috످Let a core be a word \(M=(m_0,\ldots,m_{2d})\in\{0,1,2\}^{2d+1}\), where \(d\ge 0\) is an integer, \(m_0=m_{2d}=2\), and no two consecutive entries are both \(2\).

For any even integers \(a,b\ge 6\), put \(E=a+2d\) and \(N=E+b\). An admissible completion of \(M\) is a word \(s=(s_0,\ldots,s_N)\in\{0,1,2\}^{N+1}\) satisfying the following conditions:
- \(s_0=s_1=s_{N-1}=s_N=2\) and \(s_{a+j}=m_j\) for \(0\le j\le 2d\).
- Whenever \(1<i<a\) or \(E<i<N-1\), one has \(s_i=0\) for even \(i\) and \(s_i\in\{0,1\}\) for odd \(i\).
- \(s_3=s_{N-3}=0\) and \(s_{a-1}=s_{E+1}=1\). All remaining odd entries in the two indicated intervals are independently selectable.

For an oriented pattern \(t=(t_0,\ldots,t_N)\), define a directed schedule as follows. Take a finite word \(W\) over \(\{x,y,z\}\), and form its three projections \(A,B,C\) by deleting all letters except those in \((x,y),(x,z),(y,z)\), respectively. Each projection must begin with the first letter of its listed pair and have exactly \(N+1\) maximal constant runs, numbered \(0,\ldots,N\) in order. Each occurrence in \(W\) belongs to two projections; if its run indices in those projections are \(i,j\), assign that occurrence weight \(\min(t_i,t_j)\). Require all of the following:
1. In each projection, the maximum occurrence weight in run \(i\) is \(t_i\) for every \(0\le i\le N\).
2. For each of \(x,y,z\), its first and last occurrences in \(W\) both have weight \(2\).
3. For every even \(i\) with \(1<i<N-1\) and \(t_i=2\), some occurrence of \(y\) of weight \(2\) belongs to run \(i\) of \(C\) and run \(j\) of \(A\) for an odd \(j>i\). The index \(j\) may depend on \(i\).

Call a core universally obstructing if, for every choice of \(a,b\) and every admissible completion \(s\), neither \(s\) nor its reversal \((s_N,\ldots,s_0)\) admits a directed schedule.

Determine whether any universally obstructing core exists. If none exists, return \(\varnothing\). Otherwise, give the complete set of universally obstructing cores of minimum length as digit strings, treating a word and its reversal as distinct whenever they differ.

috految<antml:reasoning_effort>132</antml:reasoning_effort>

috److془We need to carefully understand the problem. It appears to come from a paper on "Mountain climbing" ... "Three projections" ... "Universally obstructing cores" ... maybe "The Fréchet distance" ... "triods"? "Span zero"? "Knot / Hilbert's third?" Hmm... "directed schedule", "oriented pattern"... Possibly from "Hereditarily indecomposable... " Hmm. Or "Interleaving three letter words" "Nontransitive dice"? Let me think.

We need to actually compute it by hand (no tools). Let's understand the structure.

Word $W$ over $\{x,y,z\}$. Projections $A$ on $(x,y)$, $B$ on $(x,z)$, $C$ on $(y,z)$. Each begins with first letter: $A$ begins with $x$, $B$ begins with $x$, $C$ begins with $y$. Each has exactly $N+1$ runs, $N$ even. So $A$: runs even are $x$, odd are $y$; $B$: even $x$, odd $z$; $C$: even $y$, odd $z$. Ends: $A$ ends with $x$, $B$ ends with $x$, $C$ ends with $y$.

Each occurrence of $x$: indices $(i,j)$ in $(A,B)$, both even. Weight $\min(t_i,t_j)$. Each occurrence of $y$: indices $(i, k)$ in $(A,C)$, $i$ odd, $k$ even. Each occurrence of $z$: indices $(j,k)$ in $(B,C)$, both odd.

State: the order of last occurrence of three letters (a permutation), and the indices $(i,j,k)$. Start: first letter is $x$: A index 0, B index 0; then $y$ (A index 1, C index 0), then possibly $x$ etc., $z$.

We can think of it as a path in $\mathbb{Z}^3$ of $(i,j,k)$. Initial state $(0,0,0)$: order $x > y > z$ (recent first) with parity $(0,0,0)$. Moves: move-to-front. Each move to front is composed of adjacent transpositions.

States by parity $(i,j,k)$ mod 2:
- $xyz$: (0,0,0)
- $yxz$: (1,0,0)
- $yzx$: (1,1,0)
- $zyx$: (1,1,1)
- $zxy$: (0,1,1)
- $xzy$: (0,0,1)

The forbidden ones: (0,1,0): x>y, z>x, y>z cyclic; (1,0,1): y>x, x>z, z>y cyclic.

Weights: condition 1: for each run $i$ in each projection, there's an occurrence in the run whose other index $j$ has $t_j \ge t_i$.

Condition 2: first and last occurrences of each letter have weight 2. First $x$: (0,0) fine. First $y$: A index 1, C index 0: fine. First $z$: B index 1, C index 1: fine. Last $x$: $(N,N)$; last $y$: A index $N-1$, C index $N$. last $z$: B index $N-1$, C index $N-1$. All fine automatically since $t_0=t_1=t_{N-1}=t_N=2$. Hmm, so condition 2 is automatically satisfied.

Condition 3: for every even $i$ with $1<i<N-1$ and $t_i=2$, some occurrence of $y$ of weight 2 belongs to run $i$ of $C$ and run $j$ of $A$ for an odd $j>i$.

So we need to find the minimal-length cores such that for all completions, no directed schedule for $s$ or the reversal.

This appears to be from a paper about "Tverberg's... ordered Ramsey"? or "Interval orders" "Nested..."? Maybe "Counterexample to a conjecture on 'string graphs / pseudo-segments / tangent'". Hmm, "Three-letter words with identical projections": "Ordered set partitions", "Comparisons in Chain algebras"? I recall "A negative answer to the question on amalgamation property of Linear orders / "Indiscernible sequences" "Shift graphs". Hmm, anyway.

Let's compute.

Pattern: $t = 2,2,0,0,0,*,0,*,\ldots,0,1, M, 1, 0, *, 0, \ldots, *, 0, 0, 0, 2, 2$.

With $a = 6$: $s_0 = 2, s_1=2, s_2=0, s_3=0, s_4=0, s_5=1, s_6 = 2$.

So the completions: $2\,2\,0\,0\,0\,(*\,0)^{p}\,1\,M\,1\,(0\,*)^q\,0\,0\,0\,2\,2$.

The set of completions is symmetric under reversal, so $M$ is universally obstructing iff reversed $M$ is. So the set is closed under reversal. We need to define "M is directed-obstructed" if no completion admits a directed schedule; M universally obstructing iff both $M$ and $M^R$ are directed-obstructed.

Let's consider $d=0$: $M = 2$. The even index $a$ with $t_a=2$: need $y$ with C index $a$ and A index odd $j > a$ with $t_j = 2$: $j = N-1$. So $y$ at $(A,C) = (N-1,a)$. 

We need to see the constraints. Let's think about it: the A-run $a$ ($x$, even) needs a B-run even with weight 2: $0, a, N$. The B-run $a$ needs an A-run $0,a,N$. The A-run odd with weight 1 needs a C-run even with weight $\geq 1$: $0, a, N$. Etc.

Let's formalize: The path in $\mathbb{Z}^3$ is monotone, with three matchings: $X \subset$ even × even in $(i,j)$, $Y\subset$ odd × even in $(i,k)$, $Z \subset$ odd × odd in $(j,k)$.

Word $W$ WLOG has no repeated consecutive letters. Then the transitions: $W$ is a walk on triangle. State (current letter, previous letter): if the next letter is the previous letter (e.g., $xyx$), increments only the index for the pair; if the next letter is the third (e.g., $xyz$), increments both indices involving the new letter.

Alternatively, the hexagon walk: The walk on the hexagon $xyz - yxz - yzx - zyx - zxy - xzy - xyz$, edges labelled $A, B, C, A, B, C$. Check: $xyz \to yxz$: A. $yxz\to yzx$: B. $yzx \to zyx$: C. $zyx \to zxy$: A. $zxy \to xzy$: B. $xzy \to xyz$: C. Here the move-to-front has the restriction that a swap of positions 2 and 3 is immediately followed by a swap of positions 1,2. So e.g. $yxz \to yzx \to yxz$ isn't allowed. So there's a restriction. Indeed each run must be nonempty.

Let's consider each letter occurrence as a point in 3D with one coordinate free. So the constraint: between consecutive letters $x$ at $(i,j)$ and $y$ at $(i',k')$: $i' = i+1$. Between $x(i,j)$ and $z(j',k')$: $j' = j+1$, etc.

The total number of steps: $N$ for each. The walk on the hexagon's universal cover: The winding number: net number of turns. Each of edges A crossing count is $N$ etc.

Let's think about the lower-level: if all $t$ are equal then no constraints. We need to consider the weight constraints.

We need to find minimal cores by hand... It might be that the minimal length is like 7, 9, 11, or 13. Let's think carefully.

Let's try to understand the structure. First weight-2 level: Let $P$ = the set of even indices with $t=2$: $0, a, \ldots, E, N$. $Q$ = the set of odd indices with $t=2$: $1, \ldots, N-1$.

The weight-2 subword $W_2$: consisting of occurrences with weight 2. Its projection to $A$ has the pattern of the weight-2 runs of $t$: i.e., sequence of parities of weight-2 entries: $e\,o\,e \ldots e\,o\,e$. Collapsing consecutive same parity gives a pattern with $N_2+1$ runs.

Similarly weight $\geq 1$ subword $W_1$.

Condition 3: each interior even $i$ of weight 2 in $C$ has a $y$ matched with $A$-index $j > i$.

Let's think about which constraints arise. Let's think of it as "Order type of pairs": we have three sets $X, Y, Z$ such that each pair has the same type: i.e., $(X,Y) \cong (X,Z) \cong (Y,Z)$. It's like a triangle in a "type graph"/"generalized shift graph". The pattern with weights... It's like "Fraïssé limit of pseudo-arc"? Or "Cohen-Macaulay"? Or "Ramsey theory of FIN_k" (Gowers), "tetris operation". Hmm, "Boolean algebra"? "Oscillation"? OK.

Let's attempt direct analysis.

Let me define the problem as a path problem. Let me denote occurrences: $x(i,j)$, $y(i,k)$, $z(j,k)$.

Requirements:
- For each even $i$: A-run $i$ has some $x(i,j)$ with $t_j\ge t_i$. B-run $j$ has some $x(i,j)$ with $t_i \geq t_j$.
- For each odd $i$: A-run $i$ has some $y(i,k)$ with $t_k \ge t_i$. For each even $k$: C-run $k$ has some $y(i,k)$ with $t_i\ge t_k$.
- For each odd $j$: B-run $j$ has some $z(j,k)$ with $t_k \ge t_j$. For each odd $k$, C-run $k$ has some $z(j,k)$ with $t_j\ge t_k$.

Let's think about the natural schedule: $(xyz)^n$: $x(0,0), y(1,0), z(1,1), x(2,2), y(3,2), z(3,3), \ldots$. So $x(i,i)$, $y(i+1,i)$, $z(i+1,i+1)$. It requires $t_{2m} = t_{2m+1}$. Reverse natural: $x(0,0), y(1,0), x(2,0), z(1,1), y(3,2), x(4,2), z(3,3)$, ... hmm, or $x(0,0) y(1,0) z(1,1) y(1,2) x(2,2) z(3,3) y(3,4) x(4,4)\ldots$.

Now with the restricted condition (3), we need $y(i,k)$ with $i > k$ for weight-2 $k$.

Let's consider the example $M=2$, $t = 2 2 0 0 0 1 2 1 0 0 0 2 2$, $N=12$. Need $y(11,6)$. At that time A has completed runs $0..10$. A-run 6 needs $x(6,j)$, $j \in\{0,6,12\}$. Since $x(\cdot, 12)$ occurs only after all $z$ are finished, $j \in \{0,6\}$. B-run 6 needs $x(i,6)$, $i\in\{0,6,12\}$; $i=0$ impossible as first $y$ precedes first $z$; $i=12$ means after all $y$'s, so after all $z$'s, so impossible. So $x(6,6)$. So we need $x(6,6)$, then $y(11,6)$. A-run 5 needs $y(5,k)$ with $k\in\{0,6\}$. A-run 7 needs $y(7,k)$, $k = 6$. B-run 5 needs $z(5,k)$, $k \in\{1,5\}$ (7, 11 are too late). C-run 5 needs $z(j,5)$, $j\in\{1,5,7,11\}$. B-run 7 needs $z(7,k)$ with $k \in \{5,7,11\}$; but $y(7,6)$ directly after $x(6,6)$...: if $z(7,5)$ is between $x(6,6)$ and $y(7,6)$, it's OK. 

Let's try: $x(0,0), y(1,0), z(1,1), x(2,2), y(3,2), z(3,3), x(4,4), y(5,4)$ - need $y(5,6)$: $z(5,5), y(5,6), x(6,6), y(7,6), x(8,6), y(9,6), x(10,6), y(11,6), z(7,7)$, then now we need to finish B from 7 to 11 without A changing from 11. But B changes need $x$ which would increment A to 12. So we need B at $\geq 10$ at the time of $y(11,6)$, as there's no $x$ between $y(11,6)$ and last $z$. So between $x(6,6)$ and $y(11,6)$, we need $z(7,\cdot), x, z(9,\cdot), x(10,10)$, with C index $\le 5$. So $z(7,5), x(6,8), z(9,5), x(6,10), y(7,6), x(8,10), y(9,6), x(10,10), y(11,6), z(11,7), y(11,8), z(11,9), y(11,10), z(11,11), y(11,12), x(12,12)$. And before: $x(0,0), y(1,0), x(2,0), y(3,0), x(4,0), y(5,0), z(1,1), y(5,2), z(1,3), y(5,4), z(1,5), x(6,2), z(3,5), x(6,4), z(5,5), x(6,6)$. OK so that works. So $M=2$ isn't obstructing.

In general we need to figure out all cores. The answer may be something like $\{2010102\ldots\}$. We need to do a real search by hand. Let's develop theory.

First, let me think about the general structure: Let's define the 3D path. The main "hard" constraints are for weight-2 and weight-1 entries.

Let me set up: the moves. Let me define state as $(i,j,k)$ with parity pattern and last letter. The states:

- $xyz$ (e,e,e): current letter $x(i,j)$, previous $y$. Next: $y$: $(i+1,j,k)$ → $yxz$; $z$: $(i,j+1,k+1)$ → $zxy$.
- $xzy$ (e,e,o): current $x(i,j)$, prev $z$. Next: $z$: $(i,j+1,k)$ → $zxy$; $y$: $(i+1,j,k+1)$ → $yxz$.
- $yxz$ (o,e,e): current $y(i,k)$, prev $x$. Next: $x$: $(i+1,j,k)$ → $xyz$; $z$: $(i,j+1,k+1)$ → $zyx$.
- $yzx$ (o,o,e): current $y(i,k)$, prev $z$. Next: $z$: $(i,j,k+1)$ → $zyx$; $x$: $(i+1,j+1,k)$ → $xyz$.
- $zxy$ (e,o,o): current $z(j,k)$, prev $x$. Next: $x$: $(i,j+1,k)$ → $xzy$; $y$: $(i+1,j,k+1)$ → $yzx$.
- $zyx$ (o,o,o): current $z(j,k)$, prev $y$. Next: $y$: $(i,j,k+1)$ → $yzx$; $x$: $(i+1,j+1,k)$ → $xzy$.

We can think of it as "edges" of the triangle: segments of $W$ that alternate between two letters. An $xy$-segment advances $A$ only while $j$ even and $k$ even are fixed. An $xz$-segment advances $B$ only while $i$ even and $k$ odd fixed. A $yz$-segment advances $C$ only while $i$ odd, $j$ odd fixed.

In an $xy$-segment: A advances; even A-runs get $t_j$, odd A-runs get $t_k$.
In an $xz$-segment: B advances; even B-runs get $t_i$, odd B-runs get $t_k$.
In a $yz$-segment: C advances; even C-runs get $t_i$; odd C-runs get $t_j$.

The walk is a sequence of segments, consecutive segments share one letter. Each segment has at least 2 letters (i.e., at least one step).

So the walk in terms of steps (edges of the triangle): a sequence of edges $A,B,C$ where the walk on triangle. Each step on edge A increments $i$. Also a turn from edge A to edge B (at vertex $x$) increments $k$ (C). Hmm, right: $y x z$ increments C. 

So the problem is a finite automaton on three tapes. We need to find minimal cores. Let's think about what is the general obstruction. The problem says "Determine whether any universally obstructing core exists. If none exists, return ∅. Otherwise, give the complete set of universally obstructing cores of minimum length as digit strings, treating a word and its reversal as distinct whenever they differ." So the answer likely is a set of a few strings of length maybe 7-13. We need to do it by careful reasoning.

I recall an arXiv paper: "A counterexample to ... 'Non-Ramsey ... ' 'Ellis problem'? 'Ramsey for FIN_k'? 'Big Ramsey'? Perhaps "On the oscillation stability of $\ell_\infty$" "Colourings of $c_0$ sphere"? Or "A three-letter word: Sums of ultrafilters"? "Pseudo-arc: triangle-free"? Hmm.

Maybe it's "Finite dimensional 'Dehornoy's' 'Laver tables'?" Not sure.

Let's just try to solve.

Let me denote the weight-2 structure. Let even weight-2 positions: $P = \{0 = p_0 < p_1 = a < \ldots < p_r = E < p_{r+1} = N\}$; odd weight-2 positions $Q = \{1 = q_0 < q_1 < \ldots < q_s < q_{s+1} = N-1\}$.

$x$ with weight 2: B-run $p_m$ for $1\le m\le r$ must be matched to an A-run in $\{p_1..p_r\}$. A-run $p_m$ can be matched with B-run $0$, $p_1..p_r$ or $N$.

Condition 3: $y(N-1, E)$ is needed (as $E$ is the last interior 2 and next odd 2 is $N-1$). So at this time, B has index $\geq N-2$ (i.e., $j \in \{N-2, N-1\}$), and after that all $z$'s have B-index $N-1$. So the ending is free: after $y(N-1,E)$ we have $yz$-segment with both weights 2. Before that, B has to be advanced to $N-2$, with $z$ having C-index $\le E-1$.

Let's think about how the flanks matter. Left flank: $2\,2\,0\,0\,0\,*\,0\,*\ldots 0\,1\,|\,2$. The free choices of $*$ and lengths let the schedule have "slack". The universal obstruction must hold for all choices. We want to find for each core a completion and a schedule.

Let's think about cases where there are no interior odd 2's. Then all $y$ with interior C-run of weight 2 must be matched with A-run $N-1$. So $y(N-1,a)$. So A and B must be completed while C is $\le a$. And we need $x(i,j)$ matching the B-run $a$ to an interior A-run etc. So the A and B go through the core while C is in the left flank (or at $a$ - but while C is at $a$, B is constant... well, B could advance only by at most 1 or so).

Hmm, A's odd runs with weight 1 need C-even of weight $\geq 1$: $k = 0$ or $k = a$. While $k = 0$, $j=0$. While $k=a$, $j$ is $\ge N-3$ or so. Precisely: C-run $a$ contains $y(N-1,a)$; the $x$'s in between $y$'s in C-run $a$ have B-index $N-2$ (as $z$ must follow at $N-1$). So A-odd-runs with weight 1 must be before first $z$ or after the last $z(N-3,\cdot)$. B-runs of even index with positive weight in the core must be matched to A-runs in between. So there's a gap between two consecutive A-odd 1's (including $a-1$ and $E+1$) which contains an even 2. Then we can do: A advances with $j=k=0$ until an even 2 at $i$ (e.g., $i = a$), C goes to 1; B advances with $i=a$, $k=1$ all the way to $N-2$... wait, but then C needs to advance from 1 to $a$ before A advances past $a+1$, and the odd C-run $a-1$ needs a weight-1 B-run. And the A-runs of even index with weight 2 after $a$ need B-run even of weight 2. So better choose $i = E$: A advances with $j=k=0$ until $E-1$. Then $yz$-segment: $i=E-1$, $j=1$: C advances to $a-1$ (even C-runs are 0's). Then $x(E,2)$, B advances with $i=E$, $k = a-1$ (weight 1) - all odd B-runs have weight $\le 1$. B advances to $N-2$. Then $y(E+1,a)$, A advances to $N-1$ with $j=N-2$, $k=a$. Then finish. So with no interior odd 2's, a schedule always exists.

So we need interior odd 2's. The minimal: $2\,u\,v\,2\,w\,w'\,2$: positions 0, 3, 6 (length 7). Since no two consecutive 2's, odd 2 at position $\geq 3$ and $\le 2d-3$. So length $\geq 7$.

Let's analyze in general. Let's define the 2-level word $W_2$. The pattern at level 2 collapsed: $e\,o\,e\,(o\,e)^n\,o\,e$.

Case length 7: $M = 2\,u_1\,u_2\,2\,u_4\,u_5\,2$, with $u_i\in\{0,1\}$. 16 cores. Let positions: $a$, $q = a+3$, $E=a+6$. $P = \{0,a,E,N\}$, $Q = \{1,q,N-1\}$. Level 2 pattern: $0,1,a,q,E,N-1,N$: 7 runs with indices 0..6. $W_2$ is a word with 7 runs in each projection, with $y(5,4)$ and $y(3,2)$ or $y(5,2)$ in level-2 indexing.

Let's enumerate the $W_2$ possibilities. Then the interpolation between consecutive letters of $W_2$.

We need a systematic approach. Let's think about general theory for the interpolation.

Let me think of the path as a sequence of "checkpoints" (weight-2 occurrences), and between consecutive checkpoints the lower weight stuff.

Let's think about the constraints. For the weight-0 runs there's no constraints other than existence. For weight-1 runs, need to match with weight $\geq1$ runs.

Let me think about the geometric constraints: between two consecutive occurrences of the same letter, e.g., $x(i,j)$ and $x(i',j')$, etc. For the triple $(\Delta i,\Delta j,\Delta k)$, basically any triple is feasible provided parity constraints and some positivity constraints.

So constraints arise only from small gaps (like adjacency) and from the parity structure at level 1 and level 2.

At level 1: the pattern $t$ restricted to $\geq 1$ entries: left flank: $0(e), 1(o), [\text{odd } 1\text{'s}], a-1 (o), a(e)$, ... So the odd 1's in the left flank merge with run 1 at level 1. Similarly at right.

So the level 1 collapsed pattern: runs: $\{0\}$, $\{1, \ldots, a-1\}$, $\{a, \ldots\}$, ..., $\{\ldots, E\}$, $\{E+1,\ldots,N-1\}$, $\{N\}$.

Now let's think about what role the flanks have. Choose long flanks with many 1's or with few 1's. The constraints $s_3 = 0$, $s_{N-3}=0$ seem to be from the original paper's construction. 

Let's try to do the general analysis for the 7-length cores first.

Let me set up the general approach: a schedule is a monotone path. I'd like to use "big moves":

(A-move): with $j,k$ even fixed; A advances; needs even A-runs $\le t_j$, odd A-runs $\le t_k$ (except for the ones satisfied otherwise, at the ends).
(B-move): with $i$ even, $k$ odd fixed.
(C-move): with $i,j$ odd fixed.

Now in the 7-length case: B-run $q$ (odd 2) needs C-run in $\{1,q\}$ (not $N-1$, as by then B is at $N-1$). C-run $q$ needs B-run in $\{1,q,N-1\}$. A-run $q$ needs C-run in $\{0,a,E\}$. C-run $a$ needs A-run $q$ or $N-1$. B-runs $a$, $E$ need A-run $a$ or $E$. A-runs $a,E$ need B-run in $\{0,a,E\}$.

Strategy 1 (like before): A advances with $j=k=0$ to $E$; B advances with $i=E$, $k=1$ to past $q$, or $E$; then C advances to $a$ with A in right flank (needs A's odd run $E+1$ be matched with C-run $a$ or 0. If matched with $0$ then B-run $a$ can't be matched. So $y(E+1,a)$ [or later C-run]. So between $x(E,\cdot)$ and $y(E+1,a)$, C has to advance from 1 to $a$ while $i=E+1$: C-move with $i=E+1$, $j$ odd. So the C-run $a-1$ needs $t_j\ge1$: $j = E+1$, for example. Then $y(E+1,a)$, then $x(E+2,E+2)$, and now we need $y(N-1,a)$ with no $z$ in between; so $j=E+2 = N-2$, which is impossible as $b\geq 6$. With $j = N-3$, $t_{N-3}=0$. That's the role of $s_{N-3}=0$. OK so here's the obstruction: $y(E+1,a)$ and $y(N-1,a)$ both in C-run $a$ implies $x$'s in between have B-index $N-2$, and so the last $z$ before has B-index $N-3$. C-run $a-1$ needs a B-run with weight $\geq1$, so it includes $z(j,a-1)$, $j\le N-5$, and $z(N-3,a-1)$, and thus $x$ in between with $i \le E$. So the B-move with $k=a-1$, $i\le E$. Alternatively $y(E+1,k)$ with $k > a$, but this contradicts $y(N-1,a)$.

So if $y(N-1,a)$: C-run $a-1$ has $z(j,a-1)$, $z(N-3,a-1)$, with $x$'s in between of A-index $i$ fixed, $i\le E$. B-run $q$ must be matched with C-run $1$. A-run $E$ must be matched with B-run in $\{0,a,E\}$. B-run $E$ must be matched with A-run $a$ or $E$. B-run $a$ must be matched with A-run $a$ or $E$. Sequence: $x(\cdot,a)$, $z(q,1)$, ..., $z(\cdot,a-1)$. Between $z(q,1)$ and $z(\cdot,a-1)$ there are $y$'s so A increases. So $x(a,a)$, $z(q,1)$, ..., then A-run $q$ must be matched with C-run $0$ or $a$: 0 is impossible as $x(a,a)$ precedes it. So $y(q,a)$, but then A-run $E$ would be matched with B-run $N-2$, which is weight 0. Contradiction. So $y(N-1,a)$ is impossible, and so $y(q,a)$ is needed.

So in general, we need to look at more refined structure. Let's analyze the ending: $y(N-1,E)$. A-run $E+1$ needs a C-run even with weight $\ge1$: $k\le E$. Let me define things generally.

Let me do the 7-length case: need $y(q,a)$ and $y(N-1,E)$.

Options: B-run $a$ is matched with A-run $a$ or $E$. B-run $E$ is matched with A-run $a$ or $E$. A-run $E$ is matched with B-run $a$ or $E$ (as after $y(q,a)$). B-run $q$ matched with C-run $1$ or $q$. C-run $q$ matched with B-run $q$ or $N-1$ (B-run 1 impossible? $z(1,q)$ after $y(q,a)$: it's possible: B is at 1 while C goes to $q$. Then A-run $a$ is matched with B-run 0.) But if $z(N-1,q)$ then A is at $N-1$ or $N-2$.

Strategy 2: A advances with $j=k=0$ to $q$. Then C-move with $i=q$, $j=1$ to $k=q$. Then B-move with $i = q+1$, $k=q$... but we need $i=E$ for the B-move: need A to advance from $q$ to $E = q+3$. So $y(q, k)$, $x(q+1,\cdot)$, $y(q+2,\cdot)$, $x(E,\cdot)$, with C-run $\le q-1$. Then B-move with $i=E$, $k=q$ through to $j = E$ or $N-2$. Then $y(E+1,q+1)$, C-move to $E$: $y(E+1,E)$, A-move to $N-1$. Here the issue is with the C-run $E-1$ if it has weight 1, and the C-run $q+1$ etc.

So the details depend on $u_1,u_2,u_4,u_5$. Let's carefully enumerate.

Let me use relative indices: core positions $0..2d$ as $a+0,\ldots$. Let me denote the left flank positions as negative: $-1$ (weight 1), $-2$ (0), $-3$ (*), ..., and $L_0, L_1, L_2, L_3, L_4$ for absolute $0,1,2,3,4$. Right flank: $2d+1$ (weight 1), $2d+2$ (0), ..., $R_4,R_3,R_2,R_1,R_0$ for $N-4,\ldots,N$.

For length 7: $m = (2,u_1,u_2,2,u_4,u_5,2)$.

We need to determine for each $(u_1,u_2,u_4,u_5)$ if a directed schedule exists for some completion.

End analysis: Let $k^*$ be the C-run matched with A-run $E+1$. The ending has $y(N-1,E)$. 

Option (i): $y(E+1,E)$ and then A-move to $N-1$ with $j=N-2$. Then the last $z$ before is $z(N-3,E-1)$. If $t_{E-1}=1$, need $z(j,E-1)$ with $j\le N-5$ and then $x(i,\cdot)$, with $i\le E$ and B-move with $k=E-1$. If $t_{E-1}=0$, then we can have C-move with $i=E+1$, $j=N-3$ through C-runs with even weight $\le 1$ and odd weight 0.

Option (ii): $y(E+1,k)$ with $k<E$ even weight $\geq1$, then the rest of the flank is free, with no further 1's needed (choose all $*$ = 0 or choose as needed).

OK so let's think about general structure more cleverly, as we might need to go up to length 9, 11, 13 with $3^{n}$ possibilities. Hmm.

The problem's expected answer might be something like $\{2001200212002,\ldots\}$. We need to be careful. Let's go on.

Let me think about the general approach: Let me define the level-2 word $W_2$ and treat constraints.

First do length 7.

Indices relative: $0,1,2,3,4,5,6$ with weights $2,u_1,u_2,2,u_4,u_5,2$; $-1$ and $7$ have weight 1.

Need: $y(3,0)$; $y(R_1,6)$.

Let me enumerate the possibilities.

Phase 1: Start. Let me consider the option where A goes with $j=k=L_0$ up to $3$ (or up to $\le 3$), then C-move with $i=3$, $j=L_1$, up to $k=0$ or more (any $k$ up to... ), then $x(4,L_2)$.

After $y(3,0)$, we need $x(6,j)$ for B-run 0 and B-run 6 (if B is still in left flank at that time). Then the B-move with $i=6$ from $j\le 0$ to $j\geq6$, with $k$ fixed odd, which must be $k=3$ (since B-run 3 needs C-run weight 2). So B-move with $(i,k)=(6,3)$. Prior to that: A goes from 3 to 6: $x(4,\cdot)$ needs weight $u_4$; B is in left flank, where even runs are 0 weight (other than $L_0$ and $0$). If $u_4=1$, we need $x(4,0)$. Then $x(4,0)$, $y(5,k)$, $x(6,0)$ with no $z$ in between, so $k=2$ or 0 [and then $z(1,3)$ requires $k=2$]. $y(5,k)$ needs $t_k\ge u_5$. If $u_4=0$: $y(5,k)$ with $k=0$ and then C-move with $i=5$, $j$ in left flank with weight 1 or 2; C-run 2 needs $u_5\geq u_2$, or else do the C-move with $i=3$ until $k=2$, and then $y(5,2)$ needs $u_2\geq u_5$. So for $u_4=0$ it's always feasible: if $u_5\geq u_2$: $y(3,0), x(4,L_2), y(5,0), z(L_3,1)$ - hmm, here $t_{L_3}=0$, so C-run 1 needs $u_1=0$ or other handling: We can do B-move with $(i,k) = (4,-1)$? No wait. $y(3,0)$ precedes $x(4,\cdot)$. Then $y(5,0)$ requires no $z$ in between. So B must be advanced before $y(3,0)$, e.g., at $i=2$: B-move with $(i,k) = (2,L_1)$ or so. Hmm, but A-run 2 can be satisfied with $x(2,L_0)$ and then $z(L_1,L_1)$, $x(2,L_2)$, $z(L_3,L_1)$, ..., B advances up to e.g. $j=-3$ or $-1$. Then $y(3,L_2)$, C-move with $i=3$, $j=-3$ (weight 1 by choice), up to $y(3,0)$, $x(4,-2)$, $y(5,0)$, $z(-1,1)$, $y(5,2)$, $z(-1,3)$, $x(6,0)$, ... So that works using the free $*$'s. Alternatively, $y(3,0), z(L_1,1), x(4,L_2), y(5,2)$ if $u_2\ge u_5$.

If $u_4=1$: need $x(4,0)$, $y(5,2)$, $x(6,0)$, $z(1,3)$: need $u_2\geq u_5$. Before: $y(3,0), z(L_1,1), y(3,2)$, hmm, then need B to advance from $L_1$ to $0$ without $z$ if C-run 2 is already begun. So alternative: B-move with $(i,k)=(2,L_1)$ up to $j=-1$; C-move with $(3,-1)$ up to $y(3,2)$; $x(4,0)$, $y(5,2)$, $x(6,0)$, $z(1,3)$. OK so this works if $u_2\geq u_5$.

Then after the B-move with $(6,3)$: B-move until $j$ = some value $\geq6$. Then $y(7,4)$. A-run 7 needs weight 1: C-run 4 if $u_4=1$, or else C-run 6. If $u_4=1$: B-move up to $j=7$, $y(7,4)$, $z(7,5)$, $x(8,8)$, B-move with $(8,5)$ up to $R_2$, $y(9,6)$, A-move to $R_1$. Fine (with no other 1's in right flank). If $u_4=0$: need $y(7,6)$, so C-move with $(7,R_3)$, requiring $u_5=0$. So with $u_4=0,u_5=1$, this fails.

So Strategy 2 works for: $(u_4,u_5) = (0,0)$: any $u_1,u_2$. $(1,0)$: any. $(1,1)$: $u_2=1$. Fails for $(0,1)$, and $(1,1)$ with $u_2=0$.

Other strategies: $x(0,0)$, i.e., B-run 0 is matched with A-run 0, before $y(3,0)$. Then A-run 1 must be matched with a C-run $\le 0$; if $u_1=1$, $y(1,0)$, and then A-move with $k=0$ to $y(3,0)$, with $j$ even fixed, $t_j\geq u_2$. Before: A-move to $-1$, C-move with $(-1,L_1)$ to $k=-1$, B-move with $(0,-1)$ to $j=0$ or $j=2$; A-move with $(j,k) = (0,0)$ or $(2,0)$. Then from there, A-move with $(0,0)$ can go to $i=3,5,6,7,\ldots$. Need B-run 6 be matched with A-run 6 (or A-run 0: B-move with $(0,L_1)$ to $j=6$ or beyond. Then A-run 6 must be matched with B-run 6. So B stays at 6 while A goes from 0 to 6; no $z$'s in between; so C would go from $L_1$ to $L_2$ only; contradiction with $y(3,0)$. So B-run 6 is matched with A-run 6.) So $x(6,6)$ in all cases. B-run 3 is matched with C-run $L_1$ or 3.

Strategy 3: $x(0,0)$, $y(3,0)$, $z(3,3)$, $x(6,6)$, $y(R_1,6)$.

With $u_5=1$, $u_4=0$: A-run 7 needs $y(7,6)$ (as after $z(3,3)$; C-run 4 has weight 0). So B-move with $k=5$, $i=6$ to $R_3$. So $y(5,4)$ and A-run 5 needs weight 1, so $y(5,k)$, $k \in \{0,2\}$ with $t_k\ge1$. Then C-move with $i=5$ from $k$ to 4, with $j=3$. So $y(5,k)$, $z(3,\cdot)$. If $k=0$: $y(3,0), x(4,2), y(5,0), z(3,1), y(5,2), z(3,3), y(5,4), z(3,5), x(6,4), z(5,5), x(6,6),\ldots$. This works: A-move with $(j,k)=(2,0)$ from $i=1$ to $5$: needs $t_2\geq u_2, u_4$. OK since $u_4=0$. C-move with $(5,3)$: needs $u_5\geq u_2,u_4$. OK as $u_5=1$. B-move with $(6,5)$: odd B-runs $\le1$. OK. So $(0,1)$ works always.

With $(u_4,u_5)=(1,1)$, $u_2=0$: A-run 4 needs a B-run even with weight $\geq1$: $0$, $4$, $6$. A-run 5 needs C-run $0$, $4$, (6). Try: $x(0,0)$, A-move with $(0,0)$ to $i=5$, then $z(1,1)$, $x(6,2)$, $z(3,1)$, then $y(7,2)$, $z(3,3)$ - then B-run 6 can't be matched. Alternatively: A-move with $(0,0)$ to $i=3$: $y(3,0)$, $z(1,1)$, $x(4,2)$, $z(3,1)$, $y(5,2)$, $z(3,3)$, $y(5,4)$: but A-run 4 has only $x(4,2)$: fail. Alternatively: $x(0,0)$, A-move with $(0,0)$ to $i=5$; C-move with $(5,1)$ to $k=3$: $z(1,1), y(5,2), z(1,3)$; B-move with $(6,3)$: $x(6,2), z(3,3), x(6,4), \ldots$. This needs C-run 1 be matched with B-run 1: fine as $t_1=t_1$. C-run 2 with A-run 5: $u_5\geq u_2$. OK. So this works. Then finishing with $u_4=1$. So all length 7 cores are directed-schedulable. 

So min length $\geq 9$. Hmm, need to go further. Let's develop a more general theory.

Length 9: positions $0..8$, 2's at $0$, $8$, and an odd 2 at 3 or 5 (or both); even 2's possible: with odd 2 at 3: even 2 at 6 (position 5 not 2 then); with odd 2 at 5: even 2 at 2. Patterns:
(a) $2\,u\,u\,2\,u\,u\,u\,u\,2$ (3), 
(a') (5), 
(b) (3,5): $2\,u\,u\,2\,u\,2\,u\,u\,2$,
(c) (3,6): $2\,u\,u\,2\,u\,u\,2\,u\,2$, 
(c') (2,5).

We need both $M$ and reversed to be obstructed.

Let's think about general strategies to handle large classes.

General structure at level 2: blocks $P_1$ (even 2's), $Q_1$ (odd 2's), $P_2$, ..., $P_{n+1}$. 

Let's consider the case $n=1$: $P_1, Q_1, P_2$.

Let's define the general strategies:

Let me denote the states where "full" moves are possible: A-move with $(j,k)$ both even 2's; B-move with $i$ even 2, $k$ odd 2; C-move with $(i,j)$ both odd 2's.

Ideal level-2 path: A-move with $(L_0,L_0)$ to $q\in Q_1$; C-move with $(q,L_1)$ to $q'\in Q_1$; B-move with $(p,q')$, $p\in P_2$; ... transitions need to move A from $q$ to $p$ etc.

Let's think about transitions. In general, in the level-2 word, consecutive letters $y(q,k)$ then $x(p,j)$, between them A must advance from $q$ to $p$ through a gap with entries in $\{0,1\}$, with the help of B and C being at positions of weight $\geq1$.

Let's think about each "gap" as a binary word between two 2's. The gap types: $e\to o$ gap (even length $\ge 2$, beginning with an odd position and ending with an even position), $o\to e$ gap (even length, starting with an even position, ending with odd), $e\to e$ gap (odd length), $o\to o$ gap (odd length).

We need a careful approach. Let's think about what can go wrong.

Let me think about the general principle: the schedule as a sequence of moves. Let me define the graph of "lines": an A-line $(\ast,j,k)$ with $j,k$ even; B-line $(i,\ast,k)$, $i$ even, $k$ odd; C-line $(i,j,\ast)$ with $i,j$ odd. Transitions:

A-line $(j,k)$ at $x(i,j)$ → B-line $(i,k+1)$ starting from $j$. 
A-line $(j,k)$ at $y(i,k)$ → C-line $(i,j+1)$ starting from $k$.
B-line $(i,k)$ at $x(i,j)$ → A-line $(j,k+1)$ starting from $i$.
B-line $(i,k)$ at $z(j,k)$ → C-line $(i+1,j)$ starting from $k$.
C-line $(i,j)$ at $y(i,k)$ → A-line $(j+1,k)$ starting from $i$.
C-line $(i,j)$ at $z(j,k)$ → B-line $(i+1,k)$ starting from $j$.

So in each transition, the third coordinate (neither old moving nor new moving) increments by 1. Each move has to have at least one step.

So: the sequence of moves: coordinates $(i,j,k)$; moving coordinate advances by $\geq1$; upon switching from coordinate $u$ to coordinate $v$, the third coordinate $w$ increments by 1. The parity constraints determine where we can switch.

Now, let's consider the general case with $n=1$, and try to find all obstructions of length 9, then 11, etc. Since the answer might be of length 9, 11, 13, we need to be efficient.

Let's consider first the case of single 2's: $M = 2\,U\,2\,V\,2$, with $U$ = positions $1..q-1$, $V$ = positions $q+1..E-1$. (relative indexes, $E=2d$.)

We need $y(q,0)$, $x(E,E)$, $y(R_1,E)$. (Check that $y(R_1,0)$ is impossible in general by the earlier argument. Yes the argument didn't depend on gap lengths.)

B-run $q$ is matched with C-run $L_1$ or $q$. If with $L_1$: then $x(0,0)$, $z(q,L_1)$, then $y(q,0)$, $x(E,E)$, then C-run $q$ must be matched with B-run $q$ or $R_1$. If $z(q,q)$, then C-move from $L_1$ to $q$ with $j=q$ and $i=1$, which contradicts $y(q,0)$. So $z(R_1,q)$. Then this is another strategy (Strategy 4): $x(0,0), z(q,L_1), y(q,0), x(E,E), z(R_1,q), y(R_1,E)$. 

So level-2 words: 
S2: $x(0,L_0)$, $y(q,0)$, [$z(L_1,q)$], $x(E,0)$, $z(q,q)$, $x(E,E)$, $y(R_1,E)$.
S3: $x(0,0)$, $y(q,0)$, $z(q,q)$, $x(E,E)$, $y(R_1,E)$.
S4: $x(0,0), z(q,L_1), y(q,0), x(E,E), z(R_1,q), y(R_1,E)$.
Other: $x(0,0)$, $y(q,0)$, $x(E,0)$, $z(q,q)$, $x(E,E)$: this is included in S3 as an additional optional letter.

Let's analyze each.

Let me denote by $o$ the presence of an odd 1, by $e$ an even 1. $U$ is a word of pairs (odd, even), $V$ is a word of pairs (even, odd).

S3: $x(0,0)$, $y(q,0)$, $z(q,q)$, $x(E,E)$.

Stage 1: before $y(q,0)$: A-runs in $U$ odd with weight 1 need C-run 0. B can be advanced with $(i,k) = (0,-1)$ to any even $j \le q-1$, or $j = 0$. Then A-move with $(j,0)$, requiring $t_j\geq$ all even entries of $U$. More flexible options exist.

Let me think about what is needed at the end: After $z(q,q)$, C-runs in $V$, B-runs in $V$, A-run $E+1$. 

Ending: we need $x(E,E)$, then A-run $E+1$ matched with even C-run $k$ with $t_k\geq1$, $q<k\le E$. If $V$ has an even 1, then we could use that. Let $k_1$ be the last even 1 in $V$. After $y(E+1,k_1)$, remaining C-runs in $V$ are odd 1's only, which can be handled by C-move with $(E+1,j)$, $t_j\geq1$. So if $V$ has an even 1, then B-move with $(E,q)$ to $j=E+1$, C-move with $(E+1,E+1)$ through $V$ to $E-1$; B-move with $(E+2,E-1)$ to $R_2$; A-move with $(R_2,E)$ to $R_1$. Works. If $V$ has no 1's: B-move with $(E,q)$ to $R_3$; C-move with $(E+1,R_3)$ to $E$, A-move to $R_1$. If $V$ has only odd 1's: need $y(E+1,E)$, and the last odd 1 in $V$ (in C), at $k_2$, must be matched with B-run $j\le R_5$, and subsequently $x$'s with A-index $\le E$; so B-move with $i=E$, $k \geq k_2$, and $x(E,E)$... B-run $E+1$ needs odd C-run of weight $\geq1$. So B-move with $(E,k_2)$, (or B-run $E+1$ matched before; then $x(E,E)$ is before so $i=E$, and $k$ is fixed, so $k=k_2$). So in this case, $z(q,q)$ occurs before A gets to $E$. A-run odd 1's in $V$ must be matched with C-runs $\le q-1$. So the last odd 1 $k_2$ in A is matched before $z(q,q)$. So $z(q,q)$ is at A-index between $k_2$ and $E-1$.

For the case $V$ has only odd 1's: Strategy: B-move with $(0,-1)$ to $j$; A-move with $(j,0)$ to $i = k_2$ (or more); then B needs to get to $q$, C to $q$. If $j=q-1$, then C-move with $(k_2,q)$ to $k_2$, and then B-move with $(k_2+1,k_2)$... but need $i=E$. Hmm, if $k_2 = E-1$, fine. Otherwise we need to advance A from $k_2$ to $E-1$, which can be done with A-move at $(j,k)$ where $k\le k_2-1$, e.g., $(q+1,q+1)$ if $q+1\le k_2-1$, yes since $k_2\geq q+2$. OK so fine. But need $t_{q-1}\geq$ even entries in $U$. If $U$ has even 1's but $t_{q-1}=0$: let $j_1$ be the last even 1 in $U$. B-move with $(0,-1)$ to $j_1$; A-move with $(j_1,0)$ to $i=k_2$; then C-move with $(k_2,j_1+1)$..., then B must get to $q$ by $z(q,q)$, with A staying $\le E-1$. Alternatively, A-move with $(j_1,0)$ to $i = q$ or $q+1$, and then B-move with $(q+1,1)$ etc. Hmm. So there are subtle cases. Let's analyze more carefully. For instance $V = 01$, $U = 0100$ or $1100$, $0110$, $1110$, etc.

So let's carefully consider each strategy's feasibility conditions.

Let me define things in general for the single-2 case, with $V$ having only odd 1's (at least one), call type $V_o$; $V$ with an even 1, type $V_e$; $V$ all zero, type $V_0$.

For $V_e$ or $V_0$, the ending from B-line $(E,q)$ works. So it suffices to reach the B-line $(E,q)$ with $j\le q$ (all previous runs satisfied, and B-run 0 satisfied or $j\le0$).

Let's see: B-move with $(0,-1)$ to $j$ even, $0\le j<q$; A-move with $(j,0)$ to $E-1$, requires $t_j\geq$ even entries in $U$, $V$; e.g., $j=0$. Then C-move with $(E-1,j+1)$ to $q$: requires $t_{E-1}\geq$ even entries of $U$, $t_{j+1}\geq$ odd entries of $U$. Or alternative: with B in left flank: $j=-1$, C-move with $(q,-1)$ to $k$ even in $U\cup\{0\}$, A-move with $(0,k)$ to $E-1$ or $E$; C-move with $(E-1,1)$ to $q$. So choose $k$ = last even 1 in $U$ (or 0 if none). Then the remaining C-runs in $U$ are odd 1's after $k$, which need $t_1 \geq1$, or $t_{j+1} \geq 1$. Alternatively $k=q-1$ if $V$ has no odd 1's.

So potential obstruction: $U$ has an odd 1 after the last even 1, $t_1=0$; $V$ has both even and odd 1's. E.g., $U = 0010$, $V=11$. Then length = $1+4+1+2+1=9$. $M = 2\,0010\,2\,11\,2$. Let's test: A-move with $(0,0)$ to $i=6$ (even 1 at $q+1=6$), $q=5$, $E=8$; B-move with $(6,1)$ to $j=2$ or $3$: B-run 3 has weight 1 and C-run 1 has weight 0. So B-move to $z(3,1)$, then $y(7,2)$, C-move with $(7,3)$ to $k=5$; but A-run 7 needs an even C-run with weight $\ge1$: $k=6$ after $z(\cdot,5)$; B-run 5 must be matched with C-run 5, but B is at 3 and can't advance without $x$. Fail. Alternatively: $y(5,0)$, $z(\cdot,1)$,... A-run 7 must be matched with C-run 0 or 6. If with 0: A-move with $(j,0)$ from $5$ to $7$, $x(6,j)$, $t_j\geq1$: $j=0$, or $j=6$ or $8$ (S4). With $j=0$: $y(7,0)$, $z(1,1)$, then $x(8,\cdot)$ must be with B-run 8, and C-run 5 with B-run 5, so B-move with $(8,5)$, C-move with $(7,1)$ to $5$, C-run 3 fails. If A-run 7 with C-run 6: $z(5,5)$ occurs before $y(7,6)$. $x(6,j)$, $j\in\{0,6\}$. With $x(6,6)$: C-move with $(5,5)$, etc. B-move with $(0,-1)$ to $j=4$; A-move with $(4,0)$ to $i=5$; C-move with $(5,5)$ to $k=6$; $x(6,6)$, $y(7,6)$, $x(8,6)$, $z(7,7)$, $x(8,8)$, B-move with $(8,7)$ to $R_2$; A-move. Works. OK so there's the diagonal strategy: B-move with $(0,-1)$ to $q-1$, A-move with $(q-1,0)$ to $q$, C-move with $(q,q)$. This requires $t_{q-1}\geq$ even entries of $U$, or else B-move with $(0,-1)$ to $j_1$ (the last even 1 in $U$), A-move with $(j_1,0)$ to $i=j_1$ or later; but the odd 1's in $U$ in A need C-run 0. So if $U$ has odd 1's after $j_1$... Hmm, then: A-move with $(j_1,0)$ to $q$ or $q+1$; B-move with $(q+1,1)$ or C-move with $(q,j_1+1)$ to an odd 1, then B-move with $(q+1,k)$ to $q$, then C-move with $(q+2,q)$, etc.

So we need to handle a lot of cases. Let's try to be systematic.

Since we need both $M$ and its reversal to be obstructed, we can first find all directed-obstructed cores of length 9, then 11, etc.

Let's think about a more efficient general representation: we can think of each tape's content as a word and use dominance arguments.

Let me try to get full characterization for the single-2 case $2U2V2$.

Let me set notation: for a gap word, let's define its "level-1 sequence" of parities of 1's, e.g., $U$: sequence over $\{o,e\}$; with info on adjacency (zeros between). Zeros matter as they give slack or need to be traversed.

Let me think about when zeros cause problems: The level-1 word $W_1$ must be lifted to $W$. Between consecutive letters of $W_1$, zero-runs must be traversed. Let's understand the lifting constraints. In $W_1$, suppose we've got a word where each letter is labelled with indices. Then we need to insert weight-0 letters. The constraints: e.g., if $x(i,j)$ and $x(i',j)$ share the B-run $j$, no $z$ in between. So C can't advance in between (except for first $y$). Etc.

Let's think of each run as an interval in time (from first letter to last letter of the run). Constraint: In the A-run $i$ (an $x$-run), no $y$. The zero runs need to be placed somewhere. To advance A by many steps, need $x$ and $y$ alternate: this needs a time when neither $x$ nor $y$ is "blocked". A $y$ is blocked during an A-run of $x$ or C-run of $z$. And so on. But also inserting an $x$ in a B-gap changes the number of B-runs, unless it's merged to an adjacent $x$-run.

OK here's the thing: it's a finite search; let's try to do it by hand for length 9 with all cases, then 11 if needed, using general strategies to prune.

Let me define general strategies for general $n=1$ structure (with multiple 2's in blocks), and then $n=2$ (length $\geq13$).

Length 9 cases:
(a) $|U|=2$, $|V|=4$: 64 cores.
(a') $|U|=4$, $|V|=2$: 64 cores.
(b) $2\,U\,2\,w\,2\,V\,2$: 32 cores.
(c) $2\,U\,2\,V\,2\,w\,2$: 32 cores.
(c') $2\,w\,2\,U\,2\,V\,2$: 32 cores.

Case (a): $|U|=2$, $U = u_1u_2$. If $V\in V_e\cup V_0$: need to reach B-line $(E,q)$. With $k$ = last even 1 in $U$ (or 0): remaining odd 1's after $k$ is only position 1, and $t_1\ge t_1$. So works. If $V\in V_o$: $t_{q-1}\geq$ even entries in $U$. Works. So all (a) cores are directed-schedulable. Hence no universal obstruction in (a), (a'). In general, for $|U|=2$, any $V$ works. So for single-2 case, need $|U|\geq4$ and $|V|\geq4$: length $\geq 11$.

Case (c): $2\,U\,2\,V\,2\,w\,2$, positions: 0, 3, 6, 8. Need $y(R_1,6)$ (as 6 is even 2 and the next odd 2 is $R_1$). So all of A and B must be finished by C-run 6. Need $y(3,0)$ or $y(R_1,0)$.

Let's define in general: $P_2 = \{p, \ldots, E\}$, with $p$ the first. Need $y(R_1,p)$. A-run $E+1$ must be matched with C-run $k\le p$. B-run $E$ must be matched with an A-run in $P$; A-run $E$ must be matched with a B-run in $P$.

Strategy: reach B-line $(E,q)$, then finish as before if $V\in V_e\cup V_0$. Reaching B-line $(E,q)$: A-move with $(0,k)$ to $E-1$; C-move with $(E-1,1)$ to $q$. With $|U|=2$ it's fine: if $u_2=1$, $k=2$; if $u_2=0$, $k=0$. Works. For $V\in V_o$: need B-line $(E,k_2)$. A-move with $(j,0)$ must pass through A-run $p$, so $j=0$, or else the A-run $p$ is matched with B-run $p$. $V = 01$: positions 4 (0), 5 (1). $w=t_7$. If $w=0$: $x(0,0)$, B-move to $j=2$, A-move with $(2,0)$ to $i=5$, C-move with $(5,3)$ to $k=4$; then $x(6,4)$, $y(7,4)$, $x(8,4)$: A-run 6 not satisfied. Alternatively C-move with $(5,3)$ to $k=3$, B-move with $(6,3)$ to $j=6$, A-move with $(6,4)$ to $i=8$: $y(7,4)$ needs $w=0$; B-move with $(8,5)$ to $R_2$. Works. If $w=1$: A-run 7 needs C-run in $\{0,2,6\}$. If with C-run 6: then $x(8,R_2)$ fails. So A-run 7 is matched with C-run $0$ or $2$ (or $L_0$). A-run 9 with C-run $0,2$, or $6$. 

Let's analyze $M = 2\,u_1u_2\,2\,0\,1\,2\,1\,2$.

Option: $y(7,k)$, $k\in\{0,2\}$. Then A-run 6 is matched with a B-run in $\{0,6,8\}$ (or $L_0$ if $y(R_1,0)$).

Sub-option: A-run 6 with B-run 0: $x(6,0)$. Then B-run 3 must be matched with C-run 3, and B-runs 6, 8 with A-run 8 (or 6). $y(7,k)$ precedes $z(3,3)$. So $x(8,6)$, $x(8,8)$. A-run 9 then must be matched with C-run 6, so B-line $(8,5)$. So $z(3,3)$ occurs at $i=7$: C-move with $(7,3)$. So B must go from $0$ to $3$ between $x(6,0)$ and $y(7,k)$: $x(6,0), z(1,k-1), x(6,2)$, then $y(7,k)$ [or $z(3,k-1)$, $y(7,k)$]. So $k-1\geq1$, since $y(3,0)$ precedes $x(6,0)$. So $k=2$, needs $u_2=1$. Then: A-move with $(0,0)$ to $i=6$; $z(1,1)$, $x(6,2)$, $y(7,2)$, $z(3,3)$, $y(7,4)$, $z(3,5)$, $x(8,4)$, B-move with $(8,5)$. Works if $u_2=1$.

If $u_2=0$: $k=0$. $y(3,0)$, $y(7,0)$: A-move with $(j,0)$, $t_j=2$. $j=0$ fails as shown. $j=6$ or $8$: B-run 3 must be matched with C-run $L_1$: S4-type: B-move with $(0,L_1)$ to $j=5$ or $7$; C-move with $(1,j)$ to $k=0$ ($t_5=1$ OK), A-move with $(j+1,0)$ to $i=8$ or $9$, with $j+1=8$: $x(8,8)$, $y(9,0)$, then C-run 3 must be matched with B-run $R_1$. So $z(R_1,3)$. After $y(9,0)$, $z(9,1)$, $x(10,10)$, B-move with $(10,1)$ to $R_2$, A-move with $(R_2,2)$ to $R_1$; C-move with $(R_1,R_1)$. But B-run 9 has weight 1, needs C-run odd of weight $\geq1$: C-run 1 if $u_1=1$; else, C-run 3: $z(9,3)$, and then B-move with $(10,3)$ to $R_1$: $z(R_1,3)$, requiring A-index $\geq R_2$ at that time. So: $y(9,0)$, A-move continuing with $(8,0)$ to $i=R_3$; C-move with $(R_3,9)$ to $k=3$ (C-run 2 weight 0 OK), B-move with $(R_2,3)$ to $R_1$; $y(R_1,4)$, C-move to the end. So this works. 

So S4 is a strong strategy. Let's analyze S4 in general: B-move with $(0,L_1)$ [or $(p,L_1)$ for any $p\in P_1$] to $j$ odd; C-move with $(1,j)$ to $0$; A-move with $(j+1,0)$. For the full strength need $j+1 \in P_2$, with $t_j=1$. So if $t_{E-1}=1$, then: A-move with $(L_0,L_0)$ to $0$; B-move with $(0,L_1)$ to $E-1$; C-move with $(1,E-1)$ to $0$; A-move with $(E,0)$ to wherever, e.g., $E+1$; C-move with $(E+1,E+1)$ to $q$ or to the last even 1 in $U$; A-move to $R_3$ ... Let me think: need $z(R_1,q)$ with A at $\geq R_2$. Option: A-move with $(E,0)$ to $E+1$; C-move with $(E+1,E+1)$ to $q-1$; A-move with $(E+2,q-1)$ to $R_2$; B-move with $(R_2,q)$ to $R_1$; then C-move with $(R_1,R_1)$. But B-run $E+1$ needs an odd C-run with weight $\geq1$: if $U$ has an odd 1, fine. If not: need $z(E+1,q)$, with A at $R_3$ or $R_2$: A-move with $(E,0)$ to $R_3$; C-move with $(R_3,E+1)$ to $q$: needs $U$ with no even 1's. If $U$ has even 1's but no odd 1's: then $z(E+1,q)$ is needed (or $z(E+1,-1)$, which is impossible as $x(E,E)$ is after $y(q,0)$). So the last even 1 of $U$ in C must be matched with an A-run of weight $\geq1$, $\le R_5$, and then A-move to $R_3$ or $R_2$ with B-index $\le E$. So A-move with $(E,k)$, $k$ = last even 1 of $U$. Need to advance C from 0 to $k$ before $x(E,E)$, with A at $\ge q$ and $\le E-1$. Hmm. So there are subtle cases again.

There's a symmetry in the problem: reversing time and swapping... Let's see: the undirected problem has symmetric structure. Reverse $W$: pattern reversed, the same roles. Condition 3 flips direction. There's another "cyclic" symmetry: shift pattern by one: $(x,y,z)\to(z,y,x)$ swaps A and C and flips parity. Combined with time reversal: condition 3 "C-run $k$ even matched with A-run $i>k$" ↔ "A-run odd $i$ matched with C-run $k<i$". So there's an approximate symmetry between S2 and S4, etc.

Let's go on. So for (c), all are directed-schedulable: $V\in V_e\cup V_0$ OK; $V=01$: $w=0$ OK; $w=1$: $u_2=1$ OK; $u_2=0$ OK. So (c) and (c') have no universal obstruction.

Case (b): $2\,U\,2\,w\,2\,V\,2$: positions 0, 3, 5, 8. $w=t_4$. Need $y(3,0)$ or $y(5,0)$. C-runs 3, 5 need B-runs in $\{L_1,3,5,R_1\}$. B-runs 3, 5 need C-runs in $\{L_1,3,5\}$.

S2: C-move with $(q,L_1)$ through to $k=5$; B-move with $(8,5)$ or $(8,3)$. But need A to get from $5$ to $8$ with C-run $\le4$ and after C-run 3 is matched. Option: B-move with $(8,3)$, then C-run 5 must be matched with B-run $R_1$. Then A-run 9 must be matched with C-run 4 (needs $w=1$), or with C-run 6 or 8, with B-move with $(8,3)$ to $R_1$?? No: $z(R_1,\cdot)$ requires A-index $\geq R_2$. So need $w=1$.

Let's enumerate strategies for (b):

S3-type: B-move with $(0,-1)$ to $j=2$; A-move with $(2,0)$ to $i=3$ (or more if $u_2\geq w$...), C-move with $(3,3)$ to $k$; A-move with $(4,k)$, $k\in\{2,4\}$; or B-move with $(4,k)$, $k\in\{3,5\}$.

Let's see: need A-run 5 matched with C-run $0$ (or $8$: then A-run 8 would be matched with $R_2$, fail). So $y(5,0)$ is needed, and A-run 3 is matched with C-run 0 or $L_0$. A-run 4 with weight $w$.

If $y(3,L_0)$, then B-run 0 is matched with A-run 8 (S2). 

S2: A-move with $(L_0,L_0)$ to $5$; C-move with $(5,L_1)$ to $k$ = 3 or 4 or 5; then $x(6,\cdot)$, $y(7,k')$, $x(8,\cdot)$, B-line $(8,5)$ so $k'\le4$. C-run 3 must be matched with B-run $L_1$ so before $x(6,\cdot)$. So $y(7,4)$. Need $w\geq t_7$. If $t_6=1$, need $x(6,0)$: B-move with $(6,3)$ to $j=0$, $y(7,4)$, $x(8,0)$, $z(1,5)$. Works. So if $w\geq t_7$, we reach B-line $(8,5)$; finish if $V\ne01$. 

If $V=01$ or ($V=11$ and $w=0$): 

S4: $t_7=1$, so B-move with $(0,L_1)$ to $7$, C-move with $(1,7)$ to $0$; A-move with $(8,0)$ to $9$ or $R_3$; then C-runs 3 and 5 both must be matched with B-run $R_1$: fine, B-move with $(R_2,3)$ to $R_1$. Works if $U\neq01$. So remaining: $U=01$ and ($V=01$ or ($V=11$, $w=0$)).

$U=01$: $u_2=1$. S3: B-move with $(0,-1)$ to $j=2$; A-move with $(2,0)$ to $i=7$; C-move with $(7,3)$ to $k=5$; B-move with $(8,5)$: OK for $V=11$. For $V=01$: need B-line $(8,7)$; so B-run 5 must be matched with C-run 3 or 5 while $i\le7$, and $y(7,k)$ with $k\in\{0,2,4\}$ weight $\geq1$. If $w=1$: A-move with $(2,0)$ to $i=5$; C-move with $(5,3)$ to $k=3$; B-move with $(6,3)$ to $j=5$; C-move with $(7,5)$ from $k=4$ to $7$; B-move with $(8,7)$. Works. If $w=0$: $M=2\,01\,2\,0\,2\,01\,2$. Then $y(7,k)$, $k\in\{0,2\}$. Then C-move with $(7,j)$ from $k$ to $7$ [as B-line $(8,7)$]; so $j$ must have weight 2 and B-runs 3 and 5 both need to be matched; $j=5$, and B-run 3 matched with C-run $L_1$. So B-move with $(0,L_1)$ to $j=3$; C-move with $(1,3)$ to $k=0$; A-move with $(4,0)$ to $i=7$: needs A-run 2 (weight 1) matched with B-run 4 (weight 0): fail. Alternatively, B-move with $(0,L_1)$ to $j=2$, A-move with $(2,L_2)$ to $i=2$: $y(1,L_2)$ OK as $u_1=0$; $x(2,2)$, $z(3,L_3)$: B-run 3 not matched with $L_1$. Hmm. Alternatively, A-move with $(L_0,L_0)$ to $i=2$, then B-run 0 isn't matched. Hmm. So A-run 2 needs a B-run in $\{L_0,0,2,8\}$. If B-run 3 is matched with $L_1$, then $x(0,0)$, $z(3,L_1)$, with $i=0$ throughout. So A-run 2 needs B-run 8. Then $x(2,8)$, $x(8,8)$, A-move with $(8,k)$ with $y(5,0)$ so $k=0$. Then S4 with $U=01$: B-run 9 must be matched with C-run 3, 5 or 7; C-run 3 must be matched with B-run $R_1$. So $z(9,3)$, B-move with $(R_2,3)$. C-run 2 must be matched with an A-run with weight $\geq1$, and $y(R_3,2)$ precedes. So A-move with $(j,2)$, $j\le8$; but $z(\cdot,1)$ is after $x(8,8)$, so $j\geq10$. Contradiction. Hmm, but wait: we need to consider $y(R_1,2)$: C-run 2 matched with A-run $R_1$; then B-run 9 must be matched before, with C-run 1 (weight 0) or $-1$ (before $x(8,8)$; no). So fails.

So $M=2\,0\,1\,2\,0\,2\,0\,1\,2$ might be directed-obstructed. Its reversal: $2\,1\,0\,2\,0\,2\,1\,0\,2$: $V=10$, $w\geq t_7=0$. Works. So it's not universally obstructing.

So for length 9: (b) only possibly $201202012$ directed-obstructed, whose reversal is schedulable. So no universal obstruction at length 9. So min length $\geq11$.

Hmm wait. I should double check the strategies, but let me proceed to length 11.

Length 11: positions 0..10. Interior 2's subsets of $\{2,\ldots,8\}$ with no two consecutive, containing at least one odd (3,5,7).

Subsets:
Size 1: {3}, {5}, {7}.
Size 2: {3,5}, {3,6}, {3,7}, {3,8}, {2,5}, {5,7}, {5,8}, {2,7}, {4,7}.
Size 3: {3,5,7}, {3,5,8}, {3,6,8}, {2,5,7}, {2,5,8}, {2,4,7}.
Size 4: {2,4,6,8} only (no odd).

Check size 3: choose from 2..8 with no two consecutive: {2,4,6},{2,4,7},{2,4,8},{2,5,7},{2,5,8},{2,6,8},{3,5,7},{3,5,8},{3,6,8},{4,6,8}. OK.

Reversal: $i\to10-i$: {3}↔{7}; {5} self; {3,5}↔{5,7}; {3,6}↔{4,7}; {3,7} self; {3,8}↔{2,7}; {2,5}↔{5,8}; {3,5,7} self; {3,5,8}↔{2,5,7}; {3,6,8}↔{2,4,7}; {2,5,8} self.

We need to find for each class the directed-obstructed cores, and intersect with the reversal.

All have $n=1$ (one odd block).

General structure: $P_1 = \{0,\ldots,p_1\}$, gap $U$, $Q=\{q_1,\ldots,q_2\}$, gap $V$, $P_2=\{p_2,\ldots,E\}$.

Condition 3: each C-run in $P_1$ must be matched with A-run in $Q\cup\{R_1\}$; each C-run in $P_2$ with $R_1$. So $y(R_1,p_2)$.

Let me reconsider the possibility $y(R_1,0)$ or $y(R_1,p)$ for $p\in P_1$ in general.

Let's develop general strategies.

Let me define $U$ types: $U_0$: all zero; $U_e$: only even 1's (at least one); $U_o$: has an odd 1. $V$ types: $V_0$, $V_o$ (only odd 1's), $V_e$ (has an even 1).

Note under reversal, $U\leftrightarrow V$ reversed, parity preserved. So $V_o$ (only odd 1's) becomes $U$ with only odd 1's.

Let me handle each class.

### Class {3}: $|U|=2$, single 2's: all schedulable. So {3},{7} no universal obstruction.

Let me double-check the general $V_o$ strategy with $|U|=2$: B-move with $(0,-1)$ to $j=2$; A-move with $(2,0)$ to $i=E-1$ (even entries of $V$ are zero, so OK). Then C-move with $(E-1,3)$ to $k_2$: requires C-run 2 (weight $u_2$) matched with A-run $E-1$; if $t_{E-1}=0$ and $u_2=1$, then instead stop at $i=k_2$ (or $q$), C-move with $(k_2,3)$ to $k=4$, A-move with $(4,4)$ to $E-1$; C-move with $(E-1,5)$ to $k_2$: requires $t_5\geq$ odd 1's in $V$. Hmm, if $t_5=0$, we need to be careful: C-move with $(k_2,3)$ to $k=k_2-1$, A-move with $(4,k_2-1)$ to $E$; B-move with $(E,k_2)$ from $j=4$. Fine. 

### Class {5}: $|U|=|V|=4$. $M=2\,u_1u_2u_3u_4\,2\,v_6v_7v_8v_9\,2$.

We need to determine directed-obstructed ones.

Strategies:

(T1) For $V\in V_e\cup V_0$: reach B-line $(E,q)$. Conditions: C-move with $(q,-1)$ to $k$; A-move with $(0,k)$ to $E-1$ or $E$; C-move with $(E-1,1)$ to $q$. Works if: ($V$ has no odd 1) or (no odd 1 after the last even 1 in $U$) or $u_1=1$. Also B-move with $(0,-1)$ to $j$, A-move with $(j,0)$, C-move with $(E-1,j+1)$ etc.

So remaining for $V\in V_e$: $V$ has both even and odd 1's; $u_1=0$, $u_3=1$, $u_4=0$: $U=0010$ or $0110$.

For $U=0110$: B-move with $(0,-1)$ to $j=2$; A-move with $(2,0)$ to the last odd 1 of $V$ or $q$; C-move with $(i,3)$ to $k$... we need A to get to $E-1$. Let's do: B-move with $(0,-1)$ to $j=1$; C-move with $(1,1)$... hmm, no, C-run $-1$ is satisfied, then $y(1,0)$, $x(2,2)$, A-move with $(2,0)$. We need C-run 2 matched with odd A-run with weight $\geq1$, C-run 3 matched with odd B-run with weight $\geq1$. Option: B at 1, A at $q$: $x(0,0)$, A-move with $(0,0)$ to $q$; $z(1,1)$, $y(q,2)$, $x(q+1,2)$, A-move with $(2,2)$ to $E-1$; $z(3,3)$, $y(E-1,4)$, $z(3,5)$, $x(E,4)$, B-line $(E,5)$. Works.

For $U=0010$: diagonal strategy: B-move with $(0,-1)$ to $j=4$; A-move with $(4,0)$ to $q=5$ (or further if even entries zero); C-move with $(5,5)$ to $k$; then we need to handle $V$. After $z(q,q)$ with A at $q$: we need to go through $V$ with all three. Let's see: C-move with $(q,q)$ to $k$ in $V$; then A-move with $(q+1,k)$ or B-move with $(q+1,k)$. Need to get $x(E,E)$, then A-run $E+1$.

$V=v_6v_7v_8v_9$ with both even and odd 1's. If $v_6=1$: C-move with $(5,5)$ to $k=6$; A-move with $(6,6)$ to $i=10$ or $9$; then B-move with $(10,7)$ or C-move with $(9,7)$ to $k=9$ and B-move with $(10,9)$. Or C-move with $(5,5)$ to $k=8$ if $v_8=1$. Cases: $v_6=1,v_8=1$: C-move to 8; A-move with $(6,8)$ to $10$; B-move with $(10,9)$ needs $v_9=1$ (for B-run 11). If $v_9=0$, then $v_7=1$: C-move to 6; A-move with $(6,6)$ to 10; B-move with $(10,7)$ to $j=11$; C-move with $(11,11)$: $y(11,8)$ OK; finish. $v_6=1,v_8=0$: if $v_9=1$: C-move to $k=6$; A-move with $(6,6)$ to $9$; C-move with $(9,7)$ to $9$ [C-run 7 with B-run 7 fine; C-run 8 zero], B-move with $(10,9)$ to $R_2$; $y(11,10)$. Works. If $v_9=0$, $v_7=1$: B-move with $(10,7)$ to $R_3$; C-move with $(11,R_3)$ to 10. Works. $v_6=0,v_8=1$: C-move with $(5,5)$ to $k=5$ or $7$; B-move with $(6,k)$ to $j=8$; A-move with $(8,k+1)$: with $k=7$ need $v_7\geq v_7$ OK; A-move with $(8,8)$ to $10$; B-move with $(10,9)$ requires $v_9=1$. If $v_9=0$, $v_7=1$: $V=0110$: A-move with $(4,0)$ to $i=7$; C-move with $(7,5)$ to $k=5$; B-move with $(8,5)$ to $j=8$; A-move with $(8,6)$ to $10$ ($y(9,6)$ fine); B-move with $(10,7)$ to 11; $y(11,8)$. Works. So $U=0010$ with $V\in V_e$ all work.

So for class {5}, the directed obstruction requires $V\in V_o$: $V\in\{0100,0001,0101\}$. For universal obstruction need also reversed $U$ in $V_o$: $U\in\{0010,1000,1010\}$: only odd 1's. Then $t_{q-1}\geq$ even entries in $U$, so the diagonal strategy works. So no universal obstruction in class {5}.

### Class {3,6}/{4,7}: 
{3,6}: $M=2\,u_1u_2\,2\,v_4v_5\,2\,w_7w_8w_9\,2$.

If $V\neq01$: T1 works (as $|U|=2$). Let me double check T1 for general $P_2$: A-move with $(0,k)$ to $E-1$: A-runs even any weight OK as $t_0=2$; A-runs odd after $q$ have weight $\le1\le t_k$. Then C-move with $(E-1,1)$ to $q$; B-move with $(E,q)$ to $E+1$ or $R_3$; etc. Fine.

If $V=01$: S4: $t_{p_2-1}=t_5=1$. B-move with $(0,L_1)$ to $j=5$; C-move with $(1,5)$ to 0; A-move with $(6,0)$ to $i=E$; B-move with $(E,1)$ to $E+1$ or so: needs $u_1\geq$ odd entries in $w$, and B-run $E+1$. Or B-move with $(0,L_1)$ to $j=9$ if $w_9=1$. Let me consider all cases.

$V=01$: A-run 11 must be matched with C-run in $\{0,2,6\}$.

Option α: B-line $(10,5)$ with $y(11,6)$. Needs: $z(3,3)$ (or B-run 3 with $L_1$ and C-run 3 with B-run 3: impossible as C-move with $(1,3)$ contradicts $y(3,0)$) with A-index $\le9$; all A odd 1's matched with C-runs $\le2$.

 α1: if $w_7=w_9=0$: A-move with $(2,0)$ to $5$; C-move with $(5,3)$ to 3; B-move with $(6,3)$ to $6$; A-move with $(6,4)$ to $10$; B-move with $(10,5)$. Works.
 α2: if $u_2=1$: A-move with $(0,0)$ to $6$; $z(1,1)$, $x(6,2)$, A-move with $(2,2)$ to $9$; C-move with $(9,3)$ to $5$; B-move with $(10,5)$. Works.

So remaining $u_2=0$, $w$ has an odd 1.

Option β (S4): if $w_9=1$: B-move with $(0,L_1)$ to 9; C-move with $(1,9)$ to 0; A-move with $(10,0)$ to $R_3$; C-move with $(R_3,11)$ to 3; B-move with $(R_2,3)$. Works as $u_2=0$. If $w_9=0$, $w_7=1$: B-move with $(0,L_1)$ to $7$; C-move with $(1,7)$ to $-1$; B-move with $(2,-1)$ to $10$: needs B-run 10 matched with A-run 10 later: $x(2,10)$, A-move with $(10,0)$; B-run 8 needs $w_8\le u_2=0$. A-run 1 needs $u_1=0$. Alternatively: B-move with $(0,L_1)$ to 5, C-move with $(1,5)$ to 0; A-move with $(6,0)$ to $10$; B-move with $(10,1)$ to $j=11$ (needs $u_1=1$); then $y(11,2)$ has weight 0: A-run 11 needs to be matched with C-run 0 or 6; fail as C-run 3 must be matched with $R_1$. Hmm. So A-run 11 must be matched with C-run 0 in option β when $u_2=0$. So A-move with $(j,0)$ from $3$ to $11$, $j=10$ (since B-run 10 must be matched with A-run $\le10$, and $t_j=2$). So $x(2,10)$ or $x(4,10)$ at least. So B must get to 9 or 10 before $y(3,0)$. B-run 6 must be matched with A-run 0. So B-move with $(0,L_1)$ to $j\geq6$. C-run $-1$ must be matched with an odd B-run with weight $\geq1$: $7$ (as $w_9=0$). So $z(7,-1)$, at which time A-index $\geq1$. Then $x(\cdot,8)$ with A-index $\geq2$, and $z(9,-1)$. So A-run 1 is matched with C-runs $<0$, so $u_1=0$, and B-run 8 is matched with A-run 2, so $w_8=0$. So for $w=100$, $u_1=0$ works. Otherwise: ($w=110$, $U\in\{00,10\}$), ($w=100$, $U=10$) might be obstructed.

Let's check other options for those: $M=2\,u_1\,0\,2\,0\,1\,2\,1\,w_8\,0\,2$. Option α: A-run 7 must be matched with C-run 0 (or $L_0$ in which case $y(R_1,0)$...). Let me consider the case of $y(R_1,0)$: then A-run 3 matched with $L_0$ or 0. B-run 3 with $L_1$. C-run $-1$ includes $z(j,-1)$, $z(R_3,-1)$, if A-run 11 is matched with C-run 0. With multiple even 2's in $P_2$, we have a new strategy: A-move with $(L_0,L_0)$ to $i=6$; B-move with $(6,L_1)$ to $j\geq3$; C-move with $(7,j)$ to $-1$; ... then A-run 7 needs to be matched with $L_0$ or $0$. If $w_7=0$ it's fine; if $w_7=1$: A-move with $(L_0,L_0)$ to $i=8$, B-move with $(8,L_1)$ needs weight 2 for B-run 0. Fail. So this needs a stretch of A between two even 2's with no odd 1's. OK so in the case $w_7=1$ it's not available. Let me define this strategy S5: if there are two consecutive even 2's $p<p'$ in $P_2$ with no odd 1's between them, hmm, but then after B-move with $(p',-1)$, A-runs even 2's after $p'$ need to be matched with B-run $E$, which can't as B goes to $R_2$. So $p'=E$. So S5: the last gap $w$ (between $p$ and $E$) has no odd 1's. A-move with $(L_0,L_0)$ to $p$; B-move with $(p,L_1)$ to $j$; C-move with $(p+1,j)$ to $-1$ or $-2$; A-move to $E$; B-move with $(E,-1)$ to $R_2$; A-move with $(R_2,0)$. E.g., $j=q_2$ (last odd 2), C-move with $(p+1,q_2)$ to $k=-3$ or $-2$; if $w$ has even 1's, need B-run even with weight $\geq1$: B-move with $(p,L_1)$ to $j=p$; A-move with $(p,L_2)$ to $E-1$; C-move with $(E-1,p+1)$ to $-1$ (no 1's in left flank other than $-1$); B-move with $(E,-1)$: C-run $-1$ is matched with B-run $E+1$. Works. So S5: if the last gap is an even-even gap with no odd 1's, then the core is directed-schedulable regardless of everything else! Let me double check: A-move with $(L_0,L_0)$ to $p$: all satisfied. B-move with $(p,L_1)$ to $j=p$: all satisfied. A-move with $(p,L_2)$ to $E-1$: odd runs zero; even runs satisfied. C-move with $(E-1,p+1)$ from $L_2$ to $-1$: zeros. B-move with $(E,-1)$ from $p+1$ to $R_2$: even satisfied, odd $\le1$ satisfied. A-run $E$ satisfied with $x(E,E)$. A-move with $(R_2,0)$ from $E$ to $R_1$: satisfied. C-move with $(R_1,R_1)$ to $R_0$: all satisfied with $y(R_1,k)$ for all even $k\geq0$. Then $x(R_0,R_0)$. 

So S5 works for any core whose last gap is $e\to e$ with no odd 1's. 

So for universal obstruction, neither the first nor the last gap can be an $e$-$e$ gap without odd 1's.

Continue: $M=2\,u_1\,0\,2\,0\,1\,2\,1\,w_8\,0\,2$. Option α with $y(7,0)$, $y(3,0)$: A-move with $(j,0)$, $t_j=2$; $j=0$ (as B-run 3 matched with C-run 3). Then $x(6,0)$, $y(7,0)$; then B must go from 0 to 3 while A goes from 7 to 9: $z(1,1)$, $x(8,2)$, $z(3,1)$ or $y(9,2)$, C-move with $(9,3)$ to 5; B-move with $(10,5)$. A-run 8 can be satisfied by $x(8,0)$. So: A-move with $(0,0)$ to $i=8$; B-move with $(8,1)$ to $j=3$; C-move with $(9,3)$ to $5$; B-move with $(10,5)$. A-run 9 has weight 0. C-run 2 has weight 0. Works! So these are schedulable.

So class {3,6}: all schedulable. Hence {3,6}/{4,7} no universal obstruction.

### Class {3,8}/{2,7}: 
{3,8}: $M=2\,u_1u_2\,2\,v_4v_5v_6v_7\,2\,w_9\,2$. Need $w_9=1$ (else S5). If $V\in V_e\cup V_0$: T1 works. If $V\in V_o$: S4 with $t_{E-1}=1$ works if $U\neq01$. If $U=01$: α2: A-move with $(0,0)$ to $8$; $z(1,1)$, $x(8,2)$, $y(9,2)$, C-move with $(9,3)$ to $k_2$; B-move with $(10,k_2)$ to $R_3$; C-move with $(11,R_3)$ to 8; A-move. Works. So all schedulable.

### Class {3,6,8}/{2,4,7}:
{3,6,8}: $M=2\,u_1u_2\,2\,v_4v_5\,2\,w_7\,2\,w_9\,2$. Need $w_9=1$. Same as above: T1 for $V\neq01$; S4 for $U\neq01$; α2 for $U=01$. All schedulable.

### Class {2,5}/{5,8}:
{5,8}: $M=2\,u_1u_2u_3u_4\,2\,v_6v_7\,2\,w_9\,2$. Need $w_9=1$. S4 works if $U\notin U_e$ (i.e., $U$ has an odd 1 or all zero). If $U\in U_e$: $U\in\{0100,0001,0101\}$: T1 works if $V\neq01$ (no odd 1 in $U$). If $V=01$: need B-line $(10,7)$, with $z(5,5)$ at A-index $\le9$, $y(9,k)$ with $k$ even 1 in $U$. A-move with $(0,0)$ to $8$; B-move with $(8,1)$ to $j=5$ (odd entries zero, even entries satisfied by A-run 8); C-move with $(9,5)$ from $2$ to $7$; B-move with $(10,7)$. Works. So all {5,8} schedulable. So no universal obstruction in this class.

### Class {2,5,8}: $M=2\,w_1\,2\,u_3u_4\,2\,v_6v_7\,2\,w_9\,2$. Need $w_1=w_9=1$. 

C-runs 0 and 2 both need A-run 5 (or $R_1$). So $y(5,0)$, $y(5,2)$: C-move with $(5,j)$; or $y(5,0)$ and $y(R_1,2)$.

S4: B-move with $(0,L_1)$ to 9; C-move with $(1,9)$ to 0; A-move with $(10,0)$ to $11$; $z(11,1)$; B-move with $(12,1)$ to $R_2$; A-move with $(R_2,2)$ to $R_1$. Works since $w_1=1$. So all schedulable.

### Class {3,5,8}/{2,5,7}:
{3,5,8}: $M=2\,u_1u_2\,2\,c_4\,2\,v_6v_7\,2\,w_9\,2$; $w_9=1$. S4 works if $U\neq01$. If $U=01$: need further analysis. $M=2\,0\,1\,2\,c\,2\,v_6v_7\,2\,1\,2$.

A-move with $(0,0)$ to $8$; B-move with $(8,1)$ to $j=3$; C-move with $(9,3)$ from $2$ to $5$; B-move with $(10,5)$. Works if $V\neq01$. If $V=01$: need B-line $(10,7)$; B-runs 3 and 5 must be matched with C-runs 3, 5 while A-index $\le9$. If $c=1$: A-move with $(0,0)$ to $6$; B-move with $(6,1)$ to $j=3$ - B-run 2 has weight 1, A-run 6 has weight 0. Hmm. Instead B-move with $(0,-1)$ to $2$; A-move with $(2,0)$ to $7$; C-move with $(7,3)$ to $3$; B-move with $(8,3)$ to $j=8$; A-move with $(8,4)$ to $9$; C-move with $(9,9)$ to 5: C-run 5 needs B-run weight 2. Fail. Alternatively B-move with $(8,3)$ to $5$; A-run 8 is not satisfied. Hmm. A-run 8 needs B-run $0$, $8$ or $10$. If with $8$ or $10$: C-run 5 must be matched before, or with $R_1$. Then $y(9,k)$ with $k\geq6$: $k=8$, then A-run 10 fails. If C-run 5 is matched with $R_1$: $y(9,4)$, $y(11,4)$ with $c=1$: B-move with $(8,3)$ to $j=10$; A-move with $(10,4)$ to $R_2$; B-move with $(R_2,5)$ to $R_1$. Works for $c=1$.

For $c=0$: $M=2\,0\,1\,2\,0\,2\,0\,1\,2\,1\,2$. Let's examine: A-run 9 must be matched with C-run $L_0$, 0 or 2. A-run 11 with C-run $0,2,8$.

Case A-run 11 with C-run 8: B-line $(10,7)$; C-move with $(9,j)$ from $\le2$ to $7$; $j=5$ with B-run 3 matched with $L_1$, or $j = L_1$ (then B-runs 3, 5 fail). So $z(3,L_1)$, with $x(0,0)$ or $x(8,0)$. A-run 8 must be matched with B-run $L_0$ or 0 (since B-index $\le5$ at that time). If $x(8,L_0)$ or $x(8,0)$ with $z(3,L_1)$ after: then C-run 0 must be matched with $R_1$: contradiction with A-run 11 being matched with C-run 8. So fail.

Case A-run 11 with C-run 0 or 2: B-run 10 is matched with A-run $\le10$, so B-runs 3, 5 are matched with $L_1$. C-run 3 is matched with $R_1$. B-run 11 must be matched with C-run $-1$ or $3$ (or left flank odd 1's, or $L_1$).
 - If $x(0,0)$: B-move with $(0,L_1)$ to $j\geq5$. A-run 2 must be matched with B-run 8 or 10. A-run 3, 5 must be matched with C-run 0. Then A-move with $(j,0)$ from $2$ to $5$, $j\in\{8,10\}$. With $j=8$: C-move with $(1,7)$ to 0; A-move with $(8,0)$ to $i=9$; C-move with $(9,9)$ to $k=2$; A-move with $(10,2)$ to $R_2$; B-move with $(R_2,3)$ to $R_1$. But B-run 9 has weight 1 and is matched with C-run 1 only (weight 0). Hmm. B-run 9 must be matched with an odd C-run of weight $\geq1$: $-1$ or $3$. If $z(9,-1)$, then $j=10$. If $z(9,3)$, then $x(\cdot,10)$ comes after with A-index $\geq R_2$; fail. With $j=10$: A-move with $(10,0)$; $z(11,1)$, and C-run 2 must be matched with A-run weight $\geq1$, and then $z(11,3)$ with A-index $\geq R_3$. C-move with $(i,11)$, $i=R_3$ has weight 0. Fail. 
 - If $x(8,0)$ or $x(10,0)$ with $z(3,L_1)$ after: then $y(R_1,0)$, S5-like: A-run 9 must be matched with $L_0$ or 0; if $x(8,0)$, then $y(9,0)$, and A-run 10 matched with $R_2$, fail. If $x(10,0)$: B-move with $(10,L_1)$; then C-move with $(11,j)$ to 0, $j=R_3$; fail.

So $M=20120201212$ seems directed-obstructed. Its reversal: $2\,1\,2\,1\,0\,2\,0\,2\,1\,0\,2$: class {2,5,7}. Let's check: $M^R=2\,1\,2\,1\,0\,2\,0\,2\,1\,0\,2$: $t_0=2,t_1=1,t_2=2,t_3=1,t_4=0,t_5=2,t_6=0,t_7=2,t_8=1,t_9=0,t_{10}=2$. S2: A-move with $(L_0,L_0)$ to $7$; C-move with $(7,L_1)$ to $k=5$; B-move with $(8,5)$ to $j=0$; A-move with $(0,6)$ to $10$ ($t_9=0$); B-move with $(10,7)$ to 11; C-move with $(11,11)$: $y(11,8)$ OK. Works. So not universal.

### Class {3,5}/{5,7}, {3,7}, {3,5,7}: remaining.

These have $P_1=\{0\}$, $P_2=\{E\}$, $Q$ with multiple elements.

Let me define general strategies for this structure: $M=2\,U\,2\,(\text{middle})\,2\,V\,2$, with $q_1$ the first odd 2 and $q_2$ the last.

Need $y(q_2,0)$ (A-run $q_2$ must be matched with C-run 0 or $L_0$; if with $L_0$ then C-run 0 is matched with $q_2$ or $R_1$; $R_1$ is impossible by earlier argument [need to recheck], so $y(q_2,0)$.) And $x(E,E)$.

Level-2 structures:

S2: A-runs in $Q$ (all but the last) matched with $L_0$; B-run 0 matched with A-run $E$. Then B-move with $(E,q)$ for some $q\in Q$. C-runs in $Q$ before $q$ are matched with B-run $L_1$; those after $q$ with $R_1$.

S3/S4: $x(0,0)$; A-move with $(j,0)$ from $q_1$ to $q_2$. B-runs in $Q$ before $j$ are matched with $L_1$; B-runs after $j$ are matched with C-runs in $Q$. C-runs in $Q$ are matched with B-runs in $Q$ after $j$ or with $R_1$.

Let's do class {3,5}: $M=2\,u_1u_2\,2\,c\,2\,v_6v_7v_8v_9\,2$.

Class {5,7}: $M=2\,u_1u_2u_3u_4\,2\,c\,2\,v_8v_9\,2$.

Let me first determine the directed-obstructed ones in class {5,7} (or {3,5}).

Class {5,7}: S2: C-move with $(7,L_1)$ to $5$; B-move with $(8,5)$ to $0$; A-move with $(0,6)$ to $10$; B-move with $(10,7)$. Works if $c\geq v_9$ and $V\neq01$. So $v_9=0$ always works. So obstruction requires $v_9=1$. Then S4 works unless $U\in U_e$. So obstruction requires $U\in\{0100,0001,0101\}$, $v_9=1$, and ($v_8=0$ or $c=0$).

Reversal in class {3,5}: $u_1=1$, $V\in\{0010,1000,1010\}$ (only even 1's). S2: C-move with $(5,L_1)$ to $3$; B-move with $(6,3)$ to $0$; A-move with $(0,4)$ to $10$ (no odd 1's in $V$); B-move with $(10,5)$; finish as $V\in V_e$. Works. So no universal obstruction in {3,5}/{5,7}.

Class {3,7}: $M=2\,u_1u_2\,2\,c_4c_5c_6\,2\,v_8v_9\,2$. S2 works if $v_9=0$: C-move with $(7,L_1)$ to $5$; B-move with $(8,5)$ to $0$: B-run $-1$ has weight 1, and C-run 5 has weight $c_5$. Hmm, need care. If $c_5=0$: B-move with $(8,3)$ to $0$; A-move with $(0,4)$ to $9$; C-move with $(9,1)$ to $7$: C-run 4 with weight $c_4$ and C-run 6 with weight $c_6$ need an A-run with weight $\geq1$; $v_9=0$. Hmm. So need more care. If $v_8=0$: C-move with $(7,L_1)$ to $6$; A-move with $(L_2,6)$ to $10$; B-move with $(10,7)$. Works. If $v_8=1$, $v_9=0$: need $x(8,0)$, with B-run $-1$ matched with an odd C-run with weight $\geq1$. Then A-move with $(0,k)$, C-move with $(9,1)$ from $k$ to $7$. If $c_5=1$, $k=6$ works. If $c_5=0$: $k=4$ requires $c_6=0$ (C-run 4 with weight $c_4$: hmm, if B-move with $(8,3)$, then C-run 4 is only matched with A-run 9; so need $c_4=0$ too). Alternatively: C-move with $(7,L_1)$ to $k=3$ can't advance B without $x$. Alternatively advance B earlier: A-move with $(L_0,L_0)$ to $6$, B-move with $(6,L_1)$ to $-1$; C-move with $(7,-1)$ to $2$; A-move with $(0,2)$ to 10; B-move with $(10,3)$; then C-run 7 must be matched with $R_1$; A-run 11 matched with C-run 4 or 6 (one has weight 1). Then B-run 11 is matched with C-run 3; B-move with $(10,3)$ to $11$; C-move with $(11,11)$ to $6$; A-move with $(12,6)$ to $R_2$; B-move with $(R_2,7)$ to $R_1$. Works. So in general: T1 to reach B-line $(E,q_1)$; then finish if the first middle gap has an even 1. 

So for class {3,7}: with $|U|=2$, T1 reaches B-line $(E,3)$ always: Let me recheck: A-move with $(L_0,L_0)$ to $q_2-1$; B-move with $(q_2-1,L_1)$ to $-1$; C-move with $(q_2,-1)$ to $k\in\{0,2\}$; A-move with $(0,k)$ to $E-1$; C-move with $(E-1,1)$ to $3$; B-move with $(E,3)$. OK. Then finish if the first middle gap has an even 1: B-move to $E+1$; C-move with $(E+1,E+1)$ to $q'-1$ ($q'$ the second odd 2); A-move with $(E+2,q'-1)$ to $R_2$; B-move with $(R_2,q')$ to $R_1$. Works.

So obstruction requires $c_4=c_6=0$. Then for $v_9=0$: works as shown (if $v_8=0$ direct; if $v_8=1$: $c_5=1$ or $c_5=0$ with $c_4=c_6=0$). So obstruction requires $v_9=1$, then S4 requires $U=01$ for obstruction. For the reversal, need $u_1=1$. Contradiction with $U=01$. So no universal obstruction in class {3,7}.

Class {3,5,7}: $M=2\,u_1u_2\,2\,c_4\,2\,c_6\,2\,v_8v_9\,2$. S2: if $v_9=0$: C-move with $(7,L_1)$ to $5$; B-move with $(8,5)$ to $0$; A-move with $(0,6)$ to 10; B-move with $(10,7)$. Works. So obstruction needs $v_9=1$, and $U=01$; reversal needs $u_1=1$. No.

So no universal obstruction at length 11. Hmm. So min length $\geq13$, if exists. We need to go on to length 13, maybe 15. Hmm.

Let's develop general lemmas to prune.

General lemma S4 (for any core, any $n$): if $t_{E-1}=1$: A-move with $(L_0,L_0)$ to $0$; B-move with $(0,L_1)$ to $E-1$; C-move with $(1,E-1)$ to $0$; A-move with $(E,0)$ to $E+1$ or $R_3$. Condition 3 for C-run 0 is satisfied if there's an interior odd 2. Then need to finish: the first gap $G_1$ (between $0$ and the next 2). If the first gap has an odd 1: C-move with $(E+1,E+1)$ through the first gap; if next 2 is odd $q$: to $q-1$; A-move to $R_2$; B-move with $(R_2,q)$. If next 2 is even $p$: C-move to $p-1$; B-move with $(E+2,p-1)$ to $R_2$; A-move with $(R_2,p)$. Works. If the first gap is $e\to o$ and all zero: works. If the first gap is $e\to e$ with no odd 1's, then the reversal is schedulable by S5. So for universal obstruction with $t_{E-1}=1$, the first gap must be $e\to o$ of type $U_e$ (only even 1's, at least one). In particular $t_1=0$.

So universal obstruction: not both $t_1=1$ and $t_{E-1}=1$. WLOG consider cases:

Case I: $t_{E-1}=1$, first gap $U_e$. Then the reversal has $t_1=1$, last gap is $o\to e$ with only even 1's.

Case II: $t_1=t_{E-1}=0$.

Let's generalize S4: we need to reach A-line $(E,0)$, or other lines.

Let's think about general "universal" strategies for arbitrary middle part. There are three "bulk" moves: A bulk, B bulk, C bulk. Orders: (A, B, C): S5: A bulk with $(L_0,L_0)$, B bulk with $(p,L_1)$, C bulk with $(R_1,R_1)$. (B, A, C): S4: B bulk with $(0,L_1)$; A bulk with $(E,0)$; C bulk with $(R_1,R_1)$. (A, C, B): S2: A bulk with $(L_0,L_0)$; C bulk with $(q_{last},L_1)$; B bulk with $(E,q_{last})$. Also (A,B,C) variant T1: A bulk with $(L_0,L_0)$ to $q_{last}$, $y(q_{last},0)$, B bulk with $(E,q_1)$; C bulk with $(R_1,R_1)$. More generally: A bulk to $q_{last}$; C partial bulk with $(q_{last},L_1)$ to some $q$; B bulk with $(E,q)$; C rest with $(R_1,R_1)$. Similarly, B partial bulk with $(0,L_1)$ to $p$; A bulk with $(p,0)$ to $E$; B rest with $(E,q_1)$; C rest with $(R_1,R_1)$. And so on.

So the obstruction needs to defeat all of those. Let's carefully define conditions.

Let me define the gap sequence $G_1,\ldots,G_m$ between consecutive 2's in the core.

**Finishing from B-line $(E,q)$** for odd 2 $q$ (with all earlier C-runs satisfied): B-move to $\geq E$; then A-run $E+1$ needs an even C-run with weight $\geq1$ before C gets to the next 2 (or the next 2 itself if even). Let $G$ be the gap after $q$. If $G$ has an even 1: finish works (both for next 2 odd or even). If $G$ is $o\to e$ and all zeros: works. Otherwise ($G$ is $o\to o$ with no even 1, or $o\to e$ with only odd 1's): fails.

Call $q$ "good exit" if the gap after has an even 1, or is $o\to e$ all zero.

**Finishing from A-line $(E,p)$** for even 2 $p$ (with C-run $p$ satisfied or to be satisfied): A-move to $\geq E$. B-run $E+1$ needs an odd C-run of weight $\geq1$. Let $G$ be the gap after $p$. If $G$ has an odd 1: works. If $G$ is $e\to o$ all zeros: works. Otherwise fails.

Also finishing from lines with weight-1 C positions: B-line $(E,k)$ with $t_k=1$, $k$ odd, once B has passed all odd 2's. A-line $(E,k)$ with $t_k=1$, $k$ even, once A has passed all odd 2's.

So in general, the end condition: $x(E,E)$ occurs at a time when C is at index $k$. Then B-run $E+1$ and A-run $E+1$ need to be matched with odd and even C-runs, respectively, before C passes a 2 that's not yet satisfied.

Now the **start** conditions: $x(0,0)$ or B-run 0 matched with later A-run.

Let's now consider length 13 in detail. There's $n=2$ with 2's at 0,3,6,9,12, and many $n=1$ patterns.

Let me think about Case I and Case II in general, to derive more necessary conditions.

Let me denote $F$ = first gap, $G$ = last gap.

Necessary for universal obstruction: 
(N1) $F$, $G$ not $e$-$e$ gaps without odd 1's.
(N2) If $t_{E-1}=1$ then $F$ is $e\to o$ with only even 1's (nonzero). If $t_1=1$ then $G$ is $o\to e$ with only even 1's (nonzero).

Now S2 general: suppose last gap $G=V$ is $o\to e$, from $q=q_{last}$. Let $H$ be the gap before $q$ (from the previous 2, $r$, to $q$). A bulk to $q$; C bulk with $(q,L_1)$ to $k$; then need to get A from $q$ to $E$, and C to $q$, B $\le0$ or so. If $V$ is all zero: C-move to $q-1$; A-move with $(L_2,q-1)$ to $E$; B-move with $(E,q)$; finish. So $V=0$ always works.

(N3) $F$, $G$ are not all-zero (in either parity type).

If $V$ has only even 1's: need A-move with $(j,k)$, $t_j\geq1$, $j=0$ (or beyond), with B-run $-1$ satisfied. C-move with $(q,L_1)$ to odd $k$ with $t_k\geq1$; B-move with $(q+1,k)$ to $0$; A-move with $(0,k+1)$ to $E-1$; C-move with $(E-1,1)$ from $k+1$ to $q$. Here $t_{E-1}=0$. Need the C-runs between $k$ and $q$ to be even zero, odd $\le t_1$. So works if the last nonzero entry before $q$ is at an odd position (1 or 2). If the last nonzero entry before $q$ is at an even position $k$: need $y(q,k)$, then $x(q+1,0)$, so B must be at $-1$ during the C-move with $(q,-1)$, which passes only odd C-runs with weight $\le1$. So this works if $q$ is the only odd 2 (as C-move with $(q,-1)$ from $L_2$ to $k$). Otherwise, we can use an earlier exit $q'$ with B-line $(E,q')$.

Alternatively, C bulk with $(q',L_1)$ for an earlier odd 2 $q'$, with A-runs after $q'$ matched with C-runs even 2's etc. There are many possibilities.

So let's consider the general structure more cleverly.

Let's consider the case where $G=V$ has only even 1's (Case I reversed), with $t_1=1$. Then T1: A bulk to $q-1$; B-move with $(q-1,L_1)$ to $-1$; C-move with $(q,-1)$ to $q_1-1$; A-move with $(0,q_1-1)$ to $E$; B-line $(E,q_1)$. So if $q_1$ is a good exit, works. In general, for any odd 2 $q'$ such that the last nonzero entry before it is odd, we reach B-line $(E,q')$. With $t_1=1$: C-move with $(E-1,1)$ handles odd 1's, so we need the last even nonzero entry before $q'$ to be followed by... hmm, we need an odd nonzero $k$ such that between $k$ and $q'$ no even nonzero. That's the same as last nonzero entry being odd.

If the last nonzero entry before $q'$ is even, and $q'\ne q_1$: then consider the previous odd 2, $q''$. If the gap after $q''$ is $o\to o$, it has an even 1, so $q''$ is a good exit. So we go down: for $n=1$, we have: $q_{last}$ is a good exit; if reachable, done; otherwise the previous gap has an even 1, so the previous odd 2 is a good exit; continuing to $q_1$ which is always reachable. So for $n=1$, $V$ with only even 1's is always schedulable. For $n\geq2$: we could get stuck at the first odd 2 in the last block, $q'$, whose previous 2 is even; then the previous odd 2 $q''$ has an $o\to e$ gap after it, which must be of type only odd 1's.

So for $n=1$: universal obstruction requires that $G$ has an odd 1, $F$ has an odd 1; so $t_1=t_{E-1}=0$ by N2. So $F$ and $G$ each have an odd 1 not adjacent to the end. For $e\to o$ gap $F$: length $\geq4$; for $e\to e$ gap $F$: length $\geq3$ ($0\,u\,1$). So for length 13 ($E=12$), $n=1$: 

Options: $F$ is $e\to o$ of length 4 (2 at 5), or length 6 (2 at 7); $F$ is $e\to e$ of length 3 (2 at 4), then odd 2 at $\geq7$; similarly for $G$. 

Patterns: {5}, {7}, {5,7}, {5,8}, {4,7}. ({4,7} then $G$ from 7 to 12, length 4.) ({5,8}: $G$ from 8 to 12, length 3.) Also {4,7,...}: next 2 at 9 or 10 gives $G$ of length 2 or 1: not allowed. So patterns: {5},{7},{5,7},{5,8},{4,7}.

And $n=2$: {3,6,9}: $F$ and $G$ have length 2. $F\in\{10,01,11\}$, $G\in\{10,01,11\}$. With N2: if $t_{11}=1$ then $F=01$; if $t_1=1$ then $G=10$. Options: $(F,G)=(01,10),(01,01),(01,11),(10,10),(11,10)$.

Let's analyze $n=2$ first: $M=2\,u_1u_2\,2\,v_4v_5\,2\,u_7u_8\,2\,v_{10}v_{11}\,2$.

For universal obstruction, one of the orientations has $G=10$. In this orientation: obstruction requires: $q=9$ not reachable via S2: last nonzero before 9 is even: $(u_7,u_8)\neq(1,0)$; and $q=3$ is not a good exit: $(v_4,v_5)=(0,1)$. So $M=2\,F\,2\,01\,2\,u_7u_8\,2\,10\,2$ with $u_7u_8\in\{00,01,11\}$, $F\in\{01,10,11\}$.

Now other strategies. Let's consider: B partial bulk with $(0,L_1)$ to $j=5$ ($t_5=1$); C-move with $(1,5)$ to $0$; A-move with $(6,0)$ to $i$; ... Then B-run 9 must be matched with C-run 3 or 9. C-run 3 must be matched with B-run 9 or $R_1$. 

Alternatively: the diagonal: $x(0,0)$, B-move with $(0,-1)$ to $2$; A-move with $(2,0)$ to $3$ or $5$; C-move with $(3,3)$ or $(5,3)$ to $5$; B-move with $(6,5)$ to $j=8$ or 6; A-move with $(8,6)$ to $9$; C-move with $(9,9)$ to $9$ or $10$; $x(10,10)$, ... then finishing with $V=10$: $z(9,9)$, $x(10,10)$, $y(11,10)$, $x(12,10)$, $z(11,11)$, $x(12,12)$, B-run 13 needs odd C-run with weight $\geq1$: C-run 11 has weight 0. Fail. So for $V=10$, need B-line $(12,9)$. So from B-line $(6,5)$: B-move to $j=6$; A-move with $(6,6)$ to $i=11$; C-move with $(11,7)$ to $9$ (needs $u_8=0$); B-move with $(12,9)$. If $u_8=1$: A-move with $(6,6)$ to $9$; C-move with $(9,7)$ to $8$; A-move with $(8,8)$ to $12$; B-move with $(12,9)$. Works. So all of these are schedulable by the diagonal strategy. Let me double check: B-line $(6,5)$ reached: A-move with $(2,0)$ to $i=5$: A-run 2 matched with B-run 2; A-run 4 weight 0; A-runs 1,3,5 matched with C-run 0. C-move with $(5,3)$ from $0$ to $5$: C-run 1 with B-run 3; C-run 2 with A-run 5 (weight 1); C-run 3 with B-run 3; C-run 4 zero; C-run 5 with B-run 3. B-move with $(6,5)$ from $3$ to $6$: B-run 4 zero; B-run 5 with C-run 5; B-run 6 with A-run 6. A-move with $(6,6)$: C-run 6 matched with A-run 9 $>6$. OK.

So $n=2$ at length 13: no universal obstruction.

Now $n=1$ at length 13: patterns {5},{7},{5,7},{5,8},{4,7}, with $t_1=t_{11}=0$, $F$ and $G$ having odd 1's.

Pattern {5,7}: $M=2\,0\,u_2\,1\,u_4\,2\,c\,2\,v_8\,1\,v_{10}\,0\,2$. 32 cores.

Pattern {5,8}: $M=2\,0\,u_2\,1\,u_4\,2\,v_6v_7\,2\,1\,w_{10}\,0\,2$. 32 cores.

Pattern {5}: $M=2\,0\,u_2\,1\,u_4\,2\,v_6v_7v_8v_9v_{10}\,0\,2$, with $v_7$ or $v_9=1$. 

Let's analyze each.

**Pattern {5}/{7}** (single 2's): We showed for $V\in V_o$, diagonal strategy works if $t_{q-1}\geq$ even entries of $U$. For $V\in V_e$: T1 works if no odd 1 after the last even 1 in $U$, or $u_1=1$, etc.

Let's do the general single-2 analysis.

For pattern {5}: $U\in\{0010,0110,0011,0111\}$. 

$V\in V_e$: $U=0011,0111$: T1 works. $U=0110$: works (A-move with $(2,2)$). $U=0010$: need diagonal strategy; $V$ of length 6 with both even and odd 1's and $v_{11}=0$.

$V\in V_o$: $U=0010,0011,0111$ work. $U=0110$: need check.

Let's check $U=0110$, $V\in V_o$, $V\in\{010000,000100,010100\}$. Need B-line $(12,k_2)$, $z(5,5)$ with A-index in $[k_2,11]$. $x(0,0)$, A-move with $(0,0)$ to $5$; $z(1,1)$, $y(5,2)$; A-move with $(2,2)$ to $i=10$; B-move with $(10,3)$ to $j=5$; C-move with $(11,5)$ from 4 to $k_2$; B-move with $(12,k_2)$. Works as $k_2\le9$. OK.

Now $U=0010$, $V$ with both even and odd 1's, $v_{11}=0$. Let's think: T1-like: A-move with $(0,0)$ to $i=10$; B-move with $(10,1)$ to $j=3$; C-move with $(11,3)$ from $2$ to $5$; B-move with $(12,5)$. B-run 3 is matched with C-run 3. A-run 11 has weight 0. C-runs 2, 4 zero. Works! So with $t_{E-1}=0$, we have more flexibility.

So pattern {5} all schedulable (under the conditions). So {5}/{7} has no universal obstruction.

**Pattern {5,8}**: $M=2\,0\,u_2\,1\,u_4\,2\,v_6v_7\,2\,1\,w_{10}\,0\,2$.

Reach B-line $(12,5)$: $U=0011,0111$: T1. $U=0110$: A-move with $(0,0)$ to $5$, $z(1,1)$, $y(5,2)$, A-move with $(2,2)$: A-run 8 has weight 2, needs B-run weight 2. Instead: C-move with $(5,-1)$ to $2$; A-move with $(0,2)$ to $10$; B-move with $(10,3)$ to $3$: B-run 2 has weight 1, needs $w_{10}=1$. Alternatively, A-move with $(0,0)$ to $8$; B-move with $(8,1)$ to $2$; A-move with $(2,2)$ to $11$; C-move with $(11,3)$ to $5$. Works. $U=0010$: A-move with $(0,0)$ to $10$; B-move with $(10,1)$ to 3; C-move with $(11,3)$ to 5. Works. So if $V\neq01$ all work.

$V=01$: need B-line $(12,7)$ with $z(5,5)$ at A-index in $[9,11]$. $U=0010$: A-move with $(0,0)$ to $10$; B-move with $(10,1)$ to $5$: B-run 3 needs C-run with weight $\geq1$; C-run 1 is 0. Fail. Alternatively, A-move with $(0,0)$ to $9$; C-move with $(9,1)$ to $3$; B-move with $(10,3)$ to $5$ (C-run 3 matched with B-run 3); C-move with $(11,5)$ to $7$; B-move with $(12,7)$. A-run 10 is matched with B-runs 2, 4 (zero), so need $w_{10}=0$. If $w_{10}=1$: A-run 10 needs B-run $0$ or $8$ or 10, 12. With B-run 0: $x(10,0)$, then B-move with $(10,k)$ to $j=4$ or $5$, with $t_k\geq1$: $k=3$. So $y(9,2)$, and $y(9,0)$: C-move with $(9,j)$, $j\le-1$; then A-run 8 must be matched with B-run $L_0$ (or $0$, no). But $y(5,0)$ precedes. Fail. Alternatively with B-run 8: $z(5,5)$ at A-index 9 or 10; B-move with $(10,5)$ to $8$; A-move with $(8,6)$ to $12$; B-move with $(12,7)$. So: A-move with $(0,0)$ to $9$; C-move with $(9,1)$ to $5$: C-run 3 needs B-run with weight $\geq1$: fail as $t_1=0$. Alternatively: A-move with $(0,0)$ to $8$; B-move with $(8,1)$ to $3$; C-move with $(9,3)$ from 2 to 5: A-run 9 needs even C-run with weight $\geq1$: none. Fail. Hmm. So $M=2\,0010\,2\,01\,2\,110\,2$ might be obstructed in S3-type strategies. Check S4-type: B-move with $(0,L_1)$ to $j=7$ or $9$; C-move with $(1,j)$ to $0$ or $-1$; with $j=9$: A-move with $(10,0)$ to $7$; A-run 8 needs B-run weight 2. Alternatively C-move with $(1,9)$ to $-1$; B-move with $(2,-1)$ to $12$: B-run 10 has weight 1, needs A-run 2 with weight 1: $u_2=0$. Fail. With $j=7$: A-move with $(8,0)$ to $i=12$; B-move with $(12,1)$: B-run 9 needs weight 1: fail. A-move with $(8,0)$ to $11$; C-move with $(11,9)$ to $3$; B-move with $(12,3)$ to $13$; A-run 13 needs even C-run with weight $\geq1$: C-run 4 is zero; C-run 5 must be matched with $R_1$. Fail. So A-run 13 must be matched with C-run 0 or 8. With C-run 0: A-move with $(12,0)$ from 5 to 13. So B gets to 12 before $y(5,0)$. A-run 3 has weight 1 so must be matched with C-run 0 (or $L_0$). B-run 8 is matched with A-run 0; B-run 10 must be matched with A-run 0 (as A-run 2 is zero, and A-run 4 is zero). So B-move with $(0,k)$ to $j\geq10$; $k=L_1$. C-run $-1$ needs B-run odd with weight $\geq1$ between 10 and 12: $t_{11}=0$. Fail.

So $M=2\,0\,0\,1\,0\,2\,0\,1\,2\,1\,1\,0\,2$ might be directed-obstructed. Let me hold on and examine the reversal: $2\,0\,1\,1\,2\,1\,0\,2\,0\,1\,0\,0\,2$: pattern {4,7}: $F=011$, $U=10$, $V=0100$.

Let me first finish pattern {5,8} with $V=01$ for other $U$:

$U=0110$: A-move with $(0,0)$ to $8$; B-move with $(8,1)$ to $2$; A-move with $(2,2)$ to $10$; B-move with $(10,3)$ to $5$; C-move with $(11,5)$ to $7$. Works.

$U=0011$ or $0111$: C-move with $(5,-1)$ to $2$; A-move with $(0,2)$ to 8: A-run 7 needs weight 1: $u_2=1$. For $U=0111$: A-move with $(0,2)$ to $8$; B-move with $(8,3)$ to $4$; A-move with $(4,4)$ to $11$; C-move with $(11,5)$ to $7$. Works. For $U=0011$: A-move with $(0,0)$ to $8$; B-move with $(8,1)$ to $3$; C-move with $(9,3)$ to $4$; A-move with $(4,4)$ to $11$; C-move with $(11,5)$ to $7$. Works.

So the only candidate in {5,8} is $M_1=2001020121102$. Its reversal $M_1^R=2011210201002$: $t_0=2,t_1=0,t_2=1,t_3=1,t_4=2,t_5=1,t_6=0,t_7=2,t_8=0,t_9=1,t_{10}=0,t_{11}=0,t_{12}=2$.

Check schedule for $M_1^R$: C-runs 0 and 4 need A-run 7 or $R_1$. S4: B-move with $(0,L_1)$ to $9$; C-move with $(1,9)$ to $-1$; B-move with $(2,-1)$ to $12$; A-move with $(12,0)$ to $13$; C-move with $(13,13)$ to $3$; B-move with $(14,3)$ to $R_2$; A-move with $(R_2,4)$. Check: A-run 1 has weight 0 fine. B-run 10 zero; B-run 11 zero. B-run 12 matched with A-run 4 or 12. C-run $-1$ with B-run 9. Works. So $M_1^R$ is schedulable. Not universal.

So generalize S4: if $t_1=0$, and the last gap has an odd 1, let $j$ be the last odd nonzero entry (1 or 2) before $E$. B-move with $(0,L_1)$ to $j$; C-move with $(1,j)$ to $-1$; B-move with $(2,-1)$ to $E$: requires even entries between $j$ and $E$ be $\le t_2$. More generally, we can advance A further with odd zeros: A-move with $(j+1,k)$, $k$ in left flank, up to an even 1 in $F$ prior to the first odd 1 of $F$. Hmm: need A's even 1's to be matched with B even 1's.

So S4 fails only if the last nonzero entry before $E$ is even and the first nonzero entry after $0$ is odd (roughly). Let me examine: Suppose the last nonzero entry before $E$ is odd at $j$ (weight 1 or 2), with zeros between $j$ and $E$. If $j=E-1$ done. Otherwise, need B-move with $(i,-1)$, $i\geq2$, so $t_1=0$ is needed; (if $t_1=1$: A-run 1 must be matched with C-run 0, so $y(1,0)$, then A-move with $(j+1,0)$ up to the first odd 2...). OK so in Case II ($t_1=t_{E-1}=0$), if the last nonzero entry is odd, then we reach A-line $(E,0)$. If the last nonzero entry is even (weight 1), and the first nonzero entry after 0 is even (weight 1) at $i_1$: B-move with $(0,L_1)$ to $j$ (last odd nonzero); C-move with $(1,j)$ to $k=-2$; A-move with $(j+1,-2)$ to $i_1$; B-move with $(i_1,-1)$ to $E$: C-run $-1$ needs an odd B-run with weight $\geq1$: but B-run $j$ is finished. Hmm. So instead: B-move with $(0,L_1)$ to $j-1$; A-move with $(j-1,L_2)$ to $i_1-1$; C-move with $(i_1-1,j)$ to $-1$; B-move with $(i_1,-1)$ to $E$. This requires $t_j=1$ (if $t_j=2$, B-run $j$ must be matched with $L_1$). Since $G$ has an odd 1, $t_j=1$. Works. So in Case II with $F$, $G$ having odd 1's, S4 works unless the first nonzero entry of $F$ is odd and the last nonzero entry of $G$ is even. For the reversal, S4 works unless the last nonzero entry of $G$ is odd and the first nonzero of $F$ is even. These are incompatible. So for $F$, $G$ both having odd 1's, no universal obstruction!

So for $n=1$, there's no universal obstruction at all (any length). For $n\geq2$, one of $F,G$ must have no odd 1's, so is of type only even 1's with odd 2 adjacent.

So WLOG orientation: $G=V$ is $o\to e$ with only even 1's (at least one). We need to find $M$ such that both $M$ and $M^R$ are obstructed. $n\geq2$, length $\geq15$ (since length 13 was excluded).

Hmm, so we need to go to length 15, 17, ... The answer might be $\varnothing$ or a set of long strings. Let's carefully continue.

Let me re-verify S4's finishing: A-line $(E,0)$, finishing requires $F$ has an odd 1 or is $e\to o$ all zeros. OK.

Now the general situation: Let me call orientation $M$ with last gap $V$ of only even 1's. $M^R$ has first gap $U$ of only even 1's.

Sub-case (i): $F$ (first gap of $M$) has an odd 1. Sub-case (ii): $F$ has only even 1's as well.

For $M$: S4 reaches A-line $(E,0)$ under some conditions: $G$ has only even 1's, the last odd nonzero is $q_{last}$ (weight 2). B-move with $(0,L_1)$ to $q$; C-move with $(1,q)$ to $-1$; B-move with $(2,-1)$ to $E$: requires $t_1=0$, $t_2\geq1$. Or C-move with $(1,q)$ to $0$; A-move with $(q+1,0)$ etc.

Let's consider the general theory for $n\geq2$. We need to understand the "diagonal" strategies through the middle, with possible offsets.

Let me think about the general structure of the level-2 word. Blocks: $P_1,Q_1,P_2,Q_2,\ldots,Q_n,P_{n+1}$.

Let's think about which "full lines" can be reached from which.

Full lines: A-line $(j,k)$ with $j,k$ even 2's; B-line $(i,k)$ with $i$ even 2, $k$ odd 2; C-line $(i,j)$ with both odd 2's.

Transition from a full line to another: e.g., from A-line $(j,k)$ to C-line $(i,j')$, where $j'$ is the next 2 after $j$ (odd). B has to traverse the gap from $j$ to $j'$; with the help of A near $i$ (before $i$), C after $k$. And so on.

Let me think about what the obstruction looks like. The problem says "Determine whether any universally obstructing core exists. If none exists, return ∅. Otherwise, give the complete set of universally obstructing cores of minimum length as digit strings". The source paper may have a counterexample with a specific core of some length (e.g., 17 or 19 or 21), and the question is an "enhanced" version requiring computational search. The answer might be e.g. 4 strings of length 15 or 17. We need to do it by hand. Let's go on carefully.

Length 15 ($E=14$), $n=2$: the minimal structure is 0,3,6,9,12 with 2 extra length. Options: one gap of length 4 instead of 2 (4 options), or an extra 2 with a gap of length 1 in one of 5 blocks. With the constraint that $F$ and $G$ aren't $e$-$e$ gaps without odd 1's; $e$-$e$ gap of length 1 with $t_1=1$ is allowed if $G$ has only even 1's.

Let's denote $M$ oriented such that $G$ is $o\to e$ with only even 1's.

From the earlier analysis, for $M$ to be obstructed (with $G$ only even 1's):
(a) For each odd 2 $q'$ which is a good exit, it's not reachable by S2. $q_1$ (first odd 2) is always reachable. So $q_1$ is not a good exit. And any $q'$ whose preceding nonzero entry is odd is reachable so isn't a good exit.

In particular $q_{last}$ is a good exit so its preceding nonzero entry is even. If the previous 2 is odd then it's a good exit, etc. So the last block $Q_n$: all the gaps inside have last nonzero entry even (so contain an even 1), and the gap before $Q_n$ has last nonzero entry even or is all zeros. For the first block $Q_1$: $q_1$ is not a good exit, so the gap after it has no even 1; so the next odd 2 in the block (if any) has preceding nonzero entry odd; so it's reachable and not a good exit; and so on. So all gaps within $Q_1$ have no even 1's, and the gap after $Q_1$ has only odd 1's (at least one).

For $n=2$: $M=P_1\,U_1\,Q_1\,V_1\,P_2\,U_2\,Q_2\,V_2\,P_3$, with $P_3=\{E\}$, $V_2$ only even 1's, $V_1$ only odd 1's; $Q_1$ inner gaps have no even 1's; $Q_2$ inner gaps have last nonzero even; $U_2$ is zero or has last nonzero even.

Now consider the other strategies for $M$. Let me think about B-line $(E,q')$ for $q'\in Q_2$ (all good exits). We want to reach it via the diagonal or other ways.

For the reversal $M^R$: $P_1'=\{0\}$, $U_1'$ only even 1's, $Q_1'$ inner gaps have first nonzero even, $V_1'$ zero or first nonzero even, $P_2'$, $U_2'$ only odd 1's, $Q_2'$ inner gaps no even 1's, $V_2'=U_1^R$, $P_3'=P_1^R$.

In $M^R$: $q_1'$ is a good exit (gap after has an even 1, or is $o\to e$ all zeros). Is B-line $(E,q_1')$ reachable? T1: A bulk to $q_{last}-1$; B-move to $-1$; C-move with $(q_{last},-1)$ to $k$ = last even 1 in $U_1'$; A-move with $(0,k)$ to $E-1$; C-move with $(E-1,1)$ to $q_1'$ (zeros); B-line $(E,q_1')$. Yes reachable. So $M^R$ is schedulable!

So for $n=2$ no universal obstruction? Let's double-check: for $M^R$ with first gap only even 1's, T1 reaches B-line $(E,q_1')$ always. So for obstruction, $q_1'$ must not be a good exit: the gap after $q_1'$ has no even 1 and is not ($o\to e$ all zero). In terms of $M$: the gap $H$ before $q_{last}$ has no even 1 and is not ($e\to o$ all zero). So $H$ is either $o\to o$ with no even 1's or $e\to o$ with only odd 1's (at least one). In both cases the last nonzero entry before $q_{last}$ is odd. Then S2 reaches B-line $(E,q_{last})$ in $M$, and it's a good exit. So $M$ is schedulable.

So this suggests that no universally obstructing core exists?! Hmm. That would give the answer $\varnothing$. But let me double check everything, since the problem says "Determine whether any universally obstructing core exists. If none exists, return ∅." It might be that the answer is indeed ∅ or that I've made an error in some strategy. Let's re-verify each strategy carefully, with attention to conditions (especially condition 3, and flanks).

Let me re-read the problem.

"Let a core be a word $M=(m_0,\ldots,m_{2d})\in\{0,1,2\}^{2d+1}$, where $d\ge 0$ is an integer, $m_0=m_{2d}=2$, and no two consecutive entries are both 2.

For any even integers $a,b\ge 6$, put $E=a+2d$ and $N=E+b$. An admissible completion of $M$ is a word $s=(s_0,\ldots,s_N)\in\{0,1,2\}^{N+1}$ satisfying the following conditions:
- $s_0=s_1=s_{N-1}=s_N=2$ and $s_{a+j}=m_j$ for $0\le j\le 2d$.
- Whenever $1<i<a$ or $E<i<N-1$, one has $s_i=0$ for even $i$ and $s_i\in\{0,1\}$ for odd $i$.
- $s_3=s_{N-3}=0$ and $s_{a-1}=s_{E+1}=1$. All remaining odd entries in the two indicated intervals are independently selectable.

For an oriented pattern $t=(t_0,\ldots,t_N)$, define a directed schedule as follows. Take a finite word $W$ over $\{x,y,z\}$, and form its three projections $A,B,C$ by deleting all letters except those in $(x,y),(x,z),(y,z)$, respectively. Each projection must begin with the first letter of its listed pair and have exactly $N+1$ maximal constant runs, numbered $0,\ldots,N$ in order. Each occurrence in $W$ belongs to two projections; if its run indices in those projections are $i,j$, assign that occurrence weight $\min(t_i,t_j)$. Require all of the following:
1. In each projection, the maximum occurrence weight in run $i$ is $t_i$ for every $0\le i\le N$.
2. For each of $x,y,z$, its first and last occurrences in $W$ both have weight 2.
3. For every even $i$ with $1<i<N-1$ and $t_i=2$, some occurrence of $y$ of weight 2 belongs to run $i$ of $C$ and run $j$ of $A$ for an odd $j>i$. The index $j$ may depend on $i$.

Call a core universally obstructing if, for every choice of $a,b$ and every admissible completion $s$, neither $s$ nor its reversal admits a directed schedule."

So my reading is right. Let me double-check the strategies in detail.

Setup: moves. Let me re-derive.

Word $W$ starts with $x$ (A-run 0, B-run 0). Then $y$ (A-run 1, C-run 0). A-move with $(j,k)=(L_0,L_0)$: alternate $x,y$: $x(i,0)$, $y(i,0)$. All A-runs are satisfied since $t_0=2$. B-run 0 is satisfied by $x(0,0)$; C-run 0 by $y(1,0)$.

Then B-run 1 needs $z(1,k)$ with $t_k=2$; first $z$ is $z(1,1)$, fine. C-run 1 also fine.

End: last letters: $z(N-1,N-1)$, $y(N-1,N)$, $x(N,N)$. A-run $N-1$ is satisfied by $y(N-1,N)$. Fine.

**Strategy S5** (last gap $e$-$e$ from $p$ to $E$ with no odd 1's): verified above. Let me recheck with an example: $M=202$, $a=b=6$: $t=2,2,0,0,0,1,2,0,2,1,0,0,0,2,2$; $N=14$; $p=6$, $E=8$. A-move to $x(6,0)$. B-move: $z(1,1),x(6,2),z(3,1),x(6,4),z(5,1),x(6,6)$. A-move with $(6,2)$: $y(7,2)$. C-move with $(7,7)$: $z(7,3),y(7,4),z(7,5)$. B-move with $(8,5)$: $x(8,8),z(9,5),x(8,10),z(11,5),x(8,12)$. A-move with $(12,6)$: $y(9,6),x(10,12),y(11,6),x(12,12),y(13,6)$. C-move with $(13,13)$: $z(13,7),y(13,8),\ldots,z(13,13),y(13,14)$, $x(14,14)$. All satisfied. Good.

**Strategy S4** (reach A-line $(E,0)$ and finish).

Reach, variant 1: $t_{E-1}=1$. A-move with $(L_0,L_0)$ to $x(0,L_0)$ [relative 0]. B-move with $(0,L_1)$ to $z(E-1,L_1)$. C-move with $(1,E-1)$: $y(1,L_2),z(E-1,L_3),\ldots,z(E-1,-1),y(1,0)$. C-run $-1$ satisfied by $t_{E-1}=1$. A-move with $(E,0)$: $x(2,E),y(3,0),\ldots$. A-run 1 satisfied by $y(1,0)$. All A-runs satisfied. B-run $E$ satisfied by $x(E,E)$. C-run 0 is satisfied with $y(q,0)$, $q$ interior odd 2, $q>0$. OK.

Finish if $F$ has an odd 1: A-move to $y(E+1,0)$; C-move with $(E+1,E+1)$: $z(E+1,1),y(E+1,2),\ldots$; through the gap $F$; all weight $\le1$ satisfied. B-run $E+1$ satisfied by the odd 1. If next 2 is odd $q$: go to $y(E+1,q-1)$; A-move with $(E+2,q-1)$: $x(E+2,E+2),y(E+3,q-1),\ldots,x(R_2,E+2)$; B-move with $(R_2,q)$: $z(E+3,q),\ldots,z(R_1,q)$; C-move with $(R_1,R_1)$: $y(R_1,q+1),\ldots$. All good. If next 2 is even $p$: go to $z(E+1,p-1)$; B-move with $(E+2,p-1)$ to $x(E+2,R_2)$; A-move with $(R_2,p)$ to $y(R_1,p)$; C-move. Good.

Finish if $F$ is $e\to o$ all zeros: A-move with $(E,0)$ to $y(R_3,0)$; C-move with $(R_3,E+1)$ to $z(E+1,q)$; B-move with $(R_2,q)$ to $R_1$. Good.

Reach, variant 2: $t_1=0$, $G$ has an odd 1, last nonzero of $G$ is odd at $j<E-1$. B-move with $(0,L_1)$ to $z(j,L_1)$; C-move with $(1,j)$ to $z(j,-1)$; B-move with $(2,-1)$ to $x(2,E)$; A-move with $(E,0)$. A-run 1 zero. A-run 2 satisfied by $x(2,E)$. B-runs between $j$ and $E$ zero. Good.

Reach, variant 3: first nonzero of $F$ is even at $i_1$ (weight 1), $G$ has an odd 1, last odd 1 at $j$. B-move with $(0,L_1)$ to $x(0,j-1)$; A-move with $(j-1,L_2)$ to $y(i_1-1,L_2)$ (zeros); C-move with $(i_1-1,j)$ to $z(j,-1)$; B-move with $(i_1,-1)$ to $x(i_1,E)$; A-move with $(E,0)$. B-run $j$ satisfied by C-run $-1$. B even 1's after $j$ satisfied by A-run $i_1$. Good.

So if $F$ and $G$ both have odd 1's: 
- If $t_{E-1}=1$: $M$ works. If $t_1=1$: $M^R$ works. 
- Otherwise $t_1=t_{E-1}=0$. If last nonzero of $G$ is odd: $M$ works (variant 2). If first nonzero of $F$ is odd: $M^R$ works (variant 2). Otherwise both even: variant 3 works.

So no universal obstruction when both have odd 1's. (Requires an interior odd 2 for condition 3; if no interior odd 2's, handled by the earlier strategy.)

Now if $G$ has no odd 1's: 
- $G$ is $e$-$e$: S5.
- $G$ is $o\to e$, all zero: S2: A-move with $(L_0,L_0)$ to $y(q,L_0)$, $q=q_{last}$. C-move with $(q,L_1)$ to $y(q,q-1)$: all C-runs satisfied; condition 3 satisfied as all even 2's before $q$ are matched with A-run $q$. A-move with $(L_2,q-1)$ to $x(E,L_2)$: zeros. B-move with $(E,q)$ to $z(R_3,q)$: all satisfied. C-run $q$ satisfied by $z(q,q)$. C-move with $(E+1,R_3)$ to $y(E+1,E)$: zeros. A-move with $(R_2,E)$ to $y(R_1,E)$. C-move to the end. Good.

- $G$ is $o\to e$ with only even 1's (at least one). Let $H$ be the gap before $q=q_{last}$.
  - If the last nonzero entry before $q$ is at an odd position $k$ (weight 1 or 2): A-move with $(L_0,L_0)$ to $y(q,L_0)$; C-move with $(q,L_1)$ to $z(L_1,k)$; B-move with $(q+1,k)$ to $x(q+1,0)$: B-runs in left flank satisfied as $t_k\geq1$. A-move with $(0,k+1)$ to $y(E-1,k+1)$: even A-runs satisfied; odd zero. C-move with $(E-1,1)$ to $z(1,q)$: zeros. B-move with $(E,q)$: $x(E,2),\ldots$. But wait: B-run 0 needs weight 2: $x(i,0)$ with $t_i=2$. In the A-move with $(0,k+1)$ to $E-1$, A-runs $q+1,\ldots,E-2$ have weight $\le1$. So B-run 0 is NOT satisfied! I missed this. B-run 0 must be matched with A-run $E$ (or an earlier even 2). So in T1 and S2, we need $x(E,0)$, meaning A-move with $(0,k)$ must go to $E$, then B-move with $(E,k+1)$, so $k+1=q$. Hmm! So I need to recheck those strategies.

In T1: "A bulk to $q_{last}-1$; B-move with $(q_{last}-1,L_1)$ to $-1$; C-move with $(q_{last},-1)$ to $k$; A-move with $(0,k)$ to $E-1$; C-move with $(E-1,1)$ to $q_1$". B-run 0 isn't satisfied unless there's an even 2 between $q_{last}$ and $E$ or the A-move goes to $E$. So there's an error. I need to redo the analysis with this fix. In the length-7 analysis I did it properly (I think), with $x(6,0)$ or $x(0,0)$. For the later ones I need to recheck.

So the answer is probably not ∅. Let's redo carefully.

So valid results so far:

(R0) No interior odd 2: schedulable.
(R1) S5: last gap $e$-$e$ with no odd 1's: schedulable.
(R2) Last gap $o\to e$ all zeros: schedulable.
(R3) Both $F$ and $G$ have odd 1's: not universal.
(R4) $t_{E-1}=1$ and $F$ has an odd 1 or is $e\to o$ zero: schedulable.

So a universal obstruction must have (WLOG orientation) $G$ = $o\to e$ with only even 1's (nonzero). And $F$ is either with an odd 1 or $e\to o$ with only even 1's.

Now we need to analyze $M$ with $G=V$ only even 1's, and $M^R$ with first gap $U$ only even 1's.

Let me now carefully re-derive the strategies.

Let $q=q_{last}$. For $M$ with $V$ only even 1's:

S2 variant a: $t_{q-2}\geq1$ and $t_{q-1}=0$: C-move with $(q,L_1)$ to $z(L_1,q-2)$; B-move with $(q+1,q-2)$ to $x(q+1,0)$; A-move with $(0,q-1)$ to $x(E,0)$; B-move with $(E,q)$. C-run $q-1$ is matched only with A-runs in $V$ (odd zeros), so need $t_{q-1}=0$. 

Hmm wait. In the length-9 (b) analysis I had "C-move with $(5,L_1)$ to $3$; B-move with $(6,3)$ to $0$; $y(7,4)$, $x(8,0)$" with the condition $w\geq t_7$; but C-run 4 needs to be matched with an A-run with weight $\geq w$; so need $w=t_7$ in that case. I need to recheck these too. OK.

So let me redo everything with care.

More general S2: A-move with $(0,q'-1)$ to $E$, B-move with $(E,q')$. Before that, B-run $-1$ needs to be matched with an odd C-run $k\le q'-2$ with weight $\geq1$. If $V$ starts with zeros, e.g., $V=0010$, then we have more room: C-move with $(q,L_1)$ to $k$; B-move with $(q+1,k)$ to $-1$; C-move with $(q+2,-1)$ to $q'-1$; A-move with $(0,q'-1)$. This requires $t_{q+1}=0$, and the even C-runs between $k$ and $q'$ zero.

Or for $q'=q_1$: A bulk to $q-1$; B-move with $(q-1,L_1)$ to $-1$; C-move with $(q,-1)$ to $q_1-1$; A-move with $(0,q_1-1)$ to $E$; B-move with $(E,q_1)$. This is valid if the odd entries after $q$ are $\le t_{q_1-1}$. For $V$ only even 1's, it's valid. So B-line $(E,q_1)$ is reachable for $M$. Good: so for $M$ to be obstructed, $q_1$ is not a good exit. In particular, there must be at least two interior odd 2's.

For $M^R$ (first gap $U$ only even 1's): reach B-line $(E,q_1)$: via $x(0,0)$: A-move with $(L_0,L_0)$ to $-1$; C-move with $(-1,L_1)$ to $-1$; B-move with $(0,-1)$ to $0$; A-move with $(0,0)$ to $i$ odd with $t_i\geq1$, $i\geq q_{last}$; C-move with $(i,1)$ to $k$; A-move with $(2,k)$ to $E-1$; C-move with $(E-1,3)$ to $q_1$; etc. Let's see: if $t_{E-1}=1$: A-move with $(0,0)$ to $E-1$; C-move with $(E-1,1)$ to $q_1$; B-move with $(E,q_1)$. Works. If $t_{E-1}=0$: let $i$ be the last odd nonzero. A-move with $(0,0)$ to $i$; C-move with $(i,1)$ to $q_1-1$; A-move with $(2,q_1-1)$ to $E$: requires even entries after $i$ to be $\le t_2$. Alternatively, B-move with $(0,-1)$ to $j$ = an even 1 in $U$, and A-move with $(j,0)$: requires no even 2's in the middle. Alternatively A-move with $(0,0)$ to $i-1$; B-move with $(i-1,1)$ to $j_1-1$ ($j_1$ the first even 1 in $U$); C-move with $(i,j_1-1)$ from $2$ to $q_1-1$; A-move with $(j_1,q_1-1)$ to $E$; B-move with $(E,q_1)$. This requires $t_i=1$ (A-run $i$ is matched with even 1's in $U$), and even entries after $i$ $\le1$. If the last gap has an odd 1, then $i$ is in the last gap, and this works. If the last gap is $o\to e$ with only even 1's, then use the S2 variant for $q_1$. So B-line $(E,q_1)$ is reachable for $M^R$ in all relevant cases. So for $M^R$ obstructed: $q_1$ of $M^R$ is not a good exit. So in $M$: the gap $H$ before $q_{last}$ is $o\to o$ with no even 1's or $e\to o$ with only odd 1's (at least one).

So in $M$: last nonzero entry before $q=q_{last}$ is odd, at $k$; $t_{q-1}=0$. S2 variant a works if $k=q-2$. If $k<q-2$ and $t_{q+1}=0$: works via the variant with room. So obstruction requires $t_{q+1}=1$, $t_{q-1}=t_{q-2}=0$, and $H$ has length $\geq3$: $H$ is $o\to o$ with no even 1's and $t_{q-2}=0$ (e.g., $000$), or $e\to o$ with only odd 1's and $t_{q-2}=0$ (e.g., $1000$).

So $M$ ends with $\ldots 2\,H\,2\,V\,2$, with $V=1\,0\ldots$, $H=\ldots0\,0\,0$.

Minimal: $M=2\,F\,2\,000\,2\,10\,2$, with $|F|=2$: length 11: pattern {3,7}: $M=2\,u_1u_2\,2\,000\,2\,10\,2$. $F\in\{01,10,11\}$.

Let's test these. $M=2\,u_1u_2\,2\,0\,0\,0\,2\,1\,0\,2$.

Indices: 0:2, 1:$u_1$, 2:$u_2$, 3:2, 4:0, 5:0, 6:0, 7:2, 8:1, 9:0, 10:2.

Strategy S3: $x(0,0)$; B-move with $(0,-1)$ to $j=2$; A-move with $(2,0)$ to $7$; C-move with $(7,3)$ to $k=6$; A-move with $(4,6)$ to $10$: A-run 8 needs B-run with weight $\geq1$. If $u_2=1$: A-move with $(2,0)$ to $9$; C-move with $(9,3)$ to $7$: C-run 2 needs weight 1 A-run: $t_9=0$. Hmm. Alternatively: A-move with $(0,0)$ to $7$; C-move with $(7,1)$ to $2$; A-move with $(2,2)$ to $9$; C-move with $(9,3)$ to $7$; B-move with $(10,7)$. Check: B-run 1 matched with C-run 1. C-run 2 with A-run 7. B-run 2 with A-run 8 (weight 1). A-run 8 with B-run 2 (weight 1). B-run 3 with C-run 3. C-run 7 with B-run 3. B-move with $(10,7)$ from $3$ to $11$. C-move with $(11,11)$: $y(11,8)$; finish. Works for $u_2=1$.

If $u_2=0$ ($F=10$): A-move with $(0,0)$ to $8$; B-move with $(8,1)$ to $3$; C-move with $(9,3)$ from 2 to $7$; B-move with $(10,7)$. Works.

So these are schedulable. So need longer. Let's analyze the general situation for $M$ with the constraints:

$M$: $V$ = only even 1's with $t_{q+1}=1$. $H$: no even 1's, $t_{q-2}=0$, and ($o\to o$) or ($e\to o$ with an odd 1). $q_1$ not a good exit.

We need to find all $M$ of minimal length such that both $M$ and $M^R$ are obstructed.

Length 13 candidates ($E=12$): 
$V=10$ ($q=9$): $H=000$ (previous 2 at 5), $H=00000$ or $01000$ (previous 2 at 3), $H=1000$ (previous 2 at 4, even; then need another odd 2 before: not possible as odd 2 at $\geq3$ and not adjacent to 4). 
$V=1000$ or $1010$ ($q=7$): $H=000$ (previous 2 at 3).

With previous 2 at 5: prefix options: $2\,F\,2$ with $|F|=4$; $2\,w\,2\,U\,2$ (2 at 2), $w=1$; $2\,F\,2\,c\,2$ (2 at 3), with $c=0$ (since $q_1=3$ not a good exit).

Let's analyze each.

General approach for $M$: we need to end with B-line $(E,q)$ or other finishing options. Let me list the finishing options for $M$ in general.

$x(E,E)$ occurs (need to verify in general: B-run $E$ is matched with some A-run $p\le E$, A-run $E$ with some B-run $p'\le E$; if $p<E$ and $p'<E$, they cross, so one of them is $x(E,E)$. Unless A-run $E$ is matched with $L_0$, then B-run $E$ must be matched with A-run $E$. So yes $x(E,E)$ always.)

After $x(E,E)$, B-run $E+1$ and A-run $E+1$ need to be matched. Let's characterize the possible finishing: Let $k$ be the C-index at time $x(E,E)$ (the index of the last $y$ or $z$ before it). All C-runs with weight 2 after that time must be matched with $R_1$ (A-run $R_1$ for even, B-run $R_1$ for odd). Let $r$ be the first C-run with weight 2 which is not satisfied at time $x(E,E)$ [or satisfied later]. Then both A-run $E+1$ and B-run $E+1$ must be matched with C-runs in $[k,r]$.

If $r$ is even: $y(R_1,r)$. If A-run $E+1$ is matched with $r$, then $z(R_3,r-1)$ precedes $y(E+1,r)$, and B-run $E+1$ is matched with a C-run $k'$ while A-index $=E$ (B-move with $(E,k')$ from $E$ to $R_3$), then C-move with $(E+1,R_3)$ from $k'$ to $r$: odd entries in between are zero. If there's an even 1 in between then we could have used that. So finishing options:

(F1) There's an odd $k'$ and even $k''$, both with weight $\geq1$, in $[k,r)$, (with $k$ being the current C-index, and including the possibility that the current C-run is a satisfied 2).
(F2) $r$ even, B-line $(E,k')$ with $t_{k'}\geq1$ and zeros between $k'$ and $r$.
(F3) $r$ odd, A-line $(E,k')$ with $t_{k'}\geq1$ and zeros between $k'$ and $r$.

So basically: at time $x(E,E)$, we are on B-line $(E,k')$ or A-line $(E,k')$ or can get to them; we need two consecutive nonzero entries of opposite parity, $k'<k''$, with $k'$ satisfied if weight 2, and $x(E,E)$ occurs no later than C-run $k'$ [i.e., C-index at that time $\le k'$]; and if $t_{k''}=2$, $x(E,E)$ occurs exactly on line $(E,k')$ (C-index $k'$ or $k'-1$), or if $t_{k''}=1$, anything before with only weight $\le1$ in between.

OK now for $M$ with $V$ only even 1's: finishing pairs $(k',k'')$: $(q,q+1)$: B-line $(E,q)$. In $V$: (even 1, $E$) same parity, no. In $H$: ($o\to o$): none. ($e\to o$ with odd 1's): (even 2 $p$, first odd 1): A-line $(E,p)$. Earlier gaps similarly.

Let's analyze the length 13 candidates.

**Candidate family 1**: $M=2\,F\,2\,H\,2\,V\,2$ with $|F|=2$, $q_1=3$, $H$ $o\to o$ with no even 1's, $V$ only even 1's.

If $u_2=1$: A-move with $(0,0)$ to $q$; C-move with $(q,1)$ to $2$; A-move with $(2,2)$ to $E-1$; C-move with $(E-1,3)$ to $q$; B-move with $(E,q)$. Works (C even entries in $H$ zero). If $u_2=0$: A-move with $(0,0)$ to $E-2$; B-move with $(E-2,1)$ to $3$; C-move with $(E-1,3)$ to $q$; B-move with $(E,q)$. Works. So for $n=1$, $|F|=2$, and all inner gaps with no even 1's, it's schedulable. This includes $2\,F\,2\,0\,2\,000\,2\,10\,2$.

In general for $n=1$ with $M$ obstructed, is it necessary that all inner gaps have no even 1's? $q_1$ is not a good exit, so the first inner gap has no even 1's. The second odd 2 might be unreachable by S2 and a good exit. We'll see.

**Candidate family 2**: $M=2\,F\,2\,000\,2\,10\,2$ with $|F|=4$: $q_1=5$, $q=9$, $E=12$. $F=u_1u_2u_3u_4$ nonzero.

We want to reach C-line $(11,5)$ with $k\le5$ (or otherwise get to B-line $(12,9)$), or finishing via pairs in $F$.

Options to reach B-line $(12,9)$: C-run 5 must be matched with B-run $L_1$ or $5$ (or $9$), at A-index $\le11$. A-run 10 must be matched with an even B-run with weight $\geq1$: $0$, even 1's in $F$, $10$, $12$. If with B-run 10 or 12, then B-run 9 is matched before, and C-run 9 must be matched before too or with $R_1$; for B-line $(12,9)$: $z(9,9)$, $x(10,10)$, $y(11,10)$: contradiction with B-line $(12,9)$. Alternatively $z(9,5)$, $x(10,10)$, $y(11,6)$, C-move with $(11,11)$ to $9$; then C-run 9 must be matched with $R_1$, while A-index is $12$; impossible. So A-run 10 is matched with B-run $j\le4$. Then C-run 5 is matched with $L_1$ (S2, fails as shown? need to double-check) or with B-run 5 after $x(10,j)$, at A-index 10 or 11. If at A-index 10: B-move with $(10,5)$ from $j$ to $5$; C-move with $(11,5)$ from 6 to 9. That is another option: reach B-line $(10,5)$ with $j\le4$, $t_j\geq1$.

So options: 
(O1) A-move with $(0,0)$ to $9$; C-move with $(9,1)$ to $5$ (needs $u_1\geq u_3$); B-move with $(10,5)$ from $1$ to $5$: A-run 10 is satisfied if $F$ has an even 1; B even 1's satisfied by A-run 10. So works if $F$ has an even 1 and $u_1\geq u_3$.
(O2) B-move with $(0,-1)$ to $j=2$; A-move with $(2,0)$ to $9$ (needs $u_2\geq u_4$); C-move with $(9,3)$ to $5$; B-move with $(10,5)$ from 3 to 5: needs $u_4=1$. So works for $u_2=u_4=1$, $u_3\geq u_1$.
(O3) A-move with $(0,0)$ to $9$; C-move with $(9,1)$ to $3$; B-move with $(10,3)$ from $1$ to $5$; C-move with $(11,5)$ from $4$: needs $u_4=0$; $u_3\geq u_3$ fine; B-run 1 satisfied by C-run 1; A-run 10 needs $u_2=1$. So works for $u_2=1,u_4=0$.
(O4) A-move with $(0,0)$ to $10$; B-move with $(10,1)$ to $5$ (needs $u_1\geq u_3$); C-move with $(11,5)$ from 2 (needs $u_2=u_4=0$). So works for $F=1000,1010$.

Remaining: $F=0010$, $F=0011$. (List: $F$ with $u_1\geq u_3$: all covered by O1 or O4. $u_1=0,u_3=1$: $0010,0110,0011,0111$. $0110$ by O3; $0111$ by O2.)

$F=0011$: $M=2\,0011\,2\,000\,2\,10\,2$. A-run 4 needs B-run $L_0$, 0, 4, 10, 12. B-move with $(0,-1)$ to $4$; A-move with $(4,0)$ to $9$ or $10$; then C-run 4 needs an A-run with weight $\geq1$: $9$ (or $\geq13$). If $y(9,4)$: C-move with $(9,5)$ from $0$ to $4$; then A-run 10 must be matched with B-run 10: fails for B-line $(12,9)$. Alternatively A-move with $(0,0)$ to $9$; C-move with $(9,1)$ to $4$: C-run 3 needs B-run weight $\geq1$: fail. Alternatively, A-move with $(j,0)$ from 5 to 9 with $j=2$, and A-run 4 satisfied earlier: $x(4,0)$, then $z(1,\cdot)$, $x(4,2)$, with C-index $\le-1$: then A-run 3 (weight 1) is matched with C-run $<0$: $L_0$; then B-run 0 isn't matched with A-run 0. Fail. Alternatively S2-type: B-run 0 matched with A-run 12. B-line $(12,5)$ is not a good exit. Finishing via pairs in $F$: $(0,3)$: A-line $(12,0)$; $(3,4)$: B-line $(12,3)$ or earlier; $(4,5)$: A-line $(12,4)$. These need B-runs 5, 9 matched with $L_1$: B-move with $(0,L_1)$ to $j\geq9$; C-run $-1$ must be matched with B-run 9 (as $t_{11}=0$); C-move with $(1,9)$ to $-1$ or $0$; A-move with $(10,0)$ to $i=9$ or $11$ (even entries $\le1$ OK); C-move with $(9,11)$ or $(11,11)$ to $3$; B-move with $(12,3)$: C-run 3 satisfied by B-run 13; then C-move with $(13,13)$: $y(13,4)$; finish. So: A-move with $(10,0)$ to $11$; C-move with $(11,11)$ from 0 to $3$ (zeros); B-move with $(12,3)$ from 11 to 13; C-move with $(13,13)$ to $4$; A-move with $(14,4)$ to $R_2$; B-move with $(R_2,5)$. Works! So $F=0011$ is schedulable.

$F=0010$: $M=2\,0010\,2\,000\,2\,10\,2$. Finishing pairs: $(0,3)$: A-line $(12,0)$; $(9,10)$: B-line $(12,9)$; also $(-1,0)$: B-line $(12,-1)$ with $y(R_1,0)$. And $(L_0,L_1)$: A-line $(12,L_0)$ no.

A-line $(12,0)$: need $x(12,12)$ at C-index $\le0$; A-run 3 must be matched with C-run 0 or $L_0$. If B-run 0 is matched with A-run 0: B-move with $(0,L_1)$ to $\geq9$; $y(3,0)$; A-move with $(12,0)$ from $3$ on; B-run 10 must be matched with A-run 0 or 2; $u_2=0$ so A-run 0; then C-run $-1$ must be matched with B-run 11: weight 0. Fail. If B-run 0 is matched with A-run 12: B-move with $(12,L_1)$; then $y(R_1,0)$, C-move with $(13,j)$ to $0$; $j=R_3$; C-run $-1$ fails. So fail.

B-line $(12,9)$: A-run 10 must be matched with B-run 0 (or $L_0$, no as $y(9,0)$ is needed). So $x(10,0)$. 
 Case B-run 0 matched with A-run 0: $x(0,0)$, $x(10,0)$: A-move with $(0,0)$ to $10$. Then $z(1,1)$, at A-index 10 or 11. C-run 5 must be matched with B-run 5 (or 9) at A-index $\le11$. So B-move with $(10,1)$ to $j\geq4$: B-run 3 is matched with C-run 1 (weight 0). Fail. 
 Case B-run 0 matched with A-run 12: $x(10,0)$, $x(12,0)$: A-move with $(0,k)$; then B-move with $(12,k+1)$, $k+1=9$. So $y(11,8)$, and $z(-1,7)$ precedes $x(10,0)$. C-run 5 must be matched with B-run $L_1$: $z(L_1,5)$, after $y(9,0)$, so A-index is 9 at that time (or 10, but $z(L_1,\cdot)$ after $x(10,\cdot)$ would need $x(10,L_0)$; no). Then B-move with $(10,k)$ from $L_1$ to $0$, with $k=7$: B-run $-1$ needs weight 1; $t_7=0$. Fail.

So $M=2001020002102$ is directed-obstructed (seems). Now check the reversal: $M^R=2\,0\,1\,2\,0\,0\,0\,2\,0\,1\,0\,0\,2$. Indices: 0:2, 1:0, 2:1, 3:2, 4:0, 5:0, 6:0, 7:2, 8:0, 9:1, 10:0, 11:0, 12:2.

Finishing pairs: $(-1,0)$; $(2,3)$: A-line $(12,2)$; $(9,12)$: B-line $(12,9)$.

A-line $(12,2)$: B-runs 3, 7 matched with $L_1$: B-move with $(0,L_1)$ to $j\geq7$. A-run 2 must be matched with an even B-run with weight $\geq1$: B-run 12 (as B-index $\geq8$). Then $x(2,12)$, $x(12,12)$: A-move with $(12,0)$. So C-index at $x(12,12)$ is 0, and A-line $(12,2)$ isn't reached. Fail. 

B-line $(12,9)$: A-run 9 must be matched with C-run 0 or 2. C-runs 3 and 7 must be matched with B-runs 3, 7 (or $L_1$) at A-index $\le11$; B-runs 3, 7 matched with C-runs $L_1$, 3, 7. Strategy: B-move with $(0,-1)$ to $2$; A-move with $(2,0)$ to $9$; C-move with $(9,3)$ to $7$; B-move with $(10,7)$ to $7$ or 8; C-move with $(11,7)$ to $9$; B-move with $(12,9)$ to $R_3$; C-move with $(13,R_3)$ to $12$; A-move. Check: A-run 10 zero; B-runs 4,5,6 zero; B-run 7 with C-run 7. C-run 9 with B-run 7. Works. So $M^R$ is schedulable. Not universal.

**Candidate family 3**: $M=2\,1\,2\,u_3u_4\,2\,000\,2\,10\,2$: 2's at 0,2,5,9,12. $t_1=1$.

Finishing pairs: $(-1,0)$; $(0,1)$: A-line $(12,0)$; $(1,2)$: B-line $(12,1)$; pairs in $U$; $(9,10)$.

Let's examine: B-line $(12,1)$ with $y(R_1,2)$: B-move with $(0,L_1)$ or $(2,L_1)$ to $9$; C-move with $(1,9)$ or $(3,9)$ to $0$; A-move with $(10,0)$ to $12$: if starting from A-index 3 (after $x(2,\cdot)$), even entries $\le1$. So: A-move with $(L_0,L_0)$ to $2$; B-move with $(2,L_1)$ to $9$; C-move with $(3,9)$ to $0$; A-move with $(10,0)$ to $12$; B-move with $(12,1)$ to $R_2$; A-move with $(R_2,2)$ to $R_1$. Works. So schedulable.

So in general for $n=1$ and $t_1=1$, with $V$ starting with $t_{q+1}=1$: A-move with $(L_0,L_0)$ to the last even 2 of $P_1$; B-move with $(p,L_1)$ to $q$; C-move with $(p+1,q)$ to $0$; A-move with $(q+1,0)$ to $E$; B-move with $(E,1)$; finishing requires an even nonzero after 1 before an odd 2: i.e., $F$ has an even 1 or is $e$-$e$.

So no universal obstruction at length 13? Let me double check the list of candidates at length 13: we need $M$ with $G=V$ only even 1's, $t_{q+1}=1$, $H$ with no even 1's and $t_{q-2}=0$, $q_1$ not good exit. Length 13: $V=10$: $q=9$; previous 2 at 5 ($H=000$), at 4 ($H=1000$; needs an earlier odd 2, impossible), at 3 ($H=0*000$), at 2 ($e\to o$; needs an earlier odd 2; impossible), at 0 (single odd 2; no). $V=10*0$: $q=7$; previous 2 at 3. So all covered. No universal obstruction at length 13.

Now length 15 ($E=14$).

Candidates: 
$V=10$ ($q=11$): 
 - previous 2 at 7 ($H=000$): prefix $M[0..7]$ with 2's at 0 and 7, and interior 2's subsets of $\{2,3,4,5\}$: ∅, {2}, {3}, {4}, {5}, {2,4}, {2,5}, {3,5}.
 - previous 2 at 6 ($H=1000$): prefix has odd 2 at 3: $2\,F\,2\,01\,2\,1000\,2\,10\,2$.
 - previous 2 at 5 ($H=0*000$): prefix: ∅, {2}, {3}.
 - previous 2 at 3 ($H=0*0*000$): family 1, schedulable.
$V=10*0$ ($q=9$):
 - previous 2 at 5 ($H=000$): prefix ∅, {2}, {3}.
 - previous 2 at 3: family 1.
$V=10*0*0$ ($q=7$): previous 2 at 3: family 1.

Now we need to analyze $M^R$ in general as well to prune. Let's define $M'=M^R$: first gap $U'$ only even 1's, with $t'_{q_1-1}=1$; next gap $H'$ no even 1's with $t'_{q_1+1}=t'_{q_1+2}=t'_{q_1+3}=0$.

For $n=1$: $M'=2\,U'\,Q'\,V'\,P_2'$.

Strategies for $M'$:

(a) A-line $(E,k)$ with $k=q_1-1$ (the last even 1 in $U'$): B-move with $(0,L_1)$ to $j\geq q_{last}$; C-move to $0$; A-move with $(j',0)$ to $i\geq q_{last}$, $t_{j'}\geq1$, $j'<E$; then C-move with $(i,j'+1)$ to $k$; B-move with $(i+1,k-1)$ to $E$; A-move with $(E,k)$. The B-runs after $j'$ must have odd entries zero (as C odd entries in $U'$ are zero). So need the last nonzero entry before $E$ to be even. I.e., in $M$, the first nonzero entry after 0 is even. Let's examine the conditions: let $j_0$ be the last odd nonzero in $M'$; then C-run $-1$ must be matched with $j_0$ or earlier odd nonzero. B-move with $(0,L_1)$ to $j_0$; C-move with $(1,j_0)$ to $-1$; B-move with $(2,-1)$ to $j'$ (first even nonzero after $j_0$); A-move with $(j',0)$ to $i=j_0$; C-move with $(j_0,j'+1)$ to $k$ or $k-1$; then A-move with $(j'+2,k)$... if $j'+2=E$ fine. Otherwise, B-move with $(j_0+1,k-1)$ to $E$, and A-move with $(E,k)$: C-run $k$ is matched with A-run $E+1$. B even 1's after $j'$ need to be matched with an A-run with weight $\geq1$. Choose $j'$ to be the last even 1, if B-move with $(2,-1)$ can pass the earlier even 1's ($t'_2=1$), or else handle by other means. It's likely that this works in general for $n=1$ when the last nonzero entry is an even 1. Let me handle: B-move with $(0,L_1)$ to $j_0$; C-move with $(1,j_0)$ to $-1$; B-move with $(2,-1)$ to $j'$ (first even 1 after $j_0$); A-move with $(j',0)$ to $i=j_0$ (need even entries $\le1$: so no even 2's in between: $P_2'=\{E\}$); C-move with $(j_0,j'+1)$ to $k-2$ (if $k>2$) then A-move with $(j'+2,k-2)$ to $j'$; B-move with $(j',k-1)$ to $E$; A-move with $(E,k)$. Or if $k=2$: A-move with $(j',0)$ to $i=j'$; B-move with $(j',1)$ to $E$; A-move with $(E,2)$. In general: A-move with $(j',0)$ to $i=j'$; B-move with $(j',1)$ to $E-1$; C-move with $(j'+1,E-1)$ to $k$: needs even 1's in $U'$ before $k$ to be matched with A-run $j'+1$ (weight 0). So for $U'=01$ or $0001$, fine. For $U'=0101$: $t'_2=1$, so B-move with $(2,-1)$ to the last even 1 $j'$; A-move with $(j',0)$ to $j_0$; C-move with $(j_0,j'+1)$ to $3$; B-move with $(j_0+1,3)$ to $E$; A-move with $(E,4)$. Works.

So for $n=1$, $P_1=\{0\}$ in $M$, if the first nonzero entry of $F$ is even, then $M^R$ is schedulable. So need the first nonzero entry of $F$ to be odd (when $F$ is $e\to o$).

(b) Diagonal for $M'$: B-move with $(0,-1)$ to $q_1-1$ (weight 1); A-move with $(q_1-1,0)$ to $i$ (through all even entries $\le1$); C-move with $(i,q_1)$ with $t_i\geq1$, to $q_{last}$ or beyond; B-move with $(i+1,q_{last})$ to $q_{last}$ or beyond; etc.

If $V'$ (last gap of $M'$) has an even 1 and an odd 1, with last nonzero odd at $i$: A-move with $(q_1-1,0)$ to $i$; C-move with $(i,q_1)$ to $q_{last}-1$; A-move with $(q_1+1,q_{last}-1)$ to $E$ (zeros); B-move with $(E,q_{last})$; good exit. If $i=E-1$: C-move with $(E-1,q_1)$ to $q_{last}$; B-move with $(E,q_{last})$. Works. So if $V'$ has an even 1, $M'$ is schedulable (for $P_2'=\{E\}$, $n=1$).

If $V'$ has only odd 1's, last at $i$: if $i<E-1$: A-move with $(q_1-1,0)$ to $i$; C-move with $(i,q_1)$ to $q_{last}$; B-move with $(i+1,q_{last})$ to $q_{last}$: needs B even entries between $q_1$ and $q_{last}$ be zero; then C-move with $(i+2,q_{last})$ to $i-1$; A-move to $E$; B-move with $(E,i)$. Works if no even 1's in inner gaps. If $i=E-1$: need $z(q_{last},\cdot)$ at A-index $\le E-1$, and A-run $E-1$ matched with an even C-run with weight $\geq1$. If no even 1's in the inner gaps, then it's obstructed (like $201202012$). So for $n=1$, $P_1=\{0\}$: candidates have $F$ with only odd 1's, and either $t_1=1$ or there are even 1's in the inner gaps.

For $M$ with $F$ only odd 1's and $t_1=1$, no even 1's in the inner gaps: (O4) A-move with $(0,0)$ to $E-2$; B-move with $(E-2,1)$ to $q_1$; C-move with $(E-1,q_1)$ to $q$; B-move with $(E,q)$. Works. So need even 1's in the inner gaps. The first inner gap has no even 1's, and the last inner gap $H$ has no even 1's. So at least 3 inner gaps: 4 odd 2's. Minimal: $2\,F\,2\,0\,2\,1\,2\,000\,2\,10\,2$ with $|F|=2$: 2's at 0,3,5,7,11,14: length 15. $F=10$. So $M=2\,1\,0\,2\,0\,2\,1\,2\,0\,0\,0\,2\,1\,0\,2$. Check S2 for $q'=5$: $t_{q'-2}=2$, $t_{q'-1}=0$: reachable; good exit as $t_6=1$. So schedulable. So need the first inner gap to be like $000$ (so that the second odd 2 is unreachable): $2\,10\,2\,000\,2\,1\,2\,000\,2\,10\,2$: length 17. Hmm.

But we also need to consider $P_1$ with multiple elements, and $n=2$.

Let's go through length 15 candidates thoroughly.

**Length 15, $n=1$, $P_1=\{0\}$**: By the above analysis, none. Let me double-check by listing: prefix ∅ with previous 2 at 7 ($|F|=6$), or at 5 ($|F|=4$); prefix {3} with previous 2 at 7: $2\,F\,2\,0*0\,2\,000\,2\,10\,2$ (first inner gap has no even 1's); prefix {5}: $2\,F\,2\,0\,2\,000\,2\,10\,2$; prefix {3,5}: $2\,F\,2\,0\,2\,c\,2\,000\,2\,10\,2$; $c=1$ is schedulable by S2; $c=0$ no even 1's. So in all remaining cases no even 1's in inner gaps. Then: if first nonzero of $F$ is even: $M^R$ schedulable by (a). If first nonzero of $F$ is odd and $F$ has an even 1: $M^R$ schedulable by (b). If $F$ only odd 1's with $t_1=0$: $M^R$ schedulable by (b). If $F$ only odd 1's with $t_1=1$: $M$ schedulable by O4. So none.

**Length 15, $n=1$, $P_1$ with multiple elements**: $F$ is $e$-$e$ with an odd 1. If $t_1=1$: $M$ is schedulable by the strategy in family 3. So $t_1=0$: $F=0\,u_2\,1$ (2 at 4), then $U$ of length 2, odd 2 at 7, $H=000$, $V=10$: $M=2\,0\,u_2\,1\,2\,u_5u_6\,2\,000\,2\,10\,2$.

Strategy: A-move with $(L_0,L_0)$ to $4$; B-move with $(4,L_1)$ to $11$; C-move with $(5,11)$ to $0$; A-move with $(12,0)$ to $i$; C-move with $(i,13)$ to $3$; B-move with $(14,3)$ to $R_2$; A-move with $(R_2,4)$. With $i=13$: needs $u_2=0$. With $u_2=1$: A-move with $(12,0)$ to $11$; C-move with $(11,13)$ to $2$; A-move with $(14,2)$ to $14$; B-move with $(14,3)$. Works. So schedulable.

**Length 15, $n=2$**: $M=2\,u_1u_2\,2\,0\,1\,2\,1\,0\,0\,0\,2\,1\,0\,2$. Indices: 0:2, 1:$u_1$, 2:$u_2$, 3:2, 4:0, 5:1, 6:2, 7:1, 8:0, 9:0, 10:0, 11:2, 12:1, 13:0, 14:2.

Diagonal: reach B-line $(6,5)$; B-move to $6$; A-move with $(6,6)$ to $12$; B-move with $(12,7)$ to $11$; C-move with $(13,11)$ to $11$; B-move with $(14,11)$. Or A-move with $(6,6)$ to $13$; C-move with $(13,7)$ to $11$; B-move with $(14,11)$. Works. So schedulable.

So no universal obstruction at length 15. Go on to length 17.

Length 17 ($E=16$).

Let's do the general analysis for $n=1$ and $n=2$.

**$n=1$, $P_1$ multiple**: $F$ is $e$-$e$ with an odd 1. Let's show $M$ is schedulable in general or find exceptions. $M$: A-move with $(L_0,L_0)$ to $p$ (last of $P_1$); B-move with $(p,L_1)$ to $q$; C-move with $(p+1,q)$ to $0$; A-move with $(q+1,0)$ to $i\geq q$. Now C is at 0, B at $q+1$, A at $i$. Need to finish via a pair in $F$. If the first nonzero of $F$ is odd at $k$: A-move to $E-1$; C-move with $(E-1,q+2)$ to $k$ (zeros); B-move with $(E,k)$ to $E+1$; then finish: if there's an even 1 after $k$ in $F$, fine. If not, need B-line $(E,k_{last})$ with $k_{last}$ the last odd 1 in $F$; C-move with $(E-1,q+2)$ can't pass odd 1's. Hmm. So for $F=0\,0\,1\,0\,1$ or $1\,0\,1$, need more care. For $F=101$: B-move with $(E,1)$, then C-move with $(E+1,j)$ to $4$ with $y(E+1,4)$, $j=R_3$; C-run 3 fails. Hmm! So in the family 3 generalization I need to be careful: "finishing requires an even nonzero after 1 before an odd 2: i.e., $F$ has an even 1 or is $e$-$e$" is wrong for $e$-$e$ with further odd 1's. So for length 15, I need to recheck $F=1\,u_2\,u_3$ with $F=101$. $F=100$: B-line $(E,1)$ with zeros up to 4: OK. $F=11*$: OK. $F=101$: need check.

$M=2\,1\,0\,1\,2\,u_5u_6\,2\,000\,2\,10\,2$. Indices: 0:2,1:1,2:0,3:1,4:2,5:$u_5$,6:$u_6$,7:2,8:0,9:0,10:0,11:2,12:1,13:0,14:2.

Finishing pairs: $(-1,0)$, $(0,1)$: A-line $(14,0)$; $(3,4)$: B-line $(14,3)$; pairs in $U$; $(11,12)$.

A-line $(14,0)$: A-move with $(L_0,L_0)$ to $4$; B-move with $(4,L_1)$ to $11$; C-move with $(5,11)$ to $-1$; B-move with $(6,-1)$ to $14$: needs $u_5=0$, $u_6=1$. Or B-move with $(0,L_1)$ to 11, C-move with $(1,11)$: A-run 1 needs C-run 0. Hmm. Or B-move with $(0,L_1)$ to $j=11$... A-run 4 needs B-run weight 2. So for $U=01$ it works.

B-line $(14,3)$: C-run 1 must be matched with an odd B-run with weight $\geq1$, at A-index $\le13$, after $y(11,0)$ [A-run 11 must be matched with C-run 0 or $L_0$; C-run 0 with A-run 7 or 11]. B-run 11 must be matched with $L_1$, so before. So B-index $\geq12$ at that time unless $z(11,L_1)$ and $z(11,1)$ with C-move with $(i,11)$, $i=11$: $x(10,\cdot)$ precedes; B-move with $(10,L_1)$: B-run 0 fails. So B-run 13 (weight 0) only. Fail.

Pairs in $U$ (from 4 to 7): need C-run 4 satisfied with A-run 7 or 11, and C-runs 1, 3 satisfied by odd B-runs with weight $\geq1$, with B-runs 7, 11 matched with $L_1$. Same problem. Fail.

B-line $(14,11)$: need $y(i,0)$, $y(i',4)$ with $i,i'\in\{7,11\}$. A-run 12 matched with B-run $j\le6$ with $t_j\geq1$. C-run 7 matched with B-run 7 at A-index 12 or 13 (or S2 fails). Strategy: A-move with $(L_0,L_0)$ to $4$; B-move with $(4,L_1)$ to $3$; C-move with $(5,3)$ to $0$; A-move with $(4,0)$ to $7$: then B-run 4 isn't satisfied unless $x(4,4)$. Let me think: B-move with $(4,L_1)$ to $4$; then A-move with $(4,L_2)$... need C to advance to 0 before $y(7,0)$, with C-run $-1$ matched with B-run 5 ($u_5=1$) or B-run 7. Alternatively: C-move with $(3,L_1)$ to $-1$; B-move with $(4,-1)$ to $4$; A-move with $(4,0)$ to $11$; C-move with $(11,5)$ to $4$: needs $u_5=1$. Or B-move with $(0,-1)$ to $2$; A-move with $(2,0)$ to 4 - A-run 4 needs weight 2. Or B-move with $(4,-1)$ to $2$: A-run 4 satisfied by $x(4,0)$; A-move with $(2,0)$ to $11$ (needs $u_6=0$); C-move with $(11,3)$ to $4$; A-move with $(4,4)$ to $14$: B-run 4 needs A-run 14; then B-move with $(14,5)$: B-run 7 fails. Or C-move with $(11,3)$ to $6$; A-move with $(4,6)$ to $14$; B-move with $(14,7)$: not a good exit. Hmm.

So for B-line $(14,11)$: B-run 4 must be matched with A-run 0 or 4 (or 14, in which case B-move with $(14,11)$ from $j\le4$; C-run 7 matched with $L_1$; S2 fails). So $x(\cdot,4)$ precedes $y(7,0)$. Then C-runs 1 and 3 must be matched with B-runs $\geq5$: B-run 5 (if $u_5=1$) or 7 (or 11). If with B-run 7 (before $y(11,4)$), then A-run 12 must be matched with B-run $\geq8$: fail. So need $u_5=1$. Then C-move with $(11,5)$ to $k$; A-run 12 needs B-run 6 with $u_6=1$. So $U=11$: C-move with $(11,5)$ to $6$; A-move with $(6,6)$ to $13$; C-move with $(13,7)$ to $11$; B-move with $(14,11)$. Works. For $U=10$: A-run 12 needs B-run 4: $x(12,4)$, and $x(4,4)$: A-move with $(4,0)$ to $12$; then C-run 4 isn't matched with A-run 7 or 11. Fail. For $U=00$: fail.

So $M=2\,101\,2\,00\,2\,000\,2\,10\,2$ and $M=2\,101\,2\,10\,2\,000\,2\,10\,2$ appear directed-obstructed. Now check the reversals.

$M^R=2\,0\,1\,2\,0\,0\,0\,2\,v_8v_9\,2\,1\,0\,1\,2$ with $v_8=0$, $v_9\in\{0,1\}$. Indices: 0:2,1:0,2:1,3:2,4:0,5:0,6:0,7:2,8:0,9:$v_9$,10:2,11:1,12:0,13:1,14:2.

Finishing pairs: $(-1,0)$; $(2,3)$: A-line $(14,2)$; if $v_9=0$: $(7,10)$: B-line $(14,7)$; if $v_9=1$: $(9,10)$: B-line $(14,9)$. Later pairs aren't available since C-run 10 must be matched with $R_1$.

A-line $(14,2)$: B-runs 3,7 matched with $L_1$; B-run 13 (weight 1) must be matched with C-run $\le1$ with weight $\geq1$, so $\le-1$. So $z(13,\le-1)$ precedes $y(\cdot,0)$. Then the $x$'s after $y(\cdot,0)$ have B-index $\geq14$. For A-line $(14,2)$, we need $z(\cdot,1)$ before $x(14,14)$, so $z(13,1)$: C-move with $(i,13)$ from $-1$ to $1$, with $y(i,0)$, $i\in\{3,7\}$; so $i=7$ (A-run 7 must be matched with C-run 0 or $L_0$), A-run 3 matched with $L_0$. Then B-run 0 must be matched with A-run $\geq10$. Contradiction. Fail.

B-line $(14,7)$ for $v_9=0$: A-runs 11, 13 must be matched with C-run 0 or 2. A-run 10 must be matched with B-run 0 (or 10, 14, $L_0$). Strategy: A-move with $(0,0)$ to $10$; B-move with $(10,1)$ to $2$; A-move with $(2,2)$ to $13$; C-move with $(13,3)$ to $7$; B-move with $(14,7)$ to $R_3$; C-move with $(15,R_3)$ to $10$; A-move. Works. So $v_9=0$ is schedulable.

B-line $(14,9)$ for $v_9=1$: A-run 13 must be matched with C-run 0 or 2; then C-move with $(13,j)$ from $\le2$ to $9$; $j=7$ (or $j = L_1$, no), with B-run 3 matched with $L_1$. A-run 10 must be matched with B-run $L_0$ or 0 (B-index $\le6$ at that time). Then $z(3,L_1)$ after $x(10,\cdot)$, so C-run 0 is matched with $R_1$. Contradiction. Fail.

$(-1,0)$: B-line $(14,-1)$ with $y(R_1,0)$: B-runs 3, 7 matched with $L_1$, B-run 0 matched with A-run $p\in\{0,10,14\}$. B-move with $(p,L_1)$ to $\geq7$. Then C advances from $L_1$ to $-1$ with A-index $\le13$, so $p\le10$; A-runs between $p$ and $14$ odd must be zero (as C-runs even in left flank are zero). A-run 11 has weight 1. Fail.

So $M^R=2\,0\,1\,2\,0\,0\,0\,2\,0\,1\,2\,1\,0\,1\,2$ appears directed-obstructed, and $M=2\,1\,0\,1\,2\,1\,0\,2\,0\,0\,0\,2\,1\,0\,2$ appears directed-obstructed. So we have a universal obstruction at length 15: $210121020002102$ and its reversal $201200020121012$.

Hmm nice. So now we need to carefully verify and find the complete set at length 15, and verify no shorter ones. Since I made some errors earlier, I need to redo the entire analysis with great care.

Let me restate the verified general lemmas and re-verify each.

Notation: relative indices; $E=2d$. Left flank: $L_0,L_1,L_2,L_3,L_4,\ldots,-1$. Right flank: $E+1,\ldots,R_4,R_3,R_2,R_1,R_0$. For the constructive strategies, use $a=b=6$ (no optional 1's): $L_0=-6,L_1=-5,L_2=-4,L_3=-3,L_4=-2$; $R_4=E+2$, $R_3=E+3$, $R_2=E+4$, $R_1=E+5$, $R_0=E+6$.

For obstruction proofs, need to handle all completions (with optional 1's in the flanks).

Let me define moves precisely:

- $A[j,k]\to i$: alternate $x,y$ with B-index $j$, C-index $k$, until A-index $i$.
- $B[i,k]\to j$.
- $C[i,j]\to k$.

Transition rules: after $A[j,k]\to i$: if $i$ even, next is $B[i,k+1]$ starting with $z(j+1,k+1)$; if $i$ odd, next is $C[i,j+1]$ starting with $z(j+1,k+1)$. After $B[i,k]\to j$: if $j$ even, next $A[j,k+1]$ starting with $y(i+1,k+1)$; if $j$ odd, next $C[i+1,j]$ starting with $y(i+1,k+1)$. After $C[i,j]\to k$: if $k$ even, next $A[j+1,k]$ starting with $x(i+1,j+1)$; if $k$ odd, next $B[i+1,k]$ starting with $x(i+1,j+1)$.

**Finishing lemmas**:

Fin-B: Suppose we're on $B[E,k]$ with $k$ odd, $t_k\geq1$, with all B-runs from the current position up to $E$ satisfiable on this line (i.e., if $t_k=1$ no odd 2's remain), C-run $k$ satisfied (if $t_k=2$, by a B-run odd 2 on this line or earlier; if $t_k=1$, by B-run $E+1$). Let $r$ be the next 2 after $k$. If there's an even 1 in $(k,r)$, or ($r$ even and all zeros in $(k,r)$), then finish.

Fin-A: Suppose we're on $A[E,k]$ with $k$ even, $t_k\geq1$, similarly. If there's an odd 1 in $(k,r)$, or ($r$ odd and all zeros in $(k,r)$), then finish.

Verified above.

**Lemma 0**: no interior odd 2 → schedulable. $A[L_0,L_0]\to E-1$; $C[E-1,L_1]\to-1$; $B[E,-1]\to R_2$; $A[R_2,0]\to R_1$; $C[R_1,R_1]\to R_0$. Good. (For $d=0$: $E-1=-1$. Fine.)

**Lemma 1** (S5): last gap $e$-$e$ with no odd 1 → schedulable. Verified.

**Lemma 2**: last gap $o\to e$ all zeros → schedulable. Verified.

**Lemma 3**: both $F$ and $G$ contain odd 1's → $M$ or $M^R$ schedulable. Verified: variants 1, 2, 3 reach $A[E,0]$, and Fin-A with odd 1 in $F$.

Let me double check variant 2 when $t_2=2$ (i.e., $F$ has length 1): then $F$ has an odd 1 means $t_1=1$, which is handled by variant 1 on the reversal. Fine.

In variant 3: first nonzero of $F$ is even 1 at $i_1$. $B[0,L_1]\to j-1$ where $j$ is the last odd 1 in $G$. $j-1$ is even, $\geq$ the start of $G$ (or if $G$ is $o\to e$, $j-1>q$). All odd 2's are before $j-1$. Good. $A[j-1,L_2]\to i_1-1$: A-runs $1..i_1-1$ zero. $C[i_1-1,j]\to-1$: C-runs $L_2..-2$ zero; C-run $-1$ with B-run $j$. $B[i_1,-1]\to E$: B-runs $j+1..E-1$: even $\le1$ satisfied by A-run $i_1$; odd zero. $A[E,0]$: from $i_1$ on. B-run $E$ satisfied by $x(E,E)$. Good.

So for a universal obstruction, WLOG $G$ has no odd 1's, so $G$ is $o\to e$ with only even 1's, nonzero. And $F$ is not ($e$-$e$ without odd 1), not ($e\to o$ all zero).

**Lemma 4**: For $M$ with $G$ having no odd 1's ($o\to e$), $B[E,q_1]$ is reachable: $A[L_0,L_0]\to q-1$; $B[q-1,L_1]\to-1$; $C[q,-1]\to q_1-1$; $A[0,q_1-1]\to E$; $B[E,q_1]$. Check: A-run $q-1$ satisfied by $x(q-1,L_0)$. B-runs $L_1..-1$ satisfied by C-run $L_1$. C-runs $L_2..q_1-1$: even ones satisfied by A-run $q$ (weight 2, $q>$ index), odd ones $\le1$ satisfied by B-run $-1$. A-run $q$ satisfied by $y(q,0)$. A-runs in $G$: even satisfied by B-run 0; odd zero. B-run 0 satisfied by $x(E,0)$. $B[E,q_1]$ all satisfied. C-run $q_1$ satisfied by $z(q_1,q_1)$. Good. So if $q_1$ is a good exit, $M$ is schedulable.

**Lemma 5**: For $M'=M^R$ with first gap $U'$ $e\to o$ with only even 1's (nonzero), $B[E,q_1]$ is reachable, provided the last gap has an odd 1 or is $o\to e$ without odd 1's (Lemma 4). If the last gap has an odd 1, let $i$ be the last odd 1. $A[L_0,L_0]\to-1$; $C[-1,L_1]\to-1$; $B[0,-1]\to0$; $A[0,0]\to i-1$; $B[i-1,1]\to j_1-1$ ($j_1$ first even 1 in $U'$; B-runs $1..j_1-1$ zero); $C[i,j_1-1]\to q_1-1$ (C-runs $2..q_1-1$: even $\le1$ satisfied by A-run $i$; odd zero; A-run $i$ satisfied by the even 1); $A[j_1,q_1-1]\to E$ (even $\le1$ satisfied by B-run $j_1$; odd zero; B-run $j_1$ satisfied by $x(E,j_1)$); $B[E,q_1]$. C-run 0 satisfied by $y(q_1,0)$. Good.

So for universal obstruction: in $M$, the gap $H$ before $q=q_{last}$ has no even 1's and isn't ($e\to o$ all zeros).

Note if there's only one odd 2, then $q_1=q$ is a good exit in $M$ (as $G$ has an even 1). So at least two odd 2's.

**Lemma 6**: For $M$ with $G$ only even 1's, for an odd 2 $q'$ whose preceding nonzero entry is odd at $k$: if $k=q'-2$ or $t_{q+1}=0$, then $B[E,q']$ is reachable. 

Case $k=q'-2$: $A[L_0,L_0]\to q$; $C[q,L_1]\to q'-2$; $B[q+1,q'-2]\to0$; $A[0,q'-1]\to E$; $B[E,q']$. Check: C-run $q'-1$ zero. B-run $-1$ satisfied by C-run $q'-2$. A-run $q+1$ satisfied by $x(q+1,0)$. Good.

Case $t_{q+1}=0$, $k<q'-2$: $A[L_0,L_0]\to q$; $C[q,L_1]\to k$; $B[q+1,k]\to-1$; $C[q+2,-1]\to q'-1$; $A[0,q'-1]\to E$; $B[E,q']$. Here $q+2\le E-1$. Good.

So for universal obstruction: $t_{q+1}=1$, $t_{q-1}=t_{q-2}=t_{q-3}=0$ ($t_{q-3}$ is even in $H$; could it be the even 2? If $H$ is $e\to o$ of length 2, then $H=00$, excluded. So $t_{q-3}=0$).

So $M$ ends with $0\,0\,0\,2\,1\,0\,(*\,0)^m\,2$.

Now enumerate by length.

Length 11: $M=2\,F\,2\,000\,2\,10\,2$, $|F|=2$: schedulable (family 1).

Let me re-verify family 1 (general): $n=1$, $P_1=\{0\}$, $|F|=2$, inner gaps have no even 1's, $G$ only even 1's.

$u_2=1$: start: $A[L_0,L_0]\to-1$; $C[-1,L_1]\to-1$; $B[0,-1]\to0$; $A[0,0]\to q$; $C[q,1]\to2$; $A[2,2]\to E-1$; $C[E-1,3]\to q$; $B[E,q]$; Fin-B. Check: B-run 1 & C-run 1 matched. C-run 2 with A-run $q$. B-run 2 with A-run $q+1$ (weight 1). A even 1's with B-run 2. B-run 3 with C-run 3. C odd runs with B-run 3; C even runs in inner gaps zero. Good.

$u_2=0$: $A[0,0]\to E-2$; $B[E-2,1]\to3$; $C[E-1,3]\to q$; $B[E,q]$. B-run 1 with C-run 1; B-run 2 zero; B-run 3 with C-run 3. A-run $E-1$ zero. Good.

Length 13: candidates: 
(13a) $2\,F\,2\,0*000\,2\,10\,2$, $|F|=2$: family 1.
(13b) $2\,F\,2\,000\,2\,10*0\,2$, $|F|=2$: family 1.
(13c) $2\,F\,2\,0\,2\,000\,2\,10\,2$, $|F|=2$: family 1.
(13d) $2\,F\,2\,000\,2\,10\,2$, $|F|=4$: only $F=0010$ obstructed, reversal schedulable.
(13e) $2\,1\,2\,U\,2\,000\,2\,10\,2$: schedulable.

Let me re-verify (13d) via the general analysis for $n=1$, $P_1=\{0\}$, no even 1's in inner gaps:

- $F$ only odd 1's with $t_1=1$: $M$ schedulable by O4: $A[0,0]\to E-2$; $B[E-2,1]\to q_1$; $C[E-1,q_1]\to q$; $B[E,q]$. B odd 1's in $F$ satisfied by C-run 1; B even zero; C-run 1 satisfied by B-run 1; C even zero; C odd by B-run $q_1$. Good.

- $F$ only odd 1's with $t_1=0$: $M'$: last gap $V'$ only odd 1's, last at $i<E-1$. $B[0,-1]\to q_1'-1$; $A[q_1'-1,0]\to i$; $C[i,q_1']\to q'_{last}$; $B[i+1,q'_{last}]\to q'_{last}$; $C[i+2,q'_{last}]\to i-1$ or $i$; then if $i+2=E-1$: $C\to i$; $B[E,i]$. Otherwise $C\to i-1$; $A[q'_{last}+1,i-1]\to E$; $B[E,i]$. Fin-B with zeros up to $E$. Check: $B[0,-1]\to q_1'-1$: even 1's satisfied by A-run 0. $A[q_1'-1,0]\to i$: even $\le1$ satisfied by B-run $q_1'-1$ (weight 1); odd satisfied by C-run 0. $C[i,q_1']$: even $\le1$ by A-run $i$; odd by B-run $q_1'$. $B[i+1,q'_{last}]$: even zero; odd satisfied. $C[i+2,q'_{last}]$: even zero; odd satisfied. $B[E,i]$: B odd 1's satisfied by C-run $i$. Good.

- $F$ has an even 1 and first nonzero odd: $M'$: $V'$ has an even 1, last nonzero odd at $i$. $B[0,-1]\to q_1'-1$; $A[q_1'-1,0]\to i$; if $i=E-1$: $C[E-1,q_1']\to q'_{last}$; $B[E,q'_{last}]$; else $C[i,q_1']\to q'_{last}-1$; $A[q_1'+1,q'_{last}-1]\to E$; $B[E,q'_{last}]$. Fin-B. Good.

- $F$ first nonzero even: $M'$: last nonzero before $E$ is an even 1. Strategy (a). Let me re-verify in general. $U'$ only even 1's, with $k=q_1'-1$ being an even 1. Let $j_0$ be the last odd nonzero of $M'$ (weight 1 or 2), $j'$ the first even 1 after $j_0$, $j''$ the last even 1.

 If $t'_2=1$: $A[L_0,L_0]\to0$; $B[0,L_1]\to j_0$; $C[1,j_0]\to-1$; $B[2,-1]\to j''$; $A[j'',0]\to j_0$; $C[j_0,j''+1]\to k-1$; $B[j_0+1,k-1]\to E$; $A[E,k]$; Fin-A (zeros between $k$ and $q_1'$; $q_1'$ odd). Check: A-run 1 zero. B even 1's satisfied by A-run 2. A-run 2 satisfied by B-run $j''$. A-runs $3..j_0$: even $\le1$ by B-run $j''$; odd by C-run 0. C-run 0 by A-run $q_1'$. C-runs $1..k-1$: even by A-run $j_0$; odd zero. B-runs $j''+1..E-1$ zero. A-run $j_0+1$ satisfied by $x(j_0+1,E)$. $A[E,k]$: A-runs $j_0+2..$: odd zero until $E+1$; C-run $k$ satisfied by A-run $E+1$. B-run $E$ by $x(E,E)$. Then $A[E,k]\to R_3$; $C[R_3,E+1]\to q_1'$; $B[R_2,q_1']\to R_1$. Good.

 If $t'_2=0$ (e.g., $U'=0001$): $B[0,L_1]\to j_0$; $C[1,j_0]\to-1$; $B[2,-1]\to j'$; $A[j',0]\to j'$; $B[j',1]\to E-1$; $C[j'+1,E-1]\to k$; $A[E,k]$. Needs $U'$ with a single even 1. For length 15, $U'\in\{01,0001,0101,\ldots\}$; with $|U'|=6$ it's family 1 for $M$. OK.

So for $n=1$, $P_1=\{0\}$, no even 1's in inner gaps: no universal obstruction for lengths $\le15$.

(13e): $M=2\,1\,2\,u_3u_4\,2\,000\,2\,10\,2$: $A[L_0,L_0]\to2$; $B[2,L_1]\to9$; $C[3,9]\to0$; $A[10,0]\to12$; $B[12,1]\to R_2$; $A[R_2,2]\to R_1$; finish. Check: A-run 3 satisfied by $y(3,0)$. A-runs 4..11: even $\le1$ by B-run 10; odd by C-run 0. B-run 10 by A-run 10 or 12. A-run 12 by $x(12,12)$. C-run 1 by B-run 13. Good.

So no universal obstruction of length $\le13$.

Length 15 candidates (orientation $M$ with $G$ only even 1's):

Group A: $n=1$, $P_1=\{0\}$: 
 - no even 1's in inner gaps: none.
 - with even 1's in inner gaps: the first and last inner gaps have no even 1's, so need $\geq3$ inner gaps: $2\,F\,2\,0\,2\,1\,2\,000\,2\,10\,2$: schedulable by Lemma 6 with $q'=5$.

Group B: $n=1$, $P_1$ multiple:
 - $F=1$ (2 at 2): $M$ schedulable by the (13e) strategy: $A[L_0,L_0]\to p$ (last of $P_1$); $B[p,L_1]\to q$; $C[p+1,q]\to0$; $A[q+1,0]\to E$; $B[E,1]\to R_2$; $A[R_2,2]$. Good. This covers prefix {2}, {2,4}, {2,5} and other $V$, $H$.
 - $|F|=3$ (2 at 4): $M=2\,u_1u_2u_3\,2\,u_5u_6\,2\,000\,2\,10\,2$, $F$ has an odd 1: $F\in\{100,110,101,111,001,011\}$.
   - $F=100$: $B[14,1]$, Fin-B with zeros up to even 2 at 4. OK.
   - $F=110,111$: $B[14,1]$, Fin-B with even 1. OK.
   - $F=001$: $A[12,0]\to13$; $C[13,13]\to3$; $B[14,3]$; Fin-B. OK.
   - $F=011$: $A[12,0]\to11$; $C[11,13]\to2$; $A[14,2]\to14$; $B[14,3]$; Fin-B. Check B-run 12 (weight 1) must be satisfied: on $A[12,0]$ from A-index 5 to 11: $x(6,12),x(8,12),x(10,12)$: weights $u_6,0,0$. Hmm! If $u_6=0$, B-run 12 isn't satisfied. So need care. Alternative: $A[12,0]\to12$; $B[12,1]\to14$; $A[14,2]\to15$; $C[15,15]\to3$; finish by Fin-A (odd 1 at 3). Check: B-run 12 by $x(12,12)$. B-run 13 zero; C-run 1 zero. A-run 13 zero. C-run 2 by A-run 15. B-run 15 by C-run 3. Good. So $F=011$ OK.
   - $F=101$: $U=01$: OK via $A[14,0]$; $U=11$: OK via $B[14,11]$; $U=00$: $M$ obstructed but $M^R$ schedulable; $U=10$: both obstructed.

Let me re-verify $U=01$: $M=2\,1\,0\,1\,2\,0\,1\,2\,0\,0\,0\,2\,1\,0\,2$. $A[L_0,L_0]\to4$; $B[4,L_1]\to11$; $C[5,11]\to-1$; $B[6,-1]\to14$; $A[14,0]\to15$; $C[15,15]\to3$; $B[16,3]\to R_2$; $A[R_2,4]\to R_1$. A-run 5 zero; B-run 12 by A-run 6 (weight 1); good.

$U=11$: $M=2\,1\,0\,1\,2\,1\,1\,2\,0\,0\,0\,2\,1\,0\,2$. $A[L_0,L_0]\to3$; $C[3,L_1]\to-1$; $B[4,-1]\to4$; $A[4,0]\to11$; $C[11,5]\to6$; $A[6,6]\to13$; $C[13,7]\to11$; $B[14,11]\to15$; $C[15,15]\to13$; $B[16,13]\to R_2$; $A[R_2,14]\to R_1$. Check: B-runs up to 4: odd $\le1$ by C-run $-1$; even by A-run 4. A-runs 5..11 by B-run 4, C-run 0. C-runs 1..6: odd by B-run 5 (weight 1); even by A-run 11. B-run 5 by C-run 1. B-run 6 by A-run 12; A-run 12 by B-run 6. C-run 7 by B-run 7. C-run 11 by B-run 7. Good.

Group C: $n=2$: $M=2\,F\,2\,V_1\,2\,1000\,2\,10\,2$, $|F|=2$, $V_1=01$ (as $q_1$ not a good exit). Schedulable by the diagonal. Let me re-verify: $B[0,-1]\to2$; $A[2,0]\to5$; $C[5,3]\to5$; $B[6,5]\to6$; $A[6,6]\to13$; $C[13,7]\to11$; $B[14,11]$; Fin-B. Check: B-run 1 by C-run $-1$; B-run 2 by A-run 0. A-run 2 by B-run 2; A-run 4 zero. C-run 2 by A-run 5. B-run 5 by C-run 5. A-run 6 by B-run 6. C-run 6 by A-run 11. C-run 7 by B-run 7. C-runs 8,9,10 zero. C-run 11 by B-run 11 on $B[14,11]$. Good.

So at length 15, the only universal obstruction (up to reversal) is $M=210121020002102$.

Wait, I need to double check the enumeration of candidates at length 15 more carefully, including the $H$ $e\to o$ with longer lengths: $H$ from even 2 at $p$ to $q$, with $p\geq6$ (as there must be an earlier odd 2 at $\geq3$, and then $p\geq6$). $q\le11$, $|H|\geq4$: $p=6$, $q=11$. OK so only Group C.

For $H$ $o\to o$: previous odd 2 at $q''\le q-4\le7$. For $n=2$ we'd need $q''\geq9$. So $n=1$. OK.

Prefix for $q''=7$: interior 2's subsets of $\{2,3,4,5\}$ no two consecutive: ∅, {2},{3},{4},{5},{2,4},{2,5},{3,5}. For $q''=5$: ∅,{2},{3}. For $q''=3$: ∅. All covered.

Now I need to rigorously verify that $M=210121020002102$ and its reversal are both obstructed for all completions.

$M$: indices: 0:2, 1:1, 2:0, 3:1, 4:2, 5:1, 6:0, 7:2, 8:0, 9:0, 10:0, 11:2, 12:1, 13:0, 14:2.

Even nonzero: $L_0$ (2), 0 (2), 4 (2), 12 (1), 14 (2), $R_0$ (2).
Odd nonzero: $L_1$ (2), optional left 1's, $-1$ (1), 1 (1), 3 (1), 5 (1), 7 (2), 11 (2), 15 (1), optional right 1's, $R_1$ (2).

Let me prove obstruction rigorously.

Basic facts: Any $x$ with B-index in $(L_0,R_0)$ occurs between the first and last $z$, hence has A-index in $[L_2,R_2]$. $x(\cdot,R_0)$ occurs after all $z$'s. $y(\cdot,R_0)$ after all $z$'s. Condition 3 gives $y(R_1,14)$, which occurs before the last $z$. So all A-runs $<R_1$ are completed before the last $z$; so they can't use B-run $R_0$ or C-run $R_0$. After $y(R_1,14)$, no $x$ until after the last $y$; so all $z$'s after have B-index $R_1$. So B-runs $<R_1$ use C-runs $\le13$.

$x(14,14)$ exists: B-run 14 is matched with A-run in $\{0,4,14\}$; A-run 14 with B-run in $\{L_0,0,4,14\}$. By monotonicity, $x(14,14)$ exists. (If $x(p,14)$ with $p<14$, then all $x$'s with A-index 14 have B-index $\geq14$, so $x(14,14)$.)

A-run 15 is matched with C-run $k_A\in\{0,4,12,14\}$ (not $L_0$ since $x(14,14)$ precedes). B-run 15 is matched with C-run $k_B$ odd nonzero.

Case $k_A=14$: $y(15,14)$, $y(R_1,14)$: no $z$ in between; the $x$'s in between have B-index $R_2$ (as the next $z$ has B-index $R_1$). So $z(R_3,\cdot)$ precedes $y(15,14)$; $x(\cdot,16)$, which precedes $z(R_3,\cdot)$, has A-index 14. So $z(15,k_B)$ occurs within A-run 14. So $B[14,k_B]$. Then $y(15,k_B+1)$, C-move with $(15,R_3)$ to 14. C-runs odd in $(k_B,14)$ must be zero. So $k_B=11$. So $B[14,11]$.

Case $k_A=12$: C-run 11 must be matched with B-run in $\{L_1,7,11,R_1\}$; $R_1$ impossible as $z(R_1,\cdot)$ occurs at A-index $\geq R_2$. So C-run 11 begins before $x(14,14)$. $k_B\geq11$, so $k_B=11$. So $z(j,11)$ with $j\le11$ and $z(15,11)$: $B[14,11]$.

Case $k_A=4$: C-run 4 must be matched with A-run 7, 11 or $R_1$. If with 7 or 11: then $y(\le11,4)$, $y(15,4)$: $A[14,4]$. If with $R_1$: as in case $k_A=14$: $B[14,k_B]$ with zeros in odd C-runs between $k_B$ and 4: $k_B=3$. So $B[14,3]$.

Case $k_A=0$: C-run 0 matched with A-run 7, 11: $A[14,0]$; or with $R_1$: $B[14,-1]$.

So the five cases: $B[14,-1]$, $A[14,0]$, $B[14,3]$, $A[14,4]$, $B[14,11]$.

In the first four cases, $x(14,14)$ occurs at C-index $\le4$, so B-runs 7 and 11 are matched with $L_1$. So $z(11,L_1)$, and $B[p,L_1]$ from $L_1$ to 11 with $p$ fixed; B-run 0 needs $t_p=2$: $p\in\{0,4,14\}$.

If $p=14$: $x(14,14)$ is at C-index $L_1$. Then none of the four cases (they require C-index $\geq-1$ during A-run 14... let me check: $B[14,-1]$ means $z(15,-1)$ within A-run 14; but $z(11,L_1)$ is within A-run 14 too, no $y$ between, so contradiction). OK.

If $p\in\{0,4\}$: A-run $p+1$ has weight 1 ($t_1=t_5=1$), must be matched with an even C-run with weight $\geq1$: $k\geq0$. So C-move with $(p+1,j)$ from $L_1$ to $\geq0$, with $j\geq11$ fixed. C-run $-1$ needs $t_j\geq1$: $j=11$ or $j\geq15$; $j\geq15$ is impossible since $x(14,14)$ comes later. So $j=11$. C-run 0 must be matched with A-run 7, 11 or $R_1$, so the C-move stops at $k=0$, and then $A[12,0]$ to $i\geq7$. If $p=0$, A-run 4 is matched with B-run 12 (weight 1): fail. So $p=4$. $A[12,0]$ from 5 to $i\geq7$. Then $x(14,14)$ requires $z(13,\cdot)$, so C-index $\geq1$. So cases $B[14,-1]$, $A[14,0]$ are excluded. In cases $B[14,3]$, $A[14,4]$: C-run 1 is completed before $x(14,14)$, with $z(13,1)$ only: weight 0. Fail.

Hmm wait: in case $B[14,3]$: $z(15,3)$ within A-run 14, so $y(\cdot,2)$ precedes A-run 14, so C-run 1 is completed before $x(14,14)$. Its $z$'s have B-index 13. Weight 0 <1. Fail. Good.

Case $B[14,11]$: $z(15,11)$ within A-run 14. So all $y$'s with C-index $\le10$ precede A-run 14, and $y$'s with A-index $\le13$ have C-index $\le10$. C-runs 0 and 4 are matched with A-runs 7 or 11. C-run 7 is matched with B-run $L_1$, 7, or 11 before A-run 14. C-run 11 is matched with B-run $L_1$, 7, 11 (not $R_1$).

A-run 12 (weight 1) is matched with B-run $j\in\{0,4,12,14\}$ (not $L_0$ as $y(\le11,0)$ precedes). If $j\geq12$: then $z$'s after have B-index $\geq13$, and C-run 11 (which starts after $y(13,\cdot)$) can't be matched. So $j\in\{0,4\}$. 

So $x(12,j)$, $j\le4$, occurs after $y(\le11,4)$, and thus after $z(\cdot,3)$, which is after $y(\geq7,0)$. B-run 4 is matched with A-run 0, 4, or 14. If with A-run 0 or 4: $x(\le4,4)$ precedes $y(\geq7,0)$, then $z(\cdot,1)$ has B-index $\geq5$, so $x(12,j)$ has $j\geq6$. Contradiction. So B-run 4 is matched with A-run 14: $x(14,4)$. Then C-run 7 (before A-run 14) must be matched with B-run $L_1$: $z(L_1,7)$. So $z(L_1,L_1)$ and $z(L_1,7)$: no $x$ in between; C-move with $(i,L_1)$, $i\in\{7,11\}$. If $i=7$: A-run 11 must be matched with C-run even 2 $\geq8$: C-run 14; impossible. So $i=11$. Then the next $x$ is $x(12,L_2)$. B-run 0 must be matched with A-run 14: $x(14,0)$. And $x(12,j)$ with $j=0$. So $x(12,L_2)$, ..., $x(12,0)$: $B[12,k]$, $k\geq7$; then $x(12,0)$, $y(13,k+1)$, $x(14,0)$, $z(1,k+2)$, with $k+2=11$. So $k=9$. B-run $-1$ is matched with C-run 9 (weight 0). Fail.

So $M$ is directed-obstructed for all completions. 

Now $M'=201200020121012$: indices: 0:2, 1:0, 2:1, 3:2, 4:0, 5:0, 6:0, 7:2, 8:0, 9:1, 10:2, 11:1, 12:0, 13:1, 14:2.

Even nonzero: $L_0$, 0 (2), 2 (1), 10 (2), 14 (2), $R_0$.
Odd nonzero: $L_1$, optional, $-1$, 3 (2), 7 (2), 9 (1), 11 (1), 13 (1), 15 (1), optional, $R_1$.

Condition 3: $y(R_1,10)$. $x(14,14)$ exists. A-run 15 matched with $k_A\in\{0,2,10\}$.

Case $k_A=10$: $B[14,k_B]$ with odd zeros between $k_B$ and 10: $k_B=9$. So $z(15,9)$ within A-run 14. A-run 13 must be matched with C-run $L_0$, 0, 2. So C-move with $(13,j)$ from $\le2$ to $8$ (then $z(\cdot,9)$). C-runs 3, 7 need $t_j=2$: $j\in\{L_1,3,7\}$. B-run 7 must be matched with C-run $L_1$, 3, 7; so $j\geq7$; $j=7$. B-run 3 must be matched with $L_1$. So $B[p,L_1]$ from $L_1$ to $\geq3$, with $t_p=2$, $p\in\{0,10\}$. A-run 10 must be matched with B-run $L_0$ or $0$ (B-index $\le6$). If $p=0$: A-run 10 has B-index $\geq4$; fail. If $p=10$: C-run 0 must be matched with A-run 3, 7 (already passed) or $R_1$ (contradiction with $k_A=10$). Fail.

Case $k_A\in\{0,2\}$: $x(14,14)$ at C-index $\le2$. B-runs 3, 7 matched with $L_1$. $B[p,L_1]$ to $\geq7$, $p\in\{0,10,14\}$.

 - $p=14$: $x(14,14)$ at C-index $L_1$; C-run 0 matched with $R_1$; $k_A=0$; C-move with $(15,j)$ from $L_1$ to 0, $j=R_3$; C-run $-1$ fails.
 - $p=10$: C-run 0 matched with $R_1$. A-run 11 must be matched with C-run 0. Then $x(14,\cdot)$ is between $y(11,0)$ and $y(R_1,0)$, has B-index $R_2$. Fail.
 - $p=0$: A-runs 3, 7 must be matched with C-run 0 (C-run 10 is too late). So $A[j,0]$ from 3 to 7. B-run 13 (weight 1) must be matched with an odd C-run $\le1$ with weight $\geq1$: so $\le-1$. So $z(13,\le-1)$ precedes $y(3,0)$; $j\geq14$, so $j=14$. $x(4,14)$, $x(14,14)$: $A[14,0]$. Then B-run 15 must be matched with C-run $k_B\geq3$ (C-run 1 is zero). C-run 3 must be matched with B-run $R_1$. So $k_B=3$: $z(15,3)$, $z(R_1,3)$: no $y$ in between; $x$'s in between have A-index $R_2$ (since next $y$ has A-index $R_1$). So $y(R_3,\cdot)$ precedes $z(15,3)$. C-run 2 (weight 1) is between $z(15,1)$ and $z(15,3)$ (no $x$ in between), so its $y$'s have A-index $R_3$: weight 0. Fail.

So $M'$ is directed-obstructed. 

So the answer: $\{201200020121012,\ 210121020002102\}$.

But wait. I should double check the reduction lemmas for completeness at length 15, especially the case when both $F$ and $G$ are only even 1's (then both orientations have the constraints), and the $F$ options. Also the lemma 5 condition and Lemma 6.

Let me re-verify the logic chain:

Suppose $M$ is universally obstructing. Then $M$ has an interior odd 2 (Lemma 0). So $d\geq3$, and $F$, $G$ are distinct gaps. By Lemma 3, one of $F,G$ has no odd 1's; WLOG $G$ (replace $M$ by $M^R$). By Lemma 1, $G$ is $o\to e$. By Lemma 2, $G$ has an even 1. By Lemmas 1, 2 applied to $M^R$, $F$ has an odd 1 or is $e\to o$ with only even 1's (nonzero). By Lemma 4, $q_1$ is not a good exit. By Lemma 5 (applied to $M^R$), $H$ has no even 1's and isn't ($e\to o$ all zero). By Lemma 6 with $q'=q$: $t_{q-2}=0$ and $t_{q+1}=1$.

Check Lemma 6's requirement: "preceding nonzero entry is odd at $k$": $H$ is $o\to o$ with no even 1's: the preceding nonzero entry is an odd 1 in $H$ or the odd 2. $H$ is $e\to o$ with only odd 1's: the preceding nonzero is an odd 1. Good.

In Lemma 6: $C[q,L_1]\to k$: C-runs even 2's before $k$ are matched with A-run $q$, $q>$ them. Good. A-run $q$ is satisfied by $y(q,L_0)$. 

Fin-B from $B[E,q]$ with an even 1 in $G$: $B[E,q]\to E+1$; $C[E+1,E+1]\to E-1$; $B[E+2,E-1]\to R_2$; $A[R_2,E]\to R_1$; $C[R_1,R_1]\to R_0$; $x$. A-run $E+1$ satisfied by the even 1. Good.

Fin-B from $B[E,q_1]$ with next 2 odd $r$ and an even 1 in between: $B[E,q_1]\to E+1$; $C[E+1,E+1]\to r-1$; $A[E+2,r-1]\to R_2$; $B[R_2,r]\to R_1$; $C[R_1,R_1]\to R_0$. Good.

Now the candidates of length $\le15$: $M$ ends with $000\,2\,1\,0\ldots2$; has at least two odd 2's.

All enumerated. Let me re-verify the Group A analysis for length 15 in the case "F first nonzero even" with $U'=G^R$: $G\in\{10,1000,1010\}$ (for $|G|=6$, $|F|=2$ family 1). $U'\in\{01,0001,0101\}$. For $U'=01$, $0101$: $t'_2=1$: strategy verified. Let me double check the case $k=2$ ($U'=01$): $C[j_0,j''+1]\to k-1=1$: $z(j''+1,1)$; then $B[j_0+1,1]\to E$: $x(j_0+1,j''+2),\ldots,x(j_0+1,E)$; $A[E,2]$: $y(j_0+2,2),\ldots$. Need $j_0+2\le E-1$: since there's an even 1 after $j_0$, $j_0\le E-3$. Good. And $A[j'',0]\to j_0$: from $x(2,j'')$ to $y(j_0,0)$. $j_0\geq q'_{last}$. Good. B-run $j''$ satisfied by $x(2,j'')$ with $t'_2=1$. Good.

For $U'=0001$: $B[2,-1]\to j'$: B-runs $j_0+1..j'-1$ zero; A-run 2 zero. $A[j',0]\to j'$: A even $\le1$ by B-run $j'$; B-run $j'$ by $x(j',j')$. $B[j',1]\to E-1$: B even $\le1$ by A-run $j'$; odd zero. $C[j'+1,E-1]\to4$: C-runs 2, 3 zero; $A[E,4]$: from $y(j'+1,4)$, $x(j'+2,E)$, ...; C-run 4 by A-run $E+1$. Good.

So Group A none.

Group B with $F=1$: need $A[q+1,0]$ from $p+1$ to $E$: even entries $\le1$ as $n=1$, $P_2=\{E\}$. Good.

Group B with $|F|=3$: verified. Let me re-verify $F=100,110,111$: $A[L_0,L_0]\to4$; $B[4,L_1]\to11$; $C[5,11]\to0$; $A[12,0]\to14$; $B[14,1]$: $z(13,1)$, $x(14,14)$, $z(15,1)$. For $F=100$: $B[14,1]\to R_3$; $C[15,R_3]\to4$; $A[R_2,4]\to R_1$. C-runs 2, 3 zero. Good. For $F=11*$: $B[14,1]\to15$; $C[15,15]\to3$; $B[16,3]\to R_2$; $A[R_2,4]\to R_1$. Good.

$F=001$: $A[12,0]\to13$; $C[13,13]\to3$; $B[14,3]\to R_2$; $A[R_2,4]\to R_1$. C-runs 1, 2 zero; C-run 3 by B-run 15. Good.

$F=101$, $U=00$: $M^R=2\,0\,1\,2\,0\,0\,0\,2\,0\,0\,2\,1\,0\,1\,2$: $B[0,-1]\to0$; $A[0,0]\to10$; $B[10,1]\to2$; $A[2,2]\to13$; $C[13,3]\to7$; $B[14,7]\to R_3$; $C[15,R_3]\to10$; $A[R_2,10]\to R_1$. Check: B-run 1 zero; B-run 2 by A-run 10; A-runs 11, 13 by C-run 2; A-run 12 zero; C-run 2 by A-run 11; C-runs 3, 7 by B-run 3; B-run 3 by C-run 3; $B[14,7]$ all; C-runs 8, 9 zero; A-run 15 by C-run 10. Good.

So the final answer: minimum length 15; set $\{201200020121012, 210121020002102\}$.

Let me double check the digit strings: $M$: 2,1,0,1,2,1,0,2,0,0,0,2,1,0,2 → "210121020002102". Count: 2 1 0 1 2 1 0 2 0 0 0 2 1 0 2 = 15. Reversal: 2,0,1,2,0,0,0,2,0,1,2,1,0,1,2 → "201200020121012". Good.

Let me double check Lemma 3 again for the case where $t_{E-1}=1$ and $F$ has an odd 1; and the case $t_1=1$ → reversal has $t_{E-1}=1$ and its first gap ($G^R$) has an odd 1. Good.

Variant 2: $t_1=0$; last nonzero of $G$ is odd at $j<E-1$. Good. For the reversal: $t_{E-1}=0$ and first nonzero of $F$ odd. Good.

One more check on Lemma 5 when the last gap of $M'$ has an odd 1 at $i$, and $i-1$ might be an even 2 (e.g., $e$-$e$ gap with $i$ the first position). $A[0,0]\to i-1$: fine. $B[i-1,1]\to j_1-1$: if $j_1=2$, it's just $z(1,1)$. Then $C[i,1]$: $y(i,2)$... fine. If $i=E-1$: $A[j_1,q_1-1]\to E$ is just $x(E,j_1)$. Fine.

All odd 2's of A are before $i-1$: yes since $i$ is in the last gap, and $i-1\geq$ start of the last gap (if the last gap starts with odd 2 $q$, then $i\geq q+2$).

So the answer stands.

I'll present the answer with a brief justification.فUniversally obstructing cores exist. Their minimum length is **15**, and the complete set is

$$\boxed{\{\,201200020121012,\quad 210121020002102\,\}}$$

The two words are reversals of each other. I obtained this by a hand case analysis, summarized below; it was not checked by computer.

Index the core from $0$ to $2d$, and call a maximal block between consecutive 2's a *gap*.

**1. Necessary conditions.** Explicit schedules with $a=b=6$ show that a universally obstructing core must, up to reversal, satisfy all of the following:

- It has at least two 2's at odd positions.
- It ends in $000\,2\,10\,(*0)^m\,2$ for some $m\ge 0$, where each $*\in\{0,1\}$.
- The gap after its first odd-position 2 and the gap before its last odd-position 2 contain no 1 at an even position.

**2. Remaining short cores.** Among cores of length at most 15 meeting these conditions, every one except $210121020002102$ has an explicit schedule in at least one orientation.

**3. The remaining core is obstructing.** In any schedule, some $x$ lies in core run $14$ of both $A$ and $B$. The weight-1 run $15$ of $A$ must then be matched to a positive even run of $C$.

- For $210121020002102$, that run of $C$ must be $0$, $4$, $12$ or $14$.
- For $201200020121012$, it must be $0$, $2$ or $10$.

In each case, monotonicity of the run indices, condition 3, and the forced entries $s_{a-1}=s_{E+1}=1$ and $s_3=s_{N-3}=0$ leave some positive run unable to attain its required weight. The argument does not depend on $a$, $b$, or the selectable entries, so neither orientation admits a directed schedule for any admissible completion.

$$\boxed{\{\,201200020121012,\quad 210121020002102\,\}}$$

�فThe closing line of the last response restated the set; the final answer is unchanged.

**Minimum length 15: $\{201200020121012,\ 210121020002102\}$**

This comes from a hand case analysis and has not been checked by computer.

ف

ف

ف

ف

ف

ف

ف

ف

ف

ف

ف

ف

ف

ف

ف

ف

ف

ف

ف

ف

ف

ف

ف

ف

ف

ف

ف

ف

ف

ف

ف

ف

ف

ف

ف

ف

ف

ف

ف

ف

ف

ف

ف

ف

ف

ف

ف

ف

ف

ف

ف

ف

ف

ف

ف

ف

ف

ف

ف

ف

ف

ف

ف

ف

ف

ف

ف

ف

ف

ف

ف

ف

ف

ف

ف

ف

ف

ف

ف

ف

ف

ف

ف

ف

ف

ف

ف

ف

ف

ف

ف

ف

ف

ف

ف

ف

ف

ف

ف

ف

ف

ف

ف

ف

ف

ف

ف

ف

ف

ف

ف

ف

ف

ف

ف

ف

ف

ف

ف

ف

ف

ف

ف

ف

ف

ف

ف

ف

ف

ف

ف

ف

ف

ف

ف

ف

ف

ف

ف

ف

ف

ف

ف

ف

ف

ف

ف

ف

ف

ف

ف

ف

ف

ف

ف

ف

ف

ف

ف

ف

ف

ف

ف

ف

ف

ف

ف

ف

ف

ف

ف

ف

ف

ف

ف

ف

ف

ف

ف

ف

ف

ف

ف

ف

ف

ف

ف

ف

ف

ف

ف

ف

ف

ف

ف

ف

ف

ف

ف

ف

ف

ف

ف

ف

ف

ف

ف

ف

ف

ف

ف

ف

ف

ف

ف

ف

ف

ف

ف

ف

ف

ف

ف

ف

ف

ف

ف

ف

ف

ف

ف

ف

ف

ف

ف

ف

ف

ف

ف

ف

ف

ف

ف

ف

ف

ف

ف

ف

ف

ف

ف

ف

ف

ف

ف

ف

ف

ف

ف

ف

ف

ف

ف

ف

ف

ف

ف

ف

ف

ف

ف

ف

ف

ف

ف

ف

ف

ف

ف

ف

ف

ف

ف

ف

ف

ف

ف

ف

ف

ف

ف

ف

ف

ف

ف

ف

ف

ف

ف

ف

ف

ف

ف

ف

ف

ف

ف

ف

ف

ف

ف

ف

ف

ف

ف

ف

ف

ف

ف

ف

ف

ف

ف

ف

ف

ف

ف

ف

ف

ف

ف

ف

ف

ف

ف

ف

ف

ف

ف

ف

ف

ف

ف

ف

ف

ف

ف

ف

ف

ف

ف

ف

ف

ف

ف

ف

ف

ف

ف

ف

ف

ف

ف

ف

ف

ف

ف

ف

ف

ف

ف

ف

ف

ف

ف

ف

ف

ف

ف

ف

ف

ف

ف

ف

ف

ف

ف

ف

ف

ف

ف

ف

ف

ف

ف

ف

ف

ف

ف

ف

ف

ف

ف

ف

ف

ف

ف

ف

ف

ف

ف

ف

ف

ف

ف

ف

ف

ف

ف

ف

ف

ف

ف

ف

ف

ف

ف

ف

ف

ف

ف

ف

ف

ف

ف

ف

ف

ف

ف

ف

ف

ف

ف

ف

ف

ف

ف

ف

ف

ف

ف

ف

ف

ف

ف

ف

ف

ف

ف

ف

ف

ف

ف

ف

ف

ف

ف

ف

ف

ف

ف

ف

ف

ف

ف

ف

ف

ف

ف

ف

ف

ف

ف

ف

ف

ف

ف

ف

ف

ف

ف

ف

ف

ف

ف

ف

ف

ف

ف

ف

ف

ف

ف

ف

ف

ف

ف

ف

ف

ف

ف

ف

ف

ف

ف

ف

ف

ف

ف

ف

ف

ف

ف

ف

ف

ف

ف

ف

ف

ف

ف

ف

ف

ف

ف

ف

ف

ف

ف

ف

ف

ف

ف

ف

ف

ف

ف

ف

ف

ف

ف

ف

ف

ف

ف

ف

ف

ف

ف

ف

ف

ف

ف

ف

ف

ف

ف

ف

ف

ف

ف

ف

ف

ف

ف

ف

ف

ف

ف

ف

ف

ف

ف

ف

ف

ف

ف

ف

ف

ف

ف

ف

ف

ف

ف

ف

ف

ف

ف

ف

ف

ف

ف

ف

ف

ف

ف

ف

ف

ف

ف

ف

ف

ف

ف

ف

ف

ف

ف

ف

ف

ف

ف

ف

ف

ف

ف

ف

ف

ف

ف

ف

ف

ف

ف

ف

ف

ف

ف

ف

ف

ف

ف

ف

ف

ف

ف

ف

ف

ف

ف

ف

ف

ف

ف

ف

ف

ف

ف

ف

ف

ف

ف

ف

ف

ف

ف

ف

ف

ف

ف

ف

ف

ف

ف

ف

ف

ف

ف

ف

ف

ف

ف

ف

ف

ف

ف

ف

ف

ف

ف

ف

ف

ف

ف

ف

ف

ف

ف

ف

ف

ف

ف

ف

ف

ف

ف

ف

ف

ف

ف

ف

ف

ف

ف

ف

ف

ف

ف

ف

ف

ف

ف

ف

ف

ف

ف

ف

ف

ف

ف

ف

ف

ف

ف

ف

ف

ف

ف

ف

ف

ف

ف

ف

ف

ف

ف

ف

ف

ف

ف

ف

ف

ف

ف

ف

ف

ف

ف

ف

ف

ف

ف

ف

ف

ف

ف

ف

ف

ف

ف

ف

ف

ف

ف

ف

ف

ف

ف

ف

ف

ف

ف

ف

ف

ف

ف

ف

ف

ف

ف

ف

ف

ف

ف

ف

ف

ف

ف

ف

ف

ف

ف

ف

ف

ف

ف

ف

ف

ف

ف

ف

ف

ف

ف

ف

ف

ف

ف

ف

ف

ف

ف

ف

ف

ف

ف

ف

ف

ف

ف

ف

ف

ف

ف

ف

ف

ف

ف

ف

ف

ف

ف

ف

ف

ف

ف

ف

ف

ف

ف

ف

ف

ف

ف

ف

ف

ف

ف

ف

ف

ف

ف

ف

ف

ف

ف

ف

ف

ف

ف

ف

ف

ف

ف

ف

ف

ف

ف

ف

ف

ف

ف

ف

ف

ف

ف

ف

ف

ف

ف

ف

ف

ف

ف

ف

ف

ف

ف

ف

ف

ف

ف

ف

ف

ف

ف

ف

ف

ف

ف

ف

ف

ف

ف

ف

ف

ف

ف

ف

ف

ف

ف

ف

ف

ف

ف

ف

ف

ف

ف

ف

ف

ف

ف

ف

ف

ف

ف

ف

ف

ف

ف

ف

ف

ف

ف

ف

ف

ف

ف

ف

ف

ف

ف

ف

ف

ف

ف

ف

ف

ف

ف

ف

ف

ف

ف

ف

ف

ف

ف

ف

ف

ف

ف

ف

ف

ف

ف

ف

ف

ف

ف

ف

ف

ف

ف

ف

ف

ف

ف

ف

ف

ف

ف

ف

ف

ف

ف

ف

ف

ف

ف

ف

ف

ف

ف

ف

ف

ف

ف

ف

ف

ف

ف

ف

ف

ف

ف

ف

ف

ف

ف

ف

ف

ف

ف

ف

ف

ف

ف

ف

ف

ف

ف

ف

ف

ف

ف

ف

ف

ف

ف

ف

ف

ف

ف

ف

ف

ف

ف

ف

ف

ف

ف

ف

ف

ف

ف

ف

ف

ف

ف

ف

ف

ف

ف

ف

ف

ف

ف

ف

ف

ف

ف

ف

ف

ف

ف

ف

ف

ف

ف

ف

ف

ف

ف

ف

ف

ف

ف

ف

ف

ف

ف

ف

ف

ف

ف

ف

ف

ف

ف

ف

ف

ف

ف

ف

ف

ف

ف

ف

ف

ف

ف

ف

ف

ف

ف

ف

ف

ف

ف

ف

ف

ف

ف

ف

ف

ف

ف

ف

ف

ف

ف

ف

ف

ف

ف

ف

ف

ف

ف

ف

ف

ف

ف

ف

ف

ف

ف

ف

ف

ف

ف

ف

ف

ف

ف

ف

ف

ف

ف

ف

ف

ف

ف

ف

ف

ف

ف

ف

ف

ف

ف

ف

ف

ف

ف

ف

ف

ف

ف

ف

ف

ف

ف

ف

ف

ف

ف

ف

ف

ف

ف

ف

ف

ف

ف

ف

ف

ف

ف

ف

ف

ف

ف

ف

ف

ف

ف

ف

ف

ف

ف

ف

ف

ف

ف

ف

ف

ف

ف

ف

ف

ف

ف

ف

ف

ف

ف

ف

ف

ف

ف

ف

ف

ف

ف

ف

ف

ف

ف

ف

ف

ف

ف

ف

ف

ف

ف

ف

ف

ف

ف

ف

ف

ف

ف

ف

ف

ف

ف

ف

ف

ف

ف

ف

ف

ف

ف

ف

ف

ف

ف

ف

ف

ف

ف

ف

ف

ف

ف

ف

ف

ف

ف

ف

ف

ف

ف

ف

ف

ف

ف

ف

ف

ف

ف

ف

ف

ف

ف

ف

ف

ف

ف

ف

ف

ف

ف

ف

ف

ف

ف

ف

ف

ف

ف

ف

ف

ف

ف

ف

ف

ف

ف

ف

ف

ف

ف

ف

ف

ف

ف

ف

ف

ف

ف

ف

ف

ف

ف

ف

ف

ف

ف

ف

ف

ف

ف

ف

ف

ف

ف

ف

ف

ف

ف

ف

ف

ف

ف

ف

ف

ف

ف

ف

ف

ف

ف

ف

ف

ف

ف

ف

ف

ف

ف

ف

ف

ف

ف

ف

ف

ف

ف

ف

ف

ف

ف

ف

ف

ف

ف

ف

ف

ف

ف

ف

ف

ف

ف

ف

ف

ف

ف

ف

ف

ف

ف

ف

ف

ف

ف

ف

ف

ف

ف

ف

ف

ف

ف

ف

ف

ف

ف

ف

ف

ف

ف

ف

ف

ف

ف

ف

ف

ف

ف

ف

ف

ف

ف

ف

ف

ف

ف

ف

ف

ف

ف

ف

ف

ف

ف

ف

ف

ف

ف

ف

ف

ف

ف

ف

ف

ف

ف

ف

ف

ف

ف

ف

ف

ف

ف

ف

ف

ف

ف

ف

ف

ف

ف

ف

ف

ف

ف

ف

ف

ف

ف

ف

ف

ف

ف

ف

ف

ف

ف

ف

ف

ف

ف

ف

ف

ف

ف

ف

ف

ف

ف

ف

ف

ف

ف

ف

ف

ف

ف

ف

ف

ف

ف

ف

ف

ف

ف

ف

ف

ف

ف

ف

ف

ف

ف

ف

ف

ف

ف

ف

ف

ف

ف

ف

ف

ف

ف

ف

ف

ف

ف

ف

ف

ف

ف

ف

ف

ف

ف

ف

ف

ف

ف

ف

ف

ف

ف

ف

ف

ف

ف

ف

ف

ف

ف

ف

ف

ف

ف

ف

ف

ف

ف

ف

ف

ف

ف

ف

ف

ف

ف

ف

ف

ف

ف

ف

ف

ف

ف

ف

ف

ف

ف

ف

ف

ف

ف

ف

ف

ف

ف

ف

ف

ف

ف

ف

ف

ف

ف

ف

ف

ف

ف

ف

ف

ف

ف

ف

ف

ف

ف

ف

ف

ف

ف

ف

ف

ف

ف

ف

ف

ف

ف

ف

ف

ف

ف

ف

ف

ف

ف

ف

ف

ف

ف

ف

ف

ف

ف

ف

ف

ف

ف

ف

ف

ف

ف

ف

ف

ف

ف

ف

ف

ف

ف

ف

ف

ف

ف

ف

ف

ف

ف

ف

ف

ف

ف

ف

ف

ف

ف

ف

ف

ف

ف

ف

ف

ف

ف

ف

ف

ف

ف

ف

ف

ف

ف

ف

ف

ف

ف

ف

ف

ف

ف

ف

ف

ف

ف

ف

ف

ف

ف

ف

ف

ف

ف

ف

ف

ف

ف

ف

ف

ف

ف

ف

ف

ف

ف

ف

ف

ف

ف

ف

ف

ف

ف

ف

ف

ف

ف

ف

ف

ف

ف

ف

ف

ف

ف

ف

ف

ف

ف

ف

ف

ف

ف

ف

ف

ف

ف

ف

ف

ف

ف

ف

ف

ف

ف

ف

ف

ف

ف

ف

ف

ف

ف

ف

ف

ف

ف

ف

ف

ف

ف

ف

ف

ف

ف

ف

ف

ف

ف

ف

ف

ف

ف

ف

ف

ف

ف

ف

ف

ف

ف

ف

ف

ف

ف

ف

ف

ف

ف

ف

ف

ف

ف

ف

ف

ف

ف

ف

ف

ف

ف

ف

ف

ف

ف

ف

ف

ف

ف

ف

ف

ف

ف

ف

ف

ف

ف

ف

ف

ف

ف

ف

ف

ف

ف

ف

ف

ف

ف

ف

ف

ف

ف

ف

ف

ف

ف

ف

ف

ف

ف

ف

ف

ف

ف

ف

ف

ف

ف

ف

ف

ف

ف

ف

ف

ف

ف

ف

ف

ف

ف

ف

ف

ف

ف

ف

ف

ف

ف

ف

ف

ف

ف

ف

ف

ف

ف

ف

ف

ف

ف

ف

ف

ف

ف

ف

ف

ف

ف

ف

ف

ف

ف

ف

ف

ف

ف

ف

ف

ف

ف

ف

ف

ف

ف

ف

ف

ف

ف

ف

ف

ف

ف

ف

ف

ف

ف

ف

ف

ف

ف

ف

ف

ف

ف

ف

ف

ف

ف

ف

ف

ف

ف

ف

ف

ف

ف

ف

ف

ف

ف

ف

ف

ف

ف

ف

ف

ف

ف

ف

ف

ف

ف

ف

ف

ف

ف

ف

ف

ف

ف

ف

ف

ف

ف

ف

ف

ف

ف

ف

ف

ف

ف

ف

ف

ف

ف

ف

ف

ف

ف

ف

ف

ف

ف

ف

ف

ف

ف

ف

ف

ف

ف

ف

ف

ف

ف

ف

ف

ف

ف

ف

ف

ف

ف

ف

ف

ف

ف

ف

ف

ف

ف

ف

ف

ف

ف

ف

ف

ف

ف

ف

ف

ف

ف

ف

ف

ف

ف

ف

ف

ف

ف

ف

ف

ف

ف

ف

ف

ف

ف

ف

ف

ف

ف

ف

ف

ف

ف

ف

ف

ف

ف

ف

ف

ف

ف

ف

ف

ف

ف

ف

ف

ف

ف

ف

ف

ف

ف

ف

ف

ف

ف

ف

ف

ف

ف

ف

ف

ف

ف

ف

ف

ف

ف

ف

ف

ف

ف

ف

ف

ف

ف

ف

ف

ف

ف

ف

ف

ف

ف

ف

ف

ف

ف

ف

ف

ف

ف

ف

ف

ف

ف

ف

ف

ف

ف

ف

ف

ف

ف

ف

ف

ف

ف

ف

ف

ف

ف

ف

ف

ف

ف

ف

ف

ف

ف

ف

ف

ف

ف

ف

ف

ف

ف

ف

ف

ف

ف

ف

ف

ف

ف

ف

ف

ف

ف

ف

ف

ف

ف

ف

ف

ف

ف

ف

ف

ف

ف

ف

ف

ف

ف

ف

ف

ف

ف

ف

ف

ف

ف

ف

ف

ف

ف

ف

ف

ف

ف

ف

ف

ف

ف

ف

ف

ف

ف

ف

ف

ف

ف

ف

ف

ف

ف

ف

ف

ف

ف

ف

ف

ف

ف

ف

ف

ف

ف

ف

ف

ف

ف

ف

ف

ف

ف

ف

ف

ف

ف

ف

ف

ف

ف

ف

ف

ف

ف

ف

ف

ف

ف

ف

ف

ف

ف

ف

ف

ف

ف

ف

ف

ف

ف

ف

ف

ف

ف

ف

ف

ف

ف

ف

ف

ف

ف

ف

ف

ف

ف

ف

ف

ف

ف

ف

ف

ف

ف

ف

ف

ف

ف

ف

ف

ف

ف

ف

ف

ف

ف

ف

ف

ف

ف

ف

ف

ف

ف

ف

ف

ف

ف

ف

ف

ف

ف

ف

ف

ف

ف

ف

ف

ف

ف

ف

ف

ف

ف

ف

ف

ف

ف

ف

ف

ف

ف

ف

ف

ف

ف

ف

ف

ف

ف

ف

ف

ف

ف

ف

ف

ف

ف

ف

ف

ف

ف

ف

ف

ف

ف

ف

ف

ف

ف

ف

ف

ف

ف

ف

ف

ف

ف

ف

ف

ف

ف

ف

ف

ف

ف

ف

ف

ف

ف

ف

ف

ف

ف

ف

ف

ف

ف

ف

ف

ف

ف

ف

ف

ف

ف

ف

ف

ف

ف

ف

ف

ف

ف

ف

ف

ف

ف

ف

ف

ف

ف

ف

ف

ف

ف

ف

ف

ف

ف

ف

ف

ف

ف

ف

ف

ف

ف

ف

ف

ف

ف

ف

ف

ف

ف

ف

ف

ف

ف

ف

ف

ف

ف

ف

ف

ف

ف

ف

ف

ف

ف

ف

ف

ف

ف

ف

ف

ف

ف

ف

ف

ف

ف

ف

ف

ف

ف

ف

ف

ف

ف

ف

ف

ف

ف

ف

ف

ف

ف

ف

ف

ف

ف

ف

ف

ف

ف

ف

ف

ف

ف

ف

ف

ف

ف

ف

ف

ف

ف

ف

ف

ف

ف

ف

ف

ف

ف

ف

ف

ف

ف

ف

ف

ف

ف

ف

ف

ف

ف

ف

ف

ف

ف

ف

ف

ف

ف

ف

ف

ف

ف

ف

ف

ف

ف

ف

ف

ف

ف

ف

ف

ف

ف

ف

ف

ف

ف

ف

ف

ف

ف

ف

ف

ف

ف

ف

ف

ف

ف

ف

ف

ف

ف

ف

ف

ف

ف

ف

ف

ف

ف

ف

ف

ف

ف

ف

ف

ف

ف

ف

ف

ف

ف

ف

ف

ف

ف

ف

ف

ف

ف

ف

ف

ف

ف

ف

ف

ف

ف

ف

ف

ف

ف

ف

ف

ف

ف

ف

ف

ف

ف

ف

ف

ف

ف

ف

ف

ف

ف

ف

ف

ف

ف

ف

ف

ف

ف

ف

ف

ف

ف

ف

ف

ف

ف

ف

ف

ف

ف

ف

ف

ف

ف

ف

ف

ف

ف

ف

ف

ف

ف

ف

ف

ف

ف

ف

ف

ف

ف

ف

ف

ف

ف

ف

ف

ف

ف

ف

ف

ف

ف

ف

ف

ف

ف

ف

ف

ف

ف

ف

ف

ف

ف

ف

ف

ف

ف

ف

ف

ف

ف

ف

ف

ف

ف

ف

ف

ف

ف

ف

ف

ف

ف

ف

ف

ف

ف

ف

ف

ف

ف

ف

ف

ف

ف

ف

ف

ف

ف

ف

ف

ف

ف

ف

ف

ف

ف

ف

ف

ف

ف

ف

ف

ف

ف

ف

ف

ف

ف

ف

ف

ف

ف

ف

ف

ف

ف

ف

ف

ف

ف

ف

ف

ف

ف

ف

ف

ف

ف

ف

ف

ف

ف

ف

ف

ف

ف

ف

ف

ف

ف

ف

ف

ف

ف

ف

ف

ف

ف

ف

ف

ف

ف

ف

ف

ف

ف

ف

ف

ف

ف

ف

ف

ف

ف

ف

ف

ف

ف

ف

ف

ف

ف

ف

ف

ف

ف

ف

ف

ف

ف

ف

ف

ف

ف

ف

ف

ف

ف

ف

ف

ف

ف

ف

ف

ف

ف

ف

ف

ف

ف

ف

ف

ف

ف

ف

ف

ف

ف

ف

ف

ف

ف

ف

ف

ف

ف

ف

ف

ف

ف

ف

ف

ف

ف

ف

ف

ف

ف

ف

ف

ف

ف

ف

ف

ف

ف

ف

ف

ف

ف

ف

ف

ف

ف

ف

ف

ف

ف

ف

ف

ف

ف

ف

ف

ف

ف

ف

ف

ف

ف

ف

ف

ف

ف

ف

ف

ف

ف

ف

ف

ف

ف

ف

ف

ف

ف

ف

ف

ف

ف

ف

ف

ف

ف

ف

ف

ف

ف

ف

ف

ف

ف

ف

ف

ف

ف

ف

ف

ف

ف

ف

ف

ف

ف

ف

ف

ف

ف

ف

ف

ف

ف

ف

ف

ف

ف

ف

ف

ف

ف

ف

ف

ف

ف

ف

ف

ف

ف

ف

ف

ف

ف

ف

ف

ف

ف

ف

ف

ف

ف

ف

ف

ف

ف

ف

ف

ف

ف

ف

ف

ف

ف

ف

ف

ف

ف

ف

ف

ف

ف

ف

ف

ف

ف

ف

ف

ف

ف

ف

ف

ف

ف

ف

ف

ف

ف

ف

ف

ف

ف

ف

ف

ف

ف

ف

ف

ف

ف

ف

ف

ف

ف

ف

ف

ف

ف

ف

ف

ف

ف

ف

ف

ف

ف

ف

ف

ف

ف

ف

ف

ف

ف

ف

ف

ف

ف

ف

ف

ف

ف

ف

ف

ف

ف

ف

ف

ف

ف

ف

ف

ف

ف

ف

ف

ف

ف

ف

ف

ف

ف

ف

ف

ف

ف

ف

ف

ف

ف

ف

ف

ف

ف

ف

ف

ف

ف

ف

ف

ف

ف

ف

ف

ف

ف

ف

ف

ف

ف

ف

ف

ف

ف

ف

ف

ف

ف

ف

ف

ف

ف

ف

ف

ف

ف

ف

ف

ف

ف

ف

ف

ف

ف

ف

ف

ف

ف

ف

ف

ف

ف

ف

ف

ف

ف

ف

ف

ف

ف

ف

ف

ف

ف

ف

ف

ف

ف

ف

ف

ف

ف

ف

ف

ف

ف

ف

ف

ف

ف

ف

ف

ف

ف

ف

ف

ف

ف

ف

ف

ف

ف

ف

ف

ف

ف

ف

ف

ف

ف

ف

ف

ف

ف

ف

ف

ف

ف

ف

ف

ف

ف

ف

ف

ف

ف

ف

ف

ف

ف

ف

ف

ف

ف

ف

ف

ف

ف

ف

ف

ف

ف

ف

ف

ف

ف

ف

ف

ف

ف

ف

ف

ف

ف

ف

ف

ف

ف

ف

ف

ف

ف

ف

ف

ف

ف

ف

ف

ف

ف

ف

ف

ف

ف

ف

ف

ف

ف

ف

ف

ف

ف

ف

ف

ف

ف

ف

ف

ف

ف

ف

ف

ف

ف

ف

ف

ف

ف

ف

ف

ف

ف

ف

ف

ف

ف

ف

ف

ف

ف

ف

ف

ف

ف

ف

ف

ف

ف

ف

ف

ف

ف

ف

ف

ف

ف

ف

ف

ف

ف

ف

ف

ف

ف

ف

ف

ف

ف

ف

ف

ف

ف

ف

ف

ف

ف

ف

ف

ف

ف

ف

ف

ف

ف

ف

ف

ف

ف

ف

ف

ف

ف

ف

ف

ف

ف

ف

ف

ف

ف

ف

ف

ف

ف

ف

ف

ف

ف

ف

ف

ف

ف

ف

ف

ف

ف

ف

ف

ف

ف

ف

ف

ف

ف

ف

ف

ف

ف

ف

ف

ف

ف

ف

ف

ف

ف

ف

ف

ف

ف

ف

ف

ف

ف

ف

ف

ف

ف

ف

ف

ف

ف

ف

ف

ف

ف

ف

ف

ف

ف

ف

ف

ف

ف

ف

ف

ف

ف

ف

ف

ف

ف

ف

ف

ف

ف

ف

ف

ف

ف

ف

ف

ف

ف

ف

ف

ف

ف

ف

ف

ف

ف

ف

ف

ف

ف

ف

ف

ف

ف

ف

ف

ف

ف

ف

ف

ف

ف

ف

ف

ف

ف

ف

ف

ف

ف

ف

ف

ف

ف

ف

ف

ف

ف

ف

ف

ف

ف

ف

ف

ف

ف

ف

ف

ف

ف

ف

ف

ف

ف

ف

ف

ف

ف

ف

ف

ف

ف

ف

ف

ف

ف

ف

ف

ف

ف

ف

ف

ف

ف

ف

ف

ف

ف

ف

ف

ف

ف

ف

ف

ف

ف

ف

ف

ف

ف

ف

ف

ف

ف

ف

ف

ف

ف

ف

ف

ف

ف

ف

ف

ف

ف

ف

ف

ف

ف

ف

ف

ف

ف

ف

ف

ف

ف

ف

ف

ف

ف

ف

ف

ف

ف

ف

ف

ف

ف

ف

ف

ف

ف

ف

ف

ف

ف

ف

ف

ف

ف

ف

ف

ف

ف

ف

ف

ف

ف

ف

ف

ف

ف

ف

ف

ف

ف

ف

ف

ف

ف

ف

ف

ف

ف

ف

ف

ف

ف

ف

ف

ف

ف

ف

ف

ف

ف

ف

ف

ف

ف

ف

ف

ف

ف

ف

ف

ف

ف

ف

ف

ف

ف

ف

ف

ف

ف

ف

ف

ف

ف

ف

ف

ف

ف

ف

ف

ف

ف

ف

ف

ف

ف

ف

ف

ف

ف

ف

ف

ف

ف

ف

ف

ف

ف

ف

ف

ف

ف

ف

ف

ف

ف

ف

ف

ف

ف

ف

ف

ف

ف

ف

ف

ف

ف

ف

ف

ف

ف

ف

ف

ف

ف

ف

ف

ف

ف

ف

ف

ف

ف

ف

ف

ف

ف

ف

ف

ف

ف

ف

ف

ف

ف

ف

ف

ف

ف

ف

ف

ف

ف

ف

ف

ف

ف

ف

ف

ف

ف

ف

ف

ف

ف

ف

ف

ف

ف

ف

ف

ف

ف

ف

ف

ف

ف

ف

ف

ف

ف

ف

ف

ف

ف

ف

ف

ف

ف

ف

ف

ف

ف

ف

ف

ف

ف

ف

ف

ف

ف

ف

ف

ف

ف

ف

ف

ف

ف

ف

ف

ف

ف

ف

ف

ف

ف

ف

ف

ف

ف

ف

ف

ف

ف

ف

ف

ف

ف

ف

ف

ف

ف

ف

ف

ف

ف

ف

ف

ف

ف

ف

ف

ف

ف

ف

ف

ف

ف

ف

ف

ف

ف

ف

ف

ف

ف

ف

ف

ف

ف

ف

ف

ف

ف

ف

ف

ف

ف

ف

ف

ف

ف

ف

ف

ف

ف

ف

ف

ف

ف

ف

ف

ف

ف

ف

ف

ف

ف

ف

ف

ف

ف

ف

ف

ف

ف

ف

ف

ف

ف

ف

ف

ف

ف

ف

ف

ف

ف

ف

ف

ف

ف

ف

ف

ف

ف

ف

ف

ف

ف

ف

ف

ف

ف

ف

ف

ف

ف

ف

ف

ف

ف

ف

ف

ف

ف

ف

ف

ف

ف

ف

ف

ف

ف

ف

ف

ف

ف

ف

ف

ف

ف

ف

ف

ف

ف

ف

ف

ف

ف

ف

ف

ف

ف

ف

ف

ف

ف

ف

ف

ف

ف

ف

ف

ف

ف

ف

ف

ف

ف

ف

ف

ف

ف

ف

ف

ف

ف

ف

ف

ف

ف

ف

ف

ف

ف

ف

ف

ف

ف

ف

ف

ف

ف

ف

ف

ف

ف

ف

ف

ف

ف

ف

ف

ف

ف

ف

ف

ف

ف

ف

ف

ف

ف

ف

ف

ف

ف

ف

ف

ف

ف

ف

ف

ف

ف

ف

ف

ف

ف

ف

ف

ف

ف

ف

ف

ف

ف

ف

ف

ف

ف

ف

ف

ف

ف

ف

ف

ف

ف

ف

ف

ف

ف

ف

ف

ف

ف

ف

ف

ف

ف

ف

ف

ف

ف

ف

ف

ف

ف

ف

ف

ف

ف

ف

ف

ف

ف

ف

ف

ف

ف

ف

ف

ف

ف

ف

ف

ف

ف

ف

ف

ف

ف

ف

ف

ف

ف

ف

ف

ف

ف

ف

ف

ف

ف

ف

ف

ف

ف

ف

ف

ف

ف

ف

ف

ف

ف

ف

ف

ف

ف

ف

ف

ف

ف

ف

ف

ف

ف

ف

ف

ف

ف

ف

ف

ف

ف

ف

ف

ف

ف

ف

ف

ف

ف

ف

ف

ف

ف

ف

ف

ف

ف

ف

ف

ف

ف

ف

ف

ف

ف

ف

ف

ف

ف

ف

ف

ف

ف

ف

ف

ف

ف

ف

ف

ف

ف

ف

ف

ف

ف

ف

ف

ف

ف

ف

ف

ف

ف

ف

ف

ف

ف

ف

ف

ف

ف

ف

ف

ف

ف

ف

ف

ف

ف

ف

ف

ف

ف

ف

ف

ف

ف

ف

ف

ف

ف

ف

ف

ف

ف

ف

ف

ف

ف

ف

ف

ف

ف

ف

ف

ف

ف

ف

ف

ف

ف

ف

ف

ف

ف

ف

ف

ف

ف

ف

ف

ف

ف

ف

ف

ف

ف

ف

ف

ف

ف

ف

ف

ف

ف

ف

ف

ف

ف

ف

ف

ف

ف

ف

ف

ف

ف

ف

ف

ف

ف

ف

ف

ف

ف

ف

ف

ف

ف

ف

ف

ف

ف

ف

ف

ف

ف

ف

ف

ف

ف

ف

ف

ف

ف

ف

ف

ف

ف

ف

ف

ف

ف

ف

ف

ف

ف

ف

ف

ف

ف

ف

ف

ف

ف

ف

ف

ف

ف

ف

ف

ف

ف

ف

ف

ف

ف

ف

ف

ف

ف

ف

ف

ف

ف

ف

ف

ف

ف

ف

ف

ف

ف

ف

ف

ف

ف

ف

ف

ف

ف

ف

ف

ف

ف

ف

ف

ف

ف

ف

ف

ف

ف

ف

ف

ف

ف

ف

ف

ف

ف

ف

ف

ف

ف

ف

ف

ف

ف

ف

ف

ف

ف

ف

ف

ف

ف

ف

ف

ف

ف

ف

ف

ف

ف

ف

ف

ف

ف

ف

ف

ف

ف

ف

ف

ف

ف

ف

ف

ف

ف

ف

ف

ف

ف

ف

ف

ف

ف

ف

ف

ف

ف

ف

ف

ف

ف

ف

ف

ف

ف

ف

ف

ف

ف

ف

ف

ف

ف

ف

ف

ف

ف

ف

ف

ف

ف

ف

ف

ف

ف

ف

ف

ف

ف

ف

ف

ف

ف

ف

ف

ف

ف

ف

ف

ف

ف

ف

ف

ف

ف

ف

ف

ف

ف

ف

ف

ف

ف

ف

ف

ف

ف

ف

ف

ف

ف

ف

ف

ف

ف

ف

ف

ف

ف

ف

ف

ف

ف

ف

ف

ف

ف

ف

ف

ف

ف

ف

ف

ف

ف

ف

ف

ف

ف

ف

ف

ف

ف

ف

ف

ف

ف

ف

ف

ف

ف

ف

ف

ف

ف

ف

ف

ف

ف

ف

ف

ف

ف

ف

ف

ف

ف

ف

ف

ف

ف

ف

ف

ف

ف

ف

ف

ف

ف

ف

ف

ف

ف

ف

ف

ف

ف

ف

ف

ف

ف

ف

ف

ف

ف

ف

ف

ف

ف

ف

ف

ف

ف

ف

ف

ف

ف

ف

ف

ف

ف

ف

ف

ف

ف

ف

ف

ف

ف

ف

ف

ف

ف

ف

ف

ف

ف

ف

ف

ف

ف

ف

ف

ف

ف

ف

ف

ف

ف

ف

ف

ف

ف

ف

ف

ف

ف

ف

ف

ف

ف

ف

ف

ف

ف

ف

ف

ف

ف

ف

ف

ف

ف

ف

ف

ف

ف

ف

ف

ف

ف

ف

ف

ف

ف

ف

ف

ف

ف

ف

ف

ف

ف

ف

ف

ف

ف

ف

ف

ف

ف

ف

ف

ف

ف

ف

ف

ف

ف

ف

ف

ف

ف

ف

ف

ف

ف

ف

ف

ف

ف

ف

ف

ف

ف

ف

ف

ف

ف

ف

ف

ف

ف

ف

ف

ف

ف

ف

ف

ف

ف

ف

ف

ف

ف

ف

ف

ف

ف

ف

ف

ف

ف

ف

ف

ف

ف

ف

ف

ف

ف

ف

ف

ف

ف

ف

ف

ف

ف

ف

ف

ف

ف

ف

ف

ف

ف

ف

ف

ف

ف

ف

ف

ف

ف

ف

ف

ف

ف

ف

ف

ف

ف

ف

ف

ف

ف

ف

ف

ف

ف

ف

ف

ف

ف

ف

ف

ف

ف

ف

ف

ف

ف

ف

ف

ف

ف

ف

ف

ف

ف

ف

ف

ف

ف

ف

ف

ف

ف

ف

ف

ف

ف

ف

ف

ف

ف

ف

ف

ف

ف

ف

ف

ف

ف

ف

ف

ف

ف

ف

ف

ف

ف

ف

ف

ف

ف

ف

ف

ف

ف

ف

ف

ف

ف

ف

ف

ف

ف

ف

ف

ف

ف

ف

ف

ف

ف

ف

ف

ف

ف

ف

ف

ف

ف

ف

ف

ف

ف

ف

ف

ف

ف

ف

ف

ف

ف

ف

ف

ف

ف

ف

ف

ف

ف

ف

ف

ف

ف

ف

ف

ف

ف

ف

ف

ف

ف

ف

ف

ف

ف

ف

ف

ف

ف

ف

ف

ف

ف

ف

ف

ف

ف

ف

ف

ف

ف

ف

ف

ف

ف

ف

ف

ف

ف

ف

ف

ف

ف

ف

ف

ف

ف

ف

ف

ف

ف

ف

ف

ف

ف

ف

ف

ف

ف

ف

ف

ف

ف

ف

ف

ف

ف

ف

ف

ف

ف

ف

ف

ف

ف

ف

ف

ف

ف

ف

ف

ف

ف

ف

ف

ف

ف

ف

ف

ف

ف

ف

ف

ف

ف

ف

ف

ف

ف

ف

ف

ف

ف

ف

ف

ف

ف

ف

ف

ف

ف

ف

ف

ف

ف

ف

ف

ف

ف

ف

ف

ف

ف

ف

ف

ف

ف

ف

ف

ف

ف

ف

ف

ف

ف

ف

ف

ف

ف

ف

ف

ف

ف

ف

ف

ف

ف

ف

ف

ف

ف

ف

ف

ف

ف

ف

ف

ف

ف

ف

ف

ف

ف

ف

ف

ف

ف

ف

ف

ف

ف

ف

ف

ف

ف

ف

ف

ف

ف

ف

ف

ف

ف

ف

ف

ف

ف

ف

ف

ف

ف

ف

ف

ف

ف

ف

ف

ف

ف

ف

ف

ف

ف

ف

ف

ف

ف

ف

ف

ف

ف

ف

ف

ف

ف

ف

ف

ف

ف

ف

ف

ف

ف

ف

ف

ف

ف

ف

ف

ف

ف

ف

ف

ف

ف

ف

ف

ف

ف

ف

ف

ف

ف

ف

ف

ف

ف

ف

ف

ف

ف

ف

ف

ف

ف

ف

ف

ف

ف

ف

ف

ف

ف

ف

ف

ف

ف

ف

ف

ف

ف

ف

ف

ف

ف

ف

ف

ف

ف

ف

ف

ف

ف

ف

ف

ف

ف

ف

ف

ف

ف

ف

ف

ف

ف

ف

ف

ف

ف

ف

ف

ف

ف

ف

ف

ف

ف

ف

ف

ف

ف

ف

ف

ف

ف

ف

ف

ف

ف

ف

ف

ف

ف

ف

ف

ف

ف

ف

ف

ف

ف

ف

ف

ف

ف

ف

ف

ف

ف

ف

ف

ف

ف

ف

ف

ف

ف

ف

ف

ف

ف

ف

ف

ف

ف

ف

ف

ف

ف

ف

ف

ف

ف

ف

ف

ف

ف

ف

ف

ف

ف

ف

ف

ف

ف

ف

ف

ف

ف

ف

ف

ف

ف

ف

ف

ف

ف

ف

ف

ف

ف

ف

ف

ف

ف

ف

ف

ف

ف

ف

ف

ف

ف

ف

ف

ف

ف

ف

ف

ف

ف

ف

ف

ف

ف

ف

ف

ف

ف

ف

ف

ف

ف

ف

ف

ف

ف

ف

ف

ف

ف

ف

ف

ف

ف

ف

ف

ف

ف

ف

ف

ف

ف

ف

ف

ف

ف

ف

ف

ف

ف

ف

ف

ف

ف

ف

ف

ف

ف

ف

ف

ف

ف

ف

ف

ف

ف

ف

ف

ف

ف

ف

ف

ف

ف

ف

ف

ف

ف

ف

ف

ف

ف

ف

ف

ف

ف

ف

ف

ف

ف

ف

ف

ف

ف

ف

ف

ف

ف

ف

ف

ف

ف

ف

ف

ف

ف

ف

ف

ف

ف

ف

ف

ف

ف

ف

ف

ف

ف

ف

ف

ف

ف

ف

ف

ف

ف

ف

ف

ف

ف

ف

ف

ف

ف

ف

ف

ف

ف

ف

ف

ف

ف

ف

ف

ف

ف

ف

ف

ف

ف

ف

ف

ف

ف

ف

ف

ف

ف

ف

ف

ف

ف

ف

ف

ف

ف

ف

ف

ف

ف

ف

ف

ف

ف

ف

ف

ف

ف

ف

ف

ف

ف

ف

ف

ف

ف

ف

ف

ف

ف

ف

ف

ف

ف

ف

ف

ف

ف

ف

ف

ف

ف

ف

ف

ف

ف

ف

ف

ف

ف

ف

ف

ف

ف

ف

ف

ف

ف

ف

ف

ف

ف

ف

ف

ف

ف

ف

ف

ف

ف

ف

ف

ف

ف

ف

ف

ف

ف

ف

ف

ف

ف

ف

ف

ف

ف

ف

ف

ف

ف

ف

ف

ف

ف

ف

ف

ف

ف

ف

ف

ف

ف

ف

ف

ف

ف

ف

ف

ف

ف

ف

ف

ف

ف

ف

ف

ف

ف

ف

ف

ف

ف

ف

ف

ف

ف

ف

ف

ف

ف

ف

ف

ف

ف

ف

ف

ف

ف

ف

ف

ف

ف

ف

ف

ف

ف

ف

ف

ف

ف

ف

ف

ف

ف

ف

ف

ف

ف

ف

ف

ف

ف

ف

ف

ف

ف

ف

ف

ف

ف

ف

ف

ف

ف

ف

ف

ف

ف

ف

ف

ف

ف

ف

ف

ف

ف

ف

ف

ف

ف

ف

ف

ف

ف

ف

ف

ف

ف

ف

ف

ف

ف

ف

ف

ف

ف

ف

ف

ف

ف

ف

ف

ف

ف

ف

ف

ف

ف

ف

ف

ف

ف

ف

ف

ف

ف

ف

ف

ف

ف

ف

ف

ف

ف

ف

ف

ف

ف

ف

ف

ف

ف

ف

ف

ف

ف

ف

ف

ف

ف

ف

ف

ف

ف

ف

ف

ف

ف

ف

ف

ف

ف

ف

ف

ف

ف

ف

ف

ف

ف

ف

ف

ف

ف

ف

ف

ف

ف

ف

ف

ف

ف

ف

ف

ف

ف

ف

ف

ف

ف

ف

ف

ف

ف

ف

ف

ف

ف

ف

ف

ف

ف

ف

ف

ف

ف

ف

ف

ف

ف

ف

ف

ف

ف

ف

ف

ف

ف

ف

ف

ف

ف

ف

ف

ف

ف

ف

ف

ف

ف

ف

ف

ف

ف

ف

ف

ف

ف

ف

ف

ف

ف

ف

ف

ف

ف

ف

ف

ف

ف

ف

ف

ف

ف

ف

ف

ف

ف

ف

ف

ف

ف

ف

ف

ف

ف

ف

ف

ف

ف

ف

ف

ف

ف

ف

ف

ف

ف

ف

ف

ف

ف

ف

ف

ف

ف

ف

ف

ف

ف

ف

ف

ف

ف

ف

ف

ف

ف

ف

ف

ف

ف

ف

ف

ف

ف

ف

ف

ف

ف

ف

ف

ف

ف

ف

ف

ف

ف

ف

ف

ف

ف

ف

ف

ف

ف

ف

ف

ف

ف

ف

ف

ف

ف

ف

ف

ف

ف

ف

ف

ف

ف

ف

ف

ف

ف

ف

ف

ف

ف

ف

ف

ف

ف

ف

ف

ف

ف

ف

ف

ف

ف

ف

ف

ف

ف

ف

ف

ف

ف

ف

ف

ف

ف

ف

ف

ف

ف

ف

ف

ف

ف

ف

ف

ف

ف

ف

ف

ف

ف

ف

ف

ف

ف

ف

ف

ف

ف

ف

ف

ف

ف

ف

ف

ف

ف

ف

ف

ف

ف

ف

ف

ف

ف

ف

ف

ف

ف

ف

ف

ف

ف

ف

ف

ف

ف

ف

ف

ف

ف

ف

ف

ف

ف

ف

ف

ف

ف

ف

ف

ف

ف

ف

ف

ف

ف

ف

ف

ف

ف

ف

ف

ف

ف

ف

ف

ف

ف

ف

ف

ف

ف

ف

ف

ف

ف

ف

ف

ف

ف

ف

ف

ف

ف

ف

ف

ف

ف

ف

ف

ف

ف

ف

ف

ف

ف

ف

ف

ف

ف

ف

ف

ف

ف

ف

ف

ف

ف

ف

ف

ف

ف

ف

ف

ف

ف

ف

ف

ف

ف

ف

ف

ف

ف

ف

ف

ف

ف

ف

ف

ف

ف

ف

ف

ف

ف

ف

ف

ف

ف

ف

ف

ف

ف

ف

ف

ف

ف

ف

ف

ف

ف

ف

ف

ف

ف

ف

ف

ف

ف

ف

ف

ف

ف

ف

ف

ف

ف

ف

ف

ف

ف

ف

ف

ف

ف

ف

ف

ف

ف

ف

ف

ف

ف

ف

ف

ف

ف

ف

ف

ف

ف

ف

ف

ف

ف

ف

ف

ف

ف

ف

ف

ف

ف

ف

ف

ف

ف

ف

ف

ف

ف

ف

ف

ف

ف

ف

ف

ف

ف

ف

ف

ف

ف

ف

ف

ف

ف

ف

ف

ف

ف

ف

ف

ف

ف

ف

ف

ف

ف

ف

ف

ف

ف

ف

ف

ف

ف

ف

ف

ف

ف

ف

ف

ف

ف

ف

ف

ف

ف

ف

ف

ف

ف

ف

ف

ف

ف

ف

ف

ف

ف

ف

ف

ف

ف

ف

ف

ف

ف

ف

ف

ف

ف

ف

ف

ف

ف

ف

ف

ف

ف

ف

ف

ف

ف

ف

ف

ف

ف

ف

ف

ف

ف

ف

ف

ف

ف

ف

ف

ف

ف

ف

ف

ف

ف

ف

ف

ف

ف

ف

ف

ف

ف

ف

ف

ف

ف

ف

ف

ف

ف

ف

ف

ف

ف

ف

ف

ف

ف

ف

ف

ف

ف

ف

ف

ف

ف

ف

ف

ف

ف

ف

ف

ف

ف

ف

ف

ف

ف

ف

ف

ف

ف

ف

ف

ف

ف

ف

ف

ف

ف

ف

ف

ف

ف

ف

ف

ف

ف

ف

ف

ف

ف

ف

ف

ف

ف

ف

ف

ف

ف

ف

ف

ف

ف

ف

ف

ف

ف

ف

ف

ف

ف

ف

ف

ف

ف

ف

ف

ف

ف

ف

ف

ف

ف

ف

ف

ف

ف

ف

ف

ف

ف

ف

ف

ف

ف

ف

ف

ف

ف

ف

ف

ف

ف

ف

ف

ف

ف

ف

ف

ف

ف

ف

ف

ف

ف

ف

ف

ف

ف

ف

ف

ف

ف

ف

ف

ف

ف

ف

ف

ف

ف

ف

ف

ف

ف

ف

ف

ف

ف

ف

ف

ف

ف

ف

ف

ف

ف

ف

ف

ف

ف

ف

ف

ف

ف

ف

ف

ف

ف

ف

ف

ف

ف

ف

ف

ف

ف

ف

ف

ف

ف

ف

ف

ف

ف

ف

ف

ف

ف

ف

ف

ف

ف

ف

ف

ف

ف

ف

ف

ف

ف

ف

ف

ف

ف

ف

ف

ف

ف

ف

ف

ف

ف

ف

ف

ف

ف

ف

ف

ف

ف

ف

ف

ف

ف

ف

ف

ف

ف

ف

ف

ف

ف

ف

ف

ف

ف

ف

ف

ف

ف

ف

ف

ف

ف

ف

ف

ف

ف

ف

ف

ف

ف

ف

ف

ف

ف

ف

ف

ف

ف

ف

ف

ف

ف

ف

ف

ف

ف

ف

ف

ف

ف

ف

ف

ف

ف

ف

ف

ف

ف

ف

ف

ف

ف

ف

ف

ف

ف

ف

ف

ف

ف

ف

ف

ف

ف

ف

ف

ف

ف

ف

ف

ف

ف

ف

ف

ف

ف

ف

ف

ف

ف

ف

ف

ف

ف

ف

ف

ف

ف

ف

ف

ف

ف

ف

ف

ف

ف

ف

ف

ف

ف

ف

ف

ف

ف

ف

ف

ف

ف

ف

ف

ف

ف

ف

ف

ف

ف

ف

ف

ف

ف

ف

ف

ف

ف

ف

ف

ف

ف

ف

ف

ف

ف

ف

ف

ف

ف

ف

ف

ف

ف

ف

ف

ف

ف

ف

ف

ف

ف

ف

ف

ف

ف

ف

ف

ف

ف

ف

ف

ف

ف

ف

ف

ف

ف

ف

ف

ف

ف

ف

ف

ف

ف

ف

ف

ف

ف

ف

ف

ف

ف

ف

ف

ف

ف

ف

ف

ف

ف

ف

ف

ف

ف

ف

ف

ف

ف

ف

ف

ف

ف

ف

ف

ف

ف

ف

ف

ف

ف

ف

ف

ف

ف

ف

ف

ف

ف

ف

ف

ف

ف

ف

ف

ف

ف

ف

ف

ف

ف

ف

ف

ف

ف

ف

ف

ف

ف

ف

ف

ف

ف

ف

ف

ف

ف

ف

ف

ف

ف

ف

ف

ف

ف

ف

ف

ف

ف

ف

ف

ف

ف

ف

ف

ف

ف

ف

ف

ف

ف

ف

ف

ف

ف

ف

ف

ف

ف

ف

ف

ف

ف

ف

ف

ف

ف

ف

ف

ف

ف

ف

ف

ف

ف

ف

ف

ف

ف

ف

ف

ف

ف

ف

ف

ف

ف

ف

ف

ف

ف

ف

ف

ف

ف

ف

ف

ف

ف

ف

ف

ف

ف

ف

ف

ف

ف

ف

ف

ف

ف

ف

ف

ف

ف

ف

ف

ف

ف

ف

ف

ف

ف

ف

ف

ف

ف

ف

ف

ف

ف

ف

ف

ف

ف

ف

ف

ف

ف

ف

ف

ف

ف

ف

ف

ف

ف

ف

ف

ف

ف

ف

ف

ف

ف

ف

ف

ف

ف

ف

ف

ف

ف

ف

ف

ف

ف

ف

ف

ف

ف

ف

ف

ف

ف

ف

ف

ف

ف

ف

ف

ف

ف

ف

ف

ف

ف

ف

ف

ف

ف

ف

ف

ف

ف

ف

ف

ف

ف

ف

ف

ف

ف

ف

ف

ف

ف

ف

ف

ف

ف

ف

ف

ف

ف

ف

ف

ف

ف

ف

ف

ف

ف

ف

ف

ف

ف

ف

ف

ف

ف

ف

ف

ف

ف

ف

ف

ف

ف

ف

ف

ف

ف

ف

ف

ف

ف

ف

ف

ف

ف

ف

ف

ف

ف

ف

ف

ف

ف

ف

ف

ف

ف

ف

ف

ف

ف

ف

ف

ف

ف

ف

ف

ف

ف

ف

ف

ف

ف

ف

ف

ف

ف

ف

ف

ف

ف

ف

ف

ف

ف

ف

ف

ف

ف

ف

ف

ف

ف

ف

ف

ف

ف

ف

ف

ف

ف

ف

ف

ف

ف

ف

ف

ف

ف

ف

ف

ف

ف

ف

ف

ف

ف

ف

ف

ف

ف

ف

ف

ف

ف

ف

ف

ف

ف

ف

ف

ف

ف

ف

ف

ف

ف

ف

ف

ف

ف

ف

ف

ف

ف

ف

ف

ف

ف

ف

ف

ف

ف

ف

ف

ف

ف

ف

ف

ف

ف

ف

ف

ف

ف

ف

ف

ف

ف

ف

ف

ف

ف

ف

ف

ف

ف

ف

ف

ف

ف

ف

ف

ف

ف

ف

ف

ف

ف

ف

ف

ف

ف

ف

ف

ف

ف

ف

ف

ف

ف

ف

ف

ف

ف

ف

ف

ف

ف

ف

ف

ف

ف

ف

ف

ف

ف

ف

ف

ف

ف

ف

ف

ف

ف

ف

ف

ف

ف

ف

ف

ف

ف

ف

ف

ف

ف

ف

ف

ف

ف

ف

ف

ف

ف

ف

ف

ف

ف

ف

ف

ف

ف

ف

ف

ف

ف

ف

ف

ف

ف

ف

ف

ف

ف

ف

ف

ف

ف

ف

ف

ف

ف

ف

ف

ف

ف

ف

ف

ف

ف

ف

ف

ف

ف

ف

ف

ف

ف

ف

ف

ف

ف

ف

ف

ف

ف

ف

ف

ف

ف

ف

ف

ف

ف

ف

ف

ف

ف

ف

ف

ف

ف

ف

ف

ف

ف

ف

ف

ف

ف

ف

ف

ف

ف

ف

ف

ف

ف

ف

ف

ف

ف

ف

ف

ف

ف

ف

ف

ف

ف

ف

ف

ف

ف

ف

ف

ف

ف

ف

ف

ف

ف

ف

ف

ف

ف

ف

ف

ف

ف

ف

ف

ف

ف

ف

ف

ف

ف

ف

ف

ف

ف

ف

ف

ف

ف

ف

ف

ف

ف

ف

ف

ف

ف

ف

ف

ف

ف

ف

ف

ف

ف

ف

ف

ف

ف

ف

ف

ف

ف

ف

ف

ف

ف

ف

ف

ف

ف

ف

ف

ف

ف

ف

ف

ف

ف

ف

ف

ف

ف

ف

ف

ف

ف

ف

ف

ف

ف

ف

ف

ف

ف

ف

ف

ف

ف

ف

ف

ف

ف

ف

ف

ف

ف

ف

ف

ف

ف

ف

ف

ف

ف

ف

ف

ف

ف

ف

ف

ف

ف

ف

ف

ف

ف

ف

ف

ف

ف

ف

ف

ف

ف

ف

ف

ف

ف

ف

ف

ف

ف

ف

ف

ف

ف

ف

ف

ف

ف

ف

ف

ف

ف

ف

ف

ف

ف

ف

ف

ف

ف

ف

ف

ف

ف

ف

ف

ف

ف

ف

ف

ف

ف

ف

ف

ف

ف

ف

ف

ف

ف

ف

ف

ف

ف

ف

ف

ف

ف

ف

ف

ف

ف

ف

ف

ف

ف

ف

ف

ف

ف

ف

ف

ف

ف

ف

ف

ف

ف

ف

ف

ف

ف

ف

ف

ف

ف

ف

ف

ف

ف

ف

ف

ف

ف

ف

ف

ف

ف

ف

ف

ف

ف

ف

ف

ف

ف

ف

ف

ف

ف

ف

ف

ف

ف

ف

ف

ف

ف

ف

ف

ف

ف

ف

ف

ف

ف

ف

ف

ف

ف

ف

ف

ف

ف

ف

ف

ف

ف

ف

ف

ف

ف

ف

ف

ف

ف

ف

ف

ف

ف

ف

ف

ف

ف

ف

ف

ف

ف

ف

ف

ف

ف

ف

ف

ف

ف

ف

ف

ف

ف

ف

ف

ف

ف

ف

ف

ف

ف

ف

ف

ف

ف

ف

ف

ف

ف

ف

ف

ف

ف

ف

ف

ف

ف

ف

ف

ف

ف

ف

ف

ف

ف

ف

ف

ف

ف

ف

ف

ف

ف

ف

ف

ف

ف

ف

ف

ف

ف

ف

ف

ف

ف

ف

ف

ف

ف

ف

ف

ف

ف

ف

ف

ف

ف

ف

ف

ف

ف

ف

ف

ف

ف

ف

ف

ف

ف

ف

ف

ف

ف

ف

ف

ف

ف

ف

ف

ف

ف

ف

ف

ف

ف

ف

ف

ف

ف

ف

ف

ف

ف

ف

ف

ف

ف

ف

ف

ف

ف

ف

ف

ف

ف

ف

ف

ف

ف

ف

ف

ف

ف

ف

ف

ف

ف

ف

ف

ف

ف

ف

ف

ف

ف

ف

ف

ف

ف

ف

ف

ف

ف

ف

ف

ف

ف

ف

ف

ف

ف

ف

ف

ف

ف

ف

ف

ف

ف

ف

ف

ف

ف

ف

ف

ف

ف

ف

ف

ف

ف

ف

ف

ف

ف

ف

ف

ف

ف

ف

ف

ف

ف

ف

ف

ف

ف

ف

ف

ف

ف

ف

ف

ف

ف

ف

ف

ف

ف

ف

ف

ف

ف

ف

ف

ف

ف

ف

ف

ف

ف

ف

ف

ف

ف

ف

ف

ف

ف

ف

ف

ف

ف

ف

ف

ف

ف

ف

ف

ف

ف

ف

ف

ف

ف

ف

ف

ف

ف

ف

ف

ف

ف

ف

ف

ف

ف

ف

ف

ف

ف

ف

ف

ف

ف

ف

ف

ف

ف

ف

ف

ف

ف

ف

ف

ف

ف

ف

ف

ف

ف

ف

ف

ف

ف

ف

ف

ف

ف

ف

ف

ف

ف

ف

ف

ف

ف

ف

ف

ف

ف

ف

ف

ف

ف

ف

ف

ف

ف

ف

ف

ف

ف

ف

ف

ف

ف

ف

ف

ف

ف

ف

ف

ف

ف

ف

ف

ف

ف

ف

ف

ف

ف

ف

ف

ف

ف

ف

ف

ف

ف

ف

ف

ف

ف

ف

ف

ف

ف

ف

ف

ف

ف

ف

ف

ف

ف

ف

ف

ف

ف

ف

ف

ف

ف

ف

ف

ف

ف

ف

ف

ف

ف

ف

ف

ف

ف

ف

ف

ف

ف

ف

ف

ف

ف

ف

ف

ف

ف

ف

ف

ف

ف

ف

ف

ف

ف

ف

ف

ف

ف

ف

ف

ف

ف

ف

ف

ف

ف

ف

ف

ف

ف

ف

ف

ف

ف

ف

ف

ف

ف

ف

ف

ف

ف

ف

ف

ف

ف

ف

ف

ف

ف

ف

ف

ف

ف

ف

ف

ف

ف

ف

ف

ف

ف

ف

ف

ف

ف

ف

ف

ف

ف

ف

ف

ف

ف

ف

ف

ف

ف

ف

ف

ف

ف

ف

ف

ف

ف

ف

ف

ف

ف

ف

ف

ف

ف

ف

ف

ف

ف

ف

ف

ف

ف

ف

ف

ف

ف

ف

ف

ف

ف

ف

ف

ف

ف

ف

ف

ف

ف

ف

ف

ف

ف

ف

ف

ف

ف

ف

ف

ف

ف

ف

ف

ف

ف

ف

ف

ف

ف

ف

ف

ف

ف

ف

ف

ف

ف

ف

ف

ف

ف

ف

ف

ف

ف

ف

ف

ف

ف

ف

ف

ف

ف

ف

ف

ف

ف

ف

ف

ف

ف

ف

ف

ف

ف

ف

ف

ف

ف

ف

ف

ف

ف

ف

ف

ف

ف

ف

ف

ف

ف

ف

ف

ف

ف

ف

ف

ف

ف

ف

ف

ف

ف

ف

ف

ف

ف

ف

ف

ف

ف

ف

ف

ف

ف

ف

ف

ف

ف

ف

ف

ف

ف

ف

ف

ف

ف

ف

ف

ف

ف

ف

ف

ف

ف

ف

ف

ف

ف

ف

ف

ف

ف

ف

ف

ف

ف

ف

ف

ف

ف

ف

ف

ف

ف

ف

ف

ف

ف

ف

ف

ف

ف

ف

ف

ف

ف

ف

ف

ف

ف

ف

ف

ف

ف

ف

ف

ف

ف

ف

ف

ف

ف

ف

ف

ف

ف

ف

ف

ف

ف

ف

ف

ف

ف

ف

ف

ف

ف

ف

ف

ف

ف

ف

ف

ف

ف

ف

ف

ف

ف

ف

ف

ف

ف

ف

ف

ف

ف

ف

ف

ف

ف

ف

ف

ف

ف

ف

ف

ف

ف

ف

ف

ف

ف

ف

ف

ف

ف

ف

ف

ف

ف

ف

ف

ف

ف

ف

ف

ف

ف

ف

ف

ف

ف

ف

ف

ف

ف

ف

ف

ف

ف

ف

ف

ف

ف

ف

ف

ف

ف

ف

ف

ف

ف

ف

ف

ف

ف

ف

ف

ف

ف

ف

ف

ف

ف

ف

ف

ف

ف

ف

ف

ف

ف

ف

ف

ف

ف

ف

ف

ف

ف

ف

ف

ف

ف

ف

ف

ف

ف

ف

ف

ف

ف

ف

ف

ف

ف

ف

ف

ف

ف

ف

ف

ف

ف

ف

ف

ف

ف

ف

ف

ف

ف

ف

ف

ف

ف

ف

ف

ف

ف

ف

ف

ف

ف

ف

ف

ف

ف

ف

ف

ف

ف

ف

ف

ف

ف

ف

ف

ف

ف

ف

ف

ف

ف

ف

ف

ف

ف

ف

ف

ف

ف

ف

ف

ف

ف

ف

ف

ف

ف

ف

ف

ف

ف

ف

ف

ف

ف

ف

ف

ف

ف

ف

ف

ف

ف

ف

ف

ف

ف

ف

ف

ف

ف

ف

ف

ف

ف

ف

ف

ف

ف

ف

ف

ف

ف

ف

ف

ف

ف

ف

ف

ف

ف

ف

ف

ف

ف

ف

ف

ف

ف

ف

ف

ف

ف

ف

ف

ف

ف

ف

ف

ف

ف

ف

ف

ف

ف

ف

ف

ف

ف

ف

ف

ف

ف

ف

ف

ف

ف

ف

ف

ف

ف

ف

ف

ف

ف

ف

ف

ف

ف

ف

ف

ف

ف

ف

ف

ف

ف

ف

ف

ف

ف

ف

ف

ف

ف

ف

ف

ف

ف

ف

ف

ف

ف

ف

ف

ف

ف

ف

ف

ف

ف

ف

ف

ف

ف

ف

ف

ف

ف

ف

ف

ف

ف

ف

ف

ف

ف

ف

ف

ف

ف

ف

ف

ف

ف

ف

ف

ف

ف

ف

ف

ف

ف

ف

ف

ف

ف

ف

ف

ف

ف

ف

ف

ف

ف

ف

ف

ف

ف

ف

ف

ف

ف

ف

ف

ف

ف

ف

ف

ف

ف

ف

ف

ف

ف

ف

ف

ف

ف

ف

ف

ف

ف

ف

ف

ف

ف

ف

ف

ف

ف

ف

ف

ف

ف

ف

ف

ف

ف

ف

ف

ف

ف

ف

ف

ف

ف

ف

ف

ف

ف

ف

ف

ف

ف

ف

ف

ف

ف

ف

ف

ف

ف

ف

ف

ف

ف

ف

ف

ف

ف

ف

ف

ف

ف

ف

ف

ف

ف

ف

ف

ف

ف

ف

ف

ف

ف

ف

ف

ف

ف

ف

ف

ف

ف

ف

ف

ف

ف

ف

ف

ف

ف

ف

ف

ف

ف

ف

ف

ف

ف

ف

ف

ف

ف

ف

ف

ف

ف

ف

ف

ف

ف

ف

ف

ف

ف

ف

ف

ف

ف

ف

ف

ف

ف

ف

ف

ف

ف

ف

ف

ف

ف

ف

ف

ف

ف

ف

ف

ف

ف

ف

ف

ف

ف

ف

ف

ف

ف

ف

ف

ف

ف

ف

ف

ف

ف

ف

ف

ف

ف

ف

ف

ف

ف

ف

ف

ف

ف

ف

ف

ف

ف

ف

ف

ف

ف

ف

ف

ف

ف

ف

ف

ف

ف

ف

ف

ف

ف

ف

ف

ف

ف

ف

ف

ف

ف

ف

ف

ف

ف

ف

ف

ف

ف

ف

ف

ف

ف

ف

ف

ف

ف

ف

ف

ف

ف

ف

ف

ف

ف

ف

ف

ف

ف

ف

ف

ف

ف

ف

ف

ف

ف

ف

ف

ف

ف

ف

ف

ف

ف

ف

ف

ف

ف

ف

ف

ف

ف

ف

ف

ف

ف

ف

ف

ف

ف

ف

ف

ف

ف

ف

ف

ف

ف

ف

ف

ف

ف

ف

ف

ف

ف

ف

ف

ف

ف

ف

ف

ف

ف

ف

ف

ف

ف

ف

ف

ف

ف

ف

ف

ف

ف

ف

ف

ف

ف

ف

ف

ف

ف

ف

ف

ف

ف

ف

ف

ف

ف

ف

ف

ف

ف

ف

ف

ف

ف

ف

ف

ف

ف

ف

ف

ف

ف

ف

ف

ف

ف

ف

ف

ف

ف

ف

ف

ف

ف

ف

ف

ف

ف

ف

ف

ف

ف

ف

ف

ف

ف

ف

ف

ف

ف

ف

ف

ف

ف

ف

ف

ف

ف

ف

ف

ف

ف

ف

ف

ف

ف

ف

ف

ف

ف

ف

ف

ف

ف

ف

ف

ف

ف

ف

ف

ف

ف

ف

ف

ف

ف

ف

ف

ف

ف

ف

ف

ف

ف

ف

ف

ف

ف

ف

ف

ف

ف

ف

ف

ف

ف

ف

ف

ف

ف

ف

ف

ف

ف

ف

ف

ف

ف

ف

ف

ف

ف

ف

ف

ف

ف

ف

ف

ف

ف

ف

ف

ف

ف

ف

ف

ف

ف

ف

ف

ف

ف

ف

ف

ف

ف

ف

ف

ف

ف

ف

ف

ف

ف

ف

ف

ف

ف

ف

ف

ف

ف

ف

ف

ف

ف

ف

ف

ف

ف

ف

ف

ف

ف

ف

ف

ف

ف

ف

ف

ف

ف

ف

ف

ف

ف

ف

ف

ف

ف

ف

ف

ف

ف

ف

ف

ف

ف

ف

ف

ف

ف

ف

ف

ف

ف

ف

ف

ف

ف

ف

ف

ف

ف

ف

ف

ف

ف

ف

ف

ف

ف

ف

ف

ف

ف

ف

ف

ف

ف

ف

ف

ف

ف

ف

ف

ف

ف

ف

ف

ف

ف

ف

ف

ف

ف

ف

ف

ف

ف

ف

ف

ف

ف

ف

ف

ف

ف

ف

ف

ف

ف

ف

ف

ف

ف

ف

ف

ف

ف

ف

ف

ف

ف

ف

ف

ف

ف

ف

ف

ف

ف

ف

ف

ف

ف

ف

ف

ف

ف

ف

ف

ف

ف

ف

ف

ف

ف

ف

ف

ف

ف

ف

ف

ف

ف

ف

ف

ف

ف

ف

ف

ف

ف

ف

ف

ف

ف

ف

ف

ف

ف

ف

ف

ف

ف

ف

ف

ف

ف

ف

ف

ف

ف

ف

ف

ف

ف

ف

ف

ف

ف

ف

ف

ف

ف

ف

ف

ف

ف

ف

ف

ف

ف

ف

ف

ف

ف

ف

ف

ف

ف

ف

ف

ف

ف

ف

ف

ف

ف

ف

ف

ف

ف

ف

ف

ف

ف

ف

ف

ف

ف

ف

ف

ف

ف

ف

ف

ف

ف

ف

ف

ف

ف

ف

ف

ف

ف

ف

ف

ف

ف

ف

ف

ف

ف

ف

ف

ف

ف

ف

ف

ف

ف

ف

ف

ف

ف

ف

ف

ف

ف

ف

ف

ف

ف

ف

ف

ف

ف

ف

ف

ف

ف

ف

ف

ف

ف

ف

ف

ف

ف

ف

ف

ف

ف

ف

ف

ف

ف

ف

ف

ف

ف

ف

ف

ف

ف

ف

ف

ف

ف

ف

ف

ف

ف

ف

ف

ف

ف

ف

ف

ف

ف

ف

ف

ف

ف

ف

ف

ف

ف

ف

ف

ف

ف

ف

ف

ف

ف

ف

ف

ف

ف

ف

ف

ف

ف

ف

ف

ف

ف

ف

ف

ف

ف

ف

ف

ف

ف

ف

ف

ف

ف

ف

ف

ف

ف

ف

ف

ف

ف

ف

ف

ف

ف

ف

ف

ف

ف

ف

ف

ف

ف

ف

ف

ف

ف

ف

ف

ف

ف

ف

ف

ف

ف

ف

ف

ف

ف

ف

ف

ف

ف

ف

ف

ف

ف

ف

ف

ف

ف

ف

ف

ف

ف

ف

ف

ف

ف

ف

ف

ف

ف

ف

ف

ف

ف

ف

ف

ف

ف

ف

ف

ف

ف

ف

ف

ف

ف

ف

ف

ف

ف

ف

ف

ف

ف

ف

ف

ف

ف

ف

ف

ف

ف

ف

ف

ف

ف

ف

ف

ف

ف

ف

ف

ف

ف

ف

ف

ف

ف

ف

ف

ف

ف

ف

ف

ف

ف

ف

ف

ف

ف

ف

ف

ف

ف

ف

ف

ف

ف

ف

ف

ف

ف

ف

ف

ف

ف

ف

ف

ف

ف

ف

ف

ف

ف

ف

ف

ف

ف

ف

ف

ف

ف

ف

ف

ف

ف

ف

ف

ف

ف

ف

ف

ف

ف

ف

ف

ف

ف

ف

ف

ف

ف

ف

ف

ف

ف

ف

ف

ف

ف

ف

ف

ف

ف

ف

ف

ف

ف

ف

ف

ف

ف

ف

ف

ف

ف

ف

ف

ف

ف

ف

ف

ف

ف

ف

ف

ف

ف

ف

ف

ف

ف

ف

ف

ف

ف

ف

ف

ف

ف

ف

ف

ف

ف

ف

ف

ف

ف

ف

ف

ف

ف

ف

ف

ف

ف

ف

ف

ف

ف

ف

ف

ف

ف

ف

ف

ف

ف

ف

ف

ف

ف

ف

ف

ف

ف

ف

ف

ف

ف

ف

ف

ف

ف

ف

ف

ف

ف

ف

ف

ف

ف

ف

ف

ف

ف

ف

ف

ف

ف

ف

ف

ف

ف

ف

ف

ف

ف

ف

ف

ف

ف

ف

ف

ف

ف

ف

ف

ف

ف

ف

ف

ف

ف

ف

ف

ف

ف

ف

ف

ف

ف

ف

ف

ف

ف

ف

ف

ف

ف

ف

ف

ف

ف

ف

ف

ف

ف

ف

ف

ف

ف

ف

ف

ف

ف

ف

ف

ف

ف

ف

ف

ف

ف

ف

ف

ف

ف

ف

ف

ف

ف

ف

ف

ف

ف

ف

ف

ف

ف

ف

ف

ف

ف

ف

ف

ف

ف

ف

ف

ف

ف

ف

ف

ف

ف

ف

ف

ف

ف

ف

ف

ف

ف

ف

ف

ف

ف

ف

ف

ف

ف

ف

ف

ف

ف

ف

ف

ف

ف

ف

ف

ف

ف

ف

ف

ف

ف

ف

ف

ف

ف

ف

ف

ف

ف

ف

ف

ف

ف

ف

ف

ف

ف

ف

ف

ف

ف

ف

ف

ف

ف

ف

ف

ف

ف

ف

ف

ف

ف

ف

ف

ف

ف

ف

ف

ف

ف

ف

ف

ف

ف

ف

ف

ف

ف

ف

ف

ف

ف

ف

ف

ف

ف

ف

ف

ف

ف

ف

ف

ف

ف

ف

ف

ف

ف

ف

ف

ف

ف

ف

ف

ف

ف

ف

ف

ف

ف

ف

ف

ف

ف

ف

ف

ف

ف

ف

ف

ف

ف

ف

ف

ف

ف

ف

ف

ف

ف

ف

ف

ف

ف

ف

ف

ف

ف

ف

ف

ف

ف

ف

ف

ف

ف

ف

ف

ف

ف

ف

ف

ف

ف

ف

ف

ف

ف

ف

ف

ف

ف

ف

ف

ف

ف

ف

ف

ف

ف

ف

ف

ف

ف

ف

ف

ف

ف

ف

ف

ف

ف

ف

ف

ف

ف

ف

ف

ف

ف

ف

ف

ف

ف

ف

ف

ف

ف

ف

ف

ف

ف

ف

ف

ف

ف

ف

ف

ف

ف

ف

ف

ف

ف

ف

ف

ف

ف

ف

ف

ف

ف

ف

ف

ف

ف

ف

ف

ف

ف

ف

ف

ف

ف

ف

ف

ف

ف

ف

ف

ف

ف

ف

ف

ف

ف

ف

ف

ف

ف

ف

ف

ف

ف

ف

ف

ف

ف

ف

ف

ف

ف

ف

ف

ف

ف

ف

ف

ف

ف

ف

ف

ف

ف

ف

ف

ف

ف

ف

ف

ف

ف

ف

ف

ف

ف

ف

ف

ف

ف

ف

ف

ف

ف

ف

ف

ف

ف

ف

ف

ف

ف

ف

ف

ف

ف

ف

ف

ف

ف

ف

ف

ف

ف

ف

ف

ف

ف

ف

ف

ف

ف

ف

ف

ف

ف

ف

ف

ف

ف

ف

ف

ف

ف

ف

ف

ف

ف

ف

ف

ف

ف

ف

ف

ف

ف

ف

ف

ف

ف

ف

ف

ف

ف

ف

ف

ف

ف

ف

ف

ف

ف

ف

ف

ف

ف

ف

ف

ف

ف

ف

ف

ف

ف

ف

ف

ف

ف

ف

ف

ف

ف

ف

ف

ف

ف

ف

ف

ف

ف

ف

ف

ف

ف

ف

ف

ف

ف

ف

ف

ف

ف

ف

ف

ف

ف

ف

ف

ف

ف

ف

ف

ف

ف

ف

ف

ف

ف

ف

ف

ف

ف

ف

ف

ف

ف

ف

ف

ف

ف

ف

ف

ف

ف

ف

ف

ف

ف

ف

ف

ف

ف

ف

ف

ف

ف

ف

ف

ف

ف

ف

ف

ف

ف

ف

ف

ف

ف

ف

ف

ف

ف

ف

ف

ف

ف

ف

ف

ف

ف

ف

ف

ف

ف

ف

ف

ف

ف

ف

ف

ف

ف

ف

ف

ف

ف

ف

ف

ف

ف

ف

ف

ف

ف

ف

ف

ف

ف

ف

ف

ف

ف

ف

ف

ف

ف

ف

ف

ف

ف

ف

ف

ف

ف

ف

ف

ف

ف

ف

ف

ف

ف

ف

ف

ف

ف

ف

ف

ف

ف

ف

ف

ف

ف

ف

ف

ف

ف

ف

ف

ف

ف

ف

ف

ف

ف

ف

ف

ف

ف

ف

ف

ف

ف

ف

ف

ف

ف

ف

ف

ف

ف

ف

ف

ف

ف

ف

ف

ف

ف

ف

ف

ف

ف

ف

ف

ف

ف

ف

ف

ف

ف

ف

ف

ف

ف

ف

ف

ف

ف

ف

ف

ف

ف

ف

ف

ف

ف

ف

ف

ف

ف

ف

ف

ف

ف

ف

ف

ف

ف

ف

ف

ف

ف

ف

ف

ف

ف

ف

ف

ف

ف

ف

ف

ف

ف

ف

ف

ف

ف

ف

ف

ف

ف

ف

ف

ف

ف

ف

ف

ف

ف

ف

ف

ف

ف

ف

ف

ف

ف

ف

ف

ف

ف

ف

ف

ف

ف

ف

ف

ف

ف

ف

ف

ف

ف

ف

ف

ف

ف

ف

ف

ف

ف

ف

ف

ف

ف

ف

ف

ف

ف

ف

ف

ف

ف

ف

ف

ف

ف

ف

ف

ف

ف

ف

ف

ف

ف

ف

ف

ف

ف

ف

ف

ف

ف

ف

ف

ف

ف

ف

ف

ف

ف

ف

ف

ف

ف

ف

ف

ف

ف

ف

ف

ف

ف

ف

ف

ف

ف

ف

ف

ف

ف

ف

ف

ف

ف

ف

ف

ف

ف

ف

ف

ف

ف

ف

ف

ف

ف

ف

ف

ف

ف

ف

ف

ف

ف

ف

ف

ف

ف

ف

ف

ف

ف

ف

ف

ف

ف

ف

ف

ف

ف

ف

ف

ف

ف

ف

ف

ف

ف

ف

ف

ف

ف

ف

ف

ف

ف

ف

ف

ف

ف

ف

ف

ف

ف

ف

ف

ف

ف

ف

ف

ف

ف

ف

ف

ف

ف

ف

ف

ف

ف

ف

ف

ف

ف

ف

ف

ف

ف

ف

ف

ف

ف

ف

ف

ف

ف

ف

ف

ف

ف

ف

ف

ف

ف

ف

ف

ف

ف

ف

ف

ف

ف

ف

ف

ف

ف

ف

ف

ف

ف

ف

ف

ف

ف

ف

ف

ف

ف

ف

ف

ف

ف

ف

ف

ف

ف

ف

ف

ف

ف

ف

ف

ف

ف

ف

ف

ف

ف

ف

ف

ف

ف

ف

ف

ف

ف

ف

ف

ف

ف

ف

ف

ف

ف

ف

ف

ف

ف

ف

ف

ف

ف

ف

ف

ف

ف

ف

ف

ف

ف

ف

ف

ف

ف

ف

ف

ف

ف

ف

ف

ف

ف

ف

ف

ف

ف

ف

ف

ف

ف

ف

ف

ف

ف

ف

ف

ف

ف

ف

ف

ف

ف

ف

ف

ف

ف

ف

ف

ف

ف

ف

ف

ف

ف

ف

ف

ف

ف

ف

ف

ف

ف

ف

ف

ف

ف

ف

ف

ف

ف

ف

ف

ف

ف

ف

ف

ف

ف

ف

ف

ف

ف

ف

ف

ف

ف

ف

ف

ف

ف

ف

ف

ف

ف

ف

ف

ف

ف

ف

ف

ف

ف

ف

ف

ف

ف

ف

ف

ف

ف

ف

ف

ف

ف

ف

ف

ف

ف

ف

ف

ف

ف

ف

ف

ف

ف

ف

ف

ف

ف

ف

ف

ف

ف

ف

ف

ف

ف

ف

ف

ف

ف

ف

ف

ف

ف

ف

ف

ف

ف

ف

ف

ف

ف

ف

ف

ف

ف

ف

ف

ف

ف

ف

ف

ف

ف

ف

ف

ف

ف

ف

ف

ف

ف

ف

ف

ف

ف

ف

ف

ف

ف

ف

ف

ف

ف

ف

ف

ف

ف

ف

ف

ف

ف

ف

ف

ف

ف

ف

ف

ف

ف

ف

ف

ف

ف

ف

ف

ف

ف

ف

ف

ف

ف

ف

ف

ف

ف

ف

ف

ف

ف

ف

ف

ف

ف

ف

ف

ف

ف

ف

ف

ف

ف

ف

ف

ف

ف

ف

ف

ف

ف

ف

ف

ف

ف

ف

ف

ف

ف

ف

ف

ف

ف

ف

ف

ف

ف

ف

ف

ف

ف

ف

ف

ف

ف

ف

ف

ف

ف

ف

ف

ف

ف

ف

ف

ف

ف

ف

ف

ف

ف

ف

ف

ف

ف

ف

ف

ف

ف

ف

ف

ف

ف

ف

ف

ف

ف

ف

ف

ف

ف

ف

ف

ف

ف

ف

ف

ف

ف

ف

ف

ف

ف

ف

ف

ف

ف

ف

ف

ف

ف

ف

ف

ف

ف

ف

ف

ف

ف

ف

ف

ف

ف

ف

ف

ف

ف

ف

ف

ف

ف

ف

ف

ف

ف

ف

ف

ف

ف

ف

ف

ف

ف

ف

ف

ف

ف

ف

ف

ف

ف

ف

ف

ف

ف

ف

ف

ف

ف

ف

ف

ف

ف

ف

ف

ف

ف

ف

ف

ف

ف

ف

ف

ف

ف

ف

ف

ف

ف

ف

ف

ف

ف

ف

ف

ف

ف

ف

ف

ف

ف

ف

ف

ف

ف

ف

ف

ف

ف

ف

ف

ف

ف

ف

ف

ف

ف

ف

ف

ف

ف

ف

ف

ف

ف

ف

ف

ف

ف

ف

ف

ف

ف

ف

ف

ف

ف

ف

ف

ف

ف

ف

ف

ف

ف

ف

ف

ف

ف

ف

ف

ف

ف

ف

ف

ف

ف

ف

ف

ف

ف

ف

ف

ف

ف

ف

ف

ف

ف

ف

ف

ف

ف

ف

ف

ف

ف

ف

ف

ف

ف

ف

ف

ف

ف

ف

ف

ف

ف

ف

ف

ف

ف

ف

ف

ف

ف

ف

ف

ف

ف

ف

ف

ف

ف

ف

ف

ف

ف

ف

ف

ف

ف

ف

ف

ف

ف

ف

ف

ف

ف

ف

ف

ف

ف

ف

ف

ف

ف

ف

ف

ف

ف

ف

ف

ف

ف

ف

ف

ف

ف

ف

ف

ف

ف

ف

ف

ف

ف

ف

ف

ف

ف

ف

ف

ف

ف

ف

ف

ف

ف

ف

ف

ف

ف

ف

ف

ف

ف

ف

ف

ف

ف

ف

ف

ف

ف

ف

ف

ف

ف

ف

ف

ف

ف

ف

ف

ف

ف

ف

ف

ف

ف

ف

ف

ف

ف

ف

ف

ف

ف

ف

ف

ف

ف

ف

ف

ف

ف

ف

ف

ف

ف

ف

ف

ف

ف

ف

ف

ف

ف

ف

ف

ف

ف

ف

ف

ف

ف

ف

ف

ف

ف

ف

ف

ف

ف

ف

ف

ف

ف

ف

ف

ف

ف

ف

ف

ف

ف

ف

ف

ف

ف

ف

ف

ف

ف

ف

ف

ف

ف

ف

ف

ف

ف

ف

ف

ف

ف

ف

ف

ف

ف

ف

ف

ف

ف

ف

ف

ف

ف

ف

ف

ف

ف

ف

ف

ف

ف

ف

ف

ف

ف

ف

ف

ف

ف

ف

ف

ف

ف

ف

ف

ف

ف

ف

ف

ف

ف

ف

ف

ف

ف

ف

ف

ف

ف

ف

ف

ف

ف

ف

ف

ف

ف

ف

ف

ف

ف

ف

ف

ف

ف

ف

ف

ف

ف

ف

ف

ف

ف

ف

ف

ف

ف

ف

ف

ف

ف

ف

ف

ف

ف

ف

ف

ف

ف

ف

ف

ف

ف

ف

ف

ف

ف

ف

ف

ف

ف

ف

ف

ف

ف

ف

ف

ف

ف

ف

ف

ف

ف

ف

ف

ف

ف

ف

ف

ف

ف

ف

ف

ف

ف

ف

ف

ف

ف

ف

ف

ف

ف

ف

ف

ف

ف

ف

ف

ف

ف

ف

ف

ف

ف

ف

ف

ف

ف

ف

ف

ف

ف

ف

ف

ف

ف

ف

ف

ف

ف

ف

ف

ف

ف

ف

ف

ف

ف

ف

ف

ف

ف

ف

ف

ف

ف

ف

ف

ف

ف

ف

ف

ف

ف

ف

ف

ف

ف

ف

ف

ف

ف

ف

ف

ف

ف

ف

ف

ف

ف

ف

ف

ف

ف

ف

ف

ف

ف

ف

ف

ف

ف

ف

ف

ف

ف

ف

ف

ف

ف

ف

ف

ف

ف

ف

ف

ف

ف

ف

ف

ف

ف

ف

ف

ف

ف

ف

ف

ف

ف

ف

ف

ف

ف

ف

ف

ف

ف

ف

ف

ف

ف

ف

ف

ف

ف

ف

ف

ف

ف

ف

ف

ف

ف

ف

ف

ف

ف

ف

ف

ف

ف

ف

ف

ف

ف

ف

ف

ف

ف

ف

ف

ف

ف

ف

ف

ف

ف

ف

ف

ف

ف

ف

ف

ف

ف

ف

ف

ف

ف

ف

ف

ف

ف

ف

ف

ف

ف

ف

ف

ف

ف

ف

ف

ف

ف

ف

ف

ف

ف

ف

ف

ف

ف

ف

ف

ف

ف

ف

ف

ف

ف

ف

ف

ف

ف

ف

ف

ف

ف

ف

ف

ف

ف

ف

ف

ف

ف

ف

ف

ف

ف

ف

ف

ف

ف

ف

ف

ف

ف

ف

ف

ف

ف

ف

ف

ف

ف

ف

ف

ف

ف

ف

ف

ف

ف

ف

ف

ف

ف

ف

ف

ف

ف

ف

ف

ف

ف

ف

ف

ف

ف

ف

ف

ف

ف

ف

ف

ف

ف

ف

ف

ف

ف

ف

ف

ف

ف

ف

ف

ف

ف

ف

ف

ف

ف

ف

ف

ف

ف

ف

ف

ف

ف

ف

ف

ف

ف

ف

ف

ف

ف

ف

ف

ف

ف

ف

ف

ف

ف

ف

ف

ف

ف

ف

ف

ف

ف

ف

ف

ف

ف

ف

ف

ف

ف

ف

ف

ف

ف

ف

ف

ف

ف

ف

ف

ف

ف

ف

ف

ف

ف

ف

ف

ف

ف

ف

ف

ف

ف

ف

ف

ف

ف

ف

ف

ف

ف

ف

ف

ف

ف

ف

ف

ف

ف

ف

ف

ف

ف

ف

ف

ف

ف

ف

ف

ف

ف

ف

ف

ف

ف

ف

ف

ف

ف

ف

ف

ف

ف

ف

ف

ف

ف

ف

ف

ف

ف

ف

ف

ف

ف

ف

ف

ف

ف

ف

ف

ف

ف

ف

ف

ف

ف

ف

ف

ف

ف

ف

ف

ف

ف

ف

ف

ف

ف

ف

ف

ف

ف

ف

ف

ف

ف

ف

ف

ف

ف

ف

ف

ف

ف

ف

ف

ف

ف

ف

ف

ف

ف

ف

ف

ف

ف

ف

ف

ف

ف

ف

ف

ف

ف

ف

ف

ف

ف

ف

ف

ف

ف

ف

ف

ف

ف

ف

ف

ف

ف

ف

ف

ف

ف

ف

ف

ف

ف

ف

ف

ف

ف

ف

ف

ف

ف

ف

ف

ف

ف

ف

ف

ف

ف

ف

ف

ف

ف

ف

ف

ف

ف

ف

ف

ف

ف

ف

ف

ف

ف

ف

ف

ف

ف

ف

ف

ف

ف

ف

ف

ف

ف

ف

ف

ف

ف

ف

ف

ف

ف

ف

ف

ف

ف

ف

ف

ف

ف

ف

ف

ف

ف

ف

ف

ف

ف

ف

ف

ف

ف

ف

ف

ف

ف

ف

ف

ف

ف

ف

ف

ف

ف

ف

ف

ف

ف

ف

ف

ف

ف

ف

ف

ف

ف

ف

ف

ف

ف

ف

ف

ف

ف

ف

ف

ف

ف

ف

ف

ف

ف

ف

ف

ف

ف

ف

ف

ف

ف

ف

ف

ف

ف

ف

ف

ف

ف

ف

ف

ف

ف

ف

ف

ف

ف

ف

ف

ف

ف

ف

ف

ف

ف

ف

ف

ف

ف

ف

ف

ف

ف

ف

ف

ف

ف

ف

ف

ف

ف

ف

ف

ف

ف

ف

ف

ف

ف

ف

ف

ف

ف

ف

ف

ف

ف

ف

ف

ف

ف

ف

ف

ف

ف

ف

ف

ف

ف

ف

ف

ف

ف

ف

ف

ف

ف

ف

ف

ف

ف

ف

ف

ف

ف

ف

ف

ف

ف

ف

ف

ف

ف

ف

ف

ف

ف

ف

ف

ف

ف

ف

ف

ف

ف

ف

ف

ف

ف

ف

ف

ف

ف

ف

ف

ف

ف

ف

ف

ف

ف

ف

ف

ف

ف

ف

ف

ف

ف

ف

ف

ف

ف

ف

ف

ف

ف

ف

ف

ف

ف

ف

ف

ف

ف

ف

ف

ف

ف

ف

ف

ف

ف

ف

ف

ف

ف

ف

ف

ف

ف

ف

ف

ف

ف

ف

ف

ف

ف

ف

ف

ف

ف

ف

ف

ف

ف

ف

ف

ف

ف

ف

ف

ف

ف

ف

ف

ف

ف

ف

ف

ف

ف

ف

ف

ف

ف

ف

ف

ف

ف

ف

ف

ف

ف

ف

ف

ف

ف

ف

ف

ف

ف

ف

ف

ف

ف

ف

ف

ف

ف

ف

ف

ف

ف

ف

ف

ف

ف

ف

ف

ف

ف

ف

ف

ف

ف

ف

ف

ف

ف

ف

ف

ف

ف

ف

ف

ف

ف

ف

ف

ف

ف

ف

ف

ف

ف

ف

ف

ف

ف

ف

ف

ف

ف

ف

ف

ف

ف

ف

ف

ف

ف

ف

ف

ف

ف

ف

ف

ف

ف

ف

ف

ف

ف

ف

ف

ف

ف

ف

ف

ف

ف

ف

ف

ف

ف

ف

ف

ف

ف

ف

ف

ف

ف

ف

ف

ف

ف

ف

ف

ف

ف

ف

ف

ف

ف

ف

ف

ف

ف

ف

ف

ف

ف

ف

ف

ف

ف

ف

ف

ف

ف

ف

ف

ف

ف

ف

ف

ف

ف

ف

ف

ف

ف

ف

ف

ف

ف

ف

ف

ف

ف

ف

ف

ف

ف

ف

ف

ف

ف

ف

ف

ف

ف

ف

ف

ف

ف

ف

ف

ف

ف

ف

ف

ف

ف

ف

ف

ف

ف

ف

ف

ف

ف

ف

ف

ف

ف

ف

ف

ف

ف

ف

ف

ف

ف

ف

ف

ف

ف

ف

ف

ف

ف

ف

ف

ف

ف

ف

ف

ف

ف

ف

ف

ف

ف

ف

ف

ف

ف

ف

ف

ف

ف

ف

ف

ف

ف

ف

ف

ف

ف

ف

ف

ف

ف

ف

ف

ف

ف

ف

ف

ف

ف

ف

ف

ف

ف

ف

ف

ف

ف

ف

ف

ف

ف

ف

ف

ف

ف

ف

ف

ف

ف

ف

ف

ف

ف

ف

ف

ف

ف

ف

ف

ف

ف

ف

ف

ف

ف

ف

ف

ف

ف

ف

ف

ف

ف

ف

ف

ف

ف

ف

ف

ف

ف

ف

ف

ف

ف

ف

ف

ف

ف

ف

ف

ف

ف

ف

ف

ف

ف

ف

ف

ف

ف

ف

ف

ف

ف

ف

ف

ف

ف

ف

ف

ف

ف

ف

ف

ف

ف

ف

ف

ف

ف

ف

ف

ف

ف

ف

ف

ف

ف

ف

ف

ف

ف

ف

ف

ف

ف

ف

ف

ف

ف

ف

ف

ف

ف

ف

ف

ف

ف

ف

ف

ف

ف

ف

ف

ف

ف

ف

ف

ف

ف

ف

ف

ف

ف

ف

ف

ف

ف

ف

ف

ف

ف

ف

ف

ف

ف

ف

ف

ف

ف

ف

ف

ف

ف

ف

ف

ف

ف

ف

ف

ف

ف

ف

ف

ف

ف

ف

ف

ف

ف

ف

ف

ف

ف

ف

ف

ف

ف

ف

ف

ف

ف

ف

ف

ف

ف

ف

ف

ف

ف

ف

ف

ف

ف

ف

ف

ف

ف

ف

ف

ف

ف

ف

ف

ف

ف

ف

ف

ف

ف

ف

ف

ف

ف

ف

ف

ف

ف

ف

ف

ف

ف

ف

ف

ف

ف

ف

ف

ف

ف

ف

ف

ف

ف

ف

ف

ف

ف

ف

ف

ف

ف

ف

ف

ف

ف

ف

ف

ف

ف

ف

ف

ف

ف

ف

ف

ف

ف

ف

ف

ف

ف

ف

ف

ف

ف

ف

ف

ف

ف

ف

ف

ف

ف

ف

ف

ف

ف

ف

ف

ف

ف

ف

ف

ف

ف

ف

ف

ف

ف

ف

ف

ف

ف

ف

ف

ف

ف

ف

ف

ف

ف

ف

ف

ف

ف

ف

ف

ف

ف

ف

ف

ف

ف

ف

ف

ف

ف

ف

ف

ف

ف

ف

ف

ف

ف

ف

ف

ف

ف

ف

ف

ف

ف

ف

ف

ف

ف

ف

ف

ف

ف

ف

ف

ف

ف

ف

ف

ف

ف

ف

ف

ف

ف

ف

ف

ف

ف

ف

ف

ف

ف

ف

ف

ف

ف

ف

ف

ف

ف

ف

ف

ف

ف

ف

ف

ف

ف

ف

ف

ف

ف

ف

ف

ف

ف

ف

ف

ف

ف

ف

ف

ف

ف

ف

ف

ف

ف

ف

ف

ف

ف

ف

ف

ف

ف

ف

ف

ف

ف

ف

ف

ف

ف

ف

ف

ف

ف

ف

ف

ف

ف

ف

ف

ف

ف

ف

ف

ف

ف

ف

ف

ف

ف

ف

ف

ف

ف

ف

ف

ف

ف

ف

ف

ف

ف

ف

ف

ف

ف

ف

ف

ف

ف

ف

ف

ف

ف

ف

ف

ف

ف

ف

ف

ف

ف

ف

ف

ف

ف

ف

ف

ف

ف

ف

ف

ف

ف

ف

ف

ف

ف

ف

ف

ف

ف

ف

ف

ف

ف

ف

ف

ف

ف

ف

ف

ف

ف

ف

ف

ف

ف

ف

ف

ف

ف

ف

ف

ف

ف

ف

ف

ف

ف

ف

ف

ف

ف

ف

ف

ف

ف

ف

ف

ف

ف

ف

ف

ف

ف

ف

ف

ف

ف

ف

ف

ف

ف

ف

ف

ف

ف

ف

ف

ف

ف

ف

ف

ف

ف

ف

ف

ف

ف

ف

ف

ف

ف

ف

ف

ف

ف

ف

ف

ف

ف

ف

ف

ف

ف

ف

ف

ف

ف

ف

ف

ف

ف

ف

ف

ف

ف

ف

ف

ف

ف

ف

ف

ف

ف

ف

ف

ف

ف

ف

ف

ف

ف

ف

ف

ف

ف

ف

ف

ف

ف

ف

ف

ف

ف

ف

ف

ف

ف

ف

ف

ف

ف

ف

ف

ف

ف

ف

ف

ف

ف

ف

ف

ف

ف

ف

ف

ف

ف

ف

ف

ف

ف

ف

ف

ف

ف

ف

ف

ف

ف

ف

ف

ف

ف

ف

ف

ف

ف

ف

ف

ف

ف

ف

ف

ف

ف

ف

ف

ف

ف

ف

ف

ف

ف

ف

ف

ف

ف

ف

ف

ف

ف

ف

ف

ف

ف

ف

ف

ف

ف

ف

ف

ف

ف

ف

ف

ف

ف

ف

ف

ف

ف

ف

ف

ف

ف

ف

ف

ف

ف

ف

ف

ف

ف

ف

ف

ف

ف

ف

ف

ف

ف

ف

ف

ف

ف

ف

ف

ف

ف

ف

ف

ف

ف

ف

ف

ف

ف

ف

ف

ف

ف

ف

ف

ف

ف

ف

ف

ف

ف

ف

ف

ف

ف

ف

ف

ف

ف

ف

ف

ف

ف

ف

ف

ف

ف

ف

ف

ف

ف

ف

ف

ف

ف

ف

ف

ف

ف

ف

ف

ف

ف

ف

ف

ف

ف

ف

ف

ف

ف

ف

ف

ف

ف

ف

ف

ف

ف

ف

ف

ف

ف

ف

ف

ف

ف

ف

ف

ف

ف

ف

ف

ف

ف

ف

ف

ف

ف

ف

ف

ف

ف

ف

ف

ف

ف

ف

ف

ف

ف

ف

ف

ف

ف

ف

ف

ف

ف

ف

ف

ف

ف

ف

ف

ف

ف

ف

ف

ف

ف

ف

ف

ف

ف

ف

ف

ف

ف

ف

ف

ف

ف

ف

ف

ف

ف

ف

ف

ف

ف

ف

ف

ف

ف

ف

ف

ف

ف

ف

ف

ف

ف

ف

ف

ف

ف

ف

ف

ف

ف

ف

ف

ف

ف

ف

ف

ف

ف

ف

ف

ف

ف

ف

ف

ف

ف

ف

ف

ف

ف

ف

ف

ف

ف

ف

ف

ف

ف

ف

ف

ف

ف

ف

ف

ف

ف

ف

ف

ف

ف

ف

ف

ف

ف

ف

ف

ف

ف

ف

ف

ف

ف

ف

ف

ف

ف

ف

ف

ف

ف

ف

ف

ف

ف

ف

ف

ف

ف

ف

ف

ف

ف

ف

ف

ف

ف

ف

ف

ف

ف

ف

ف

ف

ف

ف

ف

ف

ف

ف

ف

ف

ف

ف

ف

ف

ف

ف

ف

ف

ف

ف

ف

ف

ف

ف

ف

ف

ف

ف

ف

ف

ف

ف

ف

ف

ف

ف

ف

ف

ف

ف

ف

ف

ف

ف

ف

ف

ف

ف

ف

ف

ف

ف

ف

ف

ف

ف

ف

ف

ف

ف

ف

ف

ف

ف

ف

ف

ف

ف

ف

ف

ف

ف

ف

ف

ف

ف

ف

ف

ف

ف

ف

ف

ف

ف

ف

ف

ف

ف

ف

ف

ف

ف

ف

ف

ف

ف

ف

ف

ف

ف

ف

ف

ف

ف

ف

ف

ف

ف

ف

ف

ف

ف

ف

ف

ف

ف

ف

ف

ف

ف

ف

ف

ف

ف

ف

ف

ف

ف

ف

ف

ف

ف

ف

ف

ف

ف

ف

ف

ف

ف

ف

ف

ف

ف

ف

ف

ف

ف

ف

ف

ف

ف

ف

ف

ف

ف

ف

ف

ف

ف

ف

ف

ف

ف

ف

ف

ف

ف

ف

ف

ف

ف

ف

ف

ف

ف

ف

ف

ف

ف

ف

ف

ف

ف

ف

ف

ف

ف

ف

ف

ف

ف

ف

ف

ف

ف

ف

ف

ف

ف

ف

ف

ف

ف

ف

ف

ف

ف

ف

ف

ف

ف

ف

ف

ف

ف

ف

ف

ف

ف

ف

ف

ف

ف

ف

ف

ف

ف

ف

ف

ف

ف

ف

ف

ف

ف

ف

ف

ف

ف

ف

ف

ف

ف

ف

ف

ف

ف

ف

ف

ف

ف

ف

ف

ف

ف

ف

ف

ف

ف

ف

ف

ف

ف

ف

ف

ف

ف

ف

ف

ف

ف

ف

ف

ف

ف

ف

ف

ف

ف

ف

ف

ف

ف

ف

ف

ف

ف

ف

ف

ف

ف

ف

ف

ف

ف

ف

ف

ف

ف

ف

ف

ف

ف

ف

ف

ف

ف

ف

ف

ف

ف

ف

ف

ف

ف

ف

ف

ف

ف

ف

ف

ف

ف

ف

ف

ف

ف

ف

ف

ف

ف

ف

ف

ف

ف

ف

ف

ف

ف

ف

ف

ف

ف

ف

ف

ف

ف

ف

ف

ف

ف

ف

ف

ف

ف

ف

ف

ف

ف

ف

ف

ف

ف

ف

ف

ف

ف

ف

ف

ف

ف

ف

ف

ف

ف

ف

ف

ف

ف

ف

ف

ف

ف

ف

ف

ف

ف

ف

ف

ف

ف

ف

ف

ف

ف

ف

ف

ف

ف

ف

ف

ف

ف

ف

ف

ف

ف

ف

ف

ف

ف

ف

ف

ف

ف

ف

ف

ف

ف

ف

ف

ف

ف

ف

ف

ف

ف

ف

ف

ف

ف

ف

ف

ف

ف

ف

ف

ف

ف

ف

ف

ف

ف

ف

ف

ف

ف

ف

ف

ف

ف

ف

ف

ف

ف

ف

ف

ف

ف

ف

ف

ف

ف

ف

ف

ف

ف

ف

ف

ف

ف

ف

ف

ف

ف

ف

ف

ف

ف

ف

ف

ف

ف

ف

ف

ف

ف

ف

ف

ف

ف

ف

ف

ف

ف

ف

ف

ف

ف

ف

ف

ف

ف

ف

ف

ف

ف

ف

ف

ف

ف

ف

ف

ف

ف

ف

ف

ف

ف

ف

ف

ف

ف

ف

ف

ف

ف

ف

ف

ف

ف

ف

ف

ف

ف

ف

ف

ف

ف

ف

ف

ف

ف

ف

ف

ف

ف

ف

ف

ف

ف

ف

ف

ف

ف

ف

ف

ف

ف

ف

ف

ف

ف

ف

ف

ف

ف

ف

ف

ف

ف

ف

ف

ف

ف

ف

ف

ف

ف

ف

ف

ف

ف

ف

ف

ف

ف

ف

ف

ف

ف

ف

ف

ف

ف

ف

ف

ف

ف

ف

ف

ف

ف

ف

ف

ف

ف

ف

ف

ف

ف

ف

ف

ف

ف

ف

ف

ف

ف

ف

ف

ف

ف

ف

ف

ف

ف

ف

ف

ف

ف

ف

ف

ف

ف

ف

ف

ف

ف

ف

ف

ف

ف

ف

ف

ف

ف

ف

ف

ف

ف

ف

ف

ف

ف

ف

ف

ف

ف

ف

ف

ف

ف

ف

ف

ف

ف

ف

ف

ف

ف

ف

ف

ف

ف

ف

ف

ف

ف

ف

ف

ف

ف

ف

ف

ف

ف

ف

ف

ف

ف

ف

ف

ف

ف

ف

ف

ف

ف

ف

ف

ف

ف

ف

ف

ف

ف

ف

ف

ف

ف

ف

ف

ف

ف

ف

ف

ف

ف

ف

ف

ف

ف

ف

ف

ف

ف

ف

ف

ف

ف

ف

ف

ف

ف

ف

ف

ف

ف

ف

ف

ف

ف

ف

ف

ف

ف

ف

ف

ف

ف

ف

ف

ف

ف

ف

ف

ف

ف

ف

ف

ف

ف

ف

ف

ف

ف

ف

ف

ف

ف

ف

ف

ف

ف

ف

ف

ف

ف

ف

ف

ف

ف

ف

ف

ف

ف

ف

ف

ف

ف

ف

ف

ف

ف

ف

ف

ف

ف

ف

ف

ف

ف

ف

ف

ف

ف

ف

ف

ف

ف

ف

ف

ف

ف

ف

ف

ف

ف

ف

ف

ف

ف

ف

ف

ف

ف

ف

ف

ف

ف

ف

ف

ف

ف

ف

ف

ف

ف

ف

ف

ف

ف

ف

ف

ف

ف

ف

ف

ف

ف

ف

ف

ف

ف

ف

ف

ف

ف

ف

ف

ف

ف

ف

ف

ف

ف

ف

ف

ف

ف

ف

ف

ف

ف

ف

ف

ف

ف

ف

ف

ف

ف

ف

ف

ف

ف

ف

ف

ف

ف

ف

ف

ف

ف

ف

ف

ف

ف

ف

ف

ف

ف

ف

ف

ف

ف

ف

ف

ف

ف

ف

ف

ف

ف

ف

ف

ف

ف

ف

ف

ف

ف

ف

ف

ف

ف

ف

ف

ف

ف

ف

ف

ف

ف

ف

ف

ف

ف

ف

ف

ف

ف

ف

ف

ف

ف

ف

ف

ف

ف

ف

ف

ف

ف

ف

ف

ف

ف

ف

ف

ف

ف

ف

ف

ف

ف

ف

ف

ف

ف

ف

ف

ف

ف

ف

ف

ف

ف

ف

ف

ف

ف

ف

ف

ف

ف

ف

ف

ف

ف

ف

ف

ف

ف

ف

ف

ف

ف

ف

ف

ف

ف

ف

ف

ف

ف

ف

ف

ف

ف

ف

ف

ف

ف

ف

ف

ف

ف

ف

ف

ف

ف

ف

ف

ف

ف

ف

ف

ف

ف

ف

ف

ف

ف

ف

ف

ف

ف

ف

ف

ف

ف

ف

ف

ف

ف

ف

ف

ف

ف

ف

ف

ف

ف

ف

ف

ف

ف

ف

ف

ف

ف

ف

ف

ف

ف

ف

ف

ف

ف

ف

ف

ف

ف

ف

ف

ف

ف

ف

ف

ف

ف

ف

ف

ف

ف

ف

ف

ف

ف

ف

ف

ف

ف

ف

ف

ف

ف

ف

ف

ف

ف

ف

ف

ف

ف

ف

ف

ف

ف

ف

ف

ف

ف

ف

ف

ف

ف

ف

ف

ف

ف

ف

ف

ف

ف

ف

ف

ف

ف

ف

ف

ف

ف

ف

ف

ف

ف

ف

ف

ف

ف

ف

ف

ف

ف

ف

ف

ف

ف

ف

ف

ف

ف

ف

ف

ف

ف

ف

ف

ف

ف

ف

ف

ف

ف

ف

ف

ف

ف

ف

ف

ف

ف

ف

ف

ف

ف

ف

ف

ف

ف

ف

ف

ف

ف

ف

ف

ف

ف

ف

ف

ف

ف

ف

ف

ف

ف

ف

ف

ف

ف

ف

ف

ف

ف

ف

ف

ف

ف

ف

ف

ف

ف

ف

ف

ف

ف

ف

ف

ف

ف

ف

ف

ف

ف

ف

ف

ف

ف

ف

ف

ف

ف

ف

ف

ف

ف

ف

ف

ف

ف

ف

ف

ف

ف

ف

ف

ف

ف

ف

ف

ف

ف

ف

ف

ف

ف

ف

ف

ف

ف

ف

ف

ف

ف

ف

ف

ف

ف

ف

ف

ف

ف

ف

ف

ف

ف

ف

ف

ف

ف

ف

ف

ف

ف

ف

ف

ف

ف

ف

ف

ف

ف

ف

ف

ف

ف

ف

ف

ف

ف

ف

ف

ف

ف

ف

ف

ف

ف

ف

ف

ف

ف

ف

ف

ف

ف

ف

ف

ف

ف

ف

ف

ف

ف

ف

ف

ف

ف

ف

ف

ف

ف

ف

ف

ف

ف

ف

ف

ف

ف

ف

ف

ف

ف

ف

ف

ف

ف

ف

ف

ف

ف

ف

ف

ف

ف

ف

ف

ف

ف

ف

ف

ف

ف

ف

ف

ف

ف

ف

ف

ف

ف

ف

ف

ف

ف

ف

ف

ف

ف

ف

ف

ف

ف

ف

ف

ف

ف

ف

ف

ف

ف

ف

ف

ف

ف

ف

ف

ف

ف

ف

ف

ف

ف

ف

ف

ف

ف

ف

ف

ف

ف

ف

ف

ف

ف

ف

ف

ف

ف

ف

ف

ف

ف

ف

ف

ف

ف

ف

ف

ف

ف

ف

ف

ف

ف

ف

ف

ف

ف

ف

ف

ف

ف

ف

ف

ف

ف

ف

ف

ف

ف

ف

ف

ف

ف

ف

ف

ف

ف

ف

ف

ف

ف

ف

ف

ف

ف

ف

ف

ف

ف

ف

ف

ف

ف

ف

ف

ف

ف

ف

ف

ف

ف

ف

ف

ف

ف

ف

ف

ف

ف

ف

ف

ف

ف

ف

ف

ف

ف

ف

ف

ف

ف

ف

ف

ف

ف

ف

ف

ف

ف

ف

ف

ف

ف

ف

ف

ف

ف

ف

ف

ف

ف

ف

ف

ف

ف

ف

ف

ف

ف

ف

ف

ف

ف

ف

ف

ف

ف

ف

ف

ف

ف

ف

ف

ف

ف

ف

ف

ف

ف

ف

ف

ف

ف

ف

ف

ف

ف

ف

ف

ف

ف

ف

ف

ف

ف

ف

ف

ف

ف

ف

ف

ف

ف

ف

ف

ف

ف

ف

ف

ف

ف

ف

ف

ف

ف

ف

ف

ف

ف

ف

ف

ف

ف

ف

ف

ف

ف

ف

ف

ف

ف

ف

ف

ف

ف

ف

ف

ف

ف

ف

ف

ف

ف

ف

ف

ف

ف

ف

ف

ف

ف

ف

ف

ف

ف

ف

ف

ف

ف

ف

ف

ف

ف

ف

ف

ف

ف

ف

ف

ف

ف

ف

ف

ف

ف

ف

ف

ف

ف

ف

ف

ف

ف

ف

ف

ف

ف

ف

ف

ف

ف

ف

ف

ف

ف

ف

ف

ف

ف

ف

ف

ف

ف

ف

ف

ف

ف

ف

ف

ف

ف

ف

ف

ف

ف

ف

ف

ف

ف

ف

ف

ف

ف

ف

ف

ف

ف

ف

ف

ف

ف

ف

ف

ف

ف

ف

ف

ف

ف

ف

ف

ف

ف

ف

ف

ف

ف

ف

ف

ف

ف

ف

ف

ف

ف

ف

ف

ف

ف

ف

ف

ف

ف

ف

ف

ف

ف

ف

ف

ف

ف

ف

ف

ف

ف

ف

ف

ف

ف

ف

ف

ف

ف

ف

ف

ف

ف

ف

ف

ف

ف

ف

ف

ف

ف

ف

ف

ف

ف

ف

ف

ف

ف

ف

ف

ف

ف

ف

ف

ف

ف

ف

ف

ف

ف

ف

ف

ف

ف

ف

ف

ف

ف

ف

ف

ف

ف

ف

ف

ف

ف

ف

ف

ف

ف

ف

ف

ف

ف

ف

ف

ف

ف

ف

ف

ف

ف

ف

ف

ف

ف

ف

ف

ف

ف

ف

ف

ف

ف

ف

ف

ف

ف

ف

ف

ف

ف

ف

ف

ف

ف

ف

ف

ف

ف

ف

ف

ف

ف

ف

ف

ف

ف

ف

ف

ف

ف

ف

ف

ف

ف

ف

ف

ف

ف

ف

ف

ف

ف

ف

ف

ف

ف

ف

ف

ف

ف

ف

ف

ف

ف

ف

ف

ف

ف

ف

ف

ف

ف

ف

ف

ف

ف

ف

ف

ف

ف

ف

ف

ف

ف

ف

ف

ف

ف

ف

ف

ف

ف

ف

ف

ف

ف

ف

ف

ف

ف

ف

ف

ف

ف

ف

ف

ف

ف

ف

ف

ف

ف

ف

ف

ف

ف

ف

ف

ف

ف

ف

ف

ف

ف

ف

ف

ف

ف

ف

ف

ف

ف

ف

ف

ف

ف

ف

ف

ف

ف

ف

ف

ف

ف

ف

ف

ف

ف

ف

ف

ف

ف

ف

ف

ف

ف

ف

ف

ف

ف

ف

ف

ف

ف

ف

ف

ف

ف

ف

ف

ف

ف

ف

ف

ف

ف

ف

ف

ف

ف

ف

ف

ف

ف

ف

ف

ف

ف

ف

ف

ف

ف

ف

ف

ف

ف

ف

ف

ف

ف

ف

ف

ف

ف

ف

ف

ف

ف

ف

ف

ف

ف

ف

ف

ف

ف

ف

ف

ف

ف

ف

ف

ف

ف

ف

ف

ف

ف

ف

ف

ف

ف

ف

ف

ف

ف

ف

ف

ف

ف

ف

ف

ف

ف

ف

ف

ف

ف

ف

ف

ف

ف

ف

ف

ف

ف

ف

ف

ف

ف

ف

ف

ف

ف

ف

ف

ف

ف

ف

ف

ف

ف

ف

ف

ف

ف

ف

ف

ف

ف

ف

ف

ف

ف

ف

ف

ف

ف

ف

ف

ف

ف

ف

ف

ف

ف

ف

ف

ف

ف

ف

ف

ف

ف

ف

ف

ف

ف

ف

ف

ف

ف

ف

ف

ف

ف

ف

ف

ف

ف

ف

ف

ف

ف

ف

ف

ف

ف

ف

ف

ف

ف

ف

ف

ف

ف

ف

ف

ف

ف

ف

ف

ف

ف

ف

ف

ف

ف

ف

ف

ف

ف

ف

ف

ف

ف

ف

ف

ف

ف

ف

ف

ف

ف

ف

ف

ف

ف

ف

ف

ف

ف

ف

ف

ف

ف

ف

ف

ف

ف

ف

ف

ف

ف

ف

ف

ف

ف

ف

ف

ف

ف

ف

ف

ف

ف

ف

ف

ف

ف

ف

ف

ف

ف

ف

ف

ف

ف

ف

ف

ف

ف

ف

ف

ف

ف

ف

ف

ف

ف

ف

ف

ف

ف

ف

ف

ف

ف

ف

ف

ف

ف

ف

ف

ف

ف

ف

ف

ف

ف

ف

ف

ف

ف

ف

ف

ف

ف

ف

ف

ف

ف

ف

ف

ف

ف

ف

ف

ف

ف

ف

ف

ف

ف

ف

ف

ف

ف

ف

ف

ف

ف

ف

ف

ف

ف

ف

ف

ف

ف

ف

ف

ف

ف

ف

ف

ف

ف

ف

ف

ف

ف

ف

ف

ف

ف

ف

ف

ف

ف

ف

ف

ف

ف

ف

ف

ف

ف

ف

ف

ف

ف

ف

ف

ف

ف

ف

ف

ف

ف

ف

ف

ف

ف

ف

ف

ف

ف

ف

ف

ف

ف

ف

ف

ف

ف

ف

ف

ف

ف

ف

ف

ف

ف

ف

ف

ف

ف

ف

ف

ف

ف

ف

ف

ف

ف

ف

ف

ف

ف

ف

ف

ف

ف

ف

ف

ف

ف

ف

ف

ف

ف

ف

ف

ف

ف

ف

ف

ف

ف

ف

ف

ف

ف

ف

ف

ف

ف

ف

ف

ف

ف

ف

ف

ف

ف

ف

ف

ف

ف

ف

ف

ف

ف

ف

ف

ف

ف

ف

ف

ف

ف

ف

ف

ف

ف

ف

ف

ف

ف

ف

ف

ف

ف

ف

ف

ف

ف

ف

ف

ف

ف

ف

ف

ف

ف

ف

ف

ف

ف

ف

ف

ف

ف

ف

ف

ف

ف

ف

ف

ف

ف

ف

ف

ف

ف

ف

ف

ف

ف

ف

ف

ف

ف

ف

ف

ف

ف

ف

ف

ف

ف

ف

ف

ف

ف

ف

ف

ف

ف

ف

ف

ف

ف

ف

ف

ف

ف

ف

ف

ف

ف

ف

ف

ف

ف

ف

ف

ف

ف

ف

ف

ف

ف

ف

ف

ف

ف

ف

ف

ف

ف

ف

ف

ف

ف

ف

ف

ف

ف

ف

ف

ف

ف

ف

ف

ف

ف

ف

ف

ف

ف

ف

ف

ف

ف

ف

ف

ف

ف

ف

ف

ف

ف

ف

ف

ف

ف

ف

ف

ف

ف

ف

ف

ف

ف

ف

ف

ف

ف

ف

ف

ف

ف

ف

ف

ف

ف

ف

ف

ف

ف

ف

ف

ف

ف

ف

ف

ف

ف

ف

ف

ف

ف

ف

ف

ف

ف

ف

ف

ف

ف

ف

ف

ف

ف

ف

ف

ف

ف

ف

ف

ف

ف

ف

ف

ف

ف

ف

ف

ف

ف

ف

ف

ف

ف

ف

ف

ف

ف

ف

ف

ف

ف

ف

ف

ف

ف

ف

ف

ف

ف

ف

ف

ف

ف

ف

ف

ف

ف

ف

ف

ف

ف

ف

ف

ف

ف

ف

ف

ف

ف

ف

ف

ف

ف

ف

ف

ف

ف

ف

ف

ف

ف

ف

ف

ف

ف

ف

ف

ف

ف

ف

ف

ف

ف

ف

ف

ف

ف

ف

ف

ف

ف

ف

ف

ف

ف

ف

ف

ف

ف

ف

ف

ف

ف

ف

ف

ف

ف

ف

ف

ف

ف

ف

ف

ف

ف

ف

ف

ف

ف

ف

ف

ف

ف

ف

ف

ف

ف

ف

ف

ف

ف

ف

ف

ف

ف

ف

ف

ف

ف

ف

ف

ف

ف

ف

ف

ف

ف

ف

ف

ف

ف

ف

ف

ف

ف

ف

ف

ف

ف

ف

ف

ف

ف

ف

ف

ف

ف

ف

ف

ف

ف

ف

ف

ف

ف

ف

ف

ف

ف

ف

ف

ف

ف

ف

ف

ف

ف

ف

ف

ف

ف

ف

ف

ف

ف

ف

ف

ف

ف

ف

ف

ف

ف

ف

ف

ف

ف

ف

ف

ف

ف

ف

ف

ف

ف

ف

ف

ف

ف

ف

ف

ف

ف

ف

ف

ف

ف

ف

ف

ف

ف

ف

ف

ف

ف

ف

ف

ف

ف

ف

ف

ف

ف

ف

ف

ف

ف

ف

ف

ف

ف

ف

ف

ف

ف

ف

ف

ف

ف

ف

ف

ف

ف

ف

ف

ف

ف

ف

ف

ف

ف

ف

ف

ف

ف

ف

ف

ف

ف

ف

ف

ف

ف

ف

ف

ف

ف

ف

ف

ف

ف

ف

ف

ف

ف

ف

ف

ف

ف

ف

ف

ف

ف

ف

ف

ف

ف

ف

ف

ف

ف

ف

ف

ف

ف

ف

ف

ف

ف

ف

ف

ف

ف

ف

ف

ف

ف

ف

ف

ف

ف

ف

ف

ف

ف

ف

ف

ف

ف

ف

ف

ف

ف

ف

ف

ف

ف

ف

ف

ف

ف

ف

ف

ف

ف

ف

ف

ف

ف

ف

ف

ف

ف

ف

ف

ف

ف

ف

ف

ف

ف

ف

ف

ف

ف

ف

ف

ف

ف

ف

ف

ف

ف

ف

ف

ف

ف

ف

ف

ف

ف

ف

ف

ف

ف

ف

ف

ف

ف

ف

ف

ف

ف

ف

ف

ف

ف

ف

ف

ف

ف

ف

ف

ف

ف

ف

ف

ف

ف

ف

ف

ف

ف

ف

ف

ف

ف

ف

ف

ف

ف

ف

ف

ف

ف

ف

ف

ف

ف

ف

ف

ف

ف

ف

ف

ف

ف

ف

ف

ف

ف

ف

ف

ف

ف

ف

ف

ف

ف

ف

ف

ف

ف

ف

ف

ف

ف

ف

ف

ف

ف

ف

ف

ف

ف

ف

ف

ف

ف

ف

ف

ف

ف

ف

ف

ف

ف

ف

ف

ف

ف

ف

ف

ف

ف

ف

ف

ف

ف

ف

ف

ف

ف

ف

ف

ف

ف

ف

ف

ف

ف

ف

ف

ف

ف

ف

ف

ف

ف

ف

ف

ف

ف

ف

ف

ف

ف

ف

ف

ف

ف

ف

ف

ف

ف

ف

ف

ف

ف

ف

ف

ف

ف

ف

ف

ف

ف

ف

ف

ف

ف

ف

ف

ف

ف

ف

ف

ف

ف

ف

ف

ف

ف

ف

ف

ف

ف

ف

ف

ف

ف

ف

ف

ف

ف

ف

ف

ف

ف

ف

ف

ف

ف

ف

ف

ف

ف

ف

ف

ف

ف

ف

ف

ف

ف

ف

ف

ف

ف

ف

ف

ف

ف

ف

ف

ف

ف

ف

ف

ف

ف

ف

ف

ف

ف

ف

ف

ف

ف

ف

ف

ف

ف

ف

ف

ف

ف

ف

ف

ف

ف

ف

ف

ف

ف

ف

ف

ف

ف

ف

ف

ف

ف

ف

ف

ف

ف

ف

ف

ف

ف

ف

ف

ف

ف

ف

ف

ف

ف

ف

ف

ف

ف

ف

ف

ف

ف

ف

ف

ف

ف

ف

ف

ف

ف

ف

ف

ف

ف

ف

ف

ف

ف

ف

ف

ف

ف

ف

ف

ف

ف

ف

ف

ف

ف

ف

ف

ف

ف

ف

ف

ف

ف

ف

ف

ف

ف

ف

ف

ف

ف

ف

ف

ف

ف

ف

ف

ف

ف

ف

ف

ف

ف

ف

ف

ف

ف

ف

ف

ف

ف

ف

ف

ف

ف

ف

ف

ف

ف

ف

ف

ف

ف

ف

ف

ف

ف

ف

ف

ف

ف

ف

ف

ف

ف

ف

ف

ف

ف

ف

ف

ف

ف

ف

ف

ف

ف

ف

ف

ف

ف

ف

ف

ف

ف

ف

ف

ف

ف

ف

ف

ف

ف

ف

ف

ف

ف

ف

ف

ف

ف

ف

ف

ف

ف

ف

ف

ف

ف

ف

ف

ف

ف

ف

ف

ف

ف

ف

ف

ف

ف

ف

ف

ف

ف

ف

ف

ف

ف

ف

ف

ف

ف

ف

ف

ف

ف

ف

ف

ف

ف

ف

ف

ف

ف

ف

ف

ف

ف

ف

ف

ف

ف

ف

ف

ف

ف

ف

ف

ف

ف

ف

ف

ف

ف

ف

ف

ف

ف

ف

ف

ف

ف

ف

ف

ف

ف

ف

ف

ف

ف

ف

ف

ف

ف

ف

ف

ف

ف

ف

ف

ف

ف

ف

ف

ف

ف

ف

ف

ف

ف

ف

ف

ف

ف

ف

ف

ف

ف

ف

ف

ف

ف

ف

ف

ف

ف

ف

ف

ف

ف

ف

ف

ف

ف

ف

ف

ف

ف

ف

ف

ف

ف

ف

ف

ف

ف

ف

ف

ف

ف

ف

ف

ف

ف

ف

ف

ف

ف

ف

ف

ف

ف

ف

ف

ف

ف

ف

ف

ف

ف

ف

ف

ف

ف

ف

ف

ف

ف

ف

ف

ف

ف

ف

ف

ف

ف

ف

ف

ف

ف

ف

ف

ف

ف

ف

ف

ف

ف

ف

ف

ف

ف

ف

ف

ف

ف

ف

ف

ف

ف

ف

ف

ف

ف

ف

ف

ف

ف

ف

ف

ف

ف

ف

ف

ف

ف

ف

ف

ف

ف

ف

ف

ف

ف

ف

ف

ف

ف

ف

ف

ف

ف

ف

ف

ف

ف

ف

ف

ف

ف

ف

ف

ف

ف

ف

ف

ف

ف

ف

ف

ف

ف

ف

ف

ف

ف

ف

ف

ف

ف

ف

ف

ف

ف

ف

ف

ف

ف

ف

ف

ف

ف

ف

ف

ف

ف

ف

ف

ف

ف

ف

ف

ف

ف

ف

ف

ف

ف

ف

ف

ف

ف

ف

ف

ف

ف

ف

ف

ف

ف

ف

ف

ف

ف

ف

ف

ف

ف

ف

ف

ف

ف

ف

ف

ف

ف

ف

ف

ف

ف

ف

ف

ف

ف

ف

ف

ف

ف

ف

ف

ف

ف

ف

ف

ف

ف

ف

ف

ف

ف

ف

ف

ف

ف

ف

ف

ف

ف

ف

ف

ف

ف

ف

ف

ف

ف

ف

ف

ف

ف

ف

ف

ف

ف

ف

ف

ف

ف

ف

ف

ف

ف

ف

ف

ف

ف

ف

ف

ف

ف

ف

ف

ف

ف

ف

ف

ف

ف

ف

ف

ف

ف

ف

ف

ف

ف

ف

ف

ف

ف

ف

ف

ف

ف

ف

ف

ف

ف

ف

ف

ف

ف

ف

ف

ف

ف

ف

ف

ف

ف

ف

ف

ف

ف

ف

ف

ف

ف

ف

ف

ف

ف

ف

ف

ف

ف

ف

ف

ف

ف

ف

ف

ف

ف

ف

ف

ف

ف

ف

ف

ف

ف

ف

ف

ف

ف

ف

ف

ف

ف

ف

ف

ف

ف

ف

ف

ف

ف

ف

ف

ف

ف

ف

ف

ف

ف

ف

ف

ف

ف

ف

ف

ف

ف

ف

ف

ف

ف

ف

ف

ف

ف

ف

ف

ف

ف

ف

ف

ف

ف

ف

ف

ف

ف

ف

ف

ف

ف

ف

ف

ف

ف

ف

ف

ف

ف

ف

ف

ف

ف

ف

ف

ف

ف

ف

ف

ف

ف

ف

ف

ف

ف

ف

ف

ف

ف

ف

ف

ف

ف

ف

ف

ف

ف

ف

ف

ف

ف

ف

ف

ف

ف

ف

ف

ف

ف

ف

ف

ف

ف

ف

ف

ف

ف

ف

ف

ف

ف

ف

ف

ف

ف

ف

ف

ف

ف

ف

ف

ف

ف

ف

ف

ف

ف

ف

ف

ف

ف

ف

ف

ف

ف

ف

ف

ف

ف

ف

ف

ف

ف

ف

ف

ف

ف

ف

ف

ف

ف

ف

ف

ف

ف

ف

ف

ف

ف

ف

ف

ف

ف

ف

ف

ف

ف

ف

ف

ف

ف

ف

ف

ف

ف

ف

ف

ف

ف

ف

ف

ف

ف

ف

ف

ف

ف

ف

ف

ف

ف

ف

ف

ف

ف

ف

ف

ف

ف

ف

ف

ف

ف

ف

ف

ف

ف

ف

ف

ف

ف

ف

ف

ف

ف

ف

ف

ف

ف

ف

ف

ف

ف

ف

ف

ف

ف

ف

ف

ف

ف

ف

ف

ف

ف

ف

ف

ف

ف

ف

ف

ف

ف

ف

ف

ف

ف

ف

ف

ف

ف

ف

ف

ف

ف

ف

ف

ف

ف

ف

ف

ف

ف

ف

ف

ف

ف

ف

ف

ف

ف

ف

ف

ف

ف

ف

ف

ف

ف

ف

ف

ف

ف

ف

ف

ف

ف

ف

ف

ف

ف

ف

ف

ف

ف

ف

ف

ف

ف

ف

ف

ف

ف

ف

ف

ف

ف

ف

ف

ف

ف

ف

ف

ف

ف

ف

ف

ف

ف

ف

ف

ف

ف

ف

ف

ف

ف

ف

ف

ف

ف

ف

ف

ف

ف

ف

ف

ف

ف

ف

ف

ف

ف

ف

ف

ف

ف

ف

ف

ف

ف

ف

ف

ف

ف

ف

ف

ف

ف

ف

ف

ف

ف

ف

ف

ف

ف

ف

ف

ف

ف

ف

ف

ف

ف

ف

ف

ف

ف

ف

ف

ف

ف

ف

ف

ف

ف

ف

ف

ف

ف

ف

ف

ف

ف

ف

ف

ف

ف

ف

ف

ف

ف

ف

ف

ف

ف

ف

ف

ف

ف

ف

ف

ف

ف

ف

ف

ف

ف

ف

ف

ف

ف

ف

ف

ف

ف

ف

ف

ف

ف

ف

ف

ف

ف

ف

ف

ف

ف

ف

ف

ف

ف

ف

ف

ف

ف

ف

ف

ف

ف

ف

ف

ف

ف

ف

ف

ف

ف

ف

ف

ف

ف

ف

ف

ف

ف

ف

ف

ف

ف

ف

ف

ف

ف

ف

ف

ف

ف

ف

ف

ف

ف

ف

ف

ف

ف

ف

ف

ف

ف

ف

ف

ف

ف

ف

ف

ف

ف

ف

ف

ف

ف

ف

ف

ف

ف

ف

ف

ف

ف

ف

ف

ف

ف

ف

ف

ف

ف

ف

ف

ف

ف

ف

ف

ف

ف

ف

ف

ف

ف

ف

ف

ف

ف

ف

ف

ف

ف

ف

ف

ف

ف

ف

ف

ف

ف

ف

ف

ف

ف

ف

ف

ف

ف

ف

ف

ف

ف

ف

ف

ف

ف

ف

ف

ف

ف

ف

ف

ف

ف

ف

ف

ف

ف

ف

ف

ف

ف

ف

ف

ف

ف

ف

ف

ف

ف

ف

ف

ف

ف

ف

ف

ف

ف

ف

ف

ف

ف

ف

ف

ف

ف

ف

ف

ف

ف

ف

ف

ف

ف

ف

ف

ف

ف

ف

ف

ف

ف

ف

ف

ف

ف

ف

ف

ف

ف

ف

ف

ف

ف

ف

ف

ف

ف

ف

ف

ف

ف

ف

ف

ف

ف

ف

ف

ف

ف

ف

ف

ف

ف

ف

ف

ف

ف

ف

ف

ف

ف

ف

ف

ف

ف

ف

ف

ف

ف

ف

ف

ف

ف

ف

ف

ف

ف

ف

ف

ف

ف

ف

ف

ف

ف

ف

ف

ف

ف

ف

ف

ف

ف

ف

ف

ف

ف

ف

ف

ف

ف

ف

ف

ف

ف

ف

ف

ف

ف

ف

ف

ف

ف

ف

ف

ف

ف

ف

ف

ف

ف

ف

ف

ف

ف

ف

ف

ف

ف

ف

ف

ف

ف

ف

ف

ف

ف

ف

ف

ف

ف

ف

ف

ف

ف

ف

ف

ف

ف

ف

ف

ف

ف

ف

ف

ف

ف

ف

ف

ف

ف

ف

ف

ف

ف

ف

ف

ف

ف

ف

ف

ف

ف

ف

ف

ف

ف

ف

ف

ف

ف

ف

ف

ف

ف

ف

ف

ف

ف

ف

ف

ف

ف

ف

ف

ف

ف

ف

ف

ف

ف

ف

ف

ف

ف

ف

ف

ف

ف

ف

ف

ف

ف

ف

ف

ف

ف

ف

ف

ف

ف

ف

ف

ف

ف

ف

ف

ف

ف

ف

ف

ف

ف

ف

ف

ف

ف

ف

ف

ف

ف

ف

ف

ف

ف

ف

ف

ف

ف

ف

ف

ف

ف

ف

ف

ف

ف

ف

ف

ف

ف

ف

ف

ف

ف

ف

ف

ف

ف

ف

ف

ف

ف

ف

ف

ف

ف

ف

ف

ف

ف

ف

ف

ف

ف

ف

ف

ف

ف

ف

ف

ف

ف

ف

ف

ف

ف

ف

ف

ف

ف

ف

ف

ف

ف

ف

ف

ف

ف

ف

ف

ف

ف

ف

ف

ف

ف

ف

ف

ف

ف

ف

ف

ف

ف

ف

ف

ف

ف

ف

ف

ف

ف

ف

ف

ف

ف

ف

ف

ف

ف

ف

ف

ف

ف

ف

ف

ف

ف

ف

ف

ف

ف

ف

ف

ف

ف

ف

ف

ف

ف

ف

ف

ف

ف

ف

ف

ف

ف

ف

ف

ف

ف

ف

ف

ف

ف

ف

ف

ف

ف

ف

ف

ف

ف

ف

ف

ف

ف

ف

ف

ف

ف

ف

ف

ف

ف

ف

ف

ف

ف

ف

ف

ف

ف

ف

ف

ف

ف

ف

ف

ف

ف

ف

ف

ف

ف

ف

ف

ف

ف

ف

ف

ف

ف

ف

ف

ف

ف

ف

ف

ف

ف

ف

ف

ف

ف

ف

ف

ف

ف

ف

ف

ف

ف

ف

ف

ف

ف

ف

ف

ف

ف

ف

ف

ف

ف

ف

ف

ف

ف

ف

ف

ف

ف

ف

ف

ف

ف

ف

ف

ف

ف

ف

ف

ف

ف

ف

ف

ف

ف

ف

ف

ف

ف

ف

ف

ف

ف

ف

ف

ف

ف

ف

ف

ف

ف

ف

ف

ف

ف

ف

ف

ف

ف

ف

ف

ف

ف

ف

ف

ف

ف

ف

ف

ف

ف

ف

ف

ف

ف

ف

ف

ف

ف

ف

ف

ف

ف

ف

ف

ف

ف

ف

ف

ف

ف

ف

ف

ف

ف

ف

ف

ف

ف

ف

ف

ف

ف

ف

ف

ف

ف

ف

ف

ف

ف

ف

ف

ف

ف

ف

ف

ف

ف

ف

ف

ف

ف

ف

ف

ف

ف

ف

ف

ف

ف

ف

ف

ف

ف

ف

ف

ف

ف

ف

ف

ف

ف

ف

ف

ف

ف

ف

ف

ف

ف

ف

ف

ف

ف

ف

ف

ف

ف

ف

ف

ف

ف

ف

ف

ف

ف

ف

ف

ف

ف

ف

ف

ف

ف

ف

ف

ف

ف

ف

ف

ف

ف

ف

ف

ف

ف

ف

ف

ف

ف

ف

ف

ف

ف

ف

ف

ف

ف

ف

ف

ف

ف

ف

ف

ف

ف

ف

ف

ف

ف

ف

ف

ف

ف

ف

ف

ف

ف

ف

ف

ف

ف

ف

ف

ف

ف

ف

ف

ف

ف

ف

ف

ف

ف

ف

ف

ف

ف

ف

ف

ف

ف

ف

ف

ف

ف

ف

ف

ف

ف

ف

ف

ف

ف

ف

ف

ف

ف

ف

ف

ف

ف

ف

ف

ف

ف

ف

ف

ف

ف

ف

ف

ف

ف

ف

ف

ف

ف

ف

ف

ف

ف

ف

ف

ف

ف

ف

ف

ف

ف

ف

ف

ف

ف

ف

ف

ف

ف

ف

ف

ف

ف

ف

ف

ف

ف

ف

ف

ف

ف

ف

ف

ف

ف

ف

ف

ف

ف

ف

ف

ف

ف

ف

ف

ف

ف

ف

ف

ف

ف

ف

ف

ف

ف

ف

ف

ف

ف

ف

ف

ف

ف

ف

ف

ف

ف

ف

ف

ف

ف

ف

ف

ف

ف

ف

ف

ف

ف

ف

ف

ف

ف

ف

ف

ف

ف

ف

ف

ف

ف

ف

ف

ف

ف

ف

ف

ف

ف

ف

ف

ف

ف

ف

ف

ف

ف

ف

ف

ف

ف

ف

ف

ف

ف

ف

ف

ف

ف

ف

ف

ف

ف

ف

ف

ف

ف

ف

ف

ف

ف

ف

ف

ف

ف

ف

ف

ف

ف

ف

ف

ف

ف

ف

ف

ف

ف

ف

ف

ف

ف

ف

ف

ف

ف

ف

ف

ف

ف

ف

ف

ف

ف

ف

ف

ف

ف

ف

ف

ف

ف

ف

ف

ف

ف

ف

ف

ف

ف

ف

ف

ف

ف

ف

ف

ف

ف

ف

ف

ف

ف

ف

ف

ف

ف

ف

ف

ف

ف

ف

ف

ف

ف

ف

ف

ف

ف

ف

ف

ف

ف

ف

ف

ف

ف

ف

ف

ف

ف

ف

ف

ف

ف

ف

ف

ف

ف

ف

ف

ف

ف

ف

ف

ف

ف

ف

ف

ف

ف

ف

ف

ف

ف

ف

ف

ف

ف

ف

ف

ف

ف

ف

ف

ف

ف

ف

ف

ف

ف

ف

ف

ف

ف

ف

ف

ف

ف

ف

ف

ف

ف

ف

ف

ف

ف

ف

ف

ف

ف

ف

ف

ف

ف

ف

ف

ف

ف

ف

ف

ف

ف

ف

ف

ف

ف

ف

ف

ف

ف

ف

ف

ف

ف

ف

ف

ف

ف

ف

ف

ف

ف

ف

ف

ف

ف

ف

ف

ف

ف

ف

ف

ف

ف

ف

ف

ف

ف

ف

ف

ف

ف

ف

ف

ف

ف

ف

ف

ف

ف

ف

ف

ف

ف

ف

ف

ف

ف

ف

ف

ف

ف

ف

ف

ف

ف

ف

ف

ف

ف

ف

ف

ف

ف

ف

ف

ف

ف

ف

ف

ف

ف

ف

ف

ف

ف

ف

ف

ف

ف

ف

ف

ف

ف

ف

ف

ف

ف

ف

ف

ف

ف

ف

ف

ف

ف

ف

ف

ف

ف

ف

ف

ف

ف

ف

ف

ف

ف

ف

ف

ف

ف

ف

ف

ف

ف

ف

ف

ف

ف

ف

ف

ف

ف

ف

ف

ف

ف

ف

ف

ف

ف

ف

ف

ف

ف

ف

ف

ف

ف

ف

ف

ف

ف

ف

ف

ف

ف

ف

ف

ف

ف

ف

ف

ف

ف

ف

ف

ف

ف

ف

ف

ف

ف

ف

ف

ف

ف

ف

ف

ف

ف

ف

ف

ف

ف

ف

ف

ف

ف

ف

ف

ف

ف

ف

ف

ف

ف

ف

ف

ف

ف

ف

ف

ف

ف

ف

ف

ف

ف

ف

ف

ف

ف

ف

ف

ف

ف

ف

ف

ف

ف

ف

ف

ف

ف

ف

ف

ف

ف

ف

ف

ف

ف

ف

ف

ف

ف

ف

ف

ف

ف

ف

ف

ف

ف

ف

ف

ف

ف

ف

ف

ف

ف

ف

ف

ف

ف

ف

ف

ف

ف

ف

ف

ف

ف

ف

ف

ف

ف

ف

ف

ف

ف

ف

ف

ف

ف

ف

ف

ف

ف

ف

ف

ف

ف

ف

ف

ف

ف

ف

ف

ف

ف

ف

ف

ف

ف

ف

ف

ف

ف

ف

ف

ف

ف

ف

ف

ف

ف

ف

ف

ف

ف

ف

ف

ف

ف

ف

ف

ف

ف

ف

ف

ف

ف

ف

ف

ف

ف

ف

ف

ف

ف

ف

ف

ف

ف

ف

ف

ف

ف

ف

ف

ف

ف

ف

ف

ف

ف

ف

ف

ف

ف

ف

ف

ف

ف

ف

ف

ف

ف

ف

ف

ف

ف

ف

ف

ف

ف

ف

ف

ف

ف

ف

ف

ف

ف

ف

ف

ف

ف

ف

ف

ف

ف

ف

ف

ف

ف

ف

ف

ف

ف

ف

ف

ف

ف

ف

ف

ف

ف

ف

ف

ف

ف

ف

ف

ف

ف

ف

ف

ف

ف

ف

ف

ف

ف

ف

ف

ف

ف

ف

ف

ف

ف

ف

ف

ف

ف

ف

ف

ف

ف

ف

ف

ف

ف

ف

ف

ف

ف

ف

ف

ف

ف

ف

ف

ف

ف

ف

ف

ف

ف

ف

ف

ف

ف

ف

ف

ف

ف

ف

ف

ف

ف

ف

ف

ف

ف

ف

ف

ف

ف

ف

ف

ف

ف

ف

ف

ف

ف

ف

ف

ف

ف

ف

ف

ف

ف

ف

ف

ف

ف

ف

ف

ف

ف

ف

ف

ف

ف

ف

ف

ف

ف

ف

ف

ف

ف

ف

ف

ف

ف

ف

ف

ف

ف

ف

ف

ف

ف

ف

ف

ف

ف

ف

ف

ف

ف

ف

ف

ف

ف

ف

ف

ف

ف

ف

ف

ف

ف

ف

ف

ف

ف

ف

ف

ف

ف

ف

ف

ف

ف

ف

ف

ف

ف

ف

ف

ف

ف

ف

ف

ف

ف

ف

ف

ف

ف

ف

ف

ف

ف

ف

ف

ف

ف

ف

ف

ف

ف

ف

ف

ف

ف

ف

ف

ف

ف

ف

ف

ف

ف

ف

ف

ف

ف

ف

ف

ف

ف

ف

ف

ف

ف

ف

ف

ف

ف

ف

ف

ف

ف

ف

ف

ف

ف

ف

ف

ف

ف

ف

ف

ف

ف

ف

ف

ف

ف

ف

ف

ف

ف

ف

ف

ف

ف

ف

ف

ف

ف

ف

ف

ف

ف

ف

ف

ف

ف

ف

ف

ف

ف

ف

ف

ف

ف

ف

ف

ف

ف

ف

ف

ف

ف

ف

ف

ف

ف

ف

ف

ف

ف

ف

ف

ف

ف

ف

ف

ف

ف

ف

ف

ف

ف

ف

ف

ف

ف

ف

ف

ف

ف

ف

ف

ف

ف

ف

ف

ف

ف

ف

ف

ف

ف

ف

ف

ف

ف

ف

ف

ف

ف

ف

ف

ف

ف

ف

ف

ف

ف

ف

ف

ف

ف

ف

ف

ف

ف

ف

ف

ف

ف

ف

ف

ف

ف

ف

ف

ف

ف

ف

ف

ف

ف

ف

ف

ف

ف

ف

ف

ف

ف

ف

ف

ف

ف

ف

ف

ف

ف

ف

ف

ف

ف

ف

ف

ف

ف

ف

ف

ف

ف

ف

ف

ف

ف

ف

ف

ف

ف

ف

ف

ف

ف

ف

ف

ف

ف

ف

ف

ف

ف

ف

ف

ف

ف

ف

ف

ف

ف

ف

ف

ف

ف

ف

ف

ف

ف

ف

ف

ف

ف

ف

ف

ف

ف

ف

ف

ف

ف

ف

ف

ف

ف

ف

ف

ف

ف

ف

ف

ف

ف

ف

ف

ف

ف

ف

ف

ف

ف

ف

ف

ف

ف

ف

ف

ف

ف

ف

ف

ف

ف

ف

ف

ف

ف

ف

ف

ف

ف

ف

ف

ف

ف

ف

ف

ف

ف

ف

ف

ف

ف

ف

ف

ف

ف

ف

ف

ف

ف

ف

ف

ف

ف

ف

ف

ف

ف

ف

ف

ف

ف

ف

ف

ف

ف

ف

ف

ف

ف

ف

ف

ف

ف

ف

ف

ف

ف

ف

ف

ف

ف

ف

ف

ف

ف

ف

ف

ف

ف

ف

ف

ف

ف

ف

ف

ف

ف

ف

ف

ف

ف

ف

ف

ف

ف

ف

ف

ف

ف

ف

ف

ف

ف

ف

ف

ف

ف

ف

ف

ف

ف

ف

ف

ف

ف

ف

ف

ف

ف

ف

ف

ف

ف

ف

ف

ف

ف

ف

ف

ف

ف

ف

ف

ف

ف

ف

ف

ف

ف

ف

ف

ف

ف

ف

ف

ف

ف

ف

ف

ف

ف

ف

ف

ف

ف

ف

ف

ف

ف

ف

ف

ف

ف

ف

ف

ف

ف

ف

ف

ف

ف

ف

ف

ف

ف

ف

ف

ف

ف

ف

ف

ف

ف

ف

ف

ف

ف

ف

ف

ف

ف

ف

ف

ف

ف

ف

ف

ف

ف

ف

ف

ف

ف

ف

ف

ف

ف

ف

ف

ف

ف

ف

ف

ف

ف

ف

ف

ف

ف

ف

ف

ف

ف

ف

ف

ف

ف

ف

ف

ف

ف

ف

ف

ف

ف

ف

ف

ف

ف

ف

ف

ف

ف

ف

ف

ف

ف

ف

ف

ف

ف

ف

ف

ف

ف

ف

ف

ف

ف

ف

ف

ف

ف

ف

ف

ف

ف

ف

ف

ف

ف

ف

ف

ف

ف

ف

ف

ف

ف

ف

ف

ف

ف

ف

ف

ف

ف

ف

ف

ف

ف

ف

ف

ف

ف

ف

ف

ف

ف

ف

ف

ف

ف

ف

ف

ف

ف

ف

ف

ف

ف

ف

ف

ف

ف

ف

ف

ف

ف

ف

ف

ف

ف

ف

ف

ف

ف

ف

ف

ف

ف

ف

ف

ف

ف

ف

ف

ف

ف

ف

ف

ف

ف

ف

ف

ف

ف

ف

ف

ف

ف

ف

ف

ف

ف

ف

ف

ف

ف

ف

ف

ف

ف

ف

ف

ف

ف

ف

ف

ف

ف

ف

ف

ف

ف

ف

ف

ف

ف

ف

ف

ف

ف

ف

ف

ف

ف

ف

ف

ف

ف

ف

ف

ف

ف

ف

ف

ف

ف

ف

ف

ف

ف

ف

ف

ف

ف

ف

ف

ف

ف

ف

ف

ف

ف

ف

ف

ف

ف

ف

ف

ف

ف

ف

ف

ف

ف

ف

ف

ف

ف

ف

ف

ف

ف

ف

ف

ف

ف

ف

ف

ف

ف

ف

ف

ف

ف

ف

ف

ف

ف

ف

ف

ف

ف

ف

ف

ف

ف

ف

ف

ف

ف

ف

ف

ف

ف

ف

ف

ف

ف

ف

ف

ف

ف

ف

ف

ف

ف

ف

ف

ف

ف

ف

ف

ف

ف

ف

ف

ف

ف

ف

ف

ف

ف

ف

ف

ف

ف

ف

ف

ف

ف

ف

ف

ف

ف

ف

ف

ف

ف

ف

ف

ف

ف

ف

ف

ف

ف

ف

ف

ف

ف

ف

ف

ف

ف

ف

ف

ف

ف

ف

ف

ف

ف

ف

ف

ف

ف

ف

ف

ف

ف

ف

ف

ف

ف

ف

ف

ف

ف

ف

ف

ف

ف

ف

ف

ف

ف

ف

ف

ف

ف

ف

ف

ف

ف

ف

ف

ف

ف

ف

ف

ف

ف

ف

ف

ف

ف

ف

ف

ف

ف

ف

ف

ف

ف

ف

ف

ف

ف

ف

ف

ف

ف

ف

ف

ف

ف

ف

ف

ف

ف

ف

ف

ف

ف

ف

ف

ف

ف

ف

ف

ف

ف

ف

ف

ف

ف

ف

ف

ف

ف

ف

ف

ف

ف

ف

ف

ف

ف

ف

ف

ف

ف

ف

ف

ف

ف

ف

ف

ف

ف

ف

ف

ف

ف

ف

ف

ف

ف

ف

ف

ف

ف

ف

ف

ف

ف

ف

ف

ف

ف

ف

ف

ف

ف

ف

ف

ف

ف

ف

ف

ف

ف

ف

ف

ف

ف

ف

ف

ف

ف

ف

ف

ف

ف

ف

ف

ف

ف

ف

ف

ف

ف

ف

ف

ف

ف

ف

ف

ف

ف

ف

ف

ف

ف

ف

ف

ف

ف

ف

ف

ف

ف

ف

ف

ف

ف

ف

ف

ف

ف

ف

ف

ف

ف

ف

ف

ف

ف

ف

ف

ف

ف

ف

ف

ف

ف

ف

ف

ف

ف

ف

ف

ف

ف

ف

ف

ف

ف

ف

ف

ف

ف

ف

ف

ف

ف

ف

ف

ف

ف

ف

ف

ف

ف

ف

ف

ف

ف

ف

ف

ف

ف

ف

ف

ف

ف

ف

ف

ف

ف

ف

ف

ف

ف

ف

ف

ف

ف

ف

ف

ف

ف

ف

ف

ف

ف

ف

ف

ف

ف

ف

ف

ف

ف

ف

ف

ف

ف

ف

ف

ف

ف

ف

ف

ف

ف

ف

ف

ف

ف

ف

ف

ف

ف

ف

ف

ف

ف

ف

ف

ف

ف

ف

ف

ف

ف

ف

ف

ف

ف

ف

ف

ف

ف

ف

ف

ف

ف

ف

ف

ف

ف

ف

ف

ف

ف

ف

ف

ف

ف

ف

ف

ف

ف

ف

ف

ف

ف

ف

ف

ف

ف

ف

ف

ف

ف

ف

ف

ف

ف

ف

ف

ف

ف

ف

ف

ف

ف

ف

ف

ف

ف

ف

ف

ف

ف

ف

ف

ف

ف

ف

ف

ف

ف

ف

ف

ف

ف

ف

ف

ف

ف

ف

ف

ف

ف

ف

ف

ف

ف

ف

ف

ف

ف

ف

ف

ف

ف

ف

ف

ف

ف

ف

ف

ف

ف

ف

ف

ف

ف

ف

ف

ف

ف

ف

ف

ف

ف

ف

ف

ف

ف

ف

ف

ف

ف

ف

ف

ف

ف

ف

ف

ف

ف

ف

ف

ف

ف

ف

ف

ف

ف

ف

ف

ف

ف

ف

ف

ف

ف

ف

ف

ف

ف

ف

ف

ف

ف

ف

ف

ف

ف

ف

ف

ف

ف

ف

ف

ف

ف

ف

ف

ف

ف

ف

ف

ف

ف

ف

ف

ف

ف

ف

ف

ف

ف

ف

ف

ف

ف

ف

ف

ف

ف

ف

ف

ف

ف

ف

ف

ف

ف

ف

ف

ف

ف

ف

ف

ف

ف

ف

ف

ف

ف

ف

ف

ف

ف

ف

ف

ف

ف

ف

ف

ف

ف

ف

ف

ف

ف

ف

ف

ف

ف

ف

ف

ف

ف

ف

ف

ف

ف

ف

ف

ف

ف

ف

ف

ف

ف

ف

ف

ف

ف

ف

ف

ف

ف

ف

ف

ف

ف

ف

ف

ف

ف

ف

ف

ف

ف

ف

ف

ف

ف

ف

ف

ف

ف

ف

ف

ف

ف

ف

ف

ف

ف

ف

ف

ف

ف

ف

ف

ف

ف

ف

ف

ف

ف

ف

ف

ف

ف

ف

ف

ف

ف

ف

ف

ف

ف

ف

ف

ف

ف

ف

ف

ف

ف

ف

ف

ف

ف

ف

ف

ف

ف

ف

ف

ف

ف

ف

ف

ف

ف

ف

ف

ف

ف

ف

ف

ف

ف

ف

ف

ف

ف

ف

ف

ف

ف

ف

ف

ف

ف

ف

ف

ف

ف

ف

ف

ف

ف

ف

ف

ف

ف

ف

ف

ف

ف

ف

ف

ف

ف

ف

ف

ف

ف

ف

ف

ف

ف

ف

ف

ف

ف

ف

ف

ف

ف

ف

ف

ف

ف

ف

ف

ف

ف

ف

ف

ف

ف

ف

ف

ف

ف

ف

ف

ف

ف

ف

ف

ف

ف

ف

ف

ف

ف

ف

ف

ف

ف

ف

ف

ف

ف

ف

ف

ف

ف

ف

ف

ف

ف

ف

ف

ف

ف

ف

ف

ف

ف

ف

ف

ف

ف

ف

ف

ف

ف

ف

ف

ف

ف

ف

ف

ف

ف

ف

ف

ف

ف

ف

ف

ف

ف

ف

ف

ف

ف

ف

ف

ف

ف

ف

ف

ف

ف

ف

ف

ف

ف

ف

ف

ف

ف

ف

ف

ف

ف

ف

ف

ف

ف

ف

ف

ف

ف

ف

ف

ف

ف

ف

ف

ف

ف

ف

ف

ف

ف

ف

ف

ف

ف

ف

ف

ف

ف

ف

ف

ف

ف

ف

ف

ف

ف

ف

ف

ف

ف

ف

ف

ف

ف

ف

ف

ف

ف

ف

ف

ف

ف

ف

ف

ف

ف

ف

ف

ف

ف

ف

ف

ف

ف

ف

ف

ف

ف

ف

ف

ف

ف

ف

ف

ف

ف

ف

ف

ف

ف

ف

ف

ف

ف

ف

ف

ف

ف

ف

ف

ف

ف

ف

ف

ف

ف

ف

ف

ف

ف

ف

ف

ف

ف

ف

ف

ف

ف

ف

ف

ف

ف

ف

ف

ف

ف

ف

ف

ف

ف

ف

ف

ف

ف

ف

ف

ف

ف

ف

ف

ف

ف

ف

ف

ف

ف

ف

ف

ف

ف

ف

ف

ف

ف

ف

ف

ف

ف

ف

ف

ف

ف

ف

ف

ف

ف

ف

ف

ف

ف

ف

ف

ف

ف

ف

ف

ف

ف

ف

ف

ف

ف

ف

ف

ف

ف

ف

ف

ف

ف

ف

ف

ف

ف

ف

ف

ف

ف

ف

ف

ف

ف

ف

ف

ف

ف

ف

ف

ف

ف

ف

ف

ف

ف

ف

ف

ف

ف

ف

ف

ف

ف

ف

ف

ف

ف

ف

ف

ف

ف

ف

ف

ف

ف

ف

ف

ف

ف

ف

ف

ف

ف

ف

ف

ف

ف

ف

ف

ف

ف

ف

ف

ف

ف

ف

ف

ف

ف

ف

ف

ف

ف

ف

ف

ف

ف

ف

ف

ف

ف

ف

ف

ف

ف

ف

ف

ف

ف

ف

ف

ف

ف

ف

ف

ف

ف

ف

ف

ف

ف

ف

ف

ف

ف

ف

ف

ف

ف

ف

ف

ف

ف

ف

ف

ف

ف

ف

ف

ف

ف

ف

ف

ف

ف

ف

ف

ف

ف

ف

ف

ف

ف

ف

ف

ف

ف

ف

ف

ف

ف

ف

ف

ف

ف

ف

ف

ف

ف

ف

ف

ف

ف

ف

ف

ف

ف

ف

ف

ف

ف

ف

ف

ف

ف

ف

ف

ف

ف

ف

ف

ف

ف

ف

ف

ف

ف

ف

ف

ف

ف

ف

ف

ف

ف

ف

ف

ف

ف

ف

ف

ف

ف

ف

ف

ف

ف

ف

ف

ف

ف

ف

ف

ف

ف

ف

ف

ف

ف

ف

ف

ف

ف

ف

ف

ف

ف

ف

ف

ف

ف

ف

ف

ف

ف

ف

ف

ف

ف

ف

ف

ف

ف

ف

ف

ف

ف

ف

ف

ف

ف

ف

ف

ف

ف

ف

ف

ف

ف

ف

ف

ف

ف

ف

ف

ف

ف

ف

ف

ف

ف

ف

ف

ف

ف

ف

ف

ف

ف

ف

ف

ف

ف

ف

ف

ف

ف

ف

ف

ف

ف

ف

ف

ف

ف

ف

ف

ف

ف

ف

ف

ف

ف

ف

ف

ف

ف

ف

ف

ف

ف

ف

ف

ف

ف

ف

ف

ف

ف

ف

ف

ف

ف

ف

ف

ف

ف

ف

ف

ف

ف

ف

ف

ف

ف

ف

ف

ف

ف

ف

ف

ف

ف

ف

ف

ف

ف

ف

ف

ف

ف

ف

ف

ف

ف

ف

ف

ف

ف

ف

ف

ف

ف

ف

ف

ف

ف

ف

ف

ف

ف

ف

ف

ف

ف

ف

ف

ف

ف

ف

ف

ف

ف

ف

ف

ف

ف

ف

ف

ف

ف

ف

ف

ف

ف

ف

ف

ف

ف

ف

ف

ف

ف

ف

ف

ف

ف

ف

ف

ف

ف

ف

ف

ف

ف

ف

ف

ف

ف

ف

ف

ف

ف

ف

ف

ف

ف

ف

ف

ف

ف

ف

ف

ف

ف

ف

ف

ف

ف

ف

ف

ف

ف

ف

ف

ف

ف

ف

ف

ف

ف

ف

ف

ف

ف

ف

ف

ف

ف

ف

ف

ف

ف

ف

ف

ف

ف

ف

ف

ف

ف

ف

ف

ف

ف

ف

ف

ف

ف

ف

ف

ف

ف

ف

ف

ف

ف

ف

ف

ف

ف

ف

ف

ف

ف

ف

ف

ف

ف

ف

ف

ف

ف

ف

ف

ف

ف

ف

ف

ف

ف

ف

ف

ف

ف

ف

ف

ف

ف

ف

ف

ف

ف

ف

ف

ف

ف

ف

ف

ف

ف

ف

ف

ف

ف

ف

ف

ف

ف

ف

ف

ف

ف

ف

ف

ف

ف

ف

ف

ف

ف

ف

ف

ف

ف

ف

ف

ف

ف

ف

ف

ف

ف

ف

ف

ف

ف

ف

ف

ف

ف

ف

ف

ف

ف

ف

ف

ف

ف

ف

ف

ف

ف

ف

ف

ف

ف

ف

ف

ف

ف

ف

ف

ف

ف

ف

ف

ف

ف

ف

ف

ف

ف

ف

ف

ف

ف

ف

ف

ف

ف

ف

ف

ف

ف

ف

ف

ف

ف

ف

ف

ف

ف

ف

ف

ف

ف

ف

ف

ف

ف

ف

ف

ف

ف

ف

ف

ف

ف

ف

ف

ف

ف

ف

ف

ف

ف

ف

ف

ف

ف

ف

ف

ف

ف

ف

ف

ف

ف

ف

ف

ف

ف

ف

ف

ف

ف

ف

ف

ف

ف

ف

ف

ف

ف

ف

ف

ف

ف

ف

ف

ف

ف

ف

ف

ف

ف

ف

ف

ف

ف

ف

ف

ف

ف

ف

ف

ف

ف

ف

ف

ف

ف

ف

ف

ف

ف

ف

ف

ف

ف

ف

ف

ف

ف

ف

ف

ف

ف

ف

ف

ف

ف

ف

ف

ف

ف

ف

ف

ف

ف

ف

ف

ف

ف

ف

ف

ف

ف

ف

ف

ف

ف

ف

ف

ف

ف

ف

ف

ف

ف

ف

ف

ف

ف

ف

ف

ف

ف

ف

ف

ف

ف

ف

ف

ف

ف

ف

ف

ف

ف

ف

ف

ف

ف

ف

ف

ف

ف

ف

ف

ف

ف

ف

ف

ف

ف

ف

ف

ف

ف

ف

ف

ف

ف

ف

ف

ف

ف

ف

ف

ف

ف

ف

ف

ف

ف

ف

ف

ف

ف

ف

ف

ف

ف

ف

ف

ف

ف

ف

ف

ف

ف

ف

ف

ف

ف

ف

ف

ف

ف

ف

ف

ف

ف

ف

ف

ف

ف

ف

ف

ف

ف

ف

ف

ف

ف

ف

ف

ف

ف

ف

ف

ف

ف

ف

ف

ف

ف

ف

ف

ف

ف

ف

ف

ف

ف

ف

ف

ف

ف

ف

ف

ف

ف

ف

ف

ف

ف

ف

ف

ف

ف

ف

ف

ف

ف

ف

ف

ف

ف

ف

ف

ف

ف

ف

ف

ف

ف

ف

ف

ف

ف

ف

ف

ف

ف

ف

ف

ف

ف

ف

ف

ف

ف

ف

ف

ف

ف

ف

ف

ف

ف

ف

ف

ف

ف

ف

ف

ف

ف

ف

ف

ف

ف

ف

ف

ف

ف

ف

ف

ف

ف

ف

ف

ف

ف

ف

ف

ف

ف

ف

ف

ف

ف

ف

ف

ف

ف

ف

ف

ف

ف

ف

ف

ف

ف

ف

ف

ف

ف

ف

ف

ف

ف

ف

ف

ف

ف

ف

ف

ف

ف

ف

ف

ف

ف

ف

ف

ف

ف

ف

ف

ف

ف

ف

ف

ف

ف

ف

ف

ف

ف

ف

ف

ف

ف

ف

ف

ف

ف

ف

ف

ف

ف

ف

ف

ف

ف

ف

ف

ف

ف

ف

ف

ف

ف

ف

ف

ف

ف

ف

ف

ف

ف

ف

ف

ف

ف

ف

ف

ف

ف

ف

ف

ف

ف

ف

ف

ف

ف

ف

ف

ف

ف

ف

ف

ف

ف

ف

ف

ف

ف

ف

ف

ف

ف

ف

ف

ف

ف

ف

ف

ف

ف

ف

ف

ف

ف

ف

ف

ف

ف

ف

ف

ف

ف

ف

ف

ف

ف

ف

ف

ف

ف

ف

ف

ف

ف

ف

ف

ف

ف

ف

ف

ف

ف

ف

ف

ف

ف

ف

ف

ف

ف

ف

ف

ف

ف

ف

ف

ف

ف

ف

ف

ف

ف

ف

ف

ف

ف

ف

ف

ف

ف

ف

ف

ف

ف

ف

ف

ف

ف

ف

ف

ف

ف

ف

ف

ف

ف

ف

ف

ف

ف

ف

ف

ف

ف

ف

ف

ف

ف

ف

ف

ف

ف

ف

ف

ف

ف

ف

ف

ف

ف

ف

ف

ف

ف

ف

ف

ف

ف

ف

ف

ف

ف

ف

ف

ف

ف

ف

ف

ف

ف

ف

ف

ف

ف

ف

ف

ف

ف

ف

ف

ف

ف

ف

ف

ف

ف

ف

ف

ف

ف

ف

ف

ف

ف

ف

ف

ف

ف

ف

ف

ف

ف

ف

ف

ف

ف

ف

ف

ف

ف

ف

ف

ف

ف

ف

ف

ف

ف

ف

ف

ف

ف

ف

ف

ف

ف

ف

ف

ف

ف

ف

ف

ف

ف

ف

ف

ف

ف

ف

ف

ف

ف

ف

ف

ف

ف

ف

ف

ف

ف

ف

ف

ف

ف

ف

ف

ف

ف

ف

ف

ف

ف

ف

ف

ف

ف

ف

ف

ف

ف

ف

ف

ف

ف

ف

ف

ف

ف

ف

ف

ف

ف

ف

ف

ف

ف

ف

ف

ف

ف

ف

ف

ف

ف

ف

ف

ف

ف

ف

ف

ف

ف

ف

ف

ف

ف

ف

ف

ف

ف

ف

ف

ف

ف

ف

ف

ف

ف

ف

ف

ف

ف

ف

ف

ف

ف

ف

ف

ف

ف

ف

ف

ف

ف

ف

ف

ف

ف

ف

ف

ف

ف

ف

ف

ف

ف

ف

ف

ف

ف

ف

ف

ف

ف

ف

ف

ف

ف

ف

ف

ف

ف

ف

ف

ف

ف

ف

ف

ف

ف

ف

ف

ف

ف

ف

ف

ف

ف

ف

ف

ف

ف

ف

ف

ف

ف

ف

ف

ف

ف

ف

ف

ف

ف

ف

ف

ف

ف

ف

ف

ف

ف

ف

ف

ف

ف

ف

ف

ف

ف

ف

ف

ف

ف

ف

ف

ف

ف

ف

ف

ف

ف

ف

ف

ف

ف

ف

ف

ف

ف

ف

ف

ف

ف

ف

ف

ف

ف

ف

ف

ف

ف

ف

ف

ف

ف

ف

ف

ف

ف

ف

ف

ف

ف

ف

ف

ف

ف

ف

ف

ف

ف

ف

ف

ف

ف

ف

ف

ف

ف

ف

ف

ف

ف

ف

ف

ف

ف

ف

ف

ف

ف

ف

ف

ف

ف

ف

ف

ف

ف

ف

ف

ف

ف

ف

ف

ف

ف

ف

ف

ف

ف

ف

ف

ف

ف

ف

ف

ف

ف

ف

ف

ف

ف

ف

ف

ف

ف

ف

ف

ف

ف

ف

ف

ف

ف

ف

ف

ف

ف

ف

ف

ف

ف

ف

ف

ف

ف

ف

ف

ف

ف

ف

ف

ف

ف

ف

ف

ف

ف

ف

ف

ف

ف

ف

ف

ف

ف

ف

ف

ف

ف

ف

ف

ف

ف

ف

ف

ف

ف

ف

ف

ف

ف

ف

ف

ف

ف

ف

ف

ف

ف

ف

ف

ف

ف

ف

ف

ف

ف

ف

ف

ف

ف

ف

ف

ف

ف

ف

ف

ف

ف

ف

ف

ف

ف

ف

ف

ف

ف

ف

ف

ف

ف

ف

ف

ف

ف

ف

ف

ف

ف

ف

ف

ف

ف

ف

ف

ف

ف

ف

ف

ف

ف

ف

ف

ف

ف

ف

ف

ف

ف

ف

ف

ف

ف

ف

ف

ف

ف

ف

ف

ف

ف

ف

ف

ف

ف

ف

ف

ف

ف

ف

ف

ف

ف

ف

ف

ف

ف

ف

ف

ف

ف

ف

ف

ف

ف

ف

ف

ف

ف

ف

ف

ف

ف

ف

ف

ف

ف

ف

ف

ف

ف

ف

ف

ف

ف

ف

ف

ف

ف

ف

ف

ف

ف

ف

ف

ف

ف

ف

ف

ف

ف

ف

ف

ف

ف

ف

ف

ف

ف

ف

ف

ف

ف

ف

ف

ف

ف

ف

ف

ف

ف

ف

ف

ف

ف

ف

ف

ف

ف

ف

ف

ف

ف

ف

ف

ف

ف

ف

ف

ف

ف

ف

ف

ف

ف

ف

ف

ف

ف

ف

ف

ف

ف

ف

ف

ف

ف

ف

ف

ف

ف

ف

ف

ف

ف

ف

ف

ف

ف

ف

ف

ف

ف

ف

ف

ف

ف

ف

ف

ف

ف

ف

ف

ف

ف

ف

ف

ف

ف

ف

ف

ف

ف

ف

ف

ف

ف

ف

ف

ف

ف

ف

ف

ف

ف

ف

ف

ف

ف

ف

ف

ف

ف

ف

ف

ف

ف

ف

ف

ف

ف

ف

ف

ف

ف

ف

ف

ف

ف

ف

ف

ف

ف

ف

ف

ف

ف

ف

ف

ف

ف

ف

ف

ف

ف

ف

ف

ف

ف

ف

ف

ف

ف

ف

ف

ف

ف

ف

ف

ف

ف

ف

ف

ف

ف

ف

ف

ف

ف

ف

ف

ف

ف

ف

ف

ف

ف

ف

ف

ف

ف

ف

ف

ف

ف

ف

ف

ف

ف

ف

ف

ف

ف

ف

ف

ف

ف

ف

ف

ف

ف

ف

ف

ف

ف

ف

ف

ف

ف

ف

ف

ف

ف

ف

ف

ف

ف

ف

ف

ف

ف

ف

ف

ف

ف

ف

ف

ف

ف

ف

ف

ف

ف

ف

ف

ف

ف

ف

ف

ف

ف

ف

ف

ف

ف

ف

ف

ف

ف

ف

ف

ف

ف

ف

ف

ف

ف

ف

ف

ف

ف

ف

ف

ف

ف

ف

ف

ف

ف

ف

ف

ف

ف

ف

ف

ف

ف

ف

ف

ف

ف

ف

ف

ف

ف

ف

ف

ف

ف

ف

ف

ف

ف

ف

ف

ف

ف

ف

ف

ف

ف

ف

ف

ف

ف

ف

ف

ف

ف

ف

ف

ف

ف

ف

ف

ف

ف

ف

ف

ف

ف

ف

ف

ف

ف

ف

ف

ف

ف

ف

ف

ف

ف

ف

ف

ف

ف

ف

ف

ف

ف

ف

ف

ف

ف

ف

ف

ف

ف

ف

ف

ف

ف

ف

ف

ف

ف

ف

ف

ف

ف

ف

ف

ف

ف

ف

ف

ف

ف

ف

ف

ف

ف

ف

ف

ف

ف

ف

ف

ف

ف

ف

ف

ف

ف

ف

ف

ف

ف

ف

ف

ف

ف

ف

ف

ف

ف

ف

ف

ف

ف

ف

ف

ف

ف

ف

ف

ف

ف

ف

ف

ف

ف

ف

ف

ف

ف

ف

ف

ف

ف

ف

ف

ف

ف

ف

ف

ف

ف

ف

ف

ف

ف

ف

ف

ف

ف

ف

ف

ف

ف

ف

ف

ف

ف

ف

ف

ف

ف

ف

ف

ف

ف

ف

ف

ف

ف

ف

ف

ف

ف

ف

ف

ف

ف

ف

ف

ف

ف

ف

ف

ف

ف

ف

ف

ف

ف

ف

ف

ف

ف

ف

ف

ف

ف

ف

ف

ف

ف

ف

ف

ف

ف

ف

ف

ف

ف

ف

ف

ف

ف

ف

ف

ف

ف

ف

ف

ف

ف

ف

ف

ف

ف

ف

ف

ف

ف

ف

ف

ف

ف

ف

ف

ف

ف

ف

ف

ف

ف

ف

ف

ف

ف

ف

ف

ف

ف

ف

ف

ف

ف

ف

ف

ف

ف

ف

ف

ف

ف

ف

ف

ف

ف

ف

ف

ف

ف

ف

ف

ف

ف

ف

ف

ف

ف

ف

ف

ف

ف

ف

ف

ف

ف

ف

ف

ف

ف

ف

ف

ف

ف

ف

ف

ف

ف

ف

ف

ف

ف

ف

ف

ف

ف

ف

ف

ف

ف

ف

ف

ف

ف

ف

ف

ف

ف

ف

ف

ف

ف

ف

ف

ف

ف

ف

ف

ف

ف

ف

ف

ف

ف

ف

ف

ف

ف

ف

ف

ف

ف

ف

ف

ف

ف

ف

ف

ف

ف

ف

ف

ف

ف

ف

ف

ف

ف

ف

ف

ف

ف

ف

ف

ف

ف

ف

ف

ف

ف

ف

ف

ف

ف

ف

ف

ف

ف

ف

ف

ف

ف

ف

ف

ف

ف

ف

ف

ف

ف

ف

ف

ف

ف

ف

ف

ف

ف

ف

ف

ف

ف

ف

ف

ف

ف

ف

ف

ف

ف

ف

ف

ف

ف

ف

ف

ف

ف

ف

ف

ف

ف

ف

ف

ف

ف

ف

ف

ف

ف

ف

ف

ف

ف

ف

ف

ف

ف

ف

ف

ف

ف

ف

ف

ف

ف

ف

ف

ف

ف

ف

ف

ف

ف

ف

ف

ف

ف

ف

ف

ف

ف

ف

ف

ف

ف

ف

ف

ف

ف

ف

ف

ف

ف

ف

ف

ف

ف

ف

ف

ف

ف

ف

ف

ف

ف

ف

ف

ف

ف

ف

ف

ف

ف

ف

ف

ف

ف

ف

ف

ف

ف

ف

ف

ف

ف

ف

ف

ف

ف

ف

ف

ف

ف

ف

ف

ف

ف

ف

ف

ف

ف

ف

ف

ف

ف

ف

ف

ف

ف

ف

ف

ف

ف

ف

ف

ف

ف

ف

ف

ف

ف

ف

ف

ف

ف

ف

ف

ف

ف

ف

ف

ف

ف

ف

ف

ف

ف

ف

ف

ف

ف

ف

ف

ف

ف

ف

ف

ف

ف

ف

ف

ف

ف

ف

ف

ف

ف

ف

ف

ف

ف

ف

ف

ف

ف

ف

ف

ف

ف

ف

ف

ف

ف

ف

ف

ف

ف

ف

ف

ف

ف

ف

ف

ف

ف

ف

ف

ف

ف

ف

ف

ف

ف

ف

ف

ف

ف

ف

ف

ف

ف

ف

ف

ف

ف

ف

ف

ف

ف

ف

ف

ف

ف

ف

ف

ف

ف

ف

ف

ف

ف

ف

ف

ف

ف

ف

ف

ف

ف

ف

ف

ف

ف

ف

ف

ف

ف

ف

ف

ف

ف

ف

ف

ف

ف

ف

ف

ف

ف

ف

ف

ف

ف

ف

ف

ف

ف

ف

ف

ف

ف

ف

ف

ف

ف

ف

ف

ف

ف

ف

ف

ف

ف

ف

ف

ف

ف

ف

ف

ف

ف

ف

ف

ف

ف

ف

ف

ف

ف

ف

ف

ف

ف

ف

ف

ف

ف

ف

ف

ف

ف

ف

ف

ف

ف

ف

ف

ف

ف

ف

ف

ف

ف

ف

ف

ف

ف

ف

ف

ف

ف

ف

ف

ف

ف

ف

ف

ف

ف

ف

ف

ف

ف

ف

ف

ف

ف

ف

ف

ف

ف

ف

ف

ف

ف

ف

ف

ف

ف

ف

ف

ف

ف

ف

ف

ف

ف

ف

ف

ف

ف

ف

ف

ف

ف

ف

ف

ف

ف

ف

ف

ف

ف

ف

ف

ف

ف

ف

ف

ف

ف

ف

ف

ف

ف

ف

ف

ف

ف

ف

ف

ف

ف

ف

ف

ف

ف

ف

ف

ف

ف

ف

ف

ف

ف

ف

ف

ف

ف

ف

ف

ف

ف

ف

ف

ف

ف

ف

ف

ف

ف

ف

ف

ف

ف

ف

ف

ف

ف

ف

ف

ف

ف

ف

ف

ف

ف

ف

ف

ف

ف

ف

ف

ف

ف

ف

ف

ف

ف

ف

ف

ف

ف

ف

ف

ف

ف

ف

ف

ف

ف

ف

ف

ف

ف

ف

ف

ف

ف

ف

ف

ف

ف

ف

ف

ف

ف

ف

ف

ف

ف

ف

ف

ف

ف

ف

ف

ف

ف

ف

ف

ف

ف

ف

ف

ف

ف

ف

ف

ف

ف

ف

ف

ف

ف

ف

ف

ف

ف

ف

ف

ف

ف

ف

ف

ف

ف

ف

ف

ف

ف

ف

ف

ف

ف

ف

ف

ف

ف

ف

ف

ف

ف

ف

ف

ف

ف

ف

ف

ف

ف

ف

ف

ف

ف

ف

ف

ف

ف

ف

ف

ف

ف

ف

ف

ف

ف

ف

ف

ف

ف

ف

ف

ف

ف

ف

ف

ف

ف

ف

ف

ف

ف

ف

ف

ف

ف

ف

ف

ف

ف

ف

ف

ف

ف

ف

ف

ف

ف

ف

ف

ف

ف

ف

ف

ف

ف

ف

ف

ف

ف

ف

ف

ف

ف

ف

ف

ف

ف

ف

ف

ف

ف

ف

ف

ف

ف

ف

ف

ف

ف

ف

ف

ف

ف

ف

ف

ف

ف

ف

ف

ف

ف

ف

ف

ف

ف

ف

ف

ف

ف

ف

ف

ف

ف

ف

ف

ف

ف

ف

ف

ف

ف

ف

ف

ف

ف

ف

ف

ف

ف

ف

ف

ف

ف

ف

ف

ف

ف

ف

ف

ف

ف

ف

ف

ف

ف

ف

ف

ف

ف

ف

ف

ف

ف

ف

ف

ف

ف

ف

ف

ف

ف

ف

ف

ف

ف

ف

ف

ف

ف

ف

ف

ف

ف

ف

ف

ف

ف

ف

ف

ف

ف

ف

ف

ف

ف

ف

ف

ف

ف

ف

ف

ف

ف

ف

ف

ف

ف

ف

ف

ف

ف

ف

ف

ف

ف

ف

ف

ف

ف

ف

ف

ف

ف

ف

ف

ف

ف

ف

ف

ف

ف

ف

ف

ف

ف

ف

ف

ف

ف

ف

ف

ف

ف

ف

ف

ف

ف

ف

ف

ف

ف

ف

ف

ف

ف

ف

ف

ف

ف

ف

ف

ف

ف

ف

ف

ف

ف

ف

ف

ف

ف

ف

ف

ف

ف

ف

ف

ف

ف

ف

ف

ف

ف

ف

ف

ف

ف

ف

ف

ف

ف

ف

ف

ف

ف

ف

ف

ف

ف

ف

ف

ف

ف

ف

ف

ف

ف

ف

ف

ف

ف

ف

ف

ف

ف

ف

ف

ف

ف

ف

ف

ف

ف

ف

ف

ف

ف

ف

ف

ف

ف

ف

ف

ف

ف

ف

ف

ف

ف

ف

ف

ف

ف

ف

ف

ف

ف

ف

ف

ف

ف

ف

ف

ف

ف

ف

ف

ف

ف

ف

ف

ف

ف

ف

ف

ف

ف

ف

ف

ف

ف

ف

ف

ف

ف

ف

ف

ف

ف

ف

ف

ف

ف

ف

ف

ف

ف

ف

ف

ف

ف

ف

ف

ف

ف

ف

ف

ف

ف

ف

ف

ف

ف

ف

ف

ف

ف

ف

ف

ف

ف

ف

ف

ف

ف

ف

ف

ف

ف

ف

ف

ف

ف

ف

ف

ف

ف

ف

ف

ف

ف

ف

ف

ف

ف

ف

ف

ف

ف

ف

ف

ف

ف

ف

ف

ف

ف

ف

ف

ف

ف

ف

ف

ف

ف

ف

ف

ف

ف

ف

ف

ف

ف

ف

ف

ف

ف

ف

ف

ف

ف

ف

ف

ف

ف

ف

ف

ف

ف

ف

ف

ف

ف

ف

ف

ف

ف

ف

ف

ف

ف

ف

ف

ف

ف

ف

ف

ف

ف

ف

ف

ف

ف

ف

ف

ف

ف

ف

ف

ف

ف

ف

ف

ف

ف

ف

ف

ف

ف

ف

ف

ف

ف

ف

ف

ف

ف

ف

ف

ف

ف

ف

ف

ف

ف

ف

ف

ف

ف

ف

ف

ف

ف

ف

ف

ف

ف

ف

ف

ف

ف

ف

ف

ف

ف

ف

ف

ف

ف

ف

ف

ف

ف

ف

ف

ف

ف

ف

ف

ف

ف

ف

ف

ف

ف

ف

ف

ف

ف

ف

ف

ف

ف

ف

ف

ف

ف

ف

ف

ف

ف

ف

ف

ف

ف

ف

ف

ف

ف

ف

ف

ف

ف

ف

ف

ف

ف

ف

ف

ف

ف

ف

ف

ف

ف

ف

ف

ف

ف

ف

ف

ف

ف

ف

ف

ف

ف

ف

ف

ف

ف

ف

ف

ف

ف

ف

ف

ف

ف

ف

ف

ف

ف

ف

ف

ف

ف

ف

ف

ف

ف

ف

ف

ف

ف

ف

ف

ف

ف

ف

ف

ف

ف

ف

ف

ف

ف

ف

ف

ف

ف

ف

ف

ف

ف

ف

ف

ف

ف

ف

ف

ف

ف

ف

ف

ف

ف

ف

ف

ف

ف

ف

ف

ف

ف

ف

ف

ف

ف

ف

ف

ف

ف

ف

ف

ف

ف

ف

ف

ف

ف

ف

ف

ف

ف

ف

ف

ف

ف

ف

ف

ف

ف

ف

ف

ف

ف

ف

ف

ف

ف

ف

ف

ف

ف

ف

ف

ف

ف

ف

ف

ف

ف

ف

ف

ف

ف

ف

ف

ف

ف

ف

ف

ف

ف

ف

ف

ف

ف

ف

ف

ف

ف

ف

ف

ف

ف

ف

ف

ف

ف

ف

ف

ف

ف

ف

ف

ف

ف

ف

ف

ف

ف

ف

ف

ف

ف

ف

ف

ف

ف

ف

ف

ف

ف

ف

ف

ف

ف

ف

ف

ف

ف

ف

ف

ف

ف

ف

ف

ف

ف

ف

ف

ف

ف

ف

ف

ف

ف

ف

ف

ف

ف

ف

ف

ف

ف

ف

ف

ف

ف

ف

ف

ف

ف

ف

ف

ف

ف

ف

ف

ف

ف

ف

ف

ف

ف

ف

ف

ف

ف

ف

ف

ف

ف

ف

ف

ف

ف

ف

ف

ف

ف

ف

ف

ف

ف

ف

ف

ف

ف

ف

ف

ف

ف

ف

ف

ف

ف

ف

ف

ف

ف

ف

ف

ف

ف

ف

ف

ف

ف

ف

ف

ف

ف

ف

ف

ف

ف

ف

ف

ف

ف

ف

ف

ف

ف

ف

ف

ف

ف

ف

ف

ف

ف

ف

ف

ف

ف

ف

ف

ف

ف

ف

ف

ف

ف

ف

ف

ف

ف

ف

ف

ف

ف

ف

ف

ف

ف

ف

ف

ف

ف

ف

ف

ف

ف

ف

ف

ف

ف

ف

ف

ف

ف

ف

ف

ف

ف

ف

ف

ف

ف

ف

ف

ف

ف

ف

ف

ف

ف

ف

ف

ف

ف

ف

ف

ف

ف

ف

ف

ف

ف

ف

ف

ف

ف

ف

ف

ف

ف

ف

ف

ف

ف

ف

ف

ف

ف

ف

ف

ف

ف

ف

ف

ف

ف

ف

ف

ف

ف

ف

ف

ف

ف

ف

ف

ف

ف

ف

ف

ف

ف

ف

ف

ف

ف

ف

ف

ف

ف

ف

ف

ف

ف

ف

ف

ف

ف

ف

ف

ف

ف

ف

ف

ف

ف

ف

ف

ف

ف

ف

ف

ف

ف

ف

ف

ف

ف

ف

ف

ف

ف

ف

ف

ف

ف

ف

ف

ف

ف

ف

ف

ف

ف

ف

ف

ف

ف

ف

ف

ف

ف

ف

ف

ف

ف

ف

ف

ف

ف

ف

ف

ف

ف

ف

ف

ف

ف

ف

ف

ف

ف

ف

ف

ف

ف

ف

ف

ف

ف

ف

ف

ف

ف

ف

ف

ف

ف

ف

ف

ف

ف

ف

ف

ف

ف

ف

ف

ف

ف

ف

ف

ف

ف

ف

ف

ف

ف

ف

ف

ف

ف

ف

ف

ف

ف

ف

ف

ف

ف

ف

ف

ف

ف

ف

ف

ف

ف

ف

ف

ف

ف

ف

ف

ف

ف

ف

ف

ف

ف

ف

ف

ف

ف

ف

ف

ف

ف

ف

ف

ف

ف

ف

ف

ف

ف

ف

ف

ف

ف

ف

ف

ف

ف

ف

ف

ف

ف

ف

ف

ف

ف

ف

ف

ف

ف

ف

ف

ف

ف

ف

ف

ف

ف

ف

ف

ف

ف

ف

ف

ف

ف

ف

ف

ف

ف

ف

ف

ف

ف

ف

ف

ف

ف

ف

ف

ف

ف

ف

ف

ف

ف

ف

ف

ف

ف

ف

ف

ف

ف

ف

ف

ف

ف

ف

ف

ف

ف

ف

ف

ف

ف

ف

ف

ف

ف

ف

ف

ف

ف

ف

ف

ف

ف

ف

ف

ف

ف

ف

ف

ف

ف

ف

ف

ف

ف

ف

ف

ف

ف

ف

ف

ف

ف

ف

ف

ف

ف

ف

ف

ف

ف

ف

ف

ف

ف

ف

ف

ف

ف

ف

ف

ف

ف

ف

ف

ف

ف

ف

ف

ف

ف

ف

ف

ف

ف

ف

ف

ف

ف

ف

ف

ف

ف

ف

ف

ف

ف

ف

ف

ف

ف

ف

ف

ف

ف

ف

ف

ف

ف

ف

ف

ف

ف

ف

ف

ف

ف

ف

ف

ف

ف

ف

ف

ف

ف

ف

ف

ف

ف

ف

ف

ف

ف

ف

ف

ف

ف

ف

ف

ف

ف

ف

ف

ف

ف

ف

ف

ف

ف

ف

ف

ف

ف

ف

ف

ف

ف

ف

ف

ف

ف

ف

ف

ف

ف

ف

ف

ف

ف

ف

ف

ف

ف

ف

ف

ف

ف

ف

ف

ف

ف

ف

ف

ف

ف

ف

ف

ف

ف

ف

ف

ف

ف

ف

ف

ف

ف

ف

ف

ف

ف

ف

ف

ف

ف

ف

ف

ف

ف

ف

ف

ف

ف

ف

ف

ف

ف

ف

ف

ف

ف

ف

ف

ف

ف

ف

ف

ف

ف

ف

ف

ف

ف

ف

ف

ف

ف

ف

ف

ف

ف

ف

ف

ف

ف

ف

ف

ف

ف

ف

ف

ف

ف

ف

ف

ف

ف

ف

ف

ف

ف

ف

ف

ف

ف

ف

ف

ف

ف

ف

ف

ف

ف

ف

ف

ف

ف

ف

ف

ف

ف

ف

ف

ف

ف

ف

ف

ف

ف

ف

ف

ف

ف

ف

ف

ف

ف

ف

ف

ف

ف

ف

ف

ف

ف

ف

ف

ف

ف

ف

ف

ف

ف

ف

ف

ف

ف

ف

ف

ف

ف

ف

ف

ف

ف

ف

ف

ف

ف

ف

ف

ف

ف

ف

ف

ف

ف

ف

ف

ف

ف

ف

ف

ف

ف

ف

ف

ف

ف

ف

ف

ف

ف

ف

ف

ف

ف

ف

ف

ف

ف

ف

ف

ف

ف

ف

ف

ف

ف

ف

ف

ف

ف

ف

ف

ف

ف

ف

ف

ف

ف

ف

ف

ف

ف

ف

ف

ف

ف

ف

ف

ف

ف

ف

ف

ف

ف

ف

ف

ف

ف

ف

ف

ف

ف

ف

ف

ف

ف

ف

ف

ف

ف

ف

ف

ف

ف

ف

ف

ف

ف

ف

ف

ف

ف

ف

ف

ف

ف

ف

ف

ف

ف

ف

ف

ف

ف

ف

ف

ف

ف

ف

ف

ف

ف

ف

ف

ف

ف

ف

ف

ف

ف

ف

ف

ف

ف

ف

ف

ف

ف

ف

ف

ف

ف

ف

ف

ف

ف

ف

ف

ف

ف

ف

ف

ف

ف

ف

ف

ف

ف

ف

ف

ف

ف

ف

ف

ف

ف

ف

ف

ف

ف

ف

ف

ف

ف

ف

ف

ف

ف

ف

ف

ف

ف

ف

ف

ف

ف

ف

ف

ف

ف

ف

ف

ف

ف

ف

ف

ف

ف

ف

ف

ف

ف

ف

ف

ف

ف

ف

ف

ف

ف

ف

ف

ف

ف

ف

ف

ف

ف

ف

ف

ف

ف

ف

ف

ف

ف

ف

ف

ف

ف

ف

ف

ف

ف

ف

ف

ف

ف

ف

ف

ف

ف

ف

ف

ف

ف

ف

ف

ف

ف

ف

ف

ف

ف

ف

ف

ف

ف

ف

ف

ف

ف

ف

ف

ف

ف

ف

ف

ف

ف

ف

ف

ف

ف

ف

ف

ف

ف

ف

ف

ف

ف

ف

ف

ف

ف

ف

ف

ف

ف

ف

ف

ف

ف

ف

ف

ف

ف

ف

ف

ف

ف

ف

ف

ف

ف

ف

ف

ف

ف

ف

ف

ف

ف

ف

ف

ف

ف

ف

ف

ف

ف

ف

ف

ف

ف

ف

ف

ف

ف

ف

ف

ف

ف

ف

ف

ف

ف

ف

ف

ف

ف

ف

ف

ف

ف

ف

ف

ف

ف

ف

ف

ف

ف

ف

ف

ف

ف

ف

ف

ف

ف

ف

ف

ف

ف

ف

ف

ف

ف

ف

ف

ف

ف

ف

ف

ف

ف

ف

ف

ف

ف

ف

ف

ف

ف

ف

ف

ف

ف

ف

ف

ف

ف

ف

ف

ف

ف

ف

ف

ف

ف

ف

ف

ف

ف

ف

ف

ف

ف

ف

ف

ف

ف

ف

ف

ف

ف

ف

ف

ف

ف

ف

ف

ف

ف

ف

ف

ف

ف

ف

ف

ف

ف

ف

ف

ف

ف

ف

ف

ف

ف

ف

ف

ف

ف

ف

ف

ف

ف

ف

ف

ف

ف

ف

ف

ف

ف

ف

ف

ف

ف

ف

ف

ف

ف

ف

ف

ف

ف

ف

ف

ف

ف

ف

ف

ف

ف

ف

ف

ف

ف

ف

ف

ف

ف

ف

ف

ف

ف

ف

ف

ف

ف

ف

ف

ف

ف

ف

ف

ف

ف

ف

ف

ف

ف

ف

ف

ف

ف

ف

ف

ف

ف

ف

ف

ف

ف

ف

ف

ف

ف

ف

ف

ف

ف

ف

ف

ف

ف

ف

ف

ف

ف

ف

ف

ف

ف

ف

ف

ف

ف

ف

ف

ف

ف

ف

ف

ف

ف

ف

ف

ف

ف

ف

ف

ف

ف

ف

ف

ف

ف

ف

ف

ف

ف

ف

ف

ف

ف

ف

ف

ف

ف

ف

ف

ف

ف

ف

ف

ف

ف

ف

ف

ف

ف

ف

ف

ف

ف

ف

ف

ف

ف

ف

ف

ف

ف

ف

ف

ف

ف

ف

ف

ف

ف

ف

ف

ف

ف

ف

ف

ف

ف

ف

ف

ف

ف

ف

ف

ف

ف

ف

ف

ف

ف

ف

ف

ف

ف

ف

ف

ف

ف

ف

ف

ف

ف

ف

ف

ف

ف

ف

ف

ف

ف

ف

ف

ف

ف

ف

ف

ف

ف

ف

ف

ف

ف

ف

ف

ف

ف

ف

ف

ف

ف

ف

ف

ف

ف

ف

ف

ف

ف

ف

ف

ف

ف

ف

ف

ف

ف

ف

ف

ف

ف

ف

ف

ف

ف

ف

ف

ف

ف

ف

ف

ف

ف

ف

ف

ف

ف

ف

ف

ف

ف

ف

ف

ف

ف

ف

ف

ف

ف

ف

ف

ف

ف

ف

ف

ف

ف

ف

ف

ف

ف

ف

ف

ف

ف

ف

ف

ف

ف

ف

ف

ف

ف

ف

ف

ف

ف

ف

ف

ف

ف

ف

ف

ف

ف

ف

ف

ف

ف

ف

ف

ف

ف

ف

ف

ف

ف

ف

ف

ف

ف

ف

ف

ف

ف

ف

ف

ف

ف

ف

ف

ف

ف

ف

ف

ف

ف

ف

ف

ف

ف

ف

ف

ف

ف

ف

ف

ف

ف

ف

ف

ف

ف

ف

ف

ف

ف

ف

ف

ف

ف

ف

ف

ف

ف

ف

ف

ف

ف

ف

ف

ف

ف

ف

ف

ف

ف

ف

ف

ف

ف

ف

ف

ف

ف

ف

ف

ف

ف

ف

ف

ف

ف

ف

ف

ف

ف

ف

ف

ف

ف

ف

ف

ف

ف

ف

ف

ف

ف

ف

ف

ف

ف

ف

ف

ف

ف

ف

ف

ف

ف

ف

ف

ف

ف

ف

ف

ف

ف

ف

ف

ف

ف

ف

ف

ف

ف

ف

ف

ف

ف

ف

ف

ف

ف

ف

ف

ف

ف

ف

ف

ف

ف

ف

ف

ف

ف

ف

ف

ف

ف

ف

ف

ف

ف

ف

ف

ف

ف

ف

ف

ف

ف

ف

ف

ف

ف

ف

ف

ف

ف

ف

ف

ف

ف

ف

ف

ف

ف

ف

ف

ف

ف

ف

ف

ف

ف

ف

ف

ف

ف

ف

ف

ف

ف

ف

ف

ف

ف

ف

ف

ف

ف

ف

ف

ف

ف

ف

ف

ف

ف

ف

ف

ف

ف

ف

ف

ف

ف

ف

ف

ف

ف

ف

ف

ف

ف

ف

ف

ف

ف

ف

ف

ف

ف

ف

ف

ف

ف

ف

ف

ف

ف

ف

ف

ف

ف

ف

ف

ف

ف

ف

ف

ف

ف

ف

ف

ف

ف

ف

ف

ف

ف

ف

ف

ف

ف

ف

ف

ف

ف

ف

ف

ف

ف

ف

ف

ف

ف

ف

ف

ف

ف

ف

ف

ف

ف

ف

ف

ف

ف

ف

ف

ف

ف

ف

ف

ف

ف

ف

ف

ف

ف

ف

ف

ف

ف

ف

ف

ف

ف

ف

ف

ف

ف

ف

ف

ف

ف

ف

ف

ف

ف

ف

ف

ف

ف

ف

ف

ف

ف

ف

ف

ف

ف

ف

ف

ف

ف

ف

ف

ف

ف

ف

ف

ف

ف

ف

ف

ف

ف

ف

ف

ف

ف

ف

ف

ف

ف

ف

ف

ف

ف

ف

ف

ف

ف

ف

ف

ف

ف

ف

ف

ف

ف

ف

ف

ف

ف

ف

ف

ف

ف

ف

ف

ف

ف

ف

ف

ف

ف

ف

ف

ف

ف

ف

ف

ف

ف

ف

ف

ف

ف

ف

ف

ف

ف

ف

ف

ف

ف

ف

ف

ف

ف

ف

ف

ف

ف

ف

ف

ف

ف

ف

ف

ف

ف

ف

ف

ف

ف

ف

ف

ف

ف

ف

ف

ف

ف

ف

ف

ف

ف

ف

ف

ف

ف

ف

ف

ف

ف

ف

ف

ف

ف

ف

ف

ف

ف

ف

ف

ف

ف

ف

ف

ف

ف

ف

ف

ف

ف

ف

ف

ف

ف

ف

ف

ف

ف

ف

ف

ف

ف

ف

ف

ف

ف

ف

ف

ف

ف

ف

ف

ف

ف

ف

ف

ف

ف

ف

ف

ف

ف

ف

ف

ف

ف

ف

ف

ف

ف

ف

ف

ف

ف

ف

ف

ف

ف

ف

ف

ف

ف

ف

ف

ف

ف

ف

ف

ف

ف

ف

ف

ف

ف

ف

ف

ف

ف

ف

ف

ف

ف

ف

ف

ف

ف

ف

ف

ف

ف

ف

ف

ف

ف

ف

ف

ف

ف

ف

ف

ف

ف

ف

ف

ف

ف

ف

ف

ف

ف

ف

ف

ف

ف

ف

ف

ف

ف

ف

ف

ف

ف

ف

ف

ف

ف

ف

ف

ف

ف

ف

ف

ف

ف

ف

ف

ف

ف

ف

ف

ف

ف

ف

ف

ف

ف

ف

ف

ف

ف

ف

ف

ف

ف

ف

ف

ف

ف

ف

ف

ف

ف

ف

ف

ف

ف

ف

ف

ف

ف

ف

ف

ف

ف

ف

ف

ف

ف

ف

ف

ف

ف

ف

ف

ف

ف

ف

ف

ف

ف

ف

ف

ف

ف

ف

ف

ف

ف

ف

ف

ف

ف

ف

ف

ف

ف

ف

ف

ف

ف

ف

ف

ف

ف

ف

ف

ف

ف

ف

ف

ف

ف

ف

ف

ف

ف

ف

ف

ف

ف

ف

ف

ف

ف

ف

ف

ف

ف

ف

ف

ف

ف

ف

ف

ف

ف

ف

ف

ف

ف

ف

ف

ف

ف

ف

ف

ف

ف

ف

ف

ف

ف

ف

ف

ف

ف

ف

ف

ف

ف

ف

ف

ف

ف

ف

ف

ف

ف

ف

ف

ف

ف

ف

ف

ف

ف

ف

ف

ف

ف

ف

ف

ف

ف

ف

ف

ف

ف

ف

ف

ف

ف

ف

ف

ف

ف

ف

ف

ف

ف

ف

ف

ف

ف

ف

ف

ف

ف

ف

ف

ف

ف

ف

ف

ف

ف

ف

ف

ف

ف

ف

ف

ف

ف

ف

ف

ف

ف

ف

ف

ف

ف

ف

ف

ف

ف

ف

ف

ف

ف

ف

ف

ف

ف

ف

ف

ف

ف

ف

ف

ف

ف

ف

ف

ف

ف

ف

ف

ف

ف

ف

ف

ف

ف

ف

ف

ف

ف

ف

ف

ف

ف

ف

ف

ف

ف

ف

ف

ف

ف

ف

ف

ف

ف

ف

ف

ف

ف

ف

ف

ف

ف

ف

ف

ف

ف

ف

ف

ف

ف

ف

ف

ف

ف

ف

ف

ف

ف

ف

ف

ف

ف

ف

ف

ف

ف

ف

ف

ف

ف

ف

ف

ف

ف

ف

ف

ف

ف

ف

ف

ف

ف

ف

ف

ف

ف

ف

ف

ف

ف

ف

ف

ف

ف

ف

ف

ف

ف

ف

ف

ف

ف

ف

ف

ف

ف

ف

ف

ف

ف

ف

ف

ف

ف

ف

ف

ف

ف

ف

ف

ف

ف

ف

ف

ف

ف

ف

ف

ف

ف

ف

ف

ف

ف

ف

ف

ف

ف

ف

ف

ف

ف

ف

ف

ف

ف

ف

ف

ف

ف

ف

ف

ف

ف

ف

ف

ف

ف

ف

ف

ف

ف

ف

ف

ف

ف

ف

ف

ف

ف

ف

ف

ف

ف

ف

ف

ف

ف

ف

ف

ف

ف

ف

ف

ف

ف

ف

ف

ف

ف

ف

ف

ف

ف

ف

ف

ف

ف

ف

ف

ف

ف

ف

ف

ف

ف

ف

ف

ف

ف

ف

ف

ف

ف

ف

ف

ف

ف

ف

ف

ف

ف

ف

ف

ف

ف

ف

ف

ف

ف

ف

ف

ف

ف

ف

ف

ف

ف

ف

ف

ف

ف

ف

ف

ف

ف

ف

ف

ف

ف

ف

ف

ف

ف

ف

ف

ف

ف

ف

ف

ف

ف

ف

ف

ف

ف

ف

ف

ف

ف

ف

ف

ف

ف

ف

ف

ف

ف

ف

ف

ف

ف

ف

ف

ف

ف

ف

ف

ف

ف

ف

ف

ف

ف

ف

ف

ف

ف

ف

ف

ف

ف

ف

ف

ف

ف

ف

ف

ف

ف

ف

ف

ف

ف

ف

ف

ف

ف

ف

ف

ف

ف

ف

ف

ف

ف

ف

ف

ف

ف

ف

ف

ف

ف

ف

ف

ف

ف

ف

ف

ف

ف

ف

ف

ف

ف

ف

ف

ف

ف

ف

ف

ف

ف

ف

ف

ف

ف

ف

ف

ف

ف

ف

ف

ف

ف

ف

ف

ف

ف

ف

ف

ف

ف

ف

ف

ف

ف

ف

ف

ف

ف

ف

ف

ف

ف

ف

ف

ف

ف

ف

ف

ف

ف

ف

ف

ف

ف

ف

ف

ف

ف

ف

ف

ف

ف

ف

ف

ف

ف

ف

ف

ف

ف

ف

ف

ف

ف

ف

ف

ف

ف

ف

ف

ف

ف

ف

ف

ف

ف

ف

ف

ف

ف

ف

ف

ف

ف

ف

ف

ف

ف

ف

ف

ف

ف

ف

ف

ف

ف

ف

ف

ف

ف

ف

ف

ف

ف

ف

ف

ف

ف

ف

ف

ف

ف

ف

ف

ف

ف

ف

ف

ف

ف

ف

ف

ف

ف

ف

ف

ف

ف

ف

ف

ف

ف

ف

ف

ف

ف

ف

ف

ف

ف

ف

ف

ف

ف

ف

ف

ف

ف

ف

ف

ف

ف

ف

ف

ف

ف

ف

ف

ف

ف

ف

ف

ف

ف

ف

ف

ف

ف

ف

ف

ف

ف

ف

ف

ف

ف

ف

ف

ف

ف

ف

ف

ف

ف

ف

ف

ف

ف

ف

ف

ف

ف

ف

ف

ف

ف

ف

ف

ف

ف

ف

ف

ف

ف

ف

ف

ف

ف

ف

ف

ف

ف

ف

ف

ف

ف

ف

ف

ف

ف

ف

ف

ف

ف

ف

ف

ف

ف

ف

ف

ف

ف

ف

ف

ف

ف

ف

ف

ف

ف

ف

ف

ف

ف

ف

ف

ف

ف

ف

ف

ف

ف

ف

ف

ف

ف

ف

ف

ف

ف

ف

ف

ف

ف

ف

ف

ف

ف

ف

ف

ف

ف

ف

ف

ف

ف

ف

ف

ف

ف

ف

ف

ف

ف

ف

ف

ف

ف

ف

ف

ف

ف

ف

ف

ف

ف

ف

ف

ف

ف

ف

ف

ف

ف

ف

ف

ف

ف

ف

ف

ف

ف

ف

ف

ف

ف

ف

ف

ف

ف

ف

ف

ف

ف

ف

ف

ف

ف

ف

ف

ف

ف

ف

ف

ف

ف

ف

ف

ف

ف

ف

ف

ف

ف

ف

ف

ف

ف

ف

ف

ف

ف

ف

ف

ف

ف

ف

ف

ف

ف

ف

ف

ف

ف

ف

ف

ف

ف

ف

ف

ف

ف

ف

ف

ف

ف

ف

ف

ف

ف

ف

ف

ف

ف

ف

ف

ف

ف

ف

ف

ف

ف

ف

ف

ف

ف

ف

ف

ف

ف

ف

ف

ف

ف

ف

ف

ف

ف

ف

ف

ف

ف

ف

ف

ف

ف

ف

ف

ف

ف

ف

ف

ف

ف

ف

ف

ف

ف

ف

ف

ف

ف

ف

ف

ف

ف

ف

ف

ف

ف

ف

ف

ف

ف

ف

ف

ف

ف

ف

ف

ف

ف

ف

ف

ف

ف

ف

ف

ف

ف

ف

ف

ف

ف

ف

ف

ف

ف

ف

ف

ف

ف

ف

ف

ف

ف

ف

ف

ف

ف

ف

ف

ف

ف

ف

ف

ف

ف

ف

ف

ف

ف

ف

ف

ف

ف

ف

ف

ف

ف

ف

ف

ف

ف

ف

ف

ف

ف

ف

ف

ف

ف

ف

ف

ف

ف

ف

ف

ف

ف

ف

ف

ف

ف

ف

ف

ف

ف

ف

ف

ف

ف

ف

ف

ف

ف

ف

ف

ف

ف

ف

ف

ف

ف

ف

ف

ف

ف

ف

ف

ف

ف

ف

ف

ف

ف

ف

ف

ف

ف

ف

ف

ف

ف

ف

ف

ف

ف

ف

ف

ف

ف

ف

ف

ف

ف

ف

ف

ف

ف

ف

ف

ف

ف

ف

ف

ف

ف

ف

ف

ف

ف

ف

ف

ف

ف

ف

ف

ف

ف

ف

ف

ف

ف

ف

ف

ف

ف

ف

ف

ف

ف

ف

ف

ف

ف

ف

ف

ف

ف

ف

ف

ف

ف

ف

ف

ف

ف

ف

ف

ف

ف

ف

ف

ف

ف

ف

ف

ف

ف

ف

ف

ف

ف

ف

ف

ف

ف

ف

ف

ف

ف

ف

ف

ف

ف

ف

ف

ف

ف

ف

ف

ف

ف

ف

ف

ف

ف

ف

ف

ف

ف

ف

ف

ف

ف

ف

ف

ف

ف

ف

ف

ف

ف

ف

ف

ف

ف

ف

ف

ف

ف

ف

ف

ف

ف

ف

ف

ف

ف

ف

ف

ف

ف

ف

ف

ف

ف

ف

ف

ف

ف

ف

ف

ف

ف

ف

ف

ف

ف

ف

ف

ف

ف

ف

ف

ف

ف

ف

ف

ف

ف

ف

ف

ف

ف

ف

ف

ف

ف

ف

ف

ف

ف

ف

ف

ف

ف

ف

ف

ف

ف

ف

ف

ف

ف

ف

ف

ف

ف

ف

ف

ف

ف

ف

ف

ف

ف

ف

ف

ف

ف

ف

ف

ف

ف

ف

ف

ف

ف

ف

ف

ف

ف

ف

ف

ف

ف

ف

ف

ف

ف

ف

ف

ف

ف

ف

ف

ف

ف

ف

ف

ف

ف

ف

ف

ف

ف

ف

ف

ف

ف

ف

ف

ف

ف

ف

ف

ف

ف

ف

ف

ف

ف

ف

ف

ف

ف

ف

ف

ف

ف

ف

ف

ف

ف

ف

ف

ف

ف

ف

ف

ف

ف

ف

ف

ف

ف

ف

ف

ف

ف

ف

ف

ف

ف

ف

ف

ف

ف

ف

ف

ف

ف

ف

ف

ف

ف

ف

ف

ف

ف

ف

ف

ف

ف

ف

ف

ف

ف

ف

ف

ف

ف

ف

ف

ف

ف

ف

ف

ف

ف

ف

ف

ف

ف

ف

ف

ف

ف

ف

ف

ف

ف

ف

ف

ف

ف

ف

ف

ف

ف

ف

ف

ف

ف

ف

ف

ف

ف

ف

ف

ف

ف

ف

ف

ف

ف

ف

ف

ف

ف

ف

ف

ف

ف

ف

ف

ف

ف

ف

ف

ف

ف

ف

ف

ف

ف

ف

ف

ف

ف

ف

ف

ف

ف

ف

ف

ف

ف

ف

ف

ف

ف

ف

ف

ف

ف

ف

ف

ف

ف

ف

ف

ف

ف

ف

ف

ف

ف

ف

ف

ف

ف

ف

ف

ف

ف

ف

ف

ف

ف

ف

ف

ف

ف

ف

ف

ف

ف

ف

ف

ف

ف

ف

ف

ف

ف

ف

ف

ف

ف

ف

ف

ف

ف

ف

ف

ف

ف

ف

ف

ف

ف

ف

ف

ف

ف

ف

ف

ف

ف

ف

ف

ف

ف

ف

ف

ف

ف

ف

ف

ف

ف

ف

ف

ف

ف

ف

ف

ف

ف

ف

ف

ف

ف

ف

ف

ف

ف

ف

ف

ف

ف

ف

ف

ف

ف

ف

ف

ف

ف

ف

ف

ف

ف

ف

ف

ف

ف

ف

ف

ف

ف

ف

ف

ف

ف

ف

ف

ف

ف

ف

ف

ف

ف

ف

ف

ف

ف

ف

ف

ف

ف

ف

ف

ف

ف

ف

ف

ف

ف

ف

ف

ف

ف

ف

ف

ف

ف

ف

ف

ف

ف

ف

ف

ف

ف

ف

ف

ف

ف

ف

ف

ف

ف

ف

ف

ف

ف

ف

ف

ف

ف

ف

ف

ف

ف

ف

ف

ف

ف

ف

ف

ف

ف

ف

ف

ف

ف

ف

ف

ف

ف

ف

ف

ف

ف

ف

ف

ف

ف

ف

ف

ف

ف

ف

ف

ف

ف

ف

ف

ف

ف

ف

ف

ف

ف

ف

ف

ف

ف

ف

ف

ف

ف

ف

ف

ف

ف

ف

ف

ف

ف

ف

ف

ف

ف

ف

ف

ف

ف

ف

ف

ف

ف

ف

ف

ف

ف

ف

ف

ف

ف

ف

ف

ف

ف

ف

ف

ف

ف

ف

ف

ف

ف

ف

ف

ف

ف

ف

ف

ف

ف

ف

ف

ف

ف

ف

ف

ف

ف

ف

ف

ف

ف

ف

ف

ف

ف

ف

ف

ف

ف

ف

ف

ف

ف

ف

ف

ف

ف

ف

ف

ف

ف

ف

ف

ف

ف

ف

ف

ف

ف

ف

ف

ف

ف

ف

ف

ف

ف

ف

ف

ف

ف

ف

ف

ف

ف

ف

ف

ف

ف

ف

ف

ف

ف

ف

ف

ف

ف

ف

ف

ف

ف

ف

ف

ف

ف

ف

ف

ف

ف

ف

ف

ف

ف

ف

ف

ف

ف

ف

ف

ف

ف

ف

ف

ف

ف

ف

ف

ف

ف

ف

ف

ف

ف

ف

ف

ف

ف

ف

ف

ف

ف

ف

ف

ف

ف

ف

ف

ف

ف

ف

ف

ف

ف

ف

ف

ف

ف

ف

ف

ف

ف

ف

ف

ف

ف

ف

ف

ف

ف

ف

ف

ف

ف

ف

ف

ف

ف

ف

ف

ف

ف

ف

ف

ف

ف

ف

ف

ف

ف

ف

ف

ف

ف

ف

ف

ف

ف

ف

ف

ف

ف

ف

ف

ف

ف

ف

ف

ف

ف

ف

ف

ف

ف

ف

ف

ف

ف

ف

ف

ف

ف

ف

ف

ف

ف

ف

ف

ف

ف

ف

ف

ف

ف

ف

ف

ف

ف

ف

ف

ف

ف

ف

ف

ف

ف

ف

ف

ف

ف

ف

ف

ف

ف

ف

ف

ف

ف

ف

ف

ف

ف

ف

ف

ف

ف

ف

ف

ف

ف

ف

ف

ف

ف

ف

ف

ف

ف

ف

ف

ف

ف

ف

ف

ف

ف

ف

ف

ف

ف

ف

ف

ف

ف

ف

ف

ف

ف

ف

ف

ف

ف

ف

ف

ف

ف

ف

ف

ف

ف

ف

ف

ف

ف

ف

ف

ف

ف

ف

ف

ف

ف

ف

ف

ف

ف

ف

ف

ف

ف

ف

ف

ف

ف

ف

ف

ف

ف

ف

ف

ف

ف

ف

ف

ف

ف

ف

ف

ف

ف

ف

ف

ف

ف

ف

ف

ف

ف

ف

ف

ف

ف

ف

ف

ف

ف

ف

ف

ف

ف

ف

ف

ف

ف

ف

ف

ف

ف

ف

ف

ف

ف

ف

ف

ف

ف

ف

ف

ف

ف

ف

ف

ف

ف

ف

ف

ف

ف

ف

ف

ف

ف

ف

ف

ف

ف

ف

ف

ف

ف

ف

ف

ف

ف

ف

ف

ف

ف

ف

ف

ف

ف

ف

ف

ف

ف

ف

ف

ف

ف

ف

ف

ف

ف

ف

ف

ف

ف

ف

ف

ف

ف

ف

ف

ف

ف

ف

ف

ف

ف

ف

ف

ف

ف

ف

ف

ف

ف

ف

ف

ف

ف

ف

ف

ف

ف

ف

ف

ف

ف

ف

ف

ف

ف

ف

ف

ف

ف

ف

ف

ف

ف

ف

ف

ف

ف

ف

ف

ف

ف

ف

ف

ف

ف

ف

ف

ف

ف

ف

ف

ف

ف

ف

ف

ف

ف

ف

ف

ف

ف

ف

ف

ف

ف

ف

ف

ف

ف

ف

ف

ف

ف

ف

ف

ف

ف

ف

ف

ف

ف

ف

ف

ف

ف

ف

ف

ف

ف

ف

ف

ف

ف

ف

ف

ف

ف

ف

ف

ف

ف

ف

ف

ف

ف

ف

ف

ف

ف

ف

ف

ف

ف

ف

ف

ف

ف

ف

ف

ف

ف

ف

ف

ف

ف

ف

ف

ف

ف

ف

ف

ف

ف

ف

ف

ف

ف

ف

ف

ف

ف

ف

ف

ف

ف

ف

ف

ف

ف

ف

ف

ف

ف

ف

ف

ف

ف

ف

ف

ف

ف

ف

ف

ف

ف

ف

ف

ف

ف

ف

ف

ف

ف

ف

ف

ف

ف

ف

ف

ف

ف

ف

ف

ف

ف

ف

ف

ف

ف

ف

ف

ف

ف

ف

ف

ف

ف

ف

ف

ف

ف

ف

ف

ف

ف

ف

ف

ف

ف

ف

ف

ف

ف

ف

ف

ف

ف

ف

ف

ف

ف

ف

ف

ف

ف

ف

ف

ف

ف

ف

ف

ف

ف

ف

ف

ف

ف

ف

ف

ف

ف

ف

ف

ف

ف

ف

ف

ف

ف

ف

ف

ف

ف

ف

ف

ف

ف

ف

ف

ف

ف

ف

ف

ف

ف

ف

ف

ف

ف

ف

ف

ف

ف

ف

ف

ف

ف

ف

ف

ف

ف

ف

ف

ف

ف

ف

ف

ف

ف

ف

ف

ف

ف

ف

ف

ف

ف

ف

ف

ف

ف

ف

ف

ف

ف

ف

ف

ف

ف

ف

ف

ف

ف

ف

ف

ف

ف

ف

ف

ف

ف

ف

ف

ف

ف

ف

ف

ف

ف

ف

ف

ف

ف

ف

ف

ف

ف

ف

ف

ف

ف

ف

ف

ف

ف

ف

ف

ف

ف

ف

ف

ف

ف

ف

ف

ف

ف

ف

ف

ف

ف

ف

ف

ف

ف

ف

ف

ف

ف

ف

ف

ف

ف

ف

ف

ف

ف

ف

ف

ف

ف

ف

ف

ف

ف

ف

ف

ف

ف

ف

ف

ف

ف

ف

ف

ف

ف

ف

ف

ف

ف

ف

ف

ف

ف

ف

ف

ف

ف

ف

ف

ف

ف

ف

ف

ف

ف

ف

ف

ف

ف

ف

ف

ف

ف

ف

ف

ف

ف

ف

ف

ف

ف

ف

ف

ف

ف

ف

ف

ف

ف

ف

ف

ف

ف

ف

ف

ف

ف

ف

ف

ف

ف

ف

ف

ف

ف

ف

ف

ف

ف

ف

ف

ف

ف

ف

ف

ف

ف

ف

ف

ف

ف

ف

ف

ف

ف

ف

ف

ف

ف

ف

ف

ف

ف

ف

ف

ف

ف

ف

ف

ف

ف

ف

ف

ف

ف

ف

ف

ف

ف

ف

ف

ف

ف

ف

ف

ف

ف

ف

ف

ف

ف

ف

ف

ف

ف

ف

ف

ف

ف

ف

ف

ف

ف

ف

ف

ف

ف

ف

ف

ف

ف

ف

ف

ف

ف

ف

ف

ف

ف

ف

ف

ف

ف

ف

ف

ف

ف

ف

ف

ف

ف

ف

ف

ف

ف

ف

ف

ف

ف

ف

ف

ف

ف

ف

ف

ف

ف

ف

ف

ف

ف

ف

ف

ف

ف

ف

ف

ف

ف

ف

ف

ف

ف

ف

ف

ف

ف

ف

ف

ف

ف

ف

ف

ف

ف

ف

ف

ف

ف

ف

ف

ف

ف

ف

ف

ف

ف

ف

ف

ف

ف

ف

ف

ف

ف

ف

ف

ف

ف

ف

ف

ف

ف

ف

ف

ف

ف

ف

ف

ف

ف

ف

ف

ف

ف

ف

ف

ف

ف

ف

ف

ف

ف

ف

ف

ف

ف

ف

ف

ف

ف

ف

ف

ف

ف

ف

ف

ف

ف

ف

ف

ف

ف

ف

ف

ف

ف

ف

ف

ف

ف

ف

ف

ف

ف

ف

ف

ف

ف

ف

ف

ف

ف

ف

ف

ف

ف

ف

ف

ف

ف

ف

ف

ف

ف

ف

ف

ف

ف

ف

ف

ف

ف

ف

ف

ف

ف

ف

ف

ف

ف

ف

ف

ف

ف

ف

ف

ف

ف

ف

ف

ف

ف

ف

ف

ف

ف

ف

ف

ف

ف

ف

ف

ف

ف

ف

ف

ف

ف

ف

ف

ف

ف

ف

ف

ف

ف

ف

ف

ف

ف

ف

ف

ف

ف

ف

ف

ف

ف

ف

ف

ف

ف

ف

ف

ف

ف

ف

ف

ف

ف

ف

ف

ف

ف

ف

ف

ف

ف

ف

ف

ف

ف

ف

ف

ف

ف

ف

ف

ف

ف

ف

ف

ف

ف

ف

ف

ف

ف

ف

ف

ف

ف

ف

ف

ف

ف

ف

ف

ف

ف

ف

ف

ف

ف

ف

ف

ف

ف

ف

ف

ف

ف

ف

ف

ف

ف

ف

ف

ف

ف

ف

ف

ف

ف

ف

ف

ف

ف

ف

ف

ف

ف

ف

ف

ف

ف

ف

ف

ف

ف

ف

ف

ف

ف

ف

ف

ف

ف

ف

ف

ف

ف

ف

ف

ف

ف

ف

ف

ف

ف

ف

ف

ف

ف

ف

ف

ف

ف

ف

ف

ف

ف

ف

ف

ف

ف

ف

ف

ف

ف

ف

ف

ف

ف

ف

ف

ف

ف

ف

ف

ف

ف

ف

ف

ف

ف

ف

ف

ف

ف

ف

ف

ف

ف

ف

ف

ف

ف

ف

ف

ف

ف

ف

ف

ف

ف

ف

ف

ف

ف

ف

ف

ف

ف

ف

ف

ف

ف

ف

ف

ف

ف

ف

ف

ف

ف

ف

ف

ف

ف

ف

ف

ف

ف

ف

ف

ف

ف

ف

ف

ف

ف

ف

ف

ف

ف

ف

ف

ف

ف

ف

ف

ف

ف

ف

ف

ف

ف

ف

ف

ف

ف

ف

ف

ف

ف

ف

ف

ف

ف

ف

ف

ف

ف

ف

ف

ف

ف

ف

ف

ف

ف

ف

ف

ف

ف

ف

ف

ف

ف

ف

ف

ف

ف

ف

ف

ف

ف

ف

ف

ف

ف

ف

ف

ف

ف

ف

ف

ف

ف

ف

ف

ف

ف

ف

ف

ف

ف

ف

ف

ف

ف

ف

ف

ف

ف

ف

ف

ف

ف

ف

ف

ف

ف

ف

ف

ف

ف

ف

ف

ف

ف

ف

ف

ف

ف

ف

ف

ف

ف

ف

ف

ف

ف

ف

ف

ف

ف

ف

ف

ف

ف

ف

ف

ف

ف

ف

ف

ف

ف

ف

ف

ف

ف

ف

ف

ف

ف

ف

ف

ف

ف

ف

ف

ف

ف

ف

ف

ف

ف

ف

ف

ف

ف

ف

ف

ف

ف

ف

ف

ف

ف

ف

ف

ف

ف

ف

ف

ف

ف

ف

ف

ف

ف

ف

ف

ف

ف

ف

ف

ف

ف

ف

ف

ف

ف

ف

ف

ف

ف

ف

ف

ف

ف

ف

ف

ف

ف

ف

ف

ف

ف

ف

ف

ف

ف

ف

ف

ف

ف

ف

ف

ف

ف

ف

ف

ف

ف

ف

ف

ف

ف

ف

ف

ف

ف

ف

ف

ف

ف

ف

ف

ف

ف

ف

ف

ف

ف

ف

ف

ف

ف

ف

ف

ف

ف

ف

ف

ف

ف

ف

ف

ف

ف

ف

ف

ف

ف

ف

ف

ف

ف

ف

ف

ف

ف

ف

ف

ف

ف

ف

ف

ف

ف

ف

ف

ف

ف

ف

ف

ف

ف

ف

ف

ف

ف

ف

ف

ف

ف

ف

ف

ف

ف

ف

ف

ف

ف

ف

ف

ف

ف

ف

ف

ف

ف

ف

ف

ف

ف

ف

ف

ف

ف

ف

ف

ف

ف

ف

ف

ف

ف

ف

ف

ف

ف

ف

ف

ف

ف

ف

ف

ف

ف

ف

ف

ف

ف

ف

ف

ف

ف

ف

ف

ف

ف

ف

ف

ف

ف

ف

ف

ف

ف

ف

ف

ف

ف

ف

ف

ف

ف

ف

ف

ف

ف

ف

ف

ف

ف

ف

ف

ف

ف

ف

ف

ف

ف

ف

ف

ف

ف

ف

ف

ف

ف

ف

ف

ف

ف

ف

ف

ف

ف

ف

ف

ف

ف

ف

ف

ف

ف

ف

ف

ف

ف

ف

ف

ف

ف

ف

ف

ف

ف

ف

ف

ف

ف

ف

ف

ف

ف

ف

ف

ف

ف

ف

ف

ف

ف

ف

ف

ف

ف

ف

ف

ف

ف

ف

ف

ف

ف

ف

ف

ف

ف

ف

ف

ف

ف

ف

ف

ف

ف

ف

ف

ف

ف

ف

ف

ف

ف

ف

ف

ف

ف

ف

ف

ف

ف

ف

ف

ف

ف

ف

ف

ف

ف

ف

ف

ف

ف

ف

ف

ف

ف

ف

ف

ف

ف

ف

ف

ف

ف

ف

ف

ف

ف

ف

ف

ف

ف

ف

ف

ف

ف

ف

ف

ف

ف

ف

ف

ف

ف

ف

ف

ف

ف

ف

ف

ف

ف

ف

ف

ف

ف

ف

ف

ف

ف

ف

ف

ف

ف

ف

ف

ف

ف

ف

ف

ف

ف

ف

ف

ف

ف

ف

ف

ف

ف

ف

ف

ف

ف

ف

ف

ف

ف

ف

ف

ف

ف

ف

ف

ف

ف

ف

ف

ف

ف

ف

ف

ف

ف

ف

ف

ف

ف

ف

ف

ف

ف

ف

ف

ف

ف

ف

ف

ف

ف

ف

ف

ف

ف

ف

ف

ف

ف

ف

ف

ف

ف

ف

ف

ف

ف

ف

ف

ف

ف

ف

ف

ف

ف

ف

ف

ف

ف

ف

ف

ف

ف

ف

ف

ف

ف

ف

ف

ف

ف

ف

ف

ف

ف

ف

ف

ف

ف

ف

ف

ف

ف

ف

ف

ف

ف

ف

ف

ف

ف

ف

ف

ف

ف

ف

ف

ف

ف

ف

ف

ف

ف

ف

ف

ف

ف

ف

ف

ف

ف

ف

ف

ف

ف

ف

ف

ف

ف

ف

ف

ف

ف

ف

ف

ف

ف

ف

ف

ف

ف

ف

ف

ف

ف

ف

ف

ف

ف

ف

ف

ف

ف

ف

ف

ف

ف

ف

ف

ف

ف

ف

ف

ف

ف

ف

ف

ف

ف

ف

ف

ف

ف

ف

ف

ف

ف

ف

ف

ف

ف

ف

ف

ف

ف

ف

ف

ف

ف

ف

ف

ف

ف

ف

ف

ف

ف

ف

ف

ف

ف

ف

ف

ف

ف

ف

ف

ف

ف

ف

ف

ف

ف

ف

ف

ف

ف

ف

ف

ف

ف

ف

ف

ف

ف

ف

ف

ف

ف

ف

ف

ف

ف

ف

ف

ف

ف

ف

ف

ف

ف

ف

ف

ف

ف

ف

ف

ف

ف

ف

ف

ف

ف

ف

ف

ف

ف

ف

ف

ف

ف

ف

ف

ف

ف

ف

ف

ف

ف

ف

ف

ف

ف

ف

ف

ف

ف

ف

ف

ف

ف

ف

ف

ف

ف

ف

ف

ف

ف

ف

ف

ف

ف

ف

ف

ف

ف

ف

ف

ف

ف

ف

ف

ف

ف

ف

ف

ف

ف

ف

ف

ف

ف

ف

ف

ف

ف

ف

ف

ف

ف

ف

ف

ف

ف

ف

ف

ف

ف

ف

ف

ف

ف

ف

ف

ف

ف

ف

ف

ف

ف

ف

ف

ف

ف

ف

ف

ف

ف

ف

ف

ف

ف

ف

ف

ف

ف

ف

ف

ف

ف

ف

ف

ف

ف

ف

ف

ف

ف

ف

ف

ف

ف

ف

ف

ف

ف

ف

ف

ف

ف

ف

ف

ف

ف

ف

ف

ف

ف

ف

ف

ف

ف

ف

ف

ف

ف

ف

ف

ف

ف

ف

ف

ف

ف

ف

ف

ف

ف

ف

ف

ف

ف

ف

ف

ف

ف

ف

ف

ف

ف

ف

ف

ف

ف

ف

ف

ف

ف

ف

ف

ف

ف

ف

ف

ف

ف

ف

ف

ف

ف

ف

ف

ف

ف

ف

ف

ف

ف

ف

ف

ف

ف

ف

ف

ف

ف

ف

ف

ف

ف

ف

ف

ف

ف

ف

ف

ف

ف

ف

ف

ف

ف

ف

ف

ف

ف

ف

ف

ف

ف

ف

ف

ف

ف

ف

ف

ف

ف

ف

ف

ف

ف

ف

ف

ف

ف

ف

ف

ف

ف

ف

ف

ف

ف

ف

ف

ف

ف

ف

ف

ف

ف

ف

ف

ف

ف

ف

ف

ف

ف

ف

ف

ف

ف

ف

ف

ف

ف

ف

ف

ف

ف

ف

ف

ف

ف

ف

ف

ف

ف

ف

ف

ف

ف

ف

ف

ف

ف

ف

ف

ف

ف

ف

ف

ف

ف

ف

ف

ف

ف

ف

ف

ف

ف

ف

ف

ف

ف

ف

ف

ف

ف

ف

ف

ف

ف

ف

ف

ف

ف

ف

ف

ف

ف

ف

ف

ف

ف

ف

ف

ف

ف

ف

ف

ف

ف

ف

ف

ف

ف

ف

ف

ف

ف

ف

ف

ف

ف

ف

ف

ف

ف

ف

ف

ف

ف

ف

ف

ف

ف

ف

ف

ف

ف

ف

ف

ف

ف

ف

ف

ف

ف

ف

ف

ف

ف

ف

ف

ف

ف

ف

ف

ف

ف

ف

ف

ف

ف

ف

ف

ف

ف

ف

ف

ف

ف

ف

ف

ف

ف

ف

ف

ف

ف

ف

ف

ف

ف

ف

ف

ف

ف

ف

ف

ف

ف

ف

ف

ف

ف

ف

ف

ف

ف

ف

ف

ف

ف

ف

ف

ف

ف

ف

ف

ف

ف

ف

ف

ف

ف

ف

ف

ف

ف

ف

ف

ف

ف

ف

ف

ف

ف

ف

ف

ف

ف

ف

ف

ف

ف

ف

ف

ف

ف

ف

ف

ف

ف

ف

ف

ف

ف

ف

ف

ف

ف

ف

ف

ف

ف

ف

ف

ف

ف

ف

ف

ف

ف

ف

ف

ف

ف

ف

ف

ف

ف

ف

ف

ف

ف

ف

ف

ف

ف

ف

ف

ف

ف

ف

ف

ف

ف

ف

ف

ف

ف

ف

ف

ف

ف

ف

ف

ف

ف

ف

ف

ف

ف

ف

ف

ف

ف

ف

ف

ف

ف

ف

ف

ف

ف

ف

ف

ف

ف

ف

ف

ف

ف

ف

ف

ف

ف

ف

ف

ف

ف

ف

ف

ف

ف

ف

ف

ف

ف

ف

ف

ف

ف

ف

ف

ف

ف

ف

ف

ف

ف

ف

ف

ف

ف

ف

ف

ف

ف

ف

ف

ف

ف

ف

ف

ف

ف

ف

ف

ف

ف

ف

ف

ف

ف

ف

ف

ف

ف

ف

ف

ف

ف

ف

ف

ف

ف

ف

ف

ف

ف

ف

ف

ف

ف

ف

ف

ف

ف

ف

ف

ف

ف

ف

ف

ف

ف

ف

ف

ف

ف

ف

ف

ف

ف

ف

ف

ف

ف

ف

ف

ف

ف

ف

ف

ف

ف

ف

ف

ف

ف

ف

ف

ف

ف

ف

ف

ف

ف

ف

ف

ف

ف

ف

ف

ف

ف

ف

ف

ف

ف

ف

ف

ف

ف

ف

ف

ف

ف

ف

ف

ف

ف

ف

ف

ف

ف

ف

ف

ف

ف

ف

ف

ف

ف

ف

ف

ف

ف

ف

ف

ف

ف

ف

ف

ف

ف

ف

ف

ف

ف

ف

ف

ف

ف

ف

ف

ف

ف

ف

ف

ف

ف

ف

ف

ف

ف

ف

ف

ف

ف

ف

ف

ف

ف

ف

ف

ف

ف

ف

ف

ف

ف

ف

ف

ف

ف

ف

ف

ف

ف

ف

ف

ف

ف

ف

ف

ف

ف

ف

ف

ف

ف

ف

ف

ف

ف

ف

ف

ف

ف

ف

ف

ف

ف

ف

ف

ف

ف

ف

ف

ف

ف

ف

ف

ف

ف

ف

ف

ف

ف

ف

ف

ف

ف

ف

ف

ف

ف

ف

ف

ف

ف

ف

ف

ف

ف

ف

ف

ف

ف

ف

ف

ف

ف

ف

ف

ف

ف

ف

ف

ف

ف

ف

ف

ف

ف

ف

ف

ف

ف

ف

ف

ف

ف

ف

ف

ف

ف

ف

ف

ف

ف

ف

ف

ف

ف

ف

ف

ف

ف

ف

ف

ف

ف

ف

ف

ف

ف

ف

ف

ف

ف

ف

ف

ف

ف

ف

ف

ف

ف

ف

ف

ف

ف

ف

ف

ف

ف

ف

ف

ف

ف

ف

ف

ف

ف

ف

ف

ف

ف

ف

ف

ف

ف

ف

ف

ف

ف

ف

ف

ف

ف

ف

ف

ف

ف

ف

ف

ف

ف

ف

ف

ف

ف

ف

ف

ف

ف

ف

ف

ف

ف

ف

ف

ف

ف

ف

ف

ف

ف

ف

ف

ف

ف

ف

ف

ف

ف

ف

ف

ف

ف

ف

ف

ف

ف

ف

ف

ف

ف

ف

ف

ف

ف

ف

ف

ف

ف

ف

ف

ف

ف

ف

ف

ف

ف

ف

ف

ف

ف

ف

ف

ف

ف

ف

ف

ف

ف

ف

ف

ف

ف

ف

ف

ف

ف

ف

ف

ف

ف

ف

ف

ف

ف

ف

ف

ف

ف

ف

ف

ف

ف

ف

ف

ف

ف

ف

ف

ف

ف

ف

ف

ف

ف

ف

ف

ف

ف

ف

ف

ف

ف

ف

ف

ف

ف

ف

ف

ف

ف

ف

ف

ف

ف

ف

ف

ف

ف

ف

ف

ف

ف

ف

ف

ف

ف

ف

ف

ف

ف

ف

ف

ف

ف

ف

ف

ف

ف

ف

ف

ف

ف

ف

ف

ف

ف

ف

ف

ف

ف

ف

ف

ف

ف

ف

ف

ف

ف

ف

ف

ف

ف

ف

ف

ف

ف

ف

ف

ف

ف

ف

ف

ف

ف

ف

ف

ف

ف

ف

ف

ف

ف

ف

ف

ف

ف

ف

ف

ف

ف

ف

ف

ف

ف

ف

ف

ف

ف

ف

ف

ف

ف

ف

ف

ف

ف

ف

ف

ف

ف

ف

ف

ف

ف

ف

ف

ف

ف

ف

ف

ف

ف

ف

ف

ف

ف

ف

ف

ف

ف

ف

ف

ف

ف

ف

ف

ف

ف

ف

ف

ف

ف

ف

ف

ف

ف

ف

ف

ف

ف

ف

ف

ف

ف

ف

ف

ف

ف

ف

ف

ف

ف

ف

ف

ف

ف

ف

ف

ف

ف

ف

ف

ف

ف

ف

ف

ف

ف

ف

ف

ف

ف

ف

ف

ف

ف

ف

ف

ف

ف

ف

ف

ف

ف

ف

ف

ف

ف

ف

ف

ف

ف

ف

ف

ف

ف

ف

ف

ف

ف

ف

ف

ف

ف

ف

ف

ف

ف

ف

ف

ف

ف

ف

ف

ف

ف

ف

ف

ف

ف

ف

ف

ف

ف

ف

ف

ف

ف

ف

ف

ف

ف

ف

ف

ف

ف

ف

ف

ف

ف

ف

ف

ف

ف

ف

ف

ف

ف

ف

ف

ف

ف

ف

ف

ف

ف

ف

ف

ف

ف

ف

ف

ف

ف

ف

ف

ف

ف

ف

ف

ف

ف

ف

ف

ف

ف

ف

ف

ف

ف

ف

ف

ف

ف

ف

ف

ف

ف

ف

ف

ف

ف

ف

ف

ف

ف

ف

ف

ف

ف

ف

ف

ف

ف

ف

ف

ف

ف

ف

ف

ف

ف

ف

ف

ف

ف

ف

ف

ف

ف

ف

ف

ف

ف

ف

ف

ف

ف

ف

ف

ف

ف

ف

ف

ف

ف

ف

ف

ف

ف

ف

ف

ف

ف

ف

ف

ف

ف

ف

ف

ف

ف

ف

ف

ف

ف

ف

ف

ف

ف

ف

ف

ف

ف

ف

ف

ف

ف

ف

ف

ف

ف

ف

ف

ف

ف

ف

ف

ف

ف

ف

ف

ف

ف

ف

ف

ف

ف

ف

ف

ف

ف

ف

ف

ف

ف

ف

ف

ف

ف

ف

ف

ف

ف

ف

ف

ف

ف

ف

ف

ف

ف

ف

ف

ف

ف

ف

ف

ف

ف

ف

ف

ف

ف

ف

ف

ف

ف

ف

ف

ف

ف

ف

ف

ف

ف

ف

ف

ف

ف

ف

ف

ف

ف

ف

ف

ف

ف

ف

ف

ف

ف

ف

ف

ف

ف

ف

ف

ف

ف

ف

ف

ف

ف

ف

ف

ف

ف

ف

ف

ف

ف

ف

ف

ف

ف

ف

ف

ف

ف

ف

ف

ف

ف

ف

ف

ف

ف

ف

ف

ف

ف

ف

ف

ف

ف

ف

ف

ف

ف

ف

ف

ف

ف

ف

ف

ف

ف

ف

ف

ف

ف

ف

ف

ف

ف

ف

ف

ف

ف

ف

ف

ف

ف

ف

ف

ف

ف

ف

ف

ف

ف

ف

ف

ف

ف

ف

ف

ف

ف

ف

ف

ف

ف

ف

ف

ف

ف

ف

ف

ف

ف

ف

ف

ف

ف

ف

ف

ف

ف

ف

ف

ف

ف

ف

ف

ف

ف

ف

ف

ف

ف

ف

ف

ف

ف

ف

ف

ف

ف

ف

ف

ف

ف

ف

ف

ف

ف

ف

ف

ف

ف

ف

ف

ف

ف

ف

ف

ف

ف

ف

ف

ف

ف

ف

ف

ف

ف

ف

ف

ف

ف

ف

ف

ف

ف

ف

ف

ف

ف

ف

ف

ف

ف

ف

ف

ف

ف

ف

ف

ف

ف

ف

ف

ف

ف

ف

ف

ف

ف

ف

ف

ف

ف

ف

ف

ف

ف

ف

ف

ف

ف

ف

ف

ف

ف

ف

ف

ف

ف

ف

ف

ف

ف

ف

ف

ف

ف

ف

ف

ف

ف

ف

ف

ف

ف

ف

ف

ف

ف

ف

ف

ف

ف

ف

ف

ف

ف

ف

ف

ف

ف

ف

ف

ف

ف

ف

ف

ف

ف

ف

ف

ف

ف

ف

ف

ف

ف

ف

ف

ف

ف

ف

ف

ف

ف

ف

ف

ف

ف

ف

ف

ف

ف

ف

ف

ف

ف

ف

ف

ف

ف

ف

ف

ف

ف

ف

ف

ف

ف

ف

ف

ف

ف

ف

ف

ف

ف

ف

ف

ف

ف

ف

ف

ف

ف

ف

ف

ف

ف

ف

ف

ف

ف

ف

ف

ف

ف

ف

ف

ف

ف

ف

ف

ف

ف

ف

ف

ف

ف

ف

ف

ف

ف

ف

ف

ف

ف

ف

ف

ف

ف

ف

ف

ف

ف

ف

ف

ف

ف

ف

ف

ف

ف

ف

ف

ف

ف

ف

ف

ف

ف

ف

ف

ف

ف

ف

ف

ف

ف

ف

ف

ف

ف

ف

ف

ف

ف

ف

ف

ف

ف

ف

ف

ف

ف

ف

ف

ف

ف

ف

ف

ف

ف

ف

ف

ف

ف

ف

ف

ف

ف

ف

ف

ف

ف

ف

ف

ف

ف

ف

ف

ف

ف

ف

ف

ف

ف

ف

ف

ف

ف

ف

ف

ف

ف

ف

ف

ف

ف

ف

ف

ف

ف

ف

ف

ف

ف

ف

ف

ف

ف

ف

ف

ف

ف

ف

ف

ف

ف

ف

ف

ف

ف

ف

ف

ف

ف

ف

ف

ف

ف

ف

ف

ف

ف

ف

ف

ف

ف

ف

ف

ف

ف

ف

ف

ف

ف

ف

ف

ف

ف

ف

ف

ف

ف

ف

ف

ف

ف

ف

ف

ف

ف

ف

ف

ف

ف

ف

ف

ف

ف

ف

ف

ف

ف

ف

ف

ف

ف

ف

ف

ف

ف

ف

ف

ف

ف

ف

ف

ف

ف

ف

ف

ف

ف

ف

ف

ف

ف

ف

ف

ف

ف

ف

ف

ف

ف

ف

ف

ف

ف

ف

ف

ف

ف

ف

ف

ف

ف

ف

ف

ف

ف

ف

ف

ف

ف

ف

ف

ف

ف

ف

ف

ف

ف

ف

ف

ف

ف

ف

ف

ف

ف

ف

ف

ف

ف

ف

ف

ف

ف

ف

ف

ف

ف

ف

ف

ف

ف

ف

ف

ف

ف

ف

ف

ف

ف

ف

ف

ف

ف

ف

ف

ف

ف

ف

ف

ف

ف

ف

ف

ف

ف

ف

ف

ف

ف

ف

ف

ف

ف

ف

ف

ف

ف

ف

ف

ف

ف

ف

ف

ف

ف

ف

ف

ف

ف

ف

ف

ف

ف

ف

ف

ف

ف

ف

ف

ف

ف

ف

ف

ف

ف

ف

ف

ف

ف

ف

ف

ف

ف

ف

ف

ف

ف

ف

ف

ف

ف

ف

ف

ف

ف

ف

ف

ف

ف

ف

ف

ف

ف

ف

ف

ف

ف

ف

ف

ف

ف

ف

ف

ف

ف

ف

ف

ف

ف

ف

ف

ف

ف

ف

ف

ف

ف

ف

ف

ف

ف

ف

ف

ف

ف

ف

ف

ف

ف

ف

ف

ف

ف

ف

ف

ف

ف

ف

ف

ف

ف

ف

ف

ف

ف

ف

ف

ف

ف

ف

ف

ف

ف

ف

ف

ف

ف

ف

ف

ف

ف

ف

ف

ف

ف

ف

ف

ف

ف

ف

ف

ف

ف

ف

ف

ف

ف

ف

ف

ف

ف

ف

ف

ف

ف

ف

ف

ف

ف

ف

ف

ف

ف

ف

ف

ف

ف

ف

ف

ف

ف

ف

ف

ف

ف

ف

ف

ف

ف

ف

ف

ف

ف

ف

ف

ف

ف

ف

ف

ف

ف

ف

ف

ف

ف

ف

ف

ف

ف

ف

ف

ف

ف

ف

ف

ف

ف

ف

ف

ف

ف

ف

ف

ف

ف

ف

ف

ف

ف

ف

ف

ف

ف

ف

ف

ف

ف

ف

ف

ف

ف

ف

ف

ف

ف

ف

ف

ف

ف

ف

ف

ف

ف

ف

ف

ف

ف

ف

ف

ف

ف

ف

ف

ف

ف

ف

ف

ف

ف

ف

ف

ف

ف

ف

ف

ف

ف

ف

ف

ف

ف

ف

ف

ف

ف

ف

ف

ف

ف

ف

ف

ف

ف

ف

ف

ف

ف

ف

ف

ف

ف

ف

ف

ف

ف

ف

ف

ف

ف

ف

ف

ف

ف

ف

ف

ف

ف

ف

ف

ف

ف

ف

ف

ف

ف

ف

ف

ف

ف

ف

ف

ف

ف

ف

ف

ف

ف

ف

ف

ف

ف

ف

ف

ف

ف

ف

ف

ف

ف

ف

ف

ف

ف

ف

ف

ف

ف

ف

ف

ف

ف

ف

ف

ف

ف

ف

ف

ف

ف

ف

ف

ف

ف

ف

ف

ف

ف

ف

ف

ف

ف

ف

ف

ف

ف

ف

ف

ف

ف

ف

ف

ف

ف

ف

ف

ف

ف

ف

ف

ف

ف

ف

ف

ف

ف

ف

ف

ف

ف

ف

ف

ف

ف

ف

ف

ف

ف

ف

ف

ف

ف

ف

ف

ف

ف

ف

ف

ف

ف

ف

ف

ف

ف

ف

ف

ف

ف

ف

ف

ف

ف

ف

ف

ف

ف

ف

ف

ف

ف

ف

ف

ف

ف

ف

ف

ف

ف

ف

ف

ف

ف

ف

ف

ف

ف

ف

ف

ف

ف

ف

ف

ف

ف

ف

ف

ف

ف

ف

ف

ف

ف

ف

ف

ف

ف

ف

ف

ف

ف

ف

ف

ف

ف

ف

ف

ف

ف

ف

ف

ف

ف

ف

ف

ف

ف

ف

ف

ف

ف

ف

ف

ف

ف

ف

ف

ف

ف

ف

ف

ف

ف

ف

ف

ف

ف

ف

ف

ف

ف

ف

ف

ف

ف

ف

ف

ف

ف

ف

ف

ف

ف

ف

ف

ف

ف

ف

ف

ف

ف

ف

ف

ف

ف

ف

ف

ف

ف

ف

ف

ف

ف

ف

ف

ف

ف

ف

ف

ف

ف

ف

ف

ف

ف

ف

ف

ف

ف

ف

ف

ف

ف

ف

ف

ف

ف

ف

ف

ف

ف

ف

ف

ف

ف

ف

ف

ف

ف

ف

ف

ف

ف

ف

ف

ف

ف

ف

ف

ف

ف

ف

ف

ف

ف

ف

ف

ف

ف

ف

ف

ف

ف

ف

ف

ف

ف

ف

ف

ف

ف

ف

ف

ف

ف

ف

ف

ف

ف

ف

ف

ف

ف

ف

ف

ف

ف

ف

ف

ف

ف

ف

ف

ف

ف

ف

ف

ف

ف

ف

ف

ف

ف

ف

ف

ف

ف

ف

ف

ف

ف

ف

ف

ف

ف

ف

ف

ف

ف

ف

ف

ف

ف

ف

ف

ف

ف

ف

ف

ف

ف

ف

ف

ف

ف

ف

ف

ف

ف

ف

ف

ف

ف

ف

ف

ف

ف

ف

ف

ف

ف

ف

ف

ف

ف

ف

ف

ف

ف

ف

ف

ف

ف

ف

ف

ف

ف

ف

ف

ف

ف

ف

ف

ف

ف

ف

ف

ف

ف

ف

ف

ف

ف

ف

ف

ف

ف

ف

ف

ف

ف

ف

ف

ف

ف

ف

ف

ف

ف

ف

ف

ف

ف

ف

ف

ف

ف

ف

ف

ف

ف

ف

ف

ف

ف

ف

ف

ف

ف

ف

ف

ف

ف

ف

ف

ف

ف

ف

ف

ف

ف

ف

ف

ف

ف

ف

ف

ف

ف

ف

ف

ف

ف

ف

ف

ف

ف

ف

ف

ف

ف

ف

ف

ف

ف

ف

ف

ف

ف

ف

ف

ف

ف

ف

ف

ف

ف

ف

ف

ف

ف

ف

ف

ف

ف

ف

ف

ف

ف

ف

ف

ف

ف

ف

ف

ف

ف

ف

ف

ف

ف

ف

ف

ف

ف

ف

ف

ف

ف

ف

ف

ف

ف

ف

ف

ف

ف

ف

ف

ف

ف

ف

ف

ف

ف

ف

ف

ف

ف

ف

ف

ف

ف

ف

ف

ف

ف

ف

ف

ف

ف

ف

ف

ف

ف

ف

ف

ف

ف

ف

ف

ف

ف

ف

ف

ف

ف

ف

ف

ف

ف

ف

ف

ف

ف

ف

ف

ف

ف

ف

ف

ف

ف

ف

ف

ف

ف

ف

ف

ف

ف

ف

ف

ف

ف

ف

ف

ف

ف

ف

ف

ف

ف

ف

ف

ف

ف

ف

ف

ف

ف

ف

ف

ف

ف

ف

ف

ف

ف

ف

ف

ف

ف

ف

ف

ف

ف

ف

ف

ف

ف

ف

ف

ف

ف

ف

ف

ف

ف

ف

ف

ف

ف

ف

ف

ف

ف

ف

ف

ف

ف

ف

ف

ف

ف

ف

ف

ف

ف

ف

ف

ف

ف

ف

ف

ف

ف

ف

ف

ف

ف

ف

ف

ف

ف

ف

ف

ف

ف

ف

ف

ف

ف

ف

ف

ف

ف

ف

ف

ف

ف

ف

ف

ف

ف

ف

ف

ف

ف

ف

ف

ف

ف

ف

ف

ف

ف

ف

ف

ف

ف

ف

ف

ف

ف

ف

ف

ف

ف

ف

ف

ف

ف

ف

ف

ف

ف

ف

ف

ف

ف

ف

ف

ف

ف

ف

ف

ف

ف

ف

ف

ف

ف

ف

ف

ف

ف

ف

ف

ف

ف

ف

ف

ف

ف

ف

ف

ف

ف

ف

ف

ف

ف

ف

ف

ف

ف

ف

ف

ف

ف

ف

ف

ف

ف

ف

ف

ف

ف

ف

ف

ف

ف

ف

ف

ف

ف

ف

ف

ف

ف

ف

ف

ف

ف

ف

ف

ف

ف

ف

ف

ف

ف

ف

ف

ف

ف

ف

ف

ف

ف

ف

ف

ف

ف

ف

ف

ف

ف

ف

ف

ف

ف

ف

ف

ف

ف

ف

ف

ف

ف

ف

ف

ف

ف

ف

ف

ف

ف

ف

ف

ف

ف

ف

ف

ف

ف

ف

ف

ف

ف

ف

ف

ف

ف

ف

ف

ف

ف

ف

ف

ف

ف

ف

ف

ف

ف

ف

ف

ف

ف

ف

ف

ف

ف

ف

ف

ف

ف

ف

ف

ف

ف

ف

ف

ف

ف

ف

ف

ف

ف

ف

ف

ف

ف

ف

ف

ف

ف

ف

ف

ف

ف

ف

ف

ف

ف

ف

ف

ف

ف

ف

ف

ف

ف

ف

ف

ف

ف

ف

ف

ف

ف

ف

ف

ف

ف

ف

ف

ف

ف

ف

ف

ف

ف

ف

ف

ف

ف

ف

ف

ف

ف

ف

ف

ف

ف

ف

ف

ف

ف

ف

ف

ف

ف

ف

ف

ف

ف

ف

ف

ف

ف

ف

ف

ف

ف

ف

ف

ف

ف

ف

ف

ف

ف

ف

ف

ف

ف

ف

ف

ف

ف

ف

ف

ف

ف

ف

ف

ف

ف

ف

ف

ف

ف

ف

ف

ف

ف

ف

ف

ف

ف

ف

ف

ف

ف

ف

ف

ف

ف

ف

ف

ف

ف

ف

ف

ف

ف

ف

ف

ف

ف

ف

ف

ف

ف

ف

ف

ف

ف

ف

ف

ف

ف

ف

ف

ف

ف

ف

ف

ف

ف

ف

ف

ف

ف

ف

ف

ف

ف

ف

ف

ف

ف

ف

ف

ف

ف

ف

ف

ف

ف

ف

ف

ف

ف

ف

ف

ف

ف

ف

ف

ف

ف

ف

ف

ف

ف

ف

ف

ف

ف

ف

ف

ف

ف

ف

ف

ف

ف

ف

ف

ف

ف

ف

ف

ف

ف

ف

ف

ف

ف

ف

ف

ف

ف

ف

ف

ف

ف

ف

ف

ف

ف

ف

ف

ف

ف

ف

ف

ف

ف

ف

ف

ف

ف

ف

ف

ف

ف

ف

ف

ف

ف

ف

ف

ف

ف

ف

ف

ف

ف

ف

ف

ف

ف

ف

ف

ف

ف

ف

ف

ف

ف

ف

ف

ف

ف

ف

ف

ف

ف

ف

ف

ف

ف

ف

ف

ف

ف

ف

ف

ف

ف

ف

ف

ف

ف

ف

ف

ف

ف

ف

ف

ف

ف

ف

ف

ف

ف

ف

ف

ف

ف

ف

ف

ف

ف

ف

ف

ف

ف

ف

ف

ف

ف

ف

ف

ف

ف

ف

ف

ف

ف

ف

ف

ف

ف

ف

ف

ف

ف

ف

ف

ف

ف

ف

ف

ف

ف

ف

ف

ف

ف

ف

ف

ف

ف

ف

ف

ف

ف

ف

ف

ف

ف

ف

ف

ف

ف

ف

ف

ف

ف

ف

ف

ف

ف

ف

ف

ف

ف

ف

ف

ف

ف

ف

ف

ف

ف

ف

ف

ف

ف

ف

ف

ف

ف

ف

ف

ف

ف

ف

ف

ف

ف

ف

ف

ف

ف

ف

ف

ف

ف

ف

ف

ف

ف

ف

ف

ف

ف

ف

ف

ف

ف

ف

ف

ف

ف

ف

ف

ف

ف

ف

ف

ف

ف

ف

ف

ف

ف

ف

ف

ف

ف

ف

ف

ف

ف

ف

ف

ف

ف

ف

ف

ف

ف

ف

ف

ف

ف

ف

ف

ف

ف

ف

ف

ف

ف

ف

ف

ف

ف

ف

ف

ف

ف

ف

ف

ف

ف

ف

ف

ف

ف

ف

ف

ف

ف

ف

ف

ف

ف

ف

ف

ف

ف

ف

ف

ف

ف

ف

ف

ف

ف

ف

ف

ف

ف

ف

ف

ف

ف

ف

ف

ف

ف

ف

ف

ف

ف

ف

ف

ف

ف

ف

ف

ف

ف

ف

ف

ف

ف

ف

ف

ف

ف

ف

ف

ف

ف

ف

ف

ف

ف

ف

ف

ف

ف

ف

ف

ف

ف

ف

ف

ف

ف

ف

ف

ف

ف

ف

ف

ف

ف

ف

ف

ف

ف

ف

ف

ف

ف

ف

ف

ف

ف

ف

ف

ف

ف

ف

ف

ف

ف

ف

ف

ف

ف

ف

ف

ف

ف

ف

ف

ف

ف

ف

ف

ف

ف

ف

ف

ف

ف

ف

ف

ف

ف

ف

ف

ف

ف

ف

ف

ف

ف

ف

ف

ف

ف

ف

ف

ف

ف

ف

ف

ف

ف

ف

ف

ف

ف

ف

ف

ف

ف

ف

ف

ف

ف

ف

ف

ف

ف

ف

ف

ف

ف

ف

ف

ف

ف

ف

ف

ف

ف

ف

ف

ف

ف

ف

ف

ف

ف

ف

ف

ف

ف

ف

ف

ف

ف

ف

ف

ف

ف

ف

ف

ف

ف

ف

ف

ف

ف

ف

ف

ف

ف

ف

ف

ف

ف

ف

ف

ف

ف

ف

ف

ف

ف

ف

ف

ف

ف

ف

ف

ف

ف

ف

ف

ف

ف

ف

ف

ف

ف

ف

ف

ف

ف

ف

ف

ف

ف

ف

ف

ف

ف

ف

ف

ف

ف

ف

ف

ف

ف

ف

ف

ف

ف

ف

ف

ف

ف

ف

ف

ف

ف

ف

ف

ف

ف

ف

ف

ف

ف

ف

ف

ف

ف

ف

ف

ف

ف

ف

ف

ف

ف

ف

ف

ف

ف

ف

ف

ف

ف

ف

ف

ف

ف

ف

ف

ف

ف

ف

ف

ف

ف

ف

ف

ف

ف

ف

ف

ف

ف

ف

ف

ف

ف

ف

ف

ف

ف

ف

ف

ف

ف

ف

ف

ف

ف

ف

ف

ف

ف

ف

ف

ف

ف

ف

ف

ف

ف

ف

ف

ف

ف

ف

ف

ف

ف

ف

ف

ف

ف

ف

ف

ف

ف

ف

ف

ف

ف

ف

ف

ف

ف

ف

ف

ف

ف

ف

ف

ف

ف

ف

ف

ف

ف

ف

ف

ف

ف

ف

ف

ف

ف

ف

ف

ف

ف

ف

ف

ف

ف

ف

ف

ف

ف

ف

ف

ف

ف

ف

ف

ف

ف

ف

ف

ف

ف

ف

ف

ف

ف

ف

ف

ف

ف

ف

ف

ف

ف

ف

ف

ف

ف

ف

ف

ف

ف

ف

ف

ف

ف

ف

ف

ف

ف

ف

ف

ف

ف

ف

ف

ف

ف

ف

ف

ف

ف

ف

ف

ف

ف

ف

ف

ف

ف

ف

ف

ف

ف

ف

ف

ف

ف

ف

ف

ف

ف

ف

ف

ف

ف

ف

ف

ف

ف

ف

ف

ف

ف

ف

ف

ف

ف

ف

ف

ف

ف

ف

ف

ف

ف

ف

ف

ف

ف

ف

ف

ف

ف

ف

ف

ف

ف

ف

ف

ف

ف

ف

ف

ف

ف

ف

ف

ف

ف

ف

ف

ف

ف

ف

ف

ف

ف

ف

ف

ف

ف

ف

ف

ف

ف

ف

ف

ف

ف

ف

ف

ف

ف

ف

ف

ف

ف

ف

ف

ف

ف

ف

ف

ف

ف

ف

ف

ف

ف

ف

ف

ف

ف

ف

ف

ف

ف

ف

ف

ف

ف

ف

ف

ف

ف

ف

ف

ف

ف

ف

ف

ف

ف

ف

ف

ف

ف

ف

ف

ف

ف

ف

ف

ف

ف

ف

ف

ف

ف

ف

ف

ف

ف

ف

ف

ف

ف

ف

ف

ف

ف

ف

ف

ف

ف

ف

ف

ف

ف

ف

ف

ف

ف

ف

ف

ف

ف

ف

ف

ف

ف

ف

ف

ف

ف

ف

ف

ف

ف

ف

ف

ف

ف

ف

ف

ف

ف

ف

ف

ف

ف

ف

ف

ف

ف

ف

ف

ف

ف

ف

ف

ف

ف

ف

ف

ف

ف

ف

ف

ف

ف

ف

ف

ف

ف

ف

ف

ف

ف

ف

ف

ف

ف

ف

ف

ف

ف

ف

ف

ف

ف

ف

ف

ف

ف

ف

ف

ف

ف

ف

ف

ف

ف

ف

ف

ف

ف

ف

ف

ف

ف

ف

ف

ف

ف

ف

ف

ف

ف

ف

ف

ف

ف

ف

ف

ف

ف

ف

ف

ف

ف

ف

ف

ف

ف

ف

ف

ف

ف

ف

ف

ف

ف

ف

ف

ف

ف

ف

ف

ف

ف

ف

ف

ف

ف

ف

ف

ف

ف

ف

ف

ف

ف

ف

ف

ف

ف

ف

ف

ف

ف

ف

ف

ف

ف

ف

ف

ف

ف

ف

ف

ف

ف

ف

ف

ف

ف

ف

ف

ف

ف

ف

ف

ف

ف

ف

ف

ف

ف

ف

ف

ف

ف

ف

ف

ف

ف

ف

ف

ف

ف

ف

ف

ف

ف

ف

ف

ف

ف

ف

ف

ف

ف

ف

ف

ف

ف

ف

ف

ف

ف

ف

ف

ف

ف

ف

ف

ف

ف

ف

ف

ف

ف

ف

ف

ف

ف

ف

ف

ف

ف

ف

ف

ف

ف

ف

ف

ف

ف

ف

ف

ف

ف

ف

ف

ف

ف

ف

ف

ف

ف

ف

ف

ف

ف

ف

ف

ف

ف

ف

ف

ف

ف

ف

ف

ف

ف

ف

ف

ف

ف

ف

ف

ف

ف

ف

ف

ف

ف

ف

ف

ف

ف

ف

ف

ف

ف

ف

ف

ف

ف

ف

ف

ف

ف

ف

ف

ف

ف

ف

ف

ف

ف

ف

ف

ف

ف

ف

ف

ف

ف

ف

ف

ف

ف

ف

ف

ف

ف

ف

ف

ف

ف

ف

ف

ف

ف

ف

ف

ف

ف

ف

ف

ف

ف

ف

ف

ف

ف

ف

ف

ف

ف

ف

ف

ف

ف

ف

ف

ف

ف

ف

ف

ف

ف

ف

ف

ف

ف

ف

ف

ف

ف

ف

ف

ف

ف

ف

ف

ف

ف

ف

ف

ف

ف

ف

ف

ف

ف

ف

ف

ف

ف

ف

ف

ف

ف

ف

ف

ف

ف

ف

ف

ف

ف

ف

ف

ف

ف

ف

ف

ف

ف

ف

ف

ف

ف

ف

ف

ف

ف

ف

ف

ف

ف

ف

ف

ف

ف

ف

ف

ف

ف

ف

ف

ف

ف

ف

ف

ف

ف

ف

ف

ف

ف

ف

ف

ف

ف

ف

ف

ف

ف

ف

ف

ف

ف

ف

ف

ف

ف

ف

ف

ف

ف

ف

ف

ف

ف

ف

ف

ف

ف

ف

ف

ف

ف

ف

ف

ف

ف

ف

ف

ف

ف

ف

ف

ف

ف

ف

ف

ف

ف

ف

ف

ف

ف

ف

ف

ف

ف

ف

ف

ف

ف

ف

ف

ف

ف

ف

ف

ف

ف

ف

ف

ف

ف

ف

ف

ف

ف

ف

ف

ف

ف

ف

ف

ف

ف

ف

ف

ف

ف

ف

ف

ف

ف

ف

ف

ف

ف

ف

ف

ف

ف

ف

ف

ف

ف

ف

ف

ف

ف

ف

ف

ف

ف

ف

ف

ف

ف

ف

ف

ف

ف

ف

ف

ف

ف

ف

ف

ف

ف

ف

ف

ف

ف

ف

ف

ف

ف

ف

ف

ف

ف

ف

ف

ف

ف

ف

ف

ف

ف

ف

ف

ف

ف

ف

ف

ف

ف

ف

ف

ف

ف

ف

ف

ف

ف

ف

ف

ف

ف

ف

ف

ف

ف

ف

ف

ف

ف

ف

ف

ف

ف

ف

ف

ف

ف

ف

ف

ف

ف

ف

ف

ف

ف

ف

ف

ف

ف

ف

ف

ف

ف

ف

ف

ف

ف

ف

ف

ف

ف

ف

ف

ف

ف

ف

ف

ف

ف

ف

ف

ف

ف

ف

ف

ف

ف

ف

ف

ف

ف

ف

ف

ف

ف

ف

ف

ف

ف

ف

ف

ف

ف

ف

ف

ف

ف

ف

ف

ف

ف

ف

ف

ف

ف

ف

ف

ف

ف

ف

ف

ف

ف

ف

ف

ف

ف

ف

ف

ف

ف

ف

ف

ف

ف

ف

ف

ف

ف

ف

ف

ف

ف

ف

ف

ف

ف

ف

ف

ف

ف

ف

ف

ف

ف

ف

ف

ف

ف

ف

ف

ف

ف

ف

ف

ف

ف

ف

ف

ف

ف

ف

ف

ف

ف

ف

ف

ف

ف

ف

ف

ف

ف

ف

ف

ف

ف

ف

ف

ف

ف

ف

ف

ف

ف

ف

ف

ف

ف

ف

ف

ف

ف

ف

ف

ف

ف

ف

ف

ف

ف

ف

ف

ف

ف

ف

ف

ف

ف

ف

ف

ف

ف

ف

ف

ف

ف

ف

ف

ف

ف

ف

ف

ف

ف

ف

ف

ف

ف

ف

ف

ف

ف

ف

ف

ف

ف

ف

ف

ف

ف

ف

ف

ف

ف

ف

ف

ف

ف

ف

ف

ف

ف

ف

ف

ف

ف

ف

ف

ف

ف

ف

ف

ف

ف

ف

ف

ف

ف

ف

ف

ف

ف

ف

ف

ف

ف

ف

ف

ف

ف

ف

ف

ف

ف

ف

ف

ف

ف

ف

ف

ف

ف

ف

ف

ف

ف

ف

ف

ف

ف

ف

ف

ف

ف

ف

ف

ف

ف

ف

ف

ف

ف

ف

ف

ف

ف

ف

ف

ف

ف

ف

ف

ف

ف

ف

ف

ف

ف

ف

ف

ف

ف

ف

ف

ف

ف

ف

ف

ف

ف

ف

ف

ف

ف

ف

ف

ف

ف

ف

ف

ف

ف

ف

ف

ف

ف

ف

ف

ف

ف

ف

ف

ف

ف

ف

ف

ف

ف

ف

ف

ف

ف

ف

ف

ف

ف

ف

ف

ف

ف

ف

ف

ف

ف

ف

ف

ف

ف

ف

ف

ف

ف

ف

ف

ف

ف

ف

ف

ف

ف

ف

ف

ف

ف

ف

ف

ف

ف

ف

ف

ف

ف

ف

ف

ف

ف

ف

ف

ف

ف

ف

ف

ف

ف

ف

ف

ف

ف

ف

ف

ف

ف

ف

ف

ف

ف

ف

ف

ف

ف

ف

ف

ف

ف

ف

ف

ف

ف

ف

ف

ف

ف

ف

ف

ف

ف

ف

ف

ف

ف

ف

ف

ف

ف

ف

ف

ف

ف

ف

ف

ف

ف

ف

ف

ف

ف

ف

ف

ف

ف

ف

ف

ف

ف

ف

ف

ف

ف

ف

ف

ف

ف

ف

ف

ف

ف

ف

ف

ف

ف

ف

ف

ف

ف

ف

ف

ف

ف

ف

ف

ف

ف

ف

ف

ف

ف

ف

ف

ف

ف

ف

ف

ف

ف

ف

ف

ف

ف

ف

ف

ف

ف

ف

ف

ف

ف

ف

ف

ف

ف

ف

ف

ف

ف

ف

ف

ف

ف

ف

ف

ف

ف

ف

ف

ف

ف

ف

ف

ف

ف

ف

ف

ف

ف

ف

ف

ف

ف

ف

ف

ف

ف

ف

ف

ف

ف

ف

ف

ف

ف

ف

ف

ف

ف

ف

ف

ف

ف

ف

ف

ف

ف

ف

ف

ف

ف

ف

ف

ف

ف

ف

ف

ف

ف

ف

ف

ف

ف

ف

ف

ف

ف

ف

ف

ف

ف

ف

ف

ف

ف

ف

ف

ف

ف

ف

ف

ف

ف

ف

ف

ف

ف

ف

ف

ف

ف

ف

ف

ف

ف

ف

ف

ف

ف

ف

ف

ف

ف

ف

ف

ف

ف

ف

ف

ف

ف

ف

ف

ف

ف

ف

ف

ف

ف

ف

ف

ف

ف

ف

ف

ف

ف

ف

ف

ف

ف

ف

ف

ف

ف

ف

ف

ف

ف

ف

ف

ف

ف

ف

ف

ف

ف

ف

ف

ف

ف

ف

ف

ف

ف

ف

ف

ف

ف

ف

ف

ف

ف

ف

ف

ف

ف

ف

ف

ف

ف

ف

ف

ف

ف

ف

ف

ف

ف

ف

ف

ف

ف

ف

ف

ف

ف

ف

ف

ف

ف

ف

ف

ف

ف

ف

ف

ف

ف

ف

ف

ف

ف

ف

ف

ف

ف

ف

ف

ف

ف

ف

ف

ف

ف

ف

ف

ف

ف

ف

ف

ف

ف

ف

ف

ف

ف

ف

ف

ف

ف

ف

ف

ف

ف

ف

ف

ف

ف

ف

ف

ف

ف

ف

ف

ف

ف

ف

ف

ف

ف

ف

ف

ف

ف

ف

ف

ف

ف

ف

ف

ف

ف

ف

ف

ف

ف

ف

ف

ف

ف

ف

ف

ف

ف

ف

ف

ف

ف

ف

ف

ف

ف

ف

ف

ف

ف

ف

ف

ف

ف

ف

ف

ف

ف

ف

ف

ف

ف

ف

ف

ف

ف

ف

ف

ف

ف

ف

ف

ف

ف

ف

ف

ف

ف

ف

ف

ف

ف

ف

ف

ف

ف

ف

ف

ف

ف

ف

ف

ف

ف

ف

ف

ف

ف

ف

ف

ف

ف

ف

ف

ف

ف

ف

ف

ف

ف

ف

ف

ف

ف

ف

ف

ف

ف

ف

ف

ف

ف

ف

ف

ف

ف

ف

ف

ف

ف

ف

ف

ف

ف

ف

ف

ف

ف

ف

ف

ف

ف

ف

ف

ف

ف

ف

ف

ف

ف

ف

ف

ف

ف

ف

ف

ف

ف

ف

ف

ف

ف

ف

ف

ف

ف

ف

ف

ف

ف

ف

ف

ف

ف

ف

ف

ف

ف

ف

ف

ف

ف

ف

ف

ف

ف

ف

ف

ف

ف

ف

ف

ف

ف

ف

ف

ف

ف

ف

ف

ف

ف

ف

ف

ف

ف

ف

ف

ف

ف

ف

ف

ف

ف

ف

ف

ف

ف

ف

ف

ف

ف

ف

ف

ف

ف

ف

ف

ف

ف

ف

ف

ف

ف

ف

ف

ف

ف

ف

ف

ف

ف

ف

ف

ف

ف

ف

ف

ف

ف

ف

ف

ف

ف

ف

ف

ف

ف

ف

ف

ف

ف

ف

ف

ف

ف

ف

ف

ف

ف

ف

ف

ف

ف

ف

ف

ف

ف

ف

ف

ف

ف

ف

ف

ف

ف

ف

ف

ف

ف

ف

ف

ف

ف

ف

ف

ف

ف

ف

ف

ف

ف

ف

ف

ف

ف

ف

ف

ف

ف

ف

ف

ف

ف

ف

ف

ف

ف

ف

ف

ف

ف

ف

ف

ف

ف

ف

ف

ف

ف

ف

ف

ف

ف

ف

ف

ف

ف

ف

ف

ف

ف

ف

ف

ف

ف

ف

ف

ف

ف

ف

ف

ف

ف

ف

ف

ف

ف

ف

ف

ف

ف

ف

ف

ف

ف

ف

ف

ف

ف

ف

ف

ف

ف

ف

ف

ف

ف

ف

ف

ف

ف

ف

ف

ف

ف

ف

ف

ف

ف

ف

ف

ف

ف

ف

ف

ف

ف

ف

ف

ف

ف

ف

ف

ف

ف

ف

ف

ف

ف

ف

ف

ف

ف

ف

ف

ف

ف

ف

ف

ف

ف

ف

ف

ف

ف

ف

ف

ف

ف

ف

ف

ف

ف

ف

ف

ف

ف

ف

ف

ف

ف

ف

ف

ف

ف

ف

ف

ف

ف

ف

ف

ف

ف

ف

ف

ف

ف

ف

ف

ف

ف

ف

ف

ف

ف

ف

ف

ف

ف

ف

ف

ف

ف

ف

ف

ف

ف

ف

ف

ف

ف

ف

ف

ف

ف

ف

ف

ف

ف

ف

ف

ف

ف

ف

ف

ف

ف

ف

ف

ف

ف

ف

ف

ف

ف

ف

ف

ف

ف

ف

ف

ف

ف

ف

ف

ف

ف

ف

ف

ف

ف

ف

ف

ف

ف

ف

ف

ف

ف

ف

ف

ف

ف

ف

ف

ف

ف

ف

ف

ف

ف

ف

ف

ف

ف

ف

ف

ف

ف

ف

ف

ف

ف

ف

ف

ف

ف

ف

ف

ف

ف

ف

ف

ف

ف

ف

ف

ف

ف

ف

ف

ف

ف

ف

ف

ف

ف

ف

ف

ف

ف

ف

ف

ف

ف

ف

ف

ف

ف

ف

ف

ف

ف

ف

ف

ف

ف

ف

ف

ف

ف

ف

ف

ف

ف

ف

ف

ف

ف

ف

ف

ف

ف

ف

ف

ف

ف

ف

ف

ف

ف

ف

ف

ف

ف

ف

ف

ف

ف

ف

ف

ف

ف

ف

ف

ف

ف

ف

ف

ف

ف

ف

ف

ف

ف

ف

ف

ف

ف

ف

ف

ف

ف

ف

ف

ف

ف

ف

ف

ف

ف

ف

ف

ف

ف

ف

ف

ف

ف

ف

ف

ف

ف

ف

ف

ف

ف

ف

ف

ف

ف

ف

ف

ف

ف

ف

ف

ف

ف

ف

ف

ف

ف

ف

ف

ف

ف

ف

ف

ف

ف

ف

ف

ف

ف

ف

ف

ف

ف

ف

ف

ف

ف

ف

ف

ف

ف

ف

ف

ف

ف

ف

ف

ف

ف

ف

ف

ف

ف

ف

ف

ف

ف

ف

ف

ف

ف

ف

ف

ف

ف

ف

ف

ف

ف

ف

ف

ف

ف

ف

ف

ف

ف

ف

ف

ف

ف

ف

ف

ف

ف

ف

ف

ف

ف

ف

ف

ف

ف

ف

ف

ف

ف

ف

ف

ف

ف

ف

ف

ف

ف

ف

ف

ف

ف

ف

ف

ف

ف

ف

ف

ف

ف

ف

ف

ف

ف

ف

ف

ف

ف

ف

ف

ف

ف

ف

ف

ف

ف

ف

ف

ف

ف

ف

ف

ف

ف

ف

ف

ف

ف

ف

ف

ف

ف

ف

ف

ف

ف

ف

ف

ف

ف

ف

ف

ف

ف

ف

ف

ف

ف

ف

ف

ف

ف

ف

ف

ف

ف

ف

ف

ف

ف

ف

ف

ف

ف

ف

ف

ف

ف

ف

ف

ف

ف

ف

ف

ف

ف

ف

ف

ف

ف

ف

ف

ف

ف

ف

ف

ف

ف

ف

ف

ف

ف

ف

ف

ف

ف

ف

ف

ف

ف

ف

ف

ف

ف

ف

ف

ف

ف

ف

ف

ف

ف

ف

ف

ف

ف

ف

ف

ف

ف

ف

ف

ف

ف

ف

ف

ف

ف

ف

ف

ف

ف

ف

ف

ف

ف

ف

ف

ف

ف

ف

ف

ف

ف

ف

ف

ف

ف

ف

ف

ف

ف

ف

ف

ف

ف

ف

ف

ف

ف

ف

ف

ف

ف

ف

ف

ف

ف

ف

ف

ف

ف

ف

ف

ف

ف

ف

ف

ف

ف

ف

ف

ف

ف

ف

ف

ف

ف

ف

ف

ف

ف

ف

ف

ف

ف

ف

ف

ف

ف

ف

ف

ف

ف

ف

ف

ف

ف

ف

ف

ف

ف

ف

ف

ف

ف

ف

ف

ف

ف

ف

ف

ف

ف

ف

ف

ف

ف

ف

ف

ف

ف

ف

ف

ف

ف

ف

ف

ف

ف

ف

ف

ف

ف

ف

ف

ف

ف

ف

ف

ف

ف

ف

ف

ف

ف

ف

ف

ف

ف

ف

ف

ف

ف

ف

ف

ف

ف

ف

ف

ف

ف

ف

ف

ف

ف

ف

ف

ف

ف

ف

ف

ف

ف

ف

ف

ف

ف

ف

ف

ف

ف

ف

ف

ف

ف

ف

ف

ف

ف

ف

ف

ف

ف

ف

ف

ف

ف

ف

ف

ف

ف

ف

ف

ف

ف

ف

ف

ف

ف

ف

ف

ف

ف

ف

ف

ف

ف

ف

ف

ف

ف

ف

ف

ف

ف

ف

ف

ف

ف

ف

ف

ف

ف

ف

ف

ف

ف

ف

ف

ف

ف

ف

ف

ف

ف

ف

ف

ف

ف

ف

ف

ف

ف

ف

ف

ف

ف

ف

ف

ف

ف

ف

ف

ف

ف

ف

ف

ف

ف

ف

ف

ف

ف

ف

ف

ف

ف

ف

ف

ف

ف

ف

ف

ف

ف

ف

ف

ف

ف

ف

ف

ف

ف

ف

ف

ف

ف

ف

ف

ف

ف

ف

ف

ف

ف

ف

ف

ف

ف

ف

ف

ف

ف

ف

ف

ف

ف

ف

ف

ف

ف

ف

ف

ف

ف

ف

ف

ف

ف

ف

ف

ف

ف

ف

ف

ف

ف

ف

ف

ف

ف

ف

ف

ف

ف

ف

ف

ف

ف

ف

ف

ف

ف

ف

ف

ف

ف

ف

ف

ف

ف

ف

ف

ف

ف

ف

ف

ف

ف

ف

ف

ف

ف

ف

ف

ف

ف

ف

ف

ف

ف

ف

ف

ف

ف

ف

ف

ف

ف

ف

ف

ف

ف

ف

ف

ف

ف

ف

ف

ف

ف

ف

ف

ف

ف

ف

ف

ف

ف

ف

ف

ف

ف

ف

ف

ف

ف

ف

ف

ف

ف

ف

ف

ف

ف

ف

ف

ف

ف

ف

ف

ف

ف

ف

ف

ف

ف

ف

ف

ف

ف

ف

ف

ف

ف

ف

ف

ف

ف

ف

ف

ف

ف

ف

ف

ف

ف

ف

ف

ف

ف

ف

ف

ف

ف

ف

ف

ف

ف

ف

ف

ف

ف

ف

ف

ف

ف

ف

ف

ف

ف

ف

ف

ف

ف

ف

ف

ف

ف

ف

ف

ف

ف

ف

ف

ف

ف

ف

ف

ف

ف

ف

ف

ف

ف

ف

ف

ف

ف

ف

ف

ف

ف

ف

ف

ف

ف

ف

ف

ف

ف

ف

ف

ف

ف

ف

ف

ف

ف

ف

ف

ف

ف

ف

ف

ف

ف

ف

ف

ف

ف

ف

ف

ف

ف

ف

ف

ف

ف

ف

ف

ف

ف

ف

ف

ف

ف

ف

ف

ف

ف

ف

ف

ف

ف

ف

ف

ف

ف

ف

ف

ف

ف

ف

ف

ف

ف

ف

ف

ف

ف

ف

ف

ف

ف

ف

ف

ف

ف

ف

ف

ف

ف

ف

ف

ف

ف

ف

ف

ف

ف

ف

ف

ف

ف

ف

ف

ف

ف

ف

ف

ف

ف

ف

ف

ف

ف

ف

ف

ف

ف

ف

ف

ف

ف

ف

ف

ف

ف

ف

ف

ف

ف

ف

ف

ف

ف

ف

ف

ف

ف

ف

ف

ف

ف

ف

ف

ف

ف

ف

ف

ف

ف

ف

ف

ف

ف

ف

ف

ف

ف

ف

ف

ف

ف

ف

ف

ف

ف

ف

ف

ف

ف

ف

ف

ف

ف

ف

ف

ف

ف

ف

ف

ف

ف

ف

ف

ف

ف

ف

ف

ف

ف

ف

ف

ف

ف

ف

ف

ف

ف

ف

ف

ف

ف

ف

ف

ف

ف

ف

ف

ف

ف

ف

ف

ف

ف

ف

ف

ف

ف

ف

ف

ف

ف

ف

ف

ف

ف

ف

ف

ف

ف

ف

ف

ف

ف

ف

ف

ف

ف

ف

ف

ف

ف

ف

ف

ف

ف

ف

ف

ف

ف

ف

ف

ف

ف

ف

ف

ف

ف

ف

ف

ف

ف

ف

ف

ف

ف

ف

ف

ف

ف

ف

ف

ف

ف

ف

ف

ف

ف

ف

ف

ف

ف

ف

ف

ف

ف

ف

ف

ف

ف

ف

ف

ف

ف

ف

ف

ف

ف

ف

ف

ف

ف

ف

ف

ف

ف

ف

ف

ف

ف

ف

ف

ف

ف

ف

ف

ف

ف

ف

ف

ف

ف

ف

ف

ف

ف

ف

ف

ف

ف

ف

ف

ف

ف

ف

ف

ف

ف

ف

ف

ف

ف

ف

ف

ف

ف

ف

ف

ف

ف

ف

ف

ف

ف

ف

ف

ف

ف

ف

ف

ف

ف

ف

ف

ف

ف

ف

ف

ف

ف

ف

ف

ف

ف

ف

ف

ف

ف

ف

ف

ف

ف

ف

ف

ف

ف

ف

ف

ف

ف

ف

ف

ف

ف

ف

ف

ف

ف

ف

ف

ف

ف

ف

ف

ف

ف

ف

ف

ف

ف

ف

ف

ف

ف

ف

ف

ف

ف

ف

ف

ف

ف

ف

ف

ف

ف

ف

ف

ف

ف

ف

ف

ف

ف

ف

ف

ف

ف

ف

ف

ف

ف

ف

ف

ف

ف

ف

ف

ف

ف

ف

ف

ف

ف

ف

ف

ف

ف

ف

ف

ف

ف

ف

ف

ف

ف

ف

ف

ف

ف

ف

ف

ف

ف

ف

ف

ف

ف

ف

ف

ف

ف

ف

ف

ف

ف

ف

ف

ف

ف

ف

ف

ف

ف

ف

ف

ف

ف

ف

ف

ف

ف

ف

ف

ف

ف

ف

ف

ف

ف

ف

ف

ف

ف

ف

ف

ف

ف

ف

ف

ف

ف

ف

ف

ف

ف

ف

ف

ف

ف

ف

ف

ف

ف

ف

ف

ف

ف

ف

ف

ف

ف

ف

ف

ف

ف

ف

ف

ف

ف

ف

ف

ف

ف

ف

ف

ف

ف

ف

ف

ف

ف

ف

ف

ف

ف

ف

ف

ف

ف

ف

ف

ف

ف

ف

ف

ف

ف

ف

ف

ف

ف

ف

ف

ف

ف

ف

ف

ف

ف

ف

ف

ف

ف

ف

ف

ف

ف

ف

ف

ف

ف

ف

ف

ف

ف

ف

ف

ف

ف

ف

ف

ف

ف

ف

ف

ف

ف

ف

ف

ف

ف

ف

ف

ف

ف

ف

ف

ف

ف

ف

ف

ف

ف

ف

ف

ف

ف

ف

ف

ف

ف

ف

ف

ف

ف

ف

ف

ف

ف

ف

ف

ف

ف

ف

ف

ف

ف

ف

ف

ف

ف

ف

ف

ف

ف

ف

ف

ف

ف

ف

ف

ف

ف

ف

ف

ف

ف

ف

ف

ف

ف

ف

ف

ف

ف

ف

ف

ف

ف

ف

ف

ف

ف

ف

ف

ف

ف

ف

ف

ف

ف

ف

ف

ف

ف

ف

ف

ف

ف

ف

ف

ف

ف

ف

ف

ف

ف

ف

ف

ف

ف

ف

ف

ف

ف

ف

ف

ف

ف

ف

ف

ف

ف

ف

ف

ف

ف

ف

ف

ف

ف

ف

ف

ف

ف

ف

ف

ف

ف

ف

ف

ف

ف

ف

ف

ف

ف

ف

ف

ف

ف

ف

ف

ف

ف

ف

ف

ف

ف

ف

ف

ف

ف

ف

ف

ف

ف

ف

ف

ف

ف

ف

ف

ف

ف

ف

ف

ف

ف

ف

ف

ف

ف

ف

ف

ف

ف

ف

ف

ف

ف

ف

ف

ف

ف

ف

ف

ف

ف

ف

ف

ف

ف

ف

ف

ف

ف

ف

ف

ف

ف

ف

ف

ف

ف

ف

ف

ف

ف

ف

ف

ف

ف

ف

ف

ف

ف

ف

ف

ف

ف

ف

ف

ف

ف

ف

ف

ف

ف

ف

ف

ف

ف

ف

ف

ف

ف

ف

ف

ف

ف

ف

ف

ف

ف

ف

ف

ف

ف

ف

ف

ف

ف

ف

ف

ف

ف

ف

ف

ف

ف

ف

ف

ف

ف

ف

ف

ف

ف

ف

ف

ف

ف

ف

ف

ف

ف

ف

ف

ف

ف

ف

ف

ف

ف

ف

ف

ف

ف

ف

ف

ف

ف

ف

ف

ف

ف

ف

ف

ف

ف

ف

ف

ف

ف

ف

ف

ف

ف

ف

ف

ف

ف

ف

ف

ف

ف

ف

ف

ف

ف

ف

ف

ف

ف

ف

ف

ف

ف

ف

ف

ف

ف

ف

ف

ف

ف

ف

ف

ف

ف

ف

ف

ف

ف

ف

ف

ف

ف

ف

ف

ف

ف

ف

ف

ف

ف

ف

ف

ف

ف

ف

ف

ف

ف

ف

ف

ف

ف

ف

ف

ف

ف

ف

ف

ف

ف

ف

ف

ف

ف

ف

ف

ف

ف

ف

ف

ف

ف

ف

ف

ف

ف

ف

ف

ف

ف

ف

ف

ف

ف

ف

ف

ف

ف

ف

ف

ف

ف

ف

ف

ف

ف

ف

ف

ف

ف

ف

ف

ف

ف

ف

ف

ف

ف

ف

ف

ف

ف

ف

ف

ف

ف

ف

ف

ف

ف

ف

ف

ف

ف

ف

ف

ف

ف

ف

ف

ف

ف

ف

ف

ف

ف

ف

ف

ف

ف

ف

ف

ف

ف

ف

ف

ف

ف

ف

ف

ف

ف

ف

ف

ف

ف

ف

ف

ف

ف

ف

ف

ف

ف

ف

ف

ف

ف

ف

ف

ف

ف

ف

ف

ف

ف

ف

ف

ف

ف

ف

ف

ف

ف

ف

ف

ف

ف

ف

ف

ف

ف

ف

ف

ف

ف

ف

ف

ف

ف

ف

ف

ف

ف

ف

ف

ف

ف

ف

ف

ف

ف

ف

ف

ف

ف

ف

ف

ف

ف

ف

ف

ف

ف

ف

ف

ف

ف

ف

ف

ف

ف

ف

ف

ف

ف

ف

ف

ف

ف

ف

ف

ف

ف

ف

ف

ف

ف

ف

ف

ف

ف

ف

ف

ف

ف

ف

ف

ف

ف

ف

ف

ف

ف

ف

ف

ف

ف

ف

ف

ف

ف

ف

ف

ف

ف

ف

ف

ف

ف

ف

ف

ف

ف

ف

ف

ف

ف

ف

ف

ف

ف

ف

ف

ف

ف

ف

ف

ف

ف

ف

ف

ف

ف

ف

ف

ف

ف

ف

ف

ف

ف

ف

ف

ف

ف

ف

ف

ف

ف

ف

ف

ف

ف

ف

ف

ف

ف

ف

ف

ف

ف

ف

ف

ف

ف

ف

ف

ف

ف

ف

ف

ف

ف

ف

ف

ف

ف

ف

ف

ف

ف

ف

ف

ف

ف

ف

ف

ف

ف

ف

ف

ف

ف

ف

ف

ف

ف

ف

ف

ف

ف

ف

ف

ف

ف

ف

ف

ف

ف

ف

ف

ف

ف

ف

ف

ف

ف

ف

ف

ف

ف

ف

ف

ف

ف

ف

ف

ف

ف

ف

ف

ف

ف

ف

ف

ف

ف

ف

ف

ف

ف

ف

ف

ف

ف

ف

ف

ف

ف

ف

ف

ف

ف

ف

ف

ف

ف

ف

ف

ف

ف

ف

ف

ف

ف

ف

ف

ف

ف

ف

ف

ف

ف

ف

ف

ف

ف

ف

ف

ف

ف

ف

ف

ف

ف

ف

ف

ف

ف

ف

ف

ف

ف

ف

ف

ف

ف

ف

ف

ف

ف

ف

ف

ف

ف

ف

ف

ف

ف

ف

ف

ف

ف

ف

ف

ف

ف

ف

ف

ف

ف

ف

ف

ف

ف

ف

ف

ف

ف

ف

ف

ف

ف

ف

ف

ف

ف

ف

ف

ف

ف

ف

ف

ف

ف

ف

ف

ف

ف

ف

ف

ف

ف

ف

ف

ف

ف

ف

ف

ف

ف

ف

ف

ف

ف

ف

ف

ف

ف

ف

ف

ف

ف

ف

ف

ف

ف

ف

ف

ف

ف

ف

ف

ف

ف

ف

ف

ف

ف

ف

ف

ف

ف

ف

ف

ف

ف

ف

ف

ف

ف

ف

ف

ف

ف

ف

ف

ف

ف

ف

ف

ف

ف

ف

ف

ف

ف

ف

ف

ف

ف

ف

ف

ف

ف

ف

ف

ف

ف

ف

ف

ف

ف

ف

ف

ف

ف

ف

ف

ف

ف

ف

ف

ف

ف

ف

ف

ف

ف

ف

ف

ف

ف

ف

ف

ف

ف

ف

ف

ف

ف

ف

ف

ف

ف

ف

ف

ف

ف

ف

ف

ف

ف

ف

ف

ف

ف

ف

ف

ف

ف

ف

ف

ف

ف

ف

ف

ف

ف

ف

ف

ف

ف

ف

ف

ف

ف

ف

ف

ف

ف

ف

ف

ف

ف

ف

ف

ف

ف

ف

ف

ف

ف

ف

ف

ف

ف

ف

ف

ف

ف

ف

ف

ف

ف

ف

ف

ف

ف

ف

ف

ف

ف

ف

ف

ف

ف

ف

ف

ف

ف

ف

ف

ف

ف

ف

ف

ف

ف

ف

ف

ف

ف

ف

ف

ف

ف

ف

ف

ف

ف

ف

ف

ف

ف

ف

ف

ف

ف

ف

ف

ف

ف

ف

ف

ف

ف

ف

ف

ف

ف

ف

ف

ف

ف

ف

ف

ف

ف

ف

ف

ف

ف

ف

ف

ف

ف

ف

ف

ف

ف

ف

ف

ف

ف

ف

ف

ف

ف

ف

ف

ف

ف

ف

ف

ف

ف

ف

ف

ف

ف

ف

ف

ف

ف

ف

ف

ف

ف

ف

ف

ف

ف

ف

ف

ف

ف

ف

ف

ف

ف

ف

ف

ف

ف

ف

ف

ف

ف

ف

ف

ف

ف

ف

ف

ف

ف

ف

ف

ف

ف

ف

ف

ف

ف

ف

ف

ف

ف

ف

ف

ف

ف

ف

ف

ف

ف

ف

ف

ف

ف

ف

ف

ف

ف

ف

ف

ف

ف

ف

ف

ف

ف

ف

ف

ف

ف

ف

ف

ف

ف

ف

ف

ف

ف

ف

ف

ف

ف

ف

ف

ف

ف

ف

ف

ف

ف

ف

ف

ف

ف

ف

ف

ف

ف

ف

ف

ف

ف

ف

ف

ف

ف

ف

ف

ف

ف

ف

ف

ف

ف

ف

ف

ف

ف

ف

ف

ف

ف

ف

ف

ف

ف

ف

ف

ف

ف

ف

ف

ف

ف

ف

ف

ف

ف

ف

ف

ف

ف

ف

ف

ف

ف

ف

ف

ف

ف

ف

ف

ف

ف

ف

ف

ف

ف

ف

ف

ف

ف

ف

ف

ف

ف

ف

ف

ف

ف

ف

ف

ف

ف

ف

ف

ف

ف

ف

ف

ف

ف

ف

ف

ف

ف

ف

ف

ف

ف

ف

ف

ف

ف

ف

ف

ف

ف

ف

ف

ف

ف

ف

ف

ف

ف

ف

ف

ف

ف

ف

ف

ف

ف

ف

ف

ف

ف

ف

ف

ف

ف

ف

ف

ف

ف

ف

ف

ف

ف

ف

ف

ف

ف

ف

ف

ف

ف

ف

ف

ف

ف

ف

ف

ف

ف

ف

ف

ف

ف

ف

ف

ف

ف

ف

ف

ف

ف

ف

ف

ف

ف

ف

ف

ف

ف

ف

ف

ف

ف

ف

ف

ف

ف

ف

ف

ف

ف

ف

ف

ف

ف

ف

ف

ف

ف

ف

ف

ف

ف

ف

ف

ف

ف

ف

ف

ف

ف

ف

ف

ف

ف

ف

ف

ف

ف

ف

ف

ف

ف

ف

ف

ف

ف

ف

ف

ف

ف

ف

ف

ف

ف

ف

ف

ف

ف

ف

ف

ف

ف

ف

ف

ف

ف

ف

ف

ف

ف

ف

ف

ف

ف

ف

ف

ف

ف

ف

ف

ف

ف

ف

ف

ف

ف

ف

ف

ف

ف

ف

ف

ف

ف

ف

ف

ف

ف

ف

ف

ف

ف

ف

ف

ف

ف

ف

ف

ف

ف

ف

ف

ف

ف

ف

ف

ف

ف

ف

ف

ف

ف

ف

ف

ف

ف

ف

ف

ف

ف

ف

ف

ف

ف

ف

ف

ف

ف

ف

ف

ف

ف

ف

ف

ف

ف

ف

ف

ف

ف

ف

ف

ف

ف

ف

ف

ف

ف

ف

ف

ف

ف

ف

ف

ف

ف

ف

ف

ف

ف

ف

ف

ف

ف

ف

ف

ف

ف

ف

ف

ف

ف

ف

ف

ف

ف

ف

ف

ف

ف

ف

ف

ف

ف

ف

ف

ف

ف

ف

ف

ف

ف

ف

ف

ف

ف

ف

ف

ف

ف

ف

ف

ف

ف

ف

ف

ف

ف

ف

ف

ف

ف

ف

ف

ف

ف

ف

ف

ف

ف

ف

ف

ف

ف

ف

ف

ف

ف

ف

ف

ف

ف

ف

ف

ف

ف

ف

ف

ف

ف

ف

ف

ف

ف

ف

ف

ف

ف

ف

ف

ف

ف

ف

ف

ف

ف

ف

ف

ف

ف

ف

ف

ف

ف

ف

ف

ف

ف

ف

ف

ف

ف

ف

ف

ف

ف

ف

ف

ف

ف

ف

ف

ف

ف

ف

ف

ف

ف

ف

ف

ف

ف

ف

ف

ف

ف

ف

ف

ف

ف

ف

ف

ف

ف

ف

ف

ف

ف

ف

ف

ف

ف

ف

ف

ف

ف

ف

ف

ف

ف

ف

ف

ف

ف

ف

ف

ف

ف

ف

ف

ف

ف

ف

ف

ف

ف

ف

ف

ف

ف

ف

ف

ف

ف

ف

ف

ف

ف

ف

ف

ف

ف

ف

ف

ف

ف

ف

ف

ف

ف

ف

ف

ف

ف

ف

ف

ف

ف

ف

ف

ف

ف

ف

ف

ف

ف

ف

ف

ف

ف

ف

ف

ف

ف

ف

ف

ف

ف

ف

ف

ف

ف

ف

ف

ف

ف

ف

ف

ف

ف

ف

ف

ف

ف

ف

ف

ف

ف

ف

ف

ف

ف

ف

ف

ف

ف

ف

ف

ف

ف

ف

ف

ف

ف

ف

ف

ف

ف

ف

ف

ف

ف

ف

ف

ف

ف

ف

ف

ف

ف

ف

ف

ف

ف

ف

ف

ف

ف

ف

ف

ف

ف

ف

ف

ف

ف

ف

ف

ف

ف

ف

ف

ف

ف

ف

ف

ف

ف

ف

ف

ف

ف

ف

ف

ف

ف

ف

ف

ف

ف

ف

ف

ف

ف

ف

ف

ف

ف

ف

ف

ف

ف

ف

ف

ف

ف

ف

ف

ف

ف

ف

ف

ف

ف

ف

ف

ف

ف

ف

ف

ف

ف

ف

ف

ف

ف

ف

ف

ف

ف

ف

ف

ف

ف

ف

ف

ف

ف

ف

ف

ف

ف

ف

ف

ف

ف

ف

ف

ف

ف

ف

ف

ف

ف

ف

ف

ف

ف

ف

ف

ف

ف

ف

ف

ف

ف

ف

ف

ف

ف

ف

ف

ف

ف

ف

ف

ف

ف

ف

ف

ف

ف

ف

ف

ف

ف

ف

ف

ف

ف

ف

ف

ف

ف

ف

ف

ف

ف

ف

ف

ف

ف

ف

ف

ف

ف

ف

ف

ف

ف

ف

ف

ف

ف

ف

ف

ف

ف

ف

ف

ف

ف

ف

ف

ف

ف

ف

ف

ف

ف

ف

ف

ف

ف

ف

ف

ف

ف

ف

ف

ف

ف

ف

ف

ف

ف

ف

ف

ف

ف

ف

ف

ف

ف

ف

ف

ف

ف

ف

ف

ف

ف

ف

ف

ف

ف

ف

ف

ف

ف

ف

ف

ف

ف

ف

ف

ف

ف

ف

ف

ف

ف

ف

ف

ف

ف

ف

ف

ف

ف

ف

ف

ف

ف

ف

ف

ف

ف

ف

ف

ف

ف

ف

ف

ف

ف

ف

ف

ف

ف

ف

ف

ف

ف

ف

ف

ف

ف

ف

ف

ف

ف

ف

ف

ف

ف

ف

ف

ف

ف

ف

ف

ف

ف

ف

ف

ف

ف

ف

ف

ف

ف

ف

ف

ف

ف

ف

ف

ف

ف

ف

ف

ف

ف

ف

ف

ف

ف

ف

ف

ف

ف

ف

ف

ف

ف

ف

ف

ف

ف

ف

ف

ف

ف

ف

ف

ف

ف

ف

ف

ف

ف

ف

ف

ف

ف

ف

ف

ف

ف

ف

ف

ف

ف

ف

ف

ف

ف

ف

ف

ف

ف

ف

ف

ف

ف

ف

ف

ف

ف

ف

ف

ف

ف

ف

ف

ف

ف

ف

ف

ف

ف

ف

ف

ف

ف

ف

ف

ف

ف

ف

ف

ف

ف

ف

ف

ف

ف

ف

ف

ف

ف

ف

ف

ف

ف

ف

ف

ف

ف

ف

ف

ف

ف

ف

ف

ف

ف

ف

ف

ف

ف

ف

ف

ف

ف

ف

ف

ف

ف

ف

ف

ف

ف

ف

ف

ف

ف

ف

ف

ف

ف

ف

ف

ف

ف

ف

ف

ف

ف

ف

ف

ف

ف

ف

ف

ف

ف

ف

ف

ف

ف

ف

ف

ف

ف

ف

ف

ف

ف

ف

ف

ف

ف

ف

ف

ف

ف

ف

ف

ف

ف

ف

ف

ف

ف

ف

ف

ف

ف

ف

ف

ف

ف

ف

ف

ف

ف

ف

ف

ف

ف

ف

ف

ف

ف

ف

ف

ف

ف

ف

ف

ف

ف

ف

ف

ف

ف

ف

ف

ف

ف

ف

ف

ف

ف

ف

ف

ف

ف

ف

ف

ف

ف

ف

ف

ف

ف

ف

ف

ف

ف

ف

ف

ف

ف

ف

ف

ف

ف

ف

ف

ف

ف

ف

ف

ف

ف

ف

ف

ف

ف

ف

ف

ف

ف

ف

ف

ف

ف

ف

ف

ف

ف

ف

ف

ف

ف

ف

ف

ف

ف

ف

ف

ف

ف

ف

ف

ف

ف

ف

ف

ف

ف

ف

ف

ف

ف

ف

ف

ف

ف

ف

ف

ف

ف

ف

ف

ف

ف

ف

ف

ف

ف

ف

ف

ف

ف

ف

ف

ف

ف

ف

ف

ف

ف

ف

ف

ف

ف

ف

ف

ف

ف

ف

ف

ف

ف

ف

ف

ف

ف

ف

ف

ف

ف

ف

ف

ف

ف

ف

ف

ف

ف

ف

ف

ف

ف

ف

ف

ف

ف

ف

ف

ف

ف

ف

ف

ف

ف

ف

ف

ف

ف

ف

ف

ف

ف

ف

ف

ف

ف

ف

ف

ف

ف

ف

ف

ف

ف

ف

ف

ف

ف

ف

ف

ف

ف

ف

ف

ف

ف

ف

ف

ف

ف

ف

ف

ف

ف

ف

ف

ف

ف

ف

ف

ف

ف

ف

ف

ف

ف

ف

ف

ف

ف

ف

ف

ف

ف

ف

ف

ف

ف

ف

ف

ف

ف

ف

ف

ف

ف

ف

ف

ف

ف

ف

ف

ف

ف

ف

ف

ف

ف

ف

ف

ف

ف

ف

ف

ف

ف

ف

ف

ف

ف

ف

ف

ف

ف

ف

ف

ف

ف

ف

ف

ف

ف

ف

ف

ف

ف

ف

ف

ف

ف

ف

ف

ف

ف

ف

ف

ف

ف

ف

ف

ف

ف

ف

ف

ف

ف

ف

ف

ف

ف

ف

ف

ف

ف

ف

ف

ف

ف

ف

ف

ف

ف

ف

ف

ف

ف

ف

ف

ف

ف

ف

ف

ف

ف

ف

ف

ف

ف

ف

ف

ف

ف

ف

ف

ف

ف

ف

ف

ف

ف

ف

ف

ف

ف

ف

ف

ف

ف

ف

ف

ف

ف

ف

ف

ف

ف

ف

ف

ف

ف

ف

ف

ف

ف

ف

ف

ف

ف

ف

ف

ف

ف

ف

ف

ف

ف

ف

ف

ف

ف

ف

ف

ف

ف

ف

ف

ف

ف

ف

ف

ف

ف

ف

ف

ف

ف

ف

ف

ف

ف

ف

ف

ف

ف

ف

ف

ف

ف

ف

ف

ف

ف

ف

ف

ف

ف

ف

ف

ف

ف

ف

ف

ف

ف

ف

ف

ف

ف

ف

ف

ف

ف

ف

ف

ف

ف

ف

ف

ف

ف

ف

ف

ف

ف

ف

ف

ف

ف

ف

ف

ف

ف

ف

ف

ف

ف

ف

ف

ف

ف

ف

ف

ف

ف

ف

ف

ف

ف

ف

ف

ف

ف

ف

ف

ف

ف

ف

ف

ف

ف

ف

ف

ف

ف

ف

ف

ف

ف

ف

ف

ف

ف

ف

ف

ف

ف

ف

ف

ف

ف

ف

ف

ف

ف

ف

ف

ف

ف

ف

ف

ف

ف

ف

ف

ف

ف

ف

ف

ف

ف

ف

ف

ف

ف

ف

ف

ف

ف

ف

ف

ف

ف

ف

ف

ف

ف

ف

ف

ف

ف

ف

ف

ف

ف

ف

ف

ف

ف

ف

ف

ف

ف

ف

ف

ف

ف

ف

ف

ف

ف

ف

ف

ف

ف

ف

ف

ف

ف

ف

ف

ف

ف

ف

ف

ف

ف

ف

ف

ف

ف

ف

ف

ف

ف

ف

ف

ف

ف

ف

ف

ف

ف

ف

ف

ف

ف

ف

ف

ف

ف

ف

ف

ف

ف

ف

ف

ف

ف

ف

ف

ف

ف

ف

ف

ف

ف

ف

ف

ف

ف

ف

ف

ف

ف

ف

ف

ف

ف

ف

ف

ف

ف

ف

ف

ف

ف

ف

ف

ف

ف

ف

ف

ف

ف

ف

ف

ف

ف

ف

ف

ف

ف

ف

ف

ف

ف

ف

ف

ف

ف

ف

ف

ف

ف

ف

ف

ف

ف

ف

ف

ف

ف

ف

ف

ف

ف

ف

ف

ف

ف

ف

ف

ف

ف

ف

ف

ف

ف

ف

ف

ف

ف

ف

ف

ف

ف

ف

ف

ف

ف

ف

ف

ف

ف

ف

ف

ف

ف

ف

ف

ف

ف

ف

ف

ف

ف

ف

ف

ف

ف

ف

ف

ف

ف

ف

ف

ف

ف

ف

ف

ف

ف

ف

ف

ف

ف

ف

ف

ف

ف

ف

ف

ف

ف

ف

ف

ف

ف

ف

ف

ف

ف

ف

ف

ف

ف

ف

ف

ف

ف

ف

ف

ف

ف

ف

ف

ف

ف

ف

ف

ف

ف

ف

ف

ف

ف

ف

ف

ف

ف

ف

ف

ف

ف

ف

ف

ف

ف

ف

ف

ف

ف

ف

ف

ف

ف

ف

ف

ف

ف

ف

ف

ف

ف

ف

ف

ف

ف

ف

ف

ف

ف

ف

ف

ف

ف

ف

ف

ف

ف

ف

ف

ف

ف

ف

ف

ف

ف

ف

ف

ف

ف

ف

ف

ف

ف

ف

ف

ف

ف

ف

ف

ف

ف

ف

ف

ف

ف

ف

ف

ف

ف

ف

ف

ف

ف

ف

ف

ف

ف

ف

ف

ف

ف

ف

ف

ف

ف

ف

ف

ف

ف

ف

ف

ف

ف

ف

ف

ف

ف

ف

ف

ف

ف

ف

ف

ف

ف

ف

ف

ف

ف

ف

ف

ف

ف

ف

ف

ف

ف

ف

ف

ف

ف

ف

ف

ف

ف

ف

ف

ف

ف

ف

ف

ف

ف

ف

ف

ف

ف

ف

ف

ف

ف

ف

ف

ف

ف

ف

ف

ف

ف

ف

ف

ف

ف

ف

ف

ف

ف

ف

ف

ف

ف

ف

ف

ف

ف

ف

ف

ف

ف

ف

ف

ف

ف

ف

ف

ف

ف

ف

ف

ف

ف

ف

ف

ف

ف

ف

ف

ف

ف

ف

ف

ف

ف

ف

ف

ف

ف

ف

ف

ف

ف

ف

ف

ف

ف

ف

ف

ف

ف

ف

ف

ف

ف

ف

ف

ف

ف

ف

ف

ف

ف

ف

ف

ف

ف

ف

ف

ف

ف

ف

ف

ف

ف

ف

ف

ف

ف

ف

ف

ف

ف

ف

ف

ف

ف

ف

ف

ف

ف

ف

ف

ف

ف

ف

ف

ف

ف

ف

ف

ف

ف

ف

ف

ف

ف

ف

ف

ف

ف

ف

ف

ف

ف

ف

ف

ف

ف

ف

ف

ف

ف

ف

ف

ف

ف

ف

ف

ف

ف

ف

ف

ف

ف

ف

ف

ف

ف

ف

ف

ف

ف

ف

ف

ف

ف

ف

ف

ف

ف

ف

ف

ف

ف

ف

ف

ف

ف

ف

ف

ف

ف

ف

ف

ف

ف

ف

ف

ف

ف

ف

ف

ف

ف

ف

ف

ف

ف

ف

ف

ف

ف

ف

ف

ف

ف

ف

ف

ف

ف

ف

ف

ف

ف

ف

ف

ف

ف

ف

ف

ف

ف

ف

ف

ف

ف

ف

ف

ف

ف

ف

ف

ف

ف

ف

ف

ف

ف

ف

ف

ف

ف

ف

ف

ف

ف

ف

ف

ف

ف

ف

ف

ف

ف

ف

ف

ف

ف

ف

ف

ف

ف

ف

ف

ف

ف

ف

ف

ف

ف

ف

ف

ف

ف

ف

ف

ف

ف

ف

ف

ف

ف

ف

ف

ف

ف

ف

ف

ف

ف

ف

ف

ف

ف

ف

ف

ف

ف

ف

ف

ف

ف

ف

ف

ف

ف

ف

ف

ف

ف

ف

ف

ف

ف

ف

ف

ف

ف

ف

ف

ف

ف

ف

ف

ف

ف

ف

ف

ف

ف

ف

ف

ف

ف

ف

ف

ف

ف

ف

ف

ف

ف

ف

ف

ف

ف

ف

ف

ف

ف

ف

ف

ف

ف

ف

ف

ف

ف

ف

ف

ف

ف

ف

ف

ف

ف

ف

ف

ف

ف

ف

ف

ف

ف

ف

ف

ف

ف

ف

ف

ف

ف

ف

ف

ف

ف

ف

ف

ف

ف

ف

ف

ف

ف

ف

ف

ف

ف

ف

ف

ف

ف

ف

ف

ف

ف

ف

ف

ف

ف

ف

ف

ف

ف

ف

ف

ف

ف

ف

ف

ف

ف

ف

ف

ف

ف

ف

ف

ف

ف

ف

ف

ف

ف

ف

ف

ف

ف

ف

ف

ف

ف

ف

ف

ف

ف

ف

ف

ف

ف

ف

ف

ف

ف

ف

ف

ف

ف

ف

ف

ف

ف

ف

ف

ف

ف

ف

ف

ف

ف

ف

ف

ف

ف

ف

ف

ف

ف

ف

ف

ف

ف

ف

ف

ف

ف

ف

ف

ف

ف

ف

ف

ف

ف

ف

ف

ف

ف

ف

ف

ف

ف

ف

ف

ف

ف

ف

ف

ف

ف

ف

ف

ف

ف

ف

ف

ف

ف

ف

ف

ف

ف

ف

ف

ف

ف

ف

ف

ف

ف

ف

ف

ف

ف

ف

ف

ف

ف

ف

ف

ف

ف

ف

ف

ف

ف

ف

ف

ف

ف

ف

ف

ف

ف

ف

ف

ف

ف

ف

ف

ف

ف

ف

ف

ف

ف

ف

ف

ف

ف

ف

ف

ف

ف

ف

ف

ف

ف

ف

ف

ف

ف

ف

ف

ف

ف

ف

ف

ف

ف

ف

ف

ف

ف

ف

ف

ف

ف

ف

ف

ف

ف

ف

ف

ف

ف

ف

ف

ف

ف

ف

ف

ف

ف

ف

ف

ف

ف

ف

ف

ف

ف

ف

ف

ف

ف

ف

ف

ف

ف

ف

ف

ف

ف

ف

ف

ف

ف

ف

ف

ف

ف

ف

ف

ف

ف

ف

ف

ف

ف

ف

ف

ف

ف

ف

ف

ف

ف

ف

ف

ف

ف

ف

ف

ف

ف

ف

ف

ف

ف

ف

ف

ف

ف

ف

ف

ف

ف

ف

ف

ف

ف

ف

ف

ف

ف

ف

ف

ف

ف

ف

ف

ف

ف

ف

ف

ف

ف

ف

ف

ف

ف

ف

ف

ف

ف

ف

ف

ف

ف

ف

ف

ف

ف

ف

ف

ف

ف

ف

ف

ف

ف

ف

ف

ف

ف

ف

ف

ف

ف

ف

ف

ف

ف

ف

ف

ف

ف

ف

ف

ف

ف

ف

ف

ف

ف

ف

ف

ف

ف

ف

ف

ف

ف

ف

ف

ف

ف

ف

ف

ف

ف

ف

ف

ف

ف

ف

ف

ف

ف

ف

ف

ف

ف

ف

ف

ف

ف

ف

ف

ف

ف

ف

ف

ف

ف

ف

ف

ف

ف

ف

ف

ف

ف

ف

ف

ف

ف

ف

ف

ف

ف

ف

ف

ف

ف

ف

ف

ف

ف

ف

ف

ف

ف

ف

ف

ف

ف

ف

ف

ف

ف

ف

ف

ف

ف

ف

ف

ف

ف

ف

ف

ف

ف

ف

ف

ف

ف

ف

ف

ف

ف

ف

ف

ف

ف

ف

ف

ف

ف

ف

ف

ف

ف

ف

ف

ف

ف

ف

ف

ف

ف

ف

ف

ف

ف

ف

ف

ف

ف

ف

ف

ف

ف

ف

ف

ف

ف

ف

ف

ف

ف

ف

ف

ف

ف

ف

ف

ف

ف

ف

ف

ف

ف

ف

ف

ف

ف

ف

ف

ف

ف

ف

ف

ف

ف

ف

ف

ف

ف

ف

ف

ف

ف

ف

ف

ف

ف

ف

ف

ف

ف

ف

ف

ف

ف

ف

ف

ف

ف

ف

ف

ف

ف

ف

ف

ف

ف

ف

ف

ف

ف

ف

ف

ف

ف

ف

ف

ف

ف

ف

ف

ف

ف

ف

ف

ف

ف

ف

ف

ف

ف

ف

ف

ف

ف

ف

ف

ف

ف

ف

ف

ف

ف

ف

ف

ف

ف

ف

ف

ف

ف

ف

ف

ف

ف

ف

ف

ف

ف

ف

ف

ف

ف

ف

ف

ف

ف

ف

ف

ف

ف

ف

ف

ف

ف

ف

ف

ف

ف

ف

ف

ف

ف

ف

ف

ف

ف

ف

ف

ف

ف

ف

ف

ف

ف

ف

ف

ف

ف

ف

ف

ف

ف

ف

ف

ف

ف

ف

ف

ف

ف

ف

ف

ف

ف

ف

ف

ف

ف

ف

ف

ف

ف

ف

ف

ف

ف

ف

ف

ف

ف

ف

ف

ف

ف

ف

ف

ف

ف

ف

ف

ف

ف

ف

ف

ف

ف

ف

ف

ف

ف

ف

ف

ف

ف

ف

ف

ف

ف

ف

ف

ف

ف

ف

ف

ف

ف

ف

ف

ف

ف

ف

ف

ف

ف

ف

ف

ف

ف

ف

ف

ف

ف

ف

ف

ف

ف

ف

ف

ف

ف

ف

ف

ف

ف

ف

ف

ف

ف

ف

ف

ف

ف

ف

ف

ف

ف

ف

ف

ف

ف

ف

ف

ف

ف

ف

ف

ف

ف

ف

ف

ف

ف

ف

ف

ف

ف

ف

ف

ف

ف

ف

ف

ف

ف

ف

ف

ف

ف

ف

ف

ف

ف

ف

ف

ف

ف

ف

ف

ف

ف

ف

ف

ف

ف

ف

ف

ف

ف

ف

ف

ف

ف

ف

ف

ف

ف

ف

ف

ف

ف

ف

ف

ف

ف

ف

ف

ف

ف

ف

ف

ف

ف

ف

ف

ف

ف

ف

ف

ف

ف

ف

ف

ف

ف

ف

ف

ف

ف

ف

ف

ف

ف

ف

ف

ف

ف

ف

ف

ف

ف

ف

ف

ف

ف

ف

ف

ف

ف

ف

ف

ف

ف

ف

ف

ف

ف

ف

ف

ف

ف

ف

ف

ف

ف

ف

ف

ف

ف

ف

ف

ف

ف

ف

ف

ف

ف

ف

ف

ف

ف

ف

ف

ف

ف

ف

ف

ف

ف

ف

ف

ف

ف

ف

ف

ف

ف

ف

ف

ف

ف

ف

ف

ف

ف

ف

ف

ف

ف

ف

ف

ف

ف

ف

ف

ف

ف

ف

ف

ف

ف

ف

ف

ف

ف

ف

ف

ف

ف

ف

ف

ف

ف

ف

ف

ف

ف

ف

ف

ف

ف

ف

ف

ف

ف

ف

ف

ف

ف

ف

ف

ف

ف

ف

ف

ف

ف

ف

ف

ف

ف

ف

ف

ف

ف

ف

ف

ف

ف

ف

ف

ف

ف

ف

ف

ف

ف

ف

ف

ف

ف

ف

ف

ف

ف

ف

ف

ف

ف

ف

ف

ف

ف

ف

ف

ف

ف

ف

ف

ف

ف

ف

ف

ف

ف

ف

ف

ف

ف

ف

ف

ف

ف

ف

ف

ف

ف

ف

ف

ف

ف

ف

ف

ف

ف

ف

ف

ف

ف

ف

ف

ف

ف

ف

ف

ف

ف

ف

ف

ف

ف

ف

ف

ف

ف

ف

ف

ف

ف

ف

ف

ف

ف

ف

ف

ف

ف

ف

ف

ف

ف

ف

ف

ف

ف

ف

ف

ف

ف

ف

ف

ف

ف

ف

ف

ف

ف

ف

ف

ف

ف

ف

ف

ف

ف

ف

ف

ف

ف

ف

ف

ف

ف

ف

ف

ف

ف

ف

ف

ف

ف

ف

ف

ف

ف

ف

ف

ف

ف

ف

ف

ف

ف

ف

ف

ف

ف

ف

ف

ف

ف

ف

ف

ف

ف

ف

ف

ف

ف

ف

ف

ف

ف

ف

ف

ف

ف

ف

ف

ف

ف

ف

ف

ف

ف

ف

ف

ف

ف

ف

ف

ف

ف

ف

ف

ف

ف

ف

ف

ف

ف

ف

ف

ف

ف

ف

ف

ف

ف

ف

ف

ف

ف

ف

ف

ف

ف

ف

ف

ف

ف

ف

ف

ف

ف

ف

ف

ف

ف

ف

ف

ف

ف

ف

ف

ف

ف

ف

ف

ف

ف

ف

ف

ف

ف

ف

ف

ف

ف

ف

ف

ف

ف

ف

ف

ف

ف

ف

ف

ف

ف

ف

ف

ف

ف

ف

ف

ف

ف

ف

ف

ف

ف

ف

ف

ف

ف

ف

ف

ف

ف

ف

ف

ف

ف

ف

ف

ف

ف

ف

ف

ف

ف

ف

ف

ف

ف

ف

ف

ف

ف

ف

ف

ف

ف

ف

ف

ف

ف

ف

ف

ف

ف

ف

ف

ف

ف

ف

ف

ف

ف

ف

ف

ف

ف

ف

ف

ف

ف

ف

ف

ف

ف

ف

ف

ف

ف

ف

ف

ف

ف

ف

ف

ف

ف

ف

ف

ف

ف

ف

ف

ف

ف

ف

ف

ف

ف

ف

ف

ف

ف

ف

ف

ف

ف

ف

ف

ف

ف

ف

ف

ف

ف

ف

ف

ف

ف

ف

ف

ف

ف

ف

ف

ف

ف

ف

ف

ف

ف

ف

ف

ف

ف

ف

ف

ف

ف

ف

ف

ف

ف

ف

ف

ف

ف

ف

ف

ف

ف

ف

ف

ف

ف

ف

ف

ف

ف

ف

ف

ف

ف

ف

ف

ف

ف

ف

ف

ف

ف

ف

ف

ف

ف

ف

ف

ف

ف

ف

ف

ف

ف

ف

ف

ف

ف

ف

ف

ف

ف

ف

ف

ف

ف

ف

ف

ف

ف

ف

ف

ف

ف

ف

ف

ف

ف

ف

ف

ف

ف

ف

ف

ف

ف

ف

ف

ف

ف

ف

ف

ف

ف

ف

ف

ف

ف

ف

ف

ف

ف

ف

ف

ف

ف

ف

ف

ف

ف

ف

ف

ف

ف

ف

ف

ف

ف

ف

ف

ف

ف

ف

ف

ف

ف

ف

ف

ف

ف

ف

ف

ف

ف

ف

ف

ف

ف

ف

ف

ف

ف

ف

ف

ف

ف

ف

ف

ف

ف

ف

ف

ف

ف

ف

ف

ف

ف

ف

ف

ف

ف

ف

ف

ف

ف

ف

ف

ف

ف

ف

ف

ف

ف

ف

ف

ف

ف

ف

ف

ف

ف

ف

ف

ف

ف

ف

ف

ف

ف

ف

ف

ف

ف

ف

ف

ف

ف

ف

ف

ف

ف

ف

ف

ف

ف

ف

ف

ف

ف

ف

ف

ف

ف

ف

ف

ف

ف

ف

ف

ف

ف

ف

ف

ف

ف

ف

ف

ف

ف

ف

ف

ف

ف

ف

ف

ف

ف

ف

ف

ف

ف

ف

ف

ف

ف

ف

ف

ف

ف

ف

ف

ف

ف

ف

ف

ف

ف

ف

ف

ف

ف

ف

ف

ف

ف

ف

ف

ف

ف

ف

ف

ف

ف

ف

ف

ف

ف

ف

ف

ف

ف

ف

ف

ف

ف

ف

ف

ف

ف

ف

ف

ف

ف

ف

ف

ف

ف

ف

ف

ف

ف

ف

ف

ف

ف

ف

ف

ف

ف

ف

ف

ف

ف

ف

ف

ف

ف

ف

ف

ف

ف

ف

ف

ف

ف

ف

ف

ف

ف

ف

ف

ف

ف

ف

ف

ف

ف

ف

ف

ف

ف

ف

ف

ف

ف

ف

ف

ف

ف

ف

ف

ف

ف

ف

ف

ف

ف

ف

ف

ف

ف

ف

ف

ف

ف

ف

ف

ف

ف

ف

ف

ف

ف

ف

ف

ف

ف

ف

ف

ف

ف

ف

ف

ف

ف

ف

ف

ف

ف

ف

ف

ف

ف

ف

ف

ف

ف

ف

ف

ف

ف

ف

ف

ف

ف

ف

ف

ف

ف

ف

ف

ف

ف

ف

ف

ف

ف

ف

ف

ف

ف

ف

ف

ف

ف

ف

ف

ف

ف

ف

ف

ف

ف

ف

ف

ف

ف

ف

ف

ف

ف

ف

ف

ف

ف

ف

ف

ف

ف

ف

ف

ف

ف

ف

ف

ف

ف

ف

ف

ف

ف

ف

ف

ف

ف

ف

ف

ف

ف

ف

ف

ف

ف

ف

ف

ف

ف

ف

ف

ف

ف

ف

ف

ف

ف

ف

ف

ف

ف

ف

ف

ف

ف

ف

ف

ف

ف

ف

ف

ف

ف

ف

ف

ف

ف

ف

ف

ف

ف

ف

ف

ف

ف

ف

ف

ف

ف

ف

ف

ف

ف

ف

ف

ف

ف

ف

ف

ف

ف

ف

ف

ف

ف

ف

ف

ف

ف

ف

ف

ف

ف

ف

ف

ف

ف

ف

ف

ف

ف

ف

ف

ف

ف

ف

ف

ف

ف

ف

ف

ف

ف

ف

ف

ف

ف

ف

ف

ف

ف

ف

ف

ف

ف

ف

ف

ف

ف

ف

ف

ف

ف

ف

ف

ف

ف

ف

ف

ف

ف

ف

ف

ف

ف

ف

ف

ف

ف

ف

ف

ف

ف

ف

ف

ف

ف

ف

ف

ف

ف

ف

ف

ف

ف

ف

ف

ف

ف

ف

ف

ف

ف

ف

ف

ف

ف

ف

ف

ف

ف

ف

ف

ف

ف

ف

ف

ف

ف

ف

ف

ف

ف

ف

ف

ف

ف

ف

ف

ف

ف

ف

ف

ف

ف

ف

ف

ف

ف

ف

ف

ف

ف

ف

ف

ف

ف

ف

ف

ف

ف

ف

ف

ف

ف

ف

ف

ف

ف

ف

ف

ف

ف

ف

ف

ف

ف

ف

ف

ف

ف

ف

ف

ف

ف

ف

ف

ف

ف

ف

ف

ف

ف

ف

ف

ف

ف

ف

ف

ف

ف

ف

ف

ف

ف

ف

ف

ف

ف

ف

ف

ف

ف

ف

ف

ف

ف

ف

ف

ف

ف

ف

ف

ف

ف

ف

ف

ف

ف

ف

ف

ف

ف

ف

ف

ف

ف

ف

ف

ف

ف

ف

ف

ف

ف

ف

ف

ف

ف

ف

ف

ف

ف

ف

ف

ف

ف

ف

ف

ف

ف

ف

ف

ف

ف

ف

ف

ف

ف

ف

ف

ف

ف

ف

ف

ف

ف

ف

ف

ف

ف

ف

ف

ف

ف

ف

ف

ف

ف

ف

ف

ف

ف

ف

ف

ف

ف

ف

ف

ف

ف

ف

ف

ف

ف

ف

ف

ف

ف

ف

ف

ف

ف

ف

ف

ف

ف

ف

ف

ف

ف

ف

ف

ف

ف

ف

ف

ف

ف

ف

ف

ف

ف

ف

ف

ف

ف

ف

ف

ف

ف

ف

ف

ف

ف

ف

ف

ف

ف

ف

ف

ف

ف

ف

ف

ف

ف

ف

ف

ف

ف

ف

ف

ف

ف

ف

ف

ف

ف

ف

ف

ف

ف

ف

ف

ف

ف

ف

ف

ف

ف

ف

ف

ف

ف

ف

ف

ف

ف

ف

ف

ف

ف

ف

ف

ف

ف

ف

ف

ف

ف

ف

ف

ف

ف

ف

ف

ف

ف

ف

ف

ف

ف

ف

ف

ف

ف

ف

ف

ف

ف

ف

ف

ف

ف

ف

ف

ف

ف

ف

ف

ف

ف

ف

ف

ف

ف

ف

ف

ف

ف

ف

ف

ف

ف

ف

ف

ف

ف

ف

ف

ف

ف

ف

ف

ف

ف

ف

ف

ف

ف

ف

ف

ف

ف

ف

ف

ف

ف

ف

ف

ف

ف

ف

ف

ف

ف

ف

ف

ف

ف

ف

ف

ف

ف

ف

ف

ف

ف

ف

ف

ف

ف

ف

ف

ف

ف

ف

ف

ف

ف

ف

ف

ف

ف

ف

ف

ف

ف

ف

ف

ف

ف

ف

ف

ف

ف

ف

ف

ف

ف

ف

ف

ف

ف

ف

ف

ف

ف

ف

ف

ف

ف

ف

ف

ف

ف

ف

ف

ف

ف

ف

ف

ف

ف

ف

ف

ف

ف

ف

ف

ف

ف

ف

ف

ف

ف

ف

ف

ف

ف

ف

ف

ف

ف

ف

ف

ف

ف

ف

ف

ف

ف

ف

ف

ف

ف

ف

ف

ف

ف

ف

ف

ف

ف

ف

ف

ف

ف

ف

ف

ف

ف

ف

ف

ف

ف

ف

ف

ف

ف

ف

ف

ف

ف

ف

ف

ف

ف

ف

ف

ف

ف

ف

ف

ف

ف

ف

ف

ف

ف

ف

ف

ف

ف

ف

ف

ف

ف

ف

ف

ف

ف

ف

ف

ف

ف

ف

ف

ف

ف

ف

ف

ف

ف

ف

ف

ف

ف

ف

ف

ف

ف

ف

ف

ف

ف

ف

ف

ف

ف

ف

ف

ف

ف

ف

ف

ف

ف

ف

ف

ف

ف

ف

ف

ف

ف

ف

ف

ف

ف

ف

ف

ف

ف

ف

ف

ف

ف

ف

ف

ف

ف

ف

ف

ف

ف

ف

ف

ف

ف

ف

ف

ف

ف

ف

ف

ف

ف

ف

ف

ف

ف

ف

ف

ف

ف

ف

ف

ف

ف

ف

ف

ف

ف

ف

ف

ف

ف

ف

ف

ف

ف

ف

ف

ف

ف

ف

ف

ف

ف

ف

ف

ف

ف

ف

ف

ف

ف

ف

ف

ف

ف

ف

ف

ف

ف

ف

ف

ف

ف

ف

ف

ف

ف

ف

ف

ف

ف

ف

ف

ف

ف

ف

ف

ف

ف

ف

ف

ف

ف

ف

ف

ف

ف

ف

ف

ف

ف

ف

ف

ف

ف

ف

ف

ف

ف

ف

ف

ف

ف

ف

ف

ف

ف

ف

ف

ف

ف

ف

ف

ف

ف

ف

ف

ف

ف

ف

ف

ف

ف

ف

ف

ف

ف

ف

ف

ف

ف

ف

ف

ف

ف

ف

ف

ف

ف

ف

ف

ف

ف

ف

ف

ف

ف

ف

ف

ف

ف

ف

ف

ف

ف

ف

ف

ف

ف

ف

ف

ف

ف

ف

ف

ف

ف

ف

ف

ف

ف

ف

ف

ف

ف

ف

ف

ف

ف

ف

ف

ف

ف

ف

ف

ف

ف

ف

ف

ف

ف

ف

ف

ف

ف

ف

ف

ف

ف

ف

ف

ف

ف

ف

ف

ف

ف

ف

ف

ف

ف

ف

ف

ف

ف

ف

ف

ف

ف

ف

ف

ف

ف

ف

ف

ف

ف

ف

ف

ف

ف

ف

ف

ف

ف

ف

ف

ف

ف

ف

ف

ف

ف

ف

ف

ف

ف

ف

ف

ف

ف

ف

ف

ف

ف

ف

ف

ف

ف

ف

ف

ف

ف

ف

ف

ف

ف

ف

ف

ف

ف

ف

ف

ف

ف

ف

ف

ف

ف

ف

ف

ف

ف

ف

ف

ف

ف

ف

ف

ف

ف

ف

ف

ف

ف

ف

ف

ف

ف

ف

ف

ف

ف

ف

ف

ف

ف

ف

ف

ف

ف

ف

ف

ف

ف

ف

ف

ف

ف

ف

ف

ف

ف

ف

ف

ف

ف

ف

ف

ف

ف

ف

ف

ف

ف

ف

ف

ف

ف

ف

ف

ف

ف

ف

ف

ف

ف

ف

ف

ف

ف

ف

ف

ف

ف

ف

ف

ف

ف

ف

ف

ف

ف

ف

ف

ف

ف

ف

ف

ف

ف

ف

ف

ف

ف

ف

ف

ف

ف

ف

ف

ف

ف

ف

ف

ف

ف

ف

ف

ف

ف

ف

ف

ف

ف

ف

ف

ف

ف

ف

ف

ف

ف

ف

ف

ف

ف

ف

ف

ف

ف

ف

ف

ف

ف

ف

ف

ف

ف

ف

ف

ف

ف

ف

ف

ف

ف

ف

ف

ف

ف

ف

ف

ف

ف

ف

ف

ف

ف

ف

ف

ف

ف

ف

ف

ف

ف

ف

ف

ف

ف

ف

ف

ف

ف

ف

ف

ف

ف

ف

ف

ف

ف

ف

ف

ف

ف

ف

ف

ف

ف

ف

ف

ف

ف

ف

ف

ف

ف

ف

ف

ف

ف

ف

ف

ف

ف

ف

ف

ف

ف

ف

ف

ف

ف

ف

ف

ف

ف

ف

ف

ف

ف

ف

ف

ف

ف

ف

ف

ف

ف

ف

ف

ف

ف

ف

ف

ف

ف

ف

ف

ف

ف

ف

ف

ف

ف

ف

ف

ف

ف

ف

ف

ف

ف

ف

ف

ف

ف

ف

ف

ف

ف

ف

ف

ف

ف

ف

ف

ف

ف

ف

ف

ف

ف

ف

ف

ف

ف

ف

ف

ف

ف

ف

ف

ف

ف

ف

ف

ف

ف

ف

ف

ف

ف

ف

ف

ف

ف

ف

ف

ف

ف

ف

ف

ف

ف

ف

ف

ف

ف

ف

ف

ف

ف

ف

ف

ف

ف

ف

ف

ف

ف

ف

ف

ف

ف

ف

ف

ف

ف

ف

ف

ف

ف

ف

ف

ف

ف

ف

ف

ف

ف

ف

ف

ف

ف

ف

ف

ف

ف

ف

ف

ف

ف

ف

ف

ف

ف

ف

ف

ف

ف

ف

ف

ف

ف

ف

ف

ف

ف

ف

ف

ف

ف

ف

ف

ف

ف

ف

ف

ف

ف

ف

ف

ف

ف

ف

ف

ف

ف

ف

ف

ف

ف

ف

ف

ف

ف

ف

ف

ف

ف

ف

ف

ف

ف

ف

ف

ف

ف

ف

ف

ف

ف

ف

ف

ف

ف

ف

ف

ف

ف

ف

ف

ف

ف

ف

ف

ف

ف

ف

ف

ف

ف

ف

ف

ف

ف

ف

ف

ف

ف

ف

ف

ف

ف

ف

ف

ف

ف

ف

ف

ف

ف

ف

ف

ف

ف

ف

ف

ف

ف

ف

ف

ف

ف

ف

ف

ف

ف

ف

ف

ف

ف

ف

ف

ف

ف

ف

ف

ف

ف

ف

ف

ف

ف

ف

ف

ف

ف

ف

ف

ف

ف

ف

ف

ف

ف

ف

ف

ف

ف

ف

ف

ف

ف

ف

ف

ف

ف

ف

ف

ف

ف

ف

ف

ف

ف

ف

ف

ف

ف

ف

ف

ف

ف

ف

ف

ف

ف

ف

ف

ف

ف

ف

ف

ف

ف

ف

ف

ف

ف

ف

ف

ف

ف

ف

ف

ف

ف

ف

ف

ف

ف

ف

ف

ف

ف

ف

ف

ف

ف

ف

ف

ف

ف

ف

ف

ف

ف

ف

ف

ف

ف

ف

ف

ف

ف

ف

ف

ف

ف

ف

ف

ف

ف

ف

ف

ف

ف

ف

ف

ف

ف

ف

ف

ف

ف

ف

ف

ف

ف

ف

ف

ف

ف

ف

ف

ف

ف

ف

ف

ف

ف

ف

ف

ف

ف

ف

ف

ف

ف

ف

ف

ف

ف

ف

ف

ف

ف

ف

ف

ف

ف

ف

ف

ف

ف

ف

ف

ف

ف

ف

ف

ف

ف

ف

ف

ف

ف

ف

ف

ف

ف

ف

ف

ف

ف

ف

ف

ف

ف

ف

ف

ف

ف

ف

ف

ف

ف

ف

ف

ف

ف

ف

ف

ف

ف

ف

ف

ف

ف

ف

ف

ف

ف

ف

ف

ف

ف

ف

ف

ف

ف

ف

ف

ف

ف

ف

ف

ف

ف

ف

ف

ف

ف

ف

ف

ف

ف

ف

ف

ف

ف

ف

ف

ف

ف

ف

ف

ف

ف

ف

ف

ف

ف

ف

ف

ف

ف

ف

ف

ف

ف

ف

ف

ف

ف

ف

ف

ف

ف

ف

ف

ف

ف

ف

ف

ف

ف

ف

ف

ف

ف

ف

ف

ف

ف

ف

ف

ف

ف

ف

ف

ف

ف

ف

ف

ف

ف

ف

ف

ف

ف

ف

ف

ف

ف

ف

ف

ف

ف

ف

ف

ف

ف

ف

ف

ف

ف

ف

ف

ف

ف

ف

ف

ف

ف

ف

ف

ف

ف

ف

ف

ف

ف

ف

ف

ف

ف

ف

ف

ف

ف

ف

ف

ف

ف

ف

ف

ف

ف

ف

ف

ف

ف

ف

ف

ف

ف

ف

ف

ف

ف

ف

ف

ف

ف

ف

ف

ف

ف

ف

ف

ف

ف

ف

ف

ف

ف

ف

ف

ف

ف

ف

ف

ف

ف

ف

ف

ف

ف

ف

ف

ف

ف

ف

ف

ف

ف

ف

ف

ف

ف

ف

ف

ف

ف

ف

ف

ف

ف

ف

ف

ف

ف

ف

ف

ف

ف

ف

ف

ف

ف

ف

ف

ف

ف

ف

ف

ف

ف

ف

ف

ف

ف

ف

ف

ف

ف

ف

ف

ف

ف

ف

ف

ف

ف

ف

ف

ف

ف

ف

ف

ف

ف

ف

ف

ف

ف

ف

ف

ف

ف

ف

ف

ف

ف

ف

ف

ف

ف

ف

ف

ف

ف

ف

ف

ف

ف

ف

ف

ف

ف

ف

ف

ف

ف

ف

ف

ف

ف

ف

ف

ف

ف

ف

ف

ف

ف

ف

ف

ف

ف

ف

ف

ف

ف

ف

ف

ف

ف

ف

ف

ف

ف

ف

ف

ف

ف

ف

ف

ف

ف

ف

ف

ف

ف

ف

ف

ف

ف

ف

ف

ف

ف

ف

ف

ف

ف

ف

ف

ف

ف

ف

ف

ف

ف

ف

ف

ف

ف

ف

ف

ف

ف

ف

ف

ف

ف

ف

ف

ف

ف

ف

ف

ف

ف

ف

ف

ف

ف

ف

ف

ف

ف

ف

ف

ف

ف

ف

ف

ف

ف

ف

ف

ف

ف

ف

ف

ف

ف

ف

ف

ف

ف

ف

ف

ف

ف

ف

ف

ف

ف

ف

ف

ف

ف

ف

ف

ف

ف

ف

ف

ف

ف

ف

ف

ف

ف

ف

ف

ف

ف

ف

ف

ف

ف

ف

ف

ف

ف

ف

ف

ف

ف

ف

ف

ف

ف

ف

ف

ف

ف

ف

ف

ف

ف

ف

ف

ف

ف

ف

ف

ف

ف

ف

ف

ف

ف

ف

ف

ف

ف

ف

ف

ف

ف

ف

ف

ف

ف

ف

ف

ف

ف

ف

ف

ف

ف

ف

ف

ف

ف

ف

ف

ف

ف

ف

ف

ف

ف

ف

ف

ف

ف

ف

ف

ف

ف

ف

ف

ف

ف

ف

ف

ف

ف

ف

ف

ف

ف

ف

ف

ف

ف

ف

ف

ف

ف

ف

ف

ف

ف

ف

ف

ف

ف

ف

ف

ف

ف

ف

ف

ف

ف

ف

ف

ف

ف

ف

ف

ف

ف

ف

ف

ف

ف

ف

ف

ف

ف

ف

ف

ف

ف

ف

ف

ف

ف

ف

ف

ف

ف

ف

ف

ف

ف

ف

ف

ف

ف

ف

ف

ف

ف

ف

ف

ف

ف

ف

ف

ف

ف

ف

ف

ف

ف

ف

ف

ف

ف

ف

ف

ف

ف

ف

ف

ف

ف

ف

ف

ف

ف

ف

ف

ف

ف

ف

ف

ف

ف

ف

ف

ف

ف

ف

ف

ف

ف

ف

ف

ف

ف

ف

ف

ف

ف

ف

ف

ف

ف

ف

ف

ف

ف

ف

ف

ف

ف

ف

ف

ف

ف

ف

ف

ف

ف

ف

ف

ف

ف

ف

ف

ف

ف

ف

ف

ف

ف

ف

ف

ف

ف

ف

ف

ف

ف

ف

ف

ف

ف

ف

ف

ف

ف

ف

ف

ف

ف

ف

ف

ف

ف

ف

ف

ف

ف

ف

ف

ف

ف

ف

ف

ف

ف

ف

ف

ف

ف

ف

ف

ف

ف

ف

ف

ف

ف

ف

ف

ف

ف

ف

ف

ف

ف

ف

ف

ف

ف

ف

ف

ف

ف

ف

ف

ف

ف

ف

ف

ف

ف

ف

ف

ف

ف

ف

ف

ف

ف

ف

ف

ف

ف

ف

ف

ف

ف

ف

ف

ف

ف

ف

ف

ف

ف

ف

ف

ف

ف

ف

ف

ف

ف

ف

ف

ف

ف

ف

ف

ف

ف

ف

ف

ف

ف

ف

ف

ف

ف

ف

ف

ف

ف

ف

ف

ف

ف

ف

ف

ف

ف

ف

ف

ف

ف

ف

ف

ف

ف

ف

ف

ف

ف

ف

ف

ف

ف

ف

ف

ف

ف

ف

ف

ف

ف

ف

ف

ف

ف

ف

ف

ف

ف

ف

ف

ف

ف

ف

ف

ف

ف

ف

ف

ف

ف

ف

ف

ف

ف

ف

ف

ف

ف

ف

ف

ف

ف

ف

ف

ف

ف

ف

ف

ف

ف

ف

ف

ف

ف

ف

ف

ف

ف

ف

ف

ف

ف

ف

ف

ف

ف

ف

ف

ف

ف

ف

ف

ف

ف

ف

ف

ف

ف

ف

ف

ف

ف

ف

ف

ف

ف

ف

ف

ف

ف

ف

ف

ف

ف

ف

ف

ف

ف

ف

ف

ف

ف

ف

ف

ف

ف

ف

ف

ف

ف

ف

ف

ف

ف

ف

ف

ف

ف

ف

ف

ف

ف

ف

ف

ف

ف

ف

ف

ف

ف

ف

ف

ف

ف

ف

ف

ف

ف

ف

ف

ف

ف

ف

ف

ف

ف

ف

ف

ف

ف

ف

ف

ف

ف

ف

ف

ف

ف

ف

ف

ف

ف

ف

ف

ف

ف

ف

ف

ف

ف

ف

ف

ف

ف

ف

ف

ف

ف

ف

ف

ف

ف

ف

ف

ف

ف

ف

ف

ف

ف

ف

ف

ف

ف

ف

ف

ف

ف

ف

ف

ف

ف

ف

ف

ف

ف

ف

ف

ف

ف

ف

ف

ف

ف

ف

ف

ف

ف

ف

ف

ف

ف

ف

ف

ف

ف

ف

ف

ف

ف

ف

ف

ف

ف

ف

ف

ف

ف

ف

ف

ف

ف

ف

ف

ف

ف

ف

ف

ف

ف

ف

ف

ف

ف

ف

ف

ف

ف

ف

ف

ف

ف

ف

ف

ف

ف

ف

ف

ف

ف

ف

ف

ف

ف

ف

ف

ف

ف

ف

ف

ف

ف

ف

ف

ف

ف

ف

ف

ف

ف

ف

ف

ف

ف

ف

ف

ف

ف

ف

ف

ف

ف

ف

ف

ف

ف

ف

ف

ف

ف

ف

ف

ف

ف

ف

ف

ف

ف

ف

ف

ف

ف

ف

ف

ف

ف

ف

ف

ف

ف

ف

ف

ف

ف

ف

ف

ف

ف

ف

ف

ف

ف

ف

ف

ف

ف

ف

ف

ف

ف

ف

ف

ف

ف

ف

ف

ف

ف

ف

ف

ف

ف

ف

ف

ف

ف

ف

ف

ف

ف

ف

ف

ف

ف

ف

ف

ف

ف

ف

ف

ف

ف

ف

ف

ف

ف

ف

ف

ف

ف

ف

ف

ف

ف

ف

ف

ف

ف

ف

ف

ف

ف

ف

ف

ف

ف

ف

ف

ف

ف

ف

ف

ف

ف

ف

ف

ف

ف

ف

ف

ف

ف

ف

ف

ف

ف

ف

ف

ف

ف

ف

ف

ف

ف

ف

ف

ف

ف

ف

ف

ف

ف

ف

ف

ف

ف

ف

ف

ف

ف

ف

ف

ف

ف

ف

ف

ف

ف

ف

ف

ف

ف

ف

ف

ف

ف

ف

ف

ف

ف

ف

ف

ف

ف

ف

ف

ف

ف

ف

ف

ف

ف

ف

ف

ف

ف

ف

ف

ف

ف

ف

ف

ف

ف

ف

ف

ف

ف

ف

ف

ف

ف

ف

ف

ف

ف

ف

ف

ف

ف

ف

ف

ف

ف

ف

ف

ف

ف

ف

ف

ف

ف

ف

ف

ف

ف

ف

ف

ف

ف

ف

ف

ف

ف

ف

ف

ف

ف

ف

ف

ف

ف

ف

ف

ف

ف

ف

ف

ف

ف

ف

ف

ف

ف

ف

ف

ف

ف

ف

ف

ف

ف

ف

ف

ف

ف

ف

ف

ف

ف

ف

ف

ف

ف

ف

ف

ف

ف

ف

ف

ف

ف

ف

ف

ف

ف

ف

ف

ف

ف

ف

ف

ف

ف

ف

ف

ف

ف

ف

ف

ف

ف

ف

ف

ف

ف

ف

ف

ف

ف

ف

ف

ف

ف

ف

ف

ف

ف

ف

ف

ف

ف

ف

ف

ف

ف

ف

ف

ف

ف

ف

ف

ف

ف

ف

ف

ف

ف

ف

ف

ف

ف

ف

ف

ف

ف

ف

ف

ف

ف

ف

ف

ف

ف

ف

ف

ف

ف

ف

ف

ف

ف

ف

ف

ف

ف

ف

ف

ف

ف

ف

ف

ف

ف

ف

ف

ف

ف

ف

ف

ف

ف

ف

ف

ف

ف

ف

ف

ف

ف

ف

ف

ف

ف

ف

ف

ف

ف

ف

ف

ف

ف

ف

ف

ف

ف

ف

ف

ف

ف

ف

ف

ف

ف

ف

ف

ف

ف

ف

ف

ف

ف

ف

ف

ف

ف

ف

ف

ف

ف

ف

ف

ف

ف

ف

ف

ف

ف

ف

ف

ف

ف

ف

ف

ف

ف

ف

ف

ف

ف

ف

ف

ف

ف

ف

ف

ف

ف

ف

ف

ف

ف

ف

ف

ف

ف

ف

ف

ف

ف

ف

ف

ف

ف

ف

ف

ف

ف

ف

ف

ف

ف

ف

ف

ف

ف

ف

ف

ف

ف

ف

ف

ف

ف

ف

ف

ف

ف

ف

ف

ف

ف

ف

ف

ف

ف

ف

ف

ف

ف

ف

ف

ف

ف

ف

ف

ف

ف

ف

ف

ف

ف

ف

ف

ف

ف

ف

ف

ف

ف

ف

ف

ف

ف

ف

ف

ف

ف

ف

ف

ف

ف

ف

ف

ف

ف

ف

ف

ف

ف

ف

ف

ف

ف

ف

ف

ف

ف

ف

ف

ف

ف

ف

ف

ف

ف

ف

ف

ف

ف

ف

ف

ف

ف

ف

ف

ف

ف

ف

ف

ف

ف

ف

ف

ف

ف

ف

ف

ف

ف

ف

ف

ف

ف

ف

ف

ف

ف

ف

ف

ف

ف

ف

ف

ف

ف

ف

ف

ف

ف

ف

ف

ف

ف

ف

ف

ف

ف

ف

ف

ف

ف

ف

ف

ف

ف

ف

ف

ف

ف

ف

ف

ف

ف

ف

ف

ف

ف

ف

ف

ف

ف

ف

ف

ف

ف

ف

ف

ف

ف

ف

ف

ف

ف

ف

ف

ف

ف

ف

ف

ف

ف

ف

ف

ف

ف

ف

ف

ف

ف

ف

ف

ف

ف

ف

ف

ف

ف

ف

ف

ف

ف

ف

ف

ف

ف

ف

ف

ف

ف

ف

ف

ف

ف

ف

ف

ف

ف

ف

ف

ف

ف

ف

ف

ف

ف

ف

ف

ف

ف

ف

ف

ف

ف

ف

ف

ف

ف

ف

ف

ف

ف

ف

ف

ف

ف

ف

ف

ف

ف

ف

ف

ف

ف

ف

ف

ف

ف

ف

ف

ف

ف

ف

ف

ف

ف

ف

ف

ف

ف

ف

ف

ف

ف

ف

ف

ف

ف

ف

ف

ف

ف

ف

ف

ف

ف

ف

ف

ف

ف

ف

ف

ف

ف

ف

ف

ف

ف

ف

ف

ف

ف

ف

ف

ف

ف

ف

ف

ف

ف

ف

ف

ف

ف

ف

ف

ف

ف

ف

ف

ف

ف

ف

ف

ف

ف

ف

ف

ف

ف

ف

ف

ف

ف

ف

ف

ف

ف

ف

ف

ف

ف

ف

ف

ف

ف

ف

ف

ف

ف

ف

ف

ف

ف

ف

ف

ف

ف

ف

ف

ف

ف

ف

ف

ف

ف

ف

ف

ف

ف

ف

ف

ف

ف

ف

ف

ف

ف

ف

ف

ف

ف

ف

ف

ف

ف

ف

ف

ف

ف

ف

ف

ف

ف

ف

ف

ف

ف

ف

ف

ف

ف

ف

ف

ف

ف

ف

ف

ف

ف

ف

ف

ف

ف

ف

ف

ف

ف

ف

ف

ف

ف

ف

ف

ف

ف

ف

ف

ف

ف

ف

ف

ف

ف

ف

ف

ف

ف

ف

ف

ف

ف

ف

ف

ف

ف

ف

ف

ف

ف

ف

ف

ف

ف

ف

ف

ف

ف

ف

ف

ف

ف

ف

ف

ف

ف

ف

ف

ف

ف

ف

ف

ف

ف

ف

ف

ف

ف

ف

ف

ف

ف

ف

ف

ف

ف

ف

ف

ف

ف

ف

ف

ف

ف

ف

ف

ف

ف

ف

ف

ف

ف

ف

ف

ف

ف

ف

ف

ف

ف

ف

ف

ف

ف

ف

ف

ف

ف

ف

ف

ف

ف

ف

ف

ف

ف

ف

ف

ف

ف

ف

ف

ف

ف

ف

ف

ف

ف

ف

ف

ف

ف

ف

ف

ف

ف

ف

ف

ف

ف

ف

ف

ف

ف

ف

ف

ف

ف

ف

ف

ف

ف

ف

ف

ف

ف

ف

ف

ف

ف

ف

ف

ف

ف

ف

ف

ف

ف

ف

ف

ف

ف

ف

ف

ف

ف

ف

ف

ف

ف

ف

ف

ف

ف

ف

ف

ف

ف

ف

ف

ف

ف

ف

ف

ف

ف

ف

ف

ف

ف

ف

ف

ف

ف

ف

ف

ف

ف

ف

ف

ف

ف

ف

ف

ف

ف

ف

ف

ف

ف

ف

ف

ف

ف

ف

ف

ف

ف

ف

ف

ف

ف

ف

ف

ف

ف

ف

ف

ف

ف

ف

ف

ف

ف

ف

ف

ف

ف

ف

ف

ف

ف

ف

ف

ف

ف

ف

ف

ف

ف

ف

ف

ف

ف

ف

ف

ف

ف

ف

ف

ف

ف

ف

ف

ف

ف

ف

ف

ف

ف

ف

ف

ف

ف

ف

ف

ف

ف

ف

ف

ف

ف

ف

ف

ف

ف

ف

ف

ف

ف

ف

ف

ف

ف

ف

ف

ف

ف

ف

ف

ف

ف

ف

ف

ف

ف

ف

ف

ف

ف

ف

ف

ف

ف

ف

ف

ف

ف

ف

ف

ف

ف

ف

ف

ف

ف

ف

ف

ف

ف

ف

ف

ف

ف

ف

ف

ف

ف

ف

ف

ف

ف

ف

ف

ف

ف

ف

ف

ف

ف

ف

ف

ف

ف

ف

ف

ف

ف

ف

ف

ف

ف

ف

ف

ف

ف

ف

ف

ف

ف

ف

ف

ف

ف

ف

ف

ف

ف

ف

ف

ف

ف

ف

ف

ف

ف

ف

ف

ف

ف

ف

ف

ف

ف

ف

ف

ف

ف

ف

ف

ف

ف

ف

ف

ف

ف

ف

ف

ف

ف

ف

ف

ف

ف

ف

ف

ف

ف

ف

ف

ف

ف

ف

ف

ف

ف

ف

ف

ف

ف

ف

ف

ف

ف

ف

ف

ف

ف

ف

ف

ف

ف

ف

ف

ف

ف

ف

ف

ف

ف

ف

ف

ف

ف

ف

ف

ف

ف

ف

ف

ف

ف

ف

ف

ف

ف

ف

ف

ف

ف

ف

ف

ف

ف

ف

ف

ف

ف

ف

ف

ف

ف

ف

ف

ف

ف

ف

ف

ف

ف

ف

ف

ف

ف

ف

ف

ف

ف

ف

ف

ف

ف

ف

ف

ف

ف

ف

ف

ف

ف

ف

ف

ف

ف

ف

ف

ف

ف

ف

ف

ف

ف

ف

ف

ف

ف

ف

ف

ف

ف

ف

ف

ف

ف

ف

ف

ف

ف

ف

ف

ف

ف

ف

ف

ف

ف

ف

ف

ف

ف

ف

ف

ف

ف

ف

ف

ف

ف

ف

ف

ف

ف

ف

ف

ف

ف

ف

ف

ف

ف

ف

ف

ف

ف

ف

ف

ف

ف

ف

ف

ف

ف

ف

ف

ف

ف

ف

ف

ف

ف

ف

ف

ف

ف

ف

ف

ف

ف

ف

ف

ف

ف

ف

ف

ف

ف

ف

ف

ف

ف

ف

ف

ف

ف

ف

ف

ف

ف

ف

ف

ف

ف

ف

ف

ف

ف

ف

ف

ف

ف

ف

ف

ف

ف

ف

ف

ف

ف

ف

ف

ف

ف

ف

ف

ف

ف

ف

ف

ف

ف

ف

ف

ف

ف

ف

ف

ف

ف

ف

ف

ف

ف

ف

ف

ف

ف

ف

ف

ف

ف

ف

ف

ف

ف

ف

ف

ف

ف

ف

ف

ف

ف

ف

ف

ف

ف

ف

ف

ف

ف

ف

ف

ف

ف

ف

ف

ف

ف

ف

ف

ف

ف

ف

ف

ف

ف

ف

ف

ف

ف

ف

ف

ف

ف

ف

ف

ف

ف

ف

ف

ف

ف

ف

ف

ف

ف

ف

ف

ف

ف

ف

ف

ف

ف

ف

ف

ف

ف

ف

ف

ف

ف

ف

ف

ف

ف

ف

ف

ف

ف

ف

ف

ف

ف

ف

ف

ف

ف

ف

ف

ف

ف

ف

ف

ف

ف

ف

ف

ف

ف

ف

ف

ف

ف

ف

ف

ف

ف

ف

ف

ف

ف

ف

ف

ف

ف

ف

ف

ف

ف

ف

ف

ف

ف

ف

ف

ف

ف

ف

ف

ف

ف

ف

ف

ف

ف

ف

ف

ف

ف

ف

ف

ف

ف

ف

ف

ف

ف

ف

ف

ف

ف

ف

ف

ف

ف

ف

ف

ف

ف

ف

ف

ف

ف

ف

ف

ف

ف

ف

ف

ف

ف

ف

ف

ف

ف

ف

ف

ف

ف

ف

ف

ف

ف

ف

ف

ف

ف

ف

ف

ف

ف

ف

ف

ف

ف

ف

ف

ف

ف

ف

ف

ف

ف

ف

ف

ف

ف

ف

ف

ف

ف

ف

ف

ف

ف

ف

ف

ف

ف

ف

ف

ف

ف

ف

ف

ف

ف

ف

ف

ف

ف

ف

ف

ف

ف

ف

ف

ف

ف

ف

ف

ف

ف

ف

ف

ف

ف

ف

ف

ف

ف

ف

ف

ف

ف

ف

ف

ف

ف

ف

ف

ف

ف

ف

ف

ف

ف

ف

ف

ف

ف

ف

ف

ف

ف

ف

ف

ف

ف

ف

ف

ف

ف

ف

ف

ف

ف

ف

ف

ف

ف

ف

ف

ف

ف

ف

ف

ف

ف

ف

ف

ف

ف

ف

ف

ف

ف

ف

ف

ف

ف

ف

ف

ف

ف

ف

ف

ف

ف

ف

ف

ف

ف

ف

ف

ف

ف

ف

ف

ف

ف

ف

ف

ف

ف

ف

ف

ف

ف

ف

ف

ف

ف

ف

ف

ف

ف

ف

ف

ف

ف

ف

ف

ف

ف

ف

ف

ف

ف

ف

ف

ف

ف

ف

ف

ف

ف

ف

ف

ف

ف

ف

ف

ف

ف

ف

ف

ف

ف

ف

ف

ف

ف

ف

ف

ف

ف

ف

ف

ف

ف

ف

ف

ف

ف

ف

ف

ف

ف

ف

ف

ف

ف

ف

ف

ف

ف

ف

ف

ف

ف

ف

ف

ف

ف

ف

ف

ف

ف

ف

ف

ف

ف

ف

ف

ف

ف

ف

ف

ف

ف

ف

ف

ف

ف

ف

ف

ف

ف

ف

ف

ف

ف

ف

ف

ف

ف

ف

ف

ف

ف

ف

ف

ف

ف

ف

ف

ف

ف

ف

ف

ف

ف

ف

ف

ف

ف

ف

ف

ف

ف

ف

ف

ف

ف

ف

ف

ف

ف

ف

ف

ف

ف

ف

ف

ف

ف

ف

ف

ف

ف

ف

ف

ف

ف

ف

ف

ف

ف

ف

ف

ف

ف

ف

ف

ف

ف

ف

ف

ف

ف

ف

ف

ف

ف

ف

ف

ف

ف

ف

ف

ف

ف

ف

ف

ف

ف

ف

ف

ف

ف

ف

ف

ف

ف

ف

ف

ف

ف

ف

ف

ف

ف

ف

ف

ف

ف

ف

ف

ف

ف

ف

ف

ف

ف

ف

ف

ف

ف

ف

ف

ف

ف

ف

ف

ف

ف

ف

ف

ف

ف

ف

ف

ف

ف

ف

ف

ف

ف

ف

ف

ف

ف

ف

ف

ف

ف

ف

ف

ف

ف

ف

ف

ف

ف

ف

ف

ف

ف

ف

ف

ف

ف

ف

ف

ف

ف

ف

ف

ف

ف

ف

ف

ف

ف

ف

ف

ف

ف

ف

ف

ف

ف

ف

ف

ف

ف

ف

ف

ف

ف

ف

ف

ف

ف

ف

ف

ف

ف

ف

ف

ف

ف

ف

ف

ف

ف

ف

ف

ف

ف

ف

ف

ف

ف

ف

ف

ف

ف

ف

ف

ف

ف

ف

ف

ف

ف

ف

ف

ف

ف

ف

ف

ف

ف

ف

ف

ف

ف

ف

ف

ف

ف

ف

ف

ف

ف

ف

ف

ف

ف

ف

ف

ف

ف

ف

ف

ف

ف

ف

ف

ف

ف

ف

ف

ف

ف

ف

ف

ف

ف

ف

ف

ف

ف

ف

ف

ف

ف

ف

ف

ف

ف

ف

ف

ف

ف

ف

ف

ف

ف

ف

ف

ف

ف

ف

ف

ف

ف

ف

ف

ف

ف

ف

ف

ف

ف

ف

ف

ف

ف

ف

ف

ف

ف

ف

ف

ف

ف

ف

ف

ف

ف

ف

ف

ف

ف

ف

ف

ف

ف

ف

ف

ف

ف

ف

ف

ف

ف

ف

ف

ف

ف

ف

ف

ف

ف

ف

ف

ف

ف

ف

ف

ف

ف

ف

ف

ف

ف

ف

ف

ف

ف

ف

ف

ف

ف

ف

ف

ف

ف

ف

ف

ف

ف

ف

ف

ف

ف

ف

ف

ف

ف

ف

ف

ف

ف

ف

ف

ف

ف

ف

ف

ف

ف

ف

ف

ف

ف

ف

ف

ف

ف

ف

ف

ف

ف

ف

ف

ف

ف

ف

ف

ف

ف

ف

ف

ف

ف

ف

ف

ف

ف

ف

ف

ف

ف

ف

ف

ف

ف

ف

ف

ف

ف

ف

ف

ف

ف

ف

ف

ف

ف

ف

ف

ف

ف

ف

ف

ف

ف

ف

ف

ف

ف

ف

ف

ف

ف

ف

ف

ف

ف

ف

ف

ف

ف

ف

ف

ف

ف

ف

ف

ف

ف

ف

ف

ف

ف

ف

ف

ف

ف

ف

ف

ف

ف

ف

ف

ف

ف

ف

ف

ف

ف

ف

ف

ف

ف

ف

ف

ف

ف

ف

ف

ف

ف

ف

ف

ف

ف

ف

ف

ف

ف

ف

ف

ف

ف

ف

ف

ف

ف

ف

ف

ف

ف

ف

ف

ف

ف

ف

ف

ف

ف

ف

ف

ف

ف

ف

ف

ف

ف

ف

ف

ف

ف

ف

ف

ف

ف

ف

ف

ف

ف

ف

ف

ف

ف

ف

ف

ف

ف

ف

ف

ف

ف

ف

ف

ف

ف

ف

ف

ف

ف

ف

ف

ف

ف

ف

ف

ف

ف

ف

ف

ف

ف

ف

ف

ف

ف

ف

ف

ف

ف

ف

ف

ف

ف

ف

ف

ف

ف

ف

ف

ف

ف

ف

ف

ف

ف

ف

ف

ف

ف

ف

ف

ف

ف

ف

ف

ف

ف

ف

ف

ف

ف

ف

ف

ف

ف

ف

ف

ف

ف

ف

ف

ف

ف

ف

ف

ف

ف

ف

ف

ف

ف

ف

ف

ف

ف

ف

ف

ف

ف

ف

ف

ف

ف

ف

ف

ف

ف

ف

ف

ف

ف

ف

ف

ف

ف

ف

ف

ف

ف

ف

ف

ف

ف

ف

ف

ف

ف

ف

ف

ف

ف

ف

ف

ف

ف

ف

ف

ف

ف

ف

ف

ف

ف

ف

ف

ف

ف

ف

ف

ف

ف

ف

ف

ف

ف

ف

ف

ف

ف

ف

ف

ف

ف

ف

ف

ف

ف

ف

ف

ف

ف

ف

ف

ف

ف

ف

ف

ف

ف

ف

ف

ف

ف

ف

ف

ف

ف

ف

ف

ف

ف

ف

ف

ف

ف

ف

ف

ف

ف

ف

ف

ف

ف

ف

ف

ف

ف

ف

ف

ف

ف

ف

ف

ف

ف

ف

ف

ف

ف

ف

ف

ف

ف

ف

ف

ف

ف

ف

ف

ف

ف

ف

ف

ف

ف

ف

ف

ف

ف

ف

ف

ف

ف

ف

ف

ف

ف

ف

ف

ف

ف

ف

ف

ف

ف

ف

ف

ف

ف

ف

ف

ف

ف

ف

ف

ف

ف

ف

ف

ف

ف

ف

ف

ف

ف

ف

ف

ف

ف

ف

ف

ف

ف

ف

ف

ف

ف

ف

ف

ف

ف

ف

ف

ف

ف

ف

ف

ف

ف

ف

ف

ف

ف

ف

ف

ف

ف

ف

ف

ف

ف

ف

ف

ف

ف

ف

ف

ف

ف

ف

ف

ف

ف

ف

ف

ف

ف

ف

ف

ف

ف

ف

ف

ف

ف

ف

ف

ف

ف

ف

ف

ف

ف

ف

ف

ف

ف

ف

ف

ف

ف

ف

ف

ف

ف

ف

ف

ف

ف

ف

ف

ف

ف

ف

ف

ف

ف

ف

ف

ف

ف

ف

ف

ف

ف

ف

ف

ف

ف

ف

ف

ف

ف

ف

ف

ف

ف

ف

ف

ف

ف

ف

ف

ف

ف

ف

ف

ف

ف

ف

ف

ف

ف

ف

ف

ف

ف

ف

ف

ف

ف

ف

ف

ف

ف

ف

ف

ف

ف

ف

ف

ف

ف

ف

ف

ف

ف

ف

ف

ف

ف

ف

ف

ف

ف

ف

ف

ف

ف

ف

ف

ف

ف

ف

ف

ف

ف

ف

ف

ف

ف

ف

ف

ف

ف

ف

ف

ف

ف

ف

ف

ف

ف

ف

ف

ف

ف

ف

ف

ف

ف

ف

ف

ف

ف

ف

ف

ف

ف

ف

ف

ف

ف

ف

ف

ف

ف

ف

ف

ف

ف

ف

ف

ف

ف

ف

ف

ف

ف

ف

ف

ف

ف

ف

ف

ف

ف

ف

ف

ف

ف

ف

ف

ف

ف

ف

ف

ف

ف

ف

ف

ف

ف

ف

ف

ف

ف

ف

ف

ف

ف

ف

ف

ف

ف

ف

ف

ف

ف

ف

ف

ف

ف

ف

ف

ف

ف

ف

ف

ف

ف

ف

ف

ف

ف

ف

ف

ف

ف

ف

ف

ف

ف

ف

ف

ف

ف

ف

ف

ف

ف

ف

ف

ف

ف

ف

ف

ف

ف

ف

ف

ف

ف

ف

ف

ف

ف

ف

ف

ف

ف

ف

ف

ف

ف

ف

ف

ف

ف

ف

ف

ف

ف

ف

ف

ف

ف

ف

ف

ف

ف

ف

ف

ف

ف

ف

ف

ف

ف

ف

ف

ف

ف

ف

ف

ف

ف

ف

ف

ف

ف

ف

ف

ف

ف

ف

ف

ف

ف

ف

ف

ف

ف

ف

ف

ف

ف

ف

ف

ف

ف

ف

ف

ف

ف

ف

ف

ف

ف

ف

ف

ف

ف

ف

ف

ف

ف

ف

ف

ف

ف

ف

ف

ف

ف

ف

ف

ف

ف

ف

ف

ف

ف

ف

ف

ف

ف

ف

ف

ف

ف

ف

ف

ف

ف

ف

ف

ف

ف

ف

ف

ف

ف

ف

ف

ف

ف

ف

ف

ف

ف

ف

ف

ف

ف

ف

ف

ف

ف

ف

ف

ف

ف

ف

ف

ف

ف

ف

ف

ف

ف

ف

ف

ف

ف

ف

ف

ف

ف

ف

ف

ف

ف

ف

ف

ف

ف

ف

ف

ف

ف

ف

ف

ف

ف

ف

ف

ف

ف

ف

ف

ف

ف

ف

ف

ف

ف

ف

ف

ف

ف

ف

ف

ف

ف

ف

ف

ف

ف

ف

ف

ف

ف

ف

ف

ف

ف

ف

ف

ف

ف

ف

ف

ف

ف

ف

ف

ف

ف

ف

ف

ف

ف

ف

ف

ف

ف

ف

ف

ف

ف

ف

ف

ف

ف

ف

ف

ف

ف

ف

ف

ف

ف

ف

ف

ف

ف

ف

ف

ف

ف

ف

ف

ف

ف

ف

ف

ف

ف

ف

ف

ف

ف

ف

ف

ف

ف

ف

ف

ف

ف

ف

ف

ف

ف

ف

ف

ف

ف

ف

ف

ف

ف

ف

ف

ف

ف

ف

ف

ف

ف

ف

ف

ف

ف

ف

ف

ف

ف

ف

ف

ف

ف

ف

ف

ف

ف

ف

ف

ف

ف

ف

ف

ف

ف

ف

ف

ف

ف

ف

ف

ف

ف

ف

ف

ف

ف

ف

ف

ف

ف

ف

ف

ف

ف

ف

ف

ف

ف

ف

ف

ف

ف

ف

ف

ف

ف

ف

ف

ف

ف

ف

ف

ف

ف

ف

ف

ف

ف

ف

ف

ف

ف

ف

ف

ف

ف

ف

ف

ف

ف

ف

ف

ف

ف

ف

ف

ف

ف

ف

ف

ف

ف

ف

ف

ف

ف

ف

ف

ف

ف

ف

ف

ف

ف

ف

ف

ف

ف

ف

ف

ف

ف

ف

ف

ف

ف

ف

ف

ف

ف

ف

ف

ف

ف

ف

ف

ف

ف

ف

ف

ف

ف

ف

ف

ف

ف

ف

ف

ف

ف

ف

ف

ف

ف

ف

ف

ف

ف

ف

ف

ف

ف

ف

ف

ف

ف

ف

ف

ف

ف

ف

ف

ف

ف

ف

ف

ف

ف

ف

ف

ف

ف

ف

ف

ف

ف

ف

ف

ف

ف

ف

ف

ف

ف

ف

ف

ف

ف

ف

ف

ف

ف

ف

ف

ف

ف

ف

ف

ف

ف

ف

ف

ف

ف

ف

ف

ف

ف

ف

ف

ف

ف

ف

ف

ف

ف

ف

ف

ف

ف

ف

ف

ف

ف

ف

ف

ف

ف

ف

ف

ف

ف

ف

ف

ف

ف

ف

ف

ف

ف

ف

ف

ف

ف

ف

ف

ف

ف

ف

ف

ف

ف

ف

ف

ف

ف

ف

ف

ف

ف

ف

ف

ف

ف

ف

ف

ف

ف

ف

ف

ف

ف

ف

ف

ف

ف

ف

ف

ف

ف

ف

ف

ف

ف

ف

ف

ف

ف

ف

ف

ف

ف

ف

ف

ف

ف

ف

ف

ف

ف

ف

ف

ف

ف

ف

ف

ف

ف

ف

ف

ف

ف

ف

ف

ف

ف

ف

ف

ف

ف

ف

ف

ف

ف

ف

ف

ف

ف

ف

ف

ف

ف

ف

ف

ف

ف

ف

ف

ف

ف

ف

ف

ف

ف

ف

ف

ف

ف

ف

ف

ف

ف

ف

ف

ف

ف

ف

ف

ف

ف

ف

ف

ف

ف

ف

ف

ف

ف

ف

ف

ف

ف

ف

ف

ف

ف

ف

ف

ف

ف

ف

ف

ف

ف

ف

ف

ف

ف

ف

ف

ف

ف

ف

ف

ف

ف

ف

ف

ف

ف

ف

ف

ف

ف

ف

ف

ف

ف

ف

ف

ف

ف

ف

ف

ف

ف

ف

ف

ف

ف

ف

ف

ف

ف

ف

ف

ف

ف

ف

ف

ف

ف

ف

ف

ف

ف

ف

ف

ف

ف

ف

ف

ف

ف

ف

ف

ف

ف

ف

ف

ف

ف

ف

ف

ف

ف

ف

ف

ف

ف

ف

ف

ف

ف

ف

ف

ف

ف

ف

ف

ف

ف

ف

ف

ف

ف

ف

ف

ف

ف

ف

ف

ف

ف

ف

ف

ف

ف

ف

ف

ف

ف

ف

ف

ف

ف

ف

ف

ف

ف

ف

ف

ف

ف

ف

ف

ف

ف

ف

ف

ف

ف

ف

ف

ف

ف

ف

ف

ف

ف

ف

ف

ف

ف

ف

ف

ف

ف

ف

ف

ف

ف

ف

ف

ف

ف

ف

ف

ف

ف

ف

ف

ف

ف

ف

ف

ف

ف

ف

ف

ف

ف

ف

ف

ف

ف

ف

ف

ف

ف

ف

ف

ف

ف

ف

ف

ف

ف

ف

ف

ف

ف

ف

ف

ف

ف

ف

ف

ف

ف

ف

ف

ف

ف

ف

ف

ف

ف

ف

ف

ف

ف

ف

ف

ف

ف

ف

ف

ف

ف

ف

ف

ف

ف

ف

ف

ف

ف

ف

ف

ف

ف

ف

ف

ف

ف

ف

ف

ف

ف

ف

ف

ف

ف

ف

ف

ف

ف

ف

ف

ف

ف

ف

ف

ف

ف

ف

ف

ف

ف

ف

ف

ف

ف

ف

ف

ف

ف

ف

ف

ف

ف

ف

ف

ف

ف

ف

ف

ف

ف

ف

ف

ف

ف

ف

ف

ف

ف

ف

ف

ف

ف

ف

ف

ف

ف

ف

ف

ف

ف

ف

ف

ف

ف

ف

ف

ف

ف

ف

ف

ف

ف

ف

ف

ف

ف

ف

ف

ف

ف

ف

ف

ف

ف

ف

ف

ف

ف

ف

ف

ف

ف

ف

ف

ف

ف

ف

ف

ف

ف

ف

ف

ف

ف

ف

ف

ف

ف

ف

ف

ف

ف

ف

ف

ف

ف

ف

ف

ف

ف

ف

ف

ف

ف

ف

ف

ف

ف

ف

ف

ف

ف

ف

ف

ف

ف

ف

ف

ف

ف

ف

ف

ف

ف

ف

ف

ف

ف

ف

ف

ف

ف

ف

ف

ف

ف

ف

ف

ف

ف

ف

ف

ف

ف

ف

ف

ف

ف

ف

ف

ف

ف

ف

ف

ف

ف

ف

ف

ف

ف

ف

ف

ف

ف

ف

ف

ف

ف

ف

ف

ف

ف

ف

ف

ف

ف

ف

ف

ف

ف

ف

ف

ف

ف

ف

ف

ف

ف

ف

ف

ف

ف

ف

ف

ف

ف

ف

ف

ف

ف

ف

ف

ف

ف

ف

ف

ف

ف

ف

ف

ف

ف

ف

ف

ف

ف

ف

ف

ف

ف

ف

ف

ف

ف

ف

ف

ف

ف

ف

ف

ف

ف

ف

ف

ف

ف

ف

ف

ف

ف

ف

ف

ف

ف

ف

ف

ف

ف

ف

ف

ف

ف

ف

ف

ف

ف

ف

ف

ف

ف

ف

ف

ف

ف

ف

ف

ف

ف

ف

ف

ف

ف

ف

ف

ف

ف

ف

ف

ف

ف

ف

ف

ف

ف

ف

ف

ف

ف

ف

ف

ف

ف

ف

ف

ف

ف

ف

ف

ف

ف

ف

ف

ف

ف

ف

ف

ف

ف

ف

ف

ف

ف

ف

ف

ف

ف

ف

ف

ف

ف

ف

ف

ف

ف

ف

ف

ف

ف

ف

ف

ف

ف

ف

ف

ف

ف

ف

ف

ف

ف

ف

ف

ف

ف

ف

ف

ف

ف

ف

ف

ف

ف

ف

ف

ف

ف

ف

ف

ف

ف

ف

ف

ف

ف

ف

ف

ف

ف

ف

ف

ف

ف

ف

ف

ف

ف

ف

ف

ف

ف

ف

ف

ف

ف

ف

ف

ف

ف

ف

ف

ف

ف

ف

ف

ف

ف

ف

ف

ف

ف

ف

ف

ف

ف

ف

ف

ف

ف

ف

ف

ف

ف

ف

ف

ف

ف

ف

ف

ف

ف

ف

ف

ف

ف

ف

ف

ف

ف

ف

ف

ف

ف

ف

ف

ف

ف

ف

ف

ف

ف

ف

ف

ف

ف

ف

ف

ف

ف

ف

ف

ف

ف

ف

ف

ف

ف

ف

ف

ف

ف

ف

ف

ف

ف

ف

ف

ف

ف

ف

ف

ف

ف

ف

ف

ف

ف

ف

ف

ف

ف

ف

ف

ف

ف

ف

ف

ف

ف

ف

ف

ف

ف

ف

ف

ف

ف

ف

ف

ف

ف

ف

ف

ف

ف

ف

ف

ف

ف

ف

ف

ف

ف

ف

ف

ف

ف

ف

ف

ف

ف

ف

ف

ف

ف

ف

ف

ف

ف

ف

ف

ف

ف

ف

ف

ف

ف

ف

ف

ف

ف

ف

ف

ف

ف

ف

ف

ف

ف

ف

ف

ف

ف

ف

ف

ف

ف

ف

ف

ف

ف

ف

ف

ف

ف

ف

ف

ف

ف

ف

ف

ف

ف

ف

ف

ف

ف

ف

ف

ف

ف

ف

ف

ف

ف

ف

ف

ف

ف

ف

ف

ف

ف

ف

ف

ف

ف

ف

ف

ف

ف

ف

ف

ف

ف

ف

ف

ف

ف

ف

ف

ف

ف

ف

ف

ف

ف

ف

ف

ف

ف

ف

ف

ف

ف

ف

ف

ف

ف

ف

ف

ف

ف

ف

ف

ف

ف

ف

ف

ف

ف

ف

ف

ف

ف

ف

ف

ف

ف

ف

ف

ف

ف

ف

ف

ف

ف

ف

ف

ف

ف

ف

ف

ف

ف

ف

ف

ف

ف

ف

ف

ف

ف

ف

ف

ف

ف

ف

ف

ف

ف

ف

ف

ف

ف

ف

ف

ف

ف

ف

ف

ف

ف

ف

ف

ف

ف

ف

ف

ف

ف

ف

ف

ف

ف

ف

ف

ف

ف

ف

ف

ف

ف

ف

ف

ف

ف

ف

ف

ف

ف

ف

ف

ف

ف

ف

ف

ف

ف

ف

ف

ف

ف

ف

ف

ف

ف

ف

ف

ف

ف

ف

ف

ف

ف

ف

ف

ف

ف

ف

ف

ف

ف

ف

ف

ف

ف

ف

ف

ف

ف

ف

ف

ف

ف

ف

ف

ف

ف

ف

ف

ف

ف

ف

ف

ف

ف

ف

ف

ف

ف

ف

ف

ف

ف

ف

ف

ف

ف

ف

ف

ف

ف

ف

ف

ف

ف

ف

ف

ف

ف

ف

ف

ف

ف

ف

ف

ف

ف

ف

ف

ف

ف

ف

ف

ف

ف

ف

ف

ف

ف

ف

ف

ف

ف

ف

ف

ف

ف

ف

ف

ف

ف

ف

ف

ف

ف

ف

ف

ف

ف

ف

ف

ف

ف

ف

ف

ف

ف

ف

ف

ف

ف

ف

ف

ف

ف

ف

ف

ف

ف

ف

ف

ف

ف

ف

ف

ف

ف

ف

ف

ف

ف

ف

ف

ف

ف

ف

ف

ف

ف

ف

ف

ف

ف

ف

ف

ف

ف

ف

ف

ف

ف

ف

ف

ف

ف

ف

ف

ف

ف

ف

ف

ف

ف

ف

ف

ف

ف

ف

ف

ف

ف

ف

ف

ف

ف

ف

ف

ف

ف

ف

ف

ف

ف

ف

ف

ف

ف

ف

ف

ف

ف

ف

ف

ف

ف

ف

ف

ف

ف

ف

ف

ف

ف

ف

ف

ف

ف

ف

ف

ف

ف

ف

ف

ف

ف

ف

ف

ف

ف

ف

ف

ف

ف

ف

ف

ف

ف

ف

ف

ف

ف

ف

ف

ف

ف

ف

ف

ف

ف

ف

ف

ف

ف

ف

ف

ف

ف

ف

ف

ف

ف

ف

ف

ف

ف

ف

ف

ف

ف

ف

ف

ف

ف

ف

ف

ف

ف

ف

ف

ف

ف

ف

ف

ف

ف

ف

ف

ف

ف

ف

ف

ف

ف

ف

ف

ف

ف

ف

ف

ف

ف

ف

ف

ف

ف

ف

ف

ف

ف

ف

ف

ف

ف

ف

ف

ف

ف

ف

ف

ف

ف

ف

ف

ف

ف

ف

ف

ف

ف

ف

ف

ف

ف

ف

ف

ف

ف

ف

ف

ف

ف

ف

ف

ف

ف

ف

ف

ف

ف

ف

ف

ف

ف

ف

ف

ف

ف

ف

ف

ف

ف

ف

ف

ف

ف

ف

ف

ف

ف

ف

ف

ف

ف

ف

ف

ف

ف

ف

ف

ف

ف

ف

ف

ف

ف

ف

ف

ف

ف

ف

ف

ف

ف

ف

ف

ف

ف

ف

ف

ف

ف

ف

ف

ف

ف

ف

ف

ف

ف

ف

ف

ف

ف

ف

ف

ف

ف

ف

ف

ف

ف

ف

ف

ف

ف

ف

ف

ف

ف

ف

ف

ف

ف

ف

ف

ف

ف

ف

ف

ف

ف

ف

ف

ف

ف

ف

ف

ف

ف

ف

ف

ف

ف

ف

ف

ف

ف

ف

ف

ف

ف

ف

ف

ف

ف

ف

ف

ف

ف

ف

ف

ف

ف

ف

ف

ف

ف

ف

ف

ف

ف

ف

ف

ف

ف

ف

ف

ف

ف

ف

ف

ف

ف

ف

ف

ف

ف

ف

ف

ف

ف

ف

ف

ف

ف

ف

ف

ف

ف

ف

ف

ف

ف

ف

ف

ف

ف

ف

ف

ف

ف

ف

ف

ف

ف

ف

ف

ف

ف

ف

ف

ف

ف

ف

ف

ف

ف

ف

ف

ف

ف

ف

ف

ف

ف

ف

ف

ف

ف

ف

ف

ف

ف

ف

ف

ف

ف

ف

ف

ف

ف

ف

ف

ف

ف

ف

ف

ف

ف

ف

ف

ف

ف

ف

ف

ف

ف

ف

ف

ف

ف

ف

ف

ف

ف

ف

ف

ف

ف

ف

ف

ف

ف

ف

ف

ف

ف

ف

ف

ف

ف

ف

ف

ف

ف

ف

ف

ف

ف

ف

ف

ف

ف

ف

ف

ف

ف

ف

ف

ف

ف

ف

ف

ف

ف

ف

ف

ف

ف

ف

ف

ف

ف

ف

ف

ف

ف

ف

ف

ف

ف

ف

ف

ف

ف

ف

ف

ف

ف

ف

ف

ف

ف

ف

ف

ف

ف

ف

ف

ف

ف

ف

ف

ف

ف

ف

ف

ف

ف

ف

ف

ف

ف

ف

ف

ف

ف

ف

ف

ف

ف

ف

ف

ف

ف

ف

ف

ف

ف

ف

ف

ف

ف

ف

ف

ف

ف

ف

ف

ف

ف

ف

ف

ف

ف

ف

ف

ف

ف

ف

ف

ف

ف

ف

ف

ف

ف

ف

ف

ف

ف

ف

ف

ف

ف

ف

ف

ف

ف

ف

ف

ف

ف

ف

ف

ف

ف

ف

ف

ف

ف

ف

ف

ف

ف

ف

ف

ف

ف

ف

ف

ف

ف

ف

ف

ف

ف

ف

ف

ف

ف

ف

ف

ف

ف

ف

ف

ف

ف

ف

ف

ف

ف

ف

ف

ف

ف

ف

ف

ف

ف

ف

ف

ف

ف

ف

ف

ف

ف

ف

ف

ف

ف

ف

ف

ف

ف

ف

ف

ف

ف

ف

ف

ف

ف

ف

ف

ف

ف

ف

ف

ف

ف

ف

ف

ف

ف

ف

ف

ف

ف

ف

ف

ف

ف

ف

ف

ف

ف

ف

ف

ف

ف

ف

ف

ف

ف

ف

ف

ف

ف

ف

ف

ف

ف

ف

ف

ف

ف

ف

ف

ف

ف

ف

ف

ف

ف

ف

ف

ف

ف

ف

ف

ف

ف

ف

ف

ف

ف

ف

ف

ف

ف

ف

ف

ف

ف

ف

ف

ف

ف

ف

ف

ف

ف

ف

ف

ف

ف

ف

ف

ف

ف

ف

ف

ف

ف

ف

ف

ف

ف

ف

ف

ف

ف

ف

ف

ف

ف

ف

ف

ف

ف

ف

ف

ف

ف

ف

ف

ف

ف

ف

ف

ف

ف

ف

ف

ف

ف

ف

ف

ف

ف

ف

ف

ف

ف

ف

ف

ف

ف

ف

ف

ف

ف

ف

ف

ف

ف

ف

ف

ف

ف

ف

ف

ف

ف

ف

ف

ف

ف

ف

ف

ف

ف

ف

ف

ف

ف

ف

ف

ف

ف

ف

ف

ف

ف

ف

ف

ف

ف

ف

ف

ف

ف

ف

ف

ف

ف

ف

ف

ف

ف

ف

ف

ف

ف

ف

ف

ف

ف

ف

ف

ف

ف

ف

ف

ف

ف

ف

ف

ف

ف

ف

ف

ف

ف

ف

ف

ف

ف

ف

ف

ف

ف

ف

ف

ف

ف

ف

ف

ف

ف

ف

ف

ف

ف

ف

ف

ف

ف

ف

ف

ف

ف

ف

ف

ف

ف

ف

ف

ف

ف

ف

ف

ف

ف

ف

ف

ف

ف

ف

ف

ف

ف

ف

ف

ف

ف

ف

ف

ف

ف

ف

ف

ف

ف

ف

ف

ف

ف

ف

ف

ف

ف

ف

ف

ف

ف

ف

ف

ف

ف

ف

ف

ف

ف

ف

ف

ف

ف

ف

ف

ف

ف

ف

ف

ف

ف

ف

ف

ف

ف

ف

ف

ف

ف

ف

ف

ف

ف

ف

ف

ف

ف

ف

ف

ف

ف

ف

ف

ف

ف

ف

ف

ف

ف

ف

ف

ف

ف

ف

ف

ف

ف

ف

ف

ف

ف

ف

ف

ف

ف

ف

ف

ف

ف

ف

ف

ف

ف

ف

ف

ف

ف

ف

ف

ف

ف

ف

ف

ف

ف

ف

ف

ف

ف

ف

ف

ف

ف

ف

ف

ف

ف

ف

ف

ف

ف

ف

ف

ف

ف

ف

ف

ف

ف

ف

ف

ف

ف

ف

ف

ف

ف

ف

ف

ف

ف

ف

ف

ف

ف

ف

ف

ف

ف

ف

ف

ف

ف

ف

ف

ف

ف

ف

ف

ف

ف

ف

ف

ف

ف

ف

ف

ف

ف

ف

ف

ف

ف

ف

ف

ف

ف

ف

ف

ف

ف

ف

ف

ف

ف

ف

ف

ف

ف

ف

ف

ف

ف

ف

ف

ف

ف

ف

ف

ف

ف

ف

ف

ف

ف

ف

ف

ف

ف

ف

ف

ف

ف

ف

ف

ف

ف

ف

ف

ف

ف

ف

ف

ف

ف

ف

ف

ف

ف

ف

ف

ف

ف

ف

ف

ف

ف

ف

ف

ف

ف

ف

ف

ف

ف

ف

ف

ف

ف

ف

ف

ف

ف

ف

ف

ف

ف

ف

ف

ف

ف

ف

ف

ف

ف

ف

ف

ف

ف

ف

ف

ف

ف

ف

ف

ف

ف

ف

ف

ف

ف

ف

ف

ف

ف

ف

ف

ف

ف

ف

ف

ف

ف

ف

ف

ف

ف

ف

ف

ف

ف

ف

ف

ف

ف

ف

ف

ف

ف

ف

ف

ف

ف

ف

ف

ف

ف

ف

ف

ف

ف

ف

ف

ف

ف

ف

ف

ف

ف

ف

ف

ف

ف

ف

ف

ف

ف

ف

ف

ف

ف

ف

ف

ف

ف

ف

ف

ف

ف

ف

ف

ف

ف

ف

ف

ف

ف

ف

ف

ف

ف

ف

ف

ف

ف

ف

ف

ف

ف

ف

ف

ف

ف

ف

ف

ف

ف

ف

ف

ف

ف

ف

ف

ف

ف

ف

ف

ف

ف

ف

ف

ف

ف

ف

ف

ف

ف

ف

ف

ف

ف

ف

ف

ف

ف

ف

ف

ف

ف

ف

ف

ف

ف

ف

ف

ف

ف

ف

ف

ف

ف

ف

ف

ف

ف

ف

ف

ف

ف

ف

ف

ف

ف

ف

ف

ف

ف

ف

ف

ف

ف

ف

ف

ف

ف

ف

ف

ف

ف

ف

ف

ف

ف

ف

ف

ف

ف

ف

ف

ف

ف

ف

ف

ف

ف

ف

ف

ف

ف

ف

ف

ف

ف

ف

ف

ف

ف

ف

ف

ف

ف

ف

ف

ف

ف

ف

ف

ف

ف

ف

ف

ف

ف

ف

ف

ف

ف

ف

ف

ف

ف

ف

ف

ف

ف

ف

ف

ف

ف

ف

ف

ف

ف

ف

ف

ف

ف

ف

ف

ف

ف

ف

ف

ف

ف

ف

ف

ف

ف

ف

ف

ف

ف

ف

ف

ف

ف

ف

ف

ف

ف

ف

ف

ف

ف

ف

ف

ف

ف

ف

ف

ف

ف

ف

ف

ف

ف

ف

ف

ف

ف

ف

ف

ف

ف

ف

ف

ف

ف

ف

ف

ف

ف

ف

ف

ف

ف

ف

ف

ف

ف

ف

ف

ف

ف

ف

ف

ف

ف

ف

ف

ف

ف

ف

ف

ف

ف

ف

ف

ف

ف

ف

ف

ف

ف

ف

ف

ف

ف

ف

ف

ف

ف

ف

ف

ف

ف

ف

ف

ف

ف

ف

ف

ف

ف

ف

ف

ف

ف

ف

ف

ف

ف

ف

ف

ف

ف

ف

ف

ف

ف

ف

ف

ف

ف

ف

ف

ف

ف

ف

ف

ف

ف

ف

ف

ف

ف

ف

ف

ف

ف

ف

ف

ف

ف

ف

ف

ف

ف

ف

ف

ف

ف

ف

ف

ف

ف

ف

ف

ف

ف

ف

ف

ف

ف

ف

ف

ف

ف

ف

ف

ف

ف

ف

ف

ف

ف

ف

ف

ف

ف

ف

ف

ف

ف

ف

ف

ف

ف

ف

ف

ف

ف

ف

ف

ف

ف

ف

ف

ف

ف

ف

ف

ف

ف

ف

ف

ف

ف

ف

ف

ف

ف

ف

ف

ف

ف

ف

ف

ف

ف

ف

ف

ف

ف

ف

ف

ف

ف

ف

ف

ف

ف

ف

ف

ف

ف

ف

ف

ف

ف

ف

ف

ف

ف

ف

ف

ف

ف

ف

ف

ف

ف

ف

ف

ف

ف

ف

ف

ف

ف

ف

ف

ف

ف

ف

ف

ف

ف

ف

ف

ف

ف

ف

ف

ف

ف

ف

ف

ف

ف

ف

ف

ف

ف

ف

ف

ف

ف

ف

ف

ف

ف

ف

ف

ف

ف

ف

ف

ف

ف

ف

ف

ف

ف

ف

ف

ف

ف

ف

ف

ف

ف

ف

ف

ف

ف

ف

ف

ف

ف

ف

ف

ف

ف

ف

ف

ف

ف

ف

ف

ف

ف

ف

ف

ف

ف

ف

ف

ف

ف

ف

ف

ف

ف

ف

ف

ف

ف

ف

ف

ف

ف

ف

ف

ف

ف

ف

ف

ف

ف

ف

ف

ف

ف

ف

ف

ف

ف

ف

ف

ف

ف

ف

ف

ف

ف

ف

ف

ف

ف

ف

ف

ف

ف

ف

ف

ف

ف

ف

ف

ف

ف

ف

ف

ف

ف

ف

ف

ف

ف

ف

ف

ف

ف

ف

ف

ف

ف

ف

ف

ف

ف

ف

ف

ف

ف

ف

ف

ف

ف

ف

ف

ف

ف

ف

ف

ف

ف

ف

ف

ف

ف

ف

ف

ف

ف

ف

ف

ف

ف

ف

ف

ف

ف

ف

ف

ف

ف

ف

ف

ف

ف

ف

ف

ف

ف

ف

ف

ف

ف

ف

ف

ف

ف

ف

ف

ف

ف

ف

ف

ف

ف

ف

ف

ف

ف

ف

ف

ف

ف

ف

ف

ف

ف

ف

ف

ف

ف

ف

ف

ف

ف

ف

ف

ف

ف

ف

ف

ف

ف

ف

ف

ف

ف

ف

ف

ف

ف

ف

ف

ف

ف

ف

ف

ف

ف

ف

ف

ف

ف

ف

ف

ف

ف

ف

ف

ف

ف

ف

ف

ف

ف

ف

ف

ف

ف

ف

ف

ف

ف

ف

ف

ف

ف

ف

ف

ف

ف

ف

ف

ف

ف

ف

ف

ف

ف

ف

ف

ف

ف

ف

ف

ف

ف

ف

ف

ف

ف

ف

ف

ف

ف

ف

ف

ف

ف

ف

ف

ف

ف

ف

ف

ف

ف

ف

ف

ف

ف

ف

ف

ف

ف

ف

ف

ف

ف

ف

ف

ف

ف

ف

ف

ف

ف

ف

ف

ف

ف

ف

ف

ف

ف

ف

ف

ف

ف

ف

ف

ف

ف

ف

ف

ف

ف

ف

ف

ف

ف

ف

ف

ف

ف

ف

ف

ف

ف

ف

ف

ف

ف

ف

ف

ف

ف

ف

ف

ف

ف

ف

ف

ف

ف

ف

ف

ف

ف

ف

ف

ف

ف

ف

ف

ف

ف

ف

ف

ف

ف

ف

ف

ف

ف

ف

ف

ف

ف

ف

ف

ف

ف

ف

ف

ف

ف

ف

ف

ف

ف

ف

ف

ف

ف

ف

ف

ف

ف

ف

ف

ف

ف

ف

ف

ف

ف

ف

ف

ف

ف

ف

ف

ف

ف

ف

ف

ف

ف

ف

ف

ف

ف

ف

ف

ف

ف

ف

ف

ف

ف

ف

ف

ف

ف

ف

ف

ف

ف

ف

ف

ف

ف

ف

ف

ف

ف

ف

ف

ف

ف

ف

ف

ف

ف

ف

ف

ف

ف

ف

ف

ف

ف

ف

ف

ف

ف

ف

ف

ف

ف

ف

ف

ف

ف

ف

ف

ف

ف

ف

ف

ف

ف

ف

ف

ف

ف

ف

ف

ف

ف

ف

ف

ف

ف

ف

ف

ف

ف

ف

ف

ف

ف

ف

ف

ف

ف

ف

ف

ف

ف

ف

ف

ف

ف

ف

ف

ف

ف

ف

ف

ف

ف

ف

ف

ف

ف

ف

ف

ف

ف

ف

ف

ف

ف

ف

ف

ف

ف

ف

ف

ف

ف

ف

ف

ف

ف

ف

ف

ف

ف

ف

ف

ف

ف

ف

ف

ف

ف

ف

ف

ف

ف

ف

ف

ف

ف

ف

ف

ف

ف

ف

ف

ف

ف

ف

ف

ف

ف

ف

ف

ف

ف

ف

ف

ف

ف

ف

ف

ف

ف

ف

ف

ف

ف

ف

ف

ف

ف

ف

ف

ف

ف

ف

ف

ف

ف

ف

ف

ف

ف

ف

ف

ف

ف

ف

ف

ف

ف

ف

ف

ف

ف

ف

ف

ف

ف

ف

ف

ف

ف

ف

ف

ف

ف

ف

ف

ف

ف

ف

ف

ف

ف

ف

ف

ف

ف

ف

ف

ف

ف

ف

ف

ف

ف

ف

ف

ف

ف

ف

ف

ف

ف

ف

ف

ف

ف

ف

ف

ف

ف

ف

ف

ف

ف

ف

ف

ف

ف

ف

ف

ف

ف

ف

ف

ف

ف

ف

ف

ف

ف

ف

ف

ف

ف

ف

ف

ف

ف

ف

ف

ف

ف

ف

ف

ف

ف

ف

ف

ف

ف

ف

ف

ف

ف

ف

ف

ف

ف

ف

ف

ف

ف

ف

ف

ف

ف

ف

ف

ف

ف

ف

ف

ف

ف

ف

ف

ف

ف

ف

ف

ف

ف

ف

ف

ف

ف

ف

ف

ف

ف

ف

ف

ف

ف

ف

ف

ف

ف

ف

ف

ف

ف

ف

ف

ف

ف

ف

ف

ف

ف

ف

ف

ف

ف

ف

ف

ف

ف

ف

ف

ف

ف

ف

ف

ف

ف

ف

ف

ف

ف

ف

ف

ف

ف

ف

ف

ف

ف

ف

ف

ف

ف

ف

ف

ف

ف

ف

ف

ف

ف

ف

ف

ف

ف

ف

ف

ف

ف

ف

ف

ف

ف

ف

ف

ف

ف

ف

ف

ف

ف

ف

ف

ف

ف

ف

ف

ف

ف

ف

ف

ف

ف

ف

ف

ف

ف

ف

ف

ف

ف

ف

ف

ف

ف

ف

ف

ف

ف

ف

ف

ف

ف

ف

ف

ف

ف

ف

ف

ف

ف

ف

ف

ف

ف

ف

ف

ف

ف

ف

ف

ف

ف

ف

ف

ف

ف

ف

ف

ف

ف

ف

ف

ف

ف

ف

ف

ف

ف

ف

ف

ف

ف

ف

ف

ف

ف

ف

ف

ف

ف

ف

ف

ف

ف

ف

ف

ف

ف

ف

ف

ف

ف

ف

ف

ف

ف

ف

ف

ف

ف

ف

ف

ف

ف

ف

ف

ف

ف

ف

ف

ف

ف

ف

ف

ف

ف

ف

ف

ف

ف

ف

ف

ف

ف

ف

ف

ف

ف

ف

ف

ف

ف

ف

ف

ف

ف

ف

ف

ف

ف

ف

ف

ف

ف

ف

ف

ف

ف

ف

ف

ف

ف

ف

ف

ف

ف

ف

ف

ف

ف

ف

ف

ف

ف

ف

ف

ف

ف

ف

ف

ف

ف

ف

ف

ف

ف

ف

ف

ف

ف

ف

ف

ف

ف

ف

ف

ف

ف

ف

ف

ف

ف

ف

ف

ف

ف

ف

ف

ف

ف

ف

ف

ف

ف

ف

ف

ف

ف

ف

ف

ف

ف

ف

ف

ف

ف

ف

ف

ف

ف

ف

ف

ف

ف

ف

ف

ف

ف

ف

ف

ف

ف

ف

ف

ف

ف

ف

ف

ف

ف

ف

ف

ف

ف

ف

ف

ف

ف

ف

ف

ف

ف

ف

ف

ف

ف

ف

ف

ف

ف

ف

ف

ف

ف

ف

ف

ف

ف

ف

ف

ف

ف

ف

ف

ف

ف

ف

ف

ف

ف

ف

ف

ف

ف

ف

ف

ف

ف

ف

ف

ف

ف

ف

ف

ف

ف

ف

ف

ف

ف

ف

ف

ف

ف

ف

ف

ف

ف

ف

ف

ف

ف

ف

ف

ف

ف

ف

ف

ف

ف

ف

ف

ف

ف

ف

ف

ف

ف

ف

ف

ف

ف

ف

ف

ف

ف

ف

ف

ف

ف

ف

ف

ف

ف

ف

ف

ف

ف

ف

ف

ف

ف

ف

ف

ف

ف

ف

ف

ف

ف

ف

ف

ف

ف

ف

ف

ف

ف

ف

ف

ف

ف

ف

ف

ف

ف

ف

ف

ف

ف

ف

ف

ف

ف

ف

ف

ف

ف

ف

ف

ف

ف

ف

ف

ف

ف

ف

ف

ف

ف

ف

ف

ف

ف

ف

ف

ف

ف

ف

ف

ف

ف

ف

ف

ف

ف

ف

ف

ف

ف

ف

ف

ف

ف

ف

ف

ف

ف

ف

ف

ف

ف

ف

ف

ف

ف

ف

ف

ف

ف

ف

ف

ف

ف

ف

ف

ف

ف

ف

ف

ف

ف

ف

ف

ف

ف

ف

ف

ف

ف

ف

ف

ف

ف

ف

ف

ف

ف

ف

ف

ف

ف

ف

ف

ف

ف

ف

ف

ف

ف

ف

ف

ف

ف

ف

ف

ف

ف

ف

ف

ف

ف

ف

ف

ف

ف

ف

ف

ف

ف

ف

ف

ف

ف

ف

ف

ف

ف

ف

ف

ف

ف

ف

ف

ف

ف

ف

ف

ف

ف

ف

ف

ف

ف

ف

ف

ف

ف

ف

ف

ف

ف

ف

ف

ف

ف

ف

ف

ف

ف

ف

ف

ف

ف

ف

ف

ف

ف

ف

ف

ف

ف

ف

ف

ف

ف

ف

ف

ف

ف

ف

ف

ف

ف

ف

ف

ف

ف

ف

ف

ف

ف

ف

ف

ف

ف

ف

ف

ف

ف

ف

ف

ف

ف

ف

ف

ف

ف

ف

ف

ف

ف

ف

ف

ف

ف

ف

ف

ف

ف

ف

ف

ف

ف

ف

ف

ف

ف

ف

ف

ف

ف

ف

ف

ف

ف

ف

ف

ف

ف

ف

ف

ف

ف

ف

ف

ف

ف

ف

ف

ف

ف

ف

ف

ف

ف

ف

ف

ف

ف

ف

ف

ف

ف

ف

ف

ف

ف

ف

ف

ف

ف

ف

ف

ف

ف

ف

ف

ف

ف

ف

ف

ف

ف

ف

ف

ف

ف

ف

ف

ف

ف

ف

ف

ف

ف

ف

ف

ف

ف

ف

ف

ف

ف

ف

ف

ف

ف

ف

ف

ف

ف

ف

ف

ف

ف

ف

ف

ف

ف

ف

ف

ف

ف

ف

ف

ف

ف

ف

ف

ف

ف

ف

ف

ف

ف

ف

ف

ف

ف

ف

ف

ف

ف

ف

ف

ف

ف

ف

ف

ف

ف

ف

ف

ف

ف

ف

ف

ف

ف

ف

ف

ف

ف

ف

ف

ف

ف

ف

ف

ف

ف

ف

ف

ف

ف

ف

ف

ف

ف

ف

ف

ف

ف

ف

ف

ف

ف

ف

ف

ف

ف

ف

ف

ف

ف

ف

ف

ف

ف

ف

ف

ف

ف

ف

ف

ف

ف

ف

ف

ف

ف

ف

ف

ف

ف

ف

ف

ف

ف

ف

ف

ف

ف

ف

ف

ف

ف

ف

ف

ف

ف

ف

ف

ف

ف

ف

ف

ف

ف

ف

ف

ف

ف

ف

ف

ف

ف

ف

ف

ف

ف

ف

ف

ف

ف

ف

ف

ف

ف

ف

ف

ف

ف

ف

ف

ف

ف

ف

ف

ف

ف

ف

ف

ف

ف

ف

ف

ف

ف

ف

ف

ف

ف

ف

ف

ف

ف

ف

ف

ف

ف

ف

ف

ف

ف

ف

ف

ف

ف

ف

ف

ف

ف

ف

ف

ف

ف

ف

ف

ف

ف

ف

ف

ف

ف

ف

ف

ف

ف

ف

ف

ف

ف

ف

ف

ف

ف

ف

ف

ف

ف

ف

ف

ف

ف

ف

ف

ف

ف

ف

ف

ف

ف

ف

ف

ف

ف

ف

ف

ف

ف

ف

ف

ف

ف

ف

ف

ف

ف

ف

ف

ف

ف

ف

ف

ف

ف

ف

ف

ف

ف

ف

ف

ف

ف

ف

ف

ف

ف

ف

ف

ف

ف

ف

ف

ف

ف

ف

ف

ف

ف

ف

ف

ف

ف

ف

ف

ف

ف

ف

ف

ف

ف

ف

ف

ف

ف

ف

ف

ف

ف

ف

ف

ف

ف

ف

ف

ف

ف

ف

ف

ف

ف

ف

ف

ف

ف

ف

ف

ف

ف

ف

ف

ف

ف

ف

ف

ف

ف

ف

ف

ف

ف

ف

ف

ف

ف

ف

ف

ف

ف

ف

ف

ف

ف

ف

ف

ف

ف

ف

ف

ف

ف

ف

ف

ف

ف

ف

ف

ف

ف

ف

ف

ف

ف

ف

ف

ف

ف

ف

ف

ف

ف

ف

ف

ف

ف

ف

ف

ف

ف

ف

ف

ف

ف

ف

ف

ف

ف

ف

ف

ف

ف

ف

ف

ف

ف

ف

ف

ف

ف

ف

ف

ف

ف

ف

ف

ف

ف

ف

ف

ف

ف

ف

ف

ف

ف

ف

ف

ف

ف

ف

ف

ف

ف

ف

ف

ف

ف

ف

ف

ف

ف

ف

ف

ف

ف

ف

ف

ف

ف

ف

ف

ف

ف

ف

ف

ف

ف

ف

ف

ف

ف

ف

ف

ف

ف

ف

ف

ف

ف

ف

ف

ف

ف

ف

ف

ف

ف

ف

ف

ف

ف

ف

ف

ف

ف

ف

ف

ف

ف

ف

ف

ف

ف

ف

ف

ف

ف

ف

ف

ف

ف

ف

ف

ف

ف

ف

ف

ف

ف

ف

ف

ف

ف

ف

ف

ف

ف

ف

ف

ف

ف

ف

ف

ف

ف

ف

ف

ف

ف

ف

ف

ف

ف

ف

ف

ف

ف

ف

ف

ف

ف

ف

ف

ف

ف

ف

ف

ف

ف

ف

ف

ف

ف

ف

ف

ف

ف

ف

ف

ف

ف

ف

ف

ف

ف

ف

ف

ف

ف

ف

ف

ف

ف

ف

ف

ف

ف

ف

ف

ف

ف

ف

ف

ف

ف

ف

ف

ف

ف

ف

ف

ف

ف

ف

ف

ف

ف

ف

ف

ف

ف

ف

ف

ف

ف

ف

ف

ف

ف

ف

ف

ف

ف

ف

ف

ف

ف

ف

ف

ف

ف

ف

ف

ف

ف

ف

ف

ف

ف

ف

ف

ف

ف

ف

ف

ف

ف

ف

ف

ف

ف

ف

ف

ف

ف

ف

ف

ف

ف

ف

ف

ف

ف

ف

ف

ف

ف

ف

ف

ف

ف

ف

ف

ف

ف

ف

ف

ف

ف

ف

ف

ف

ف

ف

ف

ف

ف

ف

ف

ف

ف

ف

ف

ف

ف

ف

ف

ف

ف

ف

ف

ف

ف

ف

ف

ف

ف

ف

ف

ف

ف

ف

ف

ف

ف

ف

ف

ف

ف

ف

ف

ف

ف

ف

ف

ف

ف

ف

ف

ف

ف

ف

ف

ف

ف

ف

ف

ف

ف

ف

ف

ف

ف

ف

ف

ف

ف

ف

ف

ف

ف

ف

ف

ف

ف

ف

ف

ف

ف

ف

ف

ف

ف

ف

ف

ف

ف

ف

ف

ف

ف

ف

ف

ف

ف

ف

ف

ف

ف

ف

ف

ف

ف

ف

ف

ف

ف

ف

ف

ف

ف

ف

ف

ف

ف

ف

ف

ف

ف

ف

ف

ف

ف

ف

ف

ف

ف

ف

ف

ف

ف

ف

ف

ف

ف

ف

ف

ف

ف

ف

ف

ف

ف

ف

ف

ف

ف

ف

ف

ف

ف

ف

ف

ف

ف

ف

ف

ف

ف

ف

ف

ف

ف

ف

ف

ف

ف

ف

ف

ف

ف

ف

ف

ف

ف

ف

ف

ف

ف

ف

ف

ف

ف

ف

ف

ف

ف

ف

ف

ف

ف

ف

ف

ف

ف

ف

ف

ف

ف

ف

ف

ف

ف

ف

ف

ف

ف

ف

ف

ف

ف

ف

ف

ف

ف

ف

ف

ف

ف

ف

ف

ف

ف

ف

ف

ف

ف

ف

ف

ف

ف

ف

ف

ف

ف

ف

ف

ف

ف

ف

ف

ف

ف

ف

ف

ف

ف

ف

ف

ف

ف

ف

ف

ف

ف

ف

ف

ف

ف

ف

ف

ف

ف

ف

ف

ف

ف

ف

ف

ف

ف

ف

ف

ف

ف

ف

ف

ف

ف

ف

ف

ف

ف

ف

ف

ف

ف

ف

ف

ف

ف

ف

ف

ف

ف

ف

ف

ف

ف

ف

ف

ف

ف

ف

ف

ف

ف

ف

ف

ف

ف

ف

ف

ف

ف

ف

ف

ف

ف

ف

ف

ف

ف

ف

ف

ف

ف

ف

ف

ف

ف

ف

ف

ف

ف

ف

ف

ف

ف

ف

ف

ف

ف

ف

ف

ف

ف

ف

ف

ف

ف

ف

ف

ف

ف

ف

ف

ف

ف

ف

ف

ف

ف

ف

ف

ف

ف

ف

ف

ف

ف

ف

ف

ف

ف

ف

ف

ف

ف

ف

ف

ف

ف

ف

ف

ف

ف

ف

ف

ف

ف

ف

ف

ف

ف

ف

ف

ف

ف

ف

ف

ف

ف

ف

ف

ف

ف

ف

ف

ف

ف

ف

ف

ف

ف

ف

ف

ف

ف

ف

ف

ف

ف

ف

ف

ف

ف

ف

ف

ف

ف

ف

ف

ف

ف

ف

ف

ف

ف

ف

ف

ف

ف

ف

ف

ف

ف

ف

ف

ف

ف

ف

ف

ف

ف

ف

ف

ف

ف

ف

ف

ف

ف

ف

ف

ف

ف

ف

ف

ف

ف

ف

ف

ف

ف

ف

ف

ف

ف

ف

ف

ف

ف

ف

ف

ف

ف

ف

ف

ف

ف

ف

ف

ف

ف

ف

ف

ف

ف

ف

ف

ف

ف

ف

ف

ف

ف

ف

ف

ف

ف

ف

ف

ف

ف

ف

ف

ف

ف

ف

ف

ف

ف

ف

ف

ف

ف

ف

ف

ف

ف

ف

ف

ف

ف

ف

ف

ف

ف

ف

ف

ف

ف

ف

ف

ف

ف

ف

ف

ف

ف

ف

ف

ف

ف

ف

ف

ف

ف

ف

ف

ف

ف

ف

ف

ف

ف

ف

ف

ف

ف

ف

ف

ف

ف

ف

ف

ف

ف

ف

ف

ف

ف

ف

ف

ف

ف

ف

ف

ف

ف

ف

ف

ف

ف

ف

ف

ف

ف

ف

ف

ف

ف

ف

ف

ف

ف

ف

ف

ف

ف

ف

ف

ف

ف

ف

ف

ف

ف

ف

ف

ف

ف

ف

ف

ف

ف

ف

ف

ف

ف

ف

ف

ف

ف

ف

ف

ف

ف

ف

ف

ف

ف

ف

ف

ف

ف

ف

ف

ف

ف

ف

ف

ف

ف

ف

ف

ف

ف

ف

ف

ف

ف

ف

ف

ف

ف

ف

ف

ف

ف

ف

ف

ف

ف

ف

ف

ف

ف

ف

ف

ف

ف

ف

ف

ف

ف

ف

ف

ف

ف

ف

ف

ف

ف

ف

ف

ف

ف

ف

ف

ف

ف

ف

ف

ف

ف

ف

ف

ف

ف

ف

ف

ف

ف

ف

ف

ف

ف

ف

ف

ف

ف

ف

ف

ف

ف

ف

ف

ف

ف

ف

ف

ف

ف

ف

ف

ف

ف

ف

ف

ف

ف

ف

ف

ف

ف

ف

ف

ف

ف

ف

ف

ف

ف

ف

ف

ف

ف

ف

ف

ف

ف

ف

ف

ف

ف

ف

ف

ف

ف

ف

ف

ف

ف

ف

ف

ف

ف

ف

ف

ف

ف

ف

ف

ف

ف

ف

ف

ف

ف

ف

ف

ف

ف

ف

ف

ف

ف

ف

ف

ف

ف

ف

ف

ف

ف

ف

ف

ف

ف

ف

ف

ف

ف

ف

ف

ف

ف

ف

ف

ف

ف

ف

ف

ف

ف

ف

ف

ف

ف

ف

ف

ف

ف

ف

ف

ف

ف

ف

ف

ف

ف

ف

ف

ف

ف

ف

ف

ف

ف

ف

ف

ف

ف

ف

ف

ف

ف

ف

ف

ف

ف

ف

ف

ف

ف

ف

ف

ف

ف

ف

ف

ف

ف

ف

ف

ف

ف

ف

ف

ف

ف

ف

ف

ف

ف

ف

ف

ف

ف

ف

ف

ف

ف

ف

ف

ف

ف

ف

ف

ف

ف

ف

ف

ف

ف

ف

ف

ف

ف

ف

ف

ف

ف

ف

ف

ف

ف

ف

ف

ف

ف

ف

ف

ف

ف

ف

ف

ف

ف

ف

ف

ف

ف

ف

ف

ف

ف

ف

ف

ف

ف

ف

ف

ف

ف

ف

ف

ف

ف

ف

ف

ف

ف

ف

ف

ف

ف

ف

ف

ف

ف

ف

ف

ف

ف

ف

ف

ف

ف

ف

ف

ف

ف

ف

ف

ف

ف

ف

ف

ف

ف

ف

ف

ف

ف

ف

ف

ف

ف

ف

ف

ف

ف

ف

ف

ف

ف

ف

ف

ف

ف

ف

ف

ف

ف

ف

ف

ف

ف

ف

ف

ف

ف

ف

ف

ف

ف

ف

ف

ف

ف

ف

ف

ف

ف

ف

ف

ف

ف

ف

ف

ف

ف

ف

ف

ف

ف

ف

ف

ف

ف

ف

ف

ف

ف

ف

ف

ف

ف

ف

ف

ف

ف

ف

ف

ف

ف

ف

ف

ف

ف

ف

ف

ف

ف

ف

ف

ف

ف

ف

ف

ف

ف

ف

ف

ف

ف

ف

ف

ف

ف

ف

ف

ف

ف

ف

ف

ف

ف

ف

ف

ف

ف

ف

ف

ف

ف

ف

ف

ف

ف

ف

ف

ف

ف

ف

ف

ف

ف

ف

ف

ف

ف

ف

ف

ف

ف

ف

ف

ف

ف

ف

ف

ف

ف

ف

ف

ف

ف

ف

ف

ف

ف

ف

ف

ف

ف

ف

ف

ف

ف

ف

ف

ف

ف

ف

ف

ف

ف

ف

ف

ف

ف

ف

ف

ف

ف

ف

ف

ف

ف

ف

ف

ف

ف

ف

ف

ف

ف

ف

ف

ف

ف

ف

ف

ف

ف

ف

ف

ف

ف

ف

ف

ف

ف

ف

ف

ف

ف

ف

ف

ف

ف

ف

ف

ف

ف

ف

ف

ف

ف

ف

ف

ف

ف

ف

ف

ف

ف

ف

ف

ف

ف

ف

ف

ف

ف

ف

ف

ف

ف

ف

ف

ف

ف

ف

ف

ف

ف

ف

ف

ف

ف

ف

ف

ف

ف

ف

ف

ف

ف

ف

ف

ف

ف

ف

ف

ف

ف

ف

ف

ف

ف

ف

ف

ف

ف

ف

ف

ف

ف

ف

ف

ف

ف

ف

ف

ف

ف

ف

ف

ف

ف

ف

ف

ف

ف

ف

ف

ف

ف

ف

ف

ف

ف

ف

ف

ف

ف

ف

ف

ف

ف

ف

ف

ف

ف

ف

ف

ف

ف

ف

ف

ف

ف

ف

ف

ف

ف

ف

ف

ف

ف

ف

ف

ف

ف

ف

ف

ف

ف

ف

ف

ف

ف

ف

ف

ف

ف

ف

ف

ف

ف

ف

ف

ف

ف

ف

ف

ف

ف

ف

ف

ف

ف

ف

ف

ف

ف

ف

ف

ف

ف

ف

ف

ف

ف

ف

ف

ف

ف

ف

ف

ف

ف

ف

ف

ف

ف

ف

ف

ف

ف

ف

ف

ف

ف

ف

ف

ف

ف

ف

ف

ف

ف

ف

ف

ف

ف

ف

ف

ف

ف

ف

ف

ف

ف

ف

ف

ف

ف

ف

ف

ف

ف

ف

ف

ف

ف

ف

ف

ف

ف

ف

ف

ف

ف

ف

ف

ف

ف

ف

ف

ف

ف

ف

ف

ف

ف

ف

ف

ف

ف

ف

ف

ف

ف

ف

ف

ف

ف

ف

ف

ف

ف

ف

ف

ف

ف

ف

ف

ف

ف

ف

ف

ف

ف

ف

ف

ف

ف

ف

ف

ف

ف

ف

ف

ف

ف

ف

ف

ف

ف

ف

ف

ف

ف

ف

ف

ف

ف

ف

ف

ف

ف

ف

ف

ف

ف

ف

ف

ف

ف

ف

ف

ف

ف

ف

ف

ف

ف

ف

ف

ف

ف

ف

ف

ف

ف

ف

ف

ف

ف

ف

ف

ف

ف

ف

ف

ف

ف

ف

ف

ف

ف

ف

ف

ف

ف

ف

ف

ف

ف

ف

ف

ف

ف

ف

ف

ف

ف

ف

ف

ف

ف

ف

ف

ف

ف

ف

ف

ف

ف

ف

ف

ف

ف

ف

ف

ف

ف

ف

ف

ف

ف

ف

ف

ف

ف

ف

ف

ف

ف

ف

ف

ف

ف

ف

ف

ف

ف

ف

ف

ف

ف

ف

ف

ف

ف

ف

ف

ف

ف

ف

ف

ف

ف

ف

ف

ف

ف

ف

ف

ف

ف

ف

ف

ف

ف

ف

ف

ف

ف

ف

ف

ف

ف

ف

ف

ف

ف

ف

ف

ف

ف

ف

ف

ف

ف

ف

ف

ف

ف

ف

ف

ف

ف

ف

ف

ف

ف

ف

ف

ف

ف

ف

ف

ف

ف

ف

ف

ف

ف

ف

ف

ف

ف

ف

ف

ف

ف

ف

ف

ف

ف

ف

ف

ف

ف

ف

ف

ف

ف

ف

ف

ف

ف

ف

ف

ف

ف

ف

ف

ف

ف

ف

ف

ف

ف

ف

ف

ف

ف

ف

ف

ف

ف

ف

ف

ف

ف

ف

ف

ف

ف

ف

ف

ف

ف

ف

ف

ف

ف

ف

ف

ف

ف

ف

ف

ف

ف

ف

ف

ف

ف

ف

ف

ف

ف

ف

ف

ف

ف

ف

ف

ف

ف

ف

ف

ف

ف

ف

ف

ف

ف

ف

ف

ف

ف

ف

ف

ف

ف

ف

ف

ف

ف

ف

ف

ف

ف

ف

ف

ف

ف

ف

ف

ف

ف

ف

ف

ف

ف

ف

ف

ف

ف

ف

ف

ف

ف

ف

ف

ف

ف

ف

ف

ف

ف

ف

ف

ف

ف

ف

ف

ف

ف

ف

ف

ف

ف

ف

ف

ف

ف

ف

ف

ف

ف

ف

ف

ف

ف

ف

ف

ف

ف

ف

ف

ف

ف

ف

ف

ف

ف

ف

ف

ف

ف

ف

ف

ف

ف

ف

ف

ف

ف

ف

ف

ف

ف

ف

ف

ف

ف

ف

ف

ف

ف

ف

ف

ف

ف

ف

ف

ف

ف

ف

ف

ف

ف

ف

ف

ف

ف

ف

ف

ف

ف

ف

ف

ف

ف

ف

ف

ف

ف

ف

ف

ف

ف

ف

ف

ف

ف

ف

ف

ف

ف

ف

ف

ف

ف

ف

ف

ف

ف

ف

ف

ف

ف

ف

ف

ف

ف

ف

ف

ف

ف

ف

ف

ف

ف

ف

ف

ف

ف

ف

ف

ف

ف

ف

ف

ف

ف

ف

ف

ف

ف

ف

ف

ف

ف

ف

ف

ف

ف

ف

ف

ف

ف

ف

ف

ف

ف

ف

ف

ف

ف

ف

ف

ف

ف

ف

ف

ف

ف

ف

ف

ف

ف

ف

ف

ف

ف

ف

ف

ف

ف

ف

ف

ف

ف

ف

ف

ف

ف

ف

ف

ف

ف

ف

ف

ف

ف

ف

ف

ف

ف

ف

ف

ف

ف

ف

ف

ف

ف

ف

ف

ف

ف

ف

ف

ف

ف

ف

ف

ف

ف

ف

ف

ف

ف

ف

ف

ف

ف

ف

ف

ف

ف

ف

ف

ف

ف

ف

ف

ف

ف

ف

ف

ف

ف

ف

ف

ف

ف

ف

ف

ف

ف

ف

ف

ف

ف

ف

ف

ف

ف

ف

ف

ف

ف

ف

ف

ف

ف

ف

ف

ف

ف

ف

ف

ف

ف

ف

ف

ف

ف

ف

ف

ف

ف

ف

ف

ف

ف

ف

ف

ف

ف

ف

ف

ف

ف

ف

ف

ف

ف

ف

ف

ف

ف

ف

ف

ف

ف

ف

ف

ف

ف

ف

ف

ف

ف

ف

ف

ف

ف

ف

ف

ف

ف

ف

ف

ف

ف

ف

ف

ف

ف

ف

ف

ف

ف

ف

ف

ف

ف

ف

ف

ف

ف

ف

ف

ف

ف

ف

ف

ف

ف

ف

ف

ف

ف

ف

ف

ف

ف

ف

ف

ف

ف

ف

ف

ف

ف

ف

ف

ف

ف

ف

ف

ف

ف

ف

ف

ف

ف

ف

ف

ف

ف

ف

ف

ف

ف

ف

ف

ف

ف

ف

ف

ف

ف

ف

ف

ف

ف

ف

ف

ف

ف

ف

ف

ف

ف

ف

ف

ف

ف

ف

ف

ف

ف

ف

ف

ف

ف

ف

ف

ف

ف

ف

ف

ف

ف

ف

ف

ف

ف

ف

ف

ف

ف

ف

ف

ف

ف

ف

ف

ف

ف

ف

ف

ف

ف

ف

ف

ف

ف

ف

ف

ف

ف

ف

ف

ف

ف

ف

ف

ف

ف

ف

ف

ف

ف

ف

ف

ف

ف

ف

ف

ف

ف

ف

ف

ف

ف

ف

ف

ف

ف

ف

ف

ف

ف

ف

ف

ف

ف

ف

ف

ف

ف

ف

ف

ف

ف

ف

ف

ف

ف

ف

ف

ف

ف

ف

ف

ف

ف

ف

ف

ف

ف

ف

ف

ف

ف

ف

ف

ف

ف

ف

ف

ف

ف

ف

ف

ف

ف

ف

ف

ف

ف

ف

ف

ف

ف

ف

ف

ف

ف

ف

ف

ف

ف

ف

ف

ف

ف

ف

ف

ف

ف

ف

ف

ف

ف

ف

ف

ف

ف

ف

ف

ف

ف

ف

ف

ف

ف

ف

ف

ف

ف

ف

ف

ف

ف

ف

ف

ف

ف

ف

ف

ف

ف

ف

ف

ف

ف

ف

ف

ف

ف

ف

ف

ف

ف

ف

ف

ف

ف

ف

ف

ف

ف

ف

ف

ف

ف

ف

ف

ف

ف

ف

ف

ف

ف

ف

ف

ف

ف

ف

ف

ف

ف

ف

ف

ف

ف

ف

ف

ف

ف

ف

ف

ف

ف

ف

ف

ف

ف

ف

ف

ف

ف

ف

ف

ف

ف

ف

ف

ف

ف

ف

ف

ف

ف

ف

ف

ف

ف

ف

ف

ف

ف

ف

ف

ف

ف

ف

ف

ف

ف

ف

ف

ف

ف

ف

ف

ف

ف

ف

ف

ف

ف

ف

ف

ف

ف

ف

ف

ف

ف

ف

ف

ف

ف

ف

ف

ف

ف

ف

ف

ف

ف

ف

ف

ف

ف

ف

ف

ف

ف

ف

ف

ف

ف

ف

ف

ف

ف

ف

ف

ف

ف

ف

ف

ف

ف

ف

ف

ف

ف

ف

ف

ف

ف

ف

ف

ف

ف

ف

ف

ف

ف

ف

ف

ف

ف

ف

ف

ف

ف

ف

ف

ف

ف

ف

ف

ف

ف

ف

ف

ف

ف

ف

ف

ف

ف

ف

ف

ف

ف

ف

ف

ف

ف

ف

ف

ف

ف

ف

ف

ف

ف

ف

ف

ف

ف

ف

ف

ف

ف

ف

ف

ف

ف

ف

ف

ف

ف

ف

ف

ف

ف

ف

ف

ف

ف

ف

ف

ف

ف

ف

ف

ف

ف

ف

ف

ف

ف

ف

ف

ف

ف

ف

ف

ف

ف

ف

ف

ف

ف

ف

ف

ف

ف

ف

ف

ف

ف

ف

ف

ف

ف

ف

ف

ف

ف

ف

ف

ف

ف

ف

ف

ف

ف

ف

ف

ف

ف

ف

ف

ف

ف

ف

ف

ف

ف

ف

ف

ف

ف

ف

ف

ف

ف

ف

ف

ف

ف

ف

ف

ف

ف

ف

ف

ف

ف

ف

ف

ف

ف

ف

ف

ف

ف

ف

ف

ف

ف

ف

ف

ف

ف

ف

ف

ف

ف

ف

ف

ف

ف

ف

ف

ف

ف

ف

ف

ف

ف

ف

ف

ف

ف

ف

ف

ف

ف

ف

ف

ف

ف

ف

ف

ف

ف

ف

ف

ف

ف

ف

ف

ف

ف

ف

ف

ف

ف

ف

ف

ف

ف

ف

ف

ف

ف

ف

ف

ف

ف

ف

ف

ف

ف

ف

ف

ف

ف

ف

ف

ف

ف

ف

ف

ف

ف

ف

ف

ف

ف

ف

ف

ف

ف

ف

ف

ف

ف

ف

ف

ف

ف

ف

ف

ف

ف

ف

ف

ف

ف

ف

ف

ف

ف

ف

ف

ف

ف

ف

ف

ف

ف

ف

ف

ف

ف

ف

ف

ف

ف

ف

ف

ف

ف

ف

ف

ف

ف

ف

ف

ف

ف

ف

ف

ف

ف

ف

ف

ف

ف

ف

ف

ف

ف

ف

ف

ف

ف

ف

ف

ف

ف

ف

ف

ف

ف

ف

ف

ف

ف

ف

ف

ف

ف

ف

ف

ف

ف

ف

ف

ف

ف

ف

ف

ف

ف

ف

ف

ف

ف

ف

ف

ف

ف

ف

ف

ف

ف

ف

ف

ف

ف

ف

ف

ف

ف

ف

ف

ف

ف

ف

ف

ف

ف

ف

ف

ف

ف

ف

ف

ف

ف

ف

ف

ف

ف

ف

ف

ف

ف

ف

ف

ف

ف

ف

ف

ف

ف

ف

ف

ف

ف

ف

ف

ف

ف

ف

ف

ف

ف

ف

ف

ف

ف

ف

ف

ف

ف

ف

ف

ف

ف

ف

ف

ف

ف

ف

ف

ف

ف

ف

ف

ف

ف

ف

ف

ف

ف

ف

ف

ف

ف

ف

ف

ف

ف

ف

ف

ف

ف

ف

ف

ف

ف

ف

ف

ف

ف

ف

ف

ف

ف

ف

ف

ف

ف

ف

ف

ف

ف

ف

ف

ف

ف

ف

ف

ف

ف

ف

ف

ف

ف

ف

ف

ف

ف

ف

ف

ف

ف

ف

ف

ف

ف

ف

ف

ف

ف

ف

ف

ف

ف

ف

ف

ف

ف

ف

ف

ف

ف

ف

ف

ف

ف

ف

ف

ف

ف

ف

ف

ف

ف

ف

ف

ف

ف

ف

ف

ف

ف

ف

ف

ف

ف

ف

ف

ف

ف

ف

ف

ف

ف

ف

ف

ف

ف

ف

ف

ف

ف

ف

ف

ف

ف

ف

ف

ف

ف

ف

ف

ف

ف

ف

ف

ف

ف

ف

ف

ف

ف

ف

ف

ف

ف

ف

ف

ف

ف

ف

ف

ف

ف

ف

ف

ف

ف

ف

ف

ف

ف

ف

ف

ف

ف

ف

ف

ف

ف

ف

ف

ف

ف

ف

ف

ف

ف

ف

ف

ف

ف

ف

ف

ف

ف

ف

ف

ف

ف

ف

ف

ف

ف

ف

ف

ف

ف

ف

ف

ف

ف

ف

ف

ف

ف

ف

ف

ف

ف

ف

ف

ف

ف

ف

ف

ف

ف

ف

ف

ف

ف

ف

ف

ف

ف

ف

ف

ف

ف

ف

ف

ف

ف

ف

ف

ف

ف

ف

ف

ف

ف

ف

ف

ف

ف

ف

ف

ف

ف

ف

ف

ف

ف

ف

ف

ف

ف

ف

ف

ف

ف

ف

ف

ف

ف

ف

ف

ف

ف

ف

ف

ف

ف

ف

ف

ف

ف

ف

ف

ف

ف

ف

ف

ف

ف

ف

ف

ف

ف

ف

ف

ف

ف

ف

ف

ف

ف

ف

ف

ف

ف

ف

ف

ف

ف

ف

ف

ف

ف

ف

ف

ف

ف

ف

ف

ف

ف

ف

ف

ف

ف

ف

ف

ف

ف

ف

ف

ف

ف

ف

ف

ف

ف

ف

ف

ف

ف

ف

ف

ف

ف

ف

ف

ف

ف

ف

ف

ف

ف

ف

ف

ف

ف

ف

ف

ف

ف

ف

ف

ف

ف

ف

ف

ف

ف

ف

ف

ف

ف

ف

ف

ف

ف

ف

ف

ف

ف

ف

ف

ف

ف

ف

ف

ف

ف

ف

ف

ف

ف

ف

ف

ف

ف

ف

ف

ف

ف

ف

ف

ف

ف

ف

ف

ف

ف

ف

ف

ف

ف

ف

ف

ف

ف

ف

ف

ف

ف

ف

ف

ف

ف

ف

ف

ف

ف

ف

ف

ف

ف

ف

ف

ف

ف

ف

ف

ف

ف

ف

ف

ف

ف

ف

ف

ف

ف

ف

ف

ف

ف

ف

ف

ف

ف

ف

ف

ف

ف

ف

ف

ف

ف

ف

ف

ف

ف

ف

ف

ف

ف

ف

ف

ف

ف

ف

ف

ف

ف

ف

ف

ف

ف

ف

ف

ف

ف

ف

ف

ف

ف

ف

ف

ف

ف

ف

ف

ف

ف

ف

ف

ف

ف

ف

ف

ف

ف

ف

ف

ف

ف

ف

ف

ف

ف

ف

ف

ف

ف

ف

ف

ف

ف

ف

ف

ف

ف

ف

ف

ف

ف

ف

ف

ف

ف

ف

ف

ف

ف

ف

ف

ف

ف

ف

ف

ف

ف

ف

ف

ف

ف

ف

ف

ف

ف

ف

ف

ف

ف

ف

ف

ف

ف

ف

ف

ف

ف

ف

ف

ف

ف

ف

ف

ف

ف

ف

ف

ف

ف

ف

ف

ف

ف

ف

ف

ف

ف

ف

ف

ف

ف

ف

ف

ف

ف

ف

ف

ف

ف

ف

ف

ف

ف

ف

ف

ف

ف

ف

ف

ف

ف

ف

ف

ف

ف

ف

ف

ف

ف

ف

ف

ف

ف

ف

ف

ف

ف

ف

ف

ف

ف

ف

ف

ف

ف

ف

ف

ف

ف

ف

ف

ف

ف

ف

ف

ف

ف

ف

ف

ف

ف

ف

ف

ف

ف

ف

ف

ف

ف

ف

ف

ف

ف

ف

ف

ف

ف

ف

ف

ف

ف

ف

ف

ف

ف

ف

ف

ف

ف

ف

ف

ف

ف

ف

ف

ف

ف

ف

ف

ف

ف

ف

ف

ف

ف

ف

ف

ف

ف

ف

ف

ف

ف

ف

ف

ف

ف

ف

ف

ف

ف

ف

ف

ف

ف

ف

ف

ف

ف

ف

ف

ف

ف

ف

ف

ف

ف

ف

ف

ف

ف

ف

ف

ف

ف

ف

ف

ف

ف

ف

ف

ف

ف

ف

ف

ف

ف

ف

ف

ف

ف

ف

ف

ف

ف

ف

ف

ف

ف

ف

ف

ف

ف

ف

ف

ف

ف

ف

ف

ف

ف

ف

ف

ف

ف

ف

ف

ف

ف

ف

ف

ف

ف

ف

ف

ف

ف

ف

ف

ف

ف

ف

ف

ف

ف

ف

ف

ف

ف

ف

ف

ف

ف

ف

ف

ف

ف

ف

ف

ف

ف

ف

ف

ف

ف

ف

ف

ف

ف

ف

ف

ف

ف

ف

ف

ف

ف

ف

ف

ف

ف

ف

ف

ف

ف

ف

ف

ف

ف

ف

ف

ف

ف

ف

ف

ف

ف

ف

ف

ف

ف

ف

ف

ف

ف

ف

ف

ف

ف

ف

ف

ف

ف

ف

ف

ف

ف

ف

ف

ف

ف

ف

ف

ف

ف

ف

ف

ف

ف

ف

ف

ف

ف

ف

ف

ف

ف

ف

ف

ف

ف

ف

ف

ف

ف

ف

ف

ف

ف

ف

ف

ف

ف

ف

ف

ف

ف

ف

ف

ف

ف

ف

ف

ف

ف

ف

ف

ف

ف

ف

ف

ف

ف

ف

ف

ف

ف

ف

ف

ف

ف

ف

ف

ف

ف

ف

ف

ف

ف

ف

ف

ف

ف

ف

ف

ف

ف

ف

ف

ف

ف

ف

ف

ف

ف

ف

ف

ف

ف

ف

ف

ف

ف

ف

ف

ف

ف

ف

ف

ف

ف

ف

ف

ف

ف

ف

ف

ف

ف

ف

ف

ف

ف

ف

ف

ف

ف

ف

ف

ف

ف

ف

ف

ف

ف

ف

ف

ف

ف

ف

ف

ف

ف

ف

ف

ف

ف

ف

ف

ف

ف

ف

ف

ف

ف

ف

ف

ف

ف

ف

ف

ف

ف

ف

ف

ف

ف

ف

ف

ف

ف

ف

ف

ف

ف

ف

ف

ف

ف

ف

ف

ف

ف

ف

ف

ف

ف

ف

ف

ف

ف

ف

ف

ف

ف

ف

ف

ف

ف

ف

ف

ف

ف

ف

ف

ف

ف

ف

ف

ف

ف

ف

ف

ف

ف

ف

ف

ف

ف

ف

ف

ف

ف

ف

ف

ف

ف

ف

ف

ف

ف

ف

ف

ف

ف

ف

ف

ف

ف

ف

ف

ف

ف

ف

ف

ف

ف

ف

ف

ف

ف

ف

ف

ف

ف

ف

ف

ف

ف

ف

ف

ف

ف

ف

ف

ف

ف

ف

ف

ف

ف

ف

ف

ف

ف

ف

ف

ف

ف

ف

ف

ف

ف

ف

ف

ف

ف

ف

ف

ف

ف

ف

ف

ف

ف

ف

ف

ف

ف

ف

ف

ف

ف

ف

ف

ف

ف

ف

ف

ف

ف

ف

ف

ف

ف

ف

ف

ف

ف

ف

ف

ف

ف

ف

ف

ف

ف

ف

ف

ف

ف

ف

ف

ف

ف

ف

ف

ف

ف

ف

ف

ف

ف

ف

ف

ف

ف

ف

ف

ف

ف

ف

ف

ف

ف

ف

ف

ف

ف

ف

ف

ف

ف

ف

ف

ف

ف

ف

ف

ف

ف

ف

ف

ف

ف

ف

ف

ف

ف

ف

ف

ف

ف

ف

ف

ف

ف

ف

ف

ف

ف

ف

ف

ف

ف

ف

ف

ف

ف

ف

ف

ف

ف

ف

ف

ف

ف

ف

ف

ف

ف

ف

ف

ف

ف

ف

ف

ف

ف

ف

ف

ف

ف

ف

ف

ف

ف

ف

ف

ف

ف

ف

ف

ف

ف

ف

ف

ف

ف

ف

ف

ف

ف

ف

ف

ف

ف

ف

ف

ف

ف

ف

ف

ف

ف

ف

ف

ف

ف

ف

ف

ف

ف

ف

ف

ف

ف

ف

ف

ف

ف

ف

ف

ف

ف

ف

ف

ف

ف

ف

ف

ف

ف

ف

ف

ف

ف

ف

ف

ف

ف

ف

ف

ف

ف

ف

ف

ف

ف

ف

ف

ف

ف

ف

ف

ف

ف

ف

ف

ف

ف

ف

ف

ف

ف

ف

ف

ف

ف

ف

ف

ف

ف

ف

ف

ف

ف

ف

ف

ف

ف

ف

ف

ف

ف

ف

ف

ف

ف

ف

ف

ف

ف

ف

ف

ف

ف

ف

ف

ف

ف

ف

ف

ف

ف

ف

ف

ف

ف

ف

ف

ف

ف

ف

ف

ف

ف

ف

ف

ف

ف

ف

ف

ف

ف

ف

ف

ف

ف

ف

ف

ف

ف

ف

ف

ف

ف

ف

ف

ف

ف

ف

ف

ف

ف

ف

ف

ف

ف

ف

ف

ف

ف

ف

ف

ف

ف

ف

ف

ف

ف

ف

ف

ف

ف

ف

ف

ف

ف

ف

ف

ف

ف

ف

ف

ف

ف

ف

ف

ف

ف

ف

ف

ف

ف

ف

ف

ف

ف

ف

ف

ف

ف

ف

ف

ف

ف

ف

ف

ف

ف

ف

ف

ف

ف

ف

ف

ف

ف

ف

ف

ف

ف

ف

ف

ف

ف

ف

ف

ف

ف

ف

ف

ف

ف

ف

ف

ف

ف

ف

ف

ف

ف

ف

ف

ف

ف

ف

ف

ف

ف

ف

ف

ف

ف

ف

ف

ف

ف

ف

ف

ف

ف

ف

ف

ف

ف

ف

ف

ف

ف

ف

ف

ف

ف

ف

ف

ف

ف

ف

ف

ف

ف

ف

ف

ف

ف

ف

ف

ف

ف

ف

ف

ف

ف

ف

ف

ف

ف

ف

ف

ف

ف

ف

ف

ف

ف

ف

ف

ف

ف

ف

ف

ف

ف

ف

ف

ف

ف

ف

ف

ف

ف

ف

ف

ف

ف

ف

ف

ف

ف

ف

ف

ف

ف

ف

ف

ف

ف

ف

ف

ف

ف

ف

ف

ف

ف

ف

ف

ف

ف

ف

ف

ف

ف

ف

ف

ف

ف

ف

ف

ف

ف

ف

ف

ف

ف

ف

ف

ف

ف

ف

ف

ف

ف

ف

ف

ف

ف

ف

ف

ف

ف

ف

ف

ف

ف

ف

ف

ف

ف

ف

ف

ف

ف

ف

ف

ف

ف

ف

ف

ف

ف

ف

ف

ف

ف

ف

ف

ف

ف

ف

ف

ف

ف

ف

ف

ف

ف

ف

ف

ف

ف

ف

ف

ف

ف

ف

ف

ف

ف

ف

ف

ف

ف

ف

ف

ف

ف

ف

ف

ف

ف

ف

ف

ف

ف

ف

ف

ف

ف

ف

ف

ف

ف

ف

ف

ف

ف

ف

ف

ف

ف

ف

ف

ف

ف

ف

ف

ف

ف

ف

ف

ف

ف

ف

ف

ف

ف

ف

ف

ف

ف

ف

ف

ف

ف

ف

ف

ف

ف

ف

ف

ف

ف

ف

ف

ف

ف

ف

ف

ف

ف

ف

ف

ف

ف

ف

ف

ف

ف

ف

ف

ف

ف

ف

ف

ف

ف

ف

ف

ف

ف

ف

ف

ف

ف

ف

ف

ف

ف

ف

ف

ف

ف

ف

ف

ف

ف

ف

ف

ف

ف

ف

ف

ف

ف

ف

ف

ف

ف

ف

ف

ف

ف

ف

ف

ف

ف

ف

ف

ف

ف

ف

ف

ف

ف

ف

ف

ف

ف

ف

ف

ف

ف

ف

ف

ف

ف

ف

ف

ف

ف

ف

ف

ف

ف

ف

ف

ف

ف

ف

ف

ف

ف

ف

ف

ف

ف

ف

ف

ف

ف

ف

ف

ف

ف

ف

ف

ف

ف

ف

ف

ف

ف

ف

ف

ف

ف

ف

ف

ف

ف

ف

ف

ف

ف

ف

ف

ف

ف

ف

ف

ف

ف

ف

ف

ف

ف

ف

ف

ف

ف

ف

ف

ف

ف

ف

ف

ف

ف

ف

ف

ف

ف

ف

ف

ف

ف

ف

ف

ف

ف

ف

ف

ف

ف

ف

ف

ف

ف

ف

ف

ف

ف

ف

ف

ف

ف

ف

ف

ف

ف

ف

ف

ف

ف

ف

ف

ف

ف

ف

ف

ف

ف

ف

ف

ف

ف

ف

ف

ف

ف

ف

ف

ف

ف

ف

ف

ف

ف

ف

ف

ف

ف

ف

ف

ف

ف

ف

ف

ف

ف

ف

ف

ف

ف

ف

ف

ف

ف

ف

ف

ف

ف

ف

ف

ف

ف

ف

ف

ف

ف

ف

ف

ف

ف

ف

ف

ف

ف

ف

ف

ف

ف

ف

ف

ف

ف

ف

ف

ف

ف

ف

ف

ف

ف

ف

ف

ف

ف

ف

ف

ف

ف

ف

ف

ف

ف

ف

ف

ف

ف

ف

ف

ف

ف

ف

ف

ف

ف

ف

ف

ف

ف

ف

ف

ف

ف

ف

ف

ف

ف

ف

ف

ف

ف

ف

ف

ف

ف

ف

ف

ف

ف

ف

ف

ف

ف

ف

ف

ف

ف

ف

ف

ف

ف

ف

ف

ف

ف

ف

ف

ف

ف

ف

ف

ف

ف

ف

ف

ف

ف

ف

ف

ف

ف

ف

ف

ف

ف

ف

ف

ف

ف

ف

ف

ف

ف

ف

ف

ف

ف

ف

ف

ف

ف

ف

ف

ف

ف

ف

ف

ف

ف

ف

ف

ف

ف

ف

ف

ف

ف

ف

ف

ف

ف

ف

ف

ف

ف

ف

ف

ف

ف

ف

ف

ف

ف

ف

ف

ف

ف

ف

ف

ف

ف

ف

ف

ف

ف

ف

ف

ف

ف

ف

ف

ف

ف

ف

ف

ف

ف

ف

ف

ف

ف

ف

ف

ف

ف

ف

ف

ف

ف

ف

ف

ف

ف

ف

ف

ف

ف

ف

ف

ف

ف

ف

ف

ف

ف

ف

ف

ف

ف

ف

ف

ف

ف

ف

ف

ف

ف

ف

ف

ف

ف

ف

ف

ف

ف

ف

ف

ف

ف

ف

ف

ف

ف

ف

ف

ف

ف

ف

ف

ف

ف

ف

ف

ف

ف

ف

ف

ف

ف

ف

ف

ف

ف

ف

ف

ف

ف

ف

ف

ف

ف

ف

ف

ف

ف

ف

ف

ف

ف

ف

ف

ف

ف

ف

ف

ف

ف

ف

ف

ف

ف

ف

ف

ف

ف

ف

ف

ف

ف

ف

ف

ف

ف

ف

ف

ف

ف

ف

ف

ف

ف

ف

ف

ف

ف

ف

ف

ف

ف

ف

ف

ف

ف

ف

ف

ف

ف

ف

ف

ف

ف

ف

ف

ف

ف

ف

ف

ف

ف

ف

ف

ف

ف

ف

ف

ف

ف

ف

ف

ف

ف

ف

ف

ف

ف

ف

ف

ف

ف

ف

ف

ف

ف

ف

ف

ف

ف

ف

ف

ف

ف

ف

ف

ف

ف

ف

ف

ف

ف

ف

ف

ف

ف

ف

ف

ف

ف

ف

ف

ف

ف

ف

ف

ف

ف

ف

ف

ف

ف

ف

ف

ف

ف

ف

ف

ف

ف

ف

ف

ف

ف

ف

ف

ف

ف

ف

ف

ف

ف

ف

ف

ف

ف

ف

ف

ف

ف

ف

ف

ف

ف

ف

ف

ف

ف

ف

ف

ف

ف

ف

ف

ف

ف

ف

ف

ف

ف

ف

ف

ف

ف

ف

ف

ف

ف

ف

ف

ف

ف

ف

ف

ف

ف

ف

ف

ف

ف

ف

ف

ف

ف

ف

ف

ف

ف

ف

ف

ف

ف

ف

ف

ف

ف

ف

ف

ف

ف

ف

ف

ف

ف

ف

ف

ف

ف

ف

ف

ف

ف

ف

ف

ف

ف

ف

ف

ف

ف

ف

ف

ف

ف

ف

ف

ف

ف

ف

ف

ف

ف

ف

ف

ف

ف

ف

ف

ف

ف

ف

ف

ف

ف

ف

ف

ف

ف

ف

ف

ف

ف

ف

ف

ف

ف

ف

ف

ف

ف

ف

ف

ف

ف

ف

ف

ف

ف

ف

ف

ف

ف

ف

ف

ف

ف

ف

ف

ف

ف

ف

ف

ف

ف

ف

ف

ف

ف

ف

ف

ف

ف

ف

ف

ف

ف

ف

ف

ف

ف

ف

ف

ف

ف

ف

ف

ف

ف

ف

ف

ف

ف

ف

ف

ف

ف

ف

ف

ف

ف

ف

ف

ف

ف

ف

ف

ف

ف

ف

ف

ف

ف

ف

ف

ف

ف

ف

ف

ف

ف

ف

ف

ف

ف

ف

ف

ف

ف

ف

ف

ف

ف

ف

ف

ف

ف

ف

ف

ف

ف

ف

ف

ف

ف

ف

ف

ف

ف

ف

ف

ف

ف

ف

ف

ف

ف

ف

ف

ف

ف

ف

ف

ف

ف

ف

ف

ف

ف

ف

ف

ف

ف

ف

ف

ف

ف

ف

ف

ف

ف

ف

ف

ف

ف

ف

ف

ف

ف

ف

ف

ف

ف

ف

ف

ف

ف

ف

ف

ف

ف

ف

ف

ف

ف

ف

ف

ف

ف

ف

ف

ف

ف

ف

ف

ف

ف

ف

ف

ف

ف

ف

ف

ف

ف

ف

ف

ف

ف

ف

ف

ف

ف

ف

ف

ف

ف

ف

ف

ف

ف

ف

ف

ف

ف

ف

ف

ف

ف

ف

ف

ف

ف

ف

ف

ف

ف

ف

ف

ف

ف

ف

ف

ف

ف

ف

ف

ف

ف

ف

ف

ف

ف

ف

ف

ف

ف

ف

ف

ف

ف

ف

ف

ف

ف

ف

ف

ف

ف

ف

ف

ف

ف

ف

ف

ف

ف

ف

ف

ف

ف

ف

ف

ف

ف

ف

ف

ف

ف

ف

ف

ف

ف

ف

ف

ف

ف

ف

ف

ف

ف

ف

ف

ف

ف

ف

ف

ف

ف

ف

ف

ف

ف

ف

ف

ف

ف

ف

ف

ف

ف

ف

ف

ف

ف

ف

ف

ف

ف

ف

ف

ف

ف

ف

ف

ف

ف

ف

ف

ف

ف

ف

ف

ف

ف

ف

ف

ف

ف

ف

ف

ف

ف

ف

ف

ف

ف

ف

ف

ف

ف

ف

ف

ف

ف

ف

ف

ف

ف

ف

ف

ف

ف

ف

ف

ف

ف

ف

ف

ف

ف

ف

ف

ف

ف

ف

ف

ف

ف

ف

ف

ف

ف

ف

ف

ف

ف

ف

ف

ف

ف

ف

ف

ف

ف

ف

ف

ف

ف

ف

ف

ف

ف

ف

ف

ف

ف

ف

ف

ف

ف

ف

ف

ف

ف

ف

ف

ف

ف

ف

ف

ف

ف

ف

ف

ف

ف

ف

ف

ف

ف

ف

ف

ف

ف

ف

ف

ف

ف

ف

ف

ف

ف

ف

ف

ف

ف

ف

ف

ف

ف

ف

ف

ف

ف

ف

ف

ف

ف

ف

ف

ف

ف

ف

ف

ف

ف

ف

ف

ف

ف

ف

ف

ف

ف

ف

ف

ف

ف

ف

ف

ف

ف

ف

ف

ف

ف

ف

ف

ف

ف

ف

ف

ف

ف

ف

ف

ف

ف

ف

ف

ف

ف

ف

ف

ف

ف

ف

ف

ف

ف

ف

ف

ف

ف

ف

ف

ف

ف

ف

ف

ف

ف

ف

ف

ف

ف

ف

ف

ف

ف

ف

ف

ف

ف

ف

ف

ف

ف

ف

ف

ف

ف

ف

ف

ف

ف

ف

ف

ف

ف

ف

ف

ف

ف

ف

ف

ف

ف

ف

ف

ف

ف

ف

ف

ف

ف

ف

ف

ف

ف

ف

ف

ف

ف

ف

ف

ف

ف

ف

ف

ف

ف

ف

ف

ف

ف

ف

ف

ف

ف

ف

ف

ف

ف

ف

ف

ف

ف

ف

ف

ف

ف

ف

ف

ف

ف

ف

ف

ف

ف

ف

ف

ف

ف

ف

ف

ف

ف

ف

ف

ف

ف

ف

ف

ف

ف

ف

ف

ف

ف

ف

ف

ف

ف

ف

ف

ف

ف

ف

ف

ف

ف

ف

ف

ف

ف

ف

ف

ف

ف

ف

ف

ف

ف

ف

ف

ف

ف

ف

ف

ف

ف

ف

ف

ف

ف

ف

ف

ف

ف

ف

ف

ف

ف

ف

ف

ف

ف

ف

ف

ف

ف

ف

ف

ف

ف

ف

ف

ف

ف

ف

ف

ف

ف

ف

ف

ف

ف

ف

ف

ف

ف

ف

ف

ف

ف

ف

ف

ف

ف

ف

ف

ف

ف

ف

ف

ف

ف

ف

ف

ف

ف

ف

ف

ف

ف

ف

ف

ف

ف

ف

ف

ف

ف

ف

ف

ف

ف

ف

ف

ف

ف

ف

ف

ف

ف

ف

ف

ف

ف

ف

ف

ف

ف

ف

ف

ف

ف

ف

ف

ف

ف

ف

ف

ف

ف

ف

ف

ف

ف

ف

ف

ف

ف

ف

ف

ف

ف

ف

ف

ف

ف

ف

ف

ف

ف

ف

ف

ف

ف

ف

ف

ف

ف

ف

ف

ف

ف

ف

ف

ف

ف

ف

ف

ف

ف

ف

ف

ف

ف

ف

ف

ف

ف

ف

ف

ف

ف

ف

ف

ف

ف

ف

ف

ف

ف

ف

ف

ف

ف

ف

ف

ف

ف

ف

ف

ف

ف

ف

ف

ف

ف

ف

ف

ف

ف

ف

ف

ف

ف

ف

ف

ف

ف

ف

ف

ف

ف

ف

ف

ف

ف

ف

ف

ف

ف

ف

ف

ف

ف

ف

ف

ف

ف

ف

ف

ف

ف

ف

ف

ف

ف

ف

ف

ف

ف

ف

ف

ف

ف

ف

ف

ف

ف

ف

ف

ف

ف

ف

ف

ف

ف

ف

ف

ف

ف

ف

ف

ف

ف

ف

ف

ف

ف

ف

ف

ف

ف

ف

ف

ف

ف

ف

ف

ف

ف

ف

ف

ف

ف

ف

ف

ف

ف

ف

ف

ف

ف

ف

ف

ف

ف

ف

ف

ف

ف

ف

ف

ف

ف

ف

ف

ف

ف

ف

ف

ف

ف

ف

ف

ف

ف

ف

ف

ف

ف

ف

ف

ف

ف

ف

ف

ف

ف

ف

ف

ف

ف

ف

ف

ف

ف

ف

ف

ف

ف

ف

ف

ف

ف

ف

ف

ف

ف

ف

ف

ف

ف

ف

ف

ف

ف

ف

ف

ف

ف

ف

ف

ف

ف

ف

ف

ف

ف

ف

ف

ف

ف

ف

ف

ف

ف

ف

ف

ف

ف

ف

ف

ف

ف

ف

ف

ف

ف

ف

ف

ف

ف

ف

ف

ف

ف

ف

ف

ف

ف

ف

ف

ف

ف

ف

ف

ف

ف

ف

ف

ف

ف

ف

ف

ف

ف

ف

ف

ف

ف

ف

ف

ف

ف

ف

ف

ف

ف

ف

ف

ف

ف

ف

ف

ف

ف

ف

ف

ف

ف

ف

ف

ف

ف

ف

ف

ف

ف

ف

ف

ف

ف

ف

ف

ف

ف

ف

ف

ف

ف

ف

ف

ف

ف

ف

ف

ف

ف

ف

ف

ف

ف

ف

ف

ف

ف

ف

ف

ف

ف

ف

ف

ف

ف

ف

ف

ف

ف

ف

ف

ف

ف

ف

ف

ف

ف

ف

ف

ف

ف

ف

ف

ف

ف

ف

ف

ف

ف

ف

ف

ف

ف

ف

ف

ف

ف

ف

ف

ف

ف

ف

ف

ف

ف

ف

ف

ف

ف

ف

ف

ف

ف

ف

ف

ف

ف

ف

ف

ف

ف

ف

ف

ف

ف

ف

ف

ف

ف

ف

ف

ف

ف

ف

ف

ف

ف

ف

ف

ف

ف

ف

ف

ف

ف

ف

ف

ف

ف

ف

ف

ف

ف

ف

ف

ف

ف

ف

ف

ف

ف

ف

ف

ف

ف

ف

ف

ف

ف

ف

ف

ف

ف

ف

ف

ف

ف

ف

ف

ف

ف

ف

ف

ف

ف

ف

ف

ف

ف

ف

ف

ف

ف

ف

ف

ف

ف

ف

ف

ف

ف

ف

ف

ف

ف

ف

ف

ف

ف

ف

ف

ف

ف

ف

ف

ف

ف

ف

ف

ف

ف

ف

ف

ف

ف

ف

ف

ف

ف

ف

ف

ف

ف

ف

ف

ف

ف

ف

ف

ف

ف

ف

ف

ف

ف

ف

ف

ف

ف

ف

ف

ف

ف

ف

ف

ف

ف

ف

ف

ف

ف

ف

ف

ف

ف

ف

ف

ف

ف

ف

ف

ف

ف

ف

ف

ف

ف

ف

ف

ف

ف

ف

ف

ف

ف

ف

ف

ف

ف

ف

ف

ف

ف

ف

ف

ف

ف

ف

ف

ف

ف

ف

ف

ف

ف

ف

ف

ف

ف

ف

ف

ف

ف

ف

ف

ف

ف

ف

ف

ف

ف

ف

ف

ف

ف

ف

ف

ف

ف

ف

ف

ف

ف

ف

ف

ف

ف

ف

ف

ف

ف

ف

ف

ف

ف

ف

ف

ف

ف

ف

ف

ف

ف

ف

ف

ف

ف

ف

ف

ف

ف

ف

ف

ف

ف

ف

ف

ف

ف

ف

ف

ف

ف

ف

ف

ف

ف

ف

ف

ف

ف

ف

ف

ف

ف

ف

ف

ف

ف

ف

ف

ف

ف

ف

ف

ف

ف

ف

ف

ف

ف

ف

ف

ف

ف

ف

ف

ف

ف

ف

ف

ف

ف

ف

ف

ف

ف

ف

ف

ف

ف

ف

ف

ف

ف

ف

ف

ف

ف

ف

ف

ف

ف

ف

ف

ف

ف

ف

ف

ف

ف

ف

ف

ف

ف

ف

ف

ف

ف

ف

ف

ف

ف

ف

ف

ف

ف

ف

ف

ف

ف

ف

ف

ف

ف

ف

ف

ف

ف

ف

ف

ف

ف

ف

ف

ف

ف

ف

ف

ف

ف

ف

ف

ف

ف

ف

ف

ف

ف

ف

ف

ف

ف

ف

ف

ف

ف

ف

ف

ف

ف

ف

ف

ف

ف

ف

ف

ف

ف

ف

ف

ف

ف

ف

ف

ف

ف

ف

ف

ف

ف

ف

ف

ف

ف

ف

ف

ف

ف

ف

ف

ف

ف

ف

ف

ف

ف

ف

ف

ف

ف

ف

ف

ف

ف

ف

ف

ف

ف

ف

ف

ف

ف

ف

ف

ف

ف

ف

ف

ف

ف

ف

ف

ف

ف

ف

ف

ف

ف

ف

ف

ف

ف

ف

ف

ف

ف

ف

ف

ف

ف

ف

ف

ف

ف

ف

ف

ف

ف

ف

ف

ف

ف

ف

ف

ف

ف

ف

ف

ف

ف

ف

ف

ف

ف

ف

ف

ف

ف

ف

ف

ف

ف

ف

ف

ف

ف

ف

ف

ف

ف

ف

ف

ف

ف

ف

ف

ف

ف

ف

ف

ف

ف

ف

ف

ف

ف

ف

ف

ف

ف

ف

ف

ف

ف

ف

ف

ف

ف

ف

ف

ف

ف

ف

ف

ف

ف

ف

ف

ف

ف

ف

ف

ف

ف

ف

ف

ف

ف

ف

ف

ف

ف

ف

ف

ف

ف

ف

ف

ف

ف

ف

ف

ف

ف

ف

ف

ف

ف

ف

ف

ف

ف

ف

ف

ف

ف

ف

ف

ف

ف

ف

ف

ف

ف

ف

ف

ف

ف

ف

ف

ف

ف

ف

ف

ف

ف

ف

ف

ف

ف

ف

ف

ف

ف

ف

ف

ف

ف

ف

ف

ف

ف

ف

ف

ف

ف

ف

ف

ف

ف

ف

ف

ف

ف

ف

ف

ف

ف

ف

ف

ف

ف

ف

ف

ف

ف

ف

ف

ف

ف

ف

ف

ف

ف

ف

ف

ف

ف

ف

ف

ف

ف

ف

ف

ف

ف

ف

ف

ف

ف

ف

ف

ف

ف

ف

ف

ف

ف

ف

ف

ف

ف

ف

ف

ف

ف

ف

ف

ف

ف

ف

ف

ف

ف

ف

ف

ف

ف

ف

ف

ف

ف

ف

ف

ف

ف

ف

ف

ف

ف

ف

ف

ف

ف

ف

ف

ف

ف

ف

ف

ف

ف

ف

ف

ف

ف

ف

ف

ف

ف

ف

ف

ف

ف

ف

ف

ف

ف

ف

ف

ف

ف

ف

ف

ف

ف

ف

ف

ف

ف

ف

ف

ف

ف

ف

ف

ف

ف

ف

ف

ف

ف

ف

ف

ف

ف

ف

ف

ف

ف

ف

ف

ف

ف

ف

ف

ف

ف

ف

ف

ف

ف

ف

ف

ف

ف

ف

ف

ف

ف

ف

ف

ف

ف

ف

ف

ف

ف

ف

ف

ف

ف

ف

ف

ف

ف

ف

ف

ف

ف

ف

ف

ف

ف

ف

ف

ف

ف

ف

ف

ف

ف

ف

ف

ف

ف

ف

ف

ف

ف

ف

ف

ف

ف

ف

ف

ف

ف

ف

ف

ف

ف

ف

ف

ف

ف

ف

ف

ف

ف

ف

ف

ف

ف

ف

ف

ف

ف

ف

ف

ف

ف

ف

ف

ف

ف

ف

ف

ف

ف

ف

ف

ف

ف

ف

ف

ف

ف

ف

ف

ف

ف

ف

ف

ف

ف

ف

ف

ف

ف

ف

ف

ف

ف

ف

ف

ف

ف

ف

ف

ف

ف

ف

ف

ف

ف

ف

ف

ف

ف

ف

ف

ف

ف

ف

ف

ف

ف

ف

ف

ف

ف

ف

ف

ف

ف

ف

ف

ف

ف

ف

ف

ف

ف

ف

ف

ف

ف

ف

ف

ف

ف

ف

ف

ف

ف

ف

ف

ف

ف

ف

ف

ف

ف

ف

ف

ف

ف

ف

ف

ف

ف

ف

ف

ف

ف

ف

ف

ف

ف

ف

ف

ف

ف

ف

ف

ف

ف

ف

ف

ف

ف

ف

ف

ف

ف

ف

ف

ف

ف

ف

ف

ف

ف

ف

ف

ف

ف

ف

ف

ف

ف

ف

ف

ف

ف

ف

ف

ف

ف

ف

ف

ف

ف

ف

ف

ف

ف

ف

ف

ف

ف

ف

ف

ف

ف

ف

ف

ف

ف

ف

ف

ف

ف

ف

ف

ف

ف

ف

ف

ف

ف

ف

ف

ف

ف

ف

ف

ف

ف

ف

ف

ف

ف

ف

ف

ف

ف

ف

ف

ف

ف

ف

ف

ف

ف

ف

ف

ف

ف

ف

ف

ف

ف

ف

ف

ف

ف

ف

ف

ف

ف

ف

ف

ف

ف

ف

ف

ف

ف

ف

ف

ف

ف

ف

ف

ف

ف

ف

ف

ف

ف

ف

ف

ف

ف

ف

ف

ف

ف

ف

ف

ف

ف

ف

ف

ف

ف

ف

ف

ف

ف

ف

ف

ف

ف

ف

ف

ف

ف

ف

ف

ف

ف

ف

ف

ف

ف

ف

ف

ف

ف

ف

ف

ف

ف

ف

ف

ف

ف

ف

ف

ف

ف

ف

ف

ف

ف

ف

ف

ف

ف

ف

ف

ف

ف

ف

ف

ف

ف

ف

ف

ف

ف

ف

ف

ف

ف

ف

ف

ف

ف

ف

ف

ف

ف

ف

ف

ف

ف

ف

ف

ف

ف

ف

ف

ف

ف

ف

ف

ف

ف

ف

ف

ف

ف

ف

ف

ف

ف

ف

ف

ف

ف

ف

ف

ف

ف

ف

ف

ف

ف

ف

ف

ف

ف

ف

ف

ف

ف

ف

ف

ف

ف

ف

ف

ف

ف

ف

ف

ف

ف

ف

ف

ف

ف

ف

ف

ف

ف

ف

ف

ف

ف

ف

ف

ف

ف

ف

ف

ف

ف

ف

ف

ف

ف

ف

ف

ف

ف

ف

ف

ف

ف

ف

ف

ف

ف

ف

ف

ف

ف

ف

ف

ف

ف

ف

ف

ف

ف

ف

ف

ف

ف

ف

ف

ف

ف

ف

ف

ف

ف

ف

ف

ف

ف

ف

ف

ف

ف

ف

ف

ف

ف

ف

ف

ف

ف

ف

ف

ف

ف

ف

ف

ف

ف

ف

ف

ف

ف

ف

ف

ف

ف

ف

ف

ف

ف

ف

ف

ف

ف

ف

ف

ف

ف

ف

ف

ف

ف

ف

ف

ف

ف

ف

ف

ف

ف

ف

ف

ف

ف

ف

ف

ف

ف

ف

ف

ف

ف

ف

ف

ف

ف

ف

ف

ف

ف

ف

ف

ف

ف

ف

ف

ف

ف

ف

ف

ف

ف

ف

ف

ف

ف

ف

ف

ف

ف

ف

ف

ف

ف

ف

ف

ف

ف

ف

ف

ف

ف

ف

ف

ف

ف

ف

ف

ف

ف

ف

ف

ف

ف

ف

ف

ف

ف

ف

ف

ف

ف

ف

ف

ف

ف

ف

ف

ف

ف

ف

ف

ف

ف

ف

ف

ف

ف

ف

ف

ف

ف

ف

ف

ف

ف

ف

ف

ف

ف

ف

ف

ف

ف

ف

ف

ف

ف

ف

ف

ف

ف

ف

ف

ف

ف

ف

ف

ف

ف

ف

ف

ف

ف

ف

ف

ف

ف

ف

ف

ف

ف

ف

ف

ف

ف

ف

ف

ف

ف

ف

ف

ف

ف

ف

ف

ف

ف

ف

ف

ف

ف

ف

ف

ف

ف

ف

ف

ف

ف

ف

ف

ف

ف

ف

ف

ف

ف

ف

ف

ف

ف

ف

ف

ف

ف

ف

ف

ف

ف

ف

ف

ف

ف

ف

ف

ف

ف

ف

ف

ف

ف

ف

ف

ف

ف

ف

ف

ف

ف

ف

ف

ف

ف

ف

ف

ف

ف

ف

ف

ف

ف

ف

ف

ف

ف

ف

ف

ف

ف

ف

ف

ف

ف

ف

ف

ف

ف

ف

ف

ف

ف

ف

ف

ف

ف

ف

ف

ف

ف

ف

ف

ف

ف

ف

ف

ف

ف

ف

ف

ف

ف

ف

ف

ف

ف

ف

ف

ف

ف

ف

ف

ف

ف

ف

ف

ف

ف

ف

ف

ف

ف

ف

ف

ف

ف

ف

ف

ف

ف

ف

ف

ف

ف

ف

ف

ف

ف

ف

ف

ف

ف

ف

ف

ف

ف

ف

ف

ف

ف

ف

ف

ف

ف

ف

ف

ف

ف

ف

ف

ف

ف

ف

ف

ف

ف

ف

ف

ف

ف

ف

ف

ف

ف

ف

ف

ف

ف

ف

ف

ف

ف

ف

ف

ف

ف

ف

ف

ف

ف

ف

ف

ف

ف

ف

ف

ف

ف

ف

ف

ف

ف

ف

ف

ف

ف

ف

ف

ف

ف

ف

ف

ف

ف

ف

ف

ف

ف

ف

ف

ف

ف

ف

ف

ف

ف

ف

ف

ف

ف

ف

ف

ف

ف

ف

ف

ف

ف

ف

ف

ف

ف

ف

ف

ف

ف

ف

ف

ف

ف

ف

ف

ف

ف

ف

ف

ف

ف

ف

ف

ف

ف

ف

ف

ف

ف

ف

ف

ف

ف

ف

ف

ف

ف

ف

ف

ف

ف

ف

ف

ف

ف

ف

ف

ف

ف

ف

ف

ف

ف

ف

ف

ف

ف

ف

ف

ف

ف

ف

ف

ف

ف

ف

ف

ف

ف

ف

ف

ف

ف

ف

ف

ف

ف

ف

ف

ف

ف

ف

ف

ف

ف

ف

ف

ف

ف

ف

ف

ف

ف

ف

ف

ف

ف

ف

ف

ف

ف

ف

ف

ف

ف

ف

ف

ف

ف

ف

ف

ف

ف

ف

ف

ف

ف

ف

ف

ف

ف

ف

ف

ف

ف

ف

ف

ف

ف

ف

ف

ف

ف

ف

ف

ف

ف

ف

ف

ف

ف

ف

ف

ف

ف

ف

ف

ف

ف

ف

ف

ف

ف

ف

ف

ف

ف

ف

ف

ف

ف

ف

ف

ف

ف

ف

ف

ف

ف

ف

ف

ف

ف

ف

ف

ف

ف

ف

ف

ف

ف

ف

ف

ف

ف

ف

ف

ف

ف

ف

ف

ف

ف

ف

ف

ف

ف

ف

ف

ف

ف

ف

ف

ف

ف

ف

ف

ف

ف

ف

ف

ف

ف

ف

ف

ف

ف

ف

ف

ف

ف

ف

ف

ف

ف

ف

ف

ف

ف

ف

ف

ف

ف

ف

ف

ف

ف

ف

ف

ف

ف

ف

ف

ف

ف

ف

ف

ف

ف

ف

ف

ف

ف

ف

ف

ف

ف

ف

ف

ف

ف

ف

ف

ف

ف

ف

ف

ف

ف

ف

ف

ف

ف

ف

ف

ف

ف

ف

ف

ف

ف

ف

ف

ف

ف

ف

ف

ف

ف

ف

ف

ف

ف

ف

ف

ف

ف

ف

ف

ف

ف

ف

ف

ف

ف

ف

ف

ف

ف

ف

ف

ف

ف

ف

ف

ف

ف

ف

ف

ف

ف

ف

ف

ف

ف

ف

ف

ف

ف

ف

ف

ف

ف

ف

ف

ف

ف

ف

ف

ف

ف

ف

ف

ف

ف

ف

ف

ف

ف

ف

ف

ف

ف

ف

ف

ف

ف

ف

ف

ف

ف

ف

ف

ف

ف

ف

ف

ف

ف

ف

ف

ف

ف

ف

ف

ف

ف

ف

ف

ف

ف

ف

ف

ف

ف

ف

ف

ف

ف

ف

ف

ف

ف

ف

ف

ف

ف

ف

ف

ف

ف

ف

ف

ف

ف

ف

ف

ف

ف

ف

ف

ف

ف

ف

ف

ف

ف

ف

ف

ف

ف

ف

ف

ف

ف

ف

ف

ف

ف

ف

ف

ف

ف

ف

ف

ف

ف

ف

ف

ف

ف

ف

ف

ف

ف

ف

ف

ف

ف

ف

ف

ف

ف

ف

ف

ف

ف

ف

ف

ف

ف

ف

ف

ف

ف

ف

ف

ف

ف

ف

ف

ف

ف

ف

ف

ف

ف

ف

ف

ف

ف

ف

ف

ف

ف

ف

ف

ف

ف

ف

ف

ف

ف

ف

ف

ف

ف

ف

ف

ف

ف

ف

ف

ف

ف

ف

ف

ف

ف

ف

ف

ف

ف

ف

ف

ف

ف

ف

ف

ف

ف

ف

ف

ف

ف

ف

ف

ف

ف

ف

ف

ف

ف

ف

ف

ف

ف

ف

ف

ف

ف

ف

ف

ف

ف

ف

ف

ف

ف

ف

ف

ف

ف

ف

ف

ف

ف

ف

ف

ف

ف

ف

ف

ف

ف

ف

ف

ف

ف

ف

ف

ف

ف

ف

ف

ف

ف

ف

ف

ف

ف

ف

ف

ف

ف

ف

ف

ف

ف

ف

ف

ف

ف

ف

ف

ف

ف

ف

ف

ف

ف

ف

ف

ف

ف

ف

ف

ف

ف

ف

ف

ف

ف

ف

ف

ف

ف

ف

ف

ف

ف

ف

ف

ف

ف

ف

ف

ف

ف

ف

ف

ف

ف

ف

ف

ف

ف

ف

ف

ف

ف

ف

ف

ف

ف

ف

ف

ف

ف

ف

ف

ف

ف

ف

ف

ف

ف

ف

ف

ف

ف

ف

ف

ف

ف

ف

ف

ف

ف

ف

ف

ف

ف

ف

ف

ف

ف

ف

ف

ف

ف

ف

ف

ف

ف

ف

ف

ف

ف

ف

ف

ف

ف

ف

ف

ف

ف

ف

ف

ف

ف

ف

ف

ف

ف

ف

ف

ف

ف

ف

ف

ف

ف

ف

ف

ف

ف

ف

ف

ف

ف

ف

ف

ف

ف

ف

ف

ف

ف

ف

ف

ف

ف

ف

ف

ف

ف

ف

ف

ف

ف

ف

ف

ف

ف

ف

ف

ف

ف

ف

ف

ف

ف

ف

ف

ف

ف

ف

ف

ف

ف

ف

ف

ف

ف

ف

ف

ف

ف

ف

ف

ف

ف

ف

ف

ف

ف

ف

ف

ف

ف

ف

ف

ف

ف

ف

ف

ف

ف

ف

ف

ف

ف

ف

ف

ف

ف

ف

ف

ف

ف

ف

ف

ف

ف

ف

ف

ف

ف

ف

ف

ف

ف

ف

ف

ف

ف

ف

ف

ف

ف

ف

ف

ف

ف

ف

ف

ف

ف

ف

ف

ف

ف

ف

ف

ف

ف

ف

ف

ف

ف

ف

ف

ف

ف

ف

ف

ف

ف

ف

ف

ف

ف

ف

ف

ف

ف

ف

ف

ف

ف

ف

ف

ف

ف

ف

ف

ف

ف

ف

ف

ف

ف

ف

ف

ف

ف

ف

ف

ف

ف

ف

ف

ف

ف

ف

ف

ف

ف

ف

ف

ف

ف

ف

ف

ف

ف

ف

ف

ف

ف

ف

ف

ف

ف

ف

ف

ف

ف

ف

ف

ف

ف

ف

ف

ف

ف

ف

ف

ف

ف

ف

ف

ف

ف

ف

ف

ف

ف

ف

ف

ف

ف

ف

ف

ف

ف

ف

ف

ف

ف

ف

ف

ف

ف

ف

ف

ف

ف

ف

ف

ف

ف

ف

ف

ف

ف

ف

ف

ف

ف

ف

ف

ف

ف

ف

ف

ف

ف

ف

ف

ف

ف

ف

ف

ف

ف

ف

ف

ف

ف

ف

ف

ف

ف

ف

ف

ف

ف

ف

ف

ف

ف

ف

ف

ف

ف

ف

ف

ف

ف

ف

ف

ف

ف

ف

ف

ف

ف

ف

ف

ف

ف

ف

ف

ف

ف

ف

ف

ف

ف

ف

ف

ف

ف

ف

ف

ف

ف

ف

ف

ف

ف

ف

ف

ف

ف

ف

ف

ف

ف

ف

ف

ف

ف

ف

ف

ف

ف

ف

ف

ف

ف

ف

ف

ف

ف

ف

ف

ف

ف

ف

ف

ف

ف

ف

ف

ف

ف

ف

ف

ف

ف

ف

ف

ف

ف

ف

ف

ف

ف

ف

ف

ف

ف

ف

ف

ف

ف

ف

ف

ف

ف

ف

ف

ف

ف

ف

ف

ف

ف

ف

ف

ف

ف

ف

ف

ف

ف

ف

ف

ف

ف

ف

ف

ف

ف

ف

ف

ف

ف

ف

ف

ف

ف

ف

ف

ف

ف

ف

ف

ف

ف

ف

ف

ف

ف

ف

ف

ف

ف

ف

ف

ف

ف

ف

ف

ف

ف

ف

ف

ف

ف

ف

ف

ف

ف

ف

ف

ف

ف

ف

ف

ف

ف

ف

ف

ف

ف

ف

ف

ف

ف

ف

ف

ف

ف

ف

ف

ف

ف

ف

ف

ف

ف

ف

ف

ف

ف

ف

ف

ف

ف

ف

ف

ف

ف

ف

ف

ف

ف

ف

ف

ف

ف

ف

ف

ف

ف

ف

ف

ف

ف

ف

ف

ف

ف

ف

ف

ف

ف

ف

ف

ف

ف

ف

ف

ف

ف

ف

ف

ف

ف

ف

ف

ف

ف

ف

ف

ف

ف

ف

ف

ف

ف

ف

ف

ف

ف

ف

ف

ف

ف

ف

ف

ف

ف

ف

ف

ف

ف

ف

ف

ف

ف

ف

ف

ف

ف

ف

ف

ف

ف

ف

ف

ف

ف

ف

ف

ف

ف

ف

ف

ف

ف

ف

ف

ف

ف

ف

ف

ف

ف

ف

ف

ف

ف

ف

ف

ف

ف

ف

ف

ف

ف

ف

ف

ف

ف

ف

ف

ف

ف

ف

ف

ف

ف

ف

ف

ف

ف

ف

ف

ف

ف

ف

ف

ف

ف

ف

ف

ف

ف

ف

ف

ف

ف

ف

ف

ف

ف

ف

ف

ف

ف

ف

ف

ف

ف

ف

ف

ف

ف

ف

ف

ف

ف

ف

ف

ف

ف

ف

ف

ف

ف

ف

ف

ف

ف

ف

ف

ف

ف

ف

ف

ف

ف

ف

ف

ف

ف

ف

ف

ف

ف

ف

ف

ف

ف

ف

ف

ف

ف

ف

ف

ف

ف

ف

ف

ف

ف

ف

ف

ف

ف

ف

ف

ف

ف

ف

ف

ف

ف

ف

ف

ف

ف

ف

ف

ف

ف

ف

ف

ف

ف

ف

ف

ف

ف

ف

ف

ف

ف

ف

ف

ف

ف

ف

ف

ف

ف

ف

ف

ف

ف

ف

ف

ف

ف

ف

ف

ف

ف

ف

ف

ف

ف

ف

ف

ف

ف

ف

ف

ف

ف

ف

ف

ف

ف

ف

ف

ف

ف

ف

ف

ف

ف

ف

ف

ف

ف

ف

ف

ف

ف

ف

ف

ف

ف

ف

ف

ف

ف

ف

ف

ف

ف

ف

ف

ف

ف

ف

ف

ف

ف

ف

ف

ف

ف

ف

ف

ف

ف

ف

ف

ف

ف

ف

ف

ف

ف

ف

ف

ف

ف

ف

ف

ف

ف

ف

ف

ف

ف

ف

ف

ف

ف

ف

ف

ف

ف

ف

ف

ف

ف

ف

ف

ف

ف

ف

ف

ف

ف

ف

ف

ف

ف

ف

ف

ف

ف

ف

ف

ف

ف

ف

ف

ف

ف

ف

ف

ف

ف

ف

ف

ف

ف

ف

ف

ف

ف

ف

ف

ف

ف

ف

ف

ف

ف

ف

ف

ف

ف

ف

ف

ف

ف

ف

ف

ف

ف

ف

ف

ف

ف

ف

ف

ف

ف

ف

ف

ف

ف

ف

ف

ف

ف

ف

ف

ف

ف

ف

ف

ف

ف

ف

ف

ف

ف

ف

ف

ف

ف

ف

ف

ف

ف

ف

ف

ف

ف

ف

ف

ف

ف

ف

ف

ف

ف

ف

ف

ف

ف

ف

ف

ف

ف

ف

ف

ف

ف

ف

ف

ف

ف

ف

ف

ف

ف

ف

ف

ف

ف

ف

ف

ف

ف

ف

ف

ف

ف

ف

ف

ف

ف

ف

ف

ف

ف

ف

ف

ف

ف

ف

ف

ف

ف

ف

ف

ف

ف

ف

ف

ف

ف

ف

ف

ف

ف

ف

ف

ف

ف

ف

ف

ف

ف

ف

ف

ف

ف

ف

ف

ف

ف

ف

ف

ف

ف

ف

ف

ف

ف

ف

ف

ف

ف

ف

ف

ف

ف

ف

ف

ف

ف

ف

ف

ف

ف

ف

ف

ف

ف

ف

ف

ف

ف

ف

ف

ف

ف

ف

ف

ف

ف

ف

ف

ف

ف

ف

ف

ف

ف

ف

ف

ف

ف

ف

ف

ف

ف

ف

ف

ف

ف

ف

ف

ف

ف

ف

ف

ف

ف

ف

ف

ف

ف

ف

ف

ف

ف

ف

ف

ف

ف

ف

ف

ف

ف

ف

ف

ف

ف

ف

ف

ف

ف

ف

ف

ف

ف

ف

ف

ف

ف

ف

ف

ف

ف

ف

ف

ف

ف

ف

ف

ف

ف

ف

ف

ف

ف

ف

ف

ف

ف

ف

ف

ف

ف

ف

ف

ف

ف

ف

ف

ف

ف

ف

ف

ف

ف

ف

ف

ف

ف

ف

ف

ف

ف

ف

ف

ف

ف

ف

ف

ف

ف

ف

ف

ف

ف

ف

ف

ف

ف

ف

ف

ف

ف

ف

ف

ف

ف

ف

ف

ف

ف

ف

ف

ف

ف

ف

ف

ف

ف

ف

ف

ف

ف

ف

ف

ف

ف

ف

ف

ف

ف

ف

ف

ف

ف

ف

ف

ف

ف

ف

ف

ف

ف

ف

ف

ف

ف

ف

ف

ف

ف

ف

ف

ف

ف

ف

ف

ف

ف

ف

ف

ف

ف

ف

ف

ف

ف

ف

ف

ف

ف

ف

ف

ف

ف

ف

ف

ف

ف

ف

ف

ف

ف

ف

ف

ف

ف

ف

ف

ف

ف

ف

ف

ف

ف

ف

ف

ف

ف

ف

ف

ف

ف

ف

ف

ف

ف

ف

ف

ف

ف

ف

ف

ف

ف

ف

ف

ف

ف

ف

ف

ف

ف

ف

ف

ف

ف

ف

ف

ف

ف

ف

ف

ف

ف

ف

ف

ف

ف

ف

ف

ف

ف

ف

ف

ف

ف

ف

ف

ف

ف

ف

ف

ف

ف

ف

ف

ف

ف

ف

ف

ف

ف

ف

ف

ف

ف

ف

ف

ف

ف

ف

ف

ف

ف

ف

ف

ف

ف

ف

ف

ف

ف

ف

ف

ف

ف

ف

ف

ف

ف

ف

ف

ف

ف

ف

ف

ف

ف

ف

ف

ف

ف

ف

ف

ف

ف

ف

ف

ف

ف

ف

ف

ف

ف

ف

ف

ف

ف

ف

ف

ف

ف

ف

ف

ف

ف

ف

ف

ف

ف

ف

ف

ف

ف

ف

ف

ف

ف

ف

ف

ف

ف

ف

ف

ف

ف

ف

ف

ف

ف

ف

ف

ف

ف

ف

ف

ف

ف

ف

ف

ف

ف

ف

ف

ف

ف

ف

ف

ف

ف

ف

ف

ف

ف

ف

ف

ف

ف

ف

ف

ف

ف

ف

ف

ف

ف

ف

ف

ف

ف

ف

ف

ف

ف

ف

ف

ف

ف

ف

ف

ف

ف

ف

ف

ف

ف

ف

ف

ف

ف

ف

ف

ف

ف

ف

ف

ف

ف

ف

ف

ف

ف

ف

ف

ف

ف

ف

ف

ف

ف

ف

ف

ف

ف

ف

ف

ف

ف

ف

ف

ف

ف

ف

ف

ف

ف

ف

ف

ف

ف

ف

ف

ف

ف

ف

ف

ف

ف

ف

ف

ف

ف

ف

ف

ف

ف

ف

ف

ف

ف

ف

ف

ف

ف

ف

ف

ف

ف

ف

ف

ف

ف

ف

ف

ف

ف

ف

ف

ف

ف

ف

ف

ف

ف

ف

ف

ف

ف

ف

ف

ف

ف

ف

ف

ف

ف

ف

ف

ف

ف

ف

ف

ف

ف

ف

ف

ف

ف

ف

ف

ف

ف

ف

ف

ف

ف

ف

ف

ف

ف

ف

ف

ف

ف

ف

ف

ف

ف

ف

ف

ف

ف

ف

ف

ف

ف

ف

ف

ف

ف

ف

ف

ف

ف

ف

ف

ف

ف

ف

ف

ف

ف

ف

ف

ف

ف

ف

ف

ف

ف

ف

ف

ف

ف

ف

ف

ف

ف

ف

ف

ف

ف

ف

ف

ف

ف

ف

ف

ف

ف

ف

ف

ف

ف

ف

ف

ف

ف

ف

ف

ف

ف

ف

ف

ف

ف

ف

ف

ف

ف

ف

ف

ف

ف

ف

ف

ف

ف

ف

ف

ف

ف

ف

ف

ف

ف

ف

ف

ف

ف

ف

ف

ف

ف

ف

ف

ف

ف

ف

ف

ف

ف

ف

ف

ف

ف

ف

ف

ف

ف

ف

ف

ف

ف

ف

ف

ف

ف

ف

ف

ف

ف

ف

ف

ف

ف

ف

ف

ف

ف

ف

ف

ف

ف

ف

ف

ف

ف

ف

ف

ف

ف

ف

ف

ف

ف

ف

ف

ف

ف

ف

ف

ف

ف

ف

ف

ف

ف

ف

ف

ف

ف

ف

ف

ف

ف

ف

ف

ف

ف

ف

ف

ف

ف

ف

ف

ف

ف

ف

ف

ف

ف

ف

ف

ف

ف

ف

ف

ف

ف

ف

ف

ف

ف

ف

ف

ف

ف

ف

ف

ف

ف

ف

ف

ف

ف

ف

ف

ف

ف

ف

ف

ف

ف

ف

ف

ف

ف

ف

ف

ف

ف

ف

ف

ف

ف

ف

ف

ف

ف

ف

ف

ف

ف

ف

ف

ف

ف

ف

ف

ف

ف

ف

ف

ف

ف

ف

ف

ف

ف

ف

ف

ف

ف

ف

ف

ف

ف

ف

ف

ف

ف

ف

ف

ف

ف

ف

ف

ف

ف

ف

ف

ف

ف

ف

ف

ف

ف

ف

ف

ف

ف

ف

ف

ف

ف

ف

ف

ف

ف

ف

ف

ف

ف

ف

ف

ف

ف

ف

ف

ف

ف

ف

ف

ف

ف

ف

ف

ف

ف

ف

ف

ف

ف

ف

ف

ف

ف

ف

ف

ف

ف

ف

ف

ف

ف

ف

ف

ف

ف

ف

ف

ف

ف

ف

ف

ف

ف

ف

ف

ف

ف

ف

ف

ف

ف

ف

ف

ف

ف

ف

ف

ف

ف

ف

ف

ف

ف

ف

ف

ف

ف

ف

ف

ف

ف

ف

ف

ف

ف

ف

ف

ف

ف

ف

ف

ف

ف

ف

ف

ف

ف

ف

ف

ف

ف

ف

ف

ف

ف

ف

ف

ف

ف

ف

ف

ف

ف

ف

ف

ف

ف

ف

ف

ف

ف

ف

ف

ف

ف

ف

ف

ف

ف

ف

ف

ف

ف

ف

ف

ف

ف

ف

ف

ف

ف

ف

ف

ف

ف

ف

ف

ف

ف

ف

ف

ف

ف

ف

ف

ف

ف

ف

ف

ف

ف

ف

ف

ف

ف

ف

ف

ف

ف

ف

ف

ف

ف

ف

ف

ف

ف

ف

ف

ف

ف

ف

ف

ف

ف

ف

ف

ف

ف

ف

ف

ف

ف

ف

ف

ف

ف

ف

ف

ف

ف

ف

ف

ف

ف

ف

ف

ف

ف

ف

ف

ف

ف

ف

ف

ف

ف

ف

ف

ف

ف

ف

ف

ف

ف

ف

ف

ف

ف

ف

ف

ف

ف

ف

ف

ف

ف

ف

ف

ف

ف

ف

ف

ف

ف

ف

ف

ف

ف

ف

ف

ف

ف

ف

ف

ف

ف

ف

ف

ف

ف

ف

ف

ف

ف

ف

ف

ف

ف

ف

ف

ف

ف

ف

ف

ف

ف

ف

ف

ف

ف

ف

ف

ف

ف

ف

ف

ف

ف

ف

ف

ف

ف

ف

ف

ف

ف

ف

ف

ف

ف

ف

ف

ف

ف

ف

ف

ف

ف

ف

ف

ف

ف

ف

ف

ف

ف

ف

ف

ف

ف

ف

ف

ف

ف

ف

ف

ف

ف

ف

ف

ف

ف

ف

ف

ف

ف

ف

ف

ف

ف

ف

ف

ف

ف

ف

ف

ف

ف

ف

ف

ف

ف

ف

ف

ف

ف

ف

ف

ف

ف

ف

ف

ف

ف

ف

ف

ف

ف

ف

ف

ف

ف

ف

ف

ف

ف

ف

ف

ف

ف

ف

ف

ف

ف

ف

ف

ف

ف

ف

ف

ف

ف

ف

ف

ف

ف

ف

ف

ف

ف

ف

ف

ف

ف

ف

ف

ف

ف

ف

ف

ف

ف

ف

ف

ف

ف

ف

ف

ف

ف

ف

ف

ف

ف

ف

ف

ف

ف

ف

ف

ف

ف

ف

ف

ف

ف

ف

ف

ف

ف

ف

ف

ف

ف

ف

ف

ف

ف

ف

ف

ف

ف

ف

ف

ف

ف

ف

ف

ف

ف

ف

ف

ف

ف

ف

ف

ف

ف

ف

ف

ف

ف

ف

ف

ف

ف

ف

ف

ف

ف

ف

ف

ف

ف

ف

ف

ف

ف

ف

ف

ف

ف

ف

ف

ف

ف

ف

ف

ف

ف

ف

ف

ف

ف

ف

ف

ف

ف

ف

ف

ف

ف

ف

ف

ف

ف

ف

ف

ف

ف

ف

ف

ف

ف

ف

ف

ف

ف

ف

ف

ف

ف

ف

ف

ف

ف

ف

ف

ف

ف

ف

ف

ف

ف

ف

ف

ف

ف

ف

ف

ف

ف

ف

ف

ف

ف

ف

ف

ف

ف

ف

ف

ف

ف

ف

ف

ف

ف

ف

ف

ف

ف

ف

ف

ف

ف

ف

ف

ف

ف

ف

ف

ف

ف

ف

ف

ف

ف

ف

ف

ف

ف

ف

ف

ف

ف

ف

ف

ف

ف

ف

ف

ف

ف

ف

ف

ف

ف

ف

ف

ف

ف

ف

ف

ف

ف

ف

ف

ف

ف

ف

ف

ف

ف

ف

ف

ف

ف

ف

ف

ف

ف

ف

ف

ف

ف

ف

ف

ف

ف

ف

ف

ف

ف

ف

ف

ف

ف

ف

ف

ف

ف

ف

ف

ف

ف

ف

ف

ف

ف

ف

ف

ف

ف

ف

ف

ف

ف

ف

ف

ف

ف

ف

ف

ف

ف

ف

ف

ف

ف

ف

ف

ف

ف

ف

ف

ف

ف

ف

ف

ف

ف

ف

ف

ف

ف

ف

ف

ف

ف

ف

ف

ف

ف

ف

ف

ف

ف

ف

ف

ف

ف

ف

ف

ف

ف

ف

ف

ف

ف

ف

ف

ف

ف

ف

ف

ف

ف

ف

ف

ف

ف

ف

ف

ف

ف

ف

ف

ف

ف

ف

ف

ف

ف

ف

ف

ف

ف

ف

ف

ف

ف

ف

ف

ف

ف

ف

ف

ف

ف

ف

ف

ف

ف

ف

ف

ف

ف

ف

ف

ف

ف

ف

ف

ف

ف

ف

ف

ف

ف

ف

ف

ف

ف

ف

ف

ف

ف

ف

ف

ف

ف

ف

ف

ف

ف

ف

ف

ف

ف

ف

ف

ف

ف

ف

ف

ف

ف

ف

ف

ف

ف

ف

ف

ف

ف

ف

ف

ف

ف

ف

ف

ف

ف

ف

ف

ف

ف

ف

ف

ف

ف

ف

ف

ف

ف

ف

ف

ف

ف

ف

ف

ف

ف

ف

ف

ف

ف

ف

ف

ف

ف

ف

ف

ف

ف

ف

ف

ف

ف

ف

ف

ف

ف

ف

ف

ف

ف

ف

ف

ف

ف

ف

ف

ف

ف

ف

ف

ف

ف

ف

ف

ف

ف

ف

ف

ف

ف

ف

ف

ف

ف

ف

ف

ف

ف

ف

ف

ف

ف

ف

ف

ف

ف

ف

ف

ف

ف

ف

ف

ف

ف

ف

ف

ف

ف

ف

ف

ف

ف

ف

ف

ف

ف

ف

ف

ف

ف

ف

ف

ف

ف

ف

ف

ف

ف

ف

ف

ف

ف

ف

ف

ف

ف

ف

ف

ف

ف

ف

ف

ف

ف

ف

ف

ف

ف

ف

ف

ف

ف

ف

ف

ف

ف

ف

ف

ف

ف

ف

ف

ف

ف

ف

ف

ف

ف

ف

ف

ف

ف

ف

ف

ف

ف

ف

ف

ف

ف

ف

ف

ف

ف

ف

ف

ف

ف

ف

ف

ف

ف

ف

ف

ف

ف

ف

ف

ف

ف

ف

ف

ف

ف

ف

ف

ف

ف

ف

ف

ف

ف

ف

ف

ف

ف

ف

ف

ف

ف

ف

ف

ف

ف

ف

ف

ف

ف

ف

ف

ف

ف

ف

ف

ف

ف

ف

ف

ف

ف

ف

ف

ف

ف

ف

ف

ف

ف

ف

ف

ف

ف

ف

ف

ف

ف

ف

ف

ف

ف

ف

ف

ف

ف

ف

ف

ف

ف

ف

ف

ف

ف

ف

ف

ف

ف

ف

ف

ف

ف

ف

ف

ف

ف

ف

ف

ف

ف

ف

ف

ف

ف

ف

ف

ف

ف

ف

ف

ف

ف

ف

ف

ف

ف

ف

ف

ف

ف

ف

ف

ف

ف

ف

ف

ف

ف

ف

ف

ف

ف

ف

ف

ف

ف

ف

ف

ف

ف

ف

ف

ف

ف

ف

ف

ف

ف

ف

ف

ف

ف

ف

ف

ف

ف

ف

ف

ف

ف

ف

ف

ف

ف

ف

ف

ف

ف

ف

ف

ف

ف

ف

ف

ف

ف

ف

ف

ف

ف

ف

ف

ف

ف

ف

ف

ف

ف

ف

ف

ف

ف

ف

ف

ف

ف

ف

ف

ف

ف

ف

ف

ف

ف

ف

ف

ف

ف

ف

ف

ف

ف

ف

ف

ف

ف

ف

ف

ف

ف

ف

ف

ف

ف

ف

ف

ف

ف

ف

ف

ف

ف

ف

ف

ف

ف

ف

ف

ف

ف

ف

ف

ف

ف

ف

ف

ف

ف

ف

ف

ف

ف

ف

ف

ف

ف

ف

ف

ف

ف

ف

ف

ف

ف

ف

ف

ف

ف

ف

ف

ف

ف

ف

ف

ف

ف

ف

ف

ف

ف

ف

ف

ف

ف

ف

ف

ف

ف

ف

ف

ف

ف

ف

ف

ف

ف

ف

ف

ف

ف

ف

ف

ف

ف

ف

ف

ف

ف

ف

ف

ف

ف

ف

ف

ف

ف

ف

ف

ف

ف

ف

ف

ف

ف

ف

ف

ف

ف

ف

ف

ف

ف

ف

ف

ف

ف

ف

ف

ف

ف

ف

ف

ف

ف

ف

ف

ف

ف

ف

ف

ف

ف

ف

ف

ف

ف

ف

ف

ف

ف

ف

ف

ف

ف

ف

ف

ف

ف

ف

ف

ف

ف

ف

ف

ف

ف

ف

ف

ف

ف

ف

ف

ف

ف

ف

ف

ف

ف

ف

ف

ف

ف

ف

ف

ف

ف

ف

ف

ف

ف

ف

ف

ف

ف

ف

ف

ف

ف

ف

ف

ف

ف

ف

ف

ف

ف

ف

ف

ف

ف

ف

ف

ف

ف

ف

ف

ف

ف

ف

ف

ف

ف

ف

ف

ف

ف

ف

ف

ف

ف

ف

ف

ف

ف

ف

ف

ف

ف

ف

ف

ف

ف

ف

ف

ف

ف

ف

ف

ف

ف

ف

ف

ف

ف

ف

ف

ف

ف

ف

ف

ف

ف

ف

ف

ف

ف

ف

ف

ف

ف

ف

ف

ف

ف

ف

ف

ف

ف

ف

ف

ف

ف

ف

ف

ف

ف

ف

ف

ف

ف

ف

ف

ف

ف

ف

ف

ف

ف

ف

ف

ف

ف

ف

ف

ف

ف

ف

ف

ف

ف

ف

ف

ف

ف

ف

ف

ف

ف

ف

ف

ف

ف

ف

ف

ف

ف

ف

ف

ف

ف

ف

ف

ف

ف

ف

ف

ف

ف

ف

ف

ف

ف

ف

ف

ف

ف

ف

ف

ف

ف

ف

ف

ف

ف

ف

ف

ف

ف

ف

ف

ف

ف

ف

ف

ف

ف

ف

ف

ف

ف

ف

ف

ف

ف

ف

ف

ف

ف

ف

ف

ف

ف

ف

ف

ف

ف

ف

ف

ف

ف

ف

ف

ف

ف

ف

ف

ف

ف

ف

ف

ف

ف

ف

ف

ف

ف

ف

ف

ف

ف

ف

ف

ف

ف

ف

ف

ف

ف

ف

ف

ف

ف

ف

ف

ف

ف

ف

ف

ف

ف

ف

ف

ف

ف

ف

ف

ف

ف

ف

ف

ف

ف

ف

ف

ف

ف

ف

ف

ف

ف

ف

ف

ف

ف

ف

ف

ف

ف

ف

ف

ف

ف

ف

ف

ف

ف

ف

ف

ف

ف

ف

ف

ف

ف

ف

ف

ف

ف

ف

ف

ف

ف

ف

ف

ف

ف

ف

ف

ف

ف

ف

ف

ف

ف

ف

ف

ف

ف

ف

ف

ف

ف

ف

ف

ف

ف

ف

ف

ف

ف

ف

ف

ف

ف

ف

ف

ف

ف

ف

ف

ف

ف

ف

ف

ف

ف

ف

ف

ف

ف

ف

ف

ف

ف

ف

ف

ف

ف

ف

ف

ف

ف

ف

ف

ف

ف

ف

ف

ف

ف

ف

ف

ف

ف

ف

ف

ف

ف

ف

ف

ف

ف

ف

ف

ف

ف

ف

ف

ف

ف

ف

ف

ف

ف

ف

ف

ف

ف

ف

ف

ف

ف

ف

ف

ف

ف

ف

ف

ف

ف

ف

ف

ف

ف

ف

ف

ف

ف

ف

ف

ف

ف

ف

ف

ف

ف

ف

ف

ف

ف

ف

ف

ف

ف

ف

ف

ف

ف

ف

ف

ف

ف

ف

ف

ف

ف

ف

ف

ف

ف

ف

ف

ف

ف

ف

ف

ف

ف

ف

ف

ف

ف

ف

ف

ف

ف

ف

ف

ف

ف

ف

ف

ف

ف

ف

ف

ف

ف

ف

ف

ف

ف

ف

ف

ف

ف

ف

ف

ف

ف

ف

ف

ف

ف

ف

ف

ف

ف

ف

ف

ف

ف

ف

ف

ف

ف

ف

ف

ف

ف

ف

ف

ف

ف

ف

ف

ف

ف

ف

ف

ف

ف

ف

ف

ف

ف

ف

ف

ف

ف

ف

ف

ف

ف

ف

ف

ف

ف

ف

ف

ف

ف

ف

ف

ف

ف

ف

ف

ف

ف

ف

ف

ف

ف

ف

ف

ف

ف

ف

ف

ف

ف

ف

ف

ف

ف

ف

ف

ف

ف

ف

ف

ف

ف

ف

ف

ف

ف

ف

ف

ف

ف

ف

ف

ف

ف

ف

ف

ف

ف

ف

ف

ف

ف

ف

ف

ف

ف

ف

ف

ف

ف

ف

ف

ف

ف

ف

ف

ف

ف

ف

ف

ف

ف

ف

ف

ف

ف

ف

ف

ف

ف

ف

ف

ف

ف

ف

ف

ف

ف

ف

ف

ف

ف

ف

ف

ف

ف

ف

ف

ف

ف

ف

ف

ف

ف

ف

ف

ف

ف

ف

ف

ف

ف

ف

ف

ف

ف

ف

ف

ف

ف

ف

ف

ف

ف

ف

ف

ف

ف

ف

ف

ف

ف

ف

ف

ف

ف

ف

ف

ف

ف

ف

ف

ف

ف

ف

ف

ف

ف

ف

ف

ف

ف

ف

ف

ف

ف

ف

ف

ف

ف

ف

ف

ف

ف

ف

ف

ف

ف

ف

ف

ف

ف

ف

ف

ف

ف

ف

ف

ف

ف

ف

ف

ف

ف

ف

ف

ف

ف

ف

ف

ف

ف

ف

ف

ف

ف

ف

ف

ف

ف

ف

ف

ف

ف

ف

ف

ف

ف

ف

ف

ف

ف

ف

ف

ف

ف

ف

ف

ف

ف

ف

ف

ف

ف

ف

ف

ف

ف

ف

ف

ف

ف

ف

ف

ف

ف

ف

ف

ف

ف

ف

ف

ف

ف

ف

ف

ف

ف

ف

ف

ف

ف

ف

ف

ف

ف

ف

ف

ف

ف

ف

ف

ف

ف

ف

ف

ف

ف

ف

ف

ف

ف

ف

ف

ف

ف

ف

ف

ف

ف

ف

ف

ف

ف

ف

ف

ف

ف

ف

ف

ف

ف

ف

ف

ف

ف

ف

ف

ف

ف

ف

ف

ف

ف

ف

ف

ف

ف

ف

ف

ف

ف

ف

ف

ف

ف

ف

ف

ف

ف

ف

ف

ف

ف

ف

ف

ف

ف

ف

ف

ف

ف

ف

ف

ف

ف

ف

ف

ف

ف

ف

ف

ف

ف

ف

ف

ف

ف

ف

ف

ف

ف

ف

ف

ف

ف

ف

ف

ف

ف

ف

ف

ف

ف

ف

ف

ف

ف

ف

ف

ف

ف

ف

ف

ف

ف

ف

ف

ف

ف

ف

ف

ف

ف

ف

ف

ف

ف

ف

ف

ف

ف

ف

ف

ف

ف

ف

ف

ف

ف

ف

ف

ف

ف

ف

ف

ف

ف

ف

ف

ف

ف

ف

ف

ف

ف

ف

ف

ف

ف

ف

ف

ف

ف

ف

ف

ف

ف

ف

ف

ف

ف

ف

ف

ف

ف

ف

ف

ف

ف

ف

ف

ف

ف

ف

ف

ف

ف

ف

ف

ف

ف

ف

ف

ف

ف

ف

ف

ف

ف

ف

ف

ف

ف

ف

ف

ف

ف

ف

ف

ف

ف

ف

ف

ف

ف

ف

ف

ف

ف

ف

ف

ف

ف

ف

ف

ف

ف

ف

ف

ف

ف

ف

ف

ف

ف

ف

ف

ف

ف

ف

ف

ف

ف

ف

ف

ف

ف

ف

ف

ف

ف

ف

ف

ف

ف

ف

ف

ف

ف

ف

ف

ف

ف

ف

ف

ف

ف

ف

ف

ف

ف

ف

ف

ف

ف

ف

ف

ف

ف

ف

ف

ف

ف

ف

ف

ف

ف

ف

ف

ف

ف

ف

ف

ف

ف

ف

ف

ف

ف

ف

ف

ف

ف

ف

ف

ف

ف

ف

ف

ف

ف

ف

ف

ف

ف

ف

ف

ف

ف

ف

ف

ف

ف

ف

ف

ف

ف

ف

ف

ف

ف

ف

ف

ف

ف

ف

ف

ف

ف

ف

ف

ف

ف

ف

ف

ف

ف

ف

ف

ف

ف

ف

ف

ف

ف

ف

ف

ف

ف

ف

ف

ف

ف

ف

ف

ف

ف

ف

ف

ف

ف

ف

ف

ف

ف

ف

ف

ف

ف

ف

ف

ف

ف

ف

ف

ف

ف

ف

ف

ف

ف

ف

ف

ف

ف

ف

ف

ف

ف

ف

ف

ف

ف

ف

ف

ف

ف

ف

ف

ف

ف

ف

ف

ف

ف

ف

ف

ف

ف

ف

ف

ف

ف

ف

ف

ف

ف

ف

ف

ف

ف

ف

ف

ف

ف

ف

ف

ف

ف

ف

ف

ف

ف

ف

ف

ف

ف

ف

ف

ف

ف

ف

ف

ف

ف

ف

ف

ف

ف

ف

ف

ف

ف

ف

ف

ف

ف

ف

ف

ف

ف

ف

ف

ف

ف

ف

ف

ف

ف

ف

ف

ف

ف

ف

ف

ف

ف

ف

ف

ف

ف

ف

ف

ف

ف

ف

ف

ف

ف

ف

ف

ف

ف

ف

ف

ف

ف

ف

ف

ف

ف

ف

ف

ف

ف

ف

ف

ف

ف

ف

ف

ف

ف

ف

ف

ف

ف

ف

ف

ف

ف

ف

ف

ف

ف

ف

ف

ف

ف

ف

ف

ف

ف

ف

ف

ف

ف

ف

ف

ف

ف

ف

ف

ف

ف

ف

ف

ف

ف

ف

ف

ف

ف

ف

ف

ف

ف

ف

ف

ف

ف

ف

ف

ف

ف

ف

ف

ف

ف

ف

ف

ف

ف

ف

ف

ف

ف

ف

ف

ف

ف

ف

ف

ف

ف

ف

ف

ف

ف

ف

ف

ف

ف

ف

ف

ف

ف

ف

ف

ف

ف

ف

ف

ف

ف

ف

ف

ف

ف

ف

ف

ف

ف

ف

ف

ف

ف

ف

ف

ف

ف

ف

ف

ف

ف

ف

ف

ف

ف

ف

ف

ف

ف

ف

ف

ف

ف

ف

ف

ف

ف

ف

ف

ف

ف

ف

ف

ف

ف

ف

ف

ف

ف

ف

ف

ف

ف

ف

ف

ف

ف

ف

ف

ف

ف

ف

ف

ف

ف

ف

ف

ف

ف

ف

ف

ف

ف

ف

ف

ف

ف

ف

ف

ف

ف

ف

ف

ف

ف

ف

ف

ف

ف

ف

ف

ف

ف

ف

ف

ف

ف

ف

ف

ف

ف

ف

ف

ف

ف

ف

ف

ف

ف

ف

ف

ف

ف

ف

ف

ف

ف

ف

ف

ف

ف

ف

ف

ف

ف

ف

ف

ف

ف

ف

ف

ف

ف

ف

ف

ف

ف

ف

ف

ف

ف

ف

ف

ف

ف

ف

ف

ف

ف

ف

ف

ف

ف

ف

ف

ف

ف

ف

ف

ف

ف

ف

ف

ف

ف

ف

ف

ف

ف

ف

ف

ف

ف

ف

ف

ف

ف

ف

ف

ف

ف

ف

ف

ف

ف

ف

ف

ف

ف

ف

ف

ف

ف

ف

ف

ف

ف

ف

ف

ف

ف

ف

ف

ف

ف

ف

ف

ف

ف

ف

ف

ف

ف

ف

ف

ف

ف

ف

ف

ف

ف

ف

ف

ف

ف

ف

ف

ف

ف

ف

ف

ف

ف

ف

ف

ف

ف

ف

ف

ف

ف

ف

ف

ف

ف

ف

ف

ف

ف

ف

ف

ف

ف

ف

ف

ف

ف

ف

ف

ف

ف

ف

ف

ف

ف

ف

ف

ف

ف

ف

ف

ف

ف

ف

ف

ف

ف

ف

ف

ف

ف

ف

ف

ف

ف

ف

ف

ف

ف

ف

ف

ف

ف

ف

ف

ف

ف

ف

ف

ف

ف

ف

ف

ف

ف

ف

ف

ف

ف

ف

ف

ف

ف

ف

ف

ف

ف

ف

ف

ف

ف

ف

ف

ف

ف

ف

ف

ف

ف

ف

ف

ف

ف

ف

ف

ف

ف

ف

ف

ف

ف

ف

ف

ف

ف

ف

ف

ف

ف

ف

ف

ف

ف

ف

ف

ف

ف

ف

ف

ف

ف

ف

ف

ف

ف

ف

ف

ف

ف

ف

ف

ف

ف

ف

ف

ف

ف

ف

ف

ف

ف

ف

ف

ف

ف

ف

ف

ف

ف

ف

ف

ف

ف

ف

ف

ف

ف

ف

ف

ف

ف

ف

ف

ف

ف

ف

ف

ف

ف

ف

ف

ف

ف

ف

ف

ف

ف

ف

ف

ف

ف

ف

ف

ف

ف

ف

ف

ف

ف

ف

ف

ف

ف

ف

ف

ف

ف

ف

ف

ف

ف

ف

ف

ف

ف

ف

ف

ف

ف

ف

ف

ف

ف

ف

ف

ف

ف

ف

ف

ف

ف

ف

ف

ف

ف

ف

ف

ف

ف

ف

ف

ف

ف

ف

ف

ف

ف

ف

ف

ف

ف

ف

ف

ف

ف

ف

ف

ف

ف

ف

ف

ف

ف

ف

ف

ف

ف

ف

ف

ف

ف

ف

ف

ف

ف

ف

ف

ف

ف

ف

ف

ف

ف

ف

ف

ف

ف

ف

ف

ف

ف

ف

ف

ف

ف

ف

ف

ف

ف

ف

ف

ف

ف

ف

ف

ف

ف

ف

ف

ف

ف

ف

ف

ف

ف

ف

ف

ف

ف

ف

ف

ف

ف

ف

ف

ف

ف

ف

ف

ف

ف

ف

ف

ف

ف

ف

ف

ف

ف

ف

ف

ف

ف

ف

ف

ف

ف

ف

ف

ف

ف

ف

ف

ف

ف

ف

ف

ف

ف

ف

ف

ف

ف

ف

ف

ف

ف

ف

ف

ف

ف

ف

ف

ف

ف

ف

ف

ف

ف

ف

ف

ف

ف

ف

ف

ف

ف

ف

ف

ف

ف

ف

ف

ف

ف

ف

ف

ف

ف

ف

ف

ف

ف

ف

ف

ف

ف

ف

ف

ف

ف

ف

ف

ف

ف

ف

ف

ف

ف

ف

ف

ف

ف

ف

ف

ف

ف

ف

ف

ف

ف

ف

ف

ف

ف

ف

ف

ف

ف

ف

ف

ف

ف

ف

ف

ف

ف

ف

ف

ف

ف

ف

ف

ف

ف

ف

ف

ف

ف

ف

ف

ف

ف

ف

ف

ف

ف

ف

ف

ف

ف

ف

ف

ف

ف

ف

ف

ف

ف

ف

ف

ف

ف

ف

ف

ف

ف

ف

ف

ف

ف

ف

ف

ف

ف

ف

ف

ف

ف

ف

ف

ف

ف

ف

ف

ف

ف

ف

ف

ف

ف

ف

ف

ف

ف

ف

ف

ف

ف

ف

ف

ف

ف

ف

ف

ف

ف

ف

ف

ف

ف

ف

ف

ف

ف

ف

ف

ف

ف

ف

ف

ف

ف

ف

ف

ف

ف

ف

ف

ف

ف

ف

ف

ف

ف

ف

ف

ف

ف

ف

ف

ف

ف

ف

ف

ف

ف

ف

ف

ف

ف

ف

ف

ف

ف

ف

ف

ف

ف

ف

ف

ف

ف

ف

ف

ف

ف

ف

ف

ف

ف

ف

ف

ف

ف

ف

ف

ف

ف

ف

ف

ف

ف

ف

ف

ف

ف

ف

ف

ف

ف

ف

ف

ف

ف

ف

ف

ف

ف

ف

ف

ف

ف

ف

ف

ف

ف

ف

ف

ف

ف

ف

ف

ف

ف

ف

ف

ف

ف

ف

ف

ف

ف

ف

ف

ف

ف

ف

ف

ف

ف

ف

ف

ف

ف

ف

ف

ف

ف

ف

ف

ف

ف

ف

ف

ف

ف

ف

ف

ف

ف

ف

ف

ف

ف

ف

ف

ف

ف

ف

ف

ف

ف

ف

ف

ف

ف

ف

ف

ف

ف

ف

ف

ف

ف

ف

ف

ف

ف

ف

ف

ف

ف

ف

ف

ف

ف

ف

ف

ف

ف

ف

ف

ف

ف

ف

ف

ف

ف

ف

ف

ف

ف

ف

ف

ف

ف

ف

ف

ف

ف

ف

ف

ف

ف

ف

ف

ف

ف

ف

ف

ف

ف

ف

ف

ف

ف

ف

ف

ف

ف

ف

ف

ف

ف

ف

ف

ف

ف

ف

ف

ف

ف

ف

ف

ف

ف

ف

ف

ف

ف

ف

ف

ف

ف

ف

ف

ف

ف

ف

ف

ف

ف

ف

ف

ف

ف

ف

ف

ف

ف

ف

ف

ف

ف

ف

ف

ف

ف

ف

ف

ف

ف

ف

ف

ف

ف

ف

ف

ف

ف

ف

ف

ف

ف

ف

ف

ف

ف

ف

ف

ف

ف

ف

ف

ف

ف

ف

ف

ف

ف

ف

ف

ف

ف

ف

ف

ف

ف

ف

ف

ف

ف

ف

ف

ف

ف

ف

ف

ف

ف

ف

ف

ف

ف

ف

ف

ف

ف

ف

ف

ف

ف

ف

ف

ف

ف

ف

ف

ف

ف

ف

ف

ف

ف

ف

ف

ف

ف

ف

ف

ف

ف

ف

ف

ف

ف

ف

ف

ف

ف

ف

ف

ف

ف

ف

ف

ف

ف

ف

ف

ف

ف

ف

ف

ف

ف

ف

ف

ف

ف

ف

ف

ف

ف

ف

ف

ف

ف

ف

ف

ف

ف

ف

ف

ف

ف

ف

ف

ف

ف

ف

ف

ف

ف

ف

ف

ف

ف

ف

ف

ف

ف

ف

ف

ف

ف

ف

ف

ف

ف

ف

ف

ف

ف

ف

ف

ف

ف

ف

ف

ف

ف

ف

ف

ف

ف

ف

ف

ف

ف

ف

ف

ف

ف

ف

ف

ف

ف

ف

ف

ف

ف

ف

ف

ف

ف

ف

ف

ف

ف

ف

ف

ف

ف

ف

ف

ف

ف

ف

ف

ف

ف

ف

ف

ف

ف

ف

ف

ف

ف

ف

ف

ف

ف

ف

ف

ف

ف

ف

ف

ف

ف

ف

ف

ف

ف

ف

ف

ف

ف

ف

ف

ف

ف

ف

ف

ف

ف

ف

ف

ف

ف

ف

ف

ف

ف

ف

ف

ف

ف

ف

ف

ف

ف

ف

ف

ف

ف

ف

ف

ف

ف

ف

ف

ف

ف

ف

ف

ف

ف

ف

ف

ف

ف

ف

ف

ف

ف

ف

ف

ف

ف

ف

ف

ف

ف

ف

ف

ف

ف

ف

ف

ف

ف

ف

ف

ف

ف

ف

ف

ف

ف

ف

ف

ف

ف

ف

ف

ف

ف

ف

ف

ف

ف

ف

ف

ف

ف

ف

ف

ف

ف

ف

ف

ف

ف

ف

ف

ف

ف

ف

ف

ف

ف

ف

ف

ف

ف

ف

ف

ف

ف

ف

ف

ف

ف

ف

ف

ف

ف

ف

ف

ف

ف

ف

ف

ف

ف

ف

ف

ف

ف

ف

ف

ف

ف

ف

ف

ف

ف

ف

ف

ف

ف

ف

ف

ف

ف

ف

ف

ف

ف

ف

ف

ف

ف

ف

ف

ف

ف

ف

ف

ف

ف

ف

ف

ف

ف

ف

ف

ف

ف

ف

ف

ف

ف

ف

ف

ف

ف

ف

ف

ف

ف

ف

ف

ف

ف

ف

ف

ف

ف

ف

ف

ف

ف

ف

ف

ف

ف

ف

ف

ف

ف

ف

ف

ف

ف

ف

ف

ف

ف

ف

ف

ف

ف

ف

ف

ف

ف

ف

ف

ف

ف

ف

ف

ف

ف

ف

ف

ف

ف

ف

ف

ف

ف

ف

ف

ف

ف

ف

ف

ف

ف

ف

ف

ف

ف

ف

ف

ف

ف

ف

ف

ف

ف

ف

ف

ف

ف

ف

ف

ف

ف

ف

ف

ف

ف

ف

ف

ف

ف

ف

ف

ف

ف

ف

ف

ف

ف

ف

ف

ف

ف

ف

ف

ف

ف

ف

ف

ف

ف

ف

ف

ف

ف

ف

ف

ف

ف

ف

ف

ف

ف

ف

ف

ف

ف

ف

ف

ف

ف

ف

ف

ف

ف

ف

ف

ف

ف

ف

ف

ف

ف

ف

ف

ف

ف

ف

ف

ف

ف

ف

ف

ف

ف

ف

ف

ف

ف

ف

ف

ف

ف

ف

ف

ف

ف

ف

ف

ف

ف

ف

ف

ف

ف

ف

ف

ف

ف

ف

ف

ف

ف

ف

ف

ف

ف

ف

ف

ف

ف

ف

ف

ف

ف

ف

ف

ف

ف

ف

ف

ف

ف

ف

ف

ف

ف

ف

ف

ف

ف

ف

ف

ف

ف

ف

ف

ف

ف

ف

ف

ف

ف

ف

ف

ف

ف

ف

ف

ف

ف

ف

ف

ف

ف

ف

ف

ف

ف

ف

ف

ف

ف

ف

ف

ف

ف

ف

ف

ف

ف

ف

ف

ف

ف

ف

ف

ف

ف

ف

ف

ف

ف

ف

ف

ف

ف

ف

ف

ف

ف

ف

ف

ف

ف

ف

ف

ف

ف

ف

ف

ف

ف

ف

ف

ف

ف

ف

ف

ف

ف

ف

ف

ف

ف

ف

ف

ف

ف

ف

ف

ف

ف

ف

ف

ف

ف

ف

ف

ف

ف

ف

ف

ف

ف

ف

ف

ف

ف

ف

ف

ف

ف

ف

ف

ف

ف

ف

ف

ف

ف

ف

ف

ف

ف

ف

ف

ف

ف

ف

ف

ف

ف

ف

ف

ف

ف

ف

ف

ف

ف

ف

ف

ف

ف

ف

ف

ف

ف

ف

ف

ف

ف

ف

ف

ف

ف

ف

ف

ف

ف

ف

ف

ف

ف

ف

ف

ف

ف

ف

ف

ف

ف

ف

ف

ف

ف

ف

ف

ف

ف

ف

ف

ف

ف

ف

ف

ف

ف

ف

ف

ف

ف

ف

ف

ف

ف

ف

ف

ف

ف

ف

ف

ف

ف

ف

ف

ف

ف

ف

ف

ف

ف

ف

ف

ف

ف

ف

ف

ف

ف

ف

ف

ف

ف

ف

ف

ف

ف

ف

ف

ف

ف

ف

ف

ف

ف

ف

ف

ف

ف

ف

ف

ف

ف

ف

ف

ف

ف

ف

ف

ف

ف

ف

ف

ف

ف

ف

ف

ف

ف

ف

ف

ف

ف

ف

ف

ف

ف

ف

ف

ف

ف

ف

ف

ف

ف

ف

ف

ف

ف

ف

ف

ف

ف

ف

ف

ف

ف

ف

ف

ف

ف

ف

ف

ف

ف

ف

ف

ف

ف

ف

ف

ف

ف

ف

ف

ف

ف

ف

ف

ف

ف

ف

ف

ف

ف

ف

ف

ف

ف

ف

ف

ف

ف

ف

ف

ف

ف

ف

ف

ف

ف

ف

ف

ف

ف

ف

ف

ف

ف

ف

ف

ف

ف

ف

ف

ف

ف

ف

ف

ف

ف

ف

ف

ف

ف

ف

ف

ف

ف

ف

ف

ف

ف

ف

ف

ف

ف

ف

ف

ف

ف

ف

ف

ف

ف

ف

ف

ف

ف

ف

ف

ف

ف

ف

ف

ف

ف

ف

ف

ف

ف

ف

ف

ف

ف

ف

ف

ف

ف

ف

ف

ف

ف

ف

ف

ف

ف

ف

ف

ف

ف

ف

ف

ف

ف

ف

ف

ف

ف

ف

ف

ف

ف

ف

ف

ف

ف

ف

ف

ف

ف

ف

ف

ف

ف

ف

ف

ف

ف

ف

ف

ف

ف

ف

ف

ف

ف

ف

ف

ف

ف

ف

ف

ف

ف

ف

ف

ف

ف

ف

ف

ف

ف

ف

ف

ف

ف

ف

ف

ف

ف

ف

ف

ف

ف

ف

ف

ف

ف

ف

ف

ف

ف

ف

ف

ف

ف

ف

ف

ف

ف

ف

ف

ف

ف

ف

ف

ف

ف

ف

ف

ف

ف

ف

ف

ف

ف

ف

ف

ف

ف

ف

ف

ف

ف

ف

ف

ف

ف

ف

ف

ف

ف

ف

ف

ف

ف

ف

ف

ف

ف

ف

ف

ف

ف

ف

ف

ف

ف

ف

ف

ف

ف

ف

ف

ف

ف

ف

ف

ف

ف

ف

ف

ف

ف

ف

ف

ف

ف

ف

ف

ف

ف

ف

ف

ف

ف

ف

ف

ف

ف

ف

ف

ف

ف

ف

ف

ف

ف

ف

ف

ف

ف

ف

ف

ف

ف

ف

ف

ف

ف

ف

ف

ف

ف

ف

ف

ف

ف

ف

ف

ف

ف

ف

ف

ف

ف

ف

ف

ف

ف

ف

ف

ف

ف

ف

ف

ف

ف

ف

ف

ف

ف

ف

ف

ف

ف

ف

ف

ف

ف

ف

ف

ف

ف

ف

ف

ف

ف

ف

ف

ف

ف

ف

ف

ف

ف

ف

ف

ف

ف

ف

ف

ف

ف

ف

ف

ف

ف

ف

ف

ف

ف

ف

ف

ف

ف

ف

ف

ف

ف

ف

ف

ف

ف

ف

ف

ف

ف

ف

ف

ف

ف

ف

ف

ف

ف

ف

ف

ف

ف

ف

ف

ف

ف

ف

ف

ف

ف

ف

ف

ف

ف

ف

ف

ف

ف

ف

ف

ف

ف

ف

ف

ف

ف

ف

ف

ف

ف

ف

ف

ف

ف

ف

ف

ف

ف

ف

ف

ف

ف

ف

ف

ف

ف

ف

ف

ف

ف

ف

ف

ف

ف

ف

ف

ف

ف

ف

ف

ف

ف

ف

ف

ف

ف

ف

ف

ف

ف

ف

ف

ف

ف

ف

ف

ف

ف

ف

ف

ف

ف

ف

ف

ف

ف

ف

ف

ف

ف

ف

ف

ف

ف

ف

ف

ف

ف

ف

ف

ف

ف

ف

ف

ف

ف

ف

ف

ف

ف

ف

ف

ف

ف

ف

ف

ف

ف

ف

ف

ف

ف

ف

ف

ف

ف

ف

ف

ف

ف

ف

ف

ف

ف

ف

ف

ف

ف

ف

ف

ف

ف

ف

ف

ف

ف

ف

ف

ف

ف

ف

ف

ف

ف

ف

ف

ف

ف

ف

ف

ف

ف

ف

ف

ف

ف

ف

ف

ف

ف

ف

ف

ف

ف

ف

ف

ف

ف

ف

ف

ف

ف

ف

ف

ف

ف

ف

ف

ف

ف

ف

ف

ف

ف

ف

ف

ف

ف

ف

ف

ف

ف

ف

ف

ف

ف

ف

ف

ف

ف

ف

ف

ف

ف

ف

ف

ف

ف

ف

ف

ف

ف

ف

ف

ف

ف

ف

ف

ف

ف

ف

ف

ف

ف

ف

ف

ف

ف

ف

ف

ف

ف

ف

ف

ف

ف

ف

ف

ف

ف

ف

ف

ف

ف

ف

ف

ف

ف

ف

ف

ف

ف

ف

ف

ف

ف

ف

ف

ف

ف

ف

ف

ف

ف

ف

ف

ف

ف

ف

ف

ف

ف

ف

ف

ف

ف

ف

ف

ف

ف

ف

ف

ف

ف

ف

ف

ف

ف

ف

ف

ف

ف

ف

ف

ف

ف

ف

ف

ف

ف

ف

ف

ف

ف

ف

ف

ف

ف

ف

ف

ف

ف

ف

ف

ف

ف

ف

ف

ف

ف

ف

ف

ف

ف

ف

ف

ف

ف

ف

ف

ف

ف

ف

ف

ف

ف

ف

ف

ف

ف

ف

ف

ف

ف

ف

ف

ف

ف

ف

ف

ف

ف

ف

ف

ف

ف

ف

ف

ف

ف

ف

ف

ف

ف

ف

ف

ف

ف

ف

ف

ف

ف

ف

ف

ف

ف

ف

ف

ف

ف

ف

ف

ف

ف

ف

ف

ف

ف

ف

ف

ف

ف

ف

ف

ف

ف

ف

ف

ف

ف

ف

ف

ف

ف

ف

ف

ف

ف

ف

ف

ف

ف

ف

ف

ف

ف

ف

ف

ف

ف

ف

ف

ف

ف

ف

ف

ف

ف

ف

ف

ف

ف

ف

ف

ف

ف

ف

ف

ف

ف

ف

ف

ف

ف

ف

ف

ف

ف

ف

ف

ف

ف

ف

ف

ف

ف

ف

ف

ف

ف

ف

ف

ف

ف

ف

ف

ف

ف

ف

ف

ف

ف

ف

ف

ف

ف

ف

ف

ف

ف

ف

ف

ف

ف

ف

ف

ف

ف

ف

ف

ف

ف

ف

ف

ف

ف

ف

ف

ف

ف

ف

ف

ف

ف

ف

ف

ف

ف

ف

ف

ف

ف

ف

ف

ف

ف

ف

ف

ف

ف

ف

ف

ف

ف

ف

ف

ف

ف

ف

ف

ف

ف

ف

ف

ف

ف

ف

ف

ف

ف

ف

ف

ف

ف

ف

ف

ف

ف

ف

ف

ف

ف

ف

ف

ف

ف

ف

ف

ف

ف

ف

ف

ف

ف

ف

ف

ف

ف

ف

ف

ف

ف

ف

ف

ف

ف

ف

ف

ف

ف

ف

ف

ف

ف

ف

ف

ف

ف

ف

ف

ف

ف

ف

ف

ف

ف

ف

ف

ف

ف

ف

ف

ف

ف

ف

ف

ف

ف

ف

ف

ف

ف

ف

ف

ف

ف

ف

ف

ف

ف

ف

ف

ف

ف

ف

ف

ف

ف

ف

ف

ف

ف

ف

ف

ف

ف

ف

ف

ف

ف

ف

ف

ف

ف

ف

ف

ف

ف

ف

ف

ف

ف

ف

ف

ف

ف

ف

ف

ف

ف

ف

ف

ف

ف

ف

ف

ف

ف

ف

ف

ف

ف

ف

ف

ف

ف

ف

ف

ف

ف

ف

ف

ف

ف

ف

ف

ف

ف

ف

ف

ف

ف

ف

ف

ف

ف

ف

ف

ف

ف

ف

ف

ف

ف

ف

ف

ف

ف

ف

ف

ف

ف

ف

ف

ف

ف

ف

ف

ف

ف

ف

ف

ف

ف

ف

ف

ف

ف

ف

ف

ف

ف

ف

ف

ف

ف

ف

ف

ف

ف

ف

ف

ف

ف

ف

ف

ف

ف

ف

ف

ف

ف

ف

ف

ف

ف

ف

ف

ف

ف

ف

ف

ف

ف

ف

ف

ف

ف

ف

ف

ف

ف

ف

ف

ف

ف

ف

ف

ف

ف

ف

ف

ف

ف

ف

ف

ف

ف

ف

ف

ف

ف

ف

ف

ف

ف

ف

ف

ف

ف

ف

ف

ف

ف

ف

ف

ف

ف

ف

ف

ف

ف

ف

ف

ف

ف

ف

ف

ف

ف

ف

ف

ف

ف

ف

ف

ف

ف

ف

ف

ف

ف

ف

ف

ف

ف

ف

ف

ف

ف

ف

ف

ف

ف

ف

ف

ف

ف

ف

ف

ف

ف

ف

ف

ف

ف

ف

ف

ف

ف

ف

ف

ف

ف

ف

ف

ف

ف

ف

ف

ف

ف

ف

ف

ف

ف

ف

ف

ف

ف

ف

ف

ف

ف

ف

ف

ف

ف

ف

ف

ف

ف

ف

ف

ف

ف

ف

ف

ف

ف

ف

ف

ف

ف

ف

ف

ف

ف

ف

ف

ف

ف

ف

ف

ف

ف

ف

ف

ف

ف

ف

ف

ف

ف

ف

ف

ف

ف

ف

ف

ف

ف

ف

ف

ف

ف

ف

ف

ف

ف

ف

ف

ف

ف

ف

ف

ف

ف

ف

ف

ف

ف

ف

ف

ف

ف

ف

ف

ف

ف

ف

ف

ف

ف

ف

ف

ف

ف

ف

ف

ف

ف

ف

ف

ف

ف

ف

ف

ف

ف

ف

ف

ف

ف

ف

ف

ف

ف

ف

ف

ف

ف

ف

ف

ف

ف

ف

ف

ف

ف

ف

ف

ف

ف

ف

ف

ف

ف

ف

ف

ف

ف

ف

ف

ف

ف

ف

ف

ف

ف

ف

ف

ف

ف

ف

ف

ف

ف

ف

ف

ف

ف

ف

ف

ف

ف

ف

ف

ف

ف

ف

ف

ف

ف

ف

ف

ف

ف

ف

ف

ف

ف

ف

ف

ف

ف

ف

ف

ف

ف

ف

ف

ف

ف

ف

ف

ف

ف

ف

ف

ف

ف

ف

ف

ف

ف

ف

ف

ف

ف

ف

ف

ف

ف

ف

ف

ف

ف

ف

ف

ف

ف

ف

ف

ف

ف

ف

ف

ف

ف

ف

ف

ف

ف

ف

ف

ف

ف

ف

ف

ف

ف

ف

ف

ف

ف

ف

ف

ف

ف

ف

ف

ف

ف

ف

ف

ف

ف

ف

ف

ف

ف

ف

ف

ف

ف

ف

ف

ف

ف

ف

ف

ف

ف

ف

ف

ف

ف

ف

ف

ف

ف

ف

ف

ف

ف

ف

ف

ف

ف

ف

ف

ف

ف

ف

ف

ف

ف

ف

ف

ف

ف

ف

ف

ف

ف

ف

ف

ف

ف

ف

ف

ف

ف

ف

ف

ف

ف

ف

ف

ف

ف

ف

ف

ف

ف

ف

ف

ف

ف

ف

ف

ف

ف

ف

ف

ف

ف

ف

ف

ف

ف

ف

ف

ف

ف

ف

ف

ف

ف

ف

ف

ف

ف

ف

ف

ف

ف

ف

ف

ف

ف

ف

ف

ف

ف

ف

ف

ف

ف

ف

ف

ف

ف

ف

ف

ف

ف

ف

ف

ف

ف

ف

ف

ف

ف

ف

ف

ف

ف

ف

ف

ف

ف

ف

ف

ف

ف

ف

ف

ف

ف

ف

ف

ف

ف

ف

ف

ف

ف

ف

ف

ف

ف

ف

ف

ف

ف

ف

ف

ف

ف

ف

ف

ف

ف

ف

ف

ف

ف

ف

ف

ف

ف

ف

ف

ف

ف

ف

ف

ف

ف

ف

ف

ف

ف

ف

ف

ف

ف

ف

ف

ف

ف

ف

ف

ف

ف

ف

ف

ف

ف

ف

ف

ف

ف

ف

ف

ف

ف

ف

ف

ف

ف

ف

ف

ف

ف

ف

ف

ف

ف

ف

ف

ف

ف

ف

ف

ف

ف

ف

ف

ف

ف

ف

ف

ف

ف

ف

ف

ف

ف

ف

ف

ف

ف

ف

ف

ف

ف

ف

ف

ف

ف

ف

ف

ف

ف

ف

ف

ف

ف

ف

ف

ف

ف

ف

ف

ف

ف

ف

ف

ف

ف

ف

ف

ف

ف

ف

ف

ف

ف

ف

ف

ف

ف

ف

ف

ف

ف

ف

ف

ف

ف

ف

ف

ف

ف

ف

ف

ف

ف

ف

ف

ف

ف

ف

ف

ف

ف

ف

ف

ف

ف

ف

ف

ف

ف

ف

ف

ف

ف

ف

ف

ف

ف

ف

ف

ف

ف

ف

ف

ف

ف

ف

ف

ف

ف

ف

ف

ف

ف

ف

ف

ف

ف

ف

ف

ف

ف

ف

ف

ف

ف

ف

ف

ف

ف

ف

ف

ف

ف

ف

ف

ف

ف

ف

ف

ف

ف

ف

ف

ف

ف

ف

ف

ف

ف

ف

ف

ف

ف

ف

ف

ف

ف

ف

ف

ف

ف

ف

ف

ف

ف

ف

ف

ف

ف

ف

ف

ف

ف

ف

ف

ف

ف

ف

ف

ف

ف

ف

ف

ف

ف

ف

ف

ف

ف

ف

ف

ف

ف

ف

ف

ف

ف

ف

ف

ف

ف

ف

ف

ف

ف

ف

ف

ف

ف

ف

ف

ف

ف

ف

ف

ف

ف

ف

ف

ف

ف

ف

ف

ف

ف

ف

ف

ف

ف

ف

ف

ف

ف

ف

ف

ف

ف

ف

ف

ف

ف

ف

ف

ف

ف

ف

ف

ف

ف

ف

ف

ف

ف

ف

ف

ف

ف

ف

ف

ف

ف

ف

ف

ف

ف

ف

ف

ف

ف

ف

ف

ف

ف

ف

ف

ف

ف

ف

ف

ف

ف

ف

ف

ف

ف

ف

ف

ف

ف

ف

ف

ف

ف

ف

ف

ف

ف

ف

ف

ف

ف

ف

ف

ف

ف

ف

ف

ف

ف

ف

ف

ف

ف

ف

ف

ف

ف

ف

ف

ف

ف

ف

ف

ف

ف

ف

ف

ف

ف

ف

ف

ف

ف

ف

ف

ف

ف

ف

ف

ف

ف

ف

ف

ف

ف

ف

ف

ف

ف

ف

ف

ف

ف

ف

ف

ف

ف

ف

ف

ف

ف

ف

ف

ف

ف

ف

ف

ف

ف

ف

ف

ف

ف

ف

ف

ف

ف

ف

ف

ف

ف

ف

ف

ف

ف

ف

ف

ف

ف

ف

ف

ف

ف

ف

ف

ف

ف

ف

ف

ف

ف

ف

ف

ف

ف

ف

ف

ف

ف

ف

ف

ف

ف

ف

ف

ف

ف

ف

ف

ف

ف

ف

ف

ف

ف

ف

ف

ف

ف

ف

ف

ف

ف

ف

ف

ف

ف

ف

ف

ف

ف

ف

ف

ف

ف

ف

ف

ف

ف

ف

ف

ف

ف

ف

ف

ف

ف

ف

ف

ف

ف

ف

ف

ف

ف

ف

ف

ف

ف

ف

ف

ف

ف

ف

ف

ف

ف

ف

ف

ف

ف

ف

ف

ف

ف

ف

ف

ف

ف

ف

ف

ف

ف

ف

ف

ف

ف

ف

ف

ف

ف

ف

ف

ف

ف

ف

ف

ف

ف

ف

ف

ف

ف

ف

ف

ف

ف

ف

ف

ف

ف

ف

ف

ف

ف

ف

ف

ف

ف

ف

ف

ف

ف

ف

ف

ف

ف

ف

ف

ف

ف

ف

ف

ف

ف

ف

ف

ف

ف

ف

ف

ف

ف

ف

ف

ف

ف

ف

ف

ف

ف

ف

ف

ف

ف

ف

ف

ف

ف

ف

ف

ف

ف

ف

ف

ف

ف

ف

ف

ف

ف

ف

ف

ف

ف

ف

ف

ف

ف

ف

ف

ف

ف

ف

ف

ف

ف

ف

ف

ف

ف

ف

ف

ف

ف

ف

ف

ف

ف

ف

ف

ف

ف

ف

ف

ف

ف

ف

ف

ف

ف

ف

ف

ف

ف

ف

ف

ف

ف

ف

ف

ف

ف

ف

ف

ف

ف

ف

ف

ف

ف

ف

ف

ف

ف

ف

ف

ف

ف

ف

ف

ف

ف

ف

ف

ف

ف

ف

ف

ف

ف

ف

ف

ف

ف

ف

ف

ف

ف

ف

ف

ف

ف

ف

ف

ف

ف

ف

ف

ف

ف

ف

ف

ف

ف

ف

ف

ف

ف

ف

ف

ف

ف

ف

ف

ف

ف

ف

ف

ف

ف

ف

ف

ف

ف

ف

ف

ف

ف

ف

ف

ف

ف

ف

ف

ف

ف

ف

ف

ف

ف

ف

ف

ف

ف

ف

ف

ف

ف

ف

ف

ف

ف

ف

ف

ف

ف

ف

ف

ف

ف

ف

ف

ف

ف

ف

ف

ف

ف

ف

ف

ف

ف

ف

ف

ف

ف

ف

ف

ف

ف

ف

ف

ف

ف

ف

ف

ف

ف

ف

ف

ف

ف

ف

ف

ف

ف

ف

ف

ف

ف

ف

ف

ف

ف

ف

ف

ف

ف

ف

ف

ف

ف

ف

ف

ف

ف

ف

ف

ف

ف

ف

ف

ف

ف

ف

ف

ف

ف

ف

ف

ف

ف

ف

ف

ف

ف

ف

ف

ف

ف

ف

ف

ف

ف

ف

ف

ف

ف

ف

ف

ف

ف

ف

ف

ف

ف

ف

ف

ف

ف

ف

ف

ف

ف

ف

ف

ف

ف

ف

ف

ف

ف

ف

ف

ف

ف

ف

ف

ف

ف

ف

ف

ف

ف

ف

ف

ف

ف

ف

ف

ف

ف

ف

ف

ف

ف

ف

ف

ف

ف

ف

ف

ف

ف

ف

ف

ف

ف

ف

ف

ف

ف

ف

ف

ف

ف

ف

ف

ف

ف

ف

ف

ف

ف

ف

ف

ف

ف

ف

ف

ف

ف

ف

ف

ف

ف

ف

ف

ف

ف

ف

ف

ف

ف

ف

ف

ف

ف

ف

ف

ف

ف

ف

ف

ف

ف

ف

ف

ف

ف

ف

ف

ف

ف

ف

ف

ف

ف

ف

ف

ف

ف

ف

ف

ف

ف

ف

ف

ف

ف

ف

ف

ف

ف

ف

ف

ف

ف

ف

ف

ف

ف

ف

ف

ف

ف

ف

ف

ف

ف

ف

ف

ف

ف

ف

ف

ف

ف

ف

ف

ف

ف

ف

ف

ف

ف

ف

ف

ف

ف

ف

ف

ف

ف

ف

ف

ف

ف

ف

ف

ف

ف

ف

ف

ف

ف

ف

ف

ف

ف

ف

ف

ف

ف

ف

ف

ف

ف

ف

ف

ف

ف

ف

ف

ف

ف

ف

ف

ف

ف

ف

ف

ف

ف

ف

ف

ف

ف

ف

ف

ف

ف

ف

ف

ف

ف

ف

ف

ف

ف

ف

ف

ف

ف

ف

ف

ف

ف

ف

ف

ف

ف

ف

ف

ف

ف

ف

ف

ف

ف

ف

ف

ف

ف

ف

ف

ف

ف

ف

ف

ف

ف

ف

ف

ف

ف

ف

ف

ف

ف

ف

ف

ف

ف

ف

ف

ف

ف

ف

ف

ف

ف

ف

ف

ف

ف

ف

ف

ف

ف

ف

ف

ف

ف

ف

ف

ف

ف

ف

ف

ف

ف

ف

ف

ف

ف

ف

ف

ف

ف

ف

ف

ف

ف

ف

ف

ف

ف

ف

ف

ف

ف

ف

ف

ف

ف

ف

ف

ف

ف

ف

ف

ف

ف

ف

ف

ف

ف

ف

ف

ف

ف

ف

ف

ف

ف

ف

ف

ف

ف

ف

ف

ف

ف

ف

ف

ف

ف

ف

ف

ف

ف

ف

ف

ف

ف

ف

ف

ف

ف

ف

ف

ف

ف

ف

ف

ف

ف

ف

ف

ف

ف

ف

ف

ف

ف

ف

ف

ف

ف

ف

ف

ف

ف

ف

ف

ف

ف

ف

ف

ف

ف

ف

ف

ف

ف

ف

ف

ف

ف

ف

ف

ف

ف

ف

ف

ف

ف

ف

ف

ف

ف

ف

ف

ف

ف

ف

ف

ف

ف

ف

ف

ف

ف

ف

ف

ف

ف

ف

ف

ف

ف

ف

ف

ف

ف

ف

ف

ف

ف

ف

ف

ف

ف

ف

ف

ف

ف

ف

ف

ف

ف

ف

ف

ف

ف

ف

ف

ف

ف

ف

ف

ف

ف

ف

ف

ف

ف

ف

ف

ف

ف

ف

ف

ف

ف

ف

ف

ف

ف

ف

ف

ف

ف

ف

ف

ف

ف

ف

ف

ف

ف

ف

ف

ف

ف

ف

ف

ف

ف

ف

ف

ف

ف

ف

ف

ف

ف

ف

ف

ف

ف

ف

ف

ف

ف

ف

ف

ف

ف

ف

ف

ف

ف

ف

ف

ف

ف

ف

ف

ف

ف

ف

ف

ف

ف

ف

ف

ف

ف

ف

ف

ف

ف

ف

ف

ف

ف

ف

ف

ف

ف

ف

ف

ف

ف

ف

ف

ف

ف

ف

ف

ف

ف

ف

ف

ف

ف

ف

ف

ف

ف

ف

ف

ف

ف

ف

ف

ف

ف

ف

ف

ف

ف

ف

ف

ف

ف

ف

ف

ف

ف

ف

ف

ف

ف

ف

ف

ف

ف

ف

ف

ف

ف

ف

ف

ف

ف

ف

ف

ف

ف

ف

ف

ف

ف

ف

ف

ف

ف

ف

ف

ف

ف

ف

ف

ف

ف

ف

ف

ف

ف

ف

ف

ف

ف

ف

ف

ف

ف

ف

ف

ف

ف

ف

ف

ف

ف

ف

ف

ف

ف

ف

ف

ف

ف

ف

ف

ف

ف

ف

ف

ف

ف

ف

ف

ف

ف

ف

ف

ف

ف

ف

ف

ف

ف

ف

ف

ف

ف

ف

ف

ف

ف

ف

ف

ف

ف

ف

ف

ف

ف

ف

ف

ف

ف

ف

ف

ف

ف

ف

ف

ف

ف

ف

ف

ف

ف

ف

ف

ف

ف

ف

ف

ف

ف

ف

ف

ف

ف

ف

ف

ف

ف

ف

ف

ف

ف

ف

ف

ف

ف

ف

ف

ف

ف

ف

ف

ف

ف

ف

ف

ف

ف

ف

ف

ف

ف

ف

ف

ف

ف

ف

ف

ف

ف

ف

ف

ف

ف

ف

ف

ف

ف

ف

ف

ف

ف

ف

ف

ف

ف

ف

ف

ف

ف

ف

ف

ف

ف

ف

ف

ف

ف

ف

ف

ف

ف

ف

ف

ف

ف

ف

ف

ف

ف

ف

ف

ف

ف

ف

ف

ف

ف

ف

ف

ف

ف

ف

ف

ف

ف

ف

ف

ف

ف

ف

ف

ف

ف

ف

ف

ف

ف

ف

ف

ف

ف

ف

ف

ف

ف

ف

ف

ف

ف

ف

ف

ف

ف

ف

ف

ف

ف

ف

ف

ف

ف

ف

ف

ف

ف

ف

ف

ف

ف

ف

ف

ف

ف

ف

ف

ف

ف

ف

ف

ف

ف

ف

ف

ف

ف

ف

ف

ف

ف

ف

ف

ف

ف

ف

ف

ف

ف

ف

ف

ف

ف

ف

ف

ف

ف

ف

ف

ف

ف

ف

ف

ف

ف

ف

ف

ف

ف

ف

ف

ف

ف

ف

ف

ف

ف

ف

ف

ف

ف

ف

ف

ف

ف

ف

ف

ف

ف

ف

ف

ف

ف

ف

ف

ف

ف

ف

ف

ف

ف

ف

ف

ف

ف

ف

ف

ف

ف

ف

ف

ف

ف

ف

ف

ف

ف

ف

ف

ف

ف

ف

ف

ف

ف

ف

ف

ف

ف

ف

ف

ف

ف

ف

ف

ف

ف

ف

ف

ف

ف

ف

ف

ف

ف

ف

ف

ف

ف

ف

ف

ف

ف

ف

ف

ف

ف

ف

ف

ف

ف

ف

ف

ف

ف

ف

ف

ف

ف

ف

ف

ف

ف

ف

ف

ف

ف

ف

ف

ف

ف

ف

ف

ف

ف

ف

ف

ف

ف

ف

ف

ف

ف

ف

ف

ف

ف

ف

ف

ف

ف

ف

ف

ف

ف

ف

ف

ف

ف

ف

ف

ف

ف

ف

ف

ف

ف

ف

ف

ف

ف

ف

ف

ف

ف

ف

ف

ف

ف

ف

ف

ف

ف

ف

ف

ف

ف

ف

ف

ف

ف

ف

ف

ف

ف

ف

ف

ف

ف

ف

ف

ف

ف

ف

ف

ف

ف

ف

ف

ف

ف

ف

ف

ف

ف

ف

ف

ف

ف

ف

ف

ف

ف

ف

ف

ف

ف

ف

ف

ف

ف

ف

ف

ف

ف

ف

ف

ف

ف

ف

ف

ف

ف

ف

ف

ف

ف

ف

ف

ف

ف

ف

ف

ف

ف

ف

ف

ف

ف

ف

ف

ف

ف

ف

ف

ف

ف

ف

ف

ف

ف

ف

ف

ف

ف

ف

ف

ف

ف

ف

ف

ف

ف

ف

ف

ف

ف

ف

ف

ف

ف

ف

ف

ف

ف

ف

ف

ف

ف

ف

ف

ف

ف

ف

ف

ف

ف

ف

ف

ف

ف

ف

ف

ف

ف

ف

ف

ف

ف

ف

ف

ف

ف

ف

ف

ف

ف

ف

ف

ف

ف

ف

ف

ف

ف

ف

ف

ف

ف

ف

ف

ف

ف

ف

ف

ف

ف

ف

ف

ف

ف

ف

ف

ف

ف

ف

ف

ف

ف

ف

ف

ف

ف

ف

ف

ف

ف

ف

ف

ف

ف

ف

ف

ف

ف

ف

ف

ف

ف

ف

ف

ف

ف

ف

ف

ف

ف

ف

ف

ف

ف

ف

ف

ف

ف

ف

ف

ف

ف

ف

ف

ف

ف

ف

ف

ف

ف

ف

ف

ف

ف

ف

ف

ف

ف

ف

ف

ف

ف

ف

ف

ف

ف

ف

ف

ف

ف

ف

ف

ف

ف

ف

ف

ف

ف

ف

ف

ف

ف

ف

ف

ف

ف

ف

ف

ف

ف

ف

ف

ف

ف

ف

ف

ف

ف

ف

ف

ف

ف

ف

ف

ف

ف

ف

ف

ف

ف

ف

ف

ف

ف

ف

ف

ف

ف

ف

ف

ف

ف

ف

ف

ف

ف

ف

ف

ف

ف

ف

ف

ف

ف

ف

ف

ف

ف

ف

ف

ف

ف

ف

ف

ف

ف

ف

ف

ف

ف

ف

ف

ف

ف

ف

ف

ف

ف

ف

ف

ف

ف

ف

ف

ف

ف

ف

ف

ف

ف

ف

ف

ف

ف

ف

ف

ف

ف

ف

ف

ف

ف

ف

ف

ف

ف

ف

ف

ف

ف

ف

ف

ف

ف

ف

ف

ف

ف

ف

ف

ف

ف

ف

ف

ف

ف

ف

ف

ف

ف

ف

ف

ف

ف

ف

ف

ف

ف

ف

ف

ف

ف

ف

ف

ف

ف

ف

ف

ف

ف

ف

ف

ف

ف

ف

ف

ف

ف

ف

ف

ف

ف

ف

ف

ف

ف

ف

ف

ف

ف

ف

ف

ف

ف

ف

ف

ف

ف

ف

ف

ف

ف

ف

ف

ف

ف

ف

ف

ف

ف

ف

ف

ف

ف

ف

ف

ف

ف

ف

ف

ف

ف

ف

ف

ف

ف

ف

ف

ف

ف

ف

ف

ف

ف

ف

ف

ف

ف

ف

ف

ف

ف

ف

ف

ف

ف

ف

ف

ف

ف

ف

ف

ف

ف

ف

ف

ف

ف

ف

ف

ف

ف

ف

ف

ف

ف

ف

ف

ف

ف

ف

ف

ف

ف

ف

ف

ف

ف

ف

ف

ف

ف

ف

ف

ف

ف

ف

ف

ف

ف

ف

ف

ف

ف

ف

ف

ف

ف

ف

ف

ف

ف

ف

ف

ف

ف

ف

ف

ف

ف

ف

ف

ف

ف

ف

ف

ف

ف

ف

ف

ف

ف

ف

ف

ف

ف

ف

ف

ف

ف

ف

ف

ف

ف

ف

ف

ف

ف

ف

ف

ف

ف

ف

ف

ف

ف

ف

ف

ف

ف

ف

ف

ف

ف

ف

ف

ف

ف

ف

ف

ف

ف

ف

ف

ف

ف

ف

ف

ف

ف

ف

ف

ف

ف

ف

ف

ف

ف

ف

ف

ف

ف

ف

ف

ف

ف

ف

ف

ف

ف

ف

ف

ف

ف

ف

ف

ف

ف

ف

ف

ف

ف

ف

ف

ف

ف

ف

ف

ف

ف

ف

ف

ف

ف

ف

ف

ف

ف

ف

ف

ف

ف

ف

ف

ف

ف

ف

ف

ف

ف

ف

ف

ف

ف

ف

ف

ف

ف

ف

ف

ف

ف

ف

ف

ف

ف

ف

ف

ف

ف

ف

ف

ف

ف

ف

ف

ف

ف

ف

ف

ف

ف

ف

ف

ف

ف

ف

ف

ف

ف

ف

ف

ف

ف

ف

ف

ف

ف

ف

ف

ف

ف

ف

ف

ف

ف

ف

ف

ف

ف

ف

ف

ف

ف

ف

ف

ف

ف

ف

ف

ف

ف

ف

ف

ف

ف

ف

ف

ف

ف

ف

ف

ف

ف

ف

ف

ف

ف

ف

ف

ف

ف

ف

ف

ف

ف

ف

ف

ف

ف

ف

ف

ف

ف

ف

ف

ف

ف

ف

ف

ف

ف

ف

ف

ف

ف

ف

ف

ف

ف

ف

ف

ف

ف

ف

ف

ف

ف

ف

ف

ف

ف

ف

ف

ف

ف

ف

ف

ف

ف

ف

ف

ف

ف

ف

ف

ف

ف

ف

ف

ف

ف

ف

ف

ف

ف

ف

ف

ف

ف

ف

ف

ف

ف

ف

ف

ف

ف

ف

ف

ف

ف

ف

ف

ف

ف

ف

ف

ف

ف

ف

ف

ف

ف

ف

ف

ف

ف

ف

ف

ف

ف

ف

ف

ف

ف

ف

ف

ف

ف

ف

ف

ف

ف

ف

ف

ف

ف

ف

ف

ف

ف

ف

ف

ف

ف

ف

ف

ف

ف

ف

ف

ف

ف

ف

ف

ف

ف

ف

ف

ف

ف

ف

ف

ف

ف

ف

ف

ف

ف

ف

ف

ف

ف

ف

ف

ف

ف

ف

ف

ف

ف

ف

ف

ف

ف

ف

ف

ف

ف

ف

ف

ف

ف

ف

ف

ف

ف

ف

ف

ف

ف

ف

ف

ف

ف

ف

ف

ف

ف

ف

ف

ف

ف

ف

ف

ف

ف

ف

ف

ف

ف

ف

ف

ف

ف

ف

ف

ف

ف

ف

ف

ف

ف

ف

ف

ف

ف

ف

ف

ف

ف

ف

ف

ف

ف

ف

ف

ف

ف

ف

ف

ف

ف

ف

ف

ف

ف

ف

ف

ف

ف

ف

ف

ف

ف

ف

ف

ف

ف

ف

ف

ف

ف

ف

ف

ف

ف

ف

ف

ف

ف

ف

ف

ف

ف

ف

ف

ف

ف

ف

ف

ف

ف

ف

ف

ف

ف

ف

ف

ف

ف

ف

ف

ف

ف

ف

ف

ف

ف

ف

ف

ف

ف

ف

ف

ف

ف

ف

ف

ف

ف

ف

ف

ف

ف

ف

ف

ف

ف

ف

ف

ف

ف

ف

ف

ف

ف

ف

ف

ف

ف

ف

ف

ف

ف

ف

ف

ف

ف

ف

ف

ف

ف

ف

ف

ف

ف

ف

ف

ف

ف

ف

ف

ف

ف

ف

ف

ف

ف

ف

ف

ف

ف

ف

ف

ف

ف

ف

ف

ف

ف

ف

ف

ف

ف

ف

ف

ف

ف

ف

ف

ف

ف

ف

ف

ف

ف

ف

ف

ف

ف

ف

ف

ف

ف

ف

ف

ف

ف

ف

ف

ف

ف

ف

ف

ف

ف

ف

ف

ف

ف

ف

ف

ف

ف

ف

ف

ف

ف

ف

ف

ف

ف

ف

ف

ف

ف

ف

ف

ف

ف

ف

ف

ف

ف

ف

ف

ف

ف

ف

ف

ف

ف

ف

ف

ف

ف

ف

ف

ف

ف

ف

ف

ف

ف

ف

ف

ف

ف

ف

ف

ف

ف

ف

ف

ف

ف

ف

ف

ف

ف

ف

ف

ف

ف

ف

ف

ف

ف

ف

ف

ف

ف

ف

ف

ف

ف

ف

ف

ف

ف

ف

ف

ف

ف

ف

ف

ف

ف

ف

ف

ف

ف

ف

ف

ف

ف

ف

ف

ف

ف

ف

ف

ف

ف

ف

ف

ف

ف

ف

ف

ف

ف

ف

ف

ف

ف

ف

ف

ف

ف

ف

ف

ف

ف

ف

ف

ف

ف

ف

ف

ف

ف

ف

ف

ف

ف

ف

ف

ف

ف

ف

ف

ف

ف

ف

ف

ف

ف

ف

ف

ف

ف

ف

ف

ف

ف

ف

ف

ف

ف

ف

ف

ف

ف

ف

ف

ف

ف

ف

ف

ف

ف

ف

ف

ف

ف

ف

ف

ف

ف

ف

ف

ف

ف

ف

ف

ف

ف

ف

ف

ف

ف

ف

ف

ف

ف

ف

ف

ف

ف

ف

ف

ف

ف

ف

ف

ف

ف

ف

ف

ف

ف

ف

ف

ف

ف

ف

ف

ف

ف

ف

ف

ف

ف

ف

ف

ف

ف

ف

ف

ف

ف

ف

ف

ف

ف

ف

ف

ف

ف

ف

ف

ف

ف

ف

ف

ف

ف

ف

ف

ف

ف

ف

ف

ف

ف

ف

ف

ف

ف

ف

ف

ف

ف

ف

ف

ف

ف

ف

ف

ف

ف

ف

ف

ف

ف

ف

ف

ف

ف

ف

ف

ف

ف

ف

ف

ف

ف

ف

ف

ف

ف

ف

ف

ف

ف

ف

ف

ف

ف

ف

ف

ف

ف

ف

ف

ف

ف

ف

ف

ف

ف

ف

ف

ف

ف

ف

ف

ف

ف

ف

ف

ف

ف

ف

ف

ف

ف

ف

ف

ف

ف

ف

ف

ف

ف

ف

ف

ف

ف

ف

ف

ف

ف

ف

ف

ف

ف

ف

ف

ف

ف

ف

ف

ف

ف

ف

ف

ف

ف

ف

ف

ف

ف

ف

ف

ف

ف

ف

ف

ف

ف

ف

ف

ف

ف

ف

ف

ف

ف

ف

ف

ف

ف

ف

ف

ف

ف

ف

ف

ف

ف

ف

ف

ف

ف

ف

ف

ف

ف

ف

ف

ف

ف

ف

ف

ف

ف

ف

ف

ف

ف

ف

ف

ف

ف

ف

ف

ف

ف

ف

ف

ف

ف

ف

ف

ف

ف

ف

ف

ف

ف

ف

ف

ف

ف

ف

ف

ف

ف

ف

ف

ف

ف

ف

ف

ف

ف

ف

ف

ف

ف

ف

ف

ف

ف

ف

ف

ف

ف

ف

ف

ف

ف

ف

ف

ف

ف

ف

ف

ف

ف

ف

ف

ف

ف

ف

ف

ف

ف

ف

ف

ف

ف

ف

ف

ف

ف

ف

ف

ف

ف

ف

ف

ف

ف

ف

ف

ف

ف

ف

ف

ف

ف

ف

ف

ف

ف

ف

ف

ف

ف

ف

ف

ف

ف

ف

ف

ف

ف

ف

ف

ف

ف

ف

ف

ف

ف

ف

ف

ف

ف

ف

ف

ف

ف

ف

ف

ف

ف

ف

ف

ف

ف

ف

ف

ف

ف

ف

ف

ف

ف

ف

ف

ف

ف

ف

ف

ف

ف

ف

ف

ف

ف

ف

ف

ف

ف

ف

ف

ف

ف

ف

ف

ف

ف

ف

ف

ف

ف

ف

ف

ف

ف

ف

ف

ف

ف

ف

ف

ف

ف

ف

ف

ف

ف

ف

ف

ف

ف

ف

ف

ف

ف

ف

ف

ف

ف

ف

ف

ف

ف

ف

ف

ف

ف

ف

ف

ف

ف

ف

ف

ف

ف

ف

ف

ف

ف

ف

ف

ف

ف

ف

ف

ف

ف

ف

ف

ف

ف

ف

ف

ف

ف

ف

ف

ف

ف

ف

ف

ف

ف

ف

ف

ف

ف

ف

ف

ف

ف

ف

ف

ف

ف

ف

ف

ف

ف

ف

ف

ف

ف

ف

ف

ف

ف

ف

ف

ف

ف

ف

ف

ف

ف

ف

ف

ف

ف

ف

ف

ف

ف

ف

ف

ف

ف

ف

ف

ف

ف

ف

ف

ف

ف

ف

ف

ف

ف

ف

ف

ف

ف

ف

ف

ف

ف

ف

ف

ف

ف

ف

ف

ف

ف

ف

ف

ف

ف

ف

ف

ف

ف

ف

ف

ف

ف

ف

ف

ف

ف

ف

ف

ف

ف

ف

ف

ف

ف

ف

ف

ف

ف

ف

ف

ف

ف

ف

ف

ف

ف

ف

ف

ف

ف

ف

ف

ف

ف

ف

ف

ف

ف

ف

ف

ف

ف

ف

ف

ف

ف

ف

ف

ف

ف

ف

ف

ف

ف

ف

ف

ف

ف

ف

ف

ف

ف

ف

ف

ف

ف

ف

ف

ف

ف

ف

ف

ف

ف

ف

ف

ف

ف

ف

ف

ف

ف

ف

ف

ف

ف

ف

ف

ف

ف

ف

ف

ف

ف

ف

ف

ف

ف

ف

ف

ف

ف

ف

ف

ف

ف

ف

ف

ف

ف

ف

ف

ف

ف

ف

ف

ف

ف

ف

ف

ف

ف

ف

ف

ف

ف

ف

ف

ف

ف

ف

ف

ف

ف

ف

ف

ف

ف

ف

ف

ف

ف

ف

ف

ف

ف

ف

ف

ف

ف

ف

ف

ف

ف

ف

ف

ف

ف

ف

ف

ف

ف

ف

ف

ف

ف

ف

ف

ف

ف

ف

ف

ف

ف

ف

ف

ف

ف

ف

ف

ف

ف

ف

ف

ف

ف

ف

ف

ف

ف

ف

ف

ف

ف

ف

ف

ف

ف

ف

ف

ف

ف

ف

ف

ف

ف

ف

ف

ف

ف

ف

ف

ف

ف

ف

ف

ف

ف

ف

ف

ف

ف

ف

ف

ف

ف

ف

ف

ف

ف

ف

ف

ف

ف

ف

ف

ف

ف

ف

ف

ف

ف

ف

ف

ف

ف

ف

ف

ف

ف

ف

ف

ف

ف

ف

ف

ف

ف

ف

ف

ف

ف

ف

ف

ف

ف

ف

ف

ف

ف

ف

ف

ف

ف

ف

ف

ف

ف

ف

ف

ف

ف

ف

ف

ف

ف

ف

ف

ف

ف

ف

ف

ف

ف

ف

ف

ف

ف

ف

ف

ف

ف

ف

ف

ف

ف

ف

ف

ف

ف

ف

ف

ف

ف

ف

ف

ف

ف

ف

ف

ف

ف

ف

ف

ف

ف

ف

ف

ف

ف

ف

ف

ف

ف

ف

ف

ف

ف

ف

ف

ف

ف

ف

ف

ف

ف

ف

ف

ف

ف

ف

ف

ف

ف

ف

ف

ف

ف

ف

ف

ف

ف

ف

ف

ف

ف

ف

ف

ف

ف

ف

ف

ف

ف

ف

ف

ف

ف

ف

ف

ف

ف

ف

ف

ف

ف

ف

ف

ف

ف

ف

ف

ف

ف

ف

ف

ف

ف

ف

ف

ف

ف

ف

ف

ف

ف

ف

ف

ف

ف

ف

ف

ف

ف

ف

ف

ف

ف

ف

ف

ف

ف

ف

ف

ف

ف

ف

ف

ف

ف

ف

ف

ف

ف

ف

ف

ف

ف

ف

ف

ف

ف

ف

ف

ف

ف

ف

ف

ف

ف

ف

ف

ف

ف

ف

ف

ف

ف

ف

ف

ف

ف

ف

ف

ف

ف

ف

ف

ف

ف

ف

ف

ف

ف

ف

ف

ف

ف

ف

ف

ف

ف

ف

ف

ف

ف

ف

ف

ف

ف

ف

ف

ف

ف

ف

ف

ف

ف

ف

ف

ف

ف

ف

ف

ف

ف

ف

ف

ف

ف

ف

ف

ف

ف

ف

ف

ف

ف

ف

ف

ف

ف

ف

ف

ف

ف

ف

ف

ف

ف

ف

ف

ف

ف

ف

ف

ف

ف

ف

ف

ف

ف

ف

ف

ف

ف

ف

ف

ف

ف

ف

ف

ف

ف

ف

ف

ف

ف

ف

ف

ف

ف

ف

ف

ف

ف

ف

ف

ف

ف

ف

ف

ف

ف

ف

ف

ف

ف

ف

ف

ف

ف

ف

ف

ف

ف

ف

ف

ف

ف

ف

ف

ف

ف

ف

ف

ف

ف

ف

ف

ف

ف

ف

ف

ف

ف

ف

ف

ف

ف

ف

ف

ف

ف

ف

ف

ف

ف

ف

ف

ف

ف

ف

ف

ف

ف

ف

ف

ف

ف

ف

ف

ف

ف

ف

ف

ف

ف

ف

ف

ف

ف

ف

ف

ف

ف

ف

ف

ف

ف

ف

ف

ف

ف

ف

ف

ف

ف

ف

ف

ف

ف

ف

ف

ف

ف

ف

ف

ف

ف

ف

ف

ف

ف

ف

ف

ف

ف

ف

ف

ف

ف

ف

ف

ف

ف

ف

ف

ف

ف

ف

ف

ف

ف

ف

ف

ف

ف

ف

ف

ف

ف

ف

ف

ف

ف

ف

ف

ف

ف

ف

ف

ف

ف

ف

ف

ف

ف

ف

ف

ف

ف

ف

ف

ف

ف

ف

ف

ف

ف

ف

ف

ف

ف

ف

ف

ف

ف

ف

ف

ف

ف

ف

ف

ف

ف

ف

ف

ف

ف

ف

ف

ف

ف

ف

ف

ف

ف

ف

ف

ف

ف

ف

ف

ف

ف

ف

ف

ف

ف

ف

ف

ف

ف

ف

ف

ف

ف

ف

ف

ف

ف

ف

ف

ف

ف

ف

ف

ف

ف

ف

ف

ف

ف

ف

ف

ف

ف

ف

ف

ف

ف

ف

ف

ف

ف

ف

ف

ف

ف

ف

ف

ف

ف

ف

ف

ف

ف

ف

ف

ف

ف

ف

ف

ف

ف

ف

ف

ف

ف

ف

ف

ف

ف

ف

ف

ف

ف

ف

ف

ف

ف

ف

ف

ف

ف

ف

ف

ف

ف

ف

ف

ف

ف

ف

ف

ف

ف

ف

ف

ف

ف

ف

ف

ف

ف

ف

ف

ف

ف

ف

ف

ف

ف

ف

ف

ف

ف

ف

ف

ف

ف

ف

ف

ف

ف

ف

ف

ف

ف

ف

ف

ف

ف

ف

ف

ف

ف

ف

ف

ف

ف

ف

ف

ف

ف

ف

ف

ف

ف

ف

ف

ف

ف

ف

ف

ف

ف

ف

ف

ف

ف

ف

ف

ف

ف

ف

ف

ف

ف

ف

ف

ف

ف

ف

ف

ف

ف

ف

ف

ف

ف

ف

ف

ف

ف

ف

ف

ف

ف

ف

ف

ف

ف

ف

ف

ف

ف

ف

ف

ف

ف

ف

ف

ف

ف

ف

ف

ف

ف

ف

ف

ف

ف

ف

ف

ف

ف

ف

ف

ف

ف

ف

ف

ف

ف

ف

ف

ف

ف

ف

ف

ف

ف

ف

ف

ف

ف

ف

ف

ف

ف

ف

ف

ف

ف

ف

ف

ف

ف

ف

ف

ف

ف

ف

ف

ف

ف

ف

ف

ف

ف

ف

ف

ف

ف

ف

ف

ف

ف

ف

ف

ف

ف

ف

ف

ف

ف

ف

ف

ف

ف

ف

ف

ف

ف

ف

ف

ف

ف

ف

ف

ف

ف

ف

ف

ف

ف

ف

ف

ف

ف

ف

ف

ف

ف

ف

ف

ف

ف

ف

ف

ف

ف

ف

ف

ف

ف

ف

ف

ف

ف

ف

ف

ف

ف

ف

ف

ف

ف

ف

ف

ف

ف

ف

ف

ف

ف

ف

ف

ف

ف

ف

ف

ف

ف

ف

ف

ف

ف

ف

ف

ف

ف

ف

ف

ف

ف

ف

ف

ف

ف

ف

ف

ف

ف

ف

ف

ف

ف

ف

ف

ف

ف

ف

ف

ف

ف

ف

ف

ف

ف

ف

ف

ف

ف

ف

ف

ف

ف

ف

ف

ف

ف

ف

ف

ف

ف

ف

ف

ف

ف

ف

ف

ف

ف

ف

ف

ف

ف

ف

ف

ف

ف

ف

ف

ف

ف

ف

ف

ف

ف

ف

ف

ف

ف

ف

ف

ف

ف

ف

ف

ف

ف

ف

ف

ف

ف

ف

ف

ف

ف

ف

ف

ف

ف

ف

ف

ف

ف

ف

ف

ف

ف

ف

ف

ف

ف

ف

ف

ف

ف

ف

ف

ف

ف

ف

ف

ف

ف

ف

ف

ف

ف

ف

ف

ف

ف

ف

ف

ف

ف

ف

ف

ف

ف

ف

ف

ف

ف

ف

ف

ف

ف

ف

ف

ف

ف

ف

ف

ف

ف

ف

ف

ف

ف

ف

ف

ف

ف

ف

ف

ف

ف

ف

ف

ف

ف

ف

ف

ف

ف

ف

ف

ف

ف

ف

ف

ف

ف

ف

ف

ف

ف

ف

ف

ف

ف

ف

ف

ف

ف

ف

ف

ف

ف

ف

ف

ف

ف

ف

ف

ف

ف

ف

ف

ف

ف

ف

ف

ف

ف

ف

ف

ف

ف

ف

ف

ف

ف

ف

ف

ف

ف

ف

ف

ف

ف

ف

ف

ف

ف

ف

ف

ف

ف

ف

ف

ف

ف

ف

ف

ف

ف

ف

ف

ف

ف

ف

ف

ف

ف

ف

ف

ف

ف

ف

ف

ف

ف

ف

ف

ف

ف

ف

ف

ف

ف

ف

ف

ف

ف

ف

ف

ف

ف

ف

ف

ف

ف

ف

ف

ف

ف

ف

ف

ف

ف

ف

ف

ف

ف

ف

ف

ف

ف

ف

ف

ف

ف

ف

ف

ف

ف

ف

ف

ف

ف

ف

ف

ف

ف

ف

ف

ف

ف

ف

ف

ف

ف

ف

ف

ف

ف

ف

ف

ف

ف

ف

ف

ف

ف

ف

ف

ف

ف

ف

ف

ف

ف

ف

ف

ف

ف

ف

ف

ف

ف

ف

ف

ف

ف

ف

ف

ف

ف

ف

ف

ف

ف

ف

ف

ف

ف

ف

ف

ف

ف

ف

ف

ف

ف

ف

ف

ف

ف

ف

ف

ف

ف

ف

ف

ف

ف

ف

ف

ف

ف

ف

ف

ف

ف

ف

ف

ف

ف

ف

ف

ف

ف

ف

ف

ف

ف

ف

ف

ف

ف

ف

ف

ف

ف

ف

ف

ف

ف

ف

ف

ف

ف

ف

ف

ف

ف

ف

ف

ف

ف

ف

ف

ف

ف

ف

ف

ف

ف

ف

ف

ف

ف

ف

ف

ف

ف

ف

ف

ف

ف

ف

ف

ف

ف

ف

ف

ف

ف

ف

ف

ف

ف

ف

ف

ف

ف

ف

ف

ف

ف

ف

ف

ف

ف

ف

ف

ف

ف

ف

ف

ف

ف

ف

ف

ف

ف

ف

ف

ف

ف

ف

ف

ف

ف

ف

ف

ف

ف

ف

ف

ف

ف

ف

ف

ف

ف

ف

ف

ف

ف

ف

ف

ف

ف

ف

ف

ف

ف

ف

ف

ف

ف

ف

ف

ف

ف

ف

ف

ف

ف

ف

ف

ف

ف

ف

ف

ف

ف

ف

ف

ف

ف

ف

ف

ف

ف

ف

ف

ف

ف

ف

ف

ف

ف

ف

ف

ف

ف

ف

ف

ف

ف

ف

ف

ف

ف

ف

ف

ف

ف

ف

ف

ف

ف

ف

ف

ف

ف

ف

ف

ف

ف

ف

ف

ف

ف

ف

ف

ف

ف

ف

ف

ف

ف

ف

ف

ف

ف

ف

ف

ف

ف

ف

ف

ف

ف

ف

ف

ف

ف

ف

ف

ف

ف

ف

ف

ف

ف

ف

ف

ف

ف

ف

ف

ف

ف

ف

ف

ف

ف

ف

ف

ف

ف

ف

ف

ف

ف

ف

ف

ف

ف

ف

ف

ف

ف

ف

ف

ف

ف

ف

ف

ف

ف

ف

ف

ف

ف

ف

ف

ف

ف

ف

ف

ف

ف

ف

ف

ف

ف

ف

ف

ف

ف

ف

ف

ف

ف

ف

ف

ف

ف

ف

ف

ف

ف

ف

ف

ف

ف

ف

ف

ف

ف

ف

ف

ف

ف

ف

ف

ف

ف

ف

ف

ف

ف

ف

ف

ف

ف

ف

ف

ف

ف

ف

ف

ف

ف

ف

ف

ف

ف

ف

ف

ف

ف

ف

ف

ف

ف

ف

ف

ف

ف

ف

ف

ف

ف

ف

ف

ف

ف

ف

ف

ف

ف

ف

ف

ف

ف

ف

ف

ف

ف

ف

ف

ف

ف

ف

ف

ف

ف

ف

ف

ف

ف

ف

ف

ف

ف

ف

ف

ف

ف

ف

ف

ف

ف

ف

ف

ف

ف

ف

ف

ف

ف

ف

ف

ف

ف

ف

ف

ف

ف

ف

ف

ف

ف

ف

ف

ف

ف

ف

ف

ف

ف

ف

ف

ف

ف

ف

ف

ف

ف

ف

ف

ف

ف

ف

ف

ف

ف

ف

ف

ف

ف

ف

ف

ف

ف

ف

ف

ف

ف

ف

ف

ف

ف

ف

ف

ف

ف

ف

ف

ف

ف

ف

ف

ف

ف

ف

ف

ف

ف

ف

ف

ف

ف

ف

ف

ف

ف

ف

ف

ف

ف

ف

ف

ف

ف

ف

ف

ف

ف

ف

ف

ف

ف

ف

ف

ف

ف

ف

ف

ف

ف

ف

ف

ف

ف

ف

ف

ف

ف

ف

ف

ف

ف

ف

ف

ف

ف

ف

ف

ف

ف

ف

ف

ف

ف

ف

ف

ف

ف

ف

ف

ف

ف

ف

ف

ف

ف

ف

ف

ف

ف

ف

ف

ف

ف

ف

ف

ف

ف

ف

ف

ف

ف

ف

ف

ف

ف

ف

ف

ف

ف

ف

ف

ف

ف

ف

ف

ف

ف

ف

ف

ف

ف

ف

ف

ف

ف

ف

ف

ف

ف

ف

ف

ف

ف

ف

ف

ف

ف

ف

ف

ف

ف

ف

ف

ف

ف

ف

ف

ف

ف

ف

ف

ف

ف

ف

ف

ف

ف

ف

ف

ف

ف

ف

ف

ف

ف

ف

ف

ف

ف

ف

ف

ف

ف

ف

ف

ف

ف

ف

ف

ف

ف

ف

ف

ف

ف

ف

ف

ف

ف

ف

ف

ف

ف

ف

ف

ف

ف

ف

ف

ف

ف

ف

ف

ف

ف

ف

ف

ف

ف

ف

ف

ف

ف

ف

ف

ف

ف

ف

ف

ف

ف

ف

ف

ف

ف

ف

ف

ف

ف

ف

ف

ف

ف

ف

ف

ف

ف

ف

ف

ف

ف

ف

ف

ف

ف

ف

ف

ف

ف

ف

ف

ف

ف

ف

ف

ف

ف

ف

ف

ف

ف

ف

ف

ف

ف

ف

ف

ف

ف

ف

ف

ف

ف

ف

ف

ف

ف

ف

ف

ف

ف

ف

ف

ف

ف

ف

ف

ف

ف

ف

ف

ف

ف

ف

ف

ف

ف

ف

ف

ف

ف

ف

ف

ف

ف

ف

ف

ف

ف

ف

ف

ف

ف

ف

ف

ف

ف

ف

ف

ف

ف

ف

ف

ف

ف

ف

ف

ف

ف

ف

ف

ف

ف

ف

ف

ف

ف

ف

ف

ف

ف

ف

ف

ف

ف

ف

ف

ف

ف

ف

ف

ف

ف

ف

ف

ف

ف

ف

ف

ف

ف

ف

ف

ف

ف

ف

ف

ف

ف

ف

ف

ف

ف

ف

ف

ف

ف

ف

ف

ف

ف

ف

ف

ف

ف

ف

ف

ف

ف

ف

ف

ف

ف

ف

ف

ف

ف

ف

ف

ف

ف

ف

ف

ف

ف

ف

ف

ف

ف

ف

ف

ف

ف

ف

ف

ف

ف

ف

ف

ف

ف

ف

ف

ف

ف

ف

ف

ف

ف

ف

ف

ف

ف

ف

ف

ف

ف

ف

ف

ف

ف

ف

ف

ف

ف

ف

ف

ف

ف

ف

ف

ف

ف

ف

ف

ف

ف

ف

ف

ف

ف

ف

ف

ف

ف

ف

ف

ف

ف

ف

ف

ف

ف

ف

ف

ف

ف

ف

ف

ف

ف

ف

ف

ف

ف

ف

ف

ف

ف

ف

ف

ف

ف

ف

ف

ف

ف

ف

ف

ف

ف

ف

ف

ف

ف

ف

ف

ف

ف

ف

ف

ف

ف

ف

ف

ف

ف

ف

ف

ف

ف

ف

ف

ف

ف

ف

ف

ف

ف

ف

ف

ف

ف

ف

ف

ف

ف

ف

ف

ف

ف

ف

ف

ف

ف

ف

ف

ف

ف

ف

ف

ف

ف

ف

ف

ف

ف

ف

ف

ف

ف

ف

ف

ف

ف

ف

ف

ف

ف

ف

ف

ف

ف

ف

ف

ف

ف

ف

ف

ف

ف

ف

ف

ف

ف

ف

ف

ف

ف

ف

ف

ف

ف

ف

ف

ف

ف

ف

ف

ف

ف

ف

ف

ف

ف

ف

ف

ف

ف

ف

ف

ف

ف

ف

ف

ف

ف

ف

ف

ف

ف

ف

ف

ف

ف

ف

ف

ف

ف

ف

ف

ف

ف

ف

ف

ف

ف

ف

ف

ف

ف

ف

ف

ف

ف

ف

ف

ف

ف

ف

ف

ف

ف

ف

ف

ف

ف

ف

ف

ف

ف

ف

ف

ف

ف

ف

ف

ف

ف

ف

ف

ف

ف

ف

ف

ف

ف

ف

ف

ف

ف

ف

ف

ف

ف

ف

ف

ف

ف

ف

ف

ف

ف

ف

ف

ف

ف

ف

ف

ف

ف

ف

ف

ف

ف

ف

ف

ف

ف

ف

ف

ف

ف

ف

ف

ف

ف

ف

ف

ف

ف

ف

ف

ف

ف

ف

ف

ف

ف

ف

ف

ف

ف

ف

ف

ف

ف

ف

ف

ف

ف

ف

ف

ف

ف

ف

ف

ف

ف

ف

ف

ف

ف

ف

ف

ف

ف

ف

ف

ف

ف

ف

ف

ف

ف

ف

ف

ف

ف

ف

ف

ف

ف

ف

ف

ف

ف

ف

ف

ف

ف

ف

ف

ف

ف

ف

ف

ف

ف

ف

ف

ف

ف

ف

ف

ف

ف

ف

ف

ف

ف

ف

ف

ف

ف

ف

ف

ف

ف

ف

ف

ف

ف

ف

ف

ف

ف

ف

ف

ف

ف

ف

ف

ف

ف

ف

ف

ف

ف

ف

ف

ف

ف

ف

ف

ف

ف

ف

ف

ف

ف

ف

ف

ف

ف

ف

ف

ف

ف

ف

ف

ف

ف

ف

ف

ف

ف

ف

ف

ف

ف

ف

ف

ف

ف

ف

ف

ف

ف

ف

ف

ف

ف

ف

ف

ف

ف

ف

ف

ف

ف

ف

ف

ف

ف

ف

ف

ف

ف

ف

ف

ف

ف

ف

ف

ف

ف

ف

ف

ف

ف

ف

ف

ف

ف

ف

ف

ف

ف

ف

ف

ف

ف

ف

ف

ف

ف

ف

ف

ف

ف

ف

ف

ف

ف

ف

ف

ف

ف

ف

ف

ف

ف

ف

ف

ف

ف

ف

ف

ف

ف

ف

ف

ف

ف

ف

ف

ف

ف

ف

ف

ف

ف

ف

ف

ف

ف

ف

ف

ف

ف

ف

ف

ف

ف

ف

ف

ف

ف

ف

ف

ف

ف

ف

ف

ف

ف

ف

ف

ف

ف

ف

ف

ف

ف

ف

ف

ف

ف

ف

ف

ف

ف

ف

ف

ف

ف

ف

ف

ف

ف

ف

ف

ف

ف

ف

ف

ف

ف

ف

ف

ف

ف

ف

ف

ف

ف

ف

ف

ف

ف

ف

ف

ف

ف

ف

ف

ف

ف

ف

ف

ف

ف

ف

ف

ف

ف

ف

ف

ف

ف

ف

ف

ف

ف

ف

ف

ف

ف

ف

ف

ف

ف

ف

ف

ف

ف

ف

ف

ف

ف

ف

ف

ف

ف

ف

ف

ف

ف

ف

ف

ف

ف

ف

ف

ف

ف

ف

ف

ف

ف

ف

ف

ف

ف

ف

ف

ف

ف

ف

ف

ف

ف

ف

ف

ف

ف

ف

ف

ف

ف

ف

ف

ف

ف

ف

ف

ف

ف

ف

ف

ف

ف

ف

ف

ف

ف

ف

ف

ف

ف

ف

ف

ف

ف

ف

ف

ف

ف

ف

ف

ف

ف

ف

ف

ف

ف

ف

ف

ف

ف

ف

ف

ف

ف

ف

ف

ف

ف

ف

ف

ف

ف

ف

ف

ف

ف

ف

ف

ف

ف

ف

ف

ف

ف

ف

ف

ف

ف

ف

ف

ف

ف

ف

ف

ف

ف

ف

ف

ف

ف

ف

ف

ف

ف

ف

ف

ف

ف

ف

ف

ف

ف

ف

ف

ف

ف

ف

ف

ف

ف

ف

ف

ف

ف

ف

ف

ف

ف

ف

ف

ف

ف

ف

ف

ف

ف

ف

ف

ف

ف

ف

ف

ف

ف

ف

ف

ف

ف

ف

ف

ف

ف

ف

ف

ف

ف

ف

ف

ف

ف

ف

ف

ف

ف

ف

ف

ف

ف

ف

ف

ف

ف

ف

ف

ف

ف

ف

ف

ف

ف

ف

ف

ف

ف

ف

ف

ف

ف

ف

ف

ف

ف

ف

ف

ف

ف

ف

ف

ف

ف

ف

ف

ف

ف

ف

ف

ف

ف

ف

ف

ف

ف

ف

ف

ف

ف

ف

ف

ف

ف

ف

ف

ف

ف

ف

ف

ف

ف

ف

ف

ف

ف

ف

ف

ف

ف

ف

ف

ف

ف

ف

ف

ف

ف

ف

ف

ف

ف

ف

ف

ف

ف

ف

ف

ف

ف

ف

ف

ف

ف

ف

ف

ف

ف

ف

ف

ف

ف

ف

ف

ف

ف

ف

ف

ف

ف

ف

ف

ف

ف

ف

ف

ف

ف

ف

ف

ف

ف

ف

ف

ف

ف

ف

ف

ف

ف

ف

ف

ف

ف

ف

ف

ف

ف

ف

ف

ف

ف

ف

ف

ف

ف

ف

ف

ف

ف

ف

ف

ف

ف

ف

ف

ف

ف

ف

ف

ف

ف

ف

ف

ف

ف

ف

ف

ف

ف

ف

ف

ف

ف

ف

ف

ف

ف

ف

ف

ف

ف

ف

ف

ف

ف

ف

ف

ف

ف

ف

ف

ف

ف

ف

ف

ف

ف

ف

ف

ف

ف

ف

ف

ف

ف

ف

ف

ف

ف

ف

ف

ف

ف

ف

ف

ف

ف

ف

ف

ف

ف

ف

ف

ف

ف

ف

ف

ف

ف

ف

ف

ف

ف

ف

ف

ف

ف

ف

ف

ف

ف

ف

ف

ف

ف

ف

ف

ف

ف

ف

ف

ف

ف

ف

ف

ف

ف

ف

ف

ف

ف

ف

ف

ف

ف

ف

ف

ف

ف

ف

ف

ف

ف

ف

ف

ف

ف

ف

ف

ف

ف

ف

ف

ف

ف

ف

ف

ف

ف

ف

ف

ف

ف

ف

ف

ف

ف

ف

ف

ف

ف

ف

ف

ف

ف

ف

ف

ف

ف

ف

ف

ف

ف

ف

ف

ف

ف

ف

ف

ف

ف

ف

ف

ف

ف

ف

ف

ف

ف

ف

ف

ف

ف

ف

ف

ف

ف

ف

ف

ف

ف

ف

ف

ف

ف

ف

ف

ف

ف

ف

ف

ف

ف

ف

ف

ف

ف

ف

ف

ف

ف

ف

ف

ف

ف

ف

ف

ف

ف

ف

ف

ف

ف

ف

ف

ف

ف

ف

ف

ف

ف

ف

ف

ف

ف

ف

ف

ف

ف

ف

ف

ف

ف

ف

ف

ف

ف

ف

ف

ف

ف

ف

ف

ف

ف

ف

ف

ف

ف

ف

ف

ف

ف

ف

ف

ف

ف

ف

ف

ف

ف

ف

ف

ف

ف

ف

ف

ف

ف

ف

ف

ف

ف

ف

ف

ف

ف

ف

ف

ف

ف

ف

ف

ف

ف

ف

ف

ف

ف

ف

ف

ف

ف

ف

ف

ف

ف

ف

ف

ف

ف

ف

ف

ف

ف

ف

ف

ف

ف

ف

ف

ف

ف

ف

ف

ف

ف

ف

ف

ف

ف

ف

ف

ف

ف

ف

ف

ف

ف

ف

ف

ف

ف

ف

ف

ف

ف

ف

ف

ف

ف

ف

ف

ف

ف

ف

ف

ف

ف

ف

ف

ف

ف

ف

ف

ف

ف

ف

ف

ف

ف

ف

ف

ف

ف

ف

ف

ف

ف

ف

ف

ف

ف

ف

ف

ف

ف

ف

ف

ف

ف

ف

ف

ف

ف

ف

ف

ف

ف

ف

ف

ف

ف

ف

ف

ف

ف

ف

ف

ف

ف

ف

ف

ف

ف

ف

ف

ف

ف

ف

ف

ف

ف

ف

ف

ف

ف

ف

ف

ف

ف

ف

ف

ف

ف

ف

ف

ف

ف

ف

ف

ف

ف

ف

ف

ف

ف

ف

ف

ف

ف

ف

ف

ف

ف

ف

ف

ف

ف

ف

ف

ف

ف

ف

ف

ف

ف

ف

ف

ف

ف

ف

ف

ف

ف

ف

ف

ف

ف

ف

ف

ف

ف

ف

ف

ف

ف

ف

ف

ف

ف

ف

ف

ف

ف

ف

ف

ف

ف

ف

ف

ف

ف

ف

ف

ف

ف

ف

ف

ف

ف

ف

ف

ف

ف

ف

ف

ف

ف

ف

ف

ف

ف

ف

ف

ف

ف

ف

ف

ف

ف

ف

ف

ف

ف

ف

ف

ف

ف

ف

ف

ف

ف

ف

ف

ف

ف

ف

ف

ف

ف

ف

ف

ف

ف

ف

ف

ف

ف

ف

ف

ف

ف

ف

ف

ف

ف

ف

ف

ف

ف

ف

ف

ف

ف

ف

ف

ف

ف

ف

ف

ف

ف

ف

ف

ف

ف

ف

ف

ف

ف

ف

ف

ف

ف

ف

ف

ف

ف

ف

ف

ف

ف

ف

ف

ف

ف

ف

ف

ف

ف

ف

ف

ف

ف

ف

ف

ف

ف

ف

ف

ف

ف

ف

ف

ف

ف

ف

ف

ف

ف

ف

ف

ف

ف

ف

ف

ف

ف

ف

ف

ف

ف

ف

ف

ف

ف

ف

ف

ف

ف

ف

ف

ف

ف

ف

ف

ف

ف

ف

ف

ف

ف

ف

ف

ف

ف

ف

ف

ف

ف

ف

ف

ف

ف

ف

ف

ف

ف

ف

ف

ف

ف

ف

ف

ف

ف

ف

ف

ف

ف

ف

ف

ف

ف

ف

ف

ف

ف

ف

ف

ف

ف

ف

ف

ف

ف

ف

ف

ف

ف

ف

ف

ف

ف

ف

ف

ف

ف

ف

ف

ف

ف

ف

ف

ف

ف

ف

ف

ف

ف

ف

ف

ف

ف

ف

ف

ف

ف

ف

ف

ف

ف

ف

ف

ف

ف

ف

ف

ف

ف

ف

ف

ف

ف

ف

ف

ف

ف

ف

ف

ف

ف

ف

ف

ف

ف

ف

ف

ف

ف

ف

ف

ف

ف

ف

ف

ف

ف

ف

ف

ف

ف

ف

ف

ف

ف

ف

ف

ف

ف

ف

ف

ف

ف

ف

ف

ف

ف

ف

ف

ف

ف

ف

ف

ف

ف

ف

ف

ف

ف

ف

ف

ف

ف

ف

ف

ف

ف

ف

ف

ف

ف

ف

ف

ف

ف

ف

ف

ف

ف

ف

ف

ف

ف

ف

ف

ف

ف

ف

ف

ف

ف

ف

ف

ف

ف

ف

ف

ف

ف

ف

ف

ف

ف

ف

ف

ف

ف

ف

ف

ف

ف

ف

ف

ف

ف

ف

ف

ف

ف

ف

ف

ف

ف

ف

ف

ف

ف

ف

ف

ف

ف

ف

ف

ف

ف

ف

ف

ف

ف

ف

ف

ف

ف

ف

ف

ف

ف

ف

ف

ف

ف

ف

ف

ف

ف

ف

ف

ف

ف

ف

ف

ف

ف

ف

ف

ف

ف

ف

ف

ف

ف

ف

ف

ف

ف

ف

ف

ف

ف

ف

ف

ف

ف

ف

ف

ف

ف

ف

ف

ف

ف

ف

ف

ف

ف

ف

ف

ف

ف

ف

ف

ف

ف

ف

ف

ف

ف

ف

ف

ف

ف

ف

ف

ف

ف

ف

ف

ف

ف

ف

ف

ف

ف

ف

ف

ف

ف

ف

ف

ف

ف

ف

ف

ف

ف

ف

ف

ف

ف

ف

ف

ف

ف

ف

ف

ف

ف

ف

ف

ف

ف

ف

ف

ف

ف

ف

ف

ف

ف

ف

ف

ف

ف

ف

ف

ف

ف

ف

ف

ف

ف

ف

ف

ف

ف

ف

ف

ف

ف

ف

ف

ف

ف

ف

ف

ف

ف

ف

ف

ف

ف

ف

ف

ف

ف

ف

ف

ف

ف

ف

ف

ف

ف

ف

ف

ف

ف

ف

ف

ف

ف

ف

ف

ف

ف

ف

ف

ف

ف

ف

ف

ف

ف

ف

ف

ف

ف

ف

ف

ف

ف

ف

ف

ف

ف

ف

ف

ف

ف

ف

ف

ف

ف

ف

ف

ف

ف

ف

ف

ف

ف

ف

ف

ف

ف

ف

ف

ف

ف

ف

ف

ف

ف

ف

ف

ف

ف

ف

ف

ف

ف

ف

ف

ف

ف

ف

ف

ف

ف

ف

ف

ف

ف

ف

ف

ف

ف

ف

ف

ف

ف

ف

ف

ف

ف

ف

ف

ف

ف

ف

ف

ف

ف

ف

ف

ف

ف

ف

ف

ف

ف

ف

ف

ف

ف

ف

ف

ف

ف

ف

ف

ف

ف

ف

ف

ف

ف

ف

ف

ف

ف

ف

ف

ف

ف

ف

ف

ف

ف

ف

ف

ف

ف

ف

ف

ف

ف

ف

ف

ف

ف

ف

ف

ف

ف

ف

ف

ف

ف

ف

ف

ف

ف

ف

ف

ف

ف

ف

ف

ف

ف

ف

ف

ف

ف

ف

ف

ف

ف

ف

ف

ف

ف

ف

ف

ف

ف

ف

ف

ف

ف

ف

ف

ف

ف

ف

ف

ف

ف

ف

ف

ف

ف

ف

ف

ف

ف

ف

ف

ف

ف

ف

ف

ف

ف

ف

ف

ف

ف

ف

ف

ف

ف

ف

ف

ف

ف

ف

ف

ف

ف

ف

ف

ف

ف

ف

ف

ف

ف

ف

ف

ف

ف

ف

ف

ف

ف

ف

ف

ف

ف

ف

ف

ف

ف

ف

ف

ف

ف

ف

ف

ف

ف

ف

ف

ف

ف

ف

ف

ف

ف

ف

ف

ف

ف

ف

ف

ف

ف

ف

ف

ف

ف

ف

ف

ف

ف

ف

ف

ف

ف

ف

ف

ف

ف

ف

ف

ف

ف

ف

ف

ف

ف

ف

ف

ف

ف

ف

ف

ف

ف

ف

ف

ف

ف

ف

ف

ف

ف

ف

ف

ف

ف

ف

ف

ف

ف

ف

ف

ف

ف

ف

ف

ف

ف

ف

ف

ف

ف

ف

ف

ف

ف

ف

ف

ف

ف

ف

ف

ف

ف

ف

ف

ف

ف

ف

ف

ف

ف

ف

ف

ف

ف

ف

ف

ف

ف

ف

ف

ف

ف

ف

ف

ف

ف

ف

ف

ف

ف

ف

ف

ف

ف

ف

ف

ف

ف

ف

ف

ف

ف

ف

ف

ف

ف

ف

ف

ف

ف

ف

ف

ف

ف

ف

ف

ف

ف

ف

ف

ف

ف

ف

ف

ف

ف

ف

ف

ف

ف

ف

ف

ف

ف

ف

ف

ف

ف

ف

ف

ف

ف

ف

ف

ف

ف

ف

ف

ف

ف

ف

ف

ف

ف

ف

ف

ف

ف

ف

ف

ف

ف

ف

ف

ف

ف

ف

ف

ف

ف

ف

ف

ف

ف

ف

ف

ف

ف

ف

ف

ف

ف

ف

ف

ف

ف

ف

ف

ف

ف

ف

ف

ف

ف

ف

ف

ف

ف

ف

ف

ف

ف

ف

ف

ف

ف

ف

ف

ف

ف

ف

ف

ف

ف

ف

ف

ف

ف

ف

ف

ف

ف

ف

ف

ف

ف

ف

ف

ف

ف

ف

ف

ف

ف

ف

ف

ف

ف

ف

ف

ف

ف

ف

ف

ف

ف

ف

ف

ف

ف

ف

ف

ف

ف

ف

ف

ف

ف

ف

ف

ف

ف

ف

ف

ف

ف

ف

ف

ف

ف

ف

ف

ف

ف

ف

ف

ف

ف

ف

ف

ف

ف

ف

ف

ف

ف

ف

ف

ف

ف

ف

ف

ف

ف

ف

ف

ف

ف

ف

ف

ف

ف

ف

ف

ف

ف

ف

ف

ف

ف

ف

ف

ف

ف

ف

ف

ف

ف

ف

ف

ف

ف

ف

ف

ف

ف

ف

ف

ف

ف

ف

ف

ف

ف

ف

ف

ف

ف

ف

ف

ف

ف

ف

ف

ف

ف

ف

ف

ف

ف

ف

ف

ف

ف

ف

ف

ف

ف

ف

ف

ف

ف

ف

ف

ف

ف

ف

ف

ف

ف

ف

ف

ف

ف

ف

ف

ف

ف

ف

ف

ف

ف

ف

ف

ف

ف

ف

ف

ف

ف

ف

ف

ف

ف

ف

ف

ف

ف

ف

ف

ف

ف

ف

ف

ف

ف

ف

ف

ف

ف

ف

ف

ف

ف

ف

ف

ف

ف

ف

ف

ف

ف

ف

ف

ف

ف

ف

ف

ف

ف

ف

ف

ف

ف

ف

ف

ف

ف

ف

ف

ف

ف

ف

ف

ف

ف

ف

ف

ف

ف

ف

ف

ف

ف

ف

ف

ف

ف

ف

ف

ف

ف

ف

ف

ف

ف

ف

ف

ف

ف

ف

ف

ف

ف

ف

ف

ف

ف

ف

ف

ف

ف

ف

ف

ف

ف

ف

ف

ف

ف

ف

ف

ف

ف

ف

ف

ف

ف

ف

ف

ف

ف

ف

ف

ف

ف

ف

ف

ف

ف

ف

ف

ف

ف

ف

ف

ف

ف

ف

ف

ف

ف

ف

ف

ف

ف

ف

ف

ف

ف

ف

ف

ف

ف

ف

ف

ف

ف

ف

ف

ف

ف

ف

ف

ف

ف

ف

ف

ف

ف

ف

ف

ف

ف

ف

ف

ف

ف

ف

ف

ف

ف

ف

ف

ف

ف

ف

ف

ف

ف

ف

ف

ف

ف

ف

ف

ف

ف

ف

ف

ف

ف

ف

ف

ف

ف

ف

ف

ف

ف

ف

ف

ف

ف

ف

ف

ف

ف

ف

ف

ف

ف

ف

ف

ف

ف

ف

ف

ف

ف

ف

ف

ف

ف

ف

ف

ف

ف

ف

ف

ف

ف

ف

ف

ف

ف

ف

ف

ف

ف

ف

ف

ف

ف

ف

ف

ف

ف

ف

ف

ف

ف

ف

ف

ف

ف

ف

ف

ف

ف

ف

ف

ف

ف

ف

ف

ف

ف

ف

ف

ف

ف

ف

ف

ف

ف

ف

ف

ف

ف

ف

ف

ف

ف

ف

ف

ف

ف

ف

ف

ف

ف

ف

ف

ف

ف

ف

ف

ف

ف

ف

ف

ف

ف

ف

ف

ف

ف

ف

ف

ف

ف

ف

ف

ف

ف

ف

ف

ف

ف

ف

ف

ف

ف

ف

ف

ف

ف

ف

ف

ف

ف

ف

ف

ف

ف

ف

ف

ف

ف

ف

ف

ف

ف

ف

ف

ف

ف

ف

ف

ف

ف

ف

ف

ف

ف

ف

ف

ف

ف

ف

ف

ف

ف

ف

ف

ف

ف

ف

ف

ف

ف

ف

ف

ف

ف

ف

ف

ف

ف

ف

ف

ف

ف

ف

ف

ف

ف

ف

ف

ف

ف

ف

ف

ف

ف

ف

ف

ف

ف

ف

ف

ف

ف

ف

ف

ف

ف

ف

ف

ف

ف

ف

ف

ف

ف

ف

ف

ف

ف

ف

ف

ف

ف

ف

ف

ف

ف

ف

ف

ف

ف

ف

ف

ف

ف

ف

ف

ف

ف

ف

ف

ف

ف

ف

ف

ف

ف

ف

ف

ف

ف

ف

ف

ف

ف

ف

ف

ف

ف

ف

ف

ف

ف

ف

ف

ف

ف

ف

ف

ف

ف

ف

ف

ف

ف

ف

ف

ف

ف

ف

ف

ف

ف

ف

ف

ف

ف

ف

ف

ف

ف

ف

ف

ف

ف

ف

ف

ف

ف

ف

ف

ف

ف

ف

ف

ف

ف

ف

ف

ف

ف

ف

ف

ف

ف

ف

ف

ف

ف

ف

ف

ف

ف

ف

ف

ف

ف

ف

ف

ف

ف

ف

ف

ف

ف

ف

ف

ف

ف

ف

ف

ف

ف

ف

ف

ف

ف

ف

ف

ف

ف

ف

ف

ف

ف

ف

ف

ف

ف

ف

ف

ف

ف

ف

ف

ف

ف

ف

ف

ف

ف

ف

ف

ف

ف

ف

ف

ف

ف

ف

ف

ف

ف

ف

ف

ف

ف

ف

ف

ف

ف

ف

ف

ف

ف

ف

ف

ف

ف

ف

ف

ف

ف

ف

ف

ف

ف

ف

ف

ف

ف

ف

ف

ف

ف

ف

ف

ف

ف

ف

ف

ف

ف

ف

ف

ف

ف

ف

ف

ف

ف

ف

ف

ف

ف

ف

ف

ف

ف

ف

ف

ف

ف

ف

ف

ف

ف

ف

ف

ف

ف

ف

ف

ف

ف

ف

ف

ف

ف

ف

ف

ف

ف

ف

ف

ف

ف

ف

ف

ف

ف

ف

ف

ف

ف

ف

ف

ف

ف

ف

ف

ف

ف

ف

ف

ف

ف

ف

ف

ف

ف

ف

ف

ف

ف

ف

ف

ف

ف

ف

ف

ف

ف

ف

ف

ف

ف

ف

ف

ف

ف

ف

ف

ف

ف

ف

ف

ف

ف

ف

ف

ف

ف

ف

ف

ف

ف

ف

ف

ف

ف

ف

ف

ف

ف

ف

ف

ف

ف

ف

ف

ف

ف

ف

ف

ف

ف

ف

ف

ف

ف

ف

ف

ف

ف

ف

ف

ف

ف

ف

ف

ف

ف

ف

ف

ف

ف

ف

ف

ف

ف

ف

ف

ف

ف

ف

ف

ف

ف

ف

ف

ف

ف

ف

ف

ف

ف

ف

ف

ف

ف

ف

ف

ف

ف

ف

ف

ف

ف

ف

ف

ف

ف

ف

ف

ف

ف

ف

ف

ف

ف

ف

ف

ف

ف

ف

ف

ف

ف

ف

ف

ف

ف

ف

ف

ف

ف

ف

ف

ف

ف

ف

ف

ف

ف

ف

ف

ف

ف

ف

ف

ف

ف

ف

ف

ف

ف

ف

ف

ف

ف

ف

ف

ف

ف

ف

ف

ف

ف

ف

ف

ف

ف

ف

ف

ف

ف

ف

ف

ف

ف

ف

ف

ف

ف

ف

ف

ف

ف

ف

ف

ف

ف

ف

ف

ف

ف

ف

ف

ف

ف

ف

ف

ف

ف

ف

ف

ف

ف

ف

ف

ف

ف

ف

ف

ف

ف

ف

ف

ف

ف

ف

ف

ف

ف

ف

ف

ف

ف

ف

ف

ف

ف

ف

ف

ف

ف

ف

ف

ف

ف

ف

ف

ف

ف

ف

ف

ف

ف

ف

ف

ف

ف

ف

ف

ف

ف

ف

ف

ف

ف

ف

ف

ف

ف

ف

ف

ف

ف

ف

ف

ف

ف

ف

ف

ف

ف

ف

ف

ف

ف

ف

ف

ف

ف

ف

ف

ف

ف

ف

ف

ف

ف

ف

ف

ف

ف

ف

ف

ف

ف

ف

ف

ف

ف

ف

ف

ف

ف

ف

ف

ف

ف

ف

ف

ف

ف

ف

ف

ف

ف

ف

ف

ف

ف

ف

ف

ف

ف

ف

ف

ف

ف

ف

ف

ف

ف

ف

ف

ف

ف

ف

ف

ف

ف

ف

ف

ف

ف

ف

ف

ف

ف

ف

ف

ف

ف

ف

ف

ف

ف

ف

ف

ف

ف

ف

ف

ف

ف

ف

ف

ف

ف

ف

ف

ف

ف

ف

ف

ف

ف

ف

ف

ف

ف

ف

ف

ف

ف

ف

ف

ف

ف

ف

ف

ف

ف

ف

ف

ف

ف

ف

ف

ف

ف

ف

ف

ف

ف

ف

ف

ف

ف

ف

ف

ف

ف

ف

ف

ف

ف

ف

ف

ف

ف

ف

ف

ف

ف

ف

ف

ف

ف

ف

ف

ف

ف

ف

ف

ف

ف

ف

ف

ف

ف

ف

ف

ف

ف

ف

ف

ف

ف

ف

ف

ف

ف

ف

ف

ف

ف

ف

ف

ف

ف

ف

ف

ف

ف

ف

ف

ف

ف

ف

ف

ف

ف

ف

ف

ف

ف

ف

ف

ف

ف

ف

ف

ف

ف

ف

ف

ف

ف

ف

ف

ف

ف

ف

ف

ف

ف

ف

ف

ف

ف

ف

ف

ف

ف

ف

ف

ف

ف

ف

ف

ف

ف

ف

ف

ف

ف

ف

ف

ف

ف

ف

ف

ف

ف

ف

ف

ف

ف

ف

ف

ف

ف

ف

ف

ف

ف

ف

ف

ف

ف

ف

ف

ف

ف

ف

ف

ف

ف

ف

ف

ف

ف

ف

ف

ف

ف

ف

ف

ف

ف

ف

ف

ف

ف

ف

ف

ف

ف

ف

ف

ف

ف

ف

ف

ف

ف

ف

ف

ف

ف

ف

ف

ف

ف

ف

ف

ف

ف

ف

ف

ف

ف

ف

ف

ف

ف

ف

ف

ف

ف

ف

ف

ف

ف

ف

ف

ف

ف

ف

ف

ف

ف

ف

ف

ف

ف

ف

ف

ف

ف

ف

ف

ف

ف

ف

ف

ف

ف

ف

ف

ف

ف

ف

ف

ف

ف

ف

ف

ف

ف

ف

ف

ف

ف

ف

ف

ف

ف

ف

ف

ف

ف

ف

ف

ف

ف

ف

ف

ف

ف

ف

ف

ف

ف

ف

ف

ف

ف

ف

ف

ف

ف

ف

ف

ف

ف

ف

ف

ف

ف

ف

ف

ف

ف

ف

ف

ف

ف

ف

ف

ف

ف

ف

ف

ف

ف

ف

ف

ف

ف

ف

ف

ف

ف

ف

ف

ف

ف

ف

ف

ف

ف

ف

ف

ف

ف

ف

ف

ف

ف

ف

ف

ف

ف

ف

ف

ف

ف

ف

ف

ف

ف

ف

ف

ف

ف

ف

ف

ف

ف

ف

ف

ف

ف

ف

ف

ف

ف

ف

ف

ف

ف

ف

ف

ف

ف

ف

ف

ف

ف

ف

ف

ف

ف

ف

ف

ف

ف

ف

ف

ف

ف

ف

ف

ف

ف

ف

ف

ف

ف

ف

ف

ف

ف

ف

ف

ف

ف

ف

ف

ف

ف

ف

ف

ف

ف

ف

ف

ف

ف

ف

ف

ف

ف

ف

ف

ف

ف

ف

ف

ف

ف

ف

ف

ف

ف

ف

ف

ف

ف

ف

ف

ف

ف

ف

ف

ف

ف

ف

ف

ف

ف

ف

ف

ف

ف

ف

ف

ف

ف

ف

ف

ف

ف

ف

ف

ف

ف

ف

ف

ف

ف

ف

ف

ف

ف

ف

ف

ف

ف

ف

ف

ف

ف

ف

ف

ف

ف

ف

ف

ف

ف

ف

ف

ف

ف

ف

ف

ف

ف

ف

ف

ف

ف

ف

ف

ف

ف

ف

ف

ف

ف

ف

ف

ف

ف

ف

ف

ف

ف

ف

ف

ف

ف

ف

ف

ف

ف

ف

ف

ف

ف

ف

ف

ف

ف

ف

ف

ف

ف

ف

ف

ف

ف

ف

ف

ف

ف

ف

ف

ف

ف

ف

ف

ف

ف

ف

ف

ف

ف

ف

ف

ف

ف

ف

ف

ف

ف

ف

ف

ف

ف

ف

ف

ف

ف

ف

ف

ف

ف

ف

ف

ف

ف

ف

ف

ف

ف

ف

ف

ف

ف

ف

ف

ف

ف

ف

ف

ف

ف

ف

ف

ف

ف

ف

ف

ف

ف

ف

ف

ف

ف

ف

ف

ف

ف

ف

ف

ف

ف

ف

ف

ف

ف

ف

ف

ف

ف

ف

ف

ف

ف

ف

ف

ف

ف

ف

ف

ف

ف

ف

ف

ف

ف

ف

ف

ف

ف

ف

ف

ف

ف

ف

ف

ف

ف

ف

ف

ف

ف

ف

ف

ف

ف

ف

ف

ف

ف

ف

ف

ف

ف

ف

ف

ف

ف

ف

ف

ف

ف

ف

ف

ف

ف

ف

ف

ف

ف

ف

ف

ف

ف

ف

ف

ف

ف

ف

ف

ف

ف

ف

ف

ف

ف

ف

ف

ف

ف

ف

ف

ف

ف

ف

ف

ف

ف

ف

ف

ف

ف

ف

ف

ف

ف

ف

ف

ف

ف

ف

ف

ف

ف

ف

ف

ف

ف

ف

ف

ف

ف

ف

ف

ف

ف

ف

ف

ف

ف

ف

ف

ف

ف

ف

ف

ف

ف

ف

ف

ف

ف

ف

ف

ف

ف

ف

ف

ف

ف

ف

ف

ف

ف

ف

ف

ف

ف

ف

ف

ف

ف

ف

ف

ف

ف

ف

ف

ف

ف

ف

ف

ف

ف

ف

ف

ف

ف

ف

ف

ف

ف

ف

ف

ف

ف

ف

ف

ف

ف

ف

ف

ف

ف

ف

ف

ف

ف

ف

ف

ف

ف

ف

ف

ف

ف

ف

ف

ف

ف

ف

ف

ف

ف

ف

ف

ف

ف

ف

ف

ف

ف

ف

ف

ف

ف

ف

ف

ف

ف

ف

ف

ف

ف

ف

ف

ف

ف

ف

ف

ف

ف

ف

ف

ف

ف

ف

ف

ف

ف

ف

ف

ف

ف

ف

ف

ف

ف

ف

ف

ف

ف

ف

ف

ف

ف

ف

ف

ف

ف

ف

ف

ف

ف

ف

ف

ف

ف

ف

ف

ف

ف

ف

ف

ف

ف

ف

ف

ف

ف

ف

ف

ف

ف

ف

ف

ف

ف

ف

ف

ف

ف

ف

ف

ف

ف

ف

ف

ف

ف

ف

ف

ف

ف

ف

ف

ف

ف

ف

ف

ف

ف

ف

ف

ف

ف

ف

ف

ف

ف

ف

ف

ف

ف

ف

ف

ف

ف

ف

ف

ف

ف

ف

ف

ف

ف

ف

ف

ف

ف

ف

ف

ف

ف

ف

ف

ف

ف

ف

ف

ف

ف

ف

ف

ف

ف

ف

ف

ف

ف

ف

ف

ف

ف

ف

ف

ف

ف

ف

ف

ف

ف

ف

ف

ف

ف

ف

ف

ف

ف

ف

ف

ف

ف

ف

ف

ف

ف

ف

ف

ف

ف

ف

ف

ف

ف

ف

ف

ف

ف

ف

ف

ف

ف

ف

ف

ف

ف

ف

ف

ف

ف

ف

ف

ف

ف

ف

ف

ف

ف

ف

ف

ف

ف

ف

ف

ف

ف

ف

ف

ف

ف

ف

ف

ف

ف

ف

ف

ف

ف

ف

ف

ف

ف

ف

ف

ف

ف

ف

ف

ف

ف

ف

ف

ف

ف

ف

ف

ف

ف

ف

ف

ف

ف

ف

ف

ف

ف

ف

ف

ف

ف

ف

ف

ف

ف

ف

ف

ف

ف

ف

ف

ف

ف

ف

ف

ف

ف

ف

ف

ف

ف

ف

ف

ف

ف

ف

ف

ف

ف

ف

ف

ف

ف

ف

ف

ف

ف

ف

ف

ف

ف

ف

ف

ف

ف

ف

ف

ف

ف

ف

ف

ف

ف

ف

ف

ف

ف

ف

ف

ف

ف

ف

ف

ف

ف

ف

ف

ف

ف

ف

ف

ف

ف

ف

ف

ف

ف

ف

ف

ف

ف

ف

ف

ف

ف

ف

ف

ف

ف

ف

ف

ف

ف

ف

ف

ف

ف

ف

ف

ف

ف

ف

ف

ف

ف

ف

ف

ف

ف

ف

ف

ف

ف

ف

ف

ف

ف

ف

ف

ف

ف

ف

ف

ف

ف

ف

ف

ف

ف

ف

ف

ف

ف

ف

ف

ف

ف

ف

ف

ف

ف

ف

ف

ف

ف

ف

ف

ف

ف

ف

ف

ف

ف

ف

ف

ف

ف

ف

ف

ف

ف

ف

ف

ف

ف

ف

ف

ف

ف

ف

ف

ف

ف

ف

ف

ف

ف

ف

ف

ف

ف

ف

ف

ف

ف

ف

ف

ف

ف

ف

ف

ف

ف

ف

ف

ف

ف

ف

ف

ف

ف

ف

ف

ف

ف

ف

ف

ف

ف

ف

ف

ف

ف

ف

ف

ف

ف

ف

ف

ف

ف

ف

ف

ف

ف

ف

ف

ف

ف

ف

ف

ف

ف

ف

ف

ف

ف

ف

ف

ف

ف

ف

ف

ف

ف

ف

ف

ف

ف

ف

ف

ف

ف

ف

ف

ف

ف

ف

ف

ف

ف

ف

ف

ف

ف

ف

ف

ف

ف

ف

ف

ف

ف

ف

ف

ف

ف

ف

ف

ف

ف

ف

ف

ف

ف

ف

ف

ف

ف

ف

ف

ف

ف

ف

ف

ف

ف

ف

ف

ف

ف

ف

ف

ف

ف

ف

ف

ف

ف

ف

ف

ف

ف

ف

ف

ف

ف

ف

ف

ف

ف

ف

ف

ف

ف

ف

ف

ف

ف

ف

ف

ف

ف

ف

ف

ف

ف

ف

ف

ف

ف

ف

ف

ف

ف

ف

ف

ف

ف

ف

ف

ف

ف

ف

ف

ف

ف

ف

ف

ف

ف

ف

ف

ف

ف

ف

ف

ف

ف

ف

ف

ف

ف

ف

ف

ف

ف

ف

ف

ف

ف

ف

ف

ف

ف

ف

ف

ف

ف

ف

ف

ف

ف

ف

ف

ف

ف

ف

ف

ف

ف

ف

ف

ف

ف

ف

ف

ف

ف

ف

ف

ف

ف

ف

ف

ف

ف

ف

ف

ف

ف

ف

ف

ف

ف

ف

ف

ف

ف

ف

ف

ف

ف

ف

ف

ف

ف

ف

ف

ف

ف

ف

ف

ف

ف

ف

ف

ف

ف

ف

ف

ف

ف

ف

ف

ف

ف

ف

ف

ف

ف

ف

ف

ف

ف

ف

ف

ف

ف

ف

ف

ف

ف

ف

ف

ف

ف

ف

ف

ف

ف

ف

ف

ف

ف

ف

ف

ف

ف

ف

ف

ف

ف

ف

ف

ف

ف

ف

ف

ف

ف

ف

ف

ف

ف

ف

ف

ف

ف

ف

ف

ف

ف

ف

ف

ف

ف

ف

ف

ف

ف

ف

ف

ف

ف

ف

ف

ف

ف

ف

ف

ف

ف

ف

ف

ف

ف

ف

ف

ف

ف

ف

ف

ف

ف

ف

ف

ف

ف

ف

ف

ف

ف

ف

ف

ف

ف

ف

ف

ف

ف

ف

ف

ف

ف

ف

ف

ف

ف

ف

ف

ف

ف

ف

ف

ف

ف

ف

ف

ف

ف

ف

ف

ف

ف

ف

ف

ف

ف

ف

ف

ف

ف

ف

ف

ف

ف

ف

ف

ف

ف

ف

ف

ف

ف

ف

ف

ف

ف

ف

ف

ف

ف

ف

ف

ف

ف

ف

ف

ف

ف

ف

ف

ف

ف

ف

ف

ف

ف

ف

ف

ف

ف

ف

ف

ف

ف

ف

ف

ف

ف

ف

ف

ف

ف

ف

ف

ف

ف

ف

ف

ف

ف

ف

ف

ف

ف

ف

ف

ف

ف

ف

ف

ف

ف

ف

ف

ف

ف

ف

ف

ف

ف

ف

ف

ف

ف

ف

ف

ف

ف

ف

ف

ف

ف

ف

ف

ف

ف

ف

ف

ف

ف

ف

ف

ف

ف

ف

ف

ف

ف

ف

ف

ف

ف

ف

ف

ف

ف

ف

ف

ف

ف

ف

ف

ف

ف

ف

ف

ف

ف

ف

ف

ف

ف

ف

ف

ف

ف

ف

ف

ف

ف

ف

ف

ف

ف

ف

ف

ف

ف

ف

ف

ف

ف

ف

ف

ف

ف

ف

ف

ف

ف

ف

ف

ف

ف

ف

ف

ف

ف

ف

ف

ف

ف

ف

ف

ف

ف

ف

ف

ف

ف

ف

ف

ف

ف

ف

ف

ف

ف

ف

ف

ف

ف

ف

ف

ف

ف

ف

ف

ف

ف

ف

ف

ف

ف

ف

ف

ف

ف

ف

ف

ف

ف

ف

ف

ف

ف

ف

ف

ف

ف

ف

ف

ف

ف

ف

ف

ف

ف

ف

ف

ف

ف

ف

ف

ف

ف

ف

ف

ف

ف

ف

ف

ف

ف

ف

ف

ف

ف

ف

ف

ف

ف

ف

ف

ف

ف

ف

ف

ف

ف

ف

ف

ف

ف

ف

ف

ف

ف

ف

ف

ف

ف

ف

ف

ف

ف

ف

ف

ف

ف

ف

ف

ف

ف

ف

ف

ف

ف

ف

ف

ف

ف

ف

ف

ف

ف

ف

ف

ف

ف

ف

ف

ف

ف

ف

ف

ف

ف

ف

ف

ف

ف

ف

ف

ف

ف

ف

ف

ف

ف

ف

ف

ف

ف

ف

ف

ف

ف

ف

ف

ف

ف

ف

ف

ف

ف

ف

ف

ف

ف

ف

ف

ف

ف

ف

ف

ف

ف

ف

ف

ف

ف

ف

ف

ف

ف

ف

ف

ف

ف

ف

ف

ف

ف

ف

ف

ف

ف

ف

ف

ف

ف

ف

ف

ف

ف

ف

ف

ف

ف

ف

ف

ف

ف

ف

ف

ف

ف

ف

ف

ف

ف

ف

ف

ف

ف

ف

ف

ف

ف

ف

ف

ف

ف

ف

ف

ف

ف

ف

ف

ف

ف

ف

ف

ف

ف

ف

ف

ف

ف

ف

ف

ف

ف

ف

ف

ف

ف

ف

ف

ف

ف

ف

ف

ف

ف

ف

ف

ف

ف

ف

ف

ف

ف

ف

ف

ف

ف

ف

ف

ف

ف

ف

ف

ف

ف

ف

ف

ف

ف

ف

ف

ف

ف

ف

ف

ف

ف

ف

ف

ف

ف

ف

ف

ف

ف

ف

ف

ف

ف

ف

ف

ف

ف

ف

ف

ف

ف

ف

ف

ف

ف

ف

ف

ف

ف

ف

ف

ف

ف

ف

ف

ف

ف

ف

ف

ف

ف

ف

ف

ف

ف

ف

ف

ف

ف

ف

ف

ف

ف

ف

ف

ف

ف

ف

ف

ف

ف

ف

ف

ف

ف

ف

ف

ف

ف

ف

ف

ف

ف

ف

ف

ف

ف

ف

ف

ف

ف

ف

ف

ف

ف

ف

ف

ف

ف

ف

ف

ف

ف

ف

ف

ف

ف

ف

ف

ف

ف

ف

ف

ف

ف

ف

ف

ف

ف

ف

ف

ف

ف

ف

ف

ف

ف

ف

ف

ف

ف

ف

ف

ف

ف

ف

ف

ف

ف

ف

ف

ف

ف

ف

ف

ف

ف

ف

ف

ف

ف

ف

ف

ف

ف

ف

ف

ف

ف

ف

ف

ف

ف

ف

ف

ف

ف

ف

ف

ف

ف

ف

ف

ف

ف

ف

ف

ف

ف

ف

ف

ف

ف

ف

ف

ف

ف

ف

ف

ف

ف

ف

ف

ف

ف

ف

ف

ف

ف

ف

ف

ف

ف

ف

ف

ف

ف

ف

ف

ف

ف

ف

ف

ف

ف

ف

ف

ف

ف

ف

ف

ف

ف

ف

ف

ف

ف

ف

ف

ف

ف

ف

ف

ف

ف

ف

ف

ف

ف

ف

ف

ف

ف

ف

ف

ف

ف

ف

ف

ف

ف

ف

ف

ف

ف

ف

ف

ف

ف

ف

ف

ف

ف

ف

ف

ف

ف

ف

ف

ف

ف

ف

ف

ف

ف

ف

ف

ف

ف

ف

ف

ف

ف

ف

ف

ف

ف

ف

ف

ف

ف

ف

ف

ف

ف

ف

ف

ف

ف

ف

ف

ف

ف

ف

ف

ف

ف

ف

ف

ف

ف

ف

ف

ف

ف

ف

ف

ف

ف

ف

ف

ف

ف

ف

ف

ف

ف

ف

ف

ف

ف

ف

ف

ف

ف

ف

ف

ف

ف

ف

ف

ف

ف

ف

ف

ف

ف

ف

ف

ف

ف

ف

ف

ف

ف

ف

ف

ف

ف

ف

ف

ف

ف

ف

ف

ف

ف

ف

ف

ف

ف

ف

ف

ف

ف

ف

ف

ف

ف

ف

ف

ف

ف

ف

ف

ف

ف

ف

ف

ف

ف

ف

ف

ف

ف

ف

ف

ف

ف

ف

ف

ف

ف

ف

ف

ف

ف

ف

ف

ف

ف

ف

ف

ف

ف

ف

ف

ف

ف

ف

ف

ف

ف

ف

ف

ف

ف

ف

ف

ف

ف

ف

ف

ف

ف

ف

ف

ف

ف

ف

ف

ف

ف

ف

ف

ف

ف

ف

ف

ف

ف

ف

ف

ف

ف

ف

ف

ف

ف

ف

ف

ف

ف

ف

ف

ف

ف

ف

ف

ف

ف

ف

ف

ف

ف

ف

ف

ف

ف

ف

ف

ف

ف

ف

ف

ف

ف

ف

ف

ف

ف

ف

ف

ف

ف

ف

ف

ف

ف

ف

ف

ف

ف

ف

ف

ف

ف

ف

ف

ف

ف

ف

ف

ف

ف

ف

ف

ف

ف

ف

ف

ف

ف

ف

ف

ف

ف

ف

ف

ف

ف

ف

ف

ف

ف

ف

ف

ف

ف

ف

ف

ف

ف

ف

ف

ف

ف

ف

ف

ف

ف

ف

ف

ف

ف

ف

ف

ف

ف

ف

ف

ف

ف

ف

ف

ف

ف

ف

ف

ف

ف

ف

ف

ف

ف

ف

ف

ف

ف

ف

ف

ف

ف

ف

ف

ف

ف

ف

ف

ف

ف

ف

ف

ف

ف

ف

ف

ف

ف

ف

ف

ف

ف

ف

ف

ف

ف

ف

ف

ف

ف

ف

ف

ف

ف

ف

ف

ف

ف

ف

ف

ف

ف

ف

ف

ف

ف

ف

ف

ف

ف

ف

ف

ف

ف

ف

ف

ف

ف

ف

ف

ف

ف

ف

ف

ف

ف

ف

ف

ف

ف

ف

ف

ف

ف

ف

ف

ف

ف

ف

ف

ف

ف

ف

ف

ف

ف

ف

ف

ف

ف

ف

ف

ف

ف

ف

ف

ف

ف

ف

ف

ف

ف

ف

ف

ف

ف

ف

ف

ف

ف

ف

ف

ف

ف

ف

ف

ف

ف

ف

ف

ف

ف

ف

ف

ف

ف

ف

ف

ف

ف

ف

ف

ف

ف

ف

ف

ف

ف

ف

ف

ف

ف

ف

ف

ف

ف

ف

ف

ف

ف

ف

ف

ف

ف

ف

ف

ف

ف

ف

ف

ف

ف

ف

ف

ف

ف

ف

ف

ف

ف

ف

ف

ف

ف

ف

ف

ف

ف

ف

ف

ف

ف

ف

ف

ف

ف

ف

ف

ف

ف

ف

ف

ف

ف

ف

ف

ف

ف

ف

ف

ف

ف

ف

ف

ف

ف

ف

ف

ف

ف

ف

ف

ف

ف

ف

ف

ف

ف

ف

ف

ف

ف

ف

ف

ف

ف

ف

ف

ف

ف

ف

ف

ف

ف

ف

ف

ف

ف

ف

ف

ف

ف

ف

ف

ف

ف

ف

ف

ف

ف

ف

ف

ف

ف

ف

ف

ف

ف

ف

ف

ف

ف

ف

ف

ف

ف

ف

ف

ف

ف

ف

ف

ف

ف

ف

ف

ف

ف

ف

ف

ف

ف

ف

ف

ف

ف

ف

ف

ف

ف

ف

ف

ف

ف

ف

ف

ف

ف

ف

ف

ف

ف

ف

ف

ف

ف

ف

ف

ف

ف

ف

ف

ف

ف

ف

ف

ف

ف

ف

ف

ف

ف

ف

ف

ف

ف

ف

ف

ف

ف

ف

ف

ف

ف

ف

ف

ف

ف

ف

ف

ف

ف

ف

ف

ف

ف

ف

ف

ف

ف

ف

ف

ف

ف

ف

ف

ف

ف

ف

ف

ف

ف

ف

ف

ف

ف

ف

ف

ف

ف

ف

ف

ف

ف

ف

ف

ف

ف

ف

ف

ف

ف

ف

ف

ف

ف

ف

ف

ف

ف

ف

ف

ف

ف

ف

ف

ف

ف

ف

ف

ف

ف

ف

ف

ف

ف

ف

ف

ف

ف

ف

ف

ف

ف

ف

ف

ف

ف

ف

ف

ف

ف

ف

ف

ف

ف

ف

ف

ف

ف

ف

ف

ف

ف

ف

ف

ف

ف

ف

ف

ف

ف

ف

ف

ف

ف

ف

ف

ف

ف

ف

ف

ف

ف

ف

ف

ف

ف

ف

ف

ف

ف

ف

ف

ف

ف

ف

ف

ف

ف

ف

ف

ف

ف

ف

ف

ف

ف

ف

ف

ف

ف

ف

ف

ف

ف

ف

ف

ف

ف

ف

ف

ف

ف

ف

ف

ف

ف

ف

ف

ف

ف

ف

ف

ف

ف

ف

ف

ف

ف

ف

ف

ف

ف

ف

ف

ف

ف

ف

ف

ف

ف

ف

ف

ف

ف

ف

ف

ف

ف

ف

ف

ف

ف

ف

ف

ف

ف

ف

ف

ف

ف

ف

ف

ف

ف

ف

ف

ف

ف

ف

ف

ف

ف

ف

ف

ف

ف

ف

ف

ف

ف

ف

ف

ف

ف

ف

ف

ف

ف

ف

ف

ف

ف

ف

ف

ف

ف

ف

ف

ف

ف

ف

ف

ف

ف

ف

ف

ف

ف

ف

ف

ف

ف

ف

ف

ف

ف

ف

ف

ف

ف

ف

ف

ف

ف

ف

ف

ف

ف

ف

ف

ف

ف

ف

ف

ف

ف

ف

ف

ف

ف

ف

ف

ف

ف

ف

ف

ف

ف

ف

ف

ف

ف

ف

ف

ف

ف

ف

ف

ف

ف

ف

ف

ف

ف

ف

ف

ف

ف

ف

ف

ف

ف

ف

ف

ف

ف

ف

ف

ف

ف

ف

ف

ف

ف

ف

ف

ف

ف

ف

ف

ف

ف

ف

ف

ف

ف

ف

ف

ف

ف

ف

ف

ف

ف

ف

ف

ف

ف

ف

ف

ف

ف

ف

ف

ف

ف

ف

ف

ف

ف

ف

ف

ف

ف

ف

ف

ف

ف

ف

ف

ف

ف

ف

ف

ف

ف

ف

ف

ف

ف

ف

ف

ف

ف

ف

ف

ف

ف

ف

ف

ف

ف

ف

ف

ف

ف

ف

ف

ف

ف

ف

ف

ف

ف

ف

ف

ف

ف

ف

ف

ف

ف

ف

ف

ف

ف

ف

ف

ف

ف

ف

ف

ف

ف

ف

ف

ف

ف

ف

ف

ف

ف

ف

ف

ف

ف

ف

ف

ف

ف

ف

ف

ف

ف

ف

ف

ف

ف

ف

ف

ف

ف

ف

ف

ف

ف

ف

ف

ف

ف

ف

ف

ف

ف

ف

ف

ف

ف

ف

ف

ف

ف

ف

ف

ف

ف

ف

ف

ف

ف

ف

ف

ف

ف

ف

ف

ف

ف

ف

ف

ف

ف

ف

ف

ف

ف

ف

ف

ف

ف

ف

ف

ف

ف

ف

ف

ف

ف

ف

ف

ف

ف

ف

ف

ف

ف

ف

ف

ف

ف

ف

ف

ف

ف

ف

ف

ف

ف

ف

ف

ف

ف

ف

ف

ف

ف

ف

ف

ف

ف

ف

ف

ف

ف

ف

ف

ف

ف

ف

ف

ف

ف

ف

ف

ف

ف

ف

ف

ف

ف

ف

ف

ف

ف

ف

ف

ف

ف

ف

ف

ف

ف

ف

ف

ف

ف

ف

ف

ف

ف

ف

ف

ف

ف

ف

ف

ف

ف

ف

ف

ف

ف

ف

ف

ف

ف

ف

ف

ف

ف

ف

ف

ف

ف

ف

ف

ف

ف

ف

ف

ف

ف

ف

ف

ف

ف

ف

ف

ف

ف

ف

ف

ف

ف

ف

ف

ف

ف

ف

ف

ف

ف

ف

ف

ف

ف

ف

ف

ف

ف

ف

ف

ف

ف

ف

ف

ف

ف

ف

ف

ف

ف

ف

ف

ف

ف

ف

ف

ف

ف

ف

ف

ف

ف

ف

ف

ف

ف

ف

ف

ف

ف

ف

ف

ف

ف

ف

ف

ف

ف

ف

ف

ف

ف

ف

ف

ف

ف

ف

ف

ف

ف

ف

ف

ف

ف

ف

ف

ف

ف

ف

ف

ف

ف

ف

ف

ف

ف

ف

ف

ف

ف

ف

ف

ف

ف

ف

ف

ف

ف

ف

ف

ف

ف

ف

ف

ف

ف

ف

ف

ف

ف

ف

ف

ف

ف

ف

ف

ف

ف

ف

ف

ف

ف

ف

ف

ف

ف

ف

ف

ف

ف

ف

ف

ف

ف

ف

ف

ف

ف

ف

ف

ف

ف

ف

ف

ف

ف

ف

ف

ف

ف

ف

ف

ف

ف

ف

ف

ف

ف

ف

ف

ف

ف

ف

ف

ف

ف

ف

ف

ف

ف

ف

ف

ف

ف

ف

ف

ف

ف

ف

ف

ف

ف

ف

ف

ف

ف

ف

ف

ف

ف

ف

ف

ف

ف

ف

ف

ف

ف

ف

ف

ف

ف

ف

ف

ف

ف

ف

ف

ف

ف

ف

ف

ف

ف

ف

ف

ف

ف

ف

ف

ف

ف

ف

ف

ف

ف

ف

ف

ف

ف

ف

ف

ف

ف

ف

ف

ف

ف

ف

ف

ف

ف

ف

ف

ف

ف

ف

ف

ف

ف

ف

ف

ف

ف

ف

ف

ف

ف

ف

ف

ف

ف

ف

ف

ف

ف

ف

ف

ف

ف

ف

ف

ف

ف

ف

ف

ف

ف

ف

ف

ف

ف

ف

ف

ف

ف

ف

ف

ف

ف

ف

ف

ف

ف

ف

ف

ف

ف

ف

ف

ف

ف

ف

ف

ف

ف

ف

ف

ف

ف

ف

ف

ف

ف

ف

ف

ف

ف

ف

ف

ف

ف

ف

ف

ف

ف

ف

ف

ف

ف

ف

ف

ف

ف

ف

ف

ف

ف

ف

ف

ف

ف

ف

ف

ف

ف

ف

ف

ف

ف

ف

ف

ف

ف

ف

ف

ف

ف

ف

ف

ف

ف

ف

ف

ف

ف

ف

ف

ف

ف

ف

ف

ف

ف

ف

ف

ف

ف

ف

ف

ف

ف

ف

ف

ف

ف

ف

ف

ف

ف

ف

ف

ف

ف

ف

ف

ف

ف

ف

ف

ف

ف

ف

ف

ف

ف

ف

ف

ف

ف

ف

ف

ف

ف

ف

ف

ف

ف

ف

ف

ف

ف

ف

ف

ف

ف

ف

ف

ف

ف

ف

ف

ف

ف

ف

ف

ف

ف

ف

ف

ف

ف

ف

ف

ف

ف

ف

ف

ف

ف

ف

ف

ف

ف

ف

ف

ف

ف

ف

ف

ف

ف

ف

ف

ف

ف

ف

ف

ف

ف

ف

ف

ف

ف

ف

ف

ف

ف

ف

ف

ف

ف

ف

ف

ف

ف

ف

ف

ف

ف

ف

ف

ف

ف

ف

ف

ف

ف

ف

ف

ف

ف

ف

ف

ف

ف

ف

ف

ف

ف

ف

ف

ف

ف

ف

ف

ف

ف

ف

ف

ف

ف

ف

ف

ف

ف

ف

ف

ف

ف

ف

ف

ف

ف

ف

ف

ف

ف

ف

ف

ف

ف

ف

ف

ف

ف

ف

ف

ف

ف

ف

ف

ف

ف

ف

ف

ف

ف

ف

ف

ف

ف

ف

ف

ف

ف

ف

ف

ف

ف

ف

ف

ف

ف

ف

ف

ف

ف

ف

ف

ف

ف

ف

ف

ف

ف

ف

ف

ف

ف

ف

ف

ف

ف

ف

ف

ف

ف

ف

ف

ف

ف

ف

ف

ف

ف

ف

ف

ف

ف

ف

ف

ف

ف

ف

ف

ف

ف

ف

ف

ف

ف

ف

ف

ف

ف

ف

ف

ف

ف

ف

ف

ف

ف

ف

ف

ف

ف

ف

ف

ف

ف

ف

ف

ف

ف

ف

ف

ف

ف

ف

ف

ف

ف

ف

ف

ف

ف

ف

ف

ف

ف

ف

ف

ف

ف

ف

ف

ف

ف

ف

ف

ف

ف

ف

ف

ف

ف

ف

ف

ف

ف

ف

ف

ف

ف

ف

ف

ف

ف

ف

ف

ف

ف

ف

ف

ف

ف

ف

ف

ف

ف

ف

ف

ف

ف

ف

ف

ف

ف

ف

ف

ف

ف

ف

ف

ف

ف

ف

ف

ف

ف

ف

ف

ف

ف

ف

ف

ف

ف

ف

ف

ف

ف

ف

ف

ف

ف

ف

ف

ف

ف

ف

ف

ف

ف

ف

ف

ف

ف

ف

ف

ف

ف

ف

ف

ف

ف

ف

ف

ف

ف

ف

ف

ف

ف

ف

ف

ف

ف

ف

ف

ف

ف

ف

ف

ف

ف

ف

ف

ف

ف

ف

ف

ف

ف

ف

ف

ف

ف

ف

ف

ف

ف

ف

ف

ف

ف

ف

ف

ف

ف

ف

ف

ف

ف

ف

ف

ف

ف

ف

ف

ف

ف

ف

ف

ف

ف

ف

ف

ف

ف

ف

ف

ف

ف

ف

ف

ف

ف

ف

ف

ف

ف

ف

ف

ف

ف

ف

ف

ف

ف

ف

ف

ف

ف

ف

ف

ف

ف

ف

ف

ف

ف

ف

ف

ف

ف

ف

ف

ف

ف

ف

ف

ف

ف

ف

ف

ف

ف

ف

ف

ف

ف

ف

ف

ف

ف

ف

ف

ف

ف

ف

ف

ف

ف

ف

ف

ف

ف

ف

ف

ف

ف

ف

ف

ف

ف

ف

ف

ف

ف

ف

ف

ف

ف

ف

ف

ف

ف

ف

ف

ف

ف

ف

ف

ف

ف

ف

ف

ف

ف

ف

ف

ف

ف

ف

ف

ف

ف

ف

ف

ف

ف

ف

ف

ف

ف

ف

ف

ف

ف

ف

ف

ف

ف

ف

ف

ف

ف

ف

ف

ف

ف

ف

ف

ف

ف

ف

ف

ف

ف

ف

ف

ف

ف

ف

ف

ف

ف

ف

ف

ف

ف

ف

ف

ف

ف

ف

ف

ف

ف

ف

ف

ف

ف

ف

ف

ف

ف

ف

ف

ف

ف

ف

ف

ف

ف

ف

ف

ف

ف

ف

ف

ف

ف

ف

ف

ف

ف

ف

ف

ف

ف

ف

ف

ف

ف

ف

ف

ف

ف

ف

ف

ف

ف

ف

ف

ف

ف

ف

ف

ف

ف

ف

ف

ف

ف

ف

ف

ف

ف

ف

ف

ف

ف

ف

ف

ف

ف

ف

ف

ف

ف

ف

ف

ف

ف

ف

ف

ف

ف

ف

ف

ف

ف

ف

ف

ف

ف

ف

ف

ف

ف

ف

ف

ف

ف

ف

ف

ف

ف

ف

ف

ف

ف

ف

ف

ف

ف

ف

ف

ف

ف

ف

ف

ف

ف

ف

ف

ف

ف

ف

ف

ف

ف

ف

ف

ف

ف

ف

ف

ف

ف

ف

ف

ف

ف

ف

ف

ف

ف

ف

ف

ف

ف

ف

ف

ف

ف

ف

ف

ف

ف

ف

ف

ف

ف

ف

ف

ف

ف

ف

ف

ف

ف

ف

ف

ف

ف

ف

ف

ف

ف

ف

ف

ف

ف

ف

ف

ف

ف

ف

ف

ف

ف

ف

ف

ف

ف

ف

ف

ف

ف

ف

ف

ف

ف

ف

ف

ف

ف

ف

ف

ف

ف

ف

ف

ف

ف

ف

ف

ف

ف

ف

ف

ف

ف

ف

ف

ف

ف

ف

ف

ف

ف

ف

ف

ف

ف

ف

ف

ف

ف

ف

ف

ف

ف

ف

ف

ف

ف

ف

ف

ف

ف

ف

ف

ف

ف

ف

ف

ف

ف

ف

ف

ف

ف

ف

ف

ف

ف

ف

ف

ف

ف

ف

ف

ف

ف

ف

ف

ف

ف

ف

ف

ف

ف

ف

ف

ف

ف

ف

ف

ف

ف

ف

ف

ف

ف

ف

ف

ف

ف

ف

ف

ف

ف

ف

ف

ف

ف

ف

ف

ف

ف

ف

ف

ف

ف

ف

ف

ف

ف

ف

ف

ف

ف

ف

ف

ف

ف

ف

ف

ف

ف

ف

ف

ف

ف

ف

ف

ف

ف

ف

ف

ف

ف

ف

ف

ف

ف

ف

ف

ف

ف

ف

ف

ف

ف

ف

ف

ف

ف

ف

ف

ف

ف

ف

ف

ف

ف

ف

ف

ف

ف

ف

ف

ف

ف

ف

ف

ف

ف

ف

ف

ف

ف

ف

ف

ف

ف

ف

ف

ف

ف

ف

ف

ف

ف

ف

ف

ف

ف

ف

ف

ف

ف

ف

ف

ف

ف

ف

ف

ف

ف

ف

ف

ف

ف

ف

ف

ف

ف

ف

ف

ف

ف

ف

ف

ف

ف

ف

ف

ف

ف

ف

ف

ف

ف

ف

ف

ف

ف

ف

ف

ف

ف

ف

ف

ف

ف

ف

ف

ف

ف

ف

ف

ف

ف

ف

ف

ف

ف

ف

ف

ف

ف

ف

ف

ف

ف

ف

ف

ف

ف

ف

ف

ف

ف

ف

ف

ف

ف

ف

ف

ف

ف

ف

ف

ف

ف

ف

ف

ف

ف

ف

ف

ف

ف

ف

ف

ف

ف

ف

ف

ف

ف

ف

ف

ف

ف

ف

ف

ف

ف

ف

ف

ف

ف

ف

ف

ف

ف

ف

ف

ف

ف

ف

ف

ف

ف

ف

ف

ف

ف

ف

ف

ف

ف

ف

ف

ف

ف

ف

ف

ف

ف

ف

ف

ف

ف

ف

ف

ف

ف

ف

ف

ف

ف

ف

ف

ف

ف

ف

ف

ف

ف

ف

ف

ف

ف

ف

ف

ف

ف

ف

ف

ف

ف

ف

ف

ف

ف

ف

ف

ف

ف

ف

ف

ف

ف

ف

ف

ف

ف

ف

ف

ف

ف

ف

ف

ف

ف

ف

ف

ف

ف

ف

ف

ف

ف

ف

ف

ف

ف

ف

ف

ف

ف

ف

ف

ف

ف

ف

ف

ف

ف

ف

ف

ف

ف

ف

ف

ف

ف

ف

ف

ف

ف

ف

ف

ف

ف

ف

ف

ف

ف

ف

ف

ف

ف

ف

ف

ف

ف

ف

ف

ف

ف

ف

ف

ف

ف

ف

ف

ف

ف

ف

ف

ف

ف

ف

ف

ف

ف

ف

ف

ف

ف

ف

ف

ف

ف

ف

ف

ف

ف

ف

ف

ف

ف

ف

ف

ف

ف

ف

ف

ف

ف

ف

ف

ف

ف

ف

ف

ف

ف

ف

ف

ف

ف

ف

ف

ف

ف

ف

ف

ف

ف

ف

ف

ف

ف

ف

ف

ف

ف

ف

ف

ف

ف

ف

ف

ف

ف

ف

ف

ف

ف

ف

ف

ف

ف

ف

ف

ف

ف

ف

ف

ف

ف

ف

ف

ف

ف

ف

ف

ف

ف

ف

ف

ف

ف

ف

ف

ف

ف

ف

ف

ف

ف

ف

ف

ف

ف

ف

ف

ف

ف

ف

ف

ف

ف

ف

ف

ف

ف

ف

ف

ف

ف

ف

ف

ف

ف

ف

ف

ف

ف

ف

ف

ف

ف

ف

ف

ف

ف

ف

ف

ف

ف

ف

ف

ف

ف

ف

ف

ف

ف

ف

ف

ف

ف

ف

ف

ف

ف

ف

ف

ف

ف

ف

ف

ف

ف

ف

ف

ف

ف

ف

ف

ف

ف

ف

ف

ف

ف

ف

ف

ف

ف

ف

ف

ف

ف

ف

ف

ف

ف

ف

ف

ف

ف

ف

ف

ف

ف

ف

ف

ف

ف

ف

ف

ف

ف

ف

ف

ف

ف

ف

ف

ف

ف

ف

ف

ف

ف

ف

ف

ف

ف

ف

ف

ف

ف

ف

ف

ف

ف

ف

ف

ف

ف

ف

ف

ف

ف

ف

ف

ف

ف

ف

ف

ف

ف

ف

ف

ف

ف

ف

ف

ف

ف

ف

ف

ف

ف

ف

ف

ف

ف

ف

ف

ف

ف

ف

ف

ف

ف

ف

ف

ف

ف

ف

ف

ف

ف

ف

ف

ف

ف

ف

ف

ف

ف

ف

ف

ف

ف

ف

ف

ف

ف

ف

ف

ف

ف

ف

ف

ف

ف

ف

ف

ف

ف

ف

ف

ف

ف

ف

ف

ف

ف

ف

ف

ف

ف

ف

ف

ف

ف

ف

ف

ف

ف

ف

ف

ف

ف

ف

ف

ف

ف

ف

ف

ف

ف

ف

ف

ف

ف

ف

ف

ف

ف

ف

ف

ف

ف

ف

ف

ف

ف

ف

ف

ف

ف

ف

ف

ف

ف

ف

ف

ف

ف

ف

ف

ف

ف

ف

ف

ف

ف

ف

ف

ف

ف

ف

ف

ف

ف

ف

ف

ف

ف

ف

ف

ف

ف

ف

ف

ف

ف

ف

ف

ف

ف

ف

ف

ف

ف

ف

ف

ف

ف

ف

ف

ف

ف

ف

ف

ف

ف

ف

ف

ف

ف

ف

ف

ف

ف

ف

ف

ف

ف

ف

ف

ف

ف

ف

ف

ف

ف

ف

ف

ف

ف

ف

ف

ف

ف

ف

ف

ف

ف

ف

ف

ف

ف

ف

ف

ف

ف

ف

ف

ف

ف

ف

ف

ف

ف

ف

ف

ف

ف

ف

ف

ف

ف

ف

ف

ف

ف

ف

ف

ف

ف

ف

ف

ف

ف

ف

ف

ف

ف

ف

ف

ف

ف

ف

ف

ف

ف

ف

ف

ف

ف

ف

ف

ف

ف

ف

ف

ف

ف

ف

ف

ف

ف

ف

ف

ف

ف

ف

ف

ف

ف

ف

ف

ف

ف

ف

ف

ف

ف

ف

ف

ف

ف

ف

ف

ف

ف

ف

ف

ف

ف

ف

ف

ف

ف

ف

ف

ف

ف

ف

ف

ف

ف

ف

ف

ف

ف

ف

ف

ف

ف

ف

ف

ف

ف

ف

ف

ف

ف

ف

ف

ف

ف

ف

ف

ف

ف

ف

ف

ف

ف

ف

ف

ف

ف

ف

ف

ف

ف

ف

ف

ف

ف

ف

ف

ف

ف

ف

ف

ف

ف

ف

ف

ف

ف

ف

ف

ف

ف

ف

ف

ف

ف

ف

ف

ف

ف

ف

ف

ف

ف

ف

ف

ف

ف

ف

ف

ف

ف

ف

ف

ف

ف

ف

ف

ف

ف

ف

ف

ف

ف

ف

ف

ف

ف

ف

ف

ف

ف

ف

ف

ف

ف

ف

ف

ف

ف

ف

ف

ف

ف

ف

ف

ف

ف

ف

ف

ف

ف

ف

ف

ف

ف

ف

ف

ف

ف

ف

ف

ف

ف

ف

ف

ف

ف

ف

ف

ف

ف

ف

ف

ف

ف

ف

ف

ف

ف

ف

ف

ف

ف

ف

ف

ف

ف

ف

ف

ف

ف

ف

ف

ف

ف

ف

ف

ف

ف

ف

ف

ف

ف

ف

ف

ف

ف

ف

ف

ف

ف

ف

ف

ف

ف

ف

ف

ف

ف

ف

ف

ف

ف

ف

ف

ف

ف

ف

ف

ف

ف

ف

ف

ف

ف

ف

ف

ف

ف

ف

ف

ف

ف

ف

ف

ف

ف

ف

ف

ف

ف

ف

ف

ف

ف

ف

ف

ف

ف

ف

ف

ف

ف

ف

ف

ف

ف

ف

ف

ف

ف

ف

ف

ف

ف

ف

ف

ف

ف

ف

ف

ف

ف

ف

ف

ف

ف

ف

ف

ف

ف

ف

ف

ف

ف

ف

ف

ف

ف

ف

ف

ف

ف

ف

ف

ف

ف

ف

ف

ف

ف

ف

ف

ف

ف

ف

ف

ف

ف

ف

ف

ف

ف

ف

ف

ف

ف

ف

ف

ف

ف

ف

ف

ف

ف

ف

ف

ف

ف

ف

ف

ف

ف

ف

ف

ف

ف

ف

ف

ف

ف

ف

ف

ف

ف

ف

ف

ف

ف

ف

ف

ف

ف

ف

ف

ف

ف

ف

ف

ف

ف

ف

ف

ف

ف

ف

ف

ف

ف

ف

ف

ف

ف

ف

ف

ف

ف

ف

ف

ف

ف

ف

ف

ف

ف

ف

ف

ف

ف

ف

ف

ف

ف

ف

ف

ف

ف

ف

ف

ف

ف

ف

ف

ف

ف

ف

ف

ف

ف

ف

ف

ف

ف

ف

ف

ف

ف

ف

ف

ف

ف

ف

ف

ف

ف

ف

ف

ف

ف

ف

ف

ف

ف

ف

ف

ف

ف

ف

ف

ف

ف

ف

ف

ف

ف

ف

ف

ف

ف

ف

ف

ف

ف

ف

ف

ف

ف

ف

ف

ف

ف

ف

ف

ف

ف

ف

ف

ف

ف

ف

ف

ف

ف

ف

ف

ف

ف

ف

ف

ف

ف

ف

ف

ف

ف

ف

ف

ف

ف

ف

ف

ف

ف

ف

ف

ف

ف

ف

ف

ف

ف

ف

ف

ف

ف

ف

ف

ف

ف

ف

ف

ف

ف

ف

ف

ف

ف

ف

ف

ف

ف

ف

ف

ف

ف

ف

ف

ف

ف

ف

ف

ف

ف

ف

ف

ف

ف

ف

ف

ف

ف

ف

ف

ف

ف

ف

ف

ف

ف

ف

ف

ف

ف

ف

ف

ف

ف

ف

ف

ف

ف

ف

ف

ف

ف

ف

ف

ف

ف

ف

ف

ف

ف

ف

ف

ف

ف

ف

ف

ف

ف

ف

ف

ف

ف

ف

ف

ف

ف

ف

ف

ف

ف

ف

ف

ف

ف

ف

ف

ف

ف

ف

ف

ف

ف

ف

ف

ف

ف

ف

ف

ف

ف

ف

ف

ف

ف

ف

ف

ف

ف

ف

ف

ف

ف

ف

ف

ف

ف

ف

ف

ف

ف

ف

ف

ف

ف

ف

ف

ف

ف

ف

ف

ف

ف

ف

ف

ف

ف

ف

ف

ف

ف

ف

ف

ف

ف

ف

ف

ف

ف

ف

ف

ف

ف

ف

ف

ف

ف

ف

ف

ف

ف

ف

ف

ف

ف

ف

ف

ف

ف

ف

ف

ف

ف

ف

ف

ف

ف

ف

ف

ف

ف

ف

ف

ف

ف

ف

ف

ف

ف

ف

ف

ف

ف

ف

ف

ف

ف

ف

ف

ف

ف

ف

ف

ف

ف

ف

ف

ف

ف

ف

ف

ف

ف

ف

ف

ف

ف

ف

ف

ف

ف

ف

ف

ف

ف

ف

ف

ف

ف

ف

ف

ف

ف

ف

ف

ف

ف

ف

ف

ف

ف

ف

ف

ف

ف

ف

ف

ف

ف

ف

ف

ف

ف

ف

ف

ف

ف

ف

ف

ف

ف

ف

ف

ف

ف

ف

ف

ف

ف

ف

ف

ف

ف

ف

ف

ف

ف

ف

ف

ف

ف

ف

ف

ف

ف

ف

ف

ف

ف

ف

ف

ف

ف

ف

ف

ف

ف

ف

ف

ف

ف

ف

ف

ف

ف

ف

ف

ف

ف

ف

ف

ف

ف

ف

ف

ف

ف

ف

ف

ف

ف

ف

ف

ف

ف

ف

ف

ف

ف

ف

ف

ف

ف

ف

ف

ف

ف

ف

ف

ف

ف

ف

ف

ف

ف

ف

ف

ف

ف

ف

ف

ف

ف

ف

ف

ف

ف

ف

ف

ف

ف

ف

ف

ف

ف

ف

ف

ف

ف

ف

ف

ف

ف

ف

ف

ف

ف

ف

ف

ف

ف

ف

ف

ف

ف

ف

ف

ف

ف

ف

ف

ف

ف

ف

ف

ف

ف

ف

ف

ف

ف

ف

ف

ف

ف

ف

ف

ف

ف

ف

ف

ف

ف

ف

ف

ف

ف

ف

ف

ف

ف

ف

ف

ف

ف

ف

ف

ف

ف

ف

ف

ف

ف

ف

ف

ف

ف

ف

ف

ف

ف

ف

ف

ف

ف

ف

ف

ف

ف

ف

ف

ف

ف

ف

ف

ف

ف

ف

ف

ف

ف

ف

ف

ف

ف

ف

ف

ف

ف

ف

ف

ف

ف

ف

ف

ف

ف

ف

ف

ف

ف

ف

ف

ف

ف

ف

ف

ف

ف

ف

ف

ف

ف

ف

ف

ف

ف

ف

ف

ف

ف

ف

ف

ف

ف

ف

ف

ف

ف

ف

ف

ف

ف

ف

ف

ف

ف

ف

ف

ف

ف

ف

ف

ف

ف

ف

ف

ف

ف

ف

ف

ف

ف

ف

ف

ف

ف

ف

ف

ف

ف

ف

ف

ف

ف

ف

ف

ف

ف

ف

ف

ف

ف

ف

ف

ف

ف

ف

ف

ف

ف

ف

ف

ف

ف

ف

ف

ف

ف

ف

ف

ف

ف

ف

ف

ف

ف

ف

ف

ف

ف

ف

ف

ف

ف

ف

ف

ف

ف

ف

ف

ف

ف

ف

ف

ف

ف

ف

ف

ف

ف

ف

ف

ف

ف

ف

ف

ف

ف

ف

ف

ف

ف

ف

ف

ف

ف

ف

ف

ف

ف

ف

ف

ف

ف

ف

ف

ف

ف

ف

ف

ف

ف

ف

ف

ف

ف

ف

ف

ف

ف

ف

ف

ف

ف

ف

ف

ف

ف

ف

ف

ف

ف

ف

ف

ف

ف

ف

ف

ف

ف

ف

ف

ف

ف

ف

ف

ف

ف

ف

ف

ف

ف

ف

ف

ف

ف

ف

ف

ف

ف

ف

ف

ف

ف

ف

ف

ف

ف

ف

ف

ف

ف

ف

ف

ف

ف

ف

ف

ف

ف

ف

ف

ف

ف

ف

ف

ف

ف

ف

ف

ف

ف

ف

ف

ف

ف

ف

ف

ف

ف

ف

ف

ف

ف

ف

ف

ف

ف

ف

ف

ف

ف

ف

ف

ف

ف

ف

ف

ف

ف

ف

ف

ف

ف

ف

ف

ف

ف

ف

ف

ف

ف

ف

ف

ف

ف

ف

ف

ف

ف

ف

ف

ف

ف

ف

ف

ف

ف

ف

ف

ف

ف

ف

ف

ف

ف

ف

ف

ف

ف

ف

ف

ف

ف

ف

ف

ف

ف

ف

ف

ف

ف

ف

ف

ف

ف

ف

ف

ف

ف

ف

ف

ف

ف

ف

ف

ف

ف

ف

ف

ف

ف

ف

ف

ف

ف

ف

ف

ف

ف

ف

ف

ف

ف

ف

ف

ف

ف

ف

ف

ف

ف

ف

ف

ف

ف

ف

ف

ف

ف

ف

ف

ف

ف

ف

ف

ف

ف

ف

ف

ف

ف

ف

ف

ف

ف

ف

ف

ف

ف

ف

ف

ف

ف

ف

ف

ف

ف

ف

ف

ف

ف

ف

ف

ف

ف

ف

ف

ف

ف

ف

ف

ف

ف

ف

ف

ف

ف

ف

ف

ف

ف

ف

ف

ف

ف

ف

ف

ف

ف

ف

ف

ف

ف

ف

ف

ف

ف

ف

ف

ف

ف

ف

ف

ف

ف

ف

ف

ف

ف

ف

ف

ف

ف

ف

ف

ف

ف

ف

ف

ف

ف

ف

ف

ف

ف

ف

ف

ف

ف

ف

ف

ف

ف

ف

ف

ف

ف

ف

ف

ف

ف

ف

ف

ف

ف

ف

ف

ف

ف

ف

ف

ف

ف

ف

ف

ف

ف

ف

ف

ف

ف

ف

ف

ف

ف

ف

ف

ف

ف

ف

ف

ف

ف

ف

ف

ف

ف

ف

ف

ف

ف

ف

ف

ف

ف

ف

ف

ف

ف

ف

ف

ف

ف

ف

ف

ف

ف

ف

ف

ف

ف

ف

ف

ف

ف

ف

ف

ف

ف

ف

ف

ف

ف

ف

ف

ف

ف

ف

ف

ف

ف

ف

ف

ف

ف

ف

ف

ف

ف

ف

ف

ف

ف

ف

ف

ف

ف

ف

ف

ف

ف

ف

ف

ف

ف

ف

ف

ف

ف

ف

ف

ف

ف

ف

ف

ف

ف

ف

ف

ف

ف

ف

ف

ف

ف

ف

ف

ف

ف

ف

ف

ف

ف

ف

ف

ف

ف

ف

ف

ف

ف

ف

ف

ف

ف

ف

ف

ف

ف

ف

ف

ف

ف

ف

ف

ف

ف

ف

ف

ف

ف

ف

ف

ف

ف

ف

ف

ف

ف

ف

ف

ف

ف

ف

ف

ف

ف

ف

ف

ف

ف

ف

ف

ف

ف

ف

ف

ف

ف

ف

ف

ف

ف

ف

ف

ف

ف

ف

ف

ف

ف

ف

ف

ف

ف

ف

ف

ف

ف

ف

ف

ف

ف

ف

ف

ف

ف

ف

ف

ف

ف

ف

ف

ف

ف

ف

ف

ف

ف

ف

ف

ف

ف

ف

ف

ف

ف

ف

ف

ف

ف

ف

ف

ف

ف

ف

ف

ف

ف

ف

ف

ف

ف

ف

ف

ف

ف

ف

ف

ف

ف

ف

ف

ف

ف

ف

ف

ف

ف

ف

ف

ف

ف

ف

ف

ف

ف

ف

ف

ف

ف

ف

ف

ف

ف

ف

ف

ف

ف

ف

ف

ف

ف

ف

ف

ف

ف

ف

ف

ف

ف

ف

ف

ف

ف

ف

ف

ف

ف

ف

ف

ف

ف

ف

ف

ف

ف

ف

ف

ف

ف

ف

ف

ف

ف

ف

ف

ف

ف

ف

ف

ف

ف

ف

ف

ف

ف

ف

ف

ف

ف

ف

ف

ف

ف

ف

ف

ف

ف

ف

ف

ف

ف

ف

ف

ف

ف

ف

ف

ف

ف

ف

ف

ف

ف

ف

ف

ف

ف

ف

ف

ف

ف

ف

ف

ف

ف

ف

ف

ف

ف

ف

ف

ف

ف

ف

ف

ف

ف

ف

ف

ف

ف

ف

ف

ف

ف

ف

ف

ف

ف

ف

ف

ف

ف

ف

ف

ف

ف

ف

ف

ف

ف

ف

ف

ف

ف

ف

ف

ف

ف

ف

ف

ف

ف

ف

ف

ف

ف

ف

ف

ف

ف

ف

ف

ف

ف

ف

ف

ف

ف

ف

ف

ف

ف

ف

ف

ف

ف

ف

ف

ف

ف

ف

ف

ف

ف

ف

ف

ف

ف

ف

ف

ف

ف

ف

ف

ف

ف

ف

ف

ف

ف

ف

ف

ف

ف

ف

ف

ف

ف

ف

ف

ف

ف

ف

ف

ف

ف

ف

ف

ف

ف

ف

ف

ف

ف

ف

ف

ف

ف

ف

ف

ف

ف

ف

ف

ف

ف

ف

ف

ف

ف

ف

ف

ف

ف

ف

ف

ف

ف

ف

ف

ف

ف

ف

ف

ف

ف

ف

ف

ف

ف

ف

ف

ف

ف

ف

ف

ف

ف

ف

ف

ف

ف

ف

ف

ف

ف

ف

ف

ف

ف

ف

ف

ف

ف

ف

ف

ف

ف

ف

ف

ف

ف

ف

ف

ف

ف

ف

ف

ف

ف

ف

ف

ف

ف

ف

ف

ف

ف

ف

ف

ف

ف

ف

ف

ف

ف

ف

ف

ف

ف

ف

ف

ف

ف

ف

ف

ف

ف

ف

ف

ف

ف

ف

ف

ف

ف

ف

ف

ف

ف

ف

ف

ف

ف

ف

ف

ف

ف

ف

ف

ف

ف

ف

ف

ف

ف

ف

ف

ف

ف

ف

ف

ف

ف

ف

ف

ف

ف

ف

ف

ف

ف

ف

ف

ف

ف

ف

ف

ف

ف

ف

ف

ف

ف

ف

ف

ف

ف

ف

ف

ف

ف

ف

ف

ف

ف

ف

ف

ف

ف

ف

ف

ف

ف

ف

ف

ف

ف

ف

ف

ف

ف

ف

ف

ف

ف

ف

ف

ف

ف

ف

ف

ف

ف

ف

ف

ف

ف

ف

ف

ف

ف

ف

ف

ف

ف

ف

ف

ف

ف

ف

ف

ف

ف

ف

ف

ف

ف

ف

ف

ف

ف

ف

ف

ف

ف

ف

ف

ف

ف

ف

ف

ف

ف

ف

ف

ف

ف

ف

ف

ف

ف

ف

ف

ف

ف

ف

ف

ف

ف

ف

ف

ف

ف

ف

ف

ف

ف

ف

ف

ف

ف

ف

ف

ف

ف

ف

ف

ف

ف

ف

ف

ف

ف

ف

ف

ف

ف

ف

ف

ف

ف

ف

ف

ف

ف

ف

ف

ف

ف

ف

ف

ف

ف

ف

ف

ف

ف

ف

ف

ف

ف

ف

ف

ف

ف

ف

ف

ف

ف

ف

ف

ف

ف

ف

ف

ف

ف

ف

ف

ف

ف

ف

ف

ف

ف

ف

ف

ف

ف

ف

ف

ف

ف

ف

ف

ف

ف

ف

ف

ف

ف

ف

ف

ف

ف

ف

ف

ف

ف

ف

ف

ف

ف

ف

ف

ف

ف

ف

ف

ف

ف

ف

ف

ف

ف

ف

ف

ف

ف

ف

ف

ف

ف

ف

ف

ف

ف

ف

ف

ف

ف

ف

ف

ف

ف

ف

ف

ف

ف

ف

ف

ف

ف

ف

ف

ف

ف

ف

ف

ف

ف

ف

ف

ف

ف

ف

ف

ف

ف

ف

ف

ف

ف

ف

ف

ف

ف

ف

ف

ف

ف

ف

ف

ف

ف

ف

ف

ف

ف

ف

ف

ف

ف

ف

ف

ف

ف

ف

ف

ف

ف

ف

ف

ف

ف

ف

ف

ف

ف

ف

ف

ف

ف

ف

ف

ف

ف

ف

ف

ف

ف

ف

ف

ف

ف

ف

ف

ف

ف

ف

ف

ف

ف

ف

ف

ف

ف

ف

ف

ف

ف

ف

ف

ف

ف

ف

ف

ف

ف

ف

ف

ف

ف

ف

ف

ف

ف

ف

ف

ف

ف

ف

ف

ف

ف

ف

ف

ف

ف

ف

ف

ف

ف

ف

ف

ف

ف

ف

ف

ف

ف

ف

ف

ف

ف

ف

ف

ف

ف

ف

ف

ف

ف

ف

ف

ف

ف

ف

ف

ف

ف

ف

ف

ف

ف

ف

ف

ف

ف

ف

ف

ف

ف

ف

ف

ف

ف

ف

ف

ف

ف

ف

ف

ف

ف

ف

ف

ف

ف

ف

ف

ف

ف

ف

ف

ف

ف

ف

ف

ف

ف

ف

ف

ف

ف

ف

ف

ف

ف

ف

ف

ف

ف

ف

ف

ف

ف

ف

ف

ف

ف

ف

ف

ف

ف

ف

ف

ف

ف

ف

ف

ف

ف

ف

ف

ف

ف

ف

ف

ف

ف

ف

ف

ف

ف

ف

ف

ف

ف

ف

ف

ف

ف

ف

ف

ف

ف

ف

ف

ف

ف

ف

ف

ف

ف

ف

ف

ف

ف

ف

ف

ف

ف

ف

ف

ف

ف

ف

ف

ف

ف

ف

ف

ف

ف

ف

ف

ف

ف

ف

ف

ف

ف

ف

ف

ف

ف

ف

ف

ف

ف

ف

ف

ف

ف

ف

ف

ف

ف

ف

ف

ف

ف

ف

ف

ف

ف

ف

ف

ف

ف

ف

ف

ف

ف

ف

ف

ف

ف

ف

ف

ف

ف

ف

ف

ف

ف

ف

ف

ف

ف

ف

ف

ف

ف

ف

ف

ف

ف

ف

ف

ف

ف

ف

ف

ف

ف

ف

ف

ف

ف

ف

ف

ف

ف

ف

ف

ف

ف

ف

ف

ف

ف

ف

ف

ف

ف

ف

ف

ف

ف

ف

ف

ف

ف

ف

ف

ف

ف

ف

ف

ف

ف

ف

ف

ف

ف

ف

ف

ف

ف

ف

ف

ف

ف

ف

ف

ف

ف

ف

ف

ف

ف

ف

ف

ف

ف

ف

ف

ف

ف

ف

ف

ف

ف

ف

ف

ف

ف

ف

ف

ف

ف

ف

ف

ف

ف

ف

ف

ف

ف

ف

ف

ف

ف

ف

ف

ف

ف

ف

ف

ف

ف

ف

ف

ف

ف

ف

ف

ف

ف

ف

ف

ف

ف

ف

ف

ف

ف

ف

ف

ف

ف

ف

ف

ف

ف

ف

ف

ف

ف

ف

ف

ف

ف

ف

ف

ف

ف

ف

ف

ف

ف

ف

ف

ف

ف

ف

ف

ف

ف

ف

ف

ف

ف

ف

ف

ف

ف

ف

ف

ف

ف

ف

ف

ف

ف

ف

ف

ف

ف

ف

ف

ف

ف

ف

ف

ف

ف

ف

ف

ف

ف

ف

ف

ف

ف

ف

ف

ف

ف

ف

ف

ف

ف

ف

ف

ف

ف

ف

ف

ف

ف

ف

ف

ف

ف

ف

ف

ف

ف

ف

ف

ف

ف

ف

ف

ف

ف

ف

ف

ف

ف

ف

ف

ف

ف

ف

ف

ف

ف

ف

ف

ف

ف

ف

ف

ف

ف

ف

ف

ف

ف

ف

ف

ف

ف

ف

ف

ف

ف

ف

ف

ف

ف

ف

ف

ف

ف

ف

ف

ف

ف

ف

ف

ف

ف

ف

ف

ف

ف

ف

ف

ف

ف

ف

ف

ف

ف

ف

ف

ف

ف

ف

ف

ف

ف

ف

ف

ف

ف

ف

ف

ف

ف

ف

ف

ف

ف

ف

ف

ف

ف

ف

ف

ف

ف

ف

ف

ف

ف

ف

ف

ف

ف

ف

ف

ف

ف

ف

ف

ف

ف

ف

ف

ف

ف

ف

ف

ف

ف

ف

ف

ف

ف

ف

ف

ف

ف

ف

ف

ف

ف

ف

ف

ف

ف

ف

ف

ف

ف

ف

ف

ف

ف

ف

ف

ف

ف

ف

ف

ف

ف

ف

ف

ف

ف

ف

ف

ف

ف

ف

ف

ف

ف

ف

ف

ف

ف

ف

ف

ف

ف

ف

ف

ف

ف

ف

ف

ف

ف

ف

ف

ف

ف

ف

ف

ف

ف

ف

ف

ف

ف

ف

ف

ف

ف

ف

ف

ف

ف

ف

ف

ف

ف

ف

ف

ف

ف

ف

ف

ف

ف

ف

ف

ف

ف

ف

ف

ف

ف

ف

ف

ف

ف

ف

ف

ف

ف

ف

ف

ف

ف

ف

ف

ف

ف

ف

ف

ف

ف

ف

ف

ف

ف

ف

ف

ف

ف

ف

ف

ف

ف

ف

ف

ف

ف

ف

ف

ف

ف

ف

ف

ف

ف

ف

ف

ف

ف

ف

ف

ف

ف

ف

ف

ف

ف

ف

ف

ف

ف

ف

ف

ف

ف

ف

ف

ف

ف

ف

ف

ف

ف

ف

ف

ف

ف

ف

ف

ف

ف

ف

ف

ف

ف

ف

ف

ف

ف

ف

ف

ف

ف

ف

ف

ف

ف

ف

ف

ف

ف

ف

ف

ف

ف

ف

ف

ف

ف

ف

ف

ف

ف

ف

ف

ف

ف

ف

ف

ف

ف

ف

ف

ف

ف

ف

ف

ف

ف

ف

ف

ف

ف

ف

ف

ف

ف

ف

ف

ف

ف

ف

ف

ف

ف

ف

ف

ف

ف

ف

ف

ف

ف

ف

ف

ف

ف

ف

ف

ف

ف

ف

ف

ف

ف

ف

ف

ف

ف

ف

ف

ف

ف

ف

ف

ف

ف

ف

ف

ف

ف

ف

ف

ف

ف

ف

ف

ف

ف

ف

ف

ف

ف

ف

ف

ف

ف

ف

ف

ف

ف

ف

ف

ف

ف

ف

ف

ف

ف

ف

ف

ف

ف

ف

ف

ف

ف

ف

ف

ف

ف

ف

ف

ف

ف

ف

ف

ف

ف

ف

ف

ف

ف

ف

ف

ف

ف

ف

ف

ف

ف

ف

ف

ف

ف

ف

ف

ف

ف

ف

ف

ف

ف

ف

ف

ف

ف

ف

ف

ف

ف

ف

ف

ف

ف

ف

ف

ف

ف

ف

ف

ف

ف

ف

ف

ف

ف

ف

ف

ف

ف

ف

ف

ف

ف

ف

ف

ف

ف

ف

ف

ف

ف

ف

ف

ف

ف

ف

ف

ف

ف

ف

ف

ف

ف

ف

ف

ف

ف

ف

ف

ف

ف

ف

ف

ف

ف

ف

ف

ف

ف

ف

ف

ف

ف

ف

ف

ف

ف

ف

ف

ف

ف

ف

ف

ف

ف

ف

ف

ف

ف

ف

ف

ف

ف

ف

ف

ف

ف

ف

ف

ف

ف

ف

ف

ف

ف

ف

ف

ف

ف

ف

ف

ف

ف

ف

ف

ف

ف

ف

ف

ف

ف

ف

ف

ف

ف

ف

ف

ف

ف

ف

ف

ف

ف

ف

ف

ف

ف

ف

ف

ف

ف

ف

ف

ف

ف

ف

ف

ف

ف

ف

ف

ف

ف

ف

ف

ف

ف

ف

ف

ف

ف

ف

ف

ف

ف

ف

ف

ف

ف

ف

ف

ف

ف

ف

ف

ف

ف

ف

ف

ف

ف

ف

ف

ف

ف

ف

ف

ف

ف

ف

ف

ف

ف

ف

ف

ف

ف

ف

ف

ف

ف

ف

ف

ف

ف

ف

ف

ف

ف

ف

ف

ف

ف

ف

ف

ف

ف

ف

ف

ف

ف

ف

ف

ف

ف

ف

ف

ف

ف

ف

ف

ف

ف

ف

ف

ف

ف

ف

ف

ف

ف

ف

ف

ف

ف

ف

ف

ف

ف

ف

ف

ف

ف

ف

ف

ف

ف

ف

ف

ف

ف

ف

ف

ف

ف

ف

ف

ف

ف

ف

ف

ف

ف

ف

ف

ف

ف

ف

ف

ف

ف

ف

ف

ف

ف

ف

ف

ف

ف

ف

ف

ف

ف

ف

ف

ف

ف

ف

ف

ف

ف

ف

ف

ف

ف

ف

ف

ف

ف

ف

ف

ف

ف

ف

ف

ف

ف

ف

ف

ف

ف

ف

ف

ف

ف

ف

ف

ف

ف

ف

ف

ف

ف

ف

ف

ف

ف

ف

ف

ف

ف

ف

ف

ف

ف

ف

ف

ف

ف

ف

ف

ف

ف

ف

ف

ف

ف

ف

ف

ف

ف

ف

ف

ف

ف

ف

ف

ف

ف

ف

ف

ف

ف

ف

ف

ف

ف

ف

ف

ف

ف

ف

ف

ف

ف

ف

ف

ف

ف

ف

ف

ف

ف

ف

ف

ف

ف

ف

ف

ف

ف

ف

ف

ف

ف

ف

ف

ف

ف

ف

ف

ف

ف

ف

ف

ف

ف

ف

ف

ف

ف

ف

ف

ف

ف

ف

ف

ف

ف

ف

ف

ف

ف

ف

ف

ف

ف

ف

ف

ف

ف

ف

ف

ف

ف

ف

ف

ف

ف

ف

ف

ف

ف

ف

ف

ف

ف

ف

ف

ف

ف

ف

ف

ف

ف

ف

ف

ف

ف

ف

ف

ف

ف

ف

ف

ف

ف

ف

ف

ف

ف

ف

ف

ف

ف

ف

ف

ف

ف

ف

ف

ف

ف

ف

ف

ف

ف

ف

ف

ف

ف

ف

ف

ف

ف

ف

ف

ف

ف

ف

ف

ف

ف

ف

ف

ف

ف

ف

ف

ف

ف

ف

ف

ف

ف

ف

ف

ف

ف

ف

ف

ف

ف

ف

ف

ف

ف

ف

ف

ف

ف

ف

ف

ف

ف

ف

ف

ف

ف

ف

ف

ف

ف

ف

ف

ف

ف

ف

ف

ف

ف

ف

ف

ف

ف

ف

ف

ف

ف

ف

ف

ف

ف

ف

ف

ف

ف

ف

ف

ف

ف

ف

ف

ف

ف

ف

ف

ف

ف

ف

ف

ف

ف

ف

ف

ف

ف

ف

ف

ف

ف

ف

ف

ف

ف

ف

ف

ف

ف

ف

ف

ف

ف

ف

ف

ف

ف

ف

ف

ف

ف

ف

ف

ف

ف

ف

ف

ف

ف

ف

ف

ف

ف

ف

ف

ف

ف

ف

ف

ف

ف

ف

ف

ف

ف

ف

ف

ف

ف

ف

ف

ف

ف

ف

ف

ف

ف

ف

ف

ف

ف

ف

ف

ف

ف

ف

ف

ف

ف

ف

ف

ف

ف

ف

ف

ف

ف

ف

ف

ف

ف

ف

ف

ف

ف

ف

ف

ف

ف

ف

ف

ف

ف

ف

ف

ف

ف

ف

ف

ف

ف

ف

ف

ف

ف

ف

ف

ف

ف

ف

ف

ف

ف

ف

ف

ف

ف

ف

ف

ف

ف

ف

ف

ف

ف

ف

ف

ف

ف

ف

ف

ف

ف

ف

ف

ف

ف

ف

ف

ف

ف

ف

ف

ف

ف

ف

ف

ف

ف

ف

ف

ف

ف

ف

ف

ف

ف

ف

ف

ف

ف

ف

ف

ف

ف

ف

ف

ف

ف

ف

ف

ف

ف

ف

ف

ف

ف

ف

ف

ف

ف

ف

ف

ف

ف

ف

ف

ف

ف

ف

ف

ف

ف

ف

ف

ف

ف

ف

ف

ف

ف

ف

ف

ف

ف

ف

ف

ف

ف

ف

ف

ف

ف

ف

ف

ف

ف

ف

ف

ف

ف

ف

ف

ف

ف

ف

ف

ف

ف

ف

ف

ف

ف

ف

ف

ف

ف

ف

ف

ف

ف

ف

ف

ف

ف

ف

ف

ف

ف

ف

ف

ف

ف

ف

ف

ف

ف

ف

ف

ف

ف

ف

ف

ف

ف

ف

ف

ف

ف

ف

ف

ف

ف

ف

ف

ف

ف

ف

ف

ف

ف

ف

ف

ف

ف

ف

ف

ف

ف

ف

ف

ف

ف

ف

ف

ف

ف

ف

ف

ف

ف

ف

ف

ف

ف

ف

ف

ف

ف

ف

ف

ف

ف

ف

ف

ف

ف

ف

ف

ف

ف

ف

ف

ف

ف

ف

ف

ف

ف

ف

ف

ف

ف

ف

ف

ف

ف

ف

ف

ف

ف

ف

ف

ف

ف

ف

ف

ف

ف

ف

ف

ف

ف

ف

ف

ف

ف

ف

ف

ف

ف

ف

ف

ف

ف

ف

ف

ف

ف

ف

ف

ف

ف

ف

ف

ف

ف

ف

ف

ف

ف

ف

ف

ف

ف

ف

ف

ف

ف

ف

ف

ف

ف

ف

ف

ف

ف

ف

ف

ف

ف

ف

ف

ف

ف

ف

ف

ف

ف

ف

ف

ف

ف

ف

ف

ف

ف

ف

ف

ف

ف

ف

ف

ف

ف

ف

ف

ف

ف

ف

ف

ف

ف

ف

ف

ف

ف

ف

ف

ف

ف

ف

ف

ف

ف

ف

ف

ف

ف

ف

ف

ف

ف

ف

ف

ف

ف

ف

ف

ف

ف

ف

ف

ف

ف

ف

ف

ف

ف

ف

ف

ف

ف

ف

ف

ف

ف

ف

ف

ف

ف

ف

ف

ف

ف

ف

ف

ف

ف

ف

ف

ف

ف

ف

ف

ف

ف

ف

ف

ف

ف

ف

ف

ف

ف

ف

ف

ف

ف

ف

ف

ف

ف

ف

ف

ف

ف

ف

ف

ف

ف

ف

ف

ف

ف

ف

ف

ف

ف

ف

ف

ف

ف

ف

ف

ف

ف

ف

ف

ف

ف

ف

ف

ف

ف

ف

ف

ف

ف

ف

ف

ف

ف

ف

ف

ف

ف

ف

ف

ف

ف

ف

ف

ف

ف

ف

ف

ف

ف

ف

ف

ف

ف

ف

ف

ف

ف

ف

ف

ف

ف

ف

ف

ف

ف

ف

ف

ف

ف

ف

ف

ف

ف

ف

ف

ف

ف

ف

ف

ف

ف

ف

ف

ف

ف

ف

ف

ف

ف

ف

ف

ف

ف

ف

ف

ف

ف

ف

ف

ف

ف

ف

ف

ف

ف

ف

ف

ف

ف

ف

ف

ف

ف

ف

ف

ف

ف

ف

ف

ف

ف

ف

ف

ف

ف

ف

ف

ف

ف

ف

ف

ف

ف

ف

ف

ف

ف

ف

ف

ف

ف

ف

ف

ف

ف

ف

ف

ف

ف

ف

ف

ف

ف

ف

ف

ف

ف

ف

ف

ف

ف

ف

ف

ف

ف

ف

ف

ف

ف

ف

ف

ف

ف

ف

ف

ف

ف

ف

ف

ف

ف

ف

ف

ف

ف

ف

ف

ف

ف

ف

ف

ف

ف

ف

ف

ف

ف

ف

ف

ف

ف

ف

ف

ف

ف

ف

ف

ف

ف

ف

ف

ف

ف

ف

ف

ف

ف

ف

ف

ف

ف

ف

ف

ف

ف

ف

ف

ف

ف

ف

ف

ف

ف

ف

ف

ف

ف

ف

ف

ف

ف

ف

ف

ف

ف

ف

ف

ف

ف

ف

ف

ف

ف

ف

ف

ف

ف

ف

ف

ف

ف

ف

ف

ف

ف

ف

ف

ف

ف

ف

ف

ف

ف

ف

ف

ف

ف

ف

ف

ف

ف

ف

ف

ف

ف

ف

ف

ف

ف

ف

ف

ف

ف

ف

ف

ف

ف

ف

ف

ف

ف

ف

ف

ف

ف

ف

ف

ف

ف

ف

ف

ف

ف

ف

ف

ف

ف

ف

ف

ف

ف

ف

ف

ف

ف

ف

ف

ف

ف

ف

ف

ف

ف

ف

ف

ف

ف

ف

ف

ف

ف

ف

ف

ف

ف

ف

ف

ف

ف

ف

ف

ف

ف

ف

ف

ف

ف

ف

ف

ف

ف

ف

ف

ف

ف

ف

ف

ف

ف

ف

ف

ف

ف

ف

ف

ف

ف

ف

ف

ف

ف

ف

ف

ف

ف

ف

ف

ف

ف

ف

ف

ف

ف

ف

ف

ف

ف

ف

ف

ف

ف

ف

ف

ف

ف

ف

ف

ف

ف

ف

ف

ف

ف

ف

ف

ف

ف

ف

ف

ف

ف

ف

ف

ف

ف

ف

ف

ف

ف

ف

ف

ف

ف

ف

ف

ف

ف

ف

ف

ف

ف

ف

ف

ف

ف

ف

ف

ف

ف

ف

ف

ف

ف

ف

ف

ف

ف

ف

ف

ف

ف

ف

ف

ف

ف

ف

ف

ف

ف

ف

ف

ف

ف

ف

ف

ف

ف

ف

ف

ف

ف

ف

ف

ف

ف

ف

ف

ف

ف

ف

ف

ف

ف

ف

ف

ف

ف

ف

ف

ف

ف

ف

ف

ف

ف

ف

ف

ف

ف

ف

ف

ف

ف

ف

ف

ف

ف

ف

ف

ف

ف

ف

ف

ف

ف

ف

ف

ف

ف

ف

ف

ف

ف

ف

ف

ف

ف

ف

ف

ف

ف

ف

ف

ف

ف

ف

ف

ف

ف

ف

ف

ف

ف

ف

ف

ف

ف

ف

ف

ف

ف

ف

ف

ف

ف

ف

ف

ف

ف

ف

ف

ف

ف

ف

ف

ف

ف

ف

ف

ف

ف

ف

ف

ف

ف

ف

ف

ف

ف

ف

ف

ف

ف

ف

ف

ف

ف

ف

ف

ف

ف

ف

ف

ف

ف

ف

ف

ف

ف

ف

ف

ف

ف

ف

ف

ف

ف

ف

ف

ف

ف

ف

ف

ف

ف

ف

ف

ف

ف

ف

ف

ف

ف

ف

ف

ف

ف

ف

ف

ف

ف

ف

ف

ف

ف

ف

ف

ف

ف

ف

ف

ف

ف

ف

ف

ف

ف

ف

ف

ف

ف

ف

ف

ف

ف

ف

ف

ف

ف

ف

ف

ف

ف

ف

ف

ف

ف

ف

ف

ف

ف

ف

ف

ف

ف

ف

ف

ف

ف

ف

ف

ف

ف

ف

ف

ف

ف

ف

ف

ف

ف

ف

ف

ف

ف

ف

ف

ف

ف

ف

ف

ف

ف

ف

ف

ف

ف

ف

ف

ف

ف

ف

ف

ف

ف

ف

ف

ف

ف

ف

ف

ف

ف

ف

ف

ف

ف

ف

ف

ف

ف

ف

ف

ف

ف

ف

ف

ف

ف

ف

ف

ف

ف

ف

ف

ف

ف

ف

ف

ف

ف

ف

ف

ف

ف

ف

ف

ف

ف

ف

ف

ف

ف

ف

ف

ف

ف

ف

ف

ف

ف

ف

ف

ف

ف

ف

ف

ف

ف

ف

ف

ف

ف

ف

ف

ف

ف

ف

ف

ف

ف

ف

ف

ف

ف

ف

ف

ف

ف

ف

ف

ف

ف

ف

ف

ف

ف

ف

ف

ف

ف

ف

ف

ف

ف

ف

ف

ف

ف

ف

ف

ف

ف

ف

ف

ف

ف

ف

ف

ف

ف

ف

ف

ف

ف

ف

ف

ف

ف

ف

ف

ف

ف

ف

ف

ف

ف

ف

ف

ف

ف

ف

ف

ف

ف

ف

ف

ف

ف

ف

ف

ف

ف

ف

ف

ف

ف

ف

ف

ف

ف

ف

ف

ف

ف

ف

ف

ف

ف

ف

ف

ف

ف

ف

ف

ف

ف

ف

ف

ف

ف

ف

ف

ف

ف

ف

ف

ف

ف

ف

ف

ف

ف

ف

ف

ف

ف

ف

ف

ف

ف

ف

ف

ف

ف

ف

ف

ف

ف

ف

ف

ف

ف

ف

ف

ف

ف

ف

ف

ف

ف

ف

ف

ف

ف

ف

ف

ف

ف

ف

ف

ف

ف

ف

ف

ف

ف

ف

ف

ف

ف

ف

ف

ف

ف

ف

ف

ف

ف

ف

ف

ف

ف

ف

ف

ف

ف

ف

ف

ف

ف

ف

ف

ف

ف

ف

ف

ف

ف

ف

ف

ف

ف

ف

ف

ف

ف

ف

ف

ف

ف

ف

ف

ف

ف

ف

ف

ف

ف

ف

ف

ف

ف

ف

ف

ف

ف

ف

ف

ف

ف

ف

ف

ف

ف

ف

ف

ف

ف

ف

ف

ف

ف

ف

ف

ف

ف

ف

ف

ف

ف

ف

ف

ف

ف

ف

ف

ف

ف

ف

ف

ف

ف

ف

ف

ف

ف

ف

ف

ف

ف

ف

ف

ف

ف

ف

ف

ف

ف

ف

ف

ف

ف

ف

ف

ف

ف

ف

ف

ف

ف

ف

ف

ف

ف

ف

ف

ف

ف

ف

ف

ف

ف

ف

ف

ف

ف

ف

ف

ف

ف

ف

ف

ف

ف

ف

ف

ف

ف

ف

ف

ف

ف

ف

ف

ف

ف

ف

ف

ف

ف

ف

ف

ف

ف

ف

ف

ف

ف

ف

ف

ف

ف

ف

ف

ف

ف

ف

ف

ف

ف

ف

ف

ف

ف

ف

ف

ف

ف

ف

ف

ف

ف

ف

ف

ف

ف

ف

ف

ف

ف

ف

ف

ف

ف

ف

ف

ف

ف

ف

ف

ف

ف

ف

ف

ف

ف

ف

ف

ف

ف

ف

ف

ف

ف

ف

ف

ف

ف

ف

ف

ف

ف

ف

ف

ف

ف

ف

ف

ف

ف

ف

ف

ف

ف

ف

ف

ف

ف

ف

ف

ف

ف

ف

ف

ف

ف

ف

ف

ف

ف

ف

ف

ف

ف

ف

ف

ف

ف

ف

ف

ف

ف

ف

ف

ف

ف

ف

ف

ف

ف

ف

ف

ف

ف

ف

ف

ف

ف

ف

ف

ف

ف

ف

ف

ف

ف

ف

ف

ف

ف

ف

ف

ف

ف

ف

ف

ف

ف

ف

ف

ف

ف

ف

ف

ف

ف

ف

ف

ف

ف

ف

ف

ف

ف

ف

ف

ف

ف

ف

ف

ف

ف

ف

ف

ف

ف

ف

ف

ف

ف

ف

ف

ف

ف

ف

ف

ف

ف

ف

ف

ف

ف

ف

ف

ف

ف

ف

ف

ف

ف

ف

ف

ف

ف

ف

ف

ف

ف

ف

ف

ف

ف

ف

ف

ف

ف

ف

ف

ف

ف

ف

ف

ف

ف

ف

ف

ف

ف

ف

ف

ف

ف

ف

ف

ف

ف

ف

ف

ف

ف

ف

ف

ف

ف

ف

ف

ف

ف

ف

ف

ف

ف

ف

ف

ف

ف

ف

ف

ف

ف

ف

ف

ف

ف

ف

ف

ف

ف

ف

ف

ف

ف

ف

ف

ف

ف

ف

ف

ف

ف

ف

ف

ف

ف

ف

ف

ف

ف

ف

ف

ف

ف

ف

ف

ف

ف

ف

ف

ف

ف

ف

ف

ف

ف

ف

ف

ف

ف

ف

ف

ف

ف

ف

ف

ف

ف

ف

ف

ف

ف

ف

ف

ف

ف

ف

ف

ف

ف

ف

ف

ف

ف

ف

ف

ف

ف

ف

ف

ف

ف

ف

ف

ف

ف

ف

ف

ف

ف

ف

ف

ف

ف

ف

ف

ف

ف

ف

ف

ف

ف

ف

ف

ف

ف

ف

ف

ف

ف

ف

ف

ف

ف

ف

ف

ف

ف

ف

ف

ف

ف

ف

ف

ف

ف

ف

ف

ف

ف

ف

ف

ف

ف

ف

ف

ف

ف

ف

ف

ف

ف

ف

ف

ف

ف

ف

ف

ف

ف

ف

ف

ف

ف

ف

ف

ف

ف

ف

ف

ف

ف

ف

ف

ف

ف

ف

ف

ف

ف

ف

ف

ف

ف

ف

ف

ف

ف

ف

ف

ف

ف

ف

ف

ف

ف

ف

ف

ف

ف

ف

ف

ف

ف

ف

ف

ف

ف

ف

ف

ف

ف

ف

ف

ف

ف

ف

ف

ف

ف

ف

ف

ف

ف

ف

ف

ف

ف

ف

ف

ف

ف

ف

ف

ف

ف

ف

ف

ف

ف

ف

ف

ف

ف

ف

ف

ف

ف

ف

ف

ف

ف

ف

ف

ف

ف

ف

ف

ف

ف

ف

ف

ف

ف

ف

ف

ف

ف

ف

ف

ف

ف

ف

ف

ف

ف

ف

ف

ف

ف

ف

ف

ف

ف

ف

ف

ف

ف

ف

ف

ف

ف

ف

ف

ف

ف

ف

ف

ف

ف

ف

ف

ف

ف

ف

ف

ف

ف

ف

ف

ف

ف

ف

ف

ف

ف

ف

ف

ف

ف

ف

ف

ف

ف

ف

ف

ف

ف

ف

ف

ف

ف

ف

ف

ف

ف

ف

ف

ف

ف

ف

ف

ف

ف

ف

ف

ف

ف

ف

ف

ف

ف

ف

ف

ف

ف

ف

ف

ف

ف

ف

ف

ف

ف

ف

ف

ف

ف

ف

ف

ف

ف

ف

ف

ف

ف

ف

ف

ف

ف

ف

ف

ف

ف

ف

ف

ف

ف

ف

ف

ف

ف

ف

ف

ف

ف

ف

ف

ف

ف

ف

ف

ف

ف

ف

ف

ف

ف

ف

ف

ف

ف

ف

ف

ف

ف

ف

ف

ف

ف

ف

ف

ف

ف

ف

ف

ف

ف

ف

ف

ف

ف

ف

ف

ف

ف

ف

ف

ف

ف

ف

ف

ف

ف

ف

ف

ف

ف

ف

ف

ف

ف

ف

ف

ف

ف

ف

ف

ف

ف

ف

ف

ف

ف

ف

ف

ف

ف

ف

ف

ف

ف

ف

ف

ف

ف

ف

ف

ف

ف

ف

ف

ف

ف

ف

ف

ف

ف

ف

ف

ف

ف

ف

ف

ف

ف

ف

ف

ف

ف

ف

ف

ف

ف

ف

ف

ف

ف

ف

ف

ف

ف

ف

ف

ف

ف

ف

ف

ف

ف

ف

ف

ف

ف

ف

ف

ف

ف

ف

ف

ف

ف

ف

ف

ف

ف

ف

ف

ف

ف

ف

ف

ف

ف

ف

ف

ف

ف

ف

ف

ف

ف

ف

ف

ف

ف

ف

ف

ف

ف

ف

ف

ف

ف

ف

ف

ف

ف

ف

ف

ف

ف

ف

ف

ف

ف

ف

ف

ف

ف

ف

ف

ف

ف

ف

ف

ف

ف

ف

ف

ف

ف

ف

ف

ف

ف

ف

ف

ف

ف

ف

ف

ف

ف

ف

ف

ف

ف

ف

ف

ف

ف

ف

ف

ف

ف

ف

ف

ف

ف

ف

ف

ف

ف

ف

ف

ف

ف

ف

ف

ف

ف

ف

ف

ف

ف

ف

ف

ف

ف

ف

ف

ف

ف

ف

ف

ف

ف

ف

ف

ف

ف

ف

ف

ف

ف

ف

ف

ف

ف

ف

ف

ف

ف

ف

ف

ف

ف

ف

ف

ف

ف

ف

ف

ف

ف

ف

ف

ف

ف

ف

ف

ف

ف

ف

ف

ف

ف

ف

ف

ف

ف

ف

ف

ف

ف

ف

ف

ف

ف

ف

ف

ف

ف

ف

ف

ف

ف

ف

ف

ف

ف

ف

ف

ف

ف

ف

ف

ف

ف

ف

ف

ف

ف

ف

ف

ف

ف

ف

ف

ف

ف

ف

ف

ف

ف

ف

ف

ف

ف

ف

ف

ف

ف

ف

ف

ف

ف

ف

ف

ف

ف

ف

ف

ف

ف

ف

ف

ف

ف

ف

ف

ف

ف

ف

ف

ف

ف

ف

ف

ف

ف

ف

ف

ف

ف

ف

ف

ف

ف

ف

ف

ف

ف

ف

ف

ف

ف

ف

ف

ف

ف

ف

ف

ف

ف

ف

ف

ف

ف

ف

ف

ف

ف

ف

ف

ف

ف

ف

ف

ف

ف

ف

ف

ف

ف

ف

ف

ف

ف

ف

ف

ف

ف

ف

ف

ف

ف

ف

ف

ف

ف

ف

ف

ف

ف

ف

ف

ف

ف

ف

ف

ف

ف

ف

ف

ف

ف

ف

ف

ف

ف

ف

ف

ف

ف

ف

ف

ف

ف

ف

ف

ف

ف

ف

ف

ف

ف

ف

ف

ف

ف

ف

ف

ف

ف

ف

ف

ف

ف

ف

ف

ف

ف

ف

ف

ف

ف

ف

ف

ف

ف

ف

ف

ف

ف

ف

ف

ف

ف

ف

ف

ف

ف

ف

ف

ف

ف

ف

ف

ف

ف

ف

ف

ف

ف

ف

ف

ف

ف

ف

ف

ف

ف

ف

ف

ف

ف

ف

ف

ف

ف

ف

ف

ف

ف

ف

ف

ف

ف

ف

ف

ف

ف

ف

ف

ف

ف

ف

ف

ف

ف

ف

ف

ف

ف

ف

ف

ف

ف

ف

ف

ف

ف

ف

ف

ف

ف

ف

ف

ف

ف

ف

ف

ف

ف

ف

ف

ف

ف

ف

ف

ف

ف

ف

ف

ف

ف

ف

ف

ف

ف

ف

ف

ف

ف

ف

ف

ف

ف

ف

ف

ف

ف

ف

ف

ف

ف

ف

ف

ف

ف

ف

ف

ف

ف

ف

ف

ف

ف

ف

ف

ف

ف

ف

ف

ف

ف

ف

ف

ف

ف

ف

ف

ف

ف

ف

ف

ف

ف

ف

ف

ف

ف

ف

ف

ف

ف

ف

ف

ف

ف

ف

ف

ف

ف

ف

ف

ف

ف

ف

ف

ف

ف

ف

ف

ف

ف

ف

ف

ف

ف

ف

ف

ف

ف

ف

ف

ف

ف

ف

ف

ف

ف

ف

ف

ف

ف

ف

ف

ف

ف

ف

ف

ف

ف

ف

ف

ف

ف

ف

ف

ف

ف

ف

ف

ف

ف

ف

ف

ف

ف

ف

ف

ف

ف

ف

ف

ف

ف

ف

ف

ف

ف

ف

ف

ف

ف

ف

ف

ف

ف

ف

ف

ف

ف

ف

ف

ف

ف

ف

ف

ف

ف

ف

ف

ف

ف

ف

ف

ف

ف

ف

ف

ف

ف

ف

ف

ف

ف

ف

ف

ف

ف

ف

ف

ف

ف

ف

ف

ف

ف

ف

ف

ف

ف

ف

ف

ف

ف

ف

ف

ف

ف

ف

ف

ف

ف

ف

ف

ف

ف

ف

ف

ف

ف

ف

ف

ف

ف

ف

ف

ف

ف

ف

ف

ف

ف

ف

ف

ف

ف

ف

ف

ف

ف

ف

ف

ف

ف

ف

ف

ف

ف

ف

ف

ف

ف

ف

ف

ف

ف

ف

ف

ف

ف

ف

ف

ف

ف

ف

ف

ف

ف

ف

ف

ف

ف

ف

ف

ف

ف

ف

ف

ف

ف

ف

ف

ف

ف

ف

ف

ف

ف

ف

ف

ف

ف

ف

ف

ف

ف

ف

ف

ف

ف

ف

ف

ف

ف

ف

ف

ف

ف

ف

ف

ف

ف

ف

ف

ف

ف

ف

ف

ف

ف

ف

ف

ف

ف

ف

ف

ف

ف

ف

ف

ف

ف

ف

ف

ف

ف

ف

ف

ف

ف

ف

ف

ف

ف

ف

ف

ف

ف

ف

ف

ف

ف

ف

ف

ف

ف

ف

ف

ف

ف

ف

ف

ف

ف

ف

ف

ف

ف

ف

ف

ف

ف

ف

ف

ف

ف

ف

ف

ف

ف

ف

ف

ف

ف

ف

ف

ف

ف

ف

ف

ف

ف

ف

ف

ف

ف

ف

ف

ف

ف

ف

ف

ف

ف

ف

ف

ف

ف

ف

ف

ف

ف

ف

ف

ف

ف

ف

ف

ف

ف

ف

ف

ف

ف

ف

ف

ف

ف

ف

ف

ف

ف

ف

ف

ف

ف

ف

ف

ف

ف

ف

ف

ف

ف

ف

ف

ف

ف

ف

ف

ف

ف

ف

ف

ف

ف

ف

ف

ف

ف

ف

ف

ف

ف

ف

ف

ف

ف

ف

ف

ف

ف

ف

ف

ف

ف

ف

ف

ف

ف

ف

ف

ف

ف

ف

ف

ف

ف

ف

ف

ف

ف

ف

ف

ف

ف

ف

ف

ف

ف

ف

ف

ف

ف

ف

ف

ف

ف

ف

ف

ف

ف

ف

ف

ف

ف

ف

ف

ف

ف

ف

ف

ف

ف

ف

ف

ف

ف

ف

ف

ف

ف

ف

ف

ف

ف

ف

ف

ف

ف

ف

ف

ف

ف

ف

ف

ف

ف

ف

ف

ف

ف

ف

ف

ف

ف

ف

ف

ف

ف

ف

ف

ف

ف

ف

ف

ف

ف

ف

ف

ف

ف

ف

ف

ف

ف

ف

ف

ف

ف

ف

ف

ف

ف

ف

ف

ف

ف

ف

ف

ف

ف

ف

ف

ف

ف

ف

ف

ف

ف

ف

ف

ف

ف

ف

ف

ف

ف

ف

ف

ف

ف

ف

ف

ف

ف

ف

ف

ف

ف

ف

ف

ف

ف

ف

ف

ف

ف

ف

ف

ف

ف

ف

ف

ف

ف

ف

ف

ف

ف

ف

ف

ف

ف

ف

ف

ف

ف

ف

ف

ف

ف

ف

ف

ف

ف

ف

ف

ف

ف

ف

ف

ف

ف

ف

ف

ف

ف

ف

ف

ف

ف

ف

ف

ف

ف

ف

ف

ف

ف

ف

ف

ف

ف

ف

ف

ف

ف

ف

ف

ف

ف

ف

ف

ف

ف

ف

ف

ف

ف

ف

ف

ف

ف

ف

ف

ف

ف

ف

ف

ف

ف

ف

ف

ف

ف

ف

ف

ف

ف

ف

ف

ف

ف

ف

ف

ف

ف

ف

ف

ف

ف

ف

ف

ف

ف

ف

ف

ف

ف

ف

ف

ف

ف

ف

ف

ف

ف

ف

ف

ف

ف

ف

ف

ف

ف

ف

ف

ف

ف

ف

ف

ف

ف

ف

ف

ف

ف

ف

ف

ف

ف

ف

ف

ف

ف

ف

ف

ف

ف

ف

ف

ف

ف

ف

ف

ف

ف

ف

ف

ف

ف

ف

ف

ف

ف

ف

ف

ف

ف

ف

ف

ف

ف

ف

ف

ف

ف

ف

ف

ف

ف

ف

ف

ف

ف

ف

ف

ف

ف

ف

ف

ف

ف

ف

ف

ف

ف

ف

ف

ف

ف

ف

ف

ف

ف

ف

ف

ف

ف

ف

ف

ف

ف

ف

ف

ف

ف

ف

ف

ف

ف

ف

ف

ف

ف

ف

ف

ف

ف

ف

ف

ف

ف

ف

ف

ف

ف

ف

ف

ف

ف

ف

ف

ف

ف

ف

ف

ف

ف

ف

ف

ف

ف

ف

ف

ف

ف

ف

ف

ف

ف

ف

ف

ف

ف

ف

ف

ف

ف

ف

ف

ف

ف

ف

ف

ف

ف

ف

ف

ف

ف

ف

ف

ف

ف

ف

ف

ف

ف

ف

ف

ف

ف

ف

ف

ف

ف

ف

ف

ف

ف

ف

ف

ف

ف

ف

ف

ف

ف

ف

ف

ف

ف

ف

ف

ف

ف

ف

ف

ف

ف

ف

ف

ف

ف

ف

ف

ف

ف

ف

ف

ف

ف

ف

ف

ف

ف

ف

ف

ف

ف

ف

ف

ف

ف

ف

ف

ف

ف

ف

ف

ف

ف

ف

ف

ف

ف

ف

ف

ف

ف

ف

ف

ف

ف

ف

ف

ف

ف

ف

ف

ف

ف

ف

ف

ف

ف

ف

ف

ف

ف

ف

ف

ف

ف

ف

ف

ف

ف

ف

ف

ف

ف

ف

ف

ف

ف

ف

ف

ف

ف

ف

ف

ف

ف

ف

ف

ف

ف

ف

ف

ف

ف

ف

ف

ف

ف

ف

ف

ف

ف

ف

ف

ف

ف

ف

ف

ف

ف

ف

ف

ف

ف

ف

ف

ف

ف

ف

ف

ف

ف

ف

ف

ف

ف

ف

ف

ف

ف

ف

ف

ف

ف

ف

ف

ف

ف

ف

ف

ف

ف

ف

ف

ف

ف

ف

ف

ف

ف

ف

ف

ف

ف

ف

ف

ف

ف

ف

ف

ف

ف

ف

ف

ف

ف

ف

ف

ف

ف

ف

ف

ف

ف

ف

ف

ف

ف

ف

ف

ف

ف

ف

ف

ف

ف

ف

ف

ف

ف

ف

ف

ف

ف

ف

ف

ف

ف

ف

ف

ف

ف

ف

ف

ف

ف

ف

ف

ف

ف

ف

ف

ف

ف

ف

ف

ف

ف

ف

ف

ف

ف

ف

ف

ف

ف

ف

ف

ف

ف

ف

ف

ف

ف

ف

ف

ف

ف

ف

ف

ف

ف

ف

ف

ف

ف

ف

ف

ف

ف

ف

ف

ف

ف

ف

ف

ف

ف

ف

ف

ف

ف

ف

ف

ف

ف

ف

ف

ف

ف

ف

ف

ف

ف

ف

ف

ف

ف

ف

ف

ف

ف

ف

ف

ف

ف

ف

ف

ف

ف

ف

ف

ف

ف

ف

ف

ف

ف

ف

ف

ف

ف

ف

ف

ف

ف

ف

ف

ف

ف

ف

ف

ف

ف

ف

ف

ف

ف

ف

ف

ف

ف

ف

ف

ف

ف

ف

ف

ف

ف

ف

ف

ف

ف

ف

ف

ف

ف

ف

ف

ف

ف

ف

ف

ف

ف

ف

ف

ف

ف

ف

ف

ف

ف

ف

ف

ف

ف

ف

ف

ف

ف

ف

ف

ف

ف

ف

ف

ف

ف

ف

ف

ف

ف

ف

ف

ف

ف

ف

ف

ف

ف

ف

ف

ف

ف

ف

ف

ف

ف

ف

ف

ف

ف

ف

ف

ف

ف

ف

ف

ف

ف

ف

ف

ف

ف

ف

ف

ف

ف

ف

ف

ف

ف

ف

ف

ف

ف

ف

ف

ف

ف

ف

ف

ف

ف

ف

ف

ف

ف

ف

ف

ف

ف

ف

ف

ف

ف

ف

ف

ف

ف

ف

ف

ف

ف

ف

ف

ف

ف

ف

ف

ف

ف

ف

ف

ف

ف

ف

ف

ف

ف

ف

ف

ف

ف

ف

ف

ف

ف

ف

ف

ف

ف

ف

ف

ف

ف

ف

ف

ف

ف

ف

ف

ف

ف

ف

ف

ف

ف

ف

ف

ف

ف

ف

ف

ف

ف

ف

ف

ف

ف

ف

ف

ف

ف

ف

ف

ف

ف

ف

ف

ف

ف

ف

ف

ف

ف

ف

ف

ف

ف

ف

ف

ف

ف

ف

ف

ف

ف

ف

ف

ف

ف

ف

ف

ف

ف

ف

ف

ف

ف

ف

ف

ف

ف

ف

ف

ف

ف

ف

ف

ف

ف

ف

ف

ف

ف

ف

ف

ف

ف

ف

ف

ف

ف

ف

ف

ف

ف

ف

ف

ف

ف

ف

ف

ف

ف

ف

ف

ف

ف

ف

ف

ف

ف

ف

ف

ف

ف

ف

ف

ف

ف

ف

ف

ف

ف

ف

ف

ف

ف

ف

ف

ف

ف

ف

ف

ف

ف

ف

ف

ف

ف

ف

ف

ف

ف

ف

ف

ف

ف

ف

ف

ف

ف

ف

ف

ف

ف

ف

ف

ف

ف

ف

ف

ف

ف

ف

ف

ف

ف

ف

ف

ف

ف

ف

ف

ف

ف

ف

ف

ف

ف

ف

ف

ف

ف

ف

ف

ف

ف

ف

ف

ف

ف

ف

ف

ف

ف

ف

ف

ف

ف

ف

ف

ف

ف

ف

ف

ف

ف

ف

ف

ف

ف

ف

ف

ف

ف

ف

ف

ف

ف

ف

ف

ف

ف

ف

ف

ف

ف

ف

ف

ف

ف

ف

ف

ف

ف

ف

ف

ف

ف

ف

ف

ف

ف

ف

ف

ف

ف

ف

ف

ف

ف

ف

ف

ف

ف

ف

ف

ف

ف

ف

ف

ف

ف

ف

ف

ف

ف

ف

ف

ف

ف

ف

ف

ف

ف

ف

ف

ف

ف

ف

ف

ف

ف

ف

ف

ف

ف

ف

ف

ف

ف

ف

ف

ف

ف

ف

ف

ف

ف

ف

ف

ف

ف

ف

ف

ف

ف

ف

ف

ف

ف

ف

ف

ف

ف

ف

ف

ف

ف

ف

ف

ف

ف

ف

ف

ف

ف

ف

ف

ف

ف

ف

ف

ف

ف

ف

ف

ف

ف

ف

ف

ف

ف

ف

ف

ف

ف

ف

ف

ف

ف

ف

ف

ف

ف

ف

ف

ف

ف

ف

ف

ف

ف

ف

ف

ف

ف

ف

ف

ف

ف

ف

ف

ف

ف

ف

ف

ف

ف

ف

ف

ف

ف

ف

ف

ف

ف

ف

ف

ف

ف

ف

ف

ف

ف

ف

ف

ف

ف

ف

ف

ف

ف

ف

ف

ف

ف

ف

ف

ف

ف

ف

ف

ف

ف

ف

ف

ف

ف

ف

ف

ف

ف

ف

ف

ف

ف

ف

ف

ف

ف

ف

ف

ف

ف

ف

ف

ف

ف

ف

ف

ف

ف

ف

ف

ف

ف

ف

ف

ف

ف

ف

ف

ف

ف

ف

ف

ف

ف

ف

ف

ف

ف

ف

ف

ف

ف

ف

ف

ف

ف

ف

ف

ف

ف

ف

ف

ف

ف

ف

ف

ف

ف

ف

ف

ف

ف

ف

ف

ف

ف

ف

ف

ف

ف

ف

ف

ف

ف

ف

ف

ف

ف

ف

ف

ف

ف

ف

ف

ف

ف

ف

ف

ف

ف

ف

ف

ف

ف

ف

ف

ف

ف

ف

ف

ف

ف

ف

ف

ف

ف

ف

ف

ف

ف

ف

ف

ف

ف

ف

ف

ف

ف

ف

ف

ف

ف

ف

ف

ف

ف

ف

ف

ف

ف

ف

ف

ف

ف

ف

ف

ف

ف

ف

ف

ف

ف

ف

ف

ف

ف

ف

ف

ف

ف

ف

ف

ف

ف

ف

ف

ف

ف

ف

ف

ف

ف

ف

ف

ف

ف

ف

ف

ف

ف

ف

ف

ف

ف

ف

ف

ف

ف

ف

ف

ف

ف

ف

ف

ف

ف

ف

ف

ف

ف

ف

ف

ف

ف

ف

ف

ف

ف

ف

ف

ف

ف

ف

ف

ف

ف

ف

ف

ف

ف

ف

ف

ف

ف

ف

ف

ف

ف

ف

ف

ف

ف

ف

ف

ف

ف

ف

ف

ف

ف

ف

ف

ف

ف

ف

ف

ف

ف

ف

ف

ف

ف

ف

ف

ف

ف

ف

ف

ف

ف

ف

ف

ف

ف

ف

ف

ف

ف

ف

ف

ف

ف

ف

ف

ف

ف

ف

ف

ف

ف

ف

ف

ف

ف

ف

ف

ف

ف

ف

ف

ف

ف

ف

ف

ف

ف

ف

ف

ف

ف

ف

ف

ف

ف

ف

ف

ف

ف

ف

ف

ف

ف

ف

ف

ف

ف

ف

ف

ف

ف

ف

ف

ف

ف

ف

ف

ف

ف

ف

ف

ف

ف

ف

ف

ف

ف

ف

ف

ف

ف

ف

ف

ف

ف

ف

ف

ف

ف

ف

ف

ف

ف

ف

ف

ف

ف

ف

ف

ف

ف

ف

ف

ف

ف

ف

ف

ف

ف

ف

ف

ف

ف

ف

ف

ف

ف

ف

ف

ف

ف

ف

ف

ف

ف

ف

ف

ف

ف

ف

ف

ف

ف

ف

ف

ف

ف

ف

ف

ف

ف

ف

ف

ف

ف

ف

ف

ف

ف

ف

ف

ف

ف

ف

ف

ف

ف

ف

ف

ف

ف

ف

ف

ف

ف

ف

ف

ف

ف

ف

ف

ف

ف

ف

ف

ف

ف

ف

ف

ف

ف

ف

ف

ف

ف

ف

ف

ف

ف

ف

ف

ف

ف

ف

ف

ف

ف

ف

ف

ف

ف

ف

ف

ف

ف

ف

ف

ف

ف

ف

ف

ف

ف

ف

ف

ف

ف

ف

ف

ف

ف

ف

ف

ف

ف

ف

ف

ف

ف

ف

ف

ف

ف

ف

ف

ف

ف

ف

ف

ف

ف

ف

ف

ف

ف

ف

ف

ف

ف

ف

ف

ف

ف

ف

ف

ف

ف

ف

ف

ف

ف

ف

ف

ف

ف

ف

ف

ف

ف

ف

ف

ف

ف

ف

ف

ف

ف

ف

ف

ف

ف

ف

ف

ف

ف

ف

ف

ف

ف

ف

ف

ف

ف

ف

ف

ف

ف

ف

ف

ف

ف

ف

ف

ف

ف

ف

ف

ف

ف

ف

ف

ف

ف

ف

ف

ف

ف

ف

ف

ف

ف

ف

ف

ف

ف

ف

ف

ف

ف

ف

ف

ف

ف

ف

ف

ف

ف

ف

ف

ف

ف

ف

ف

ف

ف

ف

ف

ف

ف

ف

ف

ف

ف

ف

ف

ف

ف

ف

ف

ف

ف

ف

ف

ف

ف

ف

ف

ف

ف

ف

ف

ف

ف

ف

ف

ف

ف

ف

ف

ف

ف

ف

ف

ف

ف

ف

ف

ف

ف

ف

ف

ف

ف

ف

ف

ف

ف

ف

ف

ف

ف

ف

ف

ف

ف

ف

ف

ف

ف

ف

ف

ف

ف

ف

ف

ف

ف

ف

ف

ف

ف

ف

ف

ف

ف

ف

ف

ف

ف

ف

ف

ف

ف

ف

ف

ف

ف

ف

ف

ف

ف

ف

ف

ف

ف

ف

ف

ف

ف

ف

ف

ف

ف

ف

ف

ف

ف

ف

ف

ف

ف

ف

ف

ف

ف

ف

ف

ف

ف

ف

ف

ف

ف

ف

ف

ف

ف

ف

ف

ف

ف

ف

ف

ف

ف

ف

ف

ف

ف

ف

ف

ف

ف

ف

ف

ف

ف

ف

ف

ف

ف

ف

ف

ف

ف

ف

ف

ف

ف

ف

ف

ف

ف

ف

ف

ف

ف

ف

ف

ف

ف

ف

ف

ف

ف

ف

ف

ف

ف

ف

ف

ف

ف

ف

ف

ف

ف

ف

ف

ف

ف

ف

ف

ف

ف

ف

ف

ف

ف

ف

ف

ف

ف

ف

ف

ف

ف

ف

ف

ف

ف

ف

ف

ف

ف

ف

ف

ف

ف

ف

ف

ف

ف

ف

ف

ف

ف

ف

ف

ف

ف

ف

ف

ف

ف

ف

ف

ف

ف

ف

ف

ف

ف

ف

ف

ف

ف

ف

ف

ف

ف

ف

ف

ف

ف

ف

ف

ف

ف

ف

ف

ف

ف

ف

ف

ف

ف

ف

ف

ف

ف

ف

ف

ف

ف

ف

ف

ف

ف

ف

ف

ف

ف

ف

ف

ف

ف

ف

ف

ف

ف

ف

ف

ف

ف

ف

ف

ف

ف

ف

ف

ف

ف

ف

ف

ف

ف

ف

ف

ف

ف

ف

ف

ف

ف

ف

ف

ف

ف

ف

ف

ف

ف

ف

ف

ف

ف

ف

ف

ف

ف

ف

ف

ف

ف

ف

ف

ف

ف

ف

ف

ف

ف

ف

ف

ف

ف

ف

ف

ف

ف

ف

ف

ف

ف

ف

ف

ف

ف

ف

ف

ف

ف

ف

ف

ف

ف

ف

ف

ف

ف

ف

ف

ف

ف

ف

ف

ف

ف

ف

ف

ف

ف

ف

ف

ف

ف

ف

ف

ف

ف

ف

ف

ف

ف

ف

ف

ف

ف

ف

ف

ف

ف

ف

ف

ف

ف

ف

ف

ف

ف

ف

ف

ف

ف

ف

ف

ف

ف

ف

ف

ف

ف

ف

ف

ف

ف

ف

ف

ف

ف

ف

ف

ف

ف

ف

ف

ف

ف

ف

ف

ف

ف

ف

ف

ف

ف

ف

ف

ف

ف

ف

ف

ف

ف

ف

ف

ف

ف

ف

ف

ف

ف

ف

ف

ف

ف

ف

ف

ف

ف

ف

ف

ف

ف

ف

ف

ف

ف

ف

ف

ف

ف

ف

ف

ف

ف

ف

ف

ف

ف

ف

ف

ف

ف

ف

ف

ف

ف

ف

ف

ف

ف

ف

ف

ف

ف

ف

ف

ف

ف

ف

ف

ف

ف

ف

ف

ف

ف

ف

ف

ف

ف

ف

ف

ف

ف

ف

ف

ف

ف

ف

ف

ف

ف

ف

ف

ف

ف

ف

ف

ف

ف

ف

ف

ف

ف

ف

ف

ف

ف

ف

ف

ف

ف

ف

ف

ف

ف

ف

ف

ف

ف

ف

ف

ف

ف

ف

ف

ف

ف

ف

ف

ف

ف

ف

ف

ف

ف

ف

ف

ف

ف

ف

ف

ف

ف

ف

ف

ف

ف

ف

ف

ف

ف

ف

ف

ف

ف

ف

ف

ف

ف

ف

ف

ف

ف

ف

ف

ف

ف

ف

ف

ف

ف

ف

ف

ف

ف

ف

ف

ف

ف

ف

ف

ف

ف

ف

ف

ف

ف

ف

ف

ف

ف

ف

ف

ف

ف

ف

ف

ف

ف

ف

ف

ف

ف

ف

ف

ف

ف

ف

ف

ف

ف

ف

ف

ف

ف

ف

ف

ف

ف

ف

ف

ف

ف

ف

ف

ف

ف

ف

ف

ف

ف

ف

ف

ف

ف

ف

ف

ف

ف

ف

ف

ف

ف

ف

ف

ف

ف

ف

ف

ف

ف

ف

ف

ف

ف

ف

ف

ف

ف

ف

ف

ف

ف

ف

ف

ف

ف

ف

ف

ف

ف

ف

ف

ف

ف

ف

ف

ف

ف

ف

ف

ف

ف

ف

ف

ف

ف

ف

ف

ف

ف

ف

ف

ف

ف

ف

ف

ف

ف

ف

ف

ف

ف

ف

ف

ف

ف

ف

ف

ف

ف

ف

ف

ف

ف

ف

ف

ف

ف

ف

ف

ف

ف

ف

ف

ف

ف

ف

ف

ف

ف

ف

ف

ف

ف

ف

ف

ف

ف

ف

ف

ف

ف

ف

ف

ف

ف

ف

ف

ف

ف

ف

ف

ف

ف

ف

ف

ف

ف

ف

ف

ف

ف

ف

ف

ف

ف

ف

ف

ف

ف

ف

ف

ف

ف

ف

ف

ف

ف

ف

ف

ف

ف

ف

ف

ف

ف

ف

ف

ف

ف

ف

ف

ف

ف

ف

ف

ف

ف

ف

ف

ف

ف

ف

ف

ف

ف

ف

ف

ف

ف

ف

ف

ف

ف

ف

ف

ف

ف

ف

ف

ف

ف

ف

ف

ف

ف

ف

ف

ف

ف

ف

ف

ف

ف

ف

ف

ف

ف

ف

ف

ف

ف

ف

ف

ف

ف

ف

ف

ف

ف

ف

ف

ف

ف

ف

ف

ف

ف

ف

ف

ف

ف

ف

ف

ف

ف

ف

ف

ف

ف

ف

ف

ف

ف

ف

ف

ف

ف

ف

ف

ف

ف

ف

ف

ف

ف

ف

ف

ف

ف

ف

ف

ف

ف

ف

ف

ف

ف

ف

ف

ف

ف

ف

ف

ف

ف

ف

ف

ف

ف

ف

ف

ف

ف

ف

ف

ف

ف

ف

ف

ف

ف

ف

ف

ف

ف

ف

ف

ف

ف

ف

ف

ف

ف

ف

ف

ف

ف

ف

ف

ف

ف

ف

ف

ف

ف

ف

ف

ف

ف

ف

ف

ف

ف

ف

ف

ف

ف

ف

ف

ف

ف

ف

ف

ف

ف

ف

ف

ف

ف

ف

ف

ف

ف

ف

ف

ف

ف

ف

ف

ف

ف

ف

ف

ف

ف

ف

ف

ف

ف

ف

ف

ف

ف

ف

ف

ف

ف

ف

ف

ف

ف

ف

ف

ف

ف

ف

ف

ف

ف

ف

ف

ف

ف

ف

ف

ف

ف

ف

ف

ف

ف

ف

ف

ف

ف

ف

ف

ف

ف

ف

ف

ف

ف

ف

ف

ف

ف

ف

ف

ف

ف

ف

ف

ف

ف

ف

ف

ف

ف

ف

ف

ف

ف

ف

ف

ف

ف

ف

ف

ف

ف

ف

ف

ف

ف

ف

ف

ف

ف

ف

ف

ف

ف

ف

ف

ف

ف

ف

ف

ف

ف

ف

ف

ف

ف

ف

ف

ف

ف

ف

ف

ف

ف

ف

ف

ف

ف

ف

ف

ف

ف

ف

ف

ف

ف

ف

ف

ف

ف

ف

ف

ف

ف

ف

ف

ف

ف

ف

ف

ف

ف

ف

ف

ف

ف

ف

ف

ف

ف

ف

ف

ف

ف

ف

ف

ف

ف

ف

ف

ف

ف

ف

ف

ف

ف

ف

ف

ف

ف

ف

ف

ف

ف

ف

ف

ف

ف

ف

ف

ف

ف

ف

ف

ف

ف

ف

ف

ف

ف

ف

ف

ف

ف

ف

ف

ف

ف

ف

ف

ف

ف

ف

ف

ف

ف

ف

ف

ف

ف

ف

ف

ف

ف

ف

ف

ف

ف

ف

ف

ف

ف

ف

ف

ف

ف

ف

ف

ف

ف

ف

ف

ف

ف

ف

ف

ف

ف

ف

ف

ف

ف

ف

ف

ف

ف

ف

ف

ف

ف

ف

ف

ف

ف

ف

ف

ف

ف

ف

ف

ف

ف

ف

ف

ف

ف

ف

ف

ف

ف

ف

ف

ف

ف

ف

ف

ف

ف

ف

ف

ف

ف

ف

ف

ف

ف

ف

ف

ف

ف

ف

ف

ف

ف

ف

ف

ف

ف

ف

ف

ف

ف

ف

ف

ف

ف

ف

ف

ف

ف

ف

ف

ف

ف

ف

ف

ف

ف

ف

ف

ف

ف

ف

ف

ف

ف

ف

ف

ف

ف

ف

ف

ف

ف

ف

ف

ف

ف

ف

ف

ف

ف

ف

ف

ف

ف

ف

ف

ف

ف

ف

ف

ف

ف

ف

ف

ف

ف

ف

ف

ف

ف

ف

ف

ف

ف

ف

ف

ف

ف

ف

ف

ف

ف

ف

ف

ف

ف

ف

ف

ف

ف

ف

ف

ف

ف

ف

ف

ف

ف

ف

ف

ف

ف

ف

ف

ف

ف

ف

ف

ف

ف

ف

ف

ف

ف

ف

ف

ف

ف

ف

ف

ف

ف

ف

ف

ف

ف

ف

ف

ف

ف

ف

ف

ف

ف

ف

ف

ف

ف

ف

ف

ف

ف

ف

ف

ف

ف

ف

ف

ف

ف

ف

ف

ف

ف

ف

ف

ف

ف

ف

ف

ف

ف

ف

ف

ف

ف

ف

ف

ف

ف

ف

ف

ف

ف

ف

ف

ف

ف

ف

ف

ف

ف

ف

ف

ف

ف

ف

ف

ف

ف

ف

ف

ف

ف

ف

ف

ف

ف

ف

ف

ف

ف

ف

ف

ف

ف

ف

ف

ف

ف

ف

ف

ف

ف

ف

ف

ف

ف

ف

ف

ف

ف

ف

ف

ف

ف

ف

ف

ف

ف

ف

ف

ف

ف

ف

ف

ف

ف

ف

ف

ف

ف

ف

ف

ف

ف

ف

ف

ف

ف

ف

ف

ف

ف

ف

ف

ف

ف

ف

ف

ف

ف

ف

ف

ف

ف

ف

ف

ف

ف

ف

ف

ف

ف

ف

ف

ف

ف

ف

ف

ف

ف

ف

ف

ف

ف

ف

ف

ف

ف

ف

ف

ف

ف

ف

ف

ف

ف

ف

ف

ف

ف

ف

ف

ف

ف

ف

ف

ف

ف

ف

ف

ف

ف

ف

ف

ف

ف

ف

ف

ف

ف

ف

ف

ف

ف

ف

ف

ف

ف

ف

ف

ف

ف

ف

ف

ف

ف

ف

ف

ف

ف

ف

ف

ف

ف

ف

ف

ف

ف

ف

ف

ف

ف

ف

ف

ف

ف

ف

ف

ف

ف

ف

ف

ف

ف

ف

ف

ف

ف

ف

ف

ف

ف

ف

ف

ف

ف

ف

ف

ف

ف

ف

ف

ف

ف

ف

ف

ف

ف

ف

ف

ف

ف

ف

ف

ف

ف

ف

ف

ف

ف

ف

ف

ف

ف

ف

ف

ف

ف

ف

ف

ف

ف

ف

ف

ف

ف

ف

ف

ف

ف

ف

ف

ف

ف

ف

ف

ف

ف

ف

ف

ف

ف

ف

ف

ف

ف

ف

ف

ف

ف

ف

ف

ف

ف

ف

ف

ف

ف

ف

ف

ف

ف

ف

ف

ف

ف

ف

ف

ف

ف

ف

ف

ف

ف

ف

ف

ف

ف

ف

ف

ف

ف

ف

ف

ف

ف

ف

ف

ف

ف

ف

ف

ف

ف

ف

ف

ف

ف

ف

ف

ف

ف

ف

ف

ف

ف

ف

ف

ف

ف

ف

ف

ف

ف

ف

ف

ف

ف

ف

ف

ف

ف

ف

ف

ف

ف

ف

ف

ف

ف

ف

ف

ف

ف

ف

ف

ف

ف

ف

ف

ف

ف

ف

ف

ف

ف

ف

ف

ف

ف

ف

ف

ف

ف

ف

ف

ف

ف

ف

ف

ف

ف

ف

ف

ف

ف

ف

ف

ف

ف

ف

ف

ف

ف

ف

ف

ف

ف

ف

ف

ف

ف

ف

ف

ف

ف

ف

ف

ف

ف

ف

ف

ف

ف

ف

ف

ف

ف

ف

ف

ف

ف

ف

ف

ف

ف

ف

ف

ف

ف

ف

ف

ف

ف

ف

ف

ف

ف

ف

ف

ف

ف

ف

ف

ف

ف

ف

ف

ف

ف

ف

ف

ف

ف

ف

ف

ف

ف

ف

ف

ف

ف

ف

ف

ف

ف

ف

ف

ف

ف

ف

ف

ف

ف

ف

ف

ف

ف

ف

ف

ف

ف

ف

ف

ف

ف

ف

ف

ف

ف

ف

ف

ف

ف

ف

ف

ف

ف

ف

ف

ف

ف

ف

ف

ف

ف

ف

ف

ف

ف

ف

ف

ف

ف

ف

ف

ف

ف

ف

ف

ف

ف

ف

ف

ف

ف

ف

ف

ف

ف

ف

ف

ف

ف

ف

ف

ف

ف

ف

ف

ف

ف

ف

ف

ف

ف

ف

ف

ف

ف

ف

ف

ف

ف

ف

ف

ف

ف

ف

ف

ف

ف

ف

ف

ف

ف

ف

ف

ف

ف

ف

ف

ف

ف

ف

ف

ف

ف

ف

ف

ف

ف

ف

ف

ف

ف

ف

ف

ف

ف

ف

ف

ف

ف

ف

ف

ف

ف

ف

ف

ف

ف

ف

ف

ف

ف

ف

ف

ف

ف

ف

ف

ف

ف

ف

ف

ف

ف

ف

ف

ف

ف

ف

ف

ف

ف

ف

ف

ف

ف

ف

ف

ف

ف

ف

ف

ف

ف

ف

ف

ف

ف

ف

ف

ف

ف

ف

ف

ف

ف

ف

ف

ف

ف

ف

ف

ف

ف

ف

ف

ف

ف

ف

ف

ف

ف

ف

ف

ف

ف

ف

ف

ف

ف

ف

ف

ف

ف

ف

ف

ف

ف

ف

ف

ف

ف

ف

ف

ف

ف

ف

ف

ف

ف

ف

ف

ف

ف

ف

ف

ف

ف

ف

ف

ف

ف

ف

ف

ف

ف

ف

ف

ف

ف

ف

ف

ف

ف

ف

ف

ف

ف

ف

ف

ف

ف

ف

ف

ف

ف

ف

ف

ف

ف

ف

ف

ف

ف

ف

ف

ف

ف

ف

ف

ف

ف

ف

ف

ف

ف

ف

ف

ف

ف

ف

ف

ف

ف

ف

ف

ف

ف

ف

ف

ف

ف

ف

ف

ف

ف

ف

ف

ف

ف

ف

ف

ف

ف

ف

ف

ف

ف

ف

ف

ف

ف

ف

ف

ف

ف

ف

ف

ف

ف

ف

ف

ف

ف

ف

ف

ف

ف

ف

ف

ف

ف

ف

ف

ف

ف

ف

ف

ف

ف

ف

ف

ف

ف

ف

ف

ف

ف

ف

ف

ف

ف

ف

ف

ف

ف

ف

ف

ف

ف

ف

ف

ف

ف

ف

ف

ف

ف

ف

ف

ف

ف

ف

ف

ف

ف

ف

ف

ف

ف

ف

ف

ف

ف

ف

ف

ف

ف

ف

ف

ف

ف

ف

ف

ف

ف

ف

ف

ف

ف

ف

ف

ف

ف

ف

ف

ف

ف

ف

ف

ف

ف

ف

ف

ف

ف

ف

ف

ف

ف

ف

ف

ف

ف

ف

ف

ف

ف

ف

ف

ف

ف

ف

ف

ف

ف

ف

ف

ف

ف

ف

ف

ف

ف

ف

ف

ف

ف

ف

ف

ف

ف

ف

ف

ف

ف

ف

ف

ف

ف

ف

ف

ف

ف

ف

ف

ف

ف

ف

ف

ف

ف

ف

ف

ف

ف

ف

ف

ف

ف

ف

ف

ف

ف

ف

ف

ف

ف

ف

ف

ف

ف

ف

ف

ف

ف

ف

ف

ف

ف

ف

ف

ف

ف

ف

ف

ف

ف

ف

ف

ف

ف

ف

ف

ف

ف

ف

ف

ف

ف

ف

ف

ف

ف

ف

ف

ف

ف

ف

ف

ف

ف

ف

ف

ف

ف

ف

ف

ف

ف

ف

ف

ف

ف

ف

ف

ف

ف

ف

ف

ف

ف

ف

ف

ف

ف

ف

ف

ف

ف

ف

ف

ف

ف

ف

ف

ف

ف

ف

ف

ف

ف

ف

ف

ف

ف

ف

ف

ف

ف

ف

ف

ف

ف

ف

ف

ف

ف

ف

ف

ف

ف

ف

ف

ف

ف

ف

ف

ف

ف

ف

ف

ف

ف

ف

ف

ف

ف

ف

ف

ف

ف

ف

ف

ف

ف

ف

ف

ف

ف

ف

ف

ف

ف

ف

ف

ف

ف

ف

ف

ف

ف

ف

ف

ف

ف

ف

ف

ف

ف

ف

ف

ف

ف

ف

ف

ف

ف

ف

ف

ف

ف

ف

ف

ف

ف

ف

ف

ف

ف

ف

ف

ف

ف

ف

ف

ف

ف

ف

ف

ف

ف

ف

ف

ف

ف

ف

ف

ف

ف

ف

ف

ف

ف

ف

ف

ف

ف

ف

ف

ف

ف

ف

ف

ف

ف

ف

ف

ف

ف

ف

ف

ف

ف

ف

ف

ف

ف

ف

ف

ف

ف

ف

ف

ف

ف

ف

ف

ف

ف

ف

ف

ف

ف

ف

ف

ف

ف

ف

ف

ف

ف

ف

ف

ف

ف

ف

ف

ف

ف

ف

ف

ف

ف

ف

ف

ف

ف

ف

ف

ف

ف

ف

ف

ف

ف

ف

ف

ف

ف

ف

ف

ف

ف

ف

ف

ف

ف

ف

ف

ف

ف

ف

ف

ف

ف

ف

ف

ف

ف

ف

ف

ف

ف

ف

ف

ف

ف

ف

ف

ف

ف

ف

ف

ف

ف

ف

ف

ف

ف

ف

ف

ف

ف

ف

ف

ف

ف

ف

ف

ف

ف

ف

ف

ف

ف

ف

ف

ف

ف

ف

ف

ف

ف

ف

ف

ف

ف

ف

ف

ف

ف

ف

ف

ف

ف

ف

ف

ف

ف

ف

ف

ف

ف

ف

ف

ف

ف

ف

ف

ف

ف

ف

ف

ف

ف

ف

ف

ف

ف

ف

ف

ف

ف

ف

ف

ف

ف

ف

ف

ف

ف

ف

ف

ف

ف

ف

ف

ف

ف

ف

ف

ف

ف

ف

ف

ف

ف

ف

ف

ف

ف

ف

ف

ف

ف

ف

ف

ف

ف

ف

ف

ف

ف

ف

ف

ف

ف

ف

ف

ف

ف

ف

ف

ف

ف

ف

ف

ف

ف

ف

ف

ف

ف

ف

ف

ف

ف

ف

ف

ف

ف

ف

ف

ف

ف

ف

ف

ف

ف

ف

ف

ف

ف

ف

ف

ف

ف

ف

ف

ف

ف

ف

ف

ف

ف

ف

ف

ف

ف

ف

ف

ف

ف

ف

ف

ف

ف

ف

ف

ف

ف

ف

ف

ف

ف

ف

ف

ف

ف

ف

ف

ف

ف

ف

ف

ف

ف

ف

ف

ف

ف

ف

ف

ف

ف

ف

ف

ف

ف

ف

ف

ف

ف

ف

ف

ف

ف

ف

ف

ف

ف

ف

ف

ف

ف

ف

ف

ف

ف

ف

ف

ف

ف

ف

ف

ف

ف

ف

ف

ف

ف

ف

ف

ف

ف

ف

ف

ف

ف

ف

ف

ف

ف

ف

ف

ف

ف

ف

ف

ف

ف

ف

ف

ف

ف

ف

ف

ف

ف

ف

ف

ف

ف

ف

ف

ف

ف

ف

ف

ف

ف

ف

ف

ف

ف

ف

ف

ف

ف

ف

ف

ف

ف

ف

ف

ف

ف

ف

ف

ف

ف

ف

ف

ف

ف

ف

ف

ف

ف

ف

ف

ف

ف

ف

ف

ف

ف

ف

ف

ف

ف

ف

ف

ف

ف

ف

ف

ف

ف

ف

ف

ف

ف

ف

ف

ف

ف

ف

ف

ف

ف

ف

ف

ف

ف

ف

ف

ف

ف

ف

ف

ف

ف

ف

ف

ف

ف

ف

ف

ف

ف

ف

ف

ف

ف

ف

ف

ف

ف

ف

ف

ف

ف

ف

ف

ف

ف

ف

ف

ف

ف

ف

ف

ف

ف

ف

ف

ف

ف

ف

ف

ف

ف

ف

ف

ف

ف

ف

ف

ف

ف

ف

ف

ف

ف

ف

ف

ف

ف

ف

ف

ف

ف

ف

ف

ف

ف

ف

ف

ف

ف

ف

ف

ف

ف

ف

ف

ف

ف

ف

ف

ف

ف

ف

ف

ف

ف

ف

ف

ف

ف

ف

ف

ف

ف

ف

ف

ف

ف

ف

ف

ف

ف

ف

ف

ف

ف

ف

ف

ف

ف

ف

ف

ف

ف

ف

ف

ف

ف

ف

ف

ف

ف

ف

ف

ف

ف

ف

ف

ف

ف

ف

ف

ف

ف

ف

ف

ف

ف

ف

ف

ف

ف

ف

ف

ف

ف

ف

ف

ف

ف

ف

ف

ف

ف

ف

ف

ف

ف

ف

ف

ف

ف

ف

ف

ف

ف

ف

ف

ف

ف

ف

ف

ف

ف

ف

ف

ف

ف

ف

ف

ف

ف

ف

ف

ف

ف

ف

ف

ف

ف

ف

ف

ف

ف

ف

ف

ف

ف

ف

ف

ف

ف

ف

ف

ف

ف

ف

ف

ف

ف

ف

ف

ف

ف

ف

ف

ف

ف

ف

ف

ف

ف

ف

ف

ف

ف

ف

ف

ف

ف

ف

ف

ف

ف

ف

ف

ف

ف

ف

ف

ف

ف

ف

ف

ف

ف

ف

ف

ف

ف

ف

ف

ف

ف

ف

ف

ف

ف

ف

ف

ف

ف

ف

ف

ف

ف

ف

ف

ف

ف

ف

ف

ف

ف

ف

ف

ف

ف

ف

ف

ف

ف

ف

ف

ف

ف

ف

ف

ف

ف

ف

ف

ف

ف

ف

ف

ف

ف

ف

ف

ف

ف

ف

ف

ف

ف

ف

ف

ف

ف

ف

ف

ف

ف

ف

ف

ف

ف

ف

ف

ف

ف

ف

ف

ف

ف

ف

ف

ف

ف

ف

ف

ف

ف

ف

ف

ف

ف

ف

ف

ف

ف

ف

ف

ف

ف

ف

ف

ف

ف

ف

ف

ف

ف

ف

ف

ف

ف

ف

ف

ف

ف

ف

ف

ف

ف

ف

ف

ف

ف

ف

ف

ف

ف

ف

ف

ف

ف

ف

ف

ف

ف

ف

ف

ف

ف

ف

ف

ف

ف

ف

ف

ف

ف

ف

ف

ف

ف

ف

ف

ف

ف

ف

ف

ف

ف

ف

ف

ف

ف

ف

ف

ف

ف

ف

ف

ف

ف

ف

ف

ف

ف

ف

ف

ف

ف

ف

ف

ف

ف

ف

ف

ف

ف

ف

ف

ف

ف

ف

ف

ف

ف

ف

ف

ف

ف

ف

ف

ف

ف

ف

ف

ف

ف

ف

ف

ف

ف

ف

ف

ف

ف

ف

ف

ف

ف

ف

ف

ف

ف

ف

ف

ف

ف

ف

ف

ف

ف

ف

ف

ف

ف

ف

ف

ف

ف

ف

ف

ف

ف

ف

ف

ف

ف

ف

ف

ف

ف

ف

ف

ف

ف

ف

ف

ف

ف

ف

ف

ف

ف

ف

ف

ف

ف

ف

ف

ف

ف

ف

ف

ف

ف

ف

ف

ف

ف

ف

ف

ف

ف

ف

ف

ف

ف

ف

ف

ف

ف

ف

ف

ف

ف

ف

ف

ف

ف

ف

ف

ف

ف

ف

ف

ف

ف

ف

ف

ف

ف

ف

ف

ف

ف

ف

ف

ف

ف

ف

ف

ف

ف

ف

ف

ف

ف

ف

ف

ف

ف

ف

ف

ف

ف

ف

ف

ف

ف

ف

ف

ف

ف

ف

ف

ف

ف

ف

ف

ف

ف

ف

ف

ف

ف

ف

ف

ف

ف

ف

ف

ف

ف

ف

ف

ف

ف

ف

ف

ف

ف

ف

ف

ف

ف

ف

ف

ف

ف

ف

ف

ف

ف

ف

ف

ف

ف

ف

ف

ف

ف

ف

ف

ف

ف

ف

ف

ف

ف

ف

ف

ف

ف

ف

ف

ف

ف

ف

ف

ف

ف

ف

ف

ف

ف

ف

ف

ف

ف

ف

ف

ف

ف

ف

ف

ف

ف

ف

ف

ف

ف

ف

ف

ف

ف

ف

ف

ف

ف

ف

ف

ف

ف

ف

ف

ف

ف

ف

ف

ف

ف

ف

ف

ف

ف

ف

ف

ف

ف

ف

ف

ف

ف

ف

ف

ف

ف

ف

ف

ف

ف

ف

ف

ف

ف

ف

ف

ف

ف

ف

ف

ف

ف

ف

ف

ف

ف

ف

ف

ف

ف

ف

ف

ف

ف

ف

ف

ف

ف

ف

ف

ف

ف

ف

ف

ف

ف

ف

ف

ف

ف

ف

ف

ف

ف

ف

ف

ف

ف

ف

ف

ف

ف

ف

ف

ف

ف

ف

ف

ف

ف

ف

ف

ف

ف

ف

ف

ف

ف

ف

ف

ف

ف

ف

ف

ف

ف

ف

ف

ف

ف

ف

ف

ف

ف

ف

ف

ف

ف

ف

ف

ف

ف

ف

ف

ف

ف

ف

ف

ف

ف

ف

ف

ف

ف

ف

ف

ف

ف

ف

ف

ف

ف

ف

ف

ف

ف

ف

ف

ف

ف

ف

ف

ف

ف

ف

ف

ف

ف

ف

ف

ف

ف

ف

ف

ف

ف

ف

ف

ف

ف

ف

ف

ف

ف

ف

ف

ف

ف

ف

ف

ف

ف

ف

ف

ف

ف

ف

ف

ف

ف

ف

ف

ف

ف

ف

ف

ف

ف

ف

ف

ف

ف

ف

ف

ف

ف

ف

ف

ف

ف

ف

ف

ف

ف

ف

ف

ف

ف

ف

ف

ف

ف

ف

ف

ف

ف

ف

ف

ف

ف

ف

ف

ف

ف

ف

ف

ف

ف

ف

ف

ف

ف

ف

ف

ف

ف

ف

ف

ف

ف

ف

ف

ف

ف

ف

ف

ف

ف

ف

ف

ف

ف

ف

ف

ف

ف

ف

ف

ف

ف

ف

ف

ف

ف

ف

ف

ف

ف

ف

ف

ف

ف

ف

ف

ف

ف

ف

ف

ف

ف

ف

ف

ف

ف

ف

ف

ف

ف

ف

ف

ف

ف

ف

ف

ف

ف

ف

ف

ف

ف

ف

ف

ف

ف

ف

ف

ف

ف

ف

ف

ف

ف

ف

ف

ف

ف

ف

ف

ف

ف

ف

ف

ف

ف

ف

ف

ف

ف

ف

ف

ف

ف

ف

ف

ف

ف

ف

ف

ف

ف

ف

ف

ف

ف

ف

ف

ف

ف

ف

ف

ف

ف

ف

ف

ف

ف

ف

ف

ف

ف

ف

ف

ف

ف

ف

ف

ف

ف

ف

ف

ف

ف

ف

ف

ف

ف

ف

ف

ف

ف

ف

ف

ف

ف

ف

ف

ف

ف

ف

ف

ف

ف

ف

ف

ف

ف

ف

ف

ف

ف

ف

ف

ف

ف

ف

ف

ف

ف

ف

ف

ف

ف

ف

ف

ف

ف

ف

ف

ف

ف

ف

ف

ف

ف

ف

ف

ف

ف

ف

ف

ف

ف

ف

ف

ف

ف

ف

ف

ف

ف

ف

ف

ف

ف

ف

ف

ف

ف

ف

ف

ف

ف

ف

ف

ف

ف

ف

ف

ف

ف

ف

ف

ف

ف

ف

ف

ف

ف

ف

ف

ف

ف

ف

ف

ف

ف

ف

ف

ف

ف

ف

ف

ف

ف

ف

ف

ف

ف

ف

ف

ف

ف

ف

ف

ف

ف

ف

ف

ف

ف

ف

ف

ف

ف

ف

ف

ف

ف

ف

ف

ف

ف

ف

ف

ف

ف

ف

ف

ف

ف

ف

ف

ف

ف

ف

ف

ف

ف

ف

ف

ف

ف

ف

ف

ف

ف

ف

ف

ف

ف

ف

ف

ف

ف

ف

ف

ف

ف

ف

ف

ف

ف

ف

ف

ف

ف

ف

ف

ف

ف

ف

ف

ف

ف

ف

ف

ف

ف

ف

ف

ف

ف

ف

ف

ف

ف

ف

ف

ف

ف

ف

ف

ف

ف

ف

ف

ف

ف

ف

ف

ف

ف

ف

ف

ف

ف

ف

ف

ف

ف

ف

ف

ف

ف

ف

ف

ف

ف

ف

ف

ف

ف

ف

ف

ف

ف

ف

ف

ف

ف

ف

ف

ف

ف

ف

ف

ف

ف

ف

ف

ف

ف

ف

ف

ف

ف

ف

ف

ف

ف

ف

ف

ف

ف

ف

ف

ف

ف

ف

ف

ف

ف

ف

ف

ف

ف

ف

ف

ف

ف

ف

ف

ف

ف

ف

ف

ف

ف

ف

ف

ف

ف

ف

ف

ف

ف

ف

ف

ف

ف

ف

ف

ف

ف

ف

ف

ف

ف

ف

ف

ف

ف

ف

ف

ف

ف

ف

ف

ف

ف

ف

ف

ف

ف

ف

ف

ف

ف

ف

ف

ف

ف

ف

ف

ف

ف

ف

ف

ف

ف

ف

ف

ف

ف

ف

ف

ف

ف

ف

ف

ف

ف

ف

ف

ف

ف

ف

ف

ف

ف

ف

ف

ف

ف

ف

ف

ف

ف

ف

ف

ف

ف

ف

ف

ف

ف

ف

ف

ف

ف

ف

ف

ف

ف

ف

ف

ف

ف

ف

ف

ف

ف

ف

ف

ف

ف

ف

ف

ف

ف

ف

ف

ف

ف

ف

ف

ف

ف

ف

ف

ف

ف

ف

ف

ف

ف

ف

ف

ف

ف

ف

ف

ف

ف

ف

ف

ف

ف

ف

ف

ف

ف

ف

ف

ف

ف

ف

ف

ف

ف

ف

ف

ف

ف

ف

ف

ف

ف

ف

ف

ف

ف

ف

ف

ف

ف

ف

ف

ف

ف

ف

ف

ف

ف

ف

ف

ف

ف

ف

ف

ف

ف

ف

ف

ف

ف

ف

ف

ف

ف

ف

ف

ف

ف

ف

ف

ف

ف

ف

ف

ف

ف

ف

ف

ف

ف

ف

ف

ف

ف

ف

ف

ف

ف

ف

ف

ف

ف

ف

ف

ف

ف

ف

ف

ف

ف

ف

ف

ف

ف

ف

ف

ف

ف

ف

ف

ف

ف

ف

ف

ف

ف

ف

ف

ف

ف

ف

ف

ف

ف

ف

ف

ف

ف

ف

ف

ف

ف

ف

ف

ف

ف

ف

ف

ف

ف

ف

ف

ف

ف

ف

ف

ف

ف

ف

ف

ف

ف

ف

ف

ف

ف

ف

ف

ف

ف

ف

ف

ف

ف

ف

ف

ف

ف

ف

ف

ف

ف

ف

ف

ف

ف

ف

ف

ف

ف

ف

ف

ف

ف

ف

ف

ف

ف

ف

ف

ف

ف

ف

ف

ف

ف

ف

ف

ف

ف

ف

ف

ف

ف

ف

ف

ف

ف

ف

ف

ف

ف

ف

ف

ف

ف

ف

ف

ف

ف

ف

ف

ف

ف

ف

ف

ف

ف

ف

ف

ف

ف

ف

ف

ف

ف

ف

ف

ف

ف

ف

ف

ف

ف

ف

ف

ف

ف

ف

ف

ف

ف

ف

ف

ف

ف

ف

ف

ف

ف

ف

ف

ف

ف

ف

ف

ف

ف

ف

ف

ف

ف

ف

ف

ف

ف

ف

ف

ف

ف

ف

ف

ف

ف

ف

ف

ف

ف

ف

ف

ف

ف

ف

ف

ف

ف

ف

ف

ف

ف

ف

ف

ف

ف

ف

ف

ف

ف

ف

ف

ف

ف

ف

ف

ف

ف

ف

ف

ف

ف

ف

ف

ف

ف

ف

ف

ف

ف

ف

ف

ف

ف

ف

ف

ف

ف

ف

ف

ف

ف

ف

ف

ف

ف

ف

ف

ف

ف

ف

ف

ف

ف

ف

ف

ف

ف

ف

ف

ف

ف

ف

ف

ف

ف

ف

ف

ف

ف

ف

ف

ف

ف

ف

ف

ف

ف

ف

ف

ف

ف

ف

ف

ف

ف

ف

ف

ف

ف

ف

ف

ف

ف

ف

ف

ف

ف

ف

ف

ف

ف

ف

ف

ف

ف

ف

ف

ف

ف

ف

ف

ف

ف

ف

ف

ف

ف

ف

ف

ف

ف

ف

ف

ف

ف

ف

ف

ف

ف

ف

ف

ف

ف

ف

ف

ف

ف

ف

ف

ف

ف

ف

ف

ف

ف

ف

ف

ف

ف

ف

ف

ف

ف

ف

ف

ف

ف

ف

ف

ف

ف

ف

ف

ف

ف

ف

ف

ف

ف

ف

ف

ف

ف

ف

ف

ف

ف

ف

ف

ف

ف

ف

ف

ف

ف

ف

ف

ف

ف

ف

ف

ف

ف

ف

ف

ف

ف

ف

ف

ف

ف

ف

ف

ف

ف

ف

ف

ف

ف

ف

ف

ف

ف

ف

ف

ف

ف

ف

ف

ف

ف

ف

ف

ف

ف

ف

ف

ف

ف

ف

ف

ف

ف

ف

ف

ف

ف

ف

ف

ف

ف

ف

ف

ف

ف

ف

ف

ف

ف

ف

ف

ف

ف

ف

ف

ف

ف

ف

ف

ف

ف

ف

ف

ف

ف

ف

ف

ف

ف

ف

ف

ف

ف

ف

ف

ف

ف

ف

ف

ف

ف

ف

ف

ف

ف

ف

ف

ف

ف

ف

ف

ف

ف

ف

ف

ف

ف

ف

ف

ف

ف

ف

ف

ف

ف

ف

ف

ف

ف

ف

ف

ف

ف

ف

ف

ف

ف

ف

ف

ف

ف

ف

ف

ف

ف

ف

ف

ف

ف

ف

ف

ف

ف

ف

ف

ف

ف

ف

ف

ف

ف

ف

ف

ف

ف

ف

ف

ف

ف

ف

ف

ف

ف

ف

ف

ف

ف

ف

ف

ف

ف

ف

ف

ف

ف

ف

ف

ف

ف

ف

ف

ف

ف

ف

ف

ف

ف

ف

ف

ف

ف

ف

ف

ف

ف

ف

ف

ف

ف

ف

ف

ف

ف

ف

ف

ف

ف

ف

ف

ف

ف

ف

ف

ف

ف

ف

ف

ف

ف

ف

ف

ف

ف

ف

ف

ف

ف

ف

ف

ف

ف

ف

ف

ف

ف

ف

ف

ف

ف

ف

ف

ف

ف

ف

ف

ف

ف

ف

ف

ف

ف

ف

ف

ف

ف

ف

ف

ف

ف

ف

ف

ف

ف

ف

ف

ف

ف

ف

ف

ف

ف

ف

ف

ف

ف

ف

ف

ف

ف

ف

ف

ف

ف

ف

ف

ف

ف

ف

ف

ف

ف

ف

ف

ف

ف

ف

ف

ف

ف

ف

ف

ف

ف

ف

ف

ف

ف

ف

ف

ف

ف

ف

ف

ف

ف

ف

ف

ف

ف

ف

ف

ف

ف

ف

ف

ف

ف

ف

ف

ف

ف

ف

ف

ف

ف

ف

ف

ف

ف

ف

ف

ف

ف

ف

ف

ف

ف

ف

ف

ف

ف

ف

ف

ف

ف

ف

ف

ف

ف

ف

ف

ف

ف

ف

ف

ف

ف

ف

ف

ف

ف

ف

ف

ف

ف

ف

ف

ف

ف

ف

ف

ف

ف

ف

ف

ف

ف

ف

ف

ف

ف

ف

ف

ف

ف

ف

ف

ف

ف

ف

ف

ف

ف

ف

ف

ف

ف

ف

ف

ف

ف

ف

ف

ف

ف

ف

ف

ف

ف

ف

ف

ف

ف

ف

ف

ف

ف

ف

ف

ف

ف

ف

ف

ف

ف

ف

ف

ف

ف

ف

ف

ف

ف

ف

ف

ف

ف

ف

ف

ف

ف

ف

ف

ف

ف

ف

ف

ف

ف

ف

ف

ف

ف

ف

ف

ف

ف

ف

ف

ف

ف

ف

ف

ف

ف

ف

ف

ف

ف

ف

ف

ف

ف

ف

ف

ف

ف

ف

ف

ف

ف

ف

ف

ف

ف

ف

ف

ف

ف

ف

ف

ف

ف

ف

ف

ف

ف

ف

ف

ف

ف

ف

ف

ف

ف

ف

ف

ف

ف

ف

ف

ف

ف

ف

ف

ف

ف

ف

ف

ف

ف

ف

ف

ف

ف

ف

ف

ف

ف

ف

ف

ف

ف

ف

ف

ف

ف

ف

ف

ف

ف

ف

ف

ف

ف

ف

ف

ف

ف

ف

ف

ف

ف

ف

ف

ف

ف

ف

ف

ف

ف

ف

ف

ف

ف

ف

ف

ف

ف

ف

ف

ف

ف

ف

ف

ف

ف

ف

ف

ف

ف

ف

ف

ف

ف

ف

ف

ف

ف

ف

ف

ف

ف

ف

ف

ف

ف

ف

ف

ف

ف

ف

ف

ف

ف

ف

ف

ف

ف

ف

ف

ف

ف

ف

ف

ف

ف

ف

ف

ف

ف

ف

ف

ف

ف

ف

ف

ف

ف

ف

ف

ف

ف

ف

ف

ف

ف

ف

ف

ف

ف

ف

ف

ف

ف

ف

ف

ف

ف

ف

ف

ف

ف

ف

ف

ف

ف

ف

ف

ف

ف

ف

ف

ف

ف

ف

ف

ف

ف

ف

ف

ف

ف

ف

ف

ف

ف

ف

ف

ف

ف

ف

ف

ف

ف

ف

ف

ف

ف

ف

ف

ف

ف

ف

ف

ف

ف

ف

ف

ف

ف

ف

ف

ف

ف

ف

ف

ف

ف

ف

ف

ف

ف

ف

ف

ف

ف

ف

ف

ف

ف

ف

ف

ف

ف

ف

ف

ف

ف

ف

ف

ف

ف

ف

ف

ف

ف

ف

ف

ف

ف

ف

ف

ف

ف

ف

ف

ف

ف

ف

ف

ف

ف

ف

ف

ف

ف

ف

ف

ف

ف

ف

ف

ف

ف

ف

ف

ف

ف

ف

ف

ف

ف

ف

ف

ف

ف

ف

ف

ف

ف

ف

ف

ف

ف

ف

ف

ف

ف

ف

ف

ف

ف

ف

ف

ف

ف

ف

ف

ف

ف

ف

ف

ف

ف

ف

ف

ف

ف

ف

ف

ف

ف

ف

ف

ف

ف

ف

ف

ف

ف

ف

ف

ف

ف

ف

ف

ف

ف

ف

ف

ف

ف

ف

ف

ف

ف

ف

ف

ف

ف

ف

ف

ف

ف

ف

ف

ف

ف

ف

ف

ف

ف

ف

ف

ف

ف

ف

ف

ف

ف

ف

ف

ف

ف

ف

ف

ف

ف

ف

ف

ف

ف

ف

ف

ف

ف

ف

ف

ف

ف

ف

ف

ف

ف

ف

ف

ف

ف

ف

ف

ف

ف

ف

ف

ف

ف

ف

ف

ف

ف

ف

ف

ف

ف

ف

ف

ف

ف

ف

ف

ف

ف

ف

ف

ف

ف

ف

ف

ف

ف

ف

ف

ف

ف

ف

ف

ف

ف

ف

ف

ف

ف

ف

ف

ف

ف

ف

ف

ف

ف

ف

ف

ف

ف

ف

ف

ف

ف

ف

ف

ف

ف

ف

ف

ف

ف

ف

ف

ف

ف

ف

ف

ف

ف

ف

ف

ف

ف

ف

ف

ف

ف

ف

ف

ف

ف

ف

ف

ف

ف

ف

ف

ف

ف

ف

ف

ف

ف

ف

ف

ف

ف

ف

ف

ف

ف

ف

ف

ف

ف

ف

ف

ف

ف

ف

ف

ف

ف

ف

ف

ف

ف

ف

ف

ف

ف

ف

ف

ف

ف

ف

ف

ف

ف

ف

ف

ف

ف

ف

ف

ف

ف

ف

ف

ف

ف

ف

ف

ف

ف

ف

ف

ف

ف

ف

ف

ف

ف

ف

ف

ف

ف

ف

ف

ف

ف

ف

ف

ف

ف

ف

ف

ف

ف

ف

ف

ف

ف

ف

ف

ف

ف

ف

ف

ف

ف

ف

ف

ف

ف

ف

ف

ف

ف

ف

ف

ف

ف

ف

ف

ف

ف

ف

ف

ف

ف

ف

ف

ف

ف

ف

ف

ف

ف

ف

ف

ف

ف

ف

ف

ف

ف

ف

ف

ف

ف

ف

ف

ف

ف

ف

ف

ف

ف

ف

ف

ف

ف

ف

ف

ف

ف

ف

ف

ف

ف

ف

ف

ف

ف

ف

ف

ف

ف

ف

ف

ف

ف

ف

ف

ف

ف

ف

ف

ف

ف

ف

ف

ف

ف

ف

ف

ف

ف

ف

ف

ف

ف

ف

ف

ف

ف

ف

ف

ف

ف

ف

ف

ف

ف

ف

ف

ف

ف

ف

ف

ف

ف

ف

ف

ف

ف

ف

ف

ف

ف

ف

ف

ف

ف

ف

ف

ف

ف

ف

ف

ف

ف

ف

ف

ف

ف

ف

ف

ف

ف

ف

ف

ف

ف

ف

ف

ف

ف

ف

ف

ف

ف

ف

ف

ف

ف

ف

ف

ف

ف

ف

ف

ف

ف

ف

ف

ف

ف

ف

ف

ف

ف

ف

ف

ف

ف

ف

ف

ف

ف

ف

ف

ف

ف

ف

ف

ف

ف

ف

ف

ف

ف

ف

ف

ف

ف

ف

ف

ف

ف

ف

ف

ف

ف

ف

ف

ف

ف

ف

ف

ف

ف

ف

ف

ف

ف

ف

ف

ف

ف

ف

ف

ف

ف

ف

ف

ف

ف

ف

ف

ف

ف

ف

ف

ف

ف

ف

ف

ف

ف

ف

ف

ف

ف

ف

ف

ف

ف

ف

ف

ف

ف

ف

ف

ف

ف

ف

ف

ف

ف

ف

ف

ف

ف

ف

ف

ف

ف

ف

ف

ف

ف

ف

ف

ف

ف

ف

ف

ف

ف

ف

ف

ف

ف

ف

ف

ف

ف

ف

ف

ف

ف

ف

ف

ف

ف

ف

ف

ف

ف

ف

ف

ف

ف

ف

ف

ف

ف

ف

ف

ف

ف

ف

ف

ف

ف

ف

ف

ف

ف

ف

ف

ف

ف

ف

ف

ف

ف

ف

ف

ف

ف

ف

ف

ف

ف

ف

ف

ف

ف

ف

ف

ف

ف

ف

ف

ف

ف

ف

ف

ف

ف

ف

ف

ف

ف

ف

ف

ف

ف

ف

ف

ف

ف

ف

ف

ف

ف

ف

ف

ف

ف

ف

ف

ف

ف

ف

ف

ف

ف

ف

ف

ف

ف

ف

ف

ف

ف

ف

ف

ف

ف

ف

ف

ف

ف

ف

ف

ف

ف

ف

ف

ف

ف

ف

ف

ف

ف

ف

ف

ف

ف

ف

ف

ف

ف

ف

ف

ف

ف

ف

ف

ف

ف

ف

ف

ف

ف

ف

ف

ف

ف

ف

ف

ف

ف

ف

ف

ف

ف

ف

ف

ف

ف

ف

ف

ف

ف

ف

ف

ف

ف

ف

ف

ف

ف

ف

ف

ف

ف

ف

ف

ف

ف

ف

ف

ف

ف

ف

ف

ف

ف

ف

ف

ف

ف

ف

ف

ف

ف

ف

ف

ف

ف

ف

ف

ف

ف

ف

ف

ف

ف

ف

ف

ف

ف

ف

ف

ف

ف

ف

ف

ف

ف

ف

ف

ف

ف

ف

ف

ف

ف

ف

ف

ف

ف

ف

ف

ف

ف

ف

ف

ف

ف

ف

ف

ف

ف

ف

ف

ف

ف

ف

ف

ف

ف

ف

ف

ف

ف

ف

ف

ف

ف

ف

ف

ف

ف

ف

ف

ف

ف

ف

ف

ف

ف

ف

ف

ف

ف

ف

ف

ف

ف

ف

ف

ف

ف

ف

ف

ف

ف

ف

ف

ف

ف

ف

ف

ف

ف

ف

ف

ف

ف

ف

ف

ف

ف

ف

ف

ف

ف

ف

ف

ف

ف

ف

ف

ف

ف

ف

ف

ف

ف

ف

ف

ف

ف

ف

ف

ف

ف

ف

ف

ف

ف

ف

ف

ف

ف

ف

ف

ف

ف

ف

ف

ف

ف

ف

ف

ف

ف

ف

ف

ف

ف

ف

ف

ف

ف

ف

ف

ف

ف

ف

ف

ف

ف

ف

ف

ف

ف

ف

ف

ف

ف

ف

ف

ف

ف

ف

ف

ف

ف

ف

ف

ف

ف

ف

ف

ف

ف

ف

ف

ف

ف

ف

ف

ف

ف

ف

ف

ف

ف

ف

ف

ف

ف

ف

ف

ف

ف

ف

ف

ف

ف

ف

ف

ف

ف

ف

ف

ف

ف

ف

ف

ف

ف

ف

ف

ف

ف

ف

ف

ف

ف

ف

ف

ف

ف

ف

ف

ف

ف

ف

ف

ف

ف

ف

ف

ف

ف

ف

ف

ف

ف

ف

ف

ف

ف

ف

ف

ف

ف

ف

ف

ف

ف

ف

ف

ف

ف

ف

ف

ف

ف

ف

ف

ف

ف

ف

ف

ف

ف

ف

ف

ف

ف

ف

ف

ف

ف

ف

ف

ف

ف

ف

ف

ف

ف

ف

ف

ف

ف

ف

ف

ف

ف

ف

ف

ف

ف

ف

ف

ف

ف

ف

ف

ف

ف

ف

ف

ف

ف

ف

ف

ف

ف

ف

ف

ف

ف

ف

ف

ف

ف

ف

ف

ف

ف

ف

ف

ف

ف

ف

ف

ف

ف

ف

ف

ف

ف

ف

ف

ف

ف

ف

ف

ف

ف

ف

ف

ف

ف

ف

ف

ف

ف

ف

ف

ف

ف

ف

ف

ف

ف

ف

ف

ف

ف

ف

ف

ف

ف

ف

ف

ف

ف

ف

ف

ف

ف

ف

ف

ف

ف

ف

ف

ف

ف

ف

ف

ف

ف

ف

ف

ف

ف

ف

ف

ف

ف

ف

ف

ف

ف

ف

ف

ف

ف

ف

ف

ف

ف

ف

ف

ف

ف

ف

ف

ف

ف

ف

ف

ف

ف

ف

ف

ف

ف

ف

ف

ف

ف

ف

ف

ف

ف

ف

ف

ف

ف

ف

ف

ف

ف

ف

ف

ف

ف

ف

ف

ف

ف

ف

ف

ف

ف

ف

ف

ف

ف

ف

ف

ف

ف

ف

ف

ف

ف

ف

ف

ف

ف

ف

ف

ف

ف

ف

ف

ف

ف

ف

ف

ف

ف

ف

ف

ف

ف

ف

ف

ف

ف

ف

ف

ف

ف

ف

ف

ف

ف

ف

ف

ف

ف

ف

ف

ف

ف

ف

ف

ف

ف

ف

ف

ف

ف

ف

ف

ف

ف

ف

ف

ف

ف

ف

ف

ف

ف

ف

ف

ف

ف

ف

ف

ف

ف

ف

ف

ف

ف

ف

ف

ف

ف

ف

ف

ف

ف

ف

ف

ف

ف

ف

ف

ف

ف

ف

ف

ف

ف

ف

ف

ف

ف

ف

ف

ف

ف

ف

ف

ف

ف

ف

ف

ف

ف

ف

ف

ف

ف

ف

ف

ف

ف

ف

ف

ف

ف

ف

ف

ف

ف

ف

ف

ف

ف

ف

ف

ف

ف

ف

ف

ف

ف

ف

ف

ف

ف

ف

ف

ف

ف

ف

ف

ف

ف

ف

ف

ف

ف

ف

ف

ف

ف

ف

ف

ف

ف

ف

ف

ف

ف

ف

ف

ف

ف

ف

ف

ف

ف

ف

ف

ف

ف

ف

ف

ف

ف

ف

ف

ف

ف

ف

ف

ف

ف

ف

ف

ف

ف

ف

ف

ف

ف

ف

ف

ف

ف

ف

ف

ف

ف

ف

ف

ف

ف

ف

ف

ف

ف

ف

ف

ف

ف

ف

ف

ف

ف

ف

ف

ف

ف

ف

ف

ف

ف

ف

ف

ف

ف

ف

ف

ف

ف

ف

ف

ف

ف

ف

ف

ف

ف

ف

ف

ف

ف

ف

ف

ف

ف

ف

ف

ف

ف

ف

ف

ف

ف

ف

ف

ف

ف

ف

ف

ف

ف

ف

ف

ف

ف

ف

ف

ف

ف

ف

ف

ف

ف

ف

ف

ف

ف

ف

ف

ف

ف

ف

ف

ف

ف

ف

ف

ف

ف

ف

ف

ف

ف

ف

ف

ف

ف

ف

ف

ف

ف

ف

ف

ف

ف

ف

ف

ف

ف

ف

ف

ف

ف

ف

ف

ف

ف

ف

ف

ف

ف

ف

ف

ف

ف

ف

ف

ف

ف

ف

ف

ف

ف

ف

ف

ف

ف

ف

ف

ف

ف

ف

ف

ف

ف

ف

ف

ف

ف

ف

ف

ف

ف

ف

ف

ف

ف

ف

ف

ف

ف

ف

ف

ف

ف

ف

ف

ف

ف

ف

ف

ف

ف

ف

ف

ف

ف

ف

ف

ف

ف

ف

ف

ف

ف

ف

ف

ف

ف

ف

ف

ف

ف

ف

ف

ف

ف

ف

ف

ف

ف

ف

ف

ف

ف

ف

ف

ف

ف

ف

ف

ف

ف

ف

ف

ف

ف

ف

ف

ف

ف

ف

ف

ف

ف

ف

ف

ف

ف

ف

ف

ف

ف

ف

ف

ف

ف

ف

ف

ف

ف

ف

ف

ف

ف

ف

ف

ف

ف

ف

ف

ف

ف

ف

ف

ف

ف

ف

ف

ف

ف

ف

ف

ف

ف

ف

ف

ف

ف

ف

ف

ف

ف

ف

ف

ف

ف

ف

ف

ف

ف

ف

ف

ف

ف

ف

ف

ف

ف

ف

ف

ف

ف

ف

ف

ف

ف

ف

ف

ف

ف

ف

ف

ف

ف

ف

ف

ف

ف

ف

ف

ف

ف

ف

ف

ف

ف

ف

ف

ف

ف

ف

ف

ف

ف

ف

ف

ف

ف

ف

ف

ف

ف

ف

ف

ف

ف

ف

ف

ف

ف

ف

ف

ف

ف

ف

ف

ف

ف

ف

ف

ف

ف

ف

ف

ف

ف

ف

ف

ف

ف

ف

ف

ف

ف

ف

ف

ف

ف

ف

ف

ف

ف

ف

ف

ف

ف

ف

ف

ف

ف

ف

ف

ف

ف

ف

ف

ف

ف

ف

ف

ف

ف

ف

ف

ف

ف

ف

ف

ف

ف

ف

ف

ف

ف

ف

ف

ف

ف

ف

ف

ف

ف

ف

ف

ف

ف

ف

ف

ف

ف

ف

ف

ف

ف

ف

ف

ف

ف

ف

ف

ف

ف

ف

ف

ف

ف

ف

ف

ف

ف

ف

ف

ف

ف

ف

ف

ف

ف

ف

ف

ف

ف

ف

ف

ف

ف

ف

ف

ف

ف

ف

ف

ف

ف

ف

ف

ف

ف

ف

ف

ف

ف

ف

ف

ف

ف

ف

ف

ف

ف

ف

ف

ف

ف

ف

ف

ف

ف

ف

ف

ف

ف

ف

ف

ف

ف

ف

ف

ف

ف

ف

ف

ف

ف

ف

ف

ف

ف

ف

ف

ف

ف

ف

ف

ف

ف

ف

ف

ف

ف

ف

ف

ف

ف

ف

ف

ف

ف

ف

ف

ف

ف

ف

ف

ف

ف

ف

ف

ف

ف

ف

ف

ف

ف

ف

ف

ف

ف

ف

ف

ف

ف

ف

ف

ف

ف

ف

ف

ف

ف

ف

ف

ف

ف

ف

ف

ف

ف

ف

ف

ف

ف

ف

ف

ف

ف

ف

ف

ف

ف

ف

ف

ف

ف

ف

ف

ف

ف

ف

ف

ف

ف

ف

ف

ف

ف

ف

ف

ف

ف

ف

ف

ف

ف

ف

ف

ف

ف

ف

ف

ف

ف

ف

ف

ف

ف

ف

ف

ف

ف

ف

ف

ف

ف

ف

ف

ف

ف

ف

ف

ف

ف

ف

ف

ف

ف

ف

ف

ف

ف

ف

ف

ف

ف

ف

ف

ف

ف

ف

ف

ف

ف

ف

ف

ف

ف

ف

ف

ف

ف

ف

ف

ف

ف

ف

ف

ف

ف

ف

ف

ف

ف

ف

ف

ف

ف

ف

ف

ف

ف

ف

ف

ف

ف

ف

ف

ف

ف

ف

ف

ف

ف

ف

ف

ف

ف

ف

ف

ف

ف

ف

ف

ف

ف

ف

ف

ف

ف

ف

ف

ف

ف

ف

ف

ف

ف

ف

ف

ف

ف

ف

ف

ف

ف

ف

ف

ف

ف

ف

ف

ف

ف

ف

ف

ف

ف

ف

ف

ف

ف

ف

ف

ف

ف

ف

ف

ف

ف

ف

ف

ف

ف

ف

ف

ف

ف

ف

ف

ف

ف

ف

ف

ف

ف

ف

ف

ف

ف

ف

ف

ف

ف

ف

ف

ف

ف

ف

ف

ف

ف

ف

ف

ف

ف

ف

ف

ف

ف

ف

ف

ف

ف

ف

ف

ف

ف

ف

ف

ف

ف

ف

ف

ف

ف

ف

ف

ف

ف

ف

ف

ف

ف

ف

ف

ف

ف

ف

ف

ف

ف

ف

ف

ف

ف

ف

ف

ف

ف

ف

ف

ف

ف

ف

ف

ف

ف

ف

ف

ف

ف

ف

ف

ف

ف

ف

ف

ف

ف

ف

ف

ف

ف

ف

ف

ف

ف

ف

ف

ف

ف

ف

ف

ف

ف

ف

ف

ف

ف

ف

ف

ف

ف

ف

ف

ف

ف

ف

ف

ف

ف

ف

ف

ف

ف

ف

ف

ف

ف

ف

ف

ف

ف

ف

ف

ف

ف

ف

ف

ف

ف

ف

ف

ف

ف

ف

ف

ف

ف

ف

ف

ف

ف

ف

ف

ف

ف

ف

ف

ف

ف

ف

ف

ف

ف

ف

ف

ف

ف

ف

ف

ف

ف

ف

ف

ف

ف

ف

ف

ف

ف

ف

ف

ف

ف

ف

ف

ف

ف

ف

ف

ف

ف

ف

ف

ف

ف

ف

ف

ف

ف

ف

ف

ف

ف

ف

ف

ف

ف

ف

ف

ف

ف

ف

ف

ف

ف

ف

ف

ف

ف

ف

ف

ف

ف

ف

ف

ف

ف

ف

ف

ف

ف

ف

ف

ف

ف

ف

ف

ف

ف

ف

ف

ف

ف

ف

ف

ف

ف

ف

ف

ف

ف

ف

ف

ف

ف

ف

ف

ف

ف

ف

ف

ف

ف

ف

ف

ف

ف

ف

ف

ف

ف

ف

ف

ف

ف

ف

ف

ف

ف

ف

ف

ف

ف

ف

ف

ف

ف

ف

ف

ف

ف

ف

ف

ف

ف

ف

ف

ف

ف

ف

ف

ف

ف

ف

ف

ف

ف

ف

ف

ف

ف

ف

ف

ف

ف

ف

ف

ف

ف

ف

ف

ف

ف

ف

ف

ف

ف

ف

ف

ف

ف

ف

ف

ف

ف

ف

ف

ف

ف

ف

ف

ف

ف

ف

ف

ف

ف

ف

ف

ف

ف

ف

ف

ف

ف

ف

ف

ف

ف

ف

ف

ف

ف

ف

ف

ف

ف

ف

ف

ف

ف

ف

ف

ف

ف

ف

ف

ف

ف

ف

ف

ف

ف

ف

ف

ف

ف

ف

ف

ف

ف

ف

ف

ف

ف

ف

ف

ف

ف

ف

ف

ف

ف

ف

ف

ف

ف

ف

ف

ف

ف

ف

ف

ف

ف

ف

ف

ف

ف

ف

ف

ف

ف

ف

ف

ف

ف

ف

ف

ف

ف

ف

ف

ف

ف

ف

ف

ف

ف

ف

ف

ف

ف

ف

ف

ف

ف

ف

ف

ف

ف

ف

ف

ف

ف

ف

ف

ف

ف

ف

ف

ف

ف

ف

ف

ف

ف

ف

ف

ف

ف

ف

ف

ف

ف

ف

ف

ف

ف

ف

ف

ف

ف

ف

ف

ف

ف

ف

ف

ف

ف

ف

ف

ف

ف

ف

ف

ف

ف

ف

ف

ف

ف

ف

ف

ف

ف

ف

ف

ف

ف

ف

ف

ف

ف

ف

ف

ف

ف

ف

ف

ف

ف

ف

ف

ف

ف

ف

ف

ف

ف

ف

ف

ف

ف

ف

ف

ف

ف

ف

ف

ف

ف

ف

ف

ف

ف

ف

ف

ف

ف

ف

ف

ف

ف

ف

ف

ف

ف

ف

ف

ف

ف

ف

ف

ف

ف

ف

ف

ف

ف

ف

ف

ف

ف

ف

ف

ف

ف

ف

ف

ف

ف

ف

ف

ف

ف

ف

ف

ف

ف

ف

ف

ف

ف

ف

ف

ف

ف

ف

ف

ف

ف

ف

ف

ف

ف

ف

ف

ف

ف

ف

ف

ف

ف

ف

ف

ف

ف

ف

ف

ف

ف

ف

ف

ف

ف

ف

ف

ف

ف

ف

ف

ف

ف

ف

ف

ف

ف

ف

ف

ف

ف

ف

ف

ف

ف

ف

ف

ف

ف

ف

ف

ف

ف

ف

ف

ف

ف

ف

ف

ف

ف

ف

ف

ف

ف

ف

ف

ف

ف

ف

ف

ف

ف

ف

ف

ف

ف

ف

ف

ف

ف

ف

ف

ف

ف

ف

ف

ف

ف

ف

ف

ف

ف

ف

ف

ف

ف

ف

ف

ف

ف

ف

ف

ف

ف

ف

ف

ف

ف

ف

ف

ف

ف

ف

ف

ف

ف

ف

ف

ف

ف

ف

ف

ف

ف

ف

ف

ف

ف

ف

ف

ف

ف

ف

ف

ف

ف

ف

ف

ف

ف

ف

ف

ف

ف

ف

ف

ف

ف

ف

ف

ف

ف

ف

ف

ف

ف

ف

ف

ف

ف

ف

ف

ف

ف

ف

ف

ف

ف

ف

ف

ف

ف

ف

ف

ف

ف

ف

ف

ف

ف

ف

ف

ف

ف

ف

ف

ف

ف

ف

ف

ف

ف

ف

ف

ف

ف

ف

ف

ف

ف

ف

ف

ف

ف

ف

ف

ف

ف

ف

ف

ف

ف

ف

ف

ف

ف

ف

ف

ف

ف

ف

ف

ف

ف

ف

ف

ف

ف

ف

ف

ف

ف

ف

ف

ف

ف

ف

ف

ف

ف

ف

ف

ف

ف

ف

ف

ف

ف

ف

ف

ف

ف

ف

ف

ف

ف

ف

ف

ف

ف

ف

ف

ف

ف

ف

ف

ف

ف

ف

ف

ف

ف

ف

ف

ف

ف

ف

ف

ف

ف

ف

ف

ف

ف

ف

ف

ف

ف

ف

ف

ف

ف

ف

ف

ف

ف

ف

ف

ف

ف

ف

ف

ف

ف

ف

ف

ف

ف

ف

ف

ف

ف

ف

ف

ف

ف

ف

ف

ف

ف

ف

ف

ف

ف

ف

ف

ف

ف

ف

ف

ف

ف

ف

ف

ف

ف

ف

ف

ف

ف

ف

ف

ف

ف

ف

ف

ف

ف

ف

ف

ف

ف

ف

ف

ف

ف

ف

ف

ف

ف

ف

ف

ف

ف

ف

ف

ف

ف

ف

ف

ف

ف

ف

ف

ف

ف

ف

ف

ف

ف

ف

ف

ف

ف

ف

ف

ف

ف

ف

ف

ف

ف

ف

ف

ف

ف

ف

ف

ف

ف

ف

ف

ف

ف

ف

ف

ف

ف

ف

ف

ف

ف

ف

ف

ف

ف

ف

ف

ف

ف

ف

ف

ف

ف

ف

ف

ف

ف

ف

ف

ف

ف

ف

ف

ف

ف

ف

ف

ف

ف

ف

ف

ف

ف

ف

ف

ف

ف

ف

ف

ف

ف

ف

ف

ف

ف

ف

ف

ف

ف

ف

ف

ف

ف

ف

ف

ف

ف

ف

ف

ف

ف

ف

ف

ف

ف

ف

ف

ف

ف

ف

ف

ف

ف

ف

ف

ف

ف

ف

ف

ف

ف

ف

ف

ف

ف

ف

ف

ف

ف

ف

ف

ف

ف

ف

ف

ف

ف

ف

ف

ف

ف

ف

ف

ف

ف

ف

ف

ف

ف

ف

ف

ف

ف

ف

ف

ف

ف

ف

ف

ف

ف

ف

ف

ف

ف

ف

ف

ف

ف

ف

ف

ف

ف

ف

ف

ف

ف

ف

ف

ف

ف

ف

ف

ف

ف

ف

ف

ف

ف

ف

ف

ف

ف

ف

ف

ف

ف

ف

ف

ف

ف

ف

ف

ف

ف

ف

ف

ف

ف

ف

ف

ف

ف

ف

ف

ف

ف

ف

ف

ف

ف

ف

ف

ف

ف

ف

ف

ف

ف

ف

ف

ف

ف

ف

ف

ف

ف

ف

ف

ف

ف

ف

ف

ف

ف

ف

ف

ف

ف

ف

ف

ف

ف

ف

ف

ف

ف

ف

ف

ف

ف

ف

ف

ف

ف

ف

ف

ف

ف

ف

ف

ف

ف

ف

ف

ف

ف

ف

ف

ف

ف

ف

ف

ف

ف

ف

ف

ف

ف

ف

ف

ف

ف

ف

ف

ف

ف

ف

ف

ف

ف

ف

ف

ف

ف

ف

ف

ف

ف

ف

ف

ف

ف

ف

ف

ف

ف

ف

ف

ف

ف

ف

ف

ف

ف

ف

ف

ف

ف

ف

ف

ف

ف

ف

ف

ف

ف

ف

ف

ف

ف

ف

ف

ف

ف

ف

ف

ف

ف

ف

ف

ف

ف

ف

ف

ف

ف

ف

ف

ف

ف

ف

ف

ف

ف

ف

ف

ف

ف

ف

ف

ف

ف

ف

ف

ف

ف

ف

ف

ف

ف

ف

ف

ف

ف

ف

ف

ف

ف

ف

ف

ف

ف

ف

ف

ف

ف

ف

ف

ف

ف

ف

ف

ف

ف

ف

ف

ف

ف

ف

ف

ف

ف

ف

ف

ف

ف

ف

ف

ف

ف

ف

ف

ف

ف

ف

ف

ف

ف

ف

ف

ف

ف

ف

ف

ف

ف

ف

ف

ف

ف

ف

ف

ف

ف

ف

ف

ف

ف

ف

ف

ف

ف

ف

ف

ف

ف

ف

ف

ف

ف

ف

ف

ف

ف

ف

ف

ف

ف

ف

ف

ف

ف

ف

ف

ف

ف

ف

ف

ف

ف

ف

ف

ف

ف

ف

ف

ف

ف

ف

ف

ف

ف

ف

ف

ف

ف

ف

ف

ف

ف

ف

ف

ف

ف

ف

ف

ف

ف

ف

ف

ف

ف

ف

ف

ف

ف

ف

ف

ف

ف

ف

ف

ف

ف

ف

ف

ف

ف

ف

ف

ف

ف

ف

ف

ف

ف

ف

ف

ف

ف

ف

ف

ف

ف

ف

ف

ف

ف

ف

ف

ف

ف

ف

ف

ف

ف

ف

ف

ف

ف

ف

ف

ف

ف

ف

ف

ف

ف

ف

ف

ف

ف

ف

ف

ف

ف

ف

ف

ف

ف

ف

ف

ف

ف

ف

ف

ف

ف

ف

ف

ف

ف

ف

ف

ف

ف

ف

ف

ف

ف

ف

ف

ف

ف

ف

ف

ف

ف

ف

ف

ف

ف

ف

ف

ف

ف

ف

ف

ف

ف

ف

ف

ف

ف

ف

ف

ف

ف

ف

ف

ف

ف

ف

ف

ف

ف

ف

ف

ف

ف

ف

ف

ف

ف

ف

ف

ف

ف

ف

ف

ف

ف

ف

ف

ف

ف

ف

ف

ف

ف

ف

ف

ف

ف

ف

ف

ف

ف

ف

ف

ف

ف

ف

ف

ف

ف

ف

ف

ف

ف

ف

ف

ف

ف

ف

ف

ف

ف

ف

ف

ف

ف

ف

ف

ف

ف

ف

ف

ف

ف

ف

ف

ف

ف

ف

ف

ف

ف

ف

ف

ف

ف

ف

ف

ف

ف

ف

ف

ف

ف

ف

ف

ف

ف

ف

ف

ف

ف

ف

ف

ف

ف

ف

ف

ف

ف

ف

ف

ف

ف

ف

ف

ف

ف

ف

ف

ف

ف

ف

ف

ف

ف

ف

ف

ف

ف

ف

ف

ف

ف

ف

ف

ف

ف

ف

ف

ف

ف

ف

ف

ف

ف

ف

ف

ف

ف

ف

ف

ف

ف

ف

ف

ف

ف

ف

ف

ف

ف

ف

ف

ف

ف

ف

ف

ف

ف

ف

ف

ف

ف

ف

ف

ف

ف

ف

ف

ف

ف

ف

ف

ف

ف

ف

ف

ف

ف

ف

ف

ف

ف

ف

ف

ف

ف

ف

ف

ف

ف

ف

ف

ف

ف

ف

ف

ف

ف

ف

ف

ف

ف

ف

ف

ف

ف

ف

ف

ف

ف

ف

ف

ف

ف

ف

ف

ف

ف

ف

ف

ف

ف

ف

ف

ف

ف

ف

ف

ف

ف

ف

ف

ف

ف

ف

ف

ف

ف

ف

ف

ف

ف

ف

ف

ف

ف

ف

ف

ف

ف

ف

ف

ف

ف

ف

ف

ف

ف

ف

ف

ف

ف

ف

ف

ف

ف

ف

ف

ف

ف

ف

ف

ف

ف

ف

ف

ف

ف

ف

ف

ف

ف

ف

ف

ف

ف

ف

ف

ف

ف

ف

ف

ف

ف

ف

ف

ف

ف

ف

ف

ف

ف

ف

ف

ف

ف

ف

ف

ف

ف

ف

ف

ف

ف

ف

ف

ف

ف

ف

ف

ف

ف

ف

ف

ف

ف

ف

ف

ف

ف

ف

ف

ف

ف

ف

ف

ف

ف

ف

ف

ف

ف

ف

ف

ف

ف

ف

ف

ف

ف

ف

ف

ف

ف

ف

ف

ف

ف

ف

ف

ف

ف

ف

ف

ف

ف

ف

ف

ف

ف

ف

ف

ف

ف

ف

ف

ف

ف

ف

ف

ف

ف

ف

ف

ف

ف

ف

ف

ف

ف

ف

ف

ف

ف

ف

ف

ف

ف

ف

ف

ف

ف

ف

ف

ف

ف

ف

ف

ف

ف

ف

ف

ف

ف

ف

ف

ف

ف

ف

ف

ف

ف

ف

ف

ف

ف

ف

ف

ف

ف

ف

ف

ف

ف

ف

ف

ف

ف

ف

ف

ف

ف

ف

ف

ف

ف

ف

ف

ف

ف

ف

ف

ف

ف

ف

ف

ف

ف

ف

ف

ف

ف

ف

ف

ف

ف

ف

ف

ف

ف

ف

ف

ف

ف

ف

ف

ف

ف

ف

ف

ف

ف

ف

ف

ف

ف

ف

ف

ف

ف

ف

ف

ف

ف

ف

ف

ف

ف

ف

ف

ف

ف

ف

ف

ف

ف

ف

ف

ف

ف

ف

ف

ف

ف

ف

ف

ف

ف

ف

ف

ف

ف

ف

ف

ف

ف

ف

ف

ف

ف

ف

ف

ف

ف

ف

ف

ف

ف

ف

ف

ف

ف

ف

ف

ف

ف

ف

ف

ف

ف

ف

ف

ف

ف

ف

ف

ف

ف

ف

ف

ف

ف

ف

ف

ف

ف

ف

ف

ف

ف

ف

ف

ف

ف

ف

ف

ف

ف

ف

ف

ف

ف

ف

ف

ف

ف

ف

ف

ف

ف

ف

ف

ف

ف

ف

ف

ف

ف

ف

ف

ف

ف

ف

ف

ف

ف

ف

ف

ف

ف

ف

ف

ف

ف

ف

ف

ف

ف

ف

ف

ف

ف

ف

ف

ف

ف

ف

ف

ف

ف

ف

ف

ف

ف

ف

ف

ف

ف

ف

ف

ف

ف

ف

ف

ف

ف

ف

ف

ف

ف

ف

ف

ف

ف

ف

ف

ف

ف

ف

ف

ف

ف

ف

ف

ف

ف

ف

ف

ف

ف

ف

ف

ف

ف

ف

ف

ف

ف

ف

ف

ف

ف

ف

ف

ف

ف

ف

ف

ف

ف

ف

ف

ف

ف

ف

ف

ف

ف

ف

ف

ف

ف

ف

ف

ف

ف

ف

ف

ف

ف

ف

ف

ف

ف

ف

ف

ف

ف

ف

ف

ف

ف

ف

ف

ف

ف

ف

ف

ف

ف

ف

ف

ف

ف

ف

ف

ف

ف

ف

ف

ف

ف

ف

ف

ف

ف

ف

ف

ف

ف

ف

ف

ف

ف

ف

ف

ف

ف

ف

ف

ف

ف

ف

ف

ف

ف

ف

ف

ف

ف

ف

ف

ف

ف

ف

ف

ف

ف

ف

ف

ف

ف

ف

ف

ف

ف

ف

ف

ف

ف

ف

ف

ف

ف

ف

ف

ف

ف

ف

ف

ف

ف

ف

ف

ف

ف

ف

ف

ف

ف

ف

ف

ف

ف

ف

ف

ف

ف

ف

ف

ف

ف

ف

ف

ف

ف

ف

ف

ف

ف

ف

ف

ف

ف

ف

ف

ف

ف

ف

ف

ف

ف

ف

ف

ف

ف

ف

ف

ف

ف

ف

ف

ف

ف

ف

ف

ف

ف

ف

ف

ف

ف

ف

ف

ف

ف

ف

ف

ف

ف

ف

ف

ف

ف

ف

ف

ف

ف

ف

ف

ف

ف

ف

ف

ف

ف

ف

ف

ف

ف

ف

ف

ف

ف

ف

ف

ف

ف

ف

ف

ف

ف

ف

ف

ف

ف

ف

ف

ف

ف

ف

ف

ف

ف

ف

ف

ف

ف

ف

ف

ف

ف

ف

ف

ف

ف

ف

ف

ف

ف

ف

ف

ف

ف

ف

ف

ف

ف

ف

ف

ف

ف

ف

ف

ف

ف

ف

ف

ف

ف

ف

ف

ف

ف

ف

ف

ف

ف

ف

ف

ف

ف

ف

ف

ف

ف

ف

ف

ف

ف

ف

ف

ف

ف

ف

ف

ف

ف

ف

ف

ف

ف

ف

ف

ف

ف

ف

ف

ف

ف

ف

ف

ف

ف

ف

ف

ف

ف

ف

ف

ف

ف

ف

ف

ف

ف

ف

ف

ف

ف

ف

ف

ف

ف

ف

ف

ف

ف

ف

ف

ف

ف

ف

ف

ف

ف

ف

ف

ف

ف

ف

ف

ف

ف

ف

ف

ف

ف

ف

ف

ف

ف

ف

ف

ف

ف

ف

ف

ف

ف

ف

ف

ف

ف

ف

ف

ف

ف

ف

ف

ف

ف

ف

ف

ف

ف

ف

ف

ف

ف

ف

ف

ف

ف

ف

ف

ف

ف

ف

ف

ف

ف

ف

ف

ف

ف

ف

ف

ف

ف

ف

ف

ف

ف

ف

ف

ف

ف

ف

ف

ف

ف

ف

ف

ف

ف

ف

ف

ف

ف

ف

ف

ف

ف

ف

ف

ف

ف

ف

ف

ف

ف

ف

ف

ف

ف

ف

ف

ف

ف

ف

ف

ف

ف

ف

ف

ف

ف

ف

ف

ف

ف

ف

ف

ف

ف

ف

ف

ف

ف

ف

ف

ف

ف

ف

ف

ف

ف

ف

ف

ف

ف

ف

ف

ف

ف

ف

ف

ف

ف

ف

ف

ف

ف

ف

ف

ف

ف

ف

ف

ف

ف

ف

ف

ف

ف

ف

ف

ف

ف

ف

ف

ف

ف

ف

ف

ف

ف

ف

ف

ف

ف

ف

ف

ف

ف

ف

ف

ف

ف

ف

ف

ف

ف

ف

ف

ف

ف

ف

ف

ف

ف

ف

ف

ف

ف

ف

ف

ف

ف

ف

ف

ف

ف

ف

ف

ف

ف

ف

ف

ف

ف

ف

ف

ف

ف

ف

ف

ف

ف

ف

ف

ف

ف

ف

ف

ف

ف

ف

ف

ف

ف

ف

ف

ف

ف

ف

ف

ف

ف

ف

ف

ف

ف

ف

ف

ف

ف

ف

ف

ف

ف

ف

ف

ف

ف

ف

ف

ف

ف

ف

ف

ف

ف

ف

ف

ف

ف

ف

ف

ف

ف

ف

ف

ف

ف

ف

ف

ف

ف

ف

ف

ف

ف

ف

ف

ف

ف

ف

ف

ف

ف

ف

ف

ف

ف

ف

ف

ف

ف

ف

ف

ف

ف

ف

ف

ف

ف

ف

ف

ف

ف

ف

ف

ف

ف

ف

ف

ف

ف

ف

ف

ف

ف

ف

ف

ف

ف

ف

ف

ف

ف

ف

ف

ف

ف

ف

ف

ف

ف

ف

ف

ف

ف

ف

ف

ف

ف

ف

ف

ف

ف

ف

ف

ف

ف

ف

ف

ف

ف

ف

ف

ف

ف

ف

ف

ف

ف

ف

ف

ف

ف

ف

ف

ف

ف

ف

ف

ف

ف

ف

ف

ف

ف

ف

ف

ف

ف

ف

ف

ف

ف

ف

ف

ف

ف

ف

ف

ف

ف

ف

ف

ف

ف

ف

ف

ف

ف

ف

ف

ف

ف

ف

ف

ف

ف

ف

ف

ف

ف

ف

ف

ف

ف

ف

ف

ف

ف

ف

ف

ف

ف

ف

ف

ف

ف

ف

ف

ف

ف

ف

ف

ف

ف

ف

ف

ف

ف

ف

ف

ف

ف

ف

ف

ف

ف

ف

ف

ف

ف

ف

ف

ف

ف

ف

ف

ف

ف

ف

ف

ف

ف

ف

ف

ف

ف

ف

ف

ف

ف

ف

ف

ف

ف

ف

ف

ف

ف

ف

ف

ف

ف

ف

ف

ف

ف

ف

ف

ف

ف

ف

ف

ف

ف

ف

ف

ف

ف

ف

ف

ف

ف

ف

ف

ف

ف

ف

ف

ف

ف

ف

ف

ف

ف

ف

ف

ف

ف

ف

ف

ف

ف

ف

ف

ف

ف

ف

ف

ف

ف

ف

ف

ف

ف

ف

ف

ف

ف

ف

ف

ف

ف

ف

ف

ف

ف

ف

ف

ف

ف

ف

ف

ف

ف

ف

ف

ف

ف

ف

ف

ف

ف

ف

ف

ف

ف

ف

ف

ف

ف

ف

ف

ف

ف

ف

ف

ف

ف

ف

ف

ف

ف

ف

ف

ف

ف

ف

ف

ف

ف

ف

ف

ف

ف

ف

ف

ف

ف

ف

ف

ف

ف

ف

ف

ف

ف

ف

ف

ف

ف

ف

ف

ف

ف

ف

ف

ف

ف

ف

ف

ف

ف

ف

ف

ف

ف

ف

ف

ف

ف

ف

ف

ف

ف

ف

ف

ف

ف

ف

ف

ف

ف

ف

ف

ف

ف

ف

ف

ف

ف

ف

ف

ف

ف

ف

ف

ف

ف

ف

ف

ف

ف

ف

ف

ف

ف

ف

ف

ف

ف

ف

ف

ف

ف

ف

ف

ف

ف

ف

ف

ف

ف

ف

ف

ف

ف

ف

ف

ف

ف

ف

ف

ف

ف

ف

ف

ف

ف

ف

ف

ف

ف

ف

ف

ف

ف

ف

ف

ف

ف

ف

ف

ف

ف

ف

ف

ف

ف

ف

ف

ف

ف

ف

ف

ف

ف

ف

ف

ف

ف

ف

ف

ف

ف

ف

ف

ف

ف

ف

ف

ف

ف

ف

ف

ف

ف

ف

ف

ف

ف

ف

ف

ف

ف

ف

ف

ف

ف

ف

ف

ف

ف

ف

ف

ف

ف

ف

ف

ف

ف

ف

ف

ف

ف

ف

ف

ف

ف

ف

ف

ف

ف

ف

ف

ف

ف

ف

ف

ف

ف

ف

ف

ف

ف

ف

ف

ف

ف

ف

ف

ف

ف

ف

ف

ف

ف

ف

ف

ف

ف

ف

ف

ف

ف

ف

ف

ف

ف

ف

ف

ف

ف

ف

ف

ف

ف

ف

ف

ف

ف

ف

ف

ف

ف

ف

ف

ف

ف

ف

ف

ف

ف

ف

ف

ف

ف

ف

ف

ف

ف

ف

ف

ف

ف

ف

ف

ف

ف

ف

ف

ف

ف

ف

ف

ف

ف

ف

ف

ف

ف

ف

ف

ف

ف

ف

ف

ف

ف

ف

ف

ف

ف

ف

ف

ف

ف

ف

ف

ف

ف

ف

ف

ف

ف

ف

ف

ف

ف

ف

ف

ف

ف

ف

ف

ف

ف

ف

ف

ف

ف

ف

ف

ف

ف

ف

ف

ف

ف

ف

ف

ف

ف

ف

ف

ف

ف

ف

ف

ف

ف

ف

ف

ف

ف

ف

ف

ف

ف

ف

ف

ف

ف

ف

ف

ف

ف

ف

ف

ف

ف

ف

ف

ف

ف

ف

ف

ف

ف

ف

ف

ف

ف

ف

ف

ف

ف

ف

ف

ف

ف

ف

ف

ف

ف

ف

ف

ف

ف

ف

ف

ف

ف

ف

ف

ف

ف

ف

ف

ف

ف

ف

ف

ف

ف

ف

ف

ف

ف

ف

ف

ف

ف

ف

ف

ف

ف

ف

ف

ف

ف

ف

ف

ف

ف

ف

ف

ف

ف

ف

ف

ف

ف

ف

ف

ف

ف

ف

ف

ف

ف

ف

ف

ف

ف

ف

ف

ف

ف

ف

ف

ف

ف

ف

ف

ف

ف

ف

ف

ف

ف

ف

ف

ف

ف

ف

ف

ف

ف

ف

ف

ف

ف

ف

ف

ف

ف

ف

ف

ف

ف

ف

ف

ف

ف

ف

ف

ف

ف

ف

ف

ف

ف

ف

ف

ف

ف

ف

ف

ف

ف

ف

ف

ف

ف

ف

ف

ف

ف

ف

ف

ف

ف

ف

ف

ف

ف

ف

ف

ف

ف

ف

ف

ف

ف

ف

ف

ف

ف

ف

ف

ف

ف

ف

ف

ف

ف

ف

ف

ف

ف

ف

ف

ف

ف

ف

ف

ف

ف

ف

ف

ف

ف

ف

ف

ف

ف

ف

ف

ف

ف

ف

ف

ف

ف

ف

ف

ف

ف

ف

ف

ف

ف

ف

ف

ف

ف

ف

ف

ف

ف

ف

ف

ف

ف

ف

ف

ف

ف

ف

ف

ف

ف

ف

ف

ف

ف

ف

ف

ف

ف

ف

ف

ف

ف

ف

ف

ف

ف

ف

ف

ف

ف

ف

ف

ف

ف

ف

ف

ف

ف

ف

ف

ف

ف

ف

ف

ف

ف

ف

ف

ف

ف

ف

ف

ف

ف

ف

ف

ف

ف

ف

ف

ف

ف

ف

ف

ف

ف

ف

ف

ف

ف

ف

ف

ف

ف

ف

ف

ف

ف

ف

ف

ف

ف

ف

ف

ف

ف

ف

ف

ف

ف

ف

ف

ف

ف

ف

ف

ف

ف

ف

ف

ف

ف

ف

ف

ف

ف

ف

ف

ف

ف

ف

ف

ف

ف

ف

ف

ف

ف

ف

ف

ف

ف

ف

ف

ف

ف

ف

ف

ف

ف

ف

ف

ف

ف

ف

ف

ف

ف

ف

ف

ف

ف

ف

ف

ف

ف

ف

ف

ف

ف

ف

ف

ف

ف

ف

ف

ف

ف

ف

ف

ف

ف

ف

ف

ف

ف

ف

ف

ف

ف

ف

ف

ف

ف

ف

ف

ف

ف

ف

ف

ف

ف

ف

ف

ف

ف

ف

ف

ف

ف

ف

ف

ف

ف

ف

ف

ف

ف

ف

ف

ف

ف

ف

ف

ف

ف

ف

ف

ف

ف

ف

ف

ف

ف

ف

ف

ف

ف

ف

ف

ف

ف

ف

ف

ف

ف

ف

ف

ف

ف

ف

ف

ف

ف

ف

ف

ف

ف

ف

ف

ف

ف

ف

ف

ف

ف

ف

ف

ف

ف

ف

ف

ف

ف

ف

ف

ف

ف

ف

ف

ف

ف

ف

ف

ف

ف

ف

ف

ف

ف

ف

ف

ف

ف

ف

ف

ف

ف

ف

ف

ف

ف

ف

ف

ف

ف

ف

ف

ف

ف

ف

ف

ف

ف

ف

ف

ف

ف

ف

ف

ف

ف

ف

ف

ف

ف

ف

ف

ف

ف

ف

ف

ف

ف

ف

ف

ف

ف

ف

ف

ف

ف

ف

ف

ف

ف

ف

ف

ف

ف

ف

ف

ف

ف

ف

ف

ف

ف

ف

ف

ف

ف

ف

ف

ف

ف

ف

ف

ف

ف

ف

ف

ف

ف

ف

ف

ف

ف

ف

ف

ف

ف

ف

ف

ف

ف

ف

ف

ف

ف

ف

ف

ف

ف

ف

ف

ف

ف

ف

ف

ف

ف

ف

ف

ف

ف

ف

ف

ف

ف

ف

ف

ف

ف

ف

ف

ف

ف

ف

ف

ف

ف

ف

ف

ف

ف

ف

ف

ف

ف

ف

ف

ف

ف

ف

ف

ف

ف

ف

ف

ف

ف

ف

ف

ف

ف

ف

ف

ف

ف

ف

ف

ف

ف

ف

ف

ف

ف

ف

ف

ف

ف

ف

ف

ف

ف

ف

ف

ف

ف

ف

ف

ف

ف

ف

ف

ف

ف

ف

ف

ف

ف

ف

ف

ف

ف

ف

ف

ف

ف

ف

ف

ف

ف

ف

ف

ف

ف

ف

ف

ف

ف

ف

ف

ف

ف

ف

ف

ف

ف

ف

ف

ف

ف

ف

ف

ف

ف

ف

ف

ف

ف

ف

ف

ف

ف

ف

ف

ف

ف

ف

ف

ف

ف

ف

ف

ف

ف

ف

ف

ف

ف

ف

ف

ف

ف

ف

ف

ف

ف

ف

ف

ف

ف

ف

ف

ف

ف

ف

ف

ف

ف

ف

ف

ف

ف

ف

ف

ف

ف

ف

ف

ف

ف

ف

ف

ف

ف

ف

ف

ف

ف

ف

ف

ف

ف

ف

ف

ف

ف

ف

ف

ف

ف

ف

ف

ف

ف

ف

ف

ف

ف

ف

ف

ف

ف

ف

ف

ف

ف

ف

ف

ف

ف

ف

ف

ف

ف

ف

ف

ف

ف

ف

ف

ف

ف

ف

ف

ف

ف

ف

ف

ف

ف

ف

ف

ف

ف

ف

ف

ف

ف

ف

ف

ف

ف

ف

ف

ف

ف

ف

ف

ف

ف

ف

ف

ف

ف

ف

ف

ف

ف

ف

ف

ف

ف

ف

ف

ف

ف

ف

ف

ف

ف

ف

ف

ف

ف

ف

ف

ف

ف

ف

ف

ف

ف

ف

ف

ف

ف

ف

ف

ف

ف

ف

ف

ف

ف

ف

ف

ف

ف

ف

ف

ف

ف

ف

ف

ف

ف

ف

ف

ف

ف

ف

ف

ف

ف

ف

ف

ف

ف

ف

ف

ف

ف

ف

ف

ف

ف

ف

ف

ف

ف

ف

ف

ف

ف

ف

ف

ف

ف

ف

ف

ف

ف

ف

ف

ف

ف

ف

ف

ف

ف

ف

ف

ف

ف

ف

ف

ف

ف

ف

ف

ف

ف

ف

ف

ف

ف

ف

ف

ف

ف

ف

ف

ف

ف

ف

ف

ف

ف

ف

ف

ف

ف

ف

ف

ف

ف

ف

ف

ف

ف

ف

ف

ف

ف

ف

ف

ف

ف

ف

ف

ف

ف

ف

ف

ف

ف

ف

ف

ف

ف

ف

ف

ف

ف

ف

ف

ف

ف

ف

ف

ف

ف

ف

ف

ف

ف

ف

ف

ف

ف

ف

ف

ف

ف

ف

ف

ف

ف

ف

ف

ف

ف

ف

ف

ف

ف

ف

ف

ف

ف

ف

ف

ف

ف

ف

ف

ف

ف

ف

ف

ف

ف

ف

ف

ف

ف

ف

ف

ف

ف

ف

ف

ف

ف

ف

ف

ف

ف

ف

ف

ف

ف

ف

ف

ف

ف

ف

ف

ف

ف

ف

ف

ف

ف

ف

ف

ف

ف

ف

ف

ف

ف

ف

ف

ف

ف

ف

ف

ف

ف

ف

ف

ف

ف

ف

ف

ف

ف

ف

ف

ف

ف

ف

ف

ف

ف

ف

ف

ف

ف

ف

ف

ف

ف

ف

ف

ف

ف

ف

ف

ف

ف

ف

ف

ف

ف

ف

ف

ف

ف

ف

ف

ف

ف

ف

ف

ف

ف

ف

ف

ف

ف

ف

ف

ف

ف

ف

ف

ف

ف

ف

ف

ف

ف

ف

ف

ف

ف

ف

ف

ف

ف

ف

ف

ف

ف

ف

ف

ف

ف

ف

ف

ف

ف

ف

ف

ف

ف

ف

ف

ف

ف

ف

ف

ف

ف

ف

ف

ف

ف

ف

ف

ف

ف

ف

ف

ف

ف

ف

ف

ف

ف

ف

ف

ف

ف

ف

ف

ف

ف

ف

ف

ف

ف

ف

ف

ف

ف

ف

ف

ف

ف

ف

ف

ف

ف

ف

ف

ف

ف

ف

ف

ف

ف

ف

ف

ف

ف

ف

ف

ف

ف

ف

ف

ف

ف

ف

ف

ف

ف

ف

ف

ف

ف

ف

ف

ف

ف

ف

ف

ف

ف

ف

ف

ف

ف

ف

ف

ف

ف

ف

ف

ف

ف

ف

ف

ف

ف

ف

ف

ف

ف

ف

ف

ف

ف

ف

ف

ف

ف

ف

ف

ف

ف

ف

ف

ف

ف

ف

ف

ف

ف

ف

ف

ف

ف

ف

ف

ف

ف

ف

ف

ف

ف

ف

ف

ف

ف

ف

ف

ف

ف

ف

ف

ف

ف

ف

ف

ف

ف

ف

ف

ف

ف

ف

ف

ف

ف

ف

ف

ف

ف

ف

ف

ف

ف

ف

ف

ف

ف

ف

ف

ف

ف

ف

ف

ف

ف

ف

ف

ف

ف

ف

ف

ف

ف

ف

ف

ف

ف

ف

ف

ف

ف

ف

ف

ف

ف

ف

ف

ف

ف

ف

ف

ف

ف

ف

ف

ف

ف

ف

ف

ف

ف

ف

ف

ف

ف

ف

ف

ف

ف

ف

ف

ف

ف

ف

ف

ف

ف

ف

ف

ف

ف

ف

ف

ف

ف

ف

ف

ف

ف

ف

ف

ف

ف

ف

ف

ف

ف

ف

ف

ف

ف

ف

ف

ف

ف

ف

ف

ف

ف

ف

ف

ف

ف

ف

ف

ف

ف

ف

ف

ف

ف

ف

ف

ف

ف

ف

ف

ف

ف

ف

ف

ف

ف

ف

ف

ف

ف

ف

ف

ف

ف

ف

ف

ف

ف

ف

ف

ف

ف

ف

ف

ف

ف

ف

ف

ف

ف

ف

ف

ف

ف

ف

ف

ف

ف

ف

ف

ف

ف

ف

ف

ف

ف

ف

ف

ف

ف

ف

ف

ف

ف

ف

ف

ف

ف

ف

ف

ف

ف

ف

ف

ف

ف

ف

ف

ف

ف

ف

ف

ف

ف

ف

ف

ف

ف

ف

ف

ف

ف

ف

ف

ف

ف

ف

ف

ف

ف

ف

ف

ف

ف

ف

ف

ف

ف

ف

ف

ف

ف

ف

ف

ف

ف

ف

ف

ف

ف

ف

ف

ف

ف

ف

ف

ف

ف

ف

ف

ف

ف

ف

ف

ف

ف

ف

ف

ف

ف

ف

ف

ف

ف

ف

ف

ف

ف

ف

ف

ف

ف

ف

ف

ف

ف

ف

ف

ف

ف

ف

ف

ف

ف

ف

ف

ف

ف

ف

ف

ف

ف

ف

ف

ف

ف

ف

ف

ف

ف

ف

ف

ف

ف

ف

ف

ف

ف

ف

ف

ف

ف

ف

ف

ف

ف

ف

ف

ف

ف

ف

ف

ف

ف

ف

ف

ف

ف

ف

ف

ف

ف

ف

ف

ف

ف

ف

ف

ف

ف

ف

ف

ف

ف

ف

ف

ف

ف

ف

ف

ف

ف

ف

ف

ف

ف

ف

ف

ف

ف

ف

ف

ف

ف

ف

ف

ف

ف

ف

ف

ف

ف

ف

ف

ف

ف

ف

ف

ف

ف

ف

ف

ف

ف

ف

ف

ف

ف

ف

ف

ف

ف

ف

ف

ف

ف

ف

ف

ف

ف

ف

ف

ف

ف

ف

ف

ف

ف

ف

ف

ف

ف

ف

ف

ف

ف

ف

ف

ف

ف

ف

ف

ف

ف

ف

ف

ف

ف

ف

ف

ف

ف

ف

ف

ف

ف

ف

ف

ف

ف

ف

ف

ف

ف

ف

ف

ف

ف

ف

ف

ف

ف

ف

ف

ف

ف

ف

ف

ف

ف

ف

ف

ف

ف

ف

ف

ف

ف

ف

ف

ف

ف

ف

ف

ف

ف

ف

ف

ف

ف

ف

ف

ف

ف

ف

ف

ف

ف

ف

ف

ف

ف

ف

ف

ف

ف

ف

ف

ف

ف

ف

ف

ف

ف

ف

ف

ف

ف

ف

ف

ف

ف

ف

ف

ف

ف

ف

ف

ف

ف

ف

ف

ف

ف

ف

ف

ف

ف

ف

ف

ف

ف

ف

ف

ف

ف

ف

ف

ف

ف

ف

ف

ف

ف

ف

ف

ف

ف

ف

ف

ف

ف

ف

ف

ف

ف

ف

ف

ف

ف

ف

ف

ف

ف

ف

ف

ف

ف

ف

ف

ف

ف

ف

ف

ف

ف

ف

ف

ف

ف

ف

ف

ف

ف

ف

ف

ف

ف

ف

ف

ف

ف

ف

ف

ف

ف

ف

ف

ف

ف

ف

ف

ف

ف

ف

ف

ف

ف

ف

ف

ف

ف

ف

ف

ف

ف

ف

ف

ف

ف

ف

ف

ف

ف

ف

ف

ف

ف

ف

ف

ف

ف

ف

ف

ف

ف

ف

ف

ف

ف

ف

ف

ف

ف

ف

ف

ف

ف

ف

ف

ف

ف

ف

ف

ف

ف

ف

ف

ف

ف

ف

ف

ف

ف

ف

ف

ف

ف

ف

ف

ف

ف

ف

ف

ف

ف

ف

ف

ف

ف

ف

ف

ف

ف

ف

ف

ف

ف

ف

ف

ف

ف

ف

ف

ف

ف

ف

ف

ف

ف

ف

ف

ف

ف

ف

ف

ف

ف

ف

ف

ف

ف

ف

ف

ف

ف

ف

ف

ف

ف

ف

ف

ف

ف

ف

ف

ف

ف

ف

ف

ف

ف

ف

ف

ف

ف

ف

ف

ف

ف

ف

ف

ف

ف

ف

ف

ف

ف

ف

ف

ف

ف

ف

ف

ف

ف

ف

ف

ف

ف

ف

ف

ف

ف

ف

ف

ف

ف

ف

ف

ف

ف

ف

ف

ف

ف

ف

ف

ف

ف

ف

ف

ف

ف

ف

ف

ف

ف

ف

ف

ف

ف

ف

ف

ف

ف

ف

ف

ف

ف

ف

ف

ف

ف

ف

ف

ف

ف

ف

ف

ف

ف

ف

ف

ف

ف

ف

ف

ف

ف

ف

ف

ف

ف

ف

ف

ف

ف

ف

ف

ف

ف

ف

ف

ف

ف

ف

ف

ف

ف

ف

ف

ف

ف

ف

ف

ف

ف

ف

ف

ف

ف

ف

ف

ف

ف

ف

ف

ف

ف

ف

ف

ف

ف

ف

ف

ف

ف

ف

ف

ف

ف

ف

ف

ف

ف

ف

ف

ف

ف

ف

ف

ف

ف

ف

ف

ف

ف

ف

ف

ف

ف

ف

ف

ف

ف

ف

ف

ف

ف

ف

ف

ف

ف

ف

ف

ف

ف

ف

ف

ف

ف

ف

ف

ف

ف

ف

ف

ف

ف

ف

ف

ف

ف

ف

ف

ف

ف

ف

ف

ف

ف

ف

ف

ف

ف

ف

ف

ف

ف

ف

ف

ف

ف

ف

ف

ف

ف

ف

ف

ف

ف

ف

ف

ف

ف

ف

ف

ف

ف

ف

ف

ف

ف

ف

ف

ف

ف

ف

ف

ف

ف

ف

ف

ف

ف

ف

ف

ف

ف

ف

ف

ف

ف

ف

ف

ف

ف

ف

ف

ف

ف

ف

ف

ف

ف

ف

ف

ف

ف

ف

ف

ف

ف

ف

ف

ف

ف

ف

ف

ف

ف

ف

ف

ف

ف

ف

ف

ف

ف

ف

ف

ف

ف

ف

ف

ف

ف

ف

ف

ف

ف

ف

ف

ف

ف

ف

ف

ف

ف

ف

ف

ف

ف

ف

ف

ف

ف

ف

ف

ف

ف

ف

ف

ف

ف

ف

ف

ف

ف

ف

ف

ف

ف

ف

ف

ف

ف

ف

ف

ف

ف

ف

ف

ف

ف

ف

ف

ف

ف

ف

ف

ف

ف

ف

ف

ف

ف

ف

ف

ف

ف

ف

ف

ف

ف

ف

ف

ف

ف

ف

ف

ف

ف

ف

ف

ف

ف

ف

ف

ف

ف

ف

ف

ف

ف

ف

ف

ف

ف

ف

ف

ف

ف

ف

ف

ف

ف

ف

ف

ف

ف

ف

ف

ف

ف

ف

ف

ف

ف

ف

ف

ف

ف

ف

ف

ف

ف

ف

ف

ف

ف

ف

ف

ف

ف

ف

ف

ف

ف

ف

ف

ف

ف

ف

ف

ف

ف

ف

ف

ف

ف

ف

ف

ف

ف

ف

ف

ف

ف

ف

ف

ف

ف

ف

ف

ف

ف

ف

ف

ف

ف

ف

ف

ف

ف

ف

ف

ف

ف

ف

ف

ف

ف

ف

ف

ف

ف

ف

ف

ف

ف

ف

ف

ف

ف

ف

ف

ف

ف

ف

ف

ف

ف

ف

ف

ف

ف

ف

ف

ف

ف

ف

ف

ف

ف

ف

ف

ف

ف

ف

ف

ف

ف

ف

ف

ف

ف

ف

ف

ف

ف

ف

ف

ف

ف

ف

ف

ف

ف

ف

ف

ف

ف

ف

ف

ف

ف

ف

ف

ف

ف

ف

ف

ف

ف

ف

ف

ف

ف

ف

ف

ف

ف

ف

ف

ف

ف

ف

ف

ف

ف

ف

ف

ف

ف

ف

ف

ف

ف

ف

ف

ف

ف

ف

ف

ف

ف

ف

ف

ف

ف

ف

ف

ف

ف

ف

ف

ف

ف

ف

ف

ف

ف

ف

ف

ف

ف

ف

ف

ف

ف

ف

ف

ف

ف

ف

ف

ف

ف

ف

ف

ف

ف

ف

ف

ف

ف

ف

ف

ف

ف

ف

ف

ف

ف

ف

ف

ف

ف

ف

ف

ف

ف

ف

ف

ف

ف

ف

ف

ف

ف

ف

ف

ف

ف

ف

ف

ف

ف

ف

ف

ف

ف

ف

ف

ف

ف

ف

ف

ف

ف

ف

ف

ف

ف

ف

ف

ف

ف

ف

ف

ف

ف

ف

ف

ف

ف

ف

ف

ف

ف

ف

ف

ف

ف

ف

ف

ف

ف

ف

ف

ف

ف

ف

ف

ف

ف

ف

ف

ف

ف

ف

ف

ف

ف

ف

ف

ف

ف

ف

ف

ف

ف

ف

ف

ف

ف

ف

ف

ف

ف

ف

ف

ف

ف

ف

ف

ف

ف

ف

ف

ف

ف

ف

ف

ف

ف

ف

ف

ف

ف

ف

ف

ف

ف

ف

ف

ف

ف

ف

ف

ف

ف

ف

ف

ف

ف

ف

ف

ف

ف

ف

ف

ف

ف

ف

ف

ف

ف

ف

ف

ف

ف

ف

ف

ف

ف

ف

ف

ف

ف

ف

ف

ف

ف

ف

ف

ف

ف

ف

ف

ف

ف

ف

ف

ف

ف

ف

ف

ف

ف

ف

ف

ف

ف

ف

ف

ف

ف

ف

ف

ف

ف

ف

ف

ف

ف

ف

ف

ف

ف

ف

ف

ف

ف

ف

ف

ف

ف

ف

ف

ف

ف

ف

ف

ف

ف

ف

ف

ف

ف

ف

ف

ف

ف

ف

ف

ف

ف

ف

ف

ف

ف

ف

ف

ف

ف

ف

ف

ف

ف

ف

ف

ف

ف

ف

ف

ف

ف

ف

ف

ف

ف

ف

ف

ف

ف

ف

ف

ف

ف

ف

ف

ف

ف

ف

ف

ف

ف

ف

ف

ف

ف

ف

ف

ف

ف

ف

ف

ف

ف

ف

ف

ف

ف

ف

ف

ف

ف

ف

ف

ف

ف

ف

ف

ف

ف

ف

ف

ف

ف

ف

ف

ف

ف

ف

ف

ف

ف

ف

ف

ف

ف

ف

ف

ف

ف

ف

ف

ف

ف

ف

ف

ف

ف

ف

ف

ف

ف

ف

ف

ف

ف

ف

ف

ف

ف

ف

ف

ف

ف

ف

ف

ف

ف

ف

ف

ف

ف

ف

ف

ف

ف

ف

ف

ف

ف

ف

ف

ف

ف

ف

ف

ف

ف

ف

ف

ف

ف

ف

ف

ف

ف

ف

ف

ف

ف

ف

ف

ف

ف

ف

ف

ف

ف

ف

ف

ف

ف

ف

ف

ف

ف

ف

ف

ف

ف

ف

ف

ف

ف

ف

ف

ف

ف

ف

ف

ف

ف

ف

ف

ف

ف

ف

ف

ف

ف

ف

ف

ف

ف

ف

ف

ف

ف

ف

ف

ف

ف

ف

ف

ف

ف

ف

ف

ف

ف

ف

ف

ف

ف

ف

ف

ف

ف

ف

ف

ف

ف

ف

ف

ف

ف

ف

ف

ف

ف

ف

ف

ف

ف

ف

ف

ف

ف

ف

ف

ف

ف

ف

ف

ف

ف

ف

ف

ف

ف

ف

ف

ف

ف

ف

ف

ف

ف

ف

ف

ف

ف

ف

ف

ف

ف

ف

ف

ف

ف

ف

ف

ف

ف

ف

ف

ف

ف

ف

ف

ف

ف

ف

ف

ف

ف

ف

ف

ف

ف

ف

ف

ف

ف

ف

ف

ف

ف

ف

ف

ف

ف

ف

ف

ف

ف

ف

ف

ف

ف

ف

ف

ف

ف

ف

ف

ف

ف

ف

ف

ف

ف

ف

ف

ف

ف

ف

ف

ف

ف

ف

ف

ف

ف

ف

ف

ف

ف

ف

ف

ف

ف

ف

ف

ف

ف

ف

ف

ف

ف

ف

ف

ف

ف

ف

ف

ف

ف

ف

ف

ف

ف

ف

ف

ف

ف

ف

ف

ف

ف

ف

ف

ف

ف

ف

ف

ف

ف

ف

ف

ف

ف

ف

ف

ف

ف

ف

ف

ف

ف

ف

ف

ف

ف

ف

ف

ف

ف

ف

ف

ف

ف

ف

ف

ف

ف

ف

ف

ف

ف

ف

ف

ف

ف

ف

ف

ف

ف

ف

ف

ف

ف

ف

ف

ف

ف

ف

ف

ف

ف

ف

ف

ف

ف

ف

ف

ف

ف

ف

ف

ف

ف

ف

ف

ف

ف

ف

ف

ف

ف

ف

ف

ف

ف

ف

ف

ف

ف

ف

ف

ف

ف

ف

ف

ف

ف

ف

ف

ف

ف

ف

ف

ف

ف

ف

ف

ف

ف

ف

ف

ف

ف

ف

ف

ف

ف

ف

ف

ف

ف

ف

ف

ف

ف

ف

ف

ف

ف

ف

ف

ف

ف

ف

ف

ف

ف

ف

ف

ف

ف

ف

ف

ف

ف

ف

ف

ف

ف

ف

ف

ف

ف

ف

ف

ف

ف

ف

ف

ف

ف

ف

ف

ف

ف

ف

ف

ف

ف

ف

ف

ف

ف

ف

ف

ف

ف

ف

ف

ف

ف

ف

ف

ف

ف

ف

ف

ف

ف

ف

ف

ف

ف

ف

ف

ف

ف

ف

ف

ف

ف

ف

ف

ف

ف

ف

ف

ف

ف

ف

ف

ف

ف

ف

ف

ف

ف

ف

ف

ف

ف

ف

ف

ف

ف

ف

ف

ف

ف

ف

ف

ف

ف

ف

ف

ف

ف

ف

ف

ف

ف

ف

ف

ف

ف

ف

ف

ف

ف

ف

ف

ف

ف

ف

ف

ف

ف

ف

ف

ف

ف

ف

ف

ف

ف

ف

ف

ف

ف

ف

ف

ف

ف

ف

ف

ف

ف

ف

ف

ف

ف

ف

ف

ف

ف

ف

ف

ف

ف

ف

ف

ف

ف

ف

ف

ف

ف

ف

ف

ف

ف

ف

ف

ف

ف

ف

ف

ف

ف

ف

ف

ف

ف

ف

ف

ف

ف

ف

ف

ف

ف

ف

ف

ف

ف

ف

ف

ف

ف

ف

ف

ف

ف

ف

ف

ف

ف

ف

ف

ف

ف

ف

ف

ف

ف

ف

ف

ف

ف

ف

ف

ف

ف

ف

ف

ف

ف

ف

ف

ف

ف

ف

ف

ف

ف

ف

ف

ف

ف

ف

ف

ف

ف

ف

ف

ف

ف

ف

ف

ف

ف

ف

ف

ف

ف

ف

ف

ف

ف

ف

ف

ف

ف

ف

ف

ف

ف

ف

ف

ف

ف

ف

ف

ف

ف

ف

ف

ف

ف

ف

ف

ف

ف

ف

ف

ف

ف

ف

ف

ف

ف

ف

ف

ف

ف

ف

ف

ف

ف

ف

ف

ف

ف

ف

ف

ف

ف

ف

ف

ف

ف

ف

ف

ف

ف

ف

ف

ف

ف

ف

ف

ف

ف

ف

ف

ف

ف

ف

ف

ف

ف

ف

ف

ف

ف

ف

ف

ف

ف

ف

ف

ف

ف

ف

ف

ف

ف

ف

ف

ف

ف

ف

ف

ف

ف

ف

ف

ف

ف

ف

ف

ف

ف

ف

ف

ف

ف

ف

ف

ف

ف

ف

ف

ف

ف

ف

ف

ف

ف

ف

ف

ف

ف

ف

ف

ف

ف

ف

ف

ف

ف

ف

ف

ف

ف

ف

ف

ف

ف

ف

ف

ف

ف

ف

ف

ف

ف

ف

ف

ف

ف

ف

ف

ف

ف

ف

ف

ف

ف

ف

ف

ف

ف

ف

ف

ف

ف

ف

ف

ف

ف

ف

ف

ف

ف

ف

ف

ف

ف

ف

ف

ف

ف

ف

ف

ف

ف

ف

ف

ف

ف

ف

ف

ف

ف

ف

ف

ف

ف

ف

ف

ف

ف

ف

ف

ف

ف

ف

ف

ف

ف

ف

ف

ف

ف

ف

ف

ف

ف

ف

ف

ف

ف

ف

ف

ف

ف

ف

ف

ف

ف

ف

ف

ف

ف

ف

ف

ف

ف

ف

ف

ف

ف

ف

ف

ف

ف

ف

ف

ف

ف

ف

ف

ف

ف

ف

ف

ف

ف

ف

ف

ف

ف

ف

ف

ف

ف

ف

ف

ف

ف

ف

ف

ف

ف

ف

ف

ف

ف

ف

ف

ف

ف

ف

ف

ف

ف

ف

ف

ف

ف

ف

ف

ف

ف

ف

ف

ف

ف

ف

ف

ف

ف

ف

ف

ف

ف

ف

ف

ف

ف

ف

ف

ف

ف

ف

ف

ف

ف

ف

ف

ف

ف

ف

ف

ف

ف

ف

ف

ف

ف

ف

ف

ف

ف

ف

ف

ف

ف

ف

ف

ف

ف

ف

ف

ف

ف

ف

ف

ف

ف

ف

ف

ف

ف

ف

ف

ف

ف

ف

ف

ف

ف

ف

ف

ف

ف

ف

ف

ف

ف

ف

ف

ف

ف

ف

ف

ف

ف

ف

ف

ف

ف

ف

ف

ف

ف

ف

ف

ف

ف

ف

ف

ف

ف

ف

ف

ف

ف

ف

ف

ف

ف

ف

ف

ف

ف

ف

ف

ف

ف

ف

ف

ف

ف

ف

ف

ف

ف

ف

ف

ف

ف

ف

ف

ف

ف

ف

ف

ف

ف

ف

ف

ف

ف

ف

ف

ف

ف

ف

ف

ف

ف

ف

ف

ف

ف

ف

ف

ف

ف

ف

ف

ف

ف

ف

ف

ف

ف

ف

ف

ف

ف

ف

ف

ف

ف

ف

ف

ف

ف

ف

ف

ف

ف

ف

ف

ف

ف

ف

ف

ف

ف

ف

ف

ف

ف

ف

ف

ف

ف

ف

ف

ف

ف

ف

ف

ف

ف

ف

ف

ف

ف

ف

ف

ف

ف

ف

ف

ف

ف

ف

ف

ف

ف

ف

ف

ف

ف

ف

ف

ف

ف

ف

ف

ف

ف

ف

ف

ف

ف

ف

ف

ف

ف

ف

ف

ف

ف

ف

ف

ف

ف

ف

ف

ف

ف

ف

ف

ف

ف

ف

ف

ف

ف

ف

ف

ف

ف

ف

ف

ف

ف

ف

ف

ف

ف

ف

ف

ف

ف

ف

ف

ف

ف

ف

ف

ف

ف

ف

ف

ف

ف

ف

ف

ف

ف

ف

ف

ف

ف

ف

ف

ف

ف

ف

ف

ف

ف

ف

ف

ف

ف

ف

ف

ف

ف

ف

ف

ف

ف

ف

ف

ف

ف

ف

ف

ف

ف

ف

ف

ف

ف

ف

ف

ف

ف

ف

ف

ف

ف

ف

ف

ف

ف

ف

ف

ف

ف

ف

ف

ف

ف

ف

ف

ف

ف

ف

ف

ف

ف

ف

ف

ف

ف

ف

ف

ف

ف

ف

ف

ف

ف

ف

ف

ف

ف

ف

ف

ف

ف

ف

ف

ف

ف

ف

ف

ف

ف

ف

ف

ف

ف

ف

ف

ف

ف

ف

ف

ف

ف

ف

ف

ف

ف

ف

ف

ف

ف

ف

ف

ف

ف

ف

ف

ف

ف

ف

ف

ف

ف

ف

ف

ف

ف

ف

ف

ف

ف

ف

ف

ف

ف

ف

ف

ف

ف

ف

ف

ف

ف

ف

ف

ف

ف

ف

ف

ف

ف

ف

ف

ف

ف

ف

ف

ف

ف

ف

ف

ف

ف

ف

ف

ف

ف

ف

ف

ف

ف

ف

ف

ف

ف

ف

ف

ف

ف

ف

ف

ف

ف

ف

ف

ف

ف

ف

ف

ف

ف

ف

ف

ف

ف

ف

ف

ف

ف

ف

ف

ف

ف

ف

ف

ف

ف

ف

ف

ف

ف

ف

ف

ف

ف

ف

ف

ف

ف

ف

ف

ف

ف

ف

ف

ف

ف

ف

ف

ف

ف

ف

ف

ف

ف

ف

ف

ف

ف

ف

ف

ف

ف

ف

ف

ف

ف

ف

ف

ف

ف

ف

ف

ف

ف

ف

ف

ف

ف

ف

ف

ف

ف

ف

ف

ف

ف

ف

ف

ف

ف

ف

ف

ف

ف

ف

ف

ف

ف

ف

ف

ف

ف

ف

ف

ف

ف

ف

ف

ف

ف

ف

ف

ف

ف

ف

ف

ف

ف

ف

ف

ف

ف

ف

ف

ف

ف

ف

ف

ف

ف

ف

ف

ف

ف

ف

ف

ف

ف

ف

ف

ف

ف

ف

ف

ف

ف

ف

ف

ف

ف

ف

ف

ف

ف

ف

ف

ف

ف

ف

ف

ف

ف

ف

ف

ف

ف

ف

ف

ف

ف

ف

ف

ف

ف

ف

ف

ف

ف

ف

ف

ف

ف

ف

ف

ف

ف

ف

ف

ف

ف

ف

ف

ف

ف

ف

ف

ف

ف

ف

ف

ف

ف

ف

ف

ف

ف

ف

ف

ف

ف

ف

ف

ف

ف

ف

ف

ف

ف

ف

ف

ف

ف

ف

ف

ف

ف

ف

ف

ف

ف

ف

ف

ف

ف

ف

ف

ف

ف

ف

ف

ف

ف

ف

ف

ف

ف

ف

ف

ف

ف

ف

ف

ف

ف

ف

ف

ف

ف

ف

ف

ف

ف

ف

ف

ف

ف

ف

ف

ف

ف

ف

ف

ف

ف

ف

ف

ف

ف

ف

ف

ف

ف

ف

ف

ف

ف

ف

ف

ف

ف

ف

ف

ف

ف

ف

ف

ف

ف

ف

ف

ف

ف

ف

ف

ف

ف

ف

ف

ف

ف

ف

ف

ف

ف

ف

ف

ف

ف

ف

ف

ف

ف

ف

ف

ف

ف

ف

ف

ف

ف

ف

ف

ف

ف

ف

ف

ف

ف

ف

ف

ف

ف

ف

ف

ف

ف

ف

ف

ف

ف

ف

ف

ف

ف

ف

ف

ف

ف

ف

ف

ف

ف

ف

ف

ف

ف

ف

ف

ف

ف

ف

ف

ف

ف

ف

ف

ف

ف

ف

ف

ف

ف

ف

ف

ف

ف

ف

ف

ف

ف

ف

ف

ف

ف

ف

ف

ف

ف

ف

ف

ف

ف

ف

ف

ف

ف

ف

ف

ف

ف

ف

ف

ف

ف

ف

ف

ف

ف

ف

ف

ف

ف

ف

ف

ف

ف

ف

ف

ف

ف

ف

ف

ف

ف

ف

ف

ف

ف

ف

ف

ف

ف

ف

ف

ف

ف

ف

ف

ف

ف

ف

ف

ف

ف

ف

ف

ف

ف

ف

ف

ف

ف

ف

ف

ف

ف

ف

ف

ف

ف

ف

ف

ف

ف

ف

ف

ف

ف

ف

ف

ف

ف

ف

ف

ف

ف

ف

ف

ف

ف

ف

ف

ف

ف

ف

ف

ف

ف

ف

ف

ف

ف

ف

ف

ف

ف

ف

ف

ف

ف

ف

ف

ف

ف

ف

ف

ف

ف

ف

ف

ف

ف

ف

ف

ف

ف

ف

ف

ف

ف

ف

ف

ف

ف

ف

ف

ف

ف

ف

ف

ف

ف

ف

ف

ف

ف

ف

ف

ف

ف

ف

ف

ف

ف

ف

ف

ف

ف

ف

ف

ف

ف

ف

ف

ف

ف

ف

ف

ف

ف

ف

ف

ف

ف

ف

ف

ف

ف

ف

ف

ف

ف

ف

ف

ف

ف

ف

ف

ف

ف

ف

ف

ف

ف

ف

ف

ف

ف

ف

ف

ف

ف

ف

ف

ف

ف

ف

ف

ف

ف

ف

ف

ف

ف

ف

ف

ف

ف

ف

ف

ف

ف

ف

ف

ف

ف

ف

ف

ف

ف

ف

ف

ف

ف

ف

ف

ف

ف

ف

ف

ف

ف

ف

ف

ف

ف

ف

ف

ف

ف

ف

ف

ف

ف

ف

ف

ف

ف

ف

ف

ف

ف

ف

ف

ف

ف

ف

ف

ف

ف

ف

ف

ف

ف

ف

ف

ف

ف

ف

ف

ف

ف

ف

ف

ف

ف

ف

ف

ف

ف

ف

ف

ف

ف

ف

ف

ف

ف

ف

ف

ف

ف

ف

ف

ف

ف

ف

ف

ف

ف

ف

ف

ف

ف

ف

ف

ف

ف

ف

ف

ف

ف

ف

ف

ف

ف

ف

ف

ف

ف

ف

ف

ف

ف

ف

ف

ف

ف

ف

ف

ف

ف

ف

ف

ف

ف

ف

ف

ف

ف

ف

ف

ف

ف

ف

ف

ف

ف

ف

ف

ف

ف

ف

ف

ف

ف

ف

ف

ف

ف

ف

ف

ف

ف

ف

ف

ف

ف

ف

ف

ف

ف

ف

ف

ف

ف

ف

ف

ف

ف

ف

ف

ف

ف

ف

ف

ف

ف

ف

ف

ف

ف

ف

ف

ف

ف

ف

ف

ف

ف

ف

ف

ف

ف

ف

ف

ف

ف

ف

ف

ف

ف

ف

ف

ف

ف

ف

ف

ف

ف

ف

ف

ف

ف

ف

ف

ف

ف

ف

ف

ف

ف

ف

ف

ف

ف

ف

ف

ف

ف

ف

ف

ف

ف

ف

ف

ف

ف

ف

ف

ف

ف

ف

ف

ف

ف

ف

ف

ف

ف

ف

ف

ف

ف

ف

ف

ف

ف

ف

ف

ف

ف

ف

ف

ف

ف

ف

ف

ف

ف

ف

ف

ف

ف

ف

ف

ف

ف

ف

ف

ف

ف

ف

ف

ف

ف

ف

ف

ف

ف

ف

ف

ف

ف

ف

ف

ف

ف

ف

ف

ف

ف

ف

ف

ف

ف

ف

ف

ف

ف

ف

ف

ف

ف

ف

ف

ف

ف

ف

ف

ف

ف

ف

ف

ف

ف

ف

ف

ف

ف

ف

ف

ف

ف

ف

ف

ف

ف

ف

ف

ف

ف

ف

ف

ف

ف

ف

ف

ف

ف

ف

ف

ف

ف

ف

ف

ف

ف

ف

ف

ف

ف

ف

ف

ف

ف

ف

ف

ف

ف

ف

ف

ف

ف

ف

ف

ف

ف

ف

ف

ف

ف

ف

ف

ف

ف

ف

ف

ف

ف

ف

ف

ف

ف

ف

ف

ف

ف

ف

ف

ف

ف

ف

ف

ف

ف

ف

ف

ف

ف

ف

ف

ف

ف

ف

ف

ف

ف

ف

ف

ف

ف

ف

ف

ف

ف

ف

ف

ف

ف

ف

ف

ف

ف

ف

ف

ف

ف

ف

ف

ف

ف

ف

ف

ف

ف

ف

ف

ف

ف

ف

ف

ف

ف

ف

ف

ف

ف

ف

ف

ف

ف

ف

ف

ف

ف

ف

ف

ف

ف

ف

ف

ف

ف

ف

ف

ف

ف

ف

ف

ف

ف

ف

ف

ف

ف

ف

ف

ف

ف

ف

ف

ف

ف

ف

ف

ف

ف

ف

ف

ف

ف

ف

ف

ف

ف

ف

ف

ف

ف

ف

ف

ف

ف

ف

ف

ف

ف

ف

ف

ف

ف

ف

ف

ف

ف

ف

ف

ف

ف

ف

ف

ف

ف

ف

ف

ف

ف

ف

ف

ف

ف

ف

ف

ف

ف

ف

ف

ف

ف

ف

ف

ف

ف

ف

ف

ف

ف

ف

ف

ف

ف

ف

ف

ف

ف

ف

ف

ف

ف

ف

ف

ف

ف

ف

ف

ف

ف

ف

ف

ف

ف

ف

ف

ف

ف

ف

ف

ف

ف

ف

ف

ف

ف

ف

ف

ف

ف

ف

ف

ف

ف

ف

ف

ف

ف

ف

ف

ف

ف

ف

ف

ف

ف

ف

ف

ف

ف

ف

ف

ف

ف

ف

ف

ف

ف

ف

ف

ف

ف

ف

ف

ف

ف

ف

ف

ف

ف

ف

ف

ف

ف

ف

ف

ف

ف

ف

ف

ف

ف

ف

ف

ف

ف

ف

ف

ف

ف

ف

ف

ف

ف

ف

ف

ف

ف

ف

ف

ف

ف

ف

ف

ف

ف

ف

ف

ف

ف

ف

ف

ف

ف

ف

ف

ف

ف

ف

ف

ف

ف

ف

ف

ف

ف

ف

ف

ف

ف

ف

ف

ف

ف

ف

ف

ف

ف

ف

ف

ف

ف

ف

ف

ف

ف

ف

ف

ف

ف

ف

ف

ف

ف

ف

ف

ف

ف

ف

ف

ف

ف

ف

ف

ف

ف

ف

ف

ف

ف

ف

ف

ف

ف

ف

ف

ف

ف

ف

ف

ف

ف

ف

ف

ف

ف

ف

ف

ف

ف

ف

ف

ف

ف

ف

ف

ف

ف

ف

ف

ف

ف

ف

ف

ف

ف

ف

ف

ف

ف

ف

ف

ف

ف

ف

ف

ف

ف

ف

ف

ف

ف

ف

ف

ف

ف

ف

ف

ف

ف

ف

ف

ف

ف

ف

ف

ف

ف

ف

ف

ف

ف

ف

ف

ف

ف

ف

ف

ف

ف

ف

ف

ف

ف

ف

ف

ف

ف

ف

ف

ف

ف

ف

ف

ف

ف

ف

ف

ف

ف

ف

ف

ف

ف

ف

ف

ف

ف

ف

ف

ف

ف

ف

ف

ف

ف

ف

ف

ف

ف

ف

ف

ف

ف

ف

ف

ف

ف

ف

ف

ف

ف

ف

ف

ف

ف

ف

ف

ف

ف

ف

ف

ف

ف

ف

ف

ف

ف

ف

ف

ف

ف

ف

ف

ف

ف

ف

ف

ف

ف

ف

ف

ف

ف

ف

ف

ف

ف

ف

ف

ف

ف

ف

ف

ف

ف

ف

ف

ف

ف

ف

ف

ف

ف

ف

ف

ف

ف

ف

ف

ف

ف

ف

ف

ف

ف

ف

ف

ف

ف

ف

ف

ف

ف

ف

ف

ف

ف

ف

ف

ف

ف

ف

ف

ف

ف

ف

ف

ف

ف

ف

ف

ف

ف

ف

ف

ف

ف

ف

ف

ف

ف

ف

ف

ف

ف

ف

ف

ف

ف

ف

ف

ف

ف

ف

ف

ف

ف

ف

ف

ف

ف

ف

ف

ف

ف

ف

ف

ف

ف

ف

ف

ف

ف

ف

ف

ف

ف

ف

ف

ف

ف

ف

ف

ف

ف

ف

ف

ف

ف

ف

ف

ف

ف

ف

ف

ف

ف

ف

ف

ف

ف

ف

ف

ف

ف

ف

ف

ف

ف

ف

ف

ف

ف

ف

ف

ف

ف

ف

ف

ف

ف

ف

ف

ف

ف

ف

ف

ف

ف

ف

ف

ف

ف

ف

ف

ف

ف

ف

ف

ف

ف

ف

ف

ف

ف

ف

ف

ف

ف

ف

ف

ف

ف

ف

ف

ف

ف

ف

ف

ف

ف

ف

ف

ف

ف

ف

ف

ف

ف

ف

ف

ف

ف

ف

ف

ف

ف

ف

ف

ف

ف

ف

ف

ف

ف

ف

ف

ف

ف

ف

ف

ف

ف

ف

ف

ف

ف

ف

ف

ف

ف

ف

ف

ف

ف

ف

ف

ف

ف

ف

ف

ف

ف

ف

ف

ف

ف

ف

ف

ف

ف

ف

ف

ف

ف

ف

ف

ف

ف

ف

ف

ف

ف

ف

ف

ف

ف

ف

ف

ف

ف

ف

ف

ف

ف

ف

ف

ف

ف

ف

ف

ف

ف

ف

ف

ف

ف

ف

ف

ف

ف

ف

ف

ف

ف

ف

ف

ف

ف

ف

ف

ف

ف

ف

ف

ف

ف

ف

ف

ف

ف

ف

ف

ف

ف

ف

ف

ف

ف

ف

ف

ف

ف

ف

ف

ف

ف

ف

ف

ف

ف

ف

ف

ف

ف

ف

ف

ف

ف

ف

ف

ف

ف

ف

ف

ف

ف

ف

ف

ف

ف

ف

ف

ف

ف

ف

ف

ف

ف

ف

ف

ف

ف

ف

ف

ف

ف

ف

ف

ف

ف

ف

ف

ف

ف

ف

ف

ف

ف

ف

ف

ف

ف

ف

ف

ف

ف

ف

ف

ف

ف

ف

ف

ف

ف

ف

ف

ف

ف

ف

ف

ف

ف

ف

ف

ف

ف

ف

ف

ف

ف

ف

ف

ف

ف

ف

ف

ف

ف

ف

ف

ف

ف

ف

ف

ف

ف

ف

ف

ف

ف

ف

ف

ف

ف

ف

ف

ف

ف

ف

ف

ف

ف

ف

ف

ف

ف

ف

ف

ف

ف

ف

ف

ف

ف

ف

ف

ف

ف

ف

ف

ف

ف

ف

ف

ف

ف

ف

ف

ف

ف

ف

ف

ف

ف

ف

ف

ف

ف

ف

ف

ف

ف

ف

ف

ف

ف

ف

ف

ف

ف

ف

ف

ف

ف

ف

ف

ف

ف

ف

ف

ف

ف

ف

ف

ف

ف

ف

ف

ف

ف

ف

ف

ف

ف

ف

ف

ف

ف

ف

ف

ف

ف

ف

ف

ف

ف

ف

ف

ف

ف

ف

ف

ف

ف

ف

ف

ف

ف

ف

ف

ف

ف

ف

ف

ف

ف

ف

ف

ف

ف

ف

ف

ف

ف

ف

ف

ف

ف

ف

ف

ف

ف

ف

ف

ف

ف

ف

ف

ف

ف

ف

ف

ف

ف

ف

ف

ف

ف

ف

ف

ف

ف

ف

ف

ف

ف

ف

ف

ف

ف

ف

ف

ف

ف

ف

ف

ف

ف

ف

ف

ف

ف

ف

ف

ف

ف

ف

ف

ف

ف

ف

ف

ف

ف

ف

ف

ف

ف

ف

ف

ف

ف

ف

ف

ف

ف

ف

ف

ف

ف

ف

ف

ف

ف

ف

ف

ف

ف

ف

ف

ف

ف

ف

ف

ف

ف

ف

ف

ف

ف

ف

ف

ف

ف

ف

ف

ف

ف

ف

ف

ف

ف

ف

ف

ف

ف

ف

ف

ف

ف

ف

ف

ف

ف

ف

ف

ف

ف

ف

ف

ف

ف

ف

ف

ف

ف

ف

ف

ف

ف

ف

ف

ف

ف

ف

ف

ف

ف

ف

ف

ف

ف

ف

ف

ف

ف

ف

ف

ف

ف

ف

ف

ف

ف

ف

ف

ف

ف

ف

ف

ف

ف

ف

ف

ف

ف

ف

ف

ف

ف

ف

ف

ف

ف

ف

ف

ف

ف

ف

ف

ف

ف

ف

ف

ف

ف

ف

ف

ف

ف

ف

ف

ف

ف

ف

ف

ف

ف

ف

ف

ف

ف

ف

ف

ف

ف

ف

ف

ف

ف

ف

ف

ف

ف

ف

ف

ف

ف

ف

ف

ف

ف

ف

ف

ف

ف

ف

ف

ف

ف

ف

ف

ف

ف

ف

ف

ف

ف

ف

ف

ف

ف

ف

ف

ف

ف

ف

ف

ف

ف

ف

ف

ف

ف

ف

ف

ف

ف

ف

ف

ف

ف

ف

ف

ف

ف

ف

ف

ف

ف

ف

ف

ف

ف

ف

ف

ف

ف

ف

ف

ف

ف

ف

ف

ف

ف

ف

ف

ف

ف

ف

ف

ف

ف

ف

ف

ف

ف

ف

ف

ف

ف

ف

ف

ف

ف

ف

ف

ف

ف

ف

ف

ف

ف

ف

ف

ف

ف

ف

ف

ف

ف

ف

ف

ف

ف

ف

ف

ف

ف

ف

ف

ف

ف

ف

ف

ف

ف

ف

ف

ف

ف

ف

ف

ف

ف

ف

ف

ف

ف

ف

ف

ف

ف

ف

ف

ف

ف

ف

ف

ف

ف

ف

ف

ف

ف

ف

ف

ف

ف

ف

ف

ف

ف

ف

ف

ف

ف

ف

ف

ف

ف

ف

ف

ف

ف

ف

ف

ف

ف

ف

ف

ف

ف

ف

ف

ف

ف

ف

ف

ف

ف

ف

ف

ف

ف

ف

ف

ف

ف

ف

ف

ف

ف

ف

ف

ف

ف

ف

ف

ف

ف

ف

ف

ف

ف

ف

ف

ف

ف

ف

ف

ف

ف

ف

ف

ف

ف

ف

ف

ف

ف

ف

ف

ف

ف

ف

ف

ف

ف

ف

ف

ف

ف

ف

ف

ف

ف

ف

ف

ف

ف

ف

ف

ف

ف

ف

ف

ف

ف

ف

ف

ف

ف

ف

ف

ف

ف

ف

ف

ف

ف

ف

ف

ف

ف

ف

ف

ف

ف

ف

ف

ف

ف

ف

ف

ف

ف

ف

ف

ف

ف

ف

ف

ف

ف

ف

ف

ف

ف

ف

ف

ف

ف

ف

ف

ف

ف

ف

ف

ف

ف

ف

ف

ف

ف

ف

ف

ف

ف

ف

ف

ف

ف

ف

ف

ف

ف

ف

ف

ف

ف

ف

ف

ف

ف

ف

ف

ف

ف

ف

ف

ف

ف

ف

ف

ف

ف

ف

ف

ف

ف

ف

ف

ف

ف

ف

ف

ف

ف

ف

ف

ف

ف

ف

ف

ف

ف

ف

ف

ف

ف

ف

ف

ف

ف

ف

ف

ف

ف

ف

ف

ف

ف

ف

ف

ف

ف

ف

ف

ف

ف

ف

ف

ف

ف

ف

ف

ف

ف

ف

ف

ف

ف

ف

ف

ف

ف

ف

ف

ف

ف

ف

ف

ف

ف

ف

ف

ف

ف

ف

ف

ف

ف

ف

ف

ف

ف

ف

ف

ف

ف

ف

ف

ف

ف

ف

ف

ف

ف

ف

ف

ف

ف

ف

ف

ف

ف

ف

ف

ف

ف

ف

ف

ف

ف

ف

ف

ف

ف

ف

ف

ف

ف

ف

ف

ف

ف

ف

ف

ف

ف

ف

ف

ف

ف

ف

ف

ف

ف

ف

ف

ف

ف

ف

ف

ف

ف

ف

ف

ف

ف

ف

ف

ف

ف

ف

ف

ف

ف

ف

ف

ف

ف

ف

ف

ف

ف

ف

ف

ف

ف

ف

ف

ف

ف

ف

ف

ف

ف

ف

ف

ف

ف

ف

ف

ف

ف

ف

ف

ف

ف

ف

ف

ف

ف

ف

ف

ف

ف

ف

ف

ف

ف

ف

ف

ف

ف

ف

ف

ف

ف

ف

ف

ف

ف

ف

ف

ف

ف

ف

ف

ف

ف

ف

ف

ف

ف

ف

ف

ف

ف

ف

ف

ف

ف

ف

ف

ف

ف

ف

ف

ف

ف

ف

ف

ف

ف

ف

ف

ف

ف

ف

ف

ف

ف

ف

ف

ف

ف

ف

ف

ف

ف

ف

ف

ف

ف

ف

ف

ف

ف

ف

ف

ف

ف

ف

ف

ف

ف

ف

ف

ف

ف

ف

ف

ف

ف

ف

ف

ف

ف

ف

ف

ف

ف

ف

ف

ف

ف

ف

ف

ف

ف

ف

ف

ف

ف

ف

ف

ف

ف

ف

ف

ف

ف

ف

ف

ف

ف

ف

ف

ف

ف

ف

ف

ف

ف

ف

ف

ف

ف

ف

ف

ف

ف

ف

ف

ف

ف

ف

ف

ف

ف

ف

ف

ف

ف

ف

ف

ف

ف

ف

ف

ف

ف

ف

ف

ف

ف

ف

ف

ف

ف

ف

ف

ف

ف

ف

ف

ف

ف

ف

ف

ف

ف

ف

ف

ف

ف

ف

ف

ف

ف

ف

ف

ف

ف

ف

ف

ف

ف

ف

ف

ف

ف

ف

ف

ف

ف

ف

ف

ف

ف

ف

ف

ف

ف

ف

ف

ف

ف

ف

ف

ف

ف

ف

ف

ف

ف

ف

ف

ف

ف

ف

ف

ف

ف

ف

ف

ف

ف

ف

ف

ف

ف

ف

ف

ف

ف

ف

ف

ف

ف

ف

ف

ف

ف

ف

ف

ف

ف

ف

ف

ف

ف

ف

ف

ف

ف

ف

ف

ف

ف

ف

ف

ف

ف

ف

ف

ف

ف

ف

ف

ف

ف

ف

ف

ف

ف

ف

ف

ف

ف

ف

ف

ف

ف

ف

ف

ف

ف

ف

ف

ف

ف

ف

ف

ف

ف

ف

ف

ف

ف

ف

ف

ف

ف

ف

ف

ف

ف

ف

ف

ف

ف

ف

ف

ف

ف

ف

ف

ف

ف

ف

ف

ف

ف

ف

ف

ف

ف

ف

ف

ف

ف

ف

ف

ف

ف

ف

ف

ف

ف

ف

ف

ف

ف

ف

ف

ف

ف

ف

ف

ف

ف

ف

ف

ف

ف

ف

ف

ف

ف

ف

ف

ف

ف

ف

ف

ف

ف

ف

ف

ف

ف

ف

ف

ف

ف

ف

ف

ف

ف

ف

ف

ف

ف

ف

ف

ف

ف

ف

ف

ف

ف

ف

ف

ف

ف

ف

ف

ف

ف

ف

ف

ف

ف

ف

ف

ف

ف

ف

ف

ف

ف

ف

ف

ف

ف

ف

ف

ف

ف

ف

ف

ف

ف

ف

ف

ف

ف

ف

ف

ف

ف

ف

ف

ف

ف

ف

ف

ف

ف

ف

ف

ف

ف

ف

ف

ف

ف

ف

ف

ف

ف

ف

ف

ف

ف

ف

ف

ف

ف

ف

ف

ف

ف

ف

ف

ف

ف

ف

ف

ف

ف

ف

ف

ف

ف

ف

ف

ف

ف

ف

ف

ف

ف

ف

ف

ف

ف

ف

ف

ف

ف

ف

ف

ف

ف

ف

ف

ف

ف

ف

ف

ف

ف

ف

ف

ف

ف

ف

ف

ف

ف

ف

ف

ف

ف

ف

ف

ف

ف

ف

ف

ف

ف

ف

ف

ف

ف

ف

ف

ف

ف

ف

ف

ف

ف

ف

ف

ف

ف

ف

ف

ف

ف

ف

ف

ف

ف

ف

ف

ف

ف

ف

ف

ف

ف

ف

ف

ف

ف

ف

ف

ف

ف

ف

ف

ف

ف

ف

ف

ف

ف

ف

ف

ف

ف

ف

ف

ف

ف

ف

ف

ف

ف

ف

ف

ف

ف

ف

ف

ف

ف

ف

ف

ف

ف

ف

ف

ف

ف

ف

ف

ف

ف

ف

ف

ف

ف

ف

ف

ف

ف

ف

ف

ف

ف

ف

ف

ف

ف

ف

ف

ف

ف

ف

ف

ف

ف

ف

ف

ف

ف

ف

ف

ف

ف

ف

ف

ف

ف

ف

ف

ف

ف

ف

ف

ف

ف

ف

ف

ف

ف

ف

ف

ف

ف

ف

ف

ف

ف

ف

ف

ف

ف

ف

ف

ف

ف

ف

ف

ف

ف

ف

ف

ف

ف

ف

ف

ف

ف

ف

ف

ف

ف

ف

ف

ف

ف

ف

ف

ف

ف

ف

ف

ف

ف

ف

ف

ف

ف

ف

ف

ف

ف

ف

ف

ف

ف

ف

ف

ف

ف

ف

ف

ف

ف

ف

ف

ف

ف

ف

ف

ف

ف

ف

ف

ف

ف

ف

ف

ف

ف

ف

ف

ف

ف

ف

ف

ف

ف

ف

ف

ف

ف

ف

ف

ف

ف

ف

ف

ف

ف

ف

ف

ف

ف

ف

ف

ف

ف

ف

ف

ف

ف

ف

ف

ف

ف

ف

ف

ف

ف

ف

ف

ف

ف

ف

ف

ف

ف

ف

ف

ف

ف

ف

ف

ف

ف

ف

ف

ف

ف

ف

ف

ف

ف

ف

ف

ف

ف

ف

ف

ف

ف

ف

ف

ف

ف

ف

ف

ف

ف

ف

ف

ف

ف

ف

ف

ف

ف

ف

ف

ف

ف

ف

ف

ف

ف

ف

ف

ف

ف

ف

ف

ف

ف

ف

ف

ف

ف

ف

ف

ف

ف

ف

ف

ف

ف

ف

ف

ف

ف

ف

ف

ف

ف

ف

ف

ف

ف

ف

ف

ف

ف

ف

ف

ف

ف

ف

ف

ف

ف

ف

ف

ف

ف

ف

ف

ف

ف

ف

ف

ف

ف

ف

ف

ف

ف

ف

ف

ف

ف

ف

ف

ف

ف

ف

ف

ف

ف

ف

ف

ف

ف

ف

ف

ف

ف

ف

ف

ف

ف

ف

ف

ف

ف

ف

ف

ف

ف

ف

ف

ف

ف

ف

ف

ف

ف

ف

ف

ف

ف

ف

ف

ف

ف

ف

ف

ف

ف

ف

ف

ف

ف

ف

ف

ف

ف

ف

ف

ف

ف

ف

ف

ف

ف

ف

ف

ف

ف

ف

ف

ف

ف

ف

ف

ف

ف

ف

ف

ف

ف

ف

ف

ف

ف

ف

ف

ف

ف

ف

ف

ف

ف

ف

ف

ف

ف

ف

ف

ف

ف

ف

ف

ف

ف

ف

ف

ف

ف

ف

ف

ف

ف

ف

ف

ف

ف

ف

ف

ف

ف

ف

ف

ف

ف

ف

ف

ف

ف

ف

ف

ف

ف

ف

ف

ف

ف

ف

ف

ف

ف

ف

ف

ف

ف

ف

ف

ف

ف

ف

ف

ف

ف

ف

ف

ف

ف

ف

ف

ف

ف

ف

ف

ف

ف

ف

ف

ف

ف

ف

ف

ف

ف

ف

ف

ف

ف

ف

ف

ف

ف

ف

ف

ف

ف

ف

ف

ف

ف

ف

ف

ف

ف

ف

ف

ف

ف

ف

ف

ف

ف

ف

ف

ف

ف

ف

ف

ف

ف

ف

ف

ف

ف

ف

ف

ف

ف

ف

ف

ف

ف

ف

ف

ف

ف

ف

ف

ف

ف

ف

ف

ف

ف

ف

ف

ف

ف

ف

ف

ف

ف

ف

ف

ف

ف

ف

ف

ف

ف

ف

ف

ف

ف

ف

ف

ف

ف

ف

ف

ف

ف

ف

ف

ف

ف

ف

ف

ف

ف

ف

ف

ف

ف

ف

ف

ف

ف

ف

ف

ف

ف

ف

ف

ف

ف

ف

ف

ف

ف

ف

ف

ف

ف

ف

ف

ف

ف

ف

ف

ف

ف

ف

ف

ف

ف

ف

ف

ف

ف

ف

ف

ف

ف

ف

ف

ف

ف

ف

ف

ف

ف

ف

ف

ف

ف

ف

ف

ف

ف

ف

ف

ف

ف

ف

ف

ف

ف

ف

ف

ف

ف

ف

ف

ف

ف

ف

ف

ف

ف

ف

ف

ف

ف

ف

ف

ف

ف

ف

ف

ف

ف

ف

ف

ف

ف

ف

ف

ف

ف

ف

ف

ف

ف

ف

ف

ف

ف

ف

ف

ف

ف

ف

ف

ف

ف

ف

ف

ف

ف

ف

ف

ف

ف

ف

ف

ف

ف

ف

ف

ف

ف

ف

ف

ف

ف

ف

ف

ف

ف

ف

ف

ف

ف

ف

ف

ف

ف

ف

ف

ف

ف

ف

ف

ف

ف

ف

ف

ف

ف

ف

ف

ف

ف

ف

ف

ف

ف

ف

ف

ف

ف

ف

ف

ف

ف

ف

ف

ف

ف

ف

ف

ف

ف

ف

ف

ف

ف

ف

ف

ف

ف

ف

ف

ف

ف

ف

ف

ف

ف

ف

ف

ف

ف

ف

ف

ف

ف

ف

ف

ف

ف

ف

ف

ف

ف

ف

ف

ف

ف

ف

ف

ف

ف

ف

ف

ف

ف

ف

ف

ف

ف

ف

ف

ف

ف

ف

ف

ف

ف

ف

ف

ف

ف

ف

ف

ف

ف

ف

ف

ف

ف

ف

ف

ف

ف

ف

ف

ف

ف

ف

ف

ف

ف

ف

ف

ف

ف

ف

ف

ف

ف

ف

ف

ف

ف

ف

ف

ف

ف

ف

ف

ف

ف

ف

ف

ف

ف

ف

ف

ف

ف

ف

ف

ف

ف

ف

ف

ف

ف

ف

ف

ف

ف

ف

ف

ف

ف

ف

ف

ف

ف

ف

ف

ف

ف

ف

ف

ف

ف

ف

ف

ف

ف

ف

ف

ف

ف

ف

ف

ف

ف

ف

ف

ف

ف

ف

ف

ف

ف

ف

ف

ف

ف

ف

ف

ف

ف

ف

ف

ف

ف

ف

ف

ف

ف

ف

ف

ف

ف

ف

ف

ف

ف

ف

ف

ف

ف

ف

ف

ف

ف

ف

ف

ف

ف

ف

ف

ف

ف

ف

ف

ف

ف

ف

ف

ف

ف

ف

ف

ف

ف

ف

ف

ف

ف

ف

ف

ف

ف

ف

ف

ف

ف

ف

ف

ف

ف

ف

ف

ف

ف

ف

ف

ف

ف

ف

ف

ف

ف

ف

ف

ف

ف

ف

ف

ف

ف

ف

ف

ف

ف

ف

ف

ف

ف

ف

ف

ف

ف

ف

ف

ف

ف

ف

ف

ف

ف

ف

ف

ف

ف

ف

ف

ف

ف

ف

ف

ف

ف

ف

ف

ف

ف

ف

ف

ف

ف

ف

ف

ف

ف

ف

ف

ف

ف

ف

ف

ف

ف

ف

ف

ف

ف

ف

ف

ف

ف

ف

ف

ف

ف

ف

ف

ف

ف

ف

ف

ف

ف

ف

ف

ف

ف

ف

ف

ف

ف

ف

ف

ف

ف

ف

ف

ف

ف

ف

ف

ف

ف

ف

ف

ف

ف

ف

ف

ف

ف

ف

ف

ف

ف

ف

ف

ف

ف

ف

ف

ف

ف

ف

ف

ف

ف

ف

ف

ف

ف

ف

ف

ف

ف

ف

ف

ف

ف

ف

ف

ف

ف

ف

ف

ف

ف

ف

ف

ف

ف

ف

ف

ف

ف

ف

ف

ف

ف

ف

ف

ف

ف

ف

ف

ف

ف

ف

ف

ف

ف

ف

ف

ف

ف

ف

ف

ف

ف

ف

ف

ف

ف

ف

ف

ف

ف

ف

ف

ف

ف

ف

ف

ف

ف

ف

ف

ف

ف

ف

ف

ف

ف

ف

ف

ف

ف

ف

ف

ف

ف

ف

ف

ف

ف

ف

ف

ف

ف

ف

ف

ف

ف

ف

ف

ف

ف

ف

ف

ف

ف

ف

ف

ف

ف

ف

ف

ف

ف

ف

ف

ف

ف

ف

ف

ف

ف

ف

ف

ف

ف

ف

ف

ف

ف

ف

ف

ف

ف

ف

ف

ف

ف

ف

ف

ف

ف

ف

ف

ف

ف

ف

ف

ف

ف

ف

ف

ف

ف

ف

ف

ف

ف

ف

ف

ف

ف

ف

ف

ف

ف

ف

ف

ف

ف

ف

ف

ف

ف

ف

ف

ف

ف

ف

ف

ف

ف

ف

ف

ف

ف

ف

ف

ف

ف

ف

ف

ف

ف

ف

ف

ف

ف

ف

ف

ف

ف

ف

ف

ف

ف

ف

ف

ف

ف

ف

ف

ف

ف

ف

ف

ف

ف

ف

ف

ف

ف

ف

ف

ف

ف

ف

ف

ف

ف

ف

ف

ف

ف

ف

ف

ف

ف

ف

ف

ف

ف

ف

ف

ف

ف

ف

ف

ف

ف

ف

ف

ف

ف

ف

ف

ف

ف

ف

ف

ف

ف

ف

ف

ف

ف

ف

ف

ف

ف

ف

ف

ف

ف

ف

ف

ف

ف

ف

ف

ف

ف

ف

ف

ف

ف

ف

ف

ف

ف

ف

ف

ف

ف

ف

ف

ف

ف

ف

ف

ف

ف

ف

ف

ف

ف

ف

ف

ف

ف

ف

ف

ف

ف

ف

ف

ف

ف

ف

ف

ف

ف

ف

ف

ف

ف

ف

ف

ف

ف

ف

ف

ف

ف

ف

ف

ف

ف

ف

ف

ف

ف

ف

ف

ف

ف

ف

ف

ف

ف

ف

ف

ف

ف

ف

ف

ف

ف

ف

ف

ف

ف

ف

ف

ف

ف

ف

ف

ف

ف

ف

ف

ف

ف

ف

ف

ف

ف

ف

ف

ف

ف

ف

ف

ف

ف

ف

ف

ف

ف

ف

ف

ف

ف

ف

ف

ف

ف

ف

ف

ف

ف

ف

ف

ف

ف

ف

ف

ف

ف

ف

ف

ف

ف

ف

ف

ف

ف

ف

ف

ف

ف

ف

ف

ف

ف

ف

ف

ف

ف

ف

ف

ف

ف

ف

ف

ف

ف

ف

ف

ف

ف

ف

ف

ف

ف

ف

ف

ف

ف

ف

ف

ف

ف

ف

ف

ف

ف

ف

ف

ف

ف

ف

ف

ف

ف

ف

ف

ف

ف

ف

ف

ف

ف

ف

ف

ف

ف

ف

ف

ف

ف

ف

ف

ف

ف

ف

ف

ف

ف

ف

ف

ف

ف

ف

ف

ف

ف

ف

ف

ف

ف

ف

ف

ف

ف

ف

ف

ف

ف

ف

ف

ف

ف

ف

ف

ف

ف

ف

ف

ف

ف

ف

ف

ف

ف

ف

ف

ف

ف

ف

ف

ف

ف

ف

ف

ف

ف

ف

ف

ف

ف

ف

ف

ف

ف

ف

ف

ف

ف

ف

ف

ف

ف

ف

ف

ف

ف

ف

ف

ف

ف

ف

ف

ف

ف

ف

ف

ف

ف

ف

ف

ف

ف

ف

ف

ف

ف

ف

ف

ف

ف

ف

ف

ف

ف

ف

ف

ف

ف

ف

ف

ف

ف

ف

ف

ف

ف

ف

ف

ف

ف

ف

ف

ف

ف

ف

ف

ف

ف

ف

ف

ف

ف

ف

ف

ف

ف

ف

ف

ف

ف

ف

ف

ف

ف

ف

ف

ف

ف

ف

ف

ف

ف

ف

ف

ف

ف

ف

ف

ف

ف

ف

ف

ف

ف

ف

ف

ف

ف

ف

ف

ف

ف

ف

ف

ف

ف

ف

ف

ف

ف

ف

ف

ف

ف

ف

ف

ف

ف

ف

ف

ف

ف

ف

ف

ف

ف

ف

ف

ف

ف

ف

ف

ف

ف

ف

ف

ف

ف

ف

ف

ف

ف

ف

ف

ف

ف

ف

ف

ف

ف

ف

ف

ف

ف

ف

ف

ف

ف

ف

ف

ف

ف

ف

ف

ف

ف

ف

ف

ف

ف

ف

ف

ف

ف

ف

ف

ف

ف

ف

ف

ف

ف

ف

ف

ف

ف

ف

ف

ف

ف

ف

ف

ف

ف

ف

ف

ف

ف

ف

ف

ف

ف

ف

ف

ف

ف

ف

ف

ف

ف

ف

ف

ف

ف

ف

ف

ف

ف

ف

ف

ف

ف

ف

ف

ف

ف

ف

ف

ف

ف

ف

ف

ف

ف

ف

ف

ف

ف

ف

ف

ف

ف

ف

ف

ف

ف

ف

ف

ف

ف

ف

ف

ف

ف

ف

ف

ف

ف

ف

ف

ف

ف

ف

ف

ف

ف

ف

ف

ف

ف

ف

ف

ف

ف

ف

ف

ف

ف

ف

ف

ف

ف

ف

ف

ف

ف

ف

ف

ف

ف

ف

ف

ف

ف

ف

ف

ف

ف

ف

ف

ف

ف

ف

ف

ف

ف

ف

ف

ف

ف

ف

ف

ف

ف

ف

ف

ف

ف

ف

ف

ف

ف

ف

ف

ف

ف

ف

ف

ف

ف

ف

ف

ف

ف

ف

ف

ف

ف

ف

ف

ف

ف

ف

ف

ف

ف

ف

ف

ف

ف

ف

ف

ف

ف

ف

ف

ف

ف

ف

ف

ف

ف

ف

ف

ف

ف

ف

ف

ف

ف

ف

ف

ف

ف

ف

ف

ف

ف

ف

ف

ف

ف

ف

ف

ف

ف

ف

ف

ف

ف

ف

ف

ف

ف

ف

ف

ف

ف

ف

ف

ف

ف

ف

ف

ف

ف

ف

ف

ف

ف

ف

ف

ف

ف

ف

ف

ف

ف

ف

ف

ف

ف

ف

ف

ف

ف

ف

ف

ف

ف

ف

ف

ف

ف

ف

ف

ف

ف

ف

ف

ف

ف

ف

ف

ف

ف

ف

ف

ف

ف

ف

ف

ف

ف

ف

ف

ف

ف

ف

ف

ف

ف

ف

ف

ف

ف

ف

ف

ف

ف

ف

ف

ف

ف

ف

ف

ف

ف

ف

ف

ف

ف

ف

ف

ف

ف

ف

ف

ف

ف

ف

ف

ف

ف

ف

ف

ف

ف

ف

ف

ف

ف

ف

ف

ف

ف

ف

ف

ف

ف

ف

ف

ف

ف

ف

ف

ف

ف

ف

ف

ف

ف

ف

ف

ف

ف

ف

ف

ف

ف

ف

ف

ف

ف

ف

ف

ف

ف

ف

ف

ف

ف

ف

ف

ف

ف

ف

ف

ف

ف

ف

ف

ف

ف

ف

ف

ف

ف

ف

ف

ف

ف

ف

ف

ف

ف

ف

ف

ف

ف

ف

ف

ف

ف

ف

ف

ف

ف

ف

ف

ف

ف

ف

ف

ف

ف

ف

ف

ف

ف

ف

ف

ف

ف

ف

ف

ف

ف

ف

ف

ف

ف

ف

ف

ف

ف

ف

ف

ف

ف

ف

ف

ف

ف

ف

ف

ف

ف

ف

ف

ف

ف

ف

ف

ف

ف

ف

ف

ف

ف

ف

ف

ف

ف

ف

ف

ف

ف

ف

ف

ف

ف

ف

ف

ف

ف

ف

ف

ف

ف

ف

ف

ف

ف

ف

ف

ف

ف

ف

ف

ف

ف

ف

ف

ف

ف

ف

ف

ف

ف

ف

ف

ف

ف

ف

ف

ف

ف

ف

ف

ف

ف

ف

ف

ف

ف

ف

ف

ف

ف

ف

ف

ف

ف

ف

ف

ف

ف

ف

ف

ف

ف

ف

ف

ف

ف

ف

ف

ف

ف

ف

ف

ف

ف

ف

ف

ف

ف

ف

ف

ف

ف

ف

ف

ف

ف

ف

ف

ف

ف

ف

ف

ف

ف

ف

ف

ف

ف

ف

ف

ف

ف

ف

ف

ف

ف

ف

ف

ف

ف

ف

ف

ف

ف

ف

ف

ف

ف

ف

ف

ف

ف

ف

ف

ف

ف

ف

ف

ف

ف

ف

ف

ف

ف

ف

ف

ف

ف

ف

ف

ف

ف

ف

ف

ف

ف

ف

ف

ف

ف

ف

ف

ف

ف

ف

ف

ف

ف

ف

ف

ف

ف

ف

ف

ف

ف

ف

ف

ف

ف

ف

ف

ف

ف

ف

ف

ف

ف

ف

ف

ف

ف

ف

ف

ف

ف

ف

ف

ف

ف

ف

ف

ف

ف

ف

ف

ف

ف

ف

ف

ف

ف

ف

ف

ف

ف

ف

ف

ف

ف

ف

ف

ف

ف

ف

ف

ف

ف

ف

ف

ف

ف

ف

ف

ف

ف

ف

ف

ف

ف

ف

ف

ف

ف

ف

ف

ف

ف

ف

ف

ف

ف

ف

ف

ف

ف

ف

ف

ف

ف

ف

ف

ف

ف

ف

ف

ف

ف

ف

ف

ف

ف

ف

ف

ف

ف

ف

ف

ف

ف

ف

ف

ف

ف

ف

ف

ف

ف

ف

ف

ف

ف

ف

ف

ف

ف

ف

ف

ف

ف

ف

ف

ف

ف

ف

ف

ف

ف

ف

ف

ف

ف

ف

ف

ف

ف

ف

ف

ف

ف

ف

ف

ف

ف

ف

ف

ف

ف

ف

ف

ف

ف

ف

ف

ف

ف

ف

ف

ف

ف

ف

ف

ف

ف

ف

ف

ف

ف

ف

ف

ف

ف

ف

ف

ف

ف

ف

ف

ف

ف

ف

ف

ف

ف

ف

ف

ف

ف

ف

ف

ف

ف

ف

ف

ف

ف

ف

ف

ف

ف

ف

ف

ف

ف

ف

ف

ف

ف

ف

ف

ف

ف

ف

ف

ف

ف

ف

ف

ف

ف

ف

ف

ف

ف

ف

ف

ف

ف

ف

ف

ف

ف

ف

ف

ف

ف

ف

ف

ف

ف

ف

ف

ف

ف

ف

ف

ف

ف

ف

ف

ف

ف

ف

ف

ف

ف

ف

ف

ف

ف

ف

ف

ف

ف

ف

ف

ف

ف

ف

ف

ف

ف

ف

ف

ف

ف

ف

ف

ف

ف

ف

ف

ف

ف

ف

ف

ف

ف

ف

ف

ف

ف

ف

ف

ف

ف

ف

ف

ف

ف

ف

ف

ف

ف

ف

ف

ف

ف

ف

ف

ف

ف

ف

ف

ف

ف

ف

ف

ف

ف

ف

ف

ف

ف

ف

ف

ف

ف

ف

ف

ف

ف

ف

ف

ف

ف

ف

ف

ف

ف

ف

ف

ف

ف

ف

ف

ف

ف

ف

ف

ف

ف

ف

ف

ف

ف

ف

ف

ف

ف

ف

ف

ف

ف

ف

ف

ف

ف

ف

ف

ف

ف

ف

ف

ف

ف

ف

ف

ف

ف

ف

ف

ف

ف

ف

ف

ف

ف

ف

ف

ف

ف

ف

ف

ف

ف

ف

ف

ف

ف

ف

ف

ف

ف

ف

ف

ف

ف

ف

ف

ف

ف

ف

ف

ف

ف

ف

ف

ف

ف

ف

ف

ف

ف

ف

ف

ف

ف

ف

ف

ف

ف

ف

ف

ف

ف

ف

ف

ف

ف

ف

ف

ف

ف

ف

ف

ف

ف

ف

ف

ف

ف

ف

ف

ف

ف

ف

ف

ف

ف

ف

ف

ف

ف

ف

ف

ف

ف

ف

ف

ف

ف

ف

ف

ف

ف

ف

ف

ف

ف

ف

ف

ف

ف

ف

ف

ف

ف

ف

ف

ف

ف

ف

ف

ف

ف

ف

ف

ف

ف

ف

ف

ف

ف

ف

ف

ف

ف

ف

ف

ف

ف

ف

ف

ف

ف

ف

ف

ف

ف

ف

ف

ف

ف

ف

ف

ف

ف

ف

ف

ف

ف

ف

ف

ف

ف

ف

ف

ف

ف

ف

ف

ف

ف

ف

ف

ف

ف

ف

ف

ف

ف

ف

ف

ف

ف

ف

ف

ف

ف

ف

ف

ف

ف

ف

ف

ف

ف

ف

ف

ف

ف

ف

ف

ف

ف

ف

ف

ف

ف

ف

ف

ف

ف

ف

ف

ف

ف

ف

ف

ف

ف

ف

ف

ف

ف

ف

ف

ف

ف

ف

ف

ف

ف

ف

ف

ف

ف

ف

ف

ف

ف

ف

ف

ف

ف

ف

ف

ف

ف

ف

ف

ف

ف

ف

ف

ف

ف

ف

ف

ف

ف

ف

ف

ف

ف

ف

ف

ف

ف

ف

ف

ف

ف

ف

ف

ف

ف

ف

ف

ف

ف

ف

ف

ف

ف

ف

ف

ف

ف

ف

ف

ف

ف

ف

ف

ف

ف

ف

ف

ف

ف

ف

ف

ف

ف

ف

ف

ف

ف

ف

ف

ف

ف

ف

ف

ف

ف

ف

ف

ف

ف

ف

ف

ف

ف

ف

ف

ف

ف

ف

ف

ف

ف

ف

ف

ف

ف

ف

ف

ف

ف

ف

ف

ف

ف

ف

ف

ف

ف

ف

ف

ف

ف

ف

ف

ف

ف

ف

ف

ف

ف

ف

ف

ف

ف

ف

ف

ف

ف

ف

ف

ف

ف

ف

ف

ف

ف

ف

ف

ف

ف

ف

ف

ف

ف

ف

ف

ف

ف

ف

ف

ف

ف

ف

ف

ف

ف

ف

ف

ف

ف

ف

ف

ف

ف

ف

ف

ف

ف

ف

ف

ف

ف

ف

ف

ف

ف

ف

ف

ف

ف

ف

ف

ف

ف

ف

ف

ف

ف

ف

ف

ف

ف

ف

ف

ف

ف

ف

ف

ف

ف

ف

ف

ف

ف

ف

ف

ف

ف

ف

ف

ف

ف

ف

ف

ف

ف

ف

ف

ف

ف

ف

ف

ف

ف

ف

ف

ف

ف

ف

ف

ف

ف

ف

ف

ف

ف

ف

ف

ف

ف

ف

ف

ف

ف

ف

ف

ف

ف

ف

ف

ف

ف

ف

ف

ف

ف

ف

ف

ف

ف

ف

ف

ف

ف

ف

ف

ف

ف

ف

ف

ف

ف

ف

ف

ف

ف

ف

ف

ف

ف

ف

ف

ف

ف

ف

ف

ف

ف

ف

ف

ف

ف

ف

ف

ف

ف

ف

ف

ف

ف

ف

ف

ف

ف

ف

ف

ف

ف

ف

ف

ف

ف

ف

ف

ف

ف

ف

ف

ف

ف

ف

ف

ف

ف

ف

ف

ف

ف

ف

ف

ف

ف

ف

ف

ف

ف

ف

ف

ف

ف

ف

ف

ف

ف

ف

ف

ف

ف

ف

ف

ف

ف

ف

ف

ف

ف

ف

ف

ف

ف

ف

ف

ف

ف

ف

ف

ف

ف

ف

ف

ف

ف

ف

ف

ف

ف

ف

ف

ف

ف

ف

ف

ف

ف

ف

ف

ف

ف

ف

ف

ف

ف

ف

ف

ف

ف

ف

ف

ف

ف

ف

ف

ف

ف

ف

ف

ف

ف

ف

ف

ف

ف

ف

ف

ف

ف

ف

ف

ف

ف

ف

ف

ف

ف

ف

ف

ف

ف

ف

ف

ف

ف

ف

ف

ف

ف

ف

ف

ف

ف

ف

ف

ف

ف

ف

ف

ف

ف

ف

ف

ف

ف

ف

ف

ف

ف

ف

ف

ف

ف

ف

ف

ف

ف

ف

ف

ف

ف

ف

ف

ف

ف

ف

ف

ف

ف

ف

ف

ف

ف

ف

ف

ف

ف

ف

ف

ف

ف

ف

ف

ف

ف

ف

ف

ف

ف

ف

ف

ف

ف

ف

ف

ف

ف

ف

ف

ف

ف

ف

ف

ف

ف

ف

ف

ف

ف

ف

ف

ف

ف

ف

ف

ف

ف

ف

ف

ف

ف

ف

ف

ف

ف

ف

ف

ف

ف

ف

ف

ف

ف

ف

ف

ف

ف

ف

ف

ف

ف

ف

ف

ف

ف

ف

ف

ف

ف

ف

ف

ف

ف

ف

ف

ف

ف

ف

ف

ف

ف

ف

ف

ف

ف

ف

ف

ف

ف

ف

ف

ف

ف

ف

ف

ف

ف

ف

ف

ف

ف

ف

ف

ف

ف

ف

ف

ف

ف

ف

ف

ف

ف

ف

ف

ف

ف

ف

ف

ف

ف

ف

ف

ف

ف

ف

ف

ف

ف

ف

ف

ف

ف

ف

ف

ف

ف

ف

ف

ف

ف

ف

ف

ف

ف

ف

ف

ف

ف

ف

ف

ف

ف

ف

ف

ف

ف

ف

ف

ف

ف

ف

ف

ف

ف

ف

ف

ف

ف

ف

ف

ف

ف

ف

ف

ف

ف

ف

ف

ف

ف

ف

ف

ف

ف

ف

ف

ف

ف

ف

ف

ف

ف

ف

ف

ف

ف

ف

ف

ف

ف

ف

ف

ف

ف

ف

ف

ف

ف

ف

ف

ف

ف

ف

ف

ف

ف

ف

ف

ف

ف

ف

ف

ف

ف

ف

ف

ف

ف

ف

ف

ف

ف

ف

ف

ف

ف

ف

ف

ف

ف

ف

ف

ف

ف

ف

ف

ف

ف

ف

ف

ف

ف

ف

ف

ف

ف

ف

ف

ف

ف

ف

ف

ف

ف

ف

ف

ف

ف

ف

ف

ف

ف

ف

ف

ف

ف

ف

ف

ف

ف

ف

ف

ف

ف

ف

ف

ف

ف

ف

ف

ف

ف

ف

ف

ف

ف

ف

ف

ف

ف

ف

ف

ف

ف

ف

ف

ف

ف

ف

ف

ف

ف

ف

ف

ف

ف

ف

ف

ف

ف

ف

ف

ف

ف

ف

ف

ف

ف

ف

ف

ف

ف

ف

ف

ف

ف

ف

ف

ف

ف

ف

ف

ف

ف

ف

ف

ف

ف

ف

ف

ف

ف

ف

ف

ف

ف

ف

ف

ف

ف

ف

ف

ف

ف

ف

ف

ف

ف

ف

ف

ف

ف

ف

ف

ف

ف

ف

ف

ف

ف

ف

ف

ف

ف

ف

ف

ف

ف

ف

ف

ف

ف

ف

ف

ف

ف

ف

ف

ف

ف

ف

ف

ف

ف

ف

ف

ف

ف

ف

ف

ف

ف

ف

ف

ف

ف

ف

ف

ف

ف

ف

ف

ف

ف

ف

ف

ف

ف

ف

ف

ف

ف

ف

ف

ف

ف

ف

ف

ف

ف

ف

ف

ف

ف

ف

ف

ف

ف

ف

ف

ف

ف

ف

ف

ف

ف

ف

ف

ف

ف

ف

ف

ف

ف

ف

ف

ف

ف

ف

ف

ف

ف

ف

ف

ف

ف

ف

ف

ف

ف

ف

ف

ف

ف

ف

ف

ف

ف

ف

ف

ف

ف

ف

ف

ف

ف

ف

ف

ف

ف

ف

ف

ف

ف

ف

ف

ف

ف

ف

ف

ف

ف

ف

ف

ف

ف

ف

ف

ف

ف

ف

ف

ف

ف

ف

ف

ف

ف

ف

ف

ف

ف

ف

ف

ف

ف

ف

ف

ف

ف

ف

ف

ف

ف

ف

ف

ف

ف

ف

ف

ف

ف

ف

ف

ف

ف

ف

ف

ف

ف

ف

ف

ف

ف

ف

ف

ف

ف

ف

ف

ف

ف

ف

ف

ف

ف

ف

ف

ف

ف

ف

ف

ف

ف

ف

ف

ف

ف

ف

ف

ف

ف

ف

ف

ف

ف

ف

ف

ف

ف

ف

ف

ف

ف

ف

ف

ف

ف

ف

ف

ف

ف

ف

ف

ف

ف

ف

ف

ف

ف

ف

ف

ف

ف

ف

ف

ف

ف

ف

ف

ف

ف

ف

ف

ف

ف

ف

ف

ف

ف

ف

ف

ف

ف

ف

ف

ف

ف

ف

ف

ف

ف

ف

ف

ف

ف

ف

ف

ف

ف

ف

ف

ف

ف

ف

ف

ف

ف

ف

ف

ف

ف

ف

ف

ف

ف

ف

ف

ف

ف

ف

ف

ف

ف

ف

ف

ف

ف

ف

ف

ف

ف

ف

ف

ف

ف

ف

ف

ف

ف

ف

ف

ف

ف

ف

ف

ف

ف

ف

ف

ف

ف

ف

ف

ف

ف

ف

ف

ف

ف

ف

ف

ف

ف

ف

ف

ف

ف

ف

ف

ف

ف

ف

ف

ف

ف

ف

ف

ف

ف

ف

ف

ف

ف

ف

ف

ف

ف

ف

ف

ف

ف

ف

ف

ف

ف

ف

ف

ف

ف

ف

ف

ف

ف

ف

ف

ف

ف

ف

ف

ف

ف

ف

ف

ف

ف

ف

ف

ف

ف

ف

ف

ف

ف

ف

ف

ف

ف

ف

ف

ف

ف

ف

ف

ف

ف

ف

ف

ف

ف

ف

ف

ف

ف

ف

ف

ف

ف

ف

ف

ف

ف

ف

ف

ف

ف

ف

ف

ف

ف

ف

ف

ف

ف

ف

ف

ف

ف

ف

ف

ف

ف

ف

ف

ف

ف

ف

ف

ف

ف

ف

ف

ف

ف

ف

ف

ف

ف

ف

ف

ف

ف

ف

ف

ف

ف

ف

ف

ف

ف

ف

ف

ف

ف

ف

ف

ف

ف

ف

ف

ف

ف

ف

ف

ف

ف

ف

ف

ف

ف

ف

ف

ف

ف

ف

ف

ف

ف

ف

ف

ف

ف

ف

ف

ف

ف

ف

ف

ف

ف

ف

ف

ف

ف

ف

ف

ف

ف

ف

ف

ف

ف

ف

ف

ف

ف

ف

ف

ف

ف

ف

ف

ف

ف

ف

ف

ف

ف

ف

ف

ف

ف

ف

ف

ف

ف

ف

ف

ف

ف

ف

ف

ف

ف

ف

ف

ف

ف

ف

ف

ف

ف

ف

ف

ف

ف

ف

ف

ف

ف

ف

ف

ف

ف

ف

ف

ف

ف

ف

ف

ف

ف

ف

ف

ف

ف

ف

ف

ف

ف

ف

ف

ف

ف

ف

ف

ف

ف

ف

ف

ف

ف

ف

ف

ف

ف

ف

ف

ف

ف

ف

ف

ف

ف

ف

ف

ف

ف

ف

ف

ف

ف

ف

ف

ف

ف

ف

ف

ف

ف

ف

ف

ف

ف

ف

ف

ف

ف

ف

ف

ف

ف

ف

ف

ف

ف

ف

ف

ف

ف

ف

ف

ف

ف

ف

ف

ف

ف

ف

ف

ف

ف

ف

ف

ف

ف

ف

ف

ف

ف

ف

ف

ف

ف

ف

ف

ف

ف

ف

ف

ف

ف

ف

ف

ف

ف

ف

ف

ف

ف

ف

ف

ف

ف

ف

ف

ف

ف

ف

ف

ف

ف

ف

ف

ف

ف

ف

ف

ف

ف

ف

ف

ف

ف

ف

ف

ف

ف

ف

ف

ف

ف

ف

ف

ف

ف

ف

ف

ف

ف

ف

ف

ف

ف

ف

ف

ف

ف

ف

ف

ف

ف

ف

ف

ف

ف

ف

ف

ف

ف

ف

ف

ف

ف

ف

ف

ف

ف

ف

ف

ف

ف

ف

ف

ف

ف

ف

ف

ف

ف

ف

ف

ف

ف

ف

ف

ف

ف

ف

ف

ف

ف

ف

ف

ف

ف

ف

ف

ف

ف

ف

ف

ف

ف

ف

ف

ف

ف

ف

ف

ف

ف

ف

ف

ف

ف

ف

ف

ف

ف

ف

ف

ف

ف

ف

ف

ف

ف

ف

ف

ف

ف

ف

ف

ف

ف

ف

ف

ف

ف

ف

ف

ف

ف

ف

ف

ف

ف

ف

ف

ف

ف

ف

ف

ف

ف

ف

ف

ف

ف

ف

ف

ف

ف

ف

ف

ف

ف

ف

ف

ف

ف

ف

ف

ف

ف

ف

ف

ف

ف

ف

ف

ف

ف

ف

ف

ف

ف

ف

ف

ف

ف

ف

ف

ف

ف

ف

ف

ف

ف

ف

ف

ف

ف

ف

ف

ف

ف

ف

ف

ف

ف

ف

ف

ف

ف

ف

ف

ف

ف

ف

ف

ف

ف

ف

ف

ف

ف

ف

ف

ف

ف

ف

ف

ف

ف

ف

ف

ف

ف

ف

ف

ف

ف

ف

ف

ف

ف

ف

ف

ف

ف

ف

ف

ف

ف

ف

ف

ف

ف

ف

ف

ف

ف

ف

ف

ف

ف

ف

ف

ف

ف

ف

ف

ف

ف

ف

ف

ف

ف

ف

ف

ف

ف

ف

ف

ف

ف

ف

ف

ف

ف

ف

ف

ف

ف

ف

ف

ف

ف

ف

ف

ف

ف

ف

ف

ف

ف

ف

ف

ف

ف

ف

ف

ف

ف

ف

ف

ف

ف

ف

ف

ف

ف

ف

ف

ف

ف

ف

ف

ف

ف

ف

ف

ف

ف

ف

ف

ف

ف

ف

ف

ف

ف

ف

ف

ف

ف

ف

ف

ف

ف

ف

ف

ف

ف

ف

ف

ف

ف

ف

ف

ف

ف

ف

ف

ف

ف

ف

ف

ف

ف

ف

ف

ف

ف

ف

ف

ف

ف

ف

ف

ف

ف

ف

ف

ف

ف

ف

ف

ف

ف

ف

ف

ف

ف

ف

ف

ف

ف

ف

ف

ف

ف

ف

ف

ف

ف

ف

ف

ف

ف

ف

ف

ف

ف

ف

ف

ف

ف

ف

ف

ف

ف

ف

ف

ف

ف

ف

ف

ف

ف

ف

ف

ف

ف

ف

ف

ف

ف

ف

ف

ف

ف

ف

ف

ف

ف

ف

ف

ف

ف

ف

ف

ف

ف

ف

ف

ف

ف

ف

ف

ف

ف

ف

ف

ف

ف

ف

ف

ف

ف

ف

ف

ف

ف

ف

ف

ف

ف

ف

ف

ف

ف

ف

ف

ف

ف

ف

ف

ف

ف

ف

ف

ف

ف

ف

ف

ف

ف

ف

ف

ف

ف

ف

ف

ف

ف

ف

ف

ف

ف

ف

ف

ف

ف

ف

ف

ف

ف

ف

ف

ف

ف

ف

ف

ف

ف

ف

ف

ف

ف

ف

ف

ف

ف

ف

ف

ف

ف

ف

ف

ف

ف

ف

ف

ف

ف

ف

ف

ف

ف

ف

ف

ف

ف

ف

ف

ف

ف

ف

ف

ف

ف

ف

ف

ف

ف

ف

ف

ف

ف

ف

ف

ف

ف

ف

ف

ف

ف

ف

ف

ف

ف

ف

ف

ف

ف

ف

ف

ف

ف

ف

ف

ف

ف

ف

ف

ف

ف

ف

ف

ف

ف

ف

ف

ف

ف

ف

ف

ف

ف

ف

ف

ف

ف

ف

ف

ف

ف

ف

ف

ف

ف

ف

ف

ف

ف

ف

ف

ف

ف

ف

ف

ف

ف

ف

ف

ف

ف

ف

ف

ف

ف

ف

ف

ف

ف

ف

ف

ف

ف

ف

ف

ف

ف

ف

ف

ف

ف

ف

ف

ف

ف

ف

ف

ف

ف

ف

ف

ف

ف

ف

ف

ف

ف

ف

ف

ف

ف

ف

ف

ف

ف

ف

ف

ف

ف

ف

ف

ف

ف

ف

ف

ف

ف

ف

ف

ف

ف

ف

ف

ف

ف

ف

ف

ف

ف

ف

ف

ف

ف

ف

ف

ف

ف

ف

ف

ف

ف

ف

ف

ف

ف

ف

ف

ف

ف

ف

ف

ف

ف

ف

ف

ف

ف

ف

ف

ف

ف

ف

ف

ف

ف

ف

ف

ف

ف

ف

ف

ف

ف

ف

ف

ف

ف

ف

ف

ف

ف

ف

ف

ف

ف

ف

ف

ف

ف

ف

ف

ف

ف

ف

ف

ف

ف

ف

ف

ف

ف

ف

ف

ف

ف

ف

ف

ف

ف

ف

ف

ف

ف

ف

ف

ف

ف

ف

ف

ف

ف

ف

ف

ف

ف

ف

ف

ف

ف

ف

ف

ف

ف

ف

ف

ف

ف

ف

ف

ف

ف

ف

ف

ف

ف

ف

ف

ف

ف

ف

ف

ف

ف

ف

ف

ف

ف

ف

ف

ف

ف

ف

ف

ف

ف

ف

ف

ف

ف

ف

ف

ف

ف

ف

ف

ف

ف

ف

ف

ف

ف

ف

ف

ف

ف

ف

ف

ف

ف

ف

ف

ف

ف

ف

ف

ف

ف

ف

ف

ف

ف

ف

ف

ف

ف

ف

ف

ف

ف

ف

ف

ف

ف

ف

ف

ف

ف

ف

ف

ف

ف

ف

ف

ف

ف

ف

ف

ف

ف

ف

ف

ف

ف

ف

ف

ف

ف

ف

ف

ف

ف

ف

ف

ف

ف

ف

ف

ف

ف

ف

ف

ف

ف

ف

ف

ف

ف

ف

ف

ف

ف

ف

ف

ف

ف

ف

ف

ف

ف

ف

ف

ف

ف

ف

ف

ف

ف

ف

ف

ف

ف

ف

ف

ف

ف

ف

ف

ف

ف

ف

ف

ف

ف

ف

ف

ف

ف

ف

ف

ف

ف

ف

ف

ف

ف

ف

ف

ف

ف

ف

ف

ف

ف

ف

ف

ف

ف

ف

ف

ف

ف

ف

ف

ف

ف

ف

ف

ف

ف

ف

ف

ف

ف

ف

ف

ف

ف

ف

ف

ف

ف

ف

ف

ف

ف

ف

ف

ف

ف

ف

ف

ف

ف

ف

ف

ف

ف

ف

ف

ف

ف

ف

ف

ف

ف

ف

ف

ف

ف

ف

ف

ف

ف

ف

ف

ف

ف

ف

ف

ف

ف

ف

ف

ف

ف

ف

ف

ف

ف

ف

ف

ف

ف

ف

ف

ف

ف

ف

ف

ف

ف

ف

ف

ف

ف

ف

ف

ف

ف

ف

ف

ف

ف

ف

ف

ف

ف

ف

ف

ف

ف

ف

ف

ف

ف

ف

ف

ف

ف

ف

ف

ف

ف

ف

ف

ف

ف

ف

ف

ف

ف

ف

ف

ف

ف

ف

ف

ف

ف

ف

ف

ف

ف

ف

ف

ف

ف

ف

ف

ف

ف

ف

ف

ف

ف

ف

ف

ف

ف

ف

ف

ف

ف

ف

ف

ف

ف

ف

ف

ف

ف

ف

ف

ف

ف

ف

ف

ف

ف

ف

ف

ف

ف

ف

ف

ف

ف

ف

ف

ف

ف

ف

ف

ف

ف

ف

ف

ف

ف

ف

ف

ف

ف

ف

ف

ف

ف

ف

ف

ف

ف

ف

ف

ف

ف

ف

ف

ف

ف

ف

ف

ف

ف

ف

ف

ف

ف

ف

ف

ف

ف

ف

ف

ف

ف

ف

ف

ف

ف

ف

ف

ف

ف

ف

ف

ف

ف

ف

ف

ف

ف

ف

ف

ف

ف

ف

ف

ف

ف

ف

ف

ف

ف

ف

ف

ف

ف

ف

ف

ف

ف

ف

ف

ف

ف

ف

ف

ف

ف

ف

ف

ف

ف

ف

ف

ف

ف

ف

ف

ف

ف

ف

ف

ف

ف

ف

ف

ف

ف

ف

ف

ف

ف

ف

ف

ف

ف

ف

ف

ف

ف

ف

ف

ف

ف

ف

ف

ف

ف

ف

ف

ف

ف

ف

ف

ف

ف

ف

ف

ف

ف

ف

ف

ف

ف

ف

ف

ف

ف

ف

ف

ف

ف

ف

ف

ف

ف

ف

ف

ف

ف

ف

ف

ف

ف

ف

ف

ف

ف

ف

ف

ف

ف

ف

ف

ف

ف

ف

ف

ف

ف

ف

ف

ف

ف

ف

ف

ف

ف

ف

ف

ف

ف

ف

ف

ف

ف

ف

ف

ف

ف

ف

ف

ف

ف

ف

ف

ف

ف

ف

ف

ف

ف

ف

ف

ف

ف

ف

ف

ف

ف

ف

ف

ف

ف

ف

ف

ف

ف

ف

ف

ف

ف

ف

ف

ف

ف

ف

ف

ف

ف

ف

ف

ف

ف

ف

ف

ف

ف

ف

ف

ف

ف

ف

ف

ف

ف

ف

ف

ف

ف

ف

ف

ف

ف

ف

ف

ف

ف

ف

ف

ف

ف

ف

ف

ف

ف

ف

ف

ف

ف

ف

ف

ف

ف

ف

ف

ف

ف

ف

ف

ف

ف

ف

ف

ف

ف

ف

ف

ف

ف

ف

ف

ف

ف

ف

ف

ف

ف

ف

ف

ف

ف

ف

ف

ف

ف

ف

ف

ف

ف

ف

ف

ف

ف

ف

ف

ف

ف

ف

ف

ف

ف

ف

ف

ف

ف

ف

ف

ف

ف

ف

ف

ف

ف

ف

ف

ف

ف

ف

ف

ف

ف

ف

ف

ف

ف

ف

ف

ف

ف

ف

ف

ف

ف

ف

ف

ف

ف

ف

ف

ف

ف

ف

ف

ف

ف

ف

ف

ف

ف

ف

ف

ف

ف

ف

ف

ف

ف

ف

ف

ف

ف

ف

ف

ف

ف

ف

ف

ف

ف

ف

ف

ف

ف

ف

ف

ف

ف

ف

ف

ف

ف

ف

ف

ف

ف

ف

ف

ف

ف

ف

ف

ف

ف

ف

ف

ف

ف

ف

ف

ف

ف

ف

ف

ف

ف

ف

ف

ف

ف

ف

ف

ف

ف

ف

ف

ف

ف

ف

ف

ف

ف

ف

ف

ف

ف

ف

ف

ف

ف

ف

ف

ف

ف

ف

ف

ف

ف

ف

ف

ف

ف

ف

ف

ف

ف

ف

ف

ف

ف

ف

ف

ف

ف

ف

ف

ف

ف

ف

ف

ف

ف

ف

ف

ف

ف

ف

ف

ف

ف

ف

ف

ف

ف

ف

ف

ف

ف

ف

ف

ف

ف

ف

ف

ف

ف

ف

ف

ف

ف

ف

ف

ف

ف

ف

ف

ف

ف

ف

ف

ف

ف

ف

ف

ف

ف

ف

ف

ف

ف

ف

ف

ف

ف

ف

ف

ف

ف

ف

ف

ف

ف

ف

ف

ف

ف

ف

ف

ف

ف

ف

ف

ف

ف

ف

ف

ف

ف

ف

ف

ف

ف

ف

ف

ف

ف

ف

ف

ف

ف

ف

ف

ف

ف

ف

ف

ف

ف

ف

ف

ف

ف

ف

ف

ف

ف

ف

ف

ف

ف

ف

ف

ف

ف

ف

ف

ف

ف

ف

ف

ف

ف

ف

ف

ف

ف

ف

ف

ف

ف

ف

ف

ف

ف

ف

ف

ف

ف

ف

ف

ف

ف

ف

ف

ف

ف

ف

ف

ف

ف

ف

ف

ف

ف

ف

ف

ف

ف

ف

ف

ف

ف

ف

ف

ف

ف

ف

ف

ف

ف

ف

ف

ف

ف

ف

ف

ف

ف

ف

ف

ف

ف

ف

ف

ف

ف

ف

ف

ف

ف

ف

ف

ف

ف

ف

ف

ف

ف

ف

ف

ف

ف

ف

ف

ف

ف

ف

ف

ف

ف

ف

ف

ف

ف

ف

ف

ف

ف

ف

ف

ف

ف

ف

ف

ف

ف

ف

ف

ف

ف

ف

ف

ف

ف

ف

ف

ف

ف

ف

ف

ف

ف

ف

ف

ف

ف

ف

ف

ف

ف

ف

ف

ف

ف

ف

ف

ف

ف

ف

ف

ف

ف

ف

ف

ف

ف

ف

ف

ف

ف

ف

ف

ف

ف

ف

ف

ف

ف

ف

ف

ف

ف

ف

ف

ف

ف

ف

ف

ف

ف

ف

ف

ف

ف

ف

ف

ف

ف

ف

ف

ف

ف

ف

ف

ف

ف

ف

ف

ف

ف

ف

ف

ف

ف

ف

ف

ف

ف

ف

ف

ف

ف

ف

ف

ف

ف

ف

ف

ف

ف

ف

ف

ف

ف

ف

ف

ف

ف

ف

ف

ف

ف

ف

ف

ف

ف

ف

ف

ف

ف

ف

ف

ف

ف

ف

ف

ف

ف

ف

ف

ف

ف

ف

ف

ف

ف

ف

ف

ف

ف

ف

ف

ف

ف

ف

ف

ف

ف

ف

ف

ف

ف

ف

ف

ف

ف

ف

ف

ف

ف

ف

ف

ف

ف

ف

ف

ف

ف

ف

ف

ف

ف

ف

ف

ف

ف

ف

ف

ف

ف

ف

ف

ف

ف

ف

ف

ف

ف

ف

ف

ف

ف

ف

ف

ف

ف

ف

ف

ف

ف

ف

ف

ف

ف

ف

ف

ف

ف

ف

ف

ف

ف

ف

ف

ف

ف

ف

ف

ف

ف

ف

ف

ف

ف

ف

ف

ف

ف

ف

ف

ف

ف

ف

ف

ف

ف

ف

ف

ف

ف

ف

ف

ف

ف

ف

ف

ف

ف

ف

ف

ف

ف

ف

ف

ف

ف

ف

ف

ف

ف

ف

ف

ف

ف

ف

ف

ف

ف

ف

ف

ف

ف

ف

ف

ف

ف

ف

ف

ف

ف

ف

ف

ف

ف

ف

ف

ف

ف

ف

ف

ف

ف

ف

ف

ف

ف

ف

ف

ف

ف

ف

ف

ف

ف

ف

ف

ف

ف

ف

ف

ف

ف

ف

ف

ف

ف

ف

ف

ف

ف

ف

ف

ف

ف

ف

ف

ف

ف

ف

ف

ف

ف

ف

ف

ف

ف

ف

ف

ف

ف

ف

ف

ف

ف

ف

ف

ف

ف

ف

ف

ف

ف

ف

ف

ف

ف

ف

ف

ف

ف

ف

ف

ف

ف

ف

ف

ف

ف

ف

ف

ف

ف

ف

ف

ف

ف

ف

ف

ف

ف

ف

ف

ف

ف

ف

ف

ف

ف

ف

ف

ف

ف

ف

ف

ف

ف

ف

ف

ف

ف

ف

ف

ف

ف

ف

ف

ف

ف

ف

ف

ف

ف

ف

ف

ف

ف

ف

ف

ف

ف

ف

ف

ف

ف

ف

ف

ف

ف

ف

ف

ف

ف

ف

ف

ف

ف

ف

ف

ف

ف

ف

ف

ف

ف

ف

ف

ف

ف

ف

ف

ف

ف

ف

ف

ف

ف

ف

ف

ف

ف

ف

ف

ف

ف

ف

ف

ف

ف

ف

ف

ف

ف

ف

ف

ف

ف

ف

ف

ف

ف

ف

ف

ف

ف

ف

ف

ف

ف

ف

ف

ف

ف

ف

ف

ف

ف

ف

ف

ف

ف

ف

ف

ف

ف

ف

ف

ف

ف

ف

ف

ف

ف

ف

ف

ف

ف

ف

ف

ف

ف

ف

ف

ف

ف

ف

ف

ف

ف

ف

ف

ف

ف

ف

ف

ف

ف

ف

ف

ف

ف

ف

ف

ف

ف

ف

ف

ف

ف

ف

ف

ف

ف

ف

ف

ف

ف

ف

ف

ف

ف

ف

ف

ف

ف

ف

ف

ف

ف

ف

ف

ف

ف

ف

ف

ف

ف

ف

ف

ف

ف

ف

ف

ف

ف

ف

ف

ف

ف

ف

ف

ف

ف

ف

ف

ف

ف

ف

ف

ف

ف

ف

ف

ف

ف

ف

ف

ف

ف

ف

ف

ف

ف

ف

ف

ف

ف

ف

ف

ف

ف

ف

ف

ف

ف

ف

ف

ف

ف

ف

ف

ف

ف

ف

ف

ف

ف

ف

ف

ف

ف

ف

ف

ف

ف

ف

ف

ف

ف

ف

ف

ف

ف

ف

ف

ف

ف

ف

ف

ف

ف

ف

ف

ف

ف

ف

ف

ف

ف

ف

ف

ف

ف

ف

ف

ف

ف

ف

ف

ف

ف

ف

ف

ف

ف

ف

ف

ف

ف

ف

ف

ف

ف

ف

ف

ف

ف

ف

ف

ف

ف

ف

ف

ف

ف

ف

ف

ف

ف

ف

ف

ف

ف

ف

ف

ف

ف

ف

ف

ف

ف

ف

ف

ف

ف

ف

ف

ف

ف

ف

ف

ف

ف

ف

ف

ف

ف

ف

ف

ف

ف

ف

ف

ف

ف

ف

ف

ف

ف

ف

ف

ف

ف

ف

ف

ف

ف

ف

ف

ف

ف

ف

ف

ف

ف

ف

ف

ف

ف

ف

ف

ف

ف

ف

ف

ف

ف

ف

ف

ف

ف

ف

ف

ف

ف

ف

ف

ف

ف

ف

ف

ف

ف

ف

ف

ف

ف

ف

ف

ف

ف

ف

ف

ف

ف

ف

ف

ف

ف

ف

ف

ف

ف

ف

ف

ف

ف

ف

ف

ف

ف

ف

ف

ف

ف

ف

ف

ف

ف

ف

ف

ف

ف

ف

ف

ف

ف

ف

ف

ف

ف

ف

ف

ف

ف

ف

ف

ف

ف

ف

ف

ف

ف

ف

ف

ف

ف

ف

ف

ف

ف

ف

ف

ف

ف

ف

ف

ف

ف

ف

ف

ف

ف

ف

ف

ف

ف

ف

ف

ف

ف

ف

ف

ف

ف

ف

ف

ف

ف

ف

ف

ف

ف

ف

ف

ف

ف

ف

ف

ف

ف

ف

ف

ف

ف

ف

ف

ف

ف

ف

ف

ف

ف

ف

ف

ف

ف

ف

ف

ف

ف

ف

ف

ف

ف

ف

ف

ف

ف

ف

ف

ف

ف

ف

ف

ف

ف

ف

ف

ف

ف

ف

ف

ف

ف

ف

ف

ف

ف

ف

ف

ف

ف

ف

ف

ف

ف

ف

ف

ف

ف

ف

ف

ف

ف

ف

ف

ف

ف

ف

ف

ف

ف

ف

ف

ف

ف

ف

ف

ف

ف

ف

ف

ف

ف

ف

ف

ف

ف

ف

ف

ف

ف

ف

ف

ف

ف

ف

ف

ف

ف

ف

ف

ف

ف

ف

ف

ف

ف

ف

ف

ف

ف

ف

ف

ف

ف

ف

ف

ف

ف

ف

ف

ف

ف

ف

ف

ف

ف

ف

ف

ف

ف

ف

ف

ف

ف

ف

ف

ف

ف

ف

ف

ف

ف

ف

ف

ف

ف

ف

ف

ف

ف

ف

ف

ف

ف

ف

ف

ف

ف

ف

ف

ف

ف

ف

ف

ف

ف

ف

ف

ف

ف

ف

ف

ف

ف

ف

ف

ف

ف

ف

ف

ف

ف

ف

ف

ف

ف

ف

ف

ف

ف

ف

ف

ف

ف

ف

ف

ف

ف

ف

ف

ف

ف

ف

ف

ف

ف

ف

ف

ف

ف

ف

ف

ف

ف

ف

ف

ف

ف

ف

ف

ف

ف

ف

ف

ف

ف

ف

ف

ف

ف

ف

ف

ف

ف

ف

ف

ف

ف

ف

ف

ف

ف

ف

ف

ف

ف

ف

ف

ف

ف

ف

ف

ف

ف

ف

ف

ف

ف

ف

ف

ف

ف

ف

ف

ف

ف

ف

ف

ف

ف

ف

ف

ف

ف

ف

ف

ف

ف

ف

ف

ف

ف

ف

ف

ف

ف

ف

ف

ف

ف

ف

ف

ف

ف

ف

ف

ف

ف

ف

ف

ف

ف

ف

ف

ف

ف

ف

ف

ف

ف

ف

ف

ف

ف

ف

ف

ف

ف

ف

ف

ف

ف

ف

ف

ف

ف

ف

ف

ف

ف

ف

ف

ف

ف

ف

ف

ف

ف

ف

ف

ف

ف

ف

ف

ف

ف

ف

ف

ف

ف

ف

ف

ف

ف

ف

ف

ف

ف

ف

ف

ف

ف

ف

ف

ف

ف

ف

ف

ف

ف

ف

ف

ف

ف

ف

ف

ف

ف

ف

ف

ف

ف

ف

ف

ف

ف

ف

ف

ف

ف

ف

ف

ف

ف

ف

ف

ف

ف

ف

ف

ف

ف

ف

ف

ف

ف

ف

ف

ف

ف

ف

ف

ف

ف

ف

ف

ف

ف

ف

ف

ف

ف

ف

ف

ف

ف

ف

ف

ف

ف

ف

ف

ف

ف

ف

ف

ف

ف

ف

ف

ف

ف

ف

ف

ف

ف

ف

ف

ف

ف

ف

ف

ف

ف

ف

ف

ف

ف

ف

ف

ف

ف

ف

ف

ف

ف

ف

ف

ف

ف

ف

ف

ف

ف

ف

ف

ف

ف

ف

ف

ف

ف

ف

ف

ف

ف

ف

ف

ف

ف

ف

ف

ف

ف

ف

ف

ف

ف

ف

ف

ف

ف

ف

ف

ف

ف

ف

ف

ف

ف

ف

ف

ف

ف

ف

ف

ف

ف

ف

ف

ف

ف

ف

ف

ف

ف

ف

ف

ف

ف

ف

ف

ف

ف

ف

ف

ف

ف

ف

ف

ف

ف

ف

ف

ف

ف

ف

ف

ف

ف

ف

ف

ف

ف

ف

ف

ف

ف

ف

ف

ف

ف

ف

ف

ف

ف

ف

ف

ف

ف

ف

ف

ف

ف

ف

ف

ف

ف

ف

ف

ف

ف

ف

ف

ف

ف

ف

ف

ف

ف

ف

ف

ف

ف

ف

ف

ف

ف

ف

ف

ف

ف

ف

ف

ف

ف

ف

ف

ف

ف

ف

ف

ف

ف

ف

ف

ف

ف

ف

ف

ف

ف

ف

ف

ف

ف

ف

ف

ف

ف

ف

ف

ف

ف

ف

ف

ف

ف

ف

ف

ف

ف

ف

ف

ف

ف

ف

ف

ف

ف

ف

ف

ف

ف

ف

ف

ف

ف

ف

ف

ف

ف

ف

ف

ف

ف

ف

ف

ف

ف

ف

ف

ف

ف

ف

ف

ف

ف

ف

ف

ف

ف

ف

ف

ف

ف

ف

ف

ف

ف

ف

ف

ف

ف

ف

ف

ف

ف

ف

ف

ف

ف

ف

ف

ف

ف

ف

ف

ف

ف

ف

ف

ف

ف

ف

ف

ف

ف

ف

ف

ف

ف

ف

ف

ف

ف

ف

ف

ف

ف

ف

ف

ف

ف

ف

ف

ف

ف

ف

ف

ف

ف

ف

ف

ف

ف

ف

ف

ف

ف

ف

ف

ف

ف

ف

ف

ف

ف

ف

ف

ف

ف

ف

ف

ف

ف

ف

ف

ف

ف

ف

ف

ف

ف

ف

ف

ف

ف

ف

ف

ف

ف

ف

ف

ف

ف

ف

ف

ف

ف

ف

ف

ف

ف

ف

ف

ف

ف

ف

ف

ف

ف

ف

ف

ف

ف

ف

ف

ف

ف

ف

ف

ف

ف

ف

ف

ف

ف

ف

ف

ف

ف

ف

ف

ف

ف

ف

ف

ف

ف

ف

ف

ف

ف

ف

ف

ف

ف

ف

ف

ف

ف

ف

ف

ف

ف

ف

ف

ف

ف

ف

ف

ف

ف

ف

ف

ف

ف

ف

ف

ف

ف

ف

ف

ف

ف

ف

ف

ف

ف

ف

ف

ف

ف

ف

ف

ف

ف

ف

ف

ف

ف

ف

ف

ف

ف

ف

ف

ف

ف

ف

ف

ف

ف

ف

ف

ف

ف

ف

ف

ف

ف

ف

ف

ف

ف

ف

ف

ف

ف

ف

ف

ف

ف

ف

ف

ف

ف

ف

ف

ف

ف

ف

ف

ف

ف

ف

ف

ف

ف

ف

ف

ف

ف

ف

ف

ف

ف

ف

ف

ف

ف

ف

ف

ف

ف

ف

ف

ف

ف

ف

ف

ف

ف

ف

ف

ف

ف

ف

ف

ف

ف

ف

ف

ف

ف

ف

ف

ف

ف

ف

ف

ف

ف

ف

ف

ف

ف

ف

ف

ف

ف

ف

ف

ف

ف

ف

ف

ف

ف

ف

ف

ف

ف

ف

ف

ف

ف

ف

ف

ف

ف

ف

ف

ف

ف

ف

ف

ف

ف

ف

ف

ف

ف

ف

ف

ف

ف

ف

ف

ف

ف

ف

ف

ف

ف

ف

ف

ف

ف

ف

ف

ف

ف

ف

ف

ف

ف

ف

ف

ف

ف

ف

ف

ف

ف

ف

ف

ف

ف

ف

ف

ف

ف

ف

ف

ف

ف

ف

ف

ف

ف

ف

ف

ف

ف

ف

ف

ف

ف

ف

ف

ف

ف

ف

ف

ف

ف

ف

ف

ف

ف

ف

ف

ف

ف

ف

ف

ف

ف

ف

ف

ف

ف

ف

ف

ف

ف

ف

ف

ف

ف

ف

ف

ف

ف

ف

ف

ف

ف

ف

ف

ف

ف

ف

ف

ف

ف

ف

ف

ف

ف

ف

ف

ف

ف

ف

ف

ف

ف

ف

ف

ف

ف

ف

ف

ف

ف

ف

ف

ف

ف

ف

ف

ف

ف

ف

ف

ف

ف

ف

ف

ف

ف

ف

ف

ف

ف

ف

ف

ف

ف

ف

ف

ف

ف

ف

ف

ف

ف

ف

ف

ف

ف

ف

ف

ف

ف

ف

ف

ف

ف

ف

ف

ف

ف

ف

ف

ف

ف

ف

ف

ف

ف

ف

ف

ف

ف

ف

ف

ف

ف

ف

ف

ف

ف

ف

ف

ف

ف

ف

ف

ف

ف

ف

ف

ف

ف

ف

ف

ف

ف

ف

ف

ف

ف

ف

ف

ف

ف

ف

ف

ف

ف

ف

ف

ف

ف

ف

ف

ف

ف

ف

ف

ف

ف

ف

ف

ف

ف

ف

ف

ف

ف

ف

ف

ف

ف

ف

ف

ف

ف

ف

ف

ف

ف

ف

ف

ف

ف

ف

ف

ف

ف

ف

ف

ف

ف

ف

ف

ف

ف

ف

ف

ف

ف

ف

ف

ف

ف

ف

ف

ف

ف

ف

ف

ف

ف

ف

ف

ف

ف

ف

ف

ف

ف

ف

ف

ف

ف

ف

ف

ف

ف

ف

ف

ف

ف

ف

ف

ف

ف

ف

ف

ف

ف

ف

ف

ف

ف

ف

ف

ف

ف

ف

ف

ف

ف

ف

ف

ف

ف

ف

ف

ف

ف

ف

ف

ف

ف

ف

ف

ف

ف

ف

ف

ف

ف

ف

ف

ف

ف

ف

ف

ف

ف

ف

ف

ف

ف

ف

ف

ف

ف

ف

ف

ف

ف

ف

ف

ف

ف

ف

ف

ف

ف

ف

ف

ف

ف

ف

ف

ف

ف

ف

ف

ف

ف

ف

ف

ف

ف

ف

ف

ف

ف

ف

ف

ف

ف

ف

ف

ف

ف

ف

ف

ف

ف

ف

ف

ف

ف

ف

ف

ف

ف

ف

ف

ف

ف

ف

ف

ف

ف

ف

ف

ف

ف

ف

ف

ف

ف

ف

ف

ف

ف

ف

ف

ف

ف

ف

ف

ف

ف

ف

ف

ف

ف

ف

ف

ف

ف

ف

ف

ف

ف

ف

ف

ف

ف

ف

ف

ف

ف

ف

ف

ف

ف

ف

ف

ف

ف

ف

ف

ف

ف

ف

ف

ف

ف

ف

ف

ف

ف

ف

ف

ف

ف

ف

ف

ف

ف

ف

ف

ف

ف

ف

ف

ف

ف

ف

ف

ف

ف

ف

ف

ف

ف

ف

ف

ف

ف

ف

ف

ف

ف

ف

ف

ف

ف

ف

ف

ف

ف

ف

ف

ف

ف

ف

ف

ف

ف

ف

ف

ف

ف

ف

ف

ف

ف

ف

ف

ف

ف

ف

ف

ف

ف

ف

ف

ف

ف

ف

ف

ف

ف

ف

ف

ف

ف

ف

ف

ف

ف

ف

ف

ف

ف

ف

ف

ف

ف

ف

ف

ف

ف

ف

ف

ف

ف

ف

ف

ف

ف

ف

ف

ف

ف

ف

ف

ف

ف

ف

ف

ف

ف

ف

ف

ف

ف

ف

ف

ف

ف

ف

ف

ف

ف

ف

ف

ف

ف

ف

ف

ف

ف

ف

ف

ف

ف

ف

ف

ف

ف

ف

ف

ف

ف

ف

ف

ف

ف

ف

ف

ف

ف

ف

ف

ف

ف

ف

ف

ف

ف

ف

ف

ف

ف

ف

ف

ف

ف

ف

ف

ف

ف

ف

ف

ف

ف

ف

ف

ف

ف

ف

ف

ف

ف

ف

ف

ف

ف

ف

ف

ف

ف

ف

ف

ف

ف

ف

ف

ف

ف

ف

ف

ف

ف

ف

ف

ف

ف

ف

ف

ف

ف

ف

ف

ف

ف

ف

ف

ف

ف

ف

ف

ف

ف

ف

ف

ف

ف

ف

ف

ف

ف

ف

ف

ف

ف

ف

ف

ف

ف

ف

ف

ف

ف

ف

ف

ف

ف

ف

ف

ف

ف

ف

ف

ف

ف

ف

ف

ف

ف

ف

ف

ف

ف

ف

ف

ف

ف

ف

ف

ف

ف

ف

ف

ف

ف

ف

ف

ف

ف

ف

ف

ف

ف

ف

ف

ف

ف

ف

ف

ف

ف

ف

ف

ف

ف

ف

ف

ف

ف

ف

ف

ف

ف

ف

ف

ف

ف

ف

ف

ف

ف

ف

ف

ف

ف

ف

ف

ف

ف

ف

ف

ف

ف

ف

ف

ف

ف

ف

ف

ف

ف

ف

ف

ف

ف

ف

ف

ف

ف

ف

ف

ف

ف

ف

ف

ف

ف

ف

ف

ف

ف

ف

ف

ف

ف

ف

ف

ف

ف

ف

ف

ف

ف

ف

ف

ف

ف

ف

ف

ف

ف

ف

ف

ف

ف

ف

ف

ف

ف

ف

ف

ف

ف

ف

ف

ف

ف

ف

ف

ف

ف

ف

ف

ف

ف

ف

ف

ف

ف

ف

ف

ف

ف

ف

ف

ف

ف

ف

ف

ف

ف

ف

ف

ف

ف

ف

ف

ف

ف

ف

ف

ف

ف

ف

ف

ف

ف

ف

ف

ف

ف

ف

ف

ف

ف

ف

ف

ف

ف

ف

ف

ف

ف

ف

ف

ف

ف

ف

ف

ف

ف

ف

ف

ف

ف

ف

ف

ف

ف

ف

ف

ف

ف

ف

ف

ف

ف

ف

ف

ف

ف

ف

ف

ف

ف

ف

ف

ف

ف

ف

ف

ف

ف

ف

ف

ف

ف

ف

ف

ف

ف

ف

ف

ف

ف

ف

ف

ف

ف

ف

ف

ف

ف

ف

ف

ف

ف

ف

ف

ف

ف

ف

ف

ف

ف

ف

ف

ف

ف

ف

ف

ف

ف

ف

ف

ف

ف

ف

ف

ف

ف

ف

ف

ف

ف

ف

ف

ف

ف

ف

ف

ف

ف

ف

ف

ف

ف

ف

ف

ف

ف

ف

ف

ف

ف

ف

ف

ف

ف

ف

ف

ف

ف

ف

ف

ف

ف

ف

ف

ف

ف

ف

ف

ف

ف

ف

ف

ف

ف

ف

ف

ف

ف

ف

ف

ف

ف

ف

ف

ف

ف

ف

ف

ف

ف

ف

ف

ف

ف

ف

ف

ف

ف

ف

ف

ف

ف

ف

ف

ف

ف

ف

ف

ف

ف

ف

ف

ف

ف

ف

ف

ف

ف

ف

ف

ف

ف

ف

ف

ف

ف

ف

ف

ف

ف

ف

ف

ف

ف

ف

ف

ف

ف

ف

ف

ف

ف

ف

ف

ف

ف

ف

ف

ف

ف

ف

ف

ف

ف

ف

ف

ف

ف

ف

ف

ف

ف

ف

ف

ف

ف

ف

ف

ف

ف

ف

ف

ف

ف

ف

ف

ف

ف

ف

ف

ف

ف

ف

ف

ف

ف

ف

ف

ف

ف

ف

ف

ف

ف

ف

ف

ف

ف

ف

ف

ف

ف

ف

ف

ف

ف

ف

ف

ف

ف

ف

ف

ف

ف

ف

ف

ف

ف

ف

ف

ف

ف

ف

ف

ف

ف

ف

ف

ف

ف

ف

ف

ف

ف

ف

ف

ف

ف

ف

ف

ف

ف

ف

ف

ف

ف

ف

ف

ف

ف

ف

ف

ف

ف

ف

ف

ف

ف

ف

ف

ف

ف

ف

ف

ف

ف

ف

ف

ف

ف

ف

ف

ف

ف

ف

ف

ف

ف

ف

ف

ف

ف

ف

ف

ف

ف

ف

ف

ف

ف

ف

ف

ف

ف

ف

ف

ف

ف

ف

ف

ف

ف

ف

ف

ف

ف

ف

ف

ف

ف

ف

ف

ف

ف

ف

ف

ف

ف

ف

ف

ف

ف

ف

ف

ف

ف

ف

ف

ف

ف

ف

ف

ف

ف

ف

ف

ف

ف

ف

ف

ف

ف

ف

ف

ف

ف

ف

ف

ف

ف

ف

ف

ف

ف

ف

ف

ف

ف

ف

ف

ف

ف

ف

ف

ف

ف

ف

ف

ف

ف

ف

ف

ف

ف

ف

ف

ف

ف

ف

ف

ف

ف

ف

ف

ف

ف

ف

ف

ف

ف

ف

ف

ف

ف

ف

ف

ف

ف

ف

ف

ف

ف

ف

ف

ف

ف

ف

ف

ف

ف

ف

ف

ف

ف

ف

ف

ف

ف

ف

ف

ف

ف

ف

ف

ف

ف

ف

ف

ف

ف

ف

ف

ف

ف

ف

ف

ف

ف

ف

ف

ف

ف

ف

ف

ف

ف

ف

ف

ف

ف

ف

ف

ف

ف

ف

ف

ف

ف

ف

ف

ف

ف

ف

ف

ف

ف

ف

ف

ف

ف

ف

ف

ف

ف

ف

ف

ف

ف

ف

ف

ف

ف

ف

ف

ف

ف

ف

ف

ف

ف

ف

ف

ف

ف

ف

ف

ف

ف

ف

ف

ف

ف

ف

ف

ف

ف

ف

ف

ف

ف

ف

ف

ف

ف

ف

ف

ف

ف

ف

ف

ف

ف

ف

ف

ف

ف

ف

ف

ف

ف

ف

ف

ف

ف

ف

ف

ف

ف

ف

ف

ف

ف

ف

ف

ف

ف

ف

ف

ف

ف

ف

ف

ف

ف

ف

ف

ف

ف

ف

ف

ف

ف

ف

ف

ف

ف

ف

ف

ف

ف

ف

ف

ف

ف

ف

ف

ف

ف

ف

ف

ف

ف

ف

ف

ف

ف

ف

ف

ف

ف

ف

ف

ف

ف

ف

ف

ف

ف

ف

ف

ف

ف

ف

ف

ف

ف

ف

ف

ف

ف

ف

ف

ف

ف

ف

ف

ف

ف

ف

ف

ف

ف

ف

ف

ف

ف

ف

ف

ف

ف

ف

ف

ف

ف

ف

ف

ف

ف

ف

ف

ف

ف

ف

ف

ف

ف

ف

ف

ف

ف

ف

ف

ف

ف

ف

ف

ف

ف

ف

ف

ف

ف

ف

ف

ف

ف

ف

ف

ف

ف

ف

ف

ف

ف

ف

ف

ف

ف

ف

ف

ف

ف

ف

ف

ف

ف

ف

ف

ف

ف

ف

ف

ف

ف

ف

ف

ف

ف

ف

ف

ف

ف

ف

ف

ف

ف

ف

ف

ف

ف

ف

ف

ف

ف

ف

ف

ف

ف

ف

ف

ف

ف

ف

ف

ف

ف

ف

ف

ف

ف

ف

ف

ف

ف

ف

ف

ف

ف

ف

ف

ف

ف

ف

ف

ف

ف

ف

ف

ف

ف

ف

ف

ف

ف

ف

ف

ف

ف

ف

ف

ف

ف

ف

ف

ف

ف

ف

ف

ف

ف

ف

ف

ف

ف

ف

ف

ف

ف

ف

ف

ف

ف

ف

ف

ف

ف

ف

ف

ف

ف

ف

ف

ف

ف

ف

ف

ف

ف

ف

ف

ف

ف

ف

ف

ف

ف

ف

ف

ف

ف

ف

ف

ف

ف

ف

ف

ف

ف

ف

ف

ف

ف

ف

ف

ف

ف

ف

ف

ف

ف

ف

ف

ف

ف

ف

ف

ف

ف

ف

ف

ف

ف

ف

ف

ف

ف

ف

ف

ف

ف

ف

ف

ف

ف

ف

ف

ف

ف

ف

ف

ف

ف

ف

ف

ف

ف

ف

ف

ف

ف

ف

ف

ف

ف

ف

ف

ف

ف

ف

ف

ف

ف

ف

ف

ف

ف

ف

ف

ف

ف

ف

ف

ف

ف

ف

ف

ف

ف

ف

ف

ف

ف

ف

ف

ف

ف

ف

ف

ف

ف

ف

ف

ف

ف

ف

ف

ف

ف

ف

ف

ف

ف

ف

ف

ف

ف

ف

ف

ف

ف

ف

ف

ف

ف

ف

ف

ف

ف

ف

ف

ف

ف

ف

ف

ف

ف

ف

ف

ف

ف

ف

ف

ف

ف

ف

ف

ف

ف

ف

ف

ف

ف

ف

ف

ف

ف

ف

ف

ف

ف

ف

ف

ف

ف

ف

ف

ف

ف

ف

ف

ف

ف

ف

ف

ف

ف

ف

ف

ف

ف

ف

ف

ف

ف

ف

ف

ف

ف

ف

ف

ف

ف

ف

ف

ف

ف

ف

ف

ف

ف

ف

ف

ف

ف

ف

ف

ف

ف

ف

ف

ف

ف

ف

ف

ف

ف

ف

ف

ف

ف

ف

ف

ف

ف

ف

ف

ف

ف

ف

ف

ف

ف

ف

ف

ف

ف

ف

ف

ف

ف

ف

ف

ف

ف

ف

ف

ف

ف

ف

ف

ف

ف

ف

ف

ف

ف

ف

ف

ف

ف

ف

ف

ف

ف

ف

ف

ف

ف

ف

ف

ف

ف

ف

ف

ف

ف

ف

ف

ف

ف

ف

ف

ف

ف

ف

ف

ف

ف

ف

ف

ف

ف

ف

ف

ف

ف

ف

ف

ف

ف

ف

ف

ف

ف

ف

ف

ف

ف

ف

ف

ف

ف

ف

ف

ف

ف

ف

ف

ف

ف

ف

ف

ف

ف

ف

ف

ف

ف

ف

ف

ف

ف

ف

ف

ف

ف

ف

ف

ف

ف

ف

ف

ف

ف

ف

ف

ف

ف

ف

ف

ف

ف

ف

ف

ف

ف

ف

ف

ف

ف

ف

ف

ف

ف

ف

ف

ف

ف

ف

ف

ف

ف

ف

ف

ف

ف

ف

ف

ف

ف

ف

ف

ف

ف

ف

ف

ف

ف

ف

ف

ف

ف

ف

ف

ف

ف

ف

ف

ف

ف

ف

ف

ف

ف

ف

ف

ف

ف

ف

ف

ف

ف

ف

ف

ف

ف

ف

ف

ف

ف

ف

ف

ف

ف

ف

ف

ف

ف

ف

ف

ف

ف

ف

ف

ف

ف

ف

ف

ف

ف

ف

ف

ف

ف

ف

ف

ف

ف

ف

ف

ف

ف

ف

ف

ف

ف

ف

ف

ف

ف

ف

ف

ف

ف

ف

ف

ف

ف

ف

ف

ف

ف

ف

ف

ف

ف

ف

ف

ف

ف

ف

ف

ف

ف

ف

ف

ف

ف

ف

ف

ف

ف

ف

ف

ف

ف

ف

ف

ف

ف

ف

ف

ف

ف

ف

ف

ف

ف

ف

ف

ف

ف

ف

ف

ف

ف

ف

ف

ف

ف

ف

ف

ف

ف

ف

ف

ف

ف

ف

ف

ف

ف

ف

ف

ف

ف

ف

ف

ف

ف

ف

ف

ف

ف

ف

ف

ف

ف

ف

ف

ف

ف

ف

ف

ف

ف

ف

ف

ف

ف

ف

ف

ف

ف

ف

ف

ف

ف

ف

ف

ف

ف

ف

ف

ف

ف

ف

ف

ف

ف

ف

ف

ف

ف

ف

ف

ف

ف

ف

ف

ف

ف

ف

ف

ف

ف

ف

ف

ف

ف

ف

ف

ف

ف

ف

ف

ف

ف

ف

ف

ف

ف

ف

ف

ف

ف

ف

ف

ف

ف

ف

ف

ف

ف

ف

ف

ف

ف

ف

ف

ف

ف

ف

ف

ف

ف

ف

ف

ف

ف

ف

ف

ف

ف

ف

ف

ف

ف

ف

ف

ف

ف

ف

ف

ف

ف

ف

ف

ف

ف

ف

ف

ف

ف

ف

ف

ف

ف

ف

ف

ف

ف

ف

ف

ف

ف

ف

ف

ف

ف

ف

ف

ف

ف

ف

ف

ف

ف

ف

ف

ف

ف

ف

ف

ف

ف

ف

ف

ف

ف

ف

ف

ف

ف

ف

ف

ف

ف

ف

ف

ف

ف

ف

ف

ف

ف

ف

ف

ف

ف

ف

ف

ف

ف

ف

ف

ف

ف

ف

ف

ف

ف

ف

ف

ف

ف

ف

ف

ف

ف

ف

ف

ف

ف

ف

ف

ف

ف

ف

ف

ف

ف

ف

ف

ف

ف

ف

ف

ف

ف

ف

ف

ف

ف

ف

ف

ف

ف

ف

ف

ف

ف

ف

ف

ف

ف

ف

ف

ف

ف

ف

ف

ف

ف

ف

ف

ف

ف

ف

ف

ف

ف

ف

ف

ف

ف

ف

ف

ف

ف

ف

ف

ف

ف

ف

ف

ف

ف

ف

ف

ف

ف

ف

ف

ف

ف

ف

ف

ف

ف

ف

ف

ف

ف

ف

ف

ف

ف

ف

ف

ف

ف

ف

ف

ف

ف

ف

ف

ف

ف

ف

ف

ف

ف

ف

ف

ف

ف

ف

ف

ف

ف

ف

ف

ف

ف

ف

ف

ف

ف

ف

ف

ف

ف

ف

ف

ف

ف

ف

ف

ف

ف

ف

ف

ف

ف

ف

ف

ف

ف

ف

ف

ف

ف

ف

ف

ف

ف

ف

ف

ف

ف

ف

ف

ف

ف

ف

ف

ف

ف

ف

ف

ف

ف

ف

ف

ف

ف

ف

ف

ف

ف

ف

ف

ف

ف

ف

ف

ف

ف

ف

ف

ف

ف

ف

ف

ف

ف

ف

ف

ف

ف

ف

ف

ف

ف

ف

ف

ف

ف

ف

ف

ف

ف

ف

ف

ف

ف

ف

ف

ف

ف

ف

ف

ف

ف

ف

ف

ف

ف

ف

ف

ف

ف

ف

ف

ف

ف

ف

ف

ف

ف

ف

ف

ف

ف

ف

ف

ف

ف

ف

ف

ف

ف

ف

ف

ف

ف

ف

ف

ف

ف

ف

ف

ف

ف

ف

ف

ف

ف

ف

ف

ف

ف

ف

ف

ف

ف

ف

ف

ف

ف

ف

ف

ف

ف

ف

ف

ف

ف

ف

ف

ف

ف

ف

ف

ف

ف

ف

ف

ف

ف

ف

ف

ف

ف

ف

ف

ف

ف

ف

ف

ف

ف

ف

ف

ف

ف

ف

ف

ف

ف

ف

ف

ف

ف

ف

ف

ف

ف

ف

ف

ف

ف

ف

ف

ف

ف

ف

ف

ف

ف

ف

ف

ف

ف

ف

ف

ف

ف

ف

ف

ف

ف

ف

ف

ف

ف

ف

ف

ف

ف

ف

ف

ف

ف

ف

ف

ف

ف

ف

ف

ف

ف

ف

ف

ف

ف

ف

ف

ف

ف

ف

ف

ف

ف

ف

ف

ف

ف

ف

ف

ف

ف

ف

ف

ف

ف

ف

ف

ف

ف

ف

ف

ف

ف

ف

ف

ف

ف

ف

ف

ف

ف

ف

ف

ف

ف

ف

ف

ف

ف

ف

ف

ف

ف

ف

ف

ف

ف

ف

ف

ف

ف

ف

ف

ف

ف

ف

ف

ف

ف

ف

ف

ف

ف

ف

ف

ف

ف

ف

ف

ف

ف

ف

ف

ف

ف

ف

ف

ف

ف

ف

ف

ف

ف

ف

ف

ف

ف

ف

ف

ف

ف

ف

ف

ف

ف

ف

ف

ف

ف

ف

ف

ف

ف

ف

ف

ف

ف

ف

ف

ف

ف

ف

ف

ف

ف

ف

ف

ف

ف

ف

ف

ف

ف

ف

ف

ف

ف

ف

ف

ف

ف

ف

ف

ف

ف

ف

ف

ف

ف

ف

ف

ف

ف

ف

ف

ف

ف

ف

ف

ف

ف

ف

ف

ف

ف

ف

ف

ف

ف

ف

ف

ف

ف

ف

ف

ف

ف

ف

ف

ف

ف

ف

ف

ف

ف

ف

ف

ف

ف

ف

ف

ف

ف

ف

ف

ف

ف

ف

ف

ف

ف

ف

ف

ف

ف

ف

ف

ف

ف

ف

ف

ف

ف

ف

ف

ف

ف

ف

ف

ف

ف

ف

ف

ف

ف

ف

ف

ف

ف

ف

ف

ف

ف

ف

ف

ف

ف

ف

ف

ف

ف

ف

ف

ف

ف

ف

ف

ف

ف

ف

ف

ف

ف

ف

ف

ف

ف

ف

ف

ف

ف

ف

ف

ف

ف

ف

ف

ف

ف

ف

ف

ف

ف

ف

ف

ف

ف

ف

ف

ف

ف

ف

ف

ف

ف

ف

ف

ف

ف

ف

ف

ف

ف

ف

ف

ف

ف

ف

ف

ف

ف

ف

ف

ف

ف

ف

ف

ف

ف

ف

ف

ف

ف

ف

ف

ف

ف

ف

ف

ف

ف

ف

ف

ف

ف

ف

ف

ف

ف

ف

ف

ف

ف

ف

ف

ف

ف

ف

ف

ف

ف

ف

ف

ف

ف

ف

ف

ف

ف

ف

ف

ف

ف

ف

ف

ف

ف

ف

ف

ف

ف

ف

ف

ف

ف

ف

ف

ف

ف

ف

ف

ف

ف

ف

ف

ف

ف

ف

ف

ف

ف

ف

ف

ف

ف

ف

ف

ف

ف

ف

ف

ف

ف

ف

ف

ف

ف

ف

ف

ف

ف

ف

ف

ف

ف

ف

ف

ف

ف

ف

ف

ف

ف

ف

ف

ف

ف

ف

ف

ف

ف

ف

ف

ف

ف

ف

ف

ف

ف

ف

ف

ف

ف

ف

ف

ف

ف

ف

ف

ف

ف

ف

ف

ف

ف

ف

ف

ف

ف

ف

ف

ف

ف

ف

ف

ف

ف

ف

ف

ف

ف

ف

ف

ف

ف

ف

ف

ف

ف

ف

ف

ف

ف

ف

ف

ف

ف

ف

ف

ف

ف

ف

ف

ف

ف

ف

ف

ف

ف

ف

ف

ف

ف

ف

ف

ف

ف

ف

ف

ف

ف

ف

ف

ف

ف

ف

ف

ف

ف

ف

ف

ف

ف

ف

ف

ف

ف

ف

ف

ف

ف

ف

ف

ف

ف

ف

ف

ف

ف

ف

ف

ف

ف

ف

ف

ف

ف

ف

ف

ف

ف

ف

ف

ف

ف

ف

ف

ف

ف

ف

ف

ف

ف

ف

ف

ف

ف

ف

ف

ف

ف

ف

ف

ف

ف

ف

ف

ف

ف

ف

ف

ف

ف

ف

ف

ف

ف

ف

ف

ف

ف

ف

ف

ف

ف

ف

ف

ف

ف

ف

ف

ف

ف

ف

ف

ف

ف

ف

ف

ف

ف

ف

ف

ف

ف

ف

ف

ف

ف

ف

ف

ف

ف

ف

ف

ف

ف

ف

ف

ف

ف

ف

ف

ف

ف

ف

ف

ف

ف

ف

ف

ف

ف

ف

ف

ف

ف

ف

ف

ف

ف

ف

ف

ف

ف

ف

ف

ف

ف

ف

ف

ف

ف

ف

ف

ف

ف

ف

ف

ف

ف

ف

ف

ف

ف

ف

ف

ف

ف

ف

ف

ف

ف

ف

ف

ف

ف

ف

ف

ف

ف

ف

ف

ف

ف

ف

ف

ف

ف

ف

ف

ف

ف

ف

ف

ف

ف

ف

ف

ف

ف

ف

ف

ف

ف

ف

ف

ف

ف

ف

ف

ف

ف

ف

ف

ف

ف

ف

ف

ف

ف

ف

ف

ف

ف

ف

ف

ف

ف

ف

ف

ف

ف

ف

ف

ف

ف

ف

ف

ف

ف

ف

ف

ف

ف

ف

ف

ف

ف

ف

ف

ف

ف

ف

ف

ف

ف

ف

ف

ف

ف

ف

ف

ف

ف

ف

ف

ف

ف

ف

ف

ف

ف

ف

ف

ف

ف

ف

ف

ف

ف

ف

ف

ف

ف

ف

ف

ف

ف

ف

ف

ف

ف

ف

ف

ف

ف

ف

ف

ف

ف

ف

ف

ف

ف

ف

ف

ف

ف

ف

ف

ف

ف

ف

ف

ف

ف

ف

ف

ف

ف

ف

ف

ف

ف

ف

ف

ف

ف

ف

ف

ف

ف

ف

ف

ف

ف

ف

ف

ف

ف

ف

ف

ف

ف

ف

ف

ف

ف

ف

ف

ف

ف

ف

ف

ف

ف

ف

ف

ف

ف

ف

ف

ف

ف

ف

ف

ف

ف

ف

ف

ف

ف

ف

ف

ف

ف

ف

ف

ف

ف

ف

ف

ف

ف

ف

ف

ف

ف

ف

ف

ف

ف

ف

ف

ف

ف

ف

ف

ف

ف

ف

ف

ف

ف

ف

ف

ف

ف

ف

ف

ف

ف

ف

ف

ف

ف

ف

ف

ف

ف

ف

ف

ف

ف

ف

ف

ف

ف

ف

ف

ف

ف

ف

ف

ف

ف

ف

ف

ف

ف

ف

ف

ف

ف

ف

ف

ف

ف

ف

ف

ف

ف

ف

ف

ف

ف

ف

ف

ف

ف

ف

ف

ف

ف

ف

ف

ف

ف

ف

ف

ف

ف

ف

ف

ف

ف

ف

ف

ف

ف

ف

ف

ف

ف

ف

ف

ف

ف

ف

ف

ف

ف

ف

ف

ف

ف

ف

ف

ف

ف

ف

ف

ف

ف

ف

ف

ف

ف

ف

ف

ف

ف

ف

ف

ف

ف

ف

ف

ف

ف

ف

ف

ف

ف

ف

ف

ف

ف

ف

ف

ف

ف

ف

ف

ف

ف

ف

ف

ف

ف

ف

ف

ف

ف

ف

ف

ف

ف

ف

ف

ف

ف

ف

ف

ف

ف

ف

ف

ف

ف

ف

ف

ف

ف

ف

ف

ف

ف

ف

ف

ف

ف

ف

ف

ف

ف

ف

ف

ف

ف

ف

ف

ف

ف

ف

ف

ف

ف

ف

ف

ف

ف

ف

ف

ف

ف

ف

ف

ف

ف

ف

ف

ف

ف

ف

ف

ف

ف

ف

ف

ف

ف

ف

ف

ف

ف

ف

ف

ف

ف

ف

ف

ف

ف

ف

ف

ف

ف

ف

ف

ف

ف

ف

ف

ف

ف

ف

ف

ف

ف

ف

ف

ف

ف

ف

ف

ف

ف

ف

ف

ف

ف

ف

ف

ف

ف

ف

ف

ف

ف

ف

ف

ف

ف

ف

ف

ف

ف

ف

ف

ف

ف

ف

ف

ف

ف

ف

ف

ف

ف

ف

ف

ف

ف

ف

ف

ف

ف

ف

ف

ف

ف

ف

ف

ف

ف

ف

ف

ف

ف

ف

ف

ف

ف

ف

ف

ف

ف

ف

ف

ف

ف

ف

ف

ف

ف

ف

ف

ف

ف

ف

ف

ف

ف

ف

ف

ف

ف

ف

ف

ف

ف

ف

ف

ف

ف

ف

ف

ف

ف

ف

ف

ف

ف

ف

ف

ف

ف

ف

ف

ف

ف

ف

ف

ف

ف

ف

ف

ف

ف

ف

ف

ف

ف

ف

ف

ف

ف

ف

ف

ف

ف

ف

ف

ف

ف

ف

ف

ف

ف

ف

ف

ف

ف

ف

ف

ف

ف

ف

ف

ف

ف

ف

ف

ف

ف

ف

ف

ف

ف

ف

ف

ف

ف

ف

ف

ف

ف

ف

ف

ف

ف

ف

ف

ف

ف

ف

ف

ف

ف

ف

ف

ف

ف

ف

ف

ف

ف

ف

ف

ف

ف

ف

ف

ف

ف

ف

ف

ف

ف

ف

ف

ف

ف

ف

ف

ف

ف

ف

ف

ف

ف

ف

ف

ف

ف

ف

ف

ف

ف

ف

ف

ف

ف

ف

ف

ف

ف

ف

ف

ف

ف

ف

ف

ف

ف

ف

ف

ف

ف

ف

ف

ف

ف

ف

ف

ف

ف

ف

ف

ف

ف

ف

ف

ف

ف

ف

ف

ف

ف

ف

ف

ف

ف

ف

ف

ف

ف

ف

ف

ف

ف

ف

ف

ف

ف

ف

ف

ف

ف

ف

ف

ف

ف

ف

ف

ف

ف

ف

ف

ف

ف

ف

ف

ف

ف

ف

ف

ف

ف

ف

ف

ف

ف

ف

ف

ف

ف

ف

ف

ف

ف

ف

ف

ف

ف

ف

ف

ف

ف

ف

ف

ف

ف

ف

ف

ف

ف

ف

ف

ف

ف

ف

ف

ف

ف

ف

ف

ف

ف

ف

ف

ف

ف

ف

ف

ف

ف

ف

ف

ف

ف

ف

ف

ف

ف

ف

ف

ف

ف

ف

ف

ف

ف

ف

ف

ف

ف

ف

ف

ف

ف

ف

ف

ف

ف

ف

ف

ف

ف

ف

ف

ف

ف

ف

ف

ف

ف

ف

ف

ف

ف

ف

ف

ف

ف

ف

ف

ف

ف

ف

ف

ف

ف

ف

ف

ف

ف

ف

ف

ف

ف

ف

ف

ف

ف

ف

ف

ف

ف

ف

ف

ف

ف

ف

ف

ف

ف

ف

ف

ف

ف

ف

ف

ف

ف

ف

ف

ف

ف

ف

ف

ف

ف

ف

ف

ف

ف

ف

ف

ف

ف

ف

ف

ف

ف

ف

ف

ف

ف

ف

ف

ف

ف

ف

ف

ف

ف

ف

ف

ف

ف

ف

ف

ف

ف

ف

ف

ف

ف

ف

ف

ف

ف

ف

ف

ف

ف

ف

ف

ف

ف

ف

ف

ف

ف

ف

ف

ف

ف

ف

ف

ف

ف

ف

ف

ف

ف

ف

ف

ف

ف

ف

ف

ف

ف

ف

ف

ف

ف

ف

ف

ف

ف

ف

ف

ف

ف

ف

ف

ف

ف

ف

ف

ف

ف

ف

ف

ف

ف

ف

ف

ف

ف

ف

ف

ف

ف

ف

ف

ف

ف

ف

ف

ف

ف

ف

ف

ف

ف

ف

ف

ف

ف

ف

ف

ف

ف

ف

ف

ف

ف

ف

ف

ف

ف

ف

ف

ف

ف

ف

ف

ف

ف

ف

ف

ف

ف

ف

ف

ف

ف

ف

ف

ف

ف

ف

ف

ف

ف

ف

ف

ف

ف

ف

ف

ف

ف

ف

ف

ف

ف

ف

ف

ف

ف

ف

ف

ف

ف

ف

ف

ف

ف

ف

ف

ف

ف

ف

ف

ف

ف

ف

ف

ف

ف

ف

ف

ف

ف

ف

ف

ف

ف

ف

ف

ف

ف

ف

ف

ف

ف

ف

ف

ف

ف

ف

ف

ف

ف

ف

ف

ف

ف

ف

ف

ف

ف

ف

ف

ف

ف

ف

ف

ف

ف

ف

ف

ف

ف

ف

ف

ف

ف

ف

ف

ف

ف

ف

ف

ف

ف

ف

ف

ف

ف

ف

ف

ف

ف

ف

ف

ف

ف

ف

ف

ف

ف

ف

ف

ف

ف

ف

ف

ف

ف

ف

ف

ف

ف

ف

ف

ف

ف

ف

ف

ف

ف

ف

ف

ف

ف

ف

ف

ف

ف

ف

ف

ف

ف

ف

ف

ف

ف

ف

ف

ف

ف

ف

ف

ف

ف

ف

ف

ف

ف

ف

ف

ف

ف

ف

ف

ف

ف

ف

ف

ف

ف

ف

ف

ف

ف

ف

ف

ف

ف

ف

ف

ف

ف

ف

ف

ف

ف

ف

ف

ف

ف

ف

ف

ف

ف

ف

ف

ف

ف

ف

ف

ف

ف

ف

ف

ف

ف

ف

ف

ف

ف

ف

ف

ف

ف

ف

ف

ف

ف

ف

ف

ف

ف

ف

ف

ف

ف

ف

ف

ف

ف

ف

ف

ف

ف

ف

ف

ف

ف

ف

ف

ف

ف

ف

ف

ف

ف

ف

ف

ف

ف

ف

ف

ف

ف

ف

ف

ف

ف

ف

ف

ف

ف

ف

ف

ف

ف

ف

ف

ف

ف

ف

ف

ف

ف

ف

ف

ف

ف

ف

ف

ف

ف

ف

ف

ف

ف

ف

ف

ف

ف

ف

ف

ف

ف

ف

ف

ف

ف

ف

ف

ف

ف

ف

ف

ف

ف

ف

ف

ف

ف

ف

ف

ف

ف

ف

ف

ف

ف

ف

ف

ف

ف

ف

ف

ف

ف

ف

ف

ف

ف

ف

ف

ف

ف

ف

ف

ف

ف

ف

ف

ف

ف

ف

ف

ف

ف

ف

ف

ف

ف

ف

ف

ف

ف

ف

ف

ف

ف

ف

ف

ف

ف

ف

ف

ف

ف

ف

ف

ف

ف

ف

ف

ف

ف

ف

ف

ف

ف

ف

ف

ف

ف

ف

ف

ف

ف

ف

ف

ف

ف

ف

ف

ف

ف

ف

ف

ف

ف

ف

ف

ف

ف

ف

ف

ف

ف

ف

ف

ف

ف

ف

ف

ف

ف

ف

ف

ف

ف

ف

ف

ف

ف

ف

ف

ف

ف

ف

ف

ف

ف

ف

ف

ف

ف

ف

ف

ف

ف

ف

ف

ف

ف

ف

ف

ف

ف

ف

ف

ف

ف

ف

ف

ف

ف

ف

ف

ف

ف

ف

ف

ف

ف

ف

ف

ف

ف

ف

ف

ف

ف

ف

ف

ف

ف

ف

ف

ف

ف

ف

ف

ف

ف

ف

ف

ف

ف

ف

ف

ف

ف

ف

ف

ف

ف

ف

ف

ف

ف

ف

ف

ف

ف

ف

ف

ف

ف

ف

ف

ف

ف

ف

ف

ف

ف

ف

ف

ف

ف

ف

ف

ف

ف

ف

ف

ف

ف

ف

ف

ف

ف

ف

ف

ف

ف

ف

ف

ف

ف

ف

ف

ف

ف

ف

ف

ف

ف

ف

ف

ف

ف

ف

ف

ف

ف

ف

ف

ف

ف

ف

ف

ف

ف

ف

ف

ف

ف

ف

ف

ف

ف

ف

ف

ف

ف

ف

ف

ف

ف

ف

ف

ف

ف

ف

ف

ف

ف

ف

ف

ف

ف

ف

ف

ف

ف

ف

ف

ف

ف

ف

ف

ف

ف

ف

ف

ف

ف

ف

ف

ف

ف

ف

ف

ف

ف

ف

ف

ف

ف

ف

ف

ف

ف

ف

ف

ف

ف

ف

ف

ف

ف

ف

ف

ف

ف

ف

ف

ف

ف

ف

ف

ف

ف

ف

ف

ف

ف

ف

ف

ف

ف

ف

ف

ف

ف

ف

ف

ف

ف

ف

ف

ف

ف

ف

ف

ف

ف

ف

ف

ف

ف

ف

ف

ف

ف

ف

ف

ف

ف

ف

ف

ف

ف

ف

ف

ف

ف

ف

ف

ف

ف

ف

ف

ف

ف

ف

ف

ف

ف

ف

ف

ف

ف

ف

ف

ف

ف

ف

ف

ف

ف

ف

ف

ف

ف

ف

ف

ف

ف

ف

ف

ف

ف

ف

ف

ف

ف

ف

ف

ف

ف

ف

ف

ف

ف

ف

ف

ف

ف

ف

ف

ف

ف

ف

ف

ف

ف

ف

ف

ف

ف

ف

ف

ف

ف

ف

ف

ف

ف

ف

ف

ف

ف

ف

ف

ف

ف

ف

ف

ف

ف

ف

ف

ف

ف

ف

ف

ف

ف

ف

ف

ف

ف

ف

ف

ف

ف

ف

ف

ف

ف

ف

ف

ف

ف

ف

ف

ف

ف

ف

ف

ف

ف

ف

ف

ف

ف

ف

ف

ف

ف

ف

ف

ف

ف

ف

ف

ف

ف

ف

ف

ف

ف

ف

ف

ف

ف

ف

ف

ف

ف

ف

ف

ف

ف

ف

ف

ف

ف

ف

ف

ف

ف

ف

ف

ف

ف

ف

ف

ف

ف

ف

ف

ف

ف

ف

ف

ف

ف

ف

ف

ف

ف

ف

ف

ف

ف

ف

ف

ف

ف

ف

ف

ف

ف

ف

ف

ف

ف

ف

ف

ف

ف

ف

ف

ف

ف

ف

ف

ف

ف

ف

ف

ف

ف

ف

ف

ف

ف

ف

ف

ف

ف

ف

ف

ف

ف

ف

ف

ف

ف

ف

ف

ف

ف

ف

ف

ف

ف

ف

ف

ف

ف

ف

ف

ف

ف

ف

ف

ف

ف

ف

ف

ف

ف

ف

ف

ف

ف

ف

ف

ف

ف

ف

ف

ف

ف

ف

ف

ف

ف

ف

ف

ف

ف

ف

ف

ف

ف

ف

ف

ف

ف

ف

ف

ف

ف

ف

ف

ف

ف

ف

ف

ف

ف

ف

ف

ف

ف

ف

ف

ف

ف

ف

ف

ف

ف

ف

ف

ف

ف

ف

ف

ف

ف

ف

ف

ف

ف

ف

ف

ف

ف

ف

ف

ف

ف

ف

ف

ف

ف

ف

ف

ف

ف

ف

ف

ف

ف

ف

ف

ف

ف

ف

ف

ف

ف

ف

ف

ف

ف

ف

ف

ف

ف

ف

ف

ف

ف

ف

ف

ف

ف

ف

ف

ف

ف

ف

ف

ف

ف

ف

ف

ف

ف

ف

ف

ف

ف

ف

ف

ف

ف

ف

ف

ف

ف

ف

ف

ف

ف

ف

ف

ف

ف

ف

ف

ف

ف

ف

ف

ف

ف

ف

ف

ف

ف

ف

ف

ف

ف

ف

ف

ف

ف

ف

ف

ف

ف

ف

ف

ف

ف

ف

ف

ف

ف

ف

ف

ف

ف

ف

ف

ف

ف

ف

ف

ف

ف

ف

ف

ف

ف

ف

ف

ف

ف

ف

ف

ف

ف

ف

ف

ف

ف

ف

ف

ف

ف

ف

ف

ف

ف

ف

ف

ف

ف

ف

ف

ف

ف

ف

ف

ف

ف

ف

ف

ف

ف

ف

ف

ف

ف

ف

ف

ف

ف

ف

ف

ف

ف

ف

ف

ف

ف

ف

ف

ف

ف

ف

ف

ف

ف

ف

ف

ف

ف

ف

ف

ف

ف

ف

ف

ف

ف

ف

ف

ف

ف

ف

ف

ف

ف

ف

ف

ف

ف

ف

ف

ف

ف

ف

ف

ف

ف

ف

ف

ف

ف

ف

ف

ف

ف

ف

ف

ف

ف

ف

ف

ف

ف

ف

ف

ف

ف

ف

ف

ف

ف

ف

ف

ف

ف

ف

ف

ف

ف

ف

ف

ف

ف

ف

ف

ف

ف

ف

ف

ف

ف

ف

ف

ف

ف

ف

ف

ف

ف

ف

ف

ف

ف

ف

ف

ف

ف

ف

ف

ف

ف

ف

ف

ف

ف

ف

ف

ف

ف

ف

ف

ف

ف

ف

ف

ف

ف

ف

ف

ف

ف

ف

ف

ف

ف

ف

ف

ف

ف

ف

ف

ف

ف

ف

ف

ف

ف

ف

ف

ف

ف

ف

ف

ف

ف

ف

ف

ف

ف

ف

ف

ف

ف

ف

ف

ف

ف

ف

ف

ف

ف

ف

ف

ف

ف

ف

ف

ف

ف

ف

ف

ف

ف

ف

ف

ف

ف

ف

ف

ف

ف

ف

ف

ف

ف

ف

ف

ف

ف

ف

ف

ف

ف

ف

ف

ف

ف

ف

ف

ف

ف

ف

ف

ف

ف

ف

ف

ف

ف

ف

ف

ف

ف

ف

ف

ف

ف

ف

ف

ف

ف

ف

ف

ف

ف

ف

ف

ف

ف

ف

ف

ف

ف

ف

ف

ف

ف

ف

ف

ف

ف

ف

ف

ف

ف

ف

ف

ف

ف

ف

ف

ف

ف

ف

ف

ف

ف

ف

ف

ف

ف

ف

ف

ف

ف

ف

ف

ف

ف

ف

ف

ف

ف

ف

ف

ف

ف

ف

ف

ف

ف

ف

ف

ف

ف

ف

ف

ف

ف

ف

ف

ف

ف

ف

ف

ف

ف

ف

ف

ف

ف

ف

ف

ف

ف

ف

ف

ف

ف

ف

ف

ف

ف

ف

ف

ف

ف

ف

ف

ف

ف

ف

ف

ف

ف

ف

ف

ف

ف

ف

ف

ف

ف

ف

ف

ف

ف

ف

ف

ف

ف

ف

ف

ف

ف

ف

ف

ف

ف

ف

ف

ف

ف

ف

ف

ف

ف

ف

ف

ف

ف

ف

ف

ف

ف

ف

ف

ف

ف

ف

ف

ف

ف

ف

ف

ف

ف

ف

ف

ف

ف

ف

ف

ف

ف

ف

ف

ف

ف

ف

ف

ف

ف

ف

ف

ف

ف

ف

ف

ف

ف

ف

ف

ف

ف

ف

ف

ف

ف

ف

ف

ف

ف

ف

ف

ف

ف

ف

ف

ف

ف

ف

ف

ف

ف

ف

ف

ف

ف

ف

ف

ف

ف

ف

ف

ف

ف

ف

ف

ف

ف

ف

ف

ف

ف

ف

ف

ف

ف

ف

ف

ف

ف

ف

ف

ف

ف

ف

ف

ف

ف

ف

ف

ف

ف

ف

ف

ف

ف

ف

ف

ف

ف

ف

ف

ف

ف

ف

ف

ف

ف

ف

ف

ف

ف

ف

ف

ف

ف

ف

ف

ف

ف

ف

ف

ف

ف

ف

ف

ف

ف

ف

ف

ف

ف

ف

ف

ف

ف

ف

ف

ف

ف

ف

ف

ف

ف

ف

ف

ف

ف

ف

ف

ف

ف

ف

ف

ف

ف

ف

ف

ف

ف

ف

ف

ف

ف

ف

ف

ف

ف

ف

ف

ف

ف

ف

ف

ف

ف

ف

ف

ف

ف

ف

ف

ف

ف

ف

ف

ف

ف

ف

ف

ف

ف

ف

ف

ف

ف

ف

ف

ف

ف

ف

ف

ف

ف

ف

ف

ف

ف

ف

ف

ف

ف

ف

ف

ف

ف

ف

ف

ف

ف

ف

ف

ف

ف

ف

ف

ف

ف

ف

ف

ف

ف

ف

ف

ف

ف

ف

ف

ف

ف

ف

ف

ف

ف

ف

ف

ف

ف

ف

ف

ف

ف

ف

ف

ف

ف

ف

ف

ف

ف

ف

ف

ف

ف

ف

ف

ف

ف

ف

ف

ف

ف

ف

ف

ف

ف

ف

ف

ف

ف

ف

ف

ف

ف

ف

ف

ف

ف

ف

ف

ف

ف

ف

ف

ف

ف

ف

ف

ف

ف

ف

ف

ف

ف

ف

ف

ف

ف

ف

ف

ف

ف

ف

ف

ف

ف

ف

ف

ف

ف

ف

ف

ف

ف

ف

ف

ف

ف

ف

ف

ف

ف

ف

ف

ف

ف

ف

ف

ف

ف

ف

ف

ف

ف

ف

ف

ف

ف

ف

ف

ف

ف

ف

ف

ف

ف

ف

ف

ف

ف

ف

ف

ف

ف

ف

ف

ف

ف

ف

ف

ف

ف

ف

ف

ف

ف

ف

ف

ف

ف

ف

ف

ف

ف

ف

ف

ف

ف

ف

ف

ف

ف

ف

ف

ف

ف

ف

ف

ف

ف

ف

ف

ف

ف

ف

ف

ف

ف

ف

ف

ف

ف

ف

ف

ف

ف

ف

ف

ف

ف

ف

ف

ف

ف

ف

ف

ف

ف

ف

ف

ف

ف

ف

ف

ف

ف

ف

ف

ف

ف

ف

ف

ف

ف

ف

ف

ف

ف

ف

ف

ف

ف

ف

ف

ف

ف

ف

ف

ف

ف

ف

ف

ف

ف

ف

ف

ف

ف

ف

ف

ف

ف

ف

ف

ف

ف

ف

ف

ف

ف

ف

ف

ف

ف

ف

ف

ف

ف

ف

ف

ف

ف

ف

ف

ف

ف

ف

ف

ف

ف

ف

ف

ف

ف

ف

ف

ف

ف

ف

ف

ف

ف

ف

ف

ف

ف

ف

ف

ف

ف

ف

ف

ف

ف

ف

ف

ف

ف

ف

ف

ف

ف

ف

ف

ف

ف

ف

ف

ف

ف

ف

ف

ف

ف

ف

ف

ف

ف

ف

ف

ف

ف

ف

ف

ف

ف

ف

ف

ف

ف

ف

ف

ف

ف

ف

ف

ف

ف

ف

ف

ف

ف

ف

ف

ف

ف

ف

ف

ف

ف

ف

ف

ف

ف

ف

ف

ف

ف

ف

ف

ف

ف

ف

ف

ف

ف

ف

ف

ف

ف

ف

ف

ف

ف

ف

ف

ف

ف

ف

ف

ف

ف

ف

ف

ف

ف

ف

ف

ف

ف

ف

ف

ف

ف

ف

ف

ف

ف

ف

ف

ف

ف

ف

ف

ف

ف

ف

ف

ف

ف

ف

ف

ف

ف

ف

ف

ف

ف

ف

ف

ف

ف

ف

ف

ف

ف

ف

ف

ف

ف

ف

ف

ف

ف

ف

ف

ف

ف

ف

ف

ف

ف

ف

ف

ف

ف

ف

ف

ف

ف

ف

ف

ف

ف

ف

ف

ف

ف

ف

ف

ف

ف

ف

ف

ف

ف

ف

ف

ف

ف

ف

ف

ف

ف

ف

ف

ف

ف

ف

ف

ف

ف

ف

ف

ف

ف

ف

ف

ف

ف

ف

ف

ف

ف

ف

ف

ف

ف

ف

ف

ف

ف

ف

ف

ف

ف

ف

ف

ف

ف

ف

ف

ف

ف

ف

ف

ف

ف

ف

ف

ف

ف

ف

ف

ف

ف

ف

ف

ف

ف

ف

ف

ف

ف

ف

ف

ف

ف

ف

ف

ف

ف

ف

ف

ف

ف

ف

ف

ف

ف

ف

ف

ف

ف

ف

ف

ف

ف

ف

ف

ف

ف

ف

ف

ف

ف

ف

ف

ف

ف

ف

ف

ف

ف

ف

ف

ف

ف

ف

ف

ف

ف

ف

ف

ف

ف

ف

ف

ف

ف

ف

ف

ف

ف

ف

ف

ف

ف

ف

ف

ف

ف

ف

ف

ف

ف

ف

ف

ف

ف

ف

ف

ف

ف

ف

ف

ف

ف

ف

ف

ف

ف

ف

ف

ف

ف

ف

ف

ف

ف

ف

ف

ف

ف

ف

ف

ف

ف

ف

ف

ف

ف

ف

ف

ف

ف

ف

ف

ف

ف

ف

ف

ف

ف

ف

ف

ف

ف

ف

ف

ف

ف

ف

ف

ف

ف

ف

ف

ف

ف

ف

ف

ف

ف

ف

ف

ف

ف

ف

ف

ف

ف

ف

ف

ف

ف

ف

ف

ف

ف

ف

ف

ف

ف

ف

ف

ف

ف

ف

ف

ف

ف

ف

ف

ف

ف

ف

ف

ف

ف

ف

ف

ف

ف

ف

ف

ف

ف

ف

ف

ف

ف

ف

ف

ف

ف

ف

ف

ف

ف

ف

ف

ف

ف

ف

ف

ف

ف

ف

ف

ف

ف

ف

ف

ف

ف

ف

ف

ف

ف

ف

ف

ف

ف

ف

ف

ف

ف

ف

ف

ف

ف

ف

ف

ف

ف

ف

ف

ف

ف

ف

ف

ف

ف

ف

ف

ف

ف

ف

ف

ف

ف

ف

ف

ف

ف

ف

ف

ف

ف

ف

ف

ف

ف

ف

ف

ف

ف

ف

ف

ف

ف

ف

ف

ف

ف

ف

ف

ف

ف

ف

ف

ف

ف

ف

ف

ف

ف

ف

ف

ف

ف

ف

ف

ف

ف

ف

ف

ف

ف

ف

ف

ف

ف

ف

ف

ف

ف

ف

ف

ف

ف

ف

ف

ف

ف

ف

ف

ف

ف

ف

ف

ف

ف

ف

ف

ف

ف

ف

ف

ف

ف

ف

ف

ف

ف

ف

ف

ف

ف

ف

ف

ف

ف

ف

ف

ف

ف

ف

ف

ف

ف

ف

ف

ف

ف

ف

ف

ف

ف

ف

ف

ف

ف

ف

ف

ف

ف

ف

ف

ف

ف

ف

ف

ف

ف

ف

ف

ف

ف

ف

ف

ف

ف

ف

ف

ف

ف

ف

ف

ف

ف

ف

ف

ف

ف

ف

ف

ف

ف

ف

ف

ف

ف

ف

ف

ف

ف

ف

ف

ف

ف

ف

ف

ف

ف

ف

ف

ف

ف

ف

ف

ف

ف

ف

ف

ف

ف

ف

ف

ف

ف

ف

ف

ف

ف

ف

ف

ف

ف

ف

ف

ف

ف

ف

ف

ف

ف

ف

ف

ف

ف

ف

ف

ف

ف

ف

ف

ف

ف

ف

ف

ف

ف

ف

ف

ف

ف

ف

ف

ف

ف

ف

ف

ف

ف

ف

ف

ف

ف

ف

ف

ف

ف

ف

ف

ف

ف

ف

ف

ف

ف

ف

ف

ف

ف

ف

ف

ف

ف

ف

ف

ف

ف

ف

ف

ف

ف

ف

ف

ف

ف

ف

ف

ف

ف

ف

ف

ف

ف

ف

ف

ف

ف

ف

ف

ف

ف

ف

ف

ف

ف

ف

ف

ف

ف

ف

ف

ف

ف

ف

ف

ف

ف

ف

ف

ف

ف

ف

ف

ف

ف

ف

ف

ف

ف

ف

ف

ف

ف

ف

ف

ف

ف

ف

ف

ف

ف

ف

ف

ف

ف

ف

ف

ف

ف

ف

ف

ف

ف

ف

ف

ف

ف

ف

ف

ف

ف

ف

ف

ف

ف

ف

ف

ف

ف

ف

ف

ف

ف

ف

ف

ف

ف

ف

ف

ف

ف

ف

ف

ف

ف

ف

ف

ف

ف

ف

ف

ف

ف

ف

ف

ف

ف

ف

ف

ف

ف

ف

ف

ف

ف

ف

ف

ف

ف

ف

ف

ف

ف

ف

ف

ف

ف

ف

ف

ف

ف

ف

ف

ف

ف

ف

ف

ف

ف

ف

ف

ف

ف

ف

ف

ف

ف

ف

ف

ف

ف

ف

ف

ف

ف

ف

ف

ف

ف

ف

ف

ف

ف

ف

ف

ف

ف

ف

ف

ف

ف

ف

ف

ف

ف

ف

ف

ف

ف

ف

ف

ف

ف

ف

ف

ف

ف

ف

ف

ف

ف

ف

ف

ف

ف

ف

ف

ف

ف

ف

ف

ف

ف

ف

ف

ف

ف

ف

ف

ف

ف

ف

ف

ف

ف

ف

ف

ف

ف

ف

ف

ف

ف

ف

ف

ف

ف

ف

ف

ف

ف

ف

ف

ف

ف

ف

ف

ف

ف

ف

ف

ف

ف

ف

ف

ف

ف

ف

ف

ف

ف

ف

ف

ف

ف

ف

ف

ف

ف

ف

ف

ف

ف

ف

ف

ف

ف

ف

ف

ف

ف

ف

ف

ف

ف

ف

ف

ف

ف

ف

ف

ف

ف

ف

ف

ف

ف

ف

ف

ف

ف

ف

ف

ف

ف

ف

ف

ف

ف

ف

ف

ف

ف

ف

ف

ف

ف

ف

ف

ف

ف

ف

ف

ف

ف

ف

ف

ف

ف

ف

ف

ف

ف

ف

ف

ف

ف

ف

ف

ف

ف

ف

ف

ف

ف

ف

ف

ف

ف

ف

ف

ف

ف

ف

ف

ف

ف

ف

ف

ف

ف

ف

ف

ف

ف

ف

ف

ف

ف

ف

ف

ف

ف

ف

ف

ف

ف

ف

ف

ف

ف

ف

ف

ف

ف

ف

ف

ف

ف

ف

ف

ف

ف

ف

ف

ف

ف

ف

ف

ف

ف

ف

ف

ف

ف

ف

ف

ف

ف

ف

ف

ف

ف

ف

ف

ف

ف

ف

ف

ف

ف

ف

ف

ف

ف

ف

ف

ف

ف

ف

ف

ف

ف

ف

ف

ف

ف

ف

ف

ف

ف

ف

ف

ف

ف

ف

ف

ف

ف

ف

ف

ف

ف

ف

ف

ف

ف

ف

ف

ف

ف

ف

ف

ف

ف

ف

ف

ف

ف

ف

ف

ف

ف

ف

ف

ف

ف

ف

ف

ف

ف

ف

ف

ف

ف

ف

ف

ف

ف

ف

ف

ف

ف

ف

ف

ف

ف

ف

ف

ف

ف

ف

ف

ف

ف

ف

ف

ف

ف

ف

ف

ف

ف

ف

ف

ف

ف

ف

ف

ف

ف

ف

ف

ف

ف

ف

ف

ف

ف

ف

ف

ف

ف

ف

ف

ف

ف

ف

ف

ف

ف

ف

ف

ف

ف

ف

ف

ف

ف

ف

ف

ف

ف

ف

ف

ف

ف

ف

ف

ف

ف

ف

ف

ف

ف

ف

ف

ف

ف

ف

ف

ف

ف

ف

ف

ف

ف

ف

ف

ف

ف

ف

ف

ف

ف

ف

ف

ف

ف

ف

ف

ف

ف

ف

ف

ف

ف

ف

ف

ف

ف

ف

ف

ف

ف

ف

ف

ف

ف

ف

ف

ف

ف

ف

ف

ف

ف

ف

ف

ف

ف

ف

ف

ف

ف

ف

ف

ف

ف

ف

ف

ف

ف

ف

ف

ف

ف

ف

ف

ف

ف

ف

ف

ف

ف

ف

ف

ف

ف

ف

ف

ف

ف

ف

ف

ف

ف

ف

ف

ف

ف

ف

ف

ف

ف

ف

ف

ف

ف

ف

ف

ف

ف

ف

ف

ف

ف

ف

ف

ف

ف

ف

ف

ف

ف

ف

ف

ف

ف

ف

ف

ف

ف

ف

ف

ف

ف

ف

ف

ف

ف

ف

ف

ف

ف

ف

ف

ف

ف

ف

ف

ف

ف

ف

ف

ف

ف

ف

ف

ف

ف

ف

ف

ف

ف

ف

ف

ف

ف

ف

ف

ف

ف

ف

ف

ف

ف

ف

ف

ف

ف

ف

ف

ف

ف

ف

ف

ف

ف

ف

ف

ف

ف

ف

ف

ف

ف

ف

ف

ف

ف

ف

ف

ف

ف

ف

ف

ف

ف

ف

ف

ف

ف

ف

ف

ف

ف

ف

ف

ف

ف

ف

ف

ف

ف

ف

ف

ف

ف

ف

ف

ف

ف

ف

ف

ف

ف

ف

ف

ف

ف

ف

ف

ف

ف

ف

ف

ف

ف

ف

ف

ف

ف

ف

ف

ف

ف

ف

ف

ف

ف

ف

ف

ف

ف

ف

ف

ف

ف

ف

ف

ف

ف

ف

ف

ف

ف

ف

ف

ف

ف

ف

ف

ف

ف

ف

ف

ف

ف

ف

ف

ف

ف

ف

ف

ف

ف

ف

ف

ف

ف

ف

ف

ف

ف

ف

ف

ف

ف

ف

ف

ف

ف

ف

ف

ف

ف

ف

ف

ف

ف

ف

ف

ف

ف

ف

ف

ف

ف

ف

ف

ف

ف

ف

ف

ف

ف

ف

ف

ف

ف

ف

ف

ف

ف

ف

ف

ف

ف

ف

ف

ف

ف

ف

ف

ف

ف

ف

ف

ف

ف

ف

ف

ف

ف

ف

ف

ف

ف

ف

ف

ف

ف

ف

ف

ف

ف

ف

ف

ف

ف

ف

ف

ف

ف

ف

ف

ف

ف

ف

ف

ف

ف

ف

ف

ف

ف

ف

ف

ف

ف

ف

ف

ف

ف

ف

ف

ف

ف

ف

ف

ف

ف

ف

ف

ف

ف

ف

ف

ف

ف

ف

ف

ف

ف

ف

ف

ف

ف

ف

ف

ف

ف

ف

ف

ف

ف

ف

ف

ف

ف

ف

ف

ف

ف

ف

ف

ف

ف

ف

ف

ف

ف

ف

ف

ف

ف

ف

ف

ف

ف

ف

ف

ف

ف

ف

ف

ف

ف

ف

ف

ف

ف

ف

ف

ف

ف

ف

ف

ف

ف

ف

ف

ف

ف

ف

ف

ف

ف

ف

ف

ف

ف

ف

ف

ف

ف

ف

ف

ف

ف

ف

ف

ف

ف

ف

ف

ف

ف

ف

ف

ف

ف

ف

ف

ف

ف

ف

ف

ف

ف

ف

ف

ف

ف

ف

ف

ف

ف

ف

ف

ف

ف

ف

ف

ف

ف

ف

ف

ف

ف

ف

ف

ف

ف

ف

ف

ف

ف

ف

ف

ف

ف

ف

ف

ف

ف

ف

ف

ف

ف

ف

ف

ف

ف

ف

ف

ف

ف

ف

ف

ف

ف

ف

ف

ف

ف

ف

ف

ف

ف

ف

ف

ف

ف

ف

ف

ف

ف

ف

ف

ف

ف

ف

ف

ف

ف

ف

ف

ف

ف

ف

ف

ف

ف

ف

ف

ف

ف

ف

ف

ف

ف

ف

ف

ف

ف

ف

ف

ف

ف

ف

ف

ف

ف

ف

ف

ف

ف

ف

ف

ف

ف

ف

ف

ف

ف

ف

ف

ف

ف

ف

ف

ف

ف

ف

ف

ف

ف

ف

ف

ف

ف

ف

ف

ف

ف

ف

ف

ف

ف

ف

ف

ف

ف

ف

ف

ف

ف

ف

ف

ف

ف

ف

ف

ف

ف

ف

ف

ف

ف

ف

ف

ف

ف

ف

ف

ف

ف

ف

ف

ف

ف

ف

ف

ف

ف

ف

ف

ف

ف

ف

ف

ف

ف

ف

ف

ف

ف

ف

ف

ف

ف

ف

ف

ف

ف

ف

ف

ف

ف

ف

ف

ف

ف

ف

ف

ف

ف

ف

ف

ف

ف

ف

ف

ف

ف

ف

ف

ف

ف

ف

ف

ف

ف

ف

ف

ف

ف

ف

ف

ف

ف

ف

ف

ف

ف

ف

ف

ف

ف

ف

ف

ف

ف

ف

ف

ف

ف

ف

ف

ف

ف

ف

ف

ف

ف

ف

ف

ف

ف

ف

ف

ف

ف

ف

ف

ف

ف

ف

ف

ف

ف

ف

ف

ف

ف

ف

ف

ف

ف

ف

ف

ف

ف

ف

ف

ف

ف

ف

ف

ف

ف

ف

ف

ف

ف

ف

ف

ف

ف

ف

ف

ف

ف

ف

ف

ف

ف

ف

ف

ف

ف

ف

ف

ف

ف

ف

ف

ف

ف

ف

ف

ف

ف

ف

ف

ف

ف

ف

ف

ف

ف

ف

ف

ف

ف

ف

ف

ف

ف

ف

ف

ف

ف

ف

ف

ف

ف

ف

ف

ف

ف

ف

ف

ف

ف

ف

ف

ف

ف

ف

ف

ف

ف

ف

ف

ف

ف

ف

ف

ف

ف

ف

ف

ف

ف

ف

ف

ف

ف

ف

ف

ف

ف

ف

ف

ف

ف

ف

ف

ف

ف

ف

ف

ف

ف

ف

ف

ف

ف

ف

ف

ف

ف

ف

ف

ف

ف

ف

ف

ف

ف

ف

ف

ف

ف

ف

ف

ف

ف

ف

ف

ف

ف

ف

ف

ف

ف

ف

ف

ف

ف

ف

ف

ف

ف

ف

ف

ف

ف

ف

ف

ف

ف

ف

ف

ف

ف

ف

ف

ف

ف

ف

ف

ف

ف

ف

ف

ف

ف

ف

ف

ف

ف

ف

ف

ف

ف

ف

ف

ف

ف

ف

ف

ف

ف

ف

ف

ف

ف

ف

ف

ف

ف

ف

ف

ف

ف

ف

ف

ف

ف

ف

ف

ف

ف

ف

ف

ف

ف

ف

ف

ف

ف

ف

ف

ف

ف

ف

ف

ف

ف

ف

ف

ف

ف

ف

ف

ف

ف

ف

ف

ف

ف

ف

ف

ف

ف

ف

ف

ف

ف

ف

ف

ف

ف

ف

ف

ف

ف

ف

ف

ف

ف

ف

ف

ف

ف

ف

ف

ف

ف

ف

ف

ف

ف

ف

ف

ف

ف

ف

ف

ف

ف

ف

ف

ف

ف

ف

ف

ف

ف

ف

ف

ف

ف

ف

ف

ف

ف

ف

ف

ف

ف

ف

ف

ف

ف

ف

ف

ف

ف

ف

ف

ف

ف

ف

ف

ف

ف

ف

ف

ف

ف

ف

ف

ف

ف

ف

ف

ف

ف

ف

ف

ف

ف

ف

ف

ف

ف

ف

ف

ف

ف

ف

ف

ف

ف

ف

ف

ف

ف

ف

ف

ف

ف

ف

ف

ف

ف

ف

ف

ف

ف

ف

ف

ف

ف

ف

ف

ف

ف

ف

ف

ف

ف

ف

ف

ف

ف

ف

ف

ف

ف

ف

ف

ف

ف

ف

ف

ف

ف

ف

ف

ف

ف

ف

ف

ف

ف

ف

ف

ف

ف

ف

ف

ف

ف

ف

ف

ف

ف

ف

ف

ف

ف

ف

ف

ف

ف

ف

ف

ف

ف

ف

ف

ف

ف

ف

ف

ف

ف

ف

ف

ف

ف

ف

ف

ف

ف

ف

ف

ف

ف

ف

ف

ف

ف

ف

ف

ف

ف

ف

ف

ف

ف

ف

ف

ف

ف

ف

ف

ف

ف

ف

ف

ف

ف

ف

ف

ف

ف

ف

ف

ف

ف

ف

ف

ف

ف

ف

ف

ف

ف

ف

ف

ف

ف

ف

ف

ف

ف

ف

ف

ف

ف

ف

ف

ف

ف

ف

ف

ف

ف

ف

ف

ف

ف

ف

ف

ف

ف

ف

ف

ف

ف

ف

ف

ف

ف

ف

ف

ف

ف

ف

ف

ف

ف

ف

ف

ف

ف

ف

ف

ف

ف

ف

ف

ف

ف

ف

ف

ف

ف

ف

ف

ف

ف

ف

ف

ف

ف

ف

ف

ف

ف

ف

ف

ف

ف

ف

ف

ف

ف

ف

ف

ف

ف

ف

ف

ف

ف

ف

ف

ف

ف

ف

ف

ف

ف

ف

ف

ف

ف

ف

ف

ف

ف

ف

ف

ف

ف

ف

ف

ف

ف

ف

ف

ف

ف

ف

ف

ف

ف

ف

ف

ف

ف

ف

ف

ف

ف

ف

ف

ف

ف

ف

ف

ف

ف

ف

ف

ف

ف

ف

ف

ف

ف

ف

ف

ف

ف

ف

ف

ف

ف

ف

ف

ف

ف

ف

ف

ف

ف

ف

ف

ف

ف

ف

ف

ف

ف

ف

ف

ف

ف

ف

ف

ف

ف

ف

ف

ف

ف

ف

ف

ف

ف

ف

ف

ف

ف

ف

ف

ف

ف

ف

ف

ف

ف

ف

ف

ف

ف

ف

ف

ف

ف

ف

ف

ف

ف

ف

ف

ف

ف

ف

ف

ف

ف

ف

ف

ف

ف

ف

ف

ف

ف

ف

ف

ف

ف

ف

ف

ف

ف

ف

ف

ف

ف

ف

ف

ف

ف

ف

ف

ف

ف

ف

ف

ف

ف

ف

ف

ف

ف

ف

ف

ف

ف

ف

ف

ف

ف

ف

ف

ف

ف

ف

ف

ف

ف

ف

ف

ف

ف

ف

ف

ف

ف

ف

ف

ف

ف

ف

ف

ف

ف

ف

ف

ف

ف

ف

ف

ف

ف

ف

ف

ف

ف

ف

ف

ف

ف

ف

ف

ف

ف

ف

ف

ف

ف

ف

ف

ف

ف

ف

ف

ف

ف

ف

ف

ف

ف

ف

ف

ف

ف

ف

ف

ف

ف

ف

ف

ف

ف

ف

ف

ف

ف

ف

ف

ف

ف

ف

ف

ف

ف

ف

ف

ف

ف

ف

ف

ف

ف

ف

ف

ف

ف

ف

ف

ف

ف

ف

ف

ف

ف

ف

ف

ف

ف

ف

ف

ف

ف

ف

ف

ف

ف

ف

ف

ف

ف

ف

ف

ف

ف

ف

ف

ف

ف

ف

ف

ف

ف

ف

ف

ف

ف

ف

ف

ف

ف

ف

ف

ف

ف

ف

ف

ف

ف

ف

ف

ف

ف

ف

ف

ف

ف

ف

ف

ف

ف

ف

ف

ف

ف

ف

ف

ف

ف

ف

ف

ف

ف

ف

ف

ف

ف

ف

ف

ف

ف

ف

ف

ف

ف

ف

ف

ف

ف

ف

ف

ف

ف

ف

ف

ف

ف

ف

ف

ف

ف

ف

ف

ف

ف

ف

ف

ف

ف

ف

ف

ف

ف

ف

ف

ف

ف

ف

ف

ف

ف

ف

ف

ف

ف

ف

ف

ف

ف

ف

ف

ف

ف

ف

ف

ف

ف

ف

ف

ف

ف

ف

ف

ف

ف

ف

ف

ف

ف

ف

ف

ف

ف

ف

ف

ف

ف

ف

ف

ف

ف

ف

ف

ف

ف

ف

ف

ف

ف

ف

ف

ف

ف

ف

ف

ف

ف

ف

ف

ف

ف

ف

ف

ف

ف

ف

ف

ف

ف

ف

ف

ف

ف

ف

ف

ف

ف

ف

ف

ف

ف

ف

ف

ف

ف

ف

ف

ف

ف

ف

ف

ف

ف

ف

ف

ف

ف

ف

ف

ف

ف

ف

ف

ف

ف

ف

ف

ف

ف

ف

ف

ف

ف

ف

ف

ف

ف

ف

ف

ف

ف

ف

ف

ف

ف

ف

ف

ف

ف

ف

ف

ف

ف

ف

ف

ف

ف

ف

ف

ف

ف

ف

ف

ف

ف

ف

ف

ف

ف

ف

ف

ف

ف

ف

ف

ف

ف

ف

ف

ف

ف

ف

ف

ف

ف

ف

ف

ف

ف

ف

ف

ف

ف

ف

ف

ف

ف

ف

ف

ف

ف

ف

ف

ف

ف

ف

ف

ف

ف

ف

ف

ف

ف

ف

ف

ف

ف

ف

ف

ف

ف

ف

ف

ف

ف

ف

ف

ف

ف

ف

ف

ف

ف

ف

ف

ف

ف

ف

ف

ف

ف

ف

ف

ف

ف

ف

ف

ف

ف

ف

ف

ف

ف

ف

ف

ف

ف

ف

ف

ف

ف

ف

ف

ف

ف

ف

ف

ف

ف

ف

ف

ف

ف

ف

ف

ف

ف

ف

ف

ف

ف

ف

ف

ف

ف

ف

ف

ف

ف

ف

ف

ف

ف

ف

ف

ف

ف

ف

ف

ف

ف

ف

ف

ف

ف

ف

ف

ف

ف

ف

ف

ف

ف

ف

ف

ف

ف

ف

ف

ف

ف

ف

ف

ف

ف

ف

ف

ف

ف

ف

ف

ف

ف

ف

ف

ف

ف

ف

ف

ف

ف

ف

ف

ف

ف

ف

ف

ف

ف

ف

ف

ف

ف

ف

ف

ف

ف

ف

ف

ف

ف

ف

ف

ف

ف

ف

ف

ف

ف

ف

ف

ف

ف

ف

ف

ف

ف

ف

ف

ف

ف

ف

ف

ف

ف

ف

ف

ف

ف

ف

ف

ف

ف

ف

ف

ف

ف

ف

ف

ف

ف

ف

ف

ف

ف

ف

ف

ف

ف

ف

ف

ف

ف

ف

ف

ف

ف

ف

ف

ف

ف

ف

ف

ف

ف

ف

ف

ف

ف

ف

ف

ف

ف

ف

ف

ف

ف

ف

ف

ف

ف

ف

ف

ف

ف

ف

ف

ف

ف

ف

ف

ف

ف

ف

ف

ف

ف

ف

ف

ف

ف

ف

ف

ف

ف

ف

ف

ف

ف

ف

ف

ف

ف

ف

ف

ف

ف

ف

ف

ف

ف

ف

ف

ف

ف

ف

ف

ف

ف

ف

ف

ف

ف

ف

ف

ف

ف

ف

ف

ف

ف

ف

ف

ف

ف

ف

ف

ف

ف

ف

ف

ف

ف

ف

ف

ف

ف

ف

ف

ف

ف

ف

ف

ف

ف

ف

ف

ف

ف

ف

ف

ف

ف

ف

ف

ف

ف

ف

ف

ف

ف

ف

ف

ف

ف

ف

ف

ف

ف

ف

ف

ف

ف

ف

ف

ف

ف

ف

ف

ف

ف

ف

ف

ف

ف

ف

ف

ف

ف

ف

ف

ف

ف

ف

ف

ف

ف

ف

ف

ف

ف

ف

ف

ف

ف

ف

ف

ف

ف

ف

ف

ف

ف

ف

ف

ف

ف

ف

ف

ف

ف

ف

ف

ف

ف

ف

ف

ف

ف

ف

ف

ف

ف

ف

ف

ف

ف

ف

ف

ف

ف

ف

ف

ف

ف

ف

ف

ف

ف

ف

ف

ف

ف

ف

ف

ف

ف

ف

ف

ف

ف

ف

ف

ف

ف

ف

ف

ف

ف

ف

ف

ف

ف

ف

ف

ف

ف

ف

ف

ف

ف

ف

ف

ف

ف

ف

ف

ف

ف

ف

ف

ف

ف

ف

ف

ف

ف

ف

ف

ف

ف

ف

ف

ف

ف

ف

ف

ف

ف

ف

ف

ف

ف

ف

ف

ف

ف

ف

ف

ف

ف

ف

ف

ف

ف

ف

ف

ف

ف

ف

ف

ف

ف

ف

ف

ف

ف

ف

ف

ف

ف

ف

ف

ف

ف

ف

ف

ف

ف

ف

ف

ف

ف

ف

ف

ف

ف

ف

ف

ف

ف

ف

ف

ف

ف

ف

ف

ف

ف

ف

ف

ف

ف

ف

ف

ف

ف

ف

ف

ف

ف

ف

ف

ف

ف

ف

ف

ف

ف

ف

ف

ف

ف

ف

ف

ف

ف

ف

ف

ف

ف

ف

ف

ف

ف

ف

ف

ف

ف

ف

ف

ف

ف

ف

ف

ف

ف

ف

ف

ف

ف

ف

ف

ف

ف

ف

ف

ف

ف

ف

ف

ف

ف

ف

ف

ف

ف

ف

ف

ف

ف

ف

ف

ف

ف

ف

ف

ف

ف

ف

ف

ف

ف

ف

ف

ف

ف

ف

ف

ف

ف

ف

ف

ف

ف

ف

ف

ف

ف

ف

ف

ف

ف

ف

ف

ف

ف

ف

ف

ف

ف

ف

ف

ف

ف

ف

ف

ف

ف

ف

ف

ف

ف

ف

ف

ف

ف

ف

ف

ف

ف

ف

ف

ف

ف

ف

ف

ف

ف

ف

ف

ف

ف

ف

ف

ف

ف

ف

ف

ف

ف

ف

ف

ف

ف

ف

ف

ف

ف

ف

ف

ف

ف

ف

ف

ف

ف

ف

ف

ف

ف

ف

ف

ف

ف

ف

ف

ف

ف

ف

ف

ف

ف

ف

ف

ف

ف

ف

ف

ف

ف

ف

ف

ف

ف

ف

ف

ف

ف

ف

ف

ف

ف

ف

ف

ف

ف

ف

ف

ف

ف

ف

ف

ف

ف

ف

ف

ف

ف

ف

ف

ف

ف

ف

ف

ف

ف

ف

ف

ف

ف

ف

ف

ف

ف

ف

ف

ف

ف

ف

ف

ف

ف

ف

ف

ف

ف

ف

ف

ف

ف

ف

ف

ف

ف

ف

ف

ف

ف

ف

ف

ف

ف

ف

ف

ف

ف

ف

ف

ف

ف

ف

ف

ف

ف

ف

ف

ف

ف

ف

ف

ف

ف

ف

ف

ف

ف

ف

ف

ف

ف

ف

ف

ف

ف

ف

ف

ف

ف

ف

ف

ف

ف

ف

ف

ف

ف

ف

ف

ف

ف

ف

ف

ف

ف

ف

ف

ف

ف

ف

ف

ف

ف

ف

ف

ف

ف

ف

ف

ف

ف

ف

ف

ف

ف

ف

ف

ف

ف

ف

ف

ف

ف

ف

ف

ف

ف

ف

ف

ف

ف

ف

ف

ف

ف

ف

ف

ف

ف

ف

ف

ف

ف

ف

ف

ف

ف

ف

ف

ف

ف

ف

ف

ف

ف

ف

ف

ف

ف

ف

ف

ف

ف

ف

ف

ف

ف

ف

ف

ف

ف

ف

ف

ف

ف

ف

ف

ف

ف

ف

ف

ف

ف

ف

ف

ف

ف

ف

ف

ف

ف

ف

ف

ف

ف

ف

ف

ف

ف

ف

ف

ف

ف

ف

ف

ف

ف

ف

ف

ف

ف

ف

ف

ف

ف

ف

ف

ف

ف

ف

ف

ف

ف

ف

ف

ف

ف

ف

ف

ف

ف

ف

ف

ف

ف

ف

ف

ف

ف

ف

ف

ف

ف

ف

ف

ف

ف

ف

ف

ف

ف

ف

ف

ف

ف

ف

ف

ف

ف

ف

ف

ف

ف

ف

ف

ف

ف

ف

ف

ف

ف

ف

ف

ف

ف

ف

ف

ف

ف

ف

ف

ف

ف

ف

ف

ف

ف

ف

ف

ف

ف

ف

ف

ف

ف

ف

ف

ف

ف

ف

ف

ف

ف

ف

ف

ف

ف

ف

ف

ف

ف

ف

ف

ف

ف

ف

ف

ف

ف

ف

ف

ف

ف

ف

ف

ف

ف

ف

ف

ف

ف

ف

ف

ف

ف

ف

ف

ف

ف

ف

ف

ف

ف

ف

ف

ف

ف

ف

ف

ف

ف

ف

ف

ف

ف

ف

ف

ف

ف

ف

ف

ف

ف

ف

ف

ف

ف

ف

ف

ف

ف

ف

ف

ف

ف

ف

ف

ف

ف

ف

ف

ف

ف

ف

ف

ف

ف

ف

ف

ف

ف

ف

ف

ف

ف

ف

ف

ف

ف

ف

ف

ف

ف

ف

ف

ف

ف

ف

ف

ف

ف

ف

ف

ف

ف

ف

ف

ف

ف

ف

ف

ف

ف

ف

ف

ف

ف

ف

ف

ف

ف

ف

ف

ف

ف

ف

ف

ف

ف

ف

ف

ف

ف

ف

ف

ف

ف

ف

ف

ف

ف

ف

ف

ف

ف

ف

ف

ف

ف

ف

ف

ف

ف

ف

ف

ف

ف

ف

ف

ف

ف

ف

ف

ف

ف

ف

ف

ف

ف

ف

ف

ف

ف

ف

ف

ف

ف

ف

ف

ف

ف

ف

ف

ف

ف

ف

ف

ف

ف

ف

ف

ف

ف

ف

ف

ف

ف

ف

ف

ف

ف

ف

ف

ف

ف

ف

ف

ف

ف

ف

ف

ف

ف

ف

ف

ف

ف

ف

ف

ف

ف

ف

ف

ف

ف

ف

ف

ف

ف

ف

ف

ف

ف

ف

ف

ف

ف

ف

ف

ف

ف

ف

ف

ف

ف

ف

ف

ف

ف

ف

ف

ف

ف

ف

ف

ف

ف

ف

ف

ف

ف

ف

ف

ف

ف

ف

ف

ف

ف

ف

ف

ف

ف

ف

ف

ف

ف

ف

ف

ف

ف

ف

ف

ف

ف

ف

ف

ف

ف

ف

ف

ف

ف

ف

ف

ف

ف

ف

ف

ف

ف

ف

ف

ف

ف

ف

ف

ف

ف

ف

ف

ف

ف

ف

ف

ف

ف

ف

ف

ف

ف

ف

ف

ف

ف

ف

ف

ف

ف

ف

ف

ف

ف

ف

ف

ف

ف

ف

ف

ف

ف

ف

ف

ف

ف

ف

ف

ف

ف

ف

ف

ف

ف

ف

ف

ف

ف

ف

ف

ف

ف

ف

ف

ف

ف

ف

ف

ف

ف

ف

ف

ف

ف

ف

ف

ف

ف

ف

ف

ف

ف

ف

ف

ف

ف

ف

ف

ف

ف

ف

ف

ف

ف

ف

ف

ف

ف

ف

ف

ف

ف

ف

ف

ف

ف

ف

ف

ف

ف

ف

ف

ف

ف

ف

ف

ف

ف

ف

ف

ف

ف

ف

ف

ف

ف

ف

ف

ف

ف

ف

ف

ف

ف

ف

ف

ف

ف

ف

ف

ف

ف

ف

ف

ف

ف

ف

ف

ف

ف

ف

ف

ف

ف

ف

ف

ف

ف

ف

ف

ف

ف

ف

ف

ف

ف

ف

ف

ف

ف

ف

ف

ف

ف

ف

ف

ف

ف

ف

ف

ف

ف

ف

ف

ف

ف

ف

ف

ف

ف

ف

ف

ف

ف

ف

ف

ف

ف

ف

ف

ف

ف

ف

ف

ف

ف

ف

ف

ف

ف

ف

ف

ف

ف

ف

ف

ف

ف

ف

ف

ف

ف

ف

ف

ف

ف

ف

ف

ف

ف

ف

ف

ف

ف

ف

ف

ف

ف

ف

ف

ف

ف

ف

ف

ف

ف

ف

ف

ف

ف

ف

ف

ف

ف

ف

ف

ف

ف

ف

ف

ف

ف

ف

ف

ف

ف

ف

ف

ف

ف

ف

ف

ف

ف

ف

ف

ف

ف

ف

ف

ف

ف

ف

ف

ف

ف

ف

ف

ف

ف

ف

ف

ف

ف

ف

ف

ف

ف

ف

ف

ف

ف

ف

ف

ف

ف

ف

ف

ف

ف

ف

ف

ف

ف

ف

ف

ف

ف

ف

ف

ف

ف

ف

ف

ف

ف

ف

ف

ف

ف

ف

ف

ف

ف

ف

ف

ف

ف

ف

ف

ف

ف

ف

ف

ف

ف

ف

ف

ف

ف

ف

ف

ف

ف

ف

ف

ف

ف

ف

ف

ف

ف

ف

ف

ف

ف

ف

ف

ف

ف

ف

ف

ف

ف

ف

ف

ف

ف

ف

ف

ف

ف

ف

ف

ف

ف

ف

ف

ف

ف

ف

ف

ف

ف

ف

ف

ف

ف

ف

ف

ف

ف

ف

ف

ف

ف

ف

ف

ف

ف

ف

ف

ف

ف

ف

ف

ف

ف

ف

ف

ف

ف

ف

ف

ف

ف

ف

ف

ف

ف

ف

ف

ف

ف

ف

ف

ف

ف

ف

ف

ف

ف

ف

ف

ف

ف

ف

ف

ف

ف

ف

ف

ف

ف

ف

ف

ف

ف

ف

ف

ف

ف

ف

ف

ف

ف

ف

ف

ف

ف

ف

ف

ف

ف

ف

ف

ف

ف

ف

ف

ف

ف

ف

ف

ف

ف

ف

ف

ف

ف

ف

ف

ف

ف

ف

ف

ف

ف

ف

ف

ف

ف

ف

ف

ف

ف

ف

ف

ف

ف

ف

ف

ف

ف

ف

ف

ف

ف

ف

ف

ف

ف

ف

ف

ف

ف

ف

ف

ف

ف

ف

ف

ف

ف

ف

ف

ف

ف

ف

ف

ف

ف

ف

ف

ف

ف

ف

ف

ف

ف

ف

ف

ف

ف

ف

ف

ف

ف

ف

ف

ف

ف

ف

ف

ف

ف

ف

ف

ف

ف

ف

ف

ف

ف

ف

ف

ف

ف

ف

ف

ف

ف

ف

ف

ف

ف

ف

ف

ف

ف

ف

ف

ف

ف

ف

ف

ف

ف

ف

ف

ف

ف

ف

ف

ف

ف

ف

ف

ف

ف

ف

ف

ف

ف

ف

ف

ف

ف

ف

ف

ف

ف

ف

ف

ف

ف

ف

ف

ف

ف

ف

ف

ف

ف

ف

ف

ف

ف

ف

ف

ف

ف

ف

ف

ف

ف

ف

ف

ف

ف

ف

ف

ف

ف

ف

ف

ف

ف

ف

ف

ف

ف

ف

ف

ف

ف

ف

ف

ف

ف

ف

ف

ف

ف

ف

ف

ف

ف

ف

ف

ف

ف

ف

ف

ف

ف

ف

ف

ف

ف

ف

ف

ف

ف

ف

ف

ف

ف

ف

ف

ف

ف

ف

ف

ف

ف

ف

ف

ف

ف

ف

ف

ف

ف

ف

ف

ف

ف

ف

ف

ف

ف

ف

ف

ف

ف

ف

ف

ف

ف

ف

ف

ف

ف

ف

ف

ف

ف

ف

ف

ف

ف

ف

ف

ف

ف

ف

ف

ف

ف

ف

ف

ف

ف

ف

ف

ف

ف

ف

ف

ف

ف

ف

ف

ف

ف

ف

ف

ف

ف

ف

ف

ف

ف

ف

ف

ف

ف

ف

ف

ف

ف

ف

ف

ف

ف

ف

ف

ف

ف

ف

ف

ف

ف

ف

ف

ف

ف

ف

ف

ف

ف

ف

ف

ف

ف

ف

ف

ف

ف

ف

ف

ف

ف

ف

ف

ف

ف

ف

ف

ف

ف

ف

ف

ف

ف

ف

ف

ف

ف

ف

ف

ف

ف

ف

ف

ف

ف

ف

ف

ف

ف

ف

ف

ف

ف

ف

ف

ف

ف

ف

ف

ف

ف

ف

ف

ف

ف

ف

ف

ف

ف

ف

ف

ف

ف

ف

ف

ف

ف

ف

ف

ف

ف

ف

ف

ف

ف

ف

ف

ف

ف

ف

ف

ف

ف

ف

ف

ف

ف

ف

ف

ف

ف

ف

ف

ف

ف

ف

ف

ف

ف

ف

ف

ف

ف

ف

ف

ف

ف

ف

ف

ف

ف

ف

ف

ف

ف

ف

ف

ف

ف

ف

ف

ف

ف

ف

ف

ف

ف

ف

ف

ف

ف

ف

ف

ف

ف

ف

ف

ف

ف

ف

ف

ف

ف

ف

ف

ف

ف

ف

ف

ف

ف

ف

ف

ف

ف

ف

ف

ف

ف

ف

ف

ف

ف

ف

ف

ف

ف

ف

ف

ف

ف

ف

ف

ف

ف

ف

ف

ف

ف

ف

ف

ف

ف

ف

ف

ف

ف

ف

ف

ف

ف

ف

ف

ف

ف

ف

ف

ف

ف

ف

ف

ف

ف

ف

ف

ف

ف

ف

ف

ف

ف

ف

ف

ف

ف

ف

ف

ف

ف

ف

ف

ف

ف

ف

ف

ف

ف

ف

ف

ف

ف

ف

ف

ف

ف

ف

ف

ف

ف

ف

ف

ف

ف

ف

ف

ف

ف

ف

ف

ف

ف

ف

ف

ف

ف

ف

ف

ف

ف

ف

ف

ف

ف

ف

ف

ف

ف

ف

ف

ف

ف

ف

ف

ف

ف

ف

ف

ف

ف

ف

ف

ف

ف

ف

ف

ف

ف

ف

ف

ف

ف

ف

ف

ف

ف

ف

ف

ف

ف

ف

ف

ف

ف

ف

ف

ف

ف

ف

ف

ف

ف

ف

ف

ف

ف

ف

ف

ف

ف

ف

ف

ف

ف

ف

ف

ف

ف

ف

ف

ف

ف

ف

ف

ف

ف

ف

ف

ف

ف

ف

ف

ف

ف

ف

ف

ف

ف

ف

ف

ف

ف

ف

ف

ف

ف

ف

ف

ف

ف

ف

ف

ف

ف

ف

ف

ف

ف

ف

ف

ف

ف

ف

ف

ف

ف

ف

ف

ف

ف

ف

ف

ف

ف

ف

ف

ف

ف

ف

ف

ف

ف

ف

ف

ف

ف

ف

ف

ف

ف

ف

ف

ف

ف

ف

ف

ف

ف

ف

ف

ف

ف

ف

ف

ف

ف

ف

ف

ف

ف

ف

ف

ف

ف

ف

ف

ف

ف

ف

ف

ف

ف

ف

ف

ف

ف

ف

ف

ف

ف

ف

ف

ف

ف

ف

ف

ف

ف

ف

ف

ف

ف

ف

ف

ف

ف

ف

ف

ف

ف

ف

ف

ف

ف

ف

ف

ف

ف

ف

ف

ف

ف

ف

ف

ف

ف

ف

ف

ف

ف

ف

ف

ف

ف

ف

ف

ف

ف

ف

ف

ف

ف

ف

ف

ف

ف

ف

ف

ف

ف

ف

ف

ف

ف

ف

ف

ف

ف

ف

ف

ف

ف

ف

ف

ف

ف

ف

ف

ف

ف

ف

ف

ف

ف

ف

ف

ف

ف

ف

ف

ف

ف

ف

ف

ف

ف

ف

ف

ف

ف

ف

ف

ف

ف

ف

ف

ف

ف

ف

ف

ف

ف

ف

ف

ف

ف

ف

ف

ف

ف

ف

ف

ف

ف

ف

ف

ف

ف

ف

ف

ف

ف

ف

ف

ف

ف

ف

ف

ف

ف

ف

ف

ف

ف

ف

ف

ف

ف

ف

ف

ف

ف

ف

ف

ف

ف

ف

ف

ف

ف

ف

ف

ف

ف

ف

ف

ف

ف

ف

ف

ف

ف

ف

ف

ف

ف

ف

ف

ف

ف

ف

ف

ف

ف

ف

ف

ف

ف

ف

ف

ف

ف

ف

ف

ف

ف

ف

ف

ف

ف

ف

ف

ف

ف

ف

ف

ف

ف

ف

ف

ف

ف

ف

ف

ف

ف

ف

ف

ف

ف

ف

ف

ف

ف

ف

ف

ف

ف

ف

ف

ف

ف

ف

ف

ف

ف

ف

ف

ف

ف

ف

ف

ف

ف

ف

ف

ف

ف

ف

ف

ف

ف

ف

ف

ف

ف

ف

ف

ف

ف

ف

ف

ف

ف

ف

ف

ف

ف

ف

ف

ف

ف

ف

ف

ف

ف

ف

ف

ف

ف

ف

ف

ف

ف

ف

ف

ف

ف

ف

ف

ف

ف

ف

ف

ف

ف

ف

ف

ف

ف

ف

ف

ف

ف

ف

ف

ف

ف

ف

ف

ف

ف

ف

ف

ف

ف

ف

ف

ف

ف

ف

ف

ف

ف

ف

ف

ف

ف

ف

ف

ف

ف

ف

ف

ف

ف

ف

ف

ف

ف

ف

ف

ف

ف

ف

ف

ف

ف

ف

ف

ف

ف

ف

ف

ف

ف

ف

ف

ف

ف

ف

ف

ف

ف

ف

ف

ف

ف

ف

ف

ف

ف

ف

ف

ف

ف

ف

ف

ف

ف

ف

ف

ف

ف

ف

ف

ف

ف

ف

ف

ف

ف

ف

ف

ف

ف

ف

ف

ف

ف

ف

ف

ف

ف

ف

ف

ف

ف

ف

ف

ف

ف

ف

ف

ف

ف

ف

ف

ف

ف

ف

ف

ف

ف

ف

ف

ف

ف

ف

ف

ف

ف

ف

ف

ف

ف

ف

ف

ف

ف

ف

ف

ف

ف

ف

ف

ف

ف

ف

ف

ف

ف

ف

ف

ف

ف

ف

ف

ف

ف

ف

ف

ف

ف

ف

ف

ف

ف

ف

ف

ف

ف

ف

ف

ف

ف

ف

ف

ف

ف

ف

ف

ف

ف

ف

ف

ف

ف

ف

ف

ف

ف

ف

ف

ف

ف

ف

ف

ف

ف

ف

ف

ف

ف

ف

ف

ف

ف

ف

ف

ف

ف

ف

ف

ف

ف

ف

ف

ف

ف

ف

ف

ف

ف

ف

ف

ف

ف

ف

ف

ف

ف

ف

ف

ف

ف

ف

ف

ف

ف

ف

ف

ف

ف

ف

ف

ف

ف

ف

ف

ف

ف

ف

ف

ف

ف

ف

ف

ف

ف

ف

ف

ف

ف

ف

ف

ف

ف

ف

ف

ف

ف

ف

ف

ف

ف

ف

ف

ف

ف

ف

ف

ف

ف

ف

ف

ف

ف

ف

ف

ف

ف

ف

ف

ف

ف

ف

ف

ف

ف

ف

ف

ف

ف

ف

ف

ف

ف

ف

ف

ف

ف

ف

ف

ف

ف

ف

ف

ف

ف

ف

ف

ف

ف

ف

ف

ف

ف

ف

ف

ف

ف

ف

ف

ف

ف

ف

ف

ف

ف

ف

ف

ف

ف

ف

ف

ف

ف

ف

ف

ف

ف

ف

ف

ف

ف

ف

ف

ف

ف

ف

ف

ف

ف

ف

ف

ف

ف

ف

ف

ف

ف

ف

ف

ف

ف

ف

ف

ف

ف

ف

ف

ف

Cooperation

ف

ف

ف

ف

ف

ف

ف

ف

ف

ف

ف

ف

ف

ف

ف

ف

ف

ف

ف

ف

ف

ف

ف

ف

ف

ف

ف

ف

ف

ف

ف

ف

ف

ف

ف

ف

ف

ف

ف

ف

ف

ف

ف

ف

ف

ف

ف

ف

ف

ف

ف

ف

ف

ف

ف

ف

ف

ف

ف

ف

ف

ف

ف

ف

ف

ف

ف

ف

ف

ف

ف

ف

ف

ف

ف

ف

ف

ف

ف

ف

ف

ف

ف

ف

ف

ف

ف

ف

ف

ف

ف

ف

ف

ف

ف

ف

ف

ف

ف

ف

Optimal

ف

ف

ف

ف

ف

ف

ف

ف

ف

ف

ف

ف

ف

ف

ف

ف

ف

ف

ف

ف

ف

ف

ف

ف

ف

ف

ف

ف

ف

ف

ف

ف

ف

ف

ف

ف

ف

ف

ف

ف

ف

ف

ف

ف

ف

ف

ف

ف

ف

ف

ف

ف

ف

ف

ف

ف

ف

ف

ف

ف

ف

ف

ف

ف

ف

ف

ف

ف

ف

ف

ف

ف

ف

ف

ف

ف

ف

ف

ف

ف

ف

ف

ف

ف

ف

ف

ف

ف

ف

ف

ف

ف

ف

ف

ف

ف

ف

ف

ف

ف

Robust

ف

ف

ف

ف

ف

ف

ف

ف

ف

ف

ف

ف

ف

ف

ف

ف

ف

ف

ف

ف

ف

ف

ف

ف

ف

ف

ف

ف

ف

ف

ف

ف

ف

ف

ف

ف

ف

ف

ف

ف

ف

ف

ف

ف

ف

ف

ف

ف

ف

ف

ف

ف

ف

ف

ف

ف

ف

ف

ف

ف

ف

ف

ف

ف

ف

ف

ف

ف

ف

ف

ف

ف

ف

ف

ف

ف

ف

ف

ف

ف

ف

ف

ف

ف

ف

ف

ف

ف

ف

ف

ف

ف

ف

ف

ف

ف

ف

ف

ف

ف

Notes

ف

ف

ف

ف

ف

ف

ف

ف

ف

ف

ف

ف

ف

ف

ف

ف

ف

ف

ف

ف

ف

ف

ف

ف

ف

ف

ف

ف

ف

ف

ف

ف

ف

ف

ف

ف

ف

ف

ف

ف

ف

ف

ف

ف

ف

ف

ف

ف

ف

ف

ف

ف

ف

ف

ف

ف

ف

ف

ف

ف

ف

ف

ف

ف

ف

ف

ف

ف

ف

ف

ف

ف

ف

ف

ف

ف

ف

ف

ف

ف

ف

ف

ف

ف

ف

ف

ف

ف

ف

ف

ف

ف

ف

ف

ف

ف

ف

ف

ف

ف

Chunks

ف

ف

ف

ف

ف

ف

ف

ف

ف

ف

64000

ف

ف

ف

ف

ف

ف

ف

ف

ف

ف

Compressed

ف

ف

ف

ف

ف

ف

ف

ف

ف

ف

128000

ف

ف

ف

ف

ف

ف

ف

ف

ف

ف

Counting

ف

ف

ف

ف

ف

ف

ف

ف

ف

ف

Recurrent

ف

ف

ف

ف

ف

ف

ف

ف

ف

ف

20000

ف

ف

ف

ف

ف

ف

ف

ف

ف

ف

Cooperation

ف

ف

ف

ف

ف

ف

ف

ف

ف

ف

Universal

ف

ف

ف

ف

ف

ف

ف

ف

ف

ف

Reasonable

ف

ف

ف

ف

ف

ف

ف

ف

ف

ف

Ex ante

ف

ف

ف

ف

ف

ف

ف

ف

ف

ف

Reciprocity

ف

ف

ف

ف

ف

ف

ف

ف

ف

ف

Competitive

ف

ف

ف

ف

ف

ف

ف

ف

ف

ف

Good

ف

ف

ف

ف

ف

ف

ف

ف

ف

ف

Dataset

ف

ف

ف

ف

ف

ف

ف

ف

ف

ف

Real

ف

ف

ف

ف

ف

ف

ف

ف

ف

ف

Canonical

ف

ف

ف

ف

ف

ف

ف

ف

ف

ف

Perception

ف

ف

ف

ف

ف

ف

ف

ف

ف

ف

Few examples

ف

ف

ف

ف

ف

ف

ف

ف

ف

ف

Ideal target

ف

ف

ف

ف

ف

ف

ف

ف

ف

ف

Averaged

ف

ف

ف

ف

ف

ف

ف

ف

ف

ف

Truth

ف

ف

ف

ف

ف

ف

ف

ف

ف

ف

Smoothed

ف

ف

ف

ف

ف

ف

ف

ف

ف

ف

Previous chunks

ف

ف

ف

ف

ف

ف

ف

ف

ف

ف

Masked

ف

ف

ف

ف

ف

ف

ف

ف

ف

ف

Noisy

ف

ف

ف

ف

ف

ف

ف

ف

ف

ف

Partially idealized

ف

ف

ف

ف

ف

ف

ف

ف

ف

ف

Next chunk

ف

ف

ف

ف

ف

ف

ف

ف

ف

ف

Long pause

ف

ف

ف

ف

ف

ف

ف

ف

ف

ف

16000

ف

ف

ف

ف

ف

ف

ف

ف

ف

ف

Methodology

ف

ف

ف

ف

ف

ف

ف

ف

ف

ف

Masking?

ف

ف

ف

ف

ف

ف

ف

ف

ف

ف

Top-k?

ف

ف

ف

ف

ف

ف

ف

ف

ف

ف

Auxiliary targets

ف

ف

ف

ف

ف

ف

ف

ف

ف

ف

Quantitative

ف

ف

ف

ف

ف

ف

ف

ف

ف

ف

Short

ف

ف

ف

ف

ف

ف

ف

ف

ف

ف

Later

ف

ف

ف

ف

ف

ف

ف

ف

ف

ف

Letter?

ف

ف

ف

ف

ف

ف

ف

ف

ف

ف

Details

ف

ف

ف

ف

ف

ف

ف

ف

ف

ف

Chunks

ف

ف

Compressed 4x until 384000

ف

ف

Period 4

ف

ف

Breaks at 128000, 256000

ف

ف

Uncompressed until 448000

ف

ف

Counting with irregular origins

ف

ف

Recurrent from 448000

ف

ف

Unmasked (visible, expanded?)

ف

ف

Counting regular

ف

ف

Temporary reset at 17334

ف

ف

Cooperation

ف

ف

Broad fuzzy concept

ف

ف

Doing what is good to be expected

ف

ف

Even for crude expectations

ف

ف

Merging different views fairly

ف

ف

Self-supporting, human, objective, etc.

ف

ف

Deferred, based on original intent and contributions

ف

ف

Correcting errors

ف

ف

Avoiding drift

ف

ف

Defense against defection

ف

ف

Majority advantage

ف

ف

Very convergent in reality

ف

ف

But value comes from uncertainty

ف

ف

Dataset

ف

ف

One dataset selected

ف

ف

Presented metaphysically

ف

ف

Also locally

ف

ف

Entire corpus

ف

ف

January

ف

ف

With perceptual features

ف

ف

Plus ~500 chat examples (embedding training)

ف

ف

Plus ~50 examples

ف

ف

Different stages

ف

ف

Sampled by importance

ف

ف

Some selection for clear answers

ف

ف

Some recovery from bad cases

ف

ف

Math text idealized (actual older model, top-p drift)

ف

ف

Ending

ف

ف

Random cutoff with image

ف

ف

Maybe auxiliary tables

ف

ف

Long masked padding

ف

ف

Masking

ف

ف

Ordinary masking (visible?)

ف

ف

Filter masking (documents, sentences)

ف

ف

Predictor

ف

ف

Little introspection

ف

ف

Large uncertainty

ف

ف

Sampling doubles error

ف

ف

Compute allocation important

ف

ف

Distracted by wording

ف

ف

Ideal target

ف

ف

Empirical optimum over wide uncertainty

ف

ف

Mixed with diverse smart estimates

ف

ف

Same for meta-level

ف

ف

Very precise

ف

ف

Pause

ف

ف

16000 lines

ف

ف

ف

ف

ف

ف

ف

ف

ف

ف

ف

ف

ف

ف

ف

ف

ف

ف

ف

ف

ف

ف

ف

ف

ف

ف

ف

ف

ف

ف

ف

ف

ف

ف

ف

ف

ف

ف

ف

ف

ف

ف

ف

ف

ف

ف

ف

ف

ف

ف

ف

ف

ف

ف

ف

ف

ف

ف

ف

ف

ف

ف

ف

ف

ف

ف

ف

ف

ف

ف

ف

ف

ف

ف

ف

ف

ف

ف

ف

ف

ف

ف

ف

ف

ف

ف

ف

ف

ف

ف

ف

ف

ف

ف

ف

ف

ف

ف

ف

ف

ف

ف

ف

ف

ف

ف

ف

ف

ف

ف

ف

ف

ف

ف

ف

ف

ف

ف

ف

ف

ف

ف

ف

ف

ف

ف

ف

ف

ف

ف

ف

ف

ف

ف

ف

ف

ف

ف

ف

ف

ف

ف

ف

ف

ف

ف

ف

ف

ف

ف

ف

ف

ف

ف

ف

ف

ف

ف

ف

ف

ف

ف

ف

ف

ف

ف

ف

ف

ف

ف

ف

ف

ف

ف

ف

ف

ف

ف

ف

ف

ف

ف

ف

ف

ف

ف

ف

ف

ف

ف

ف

ف

ف

ف

ف

ف

ف

ف

ف

ف

ف

ف

ف

ف

ف

ف

ف

ف

ف

ف

ف

ف

ف

ف

ف

ف

ف

ف

ف

ف

ف

ف

ف

ف

ف

ف

ف

ف

ف

ف

ف

ف

ف

ف

ف

ف

ف

ف

ف

ف

ف

ف

ف

ف

ف

ف

ف

ف

ف

ف

ف

ف

ف

ف

ف

ف

ف

ف

ف

ف

ف

ف

ف

ف

ف

ف

ف

ف

ف

ف

ف

ف

ف

ف

ف

ف

ف

ف

ف

ف

ف

ف

ف

ف

ف

ف

ف

ف

ف

ف

ف

ف

ف

ف

ف

ف

ف

ف

ف

ف

ف

ف

ف

ف

ف

ف

ف

ف

ف

ف

ف

ف

ف

ف

ف

ف

ف

ف

ف

ف

ف

ف

ف

ف

ف

ف

ف

ف

ف

ف

ف

ف

ف

ف

ف

ف

ف

ف

ف

ف

ف

ف

ف

ف

ف

ف

ف

ف

ف

ف

ف

ف

ف

ف

ف

ف

ف

ف

ف

ف

ف

ف

ف

ف

ف

ف

ف

ف

ف

ف

ف

ف

ف

ف

ف

ف

ف

ف

ف

ف

ف

ف

ف

ف

ف

ف

ف

ف

ف

ف

ف

ف

ف

ف

ف

ف

ف

ف

ف

ف

ف

ف

ف

ف

ف

ف

ف

ف

ف

ف

ف

ف

ف

ف

ف

ف

ف

ف

ف

ف

ف

ف

ف

ف

ف

ف

ف

ف

ف

ف

ف

ف

ف

ف

ف

ف

ف

ف

ف

ف

ف

ف

ف

ف

ف

ف

ف

ف

ف

ف

ف

ف

ف

ف

ف

ف

ف

ف

ف

ف

ف

ف

ف

ف

ف

ف

ف

ف

ف

ف

ف

ف

ف

ف

ف

ف

ف

ف

ف

ف

ف

ف

ف

ف

ف

ف

ف

ف

ف

ف

ف

ف

ف

ف

ف

ف

ف

ف

ف

ف

ف

ف

ف

ف

ف

ف

ف

ف

ف

ف

ف

ف

ف

ف

ف

ف

ف

ف

ف

ف

ف

ف

ف

ف

ف

ف

ف

ف

ف

ف

ف

ف

ف

ف

ف

ف

ف

ف

ف

ف

ف

ف

ف

ف

ف

ف

ف

ف

ف

ف

ف

ف

ف

ف

ف

ف

ف

ف

ف

ف

ف

ف

ف

ف

ف

ف

ف

ف

ف

ف

ف

ف

ف

ف

ف

ف

ف

ف

ف

ف

ف

ف

ف

ف

ف

ف

ف

ف

ف

ف

ف

ف

ف

ف

ف

ف

ف

ف

ف

ف

ف

ف

ف

ف

ف

ف

ف

ف

ف

ف

ف

ف

ف

ف

ف

ف

ف

ف

ف

ف

ف

ف

ف

ف

ف

ف

ف

ف

ف

ف

ف

ف

ف

ف

ف

ف

ف

ف

ف

ف

ف

ف

ف

ف

ف

ف

ف

ف

ف

ف

ف

ف

ف

ف

ف

ف

ف

ف

ف

ف

ف

ف

ف

ف

ف

ف

ف

ف

ف

ف

ف

ف

ف

ف

ف

ف

ف

ف

ف

ف

ف

ف

ف

ف

ف

ف

ف

ف

ف

ف

ف

ف

ف

ف

ف

ف

ف

ف

ف

ف

ف

ف

ف

ف

ف

ف

ف

ف

ف

ف

ف

ف

ف

ف

ف

ف

ف

ف

ف

ف

ف

ف

ف

ف

ف

ف

ف

ف

ف

ف

ف

ف

ف

ف

ف

ف

ف

ف

ف

ف

ف

ف

ف

ف

ف

ف

ف

ف

ف

ف

ف

ف

ف

ف

ف

ف

ف

ف

ف

ف

ف

ف

ف

ف

ف

ف

ف

ف

ف

ف

ف

ف

ف

ف

ف

ف

ف

ف

ف

ف

ف

ف

ف

ف

ف

ف

ف

ف

ف

ف

ف

ف

ف

ف

ف

ف

ف

ف

ف

ف

ف

ف

ف

ف

ف

ف

ف

ف

ف

ف

ف

ف

ف

ف

ف

ف

ف

ف

ف

ف

ف

ف

ف

ف

ف

ف

ف

ف

ف

ف

ف

ف

ف

ف

ف

ف

ف

ف

ف

ف

ف

ف

ف

ف

ف

ف

ف

ف

ف

ف

ف

ف

ف

ف

ف

ف

ف

ف

ف

ف

ف

ف

ف

ف

ف

ف

ف

ف

ف

ف

ف

ف

ف

ف

ف

ف

ف

ف

ف

ف

ف

ف

ف

ف

ف

ف

ف

ف

ف

ف

ف

ف

ف

ف

ف

ف

ف

ف

ف

ف

ف

ف

ف

ف

ف

ف

ف

ف

ف

ف

ف

ف

ف

ف

ف

ف

ف

ف

ف

ف

ف

ف

ف

ف

ف

ف

ف

ف

ف

ف

ف

ف

ف

ف

ف

ف

ف

ف

ف

ف

ف

ف

ف

ف

ف

ف

ف

ف

ف

ف

ف

ف

ف

ف

ف

ف

ف

ف

ف

ف

ف

ف

ف

ف

ف

ف

ف

ف

ف

ف

ف

ف

ف

ف

ف

ف

ف

ف

ف

ف

ف

ف

ف

ف

ف

ف

ف

ف

ف

ف

ف

ف

ف

ف

ف

ف

ف

ف

ف

ف

ف

ف

ف

ف

ف

ف

ف

ف

ف

ف

ف

ف

ف

ف

ف

ف

ف

ف

ف

ف

ف

ف

ف

ف

ف

ف

ف

ف

ف

ف

ف

ف

ف

ف

ف

ف

ف

ف

ف

ف

ف

ف

ف

ف

ف

ف

ف

ف

ف

ف

ف

ف

ف

ف

ف

ف

ف

ف

ف

ف

ف

ف

ف

ف

ف

ف

ف

ف

ف

ف

ف

ف

ف

ف

ف

ف

ف

ف

ف

ف

ف

ف

ف

ف

ف

ف

ف

ف

ف

ف

ف

ف

ف

ف

ف

ف

ف

ف

ف

ف

ف

ف

ف

ف

ف

ف

ف

ف

ف

ف

ف

ف

ف

ف

ف

ف

ف

ف

ف

ف

ف

ف

ف

ف

ف

ف

ف

ف

ف

ف

ف

ف

ف

ف

ف

ف

ف

ف

ف

ف

ف

ف

ف

ف

ف

ف

ف

ف

ف

ف

ف

ف

ف

ف

ف

ف

ف

ف

ف

ف

ف

ف

ف

ف

ف

ف

ف

ف

ف

ف

ف

ف

ف

ف

ف

ف

ف

ف

ف

ف

ف

ف

ف

ف

ف

ف

ف

ف

ف

ف

ف

ف

ف

ف

ف

ف

ف

ف

ف

ف

ف

ف

ف

ف

ف

ف

ف

ف

ف

ف

ف

ف

ف

ف

ف

ف

ف

ف

ف

ف

ف

ف

ف

ف

ف

ف

ف

ف

ف

ف

ف

ف

ف

ف

ف

ف

ف

ف

ف

ف

ف

ف

ف

ف

ف

ف

ف

ف

ف

ف

ف

ف

ف

ف

ف

ف

ف

ف

ف

ف

ف

ف

ف

ف

ف

ف

ف

ف

ف

ف

ف

ف

ف

ف

ف

ف

ف

ف

ف

ف

ف

ف

ف

ف

ف

ف

ف

ف

ف

ف

ف

ف

ف

ف

ف

ف

ف

ف

ف

ف

ف

ف

ف

ف

ف

ف

ف

ف

ف

ف

ف

ف

ف

ف

ف

ف

ف

ف

ف

ف

ف

ف

ف

ف

ف

ف

ف

ف

ف

ف

ف

ف

ف

ف

ف

ف

ف

ف

ف

ف

ف

ف

ف

ف

ف

ف

ف

ف

ف

ف

ف

ف

ف

ف

ف

ف

ف

ف

ف

ف

ف

ف

ف

ف

ف

ف

ف

ف

ف

ف

ف

ف

ف

ف

ف

ف

ف

ف

ف

ف

ف

ف

ف

ف

ف

ف

ف

ف

ف

ف

ف

ف

ف

ف

ف

ف

ف

ف

ف

ف

ف

ف

ف

ف

ف

ف

ف

ف

ف

ف

ف

ف

ف

ف

ف

ف

ف

ف

ف

ف

ف

ف

ف

ف

ف

ف

ف

ف

ف

ف

ف

ف

ف

ف

ف

ف

ف

ف

ف

ف

ف

ف

ف

ف

ف

ف

ف

ف

ف

ف

ف

ف

ف

ف

ف

ف

ف

ف

ف

ف

ف

ف

ف

ف

ف

ف

ف

ف

ف

ف

ف

ف

ف

ف

ف

ف

ف

ف

ف

ف

ف

ف

ف

ف

ف

ف

ف

ف

ف

ف

ف

ف

ف

ف

ف

ف

ف

ف

ف

ف

ف

ف

ف

ف

ف

ف

ف

ف

ف

ف

ف

ف

ف

ف

ف

ف

ف

ف

ف

ف

ف

ف

ف

ف

ف

ف

ف

ف

ف

ف

ف

ف

ف

ف

ف

ف

ف

ف

ف

ف

ف

ف

ف

ف

ف

ف

ف

ف

ف

ف

ف

ف

ف

ف

ف

ف

ف

ف

ف

ف

ف

ف

ف

ف

ف

ف

ف

ف

ف

ف

ف

ف

ف

ف

ف

ف

ف

ف

ف

ف

ف

ف

ف

ف

ف

ف

ف

ف

ف

ف

ف

ف

ف

ف

ف

ف

ف

ف

ف

ف

ف

ف

ف

ف

ف

ف

ف

ف

ف

ف

ف

ف

ف

ف

ف

ف

ف

ف

ف

ف

ف

ف

ف

ف

ف

ف

ف

ف

ف

ف

ف

ف

ف

ف

ف

ف

ف

ف

ف

ف

ف

ف

ف

ف

ف

ف

ف

ف

ف

ف

ف

ف

ف

ف

ف

ف

ف

ف

ف

ف

ف

ف

ف

ف

ف

ف

ف

ف

ف

ف

ف

ف

ف

ف

ف

ف

ف

ف

ف

ف

ف

ف

ف

ف

ف

ف

ف

ف

ف

ف

ف

ف

ف

ف

ف

ف

ف

ف

ف

ف

ف

ف

ف

ف

ف

ف

ف

ف

ف

ف

ف

ف

ف

ف

ف

ف

ف

ف

ف

ف

ف

ف

ف

ف

ف

ف

ف

ف

ف

ف

ف

ف

ف

ف

ف

ف

ف

ف

ف

ف

ف

ف

ف

ف

ف

ف

ف

ف

ف

ف

ف

ف

ف

ف

ف

ف

ف

ف

ف

ف

ف

ف

ف

ف

ف

ف

ف

ف

ف

ف

ف

ف

ف

ف

ف

ف

ف

ف

ف

ف

ف

ف

ف

ف

ف

ف

ف

ف

ف

ف

ف

ف

ف

ف

ف

ف

ف

ف

ف

ف

ف

ف

ف

ف

ف

ف

ف

ف

ف

ف

ف

ف

ف

ف

ف

ف

ف

ف

ف

ف

ف

ف

ف

ف

ف

ف

ف

ف

ف

ف

ف

ف

ف

ف

ف

ف

ف

ف

ف

ف

ف

ف

ف

ف

ف

ف

ف

ف

ف

ف

ف

ف

ف

ف

ف

ف

ف

ف

ف

ف

ف

ف

ف

ف

ف

ف

ف

ف

ف

ف

ف

ف

ف

ف

ف

ف

ف

ف

ف

ف

ف

ف

ف

ف

ف

ف

ف

ف

ف

ف

ف

ف

ف

ف

ف

ف

ف

ف

ف

ف

ف

ف

ف

ف

ف

ف

ف

ف

ف

ف

ف

ف

ف

ف

ف

ف

ف

ف

ف

ف

ف

ف

ف

ف

ف

ف

ف

ف

ف

ف

ف

ف

ف

ف

ف

ف

ف

ف

ف

ف

ف

ف

ف

ف

ف

ف

ف

ف

ف

ف

ف

ف

ف

ف

ف

ف

ف

ف

ف

ف

ف

ف

ف

ف

ف

ف

ف

ف

ف

ف

ف

ف

ف

ف

ف

ف

ف

ف

ف

ف

ف

ف

ف

ف

ف

ف

ف

ف

ف

ف

ف

ف

ف

ف

ف

ف

ف

ف

ف

ف

ف

ف

ف

ف

ف

ف

ف

ف

ف

ف

ف

ف

ف

ف

ف

ف

ف

ف

ف

ف

ف

ف

ف

ف

ف

ف

ف

ف

ف

ف

ف

ف

ف

ف

ف

ف

ف

ف

ف

ف

ف

ف

ف

ف

ف

ف

ف

ف

ف

ف

ف

ف

ف

ف

ف

ف

ف

ف

ف

ف

ف

ف

ف

ف

ف

ف

ف

ف

ف

ف

ف

ف

ف

ف

ف

ف

ف

ف

ف

ف

ف

ف

ف

ف

ف

ف

ف

ف

ف

ف

ف

ف

ف

ف

ف

ف

ف

ف

ف

ف

ف

ف

ف

ف

ف

ف

ف

ف

ف

ف

ف

ف

ف

ف

ف

ف

ف

ف

ف

ف

ف

ف

ف

ف

ف

ف

ف

ف

ف

ف

ف

ف

ف

ف

ف

ف

ف

ف

ف

ف

ف

ف

ف

ف

ف

ف

ف

ف

ف

ف

ف

ف

ف

ف

ف

ف

ف

ف

ف

ف

ف

ف

ف

ف

ف

ف

ف

ف

ف

ف

ف

ف

ف

ف

ف

ف

ف

ف

ف

ف

ف

ف

ف

ف

ف

ف

ف

ف

ف

ف

ف

ف

ف

ف

ف

ف

ف

ف

ف

ف

ف

ف

ف

ف

ف

ف

ف

ف

ف

ف

ف

ف

ف

ف

ف

ف

ف

ف

ف

ف

ف

ف

ف

ف

ف

ف

ف

ف

ف

ف

ف

ف

ف

ف

ف

ف

ف

ف

ف

ف

ف

ف

ف

ف

ف

ف

ف

ف

ف

ف

ف

ف

ف

ف

ف

ف

ف

ف

ف

ف

ف

ف

ف

ف

ف

ف

ف

ف

ف

ف

ف

ف

ف

ف

ف

ف

ف

ف

ف

ف

ف

ف

ف

ف

ف

ف

ف

ف

ف

ف

ف

ف

ف

ف

ف

ف

ف

ف

ف

ف

ف

ف

ف

ف

ف

ف

ف

ف

ف

ف

ف

ف

ف

ف

ف

ف

ف

ف

ف

ف

ف

ف

ف

ف

ف

ف

ف

ف

ف

ف

ف

ف

ف

ف

ف

ف

ف

ف

ف

ف

ف

ف

ف

ف

ف

ف

ف

ف

ف

ف

ف

ف

ف

ف

ف

ف

ف

ف

ف

ف

ف

ف

ف

ف

ف

ف

ف

ف

ف

ف

ف

ف

ف

ف

ف

ف

ف

ف

ف

ف

ف

ف

ف

ف

ف

ف

ف

ف

ف

ف

ف

ف

ف

ف

ف

ف

ف

ف

ف

ف

ف

ف

ف

ف

ف

ف

ف

ف

ف

ف

ف

ف

ف

ف

ف

ف

ف

ف

ف

ف

ف

ف

ف

ف

ف

ف

ف

ف

ف

ف

ف

ف

ف

ف

ف

ف

ف

ف

ف

ف

ف

ف

ف

ف

ف

ف

ف

ف

ف

ف

ف

ف

ف

ف

ف

ف

ف

ف

ف

ف

ف

ف

ف

ف

ف

ف

ف

ف

ف

ف

ف

ف

ف

ف

ف

ف

ف

ف

ف

ف

ف

ف

ف

ف

ف

ف

ف

ف

ف

ف

ف

ف

ف

ف

ف

ف

ف

ف

ف

ف

ف

ف

ف

ف

ف

ف

ف

ف

ف

ف

ف

ف

ف

ف

ف

ف

ف

ف

ف

ف

ف

ف

ف

ف

ف

ف

ف

ف

ف

ف

ف

ف

ف

ف

ف

ف

ف

ف

ف

ف

ف

ف

ف

ف

ف

ف

ف

ف

ف

ف

ف

ف

ف

ف

ف

ف

ف

ف

ف

ف

ف

ف

ف

ف

ف

ف

ف

ف

ف

ف

ف

ف

ف

ف

ف

ف

ف

ف

ف

ف

ف

ف

ف

ف

ف

ف

ف

ف

ف

ف

ف

ف

ف

ف

ف

ف

ف

ف

ف

ف

ف

ف

ف

ف

ف

ف

ف

ف

ف

ف

ف

ف

ف

ف

ف

ف

ف

ف

ف

ف

ف

ف

ف

ف

ف

ف

ف

ف

ف

ف

ف

ف

ف

ف

ف

ف

ف

ف

ف

ف

ف

ف

ف

ف

ف

ف

ف

ف

ف

ف

ف

ف

ف

ف

ف

ف

ف

ف

ف

ف

ف

ف

ف

ف

ف

ف

ف

ف

ف

ف

ف

ف

ف

ف

ف

ف

ف

ف

ف

ف

ف

ف

ف

ف

ف

ف

ف

ف

ف

ف

ف

ف

ف

ف

ف

ف

ف

ف

ف

ف

ف

ف

ف

ف

ف

ف

ف

ف

ف

ف

ف

ف

ف

ف

ف

ف

ف

ف

ف

ف

ف

ف

ف

ف

ف

ف

ف

ف

ف

ف

ف

ف

ف

ف

ف

ف

ف

ف

ف

ف

ف

ف

ف

ف

ف

ف

ف

ف

ف

ف

ف

ف

ف

ف

ف

ف

ف

ف

ف

ف

ف

ف

ف

ف

ف

ف

ف

ف

ف

ف

ف

ف

ف

ف

ف

ف

ف

ف

ف

ف

ف

ف

ف

ف

ف

ف

ف

ف

ف

ف

ف

ف

ف

ف

ف

ف

ف

ف

ف

ف

ف

ف

ف

ف

ف

ف

ف

ف

ف

ف

ف

ف

ف

ف

ف

ف

ف

ف

ف

ف

ف

ف

ف

ف

ف

ف

ف

ف

ف

ف

ف

ف

ف

ف

ف

ف

ف

ف

ف

ف

ف

ف

ف

ف

ف

ف

ف

ف

ف

ف

ف

ف

ف

ف

ف

ف

ف

ف

ف

ف

ف

ف

ف

ف

ف

ف

ف

ف

ف

ف

ف

ف

ف

ف

ف

ف

ف

ف

ف

ف

ف

ف

ف

ف

ف

ف

ف

ف

ف

ف

ف

ف

ف

ف

ف

ف

ف

ف

ف

ف

ف

ف

ف

ف

ف

ف

ف

ف

ف

ف

ف

ف

ف

ف

ف

ف

ف

ف

ف

ف

ف

ف

ف

ف

ف

ف

ف

ف

ف

ف

ف

ف

ف

ف

ف

ف

ف

ف

ف

ف

ف

ف

ف

ف

ف

ف

ف

ف

ف

ف

ف

ف

ف

ف

ف

ف

ف

ف

ف

ف

ف

ف

ف

ف

ف

ف

ف

ف

ف

ف

ف

ف

ف

ف

ف

ف

ف

ف

ف

ف

ف

ف

ف

ف

ف

ف

ف

ف

ف

ف

ف

ف

ف

ف

ف

ف

ف

ف

ف

ف

ف

ف

ف

ف

ف

ف

ف

ف

ف

ف

ف

ف

ف

ف

ف

ف

ف

ف

ف

ف

ف

ف

ف

ف

ف

ف

ف

ف

ف

ف

ف

ف

ف

ف

ف

ف

ف

ف

ف

ف

ف

ف

ف

ف

ف

ف

ف

ف

ف

ف

ف

ف

ف

ف

ف

ف

ف

ف

ف

ف

ف

ف

ف

ف

ف

ف

ف

ف

ف

ف

ف

ف

ف

ف

ف

ف

ف

ف

ف

ف

ف

ف

ف

ف

ف

ف

ف

ف

ف

ف

ف

ف

ف

ف

ف

ف

ف

ف

ف

ف

ف

ف

ف

ف

ف

ف

ف

ف

ف

ف

ف

ف

ف

ف

ف

ف

ف

ف

ف

ف

ف

ف

ف

ف

ف

ف

ف

ف

ف

ف

ف

ف

ف

ف

ف

ف

ف

ف

ف

ف

ف

ف

ف

ف

ف

ف

ف

ف

ف

ف

ف

ف

ف

ف

ف

ف

ف

ف

ف

ف

ف

ف

ف

ف

ف

ف

ف

ف

ف

ف

ف

ف

ف

ف

ف

ف

ف

ف

ف

ف

ف

ف

ف

ف

ف

ف

ف

ف

ف

ف

ف

ف

ف

ف

ف

ف

ف

ف

ف

ف

ف

ف

ف

ف

ف

ف

ف

ف

ف

ف

ف

ف

ف

ف

ف

ف

ف

ف

ف

ف

ف

ف

ف

ف

ف

ف

ف

ف

ف

ف

ف

ف

ف

ف

ف

ف

ف

ف

ف

ف

ف

ف

ف

ف

ف

ف

ف

ف

ف

ف

ف

ف

ف

ف

ف

ف

ف

ف

ف

ف

ف

ف

ف

ف

ف

ف

ف

ف

ف

ف

ف

ف

ف

ف

ف

ف

ف

ف

ف

ف

ف

ف

ف

ف

ف

ف

ف

ف

ف

ف

ف

ف

ف

ف

ف

ف

ف

ف

ف

ف

ف

ف

ف

ف

ف

ف

ف

ف

ف

ف

ف

ف

ف

ف

ف

ف

ف

ف

ف

ف

ف

ف

ف

ف

ف

ف

ف

ف

ف

ف

ف

ف

ف

ف

ف

ف

ف

ف

ف

ف

ف

ف

ف

ف

ف

ف

ف

ف

ف

ف

ف

ف

ف

ف

ف

ف

ف

ف

ف

ف

ف

ف

ف

ف

ف

ف

ف

ف

ف

ف

ف

ف

ف

ف

ف

ف

ف

ف

ف

ف

ف

ف

ف

ف

ف

ف

ف

ف

ف

ف

ف

ف

ف

ف

ف

ف

ف

ف

ف

ف

ف

ف

ف

ف

ف

ف

ف

ف

ف

ف

ف

ف

ف

ف

ف

ف

ف

ف

ف

ف

ف

ف

ف

ف

ف

ف

ف

ف

ف

ف

ف

ف

ف

ف

ف

ف

ف

ف

ف

ف

ف

ف

ف

ف

ف

ف

ف

ف

ف

ف

ف

ف

ف

ف

ف

ف

ف

ف

ف

ف

ف

ف

ف

ف

ف

ف

ف

ف

ف

ف

ف

ف

ف

ف

ف

ف

ف

ف

ف

ف

ف

ف

ف

ف

ف

ف

ف

ف

ف

ف

ف

ف

ف

ف

ف

ف

ف

ف

ف

ف

ف

ف

ف

ف

ف

ف

ف

ف

ف

ف

ف

ف

ف

ف

ف

ف

ف

ف

ف

ف

ف

ف

ف

ف

ف

ف

ف

ف

ف

ف

ف

ف

ف

ف

ف

ف

ف

ف

ف

ف

ف

ف

ف

ف

ف

ف

ف

ف

ف

ف

ف

ف

ف

ف

ف

ف

ف

ف

ف

ف

ف

ف

ف

ف

ف

ف

ف

ف

ف

ف

ف

ف

ف

ف

ف

ف

ف

ف

ف

ف

ف

ف

ف

ف

ف

ف

ف

ف

ف

ف

ف

ف

ف

ف

ف

ف

ف

ف

ف

ف

ف

ف

ف

ف

ف

ف

ف

ف

ف

ف

ف

ف

ف

ف

ف

ف

ف

ف

ف

ف

ف

ف

ف

ف

ف

ف

ف

ف

ف

ف

ف

ف

ف

ف

ف

ف

ف

ف

ف

ف

ف

ف

ف

ف

ف

ف

ف

ف

ف

ف

ف

ف

ف

ف

ف

ف

ف

ف

ف

ف

ف

ف

ف

ف

ف

ف

ف

ف

ف

ف

ف

ف

ف

ف

ف

ف

ف

ف

ف

ف

ف

ف

ف

ف

ف

ف

ف

ف

ف

ف

ف

ف

ف

ف

ف

ف

ف

ف

ف

ف

ف

ف

ف

ف

ف

ف

ف

ف

ف

ف

ف

ف

ف

ف

ف

ف

ف

ف

ف

ف

ف

ف

ف

ف

ف

ف

ف

ف

ف

ف

ف

ف

ف

ف

ف

ف

ف

ف

ف

ف

ف

ف

ف

ف

ف

ف

ف

ف

ف

ف

ف

ف

ف

ف

ف

ف

ف

ف

ف

ف

ف

ف

ف

ف

ف

ف

ف

ف

ف

ف

ف

ف

ف

ف

ف

ف

ف

ف

ف

ف

ف

ف

ف

ف

ف

ف

ف

ف

ف

ف

ف

ف

ف

ف

ف

ف

ف

ف

ف

ف

ف

ف

ف

ف

ف

ف

ف

ف

ف

ف

ف

ف

ف

ف

ف

ف

ف

ف

ف

ف

ف

ف

ف

ف

ف

ف

ف

ف

ف

ف

ف

ف

ف

ف

ف

ف

ف

ف

ف

ف

ف

ف

ف

ف

ف

ف

ف

ف

ف

ف

ف

ف

ف

ف

ف

ف

ف

ف

ف

ف

ف

ف

ف

ف

ف

ف

ف

ف

ف

ف

ف

ف

ف

ف

ف

ف

ف

ف

ف

ف

ف

ف

ف

ف

ف

ف

ف

ف

ف

ف

ف

ف

ف

ف

ف

ف

ف

ف

ف

ف

ف

ف

ف

ف

ف

ف

ف

ف

ف

ف

ف

ف

ف

ف

ف

ف

ف

ف

ف

ف

ف

ف

ف

ف

ف

ف

ف

ف

ف

ف

ف

ف

ف

ف

ف

ف

ف

ف

ف

ف

ف

ف

ف

ف

ف

ف

ف

ف

ف

ف

ف

ف

ف

ف

ف

ف

ف

ف

ف

ف

ف

ف

ف

ف

ف

ف

ف

ف

ف

ف

ف

ف

ف

ف

ف

ف

ف

ف

ف

ف

ف

ف

ف

ف

ف

ف

ف

ف

ف

ف

ف

ف

ف

ف

ف

ف

ف

ف

ف

ف

ف

ف

ف

ف

ف

ف

ف

ف

ف

ف

ف

ف

ف

ف

ف

ف

ف

ف

ف

ف

ف

ف

ف

ف

ف

ف

ف

ف

ف

ف

ف

ف

ف

ف

ف

ف

ف

ف

ف

ف

ف

ف

ف

ف

ف

ف

ف

ف

ف

ف

ف

ف

ف

ف

ف

ف

ف

ف

ف

ف

ف

ف

ف

ف

ف

ف

ف

ف

ف

ف

ف

ف

ف

ف

ف

ف

ف

ف

ف

ف

ف

ف

ف

ف

ف

ف

ف

ف

ف

ف

ف

ف

ف

ف

ف

ف

ف

ف

ف

ف

ف

ف

ف

ف

ف

ف

ف

ف

ف

ف

ف

ف

ف

ف

ف

ف

ف

ف

ف

ف

ف

ف

ف

ف

ف

ف

ف

ف

ف

ف

ف

ف

ف

ف

ف

ف

ف

ف

ف

ف

ف

ف

ف

ف

ف

ف

ف

ف

ف

ف

ف

ف

ف

ف

ف

ف

ف

ف

ف

ف

ف

ف

ف

ف

ف

ف

ف

ف

ف

ف

ف

ف

ف

ف

ف

ف

ف

ف

ف

ف

ف

ف

ف

ف

ف

ف

ف

ف

ف

ف

ف

ف

ف

ف

ف

ف

ف

ف

ف

ف

ف

ف

ف

ف

ف

ف

ف

ف

ف

ف

ف

ف

ف

ف

ف

ف

ف

ف

ف

ف

ف

ف

ف

ف

ف

ف

ف

ف

ف

ف

ف

ف

ف

ف

ف

ف

ف

ف

ف

ف

ف

ف

ف

ف

ف

ف

ف

ف

ف

ف

ف

ف

ف

ف

ف

ف

ف

ف

ف

ف

ف

ف

ف

ف

ف

ف

ف

ف

ف

ف

ف

ف

ف

ف

ف

ف

ف

ف

ف

ف

ف

ف

ف

ف

ف

ف

ف

ف

ف

ف

ف

ف

ف

ف

ف

ف

ف

ف

ف

ف

ف

ف

ف

ف

ف

ف

ف

ف

ف

ف

ف

ف

ف

ف

ف

ف

ف

ف

ف

ف

ف

ف

ف

ف

ف

ف

ف

ف

ف

ف

ف

ف

ف

ف

ف

ف

ف

ف

ف

ف

ف

ف

ف

ف

ف

ف

ف

ف

ف

ف

ف

ف

ف

ف

ف

ف

ف

ف

ف

ف

ف

ف

ف

ف

ف

ف

ف

ف

ف

ف

ف

ف

ف

ف

ف

ف

ف

ف

ف

ف

ف

ف

ف

ف

ف

ف

ف

ف

ف

ف

ف

ف

ف

ف

ف

ف

ف

ف

ف

ف

ف

ف

ف

ف

ف

ف

ف

ف

ف

ف

ف

ف

ف

ف

ف

ف

ف

ف

ف

ف

ف

ف

ف

ف

ف

ف

ف

ف

ف

ف

ف

ف

ف

ف

ف

ف

ف

ف

ف

ف

ف

ف

ف

ف

ف

ف

ف

ف

ف

ف

ف

ف

ف

ف

ف

ف

ف

ف

ف

ف

ف

ف

ف

ف

ف

ف

ف

ف

ف

ف

ف

ف

ف

ف

ف

ف

ف

ف

ف

ف

ف

ف

ف

ف

ف

ف

ف

ف

ف

ف

ف

ف

ف

ف

ف

ف

ف

ف

ف

ف

ف

ف

ف

ف

ف

ف

ف

ف

ف

ف

ف

ف

ف

ف

ف

ف

ف

ف

ف

ف

ف

ف

ف

ف

ف

ف

ف

ف

ف

ف

ف

ف

ف

ف

ف

ف

ف

ف

ف

ف

ف

ف

ف

ف

ف

ف

ف

ف

ف

ف

ف

ف

ف

ف

ف

ف

ف

ف

ف

ف

ف

ف

ف

ف

ف

ف

ف

ف

ف

ف

ف

ف

ف

ف

ف

ف

ف

ف

ف

ف

ف

ف

ف

ف

ف

ف

ف

ف

ف

ف

ف

ف

ف

ف

ف

ف

ف

ف

ف

ف

ف

ف

ف

ف

ف

ف

ف

ف

ف

ف

ف

ف

ف

ف

ف

ف

ف

ف

ف

ف

ف

ف

ف

ف

ف

ف

ف

ف

ف

ف

ف

ف

ف

ف

ف

ف

ف

ف

ف

ف

ف

ف

ف

ف

ف

ف

ف

ف

ف

ف

ف

ف

ف

ف

ف

ف

ف

ف

ف

ف

ف

ف

ف

ف

ف

ف

ف

ف

ف

ف

ف

ف

ف

ف

ف

ف

ف

ف

ف

ف

ف

ف

ف

ف

ف

ف

ف

ف

ف

ف

ف

ف

ف

ف

ف

ف

ف

ف

ف

ف

ف

ف

ف

ف

ف

ف

ف

ف

ف

ف

ف

ف

ف

ف

ف

ف

ف

ف

ف

ف

ف

ف

ف

ف

ف

ف

ف

ف

ف

ف

ف

ف

ف

ف

ف

ف

ف

ف

ف

ف

ف

ف

ف

ف

ف

ف

ف

ف

ف

ف

ف

ف

ف

ف

ف

ف

ف

ف

ف

ف

ف

ف

ف

ف

ف

ف

ف

ف

ف

ف

ف

ف

ف

ف

ف

ف

ف

ف

ف

ف

ف

ف

ف

ف

ف

ف

ف

ف

ف

ف

ف

ف

ف

ف

ف

ف

ف

ف

ف

ف

ف

ف

ف

ف

ف

ف

ف

ف

ف

ف

ف

ف

ف

ف

ف

ف

ف

ف

ف

ف

ف

ف

ف

ف

ف

ف

ف

ف

ف

ف

ف

ف

ف

ف

ف

ف

ف

ف

ف

ف

ف

ف

ف

ف

ف

ف

ف

ف

ف

ف

ف

ف

ف

ف

ف

ف

ف

ف

ف

ف

ف

ف

ف

ف

ف

ف

ف

ف

ف

ف

ف

ف

ف

ف

ف

ف

ف

ف

ف

ف

ف

ف

ف

ف

ف

ف

ف

ف

ف

ف

ف

ف

ف

ف

ف

ف

ف

ف

ف

ف

ف

ف

ف

ف

ف

ف

ف

ف

ف

ف

ف

ف

ف

ف

ف

ف

ف

ف

ف

ف

ف

ف

ف

ف

ف

ف

ف

ف

ف

ف

ف

ف

ف

ف

ف

ف

ف

ف

ف

ف

ف

ف

ف

ف

ف

ف

ف

ف

ف

ف

ف

ف

ف

ف

ف

ف

ف

ف

ف

ف

ف

ف

ف

ف

ف

ف

ف

ف

ف

ف

ف

ف

ف

ف

ف

ف

ف

ف

ف

ف

ف

ف

ف

ف

ف

ف

ف

ف

ف

ف

ف

ف

ف

ف

ف

ف

ف

ف

ف

ف

ف

ف

ف

ف

ف

ف

ف

ف

ف

ف

ف

ف

ف

ف

ف

ف

ف

ف

ف

ف

ف

ف

ف

ف

ف

ف

ف

ف

ف

ف

ف

ف

ف

ف

ف

ف

ف

ف

ف

ف

ف

ف

ف

ف

ف

ف

ف

ف

ف

ف

ف

ف

ف

ف

ف

ف

ف

ف

ف

ف

ف

ف

ف

ف

ف

ف

ف

ف

ف

ف

ف

ف

ف

ف

ف

ف

ف

ف

ف

ف

ف

ف

ف

ف

ف

ف

ف

ف

ف

ف

ف

ف

ف

ف

ف

ف

ف

ف

ف

ف

ف

ف

ف

ف

ف

ف

ف

ف

ف

ف

ف

ف

ف

ف

ف

ف

ف

ف

ف

ف

ف

ف

ف

ف

ف

ف

ف

ف

ف

ف

ف

ف

ف

ف

ف

ف

ف

ف

ف

ف

ف

ف

ف

ف

ف

ف

ف

ف

ف

ف

ف

ف

ف

ف

ف

ف

ف

ف

ف

ف

ف

ف

ف

ف

ف

ف

ف

ف

ف

ف

ف

ف

ف

ف

ف

ف

ف

ف

ف

ف

ف

ف

ف

ف

ف

ف

ف

ف

ف

ف

ف

ف

ف

ف

ف

ف

ف

ف

ف

ف

ف

ف

ف

ف

ف

ف

ف

ف

ف

ف

ف

ف

ف

ف

ف

ف

ف

ف

ف

ف

ف

ف

ف

ف

ف

ف

ف

ف

ف

ف

ف

ف

ف

ف

ف

ف

ف

ف

ف

ف

ف

ف

ف

ف

ف

ف

ف

ف

ف

ف

ف

ف

ف

ف

ف

ف

ف

ف

ف

ف

ف

ف

ف

ف

ف

ف

ف

ف

ف

ف

ف

ف

ف

ف

ف

ف

ف

ف

ف

ف

ف

ف

ف

ف

ف

ف

ف

ف

ف

ف

ف

ف

ف

ف

ف

ف

ف

ف

ف

ف

ف

ف

ف

ف

ف

ف

ف

ف

ف

ف

ف

ف

ف

ف

ف

ف

ف

ف

ف

ف

ف

ف

ف

ف

ف

ف

ف

ف

ف

ف

ف

ف

ف

ف

ف

ف

ف

ف

ف

ف

ف

ف

ف

ف

ف

ف

ف

ف

ف

ف

ف

ف

ف

ف

ف

ف

ف

ف

ف

ف

ف

ف

ف

ف

ف

ف

ف

ف

ف

ف

ف

ف

ف

ف

ف

ف

ف

ف

ف

ف

ف

ف

ف

ف

ف

ف

ف

ف

ف

ف

ف

ف

ف

ف

ف

ف

ف

ف

ف

ف

ف

ف

ف

ف

ف

ف

ف

ف

ف

ف

ف

ف

ف

ف

ف

ف

ف

ف

ف

ف

ف

ف

ف

ف

ف

ف

ف

ف

ف

ف

ف

ف

ف

ف

ف

ف

ف

ف

ف

ف

ف

ف

ف

ف

ف

ف

ف

ف

ف

ف

ف

ف

ف

ف

ف

ف

ف

ف

ف

ف

ف

ف

ف

ف

ف

ف

ف

ف

ف

ف

ف

ف

ف

ف

ف

ف

ف

ف

ف

ف

ف

ف

ف

ف

ف

ف

ف

ف

ف

ف

ف

ف

ف

ف

ف

ف

ف

ف

ف

ف

ف

ف

ف

ف

ف

ف

ف

ف

ف

ف

ف

ف

ف

ف

ف

ف

ف

ف

ف

ف

ف

ف

ف

ف

ف

ف

ف

ف

ف

ف

ف

ف

ف

ف

ف

ف

ف

ف

ف

ف

ف

ف

ف

ف

ف

ف

ف

ف

ف

ف

ف

ف

ف

ف

ف

ف

ف

ف

ف

ف

ف

ف

ف

ف

ف

ف

ف

ف

ف

ف

ف

ف

ف

ف

ف

ف

ف

ف

ف

ف

ف

ف

ف

ف

ف

ف

ف

ف

ف

ف

ف

ف

ف

ف

ف

ف

ف

ف

ف

ف

ف

ف

ف

ف

ف

ف

ف

ف

ف

ف

ف

ف

ف

ف

ف

ف

ف

ف

ف

ف

ف

ف

ف

ف

ف

ف

ف

ف

ف

ف

ف

ف

ف

ف

ف

ف

ف

ف

ف

ف

ف

ف

ف

ف

ف

ف

ف

ف

ف

ف

ف

ف

ف

ف

ف

ف

ف

ف

ف

ف

ف

ف

ف

ف

ف

ف

ف

ف

ف

ف

ف

ف

ف

ف

ف

ف

ف

ف

ف

ف

ف

ف

ف

ف

ف

ف

ف

ف

ف

ف

ف

ف

ف

ف

ف

ف

ف

ف

ف

ف

ف

ف

ف

ف

ف

ف

ف

ف

ف

ف

ف

ف

ف

ف

ف

ف

ف

ف

ف

ف

ف

ف

ف

ف

ف

ف

ف

ف

ف

ف

ف

ف

ف

ف

ف

ف

ف

ف

ف

ف

ف

ف

ف

ف

ف

ف

ف

ف

ف

ف

ف

ف

ف

ف

ف

ف

ف

ف

ف

ف

ف

ف

ف

ف

ف

ف

ف

ف

ف

ف

ف

ف

ف

ف

ف

ف

ف

ف

ف

ف

ف

ف

ف

ف

ف

ف

ف

ف

ف

ف

ف

ف

ف

ف

ف

ف

ف

ف

ف

ف

ف

ف

ف

ف

ف

ف

ف

ف

ف

ف

ف

ف

ف

ف

ف

ف

ف

ف

ف

ف

ف

ف

ف

ف

ف

ف

ف

ف

ف

ف

ف

ف

ف

ف

ف

ف

ف

ف

ف

ف

ف

ف

ف

ف

ف

ف

ف

ف

ف

ف

ف

ف

ف

ف

ف

ف

ف

ف

ف

ف

ف

ف

ف

ف

ف

ف

ف

ف

ف

ف

ف

ف

ف

ف

ف

ف

ف

ف

ف

ف

ف

ف

ف

ف

ف

ف

ف

ف

ف

ف

ف

ف

ف

ف

ف

ف

ف

ف

ف

ف

ف

ف

ف

ف

ف

ف

ف

ف

ف

ف

ف

ف

ف

ف

ف

ف

ف

ف

ف

ف

ف

ف

ف

ف

ف

ف

ف

ف

ف

ف

ف

ف

ف

ف

ف

ف

ف

ف

ف

ف

ف

ف

ف

ف

ف

ف

ف

ف

ف

ف

ف

ف

ف

ف

ف

ف

ف

ف

ف

ف

ف

ف

ف

ف

ف

ف

ف

ف

ف

ف

ف

ف

ف

ف

ف

ف

ف

ف

ف

ف

ف

ف

ف

ف

ف

ف

ف

ف

ف

ف

ف

ف

ف

ف

ف

ف

ف

ف

ف

ف

ف

ف

ف

ف

ف

ف

ف

ف

ف

ف

ف

ف

ف

ف

ف

ف

ف

ف

ف

ف

ف

ف

ف

ف

ف

ف

ف

ف

ف

ف

ف

ف

ف

ف

ف

ف

ف

ف

ف

ف

ف

ف

ف

ف

ف

ف

ف

ف

ف

ف

ف

ف

ف

ف

ف

ف

ف

ف

ف

ف

ف

ف

ف

ف

ف

ف

ف

ف

ف

ف

ف

ف

ف

ف

ف

ف

ف

ف

ف

ف

ف

ف

ف

ف

ف

ف

ف

ف

ف

ف

ف

ف

ف

ف

ف

ف

ف

ف

ف

ف

ف

ف

ف

ف

ف

ف

ف

ف

ف

ف

ف

ف

ف

ف

ف

ف

ف

ف

ف

ف

ف

ف

ف

ف

ف

ف

ف

ف

ف

ف

ف

ف

ف

ف

ف

ف

ف

ف

ف

ف

ف

ف

ف

ف

ف

ف

ف

ف

ف

ف

ف

ف

ف

ف

ف

ف

ف

ف

ف

ف

ف

ف

ف

ف

ف

ف

ف

ف

ف

ف

ف

ف

ف

ف

ف

ف

ف

ف

ف

ف

ف

ف

ف

ف

ف

ف

ف

ف

ف

ف

ف

ف

ف

ف

ف

ف

ف

ف

ف

ف

ف

ف

ف

ف

ف

ف

ف

ف

ف

ف

ف

ف

ف

ف

ف

ف

ف

ف

ف

ف

ف

ف

ف

ف

ف

ف

ف

ف

ف

ف

ف

ف

ف

ف

ف

ف

ف

ف

ف

ف

ف

ف

ف

ف

ف

ف

ف

ف

ف

ف

ف

ف

ف

ف

ف

ف

ف

ف

ف

ف

ف

ف

ف

ف

ف

ف

ف

ف

ف

ف

ف

ف

ف

ف

ف

ف

ف

ف

ف

ف

ف

ف

ف

ف

ف

ف

ف

ف

ف

ف

ف

ف

ف

ف

ف

ف

ف

ف

ف

ف

ف

ف

ف

ف

ف

ف

ف

ف

ف

ف

ف

ف

ف

ف

ف

ف

ف

ف

ف

ف

ف

ف

ف

ف

ف

ف

ف

ف

ف

ف

ف

ف

ف

ف

ف

ف

ف

ف

ف

ف

ف

ف

ف

ف

ف

ف

ف

ف

ف

ف

ف

ف

ف

ف

ف

ف

ف

ف

ف

ف

ف

ف

ف

ف

ف

ف

ف

ف

ف

ف

ف

ف

ف

ف

ف

ف

ف

ف

ف

ف

ف

ف

ف

ف

ف

ف

ف

ف

ف

ف

ف

ف

ف

ف

ف

ف

ف

ف

ف

ف

ف

ف

ف

ف

ف

ف

ف

ف

ف

ف

ف

ف

ف

ف

ف

ف

ف

ف

ف

ف

ف

ف

ف

ف

ف

ف

ف

ف

ف

ف

ف

ف

ف

ف

ف

ف

ف

ف

ف

ف

ف

ف

ف

ف

ف

ف

ف

ف

ف

ف

ف

ف

ف

ف

ف

ف

ف

ف

ف

ف

ف

ف

ف

ف

ف

ف

ف

ف

ف

ف

ف

ف

ف

ف

ف

ف

ف

ف

ف

ف

ف

ف

ف

ف

ف

ف

ف

ف

ف

ف

ف

ف

ف

ف

ف

ف

ف

ف

ف

ف

ف

ف

ف

ف

ف

ف

ف

ف

ف

ف

ف

ف

ف

ف

ف

ف

ف

ف

ف

ف

ف

ف

ف

ف

ف

ف

ف

ف

ف

ف

ف

ف

ف

ف

ف

ف

ف

ف

ف

ف

ف

ف

ف

ف

ف

ف

ف

ف

ف

ف

ف

ف

ف

ف

ف

ف

ف

ف

ف

ف

ف

ف

ف

ف

ف

ف

ف

ف

ف

ف

ف

ف

ف

ف

ف

ف

ف

ف

ف

ف

ف

ف

ف

ف

ف

ف

ف

ف

ف

ف

ف

ف

ف

ف

ف

ف

ف

ف

ف

ف

ف

ف

ف

ف

ف

ف

ف

ف

ف

ف

ف

ف

ف

ف

ف

ف

ف

ف

ف

ف

ف

ف

ف

ف

ف

ف

ف

ف

ف

ف

ف

ف

ف

ف

ف

ف

ف

ف

ف

ف

ف

ف

ف

ف

ف

ف

ف

ف

ف

ف

ف

ف

ف

ف

ف

ف

ف

ف

ف

ف

ف

ف

ف

ف

ف

ف

ف

ف

ف

ف

ف

ف

ف

ف

ف

ف

ف

ف

ف

ف

ف

ف

ف

ف

ف

ف

ف

ف

ف

ف

ف

ف

ف

ف

ف

ف

ف

ف

ف

ف

ف

ف

ف

ف

ف

ف

ف

ف

ف

ف

ف

ف

ف

ف

ف

ف

ف

ف

ف

ف

ف

ف

ف

ف

ف

ف

ف

ف

ف

ف

ف

ف

ف

ف

ف

ف

ف

ف

ف

ف

ف

ف

ف

ف

ف

ف

ف

ف

ف

ف

ف

ف

ف

ف

ف

ف

ف

ف

ف

ف

ف

ف

ف

ف

ف

ف

ف

ف

ف

ف

ف

ف

ف

ف

ف

ف

ف

ف

ف

ف

ف

ف

ف

ف

ف

ف

ف

ف

ف

ف

ف

ف

ف

ف

ف

ف

ف

ف

ف

ف

ف

ف

ف

ف

ف

ف

ف

ف

ف

ف

ف

ف

ف

ف

ف

ف

ف

ف

ف

ف

ف

ف

ف

ف

ف

ف

ف

ف

ف

ف

ف

ف

ف

ف

ف

ف

ف

ف

ف

ف

ف

ف

ف

ف

ف

ف

ف

ف

ف

ف

ف

ف

ف

ف

ف

ف

ف

ف

ف

ف

ف

ف

ف

ف

ف

ف

ف

ف

ف

ف

ف

ف

ف

ف

ف

ف

ف

ف

ف

ف

ف

ف

ف

ف

ف

ف

ف

ف

ف

ف

ف

ف

ف

ف

ف

ف

ف

ف

ف

ف

ف

ف

ف

ف

ف

ف

ف

ف

ف

ف

ف

ف

ف

ف

ف

ف

ف

ف

ف

ف

ف

ف

ف

ف

ف

ف

ف

ف

ف

ف

ف

ف

ف

ف

ف

ف

ف

ف

ف

ف

ف

ف

ف

ف

ف

ف

ف

ف

ف

ف

ف

ف

ف

ف

ف

ف

ف

ف

ف

ف

ف

ف

ف

ف

ف

ف

ف

ف

ف

ف

ف

ف

ف

ف

ف

ف

ف

ف

ف

ف

ف

ف

ف

ف

ف

ف

ف

ف

ف

ف

ف

ف

ف

ف

ف

ف

ف

ف

ف

ف

ف

ف

ف

ف

ف

ف

ف

ف

ف

ف

ف

ف

ف

ف

ف

ف

ف

ف

ف

ف

ف

ف

ف

ف

ف

ف

ف

ف

ف

ف

ف

ف

ف

ف

ف

ف

ف

ف

ف

ف

ف

ف

ف

ف

ف

ف

ف

ف

ف

ف

ف

ف

ف

ف

ف

ف

ف

ف

ف

ف

ف

ف

ف

ف

ف

ف

ف

ف

ف

ف

ف

ف

ف

ف

ف

ف

ف

ف

ف

ف

ف

ف

ف

ف

ف

ف

ف

ف

ف

ف

ف

ف

ف

ف

ف

ف

ف

ف

ف

ف

ف

ف

ف

ف

ف

ف

ف

ف

ف

ف

ف

ف

ف

ف

ف

ف

ف

ف

ف

ف

ف

ف

ف

ف

ف

ف

ف

ف

ف

ف

ف

ف

ف

ف

ف

ف

ف

ف

ف

ف

ف

ف

ف

ف

ف

ف

ف

ف

ف

ف

ف

ف

ف

ف

ف

ف

ف

ف

ف

ف

ف

ف

ف

ف

ف

ف

ف

ف

ف

ف

ف

ف

ف

ف

ف

ف

ف

ف

ف

ف

ف

ف

ف

ف

ف

ف

ف

ف

ف

ف

ف

ف

ف

ف

ف

ف

ف

ف

ف

ف

ف

ف

ف

ف

ف

ف

ف

ف

ف

ف

ف

ف

ف

ف

ف

ف

ف

ف

ف

ف

ف

ف

ف

ف

ف

ف

ف

ف

ف

ف

ف

ف

ف

ف

ف

ف

ف

ف

ف

ف

ف

ف

ف

ف

ف

ف

ف

ف

ف

ف

ف

ف

ف

ف

ف

ف

ف

ف

ف

ف

ف

ف

ف

ف

ف

ف

ف

ف

ف

ف

ف

ف

ف

ف

ف

ف

ف

ف

ف

ف

ف

ف

ف

ف

ف

ف

ف

ف

ف

ف

ف

ف

ف

ف

ف

ف

ف

ف

ف

ف

ف

ف

ف

ف

ف

ف

ف

ف

ف

ف

ف

ف

ف

ف

ف

ف

ف

ف

ف

ف

ف

ف

ف

ف

ف

ف

ف

ف

ف

ف

ف

ف

ف

ف

ف

ف

ف

ف

ف

ف

ف

ف

ف

ف

ف

ف

ف

ف

ف

ف

ف

ف

ف

ف

ف

ف

ف

ف

ف

ف

ف

ف

ف

ف

ف

ف

ف

ف

ف

ف

ف

ف

ف

ف

ف

ف

ف

ف

ف

ف

ف

ف

ف

ف

ف

ف

ف

ف

ف

ف

ف

ف

ف

ف

ف

ف

ف

ف

ف

ف

ف

ف

ف

ف

ف

ف

ف

ف

ف

ف

ف

ف

ف

ف

ف

ف

ف

ف

ف

ف

ف

ف

ف

ف

ف

ف

ف

ف

ف

ف

ف

ف

ف

ف

ف

ف

ف

ف

ف

ف

ف

ف

ف

ف

ف

ف

ف

ف

ف

ف

ف

ف

ف

ف

ف

ف

ف

ف

ف

ف

ف

ف

ف

ف

ف

ف

ف

ف

ف

ف

ف

ف

ف

ف

ف

ف

ف

ف

ف

ف

ف

ف

ف

ف

ف

ف

ف

ف

ف

ف

ف

ف

ف

ف

ف

ف

ف

ف

ف

ف

ف

ف

ف

ف

ف

ف

ف

ف

ف

ف

ف

ف

ف

ف

ف

ف

ف

ف

ف

ف

ف

ف

ف

ف

ف

ف

ف

ف

ف

ف

ف

ف

ف

ف

ف

ف

ف

ف

ف

ف

ف

ف

ف

ف

ف

ف

ف

ف

ف

ف

ف

ف

ف

ف

ف

ف

ف

ف

ف

ف

ف

ف

ف

ف

ف

ف

ف

ف

ف

ف

ف

ف

ف

ف

ف

ف

ف

ف

ف

ف

ف

ف

ف

ف

ف

ف

ف

ف

ف

ف

ف

ف

ف

ف

ف

ف

ف

ف

ف

ف

ف

ف

ف

ف

ف

ف

ف

ف

ف

ف

ف

ف

ف

ف

ف

ف

ف

ف

ف

ف

ف

ف

ف

ف

ف

ف

ف

ف

ف

ف

ف

ف

ف

ف

ف

ف

ف

ف

ف

ف

ف

ف

ف

ف

ف

ف

ف

ف

ف

ف

ف

ف

ف

ف

ف

ف

ف

ف

ف

ف

ف

ف

ف

ف

ف

ف

ف

ف

ف

ف

ف

ف

ف

ف

ف

ف

ف

ف

ف

ف

ف

ف

ف

ف

ف

ف

ف

ف

ف

ف

ف

ف

ف

ف

ف

ف

ف

ف

ف

ف

ف

ف

ف

ف

ف

ف

ف

ف

ف

ف

ف

ف

ف

ف

ف

ف

ف

ف

ف

ف

ف

ف

ف

ف

ف

ف

ف

ف

ف

ف

ف

ف

ف

ف

ف

ف

ف

ف

ف

ف

ف

ف

ف

ف

ف

ف

ف

ف

ف

ف

ف

ف

ف

ف

ف

ف

ف

ف

ف

ف

ف

ف

ف

ف

ف

ف

ف

ف

ف

ف

ف

ف

ف

ف

ف

ف

ف

ف

ف

ف

ف

ف

ف

ف

ف

ف

ف

ف

ف

ف

ف

ف

ف

ف

ف

ف

ف

ف

ف

ف

ف

ف

ف

ف

ف

ف

ف

ف

ف

ف

ف

ف

ف

ف

ف

ف

ف

ف

ف

ف

ف

ف

ف

ف

ف

ف

ف

ف

ف

ف

ف

ف

ف

ف

ف

ف

ف

ف

ف

ف

ف

ف

ف

ف

ف

ف

ف

ف

ف

ف

ف

ف

ف

ف

ف

ف

ف

ف

ف

ف

ف

ف

ف

ف

ف

ف

ف

ف

ف

ف

ف

ف

ف

ف

ف

ف

ف

ف

ف

ف

ف

ف

ف

ف

ف

ف

ف

ف

ف

ف

ف

ف

ف

ف

ف

ف

ف

ف

ف

ف

ف

ف

ف

ف

ف

ف

ف

ف

ف

ف

ف

ف

ف

ف

ف

ف

ف

ف

ف

ف

ف

ف

ف

ف

ف

ف

ف

ف

ف

ف

ف

ف

ف

ف

ف

ف

ف

ف

ف

ف

ف

ف

ف

ف

ف

ف

ف

ف

ف

ف

ف

ف

ف

ف

ف

ف

ف

ف

ف

ف

ف

ف

ف

ف

ف

ف

ف

ف

ف

ف

ف

ف

ف

ف

ف

ف

ف

ف

ف

ف

ف

ف

ف

ف

ف

ف

ف

ف

ف

ف

ف

ف

ف

ف

ف

ف

ف

ف

ف

ف

ف

ف

ف

ف

ف

ف

ف

ف

ف

ف

ف

ف

ف

ف

ف

ف

ف

ف

ف

ف

ف

ف

ف

ف

ف

ف

ف

ف

ف

ف

ف

ف

ف

ف

ف

ف

ف

ف

ف

ف

ف

ف

ف

ف

ف

ف

ف

ف

ف

ف

ف

ف

ف

ف

ف

ف

ف

ف

ف

ف

ف

ف

ف

ف

ف

ف

ف

ف

ف

ف

ف

ف

ف

ف

ف

ف

ف

ف

ف

ف

ف

ف

ف

ف

ف

ف

ف

ف

ف

ف

ف

ف

ف

ف

ف

ف

ف

ف

ف

ف

ف

ف

ف

ف

ف

ف

ف

ف

ف

ف

ف

ف

ف

ف

ف

ف

ف

ف

ف

ف

ف

ف

ف

ف

ف

ف

ف

ف

ف

ف

ف

ف

ف

ف

ف

ف

ف

ف

ف

ف

ف

ف

ف

ف

ف

ف

ف

ف

ف

ف

ف

ف

ف

ف

ف

ف

ف

ف

ف

ف

ف

ف

ف

ف

ف

ف

ف

ف

ف

ف

ف

ف

ف

ف

ف

ف

ف

ف

ف

ف

ف

ف

ف

ف

ف

ف

ف

ف

ف

ف

ف

ف

ف

ف

ف

ف

ف

ف

ف

ف

ف

ف

ف

ف

ف

ف

ف

ف

ف

ف

ف

ف

ف

ف

ف

ف

ف

ف

ف

ف

ف

ف

ف

ف

ف

ف

ف

ف

ف

ف

ف

ف

ف

ف

ف

ف

ف

ف

ف

ف

ف

ف

ف

ف

ف

ف

ف

ف

ف

ف

ف

ف

ف

ف

ف

ف

ف

ف

ف

ف

ف

ف

ف

ف

ف

ف

ف

ف

ف

ف

ف

ف

ف

ف

ف

ف

ف

ف

ف

ف

ف

ف

ف

ف

ف

ف

ف

ف

ف

ف

ف

ف

ف

ف

ف

ف

ف

ف

ف

ف

ف

ف

ف

ف

ف

ف

ف

ف

ف

ف

ف

ف

ف

ف

ف

ف

ف

ف

ف

ف

ف

ف

ف

ف

ف

ف

ف

ف

ف

ف

ف

ف

ف

ف

ف

ف

ف

ف

ف

ف

ف

ف

ف

ف

ف

ف

ف

ف

ف

ف

ف

ف

ف

ف

ف

ف

ف

ف

ف

ف

ف

ف

ف

ف

ف

ف

ف

ف

ف

ف

ف

ف

ف

ف

ف

ف

ف

ف

ف

ف

ف

ف

ف

ف

ف

ف

ف

ف

ف

ف

ف

ف

ف

ف

ف

ف

ف

ف

ف

ف

ف

ف

ف

ف

ف

ف

ف

ف

ف

ف

ف

ف

ف

ف

ف

ف

ف

ف

ف

ف

ف

ف

ف

ف

ف

ف

ف

ف

ف

ف

ف

ف

ف

ف

ف

ف

ف

ف

ف

ف

ف

ف

ف

ف

ف

ف

ف

ف

ف

ف

ف

ف

ف

ف

ف

ف

ف

ف

ف

ف

ف

ف

ف

ف

ف

ف

ف

ف

ف

ف

ف

ف

ف

ف

ف

ف

ف

ف

ف

ف

ف

ف

ف

ف

ف

ف

ف

ف

ف

ف

ف

ف

ف

ف

ف

ف

ف

ف

ف

ف

ف

ف

ف

ف

ف

ف

ف

ف

ف

ف

ف

ف

ف

ف

ف

ف

ف

ف

ف

ف

ف

ف

ف

ف

ف

ف

ف

ف

ف

ف

ف

ف

ف

ف

ف

ف

ف

ف

ف

ف

ف

ف

ف

ف

ف

ف

ف

ف

ف

ف

ف

ف

ف

ف

ف

ف

ف

ف

ف

ف

ف

ف

ف

ف

ف

ف

ف

ف

ف

ف

ف

ف

ف

ف

ف

ف

ف

ف

ف

ف

ف

ف

ف

ف

ف

ف

ف

ف

ف

ف

ف

ف

ف

ف

ف

ف

ف

ف

ف

ف

ف

ف

ف

ف

ف

ف

ف

ف

ف

ف

ف

ف

ف

ف

ف

ف

ف

ف

ف

ف

ف

ف

ف

ف

ف

ف

ف

ف

ف

ف

ف

ف

ف

ف

ف

ف

ف

ف

ف

ف

ف

ف

ف

ف

ف

ف

ف

ف

ف

ف

ف

ف

ف

ف

ف

ف

ف

ف

ف

ف

ف

ف

ف

ف

ف

ف

ف

ف

ف

ف

ف

ف

ف

ف

ف

ف

ف

ف

ف

ف

ف

ف

ف

ف

ف

ف

ف

ف

ف

ف

ف

ف

ف

ف

ف

ف

ف

ف

ف

ف

ف

ف

ف

ف

ف

ف

ف

ف

ف

ف

ف

ف

ف

ف

ف

ف

ف

ف

ف

ف

ف

ف

ف

ف

ف

ف

ف

ف

ف

ف

ف

ف

ف

ف

ف

ف

ف

ف

ف

ف

ف

ف

ف

ف

ف

ف

ف

ف

ف

ف

ف

ف

ف

ف

ف

ف

ف

ف

ف

ف

ف

ف

ف

ف

ف

ف

ف

ف

ف

ف

ف

ف

ف

ف

ف

ف

ف

ف

ف

ف

ف

ف

ف

ف

ف

ف

ف

ف

ف

ف

ف

ف

ف

ف

ف

ف

ف

ف

ف

ف

ف

ف

ف

ف

ف

ف

ف

ف

ف

ف

ف

ف

ف

ف

ف

ف

ف

ف

ف

ف

ف

ف

ف

ف

ف

ف

ف

ف

ف

ف

ف

ف

ف

ف

ف

ف

ف

ف

ف

ف

ف

ف

ف

ف

ف

ف

ف

ف

ف

ف

ف

ف

ف

ف

ف

ف

ف

ف

ف

ف

ف

ف

ف

ف

ف

ف

ف

ف

ف

ف

ف

ف

ف

ف

ف

ف

ف

ف

ف

ف

ف

ف

ف

ف

ف

ف

ف

ف

ف

ف

ف

ف

ف

ف

ف

ف

ف

ف

ف

ف

ف

ف

ف

ف

ف

ف

ف

ف

ف

ف

ف

ف

ف

ف

ف

ف

ف

ف

ف

ف

ف

ف

ف

ف

ف

ف

ف

ف

ف

ف

ف

ف

ف

ف

ف

ف

ف

ف

ف

ف

ف

ف

ف

ف

ف

ف

ف

ف

ف

ف

ف

ف

ف

ف

ف

ف

ف

ف

ف

ف

ف

ف

ف

ف

ف

ف

ف

ف

ف

ف

ف

ف

ف

ف

ف

ف

ف

ف

ف

ف

ف

ف

ف

ف

ف

ف

ف

ف

ف

ف

ف

ف

ف

ف

ف

ف

ف

ف

ف

ف

ف

ف

ف

ف

ف

ف

ف

ف

ف

ف

ف

ف

ف

ف

ف

ف

ف

ف

ف

ف

ف

ف

ف

ف

ف

ف

ف

ف

ف

ف

ف

ف

ف

ف

ف

ف

ف

ف

ف

ف

ف

ف

ف

ف

ف

ف

ف

ف

ف

ف

ف

ف

ف

ف

ف

ف

ف

ف

ف

ف

ف

ف

ف

ف

ف

ف

ف

ف

ف

ف

ف

ف

ف

ف

ف

ف

ف

ف

ف

ف

ف

ف

ف

ف

ف

ف

ف

ف

ف

ف

ف

ف

ف

ف

ف

ف

ف

ف

ف

ف

ف

ف

ف

ف

ف

ف

ف

ف

ف

ف

ف

ف

ف

ف

ف

ف

ف

ف

ف

ف

ف

ف

ف

ف

ف

ف

ف

ف

ف

ف

ف

ف

ف

ف

ف

ف

ف

ف

ف

ف

ف

ف

ف

ف

ف

ف

ف

ف

ف

ف

ف

ف

ف

ف

ف

ف

ف

ف

ف

ف

ف

ف

ف

ف

ف

ف

ف

ف

ف

ف

ف

ف

ف

ف

ف

ف

ف

ف

ف

ف

ف

ف

ف

ف

ف

ف

ف

ف

ف

ف

ف

ف

ف

ف

ف

ف

ف

ف

ف

ف

ف

ف

ف

ف

ف

ف

ف

ف

ف

ف

ف

ف

ف

ف

ف

ف

ف

ف

ف

ف

ف

ف

ف

ف

ف

ف

ف

ف

ف

ف

ف

ف

ف

ف

ف

ف

ف

ف

ف

ف

ف

ف

ف

ف

ف

ف

ف

ف

ف

ف

ف

ف

ف

ف

ف

ف

ف

ف

ف

ف

ف

ف

ف

ف

ف

ف

ف

ف

ف

ف

ف

ف

ف

ف

ف

ف

ف

ف

ف

ف

ف

ف

ف

ف

ف

ف

ف

ف

ف

ف

ف

ف

ف

ف

ف

ف

ف

ف

ف

ف

ف

ف

ف

ف

ف

ف

ف

ف

ف

ف

ف

ف

ف

ف

ف

ف

ف

ف

ف

ف

ف

ف

ف

ف

ف

ف

ف

ف

ف

ف

ف

ف

ف

ف

ف

ف

ف

ف

ف

ف

ف

ف

ف

ف

ف

ف

ف

ف

ف

ف

ف

ف

ف

ف

ف

ف

ف

ف

ف

ف

ف

ف

ف

ف

ف

ف

ف

ف

ف

ف

ف

ف

ف

ف

ف

ف

ف

ف

ف

ف

ف

ف

ف

ف

ف

ف

ف

ف

ف

ف

ف

ف

ف

ف

ف

ف

ف

ف

ف

ف

ف

ف

ف

ف

ف

ف

ف

ف

ف

ف

ف

ف

ف

ف

ف

ف

ف

ف

ف

ف

ف

ف

ف

ف

ف

ف

ف

ف

ف

ف

ف

ف

ف

ف

ف

ف

ف

ف

ف

ف

ف

ف

ف

ف

ف

ف

ف

ف

ف

ف

ف

ف

ف

ف

ف

ف

ف

ف

ف

ف

ف

ف

ف

ف

ف

ف

ف

ف

ف

ف

ف

ف

ف

ف

ف

ف

ف

ف

ف

ف

ف

ف

ف

ف

ف

ف

ف

ف

ف

ف

ف

ف

ف

ف

ف

ف

ف

ف

ف

ف

ف

ف

ف

ف

ف

ف

ف

ف

ف

ف

ف

ف

ف

ف

ف

ف

ف

ف

ف

ف

ف

ف

ف

ف

ف

ف

ف

ف

ف

ف

ف

ف

ف

ف

ف

ف

ف

ف

ف

ف

ف

ف

ف

ف

ف

ف

ف

ف

ف

ف

ف

ف

ف

ف

ف

ف

ف

ف

ف

ف

ف

ف

ف

ف

ف

ف

ف

ف

ف

ف

ف

ف

ف

ف

ف

ف

ف

ف

ف

ف

ف

ف

ف

ف

ف

ف

ف

ف

ف

ف

ف

ف

ف

ف

ف

ف

ف

ف

ف

ف

ف

ف

ف

ف

ف

ف

ف

ف

ف

ف

ف

ف

ف

ف

ف

ف

ف

ف

ف

ف

ف

ف

ف

ف

ف

ف

ف

ف

ف

ف

ف

ف

ف

ف

ف

ف

ف

ف

ف

ف

ف

ف

ف

ف

ف

ف

ف

ف

ف

ف

ف

ف

ف

ف

ف

ف

ف

ف

ف

ف

ف

ف

ف

ف

ف

ف

ف

ف

ف

ف

ف

ف

ف

ف

ف

ف

ف

ف

ف

ف

ف

ف

ف

ف

ف

ف

ف

ف

ف

ف

ف

ف

ف

ف

ف

ف

ف

ف

ف

ف

ف

ف

ف

ف

ف

ف

ف

ف

ف

ف

ف

ف

ف

ف

ف

ف

ف

ف

ف

ف

ف

ف

ف

ف

ف

ف

ف

ف

ف

ف

ف

ف

ف

ف

ف

ف

ف

ف

ف

ف

ف

ف

ف

ف

ف

ف

ف

ف

ف

ف

ف

ف

ف

ف

ف

ف

ف

ف

ف

ف

ف

ف

ف

ف

ف

ف

ف

ف

ف

ف

ف

ف

ف

ف

ف

ف

ف

ف

ف

ف

ف

ف

ف

ف

ف

ف

ف

ف

ف

ف

ف

ف

ف

ف

ف

ف

ف

ف

ف

ف

ف

ف

ف

ف

ف

ف

ف

ف

ف

ف

ف

ف

ف

ف

ف

ف

ف

ف

ف

ف

ف

ف

ف

ف

ف

ف

ف

ف

ف

ف

ف

ف

ف

ف

ف

ف

ف

ف

ف

ف

ف

ف

ف

ف

ف

ف

ف

ف

ف

ف

ف

ف

ف

ف

ف

ف

ف

ف

ف

ف

ف

ف

ف

ف

ف

ف

ف

ف

ف

ف

ف

ف

ف

ف

ف

ف

ف

ف

ف

ف

ف

ف

ف

ف

ف

ف

ف

ف

ف

ف

ف

ف

ف

ف

ف

ف

ف

ف

ف

ف

ف

ف

ف

ف

ف

ف

ف

ف

ف

ف

ف

ف

ف

ف

ف

ف

ف

ف

ف

ف

ف

ف

ف

ف

ف

ف

ف

ف

ف

ف

ف

ف

ف

ف

ف

ف

ف

ف

ف

ف

ف

ف

ف

ف

ف

ف

ف

ف

ف

ف

ف

ف

ف

ف

ف

ف

ف

ف

ف

ف

ف

ف

ف

ف

ف

ف

ف

ف

ف

ف

ف

ف

ف

ف

ف

ف

ف

ف

ف

ف

ف

ف

ف

ف

ف

ف

ف

ف

ف

ف

ف

ف

ف

ف

ف

ف

ف

ف

ف

ف

ف

ف

ف

ف

ف

ف

ف

ف

ف

ف

ف

ف

ف

ف

ف

ف

ف

ف

ف

ف

ف

ف

ف

ف

ف

ف

ف

ف

ف

ف

ف

ف

ف

ف

ف

ف

ف

ف

ف

ف

ف

ف

ف

ف

ف

ف

ف

ف

ف

ف

ف

ف

ف

ف

ف

ف

ف

ف

ف

ف

ف

ف

ف

ف

ف

ف

ف

ف

ف

ف

ف

ف

ف

ف

ف

ف

ف

ف

ف

ف

ف

ف

ف

ف

ف

ف

ف

ف

ف

ف

ف

ف

ف

ف

ف

ف

ف

ف

ف

ف

ف

ف

ف

ف

ف

ف

ف

ف

ف

ف

ف

ف

ف

ف

ف

ف

ف

ف

ف

ف

ف

ف

ف

ف

ف

ف

ف

ف

ف

ف

ف

ف

ف

ف

ف

ف

ف

ف

ف

ف

ف

ف

ف

ف

ف

ف

ف

ف

ف

ف

ف

ف

ف

ف

ف

ف

ف

ف

ف

ف

ف

ف

ف

ف

ف

ف

ف

ف

ف

ف

ف

ف

ف

ف

ف

ف

ف

ف

ف

ف

ف

ف

ف

ف

ف

ف

ف

ف

ف

ف

ف

ف

ف

ف

ف

ف

ف

ف

ف

ف

ف

ف

ف

ف

ف

ف

ف

ف

ف

ف

ف

ف

ف

ف

ف

ف

ف

ف

ف

ف

ف

ف

ف

ف

ف

ف

ف

ف

ف

ف

ف

ف

ف

ف

ف

ف

ف

ف

ف

ف

ف

ف

ف

ف

ف

ف

ف

ف

ف

ف

ف

ف

ف

ف

ف

ف

ف

ف

ف

ف

ف

ف

ف

ف

ف

ف

ف

ف

ف

ف

ف

ف

ف

ف

ف

ف

ف

ف

ف

ف

ف

ف

ف

ف

ف

ف

ف

ف

ف

ف

ف

ف

ف

ف

ف

ف

ف

ف

ف

ف

ف

ف

ف

ف

ف

ف

ف

ف

ف

ف

ف

ف

ف

ف

ف

ف

ف

ف

ف

ف

ف

ف

ف

ف

ف

ف

ف

ف

ف

ف

ف

ف

ف

ف

ف

ف

ف

ف

ف

ف

ف

ف

ف

ف

ف

ف

ف

ف

ف

ف

ف

ف

ف

ف

ف

ف

ف

ف

ف

ف

ف

ف

ف

ف

ف

ف

ف

ف

ف

ف

ف

ف

ف

ف

ف

ف

ف

ف

ف

ف

ف

ف

ف

ف

ف

ف

ف

ف

ف

ف

ف

ف

ف

ف

ف

ف

ف

ف

ف

ف

ف

ف

ف

ف

ف

ف

ف

ف

ف

ف

ف

ف

ف

ف

ف

ف

ف

ف

ف

ف

ف

ف

ف

ف

ف

ف

ف

ف

ف

ف

ف

ف

ف

ف

ف

ف

ف

ف

ف

ف

ف

ف

ف

ف

ف

ف

ف

ف

ف

ف

ف

ف

ف

ف

ف

ف

ف

ف

ف

ف

ف

ف

ف

ف

ف

ف

ف

ف

ف

ف

ف

ف

ف

ف

ف

ف

ف

ف

ف

ف

ف

ف

ف

ف

ف

ف

ف

ف

ف

ف

ف

ف

ف

ف

ف

ف

ف

ف

ف

ف

ف

ف

ف

ف

ف

ف

ف

ف

ف

ف

ف

ف

ف

ف

ف

ف

ف

ف

ف

ف

ف

ف

ف

ف

ف

ف

ف

ف

ف

ف

ف

ف

ف

ف

ف

ف

ف

ف

ف

ف

ف

ف

ف

ف

ف

ف

ف

ف

ف

ف

ف

ف

ف

ف

ف

ف

ف

ف

ف

ف

ف

ف

ف

ف

ف

ف

ف

ف

ف

ف

ف

ف

ف

ف

ف

ف

ف

ف

ف

ف

ف

ف

ف

ف

ف

ف

ف

ف

ف

ف

ف

ف

ف

ف

ف

ف

ف

ف

ف

ف

ف

ف

ف

ف

ف

ف

ف

ف

ف

ف

ف

ف

ف

ف

ف

ف

ف

ف

ف

ف

ف

ف

ف

ف

ف

ف

ف

ف

ف

ف

ف

ف

ف

ف

ف

ف

ف

ف

ف

ف

ف

ف

ف

ف

ف

ف

ف

ف

ف

ف

ف

ف

ف

ف

ف

ف

ف

ف

ف

ف

ف

ف

ف

ف

ف

ف

ف

ف

ف

ف

ف

ف

ف

ف

ف

ف

ف

ف

ف

ف

ف

ف

ف

ف

ف

ف

ف

ف

ف

ف

ف

ف

ف

ف

ف

ف

ف

ف

ف

ف

ف

ف

ف

ف

ف

ف

ف

ف

ف

ف

ف

ف

ف

ف

ف

ف

ف

ف

ف

ف

ف

ف

ف

ف

ف

ف

ف

ف

ف

ف

ف

ف

ف

ف

ف

ف

ف

ف

ف

ف

ف

ف

ف

ف

ف

ف

ف

ف

ف

ف

ف

ف

ف

ف

ف

ف

ف

ف

ف

ف

ف

ف

ف

ف

ف

ف

ف

ف

ف

ف

ف

ف

ف

ف

ف

ف

ف

ف

ف

ف

ف

ف

ف

ف

ف

ف

ف

ف

ف

ف

ف

ف

ف

ف

ف

ف

ف

ف

ف

ف

ف

ف

ف

ف

ف

ف

ف

ف

ف

ف

ف

ف

ف

ف

ف

ف

ف

ف

ف

ف

ف

ف

ف

ف

ف

ف

ف

ف

ف

ف

ف

ف

ف

ف

ف

ف

ف

ف

ف

ف

ف

ف

ف

ف

ف

ف

ف

ف

ف

ف

ف

ف

ف

ف

ف

ف

ف

ف

ف

ف

ف

ف

ف

ف

ف

ف

ف

ف

ف

ف

ف

ف

ف

ف

ف

ف

ف

ف

ف

ف

ف

ف

ف

ف

ف

ف

ف

ف

ف

ف

ف

ف

ف

ف

ف

ف

ف

ف

ف

ف

ف

ف

ف

ف

ف

ف

ف

ف

ف

ف

ف

ف

ف

ف

ف

ف

ف

ف

ف

ف

ف

ف

ف

ف

ف

ف

ف

ف

ف

ف

ف

ف

ف

ف

ف

ف

ف

ف

ف

ف

ف

ف

ف

ف

ف

ف

ف

ف

ف

ف

ف

ف

ف

ف

ف

ف

ف

ف

ف

ف

ف

ف

ف

ف

ف

ف

ف

ف

ف

ف

ف

ف

ف

ف

ف

ف

ف

ف

ف

ف

ف

ف

ف

ف

ف

ف

ف

ف

ف

ف

ف

ف

ف

ف

ف

ف

ف

ف

ف

ف

ف

ف

ف

ف

ف

ف

ف

ف

ف

ف

ف

ف

ف

ف

ف

ف

ف

ف

ف

ف

ف

ف

ف

ف

ف

ف

ف

ف

ف

ف

ف

ف

ف

ف

ف

ف

ف

ف

ف

ف

ف

ف

ف

ف

ف

ف

ف

ف

ف

ف

ف

ف

ف

ف

ف

ف

ف

ف

ف

ف

ف

ف

ف

ف

ف

ف

ف

ف

ف

ف

ف

ف

ف

ف

ف

ف

ف

ف

ف

ف

ف

ف

ف

ف

ف

ف

ف

ف

ف

ف

ف

ف

ف

ف

ف

ف

ف

ف

ف

ف

ف

ف

ف

ف

ف

ف

ف

ف

ف

ف

ف

ف

ف

ف

ف

ف

ف

ف

ف

ف

ف

ف

ف

ف

ف

ف

ف

ف

ف

ف

ف

ف

ف

ف

ف

ف

ف

ف

ف

ف

ف

ف

ف

ف

ف

ف

ف

ف

ف

ف

ف

ف

ف

ف

ف

ف

ف

ف

ف

ف

ف

ف

ف

ف

ف

ف

ف

ف

ف

ف

ف

ف

ف

ف

ف

ف

ف

ف

ف

ف

ف

ف

ف

ف

ف

ف

ف

ف

ف

ف

ف

ف

ف

ف

ف

ف

ف

ف

ف

ف

ف

ف

ف

ف

ف

ف

ف

ف

ف

ف

ف

ف

ف

ف

ف

ف

ف

ف

ف

ف

ف

ف

ف

ف

ف

ف

ف

ف

ف

ف

ف

ف

ف

ف

ف

ف

ف

ف

ف

ف

ف

ف

ف

ف

ف

ف

ف

ف

ف

ف

ف

ف

ف

ف

ف

ف

ف

ف

ف

ف

ف

ف

ف

ف

ف

ف

ف

ف

ف

ف

ف

ف

ف

ف

ف

ف

ف

ف

ف

ف

ف

ف

ف

ف

ف

ف

ف

ف

ف

ف

ف

ف

ف

ف

ف

ف

ف

ف

ف

ف

ف

ف

ف

ف

ف

ف

ف

ف

ف

ف

ف

ف

ف

ف

ف

ف

ف

ف

ف

ف

ف

ف

ف

ف

ف

ف

ف

ف

ف

ف

ف

ف

ف

ف

ف

ف

ف

ف

ف

ف

ف

ف

ف

ف

ف

ف

ف

ف

ف

ف

ف

ف

ف

ف

ف

ف

ف

ف

ف

ف

ف

ف

ف

ف

ف

ف

ف

ف

ف

ف

ف

ف

ف

ف

ف

ف

ف

ف

ف

ف

ف

ف

ف

ف

ف

ف

ف

ف

ف

ف

ف

ف

ف

ف

ف

ف

ف

ف

ف

ف

ف

ف

ف

ف

ف

ف

ف

ف

ف

ف

ف

ف

ف

ف

ف

ف

ف

ف

ف

ف

ف

ف

ف

ف

ف

ف

ف

ف

ف

ف

ف

ف

ف

ف

ف

ف

ف

ف

ف

ف

ف

ف

ف

ف

ف

ف

ف

ف

ف

ف

ف

ف

ف

ف

ف

ف

ف

ف

ف

ف

ف

ف

ف

ف

ف

ف

ف

ف

ف

ف

ف

ف

ف

ف

ف

ف

ف

ف

ف

ف

ف

ف

ف

ف

ف

ف

ف

ف

ف

ف

ف

ف

ف

ف

ف

ف

ف

ف

ف

ف

ف

ف

ف

ف

ف

ف

ف

ف

ف

ف

ف

ف

ف

ف

ف

ف

ف

ف

ف

ف

ف

ف

ف

ف

ف

ف

ف

ف

ف

ف

ف

ف

ف

ف

ف

ف

ف

ف

ف

ف

ف

ف

ف

ف

ف

ف

ف

ف

ف

ف

ف

ف

ف

ف

ف

ف

ف

ف

ف

ف

ف

ف

ف

ف

ف

ف

ف

ف

ف

ف

ف

ف

ف

ف

ف

ف

ف

ف

ف

ف

ف

ف

ف

ف

ف

ف

ف

ف

ف

ف

ف

ف

ف

ف

ف

ف

ف

ف

ف

ف

ف

ف

ف

ف

ف

ف

ف

ف

ف

ف

ف

ف

ف

ف

ف

ف

ف

ف

ف

ف

ف

ف

ف

ف

ف

ف

ف

ف

ف

ف

ف

ف

ف

ف

ف

ف

ف

ف

ف

ف

ف

ف

ف

ف

ف

ف

ف

ف

ف

ف

ف

ف

ف

ف

ف

ف

ف

ف

ف

ف

ف

ف

ف

ف

ف

ف

ف

ف

ف

ف

ف

ف

ف

ف

ف

ف

ف

ف

ف

ف

ف

ف

ف

ف

ف

ف

ف

ف

ف

ف

ف

ف

ف

ف

ف

ف

ف

ف

ف

ف

ف

ف

ف

ف

ف

ف

ف

ف

ف

ف

ف

ف

ف

ف

ف

ف

ف

ف

ف

ف

ف

ف

ف

ف

ف

ف

ف

ف

ف

ف

ف

ف

ف

ف

ف

ف

ف

ف

ف

ف

ف

ف

ف

ف

ف

ف

ف

ف

ف

ف

ف

ف

ف

ف

ف

ف

ف

ف

ف

ف

ف

ف

ف

ف

ف

ف

ف

ف

ف

ف

ف

ف

ف

ف

ف

ف

ف

ف

ف

ف

ف

ف

ف

ف

ف

ف

ف

ف

ف

ف

ف

ف

ف

ف

ف

ف

ف

ف

ف

ف

ف

ف

ف

ف

ف

ف

ف

ف

ف

ف

ف

ف

ف

ف

ف

ف

ف

ف

ف

ف

ف

ف

ف

ف

ف

ف

ف

ف

ف

ف

ف

ف

ف

ف

ف

ف

ف

ف

ف

ف

ف

ف

ف

ف

ف

ف

ف

ف

ف

ف

ف

ف

ف

ف

ف

ف

ف

ف

ف

ف

ف

ف

ف

ف

ف

ف

ف

ف

ف

ف

ف

ف

ف

ف

ف

ف

ف

ف

ف

ف

ف

ف

ف

ف

ف

ف

ف

ف

ف

ف

ف

ف

ف

ف

ف

ف

ف

ف

ف

ف

ف

ف

ف

ف

ف

ف

ف

ف

ف

ف

ف

ف

ف

ف

ف

ف

ف

ف

ف

ف

ف

ف

ف

ف

ف

ف

ف

ف

ف

ف

ف

ف

ف

ف

ف

ف

ف

ف

ف

ف

ف

ف

ف

ف

ف

ف

ف

ف

ف

ف

ف

ف

ف

ف

ف

ف

ف

ف

ف

ف

ف

ف

ف

ف

ف

ف

ف

ف

ف

ف

ف

ف

ف

ف

ف

ف

ف

ف

ف

ف

ف

ف

ف

ف

ف

ف

ف

ف

ف

ف

ف

ف

ف

ف

ف

ف

ف

ف

ف

ف

ف

ف

ف

ف

ف

ف

ف

ف

ف

ف

ف

ف

ف

ف

ف

ف

ف

ف

ف

ف

ف

ف

ف

ف

ف

ف

ف

ف

ف

ف

ف

ف

ف

ف

ف

ف

ف

ف

ف

ف

ف

ف

ف

ف

ف

ف

ف

ف

ف

ف

ف

ف

ف

ف

ف

ف

ف

ف

ف

ف

ف

ف

ف

ف

ف

ف

ف

ف

ف

ف

ف

ف

ف

ف

ف

ف

ف

ف

ف

ف

ف

ف

ف

ف

ف

ف

ف

ف

ف

ف

ف

ف

ف

ف

ف

ف

ف

ف

ف

ف

ف

ف

ف

ف

ف

ف

ف

ف

ف

ف

ف

ف

ف

ف

ف

ف

ف

ف

ف

ف

ف

ف

ف

ف

ف

ف

ف

ف

ف

ف

ف

ف

ف

ف

ف

ف

ف

ف

ف

ف

ف

ف

ف

ف

ف

ف

ف

ف

ف

ف

ف

ف

ف

ف

ف

ف

ف

ف

ف

ف

ف

ف

ف

ف

ف

ف

ف

ف

ف

ف

ف

ف

ف

ف

ف

ف

ف

ف

ف

ف

ف

ف

ف

ف

ف

ف

ف

ف

ف

ف

ف

ف

ف

ف

ف

ف

ف

ف

ف

ف

ف

ف

ف

ف

ف

ف

ف

ف

ف

ف

ف

ف

ف

ف

ف

ف

ف

ف

ف

ف

ف

ف

ف

ف

ف

ف

ف

ف

ف

ف

ف

ف

ف

ف

ف

ف

ف

ف

ف

ف

ف

ف

ف

ف

ف

ف

ف

ف

ف

ف

ف

ف

ف

ف

ف

ف

ف

ف

ف

ف

ف

ف

ف

ف

ف

ف

ف

ف

ف

ف

ف

ف

ف

ف

ف

ف

ف

ف

ف

ف

ف

ف

ف

ف

ف

ف

ف

ف

ف

ف

ف

ف

ف

ف

ف

ف

ف

ف

ف

ف

ف

ف

ف

ف

ف

ف

ف

ف

ف

ف

ف

ف

ف

ف

ف

ف

ف

ف

ف

ف

ف

ف

ف

ف

ف

ف

ف

ف

ف

ف

ف

ف

ف

ف

ف

ف

ف

ف

ف

ف

ف

ف

ف

ف

ف

ف

ف

ف

ف

ف

ف

ف

ف

ف

ف

ف

ف

ف

ف

ف

ف

ف

ف

ف

ف

ف

ف

ف

ف

ف

ف

ف

ف

ف

ف

ف

ف

ف

ف

ف

ف

ف

ف

ف

ف

ف

ف

ف

ف

ف

ف

ف

ف

ف

ف

ف

ف

ف

ف

ف

ف

ف

ف

ف

ف

ف

ف

ف

ف

ف

ف

ف

ف

ف

ف

ف

ف

ف

ف

ف

ف

ف

ف

ف

ف

ف

ف

ف

ف

ف

ف

ف

ف

ف

ف

ف

ف

ف

ف

ف

ف

ف

ف

ف

ف

ف

ف

ف

ف

ف

ف

ف

ف

ف

ف

ف

ف

ف

ف

ف

ف

ف

ف

ف

ف

ف

ف

ف

ف

ف

ف

ف

ف

ف

ف

ف

ف

ف

ف

ف

ف

ف

ف

ف

ف

ف

ف

ف

ف

ف

ف

ف

ف

ف

ف

ف

ف

ف

ف

ف

ف

ف

ف

ف

ف

ف

ف

ف

ف

ف

ف

ف

ف

ف

ف

ف

ف

ف

ف

ف

ف

ف

ف

ف

ف

ف

ف

ف

ف

ف

ف

ف

ف

ف

ف

ف

ف

ف

ف

ف

ف

ف

ف

ف

ف

ف

ف

ف

ف

ف

ف

ف

ف

ف

ف

ف

ف

ف

ف

ف

ف

ف

ف

ف

ف

ف

ف

ف

ف

ف

ف

ف

ف

ف

ف

ف

ف

ف

ف

ف

ف

ف

ف

ف

ف

ف

ف

ف

ف

ف

ف

ف

ف

ف

ف

ف

ف

ف

ف

ف

ف

ف

ف

ف

ف

ف

ف

ف

ف

ف

ف

ف

ف

ف

ف

ف

ف

ف

ف

ف

ف

ف

ف

ف

ف

ف

ف

ف

ف

ف

ف

ف

ف

ف

ف

ف

ف

ف

ف

ف

ف

ف

ف

ف

ف

ف

ف

ف

ف

ف

ف

ف

ف

ف

ف

ف

ف

ف

ف

ف

ف

ف

ف

ف

ف

ف

ف

ف

ف

ف

ف

ف

ف

ف

ف

ف

ف

ف

ف

ف

ف

ف

ف

ف

ف

ف

ف

ف

ف

ف

ف

ف

ف

ف

ف

ف

ف

ف

ف

ف

ف

ف

ف

ف

ف

ف

ف

ف

ف

ف

ف

ف

ف

ف

ف

ف

ف

ف

ف

ف

ف

ف

ف

ف

ف

ف

ف

ف

ف

ف

ف

ف

ف

ف

ف

ف

ف

ف

ف

ف

ف

ف

ف

ف

ف

ف

ف

ف

ف

ف

ف

ف

ف

ف

ف

ف

ف

ف

ف

ف

ف

ف

ف

ف

ف

ف

ف

ف

ف

ف

ف

ف

ف

ف

ف

ف

ف

ف

ف

ف

ف

ف

ف

ف

ف

ف

ف

ف

ف

ف

ف

ف

ف

ف

ف

ف

ف

ف

ف

ف

ف

ف

ف

ف

ف

ف

ف

ف

ف

ف

ف

ف

ف

ف

ف

ف

ف

ف

ف

ف

ف

ف

ف

ف

ف

ف

ف

ف

ف

ف

ف

ف

ف

ف

ف

ف

ف

ف

ف

ف

ف

ف

ف

ف

ف

ف

ف

ف

ف

ف

ف

ف

ف

ف

ف

ف

ف

ف

ف

ف

ف

ف

ف

ف

ف

ف

ف

ف

ف

ف

ف

ف

ف

ف

ف

ف

ف

ف

ف

ف

ف

ف

ف

ف

ف

ف

ف

ف

ف

ف

ف

ف

ف

ف

ف

ف

ف

ف

ف

ف

ف

ف

ف

ف

ف

ف

ف

ف

ف

ف

ف

ف

ف

ف

ف

ف

ف

ف

ف

ف

ف

ف

ف

ف

ف

ف

ف

ف

ف

ف

ف

ف

ف

ف

ف

ف

ف

ف

ف

ف

ف

ف

ف

ف

ف

ف

ف

ف

ف

ف

ف

ف

ف

ف

ف

ف

ف

ف

ف

ف

ف

ف

ف

ف

ف

ف

ف

ف

ف

ف

ف

ف

ف

ف

ف

ف

ف

ف

ف

ف

ف

ف

ف

ف

ف

ف

ف

ف

ف

ف

ف

ف

ف

ف

ف

ف

ف

ف

ف

ف

ف

ف

ف

ف

ف

ف

ف

ف

ف

ف

ف

ف

ف

ف

ف

ف

ف

ف

ف

ف

ف

ف

ف

ف

ف

ف

ف

ف

ف

ف

ف

ف

ف

ف

ف

ف

ف

ف

ف

ف

ف

ف

ف

ف

ف

ف

ف

ف

ف

ف

ف

ف

ف

ف

ف

ف

ف

ف

ف

ف

ف

ف

ف

ف

ف

ف

ف

ف

ف

ف

ف

ف

ف

ف

ف

ف

ف

ف

ف

ف

ف

ف

ف

ف

ف

ف

ف

ف

ف

ف

ف

ف

ف

ف

ف

ف

ف

ف

ف

ف

ف

ف

ف

ف

ف

ف

ف

ف

ف

ف

ف

ف

ف

ف

ف

ف

ف

ف

ف

ف

ف

ف

ف

ف

ف

ف

ف

ف

ف

ف

ف

ف

ف

ف

ف

ف

ف

ف

ف

ف

ف

ف

ف

ف

ف

ف

ف

ف

ف

ف

ف

ف

ف

ف

ف

ف

ف

ف

ف

ف

ف

ف

ف

ف

ف

ف

ف

ف

ف

ف

ف

ف

ف

ف

ف

ف

ف

ف

ف

ف

ف

ف

ف

ف

ف

ف

ف

ف

ف

ف

ف

ف

ف

ف

ف

ف

ف

ف

ف

ف

ف

ف

ف

ف

ف

ف

ف

ف

ف

ف

ف

ف

ف

ف

ف

ف

ف

ف

ف

ف

ف

ف

ف

ف

ف

ف

ف

ف

ف

ف

ف

ف

ف

ف

ف

ف

ف

ف

ف

ف

ف

ف

ف

ف

ف

ف

ف

ف

ف

ف

ف

ف

ف

ف

ف

ف

ف

ف

ف

ف

ف

ف

ف

ف

ف

ف

ف

ف

ف

ف

ف

ف

ف

ف

ف

ف

ف

ف

ف

ف

ف

ف

ف

ف

ف

ف

ف

ف

ف

ف

ف

ف

ف

ف

ف

ف

ف

ف

ف

ف

ف

ف

ف

ف

ف

ف

ف

ف

ف

ف

ف

ف

ف

ف

ف

ف

ف

ف

ف

ف

ف

ف

ف

ف

ف

ف

ف

ف

ف

ف

ف

ف

ف

ف

ف

ف

ف

ف

ف

ف

ف

ف

ف

ف

ف

ف

ف

ف

ف

ف

ف

ف

ف

ف

ف

ف

ف

ف

ف

ف

ف

ف

ف

ف

ف

ف

ف

ف

ف

ف

ف

ف

ف

ف

ف

ف

ف

ف

ف

ف

ف

ف

ف

ف

ف

ف

ف

ف

ف

ف

ف

ف

ف

ف

ف

ف

ف

ف

ف

ف

ف

ف

ف

ف

ف

ف

ف

ف

ف

ف

ف

ف

ف

ف

ف

ف

ف

ف

ف

ف

ف

ف

ف

ف

ف

ف

ف

ف

ف

ف

ف

ف

ف

ف

ف

ف

ف

ف

ف

ف

ف

ف

ف

ف

ف

ف

ف

ف

ف

ف

ف

ف

ف

ف

ف

ف

ف

ف

ف

ف

ف

ف

ف

ف

ف

ف

ف

ف

ف

ف

ف

ف

ف

ف

ف

ف

ف

ف

ف

ف

ف

ف

ف

ف

ف

ف

ف

ف

ف

ف

ف

ف

ف

ف

ف

ف

ف

ف

ف

ف

ف

ف

ف

ف

ف

ف

ف

ف

ف

ف

ف

ف

ف

ف

ف

ف

ف

ف

ف

ف

ف

ف

ف

ف

ف

ف

ف

ف

ف

ف

ف

ف

ف

ف

ف

ف

ف

ف

ف

ف

ف

ف

ف

ف

ف

ف

ف

ف

ف

ف

ف

ف

ف

ف

ف

ف

ف

ف

ف

ف

ف

ف

ف

ف

ف

ف

ف

ف

ف

ف

ف

ف

ف

ف

ف

ف

ف

ف

ف

ف

ف

ف

ف

ف

ف

ف

ف

ف

ف

ف

ف

ف

ف

ف

ف

ف

ف

ف

ف

ف

ف

ف

ف

ف

ف

ف

ف

ف

ف

ف

ف

ف

ف

ف

ف

ف

ف

ف

ف

ف

ف

ف

ف

ف

ف

ف

ف

ف

ف

ف

ف

ف

ف

ف

ف

ف

ف

ف

ف

ف

ف

ف

ف

ف

ف

ف

ف

ف

ف

ف

ف

ف

ف

ف

ف

ف

ف

ف

ف

ف

ف

ف

ف

ف

ف

ف

ف

ف

ف

ف

ف

ف

ف

ف

ف

ف

ف

ف

ف

ف

ف

ف

ف

ف

ف

ف

ف

ف

ف

ف

ف

ف

ف

ف

ف

ف

ف

ف

ف

ف

ف

ف

ف

ف

ف

ف

ف

ف

ف

ف

ف

ف

ف

ف

ف

ف

ف

ف

ف

ف

ف

ف

ف

ف

ف

ف

ف

ف

ف

ف

ف

ف

ف

ف

ف

ف

ف

ف

ف

ف

ف

ف

ف

ف

ف

ف

ف

ف

ف

ف

ف

ف

ف

ف

ف

ف

ف

ف

ف

ف

ف

ف

ف

ف

ف

ف

ف

ف

ف

ف

ف

ف

ف

ف

ف

ف

ف

ف

ف

ف

ف

ف

ف

ف

ف

ف

ف

ف

ف

ف

ف

ف

ف

ف

ف

ف

ف

ف

ف

ف

ف

ف

ف

ف

ف

ف

ف

ف

ف

ف

ف

ف

ف

ف

ف

ف

ف

ف

ف

ف

ف

ف

ف

ف

ف

ف

ف

ف

ف

ف

ف

ف

ف

ف

ف

ف

ف

ف

ف

ف

ف

ف

ف

ف

ف

ف

ف

ف

ف

ف

ف

ف

ف

ف

ف

ف

ف

ف

ف

ف

ف

ف

ف

ف

ف

ف

ف

ف

ف

ف

ف

ف

ف

ف

ف

ف

ف

ف

ف

ف

ف

ف

ف

ف

ف

ف

ف

ف

ف

ف

ف

ف

ف

ف

ف

ف

ف

ف

ف

ف

ف

ف

ف

ف

ف

ف

ف

ف

ف

ف

ف

ف

ف

ف

ف

ف

ف

ف

ف

ف

ف

ف

ف

ف

ف

ف

ف

ف

ف

ف

ف

ف

ف

ف

ف

ف

ف

ف

ف

ف

ف

ف

ف

ف

ف

ف

ف

ف

ف

ف

ف

ف

ف

ف

ف

ف

ف

ف

ف

ف

ف

ف

ف

ف

ف

ف

ف

ف

ف

ف

ف

ف

ف

ف

ف

ف

ف

ف

ف

ف

ف

ف

ف

ف

ف

ف

ف

ف

ف

ف

ف

ف

ف

ف

ف

ف

ف

ف

ف

ف

ف

ف

ف

ف

ف

ف

ف

ف

ف

ف

ف

ف

ف

ف

ف

ف

ف

ف

ف

ف

ف

ف

ف

ف

ف

ف

ف

ف

ف

ف

ف

ف

ف

ف

ف

ف

ف

ف

ف

ف

ف

ف

ف

ف

ف

ف

ف

ف

ف

ف

ف

ف

ف

ف

ف

ف

ف

ف

ف

ف

ف

ف

ف

ف

ف

ف

ف

ف

ف

ف

ف

ف

ف

ف

ف

ف

ف

ف

ف

ف

ف

ف

ف

ف

ف

ف

ف

ف

ف

ف

ف

ف

ف

ف

ف

ف

ف

ف

ف

ف

ف

ف

ف

ف

ف

ف

ف

ف

ف

ف

ف

ف

ف

ف

ف

ف

ف

ف

ف

ف

ف

ف

ف

ف

ف

ف

ف

ف

ف

ف

ف

ف

ف

ف

ف

ف

ف

ف

ف

ف

ف

ف

ف

ف

ف

ف

ف

ف

ف

ف

ف

ف

ف

ف

ف

ف

ف

ف

ف

ف

ف

ف

ف

ف

ف

ف

ف

ف

ف

ف

ف

ف

ف

ف

ف

ف

ف

ف

ف

ف

ف

ف

ف

ف

ف

ف

ف

ف

ف

ف

ف

ف

ف

ف

ف

ف

ف

ف

ف

ف

ف

ف

ف

ف

ف

ف

ف

ف

ف

ف

ف

ف

ف

ف

ف

ف

ف

ف

ف

ف

ف

ف

ف

ف

ف

ف

ف

ف

ف

ف

ف

ف

ف

ف

ف

ف

ف

ف

ف

ف

ف

ف

ف

ف

ف

ف

ف

ف

ف

ف

ف

ف

ف

ف

ف

ف

ف

ف

ف

ف

ف

ف

ف

ف

ف

ف

ف

ف

ف

ف

ف

ف

ف

ف

ف

ف

ف

ف

ف

ف

ف

ف

ف

ف

ف

ف

ف

ف

ف

ف

ف

ف

ف

ف

ف

ف

ف

ف

ف

ف

ف

ف

ف

ف

ف

ف

ف

ف

ف

ف

ف

ف

ف

ف

ف

ف

ف

ف

ف

ف

ف

ف

ف

ف

ف

ف

ف

ف

ف

ف

ف

ف

ف

ف

ف

ف

ف

ف

ف

ف

ف

ف

ف

ف

ف

ف

ف

ف

ف

ف

ف

ف

ف

ف

ف

ف

ف

ف

ف

ف

ف

ف

ف

ف

ف

ف

ف

ف

ف

ف

ف

ف

ف

ف

ف

ف

ف

ف

ف

ف

ف

ف

ف

ف

ف

ف

ف

ف

ف

ف

ف

ف

ف

ف

ف

ف

ف

ف

ف

ف

ف

ف

ف

ف

ف

ف

ف

ف

ف

ف

ف

ف

ف

ف

ف

ف

ف

ف

ف

ف

ف

ف

ف

ف

ف

ف

ف

ف

ف

ف

ف

ف

ف

ف

ف

ف

ف

ف

ف

ف

ف

ف

ف

ف

ف

ف

ف

ف

ف

ف

ف

ف

ف

ف

ف

ف

ف

ف

ف

ف

ف

ف

ف

ف

ف

ف

ف

ف

ف

ف

ف

ف

ف

ف

ف

ف

ف

ف

ف

ف

ف

ف

ف

ف

ف

ف

ف

ف

ف

ف

ف

ف

ف

ف

ف

ف

ف

ف

ف

ف

ف

ف

ف

ف

ف

ف

ف

ف

ف

ف

ف

ف

ف

ف

ف

ف

ف

ف

ف

ف

ف

ف

ف

ف

ف

ف

ف

ف

ف

ف

ف

ف

ف

ف

ف

ف

ف

ف

ف

ف

ف

ف

ف

ف

ف

ف

ف

ف

ف

ف

ف

ف

ف

ف

ف

ف

ف

ف

ف

ف

ف

ف

ف

ف

ف

ف

ف

ف

ف

ف

ف

ف

ف

ف

ف

ف

ف

ف

ف

ف

ف

ف

ف

ف

ف

ف

ف

ف

ف

ف

ف

ف

ف

ف

ف

ف

ف

ف

ف

ف

ف

ف

ف

ف

ف

ف

ف

ف

ف

ف

ف

ف

ف

ف

ف

ف

ف

ف

ف

ف

ف

ف

ف

ف

ف

ف

ف

ف

ف

ف

ف

ف

ف

ف

ف

ف

ف

ف

ف

ف

ف

ف

ف

ف

ف

ف

ف

ف

ف

ف

ف

ف

ف

ف

ف

ف

ف

ف

ف

ف

ف

ف

ف

ف

ف

ف

ف

ف

ف

ف

ف

ف

ف

ف

ف

ف

ف

ف

ف

ف

ف

ف

ف

ف

ف

ف

ف

ف

ف

ف

ف

ف

ف

ف

ف

ف

ف

ف

ف

ف

ف

ف

ف

ف

ف

ف

ف

ف

ف

ف

ف

ف

ف

ف

ف

ف

ف

ف

ف

ف

ف

ف

ف

ف

ف

ف

ف

ف

ف

ف

ف

ف

ف

ف

ف

ف

ف

ف

ف

ف

ف

ف

ف

ف

ف

ف

ف

ف

ف

ف

ف

ف

ف

ف

ف

ف

ف

ف

ف

ف

ف

ف

ف

ف

ف

ف

ف

ف

ف

ف

ف

ف

ف

ف

ف

ف

ف

ف

ف

ف

ف

ف

ف

ف

ف

ف

ف

ف

ف

ف

ف

ف

ف

ف

ف

ف

ف

ف

ف

ف

ف

ف

ف

ف

ف

ف

ف

ف

ف

ف

ف

ف

ف

ف

ف

ف

ف

ف

ف

ف

ف

ف

ف

ف

ف

ف

ف

ف

ف

ف

ف

ف

ف

ف

ف

ف

ف

ف

ف

ف

ف

ف

ف

ف

ف

ف

ف

ف

ف

ف

ف

ف

ف

ف

ف

ف

ف

ف

ف

ف

ف

ف

ف

ف

ف

ف

ف

ف

ف

ف

ف

ف

ف

ف

ف

ف

ف

ف

ف

ف

ف

ف

ف

ف

ف

ف

ف

ف

ف

ف

ف

ف

ف

ف

ف

ف

ف

ف

ف

ف

ف

ف

ف

ف

ف

ف

ف

ف

ف

ف

ف

ف

ف

ف

ف

ف

ف

ف

ف

ف

ف

ف

ف

ف

ف

ف

ف

ف

ف

ف

ف

ف

ف

ف

ف

ف

ف

ف

ف

ف

ف

ف

ف

ف

ف

ف

ف

ف

ف

ف

ف

ف

ف

ف

ف

ف

ف

ف

ف

ف

ف

ف

ف

ف

ف

ف

ف

ف

ف

ف

ف

ف

ف

ف

ف

ف

ف

ف

ف

ف

ف

ف

ف

ف

ف

ف

ف

ف

ف

ف

ف

ف

ف

ف

ف

ف

ف

ف

ف

ف

ف

ف

ف

ف

ف

ف

ف

ف

ف

ف

ف

ف

ف

ف

ف

ف

ف

ف

ف

ف

ف

ف

ف

ف

ف

ف

ف

ف

ف

ف

ف

ف

ف

ف

ف

ف

ف

ف

ف

ف

ف

ف

ف

ف

ف

ف

ف

ف

ف

ف

ف

ف

ف

ف

ف

ف

ف

ف

ف

ف

ف

ف

ف

ف

ف

ف

ف

ف

ف

ف

ف

ف

ف

ف

ف

ف

ف

ف

ف

ف

ف

ف

ف

ف

ف

ف

ف

ف

ف

ف

ف

ف

ف

ف

ف

ف

ف

ف

ف

ف

ف

ف

ف

ف

ف

ف

ف

ف

ف

ف

ف

ف

ف

ف

ف

ف

ف

ف

ف

ف

ف

ف

ف

ف

ف

ف

ف

ف

ف

ف

ف

ف

ف

ف

ف

ف

ف

ف

ف

ف

ف

ف

ف

ف

ف

ف

ف

ف

ف

ف

ف

ف

ف

ف

ف

ف

ف

ف

ف

ف

ف

ف

ف

ف

ف

ف

ف

ف

ف

ف

ف

ف

ف

ف

ف

ف

ف

ف

ف

ف

ف

ف

ف

ف

ف

ف

ف

ف

ف

ف

ف

ف

ف

ف

ف

ف

ف

ف

ف

ف

ف

ف

ف

ف

ف

ف

ف

ف

ف

ف

ف

ف

ف

ف

ف

ف

ف

ف

ف

ف

ف

ف

ف

ف

ف

ف

ف

ف

ف

ف

ف

ف

ف

ف

ف

ف

ف

ف

ف

ف

ف

ف

ف

ف

ف

ف

ف

ف

ف

ف

ف

ف

ف

ف

ف

ف

ف

ف

ف

ف

ف

ف

ف

ف

ف

ف

ف

ف

ف

ف

ف

ف

ف

ف

ف

ف

ف

ف

ف

ف

ف

ف

ف

ف

ف

ف

ف

ف

ف

ف

ف

ف

ف

ف

ف

ف

ف

ف

ف

ف

ف

ف

ف

ف

ف

ف

ف

ف

ف

ف

ف

ف

ف

ف

ف

ف

ف

ف

ف

ف

ف

ف

ف

ف

ف

ف

ف

ف

ف

ف

ف

ف

ف

ف

ف

ف

ف

ف

ف

ف

ف

ف

ف

ف

ف

ف

ف

ف

ف

ف

ف

ف

ف

ف

ف

ف

ف

ف

ف

ف

ف

ف

ف

ف

ف

ف

ف

ف

ف

ف

ف

ف

ف

ف

ف

ف

ف

ف

ف

ف

ف

ف

ف

ف

ف

ف

ف

ف

ف

ف

ف

ف

ف

ف

ف

ف

ف

ف

ف

ف

ف

ف

ف

ف

ف

ف

ف

ف

ف

ف

ف

ف

ف

ف

ف

ف

ف

ف

ف

ف

ف

ف

ف

ف

ف

ف

ف

ف

ف

ف

ف

ف

ف

ف

ف

ف

ف

ف

ف

ف

ف

ف

ف

ف

ف

ف

ف

ف

ف

ف

ف

ف

ف

ف

ف

ف

ف

ف

ف

ف

ف

ف

ف

ف

ف

ف

ف

ف

ف

ف

ف

ف

ف

ف

ف

ف

ف

ف

ف

ف

ف

ف

ف

ف

ف

ف

ف

ف

ف

ف

ف

ف

ف

ف

ف

ف

ف

ف

ف

ف

ف

ف

ف

ف

ف

ف

ف

ف

ف

ف

ف

ف

ف

ف

ف

ف

ف

ف

ف

ف

ف

ف

ف

ف

ف

ف

ف

ف

ف

ف

ف

ف

ف

ف

ف

ف

ف

ف

ف

ف

ف

ف

ف

ف

ف

ف

ف

ف

ف

ف

ف

ف

ف

ف

ف

ف

ف

ف

ف

ف

ف

ف

ف

ف

ف

ف

ف

ف

ف

ف

ف

ف

ف

ف

ف

ف

ف

ف

ف

ف

ف

ف

ف

ف

ف

ف

ف

ف

ف

ف

ف

ف

ف

ف

ف

ف

ف

ف

ف

ف

ف

ف

ف

ف

ف

ف

ف

ف

ف

ف

ف

ف

ف

ف

ف

ف

ف

ف

ف

ف

ف

ف

ف

ف

ف

ف

ف

ف

ف

ف

ف

ف

ف

ف

ف

ف

ف

ف

ف

ف

ف

ف

ف

ف

ف

ف

ف

ف

ف

ف

ف

ف

ف

ف

ف

ف

ف

ف

ف

ف

ف

ف

ف

ف

ف

ف

ف

ف

ف

ف

ف

ف

ف

ف

ف

ف

ف

ف

ف

ف

ف

ف

ف

ف

ف

ف

ف

ف

ف

ف

ف

ف

ف

ف

ف

ف

ف

ف

ف

ف

ف

ف

ف

ف

ف

ف

ف

ف

ف

ف

ف

ف

ف

ف

ف

ف

ف

ف

ف

ف

ف

ف

ف

ف

ف

ف

ف

ف

ف

ف

ف

ف

ف

ف

ف

ف

ف

ف

ف

ف

ف

ف

ف

ف

ف

ف

ف

ف

ف

ف

ف

ف

ف

ف

ف

ف

ف

ف

ف

ف

ف

ف

ف

ف

ف

ف

ف

ف

ف

ف

ف

ف

ف

ف

ف

ف

ف

ف

ف

ف

ف

ف

ف

ف

ف

ف

ف

ف

ف

ف

ف

ف

ف

ف

ف

ف

ف

ف

ف

ف

ف

ف

ف

ف

ف

ف

ف

ف

ف

ف

ف

ف

ف

ف

ف

ف

ف

ف

ف

ف

ف

ف

ف

ف

ف

ف

ف

ف

ف

ف

ف

ف

ف

ف

ف

ف

ف

ف

ف

ف

ف

ف

ف

ف

ف

ف

ف

ف

ف

ف

ف

ف

ف

ف

ف

ف

ف

ف

ف

ف

ف

ف

ف

ف

ف

ف

ف

ف

ف

ف

ف

ف

ف

ف

ف

ف

ف

ف

ف

ف

ف

ف

ف

ف

ف

ف

ف

ف

ف

ف

ف

ف

ف

ف

ف

ف

ف

ف

ف

ف

ف

ف

ف

ف

ف

ف

ف

ف

ف

ف

ف

ف

ف

ف

ف

ف

ف

ف

ف

ف

ف

ف

ف

ف

ف

ف

ف

ف

ف

ف

ف

ف

ف

ف

ف

ف

ف

ف

ف

ف

ف

ف

ف

ف

ف

ف

ف

ف

ف

ف

ف

ف

ف

ف

ف

ف

ف

ف

ف

ف

ف

ف

ف

ف

ف

ف

ف

ف

ف

ف

ف

ف

ف

ف

ف

ف

ف

ف

ف

ف

ف

ف

ف

ف

ف

ف

ف

ف

ف

ف

ف

ف

ف

ف

ف

ف

ف

ف

ف

ف

Methodology

ف

ف

ف

ف

ف

ف

ف

ف

ف

ف

ف

ف

ف

ف

ف

ف

ف

ف

ف

ف

ف

ف

ف

ف

ف

ف

ف

ف

ف

ف

ف

ف

ف

ف

ف

ف

ف

ف

ف

ف

ف

ف

ف

ف

ف

ف

ف

ف

ف

ف

ف

ف

ف

ف

ف

ف

ف

ف

ف

ف

ف

ف

ف

ف

ف

ف

ف

ف

ف

ف

ف

ف

ف

ف

ف

ف

ف

ف

ف

ف

ف

ف

ف

ف

ف

ف

ف

ف

ف

ف

ف

ف

ف

ف

ف

ف

ف

ف

ف

ف

Top-k

ف

ف

ف

ف

ف

ف

ف

ف

ف

ف

ف

ف

ف

ف

ف

ف

ف

ف

ف

ف

ف

ف

ف

ف

ف

ف

ف

ف

ف

ف

ف

ف

ف

ف

ف

ف

ف

ف

ف

ف

ف

ف

ف

ف

ف

ف

ف

ف

ف

ف

ف

ف

ف

ف

ف

ف

ف

ف

ف

ف

ف

ف

ف

ف

ف

ف

ف

ف

ف

ف

ف

ف

ف

ف

ف

ف

ف

ف

ف

ف

ف

ف

ف

ف

ف

ف

ف

ف

ف

ف

ف

ف

ف

ف

ف

ف

ف

ف

ف

ف

256

ف

ف

ف

ف

ف

ف

ف

ف

ف

ف

ف

ف

ف

ف

ف

ف

ف

ف

ف

ف

ف

ف

ف

ف

ف

ف

ف

ف

ف

ف

ف

ف

ف

ف

ف

ف

ف

ف

ف

ف

ف

ف

ف

ف

ف

ف

ف

ف

ف

ف

ف

ف

ف

ف

ف

ف

ف

ف

ف

ف

ف

ف

ف

ف

ف

ف

ف

ف

ف

ف

ف

ف

ف

ف

ف

ف

ف

ف

ف

ف

ف

ف

ف

ف

ف

ف

ف

ف

ف

ف

ف

ف

ف

ف

ف

ف

ف

ف

ف

ف

Binary

ف

ف

ف

ف

ف

ف

ف

ف

ف

ف

ف

ف

ف

ف

ف

ف

ف

ف

ف

ف

ف

ف

ف

ف

ف

ف

ف

ف

ف

ف

ف

ف

ف

ف

ف

ف

ف

ف

ف

ف

ف

ف

ف

ف

ف

ف

ف

ف

ف

ف

ف

ف

ف

ف

ف

ف

ف

ف

ف

ف

ف

ف

ف

ف

ف

ف

ف

ف

ف

ف

ف

ف

ف

ف

ف

ف

ف

ف

ف

ف

ف

ف

ف

ف

ف

ف

ف

ف

ف

ف

ف

ف

ف

ف

ف

ف

ف

ف

ف

ف

0.000-0.511

ف

ف

ف

ف

ف

ف

ف

ف

ف

ف

ف

ف

ف

ف

ف

ف

ف

ف

ف

ف

ف

ف

ف

ف

ف

ف

ف

ف

ف

ف

ف

ف

ف

ف

ف

ف

ف

ف

ف

ف

ف

ف

ف

ف

ف

ف

ف

ف

ف

ف

ف

ف

ف

ف

ف

ف

ف

ف

ف

ف

ف

ف

ف

ف

ف

ف

ف

ف

ف

ف

ف

ف

ف

ف

ف

ف

ف

ف

ف

ف

ف

ف

ف

ف

ف

ف

ف

ف

ف

ف

ف

ف

ف

ف

ف

ف

ف

ف

ف

ف

Masking?

ف

ف

ف

ف

ف

ف

ف

ف

ف

ف

ف

ف

ف

ف

ف

ف

ف

ف

ف

ف

ف

ف

ف

ف

ف

ف

ف

ف

ف

ف

ف

ف

ف

ف

ف

ف

ف

ف

ف

ف

ف

ف

ف

ف

ف

ف

ف

ف

ف

ف

ف

ف

ف

ف

ف

ف

ف

ف

ف

ف

ف

ف

ف

ف

ف

ف

ف

ف

ف

ف

ف

ف

ف

ف

ف

ف

ف

ف

ف

ف

ف

ف

ف

ف

ف

ف

ف

ف

ف

ف

ف

ف

ف

ف

ف

ف

ف

ف

ف

ف

0.241

ف

ف

ف

ف

ف

ف

ف

ف

ف

ف

ف

ف

ف

ف

ف

ف

ف

ف

ف

ف

ف

ف

ف

ف

ف

ف

ف

ف

ف

ف

ف

ف

ف

ف

ف

ف

ف

ف

ف

ف

ف

ف

ف

ف

ف

ف

ف

ف

ف

ف

ف

ف

ف

ف

ف

ف

ف

ف

ف

ف

ف

ف

ف

ف

ف

ف

ف

ف

ف

ف

ف

ف

ف

ف

ف

ف

ف

ف

ف

ف

ف

ف

ف

ف

ف

ف

ف

ف

ف

ف

ف

ف

ف

ف

ف

ف

ف

ف

ف

ف

Top-k?

ف

ف

ف

ف

ف

ف

ف

ف

ف

ف

ف

ف

ف

ف

ف

ف

ف

ف

ف

ف

ف

ف

ف

ف

ف

ف

ف

ف

ف

ف

ف

ف

ف

ف

ف

ف

ف

ف

ف

ف

ف

ف

ف

ف

ف

ف

ف

ف

ف

ف

ف

ف

ف

ف

ف

ف

ف

ف

ف

ف

ف

ف

ف

ف

ف

ف

ف

ف

ف

ف

ف

ف

ف

ف

ف

ف

ف

ف

ف

ف

ف

ف

ف

ف

ف

ف

ف

ف

ف

ف

ف

ف

ف

ف

ف

ف

ف

ف

ف

ف

0.204

ف

ف

ف

ف

ف

ف

ف

ف

ف

ف

ف

ف

ف

ف

ف

ف

ف

ف

ف

ف

ف

ف

ف

ف

ف

ف

ف

ف

ف

ف

ف

ف

ف

ف

ف

ف

ف

ف

ف

ف

ف

ف

ف

ف

ف

ف

ف

ف

ف

ف

ف

ف

ف

ف

ف

ف

ف

ف

ف

ف

ف

ف

ف

ف

ف

ف

ف

ف

ف

ف

ف

ف

ف

ف

ف

ف

ف

ف

ف

ف

ف

ف

ف

ف

ف

ف

ف

ف

ف

ف

ف

ف

ف

ف

ف

ف

ف

ف

ف

ف

Next chunk

ف

ف

ف

ف

ف

ف

ف

ف

ف

ف

ف

ف

ف

ف

ف

ف

ف

ف

ف

ف

ف

ف

ف

ف

ف

ف

ف

ف

ف

ف

ف

ف

ف

ف

ف

ف

ف

ف

ف

ف

ف

ف

ف

ف

ف

ف

ف

ف

ف

ف

ف

ف

ف

ف

ف

ف

ف

ف

ف

ف

ف

ف

ف

ف

ف

ف

ف

ف

ف

ف

ف

ف

ف

ف

ف

ف

ف

ف

ف

ف

ف

ف

ف

ف

ف

ف

ف

ف

ف

ف

ف

ف

ف

ف

ف

ف

ف

ف

ف

ف

Methodology?

ف

ف

ف

ف

ف

ف

ف

ف

ف

ف

ف

ف

ف

ف

ف

ف

ف

ف

ف

ف

ف

ف

ف

ف

ف

ف

ف

ف

ف

ف

ف

ف

ف

ف

ف

ف

ف

ف

ف

ف

ف

ف

ف

ف

ف

ف

ف

ف

ف

ف

ف

ف

ف

ف

ف

ف

ف

ف

ف

ف

ف

ف

ف

ف

ف

ف

ف

ف

ف

ف

ف

ف

ف

ف

ف

ف

ف

ف

ف

ف

ف

ف

ف

ف

ف

ف

ف

ف

ف

ف

ف

ف

ف

ف

ف

ف

ف

ف

ف

ف

0.481

ف

ف

ف

ف

ف

ف

ف

ف

ف

ف

ف

ف

ف

ف

ف

ف

ف

ف

ف

ف

ف

ف

ف

ف

ف

ف

ف

ف

ف

ف

ف

ف

ف

ف

ف

ف

ف

ف

ف

ف

ف

ف

ف

ف

ف

ف

ف

ف

ف

ف

ف

ف

ف

ف

ف

ف

ف

ف

ف

ف

ف

ف

ف

ف

ف

ف

ف

ف

ف

ف

ف

ف

ف

ف

ف

ف

ف

ف

ف

ف

ف

ف

ف

ف

ف

ف

ف

ف

ف

ف

ف

ف

ف

ف

ف

ف

ف

ف

ف

ف

Arithmetic?

ف

ف

ف

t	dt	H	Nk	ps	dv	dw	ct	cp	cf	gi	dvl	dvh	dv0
52	7	157	251	30	1	22	65	65	10	54	-14	25	84
88	22	246	527	51	93	89	92	59	10	96	-17	155	310
93	8	188	240	59	30	4	37	17	4	22	-48	81	32
52	4	38	3	24	8	-10	29	19	4	9	-21	54	13
36	3	0	0	15	24	14	17	14	0	15	4	41	89
59	1	44	7	20	35	39	9	26	0	5	38	18	-5
58	2	189	61	61	12	10	19	36	1	5	-5	24	-18
54	9	1291	14	41	121	6	74	75	5	4	61	134	219
116	10	466	57	40	47	11	60	34	4	9	-10	63	119
31	3	0	0	12	31	-1	15	17	0	4	-3	110	-3
64	111	2025	1041	45	90	68	318	243	41	164	-186	430	-227

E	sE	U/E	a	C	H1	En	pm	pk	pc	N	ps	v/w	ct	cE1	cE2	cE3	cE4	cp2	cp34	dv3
100	47	64	27	100	586	15	28	81	50	19	65	47	179	2858	1525	1537	2612	435	714	88
120	47	77	29	60	774	112	29	78	56	22	58	36	180	2904	1568	1800	3037	386	920	117
157	38	84	27	44	842	137	38	74	66	29	49	40	192	3419	1657	1780	4753	190	601	-14
125	25	66	25	116	661	17	21	87	55	41	39	44	174	3265	1385	1655	4361	378	1024	-343
52	22	71	34	133	536	16	27	86	41	10	87	55	199	1683	1287	1050	990	647	536	389
98	49	58	33	103	583	16	27	83	46	11	80	67	195	3927	2080	1835	870	565	396	407
87	43	64	26	112	573	14	25	85	42	20	64	47	177	3326	1828	1890	2245	464	693	252
140	49	20	24	80	478	8	26	67	50	21	57	53	234	2692	1407	1323	3817	318	468	-173
111	46	57	26	85	514	18	47	82	85	12	71	46	174	2666	1604	1652	2304	423	573	236
103	43	65	26	123	598	15	26	83	50	321	56	49	206	3564	2042	2780	4928	429	812	559

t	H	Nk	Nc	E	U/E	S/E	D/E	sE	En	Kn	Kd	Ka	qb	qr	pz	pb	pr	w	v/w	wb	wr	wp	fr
64	2484	19	0	98	67	57	6	53	11	3	115	17	23	28	29	37	75	100	61	14	41	434	17
68	2873	173	0	96	58	41	5	50	15	47	265	24	26	26	27	104	183	134	14	46	178	370	229
173	1304	481	1001	102	53	18	6	42	6	8	63	186	11	18	48	22	54	259	74	9	32	220	19
193	94	119	2606	101	48	15	8	40	10	22	11	476	9	16	49	16	36	363	80	7	27	143	28
169	3728	500	0	99	58	40	7	43	12	10	402	89	15	26	44	26	71	180	72	10	38	250	34
132	2046	0	0	99	59	40	6	45	11	10	67	170	18	37	34	18	78	165	74	8	38	255	38
132	1510	0	493	102	55	28	7	46	8	13	64	165	13	21	39	23	51	186	72	9	33	254	22
121	4018	385	0	98	54	33	7	43	10	11	50	53	17	61	36	19	47	248	72	9	58	217	142
1370	440	235	3785	79	44	9	4	24	36	259	297	4462	0	0	91	1	5	1001	98	1	5	3	406
279	4599	817	557	134	61	43	16	58	17	8	359	148	29	64	31	42	149	49	68	10	34	228	32

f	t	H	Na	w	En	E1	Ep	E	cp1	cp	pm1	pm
19	39	0	3933	103	8	157	65	97	153	377	31	30
17	53	56	2975	75	4	151	60	97	181	362	36	27
38	60	198	516	71	16	161	64	96	138	368	36	27
12	63	1411	131	103	19	163	65	93	132	369	34	16
8	63	861	3053	139	36	159	79	106	114	348	33	18
22	63	161	87	68	36	149	90	109	125	350	29	30
2	55	165	2254	71	0	120	112	106	317	286	29	24
34	111	353	1889	65	4	98	70	82	387	169	20	13
5	241	418	436	85	51	75	175	146	563	168	19	17
18	343	864	575	97	12	148	131	141	164	138	15	14

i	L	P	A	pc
12345	322	2	53	32
13579	100	4	35	23
7334	71	10	26	18
14274	40	4	20	12
15333	28	4	15	9
15453	10	2	10	5
191	33	0	29	79
0	16000	10	98	50
0	16000	20	54	28
2	190	4	61	37
3	13496	4	93	61
0	1727	4	48	16
0	595	10	81	45
0	1761	10	35	31
13496	1591	0	73	46
-683	683	10	69	46
-383	383	0	54	37
-13263	13263	0	37	28
0	112427	138	37	18
191	3816	146	33	10
12345	763	156	23	5

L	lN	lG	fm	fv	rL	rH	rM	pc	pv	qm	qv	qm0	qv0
45	96	68	100	54	73	29	0	95	77	92	79	99	97
44	71	46	75	0	100	100	1	45	23	64	40	84	73
4653	82	66	87	0	100	100	8	72	27	66	43	81	67
834	74	63	98	0	100	100	39	48	25	66	42	83	72
1	71	55	98	0	100	100	3	14	24	59	35	75	67
1	85	67	100	48	96	28	0	35	82	86	71	97	94

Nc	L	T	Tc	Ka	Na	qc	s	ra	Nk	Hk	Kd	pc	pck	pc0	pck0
88	17	1862	830	25	111	36	52	77	260	34	17	23	64	33	87
159	12	1743	960	26	98	40	52	82	210	19	16	30	78	57	97
52	22	503	364	3	44	66	44	65	95	10	6	26	72	31	89
16	24	507	159	5	38	74	50	77	33	5	1	15	25	14	22
152	8	912	509	30	78	26	58	78	58	5	2	77	90	89	96
2798	1	296	238	1	33	71	112	3	73	9	1	6	15	5	12

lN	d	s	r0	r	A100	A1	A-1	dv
57	2018	27	48	22	267	86	-70	233
57	2002	29	46	24	305	100	-70	289
73	2228	15	28	19	168	61	-22	158
49	1943	44	48	28	472	136	-108	361
57	2161	43	48	26	196	77	-65	149
57	1967	30	48	24	179	45	-14	36

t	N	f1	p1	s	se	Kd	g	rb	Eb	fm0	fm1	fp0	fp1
49	1	53	50	176	62	1	6	-42	248	6	1	6	61
51	1	56	49	214	73	1	12	-13	99	7	1	7	2
53	6	44	47	215	76	4	20	-25	138	5	9	11	9
59	29	48	49	222	68	19	35	-18	142	11	11	13	12
59	29	50	50	113	59	18	41	-41	67	10	9	12	12
54	2	36	33	119	58	2	17	-37	82	6	8	10	8
59	1	67	52	93	37	2	15	-34	26	4	0	4	94
61	5	28	34	80	31	8	32	-24	29	93	2	94	97
54	155	50	49	14	7	3	22	0	46	40	2	40	48
61	10	15	4	100	57	81	9	-1	25	49	3	57	46
55	34	90	90	94	34	2	29	6	36	18	10	17	13

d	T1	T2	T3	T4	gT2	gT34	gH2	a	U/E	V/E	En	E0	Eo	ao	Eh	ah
112	2080	3607	3465	732	52	64	0	23	68	14	8	116	1018	7	860	9
9	461	790	457	474	28	38	1	25	47	8	9	118	1536	4	1105	7
142	1911	6065	5574	2552	68	117	3	27	69	17	15	130	954	11	638	10
25	453	2214	1253	492	42	16	7	34	68	21	70	135	1207	18	514	10
174	391	3335	3048	702	38	39	2	46	69	27	54	145	1710	31	496	23
181	182	1232	7870	780	16	75	1	39	67	26	49	133	1162	21	536	16
106	142	709	324	29	18	8	1	23	70	15	56	130	602	8	370	8
368	155	1267	333	43	42	-33	44	24	79	16	38	122	616	8	352	8
983	709	1190	322	84	33	15	13	21	72	13	27	127	428	8	231	10
27	195	1074	1918	516	19	56	0	28	68	18	61	126	696	9	415	5
18	429	425	193	169	9	22	1	19	63	10	4	129	472	1	266	1
384	1950	835	299	22212	4	374	-4	21	73	13	4	115	813	5	776	4
89	1423	1152	591	295	21	18	1	55	73	27	9	117	11229	20	343	70
121	797	274	751	216	30	40	0	51	122	35	3	93	1461	13	53	26
13	1127	177	119	94	5	52	5	21	54	11	2	102	529	8	81	13
30	701	721	561	573	28	58	-6	15	46	3	4	107	1622	6	306	3
274	272	913	1058	704	20	45	-1	29	81	19	22	130	844	11	265	14

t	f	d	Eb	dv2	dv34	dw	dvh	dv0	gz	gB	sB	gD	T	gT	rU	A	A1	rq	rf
54	1	2	14	28	125	4	174	238	-23	23	63	8	1	4	44	105	68	59	48
49	9	2	39	3	9	-18	21	15	-31	-5	39	-2	4	-21	43	84	71	66	201
58	19	6	64	29	50	-11	59	173	-8	8	41	-2	108	-18	28	98	41	91	114
56	3	4	94	-2	-2	-13	10	-15	-1	-11	34	-1	17	-14	19	19	65	95	70
56	15	6	57	5	-1	11	1	-5	2	0	20	-1	4	13	46	80	106	15	197
54	4	2175	64	15	30	-11	79	72	8	15	32	-2	400	22	61	83	33	52	115
55	1	136	52	1	62	28	85	102	10	-5	14	-2	136	24	77	90	63	73	86
7	5	2	39	-15	21	-15	-3	50	-8	-24	27	0	1	3	5	43	173	81	97
45	70	3	47	7	15	11	22	61	0	-4	15	-1	2	2	26	91	119	76	109
44	75	13	57	16	10	-6	50	48	-3	-2	37	-1	6	0	26	110	47	42	145
46	24	6	81	-15	-38	19	-54	-156	7	-27	34	-3	12	0	46	46	92	56	91
39	96	2	63	27	41	-34	109	136	8	8	25	-3	12	4	67	97	63	79	111
37	97	24	53	9	22	21	33	59	6	32	29	-1	8	5	67	64	23	52	116
50	0	21	17	3	8	5	14	13	-1	5	9	0	1	4	97	69	19	53	0
40	73	1	24	18	29	19	46	40	7	33	32	-2	0	4	71	80	51	3	147
27	86	2	74	42	51	56	94	175	14	56	32	0	1	3	14	124	21	68	128
50	83	56	58	11	20	7	43	102	0	34	22	-6	27	1	54	64	13	50	112
40	91	88	74	30	24	16	116	121	8	90	53	-8	11	-1	54	64	2	28	146
42	96	43	58	10	11	9	38	66	9	36	30	-5	3	1	43	58	2	26	131
37	76	165	40	4	6	3	18	9	3	14	20	-2	13	2	70	60	5	17	118
38	68	1761	72	17	9	6	59	37	1	45	37	-4	190	10	95	71	9	36	117
39	46	702	24	3	1	2	14	2	1	17	19	0	68	4	77	41	5	35	105
33	29	3723	40	9	-2	0	12	36	0	40	61	-2	557	18	56	53	10	50	104
35	56	2383	6	11	12	6	47	0	4	29	29	-2	254	13	56	75	17	23	123
36	76	124	64	-6	-14	3	-49	-55	1	-3	42	-12	38	-3	69	33	52	56	95
34	55	1042	62	5	-1	-2	23	-14	0	7	6	-3	88	2	74	65	1	39	107
33	64	152	156	30	47	32	109	128	8	4	43	-5	151	4	72	98	87	75	106
35	87	381	118	1	3	7	10	2	5	7	21	-6	10	2	89	79	93	48	107
35	64	569	99	0	-2	5	-5	-10	-3	-5	16	-2	42	0	75	67	75	68	101
60	39	605	142	62	24	28	94	137	8	-5	48	-8	832	34	95	89	63	34	119
59	51	6	154	15	1	8	10	24	-1	-4	27	-7	43	-3	110	68	60	102	99
62	29	198	0	44	15	17	48	206	25	35	73	-2	355	4	111	92	62	79	109
56	48	13	8	16	21	17	31	90	3	-1	33	-5	56	-6	65	84	39	75	84
57	53	21	55	9	4	6	13	19	0	2	11	-3	25	3	33	89	50	45	126
28	79	87	60	-54	-53	-23	-127	-300	-13	-16	62	2	9	-2	1	-52	126	103	32
41	89	32	55	20	15	19	45	48	-2	18	48	2	25	8	22	94	85	53	108
36	80	374	54	19	16	23	27	66	0	12	41	4	15	4	4	100	52	54	105
34	93	10	0	10	17	9	20	98	14	24	34	2	2	2	25	87	79	67	100
38	17	3	55	12	5	6	29	14	-2	3	10	0	3	-1	5	124	20	67	41
43	19	13	47	6	1	4	11	11	0	1	6	0	10	1	0	93	105	62	123
28	48	4	36	35	32	22	78	193	9	4	33	2	13	2	4	123	46	71	106
58	14	6	10	7	9	8	11	41	2	1	6	1	5	1	4	119	39	65	109
49	9	11	34	2	28	29	4	98	0	1	10	25	15	7	1	98	121	45	117
37	77	211	73	5	11	13	9	27	0	9	16	2	95	5	59	76	44	43	126
53	77	16	50	10	11	16	21	9	0	0	16	1	87	4	56	95	81	58	114
52	86	22	17	3	11	21	9	-9	0	-9	53	-2	34	4	38	71	120	53	100
53	80	23	104	16	10	14	30	41	1	2	17	-2	169	5	89	88	44	58	124
53	78	9	54	13	21	18	35	53	1	0	14	-2	76	2	74	97	49	59	111
57	77	15	43	13	12	14	37	23	-3	-2	21	-1	73	2	74	85	47	66	110
54	42	5	45	5	1	3	9	7	0	-1	3	0	5	2	102	90	35	57	81
58	34	183	55	9	20	26	17	2	-1	-13	30	-2	60	13	104	91	79	35	120
52	74	276	30	6	13	15	14	20	1	3	14	-6	18	8	57	62	51	3	131
51	72	9	33	2	0	4	1	-6	0	-1	4	-1	3	1	54	45	11	12	111
54	33	268	14	4	18	15	27	12	1	2	7	-1	13	5	17	82	36	4	184
39	12	140	38	16	4	13	28	36	1	2	4	-1	169	2	31	100	29	47	118
45	9	15	52	6	1	3	8	19	1	0	3	-1	118	4	77	90	70	69	121
39	50	169	23	17	6	17	35	61	2	-1	8	-4	1513	36	39	92	35	76	119
48	9	9	60	3	6	10	8	17	0	0	2	1	74	1	125	86	56	83	51
46	10	124	48	9	1	-2	38	-3	1	0	4	-1	1128	19	93	7	0	78	79
33	19	400	12	32	62	46	115	99	11	11	47	-7	1346	22	27	107	32	76	89
26	13	76	66	1	19	18	19	7	1	1	9	0	197	5	114	71	34	62	102
31	59	2511	2	68	141	128	231	273	36	8	67	15	3199	31	28	98	86	62	102
33	62	641	55	-1	7	15	-6	4	-4	-3	19	2	10	6	93	69	111	48	104
34	65	4137	72	4	7	8	16	12	1	5	12	-2	197	3	69	76	43	29	105
39	92	5705	0	32	61	78	87	123	0	9	29	29	59	9	93	78	63	68	107
37	98	691	42	20	21	26	45	70	1	-4	11	2	40	5	93	87	73	73	110
41	99	741	97	2	1	0	0	4	0	0	9	1	40	2	94	61	60	43	105
41	81	202	97	8	13	14	7	60	-1	7	15	12	397	22	65	72	65	77	111
42	95	20	76	6	28	5	-17	193	1	-1	14	16	37	5	73	88	86	68	103
36	80	7	74	8	10	11	45	-22	0	1	5	-2	57	3	69	72	41	63	107
41	74	5	75	1	8	8	5	10	0	0	2	5	29	3	75	67	41	36	119
41	96	2	97	11	13	8	91	20	0	1	6	3	8	1	69	57	30	90	99
20	91	338	22	69	114	44	199	158	14	17	34	-1	5	10	55	93	60	23	157

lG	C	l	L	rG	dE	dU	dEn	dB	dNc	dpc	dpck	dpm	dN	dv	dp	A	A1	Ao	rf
111	9	50	199	47	-79	-82	-88	6	55	37	20	19	491	4088	146	78	73	41	23
83	15	51	697	50	-38	-36	-2	6	-4	2	3	1	99	1772	56	104	97	24	67
57	15	46	1070	52	-15	-18	-16	15	-1	1	1	0	87	832	43	95	90	24	76
77	10	46	136	59	3	5	-7	-5	3	1	0	0	-35	-233	24	64	57	48	99
61	12	45	1909	55	-9	-23	-7	15	-5	17	12	7	135	939	-13	86	91	34	49
50	13	50	2868	55	2	4	5	-4	3	-9	-7	-5	-99	-100	50	70	22	119	7
26	79	47	6675	40	-13	-38	-34	24	-5	6	3	5	140	1481	58	2	2	0	39
84	8	46	207	47	-12	-17	-8	39	4	24	11	6	170	1073	21	101	100	86	54
73	12	54	1423	60	-3	-6	-10	53	1	1	1	1	2	387	23	90	68	53	36
60	13	53	534	46	-1	-1	5	-5	3	4	5	1	19	113	-16	100	88	25	79
104	11	53	481	53	-6	-7	-13	3	-1	-1	-2	1	104	290	5	97	92	48	22
52	15	52	3761	42	-1	4	13	-7	-1	-5	-9	3	-61	222	41	85	84	30	18
68	13	44	6586	64	0	-5	-8	0	1	3	11	-1	12	91	10	86	79	65	14
68	13	44	2225	11	-1	-3	-1	1	7	16	23	3	29	278	-23	80	76	21	54
59	19	44	991	28	-2	-4	-3	1	2	31	10	8	135	362	11	94	106	43	52
64	11	45	292	38	0	-2	-5	0	-3	29	8	1	58	162	-39	73	87	41	48
43	9	55	225	50	0	0	0	0	0	0	0	24	0	223	15	95	104	3	102
47	13	21	29	46	0	0	0	0	1	0	0	-30	15	-133	94	70	74	0	170
39	23	54	1291	52	0	0	0	0	0	0	0	16	-8	98	7	72	150	0	94
82	19	45	2049	43	0	-1	-2	0	0	0	0	5	14	50	36	68	67	1	133
33	60	55	2175	26	0	0	-1	0	0	3	1	0	21	30	-5	67	37	0	74
75	10	27	6674	7	-4	-3	-5	13	2	-3	0	-1	20	277	45	99	101	33	8
56	8	33	1466	8	-1	-1	0	1	-3	1	0	1	-16	67	3	96	103	7	86
76	13	23	9600	4	-13	-13	-4	5	-2	7	1	1	74	569	20	80	90	75	1
73	16	31	2651	6	3	5	10	-4	-16	-4	-2	0	-45	-206	-8	69	41	46	1
82	10	63	365	10	6	7	5	-8	10	-3	1	0	-14	-229	-22	40	46	205	23
87	30	37	63	52	6	-28	-4	13	1	-8	-1	-3	14	73	-33	54	54	95	0
78	18	42	149	33	6	7	12	-5	-13	-6	-1	-1	-221	-311	-84	37	28	167	1
99	7	88	14	36	0	0	0	0	68	1	0	0	4	44	-1	104	97	72	107
92	14	96	0	82	0	0	0	0	1	0	0	0	-7	-18	3	38	40	0	62

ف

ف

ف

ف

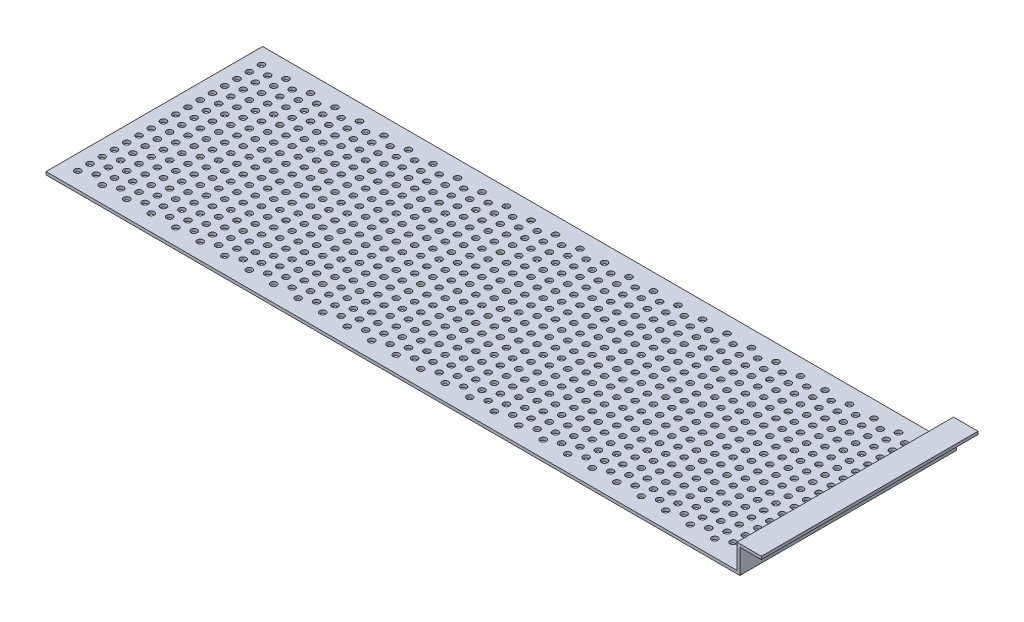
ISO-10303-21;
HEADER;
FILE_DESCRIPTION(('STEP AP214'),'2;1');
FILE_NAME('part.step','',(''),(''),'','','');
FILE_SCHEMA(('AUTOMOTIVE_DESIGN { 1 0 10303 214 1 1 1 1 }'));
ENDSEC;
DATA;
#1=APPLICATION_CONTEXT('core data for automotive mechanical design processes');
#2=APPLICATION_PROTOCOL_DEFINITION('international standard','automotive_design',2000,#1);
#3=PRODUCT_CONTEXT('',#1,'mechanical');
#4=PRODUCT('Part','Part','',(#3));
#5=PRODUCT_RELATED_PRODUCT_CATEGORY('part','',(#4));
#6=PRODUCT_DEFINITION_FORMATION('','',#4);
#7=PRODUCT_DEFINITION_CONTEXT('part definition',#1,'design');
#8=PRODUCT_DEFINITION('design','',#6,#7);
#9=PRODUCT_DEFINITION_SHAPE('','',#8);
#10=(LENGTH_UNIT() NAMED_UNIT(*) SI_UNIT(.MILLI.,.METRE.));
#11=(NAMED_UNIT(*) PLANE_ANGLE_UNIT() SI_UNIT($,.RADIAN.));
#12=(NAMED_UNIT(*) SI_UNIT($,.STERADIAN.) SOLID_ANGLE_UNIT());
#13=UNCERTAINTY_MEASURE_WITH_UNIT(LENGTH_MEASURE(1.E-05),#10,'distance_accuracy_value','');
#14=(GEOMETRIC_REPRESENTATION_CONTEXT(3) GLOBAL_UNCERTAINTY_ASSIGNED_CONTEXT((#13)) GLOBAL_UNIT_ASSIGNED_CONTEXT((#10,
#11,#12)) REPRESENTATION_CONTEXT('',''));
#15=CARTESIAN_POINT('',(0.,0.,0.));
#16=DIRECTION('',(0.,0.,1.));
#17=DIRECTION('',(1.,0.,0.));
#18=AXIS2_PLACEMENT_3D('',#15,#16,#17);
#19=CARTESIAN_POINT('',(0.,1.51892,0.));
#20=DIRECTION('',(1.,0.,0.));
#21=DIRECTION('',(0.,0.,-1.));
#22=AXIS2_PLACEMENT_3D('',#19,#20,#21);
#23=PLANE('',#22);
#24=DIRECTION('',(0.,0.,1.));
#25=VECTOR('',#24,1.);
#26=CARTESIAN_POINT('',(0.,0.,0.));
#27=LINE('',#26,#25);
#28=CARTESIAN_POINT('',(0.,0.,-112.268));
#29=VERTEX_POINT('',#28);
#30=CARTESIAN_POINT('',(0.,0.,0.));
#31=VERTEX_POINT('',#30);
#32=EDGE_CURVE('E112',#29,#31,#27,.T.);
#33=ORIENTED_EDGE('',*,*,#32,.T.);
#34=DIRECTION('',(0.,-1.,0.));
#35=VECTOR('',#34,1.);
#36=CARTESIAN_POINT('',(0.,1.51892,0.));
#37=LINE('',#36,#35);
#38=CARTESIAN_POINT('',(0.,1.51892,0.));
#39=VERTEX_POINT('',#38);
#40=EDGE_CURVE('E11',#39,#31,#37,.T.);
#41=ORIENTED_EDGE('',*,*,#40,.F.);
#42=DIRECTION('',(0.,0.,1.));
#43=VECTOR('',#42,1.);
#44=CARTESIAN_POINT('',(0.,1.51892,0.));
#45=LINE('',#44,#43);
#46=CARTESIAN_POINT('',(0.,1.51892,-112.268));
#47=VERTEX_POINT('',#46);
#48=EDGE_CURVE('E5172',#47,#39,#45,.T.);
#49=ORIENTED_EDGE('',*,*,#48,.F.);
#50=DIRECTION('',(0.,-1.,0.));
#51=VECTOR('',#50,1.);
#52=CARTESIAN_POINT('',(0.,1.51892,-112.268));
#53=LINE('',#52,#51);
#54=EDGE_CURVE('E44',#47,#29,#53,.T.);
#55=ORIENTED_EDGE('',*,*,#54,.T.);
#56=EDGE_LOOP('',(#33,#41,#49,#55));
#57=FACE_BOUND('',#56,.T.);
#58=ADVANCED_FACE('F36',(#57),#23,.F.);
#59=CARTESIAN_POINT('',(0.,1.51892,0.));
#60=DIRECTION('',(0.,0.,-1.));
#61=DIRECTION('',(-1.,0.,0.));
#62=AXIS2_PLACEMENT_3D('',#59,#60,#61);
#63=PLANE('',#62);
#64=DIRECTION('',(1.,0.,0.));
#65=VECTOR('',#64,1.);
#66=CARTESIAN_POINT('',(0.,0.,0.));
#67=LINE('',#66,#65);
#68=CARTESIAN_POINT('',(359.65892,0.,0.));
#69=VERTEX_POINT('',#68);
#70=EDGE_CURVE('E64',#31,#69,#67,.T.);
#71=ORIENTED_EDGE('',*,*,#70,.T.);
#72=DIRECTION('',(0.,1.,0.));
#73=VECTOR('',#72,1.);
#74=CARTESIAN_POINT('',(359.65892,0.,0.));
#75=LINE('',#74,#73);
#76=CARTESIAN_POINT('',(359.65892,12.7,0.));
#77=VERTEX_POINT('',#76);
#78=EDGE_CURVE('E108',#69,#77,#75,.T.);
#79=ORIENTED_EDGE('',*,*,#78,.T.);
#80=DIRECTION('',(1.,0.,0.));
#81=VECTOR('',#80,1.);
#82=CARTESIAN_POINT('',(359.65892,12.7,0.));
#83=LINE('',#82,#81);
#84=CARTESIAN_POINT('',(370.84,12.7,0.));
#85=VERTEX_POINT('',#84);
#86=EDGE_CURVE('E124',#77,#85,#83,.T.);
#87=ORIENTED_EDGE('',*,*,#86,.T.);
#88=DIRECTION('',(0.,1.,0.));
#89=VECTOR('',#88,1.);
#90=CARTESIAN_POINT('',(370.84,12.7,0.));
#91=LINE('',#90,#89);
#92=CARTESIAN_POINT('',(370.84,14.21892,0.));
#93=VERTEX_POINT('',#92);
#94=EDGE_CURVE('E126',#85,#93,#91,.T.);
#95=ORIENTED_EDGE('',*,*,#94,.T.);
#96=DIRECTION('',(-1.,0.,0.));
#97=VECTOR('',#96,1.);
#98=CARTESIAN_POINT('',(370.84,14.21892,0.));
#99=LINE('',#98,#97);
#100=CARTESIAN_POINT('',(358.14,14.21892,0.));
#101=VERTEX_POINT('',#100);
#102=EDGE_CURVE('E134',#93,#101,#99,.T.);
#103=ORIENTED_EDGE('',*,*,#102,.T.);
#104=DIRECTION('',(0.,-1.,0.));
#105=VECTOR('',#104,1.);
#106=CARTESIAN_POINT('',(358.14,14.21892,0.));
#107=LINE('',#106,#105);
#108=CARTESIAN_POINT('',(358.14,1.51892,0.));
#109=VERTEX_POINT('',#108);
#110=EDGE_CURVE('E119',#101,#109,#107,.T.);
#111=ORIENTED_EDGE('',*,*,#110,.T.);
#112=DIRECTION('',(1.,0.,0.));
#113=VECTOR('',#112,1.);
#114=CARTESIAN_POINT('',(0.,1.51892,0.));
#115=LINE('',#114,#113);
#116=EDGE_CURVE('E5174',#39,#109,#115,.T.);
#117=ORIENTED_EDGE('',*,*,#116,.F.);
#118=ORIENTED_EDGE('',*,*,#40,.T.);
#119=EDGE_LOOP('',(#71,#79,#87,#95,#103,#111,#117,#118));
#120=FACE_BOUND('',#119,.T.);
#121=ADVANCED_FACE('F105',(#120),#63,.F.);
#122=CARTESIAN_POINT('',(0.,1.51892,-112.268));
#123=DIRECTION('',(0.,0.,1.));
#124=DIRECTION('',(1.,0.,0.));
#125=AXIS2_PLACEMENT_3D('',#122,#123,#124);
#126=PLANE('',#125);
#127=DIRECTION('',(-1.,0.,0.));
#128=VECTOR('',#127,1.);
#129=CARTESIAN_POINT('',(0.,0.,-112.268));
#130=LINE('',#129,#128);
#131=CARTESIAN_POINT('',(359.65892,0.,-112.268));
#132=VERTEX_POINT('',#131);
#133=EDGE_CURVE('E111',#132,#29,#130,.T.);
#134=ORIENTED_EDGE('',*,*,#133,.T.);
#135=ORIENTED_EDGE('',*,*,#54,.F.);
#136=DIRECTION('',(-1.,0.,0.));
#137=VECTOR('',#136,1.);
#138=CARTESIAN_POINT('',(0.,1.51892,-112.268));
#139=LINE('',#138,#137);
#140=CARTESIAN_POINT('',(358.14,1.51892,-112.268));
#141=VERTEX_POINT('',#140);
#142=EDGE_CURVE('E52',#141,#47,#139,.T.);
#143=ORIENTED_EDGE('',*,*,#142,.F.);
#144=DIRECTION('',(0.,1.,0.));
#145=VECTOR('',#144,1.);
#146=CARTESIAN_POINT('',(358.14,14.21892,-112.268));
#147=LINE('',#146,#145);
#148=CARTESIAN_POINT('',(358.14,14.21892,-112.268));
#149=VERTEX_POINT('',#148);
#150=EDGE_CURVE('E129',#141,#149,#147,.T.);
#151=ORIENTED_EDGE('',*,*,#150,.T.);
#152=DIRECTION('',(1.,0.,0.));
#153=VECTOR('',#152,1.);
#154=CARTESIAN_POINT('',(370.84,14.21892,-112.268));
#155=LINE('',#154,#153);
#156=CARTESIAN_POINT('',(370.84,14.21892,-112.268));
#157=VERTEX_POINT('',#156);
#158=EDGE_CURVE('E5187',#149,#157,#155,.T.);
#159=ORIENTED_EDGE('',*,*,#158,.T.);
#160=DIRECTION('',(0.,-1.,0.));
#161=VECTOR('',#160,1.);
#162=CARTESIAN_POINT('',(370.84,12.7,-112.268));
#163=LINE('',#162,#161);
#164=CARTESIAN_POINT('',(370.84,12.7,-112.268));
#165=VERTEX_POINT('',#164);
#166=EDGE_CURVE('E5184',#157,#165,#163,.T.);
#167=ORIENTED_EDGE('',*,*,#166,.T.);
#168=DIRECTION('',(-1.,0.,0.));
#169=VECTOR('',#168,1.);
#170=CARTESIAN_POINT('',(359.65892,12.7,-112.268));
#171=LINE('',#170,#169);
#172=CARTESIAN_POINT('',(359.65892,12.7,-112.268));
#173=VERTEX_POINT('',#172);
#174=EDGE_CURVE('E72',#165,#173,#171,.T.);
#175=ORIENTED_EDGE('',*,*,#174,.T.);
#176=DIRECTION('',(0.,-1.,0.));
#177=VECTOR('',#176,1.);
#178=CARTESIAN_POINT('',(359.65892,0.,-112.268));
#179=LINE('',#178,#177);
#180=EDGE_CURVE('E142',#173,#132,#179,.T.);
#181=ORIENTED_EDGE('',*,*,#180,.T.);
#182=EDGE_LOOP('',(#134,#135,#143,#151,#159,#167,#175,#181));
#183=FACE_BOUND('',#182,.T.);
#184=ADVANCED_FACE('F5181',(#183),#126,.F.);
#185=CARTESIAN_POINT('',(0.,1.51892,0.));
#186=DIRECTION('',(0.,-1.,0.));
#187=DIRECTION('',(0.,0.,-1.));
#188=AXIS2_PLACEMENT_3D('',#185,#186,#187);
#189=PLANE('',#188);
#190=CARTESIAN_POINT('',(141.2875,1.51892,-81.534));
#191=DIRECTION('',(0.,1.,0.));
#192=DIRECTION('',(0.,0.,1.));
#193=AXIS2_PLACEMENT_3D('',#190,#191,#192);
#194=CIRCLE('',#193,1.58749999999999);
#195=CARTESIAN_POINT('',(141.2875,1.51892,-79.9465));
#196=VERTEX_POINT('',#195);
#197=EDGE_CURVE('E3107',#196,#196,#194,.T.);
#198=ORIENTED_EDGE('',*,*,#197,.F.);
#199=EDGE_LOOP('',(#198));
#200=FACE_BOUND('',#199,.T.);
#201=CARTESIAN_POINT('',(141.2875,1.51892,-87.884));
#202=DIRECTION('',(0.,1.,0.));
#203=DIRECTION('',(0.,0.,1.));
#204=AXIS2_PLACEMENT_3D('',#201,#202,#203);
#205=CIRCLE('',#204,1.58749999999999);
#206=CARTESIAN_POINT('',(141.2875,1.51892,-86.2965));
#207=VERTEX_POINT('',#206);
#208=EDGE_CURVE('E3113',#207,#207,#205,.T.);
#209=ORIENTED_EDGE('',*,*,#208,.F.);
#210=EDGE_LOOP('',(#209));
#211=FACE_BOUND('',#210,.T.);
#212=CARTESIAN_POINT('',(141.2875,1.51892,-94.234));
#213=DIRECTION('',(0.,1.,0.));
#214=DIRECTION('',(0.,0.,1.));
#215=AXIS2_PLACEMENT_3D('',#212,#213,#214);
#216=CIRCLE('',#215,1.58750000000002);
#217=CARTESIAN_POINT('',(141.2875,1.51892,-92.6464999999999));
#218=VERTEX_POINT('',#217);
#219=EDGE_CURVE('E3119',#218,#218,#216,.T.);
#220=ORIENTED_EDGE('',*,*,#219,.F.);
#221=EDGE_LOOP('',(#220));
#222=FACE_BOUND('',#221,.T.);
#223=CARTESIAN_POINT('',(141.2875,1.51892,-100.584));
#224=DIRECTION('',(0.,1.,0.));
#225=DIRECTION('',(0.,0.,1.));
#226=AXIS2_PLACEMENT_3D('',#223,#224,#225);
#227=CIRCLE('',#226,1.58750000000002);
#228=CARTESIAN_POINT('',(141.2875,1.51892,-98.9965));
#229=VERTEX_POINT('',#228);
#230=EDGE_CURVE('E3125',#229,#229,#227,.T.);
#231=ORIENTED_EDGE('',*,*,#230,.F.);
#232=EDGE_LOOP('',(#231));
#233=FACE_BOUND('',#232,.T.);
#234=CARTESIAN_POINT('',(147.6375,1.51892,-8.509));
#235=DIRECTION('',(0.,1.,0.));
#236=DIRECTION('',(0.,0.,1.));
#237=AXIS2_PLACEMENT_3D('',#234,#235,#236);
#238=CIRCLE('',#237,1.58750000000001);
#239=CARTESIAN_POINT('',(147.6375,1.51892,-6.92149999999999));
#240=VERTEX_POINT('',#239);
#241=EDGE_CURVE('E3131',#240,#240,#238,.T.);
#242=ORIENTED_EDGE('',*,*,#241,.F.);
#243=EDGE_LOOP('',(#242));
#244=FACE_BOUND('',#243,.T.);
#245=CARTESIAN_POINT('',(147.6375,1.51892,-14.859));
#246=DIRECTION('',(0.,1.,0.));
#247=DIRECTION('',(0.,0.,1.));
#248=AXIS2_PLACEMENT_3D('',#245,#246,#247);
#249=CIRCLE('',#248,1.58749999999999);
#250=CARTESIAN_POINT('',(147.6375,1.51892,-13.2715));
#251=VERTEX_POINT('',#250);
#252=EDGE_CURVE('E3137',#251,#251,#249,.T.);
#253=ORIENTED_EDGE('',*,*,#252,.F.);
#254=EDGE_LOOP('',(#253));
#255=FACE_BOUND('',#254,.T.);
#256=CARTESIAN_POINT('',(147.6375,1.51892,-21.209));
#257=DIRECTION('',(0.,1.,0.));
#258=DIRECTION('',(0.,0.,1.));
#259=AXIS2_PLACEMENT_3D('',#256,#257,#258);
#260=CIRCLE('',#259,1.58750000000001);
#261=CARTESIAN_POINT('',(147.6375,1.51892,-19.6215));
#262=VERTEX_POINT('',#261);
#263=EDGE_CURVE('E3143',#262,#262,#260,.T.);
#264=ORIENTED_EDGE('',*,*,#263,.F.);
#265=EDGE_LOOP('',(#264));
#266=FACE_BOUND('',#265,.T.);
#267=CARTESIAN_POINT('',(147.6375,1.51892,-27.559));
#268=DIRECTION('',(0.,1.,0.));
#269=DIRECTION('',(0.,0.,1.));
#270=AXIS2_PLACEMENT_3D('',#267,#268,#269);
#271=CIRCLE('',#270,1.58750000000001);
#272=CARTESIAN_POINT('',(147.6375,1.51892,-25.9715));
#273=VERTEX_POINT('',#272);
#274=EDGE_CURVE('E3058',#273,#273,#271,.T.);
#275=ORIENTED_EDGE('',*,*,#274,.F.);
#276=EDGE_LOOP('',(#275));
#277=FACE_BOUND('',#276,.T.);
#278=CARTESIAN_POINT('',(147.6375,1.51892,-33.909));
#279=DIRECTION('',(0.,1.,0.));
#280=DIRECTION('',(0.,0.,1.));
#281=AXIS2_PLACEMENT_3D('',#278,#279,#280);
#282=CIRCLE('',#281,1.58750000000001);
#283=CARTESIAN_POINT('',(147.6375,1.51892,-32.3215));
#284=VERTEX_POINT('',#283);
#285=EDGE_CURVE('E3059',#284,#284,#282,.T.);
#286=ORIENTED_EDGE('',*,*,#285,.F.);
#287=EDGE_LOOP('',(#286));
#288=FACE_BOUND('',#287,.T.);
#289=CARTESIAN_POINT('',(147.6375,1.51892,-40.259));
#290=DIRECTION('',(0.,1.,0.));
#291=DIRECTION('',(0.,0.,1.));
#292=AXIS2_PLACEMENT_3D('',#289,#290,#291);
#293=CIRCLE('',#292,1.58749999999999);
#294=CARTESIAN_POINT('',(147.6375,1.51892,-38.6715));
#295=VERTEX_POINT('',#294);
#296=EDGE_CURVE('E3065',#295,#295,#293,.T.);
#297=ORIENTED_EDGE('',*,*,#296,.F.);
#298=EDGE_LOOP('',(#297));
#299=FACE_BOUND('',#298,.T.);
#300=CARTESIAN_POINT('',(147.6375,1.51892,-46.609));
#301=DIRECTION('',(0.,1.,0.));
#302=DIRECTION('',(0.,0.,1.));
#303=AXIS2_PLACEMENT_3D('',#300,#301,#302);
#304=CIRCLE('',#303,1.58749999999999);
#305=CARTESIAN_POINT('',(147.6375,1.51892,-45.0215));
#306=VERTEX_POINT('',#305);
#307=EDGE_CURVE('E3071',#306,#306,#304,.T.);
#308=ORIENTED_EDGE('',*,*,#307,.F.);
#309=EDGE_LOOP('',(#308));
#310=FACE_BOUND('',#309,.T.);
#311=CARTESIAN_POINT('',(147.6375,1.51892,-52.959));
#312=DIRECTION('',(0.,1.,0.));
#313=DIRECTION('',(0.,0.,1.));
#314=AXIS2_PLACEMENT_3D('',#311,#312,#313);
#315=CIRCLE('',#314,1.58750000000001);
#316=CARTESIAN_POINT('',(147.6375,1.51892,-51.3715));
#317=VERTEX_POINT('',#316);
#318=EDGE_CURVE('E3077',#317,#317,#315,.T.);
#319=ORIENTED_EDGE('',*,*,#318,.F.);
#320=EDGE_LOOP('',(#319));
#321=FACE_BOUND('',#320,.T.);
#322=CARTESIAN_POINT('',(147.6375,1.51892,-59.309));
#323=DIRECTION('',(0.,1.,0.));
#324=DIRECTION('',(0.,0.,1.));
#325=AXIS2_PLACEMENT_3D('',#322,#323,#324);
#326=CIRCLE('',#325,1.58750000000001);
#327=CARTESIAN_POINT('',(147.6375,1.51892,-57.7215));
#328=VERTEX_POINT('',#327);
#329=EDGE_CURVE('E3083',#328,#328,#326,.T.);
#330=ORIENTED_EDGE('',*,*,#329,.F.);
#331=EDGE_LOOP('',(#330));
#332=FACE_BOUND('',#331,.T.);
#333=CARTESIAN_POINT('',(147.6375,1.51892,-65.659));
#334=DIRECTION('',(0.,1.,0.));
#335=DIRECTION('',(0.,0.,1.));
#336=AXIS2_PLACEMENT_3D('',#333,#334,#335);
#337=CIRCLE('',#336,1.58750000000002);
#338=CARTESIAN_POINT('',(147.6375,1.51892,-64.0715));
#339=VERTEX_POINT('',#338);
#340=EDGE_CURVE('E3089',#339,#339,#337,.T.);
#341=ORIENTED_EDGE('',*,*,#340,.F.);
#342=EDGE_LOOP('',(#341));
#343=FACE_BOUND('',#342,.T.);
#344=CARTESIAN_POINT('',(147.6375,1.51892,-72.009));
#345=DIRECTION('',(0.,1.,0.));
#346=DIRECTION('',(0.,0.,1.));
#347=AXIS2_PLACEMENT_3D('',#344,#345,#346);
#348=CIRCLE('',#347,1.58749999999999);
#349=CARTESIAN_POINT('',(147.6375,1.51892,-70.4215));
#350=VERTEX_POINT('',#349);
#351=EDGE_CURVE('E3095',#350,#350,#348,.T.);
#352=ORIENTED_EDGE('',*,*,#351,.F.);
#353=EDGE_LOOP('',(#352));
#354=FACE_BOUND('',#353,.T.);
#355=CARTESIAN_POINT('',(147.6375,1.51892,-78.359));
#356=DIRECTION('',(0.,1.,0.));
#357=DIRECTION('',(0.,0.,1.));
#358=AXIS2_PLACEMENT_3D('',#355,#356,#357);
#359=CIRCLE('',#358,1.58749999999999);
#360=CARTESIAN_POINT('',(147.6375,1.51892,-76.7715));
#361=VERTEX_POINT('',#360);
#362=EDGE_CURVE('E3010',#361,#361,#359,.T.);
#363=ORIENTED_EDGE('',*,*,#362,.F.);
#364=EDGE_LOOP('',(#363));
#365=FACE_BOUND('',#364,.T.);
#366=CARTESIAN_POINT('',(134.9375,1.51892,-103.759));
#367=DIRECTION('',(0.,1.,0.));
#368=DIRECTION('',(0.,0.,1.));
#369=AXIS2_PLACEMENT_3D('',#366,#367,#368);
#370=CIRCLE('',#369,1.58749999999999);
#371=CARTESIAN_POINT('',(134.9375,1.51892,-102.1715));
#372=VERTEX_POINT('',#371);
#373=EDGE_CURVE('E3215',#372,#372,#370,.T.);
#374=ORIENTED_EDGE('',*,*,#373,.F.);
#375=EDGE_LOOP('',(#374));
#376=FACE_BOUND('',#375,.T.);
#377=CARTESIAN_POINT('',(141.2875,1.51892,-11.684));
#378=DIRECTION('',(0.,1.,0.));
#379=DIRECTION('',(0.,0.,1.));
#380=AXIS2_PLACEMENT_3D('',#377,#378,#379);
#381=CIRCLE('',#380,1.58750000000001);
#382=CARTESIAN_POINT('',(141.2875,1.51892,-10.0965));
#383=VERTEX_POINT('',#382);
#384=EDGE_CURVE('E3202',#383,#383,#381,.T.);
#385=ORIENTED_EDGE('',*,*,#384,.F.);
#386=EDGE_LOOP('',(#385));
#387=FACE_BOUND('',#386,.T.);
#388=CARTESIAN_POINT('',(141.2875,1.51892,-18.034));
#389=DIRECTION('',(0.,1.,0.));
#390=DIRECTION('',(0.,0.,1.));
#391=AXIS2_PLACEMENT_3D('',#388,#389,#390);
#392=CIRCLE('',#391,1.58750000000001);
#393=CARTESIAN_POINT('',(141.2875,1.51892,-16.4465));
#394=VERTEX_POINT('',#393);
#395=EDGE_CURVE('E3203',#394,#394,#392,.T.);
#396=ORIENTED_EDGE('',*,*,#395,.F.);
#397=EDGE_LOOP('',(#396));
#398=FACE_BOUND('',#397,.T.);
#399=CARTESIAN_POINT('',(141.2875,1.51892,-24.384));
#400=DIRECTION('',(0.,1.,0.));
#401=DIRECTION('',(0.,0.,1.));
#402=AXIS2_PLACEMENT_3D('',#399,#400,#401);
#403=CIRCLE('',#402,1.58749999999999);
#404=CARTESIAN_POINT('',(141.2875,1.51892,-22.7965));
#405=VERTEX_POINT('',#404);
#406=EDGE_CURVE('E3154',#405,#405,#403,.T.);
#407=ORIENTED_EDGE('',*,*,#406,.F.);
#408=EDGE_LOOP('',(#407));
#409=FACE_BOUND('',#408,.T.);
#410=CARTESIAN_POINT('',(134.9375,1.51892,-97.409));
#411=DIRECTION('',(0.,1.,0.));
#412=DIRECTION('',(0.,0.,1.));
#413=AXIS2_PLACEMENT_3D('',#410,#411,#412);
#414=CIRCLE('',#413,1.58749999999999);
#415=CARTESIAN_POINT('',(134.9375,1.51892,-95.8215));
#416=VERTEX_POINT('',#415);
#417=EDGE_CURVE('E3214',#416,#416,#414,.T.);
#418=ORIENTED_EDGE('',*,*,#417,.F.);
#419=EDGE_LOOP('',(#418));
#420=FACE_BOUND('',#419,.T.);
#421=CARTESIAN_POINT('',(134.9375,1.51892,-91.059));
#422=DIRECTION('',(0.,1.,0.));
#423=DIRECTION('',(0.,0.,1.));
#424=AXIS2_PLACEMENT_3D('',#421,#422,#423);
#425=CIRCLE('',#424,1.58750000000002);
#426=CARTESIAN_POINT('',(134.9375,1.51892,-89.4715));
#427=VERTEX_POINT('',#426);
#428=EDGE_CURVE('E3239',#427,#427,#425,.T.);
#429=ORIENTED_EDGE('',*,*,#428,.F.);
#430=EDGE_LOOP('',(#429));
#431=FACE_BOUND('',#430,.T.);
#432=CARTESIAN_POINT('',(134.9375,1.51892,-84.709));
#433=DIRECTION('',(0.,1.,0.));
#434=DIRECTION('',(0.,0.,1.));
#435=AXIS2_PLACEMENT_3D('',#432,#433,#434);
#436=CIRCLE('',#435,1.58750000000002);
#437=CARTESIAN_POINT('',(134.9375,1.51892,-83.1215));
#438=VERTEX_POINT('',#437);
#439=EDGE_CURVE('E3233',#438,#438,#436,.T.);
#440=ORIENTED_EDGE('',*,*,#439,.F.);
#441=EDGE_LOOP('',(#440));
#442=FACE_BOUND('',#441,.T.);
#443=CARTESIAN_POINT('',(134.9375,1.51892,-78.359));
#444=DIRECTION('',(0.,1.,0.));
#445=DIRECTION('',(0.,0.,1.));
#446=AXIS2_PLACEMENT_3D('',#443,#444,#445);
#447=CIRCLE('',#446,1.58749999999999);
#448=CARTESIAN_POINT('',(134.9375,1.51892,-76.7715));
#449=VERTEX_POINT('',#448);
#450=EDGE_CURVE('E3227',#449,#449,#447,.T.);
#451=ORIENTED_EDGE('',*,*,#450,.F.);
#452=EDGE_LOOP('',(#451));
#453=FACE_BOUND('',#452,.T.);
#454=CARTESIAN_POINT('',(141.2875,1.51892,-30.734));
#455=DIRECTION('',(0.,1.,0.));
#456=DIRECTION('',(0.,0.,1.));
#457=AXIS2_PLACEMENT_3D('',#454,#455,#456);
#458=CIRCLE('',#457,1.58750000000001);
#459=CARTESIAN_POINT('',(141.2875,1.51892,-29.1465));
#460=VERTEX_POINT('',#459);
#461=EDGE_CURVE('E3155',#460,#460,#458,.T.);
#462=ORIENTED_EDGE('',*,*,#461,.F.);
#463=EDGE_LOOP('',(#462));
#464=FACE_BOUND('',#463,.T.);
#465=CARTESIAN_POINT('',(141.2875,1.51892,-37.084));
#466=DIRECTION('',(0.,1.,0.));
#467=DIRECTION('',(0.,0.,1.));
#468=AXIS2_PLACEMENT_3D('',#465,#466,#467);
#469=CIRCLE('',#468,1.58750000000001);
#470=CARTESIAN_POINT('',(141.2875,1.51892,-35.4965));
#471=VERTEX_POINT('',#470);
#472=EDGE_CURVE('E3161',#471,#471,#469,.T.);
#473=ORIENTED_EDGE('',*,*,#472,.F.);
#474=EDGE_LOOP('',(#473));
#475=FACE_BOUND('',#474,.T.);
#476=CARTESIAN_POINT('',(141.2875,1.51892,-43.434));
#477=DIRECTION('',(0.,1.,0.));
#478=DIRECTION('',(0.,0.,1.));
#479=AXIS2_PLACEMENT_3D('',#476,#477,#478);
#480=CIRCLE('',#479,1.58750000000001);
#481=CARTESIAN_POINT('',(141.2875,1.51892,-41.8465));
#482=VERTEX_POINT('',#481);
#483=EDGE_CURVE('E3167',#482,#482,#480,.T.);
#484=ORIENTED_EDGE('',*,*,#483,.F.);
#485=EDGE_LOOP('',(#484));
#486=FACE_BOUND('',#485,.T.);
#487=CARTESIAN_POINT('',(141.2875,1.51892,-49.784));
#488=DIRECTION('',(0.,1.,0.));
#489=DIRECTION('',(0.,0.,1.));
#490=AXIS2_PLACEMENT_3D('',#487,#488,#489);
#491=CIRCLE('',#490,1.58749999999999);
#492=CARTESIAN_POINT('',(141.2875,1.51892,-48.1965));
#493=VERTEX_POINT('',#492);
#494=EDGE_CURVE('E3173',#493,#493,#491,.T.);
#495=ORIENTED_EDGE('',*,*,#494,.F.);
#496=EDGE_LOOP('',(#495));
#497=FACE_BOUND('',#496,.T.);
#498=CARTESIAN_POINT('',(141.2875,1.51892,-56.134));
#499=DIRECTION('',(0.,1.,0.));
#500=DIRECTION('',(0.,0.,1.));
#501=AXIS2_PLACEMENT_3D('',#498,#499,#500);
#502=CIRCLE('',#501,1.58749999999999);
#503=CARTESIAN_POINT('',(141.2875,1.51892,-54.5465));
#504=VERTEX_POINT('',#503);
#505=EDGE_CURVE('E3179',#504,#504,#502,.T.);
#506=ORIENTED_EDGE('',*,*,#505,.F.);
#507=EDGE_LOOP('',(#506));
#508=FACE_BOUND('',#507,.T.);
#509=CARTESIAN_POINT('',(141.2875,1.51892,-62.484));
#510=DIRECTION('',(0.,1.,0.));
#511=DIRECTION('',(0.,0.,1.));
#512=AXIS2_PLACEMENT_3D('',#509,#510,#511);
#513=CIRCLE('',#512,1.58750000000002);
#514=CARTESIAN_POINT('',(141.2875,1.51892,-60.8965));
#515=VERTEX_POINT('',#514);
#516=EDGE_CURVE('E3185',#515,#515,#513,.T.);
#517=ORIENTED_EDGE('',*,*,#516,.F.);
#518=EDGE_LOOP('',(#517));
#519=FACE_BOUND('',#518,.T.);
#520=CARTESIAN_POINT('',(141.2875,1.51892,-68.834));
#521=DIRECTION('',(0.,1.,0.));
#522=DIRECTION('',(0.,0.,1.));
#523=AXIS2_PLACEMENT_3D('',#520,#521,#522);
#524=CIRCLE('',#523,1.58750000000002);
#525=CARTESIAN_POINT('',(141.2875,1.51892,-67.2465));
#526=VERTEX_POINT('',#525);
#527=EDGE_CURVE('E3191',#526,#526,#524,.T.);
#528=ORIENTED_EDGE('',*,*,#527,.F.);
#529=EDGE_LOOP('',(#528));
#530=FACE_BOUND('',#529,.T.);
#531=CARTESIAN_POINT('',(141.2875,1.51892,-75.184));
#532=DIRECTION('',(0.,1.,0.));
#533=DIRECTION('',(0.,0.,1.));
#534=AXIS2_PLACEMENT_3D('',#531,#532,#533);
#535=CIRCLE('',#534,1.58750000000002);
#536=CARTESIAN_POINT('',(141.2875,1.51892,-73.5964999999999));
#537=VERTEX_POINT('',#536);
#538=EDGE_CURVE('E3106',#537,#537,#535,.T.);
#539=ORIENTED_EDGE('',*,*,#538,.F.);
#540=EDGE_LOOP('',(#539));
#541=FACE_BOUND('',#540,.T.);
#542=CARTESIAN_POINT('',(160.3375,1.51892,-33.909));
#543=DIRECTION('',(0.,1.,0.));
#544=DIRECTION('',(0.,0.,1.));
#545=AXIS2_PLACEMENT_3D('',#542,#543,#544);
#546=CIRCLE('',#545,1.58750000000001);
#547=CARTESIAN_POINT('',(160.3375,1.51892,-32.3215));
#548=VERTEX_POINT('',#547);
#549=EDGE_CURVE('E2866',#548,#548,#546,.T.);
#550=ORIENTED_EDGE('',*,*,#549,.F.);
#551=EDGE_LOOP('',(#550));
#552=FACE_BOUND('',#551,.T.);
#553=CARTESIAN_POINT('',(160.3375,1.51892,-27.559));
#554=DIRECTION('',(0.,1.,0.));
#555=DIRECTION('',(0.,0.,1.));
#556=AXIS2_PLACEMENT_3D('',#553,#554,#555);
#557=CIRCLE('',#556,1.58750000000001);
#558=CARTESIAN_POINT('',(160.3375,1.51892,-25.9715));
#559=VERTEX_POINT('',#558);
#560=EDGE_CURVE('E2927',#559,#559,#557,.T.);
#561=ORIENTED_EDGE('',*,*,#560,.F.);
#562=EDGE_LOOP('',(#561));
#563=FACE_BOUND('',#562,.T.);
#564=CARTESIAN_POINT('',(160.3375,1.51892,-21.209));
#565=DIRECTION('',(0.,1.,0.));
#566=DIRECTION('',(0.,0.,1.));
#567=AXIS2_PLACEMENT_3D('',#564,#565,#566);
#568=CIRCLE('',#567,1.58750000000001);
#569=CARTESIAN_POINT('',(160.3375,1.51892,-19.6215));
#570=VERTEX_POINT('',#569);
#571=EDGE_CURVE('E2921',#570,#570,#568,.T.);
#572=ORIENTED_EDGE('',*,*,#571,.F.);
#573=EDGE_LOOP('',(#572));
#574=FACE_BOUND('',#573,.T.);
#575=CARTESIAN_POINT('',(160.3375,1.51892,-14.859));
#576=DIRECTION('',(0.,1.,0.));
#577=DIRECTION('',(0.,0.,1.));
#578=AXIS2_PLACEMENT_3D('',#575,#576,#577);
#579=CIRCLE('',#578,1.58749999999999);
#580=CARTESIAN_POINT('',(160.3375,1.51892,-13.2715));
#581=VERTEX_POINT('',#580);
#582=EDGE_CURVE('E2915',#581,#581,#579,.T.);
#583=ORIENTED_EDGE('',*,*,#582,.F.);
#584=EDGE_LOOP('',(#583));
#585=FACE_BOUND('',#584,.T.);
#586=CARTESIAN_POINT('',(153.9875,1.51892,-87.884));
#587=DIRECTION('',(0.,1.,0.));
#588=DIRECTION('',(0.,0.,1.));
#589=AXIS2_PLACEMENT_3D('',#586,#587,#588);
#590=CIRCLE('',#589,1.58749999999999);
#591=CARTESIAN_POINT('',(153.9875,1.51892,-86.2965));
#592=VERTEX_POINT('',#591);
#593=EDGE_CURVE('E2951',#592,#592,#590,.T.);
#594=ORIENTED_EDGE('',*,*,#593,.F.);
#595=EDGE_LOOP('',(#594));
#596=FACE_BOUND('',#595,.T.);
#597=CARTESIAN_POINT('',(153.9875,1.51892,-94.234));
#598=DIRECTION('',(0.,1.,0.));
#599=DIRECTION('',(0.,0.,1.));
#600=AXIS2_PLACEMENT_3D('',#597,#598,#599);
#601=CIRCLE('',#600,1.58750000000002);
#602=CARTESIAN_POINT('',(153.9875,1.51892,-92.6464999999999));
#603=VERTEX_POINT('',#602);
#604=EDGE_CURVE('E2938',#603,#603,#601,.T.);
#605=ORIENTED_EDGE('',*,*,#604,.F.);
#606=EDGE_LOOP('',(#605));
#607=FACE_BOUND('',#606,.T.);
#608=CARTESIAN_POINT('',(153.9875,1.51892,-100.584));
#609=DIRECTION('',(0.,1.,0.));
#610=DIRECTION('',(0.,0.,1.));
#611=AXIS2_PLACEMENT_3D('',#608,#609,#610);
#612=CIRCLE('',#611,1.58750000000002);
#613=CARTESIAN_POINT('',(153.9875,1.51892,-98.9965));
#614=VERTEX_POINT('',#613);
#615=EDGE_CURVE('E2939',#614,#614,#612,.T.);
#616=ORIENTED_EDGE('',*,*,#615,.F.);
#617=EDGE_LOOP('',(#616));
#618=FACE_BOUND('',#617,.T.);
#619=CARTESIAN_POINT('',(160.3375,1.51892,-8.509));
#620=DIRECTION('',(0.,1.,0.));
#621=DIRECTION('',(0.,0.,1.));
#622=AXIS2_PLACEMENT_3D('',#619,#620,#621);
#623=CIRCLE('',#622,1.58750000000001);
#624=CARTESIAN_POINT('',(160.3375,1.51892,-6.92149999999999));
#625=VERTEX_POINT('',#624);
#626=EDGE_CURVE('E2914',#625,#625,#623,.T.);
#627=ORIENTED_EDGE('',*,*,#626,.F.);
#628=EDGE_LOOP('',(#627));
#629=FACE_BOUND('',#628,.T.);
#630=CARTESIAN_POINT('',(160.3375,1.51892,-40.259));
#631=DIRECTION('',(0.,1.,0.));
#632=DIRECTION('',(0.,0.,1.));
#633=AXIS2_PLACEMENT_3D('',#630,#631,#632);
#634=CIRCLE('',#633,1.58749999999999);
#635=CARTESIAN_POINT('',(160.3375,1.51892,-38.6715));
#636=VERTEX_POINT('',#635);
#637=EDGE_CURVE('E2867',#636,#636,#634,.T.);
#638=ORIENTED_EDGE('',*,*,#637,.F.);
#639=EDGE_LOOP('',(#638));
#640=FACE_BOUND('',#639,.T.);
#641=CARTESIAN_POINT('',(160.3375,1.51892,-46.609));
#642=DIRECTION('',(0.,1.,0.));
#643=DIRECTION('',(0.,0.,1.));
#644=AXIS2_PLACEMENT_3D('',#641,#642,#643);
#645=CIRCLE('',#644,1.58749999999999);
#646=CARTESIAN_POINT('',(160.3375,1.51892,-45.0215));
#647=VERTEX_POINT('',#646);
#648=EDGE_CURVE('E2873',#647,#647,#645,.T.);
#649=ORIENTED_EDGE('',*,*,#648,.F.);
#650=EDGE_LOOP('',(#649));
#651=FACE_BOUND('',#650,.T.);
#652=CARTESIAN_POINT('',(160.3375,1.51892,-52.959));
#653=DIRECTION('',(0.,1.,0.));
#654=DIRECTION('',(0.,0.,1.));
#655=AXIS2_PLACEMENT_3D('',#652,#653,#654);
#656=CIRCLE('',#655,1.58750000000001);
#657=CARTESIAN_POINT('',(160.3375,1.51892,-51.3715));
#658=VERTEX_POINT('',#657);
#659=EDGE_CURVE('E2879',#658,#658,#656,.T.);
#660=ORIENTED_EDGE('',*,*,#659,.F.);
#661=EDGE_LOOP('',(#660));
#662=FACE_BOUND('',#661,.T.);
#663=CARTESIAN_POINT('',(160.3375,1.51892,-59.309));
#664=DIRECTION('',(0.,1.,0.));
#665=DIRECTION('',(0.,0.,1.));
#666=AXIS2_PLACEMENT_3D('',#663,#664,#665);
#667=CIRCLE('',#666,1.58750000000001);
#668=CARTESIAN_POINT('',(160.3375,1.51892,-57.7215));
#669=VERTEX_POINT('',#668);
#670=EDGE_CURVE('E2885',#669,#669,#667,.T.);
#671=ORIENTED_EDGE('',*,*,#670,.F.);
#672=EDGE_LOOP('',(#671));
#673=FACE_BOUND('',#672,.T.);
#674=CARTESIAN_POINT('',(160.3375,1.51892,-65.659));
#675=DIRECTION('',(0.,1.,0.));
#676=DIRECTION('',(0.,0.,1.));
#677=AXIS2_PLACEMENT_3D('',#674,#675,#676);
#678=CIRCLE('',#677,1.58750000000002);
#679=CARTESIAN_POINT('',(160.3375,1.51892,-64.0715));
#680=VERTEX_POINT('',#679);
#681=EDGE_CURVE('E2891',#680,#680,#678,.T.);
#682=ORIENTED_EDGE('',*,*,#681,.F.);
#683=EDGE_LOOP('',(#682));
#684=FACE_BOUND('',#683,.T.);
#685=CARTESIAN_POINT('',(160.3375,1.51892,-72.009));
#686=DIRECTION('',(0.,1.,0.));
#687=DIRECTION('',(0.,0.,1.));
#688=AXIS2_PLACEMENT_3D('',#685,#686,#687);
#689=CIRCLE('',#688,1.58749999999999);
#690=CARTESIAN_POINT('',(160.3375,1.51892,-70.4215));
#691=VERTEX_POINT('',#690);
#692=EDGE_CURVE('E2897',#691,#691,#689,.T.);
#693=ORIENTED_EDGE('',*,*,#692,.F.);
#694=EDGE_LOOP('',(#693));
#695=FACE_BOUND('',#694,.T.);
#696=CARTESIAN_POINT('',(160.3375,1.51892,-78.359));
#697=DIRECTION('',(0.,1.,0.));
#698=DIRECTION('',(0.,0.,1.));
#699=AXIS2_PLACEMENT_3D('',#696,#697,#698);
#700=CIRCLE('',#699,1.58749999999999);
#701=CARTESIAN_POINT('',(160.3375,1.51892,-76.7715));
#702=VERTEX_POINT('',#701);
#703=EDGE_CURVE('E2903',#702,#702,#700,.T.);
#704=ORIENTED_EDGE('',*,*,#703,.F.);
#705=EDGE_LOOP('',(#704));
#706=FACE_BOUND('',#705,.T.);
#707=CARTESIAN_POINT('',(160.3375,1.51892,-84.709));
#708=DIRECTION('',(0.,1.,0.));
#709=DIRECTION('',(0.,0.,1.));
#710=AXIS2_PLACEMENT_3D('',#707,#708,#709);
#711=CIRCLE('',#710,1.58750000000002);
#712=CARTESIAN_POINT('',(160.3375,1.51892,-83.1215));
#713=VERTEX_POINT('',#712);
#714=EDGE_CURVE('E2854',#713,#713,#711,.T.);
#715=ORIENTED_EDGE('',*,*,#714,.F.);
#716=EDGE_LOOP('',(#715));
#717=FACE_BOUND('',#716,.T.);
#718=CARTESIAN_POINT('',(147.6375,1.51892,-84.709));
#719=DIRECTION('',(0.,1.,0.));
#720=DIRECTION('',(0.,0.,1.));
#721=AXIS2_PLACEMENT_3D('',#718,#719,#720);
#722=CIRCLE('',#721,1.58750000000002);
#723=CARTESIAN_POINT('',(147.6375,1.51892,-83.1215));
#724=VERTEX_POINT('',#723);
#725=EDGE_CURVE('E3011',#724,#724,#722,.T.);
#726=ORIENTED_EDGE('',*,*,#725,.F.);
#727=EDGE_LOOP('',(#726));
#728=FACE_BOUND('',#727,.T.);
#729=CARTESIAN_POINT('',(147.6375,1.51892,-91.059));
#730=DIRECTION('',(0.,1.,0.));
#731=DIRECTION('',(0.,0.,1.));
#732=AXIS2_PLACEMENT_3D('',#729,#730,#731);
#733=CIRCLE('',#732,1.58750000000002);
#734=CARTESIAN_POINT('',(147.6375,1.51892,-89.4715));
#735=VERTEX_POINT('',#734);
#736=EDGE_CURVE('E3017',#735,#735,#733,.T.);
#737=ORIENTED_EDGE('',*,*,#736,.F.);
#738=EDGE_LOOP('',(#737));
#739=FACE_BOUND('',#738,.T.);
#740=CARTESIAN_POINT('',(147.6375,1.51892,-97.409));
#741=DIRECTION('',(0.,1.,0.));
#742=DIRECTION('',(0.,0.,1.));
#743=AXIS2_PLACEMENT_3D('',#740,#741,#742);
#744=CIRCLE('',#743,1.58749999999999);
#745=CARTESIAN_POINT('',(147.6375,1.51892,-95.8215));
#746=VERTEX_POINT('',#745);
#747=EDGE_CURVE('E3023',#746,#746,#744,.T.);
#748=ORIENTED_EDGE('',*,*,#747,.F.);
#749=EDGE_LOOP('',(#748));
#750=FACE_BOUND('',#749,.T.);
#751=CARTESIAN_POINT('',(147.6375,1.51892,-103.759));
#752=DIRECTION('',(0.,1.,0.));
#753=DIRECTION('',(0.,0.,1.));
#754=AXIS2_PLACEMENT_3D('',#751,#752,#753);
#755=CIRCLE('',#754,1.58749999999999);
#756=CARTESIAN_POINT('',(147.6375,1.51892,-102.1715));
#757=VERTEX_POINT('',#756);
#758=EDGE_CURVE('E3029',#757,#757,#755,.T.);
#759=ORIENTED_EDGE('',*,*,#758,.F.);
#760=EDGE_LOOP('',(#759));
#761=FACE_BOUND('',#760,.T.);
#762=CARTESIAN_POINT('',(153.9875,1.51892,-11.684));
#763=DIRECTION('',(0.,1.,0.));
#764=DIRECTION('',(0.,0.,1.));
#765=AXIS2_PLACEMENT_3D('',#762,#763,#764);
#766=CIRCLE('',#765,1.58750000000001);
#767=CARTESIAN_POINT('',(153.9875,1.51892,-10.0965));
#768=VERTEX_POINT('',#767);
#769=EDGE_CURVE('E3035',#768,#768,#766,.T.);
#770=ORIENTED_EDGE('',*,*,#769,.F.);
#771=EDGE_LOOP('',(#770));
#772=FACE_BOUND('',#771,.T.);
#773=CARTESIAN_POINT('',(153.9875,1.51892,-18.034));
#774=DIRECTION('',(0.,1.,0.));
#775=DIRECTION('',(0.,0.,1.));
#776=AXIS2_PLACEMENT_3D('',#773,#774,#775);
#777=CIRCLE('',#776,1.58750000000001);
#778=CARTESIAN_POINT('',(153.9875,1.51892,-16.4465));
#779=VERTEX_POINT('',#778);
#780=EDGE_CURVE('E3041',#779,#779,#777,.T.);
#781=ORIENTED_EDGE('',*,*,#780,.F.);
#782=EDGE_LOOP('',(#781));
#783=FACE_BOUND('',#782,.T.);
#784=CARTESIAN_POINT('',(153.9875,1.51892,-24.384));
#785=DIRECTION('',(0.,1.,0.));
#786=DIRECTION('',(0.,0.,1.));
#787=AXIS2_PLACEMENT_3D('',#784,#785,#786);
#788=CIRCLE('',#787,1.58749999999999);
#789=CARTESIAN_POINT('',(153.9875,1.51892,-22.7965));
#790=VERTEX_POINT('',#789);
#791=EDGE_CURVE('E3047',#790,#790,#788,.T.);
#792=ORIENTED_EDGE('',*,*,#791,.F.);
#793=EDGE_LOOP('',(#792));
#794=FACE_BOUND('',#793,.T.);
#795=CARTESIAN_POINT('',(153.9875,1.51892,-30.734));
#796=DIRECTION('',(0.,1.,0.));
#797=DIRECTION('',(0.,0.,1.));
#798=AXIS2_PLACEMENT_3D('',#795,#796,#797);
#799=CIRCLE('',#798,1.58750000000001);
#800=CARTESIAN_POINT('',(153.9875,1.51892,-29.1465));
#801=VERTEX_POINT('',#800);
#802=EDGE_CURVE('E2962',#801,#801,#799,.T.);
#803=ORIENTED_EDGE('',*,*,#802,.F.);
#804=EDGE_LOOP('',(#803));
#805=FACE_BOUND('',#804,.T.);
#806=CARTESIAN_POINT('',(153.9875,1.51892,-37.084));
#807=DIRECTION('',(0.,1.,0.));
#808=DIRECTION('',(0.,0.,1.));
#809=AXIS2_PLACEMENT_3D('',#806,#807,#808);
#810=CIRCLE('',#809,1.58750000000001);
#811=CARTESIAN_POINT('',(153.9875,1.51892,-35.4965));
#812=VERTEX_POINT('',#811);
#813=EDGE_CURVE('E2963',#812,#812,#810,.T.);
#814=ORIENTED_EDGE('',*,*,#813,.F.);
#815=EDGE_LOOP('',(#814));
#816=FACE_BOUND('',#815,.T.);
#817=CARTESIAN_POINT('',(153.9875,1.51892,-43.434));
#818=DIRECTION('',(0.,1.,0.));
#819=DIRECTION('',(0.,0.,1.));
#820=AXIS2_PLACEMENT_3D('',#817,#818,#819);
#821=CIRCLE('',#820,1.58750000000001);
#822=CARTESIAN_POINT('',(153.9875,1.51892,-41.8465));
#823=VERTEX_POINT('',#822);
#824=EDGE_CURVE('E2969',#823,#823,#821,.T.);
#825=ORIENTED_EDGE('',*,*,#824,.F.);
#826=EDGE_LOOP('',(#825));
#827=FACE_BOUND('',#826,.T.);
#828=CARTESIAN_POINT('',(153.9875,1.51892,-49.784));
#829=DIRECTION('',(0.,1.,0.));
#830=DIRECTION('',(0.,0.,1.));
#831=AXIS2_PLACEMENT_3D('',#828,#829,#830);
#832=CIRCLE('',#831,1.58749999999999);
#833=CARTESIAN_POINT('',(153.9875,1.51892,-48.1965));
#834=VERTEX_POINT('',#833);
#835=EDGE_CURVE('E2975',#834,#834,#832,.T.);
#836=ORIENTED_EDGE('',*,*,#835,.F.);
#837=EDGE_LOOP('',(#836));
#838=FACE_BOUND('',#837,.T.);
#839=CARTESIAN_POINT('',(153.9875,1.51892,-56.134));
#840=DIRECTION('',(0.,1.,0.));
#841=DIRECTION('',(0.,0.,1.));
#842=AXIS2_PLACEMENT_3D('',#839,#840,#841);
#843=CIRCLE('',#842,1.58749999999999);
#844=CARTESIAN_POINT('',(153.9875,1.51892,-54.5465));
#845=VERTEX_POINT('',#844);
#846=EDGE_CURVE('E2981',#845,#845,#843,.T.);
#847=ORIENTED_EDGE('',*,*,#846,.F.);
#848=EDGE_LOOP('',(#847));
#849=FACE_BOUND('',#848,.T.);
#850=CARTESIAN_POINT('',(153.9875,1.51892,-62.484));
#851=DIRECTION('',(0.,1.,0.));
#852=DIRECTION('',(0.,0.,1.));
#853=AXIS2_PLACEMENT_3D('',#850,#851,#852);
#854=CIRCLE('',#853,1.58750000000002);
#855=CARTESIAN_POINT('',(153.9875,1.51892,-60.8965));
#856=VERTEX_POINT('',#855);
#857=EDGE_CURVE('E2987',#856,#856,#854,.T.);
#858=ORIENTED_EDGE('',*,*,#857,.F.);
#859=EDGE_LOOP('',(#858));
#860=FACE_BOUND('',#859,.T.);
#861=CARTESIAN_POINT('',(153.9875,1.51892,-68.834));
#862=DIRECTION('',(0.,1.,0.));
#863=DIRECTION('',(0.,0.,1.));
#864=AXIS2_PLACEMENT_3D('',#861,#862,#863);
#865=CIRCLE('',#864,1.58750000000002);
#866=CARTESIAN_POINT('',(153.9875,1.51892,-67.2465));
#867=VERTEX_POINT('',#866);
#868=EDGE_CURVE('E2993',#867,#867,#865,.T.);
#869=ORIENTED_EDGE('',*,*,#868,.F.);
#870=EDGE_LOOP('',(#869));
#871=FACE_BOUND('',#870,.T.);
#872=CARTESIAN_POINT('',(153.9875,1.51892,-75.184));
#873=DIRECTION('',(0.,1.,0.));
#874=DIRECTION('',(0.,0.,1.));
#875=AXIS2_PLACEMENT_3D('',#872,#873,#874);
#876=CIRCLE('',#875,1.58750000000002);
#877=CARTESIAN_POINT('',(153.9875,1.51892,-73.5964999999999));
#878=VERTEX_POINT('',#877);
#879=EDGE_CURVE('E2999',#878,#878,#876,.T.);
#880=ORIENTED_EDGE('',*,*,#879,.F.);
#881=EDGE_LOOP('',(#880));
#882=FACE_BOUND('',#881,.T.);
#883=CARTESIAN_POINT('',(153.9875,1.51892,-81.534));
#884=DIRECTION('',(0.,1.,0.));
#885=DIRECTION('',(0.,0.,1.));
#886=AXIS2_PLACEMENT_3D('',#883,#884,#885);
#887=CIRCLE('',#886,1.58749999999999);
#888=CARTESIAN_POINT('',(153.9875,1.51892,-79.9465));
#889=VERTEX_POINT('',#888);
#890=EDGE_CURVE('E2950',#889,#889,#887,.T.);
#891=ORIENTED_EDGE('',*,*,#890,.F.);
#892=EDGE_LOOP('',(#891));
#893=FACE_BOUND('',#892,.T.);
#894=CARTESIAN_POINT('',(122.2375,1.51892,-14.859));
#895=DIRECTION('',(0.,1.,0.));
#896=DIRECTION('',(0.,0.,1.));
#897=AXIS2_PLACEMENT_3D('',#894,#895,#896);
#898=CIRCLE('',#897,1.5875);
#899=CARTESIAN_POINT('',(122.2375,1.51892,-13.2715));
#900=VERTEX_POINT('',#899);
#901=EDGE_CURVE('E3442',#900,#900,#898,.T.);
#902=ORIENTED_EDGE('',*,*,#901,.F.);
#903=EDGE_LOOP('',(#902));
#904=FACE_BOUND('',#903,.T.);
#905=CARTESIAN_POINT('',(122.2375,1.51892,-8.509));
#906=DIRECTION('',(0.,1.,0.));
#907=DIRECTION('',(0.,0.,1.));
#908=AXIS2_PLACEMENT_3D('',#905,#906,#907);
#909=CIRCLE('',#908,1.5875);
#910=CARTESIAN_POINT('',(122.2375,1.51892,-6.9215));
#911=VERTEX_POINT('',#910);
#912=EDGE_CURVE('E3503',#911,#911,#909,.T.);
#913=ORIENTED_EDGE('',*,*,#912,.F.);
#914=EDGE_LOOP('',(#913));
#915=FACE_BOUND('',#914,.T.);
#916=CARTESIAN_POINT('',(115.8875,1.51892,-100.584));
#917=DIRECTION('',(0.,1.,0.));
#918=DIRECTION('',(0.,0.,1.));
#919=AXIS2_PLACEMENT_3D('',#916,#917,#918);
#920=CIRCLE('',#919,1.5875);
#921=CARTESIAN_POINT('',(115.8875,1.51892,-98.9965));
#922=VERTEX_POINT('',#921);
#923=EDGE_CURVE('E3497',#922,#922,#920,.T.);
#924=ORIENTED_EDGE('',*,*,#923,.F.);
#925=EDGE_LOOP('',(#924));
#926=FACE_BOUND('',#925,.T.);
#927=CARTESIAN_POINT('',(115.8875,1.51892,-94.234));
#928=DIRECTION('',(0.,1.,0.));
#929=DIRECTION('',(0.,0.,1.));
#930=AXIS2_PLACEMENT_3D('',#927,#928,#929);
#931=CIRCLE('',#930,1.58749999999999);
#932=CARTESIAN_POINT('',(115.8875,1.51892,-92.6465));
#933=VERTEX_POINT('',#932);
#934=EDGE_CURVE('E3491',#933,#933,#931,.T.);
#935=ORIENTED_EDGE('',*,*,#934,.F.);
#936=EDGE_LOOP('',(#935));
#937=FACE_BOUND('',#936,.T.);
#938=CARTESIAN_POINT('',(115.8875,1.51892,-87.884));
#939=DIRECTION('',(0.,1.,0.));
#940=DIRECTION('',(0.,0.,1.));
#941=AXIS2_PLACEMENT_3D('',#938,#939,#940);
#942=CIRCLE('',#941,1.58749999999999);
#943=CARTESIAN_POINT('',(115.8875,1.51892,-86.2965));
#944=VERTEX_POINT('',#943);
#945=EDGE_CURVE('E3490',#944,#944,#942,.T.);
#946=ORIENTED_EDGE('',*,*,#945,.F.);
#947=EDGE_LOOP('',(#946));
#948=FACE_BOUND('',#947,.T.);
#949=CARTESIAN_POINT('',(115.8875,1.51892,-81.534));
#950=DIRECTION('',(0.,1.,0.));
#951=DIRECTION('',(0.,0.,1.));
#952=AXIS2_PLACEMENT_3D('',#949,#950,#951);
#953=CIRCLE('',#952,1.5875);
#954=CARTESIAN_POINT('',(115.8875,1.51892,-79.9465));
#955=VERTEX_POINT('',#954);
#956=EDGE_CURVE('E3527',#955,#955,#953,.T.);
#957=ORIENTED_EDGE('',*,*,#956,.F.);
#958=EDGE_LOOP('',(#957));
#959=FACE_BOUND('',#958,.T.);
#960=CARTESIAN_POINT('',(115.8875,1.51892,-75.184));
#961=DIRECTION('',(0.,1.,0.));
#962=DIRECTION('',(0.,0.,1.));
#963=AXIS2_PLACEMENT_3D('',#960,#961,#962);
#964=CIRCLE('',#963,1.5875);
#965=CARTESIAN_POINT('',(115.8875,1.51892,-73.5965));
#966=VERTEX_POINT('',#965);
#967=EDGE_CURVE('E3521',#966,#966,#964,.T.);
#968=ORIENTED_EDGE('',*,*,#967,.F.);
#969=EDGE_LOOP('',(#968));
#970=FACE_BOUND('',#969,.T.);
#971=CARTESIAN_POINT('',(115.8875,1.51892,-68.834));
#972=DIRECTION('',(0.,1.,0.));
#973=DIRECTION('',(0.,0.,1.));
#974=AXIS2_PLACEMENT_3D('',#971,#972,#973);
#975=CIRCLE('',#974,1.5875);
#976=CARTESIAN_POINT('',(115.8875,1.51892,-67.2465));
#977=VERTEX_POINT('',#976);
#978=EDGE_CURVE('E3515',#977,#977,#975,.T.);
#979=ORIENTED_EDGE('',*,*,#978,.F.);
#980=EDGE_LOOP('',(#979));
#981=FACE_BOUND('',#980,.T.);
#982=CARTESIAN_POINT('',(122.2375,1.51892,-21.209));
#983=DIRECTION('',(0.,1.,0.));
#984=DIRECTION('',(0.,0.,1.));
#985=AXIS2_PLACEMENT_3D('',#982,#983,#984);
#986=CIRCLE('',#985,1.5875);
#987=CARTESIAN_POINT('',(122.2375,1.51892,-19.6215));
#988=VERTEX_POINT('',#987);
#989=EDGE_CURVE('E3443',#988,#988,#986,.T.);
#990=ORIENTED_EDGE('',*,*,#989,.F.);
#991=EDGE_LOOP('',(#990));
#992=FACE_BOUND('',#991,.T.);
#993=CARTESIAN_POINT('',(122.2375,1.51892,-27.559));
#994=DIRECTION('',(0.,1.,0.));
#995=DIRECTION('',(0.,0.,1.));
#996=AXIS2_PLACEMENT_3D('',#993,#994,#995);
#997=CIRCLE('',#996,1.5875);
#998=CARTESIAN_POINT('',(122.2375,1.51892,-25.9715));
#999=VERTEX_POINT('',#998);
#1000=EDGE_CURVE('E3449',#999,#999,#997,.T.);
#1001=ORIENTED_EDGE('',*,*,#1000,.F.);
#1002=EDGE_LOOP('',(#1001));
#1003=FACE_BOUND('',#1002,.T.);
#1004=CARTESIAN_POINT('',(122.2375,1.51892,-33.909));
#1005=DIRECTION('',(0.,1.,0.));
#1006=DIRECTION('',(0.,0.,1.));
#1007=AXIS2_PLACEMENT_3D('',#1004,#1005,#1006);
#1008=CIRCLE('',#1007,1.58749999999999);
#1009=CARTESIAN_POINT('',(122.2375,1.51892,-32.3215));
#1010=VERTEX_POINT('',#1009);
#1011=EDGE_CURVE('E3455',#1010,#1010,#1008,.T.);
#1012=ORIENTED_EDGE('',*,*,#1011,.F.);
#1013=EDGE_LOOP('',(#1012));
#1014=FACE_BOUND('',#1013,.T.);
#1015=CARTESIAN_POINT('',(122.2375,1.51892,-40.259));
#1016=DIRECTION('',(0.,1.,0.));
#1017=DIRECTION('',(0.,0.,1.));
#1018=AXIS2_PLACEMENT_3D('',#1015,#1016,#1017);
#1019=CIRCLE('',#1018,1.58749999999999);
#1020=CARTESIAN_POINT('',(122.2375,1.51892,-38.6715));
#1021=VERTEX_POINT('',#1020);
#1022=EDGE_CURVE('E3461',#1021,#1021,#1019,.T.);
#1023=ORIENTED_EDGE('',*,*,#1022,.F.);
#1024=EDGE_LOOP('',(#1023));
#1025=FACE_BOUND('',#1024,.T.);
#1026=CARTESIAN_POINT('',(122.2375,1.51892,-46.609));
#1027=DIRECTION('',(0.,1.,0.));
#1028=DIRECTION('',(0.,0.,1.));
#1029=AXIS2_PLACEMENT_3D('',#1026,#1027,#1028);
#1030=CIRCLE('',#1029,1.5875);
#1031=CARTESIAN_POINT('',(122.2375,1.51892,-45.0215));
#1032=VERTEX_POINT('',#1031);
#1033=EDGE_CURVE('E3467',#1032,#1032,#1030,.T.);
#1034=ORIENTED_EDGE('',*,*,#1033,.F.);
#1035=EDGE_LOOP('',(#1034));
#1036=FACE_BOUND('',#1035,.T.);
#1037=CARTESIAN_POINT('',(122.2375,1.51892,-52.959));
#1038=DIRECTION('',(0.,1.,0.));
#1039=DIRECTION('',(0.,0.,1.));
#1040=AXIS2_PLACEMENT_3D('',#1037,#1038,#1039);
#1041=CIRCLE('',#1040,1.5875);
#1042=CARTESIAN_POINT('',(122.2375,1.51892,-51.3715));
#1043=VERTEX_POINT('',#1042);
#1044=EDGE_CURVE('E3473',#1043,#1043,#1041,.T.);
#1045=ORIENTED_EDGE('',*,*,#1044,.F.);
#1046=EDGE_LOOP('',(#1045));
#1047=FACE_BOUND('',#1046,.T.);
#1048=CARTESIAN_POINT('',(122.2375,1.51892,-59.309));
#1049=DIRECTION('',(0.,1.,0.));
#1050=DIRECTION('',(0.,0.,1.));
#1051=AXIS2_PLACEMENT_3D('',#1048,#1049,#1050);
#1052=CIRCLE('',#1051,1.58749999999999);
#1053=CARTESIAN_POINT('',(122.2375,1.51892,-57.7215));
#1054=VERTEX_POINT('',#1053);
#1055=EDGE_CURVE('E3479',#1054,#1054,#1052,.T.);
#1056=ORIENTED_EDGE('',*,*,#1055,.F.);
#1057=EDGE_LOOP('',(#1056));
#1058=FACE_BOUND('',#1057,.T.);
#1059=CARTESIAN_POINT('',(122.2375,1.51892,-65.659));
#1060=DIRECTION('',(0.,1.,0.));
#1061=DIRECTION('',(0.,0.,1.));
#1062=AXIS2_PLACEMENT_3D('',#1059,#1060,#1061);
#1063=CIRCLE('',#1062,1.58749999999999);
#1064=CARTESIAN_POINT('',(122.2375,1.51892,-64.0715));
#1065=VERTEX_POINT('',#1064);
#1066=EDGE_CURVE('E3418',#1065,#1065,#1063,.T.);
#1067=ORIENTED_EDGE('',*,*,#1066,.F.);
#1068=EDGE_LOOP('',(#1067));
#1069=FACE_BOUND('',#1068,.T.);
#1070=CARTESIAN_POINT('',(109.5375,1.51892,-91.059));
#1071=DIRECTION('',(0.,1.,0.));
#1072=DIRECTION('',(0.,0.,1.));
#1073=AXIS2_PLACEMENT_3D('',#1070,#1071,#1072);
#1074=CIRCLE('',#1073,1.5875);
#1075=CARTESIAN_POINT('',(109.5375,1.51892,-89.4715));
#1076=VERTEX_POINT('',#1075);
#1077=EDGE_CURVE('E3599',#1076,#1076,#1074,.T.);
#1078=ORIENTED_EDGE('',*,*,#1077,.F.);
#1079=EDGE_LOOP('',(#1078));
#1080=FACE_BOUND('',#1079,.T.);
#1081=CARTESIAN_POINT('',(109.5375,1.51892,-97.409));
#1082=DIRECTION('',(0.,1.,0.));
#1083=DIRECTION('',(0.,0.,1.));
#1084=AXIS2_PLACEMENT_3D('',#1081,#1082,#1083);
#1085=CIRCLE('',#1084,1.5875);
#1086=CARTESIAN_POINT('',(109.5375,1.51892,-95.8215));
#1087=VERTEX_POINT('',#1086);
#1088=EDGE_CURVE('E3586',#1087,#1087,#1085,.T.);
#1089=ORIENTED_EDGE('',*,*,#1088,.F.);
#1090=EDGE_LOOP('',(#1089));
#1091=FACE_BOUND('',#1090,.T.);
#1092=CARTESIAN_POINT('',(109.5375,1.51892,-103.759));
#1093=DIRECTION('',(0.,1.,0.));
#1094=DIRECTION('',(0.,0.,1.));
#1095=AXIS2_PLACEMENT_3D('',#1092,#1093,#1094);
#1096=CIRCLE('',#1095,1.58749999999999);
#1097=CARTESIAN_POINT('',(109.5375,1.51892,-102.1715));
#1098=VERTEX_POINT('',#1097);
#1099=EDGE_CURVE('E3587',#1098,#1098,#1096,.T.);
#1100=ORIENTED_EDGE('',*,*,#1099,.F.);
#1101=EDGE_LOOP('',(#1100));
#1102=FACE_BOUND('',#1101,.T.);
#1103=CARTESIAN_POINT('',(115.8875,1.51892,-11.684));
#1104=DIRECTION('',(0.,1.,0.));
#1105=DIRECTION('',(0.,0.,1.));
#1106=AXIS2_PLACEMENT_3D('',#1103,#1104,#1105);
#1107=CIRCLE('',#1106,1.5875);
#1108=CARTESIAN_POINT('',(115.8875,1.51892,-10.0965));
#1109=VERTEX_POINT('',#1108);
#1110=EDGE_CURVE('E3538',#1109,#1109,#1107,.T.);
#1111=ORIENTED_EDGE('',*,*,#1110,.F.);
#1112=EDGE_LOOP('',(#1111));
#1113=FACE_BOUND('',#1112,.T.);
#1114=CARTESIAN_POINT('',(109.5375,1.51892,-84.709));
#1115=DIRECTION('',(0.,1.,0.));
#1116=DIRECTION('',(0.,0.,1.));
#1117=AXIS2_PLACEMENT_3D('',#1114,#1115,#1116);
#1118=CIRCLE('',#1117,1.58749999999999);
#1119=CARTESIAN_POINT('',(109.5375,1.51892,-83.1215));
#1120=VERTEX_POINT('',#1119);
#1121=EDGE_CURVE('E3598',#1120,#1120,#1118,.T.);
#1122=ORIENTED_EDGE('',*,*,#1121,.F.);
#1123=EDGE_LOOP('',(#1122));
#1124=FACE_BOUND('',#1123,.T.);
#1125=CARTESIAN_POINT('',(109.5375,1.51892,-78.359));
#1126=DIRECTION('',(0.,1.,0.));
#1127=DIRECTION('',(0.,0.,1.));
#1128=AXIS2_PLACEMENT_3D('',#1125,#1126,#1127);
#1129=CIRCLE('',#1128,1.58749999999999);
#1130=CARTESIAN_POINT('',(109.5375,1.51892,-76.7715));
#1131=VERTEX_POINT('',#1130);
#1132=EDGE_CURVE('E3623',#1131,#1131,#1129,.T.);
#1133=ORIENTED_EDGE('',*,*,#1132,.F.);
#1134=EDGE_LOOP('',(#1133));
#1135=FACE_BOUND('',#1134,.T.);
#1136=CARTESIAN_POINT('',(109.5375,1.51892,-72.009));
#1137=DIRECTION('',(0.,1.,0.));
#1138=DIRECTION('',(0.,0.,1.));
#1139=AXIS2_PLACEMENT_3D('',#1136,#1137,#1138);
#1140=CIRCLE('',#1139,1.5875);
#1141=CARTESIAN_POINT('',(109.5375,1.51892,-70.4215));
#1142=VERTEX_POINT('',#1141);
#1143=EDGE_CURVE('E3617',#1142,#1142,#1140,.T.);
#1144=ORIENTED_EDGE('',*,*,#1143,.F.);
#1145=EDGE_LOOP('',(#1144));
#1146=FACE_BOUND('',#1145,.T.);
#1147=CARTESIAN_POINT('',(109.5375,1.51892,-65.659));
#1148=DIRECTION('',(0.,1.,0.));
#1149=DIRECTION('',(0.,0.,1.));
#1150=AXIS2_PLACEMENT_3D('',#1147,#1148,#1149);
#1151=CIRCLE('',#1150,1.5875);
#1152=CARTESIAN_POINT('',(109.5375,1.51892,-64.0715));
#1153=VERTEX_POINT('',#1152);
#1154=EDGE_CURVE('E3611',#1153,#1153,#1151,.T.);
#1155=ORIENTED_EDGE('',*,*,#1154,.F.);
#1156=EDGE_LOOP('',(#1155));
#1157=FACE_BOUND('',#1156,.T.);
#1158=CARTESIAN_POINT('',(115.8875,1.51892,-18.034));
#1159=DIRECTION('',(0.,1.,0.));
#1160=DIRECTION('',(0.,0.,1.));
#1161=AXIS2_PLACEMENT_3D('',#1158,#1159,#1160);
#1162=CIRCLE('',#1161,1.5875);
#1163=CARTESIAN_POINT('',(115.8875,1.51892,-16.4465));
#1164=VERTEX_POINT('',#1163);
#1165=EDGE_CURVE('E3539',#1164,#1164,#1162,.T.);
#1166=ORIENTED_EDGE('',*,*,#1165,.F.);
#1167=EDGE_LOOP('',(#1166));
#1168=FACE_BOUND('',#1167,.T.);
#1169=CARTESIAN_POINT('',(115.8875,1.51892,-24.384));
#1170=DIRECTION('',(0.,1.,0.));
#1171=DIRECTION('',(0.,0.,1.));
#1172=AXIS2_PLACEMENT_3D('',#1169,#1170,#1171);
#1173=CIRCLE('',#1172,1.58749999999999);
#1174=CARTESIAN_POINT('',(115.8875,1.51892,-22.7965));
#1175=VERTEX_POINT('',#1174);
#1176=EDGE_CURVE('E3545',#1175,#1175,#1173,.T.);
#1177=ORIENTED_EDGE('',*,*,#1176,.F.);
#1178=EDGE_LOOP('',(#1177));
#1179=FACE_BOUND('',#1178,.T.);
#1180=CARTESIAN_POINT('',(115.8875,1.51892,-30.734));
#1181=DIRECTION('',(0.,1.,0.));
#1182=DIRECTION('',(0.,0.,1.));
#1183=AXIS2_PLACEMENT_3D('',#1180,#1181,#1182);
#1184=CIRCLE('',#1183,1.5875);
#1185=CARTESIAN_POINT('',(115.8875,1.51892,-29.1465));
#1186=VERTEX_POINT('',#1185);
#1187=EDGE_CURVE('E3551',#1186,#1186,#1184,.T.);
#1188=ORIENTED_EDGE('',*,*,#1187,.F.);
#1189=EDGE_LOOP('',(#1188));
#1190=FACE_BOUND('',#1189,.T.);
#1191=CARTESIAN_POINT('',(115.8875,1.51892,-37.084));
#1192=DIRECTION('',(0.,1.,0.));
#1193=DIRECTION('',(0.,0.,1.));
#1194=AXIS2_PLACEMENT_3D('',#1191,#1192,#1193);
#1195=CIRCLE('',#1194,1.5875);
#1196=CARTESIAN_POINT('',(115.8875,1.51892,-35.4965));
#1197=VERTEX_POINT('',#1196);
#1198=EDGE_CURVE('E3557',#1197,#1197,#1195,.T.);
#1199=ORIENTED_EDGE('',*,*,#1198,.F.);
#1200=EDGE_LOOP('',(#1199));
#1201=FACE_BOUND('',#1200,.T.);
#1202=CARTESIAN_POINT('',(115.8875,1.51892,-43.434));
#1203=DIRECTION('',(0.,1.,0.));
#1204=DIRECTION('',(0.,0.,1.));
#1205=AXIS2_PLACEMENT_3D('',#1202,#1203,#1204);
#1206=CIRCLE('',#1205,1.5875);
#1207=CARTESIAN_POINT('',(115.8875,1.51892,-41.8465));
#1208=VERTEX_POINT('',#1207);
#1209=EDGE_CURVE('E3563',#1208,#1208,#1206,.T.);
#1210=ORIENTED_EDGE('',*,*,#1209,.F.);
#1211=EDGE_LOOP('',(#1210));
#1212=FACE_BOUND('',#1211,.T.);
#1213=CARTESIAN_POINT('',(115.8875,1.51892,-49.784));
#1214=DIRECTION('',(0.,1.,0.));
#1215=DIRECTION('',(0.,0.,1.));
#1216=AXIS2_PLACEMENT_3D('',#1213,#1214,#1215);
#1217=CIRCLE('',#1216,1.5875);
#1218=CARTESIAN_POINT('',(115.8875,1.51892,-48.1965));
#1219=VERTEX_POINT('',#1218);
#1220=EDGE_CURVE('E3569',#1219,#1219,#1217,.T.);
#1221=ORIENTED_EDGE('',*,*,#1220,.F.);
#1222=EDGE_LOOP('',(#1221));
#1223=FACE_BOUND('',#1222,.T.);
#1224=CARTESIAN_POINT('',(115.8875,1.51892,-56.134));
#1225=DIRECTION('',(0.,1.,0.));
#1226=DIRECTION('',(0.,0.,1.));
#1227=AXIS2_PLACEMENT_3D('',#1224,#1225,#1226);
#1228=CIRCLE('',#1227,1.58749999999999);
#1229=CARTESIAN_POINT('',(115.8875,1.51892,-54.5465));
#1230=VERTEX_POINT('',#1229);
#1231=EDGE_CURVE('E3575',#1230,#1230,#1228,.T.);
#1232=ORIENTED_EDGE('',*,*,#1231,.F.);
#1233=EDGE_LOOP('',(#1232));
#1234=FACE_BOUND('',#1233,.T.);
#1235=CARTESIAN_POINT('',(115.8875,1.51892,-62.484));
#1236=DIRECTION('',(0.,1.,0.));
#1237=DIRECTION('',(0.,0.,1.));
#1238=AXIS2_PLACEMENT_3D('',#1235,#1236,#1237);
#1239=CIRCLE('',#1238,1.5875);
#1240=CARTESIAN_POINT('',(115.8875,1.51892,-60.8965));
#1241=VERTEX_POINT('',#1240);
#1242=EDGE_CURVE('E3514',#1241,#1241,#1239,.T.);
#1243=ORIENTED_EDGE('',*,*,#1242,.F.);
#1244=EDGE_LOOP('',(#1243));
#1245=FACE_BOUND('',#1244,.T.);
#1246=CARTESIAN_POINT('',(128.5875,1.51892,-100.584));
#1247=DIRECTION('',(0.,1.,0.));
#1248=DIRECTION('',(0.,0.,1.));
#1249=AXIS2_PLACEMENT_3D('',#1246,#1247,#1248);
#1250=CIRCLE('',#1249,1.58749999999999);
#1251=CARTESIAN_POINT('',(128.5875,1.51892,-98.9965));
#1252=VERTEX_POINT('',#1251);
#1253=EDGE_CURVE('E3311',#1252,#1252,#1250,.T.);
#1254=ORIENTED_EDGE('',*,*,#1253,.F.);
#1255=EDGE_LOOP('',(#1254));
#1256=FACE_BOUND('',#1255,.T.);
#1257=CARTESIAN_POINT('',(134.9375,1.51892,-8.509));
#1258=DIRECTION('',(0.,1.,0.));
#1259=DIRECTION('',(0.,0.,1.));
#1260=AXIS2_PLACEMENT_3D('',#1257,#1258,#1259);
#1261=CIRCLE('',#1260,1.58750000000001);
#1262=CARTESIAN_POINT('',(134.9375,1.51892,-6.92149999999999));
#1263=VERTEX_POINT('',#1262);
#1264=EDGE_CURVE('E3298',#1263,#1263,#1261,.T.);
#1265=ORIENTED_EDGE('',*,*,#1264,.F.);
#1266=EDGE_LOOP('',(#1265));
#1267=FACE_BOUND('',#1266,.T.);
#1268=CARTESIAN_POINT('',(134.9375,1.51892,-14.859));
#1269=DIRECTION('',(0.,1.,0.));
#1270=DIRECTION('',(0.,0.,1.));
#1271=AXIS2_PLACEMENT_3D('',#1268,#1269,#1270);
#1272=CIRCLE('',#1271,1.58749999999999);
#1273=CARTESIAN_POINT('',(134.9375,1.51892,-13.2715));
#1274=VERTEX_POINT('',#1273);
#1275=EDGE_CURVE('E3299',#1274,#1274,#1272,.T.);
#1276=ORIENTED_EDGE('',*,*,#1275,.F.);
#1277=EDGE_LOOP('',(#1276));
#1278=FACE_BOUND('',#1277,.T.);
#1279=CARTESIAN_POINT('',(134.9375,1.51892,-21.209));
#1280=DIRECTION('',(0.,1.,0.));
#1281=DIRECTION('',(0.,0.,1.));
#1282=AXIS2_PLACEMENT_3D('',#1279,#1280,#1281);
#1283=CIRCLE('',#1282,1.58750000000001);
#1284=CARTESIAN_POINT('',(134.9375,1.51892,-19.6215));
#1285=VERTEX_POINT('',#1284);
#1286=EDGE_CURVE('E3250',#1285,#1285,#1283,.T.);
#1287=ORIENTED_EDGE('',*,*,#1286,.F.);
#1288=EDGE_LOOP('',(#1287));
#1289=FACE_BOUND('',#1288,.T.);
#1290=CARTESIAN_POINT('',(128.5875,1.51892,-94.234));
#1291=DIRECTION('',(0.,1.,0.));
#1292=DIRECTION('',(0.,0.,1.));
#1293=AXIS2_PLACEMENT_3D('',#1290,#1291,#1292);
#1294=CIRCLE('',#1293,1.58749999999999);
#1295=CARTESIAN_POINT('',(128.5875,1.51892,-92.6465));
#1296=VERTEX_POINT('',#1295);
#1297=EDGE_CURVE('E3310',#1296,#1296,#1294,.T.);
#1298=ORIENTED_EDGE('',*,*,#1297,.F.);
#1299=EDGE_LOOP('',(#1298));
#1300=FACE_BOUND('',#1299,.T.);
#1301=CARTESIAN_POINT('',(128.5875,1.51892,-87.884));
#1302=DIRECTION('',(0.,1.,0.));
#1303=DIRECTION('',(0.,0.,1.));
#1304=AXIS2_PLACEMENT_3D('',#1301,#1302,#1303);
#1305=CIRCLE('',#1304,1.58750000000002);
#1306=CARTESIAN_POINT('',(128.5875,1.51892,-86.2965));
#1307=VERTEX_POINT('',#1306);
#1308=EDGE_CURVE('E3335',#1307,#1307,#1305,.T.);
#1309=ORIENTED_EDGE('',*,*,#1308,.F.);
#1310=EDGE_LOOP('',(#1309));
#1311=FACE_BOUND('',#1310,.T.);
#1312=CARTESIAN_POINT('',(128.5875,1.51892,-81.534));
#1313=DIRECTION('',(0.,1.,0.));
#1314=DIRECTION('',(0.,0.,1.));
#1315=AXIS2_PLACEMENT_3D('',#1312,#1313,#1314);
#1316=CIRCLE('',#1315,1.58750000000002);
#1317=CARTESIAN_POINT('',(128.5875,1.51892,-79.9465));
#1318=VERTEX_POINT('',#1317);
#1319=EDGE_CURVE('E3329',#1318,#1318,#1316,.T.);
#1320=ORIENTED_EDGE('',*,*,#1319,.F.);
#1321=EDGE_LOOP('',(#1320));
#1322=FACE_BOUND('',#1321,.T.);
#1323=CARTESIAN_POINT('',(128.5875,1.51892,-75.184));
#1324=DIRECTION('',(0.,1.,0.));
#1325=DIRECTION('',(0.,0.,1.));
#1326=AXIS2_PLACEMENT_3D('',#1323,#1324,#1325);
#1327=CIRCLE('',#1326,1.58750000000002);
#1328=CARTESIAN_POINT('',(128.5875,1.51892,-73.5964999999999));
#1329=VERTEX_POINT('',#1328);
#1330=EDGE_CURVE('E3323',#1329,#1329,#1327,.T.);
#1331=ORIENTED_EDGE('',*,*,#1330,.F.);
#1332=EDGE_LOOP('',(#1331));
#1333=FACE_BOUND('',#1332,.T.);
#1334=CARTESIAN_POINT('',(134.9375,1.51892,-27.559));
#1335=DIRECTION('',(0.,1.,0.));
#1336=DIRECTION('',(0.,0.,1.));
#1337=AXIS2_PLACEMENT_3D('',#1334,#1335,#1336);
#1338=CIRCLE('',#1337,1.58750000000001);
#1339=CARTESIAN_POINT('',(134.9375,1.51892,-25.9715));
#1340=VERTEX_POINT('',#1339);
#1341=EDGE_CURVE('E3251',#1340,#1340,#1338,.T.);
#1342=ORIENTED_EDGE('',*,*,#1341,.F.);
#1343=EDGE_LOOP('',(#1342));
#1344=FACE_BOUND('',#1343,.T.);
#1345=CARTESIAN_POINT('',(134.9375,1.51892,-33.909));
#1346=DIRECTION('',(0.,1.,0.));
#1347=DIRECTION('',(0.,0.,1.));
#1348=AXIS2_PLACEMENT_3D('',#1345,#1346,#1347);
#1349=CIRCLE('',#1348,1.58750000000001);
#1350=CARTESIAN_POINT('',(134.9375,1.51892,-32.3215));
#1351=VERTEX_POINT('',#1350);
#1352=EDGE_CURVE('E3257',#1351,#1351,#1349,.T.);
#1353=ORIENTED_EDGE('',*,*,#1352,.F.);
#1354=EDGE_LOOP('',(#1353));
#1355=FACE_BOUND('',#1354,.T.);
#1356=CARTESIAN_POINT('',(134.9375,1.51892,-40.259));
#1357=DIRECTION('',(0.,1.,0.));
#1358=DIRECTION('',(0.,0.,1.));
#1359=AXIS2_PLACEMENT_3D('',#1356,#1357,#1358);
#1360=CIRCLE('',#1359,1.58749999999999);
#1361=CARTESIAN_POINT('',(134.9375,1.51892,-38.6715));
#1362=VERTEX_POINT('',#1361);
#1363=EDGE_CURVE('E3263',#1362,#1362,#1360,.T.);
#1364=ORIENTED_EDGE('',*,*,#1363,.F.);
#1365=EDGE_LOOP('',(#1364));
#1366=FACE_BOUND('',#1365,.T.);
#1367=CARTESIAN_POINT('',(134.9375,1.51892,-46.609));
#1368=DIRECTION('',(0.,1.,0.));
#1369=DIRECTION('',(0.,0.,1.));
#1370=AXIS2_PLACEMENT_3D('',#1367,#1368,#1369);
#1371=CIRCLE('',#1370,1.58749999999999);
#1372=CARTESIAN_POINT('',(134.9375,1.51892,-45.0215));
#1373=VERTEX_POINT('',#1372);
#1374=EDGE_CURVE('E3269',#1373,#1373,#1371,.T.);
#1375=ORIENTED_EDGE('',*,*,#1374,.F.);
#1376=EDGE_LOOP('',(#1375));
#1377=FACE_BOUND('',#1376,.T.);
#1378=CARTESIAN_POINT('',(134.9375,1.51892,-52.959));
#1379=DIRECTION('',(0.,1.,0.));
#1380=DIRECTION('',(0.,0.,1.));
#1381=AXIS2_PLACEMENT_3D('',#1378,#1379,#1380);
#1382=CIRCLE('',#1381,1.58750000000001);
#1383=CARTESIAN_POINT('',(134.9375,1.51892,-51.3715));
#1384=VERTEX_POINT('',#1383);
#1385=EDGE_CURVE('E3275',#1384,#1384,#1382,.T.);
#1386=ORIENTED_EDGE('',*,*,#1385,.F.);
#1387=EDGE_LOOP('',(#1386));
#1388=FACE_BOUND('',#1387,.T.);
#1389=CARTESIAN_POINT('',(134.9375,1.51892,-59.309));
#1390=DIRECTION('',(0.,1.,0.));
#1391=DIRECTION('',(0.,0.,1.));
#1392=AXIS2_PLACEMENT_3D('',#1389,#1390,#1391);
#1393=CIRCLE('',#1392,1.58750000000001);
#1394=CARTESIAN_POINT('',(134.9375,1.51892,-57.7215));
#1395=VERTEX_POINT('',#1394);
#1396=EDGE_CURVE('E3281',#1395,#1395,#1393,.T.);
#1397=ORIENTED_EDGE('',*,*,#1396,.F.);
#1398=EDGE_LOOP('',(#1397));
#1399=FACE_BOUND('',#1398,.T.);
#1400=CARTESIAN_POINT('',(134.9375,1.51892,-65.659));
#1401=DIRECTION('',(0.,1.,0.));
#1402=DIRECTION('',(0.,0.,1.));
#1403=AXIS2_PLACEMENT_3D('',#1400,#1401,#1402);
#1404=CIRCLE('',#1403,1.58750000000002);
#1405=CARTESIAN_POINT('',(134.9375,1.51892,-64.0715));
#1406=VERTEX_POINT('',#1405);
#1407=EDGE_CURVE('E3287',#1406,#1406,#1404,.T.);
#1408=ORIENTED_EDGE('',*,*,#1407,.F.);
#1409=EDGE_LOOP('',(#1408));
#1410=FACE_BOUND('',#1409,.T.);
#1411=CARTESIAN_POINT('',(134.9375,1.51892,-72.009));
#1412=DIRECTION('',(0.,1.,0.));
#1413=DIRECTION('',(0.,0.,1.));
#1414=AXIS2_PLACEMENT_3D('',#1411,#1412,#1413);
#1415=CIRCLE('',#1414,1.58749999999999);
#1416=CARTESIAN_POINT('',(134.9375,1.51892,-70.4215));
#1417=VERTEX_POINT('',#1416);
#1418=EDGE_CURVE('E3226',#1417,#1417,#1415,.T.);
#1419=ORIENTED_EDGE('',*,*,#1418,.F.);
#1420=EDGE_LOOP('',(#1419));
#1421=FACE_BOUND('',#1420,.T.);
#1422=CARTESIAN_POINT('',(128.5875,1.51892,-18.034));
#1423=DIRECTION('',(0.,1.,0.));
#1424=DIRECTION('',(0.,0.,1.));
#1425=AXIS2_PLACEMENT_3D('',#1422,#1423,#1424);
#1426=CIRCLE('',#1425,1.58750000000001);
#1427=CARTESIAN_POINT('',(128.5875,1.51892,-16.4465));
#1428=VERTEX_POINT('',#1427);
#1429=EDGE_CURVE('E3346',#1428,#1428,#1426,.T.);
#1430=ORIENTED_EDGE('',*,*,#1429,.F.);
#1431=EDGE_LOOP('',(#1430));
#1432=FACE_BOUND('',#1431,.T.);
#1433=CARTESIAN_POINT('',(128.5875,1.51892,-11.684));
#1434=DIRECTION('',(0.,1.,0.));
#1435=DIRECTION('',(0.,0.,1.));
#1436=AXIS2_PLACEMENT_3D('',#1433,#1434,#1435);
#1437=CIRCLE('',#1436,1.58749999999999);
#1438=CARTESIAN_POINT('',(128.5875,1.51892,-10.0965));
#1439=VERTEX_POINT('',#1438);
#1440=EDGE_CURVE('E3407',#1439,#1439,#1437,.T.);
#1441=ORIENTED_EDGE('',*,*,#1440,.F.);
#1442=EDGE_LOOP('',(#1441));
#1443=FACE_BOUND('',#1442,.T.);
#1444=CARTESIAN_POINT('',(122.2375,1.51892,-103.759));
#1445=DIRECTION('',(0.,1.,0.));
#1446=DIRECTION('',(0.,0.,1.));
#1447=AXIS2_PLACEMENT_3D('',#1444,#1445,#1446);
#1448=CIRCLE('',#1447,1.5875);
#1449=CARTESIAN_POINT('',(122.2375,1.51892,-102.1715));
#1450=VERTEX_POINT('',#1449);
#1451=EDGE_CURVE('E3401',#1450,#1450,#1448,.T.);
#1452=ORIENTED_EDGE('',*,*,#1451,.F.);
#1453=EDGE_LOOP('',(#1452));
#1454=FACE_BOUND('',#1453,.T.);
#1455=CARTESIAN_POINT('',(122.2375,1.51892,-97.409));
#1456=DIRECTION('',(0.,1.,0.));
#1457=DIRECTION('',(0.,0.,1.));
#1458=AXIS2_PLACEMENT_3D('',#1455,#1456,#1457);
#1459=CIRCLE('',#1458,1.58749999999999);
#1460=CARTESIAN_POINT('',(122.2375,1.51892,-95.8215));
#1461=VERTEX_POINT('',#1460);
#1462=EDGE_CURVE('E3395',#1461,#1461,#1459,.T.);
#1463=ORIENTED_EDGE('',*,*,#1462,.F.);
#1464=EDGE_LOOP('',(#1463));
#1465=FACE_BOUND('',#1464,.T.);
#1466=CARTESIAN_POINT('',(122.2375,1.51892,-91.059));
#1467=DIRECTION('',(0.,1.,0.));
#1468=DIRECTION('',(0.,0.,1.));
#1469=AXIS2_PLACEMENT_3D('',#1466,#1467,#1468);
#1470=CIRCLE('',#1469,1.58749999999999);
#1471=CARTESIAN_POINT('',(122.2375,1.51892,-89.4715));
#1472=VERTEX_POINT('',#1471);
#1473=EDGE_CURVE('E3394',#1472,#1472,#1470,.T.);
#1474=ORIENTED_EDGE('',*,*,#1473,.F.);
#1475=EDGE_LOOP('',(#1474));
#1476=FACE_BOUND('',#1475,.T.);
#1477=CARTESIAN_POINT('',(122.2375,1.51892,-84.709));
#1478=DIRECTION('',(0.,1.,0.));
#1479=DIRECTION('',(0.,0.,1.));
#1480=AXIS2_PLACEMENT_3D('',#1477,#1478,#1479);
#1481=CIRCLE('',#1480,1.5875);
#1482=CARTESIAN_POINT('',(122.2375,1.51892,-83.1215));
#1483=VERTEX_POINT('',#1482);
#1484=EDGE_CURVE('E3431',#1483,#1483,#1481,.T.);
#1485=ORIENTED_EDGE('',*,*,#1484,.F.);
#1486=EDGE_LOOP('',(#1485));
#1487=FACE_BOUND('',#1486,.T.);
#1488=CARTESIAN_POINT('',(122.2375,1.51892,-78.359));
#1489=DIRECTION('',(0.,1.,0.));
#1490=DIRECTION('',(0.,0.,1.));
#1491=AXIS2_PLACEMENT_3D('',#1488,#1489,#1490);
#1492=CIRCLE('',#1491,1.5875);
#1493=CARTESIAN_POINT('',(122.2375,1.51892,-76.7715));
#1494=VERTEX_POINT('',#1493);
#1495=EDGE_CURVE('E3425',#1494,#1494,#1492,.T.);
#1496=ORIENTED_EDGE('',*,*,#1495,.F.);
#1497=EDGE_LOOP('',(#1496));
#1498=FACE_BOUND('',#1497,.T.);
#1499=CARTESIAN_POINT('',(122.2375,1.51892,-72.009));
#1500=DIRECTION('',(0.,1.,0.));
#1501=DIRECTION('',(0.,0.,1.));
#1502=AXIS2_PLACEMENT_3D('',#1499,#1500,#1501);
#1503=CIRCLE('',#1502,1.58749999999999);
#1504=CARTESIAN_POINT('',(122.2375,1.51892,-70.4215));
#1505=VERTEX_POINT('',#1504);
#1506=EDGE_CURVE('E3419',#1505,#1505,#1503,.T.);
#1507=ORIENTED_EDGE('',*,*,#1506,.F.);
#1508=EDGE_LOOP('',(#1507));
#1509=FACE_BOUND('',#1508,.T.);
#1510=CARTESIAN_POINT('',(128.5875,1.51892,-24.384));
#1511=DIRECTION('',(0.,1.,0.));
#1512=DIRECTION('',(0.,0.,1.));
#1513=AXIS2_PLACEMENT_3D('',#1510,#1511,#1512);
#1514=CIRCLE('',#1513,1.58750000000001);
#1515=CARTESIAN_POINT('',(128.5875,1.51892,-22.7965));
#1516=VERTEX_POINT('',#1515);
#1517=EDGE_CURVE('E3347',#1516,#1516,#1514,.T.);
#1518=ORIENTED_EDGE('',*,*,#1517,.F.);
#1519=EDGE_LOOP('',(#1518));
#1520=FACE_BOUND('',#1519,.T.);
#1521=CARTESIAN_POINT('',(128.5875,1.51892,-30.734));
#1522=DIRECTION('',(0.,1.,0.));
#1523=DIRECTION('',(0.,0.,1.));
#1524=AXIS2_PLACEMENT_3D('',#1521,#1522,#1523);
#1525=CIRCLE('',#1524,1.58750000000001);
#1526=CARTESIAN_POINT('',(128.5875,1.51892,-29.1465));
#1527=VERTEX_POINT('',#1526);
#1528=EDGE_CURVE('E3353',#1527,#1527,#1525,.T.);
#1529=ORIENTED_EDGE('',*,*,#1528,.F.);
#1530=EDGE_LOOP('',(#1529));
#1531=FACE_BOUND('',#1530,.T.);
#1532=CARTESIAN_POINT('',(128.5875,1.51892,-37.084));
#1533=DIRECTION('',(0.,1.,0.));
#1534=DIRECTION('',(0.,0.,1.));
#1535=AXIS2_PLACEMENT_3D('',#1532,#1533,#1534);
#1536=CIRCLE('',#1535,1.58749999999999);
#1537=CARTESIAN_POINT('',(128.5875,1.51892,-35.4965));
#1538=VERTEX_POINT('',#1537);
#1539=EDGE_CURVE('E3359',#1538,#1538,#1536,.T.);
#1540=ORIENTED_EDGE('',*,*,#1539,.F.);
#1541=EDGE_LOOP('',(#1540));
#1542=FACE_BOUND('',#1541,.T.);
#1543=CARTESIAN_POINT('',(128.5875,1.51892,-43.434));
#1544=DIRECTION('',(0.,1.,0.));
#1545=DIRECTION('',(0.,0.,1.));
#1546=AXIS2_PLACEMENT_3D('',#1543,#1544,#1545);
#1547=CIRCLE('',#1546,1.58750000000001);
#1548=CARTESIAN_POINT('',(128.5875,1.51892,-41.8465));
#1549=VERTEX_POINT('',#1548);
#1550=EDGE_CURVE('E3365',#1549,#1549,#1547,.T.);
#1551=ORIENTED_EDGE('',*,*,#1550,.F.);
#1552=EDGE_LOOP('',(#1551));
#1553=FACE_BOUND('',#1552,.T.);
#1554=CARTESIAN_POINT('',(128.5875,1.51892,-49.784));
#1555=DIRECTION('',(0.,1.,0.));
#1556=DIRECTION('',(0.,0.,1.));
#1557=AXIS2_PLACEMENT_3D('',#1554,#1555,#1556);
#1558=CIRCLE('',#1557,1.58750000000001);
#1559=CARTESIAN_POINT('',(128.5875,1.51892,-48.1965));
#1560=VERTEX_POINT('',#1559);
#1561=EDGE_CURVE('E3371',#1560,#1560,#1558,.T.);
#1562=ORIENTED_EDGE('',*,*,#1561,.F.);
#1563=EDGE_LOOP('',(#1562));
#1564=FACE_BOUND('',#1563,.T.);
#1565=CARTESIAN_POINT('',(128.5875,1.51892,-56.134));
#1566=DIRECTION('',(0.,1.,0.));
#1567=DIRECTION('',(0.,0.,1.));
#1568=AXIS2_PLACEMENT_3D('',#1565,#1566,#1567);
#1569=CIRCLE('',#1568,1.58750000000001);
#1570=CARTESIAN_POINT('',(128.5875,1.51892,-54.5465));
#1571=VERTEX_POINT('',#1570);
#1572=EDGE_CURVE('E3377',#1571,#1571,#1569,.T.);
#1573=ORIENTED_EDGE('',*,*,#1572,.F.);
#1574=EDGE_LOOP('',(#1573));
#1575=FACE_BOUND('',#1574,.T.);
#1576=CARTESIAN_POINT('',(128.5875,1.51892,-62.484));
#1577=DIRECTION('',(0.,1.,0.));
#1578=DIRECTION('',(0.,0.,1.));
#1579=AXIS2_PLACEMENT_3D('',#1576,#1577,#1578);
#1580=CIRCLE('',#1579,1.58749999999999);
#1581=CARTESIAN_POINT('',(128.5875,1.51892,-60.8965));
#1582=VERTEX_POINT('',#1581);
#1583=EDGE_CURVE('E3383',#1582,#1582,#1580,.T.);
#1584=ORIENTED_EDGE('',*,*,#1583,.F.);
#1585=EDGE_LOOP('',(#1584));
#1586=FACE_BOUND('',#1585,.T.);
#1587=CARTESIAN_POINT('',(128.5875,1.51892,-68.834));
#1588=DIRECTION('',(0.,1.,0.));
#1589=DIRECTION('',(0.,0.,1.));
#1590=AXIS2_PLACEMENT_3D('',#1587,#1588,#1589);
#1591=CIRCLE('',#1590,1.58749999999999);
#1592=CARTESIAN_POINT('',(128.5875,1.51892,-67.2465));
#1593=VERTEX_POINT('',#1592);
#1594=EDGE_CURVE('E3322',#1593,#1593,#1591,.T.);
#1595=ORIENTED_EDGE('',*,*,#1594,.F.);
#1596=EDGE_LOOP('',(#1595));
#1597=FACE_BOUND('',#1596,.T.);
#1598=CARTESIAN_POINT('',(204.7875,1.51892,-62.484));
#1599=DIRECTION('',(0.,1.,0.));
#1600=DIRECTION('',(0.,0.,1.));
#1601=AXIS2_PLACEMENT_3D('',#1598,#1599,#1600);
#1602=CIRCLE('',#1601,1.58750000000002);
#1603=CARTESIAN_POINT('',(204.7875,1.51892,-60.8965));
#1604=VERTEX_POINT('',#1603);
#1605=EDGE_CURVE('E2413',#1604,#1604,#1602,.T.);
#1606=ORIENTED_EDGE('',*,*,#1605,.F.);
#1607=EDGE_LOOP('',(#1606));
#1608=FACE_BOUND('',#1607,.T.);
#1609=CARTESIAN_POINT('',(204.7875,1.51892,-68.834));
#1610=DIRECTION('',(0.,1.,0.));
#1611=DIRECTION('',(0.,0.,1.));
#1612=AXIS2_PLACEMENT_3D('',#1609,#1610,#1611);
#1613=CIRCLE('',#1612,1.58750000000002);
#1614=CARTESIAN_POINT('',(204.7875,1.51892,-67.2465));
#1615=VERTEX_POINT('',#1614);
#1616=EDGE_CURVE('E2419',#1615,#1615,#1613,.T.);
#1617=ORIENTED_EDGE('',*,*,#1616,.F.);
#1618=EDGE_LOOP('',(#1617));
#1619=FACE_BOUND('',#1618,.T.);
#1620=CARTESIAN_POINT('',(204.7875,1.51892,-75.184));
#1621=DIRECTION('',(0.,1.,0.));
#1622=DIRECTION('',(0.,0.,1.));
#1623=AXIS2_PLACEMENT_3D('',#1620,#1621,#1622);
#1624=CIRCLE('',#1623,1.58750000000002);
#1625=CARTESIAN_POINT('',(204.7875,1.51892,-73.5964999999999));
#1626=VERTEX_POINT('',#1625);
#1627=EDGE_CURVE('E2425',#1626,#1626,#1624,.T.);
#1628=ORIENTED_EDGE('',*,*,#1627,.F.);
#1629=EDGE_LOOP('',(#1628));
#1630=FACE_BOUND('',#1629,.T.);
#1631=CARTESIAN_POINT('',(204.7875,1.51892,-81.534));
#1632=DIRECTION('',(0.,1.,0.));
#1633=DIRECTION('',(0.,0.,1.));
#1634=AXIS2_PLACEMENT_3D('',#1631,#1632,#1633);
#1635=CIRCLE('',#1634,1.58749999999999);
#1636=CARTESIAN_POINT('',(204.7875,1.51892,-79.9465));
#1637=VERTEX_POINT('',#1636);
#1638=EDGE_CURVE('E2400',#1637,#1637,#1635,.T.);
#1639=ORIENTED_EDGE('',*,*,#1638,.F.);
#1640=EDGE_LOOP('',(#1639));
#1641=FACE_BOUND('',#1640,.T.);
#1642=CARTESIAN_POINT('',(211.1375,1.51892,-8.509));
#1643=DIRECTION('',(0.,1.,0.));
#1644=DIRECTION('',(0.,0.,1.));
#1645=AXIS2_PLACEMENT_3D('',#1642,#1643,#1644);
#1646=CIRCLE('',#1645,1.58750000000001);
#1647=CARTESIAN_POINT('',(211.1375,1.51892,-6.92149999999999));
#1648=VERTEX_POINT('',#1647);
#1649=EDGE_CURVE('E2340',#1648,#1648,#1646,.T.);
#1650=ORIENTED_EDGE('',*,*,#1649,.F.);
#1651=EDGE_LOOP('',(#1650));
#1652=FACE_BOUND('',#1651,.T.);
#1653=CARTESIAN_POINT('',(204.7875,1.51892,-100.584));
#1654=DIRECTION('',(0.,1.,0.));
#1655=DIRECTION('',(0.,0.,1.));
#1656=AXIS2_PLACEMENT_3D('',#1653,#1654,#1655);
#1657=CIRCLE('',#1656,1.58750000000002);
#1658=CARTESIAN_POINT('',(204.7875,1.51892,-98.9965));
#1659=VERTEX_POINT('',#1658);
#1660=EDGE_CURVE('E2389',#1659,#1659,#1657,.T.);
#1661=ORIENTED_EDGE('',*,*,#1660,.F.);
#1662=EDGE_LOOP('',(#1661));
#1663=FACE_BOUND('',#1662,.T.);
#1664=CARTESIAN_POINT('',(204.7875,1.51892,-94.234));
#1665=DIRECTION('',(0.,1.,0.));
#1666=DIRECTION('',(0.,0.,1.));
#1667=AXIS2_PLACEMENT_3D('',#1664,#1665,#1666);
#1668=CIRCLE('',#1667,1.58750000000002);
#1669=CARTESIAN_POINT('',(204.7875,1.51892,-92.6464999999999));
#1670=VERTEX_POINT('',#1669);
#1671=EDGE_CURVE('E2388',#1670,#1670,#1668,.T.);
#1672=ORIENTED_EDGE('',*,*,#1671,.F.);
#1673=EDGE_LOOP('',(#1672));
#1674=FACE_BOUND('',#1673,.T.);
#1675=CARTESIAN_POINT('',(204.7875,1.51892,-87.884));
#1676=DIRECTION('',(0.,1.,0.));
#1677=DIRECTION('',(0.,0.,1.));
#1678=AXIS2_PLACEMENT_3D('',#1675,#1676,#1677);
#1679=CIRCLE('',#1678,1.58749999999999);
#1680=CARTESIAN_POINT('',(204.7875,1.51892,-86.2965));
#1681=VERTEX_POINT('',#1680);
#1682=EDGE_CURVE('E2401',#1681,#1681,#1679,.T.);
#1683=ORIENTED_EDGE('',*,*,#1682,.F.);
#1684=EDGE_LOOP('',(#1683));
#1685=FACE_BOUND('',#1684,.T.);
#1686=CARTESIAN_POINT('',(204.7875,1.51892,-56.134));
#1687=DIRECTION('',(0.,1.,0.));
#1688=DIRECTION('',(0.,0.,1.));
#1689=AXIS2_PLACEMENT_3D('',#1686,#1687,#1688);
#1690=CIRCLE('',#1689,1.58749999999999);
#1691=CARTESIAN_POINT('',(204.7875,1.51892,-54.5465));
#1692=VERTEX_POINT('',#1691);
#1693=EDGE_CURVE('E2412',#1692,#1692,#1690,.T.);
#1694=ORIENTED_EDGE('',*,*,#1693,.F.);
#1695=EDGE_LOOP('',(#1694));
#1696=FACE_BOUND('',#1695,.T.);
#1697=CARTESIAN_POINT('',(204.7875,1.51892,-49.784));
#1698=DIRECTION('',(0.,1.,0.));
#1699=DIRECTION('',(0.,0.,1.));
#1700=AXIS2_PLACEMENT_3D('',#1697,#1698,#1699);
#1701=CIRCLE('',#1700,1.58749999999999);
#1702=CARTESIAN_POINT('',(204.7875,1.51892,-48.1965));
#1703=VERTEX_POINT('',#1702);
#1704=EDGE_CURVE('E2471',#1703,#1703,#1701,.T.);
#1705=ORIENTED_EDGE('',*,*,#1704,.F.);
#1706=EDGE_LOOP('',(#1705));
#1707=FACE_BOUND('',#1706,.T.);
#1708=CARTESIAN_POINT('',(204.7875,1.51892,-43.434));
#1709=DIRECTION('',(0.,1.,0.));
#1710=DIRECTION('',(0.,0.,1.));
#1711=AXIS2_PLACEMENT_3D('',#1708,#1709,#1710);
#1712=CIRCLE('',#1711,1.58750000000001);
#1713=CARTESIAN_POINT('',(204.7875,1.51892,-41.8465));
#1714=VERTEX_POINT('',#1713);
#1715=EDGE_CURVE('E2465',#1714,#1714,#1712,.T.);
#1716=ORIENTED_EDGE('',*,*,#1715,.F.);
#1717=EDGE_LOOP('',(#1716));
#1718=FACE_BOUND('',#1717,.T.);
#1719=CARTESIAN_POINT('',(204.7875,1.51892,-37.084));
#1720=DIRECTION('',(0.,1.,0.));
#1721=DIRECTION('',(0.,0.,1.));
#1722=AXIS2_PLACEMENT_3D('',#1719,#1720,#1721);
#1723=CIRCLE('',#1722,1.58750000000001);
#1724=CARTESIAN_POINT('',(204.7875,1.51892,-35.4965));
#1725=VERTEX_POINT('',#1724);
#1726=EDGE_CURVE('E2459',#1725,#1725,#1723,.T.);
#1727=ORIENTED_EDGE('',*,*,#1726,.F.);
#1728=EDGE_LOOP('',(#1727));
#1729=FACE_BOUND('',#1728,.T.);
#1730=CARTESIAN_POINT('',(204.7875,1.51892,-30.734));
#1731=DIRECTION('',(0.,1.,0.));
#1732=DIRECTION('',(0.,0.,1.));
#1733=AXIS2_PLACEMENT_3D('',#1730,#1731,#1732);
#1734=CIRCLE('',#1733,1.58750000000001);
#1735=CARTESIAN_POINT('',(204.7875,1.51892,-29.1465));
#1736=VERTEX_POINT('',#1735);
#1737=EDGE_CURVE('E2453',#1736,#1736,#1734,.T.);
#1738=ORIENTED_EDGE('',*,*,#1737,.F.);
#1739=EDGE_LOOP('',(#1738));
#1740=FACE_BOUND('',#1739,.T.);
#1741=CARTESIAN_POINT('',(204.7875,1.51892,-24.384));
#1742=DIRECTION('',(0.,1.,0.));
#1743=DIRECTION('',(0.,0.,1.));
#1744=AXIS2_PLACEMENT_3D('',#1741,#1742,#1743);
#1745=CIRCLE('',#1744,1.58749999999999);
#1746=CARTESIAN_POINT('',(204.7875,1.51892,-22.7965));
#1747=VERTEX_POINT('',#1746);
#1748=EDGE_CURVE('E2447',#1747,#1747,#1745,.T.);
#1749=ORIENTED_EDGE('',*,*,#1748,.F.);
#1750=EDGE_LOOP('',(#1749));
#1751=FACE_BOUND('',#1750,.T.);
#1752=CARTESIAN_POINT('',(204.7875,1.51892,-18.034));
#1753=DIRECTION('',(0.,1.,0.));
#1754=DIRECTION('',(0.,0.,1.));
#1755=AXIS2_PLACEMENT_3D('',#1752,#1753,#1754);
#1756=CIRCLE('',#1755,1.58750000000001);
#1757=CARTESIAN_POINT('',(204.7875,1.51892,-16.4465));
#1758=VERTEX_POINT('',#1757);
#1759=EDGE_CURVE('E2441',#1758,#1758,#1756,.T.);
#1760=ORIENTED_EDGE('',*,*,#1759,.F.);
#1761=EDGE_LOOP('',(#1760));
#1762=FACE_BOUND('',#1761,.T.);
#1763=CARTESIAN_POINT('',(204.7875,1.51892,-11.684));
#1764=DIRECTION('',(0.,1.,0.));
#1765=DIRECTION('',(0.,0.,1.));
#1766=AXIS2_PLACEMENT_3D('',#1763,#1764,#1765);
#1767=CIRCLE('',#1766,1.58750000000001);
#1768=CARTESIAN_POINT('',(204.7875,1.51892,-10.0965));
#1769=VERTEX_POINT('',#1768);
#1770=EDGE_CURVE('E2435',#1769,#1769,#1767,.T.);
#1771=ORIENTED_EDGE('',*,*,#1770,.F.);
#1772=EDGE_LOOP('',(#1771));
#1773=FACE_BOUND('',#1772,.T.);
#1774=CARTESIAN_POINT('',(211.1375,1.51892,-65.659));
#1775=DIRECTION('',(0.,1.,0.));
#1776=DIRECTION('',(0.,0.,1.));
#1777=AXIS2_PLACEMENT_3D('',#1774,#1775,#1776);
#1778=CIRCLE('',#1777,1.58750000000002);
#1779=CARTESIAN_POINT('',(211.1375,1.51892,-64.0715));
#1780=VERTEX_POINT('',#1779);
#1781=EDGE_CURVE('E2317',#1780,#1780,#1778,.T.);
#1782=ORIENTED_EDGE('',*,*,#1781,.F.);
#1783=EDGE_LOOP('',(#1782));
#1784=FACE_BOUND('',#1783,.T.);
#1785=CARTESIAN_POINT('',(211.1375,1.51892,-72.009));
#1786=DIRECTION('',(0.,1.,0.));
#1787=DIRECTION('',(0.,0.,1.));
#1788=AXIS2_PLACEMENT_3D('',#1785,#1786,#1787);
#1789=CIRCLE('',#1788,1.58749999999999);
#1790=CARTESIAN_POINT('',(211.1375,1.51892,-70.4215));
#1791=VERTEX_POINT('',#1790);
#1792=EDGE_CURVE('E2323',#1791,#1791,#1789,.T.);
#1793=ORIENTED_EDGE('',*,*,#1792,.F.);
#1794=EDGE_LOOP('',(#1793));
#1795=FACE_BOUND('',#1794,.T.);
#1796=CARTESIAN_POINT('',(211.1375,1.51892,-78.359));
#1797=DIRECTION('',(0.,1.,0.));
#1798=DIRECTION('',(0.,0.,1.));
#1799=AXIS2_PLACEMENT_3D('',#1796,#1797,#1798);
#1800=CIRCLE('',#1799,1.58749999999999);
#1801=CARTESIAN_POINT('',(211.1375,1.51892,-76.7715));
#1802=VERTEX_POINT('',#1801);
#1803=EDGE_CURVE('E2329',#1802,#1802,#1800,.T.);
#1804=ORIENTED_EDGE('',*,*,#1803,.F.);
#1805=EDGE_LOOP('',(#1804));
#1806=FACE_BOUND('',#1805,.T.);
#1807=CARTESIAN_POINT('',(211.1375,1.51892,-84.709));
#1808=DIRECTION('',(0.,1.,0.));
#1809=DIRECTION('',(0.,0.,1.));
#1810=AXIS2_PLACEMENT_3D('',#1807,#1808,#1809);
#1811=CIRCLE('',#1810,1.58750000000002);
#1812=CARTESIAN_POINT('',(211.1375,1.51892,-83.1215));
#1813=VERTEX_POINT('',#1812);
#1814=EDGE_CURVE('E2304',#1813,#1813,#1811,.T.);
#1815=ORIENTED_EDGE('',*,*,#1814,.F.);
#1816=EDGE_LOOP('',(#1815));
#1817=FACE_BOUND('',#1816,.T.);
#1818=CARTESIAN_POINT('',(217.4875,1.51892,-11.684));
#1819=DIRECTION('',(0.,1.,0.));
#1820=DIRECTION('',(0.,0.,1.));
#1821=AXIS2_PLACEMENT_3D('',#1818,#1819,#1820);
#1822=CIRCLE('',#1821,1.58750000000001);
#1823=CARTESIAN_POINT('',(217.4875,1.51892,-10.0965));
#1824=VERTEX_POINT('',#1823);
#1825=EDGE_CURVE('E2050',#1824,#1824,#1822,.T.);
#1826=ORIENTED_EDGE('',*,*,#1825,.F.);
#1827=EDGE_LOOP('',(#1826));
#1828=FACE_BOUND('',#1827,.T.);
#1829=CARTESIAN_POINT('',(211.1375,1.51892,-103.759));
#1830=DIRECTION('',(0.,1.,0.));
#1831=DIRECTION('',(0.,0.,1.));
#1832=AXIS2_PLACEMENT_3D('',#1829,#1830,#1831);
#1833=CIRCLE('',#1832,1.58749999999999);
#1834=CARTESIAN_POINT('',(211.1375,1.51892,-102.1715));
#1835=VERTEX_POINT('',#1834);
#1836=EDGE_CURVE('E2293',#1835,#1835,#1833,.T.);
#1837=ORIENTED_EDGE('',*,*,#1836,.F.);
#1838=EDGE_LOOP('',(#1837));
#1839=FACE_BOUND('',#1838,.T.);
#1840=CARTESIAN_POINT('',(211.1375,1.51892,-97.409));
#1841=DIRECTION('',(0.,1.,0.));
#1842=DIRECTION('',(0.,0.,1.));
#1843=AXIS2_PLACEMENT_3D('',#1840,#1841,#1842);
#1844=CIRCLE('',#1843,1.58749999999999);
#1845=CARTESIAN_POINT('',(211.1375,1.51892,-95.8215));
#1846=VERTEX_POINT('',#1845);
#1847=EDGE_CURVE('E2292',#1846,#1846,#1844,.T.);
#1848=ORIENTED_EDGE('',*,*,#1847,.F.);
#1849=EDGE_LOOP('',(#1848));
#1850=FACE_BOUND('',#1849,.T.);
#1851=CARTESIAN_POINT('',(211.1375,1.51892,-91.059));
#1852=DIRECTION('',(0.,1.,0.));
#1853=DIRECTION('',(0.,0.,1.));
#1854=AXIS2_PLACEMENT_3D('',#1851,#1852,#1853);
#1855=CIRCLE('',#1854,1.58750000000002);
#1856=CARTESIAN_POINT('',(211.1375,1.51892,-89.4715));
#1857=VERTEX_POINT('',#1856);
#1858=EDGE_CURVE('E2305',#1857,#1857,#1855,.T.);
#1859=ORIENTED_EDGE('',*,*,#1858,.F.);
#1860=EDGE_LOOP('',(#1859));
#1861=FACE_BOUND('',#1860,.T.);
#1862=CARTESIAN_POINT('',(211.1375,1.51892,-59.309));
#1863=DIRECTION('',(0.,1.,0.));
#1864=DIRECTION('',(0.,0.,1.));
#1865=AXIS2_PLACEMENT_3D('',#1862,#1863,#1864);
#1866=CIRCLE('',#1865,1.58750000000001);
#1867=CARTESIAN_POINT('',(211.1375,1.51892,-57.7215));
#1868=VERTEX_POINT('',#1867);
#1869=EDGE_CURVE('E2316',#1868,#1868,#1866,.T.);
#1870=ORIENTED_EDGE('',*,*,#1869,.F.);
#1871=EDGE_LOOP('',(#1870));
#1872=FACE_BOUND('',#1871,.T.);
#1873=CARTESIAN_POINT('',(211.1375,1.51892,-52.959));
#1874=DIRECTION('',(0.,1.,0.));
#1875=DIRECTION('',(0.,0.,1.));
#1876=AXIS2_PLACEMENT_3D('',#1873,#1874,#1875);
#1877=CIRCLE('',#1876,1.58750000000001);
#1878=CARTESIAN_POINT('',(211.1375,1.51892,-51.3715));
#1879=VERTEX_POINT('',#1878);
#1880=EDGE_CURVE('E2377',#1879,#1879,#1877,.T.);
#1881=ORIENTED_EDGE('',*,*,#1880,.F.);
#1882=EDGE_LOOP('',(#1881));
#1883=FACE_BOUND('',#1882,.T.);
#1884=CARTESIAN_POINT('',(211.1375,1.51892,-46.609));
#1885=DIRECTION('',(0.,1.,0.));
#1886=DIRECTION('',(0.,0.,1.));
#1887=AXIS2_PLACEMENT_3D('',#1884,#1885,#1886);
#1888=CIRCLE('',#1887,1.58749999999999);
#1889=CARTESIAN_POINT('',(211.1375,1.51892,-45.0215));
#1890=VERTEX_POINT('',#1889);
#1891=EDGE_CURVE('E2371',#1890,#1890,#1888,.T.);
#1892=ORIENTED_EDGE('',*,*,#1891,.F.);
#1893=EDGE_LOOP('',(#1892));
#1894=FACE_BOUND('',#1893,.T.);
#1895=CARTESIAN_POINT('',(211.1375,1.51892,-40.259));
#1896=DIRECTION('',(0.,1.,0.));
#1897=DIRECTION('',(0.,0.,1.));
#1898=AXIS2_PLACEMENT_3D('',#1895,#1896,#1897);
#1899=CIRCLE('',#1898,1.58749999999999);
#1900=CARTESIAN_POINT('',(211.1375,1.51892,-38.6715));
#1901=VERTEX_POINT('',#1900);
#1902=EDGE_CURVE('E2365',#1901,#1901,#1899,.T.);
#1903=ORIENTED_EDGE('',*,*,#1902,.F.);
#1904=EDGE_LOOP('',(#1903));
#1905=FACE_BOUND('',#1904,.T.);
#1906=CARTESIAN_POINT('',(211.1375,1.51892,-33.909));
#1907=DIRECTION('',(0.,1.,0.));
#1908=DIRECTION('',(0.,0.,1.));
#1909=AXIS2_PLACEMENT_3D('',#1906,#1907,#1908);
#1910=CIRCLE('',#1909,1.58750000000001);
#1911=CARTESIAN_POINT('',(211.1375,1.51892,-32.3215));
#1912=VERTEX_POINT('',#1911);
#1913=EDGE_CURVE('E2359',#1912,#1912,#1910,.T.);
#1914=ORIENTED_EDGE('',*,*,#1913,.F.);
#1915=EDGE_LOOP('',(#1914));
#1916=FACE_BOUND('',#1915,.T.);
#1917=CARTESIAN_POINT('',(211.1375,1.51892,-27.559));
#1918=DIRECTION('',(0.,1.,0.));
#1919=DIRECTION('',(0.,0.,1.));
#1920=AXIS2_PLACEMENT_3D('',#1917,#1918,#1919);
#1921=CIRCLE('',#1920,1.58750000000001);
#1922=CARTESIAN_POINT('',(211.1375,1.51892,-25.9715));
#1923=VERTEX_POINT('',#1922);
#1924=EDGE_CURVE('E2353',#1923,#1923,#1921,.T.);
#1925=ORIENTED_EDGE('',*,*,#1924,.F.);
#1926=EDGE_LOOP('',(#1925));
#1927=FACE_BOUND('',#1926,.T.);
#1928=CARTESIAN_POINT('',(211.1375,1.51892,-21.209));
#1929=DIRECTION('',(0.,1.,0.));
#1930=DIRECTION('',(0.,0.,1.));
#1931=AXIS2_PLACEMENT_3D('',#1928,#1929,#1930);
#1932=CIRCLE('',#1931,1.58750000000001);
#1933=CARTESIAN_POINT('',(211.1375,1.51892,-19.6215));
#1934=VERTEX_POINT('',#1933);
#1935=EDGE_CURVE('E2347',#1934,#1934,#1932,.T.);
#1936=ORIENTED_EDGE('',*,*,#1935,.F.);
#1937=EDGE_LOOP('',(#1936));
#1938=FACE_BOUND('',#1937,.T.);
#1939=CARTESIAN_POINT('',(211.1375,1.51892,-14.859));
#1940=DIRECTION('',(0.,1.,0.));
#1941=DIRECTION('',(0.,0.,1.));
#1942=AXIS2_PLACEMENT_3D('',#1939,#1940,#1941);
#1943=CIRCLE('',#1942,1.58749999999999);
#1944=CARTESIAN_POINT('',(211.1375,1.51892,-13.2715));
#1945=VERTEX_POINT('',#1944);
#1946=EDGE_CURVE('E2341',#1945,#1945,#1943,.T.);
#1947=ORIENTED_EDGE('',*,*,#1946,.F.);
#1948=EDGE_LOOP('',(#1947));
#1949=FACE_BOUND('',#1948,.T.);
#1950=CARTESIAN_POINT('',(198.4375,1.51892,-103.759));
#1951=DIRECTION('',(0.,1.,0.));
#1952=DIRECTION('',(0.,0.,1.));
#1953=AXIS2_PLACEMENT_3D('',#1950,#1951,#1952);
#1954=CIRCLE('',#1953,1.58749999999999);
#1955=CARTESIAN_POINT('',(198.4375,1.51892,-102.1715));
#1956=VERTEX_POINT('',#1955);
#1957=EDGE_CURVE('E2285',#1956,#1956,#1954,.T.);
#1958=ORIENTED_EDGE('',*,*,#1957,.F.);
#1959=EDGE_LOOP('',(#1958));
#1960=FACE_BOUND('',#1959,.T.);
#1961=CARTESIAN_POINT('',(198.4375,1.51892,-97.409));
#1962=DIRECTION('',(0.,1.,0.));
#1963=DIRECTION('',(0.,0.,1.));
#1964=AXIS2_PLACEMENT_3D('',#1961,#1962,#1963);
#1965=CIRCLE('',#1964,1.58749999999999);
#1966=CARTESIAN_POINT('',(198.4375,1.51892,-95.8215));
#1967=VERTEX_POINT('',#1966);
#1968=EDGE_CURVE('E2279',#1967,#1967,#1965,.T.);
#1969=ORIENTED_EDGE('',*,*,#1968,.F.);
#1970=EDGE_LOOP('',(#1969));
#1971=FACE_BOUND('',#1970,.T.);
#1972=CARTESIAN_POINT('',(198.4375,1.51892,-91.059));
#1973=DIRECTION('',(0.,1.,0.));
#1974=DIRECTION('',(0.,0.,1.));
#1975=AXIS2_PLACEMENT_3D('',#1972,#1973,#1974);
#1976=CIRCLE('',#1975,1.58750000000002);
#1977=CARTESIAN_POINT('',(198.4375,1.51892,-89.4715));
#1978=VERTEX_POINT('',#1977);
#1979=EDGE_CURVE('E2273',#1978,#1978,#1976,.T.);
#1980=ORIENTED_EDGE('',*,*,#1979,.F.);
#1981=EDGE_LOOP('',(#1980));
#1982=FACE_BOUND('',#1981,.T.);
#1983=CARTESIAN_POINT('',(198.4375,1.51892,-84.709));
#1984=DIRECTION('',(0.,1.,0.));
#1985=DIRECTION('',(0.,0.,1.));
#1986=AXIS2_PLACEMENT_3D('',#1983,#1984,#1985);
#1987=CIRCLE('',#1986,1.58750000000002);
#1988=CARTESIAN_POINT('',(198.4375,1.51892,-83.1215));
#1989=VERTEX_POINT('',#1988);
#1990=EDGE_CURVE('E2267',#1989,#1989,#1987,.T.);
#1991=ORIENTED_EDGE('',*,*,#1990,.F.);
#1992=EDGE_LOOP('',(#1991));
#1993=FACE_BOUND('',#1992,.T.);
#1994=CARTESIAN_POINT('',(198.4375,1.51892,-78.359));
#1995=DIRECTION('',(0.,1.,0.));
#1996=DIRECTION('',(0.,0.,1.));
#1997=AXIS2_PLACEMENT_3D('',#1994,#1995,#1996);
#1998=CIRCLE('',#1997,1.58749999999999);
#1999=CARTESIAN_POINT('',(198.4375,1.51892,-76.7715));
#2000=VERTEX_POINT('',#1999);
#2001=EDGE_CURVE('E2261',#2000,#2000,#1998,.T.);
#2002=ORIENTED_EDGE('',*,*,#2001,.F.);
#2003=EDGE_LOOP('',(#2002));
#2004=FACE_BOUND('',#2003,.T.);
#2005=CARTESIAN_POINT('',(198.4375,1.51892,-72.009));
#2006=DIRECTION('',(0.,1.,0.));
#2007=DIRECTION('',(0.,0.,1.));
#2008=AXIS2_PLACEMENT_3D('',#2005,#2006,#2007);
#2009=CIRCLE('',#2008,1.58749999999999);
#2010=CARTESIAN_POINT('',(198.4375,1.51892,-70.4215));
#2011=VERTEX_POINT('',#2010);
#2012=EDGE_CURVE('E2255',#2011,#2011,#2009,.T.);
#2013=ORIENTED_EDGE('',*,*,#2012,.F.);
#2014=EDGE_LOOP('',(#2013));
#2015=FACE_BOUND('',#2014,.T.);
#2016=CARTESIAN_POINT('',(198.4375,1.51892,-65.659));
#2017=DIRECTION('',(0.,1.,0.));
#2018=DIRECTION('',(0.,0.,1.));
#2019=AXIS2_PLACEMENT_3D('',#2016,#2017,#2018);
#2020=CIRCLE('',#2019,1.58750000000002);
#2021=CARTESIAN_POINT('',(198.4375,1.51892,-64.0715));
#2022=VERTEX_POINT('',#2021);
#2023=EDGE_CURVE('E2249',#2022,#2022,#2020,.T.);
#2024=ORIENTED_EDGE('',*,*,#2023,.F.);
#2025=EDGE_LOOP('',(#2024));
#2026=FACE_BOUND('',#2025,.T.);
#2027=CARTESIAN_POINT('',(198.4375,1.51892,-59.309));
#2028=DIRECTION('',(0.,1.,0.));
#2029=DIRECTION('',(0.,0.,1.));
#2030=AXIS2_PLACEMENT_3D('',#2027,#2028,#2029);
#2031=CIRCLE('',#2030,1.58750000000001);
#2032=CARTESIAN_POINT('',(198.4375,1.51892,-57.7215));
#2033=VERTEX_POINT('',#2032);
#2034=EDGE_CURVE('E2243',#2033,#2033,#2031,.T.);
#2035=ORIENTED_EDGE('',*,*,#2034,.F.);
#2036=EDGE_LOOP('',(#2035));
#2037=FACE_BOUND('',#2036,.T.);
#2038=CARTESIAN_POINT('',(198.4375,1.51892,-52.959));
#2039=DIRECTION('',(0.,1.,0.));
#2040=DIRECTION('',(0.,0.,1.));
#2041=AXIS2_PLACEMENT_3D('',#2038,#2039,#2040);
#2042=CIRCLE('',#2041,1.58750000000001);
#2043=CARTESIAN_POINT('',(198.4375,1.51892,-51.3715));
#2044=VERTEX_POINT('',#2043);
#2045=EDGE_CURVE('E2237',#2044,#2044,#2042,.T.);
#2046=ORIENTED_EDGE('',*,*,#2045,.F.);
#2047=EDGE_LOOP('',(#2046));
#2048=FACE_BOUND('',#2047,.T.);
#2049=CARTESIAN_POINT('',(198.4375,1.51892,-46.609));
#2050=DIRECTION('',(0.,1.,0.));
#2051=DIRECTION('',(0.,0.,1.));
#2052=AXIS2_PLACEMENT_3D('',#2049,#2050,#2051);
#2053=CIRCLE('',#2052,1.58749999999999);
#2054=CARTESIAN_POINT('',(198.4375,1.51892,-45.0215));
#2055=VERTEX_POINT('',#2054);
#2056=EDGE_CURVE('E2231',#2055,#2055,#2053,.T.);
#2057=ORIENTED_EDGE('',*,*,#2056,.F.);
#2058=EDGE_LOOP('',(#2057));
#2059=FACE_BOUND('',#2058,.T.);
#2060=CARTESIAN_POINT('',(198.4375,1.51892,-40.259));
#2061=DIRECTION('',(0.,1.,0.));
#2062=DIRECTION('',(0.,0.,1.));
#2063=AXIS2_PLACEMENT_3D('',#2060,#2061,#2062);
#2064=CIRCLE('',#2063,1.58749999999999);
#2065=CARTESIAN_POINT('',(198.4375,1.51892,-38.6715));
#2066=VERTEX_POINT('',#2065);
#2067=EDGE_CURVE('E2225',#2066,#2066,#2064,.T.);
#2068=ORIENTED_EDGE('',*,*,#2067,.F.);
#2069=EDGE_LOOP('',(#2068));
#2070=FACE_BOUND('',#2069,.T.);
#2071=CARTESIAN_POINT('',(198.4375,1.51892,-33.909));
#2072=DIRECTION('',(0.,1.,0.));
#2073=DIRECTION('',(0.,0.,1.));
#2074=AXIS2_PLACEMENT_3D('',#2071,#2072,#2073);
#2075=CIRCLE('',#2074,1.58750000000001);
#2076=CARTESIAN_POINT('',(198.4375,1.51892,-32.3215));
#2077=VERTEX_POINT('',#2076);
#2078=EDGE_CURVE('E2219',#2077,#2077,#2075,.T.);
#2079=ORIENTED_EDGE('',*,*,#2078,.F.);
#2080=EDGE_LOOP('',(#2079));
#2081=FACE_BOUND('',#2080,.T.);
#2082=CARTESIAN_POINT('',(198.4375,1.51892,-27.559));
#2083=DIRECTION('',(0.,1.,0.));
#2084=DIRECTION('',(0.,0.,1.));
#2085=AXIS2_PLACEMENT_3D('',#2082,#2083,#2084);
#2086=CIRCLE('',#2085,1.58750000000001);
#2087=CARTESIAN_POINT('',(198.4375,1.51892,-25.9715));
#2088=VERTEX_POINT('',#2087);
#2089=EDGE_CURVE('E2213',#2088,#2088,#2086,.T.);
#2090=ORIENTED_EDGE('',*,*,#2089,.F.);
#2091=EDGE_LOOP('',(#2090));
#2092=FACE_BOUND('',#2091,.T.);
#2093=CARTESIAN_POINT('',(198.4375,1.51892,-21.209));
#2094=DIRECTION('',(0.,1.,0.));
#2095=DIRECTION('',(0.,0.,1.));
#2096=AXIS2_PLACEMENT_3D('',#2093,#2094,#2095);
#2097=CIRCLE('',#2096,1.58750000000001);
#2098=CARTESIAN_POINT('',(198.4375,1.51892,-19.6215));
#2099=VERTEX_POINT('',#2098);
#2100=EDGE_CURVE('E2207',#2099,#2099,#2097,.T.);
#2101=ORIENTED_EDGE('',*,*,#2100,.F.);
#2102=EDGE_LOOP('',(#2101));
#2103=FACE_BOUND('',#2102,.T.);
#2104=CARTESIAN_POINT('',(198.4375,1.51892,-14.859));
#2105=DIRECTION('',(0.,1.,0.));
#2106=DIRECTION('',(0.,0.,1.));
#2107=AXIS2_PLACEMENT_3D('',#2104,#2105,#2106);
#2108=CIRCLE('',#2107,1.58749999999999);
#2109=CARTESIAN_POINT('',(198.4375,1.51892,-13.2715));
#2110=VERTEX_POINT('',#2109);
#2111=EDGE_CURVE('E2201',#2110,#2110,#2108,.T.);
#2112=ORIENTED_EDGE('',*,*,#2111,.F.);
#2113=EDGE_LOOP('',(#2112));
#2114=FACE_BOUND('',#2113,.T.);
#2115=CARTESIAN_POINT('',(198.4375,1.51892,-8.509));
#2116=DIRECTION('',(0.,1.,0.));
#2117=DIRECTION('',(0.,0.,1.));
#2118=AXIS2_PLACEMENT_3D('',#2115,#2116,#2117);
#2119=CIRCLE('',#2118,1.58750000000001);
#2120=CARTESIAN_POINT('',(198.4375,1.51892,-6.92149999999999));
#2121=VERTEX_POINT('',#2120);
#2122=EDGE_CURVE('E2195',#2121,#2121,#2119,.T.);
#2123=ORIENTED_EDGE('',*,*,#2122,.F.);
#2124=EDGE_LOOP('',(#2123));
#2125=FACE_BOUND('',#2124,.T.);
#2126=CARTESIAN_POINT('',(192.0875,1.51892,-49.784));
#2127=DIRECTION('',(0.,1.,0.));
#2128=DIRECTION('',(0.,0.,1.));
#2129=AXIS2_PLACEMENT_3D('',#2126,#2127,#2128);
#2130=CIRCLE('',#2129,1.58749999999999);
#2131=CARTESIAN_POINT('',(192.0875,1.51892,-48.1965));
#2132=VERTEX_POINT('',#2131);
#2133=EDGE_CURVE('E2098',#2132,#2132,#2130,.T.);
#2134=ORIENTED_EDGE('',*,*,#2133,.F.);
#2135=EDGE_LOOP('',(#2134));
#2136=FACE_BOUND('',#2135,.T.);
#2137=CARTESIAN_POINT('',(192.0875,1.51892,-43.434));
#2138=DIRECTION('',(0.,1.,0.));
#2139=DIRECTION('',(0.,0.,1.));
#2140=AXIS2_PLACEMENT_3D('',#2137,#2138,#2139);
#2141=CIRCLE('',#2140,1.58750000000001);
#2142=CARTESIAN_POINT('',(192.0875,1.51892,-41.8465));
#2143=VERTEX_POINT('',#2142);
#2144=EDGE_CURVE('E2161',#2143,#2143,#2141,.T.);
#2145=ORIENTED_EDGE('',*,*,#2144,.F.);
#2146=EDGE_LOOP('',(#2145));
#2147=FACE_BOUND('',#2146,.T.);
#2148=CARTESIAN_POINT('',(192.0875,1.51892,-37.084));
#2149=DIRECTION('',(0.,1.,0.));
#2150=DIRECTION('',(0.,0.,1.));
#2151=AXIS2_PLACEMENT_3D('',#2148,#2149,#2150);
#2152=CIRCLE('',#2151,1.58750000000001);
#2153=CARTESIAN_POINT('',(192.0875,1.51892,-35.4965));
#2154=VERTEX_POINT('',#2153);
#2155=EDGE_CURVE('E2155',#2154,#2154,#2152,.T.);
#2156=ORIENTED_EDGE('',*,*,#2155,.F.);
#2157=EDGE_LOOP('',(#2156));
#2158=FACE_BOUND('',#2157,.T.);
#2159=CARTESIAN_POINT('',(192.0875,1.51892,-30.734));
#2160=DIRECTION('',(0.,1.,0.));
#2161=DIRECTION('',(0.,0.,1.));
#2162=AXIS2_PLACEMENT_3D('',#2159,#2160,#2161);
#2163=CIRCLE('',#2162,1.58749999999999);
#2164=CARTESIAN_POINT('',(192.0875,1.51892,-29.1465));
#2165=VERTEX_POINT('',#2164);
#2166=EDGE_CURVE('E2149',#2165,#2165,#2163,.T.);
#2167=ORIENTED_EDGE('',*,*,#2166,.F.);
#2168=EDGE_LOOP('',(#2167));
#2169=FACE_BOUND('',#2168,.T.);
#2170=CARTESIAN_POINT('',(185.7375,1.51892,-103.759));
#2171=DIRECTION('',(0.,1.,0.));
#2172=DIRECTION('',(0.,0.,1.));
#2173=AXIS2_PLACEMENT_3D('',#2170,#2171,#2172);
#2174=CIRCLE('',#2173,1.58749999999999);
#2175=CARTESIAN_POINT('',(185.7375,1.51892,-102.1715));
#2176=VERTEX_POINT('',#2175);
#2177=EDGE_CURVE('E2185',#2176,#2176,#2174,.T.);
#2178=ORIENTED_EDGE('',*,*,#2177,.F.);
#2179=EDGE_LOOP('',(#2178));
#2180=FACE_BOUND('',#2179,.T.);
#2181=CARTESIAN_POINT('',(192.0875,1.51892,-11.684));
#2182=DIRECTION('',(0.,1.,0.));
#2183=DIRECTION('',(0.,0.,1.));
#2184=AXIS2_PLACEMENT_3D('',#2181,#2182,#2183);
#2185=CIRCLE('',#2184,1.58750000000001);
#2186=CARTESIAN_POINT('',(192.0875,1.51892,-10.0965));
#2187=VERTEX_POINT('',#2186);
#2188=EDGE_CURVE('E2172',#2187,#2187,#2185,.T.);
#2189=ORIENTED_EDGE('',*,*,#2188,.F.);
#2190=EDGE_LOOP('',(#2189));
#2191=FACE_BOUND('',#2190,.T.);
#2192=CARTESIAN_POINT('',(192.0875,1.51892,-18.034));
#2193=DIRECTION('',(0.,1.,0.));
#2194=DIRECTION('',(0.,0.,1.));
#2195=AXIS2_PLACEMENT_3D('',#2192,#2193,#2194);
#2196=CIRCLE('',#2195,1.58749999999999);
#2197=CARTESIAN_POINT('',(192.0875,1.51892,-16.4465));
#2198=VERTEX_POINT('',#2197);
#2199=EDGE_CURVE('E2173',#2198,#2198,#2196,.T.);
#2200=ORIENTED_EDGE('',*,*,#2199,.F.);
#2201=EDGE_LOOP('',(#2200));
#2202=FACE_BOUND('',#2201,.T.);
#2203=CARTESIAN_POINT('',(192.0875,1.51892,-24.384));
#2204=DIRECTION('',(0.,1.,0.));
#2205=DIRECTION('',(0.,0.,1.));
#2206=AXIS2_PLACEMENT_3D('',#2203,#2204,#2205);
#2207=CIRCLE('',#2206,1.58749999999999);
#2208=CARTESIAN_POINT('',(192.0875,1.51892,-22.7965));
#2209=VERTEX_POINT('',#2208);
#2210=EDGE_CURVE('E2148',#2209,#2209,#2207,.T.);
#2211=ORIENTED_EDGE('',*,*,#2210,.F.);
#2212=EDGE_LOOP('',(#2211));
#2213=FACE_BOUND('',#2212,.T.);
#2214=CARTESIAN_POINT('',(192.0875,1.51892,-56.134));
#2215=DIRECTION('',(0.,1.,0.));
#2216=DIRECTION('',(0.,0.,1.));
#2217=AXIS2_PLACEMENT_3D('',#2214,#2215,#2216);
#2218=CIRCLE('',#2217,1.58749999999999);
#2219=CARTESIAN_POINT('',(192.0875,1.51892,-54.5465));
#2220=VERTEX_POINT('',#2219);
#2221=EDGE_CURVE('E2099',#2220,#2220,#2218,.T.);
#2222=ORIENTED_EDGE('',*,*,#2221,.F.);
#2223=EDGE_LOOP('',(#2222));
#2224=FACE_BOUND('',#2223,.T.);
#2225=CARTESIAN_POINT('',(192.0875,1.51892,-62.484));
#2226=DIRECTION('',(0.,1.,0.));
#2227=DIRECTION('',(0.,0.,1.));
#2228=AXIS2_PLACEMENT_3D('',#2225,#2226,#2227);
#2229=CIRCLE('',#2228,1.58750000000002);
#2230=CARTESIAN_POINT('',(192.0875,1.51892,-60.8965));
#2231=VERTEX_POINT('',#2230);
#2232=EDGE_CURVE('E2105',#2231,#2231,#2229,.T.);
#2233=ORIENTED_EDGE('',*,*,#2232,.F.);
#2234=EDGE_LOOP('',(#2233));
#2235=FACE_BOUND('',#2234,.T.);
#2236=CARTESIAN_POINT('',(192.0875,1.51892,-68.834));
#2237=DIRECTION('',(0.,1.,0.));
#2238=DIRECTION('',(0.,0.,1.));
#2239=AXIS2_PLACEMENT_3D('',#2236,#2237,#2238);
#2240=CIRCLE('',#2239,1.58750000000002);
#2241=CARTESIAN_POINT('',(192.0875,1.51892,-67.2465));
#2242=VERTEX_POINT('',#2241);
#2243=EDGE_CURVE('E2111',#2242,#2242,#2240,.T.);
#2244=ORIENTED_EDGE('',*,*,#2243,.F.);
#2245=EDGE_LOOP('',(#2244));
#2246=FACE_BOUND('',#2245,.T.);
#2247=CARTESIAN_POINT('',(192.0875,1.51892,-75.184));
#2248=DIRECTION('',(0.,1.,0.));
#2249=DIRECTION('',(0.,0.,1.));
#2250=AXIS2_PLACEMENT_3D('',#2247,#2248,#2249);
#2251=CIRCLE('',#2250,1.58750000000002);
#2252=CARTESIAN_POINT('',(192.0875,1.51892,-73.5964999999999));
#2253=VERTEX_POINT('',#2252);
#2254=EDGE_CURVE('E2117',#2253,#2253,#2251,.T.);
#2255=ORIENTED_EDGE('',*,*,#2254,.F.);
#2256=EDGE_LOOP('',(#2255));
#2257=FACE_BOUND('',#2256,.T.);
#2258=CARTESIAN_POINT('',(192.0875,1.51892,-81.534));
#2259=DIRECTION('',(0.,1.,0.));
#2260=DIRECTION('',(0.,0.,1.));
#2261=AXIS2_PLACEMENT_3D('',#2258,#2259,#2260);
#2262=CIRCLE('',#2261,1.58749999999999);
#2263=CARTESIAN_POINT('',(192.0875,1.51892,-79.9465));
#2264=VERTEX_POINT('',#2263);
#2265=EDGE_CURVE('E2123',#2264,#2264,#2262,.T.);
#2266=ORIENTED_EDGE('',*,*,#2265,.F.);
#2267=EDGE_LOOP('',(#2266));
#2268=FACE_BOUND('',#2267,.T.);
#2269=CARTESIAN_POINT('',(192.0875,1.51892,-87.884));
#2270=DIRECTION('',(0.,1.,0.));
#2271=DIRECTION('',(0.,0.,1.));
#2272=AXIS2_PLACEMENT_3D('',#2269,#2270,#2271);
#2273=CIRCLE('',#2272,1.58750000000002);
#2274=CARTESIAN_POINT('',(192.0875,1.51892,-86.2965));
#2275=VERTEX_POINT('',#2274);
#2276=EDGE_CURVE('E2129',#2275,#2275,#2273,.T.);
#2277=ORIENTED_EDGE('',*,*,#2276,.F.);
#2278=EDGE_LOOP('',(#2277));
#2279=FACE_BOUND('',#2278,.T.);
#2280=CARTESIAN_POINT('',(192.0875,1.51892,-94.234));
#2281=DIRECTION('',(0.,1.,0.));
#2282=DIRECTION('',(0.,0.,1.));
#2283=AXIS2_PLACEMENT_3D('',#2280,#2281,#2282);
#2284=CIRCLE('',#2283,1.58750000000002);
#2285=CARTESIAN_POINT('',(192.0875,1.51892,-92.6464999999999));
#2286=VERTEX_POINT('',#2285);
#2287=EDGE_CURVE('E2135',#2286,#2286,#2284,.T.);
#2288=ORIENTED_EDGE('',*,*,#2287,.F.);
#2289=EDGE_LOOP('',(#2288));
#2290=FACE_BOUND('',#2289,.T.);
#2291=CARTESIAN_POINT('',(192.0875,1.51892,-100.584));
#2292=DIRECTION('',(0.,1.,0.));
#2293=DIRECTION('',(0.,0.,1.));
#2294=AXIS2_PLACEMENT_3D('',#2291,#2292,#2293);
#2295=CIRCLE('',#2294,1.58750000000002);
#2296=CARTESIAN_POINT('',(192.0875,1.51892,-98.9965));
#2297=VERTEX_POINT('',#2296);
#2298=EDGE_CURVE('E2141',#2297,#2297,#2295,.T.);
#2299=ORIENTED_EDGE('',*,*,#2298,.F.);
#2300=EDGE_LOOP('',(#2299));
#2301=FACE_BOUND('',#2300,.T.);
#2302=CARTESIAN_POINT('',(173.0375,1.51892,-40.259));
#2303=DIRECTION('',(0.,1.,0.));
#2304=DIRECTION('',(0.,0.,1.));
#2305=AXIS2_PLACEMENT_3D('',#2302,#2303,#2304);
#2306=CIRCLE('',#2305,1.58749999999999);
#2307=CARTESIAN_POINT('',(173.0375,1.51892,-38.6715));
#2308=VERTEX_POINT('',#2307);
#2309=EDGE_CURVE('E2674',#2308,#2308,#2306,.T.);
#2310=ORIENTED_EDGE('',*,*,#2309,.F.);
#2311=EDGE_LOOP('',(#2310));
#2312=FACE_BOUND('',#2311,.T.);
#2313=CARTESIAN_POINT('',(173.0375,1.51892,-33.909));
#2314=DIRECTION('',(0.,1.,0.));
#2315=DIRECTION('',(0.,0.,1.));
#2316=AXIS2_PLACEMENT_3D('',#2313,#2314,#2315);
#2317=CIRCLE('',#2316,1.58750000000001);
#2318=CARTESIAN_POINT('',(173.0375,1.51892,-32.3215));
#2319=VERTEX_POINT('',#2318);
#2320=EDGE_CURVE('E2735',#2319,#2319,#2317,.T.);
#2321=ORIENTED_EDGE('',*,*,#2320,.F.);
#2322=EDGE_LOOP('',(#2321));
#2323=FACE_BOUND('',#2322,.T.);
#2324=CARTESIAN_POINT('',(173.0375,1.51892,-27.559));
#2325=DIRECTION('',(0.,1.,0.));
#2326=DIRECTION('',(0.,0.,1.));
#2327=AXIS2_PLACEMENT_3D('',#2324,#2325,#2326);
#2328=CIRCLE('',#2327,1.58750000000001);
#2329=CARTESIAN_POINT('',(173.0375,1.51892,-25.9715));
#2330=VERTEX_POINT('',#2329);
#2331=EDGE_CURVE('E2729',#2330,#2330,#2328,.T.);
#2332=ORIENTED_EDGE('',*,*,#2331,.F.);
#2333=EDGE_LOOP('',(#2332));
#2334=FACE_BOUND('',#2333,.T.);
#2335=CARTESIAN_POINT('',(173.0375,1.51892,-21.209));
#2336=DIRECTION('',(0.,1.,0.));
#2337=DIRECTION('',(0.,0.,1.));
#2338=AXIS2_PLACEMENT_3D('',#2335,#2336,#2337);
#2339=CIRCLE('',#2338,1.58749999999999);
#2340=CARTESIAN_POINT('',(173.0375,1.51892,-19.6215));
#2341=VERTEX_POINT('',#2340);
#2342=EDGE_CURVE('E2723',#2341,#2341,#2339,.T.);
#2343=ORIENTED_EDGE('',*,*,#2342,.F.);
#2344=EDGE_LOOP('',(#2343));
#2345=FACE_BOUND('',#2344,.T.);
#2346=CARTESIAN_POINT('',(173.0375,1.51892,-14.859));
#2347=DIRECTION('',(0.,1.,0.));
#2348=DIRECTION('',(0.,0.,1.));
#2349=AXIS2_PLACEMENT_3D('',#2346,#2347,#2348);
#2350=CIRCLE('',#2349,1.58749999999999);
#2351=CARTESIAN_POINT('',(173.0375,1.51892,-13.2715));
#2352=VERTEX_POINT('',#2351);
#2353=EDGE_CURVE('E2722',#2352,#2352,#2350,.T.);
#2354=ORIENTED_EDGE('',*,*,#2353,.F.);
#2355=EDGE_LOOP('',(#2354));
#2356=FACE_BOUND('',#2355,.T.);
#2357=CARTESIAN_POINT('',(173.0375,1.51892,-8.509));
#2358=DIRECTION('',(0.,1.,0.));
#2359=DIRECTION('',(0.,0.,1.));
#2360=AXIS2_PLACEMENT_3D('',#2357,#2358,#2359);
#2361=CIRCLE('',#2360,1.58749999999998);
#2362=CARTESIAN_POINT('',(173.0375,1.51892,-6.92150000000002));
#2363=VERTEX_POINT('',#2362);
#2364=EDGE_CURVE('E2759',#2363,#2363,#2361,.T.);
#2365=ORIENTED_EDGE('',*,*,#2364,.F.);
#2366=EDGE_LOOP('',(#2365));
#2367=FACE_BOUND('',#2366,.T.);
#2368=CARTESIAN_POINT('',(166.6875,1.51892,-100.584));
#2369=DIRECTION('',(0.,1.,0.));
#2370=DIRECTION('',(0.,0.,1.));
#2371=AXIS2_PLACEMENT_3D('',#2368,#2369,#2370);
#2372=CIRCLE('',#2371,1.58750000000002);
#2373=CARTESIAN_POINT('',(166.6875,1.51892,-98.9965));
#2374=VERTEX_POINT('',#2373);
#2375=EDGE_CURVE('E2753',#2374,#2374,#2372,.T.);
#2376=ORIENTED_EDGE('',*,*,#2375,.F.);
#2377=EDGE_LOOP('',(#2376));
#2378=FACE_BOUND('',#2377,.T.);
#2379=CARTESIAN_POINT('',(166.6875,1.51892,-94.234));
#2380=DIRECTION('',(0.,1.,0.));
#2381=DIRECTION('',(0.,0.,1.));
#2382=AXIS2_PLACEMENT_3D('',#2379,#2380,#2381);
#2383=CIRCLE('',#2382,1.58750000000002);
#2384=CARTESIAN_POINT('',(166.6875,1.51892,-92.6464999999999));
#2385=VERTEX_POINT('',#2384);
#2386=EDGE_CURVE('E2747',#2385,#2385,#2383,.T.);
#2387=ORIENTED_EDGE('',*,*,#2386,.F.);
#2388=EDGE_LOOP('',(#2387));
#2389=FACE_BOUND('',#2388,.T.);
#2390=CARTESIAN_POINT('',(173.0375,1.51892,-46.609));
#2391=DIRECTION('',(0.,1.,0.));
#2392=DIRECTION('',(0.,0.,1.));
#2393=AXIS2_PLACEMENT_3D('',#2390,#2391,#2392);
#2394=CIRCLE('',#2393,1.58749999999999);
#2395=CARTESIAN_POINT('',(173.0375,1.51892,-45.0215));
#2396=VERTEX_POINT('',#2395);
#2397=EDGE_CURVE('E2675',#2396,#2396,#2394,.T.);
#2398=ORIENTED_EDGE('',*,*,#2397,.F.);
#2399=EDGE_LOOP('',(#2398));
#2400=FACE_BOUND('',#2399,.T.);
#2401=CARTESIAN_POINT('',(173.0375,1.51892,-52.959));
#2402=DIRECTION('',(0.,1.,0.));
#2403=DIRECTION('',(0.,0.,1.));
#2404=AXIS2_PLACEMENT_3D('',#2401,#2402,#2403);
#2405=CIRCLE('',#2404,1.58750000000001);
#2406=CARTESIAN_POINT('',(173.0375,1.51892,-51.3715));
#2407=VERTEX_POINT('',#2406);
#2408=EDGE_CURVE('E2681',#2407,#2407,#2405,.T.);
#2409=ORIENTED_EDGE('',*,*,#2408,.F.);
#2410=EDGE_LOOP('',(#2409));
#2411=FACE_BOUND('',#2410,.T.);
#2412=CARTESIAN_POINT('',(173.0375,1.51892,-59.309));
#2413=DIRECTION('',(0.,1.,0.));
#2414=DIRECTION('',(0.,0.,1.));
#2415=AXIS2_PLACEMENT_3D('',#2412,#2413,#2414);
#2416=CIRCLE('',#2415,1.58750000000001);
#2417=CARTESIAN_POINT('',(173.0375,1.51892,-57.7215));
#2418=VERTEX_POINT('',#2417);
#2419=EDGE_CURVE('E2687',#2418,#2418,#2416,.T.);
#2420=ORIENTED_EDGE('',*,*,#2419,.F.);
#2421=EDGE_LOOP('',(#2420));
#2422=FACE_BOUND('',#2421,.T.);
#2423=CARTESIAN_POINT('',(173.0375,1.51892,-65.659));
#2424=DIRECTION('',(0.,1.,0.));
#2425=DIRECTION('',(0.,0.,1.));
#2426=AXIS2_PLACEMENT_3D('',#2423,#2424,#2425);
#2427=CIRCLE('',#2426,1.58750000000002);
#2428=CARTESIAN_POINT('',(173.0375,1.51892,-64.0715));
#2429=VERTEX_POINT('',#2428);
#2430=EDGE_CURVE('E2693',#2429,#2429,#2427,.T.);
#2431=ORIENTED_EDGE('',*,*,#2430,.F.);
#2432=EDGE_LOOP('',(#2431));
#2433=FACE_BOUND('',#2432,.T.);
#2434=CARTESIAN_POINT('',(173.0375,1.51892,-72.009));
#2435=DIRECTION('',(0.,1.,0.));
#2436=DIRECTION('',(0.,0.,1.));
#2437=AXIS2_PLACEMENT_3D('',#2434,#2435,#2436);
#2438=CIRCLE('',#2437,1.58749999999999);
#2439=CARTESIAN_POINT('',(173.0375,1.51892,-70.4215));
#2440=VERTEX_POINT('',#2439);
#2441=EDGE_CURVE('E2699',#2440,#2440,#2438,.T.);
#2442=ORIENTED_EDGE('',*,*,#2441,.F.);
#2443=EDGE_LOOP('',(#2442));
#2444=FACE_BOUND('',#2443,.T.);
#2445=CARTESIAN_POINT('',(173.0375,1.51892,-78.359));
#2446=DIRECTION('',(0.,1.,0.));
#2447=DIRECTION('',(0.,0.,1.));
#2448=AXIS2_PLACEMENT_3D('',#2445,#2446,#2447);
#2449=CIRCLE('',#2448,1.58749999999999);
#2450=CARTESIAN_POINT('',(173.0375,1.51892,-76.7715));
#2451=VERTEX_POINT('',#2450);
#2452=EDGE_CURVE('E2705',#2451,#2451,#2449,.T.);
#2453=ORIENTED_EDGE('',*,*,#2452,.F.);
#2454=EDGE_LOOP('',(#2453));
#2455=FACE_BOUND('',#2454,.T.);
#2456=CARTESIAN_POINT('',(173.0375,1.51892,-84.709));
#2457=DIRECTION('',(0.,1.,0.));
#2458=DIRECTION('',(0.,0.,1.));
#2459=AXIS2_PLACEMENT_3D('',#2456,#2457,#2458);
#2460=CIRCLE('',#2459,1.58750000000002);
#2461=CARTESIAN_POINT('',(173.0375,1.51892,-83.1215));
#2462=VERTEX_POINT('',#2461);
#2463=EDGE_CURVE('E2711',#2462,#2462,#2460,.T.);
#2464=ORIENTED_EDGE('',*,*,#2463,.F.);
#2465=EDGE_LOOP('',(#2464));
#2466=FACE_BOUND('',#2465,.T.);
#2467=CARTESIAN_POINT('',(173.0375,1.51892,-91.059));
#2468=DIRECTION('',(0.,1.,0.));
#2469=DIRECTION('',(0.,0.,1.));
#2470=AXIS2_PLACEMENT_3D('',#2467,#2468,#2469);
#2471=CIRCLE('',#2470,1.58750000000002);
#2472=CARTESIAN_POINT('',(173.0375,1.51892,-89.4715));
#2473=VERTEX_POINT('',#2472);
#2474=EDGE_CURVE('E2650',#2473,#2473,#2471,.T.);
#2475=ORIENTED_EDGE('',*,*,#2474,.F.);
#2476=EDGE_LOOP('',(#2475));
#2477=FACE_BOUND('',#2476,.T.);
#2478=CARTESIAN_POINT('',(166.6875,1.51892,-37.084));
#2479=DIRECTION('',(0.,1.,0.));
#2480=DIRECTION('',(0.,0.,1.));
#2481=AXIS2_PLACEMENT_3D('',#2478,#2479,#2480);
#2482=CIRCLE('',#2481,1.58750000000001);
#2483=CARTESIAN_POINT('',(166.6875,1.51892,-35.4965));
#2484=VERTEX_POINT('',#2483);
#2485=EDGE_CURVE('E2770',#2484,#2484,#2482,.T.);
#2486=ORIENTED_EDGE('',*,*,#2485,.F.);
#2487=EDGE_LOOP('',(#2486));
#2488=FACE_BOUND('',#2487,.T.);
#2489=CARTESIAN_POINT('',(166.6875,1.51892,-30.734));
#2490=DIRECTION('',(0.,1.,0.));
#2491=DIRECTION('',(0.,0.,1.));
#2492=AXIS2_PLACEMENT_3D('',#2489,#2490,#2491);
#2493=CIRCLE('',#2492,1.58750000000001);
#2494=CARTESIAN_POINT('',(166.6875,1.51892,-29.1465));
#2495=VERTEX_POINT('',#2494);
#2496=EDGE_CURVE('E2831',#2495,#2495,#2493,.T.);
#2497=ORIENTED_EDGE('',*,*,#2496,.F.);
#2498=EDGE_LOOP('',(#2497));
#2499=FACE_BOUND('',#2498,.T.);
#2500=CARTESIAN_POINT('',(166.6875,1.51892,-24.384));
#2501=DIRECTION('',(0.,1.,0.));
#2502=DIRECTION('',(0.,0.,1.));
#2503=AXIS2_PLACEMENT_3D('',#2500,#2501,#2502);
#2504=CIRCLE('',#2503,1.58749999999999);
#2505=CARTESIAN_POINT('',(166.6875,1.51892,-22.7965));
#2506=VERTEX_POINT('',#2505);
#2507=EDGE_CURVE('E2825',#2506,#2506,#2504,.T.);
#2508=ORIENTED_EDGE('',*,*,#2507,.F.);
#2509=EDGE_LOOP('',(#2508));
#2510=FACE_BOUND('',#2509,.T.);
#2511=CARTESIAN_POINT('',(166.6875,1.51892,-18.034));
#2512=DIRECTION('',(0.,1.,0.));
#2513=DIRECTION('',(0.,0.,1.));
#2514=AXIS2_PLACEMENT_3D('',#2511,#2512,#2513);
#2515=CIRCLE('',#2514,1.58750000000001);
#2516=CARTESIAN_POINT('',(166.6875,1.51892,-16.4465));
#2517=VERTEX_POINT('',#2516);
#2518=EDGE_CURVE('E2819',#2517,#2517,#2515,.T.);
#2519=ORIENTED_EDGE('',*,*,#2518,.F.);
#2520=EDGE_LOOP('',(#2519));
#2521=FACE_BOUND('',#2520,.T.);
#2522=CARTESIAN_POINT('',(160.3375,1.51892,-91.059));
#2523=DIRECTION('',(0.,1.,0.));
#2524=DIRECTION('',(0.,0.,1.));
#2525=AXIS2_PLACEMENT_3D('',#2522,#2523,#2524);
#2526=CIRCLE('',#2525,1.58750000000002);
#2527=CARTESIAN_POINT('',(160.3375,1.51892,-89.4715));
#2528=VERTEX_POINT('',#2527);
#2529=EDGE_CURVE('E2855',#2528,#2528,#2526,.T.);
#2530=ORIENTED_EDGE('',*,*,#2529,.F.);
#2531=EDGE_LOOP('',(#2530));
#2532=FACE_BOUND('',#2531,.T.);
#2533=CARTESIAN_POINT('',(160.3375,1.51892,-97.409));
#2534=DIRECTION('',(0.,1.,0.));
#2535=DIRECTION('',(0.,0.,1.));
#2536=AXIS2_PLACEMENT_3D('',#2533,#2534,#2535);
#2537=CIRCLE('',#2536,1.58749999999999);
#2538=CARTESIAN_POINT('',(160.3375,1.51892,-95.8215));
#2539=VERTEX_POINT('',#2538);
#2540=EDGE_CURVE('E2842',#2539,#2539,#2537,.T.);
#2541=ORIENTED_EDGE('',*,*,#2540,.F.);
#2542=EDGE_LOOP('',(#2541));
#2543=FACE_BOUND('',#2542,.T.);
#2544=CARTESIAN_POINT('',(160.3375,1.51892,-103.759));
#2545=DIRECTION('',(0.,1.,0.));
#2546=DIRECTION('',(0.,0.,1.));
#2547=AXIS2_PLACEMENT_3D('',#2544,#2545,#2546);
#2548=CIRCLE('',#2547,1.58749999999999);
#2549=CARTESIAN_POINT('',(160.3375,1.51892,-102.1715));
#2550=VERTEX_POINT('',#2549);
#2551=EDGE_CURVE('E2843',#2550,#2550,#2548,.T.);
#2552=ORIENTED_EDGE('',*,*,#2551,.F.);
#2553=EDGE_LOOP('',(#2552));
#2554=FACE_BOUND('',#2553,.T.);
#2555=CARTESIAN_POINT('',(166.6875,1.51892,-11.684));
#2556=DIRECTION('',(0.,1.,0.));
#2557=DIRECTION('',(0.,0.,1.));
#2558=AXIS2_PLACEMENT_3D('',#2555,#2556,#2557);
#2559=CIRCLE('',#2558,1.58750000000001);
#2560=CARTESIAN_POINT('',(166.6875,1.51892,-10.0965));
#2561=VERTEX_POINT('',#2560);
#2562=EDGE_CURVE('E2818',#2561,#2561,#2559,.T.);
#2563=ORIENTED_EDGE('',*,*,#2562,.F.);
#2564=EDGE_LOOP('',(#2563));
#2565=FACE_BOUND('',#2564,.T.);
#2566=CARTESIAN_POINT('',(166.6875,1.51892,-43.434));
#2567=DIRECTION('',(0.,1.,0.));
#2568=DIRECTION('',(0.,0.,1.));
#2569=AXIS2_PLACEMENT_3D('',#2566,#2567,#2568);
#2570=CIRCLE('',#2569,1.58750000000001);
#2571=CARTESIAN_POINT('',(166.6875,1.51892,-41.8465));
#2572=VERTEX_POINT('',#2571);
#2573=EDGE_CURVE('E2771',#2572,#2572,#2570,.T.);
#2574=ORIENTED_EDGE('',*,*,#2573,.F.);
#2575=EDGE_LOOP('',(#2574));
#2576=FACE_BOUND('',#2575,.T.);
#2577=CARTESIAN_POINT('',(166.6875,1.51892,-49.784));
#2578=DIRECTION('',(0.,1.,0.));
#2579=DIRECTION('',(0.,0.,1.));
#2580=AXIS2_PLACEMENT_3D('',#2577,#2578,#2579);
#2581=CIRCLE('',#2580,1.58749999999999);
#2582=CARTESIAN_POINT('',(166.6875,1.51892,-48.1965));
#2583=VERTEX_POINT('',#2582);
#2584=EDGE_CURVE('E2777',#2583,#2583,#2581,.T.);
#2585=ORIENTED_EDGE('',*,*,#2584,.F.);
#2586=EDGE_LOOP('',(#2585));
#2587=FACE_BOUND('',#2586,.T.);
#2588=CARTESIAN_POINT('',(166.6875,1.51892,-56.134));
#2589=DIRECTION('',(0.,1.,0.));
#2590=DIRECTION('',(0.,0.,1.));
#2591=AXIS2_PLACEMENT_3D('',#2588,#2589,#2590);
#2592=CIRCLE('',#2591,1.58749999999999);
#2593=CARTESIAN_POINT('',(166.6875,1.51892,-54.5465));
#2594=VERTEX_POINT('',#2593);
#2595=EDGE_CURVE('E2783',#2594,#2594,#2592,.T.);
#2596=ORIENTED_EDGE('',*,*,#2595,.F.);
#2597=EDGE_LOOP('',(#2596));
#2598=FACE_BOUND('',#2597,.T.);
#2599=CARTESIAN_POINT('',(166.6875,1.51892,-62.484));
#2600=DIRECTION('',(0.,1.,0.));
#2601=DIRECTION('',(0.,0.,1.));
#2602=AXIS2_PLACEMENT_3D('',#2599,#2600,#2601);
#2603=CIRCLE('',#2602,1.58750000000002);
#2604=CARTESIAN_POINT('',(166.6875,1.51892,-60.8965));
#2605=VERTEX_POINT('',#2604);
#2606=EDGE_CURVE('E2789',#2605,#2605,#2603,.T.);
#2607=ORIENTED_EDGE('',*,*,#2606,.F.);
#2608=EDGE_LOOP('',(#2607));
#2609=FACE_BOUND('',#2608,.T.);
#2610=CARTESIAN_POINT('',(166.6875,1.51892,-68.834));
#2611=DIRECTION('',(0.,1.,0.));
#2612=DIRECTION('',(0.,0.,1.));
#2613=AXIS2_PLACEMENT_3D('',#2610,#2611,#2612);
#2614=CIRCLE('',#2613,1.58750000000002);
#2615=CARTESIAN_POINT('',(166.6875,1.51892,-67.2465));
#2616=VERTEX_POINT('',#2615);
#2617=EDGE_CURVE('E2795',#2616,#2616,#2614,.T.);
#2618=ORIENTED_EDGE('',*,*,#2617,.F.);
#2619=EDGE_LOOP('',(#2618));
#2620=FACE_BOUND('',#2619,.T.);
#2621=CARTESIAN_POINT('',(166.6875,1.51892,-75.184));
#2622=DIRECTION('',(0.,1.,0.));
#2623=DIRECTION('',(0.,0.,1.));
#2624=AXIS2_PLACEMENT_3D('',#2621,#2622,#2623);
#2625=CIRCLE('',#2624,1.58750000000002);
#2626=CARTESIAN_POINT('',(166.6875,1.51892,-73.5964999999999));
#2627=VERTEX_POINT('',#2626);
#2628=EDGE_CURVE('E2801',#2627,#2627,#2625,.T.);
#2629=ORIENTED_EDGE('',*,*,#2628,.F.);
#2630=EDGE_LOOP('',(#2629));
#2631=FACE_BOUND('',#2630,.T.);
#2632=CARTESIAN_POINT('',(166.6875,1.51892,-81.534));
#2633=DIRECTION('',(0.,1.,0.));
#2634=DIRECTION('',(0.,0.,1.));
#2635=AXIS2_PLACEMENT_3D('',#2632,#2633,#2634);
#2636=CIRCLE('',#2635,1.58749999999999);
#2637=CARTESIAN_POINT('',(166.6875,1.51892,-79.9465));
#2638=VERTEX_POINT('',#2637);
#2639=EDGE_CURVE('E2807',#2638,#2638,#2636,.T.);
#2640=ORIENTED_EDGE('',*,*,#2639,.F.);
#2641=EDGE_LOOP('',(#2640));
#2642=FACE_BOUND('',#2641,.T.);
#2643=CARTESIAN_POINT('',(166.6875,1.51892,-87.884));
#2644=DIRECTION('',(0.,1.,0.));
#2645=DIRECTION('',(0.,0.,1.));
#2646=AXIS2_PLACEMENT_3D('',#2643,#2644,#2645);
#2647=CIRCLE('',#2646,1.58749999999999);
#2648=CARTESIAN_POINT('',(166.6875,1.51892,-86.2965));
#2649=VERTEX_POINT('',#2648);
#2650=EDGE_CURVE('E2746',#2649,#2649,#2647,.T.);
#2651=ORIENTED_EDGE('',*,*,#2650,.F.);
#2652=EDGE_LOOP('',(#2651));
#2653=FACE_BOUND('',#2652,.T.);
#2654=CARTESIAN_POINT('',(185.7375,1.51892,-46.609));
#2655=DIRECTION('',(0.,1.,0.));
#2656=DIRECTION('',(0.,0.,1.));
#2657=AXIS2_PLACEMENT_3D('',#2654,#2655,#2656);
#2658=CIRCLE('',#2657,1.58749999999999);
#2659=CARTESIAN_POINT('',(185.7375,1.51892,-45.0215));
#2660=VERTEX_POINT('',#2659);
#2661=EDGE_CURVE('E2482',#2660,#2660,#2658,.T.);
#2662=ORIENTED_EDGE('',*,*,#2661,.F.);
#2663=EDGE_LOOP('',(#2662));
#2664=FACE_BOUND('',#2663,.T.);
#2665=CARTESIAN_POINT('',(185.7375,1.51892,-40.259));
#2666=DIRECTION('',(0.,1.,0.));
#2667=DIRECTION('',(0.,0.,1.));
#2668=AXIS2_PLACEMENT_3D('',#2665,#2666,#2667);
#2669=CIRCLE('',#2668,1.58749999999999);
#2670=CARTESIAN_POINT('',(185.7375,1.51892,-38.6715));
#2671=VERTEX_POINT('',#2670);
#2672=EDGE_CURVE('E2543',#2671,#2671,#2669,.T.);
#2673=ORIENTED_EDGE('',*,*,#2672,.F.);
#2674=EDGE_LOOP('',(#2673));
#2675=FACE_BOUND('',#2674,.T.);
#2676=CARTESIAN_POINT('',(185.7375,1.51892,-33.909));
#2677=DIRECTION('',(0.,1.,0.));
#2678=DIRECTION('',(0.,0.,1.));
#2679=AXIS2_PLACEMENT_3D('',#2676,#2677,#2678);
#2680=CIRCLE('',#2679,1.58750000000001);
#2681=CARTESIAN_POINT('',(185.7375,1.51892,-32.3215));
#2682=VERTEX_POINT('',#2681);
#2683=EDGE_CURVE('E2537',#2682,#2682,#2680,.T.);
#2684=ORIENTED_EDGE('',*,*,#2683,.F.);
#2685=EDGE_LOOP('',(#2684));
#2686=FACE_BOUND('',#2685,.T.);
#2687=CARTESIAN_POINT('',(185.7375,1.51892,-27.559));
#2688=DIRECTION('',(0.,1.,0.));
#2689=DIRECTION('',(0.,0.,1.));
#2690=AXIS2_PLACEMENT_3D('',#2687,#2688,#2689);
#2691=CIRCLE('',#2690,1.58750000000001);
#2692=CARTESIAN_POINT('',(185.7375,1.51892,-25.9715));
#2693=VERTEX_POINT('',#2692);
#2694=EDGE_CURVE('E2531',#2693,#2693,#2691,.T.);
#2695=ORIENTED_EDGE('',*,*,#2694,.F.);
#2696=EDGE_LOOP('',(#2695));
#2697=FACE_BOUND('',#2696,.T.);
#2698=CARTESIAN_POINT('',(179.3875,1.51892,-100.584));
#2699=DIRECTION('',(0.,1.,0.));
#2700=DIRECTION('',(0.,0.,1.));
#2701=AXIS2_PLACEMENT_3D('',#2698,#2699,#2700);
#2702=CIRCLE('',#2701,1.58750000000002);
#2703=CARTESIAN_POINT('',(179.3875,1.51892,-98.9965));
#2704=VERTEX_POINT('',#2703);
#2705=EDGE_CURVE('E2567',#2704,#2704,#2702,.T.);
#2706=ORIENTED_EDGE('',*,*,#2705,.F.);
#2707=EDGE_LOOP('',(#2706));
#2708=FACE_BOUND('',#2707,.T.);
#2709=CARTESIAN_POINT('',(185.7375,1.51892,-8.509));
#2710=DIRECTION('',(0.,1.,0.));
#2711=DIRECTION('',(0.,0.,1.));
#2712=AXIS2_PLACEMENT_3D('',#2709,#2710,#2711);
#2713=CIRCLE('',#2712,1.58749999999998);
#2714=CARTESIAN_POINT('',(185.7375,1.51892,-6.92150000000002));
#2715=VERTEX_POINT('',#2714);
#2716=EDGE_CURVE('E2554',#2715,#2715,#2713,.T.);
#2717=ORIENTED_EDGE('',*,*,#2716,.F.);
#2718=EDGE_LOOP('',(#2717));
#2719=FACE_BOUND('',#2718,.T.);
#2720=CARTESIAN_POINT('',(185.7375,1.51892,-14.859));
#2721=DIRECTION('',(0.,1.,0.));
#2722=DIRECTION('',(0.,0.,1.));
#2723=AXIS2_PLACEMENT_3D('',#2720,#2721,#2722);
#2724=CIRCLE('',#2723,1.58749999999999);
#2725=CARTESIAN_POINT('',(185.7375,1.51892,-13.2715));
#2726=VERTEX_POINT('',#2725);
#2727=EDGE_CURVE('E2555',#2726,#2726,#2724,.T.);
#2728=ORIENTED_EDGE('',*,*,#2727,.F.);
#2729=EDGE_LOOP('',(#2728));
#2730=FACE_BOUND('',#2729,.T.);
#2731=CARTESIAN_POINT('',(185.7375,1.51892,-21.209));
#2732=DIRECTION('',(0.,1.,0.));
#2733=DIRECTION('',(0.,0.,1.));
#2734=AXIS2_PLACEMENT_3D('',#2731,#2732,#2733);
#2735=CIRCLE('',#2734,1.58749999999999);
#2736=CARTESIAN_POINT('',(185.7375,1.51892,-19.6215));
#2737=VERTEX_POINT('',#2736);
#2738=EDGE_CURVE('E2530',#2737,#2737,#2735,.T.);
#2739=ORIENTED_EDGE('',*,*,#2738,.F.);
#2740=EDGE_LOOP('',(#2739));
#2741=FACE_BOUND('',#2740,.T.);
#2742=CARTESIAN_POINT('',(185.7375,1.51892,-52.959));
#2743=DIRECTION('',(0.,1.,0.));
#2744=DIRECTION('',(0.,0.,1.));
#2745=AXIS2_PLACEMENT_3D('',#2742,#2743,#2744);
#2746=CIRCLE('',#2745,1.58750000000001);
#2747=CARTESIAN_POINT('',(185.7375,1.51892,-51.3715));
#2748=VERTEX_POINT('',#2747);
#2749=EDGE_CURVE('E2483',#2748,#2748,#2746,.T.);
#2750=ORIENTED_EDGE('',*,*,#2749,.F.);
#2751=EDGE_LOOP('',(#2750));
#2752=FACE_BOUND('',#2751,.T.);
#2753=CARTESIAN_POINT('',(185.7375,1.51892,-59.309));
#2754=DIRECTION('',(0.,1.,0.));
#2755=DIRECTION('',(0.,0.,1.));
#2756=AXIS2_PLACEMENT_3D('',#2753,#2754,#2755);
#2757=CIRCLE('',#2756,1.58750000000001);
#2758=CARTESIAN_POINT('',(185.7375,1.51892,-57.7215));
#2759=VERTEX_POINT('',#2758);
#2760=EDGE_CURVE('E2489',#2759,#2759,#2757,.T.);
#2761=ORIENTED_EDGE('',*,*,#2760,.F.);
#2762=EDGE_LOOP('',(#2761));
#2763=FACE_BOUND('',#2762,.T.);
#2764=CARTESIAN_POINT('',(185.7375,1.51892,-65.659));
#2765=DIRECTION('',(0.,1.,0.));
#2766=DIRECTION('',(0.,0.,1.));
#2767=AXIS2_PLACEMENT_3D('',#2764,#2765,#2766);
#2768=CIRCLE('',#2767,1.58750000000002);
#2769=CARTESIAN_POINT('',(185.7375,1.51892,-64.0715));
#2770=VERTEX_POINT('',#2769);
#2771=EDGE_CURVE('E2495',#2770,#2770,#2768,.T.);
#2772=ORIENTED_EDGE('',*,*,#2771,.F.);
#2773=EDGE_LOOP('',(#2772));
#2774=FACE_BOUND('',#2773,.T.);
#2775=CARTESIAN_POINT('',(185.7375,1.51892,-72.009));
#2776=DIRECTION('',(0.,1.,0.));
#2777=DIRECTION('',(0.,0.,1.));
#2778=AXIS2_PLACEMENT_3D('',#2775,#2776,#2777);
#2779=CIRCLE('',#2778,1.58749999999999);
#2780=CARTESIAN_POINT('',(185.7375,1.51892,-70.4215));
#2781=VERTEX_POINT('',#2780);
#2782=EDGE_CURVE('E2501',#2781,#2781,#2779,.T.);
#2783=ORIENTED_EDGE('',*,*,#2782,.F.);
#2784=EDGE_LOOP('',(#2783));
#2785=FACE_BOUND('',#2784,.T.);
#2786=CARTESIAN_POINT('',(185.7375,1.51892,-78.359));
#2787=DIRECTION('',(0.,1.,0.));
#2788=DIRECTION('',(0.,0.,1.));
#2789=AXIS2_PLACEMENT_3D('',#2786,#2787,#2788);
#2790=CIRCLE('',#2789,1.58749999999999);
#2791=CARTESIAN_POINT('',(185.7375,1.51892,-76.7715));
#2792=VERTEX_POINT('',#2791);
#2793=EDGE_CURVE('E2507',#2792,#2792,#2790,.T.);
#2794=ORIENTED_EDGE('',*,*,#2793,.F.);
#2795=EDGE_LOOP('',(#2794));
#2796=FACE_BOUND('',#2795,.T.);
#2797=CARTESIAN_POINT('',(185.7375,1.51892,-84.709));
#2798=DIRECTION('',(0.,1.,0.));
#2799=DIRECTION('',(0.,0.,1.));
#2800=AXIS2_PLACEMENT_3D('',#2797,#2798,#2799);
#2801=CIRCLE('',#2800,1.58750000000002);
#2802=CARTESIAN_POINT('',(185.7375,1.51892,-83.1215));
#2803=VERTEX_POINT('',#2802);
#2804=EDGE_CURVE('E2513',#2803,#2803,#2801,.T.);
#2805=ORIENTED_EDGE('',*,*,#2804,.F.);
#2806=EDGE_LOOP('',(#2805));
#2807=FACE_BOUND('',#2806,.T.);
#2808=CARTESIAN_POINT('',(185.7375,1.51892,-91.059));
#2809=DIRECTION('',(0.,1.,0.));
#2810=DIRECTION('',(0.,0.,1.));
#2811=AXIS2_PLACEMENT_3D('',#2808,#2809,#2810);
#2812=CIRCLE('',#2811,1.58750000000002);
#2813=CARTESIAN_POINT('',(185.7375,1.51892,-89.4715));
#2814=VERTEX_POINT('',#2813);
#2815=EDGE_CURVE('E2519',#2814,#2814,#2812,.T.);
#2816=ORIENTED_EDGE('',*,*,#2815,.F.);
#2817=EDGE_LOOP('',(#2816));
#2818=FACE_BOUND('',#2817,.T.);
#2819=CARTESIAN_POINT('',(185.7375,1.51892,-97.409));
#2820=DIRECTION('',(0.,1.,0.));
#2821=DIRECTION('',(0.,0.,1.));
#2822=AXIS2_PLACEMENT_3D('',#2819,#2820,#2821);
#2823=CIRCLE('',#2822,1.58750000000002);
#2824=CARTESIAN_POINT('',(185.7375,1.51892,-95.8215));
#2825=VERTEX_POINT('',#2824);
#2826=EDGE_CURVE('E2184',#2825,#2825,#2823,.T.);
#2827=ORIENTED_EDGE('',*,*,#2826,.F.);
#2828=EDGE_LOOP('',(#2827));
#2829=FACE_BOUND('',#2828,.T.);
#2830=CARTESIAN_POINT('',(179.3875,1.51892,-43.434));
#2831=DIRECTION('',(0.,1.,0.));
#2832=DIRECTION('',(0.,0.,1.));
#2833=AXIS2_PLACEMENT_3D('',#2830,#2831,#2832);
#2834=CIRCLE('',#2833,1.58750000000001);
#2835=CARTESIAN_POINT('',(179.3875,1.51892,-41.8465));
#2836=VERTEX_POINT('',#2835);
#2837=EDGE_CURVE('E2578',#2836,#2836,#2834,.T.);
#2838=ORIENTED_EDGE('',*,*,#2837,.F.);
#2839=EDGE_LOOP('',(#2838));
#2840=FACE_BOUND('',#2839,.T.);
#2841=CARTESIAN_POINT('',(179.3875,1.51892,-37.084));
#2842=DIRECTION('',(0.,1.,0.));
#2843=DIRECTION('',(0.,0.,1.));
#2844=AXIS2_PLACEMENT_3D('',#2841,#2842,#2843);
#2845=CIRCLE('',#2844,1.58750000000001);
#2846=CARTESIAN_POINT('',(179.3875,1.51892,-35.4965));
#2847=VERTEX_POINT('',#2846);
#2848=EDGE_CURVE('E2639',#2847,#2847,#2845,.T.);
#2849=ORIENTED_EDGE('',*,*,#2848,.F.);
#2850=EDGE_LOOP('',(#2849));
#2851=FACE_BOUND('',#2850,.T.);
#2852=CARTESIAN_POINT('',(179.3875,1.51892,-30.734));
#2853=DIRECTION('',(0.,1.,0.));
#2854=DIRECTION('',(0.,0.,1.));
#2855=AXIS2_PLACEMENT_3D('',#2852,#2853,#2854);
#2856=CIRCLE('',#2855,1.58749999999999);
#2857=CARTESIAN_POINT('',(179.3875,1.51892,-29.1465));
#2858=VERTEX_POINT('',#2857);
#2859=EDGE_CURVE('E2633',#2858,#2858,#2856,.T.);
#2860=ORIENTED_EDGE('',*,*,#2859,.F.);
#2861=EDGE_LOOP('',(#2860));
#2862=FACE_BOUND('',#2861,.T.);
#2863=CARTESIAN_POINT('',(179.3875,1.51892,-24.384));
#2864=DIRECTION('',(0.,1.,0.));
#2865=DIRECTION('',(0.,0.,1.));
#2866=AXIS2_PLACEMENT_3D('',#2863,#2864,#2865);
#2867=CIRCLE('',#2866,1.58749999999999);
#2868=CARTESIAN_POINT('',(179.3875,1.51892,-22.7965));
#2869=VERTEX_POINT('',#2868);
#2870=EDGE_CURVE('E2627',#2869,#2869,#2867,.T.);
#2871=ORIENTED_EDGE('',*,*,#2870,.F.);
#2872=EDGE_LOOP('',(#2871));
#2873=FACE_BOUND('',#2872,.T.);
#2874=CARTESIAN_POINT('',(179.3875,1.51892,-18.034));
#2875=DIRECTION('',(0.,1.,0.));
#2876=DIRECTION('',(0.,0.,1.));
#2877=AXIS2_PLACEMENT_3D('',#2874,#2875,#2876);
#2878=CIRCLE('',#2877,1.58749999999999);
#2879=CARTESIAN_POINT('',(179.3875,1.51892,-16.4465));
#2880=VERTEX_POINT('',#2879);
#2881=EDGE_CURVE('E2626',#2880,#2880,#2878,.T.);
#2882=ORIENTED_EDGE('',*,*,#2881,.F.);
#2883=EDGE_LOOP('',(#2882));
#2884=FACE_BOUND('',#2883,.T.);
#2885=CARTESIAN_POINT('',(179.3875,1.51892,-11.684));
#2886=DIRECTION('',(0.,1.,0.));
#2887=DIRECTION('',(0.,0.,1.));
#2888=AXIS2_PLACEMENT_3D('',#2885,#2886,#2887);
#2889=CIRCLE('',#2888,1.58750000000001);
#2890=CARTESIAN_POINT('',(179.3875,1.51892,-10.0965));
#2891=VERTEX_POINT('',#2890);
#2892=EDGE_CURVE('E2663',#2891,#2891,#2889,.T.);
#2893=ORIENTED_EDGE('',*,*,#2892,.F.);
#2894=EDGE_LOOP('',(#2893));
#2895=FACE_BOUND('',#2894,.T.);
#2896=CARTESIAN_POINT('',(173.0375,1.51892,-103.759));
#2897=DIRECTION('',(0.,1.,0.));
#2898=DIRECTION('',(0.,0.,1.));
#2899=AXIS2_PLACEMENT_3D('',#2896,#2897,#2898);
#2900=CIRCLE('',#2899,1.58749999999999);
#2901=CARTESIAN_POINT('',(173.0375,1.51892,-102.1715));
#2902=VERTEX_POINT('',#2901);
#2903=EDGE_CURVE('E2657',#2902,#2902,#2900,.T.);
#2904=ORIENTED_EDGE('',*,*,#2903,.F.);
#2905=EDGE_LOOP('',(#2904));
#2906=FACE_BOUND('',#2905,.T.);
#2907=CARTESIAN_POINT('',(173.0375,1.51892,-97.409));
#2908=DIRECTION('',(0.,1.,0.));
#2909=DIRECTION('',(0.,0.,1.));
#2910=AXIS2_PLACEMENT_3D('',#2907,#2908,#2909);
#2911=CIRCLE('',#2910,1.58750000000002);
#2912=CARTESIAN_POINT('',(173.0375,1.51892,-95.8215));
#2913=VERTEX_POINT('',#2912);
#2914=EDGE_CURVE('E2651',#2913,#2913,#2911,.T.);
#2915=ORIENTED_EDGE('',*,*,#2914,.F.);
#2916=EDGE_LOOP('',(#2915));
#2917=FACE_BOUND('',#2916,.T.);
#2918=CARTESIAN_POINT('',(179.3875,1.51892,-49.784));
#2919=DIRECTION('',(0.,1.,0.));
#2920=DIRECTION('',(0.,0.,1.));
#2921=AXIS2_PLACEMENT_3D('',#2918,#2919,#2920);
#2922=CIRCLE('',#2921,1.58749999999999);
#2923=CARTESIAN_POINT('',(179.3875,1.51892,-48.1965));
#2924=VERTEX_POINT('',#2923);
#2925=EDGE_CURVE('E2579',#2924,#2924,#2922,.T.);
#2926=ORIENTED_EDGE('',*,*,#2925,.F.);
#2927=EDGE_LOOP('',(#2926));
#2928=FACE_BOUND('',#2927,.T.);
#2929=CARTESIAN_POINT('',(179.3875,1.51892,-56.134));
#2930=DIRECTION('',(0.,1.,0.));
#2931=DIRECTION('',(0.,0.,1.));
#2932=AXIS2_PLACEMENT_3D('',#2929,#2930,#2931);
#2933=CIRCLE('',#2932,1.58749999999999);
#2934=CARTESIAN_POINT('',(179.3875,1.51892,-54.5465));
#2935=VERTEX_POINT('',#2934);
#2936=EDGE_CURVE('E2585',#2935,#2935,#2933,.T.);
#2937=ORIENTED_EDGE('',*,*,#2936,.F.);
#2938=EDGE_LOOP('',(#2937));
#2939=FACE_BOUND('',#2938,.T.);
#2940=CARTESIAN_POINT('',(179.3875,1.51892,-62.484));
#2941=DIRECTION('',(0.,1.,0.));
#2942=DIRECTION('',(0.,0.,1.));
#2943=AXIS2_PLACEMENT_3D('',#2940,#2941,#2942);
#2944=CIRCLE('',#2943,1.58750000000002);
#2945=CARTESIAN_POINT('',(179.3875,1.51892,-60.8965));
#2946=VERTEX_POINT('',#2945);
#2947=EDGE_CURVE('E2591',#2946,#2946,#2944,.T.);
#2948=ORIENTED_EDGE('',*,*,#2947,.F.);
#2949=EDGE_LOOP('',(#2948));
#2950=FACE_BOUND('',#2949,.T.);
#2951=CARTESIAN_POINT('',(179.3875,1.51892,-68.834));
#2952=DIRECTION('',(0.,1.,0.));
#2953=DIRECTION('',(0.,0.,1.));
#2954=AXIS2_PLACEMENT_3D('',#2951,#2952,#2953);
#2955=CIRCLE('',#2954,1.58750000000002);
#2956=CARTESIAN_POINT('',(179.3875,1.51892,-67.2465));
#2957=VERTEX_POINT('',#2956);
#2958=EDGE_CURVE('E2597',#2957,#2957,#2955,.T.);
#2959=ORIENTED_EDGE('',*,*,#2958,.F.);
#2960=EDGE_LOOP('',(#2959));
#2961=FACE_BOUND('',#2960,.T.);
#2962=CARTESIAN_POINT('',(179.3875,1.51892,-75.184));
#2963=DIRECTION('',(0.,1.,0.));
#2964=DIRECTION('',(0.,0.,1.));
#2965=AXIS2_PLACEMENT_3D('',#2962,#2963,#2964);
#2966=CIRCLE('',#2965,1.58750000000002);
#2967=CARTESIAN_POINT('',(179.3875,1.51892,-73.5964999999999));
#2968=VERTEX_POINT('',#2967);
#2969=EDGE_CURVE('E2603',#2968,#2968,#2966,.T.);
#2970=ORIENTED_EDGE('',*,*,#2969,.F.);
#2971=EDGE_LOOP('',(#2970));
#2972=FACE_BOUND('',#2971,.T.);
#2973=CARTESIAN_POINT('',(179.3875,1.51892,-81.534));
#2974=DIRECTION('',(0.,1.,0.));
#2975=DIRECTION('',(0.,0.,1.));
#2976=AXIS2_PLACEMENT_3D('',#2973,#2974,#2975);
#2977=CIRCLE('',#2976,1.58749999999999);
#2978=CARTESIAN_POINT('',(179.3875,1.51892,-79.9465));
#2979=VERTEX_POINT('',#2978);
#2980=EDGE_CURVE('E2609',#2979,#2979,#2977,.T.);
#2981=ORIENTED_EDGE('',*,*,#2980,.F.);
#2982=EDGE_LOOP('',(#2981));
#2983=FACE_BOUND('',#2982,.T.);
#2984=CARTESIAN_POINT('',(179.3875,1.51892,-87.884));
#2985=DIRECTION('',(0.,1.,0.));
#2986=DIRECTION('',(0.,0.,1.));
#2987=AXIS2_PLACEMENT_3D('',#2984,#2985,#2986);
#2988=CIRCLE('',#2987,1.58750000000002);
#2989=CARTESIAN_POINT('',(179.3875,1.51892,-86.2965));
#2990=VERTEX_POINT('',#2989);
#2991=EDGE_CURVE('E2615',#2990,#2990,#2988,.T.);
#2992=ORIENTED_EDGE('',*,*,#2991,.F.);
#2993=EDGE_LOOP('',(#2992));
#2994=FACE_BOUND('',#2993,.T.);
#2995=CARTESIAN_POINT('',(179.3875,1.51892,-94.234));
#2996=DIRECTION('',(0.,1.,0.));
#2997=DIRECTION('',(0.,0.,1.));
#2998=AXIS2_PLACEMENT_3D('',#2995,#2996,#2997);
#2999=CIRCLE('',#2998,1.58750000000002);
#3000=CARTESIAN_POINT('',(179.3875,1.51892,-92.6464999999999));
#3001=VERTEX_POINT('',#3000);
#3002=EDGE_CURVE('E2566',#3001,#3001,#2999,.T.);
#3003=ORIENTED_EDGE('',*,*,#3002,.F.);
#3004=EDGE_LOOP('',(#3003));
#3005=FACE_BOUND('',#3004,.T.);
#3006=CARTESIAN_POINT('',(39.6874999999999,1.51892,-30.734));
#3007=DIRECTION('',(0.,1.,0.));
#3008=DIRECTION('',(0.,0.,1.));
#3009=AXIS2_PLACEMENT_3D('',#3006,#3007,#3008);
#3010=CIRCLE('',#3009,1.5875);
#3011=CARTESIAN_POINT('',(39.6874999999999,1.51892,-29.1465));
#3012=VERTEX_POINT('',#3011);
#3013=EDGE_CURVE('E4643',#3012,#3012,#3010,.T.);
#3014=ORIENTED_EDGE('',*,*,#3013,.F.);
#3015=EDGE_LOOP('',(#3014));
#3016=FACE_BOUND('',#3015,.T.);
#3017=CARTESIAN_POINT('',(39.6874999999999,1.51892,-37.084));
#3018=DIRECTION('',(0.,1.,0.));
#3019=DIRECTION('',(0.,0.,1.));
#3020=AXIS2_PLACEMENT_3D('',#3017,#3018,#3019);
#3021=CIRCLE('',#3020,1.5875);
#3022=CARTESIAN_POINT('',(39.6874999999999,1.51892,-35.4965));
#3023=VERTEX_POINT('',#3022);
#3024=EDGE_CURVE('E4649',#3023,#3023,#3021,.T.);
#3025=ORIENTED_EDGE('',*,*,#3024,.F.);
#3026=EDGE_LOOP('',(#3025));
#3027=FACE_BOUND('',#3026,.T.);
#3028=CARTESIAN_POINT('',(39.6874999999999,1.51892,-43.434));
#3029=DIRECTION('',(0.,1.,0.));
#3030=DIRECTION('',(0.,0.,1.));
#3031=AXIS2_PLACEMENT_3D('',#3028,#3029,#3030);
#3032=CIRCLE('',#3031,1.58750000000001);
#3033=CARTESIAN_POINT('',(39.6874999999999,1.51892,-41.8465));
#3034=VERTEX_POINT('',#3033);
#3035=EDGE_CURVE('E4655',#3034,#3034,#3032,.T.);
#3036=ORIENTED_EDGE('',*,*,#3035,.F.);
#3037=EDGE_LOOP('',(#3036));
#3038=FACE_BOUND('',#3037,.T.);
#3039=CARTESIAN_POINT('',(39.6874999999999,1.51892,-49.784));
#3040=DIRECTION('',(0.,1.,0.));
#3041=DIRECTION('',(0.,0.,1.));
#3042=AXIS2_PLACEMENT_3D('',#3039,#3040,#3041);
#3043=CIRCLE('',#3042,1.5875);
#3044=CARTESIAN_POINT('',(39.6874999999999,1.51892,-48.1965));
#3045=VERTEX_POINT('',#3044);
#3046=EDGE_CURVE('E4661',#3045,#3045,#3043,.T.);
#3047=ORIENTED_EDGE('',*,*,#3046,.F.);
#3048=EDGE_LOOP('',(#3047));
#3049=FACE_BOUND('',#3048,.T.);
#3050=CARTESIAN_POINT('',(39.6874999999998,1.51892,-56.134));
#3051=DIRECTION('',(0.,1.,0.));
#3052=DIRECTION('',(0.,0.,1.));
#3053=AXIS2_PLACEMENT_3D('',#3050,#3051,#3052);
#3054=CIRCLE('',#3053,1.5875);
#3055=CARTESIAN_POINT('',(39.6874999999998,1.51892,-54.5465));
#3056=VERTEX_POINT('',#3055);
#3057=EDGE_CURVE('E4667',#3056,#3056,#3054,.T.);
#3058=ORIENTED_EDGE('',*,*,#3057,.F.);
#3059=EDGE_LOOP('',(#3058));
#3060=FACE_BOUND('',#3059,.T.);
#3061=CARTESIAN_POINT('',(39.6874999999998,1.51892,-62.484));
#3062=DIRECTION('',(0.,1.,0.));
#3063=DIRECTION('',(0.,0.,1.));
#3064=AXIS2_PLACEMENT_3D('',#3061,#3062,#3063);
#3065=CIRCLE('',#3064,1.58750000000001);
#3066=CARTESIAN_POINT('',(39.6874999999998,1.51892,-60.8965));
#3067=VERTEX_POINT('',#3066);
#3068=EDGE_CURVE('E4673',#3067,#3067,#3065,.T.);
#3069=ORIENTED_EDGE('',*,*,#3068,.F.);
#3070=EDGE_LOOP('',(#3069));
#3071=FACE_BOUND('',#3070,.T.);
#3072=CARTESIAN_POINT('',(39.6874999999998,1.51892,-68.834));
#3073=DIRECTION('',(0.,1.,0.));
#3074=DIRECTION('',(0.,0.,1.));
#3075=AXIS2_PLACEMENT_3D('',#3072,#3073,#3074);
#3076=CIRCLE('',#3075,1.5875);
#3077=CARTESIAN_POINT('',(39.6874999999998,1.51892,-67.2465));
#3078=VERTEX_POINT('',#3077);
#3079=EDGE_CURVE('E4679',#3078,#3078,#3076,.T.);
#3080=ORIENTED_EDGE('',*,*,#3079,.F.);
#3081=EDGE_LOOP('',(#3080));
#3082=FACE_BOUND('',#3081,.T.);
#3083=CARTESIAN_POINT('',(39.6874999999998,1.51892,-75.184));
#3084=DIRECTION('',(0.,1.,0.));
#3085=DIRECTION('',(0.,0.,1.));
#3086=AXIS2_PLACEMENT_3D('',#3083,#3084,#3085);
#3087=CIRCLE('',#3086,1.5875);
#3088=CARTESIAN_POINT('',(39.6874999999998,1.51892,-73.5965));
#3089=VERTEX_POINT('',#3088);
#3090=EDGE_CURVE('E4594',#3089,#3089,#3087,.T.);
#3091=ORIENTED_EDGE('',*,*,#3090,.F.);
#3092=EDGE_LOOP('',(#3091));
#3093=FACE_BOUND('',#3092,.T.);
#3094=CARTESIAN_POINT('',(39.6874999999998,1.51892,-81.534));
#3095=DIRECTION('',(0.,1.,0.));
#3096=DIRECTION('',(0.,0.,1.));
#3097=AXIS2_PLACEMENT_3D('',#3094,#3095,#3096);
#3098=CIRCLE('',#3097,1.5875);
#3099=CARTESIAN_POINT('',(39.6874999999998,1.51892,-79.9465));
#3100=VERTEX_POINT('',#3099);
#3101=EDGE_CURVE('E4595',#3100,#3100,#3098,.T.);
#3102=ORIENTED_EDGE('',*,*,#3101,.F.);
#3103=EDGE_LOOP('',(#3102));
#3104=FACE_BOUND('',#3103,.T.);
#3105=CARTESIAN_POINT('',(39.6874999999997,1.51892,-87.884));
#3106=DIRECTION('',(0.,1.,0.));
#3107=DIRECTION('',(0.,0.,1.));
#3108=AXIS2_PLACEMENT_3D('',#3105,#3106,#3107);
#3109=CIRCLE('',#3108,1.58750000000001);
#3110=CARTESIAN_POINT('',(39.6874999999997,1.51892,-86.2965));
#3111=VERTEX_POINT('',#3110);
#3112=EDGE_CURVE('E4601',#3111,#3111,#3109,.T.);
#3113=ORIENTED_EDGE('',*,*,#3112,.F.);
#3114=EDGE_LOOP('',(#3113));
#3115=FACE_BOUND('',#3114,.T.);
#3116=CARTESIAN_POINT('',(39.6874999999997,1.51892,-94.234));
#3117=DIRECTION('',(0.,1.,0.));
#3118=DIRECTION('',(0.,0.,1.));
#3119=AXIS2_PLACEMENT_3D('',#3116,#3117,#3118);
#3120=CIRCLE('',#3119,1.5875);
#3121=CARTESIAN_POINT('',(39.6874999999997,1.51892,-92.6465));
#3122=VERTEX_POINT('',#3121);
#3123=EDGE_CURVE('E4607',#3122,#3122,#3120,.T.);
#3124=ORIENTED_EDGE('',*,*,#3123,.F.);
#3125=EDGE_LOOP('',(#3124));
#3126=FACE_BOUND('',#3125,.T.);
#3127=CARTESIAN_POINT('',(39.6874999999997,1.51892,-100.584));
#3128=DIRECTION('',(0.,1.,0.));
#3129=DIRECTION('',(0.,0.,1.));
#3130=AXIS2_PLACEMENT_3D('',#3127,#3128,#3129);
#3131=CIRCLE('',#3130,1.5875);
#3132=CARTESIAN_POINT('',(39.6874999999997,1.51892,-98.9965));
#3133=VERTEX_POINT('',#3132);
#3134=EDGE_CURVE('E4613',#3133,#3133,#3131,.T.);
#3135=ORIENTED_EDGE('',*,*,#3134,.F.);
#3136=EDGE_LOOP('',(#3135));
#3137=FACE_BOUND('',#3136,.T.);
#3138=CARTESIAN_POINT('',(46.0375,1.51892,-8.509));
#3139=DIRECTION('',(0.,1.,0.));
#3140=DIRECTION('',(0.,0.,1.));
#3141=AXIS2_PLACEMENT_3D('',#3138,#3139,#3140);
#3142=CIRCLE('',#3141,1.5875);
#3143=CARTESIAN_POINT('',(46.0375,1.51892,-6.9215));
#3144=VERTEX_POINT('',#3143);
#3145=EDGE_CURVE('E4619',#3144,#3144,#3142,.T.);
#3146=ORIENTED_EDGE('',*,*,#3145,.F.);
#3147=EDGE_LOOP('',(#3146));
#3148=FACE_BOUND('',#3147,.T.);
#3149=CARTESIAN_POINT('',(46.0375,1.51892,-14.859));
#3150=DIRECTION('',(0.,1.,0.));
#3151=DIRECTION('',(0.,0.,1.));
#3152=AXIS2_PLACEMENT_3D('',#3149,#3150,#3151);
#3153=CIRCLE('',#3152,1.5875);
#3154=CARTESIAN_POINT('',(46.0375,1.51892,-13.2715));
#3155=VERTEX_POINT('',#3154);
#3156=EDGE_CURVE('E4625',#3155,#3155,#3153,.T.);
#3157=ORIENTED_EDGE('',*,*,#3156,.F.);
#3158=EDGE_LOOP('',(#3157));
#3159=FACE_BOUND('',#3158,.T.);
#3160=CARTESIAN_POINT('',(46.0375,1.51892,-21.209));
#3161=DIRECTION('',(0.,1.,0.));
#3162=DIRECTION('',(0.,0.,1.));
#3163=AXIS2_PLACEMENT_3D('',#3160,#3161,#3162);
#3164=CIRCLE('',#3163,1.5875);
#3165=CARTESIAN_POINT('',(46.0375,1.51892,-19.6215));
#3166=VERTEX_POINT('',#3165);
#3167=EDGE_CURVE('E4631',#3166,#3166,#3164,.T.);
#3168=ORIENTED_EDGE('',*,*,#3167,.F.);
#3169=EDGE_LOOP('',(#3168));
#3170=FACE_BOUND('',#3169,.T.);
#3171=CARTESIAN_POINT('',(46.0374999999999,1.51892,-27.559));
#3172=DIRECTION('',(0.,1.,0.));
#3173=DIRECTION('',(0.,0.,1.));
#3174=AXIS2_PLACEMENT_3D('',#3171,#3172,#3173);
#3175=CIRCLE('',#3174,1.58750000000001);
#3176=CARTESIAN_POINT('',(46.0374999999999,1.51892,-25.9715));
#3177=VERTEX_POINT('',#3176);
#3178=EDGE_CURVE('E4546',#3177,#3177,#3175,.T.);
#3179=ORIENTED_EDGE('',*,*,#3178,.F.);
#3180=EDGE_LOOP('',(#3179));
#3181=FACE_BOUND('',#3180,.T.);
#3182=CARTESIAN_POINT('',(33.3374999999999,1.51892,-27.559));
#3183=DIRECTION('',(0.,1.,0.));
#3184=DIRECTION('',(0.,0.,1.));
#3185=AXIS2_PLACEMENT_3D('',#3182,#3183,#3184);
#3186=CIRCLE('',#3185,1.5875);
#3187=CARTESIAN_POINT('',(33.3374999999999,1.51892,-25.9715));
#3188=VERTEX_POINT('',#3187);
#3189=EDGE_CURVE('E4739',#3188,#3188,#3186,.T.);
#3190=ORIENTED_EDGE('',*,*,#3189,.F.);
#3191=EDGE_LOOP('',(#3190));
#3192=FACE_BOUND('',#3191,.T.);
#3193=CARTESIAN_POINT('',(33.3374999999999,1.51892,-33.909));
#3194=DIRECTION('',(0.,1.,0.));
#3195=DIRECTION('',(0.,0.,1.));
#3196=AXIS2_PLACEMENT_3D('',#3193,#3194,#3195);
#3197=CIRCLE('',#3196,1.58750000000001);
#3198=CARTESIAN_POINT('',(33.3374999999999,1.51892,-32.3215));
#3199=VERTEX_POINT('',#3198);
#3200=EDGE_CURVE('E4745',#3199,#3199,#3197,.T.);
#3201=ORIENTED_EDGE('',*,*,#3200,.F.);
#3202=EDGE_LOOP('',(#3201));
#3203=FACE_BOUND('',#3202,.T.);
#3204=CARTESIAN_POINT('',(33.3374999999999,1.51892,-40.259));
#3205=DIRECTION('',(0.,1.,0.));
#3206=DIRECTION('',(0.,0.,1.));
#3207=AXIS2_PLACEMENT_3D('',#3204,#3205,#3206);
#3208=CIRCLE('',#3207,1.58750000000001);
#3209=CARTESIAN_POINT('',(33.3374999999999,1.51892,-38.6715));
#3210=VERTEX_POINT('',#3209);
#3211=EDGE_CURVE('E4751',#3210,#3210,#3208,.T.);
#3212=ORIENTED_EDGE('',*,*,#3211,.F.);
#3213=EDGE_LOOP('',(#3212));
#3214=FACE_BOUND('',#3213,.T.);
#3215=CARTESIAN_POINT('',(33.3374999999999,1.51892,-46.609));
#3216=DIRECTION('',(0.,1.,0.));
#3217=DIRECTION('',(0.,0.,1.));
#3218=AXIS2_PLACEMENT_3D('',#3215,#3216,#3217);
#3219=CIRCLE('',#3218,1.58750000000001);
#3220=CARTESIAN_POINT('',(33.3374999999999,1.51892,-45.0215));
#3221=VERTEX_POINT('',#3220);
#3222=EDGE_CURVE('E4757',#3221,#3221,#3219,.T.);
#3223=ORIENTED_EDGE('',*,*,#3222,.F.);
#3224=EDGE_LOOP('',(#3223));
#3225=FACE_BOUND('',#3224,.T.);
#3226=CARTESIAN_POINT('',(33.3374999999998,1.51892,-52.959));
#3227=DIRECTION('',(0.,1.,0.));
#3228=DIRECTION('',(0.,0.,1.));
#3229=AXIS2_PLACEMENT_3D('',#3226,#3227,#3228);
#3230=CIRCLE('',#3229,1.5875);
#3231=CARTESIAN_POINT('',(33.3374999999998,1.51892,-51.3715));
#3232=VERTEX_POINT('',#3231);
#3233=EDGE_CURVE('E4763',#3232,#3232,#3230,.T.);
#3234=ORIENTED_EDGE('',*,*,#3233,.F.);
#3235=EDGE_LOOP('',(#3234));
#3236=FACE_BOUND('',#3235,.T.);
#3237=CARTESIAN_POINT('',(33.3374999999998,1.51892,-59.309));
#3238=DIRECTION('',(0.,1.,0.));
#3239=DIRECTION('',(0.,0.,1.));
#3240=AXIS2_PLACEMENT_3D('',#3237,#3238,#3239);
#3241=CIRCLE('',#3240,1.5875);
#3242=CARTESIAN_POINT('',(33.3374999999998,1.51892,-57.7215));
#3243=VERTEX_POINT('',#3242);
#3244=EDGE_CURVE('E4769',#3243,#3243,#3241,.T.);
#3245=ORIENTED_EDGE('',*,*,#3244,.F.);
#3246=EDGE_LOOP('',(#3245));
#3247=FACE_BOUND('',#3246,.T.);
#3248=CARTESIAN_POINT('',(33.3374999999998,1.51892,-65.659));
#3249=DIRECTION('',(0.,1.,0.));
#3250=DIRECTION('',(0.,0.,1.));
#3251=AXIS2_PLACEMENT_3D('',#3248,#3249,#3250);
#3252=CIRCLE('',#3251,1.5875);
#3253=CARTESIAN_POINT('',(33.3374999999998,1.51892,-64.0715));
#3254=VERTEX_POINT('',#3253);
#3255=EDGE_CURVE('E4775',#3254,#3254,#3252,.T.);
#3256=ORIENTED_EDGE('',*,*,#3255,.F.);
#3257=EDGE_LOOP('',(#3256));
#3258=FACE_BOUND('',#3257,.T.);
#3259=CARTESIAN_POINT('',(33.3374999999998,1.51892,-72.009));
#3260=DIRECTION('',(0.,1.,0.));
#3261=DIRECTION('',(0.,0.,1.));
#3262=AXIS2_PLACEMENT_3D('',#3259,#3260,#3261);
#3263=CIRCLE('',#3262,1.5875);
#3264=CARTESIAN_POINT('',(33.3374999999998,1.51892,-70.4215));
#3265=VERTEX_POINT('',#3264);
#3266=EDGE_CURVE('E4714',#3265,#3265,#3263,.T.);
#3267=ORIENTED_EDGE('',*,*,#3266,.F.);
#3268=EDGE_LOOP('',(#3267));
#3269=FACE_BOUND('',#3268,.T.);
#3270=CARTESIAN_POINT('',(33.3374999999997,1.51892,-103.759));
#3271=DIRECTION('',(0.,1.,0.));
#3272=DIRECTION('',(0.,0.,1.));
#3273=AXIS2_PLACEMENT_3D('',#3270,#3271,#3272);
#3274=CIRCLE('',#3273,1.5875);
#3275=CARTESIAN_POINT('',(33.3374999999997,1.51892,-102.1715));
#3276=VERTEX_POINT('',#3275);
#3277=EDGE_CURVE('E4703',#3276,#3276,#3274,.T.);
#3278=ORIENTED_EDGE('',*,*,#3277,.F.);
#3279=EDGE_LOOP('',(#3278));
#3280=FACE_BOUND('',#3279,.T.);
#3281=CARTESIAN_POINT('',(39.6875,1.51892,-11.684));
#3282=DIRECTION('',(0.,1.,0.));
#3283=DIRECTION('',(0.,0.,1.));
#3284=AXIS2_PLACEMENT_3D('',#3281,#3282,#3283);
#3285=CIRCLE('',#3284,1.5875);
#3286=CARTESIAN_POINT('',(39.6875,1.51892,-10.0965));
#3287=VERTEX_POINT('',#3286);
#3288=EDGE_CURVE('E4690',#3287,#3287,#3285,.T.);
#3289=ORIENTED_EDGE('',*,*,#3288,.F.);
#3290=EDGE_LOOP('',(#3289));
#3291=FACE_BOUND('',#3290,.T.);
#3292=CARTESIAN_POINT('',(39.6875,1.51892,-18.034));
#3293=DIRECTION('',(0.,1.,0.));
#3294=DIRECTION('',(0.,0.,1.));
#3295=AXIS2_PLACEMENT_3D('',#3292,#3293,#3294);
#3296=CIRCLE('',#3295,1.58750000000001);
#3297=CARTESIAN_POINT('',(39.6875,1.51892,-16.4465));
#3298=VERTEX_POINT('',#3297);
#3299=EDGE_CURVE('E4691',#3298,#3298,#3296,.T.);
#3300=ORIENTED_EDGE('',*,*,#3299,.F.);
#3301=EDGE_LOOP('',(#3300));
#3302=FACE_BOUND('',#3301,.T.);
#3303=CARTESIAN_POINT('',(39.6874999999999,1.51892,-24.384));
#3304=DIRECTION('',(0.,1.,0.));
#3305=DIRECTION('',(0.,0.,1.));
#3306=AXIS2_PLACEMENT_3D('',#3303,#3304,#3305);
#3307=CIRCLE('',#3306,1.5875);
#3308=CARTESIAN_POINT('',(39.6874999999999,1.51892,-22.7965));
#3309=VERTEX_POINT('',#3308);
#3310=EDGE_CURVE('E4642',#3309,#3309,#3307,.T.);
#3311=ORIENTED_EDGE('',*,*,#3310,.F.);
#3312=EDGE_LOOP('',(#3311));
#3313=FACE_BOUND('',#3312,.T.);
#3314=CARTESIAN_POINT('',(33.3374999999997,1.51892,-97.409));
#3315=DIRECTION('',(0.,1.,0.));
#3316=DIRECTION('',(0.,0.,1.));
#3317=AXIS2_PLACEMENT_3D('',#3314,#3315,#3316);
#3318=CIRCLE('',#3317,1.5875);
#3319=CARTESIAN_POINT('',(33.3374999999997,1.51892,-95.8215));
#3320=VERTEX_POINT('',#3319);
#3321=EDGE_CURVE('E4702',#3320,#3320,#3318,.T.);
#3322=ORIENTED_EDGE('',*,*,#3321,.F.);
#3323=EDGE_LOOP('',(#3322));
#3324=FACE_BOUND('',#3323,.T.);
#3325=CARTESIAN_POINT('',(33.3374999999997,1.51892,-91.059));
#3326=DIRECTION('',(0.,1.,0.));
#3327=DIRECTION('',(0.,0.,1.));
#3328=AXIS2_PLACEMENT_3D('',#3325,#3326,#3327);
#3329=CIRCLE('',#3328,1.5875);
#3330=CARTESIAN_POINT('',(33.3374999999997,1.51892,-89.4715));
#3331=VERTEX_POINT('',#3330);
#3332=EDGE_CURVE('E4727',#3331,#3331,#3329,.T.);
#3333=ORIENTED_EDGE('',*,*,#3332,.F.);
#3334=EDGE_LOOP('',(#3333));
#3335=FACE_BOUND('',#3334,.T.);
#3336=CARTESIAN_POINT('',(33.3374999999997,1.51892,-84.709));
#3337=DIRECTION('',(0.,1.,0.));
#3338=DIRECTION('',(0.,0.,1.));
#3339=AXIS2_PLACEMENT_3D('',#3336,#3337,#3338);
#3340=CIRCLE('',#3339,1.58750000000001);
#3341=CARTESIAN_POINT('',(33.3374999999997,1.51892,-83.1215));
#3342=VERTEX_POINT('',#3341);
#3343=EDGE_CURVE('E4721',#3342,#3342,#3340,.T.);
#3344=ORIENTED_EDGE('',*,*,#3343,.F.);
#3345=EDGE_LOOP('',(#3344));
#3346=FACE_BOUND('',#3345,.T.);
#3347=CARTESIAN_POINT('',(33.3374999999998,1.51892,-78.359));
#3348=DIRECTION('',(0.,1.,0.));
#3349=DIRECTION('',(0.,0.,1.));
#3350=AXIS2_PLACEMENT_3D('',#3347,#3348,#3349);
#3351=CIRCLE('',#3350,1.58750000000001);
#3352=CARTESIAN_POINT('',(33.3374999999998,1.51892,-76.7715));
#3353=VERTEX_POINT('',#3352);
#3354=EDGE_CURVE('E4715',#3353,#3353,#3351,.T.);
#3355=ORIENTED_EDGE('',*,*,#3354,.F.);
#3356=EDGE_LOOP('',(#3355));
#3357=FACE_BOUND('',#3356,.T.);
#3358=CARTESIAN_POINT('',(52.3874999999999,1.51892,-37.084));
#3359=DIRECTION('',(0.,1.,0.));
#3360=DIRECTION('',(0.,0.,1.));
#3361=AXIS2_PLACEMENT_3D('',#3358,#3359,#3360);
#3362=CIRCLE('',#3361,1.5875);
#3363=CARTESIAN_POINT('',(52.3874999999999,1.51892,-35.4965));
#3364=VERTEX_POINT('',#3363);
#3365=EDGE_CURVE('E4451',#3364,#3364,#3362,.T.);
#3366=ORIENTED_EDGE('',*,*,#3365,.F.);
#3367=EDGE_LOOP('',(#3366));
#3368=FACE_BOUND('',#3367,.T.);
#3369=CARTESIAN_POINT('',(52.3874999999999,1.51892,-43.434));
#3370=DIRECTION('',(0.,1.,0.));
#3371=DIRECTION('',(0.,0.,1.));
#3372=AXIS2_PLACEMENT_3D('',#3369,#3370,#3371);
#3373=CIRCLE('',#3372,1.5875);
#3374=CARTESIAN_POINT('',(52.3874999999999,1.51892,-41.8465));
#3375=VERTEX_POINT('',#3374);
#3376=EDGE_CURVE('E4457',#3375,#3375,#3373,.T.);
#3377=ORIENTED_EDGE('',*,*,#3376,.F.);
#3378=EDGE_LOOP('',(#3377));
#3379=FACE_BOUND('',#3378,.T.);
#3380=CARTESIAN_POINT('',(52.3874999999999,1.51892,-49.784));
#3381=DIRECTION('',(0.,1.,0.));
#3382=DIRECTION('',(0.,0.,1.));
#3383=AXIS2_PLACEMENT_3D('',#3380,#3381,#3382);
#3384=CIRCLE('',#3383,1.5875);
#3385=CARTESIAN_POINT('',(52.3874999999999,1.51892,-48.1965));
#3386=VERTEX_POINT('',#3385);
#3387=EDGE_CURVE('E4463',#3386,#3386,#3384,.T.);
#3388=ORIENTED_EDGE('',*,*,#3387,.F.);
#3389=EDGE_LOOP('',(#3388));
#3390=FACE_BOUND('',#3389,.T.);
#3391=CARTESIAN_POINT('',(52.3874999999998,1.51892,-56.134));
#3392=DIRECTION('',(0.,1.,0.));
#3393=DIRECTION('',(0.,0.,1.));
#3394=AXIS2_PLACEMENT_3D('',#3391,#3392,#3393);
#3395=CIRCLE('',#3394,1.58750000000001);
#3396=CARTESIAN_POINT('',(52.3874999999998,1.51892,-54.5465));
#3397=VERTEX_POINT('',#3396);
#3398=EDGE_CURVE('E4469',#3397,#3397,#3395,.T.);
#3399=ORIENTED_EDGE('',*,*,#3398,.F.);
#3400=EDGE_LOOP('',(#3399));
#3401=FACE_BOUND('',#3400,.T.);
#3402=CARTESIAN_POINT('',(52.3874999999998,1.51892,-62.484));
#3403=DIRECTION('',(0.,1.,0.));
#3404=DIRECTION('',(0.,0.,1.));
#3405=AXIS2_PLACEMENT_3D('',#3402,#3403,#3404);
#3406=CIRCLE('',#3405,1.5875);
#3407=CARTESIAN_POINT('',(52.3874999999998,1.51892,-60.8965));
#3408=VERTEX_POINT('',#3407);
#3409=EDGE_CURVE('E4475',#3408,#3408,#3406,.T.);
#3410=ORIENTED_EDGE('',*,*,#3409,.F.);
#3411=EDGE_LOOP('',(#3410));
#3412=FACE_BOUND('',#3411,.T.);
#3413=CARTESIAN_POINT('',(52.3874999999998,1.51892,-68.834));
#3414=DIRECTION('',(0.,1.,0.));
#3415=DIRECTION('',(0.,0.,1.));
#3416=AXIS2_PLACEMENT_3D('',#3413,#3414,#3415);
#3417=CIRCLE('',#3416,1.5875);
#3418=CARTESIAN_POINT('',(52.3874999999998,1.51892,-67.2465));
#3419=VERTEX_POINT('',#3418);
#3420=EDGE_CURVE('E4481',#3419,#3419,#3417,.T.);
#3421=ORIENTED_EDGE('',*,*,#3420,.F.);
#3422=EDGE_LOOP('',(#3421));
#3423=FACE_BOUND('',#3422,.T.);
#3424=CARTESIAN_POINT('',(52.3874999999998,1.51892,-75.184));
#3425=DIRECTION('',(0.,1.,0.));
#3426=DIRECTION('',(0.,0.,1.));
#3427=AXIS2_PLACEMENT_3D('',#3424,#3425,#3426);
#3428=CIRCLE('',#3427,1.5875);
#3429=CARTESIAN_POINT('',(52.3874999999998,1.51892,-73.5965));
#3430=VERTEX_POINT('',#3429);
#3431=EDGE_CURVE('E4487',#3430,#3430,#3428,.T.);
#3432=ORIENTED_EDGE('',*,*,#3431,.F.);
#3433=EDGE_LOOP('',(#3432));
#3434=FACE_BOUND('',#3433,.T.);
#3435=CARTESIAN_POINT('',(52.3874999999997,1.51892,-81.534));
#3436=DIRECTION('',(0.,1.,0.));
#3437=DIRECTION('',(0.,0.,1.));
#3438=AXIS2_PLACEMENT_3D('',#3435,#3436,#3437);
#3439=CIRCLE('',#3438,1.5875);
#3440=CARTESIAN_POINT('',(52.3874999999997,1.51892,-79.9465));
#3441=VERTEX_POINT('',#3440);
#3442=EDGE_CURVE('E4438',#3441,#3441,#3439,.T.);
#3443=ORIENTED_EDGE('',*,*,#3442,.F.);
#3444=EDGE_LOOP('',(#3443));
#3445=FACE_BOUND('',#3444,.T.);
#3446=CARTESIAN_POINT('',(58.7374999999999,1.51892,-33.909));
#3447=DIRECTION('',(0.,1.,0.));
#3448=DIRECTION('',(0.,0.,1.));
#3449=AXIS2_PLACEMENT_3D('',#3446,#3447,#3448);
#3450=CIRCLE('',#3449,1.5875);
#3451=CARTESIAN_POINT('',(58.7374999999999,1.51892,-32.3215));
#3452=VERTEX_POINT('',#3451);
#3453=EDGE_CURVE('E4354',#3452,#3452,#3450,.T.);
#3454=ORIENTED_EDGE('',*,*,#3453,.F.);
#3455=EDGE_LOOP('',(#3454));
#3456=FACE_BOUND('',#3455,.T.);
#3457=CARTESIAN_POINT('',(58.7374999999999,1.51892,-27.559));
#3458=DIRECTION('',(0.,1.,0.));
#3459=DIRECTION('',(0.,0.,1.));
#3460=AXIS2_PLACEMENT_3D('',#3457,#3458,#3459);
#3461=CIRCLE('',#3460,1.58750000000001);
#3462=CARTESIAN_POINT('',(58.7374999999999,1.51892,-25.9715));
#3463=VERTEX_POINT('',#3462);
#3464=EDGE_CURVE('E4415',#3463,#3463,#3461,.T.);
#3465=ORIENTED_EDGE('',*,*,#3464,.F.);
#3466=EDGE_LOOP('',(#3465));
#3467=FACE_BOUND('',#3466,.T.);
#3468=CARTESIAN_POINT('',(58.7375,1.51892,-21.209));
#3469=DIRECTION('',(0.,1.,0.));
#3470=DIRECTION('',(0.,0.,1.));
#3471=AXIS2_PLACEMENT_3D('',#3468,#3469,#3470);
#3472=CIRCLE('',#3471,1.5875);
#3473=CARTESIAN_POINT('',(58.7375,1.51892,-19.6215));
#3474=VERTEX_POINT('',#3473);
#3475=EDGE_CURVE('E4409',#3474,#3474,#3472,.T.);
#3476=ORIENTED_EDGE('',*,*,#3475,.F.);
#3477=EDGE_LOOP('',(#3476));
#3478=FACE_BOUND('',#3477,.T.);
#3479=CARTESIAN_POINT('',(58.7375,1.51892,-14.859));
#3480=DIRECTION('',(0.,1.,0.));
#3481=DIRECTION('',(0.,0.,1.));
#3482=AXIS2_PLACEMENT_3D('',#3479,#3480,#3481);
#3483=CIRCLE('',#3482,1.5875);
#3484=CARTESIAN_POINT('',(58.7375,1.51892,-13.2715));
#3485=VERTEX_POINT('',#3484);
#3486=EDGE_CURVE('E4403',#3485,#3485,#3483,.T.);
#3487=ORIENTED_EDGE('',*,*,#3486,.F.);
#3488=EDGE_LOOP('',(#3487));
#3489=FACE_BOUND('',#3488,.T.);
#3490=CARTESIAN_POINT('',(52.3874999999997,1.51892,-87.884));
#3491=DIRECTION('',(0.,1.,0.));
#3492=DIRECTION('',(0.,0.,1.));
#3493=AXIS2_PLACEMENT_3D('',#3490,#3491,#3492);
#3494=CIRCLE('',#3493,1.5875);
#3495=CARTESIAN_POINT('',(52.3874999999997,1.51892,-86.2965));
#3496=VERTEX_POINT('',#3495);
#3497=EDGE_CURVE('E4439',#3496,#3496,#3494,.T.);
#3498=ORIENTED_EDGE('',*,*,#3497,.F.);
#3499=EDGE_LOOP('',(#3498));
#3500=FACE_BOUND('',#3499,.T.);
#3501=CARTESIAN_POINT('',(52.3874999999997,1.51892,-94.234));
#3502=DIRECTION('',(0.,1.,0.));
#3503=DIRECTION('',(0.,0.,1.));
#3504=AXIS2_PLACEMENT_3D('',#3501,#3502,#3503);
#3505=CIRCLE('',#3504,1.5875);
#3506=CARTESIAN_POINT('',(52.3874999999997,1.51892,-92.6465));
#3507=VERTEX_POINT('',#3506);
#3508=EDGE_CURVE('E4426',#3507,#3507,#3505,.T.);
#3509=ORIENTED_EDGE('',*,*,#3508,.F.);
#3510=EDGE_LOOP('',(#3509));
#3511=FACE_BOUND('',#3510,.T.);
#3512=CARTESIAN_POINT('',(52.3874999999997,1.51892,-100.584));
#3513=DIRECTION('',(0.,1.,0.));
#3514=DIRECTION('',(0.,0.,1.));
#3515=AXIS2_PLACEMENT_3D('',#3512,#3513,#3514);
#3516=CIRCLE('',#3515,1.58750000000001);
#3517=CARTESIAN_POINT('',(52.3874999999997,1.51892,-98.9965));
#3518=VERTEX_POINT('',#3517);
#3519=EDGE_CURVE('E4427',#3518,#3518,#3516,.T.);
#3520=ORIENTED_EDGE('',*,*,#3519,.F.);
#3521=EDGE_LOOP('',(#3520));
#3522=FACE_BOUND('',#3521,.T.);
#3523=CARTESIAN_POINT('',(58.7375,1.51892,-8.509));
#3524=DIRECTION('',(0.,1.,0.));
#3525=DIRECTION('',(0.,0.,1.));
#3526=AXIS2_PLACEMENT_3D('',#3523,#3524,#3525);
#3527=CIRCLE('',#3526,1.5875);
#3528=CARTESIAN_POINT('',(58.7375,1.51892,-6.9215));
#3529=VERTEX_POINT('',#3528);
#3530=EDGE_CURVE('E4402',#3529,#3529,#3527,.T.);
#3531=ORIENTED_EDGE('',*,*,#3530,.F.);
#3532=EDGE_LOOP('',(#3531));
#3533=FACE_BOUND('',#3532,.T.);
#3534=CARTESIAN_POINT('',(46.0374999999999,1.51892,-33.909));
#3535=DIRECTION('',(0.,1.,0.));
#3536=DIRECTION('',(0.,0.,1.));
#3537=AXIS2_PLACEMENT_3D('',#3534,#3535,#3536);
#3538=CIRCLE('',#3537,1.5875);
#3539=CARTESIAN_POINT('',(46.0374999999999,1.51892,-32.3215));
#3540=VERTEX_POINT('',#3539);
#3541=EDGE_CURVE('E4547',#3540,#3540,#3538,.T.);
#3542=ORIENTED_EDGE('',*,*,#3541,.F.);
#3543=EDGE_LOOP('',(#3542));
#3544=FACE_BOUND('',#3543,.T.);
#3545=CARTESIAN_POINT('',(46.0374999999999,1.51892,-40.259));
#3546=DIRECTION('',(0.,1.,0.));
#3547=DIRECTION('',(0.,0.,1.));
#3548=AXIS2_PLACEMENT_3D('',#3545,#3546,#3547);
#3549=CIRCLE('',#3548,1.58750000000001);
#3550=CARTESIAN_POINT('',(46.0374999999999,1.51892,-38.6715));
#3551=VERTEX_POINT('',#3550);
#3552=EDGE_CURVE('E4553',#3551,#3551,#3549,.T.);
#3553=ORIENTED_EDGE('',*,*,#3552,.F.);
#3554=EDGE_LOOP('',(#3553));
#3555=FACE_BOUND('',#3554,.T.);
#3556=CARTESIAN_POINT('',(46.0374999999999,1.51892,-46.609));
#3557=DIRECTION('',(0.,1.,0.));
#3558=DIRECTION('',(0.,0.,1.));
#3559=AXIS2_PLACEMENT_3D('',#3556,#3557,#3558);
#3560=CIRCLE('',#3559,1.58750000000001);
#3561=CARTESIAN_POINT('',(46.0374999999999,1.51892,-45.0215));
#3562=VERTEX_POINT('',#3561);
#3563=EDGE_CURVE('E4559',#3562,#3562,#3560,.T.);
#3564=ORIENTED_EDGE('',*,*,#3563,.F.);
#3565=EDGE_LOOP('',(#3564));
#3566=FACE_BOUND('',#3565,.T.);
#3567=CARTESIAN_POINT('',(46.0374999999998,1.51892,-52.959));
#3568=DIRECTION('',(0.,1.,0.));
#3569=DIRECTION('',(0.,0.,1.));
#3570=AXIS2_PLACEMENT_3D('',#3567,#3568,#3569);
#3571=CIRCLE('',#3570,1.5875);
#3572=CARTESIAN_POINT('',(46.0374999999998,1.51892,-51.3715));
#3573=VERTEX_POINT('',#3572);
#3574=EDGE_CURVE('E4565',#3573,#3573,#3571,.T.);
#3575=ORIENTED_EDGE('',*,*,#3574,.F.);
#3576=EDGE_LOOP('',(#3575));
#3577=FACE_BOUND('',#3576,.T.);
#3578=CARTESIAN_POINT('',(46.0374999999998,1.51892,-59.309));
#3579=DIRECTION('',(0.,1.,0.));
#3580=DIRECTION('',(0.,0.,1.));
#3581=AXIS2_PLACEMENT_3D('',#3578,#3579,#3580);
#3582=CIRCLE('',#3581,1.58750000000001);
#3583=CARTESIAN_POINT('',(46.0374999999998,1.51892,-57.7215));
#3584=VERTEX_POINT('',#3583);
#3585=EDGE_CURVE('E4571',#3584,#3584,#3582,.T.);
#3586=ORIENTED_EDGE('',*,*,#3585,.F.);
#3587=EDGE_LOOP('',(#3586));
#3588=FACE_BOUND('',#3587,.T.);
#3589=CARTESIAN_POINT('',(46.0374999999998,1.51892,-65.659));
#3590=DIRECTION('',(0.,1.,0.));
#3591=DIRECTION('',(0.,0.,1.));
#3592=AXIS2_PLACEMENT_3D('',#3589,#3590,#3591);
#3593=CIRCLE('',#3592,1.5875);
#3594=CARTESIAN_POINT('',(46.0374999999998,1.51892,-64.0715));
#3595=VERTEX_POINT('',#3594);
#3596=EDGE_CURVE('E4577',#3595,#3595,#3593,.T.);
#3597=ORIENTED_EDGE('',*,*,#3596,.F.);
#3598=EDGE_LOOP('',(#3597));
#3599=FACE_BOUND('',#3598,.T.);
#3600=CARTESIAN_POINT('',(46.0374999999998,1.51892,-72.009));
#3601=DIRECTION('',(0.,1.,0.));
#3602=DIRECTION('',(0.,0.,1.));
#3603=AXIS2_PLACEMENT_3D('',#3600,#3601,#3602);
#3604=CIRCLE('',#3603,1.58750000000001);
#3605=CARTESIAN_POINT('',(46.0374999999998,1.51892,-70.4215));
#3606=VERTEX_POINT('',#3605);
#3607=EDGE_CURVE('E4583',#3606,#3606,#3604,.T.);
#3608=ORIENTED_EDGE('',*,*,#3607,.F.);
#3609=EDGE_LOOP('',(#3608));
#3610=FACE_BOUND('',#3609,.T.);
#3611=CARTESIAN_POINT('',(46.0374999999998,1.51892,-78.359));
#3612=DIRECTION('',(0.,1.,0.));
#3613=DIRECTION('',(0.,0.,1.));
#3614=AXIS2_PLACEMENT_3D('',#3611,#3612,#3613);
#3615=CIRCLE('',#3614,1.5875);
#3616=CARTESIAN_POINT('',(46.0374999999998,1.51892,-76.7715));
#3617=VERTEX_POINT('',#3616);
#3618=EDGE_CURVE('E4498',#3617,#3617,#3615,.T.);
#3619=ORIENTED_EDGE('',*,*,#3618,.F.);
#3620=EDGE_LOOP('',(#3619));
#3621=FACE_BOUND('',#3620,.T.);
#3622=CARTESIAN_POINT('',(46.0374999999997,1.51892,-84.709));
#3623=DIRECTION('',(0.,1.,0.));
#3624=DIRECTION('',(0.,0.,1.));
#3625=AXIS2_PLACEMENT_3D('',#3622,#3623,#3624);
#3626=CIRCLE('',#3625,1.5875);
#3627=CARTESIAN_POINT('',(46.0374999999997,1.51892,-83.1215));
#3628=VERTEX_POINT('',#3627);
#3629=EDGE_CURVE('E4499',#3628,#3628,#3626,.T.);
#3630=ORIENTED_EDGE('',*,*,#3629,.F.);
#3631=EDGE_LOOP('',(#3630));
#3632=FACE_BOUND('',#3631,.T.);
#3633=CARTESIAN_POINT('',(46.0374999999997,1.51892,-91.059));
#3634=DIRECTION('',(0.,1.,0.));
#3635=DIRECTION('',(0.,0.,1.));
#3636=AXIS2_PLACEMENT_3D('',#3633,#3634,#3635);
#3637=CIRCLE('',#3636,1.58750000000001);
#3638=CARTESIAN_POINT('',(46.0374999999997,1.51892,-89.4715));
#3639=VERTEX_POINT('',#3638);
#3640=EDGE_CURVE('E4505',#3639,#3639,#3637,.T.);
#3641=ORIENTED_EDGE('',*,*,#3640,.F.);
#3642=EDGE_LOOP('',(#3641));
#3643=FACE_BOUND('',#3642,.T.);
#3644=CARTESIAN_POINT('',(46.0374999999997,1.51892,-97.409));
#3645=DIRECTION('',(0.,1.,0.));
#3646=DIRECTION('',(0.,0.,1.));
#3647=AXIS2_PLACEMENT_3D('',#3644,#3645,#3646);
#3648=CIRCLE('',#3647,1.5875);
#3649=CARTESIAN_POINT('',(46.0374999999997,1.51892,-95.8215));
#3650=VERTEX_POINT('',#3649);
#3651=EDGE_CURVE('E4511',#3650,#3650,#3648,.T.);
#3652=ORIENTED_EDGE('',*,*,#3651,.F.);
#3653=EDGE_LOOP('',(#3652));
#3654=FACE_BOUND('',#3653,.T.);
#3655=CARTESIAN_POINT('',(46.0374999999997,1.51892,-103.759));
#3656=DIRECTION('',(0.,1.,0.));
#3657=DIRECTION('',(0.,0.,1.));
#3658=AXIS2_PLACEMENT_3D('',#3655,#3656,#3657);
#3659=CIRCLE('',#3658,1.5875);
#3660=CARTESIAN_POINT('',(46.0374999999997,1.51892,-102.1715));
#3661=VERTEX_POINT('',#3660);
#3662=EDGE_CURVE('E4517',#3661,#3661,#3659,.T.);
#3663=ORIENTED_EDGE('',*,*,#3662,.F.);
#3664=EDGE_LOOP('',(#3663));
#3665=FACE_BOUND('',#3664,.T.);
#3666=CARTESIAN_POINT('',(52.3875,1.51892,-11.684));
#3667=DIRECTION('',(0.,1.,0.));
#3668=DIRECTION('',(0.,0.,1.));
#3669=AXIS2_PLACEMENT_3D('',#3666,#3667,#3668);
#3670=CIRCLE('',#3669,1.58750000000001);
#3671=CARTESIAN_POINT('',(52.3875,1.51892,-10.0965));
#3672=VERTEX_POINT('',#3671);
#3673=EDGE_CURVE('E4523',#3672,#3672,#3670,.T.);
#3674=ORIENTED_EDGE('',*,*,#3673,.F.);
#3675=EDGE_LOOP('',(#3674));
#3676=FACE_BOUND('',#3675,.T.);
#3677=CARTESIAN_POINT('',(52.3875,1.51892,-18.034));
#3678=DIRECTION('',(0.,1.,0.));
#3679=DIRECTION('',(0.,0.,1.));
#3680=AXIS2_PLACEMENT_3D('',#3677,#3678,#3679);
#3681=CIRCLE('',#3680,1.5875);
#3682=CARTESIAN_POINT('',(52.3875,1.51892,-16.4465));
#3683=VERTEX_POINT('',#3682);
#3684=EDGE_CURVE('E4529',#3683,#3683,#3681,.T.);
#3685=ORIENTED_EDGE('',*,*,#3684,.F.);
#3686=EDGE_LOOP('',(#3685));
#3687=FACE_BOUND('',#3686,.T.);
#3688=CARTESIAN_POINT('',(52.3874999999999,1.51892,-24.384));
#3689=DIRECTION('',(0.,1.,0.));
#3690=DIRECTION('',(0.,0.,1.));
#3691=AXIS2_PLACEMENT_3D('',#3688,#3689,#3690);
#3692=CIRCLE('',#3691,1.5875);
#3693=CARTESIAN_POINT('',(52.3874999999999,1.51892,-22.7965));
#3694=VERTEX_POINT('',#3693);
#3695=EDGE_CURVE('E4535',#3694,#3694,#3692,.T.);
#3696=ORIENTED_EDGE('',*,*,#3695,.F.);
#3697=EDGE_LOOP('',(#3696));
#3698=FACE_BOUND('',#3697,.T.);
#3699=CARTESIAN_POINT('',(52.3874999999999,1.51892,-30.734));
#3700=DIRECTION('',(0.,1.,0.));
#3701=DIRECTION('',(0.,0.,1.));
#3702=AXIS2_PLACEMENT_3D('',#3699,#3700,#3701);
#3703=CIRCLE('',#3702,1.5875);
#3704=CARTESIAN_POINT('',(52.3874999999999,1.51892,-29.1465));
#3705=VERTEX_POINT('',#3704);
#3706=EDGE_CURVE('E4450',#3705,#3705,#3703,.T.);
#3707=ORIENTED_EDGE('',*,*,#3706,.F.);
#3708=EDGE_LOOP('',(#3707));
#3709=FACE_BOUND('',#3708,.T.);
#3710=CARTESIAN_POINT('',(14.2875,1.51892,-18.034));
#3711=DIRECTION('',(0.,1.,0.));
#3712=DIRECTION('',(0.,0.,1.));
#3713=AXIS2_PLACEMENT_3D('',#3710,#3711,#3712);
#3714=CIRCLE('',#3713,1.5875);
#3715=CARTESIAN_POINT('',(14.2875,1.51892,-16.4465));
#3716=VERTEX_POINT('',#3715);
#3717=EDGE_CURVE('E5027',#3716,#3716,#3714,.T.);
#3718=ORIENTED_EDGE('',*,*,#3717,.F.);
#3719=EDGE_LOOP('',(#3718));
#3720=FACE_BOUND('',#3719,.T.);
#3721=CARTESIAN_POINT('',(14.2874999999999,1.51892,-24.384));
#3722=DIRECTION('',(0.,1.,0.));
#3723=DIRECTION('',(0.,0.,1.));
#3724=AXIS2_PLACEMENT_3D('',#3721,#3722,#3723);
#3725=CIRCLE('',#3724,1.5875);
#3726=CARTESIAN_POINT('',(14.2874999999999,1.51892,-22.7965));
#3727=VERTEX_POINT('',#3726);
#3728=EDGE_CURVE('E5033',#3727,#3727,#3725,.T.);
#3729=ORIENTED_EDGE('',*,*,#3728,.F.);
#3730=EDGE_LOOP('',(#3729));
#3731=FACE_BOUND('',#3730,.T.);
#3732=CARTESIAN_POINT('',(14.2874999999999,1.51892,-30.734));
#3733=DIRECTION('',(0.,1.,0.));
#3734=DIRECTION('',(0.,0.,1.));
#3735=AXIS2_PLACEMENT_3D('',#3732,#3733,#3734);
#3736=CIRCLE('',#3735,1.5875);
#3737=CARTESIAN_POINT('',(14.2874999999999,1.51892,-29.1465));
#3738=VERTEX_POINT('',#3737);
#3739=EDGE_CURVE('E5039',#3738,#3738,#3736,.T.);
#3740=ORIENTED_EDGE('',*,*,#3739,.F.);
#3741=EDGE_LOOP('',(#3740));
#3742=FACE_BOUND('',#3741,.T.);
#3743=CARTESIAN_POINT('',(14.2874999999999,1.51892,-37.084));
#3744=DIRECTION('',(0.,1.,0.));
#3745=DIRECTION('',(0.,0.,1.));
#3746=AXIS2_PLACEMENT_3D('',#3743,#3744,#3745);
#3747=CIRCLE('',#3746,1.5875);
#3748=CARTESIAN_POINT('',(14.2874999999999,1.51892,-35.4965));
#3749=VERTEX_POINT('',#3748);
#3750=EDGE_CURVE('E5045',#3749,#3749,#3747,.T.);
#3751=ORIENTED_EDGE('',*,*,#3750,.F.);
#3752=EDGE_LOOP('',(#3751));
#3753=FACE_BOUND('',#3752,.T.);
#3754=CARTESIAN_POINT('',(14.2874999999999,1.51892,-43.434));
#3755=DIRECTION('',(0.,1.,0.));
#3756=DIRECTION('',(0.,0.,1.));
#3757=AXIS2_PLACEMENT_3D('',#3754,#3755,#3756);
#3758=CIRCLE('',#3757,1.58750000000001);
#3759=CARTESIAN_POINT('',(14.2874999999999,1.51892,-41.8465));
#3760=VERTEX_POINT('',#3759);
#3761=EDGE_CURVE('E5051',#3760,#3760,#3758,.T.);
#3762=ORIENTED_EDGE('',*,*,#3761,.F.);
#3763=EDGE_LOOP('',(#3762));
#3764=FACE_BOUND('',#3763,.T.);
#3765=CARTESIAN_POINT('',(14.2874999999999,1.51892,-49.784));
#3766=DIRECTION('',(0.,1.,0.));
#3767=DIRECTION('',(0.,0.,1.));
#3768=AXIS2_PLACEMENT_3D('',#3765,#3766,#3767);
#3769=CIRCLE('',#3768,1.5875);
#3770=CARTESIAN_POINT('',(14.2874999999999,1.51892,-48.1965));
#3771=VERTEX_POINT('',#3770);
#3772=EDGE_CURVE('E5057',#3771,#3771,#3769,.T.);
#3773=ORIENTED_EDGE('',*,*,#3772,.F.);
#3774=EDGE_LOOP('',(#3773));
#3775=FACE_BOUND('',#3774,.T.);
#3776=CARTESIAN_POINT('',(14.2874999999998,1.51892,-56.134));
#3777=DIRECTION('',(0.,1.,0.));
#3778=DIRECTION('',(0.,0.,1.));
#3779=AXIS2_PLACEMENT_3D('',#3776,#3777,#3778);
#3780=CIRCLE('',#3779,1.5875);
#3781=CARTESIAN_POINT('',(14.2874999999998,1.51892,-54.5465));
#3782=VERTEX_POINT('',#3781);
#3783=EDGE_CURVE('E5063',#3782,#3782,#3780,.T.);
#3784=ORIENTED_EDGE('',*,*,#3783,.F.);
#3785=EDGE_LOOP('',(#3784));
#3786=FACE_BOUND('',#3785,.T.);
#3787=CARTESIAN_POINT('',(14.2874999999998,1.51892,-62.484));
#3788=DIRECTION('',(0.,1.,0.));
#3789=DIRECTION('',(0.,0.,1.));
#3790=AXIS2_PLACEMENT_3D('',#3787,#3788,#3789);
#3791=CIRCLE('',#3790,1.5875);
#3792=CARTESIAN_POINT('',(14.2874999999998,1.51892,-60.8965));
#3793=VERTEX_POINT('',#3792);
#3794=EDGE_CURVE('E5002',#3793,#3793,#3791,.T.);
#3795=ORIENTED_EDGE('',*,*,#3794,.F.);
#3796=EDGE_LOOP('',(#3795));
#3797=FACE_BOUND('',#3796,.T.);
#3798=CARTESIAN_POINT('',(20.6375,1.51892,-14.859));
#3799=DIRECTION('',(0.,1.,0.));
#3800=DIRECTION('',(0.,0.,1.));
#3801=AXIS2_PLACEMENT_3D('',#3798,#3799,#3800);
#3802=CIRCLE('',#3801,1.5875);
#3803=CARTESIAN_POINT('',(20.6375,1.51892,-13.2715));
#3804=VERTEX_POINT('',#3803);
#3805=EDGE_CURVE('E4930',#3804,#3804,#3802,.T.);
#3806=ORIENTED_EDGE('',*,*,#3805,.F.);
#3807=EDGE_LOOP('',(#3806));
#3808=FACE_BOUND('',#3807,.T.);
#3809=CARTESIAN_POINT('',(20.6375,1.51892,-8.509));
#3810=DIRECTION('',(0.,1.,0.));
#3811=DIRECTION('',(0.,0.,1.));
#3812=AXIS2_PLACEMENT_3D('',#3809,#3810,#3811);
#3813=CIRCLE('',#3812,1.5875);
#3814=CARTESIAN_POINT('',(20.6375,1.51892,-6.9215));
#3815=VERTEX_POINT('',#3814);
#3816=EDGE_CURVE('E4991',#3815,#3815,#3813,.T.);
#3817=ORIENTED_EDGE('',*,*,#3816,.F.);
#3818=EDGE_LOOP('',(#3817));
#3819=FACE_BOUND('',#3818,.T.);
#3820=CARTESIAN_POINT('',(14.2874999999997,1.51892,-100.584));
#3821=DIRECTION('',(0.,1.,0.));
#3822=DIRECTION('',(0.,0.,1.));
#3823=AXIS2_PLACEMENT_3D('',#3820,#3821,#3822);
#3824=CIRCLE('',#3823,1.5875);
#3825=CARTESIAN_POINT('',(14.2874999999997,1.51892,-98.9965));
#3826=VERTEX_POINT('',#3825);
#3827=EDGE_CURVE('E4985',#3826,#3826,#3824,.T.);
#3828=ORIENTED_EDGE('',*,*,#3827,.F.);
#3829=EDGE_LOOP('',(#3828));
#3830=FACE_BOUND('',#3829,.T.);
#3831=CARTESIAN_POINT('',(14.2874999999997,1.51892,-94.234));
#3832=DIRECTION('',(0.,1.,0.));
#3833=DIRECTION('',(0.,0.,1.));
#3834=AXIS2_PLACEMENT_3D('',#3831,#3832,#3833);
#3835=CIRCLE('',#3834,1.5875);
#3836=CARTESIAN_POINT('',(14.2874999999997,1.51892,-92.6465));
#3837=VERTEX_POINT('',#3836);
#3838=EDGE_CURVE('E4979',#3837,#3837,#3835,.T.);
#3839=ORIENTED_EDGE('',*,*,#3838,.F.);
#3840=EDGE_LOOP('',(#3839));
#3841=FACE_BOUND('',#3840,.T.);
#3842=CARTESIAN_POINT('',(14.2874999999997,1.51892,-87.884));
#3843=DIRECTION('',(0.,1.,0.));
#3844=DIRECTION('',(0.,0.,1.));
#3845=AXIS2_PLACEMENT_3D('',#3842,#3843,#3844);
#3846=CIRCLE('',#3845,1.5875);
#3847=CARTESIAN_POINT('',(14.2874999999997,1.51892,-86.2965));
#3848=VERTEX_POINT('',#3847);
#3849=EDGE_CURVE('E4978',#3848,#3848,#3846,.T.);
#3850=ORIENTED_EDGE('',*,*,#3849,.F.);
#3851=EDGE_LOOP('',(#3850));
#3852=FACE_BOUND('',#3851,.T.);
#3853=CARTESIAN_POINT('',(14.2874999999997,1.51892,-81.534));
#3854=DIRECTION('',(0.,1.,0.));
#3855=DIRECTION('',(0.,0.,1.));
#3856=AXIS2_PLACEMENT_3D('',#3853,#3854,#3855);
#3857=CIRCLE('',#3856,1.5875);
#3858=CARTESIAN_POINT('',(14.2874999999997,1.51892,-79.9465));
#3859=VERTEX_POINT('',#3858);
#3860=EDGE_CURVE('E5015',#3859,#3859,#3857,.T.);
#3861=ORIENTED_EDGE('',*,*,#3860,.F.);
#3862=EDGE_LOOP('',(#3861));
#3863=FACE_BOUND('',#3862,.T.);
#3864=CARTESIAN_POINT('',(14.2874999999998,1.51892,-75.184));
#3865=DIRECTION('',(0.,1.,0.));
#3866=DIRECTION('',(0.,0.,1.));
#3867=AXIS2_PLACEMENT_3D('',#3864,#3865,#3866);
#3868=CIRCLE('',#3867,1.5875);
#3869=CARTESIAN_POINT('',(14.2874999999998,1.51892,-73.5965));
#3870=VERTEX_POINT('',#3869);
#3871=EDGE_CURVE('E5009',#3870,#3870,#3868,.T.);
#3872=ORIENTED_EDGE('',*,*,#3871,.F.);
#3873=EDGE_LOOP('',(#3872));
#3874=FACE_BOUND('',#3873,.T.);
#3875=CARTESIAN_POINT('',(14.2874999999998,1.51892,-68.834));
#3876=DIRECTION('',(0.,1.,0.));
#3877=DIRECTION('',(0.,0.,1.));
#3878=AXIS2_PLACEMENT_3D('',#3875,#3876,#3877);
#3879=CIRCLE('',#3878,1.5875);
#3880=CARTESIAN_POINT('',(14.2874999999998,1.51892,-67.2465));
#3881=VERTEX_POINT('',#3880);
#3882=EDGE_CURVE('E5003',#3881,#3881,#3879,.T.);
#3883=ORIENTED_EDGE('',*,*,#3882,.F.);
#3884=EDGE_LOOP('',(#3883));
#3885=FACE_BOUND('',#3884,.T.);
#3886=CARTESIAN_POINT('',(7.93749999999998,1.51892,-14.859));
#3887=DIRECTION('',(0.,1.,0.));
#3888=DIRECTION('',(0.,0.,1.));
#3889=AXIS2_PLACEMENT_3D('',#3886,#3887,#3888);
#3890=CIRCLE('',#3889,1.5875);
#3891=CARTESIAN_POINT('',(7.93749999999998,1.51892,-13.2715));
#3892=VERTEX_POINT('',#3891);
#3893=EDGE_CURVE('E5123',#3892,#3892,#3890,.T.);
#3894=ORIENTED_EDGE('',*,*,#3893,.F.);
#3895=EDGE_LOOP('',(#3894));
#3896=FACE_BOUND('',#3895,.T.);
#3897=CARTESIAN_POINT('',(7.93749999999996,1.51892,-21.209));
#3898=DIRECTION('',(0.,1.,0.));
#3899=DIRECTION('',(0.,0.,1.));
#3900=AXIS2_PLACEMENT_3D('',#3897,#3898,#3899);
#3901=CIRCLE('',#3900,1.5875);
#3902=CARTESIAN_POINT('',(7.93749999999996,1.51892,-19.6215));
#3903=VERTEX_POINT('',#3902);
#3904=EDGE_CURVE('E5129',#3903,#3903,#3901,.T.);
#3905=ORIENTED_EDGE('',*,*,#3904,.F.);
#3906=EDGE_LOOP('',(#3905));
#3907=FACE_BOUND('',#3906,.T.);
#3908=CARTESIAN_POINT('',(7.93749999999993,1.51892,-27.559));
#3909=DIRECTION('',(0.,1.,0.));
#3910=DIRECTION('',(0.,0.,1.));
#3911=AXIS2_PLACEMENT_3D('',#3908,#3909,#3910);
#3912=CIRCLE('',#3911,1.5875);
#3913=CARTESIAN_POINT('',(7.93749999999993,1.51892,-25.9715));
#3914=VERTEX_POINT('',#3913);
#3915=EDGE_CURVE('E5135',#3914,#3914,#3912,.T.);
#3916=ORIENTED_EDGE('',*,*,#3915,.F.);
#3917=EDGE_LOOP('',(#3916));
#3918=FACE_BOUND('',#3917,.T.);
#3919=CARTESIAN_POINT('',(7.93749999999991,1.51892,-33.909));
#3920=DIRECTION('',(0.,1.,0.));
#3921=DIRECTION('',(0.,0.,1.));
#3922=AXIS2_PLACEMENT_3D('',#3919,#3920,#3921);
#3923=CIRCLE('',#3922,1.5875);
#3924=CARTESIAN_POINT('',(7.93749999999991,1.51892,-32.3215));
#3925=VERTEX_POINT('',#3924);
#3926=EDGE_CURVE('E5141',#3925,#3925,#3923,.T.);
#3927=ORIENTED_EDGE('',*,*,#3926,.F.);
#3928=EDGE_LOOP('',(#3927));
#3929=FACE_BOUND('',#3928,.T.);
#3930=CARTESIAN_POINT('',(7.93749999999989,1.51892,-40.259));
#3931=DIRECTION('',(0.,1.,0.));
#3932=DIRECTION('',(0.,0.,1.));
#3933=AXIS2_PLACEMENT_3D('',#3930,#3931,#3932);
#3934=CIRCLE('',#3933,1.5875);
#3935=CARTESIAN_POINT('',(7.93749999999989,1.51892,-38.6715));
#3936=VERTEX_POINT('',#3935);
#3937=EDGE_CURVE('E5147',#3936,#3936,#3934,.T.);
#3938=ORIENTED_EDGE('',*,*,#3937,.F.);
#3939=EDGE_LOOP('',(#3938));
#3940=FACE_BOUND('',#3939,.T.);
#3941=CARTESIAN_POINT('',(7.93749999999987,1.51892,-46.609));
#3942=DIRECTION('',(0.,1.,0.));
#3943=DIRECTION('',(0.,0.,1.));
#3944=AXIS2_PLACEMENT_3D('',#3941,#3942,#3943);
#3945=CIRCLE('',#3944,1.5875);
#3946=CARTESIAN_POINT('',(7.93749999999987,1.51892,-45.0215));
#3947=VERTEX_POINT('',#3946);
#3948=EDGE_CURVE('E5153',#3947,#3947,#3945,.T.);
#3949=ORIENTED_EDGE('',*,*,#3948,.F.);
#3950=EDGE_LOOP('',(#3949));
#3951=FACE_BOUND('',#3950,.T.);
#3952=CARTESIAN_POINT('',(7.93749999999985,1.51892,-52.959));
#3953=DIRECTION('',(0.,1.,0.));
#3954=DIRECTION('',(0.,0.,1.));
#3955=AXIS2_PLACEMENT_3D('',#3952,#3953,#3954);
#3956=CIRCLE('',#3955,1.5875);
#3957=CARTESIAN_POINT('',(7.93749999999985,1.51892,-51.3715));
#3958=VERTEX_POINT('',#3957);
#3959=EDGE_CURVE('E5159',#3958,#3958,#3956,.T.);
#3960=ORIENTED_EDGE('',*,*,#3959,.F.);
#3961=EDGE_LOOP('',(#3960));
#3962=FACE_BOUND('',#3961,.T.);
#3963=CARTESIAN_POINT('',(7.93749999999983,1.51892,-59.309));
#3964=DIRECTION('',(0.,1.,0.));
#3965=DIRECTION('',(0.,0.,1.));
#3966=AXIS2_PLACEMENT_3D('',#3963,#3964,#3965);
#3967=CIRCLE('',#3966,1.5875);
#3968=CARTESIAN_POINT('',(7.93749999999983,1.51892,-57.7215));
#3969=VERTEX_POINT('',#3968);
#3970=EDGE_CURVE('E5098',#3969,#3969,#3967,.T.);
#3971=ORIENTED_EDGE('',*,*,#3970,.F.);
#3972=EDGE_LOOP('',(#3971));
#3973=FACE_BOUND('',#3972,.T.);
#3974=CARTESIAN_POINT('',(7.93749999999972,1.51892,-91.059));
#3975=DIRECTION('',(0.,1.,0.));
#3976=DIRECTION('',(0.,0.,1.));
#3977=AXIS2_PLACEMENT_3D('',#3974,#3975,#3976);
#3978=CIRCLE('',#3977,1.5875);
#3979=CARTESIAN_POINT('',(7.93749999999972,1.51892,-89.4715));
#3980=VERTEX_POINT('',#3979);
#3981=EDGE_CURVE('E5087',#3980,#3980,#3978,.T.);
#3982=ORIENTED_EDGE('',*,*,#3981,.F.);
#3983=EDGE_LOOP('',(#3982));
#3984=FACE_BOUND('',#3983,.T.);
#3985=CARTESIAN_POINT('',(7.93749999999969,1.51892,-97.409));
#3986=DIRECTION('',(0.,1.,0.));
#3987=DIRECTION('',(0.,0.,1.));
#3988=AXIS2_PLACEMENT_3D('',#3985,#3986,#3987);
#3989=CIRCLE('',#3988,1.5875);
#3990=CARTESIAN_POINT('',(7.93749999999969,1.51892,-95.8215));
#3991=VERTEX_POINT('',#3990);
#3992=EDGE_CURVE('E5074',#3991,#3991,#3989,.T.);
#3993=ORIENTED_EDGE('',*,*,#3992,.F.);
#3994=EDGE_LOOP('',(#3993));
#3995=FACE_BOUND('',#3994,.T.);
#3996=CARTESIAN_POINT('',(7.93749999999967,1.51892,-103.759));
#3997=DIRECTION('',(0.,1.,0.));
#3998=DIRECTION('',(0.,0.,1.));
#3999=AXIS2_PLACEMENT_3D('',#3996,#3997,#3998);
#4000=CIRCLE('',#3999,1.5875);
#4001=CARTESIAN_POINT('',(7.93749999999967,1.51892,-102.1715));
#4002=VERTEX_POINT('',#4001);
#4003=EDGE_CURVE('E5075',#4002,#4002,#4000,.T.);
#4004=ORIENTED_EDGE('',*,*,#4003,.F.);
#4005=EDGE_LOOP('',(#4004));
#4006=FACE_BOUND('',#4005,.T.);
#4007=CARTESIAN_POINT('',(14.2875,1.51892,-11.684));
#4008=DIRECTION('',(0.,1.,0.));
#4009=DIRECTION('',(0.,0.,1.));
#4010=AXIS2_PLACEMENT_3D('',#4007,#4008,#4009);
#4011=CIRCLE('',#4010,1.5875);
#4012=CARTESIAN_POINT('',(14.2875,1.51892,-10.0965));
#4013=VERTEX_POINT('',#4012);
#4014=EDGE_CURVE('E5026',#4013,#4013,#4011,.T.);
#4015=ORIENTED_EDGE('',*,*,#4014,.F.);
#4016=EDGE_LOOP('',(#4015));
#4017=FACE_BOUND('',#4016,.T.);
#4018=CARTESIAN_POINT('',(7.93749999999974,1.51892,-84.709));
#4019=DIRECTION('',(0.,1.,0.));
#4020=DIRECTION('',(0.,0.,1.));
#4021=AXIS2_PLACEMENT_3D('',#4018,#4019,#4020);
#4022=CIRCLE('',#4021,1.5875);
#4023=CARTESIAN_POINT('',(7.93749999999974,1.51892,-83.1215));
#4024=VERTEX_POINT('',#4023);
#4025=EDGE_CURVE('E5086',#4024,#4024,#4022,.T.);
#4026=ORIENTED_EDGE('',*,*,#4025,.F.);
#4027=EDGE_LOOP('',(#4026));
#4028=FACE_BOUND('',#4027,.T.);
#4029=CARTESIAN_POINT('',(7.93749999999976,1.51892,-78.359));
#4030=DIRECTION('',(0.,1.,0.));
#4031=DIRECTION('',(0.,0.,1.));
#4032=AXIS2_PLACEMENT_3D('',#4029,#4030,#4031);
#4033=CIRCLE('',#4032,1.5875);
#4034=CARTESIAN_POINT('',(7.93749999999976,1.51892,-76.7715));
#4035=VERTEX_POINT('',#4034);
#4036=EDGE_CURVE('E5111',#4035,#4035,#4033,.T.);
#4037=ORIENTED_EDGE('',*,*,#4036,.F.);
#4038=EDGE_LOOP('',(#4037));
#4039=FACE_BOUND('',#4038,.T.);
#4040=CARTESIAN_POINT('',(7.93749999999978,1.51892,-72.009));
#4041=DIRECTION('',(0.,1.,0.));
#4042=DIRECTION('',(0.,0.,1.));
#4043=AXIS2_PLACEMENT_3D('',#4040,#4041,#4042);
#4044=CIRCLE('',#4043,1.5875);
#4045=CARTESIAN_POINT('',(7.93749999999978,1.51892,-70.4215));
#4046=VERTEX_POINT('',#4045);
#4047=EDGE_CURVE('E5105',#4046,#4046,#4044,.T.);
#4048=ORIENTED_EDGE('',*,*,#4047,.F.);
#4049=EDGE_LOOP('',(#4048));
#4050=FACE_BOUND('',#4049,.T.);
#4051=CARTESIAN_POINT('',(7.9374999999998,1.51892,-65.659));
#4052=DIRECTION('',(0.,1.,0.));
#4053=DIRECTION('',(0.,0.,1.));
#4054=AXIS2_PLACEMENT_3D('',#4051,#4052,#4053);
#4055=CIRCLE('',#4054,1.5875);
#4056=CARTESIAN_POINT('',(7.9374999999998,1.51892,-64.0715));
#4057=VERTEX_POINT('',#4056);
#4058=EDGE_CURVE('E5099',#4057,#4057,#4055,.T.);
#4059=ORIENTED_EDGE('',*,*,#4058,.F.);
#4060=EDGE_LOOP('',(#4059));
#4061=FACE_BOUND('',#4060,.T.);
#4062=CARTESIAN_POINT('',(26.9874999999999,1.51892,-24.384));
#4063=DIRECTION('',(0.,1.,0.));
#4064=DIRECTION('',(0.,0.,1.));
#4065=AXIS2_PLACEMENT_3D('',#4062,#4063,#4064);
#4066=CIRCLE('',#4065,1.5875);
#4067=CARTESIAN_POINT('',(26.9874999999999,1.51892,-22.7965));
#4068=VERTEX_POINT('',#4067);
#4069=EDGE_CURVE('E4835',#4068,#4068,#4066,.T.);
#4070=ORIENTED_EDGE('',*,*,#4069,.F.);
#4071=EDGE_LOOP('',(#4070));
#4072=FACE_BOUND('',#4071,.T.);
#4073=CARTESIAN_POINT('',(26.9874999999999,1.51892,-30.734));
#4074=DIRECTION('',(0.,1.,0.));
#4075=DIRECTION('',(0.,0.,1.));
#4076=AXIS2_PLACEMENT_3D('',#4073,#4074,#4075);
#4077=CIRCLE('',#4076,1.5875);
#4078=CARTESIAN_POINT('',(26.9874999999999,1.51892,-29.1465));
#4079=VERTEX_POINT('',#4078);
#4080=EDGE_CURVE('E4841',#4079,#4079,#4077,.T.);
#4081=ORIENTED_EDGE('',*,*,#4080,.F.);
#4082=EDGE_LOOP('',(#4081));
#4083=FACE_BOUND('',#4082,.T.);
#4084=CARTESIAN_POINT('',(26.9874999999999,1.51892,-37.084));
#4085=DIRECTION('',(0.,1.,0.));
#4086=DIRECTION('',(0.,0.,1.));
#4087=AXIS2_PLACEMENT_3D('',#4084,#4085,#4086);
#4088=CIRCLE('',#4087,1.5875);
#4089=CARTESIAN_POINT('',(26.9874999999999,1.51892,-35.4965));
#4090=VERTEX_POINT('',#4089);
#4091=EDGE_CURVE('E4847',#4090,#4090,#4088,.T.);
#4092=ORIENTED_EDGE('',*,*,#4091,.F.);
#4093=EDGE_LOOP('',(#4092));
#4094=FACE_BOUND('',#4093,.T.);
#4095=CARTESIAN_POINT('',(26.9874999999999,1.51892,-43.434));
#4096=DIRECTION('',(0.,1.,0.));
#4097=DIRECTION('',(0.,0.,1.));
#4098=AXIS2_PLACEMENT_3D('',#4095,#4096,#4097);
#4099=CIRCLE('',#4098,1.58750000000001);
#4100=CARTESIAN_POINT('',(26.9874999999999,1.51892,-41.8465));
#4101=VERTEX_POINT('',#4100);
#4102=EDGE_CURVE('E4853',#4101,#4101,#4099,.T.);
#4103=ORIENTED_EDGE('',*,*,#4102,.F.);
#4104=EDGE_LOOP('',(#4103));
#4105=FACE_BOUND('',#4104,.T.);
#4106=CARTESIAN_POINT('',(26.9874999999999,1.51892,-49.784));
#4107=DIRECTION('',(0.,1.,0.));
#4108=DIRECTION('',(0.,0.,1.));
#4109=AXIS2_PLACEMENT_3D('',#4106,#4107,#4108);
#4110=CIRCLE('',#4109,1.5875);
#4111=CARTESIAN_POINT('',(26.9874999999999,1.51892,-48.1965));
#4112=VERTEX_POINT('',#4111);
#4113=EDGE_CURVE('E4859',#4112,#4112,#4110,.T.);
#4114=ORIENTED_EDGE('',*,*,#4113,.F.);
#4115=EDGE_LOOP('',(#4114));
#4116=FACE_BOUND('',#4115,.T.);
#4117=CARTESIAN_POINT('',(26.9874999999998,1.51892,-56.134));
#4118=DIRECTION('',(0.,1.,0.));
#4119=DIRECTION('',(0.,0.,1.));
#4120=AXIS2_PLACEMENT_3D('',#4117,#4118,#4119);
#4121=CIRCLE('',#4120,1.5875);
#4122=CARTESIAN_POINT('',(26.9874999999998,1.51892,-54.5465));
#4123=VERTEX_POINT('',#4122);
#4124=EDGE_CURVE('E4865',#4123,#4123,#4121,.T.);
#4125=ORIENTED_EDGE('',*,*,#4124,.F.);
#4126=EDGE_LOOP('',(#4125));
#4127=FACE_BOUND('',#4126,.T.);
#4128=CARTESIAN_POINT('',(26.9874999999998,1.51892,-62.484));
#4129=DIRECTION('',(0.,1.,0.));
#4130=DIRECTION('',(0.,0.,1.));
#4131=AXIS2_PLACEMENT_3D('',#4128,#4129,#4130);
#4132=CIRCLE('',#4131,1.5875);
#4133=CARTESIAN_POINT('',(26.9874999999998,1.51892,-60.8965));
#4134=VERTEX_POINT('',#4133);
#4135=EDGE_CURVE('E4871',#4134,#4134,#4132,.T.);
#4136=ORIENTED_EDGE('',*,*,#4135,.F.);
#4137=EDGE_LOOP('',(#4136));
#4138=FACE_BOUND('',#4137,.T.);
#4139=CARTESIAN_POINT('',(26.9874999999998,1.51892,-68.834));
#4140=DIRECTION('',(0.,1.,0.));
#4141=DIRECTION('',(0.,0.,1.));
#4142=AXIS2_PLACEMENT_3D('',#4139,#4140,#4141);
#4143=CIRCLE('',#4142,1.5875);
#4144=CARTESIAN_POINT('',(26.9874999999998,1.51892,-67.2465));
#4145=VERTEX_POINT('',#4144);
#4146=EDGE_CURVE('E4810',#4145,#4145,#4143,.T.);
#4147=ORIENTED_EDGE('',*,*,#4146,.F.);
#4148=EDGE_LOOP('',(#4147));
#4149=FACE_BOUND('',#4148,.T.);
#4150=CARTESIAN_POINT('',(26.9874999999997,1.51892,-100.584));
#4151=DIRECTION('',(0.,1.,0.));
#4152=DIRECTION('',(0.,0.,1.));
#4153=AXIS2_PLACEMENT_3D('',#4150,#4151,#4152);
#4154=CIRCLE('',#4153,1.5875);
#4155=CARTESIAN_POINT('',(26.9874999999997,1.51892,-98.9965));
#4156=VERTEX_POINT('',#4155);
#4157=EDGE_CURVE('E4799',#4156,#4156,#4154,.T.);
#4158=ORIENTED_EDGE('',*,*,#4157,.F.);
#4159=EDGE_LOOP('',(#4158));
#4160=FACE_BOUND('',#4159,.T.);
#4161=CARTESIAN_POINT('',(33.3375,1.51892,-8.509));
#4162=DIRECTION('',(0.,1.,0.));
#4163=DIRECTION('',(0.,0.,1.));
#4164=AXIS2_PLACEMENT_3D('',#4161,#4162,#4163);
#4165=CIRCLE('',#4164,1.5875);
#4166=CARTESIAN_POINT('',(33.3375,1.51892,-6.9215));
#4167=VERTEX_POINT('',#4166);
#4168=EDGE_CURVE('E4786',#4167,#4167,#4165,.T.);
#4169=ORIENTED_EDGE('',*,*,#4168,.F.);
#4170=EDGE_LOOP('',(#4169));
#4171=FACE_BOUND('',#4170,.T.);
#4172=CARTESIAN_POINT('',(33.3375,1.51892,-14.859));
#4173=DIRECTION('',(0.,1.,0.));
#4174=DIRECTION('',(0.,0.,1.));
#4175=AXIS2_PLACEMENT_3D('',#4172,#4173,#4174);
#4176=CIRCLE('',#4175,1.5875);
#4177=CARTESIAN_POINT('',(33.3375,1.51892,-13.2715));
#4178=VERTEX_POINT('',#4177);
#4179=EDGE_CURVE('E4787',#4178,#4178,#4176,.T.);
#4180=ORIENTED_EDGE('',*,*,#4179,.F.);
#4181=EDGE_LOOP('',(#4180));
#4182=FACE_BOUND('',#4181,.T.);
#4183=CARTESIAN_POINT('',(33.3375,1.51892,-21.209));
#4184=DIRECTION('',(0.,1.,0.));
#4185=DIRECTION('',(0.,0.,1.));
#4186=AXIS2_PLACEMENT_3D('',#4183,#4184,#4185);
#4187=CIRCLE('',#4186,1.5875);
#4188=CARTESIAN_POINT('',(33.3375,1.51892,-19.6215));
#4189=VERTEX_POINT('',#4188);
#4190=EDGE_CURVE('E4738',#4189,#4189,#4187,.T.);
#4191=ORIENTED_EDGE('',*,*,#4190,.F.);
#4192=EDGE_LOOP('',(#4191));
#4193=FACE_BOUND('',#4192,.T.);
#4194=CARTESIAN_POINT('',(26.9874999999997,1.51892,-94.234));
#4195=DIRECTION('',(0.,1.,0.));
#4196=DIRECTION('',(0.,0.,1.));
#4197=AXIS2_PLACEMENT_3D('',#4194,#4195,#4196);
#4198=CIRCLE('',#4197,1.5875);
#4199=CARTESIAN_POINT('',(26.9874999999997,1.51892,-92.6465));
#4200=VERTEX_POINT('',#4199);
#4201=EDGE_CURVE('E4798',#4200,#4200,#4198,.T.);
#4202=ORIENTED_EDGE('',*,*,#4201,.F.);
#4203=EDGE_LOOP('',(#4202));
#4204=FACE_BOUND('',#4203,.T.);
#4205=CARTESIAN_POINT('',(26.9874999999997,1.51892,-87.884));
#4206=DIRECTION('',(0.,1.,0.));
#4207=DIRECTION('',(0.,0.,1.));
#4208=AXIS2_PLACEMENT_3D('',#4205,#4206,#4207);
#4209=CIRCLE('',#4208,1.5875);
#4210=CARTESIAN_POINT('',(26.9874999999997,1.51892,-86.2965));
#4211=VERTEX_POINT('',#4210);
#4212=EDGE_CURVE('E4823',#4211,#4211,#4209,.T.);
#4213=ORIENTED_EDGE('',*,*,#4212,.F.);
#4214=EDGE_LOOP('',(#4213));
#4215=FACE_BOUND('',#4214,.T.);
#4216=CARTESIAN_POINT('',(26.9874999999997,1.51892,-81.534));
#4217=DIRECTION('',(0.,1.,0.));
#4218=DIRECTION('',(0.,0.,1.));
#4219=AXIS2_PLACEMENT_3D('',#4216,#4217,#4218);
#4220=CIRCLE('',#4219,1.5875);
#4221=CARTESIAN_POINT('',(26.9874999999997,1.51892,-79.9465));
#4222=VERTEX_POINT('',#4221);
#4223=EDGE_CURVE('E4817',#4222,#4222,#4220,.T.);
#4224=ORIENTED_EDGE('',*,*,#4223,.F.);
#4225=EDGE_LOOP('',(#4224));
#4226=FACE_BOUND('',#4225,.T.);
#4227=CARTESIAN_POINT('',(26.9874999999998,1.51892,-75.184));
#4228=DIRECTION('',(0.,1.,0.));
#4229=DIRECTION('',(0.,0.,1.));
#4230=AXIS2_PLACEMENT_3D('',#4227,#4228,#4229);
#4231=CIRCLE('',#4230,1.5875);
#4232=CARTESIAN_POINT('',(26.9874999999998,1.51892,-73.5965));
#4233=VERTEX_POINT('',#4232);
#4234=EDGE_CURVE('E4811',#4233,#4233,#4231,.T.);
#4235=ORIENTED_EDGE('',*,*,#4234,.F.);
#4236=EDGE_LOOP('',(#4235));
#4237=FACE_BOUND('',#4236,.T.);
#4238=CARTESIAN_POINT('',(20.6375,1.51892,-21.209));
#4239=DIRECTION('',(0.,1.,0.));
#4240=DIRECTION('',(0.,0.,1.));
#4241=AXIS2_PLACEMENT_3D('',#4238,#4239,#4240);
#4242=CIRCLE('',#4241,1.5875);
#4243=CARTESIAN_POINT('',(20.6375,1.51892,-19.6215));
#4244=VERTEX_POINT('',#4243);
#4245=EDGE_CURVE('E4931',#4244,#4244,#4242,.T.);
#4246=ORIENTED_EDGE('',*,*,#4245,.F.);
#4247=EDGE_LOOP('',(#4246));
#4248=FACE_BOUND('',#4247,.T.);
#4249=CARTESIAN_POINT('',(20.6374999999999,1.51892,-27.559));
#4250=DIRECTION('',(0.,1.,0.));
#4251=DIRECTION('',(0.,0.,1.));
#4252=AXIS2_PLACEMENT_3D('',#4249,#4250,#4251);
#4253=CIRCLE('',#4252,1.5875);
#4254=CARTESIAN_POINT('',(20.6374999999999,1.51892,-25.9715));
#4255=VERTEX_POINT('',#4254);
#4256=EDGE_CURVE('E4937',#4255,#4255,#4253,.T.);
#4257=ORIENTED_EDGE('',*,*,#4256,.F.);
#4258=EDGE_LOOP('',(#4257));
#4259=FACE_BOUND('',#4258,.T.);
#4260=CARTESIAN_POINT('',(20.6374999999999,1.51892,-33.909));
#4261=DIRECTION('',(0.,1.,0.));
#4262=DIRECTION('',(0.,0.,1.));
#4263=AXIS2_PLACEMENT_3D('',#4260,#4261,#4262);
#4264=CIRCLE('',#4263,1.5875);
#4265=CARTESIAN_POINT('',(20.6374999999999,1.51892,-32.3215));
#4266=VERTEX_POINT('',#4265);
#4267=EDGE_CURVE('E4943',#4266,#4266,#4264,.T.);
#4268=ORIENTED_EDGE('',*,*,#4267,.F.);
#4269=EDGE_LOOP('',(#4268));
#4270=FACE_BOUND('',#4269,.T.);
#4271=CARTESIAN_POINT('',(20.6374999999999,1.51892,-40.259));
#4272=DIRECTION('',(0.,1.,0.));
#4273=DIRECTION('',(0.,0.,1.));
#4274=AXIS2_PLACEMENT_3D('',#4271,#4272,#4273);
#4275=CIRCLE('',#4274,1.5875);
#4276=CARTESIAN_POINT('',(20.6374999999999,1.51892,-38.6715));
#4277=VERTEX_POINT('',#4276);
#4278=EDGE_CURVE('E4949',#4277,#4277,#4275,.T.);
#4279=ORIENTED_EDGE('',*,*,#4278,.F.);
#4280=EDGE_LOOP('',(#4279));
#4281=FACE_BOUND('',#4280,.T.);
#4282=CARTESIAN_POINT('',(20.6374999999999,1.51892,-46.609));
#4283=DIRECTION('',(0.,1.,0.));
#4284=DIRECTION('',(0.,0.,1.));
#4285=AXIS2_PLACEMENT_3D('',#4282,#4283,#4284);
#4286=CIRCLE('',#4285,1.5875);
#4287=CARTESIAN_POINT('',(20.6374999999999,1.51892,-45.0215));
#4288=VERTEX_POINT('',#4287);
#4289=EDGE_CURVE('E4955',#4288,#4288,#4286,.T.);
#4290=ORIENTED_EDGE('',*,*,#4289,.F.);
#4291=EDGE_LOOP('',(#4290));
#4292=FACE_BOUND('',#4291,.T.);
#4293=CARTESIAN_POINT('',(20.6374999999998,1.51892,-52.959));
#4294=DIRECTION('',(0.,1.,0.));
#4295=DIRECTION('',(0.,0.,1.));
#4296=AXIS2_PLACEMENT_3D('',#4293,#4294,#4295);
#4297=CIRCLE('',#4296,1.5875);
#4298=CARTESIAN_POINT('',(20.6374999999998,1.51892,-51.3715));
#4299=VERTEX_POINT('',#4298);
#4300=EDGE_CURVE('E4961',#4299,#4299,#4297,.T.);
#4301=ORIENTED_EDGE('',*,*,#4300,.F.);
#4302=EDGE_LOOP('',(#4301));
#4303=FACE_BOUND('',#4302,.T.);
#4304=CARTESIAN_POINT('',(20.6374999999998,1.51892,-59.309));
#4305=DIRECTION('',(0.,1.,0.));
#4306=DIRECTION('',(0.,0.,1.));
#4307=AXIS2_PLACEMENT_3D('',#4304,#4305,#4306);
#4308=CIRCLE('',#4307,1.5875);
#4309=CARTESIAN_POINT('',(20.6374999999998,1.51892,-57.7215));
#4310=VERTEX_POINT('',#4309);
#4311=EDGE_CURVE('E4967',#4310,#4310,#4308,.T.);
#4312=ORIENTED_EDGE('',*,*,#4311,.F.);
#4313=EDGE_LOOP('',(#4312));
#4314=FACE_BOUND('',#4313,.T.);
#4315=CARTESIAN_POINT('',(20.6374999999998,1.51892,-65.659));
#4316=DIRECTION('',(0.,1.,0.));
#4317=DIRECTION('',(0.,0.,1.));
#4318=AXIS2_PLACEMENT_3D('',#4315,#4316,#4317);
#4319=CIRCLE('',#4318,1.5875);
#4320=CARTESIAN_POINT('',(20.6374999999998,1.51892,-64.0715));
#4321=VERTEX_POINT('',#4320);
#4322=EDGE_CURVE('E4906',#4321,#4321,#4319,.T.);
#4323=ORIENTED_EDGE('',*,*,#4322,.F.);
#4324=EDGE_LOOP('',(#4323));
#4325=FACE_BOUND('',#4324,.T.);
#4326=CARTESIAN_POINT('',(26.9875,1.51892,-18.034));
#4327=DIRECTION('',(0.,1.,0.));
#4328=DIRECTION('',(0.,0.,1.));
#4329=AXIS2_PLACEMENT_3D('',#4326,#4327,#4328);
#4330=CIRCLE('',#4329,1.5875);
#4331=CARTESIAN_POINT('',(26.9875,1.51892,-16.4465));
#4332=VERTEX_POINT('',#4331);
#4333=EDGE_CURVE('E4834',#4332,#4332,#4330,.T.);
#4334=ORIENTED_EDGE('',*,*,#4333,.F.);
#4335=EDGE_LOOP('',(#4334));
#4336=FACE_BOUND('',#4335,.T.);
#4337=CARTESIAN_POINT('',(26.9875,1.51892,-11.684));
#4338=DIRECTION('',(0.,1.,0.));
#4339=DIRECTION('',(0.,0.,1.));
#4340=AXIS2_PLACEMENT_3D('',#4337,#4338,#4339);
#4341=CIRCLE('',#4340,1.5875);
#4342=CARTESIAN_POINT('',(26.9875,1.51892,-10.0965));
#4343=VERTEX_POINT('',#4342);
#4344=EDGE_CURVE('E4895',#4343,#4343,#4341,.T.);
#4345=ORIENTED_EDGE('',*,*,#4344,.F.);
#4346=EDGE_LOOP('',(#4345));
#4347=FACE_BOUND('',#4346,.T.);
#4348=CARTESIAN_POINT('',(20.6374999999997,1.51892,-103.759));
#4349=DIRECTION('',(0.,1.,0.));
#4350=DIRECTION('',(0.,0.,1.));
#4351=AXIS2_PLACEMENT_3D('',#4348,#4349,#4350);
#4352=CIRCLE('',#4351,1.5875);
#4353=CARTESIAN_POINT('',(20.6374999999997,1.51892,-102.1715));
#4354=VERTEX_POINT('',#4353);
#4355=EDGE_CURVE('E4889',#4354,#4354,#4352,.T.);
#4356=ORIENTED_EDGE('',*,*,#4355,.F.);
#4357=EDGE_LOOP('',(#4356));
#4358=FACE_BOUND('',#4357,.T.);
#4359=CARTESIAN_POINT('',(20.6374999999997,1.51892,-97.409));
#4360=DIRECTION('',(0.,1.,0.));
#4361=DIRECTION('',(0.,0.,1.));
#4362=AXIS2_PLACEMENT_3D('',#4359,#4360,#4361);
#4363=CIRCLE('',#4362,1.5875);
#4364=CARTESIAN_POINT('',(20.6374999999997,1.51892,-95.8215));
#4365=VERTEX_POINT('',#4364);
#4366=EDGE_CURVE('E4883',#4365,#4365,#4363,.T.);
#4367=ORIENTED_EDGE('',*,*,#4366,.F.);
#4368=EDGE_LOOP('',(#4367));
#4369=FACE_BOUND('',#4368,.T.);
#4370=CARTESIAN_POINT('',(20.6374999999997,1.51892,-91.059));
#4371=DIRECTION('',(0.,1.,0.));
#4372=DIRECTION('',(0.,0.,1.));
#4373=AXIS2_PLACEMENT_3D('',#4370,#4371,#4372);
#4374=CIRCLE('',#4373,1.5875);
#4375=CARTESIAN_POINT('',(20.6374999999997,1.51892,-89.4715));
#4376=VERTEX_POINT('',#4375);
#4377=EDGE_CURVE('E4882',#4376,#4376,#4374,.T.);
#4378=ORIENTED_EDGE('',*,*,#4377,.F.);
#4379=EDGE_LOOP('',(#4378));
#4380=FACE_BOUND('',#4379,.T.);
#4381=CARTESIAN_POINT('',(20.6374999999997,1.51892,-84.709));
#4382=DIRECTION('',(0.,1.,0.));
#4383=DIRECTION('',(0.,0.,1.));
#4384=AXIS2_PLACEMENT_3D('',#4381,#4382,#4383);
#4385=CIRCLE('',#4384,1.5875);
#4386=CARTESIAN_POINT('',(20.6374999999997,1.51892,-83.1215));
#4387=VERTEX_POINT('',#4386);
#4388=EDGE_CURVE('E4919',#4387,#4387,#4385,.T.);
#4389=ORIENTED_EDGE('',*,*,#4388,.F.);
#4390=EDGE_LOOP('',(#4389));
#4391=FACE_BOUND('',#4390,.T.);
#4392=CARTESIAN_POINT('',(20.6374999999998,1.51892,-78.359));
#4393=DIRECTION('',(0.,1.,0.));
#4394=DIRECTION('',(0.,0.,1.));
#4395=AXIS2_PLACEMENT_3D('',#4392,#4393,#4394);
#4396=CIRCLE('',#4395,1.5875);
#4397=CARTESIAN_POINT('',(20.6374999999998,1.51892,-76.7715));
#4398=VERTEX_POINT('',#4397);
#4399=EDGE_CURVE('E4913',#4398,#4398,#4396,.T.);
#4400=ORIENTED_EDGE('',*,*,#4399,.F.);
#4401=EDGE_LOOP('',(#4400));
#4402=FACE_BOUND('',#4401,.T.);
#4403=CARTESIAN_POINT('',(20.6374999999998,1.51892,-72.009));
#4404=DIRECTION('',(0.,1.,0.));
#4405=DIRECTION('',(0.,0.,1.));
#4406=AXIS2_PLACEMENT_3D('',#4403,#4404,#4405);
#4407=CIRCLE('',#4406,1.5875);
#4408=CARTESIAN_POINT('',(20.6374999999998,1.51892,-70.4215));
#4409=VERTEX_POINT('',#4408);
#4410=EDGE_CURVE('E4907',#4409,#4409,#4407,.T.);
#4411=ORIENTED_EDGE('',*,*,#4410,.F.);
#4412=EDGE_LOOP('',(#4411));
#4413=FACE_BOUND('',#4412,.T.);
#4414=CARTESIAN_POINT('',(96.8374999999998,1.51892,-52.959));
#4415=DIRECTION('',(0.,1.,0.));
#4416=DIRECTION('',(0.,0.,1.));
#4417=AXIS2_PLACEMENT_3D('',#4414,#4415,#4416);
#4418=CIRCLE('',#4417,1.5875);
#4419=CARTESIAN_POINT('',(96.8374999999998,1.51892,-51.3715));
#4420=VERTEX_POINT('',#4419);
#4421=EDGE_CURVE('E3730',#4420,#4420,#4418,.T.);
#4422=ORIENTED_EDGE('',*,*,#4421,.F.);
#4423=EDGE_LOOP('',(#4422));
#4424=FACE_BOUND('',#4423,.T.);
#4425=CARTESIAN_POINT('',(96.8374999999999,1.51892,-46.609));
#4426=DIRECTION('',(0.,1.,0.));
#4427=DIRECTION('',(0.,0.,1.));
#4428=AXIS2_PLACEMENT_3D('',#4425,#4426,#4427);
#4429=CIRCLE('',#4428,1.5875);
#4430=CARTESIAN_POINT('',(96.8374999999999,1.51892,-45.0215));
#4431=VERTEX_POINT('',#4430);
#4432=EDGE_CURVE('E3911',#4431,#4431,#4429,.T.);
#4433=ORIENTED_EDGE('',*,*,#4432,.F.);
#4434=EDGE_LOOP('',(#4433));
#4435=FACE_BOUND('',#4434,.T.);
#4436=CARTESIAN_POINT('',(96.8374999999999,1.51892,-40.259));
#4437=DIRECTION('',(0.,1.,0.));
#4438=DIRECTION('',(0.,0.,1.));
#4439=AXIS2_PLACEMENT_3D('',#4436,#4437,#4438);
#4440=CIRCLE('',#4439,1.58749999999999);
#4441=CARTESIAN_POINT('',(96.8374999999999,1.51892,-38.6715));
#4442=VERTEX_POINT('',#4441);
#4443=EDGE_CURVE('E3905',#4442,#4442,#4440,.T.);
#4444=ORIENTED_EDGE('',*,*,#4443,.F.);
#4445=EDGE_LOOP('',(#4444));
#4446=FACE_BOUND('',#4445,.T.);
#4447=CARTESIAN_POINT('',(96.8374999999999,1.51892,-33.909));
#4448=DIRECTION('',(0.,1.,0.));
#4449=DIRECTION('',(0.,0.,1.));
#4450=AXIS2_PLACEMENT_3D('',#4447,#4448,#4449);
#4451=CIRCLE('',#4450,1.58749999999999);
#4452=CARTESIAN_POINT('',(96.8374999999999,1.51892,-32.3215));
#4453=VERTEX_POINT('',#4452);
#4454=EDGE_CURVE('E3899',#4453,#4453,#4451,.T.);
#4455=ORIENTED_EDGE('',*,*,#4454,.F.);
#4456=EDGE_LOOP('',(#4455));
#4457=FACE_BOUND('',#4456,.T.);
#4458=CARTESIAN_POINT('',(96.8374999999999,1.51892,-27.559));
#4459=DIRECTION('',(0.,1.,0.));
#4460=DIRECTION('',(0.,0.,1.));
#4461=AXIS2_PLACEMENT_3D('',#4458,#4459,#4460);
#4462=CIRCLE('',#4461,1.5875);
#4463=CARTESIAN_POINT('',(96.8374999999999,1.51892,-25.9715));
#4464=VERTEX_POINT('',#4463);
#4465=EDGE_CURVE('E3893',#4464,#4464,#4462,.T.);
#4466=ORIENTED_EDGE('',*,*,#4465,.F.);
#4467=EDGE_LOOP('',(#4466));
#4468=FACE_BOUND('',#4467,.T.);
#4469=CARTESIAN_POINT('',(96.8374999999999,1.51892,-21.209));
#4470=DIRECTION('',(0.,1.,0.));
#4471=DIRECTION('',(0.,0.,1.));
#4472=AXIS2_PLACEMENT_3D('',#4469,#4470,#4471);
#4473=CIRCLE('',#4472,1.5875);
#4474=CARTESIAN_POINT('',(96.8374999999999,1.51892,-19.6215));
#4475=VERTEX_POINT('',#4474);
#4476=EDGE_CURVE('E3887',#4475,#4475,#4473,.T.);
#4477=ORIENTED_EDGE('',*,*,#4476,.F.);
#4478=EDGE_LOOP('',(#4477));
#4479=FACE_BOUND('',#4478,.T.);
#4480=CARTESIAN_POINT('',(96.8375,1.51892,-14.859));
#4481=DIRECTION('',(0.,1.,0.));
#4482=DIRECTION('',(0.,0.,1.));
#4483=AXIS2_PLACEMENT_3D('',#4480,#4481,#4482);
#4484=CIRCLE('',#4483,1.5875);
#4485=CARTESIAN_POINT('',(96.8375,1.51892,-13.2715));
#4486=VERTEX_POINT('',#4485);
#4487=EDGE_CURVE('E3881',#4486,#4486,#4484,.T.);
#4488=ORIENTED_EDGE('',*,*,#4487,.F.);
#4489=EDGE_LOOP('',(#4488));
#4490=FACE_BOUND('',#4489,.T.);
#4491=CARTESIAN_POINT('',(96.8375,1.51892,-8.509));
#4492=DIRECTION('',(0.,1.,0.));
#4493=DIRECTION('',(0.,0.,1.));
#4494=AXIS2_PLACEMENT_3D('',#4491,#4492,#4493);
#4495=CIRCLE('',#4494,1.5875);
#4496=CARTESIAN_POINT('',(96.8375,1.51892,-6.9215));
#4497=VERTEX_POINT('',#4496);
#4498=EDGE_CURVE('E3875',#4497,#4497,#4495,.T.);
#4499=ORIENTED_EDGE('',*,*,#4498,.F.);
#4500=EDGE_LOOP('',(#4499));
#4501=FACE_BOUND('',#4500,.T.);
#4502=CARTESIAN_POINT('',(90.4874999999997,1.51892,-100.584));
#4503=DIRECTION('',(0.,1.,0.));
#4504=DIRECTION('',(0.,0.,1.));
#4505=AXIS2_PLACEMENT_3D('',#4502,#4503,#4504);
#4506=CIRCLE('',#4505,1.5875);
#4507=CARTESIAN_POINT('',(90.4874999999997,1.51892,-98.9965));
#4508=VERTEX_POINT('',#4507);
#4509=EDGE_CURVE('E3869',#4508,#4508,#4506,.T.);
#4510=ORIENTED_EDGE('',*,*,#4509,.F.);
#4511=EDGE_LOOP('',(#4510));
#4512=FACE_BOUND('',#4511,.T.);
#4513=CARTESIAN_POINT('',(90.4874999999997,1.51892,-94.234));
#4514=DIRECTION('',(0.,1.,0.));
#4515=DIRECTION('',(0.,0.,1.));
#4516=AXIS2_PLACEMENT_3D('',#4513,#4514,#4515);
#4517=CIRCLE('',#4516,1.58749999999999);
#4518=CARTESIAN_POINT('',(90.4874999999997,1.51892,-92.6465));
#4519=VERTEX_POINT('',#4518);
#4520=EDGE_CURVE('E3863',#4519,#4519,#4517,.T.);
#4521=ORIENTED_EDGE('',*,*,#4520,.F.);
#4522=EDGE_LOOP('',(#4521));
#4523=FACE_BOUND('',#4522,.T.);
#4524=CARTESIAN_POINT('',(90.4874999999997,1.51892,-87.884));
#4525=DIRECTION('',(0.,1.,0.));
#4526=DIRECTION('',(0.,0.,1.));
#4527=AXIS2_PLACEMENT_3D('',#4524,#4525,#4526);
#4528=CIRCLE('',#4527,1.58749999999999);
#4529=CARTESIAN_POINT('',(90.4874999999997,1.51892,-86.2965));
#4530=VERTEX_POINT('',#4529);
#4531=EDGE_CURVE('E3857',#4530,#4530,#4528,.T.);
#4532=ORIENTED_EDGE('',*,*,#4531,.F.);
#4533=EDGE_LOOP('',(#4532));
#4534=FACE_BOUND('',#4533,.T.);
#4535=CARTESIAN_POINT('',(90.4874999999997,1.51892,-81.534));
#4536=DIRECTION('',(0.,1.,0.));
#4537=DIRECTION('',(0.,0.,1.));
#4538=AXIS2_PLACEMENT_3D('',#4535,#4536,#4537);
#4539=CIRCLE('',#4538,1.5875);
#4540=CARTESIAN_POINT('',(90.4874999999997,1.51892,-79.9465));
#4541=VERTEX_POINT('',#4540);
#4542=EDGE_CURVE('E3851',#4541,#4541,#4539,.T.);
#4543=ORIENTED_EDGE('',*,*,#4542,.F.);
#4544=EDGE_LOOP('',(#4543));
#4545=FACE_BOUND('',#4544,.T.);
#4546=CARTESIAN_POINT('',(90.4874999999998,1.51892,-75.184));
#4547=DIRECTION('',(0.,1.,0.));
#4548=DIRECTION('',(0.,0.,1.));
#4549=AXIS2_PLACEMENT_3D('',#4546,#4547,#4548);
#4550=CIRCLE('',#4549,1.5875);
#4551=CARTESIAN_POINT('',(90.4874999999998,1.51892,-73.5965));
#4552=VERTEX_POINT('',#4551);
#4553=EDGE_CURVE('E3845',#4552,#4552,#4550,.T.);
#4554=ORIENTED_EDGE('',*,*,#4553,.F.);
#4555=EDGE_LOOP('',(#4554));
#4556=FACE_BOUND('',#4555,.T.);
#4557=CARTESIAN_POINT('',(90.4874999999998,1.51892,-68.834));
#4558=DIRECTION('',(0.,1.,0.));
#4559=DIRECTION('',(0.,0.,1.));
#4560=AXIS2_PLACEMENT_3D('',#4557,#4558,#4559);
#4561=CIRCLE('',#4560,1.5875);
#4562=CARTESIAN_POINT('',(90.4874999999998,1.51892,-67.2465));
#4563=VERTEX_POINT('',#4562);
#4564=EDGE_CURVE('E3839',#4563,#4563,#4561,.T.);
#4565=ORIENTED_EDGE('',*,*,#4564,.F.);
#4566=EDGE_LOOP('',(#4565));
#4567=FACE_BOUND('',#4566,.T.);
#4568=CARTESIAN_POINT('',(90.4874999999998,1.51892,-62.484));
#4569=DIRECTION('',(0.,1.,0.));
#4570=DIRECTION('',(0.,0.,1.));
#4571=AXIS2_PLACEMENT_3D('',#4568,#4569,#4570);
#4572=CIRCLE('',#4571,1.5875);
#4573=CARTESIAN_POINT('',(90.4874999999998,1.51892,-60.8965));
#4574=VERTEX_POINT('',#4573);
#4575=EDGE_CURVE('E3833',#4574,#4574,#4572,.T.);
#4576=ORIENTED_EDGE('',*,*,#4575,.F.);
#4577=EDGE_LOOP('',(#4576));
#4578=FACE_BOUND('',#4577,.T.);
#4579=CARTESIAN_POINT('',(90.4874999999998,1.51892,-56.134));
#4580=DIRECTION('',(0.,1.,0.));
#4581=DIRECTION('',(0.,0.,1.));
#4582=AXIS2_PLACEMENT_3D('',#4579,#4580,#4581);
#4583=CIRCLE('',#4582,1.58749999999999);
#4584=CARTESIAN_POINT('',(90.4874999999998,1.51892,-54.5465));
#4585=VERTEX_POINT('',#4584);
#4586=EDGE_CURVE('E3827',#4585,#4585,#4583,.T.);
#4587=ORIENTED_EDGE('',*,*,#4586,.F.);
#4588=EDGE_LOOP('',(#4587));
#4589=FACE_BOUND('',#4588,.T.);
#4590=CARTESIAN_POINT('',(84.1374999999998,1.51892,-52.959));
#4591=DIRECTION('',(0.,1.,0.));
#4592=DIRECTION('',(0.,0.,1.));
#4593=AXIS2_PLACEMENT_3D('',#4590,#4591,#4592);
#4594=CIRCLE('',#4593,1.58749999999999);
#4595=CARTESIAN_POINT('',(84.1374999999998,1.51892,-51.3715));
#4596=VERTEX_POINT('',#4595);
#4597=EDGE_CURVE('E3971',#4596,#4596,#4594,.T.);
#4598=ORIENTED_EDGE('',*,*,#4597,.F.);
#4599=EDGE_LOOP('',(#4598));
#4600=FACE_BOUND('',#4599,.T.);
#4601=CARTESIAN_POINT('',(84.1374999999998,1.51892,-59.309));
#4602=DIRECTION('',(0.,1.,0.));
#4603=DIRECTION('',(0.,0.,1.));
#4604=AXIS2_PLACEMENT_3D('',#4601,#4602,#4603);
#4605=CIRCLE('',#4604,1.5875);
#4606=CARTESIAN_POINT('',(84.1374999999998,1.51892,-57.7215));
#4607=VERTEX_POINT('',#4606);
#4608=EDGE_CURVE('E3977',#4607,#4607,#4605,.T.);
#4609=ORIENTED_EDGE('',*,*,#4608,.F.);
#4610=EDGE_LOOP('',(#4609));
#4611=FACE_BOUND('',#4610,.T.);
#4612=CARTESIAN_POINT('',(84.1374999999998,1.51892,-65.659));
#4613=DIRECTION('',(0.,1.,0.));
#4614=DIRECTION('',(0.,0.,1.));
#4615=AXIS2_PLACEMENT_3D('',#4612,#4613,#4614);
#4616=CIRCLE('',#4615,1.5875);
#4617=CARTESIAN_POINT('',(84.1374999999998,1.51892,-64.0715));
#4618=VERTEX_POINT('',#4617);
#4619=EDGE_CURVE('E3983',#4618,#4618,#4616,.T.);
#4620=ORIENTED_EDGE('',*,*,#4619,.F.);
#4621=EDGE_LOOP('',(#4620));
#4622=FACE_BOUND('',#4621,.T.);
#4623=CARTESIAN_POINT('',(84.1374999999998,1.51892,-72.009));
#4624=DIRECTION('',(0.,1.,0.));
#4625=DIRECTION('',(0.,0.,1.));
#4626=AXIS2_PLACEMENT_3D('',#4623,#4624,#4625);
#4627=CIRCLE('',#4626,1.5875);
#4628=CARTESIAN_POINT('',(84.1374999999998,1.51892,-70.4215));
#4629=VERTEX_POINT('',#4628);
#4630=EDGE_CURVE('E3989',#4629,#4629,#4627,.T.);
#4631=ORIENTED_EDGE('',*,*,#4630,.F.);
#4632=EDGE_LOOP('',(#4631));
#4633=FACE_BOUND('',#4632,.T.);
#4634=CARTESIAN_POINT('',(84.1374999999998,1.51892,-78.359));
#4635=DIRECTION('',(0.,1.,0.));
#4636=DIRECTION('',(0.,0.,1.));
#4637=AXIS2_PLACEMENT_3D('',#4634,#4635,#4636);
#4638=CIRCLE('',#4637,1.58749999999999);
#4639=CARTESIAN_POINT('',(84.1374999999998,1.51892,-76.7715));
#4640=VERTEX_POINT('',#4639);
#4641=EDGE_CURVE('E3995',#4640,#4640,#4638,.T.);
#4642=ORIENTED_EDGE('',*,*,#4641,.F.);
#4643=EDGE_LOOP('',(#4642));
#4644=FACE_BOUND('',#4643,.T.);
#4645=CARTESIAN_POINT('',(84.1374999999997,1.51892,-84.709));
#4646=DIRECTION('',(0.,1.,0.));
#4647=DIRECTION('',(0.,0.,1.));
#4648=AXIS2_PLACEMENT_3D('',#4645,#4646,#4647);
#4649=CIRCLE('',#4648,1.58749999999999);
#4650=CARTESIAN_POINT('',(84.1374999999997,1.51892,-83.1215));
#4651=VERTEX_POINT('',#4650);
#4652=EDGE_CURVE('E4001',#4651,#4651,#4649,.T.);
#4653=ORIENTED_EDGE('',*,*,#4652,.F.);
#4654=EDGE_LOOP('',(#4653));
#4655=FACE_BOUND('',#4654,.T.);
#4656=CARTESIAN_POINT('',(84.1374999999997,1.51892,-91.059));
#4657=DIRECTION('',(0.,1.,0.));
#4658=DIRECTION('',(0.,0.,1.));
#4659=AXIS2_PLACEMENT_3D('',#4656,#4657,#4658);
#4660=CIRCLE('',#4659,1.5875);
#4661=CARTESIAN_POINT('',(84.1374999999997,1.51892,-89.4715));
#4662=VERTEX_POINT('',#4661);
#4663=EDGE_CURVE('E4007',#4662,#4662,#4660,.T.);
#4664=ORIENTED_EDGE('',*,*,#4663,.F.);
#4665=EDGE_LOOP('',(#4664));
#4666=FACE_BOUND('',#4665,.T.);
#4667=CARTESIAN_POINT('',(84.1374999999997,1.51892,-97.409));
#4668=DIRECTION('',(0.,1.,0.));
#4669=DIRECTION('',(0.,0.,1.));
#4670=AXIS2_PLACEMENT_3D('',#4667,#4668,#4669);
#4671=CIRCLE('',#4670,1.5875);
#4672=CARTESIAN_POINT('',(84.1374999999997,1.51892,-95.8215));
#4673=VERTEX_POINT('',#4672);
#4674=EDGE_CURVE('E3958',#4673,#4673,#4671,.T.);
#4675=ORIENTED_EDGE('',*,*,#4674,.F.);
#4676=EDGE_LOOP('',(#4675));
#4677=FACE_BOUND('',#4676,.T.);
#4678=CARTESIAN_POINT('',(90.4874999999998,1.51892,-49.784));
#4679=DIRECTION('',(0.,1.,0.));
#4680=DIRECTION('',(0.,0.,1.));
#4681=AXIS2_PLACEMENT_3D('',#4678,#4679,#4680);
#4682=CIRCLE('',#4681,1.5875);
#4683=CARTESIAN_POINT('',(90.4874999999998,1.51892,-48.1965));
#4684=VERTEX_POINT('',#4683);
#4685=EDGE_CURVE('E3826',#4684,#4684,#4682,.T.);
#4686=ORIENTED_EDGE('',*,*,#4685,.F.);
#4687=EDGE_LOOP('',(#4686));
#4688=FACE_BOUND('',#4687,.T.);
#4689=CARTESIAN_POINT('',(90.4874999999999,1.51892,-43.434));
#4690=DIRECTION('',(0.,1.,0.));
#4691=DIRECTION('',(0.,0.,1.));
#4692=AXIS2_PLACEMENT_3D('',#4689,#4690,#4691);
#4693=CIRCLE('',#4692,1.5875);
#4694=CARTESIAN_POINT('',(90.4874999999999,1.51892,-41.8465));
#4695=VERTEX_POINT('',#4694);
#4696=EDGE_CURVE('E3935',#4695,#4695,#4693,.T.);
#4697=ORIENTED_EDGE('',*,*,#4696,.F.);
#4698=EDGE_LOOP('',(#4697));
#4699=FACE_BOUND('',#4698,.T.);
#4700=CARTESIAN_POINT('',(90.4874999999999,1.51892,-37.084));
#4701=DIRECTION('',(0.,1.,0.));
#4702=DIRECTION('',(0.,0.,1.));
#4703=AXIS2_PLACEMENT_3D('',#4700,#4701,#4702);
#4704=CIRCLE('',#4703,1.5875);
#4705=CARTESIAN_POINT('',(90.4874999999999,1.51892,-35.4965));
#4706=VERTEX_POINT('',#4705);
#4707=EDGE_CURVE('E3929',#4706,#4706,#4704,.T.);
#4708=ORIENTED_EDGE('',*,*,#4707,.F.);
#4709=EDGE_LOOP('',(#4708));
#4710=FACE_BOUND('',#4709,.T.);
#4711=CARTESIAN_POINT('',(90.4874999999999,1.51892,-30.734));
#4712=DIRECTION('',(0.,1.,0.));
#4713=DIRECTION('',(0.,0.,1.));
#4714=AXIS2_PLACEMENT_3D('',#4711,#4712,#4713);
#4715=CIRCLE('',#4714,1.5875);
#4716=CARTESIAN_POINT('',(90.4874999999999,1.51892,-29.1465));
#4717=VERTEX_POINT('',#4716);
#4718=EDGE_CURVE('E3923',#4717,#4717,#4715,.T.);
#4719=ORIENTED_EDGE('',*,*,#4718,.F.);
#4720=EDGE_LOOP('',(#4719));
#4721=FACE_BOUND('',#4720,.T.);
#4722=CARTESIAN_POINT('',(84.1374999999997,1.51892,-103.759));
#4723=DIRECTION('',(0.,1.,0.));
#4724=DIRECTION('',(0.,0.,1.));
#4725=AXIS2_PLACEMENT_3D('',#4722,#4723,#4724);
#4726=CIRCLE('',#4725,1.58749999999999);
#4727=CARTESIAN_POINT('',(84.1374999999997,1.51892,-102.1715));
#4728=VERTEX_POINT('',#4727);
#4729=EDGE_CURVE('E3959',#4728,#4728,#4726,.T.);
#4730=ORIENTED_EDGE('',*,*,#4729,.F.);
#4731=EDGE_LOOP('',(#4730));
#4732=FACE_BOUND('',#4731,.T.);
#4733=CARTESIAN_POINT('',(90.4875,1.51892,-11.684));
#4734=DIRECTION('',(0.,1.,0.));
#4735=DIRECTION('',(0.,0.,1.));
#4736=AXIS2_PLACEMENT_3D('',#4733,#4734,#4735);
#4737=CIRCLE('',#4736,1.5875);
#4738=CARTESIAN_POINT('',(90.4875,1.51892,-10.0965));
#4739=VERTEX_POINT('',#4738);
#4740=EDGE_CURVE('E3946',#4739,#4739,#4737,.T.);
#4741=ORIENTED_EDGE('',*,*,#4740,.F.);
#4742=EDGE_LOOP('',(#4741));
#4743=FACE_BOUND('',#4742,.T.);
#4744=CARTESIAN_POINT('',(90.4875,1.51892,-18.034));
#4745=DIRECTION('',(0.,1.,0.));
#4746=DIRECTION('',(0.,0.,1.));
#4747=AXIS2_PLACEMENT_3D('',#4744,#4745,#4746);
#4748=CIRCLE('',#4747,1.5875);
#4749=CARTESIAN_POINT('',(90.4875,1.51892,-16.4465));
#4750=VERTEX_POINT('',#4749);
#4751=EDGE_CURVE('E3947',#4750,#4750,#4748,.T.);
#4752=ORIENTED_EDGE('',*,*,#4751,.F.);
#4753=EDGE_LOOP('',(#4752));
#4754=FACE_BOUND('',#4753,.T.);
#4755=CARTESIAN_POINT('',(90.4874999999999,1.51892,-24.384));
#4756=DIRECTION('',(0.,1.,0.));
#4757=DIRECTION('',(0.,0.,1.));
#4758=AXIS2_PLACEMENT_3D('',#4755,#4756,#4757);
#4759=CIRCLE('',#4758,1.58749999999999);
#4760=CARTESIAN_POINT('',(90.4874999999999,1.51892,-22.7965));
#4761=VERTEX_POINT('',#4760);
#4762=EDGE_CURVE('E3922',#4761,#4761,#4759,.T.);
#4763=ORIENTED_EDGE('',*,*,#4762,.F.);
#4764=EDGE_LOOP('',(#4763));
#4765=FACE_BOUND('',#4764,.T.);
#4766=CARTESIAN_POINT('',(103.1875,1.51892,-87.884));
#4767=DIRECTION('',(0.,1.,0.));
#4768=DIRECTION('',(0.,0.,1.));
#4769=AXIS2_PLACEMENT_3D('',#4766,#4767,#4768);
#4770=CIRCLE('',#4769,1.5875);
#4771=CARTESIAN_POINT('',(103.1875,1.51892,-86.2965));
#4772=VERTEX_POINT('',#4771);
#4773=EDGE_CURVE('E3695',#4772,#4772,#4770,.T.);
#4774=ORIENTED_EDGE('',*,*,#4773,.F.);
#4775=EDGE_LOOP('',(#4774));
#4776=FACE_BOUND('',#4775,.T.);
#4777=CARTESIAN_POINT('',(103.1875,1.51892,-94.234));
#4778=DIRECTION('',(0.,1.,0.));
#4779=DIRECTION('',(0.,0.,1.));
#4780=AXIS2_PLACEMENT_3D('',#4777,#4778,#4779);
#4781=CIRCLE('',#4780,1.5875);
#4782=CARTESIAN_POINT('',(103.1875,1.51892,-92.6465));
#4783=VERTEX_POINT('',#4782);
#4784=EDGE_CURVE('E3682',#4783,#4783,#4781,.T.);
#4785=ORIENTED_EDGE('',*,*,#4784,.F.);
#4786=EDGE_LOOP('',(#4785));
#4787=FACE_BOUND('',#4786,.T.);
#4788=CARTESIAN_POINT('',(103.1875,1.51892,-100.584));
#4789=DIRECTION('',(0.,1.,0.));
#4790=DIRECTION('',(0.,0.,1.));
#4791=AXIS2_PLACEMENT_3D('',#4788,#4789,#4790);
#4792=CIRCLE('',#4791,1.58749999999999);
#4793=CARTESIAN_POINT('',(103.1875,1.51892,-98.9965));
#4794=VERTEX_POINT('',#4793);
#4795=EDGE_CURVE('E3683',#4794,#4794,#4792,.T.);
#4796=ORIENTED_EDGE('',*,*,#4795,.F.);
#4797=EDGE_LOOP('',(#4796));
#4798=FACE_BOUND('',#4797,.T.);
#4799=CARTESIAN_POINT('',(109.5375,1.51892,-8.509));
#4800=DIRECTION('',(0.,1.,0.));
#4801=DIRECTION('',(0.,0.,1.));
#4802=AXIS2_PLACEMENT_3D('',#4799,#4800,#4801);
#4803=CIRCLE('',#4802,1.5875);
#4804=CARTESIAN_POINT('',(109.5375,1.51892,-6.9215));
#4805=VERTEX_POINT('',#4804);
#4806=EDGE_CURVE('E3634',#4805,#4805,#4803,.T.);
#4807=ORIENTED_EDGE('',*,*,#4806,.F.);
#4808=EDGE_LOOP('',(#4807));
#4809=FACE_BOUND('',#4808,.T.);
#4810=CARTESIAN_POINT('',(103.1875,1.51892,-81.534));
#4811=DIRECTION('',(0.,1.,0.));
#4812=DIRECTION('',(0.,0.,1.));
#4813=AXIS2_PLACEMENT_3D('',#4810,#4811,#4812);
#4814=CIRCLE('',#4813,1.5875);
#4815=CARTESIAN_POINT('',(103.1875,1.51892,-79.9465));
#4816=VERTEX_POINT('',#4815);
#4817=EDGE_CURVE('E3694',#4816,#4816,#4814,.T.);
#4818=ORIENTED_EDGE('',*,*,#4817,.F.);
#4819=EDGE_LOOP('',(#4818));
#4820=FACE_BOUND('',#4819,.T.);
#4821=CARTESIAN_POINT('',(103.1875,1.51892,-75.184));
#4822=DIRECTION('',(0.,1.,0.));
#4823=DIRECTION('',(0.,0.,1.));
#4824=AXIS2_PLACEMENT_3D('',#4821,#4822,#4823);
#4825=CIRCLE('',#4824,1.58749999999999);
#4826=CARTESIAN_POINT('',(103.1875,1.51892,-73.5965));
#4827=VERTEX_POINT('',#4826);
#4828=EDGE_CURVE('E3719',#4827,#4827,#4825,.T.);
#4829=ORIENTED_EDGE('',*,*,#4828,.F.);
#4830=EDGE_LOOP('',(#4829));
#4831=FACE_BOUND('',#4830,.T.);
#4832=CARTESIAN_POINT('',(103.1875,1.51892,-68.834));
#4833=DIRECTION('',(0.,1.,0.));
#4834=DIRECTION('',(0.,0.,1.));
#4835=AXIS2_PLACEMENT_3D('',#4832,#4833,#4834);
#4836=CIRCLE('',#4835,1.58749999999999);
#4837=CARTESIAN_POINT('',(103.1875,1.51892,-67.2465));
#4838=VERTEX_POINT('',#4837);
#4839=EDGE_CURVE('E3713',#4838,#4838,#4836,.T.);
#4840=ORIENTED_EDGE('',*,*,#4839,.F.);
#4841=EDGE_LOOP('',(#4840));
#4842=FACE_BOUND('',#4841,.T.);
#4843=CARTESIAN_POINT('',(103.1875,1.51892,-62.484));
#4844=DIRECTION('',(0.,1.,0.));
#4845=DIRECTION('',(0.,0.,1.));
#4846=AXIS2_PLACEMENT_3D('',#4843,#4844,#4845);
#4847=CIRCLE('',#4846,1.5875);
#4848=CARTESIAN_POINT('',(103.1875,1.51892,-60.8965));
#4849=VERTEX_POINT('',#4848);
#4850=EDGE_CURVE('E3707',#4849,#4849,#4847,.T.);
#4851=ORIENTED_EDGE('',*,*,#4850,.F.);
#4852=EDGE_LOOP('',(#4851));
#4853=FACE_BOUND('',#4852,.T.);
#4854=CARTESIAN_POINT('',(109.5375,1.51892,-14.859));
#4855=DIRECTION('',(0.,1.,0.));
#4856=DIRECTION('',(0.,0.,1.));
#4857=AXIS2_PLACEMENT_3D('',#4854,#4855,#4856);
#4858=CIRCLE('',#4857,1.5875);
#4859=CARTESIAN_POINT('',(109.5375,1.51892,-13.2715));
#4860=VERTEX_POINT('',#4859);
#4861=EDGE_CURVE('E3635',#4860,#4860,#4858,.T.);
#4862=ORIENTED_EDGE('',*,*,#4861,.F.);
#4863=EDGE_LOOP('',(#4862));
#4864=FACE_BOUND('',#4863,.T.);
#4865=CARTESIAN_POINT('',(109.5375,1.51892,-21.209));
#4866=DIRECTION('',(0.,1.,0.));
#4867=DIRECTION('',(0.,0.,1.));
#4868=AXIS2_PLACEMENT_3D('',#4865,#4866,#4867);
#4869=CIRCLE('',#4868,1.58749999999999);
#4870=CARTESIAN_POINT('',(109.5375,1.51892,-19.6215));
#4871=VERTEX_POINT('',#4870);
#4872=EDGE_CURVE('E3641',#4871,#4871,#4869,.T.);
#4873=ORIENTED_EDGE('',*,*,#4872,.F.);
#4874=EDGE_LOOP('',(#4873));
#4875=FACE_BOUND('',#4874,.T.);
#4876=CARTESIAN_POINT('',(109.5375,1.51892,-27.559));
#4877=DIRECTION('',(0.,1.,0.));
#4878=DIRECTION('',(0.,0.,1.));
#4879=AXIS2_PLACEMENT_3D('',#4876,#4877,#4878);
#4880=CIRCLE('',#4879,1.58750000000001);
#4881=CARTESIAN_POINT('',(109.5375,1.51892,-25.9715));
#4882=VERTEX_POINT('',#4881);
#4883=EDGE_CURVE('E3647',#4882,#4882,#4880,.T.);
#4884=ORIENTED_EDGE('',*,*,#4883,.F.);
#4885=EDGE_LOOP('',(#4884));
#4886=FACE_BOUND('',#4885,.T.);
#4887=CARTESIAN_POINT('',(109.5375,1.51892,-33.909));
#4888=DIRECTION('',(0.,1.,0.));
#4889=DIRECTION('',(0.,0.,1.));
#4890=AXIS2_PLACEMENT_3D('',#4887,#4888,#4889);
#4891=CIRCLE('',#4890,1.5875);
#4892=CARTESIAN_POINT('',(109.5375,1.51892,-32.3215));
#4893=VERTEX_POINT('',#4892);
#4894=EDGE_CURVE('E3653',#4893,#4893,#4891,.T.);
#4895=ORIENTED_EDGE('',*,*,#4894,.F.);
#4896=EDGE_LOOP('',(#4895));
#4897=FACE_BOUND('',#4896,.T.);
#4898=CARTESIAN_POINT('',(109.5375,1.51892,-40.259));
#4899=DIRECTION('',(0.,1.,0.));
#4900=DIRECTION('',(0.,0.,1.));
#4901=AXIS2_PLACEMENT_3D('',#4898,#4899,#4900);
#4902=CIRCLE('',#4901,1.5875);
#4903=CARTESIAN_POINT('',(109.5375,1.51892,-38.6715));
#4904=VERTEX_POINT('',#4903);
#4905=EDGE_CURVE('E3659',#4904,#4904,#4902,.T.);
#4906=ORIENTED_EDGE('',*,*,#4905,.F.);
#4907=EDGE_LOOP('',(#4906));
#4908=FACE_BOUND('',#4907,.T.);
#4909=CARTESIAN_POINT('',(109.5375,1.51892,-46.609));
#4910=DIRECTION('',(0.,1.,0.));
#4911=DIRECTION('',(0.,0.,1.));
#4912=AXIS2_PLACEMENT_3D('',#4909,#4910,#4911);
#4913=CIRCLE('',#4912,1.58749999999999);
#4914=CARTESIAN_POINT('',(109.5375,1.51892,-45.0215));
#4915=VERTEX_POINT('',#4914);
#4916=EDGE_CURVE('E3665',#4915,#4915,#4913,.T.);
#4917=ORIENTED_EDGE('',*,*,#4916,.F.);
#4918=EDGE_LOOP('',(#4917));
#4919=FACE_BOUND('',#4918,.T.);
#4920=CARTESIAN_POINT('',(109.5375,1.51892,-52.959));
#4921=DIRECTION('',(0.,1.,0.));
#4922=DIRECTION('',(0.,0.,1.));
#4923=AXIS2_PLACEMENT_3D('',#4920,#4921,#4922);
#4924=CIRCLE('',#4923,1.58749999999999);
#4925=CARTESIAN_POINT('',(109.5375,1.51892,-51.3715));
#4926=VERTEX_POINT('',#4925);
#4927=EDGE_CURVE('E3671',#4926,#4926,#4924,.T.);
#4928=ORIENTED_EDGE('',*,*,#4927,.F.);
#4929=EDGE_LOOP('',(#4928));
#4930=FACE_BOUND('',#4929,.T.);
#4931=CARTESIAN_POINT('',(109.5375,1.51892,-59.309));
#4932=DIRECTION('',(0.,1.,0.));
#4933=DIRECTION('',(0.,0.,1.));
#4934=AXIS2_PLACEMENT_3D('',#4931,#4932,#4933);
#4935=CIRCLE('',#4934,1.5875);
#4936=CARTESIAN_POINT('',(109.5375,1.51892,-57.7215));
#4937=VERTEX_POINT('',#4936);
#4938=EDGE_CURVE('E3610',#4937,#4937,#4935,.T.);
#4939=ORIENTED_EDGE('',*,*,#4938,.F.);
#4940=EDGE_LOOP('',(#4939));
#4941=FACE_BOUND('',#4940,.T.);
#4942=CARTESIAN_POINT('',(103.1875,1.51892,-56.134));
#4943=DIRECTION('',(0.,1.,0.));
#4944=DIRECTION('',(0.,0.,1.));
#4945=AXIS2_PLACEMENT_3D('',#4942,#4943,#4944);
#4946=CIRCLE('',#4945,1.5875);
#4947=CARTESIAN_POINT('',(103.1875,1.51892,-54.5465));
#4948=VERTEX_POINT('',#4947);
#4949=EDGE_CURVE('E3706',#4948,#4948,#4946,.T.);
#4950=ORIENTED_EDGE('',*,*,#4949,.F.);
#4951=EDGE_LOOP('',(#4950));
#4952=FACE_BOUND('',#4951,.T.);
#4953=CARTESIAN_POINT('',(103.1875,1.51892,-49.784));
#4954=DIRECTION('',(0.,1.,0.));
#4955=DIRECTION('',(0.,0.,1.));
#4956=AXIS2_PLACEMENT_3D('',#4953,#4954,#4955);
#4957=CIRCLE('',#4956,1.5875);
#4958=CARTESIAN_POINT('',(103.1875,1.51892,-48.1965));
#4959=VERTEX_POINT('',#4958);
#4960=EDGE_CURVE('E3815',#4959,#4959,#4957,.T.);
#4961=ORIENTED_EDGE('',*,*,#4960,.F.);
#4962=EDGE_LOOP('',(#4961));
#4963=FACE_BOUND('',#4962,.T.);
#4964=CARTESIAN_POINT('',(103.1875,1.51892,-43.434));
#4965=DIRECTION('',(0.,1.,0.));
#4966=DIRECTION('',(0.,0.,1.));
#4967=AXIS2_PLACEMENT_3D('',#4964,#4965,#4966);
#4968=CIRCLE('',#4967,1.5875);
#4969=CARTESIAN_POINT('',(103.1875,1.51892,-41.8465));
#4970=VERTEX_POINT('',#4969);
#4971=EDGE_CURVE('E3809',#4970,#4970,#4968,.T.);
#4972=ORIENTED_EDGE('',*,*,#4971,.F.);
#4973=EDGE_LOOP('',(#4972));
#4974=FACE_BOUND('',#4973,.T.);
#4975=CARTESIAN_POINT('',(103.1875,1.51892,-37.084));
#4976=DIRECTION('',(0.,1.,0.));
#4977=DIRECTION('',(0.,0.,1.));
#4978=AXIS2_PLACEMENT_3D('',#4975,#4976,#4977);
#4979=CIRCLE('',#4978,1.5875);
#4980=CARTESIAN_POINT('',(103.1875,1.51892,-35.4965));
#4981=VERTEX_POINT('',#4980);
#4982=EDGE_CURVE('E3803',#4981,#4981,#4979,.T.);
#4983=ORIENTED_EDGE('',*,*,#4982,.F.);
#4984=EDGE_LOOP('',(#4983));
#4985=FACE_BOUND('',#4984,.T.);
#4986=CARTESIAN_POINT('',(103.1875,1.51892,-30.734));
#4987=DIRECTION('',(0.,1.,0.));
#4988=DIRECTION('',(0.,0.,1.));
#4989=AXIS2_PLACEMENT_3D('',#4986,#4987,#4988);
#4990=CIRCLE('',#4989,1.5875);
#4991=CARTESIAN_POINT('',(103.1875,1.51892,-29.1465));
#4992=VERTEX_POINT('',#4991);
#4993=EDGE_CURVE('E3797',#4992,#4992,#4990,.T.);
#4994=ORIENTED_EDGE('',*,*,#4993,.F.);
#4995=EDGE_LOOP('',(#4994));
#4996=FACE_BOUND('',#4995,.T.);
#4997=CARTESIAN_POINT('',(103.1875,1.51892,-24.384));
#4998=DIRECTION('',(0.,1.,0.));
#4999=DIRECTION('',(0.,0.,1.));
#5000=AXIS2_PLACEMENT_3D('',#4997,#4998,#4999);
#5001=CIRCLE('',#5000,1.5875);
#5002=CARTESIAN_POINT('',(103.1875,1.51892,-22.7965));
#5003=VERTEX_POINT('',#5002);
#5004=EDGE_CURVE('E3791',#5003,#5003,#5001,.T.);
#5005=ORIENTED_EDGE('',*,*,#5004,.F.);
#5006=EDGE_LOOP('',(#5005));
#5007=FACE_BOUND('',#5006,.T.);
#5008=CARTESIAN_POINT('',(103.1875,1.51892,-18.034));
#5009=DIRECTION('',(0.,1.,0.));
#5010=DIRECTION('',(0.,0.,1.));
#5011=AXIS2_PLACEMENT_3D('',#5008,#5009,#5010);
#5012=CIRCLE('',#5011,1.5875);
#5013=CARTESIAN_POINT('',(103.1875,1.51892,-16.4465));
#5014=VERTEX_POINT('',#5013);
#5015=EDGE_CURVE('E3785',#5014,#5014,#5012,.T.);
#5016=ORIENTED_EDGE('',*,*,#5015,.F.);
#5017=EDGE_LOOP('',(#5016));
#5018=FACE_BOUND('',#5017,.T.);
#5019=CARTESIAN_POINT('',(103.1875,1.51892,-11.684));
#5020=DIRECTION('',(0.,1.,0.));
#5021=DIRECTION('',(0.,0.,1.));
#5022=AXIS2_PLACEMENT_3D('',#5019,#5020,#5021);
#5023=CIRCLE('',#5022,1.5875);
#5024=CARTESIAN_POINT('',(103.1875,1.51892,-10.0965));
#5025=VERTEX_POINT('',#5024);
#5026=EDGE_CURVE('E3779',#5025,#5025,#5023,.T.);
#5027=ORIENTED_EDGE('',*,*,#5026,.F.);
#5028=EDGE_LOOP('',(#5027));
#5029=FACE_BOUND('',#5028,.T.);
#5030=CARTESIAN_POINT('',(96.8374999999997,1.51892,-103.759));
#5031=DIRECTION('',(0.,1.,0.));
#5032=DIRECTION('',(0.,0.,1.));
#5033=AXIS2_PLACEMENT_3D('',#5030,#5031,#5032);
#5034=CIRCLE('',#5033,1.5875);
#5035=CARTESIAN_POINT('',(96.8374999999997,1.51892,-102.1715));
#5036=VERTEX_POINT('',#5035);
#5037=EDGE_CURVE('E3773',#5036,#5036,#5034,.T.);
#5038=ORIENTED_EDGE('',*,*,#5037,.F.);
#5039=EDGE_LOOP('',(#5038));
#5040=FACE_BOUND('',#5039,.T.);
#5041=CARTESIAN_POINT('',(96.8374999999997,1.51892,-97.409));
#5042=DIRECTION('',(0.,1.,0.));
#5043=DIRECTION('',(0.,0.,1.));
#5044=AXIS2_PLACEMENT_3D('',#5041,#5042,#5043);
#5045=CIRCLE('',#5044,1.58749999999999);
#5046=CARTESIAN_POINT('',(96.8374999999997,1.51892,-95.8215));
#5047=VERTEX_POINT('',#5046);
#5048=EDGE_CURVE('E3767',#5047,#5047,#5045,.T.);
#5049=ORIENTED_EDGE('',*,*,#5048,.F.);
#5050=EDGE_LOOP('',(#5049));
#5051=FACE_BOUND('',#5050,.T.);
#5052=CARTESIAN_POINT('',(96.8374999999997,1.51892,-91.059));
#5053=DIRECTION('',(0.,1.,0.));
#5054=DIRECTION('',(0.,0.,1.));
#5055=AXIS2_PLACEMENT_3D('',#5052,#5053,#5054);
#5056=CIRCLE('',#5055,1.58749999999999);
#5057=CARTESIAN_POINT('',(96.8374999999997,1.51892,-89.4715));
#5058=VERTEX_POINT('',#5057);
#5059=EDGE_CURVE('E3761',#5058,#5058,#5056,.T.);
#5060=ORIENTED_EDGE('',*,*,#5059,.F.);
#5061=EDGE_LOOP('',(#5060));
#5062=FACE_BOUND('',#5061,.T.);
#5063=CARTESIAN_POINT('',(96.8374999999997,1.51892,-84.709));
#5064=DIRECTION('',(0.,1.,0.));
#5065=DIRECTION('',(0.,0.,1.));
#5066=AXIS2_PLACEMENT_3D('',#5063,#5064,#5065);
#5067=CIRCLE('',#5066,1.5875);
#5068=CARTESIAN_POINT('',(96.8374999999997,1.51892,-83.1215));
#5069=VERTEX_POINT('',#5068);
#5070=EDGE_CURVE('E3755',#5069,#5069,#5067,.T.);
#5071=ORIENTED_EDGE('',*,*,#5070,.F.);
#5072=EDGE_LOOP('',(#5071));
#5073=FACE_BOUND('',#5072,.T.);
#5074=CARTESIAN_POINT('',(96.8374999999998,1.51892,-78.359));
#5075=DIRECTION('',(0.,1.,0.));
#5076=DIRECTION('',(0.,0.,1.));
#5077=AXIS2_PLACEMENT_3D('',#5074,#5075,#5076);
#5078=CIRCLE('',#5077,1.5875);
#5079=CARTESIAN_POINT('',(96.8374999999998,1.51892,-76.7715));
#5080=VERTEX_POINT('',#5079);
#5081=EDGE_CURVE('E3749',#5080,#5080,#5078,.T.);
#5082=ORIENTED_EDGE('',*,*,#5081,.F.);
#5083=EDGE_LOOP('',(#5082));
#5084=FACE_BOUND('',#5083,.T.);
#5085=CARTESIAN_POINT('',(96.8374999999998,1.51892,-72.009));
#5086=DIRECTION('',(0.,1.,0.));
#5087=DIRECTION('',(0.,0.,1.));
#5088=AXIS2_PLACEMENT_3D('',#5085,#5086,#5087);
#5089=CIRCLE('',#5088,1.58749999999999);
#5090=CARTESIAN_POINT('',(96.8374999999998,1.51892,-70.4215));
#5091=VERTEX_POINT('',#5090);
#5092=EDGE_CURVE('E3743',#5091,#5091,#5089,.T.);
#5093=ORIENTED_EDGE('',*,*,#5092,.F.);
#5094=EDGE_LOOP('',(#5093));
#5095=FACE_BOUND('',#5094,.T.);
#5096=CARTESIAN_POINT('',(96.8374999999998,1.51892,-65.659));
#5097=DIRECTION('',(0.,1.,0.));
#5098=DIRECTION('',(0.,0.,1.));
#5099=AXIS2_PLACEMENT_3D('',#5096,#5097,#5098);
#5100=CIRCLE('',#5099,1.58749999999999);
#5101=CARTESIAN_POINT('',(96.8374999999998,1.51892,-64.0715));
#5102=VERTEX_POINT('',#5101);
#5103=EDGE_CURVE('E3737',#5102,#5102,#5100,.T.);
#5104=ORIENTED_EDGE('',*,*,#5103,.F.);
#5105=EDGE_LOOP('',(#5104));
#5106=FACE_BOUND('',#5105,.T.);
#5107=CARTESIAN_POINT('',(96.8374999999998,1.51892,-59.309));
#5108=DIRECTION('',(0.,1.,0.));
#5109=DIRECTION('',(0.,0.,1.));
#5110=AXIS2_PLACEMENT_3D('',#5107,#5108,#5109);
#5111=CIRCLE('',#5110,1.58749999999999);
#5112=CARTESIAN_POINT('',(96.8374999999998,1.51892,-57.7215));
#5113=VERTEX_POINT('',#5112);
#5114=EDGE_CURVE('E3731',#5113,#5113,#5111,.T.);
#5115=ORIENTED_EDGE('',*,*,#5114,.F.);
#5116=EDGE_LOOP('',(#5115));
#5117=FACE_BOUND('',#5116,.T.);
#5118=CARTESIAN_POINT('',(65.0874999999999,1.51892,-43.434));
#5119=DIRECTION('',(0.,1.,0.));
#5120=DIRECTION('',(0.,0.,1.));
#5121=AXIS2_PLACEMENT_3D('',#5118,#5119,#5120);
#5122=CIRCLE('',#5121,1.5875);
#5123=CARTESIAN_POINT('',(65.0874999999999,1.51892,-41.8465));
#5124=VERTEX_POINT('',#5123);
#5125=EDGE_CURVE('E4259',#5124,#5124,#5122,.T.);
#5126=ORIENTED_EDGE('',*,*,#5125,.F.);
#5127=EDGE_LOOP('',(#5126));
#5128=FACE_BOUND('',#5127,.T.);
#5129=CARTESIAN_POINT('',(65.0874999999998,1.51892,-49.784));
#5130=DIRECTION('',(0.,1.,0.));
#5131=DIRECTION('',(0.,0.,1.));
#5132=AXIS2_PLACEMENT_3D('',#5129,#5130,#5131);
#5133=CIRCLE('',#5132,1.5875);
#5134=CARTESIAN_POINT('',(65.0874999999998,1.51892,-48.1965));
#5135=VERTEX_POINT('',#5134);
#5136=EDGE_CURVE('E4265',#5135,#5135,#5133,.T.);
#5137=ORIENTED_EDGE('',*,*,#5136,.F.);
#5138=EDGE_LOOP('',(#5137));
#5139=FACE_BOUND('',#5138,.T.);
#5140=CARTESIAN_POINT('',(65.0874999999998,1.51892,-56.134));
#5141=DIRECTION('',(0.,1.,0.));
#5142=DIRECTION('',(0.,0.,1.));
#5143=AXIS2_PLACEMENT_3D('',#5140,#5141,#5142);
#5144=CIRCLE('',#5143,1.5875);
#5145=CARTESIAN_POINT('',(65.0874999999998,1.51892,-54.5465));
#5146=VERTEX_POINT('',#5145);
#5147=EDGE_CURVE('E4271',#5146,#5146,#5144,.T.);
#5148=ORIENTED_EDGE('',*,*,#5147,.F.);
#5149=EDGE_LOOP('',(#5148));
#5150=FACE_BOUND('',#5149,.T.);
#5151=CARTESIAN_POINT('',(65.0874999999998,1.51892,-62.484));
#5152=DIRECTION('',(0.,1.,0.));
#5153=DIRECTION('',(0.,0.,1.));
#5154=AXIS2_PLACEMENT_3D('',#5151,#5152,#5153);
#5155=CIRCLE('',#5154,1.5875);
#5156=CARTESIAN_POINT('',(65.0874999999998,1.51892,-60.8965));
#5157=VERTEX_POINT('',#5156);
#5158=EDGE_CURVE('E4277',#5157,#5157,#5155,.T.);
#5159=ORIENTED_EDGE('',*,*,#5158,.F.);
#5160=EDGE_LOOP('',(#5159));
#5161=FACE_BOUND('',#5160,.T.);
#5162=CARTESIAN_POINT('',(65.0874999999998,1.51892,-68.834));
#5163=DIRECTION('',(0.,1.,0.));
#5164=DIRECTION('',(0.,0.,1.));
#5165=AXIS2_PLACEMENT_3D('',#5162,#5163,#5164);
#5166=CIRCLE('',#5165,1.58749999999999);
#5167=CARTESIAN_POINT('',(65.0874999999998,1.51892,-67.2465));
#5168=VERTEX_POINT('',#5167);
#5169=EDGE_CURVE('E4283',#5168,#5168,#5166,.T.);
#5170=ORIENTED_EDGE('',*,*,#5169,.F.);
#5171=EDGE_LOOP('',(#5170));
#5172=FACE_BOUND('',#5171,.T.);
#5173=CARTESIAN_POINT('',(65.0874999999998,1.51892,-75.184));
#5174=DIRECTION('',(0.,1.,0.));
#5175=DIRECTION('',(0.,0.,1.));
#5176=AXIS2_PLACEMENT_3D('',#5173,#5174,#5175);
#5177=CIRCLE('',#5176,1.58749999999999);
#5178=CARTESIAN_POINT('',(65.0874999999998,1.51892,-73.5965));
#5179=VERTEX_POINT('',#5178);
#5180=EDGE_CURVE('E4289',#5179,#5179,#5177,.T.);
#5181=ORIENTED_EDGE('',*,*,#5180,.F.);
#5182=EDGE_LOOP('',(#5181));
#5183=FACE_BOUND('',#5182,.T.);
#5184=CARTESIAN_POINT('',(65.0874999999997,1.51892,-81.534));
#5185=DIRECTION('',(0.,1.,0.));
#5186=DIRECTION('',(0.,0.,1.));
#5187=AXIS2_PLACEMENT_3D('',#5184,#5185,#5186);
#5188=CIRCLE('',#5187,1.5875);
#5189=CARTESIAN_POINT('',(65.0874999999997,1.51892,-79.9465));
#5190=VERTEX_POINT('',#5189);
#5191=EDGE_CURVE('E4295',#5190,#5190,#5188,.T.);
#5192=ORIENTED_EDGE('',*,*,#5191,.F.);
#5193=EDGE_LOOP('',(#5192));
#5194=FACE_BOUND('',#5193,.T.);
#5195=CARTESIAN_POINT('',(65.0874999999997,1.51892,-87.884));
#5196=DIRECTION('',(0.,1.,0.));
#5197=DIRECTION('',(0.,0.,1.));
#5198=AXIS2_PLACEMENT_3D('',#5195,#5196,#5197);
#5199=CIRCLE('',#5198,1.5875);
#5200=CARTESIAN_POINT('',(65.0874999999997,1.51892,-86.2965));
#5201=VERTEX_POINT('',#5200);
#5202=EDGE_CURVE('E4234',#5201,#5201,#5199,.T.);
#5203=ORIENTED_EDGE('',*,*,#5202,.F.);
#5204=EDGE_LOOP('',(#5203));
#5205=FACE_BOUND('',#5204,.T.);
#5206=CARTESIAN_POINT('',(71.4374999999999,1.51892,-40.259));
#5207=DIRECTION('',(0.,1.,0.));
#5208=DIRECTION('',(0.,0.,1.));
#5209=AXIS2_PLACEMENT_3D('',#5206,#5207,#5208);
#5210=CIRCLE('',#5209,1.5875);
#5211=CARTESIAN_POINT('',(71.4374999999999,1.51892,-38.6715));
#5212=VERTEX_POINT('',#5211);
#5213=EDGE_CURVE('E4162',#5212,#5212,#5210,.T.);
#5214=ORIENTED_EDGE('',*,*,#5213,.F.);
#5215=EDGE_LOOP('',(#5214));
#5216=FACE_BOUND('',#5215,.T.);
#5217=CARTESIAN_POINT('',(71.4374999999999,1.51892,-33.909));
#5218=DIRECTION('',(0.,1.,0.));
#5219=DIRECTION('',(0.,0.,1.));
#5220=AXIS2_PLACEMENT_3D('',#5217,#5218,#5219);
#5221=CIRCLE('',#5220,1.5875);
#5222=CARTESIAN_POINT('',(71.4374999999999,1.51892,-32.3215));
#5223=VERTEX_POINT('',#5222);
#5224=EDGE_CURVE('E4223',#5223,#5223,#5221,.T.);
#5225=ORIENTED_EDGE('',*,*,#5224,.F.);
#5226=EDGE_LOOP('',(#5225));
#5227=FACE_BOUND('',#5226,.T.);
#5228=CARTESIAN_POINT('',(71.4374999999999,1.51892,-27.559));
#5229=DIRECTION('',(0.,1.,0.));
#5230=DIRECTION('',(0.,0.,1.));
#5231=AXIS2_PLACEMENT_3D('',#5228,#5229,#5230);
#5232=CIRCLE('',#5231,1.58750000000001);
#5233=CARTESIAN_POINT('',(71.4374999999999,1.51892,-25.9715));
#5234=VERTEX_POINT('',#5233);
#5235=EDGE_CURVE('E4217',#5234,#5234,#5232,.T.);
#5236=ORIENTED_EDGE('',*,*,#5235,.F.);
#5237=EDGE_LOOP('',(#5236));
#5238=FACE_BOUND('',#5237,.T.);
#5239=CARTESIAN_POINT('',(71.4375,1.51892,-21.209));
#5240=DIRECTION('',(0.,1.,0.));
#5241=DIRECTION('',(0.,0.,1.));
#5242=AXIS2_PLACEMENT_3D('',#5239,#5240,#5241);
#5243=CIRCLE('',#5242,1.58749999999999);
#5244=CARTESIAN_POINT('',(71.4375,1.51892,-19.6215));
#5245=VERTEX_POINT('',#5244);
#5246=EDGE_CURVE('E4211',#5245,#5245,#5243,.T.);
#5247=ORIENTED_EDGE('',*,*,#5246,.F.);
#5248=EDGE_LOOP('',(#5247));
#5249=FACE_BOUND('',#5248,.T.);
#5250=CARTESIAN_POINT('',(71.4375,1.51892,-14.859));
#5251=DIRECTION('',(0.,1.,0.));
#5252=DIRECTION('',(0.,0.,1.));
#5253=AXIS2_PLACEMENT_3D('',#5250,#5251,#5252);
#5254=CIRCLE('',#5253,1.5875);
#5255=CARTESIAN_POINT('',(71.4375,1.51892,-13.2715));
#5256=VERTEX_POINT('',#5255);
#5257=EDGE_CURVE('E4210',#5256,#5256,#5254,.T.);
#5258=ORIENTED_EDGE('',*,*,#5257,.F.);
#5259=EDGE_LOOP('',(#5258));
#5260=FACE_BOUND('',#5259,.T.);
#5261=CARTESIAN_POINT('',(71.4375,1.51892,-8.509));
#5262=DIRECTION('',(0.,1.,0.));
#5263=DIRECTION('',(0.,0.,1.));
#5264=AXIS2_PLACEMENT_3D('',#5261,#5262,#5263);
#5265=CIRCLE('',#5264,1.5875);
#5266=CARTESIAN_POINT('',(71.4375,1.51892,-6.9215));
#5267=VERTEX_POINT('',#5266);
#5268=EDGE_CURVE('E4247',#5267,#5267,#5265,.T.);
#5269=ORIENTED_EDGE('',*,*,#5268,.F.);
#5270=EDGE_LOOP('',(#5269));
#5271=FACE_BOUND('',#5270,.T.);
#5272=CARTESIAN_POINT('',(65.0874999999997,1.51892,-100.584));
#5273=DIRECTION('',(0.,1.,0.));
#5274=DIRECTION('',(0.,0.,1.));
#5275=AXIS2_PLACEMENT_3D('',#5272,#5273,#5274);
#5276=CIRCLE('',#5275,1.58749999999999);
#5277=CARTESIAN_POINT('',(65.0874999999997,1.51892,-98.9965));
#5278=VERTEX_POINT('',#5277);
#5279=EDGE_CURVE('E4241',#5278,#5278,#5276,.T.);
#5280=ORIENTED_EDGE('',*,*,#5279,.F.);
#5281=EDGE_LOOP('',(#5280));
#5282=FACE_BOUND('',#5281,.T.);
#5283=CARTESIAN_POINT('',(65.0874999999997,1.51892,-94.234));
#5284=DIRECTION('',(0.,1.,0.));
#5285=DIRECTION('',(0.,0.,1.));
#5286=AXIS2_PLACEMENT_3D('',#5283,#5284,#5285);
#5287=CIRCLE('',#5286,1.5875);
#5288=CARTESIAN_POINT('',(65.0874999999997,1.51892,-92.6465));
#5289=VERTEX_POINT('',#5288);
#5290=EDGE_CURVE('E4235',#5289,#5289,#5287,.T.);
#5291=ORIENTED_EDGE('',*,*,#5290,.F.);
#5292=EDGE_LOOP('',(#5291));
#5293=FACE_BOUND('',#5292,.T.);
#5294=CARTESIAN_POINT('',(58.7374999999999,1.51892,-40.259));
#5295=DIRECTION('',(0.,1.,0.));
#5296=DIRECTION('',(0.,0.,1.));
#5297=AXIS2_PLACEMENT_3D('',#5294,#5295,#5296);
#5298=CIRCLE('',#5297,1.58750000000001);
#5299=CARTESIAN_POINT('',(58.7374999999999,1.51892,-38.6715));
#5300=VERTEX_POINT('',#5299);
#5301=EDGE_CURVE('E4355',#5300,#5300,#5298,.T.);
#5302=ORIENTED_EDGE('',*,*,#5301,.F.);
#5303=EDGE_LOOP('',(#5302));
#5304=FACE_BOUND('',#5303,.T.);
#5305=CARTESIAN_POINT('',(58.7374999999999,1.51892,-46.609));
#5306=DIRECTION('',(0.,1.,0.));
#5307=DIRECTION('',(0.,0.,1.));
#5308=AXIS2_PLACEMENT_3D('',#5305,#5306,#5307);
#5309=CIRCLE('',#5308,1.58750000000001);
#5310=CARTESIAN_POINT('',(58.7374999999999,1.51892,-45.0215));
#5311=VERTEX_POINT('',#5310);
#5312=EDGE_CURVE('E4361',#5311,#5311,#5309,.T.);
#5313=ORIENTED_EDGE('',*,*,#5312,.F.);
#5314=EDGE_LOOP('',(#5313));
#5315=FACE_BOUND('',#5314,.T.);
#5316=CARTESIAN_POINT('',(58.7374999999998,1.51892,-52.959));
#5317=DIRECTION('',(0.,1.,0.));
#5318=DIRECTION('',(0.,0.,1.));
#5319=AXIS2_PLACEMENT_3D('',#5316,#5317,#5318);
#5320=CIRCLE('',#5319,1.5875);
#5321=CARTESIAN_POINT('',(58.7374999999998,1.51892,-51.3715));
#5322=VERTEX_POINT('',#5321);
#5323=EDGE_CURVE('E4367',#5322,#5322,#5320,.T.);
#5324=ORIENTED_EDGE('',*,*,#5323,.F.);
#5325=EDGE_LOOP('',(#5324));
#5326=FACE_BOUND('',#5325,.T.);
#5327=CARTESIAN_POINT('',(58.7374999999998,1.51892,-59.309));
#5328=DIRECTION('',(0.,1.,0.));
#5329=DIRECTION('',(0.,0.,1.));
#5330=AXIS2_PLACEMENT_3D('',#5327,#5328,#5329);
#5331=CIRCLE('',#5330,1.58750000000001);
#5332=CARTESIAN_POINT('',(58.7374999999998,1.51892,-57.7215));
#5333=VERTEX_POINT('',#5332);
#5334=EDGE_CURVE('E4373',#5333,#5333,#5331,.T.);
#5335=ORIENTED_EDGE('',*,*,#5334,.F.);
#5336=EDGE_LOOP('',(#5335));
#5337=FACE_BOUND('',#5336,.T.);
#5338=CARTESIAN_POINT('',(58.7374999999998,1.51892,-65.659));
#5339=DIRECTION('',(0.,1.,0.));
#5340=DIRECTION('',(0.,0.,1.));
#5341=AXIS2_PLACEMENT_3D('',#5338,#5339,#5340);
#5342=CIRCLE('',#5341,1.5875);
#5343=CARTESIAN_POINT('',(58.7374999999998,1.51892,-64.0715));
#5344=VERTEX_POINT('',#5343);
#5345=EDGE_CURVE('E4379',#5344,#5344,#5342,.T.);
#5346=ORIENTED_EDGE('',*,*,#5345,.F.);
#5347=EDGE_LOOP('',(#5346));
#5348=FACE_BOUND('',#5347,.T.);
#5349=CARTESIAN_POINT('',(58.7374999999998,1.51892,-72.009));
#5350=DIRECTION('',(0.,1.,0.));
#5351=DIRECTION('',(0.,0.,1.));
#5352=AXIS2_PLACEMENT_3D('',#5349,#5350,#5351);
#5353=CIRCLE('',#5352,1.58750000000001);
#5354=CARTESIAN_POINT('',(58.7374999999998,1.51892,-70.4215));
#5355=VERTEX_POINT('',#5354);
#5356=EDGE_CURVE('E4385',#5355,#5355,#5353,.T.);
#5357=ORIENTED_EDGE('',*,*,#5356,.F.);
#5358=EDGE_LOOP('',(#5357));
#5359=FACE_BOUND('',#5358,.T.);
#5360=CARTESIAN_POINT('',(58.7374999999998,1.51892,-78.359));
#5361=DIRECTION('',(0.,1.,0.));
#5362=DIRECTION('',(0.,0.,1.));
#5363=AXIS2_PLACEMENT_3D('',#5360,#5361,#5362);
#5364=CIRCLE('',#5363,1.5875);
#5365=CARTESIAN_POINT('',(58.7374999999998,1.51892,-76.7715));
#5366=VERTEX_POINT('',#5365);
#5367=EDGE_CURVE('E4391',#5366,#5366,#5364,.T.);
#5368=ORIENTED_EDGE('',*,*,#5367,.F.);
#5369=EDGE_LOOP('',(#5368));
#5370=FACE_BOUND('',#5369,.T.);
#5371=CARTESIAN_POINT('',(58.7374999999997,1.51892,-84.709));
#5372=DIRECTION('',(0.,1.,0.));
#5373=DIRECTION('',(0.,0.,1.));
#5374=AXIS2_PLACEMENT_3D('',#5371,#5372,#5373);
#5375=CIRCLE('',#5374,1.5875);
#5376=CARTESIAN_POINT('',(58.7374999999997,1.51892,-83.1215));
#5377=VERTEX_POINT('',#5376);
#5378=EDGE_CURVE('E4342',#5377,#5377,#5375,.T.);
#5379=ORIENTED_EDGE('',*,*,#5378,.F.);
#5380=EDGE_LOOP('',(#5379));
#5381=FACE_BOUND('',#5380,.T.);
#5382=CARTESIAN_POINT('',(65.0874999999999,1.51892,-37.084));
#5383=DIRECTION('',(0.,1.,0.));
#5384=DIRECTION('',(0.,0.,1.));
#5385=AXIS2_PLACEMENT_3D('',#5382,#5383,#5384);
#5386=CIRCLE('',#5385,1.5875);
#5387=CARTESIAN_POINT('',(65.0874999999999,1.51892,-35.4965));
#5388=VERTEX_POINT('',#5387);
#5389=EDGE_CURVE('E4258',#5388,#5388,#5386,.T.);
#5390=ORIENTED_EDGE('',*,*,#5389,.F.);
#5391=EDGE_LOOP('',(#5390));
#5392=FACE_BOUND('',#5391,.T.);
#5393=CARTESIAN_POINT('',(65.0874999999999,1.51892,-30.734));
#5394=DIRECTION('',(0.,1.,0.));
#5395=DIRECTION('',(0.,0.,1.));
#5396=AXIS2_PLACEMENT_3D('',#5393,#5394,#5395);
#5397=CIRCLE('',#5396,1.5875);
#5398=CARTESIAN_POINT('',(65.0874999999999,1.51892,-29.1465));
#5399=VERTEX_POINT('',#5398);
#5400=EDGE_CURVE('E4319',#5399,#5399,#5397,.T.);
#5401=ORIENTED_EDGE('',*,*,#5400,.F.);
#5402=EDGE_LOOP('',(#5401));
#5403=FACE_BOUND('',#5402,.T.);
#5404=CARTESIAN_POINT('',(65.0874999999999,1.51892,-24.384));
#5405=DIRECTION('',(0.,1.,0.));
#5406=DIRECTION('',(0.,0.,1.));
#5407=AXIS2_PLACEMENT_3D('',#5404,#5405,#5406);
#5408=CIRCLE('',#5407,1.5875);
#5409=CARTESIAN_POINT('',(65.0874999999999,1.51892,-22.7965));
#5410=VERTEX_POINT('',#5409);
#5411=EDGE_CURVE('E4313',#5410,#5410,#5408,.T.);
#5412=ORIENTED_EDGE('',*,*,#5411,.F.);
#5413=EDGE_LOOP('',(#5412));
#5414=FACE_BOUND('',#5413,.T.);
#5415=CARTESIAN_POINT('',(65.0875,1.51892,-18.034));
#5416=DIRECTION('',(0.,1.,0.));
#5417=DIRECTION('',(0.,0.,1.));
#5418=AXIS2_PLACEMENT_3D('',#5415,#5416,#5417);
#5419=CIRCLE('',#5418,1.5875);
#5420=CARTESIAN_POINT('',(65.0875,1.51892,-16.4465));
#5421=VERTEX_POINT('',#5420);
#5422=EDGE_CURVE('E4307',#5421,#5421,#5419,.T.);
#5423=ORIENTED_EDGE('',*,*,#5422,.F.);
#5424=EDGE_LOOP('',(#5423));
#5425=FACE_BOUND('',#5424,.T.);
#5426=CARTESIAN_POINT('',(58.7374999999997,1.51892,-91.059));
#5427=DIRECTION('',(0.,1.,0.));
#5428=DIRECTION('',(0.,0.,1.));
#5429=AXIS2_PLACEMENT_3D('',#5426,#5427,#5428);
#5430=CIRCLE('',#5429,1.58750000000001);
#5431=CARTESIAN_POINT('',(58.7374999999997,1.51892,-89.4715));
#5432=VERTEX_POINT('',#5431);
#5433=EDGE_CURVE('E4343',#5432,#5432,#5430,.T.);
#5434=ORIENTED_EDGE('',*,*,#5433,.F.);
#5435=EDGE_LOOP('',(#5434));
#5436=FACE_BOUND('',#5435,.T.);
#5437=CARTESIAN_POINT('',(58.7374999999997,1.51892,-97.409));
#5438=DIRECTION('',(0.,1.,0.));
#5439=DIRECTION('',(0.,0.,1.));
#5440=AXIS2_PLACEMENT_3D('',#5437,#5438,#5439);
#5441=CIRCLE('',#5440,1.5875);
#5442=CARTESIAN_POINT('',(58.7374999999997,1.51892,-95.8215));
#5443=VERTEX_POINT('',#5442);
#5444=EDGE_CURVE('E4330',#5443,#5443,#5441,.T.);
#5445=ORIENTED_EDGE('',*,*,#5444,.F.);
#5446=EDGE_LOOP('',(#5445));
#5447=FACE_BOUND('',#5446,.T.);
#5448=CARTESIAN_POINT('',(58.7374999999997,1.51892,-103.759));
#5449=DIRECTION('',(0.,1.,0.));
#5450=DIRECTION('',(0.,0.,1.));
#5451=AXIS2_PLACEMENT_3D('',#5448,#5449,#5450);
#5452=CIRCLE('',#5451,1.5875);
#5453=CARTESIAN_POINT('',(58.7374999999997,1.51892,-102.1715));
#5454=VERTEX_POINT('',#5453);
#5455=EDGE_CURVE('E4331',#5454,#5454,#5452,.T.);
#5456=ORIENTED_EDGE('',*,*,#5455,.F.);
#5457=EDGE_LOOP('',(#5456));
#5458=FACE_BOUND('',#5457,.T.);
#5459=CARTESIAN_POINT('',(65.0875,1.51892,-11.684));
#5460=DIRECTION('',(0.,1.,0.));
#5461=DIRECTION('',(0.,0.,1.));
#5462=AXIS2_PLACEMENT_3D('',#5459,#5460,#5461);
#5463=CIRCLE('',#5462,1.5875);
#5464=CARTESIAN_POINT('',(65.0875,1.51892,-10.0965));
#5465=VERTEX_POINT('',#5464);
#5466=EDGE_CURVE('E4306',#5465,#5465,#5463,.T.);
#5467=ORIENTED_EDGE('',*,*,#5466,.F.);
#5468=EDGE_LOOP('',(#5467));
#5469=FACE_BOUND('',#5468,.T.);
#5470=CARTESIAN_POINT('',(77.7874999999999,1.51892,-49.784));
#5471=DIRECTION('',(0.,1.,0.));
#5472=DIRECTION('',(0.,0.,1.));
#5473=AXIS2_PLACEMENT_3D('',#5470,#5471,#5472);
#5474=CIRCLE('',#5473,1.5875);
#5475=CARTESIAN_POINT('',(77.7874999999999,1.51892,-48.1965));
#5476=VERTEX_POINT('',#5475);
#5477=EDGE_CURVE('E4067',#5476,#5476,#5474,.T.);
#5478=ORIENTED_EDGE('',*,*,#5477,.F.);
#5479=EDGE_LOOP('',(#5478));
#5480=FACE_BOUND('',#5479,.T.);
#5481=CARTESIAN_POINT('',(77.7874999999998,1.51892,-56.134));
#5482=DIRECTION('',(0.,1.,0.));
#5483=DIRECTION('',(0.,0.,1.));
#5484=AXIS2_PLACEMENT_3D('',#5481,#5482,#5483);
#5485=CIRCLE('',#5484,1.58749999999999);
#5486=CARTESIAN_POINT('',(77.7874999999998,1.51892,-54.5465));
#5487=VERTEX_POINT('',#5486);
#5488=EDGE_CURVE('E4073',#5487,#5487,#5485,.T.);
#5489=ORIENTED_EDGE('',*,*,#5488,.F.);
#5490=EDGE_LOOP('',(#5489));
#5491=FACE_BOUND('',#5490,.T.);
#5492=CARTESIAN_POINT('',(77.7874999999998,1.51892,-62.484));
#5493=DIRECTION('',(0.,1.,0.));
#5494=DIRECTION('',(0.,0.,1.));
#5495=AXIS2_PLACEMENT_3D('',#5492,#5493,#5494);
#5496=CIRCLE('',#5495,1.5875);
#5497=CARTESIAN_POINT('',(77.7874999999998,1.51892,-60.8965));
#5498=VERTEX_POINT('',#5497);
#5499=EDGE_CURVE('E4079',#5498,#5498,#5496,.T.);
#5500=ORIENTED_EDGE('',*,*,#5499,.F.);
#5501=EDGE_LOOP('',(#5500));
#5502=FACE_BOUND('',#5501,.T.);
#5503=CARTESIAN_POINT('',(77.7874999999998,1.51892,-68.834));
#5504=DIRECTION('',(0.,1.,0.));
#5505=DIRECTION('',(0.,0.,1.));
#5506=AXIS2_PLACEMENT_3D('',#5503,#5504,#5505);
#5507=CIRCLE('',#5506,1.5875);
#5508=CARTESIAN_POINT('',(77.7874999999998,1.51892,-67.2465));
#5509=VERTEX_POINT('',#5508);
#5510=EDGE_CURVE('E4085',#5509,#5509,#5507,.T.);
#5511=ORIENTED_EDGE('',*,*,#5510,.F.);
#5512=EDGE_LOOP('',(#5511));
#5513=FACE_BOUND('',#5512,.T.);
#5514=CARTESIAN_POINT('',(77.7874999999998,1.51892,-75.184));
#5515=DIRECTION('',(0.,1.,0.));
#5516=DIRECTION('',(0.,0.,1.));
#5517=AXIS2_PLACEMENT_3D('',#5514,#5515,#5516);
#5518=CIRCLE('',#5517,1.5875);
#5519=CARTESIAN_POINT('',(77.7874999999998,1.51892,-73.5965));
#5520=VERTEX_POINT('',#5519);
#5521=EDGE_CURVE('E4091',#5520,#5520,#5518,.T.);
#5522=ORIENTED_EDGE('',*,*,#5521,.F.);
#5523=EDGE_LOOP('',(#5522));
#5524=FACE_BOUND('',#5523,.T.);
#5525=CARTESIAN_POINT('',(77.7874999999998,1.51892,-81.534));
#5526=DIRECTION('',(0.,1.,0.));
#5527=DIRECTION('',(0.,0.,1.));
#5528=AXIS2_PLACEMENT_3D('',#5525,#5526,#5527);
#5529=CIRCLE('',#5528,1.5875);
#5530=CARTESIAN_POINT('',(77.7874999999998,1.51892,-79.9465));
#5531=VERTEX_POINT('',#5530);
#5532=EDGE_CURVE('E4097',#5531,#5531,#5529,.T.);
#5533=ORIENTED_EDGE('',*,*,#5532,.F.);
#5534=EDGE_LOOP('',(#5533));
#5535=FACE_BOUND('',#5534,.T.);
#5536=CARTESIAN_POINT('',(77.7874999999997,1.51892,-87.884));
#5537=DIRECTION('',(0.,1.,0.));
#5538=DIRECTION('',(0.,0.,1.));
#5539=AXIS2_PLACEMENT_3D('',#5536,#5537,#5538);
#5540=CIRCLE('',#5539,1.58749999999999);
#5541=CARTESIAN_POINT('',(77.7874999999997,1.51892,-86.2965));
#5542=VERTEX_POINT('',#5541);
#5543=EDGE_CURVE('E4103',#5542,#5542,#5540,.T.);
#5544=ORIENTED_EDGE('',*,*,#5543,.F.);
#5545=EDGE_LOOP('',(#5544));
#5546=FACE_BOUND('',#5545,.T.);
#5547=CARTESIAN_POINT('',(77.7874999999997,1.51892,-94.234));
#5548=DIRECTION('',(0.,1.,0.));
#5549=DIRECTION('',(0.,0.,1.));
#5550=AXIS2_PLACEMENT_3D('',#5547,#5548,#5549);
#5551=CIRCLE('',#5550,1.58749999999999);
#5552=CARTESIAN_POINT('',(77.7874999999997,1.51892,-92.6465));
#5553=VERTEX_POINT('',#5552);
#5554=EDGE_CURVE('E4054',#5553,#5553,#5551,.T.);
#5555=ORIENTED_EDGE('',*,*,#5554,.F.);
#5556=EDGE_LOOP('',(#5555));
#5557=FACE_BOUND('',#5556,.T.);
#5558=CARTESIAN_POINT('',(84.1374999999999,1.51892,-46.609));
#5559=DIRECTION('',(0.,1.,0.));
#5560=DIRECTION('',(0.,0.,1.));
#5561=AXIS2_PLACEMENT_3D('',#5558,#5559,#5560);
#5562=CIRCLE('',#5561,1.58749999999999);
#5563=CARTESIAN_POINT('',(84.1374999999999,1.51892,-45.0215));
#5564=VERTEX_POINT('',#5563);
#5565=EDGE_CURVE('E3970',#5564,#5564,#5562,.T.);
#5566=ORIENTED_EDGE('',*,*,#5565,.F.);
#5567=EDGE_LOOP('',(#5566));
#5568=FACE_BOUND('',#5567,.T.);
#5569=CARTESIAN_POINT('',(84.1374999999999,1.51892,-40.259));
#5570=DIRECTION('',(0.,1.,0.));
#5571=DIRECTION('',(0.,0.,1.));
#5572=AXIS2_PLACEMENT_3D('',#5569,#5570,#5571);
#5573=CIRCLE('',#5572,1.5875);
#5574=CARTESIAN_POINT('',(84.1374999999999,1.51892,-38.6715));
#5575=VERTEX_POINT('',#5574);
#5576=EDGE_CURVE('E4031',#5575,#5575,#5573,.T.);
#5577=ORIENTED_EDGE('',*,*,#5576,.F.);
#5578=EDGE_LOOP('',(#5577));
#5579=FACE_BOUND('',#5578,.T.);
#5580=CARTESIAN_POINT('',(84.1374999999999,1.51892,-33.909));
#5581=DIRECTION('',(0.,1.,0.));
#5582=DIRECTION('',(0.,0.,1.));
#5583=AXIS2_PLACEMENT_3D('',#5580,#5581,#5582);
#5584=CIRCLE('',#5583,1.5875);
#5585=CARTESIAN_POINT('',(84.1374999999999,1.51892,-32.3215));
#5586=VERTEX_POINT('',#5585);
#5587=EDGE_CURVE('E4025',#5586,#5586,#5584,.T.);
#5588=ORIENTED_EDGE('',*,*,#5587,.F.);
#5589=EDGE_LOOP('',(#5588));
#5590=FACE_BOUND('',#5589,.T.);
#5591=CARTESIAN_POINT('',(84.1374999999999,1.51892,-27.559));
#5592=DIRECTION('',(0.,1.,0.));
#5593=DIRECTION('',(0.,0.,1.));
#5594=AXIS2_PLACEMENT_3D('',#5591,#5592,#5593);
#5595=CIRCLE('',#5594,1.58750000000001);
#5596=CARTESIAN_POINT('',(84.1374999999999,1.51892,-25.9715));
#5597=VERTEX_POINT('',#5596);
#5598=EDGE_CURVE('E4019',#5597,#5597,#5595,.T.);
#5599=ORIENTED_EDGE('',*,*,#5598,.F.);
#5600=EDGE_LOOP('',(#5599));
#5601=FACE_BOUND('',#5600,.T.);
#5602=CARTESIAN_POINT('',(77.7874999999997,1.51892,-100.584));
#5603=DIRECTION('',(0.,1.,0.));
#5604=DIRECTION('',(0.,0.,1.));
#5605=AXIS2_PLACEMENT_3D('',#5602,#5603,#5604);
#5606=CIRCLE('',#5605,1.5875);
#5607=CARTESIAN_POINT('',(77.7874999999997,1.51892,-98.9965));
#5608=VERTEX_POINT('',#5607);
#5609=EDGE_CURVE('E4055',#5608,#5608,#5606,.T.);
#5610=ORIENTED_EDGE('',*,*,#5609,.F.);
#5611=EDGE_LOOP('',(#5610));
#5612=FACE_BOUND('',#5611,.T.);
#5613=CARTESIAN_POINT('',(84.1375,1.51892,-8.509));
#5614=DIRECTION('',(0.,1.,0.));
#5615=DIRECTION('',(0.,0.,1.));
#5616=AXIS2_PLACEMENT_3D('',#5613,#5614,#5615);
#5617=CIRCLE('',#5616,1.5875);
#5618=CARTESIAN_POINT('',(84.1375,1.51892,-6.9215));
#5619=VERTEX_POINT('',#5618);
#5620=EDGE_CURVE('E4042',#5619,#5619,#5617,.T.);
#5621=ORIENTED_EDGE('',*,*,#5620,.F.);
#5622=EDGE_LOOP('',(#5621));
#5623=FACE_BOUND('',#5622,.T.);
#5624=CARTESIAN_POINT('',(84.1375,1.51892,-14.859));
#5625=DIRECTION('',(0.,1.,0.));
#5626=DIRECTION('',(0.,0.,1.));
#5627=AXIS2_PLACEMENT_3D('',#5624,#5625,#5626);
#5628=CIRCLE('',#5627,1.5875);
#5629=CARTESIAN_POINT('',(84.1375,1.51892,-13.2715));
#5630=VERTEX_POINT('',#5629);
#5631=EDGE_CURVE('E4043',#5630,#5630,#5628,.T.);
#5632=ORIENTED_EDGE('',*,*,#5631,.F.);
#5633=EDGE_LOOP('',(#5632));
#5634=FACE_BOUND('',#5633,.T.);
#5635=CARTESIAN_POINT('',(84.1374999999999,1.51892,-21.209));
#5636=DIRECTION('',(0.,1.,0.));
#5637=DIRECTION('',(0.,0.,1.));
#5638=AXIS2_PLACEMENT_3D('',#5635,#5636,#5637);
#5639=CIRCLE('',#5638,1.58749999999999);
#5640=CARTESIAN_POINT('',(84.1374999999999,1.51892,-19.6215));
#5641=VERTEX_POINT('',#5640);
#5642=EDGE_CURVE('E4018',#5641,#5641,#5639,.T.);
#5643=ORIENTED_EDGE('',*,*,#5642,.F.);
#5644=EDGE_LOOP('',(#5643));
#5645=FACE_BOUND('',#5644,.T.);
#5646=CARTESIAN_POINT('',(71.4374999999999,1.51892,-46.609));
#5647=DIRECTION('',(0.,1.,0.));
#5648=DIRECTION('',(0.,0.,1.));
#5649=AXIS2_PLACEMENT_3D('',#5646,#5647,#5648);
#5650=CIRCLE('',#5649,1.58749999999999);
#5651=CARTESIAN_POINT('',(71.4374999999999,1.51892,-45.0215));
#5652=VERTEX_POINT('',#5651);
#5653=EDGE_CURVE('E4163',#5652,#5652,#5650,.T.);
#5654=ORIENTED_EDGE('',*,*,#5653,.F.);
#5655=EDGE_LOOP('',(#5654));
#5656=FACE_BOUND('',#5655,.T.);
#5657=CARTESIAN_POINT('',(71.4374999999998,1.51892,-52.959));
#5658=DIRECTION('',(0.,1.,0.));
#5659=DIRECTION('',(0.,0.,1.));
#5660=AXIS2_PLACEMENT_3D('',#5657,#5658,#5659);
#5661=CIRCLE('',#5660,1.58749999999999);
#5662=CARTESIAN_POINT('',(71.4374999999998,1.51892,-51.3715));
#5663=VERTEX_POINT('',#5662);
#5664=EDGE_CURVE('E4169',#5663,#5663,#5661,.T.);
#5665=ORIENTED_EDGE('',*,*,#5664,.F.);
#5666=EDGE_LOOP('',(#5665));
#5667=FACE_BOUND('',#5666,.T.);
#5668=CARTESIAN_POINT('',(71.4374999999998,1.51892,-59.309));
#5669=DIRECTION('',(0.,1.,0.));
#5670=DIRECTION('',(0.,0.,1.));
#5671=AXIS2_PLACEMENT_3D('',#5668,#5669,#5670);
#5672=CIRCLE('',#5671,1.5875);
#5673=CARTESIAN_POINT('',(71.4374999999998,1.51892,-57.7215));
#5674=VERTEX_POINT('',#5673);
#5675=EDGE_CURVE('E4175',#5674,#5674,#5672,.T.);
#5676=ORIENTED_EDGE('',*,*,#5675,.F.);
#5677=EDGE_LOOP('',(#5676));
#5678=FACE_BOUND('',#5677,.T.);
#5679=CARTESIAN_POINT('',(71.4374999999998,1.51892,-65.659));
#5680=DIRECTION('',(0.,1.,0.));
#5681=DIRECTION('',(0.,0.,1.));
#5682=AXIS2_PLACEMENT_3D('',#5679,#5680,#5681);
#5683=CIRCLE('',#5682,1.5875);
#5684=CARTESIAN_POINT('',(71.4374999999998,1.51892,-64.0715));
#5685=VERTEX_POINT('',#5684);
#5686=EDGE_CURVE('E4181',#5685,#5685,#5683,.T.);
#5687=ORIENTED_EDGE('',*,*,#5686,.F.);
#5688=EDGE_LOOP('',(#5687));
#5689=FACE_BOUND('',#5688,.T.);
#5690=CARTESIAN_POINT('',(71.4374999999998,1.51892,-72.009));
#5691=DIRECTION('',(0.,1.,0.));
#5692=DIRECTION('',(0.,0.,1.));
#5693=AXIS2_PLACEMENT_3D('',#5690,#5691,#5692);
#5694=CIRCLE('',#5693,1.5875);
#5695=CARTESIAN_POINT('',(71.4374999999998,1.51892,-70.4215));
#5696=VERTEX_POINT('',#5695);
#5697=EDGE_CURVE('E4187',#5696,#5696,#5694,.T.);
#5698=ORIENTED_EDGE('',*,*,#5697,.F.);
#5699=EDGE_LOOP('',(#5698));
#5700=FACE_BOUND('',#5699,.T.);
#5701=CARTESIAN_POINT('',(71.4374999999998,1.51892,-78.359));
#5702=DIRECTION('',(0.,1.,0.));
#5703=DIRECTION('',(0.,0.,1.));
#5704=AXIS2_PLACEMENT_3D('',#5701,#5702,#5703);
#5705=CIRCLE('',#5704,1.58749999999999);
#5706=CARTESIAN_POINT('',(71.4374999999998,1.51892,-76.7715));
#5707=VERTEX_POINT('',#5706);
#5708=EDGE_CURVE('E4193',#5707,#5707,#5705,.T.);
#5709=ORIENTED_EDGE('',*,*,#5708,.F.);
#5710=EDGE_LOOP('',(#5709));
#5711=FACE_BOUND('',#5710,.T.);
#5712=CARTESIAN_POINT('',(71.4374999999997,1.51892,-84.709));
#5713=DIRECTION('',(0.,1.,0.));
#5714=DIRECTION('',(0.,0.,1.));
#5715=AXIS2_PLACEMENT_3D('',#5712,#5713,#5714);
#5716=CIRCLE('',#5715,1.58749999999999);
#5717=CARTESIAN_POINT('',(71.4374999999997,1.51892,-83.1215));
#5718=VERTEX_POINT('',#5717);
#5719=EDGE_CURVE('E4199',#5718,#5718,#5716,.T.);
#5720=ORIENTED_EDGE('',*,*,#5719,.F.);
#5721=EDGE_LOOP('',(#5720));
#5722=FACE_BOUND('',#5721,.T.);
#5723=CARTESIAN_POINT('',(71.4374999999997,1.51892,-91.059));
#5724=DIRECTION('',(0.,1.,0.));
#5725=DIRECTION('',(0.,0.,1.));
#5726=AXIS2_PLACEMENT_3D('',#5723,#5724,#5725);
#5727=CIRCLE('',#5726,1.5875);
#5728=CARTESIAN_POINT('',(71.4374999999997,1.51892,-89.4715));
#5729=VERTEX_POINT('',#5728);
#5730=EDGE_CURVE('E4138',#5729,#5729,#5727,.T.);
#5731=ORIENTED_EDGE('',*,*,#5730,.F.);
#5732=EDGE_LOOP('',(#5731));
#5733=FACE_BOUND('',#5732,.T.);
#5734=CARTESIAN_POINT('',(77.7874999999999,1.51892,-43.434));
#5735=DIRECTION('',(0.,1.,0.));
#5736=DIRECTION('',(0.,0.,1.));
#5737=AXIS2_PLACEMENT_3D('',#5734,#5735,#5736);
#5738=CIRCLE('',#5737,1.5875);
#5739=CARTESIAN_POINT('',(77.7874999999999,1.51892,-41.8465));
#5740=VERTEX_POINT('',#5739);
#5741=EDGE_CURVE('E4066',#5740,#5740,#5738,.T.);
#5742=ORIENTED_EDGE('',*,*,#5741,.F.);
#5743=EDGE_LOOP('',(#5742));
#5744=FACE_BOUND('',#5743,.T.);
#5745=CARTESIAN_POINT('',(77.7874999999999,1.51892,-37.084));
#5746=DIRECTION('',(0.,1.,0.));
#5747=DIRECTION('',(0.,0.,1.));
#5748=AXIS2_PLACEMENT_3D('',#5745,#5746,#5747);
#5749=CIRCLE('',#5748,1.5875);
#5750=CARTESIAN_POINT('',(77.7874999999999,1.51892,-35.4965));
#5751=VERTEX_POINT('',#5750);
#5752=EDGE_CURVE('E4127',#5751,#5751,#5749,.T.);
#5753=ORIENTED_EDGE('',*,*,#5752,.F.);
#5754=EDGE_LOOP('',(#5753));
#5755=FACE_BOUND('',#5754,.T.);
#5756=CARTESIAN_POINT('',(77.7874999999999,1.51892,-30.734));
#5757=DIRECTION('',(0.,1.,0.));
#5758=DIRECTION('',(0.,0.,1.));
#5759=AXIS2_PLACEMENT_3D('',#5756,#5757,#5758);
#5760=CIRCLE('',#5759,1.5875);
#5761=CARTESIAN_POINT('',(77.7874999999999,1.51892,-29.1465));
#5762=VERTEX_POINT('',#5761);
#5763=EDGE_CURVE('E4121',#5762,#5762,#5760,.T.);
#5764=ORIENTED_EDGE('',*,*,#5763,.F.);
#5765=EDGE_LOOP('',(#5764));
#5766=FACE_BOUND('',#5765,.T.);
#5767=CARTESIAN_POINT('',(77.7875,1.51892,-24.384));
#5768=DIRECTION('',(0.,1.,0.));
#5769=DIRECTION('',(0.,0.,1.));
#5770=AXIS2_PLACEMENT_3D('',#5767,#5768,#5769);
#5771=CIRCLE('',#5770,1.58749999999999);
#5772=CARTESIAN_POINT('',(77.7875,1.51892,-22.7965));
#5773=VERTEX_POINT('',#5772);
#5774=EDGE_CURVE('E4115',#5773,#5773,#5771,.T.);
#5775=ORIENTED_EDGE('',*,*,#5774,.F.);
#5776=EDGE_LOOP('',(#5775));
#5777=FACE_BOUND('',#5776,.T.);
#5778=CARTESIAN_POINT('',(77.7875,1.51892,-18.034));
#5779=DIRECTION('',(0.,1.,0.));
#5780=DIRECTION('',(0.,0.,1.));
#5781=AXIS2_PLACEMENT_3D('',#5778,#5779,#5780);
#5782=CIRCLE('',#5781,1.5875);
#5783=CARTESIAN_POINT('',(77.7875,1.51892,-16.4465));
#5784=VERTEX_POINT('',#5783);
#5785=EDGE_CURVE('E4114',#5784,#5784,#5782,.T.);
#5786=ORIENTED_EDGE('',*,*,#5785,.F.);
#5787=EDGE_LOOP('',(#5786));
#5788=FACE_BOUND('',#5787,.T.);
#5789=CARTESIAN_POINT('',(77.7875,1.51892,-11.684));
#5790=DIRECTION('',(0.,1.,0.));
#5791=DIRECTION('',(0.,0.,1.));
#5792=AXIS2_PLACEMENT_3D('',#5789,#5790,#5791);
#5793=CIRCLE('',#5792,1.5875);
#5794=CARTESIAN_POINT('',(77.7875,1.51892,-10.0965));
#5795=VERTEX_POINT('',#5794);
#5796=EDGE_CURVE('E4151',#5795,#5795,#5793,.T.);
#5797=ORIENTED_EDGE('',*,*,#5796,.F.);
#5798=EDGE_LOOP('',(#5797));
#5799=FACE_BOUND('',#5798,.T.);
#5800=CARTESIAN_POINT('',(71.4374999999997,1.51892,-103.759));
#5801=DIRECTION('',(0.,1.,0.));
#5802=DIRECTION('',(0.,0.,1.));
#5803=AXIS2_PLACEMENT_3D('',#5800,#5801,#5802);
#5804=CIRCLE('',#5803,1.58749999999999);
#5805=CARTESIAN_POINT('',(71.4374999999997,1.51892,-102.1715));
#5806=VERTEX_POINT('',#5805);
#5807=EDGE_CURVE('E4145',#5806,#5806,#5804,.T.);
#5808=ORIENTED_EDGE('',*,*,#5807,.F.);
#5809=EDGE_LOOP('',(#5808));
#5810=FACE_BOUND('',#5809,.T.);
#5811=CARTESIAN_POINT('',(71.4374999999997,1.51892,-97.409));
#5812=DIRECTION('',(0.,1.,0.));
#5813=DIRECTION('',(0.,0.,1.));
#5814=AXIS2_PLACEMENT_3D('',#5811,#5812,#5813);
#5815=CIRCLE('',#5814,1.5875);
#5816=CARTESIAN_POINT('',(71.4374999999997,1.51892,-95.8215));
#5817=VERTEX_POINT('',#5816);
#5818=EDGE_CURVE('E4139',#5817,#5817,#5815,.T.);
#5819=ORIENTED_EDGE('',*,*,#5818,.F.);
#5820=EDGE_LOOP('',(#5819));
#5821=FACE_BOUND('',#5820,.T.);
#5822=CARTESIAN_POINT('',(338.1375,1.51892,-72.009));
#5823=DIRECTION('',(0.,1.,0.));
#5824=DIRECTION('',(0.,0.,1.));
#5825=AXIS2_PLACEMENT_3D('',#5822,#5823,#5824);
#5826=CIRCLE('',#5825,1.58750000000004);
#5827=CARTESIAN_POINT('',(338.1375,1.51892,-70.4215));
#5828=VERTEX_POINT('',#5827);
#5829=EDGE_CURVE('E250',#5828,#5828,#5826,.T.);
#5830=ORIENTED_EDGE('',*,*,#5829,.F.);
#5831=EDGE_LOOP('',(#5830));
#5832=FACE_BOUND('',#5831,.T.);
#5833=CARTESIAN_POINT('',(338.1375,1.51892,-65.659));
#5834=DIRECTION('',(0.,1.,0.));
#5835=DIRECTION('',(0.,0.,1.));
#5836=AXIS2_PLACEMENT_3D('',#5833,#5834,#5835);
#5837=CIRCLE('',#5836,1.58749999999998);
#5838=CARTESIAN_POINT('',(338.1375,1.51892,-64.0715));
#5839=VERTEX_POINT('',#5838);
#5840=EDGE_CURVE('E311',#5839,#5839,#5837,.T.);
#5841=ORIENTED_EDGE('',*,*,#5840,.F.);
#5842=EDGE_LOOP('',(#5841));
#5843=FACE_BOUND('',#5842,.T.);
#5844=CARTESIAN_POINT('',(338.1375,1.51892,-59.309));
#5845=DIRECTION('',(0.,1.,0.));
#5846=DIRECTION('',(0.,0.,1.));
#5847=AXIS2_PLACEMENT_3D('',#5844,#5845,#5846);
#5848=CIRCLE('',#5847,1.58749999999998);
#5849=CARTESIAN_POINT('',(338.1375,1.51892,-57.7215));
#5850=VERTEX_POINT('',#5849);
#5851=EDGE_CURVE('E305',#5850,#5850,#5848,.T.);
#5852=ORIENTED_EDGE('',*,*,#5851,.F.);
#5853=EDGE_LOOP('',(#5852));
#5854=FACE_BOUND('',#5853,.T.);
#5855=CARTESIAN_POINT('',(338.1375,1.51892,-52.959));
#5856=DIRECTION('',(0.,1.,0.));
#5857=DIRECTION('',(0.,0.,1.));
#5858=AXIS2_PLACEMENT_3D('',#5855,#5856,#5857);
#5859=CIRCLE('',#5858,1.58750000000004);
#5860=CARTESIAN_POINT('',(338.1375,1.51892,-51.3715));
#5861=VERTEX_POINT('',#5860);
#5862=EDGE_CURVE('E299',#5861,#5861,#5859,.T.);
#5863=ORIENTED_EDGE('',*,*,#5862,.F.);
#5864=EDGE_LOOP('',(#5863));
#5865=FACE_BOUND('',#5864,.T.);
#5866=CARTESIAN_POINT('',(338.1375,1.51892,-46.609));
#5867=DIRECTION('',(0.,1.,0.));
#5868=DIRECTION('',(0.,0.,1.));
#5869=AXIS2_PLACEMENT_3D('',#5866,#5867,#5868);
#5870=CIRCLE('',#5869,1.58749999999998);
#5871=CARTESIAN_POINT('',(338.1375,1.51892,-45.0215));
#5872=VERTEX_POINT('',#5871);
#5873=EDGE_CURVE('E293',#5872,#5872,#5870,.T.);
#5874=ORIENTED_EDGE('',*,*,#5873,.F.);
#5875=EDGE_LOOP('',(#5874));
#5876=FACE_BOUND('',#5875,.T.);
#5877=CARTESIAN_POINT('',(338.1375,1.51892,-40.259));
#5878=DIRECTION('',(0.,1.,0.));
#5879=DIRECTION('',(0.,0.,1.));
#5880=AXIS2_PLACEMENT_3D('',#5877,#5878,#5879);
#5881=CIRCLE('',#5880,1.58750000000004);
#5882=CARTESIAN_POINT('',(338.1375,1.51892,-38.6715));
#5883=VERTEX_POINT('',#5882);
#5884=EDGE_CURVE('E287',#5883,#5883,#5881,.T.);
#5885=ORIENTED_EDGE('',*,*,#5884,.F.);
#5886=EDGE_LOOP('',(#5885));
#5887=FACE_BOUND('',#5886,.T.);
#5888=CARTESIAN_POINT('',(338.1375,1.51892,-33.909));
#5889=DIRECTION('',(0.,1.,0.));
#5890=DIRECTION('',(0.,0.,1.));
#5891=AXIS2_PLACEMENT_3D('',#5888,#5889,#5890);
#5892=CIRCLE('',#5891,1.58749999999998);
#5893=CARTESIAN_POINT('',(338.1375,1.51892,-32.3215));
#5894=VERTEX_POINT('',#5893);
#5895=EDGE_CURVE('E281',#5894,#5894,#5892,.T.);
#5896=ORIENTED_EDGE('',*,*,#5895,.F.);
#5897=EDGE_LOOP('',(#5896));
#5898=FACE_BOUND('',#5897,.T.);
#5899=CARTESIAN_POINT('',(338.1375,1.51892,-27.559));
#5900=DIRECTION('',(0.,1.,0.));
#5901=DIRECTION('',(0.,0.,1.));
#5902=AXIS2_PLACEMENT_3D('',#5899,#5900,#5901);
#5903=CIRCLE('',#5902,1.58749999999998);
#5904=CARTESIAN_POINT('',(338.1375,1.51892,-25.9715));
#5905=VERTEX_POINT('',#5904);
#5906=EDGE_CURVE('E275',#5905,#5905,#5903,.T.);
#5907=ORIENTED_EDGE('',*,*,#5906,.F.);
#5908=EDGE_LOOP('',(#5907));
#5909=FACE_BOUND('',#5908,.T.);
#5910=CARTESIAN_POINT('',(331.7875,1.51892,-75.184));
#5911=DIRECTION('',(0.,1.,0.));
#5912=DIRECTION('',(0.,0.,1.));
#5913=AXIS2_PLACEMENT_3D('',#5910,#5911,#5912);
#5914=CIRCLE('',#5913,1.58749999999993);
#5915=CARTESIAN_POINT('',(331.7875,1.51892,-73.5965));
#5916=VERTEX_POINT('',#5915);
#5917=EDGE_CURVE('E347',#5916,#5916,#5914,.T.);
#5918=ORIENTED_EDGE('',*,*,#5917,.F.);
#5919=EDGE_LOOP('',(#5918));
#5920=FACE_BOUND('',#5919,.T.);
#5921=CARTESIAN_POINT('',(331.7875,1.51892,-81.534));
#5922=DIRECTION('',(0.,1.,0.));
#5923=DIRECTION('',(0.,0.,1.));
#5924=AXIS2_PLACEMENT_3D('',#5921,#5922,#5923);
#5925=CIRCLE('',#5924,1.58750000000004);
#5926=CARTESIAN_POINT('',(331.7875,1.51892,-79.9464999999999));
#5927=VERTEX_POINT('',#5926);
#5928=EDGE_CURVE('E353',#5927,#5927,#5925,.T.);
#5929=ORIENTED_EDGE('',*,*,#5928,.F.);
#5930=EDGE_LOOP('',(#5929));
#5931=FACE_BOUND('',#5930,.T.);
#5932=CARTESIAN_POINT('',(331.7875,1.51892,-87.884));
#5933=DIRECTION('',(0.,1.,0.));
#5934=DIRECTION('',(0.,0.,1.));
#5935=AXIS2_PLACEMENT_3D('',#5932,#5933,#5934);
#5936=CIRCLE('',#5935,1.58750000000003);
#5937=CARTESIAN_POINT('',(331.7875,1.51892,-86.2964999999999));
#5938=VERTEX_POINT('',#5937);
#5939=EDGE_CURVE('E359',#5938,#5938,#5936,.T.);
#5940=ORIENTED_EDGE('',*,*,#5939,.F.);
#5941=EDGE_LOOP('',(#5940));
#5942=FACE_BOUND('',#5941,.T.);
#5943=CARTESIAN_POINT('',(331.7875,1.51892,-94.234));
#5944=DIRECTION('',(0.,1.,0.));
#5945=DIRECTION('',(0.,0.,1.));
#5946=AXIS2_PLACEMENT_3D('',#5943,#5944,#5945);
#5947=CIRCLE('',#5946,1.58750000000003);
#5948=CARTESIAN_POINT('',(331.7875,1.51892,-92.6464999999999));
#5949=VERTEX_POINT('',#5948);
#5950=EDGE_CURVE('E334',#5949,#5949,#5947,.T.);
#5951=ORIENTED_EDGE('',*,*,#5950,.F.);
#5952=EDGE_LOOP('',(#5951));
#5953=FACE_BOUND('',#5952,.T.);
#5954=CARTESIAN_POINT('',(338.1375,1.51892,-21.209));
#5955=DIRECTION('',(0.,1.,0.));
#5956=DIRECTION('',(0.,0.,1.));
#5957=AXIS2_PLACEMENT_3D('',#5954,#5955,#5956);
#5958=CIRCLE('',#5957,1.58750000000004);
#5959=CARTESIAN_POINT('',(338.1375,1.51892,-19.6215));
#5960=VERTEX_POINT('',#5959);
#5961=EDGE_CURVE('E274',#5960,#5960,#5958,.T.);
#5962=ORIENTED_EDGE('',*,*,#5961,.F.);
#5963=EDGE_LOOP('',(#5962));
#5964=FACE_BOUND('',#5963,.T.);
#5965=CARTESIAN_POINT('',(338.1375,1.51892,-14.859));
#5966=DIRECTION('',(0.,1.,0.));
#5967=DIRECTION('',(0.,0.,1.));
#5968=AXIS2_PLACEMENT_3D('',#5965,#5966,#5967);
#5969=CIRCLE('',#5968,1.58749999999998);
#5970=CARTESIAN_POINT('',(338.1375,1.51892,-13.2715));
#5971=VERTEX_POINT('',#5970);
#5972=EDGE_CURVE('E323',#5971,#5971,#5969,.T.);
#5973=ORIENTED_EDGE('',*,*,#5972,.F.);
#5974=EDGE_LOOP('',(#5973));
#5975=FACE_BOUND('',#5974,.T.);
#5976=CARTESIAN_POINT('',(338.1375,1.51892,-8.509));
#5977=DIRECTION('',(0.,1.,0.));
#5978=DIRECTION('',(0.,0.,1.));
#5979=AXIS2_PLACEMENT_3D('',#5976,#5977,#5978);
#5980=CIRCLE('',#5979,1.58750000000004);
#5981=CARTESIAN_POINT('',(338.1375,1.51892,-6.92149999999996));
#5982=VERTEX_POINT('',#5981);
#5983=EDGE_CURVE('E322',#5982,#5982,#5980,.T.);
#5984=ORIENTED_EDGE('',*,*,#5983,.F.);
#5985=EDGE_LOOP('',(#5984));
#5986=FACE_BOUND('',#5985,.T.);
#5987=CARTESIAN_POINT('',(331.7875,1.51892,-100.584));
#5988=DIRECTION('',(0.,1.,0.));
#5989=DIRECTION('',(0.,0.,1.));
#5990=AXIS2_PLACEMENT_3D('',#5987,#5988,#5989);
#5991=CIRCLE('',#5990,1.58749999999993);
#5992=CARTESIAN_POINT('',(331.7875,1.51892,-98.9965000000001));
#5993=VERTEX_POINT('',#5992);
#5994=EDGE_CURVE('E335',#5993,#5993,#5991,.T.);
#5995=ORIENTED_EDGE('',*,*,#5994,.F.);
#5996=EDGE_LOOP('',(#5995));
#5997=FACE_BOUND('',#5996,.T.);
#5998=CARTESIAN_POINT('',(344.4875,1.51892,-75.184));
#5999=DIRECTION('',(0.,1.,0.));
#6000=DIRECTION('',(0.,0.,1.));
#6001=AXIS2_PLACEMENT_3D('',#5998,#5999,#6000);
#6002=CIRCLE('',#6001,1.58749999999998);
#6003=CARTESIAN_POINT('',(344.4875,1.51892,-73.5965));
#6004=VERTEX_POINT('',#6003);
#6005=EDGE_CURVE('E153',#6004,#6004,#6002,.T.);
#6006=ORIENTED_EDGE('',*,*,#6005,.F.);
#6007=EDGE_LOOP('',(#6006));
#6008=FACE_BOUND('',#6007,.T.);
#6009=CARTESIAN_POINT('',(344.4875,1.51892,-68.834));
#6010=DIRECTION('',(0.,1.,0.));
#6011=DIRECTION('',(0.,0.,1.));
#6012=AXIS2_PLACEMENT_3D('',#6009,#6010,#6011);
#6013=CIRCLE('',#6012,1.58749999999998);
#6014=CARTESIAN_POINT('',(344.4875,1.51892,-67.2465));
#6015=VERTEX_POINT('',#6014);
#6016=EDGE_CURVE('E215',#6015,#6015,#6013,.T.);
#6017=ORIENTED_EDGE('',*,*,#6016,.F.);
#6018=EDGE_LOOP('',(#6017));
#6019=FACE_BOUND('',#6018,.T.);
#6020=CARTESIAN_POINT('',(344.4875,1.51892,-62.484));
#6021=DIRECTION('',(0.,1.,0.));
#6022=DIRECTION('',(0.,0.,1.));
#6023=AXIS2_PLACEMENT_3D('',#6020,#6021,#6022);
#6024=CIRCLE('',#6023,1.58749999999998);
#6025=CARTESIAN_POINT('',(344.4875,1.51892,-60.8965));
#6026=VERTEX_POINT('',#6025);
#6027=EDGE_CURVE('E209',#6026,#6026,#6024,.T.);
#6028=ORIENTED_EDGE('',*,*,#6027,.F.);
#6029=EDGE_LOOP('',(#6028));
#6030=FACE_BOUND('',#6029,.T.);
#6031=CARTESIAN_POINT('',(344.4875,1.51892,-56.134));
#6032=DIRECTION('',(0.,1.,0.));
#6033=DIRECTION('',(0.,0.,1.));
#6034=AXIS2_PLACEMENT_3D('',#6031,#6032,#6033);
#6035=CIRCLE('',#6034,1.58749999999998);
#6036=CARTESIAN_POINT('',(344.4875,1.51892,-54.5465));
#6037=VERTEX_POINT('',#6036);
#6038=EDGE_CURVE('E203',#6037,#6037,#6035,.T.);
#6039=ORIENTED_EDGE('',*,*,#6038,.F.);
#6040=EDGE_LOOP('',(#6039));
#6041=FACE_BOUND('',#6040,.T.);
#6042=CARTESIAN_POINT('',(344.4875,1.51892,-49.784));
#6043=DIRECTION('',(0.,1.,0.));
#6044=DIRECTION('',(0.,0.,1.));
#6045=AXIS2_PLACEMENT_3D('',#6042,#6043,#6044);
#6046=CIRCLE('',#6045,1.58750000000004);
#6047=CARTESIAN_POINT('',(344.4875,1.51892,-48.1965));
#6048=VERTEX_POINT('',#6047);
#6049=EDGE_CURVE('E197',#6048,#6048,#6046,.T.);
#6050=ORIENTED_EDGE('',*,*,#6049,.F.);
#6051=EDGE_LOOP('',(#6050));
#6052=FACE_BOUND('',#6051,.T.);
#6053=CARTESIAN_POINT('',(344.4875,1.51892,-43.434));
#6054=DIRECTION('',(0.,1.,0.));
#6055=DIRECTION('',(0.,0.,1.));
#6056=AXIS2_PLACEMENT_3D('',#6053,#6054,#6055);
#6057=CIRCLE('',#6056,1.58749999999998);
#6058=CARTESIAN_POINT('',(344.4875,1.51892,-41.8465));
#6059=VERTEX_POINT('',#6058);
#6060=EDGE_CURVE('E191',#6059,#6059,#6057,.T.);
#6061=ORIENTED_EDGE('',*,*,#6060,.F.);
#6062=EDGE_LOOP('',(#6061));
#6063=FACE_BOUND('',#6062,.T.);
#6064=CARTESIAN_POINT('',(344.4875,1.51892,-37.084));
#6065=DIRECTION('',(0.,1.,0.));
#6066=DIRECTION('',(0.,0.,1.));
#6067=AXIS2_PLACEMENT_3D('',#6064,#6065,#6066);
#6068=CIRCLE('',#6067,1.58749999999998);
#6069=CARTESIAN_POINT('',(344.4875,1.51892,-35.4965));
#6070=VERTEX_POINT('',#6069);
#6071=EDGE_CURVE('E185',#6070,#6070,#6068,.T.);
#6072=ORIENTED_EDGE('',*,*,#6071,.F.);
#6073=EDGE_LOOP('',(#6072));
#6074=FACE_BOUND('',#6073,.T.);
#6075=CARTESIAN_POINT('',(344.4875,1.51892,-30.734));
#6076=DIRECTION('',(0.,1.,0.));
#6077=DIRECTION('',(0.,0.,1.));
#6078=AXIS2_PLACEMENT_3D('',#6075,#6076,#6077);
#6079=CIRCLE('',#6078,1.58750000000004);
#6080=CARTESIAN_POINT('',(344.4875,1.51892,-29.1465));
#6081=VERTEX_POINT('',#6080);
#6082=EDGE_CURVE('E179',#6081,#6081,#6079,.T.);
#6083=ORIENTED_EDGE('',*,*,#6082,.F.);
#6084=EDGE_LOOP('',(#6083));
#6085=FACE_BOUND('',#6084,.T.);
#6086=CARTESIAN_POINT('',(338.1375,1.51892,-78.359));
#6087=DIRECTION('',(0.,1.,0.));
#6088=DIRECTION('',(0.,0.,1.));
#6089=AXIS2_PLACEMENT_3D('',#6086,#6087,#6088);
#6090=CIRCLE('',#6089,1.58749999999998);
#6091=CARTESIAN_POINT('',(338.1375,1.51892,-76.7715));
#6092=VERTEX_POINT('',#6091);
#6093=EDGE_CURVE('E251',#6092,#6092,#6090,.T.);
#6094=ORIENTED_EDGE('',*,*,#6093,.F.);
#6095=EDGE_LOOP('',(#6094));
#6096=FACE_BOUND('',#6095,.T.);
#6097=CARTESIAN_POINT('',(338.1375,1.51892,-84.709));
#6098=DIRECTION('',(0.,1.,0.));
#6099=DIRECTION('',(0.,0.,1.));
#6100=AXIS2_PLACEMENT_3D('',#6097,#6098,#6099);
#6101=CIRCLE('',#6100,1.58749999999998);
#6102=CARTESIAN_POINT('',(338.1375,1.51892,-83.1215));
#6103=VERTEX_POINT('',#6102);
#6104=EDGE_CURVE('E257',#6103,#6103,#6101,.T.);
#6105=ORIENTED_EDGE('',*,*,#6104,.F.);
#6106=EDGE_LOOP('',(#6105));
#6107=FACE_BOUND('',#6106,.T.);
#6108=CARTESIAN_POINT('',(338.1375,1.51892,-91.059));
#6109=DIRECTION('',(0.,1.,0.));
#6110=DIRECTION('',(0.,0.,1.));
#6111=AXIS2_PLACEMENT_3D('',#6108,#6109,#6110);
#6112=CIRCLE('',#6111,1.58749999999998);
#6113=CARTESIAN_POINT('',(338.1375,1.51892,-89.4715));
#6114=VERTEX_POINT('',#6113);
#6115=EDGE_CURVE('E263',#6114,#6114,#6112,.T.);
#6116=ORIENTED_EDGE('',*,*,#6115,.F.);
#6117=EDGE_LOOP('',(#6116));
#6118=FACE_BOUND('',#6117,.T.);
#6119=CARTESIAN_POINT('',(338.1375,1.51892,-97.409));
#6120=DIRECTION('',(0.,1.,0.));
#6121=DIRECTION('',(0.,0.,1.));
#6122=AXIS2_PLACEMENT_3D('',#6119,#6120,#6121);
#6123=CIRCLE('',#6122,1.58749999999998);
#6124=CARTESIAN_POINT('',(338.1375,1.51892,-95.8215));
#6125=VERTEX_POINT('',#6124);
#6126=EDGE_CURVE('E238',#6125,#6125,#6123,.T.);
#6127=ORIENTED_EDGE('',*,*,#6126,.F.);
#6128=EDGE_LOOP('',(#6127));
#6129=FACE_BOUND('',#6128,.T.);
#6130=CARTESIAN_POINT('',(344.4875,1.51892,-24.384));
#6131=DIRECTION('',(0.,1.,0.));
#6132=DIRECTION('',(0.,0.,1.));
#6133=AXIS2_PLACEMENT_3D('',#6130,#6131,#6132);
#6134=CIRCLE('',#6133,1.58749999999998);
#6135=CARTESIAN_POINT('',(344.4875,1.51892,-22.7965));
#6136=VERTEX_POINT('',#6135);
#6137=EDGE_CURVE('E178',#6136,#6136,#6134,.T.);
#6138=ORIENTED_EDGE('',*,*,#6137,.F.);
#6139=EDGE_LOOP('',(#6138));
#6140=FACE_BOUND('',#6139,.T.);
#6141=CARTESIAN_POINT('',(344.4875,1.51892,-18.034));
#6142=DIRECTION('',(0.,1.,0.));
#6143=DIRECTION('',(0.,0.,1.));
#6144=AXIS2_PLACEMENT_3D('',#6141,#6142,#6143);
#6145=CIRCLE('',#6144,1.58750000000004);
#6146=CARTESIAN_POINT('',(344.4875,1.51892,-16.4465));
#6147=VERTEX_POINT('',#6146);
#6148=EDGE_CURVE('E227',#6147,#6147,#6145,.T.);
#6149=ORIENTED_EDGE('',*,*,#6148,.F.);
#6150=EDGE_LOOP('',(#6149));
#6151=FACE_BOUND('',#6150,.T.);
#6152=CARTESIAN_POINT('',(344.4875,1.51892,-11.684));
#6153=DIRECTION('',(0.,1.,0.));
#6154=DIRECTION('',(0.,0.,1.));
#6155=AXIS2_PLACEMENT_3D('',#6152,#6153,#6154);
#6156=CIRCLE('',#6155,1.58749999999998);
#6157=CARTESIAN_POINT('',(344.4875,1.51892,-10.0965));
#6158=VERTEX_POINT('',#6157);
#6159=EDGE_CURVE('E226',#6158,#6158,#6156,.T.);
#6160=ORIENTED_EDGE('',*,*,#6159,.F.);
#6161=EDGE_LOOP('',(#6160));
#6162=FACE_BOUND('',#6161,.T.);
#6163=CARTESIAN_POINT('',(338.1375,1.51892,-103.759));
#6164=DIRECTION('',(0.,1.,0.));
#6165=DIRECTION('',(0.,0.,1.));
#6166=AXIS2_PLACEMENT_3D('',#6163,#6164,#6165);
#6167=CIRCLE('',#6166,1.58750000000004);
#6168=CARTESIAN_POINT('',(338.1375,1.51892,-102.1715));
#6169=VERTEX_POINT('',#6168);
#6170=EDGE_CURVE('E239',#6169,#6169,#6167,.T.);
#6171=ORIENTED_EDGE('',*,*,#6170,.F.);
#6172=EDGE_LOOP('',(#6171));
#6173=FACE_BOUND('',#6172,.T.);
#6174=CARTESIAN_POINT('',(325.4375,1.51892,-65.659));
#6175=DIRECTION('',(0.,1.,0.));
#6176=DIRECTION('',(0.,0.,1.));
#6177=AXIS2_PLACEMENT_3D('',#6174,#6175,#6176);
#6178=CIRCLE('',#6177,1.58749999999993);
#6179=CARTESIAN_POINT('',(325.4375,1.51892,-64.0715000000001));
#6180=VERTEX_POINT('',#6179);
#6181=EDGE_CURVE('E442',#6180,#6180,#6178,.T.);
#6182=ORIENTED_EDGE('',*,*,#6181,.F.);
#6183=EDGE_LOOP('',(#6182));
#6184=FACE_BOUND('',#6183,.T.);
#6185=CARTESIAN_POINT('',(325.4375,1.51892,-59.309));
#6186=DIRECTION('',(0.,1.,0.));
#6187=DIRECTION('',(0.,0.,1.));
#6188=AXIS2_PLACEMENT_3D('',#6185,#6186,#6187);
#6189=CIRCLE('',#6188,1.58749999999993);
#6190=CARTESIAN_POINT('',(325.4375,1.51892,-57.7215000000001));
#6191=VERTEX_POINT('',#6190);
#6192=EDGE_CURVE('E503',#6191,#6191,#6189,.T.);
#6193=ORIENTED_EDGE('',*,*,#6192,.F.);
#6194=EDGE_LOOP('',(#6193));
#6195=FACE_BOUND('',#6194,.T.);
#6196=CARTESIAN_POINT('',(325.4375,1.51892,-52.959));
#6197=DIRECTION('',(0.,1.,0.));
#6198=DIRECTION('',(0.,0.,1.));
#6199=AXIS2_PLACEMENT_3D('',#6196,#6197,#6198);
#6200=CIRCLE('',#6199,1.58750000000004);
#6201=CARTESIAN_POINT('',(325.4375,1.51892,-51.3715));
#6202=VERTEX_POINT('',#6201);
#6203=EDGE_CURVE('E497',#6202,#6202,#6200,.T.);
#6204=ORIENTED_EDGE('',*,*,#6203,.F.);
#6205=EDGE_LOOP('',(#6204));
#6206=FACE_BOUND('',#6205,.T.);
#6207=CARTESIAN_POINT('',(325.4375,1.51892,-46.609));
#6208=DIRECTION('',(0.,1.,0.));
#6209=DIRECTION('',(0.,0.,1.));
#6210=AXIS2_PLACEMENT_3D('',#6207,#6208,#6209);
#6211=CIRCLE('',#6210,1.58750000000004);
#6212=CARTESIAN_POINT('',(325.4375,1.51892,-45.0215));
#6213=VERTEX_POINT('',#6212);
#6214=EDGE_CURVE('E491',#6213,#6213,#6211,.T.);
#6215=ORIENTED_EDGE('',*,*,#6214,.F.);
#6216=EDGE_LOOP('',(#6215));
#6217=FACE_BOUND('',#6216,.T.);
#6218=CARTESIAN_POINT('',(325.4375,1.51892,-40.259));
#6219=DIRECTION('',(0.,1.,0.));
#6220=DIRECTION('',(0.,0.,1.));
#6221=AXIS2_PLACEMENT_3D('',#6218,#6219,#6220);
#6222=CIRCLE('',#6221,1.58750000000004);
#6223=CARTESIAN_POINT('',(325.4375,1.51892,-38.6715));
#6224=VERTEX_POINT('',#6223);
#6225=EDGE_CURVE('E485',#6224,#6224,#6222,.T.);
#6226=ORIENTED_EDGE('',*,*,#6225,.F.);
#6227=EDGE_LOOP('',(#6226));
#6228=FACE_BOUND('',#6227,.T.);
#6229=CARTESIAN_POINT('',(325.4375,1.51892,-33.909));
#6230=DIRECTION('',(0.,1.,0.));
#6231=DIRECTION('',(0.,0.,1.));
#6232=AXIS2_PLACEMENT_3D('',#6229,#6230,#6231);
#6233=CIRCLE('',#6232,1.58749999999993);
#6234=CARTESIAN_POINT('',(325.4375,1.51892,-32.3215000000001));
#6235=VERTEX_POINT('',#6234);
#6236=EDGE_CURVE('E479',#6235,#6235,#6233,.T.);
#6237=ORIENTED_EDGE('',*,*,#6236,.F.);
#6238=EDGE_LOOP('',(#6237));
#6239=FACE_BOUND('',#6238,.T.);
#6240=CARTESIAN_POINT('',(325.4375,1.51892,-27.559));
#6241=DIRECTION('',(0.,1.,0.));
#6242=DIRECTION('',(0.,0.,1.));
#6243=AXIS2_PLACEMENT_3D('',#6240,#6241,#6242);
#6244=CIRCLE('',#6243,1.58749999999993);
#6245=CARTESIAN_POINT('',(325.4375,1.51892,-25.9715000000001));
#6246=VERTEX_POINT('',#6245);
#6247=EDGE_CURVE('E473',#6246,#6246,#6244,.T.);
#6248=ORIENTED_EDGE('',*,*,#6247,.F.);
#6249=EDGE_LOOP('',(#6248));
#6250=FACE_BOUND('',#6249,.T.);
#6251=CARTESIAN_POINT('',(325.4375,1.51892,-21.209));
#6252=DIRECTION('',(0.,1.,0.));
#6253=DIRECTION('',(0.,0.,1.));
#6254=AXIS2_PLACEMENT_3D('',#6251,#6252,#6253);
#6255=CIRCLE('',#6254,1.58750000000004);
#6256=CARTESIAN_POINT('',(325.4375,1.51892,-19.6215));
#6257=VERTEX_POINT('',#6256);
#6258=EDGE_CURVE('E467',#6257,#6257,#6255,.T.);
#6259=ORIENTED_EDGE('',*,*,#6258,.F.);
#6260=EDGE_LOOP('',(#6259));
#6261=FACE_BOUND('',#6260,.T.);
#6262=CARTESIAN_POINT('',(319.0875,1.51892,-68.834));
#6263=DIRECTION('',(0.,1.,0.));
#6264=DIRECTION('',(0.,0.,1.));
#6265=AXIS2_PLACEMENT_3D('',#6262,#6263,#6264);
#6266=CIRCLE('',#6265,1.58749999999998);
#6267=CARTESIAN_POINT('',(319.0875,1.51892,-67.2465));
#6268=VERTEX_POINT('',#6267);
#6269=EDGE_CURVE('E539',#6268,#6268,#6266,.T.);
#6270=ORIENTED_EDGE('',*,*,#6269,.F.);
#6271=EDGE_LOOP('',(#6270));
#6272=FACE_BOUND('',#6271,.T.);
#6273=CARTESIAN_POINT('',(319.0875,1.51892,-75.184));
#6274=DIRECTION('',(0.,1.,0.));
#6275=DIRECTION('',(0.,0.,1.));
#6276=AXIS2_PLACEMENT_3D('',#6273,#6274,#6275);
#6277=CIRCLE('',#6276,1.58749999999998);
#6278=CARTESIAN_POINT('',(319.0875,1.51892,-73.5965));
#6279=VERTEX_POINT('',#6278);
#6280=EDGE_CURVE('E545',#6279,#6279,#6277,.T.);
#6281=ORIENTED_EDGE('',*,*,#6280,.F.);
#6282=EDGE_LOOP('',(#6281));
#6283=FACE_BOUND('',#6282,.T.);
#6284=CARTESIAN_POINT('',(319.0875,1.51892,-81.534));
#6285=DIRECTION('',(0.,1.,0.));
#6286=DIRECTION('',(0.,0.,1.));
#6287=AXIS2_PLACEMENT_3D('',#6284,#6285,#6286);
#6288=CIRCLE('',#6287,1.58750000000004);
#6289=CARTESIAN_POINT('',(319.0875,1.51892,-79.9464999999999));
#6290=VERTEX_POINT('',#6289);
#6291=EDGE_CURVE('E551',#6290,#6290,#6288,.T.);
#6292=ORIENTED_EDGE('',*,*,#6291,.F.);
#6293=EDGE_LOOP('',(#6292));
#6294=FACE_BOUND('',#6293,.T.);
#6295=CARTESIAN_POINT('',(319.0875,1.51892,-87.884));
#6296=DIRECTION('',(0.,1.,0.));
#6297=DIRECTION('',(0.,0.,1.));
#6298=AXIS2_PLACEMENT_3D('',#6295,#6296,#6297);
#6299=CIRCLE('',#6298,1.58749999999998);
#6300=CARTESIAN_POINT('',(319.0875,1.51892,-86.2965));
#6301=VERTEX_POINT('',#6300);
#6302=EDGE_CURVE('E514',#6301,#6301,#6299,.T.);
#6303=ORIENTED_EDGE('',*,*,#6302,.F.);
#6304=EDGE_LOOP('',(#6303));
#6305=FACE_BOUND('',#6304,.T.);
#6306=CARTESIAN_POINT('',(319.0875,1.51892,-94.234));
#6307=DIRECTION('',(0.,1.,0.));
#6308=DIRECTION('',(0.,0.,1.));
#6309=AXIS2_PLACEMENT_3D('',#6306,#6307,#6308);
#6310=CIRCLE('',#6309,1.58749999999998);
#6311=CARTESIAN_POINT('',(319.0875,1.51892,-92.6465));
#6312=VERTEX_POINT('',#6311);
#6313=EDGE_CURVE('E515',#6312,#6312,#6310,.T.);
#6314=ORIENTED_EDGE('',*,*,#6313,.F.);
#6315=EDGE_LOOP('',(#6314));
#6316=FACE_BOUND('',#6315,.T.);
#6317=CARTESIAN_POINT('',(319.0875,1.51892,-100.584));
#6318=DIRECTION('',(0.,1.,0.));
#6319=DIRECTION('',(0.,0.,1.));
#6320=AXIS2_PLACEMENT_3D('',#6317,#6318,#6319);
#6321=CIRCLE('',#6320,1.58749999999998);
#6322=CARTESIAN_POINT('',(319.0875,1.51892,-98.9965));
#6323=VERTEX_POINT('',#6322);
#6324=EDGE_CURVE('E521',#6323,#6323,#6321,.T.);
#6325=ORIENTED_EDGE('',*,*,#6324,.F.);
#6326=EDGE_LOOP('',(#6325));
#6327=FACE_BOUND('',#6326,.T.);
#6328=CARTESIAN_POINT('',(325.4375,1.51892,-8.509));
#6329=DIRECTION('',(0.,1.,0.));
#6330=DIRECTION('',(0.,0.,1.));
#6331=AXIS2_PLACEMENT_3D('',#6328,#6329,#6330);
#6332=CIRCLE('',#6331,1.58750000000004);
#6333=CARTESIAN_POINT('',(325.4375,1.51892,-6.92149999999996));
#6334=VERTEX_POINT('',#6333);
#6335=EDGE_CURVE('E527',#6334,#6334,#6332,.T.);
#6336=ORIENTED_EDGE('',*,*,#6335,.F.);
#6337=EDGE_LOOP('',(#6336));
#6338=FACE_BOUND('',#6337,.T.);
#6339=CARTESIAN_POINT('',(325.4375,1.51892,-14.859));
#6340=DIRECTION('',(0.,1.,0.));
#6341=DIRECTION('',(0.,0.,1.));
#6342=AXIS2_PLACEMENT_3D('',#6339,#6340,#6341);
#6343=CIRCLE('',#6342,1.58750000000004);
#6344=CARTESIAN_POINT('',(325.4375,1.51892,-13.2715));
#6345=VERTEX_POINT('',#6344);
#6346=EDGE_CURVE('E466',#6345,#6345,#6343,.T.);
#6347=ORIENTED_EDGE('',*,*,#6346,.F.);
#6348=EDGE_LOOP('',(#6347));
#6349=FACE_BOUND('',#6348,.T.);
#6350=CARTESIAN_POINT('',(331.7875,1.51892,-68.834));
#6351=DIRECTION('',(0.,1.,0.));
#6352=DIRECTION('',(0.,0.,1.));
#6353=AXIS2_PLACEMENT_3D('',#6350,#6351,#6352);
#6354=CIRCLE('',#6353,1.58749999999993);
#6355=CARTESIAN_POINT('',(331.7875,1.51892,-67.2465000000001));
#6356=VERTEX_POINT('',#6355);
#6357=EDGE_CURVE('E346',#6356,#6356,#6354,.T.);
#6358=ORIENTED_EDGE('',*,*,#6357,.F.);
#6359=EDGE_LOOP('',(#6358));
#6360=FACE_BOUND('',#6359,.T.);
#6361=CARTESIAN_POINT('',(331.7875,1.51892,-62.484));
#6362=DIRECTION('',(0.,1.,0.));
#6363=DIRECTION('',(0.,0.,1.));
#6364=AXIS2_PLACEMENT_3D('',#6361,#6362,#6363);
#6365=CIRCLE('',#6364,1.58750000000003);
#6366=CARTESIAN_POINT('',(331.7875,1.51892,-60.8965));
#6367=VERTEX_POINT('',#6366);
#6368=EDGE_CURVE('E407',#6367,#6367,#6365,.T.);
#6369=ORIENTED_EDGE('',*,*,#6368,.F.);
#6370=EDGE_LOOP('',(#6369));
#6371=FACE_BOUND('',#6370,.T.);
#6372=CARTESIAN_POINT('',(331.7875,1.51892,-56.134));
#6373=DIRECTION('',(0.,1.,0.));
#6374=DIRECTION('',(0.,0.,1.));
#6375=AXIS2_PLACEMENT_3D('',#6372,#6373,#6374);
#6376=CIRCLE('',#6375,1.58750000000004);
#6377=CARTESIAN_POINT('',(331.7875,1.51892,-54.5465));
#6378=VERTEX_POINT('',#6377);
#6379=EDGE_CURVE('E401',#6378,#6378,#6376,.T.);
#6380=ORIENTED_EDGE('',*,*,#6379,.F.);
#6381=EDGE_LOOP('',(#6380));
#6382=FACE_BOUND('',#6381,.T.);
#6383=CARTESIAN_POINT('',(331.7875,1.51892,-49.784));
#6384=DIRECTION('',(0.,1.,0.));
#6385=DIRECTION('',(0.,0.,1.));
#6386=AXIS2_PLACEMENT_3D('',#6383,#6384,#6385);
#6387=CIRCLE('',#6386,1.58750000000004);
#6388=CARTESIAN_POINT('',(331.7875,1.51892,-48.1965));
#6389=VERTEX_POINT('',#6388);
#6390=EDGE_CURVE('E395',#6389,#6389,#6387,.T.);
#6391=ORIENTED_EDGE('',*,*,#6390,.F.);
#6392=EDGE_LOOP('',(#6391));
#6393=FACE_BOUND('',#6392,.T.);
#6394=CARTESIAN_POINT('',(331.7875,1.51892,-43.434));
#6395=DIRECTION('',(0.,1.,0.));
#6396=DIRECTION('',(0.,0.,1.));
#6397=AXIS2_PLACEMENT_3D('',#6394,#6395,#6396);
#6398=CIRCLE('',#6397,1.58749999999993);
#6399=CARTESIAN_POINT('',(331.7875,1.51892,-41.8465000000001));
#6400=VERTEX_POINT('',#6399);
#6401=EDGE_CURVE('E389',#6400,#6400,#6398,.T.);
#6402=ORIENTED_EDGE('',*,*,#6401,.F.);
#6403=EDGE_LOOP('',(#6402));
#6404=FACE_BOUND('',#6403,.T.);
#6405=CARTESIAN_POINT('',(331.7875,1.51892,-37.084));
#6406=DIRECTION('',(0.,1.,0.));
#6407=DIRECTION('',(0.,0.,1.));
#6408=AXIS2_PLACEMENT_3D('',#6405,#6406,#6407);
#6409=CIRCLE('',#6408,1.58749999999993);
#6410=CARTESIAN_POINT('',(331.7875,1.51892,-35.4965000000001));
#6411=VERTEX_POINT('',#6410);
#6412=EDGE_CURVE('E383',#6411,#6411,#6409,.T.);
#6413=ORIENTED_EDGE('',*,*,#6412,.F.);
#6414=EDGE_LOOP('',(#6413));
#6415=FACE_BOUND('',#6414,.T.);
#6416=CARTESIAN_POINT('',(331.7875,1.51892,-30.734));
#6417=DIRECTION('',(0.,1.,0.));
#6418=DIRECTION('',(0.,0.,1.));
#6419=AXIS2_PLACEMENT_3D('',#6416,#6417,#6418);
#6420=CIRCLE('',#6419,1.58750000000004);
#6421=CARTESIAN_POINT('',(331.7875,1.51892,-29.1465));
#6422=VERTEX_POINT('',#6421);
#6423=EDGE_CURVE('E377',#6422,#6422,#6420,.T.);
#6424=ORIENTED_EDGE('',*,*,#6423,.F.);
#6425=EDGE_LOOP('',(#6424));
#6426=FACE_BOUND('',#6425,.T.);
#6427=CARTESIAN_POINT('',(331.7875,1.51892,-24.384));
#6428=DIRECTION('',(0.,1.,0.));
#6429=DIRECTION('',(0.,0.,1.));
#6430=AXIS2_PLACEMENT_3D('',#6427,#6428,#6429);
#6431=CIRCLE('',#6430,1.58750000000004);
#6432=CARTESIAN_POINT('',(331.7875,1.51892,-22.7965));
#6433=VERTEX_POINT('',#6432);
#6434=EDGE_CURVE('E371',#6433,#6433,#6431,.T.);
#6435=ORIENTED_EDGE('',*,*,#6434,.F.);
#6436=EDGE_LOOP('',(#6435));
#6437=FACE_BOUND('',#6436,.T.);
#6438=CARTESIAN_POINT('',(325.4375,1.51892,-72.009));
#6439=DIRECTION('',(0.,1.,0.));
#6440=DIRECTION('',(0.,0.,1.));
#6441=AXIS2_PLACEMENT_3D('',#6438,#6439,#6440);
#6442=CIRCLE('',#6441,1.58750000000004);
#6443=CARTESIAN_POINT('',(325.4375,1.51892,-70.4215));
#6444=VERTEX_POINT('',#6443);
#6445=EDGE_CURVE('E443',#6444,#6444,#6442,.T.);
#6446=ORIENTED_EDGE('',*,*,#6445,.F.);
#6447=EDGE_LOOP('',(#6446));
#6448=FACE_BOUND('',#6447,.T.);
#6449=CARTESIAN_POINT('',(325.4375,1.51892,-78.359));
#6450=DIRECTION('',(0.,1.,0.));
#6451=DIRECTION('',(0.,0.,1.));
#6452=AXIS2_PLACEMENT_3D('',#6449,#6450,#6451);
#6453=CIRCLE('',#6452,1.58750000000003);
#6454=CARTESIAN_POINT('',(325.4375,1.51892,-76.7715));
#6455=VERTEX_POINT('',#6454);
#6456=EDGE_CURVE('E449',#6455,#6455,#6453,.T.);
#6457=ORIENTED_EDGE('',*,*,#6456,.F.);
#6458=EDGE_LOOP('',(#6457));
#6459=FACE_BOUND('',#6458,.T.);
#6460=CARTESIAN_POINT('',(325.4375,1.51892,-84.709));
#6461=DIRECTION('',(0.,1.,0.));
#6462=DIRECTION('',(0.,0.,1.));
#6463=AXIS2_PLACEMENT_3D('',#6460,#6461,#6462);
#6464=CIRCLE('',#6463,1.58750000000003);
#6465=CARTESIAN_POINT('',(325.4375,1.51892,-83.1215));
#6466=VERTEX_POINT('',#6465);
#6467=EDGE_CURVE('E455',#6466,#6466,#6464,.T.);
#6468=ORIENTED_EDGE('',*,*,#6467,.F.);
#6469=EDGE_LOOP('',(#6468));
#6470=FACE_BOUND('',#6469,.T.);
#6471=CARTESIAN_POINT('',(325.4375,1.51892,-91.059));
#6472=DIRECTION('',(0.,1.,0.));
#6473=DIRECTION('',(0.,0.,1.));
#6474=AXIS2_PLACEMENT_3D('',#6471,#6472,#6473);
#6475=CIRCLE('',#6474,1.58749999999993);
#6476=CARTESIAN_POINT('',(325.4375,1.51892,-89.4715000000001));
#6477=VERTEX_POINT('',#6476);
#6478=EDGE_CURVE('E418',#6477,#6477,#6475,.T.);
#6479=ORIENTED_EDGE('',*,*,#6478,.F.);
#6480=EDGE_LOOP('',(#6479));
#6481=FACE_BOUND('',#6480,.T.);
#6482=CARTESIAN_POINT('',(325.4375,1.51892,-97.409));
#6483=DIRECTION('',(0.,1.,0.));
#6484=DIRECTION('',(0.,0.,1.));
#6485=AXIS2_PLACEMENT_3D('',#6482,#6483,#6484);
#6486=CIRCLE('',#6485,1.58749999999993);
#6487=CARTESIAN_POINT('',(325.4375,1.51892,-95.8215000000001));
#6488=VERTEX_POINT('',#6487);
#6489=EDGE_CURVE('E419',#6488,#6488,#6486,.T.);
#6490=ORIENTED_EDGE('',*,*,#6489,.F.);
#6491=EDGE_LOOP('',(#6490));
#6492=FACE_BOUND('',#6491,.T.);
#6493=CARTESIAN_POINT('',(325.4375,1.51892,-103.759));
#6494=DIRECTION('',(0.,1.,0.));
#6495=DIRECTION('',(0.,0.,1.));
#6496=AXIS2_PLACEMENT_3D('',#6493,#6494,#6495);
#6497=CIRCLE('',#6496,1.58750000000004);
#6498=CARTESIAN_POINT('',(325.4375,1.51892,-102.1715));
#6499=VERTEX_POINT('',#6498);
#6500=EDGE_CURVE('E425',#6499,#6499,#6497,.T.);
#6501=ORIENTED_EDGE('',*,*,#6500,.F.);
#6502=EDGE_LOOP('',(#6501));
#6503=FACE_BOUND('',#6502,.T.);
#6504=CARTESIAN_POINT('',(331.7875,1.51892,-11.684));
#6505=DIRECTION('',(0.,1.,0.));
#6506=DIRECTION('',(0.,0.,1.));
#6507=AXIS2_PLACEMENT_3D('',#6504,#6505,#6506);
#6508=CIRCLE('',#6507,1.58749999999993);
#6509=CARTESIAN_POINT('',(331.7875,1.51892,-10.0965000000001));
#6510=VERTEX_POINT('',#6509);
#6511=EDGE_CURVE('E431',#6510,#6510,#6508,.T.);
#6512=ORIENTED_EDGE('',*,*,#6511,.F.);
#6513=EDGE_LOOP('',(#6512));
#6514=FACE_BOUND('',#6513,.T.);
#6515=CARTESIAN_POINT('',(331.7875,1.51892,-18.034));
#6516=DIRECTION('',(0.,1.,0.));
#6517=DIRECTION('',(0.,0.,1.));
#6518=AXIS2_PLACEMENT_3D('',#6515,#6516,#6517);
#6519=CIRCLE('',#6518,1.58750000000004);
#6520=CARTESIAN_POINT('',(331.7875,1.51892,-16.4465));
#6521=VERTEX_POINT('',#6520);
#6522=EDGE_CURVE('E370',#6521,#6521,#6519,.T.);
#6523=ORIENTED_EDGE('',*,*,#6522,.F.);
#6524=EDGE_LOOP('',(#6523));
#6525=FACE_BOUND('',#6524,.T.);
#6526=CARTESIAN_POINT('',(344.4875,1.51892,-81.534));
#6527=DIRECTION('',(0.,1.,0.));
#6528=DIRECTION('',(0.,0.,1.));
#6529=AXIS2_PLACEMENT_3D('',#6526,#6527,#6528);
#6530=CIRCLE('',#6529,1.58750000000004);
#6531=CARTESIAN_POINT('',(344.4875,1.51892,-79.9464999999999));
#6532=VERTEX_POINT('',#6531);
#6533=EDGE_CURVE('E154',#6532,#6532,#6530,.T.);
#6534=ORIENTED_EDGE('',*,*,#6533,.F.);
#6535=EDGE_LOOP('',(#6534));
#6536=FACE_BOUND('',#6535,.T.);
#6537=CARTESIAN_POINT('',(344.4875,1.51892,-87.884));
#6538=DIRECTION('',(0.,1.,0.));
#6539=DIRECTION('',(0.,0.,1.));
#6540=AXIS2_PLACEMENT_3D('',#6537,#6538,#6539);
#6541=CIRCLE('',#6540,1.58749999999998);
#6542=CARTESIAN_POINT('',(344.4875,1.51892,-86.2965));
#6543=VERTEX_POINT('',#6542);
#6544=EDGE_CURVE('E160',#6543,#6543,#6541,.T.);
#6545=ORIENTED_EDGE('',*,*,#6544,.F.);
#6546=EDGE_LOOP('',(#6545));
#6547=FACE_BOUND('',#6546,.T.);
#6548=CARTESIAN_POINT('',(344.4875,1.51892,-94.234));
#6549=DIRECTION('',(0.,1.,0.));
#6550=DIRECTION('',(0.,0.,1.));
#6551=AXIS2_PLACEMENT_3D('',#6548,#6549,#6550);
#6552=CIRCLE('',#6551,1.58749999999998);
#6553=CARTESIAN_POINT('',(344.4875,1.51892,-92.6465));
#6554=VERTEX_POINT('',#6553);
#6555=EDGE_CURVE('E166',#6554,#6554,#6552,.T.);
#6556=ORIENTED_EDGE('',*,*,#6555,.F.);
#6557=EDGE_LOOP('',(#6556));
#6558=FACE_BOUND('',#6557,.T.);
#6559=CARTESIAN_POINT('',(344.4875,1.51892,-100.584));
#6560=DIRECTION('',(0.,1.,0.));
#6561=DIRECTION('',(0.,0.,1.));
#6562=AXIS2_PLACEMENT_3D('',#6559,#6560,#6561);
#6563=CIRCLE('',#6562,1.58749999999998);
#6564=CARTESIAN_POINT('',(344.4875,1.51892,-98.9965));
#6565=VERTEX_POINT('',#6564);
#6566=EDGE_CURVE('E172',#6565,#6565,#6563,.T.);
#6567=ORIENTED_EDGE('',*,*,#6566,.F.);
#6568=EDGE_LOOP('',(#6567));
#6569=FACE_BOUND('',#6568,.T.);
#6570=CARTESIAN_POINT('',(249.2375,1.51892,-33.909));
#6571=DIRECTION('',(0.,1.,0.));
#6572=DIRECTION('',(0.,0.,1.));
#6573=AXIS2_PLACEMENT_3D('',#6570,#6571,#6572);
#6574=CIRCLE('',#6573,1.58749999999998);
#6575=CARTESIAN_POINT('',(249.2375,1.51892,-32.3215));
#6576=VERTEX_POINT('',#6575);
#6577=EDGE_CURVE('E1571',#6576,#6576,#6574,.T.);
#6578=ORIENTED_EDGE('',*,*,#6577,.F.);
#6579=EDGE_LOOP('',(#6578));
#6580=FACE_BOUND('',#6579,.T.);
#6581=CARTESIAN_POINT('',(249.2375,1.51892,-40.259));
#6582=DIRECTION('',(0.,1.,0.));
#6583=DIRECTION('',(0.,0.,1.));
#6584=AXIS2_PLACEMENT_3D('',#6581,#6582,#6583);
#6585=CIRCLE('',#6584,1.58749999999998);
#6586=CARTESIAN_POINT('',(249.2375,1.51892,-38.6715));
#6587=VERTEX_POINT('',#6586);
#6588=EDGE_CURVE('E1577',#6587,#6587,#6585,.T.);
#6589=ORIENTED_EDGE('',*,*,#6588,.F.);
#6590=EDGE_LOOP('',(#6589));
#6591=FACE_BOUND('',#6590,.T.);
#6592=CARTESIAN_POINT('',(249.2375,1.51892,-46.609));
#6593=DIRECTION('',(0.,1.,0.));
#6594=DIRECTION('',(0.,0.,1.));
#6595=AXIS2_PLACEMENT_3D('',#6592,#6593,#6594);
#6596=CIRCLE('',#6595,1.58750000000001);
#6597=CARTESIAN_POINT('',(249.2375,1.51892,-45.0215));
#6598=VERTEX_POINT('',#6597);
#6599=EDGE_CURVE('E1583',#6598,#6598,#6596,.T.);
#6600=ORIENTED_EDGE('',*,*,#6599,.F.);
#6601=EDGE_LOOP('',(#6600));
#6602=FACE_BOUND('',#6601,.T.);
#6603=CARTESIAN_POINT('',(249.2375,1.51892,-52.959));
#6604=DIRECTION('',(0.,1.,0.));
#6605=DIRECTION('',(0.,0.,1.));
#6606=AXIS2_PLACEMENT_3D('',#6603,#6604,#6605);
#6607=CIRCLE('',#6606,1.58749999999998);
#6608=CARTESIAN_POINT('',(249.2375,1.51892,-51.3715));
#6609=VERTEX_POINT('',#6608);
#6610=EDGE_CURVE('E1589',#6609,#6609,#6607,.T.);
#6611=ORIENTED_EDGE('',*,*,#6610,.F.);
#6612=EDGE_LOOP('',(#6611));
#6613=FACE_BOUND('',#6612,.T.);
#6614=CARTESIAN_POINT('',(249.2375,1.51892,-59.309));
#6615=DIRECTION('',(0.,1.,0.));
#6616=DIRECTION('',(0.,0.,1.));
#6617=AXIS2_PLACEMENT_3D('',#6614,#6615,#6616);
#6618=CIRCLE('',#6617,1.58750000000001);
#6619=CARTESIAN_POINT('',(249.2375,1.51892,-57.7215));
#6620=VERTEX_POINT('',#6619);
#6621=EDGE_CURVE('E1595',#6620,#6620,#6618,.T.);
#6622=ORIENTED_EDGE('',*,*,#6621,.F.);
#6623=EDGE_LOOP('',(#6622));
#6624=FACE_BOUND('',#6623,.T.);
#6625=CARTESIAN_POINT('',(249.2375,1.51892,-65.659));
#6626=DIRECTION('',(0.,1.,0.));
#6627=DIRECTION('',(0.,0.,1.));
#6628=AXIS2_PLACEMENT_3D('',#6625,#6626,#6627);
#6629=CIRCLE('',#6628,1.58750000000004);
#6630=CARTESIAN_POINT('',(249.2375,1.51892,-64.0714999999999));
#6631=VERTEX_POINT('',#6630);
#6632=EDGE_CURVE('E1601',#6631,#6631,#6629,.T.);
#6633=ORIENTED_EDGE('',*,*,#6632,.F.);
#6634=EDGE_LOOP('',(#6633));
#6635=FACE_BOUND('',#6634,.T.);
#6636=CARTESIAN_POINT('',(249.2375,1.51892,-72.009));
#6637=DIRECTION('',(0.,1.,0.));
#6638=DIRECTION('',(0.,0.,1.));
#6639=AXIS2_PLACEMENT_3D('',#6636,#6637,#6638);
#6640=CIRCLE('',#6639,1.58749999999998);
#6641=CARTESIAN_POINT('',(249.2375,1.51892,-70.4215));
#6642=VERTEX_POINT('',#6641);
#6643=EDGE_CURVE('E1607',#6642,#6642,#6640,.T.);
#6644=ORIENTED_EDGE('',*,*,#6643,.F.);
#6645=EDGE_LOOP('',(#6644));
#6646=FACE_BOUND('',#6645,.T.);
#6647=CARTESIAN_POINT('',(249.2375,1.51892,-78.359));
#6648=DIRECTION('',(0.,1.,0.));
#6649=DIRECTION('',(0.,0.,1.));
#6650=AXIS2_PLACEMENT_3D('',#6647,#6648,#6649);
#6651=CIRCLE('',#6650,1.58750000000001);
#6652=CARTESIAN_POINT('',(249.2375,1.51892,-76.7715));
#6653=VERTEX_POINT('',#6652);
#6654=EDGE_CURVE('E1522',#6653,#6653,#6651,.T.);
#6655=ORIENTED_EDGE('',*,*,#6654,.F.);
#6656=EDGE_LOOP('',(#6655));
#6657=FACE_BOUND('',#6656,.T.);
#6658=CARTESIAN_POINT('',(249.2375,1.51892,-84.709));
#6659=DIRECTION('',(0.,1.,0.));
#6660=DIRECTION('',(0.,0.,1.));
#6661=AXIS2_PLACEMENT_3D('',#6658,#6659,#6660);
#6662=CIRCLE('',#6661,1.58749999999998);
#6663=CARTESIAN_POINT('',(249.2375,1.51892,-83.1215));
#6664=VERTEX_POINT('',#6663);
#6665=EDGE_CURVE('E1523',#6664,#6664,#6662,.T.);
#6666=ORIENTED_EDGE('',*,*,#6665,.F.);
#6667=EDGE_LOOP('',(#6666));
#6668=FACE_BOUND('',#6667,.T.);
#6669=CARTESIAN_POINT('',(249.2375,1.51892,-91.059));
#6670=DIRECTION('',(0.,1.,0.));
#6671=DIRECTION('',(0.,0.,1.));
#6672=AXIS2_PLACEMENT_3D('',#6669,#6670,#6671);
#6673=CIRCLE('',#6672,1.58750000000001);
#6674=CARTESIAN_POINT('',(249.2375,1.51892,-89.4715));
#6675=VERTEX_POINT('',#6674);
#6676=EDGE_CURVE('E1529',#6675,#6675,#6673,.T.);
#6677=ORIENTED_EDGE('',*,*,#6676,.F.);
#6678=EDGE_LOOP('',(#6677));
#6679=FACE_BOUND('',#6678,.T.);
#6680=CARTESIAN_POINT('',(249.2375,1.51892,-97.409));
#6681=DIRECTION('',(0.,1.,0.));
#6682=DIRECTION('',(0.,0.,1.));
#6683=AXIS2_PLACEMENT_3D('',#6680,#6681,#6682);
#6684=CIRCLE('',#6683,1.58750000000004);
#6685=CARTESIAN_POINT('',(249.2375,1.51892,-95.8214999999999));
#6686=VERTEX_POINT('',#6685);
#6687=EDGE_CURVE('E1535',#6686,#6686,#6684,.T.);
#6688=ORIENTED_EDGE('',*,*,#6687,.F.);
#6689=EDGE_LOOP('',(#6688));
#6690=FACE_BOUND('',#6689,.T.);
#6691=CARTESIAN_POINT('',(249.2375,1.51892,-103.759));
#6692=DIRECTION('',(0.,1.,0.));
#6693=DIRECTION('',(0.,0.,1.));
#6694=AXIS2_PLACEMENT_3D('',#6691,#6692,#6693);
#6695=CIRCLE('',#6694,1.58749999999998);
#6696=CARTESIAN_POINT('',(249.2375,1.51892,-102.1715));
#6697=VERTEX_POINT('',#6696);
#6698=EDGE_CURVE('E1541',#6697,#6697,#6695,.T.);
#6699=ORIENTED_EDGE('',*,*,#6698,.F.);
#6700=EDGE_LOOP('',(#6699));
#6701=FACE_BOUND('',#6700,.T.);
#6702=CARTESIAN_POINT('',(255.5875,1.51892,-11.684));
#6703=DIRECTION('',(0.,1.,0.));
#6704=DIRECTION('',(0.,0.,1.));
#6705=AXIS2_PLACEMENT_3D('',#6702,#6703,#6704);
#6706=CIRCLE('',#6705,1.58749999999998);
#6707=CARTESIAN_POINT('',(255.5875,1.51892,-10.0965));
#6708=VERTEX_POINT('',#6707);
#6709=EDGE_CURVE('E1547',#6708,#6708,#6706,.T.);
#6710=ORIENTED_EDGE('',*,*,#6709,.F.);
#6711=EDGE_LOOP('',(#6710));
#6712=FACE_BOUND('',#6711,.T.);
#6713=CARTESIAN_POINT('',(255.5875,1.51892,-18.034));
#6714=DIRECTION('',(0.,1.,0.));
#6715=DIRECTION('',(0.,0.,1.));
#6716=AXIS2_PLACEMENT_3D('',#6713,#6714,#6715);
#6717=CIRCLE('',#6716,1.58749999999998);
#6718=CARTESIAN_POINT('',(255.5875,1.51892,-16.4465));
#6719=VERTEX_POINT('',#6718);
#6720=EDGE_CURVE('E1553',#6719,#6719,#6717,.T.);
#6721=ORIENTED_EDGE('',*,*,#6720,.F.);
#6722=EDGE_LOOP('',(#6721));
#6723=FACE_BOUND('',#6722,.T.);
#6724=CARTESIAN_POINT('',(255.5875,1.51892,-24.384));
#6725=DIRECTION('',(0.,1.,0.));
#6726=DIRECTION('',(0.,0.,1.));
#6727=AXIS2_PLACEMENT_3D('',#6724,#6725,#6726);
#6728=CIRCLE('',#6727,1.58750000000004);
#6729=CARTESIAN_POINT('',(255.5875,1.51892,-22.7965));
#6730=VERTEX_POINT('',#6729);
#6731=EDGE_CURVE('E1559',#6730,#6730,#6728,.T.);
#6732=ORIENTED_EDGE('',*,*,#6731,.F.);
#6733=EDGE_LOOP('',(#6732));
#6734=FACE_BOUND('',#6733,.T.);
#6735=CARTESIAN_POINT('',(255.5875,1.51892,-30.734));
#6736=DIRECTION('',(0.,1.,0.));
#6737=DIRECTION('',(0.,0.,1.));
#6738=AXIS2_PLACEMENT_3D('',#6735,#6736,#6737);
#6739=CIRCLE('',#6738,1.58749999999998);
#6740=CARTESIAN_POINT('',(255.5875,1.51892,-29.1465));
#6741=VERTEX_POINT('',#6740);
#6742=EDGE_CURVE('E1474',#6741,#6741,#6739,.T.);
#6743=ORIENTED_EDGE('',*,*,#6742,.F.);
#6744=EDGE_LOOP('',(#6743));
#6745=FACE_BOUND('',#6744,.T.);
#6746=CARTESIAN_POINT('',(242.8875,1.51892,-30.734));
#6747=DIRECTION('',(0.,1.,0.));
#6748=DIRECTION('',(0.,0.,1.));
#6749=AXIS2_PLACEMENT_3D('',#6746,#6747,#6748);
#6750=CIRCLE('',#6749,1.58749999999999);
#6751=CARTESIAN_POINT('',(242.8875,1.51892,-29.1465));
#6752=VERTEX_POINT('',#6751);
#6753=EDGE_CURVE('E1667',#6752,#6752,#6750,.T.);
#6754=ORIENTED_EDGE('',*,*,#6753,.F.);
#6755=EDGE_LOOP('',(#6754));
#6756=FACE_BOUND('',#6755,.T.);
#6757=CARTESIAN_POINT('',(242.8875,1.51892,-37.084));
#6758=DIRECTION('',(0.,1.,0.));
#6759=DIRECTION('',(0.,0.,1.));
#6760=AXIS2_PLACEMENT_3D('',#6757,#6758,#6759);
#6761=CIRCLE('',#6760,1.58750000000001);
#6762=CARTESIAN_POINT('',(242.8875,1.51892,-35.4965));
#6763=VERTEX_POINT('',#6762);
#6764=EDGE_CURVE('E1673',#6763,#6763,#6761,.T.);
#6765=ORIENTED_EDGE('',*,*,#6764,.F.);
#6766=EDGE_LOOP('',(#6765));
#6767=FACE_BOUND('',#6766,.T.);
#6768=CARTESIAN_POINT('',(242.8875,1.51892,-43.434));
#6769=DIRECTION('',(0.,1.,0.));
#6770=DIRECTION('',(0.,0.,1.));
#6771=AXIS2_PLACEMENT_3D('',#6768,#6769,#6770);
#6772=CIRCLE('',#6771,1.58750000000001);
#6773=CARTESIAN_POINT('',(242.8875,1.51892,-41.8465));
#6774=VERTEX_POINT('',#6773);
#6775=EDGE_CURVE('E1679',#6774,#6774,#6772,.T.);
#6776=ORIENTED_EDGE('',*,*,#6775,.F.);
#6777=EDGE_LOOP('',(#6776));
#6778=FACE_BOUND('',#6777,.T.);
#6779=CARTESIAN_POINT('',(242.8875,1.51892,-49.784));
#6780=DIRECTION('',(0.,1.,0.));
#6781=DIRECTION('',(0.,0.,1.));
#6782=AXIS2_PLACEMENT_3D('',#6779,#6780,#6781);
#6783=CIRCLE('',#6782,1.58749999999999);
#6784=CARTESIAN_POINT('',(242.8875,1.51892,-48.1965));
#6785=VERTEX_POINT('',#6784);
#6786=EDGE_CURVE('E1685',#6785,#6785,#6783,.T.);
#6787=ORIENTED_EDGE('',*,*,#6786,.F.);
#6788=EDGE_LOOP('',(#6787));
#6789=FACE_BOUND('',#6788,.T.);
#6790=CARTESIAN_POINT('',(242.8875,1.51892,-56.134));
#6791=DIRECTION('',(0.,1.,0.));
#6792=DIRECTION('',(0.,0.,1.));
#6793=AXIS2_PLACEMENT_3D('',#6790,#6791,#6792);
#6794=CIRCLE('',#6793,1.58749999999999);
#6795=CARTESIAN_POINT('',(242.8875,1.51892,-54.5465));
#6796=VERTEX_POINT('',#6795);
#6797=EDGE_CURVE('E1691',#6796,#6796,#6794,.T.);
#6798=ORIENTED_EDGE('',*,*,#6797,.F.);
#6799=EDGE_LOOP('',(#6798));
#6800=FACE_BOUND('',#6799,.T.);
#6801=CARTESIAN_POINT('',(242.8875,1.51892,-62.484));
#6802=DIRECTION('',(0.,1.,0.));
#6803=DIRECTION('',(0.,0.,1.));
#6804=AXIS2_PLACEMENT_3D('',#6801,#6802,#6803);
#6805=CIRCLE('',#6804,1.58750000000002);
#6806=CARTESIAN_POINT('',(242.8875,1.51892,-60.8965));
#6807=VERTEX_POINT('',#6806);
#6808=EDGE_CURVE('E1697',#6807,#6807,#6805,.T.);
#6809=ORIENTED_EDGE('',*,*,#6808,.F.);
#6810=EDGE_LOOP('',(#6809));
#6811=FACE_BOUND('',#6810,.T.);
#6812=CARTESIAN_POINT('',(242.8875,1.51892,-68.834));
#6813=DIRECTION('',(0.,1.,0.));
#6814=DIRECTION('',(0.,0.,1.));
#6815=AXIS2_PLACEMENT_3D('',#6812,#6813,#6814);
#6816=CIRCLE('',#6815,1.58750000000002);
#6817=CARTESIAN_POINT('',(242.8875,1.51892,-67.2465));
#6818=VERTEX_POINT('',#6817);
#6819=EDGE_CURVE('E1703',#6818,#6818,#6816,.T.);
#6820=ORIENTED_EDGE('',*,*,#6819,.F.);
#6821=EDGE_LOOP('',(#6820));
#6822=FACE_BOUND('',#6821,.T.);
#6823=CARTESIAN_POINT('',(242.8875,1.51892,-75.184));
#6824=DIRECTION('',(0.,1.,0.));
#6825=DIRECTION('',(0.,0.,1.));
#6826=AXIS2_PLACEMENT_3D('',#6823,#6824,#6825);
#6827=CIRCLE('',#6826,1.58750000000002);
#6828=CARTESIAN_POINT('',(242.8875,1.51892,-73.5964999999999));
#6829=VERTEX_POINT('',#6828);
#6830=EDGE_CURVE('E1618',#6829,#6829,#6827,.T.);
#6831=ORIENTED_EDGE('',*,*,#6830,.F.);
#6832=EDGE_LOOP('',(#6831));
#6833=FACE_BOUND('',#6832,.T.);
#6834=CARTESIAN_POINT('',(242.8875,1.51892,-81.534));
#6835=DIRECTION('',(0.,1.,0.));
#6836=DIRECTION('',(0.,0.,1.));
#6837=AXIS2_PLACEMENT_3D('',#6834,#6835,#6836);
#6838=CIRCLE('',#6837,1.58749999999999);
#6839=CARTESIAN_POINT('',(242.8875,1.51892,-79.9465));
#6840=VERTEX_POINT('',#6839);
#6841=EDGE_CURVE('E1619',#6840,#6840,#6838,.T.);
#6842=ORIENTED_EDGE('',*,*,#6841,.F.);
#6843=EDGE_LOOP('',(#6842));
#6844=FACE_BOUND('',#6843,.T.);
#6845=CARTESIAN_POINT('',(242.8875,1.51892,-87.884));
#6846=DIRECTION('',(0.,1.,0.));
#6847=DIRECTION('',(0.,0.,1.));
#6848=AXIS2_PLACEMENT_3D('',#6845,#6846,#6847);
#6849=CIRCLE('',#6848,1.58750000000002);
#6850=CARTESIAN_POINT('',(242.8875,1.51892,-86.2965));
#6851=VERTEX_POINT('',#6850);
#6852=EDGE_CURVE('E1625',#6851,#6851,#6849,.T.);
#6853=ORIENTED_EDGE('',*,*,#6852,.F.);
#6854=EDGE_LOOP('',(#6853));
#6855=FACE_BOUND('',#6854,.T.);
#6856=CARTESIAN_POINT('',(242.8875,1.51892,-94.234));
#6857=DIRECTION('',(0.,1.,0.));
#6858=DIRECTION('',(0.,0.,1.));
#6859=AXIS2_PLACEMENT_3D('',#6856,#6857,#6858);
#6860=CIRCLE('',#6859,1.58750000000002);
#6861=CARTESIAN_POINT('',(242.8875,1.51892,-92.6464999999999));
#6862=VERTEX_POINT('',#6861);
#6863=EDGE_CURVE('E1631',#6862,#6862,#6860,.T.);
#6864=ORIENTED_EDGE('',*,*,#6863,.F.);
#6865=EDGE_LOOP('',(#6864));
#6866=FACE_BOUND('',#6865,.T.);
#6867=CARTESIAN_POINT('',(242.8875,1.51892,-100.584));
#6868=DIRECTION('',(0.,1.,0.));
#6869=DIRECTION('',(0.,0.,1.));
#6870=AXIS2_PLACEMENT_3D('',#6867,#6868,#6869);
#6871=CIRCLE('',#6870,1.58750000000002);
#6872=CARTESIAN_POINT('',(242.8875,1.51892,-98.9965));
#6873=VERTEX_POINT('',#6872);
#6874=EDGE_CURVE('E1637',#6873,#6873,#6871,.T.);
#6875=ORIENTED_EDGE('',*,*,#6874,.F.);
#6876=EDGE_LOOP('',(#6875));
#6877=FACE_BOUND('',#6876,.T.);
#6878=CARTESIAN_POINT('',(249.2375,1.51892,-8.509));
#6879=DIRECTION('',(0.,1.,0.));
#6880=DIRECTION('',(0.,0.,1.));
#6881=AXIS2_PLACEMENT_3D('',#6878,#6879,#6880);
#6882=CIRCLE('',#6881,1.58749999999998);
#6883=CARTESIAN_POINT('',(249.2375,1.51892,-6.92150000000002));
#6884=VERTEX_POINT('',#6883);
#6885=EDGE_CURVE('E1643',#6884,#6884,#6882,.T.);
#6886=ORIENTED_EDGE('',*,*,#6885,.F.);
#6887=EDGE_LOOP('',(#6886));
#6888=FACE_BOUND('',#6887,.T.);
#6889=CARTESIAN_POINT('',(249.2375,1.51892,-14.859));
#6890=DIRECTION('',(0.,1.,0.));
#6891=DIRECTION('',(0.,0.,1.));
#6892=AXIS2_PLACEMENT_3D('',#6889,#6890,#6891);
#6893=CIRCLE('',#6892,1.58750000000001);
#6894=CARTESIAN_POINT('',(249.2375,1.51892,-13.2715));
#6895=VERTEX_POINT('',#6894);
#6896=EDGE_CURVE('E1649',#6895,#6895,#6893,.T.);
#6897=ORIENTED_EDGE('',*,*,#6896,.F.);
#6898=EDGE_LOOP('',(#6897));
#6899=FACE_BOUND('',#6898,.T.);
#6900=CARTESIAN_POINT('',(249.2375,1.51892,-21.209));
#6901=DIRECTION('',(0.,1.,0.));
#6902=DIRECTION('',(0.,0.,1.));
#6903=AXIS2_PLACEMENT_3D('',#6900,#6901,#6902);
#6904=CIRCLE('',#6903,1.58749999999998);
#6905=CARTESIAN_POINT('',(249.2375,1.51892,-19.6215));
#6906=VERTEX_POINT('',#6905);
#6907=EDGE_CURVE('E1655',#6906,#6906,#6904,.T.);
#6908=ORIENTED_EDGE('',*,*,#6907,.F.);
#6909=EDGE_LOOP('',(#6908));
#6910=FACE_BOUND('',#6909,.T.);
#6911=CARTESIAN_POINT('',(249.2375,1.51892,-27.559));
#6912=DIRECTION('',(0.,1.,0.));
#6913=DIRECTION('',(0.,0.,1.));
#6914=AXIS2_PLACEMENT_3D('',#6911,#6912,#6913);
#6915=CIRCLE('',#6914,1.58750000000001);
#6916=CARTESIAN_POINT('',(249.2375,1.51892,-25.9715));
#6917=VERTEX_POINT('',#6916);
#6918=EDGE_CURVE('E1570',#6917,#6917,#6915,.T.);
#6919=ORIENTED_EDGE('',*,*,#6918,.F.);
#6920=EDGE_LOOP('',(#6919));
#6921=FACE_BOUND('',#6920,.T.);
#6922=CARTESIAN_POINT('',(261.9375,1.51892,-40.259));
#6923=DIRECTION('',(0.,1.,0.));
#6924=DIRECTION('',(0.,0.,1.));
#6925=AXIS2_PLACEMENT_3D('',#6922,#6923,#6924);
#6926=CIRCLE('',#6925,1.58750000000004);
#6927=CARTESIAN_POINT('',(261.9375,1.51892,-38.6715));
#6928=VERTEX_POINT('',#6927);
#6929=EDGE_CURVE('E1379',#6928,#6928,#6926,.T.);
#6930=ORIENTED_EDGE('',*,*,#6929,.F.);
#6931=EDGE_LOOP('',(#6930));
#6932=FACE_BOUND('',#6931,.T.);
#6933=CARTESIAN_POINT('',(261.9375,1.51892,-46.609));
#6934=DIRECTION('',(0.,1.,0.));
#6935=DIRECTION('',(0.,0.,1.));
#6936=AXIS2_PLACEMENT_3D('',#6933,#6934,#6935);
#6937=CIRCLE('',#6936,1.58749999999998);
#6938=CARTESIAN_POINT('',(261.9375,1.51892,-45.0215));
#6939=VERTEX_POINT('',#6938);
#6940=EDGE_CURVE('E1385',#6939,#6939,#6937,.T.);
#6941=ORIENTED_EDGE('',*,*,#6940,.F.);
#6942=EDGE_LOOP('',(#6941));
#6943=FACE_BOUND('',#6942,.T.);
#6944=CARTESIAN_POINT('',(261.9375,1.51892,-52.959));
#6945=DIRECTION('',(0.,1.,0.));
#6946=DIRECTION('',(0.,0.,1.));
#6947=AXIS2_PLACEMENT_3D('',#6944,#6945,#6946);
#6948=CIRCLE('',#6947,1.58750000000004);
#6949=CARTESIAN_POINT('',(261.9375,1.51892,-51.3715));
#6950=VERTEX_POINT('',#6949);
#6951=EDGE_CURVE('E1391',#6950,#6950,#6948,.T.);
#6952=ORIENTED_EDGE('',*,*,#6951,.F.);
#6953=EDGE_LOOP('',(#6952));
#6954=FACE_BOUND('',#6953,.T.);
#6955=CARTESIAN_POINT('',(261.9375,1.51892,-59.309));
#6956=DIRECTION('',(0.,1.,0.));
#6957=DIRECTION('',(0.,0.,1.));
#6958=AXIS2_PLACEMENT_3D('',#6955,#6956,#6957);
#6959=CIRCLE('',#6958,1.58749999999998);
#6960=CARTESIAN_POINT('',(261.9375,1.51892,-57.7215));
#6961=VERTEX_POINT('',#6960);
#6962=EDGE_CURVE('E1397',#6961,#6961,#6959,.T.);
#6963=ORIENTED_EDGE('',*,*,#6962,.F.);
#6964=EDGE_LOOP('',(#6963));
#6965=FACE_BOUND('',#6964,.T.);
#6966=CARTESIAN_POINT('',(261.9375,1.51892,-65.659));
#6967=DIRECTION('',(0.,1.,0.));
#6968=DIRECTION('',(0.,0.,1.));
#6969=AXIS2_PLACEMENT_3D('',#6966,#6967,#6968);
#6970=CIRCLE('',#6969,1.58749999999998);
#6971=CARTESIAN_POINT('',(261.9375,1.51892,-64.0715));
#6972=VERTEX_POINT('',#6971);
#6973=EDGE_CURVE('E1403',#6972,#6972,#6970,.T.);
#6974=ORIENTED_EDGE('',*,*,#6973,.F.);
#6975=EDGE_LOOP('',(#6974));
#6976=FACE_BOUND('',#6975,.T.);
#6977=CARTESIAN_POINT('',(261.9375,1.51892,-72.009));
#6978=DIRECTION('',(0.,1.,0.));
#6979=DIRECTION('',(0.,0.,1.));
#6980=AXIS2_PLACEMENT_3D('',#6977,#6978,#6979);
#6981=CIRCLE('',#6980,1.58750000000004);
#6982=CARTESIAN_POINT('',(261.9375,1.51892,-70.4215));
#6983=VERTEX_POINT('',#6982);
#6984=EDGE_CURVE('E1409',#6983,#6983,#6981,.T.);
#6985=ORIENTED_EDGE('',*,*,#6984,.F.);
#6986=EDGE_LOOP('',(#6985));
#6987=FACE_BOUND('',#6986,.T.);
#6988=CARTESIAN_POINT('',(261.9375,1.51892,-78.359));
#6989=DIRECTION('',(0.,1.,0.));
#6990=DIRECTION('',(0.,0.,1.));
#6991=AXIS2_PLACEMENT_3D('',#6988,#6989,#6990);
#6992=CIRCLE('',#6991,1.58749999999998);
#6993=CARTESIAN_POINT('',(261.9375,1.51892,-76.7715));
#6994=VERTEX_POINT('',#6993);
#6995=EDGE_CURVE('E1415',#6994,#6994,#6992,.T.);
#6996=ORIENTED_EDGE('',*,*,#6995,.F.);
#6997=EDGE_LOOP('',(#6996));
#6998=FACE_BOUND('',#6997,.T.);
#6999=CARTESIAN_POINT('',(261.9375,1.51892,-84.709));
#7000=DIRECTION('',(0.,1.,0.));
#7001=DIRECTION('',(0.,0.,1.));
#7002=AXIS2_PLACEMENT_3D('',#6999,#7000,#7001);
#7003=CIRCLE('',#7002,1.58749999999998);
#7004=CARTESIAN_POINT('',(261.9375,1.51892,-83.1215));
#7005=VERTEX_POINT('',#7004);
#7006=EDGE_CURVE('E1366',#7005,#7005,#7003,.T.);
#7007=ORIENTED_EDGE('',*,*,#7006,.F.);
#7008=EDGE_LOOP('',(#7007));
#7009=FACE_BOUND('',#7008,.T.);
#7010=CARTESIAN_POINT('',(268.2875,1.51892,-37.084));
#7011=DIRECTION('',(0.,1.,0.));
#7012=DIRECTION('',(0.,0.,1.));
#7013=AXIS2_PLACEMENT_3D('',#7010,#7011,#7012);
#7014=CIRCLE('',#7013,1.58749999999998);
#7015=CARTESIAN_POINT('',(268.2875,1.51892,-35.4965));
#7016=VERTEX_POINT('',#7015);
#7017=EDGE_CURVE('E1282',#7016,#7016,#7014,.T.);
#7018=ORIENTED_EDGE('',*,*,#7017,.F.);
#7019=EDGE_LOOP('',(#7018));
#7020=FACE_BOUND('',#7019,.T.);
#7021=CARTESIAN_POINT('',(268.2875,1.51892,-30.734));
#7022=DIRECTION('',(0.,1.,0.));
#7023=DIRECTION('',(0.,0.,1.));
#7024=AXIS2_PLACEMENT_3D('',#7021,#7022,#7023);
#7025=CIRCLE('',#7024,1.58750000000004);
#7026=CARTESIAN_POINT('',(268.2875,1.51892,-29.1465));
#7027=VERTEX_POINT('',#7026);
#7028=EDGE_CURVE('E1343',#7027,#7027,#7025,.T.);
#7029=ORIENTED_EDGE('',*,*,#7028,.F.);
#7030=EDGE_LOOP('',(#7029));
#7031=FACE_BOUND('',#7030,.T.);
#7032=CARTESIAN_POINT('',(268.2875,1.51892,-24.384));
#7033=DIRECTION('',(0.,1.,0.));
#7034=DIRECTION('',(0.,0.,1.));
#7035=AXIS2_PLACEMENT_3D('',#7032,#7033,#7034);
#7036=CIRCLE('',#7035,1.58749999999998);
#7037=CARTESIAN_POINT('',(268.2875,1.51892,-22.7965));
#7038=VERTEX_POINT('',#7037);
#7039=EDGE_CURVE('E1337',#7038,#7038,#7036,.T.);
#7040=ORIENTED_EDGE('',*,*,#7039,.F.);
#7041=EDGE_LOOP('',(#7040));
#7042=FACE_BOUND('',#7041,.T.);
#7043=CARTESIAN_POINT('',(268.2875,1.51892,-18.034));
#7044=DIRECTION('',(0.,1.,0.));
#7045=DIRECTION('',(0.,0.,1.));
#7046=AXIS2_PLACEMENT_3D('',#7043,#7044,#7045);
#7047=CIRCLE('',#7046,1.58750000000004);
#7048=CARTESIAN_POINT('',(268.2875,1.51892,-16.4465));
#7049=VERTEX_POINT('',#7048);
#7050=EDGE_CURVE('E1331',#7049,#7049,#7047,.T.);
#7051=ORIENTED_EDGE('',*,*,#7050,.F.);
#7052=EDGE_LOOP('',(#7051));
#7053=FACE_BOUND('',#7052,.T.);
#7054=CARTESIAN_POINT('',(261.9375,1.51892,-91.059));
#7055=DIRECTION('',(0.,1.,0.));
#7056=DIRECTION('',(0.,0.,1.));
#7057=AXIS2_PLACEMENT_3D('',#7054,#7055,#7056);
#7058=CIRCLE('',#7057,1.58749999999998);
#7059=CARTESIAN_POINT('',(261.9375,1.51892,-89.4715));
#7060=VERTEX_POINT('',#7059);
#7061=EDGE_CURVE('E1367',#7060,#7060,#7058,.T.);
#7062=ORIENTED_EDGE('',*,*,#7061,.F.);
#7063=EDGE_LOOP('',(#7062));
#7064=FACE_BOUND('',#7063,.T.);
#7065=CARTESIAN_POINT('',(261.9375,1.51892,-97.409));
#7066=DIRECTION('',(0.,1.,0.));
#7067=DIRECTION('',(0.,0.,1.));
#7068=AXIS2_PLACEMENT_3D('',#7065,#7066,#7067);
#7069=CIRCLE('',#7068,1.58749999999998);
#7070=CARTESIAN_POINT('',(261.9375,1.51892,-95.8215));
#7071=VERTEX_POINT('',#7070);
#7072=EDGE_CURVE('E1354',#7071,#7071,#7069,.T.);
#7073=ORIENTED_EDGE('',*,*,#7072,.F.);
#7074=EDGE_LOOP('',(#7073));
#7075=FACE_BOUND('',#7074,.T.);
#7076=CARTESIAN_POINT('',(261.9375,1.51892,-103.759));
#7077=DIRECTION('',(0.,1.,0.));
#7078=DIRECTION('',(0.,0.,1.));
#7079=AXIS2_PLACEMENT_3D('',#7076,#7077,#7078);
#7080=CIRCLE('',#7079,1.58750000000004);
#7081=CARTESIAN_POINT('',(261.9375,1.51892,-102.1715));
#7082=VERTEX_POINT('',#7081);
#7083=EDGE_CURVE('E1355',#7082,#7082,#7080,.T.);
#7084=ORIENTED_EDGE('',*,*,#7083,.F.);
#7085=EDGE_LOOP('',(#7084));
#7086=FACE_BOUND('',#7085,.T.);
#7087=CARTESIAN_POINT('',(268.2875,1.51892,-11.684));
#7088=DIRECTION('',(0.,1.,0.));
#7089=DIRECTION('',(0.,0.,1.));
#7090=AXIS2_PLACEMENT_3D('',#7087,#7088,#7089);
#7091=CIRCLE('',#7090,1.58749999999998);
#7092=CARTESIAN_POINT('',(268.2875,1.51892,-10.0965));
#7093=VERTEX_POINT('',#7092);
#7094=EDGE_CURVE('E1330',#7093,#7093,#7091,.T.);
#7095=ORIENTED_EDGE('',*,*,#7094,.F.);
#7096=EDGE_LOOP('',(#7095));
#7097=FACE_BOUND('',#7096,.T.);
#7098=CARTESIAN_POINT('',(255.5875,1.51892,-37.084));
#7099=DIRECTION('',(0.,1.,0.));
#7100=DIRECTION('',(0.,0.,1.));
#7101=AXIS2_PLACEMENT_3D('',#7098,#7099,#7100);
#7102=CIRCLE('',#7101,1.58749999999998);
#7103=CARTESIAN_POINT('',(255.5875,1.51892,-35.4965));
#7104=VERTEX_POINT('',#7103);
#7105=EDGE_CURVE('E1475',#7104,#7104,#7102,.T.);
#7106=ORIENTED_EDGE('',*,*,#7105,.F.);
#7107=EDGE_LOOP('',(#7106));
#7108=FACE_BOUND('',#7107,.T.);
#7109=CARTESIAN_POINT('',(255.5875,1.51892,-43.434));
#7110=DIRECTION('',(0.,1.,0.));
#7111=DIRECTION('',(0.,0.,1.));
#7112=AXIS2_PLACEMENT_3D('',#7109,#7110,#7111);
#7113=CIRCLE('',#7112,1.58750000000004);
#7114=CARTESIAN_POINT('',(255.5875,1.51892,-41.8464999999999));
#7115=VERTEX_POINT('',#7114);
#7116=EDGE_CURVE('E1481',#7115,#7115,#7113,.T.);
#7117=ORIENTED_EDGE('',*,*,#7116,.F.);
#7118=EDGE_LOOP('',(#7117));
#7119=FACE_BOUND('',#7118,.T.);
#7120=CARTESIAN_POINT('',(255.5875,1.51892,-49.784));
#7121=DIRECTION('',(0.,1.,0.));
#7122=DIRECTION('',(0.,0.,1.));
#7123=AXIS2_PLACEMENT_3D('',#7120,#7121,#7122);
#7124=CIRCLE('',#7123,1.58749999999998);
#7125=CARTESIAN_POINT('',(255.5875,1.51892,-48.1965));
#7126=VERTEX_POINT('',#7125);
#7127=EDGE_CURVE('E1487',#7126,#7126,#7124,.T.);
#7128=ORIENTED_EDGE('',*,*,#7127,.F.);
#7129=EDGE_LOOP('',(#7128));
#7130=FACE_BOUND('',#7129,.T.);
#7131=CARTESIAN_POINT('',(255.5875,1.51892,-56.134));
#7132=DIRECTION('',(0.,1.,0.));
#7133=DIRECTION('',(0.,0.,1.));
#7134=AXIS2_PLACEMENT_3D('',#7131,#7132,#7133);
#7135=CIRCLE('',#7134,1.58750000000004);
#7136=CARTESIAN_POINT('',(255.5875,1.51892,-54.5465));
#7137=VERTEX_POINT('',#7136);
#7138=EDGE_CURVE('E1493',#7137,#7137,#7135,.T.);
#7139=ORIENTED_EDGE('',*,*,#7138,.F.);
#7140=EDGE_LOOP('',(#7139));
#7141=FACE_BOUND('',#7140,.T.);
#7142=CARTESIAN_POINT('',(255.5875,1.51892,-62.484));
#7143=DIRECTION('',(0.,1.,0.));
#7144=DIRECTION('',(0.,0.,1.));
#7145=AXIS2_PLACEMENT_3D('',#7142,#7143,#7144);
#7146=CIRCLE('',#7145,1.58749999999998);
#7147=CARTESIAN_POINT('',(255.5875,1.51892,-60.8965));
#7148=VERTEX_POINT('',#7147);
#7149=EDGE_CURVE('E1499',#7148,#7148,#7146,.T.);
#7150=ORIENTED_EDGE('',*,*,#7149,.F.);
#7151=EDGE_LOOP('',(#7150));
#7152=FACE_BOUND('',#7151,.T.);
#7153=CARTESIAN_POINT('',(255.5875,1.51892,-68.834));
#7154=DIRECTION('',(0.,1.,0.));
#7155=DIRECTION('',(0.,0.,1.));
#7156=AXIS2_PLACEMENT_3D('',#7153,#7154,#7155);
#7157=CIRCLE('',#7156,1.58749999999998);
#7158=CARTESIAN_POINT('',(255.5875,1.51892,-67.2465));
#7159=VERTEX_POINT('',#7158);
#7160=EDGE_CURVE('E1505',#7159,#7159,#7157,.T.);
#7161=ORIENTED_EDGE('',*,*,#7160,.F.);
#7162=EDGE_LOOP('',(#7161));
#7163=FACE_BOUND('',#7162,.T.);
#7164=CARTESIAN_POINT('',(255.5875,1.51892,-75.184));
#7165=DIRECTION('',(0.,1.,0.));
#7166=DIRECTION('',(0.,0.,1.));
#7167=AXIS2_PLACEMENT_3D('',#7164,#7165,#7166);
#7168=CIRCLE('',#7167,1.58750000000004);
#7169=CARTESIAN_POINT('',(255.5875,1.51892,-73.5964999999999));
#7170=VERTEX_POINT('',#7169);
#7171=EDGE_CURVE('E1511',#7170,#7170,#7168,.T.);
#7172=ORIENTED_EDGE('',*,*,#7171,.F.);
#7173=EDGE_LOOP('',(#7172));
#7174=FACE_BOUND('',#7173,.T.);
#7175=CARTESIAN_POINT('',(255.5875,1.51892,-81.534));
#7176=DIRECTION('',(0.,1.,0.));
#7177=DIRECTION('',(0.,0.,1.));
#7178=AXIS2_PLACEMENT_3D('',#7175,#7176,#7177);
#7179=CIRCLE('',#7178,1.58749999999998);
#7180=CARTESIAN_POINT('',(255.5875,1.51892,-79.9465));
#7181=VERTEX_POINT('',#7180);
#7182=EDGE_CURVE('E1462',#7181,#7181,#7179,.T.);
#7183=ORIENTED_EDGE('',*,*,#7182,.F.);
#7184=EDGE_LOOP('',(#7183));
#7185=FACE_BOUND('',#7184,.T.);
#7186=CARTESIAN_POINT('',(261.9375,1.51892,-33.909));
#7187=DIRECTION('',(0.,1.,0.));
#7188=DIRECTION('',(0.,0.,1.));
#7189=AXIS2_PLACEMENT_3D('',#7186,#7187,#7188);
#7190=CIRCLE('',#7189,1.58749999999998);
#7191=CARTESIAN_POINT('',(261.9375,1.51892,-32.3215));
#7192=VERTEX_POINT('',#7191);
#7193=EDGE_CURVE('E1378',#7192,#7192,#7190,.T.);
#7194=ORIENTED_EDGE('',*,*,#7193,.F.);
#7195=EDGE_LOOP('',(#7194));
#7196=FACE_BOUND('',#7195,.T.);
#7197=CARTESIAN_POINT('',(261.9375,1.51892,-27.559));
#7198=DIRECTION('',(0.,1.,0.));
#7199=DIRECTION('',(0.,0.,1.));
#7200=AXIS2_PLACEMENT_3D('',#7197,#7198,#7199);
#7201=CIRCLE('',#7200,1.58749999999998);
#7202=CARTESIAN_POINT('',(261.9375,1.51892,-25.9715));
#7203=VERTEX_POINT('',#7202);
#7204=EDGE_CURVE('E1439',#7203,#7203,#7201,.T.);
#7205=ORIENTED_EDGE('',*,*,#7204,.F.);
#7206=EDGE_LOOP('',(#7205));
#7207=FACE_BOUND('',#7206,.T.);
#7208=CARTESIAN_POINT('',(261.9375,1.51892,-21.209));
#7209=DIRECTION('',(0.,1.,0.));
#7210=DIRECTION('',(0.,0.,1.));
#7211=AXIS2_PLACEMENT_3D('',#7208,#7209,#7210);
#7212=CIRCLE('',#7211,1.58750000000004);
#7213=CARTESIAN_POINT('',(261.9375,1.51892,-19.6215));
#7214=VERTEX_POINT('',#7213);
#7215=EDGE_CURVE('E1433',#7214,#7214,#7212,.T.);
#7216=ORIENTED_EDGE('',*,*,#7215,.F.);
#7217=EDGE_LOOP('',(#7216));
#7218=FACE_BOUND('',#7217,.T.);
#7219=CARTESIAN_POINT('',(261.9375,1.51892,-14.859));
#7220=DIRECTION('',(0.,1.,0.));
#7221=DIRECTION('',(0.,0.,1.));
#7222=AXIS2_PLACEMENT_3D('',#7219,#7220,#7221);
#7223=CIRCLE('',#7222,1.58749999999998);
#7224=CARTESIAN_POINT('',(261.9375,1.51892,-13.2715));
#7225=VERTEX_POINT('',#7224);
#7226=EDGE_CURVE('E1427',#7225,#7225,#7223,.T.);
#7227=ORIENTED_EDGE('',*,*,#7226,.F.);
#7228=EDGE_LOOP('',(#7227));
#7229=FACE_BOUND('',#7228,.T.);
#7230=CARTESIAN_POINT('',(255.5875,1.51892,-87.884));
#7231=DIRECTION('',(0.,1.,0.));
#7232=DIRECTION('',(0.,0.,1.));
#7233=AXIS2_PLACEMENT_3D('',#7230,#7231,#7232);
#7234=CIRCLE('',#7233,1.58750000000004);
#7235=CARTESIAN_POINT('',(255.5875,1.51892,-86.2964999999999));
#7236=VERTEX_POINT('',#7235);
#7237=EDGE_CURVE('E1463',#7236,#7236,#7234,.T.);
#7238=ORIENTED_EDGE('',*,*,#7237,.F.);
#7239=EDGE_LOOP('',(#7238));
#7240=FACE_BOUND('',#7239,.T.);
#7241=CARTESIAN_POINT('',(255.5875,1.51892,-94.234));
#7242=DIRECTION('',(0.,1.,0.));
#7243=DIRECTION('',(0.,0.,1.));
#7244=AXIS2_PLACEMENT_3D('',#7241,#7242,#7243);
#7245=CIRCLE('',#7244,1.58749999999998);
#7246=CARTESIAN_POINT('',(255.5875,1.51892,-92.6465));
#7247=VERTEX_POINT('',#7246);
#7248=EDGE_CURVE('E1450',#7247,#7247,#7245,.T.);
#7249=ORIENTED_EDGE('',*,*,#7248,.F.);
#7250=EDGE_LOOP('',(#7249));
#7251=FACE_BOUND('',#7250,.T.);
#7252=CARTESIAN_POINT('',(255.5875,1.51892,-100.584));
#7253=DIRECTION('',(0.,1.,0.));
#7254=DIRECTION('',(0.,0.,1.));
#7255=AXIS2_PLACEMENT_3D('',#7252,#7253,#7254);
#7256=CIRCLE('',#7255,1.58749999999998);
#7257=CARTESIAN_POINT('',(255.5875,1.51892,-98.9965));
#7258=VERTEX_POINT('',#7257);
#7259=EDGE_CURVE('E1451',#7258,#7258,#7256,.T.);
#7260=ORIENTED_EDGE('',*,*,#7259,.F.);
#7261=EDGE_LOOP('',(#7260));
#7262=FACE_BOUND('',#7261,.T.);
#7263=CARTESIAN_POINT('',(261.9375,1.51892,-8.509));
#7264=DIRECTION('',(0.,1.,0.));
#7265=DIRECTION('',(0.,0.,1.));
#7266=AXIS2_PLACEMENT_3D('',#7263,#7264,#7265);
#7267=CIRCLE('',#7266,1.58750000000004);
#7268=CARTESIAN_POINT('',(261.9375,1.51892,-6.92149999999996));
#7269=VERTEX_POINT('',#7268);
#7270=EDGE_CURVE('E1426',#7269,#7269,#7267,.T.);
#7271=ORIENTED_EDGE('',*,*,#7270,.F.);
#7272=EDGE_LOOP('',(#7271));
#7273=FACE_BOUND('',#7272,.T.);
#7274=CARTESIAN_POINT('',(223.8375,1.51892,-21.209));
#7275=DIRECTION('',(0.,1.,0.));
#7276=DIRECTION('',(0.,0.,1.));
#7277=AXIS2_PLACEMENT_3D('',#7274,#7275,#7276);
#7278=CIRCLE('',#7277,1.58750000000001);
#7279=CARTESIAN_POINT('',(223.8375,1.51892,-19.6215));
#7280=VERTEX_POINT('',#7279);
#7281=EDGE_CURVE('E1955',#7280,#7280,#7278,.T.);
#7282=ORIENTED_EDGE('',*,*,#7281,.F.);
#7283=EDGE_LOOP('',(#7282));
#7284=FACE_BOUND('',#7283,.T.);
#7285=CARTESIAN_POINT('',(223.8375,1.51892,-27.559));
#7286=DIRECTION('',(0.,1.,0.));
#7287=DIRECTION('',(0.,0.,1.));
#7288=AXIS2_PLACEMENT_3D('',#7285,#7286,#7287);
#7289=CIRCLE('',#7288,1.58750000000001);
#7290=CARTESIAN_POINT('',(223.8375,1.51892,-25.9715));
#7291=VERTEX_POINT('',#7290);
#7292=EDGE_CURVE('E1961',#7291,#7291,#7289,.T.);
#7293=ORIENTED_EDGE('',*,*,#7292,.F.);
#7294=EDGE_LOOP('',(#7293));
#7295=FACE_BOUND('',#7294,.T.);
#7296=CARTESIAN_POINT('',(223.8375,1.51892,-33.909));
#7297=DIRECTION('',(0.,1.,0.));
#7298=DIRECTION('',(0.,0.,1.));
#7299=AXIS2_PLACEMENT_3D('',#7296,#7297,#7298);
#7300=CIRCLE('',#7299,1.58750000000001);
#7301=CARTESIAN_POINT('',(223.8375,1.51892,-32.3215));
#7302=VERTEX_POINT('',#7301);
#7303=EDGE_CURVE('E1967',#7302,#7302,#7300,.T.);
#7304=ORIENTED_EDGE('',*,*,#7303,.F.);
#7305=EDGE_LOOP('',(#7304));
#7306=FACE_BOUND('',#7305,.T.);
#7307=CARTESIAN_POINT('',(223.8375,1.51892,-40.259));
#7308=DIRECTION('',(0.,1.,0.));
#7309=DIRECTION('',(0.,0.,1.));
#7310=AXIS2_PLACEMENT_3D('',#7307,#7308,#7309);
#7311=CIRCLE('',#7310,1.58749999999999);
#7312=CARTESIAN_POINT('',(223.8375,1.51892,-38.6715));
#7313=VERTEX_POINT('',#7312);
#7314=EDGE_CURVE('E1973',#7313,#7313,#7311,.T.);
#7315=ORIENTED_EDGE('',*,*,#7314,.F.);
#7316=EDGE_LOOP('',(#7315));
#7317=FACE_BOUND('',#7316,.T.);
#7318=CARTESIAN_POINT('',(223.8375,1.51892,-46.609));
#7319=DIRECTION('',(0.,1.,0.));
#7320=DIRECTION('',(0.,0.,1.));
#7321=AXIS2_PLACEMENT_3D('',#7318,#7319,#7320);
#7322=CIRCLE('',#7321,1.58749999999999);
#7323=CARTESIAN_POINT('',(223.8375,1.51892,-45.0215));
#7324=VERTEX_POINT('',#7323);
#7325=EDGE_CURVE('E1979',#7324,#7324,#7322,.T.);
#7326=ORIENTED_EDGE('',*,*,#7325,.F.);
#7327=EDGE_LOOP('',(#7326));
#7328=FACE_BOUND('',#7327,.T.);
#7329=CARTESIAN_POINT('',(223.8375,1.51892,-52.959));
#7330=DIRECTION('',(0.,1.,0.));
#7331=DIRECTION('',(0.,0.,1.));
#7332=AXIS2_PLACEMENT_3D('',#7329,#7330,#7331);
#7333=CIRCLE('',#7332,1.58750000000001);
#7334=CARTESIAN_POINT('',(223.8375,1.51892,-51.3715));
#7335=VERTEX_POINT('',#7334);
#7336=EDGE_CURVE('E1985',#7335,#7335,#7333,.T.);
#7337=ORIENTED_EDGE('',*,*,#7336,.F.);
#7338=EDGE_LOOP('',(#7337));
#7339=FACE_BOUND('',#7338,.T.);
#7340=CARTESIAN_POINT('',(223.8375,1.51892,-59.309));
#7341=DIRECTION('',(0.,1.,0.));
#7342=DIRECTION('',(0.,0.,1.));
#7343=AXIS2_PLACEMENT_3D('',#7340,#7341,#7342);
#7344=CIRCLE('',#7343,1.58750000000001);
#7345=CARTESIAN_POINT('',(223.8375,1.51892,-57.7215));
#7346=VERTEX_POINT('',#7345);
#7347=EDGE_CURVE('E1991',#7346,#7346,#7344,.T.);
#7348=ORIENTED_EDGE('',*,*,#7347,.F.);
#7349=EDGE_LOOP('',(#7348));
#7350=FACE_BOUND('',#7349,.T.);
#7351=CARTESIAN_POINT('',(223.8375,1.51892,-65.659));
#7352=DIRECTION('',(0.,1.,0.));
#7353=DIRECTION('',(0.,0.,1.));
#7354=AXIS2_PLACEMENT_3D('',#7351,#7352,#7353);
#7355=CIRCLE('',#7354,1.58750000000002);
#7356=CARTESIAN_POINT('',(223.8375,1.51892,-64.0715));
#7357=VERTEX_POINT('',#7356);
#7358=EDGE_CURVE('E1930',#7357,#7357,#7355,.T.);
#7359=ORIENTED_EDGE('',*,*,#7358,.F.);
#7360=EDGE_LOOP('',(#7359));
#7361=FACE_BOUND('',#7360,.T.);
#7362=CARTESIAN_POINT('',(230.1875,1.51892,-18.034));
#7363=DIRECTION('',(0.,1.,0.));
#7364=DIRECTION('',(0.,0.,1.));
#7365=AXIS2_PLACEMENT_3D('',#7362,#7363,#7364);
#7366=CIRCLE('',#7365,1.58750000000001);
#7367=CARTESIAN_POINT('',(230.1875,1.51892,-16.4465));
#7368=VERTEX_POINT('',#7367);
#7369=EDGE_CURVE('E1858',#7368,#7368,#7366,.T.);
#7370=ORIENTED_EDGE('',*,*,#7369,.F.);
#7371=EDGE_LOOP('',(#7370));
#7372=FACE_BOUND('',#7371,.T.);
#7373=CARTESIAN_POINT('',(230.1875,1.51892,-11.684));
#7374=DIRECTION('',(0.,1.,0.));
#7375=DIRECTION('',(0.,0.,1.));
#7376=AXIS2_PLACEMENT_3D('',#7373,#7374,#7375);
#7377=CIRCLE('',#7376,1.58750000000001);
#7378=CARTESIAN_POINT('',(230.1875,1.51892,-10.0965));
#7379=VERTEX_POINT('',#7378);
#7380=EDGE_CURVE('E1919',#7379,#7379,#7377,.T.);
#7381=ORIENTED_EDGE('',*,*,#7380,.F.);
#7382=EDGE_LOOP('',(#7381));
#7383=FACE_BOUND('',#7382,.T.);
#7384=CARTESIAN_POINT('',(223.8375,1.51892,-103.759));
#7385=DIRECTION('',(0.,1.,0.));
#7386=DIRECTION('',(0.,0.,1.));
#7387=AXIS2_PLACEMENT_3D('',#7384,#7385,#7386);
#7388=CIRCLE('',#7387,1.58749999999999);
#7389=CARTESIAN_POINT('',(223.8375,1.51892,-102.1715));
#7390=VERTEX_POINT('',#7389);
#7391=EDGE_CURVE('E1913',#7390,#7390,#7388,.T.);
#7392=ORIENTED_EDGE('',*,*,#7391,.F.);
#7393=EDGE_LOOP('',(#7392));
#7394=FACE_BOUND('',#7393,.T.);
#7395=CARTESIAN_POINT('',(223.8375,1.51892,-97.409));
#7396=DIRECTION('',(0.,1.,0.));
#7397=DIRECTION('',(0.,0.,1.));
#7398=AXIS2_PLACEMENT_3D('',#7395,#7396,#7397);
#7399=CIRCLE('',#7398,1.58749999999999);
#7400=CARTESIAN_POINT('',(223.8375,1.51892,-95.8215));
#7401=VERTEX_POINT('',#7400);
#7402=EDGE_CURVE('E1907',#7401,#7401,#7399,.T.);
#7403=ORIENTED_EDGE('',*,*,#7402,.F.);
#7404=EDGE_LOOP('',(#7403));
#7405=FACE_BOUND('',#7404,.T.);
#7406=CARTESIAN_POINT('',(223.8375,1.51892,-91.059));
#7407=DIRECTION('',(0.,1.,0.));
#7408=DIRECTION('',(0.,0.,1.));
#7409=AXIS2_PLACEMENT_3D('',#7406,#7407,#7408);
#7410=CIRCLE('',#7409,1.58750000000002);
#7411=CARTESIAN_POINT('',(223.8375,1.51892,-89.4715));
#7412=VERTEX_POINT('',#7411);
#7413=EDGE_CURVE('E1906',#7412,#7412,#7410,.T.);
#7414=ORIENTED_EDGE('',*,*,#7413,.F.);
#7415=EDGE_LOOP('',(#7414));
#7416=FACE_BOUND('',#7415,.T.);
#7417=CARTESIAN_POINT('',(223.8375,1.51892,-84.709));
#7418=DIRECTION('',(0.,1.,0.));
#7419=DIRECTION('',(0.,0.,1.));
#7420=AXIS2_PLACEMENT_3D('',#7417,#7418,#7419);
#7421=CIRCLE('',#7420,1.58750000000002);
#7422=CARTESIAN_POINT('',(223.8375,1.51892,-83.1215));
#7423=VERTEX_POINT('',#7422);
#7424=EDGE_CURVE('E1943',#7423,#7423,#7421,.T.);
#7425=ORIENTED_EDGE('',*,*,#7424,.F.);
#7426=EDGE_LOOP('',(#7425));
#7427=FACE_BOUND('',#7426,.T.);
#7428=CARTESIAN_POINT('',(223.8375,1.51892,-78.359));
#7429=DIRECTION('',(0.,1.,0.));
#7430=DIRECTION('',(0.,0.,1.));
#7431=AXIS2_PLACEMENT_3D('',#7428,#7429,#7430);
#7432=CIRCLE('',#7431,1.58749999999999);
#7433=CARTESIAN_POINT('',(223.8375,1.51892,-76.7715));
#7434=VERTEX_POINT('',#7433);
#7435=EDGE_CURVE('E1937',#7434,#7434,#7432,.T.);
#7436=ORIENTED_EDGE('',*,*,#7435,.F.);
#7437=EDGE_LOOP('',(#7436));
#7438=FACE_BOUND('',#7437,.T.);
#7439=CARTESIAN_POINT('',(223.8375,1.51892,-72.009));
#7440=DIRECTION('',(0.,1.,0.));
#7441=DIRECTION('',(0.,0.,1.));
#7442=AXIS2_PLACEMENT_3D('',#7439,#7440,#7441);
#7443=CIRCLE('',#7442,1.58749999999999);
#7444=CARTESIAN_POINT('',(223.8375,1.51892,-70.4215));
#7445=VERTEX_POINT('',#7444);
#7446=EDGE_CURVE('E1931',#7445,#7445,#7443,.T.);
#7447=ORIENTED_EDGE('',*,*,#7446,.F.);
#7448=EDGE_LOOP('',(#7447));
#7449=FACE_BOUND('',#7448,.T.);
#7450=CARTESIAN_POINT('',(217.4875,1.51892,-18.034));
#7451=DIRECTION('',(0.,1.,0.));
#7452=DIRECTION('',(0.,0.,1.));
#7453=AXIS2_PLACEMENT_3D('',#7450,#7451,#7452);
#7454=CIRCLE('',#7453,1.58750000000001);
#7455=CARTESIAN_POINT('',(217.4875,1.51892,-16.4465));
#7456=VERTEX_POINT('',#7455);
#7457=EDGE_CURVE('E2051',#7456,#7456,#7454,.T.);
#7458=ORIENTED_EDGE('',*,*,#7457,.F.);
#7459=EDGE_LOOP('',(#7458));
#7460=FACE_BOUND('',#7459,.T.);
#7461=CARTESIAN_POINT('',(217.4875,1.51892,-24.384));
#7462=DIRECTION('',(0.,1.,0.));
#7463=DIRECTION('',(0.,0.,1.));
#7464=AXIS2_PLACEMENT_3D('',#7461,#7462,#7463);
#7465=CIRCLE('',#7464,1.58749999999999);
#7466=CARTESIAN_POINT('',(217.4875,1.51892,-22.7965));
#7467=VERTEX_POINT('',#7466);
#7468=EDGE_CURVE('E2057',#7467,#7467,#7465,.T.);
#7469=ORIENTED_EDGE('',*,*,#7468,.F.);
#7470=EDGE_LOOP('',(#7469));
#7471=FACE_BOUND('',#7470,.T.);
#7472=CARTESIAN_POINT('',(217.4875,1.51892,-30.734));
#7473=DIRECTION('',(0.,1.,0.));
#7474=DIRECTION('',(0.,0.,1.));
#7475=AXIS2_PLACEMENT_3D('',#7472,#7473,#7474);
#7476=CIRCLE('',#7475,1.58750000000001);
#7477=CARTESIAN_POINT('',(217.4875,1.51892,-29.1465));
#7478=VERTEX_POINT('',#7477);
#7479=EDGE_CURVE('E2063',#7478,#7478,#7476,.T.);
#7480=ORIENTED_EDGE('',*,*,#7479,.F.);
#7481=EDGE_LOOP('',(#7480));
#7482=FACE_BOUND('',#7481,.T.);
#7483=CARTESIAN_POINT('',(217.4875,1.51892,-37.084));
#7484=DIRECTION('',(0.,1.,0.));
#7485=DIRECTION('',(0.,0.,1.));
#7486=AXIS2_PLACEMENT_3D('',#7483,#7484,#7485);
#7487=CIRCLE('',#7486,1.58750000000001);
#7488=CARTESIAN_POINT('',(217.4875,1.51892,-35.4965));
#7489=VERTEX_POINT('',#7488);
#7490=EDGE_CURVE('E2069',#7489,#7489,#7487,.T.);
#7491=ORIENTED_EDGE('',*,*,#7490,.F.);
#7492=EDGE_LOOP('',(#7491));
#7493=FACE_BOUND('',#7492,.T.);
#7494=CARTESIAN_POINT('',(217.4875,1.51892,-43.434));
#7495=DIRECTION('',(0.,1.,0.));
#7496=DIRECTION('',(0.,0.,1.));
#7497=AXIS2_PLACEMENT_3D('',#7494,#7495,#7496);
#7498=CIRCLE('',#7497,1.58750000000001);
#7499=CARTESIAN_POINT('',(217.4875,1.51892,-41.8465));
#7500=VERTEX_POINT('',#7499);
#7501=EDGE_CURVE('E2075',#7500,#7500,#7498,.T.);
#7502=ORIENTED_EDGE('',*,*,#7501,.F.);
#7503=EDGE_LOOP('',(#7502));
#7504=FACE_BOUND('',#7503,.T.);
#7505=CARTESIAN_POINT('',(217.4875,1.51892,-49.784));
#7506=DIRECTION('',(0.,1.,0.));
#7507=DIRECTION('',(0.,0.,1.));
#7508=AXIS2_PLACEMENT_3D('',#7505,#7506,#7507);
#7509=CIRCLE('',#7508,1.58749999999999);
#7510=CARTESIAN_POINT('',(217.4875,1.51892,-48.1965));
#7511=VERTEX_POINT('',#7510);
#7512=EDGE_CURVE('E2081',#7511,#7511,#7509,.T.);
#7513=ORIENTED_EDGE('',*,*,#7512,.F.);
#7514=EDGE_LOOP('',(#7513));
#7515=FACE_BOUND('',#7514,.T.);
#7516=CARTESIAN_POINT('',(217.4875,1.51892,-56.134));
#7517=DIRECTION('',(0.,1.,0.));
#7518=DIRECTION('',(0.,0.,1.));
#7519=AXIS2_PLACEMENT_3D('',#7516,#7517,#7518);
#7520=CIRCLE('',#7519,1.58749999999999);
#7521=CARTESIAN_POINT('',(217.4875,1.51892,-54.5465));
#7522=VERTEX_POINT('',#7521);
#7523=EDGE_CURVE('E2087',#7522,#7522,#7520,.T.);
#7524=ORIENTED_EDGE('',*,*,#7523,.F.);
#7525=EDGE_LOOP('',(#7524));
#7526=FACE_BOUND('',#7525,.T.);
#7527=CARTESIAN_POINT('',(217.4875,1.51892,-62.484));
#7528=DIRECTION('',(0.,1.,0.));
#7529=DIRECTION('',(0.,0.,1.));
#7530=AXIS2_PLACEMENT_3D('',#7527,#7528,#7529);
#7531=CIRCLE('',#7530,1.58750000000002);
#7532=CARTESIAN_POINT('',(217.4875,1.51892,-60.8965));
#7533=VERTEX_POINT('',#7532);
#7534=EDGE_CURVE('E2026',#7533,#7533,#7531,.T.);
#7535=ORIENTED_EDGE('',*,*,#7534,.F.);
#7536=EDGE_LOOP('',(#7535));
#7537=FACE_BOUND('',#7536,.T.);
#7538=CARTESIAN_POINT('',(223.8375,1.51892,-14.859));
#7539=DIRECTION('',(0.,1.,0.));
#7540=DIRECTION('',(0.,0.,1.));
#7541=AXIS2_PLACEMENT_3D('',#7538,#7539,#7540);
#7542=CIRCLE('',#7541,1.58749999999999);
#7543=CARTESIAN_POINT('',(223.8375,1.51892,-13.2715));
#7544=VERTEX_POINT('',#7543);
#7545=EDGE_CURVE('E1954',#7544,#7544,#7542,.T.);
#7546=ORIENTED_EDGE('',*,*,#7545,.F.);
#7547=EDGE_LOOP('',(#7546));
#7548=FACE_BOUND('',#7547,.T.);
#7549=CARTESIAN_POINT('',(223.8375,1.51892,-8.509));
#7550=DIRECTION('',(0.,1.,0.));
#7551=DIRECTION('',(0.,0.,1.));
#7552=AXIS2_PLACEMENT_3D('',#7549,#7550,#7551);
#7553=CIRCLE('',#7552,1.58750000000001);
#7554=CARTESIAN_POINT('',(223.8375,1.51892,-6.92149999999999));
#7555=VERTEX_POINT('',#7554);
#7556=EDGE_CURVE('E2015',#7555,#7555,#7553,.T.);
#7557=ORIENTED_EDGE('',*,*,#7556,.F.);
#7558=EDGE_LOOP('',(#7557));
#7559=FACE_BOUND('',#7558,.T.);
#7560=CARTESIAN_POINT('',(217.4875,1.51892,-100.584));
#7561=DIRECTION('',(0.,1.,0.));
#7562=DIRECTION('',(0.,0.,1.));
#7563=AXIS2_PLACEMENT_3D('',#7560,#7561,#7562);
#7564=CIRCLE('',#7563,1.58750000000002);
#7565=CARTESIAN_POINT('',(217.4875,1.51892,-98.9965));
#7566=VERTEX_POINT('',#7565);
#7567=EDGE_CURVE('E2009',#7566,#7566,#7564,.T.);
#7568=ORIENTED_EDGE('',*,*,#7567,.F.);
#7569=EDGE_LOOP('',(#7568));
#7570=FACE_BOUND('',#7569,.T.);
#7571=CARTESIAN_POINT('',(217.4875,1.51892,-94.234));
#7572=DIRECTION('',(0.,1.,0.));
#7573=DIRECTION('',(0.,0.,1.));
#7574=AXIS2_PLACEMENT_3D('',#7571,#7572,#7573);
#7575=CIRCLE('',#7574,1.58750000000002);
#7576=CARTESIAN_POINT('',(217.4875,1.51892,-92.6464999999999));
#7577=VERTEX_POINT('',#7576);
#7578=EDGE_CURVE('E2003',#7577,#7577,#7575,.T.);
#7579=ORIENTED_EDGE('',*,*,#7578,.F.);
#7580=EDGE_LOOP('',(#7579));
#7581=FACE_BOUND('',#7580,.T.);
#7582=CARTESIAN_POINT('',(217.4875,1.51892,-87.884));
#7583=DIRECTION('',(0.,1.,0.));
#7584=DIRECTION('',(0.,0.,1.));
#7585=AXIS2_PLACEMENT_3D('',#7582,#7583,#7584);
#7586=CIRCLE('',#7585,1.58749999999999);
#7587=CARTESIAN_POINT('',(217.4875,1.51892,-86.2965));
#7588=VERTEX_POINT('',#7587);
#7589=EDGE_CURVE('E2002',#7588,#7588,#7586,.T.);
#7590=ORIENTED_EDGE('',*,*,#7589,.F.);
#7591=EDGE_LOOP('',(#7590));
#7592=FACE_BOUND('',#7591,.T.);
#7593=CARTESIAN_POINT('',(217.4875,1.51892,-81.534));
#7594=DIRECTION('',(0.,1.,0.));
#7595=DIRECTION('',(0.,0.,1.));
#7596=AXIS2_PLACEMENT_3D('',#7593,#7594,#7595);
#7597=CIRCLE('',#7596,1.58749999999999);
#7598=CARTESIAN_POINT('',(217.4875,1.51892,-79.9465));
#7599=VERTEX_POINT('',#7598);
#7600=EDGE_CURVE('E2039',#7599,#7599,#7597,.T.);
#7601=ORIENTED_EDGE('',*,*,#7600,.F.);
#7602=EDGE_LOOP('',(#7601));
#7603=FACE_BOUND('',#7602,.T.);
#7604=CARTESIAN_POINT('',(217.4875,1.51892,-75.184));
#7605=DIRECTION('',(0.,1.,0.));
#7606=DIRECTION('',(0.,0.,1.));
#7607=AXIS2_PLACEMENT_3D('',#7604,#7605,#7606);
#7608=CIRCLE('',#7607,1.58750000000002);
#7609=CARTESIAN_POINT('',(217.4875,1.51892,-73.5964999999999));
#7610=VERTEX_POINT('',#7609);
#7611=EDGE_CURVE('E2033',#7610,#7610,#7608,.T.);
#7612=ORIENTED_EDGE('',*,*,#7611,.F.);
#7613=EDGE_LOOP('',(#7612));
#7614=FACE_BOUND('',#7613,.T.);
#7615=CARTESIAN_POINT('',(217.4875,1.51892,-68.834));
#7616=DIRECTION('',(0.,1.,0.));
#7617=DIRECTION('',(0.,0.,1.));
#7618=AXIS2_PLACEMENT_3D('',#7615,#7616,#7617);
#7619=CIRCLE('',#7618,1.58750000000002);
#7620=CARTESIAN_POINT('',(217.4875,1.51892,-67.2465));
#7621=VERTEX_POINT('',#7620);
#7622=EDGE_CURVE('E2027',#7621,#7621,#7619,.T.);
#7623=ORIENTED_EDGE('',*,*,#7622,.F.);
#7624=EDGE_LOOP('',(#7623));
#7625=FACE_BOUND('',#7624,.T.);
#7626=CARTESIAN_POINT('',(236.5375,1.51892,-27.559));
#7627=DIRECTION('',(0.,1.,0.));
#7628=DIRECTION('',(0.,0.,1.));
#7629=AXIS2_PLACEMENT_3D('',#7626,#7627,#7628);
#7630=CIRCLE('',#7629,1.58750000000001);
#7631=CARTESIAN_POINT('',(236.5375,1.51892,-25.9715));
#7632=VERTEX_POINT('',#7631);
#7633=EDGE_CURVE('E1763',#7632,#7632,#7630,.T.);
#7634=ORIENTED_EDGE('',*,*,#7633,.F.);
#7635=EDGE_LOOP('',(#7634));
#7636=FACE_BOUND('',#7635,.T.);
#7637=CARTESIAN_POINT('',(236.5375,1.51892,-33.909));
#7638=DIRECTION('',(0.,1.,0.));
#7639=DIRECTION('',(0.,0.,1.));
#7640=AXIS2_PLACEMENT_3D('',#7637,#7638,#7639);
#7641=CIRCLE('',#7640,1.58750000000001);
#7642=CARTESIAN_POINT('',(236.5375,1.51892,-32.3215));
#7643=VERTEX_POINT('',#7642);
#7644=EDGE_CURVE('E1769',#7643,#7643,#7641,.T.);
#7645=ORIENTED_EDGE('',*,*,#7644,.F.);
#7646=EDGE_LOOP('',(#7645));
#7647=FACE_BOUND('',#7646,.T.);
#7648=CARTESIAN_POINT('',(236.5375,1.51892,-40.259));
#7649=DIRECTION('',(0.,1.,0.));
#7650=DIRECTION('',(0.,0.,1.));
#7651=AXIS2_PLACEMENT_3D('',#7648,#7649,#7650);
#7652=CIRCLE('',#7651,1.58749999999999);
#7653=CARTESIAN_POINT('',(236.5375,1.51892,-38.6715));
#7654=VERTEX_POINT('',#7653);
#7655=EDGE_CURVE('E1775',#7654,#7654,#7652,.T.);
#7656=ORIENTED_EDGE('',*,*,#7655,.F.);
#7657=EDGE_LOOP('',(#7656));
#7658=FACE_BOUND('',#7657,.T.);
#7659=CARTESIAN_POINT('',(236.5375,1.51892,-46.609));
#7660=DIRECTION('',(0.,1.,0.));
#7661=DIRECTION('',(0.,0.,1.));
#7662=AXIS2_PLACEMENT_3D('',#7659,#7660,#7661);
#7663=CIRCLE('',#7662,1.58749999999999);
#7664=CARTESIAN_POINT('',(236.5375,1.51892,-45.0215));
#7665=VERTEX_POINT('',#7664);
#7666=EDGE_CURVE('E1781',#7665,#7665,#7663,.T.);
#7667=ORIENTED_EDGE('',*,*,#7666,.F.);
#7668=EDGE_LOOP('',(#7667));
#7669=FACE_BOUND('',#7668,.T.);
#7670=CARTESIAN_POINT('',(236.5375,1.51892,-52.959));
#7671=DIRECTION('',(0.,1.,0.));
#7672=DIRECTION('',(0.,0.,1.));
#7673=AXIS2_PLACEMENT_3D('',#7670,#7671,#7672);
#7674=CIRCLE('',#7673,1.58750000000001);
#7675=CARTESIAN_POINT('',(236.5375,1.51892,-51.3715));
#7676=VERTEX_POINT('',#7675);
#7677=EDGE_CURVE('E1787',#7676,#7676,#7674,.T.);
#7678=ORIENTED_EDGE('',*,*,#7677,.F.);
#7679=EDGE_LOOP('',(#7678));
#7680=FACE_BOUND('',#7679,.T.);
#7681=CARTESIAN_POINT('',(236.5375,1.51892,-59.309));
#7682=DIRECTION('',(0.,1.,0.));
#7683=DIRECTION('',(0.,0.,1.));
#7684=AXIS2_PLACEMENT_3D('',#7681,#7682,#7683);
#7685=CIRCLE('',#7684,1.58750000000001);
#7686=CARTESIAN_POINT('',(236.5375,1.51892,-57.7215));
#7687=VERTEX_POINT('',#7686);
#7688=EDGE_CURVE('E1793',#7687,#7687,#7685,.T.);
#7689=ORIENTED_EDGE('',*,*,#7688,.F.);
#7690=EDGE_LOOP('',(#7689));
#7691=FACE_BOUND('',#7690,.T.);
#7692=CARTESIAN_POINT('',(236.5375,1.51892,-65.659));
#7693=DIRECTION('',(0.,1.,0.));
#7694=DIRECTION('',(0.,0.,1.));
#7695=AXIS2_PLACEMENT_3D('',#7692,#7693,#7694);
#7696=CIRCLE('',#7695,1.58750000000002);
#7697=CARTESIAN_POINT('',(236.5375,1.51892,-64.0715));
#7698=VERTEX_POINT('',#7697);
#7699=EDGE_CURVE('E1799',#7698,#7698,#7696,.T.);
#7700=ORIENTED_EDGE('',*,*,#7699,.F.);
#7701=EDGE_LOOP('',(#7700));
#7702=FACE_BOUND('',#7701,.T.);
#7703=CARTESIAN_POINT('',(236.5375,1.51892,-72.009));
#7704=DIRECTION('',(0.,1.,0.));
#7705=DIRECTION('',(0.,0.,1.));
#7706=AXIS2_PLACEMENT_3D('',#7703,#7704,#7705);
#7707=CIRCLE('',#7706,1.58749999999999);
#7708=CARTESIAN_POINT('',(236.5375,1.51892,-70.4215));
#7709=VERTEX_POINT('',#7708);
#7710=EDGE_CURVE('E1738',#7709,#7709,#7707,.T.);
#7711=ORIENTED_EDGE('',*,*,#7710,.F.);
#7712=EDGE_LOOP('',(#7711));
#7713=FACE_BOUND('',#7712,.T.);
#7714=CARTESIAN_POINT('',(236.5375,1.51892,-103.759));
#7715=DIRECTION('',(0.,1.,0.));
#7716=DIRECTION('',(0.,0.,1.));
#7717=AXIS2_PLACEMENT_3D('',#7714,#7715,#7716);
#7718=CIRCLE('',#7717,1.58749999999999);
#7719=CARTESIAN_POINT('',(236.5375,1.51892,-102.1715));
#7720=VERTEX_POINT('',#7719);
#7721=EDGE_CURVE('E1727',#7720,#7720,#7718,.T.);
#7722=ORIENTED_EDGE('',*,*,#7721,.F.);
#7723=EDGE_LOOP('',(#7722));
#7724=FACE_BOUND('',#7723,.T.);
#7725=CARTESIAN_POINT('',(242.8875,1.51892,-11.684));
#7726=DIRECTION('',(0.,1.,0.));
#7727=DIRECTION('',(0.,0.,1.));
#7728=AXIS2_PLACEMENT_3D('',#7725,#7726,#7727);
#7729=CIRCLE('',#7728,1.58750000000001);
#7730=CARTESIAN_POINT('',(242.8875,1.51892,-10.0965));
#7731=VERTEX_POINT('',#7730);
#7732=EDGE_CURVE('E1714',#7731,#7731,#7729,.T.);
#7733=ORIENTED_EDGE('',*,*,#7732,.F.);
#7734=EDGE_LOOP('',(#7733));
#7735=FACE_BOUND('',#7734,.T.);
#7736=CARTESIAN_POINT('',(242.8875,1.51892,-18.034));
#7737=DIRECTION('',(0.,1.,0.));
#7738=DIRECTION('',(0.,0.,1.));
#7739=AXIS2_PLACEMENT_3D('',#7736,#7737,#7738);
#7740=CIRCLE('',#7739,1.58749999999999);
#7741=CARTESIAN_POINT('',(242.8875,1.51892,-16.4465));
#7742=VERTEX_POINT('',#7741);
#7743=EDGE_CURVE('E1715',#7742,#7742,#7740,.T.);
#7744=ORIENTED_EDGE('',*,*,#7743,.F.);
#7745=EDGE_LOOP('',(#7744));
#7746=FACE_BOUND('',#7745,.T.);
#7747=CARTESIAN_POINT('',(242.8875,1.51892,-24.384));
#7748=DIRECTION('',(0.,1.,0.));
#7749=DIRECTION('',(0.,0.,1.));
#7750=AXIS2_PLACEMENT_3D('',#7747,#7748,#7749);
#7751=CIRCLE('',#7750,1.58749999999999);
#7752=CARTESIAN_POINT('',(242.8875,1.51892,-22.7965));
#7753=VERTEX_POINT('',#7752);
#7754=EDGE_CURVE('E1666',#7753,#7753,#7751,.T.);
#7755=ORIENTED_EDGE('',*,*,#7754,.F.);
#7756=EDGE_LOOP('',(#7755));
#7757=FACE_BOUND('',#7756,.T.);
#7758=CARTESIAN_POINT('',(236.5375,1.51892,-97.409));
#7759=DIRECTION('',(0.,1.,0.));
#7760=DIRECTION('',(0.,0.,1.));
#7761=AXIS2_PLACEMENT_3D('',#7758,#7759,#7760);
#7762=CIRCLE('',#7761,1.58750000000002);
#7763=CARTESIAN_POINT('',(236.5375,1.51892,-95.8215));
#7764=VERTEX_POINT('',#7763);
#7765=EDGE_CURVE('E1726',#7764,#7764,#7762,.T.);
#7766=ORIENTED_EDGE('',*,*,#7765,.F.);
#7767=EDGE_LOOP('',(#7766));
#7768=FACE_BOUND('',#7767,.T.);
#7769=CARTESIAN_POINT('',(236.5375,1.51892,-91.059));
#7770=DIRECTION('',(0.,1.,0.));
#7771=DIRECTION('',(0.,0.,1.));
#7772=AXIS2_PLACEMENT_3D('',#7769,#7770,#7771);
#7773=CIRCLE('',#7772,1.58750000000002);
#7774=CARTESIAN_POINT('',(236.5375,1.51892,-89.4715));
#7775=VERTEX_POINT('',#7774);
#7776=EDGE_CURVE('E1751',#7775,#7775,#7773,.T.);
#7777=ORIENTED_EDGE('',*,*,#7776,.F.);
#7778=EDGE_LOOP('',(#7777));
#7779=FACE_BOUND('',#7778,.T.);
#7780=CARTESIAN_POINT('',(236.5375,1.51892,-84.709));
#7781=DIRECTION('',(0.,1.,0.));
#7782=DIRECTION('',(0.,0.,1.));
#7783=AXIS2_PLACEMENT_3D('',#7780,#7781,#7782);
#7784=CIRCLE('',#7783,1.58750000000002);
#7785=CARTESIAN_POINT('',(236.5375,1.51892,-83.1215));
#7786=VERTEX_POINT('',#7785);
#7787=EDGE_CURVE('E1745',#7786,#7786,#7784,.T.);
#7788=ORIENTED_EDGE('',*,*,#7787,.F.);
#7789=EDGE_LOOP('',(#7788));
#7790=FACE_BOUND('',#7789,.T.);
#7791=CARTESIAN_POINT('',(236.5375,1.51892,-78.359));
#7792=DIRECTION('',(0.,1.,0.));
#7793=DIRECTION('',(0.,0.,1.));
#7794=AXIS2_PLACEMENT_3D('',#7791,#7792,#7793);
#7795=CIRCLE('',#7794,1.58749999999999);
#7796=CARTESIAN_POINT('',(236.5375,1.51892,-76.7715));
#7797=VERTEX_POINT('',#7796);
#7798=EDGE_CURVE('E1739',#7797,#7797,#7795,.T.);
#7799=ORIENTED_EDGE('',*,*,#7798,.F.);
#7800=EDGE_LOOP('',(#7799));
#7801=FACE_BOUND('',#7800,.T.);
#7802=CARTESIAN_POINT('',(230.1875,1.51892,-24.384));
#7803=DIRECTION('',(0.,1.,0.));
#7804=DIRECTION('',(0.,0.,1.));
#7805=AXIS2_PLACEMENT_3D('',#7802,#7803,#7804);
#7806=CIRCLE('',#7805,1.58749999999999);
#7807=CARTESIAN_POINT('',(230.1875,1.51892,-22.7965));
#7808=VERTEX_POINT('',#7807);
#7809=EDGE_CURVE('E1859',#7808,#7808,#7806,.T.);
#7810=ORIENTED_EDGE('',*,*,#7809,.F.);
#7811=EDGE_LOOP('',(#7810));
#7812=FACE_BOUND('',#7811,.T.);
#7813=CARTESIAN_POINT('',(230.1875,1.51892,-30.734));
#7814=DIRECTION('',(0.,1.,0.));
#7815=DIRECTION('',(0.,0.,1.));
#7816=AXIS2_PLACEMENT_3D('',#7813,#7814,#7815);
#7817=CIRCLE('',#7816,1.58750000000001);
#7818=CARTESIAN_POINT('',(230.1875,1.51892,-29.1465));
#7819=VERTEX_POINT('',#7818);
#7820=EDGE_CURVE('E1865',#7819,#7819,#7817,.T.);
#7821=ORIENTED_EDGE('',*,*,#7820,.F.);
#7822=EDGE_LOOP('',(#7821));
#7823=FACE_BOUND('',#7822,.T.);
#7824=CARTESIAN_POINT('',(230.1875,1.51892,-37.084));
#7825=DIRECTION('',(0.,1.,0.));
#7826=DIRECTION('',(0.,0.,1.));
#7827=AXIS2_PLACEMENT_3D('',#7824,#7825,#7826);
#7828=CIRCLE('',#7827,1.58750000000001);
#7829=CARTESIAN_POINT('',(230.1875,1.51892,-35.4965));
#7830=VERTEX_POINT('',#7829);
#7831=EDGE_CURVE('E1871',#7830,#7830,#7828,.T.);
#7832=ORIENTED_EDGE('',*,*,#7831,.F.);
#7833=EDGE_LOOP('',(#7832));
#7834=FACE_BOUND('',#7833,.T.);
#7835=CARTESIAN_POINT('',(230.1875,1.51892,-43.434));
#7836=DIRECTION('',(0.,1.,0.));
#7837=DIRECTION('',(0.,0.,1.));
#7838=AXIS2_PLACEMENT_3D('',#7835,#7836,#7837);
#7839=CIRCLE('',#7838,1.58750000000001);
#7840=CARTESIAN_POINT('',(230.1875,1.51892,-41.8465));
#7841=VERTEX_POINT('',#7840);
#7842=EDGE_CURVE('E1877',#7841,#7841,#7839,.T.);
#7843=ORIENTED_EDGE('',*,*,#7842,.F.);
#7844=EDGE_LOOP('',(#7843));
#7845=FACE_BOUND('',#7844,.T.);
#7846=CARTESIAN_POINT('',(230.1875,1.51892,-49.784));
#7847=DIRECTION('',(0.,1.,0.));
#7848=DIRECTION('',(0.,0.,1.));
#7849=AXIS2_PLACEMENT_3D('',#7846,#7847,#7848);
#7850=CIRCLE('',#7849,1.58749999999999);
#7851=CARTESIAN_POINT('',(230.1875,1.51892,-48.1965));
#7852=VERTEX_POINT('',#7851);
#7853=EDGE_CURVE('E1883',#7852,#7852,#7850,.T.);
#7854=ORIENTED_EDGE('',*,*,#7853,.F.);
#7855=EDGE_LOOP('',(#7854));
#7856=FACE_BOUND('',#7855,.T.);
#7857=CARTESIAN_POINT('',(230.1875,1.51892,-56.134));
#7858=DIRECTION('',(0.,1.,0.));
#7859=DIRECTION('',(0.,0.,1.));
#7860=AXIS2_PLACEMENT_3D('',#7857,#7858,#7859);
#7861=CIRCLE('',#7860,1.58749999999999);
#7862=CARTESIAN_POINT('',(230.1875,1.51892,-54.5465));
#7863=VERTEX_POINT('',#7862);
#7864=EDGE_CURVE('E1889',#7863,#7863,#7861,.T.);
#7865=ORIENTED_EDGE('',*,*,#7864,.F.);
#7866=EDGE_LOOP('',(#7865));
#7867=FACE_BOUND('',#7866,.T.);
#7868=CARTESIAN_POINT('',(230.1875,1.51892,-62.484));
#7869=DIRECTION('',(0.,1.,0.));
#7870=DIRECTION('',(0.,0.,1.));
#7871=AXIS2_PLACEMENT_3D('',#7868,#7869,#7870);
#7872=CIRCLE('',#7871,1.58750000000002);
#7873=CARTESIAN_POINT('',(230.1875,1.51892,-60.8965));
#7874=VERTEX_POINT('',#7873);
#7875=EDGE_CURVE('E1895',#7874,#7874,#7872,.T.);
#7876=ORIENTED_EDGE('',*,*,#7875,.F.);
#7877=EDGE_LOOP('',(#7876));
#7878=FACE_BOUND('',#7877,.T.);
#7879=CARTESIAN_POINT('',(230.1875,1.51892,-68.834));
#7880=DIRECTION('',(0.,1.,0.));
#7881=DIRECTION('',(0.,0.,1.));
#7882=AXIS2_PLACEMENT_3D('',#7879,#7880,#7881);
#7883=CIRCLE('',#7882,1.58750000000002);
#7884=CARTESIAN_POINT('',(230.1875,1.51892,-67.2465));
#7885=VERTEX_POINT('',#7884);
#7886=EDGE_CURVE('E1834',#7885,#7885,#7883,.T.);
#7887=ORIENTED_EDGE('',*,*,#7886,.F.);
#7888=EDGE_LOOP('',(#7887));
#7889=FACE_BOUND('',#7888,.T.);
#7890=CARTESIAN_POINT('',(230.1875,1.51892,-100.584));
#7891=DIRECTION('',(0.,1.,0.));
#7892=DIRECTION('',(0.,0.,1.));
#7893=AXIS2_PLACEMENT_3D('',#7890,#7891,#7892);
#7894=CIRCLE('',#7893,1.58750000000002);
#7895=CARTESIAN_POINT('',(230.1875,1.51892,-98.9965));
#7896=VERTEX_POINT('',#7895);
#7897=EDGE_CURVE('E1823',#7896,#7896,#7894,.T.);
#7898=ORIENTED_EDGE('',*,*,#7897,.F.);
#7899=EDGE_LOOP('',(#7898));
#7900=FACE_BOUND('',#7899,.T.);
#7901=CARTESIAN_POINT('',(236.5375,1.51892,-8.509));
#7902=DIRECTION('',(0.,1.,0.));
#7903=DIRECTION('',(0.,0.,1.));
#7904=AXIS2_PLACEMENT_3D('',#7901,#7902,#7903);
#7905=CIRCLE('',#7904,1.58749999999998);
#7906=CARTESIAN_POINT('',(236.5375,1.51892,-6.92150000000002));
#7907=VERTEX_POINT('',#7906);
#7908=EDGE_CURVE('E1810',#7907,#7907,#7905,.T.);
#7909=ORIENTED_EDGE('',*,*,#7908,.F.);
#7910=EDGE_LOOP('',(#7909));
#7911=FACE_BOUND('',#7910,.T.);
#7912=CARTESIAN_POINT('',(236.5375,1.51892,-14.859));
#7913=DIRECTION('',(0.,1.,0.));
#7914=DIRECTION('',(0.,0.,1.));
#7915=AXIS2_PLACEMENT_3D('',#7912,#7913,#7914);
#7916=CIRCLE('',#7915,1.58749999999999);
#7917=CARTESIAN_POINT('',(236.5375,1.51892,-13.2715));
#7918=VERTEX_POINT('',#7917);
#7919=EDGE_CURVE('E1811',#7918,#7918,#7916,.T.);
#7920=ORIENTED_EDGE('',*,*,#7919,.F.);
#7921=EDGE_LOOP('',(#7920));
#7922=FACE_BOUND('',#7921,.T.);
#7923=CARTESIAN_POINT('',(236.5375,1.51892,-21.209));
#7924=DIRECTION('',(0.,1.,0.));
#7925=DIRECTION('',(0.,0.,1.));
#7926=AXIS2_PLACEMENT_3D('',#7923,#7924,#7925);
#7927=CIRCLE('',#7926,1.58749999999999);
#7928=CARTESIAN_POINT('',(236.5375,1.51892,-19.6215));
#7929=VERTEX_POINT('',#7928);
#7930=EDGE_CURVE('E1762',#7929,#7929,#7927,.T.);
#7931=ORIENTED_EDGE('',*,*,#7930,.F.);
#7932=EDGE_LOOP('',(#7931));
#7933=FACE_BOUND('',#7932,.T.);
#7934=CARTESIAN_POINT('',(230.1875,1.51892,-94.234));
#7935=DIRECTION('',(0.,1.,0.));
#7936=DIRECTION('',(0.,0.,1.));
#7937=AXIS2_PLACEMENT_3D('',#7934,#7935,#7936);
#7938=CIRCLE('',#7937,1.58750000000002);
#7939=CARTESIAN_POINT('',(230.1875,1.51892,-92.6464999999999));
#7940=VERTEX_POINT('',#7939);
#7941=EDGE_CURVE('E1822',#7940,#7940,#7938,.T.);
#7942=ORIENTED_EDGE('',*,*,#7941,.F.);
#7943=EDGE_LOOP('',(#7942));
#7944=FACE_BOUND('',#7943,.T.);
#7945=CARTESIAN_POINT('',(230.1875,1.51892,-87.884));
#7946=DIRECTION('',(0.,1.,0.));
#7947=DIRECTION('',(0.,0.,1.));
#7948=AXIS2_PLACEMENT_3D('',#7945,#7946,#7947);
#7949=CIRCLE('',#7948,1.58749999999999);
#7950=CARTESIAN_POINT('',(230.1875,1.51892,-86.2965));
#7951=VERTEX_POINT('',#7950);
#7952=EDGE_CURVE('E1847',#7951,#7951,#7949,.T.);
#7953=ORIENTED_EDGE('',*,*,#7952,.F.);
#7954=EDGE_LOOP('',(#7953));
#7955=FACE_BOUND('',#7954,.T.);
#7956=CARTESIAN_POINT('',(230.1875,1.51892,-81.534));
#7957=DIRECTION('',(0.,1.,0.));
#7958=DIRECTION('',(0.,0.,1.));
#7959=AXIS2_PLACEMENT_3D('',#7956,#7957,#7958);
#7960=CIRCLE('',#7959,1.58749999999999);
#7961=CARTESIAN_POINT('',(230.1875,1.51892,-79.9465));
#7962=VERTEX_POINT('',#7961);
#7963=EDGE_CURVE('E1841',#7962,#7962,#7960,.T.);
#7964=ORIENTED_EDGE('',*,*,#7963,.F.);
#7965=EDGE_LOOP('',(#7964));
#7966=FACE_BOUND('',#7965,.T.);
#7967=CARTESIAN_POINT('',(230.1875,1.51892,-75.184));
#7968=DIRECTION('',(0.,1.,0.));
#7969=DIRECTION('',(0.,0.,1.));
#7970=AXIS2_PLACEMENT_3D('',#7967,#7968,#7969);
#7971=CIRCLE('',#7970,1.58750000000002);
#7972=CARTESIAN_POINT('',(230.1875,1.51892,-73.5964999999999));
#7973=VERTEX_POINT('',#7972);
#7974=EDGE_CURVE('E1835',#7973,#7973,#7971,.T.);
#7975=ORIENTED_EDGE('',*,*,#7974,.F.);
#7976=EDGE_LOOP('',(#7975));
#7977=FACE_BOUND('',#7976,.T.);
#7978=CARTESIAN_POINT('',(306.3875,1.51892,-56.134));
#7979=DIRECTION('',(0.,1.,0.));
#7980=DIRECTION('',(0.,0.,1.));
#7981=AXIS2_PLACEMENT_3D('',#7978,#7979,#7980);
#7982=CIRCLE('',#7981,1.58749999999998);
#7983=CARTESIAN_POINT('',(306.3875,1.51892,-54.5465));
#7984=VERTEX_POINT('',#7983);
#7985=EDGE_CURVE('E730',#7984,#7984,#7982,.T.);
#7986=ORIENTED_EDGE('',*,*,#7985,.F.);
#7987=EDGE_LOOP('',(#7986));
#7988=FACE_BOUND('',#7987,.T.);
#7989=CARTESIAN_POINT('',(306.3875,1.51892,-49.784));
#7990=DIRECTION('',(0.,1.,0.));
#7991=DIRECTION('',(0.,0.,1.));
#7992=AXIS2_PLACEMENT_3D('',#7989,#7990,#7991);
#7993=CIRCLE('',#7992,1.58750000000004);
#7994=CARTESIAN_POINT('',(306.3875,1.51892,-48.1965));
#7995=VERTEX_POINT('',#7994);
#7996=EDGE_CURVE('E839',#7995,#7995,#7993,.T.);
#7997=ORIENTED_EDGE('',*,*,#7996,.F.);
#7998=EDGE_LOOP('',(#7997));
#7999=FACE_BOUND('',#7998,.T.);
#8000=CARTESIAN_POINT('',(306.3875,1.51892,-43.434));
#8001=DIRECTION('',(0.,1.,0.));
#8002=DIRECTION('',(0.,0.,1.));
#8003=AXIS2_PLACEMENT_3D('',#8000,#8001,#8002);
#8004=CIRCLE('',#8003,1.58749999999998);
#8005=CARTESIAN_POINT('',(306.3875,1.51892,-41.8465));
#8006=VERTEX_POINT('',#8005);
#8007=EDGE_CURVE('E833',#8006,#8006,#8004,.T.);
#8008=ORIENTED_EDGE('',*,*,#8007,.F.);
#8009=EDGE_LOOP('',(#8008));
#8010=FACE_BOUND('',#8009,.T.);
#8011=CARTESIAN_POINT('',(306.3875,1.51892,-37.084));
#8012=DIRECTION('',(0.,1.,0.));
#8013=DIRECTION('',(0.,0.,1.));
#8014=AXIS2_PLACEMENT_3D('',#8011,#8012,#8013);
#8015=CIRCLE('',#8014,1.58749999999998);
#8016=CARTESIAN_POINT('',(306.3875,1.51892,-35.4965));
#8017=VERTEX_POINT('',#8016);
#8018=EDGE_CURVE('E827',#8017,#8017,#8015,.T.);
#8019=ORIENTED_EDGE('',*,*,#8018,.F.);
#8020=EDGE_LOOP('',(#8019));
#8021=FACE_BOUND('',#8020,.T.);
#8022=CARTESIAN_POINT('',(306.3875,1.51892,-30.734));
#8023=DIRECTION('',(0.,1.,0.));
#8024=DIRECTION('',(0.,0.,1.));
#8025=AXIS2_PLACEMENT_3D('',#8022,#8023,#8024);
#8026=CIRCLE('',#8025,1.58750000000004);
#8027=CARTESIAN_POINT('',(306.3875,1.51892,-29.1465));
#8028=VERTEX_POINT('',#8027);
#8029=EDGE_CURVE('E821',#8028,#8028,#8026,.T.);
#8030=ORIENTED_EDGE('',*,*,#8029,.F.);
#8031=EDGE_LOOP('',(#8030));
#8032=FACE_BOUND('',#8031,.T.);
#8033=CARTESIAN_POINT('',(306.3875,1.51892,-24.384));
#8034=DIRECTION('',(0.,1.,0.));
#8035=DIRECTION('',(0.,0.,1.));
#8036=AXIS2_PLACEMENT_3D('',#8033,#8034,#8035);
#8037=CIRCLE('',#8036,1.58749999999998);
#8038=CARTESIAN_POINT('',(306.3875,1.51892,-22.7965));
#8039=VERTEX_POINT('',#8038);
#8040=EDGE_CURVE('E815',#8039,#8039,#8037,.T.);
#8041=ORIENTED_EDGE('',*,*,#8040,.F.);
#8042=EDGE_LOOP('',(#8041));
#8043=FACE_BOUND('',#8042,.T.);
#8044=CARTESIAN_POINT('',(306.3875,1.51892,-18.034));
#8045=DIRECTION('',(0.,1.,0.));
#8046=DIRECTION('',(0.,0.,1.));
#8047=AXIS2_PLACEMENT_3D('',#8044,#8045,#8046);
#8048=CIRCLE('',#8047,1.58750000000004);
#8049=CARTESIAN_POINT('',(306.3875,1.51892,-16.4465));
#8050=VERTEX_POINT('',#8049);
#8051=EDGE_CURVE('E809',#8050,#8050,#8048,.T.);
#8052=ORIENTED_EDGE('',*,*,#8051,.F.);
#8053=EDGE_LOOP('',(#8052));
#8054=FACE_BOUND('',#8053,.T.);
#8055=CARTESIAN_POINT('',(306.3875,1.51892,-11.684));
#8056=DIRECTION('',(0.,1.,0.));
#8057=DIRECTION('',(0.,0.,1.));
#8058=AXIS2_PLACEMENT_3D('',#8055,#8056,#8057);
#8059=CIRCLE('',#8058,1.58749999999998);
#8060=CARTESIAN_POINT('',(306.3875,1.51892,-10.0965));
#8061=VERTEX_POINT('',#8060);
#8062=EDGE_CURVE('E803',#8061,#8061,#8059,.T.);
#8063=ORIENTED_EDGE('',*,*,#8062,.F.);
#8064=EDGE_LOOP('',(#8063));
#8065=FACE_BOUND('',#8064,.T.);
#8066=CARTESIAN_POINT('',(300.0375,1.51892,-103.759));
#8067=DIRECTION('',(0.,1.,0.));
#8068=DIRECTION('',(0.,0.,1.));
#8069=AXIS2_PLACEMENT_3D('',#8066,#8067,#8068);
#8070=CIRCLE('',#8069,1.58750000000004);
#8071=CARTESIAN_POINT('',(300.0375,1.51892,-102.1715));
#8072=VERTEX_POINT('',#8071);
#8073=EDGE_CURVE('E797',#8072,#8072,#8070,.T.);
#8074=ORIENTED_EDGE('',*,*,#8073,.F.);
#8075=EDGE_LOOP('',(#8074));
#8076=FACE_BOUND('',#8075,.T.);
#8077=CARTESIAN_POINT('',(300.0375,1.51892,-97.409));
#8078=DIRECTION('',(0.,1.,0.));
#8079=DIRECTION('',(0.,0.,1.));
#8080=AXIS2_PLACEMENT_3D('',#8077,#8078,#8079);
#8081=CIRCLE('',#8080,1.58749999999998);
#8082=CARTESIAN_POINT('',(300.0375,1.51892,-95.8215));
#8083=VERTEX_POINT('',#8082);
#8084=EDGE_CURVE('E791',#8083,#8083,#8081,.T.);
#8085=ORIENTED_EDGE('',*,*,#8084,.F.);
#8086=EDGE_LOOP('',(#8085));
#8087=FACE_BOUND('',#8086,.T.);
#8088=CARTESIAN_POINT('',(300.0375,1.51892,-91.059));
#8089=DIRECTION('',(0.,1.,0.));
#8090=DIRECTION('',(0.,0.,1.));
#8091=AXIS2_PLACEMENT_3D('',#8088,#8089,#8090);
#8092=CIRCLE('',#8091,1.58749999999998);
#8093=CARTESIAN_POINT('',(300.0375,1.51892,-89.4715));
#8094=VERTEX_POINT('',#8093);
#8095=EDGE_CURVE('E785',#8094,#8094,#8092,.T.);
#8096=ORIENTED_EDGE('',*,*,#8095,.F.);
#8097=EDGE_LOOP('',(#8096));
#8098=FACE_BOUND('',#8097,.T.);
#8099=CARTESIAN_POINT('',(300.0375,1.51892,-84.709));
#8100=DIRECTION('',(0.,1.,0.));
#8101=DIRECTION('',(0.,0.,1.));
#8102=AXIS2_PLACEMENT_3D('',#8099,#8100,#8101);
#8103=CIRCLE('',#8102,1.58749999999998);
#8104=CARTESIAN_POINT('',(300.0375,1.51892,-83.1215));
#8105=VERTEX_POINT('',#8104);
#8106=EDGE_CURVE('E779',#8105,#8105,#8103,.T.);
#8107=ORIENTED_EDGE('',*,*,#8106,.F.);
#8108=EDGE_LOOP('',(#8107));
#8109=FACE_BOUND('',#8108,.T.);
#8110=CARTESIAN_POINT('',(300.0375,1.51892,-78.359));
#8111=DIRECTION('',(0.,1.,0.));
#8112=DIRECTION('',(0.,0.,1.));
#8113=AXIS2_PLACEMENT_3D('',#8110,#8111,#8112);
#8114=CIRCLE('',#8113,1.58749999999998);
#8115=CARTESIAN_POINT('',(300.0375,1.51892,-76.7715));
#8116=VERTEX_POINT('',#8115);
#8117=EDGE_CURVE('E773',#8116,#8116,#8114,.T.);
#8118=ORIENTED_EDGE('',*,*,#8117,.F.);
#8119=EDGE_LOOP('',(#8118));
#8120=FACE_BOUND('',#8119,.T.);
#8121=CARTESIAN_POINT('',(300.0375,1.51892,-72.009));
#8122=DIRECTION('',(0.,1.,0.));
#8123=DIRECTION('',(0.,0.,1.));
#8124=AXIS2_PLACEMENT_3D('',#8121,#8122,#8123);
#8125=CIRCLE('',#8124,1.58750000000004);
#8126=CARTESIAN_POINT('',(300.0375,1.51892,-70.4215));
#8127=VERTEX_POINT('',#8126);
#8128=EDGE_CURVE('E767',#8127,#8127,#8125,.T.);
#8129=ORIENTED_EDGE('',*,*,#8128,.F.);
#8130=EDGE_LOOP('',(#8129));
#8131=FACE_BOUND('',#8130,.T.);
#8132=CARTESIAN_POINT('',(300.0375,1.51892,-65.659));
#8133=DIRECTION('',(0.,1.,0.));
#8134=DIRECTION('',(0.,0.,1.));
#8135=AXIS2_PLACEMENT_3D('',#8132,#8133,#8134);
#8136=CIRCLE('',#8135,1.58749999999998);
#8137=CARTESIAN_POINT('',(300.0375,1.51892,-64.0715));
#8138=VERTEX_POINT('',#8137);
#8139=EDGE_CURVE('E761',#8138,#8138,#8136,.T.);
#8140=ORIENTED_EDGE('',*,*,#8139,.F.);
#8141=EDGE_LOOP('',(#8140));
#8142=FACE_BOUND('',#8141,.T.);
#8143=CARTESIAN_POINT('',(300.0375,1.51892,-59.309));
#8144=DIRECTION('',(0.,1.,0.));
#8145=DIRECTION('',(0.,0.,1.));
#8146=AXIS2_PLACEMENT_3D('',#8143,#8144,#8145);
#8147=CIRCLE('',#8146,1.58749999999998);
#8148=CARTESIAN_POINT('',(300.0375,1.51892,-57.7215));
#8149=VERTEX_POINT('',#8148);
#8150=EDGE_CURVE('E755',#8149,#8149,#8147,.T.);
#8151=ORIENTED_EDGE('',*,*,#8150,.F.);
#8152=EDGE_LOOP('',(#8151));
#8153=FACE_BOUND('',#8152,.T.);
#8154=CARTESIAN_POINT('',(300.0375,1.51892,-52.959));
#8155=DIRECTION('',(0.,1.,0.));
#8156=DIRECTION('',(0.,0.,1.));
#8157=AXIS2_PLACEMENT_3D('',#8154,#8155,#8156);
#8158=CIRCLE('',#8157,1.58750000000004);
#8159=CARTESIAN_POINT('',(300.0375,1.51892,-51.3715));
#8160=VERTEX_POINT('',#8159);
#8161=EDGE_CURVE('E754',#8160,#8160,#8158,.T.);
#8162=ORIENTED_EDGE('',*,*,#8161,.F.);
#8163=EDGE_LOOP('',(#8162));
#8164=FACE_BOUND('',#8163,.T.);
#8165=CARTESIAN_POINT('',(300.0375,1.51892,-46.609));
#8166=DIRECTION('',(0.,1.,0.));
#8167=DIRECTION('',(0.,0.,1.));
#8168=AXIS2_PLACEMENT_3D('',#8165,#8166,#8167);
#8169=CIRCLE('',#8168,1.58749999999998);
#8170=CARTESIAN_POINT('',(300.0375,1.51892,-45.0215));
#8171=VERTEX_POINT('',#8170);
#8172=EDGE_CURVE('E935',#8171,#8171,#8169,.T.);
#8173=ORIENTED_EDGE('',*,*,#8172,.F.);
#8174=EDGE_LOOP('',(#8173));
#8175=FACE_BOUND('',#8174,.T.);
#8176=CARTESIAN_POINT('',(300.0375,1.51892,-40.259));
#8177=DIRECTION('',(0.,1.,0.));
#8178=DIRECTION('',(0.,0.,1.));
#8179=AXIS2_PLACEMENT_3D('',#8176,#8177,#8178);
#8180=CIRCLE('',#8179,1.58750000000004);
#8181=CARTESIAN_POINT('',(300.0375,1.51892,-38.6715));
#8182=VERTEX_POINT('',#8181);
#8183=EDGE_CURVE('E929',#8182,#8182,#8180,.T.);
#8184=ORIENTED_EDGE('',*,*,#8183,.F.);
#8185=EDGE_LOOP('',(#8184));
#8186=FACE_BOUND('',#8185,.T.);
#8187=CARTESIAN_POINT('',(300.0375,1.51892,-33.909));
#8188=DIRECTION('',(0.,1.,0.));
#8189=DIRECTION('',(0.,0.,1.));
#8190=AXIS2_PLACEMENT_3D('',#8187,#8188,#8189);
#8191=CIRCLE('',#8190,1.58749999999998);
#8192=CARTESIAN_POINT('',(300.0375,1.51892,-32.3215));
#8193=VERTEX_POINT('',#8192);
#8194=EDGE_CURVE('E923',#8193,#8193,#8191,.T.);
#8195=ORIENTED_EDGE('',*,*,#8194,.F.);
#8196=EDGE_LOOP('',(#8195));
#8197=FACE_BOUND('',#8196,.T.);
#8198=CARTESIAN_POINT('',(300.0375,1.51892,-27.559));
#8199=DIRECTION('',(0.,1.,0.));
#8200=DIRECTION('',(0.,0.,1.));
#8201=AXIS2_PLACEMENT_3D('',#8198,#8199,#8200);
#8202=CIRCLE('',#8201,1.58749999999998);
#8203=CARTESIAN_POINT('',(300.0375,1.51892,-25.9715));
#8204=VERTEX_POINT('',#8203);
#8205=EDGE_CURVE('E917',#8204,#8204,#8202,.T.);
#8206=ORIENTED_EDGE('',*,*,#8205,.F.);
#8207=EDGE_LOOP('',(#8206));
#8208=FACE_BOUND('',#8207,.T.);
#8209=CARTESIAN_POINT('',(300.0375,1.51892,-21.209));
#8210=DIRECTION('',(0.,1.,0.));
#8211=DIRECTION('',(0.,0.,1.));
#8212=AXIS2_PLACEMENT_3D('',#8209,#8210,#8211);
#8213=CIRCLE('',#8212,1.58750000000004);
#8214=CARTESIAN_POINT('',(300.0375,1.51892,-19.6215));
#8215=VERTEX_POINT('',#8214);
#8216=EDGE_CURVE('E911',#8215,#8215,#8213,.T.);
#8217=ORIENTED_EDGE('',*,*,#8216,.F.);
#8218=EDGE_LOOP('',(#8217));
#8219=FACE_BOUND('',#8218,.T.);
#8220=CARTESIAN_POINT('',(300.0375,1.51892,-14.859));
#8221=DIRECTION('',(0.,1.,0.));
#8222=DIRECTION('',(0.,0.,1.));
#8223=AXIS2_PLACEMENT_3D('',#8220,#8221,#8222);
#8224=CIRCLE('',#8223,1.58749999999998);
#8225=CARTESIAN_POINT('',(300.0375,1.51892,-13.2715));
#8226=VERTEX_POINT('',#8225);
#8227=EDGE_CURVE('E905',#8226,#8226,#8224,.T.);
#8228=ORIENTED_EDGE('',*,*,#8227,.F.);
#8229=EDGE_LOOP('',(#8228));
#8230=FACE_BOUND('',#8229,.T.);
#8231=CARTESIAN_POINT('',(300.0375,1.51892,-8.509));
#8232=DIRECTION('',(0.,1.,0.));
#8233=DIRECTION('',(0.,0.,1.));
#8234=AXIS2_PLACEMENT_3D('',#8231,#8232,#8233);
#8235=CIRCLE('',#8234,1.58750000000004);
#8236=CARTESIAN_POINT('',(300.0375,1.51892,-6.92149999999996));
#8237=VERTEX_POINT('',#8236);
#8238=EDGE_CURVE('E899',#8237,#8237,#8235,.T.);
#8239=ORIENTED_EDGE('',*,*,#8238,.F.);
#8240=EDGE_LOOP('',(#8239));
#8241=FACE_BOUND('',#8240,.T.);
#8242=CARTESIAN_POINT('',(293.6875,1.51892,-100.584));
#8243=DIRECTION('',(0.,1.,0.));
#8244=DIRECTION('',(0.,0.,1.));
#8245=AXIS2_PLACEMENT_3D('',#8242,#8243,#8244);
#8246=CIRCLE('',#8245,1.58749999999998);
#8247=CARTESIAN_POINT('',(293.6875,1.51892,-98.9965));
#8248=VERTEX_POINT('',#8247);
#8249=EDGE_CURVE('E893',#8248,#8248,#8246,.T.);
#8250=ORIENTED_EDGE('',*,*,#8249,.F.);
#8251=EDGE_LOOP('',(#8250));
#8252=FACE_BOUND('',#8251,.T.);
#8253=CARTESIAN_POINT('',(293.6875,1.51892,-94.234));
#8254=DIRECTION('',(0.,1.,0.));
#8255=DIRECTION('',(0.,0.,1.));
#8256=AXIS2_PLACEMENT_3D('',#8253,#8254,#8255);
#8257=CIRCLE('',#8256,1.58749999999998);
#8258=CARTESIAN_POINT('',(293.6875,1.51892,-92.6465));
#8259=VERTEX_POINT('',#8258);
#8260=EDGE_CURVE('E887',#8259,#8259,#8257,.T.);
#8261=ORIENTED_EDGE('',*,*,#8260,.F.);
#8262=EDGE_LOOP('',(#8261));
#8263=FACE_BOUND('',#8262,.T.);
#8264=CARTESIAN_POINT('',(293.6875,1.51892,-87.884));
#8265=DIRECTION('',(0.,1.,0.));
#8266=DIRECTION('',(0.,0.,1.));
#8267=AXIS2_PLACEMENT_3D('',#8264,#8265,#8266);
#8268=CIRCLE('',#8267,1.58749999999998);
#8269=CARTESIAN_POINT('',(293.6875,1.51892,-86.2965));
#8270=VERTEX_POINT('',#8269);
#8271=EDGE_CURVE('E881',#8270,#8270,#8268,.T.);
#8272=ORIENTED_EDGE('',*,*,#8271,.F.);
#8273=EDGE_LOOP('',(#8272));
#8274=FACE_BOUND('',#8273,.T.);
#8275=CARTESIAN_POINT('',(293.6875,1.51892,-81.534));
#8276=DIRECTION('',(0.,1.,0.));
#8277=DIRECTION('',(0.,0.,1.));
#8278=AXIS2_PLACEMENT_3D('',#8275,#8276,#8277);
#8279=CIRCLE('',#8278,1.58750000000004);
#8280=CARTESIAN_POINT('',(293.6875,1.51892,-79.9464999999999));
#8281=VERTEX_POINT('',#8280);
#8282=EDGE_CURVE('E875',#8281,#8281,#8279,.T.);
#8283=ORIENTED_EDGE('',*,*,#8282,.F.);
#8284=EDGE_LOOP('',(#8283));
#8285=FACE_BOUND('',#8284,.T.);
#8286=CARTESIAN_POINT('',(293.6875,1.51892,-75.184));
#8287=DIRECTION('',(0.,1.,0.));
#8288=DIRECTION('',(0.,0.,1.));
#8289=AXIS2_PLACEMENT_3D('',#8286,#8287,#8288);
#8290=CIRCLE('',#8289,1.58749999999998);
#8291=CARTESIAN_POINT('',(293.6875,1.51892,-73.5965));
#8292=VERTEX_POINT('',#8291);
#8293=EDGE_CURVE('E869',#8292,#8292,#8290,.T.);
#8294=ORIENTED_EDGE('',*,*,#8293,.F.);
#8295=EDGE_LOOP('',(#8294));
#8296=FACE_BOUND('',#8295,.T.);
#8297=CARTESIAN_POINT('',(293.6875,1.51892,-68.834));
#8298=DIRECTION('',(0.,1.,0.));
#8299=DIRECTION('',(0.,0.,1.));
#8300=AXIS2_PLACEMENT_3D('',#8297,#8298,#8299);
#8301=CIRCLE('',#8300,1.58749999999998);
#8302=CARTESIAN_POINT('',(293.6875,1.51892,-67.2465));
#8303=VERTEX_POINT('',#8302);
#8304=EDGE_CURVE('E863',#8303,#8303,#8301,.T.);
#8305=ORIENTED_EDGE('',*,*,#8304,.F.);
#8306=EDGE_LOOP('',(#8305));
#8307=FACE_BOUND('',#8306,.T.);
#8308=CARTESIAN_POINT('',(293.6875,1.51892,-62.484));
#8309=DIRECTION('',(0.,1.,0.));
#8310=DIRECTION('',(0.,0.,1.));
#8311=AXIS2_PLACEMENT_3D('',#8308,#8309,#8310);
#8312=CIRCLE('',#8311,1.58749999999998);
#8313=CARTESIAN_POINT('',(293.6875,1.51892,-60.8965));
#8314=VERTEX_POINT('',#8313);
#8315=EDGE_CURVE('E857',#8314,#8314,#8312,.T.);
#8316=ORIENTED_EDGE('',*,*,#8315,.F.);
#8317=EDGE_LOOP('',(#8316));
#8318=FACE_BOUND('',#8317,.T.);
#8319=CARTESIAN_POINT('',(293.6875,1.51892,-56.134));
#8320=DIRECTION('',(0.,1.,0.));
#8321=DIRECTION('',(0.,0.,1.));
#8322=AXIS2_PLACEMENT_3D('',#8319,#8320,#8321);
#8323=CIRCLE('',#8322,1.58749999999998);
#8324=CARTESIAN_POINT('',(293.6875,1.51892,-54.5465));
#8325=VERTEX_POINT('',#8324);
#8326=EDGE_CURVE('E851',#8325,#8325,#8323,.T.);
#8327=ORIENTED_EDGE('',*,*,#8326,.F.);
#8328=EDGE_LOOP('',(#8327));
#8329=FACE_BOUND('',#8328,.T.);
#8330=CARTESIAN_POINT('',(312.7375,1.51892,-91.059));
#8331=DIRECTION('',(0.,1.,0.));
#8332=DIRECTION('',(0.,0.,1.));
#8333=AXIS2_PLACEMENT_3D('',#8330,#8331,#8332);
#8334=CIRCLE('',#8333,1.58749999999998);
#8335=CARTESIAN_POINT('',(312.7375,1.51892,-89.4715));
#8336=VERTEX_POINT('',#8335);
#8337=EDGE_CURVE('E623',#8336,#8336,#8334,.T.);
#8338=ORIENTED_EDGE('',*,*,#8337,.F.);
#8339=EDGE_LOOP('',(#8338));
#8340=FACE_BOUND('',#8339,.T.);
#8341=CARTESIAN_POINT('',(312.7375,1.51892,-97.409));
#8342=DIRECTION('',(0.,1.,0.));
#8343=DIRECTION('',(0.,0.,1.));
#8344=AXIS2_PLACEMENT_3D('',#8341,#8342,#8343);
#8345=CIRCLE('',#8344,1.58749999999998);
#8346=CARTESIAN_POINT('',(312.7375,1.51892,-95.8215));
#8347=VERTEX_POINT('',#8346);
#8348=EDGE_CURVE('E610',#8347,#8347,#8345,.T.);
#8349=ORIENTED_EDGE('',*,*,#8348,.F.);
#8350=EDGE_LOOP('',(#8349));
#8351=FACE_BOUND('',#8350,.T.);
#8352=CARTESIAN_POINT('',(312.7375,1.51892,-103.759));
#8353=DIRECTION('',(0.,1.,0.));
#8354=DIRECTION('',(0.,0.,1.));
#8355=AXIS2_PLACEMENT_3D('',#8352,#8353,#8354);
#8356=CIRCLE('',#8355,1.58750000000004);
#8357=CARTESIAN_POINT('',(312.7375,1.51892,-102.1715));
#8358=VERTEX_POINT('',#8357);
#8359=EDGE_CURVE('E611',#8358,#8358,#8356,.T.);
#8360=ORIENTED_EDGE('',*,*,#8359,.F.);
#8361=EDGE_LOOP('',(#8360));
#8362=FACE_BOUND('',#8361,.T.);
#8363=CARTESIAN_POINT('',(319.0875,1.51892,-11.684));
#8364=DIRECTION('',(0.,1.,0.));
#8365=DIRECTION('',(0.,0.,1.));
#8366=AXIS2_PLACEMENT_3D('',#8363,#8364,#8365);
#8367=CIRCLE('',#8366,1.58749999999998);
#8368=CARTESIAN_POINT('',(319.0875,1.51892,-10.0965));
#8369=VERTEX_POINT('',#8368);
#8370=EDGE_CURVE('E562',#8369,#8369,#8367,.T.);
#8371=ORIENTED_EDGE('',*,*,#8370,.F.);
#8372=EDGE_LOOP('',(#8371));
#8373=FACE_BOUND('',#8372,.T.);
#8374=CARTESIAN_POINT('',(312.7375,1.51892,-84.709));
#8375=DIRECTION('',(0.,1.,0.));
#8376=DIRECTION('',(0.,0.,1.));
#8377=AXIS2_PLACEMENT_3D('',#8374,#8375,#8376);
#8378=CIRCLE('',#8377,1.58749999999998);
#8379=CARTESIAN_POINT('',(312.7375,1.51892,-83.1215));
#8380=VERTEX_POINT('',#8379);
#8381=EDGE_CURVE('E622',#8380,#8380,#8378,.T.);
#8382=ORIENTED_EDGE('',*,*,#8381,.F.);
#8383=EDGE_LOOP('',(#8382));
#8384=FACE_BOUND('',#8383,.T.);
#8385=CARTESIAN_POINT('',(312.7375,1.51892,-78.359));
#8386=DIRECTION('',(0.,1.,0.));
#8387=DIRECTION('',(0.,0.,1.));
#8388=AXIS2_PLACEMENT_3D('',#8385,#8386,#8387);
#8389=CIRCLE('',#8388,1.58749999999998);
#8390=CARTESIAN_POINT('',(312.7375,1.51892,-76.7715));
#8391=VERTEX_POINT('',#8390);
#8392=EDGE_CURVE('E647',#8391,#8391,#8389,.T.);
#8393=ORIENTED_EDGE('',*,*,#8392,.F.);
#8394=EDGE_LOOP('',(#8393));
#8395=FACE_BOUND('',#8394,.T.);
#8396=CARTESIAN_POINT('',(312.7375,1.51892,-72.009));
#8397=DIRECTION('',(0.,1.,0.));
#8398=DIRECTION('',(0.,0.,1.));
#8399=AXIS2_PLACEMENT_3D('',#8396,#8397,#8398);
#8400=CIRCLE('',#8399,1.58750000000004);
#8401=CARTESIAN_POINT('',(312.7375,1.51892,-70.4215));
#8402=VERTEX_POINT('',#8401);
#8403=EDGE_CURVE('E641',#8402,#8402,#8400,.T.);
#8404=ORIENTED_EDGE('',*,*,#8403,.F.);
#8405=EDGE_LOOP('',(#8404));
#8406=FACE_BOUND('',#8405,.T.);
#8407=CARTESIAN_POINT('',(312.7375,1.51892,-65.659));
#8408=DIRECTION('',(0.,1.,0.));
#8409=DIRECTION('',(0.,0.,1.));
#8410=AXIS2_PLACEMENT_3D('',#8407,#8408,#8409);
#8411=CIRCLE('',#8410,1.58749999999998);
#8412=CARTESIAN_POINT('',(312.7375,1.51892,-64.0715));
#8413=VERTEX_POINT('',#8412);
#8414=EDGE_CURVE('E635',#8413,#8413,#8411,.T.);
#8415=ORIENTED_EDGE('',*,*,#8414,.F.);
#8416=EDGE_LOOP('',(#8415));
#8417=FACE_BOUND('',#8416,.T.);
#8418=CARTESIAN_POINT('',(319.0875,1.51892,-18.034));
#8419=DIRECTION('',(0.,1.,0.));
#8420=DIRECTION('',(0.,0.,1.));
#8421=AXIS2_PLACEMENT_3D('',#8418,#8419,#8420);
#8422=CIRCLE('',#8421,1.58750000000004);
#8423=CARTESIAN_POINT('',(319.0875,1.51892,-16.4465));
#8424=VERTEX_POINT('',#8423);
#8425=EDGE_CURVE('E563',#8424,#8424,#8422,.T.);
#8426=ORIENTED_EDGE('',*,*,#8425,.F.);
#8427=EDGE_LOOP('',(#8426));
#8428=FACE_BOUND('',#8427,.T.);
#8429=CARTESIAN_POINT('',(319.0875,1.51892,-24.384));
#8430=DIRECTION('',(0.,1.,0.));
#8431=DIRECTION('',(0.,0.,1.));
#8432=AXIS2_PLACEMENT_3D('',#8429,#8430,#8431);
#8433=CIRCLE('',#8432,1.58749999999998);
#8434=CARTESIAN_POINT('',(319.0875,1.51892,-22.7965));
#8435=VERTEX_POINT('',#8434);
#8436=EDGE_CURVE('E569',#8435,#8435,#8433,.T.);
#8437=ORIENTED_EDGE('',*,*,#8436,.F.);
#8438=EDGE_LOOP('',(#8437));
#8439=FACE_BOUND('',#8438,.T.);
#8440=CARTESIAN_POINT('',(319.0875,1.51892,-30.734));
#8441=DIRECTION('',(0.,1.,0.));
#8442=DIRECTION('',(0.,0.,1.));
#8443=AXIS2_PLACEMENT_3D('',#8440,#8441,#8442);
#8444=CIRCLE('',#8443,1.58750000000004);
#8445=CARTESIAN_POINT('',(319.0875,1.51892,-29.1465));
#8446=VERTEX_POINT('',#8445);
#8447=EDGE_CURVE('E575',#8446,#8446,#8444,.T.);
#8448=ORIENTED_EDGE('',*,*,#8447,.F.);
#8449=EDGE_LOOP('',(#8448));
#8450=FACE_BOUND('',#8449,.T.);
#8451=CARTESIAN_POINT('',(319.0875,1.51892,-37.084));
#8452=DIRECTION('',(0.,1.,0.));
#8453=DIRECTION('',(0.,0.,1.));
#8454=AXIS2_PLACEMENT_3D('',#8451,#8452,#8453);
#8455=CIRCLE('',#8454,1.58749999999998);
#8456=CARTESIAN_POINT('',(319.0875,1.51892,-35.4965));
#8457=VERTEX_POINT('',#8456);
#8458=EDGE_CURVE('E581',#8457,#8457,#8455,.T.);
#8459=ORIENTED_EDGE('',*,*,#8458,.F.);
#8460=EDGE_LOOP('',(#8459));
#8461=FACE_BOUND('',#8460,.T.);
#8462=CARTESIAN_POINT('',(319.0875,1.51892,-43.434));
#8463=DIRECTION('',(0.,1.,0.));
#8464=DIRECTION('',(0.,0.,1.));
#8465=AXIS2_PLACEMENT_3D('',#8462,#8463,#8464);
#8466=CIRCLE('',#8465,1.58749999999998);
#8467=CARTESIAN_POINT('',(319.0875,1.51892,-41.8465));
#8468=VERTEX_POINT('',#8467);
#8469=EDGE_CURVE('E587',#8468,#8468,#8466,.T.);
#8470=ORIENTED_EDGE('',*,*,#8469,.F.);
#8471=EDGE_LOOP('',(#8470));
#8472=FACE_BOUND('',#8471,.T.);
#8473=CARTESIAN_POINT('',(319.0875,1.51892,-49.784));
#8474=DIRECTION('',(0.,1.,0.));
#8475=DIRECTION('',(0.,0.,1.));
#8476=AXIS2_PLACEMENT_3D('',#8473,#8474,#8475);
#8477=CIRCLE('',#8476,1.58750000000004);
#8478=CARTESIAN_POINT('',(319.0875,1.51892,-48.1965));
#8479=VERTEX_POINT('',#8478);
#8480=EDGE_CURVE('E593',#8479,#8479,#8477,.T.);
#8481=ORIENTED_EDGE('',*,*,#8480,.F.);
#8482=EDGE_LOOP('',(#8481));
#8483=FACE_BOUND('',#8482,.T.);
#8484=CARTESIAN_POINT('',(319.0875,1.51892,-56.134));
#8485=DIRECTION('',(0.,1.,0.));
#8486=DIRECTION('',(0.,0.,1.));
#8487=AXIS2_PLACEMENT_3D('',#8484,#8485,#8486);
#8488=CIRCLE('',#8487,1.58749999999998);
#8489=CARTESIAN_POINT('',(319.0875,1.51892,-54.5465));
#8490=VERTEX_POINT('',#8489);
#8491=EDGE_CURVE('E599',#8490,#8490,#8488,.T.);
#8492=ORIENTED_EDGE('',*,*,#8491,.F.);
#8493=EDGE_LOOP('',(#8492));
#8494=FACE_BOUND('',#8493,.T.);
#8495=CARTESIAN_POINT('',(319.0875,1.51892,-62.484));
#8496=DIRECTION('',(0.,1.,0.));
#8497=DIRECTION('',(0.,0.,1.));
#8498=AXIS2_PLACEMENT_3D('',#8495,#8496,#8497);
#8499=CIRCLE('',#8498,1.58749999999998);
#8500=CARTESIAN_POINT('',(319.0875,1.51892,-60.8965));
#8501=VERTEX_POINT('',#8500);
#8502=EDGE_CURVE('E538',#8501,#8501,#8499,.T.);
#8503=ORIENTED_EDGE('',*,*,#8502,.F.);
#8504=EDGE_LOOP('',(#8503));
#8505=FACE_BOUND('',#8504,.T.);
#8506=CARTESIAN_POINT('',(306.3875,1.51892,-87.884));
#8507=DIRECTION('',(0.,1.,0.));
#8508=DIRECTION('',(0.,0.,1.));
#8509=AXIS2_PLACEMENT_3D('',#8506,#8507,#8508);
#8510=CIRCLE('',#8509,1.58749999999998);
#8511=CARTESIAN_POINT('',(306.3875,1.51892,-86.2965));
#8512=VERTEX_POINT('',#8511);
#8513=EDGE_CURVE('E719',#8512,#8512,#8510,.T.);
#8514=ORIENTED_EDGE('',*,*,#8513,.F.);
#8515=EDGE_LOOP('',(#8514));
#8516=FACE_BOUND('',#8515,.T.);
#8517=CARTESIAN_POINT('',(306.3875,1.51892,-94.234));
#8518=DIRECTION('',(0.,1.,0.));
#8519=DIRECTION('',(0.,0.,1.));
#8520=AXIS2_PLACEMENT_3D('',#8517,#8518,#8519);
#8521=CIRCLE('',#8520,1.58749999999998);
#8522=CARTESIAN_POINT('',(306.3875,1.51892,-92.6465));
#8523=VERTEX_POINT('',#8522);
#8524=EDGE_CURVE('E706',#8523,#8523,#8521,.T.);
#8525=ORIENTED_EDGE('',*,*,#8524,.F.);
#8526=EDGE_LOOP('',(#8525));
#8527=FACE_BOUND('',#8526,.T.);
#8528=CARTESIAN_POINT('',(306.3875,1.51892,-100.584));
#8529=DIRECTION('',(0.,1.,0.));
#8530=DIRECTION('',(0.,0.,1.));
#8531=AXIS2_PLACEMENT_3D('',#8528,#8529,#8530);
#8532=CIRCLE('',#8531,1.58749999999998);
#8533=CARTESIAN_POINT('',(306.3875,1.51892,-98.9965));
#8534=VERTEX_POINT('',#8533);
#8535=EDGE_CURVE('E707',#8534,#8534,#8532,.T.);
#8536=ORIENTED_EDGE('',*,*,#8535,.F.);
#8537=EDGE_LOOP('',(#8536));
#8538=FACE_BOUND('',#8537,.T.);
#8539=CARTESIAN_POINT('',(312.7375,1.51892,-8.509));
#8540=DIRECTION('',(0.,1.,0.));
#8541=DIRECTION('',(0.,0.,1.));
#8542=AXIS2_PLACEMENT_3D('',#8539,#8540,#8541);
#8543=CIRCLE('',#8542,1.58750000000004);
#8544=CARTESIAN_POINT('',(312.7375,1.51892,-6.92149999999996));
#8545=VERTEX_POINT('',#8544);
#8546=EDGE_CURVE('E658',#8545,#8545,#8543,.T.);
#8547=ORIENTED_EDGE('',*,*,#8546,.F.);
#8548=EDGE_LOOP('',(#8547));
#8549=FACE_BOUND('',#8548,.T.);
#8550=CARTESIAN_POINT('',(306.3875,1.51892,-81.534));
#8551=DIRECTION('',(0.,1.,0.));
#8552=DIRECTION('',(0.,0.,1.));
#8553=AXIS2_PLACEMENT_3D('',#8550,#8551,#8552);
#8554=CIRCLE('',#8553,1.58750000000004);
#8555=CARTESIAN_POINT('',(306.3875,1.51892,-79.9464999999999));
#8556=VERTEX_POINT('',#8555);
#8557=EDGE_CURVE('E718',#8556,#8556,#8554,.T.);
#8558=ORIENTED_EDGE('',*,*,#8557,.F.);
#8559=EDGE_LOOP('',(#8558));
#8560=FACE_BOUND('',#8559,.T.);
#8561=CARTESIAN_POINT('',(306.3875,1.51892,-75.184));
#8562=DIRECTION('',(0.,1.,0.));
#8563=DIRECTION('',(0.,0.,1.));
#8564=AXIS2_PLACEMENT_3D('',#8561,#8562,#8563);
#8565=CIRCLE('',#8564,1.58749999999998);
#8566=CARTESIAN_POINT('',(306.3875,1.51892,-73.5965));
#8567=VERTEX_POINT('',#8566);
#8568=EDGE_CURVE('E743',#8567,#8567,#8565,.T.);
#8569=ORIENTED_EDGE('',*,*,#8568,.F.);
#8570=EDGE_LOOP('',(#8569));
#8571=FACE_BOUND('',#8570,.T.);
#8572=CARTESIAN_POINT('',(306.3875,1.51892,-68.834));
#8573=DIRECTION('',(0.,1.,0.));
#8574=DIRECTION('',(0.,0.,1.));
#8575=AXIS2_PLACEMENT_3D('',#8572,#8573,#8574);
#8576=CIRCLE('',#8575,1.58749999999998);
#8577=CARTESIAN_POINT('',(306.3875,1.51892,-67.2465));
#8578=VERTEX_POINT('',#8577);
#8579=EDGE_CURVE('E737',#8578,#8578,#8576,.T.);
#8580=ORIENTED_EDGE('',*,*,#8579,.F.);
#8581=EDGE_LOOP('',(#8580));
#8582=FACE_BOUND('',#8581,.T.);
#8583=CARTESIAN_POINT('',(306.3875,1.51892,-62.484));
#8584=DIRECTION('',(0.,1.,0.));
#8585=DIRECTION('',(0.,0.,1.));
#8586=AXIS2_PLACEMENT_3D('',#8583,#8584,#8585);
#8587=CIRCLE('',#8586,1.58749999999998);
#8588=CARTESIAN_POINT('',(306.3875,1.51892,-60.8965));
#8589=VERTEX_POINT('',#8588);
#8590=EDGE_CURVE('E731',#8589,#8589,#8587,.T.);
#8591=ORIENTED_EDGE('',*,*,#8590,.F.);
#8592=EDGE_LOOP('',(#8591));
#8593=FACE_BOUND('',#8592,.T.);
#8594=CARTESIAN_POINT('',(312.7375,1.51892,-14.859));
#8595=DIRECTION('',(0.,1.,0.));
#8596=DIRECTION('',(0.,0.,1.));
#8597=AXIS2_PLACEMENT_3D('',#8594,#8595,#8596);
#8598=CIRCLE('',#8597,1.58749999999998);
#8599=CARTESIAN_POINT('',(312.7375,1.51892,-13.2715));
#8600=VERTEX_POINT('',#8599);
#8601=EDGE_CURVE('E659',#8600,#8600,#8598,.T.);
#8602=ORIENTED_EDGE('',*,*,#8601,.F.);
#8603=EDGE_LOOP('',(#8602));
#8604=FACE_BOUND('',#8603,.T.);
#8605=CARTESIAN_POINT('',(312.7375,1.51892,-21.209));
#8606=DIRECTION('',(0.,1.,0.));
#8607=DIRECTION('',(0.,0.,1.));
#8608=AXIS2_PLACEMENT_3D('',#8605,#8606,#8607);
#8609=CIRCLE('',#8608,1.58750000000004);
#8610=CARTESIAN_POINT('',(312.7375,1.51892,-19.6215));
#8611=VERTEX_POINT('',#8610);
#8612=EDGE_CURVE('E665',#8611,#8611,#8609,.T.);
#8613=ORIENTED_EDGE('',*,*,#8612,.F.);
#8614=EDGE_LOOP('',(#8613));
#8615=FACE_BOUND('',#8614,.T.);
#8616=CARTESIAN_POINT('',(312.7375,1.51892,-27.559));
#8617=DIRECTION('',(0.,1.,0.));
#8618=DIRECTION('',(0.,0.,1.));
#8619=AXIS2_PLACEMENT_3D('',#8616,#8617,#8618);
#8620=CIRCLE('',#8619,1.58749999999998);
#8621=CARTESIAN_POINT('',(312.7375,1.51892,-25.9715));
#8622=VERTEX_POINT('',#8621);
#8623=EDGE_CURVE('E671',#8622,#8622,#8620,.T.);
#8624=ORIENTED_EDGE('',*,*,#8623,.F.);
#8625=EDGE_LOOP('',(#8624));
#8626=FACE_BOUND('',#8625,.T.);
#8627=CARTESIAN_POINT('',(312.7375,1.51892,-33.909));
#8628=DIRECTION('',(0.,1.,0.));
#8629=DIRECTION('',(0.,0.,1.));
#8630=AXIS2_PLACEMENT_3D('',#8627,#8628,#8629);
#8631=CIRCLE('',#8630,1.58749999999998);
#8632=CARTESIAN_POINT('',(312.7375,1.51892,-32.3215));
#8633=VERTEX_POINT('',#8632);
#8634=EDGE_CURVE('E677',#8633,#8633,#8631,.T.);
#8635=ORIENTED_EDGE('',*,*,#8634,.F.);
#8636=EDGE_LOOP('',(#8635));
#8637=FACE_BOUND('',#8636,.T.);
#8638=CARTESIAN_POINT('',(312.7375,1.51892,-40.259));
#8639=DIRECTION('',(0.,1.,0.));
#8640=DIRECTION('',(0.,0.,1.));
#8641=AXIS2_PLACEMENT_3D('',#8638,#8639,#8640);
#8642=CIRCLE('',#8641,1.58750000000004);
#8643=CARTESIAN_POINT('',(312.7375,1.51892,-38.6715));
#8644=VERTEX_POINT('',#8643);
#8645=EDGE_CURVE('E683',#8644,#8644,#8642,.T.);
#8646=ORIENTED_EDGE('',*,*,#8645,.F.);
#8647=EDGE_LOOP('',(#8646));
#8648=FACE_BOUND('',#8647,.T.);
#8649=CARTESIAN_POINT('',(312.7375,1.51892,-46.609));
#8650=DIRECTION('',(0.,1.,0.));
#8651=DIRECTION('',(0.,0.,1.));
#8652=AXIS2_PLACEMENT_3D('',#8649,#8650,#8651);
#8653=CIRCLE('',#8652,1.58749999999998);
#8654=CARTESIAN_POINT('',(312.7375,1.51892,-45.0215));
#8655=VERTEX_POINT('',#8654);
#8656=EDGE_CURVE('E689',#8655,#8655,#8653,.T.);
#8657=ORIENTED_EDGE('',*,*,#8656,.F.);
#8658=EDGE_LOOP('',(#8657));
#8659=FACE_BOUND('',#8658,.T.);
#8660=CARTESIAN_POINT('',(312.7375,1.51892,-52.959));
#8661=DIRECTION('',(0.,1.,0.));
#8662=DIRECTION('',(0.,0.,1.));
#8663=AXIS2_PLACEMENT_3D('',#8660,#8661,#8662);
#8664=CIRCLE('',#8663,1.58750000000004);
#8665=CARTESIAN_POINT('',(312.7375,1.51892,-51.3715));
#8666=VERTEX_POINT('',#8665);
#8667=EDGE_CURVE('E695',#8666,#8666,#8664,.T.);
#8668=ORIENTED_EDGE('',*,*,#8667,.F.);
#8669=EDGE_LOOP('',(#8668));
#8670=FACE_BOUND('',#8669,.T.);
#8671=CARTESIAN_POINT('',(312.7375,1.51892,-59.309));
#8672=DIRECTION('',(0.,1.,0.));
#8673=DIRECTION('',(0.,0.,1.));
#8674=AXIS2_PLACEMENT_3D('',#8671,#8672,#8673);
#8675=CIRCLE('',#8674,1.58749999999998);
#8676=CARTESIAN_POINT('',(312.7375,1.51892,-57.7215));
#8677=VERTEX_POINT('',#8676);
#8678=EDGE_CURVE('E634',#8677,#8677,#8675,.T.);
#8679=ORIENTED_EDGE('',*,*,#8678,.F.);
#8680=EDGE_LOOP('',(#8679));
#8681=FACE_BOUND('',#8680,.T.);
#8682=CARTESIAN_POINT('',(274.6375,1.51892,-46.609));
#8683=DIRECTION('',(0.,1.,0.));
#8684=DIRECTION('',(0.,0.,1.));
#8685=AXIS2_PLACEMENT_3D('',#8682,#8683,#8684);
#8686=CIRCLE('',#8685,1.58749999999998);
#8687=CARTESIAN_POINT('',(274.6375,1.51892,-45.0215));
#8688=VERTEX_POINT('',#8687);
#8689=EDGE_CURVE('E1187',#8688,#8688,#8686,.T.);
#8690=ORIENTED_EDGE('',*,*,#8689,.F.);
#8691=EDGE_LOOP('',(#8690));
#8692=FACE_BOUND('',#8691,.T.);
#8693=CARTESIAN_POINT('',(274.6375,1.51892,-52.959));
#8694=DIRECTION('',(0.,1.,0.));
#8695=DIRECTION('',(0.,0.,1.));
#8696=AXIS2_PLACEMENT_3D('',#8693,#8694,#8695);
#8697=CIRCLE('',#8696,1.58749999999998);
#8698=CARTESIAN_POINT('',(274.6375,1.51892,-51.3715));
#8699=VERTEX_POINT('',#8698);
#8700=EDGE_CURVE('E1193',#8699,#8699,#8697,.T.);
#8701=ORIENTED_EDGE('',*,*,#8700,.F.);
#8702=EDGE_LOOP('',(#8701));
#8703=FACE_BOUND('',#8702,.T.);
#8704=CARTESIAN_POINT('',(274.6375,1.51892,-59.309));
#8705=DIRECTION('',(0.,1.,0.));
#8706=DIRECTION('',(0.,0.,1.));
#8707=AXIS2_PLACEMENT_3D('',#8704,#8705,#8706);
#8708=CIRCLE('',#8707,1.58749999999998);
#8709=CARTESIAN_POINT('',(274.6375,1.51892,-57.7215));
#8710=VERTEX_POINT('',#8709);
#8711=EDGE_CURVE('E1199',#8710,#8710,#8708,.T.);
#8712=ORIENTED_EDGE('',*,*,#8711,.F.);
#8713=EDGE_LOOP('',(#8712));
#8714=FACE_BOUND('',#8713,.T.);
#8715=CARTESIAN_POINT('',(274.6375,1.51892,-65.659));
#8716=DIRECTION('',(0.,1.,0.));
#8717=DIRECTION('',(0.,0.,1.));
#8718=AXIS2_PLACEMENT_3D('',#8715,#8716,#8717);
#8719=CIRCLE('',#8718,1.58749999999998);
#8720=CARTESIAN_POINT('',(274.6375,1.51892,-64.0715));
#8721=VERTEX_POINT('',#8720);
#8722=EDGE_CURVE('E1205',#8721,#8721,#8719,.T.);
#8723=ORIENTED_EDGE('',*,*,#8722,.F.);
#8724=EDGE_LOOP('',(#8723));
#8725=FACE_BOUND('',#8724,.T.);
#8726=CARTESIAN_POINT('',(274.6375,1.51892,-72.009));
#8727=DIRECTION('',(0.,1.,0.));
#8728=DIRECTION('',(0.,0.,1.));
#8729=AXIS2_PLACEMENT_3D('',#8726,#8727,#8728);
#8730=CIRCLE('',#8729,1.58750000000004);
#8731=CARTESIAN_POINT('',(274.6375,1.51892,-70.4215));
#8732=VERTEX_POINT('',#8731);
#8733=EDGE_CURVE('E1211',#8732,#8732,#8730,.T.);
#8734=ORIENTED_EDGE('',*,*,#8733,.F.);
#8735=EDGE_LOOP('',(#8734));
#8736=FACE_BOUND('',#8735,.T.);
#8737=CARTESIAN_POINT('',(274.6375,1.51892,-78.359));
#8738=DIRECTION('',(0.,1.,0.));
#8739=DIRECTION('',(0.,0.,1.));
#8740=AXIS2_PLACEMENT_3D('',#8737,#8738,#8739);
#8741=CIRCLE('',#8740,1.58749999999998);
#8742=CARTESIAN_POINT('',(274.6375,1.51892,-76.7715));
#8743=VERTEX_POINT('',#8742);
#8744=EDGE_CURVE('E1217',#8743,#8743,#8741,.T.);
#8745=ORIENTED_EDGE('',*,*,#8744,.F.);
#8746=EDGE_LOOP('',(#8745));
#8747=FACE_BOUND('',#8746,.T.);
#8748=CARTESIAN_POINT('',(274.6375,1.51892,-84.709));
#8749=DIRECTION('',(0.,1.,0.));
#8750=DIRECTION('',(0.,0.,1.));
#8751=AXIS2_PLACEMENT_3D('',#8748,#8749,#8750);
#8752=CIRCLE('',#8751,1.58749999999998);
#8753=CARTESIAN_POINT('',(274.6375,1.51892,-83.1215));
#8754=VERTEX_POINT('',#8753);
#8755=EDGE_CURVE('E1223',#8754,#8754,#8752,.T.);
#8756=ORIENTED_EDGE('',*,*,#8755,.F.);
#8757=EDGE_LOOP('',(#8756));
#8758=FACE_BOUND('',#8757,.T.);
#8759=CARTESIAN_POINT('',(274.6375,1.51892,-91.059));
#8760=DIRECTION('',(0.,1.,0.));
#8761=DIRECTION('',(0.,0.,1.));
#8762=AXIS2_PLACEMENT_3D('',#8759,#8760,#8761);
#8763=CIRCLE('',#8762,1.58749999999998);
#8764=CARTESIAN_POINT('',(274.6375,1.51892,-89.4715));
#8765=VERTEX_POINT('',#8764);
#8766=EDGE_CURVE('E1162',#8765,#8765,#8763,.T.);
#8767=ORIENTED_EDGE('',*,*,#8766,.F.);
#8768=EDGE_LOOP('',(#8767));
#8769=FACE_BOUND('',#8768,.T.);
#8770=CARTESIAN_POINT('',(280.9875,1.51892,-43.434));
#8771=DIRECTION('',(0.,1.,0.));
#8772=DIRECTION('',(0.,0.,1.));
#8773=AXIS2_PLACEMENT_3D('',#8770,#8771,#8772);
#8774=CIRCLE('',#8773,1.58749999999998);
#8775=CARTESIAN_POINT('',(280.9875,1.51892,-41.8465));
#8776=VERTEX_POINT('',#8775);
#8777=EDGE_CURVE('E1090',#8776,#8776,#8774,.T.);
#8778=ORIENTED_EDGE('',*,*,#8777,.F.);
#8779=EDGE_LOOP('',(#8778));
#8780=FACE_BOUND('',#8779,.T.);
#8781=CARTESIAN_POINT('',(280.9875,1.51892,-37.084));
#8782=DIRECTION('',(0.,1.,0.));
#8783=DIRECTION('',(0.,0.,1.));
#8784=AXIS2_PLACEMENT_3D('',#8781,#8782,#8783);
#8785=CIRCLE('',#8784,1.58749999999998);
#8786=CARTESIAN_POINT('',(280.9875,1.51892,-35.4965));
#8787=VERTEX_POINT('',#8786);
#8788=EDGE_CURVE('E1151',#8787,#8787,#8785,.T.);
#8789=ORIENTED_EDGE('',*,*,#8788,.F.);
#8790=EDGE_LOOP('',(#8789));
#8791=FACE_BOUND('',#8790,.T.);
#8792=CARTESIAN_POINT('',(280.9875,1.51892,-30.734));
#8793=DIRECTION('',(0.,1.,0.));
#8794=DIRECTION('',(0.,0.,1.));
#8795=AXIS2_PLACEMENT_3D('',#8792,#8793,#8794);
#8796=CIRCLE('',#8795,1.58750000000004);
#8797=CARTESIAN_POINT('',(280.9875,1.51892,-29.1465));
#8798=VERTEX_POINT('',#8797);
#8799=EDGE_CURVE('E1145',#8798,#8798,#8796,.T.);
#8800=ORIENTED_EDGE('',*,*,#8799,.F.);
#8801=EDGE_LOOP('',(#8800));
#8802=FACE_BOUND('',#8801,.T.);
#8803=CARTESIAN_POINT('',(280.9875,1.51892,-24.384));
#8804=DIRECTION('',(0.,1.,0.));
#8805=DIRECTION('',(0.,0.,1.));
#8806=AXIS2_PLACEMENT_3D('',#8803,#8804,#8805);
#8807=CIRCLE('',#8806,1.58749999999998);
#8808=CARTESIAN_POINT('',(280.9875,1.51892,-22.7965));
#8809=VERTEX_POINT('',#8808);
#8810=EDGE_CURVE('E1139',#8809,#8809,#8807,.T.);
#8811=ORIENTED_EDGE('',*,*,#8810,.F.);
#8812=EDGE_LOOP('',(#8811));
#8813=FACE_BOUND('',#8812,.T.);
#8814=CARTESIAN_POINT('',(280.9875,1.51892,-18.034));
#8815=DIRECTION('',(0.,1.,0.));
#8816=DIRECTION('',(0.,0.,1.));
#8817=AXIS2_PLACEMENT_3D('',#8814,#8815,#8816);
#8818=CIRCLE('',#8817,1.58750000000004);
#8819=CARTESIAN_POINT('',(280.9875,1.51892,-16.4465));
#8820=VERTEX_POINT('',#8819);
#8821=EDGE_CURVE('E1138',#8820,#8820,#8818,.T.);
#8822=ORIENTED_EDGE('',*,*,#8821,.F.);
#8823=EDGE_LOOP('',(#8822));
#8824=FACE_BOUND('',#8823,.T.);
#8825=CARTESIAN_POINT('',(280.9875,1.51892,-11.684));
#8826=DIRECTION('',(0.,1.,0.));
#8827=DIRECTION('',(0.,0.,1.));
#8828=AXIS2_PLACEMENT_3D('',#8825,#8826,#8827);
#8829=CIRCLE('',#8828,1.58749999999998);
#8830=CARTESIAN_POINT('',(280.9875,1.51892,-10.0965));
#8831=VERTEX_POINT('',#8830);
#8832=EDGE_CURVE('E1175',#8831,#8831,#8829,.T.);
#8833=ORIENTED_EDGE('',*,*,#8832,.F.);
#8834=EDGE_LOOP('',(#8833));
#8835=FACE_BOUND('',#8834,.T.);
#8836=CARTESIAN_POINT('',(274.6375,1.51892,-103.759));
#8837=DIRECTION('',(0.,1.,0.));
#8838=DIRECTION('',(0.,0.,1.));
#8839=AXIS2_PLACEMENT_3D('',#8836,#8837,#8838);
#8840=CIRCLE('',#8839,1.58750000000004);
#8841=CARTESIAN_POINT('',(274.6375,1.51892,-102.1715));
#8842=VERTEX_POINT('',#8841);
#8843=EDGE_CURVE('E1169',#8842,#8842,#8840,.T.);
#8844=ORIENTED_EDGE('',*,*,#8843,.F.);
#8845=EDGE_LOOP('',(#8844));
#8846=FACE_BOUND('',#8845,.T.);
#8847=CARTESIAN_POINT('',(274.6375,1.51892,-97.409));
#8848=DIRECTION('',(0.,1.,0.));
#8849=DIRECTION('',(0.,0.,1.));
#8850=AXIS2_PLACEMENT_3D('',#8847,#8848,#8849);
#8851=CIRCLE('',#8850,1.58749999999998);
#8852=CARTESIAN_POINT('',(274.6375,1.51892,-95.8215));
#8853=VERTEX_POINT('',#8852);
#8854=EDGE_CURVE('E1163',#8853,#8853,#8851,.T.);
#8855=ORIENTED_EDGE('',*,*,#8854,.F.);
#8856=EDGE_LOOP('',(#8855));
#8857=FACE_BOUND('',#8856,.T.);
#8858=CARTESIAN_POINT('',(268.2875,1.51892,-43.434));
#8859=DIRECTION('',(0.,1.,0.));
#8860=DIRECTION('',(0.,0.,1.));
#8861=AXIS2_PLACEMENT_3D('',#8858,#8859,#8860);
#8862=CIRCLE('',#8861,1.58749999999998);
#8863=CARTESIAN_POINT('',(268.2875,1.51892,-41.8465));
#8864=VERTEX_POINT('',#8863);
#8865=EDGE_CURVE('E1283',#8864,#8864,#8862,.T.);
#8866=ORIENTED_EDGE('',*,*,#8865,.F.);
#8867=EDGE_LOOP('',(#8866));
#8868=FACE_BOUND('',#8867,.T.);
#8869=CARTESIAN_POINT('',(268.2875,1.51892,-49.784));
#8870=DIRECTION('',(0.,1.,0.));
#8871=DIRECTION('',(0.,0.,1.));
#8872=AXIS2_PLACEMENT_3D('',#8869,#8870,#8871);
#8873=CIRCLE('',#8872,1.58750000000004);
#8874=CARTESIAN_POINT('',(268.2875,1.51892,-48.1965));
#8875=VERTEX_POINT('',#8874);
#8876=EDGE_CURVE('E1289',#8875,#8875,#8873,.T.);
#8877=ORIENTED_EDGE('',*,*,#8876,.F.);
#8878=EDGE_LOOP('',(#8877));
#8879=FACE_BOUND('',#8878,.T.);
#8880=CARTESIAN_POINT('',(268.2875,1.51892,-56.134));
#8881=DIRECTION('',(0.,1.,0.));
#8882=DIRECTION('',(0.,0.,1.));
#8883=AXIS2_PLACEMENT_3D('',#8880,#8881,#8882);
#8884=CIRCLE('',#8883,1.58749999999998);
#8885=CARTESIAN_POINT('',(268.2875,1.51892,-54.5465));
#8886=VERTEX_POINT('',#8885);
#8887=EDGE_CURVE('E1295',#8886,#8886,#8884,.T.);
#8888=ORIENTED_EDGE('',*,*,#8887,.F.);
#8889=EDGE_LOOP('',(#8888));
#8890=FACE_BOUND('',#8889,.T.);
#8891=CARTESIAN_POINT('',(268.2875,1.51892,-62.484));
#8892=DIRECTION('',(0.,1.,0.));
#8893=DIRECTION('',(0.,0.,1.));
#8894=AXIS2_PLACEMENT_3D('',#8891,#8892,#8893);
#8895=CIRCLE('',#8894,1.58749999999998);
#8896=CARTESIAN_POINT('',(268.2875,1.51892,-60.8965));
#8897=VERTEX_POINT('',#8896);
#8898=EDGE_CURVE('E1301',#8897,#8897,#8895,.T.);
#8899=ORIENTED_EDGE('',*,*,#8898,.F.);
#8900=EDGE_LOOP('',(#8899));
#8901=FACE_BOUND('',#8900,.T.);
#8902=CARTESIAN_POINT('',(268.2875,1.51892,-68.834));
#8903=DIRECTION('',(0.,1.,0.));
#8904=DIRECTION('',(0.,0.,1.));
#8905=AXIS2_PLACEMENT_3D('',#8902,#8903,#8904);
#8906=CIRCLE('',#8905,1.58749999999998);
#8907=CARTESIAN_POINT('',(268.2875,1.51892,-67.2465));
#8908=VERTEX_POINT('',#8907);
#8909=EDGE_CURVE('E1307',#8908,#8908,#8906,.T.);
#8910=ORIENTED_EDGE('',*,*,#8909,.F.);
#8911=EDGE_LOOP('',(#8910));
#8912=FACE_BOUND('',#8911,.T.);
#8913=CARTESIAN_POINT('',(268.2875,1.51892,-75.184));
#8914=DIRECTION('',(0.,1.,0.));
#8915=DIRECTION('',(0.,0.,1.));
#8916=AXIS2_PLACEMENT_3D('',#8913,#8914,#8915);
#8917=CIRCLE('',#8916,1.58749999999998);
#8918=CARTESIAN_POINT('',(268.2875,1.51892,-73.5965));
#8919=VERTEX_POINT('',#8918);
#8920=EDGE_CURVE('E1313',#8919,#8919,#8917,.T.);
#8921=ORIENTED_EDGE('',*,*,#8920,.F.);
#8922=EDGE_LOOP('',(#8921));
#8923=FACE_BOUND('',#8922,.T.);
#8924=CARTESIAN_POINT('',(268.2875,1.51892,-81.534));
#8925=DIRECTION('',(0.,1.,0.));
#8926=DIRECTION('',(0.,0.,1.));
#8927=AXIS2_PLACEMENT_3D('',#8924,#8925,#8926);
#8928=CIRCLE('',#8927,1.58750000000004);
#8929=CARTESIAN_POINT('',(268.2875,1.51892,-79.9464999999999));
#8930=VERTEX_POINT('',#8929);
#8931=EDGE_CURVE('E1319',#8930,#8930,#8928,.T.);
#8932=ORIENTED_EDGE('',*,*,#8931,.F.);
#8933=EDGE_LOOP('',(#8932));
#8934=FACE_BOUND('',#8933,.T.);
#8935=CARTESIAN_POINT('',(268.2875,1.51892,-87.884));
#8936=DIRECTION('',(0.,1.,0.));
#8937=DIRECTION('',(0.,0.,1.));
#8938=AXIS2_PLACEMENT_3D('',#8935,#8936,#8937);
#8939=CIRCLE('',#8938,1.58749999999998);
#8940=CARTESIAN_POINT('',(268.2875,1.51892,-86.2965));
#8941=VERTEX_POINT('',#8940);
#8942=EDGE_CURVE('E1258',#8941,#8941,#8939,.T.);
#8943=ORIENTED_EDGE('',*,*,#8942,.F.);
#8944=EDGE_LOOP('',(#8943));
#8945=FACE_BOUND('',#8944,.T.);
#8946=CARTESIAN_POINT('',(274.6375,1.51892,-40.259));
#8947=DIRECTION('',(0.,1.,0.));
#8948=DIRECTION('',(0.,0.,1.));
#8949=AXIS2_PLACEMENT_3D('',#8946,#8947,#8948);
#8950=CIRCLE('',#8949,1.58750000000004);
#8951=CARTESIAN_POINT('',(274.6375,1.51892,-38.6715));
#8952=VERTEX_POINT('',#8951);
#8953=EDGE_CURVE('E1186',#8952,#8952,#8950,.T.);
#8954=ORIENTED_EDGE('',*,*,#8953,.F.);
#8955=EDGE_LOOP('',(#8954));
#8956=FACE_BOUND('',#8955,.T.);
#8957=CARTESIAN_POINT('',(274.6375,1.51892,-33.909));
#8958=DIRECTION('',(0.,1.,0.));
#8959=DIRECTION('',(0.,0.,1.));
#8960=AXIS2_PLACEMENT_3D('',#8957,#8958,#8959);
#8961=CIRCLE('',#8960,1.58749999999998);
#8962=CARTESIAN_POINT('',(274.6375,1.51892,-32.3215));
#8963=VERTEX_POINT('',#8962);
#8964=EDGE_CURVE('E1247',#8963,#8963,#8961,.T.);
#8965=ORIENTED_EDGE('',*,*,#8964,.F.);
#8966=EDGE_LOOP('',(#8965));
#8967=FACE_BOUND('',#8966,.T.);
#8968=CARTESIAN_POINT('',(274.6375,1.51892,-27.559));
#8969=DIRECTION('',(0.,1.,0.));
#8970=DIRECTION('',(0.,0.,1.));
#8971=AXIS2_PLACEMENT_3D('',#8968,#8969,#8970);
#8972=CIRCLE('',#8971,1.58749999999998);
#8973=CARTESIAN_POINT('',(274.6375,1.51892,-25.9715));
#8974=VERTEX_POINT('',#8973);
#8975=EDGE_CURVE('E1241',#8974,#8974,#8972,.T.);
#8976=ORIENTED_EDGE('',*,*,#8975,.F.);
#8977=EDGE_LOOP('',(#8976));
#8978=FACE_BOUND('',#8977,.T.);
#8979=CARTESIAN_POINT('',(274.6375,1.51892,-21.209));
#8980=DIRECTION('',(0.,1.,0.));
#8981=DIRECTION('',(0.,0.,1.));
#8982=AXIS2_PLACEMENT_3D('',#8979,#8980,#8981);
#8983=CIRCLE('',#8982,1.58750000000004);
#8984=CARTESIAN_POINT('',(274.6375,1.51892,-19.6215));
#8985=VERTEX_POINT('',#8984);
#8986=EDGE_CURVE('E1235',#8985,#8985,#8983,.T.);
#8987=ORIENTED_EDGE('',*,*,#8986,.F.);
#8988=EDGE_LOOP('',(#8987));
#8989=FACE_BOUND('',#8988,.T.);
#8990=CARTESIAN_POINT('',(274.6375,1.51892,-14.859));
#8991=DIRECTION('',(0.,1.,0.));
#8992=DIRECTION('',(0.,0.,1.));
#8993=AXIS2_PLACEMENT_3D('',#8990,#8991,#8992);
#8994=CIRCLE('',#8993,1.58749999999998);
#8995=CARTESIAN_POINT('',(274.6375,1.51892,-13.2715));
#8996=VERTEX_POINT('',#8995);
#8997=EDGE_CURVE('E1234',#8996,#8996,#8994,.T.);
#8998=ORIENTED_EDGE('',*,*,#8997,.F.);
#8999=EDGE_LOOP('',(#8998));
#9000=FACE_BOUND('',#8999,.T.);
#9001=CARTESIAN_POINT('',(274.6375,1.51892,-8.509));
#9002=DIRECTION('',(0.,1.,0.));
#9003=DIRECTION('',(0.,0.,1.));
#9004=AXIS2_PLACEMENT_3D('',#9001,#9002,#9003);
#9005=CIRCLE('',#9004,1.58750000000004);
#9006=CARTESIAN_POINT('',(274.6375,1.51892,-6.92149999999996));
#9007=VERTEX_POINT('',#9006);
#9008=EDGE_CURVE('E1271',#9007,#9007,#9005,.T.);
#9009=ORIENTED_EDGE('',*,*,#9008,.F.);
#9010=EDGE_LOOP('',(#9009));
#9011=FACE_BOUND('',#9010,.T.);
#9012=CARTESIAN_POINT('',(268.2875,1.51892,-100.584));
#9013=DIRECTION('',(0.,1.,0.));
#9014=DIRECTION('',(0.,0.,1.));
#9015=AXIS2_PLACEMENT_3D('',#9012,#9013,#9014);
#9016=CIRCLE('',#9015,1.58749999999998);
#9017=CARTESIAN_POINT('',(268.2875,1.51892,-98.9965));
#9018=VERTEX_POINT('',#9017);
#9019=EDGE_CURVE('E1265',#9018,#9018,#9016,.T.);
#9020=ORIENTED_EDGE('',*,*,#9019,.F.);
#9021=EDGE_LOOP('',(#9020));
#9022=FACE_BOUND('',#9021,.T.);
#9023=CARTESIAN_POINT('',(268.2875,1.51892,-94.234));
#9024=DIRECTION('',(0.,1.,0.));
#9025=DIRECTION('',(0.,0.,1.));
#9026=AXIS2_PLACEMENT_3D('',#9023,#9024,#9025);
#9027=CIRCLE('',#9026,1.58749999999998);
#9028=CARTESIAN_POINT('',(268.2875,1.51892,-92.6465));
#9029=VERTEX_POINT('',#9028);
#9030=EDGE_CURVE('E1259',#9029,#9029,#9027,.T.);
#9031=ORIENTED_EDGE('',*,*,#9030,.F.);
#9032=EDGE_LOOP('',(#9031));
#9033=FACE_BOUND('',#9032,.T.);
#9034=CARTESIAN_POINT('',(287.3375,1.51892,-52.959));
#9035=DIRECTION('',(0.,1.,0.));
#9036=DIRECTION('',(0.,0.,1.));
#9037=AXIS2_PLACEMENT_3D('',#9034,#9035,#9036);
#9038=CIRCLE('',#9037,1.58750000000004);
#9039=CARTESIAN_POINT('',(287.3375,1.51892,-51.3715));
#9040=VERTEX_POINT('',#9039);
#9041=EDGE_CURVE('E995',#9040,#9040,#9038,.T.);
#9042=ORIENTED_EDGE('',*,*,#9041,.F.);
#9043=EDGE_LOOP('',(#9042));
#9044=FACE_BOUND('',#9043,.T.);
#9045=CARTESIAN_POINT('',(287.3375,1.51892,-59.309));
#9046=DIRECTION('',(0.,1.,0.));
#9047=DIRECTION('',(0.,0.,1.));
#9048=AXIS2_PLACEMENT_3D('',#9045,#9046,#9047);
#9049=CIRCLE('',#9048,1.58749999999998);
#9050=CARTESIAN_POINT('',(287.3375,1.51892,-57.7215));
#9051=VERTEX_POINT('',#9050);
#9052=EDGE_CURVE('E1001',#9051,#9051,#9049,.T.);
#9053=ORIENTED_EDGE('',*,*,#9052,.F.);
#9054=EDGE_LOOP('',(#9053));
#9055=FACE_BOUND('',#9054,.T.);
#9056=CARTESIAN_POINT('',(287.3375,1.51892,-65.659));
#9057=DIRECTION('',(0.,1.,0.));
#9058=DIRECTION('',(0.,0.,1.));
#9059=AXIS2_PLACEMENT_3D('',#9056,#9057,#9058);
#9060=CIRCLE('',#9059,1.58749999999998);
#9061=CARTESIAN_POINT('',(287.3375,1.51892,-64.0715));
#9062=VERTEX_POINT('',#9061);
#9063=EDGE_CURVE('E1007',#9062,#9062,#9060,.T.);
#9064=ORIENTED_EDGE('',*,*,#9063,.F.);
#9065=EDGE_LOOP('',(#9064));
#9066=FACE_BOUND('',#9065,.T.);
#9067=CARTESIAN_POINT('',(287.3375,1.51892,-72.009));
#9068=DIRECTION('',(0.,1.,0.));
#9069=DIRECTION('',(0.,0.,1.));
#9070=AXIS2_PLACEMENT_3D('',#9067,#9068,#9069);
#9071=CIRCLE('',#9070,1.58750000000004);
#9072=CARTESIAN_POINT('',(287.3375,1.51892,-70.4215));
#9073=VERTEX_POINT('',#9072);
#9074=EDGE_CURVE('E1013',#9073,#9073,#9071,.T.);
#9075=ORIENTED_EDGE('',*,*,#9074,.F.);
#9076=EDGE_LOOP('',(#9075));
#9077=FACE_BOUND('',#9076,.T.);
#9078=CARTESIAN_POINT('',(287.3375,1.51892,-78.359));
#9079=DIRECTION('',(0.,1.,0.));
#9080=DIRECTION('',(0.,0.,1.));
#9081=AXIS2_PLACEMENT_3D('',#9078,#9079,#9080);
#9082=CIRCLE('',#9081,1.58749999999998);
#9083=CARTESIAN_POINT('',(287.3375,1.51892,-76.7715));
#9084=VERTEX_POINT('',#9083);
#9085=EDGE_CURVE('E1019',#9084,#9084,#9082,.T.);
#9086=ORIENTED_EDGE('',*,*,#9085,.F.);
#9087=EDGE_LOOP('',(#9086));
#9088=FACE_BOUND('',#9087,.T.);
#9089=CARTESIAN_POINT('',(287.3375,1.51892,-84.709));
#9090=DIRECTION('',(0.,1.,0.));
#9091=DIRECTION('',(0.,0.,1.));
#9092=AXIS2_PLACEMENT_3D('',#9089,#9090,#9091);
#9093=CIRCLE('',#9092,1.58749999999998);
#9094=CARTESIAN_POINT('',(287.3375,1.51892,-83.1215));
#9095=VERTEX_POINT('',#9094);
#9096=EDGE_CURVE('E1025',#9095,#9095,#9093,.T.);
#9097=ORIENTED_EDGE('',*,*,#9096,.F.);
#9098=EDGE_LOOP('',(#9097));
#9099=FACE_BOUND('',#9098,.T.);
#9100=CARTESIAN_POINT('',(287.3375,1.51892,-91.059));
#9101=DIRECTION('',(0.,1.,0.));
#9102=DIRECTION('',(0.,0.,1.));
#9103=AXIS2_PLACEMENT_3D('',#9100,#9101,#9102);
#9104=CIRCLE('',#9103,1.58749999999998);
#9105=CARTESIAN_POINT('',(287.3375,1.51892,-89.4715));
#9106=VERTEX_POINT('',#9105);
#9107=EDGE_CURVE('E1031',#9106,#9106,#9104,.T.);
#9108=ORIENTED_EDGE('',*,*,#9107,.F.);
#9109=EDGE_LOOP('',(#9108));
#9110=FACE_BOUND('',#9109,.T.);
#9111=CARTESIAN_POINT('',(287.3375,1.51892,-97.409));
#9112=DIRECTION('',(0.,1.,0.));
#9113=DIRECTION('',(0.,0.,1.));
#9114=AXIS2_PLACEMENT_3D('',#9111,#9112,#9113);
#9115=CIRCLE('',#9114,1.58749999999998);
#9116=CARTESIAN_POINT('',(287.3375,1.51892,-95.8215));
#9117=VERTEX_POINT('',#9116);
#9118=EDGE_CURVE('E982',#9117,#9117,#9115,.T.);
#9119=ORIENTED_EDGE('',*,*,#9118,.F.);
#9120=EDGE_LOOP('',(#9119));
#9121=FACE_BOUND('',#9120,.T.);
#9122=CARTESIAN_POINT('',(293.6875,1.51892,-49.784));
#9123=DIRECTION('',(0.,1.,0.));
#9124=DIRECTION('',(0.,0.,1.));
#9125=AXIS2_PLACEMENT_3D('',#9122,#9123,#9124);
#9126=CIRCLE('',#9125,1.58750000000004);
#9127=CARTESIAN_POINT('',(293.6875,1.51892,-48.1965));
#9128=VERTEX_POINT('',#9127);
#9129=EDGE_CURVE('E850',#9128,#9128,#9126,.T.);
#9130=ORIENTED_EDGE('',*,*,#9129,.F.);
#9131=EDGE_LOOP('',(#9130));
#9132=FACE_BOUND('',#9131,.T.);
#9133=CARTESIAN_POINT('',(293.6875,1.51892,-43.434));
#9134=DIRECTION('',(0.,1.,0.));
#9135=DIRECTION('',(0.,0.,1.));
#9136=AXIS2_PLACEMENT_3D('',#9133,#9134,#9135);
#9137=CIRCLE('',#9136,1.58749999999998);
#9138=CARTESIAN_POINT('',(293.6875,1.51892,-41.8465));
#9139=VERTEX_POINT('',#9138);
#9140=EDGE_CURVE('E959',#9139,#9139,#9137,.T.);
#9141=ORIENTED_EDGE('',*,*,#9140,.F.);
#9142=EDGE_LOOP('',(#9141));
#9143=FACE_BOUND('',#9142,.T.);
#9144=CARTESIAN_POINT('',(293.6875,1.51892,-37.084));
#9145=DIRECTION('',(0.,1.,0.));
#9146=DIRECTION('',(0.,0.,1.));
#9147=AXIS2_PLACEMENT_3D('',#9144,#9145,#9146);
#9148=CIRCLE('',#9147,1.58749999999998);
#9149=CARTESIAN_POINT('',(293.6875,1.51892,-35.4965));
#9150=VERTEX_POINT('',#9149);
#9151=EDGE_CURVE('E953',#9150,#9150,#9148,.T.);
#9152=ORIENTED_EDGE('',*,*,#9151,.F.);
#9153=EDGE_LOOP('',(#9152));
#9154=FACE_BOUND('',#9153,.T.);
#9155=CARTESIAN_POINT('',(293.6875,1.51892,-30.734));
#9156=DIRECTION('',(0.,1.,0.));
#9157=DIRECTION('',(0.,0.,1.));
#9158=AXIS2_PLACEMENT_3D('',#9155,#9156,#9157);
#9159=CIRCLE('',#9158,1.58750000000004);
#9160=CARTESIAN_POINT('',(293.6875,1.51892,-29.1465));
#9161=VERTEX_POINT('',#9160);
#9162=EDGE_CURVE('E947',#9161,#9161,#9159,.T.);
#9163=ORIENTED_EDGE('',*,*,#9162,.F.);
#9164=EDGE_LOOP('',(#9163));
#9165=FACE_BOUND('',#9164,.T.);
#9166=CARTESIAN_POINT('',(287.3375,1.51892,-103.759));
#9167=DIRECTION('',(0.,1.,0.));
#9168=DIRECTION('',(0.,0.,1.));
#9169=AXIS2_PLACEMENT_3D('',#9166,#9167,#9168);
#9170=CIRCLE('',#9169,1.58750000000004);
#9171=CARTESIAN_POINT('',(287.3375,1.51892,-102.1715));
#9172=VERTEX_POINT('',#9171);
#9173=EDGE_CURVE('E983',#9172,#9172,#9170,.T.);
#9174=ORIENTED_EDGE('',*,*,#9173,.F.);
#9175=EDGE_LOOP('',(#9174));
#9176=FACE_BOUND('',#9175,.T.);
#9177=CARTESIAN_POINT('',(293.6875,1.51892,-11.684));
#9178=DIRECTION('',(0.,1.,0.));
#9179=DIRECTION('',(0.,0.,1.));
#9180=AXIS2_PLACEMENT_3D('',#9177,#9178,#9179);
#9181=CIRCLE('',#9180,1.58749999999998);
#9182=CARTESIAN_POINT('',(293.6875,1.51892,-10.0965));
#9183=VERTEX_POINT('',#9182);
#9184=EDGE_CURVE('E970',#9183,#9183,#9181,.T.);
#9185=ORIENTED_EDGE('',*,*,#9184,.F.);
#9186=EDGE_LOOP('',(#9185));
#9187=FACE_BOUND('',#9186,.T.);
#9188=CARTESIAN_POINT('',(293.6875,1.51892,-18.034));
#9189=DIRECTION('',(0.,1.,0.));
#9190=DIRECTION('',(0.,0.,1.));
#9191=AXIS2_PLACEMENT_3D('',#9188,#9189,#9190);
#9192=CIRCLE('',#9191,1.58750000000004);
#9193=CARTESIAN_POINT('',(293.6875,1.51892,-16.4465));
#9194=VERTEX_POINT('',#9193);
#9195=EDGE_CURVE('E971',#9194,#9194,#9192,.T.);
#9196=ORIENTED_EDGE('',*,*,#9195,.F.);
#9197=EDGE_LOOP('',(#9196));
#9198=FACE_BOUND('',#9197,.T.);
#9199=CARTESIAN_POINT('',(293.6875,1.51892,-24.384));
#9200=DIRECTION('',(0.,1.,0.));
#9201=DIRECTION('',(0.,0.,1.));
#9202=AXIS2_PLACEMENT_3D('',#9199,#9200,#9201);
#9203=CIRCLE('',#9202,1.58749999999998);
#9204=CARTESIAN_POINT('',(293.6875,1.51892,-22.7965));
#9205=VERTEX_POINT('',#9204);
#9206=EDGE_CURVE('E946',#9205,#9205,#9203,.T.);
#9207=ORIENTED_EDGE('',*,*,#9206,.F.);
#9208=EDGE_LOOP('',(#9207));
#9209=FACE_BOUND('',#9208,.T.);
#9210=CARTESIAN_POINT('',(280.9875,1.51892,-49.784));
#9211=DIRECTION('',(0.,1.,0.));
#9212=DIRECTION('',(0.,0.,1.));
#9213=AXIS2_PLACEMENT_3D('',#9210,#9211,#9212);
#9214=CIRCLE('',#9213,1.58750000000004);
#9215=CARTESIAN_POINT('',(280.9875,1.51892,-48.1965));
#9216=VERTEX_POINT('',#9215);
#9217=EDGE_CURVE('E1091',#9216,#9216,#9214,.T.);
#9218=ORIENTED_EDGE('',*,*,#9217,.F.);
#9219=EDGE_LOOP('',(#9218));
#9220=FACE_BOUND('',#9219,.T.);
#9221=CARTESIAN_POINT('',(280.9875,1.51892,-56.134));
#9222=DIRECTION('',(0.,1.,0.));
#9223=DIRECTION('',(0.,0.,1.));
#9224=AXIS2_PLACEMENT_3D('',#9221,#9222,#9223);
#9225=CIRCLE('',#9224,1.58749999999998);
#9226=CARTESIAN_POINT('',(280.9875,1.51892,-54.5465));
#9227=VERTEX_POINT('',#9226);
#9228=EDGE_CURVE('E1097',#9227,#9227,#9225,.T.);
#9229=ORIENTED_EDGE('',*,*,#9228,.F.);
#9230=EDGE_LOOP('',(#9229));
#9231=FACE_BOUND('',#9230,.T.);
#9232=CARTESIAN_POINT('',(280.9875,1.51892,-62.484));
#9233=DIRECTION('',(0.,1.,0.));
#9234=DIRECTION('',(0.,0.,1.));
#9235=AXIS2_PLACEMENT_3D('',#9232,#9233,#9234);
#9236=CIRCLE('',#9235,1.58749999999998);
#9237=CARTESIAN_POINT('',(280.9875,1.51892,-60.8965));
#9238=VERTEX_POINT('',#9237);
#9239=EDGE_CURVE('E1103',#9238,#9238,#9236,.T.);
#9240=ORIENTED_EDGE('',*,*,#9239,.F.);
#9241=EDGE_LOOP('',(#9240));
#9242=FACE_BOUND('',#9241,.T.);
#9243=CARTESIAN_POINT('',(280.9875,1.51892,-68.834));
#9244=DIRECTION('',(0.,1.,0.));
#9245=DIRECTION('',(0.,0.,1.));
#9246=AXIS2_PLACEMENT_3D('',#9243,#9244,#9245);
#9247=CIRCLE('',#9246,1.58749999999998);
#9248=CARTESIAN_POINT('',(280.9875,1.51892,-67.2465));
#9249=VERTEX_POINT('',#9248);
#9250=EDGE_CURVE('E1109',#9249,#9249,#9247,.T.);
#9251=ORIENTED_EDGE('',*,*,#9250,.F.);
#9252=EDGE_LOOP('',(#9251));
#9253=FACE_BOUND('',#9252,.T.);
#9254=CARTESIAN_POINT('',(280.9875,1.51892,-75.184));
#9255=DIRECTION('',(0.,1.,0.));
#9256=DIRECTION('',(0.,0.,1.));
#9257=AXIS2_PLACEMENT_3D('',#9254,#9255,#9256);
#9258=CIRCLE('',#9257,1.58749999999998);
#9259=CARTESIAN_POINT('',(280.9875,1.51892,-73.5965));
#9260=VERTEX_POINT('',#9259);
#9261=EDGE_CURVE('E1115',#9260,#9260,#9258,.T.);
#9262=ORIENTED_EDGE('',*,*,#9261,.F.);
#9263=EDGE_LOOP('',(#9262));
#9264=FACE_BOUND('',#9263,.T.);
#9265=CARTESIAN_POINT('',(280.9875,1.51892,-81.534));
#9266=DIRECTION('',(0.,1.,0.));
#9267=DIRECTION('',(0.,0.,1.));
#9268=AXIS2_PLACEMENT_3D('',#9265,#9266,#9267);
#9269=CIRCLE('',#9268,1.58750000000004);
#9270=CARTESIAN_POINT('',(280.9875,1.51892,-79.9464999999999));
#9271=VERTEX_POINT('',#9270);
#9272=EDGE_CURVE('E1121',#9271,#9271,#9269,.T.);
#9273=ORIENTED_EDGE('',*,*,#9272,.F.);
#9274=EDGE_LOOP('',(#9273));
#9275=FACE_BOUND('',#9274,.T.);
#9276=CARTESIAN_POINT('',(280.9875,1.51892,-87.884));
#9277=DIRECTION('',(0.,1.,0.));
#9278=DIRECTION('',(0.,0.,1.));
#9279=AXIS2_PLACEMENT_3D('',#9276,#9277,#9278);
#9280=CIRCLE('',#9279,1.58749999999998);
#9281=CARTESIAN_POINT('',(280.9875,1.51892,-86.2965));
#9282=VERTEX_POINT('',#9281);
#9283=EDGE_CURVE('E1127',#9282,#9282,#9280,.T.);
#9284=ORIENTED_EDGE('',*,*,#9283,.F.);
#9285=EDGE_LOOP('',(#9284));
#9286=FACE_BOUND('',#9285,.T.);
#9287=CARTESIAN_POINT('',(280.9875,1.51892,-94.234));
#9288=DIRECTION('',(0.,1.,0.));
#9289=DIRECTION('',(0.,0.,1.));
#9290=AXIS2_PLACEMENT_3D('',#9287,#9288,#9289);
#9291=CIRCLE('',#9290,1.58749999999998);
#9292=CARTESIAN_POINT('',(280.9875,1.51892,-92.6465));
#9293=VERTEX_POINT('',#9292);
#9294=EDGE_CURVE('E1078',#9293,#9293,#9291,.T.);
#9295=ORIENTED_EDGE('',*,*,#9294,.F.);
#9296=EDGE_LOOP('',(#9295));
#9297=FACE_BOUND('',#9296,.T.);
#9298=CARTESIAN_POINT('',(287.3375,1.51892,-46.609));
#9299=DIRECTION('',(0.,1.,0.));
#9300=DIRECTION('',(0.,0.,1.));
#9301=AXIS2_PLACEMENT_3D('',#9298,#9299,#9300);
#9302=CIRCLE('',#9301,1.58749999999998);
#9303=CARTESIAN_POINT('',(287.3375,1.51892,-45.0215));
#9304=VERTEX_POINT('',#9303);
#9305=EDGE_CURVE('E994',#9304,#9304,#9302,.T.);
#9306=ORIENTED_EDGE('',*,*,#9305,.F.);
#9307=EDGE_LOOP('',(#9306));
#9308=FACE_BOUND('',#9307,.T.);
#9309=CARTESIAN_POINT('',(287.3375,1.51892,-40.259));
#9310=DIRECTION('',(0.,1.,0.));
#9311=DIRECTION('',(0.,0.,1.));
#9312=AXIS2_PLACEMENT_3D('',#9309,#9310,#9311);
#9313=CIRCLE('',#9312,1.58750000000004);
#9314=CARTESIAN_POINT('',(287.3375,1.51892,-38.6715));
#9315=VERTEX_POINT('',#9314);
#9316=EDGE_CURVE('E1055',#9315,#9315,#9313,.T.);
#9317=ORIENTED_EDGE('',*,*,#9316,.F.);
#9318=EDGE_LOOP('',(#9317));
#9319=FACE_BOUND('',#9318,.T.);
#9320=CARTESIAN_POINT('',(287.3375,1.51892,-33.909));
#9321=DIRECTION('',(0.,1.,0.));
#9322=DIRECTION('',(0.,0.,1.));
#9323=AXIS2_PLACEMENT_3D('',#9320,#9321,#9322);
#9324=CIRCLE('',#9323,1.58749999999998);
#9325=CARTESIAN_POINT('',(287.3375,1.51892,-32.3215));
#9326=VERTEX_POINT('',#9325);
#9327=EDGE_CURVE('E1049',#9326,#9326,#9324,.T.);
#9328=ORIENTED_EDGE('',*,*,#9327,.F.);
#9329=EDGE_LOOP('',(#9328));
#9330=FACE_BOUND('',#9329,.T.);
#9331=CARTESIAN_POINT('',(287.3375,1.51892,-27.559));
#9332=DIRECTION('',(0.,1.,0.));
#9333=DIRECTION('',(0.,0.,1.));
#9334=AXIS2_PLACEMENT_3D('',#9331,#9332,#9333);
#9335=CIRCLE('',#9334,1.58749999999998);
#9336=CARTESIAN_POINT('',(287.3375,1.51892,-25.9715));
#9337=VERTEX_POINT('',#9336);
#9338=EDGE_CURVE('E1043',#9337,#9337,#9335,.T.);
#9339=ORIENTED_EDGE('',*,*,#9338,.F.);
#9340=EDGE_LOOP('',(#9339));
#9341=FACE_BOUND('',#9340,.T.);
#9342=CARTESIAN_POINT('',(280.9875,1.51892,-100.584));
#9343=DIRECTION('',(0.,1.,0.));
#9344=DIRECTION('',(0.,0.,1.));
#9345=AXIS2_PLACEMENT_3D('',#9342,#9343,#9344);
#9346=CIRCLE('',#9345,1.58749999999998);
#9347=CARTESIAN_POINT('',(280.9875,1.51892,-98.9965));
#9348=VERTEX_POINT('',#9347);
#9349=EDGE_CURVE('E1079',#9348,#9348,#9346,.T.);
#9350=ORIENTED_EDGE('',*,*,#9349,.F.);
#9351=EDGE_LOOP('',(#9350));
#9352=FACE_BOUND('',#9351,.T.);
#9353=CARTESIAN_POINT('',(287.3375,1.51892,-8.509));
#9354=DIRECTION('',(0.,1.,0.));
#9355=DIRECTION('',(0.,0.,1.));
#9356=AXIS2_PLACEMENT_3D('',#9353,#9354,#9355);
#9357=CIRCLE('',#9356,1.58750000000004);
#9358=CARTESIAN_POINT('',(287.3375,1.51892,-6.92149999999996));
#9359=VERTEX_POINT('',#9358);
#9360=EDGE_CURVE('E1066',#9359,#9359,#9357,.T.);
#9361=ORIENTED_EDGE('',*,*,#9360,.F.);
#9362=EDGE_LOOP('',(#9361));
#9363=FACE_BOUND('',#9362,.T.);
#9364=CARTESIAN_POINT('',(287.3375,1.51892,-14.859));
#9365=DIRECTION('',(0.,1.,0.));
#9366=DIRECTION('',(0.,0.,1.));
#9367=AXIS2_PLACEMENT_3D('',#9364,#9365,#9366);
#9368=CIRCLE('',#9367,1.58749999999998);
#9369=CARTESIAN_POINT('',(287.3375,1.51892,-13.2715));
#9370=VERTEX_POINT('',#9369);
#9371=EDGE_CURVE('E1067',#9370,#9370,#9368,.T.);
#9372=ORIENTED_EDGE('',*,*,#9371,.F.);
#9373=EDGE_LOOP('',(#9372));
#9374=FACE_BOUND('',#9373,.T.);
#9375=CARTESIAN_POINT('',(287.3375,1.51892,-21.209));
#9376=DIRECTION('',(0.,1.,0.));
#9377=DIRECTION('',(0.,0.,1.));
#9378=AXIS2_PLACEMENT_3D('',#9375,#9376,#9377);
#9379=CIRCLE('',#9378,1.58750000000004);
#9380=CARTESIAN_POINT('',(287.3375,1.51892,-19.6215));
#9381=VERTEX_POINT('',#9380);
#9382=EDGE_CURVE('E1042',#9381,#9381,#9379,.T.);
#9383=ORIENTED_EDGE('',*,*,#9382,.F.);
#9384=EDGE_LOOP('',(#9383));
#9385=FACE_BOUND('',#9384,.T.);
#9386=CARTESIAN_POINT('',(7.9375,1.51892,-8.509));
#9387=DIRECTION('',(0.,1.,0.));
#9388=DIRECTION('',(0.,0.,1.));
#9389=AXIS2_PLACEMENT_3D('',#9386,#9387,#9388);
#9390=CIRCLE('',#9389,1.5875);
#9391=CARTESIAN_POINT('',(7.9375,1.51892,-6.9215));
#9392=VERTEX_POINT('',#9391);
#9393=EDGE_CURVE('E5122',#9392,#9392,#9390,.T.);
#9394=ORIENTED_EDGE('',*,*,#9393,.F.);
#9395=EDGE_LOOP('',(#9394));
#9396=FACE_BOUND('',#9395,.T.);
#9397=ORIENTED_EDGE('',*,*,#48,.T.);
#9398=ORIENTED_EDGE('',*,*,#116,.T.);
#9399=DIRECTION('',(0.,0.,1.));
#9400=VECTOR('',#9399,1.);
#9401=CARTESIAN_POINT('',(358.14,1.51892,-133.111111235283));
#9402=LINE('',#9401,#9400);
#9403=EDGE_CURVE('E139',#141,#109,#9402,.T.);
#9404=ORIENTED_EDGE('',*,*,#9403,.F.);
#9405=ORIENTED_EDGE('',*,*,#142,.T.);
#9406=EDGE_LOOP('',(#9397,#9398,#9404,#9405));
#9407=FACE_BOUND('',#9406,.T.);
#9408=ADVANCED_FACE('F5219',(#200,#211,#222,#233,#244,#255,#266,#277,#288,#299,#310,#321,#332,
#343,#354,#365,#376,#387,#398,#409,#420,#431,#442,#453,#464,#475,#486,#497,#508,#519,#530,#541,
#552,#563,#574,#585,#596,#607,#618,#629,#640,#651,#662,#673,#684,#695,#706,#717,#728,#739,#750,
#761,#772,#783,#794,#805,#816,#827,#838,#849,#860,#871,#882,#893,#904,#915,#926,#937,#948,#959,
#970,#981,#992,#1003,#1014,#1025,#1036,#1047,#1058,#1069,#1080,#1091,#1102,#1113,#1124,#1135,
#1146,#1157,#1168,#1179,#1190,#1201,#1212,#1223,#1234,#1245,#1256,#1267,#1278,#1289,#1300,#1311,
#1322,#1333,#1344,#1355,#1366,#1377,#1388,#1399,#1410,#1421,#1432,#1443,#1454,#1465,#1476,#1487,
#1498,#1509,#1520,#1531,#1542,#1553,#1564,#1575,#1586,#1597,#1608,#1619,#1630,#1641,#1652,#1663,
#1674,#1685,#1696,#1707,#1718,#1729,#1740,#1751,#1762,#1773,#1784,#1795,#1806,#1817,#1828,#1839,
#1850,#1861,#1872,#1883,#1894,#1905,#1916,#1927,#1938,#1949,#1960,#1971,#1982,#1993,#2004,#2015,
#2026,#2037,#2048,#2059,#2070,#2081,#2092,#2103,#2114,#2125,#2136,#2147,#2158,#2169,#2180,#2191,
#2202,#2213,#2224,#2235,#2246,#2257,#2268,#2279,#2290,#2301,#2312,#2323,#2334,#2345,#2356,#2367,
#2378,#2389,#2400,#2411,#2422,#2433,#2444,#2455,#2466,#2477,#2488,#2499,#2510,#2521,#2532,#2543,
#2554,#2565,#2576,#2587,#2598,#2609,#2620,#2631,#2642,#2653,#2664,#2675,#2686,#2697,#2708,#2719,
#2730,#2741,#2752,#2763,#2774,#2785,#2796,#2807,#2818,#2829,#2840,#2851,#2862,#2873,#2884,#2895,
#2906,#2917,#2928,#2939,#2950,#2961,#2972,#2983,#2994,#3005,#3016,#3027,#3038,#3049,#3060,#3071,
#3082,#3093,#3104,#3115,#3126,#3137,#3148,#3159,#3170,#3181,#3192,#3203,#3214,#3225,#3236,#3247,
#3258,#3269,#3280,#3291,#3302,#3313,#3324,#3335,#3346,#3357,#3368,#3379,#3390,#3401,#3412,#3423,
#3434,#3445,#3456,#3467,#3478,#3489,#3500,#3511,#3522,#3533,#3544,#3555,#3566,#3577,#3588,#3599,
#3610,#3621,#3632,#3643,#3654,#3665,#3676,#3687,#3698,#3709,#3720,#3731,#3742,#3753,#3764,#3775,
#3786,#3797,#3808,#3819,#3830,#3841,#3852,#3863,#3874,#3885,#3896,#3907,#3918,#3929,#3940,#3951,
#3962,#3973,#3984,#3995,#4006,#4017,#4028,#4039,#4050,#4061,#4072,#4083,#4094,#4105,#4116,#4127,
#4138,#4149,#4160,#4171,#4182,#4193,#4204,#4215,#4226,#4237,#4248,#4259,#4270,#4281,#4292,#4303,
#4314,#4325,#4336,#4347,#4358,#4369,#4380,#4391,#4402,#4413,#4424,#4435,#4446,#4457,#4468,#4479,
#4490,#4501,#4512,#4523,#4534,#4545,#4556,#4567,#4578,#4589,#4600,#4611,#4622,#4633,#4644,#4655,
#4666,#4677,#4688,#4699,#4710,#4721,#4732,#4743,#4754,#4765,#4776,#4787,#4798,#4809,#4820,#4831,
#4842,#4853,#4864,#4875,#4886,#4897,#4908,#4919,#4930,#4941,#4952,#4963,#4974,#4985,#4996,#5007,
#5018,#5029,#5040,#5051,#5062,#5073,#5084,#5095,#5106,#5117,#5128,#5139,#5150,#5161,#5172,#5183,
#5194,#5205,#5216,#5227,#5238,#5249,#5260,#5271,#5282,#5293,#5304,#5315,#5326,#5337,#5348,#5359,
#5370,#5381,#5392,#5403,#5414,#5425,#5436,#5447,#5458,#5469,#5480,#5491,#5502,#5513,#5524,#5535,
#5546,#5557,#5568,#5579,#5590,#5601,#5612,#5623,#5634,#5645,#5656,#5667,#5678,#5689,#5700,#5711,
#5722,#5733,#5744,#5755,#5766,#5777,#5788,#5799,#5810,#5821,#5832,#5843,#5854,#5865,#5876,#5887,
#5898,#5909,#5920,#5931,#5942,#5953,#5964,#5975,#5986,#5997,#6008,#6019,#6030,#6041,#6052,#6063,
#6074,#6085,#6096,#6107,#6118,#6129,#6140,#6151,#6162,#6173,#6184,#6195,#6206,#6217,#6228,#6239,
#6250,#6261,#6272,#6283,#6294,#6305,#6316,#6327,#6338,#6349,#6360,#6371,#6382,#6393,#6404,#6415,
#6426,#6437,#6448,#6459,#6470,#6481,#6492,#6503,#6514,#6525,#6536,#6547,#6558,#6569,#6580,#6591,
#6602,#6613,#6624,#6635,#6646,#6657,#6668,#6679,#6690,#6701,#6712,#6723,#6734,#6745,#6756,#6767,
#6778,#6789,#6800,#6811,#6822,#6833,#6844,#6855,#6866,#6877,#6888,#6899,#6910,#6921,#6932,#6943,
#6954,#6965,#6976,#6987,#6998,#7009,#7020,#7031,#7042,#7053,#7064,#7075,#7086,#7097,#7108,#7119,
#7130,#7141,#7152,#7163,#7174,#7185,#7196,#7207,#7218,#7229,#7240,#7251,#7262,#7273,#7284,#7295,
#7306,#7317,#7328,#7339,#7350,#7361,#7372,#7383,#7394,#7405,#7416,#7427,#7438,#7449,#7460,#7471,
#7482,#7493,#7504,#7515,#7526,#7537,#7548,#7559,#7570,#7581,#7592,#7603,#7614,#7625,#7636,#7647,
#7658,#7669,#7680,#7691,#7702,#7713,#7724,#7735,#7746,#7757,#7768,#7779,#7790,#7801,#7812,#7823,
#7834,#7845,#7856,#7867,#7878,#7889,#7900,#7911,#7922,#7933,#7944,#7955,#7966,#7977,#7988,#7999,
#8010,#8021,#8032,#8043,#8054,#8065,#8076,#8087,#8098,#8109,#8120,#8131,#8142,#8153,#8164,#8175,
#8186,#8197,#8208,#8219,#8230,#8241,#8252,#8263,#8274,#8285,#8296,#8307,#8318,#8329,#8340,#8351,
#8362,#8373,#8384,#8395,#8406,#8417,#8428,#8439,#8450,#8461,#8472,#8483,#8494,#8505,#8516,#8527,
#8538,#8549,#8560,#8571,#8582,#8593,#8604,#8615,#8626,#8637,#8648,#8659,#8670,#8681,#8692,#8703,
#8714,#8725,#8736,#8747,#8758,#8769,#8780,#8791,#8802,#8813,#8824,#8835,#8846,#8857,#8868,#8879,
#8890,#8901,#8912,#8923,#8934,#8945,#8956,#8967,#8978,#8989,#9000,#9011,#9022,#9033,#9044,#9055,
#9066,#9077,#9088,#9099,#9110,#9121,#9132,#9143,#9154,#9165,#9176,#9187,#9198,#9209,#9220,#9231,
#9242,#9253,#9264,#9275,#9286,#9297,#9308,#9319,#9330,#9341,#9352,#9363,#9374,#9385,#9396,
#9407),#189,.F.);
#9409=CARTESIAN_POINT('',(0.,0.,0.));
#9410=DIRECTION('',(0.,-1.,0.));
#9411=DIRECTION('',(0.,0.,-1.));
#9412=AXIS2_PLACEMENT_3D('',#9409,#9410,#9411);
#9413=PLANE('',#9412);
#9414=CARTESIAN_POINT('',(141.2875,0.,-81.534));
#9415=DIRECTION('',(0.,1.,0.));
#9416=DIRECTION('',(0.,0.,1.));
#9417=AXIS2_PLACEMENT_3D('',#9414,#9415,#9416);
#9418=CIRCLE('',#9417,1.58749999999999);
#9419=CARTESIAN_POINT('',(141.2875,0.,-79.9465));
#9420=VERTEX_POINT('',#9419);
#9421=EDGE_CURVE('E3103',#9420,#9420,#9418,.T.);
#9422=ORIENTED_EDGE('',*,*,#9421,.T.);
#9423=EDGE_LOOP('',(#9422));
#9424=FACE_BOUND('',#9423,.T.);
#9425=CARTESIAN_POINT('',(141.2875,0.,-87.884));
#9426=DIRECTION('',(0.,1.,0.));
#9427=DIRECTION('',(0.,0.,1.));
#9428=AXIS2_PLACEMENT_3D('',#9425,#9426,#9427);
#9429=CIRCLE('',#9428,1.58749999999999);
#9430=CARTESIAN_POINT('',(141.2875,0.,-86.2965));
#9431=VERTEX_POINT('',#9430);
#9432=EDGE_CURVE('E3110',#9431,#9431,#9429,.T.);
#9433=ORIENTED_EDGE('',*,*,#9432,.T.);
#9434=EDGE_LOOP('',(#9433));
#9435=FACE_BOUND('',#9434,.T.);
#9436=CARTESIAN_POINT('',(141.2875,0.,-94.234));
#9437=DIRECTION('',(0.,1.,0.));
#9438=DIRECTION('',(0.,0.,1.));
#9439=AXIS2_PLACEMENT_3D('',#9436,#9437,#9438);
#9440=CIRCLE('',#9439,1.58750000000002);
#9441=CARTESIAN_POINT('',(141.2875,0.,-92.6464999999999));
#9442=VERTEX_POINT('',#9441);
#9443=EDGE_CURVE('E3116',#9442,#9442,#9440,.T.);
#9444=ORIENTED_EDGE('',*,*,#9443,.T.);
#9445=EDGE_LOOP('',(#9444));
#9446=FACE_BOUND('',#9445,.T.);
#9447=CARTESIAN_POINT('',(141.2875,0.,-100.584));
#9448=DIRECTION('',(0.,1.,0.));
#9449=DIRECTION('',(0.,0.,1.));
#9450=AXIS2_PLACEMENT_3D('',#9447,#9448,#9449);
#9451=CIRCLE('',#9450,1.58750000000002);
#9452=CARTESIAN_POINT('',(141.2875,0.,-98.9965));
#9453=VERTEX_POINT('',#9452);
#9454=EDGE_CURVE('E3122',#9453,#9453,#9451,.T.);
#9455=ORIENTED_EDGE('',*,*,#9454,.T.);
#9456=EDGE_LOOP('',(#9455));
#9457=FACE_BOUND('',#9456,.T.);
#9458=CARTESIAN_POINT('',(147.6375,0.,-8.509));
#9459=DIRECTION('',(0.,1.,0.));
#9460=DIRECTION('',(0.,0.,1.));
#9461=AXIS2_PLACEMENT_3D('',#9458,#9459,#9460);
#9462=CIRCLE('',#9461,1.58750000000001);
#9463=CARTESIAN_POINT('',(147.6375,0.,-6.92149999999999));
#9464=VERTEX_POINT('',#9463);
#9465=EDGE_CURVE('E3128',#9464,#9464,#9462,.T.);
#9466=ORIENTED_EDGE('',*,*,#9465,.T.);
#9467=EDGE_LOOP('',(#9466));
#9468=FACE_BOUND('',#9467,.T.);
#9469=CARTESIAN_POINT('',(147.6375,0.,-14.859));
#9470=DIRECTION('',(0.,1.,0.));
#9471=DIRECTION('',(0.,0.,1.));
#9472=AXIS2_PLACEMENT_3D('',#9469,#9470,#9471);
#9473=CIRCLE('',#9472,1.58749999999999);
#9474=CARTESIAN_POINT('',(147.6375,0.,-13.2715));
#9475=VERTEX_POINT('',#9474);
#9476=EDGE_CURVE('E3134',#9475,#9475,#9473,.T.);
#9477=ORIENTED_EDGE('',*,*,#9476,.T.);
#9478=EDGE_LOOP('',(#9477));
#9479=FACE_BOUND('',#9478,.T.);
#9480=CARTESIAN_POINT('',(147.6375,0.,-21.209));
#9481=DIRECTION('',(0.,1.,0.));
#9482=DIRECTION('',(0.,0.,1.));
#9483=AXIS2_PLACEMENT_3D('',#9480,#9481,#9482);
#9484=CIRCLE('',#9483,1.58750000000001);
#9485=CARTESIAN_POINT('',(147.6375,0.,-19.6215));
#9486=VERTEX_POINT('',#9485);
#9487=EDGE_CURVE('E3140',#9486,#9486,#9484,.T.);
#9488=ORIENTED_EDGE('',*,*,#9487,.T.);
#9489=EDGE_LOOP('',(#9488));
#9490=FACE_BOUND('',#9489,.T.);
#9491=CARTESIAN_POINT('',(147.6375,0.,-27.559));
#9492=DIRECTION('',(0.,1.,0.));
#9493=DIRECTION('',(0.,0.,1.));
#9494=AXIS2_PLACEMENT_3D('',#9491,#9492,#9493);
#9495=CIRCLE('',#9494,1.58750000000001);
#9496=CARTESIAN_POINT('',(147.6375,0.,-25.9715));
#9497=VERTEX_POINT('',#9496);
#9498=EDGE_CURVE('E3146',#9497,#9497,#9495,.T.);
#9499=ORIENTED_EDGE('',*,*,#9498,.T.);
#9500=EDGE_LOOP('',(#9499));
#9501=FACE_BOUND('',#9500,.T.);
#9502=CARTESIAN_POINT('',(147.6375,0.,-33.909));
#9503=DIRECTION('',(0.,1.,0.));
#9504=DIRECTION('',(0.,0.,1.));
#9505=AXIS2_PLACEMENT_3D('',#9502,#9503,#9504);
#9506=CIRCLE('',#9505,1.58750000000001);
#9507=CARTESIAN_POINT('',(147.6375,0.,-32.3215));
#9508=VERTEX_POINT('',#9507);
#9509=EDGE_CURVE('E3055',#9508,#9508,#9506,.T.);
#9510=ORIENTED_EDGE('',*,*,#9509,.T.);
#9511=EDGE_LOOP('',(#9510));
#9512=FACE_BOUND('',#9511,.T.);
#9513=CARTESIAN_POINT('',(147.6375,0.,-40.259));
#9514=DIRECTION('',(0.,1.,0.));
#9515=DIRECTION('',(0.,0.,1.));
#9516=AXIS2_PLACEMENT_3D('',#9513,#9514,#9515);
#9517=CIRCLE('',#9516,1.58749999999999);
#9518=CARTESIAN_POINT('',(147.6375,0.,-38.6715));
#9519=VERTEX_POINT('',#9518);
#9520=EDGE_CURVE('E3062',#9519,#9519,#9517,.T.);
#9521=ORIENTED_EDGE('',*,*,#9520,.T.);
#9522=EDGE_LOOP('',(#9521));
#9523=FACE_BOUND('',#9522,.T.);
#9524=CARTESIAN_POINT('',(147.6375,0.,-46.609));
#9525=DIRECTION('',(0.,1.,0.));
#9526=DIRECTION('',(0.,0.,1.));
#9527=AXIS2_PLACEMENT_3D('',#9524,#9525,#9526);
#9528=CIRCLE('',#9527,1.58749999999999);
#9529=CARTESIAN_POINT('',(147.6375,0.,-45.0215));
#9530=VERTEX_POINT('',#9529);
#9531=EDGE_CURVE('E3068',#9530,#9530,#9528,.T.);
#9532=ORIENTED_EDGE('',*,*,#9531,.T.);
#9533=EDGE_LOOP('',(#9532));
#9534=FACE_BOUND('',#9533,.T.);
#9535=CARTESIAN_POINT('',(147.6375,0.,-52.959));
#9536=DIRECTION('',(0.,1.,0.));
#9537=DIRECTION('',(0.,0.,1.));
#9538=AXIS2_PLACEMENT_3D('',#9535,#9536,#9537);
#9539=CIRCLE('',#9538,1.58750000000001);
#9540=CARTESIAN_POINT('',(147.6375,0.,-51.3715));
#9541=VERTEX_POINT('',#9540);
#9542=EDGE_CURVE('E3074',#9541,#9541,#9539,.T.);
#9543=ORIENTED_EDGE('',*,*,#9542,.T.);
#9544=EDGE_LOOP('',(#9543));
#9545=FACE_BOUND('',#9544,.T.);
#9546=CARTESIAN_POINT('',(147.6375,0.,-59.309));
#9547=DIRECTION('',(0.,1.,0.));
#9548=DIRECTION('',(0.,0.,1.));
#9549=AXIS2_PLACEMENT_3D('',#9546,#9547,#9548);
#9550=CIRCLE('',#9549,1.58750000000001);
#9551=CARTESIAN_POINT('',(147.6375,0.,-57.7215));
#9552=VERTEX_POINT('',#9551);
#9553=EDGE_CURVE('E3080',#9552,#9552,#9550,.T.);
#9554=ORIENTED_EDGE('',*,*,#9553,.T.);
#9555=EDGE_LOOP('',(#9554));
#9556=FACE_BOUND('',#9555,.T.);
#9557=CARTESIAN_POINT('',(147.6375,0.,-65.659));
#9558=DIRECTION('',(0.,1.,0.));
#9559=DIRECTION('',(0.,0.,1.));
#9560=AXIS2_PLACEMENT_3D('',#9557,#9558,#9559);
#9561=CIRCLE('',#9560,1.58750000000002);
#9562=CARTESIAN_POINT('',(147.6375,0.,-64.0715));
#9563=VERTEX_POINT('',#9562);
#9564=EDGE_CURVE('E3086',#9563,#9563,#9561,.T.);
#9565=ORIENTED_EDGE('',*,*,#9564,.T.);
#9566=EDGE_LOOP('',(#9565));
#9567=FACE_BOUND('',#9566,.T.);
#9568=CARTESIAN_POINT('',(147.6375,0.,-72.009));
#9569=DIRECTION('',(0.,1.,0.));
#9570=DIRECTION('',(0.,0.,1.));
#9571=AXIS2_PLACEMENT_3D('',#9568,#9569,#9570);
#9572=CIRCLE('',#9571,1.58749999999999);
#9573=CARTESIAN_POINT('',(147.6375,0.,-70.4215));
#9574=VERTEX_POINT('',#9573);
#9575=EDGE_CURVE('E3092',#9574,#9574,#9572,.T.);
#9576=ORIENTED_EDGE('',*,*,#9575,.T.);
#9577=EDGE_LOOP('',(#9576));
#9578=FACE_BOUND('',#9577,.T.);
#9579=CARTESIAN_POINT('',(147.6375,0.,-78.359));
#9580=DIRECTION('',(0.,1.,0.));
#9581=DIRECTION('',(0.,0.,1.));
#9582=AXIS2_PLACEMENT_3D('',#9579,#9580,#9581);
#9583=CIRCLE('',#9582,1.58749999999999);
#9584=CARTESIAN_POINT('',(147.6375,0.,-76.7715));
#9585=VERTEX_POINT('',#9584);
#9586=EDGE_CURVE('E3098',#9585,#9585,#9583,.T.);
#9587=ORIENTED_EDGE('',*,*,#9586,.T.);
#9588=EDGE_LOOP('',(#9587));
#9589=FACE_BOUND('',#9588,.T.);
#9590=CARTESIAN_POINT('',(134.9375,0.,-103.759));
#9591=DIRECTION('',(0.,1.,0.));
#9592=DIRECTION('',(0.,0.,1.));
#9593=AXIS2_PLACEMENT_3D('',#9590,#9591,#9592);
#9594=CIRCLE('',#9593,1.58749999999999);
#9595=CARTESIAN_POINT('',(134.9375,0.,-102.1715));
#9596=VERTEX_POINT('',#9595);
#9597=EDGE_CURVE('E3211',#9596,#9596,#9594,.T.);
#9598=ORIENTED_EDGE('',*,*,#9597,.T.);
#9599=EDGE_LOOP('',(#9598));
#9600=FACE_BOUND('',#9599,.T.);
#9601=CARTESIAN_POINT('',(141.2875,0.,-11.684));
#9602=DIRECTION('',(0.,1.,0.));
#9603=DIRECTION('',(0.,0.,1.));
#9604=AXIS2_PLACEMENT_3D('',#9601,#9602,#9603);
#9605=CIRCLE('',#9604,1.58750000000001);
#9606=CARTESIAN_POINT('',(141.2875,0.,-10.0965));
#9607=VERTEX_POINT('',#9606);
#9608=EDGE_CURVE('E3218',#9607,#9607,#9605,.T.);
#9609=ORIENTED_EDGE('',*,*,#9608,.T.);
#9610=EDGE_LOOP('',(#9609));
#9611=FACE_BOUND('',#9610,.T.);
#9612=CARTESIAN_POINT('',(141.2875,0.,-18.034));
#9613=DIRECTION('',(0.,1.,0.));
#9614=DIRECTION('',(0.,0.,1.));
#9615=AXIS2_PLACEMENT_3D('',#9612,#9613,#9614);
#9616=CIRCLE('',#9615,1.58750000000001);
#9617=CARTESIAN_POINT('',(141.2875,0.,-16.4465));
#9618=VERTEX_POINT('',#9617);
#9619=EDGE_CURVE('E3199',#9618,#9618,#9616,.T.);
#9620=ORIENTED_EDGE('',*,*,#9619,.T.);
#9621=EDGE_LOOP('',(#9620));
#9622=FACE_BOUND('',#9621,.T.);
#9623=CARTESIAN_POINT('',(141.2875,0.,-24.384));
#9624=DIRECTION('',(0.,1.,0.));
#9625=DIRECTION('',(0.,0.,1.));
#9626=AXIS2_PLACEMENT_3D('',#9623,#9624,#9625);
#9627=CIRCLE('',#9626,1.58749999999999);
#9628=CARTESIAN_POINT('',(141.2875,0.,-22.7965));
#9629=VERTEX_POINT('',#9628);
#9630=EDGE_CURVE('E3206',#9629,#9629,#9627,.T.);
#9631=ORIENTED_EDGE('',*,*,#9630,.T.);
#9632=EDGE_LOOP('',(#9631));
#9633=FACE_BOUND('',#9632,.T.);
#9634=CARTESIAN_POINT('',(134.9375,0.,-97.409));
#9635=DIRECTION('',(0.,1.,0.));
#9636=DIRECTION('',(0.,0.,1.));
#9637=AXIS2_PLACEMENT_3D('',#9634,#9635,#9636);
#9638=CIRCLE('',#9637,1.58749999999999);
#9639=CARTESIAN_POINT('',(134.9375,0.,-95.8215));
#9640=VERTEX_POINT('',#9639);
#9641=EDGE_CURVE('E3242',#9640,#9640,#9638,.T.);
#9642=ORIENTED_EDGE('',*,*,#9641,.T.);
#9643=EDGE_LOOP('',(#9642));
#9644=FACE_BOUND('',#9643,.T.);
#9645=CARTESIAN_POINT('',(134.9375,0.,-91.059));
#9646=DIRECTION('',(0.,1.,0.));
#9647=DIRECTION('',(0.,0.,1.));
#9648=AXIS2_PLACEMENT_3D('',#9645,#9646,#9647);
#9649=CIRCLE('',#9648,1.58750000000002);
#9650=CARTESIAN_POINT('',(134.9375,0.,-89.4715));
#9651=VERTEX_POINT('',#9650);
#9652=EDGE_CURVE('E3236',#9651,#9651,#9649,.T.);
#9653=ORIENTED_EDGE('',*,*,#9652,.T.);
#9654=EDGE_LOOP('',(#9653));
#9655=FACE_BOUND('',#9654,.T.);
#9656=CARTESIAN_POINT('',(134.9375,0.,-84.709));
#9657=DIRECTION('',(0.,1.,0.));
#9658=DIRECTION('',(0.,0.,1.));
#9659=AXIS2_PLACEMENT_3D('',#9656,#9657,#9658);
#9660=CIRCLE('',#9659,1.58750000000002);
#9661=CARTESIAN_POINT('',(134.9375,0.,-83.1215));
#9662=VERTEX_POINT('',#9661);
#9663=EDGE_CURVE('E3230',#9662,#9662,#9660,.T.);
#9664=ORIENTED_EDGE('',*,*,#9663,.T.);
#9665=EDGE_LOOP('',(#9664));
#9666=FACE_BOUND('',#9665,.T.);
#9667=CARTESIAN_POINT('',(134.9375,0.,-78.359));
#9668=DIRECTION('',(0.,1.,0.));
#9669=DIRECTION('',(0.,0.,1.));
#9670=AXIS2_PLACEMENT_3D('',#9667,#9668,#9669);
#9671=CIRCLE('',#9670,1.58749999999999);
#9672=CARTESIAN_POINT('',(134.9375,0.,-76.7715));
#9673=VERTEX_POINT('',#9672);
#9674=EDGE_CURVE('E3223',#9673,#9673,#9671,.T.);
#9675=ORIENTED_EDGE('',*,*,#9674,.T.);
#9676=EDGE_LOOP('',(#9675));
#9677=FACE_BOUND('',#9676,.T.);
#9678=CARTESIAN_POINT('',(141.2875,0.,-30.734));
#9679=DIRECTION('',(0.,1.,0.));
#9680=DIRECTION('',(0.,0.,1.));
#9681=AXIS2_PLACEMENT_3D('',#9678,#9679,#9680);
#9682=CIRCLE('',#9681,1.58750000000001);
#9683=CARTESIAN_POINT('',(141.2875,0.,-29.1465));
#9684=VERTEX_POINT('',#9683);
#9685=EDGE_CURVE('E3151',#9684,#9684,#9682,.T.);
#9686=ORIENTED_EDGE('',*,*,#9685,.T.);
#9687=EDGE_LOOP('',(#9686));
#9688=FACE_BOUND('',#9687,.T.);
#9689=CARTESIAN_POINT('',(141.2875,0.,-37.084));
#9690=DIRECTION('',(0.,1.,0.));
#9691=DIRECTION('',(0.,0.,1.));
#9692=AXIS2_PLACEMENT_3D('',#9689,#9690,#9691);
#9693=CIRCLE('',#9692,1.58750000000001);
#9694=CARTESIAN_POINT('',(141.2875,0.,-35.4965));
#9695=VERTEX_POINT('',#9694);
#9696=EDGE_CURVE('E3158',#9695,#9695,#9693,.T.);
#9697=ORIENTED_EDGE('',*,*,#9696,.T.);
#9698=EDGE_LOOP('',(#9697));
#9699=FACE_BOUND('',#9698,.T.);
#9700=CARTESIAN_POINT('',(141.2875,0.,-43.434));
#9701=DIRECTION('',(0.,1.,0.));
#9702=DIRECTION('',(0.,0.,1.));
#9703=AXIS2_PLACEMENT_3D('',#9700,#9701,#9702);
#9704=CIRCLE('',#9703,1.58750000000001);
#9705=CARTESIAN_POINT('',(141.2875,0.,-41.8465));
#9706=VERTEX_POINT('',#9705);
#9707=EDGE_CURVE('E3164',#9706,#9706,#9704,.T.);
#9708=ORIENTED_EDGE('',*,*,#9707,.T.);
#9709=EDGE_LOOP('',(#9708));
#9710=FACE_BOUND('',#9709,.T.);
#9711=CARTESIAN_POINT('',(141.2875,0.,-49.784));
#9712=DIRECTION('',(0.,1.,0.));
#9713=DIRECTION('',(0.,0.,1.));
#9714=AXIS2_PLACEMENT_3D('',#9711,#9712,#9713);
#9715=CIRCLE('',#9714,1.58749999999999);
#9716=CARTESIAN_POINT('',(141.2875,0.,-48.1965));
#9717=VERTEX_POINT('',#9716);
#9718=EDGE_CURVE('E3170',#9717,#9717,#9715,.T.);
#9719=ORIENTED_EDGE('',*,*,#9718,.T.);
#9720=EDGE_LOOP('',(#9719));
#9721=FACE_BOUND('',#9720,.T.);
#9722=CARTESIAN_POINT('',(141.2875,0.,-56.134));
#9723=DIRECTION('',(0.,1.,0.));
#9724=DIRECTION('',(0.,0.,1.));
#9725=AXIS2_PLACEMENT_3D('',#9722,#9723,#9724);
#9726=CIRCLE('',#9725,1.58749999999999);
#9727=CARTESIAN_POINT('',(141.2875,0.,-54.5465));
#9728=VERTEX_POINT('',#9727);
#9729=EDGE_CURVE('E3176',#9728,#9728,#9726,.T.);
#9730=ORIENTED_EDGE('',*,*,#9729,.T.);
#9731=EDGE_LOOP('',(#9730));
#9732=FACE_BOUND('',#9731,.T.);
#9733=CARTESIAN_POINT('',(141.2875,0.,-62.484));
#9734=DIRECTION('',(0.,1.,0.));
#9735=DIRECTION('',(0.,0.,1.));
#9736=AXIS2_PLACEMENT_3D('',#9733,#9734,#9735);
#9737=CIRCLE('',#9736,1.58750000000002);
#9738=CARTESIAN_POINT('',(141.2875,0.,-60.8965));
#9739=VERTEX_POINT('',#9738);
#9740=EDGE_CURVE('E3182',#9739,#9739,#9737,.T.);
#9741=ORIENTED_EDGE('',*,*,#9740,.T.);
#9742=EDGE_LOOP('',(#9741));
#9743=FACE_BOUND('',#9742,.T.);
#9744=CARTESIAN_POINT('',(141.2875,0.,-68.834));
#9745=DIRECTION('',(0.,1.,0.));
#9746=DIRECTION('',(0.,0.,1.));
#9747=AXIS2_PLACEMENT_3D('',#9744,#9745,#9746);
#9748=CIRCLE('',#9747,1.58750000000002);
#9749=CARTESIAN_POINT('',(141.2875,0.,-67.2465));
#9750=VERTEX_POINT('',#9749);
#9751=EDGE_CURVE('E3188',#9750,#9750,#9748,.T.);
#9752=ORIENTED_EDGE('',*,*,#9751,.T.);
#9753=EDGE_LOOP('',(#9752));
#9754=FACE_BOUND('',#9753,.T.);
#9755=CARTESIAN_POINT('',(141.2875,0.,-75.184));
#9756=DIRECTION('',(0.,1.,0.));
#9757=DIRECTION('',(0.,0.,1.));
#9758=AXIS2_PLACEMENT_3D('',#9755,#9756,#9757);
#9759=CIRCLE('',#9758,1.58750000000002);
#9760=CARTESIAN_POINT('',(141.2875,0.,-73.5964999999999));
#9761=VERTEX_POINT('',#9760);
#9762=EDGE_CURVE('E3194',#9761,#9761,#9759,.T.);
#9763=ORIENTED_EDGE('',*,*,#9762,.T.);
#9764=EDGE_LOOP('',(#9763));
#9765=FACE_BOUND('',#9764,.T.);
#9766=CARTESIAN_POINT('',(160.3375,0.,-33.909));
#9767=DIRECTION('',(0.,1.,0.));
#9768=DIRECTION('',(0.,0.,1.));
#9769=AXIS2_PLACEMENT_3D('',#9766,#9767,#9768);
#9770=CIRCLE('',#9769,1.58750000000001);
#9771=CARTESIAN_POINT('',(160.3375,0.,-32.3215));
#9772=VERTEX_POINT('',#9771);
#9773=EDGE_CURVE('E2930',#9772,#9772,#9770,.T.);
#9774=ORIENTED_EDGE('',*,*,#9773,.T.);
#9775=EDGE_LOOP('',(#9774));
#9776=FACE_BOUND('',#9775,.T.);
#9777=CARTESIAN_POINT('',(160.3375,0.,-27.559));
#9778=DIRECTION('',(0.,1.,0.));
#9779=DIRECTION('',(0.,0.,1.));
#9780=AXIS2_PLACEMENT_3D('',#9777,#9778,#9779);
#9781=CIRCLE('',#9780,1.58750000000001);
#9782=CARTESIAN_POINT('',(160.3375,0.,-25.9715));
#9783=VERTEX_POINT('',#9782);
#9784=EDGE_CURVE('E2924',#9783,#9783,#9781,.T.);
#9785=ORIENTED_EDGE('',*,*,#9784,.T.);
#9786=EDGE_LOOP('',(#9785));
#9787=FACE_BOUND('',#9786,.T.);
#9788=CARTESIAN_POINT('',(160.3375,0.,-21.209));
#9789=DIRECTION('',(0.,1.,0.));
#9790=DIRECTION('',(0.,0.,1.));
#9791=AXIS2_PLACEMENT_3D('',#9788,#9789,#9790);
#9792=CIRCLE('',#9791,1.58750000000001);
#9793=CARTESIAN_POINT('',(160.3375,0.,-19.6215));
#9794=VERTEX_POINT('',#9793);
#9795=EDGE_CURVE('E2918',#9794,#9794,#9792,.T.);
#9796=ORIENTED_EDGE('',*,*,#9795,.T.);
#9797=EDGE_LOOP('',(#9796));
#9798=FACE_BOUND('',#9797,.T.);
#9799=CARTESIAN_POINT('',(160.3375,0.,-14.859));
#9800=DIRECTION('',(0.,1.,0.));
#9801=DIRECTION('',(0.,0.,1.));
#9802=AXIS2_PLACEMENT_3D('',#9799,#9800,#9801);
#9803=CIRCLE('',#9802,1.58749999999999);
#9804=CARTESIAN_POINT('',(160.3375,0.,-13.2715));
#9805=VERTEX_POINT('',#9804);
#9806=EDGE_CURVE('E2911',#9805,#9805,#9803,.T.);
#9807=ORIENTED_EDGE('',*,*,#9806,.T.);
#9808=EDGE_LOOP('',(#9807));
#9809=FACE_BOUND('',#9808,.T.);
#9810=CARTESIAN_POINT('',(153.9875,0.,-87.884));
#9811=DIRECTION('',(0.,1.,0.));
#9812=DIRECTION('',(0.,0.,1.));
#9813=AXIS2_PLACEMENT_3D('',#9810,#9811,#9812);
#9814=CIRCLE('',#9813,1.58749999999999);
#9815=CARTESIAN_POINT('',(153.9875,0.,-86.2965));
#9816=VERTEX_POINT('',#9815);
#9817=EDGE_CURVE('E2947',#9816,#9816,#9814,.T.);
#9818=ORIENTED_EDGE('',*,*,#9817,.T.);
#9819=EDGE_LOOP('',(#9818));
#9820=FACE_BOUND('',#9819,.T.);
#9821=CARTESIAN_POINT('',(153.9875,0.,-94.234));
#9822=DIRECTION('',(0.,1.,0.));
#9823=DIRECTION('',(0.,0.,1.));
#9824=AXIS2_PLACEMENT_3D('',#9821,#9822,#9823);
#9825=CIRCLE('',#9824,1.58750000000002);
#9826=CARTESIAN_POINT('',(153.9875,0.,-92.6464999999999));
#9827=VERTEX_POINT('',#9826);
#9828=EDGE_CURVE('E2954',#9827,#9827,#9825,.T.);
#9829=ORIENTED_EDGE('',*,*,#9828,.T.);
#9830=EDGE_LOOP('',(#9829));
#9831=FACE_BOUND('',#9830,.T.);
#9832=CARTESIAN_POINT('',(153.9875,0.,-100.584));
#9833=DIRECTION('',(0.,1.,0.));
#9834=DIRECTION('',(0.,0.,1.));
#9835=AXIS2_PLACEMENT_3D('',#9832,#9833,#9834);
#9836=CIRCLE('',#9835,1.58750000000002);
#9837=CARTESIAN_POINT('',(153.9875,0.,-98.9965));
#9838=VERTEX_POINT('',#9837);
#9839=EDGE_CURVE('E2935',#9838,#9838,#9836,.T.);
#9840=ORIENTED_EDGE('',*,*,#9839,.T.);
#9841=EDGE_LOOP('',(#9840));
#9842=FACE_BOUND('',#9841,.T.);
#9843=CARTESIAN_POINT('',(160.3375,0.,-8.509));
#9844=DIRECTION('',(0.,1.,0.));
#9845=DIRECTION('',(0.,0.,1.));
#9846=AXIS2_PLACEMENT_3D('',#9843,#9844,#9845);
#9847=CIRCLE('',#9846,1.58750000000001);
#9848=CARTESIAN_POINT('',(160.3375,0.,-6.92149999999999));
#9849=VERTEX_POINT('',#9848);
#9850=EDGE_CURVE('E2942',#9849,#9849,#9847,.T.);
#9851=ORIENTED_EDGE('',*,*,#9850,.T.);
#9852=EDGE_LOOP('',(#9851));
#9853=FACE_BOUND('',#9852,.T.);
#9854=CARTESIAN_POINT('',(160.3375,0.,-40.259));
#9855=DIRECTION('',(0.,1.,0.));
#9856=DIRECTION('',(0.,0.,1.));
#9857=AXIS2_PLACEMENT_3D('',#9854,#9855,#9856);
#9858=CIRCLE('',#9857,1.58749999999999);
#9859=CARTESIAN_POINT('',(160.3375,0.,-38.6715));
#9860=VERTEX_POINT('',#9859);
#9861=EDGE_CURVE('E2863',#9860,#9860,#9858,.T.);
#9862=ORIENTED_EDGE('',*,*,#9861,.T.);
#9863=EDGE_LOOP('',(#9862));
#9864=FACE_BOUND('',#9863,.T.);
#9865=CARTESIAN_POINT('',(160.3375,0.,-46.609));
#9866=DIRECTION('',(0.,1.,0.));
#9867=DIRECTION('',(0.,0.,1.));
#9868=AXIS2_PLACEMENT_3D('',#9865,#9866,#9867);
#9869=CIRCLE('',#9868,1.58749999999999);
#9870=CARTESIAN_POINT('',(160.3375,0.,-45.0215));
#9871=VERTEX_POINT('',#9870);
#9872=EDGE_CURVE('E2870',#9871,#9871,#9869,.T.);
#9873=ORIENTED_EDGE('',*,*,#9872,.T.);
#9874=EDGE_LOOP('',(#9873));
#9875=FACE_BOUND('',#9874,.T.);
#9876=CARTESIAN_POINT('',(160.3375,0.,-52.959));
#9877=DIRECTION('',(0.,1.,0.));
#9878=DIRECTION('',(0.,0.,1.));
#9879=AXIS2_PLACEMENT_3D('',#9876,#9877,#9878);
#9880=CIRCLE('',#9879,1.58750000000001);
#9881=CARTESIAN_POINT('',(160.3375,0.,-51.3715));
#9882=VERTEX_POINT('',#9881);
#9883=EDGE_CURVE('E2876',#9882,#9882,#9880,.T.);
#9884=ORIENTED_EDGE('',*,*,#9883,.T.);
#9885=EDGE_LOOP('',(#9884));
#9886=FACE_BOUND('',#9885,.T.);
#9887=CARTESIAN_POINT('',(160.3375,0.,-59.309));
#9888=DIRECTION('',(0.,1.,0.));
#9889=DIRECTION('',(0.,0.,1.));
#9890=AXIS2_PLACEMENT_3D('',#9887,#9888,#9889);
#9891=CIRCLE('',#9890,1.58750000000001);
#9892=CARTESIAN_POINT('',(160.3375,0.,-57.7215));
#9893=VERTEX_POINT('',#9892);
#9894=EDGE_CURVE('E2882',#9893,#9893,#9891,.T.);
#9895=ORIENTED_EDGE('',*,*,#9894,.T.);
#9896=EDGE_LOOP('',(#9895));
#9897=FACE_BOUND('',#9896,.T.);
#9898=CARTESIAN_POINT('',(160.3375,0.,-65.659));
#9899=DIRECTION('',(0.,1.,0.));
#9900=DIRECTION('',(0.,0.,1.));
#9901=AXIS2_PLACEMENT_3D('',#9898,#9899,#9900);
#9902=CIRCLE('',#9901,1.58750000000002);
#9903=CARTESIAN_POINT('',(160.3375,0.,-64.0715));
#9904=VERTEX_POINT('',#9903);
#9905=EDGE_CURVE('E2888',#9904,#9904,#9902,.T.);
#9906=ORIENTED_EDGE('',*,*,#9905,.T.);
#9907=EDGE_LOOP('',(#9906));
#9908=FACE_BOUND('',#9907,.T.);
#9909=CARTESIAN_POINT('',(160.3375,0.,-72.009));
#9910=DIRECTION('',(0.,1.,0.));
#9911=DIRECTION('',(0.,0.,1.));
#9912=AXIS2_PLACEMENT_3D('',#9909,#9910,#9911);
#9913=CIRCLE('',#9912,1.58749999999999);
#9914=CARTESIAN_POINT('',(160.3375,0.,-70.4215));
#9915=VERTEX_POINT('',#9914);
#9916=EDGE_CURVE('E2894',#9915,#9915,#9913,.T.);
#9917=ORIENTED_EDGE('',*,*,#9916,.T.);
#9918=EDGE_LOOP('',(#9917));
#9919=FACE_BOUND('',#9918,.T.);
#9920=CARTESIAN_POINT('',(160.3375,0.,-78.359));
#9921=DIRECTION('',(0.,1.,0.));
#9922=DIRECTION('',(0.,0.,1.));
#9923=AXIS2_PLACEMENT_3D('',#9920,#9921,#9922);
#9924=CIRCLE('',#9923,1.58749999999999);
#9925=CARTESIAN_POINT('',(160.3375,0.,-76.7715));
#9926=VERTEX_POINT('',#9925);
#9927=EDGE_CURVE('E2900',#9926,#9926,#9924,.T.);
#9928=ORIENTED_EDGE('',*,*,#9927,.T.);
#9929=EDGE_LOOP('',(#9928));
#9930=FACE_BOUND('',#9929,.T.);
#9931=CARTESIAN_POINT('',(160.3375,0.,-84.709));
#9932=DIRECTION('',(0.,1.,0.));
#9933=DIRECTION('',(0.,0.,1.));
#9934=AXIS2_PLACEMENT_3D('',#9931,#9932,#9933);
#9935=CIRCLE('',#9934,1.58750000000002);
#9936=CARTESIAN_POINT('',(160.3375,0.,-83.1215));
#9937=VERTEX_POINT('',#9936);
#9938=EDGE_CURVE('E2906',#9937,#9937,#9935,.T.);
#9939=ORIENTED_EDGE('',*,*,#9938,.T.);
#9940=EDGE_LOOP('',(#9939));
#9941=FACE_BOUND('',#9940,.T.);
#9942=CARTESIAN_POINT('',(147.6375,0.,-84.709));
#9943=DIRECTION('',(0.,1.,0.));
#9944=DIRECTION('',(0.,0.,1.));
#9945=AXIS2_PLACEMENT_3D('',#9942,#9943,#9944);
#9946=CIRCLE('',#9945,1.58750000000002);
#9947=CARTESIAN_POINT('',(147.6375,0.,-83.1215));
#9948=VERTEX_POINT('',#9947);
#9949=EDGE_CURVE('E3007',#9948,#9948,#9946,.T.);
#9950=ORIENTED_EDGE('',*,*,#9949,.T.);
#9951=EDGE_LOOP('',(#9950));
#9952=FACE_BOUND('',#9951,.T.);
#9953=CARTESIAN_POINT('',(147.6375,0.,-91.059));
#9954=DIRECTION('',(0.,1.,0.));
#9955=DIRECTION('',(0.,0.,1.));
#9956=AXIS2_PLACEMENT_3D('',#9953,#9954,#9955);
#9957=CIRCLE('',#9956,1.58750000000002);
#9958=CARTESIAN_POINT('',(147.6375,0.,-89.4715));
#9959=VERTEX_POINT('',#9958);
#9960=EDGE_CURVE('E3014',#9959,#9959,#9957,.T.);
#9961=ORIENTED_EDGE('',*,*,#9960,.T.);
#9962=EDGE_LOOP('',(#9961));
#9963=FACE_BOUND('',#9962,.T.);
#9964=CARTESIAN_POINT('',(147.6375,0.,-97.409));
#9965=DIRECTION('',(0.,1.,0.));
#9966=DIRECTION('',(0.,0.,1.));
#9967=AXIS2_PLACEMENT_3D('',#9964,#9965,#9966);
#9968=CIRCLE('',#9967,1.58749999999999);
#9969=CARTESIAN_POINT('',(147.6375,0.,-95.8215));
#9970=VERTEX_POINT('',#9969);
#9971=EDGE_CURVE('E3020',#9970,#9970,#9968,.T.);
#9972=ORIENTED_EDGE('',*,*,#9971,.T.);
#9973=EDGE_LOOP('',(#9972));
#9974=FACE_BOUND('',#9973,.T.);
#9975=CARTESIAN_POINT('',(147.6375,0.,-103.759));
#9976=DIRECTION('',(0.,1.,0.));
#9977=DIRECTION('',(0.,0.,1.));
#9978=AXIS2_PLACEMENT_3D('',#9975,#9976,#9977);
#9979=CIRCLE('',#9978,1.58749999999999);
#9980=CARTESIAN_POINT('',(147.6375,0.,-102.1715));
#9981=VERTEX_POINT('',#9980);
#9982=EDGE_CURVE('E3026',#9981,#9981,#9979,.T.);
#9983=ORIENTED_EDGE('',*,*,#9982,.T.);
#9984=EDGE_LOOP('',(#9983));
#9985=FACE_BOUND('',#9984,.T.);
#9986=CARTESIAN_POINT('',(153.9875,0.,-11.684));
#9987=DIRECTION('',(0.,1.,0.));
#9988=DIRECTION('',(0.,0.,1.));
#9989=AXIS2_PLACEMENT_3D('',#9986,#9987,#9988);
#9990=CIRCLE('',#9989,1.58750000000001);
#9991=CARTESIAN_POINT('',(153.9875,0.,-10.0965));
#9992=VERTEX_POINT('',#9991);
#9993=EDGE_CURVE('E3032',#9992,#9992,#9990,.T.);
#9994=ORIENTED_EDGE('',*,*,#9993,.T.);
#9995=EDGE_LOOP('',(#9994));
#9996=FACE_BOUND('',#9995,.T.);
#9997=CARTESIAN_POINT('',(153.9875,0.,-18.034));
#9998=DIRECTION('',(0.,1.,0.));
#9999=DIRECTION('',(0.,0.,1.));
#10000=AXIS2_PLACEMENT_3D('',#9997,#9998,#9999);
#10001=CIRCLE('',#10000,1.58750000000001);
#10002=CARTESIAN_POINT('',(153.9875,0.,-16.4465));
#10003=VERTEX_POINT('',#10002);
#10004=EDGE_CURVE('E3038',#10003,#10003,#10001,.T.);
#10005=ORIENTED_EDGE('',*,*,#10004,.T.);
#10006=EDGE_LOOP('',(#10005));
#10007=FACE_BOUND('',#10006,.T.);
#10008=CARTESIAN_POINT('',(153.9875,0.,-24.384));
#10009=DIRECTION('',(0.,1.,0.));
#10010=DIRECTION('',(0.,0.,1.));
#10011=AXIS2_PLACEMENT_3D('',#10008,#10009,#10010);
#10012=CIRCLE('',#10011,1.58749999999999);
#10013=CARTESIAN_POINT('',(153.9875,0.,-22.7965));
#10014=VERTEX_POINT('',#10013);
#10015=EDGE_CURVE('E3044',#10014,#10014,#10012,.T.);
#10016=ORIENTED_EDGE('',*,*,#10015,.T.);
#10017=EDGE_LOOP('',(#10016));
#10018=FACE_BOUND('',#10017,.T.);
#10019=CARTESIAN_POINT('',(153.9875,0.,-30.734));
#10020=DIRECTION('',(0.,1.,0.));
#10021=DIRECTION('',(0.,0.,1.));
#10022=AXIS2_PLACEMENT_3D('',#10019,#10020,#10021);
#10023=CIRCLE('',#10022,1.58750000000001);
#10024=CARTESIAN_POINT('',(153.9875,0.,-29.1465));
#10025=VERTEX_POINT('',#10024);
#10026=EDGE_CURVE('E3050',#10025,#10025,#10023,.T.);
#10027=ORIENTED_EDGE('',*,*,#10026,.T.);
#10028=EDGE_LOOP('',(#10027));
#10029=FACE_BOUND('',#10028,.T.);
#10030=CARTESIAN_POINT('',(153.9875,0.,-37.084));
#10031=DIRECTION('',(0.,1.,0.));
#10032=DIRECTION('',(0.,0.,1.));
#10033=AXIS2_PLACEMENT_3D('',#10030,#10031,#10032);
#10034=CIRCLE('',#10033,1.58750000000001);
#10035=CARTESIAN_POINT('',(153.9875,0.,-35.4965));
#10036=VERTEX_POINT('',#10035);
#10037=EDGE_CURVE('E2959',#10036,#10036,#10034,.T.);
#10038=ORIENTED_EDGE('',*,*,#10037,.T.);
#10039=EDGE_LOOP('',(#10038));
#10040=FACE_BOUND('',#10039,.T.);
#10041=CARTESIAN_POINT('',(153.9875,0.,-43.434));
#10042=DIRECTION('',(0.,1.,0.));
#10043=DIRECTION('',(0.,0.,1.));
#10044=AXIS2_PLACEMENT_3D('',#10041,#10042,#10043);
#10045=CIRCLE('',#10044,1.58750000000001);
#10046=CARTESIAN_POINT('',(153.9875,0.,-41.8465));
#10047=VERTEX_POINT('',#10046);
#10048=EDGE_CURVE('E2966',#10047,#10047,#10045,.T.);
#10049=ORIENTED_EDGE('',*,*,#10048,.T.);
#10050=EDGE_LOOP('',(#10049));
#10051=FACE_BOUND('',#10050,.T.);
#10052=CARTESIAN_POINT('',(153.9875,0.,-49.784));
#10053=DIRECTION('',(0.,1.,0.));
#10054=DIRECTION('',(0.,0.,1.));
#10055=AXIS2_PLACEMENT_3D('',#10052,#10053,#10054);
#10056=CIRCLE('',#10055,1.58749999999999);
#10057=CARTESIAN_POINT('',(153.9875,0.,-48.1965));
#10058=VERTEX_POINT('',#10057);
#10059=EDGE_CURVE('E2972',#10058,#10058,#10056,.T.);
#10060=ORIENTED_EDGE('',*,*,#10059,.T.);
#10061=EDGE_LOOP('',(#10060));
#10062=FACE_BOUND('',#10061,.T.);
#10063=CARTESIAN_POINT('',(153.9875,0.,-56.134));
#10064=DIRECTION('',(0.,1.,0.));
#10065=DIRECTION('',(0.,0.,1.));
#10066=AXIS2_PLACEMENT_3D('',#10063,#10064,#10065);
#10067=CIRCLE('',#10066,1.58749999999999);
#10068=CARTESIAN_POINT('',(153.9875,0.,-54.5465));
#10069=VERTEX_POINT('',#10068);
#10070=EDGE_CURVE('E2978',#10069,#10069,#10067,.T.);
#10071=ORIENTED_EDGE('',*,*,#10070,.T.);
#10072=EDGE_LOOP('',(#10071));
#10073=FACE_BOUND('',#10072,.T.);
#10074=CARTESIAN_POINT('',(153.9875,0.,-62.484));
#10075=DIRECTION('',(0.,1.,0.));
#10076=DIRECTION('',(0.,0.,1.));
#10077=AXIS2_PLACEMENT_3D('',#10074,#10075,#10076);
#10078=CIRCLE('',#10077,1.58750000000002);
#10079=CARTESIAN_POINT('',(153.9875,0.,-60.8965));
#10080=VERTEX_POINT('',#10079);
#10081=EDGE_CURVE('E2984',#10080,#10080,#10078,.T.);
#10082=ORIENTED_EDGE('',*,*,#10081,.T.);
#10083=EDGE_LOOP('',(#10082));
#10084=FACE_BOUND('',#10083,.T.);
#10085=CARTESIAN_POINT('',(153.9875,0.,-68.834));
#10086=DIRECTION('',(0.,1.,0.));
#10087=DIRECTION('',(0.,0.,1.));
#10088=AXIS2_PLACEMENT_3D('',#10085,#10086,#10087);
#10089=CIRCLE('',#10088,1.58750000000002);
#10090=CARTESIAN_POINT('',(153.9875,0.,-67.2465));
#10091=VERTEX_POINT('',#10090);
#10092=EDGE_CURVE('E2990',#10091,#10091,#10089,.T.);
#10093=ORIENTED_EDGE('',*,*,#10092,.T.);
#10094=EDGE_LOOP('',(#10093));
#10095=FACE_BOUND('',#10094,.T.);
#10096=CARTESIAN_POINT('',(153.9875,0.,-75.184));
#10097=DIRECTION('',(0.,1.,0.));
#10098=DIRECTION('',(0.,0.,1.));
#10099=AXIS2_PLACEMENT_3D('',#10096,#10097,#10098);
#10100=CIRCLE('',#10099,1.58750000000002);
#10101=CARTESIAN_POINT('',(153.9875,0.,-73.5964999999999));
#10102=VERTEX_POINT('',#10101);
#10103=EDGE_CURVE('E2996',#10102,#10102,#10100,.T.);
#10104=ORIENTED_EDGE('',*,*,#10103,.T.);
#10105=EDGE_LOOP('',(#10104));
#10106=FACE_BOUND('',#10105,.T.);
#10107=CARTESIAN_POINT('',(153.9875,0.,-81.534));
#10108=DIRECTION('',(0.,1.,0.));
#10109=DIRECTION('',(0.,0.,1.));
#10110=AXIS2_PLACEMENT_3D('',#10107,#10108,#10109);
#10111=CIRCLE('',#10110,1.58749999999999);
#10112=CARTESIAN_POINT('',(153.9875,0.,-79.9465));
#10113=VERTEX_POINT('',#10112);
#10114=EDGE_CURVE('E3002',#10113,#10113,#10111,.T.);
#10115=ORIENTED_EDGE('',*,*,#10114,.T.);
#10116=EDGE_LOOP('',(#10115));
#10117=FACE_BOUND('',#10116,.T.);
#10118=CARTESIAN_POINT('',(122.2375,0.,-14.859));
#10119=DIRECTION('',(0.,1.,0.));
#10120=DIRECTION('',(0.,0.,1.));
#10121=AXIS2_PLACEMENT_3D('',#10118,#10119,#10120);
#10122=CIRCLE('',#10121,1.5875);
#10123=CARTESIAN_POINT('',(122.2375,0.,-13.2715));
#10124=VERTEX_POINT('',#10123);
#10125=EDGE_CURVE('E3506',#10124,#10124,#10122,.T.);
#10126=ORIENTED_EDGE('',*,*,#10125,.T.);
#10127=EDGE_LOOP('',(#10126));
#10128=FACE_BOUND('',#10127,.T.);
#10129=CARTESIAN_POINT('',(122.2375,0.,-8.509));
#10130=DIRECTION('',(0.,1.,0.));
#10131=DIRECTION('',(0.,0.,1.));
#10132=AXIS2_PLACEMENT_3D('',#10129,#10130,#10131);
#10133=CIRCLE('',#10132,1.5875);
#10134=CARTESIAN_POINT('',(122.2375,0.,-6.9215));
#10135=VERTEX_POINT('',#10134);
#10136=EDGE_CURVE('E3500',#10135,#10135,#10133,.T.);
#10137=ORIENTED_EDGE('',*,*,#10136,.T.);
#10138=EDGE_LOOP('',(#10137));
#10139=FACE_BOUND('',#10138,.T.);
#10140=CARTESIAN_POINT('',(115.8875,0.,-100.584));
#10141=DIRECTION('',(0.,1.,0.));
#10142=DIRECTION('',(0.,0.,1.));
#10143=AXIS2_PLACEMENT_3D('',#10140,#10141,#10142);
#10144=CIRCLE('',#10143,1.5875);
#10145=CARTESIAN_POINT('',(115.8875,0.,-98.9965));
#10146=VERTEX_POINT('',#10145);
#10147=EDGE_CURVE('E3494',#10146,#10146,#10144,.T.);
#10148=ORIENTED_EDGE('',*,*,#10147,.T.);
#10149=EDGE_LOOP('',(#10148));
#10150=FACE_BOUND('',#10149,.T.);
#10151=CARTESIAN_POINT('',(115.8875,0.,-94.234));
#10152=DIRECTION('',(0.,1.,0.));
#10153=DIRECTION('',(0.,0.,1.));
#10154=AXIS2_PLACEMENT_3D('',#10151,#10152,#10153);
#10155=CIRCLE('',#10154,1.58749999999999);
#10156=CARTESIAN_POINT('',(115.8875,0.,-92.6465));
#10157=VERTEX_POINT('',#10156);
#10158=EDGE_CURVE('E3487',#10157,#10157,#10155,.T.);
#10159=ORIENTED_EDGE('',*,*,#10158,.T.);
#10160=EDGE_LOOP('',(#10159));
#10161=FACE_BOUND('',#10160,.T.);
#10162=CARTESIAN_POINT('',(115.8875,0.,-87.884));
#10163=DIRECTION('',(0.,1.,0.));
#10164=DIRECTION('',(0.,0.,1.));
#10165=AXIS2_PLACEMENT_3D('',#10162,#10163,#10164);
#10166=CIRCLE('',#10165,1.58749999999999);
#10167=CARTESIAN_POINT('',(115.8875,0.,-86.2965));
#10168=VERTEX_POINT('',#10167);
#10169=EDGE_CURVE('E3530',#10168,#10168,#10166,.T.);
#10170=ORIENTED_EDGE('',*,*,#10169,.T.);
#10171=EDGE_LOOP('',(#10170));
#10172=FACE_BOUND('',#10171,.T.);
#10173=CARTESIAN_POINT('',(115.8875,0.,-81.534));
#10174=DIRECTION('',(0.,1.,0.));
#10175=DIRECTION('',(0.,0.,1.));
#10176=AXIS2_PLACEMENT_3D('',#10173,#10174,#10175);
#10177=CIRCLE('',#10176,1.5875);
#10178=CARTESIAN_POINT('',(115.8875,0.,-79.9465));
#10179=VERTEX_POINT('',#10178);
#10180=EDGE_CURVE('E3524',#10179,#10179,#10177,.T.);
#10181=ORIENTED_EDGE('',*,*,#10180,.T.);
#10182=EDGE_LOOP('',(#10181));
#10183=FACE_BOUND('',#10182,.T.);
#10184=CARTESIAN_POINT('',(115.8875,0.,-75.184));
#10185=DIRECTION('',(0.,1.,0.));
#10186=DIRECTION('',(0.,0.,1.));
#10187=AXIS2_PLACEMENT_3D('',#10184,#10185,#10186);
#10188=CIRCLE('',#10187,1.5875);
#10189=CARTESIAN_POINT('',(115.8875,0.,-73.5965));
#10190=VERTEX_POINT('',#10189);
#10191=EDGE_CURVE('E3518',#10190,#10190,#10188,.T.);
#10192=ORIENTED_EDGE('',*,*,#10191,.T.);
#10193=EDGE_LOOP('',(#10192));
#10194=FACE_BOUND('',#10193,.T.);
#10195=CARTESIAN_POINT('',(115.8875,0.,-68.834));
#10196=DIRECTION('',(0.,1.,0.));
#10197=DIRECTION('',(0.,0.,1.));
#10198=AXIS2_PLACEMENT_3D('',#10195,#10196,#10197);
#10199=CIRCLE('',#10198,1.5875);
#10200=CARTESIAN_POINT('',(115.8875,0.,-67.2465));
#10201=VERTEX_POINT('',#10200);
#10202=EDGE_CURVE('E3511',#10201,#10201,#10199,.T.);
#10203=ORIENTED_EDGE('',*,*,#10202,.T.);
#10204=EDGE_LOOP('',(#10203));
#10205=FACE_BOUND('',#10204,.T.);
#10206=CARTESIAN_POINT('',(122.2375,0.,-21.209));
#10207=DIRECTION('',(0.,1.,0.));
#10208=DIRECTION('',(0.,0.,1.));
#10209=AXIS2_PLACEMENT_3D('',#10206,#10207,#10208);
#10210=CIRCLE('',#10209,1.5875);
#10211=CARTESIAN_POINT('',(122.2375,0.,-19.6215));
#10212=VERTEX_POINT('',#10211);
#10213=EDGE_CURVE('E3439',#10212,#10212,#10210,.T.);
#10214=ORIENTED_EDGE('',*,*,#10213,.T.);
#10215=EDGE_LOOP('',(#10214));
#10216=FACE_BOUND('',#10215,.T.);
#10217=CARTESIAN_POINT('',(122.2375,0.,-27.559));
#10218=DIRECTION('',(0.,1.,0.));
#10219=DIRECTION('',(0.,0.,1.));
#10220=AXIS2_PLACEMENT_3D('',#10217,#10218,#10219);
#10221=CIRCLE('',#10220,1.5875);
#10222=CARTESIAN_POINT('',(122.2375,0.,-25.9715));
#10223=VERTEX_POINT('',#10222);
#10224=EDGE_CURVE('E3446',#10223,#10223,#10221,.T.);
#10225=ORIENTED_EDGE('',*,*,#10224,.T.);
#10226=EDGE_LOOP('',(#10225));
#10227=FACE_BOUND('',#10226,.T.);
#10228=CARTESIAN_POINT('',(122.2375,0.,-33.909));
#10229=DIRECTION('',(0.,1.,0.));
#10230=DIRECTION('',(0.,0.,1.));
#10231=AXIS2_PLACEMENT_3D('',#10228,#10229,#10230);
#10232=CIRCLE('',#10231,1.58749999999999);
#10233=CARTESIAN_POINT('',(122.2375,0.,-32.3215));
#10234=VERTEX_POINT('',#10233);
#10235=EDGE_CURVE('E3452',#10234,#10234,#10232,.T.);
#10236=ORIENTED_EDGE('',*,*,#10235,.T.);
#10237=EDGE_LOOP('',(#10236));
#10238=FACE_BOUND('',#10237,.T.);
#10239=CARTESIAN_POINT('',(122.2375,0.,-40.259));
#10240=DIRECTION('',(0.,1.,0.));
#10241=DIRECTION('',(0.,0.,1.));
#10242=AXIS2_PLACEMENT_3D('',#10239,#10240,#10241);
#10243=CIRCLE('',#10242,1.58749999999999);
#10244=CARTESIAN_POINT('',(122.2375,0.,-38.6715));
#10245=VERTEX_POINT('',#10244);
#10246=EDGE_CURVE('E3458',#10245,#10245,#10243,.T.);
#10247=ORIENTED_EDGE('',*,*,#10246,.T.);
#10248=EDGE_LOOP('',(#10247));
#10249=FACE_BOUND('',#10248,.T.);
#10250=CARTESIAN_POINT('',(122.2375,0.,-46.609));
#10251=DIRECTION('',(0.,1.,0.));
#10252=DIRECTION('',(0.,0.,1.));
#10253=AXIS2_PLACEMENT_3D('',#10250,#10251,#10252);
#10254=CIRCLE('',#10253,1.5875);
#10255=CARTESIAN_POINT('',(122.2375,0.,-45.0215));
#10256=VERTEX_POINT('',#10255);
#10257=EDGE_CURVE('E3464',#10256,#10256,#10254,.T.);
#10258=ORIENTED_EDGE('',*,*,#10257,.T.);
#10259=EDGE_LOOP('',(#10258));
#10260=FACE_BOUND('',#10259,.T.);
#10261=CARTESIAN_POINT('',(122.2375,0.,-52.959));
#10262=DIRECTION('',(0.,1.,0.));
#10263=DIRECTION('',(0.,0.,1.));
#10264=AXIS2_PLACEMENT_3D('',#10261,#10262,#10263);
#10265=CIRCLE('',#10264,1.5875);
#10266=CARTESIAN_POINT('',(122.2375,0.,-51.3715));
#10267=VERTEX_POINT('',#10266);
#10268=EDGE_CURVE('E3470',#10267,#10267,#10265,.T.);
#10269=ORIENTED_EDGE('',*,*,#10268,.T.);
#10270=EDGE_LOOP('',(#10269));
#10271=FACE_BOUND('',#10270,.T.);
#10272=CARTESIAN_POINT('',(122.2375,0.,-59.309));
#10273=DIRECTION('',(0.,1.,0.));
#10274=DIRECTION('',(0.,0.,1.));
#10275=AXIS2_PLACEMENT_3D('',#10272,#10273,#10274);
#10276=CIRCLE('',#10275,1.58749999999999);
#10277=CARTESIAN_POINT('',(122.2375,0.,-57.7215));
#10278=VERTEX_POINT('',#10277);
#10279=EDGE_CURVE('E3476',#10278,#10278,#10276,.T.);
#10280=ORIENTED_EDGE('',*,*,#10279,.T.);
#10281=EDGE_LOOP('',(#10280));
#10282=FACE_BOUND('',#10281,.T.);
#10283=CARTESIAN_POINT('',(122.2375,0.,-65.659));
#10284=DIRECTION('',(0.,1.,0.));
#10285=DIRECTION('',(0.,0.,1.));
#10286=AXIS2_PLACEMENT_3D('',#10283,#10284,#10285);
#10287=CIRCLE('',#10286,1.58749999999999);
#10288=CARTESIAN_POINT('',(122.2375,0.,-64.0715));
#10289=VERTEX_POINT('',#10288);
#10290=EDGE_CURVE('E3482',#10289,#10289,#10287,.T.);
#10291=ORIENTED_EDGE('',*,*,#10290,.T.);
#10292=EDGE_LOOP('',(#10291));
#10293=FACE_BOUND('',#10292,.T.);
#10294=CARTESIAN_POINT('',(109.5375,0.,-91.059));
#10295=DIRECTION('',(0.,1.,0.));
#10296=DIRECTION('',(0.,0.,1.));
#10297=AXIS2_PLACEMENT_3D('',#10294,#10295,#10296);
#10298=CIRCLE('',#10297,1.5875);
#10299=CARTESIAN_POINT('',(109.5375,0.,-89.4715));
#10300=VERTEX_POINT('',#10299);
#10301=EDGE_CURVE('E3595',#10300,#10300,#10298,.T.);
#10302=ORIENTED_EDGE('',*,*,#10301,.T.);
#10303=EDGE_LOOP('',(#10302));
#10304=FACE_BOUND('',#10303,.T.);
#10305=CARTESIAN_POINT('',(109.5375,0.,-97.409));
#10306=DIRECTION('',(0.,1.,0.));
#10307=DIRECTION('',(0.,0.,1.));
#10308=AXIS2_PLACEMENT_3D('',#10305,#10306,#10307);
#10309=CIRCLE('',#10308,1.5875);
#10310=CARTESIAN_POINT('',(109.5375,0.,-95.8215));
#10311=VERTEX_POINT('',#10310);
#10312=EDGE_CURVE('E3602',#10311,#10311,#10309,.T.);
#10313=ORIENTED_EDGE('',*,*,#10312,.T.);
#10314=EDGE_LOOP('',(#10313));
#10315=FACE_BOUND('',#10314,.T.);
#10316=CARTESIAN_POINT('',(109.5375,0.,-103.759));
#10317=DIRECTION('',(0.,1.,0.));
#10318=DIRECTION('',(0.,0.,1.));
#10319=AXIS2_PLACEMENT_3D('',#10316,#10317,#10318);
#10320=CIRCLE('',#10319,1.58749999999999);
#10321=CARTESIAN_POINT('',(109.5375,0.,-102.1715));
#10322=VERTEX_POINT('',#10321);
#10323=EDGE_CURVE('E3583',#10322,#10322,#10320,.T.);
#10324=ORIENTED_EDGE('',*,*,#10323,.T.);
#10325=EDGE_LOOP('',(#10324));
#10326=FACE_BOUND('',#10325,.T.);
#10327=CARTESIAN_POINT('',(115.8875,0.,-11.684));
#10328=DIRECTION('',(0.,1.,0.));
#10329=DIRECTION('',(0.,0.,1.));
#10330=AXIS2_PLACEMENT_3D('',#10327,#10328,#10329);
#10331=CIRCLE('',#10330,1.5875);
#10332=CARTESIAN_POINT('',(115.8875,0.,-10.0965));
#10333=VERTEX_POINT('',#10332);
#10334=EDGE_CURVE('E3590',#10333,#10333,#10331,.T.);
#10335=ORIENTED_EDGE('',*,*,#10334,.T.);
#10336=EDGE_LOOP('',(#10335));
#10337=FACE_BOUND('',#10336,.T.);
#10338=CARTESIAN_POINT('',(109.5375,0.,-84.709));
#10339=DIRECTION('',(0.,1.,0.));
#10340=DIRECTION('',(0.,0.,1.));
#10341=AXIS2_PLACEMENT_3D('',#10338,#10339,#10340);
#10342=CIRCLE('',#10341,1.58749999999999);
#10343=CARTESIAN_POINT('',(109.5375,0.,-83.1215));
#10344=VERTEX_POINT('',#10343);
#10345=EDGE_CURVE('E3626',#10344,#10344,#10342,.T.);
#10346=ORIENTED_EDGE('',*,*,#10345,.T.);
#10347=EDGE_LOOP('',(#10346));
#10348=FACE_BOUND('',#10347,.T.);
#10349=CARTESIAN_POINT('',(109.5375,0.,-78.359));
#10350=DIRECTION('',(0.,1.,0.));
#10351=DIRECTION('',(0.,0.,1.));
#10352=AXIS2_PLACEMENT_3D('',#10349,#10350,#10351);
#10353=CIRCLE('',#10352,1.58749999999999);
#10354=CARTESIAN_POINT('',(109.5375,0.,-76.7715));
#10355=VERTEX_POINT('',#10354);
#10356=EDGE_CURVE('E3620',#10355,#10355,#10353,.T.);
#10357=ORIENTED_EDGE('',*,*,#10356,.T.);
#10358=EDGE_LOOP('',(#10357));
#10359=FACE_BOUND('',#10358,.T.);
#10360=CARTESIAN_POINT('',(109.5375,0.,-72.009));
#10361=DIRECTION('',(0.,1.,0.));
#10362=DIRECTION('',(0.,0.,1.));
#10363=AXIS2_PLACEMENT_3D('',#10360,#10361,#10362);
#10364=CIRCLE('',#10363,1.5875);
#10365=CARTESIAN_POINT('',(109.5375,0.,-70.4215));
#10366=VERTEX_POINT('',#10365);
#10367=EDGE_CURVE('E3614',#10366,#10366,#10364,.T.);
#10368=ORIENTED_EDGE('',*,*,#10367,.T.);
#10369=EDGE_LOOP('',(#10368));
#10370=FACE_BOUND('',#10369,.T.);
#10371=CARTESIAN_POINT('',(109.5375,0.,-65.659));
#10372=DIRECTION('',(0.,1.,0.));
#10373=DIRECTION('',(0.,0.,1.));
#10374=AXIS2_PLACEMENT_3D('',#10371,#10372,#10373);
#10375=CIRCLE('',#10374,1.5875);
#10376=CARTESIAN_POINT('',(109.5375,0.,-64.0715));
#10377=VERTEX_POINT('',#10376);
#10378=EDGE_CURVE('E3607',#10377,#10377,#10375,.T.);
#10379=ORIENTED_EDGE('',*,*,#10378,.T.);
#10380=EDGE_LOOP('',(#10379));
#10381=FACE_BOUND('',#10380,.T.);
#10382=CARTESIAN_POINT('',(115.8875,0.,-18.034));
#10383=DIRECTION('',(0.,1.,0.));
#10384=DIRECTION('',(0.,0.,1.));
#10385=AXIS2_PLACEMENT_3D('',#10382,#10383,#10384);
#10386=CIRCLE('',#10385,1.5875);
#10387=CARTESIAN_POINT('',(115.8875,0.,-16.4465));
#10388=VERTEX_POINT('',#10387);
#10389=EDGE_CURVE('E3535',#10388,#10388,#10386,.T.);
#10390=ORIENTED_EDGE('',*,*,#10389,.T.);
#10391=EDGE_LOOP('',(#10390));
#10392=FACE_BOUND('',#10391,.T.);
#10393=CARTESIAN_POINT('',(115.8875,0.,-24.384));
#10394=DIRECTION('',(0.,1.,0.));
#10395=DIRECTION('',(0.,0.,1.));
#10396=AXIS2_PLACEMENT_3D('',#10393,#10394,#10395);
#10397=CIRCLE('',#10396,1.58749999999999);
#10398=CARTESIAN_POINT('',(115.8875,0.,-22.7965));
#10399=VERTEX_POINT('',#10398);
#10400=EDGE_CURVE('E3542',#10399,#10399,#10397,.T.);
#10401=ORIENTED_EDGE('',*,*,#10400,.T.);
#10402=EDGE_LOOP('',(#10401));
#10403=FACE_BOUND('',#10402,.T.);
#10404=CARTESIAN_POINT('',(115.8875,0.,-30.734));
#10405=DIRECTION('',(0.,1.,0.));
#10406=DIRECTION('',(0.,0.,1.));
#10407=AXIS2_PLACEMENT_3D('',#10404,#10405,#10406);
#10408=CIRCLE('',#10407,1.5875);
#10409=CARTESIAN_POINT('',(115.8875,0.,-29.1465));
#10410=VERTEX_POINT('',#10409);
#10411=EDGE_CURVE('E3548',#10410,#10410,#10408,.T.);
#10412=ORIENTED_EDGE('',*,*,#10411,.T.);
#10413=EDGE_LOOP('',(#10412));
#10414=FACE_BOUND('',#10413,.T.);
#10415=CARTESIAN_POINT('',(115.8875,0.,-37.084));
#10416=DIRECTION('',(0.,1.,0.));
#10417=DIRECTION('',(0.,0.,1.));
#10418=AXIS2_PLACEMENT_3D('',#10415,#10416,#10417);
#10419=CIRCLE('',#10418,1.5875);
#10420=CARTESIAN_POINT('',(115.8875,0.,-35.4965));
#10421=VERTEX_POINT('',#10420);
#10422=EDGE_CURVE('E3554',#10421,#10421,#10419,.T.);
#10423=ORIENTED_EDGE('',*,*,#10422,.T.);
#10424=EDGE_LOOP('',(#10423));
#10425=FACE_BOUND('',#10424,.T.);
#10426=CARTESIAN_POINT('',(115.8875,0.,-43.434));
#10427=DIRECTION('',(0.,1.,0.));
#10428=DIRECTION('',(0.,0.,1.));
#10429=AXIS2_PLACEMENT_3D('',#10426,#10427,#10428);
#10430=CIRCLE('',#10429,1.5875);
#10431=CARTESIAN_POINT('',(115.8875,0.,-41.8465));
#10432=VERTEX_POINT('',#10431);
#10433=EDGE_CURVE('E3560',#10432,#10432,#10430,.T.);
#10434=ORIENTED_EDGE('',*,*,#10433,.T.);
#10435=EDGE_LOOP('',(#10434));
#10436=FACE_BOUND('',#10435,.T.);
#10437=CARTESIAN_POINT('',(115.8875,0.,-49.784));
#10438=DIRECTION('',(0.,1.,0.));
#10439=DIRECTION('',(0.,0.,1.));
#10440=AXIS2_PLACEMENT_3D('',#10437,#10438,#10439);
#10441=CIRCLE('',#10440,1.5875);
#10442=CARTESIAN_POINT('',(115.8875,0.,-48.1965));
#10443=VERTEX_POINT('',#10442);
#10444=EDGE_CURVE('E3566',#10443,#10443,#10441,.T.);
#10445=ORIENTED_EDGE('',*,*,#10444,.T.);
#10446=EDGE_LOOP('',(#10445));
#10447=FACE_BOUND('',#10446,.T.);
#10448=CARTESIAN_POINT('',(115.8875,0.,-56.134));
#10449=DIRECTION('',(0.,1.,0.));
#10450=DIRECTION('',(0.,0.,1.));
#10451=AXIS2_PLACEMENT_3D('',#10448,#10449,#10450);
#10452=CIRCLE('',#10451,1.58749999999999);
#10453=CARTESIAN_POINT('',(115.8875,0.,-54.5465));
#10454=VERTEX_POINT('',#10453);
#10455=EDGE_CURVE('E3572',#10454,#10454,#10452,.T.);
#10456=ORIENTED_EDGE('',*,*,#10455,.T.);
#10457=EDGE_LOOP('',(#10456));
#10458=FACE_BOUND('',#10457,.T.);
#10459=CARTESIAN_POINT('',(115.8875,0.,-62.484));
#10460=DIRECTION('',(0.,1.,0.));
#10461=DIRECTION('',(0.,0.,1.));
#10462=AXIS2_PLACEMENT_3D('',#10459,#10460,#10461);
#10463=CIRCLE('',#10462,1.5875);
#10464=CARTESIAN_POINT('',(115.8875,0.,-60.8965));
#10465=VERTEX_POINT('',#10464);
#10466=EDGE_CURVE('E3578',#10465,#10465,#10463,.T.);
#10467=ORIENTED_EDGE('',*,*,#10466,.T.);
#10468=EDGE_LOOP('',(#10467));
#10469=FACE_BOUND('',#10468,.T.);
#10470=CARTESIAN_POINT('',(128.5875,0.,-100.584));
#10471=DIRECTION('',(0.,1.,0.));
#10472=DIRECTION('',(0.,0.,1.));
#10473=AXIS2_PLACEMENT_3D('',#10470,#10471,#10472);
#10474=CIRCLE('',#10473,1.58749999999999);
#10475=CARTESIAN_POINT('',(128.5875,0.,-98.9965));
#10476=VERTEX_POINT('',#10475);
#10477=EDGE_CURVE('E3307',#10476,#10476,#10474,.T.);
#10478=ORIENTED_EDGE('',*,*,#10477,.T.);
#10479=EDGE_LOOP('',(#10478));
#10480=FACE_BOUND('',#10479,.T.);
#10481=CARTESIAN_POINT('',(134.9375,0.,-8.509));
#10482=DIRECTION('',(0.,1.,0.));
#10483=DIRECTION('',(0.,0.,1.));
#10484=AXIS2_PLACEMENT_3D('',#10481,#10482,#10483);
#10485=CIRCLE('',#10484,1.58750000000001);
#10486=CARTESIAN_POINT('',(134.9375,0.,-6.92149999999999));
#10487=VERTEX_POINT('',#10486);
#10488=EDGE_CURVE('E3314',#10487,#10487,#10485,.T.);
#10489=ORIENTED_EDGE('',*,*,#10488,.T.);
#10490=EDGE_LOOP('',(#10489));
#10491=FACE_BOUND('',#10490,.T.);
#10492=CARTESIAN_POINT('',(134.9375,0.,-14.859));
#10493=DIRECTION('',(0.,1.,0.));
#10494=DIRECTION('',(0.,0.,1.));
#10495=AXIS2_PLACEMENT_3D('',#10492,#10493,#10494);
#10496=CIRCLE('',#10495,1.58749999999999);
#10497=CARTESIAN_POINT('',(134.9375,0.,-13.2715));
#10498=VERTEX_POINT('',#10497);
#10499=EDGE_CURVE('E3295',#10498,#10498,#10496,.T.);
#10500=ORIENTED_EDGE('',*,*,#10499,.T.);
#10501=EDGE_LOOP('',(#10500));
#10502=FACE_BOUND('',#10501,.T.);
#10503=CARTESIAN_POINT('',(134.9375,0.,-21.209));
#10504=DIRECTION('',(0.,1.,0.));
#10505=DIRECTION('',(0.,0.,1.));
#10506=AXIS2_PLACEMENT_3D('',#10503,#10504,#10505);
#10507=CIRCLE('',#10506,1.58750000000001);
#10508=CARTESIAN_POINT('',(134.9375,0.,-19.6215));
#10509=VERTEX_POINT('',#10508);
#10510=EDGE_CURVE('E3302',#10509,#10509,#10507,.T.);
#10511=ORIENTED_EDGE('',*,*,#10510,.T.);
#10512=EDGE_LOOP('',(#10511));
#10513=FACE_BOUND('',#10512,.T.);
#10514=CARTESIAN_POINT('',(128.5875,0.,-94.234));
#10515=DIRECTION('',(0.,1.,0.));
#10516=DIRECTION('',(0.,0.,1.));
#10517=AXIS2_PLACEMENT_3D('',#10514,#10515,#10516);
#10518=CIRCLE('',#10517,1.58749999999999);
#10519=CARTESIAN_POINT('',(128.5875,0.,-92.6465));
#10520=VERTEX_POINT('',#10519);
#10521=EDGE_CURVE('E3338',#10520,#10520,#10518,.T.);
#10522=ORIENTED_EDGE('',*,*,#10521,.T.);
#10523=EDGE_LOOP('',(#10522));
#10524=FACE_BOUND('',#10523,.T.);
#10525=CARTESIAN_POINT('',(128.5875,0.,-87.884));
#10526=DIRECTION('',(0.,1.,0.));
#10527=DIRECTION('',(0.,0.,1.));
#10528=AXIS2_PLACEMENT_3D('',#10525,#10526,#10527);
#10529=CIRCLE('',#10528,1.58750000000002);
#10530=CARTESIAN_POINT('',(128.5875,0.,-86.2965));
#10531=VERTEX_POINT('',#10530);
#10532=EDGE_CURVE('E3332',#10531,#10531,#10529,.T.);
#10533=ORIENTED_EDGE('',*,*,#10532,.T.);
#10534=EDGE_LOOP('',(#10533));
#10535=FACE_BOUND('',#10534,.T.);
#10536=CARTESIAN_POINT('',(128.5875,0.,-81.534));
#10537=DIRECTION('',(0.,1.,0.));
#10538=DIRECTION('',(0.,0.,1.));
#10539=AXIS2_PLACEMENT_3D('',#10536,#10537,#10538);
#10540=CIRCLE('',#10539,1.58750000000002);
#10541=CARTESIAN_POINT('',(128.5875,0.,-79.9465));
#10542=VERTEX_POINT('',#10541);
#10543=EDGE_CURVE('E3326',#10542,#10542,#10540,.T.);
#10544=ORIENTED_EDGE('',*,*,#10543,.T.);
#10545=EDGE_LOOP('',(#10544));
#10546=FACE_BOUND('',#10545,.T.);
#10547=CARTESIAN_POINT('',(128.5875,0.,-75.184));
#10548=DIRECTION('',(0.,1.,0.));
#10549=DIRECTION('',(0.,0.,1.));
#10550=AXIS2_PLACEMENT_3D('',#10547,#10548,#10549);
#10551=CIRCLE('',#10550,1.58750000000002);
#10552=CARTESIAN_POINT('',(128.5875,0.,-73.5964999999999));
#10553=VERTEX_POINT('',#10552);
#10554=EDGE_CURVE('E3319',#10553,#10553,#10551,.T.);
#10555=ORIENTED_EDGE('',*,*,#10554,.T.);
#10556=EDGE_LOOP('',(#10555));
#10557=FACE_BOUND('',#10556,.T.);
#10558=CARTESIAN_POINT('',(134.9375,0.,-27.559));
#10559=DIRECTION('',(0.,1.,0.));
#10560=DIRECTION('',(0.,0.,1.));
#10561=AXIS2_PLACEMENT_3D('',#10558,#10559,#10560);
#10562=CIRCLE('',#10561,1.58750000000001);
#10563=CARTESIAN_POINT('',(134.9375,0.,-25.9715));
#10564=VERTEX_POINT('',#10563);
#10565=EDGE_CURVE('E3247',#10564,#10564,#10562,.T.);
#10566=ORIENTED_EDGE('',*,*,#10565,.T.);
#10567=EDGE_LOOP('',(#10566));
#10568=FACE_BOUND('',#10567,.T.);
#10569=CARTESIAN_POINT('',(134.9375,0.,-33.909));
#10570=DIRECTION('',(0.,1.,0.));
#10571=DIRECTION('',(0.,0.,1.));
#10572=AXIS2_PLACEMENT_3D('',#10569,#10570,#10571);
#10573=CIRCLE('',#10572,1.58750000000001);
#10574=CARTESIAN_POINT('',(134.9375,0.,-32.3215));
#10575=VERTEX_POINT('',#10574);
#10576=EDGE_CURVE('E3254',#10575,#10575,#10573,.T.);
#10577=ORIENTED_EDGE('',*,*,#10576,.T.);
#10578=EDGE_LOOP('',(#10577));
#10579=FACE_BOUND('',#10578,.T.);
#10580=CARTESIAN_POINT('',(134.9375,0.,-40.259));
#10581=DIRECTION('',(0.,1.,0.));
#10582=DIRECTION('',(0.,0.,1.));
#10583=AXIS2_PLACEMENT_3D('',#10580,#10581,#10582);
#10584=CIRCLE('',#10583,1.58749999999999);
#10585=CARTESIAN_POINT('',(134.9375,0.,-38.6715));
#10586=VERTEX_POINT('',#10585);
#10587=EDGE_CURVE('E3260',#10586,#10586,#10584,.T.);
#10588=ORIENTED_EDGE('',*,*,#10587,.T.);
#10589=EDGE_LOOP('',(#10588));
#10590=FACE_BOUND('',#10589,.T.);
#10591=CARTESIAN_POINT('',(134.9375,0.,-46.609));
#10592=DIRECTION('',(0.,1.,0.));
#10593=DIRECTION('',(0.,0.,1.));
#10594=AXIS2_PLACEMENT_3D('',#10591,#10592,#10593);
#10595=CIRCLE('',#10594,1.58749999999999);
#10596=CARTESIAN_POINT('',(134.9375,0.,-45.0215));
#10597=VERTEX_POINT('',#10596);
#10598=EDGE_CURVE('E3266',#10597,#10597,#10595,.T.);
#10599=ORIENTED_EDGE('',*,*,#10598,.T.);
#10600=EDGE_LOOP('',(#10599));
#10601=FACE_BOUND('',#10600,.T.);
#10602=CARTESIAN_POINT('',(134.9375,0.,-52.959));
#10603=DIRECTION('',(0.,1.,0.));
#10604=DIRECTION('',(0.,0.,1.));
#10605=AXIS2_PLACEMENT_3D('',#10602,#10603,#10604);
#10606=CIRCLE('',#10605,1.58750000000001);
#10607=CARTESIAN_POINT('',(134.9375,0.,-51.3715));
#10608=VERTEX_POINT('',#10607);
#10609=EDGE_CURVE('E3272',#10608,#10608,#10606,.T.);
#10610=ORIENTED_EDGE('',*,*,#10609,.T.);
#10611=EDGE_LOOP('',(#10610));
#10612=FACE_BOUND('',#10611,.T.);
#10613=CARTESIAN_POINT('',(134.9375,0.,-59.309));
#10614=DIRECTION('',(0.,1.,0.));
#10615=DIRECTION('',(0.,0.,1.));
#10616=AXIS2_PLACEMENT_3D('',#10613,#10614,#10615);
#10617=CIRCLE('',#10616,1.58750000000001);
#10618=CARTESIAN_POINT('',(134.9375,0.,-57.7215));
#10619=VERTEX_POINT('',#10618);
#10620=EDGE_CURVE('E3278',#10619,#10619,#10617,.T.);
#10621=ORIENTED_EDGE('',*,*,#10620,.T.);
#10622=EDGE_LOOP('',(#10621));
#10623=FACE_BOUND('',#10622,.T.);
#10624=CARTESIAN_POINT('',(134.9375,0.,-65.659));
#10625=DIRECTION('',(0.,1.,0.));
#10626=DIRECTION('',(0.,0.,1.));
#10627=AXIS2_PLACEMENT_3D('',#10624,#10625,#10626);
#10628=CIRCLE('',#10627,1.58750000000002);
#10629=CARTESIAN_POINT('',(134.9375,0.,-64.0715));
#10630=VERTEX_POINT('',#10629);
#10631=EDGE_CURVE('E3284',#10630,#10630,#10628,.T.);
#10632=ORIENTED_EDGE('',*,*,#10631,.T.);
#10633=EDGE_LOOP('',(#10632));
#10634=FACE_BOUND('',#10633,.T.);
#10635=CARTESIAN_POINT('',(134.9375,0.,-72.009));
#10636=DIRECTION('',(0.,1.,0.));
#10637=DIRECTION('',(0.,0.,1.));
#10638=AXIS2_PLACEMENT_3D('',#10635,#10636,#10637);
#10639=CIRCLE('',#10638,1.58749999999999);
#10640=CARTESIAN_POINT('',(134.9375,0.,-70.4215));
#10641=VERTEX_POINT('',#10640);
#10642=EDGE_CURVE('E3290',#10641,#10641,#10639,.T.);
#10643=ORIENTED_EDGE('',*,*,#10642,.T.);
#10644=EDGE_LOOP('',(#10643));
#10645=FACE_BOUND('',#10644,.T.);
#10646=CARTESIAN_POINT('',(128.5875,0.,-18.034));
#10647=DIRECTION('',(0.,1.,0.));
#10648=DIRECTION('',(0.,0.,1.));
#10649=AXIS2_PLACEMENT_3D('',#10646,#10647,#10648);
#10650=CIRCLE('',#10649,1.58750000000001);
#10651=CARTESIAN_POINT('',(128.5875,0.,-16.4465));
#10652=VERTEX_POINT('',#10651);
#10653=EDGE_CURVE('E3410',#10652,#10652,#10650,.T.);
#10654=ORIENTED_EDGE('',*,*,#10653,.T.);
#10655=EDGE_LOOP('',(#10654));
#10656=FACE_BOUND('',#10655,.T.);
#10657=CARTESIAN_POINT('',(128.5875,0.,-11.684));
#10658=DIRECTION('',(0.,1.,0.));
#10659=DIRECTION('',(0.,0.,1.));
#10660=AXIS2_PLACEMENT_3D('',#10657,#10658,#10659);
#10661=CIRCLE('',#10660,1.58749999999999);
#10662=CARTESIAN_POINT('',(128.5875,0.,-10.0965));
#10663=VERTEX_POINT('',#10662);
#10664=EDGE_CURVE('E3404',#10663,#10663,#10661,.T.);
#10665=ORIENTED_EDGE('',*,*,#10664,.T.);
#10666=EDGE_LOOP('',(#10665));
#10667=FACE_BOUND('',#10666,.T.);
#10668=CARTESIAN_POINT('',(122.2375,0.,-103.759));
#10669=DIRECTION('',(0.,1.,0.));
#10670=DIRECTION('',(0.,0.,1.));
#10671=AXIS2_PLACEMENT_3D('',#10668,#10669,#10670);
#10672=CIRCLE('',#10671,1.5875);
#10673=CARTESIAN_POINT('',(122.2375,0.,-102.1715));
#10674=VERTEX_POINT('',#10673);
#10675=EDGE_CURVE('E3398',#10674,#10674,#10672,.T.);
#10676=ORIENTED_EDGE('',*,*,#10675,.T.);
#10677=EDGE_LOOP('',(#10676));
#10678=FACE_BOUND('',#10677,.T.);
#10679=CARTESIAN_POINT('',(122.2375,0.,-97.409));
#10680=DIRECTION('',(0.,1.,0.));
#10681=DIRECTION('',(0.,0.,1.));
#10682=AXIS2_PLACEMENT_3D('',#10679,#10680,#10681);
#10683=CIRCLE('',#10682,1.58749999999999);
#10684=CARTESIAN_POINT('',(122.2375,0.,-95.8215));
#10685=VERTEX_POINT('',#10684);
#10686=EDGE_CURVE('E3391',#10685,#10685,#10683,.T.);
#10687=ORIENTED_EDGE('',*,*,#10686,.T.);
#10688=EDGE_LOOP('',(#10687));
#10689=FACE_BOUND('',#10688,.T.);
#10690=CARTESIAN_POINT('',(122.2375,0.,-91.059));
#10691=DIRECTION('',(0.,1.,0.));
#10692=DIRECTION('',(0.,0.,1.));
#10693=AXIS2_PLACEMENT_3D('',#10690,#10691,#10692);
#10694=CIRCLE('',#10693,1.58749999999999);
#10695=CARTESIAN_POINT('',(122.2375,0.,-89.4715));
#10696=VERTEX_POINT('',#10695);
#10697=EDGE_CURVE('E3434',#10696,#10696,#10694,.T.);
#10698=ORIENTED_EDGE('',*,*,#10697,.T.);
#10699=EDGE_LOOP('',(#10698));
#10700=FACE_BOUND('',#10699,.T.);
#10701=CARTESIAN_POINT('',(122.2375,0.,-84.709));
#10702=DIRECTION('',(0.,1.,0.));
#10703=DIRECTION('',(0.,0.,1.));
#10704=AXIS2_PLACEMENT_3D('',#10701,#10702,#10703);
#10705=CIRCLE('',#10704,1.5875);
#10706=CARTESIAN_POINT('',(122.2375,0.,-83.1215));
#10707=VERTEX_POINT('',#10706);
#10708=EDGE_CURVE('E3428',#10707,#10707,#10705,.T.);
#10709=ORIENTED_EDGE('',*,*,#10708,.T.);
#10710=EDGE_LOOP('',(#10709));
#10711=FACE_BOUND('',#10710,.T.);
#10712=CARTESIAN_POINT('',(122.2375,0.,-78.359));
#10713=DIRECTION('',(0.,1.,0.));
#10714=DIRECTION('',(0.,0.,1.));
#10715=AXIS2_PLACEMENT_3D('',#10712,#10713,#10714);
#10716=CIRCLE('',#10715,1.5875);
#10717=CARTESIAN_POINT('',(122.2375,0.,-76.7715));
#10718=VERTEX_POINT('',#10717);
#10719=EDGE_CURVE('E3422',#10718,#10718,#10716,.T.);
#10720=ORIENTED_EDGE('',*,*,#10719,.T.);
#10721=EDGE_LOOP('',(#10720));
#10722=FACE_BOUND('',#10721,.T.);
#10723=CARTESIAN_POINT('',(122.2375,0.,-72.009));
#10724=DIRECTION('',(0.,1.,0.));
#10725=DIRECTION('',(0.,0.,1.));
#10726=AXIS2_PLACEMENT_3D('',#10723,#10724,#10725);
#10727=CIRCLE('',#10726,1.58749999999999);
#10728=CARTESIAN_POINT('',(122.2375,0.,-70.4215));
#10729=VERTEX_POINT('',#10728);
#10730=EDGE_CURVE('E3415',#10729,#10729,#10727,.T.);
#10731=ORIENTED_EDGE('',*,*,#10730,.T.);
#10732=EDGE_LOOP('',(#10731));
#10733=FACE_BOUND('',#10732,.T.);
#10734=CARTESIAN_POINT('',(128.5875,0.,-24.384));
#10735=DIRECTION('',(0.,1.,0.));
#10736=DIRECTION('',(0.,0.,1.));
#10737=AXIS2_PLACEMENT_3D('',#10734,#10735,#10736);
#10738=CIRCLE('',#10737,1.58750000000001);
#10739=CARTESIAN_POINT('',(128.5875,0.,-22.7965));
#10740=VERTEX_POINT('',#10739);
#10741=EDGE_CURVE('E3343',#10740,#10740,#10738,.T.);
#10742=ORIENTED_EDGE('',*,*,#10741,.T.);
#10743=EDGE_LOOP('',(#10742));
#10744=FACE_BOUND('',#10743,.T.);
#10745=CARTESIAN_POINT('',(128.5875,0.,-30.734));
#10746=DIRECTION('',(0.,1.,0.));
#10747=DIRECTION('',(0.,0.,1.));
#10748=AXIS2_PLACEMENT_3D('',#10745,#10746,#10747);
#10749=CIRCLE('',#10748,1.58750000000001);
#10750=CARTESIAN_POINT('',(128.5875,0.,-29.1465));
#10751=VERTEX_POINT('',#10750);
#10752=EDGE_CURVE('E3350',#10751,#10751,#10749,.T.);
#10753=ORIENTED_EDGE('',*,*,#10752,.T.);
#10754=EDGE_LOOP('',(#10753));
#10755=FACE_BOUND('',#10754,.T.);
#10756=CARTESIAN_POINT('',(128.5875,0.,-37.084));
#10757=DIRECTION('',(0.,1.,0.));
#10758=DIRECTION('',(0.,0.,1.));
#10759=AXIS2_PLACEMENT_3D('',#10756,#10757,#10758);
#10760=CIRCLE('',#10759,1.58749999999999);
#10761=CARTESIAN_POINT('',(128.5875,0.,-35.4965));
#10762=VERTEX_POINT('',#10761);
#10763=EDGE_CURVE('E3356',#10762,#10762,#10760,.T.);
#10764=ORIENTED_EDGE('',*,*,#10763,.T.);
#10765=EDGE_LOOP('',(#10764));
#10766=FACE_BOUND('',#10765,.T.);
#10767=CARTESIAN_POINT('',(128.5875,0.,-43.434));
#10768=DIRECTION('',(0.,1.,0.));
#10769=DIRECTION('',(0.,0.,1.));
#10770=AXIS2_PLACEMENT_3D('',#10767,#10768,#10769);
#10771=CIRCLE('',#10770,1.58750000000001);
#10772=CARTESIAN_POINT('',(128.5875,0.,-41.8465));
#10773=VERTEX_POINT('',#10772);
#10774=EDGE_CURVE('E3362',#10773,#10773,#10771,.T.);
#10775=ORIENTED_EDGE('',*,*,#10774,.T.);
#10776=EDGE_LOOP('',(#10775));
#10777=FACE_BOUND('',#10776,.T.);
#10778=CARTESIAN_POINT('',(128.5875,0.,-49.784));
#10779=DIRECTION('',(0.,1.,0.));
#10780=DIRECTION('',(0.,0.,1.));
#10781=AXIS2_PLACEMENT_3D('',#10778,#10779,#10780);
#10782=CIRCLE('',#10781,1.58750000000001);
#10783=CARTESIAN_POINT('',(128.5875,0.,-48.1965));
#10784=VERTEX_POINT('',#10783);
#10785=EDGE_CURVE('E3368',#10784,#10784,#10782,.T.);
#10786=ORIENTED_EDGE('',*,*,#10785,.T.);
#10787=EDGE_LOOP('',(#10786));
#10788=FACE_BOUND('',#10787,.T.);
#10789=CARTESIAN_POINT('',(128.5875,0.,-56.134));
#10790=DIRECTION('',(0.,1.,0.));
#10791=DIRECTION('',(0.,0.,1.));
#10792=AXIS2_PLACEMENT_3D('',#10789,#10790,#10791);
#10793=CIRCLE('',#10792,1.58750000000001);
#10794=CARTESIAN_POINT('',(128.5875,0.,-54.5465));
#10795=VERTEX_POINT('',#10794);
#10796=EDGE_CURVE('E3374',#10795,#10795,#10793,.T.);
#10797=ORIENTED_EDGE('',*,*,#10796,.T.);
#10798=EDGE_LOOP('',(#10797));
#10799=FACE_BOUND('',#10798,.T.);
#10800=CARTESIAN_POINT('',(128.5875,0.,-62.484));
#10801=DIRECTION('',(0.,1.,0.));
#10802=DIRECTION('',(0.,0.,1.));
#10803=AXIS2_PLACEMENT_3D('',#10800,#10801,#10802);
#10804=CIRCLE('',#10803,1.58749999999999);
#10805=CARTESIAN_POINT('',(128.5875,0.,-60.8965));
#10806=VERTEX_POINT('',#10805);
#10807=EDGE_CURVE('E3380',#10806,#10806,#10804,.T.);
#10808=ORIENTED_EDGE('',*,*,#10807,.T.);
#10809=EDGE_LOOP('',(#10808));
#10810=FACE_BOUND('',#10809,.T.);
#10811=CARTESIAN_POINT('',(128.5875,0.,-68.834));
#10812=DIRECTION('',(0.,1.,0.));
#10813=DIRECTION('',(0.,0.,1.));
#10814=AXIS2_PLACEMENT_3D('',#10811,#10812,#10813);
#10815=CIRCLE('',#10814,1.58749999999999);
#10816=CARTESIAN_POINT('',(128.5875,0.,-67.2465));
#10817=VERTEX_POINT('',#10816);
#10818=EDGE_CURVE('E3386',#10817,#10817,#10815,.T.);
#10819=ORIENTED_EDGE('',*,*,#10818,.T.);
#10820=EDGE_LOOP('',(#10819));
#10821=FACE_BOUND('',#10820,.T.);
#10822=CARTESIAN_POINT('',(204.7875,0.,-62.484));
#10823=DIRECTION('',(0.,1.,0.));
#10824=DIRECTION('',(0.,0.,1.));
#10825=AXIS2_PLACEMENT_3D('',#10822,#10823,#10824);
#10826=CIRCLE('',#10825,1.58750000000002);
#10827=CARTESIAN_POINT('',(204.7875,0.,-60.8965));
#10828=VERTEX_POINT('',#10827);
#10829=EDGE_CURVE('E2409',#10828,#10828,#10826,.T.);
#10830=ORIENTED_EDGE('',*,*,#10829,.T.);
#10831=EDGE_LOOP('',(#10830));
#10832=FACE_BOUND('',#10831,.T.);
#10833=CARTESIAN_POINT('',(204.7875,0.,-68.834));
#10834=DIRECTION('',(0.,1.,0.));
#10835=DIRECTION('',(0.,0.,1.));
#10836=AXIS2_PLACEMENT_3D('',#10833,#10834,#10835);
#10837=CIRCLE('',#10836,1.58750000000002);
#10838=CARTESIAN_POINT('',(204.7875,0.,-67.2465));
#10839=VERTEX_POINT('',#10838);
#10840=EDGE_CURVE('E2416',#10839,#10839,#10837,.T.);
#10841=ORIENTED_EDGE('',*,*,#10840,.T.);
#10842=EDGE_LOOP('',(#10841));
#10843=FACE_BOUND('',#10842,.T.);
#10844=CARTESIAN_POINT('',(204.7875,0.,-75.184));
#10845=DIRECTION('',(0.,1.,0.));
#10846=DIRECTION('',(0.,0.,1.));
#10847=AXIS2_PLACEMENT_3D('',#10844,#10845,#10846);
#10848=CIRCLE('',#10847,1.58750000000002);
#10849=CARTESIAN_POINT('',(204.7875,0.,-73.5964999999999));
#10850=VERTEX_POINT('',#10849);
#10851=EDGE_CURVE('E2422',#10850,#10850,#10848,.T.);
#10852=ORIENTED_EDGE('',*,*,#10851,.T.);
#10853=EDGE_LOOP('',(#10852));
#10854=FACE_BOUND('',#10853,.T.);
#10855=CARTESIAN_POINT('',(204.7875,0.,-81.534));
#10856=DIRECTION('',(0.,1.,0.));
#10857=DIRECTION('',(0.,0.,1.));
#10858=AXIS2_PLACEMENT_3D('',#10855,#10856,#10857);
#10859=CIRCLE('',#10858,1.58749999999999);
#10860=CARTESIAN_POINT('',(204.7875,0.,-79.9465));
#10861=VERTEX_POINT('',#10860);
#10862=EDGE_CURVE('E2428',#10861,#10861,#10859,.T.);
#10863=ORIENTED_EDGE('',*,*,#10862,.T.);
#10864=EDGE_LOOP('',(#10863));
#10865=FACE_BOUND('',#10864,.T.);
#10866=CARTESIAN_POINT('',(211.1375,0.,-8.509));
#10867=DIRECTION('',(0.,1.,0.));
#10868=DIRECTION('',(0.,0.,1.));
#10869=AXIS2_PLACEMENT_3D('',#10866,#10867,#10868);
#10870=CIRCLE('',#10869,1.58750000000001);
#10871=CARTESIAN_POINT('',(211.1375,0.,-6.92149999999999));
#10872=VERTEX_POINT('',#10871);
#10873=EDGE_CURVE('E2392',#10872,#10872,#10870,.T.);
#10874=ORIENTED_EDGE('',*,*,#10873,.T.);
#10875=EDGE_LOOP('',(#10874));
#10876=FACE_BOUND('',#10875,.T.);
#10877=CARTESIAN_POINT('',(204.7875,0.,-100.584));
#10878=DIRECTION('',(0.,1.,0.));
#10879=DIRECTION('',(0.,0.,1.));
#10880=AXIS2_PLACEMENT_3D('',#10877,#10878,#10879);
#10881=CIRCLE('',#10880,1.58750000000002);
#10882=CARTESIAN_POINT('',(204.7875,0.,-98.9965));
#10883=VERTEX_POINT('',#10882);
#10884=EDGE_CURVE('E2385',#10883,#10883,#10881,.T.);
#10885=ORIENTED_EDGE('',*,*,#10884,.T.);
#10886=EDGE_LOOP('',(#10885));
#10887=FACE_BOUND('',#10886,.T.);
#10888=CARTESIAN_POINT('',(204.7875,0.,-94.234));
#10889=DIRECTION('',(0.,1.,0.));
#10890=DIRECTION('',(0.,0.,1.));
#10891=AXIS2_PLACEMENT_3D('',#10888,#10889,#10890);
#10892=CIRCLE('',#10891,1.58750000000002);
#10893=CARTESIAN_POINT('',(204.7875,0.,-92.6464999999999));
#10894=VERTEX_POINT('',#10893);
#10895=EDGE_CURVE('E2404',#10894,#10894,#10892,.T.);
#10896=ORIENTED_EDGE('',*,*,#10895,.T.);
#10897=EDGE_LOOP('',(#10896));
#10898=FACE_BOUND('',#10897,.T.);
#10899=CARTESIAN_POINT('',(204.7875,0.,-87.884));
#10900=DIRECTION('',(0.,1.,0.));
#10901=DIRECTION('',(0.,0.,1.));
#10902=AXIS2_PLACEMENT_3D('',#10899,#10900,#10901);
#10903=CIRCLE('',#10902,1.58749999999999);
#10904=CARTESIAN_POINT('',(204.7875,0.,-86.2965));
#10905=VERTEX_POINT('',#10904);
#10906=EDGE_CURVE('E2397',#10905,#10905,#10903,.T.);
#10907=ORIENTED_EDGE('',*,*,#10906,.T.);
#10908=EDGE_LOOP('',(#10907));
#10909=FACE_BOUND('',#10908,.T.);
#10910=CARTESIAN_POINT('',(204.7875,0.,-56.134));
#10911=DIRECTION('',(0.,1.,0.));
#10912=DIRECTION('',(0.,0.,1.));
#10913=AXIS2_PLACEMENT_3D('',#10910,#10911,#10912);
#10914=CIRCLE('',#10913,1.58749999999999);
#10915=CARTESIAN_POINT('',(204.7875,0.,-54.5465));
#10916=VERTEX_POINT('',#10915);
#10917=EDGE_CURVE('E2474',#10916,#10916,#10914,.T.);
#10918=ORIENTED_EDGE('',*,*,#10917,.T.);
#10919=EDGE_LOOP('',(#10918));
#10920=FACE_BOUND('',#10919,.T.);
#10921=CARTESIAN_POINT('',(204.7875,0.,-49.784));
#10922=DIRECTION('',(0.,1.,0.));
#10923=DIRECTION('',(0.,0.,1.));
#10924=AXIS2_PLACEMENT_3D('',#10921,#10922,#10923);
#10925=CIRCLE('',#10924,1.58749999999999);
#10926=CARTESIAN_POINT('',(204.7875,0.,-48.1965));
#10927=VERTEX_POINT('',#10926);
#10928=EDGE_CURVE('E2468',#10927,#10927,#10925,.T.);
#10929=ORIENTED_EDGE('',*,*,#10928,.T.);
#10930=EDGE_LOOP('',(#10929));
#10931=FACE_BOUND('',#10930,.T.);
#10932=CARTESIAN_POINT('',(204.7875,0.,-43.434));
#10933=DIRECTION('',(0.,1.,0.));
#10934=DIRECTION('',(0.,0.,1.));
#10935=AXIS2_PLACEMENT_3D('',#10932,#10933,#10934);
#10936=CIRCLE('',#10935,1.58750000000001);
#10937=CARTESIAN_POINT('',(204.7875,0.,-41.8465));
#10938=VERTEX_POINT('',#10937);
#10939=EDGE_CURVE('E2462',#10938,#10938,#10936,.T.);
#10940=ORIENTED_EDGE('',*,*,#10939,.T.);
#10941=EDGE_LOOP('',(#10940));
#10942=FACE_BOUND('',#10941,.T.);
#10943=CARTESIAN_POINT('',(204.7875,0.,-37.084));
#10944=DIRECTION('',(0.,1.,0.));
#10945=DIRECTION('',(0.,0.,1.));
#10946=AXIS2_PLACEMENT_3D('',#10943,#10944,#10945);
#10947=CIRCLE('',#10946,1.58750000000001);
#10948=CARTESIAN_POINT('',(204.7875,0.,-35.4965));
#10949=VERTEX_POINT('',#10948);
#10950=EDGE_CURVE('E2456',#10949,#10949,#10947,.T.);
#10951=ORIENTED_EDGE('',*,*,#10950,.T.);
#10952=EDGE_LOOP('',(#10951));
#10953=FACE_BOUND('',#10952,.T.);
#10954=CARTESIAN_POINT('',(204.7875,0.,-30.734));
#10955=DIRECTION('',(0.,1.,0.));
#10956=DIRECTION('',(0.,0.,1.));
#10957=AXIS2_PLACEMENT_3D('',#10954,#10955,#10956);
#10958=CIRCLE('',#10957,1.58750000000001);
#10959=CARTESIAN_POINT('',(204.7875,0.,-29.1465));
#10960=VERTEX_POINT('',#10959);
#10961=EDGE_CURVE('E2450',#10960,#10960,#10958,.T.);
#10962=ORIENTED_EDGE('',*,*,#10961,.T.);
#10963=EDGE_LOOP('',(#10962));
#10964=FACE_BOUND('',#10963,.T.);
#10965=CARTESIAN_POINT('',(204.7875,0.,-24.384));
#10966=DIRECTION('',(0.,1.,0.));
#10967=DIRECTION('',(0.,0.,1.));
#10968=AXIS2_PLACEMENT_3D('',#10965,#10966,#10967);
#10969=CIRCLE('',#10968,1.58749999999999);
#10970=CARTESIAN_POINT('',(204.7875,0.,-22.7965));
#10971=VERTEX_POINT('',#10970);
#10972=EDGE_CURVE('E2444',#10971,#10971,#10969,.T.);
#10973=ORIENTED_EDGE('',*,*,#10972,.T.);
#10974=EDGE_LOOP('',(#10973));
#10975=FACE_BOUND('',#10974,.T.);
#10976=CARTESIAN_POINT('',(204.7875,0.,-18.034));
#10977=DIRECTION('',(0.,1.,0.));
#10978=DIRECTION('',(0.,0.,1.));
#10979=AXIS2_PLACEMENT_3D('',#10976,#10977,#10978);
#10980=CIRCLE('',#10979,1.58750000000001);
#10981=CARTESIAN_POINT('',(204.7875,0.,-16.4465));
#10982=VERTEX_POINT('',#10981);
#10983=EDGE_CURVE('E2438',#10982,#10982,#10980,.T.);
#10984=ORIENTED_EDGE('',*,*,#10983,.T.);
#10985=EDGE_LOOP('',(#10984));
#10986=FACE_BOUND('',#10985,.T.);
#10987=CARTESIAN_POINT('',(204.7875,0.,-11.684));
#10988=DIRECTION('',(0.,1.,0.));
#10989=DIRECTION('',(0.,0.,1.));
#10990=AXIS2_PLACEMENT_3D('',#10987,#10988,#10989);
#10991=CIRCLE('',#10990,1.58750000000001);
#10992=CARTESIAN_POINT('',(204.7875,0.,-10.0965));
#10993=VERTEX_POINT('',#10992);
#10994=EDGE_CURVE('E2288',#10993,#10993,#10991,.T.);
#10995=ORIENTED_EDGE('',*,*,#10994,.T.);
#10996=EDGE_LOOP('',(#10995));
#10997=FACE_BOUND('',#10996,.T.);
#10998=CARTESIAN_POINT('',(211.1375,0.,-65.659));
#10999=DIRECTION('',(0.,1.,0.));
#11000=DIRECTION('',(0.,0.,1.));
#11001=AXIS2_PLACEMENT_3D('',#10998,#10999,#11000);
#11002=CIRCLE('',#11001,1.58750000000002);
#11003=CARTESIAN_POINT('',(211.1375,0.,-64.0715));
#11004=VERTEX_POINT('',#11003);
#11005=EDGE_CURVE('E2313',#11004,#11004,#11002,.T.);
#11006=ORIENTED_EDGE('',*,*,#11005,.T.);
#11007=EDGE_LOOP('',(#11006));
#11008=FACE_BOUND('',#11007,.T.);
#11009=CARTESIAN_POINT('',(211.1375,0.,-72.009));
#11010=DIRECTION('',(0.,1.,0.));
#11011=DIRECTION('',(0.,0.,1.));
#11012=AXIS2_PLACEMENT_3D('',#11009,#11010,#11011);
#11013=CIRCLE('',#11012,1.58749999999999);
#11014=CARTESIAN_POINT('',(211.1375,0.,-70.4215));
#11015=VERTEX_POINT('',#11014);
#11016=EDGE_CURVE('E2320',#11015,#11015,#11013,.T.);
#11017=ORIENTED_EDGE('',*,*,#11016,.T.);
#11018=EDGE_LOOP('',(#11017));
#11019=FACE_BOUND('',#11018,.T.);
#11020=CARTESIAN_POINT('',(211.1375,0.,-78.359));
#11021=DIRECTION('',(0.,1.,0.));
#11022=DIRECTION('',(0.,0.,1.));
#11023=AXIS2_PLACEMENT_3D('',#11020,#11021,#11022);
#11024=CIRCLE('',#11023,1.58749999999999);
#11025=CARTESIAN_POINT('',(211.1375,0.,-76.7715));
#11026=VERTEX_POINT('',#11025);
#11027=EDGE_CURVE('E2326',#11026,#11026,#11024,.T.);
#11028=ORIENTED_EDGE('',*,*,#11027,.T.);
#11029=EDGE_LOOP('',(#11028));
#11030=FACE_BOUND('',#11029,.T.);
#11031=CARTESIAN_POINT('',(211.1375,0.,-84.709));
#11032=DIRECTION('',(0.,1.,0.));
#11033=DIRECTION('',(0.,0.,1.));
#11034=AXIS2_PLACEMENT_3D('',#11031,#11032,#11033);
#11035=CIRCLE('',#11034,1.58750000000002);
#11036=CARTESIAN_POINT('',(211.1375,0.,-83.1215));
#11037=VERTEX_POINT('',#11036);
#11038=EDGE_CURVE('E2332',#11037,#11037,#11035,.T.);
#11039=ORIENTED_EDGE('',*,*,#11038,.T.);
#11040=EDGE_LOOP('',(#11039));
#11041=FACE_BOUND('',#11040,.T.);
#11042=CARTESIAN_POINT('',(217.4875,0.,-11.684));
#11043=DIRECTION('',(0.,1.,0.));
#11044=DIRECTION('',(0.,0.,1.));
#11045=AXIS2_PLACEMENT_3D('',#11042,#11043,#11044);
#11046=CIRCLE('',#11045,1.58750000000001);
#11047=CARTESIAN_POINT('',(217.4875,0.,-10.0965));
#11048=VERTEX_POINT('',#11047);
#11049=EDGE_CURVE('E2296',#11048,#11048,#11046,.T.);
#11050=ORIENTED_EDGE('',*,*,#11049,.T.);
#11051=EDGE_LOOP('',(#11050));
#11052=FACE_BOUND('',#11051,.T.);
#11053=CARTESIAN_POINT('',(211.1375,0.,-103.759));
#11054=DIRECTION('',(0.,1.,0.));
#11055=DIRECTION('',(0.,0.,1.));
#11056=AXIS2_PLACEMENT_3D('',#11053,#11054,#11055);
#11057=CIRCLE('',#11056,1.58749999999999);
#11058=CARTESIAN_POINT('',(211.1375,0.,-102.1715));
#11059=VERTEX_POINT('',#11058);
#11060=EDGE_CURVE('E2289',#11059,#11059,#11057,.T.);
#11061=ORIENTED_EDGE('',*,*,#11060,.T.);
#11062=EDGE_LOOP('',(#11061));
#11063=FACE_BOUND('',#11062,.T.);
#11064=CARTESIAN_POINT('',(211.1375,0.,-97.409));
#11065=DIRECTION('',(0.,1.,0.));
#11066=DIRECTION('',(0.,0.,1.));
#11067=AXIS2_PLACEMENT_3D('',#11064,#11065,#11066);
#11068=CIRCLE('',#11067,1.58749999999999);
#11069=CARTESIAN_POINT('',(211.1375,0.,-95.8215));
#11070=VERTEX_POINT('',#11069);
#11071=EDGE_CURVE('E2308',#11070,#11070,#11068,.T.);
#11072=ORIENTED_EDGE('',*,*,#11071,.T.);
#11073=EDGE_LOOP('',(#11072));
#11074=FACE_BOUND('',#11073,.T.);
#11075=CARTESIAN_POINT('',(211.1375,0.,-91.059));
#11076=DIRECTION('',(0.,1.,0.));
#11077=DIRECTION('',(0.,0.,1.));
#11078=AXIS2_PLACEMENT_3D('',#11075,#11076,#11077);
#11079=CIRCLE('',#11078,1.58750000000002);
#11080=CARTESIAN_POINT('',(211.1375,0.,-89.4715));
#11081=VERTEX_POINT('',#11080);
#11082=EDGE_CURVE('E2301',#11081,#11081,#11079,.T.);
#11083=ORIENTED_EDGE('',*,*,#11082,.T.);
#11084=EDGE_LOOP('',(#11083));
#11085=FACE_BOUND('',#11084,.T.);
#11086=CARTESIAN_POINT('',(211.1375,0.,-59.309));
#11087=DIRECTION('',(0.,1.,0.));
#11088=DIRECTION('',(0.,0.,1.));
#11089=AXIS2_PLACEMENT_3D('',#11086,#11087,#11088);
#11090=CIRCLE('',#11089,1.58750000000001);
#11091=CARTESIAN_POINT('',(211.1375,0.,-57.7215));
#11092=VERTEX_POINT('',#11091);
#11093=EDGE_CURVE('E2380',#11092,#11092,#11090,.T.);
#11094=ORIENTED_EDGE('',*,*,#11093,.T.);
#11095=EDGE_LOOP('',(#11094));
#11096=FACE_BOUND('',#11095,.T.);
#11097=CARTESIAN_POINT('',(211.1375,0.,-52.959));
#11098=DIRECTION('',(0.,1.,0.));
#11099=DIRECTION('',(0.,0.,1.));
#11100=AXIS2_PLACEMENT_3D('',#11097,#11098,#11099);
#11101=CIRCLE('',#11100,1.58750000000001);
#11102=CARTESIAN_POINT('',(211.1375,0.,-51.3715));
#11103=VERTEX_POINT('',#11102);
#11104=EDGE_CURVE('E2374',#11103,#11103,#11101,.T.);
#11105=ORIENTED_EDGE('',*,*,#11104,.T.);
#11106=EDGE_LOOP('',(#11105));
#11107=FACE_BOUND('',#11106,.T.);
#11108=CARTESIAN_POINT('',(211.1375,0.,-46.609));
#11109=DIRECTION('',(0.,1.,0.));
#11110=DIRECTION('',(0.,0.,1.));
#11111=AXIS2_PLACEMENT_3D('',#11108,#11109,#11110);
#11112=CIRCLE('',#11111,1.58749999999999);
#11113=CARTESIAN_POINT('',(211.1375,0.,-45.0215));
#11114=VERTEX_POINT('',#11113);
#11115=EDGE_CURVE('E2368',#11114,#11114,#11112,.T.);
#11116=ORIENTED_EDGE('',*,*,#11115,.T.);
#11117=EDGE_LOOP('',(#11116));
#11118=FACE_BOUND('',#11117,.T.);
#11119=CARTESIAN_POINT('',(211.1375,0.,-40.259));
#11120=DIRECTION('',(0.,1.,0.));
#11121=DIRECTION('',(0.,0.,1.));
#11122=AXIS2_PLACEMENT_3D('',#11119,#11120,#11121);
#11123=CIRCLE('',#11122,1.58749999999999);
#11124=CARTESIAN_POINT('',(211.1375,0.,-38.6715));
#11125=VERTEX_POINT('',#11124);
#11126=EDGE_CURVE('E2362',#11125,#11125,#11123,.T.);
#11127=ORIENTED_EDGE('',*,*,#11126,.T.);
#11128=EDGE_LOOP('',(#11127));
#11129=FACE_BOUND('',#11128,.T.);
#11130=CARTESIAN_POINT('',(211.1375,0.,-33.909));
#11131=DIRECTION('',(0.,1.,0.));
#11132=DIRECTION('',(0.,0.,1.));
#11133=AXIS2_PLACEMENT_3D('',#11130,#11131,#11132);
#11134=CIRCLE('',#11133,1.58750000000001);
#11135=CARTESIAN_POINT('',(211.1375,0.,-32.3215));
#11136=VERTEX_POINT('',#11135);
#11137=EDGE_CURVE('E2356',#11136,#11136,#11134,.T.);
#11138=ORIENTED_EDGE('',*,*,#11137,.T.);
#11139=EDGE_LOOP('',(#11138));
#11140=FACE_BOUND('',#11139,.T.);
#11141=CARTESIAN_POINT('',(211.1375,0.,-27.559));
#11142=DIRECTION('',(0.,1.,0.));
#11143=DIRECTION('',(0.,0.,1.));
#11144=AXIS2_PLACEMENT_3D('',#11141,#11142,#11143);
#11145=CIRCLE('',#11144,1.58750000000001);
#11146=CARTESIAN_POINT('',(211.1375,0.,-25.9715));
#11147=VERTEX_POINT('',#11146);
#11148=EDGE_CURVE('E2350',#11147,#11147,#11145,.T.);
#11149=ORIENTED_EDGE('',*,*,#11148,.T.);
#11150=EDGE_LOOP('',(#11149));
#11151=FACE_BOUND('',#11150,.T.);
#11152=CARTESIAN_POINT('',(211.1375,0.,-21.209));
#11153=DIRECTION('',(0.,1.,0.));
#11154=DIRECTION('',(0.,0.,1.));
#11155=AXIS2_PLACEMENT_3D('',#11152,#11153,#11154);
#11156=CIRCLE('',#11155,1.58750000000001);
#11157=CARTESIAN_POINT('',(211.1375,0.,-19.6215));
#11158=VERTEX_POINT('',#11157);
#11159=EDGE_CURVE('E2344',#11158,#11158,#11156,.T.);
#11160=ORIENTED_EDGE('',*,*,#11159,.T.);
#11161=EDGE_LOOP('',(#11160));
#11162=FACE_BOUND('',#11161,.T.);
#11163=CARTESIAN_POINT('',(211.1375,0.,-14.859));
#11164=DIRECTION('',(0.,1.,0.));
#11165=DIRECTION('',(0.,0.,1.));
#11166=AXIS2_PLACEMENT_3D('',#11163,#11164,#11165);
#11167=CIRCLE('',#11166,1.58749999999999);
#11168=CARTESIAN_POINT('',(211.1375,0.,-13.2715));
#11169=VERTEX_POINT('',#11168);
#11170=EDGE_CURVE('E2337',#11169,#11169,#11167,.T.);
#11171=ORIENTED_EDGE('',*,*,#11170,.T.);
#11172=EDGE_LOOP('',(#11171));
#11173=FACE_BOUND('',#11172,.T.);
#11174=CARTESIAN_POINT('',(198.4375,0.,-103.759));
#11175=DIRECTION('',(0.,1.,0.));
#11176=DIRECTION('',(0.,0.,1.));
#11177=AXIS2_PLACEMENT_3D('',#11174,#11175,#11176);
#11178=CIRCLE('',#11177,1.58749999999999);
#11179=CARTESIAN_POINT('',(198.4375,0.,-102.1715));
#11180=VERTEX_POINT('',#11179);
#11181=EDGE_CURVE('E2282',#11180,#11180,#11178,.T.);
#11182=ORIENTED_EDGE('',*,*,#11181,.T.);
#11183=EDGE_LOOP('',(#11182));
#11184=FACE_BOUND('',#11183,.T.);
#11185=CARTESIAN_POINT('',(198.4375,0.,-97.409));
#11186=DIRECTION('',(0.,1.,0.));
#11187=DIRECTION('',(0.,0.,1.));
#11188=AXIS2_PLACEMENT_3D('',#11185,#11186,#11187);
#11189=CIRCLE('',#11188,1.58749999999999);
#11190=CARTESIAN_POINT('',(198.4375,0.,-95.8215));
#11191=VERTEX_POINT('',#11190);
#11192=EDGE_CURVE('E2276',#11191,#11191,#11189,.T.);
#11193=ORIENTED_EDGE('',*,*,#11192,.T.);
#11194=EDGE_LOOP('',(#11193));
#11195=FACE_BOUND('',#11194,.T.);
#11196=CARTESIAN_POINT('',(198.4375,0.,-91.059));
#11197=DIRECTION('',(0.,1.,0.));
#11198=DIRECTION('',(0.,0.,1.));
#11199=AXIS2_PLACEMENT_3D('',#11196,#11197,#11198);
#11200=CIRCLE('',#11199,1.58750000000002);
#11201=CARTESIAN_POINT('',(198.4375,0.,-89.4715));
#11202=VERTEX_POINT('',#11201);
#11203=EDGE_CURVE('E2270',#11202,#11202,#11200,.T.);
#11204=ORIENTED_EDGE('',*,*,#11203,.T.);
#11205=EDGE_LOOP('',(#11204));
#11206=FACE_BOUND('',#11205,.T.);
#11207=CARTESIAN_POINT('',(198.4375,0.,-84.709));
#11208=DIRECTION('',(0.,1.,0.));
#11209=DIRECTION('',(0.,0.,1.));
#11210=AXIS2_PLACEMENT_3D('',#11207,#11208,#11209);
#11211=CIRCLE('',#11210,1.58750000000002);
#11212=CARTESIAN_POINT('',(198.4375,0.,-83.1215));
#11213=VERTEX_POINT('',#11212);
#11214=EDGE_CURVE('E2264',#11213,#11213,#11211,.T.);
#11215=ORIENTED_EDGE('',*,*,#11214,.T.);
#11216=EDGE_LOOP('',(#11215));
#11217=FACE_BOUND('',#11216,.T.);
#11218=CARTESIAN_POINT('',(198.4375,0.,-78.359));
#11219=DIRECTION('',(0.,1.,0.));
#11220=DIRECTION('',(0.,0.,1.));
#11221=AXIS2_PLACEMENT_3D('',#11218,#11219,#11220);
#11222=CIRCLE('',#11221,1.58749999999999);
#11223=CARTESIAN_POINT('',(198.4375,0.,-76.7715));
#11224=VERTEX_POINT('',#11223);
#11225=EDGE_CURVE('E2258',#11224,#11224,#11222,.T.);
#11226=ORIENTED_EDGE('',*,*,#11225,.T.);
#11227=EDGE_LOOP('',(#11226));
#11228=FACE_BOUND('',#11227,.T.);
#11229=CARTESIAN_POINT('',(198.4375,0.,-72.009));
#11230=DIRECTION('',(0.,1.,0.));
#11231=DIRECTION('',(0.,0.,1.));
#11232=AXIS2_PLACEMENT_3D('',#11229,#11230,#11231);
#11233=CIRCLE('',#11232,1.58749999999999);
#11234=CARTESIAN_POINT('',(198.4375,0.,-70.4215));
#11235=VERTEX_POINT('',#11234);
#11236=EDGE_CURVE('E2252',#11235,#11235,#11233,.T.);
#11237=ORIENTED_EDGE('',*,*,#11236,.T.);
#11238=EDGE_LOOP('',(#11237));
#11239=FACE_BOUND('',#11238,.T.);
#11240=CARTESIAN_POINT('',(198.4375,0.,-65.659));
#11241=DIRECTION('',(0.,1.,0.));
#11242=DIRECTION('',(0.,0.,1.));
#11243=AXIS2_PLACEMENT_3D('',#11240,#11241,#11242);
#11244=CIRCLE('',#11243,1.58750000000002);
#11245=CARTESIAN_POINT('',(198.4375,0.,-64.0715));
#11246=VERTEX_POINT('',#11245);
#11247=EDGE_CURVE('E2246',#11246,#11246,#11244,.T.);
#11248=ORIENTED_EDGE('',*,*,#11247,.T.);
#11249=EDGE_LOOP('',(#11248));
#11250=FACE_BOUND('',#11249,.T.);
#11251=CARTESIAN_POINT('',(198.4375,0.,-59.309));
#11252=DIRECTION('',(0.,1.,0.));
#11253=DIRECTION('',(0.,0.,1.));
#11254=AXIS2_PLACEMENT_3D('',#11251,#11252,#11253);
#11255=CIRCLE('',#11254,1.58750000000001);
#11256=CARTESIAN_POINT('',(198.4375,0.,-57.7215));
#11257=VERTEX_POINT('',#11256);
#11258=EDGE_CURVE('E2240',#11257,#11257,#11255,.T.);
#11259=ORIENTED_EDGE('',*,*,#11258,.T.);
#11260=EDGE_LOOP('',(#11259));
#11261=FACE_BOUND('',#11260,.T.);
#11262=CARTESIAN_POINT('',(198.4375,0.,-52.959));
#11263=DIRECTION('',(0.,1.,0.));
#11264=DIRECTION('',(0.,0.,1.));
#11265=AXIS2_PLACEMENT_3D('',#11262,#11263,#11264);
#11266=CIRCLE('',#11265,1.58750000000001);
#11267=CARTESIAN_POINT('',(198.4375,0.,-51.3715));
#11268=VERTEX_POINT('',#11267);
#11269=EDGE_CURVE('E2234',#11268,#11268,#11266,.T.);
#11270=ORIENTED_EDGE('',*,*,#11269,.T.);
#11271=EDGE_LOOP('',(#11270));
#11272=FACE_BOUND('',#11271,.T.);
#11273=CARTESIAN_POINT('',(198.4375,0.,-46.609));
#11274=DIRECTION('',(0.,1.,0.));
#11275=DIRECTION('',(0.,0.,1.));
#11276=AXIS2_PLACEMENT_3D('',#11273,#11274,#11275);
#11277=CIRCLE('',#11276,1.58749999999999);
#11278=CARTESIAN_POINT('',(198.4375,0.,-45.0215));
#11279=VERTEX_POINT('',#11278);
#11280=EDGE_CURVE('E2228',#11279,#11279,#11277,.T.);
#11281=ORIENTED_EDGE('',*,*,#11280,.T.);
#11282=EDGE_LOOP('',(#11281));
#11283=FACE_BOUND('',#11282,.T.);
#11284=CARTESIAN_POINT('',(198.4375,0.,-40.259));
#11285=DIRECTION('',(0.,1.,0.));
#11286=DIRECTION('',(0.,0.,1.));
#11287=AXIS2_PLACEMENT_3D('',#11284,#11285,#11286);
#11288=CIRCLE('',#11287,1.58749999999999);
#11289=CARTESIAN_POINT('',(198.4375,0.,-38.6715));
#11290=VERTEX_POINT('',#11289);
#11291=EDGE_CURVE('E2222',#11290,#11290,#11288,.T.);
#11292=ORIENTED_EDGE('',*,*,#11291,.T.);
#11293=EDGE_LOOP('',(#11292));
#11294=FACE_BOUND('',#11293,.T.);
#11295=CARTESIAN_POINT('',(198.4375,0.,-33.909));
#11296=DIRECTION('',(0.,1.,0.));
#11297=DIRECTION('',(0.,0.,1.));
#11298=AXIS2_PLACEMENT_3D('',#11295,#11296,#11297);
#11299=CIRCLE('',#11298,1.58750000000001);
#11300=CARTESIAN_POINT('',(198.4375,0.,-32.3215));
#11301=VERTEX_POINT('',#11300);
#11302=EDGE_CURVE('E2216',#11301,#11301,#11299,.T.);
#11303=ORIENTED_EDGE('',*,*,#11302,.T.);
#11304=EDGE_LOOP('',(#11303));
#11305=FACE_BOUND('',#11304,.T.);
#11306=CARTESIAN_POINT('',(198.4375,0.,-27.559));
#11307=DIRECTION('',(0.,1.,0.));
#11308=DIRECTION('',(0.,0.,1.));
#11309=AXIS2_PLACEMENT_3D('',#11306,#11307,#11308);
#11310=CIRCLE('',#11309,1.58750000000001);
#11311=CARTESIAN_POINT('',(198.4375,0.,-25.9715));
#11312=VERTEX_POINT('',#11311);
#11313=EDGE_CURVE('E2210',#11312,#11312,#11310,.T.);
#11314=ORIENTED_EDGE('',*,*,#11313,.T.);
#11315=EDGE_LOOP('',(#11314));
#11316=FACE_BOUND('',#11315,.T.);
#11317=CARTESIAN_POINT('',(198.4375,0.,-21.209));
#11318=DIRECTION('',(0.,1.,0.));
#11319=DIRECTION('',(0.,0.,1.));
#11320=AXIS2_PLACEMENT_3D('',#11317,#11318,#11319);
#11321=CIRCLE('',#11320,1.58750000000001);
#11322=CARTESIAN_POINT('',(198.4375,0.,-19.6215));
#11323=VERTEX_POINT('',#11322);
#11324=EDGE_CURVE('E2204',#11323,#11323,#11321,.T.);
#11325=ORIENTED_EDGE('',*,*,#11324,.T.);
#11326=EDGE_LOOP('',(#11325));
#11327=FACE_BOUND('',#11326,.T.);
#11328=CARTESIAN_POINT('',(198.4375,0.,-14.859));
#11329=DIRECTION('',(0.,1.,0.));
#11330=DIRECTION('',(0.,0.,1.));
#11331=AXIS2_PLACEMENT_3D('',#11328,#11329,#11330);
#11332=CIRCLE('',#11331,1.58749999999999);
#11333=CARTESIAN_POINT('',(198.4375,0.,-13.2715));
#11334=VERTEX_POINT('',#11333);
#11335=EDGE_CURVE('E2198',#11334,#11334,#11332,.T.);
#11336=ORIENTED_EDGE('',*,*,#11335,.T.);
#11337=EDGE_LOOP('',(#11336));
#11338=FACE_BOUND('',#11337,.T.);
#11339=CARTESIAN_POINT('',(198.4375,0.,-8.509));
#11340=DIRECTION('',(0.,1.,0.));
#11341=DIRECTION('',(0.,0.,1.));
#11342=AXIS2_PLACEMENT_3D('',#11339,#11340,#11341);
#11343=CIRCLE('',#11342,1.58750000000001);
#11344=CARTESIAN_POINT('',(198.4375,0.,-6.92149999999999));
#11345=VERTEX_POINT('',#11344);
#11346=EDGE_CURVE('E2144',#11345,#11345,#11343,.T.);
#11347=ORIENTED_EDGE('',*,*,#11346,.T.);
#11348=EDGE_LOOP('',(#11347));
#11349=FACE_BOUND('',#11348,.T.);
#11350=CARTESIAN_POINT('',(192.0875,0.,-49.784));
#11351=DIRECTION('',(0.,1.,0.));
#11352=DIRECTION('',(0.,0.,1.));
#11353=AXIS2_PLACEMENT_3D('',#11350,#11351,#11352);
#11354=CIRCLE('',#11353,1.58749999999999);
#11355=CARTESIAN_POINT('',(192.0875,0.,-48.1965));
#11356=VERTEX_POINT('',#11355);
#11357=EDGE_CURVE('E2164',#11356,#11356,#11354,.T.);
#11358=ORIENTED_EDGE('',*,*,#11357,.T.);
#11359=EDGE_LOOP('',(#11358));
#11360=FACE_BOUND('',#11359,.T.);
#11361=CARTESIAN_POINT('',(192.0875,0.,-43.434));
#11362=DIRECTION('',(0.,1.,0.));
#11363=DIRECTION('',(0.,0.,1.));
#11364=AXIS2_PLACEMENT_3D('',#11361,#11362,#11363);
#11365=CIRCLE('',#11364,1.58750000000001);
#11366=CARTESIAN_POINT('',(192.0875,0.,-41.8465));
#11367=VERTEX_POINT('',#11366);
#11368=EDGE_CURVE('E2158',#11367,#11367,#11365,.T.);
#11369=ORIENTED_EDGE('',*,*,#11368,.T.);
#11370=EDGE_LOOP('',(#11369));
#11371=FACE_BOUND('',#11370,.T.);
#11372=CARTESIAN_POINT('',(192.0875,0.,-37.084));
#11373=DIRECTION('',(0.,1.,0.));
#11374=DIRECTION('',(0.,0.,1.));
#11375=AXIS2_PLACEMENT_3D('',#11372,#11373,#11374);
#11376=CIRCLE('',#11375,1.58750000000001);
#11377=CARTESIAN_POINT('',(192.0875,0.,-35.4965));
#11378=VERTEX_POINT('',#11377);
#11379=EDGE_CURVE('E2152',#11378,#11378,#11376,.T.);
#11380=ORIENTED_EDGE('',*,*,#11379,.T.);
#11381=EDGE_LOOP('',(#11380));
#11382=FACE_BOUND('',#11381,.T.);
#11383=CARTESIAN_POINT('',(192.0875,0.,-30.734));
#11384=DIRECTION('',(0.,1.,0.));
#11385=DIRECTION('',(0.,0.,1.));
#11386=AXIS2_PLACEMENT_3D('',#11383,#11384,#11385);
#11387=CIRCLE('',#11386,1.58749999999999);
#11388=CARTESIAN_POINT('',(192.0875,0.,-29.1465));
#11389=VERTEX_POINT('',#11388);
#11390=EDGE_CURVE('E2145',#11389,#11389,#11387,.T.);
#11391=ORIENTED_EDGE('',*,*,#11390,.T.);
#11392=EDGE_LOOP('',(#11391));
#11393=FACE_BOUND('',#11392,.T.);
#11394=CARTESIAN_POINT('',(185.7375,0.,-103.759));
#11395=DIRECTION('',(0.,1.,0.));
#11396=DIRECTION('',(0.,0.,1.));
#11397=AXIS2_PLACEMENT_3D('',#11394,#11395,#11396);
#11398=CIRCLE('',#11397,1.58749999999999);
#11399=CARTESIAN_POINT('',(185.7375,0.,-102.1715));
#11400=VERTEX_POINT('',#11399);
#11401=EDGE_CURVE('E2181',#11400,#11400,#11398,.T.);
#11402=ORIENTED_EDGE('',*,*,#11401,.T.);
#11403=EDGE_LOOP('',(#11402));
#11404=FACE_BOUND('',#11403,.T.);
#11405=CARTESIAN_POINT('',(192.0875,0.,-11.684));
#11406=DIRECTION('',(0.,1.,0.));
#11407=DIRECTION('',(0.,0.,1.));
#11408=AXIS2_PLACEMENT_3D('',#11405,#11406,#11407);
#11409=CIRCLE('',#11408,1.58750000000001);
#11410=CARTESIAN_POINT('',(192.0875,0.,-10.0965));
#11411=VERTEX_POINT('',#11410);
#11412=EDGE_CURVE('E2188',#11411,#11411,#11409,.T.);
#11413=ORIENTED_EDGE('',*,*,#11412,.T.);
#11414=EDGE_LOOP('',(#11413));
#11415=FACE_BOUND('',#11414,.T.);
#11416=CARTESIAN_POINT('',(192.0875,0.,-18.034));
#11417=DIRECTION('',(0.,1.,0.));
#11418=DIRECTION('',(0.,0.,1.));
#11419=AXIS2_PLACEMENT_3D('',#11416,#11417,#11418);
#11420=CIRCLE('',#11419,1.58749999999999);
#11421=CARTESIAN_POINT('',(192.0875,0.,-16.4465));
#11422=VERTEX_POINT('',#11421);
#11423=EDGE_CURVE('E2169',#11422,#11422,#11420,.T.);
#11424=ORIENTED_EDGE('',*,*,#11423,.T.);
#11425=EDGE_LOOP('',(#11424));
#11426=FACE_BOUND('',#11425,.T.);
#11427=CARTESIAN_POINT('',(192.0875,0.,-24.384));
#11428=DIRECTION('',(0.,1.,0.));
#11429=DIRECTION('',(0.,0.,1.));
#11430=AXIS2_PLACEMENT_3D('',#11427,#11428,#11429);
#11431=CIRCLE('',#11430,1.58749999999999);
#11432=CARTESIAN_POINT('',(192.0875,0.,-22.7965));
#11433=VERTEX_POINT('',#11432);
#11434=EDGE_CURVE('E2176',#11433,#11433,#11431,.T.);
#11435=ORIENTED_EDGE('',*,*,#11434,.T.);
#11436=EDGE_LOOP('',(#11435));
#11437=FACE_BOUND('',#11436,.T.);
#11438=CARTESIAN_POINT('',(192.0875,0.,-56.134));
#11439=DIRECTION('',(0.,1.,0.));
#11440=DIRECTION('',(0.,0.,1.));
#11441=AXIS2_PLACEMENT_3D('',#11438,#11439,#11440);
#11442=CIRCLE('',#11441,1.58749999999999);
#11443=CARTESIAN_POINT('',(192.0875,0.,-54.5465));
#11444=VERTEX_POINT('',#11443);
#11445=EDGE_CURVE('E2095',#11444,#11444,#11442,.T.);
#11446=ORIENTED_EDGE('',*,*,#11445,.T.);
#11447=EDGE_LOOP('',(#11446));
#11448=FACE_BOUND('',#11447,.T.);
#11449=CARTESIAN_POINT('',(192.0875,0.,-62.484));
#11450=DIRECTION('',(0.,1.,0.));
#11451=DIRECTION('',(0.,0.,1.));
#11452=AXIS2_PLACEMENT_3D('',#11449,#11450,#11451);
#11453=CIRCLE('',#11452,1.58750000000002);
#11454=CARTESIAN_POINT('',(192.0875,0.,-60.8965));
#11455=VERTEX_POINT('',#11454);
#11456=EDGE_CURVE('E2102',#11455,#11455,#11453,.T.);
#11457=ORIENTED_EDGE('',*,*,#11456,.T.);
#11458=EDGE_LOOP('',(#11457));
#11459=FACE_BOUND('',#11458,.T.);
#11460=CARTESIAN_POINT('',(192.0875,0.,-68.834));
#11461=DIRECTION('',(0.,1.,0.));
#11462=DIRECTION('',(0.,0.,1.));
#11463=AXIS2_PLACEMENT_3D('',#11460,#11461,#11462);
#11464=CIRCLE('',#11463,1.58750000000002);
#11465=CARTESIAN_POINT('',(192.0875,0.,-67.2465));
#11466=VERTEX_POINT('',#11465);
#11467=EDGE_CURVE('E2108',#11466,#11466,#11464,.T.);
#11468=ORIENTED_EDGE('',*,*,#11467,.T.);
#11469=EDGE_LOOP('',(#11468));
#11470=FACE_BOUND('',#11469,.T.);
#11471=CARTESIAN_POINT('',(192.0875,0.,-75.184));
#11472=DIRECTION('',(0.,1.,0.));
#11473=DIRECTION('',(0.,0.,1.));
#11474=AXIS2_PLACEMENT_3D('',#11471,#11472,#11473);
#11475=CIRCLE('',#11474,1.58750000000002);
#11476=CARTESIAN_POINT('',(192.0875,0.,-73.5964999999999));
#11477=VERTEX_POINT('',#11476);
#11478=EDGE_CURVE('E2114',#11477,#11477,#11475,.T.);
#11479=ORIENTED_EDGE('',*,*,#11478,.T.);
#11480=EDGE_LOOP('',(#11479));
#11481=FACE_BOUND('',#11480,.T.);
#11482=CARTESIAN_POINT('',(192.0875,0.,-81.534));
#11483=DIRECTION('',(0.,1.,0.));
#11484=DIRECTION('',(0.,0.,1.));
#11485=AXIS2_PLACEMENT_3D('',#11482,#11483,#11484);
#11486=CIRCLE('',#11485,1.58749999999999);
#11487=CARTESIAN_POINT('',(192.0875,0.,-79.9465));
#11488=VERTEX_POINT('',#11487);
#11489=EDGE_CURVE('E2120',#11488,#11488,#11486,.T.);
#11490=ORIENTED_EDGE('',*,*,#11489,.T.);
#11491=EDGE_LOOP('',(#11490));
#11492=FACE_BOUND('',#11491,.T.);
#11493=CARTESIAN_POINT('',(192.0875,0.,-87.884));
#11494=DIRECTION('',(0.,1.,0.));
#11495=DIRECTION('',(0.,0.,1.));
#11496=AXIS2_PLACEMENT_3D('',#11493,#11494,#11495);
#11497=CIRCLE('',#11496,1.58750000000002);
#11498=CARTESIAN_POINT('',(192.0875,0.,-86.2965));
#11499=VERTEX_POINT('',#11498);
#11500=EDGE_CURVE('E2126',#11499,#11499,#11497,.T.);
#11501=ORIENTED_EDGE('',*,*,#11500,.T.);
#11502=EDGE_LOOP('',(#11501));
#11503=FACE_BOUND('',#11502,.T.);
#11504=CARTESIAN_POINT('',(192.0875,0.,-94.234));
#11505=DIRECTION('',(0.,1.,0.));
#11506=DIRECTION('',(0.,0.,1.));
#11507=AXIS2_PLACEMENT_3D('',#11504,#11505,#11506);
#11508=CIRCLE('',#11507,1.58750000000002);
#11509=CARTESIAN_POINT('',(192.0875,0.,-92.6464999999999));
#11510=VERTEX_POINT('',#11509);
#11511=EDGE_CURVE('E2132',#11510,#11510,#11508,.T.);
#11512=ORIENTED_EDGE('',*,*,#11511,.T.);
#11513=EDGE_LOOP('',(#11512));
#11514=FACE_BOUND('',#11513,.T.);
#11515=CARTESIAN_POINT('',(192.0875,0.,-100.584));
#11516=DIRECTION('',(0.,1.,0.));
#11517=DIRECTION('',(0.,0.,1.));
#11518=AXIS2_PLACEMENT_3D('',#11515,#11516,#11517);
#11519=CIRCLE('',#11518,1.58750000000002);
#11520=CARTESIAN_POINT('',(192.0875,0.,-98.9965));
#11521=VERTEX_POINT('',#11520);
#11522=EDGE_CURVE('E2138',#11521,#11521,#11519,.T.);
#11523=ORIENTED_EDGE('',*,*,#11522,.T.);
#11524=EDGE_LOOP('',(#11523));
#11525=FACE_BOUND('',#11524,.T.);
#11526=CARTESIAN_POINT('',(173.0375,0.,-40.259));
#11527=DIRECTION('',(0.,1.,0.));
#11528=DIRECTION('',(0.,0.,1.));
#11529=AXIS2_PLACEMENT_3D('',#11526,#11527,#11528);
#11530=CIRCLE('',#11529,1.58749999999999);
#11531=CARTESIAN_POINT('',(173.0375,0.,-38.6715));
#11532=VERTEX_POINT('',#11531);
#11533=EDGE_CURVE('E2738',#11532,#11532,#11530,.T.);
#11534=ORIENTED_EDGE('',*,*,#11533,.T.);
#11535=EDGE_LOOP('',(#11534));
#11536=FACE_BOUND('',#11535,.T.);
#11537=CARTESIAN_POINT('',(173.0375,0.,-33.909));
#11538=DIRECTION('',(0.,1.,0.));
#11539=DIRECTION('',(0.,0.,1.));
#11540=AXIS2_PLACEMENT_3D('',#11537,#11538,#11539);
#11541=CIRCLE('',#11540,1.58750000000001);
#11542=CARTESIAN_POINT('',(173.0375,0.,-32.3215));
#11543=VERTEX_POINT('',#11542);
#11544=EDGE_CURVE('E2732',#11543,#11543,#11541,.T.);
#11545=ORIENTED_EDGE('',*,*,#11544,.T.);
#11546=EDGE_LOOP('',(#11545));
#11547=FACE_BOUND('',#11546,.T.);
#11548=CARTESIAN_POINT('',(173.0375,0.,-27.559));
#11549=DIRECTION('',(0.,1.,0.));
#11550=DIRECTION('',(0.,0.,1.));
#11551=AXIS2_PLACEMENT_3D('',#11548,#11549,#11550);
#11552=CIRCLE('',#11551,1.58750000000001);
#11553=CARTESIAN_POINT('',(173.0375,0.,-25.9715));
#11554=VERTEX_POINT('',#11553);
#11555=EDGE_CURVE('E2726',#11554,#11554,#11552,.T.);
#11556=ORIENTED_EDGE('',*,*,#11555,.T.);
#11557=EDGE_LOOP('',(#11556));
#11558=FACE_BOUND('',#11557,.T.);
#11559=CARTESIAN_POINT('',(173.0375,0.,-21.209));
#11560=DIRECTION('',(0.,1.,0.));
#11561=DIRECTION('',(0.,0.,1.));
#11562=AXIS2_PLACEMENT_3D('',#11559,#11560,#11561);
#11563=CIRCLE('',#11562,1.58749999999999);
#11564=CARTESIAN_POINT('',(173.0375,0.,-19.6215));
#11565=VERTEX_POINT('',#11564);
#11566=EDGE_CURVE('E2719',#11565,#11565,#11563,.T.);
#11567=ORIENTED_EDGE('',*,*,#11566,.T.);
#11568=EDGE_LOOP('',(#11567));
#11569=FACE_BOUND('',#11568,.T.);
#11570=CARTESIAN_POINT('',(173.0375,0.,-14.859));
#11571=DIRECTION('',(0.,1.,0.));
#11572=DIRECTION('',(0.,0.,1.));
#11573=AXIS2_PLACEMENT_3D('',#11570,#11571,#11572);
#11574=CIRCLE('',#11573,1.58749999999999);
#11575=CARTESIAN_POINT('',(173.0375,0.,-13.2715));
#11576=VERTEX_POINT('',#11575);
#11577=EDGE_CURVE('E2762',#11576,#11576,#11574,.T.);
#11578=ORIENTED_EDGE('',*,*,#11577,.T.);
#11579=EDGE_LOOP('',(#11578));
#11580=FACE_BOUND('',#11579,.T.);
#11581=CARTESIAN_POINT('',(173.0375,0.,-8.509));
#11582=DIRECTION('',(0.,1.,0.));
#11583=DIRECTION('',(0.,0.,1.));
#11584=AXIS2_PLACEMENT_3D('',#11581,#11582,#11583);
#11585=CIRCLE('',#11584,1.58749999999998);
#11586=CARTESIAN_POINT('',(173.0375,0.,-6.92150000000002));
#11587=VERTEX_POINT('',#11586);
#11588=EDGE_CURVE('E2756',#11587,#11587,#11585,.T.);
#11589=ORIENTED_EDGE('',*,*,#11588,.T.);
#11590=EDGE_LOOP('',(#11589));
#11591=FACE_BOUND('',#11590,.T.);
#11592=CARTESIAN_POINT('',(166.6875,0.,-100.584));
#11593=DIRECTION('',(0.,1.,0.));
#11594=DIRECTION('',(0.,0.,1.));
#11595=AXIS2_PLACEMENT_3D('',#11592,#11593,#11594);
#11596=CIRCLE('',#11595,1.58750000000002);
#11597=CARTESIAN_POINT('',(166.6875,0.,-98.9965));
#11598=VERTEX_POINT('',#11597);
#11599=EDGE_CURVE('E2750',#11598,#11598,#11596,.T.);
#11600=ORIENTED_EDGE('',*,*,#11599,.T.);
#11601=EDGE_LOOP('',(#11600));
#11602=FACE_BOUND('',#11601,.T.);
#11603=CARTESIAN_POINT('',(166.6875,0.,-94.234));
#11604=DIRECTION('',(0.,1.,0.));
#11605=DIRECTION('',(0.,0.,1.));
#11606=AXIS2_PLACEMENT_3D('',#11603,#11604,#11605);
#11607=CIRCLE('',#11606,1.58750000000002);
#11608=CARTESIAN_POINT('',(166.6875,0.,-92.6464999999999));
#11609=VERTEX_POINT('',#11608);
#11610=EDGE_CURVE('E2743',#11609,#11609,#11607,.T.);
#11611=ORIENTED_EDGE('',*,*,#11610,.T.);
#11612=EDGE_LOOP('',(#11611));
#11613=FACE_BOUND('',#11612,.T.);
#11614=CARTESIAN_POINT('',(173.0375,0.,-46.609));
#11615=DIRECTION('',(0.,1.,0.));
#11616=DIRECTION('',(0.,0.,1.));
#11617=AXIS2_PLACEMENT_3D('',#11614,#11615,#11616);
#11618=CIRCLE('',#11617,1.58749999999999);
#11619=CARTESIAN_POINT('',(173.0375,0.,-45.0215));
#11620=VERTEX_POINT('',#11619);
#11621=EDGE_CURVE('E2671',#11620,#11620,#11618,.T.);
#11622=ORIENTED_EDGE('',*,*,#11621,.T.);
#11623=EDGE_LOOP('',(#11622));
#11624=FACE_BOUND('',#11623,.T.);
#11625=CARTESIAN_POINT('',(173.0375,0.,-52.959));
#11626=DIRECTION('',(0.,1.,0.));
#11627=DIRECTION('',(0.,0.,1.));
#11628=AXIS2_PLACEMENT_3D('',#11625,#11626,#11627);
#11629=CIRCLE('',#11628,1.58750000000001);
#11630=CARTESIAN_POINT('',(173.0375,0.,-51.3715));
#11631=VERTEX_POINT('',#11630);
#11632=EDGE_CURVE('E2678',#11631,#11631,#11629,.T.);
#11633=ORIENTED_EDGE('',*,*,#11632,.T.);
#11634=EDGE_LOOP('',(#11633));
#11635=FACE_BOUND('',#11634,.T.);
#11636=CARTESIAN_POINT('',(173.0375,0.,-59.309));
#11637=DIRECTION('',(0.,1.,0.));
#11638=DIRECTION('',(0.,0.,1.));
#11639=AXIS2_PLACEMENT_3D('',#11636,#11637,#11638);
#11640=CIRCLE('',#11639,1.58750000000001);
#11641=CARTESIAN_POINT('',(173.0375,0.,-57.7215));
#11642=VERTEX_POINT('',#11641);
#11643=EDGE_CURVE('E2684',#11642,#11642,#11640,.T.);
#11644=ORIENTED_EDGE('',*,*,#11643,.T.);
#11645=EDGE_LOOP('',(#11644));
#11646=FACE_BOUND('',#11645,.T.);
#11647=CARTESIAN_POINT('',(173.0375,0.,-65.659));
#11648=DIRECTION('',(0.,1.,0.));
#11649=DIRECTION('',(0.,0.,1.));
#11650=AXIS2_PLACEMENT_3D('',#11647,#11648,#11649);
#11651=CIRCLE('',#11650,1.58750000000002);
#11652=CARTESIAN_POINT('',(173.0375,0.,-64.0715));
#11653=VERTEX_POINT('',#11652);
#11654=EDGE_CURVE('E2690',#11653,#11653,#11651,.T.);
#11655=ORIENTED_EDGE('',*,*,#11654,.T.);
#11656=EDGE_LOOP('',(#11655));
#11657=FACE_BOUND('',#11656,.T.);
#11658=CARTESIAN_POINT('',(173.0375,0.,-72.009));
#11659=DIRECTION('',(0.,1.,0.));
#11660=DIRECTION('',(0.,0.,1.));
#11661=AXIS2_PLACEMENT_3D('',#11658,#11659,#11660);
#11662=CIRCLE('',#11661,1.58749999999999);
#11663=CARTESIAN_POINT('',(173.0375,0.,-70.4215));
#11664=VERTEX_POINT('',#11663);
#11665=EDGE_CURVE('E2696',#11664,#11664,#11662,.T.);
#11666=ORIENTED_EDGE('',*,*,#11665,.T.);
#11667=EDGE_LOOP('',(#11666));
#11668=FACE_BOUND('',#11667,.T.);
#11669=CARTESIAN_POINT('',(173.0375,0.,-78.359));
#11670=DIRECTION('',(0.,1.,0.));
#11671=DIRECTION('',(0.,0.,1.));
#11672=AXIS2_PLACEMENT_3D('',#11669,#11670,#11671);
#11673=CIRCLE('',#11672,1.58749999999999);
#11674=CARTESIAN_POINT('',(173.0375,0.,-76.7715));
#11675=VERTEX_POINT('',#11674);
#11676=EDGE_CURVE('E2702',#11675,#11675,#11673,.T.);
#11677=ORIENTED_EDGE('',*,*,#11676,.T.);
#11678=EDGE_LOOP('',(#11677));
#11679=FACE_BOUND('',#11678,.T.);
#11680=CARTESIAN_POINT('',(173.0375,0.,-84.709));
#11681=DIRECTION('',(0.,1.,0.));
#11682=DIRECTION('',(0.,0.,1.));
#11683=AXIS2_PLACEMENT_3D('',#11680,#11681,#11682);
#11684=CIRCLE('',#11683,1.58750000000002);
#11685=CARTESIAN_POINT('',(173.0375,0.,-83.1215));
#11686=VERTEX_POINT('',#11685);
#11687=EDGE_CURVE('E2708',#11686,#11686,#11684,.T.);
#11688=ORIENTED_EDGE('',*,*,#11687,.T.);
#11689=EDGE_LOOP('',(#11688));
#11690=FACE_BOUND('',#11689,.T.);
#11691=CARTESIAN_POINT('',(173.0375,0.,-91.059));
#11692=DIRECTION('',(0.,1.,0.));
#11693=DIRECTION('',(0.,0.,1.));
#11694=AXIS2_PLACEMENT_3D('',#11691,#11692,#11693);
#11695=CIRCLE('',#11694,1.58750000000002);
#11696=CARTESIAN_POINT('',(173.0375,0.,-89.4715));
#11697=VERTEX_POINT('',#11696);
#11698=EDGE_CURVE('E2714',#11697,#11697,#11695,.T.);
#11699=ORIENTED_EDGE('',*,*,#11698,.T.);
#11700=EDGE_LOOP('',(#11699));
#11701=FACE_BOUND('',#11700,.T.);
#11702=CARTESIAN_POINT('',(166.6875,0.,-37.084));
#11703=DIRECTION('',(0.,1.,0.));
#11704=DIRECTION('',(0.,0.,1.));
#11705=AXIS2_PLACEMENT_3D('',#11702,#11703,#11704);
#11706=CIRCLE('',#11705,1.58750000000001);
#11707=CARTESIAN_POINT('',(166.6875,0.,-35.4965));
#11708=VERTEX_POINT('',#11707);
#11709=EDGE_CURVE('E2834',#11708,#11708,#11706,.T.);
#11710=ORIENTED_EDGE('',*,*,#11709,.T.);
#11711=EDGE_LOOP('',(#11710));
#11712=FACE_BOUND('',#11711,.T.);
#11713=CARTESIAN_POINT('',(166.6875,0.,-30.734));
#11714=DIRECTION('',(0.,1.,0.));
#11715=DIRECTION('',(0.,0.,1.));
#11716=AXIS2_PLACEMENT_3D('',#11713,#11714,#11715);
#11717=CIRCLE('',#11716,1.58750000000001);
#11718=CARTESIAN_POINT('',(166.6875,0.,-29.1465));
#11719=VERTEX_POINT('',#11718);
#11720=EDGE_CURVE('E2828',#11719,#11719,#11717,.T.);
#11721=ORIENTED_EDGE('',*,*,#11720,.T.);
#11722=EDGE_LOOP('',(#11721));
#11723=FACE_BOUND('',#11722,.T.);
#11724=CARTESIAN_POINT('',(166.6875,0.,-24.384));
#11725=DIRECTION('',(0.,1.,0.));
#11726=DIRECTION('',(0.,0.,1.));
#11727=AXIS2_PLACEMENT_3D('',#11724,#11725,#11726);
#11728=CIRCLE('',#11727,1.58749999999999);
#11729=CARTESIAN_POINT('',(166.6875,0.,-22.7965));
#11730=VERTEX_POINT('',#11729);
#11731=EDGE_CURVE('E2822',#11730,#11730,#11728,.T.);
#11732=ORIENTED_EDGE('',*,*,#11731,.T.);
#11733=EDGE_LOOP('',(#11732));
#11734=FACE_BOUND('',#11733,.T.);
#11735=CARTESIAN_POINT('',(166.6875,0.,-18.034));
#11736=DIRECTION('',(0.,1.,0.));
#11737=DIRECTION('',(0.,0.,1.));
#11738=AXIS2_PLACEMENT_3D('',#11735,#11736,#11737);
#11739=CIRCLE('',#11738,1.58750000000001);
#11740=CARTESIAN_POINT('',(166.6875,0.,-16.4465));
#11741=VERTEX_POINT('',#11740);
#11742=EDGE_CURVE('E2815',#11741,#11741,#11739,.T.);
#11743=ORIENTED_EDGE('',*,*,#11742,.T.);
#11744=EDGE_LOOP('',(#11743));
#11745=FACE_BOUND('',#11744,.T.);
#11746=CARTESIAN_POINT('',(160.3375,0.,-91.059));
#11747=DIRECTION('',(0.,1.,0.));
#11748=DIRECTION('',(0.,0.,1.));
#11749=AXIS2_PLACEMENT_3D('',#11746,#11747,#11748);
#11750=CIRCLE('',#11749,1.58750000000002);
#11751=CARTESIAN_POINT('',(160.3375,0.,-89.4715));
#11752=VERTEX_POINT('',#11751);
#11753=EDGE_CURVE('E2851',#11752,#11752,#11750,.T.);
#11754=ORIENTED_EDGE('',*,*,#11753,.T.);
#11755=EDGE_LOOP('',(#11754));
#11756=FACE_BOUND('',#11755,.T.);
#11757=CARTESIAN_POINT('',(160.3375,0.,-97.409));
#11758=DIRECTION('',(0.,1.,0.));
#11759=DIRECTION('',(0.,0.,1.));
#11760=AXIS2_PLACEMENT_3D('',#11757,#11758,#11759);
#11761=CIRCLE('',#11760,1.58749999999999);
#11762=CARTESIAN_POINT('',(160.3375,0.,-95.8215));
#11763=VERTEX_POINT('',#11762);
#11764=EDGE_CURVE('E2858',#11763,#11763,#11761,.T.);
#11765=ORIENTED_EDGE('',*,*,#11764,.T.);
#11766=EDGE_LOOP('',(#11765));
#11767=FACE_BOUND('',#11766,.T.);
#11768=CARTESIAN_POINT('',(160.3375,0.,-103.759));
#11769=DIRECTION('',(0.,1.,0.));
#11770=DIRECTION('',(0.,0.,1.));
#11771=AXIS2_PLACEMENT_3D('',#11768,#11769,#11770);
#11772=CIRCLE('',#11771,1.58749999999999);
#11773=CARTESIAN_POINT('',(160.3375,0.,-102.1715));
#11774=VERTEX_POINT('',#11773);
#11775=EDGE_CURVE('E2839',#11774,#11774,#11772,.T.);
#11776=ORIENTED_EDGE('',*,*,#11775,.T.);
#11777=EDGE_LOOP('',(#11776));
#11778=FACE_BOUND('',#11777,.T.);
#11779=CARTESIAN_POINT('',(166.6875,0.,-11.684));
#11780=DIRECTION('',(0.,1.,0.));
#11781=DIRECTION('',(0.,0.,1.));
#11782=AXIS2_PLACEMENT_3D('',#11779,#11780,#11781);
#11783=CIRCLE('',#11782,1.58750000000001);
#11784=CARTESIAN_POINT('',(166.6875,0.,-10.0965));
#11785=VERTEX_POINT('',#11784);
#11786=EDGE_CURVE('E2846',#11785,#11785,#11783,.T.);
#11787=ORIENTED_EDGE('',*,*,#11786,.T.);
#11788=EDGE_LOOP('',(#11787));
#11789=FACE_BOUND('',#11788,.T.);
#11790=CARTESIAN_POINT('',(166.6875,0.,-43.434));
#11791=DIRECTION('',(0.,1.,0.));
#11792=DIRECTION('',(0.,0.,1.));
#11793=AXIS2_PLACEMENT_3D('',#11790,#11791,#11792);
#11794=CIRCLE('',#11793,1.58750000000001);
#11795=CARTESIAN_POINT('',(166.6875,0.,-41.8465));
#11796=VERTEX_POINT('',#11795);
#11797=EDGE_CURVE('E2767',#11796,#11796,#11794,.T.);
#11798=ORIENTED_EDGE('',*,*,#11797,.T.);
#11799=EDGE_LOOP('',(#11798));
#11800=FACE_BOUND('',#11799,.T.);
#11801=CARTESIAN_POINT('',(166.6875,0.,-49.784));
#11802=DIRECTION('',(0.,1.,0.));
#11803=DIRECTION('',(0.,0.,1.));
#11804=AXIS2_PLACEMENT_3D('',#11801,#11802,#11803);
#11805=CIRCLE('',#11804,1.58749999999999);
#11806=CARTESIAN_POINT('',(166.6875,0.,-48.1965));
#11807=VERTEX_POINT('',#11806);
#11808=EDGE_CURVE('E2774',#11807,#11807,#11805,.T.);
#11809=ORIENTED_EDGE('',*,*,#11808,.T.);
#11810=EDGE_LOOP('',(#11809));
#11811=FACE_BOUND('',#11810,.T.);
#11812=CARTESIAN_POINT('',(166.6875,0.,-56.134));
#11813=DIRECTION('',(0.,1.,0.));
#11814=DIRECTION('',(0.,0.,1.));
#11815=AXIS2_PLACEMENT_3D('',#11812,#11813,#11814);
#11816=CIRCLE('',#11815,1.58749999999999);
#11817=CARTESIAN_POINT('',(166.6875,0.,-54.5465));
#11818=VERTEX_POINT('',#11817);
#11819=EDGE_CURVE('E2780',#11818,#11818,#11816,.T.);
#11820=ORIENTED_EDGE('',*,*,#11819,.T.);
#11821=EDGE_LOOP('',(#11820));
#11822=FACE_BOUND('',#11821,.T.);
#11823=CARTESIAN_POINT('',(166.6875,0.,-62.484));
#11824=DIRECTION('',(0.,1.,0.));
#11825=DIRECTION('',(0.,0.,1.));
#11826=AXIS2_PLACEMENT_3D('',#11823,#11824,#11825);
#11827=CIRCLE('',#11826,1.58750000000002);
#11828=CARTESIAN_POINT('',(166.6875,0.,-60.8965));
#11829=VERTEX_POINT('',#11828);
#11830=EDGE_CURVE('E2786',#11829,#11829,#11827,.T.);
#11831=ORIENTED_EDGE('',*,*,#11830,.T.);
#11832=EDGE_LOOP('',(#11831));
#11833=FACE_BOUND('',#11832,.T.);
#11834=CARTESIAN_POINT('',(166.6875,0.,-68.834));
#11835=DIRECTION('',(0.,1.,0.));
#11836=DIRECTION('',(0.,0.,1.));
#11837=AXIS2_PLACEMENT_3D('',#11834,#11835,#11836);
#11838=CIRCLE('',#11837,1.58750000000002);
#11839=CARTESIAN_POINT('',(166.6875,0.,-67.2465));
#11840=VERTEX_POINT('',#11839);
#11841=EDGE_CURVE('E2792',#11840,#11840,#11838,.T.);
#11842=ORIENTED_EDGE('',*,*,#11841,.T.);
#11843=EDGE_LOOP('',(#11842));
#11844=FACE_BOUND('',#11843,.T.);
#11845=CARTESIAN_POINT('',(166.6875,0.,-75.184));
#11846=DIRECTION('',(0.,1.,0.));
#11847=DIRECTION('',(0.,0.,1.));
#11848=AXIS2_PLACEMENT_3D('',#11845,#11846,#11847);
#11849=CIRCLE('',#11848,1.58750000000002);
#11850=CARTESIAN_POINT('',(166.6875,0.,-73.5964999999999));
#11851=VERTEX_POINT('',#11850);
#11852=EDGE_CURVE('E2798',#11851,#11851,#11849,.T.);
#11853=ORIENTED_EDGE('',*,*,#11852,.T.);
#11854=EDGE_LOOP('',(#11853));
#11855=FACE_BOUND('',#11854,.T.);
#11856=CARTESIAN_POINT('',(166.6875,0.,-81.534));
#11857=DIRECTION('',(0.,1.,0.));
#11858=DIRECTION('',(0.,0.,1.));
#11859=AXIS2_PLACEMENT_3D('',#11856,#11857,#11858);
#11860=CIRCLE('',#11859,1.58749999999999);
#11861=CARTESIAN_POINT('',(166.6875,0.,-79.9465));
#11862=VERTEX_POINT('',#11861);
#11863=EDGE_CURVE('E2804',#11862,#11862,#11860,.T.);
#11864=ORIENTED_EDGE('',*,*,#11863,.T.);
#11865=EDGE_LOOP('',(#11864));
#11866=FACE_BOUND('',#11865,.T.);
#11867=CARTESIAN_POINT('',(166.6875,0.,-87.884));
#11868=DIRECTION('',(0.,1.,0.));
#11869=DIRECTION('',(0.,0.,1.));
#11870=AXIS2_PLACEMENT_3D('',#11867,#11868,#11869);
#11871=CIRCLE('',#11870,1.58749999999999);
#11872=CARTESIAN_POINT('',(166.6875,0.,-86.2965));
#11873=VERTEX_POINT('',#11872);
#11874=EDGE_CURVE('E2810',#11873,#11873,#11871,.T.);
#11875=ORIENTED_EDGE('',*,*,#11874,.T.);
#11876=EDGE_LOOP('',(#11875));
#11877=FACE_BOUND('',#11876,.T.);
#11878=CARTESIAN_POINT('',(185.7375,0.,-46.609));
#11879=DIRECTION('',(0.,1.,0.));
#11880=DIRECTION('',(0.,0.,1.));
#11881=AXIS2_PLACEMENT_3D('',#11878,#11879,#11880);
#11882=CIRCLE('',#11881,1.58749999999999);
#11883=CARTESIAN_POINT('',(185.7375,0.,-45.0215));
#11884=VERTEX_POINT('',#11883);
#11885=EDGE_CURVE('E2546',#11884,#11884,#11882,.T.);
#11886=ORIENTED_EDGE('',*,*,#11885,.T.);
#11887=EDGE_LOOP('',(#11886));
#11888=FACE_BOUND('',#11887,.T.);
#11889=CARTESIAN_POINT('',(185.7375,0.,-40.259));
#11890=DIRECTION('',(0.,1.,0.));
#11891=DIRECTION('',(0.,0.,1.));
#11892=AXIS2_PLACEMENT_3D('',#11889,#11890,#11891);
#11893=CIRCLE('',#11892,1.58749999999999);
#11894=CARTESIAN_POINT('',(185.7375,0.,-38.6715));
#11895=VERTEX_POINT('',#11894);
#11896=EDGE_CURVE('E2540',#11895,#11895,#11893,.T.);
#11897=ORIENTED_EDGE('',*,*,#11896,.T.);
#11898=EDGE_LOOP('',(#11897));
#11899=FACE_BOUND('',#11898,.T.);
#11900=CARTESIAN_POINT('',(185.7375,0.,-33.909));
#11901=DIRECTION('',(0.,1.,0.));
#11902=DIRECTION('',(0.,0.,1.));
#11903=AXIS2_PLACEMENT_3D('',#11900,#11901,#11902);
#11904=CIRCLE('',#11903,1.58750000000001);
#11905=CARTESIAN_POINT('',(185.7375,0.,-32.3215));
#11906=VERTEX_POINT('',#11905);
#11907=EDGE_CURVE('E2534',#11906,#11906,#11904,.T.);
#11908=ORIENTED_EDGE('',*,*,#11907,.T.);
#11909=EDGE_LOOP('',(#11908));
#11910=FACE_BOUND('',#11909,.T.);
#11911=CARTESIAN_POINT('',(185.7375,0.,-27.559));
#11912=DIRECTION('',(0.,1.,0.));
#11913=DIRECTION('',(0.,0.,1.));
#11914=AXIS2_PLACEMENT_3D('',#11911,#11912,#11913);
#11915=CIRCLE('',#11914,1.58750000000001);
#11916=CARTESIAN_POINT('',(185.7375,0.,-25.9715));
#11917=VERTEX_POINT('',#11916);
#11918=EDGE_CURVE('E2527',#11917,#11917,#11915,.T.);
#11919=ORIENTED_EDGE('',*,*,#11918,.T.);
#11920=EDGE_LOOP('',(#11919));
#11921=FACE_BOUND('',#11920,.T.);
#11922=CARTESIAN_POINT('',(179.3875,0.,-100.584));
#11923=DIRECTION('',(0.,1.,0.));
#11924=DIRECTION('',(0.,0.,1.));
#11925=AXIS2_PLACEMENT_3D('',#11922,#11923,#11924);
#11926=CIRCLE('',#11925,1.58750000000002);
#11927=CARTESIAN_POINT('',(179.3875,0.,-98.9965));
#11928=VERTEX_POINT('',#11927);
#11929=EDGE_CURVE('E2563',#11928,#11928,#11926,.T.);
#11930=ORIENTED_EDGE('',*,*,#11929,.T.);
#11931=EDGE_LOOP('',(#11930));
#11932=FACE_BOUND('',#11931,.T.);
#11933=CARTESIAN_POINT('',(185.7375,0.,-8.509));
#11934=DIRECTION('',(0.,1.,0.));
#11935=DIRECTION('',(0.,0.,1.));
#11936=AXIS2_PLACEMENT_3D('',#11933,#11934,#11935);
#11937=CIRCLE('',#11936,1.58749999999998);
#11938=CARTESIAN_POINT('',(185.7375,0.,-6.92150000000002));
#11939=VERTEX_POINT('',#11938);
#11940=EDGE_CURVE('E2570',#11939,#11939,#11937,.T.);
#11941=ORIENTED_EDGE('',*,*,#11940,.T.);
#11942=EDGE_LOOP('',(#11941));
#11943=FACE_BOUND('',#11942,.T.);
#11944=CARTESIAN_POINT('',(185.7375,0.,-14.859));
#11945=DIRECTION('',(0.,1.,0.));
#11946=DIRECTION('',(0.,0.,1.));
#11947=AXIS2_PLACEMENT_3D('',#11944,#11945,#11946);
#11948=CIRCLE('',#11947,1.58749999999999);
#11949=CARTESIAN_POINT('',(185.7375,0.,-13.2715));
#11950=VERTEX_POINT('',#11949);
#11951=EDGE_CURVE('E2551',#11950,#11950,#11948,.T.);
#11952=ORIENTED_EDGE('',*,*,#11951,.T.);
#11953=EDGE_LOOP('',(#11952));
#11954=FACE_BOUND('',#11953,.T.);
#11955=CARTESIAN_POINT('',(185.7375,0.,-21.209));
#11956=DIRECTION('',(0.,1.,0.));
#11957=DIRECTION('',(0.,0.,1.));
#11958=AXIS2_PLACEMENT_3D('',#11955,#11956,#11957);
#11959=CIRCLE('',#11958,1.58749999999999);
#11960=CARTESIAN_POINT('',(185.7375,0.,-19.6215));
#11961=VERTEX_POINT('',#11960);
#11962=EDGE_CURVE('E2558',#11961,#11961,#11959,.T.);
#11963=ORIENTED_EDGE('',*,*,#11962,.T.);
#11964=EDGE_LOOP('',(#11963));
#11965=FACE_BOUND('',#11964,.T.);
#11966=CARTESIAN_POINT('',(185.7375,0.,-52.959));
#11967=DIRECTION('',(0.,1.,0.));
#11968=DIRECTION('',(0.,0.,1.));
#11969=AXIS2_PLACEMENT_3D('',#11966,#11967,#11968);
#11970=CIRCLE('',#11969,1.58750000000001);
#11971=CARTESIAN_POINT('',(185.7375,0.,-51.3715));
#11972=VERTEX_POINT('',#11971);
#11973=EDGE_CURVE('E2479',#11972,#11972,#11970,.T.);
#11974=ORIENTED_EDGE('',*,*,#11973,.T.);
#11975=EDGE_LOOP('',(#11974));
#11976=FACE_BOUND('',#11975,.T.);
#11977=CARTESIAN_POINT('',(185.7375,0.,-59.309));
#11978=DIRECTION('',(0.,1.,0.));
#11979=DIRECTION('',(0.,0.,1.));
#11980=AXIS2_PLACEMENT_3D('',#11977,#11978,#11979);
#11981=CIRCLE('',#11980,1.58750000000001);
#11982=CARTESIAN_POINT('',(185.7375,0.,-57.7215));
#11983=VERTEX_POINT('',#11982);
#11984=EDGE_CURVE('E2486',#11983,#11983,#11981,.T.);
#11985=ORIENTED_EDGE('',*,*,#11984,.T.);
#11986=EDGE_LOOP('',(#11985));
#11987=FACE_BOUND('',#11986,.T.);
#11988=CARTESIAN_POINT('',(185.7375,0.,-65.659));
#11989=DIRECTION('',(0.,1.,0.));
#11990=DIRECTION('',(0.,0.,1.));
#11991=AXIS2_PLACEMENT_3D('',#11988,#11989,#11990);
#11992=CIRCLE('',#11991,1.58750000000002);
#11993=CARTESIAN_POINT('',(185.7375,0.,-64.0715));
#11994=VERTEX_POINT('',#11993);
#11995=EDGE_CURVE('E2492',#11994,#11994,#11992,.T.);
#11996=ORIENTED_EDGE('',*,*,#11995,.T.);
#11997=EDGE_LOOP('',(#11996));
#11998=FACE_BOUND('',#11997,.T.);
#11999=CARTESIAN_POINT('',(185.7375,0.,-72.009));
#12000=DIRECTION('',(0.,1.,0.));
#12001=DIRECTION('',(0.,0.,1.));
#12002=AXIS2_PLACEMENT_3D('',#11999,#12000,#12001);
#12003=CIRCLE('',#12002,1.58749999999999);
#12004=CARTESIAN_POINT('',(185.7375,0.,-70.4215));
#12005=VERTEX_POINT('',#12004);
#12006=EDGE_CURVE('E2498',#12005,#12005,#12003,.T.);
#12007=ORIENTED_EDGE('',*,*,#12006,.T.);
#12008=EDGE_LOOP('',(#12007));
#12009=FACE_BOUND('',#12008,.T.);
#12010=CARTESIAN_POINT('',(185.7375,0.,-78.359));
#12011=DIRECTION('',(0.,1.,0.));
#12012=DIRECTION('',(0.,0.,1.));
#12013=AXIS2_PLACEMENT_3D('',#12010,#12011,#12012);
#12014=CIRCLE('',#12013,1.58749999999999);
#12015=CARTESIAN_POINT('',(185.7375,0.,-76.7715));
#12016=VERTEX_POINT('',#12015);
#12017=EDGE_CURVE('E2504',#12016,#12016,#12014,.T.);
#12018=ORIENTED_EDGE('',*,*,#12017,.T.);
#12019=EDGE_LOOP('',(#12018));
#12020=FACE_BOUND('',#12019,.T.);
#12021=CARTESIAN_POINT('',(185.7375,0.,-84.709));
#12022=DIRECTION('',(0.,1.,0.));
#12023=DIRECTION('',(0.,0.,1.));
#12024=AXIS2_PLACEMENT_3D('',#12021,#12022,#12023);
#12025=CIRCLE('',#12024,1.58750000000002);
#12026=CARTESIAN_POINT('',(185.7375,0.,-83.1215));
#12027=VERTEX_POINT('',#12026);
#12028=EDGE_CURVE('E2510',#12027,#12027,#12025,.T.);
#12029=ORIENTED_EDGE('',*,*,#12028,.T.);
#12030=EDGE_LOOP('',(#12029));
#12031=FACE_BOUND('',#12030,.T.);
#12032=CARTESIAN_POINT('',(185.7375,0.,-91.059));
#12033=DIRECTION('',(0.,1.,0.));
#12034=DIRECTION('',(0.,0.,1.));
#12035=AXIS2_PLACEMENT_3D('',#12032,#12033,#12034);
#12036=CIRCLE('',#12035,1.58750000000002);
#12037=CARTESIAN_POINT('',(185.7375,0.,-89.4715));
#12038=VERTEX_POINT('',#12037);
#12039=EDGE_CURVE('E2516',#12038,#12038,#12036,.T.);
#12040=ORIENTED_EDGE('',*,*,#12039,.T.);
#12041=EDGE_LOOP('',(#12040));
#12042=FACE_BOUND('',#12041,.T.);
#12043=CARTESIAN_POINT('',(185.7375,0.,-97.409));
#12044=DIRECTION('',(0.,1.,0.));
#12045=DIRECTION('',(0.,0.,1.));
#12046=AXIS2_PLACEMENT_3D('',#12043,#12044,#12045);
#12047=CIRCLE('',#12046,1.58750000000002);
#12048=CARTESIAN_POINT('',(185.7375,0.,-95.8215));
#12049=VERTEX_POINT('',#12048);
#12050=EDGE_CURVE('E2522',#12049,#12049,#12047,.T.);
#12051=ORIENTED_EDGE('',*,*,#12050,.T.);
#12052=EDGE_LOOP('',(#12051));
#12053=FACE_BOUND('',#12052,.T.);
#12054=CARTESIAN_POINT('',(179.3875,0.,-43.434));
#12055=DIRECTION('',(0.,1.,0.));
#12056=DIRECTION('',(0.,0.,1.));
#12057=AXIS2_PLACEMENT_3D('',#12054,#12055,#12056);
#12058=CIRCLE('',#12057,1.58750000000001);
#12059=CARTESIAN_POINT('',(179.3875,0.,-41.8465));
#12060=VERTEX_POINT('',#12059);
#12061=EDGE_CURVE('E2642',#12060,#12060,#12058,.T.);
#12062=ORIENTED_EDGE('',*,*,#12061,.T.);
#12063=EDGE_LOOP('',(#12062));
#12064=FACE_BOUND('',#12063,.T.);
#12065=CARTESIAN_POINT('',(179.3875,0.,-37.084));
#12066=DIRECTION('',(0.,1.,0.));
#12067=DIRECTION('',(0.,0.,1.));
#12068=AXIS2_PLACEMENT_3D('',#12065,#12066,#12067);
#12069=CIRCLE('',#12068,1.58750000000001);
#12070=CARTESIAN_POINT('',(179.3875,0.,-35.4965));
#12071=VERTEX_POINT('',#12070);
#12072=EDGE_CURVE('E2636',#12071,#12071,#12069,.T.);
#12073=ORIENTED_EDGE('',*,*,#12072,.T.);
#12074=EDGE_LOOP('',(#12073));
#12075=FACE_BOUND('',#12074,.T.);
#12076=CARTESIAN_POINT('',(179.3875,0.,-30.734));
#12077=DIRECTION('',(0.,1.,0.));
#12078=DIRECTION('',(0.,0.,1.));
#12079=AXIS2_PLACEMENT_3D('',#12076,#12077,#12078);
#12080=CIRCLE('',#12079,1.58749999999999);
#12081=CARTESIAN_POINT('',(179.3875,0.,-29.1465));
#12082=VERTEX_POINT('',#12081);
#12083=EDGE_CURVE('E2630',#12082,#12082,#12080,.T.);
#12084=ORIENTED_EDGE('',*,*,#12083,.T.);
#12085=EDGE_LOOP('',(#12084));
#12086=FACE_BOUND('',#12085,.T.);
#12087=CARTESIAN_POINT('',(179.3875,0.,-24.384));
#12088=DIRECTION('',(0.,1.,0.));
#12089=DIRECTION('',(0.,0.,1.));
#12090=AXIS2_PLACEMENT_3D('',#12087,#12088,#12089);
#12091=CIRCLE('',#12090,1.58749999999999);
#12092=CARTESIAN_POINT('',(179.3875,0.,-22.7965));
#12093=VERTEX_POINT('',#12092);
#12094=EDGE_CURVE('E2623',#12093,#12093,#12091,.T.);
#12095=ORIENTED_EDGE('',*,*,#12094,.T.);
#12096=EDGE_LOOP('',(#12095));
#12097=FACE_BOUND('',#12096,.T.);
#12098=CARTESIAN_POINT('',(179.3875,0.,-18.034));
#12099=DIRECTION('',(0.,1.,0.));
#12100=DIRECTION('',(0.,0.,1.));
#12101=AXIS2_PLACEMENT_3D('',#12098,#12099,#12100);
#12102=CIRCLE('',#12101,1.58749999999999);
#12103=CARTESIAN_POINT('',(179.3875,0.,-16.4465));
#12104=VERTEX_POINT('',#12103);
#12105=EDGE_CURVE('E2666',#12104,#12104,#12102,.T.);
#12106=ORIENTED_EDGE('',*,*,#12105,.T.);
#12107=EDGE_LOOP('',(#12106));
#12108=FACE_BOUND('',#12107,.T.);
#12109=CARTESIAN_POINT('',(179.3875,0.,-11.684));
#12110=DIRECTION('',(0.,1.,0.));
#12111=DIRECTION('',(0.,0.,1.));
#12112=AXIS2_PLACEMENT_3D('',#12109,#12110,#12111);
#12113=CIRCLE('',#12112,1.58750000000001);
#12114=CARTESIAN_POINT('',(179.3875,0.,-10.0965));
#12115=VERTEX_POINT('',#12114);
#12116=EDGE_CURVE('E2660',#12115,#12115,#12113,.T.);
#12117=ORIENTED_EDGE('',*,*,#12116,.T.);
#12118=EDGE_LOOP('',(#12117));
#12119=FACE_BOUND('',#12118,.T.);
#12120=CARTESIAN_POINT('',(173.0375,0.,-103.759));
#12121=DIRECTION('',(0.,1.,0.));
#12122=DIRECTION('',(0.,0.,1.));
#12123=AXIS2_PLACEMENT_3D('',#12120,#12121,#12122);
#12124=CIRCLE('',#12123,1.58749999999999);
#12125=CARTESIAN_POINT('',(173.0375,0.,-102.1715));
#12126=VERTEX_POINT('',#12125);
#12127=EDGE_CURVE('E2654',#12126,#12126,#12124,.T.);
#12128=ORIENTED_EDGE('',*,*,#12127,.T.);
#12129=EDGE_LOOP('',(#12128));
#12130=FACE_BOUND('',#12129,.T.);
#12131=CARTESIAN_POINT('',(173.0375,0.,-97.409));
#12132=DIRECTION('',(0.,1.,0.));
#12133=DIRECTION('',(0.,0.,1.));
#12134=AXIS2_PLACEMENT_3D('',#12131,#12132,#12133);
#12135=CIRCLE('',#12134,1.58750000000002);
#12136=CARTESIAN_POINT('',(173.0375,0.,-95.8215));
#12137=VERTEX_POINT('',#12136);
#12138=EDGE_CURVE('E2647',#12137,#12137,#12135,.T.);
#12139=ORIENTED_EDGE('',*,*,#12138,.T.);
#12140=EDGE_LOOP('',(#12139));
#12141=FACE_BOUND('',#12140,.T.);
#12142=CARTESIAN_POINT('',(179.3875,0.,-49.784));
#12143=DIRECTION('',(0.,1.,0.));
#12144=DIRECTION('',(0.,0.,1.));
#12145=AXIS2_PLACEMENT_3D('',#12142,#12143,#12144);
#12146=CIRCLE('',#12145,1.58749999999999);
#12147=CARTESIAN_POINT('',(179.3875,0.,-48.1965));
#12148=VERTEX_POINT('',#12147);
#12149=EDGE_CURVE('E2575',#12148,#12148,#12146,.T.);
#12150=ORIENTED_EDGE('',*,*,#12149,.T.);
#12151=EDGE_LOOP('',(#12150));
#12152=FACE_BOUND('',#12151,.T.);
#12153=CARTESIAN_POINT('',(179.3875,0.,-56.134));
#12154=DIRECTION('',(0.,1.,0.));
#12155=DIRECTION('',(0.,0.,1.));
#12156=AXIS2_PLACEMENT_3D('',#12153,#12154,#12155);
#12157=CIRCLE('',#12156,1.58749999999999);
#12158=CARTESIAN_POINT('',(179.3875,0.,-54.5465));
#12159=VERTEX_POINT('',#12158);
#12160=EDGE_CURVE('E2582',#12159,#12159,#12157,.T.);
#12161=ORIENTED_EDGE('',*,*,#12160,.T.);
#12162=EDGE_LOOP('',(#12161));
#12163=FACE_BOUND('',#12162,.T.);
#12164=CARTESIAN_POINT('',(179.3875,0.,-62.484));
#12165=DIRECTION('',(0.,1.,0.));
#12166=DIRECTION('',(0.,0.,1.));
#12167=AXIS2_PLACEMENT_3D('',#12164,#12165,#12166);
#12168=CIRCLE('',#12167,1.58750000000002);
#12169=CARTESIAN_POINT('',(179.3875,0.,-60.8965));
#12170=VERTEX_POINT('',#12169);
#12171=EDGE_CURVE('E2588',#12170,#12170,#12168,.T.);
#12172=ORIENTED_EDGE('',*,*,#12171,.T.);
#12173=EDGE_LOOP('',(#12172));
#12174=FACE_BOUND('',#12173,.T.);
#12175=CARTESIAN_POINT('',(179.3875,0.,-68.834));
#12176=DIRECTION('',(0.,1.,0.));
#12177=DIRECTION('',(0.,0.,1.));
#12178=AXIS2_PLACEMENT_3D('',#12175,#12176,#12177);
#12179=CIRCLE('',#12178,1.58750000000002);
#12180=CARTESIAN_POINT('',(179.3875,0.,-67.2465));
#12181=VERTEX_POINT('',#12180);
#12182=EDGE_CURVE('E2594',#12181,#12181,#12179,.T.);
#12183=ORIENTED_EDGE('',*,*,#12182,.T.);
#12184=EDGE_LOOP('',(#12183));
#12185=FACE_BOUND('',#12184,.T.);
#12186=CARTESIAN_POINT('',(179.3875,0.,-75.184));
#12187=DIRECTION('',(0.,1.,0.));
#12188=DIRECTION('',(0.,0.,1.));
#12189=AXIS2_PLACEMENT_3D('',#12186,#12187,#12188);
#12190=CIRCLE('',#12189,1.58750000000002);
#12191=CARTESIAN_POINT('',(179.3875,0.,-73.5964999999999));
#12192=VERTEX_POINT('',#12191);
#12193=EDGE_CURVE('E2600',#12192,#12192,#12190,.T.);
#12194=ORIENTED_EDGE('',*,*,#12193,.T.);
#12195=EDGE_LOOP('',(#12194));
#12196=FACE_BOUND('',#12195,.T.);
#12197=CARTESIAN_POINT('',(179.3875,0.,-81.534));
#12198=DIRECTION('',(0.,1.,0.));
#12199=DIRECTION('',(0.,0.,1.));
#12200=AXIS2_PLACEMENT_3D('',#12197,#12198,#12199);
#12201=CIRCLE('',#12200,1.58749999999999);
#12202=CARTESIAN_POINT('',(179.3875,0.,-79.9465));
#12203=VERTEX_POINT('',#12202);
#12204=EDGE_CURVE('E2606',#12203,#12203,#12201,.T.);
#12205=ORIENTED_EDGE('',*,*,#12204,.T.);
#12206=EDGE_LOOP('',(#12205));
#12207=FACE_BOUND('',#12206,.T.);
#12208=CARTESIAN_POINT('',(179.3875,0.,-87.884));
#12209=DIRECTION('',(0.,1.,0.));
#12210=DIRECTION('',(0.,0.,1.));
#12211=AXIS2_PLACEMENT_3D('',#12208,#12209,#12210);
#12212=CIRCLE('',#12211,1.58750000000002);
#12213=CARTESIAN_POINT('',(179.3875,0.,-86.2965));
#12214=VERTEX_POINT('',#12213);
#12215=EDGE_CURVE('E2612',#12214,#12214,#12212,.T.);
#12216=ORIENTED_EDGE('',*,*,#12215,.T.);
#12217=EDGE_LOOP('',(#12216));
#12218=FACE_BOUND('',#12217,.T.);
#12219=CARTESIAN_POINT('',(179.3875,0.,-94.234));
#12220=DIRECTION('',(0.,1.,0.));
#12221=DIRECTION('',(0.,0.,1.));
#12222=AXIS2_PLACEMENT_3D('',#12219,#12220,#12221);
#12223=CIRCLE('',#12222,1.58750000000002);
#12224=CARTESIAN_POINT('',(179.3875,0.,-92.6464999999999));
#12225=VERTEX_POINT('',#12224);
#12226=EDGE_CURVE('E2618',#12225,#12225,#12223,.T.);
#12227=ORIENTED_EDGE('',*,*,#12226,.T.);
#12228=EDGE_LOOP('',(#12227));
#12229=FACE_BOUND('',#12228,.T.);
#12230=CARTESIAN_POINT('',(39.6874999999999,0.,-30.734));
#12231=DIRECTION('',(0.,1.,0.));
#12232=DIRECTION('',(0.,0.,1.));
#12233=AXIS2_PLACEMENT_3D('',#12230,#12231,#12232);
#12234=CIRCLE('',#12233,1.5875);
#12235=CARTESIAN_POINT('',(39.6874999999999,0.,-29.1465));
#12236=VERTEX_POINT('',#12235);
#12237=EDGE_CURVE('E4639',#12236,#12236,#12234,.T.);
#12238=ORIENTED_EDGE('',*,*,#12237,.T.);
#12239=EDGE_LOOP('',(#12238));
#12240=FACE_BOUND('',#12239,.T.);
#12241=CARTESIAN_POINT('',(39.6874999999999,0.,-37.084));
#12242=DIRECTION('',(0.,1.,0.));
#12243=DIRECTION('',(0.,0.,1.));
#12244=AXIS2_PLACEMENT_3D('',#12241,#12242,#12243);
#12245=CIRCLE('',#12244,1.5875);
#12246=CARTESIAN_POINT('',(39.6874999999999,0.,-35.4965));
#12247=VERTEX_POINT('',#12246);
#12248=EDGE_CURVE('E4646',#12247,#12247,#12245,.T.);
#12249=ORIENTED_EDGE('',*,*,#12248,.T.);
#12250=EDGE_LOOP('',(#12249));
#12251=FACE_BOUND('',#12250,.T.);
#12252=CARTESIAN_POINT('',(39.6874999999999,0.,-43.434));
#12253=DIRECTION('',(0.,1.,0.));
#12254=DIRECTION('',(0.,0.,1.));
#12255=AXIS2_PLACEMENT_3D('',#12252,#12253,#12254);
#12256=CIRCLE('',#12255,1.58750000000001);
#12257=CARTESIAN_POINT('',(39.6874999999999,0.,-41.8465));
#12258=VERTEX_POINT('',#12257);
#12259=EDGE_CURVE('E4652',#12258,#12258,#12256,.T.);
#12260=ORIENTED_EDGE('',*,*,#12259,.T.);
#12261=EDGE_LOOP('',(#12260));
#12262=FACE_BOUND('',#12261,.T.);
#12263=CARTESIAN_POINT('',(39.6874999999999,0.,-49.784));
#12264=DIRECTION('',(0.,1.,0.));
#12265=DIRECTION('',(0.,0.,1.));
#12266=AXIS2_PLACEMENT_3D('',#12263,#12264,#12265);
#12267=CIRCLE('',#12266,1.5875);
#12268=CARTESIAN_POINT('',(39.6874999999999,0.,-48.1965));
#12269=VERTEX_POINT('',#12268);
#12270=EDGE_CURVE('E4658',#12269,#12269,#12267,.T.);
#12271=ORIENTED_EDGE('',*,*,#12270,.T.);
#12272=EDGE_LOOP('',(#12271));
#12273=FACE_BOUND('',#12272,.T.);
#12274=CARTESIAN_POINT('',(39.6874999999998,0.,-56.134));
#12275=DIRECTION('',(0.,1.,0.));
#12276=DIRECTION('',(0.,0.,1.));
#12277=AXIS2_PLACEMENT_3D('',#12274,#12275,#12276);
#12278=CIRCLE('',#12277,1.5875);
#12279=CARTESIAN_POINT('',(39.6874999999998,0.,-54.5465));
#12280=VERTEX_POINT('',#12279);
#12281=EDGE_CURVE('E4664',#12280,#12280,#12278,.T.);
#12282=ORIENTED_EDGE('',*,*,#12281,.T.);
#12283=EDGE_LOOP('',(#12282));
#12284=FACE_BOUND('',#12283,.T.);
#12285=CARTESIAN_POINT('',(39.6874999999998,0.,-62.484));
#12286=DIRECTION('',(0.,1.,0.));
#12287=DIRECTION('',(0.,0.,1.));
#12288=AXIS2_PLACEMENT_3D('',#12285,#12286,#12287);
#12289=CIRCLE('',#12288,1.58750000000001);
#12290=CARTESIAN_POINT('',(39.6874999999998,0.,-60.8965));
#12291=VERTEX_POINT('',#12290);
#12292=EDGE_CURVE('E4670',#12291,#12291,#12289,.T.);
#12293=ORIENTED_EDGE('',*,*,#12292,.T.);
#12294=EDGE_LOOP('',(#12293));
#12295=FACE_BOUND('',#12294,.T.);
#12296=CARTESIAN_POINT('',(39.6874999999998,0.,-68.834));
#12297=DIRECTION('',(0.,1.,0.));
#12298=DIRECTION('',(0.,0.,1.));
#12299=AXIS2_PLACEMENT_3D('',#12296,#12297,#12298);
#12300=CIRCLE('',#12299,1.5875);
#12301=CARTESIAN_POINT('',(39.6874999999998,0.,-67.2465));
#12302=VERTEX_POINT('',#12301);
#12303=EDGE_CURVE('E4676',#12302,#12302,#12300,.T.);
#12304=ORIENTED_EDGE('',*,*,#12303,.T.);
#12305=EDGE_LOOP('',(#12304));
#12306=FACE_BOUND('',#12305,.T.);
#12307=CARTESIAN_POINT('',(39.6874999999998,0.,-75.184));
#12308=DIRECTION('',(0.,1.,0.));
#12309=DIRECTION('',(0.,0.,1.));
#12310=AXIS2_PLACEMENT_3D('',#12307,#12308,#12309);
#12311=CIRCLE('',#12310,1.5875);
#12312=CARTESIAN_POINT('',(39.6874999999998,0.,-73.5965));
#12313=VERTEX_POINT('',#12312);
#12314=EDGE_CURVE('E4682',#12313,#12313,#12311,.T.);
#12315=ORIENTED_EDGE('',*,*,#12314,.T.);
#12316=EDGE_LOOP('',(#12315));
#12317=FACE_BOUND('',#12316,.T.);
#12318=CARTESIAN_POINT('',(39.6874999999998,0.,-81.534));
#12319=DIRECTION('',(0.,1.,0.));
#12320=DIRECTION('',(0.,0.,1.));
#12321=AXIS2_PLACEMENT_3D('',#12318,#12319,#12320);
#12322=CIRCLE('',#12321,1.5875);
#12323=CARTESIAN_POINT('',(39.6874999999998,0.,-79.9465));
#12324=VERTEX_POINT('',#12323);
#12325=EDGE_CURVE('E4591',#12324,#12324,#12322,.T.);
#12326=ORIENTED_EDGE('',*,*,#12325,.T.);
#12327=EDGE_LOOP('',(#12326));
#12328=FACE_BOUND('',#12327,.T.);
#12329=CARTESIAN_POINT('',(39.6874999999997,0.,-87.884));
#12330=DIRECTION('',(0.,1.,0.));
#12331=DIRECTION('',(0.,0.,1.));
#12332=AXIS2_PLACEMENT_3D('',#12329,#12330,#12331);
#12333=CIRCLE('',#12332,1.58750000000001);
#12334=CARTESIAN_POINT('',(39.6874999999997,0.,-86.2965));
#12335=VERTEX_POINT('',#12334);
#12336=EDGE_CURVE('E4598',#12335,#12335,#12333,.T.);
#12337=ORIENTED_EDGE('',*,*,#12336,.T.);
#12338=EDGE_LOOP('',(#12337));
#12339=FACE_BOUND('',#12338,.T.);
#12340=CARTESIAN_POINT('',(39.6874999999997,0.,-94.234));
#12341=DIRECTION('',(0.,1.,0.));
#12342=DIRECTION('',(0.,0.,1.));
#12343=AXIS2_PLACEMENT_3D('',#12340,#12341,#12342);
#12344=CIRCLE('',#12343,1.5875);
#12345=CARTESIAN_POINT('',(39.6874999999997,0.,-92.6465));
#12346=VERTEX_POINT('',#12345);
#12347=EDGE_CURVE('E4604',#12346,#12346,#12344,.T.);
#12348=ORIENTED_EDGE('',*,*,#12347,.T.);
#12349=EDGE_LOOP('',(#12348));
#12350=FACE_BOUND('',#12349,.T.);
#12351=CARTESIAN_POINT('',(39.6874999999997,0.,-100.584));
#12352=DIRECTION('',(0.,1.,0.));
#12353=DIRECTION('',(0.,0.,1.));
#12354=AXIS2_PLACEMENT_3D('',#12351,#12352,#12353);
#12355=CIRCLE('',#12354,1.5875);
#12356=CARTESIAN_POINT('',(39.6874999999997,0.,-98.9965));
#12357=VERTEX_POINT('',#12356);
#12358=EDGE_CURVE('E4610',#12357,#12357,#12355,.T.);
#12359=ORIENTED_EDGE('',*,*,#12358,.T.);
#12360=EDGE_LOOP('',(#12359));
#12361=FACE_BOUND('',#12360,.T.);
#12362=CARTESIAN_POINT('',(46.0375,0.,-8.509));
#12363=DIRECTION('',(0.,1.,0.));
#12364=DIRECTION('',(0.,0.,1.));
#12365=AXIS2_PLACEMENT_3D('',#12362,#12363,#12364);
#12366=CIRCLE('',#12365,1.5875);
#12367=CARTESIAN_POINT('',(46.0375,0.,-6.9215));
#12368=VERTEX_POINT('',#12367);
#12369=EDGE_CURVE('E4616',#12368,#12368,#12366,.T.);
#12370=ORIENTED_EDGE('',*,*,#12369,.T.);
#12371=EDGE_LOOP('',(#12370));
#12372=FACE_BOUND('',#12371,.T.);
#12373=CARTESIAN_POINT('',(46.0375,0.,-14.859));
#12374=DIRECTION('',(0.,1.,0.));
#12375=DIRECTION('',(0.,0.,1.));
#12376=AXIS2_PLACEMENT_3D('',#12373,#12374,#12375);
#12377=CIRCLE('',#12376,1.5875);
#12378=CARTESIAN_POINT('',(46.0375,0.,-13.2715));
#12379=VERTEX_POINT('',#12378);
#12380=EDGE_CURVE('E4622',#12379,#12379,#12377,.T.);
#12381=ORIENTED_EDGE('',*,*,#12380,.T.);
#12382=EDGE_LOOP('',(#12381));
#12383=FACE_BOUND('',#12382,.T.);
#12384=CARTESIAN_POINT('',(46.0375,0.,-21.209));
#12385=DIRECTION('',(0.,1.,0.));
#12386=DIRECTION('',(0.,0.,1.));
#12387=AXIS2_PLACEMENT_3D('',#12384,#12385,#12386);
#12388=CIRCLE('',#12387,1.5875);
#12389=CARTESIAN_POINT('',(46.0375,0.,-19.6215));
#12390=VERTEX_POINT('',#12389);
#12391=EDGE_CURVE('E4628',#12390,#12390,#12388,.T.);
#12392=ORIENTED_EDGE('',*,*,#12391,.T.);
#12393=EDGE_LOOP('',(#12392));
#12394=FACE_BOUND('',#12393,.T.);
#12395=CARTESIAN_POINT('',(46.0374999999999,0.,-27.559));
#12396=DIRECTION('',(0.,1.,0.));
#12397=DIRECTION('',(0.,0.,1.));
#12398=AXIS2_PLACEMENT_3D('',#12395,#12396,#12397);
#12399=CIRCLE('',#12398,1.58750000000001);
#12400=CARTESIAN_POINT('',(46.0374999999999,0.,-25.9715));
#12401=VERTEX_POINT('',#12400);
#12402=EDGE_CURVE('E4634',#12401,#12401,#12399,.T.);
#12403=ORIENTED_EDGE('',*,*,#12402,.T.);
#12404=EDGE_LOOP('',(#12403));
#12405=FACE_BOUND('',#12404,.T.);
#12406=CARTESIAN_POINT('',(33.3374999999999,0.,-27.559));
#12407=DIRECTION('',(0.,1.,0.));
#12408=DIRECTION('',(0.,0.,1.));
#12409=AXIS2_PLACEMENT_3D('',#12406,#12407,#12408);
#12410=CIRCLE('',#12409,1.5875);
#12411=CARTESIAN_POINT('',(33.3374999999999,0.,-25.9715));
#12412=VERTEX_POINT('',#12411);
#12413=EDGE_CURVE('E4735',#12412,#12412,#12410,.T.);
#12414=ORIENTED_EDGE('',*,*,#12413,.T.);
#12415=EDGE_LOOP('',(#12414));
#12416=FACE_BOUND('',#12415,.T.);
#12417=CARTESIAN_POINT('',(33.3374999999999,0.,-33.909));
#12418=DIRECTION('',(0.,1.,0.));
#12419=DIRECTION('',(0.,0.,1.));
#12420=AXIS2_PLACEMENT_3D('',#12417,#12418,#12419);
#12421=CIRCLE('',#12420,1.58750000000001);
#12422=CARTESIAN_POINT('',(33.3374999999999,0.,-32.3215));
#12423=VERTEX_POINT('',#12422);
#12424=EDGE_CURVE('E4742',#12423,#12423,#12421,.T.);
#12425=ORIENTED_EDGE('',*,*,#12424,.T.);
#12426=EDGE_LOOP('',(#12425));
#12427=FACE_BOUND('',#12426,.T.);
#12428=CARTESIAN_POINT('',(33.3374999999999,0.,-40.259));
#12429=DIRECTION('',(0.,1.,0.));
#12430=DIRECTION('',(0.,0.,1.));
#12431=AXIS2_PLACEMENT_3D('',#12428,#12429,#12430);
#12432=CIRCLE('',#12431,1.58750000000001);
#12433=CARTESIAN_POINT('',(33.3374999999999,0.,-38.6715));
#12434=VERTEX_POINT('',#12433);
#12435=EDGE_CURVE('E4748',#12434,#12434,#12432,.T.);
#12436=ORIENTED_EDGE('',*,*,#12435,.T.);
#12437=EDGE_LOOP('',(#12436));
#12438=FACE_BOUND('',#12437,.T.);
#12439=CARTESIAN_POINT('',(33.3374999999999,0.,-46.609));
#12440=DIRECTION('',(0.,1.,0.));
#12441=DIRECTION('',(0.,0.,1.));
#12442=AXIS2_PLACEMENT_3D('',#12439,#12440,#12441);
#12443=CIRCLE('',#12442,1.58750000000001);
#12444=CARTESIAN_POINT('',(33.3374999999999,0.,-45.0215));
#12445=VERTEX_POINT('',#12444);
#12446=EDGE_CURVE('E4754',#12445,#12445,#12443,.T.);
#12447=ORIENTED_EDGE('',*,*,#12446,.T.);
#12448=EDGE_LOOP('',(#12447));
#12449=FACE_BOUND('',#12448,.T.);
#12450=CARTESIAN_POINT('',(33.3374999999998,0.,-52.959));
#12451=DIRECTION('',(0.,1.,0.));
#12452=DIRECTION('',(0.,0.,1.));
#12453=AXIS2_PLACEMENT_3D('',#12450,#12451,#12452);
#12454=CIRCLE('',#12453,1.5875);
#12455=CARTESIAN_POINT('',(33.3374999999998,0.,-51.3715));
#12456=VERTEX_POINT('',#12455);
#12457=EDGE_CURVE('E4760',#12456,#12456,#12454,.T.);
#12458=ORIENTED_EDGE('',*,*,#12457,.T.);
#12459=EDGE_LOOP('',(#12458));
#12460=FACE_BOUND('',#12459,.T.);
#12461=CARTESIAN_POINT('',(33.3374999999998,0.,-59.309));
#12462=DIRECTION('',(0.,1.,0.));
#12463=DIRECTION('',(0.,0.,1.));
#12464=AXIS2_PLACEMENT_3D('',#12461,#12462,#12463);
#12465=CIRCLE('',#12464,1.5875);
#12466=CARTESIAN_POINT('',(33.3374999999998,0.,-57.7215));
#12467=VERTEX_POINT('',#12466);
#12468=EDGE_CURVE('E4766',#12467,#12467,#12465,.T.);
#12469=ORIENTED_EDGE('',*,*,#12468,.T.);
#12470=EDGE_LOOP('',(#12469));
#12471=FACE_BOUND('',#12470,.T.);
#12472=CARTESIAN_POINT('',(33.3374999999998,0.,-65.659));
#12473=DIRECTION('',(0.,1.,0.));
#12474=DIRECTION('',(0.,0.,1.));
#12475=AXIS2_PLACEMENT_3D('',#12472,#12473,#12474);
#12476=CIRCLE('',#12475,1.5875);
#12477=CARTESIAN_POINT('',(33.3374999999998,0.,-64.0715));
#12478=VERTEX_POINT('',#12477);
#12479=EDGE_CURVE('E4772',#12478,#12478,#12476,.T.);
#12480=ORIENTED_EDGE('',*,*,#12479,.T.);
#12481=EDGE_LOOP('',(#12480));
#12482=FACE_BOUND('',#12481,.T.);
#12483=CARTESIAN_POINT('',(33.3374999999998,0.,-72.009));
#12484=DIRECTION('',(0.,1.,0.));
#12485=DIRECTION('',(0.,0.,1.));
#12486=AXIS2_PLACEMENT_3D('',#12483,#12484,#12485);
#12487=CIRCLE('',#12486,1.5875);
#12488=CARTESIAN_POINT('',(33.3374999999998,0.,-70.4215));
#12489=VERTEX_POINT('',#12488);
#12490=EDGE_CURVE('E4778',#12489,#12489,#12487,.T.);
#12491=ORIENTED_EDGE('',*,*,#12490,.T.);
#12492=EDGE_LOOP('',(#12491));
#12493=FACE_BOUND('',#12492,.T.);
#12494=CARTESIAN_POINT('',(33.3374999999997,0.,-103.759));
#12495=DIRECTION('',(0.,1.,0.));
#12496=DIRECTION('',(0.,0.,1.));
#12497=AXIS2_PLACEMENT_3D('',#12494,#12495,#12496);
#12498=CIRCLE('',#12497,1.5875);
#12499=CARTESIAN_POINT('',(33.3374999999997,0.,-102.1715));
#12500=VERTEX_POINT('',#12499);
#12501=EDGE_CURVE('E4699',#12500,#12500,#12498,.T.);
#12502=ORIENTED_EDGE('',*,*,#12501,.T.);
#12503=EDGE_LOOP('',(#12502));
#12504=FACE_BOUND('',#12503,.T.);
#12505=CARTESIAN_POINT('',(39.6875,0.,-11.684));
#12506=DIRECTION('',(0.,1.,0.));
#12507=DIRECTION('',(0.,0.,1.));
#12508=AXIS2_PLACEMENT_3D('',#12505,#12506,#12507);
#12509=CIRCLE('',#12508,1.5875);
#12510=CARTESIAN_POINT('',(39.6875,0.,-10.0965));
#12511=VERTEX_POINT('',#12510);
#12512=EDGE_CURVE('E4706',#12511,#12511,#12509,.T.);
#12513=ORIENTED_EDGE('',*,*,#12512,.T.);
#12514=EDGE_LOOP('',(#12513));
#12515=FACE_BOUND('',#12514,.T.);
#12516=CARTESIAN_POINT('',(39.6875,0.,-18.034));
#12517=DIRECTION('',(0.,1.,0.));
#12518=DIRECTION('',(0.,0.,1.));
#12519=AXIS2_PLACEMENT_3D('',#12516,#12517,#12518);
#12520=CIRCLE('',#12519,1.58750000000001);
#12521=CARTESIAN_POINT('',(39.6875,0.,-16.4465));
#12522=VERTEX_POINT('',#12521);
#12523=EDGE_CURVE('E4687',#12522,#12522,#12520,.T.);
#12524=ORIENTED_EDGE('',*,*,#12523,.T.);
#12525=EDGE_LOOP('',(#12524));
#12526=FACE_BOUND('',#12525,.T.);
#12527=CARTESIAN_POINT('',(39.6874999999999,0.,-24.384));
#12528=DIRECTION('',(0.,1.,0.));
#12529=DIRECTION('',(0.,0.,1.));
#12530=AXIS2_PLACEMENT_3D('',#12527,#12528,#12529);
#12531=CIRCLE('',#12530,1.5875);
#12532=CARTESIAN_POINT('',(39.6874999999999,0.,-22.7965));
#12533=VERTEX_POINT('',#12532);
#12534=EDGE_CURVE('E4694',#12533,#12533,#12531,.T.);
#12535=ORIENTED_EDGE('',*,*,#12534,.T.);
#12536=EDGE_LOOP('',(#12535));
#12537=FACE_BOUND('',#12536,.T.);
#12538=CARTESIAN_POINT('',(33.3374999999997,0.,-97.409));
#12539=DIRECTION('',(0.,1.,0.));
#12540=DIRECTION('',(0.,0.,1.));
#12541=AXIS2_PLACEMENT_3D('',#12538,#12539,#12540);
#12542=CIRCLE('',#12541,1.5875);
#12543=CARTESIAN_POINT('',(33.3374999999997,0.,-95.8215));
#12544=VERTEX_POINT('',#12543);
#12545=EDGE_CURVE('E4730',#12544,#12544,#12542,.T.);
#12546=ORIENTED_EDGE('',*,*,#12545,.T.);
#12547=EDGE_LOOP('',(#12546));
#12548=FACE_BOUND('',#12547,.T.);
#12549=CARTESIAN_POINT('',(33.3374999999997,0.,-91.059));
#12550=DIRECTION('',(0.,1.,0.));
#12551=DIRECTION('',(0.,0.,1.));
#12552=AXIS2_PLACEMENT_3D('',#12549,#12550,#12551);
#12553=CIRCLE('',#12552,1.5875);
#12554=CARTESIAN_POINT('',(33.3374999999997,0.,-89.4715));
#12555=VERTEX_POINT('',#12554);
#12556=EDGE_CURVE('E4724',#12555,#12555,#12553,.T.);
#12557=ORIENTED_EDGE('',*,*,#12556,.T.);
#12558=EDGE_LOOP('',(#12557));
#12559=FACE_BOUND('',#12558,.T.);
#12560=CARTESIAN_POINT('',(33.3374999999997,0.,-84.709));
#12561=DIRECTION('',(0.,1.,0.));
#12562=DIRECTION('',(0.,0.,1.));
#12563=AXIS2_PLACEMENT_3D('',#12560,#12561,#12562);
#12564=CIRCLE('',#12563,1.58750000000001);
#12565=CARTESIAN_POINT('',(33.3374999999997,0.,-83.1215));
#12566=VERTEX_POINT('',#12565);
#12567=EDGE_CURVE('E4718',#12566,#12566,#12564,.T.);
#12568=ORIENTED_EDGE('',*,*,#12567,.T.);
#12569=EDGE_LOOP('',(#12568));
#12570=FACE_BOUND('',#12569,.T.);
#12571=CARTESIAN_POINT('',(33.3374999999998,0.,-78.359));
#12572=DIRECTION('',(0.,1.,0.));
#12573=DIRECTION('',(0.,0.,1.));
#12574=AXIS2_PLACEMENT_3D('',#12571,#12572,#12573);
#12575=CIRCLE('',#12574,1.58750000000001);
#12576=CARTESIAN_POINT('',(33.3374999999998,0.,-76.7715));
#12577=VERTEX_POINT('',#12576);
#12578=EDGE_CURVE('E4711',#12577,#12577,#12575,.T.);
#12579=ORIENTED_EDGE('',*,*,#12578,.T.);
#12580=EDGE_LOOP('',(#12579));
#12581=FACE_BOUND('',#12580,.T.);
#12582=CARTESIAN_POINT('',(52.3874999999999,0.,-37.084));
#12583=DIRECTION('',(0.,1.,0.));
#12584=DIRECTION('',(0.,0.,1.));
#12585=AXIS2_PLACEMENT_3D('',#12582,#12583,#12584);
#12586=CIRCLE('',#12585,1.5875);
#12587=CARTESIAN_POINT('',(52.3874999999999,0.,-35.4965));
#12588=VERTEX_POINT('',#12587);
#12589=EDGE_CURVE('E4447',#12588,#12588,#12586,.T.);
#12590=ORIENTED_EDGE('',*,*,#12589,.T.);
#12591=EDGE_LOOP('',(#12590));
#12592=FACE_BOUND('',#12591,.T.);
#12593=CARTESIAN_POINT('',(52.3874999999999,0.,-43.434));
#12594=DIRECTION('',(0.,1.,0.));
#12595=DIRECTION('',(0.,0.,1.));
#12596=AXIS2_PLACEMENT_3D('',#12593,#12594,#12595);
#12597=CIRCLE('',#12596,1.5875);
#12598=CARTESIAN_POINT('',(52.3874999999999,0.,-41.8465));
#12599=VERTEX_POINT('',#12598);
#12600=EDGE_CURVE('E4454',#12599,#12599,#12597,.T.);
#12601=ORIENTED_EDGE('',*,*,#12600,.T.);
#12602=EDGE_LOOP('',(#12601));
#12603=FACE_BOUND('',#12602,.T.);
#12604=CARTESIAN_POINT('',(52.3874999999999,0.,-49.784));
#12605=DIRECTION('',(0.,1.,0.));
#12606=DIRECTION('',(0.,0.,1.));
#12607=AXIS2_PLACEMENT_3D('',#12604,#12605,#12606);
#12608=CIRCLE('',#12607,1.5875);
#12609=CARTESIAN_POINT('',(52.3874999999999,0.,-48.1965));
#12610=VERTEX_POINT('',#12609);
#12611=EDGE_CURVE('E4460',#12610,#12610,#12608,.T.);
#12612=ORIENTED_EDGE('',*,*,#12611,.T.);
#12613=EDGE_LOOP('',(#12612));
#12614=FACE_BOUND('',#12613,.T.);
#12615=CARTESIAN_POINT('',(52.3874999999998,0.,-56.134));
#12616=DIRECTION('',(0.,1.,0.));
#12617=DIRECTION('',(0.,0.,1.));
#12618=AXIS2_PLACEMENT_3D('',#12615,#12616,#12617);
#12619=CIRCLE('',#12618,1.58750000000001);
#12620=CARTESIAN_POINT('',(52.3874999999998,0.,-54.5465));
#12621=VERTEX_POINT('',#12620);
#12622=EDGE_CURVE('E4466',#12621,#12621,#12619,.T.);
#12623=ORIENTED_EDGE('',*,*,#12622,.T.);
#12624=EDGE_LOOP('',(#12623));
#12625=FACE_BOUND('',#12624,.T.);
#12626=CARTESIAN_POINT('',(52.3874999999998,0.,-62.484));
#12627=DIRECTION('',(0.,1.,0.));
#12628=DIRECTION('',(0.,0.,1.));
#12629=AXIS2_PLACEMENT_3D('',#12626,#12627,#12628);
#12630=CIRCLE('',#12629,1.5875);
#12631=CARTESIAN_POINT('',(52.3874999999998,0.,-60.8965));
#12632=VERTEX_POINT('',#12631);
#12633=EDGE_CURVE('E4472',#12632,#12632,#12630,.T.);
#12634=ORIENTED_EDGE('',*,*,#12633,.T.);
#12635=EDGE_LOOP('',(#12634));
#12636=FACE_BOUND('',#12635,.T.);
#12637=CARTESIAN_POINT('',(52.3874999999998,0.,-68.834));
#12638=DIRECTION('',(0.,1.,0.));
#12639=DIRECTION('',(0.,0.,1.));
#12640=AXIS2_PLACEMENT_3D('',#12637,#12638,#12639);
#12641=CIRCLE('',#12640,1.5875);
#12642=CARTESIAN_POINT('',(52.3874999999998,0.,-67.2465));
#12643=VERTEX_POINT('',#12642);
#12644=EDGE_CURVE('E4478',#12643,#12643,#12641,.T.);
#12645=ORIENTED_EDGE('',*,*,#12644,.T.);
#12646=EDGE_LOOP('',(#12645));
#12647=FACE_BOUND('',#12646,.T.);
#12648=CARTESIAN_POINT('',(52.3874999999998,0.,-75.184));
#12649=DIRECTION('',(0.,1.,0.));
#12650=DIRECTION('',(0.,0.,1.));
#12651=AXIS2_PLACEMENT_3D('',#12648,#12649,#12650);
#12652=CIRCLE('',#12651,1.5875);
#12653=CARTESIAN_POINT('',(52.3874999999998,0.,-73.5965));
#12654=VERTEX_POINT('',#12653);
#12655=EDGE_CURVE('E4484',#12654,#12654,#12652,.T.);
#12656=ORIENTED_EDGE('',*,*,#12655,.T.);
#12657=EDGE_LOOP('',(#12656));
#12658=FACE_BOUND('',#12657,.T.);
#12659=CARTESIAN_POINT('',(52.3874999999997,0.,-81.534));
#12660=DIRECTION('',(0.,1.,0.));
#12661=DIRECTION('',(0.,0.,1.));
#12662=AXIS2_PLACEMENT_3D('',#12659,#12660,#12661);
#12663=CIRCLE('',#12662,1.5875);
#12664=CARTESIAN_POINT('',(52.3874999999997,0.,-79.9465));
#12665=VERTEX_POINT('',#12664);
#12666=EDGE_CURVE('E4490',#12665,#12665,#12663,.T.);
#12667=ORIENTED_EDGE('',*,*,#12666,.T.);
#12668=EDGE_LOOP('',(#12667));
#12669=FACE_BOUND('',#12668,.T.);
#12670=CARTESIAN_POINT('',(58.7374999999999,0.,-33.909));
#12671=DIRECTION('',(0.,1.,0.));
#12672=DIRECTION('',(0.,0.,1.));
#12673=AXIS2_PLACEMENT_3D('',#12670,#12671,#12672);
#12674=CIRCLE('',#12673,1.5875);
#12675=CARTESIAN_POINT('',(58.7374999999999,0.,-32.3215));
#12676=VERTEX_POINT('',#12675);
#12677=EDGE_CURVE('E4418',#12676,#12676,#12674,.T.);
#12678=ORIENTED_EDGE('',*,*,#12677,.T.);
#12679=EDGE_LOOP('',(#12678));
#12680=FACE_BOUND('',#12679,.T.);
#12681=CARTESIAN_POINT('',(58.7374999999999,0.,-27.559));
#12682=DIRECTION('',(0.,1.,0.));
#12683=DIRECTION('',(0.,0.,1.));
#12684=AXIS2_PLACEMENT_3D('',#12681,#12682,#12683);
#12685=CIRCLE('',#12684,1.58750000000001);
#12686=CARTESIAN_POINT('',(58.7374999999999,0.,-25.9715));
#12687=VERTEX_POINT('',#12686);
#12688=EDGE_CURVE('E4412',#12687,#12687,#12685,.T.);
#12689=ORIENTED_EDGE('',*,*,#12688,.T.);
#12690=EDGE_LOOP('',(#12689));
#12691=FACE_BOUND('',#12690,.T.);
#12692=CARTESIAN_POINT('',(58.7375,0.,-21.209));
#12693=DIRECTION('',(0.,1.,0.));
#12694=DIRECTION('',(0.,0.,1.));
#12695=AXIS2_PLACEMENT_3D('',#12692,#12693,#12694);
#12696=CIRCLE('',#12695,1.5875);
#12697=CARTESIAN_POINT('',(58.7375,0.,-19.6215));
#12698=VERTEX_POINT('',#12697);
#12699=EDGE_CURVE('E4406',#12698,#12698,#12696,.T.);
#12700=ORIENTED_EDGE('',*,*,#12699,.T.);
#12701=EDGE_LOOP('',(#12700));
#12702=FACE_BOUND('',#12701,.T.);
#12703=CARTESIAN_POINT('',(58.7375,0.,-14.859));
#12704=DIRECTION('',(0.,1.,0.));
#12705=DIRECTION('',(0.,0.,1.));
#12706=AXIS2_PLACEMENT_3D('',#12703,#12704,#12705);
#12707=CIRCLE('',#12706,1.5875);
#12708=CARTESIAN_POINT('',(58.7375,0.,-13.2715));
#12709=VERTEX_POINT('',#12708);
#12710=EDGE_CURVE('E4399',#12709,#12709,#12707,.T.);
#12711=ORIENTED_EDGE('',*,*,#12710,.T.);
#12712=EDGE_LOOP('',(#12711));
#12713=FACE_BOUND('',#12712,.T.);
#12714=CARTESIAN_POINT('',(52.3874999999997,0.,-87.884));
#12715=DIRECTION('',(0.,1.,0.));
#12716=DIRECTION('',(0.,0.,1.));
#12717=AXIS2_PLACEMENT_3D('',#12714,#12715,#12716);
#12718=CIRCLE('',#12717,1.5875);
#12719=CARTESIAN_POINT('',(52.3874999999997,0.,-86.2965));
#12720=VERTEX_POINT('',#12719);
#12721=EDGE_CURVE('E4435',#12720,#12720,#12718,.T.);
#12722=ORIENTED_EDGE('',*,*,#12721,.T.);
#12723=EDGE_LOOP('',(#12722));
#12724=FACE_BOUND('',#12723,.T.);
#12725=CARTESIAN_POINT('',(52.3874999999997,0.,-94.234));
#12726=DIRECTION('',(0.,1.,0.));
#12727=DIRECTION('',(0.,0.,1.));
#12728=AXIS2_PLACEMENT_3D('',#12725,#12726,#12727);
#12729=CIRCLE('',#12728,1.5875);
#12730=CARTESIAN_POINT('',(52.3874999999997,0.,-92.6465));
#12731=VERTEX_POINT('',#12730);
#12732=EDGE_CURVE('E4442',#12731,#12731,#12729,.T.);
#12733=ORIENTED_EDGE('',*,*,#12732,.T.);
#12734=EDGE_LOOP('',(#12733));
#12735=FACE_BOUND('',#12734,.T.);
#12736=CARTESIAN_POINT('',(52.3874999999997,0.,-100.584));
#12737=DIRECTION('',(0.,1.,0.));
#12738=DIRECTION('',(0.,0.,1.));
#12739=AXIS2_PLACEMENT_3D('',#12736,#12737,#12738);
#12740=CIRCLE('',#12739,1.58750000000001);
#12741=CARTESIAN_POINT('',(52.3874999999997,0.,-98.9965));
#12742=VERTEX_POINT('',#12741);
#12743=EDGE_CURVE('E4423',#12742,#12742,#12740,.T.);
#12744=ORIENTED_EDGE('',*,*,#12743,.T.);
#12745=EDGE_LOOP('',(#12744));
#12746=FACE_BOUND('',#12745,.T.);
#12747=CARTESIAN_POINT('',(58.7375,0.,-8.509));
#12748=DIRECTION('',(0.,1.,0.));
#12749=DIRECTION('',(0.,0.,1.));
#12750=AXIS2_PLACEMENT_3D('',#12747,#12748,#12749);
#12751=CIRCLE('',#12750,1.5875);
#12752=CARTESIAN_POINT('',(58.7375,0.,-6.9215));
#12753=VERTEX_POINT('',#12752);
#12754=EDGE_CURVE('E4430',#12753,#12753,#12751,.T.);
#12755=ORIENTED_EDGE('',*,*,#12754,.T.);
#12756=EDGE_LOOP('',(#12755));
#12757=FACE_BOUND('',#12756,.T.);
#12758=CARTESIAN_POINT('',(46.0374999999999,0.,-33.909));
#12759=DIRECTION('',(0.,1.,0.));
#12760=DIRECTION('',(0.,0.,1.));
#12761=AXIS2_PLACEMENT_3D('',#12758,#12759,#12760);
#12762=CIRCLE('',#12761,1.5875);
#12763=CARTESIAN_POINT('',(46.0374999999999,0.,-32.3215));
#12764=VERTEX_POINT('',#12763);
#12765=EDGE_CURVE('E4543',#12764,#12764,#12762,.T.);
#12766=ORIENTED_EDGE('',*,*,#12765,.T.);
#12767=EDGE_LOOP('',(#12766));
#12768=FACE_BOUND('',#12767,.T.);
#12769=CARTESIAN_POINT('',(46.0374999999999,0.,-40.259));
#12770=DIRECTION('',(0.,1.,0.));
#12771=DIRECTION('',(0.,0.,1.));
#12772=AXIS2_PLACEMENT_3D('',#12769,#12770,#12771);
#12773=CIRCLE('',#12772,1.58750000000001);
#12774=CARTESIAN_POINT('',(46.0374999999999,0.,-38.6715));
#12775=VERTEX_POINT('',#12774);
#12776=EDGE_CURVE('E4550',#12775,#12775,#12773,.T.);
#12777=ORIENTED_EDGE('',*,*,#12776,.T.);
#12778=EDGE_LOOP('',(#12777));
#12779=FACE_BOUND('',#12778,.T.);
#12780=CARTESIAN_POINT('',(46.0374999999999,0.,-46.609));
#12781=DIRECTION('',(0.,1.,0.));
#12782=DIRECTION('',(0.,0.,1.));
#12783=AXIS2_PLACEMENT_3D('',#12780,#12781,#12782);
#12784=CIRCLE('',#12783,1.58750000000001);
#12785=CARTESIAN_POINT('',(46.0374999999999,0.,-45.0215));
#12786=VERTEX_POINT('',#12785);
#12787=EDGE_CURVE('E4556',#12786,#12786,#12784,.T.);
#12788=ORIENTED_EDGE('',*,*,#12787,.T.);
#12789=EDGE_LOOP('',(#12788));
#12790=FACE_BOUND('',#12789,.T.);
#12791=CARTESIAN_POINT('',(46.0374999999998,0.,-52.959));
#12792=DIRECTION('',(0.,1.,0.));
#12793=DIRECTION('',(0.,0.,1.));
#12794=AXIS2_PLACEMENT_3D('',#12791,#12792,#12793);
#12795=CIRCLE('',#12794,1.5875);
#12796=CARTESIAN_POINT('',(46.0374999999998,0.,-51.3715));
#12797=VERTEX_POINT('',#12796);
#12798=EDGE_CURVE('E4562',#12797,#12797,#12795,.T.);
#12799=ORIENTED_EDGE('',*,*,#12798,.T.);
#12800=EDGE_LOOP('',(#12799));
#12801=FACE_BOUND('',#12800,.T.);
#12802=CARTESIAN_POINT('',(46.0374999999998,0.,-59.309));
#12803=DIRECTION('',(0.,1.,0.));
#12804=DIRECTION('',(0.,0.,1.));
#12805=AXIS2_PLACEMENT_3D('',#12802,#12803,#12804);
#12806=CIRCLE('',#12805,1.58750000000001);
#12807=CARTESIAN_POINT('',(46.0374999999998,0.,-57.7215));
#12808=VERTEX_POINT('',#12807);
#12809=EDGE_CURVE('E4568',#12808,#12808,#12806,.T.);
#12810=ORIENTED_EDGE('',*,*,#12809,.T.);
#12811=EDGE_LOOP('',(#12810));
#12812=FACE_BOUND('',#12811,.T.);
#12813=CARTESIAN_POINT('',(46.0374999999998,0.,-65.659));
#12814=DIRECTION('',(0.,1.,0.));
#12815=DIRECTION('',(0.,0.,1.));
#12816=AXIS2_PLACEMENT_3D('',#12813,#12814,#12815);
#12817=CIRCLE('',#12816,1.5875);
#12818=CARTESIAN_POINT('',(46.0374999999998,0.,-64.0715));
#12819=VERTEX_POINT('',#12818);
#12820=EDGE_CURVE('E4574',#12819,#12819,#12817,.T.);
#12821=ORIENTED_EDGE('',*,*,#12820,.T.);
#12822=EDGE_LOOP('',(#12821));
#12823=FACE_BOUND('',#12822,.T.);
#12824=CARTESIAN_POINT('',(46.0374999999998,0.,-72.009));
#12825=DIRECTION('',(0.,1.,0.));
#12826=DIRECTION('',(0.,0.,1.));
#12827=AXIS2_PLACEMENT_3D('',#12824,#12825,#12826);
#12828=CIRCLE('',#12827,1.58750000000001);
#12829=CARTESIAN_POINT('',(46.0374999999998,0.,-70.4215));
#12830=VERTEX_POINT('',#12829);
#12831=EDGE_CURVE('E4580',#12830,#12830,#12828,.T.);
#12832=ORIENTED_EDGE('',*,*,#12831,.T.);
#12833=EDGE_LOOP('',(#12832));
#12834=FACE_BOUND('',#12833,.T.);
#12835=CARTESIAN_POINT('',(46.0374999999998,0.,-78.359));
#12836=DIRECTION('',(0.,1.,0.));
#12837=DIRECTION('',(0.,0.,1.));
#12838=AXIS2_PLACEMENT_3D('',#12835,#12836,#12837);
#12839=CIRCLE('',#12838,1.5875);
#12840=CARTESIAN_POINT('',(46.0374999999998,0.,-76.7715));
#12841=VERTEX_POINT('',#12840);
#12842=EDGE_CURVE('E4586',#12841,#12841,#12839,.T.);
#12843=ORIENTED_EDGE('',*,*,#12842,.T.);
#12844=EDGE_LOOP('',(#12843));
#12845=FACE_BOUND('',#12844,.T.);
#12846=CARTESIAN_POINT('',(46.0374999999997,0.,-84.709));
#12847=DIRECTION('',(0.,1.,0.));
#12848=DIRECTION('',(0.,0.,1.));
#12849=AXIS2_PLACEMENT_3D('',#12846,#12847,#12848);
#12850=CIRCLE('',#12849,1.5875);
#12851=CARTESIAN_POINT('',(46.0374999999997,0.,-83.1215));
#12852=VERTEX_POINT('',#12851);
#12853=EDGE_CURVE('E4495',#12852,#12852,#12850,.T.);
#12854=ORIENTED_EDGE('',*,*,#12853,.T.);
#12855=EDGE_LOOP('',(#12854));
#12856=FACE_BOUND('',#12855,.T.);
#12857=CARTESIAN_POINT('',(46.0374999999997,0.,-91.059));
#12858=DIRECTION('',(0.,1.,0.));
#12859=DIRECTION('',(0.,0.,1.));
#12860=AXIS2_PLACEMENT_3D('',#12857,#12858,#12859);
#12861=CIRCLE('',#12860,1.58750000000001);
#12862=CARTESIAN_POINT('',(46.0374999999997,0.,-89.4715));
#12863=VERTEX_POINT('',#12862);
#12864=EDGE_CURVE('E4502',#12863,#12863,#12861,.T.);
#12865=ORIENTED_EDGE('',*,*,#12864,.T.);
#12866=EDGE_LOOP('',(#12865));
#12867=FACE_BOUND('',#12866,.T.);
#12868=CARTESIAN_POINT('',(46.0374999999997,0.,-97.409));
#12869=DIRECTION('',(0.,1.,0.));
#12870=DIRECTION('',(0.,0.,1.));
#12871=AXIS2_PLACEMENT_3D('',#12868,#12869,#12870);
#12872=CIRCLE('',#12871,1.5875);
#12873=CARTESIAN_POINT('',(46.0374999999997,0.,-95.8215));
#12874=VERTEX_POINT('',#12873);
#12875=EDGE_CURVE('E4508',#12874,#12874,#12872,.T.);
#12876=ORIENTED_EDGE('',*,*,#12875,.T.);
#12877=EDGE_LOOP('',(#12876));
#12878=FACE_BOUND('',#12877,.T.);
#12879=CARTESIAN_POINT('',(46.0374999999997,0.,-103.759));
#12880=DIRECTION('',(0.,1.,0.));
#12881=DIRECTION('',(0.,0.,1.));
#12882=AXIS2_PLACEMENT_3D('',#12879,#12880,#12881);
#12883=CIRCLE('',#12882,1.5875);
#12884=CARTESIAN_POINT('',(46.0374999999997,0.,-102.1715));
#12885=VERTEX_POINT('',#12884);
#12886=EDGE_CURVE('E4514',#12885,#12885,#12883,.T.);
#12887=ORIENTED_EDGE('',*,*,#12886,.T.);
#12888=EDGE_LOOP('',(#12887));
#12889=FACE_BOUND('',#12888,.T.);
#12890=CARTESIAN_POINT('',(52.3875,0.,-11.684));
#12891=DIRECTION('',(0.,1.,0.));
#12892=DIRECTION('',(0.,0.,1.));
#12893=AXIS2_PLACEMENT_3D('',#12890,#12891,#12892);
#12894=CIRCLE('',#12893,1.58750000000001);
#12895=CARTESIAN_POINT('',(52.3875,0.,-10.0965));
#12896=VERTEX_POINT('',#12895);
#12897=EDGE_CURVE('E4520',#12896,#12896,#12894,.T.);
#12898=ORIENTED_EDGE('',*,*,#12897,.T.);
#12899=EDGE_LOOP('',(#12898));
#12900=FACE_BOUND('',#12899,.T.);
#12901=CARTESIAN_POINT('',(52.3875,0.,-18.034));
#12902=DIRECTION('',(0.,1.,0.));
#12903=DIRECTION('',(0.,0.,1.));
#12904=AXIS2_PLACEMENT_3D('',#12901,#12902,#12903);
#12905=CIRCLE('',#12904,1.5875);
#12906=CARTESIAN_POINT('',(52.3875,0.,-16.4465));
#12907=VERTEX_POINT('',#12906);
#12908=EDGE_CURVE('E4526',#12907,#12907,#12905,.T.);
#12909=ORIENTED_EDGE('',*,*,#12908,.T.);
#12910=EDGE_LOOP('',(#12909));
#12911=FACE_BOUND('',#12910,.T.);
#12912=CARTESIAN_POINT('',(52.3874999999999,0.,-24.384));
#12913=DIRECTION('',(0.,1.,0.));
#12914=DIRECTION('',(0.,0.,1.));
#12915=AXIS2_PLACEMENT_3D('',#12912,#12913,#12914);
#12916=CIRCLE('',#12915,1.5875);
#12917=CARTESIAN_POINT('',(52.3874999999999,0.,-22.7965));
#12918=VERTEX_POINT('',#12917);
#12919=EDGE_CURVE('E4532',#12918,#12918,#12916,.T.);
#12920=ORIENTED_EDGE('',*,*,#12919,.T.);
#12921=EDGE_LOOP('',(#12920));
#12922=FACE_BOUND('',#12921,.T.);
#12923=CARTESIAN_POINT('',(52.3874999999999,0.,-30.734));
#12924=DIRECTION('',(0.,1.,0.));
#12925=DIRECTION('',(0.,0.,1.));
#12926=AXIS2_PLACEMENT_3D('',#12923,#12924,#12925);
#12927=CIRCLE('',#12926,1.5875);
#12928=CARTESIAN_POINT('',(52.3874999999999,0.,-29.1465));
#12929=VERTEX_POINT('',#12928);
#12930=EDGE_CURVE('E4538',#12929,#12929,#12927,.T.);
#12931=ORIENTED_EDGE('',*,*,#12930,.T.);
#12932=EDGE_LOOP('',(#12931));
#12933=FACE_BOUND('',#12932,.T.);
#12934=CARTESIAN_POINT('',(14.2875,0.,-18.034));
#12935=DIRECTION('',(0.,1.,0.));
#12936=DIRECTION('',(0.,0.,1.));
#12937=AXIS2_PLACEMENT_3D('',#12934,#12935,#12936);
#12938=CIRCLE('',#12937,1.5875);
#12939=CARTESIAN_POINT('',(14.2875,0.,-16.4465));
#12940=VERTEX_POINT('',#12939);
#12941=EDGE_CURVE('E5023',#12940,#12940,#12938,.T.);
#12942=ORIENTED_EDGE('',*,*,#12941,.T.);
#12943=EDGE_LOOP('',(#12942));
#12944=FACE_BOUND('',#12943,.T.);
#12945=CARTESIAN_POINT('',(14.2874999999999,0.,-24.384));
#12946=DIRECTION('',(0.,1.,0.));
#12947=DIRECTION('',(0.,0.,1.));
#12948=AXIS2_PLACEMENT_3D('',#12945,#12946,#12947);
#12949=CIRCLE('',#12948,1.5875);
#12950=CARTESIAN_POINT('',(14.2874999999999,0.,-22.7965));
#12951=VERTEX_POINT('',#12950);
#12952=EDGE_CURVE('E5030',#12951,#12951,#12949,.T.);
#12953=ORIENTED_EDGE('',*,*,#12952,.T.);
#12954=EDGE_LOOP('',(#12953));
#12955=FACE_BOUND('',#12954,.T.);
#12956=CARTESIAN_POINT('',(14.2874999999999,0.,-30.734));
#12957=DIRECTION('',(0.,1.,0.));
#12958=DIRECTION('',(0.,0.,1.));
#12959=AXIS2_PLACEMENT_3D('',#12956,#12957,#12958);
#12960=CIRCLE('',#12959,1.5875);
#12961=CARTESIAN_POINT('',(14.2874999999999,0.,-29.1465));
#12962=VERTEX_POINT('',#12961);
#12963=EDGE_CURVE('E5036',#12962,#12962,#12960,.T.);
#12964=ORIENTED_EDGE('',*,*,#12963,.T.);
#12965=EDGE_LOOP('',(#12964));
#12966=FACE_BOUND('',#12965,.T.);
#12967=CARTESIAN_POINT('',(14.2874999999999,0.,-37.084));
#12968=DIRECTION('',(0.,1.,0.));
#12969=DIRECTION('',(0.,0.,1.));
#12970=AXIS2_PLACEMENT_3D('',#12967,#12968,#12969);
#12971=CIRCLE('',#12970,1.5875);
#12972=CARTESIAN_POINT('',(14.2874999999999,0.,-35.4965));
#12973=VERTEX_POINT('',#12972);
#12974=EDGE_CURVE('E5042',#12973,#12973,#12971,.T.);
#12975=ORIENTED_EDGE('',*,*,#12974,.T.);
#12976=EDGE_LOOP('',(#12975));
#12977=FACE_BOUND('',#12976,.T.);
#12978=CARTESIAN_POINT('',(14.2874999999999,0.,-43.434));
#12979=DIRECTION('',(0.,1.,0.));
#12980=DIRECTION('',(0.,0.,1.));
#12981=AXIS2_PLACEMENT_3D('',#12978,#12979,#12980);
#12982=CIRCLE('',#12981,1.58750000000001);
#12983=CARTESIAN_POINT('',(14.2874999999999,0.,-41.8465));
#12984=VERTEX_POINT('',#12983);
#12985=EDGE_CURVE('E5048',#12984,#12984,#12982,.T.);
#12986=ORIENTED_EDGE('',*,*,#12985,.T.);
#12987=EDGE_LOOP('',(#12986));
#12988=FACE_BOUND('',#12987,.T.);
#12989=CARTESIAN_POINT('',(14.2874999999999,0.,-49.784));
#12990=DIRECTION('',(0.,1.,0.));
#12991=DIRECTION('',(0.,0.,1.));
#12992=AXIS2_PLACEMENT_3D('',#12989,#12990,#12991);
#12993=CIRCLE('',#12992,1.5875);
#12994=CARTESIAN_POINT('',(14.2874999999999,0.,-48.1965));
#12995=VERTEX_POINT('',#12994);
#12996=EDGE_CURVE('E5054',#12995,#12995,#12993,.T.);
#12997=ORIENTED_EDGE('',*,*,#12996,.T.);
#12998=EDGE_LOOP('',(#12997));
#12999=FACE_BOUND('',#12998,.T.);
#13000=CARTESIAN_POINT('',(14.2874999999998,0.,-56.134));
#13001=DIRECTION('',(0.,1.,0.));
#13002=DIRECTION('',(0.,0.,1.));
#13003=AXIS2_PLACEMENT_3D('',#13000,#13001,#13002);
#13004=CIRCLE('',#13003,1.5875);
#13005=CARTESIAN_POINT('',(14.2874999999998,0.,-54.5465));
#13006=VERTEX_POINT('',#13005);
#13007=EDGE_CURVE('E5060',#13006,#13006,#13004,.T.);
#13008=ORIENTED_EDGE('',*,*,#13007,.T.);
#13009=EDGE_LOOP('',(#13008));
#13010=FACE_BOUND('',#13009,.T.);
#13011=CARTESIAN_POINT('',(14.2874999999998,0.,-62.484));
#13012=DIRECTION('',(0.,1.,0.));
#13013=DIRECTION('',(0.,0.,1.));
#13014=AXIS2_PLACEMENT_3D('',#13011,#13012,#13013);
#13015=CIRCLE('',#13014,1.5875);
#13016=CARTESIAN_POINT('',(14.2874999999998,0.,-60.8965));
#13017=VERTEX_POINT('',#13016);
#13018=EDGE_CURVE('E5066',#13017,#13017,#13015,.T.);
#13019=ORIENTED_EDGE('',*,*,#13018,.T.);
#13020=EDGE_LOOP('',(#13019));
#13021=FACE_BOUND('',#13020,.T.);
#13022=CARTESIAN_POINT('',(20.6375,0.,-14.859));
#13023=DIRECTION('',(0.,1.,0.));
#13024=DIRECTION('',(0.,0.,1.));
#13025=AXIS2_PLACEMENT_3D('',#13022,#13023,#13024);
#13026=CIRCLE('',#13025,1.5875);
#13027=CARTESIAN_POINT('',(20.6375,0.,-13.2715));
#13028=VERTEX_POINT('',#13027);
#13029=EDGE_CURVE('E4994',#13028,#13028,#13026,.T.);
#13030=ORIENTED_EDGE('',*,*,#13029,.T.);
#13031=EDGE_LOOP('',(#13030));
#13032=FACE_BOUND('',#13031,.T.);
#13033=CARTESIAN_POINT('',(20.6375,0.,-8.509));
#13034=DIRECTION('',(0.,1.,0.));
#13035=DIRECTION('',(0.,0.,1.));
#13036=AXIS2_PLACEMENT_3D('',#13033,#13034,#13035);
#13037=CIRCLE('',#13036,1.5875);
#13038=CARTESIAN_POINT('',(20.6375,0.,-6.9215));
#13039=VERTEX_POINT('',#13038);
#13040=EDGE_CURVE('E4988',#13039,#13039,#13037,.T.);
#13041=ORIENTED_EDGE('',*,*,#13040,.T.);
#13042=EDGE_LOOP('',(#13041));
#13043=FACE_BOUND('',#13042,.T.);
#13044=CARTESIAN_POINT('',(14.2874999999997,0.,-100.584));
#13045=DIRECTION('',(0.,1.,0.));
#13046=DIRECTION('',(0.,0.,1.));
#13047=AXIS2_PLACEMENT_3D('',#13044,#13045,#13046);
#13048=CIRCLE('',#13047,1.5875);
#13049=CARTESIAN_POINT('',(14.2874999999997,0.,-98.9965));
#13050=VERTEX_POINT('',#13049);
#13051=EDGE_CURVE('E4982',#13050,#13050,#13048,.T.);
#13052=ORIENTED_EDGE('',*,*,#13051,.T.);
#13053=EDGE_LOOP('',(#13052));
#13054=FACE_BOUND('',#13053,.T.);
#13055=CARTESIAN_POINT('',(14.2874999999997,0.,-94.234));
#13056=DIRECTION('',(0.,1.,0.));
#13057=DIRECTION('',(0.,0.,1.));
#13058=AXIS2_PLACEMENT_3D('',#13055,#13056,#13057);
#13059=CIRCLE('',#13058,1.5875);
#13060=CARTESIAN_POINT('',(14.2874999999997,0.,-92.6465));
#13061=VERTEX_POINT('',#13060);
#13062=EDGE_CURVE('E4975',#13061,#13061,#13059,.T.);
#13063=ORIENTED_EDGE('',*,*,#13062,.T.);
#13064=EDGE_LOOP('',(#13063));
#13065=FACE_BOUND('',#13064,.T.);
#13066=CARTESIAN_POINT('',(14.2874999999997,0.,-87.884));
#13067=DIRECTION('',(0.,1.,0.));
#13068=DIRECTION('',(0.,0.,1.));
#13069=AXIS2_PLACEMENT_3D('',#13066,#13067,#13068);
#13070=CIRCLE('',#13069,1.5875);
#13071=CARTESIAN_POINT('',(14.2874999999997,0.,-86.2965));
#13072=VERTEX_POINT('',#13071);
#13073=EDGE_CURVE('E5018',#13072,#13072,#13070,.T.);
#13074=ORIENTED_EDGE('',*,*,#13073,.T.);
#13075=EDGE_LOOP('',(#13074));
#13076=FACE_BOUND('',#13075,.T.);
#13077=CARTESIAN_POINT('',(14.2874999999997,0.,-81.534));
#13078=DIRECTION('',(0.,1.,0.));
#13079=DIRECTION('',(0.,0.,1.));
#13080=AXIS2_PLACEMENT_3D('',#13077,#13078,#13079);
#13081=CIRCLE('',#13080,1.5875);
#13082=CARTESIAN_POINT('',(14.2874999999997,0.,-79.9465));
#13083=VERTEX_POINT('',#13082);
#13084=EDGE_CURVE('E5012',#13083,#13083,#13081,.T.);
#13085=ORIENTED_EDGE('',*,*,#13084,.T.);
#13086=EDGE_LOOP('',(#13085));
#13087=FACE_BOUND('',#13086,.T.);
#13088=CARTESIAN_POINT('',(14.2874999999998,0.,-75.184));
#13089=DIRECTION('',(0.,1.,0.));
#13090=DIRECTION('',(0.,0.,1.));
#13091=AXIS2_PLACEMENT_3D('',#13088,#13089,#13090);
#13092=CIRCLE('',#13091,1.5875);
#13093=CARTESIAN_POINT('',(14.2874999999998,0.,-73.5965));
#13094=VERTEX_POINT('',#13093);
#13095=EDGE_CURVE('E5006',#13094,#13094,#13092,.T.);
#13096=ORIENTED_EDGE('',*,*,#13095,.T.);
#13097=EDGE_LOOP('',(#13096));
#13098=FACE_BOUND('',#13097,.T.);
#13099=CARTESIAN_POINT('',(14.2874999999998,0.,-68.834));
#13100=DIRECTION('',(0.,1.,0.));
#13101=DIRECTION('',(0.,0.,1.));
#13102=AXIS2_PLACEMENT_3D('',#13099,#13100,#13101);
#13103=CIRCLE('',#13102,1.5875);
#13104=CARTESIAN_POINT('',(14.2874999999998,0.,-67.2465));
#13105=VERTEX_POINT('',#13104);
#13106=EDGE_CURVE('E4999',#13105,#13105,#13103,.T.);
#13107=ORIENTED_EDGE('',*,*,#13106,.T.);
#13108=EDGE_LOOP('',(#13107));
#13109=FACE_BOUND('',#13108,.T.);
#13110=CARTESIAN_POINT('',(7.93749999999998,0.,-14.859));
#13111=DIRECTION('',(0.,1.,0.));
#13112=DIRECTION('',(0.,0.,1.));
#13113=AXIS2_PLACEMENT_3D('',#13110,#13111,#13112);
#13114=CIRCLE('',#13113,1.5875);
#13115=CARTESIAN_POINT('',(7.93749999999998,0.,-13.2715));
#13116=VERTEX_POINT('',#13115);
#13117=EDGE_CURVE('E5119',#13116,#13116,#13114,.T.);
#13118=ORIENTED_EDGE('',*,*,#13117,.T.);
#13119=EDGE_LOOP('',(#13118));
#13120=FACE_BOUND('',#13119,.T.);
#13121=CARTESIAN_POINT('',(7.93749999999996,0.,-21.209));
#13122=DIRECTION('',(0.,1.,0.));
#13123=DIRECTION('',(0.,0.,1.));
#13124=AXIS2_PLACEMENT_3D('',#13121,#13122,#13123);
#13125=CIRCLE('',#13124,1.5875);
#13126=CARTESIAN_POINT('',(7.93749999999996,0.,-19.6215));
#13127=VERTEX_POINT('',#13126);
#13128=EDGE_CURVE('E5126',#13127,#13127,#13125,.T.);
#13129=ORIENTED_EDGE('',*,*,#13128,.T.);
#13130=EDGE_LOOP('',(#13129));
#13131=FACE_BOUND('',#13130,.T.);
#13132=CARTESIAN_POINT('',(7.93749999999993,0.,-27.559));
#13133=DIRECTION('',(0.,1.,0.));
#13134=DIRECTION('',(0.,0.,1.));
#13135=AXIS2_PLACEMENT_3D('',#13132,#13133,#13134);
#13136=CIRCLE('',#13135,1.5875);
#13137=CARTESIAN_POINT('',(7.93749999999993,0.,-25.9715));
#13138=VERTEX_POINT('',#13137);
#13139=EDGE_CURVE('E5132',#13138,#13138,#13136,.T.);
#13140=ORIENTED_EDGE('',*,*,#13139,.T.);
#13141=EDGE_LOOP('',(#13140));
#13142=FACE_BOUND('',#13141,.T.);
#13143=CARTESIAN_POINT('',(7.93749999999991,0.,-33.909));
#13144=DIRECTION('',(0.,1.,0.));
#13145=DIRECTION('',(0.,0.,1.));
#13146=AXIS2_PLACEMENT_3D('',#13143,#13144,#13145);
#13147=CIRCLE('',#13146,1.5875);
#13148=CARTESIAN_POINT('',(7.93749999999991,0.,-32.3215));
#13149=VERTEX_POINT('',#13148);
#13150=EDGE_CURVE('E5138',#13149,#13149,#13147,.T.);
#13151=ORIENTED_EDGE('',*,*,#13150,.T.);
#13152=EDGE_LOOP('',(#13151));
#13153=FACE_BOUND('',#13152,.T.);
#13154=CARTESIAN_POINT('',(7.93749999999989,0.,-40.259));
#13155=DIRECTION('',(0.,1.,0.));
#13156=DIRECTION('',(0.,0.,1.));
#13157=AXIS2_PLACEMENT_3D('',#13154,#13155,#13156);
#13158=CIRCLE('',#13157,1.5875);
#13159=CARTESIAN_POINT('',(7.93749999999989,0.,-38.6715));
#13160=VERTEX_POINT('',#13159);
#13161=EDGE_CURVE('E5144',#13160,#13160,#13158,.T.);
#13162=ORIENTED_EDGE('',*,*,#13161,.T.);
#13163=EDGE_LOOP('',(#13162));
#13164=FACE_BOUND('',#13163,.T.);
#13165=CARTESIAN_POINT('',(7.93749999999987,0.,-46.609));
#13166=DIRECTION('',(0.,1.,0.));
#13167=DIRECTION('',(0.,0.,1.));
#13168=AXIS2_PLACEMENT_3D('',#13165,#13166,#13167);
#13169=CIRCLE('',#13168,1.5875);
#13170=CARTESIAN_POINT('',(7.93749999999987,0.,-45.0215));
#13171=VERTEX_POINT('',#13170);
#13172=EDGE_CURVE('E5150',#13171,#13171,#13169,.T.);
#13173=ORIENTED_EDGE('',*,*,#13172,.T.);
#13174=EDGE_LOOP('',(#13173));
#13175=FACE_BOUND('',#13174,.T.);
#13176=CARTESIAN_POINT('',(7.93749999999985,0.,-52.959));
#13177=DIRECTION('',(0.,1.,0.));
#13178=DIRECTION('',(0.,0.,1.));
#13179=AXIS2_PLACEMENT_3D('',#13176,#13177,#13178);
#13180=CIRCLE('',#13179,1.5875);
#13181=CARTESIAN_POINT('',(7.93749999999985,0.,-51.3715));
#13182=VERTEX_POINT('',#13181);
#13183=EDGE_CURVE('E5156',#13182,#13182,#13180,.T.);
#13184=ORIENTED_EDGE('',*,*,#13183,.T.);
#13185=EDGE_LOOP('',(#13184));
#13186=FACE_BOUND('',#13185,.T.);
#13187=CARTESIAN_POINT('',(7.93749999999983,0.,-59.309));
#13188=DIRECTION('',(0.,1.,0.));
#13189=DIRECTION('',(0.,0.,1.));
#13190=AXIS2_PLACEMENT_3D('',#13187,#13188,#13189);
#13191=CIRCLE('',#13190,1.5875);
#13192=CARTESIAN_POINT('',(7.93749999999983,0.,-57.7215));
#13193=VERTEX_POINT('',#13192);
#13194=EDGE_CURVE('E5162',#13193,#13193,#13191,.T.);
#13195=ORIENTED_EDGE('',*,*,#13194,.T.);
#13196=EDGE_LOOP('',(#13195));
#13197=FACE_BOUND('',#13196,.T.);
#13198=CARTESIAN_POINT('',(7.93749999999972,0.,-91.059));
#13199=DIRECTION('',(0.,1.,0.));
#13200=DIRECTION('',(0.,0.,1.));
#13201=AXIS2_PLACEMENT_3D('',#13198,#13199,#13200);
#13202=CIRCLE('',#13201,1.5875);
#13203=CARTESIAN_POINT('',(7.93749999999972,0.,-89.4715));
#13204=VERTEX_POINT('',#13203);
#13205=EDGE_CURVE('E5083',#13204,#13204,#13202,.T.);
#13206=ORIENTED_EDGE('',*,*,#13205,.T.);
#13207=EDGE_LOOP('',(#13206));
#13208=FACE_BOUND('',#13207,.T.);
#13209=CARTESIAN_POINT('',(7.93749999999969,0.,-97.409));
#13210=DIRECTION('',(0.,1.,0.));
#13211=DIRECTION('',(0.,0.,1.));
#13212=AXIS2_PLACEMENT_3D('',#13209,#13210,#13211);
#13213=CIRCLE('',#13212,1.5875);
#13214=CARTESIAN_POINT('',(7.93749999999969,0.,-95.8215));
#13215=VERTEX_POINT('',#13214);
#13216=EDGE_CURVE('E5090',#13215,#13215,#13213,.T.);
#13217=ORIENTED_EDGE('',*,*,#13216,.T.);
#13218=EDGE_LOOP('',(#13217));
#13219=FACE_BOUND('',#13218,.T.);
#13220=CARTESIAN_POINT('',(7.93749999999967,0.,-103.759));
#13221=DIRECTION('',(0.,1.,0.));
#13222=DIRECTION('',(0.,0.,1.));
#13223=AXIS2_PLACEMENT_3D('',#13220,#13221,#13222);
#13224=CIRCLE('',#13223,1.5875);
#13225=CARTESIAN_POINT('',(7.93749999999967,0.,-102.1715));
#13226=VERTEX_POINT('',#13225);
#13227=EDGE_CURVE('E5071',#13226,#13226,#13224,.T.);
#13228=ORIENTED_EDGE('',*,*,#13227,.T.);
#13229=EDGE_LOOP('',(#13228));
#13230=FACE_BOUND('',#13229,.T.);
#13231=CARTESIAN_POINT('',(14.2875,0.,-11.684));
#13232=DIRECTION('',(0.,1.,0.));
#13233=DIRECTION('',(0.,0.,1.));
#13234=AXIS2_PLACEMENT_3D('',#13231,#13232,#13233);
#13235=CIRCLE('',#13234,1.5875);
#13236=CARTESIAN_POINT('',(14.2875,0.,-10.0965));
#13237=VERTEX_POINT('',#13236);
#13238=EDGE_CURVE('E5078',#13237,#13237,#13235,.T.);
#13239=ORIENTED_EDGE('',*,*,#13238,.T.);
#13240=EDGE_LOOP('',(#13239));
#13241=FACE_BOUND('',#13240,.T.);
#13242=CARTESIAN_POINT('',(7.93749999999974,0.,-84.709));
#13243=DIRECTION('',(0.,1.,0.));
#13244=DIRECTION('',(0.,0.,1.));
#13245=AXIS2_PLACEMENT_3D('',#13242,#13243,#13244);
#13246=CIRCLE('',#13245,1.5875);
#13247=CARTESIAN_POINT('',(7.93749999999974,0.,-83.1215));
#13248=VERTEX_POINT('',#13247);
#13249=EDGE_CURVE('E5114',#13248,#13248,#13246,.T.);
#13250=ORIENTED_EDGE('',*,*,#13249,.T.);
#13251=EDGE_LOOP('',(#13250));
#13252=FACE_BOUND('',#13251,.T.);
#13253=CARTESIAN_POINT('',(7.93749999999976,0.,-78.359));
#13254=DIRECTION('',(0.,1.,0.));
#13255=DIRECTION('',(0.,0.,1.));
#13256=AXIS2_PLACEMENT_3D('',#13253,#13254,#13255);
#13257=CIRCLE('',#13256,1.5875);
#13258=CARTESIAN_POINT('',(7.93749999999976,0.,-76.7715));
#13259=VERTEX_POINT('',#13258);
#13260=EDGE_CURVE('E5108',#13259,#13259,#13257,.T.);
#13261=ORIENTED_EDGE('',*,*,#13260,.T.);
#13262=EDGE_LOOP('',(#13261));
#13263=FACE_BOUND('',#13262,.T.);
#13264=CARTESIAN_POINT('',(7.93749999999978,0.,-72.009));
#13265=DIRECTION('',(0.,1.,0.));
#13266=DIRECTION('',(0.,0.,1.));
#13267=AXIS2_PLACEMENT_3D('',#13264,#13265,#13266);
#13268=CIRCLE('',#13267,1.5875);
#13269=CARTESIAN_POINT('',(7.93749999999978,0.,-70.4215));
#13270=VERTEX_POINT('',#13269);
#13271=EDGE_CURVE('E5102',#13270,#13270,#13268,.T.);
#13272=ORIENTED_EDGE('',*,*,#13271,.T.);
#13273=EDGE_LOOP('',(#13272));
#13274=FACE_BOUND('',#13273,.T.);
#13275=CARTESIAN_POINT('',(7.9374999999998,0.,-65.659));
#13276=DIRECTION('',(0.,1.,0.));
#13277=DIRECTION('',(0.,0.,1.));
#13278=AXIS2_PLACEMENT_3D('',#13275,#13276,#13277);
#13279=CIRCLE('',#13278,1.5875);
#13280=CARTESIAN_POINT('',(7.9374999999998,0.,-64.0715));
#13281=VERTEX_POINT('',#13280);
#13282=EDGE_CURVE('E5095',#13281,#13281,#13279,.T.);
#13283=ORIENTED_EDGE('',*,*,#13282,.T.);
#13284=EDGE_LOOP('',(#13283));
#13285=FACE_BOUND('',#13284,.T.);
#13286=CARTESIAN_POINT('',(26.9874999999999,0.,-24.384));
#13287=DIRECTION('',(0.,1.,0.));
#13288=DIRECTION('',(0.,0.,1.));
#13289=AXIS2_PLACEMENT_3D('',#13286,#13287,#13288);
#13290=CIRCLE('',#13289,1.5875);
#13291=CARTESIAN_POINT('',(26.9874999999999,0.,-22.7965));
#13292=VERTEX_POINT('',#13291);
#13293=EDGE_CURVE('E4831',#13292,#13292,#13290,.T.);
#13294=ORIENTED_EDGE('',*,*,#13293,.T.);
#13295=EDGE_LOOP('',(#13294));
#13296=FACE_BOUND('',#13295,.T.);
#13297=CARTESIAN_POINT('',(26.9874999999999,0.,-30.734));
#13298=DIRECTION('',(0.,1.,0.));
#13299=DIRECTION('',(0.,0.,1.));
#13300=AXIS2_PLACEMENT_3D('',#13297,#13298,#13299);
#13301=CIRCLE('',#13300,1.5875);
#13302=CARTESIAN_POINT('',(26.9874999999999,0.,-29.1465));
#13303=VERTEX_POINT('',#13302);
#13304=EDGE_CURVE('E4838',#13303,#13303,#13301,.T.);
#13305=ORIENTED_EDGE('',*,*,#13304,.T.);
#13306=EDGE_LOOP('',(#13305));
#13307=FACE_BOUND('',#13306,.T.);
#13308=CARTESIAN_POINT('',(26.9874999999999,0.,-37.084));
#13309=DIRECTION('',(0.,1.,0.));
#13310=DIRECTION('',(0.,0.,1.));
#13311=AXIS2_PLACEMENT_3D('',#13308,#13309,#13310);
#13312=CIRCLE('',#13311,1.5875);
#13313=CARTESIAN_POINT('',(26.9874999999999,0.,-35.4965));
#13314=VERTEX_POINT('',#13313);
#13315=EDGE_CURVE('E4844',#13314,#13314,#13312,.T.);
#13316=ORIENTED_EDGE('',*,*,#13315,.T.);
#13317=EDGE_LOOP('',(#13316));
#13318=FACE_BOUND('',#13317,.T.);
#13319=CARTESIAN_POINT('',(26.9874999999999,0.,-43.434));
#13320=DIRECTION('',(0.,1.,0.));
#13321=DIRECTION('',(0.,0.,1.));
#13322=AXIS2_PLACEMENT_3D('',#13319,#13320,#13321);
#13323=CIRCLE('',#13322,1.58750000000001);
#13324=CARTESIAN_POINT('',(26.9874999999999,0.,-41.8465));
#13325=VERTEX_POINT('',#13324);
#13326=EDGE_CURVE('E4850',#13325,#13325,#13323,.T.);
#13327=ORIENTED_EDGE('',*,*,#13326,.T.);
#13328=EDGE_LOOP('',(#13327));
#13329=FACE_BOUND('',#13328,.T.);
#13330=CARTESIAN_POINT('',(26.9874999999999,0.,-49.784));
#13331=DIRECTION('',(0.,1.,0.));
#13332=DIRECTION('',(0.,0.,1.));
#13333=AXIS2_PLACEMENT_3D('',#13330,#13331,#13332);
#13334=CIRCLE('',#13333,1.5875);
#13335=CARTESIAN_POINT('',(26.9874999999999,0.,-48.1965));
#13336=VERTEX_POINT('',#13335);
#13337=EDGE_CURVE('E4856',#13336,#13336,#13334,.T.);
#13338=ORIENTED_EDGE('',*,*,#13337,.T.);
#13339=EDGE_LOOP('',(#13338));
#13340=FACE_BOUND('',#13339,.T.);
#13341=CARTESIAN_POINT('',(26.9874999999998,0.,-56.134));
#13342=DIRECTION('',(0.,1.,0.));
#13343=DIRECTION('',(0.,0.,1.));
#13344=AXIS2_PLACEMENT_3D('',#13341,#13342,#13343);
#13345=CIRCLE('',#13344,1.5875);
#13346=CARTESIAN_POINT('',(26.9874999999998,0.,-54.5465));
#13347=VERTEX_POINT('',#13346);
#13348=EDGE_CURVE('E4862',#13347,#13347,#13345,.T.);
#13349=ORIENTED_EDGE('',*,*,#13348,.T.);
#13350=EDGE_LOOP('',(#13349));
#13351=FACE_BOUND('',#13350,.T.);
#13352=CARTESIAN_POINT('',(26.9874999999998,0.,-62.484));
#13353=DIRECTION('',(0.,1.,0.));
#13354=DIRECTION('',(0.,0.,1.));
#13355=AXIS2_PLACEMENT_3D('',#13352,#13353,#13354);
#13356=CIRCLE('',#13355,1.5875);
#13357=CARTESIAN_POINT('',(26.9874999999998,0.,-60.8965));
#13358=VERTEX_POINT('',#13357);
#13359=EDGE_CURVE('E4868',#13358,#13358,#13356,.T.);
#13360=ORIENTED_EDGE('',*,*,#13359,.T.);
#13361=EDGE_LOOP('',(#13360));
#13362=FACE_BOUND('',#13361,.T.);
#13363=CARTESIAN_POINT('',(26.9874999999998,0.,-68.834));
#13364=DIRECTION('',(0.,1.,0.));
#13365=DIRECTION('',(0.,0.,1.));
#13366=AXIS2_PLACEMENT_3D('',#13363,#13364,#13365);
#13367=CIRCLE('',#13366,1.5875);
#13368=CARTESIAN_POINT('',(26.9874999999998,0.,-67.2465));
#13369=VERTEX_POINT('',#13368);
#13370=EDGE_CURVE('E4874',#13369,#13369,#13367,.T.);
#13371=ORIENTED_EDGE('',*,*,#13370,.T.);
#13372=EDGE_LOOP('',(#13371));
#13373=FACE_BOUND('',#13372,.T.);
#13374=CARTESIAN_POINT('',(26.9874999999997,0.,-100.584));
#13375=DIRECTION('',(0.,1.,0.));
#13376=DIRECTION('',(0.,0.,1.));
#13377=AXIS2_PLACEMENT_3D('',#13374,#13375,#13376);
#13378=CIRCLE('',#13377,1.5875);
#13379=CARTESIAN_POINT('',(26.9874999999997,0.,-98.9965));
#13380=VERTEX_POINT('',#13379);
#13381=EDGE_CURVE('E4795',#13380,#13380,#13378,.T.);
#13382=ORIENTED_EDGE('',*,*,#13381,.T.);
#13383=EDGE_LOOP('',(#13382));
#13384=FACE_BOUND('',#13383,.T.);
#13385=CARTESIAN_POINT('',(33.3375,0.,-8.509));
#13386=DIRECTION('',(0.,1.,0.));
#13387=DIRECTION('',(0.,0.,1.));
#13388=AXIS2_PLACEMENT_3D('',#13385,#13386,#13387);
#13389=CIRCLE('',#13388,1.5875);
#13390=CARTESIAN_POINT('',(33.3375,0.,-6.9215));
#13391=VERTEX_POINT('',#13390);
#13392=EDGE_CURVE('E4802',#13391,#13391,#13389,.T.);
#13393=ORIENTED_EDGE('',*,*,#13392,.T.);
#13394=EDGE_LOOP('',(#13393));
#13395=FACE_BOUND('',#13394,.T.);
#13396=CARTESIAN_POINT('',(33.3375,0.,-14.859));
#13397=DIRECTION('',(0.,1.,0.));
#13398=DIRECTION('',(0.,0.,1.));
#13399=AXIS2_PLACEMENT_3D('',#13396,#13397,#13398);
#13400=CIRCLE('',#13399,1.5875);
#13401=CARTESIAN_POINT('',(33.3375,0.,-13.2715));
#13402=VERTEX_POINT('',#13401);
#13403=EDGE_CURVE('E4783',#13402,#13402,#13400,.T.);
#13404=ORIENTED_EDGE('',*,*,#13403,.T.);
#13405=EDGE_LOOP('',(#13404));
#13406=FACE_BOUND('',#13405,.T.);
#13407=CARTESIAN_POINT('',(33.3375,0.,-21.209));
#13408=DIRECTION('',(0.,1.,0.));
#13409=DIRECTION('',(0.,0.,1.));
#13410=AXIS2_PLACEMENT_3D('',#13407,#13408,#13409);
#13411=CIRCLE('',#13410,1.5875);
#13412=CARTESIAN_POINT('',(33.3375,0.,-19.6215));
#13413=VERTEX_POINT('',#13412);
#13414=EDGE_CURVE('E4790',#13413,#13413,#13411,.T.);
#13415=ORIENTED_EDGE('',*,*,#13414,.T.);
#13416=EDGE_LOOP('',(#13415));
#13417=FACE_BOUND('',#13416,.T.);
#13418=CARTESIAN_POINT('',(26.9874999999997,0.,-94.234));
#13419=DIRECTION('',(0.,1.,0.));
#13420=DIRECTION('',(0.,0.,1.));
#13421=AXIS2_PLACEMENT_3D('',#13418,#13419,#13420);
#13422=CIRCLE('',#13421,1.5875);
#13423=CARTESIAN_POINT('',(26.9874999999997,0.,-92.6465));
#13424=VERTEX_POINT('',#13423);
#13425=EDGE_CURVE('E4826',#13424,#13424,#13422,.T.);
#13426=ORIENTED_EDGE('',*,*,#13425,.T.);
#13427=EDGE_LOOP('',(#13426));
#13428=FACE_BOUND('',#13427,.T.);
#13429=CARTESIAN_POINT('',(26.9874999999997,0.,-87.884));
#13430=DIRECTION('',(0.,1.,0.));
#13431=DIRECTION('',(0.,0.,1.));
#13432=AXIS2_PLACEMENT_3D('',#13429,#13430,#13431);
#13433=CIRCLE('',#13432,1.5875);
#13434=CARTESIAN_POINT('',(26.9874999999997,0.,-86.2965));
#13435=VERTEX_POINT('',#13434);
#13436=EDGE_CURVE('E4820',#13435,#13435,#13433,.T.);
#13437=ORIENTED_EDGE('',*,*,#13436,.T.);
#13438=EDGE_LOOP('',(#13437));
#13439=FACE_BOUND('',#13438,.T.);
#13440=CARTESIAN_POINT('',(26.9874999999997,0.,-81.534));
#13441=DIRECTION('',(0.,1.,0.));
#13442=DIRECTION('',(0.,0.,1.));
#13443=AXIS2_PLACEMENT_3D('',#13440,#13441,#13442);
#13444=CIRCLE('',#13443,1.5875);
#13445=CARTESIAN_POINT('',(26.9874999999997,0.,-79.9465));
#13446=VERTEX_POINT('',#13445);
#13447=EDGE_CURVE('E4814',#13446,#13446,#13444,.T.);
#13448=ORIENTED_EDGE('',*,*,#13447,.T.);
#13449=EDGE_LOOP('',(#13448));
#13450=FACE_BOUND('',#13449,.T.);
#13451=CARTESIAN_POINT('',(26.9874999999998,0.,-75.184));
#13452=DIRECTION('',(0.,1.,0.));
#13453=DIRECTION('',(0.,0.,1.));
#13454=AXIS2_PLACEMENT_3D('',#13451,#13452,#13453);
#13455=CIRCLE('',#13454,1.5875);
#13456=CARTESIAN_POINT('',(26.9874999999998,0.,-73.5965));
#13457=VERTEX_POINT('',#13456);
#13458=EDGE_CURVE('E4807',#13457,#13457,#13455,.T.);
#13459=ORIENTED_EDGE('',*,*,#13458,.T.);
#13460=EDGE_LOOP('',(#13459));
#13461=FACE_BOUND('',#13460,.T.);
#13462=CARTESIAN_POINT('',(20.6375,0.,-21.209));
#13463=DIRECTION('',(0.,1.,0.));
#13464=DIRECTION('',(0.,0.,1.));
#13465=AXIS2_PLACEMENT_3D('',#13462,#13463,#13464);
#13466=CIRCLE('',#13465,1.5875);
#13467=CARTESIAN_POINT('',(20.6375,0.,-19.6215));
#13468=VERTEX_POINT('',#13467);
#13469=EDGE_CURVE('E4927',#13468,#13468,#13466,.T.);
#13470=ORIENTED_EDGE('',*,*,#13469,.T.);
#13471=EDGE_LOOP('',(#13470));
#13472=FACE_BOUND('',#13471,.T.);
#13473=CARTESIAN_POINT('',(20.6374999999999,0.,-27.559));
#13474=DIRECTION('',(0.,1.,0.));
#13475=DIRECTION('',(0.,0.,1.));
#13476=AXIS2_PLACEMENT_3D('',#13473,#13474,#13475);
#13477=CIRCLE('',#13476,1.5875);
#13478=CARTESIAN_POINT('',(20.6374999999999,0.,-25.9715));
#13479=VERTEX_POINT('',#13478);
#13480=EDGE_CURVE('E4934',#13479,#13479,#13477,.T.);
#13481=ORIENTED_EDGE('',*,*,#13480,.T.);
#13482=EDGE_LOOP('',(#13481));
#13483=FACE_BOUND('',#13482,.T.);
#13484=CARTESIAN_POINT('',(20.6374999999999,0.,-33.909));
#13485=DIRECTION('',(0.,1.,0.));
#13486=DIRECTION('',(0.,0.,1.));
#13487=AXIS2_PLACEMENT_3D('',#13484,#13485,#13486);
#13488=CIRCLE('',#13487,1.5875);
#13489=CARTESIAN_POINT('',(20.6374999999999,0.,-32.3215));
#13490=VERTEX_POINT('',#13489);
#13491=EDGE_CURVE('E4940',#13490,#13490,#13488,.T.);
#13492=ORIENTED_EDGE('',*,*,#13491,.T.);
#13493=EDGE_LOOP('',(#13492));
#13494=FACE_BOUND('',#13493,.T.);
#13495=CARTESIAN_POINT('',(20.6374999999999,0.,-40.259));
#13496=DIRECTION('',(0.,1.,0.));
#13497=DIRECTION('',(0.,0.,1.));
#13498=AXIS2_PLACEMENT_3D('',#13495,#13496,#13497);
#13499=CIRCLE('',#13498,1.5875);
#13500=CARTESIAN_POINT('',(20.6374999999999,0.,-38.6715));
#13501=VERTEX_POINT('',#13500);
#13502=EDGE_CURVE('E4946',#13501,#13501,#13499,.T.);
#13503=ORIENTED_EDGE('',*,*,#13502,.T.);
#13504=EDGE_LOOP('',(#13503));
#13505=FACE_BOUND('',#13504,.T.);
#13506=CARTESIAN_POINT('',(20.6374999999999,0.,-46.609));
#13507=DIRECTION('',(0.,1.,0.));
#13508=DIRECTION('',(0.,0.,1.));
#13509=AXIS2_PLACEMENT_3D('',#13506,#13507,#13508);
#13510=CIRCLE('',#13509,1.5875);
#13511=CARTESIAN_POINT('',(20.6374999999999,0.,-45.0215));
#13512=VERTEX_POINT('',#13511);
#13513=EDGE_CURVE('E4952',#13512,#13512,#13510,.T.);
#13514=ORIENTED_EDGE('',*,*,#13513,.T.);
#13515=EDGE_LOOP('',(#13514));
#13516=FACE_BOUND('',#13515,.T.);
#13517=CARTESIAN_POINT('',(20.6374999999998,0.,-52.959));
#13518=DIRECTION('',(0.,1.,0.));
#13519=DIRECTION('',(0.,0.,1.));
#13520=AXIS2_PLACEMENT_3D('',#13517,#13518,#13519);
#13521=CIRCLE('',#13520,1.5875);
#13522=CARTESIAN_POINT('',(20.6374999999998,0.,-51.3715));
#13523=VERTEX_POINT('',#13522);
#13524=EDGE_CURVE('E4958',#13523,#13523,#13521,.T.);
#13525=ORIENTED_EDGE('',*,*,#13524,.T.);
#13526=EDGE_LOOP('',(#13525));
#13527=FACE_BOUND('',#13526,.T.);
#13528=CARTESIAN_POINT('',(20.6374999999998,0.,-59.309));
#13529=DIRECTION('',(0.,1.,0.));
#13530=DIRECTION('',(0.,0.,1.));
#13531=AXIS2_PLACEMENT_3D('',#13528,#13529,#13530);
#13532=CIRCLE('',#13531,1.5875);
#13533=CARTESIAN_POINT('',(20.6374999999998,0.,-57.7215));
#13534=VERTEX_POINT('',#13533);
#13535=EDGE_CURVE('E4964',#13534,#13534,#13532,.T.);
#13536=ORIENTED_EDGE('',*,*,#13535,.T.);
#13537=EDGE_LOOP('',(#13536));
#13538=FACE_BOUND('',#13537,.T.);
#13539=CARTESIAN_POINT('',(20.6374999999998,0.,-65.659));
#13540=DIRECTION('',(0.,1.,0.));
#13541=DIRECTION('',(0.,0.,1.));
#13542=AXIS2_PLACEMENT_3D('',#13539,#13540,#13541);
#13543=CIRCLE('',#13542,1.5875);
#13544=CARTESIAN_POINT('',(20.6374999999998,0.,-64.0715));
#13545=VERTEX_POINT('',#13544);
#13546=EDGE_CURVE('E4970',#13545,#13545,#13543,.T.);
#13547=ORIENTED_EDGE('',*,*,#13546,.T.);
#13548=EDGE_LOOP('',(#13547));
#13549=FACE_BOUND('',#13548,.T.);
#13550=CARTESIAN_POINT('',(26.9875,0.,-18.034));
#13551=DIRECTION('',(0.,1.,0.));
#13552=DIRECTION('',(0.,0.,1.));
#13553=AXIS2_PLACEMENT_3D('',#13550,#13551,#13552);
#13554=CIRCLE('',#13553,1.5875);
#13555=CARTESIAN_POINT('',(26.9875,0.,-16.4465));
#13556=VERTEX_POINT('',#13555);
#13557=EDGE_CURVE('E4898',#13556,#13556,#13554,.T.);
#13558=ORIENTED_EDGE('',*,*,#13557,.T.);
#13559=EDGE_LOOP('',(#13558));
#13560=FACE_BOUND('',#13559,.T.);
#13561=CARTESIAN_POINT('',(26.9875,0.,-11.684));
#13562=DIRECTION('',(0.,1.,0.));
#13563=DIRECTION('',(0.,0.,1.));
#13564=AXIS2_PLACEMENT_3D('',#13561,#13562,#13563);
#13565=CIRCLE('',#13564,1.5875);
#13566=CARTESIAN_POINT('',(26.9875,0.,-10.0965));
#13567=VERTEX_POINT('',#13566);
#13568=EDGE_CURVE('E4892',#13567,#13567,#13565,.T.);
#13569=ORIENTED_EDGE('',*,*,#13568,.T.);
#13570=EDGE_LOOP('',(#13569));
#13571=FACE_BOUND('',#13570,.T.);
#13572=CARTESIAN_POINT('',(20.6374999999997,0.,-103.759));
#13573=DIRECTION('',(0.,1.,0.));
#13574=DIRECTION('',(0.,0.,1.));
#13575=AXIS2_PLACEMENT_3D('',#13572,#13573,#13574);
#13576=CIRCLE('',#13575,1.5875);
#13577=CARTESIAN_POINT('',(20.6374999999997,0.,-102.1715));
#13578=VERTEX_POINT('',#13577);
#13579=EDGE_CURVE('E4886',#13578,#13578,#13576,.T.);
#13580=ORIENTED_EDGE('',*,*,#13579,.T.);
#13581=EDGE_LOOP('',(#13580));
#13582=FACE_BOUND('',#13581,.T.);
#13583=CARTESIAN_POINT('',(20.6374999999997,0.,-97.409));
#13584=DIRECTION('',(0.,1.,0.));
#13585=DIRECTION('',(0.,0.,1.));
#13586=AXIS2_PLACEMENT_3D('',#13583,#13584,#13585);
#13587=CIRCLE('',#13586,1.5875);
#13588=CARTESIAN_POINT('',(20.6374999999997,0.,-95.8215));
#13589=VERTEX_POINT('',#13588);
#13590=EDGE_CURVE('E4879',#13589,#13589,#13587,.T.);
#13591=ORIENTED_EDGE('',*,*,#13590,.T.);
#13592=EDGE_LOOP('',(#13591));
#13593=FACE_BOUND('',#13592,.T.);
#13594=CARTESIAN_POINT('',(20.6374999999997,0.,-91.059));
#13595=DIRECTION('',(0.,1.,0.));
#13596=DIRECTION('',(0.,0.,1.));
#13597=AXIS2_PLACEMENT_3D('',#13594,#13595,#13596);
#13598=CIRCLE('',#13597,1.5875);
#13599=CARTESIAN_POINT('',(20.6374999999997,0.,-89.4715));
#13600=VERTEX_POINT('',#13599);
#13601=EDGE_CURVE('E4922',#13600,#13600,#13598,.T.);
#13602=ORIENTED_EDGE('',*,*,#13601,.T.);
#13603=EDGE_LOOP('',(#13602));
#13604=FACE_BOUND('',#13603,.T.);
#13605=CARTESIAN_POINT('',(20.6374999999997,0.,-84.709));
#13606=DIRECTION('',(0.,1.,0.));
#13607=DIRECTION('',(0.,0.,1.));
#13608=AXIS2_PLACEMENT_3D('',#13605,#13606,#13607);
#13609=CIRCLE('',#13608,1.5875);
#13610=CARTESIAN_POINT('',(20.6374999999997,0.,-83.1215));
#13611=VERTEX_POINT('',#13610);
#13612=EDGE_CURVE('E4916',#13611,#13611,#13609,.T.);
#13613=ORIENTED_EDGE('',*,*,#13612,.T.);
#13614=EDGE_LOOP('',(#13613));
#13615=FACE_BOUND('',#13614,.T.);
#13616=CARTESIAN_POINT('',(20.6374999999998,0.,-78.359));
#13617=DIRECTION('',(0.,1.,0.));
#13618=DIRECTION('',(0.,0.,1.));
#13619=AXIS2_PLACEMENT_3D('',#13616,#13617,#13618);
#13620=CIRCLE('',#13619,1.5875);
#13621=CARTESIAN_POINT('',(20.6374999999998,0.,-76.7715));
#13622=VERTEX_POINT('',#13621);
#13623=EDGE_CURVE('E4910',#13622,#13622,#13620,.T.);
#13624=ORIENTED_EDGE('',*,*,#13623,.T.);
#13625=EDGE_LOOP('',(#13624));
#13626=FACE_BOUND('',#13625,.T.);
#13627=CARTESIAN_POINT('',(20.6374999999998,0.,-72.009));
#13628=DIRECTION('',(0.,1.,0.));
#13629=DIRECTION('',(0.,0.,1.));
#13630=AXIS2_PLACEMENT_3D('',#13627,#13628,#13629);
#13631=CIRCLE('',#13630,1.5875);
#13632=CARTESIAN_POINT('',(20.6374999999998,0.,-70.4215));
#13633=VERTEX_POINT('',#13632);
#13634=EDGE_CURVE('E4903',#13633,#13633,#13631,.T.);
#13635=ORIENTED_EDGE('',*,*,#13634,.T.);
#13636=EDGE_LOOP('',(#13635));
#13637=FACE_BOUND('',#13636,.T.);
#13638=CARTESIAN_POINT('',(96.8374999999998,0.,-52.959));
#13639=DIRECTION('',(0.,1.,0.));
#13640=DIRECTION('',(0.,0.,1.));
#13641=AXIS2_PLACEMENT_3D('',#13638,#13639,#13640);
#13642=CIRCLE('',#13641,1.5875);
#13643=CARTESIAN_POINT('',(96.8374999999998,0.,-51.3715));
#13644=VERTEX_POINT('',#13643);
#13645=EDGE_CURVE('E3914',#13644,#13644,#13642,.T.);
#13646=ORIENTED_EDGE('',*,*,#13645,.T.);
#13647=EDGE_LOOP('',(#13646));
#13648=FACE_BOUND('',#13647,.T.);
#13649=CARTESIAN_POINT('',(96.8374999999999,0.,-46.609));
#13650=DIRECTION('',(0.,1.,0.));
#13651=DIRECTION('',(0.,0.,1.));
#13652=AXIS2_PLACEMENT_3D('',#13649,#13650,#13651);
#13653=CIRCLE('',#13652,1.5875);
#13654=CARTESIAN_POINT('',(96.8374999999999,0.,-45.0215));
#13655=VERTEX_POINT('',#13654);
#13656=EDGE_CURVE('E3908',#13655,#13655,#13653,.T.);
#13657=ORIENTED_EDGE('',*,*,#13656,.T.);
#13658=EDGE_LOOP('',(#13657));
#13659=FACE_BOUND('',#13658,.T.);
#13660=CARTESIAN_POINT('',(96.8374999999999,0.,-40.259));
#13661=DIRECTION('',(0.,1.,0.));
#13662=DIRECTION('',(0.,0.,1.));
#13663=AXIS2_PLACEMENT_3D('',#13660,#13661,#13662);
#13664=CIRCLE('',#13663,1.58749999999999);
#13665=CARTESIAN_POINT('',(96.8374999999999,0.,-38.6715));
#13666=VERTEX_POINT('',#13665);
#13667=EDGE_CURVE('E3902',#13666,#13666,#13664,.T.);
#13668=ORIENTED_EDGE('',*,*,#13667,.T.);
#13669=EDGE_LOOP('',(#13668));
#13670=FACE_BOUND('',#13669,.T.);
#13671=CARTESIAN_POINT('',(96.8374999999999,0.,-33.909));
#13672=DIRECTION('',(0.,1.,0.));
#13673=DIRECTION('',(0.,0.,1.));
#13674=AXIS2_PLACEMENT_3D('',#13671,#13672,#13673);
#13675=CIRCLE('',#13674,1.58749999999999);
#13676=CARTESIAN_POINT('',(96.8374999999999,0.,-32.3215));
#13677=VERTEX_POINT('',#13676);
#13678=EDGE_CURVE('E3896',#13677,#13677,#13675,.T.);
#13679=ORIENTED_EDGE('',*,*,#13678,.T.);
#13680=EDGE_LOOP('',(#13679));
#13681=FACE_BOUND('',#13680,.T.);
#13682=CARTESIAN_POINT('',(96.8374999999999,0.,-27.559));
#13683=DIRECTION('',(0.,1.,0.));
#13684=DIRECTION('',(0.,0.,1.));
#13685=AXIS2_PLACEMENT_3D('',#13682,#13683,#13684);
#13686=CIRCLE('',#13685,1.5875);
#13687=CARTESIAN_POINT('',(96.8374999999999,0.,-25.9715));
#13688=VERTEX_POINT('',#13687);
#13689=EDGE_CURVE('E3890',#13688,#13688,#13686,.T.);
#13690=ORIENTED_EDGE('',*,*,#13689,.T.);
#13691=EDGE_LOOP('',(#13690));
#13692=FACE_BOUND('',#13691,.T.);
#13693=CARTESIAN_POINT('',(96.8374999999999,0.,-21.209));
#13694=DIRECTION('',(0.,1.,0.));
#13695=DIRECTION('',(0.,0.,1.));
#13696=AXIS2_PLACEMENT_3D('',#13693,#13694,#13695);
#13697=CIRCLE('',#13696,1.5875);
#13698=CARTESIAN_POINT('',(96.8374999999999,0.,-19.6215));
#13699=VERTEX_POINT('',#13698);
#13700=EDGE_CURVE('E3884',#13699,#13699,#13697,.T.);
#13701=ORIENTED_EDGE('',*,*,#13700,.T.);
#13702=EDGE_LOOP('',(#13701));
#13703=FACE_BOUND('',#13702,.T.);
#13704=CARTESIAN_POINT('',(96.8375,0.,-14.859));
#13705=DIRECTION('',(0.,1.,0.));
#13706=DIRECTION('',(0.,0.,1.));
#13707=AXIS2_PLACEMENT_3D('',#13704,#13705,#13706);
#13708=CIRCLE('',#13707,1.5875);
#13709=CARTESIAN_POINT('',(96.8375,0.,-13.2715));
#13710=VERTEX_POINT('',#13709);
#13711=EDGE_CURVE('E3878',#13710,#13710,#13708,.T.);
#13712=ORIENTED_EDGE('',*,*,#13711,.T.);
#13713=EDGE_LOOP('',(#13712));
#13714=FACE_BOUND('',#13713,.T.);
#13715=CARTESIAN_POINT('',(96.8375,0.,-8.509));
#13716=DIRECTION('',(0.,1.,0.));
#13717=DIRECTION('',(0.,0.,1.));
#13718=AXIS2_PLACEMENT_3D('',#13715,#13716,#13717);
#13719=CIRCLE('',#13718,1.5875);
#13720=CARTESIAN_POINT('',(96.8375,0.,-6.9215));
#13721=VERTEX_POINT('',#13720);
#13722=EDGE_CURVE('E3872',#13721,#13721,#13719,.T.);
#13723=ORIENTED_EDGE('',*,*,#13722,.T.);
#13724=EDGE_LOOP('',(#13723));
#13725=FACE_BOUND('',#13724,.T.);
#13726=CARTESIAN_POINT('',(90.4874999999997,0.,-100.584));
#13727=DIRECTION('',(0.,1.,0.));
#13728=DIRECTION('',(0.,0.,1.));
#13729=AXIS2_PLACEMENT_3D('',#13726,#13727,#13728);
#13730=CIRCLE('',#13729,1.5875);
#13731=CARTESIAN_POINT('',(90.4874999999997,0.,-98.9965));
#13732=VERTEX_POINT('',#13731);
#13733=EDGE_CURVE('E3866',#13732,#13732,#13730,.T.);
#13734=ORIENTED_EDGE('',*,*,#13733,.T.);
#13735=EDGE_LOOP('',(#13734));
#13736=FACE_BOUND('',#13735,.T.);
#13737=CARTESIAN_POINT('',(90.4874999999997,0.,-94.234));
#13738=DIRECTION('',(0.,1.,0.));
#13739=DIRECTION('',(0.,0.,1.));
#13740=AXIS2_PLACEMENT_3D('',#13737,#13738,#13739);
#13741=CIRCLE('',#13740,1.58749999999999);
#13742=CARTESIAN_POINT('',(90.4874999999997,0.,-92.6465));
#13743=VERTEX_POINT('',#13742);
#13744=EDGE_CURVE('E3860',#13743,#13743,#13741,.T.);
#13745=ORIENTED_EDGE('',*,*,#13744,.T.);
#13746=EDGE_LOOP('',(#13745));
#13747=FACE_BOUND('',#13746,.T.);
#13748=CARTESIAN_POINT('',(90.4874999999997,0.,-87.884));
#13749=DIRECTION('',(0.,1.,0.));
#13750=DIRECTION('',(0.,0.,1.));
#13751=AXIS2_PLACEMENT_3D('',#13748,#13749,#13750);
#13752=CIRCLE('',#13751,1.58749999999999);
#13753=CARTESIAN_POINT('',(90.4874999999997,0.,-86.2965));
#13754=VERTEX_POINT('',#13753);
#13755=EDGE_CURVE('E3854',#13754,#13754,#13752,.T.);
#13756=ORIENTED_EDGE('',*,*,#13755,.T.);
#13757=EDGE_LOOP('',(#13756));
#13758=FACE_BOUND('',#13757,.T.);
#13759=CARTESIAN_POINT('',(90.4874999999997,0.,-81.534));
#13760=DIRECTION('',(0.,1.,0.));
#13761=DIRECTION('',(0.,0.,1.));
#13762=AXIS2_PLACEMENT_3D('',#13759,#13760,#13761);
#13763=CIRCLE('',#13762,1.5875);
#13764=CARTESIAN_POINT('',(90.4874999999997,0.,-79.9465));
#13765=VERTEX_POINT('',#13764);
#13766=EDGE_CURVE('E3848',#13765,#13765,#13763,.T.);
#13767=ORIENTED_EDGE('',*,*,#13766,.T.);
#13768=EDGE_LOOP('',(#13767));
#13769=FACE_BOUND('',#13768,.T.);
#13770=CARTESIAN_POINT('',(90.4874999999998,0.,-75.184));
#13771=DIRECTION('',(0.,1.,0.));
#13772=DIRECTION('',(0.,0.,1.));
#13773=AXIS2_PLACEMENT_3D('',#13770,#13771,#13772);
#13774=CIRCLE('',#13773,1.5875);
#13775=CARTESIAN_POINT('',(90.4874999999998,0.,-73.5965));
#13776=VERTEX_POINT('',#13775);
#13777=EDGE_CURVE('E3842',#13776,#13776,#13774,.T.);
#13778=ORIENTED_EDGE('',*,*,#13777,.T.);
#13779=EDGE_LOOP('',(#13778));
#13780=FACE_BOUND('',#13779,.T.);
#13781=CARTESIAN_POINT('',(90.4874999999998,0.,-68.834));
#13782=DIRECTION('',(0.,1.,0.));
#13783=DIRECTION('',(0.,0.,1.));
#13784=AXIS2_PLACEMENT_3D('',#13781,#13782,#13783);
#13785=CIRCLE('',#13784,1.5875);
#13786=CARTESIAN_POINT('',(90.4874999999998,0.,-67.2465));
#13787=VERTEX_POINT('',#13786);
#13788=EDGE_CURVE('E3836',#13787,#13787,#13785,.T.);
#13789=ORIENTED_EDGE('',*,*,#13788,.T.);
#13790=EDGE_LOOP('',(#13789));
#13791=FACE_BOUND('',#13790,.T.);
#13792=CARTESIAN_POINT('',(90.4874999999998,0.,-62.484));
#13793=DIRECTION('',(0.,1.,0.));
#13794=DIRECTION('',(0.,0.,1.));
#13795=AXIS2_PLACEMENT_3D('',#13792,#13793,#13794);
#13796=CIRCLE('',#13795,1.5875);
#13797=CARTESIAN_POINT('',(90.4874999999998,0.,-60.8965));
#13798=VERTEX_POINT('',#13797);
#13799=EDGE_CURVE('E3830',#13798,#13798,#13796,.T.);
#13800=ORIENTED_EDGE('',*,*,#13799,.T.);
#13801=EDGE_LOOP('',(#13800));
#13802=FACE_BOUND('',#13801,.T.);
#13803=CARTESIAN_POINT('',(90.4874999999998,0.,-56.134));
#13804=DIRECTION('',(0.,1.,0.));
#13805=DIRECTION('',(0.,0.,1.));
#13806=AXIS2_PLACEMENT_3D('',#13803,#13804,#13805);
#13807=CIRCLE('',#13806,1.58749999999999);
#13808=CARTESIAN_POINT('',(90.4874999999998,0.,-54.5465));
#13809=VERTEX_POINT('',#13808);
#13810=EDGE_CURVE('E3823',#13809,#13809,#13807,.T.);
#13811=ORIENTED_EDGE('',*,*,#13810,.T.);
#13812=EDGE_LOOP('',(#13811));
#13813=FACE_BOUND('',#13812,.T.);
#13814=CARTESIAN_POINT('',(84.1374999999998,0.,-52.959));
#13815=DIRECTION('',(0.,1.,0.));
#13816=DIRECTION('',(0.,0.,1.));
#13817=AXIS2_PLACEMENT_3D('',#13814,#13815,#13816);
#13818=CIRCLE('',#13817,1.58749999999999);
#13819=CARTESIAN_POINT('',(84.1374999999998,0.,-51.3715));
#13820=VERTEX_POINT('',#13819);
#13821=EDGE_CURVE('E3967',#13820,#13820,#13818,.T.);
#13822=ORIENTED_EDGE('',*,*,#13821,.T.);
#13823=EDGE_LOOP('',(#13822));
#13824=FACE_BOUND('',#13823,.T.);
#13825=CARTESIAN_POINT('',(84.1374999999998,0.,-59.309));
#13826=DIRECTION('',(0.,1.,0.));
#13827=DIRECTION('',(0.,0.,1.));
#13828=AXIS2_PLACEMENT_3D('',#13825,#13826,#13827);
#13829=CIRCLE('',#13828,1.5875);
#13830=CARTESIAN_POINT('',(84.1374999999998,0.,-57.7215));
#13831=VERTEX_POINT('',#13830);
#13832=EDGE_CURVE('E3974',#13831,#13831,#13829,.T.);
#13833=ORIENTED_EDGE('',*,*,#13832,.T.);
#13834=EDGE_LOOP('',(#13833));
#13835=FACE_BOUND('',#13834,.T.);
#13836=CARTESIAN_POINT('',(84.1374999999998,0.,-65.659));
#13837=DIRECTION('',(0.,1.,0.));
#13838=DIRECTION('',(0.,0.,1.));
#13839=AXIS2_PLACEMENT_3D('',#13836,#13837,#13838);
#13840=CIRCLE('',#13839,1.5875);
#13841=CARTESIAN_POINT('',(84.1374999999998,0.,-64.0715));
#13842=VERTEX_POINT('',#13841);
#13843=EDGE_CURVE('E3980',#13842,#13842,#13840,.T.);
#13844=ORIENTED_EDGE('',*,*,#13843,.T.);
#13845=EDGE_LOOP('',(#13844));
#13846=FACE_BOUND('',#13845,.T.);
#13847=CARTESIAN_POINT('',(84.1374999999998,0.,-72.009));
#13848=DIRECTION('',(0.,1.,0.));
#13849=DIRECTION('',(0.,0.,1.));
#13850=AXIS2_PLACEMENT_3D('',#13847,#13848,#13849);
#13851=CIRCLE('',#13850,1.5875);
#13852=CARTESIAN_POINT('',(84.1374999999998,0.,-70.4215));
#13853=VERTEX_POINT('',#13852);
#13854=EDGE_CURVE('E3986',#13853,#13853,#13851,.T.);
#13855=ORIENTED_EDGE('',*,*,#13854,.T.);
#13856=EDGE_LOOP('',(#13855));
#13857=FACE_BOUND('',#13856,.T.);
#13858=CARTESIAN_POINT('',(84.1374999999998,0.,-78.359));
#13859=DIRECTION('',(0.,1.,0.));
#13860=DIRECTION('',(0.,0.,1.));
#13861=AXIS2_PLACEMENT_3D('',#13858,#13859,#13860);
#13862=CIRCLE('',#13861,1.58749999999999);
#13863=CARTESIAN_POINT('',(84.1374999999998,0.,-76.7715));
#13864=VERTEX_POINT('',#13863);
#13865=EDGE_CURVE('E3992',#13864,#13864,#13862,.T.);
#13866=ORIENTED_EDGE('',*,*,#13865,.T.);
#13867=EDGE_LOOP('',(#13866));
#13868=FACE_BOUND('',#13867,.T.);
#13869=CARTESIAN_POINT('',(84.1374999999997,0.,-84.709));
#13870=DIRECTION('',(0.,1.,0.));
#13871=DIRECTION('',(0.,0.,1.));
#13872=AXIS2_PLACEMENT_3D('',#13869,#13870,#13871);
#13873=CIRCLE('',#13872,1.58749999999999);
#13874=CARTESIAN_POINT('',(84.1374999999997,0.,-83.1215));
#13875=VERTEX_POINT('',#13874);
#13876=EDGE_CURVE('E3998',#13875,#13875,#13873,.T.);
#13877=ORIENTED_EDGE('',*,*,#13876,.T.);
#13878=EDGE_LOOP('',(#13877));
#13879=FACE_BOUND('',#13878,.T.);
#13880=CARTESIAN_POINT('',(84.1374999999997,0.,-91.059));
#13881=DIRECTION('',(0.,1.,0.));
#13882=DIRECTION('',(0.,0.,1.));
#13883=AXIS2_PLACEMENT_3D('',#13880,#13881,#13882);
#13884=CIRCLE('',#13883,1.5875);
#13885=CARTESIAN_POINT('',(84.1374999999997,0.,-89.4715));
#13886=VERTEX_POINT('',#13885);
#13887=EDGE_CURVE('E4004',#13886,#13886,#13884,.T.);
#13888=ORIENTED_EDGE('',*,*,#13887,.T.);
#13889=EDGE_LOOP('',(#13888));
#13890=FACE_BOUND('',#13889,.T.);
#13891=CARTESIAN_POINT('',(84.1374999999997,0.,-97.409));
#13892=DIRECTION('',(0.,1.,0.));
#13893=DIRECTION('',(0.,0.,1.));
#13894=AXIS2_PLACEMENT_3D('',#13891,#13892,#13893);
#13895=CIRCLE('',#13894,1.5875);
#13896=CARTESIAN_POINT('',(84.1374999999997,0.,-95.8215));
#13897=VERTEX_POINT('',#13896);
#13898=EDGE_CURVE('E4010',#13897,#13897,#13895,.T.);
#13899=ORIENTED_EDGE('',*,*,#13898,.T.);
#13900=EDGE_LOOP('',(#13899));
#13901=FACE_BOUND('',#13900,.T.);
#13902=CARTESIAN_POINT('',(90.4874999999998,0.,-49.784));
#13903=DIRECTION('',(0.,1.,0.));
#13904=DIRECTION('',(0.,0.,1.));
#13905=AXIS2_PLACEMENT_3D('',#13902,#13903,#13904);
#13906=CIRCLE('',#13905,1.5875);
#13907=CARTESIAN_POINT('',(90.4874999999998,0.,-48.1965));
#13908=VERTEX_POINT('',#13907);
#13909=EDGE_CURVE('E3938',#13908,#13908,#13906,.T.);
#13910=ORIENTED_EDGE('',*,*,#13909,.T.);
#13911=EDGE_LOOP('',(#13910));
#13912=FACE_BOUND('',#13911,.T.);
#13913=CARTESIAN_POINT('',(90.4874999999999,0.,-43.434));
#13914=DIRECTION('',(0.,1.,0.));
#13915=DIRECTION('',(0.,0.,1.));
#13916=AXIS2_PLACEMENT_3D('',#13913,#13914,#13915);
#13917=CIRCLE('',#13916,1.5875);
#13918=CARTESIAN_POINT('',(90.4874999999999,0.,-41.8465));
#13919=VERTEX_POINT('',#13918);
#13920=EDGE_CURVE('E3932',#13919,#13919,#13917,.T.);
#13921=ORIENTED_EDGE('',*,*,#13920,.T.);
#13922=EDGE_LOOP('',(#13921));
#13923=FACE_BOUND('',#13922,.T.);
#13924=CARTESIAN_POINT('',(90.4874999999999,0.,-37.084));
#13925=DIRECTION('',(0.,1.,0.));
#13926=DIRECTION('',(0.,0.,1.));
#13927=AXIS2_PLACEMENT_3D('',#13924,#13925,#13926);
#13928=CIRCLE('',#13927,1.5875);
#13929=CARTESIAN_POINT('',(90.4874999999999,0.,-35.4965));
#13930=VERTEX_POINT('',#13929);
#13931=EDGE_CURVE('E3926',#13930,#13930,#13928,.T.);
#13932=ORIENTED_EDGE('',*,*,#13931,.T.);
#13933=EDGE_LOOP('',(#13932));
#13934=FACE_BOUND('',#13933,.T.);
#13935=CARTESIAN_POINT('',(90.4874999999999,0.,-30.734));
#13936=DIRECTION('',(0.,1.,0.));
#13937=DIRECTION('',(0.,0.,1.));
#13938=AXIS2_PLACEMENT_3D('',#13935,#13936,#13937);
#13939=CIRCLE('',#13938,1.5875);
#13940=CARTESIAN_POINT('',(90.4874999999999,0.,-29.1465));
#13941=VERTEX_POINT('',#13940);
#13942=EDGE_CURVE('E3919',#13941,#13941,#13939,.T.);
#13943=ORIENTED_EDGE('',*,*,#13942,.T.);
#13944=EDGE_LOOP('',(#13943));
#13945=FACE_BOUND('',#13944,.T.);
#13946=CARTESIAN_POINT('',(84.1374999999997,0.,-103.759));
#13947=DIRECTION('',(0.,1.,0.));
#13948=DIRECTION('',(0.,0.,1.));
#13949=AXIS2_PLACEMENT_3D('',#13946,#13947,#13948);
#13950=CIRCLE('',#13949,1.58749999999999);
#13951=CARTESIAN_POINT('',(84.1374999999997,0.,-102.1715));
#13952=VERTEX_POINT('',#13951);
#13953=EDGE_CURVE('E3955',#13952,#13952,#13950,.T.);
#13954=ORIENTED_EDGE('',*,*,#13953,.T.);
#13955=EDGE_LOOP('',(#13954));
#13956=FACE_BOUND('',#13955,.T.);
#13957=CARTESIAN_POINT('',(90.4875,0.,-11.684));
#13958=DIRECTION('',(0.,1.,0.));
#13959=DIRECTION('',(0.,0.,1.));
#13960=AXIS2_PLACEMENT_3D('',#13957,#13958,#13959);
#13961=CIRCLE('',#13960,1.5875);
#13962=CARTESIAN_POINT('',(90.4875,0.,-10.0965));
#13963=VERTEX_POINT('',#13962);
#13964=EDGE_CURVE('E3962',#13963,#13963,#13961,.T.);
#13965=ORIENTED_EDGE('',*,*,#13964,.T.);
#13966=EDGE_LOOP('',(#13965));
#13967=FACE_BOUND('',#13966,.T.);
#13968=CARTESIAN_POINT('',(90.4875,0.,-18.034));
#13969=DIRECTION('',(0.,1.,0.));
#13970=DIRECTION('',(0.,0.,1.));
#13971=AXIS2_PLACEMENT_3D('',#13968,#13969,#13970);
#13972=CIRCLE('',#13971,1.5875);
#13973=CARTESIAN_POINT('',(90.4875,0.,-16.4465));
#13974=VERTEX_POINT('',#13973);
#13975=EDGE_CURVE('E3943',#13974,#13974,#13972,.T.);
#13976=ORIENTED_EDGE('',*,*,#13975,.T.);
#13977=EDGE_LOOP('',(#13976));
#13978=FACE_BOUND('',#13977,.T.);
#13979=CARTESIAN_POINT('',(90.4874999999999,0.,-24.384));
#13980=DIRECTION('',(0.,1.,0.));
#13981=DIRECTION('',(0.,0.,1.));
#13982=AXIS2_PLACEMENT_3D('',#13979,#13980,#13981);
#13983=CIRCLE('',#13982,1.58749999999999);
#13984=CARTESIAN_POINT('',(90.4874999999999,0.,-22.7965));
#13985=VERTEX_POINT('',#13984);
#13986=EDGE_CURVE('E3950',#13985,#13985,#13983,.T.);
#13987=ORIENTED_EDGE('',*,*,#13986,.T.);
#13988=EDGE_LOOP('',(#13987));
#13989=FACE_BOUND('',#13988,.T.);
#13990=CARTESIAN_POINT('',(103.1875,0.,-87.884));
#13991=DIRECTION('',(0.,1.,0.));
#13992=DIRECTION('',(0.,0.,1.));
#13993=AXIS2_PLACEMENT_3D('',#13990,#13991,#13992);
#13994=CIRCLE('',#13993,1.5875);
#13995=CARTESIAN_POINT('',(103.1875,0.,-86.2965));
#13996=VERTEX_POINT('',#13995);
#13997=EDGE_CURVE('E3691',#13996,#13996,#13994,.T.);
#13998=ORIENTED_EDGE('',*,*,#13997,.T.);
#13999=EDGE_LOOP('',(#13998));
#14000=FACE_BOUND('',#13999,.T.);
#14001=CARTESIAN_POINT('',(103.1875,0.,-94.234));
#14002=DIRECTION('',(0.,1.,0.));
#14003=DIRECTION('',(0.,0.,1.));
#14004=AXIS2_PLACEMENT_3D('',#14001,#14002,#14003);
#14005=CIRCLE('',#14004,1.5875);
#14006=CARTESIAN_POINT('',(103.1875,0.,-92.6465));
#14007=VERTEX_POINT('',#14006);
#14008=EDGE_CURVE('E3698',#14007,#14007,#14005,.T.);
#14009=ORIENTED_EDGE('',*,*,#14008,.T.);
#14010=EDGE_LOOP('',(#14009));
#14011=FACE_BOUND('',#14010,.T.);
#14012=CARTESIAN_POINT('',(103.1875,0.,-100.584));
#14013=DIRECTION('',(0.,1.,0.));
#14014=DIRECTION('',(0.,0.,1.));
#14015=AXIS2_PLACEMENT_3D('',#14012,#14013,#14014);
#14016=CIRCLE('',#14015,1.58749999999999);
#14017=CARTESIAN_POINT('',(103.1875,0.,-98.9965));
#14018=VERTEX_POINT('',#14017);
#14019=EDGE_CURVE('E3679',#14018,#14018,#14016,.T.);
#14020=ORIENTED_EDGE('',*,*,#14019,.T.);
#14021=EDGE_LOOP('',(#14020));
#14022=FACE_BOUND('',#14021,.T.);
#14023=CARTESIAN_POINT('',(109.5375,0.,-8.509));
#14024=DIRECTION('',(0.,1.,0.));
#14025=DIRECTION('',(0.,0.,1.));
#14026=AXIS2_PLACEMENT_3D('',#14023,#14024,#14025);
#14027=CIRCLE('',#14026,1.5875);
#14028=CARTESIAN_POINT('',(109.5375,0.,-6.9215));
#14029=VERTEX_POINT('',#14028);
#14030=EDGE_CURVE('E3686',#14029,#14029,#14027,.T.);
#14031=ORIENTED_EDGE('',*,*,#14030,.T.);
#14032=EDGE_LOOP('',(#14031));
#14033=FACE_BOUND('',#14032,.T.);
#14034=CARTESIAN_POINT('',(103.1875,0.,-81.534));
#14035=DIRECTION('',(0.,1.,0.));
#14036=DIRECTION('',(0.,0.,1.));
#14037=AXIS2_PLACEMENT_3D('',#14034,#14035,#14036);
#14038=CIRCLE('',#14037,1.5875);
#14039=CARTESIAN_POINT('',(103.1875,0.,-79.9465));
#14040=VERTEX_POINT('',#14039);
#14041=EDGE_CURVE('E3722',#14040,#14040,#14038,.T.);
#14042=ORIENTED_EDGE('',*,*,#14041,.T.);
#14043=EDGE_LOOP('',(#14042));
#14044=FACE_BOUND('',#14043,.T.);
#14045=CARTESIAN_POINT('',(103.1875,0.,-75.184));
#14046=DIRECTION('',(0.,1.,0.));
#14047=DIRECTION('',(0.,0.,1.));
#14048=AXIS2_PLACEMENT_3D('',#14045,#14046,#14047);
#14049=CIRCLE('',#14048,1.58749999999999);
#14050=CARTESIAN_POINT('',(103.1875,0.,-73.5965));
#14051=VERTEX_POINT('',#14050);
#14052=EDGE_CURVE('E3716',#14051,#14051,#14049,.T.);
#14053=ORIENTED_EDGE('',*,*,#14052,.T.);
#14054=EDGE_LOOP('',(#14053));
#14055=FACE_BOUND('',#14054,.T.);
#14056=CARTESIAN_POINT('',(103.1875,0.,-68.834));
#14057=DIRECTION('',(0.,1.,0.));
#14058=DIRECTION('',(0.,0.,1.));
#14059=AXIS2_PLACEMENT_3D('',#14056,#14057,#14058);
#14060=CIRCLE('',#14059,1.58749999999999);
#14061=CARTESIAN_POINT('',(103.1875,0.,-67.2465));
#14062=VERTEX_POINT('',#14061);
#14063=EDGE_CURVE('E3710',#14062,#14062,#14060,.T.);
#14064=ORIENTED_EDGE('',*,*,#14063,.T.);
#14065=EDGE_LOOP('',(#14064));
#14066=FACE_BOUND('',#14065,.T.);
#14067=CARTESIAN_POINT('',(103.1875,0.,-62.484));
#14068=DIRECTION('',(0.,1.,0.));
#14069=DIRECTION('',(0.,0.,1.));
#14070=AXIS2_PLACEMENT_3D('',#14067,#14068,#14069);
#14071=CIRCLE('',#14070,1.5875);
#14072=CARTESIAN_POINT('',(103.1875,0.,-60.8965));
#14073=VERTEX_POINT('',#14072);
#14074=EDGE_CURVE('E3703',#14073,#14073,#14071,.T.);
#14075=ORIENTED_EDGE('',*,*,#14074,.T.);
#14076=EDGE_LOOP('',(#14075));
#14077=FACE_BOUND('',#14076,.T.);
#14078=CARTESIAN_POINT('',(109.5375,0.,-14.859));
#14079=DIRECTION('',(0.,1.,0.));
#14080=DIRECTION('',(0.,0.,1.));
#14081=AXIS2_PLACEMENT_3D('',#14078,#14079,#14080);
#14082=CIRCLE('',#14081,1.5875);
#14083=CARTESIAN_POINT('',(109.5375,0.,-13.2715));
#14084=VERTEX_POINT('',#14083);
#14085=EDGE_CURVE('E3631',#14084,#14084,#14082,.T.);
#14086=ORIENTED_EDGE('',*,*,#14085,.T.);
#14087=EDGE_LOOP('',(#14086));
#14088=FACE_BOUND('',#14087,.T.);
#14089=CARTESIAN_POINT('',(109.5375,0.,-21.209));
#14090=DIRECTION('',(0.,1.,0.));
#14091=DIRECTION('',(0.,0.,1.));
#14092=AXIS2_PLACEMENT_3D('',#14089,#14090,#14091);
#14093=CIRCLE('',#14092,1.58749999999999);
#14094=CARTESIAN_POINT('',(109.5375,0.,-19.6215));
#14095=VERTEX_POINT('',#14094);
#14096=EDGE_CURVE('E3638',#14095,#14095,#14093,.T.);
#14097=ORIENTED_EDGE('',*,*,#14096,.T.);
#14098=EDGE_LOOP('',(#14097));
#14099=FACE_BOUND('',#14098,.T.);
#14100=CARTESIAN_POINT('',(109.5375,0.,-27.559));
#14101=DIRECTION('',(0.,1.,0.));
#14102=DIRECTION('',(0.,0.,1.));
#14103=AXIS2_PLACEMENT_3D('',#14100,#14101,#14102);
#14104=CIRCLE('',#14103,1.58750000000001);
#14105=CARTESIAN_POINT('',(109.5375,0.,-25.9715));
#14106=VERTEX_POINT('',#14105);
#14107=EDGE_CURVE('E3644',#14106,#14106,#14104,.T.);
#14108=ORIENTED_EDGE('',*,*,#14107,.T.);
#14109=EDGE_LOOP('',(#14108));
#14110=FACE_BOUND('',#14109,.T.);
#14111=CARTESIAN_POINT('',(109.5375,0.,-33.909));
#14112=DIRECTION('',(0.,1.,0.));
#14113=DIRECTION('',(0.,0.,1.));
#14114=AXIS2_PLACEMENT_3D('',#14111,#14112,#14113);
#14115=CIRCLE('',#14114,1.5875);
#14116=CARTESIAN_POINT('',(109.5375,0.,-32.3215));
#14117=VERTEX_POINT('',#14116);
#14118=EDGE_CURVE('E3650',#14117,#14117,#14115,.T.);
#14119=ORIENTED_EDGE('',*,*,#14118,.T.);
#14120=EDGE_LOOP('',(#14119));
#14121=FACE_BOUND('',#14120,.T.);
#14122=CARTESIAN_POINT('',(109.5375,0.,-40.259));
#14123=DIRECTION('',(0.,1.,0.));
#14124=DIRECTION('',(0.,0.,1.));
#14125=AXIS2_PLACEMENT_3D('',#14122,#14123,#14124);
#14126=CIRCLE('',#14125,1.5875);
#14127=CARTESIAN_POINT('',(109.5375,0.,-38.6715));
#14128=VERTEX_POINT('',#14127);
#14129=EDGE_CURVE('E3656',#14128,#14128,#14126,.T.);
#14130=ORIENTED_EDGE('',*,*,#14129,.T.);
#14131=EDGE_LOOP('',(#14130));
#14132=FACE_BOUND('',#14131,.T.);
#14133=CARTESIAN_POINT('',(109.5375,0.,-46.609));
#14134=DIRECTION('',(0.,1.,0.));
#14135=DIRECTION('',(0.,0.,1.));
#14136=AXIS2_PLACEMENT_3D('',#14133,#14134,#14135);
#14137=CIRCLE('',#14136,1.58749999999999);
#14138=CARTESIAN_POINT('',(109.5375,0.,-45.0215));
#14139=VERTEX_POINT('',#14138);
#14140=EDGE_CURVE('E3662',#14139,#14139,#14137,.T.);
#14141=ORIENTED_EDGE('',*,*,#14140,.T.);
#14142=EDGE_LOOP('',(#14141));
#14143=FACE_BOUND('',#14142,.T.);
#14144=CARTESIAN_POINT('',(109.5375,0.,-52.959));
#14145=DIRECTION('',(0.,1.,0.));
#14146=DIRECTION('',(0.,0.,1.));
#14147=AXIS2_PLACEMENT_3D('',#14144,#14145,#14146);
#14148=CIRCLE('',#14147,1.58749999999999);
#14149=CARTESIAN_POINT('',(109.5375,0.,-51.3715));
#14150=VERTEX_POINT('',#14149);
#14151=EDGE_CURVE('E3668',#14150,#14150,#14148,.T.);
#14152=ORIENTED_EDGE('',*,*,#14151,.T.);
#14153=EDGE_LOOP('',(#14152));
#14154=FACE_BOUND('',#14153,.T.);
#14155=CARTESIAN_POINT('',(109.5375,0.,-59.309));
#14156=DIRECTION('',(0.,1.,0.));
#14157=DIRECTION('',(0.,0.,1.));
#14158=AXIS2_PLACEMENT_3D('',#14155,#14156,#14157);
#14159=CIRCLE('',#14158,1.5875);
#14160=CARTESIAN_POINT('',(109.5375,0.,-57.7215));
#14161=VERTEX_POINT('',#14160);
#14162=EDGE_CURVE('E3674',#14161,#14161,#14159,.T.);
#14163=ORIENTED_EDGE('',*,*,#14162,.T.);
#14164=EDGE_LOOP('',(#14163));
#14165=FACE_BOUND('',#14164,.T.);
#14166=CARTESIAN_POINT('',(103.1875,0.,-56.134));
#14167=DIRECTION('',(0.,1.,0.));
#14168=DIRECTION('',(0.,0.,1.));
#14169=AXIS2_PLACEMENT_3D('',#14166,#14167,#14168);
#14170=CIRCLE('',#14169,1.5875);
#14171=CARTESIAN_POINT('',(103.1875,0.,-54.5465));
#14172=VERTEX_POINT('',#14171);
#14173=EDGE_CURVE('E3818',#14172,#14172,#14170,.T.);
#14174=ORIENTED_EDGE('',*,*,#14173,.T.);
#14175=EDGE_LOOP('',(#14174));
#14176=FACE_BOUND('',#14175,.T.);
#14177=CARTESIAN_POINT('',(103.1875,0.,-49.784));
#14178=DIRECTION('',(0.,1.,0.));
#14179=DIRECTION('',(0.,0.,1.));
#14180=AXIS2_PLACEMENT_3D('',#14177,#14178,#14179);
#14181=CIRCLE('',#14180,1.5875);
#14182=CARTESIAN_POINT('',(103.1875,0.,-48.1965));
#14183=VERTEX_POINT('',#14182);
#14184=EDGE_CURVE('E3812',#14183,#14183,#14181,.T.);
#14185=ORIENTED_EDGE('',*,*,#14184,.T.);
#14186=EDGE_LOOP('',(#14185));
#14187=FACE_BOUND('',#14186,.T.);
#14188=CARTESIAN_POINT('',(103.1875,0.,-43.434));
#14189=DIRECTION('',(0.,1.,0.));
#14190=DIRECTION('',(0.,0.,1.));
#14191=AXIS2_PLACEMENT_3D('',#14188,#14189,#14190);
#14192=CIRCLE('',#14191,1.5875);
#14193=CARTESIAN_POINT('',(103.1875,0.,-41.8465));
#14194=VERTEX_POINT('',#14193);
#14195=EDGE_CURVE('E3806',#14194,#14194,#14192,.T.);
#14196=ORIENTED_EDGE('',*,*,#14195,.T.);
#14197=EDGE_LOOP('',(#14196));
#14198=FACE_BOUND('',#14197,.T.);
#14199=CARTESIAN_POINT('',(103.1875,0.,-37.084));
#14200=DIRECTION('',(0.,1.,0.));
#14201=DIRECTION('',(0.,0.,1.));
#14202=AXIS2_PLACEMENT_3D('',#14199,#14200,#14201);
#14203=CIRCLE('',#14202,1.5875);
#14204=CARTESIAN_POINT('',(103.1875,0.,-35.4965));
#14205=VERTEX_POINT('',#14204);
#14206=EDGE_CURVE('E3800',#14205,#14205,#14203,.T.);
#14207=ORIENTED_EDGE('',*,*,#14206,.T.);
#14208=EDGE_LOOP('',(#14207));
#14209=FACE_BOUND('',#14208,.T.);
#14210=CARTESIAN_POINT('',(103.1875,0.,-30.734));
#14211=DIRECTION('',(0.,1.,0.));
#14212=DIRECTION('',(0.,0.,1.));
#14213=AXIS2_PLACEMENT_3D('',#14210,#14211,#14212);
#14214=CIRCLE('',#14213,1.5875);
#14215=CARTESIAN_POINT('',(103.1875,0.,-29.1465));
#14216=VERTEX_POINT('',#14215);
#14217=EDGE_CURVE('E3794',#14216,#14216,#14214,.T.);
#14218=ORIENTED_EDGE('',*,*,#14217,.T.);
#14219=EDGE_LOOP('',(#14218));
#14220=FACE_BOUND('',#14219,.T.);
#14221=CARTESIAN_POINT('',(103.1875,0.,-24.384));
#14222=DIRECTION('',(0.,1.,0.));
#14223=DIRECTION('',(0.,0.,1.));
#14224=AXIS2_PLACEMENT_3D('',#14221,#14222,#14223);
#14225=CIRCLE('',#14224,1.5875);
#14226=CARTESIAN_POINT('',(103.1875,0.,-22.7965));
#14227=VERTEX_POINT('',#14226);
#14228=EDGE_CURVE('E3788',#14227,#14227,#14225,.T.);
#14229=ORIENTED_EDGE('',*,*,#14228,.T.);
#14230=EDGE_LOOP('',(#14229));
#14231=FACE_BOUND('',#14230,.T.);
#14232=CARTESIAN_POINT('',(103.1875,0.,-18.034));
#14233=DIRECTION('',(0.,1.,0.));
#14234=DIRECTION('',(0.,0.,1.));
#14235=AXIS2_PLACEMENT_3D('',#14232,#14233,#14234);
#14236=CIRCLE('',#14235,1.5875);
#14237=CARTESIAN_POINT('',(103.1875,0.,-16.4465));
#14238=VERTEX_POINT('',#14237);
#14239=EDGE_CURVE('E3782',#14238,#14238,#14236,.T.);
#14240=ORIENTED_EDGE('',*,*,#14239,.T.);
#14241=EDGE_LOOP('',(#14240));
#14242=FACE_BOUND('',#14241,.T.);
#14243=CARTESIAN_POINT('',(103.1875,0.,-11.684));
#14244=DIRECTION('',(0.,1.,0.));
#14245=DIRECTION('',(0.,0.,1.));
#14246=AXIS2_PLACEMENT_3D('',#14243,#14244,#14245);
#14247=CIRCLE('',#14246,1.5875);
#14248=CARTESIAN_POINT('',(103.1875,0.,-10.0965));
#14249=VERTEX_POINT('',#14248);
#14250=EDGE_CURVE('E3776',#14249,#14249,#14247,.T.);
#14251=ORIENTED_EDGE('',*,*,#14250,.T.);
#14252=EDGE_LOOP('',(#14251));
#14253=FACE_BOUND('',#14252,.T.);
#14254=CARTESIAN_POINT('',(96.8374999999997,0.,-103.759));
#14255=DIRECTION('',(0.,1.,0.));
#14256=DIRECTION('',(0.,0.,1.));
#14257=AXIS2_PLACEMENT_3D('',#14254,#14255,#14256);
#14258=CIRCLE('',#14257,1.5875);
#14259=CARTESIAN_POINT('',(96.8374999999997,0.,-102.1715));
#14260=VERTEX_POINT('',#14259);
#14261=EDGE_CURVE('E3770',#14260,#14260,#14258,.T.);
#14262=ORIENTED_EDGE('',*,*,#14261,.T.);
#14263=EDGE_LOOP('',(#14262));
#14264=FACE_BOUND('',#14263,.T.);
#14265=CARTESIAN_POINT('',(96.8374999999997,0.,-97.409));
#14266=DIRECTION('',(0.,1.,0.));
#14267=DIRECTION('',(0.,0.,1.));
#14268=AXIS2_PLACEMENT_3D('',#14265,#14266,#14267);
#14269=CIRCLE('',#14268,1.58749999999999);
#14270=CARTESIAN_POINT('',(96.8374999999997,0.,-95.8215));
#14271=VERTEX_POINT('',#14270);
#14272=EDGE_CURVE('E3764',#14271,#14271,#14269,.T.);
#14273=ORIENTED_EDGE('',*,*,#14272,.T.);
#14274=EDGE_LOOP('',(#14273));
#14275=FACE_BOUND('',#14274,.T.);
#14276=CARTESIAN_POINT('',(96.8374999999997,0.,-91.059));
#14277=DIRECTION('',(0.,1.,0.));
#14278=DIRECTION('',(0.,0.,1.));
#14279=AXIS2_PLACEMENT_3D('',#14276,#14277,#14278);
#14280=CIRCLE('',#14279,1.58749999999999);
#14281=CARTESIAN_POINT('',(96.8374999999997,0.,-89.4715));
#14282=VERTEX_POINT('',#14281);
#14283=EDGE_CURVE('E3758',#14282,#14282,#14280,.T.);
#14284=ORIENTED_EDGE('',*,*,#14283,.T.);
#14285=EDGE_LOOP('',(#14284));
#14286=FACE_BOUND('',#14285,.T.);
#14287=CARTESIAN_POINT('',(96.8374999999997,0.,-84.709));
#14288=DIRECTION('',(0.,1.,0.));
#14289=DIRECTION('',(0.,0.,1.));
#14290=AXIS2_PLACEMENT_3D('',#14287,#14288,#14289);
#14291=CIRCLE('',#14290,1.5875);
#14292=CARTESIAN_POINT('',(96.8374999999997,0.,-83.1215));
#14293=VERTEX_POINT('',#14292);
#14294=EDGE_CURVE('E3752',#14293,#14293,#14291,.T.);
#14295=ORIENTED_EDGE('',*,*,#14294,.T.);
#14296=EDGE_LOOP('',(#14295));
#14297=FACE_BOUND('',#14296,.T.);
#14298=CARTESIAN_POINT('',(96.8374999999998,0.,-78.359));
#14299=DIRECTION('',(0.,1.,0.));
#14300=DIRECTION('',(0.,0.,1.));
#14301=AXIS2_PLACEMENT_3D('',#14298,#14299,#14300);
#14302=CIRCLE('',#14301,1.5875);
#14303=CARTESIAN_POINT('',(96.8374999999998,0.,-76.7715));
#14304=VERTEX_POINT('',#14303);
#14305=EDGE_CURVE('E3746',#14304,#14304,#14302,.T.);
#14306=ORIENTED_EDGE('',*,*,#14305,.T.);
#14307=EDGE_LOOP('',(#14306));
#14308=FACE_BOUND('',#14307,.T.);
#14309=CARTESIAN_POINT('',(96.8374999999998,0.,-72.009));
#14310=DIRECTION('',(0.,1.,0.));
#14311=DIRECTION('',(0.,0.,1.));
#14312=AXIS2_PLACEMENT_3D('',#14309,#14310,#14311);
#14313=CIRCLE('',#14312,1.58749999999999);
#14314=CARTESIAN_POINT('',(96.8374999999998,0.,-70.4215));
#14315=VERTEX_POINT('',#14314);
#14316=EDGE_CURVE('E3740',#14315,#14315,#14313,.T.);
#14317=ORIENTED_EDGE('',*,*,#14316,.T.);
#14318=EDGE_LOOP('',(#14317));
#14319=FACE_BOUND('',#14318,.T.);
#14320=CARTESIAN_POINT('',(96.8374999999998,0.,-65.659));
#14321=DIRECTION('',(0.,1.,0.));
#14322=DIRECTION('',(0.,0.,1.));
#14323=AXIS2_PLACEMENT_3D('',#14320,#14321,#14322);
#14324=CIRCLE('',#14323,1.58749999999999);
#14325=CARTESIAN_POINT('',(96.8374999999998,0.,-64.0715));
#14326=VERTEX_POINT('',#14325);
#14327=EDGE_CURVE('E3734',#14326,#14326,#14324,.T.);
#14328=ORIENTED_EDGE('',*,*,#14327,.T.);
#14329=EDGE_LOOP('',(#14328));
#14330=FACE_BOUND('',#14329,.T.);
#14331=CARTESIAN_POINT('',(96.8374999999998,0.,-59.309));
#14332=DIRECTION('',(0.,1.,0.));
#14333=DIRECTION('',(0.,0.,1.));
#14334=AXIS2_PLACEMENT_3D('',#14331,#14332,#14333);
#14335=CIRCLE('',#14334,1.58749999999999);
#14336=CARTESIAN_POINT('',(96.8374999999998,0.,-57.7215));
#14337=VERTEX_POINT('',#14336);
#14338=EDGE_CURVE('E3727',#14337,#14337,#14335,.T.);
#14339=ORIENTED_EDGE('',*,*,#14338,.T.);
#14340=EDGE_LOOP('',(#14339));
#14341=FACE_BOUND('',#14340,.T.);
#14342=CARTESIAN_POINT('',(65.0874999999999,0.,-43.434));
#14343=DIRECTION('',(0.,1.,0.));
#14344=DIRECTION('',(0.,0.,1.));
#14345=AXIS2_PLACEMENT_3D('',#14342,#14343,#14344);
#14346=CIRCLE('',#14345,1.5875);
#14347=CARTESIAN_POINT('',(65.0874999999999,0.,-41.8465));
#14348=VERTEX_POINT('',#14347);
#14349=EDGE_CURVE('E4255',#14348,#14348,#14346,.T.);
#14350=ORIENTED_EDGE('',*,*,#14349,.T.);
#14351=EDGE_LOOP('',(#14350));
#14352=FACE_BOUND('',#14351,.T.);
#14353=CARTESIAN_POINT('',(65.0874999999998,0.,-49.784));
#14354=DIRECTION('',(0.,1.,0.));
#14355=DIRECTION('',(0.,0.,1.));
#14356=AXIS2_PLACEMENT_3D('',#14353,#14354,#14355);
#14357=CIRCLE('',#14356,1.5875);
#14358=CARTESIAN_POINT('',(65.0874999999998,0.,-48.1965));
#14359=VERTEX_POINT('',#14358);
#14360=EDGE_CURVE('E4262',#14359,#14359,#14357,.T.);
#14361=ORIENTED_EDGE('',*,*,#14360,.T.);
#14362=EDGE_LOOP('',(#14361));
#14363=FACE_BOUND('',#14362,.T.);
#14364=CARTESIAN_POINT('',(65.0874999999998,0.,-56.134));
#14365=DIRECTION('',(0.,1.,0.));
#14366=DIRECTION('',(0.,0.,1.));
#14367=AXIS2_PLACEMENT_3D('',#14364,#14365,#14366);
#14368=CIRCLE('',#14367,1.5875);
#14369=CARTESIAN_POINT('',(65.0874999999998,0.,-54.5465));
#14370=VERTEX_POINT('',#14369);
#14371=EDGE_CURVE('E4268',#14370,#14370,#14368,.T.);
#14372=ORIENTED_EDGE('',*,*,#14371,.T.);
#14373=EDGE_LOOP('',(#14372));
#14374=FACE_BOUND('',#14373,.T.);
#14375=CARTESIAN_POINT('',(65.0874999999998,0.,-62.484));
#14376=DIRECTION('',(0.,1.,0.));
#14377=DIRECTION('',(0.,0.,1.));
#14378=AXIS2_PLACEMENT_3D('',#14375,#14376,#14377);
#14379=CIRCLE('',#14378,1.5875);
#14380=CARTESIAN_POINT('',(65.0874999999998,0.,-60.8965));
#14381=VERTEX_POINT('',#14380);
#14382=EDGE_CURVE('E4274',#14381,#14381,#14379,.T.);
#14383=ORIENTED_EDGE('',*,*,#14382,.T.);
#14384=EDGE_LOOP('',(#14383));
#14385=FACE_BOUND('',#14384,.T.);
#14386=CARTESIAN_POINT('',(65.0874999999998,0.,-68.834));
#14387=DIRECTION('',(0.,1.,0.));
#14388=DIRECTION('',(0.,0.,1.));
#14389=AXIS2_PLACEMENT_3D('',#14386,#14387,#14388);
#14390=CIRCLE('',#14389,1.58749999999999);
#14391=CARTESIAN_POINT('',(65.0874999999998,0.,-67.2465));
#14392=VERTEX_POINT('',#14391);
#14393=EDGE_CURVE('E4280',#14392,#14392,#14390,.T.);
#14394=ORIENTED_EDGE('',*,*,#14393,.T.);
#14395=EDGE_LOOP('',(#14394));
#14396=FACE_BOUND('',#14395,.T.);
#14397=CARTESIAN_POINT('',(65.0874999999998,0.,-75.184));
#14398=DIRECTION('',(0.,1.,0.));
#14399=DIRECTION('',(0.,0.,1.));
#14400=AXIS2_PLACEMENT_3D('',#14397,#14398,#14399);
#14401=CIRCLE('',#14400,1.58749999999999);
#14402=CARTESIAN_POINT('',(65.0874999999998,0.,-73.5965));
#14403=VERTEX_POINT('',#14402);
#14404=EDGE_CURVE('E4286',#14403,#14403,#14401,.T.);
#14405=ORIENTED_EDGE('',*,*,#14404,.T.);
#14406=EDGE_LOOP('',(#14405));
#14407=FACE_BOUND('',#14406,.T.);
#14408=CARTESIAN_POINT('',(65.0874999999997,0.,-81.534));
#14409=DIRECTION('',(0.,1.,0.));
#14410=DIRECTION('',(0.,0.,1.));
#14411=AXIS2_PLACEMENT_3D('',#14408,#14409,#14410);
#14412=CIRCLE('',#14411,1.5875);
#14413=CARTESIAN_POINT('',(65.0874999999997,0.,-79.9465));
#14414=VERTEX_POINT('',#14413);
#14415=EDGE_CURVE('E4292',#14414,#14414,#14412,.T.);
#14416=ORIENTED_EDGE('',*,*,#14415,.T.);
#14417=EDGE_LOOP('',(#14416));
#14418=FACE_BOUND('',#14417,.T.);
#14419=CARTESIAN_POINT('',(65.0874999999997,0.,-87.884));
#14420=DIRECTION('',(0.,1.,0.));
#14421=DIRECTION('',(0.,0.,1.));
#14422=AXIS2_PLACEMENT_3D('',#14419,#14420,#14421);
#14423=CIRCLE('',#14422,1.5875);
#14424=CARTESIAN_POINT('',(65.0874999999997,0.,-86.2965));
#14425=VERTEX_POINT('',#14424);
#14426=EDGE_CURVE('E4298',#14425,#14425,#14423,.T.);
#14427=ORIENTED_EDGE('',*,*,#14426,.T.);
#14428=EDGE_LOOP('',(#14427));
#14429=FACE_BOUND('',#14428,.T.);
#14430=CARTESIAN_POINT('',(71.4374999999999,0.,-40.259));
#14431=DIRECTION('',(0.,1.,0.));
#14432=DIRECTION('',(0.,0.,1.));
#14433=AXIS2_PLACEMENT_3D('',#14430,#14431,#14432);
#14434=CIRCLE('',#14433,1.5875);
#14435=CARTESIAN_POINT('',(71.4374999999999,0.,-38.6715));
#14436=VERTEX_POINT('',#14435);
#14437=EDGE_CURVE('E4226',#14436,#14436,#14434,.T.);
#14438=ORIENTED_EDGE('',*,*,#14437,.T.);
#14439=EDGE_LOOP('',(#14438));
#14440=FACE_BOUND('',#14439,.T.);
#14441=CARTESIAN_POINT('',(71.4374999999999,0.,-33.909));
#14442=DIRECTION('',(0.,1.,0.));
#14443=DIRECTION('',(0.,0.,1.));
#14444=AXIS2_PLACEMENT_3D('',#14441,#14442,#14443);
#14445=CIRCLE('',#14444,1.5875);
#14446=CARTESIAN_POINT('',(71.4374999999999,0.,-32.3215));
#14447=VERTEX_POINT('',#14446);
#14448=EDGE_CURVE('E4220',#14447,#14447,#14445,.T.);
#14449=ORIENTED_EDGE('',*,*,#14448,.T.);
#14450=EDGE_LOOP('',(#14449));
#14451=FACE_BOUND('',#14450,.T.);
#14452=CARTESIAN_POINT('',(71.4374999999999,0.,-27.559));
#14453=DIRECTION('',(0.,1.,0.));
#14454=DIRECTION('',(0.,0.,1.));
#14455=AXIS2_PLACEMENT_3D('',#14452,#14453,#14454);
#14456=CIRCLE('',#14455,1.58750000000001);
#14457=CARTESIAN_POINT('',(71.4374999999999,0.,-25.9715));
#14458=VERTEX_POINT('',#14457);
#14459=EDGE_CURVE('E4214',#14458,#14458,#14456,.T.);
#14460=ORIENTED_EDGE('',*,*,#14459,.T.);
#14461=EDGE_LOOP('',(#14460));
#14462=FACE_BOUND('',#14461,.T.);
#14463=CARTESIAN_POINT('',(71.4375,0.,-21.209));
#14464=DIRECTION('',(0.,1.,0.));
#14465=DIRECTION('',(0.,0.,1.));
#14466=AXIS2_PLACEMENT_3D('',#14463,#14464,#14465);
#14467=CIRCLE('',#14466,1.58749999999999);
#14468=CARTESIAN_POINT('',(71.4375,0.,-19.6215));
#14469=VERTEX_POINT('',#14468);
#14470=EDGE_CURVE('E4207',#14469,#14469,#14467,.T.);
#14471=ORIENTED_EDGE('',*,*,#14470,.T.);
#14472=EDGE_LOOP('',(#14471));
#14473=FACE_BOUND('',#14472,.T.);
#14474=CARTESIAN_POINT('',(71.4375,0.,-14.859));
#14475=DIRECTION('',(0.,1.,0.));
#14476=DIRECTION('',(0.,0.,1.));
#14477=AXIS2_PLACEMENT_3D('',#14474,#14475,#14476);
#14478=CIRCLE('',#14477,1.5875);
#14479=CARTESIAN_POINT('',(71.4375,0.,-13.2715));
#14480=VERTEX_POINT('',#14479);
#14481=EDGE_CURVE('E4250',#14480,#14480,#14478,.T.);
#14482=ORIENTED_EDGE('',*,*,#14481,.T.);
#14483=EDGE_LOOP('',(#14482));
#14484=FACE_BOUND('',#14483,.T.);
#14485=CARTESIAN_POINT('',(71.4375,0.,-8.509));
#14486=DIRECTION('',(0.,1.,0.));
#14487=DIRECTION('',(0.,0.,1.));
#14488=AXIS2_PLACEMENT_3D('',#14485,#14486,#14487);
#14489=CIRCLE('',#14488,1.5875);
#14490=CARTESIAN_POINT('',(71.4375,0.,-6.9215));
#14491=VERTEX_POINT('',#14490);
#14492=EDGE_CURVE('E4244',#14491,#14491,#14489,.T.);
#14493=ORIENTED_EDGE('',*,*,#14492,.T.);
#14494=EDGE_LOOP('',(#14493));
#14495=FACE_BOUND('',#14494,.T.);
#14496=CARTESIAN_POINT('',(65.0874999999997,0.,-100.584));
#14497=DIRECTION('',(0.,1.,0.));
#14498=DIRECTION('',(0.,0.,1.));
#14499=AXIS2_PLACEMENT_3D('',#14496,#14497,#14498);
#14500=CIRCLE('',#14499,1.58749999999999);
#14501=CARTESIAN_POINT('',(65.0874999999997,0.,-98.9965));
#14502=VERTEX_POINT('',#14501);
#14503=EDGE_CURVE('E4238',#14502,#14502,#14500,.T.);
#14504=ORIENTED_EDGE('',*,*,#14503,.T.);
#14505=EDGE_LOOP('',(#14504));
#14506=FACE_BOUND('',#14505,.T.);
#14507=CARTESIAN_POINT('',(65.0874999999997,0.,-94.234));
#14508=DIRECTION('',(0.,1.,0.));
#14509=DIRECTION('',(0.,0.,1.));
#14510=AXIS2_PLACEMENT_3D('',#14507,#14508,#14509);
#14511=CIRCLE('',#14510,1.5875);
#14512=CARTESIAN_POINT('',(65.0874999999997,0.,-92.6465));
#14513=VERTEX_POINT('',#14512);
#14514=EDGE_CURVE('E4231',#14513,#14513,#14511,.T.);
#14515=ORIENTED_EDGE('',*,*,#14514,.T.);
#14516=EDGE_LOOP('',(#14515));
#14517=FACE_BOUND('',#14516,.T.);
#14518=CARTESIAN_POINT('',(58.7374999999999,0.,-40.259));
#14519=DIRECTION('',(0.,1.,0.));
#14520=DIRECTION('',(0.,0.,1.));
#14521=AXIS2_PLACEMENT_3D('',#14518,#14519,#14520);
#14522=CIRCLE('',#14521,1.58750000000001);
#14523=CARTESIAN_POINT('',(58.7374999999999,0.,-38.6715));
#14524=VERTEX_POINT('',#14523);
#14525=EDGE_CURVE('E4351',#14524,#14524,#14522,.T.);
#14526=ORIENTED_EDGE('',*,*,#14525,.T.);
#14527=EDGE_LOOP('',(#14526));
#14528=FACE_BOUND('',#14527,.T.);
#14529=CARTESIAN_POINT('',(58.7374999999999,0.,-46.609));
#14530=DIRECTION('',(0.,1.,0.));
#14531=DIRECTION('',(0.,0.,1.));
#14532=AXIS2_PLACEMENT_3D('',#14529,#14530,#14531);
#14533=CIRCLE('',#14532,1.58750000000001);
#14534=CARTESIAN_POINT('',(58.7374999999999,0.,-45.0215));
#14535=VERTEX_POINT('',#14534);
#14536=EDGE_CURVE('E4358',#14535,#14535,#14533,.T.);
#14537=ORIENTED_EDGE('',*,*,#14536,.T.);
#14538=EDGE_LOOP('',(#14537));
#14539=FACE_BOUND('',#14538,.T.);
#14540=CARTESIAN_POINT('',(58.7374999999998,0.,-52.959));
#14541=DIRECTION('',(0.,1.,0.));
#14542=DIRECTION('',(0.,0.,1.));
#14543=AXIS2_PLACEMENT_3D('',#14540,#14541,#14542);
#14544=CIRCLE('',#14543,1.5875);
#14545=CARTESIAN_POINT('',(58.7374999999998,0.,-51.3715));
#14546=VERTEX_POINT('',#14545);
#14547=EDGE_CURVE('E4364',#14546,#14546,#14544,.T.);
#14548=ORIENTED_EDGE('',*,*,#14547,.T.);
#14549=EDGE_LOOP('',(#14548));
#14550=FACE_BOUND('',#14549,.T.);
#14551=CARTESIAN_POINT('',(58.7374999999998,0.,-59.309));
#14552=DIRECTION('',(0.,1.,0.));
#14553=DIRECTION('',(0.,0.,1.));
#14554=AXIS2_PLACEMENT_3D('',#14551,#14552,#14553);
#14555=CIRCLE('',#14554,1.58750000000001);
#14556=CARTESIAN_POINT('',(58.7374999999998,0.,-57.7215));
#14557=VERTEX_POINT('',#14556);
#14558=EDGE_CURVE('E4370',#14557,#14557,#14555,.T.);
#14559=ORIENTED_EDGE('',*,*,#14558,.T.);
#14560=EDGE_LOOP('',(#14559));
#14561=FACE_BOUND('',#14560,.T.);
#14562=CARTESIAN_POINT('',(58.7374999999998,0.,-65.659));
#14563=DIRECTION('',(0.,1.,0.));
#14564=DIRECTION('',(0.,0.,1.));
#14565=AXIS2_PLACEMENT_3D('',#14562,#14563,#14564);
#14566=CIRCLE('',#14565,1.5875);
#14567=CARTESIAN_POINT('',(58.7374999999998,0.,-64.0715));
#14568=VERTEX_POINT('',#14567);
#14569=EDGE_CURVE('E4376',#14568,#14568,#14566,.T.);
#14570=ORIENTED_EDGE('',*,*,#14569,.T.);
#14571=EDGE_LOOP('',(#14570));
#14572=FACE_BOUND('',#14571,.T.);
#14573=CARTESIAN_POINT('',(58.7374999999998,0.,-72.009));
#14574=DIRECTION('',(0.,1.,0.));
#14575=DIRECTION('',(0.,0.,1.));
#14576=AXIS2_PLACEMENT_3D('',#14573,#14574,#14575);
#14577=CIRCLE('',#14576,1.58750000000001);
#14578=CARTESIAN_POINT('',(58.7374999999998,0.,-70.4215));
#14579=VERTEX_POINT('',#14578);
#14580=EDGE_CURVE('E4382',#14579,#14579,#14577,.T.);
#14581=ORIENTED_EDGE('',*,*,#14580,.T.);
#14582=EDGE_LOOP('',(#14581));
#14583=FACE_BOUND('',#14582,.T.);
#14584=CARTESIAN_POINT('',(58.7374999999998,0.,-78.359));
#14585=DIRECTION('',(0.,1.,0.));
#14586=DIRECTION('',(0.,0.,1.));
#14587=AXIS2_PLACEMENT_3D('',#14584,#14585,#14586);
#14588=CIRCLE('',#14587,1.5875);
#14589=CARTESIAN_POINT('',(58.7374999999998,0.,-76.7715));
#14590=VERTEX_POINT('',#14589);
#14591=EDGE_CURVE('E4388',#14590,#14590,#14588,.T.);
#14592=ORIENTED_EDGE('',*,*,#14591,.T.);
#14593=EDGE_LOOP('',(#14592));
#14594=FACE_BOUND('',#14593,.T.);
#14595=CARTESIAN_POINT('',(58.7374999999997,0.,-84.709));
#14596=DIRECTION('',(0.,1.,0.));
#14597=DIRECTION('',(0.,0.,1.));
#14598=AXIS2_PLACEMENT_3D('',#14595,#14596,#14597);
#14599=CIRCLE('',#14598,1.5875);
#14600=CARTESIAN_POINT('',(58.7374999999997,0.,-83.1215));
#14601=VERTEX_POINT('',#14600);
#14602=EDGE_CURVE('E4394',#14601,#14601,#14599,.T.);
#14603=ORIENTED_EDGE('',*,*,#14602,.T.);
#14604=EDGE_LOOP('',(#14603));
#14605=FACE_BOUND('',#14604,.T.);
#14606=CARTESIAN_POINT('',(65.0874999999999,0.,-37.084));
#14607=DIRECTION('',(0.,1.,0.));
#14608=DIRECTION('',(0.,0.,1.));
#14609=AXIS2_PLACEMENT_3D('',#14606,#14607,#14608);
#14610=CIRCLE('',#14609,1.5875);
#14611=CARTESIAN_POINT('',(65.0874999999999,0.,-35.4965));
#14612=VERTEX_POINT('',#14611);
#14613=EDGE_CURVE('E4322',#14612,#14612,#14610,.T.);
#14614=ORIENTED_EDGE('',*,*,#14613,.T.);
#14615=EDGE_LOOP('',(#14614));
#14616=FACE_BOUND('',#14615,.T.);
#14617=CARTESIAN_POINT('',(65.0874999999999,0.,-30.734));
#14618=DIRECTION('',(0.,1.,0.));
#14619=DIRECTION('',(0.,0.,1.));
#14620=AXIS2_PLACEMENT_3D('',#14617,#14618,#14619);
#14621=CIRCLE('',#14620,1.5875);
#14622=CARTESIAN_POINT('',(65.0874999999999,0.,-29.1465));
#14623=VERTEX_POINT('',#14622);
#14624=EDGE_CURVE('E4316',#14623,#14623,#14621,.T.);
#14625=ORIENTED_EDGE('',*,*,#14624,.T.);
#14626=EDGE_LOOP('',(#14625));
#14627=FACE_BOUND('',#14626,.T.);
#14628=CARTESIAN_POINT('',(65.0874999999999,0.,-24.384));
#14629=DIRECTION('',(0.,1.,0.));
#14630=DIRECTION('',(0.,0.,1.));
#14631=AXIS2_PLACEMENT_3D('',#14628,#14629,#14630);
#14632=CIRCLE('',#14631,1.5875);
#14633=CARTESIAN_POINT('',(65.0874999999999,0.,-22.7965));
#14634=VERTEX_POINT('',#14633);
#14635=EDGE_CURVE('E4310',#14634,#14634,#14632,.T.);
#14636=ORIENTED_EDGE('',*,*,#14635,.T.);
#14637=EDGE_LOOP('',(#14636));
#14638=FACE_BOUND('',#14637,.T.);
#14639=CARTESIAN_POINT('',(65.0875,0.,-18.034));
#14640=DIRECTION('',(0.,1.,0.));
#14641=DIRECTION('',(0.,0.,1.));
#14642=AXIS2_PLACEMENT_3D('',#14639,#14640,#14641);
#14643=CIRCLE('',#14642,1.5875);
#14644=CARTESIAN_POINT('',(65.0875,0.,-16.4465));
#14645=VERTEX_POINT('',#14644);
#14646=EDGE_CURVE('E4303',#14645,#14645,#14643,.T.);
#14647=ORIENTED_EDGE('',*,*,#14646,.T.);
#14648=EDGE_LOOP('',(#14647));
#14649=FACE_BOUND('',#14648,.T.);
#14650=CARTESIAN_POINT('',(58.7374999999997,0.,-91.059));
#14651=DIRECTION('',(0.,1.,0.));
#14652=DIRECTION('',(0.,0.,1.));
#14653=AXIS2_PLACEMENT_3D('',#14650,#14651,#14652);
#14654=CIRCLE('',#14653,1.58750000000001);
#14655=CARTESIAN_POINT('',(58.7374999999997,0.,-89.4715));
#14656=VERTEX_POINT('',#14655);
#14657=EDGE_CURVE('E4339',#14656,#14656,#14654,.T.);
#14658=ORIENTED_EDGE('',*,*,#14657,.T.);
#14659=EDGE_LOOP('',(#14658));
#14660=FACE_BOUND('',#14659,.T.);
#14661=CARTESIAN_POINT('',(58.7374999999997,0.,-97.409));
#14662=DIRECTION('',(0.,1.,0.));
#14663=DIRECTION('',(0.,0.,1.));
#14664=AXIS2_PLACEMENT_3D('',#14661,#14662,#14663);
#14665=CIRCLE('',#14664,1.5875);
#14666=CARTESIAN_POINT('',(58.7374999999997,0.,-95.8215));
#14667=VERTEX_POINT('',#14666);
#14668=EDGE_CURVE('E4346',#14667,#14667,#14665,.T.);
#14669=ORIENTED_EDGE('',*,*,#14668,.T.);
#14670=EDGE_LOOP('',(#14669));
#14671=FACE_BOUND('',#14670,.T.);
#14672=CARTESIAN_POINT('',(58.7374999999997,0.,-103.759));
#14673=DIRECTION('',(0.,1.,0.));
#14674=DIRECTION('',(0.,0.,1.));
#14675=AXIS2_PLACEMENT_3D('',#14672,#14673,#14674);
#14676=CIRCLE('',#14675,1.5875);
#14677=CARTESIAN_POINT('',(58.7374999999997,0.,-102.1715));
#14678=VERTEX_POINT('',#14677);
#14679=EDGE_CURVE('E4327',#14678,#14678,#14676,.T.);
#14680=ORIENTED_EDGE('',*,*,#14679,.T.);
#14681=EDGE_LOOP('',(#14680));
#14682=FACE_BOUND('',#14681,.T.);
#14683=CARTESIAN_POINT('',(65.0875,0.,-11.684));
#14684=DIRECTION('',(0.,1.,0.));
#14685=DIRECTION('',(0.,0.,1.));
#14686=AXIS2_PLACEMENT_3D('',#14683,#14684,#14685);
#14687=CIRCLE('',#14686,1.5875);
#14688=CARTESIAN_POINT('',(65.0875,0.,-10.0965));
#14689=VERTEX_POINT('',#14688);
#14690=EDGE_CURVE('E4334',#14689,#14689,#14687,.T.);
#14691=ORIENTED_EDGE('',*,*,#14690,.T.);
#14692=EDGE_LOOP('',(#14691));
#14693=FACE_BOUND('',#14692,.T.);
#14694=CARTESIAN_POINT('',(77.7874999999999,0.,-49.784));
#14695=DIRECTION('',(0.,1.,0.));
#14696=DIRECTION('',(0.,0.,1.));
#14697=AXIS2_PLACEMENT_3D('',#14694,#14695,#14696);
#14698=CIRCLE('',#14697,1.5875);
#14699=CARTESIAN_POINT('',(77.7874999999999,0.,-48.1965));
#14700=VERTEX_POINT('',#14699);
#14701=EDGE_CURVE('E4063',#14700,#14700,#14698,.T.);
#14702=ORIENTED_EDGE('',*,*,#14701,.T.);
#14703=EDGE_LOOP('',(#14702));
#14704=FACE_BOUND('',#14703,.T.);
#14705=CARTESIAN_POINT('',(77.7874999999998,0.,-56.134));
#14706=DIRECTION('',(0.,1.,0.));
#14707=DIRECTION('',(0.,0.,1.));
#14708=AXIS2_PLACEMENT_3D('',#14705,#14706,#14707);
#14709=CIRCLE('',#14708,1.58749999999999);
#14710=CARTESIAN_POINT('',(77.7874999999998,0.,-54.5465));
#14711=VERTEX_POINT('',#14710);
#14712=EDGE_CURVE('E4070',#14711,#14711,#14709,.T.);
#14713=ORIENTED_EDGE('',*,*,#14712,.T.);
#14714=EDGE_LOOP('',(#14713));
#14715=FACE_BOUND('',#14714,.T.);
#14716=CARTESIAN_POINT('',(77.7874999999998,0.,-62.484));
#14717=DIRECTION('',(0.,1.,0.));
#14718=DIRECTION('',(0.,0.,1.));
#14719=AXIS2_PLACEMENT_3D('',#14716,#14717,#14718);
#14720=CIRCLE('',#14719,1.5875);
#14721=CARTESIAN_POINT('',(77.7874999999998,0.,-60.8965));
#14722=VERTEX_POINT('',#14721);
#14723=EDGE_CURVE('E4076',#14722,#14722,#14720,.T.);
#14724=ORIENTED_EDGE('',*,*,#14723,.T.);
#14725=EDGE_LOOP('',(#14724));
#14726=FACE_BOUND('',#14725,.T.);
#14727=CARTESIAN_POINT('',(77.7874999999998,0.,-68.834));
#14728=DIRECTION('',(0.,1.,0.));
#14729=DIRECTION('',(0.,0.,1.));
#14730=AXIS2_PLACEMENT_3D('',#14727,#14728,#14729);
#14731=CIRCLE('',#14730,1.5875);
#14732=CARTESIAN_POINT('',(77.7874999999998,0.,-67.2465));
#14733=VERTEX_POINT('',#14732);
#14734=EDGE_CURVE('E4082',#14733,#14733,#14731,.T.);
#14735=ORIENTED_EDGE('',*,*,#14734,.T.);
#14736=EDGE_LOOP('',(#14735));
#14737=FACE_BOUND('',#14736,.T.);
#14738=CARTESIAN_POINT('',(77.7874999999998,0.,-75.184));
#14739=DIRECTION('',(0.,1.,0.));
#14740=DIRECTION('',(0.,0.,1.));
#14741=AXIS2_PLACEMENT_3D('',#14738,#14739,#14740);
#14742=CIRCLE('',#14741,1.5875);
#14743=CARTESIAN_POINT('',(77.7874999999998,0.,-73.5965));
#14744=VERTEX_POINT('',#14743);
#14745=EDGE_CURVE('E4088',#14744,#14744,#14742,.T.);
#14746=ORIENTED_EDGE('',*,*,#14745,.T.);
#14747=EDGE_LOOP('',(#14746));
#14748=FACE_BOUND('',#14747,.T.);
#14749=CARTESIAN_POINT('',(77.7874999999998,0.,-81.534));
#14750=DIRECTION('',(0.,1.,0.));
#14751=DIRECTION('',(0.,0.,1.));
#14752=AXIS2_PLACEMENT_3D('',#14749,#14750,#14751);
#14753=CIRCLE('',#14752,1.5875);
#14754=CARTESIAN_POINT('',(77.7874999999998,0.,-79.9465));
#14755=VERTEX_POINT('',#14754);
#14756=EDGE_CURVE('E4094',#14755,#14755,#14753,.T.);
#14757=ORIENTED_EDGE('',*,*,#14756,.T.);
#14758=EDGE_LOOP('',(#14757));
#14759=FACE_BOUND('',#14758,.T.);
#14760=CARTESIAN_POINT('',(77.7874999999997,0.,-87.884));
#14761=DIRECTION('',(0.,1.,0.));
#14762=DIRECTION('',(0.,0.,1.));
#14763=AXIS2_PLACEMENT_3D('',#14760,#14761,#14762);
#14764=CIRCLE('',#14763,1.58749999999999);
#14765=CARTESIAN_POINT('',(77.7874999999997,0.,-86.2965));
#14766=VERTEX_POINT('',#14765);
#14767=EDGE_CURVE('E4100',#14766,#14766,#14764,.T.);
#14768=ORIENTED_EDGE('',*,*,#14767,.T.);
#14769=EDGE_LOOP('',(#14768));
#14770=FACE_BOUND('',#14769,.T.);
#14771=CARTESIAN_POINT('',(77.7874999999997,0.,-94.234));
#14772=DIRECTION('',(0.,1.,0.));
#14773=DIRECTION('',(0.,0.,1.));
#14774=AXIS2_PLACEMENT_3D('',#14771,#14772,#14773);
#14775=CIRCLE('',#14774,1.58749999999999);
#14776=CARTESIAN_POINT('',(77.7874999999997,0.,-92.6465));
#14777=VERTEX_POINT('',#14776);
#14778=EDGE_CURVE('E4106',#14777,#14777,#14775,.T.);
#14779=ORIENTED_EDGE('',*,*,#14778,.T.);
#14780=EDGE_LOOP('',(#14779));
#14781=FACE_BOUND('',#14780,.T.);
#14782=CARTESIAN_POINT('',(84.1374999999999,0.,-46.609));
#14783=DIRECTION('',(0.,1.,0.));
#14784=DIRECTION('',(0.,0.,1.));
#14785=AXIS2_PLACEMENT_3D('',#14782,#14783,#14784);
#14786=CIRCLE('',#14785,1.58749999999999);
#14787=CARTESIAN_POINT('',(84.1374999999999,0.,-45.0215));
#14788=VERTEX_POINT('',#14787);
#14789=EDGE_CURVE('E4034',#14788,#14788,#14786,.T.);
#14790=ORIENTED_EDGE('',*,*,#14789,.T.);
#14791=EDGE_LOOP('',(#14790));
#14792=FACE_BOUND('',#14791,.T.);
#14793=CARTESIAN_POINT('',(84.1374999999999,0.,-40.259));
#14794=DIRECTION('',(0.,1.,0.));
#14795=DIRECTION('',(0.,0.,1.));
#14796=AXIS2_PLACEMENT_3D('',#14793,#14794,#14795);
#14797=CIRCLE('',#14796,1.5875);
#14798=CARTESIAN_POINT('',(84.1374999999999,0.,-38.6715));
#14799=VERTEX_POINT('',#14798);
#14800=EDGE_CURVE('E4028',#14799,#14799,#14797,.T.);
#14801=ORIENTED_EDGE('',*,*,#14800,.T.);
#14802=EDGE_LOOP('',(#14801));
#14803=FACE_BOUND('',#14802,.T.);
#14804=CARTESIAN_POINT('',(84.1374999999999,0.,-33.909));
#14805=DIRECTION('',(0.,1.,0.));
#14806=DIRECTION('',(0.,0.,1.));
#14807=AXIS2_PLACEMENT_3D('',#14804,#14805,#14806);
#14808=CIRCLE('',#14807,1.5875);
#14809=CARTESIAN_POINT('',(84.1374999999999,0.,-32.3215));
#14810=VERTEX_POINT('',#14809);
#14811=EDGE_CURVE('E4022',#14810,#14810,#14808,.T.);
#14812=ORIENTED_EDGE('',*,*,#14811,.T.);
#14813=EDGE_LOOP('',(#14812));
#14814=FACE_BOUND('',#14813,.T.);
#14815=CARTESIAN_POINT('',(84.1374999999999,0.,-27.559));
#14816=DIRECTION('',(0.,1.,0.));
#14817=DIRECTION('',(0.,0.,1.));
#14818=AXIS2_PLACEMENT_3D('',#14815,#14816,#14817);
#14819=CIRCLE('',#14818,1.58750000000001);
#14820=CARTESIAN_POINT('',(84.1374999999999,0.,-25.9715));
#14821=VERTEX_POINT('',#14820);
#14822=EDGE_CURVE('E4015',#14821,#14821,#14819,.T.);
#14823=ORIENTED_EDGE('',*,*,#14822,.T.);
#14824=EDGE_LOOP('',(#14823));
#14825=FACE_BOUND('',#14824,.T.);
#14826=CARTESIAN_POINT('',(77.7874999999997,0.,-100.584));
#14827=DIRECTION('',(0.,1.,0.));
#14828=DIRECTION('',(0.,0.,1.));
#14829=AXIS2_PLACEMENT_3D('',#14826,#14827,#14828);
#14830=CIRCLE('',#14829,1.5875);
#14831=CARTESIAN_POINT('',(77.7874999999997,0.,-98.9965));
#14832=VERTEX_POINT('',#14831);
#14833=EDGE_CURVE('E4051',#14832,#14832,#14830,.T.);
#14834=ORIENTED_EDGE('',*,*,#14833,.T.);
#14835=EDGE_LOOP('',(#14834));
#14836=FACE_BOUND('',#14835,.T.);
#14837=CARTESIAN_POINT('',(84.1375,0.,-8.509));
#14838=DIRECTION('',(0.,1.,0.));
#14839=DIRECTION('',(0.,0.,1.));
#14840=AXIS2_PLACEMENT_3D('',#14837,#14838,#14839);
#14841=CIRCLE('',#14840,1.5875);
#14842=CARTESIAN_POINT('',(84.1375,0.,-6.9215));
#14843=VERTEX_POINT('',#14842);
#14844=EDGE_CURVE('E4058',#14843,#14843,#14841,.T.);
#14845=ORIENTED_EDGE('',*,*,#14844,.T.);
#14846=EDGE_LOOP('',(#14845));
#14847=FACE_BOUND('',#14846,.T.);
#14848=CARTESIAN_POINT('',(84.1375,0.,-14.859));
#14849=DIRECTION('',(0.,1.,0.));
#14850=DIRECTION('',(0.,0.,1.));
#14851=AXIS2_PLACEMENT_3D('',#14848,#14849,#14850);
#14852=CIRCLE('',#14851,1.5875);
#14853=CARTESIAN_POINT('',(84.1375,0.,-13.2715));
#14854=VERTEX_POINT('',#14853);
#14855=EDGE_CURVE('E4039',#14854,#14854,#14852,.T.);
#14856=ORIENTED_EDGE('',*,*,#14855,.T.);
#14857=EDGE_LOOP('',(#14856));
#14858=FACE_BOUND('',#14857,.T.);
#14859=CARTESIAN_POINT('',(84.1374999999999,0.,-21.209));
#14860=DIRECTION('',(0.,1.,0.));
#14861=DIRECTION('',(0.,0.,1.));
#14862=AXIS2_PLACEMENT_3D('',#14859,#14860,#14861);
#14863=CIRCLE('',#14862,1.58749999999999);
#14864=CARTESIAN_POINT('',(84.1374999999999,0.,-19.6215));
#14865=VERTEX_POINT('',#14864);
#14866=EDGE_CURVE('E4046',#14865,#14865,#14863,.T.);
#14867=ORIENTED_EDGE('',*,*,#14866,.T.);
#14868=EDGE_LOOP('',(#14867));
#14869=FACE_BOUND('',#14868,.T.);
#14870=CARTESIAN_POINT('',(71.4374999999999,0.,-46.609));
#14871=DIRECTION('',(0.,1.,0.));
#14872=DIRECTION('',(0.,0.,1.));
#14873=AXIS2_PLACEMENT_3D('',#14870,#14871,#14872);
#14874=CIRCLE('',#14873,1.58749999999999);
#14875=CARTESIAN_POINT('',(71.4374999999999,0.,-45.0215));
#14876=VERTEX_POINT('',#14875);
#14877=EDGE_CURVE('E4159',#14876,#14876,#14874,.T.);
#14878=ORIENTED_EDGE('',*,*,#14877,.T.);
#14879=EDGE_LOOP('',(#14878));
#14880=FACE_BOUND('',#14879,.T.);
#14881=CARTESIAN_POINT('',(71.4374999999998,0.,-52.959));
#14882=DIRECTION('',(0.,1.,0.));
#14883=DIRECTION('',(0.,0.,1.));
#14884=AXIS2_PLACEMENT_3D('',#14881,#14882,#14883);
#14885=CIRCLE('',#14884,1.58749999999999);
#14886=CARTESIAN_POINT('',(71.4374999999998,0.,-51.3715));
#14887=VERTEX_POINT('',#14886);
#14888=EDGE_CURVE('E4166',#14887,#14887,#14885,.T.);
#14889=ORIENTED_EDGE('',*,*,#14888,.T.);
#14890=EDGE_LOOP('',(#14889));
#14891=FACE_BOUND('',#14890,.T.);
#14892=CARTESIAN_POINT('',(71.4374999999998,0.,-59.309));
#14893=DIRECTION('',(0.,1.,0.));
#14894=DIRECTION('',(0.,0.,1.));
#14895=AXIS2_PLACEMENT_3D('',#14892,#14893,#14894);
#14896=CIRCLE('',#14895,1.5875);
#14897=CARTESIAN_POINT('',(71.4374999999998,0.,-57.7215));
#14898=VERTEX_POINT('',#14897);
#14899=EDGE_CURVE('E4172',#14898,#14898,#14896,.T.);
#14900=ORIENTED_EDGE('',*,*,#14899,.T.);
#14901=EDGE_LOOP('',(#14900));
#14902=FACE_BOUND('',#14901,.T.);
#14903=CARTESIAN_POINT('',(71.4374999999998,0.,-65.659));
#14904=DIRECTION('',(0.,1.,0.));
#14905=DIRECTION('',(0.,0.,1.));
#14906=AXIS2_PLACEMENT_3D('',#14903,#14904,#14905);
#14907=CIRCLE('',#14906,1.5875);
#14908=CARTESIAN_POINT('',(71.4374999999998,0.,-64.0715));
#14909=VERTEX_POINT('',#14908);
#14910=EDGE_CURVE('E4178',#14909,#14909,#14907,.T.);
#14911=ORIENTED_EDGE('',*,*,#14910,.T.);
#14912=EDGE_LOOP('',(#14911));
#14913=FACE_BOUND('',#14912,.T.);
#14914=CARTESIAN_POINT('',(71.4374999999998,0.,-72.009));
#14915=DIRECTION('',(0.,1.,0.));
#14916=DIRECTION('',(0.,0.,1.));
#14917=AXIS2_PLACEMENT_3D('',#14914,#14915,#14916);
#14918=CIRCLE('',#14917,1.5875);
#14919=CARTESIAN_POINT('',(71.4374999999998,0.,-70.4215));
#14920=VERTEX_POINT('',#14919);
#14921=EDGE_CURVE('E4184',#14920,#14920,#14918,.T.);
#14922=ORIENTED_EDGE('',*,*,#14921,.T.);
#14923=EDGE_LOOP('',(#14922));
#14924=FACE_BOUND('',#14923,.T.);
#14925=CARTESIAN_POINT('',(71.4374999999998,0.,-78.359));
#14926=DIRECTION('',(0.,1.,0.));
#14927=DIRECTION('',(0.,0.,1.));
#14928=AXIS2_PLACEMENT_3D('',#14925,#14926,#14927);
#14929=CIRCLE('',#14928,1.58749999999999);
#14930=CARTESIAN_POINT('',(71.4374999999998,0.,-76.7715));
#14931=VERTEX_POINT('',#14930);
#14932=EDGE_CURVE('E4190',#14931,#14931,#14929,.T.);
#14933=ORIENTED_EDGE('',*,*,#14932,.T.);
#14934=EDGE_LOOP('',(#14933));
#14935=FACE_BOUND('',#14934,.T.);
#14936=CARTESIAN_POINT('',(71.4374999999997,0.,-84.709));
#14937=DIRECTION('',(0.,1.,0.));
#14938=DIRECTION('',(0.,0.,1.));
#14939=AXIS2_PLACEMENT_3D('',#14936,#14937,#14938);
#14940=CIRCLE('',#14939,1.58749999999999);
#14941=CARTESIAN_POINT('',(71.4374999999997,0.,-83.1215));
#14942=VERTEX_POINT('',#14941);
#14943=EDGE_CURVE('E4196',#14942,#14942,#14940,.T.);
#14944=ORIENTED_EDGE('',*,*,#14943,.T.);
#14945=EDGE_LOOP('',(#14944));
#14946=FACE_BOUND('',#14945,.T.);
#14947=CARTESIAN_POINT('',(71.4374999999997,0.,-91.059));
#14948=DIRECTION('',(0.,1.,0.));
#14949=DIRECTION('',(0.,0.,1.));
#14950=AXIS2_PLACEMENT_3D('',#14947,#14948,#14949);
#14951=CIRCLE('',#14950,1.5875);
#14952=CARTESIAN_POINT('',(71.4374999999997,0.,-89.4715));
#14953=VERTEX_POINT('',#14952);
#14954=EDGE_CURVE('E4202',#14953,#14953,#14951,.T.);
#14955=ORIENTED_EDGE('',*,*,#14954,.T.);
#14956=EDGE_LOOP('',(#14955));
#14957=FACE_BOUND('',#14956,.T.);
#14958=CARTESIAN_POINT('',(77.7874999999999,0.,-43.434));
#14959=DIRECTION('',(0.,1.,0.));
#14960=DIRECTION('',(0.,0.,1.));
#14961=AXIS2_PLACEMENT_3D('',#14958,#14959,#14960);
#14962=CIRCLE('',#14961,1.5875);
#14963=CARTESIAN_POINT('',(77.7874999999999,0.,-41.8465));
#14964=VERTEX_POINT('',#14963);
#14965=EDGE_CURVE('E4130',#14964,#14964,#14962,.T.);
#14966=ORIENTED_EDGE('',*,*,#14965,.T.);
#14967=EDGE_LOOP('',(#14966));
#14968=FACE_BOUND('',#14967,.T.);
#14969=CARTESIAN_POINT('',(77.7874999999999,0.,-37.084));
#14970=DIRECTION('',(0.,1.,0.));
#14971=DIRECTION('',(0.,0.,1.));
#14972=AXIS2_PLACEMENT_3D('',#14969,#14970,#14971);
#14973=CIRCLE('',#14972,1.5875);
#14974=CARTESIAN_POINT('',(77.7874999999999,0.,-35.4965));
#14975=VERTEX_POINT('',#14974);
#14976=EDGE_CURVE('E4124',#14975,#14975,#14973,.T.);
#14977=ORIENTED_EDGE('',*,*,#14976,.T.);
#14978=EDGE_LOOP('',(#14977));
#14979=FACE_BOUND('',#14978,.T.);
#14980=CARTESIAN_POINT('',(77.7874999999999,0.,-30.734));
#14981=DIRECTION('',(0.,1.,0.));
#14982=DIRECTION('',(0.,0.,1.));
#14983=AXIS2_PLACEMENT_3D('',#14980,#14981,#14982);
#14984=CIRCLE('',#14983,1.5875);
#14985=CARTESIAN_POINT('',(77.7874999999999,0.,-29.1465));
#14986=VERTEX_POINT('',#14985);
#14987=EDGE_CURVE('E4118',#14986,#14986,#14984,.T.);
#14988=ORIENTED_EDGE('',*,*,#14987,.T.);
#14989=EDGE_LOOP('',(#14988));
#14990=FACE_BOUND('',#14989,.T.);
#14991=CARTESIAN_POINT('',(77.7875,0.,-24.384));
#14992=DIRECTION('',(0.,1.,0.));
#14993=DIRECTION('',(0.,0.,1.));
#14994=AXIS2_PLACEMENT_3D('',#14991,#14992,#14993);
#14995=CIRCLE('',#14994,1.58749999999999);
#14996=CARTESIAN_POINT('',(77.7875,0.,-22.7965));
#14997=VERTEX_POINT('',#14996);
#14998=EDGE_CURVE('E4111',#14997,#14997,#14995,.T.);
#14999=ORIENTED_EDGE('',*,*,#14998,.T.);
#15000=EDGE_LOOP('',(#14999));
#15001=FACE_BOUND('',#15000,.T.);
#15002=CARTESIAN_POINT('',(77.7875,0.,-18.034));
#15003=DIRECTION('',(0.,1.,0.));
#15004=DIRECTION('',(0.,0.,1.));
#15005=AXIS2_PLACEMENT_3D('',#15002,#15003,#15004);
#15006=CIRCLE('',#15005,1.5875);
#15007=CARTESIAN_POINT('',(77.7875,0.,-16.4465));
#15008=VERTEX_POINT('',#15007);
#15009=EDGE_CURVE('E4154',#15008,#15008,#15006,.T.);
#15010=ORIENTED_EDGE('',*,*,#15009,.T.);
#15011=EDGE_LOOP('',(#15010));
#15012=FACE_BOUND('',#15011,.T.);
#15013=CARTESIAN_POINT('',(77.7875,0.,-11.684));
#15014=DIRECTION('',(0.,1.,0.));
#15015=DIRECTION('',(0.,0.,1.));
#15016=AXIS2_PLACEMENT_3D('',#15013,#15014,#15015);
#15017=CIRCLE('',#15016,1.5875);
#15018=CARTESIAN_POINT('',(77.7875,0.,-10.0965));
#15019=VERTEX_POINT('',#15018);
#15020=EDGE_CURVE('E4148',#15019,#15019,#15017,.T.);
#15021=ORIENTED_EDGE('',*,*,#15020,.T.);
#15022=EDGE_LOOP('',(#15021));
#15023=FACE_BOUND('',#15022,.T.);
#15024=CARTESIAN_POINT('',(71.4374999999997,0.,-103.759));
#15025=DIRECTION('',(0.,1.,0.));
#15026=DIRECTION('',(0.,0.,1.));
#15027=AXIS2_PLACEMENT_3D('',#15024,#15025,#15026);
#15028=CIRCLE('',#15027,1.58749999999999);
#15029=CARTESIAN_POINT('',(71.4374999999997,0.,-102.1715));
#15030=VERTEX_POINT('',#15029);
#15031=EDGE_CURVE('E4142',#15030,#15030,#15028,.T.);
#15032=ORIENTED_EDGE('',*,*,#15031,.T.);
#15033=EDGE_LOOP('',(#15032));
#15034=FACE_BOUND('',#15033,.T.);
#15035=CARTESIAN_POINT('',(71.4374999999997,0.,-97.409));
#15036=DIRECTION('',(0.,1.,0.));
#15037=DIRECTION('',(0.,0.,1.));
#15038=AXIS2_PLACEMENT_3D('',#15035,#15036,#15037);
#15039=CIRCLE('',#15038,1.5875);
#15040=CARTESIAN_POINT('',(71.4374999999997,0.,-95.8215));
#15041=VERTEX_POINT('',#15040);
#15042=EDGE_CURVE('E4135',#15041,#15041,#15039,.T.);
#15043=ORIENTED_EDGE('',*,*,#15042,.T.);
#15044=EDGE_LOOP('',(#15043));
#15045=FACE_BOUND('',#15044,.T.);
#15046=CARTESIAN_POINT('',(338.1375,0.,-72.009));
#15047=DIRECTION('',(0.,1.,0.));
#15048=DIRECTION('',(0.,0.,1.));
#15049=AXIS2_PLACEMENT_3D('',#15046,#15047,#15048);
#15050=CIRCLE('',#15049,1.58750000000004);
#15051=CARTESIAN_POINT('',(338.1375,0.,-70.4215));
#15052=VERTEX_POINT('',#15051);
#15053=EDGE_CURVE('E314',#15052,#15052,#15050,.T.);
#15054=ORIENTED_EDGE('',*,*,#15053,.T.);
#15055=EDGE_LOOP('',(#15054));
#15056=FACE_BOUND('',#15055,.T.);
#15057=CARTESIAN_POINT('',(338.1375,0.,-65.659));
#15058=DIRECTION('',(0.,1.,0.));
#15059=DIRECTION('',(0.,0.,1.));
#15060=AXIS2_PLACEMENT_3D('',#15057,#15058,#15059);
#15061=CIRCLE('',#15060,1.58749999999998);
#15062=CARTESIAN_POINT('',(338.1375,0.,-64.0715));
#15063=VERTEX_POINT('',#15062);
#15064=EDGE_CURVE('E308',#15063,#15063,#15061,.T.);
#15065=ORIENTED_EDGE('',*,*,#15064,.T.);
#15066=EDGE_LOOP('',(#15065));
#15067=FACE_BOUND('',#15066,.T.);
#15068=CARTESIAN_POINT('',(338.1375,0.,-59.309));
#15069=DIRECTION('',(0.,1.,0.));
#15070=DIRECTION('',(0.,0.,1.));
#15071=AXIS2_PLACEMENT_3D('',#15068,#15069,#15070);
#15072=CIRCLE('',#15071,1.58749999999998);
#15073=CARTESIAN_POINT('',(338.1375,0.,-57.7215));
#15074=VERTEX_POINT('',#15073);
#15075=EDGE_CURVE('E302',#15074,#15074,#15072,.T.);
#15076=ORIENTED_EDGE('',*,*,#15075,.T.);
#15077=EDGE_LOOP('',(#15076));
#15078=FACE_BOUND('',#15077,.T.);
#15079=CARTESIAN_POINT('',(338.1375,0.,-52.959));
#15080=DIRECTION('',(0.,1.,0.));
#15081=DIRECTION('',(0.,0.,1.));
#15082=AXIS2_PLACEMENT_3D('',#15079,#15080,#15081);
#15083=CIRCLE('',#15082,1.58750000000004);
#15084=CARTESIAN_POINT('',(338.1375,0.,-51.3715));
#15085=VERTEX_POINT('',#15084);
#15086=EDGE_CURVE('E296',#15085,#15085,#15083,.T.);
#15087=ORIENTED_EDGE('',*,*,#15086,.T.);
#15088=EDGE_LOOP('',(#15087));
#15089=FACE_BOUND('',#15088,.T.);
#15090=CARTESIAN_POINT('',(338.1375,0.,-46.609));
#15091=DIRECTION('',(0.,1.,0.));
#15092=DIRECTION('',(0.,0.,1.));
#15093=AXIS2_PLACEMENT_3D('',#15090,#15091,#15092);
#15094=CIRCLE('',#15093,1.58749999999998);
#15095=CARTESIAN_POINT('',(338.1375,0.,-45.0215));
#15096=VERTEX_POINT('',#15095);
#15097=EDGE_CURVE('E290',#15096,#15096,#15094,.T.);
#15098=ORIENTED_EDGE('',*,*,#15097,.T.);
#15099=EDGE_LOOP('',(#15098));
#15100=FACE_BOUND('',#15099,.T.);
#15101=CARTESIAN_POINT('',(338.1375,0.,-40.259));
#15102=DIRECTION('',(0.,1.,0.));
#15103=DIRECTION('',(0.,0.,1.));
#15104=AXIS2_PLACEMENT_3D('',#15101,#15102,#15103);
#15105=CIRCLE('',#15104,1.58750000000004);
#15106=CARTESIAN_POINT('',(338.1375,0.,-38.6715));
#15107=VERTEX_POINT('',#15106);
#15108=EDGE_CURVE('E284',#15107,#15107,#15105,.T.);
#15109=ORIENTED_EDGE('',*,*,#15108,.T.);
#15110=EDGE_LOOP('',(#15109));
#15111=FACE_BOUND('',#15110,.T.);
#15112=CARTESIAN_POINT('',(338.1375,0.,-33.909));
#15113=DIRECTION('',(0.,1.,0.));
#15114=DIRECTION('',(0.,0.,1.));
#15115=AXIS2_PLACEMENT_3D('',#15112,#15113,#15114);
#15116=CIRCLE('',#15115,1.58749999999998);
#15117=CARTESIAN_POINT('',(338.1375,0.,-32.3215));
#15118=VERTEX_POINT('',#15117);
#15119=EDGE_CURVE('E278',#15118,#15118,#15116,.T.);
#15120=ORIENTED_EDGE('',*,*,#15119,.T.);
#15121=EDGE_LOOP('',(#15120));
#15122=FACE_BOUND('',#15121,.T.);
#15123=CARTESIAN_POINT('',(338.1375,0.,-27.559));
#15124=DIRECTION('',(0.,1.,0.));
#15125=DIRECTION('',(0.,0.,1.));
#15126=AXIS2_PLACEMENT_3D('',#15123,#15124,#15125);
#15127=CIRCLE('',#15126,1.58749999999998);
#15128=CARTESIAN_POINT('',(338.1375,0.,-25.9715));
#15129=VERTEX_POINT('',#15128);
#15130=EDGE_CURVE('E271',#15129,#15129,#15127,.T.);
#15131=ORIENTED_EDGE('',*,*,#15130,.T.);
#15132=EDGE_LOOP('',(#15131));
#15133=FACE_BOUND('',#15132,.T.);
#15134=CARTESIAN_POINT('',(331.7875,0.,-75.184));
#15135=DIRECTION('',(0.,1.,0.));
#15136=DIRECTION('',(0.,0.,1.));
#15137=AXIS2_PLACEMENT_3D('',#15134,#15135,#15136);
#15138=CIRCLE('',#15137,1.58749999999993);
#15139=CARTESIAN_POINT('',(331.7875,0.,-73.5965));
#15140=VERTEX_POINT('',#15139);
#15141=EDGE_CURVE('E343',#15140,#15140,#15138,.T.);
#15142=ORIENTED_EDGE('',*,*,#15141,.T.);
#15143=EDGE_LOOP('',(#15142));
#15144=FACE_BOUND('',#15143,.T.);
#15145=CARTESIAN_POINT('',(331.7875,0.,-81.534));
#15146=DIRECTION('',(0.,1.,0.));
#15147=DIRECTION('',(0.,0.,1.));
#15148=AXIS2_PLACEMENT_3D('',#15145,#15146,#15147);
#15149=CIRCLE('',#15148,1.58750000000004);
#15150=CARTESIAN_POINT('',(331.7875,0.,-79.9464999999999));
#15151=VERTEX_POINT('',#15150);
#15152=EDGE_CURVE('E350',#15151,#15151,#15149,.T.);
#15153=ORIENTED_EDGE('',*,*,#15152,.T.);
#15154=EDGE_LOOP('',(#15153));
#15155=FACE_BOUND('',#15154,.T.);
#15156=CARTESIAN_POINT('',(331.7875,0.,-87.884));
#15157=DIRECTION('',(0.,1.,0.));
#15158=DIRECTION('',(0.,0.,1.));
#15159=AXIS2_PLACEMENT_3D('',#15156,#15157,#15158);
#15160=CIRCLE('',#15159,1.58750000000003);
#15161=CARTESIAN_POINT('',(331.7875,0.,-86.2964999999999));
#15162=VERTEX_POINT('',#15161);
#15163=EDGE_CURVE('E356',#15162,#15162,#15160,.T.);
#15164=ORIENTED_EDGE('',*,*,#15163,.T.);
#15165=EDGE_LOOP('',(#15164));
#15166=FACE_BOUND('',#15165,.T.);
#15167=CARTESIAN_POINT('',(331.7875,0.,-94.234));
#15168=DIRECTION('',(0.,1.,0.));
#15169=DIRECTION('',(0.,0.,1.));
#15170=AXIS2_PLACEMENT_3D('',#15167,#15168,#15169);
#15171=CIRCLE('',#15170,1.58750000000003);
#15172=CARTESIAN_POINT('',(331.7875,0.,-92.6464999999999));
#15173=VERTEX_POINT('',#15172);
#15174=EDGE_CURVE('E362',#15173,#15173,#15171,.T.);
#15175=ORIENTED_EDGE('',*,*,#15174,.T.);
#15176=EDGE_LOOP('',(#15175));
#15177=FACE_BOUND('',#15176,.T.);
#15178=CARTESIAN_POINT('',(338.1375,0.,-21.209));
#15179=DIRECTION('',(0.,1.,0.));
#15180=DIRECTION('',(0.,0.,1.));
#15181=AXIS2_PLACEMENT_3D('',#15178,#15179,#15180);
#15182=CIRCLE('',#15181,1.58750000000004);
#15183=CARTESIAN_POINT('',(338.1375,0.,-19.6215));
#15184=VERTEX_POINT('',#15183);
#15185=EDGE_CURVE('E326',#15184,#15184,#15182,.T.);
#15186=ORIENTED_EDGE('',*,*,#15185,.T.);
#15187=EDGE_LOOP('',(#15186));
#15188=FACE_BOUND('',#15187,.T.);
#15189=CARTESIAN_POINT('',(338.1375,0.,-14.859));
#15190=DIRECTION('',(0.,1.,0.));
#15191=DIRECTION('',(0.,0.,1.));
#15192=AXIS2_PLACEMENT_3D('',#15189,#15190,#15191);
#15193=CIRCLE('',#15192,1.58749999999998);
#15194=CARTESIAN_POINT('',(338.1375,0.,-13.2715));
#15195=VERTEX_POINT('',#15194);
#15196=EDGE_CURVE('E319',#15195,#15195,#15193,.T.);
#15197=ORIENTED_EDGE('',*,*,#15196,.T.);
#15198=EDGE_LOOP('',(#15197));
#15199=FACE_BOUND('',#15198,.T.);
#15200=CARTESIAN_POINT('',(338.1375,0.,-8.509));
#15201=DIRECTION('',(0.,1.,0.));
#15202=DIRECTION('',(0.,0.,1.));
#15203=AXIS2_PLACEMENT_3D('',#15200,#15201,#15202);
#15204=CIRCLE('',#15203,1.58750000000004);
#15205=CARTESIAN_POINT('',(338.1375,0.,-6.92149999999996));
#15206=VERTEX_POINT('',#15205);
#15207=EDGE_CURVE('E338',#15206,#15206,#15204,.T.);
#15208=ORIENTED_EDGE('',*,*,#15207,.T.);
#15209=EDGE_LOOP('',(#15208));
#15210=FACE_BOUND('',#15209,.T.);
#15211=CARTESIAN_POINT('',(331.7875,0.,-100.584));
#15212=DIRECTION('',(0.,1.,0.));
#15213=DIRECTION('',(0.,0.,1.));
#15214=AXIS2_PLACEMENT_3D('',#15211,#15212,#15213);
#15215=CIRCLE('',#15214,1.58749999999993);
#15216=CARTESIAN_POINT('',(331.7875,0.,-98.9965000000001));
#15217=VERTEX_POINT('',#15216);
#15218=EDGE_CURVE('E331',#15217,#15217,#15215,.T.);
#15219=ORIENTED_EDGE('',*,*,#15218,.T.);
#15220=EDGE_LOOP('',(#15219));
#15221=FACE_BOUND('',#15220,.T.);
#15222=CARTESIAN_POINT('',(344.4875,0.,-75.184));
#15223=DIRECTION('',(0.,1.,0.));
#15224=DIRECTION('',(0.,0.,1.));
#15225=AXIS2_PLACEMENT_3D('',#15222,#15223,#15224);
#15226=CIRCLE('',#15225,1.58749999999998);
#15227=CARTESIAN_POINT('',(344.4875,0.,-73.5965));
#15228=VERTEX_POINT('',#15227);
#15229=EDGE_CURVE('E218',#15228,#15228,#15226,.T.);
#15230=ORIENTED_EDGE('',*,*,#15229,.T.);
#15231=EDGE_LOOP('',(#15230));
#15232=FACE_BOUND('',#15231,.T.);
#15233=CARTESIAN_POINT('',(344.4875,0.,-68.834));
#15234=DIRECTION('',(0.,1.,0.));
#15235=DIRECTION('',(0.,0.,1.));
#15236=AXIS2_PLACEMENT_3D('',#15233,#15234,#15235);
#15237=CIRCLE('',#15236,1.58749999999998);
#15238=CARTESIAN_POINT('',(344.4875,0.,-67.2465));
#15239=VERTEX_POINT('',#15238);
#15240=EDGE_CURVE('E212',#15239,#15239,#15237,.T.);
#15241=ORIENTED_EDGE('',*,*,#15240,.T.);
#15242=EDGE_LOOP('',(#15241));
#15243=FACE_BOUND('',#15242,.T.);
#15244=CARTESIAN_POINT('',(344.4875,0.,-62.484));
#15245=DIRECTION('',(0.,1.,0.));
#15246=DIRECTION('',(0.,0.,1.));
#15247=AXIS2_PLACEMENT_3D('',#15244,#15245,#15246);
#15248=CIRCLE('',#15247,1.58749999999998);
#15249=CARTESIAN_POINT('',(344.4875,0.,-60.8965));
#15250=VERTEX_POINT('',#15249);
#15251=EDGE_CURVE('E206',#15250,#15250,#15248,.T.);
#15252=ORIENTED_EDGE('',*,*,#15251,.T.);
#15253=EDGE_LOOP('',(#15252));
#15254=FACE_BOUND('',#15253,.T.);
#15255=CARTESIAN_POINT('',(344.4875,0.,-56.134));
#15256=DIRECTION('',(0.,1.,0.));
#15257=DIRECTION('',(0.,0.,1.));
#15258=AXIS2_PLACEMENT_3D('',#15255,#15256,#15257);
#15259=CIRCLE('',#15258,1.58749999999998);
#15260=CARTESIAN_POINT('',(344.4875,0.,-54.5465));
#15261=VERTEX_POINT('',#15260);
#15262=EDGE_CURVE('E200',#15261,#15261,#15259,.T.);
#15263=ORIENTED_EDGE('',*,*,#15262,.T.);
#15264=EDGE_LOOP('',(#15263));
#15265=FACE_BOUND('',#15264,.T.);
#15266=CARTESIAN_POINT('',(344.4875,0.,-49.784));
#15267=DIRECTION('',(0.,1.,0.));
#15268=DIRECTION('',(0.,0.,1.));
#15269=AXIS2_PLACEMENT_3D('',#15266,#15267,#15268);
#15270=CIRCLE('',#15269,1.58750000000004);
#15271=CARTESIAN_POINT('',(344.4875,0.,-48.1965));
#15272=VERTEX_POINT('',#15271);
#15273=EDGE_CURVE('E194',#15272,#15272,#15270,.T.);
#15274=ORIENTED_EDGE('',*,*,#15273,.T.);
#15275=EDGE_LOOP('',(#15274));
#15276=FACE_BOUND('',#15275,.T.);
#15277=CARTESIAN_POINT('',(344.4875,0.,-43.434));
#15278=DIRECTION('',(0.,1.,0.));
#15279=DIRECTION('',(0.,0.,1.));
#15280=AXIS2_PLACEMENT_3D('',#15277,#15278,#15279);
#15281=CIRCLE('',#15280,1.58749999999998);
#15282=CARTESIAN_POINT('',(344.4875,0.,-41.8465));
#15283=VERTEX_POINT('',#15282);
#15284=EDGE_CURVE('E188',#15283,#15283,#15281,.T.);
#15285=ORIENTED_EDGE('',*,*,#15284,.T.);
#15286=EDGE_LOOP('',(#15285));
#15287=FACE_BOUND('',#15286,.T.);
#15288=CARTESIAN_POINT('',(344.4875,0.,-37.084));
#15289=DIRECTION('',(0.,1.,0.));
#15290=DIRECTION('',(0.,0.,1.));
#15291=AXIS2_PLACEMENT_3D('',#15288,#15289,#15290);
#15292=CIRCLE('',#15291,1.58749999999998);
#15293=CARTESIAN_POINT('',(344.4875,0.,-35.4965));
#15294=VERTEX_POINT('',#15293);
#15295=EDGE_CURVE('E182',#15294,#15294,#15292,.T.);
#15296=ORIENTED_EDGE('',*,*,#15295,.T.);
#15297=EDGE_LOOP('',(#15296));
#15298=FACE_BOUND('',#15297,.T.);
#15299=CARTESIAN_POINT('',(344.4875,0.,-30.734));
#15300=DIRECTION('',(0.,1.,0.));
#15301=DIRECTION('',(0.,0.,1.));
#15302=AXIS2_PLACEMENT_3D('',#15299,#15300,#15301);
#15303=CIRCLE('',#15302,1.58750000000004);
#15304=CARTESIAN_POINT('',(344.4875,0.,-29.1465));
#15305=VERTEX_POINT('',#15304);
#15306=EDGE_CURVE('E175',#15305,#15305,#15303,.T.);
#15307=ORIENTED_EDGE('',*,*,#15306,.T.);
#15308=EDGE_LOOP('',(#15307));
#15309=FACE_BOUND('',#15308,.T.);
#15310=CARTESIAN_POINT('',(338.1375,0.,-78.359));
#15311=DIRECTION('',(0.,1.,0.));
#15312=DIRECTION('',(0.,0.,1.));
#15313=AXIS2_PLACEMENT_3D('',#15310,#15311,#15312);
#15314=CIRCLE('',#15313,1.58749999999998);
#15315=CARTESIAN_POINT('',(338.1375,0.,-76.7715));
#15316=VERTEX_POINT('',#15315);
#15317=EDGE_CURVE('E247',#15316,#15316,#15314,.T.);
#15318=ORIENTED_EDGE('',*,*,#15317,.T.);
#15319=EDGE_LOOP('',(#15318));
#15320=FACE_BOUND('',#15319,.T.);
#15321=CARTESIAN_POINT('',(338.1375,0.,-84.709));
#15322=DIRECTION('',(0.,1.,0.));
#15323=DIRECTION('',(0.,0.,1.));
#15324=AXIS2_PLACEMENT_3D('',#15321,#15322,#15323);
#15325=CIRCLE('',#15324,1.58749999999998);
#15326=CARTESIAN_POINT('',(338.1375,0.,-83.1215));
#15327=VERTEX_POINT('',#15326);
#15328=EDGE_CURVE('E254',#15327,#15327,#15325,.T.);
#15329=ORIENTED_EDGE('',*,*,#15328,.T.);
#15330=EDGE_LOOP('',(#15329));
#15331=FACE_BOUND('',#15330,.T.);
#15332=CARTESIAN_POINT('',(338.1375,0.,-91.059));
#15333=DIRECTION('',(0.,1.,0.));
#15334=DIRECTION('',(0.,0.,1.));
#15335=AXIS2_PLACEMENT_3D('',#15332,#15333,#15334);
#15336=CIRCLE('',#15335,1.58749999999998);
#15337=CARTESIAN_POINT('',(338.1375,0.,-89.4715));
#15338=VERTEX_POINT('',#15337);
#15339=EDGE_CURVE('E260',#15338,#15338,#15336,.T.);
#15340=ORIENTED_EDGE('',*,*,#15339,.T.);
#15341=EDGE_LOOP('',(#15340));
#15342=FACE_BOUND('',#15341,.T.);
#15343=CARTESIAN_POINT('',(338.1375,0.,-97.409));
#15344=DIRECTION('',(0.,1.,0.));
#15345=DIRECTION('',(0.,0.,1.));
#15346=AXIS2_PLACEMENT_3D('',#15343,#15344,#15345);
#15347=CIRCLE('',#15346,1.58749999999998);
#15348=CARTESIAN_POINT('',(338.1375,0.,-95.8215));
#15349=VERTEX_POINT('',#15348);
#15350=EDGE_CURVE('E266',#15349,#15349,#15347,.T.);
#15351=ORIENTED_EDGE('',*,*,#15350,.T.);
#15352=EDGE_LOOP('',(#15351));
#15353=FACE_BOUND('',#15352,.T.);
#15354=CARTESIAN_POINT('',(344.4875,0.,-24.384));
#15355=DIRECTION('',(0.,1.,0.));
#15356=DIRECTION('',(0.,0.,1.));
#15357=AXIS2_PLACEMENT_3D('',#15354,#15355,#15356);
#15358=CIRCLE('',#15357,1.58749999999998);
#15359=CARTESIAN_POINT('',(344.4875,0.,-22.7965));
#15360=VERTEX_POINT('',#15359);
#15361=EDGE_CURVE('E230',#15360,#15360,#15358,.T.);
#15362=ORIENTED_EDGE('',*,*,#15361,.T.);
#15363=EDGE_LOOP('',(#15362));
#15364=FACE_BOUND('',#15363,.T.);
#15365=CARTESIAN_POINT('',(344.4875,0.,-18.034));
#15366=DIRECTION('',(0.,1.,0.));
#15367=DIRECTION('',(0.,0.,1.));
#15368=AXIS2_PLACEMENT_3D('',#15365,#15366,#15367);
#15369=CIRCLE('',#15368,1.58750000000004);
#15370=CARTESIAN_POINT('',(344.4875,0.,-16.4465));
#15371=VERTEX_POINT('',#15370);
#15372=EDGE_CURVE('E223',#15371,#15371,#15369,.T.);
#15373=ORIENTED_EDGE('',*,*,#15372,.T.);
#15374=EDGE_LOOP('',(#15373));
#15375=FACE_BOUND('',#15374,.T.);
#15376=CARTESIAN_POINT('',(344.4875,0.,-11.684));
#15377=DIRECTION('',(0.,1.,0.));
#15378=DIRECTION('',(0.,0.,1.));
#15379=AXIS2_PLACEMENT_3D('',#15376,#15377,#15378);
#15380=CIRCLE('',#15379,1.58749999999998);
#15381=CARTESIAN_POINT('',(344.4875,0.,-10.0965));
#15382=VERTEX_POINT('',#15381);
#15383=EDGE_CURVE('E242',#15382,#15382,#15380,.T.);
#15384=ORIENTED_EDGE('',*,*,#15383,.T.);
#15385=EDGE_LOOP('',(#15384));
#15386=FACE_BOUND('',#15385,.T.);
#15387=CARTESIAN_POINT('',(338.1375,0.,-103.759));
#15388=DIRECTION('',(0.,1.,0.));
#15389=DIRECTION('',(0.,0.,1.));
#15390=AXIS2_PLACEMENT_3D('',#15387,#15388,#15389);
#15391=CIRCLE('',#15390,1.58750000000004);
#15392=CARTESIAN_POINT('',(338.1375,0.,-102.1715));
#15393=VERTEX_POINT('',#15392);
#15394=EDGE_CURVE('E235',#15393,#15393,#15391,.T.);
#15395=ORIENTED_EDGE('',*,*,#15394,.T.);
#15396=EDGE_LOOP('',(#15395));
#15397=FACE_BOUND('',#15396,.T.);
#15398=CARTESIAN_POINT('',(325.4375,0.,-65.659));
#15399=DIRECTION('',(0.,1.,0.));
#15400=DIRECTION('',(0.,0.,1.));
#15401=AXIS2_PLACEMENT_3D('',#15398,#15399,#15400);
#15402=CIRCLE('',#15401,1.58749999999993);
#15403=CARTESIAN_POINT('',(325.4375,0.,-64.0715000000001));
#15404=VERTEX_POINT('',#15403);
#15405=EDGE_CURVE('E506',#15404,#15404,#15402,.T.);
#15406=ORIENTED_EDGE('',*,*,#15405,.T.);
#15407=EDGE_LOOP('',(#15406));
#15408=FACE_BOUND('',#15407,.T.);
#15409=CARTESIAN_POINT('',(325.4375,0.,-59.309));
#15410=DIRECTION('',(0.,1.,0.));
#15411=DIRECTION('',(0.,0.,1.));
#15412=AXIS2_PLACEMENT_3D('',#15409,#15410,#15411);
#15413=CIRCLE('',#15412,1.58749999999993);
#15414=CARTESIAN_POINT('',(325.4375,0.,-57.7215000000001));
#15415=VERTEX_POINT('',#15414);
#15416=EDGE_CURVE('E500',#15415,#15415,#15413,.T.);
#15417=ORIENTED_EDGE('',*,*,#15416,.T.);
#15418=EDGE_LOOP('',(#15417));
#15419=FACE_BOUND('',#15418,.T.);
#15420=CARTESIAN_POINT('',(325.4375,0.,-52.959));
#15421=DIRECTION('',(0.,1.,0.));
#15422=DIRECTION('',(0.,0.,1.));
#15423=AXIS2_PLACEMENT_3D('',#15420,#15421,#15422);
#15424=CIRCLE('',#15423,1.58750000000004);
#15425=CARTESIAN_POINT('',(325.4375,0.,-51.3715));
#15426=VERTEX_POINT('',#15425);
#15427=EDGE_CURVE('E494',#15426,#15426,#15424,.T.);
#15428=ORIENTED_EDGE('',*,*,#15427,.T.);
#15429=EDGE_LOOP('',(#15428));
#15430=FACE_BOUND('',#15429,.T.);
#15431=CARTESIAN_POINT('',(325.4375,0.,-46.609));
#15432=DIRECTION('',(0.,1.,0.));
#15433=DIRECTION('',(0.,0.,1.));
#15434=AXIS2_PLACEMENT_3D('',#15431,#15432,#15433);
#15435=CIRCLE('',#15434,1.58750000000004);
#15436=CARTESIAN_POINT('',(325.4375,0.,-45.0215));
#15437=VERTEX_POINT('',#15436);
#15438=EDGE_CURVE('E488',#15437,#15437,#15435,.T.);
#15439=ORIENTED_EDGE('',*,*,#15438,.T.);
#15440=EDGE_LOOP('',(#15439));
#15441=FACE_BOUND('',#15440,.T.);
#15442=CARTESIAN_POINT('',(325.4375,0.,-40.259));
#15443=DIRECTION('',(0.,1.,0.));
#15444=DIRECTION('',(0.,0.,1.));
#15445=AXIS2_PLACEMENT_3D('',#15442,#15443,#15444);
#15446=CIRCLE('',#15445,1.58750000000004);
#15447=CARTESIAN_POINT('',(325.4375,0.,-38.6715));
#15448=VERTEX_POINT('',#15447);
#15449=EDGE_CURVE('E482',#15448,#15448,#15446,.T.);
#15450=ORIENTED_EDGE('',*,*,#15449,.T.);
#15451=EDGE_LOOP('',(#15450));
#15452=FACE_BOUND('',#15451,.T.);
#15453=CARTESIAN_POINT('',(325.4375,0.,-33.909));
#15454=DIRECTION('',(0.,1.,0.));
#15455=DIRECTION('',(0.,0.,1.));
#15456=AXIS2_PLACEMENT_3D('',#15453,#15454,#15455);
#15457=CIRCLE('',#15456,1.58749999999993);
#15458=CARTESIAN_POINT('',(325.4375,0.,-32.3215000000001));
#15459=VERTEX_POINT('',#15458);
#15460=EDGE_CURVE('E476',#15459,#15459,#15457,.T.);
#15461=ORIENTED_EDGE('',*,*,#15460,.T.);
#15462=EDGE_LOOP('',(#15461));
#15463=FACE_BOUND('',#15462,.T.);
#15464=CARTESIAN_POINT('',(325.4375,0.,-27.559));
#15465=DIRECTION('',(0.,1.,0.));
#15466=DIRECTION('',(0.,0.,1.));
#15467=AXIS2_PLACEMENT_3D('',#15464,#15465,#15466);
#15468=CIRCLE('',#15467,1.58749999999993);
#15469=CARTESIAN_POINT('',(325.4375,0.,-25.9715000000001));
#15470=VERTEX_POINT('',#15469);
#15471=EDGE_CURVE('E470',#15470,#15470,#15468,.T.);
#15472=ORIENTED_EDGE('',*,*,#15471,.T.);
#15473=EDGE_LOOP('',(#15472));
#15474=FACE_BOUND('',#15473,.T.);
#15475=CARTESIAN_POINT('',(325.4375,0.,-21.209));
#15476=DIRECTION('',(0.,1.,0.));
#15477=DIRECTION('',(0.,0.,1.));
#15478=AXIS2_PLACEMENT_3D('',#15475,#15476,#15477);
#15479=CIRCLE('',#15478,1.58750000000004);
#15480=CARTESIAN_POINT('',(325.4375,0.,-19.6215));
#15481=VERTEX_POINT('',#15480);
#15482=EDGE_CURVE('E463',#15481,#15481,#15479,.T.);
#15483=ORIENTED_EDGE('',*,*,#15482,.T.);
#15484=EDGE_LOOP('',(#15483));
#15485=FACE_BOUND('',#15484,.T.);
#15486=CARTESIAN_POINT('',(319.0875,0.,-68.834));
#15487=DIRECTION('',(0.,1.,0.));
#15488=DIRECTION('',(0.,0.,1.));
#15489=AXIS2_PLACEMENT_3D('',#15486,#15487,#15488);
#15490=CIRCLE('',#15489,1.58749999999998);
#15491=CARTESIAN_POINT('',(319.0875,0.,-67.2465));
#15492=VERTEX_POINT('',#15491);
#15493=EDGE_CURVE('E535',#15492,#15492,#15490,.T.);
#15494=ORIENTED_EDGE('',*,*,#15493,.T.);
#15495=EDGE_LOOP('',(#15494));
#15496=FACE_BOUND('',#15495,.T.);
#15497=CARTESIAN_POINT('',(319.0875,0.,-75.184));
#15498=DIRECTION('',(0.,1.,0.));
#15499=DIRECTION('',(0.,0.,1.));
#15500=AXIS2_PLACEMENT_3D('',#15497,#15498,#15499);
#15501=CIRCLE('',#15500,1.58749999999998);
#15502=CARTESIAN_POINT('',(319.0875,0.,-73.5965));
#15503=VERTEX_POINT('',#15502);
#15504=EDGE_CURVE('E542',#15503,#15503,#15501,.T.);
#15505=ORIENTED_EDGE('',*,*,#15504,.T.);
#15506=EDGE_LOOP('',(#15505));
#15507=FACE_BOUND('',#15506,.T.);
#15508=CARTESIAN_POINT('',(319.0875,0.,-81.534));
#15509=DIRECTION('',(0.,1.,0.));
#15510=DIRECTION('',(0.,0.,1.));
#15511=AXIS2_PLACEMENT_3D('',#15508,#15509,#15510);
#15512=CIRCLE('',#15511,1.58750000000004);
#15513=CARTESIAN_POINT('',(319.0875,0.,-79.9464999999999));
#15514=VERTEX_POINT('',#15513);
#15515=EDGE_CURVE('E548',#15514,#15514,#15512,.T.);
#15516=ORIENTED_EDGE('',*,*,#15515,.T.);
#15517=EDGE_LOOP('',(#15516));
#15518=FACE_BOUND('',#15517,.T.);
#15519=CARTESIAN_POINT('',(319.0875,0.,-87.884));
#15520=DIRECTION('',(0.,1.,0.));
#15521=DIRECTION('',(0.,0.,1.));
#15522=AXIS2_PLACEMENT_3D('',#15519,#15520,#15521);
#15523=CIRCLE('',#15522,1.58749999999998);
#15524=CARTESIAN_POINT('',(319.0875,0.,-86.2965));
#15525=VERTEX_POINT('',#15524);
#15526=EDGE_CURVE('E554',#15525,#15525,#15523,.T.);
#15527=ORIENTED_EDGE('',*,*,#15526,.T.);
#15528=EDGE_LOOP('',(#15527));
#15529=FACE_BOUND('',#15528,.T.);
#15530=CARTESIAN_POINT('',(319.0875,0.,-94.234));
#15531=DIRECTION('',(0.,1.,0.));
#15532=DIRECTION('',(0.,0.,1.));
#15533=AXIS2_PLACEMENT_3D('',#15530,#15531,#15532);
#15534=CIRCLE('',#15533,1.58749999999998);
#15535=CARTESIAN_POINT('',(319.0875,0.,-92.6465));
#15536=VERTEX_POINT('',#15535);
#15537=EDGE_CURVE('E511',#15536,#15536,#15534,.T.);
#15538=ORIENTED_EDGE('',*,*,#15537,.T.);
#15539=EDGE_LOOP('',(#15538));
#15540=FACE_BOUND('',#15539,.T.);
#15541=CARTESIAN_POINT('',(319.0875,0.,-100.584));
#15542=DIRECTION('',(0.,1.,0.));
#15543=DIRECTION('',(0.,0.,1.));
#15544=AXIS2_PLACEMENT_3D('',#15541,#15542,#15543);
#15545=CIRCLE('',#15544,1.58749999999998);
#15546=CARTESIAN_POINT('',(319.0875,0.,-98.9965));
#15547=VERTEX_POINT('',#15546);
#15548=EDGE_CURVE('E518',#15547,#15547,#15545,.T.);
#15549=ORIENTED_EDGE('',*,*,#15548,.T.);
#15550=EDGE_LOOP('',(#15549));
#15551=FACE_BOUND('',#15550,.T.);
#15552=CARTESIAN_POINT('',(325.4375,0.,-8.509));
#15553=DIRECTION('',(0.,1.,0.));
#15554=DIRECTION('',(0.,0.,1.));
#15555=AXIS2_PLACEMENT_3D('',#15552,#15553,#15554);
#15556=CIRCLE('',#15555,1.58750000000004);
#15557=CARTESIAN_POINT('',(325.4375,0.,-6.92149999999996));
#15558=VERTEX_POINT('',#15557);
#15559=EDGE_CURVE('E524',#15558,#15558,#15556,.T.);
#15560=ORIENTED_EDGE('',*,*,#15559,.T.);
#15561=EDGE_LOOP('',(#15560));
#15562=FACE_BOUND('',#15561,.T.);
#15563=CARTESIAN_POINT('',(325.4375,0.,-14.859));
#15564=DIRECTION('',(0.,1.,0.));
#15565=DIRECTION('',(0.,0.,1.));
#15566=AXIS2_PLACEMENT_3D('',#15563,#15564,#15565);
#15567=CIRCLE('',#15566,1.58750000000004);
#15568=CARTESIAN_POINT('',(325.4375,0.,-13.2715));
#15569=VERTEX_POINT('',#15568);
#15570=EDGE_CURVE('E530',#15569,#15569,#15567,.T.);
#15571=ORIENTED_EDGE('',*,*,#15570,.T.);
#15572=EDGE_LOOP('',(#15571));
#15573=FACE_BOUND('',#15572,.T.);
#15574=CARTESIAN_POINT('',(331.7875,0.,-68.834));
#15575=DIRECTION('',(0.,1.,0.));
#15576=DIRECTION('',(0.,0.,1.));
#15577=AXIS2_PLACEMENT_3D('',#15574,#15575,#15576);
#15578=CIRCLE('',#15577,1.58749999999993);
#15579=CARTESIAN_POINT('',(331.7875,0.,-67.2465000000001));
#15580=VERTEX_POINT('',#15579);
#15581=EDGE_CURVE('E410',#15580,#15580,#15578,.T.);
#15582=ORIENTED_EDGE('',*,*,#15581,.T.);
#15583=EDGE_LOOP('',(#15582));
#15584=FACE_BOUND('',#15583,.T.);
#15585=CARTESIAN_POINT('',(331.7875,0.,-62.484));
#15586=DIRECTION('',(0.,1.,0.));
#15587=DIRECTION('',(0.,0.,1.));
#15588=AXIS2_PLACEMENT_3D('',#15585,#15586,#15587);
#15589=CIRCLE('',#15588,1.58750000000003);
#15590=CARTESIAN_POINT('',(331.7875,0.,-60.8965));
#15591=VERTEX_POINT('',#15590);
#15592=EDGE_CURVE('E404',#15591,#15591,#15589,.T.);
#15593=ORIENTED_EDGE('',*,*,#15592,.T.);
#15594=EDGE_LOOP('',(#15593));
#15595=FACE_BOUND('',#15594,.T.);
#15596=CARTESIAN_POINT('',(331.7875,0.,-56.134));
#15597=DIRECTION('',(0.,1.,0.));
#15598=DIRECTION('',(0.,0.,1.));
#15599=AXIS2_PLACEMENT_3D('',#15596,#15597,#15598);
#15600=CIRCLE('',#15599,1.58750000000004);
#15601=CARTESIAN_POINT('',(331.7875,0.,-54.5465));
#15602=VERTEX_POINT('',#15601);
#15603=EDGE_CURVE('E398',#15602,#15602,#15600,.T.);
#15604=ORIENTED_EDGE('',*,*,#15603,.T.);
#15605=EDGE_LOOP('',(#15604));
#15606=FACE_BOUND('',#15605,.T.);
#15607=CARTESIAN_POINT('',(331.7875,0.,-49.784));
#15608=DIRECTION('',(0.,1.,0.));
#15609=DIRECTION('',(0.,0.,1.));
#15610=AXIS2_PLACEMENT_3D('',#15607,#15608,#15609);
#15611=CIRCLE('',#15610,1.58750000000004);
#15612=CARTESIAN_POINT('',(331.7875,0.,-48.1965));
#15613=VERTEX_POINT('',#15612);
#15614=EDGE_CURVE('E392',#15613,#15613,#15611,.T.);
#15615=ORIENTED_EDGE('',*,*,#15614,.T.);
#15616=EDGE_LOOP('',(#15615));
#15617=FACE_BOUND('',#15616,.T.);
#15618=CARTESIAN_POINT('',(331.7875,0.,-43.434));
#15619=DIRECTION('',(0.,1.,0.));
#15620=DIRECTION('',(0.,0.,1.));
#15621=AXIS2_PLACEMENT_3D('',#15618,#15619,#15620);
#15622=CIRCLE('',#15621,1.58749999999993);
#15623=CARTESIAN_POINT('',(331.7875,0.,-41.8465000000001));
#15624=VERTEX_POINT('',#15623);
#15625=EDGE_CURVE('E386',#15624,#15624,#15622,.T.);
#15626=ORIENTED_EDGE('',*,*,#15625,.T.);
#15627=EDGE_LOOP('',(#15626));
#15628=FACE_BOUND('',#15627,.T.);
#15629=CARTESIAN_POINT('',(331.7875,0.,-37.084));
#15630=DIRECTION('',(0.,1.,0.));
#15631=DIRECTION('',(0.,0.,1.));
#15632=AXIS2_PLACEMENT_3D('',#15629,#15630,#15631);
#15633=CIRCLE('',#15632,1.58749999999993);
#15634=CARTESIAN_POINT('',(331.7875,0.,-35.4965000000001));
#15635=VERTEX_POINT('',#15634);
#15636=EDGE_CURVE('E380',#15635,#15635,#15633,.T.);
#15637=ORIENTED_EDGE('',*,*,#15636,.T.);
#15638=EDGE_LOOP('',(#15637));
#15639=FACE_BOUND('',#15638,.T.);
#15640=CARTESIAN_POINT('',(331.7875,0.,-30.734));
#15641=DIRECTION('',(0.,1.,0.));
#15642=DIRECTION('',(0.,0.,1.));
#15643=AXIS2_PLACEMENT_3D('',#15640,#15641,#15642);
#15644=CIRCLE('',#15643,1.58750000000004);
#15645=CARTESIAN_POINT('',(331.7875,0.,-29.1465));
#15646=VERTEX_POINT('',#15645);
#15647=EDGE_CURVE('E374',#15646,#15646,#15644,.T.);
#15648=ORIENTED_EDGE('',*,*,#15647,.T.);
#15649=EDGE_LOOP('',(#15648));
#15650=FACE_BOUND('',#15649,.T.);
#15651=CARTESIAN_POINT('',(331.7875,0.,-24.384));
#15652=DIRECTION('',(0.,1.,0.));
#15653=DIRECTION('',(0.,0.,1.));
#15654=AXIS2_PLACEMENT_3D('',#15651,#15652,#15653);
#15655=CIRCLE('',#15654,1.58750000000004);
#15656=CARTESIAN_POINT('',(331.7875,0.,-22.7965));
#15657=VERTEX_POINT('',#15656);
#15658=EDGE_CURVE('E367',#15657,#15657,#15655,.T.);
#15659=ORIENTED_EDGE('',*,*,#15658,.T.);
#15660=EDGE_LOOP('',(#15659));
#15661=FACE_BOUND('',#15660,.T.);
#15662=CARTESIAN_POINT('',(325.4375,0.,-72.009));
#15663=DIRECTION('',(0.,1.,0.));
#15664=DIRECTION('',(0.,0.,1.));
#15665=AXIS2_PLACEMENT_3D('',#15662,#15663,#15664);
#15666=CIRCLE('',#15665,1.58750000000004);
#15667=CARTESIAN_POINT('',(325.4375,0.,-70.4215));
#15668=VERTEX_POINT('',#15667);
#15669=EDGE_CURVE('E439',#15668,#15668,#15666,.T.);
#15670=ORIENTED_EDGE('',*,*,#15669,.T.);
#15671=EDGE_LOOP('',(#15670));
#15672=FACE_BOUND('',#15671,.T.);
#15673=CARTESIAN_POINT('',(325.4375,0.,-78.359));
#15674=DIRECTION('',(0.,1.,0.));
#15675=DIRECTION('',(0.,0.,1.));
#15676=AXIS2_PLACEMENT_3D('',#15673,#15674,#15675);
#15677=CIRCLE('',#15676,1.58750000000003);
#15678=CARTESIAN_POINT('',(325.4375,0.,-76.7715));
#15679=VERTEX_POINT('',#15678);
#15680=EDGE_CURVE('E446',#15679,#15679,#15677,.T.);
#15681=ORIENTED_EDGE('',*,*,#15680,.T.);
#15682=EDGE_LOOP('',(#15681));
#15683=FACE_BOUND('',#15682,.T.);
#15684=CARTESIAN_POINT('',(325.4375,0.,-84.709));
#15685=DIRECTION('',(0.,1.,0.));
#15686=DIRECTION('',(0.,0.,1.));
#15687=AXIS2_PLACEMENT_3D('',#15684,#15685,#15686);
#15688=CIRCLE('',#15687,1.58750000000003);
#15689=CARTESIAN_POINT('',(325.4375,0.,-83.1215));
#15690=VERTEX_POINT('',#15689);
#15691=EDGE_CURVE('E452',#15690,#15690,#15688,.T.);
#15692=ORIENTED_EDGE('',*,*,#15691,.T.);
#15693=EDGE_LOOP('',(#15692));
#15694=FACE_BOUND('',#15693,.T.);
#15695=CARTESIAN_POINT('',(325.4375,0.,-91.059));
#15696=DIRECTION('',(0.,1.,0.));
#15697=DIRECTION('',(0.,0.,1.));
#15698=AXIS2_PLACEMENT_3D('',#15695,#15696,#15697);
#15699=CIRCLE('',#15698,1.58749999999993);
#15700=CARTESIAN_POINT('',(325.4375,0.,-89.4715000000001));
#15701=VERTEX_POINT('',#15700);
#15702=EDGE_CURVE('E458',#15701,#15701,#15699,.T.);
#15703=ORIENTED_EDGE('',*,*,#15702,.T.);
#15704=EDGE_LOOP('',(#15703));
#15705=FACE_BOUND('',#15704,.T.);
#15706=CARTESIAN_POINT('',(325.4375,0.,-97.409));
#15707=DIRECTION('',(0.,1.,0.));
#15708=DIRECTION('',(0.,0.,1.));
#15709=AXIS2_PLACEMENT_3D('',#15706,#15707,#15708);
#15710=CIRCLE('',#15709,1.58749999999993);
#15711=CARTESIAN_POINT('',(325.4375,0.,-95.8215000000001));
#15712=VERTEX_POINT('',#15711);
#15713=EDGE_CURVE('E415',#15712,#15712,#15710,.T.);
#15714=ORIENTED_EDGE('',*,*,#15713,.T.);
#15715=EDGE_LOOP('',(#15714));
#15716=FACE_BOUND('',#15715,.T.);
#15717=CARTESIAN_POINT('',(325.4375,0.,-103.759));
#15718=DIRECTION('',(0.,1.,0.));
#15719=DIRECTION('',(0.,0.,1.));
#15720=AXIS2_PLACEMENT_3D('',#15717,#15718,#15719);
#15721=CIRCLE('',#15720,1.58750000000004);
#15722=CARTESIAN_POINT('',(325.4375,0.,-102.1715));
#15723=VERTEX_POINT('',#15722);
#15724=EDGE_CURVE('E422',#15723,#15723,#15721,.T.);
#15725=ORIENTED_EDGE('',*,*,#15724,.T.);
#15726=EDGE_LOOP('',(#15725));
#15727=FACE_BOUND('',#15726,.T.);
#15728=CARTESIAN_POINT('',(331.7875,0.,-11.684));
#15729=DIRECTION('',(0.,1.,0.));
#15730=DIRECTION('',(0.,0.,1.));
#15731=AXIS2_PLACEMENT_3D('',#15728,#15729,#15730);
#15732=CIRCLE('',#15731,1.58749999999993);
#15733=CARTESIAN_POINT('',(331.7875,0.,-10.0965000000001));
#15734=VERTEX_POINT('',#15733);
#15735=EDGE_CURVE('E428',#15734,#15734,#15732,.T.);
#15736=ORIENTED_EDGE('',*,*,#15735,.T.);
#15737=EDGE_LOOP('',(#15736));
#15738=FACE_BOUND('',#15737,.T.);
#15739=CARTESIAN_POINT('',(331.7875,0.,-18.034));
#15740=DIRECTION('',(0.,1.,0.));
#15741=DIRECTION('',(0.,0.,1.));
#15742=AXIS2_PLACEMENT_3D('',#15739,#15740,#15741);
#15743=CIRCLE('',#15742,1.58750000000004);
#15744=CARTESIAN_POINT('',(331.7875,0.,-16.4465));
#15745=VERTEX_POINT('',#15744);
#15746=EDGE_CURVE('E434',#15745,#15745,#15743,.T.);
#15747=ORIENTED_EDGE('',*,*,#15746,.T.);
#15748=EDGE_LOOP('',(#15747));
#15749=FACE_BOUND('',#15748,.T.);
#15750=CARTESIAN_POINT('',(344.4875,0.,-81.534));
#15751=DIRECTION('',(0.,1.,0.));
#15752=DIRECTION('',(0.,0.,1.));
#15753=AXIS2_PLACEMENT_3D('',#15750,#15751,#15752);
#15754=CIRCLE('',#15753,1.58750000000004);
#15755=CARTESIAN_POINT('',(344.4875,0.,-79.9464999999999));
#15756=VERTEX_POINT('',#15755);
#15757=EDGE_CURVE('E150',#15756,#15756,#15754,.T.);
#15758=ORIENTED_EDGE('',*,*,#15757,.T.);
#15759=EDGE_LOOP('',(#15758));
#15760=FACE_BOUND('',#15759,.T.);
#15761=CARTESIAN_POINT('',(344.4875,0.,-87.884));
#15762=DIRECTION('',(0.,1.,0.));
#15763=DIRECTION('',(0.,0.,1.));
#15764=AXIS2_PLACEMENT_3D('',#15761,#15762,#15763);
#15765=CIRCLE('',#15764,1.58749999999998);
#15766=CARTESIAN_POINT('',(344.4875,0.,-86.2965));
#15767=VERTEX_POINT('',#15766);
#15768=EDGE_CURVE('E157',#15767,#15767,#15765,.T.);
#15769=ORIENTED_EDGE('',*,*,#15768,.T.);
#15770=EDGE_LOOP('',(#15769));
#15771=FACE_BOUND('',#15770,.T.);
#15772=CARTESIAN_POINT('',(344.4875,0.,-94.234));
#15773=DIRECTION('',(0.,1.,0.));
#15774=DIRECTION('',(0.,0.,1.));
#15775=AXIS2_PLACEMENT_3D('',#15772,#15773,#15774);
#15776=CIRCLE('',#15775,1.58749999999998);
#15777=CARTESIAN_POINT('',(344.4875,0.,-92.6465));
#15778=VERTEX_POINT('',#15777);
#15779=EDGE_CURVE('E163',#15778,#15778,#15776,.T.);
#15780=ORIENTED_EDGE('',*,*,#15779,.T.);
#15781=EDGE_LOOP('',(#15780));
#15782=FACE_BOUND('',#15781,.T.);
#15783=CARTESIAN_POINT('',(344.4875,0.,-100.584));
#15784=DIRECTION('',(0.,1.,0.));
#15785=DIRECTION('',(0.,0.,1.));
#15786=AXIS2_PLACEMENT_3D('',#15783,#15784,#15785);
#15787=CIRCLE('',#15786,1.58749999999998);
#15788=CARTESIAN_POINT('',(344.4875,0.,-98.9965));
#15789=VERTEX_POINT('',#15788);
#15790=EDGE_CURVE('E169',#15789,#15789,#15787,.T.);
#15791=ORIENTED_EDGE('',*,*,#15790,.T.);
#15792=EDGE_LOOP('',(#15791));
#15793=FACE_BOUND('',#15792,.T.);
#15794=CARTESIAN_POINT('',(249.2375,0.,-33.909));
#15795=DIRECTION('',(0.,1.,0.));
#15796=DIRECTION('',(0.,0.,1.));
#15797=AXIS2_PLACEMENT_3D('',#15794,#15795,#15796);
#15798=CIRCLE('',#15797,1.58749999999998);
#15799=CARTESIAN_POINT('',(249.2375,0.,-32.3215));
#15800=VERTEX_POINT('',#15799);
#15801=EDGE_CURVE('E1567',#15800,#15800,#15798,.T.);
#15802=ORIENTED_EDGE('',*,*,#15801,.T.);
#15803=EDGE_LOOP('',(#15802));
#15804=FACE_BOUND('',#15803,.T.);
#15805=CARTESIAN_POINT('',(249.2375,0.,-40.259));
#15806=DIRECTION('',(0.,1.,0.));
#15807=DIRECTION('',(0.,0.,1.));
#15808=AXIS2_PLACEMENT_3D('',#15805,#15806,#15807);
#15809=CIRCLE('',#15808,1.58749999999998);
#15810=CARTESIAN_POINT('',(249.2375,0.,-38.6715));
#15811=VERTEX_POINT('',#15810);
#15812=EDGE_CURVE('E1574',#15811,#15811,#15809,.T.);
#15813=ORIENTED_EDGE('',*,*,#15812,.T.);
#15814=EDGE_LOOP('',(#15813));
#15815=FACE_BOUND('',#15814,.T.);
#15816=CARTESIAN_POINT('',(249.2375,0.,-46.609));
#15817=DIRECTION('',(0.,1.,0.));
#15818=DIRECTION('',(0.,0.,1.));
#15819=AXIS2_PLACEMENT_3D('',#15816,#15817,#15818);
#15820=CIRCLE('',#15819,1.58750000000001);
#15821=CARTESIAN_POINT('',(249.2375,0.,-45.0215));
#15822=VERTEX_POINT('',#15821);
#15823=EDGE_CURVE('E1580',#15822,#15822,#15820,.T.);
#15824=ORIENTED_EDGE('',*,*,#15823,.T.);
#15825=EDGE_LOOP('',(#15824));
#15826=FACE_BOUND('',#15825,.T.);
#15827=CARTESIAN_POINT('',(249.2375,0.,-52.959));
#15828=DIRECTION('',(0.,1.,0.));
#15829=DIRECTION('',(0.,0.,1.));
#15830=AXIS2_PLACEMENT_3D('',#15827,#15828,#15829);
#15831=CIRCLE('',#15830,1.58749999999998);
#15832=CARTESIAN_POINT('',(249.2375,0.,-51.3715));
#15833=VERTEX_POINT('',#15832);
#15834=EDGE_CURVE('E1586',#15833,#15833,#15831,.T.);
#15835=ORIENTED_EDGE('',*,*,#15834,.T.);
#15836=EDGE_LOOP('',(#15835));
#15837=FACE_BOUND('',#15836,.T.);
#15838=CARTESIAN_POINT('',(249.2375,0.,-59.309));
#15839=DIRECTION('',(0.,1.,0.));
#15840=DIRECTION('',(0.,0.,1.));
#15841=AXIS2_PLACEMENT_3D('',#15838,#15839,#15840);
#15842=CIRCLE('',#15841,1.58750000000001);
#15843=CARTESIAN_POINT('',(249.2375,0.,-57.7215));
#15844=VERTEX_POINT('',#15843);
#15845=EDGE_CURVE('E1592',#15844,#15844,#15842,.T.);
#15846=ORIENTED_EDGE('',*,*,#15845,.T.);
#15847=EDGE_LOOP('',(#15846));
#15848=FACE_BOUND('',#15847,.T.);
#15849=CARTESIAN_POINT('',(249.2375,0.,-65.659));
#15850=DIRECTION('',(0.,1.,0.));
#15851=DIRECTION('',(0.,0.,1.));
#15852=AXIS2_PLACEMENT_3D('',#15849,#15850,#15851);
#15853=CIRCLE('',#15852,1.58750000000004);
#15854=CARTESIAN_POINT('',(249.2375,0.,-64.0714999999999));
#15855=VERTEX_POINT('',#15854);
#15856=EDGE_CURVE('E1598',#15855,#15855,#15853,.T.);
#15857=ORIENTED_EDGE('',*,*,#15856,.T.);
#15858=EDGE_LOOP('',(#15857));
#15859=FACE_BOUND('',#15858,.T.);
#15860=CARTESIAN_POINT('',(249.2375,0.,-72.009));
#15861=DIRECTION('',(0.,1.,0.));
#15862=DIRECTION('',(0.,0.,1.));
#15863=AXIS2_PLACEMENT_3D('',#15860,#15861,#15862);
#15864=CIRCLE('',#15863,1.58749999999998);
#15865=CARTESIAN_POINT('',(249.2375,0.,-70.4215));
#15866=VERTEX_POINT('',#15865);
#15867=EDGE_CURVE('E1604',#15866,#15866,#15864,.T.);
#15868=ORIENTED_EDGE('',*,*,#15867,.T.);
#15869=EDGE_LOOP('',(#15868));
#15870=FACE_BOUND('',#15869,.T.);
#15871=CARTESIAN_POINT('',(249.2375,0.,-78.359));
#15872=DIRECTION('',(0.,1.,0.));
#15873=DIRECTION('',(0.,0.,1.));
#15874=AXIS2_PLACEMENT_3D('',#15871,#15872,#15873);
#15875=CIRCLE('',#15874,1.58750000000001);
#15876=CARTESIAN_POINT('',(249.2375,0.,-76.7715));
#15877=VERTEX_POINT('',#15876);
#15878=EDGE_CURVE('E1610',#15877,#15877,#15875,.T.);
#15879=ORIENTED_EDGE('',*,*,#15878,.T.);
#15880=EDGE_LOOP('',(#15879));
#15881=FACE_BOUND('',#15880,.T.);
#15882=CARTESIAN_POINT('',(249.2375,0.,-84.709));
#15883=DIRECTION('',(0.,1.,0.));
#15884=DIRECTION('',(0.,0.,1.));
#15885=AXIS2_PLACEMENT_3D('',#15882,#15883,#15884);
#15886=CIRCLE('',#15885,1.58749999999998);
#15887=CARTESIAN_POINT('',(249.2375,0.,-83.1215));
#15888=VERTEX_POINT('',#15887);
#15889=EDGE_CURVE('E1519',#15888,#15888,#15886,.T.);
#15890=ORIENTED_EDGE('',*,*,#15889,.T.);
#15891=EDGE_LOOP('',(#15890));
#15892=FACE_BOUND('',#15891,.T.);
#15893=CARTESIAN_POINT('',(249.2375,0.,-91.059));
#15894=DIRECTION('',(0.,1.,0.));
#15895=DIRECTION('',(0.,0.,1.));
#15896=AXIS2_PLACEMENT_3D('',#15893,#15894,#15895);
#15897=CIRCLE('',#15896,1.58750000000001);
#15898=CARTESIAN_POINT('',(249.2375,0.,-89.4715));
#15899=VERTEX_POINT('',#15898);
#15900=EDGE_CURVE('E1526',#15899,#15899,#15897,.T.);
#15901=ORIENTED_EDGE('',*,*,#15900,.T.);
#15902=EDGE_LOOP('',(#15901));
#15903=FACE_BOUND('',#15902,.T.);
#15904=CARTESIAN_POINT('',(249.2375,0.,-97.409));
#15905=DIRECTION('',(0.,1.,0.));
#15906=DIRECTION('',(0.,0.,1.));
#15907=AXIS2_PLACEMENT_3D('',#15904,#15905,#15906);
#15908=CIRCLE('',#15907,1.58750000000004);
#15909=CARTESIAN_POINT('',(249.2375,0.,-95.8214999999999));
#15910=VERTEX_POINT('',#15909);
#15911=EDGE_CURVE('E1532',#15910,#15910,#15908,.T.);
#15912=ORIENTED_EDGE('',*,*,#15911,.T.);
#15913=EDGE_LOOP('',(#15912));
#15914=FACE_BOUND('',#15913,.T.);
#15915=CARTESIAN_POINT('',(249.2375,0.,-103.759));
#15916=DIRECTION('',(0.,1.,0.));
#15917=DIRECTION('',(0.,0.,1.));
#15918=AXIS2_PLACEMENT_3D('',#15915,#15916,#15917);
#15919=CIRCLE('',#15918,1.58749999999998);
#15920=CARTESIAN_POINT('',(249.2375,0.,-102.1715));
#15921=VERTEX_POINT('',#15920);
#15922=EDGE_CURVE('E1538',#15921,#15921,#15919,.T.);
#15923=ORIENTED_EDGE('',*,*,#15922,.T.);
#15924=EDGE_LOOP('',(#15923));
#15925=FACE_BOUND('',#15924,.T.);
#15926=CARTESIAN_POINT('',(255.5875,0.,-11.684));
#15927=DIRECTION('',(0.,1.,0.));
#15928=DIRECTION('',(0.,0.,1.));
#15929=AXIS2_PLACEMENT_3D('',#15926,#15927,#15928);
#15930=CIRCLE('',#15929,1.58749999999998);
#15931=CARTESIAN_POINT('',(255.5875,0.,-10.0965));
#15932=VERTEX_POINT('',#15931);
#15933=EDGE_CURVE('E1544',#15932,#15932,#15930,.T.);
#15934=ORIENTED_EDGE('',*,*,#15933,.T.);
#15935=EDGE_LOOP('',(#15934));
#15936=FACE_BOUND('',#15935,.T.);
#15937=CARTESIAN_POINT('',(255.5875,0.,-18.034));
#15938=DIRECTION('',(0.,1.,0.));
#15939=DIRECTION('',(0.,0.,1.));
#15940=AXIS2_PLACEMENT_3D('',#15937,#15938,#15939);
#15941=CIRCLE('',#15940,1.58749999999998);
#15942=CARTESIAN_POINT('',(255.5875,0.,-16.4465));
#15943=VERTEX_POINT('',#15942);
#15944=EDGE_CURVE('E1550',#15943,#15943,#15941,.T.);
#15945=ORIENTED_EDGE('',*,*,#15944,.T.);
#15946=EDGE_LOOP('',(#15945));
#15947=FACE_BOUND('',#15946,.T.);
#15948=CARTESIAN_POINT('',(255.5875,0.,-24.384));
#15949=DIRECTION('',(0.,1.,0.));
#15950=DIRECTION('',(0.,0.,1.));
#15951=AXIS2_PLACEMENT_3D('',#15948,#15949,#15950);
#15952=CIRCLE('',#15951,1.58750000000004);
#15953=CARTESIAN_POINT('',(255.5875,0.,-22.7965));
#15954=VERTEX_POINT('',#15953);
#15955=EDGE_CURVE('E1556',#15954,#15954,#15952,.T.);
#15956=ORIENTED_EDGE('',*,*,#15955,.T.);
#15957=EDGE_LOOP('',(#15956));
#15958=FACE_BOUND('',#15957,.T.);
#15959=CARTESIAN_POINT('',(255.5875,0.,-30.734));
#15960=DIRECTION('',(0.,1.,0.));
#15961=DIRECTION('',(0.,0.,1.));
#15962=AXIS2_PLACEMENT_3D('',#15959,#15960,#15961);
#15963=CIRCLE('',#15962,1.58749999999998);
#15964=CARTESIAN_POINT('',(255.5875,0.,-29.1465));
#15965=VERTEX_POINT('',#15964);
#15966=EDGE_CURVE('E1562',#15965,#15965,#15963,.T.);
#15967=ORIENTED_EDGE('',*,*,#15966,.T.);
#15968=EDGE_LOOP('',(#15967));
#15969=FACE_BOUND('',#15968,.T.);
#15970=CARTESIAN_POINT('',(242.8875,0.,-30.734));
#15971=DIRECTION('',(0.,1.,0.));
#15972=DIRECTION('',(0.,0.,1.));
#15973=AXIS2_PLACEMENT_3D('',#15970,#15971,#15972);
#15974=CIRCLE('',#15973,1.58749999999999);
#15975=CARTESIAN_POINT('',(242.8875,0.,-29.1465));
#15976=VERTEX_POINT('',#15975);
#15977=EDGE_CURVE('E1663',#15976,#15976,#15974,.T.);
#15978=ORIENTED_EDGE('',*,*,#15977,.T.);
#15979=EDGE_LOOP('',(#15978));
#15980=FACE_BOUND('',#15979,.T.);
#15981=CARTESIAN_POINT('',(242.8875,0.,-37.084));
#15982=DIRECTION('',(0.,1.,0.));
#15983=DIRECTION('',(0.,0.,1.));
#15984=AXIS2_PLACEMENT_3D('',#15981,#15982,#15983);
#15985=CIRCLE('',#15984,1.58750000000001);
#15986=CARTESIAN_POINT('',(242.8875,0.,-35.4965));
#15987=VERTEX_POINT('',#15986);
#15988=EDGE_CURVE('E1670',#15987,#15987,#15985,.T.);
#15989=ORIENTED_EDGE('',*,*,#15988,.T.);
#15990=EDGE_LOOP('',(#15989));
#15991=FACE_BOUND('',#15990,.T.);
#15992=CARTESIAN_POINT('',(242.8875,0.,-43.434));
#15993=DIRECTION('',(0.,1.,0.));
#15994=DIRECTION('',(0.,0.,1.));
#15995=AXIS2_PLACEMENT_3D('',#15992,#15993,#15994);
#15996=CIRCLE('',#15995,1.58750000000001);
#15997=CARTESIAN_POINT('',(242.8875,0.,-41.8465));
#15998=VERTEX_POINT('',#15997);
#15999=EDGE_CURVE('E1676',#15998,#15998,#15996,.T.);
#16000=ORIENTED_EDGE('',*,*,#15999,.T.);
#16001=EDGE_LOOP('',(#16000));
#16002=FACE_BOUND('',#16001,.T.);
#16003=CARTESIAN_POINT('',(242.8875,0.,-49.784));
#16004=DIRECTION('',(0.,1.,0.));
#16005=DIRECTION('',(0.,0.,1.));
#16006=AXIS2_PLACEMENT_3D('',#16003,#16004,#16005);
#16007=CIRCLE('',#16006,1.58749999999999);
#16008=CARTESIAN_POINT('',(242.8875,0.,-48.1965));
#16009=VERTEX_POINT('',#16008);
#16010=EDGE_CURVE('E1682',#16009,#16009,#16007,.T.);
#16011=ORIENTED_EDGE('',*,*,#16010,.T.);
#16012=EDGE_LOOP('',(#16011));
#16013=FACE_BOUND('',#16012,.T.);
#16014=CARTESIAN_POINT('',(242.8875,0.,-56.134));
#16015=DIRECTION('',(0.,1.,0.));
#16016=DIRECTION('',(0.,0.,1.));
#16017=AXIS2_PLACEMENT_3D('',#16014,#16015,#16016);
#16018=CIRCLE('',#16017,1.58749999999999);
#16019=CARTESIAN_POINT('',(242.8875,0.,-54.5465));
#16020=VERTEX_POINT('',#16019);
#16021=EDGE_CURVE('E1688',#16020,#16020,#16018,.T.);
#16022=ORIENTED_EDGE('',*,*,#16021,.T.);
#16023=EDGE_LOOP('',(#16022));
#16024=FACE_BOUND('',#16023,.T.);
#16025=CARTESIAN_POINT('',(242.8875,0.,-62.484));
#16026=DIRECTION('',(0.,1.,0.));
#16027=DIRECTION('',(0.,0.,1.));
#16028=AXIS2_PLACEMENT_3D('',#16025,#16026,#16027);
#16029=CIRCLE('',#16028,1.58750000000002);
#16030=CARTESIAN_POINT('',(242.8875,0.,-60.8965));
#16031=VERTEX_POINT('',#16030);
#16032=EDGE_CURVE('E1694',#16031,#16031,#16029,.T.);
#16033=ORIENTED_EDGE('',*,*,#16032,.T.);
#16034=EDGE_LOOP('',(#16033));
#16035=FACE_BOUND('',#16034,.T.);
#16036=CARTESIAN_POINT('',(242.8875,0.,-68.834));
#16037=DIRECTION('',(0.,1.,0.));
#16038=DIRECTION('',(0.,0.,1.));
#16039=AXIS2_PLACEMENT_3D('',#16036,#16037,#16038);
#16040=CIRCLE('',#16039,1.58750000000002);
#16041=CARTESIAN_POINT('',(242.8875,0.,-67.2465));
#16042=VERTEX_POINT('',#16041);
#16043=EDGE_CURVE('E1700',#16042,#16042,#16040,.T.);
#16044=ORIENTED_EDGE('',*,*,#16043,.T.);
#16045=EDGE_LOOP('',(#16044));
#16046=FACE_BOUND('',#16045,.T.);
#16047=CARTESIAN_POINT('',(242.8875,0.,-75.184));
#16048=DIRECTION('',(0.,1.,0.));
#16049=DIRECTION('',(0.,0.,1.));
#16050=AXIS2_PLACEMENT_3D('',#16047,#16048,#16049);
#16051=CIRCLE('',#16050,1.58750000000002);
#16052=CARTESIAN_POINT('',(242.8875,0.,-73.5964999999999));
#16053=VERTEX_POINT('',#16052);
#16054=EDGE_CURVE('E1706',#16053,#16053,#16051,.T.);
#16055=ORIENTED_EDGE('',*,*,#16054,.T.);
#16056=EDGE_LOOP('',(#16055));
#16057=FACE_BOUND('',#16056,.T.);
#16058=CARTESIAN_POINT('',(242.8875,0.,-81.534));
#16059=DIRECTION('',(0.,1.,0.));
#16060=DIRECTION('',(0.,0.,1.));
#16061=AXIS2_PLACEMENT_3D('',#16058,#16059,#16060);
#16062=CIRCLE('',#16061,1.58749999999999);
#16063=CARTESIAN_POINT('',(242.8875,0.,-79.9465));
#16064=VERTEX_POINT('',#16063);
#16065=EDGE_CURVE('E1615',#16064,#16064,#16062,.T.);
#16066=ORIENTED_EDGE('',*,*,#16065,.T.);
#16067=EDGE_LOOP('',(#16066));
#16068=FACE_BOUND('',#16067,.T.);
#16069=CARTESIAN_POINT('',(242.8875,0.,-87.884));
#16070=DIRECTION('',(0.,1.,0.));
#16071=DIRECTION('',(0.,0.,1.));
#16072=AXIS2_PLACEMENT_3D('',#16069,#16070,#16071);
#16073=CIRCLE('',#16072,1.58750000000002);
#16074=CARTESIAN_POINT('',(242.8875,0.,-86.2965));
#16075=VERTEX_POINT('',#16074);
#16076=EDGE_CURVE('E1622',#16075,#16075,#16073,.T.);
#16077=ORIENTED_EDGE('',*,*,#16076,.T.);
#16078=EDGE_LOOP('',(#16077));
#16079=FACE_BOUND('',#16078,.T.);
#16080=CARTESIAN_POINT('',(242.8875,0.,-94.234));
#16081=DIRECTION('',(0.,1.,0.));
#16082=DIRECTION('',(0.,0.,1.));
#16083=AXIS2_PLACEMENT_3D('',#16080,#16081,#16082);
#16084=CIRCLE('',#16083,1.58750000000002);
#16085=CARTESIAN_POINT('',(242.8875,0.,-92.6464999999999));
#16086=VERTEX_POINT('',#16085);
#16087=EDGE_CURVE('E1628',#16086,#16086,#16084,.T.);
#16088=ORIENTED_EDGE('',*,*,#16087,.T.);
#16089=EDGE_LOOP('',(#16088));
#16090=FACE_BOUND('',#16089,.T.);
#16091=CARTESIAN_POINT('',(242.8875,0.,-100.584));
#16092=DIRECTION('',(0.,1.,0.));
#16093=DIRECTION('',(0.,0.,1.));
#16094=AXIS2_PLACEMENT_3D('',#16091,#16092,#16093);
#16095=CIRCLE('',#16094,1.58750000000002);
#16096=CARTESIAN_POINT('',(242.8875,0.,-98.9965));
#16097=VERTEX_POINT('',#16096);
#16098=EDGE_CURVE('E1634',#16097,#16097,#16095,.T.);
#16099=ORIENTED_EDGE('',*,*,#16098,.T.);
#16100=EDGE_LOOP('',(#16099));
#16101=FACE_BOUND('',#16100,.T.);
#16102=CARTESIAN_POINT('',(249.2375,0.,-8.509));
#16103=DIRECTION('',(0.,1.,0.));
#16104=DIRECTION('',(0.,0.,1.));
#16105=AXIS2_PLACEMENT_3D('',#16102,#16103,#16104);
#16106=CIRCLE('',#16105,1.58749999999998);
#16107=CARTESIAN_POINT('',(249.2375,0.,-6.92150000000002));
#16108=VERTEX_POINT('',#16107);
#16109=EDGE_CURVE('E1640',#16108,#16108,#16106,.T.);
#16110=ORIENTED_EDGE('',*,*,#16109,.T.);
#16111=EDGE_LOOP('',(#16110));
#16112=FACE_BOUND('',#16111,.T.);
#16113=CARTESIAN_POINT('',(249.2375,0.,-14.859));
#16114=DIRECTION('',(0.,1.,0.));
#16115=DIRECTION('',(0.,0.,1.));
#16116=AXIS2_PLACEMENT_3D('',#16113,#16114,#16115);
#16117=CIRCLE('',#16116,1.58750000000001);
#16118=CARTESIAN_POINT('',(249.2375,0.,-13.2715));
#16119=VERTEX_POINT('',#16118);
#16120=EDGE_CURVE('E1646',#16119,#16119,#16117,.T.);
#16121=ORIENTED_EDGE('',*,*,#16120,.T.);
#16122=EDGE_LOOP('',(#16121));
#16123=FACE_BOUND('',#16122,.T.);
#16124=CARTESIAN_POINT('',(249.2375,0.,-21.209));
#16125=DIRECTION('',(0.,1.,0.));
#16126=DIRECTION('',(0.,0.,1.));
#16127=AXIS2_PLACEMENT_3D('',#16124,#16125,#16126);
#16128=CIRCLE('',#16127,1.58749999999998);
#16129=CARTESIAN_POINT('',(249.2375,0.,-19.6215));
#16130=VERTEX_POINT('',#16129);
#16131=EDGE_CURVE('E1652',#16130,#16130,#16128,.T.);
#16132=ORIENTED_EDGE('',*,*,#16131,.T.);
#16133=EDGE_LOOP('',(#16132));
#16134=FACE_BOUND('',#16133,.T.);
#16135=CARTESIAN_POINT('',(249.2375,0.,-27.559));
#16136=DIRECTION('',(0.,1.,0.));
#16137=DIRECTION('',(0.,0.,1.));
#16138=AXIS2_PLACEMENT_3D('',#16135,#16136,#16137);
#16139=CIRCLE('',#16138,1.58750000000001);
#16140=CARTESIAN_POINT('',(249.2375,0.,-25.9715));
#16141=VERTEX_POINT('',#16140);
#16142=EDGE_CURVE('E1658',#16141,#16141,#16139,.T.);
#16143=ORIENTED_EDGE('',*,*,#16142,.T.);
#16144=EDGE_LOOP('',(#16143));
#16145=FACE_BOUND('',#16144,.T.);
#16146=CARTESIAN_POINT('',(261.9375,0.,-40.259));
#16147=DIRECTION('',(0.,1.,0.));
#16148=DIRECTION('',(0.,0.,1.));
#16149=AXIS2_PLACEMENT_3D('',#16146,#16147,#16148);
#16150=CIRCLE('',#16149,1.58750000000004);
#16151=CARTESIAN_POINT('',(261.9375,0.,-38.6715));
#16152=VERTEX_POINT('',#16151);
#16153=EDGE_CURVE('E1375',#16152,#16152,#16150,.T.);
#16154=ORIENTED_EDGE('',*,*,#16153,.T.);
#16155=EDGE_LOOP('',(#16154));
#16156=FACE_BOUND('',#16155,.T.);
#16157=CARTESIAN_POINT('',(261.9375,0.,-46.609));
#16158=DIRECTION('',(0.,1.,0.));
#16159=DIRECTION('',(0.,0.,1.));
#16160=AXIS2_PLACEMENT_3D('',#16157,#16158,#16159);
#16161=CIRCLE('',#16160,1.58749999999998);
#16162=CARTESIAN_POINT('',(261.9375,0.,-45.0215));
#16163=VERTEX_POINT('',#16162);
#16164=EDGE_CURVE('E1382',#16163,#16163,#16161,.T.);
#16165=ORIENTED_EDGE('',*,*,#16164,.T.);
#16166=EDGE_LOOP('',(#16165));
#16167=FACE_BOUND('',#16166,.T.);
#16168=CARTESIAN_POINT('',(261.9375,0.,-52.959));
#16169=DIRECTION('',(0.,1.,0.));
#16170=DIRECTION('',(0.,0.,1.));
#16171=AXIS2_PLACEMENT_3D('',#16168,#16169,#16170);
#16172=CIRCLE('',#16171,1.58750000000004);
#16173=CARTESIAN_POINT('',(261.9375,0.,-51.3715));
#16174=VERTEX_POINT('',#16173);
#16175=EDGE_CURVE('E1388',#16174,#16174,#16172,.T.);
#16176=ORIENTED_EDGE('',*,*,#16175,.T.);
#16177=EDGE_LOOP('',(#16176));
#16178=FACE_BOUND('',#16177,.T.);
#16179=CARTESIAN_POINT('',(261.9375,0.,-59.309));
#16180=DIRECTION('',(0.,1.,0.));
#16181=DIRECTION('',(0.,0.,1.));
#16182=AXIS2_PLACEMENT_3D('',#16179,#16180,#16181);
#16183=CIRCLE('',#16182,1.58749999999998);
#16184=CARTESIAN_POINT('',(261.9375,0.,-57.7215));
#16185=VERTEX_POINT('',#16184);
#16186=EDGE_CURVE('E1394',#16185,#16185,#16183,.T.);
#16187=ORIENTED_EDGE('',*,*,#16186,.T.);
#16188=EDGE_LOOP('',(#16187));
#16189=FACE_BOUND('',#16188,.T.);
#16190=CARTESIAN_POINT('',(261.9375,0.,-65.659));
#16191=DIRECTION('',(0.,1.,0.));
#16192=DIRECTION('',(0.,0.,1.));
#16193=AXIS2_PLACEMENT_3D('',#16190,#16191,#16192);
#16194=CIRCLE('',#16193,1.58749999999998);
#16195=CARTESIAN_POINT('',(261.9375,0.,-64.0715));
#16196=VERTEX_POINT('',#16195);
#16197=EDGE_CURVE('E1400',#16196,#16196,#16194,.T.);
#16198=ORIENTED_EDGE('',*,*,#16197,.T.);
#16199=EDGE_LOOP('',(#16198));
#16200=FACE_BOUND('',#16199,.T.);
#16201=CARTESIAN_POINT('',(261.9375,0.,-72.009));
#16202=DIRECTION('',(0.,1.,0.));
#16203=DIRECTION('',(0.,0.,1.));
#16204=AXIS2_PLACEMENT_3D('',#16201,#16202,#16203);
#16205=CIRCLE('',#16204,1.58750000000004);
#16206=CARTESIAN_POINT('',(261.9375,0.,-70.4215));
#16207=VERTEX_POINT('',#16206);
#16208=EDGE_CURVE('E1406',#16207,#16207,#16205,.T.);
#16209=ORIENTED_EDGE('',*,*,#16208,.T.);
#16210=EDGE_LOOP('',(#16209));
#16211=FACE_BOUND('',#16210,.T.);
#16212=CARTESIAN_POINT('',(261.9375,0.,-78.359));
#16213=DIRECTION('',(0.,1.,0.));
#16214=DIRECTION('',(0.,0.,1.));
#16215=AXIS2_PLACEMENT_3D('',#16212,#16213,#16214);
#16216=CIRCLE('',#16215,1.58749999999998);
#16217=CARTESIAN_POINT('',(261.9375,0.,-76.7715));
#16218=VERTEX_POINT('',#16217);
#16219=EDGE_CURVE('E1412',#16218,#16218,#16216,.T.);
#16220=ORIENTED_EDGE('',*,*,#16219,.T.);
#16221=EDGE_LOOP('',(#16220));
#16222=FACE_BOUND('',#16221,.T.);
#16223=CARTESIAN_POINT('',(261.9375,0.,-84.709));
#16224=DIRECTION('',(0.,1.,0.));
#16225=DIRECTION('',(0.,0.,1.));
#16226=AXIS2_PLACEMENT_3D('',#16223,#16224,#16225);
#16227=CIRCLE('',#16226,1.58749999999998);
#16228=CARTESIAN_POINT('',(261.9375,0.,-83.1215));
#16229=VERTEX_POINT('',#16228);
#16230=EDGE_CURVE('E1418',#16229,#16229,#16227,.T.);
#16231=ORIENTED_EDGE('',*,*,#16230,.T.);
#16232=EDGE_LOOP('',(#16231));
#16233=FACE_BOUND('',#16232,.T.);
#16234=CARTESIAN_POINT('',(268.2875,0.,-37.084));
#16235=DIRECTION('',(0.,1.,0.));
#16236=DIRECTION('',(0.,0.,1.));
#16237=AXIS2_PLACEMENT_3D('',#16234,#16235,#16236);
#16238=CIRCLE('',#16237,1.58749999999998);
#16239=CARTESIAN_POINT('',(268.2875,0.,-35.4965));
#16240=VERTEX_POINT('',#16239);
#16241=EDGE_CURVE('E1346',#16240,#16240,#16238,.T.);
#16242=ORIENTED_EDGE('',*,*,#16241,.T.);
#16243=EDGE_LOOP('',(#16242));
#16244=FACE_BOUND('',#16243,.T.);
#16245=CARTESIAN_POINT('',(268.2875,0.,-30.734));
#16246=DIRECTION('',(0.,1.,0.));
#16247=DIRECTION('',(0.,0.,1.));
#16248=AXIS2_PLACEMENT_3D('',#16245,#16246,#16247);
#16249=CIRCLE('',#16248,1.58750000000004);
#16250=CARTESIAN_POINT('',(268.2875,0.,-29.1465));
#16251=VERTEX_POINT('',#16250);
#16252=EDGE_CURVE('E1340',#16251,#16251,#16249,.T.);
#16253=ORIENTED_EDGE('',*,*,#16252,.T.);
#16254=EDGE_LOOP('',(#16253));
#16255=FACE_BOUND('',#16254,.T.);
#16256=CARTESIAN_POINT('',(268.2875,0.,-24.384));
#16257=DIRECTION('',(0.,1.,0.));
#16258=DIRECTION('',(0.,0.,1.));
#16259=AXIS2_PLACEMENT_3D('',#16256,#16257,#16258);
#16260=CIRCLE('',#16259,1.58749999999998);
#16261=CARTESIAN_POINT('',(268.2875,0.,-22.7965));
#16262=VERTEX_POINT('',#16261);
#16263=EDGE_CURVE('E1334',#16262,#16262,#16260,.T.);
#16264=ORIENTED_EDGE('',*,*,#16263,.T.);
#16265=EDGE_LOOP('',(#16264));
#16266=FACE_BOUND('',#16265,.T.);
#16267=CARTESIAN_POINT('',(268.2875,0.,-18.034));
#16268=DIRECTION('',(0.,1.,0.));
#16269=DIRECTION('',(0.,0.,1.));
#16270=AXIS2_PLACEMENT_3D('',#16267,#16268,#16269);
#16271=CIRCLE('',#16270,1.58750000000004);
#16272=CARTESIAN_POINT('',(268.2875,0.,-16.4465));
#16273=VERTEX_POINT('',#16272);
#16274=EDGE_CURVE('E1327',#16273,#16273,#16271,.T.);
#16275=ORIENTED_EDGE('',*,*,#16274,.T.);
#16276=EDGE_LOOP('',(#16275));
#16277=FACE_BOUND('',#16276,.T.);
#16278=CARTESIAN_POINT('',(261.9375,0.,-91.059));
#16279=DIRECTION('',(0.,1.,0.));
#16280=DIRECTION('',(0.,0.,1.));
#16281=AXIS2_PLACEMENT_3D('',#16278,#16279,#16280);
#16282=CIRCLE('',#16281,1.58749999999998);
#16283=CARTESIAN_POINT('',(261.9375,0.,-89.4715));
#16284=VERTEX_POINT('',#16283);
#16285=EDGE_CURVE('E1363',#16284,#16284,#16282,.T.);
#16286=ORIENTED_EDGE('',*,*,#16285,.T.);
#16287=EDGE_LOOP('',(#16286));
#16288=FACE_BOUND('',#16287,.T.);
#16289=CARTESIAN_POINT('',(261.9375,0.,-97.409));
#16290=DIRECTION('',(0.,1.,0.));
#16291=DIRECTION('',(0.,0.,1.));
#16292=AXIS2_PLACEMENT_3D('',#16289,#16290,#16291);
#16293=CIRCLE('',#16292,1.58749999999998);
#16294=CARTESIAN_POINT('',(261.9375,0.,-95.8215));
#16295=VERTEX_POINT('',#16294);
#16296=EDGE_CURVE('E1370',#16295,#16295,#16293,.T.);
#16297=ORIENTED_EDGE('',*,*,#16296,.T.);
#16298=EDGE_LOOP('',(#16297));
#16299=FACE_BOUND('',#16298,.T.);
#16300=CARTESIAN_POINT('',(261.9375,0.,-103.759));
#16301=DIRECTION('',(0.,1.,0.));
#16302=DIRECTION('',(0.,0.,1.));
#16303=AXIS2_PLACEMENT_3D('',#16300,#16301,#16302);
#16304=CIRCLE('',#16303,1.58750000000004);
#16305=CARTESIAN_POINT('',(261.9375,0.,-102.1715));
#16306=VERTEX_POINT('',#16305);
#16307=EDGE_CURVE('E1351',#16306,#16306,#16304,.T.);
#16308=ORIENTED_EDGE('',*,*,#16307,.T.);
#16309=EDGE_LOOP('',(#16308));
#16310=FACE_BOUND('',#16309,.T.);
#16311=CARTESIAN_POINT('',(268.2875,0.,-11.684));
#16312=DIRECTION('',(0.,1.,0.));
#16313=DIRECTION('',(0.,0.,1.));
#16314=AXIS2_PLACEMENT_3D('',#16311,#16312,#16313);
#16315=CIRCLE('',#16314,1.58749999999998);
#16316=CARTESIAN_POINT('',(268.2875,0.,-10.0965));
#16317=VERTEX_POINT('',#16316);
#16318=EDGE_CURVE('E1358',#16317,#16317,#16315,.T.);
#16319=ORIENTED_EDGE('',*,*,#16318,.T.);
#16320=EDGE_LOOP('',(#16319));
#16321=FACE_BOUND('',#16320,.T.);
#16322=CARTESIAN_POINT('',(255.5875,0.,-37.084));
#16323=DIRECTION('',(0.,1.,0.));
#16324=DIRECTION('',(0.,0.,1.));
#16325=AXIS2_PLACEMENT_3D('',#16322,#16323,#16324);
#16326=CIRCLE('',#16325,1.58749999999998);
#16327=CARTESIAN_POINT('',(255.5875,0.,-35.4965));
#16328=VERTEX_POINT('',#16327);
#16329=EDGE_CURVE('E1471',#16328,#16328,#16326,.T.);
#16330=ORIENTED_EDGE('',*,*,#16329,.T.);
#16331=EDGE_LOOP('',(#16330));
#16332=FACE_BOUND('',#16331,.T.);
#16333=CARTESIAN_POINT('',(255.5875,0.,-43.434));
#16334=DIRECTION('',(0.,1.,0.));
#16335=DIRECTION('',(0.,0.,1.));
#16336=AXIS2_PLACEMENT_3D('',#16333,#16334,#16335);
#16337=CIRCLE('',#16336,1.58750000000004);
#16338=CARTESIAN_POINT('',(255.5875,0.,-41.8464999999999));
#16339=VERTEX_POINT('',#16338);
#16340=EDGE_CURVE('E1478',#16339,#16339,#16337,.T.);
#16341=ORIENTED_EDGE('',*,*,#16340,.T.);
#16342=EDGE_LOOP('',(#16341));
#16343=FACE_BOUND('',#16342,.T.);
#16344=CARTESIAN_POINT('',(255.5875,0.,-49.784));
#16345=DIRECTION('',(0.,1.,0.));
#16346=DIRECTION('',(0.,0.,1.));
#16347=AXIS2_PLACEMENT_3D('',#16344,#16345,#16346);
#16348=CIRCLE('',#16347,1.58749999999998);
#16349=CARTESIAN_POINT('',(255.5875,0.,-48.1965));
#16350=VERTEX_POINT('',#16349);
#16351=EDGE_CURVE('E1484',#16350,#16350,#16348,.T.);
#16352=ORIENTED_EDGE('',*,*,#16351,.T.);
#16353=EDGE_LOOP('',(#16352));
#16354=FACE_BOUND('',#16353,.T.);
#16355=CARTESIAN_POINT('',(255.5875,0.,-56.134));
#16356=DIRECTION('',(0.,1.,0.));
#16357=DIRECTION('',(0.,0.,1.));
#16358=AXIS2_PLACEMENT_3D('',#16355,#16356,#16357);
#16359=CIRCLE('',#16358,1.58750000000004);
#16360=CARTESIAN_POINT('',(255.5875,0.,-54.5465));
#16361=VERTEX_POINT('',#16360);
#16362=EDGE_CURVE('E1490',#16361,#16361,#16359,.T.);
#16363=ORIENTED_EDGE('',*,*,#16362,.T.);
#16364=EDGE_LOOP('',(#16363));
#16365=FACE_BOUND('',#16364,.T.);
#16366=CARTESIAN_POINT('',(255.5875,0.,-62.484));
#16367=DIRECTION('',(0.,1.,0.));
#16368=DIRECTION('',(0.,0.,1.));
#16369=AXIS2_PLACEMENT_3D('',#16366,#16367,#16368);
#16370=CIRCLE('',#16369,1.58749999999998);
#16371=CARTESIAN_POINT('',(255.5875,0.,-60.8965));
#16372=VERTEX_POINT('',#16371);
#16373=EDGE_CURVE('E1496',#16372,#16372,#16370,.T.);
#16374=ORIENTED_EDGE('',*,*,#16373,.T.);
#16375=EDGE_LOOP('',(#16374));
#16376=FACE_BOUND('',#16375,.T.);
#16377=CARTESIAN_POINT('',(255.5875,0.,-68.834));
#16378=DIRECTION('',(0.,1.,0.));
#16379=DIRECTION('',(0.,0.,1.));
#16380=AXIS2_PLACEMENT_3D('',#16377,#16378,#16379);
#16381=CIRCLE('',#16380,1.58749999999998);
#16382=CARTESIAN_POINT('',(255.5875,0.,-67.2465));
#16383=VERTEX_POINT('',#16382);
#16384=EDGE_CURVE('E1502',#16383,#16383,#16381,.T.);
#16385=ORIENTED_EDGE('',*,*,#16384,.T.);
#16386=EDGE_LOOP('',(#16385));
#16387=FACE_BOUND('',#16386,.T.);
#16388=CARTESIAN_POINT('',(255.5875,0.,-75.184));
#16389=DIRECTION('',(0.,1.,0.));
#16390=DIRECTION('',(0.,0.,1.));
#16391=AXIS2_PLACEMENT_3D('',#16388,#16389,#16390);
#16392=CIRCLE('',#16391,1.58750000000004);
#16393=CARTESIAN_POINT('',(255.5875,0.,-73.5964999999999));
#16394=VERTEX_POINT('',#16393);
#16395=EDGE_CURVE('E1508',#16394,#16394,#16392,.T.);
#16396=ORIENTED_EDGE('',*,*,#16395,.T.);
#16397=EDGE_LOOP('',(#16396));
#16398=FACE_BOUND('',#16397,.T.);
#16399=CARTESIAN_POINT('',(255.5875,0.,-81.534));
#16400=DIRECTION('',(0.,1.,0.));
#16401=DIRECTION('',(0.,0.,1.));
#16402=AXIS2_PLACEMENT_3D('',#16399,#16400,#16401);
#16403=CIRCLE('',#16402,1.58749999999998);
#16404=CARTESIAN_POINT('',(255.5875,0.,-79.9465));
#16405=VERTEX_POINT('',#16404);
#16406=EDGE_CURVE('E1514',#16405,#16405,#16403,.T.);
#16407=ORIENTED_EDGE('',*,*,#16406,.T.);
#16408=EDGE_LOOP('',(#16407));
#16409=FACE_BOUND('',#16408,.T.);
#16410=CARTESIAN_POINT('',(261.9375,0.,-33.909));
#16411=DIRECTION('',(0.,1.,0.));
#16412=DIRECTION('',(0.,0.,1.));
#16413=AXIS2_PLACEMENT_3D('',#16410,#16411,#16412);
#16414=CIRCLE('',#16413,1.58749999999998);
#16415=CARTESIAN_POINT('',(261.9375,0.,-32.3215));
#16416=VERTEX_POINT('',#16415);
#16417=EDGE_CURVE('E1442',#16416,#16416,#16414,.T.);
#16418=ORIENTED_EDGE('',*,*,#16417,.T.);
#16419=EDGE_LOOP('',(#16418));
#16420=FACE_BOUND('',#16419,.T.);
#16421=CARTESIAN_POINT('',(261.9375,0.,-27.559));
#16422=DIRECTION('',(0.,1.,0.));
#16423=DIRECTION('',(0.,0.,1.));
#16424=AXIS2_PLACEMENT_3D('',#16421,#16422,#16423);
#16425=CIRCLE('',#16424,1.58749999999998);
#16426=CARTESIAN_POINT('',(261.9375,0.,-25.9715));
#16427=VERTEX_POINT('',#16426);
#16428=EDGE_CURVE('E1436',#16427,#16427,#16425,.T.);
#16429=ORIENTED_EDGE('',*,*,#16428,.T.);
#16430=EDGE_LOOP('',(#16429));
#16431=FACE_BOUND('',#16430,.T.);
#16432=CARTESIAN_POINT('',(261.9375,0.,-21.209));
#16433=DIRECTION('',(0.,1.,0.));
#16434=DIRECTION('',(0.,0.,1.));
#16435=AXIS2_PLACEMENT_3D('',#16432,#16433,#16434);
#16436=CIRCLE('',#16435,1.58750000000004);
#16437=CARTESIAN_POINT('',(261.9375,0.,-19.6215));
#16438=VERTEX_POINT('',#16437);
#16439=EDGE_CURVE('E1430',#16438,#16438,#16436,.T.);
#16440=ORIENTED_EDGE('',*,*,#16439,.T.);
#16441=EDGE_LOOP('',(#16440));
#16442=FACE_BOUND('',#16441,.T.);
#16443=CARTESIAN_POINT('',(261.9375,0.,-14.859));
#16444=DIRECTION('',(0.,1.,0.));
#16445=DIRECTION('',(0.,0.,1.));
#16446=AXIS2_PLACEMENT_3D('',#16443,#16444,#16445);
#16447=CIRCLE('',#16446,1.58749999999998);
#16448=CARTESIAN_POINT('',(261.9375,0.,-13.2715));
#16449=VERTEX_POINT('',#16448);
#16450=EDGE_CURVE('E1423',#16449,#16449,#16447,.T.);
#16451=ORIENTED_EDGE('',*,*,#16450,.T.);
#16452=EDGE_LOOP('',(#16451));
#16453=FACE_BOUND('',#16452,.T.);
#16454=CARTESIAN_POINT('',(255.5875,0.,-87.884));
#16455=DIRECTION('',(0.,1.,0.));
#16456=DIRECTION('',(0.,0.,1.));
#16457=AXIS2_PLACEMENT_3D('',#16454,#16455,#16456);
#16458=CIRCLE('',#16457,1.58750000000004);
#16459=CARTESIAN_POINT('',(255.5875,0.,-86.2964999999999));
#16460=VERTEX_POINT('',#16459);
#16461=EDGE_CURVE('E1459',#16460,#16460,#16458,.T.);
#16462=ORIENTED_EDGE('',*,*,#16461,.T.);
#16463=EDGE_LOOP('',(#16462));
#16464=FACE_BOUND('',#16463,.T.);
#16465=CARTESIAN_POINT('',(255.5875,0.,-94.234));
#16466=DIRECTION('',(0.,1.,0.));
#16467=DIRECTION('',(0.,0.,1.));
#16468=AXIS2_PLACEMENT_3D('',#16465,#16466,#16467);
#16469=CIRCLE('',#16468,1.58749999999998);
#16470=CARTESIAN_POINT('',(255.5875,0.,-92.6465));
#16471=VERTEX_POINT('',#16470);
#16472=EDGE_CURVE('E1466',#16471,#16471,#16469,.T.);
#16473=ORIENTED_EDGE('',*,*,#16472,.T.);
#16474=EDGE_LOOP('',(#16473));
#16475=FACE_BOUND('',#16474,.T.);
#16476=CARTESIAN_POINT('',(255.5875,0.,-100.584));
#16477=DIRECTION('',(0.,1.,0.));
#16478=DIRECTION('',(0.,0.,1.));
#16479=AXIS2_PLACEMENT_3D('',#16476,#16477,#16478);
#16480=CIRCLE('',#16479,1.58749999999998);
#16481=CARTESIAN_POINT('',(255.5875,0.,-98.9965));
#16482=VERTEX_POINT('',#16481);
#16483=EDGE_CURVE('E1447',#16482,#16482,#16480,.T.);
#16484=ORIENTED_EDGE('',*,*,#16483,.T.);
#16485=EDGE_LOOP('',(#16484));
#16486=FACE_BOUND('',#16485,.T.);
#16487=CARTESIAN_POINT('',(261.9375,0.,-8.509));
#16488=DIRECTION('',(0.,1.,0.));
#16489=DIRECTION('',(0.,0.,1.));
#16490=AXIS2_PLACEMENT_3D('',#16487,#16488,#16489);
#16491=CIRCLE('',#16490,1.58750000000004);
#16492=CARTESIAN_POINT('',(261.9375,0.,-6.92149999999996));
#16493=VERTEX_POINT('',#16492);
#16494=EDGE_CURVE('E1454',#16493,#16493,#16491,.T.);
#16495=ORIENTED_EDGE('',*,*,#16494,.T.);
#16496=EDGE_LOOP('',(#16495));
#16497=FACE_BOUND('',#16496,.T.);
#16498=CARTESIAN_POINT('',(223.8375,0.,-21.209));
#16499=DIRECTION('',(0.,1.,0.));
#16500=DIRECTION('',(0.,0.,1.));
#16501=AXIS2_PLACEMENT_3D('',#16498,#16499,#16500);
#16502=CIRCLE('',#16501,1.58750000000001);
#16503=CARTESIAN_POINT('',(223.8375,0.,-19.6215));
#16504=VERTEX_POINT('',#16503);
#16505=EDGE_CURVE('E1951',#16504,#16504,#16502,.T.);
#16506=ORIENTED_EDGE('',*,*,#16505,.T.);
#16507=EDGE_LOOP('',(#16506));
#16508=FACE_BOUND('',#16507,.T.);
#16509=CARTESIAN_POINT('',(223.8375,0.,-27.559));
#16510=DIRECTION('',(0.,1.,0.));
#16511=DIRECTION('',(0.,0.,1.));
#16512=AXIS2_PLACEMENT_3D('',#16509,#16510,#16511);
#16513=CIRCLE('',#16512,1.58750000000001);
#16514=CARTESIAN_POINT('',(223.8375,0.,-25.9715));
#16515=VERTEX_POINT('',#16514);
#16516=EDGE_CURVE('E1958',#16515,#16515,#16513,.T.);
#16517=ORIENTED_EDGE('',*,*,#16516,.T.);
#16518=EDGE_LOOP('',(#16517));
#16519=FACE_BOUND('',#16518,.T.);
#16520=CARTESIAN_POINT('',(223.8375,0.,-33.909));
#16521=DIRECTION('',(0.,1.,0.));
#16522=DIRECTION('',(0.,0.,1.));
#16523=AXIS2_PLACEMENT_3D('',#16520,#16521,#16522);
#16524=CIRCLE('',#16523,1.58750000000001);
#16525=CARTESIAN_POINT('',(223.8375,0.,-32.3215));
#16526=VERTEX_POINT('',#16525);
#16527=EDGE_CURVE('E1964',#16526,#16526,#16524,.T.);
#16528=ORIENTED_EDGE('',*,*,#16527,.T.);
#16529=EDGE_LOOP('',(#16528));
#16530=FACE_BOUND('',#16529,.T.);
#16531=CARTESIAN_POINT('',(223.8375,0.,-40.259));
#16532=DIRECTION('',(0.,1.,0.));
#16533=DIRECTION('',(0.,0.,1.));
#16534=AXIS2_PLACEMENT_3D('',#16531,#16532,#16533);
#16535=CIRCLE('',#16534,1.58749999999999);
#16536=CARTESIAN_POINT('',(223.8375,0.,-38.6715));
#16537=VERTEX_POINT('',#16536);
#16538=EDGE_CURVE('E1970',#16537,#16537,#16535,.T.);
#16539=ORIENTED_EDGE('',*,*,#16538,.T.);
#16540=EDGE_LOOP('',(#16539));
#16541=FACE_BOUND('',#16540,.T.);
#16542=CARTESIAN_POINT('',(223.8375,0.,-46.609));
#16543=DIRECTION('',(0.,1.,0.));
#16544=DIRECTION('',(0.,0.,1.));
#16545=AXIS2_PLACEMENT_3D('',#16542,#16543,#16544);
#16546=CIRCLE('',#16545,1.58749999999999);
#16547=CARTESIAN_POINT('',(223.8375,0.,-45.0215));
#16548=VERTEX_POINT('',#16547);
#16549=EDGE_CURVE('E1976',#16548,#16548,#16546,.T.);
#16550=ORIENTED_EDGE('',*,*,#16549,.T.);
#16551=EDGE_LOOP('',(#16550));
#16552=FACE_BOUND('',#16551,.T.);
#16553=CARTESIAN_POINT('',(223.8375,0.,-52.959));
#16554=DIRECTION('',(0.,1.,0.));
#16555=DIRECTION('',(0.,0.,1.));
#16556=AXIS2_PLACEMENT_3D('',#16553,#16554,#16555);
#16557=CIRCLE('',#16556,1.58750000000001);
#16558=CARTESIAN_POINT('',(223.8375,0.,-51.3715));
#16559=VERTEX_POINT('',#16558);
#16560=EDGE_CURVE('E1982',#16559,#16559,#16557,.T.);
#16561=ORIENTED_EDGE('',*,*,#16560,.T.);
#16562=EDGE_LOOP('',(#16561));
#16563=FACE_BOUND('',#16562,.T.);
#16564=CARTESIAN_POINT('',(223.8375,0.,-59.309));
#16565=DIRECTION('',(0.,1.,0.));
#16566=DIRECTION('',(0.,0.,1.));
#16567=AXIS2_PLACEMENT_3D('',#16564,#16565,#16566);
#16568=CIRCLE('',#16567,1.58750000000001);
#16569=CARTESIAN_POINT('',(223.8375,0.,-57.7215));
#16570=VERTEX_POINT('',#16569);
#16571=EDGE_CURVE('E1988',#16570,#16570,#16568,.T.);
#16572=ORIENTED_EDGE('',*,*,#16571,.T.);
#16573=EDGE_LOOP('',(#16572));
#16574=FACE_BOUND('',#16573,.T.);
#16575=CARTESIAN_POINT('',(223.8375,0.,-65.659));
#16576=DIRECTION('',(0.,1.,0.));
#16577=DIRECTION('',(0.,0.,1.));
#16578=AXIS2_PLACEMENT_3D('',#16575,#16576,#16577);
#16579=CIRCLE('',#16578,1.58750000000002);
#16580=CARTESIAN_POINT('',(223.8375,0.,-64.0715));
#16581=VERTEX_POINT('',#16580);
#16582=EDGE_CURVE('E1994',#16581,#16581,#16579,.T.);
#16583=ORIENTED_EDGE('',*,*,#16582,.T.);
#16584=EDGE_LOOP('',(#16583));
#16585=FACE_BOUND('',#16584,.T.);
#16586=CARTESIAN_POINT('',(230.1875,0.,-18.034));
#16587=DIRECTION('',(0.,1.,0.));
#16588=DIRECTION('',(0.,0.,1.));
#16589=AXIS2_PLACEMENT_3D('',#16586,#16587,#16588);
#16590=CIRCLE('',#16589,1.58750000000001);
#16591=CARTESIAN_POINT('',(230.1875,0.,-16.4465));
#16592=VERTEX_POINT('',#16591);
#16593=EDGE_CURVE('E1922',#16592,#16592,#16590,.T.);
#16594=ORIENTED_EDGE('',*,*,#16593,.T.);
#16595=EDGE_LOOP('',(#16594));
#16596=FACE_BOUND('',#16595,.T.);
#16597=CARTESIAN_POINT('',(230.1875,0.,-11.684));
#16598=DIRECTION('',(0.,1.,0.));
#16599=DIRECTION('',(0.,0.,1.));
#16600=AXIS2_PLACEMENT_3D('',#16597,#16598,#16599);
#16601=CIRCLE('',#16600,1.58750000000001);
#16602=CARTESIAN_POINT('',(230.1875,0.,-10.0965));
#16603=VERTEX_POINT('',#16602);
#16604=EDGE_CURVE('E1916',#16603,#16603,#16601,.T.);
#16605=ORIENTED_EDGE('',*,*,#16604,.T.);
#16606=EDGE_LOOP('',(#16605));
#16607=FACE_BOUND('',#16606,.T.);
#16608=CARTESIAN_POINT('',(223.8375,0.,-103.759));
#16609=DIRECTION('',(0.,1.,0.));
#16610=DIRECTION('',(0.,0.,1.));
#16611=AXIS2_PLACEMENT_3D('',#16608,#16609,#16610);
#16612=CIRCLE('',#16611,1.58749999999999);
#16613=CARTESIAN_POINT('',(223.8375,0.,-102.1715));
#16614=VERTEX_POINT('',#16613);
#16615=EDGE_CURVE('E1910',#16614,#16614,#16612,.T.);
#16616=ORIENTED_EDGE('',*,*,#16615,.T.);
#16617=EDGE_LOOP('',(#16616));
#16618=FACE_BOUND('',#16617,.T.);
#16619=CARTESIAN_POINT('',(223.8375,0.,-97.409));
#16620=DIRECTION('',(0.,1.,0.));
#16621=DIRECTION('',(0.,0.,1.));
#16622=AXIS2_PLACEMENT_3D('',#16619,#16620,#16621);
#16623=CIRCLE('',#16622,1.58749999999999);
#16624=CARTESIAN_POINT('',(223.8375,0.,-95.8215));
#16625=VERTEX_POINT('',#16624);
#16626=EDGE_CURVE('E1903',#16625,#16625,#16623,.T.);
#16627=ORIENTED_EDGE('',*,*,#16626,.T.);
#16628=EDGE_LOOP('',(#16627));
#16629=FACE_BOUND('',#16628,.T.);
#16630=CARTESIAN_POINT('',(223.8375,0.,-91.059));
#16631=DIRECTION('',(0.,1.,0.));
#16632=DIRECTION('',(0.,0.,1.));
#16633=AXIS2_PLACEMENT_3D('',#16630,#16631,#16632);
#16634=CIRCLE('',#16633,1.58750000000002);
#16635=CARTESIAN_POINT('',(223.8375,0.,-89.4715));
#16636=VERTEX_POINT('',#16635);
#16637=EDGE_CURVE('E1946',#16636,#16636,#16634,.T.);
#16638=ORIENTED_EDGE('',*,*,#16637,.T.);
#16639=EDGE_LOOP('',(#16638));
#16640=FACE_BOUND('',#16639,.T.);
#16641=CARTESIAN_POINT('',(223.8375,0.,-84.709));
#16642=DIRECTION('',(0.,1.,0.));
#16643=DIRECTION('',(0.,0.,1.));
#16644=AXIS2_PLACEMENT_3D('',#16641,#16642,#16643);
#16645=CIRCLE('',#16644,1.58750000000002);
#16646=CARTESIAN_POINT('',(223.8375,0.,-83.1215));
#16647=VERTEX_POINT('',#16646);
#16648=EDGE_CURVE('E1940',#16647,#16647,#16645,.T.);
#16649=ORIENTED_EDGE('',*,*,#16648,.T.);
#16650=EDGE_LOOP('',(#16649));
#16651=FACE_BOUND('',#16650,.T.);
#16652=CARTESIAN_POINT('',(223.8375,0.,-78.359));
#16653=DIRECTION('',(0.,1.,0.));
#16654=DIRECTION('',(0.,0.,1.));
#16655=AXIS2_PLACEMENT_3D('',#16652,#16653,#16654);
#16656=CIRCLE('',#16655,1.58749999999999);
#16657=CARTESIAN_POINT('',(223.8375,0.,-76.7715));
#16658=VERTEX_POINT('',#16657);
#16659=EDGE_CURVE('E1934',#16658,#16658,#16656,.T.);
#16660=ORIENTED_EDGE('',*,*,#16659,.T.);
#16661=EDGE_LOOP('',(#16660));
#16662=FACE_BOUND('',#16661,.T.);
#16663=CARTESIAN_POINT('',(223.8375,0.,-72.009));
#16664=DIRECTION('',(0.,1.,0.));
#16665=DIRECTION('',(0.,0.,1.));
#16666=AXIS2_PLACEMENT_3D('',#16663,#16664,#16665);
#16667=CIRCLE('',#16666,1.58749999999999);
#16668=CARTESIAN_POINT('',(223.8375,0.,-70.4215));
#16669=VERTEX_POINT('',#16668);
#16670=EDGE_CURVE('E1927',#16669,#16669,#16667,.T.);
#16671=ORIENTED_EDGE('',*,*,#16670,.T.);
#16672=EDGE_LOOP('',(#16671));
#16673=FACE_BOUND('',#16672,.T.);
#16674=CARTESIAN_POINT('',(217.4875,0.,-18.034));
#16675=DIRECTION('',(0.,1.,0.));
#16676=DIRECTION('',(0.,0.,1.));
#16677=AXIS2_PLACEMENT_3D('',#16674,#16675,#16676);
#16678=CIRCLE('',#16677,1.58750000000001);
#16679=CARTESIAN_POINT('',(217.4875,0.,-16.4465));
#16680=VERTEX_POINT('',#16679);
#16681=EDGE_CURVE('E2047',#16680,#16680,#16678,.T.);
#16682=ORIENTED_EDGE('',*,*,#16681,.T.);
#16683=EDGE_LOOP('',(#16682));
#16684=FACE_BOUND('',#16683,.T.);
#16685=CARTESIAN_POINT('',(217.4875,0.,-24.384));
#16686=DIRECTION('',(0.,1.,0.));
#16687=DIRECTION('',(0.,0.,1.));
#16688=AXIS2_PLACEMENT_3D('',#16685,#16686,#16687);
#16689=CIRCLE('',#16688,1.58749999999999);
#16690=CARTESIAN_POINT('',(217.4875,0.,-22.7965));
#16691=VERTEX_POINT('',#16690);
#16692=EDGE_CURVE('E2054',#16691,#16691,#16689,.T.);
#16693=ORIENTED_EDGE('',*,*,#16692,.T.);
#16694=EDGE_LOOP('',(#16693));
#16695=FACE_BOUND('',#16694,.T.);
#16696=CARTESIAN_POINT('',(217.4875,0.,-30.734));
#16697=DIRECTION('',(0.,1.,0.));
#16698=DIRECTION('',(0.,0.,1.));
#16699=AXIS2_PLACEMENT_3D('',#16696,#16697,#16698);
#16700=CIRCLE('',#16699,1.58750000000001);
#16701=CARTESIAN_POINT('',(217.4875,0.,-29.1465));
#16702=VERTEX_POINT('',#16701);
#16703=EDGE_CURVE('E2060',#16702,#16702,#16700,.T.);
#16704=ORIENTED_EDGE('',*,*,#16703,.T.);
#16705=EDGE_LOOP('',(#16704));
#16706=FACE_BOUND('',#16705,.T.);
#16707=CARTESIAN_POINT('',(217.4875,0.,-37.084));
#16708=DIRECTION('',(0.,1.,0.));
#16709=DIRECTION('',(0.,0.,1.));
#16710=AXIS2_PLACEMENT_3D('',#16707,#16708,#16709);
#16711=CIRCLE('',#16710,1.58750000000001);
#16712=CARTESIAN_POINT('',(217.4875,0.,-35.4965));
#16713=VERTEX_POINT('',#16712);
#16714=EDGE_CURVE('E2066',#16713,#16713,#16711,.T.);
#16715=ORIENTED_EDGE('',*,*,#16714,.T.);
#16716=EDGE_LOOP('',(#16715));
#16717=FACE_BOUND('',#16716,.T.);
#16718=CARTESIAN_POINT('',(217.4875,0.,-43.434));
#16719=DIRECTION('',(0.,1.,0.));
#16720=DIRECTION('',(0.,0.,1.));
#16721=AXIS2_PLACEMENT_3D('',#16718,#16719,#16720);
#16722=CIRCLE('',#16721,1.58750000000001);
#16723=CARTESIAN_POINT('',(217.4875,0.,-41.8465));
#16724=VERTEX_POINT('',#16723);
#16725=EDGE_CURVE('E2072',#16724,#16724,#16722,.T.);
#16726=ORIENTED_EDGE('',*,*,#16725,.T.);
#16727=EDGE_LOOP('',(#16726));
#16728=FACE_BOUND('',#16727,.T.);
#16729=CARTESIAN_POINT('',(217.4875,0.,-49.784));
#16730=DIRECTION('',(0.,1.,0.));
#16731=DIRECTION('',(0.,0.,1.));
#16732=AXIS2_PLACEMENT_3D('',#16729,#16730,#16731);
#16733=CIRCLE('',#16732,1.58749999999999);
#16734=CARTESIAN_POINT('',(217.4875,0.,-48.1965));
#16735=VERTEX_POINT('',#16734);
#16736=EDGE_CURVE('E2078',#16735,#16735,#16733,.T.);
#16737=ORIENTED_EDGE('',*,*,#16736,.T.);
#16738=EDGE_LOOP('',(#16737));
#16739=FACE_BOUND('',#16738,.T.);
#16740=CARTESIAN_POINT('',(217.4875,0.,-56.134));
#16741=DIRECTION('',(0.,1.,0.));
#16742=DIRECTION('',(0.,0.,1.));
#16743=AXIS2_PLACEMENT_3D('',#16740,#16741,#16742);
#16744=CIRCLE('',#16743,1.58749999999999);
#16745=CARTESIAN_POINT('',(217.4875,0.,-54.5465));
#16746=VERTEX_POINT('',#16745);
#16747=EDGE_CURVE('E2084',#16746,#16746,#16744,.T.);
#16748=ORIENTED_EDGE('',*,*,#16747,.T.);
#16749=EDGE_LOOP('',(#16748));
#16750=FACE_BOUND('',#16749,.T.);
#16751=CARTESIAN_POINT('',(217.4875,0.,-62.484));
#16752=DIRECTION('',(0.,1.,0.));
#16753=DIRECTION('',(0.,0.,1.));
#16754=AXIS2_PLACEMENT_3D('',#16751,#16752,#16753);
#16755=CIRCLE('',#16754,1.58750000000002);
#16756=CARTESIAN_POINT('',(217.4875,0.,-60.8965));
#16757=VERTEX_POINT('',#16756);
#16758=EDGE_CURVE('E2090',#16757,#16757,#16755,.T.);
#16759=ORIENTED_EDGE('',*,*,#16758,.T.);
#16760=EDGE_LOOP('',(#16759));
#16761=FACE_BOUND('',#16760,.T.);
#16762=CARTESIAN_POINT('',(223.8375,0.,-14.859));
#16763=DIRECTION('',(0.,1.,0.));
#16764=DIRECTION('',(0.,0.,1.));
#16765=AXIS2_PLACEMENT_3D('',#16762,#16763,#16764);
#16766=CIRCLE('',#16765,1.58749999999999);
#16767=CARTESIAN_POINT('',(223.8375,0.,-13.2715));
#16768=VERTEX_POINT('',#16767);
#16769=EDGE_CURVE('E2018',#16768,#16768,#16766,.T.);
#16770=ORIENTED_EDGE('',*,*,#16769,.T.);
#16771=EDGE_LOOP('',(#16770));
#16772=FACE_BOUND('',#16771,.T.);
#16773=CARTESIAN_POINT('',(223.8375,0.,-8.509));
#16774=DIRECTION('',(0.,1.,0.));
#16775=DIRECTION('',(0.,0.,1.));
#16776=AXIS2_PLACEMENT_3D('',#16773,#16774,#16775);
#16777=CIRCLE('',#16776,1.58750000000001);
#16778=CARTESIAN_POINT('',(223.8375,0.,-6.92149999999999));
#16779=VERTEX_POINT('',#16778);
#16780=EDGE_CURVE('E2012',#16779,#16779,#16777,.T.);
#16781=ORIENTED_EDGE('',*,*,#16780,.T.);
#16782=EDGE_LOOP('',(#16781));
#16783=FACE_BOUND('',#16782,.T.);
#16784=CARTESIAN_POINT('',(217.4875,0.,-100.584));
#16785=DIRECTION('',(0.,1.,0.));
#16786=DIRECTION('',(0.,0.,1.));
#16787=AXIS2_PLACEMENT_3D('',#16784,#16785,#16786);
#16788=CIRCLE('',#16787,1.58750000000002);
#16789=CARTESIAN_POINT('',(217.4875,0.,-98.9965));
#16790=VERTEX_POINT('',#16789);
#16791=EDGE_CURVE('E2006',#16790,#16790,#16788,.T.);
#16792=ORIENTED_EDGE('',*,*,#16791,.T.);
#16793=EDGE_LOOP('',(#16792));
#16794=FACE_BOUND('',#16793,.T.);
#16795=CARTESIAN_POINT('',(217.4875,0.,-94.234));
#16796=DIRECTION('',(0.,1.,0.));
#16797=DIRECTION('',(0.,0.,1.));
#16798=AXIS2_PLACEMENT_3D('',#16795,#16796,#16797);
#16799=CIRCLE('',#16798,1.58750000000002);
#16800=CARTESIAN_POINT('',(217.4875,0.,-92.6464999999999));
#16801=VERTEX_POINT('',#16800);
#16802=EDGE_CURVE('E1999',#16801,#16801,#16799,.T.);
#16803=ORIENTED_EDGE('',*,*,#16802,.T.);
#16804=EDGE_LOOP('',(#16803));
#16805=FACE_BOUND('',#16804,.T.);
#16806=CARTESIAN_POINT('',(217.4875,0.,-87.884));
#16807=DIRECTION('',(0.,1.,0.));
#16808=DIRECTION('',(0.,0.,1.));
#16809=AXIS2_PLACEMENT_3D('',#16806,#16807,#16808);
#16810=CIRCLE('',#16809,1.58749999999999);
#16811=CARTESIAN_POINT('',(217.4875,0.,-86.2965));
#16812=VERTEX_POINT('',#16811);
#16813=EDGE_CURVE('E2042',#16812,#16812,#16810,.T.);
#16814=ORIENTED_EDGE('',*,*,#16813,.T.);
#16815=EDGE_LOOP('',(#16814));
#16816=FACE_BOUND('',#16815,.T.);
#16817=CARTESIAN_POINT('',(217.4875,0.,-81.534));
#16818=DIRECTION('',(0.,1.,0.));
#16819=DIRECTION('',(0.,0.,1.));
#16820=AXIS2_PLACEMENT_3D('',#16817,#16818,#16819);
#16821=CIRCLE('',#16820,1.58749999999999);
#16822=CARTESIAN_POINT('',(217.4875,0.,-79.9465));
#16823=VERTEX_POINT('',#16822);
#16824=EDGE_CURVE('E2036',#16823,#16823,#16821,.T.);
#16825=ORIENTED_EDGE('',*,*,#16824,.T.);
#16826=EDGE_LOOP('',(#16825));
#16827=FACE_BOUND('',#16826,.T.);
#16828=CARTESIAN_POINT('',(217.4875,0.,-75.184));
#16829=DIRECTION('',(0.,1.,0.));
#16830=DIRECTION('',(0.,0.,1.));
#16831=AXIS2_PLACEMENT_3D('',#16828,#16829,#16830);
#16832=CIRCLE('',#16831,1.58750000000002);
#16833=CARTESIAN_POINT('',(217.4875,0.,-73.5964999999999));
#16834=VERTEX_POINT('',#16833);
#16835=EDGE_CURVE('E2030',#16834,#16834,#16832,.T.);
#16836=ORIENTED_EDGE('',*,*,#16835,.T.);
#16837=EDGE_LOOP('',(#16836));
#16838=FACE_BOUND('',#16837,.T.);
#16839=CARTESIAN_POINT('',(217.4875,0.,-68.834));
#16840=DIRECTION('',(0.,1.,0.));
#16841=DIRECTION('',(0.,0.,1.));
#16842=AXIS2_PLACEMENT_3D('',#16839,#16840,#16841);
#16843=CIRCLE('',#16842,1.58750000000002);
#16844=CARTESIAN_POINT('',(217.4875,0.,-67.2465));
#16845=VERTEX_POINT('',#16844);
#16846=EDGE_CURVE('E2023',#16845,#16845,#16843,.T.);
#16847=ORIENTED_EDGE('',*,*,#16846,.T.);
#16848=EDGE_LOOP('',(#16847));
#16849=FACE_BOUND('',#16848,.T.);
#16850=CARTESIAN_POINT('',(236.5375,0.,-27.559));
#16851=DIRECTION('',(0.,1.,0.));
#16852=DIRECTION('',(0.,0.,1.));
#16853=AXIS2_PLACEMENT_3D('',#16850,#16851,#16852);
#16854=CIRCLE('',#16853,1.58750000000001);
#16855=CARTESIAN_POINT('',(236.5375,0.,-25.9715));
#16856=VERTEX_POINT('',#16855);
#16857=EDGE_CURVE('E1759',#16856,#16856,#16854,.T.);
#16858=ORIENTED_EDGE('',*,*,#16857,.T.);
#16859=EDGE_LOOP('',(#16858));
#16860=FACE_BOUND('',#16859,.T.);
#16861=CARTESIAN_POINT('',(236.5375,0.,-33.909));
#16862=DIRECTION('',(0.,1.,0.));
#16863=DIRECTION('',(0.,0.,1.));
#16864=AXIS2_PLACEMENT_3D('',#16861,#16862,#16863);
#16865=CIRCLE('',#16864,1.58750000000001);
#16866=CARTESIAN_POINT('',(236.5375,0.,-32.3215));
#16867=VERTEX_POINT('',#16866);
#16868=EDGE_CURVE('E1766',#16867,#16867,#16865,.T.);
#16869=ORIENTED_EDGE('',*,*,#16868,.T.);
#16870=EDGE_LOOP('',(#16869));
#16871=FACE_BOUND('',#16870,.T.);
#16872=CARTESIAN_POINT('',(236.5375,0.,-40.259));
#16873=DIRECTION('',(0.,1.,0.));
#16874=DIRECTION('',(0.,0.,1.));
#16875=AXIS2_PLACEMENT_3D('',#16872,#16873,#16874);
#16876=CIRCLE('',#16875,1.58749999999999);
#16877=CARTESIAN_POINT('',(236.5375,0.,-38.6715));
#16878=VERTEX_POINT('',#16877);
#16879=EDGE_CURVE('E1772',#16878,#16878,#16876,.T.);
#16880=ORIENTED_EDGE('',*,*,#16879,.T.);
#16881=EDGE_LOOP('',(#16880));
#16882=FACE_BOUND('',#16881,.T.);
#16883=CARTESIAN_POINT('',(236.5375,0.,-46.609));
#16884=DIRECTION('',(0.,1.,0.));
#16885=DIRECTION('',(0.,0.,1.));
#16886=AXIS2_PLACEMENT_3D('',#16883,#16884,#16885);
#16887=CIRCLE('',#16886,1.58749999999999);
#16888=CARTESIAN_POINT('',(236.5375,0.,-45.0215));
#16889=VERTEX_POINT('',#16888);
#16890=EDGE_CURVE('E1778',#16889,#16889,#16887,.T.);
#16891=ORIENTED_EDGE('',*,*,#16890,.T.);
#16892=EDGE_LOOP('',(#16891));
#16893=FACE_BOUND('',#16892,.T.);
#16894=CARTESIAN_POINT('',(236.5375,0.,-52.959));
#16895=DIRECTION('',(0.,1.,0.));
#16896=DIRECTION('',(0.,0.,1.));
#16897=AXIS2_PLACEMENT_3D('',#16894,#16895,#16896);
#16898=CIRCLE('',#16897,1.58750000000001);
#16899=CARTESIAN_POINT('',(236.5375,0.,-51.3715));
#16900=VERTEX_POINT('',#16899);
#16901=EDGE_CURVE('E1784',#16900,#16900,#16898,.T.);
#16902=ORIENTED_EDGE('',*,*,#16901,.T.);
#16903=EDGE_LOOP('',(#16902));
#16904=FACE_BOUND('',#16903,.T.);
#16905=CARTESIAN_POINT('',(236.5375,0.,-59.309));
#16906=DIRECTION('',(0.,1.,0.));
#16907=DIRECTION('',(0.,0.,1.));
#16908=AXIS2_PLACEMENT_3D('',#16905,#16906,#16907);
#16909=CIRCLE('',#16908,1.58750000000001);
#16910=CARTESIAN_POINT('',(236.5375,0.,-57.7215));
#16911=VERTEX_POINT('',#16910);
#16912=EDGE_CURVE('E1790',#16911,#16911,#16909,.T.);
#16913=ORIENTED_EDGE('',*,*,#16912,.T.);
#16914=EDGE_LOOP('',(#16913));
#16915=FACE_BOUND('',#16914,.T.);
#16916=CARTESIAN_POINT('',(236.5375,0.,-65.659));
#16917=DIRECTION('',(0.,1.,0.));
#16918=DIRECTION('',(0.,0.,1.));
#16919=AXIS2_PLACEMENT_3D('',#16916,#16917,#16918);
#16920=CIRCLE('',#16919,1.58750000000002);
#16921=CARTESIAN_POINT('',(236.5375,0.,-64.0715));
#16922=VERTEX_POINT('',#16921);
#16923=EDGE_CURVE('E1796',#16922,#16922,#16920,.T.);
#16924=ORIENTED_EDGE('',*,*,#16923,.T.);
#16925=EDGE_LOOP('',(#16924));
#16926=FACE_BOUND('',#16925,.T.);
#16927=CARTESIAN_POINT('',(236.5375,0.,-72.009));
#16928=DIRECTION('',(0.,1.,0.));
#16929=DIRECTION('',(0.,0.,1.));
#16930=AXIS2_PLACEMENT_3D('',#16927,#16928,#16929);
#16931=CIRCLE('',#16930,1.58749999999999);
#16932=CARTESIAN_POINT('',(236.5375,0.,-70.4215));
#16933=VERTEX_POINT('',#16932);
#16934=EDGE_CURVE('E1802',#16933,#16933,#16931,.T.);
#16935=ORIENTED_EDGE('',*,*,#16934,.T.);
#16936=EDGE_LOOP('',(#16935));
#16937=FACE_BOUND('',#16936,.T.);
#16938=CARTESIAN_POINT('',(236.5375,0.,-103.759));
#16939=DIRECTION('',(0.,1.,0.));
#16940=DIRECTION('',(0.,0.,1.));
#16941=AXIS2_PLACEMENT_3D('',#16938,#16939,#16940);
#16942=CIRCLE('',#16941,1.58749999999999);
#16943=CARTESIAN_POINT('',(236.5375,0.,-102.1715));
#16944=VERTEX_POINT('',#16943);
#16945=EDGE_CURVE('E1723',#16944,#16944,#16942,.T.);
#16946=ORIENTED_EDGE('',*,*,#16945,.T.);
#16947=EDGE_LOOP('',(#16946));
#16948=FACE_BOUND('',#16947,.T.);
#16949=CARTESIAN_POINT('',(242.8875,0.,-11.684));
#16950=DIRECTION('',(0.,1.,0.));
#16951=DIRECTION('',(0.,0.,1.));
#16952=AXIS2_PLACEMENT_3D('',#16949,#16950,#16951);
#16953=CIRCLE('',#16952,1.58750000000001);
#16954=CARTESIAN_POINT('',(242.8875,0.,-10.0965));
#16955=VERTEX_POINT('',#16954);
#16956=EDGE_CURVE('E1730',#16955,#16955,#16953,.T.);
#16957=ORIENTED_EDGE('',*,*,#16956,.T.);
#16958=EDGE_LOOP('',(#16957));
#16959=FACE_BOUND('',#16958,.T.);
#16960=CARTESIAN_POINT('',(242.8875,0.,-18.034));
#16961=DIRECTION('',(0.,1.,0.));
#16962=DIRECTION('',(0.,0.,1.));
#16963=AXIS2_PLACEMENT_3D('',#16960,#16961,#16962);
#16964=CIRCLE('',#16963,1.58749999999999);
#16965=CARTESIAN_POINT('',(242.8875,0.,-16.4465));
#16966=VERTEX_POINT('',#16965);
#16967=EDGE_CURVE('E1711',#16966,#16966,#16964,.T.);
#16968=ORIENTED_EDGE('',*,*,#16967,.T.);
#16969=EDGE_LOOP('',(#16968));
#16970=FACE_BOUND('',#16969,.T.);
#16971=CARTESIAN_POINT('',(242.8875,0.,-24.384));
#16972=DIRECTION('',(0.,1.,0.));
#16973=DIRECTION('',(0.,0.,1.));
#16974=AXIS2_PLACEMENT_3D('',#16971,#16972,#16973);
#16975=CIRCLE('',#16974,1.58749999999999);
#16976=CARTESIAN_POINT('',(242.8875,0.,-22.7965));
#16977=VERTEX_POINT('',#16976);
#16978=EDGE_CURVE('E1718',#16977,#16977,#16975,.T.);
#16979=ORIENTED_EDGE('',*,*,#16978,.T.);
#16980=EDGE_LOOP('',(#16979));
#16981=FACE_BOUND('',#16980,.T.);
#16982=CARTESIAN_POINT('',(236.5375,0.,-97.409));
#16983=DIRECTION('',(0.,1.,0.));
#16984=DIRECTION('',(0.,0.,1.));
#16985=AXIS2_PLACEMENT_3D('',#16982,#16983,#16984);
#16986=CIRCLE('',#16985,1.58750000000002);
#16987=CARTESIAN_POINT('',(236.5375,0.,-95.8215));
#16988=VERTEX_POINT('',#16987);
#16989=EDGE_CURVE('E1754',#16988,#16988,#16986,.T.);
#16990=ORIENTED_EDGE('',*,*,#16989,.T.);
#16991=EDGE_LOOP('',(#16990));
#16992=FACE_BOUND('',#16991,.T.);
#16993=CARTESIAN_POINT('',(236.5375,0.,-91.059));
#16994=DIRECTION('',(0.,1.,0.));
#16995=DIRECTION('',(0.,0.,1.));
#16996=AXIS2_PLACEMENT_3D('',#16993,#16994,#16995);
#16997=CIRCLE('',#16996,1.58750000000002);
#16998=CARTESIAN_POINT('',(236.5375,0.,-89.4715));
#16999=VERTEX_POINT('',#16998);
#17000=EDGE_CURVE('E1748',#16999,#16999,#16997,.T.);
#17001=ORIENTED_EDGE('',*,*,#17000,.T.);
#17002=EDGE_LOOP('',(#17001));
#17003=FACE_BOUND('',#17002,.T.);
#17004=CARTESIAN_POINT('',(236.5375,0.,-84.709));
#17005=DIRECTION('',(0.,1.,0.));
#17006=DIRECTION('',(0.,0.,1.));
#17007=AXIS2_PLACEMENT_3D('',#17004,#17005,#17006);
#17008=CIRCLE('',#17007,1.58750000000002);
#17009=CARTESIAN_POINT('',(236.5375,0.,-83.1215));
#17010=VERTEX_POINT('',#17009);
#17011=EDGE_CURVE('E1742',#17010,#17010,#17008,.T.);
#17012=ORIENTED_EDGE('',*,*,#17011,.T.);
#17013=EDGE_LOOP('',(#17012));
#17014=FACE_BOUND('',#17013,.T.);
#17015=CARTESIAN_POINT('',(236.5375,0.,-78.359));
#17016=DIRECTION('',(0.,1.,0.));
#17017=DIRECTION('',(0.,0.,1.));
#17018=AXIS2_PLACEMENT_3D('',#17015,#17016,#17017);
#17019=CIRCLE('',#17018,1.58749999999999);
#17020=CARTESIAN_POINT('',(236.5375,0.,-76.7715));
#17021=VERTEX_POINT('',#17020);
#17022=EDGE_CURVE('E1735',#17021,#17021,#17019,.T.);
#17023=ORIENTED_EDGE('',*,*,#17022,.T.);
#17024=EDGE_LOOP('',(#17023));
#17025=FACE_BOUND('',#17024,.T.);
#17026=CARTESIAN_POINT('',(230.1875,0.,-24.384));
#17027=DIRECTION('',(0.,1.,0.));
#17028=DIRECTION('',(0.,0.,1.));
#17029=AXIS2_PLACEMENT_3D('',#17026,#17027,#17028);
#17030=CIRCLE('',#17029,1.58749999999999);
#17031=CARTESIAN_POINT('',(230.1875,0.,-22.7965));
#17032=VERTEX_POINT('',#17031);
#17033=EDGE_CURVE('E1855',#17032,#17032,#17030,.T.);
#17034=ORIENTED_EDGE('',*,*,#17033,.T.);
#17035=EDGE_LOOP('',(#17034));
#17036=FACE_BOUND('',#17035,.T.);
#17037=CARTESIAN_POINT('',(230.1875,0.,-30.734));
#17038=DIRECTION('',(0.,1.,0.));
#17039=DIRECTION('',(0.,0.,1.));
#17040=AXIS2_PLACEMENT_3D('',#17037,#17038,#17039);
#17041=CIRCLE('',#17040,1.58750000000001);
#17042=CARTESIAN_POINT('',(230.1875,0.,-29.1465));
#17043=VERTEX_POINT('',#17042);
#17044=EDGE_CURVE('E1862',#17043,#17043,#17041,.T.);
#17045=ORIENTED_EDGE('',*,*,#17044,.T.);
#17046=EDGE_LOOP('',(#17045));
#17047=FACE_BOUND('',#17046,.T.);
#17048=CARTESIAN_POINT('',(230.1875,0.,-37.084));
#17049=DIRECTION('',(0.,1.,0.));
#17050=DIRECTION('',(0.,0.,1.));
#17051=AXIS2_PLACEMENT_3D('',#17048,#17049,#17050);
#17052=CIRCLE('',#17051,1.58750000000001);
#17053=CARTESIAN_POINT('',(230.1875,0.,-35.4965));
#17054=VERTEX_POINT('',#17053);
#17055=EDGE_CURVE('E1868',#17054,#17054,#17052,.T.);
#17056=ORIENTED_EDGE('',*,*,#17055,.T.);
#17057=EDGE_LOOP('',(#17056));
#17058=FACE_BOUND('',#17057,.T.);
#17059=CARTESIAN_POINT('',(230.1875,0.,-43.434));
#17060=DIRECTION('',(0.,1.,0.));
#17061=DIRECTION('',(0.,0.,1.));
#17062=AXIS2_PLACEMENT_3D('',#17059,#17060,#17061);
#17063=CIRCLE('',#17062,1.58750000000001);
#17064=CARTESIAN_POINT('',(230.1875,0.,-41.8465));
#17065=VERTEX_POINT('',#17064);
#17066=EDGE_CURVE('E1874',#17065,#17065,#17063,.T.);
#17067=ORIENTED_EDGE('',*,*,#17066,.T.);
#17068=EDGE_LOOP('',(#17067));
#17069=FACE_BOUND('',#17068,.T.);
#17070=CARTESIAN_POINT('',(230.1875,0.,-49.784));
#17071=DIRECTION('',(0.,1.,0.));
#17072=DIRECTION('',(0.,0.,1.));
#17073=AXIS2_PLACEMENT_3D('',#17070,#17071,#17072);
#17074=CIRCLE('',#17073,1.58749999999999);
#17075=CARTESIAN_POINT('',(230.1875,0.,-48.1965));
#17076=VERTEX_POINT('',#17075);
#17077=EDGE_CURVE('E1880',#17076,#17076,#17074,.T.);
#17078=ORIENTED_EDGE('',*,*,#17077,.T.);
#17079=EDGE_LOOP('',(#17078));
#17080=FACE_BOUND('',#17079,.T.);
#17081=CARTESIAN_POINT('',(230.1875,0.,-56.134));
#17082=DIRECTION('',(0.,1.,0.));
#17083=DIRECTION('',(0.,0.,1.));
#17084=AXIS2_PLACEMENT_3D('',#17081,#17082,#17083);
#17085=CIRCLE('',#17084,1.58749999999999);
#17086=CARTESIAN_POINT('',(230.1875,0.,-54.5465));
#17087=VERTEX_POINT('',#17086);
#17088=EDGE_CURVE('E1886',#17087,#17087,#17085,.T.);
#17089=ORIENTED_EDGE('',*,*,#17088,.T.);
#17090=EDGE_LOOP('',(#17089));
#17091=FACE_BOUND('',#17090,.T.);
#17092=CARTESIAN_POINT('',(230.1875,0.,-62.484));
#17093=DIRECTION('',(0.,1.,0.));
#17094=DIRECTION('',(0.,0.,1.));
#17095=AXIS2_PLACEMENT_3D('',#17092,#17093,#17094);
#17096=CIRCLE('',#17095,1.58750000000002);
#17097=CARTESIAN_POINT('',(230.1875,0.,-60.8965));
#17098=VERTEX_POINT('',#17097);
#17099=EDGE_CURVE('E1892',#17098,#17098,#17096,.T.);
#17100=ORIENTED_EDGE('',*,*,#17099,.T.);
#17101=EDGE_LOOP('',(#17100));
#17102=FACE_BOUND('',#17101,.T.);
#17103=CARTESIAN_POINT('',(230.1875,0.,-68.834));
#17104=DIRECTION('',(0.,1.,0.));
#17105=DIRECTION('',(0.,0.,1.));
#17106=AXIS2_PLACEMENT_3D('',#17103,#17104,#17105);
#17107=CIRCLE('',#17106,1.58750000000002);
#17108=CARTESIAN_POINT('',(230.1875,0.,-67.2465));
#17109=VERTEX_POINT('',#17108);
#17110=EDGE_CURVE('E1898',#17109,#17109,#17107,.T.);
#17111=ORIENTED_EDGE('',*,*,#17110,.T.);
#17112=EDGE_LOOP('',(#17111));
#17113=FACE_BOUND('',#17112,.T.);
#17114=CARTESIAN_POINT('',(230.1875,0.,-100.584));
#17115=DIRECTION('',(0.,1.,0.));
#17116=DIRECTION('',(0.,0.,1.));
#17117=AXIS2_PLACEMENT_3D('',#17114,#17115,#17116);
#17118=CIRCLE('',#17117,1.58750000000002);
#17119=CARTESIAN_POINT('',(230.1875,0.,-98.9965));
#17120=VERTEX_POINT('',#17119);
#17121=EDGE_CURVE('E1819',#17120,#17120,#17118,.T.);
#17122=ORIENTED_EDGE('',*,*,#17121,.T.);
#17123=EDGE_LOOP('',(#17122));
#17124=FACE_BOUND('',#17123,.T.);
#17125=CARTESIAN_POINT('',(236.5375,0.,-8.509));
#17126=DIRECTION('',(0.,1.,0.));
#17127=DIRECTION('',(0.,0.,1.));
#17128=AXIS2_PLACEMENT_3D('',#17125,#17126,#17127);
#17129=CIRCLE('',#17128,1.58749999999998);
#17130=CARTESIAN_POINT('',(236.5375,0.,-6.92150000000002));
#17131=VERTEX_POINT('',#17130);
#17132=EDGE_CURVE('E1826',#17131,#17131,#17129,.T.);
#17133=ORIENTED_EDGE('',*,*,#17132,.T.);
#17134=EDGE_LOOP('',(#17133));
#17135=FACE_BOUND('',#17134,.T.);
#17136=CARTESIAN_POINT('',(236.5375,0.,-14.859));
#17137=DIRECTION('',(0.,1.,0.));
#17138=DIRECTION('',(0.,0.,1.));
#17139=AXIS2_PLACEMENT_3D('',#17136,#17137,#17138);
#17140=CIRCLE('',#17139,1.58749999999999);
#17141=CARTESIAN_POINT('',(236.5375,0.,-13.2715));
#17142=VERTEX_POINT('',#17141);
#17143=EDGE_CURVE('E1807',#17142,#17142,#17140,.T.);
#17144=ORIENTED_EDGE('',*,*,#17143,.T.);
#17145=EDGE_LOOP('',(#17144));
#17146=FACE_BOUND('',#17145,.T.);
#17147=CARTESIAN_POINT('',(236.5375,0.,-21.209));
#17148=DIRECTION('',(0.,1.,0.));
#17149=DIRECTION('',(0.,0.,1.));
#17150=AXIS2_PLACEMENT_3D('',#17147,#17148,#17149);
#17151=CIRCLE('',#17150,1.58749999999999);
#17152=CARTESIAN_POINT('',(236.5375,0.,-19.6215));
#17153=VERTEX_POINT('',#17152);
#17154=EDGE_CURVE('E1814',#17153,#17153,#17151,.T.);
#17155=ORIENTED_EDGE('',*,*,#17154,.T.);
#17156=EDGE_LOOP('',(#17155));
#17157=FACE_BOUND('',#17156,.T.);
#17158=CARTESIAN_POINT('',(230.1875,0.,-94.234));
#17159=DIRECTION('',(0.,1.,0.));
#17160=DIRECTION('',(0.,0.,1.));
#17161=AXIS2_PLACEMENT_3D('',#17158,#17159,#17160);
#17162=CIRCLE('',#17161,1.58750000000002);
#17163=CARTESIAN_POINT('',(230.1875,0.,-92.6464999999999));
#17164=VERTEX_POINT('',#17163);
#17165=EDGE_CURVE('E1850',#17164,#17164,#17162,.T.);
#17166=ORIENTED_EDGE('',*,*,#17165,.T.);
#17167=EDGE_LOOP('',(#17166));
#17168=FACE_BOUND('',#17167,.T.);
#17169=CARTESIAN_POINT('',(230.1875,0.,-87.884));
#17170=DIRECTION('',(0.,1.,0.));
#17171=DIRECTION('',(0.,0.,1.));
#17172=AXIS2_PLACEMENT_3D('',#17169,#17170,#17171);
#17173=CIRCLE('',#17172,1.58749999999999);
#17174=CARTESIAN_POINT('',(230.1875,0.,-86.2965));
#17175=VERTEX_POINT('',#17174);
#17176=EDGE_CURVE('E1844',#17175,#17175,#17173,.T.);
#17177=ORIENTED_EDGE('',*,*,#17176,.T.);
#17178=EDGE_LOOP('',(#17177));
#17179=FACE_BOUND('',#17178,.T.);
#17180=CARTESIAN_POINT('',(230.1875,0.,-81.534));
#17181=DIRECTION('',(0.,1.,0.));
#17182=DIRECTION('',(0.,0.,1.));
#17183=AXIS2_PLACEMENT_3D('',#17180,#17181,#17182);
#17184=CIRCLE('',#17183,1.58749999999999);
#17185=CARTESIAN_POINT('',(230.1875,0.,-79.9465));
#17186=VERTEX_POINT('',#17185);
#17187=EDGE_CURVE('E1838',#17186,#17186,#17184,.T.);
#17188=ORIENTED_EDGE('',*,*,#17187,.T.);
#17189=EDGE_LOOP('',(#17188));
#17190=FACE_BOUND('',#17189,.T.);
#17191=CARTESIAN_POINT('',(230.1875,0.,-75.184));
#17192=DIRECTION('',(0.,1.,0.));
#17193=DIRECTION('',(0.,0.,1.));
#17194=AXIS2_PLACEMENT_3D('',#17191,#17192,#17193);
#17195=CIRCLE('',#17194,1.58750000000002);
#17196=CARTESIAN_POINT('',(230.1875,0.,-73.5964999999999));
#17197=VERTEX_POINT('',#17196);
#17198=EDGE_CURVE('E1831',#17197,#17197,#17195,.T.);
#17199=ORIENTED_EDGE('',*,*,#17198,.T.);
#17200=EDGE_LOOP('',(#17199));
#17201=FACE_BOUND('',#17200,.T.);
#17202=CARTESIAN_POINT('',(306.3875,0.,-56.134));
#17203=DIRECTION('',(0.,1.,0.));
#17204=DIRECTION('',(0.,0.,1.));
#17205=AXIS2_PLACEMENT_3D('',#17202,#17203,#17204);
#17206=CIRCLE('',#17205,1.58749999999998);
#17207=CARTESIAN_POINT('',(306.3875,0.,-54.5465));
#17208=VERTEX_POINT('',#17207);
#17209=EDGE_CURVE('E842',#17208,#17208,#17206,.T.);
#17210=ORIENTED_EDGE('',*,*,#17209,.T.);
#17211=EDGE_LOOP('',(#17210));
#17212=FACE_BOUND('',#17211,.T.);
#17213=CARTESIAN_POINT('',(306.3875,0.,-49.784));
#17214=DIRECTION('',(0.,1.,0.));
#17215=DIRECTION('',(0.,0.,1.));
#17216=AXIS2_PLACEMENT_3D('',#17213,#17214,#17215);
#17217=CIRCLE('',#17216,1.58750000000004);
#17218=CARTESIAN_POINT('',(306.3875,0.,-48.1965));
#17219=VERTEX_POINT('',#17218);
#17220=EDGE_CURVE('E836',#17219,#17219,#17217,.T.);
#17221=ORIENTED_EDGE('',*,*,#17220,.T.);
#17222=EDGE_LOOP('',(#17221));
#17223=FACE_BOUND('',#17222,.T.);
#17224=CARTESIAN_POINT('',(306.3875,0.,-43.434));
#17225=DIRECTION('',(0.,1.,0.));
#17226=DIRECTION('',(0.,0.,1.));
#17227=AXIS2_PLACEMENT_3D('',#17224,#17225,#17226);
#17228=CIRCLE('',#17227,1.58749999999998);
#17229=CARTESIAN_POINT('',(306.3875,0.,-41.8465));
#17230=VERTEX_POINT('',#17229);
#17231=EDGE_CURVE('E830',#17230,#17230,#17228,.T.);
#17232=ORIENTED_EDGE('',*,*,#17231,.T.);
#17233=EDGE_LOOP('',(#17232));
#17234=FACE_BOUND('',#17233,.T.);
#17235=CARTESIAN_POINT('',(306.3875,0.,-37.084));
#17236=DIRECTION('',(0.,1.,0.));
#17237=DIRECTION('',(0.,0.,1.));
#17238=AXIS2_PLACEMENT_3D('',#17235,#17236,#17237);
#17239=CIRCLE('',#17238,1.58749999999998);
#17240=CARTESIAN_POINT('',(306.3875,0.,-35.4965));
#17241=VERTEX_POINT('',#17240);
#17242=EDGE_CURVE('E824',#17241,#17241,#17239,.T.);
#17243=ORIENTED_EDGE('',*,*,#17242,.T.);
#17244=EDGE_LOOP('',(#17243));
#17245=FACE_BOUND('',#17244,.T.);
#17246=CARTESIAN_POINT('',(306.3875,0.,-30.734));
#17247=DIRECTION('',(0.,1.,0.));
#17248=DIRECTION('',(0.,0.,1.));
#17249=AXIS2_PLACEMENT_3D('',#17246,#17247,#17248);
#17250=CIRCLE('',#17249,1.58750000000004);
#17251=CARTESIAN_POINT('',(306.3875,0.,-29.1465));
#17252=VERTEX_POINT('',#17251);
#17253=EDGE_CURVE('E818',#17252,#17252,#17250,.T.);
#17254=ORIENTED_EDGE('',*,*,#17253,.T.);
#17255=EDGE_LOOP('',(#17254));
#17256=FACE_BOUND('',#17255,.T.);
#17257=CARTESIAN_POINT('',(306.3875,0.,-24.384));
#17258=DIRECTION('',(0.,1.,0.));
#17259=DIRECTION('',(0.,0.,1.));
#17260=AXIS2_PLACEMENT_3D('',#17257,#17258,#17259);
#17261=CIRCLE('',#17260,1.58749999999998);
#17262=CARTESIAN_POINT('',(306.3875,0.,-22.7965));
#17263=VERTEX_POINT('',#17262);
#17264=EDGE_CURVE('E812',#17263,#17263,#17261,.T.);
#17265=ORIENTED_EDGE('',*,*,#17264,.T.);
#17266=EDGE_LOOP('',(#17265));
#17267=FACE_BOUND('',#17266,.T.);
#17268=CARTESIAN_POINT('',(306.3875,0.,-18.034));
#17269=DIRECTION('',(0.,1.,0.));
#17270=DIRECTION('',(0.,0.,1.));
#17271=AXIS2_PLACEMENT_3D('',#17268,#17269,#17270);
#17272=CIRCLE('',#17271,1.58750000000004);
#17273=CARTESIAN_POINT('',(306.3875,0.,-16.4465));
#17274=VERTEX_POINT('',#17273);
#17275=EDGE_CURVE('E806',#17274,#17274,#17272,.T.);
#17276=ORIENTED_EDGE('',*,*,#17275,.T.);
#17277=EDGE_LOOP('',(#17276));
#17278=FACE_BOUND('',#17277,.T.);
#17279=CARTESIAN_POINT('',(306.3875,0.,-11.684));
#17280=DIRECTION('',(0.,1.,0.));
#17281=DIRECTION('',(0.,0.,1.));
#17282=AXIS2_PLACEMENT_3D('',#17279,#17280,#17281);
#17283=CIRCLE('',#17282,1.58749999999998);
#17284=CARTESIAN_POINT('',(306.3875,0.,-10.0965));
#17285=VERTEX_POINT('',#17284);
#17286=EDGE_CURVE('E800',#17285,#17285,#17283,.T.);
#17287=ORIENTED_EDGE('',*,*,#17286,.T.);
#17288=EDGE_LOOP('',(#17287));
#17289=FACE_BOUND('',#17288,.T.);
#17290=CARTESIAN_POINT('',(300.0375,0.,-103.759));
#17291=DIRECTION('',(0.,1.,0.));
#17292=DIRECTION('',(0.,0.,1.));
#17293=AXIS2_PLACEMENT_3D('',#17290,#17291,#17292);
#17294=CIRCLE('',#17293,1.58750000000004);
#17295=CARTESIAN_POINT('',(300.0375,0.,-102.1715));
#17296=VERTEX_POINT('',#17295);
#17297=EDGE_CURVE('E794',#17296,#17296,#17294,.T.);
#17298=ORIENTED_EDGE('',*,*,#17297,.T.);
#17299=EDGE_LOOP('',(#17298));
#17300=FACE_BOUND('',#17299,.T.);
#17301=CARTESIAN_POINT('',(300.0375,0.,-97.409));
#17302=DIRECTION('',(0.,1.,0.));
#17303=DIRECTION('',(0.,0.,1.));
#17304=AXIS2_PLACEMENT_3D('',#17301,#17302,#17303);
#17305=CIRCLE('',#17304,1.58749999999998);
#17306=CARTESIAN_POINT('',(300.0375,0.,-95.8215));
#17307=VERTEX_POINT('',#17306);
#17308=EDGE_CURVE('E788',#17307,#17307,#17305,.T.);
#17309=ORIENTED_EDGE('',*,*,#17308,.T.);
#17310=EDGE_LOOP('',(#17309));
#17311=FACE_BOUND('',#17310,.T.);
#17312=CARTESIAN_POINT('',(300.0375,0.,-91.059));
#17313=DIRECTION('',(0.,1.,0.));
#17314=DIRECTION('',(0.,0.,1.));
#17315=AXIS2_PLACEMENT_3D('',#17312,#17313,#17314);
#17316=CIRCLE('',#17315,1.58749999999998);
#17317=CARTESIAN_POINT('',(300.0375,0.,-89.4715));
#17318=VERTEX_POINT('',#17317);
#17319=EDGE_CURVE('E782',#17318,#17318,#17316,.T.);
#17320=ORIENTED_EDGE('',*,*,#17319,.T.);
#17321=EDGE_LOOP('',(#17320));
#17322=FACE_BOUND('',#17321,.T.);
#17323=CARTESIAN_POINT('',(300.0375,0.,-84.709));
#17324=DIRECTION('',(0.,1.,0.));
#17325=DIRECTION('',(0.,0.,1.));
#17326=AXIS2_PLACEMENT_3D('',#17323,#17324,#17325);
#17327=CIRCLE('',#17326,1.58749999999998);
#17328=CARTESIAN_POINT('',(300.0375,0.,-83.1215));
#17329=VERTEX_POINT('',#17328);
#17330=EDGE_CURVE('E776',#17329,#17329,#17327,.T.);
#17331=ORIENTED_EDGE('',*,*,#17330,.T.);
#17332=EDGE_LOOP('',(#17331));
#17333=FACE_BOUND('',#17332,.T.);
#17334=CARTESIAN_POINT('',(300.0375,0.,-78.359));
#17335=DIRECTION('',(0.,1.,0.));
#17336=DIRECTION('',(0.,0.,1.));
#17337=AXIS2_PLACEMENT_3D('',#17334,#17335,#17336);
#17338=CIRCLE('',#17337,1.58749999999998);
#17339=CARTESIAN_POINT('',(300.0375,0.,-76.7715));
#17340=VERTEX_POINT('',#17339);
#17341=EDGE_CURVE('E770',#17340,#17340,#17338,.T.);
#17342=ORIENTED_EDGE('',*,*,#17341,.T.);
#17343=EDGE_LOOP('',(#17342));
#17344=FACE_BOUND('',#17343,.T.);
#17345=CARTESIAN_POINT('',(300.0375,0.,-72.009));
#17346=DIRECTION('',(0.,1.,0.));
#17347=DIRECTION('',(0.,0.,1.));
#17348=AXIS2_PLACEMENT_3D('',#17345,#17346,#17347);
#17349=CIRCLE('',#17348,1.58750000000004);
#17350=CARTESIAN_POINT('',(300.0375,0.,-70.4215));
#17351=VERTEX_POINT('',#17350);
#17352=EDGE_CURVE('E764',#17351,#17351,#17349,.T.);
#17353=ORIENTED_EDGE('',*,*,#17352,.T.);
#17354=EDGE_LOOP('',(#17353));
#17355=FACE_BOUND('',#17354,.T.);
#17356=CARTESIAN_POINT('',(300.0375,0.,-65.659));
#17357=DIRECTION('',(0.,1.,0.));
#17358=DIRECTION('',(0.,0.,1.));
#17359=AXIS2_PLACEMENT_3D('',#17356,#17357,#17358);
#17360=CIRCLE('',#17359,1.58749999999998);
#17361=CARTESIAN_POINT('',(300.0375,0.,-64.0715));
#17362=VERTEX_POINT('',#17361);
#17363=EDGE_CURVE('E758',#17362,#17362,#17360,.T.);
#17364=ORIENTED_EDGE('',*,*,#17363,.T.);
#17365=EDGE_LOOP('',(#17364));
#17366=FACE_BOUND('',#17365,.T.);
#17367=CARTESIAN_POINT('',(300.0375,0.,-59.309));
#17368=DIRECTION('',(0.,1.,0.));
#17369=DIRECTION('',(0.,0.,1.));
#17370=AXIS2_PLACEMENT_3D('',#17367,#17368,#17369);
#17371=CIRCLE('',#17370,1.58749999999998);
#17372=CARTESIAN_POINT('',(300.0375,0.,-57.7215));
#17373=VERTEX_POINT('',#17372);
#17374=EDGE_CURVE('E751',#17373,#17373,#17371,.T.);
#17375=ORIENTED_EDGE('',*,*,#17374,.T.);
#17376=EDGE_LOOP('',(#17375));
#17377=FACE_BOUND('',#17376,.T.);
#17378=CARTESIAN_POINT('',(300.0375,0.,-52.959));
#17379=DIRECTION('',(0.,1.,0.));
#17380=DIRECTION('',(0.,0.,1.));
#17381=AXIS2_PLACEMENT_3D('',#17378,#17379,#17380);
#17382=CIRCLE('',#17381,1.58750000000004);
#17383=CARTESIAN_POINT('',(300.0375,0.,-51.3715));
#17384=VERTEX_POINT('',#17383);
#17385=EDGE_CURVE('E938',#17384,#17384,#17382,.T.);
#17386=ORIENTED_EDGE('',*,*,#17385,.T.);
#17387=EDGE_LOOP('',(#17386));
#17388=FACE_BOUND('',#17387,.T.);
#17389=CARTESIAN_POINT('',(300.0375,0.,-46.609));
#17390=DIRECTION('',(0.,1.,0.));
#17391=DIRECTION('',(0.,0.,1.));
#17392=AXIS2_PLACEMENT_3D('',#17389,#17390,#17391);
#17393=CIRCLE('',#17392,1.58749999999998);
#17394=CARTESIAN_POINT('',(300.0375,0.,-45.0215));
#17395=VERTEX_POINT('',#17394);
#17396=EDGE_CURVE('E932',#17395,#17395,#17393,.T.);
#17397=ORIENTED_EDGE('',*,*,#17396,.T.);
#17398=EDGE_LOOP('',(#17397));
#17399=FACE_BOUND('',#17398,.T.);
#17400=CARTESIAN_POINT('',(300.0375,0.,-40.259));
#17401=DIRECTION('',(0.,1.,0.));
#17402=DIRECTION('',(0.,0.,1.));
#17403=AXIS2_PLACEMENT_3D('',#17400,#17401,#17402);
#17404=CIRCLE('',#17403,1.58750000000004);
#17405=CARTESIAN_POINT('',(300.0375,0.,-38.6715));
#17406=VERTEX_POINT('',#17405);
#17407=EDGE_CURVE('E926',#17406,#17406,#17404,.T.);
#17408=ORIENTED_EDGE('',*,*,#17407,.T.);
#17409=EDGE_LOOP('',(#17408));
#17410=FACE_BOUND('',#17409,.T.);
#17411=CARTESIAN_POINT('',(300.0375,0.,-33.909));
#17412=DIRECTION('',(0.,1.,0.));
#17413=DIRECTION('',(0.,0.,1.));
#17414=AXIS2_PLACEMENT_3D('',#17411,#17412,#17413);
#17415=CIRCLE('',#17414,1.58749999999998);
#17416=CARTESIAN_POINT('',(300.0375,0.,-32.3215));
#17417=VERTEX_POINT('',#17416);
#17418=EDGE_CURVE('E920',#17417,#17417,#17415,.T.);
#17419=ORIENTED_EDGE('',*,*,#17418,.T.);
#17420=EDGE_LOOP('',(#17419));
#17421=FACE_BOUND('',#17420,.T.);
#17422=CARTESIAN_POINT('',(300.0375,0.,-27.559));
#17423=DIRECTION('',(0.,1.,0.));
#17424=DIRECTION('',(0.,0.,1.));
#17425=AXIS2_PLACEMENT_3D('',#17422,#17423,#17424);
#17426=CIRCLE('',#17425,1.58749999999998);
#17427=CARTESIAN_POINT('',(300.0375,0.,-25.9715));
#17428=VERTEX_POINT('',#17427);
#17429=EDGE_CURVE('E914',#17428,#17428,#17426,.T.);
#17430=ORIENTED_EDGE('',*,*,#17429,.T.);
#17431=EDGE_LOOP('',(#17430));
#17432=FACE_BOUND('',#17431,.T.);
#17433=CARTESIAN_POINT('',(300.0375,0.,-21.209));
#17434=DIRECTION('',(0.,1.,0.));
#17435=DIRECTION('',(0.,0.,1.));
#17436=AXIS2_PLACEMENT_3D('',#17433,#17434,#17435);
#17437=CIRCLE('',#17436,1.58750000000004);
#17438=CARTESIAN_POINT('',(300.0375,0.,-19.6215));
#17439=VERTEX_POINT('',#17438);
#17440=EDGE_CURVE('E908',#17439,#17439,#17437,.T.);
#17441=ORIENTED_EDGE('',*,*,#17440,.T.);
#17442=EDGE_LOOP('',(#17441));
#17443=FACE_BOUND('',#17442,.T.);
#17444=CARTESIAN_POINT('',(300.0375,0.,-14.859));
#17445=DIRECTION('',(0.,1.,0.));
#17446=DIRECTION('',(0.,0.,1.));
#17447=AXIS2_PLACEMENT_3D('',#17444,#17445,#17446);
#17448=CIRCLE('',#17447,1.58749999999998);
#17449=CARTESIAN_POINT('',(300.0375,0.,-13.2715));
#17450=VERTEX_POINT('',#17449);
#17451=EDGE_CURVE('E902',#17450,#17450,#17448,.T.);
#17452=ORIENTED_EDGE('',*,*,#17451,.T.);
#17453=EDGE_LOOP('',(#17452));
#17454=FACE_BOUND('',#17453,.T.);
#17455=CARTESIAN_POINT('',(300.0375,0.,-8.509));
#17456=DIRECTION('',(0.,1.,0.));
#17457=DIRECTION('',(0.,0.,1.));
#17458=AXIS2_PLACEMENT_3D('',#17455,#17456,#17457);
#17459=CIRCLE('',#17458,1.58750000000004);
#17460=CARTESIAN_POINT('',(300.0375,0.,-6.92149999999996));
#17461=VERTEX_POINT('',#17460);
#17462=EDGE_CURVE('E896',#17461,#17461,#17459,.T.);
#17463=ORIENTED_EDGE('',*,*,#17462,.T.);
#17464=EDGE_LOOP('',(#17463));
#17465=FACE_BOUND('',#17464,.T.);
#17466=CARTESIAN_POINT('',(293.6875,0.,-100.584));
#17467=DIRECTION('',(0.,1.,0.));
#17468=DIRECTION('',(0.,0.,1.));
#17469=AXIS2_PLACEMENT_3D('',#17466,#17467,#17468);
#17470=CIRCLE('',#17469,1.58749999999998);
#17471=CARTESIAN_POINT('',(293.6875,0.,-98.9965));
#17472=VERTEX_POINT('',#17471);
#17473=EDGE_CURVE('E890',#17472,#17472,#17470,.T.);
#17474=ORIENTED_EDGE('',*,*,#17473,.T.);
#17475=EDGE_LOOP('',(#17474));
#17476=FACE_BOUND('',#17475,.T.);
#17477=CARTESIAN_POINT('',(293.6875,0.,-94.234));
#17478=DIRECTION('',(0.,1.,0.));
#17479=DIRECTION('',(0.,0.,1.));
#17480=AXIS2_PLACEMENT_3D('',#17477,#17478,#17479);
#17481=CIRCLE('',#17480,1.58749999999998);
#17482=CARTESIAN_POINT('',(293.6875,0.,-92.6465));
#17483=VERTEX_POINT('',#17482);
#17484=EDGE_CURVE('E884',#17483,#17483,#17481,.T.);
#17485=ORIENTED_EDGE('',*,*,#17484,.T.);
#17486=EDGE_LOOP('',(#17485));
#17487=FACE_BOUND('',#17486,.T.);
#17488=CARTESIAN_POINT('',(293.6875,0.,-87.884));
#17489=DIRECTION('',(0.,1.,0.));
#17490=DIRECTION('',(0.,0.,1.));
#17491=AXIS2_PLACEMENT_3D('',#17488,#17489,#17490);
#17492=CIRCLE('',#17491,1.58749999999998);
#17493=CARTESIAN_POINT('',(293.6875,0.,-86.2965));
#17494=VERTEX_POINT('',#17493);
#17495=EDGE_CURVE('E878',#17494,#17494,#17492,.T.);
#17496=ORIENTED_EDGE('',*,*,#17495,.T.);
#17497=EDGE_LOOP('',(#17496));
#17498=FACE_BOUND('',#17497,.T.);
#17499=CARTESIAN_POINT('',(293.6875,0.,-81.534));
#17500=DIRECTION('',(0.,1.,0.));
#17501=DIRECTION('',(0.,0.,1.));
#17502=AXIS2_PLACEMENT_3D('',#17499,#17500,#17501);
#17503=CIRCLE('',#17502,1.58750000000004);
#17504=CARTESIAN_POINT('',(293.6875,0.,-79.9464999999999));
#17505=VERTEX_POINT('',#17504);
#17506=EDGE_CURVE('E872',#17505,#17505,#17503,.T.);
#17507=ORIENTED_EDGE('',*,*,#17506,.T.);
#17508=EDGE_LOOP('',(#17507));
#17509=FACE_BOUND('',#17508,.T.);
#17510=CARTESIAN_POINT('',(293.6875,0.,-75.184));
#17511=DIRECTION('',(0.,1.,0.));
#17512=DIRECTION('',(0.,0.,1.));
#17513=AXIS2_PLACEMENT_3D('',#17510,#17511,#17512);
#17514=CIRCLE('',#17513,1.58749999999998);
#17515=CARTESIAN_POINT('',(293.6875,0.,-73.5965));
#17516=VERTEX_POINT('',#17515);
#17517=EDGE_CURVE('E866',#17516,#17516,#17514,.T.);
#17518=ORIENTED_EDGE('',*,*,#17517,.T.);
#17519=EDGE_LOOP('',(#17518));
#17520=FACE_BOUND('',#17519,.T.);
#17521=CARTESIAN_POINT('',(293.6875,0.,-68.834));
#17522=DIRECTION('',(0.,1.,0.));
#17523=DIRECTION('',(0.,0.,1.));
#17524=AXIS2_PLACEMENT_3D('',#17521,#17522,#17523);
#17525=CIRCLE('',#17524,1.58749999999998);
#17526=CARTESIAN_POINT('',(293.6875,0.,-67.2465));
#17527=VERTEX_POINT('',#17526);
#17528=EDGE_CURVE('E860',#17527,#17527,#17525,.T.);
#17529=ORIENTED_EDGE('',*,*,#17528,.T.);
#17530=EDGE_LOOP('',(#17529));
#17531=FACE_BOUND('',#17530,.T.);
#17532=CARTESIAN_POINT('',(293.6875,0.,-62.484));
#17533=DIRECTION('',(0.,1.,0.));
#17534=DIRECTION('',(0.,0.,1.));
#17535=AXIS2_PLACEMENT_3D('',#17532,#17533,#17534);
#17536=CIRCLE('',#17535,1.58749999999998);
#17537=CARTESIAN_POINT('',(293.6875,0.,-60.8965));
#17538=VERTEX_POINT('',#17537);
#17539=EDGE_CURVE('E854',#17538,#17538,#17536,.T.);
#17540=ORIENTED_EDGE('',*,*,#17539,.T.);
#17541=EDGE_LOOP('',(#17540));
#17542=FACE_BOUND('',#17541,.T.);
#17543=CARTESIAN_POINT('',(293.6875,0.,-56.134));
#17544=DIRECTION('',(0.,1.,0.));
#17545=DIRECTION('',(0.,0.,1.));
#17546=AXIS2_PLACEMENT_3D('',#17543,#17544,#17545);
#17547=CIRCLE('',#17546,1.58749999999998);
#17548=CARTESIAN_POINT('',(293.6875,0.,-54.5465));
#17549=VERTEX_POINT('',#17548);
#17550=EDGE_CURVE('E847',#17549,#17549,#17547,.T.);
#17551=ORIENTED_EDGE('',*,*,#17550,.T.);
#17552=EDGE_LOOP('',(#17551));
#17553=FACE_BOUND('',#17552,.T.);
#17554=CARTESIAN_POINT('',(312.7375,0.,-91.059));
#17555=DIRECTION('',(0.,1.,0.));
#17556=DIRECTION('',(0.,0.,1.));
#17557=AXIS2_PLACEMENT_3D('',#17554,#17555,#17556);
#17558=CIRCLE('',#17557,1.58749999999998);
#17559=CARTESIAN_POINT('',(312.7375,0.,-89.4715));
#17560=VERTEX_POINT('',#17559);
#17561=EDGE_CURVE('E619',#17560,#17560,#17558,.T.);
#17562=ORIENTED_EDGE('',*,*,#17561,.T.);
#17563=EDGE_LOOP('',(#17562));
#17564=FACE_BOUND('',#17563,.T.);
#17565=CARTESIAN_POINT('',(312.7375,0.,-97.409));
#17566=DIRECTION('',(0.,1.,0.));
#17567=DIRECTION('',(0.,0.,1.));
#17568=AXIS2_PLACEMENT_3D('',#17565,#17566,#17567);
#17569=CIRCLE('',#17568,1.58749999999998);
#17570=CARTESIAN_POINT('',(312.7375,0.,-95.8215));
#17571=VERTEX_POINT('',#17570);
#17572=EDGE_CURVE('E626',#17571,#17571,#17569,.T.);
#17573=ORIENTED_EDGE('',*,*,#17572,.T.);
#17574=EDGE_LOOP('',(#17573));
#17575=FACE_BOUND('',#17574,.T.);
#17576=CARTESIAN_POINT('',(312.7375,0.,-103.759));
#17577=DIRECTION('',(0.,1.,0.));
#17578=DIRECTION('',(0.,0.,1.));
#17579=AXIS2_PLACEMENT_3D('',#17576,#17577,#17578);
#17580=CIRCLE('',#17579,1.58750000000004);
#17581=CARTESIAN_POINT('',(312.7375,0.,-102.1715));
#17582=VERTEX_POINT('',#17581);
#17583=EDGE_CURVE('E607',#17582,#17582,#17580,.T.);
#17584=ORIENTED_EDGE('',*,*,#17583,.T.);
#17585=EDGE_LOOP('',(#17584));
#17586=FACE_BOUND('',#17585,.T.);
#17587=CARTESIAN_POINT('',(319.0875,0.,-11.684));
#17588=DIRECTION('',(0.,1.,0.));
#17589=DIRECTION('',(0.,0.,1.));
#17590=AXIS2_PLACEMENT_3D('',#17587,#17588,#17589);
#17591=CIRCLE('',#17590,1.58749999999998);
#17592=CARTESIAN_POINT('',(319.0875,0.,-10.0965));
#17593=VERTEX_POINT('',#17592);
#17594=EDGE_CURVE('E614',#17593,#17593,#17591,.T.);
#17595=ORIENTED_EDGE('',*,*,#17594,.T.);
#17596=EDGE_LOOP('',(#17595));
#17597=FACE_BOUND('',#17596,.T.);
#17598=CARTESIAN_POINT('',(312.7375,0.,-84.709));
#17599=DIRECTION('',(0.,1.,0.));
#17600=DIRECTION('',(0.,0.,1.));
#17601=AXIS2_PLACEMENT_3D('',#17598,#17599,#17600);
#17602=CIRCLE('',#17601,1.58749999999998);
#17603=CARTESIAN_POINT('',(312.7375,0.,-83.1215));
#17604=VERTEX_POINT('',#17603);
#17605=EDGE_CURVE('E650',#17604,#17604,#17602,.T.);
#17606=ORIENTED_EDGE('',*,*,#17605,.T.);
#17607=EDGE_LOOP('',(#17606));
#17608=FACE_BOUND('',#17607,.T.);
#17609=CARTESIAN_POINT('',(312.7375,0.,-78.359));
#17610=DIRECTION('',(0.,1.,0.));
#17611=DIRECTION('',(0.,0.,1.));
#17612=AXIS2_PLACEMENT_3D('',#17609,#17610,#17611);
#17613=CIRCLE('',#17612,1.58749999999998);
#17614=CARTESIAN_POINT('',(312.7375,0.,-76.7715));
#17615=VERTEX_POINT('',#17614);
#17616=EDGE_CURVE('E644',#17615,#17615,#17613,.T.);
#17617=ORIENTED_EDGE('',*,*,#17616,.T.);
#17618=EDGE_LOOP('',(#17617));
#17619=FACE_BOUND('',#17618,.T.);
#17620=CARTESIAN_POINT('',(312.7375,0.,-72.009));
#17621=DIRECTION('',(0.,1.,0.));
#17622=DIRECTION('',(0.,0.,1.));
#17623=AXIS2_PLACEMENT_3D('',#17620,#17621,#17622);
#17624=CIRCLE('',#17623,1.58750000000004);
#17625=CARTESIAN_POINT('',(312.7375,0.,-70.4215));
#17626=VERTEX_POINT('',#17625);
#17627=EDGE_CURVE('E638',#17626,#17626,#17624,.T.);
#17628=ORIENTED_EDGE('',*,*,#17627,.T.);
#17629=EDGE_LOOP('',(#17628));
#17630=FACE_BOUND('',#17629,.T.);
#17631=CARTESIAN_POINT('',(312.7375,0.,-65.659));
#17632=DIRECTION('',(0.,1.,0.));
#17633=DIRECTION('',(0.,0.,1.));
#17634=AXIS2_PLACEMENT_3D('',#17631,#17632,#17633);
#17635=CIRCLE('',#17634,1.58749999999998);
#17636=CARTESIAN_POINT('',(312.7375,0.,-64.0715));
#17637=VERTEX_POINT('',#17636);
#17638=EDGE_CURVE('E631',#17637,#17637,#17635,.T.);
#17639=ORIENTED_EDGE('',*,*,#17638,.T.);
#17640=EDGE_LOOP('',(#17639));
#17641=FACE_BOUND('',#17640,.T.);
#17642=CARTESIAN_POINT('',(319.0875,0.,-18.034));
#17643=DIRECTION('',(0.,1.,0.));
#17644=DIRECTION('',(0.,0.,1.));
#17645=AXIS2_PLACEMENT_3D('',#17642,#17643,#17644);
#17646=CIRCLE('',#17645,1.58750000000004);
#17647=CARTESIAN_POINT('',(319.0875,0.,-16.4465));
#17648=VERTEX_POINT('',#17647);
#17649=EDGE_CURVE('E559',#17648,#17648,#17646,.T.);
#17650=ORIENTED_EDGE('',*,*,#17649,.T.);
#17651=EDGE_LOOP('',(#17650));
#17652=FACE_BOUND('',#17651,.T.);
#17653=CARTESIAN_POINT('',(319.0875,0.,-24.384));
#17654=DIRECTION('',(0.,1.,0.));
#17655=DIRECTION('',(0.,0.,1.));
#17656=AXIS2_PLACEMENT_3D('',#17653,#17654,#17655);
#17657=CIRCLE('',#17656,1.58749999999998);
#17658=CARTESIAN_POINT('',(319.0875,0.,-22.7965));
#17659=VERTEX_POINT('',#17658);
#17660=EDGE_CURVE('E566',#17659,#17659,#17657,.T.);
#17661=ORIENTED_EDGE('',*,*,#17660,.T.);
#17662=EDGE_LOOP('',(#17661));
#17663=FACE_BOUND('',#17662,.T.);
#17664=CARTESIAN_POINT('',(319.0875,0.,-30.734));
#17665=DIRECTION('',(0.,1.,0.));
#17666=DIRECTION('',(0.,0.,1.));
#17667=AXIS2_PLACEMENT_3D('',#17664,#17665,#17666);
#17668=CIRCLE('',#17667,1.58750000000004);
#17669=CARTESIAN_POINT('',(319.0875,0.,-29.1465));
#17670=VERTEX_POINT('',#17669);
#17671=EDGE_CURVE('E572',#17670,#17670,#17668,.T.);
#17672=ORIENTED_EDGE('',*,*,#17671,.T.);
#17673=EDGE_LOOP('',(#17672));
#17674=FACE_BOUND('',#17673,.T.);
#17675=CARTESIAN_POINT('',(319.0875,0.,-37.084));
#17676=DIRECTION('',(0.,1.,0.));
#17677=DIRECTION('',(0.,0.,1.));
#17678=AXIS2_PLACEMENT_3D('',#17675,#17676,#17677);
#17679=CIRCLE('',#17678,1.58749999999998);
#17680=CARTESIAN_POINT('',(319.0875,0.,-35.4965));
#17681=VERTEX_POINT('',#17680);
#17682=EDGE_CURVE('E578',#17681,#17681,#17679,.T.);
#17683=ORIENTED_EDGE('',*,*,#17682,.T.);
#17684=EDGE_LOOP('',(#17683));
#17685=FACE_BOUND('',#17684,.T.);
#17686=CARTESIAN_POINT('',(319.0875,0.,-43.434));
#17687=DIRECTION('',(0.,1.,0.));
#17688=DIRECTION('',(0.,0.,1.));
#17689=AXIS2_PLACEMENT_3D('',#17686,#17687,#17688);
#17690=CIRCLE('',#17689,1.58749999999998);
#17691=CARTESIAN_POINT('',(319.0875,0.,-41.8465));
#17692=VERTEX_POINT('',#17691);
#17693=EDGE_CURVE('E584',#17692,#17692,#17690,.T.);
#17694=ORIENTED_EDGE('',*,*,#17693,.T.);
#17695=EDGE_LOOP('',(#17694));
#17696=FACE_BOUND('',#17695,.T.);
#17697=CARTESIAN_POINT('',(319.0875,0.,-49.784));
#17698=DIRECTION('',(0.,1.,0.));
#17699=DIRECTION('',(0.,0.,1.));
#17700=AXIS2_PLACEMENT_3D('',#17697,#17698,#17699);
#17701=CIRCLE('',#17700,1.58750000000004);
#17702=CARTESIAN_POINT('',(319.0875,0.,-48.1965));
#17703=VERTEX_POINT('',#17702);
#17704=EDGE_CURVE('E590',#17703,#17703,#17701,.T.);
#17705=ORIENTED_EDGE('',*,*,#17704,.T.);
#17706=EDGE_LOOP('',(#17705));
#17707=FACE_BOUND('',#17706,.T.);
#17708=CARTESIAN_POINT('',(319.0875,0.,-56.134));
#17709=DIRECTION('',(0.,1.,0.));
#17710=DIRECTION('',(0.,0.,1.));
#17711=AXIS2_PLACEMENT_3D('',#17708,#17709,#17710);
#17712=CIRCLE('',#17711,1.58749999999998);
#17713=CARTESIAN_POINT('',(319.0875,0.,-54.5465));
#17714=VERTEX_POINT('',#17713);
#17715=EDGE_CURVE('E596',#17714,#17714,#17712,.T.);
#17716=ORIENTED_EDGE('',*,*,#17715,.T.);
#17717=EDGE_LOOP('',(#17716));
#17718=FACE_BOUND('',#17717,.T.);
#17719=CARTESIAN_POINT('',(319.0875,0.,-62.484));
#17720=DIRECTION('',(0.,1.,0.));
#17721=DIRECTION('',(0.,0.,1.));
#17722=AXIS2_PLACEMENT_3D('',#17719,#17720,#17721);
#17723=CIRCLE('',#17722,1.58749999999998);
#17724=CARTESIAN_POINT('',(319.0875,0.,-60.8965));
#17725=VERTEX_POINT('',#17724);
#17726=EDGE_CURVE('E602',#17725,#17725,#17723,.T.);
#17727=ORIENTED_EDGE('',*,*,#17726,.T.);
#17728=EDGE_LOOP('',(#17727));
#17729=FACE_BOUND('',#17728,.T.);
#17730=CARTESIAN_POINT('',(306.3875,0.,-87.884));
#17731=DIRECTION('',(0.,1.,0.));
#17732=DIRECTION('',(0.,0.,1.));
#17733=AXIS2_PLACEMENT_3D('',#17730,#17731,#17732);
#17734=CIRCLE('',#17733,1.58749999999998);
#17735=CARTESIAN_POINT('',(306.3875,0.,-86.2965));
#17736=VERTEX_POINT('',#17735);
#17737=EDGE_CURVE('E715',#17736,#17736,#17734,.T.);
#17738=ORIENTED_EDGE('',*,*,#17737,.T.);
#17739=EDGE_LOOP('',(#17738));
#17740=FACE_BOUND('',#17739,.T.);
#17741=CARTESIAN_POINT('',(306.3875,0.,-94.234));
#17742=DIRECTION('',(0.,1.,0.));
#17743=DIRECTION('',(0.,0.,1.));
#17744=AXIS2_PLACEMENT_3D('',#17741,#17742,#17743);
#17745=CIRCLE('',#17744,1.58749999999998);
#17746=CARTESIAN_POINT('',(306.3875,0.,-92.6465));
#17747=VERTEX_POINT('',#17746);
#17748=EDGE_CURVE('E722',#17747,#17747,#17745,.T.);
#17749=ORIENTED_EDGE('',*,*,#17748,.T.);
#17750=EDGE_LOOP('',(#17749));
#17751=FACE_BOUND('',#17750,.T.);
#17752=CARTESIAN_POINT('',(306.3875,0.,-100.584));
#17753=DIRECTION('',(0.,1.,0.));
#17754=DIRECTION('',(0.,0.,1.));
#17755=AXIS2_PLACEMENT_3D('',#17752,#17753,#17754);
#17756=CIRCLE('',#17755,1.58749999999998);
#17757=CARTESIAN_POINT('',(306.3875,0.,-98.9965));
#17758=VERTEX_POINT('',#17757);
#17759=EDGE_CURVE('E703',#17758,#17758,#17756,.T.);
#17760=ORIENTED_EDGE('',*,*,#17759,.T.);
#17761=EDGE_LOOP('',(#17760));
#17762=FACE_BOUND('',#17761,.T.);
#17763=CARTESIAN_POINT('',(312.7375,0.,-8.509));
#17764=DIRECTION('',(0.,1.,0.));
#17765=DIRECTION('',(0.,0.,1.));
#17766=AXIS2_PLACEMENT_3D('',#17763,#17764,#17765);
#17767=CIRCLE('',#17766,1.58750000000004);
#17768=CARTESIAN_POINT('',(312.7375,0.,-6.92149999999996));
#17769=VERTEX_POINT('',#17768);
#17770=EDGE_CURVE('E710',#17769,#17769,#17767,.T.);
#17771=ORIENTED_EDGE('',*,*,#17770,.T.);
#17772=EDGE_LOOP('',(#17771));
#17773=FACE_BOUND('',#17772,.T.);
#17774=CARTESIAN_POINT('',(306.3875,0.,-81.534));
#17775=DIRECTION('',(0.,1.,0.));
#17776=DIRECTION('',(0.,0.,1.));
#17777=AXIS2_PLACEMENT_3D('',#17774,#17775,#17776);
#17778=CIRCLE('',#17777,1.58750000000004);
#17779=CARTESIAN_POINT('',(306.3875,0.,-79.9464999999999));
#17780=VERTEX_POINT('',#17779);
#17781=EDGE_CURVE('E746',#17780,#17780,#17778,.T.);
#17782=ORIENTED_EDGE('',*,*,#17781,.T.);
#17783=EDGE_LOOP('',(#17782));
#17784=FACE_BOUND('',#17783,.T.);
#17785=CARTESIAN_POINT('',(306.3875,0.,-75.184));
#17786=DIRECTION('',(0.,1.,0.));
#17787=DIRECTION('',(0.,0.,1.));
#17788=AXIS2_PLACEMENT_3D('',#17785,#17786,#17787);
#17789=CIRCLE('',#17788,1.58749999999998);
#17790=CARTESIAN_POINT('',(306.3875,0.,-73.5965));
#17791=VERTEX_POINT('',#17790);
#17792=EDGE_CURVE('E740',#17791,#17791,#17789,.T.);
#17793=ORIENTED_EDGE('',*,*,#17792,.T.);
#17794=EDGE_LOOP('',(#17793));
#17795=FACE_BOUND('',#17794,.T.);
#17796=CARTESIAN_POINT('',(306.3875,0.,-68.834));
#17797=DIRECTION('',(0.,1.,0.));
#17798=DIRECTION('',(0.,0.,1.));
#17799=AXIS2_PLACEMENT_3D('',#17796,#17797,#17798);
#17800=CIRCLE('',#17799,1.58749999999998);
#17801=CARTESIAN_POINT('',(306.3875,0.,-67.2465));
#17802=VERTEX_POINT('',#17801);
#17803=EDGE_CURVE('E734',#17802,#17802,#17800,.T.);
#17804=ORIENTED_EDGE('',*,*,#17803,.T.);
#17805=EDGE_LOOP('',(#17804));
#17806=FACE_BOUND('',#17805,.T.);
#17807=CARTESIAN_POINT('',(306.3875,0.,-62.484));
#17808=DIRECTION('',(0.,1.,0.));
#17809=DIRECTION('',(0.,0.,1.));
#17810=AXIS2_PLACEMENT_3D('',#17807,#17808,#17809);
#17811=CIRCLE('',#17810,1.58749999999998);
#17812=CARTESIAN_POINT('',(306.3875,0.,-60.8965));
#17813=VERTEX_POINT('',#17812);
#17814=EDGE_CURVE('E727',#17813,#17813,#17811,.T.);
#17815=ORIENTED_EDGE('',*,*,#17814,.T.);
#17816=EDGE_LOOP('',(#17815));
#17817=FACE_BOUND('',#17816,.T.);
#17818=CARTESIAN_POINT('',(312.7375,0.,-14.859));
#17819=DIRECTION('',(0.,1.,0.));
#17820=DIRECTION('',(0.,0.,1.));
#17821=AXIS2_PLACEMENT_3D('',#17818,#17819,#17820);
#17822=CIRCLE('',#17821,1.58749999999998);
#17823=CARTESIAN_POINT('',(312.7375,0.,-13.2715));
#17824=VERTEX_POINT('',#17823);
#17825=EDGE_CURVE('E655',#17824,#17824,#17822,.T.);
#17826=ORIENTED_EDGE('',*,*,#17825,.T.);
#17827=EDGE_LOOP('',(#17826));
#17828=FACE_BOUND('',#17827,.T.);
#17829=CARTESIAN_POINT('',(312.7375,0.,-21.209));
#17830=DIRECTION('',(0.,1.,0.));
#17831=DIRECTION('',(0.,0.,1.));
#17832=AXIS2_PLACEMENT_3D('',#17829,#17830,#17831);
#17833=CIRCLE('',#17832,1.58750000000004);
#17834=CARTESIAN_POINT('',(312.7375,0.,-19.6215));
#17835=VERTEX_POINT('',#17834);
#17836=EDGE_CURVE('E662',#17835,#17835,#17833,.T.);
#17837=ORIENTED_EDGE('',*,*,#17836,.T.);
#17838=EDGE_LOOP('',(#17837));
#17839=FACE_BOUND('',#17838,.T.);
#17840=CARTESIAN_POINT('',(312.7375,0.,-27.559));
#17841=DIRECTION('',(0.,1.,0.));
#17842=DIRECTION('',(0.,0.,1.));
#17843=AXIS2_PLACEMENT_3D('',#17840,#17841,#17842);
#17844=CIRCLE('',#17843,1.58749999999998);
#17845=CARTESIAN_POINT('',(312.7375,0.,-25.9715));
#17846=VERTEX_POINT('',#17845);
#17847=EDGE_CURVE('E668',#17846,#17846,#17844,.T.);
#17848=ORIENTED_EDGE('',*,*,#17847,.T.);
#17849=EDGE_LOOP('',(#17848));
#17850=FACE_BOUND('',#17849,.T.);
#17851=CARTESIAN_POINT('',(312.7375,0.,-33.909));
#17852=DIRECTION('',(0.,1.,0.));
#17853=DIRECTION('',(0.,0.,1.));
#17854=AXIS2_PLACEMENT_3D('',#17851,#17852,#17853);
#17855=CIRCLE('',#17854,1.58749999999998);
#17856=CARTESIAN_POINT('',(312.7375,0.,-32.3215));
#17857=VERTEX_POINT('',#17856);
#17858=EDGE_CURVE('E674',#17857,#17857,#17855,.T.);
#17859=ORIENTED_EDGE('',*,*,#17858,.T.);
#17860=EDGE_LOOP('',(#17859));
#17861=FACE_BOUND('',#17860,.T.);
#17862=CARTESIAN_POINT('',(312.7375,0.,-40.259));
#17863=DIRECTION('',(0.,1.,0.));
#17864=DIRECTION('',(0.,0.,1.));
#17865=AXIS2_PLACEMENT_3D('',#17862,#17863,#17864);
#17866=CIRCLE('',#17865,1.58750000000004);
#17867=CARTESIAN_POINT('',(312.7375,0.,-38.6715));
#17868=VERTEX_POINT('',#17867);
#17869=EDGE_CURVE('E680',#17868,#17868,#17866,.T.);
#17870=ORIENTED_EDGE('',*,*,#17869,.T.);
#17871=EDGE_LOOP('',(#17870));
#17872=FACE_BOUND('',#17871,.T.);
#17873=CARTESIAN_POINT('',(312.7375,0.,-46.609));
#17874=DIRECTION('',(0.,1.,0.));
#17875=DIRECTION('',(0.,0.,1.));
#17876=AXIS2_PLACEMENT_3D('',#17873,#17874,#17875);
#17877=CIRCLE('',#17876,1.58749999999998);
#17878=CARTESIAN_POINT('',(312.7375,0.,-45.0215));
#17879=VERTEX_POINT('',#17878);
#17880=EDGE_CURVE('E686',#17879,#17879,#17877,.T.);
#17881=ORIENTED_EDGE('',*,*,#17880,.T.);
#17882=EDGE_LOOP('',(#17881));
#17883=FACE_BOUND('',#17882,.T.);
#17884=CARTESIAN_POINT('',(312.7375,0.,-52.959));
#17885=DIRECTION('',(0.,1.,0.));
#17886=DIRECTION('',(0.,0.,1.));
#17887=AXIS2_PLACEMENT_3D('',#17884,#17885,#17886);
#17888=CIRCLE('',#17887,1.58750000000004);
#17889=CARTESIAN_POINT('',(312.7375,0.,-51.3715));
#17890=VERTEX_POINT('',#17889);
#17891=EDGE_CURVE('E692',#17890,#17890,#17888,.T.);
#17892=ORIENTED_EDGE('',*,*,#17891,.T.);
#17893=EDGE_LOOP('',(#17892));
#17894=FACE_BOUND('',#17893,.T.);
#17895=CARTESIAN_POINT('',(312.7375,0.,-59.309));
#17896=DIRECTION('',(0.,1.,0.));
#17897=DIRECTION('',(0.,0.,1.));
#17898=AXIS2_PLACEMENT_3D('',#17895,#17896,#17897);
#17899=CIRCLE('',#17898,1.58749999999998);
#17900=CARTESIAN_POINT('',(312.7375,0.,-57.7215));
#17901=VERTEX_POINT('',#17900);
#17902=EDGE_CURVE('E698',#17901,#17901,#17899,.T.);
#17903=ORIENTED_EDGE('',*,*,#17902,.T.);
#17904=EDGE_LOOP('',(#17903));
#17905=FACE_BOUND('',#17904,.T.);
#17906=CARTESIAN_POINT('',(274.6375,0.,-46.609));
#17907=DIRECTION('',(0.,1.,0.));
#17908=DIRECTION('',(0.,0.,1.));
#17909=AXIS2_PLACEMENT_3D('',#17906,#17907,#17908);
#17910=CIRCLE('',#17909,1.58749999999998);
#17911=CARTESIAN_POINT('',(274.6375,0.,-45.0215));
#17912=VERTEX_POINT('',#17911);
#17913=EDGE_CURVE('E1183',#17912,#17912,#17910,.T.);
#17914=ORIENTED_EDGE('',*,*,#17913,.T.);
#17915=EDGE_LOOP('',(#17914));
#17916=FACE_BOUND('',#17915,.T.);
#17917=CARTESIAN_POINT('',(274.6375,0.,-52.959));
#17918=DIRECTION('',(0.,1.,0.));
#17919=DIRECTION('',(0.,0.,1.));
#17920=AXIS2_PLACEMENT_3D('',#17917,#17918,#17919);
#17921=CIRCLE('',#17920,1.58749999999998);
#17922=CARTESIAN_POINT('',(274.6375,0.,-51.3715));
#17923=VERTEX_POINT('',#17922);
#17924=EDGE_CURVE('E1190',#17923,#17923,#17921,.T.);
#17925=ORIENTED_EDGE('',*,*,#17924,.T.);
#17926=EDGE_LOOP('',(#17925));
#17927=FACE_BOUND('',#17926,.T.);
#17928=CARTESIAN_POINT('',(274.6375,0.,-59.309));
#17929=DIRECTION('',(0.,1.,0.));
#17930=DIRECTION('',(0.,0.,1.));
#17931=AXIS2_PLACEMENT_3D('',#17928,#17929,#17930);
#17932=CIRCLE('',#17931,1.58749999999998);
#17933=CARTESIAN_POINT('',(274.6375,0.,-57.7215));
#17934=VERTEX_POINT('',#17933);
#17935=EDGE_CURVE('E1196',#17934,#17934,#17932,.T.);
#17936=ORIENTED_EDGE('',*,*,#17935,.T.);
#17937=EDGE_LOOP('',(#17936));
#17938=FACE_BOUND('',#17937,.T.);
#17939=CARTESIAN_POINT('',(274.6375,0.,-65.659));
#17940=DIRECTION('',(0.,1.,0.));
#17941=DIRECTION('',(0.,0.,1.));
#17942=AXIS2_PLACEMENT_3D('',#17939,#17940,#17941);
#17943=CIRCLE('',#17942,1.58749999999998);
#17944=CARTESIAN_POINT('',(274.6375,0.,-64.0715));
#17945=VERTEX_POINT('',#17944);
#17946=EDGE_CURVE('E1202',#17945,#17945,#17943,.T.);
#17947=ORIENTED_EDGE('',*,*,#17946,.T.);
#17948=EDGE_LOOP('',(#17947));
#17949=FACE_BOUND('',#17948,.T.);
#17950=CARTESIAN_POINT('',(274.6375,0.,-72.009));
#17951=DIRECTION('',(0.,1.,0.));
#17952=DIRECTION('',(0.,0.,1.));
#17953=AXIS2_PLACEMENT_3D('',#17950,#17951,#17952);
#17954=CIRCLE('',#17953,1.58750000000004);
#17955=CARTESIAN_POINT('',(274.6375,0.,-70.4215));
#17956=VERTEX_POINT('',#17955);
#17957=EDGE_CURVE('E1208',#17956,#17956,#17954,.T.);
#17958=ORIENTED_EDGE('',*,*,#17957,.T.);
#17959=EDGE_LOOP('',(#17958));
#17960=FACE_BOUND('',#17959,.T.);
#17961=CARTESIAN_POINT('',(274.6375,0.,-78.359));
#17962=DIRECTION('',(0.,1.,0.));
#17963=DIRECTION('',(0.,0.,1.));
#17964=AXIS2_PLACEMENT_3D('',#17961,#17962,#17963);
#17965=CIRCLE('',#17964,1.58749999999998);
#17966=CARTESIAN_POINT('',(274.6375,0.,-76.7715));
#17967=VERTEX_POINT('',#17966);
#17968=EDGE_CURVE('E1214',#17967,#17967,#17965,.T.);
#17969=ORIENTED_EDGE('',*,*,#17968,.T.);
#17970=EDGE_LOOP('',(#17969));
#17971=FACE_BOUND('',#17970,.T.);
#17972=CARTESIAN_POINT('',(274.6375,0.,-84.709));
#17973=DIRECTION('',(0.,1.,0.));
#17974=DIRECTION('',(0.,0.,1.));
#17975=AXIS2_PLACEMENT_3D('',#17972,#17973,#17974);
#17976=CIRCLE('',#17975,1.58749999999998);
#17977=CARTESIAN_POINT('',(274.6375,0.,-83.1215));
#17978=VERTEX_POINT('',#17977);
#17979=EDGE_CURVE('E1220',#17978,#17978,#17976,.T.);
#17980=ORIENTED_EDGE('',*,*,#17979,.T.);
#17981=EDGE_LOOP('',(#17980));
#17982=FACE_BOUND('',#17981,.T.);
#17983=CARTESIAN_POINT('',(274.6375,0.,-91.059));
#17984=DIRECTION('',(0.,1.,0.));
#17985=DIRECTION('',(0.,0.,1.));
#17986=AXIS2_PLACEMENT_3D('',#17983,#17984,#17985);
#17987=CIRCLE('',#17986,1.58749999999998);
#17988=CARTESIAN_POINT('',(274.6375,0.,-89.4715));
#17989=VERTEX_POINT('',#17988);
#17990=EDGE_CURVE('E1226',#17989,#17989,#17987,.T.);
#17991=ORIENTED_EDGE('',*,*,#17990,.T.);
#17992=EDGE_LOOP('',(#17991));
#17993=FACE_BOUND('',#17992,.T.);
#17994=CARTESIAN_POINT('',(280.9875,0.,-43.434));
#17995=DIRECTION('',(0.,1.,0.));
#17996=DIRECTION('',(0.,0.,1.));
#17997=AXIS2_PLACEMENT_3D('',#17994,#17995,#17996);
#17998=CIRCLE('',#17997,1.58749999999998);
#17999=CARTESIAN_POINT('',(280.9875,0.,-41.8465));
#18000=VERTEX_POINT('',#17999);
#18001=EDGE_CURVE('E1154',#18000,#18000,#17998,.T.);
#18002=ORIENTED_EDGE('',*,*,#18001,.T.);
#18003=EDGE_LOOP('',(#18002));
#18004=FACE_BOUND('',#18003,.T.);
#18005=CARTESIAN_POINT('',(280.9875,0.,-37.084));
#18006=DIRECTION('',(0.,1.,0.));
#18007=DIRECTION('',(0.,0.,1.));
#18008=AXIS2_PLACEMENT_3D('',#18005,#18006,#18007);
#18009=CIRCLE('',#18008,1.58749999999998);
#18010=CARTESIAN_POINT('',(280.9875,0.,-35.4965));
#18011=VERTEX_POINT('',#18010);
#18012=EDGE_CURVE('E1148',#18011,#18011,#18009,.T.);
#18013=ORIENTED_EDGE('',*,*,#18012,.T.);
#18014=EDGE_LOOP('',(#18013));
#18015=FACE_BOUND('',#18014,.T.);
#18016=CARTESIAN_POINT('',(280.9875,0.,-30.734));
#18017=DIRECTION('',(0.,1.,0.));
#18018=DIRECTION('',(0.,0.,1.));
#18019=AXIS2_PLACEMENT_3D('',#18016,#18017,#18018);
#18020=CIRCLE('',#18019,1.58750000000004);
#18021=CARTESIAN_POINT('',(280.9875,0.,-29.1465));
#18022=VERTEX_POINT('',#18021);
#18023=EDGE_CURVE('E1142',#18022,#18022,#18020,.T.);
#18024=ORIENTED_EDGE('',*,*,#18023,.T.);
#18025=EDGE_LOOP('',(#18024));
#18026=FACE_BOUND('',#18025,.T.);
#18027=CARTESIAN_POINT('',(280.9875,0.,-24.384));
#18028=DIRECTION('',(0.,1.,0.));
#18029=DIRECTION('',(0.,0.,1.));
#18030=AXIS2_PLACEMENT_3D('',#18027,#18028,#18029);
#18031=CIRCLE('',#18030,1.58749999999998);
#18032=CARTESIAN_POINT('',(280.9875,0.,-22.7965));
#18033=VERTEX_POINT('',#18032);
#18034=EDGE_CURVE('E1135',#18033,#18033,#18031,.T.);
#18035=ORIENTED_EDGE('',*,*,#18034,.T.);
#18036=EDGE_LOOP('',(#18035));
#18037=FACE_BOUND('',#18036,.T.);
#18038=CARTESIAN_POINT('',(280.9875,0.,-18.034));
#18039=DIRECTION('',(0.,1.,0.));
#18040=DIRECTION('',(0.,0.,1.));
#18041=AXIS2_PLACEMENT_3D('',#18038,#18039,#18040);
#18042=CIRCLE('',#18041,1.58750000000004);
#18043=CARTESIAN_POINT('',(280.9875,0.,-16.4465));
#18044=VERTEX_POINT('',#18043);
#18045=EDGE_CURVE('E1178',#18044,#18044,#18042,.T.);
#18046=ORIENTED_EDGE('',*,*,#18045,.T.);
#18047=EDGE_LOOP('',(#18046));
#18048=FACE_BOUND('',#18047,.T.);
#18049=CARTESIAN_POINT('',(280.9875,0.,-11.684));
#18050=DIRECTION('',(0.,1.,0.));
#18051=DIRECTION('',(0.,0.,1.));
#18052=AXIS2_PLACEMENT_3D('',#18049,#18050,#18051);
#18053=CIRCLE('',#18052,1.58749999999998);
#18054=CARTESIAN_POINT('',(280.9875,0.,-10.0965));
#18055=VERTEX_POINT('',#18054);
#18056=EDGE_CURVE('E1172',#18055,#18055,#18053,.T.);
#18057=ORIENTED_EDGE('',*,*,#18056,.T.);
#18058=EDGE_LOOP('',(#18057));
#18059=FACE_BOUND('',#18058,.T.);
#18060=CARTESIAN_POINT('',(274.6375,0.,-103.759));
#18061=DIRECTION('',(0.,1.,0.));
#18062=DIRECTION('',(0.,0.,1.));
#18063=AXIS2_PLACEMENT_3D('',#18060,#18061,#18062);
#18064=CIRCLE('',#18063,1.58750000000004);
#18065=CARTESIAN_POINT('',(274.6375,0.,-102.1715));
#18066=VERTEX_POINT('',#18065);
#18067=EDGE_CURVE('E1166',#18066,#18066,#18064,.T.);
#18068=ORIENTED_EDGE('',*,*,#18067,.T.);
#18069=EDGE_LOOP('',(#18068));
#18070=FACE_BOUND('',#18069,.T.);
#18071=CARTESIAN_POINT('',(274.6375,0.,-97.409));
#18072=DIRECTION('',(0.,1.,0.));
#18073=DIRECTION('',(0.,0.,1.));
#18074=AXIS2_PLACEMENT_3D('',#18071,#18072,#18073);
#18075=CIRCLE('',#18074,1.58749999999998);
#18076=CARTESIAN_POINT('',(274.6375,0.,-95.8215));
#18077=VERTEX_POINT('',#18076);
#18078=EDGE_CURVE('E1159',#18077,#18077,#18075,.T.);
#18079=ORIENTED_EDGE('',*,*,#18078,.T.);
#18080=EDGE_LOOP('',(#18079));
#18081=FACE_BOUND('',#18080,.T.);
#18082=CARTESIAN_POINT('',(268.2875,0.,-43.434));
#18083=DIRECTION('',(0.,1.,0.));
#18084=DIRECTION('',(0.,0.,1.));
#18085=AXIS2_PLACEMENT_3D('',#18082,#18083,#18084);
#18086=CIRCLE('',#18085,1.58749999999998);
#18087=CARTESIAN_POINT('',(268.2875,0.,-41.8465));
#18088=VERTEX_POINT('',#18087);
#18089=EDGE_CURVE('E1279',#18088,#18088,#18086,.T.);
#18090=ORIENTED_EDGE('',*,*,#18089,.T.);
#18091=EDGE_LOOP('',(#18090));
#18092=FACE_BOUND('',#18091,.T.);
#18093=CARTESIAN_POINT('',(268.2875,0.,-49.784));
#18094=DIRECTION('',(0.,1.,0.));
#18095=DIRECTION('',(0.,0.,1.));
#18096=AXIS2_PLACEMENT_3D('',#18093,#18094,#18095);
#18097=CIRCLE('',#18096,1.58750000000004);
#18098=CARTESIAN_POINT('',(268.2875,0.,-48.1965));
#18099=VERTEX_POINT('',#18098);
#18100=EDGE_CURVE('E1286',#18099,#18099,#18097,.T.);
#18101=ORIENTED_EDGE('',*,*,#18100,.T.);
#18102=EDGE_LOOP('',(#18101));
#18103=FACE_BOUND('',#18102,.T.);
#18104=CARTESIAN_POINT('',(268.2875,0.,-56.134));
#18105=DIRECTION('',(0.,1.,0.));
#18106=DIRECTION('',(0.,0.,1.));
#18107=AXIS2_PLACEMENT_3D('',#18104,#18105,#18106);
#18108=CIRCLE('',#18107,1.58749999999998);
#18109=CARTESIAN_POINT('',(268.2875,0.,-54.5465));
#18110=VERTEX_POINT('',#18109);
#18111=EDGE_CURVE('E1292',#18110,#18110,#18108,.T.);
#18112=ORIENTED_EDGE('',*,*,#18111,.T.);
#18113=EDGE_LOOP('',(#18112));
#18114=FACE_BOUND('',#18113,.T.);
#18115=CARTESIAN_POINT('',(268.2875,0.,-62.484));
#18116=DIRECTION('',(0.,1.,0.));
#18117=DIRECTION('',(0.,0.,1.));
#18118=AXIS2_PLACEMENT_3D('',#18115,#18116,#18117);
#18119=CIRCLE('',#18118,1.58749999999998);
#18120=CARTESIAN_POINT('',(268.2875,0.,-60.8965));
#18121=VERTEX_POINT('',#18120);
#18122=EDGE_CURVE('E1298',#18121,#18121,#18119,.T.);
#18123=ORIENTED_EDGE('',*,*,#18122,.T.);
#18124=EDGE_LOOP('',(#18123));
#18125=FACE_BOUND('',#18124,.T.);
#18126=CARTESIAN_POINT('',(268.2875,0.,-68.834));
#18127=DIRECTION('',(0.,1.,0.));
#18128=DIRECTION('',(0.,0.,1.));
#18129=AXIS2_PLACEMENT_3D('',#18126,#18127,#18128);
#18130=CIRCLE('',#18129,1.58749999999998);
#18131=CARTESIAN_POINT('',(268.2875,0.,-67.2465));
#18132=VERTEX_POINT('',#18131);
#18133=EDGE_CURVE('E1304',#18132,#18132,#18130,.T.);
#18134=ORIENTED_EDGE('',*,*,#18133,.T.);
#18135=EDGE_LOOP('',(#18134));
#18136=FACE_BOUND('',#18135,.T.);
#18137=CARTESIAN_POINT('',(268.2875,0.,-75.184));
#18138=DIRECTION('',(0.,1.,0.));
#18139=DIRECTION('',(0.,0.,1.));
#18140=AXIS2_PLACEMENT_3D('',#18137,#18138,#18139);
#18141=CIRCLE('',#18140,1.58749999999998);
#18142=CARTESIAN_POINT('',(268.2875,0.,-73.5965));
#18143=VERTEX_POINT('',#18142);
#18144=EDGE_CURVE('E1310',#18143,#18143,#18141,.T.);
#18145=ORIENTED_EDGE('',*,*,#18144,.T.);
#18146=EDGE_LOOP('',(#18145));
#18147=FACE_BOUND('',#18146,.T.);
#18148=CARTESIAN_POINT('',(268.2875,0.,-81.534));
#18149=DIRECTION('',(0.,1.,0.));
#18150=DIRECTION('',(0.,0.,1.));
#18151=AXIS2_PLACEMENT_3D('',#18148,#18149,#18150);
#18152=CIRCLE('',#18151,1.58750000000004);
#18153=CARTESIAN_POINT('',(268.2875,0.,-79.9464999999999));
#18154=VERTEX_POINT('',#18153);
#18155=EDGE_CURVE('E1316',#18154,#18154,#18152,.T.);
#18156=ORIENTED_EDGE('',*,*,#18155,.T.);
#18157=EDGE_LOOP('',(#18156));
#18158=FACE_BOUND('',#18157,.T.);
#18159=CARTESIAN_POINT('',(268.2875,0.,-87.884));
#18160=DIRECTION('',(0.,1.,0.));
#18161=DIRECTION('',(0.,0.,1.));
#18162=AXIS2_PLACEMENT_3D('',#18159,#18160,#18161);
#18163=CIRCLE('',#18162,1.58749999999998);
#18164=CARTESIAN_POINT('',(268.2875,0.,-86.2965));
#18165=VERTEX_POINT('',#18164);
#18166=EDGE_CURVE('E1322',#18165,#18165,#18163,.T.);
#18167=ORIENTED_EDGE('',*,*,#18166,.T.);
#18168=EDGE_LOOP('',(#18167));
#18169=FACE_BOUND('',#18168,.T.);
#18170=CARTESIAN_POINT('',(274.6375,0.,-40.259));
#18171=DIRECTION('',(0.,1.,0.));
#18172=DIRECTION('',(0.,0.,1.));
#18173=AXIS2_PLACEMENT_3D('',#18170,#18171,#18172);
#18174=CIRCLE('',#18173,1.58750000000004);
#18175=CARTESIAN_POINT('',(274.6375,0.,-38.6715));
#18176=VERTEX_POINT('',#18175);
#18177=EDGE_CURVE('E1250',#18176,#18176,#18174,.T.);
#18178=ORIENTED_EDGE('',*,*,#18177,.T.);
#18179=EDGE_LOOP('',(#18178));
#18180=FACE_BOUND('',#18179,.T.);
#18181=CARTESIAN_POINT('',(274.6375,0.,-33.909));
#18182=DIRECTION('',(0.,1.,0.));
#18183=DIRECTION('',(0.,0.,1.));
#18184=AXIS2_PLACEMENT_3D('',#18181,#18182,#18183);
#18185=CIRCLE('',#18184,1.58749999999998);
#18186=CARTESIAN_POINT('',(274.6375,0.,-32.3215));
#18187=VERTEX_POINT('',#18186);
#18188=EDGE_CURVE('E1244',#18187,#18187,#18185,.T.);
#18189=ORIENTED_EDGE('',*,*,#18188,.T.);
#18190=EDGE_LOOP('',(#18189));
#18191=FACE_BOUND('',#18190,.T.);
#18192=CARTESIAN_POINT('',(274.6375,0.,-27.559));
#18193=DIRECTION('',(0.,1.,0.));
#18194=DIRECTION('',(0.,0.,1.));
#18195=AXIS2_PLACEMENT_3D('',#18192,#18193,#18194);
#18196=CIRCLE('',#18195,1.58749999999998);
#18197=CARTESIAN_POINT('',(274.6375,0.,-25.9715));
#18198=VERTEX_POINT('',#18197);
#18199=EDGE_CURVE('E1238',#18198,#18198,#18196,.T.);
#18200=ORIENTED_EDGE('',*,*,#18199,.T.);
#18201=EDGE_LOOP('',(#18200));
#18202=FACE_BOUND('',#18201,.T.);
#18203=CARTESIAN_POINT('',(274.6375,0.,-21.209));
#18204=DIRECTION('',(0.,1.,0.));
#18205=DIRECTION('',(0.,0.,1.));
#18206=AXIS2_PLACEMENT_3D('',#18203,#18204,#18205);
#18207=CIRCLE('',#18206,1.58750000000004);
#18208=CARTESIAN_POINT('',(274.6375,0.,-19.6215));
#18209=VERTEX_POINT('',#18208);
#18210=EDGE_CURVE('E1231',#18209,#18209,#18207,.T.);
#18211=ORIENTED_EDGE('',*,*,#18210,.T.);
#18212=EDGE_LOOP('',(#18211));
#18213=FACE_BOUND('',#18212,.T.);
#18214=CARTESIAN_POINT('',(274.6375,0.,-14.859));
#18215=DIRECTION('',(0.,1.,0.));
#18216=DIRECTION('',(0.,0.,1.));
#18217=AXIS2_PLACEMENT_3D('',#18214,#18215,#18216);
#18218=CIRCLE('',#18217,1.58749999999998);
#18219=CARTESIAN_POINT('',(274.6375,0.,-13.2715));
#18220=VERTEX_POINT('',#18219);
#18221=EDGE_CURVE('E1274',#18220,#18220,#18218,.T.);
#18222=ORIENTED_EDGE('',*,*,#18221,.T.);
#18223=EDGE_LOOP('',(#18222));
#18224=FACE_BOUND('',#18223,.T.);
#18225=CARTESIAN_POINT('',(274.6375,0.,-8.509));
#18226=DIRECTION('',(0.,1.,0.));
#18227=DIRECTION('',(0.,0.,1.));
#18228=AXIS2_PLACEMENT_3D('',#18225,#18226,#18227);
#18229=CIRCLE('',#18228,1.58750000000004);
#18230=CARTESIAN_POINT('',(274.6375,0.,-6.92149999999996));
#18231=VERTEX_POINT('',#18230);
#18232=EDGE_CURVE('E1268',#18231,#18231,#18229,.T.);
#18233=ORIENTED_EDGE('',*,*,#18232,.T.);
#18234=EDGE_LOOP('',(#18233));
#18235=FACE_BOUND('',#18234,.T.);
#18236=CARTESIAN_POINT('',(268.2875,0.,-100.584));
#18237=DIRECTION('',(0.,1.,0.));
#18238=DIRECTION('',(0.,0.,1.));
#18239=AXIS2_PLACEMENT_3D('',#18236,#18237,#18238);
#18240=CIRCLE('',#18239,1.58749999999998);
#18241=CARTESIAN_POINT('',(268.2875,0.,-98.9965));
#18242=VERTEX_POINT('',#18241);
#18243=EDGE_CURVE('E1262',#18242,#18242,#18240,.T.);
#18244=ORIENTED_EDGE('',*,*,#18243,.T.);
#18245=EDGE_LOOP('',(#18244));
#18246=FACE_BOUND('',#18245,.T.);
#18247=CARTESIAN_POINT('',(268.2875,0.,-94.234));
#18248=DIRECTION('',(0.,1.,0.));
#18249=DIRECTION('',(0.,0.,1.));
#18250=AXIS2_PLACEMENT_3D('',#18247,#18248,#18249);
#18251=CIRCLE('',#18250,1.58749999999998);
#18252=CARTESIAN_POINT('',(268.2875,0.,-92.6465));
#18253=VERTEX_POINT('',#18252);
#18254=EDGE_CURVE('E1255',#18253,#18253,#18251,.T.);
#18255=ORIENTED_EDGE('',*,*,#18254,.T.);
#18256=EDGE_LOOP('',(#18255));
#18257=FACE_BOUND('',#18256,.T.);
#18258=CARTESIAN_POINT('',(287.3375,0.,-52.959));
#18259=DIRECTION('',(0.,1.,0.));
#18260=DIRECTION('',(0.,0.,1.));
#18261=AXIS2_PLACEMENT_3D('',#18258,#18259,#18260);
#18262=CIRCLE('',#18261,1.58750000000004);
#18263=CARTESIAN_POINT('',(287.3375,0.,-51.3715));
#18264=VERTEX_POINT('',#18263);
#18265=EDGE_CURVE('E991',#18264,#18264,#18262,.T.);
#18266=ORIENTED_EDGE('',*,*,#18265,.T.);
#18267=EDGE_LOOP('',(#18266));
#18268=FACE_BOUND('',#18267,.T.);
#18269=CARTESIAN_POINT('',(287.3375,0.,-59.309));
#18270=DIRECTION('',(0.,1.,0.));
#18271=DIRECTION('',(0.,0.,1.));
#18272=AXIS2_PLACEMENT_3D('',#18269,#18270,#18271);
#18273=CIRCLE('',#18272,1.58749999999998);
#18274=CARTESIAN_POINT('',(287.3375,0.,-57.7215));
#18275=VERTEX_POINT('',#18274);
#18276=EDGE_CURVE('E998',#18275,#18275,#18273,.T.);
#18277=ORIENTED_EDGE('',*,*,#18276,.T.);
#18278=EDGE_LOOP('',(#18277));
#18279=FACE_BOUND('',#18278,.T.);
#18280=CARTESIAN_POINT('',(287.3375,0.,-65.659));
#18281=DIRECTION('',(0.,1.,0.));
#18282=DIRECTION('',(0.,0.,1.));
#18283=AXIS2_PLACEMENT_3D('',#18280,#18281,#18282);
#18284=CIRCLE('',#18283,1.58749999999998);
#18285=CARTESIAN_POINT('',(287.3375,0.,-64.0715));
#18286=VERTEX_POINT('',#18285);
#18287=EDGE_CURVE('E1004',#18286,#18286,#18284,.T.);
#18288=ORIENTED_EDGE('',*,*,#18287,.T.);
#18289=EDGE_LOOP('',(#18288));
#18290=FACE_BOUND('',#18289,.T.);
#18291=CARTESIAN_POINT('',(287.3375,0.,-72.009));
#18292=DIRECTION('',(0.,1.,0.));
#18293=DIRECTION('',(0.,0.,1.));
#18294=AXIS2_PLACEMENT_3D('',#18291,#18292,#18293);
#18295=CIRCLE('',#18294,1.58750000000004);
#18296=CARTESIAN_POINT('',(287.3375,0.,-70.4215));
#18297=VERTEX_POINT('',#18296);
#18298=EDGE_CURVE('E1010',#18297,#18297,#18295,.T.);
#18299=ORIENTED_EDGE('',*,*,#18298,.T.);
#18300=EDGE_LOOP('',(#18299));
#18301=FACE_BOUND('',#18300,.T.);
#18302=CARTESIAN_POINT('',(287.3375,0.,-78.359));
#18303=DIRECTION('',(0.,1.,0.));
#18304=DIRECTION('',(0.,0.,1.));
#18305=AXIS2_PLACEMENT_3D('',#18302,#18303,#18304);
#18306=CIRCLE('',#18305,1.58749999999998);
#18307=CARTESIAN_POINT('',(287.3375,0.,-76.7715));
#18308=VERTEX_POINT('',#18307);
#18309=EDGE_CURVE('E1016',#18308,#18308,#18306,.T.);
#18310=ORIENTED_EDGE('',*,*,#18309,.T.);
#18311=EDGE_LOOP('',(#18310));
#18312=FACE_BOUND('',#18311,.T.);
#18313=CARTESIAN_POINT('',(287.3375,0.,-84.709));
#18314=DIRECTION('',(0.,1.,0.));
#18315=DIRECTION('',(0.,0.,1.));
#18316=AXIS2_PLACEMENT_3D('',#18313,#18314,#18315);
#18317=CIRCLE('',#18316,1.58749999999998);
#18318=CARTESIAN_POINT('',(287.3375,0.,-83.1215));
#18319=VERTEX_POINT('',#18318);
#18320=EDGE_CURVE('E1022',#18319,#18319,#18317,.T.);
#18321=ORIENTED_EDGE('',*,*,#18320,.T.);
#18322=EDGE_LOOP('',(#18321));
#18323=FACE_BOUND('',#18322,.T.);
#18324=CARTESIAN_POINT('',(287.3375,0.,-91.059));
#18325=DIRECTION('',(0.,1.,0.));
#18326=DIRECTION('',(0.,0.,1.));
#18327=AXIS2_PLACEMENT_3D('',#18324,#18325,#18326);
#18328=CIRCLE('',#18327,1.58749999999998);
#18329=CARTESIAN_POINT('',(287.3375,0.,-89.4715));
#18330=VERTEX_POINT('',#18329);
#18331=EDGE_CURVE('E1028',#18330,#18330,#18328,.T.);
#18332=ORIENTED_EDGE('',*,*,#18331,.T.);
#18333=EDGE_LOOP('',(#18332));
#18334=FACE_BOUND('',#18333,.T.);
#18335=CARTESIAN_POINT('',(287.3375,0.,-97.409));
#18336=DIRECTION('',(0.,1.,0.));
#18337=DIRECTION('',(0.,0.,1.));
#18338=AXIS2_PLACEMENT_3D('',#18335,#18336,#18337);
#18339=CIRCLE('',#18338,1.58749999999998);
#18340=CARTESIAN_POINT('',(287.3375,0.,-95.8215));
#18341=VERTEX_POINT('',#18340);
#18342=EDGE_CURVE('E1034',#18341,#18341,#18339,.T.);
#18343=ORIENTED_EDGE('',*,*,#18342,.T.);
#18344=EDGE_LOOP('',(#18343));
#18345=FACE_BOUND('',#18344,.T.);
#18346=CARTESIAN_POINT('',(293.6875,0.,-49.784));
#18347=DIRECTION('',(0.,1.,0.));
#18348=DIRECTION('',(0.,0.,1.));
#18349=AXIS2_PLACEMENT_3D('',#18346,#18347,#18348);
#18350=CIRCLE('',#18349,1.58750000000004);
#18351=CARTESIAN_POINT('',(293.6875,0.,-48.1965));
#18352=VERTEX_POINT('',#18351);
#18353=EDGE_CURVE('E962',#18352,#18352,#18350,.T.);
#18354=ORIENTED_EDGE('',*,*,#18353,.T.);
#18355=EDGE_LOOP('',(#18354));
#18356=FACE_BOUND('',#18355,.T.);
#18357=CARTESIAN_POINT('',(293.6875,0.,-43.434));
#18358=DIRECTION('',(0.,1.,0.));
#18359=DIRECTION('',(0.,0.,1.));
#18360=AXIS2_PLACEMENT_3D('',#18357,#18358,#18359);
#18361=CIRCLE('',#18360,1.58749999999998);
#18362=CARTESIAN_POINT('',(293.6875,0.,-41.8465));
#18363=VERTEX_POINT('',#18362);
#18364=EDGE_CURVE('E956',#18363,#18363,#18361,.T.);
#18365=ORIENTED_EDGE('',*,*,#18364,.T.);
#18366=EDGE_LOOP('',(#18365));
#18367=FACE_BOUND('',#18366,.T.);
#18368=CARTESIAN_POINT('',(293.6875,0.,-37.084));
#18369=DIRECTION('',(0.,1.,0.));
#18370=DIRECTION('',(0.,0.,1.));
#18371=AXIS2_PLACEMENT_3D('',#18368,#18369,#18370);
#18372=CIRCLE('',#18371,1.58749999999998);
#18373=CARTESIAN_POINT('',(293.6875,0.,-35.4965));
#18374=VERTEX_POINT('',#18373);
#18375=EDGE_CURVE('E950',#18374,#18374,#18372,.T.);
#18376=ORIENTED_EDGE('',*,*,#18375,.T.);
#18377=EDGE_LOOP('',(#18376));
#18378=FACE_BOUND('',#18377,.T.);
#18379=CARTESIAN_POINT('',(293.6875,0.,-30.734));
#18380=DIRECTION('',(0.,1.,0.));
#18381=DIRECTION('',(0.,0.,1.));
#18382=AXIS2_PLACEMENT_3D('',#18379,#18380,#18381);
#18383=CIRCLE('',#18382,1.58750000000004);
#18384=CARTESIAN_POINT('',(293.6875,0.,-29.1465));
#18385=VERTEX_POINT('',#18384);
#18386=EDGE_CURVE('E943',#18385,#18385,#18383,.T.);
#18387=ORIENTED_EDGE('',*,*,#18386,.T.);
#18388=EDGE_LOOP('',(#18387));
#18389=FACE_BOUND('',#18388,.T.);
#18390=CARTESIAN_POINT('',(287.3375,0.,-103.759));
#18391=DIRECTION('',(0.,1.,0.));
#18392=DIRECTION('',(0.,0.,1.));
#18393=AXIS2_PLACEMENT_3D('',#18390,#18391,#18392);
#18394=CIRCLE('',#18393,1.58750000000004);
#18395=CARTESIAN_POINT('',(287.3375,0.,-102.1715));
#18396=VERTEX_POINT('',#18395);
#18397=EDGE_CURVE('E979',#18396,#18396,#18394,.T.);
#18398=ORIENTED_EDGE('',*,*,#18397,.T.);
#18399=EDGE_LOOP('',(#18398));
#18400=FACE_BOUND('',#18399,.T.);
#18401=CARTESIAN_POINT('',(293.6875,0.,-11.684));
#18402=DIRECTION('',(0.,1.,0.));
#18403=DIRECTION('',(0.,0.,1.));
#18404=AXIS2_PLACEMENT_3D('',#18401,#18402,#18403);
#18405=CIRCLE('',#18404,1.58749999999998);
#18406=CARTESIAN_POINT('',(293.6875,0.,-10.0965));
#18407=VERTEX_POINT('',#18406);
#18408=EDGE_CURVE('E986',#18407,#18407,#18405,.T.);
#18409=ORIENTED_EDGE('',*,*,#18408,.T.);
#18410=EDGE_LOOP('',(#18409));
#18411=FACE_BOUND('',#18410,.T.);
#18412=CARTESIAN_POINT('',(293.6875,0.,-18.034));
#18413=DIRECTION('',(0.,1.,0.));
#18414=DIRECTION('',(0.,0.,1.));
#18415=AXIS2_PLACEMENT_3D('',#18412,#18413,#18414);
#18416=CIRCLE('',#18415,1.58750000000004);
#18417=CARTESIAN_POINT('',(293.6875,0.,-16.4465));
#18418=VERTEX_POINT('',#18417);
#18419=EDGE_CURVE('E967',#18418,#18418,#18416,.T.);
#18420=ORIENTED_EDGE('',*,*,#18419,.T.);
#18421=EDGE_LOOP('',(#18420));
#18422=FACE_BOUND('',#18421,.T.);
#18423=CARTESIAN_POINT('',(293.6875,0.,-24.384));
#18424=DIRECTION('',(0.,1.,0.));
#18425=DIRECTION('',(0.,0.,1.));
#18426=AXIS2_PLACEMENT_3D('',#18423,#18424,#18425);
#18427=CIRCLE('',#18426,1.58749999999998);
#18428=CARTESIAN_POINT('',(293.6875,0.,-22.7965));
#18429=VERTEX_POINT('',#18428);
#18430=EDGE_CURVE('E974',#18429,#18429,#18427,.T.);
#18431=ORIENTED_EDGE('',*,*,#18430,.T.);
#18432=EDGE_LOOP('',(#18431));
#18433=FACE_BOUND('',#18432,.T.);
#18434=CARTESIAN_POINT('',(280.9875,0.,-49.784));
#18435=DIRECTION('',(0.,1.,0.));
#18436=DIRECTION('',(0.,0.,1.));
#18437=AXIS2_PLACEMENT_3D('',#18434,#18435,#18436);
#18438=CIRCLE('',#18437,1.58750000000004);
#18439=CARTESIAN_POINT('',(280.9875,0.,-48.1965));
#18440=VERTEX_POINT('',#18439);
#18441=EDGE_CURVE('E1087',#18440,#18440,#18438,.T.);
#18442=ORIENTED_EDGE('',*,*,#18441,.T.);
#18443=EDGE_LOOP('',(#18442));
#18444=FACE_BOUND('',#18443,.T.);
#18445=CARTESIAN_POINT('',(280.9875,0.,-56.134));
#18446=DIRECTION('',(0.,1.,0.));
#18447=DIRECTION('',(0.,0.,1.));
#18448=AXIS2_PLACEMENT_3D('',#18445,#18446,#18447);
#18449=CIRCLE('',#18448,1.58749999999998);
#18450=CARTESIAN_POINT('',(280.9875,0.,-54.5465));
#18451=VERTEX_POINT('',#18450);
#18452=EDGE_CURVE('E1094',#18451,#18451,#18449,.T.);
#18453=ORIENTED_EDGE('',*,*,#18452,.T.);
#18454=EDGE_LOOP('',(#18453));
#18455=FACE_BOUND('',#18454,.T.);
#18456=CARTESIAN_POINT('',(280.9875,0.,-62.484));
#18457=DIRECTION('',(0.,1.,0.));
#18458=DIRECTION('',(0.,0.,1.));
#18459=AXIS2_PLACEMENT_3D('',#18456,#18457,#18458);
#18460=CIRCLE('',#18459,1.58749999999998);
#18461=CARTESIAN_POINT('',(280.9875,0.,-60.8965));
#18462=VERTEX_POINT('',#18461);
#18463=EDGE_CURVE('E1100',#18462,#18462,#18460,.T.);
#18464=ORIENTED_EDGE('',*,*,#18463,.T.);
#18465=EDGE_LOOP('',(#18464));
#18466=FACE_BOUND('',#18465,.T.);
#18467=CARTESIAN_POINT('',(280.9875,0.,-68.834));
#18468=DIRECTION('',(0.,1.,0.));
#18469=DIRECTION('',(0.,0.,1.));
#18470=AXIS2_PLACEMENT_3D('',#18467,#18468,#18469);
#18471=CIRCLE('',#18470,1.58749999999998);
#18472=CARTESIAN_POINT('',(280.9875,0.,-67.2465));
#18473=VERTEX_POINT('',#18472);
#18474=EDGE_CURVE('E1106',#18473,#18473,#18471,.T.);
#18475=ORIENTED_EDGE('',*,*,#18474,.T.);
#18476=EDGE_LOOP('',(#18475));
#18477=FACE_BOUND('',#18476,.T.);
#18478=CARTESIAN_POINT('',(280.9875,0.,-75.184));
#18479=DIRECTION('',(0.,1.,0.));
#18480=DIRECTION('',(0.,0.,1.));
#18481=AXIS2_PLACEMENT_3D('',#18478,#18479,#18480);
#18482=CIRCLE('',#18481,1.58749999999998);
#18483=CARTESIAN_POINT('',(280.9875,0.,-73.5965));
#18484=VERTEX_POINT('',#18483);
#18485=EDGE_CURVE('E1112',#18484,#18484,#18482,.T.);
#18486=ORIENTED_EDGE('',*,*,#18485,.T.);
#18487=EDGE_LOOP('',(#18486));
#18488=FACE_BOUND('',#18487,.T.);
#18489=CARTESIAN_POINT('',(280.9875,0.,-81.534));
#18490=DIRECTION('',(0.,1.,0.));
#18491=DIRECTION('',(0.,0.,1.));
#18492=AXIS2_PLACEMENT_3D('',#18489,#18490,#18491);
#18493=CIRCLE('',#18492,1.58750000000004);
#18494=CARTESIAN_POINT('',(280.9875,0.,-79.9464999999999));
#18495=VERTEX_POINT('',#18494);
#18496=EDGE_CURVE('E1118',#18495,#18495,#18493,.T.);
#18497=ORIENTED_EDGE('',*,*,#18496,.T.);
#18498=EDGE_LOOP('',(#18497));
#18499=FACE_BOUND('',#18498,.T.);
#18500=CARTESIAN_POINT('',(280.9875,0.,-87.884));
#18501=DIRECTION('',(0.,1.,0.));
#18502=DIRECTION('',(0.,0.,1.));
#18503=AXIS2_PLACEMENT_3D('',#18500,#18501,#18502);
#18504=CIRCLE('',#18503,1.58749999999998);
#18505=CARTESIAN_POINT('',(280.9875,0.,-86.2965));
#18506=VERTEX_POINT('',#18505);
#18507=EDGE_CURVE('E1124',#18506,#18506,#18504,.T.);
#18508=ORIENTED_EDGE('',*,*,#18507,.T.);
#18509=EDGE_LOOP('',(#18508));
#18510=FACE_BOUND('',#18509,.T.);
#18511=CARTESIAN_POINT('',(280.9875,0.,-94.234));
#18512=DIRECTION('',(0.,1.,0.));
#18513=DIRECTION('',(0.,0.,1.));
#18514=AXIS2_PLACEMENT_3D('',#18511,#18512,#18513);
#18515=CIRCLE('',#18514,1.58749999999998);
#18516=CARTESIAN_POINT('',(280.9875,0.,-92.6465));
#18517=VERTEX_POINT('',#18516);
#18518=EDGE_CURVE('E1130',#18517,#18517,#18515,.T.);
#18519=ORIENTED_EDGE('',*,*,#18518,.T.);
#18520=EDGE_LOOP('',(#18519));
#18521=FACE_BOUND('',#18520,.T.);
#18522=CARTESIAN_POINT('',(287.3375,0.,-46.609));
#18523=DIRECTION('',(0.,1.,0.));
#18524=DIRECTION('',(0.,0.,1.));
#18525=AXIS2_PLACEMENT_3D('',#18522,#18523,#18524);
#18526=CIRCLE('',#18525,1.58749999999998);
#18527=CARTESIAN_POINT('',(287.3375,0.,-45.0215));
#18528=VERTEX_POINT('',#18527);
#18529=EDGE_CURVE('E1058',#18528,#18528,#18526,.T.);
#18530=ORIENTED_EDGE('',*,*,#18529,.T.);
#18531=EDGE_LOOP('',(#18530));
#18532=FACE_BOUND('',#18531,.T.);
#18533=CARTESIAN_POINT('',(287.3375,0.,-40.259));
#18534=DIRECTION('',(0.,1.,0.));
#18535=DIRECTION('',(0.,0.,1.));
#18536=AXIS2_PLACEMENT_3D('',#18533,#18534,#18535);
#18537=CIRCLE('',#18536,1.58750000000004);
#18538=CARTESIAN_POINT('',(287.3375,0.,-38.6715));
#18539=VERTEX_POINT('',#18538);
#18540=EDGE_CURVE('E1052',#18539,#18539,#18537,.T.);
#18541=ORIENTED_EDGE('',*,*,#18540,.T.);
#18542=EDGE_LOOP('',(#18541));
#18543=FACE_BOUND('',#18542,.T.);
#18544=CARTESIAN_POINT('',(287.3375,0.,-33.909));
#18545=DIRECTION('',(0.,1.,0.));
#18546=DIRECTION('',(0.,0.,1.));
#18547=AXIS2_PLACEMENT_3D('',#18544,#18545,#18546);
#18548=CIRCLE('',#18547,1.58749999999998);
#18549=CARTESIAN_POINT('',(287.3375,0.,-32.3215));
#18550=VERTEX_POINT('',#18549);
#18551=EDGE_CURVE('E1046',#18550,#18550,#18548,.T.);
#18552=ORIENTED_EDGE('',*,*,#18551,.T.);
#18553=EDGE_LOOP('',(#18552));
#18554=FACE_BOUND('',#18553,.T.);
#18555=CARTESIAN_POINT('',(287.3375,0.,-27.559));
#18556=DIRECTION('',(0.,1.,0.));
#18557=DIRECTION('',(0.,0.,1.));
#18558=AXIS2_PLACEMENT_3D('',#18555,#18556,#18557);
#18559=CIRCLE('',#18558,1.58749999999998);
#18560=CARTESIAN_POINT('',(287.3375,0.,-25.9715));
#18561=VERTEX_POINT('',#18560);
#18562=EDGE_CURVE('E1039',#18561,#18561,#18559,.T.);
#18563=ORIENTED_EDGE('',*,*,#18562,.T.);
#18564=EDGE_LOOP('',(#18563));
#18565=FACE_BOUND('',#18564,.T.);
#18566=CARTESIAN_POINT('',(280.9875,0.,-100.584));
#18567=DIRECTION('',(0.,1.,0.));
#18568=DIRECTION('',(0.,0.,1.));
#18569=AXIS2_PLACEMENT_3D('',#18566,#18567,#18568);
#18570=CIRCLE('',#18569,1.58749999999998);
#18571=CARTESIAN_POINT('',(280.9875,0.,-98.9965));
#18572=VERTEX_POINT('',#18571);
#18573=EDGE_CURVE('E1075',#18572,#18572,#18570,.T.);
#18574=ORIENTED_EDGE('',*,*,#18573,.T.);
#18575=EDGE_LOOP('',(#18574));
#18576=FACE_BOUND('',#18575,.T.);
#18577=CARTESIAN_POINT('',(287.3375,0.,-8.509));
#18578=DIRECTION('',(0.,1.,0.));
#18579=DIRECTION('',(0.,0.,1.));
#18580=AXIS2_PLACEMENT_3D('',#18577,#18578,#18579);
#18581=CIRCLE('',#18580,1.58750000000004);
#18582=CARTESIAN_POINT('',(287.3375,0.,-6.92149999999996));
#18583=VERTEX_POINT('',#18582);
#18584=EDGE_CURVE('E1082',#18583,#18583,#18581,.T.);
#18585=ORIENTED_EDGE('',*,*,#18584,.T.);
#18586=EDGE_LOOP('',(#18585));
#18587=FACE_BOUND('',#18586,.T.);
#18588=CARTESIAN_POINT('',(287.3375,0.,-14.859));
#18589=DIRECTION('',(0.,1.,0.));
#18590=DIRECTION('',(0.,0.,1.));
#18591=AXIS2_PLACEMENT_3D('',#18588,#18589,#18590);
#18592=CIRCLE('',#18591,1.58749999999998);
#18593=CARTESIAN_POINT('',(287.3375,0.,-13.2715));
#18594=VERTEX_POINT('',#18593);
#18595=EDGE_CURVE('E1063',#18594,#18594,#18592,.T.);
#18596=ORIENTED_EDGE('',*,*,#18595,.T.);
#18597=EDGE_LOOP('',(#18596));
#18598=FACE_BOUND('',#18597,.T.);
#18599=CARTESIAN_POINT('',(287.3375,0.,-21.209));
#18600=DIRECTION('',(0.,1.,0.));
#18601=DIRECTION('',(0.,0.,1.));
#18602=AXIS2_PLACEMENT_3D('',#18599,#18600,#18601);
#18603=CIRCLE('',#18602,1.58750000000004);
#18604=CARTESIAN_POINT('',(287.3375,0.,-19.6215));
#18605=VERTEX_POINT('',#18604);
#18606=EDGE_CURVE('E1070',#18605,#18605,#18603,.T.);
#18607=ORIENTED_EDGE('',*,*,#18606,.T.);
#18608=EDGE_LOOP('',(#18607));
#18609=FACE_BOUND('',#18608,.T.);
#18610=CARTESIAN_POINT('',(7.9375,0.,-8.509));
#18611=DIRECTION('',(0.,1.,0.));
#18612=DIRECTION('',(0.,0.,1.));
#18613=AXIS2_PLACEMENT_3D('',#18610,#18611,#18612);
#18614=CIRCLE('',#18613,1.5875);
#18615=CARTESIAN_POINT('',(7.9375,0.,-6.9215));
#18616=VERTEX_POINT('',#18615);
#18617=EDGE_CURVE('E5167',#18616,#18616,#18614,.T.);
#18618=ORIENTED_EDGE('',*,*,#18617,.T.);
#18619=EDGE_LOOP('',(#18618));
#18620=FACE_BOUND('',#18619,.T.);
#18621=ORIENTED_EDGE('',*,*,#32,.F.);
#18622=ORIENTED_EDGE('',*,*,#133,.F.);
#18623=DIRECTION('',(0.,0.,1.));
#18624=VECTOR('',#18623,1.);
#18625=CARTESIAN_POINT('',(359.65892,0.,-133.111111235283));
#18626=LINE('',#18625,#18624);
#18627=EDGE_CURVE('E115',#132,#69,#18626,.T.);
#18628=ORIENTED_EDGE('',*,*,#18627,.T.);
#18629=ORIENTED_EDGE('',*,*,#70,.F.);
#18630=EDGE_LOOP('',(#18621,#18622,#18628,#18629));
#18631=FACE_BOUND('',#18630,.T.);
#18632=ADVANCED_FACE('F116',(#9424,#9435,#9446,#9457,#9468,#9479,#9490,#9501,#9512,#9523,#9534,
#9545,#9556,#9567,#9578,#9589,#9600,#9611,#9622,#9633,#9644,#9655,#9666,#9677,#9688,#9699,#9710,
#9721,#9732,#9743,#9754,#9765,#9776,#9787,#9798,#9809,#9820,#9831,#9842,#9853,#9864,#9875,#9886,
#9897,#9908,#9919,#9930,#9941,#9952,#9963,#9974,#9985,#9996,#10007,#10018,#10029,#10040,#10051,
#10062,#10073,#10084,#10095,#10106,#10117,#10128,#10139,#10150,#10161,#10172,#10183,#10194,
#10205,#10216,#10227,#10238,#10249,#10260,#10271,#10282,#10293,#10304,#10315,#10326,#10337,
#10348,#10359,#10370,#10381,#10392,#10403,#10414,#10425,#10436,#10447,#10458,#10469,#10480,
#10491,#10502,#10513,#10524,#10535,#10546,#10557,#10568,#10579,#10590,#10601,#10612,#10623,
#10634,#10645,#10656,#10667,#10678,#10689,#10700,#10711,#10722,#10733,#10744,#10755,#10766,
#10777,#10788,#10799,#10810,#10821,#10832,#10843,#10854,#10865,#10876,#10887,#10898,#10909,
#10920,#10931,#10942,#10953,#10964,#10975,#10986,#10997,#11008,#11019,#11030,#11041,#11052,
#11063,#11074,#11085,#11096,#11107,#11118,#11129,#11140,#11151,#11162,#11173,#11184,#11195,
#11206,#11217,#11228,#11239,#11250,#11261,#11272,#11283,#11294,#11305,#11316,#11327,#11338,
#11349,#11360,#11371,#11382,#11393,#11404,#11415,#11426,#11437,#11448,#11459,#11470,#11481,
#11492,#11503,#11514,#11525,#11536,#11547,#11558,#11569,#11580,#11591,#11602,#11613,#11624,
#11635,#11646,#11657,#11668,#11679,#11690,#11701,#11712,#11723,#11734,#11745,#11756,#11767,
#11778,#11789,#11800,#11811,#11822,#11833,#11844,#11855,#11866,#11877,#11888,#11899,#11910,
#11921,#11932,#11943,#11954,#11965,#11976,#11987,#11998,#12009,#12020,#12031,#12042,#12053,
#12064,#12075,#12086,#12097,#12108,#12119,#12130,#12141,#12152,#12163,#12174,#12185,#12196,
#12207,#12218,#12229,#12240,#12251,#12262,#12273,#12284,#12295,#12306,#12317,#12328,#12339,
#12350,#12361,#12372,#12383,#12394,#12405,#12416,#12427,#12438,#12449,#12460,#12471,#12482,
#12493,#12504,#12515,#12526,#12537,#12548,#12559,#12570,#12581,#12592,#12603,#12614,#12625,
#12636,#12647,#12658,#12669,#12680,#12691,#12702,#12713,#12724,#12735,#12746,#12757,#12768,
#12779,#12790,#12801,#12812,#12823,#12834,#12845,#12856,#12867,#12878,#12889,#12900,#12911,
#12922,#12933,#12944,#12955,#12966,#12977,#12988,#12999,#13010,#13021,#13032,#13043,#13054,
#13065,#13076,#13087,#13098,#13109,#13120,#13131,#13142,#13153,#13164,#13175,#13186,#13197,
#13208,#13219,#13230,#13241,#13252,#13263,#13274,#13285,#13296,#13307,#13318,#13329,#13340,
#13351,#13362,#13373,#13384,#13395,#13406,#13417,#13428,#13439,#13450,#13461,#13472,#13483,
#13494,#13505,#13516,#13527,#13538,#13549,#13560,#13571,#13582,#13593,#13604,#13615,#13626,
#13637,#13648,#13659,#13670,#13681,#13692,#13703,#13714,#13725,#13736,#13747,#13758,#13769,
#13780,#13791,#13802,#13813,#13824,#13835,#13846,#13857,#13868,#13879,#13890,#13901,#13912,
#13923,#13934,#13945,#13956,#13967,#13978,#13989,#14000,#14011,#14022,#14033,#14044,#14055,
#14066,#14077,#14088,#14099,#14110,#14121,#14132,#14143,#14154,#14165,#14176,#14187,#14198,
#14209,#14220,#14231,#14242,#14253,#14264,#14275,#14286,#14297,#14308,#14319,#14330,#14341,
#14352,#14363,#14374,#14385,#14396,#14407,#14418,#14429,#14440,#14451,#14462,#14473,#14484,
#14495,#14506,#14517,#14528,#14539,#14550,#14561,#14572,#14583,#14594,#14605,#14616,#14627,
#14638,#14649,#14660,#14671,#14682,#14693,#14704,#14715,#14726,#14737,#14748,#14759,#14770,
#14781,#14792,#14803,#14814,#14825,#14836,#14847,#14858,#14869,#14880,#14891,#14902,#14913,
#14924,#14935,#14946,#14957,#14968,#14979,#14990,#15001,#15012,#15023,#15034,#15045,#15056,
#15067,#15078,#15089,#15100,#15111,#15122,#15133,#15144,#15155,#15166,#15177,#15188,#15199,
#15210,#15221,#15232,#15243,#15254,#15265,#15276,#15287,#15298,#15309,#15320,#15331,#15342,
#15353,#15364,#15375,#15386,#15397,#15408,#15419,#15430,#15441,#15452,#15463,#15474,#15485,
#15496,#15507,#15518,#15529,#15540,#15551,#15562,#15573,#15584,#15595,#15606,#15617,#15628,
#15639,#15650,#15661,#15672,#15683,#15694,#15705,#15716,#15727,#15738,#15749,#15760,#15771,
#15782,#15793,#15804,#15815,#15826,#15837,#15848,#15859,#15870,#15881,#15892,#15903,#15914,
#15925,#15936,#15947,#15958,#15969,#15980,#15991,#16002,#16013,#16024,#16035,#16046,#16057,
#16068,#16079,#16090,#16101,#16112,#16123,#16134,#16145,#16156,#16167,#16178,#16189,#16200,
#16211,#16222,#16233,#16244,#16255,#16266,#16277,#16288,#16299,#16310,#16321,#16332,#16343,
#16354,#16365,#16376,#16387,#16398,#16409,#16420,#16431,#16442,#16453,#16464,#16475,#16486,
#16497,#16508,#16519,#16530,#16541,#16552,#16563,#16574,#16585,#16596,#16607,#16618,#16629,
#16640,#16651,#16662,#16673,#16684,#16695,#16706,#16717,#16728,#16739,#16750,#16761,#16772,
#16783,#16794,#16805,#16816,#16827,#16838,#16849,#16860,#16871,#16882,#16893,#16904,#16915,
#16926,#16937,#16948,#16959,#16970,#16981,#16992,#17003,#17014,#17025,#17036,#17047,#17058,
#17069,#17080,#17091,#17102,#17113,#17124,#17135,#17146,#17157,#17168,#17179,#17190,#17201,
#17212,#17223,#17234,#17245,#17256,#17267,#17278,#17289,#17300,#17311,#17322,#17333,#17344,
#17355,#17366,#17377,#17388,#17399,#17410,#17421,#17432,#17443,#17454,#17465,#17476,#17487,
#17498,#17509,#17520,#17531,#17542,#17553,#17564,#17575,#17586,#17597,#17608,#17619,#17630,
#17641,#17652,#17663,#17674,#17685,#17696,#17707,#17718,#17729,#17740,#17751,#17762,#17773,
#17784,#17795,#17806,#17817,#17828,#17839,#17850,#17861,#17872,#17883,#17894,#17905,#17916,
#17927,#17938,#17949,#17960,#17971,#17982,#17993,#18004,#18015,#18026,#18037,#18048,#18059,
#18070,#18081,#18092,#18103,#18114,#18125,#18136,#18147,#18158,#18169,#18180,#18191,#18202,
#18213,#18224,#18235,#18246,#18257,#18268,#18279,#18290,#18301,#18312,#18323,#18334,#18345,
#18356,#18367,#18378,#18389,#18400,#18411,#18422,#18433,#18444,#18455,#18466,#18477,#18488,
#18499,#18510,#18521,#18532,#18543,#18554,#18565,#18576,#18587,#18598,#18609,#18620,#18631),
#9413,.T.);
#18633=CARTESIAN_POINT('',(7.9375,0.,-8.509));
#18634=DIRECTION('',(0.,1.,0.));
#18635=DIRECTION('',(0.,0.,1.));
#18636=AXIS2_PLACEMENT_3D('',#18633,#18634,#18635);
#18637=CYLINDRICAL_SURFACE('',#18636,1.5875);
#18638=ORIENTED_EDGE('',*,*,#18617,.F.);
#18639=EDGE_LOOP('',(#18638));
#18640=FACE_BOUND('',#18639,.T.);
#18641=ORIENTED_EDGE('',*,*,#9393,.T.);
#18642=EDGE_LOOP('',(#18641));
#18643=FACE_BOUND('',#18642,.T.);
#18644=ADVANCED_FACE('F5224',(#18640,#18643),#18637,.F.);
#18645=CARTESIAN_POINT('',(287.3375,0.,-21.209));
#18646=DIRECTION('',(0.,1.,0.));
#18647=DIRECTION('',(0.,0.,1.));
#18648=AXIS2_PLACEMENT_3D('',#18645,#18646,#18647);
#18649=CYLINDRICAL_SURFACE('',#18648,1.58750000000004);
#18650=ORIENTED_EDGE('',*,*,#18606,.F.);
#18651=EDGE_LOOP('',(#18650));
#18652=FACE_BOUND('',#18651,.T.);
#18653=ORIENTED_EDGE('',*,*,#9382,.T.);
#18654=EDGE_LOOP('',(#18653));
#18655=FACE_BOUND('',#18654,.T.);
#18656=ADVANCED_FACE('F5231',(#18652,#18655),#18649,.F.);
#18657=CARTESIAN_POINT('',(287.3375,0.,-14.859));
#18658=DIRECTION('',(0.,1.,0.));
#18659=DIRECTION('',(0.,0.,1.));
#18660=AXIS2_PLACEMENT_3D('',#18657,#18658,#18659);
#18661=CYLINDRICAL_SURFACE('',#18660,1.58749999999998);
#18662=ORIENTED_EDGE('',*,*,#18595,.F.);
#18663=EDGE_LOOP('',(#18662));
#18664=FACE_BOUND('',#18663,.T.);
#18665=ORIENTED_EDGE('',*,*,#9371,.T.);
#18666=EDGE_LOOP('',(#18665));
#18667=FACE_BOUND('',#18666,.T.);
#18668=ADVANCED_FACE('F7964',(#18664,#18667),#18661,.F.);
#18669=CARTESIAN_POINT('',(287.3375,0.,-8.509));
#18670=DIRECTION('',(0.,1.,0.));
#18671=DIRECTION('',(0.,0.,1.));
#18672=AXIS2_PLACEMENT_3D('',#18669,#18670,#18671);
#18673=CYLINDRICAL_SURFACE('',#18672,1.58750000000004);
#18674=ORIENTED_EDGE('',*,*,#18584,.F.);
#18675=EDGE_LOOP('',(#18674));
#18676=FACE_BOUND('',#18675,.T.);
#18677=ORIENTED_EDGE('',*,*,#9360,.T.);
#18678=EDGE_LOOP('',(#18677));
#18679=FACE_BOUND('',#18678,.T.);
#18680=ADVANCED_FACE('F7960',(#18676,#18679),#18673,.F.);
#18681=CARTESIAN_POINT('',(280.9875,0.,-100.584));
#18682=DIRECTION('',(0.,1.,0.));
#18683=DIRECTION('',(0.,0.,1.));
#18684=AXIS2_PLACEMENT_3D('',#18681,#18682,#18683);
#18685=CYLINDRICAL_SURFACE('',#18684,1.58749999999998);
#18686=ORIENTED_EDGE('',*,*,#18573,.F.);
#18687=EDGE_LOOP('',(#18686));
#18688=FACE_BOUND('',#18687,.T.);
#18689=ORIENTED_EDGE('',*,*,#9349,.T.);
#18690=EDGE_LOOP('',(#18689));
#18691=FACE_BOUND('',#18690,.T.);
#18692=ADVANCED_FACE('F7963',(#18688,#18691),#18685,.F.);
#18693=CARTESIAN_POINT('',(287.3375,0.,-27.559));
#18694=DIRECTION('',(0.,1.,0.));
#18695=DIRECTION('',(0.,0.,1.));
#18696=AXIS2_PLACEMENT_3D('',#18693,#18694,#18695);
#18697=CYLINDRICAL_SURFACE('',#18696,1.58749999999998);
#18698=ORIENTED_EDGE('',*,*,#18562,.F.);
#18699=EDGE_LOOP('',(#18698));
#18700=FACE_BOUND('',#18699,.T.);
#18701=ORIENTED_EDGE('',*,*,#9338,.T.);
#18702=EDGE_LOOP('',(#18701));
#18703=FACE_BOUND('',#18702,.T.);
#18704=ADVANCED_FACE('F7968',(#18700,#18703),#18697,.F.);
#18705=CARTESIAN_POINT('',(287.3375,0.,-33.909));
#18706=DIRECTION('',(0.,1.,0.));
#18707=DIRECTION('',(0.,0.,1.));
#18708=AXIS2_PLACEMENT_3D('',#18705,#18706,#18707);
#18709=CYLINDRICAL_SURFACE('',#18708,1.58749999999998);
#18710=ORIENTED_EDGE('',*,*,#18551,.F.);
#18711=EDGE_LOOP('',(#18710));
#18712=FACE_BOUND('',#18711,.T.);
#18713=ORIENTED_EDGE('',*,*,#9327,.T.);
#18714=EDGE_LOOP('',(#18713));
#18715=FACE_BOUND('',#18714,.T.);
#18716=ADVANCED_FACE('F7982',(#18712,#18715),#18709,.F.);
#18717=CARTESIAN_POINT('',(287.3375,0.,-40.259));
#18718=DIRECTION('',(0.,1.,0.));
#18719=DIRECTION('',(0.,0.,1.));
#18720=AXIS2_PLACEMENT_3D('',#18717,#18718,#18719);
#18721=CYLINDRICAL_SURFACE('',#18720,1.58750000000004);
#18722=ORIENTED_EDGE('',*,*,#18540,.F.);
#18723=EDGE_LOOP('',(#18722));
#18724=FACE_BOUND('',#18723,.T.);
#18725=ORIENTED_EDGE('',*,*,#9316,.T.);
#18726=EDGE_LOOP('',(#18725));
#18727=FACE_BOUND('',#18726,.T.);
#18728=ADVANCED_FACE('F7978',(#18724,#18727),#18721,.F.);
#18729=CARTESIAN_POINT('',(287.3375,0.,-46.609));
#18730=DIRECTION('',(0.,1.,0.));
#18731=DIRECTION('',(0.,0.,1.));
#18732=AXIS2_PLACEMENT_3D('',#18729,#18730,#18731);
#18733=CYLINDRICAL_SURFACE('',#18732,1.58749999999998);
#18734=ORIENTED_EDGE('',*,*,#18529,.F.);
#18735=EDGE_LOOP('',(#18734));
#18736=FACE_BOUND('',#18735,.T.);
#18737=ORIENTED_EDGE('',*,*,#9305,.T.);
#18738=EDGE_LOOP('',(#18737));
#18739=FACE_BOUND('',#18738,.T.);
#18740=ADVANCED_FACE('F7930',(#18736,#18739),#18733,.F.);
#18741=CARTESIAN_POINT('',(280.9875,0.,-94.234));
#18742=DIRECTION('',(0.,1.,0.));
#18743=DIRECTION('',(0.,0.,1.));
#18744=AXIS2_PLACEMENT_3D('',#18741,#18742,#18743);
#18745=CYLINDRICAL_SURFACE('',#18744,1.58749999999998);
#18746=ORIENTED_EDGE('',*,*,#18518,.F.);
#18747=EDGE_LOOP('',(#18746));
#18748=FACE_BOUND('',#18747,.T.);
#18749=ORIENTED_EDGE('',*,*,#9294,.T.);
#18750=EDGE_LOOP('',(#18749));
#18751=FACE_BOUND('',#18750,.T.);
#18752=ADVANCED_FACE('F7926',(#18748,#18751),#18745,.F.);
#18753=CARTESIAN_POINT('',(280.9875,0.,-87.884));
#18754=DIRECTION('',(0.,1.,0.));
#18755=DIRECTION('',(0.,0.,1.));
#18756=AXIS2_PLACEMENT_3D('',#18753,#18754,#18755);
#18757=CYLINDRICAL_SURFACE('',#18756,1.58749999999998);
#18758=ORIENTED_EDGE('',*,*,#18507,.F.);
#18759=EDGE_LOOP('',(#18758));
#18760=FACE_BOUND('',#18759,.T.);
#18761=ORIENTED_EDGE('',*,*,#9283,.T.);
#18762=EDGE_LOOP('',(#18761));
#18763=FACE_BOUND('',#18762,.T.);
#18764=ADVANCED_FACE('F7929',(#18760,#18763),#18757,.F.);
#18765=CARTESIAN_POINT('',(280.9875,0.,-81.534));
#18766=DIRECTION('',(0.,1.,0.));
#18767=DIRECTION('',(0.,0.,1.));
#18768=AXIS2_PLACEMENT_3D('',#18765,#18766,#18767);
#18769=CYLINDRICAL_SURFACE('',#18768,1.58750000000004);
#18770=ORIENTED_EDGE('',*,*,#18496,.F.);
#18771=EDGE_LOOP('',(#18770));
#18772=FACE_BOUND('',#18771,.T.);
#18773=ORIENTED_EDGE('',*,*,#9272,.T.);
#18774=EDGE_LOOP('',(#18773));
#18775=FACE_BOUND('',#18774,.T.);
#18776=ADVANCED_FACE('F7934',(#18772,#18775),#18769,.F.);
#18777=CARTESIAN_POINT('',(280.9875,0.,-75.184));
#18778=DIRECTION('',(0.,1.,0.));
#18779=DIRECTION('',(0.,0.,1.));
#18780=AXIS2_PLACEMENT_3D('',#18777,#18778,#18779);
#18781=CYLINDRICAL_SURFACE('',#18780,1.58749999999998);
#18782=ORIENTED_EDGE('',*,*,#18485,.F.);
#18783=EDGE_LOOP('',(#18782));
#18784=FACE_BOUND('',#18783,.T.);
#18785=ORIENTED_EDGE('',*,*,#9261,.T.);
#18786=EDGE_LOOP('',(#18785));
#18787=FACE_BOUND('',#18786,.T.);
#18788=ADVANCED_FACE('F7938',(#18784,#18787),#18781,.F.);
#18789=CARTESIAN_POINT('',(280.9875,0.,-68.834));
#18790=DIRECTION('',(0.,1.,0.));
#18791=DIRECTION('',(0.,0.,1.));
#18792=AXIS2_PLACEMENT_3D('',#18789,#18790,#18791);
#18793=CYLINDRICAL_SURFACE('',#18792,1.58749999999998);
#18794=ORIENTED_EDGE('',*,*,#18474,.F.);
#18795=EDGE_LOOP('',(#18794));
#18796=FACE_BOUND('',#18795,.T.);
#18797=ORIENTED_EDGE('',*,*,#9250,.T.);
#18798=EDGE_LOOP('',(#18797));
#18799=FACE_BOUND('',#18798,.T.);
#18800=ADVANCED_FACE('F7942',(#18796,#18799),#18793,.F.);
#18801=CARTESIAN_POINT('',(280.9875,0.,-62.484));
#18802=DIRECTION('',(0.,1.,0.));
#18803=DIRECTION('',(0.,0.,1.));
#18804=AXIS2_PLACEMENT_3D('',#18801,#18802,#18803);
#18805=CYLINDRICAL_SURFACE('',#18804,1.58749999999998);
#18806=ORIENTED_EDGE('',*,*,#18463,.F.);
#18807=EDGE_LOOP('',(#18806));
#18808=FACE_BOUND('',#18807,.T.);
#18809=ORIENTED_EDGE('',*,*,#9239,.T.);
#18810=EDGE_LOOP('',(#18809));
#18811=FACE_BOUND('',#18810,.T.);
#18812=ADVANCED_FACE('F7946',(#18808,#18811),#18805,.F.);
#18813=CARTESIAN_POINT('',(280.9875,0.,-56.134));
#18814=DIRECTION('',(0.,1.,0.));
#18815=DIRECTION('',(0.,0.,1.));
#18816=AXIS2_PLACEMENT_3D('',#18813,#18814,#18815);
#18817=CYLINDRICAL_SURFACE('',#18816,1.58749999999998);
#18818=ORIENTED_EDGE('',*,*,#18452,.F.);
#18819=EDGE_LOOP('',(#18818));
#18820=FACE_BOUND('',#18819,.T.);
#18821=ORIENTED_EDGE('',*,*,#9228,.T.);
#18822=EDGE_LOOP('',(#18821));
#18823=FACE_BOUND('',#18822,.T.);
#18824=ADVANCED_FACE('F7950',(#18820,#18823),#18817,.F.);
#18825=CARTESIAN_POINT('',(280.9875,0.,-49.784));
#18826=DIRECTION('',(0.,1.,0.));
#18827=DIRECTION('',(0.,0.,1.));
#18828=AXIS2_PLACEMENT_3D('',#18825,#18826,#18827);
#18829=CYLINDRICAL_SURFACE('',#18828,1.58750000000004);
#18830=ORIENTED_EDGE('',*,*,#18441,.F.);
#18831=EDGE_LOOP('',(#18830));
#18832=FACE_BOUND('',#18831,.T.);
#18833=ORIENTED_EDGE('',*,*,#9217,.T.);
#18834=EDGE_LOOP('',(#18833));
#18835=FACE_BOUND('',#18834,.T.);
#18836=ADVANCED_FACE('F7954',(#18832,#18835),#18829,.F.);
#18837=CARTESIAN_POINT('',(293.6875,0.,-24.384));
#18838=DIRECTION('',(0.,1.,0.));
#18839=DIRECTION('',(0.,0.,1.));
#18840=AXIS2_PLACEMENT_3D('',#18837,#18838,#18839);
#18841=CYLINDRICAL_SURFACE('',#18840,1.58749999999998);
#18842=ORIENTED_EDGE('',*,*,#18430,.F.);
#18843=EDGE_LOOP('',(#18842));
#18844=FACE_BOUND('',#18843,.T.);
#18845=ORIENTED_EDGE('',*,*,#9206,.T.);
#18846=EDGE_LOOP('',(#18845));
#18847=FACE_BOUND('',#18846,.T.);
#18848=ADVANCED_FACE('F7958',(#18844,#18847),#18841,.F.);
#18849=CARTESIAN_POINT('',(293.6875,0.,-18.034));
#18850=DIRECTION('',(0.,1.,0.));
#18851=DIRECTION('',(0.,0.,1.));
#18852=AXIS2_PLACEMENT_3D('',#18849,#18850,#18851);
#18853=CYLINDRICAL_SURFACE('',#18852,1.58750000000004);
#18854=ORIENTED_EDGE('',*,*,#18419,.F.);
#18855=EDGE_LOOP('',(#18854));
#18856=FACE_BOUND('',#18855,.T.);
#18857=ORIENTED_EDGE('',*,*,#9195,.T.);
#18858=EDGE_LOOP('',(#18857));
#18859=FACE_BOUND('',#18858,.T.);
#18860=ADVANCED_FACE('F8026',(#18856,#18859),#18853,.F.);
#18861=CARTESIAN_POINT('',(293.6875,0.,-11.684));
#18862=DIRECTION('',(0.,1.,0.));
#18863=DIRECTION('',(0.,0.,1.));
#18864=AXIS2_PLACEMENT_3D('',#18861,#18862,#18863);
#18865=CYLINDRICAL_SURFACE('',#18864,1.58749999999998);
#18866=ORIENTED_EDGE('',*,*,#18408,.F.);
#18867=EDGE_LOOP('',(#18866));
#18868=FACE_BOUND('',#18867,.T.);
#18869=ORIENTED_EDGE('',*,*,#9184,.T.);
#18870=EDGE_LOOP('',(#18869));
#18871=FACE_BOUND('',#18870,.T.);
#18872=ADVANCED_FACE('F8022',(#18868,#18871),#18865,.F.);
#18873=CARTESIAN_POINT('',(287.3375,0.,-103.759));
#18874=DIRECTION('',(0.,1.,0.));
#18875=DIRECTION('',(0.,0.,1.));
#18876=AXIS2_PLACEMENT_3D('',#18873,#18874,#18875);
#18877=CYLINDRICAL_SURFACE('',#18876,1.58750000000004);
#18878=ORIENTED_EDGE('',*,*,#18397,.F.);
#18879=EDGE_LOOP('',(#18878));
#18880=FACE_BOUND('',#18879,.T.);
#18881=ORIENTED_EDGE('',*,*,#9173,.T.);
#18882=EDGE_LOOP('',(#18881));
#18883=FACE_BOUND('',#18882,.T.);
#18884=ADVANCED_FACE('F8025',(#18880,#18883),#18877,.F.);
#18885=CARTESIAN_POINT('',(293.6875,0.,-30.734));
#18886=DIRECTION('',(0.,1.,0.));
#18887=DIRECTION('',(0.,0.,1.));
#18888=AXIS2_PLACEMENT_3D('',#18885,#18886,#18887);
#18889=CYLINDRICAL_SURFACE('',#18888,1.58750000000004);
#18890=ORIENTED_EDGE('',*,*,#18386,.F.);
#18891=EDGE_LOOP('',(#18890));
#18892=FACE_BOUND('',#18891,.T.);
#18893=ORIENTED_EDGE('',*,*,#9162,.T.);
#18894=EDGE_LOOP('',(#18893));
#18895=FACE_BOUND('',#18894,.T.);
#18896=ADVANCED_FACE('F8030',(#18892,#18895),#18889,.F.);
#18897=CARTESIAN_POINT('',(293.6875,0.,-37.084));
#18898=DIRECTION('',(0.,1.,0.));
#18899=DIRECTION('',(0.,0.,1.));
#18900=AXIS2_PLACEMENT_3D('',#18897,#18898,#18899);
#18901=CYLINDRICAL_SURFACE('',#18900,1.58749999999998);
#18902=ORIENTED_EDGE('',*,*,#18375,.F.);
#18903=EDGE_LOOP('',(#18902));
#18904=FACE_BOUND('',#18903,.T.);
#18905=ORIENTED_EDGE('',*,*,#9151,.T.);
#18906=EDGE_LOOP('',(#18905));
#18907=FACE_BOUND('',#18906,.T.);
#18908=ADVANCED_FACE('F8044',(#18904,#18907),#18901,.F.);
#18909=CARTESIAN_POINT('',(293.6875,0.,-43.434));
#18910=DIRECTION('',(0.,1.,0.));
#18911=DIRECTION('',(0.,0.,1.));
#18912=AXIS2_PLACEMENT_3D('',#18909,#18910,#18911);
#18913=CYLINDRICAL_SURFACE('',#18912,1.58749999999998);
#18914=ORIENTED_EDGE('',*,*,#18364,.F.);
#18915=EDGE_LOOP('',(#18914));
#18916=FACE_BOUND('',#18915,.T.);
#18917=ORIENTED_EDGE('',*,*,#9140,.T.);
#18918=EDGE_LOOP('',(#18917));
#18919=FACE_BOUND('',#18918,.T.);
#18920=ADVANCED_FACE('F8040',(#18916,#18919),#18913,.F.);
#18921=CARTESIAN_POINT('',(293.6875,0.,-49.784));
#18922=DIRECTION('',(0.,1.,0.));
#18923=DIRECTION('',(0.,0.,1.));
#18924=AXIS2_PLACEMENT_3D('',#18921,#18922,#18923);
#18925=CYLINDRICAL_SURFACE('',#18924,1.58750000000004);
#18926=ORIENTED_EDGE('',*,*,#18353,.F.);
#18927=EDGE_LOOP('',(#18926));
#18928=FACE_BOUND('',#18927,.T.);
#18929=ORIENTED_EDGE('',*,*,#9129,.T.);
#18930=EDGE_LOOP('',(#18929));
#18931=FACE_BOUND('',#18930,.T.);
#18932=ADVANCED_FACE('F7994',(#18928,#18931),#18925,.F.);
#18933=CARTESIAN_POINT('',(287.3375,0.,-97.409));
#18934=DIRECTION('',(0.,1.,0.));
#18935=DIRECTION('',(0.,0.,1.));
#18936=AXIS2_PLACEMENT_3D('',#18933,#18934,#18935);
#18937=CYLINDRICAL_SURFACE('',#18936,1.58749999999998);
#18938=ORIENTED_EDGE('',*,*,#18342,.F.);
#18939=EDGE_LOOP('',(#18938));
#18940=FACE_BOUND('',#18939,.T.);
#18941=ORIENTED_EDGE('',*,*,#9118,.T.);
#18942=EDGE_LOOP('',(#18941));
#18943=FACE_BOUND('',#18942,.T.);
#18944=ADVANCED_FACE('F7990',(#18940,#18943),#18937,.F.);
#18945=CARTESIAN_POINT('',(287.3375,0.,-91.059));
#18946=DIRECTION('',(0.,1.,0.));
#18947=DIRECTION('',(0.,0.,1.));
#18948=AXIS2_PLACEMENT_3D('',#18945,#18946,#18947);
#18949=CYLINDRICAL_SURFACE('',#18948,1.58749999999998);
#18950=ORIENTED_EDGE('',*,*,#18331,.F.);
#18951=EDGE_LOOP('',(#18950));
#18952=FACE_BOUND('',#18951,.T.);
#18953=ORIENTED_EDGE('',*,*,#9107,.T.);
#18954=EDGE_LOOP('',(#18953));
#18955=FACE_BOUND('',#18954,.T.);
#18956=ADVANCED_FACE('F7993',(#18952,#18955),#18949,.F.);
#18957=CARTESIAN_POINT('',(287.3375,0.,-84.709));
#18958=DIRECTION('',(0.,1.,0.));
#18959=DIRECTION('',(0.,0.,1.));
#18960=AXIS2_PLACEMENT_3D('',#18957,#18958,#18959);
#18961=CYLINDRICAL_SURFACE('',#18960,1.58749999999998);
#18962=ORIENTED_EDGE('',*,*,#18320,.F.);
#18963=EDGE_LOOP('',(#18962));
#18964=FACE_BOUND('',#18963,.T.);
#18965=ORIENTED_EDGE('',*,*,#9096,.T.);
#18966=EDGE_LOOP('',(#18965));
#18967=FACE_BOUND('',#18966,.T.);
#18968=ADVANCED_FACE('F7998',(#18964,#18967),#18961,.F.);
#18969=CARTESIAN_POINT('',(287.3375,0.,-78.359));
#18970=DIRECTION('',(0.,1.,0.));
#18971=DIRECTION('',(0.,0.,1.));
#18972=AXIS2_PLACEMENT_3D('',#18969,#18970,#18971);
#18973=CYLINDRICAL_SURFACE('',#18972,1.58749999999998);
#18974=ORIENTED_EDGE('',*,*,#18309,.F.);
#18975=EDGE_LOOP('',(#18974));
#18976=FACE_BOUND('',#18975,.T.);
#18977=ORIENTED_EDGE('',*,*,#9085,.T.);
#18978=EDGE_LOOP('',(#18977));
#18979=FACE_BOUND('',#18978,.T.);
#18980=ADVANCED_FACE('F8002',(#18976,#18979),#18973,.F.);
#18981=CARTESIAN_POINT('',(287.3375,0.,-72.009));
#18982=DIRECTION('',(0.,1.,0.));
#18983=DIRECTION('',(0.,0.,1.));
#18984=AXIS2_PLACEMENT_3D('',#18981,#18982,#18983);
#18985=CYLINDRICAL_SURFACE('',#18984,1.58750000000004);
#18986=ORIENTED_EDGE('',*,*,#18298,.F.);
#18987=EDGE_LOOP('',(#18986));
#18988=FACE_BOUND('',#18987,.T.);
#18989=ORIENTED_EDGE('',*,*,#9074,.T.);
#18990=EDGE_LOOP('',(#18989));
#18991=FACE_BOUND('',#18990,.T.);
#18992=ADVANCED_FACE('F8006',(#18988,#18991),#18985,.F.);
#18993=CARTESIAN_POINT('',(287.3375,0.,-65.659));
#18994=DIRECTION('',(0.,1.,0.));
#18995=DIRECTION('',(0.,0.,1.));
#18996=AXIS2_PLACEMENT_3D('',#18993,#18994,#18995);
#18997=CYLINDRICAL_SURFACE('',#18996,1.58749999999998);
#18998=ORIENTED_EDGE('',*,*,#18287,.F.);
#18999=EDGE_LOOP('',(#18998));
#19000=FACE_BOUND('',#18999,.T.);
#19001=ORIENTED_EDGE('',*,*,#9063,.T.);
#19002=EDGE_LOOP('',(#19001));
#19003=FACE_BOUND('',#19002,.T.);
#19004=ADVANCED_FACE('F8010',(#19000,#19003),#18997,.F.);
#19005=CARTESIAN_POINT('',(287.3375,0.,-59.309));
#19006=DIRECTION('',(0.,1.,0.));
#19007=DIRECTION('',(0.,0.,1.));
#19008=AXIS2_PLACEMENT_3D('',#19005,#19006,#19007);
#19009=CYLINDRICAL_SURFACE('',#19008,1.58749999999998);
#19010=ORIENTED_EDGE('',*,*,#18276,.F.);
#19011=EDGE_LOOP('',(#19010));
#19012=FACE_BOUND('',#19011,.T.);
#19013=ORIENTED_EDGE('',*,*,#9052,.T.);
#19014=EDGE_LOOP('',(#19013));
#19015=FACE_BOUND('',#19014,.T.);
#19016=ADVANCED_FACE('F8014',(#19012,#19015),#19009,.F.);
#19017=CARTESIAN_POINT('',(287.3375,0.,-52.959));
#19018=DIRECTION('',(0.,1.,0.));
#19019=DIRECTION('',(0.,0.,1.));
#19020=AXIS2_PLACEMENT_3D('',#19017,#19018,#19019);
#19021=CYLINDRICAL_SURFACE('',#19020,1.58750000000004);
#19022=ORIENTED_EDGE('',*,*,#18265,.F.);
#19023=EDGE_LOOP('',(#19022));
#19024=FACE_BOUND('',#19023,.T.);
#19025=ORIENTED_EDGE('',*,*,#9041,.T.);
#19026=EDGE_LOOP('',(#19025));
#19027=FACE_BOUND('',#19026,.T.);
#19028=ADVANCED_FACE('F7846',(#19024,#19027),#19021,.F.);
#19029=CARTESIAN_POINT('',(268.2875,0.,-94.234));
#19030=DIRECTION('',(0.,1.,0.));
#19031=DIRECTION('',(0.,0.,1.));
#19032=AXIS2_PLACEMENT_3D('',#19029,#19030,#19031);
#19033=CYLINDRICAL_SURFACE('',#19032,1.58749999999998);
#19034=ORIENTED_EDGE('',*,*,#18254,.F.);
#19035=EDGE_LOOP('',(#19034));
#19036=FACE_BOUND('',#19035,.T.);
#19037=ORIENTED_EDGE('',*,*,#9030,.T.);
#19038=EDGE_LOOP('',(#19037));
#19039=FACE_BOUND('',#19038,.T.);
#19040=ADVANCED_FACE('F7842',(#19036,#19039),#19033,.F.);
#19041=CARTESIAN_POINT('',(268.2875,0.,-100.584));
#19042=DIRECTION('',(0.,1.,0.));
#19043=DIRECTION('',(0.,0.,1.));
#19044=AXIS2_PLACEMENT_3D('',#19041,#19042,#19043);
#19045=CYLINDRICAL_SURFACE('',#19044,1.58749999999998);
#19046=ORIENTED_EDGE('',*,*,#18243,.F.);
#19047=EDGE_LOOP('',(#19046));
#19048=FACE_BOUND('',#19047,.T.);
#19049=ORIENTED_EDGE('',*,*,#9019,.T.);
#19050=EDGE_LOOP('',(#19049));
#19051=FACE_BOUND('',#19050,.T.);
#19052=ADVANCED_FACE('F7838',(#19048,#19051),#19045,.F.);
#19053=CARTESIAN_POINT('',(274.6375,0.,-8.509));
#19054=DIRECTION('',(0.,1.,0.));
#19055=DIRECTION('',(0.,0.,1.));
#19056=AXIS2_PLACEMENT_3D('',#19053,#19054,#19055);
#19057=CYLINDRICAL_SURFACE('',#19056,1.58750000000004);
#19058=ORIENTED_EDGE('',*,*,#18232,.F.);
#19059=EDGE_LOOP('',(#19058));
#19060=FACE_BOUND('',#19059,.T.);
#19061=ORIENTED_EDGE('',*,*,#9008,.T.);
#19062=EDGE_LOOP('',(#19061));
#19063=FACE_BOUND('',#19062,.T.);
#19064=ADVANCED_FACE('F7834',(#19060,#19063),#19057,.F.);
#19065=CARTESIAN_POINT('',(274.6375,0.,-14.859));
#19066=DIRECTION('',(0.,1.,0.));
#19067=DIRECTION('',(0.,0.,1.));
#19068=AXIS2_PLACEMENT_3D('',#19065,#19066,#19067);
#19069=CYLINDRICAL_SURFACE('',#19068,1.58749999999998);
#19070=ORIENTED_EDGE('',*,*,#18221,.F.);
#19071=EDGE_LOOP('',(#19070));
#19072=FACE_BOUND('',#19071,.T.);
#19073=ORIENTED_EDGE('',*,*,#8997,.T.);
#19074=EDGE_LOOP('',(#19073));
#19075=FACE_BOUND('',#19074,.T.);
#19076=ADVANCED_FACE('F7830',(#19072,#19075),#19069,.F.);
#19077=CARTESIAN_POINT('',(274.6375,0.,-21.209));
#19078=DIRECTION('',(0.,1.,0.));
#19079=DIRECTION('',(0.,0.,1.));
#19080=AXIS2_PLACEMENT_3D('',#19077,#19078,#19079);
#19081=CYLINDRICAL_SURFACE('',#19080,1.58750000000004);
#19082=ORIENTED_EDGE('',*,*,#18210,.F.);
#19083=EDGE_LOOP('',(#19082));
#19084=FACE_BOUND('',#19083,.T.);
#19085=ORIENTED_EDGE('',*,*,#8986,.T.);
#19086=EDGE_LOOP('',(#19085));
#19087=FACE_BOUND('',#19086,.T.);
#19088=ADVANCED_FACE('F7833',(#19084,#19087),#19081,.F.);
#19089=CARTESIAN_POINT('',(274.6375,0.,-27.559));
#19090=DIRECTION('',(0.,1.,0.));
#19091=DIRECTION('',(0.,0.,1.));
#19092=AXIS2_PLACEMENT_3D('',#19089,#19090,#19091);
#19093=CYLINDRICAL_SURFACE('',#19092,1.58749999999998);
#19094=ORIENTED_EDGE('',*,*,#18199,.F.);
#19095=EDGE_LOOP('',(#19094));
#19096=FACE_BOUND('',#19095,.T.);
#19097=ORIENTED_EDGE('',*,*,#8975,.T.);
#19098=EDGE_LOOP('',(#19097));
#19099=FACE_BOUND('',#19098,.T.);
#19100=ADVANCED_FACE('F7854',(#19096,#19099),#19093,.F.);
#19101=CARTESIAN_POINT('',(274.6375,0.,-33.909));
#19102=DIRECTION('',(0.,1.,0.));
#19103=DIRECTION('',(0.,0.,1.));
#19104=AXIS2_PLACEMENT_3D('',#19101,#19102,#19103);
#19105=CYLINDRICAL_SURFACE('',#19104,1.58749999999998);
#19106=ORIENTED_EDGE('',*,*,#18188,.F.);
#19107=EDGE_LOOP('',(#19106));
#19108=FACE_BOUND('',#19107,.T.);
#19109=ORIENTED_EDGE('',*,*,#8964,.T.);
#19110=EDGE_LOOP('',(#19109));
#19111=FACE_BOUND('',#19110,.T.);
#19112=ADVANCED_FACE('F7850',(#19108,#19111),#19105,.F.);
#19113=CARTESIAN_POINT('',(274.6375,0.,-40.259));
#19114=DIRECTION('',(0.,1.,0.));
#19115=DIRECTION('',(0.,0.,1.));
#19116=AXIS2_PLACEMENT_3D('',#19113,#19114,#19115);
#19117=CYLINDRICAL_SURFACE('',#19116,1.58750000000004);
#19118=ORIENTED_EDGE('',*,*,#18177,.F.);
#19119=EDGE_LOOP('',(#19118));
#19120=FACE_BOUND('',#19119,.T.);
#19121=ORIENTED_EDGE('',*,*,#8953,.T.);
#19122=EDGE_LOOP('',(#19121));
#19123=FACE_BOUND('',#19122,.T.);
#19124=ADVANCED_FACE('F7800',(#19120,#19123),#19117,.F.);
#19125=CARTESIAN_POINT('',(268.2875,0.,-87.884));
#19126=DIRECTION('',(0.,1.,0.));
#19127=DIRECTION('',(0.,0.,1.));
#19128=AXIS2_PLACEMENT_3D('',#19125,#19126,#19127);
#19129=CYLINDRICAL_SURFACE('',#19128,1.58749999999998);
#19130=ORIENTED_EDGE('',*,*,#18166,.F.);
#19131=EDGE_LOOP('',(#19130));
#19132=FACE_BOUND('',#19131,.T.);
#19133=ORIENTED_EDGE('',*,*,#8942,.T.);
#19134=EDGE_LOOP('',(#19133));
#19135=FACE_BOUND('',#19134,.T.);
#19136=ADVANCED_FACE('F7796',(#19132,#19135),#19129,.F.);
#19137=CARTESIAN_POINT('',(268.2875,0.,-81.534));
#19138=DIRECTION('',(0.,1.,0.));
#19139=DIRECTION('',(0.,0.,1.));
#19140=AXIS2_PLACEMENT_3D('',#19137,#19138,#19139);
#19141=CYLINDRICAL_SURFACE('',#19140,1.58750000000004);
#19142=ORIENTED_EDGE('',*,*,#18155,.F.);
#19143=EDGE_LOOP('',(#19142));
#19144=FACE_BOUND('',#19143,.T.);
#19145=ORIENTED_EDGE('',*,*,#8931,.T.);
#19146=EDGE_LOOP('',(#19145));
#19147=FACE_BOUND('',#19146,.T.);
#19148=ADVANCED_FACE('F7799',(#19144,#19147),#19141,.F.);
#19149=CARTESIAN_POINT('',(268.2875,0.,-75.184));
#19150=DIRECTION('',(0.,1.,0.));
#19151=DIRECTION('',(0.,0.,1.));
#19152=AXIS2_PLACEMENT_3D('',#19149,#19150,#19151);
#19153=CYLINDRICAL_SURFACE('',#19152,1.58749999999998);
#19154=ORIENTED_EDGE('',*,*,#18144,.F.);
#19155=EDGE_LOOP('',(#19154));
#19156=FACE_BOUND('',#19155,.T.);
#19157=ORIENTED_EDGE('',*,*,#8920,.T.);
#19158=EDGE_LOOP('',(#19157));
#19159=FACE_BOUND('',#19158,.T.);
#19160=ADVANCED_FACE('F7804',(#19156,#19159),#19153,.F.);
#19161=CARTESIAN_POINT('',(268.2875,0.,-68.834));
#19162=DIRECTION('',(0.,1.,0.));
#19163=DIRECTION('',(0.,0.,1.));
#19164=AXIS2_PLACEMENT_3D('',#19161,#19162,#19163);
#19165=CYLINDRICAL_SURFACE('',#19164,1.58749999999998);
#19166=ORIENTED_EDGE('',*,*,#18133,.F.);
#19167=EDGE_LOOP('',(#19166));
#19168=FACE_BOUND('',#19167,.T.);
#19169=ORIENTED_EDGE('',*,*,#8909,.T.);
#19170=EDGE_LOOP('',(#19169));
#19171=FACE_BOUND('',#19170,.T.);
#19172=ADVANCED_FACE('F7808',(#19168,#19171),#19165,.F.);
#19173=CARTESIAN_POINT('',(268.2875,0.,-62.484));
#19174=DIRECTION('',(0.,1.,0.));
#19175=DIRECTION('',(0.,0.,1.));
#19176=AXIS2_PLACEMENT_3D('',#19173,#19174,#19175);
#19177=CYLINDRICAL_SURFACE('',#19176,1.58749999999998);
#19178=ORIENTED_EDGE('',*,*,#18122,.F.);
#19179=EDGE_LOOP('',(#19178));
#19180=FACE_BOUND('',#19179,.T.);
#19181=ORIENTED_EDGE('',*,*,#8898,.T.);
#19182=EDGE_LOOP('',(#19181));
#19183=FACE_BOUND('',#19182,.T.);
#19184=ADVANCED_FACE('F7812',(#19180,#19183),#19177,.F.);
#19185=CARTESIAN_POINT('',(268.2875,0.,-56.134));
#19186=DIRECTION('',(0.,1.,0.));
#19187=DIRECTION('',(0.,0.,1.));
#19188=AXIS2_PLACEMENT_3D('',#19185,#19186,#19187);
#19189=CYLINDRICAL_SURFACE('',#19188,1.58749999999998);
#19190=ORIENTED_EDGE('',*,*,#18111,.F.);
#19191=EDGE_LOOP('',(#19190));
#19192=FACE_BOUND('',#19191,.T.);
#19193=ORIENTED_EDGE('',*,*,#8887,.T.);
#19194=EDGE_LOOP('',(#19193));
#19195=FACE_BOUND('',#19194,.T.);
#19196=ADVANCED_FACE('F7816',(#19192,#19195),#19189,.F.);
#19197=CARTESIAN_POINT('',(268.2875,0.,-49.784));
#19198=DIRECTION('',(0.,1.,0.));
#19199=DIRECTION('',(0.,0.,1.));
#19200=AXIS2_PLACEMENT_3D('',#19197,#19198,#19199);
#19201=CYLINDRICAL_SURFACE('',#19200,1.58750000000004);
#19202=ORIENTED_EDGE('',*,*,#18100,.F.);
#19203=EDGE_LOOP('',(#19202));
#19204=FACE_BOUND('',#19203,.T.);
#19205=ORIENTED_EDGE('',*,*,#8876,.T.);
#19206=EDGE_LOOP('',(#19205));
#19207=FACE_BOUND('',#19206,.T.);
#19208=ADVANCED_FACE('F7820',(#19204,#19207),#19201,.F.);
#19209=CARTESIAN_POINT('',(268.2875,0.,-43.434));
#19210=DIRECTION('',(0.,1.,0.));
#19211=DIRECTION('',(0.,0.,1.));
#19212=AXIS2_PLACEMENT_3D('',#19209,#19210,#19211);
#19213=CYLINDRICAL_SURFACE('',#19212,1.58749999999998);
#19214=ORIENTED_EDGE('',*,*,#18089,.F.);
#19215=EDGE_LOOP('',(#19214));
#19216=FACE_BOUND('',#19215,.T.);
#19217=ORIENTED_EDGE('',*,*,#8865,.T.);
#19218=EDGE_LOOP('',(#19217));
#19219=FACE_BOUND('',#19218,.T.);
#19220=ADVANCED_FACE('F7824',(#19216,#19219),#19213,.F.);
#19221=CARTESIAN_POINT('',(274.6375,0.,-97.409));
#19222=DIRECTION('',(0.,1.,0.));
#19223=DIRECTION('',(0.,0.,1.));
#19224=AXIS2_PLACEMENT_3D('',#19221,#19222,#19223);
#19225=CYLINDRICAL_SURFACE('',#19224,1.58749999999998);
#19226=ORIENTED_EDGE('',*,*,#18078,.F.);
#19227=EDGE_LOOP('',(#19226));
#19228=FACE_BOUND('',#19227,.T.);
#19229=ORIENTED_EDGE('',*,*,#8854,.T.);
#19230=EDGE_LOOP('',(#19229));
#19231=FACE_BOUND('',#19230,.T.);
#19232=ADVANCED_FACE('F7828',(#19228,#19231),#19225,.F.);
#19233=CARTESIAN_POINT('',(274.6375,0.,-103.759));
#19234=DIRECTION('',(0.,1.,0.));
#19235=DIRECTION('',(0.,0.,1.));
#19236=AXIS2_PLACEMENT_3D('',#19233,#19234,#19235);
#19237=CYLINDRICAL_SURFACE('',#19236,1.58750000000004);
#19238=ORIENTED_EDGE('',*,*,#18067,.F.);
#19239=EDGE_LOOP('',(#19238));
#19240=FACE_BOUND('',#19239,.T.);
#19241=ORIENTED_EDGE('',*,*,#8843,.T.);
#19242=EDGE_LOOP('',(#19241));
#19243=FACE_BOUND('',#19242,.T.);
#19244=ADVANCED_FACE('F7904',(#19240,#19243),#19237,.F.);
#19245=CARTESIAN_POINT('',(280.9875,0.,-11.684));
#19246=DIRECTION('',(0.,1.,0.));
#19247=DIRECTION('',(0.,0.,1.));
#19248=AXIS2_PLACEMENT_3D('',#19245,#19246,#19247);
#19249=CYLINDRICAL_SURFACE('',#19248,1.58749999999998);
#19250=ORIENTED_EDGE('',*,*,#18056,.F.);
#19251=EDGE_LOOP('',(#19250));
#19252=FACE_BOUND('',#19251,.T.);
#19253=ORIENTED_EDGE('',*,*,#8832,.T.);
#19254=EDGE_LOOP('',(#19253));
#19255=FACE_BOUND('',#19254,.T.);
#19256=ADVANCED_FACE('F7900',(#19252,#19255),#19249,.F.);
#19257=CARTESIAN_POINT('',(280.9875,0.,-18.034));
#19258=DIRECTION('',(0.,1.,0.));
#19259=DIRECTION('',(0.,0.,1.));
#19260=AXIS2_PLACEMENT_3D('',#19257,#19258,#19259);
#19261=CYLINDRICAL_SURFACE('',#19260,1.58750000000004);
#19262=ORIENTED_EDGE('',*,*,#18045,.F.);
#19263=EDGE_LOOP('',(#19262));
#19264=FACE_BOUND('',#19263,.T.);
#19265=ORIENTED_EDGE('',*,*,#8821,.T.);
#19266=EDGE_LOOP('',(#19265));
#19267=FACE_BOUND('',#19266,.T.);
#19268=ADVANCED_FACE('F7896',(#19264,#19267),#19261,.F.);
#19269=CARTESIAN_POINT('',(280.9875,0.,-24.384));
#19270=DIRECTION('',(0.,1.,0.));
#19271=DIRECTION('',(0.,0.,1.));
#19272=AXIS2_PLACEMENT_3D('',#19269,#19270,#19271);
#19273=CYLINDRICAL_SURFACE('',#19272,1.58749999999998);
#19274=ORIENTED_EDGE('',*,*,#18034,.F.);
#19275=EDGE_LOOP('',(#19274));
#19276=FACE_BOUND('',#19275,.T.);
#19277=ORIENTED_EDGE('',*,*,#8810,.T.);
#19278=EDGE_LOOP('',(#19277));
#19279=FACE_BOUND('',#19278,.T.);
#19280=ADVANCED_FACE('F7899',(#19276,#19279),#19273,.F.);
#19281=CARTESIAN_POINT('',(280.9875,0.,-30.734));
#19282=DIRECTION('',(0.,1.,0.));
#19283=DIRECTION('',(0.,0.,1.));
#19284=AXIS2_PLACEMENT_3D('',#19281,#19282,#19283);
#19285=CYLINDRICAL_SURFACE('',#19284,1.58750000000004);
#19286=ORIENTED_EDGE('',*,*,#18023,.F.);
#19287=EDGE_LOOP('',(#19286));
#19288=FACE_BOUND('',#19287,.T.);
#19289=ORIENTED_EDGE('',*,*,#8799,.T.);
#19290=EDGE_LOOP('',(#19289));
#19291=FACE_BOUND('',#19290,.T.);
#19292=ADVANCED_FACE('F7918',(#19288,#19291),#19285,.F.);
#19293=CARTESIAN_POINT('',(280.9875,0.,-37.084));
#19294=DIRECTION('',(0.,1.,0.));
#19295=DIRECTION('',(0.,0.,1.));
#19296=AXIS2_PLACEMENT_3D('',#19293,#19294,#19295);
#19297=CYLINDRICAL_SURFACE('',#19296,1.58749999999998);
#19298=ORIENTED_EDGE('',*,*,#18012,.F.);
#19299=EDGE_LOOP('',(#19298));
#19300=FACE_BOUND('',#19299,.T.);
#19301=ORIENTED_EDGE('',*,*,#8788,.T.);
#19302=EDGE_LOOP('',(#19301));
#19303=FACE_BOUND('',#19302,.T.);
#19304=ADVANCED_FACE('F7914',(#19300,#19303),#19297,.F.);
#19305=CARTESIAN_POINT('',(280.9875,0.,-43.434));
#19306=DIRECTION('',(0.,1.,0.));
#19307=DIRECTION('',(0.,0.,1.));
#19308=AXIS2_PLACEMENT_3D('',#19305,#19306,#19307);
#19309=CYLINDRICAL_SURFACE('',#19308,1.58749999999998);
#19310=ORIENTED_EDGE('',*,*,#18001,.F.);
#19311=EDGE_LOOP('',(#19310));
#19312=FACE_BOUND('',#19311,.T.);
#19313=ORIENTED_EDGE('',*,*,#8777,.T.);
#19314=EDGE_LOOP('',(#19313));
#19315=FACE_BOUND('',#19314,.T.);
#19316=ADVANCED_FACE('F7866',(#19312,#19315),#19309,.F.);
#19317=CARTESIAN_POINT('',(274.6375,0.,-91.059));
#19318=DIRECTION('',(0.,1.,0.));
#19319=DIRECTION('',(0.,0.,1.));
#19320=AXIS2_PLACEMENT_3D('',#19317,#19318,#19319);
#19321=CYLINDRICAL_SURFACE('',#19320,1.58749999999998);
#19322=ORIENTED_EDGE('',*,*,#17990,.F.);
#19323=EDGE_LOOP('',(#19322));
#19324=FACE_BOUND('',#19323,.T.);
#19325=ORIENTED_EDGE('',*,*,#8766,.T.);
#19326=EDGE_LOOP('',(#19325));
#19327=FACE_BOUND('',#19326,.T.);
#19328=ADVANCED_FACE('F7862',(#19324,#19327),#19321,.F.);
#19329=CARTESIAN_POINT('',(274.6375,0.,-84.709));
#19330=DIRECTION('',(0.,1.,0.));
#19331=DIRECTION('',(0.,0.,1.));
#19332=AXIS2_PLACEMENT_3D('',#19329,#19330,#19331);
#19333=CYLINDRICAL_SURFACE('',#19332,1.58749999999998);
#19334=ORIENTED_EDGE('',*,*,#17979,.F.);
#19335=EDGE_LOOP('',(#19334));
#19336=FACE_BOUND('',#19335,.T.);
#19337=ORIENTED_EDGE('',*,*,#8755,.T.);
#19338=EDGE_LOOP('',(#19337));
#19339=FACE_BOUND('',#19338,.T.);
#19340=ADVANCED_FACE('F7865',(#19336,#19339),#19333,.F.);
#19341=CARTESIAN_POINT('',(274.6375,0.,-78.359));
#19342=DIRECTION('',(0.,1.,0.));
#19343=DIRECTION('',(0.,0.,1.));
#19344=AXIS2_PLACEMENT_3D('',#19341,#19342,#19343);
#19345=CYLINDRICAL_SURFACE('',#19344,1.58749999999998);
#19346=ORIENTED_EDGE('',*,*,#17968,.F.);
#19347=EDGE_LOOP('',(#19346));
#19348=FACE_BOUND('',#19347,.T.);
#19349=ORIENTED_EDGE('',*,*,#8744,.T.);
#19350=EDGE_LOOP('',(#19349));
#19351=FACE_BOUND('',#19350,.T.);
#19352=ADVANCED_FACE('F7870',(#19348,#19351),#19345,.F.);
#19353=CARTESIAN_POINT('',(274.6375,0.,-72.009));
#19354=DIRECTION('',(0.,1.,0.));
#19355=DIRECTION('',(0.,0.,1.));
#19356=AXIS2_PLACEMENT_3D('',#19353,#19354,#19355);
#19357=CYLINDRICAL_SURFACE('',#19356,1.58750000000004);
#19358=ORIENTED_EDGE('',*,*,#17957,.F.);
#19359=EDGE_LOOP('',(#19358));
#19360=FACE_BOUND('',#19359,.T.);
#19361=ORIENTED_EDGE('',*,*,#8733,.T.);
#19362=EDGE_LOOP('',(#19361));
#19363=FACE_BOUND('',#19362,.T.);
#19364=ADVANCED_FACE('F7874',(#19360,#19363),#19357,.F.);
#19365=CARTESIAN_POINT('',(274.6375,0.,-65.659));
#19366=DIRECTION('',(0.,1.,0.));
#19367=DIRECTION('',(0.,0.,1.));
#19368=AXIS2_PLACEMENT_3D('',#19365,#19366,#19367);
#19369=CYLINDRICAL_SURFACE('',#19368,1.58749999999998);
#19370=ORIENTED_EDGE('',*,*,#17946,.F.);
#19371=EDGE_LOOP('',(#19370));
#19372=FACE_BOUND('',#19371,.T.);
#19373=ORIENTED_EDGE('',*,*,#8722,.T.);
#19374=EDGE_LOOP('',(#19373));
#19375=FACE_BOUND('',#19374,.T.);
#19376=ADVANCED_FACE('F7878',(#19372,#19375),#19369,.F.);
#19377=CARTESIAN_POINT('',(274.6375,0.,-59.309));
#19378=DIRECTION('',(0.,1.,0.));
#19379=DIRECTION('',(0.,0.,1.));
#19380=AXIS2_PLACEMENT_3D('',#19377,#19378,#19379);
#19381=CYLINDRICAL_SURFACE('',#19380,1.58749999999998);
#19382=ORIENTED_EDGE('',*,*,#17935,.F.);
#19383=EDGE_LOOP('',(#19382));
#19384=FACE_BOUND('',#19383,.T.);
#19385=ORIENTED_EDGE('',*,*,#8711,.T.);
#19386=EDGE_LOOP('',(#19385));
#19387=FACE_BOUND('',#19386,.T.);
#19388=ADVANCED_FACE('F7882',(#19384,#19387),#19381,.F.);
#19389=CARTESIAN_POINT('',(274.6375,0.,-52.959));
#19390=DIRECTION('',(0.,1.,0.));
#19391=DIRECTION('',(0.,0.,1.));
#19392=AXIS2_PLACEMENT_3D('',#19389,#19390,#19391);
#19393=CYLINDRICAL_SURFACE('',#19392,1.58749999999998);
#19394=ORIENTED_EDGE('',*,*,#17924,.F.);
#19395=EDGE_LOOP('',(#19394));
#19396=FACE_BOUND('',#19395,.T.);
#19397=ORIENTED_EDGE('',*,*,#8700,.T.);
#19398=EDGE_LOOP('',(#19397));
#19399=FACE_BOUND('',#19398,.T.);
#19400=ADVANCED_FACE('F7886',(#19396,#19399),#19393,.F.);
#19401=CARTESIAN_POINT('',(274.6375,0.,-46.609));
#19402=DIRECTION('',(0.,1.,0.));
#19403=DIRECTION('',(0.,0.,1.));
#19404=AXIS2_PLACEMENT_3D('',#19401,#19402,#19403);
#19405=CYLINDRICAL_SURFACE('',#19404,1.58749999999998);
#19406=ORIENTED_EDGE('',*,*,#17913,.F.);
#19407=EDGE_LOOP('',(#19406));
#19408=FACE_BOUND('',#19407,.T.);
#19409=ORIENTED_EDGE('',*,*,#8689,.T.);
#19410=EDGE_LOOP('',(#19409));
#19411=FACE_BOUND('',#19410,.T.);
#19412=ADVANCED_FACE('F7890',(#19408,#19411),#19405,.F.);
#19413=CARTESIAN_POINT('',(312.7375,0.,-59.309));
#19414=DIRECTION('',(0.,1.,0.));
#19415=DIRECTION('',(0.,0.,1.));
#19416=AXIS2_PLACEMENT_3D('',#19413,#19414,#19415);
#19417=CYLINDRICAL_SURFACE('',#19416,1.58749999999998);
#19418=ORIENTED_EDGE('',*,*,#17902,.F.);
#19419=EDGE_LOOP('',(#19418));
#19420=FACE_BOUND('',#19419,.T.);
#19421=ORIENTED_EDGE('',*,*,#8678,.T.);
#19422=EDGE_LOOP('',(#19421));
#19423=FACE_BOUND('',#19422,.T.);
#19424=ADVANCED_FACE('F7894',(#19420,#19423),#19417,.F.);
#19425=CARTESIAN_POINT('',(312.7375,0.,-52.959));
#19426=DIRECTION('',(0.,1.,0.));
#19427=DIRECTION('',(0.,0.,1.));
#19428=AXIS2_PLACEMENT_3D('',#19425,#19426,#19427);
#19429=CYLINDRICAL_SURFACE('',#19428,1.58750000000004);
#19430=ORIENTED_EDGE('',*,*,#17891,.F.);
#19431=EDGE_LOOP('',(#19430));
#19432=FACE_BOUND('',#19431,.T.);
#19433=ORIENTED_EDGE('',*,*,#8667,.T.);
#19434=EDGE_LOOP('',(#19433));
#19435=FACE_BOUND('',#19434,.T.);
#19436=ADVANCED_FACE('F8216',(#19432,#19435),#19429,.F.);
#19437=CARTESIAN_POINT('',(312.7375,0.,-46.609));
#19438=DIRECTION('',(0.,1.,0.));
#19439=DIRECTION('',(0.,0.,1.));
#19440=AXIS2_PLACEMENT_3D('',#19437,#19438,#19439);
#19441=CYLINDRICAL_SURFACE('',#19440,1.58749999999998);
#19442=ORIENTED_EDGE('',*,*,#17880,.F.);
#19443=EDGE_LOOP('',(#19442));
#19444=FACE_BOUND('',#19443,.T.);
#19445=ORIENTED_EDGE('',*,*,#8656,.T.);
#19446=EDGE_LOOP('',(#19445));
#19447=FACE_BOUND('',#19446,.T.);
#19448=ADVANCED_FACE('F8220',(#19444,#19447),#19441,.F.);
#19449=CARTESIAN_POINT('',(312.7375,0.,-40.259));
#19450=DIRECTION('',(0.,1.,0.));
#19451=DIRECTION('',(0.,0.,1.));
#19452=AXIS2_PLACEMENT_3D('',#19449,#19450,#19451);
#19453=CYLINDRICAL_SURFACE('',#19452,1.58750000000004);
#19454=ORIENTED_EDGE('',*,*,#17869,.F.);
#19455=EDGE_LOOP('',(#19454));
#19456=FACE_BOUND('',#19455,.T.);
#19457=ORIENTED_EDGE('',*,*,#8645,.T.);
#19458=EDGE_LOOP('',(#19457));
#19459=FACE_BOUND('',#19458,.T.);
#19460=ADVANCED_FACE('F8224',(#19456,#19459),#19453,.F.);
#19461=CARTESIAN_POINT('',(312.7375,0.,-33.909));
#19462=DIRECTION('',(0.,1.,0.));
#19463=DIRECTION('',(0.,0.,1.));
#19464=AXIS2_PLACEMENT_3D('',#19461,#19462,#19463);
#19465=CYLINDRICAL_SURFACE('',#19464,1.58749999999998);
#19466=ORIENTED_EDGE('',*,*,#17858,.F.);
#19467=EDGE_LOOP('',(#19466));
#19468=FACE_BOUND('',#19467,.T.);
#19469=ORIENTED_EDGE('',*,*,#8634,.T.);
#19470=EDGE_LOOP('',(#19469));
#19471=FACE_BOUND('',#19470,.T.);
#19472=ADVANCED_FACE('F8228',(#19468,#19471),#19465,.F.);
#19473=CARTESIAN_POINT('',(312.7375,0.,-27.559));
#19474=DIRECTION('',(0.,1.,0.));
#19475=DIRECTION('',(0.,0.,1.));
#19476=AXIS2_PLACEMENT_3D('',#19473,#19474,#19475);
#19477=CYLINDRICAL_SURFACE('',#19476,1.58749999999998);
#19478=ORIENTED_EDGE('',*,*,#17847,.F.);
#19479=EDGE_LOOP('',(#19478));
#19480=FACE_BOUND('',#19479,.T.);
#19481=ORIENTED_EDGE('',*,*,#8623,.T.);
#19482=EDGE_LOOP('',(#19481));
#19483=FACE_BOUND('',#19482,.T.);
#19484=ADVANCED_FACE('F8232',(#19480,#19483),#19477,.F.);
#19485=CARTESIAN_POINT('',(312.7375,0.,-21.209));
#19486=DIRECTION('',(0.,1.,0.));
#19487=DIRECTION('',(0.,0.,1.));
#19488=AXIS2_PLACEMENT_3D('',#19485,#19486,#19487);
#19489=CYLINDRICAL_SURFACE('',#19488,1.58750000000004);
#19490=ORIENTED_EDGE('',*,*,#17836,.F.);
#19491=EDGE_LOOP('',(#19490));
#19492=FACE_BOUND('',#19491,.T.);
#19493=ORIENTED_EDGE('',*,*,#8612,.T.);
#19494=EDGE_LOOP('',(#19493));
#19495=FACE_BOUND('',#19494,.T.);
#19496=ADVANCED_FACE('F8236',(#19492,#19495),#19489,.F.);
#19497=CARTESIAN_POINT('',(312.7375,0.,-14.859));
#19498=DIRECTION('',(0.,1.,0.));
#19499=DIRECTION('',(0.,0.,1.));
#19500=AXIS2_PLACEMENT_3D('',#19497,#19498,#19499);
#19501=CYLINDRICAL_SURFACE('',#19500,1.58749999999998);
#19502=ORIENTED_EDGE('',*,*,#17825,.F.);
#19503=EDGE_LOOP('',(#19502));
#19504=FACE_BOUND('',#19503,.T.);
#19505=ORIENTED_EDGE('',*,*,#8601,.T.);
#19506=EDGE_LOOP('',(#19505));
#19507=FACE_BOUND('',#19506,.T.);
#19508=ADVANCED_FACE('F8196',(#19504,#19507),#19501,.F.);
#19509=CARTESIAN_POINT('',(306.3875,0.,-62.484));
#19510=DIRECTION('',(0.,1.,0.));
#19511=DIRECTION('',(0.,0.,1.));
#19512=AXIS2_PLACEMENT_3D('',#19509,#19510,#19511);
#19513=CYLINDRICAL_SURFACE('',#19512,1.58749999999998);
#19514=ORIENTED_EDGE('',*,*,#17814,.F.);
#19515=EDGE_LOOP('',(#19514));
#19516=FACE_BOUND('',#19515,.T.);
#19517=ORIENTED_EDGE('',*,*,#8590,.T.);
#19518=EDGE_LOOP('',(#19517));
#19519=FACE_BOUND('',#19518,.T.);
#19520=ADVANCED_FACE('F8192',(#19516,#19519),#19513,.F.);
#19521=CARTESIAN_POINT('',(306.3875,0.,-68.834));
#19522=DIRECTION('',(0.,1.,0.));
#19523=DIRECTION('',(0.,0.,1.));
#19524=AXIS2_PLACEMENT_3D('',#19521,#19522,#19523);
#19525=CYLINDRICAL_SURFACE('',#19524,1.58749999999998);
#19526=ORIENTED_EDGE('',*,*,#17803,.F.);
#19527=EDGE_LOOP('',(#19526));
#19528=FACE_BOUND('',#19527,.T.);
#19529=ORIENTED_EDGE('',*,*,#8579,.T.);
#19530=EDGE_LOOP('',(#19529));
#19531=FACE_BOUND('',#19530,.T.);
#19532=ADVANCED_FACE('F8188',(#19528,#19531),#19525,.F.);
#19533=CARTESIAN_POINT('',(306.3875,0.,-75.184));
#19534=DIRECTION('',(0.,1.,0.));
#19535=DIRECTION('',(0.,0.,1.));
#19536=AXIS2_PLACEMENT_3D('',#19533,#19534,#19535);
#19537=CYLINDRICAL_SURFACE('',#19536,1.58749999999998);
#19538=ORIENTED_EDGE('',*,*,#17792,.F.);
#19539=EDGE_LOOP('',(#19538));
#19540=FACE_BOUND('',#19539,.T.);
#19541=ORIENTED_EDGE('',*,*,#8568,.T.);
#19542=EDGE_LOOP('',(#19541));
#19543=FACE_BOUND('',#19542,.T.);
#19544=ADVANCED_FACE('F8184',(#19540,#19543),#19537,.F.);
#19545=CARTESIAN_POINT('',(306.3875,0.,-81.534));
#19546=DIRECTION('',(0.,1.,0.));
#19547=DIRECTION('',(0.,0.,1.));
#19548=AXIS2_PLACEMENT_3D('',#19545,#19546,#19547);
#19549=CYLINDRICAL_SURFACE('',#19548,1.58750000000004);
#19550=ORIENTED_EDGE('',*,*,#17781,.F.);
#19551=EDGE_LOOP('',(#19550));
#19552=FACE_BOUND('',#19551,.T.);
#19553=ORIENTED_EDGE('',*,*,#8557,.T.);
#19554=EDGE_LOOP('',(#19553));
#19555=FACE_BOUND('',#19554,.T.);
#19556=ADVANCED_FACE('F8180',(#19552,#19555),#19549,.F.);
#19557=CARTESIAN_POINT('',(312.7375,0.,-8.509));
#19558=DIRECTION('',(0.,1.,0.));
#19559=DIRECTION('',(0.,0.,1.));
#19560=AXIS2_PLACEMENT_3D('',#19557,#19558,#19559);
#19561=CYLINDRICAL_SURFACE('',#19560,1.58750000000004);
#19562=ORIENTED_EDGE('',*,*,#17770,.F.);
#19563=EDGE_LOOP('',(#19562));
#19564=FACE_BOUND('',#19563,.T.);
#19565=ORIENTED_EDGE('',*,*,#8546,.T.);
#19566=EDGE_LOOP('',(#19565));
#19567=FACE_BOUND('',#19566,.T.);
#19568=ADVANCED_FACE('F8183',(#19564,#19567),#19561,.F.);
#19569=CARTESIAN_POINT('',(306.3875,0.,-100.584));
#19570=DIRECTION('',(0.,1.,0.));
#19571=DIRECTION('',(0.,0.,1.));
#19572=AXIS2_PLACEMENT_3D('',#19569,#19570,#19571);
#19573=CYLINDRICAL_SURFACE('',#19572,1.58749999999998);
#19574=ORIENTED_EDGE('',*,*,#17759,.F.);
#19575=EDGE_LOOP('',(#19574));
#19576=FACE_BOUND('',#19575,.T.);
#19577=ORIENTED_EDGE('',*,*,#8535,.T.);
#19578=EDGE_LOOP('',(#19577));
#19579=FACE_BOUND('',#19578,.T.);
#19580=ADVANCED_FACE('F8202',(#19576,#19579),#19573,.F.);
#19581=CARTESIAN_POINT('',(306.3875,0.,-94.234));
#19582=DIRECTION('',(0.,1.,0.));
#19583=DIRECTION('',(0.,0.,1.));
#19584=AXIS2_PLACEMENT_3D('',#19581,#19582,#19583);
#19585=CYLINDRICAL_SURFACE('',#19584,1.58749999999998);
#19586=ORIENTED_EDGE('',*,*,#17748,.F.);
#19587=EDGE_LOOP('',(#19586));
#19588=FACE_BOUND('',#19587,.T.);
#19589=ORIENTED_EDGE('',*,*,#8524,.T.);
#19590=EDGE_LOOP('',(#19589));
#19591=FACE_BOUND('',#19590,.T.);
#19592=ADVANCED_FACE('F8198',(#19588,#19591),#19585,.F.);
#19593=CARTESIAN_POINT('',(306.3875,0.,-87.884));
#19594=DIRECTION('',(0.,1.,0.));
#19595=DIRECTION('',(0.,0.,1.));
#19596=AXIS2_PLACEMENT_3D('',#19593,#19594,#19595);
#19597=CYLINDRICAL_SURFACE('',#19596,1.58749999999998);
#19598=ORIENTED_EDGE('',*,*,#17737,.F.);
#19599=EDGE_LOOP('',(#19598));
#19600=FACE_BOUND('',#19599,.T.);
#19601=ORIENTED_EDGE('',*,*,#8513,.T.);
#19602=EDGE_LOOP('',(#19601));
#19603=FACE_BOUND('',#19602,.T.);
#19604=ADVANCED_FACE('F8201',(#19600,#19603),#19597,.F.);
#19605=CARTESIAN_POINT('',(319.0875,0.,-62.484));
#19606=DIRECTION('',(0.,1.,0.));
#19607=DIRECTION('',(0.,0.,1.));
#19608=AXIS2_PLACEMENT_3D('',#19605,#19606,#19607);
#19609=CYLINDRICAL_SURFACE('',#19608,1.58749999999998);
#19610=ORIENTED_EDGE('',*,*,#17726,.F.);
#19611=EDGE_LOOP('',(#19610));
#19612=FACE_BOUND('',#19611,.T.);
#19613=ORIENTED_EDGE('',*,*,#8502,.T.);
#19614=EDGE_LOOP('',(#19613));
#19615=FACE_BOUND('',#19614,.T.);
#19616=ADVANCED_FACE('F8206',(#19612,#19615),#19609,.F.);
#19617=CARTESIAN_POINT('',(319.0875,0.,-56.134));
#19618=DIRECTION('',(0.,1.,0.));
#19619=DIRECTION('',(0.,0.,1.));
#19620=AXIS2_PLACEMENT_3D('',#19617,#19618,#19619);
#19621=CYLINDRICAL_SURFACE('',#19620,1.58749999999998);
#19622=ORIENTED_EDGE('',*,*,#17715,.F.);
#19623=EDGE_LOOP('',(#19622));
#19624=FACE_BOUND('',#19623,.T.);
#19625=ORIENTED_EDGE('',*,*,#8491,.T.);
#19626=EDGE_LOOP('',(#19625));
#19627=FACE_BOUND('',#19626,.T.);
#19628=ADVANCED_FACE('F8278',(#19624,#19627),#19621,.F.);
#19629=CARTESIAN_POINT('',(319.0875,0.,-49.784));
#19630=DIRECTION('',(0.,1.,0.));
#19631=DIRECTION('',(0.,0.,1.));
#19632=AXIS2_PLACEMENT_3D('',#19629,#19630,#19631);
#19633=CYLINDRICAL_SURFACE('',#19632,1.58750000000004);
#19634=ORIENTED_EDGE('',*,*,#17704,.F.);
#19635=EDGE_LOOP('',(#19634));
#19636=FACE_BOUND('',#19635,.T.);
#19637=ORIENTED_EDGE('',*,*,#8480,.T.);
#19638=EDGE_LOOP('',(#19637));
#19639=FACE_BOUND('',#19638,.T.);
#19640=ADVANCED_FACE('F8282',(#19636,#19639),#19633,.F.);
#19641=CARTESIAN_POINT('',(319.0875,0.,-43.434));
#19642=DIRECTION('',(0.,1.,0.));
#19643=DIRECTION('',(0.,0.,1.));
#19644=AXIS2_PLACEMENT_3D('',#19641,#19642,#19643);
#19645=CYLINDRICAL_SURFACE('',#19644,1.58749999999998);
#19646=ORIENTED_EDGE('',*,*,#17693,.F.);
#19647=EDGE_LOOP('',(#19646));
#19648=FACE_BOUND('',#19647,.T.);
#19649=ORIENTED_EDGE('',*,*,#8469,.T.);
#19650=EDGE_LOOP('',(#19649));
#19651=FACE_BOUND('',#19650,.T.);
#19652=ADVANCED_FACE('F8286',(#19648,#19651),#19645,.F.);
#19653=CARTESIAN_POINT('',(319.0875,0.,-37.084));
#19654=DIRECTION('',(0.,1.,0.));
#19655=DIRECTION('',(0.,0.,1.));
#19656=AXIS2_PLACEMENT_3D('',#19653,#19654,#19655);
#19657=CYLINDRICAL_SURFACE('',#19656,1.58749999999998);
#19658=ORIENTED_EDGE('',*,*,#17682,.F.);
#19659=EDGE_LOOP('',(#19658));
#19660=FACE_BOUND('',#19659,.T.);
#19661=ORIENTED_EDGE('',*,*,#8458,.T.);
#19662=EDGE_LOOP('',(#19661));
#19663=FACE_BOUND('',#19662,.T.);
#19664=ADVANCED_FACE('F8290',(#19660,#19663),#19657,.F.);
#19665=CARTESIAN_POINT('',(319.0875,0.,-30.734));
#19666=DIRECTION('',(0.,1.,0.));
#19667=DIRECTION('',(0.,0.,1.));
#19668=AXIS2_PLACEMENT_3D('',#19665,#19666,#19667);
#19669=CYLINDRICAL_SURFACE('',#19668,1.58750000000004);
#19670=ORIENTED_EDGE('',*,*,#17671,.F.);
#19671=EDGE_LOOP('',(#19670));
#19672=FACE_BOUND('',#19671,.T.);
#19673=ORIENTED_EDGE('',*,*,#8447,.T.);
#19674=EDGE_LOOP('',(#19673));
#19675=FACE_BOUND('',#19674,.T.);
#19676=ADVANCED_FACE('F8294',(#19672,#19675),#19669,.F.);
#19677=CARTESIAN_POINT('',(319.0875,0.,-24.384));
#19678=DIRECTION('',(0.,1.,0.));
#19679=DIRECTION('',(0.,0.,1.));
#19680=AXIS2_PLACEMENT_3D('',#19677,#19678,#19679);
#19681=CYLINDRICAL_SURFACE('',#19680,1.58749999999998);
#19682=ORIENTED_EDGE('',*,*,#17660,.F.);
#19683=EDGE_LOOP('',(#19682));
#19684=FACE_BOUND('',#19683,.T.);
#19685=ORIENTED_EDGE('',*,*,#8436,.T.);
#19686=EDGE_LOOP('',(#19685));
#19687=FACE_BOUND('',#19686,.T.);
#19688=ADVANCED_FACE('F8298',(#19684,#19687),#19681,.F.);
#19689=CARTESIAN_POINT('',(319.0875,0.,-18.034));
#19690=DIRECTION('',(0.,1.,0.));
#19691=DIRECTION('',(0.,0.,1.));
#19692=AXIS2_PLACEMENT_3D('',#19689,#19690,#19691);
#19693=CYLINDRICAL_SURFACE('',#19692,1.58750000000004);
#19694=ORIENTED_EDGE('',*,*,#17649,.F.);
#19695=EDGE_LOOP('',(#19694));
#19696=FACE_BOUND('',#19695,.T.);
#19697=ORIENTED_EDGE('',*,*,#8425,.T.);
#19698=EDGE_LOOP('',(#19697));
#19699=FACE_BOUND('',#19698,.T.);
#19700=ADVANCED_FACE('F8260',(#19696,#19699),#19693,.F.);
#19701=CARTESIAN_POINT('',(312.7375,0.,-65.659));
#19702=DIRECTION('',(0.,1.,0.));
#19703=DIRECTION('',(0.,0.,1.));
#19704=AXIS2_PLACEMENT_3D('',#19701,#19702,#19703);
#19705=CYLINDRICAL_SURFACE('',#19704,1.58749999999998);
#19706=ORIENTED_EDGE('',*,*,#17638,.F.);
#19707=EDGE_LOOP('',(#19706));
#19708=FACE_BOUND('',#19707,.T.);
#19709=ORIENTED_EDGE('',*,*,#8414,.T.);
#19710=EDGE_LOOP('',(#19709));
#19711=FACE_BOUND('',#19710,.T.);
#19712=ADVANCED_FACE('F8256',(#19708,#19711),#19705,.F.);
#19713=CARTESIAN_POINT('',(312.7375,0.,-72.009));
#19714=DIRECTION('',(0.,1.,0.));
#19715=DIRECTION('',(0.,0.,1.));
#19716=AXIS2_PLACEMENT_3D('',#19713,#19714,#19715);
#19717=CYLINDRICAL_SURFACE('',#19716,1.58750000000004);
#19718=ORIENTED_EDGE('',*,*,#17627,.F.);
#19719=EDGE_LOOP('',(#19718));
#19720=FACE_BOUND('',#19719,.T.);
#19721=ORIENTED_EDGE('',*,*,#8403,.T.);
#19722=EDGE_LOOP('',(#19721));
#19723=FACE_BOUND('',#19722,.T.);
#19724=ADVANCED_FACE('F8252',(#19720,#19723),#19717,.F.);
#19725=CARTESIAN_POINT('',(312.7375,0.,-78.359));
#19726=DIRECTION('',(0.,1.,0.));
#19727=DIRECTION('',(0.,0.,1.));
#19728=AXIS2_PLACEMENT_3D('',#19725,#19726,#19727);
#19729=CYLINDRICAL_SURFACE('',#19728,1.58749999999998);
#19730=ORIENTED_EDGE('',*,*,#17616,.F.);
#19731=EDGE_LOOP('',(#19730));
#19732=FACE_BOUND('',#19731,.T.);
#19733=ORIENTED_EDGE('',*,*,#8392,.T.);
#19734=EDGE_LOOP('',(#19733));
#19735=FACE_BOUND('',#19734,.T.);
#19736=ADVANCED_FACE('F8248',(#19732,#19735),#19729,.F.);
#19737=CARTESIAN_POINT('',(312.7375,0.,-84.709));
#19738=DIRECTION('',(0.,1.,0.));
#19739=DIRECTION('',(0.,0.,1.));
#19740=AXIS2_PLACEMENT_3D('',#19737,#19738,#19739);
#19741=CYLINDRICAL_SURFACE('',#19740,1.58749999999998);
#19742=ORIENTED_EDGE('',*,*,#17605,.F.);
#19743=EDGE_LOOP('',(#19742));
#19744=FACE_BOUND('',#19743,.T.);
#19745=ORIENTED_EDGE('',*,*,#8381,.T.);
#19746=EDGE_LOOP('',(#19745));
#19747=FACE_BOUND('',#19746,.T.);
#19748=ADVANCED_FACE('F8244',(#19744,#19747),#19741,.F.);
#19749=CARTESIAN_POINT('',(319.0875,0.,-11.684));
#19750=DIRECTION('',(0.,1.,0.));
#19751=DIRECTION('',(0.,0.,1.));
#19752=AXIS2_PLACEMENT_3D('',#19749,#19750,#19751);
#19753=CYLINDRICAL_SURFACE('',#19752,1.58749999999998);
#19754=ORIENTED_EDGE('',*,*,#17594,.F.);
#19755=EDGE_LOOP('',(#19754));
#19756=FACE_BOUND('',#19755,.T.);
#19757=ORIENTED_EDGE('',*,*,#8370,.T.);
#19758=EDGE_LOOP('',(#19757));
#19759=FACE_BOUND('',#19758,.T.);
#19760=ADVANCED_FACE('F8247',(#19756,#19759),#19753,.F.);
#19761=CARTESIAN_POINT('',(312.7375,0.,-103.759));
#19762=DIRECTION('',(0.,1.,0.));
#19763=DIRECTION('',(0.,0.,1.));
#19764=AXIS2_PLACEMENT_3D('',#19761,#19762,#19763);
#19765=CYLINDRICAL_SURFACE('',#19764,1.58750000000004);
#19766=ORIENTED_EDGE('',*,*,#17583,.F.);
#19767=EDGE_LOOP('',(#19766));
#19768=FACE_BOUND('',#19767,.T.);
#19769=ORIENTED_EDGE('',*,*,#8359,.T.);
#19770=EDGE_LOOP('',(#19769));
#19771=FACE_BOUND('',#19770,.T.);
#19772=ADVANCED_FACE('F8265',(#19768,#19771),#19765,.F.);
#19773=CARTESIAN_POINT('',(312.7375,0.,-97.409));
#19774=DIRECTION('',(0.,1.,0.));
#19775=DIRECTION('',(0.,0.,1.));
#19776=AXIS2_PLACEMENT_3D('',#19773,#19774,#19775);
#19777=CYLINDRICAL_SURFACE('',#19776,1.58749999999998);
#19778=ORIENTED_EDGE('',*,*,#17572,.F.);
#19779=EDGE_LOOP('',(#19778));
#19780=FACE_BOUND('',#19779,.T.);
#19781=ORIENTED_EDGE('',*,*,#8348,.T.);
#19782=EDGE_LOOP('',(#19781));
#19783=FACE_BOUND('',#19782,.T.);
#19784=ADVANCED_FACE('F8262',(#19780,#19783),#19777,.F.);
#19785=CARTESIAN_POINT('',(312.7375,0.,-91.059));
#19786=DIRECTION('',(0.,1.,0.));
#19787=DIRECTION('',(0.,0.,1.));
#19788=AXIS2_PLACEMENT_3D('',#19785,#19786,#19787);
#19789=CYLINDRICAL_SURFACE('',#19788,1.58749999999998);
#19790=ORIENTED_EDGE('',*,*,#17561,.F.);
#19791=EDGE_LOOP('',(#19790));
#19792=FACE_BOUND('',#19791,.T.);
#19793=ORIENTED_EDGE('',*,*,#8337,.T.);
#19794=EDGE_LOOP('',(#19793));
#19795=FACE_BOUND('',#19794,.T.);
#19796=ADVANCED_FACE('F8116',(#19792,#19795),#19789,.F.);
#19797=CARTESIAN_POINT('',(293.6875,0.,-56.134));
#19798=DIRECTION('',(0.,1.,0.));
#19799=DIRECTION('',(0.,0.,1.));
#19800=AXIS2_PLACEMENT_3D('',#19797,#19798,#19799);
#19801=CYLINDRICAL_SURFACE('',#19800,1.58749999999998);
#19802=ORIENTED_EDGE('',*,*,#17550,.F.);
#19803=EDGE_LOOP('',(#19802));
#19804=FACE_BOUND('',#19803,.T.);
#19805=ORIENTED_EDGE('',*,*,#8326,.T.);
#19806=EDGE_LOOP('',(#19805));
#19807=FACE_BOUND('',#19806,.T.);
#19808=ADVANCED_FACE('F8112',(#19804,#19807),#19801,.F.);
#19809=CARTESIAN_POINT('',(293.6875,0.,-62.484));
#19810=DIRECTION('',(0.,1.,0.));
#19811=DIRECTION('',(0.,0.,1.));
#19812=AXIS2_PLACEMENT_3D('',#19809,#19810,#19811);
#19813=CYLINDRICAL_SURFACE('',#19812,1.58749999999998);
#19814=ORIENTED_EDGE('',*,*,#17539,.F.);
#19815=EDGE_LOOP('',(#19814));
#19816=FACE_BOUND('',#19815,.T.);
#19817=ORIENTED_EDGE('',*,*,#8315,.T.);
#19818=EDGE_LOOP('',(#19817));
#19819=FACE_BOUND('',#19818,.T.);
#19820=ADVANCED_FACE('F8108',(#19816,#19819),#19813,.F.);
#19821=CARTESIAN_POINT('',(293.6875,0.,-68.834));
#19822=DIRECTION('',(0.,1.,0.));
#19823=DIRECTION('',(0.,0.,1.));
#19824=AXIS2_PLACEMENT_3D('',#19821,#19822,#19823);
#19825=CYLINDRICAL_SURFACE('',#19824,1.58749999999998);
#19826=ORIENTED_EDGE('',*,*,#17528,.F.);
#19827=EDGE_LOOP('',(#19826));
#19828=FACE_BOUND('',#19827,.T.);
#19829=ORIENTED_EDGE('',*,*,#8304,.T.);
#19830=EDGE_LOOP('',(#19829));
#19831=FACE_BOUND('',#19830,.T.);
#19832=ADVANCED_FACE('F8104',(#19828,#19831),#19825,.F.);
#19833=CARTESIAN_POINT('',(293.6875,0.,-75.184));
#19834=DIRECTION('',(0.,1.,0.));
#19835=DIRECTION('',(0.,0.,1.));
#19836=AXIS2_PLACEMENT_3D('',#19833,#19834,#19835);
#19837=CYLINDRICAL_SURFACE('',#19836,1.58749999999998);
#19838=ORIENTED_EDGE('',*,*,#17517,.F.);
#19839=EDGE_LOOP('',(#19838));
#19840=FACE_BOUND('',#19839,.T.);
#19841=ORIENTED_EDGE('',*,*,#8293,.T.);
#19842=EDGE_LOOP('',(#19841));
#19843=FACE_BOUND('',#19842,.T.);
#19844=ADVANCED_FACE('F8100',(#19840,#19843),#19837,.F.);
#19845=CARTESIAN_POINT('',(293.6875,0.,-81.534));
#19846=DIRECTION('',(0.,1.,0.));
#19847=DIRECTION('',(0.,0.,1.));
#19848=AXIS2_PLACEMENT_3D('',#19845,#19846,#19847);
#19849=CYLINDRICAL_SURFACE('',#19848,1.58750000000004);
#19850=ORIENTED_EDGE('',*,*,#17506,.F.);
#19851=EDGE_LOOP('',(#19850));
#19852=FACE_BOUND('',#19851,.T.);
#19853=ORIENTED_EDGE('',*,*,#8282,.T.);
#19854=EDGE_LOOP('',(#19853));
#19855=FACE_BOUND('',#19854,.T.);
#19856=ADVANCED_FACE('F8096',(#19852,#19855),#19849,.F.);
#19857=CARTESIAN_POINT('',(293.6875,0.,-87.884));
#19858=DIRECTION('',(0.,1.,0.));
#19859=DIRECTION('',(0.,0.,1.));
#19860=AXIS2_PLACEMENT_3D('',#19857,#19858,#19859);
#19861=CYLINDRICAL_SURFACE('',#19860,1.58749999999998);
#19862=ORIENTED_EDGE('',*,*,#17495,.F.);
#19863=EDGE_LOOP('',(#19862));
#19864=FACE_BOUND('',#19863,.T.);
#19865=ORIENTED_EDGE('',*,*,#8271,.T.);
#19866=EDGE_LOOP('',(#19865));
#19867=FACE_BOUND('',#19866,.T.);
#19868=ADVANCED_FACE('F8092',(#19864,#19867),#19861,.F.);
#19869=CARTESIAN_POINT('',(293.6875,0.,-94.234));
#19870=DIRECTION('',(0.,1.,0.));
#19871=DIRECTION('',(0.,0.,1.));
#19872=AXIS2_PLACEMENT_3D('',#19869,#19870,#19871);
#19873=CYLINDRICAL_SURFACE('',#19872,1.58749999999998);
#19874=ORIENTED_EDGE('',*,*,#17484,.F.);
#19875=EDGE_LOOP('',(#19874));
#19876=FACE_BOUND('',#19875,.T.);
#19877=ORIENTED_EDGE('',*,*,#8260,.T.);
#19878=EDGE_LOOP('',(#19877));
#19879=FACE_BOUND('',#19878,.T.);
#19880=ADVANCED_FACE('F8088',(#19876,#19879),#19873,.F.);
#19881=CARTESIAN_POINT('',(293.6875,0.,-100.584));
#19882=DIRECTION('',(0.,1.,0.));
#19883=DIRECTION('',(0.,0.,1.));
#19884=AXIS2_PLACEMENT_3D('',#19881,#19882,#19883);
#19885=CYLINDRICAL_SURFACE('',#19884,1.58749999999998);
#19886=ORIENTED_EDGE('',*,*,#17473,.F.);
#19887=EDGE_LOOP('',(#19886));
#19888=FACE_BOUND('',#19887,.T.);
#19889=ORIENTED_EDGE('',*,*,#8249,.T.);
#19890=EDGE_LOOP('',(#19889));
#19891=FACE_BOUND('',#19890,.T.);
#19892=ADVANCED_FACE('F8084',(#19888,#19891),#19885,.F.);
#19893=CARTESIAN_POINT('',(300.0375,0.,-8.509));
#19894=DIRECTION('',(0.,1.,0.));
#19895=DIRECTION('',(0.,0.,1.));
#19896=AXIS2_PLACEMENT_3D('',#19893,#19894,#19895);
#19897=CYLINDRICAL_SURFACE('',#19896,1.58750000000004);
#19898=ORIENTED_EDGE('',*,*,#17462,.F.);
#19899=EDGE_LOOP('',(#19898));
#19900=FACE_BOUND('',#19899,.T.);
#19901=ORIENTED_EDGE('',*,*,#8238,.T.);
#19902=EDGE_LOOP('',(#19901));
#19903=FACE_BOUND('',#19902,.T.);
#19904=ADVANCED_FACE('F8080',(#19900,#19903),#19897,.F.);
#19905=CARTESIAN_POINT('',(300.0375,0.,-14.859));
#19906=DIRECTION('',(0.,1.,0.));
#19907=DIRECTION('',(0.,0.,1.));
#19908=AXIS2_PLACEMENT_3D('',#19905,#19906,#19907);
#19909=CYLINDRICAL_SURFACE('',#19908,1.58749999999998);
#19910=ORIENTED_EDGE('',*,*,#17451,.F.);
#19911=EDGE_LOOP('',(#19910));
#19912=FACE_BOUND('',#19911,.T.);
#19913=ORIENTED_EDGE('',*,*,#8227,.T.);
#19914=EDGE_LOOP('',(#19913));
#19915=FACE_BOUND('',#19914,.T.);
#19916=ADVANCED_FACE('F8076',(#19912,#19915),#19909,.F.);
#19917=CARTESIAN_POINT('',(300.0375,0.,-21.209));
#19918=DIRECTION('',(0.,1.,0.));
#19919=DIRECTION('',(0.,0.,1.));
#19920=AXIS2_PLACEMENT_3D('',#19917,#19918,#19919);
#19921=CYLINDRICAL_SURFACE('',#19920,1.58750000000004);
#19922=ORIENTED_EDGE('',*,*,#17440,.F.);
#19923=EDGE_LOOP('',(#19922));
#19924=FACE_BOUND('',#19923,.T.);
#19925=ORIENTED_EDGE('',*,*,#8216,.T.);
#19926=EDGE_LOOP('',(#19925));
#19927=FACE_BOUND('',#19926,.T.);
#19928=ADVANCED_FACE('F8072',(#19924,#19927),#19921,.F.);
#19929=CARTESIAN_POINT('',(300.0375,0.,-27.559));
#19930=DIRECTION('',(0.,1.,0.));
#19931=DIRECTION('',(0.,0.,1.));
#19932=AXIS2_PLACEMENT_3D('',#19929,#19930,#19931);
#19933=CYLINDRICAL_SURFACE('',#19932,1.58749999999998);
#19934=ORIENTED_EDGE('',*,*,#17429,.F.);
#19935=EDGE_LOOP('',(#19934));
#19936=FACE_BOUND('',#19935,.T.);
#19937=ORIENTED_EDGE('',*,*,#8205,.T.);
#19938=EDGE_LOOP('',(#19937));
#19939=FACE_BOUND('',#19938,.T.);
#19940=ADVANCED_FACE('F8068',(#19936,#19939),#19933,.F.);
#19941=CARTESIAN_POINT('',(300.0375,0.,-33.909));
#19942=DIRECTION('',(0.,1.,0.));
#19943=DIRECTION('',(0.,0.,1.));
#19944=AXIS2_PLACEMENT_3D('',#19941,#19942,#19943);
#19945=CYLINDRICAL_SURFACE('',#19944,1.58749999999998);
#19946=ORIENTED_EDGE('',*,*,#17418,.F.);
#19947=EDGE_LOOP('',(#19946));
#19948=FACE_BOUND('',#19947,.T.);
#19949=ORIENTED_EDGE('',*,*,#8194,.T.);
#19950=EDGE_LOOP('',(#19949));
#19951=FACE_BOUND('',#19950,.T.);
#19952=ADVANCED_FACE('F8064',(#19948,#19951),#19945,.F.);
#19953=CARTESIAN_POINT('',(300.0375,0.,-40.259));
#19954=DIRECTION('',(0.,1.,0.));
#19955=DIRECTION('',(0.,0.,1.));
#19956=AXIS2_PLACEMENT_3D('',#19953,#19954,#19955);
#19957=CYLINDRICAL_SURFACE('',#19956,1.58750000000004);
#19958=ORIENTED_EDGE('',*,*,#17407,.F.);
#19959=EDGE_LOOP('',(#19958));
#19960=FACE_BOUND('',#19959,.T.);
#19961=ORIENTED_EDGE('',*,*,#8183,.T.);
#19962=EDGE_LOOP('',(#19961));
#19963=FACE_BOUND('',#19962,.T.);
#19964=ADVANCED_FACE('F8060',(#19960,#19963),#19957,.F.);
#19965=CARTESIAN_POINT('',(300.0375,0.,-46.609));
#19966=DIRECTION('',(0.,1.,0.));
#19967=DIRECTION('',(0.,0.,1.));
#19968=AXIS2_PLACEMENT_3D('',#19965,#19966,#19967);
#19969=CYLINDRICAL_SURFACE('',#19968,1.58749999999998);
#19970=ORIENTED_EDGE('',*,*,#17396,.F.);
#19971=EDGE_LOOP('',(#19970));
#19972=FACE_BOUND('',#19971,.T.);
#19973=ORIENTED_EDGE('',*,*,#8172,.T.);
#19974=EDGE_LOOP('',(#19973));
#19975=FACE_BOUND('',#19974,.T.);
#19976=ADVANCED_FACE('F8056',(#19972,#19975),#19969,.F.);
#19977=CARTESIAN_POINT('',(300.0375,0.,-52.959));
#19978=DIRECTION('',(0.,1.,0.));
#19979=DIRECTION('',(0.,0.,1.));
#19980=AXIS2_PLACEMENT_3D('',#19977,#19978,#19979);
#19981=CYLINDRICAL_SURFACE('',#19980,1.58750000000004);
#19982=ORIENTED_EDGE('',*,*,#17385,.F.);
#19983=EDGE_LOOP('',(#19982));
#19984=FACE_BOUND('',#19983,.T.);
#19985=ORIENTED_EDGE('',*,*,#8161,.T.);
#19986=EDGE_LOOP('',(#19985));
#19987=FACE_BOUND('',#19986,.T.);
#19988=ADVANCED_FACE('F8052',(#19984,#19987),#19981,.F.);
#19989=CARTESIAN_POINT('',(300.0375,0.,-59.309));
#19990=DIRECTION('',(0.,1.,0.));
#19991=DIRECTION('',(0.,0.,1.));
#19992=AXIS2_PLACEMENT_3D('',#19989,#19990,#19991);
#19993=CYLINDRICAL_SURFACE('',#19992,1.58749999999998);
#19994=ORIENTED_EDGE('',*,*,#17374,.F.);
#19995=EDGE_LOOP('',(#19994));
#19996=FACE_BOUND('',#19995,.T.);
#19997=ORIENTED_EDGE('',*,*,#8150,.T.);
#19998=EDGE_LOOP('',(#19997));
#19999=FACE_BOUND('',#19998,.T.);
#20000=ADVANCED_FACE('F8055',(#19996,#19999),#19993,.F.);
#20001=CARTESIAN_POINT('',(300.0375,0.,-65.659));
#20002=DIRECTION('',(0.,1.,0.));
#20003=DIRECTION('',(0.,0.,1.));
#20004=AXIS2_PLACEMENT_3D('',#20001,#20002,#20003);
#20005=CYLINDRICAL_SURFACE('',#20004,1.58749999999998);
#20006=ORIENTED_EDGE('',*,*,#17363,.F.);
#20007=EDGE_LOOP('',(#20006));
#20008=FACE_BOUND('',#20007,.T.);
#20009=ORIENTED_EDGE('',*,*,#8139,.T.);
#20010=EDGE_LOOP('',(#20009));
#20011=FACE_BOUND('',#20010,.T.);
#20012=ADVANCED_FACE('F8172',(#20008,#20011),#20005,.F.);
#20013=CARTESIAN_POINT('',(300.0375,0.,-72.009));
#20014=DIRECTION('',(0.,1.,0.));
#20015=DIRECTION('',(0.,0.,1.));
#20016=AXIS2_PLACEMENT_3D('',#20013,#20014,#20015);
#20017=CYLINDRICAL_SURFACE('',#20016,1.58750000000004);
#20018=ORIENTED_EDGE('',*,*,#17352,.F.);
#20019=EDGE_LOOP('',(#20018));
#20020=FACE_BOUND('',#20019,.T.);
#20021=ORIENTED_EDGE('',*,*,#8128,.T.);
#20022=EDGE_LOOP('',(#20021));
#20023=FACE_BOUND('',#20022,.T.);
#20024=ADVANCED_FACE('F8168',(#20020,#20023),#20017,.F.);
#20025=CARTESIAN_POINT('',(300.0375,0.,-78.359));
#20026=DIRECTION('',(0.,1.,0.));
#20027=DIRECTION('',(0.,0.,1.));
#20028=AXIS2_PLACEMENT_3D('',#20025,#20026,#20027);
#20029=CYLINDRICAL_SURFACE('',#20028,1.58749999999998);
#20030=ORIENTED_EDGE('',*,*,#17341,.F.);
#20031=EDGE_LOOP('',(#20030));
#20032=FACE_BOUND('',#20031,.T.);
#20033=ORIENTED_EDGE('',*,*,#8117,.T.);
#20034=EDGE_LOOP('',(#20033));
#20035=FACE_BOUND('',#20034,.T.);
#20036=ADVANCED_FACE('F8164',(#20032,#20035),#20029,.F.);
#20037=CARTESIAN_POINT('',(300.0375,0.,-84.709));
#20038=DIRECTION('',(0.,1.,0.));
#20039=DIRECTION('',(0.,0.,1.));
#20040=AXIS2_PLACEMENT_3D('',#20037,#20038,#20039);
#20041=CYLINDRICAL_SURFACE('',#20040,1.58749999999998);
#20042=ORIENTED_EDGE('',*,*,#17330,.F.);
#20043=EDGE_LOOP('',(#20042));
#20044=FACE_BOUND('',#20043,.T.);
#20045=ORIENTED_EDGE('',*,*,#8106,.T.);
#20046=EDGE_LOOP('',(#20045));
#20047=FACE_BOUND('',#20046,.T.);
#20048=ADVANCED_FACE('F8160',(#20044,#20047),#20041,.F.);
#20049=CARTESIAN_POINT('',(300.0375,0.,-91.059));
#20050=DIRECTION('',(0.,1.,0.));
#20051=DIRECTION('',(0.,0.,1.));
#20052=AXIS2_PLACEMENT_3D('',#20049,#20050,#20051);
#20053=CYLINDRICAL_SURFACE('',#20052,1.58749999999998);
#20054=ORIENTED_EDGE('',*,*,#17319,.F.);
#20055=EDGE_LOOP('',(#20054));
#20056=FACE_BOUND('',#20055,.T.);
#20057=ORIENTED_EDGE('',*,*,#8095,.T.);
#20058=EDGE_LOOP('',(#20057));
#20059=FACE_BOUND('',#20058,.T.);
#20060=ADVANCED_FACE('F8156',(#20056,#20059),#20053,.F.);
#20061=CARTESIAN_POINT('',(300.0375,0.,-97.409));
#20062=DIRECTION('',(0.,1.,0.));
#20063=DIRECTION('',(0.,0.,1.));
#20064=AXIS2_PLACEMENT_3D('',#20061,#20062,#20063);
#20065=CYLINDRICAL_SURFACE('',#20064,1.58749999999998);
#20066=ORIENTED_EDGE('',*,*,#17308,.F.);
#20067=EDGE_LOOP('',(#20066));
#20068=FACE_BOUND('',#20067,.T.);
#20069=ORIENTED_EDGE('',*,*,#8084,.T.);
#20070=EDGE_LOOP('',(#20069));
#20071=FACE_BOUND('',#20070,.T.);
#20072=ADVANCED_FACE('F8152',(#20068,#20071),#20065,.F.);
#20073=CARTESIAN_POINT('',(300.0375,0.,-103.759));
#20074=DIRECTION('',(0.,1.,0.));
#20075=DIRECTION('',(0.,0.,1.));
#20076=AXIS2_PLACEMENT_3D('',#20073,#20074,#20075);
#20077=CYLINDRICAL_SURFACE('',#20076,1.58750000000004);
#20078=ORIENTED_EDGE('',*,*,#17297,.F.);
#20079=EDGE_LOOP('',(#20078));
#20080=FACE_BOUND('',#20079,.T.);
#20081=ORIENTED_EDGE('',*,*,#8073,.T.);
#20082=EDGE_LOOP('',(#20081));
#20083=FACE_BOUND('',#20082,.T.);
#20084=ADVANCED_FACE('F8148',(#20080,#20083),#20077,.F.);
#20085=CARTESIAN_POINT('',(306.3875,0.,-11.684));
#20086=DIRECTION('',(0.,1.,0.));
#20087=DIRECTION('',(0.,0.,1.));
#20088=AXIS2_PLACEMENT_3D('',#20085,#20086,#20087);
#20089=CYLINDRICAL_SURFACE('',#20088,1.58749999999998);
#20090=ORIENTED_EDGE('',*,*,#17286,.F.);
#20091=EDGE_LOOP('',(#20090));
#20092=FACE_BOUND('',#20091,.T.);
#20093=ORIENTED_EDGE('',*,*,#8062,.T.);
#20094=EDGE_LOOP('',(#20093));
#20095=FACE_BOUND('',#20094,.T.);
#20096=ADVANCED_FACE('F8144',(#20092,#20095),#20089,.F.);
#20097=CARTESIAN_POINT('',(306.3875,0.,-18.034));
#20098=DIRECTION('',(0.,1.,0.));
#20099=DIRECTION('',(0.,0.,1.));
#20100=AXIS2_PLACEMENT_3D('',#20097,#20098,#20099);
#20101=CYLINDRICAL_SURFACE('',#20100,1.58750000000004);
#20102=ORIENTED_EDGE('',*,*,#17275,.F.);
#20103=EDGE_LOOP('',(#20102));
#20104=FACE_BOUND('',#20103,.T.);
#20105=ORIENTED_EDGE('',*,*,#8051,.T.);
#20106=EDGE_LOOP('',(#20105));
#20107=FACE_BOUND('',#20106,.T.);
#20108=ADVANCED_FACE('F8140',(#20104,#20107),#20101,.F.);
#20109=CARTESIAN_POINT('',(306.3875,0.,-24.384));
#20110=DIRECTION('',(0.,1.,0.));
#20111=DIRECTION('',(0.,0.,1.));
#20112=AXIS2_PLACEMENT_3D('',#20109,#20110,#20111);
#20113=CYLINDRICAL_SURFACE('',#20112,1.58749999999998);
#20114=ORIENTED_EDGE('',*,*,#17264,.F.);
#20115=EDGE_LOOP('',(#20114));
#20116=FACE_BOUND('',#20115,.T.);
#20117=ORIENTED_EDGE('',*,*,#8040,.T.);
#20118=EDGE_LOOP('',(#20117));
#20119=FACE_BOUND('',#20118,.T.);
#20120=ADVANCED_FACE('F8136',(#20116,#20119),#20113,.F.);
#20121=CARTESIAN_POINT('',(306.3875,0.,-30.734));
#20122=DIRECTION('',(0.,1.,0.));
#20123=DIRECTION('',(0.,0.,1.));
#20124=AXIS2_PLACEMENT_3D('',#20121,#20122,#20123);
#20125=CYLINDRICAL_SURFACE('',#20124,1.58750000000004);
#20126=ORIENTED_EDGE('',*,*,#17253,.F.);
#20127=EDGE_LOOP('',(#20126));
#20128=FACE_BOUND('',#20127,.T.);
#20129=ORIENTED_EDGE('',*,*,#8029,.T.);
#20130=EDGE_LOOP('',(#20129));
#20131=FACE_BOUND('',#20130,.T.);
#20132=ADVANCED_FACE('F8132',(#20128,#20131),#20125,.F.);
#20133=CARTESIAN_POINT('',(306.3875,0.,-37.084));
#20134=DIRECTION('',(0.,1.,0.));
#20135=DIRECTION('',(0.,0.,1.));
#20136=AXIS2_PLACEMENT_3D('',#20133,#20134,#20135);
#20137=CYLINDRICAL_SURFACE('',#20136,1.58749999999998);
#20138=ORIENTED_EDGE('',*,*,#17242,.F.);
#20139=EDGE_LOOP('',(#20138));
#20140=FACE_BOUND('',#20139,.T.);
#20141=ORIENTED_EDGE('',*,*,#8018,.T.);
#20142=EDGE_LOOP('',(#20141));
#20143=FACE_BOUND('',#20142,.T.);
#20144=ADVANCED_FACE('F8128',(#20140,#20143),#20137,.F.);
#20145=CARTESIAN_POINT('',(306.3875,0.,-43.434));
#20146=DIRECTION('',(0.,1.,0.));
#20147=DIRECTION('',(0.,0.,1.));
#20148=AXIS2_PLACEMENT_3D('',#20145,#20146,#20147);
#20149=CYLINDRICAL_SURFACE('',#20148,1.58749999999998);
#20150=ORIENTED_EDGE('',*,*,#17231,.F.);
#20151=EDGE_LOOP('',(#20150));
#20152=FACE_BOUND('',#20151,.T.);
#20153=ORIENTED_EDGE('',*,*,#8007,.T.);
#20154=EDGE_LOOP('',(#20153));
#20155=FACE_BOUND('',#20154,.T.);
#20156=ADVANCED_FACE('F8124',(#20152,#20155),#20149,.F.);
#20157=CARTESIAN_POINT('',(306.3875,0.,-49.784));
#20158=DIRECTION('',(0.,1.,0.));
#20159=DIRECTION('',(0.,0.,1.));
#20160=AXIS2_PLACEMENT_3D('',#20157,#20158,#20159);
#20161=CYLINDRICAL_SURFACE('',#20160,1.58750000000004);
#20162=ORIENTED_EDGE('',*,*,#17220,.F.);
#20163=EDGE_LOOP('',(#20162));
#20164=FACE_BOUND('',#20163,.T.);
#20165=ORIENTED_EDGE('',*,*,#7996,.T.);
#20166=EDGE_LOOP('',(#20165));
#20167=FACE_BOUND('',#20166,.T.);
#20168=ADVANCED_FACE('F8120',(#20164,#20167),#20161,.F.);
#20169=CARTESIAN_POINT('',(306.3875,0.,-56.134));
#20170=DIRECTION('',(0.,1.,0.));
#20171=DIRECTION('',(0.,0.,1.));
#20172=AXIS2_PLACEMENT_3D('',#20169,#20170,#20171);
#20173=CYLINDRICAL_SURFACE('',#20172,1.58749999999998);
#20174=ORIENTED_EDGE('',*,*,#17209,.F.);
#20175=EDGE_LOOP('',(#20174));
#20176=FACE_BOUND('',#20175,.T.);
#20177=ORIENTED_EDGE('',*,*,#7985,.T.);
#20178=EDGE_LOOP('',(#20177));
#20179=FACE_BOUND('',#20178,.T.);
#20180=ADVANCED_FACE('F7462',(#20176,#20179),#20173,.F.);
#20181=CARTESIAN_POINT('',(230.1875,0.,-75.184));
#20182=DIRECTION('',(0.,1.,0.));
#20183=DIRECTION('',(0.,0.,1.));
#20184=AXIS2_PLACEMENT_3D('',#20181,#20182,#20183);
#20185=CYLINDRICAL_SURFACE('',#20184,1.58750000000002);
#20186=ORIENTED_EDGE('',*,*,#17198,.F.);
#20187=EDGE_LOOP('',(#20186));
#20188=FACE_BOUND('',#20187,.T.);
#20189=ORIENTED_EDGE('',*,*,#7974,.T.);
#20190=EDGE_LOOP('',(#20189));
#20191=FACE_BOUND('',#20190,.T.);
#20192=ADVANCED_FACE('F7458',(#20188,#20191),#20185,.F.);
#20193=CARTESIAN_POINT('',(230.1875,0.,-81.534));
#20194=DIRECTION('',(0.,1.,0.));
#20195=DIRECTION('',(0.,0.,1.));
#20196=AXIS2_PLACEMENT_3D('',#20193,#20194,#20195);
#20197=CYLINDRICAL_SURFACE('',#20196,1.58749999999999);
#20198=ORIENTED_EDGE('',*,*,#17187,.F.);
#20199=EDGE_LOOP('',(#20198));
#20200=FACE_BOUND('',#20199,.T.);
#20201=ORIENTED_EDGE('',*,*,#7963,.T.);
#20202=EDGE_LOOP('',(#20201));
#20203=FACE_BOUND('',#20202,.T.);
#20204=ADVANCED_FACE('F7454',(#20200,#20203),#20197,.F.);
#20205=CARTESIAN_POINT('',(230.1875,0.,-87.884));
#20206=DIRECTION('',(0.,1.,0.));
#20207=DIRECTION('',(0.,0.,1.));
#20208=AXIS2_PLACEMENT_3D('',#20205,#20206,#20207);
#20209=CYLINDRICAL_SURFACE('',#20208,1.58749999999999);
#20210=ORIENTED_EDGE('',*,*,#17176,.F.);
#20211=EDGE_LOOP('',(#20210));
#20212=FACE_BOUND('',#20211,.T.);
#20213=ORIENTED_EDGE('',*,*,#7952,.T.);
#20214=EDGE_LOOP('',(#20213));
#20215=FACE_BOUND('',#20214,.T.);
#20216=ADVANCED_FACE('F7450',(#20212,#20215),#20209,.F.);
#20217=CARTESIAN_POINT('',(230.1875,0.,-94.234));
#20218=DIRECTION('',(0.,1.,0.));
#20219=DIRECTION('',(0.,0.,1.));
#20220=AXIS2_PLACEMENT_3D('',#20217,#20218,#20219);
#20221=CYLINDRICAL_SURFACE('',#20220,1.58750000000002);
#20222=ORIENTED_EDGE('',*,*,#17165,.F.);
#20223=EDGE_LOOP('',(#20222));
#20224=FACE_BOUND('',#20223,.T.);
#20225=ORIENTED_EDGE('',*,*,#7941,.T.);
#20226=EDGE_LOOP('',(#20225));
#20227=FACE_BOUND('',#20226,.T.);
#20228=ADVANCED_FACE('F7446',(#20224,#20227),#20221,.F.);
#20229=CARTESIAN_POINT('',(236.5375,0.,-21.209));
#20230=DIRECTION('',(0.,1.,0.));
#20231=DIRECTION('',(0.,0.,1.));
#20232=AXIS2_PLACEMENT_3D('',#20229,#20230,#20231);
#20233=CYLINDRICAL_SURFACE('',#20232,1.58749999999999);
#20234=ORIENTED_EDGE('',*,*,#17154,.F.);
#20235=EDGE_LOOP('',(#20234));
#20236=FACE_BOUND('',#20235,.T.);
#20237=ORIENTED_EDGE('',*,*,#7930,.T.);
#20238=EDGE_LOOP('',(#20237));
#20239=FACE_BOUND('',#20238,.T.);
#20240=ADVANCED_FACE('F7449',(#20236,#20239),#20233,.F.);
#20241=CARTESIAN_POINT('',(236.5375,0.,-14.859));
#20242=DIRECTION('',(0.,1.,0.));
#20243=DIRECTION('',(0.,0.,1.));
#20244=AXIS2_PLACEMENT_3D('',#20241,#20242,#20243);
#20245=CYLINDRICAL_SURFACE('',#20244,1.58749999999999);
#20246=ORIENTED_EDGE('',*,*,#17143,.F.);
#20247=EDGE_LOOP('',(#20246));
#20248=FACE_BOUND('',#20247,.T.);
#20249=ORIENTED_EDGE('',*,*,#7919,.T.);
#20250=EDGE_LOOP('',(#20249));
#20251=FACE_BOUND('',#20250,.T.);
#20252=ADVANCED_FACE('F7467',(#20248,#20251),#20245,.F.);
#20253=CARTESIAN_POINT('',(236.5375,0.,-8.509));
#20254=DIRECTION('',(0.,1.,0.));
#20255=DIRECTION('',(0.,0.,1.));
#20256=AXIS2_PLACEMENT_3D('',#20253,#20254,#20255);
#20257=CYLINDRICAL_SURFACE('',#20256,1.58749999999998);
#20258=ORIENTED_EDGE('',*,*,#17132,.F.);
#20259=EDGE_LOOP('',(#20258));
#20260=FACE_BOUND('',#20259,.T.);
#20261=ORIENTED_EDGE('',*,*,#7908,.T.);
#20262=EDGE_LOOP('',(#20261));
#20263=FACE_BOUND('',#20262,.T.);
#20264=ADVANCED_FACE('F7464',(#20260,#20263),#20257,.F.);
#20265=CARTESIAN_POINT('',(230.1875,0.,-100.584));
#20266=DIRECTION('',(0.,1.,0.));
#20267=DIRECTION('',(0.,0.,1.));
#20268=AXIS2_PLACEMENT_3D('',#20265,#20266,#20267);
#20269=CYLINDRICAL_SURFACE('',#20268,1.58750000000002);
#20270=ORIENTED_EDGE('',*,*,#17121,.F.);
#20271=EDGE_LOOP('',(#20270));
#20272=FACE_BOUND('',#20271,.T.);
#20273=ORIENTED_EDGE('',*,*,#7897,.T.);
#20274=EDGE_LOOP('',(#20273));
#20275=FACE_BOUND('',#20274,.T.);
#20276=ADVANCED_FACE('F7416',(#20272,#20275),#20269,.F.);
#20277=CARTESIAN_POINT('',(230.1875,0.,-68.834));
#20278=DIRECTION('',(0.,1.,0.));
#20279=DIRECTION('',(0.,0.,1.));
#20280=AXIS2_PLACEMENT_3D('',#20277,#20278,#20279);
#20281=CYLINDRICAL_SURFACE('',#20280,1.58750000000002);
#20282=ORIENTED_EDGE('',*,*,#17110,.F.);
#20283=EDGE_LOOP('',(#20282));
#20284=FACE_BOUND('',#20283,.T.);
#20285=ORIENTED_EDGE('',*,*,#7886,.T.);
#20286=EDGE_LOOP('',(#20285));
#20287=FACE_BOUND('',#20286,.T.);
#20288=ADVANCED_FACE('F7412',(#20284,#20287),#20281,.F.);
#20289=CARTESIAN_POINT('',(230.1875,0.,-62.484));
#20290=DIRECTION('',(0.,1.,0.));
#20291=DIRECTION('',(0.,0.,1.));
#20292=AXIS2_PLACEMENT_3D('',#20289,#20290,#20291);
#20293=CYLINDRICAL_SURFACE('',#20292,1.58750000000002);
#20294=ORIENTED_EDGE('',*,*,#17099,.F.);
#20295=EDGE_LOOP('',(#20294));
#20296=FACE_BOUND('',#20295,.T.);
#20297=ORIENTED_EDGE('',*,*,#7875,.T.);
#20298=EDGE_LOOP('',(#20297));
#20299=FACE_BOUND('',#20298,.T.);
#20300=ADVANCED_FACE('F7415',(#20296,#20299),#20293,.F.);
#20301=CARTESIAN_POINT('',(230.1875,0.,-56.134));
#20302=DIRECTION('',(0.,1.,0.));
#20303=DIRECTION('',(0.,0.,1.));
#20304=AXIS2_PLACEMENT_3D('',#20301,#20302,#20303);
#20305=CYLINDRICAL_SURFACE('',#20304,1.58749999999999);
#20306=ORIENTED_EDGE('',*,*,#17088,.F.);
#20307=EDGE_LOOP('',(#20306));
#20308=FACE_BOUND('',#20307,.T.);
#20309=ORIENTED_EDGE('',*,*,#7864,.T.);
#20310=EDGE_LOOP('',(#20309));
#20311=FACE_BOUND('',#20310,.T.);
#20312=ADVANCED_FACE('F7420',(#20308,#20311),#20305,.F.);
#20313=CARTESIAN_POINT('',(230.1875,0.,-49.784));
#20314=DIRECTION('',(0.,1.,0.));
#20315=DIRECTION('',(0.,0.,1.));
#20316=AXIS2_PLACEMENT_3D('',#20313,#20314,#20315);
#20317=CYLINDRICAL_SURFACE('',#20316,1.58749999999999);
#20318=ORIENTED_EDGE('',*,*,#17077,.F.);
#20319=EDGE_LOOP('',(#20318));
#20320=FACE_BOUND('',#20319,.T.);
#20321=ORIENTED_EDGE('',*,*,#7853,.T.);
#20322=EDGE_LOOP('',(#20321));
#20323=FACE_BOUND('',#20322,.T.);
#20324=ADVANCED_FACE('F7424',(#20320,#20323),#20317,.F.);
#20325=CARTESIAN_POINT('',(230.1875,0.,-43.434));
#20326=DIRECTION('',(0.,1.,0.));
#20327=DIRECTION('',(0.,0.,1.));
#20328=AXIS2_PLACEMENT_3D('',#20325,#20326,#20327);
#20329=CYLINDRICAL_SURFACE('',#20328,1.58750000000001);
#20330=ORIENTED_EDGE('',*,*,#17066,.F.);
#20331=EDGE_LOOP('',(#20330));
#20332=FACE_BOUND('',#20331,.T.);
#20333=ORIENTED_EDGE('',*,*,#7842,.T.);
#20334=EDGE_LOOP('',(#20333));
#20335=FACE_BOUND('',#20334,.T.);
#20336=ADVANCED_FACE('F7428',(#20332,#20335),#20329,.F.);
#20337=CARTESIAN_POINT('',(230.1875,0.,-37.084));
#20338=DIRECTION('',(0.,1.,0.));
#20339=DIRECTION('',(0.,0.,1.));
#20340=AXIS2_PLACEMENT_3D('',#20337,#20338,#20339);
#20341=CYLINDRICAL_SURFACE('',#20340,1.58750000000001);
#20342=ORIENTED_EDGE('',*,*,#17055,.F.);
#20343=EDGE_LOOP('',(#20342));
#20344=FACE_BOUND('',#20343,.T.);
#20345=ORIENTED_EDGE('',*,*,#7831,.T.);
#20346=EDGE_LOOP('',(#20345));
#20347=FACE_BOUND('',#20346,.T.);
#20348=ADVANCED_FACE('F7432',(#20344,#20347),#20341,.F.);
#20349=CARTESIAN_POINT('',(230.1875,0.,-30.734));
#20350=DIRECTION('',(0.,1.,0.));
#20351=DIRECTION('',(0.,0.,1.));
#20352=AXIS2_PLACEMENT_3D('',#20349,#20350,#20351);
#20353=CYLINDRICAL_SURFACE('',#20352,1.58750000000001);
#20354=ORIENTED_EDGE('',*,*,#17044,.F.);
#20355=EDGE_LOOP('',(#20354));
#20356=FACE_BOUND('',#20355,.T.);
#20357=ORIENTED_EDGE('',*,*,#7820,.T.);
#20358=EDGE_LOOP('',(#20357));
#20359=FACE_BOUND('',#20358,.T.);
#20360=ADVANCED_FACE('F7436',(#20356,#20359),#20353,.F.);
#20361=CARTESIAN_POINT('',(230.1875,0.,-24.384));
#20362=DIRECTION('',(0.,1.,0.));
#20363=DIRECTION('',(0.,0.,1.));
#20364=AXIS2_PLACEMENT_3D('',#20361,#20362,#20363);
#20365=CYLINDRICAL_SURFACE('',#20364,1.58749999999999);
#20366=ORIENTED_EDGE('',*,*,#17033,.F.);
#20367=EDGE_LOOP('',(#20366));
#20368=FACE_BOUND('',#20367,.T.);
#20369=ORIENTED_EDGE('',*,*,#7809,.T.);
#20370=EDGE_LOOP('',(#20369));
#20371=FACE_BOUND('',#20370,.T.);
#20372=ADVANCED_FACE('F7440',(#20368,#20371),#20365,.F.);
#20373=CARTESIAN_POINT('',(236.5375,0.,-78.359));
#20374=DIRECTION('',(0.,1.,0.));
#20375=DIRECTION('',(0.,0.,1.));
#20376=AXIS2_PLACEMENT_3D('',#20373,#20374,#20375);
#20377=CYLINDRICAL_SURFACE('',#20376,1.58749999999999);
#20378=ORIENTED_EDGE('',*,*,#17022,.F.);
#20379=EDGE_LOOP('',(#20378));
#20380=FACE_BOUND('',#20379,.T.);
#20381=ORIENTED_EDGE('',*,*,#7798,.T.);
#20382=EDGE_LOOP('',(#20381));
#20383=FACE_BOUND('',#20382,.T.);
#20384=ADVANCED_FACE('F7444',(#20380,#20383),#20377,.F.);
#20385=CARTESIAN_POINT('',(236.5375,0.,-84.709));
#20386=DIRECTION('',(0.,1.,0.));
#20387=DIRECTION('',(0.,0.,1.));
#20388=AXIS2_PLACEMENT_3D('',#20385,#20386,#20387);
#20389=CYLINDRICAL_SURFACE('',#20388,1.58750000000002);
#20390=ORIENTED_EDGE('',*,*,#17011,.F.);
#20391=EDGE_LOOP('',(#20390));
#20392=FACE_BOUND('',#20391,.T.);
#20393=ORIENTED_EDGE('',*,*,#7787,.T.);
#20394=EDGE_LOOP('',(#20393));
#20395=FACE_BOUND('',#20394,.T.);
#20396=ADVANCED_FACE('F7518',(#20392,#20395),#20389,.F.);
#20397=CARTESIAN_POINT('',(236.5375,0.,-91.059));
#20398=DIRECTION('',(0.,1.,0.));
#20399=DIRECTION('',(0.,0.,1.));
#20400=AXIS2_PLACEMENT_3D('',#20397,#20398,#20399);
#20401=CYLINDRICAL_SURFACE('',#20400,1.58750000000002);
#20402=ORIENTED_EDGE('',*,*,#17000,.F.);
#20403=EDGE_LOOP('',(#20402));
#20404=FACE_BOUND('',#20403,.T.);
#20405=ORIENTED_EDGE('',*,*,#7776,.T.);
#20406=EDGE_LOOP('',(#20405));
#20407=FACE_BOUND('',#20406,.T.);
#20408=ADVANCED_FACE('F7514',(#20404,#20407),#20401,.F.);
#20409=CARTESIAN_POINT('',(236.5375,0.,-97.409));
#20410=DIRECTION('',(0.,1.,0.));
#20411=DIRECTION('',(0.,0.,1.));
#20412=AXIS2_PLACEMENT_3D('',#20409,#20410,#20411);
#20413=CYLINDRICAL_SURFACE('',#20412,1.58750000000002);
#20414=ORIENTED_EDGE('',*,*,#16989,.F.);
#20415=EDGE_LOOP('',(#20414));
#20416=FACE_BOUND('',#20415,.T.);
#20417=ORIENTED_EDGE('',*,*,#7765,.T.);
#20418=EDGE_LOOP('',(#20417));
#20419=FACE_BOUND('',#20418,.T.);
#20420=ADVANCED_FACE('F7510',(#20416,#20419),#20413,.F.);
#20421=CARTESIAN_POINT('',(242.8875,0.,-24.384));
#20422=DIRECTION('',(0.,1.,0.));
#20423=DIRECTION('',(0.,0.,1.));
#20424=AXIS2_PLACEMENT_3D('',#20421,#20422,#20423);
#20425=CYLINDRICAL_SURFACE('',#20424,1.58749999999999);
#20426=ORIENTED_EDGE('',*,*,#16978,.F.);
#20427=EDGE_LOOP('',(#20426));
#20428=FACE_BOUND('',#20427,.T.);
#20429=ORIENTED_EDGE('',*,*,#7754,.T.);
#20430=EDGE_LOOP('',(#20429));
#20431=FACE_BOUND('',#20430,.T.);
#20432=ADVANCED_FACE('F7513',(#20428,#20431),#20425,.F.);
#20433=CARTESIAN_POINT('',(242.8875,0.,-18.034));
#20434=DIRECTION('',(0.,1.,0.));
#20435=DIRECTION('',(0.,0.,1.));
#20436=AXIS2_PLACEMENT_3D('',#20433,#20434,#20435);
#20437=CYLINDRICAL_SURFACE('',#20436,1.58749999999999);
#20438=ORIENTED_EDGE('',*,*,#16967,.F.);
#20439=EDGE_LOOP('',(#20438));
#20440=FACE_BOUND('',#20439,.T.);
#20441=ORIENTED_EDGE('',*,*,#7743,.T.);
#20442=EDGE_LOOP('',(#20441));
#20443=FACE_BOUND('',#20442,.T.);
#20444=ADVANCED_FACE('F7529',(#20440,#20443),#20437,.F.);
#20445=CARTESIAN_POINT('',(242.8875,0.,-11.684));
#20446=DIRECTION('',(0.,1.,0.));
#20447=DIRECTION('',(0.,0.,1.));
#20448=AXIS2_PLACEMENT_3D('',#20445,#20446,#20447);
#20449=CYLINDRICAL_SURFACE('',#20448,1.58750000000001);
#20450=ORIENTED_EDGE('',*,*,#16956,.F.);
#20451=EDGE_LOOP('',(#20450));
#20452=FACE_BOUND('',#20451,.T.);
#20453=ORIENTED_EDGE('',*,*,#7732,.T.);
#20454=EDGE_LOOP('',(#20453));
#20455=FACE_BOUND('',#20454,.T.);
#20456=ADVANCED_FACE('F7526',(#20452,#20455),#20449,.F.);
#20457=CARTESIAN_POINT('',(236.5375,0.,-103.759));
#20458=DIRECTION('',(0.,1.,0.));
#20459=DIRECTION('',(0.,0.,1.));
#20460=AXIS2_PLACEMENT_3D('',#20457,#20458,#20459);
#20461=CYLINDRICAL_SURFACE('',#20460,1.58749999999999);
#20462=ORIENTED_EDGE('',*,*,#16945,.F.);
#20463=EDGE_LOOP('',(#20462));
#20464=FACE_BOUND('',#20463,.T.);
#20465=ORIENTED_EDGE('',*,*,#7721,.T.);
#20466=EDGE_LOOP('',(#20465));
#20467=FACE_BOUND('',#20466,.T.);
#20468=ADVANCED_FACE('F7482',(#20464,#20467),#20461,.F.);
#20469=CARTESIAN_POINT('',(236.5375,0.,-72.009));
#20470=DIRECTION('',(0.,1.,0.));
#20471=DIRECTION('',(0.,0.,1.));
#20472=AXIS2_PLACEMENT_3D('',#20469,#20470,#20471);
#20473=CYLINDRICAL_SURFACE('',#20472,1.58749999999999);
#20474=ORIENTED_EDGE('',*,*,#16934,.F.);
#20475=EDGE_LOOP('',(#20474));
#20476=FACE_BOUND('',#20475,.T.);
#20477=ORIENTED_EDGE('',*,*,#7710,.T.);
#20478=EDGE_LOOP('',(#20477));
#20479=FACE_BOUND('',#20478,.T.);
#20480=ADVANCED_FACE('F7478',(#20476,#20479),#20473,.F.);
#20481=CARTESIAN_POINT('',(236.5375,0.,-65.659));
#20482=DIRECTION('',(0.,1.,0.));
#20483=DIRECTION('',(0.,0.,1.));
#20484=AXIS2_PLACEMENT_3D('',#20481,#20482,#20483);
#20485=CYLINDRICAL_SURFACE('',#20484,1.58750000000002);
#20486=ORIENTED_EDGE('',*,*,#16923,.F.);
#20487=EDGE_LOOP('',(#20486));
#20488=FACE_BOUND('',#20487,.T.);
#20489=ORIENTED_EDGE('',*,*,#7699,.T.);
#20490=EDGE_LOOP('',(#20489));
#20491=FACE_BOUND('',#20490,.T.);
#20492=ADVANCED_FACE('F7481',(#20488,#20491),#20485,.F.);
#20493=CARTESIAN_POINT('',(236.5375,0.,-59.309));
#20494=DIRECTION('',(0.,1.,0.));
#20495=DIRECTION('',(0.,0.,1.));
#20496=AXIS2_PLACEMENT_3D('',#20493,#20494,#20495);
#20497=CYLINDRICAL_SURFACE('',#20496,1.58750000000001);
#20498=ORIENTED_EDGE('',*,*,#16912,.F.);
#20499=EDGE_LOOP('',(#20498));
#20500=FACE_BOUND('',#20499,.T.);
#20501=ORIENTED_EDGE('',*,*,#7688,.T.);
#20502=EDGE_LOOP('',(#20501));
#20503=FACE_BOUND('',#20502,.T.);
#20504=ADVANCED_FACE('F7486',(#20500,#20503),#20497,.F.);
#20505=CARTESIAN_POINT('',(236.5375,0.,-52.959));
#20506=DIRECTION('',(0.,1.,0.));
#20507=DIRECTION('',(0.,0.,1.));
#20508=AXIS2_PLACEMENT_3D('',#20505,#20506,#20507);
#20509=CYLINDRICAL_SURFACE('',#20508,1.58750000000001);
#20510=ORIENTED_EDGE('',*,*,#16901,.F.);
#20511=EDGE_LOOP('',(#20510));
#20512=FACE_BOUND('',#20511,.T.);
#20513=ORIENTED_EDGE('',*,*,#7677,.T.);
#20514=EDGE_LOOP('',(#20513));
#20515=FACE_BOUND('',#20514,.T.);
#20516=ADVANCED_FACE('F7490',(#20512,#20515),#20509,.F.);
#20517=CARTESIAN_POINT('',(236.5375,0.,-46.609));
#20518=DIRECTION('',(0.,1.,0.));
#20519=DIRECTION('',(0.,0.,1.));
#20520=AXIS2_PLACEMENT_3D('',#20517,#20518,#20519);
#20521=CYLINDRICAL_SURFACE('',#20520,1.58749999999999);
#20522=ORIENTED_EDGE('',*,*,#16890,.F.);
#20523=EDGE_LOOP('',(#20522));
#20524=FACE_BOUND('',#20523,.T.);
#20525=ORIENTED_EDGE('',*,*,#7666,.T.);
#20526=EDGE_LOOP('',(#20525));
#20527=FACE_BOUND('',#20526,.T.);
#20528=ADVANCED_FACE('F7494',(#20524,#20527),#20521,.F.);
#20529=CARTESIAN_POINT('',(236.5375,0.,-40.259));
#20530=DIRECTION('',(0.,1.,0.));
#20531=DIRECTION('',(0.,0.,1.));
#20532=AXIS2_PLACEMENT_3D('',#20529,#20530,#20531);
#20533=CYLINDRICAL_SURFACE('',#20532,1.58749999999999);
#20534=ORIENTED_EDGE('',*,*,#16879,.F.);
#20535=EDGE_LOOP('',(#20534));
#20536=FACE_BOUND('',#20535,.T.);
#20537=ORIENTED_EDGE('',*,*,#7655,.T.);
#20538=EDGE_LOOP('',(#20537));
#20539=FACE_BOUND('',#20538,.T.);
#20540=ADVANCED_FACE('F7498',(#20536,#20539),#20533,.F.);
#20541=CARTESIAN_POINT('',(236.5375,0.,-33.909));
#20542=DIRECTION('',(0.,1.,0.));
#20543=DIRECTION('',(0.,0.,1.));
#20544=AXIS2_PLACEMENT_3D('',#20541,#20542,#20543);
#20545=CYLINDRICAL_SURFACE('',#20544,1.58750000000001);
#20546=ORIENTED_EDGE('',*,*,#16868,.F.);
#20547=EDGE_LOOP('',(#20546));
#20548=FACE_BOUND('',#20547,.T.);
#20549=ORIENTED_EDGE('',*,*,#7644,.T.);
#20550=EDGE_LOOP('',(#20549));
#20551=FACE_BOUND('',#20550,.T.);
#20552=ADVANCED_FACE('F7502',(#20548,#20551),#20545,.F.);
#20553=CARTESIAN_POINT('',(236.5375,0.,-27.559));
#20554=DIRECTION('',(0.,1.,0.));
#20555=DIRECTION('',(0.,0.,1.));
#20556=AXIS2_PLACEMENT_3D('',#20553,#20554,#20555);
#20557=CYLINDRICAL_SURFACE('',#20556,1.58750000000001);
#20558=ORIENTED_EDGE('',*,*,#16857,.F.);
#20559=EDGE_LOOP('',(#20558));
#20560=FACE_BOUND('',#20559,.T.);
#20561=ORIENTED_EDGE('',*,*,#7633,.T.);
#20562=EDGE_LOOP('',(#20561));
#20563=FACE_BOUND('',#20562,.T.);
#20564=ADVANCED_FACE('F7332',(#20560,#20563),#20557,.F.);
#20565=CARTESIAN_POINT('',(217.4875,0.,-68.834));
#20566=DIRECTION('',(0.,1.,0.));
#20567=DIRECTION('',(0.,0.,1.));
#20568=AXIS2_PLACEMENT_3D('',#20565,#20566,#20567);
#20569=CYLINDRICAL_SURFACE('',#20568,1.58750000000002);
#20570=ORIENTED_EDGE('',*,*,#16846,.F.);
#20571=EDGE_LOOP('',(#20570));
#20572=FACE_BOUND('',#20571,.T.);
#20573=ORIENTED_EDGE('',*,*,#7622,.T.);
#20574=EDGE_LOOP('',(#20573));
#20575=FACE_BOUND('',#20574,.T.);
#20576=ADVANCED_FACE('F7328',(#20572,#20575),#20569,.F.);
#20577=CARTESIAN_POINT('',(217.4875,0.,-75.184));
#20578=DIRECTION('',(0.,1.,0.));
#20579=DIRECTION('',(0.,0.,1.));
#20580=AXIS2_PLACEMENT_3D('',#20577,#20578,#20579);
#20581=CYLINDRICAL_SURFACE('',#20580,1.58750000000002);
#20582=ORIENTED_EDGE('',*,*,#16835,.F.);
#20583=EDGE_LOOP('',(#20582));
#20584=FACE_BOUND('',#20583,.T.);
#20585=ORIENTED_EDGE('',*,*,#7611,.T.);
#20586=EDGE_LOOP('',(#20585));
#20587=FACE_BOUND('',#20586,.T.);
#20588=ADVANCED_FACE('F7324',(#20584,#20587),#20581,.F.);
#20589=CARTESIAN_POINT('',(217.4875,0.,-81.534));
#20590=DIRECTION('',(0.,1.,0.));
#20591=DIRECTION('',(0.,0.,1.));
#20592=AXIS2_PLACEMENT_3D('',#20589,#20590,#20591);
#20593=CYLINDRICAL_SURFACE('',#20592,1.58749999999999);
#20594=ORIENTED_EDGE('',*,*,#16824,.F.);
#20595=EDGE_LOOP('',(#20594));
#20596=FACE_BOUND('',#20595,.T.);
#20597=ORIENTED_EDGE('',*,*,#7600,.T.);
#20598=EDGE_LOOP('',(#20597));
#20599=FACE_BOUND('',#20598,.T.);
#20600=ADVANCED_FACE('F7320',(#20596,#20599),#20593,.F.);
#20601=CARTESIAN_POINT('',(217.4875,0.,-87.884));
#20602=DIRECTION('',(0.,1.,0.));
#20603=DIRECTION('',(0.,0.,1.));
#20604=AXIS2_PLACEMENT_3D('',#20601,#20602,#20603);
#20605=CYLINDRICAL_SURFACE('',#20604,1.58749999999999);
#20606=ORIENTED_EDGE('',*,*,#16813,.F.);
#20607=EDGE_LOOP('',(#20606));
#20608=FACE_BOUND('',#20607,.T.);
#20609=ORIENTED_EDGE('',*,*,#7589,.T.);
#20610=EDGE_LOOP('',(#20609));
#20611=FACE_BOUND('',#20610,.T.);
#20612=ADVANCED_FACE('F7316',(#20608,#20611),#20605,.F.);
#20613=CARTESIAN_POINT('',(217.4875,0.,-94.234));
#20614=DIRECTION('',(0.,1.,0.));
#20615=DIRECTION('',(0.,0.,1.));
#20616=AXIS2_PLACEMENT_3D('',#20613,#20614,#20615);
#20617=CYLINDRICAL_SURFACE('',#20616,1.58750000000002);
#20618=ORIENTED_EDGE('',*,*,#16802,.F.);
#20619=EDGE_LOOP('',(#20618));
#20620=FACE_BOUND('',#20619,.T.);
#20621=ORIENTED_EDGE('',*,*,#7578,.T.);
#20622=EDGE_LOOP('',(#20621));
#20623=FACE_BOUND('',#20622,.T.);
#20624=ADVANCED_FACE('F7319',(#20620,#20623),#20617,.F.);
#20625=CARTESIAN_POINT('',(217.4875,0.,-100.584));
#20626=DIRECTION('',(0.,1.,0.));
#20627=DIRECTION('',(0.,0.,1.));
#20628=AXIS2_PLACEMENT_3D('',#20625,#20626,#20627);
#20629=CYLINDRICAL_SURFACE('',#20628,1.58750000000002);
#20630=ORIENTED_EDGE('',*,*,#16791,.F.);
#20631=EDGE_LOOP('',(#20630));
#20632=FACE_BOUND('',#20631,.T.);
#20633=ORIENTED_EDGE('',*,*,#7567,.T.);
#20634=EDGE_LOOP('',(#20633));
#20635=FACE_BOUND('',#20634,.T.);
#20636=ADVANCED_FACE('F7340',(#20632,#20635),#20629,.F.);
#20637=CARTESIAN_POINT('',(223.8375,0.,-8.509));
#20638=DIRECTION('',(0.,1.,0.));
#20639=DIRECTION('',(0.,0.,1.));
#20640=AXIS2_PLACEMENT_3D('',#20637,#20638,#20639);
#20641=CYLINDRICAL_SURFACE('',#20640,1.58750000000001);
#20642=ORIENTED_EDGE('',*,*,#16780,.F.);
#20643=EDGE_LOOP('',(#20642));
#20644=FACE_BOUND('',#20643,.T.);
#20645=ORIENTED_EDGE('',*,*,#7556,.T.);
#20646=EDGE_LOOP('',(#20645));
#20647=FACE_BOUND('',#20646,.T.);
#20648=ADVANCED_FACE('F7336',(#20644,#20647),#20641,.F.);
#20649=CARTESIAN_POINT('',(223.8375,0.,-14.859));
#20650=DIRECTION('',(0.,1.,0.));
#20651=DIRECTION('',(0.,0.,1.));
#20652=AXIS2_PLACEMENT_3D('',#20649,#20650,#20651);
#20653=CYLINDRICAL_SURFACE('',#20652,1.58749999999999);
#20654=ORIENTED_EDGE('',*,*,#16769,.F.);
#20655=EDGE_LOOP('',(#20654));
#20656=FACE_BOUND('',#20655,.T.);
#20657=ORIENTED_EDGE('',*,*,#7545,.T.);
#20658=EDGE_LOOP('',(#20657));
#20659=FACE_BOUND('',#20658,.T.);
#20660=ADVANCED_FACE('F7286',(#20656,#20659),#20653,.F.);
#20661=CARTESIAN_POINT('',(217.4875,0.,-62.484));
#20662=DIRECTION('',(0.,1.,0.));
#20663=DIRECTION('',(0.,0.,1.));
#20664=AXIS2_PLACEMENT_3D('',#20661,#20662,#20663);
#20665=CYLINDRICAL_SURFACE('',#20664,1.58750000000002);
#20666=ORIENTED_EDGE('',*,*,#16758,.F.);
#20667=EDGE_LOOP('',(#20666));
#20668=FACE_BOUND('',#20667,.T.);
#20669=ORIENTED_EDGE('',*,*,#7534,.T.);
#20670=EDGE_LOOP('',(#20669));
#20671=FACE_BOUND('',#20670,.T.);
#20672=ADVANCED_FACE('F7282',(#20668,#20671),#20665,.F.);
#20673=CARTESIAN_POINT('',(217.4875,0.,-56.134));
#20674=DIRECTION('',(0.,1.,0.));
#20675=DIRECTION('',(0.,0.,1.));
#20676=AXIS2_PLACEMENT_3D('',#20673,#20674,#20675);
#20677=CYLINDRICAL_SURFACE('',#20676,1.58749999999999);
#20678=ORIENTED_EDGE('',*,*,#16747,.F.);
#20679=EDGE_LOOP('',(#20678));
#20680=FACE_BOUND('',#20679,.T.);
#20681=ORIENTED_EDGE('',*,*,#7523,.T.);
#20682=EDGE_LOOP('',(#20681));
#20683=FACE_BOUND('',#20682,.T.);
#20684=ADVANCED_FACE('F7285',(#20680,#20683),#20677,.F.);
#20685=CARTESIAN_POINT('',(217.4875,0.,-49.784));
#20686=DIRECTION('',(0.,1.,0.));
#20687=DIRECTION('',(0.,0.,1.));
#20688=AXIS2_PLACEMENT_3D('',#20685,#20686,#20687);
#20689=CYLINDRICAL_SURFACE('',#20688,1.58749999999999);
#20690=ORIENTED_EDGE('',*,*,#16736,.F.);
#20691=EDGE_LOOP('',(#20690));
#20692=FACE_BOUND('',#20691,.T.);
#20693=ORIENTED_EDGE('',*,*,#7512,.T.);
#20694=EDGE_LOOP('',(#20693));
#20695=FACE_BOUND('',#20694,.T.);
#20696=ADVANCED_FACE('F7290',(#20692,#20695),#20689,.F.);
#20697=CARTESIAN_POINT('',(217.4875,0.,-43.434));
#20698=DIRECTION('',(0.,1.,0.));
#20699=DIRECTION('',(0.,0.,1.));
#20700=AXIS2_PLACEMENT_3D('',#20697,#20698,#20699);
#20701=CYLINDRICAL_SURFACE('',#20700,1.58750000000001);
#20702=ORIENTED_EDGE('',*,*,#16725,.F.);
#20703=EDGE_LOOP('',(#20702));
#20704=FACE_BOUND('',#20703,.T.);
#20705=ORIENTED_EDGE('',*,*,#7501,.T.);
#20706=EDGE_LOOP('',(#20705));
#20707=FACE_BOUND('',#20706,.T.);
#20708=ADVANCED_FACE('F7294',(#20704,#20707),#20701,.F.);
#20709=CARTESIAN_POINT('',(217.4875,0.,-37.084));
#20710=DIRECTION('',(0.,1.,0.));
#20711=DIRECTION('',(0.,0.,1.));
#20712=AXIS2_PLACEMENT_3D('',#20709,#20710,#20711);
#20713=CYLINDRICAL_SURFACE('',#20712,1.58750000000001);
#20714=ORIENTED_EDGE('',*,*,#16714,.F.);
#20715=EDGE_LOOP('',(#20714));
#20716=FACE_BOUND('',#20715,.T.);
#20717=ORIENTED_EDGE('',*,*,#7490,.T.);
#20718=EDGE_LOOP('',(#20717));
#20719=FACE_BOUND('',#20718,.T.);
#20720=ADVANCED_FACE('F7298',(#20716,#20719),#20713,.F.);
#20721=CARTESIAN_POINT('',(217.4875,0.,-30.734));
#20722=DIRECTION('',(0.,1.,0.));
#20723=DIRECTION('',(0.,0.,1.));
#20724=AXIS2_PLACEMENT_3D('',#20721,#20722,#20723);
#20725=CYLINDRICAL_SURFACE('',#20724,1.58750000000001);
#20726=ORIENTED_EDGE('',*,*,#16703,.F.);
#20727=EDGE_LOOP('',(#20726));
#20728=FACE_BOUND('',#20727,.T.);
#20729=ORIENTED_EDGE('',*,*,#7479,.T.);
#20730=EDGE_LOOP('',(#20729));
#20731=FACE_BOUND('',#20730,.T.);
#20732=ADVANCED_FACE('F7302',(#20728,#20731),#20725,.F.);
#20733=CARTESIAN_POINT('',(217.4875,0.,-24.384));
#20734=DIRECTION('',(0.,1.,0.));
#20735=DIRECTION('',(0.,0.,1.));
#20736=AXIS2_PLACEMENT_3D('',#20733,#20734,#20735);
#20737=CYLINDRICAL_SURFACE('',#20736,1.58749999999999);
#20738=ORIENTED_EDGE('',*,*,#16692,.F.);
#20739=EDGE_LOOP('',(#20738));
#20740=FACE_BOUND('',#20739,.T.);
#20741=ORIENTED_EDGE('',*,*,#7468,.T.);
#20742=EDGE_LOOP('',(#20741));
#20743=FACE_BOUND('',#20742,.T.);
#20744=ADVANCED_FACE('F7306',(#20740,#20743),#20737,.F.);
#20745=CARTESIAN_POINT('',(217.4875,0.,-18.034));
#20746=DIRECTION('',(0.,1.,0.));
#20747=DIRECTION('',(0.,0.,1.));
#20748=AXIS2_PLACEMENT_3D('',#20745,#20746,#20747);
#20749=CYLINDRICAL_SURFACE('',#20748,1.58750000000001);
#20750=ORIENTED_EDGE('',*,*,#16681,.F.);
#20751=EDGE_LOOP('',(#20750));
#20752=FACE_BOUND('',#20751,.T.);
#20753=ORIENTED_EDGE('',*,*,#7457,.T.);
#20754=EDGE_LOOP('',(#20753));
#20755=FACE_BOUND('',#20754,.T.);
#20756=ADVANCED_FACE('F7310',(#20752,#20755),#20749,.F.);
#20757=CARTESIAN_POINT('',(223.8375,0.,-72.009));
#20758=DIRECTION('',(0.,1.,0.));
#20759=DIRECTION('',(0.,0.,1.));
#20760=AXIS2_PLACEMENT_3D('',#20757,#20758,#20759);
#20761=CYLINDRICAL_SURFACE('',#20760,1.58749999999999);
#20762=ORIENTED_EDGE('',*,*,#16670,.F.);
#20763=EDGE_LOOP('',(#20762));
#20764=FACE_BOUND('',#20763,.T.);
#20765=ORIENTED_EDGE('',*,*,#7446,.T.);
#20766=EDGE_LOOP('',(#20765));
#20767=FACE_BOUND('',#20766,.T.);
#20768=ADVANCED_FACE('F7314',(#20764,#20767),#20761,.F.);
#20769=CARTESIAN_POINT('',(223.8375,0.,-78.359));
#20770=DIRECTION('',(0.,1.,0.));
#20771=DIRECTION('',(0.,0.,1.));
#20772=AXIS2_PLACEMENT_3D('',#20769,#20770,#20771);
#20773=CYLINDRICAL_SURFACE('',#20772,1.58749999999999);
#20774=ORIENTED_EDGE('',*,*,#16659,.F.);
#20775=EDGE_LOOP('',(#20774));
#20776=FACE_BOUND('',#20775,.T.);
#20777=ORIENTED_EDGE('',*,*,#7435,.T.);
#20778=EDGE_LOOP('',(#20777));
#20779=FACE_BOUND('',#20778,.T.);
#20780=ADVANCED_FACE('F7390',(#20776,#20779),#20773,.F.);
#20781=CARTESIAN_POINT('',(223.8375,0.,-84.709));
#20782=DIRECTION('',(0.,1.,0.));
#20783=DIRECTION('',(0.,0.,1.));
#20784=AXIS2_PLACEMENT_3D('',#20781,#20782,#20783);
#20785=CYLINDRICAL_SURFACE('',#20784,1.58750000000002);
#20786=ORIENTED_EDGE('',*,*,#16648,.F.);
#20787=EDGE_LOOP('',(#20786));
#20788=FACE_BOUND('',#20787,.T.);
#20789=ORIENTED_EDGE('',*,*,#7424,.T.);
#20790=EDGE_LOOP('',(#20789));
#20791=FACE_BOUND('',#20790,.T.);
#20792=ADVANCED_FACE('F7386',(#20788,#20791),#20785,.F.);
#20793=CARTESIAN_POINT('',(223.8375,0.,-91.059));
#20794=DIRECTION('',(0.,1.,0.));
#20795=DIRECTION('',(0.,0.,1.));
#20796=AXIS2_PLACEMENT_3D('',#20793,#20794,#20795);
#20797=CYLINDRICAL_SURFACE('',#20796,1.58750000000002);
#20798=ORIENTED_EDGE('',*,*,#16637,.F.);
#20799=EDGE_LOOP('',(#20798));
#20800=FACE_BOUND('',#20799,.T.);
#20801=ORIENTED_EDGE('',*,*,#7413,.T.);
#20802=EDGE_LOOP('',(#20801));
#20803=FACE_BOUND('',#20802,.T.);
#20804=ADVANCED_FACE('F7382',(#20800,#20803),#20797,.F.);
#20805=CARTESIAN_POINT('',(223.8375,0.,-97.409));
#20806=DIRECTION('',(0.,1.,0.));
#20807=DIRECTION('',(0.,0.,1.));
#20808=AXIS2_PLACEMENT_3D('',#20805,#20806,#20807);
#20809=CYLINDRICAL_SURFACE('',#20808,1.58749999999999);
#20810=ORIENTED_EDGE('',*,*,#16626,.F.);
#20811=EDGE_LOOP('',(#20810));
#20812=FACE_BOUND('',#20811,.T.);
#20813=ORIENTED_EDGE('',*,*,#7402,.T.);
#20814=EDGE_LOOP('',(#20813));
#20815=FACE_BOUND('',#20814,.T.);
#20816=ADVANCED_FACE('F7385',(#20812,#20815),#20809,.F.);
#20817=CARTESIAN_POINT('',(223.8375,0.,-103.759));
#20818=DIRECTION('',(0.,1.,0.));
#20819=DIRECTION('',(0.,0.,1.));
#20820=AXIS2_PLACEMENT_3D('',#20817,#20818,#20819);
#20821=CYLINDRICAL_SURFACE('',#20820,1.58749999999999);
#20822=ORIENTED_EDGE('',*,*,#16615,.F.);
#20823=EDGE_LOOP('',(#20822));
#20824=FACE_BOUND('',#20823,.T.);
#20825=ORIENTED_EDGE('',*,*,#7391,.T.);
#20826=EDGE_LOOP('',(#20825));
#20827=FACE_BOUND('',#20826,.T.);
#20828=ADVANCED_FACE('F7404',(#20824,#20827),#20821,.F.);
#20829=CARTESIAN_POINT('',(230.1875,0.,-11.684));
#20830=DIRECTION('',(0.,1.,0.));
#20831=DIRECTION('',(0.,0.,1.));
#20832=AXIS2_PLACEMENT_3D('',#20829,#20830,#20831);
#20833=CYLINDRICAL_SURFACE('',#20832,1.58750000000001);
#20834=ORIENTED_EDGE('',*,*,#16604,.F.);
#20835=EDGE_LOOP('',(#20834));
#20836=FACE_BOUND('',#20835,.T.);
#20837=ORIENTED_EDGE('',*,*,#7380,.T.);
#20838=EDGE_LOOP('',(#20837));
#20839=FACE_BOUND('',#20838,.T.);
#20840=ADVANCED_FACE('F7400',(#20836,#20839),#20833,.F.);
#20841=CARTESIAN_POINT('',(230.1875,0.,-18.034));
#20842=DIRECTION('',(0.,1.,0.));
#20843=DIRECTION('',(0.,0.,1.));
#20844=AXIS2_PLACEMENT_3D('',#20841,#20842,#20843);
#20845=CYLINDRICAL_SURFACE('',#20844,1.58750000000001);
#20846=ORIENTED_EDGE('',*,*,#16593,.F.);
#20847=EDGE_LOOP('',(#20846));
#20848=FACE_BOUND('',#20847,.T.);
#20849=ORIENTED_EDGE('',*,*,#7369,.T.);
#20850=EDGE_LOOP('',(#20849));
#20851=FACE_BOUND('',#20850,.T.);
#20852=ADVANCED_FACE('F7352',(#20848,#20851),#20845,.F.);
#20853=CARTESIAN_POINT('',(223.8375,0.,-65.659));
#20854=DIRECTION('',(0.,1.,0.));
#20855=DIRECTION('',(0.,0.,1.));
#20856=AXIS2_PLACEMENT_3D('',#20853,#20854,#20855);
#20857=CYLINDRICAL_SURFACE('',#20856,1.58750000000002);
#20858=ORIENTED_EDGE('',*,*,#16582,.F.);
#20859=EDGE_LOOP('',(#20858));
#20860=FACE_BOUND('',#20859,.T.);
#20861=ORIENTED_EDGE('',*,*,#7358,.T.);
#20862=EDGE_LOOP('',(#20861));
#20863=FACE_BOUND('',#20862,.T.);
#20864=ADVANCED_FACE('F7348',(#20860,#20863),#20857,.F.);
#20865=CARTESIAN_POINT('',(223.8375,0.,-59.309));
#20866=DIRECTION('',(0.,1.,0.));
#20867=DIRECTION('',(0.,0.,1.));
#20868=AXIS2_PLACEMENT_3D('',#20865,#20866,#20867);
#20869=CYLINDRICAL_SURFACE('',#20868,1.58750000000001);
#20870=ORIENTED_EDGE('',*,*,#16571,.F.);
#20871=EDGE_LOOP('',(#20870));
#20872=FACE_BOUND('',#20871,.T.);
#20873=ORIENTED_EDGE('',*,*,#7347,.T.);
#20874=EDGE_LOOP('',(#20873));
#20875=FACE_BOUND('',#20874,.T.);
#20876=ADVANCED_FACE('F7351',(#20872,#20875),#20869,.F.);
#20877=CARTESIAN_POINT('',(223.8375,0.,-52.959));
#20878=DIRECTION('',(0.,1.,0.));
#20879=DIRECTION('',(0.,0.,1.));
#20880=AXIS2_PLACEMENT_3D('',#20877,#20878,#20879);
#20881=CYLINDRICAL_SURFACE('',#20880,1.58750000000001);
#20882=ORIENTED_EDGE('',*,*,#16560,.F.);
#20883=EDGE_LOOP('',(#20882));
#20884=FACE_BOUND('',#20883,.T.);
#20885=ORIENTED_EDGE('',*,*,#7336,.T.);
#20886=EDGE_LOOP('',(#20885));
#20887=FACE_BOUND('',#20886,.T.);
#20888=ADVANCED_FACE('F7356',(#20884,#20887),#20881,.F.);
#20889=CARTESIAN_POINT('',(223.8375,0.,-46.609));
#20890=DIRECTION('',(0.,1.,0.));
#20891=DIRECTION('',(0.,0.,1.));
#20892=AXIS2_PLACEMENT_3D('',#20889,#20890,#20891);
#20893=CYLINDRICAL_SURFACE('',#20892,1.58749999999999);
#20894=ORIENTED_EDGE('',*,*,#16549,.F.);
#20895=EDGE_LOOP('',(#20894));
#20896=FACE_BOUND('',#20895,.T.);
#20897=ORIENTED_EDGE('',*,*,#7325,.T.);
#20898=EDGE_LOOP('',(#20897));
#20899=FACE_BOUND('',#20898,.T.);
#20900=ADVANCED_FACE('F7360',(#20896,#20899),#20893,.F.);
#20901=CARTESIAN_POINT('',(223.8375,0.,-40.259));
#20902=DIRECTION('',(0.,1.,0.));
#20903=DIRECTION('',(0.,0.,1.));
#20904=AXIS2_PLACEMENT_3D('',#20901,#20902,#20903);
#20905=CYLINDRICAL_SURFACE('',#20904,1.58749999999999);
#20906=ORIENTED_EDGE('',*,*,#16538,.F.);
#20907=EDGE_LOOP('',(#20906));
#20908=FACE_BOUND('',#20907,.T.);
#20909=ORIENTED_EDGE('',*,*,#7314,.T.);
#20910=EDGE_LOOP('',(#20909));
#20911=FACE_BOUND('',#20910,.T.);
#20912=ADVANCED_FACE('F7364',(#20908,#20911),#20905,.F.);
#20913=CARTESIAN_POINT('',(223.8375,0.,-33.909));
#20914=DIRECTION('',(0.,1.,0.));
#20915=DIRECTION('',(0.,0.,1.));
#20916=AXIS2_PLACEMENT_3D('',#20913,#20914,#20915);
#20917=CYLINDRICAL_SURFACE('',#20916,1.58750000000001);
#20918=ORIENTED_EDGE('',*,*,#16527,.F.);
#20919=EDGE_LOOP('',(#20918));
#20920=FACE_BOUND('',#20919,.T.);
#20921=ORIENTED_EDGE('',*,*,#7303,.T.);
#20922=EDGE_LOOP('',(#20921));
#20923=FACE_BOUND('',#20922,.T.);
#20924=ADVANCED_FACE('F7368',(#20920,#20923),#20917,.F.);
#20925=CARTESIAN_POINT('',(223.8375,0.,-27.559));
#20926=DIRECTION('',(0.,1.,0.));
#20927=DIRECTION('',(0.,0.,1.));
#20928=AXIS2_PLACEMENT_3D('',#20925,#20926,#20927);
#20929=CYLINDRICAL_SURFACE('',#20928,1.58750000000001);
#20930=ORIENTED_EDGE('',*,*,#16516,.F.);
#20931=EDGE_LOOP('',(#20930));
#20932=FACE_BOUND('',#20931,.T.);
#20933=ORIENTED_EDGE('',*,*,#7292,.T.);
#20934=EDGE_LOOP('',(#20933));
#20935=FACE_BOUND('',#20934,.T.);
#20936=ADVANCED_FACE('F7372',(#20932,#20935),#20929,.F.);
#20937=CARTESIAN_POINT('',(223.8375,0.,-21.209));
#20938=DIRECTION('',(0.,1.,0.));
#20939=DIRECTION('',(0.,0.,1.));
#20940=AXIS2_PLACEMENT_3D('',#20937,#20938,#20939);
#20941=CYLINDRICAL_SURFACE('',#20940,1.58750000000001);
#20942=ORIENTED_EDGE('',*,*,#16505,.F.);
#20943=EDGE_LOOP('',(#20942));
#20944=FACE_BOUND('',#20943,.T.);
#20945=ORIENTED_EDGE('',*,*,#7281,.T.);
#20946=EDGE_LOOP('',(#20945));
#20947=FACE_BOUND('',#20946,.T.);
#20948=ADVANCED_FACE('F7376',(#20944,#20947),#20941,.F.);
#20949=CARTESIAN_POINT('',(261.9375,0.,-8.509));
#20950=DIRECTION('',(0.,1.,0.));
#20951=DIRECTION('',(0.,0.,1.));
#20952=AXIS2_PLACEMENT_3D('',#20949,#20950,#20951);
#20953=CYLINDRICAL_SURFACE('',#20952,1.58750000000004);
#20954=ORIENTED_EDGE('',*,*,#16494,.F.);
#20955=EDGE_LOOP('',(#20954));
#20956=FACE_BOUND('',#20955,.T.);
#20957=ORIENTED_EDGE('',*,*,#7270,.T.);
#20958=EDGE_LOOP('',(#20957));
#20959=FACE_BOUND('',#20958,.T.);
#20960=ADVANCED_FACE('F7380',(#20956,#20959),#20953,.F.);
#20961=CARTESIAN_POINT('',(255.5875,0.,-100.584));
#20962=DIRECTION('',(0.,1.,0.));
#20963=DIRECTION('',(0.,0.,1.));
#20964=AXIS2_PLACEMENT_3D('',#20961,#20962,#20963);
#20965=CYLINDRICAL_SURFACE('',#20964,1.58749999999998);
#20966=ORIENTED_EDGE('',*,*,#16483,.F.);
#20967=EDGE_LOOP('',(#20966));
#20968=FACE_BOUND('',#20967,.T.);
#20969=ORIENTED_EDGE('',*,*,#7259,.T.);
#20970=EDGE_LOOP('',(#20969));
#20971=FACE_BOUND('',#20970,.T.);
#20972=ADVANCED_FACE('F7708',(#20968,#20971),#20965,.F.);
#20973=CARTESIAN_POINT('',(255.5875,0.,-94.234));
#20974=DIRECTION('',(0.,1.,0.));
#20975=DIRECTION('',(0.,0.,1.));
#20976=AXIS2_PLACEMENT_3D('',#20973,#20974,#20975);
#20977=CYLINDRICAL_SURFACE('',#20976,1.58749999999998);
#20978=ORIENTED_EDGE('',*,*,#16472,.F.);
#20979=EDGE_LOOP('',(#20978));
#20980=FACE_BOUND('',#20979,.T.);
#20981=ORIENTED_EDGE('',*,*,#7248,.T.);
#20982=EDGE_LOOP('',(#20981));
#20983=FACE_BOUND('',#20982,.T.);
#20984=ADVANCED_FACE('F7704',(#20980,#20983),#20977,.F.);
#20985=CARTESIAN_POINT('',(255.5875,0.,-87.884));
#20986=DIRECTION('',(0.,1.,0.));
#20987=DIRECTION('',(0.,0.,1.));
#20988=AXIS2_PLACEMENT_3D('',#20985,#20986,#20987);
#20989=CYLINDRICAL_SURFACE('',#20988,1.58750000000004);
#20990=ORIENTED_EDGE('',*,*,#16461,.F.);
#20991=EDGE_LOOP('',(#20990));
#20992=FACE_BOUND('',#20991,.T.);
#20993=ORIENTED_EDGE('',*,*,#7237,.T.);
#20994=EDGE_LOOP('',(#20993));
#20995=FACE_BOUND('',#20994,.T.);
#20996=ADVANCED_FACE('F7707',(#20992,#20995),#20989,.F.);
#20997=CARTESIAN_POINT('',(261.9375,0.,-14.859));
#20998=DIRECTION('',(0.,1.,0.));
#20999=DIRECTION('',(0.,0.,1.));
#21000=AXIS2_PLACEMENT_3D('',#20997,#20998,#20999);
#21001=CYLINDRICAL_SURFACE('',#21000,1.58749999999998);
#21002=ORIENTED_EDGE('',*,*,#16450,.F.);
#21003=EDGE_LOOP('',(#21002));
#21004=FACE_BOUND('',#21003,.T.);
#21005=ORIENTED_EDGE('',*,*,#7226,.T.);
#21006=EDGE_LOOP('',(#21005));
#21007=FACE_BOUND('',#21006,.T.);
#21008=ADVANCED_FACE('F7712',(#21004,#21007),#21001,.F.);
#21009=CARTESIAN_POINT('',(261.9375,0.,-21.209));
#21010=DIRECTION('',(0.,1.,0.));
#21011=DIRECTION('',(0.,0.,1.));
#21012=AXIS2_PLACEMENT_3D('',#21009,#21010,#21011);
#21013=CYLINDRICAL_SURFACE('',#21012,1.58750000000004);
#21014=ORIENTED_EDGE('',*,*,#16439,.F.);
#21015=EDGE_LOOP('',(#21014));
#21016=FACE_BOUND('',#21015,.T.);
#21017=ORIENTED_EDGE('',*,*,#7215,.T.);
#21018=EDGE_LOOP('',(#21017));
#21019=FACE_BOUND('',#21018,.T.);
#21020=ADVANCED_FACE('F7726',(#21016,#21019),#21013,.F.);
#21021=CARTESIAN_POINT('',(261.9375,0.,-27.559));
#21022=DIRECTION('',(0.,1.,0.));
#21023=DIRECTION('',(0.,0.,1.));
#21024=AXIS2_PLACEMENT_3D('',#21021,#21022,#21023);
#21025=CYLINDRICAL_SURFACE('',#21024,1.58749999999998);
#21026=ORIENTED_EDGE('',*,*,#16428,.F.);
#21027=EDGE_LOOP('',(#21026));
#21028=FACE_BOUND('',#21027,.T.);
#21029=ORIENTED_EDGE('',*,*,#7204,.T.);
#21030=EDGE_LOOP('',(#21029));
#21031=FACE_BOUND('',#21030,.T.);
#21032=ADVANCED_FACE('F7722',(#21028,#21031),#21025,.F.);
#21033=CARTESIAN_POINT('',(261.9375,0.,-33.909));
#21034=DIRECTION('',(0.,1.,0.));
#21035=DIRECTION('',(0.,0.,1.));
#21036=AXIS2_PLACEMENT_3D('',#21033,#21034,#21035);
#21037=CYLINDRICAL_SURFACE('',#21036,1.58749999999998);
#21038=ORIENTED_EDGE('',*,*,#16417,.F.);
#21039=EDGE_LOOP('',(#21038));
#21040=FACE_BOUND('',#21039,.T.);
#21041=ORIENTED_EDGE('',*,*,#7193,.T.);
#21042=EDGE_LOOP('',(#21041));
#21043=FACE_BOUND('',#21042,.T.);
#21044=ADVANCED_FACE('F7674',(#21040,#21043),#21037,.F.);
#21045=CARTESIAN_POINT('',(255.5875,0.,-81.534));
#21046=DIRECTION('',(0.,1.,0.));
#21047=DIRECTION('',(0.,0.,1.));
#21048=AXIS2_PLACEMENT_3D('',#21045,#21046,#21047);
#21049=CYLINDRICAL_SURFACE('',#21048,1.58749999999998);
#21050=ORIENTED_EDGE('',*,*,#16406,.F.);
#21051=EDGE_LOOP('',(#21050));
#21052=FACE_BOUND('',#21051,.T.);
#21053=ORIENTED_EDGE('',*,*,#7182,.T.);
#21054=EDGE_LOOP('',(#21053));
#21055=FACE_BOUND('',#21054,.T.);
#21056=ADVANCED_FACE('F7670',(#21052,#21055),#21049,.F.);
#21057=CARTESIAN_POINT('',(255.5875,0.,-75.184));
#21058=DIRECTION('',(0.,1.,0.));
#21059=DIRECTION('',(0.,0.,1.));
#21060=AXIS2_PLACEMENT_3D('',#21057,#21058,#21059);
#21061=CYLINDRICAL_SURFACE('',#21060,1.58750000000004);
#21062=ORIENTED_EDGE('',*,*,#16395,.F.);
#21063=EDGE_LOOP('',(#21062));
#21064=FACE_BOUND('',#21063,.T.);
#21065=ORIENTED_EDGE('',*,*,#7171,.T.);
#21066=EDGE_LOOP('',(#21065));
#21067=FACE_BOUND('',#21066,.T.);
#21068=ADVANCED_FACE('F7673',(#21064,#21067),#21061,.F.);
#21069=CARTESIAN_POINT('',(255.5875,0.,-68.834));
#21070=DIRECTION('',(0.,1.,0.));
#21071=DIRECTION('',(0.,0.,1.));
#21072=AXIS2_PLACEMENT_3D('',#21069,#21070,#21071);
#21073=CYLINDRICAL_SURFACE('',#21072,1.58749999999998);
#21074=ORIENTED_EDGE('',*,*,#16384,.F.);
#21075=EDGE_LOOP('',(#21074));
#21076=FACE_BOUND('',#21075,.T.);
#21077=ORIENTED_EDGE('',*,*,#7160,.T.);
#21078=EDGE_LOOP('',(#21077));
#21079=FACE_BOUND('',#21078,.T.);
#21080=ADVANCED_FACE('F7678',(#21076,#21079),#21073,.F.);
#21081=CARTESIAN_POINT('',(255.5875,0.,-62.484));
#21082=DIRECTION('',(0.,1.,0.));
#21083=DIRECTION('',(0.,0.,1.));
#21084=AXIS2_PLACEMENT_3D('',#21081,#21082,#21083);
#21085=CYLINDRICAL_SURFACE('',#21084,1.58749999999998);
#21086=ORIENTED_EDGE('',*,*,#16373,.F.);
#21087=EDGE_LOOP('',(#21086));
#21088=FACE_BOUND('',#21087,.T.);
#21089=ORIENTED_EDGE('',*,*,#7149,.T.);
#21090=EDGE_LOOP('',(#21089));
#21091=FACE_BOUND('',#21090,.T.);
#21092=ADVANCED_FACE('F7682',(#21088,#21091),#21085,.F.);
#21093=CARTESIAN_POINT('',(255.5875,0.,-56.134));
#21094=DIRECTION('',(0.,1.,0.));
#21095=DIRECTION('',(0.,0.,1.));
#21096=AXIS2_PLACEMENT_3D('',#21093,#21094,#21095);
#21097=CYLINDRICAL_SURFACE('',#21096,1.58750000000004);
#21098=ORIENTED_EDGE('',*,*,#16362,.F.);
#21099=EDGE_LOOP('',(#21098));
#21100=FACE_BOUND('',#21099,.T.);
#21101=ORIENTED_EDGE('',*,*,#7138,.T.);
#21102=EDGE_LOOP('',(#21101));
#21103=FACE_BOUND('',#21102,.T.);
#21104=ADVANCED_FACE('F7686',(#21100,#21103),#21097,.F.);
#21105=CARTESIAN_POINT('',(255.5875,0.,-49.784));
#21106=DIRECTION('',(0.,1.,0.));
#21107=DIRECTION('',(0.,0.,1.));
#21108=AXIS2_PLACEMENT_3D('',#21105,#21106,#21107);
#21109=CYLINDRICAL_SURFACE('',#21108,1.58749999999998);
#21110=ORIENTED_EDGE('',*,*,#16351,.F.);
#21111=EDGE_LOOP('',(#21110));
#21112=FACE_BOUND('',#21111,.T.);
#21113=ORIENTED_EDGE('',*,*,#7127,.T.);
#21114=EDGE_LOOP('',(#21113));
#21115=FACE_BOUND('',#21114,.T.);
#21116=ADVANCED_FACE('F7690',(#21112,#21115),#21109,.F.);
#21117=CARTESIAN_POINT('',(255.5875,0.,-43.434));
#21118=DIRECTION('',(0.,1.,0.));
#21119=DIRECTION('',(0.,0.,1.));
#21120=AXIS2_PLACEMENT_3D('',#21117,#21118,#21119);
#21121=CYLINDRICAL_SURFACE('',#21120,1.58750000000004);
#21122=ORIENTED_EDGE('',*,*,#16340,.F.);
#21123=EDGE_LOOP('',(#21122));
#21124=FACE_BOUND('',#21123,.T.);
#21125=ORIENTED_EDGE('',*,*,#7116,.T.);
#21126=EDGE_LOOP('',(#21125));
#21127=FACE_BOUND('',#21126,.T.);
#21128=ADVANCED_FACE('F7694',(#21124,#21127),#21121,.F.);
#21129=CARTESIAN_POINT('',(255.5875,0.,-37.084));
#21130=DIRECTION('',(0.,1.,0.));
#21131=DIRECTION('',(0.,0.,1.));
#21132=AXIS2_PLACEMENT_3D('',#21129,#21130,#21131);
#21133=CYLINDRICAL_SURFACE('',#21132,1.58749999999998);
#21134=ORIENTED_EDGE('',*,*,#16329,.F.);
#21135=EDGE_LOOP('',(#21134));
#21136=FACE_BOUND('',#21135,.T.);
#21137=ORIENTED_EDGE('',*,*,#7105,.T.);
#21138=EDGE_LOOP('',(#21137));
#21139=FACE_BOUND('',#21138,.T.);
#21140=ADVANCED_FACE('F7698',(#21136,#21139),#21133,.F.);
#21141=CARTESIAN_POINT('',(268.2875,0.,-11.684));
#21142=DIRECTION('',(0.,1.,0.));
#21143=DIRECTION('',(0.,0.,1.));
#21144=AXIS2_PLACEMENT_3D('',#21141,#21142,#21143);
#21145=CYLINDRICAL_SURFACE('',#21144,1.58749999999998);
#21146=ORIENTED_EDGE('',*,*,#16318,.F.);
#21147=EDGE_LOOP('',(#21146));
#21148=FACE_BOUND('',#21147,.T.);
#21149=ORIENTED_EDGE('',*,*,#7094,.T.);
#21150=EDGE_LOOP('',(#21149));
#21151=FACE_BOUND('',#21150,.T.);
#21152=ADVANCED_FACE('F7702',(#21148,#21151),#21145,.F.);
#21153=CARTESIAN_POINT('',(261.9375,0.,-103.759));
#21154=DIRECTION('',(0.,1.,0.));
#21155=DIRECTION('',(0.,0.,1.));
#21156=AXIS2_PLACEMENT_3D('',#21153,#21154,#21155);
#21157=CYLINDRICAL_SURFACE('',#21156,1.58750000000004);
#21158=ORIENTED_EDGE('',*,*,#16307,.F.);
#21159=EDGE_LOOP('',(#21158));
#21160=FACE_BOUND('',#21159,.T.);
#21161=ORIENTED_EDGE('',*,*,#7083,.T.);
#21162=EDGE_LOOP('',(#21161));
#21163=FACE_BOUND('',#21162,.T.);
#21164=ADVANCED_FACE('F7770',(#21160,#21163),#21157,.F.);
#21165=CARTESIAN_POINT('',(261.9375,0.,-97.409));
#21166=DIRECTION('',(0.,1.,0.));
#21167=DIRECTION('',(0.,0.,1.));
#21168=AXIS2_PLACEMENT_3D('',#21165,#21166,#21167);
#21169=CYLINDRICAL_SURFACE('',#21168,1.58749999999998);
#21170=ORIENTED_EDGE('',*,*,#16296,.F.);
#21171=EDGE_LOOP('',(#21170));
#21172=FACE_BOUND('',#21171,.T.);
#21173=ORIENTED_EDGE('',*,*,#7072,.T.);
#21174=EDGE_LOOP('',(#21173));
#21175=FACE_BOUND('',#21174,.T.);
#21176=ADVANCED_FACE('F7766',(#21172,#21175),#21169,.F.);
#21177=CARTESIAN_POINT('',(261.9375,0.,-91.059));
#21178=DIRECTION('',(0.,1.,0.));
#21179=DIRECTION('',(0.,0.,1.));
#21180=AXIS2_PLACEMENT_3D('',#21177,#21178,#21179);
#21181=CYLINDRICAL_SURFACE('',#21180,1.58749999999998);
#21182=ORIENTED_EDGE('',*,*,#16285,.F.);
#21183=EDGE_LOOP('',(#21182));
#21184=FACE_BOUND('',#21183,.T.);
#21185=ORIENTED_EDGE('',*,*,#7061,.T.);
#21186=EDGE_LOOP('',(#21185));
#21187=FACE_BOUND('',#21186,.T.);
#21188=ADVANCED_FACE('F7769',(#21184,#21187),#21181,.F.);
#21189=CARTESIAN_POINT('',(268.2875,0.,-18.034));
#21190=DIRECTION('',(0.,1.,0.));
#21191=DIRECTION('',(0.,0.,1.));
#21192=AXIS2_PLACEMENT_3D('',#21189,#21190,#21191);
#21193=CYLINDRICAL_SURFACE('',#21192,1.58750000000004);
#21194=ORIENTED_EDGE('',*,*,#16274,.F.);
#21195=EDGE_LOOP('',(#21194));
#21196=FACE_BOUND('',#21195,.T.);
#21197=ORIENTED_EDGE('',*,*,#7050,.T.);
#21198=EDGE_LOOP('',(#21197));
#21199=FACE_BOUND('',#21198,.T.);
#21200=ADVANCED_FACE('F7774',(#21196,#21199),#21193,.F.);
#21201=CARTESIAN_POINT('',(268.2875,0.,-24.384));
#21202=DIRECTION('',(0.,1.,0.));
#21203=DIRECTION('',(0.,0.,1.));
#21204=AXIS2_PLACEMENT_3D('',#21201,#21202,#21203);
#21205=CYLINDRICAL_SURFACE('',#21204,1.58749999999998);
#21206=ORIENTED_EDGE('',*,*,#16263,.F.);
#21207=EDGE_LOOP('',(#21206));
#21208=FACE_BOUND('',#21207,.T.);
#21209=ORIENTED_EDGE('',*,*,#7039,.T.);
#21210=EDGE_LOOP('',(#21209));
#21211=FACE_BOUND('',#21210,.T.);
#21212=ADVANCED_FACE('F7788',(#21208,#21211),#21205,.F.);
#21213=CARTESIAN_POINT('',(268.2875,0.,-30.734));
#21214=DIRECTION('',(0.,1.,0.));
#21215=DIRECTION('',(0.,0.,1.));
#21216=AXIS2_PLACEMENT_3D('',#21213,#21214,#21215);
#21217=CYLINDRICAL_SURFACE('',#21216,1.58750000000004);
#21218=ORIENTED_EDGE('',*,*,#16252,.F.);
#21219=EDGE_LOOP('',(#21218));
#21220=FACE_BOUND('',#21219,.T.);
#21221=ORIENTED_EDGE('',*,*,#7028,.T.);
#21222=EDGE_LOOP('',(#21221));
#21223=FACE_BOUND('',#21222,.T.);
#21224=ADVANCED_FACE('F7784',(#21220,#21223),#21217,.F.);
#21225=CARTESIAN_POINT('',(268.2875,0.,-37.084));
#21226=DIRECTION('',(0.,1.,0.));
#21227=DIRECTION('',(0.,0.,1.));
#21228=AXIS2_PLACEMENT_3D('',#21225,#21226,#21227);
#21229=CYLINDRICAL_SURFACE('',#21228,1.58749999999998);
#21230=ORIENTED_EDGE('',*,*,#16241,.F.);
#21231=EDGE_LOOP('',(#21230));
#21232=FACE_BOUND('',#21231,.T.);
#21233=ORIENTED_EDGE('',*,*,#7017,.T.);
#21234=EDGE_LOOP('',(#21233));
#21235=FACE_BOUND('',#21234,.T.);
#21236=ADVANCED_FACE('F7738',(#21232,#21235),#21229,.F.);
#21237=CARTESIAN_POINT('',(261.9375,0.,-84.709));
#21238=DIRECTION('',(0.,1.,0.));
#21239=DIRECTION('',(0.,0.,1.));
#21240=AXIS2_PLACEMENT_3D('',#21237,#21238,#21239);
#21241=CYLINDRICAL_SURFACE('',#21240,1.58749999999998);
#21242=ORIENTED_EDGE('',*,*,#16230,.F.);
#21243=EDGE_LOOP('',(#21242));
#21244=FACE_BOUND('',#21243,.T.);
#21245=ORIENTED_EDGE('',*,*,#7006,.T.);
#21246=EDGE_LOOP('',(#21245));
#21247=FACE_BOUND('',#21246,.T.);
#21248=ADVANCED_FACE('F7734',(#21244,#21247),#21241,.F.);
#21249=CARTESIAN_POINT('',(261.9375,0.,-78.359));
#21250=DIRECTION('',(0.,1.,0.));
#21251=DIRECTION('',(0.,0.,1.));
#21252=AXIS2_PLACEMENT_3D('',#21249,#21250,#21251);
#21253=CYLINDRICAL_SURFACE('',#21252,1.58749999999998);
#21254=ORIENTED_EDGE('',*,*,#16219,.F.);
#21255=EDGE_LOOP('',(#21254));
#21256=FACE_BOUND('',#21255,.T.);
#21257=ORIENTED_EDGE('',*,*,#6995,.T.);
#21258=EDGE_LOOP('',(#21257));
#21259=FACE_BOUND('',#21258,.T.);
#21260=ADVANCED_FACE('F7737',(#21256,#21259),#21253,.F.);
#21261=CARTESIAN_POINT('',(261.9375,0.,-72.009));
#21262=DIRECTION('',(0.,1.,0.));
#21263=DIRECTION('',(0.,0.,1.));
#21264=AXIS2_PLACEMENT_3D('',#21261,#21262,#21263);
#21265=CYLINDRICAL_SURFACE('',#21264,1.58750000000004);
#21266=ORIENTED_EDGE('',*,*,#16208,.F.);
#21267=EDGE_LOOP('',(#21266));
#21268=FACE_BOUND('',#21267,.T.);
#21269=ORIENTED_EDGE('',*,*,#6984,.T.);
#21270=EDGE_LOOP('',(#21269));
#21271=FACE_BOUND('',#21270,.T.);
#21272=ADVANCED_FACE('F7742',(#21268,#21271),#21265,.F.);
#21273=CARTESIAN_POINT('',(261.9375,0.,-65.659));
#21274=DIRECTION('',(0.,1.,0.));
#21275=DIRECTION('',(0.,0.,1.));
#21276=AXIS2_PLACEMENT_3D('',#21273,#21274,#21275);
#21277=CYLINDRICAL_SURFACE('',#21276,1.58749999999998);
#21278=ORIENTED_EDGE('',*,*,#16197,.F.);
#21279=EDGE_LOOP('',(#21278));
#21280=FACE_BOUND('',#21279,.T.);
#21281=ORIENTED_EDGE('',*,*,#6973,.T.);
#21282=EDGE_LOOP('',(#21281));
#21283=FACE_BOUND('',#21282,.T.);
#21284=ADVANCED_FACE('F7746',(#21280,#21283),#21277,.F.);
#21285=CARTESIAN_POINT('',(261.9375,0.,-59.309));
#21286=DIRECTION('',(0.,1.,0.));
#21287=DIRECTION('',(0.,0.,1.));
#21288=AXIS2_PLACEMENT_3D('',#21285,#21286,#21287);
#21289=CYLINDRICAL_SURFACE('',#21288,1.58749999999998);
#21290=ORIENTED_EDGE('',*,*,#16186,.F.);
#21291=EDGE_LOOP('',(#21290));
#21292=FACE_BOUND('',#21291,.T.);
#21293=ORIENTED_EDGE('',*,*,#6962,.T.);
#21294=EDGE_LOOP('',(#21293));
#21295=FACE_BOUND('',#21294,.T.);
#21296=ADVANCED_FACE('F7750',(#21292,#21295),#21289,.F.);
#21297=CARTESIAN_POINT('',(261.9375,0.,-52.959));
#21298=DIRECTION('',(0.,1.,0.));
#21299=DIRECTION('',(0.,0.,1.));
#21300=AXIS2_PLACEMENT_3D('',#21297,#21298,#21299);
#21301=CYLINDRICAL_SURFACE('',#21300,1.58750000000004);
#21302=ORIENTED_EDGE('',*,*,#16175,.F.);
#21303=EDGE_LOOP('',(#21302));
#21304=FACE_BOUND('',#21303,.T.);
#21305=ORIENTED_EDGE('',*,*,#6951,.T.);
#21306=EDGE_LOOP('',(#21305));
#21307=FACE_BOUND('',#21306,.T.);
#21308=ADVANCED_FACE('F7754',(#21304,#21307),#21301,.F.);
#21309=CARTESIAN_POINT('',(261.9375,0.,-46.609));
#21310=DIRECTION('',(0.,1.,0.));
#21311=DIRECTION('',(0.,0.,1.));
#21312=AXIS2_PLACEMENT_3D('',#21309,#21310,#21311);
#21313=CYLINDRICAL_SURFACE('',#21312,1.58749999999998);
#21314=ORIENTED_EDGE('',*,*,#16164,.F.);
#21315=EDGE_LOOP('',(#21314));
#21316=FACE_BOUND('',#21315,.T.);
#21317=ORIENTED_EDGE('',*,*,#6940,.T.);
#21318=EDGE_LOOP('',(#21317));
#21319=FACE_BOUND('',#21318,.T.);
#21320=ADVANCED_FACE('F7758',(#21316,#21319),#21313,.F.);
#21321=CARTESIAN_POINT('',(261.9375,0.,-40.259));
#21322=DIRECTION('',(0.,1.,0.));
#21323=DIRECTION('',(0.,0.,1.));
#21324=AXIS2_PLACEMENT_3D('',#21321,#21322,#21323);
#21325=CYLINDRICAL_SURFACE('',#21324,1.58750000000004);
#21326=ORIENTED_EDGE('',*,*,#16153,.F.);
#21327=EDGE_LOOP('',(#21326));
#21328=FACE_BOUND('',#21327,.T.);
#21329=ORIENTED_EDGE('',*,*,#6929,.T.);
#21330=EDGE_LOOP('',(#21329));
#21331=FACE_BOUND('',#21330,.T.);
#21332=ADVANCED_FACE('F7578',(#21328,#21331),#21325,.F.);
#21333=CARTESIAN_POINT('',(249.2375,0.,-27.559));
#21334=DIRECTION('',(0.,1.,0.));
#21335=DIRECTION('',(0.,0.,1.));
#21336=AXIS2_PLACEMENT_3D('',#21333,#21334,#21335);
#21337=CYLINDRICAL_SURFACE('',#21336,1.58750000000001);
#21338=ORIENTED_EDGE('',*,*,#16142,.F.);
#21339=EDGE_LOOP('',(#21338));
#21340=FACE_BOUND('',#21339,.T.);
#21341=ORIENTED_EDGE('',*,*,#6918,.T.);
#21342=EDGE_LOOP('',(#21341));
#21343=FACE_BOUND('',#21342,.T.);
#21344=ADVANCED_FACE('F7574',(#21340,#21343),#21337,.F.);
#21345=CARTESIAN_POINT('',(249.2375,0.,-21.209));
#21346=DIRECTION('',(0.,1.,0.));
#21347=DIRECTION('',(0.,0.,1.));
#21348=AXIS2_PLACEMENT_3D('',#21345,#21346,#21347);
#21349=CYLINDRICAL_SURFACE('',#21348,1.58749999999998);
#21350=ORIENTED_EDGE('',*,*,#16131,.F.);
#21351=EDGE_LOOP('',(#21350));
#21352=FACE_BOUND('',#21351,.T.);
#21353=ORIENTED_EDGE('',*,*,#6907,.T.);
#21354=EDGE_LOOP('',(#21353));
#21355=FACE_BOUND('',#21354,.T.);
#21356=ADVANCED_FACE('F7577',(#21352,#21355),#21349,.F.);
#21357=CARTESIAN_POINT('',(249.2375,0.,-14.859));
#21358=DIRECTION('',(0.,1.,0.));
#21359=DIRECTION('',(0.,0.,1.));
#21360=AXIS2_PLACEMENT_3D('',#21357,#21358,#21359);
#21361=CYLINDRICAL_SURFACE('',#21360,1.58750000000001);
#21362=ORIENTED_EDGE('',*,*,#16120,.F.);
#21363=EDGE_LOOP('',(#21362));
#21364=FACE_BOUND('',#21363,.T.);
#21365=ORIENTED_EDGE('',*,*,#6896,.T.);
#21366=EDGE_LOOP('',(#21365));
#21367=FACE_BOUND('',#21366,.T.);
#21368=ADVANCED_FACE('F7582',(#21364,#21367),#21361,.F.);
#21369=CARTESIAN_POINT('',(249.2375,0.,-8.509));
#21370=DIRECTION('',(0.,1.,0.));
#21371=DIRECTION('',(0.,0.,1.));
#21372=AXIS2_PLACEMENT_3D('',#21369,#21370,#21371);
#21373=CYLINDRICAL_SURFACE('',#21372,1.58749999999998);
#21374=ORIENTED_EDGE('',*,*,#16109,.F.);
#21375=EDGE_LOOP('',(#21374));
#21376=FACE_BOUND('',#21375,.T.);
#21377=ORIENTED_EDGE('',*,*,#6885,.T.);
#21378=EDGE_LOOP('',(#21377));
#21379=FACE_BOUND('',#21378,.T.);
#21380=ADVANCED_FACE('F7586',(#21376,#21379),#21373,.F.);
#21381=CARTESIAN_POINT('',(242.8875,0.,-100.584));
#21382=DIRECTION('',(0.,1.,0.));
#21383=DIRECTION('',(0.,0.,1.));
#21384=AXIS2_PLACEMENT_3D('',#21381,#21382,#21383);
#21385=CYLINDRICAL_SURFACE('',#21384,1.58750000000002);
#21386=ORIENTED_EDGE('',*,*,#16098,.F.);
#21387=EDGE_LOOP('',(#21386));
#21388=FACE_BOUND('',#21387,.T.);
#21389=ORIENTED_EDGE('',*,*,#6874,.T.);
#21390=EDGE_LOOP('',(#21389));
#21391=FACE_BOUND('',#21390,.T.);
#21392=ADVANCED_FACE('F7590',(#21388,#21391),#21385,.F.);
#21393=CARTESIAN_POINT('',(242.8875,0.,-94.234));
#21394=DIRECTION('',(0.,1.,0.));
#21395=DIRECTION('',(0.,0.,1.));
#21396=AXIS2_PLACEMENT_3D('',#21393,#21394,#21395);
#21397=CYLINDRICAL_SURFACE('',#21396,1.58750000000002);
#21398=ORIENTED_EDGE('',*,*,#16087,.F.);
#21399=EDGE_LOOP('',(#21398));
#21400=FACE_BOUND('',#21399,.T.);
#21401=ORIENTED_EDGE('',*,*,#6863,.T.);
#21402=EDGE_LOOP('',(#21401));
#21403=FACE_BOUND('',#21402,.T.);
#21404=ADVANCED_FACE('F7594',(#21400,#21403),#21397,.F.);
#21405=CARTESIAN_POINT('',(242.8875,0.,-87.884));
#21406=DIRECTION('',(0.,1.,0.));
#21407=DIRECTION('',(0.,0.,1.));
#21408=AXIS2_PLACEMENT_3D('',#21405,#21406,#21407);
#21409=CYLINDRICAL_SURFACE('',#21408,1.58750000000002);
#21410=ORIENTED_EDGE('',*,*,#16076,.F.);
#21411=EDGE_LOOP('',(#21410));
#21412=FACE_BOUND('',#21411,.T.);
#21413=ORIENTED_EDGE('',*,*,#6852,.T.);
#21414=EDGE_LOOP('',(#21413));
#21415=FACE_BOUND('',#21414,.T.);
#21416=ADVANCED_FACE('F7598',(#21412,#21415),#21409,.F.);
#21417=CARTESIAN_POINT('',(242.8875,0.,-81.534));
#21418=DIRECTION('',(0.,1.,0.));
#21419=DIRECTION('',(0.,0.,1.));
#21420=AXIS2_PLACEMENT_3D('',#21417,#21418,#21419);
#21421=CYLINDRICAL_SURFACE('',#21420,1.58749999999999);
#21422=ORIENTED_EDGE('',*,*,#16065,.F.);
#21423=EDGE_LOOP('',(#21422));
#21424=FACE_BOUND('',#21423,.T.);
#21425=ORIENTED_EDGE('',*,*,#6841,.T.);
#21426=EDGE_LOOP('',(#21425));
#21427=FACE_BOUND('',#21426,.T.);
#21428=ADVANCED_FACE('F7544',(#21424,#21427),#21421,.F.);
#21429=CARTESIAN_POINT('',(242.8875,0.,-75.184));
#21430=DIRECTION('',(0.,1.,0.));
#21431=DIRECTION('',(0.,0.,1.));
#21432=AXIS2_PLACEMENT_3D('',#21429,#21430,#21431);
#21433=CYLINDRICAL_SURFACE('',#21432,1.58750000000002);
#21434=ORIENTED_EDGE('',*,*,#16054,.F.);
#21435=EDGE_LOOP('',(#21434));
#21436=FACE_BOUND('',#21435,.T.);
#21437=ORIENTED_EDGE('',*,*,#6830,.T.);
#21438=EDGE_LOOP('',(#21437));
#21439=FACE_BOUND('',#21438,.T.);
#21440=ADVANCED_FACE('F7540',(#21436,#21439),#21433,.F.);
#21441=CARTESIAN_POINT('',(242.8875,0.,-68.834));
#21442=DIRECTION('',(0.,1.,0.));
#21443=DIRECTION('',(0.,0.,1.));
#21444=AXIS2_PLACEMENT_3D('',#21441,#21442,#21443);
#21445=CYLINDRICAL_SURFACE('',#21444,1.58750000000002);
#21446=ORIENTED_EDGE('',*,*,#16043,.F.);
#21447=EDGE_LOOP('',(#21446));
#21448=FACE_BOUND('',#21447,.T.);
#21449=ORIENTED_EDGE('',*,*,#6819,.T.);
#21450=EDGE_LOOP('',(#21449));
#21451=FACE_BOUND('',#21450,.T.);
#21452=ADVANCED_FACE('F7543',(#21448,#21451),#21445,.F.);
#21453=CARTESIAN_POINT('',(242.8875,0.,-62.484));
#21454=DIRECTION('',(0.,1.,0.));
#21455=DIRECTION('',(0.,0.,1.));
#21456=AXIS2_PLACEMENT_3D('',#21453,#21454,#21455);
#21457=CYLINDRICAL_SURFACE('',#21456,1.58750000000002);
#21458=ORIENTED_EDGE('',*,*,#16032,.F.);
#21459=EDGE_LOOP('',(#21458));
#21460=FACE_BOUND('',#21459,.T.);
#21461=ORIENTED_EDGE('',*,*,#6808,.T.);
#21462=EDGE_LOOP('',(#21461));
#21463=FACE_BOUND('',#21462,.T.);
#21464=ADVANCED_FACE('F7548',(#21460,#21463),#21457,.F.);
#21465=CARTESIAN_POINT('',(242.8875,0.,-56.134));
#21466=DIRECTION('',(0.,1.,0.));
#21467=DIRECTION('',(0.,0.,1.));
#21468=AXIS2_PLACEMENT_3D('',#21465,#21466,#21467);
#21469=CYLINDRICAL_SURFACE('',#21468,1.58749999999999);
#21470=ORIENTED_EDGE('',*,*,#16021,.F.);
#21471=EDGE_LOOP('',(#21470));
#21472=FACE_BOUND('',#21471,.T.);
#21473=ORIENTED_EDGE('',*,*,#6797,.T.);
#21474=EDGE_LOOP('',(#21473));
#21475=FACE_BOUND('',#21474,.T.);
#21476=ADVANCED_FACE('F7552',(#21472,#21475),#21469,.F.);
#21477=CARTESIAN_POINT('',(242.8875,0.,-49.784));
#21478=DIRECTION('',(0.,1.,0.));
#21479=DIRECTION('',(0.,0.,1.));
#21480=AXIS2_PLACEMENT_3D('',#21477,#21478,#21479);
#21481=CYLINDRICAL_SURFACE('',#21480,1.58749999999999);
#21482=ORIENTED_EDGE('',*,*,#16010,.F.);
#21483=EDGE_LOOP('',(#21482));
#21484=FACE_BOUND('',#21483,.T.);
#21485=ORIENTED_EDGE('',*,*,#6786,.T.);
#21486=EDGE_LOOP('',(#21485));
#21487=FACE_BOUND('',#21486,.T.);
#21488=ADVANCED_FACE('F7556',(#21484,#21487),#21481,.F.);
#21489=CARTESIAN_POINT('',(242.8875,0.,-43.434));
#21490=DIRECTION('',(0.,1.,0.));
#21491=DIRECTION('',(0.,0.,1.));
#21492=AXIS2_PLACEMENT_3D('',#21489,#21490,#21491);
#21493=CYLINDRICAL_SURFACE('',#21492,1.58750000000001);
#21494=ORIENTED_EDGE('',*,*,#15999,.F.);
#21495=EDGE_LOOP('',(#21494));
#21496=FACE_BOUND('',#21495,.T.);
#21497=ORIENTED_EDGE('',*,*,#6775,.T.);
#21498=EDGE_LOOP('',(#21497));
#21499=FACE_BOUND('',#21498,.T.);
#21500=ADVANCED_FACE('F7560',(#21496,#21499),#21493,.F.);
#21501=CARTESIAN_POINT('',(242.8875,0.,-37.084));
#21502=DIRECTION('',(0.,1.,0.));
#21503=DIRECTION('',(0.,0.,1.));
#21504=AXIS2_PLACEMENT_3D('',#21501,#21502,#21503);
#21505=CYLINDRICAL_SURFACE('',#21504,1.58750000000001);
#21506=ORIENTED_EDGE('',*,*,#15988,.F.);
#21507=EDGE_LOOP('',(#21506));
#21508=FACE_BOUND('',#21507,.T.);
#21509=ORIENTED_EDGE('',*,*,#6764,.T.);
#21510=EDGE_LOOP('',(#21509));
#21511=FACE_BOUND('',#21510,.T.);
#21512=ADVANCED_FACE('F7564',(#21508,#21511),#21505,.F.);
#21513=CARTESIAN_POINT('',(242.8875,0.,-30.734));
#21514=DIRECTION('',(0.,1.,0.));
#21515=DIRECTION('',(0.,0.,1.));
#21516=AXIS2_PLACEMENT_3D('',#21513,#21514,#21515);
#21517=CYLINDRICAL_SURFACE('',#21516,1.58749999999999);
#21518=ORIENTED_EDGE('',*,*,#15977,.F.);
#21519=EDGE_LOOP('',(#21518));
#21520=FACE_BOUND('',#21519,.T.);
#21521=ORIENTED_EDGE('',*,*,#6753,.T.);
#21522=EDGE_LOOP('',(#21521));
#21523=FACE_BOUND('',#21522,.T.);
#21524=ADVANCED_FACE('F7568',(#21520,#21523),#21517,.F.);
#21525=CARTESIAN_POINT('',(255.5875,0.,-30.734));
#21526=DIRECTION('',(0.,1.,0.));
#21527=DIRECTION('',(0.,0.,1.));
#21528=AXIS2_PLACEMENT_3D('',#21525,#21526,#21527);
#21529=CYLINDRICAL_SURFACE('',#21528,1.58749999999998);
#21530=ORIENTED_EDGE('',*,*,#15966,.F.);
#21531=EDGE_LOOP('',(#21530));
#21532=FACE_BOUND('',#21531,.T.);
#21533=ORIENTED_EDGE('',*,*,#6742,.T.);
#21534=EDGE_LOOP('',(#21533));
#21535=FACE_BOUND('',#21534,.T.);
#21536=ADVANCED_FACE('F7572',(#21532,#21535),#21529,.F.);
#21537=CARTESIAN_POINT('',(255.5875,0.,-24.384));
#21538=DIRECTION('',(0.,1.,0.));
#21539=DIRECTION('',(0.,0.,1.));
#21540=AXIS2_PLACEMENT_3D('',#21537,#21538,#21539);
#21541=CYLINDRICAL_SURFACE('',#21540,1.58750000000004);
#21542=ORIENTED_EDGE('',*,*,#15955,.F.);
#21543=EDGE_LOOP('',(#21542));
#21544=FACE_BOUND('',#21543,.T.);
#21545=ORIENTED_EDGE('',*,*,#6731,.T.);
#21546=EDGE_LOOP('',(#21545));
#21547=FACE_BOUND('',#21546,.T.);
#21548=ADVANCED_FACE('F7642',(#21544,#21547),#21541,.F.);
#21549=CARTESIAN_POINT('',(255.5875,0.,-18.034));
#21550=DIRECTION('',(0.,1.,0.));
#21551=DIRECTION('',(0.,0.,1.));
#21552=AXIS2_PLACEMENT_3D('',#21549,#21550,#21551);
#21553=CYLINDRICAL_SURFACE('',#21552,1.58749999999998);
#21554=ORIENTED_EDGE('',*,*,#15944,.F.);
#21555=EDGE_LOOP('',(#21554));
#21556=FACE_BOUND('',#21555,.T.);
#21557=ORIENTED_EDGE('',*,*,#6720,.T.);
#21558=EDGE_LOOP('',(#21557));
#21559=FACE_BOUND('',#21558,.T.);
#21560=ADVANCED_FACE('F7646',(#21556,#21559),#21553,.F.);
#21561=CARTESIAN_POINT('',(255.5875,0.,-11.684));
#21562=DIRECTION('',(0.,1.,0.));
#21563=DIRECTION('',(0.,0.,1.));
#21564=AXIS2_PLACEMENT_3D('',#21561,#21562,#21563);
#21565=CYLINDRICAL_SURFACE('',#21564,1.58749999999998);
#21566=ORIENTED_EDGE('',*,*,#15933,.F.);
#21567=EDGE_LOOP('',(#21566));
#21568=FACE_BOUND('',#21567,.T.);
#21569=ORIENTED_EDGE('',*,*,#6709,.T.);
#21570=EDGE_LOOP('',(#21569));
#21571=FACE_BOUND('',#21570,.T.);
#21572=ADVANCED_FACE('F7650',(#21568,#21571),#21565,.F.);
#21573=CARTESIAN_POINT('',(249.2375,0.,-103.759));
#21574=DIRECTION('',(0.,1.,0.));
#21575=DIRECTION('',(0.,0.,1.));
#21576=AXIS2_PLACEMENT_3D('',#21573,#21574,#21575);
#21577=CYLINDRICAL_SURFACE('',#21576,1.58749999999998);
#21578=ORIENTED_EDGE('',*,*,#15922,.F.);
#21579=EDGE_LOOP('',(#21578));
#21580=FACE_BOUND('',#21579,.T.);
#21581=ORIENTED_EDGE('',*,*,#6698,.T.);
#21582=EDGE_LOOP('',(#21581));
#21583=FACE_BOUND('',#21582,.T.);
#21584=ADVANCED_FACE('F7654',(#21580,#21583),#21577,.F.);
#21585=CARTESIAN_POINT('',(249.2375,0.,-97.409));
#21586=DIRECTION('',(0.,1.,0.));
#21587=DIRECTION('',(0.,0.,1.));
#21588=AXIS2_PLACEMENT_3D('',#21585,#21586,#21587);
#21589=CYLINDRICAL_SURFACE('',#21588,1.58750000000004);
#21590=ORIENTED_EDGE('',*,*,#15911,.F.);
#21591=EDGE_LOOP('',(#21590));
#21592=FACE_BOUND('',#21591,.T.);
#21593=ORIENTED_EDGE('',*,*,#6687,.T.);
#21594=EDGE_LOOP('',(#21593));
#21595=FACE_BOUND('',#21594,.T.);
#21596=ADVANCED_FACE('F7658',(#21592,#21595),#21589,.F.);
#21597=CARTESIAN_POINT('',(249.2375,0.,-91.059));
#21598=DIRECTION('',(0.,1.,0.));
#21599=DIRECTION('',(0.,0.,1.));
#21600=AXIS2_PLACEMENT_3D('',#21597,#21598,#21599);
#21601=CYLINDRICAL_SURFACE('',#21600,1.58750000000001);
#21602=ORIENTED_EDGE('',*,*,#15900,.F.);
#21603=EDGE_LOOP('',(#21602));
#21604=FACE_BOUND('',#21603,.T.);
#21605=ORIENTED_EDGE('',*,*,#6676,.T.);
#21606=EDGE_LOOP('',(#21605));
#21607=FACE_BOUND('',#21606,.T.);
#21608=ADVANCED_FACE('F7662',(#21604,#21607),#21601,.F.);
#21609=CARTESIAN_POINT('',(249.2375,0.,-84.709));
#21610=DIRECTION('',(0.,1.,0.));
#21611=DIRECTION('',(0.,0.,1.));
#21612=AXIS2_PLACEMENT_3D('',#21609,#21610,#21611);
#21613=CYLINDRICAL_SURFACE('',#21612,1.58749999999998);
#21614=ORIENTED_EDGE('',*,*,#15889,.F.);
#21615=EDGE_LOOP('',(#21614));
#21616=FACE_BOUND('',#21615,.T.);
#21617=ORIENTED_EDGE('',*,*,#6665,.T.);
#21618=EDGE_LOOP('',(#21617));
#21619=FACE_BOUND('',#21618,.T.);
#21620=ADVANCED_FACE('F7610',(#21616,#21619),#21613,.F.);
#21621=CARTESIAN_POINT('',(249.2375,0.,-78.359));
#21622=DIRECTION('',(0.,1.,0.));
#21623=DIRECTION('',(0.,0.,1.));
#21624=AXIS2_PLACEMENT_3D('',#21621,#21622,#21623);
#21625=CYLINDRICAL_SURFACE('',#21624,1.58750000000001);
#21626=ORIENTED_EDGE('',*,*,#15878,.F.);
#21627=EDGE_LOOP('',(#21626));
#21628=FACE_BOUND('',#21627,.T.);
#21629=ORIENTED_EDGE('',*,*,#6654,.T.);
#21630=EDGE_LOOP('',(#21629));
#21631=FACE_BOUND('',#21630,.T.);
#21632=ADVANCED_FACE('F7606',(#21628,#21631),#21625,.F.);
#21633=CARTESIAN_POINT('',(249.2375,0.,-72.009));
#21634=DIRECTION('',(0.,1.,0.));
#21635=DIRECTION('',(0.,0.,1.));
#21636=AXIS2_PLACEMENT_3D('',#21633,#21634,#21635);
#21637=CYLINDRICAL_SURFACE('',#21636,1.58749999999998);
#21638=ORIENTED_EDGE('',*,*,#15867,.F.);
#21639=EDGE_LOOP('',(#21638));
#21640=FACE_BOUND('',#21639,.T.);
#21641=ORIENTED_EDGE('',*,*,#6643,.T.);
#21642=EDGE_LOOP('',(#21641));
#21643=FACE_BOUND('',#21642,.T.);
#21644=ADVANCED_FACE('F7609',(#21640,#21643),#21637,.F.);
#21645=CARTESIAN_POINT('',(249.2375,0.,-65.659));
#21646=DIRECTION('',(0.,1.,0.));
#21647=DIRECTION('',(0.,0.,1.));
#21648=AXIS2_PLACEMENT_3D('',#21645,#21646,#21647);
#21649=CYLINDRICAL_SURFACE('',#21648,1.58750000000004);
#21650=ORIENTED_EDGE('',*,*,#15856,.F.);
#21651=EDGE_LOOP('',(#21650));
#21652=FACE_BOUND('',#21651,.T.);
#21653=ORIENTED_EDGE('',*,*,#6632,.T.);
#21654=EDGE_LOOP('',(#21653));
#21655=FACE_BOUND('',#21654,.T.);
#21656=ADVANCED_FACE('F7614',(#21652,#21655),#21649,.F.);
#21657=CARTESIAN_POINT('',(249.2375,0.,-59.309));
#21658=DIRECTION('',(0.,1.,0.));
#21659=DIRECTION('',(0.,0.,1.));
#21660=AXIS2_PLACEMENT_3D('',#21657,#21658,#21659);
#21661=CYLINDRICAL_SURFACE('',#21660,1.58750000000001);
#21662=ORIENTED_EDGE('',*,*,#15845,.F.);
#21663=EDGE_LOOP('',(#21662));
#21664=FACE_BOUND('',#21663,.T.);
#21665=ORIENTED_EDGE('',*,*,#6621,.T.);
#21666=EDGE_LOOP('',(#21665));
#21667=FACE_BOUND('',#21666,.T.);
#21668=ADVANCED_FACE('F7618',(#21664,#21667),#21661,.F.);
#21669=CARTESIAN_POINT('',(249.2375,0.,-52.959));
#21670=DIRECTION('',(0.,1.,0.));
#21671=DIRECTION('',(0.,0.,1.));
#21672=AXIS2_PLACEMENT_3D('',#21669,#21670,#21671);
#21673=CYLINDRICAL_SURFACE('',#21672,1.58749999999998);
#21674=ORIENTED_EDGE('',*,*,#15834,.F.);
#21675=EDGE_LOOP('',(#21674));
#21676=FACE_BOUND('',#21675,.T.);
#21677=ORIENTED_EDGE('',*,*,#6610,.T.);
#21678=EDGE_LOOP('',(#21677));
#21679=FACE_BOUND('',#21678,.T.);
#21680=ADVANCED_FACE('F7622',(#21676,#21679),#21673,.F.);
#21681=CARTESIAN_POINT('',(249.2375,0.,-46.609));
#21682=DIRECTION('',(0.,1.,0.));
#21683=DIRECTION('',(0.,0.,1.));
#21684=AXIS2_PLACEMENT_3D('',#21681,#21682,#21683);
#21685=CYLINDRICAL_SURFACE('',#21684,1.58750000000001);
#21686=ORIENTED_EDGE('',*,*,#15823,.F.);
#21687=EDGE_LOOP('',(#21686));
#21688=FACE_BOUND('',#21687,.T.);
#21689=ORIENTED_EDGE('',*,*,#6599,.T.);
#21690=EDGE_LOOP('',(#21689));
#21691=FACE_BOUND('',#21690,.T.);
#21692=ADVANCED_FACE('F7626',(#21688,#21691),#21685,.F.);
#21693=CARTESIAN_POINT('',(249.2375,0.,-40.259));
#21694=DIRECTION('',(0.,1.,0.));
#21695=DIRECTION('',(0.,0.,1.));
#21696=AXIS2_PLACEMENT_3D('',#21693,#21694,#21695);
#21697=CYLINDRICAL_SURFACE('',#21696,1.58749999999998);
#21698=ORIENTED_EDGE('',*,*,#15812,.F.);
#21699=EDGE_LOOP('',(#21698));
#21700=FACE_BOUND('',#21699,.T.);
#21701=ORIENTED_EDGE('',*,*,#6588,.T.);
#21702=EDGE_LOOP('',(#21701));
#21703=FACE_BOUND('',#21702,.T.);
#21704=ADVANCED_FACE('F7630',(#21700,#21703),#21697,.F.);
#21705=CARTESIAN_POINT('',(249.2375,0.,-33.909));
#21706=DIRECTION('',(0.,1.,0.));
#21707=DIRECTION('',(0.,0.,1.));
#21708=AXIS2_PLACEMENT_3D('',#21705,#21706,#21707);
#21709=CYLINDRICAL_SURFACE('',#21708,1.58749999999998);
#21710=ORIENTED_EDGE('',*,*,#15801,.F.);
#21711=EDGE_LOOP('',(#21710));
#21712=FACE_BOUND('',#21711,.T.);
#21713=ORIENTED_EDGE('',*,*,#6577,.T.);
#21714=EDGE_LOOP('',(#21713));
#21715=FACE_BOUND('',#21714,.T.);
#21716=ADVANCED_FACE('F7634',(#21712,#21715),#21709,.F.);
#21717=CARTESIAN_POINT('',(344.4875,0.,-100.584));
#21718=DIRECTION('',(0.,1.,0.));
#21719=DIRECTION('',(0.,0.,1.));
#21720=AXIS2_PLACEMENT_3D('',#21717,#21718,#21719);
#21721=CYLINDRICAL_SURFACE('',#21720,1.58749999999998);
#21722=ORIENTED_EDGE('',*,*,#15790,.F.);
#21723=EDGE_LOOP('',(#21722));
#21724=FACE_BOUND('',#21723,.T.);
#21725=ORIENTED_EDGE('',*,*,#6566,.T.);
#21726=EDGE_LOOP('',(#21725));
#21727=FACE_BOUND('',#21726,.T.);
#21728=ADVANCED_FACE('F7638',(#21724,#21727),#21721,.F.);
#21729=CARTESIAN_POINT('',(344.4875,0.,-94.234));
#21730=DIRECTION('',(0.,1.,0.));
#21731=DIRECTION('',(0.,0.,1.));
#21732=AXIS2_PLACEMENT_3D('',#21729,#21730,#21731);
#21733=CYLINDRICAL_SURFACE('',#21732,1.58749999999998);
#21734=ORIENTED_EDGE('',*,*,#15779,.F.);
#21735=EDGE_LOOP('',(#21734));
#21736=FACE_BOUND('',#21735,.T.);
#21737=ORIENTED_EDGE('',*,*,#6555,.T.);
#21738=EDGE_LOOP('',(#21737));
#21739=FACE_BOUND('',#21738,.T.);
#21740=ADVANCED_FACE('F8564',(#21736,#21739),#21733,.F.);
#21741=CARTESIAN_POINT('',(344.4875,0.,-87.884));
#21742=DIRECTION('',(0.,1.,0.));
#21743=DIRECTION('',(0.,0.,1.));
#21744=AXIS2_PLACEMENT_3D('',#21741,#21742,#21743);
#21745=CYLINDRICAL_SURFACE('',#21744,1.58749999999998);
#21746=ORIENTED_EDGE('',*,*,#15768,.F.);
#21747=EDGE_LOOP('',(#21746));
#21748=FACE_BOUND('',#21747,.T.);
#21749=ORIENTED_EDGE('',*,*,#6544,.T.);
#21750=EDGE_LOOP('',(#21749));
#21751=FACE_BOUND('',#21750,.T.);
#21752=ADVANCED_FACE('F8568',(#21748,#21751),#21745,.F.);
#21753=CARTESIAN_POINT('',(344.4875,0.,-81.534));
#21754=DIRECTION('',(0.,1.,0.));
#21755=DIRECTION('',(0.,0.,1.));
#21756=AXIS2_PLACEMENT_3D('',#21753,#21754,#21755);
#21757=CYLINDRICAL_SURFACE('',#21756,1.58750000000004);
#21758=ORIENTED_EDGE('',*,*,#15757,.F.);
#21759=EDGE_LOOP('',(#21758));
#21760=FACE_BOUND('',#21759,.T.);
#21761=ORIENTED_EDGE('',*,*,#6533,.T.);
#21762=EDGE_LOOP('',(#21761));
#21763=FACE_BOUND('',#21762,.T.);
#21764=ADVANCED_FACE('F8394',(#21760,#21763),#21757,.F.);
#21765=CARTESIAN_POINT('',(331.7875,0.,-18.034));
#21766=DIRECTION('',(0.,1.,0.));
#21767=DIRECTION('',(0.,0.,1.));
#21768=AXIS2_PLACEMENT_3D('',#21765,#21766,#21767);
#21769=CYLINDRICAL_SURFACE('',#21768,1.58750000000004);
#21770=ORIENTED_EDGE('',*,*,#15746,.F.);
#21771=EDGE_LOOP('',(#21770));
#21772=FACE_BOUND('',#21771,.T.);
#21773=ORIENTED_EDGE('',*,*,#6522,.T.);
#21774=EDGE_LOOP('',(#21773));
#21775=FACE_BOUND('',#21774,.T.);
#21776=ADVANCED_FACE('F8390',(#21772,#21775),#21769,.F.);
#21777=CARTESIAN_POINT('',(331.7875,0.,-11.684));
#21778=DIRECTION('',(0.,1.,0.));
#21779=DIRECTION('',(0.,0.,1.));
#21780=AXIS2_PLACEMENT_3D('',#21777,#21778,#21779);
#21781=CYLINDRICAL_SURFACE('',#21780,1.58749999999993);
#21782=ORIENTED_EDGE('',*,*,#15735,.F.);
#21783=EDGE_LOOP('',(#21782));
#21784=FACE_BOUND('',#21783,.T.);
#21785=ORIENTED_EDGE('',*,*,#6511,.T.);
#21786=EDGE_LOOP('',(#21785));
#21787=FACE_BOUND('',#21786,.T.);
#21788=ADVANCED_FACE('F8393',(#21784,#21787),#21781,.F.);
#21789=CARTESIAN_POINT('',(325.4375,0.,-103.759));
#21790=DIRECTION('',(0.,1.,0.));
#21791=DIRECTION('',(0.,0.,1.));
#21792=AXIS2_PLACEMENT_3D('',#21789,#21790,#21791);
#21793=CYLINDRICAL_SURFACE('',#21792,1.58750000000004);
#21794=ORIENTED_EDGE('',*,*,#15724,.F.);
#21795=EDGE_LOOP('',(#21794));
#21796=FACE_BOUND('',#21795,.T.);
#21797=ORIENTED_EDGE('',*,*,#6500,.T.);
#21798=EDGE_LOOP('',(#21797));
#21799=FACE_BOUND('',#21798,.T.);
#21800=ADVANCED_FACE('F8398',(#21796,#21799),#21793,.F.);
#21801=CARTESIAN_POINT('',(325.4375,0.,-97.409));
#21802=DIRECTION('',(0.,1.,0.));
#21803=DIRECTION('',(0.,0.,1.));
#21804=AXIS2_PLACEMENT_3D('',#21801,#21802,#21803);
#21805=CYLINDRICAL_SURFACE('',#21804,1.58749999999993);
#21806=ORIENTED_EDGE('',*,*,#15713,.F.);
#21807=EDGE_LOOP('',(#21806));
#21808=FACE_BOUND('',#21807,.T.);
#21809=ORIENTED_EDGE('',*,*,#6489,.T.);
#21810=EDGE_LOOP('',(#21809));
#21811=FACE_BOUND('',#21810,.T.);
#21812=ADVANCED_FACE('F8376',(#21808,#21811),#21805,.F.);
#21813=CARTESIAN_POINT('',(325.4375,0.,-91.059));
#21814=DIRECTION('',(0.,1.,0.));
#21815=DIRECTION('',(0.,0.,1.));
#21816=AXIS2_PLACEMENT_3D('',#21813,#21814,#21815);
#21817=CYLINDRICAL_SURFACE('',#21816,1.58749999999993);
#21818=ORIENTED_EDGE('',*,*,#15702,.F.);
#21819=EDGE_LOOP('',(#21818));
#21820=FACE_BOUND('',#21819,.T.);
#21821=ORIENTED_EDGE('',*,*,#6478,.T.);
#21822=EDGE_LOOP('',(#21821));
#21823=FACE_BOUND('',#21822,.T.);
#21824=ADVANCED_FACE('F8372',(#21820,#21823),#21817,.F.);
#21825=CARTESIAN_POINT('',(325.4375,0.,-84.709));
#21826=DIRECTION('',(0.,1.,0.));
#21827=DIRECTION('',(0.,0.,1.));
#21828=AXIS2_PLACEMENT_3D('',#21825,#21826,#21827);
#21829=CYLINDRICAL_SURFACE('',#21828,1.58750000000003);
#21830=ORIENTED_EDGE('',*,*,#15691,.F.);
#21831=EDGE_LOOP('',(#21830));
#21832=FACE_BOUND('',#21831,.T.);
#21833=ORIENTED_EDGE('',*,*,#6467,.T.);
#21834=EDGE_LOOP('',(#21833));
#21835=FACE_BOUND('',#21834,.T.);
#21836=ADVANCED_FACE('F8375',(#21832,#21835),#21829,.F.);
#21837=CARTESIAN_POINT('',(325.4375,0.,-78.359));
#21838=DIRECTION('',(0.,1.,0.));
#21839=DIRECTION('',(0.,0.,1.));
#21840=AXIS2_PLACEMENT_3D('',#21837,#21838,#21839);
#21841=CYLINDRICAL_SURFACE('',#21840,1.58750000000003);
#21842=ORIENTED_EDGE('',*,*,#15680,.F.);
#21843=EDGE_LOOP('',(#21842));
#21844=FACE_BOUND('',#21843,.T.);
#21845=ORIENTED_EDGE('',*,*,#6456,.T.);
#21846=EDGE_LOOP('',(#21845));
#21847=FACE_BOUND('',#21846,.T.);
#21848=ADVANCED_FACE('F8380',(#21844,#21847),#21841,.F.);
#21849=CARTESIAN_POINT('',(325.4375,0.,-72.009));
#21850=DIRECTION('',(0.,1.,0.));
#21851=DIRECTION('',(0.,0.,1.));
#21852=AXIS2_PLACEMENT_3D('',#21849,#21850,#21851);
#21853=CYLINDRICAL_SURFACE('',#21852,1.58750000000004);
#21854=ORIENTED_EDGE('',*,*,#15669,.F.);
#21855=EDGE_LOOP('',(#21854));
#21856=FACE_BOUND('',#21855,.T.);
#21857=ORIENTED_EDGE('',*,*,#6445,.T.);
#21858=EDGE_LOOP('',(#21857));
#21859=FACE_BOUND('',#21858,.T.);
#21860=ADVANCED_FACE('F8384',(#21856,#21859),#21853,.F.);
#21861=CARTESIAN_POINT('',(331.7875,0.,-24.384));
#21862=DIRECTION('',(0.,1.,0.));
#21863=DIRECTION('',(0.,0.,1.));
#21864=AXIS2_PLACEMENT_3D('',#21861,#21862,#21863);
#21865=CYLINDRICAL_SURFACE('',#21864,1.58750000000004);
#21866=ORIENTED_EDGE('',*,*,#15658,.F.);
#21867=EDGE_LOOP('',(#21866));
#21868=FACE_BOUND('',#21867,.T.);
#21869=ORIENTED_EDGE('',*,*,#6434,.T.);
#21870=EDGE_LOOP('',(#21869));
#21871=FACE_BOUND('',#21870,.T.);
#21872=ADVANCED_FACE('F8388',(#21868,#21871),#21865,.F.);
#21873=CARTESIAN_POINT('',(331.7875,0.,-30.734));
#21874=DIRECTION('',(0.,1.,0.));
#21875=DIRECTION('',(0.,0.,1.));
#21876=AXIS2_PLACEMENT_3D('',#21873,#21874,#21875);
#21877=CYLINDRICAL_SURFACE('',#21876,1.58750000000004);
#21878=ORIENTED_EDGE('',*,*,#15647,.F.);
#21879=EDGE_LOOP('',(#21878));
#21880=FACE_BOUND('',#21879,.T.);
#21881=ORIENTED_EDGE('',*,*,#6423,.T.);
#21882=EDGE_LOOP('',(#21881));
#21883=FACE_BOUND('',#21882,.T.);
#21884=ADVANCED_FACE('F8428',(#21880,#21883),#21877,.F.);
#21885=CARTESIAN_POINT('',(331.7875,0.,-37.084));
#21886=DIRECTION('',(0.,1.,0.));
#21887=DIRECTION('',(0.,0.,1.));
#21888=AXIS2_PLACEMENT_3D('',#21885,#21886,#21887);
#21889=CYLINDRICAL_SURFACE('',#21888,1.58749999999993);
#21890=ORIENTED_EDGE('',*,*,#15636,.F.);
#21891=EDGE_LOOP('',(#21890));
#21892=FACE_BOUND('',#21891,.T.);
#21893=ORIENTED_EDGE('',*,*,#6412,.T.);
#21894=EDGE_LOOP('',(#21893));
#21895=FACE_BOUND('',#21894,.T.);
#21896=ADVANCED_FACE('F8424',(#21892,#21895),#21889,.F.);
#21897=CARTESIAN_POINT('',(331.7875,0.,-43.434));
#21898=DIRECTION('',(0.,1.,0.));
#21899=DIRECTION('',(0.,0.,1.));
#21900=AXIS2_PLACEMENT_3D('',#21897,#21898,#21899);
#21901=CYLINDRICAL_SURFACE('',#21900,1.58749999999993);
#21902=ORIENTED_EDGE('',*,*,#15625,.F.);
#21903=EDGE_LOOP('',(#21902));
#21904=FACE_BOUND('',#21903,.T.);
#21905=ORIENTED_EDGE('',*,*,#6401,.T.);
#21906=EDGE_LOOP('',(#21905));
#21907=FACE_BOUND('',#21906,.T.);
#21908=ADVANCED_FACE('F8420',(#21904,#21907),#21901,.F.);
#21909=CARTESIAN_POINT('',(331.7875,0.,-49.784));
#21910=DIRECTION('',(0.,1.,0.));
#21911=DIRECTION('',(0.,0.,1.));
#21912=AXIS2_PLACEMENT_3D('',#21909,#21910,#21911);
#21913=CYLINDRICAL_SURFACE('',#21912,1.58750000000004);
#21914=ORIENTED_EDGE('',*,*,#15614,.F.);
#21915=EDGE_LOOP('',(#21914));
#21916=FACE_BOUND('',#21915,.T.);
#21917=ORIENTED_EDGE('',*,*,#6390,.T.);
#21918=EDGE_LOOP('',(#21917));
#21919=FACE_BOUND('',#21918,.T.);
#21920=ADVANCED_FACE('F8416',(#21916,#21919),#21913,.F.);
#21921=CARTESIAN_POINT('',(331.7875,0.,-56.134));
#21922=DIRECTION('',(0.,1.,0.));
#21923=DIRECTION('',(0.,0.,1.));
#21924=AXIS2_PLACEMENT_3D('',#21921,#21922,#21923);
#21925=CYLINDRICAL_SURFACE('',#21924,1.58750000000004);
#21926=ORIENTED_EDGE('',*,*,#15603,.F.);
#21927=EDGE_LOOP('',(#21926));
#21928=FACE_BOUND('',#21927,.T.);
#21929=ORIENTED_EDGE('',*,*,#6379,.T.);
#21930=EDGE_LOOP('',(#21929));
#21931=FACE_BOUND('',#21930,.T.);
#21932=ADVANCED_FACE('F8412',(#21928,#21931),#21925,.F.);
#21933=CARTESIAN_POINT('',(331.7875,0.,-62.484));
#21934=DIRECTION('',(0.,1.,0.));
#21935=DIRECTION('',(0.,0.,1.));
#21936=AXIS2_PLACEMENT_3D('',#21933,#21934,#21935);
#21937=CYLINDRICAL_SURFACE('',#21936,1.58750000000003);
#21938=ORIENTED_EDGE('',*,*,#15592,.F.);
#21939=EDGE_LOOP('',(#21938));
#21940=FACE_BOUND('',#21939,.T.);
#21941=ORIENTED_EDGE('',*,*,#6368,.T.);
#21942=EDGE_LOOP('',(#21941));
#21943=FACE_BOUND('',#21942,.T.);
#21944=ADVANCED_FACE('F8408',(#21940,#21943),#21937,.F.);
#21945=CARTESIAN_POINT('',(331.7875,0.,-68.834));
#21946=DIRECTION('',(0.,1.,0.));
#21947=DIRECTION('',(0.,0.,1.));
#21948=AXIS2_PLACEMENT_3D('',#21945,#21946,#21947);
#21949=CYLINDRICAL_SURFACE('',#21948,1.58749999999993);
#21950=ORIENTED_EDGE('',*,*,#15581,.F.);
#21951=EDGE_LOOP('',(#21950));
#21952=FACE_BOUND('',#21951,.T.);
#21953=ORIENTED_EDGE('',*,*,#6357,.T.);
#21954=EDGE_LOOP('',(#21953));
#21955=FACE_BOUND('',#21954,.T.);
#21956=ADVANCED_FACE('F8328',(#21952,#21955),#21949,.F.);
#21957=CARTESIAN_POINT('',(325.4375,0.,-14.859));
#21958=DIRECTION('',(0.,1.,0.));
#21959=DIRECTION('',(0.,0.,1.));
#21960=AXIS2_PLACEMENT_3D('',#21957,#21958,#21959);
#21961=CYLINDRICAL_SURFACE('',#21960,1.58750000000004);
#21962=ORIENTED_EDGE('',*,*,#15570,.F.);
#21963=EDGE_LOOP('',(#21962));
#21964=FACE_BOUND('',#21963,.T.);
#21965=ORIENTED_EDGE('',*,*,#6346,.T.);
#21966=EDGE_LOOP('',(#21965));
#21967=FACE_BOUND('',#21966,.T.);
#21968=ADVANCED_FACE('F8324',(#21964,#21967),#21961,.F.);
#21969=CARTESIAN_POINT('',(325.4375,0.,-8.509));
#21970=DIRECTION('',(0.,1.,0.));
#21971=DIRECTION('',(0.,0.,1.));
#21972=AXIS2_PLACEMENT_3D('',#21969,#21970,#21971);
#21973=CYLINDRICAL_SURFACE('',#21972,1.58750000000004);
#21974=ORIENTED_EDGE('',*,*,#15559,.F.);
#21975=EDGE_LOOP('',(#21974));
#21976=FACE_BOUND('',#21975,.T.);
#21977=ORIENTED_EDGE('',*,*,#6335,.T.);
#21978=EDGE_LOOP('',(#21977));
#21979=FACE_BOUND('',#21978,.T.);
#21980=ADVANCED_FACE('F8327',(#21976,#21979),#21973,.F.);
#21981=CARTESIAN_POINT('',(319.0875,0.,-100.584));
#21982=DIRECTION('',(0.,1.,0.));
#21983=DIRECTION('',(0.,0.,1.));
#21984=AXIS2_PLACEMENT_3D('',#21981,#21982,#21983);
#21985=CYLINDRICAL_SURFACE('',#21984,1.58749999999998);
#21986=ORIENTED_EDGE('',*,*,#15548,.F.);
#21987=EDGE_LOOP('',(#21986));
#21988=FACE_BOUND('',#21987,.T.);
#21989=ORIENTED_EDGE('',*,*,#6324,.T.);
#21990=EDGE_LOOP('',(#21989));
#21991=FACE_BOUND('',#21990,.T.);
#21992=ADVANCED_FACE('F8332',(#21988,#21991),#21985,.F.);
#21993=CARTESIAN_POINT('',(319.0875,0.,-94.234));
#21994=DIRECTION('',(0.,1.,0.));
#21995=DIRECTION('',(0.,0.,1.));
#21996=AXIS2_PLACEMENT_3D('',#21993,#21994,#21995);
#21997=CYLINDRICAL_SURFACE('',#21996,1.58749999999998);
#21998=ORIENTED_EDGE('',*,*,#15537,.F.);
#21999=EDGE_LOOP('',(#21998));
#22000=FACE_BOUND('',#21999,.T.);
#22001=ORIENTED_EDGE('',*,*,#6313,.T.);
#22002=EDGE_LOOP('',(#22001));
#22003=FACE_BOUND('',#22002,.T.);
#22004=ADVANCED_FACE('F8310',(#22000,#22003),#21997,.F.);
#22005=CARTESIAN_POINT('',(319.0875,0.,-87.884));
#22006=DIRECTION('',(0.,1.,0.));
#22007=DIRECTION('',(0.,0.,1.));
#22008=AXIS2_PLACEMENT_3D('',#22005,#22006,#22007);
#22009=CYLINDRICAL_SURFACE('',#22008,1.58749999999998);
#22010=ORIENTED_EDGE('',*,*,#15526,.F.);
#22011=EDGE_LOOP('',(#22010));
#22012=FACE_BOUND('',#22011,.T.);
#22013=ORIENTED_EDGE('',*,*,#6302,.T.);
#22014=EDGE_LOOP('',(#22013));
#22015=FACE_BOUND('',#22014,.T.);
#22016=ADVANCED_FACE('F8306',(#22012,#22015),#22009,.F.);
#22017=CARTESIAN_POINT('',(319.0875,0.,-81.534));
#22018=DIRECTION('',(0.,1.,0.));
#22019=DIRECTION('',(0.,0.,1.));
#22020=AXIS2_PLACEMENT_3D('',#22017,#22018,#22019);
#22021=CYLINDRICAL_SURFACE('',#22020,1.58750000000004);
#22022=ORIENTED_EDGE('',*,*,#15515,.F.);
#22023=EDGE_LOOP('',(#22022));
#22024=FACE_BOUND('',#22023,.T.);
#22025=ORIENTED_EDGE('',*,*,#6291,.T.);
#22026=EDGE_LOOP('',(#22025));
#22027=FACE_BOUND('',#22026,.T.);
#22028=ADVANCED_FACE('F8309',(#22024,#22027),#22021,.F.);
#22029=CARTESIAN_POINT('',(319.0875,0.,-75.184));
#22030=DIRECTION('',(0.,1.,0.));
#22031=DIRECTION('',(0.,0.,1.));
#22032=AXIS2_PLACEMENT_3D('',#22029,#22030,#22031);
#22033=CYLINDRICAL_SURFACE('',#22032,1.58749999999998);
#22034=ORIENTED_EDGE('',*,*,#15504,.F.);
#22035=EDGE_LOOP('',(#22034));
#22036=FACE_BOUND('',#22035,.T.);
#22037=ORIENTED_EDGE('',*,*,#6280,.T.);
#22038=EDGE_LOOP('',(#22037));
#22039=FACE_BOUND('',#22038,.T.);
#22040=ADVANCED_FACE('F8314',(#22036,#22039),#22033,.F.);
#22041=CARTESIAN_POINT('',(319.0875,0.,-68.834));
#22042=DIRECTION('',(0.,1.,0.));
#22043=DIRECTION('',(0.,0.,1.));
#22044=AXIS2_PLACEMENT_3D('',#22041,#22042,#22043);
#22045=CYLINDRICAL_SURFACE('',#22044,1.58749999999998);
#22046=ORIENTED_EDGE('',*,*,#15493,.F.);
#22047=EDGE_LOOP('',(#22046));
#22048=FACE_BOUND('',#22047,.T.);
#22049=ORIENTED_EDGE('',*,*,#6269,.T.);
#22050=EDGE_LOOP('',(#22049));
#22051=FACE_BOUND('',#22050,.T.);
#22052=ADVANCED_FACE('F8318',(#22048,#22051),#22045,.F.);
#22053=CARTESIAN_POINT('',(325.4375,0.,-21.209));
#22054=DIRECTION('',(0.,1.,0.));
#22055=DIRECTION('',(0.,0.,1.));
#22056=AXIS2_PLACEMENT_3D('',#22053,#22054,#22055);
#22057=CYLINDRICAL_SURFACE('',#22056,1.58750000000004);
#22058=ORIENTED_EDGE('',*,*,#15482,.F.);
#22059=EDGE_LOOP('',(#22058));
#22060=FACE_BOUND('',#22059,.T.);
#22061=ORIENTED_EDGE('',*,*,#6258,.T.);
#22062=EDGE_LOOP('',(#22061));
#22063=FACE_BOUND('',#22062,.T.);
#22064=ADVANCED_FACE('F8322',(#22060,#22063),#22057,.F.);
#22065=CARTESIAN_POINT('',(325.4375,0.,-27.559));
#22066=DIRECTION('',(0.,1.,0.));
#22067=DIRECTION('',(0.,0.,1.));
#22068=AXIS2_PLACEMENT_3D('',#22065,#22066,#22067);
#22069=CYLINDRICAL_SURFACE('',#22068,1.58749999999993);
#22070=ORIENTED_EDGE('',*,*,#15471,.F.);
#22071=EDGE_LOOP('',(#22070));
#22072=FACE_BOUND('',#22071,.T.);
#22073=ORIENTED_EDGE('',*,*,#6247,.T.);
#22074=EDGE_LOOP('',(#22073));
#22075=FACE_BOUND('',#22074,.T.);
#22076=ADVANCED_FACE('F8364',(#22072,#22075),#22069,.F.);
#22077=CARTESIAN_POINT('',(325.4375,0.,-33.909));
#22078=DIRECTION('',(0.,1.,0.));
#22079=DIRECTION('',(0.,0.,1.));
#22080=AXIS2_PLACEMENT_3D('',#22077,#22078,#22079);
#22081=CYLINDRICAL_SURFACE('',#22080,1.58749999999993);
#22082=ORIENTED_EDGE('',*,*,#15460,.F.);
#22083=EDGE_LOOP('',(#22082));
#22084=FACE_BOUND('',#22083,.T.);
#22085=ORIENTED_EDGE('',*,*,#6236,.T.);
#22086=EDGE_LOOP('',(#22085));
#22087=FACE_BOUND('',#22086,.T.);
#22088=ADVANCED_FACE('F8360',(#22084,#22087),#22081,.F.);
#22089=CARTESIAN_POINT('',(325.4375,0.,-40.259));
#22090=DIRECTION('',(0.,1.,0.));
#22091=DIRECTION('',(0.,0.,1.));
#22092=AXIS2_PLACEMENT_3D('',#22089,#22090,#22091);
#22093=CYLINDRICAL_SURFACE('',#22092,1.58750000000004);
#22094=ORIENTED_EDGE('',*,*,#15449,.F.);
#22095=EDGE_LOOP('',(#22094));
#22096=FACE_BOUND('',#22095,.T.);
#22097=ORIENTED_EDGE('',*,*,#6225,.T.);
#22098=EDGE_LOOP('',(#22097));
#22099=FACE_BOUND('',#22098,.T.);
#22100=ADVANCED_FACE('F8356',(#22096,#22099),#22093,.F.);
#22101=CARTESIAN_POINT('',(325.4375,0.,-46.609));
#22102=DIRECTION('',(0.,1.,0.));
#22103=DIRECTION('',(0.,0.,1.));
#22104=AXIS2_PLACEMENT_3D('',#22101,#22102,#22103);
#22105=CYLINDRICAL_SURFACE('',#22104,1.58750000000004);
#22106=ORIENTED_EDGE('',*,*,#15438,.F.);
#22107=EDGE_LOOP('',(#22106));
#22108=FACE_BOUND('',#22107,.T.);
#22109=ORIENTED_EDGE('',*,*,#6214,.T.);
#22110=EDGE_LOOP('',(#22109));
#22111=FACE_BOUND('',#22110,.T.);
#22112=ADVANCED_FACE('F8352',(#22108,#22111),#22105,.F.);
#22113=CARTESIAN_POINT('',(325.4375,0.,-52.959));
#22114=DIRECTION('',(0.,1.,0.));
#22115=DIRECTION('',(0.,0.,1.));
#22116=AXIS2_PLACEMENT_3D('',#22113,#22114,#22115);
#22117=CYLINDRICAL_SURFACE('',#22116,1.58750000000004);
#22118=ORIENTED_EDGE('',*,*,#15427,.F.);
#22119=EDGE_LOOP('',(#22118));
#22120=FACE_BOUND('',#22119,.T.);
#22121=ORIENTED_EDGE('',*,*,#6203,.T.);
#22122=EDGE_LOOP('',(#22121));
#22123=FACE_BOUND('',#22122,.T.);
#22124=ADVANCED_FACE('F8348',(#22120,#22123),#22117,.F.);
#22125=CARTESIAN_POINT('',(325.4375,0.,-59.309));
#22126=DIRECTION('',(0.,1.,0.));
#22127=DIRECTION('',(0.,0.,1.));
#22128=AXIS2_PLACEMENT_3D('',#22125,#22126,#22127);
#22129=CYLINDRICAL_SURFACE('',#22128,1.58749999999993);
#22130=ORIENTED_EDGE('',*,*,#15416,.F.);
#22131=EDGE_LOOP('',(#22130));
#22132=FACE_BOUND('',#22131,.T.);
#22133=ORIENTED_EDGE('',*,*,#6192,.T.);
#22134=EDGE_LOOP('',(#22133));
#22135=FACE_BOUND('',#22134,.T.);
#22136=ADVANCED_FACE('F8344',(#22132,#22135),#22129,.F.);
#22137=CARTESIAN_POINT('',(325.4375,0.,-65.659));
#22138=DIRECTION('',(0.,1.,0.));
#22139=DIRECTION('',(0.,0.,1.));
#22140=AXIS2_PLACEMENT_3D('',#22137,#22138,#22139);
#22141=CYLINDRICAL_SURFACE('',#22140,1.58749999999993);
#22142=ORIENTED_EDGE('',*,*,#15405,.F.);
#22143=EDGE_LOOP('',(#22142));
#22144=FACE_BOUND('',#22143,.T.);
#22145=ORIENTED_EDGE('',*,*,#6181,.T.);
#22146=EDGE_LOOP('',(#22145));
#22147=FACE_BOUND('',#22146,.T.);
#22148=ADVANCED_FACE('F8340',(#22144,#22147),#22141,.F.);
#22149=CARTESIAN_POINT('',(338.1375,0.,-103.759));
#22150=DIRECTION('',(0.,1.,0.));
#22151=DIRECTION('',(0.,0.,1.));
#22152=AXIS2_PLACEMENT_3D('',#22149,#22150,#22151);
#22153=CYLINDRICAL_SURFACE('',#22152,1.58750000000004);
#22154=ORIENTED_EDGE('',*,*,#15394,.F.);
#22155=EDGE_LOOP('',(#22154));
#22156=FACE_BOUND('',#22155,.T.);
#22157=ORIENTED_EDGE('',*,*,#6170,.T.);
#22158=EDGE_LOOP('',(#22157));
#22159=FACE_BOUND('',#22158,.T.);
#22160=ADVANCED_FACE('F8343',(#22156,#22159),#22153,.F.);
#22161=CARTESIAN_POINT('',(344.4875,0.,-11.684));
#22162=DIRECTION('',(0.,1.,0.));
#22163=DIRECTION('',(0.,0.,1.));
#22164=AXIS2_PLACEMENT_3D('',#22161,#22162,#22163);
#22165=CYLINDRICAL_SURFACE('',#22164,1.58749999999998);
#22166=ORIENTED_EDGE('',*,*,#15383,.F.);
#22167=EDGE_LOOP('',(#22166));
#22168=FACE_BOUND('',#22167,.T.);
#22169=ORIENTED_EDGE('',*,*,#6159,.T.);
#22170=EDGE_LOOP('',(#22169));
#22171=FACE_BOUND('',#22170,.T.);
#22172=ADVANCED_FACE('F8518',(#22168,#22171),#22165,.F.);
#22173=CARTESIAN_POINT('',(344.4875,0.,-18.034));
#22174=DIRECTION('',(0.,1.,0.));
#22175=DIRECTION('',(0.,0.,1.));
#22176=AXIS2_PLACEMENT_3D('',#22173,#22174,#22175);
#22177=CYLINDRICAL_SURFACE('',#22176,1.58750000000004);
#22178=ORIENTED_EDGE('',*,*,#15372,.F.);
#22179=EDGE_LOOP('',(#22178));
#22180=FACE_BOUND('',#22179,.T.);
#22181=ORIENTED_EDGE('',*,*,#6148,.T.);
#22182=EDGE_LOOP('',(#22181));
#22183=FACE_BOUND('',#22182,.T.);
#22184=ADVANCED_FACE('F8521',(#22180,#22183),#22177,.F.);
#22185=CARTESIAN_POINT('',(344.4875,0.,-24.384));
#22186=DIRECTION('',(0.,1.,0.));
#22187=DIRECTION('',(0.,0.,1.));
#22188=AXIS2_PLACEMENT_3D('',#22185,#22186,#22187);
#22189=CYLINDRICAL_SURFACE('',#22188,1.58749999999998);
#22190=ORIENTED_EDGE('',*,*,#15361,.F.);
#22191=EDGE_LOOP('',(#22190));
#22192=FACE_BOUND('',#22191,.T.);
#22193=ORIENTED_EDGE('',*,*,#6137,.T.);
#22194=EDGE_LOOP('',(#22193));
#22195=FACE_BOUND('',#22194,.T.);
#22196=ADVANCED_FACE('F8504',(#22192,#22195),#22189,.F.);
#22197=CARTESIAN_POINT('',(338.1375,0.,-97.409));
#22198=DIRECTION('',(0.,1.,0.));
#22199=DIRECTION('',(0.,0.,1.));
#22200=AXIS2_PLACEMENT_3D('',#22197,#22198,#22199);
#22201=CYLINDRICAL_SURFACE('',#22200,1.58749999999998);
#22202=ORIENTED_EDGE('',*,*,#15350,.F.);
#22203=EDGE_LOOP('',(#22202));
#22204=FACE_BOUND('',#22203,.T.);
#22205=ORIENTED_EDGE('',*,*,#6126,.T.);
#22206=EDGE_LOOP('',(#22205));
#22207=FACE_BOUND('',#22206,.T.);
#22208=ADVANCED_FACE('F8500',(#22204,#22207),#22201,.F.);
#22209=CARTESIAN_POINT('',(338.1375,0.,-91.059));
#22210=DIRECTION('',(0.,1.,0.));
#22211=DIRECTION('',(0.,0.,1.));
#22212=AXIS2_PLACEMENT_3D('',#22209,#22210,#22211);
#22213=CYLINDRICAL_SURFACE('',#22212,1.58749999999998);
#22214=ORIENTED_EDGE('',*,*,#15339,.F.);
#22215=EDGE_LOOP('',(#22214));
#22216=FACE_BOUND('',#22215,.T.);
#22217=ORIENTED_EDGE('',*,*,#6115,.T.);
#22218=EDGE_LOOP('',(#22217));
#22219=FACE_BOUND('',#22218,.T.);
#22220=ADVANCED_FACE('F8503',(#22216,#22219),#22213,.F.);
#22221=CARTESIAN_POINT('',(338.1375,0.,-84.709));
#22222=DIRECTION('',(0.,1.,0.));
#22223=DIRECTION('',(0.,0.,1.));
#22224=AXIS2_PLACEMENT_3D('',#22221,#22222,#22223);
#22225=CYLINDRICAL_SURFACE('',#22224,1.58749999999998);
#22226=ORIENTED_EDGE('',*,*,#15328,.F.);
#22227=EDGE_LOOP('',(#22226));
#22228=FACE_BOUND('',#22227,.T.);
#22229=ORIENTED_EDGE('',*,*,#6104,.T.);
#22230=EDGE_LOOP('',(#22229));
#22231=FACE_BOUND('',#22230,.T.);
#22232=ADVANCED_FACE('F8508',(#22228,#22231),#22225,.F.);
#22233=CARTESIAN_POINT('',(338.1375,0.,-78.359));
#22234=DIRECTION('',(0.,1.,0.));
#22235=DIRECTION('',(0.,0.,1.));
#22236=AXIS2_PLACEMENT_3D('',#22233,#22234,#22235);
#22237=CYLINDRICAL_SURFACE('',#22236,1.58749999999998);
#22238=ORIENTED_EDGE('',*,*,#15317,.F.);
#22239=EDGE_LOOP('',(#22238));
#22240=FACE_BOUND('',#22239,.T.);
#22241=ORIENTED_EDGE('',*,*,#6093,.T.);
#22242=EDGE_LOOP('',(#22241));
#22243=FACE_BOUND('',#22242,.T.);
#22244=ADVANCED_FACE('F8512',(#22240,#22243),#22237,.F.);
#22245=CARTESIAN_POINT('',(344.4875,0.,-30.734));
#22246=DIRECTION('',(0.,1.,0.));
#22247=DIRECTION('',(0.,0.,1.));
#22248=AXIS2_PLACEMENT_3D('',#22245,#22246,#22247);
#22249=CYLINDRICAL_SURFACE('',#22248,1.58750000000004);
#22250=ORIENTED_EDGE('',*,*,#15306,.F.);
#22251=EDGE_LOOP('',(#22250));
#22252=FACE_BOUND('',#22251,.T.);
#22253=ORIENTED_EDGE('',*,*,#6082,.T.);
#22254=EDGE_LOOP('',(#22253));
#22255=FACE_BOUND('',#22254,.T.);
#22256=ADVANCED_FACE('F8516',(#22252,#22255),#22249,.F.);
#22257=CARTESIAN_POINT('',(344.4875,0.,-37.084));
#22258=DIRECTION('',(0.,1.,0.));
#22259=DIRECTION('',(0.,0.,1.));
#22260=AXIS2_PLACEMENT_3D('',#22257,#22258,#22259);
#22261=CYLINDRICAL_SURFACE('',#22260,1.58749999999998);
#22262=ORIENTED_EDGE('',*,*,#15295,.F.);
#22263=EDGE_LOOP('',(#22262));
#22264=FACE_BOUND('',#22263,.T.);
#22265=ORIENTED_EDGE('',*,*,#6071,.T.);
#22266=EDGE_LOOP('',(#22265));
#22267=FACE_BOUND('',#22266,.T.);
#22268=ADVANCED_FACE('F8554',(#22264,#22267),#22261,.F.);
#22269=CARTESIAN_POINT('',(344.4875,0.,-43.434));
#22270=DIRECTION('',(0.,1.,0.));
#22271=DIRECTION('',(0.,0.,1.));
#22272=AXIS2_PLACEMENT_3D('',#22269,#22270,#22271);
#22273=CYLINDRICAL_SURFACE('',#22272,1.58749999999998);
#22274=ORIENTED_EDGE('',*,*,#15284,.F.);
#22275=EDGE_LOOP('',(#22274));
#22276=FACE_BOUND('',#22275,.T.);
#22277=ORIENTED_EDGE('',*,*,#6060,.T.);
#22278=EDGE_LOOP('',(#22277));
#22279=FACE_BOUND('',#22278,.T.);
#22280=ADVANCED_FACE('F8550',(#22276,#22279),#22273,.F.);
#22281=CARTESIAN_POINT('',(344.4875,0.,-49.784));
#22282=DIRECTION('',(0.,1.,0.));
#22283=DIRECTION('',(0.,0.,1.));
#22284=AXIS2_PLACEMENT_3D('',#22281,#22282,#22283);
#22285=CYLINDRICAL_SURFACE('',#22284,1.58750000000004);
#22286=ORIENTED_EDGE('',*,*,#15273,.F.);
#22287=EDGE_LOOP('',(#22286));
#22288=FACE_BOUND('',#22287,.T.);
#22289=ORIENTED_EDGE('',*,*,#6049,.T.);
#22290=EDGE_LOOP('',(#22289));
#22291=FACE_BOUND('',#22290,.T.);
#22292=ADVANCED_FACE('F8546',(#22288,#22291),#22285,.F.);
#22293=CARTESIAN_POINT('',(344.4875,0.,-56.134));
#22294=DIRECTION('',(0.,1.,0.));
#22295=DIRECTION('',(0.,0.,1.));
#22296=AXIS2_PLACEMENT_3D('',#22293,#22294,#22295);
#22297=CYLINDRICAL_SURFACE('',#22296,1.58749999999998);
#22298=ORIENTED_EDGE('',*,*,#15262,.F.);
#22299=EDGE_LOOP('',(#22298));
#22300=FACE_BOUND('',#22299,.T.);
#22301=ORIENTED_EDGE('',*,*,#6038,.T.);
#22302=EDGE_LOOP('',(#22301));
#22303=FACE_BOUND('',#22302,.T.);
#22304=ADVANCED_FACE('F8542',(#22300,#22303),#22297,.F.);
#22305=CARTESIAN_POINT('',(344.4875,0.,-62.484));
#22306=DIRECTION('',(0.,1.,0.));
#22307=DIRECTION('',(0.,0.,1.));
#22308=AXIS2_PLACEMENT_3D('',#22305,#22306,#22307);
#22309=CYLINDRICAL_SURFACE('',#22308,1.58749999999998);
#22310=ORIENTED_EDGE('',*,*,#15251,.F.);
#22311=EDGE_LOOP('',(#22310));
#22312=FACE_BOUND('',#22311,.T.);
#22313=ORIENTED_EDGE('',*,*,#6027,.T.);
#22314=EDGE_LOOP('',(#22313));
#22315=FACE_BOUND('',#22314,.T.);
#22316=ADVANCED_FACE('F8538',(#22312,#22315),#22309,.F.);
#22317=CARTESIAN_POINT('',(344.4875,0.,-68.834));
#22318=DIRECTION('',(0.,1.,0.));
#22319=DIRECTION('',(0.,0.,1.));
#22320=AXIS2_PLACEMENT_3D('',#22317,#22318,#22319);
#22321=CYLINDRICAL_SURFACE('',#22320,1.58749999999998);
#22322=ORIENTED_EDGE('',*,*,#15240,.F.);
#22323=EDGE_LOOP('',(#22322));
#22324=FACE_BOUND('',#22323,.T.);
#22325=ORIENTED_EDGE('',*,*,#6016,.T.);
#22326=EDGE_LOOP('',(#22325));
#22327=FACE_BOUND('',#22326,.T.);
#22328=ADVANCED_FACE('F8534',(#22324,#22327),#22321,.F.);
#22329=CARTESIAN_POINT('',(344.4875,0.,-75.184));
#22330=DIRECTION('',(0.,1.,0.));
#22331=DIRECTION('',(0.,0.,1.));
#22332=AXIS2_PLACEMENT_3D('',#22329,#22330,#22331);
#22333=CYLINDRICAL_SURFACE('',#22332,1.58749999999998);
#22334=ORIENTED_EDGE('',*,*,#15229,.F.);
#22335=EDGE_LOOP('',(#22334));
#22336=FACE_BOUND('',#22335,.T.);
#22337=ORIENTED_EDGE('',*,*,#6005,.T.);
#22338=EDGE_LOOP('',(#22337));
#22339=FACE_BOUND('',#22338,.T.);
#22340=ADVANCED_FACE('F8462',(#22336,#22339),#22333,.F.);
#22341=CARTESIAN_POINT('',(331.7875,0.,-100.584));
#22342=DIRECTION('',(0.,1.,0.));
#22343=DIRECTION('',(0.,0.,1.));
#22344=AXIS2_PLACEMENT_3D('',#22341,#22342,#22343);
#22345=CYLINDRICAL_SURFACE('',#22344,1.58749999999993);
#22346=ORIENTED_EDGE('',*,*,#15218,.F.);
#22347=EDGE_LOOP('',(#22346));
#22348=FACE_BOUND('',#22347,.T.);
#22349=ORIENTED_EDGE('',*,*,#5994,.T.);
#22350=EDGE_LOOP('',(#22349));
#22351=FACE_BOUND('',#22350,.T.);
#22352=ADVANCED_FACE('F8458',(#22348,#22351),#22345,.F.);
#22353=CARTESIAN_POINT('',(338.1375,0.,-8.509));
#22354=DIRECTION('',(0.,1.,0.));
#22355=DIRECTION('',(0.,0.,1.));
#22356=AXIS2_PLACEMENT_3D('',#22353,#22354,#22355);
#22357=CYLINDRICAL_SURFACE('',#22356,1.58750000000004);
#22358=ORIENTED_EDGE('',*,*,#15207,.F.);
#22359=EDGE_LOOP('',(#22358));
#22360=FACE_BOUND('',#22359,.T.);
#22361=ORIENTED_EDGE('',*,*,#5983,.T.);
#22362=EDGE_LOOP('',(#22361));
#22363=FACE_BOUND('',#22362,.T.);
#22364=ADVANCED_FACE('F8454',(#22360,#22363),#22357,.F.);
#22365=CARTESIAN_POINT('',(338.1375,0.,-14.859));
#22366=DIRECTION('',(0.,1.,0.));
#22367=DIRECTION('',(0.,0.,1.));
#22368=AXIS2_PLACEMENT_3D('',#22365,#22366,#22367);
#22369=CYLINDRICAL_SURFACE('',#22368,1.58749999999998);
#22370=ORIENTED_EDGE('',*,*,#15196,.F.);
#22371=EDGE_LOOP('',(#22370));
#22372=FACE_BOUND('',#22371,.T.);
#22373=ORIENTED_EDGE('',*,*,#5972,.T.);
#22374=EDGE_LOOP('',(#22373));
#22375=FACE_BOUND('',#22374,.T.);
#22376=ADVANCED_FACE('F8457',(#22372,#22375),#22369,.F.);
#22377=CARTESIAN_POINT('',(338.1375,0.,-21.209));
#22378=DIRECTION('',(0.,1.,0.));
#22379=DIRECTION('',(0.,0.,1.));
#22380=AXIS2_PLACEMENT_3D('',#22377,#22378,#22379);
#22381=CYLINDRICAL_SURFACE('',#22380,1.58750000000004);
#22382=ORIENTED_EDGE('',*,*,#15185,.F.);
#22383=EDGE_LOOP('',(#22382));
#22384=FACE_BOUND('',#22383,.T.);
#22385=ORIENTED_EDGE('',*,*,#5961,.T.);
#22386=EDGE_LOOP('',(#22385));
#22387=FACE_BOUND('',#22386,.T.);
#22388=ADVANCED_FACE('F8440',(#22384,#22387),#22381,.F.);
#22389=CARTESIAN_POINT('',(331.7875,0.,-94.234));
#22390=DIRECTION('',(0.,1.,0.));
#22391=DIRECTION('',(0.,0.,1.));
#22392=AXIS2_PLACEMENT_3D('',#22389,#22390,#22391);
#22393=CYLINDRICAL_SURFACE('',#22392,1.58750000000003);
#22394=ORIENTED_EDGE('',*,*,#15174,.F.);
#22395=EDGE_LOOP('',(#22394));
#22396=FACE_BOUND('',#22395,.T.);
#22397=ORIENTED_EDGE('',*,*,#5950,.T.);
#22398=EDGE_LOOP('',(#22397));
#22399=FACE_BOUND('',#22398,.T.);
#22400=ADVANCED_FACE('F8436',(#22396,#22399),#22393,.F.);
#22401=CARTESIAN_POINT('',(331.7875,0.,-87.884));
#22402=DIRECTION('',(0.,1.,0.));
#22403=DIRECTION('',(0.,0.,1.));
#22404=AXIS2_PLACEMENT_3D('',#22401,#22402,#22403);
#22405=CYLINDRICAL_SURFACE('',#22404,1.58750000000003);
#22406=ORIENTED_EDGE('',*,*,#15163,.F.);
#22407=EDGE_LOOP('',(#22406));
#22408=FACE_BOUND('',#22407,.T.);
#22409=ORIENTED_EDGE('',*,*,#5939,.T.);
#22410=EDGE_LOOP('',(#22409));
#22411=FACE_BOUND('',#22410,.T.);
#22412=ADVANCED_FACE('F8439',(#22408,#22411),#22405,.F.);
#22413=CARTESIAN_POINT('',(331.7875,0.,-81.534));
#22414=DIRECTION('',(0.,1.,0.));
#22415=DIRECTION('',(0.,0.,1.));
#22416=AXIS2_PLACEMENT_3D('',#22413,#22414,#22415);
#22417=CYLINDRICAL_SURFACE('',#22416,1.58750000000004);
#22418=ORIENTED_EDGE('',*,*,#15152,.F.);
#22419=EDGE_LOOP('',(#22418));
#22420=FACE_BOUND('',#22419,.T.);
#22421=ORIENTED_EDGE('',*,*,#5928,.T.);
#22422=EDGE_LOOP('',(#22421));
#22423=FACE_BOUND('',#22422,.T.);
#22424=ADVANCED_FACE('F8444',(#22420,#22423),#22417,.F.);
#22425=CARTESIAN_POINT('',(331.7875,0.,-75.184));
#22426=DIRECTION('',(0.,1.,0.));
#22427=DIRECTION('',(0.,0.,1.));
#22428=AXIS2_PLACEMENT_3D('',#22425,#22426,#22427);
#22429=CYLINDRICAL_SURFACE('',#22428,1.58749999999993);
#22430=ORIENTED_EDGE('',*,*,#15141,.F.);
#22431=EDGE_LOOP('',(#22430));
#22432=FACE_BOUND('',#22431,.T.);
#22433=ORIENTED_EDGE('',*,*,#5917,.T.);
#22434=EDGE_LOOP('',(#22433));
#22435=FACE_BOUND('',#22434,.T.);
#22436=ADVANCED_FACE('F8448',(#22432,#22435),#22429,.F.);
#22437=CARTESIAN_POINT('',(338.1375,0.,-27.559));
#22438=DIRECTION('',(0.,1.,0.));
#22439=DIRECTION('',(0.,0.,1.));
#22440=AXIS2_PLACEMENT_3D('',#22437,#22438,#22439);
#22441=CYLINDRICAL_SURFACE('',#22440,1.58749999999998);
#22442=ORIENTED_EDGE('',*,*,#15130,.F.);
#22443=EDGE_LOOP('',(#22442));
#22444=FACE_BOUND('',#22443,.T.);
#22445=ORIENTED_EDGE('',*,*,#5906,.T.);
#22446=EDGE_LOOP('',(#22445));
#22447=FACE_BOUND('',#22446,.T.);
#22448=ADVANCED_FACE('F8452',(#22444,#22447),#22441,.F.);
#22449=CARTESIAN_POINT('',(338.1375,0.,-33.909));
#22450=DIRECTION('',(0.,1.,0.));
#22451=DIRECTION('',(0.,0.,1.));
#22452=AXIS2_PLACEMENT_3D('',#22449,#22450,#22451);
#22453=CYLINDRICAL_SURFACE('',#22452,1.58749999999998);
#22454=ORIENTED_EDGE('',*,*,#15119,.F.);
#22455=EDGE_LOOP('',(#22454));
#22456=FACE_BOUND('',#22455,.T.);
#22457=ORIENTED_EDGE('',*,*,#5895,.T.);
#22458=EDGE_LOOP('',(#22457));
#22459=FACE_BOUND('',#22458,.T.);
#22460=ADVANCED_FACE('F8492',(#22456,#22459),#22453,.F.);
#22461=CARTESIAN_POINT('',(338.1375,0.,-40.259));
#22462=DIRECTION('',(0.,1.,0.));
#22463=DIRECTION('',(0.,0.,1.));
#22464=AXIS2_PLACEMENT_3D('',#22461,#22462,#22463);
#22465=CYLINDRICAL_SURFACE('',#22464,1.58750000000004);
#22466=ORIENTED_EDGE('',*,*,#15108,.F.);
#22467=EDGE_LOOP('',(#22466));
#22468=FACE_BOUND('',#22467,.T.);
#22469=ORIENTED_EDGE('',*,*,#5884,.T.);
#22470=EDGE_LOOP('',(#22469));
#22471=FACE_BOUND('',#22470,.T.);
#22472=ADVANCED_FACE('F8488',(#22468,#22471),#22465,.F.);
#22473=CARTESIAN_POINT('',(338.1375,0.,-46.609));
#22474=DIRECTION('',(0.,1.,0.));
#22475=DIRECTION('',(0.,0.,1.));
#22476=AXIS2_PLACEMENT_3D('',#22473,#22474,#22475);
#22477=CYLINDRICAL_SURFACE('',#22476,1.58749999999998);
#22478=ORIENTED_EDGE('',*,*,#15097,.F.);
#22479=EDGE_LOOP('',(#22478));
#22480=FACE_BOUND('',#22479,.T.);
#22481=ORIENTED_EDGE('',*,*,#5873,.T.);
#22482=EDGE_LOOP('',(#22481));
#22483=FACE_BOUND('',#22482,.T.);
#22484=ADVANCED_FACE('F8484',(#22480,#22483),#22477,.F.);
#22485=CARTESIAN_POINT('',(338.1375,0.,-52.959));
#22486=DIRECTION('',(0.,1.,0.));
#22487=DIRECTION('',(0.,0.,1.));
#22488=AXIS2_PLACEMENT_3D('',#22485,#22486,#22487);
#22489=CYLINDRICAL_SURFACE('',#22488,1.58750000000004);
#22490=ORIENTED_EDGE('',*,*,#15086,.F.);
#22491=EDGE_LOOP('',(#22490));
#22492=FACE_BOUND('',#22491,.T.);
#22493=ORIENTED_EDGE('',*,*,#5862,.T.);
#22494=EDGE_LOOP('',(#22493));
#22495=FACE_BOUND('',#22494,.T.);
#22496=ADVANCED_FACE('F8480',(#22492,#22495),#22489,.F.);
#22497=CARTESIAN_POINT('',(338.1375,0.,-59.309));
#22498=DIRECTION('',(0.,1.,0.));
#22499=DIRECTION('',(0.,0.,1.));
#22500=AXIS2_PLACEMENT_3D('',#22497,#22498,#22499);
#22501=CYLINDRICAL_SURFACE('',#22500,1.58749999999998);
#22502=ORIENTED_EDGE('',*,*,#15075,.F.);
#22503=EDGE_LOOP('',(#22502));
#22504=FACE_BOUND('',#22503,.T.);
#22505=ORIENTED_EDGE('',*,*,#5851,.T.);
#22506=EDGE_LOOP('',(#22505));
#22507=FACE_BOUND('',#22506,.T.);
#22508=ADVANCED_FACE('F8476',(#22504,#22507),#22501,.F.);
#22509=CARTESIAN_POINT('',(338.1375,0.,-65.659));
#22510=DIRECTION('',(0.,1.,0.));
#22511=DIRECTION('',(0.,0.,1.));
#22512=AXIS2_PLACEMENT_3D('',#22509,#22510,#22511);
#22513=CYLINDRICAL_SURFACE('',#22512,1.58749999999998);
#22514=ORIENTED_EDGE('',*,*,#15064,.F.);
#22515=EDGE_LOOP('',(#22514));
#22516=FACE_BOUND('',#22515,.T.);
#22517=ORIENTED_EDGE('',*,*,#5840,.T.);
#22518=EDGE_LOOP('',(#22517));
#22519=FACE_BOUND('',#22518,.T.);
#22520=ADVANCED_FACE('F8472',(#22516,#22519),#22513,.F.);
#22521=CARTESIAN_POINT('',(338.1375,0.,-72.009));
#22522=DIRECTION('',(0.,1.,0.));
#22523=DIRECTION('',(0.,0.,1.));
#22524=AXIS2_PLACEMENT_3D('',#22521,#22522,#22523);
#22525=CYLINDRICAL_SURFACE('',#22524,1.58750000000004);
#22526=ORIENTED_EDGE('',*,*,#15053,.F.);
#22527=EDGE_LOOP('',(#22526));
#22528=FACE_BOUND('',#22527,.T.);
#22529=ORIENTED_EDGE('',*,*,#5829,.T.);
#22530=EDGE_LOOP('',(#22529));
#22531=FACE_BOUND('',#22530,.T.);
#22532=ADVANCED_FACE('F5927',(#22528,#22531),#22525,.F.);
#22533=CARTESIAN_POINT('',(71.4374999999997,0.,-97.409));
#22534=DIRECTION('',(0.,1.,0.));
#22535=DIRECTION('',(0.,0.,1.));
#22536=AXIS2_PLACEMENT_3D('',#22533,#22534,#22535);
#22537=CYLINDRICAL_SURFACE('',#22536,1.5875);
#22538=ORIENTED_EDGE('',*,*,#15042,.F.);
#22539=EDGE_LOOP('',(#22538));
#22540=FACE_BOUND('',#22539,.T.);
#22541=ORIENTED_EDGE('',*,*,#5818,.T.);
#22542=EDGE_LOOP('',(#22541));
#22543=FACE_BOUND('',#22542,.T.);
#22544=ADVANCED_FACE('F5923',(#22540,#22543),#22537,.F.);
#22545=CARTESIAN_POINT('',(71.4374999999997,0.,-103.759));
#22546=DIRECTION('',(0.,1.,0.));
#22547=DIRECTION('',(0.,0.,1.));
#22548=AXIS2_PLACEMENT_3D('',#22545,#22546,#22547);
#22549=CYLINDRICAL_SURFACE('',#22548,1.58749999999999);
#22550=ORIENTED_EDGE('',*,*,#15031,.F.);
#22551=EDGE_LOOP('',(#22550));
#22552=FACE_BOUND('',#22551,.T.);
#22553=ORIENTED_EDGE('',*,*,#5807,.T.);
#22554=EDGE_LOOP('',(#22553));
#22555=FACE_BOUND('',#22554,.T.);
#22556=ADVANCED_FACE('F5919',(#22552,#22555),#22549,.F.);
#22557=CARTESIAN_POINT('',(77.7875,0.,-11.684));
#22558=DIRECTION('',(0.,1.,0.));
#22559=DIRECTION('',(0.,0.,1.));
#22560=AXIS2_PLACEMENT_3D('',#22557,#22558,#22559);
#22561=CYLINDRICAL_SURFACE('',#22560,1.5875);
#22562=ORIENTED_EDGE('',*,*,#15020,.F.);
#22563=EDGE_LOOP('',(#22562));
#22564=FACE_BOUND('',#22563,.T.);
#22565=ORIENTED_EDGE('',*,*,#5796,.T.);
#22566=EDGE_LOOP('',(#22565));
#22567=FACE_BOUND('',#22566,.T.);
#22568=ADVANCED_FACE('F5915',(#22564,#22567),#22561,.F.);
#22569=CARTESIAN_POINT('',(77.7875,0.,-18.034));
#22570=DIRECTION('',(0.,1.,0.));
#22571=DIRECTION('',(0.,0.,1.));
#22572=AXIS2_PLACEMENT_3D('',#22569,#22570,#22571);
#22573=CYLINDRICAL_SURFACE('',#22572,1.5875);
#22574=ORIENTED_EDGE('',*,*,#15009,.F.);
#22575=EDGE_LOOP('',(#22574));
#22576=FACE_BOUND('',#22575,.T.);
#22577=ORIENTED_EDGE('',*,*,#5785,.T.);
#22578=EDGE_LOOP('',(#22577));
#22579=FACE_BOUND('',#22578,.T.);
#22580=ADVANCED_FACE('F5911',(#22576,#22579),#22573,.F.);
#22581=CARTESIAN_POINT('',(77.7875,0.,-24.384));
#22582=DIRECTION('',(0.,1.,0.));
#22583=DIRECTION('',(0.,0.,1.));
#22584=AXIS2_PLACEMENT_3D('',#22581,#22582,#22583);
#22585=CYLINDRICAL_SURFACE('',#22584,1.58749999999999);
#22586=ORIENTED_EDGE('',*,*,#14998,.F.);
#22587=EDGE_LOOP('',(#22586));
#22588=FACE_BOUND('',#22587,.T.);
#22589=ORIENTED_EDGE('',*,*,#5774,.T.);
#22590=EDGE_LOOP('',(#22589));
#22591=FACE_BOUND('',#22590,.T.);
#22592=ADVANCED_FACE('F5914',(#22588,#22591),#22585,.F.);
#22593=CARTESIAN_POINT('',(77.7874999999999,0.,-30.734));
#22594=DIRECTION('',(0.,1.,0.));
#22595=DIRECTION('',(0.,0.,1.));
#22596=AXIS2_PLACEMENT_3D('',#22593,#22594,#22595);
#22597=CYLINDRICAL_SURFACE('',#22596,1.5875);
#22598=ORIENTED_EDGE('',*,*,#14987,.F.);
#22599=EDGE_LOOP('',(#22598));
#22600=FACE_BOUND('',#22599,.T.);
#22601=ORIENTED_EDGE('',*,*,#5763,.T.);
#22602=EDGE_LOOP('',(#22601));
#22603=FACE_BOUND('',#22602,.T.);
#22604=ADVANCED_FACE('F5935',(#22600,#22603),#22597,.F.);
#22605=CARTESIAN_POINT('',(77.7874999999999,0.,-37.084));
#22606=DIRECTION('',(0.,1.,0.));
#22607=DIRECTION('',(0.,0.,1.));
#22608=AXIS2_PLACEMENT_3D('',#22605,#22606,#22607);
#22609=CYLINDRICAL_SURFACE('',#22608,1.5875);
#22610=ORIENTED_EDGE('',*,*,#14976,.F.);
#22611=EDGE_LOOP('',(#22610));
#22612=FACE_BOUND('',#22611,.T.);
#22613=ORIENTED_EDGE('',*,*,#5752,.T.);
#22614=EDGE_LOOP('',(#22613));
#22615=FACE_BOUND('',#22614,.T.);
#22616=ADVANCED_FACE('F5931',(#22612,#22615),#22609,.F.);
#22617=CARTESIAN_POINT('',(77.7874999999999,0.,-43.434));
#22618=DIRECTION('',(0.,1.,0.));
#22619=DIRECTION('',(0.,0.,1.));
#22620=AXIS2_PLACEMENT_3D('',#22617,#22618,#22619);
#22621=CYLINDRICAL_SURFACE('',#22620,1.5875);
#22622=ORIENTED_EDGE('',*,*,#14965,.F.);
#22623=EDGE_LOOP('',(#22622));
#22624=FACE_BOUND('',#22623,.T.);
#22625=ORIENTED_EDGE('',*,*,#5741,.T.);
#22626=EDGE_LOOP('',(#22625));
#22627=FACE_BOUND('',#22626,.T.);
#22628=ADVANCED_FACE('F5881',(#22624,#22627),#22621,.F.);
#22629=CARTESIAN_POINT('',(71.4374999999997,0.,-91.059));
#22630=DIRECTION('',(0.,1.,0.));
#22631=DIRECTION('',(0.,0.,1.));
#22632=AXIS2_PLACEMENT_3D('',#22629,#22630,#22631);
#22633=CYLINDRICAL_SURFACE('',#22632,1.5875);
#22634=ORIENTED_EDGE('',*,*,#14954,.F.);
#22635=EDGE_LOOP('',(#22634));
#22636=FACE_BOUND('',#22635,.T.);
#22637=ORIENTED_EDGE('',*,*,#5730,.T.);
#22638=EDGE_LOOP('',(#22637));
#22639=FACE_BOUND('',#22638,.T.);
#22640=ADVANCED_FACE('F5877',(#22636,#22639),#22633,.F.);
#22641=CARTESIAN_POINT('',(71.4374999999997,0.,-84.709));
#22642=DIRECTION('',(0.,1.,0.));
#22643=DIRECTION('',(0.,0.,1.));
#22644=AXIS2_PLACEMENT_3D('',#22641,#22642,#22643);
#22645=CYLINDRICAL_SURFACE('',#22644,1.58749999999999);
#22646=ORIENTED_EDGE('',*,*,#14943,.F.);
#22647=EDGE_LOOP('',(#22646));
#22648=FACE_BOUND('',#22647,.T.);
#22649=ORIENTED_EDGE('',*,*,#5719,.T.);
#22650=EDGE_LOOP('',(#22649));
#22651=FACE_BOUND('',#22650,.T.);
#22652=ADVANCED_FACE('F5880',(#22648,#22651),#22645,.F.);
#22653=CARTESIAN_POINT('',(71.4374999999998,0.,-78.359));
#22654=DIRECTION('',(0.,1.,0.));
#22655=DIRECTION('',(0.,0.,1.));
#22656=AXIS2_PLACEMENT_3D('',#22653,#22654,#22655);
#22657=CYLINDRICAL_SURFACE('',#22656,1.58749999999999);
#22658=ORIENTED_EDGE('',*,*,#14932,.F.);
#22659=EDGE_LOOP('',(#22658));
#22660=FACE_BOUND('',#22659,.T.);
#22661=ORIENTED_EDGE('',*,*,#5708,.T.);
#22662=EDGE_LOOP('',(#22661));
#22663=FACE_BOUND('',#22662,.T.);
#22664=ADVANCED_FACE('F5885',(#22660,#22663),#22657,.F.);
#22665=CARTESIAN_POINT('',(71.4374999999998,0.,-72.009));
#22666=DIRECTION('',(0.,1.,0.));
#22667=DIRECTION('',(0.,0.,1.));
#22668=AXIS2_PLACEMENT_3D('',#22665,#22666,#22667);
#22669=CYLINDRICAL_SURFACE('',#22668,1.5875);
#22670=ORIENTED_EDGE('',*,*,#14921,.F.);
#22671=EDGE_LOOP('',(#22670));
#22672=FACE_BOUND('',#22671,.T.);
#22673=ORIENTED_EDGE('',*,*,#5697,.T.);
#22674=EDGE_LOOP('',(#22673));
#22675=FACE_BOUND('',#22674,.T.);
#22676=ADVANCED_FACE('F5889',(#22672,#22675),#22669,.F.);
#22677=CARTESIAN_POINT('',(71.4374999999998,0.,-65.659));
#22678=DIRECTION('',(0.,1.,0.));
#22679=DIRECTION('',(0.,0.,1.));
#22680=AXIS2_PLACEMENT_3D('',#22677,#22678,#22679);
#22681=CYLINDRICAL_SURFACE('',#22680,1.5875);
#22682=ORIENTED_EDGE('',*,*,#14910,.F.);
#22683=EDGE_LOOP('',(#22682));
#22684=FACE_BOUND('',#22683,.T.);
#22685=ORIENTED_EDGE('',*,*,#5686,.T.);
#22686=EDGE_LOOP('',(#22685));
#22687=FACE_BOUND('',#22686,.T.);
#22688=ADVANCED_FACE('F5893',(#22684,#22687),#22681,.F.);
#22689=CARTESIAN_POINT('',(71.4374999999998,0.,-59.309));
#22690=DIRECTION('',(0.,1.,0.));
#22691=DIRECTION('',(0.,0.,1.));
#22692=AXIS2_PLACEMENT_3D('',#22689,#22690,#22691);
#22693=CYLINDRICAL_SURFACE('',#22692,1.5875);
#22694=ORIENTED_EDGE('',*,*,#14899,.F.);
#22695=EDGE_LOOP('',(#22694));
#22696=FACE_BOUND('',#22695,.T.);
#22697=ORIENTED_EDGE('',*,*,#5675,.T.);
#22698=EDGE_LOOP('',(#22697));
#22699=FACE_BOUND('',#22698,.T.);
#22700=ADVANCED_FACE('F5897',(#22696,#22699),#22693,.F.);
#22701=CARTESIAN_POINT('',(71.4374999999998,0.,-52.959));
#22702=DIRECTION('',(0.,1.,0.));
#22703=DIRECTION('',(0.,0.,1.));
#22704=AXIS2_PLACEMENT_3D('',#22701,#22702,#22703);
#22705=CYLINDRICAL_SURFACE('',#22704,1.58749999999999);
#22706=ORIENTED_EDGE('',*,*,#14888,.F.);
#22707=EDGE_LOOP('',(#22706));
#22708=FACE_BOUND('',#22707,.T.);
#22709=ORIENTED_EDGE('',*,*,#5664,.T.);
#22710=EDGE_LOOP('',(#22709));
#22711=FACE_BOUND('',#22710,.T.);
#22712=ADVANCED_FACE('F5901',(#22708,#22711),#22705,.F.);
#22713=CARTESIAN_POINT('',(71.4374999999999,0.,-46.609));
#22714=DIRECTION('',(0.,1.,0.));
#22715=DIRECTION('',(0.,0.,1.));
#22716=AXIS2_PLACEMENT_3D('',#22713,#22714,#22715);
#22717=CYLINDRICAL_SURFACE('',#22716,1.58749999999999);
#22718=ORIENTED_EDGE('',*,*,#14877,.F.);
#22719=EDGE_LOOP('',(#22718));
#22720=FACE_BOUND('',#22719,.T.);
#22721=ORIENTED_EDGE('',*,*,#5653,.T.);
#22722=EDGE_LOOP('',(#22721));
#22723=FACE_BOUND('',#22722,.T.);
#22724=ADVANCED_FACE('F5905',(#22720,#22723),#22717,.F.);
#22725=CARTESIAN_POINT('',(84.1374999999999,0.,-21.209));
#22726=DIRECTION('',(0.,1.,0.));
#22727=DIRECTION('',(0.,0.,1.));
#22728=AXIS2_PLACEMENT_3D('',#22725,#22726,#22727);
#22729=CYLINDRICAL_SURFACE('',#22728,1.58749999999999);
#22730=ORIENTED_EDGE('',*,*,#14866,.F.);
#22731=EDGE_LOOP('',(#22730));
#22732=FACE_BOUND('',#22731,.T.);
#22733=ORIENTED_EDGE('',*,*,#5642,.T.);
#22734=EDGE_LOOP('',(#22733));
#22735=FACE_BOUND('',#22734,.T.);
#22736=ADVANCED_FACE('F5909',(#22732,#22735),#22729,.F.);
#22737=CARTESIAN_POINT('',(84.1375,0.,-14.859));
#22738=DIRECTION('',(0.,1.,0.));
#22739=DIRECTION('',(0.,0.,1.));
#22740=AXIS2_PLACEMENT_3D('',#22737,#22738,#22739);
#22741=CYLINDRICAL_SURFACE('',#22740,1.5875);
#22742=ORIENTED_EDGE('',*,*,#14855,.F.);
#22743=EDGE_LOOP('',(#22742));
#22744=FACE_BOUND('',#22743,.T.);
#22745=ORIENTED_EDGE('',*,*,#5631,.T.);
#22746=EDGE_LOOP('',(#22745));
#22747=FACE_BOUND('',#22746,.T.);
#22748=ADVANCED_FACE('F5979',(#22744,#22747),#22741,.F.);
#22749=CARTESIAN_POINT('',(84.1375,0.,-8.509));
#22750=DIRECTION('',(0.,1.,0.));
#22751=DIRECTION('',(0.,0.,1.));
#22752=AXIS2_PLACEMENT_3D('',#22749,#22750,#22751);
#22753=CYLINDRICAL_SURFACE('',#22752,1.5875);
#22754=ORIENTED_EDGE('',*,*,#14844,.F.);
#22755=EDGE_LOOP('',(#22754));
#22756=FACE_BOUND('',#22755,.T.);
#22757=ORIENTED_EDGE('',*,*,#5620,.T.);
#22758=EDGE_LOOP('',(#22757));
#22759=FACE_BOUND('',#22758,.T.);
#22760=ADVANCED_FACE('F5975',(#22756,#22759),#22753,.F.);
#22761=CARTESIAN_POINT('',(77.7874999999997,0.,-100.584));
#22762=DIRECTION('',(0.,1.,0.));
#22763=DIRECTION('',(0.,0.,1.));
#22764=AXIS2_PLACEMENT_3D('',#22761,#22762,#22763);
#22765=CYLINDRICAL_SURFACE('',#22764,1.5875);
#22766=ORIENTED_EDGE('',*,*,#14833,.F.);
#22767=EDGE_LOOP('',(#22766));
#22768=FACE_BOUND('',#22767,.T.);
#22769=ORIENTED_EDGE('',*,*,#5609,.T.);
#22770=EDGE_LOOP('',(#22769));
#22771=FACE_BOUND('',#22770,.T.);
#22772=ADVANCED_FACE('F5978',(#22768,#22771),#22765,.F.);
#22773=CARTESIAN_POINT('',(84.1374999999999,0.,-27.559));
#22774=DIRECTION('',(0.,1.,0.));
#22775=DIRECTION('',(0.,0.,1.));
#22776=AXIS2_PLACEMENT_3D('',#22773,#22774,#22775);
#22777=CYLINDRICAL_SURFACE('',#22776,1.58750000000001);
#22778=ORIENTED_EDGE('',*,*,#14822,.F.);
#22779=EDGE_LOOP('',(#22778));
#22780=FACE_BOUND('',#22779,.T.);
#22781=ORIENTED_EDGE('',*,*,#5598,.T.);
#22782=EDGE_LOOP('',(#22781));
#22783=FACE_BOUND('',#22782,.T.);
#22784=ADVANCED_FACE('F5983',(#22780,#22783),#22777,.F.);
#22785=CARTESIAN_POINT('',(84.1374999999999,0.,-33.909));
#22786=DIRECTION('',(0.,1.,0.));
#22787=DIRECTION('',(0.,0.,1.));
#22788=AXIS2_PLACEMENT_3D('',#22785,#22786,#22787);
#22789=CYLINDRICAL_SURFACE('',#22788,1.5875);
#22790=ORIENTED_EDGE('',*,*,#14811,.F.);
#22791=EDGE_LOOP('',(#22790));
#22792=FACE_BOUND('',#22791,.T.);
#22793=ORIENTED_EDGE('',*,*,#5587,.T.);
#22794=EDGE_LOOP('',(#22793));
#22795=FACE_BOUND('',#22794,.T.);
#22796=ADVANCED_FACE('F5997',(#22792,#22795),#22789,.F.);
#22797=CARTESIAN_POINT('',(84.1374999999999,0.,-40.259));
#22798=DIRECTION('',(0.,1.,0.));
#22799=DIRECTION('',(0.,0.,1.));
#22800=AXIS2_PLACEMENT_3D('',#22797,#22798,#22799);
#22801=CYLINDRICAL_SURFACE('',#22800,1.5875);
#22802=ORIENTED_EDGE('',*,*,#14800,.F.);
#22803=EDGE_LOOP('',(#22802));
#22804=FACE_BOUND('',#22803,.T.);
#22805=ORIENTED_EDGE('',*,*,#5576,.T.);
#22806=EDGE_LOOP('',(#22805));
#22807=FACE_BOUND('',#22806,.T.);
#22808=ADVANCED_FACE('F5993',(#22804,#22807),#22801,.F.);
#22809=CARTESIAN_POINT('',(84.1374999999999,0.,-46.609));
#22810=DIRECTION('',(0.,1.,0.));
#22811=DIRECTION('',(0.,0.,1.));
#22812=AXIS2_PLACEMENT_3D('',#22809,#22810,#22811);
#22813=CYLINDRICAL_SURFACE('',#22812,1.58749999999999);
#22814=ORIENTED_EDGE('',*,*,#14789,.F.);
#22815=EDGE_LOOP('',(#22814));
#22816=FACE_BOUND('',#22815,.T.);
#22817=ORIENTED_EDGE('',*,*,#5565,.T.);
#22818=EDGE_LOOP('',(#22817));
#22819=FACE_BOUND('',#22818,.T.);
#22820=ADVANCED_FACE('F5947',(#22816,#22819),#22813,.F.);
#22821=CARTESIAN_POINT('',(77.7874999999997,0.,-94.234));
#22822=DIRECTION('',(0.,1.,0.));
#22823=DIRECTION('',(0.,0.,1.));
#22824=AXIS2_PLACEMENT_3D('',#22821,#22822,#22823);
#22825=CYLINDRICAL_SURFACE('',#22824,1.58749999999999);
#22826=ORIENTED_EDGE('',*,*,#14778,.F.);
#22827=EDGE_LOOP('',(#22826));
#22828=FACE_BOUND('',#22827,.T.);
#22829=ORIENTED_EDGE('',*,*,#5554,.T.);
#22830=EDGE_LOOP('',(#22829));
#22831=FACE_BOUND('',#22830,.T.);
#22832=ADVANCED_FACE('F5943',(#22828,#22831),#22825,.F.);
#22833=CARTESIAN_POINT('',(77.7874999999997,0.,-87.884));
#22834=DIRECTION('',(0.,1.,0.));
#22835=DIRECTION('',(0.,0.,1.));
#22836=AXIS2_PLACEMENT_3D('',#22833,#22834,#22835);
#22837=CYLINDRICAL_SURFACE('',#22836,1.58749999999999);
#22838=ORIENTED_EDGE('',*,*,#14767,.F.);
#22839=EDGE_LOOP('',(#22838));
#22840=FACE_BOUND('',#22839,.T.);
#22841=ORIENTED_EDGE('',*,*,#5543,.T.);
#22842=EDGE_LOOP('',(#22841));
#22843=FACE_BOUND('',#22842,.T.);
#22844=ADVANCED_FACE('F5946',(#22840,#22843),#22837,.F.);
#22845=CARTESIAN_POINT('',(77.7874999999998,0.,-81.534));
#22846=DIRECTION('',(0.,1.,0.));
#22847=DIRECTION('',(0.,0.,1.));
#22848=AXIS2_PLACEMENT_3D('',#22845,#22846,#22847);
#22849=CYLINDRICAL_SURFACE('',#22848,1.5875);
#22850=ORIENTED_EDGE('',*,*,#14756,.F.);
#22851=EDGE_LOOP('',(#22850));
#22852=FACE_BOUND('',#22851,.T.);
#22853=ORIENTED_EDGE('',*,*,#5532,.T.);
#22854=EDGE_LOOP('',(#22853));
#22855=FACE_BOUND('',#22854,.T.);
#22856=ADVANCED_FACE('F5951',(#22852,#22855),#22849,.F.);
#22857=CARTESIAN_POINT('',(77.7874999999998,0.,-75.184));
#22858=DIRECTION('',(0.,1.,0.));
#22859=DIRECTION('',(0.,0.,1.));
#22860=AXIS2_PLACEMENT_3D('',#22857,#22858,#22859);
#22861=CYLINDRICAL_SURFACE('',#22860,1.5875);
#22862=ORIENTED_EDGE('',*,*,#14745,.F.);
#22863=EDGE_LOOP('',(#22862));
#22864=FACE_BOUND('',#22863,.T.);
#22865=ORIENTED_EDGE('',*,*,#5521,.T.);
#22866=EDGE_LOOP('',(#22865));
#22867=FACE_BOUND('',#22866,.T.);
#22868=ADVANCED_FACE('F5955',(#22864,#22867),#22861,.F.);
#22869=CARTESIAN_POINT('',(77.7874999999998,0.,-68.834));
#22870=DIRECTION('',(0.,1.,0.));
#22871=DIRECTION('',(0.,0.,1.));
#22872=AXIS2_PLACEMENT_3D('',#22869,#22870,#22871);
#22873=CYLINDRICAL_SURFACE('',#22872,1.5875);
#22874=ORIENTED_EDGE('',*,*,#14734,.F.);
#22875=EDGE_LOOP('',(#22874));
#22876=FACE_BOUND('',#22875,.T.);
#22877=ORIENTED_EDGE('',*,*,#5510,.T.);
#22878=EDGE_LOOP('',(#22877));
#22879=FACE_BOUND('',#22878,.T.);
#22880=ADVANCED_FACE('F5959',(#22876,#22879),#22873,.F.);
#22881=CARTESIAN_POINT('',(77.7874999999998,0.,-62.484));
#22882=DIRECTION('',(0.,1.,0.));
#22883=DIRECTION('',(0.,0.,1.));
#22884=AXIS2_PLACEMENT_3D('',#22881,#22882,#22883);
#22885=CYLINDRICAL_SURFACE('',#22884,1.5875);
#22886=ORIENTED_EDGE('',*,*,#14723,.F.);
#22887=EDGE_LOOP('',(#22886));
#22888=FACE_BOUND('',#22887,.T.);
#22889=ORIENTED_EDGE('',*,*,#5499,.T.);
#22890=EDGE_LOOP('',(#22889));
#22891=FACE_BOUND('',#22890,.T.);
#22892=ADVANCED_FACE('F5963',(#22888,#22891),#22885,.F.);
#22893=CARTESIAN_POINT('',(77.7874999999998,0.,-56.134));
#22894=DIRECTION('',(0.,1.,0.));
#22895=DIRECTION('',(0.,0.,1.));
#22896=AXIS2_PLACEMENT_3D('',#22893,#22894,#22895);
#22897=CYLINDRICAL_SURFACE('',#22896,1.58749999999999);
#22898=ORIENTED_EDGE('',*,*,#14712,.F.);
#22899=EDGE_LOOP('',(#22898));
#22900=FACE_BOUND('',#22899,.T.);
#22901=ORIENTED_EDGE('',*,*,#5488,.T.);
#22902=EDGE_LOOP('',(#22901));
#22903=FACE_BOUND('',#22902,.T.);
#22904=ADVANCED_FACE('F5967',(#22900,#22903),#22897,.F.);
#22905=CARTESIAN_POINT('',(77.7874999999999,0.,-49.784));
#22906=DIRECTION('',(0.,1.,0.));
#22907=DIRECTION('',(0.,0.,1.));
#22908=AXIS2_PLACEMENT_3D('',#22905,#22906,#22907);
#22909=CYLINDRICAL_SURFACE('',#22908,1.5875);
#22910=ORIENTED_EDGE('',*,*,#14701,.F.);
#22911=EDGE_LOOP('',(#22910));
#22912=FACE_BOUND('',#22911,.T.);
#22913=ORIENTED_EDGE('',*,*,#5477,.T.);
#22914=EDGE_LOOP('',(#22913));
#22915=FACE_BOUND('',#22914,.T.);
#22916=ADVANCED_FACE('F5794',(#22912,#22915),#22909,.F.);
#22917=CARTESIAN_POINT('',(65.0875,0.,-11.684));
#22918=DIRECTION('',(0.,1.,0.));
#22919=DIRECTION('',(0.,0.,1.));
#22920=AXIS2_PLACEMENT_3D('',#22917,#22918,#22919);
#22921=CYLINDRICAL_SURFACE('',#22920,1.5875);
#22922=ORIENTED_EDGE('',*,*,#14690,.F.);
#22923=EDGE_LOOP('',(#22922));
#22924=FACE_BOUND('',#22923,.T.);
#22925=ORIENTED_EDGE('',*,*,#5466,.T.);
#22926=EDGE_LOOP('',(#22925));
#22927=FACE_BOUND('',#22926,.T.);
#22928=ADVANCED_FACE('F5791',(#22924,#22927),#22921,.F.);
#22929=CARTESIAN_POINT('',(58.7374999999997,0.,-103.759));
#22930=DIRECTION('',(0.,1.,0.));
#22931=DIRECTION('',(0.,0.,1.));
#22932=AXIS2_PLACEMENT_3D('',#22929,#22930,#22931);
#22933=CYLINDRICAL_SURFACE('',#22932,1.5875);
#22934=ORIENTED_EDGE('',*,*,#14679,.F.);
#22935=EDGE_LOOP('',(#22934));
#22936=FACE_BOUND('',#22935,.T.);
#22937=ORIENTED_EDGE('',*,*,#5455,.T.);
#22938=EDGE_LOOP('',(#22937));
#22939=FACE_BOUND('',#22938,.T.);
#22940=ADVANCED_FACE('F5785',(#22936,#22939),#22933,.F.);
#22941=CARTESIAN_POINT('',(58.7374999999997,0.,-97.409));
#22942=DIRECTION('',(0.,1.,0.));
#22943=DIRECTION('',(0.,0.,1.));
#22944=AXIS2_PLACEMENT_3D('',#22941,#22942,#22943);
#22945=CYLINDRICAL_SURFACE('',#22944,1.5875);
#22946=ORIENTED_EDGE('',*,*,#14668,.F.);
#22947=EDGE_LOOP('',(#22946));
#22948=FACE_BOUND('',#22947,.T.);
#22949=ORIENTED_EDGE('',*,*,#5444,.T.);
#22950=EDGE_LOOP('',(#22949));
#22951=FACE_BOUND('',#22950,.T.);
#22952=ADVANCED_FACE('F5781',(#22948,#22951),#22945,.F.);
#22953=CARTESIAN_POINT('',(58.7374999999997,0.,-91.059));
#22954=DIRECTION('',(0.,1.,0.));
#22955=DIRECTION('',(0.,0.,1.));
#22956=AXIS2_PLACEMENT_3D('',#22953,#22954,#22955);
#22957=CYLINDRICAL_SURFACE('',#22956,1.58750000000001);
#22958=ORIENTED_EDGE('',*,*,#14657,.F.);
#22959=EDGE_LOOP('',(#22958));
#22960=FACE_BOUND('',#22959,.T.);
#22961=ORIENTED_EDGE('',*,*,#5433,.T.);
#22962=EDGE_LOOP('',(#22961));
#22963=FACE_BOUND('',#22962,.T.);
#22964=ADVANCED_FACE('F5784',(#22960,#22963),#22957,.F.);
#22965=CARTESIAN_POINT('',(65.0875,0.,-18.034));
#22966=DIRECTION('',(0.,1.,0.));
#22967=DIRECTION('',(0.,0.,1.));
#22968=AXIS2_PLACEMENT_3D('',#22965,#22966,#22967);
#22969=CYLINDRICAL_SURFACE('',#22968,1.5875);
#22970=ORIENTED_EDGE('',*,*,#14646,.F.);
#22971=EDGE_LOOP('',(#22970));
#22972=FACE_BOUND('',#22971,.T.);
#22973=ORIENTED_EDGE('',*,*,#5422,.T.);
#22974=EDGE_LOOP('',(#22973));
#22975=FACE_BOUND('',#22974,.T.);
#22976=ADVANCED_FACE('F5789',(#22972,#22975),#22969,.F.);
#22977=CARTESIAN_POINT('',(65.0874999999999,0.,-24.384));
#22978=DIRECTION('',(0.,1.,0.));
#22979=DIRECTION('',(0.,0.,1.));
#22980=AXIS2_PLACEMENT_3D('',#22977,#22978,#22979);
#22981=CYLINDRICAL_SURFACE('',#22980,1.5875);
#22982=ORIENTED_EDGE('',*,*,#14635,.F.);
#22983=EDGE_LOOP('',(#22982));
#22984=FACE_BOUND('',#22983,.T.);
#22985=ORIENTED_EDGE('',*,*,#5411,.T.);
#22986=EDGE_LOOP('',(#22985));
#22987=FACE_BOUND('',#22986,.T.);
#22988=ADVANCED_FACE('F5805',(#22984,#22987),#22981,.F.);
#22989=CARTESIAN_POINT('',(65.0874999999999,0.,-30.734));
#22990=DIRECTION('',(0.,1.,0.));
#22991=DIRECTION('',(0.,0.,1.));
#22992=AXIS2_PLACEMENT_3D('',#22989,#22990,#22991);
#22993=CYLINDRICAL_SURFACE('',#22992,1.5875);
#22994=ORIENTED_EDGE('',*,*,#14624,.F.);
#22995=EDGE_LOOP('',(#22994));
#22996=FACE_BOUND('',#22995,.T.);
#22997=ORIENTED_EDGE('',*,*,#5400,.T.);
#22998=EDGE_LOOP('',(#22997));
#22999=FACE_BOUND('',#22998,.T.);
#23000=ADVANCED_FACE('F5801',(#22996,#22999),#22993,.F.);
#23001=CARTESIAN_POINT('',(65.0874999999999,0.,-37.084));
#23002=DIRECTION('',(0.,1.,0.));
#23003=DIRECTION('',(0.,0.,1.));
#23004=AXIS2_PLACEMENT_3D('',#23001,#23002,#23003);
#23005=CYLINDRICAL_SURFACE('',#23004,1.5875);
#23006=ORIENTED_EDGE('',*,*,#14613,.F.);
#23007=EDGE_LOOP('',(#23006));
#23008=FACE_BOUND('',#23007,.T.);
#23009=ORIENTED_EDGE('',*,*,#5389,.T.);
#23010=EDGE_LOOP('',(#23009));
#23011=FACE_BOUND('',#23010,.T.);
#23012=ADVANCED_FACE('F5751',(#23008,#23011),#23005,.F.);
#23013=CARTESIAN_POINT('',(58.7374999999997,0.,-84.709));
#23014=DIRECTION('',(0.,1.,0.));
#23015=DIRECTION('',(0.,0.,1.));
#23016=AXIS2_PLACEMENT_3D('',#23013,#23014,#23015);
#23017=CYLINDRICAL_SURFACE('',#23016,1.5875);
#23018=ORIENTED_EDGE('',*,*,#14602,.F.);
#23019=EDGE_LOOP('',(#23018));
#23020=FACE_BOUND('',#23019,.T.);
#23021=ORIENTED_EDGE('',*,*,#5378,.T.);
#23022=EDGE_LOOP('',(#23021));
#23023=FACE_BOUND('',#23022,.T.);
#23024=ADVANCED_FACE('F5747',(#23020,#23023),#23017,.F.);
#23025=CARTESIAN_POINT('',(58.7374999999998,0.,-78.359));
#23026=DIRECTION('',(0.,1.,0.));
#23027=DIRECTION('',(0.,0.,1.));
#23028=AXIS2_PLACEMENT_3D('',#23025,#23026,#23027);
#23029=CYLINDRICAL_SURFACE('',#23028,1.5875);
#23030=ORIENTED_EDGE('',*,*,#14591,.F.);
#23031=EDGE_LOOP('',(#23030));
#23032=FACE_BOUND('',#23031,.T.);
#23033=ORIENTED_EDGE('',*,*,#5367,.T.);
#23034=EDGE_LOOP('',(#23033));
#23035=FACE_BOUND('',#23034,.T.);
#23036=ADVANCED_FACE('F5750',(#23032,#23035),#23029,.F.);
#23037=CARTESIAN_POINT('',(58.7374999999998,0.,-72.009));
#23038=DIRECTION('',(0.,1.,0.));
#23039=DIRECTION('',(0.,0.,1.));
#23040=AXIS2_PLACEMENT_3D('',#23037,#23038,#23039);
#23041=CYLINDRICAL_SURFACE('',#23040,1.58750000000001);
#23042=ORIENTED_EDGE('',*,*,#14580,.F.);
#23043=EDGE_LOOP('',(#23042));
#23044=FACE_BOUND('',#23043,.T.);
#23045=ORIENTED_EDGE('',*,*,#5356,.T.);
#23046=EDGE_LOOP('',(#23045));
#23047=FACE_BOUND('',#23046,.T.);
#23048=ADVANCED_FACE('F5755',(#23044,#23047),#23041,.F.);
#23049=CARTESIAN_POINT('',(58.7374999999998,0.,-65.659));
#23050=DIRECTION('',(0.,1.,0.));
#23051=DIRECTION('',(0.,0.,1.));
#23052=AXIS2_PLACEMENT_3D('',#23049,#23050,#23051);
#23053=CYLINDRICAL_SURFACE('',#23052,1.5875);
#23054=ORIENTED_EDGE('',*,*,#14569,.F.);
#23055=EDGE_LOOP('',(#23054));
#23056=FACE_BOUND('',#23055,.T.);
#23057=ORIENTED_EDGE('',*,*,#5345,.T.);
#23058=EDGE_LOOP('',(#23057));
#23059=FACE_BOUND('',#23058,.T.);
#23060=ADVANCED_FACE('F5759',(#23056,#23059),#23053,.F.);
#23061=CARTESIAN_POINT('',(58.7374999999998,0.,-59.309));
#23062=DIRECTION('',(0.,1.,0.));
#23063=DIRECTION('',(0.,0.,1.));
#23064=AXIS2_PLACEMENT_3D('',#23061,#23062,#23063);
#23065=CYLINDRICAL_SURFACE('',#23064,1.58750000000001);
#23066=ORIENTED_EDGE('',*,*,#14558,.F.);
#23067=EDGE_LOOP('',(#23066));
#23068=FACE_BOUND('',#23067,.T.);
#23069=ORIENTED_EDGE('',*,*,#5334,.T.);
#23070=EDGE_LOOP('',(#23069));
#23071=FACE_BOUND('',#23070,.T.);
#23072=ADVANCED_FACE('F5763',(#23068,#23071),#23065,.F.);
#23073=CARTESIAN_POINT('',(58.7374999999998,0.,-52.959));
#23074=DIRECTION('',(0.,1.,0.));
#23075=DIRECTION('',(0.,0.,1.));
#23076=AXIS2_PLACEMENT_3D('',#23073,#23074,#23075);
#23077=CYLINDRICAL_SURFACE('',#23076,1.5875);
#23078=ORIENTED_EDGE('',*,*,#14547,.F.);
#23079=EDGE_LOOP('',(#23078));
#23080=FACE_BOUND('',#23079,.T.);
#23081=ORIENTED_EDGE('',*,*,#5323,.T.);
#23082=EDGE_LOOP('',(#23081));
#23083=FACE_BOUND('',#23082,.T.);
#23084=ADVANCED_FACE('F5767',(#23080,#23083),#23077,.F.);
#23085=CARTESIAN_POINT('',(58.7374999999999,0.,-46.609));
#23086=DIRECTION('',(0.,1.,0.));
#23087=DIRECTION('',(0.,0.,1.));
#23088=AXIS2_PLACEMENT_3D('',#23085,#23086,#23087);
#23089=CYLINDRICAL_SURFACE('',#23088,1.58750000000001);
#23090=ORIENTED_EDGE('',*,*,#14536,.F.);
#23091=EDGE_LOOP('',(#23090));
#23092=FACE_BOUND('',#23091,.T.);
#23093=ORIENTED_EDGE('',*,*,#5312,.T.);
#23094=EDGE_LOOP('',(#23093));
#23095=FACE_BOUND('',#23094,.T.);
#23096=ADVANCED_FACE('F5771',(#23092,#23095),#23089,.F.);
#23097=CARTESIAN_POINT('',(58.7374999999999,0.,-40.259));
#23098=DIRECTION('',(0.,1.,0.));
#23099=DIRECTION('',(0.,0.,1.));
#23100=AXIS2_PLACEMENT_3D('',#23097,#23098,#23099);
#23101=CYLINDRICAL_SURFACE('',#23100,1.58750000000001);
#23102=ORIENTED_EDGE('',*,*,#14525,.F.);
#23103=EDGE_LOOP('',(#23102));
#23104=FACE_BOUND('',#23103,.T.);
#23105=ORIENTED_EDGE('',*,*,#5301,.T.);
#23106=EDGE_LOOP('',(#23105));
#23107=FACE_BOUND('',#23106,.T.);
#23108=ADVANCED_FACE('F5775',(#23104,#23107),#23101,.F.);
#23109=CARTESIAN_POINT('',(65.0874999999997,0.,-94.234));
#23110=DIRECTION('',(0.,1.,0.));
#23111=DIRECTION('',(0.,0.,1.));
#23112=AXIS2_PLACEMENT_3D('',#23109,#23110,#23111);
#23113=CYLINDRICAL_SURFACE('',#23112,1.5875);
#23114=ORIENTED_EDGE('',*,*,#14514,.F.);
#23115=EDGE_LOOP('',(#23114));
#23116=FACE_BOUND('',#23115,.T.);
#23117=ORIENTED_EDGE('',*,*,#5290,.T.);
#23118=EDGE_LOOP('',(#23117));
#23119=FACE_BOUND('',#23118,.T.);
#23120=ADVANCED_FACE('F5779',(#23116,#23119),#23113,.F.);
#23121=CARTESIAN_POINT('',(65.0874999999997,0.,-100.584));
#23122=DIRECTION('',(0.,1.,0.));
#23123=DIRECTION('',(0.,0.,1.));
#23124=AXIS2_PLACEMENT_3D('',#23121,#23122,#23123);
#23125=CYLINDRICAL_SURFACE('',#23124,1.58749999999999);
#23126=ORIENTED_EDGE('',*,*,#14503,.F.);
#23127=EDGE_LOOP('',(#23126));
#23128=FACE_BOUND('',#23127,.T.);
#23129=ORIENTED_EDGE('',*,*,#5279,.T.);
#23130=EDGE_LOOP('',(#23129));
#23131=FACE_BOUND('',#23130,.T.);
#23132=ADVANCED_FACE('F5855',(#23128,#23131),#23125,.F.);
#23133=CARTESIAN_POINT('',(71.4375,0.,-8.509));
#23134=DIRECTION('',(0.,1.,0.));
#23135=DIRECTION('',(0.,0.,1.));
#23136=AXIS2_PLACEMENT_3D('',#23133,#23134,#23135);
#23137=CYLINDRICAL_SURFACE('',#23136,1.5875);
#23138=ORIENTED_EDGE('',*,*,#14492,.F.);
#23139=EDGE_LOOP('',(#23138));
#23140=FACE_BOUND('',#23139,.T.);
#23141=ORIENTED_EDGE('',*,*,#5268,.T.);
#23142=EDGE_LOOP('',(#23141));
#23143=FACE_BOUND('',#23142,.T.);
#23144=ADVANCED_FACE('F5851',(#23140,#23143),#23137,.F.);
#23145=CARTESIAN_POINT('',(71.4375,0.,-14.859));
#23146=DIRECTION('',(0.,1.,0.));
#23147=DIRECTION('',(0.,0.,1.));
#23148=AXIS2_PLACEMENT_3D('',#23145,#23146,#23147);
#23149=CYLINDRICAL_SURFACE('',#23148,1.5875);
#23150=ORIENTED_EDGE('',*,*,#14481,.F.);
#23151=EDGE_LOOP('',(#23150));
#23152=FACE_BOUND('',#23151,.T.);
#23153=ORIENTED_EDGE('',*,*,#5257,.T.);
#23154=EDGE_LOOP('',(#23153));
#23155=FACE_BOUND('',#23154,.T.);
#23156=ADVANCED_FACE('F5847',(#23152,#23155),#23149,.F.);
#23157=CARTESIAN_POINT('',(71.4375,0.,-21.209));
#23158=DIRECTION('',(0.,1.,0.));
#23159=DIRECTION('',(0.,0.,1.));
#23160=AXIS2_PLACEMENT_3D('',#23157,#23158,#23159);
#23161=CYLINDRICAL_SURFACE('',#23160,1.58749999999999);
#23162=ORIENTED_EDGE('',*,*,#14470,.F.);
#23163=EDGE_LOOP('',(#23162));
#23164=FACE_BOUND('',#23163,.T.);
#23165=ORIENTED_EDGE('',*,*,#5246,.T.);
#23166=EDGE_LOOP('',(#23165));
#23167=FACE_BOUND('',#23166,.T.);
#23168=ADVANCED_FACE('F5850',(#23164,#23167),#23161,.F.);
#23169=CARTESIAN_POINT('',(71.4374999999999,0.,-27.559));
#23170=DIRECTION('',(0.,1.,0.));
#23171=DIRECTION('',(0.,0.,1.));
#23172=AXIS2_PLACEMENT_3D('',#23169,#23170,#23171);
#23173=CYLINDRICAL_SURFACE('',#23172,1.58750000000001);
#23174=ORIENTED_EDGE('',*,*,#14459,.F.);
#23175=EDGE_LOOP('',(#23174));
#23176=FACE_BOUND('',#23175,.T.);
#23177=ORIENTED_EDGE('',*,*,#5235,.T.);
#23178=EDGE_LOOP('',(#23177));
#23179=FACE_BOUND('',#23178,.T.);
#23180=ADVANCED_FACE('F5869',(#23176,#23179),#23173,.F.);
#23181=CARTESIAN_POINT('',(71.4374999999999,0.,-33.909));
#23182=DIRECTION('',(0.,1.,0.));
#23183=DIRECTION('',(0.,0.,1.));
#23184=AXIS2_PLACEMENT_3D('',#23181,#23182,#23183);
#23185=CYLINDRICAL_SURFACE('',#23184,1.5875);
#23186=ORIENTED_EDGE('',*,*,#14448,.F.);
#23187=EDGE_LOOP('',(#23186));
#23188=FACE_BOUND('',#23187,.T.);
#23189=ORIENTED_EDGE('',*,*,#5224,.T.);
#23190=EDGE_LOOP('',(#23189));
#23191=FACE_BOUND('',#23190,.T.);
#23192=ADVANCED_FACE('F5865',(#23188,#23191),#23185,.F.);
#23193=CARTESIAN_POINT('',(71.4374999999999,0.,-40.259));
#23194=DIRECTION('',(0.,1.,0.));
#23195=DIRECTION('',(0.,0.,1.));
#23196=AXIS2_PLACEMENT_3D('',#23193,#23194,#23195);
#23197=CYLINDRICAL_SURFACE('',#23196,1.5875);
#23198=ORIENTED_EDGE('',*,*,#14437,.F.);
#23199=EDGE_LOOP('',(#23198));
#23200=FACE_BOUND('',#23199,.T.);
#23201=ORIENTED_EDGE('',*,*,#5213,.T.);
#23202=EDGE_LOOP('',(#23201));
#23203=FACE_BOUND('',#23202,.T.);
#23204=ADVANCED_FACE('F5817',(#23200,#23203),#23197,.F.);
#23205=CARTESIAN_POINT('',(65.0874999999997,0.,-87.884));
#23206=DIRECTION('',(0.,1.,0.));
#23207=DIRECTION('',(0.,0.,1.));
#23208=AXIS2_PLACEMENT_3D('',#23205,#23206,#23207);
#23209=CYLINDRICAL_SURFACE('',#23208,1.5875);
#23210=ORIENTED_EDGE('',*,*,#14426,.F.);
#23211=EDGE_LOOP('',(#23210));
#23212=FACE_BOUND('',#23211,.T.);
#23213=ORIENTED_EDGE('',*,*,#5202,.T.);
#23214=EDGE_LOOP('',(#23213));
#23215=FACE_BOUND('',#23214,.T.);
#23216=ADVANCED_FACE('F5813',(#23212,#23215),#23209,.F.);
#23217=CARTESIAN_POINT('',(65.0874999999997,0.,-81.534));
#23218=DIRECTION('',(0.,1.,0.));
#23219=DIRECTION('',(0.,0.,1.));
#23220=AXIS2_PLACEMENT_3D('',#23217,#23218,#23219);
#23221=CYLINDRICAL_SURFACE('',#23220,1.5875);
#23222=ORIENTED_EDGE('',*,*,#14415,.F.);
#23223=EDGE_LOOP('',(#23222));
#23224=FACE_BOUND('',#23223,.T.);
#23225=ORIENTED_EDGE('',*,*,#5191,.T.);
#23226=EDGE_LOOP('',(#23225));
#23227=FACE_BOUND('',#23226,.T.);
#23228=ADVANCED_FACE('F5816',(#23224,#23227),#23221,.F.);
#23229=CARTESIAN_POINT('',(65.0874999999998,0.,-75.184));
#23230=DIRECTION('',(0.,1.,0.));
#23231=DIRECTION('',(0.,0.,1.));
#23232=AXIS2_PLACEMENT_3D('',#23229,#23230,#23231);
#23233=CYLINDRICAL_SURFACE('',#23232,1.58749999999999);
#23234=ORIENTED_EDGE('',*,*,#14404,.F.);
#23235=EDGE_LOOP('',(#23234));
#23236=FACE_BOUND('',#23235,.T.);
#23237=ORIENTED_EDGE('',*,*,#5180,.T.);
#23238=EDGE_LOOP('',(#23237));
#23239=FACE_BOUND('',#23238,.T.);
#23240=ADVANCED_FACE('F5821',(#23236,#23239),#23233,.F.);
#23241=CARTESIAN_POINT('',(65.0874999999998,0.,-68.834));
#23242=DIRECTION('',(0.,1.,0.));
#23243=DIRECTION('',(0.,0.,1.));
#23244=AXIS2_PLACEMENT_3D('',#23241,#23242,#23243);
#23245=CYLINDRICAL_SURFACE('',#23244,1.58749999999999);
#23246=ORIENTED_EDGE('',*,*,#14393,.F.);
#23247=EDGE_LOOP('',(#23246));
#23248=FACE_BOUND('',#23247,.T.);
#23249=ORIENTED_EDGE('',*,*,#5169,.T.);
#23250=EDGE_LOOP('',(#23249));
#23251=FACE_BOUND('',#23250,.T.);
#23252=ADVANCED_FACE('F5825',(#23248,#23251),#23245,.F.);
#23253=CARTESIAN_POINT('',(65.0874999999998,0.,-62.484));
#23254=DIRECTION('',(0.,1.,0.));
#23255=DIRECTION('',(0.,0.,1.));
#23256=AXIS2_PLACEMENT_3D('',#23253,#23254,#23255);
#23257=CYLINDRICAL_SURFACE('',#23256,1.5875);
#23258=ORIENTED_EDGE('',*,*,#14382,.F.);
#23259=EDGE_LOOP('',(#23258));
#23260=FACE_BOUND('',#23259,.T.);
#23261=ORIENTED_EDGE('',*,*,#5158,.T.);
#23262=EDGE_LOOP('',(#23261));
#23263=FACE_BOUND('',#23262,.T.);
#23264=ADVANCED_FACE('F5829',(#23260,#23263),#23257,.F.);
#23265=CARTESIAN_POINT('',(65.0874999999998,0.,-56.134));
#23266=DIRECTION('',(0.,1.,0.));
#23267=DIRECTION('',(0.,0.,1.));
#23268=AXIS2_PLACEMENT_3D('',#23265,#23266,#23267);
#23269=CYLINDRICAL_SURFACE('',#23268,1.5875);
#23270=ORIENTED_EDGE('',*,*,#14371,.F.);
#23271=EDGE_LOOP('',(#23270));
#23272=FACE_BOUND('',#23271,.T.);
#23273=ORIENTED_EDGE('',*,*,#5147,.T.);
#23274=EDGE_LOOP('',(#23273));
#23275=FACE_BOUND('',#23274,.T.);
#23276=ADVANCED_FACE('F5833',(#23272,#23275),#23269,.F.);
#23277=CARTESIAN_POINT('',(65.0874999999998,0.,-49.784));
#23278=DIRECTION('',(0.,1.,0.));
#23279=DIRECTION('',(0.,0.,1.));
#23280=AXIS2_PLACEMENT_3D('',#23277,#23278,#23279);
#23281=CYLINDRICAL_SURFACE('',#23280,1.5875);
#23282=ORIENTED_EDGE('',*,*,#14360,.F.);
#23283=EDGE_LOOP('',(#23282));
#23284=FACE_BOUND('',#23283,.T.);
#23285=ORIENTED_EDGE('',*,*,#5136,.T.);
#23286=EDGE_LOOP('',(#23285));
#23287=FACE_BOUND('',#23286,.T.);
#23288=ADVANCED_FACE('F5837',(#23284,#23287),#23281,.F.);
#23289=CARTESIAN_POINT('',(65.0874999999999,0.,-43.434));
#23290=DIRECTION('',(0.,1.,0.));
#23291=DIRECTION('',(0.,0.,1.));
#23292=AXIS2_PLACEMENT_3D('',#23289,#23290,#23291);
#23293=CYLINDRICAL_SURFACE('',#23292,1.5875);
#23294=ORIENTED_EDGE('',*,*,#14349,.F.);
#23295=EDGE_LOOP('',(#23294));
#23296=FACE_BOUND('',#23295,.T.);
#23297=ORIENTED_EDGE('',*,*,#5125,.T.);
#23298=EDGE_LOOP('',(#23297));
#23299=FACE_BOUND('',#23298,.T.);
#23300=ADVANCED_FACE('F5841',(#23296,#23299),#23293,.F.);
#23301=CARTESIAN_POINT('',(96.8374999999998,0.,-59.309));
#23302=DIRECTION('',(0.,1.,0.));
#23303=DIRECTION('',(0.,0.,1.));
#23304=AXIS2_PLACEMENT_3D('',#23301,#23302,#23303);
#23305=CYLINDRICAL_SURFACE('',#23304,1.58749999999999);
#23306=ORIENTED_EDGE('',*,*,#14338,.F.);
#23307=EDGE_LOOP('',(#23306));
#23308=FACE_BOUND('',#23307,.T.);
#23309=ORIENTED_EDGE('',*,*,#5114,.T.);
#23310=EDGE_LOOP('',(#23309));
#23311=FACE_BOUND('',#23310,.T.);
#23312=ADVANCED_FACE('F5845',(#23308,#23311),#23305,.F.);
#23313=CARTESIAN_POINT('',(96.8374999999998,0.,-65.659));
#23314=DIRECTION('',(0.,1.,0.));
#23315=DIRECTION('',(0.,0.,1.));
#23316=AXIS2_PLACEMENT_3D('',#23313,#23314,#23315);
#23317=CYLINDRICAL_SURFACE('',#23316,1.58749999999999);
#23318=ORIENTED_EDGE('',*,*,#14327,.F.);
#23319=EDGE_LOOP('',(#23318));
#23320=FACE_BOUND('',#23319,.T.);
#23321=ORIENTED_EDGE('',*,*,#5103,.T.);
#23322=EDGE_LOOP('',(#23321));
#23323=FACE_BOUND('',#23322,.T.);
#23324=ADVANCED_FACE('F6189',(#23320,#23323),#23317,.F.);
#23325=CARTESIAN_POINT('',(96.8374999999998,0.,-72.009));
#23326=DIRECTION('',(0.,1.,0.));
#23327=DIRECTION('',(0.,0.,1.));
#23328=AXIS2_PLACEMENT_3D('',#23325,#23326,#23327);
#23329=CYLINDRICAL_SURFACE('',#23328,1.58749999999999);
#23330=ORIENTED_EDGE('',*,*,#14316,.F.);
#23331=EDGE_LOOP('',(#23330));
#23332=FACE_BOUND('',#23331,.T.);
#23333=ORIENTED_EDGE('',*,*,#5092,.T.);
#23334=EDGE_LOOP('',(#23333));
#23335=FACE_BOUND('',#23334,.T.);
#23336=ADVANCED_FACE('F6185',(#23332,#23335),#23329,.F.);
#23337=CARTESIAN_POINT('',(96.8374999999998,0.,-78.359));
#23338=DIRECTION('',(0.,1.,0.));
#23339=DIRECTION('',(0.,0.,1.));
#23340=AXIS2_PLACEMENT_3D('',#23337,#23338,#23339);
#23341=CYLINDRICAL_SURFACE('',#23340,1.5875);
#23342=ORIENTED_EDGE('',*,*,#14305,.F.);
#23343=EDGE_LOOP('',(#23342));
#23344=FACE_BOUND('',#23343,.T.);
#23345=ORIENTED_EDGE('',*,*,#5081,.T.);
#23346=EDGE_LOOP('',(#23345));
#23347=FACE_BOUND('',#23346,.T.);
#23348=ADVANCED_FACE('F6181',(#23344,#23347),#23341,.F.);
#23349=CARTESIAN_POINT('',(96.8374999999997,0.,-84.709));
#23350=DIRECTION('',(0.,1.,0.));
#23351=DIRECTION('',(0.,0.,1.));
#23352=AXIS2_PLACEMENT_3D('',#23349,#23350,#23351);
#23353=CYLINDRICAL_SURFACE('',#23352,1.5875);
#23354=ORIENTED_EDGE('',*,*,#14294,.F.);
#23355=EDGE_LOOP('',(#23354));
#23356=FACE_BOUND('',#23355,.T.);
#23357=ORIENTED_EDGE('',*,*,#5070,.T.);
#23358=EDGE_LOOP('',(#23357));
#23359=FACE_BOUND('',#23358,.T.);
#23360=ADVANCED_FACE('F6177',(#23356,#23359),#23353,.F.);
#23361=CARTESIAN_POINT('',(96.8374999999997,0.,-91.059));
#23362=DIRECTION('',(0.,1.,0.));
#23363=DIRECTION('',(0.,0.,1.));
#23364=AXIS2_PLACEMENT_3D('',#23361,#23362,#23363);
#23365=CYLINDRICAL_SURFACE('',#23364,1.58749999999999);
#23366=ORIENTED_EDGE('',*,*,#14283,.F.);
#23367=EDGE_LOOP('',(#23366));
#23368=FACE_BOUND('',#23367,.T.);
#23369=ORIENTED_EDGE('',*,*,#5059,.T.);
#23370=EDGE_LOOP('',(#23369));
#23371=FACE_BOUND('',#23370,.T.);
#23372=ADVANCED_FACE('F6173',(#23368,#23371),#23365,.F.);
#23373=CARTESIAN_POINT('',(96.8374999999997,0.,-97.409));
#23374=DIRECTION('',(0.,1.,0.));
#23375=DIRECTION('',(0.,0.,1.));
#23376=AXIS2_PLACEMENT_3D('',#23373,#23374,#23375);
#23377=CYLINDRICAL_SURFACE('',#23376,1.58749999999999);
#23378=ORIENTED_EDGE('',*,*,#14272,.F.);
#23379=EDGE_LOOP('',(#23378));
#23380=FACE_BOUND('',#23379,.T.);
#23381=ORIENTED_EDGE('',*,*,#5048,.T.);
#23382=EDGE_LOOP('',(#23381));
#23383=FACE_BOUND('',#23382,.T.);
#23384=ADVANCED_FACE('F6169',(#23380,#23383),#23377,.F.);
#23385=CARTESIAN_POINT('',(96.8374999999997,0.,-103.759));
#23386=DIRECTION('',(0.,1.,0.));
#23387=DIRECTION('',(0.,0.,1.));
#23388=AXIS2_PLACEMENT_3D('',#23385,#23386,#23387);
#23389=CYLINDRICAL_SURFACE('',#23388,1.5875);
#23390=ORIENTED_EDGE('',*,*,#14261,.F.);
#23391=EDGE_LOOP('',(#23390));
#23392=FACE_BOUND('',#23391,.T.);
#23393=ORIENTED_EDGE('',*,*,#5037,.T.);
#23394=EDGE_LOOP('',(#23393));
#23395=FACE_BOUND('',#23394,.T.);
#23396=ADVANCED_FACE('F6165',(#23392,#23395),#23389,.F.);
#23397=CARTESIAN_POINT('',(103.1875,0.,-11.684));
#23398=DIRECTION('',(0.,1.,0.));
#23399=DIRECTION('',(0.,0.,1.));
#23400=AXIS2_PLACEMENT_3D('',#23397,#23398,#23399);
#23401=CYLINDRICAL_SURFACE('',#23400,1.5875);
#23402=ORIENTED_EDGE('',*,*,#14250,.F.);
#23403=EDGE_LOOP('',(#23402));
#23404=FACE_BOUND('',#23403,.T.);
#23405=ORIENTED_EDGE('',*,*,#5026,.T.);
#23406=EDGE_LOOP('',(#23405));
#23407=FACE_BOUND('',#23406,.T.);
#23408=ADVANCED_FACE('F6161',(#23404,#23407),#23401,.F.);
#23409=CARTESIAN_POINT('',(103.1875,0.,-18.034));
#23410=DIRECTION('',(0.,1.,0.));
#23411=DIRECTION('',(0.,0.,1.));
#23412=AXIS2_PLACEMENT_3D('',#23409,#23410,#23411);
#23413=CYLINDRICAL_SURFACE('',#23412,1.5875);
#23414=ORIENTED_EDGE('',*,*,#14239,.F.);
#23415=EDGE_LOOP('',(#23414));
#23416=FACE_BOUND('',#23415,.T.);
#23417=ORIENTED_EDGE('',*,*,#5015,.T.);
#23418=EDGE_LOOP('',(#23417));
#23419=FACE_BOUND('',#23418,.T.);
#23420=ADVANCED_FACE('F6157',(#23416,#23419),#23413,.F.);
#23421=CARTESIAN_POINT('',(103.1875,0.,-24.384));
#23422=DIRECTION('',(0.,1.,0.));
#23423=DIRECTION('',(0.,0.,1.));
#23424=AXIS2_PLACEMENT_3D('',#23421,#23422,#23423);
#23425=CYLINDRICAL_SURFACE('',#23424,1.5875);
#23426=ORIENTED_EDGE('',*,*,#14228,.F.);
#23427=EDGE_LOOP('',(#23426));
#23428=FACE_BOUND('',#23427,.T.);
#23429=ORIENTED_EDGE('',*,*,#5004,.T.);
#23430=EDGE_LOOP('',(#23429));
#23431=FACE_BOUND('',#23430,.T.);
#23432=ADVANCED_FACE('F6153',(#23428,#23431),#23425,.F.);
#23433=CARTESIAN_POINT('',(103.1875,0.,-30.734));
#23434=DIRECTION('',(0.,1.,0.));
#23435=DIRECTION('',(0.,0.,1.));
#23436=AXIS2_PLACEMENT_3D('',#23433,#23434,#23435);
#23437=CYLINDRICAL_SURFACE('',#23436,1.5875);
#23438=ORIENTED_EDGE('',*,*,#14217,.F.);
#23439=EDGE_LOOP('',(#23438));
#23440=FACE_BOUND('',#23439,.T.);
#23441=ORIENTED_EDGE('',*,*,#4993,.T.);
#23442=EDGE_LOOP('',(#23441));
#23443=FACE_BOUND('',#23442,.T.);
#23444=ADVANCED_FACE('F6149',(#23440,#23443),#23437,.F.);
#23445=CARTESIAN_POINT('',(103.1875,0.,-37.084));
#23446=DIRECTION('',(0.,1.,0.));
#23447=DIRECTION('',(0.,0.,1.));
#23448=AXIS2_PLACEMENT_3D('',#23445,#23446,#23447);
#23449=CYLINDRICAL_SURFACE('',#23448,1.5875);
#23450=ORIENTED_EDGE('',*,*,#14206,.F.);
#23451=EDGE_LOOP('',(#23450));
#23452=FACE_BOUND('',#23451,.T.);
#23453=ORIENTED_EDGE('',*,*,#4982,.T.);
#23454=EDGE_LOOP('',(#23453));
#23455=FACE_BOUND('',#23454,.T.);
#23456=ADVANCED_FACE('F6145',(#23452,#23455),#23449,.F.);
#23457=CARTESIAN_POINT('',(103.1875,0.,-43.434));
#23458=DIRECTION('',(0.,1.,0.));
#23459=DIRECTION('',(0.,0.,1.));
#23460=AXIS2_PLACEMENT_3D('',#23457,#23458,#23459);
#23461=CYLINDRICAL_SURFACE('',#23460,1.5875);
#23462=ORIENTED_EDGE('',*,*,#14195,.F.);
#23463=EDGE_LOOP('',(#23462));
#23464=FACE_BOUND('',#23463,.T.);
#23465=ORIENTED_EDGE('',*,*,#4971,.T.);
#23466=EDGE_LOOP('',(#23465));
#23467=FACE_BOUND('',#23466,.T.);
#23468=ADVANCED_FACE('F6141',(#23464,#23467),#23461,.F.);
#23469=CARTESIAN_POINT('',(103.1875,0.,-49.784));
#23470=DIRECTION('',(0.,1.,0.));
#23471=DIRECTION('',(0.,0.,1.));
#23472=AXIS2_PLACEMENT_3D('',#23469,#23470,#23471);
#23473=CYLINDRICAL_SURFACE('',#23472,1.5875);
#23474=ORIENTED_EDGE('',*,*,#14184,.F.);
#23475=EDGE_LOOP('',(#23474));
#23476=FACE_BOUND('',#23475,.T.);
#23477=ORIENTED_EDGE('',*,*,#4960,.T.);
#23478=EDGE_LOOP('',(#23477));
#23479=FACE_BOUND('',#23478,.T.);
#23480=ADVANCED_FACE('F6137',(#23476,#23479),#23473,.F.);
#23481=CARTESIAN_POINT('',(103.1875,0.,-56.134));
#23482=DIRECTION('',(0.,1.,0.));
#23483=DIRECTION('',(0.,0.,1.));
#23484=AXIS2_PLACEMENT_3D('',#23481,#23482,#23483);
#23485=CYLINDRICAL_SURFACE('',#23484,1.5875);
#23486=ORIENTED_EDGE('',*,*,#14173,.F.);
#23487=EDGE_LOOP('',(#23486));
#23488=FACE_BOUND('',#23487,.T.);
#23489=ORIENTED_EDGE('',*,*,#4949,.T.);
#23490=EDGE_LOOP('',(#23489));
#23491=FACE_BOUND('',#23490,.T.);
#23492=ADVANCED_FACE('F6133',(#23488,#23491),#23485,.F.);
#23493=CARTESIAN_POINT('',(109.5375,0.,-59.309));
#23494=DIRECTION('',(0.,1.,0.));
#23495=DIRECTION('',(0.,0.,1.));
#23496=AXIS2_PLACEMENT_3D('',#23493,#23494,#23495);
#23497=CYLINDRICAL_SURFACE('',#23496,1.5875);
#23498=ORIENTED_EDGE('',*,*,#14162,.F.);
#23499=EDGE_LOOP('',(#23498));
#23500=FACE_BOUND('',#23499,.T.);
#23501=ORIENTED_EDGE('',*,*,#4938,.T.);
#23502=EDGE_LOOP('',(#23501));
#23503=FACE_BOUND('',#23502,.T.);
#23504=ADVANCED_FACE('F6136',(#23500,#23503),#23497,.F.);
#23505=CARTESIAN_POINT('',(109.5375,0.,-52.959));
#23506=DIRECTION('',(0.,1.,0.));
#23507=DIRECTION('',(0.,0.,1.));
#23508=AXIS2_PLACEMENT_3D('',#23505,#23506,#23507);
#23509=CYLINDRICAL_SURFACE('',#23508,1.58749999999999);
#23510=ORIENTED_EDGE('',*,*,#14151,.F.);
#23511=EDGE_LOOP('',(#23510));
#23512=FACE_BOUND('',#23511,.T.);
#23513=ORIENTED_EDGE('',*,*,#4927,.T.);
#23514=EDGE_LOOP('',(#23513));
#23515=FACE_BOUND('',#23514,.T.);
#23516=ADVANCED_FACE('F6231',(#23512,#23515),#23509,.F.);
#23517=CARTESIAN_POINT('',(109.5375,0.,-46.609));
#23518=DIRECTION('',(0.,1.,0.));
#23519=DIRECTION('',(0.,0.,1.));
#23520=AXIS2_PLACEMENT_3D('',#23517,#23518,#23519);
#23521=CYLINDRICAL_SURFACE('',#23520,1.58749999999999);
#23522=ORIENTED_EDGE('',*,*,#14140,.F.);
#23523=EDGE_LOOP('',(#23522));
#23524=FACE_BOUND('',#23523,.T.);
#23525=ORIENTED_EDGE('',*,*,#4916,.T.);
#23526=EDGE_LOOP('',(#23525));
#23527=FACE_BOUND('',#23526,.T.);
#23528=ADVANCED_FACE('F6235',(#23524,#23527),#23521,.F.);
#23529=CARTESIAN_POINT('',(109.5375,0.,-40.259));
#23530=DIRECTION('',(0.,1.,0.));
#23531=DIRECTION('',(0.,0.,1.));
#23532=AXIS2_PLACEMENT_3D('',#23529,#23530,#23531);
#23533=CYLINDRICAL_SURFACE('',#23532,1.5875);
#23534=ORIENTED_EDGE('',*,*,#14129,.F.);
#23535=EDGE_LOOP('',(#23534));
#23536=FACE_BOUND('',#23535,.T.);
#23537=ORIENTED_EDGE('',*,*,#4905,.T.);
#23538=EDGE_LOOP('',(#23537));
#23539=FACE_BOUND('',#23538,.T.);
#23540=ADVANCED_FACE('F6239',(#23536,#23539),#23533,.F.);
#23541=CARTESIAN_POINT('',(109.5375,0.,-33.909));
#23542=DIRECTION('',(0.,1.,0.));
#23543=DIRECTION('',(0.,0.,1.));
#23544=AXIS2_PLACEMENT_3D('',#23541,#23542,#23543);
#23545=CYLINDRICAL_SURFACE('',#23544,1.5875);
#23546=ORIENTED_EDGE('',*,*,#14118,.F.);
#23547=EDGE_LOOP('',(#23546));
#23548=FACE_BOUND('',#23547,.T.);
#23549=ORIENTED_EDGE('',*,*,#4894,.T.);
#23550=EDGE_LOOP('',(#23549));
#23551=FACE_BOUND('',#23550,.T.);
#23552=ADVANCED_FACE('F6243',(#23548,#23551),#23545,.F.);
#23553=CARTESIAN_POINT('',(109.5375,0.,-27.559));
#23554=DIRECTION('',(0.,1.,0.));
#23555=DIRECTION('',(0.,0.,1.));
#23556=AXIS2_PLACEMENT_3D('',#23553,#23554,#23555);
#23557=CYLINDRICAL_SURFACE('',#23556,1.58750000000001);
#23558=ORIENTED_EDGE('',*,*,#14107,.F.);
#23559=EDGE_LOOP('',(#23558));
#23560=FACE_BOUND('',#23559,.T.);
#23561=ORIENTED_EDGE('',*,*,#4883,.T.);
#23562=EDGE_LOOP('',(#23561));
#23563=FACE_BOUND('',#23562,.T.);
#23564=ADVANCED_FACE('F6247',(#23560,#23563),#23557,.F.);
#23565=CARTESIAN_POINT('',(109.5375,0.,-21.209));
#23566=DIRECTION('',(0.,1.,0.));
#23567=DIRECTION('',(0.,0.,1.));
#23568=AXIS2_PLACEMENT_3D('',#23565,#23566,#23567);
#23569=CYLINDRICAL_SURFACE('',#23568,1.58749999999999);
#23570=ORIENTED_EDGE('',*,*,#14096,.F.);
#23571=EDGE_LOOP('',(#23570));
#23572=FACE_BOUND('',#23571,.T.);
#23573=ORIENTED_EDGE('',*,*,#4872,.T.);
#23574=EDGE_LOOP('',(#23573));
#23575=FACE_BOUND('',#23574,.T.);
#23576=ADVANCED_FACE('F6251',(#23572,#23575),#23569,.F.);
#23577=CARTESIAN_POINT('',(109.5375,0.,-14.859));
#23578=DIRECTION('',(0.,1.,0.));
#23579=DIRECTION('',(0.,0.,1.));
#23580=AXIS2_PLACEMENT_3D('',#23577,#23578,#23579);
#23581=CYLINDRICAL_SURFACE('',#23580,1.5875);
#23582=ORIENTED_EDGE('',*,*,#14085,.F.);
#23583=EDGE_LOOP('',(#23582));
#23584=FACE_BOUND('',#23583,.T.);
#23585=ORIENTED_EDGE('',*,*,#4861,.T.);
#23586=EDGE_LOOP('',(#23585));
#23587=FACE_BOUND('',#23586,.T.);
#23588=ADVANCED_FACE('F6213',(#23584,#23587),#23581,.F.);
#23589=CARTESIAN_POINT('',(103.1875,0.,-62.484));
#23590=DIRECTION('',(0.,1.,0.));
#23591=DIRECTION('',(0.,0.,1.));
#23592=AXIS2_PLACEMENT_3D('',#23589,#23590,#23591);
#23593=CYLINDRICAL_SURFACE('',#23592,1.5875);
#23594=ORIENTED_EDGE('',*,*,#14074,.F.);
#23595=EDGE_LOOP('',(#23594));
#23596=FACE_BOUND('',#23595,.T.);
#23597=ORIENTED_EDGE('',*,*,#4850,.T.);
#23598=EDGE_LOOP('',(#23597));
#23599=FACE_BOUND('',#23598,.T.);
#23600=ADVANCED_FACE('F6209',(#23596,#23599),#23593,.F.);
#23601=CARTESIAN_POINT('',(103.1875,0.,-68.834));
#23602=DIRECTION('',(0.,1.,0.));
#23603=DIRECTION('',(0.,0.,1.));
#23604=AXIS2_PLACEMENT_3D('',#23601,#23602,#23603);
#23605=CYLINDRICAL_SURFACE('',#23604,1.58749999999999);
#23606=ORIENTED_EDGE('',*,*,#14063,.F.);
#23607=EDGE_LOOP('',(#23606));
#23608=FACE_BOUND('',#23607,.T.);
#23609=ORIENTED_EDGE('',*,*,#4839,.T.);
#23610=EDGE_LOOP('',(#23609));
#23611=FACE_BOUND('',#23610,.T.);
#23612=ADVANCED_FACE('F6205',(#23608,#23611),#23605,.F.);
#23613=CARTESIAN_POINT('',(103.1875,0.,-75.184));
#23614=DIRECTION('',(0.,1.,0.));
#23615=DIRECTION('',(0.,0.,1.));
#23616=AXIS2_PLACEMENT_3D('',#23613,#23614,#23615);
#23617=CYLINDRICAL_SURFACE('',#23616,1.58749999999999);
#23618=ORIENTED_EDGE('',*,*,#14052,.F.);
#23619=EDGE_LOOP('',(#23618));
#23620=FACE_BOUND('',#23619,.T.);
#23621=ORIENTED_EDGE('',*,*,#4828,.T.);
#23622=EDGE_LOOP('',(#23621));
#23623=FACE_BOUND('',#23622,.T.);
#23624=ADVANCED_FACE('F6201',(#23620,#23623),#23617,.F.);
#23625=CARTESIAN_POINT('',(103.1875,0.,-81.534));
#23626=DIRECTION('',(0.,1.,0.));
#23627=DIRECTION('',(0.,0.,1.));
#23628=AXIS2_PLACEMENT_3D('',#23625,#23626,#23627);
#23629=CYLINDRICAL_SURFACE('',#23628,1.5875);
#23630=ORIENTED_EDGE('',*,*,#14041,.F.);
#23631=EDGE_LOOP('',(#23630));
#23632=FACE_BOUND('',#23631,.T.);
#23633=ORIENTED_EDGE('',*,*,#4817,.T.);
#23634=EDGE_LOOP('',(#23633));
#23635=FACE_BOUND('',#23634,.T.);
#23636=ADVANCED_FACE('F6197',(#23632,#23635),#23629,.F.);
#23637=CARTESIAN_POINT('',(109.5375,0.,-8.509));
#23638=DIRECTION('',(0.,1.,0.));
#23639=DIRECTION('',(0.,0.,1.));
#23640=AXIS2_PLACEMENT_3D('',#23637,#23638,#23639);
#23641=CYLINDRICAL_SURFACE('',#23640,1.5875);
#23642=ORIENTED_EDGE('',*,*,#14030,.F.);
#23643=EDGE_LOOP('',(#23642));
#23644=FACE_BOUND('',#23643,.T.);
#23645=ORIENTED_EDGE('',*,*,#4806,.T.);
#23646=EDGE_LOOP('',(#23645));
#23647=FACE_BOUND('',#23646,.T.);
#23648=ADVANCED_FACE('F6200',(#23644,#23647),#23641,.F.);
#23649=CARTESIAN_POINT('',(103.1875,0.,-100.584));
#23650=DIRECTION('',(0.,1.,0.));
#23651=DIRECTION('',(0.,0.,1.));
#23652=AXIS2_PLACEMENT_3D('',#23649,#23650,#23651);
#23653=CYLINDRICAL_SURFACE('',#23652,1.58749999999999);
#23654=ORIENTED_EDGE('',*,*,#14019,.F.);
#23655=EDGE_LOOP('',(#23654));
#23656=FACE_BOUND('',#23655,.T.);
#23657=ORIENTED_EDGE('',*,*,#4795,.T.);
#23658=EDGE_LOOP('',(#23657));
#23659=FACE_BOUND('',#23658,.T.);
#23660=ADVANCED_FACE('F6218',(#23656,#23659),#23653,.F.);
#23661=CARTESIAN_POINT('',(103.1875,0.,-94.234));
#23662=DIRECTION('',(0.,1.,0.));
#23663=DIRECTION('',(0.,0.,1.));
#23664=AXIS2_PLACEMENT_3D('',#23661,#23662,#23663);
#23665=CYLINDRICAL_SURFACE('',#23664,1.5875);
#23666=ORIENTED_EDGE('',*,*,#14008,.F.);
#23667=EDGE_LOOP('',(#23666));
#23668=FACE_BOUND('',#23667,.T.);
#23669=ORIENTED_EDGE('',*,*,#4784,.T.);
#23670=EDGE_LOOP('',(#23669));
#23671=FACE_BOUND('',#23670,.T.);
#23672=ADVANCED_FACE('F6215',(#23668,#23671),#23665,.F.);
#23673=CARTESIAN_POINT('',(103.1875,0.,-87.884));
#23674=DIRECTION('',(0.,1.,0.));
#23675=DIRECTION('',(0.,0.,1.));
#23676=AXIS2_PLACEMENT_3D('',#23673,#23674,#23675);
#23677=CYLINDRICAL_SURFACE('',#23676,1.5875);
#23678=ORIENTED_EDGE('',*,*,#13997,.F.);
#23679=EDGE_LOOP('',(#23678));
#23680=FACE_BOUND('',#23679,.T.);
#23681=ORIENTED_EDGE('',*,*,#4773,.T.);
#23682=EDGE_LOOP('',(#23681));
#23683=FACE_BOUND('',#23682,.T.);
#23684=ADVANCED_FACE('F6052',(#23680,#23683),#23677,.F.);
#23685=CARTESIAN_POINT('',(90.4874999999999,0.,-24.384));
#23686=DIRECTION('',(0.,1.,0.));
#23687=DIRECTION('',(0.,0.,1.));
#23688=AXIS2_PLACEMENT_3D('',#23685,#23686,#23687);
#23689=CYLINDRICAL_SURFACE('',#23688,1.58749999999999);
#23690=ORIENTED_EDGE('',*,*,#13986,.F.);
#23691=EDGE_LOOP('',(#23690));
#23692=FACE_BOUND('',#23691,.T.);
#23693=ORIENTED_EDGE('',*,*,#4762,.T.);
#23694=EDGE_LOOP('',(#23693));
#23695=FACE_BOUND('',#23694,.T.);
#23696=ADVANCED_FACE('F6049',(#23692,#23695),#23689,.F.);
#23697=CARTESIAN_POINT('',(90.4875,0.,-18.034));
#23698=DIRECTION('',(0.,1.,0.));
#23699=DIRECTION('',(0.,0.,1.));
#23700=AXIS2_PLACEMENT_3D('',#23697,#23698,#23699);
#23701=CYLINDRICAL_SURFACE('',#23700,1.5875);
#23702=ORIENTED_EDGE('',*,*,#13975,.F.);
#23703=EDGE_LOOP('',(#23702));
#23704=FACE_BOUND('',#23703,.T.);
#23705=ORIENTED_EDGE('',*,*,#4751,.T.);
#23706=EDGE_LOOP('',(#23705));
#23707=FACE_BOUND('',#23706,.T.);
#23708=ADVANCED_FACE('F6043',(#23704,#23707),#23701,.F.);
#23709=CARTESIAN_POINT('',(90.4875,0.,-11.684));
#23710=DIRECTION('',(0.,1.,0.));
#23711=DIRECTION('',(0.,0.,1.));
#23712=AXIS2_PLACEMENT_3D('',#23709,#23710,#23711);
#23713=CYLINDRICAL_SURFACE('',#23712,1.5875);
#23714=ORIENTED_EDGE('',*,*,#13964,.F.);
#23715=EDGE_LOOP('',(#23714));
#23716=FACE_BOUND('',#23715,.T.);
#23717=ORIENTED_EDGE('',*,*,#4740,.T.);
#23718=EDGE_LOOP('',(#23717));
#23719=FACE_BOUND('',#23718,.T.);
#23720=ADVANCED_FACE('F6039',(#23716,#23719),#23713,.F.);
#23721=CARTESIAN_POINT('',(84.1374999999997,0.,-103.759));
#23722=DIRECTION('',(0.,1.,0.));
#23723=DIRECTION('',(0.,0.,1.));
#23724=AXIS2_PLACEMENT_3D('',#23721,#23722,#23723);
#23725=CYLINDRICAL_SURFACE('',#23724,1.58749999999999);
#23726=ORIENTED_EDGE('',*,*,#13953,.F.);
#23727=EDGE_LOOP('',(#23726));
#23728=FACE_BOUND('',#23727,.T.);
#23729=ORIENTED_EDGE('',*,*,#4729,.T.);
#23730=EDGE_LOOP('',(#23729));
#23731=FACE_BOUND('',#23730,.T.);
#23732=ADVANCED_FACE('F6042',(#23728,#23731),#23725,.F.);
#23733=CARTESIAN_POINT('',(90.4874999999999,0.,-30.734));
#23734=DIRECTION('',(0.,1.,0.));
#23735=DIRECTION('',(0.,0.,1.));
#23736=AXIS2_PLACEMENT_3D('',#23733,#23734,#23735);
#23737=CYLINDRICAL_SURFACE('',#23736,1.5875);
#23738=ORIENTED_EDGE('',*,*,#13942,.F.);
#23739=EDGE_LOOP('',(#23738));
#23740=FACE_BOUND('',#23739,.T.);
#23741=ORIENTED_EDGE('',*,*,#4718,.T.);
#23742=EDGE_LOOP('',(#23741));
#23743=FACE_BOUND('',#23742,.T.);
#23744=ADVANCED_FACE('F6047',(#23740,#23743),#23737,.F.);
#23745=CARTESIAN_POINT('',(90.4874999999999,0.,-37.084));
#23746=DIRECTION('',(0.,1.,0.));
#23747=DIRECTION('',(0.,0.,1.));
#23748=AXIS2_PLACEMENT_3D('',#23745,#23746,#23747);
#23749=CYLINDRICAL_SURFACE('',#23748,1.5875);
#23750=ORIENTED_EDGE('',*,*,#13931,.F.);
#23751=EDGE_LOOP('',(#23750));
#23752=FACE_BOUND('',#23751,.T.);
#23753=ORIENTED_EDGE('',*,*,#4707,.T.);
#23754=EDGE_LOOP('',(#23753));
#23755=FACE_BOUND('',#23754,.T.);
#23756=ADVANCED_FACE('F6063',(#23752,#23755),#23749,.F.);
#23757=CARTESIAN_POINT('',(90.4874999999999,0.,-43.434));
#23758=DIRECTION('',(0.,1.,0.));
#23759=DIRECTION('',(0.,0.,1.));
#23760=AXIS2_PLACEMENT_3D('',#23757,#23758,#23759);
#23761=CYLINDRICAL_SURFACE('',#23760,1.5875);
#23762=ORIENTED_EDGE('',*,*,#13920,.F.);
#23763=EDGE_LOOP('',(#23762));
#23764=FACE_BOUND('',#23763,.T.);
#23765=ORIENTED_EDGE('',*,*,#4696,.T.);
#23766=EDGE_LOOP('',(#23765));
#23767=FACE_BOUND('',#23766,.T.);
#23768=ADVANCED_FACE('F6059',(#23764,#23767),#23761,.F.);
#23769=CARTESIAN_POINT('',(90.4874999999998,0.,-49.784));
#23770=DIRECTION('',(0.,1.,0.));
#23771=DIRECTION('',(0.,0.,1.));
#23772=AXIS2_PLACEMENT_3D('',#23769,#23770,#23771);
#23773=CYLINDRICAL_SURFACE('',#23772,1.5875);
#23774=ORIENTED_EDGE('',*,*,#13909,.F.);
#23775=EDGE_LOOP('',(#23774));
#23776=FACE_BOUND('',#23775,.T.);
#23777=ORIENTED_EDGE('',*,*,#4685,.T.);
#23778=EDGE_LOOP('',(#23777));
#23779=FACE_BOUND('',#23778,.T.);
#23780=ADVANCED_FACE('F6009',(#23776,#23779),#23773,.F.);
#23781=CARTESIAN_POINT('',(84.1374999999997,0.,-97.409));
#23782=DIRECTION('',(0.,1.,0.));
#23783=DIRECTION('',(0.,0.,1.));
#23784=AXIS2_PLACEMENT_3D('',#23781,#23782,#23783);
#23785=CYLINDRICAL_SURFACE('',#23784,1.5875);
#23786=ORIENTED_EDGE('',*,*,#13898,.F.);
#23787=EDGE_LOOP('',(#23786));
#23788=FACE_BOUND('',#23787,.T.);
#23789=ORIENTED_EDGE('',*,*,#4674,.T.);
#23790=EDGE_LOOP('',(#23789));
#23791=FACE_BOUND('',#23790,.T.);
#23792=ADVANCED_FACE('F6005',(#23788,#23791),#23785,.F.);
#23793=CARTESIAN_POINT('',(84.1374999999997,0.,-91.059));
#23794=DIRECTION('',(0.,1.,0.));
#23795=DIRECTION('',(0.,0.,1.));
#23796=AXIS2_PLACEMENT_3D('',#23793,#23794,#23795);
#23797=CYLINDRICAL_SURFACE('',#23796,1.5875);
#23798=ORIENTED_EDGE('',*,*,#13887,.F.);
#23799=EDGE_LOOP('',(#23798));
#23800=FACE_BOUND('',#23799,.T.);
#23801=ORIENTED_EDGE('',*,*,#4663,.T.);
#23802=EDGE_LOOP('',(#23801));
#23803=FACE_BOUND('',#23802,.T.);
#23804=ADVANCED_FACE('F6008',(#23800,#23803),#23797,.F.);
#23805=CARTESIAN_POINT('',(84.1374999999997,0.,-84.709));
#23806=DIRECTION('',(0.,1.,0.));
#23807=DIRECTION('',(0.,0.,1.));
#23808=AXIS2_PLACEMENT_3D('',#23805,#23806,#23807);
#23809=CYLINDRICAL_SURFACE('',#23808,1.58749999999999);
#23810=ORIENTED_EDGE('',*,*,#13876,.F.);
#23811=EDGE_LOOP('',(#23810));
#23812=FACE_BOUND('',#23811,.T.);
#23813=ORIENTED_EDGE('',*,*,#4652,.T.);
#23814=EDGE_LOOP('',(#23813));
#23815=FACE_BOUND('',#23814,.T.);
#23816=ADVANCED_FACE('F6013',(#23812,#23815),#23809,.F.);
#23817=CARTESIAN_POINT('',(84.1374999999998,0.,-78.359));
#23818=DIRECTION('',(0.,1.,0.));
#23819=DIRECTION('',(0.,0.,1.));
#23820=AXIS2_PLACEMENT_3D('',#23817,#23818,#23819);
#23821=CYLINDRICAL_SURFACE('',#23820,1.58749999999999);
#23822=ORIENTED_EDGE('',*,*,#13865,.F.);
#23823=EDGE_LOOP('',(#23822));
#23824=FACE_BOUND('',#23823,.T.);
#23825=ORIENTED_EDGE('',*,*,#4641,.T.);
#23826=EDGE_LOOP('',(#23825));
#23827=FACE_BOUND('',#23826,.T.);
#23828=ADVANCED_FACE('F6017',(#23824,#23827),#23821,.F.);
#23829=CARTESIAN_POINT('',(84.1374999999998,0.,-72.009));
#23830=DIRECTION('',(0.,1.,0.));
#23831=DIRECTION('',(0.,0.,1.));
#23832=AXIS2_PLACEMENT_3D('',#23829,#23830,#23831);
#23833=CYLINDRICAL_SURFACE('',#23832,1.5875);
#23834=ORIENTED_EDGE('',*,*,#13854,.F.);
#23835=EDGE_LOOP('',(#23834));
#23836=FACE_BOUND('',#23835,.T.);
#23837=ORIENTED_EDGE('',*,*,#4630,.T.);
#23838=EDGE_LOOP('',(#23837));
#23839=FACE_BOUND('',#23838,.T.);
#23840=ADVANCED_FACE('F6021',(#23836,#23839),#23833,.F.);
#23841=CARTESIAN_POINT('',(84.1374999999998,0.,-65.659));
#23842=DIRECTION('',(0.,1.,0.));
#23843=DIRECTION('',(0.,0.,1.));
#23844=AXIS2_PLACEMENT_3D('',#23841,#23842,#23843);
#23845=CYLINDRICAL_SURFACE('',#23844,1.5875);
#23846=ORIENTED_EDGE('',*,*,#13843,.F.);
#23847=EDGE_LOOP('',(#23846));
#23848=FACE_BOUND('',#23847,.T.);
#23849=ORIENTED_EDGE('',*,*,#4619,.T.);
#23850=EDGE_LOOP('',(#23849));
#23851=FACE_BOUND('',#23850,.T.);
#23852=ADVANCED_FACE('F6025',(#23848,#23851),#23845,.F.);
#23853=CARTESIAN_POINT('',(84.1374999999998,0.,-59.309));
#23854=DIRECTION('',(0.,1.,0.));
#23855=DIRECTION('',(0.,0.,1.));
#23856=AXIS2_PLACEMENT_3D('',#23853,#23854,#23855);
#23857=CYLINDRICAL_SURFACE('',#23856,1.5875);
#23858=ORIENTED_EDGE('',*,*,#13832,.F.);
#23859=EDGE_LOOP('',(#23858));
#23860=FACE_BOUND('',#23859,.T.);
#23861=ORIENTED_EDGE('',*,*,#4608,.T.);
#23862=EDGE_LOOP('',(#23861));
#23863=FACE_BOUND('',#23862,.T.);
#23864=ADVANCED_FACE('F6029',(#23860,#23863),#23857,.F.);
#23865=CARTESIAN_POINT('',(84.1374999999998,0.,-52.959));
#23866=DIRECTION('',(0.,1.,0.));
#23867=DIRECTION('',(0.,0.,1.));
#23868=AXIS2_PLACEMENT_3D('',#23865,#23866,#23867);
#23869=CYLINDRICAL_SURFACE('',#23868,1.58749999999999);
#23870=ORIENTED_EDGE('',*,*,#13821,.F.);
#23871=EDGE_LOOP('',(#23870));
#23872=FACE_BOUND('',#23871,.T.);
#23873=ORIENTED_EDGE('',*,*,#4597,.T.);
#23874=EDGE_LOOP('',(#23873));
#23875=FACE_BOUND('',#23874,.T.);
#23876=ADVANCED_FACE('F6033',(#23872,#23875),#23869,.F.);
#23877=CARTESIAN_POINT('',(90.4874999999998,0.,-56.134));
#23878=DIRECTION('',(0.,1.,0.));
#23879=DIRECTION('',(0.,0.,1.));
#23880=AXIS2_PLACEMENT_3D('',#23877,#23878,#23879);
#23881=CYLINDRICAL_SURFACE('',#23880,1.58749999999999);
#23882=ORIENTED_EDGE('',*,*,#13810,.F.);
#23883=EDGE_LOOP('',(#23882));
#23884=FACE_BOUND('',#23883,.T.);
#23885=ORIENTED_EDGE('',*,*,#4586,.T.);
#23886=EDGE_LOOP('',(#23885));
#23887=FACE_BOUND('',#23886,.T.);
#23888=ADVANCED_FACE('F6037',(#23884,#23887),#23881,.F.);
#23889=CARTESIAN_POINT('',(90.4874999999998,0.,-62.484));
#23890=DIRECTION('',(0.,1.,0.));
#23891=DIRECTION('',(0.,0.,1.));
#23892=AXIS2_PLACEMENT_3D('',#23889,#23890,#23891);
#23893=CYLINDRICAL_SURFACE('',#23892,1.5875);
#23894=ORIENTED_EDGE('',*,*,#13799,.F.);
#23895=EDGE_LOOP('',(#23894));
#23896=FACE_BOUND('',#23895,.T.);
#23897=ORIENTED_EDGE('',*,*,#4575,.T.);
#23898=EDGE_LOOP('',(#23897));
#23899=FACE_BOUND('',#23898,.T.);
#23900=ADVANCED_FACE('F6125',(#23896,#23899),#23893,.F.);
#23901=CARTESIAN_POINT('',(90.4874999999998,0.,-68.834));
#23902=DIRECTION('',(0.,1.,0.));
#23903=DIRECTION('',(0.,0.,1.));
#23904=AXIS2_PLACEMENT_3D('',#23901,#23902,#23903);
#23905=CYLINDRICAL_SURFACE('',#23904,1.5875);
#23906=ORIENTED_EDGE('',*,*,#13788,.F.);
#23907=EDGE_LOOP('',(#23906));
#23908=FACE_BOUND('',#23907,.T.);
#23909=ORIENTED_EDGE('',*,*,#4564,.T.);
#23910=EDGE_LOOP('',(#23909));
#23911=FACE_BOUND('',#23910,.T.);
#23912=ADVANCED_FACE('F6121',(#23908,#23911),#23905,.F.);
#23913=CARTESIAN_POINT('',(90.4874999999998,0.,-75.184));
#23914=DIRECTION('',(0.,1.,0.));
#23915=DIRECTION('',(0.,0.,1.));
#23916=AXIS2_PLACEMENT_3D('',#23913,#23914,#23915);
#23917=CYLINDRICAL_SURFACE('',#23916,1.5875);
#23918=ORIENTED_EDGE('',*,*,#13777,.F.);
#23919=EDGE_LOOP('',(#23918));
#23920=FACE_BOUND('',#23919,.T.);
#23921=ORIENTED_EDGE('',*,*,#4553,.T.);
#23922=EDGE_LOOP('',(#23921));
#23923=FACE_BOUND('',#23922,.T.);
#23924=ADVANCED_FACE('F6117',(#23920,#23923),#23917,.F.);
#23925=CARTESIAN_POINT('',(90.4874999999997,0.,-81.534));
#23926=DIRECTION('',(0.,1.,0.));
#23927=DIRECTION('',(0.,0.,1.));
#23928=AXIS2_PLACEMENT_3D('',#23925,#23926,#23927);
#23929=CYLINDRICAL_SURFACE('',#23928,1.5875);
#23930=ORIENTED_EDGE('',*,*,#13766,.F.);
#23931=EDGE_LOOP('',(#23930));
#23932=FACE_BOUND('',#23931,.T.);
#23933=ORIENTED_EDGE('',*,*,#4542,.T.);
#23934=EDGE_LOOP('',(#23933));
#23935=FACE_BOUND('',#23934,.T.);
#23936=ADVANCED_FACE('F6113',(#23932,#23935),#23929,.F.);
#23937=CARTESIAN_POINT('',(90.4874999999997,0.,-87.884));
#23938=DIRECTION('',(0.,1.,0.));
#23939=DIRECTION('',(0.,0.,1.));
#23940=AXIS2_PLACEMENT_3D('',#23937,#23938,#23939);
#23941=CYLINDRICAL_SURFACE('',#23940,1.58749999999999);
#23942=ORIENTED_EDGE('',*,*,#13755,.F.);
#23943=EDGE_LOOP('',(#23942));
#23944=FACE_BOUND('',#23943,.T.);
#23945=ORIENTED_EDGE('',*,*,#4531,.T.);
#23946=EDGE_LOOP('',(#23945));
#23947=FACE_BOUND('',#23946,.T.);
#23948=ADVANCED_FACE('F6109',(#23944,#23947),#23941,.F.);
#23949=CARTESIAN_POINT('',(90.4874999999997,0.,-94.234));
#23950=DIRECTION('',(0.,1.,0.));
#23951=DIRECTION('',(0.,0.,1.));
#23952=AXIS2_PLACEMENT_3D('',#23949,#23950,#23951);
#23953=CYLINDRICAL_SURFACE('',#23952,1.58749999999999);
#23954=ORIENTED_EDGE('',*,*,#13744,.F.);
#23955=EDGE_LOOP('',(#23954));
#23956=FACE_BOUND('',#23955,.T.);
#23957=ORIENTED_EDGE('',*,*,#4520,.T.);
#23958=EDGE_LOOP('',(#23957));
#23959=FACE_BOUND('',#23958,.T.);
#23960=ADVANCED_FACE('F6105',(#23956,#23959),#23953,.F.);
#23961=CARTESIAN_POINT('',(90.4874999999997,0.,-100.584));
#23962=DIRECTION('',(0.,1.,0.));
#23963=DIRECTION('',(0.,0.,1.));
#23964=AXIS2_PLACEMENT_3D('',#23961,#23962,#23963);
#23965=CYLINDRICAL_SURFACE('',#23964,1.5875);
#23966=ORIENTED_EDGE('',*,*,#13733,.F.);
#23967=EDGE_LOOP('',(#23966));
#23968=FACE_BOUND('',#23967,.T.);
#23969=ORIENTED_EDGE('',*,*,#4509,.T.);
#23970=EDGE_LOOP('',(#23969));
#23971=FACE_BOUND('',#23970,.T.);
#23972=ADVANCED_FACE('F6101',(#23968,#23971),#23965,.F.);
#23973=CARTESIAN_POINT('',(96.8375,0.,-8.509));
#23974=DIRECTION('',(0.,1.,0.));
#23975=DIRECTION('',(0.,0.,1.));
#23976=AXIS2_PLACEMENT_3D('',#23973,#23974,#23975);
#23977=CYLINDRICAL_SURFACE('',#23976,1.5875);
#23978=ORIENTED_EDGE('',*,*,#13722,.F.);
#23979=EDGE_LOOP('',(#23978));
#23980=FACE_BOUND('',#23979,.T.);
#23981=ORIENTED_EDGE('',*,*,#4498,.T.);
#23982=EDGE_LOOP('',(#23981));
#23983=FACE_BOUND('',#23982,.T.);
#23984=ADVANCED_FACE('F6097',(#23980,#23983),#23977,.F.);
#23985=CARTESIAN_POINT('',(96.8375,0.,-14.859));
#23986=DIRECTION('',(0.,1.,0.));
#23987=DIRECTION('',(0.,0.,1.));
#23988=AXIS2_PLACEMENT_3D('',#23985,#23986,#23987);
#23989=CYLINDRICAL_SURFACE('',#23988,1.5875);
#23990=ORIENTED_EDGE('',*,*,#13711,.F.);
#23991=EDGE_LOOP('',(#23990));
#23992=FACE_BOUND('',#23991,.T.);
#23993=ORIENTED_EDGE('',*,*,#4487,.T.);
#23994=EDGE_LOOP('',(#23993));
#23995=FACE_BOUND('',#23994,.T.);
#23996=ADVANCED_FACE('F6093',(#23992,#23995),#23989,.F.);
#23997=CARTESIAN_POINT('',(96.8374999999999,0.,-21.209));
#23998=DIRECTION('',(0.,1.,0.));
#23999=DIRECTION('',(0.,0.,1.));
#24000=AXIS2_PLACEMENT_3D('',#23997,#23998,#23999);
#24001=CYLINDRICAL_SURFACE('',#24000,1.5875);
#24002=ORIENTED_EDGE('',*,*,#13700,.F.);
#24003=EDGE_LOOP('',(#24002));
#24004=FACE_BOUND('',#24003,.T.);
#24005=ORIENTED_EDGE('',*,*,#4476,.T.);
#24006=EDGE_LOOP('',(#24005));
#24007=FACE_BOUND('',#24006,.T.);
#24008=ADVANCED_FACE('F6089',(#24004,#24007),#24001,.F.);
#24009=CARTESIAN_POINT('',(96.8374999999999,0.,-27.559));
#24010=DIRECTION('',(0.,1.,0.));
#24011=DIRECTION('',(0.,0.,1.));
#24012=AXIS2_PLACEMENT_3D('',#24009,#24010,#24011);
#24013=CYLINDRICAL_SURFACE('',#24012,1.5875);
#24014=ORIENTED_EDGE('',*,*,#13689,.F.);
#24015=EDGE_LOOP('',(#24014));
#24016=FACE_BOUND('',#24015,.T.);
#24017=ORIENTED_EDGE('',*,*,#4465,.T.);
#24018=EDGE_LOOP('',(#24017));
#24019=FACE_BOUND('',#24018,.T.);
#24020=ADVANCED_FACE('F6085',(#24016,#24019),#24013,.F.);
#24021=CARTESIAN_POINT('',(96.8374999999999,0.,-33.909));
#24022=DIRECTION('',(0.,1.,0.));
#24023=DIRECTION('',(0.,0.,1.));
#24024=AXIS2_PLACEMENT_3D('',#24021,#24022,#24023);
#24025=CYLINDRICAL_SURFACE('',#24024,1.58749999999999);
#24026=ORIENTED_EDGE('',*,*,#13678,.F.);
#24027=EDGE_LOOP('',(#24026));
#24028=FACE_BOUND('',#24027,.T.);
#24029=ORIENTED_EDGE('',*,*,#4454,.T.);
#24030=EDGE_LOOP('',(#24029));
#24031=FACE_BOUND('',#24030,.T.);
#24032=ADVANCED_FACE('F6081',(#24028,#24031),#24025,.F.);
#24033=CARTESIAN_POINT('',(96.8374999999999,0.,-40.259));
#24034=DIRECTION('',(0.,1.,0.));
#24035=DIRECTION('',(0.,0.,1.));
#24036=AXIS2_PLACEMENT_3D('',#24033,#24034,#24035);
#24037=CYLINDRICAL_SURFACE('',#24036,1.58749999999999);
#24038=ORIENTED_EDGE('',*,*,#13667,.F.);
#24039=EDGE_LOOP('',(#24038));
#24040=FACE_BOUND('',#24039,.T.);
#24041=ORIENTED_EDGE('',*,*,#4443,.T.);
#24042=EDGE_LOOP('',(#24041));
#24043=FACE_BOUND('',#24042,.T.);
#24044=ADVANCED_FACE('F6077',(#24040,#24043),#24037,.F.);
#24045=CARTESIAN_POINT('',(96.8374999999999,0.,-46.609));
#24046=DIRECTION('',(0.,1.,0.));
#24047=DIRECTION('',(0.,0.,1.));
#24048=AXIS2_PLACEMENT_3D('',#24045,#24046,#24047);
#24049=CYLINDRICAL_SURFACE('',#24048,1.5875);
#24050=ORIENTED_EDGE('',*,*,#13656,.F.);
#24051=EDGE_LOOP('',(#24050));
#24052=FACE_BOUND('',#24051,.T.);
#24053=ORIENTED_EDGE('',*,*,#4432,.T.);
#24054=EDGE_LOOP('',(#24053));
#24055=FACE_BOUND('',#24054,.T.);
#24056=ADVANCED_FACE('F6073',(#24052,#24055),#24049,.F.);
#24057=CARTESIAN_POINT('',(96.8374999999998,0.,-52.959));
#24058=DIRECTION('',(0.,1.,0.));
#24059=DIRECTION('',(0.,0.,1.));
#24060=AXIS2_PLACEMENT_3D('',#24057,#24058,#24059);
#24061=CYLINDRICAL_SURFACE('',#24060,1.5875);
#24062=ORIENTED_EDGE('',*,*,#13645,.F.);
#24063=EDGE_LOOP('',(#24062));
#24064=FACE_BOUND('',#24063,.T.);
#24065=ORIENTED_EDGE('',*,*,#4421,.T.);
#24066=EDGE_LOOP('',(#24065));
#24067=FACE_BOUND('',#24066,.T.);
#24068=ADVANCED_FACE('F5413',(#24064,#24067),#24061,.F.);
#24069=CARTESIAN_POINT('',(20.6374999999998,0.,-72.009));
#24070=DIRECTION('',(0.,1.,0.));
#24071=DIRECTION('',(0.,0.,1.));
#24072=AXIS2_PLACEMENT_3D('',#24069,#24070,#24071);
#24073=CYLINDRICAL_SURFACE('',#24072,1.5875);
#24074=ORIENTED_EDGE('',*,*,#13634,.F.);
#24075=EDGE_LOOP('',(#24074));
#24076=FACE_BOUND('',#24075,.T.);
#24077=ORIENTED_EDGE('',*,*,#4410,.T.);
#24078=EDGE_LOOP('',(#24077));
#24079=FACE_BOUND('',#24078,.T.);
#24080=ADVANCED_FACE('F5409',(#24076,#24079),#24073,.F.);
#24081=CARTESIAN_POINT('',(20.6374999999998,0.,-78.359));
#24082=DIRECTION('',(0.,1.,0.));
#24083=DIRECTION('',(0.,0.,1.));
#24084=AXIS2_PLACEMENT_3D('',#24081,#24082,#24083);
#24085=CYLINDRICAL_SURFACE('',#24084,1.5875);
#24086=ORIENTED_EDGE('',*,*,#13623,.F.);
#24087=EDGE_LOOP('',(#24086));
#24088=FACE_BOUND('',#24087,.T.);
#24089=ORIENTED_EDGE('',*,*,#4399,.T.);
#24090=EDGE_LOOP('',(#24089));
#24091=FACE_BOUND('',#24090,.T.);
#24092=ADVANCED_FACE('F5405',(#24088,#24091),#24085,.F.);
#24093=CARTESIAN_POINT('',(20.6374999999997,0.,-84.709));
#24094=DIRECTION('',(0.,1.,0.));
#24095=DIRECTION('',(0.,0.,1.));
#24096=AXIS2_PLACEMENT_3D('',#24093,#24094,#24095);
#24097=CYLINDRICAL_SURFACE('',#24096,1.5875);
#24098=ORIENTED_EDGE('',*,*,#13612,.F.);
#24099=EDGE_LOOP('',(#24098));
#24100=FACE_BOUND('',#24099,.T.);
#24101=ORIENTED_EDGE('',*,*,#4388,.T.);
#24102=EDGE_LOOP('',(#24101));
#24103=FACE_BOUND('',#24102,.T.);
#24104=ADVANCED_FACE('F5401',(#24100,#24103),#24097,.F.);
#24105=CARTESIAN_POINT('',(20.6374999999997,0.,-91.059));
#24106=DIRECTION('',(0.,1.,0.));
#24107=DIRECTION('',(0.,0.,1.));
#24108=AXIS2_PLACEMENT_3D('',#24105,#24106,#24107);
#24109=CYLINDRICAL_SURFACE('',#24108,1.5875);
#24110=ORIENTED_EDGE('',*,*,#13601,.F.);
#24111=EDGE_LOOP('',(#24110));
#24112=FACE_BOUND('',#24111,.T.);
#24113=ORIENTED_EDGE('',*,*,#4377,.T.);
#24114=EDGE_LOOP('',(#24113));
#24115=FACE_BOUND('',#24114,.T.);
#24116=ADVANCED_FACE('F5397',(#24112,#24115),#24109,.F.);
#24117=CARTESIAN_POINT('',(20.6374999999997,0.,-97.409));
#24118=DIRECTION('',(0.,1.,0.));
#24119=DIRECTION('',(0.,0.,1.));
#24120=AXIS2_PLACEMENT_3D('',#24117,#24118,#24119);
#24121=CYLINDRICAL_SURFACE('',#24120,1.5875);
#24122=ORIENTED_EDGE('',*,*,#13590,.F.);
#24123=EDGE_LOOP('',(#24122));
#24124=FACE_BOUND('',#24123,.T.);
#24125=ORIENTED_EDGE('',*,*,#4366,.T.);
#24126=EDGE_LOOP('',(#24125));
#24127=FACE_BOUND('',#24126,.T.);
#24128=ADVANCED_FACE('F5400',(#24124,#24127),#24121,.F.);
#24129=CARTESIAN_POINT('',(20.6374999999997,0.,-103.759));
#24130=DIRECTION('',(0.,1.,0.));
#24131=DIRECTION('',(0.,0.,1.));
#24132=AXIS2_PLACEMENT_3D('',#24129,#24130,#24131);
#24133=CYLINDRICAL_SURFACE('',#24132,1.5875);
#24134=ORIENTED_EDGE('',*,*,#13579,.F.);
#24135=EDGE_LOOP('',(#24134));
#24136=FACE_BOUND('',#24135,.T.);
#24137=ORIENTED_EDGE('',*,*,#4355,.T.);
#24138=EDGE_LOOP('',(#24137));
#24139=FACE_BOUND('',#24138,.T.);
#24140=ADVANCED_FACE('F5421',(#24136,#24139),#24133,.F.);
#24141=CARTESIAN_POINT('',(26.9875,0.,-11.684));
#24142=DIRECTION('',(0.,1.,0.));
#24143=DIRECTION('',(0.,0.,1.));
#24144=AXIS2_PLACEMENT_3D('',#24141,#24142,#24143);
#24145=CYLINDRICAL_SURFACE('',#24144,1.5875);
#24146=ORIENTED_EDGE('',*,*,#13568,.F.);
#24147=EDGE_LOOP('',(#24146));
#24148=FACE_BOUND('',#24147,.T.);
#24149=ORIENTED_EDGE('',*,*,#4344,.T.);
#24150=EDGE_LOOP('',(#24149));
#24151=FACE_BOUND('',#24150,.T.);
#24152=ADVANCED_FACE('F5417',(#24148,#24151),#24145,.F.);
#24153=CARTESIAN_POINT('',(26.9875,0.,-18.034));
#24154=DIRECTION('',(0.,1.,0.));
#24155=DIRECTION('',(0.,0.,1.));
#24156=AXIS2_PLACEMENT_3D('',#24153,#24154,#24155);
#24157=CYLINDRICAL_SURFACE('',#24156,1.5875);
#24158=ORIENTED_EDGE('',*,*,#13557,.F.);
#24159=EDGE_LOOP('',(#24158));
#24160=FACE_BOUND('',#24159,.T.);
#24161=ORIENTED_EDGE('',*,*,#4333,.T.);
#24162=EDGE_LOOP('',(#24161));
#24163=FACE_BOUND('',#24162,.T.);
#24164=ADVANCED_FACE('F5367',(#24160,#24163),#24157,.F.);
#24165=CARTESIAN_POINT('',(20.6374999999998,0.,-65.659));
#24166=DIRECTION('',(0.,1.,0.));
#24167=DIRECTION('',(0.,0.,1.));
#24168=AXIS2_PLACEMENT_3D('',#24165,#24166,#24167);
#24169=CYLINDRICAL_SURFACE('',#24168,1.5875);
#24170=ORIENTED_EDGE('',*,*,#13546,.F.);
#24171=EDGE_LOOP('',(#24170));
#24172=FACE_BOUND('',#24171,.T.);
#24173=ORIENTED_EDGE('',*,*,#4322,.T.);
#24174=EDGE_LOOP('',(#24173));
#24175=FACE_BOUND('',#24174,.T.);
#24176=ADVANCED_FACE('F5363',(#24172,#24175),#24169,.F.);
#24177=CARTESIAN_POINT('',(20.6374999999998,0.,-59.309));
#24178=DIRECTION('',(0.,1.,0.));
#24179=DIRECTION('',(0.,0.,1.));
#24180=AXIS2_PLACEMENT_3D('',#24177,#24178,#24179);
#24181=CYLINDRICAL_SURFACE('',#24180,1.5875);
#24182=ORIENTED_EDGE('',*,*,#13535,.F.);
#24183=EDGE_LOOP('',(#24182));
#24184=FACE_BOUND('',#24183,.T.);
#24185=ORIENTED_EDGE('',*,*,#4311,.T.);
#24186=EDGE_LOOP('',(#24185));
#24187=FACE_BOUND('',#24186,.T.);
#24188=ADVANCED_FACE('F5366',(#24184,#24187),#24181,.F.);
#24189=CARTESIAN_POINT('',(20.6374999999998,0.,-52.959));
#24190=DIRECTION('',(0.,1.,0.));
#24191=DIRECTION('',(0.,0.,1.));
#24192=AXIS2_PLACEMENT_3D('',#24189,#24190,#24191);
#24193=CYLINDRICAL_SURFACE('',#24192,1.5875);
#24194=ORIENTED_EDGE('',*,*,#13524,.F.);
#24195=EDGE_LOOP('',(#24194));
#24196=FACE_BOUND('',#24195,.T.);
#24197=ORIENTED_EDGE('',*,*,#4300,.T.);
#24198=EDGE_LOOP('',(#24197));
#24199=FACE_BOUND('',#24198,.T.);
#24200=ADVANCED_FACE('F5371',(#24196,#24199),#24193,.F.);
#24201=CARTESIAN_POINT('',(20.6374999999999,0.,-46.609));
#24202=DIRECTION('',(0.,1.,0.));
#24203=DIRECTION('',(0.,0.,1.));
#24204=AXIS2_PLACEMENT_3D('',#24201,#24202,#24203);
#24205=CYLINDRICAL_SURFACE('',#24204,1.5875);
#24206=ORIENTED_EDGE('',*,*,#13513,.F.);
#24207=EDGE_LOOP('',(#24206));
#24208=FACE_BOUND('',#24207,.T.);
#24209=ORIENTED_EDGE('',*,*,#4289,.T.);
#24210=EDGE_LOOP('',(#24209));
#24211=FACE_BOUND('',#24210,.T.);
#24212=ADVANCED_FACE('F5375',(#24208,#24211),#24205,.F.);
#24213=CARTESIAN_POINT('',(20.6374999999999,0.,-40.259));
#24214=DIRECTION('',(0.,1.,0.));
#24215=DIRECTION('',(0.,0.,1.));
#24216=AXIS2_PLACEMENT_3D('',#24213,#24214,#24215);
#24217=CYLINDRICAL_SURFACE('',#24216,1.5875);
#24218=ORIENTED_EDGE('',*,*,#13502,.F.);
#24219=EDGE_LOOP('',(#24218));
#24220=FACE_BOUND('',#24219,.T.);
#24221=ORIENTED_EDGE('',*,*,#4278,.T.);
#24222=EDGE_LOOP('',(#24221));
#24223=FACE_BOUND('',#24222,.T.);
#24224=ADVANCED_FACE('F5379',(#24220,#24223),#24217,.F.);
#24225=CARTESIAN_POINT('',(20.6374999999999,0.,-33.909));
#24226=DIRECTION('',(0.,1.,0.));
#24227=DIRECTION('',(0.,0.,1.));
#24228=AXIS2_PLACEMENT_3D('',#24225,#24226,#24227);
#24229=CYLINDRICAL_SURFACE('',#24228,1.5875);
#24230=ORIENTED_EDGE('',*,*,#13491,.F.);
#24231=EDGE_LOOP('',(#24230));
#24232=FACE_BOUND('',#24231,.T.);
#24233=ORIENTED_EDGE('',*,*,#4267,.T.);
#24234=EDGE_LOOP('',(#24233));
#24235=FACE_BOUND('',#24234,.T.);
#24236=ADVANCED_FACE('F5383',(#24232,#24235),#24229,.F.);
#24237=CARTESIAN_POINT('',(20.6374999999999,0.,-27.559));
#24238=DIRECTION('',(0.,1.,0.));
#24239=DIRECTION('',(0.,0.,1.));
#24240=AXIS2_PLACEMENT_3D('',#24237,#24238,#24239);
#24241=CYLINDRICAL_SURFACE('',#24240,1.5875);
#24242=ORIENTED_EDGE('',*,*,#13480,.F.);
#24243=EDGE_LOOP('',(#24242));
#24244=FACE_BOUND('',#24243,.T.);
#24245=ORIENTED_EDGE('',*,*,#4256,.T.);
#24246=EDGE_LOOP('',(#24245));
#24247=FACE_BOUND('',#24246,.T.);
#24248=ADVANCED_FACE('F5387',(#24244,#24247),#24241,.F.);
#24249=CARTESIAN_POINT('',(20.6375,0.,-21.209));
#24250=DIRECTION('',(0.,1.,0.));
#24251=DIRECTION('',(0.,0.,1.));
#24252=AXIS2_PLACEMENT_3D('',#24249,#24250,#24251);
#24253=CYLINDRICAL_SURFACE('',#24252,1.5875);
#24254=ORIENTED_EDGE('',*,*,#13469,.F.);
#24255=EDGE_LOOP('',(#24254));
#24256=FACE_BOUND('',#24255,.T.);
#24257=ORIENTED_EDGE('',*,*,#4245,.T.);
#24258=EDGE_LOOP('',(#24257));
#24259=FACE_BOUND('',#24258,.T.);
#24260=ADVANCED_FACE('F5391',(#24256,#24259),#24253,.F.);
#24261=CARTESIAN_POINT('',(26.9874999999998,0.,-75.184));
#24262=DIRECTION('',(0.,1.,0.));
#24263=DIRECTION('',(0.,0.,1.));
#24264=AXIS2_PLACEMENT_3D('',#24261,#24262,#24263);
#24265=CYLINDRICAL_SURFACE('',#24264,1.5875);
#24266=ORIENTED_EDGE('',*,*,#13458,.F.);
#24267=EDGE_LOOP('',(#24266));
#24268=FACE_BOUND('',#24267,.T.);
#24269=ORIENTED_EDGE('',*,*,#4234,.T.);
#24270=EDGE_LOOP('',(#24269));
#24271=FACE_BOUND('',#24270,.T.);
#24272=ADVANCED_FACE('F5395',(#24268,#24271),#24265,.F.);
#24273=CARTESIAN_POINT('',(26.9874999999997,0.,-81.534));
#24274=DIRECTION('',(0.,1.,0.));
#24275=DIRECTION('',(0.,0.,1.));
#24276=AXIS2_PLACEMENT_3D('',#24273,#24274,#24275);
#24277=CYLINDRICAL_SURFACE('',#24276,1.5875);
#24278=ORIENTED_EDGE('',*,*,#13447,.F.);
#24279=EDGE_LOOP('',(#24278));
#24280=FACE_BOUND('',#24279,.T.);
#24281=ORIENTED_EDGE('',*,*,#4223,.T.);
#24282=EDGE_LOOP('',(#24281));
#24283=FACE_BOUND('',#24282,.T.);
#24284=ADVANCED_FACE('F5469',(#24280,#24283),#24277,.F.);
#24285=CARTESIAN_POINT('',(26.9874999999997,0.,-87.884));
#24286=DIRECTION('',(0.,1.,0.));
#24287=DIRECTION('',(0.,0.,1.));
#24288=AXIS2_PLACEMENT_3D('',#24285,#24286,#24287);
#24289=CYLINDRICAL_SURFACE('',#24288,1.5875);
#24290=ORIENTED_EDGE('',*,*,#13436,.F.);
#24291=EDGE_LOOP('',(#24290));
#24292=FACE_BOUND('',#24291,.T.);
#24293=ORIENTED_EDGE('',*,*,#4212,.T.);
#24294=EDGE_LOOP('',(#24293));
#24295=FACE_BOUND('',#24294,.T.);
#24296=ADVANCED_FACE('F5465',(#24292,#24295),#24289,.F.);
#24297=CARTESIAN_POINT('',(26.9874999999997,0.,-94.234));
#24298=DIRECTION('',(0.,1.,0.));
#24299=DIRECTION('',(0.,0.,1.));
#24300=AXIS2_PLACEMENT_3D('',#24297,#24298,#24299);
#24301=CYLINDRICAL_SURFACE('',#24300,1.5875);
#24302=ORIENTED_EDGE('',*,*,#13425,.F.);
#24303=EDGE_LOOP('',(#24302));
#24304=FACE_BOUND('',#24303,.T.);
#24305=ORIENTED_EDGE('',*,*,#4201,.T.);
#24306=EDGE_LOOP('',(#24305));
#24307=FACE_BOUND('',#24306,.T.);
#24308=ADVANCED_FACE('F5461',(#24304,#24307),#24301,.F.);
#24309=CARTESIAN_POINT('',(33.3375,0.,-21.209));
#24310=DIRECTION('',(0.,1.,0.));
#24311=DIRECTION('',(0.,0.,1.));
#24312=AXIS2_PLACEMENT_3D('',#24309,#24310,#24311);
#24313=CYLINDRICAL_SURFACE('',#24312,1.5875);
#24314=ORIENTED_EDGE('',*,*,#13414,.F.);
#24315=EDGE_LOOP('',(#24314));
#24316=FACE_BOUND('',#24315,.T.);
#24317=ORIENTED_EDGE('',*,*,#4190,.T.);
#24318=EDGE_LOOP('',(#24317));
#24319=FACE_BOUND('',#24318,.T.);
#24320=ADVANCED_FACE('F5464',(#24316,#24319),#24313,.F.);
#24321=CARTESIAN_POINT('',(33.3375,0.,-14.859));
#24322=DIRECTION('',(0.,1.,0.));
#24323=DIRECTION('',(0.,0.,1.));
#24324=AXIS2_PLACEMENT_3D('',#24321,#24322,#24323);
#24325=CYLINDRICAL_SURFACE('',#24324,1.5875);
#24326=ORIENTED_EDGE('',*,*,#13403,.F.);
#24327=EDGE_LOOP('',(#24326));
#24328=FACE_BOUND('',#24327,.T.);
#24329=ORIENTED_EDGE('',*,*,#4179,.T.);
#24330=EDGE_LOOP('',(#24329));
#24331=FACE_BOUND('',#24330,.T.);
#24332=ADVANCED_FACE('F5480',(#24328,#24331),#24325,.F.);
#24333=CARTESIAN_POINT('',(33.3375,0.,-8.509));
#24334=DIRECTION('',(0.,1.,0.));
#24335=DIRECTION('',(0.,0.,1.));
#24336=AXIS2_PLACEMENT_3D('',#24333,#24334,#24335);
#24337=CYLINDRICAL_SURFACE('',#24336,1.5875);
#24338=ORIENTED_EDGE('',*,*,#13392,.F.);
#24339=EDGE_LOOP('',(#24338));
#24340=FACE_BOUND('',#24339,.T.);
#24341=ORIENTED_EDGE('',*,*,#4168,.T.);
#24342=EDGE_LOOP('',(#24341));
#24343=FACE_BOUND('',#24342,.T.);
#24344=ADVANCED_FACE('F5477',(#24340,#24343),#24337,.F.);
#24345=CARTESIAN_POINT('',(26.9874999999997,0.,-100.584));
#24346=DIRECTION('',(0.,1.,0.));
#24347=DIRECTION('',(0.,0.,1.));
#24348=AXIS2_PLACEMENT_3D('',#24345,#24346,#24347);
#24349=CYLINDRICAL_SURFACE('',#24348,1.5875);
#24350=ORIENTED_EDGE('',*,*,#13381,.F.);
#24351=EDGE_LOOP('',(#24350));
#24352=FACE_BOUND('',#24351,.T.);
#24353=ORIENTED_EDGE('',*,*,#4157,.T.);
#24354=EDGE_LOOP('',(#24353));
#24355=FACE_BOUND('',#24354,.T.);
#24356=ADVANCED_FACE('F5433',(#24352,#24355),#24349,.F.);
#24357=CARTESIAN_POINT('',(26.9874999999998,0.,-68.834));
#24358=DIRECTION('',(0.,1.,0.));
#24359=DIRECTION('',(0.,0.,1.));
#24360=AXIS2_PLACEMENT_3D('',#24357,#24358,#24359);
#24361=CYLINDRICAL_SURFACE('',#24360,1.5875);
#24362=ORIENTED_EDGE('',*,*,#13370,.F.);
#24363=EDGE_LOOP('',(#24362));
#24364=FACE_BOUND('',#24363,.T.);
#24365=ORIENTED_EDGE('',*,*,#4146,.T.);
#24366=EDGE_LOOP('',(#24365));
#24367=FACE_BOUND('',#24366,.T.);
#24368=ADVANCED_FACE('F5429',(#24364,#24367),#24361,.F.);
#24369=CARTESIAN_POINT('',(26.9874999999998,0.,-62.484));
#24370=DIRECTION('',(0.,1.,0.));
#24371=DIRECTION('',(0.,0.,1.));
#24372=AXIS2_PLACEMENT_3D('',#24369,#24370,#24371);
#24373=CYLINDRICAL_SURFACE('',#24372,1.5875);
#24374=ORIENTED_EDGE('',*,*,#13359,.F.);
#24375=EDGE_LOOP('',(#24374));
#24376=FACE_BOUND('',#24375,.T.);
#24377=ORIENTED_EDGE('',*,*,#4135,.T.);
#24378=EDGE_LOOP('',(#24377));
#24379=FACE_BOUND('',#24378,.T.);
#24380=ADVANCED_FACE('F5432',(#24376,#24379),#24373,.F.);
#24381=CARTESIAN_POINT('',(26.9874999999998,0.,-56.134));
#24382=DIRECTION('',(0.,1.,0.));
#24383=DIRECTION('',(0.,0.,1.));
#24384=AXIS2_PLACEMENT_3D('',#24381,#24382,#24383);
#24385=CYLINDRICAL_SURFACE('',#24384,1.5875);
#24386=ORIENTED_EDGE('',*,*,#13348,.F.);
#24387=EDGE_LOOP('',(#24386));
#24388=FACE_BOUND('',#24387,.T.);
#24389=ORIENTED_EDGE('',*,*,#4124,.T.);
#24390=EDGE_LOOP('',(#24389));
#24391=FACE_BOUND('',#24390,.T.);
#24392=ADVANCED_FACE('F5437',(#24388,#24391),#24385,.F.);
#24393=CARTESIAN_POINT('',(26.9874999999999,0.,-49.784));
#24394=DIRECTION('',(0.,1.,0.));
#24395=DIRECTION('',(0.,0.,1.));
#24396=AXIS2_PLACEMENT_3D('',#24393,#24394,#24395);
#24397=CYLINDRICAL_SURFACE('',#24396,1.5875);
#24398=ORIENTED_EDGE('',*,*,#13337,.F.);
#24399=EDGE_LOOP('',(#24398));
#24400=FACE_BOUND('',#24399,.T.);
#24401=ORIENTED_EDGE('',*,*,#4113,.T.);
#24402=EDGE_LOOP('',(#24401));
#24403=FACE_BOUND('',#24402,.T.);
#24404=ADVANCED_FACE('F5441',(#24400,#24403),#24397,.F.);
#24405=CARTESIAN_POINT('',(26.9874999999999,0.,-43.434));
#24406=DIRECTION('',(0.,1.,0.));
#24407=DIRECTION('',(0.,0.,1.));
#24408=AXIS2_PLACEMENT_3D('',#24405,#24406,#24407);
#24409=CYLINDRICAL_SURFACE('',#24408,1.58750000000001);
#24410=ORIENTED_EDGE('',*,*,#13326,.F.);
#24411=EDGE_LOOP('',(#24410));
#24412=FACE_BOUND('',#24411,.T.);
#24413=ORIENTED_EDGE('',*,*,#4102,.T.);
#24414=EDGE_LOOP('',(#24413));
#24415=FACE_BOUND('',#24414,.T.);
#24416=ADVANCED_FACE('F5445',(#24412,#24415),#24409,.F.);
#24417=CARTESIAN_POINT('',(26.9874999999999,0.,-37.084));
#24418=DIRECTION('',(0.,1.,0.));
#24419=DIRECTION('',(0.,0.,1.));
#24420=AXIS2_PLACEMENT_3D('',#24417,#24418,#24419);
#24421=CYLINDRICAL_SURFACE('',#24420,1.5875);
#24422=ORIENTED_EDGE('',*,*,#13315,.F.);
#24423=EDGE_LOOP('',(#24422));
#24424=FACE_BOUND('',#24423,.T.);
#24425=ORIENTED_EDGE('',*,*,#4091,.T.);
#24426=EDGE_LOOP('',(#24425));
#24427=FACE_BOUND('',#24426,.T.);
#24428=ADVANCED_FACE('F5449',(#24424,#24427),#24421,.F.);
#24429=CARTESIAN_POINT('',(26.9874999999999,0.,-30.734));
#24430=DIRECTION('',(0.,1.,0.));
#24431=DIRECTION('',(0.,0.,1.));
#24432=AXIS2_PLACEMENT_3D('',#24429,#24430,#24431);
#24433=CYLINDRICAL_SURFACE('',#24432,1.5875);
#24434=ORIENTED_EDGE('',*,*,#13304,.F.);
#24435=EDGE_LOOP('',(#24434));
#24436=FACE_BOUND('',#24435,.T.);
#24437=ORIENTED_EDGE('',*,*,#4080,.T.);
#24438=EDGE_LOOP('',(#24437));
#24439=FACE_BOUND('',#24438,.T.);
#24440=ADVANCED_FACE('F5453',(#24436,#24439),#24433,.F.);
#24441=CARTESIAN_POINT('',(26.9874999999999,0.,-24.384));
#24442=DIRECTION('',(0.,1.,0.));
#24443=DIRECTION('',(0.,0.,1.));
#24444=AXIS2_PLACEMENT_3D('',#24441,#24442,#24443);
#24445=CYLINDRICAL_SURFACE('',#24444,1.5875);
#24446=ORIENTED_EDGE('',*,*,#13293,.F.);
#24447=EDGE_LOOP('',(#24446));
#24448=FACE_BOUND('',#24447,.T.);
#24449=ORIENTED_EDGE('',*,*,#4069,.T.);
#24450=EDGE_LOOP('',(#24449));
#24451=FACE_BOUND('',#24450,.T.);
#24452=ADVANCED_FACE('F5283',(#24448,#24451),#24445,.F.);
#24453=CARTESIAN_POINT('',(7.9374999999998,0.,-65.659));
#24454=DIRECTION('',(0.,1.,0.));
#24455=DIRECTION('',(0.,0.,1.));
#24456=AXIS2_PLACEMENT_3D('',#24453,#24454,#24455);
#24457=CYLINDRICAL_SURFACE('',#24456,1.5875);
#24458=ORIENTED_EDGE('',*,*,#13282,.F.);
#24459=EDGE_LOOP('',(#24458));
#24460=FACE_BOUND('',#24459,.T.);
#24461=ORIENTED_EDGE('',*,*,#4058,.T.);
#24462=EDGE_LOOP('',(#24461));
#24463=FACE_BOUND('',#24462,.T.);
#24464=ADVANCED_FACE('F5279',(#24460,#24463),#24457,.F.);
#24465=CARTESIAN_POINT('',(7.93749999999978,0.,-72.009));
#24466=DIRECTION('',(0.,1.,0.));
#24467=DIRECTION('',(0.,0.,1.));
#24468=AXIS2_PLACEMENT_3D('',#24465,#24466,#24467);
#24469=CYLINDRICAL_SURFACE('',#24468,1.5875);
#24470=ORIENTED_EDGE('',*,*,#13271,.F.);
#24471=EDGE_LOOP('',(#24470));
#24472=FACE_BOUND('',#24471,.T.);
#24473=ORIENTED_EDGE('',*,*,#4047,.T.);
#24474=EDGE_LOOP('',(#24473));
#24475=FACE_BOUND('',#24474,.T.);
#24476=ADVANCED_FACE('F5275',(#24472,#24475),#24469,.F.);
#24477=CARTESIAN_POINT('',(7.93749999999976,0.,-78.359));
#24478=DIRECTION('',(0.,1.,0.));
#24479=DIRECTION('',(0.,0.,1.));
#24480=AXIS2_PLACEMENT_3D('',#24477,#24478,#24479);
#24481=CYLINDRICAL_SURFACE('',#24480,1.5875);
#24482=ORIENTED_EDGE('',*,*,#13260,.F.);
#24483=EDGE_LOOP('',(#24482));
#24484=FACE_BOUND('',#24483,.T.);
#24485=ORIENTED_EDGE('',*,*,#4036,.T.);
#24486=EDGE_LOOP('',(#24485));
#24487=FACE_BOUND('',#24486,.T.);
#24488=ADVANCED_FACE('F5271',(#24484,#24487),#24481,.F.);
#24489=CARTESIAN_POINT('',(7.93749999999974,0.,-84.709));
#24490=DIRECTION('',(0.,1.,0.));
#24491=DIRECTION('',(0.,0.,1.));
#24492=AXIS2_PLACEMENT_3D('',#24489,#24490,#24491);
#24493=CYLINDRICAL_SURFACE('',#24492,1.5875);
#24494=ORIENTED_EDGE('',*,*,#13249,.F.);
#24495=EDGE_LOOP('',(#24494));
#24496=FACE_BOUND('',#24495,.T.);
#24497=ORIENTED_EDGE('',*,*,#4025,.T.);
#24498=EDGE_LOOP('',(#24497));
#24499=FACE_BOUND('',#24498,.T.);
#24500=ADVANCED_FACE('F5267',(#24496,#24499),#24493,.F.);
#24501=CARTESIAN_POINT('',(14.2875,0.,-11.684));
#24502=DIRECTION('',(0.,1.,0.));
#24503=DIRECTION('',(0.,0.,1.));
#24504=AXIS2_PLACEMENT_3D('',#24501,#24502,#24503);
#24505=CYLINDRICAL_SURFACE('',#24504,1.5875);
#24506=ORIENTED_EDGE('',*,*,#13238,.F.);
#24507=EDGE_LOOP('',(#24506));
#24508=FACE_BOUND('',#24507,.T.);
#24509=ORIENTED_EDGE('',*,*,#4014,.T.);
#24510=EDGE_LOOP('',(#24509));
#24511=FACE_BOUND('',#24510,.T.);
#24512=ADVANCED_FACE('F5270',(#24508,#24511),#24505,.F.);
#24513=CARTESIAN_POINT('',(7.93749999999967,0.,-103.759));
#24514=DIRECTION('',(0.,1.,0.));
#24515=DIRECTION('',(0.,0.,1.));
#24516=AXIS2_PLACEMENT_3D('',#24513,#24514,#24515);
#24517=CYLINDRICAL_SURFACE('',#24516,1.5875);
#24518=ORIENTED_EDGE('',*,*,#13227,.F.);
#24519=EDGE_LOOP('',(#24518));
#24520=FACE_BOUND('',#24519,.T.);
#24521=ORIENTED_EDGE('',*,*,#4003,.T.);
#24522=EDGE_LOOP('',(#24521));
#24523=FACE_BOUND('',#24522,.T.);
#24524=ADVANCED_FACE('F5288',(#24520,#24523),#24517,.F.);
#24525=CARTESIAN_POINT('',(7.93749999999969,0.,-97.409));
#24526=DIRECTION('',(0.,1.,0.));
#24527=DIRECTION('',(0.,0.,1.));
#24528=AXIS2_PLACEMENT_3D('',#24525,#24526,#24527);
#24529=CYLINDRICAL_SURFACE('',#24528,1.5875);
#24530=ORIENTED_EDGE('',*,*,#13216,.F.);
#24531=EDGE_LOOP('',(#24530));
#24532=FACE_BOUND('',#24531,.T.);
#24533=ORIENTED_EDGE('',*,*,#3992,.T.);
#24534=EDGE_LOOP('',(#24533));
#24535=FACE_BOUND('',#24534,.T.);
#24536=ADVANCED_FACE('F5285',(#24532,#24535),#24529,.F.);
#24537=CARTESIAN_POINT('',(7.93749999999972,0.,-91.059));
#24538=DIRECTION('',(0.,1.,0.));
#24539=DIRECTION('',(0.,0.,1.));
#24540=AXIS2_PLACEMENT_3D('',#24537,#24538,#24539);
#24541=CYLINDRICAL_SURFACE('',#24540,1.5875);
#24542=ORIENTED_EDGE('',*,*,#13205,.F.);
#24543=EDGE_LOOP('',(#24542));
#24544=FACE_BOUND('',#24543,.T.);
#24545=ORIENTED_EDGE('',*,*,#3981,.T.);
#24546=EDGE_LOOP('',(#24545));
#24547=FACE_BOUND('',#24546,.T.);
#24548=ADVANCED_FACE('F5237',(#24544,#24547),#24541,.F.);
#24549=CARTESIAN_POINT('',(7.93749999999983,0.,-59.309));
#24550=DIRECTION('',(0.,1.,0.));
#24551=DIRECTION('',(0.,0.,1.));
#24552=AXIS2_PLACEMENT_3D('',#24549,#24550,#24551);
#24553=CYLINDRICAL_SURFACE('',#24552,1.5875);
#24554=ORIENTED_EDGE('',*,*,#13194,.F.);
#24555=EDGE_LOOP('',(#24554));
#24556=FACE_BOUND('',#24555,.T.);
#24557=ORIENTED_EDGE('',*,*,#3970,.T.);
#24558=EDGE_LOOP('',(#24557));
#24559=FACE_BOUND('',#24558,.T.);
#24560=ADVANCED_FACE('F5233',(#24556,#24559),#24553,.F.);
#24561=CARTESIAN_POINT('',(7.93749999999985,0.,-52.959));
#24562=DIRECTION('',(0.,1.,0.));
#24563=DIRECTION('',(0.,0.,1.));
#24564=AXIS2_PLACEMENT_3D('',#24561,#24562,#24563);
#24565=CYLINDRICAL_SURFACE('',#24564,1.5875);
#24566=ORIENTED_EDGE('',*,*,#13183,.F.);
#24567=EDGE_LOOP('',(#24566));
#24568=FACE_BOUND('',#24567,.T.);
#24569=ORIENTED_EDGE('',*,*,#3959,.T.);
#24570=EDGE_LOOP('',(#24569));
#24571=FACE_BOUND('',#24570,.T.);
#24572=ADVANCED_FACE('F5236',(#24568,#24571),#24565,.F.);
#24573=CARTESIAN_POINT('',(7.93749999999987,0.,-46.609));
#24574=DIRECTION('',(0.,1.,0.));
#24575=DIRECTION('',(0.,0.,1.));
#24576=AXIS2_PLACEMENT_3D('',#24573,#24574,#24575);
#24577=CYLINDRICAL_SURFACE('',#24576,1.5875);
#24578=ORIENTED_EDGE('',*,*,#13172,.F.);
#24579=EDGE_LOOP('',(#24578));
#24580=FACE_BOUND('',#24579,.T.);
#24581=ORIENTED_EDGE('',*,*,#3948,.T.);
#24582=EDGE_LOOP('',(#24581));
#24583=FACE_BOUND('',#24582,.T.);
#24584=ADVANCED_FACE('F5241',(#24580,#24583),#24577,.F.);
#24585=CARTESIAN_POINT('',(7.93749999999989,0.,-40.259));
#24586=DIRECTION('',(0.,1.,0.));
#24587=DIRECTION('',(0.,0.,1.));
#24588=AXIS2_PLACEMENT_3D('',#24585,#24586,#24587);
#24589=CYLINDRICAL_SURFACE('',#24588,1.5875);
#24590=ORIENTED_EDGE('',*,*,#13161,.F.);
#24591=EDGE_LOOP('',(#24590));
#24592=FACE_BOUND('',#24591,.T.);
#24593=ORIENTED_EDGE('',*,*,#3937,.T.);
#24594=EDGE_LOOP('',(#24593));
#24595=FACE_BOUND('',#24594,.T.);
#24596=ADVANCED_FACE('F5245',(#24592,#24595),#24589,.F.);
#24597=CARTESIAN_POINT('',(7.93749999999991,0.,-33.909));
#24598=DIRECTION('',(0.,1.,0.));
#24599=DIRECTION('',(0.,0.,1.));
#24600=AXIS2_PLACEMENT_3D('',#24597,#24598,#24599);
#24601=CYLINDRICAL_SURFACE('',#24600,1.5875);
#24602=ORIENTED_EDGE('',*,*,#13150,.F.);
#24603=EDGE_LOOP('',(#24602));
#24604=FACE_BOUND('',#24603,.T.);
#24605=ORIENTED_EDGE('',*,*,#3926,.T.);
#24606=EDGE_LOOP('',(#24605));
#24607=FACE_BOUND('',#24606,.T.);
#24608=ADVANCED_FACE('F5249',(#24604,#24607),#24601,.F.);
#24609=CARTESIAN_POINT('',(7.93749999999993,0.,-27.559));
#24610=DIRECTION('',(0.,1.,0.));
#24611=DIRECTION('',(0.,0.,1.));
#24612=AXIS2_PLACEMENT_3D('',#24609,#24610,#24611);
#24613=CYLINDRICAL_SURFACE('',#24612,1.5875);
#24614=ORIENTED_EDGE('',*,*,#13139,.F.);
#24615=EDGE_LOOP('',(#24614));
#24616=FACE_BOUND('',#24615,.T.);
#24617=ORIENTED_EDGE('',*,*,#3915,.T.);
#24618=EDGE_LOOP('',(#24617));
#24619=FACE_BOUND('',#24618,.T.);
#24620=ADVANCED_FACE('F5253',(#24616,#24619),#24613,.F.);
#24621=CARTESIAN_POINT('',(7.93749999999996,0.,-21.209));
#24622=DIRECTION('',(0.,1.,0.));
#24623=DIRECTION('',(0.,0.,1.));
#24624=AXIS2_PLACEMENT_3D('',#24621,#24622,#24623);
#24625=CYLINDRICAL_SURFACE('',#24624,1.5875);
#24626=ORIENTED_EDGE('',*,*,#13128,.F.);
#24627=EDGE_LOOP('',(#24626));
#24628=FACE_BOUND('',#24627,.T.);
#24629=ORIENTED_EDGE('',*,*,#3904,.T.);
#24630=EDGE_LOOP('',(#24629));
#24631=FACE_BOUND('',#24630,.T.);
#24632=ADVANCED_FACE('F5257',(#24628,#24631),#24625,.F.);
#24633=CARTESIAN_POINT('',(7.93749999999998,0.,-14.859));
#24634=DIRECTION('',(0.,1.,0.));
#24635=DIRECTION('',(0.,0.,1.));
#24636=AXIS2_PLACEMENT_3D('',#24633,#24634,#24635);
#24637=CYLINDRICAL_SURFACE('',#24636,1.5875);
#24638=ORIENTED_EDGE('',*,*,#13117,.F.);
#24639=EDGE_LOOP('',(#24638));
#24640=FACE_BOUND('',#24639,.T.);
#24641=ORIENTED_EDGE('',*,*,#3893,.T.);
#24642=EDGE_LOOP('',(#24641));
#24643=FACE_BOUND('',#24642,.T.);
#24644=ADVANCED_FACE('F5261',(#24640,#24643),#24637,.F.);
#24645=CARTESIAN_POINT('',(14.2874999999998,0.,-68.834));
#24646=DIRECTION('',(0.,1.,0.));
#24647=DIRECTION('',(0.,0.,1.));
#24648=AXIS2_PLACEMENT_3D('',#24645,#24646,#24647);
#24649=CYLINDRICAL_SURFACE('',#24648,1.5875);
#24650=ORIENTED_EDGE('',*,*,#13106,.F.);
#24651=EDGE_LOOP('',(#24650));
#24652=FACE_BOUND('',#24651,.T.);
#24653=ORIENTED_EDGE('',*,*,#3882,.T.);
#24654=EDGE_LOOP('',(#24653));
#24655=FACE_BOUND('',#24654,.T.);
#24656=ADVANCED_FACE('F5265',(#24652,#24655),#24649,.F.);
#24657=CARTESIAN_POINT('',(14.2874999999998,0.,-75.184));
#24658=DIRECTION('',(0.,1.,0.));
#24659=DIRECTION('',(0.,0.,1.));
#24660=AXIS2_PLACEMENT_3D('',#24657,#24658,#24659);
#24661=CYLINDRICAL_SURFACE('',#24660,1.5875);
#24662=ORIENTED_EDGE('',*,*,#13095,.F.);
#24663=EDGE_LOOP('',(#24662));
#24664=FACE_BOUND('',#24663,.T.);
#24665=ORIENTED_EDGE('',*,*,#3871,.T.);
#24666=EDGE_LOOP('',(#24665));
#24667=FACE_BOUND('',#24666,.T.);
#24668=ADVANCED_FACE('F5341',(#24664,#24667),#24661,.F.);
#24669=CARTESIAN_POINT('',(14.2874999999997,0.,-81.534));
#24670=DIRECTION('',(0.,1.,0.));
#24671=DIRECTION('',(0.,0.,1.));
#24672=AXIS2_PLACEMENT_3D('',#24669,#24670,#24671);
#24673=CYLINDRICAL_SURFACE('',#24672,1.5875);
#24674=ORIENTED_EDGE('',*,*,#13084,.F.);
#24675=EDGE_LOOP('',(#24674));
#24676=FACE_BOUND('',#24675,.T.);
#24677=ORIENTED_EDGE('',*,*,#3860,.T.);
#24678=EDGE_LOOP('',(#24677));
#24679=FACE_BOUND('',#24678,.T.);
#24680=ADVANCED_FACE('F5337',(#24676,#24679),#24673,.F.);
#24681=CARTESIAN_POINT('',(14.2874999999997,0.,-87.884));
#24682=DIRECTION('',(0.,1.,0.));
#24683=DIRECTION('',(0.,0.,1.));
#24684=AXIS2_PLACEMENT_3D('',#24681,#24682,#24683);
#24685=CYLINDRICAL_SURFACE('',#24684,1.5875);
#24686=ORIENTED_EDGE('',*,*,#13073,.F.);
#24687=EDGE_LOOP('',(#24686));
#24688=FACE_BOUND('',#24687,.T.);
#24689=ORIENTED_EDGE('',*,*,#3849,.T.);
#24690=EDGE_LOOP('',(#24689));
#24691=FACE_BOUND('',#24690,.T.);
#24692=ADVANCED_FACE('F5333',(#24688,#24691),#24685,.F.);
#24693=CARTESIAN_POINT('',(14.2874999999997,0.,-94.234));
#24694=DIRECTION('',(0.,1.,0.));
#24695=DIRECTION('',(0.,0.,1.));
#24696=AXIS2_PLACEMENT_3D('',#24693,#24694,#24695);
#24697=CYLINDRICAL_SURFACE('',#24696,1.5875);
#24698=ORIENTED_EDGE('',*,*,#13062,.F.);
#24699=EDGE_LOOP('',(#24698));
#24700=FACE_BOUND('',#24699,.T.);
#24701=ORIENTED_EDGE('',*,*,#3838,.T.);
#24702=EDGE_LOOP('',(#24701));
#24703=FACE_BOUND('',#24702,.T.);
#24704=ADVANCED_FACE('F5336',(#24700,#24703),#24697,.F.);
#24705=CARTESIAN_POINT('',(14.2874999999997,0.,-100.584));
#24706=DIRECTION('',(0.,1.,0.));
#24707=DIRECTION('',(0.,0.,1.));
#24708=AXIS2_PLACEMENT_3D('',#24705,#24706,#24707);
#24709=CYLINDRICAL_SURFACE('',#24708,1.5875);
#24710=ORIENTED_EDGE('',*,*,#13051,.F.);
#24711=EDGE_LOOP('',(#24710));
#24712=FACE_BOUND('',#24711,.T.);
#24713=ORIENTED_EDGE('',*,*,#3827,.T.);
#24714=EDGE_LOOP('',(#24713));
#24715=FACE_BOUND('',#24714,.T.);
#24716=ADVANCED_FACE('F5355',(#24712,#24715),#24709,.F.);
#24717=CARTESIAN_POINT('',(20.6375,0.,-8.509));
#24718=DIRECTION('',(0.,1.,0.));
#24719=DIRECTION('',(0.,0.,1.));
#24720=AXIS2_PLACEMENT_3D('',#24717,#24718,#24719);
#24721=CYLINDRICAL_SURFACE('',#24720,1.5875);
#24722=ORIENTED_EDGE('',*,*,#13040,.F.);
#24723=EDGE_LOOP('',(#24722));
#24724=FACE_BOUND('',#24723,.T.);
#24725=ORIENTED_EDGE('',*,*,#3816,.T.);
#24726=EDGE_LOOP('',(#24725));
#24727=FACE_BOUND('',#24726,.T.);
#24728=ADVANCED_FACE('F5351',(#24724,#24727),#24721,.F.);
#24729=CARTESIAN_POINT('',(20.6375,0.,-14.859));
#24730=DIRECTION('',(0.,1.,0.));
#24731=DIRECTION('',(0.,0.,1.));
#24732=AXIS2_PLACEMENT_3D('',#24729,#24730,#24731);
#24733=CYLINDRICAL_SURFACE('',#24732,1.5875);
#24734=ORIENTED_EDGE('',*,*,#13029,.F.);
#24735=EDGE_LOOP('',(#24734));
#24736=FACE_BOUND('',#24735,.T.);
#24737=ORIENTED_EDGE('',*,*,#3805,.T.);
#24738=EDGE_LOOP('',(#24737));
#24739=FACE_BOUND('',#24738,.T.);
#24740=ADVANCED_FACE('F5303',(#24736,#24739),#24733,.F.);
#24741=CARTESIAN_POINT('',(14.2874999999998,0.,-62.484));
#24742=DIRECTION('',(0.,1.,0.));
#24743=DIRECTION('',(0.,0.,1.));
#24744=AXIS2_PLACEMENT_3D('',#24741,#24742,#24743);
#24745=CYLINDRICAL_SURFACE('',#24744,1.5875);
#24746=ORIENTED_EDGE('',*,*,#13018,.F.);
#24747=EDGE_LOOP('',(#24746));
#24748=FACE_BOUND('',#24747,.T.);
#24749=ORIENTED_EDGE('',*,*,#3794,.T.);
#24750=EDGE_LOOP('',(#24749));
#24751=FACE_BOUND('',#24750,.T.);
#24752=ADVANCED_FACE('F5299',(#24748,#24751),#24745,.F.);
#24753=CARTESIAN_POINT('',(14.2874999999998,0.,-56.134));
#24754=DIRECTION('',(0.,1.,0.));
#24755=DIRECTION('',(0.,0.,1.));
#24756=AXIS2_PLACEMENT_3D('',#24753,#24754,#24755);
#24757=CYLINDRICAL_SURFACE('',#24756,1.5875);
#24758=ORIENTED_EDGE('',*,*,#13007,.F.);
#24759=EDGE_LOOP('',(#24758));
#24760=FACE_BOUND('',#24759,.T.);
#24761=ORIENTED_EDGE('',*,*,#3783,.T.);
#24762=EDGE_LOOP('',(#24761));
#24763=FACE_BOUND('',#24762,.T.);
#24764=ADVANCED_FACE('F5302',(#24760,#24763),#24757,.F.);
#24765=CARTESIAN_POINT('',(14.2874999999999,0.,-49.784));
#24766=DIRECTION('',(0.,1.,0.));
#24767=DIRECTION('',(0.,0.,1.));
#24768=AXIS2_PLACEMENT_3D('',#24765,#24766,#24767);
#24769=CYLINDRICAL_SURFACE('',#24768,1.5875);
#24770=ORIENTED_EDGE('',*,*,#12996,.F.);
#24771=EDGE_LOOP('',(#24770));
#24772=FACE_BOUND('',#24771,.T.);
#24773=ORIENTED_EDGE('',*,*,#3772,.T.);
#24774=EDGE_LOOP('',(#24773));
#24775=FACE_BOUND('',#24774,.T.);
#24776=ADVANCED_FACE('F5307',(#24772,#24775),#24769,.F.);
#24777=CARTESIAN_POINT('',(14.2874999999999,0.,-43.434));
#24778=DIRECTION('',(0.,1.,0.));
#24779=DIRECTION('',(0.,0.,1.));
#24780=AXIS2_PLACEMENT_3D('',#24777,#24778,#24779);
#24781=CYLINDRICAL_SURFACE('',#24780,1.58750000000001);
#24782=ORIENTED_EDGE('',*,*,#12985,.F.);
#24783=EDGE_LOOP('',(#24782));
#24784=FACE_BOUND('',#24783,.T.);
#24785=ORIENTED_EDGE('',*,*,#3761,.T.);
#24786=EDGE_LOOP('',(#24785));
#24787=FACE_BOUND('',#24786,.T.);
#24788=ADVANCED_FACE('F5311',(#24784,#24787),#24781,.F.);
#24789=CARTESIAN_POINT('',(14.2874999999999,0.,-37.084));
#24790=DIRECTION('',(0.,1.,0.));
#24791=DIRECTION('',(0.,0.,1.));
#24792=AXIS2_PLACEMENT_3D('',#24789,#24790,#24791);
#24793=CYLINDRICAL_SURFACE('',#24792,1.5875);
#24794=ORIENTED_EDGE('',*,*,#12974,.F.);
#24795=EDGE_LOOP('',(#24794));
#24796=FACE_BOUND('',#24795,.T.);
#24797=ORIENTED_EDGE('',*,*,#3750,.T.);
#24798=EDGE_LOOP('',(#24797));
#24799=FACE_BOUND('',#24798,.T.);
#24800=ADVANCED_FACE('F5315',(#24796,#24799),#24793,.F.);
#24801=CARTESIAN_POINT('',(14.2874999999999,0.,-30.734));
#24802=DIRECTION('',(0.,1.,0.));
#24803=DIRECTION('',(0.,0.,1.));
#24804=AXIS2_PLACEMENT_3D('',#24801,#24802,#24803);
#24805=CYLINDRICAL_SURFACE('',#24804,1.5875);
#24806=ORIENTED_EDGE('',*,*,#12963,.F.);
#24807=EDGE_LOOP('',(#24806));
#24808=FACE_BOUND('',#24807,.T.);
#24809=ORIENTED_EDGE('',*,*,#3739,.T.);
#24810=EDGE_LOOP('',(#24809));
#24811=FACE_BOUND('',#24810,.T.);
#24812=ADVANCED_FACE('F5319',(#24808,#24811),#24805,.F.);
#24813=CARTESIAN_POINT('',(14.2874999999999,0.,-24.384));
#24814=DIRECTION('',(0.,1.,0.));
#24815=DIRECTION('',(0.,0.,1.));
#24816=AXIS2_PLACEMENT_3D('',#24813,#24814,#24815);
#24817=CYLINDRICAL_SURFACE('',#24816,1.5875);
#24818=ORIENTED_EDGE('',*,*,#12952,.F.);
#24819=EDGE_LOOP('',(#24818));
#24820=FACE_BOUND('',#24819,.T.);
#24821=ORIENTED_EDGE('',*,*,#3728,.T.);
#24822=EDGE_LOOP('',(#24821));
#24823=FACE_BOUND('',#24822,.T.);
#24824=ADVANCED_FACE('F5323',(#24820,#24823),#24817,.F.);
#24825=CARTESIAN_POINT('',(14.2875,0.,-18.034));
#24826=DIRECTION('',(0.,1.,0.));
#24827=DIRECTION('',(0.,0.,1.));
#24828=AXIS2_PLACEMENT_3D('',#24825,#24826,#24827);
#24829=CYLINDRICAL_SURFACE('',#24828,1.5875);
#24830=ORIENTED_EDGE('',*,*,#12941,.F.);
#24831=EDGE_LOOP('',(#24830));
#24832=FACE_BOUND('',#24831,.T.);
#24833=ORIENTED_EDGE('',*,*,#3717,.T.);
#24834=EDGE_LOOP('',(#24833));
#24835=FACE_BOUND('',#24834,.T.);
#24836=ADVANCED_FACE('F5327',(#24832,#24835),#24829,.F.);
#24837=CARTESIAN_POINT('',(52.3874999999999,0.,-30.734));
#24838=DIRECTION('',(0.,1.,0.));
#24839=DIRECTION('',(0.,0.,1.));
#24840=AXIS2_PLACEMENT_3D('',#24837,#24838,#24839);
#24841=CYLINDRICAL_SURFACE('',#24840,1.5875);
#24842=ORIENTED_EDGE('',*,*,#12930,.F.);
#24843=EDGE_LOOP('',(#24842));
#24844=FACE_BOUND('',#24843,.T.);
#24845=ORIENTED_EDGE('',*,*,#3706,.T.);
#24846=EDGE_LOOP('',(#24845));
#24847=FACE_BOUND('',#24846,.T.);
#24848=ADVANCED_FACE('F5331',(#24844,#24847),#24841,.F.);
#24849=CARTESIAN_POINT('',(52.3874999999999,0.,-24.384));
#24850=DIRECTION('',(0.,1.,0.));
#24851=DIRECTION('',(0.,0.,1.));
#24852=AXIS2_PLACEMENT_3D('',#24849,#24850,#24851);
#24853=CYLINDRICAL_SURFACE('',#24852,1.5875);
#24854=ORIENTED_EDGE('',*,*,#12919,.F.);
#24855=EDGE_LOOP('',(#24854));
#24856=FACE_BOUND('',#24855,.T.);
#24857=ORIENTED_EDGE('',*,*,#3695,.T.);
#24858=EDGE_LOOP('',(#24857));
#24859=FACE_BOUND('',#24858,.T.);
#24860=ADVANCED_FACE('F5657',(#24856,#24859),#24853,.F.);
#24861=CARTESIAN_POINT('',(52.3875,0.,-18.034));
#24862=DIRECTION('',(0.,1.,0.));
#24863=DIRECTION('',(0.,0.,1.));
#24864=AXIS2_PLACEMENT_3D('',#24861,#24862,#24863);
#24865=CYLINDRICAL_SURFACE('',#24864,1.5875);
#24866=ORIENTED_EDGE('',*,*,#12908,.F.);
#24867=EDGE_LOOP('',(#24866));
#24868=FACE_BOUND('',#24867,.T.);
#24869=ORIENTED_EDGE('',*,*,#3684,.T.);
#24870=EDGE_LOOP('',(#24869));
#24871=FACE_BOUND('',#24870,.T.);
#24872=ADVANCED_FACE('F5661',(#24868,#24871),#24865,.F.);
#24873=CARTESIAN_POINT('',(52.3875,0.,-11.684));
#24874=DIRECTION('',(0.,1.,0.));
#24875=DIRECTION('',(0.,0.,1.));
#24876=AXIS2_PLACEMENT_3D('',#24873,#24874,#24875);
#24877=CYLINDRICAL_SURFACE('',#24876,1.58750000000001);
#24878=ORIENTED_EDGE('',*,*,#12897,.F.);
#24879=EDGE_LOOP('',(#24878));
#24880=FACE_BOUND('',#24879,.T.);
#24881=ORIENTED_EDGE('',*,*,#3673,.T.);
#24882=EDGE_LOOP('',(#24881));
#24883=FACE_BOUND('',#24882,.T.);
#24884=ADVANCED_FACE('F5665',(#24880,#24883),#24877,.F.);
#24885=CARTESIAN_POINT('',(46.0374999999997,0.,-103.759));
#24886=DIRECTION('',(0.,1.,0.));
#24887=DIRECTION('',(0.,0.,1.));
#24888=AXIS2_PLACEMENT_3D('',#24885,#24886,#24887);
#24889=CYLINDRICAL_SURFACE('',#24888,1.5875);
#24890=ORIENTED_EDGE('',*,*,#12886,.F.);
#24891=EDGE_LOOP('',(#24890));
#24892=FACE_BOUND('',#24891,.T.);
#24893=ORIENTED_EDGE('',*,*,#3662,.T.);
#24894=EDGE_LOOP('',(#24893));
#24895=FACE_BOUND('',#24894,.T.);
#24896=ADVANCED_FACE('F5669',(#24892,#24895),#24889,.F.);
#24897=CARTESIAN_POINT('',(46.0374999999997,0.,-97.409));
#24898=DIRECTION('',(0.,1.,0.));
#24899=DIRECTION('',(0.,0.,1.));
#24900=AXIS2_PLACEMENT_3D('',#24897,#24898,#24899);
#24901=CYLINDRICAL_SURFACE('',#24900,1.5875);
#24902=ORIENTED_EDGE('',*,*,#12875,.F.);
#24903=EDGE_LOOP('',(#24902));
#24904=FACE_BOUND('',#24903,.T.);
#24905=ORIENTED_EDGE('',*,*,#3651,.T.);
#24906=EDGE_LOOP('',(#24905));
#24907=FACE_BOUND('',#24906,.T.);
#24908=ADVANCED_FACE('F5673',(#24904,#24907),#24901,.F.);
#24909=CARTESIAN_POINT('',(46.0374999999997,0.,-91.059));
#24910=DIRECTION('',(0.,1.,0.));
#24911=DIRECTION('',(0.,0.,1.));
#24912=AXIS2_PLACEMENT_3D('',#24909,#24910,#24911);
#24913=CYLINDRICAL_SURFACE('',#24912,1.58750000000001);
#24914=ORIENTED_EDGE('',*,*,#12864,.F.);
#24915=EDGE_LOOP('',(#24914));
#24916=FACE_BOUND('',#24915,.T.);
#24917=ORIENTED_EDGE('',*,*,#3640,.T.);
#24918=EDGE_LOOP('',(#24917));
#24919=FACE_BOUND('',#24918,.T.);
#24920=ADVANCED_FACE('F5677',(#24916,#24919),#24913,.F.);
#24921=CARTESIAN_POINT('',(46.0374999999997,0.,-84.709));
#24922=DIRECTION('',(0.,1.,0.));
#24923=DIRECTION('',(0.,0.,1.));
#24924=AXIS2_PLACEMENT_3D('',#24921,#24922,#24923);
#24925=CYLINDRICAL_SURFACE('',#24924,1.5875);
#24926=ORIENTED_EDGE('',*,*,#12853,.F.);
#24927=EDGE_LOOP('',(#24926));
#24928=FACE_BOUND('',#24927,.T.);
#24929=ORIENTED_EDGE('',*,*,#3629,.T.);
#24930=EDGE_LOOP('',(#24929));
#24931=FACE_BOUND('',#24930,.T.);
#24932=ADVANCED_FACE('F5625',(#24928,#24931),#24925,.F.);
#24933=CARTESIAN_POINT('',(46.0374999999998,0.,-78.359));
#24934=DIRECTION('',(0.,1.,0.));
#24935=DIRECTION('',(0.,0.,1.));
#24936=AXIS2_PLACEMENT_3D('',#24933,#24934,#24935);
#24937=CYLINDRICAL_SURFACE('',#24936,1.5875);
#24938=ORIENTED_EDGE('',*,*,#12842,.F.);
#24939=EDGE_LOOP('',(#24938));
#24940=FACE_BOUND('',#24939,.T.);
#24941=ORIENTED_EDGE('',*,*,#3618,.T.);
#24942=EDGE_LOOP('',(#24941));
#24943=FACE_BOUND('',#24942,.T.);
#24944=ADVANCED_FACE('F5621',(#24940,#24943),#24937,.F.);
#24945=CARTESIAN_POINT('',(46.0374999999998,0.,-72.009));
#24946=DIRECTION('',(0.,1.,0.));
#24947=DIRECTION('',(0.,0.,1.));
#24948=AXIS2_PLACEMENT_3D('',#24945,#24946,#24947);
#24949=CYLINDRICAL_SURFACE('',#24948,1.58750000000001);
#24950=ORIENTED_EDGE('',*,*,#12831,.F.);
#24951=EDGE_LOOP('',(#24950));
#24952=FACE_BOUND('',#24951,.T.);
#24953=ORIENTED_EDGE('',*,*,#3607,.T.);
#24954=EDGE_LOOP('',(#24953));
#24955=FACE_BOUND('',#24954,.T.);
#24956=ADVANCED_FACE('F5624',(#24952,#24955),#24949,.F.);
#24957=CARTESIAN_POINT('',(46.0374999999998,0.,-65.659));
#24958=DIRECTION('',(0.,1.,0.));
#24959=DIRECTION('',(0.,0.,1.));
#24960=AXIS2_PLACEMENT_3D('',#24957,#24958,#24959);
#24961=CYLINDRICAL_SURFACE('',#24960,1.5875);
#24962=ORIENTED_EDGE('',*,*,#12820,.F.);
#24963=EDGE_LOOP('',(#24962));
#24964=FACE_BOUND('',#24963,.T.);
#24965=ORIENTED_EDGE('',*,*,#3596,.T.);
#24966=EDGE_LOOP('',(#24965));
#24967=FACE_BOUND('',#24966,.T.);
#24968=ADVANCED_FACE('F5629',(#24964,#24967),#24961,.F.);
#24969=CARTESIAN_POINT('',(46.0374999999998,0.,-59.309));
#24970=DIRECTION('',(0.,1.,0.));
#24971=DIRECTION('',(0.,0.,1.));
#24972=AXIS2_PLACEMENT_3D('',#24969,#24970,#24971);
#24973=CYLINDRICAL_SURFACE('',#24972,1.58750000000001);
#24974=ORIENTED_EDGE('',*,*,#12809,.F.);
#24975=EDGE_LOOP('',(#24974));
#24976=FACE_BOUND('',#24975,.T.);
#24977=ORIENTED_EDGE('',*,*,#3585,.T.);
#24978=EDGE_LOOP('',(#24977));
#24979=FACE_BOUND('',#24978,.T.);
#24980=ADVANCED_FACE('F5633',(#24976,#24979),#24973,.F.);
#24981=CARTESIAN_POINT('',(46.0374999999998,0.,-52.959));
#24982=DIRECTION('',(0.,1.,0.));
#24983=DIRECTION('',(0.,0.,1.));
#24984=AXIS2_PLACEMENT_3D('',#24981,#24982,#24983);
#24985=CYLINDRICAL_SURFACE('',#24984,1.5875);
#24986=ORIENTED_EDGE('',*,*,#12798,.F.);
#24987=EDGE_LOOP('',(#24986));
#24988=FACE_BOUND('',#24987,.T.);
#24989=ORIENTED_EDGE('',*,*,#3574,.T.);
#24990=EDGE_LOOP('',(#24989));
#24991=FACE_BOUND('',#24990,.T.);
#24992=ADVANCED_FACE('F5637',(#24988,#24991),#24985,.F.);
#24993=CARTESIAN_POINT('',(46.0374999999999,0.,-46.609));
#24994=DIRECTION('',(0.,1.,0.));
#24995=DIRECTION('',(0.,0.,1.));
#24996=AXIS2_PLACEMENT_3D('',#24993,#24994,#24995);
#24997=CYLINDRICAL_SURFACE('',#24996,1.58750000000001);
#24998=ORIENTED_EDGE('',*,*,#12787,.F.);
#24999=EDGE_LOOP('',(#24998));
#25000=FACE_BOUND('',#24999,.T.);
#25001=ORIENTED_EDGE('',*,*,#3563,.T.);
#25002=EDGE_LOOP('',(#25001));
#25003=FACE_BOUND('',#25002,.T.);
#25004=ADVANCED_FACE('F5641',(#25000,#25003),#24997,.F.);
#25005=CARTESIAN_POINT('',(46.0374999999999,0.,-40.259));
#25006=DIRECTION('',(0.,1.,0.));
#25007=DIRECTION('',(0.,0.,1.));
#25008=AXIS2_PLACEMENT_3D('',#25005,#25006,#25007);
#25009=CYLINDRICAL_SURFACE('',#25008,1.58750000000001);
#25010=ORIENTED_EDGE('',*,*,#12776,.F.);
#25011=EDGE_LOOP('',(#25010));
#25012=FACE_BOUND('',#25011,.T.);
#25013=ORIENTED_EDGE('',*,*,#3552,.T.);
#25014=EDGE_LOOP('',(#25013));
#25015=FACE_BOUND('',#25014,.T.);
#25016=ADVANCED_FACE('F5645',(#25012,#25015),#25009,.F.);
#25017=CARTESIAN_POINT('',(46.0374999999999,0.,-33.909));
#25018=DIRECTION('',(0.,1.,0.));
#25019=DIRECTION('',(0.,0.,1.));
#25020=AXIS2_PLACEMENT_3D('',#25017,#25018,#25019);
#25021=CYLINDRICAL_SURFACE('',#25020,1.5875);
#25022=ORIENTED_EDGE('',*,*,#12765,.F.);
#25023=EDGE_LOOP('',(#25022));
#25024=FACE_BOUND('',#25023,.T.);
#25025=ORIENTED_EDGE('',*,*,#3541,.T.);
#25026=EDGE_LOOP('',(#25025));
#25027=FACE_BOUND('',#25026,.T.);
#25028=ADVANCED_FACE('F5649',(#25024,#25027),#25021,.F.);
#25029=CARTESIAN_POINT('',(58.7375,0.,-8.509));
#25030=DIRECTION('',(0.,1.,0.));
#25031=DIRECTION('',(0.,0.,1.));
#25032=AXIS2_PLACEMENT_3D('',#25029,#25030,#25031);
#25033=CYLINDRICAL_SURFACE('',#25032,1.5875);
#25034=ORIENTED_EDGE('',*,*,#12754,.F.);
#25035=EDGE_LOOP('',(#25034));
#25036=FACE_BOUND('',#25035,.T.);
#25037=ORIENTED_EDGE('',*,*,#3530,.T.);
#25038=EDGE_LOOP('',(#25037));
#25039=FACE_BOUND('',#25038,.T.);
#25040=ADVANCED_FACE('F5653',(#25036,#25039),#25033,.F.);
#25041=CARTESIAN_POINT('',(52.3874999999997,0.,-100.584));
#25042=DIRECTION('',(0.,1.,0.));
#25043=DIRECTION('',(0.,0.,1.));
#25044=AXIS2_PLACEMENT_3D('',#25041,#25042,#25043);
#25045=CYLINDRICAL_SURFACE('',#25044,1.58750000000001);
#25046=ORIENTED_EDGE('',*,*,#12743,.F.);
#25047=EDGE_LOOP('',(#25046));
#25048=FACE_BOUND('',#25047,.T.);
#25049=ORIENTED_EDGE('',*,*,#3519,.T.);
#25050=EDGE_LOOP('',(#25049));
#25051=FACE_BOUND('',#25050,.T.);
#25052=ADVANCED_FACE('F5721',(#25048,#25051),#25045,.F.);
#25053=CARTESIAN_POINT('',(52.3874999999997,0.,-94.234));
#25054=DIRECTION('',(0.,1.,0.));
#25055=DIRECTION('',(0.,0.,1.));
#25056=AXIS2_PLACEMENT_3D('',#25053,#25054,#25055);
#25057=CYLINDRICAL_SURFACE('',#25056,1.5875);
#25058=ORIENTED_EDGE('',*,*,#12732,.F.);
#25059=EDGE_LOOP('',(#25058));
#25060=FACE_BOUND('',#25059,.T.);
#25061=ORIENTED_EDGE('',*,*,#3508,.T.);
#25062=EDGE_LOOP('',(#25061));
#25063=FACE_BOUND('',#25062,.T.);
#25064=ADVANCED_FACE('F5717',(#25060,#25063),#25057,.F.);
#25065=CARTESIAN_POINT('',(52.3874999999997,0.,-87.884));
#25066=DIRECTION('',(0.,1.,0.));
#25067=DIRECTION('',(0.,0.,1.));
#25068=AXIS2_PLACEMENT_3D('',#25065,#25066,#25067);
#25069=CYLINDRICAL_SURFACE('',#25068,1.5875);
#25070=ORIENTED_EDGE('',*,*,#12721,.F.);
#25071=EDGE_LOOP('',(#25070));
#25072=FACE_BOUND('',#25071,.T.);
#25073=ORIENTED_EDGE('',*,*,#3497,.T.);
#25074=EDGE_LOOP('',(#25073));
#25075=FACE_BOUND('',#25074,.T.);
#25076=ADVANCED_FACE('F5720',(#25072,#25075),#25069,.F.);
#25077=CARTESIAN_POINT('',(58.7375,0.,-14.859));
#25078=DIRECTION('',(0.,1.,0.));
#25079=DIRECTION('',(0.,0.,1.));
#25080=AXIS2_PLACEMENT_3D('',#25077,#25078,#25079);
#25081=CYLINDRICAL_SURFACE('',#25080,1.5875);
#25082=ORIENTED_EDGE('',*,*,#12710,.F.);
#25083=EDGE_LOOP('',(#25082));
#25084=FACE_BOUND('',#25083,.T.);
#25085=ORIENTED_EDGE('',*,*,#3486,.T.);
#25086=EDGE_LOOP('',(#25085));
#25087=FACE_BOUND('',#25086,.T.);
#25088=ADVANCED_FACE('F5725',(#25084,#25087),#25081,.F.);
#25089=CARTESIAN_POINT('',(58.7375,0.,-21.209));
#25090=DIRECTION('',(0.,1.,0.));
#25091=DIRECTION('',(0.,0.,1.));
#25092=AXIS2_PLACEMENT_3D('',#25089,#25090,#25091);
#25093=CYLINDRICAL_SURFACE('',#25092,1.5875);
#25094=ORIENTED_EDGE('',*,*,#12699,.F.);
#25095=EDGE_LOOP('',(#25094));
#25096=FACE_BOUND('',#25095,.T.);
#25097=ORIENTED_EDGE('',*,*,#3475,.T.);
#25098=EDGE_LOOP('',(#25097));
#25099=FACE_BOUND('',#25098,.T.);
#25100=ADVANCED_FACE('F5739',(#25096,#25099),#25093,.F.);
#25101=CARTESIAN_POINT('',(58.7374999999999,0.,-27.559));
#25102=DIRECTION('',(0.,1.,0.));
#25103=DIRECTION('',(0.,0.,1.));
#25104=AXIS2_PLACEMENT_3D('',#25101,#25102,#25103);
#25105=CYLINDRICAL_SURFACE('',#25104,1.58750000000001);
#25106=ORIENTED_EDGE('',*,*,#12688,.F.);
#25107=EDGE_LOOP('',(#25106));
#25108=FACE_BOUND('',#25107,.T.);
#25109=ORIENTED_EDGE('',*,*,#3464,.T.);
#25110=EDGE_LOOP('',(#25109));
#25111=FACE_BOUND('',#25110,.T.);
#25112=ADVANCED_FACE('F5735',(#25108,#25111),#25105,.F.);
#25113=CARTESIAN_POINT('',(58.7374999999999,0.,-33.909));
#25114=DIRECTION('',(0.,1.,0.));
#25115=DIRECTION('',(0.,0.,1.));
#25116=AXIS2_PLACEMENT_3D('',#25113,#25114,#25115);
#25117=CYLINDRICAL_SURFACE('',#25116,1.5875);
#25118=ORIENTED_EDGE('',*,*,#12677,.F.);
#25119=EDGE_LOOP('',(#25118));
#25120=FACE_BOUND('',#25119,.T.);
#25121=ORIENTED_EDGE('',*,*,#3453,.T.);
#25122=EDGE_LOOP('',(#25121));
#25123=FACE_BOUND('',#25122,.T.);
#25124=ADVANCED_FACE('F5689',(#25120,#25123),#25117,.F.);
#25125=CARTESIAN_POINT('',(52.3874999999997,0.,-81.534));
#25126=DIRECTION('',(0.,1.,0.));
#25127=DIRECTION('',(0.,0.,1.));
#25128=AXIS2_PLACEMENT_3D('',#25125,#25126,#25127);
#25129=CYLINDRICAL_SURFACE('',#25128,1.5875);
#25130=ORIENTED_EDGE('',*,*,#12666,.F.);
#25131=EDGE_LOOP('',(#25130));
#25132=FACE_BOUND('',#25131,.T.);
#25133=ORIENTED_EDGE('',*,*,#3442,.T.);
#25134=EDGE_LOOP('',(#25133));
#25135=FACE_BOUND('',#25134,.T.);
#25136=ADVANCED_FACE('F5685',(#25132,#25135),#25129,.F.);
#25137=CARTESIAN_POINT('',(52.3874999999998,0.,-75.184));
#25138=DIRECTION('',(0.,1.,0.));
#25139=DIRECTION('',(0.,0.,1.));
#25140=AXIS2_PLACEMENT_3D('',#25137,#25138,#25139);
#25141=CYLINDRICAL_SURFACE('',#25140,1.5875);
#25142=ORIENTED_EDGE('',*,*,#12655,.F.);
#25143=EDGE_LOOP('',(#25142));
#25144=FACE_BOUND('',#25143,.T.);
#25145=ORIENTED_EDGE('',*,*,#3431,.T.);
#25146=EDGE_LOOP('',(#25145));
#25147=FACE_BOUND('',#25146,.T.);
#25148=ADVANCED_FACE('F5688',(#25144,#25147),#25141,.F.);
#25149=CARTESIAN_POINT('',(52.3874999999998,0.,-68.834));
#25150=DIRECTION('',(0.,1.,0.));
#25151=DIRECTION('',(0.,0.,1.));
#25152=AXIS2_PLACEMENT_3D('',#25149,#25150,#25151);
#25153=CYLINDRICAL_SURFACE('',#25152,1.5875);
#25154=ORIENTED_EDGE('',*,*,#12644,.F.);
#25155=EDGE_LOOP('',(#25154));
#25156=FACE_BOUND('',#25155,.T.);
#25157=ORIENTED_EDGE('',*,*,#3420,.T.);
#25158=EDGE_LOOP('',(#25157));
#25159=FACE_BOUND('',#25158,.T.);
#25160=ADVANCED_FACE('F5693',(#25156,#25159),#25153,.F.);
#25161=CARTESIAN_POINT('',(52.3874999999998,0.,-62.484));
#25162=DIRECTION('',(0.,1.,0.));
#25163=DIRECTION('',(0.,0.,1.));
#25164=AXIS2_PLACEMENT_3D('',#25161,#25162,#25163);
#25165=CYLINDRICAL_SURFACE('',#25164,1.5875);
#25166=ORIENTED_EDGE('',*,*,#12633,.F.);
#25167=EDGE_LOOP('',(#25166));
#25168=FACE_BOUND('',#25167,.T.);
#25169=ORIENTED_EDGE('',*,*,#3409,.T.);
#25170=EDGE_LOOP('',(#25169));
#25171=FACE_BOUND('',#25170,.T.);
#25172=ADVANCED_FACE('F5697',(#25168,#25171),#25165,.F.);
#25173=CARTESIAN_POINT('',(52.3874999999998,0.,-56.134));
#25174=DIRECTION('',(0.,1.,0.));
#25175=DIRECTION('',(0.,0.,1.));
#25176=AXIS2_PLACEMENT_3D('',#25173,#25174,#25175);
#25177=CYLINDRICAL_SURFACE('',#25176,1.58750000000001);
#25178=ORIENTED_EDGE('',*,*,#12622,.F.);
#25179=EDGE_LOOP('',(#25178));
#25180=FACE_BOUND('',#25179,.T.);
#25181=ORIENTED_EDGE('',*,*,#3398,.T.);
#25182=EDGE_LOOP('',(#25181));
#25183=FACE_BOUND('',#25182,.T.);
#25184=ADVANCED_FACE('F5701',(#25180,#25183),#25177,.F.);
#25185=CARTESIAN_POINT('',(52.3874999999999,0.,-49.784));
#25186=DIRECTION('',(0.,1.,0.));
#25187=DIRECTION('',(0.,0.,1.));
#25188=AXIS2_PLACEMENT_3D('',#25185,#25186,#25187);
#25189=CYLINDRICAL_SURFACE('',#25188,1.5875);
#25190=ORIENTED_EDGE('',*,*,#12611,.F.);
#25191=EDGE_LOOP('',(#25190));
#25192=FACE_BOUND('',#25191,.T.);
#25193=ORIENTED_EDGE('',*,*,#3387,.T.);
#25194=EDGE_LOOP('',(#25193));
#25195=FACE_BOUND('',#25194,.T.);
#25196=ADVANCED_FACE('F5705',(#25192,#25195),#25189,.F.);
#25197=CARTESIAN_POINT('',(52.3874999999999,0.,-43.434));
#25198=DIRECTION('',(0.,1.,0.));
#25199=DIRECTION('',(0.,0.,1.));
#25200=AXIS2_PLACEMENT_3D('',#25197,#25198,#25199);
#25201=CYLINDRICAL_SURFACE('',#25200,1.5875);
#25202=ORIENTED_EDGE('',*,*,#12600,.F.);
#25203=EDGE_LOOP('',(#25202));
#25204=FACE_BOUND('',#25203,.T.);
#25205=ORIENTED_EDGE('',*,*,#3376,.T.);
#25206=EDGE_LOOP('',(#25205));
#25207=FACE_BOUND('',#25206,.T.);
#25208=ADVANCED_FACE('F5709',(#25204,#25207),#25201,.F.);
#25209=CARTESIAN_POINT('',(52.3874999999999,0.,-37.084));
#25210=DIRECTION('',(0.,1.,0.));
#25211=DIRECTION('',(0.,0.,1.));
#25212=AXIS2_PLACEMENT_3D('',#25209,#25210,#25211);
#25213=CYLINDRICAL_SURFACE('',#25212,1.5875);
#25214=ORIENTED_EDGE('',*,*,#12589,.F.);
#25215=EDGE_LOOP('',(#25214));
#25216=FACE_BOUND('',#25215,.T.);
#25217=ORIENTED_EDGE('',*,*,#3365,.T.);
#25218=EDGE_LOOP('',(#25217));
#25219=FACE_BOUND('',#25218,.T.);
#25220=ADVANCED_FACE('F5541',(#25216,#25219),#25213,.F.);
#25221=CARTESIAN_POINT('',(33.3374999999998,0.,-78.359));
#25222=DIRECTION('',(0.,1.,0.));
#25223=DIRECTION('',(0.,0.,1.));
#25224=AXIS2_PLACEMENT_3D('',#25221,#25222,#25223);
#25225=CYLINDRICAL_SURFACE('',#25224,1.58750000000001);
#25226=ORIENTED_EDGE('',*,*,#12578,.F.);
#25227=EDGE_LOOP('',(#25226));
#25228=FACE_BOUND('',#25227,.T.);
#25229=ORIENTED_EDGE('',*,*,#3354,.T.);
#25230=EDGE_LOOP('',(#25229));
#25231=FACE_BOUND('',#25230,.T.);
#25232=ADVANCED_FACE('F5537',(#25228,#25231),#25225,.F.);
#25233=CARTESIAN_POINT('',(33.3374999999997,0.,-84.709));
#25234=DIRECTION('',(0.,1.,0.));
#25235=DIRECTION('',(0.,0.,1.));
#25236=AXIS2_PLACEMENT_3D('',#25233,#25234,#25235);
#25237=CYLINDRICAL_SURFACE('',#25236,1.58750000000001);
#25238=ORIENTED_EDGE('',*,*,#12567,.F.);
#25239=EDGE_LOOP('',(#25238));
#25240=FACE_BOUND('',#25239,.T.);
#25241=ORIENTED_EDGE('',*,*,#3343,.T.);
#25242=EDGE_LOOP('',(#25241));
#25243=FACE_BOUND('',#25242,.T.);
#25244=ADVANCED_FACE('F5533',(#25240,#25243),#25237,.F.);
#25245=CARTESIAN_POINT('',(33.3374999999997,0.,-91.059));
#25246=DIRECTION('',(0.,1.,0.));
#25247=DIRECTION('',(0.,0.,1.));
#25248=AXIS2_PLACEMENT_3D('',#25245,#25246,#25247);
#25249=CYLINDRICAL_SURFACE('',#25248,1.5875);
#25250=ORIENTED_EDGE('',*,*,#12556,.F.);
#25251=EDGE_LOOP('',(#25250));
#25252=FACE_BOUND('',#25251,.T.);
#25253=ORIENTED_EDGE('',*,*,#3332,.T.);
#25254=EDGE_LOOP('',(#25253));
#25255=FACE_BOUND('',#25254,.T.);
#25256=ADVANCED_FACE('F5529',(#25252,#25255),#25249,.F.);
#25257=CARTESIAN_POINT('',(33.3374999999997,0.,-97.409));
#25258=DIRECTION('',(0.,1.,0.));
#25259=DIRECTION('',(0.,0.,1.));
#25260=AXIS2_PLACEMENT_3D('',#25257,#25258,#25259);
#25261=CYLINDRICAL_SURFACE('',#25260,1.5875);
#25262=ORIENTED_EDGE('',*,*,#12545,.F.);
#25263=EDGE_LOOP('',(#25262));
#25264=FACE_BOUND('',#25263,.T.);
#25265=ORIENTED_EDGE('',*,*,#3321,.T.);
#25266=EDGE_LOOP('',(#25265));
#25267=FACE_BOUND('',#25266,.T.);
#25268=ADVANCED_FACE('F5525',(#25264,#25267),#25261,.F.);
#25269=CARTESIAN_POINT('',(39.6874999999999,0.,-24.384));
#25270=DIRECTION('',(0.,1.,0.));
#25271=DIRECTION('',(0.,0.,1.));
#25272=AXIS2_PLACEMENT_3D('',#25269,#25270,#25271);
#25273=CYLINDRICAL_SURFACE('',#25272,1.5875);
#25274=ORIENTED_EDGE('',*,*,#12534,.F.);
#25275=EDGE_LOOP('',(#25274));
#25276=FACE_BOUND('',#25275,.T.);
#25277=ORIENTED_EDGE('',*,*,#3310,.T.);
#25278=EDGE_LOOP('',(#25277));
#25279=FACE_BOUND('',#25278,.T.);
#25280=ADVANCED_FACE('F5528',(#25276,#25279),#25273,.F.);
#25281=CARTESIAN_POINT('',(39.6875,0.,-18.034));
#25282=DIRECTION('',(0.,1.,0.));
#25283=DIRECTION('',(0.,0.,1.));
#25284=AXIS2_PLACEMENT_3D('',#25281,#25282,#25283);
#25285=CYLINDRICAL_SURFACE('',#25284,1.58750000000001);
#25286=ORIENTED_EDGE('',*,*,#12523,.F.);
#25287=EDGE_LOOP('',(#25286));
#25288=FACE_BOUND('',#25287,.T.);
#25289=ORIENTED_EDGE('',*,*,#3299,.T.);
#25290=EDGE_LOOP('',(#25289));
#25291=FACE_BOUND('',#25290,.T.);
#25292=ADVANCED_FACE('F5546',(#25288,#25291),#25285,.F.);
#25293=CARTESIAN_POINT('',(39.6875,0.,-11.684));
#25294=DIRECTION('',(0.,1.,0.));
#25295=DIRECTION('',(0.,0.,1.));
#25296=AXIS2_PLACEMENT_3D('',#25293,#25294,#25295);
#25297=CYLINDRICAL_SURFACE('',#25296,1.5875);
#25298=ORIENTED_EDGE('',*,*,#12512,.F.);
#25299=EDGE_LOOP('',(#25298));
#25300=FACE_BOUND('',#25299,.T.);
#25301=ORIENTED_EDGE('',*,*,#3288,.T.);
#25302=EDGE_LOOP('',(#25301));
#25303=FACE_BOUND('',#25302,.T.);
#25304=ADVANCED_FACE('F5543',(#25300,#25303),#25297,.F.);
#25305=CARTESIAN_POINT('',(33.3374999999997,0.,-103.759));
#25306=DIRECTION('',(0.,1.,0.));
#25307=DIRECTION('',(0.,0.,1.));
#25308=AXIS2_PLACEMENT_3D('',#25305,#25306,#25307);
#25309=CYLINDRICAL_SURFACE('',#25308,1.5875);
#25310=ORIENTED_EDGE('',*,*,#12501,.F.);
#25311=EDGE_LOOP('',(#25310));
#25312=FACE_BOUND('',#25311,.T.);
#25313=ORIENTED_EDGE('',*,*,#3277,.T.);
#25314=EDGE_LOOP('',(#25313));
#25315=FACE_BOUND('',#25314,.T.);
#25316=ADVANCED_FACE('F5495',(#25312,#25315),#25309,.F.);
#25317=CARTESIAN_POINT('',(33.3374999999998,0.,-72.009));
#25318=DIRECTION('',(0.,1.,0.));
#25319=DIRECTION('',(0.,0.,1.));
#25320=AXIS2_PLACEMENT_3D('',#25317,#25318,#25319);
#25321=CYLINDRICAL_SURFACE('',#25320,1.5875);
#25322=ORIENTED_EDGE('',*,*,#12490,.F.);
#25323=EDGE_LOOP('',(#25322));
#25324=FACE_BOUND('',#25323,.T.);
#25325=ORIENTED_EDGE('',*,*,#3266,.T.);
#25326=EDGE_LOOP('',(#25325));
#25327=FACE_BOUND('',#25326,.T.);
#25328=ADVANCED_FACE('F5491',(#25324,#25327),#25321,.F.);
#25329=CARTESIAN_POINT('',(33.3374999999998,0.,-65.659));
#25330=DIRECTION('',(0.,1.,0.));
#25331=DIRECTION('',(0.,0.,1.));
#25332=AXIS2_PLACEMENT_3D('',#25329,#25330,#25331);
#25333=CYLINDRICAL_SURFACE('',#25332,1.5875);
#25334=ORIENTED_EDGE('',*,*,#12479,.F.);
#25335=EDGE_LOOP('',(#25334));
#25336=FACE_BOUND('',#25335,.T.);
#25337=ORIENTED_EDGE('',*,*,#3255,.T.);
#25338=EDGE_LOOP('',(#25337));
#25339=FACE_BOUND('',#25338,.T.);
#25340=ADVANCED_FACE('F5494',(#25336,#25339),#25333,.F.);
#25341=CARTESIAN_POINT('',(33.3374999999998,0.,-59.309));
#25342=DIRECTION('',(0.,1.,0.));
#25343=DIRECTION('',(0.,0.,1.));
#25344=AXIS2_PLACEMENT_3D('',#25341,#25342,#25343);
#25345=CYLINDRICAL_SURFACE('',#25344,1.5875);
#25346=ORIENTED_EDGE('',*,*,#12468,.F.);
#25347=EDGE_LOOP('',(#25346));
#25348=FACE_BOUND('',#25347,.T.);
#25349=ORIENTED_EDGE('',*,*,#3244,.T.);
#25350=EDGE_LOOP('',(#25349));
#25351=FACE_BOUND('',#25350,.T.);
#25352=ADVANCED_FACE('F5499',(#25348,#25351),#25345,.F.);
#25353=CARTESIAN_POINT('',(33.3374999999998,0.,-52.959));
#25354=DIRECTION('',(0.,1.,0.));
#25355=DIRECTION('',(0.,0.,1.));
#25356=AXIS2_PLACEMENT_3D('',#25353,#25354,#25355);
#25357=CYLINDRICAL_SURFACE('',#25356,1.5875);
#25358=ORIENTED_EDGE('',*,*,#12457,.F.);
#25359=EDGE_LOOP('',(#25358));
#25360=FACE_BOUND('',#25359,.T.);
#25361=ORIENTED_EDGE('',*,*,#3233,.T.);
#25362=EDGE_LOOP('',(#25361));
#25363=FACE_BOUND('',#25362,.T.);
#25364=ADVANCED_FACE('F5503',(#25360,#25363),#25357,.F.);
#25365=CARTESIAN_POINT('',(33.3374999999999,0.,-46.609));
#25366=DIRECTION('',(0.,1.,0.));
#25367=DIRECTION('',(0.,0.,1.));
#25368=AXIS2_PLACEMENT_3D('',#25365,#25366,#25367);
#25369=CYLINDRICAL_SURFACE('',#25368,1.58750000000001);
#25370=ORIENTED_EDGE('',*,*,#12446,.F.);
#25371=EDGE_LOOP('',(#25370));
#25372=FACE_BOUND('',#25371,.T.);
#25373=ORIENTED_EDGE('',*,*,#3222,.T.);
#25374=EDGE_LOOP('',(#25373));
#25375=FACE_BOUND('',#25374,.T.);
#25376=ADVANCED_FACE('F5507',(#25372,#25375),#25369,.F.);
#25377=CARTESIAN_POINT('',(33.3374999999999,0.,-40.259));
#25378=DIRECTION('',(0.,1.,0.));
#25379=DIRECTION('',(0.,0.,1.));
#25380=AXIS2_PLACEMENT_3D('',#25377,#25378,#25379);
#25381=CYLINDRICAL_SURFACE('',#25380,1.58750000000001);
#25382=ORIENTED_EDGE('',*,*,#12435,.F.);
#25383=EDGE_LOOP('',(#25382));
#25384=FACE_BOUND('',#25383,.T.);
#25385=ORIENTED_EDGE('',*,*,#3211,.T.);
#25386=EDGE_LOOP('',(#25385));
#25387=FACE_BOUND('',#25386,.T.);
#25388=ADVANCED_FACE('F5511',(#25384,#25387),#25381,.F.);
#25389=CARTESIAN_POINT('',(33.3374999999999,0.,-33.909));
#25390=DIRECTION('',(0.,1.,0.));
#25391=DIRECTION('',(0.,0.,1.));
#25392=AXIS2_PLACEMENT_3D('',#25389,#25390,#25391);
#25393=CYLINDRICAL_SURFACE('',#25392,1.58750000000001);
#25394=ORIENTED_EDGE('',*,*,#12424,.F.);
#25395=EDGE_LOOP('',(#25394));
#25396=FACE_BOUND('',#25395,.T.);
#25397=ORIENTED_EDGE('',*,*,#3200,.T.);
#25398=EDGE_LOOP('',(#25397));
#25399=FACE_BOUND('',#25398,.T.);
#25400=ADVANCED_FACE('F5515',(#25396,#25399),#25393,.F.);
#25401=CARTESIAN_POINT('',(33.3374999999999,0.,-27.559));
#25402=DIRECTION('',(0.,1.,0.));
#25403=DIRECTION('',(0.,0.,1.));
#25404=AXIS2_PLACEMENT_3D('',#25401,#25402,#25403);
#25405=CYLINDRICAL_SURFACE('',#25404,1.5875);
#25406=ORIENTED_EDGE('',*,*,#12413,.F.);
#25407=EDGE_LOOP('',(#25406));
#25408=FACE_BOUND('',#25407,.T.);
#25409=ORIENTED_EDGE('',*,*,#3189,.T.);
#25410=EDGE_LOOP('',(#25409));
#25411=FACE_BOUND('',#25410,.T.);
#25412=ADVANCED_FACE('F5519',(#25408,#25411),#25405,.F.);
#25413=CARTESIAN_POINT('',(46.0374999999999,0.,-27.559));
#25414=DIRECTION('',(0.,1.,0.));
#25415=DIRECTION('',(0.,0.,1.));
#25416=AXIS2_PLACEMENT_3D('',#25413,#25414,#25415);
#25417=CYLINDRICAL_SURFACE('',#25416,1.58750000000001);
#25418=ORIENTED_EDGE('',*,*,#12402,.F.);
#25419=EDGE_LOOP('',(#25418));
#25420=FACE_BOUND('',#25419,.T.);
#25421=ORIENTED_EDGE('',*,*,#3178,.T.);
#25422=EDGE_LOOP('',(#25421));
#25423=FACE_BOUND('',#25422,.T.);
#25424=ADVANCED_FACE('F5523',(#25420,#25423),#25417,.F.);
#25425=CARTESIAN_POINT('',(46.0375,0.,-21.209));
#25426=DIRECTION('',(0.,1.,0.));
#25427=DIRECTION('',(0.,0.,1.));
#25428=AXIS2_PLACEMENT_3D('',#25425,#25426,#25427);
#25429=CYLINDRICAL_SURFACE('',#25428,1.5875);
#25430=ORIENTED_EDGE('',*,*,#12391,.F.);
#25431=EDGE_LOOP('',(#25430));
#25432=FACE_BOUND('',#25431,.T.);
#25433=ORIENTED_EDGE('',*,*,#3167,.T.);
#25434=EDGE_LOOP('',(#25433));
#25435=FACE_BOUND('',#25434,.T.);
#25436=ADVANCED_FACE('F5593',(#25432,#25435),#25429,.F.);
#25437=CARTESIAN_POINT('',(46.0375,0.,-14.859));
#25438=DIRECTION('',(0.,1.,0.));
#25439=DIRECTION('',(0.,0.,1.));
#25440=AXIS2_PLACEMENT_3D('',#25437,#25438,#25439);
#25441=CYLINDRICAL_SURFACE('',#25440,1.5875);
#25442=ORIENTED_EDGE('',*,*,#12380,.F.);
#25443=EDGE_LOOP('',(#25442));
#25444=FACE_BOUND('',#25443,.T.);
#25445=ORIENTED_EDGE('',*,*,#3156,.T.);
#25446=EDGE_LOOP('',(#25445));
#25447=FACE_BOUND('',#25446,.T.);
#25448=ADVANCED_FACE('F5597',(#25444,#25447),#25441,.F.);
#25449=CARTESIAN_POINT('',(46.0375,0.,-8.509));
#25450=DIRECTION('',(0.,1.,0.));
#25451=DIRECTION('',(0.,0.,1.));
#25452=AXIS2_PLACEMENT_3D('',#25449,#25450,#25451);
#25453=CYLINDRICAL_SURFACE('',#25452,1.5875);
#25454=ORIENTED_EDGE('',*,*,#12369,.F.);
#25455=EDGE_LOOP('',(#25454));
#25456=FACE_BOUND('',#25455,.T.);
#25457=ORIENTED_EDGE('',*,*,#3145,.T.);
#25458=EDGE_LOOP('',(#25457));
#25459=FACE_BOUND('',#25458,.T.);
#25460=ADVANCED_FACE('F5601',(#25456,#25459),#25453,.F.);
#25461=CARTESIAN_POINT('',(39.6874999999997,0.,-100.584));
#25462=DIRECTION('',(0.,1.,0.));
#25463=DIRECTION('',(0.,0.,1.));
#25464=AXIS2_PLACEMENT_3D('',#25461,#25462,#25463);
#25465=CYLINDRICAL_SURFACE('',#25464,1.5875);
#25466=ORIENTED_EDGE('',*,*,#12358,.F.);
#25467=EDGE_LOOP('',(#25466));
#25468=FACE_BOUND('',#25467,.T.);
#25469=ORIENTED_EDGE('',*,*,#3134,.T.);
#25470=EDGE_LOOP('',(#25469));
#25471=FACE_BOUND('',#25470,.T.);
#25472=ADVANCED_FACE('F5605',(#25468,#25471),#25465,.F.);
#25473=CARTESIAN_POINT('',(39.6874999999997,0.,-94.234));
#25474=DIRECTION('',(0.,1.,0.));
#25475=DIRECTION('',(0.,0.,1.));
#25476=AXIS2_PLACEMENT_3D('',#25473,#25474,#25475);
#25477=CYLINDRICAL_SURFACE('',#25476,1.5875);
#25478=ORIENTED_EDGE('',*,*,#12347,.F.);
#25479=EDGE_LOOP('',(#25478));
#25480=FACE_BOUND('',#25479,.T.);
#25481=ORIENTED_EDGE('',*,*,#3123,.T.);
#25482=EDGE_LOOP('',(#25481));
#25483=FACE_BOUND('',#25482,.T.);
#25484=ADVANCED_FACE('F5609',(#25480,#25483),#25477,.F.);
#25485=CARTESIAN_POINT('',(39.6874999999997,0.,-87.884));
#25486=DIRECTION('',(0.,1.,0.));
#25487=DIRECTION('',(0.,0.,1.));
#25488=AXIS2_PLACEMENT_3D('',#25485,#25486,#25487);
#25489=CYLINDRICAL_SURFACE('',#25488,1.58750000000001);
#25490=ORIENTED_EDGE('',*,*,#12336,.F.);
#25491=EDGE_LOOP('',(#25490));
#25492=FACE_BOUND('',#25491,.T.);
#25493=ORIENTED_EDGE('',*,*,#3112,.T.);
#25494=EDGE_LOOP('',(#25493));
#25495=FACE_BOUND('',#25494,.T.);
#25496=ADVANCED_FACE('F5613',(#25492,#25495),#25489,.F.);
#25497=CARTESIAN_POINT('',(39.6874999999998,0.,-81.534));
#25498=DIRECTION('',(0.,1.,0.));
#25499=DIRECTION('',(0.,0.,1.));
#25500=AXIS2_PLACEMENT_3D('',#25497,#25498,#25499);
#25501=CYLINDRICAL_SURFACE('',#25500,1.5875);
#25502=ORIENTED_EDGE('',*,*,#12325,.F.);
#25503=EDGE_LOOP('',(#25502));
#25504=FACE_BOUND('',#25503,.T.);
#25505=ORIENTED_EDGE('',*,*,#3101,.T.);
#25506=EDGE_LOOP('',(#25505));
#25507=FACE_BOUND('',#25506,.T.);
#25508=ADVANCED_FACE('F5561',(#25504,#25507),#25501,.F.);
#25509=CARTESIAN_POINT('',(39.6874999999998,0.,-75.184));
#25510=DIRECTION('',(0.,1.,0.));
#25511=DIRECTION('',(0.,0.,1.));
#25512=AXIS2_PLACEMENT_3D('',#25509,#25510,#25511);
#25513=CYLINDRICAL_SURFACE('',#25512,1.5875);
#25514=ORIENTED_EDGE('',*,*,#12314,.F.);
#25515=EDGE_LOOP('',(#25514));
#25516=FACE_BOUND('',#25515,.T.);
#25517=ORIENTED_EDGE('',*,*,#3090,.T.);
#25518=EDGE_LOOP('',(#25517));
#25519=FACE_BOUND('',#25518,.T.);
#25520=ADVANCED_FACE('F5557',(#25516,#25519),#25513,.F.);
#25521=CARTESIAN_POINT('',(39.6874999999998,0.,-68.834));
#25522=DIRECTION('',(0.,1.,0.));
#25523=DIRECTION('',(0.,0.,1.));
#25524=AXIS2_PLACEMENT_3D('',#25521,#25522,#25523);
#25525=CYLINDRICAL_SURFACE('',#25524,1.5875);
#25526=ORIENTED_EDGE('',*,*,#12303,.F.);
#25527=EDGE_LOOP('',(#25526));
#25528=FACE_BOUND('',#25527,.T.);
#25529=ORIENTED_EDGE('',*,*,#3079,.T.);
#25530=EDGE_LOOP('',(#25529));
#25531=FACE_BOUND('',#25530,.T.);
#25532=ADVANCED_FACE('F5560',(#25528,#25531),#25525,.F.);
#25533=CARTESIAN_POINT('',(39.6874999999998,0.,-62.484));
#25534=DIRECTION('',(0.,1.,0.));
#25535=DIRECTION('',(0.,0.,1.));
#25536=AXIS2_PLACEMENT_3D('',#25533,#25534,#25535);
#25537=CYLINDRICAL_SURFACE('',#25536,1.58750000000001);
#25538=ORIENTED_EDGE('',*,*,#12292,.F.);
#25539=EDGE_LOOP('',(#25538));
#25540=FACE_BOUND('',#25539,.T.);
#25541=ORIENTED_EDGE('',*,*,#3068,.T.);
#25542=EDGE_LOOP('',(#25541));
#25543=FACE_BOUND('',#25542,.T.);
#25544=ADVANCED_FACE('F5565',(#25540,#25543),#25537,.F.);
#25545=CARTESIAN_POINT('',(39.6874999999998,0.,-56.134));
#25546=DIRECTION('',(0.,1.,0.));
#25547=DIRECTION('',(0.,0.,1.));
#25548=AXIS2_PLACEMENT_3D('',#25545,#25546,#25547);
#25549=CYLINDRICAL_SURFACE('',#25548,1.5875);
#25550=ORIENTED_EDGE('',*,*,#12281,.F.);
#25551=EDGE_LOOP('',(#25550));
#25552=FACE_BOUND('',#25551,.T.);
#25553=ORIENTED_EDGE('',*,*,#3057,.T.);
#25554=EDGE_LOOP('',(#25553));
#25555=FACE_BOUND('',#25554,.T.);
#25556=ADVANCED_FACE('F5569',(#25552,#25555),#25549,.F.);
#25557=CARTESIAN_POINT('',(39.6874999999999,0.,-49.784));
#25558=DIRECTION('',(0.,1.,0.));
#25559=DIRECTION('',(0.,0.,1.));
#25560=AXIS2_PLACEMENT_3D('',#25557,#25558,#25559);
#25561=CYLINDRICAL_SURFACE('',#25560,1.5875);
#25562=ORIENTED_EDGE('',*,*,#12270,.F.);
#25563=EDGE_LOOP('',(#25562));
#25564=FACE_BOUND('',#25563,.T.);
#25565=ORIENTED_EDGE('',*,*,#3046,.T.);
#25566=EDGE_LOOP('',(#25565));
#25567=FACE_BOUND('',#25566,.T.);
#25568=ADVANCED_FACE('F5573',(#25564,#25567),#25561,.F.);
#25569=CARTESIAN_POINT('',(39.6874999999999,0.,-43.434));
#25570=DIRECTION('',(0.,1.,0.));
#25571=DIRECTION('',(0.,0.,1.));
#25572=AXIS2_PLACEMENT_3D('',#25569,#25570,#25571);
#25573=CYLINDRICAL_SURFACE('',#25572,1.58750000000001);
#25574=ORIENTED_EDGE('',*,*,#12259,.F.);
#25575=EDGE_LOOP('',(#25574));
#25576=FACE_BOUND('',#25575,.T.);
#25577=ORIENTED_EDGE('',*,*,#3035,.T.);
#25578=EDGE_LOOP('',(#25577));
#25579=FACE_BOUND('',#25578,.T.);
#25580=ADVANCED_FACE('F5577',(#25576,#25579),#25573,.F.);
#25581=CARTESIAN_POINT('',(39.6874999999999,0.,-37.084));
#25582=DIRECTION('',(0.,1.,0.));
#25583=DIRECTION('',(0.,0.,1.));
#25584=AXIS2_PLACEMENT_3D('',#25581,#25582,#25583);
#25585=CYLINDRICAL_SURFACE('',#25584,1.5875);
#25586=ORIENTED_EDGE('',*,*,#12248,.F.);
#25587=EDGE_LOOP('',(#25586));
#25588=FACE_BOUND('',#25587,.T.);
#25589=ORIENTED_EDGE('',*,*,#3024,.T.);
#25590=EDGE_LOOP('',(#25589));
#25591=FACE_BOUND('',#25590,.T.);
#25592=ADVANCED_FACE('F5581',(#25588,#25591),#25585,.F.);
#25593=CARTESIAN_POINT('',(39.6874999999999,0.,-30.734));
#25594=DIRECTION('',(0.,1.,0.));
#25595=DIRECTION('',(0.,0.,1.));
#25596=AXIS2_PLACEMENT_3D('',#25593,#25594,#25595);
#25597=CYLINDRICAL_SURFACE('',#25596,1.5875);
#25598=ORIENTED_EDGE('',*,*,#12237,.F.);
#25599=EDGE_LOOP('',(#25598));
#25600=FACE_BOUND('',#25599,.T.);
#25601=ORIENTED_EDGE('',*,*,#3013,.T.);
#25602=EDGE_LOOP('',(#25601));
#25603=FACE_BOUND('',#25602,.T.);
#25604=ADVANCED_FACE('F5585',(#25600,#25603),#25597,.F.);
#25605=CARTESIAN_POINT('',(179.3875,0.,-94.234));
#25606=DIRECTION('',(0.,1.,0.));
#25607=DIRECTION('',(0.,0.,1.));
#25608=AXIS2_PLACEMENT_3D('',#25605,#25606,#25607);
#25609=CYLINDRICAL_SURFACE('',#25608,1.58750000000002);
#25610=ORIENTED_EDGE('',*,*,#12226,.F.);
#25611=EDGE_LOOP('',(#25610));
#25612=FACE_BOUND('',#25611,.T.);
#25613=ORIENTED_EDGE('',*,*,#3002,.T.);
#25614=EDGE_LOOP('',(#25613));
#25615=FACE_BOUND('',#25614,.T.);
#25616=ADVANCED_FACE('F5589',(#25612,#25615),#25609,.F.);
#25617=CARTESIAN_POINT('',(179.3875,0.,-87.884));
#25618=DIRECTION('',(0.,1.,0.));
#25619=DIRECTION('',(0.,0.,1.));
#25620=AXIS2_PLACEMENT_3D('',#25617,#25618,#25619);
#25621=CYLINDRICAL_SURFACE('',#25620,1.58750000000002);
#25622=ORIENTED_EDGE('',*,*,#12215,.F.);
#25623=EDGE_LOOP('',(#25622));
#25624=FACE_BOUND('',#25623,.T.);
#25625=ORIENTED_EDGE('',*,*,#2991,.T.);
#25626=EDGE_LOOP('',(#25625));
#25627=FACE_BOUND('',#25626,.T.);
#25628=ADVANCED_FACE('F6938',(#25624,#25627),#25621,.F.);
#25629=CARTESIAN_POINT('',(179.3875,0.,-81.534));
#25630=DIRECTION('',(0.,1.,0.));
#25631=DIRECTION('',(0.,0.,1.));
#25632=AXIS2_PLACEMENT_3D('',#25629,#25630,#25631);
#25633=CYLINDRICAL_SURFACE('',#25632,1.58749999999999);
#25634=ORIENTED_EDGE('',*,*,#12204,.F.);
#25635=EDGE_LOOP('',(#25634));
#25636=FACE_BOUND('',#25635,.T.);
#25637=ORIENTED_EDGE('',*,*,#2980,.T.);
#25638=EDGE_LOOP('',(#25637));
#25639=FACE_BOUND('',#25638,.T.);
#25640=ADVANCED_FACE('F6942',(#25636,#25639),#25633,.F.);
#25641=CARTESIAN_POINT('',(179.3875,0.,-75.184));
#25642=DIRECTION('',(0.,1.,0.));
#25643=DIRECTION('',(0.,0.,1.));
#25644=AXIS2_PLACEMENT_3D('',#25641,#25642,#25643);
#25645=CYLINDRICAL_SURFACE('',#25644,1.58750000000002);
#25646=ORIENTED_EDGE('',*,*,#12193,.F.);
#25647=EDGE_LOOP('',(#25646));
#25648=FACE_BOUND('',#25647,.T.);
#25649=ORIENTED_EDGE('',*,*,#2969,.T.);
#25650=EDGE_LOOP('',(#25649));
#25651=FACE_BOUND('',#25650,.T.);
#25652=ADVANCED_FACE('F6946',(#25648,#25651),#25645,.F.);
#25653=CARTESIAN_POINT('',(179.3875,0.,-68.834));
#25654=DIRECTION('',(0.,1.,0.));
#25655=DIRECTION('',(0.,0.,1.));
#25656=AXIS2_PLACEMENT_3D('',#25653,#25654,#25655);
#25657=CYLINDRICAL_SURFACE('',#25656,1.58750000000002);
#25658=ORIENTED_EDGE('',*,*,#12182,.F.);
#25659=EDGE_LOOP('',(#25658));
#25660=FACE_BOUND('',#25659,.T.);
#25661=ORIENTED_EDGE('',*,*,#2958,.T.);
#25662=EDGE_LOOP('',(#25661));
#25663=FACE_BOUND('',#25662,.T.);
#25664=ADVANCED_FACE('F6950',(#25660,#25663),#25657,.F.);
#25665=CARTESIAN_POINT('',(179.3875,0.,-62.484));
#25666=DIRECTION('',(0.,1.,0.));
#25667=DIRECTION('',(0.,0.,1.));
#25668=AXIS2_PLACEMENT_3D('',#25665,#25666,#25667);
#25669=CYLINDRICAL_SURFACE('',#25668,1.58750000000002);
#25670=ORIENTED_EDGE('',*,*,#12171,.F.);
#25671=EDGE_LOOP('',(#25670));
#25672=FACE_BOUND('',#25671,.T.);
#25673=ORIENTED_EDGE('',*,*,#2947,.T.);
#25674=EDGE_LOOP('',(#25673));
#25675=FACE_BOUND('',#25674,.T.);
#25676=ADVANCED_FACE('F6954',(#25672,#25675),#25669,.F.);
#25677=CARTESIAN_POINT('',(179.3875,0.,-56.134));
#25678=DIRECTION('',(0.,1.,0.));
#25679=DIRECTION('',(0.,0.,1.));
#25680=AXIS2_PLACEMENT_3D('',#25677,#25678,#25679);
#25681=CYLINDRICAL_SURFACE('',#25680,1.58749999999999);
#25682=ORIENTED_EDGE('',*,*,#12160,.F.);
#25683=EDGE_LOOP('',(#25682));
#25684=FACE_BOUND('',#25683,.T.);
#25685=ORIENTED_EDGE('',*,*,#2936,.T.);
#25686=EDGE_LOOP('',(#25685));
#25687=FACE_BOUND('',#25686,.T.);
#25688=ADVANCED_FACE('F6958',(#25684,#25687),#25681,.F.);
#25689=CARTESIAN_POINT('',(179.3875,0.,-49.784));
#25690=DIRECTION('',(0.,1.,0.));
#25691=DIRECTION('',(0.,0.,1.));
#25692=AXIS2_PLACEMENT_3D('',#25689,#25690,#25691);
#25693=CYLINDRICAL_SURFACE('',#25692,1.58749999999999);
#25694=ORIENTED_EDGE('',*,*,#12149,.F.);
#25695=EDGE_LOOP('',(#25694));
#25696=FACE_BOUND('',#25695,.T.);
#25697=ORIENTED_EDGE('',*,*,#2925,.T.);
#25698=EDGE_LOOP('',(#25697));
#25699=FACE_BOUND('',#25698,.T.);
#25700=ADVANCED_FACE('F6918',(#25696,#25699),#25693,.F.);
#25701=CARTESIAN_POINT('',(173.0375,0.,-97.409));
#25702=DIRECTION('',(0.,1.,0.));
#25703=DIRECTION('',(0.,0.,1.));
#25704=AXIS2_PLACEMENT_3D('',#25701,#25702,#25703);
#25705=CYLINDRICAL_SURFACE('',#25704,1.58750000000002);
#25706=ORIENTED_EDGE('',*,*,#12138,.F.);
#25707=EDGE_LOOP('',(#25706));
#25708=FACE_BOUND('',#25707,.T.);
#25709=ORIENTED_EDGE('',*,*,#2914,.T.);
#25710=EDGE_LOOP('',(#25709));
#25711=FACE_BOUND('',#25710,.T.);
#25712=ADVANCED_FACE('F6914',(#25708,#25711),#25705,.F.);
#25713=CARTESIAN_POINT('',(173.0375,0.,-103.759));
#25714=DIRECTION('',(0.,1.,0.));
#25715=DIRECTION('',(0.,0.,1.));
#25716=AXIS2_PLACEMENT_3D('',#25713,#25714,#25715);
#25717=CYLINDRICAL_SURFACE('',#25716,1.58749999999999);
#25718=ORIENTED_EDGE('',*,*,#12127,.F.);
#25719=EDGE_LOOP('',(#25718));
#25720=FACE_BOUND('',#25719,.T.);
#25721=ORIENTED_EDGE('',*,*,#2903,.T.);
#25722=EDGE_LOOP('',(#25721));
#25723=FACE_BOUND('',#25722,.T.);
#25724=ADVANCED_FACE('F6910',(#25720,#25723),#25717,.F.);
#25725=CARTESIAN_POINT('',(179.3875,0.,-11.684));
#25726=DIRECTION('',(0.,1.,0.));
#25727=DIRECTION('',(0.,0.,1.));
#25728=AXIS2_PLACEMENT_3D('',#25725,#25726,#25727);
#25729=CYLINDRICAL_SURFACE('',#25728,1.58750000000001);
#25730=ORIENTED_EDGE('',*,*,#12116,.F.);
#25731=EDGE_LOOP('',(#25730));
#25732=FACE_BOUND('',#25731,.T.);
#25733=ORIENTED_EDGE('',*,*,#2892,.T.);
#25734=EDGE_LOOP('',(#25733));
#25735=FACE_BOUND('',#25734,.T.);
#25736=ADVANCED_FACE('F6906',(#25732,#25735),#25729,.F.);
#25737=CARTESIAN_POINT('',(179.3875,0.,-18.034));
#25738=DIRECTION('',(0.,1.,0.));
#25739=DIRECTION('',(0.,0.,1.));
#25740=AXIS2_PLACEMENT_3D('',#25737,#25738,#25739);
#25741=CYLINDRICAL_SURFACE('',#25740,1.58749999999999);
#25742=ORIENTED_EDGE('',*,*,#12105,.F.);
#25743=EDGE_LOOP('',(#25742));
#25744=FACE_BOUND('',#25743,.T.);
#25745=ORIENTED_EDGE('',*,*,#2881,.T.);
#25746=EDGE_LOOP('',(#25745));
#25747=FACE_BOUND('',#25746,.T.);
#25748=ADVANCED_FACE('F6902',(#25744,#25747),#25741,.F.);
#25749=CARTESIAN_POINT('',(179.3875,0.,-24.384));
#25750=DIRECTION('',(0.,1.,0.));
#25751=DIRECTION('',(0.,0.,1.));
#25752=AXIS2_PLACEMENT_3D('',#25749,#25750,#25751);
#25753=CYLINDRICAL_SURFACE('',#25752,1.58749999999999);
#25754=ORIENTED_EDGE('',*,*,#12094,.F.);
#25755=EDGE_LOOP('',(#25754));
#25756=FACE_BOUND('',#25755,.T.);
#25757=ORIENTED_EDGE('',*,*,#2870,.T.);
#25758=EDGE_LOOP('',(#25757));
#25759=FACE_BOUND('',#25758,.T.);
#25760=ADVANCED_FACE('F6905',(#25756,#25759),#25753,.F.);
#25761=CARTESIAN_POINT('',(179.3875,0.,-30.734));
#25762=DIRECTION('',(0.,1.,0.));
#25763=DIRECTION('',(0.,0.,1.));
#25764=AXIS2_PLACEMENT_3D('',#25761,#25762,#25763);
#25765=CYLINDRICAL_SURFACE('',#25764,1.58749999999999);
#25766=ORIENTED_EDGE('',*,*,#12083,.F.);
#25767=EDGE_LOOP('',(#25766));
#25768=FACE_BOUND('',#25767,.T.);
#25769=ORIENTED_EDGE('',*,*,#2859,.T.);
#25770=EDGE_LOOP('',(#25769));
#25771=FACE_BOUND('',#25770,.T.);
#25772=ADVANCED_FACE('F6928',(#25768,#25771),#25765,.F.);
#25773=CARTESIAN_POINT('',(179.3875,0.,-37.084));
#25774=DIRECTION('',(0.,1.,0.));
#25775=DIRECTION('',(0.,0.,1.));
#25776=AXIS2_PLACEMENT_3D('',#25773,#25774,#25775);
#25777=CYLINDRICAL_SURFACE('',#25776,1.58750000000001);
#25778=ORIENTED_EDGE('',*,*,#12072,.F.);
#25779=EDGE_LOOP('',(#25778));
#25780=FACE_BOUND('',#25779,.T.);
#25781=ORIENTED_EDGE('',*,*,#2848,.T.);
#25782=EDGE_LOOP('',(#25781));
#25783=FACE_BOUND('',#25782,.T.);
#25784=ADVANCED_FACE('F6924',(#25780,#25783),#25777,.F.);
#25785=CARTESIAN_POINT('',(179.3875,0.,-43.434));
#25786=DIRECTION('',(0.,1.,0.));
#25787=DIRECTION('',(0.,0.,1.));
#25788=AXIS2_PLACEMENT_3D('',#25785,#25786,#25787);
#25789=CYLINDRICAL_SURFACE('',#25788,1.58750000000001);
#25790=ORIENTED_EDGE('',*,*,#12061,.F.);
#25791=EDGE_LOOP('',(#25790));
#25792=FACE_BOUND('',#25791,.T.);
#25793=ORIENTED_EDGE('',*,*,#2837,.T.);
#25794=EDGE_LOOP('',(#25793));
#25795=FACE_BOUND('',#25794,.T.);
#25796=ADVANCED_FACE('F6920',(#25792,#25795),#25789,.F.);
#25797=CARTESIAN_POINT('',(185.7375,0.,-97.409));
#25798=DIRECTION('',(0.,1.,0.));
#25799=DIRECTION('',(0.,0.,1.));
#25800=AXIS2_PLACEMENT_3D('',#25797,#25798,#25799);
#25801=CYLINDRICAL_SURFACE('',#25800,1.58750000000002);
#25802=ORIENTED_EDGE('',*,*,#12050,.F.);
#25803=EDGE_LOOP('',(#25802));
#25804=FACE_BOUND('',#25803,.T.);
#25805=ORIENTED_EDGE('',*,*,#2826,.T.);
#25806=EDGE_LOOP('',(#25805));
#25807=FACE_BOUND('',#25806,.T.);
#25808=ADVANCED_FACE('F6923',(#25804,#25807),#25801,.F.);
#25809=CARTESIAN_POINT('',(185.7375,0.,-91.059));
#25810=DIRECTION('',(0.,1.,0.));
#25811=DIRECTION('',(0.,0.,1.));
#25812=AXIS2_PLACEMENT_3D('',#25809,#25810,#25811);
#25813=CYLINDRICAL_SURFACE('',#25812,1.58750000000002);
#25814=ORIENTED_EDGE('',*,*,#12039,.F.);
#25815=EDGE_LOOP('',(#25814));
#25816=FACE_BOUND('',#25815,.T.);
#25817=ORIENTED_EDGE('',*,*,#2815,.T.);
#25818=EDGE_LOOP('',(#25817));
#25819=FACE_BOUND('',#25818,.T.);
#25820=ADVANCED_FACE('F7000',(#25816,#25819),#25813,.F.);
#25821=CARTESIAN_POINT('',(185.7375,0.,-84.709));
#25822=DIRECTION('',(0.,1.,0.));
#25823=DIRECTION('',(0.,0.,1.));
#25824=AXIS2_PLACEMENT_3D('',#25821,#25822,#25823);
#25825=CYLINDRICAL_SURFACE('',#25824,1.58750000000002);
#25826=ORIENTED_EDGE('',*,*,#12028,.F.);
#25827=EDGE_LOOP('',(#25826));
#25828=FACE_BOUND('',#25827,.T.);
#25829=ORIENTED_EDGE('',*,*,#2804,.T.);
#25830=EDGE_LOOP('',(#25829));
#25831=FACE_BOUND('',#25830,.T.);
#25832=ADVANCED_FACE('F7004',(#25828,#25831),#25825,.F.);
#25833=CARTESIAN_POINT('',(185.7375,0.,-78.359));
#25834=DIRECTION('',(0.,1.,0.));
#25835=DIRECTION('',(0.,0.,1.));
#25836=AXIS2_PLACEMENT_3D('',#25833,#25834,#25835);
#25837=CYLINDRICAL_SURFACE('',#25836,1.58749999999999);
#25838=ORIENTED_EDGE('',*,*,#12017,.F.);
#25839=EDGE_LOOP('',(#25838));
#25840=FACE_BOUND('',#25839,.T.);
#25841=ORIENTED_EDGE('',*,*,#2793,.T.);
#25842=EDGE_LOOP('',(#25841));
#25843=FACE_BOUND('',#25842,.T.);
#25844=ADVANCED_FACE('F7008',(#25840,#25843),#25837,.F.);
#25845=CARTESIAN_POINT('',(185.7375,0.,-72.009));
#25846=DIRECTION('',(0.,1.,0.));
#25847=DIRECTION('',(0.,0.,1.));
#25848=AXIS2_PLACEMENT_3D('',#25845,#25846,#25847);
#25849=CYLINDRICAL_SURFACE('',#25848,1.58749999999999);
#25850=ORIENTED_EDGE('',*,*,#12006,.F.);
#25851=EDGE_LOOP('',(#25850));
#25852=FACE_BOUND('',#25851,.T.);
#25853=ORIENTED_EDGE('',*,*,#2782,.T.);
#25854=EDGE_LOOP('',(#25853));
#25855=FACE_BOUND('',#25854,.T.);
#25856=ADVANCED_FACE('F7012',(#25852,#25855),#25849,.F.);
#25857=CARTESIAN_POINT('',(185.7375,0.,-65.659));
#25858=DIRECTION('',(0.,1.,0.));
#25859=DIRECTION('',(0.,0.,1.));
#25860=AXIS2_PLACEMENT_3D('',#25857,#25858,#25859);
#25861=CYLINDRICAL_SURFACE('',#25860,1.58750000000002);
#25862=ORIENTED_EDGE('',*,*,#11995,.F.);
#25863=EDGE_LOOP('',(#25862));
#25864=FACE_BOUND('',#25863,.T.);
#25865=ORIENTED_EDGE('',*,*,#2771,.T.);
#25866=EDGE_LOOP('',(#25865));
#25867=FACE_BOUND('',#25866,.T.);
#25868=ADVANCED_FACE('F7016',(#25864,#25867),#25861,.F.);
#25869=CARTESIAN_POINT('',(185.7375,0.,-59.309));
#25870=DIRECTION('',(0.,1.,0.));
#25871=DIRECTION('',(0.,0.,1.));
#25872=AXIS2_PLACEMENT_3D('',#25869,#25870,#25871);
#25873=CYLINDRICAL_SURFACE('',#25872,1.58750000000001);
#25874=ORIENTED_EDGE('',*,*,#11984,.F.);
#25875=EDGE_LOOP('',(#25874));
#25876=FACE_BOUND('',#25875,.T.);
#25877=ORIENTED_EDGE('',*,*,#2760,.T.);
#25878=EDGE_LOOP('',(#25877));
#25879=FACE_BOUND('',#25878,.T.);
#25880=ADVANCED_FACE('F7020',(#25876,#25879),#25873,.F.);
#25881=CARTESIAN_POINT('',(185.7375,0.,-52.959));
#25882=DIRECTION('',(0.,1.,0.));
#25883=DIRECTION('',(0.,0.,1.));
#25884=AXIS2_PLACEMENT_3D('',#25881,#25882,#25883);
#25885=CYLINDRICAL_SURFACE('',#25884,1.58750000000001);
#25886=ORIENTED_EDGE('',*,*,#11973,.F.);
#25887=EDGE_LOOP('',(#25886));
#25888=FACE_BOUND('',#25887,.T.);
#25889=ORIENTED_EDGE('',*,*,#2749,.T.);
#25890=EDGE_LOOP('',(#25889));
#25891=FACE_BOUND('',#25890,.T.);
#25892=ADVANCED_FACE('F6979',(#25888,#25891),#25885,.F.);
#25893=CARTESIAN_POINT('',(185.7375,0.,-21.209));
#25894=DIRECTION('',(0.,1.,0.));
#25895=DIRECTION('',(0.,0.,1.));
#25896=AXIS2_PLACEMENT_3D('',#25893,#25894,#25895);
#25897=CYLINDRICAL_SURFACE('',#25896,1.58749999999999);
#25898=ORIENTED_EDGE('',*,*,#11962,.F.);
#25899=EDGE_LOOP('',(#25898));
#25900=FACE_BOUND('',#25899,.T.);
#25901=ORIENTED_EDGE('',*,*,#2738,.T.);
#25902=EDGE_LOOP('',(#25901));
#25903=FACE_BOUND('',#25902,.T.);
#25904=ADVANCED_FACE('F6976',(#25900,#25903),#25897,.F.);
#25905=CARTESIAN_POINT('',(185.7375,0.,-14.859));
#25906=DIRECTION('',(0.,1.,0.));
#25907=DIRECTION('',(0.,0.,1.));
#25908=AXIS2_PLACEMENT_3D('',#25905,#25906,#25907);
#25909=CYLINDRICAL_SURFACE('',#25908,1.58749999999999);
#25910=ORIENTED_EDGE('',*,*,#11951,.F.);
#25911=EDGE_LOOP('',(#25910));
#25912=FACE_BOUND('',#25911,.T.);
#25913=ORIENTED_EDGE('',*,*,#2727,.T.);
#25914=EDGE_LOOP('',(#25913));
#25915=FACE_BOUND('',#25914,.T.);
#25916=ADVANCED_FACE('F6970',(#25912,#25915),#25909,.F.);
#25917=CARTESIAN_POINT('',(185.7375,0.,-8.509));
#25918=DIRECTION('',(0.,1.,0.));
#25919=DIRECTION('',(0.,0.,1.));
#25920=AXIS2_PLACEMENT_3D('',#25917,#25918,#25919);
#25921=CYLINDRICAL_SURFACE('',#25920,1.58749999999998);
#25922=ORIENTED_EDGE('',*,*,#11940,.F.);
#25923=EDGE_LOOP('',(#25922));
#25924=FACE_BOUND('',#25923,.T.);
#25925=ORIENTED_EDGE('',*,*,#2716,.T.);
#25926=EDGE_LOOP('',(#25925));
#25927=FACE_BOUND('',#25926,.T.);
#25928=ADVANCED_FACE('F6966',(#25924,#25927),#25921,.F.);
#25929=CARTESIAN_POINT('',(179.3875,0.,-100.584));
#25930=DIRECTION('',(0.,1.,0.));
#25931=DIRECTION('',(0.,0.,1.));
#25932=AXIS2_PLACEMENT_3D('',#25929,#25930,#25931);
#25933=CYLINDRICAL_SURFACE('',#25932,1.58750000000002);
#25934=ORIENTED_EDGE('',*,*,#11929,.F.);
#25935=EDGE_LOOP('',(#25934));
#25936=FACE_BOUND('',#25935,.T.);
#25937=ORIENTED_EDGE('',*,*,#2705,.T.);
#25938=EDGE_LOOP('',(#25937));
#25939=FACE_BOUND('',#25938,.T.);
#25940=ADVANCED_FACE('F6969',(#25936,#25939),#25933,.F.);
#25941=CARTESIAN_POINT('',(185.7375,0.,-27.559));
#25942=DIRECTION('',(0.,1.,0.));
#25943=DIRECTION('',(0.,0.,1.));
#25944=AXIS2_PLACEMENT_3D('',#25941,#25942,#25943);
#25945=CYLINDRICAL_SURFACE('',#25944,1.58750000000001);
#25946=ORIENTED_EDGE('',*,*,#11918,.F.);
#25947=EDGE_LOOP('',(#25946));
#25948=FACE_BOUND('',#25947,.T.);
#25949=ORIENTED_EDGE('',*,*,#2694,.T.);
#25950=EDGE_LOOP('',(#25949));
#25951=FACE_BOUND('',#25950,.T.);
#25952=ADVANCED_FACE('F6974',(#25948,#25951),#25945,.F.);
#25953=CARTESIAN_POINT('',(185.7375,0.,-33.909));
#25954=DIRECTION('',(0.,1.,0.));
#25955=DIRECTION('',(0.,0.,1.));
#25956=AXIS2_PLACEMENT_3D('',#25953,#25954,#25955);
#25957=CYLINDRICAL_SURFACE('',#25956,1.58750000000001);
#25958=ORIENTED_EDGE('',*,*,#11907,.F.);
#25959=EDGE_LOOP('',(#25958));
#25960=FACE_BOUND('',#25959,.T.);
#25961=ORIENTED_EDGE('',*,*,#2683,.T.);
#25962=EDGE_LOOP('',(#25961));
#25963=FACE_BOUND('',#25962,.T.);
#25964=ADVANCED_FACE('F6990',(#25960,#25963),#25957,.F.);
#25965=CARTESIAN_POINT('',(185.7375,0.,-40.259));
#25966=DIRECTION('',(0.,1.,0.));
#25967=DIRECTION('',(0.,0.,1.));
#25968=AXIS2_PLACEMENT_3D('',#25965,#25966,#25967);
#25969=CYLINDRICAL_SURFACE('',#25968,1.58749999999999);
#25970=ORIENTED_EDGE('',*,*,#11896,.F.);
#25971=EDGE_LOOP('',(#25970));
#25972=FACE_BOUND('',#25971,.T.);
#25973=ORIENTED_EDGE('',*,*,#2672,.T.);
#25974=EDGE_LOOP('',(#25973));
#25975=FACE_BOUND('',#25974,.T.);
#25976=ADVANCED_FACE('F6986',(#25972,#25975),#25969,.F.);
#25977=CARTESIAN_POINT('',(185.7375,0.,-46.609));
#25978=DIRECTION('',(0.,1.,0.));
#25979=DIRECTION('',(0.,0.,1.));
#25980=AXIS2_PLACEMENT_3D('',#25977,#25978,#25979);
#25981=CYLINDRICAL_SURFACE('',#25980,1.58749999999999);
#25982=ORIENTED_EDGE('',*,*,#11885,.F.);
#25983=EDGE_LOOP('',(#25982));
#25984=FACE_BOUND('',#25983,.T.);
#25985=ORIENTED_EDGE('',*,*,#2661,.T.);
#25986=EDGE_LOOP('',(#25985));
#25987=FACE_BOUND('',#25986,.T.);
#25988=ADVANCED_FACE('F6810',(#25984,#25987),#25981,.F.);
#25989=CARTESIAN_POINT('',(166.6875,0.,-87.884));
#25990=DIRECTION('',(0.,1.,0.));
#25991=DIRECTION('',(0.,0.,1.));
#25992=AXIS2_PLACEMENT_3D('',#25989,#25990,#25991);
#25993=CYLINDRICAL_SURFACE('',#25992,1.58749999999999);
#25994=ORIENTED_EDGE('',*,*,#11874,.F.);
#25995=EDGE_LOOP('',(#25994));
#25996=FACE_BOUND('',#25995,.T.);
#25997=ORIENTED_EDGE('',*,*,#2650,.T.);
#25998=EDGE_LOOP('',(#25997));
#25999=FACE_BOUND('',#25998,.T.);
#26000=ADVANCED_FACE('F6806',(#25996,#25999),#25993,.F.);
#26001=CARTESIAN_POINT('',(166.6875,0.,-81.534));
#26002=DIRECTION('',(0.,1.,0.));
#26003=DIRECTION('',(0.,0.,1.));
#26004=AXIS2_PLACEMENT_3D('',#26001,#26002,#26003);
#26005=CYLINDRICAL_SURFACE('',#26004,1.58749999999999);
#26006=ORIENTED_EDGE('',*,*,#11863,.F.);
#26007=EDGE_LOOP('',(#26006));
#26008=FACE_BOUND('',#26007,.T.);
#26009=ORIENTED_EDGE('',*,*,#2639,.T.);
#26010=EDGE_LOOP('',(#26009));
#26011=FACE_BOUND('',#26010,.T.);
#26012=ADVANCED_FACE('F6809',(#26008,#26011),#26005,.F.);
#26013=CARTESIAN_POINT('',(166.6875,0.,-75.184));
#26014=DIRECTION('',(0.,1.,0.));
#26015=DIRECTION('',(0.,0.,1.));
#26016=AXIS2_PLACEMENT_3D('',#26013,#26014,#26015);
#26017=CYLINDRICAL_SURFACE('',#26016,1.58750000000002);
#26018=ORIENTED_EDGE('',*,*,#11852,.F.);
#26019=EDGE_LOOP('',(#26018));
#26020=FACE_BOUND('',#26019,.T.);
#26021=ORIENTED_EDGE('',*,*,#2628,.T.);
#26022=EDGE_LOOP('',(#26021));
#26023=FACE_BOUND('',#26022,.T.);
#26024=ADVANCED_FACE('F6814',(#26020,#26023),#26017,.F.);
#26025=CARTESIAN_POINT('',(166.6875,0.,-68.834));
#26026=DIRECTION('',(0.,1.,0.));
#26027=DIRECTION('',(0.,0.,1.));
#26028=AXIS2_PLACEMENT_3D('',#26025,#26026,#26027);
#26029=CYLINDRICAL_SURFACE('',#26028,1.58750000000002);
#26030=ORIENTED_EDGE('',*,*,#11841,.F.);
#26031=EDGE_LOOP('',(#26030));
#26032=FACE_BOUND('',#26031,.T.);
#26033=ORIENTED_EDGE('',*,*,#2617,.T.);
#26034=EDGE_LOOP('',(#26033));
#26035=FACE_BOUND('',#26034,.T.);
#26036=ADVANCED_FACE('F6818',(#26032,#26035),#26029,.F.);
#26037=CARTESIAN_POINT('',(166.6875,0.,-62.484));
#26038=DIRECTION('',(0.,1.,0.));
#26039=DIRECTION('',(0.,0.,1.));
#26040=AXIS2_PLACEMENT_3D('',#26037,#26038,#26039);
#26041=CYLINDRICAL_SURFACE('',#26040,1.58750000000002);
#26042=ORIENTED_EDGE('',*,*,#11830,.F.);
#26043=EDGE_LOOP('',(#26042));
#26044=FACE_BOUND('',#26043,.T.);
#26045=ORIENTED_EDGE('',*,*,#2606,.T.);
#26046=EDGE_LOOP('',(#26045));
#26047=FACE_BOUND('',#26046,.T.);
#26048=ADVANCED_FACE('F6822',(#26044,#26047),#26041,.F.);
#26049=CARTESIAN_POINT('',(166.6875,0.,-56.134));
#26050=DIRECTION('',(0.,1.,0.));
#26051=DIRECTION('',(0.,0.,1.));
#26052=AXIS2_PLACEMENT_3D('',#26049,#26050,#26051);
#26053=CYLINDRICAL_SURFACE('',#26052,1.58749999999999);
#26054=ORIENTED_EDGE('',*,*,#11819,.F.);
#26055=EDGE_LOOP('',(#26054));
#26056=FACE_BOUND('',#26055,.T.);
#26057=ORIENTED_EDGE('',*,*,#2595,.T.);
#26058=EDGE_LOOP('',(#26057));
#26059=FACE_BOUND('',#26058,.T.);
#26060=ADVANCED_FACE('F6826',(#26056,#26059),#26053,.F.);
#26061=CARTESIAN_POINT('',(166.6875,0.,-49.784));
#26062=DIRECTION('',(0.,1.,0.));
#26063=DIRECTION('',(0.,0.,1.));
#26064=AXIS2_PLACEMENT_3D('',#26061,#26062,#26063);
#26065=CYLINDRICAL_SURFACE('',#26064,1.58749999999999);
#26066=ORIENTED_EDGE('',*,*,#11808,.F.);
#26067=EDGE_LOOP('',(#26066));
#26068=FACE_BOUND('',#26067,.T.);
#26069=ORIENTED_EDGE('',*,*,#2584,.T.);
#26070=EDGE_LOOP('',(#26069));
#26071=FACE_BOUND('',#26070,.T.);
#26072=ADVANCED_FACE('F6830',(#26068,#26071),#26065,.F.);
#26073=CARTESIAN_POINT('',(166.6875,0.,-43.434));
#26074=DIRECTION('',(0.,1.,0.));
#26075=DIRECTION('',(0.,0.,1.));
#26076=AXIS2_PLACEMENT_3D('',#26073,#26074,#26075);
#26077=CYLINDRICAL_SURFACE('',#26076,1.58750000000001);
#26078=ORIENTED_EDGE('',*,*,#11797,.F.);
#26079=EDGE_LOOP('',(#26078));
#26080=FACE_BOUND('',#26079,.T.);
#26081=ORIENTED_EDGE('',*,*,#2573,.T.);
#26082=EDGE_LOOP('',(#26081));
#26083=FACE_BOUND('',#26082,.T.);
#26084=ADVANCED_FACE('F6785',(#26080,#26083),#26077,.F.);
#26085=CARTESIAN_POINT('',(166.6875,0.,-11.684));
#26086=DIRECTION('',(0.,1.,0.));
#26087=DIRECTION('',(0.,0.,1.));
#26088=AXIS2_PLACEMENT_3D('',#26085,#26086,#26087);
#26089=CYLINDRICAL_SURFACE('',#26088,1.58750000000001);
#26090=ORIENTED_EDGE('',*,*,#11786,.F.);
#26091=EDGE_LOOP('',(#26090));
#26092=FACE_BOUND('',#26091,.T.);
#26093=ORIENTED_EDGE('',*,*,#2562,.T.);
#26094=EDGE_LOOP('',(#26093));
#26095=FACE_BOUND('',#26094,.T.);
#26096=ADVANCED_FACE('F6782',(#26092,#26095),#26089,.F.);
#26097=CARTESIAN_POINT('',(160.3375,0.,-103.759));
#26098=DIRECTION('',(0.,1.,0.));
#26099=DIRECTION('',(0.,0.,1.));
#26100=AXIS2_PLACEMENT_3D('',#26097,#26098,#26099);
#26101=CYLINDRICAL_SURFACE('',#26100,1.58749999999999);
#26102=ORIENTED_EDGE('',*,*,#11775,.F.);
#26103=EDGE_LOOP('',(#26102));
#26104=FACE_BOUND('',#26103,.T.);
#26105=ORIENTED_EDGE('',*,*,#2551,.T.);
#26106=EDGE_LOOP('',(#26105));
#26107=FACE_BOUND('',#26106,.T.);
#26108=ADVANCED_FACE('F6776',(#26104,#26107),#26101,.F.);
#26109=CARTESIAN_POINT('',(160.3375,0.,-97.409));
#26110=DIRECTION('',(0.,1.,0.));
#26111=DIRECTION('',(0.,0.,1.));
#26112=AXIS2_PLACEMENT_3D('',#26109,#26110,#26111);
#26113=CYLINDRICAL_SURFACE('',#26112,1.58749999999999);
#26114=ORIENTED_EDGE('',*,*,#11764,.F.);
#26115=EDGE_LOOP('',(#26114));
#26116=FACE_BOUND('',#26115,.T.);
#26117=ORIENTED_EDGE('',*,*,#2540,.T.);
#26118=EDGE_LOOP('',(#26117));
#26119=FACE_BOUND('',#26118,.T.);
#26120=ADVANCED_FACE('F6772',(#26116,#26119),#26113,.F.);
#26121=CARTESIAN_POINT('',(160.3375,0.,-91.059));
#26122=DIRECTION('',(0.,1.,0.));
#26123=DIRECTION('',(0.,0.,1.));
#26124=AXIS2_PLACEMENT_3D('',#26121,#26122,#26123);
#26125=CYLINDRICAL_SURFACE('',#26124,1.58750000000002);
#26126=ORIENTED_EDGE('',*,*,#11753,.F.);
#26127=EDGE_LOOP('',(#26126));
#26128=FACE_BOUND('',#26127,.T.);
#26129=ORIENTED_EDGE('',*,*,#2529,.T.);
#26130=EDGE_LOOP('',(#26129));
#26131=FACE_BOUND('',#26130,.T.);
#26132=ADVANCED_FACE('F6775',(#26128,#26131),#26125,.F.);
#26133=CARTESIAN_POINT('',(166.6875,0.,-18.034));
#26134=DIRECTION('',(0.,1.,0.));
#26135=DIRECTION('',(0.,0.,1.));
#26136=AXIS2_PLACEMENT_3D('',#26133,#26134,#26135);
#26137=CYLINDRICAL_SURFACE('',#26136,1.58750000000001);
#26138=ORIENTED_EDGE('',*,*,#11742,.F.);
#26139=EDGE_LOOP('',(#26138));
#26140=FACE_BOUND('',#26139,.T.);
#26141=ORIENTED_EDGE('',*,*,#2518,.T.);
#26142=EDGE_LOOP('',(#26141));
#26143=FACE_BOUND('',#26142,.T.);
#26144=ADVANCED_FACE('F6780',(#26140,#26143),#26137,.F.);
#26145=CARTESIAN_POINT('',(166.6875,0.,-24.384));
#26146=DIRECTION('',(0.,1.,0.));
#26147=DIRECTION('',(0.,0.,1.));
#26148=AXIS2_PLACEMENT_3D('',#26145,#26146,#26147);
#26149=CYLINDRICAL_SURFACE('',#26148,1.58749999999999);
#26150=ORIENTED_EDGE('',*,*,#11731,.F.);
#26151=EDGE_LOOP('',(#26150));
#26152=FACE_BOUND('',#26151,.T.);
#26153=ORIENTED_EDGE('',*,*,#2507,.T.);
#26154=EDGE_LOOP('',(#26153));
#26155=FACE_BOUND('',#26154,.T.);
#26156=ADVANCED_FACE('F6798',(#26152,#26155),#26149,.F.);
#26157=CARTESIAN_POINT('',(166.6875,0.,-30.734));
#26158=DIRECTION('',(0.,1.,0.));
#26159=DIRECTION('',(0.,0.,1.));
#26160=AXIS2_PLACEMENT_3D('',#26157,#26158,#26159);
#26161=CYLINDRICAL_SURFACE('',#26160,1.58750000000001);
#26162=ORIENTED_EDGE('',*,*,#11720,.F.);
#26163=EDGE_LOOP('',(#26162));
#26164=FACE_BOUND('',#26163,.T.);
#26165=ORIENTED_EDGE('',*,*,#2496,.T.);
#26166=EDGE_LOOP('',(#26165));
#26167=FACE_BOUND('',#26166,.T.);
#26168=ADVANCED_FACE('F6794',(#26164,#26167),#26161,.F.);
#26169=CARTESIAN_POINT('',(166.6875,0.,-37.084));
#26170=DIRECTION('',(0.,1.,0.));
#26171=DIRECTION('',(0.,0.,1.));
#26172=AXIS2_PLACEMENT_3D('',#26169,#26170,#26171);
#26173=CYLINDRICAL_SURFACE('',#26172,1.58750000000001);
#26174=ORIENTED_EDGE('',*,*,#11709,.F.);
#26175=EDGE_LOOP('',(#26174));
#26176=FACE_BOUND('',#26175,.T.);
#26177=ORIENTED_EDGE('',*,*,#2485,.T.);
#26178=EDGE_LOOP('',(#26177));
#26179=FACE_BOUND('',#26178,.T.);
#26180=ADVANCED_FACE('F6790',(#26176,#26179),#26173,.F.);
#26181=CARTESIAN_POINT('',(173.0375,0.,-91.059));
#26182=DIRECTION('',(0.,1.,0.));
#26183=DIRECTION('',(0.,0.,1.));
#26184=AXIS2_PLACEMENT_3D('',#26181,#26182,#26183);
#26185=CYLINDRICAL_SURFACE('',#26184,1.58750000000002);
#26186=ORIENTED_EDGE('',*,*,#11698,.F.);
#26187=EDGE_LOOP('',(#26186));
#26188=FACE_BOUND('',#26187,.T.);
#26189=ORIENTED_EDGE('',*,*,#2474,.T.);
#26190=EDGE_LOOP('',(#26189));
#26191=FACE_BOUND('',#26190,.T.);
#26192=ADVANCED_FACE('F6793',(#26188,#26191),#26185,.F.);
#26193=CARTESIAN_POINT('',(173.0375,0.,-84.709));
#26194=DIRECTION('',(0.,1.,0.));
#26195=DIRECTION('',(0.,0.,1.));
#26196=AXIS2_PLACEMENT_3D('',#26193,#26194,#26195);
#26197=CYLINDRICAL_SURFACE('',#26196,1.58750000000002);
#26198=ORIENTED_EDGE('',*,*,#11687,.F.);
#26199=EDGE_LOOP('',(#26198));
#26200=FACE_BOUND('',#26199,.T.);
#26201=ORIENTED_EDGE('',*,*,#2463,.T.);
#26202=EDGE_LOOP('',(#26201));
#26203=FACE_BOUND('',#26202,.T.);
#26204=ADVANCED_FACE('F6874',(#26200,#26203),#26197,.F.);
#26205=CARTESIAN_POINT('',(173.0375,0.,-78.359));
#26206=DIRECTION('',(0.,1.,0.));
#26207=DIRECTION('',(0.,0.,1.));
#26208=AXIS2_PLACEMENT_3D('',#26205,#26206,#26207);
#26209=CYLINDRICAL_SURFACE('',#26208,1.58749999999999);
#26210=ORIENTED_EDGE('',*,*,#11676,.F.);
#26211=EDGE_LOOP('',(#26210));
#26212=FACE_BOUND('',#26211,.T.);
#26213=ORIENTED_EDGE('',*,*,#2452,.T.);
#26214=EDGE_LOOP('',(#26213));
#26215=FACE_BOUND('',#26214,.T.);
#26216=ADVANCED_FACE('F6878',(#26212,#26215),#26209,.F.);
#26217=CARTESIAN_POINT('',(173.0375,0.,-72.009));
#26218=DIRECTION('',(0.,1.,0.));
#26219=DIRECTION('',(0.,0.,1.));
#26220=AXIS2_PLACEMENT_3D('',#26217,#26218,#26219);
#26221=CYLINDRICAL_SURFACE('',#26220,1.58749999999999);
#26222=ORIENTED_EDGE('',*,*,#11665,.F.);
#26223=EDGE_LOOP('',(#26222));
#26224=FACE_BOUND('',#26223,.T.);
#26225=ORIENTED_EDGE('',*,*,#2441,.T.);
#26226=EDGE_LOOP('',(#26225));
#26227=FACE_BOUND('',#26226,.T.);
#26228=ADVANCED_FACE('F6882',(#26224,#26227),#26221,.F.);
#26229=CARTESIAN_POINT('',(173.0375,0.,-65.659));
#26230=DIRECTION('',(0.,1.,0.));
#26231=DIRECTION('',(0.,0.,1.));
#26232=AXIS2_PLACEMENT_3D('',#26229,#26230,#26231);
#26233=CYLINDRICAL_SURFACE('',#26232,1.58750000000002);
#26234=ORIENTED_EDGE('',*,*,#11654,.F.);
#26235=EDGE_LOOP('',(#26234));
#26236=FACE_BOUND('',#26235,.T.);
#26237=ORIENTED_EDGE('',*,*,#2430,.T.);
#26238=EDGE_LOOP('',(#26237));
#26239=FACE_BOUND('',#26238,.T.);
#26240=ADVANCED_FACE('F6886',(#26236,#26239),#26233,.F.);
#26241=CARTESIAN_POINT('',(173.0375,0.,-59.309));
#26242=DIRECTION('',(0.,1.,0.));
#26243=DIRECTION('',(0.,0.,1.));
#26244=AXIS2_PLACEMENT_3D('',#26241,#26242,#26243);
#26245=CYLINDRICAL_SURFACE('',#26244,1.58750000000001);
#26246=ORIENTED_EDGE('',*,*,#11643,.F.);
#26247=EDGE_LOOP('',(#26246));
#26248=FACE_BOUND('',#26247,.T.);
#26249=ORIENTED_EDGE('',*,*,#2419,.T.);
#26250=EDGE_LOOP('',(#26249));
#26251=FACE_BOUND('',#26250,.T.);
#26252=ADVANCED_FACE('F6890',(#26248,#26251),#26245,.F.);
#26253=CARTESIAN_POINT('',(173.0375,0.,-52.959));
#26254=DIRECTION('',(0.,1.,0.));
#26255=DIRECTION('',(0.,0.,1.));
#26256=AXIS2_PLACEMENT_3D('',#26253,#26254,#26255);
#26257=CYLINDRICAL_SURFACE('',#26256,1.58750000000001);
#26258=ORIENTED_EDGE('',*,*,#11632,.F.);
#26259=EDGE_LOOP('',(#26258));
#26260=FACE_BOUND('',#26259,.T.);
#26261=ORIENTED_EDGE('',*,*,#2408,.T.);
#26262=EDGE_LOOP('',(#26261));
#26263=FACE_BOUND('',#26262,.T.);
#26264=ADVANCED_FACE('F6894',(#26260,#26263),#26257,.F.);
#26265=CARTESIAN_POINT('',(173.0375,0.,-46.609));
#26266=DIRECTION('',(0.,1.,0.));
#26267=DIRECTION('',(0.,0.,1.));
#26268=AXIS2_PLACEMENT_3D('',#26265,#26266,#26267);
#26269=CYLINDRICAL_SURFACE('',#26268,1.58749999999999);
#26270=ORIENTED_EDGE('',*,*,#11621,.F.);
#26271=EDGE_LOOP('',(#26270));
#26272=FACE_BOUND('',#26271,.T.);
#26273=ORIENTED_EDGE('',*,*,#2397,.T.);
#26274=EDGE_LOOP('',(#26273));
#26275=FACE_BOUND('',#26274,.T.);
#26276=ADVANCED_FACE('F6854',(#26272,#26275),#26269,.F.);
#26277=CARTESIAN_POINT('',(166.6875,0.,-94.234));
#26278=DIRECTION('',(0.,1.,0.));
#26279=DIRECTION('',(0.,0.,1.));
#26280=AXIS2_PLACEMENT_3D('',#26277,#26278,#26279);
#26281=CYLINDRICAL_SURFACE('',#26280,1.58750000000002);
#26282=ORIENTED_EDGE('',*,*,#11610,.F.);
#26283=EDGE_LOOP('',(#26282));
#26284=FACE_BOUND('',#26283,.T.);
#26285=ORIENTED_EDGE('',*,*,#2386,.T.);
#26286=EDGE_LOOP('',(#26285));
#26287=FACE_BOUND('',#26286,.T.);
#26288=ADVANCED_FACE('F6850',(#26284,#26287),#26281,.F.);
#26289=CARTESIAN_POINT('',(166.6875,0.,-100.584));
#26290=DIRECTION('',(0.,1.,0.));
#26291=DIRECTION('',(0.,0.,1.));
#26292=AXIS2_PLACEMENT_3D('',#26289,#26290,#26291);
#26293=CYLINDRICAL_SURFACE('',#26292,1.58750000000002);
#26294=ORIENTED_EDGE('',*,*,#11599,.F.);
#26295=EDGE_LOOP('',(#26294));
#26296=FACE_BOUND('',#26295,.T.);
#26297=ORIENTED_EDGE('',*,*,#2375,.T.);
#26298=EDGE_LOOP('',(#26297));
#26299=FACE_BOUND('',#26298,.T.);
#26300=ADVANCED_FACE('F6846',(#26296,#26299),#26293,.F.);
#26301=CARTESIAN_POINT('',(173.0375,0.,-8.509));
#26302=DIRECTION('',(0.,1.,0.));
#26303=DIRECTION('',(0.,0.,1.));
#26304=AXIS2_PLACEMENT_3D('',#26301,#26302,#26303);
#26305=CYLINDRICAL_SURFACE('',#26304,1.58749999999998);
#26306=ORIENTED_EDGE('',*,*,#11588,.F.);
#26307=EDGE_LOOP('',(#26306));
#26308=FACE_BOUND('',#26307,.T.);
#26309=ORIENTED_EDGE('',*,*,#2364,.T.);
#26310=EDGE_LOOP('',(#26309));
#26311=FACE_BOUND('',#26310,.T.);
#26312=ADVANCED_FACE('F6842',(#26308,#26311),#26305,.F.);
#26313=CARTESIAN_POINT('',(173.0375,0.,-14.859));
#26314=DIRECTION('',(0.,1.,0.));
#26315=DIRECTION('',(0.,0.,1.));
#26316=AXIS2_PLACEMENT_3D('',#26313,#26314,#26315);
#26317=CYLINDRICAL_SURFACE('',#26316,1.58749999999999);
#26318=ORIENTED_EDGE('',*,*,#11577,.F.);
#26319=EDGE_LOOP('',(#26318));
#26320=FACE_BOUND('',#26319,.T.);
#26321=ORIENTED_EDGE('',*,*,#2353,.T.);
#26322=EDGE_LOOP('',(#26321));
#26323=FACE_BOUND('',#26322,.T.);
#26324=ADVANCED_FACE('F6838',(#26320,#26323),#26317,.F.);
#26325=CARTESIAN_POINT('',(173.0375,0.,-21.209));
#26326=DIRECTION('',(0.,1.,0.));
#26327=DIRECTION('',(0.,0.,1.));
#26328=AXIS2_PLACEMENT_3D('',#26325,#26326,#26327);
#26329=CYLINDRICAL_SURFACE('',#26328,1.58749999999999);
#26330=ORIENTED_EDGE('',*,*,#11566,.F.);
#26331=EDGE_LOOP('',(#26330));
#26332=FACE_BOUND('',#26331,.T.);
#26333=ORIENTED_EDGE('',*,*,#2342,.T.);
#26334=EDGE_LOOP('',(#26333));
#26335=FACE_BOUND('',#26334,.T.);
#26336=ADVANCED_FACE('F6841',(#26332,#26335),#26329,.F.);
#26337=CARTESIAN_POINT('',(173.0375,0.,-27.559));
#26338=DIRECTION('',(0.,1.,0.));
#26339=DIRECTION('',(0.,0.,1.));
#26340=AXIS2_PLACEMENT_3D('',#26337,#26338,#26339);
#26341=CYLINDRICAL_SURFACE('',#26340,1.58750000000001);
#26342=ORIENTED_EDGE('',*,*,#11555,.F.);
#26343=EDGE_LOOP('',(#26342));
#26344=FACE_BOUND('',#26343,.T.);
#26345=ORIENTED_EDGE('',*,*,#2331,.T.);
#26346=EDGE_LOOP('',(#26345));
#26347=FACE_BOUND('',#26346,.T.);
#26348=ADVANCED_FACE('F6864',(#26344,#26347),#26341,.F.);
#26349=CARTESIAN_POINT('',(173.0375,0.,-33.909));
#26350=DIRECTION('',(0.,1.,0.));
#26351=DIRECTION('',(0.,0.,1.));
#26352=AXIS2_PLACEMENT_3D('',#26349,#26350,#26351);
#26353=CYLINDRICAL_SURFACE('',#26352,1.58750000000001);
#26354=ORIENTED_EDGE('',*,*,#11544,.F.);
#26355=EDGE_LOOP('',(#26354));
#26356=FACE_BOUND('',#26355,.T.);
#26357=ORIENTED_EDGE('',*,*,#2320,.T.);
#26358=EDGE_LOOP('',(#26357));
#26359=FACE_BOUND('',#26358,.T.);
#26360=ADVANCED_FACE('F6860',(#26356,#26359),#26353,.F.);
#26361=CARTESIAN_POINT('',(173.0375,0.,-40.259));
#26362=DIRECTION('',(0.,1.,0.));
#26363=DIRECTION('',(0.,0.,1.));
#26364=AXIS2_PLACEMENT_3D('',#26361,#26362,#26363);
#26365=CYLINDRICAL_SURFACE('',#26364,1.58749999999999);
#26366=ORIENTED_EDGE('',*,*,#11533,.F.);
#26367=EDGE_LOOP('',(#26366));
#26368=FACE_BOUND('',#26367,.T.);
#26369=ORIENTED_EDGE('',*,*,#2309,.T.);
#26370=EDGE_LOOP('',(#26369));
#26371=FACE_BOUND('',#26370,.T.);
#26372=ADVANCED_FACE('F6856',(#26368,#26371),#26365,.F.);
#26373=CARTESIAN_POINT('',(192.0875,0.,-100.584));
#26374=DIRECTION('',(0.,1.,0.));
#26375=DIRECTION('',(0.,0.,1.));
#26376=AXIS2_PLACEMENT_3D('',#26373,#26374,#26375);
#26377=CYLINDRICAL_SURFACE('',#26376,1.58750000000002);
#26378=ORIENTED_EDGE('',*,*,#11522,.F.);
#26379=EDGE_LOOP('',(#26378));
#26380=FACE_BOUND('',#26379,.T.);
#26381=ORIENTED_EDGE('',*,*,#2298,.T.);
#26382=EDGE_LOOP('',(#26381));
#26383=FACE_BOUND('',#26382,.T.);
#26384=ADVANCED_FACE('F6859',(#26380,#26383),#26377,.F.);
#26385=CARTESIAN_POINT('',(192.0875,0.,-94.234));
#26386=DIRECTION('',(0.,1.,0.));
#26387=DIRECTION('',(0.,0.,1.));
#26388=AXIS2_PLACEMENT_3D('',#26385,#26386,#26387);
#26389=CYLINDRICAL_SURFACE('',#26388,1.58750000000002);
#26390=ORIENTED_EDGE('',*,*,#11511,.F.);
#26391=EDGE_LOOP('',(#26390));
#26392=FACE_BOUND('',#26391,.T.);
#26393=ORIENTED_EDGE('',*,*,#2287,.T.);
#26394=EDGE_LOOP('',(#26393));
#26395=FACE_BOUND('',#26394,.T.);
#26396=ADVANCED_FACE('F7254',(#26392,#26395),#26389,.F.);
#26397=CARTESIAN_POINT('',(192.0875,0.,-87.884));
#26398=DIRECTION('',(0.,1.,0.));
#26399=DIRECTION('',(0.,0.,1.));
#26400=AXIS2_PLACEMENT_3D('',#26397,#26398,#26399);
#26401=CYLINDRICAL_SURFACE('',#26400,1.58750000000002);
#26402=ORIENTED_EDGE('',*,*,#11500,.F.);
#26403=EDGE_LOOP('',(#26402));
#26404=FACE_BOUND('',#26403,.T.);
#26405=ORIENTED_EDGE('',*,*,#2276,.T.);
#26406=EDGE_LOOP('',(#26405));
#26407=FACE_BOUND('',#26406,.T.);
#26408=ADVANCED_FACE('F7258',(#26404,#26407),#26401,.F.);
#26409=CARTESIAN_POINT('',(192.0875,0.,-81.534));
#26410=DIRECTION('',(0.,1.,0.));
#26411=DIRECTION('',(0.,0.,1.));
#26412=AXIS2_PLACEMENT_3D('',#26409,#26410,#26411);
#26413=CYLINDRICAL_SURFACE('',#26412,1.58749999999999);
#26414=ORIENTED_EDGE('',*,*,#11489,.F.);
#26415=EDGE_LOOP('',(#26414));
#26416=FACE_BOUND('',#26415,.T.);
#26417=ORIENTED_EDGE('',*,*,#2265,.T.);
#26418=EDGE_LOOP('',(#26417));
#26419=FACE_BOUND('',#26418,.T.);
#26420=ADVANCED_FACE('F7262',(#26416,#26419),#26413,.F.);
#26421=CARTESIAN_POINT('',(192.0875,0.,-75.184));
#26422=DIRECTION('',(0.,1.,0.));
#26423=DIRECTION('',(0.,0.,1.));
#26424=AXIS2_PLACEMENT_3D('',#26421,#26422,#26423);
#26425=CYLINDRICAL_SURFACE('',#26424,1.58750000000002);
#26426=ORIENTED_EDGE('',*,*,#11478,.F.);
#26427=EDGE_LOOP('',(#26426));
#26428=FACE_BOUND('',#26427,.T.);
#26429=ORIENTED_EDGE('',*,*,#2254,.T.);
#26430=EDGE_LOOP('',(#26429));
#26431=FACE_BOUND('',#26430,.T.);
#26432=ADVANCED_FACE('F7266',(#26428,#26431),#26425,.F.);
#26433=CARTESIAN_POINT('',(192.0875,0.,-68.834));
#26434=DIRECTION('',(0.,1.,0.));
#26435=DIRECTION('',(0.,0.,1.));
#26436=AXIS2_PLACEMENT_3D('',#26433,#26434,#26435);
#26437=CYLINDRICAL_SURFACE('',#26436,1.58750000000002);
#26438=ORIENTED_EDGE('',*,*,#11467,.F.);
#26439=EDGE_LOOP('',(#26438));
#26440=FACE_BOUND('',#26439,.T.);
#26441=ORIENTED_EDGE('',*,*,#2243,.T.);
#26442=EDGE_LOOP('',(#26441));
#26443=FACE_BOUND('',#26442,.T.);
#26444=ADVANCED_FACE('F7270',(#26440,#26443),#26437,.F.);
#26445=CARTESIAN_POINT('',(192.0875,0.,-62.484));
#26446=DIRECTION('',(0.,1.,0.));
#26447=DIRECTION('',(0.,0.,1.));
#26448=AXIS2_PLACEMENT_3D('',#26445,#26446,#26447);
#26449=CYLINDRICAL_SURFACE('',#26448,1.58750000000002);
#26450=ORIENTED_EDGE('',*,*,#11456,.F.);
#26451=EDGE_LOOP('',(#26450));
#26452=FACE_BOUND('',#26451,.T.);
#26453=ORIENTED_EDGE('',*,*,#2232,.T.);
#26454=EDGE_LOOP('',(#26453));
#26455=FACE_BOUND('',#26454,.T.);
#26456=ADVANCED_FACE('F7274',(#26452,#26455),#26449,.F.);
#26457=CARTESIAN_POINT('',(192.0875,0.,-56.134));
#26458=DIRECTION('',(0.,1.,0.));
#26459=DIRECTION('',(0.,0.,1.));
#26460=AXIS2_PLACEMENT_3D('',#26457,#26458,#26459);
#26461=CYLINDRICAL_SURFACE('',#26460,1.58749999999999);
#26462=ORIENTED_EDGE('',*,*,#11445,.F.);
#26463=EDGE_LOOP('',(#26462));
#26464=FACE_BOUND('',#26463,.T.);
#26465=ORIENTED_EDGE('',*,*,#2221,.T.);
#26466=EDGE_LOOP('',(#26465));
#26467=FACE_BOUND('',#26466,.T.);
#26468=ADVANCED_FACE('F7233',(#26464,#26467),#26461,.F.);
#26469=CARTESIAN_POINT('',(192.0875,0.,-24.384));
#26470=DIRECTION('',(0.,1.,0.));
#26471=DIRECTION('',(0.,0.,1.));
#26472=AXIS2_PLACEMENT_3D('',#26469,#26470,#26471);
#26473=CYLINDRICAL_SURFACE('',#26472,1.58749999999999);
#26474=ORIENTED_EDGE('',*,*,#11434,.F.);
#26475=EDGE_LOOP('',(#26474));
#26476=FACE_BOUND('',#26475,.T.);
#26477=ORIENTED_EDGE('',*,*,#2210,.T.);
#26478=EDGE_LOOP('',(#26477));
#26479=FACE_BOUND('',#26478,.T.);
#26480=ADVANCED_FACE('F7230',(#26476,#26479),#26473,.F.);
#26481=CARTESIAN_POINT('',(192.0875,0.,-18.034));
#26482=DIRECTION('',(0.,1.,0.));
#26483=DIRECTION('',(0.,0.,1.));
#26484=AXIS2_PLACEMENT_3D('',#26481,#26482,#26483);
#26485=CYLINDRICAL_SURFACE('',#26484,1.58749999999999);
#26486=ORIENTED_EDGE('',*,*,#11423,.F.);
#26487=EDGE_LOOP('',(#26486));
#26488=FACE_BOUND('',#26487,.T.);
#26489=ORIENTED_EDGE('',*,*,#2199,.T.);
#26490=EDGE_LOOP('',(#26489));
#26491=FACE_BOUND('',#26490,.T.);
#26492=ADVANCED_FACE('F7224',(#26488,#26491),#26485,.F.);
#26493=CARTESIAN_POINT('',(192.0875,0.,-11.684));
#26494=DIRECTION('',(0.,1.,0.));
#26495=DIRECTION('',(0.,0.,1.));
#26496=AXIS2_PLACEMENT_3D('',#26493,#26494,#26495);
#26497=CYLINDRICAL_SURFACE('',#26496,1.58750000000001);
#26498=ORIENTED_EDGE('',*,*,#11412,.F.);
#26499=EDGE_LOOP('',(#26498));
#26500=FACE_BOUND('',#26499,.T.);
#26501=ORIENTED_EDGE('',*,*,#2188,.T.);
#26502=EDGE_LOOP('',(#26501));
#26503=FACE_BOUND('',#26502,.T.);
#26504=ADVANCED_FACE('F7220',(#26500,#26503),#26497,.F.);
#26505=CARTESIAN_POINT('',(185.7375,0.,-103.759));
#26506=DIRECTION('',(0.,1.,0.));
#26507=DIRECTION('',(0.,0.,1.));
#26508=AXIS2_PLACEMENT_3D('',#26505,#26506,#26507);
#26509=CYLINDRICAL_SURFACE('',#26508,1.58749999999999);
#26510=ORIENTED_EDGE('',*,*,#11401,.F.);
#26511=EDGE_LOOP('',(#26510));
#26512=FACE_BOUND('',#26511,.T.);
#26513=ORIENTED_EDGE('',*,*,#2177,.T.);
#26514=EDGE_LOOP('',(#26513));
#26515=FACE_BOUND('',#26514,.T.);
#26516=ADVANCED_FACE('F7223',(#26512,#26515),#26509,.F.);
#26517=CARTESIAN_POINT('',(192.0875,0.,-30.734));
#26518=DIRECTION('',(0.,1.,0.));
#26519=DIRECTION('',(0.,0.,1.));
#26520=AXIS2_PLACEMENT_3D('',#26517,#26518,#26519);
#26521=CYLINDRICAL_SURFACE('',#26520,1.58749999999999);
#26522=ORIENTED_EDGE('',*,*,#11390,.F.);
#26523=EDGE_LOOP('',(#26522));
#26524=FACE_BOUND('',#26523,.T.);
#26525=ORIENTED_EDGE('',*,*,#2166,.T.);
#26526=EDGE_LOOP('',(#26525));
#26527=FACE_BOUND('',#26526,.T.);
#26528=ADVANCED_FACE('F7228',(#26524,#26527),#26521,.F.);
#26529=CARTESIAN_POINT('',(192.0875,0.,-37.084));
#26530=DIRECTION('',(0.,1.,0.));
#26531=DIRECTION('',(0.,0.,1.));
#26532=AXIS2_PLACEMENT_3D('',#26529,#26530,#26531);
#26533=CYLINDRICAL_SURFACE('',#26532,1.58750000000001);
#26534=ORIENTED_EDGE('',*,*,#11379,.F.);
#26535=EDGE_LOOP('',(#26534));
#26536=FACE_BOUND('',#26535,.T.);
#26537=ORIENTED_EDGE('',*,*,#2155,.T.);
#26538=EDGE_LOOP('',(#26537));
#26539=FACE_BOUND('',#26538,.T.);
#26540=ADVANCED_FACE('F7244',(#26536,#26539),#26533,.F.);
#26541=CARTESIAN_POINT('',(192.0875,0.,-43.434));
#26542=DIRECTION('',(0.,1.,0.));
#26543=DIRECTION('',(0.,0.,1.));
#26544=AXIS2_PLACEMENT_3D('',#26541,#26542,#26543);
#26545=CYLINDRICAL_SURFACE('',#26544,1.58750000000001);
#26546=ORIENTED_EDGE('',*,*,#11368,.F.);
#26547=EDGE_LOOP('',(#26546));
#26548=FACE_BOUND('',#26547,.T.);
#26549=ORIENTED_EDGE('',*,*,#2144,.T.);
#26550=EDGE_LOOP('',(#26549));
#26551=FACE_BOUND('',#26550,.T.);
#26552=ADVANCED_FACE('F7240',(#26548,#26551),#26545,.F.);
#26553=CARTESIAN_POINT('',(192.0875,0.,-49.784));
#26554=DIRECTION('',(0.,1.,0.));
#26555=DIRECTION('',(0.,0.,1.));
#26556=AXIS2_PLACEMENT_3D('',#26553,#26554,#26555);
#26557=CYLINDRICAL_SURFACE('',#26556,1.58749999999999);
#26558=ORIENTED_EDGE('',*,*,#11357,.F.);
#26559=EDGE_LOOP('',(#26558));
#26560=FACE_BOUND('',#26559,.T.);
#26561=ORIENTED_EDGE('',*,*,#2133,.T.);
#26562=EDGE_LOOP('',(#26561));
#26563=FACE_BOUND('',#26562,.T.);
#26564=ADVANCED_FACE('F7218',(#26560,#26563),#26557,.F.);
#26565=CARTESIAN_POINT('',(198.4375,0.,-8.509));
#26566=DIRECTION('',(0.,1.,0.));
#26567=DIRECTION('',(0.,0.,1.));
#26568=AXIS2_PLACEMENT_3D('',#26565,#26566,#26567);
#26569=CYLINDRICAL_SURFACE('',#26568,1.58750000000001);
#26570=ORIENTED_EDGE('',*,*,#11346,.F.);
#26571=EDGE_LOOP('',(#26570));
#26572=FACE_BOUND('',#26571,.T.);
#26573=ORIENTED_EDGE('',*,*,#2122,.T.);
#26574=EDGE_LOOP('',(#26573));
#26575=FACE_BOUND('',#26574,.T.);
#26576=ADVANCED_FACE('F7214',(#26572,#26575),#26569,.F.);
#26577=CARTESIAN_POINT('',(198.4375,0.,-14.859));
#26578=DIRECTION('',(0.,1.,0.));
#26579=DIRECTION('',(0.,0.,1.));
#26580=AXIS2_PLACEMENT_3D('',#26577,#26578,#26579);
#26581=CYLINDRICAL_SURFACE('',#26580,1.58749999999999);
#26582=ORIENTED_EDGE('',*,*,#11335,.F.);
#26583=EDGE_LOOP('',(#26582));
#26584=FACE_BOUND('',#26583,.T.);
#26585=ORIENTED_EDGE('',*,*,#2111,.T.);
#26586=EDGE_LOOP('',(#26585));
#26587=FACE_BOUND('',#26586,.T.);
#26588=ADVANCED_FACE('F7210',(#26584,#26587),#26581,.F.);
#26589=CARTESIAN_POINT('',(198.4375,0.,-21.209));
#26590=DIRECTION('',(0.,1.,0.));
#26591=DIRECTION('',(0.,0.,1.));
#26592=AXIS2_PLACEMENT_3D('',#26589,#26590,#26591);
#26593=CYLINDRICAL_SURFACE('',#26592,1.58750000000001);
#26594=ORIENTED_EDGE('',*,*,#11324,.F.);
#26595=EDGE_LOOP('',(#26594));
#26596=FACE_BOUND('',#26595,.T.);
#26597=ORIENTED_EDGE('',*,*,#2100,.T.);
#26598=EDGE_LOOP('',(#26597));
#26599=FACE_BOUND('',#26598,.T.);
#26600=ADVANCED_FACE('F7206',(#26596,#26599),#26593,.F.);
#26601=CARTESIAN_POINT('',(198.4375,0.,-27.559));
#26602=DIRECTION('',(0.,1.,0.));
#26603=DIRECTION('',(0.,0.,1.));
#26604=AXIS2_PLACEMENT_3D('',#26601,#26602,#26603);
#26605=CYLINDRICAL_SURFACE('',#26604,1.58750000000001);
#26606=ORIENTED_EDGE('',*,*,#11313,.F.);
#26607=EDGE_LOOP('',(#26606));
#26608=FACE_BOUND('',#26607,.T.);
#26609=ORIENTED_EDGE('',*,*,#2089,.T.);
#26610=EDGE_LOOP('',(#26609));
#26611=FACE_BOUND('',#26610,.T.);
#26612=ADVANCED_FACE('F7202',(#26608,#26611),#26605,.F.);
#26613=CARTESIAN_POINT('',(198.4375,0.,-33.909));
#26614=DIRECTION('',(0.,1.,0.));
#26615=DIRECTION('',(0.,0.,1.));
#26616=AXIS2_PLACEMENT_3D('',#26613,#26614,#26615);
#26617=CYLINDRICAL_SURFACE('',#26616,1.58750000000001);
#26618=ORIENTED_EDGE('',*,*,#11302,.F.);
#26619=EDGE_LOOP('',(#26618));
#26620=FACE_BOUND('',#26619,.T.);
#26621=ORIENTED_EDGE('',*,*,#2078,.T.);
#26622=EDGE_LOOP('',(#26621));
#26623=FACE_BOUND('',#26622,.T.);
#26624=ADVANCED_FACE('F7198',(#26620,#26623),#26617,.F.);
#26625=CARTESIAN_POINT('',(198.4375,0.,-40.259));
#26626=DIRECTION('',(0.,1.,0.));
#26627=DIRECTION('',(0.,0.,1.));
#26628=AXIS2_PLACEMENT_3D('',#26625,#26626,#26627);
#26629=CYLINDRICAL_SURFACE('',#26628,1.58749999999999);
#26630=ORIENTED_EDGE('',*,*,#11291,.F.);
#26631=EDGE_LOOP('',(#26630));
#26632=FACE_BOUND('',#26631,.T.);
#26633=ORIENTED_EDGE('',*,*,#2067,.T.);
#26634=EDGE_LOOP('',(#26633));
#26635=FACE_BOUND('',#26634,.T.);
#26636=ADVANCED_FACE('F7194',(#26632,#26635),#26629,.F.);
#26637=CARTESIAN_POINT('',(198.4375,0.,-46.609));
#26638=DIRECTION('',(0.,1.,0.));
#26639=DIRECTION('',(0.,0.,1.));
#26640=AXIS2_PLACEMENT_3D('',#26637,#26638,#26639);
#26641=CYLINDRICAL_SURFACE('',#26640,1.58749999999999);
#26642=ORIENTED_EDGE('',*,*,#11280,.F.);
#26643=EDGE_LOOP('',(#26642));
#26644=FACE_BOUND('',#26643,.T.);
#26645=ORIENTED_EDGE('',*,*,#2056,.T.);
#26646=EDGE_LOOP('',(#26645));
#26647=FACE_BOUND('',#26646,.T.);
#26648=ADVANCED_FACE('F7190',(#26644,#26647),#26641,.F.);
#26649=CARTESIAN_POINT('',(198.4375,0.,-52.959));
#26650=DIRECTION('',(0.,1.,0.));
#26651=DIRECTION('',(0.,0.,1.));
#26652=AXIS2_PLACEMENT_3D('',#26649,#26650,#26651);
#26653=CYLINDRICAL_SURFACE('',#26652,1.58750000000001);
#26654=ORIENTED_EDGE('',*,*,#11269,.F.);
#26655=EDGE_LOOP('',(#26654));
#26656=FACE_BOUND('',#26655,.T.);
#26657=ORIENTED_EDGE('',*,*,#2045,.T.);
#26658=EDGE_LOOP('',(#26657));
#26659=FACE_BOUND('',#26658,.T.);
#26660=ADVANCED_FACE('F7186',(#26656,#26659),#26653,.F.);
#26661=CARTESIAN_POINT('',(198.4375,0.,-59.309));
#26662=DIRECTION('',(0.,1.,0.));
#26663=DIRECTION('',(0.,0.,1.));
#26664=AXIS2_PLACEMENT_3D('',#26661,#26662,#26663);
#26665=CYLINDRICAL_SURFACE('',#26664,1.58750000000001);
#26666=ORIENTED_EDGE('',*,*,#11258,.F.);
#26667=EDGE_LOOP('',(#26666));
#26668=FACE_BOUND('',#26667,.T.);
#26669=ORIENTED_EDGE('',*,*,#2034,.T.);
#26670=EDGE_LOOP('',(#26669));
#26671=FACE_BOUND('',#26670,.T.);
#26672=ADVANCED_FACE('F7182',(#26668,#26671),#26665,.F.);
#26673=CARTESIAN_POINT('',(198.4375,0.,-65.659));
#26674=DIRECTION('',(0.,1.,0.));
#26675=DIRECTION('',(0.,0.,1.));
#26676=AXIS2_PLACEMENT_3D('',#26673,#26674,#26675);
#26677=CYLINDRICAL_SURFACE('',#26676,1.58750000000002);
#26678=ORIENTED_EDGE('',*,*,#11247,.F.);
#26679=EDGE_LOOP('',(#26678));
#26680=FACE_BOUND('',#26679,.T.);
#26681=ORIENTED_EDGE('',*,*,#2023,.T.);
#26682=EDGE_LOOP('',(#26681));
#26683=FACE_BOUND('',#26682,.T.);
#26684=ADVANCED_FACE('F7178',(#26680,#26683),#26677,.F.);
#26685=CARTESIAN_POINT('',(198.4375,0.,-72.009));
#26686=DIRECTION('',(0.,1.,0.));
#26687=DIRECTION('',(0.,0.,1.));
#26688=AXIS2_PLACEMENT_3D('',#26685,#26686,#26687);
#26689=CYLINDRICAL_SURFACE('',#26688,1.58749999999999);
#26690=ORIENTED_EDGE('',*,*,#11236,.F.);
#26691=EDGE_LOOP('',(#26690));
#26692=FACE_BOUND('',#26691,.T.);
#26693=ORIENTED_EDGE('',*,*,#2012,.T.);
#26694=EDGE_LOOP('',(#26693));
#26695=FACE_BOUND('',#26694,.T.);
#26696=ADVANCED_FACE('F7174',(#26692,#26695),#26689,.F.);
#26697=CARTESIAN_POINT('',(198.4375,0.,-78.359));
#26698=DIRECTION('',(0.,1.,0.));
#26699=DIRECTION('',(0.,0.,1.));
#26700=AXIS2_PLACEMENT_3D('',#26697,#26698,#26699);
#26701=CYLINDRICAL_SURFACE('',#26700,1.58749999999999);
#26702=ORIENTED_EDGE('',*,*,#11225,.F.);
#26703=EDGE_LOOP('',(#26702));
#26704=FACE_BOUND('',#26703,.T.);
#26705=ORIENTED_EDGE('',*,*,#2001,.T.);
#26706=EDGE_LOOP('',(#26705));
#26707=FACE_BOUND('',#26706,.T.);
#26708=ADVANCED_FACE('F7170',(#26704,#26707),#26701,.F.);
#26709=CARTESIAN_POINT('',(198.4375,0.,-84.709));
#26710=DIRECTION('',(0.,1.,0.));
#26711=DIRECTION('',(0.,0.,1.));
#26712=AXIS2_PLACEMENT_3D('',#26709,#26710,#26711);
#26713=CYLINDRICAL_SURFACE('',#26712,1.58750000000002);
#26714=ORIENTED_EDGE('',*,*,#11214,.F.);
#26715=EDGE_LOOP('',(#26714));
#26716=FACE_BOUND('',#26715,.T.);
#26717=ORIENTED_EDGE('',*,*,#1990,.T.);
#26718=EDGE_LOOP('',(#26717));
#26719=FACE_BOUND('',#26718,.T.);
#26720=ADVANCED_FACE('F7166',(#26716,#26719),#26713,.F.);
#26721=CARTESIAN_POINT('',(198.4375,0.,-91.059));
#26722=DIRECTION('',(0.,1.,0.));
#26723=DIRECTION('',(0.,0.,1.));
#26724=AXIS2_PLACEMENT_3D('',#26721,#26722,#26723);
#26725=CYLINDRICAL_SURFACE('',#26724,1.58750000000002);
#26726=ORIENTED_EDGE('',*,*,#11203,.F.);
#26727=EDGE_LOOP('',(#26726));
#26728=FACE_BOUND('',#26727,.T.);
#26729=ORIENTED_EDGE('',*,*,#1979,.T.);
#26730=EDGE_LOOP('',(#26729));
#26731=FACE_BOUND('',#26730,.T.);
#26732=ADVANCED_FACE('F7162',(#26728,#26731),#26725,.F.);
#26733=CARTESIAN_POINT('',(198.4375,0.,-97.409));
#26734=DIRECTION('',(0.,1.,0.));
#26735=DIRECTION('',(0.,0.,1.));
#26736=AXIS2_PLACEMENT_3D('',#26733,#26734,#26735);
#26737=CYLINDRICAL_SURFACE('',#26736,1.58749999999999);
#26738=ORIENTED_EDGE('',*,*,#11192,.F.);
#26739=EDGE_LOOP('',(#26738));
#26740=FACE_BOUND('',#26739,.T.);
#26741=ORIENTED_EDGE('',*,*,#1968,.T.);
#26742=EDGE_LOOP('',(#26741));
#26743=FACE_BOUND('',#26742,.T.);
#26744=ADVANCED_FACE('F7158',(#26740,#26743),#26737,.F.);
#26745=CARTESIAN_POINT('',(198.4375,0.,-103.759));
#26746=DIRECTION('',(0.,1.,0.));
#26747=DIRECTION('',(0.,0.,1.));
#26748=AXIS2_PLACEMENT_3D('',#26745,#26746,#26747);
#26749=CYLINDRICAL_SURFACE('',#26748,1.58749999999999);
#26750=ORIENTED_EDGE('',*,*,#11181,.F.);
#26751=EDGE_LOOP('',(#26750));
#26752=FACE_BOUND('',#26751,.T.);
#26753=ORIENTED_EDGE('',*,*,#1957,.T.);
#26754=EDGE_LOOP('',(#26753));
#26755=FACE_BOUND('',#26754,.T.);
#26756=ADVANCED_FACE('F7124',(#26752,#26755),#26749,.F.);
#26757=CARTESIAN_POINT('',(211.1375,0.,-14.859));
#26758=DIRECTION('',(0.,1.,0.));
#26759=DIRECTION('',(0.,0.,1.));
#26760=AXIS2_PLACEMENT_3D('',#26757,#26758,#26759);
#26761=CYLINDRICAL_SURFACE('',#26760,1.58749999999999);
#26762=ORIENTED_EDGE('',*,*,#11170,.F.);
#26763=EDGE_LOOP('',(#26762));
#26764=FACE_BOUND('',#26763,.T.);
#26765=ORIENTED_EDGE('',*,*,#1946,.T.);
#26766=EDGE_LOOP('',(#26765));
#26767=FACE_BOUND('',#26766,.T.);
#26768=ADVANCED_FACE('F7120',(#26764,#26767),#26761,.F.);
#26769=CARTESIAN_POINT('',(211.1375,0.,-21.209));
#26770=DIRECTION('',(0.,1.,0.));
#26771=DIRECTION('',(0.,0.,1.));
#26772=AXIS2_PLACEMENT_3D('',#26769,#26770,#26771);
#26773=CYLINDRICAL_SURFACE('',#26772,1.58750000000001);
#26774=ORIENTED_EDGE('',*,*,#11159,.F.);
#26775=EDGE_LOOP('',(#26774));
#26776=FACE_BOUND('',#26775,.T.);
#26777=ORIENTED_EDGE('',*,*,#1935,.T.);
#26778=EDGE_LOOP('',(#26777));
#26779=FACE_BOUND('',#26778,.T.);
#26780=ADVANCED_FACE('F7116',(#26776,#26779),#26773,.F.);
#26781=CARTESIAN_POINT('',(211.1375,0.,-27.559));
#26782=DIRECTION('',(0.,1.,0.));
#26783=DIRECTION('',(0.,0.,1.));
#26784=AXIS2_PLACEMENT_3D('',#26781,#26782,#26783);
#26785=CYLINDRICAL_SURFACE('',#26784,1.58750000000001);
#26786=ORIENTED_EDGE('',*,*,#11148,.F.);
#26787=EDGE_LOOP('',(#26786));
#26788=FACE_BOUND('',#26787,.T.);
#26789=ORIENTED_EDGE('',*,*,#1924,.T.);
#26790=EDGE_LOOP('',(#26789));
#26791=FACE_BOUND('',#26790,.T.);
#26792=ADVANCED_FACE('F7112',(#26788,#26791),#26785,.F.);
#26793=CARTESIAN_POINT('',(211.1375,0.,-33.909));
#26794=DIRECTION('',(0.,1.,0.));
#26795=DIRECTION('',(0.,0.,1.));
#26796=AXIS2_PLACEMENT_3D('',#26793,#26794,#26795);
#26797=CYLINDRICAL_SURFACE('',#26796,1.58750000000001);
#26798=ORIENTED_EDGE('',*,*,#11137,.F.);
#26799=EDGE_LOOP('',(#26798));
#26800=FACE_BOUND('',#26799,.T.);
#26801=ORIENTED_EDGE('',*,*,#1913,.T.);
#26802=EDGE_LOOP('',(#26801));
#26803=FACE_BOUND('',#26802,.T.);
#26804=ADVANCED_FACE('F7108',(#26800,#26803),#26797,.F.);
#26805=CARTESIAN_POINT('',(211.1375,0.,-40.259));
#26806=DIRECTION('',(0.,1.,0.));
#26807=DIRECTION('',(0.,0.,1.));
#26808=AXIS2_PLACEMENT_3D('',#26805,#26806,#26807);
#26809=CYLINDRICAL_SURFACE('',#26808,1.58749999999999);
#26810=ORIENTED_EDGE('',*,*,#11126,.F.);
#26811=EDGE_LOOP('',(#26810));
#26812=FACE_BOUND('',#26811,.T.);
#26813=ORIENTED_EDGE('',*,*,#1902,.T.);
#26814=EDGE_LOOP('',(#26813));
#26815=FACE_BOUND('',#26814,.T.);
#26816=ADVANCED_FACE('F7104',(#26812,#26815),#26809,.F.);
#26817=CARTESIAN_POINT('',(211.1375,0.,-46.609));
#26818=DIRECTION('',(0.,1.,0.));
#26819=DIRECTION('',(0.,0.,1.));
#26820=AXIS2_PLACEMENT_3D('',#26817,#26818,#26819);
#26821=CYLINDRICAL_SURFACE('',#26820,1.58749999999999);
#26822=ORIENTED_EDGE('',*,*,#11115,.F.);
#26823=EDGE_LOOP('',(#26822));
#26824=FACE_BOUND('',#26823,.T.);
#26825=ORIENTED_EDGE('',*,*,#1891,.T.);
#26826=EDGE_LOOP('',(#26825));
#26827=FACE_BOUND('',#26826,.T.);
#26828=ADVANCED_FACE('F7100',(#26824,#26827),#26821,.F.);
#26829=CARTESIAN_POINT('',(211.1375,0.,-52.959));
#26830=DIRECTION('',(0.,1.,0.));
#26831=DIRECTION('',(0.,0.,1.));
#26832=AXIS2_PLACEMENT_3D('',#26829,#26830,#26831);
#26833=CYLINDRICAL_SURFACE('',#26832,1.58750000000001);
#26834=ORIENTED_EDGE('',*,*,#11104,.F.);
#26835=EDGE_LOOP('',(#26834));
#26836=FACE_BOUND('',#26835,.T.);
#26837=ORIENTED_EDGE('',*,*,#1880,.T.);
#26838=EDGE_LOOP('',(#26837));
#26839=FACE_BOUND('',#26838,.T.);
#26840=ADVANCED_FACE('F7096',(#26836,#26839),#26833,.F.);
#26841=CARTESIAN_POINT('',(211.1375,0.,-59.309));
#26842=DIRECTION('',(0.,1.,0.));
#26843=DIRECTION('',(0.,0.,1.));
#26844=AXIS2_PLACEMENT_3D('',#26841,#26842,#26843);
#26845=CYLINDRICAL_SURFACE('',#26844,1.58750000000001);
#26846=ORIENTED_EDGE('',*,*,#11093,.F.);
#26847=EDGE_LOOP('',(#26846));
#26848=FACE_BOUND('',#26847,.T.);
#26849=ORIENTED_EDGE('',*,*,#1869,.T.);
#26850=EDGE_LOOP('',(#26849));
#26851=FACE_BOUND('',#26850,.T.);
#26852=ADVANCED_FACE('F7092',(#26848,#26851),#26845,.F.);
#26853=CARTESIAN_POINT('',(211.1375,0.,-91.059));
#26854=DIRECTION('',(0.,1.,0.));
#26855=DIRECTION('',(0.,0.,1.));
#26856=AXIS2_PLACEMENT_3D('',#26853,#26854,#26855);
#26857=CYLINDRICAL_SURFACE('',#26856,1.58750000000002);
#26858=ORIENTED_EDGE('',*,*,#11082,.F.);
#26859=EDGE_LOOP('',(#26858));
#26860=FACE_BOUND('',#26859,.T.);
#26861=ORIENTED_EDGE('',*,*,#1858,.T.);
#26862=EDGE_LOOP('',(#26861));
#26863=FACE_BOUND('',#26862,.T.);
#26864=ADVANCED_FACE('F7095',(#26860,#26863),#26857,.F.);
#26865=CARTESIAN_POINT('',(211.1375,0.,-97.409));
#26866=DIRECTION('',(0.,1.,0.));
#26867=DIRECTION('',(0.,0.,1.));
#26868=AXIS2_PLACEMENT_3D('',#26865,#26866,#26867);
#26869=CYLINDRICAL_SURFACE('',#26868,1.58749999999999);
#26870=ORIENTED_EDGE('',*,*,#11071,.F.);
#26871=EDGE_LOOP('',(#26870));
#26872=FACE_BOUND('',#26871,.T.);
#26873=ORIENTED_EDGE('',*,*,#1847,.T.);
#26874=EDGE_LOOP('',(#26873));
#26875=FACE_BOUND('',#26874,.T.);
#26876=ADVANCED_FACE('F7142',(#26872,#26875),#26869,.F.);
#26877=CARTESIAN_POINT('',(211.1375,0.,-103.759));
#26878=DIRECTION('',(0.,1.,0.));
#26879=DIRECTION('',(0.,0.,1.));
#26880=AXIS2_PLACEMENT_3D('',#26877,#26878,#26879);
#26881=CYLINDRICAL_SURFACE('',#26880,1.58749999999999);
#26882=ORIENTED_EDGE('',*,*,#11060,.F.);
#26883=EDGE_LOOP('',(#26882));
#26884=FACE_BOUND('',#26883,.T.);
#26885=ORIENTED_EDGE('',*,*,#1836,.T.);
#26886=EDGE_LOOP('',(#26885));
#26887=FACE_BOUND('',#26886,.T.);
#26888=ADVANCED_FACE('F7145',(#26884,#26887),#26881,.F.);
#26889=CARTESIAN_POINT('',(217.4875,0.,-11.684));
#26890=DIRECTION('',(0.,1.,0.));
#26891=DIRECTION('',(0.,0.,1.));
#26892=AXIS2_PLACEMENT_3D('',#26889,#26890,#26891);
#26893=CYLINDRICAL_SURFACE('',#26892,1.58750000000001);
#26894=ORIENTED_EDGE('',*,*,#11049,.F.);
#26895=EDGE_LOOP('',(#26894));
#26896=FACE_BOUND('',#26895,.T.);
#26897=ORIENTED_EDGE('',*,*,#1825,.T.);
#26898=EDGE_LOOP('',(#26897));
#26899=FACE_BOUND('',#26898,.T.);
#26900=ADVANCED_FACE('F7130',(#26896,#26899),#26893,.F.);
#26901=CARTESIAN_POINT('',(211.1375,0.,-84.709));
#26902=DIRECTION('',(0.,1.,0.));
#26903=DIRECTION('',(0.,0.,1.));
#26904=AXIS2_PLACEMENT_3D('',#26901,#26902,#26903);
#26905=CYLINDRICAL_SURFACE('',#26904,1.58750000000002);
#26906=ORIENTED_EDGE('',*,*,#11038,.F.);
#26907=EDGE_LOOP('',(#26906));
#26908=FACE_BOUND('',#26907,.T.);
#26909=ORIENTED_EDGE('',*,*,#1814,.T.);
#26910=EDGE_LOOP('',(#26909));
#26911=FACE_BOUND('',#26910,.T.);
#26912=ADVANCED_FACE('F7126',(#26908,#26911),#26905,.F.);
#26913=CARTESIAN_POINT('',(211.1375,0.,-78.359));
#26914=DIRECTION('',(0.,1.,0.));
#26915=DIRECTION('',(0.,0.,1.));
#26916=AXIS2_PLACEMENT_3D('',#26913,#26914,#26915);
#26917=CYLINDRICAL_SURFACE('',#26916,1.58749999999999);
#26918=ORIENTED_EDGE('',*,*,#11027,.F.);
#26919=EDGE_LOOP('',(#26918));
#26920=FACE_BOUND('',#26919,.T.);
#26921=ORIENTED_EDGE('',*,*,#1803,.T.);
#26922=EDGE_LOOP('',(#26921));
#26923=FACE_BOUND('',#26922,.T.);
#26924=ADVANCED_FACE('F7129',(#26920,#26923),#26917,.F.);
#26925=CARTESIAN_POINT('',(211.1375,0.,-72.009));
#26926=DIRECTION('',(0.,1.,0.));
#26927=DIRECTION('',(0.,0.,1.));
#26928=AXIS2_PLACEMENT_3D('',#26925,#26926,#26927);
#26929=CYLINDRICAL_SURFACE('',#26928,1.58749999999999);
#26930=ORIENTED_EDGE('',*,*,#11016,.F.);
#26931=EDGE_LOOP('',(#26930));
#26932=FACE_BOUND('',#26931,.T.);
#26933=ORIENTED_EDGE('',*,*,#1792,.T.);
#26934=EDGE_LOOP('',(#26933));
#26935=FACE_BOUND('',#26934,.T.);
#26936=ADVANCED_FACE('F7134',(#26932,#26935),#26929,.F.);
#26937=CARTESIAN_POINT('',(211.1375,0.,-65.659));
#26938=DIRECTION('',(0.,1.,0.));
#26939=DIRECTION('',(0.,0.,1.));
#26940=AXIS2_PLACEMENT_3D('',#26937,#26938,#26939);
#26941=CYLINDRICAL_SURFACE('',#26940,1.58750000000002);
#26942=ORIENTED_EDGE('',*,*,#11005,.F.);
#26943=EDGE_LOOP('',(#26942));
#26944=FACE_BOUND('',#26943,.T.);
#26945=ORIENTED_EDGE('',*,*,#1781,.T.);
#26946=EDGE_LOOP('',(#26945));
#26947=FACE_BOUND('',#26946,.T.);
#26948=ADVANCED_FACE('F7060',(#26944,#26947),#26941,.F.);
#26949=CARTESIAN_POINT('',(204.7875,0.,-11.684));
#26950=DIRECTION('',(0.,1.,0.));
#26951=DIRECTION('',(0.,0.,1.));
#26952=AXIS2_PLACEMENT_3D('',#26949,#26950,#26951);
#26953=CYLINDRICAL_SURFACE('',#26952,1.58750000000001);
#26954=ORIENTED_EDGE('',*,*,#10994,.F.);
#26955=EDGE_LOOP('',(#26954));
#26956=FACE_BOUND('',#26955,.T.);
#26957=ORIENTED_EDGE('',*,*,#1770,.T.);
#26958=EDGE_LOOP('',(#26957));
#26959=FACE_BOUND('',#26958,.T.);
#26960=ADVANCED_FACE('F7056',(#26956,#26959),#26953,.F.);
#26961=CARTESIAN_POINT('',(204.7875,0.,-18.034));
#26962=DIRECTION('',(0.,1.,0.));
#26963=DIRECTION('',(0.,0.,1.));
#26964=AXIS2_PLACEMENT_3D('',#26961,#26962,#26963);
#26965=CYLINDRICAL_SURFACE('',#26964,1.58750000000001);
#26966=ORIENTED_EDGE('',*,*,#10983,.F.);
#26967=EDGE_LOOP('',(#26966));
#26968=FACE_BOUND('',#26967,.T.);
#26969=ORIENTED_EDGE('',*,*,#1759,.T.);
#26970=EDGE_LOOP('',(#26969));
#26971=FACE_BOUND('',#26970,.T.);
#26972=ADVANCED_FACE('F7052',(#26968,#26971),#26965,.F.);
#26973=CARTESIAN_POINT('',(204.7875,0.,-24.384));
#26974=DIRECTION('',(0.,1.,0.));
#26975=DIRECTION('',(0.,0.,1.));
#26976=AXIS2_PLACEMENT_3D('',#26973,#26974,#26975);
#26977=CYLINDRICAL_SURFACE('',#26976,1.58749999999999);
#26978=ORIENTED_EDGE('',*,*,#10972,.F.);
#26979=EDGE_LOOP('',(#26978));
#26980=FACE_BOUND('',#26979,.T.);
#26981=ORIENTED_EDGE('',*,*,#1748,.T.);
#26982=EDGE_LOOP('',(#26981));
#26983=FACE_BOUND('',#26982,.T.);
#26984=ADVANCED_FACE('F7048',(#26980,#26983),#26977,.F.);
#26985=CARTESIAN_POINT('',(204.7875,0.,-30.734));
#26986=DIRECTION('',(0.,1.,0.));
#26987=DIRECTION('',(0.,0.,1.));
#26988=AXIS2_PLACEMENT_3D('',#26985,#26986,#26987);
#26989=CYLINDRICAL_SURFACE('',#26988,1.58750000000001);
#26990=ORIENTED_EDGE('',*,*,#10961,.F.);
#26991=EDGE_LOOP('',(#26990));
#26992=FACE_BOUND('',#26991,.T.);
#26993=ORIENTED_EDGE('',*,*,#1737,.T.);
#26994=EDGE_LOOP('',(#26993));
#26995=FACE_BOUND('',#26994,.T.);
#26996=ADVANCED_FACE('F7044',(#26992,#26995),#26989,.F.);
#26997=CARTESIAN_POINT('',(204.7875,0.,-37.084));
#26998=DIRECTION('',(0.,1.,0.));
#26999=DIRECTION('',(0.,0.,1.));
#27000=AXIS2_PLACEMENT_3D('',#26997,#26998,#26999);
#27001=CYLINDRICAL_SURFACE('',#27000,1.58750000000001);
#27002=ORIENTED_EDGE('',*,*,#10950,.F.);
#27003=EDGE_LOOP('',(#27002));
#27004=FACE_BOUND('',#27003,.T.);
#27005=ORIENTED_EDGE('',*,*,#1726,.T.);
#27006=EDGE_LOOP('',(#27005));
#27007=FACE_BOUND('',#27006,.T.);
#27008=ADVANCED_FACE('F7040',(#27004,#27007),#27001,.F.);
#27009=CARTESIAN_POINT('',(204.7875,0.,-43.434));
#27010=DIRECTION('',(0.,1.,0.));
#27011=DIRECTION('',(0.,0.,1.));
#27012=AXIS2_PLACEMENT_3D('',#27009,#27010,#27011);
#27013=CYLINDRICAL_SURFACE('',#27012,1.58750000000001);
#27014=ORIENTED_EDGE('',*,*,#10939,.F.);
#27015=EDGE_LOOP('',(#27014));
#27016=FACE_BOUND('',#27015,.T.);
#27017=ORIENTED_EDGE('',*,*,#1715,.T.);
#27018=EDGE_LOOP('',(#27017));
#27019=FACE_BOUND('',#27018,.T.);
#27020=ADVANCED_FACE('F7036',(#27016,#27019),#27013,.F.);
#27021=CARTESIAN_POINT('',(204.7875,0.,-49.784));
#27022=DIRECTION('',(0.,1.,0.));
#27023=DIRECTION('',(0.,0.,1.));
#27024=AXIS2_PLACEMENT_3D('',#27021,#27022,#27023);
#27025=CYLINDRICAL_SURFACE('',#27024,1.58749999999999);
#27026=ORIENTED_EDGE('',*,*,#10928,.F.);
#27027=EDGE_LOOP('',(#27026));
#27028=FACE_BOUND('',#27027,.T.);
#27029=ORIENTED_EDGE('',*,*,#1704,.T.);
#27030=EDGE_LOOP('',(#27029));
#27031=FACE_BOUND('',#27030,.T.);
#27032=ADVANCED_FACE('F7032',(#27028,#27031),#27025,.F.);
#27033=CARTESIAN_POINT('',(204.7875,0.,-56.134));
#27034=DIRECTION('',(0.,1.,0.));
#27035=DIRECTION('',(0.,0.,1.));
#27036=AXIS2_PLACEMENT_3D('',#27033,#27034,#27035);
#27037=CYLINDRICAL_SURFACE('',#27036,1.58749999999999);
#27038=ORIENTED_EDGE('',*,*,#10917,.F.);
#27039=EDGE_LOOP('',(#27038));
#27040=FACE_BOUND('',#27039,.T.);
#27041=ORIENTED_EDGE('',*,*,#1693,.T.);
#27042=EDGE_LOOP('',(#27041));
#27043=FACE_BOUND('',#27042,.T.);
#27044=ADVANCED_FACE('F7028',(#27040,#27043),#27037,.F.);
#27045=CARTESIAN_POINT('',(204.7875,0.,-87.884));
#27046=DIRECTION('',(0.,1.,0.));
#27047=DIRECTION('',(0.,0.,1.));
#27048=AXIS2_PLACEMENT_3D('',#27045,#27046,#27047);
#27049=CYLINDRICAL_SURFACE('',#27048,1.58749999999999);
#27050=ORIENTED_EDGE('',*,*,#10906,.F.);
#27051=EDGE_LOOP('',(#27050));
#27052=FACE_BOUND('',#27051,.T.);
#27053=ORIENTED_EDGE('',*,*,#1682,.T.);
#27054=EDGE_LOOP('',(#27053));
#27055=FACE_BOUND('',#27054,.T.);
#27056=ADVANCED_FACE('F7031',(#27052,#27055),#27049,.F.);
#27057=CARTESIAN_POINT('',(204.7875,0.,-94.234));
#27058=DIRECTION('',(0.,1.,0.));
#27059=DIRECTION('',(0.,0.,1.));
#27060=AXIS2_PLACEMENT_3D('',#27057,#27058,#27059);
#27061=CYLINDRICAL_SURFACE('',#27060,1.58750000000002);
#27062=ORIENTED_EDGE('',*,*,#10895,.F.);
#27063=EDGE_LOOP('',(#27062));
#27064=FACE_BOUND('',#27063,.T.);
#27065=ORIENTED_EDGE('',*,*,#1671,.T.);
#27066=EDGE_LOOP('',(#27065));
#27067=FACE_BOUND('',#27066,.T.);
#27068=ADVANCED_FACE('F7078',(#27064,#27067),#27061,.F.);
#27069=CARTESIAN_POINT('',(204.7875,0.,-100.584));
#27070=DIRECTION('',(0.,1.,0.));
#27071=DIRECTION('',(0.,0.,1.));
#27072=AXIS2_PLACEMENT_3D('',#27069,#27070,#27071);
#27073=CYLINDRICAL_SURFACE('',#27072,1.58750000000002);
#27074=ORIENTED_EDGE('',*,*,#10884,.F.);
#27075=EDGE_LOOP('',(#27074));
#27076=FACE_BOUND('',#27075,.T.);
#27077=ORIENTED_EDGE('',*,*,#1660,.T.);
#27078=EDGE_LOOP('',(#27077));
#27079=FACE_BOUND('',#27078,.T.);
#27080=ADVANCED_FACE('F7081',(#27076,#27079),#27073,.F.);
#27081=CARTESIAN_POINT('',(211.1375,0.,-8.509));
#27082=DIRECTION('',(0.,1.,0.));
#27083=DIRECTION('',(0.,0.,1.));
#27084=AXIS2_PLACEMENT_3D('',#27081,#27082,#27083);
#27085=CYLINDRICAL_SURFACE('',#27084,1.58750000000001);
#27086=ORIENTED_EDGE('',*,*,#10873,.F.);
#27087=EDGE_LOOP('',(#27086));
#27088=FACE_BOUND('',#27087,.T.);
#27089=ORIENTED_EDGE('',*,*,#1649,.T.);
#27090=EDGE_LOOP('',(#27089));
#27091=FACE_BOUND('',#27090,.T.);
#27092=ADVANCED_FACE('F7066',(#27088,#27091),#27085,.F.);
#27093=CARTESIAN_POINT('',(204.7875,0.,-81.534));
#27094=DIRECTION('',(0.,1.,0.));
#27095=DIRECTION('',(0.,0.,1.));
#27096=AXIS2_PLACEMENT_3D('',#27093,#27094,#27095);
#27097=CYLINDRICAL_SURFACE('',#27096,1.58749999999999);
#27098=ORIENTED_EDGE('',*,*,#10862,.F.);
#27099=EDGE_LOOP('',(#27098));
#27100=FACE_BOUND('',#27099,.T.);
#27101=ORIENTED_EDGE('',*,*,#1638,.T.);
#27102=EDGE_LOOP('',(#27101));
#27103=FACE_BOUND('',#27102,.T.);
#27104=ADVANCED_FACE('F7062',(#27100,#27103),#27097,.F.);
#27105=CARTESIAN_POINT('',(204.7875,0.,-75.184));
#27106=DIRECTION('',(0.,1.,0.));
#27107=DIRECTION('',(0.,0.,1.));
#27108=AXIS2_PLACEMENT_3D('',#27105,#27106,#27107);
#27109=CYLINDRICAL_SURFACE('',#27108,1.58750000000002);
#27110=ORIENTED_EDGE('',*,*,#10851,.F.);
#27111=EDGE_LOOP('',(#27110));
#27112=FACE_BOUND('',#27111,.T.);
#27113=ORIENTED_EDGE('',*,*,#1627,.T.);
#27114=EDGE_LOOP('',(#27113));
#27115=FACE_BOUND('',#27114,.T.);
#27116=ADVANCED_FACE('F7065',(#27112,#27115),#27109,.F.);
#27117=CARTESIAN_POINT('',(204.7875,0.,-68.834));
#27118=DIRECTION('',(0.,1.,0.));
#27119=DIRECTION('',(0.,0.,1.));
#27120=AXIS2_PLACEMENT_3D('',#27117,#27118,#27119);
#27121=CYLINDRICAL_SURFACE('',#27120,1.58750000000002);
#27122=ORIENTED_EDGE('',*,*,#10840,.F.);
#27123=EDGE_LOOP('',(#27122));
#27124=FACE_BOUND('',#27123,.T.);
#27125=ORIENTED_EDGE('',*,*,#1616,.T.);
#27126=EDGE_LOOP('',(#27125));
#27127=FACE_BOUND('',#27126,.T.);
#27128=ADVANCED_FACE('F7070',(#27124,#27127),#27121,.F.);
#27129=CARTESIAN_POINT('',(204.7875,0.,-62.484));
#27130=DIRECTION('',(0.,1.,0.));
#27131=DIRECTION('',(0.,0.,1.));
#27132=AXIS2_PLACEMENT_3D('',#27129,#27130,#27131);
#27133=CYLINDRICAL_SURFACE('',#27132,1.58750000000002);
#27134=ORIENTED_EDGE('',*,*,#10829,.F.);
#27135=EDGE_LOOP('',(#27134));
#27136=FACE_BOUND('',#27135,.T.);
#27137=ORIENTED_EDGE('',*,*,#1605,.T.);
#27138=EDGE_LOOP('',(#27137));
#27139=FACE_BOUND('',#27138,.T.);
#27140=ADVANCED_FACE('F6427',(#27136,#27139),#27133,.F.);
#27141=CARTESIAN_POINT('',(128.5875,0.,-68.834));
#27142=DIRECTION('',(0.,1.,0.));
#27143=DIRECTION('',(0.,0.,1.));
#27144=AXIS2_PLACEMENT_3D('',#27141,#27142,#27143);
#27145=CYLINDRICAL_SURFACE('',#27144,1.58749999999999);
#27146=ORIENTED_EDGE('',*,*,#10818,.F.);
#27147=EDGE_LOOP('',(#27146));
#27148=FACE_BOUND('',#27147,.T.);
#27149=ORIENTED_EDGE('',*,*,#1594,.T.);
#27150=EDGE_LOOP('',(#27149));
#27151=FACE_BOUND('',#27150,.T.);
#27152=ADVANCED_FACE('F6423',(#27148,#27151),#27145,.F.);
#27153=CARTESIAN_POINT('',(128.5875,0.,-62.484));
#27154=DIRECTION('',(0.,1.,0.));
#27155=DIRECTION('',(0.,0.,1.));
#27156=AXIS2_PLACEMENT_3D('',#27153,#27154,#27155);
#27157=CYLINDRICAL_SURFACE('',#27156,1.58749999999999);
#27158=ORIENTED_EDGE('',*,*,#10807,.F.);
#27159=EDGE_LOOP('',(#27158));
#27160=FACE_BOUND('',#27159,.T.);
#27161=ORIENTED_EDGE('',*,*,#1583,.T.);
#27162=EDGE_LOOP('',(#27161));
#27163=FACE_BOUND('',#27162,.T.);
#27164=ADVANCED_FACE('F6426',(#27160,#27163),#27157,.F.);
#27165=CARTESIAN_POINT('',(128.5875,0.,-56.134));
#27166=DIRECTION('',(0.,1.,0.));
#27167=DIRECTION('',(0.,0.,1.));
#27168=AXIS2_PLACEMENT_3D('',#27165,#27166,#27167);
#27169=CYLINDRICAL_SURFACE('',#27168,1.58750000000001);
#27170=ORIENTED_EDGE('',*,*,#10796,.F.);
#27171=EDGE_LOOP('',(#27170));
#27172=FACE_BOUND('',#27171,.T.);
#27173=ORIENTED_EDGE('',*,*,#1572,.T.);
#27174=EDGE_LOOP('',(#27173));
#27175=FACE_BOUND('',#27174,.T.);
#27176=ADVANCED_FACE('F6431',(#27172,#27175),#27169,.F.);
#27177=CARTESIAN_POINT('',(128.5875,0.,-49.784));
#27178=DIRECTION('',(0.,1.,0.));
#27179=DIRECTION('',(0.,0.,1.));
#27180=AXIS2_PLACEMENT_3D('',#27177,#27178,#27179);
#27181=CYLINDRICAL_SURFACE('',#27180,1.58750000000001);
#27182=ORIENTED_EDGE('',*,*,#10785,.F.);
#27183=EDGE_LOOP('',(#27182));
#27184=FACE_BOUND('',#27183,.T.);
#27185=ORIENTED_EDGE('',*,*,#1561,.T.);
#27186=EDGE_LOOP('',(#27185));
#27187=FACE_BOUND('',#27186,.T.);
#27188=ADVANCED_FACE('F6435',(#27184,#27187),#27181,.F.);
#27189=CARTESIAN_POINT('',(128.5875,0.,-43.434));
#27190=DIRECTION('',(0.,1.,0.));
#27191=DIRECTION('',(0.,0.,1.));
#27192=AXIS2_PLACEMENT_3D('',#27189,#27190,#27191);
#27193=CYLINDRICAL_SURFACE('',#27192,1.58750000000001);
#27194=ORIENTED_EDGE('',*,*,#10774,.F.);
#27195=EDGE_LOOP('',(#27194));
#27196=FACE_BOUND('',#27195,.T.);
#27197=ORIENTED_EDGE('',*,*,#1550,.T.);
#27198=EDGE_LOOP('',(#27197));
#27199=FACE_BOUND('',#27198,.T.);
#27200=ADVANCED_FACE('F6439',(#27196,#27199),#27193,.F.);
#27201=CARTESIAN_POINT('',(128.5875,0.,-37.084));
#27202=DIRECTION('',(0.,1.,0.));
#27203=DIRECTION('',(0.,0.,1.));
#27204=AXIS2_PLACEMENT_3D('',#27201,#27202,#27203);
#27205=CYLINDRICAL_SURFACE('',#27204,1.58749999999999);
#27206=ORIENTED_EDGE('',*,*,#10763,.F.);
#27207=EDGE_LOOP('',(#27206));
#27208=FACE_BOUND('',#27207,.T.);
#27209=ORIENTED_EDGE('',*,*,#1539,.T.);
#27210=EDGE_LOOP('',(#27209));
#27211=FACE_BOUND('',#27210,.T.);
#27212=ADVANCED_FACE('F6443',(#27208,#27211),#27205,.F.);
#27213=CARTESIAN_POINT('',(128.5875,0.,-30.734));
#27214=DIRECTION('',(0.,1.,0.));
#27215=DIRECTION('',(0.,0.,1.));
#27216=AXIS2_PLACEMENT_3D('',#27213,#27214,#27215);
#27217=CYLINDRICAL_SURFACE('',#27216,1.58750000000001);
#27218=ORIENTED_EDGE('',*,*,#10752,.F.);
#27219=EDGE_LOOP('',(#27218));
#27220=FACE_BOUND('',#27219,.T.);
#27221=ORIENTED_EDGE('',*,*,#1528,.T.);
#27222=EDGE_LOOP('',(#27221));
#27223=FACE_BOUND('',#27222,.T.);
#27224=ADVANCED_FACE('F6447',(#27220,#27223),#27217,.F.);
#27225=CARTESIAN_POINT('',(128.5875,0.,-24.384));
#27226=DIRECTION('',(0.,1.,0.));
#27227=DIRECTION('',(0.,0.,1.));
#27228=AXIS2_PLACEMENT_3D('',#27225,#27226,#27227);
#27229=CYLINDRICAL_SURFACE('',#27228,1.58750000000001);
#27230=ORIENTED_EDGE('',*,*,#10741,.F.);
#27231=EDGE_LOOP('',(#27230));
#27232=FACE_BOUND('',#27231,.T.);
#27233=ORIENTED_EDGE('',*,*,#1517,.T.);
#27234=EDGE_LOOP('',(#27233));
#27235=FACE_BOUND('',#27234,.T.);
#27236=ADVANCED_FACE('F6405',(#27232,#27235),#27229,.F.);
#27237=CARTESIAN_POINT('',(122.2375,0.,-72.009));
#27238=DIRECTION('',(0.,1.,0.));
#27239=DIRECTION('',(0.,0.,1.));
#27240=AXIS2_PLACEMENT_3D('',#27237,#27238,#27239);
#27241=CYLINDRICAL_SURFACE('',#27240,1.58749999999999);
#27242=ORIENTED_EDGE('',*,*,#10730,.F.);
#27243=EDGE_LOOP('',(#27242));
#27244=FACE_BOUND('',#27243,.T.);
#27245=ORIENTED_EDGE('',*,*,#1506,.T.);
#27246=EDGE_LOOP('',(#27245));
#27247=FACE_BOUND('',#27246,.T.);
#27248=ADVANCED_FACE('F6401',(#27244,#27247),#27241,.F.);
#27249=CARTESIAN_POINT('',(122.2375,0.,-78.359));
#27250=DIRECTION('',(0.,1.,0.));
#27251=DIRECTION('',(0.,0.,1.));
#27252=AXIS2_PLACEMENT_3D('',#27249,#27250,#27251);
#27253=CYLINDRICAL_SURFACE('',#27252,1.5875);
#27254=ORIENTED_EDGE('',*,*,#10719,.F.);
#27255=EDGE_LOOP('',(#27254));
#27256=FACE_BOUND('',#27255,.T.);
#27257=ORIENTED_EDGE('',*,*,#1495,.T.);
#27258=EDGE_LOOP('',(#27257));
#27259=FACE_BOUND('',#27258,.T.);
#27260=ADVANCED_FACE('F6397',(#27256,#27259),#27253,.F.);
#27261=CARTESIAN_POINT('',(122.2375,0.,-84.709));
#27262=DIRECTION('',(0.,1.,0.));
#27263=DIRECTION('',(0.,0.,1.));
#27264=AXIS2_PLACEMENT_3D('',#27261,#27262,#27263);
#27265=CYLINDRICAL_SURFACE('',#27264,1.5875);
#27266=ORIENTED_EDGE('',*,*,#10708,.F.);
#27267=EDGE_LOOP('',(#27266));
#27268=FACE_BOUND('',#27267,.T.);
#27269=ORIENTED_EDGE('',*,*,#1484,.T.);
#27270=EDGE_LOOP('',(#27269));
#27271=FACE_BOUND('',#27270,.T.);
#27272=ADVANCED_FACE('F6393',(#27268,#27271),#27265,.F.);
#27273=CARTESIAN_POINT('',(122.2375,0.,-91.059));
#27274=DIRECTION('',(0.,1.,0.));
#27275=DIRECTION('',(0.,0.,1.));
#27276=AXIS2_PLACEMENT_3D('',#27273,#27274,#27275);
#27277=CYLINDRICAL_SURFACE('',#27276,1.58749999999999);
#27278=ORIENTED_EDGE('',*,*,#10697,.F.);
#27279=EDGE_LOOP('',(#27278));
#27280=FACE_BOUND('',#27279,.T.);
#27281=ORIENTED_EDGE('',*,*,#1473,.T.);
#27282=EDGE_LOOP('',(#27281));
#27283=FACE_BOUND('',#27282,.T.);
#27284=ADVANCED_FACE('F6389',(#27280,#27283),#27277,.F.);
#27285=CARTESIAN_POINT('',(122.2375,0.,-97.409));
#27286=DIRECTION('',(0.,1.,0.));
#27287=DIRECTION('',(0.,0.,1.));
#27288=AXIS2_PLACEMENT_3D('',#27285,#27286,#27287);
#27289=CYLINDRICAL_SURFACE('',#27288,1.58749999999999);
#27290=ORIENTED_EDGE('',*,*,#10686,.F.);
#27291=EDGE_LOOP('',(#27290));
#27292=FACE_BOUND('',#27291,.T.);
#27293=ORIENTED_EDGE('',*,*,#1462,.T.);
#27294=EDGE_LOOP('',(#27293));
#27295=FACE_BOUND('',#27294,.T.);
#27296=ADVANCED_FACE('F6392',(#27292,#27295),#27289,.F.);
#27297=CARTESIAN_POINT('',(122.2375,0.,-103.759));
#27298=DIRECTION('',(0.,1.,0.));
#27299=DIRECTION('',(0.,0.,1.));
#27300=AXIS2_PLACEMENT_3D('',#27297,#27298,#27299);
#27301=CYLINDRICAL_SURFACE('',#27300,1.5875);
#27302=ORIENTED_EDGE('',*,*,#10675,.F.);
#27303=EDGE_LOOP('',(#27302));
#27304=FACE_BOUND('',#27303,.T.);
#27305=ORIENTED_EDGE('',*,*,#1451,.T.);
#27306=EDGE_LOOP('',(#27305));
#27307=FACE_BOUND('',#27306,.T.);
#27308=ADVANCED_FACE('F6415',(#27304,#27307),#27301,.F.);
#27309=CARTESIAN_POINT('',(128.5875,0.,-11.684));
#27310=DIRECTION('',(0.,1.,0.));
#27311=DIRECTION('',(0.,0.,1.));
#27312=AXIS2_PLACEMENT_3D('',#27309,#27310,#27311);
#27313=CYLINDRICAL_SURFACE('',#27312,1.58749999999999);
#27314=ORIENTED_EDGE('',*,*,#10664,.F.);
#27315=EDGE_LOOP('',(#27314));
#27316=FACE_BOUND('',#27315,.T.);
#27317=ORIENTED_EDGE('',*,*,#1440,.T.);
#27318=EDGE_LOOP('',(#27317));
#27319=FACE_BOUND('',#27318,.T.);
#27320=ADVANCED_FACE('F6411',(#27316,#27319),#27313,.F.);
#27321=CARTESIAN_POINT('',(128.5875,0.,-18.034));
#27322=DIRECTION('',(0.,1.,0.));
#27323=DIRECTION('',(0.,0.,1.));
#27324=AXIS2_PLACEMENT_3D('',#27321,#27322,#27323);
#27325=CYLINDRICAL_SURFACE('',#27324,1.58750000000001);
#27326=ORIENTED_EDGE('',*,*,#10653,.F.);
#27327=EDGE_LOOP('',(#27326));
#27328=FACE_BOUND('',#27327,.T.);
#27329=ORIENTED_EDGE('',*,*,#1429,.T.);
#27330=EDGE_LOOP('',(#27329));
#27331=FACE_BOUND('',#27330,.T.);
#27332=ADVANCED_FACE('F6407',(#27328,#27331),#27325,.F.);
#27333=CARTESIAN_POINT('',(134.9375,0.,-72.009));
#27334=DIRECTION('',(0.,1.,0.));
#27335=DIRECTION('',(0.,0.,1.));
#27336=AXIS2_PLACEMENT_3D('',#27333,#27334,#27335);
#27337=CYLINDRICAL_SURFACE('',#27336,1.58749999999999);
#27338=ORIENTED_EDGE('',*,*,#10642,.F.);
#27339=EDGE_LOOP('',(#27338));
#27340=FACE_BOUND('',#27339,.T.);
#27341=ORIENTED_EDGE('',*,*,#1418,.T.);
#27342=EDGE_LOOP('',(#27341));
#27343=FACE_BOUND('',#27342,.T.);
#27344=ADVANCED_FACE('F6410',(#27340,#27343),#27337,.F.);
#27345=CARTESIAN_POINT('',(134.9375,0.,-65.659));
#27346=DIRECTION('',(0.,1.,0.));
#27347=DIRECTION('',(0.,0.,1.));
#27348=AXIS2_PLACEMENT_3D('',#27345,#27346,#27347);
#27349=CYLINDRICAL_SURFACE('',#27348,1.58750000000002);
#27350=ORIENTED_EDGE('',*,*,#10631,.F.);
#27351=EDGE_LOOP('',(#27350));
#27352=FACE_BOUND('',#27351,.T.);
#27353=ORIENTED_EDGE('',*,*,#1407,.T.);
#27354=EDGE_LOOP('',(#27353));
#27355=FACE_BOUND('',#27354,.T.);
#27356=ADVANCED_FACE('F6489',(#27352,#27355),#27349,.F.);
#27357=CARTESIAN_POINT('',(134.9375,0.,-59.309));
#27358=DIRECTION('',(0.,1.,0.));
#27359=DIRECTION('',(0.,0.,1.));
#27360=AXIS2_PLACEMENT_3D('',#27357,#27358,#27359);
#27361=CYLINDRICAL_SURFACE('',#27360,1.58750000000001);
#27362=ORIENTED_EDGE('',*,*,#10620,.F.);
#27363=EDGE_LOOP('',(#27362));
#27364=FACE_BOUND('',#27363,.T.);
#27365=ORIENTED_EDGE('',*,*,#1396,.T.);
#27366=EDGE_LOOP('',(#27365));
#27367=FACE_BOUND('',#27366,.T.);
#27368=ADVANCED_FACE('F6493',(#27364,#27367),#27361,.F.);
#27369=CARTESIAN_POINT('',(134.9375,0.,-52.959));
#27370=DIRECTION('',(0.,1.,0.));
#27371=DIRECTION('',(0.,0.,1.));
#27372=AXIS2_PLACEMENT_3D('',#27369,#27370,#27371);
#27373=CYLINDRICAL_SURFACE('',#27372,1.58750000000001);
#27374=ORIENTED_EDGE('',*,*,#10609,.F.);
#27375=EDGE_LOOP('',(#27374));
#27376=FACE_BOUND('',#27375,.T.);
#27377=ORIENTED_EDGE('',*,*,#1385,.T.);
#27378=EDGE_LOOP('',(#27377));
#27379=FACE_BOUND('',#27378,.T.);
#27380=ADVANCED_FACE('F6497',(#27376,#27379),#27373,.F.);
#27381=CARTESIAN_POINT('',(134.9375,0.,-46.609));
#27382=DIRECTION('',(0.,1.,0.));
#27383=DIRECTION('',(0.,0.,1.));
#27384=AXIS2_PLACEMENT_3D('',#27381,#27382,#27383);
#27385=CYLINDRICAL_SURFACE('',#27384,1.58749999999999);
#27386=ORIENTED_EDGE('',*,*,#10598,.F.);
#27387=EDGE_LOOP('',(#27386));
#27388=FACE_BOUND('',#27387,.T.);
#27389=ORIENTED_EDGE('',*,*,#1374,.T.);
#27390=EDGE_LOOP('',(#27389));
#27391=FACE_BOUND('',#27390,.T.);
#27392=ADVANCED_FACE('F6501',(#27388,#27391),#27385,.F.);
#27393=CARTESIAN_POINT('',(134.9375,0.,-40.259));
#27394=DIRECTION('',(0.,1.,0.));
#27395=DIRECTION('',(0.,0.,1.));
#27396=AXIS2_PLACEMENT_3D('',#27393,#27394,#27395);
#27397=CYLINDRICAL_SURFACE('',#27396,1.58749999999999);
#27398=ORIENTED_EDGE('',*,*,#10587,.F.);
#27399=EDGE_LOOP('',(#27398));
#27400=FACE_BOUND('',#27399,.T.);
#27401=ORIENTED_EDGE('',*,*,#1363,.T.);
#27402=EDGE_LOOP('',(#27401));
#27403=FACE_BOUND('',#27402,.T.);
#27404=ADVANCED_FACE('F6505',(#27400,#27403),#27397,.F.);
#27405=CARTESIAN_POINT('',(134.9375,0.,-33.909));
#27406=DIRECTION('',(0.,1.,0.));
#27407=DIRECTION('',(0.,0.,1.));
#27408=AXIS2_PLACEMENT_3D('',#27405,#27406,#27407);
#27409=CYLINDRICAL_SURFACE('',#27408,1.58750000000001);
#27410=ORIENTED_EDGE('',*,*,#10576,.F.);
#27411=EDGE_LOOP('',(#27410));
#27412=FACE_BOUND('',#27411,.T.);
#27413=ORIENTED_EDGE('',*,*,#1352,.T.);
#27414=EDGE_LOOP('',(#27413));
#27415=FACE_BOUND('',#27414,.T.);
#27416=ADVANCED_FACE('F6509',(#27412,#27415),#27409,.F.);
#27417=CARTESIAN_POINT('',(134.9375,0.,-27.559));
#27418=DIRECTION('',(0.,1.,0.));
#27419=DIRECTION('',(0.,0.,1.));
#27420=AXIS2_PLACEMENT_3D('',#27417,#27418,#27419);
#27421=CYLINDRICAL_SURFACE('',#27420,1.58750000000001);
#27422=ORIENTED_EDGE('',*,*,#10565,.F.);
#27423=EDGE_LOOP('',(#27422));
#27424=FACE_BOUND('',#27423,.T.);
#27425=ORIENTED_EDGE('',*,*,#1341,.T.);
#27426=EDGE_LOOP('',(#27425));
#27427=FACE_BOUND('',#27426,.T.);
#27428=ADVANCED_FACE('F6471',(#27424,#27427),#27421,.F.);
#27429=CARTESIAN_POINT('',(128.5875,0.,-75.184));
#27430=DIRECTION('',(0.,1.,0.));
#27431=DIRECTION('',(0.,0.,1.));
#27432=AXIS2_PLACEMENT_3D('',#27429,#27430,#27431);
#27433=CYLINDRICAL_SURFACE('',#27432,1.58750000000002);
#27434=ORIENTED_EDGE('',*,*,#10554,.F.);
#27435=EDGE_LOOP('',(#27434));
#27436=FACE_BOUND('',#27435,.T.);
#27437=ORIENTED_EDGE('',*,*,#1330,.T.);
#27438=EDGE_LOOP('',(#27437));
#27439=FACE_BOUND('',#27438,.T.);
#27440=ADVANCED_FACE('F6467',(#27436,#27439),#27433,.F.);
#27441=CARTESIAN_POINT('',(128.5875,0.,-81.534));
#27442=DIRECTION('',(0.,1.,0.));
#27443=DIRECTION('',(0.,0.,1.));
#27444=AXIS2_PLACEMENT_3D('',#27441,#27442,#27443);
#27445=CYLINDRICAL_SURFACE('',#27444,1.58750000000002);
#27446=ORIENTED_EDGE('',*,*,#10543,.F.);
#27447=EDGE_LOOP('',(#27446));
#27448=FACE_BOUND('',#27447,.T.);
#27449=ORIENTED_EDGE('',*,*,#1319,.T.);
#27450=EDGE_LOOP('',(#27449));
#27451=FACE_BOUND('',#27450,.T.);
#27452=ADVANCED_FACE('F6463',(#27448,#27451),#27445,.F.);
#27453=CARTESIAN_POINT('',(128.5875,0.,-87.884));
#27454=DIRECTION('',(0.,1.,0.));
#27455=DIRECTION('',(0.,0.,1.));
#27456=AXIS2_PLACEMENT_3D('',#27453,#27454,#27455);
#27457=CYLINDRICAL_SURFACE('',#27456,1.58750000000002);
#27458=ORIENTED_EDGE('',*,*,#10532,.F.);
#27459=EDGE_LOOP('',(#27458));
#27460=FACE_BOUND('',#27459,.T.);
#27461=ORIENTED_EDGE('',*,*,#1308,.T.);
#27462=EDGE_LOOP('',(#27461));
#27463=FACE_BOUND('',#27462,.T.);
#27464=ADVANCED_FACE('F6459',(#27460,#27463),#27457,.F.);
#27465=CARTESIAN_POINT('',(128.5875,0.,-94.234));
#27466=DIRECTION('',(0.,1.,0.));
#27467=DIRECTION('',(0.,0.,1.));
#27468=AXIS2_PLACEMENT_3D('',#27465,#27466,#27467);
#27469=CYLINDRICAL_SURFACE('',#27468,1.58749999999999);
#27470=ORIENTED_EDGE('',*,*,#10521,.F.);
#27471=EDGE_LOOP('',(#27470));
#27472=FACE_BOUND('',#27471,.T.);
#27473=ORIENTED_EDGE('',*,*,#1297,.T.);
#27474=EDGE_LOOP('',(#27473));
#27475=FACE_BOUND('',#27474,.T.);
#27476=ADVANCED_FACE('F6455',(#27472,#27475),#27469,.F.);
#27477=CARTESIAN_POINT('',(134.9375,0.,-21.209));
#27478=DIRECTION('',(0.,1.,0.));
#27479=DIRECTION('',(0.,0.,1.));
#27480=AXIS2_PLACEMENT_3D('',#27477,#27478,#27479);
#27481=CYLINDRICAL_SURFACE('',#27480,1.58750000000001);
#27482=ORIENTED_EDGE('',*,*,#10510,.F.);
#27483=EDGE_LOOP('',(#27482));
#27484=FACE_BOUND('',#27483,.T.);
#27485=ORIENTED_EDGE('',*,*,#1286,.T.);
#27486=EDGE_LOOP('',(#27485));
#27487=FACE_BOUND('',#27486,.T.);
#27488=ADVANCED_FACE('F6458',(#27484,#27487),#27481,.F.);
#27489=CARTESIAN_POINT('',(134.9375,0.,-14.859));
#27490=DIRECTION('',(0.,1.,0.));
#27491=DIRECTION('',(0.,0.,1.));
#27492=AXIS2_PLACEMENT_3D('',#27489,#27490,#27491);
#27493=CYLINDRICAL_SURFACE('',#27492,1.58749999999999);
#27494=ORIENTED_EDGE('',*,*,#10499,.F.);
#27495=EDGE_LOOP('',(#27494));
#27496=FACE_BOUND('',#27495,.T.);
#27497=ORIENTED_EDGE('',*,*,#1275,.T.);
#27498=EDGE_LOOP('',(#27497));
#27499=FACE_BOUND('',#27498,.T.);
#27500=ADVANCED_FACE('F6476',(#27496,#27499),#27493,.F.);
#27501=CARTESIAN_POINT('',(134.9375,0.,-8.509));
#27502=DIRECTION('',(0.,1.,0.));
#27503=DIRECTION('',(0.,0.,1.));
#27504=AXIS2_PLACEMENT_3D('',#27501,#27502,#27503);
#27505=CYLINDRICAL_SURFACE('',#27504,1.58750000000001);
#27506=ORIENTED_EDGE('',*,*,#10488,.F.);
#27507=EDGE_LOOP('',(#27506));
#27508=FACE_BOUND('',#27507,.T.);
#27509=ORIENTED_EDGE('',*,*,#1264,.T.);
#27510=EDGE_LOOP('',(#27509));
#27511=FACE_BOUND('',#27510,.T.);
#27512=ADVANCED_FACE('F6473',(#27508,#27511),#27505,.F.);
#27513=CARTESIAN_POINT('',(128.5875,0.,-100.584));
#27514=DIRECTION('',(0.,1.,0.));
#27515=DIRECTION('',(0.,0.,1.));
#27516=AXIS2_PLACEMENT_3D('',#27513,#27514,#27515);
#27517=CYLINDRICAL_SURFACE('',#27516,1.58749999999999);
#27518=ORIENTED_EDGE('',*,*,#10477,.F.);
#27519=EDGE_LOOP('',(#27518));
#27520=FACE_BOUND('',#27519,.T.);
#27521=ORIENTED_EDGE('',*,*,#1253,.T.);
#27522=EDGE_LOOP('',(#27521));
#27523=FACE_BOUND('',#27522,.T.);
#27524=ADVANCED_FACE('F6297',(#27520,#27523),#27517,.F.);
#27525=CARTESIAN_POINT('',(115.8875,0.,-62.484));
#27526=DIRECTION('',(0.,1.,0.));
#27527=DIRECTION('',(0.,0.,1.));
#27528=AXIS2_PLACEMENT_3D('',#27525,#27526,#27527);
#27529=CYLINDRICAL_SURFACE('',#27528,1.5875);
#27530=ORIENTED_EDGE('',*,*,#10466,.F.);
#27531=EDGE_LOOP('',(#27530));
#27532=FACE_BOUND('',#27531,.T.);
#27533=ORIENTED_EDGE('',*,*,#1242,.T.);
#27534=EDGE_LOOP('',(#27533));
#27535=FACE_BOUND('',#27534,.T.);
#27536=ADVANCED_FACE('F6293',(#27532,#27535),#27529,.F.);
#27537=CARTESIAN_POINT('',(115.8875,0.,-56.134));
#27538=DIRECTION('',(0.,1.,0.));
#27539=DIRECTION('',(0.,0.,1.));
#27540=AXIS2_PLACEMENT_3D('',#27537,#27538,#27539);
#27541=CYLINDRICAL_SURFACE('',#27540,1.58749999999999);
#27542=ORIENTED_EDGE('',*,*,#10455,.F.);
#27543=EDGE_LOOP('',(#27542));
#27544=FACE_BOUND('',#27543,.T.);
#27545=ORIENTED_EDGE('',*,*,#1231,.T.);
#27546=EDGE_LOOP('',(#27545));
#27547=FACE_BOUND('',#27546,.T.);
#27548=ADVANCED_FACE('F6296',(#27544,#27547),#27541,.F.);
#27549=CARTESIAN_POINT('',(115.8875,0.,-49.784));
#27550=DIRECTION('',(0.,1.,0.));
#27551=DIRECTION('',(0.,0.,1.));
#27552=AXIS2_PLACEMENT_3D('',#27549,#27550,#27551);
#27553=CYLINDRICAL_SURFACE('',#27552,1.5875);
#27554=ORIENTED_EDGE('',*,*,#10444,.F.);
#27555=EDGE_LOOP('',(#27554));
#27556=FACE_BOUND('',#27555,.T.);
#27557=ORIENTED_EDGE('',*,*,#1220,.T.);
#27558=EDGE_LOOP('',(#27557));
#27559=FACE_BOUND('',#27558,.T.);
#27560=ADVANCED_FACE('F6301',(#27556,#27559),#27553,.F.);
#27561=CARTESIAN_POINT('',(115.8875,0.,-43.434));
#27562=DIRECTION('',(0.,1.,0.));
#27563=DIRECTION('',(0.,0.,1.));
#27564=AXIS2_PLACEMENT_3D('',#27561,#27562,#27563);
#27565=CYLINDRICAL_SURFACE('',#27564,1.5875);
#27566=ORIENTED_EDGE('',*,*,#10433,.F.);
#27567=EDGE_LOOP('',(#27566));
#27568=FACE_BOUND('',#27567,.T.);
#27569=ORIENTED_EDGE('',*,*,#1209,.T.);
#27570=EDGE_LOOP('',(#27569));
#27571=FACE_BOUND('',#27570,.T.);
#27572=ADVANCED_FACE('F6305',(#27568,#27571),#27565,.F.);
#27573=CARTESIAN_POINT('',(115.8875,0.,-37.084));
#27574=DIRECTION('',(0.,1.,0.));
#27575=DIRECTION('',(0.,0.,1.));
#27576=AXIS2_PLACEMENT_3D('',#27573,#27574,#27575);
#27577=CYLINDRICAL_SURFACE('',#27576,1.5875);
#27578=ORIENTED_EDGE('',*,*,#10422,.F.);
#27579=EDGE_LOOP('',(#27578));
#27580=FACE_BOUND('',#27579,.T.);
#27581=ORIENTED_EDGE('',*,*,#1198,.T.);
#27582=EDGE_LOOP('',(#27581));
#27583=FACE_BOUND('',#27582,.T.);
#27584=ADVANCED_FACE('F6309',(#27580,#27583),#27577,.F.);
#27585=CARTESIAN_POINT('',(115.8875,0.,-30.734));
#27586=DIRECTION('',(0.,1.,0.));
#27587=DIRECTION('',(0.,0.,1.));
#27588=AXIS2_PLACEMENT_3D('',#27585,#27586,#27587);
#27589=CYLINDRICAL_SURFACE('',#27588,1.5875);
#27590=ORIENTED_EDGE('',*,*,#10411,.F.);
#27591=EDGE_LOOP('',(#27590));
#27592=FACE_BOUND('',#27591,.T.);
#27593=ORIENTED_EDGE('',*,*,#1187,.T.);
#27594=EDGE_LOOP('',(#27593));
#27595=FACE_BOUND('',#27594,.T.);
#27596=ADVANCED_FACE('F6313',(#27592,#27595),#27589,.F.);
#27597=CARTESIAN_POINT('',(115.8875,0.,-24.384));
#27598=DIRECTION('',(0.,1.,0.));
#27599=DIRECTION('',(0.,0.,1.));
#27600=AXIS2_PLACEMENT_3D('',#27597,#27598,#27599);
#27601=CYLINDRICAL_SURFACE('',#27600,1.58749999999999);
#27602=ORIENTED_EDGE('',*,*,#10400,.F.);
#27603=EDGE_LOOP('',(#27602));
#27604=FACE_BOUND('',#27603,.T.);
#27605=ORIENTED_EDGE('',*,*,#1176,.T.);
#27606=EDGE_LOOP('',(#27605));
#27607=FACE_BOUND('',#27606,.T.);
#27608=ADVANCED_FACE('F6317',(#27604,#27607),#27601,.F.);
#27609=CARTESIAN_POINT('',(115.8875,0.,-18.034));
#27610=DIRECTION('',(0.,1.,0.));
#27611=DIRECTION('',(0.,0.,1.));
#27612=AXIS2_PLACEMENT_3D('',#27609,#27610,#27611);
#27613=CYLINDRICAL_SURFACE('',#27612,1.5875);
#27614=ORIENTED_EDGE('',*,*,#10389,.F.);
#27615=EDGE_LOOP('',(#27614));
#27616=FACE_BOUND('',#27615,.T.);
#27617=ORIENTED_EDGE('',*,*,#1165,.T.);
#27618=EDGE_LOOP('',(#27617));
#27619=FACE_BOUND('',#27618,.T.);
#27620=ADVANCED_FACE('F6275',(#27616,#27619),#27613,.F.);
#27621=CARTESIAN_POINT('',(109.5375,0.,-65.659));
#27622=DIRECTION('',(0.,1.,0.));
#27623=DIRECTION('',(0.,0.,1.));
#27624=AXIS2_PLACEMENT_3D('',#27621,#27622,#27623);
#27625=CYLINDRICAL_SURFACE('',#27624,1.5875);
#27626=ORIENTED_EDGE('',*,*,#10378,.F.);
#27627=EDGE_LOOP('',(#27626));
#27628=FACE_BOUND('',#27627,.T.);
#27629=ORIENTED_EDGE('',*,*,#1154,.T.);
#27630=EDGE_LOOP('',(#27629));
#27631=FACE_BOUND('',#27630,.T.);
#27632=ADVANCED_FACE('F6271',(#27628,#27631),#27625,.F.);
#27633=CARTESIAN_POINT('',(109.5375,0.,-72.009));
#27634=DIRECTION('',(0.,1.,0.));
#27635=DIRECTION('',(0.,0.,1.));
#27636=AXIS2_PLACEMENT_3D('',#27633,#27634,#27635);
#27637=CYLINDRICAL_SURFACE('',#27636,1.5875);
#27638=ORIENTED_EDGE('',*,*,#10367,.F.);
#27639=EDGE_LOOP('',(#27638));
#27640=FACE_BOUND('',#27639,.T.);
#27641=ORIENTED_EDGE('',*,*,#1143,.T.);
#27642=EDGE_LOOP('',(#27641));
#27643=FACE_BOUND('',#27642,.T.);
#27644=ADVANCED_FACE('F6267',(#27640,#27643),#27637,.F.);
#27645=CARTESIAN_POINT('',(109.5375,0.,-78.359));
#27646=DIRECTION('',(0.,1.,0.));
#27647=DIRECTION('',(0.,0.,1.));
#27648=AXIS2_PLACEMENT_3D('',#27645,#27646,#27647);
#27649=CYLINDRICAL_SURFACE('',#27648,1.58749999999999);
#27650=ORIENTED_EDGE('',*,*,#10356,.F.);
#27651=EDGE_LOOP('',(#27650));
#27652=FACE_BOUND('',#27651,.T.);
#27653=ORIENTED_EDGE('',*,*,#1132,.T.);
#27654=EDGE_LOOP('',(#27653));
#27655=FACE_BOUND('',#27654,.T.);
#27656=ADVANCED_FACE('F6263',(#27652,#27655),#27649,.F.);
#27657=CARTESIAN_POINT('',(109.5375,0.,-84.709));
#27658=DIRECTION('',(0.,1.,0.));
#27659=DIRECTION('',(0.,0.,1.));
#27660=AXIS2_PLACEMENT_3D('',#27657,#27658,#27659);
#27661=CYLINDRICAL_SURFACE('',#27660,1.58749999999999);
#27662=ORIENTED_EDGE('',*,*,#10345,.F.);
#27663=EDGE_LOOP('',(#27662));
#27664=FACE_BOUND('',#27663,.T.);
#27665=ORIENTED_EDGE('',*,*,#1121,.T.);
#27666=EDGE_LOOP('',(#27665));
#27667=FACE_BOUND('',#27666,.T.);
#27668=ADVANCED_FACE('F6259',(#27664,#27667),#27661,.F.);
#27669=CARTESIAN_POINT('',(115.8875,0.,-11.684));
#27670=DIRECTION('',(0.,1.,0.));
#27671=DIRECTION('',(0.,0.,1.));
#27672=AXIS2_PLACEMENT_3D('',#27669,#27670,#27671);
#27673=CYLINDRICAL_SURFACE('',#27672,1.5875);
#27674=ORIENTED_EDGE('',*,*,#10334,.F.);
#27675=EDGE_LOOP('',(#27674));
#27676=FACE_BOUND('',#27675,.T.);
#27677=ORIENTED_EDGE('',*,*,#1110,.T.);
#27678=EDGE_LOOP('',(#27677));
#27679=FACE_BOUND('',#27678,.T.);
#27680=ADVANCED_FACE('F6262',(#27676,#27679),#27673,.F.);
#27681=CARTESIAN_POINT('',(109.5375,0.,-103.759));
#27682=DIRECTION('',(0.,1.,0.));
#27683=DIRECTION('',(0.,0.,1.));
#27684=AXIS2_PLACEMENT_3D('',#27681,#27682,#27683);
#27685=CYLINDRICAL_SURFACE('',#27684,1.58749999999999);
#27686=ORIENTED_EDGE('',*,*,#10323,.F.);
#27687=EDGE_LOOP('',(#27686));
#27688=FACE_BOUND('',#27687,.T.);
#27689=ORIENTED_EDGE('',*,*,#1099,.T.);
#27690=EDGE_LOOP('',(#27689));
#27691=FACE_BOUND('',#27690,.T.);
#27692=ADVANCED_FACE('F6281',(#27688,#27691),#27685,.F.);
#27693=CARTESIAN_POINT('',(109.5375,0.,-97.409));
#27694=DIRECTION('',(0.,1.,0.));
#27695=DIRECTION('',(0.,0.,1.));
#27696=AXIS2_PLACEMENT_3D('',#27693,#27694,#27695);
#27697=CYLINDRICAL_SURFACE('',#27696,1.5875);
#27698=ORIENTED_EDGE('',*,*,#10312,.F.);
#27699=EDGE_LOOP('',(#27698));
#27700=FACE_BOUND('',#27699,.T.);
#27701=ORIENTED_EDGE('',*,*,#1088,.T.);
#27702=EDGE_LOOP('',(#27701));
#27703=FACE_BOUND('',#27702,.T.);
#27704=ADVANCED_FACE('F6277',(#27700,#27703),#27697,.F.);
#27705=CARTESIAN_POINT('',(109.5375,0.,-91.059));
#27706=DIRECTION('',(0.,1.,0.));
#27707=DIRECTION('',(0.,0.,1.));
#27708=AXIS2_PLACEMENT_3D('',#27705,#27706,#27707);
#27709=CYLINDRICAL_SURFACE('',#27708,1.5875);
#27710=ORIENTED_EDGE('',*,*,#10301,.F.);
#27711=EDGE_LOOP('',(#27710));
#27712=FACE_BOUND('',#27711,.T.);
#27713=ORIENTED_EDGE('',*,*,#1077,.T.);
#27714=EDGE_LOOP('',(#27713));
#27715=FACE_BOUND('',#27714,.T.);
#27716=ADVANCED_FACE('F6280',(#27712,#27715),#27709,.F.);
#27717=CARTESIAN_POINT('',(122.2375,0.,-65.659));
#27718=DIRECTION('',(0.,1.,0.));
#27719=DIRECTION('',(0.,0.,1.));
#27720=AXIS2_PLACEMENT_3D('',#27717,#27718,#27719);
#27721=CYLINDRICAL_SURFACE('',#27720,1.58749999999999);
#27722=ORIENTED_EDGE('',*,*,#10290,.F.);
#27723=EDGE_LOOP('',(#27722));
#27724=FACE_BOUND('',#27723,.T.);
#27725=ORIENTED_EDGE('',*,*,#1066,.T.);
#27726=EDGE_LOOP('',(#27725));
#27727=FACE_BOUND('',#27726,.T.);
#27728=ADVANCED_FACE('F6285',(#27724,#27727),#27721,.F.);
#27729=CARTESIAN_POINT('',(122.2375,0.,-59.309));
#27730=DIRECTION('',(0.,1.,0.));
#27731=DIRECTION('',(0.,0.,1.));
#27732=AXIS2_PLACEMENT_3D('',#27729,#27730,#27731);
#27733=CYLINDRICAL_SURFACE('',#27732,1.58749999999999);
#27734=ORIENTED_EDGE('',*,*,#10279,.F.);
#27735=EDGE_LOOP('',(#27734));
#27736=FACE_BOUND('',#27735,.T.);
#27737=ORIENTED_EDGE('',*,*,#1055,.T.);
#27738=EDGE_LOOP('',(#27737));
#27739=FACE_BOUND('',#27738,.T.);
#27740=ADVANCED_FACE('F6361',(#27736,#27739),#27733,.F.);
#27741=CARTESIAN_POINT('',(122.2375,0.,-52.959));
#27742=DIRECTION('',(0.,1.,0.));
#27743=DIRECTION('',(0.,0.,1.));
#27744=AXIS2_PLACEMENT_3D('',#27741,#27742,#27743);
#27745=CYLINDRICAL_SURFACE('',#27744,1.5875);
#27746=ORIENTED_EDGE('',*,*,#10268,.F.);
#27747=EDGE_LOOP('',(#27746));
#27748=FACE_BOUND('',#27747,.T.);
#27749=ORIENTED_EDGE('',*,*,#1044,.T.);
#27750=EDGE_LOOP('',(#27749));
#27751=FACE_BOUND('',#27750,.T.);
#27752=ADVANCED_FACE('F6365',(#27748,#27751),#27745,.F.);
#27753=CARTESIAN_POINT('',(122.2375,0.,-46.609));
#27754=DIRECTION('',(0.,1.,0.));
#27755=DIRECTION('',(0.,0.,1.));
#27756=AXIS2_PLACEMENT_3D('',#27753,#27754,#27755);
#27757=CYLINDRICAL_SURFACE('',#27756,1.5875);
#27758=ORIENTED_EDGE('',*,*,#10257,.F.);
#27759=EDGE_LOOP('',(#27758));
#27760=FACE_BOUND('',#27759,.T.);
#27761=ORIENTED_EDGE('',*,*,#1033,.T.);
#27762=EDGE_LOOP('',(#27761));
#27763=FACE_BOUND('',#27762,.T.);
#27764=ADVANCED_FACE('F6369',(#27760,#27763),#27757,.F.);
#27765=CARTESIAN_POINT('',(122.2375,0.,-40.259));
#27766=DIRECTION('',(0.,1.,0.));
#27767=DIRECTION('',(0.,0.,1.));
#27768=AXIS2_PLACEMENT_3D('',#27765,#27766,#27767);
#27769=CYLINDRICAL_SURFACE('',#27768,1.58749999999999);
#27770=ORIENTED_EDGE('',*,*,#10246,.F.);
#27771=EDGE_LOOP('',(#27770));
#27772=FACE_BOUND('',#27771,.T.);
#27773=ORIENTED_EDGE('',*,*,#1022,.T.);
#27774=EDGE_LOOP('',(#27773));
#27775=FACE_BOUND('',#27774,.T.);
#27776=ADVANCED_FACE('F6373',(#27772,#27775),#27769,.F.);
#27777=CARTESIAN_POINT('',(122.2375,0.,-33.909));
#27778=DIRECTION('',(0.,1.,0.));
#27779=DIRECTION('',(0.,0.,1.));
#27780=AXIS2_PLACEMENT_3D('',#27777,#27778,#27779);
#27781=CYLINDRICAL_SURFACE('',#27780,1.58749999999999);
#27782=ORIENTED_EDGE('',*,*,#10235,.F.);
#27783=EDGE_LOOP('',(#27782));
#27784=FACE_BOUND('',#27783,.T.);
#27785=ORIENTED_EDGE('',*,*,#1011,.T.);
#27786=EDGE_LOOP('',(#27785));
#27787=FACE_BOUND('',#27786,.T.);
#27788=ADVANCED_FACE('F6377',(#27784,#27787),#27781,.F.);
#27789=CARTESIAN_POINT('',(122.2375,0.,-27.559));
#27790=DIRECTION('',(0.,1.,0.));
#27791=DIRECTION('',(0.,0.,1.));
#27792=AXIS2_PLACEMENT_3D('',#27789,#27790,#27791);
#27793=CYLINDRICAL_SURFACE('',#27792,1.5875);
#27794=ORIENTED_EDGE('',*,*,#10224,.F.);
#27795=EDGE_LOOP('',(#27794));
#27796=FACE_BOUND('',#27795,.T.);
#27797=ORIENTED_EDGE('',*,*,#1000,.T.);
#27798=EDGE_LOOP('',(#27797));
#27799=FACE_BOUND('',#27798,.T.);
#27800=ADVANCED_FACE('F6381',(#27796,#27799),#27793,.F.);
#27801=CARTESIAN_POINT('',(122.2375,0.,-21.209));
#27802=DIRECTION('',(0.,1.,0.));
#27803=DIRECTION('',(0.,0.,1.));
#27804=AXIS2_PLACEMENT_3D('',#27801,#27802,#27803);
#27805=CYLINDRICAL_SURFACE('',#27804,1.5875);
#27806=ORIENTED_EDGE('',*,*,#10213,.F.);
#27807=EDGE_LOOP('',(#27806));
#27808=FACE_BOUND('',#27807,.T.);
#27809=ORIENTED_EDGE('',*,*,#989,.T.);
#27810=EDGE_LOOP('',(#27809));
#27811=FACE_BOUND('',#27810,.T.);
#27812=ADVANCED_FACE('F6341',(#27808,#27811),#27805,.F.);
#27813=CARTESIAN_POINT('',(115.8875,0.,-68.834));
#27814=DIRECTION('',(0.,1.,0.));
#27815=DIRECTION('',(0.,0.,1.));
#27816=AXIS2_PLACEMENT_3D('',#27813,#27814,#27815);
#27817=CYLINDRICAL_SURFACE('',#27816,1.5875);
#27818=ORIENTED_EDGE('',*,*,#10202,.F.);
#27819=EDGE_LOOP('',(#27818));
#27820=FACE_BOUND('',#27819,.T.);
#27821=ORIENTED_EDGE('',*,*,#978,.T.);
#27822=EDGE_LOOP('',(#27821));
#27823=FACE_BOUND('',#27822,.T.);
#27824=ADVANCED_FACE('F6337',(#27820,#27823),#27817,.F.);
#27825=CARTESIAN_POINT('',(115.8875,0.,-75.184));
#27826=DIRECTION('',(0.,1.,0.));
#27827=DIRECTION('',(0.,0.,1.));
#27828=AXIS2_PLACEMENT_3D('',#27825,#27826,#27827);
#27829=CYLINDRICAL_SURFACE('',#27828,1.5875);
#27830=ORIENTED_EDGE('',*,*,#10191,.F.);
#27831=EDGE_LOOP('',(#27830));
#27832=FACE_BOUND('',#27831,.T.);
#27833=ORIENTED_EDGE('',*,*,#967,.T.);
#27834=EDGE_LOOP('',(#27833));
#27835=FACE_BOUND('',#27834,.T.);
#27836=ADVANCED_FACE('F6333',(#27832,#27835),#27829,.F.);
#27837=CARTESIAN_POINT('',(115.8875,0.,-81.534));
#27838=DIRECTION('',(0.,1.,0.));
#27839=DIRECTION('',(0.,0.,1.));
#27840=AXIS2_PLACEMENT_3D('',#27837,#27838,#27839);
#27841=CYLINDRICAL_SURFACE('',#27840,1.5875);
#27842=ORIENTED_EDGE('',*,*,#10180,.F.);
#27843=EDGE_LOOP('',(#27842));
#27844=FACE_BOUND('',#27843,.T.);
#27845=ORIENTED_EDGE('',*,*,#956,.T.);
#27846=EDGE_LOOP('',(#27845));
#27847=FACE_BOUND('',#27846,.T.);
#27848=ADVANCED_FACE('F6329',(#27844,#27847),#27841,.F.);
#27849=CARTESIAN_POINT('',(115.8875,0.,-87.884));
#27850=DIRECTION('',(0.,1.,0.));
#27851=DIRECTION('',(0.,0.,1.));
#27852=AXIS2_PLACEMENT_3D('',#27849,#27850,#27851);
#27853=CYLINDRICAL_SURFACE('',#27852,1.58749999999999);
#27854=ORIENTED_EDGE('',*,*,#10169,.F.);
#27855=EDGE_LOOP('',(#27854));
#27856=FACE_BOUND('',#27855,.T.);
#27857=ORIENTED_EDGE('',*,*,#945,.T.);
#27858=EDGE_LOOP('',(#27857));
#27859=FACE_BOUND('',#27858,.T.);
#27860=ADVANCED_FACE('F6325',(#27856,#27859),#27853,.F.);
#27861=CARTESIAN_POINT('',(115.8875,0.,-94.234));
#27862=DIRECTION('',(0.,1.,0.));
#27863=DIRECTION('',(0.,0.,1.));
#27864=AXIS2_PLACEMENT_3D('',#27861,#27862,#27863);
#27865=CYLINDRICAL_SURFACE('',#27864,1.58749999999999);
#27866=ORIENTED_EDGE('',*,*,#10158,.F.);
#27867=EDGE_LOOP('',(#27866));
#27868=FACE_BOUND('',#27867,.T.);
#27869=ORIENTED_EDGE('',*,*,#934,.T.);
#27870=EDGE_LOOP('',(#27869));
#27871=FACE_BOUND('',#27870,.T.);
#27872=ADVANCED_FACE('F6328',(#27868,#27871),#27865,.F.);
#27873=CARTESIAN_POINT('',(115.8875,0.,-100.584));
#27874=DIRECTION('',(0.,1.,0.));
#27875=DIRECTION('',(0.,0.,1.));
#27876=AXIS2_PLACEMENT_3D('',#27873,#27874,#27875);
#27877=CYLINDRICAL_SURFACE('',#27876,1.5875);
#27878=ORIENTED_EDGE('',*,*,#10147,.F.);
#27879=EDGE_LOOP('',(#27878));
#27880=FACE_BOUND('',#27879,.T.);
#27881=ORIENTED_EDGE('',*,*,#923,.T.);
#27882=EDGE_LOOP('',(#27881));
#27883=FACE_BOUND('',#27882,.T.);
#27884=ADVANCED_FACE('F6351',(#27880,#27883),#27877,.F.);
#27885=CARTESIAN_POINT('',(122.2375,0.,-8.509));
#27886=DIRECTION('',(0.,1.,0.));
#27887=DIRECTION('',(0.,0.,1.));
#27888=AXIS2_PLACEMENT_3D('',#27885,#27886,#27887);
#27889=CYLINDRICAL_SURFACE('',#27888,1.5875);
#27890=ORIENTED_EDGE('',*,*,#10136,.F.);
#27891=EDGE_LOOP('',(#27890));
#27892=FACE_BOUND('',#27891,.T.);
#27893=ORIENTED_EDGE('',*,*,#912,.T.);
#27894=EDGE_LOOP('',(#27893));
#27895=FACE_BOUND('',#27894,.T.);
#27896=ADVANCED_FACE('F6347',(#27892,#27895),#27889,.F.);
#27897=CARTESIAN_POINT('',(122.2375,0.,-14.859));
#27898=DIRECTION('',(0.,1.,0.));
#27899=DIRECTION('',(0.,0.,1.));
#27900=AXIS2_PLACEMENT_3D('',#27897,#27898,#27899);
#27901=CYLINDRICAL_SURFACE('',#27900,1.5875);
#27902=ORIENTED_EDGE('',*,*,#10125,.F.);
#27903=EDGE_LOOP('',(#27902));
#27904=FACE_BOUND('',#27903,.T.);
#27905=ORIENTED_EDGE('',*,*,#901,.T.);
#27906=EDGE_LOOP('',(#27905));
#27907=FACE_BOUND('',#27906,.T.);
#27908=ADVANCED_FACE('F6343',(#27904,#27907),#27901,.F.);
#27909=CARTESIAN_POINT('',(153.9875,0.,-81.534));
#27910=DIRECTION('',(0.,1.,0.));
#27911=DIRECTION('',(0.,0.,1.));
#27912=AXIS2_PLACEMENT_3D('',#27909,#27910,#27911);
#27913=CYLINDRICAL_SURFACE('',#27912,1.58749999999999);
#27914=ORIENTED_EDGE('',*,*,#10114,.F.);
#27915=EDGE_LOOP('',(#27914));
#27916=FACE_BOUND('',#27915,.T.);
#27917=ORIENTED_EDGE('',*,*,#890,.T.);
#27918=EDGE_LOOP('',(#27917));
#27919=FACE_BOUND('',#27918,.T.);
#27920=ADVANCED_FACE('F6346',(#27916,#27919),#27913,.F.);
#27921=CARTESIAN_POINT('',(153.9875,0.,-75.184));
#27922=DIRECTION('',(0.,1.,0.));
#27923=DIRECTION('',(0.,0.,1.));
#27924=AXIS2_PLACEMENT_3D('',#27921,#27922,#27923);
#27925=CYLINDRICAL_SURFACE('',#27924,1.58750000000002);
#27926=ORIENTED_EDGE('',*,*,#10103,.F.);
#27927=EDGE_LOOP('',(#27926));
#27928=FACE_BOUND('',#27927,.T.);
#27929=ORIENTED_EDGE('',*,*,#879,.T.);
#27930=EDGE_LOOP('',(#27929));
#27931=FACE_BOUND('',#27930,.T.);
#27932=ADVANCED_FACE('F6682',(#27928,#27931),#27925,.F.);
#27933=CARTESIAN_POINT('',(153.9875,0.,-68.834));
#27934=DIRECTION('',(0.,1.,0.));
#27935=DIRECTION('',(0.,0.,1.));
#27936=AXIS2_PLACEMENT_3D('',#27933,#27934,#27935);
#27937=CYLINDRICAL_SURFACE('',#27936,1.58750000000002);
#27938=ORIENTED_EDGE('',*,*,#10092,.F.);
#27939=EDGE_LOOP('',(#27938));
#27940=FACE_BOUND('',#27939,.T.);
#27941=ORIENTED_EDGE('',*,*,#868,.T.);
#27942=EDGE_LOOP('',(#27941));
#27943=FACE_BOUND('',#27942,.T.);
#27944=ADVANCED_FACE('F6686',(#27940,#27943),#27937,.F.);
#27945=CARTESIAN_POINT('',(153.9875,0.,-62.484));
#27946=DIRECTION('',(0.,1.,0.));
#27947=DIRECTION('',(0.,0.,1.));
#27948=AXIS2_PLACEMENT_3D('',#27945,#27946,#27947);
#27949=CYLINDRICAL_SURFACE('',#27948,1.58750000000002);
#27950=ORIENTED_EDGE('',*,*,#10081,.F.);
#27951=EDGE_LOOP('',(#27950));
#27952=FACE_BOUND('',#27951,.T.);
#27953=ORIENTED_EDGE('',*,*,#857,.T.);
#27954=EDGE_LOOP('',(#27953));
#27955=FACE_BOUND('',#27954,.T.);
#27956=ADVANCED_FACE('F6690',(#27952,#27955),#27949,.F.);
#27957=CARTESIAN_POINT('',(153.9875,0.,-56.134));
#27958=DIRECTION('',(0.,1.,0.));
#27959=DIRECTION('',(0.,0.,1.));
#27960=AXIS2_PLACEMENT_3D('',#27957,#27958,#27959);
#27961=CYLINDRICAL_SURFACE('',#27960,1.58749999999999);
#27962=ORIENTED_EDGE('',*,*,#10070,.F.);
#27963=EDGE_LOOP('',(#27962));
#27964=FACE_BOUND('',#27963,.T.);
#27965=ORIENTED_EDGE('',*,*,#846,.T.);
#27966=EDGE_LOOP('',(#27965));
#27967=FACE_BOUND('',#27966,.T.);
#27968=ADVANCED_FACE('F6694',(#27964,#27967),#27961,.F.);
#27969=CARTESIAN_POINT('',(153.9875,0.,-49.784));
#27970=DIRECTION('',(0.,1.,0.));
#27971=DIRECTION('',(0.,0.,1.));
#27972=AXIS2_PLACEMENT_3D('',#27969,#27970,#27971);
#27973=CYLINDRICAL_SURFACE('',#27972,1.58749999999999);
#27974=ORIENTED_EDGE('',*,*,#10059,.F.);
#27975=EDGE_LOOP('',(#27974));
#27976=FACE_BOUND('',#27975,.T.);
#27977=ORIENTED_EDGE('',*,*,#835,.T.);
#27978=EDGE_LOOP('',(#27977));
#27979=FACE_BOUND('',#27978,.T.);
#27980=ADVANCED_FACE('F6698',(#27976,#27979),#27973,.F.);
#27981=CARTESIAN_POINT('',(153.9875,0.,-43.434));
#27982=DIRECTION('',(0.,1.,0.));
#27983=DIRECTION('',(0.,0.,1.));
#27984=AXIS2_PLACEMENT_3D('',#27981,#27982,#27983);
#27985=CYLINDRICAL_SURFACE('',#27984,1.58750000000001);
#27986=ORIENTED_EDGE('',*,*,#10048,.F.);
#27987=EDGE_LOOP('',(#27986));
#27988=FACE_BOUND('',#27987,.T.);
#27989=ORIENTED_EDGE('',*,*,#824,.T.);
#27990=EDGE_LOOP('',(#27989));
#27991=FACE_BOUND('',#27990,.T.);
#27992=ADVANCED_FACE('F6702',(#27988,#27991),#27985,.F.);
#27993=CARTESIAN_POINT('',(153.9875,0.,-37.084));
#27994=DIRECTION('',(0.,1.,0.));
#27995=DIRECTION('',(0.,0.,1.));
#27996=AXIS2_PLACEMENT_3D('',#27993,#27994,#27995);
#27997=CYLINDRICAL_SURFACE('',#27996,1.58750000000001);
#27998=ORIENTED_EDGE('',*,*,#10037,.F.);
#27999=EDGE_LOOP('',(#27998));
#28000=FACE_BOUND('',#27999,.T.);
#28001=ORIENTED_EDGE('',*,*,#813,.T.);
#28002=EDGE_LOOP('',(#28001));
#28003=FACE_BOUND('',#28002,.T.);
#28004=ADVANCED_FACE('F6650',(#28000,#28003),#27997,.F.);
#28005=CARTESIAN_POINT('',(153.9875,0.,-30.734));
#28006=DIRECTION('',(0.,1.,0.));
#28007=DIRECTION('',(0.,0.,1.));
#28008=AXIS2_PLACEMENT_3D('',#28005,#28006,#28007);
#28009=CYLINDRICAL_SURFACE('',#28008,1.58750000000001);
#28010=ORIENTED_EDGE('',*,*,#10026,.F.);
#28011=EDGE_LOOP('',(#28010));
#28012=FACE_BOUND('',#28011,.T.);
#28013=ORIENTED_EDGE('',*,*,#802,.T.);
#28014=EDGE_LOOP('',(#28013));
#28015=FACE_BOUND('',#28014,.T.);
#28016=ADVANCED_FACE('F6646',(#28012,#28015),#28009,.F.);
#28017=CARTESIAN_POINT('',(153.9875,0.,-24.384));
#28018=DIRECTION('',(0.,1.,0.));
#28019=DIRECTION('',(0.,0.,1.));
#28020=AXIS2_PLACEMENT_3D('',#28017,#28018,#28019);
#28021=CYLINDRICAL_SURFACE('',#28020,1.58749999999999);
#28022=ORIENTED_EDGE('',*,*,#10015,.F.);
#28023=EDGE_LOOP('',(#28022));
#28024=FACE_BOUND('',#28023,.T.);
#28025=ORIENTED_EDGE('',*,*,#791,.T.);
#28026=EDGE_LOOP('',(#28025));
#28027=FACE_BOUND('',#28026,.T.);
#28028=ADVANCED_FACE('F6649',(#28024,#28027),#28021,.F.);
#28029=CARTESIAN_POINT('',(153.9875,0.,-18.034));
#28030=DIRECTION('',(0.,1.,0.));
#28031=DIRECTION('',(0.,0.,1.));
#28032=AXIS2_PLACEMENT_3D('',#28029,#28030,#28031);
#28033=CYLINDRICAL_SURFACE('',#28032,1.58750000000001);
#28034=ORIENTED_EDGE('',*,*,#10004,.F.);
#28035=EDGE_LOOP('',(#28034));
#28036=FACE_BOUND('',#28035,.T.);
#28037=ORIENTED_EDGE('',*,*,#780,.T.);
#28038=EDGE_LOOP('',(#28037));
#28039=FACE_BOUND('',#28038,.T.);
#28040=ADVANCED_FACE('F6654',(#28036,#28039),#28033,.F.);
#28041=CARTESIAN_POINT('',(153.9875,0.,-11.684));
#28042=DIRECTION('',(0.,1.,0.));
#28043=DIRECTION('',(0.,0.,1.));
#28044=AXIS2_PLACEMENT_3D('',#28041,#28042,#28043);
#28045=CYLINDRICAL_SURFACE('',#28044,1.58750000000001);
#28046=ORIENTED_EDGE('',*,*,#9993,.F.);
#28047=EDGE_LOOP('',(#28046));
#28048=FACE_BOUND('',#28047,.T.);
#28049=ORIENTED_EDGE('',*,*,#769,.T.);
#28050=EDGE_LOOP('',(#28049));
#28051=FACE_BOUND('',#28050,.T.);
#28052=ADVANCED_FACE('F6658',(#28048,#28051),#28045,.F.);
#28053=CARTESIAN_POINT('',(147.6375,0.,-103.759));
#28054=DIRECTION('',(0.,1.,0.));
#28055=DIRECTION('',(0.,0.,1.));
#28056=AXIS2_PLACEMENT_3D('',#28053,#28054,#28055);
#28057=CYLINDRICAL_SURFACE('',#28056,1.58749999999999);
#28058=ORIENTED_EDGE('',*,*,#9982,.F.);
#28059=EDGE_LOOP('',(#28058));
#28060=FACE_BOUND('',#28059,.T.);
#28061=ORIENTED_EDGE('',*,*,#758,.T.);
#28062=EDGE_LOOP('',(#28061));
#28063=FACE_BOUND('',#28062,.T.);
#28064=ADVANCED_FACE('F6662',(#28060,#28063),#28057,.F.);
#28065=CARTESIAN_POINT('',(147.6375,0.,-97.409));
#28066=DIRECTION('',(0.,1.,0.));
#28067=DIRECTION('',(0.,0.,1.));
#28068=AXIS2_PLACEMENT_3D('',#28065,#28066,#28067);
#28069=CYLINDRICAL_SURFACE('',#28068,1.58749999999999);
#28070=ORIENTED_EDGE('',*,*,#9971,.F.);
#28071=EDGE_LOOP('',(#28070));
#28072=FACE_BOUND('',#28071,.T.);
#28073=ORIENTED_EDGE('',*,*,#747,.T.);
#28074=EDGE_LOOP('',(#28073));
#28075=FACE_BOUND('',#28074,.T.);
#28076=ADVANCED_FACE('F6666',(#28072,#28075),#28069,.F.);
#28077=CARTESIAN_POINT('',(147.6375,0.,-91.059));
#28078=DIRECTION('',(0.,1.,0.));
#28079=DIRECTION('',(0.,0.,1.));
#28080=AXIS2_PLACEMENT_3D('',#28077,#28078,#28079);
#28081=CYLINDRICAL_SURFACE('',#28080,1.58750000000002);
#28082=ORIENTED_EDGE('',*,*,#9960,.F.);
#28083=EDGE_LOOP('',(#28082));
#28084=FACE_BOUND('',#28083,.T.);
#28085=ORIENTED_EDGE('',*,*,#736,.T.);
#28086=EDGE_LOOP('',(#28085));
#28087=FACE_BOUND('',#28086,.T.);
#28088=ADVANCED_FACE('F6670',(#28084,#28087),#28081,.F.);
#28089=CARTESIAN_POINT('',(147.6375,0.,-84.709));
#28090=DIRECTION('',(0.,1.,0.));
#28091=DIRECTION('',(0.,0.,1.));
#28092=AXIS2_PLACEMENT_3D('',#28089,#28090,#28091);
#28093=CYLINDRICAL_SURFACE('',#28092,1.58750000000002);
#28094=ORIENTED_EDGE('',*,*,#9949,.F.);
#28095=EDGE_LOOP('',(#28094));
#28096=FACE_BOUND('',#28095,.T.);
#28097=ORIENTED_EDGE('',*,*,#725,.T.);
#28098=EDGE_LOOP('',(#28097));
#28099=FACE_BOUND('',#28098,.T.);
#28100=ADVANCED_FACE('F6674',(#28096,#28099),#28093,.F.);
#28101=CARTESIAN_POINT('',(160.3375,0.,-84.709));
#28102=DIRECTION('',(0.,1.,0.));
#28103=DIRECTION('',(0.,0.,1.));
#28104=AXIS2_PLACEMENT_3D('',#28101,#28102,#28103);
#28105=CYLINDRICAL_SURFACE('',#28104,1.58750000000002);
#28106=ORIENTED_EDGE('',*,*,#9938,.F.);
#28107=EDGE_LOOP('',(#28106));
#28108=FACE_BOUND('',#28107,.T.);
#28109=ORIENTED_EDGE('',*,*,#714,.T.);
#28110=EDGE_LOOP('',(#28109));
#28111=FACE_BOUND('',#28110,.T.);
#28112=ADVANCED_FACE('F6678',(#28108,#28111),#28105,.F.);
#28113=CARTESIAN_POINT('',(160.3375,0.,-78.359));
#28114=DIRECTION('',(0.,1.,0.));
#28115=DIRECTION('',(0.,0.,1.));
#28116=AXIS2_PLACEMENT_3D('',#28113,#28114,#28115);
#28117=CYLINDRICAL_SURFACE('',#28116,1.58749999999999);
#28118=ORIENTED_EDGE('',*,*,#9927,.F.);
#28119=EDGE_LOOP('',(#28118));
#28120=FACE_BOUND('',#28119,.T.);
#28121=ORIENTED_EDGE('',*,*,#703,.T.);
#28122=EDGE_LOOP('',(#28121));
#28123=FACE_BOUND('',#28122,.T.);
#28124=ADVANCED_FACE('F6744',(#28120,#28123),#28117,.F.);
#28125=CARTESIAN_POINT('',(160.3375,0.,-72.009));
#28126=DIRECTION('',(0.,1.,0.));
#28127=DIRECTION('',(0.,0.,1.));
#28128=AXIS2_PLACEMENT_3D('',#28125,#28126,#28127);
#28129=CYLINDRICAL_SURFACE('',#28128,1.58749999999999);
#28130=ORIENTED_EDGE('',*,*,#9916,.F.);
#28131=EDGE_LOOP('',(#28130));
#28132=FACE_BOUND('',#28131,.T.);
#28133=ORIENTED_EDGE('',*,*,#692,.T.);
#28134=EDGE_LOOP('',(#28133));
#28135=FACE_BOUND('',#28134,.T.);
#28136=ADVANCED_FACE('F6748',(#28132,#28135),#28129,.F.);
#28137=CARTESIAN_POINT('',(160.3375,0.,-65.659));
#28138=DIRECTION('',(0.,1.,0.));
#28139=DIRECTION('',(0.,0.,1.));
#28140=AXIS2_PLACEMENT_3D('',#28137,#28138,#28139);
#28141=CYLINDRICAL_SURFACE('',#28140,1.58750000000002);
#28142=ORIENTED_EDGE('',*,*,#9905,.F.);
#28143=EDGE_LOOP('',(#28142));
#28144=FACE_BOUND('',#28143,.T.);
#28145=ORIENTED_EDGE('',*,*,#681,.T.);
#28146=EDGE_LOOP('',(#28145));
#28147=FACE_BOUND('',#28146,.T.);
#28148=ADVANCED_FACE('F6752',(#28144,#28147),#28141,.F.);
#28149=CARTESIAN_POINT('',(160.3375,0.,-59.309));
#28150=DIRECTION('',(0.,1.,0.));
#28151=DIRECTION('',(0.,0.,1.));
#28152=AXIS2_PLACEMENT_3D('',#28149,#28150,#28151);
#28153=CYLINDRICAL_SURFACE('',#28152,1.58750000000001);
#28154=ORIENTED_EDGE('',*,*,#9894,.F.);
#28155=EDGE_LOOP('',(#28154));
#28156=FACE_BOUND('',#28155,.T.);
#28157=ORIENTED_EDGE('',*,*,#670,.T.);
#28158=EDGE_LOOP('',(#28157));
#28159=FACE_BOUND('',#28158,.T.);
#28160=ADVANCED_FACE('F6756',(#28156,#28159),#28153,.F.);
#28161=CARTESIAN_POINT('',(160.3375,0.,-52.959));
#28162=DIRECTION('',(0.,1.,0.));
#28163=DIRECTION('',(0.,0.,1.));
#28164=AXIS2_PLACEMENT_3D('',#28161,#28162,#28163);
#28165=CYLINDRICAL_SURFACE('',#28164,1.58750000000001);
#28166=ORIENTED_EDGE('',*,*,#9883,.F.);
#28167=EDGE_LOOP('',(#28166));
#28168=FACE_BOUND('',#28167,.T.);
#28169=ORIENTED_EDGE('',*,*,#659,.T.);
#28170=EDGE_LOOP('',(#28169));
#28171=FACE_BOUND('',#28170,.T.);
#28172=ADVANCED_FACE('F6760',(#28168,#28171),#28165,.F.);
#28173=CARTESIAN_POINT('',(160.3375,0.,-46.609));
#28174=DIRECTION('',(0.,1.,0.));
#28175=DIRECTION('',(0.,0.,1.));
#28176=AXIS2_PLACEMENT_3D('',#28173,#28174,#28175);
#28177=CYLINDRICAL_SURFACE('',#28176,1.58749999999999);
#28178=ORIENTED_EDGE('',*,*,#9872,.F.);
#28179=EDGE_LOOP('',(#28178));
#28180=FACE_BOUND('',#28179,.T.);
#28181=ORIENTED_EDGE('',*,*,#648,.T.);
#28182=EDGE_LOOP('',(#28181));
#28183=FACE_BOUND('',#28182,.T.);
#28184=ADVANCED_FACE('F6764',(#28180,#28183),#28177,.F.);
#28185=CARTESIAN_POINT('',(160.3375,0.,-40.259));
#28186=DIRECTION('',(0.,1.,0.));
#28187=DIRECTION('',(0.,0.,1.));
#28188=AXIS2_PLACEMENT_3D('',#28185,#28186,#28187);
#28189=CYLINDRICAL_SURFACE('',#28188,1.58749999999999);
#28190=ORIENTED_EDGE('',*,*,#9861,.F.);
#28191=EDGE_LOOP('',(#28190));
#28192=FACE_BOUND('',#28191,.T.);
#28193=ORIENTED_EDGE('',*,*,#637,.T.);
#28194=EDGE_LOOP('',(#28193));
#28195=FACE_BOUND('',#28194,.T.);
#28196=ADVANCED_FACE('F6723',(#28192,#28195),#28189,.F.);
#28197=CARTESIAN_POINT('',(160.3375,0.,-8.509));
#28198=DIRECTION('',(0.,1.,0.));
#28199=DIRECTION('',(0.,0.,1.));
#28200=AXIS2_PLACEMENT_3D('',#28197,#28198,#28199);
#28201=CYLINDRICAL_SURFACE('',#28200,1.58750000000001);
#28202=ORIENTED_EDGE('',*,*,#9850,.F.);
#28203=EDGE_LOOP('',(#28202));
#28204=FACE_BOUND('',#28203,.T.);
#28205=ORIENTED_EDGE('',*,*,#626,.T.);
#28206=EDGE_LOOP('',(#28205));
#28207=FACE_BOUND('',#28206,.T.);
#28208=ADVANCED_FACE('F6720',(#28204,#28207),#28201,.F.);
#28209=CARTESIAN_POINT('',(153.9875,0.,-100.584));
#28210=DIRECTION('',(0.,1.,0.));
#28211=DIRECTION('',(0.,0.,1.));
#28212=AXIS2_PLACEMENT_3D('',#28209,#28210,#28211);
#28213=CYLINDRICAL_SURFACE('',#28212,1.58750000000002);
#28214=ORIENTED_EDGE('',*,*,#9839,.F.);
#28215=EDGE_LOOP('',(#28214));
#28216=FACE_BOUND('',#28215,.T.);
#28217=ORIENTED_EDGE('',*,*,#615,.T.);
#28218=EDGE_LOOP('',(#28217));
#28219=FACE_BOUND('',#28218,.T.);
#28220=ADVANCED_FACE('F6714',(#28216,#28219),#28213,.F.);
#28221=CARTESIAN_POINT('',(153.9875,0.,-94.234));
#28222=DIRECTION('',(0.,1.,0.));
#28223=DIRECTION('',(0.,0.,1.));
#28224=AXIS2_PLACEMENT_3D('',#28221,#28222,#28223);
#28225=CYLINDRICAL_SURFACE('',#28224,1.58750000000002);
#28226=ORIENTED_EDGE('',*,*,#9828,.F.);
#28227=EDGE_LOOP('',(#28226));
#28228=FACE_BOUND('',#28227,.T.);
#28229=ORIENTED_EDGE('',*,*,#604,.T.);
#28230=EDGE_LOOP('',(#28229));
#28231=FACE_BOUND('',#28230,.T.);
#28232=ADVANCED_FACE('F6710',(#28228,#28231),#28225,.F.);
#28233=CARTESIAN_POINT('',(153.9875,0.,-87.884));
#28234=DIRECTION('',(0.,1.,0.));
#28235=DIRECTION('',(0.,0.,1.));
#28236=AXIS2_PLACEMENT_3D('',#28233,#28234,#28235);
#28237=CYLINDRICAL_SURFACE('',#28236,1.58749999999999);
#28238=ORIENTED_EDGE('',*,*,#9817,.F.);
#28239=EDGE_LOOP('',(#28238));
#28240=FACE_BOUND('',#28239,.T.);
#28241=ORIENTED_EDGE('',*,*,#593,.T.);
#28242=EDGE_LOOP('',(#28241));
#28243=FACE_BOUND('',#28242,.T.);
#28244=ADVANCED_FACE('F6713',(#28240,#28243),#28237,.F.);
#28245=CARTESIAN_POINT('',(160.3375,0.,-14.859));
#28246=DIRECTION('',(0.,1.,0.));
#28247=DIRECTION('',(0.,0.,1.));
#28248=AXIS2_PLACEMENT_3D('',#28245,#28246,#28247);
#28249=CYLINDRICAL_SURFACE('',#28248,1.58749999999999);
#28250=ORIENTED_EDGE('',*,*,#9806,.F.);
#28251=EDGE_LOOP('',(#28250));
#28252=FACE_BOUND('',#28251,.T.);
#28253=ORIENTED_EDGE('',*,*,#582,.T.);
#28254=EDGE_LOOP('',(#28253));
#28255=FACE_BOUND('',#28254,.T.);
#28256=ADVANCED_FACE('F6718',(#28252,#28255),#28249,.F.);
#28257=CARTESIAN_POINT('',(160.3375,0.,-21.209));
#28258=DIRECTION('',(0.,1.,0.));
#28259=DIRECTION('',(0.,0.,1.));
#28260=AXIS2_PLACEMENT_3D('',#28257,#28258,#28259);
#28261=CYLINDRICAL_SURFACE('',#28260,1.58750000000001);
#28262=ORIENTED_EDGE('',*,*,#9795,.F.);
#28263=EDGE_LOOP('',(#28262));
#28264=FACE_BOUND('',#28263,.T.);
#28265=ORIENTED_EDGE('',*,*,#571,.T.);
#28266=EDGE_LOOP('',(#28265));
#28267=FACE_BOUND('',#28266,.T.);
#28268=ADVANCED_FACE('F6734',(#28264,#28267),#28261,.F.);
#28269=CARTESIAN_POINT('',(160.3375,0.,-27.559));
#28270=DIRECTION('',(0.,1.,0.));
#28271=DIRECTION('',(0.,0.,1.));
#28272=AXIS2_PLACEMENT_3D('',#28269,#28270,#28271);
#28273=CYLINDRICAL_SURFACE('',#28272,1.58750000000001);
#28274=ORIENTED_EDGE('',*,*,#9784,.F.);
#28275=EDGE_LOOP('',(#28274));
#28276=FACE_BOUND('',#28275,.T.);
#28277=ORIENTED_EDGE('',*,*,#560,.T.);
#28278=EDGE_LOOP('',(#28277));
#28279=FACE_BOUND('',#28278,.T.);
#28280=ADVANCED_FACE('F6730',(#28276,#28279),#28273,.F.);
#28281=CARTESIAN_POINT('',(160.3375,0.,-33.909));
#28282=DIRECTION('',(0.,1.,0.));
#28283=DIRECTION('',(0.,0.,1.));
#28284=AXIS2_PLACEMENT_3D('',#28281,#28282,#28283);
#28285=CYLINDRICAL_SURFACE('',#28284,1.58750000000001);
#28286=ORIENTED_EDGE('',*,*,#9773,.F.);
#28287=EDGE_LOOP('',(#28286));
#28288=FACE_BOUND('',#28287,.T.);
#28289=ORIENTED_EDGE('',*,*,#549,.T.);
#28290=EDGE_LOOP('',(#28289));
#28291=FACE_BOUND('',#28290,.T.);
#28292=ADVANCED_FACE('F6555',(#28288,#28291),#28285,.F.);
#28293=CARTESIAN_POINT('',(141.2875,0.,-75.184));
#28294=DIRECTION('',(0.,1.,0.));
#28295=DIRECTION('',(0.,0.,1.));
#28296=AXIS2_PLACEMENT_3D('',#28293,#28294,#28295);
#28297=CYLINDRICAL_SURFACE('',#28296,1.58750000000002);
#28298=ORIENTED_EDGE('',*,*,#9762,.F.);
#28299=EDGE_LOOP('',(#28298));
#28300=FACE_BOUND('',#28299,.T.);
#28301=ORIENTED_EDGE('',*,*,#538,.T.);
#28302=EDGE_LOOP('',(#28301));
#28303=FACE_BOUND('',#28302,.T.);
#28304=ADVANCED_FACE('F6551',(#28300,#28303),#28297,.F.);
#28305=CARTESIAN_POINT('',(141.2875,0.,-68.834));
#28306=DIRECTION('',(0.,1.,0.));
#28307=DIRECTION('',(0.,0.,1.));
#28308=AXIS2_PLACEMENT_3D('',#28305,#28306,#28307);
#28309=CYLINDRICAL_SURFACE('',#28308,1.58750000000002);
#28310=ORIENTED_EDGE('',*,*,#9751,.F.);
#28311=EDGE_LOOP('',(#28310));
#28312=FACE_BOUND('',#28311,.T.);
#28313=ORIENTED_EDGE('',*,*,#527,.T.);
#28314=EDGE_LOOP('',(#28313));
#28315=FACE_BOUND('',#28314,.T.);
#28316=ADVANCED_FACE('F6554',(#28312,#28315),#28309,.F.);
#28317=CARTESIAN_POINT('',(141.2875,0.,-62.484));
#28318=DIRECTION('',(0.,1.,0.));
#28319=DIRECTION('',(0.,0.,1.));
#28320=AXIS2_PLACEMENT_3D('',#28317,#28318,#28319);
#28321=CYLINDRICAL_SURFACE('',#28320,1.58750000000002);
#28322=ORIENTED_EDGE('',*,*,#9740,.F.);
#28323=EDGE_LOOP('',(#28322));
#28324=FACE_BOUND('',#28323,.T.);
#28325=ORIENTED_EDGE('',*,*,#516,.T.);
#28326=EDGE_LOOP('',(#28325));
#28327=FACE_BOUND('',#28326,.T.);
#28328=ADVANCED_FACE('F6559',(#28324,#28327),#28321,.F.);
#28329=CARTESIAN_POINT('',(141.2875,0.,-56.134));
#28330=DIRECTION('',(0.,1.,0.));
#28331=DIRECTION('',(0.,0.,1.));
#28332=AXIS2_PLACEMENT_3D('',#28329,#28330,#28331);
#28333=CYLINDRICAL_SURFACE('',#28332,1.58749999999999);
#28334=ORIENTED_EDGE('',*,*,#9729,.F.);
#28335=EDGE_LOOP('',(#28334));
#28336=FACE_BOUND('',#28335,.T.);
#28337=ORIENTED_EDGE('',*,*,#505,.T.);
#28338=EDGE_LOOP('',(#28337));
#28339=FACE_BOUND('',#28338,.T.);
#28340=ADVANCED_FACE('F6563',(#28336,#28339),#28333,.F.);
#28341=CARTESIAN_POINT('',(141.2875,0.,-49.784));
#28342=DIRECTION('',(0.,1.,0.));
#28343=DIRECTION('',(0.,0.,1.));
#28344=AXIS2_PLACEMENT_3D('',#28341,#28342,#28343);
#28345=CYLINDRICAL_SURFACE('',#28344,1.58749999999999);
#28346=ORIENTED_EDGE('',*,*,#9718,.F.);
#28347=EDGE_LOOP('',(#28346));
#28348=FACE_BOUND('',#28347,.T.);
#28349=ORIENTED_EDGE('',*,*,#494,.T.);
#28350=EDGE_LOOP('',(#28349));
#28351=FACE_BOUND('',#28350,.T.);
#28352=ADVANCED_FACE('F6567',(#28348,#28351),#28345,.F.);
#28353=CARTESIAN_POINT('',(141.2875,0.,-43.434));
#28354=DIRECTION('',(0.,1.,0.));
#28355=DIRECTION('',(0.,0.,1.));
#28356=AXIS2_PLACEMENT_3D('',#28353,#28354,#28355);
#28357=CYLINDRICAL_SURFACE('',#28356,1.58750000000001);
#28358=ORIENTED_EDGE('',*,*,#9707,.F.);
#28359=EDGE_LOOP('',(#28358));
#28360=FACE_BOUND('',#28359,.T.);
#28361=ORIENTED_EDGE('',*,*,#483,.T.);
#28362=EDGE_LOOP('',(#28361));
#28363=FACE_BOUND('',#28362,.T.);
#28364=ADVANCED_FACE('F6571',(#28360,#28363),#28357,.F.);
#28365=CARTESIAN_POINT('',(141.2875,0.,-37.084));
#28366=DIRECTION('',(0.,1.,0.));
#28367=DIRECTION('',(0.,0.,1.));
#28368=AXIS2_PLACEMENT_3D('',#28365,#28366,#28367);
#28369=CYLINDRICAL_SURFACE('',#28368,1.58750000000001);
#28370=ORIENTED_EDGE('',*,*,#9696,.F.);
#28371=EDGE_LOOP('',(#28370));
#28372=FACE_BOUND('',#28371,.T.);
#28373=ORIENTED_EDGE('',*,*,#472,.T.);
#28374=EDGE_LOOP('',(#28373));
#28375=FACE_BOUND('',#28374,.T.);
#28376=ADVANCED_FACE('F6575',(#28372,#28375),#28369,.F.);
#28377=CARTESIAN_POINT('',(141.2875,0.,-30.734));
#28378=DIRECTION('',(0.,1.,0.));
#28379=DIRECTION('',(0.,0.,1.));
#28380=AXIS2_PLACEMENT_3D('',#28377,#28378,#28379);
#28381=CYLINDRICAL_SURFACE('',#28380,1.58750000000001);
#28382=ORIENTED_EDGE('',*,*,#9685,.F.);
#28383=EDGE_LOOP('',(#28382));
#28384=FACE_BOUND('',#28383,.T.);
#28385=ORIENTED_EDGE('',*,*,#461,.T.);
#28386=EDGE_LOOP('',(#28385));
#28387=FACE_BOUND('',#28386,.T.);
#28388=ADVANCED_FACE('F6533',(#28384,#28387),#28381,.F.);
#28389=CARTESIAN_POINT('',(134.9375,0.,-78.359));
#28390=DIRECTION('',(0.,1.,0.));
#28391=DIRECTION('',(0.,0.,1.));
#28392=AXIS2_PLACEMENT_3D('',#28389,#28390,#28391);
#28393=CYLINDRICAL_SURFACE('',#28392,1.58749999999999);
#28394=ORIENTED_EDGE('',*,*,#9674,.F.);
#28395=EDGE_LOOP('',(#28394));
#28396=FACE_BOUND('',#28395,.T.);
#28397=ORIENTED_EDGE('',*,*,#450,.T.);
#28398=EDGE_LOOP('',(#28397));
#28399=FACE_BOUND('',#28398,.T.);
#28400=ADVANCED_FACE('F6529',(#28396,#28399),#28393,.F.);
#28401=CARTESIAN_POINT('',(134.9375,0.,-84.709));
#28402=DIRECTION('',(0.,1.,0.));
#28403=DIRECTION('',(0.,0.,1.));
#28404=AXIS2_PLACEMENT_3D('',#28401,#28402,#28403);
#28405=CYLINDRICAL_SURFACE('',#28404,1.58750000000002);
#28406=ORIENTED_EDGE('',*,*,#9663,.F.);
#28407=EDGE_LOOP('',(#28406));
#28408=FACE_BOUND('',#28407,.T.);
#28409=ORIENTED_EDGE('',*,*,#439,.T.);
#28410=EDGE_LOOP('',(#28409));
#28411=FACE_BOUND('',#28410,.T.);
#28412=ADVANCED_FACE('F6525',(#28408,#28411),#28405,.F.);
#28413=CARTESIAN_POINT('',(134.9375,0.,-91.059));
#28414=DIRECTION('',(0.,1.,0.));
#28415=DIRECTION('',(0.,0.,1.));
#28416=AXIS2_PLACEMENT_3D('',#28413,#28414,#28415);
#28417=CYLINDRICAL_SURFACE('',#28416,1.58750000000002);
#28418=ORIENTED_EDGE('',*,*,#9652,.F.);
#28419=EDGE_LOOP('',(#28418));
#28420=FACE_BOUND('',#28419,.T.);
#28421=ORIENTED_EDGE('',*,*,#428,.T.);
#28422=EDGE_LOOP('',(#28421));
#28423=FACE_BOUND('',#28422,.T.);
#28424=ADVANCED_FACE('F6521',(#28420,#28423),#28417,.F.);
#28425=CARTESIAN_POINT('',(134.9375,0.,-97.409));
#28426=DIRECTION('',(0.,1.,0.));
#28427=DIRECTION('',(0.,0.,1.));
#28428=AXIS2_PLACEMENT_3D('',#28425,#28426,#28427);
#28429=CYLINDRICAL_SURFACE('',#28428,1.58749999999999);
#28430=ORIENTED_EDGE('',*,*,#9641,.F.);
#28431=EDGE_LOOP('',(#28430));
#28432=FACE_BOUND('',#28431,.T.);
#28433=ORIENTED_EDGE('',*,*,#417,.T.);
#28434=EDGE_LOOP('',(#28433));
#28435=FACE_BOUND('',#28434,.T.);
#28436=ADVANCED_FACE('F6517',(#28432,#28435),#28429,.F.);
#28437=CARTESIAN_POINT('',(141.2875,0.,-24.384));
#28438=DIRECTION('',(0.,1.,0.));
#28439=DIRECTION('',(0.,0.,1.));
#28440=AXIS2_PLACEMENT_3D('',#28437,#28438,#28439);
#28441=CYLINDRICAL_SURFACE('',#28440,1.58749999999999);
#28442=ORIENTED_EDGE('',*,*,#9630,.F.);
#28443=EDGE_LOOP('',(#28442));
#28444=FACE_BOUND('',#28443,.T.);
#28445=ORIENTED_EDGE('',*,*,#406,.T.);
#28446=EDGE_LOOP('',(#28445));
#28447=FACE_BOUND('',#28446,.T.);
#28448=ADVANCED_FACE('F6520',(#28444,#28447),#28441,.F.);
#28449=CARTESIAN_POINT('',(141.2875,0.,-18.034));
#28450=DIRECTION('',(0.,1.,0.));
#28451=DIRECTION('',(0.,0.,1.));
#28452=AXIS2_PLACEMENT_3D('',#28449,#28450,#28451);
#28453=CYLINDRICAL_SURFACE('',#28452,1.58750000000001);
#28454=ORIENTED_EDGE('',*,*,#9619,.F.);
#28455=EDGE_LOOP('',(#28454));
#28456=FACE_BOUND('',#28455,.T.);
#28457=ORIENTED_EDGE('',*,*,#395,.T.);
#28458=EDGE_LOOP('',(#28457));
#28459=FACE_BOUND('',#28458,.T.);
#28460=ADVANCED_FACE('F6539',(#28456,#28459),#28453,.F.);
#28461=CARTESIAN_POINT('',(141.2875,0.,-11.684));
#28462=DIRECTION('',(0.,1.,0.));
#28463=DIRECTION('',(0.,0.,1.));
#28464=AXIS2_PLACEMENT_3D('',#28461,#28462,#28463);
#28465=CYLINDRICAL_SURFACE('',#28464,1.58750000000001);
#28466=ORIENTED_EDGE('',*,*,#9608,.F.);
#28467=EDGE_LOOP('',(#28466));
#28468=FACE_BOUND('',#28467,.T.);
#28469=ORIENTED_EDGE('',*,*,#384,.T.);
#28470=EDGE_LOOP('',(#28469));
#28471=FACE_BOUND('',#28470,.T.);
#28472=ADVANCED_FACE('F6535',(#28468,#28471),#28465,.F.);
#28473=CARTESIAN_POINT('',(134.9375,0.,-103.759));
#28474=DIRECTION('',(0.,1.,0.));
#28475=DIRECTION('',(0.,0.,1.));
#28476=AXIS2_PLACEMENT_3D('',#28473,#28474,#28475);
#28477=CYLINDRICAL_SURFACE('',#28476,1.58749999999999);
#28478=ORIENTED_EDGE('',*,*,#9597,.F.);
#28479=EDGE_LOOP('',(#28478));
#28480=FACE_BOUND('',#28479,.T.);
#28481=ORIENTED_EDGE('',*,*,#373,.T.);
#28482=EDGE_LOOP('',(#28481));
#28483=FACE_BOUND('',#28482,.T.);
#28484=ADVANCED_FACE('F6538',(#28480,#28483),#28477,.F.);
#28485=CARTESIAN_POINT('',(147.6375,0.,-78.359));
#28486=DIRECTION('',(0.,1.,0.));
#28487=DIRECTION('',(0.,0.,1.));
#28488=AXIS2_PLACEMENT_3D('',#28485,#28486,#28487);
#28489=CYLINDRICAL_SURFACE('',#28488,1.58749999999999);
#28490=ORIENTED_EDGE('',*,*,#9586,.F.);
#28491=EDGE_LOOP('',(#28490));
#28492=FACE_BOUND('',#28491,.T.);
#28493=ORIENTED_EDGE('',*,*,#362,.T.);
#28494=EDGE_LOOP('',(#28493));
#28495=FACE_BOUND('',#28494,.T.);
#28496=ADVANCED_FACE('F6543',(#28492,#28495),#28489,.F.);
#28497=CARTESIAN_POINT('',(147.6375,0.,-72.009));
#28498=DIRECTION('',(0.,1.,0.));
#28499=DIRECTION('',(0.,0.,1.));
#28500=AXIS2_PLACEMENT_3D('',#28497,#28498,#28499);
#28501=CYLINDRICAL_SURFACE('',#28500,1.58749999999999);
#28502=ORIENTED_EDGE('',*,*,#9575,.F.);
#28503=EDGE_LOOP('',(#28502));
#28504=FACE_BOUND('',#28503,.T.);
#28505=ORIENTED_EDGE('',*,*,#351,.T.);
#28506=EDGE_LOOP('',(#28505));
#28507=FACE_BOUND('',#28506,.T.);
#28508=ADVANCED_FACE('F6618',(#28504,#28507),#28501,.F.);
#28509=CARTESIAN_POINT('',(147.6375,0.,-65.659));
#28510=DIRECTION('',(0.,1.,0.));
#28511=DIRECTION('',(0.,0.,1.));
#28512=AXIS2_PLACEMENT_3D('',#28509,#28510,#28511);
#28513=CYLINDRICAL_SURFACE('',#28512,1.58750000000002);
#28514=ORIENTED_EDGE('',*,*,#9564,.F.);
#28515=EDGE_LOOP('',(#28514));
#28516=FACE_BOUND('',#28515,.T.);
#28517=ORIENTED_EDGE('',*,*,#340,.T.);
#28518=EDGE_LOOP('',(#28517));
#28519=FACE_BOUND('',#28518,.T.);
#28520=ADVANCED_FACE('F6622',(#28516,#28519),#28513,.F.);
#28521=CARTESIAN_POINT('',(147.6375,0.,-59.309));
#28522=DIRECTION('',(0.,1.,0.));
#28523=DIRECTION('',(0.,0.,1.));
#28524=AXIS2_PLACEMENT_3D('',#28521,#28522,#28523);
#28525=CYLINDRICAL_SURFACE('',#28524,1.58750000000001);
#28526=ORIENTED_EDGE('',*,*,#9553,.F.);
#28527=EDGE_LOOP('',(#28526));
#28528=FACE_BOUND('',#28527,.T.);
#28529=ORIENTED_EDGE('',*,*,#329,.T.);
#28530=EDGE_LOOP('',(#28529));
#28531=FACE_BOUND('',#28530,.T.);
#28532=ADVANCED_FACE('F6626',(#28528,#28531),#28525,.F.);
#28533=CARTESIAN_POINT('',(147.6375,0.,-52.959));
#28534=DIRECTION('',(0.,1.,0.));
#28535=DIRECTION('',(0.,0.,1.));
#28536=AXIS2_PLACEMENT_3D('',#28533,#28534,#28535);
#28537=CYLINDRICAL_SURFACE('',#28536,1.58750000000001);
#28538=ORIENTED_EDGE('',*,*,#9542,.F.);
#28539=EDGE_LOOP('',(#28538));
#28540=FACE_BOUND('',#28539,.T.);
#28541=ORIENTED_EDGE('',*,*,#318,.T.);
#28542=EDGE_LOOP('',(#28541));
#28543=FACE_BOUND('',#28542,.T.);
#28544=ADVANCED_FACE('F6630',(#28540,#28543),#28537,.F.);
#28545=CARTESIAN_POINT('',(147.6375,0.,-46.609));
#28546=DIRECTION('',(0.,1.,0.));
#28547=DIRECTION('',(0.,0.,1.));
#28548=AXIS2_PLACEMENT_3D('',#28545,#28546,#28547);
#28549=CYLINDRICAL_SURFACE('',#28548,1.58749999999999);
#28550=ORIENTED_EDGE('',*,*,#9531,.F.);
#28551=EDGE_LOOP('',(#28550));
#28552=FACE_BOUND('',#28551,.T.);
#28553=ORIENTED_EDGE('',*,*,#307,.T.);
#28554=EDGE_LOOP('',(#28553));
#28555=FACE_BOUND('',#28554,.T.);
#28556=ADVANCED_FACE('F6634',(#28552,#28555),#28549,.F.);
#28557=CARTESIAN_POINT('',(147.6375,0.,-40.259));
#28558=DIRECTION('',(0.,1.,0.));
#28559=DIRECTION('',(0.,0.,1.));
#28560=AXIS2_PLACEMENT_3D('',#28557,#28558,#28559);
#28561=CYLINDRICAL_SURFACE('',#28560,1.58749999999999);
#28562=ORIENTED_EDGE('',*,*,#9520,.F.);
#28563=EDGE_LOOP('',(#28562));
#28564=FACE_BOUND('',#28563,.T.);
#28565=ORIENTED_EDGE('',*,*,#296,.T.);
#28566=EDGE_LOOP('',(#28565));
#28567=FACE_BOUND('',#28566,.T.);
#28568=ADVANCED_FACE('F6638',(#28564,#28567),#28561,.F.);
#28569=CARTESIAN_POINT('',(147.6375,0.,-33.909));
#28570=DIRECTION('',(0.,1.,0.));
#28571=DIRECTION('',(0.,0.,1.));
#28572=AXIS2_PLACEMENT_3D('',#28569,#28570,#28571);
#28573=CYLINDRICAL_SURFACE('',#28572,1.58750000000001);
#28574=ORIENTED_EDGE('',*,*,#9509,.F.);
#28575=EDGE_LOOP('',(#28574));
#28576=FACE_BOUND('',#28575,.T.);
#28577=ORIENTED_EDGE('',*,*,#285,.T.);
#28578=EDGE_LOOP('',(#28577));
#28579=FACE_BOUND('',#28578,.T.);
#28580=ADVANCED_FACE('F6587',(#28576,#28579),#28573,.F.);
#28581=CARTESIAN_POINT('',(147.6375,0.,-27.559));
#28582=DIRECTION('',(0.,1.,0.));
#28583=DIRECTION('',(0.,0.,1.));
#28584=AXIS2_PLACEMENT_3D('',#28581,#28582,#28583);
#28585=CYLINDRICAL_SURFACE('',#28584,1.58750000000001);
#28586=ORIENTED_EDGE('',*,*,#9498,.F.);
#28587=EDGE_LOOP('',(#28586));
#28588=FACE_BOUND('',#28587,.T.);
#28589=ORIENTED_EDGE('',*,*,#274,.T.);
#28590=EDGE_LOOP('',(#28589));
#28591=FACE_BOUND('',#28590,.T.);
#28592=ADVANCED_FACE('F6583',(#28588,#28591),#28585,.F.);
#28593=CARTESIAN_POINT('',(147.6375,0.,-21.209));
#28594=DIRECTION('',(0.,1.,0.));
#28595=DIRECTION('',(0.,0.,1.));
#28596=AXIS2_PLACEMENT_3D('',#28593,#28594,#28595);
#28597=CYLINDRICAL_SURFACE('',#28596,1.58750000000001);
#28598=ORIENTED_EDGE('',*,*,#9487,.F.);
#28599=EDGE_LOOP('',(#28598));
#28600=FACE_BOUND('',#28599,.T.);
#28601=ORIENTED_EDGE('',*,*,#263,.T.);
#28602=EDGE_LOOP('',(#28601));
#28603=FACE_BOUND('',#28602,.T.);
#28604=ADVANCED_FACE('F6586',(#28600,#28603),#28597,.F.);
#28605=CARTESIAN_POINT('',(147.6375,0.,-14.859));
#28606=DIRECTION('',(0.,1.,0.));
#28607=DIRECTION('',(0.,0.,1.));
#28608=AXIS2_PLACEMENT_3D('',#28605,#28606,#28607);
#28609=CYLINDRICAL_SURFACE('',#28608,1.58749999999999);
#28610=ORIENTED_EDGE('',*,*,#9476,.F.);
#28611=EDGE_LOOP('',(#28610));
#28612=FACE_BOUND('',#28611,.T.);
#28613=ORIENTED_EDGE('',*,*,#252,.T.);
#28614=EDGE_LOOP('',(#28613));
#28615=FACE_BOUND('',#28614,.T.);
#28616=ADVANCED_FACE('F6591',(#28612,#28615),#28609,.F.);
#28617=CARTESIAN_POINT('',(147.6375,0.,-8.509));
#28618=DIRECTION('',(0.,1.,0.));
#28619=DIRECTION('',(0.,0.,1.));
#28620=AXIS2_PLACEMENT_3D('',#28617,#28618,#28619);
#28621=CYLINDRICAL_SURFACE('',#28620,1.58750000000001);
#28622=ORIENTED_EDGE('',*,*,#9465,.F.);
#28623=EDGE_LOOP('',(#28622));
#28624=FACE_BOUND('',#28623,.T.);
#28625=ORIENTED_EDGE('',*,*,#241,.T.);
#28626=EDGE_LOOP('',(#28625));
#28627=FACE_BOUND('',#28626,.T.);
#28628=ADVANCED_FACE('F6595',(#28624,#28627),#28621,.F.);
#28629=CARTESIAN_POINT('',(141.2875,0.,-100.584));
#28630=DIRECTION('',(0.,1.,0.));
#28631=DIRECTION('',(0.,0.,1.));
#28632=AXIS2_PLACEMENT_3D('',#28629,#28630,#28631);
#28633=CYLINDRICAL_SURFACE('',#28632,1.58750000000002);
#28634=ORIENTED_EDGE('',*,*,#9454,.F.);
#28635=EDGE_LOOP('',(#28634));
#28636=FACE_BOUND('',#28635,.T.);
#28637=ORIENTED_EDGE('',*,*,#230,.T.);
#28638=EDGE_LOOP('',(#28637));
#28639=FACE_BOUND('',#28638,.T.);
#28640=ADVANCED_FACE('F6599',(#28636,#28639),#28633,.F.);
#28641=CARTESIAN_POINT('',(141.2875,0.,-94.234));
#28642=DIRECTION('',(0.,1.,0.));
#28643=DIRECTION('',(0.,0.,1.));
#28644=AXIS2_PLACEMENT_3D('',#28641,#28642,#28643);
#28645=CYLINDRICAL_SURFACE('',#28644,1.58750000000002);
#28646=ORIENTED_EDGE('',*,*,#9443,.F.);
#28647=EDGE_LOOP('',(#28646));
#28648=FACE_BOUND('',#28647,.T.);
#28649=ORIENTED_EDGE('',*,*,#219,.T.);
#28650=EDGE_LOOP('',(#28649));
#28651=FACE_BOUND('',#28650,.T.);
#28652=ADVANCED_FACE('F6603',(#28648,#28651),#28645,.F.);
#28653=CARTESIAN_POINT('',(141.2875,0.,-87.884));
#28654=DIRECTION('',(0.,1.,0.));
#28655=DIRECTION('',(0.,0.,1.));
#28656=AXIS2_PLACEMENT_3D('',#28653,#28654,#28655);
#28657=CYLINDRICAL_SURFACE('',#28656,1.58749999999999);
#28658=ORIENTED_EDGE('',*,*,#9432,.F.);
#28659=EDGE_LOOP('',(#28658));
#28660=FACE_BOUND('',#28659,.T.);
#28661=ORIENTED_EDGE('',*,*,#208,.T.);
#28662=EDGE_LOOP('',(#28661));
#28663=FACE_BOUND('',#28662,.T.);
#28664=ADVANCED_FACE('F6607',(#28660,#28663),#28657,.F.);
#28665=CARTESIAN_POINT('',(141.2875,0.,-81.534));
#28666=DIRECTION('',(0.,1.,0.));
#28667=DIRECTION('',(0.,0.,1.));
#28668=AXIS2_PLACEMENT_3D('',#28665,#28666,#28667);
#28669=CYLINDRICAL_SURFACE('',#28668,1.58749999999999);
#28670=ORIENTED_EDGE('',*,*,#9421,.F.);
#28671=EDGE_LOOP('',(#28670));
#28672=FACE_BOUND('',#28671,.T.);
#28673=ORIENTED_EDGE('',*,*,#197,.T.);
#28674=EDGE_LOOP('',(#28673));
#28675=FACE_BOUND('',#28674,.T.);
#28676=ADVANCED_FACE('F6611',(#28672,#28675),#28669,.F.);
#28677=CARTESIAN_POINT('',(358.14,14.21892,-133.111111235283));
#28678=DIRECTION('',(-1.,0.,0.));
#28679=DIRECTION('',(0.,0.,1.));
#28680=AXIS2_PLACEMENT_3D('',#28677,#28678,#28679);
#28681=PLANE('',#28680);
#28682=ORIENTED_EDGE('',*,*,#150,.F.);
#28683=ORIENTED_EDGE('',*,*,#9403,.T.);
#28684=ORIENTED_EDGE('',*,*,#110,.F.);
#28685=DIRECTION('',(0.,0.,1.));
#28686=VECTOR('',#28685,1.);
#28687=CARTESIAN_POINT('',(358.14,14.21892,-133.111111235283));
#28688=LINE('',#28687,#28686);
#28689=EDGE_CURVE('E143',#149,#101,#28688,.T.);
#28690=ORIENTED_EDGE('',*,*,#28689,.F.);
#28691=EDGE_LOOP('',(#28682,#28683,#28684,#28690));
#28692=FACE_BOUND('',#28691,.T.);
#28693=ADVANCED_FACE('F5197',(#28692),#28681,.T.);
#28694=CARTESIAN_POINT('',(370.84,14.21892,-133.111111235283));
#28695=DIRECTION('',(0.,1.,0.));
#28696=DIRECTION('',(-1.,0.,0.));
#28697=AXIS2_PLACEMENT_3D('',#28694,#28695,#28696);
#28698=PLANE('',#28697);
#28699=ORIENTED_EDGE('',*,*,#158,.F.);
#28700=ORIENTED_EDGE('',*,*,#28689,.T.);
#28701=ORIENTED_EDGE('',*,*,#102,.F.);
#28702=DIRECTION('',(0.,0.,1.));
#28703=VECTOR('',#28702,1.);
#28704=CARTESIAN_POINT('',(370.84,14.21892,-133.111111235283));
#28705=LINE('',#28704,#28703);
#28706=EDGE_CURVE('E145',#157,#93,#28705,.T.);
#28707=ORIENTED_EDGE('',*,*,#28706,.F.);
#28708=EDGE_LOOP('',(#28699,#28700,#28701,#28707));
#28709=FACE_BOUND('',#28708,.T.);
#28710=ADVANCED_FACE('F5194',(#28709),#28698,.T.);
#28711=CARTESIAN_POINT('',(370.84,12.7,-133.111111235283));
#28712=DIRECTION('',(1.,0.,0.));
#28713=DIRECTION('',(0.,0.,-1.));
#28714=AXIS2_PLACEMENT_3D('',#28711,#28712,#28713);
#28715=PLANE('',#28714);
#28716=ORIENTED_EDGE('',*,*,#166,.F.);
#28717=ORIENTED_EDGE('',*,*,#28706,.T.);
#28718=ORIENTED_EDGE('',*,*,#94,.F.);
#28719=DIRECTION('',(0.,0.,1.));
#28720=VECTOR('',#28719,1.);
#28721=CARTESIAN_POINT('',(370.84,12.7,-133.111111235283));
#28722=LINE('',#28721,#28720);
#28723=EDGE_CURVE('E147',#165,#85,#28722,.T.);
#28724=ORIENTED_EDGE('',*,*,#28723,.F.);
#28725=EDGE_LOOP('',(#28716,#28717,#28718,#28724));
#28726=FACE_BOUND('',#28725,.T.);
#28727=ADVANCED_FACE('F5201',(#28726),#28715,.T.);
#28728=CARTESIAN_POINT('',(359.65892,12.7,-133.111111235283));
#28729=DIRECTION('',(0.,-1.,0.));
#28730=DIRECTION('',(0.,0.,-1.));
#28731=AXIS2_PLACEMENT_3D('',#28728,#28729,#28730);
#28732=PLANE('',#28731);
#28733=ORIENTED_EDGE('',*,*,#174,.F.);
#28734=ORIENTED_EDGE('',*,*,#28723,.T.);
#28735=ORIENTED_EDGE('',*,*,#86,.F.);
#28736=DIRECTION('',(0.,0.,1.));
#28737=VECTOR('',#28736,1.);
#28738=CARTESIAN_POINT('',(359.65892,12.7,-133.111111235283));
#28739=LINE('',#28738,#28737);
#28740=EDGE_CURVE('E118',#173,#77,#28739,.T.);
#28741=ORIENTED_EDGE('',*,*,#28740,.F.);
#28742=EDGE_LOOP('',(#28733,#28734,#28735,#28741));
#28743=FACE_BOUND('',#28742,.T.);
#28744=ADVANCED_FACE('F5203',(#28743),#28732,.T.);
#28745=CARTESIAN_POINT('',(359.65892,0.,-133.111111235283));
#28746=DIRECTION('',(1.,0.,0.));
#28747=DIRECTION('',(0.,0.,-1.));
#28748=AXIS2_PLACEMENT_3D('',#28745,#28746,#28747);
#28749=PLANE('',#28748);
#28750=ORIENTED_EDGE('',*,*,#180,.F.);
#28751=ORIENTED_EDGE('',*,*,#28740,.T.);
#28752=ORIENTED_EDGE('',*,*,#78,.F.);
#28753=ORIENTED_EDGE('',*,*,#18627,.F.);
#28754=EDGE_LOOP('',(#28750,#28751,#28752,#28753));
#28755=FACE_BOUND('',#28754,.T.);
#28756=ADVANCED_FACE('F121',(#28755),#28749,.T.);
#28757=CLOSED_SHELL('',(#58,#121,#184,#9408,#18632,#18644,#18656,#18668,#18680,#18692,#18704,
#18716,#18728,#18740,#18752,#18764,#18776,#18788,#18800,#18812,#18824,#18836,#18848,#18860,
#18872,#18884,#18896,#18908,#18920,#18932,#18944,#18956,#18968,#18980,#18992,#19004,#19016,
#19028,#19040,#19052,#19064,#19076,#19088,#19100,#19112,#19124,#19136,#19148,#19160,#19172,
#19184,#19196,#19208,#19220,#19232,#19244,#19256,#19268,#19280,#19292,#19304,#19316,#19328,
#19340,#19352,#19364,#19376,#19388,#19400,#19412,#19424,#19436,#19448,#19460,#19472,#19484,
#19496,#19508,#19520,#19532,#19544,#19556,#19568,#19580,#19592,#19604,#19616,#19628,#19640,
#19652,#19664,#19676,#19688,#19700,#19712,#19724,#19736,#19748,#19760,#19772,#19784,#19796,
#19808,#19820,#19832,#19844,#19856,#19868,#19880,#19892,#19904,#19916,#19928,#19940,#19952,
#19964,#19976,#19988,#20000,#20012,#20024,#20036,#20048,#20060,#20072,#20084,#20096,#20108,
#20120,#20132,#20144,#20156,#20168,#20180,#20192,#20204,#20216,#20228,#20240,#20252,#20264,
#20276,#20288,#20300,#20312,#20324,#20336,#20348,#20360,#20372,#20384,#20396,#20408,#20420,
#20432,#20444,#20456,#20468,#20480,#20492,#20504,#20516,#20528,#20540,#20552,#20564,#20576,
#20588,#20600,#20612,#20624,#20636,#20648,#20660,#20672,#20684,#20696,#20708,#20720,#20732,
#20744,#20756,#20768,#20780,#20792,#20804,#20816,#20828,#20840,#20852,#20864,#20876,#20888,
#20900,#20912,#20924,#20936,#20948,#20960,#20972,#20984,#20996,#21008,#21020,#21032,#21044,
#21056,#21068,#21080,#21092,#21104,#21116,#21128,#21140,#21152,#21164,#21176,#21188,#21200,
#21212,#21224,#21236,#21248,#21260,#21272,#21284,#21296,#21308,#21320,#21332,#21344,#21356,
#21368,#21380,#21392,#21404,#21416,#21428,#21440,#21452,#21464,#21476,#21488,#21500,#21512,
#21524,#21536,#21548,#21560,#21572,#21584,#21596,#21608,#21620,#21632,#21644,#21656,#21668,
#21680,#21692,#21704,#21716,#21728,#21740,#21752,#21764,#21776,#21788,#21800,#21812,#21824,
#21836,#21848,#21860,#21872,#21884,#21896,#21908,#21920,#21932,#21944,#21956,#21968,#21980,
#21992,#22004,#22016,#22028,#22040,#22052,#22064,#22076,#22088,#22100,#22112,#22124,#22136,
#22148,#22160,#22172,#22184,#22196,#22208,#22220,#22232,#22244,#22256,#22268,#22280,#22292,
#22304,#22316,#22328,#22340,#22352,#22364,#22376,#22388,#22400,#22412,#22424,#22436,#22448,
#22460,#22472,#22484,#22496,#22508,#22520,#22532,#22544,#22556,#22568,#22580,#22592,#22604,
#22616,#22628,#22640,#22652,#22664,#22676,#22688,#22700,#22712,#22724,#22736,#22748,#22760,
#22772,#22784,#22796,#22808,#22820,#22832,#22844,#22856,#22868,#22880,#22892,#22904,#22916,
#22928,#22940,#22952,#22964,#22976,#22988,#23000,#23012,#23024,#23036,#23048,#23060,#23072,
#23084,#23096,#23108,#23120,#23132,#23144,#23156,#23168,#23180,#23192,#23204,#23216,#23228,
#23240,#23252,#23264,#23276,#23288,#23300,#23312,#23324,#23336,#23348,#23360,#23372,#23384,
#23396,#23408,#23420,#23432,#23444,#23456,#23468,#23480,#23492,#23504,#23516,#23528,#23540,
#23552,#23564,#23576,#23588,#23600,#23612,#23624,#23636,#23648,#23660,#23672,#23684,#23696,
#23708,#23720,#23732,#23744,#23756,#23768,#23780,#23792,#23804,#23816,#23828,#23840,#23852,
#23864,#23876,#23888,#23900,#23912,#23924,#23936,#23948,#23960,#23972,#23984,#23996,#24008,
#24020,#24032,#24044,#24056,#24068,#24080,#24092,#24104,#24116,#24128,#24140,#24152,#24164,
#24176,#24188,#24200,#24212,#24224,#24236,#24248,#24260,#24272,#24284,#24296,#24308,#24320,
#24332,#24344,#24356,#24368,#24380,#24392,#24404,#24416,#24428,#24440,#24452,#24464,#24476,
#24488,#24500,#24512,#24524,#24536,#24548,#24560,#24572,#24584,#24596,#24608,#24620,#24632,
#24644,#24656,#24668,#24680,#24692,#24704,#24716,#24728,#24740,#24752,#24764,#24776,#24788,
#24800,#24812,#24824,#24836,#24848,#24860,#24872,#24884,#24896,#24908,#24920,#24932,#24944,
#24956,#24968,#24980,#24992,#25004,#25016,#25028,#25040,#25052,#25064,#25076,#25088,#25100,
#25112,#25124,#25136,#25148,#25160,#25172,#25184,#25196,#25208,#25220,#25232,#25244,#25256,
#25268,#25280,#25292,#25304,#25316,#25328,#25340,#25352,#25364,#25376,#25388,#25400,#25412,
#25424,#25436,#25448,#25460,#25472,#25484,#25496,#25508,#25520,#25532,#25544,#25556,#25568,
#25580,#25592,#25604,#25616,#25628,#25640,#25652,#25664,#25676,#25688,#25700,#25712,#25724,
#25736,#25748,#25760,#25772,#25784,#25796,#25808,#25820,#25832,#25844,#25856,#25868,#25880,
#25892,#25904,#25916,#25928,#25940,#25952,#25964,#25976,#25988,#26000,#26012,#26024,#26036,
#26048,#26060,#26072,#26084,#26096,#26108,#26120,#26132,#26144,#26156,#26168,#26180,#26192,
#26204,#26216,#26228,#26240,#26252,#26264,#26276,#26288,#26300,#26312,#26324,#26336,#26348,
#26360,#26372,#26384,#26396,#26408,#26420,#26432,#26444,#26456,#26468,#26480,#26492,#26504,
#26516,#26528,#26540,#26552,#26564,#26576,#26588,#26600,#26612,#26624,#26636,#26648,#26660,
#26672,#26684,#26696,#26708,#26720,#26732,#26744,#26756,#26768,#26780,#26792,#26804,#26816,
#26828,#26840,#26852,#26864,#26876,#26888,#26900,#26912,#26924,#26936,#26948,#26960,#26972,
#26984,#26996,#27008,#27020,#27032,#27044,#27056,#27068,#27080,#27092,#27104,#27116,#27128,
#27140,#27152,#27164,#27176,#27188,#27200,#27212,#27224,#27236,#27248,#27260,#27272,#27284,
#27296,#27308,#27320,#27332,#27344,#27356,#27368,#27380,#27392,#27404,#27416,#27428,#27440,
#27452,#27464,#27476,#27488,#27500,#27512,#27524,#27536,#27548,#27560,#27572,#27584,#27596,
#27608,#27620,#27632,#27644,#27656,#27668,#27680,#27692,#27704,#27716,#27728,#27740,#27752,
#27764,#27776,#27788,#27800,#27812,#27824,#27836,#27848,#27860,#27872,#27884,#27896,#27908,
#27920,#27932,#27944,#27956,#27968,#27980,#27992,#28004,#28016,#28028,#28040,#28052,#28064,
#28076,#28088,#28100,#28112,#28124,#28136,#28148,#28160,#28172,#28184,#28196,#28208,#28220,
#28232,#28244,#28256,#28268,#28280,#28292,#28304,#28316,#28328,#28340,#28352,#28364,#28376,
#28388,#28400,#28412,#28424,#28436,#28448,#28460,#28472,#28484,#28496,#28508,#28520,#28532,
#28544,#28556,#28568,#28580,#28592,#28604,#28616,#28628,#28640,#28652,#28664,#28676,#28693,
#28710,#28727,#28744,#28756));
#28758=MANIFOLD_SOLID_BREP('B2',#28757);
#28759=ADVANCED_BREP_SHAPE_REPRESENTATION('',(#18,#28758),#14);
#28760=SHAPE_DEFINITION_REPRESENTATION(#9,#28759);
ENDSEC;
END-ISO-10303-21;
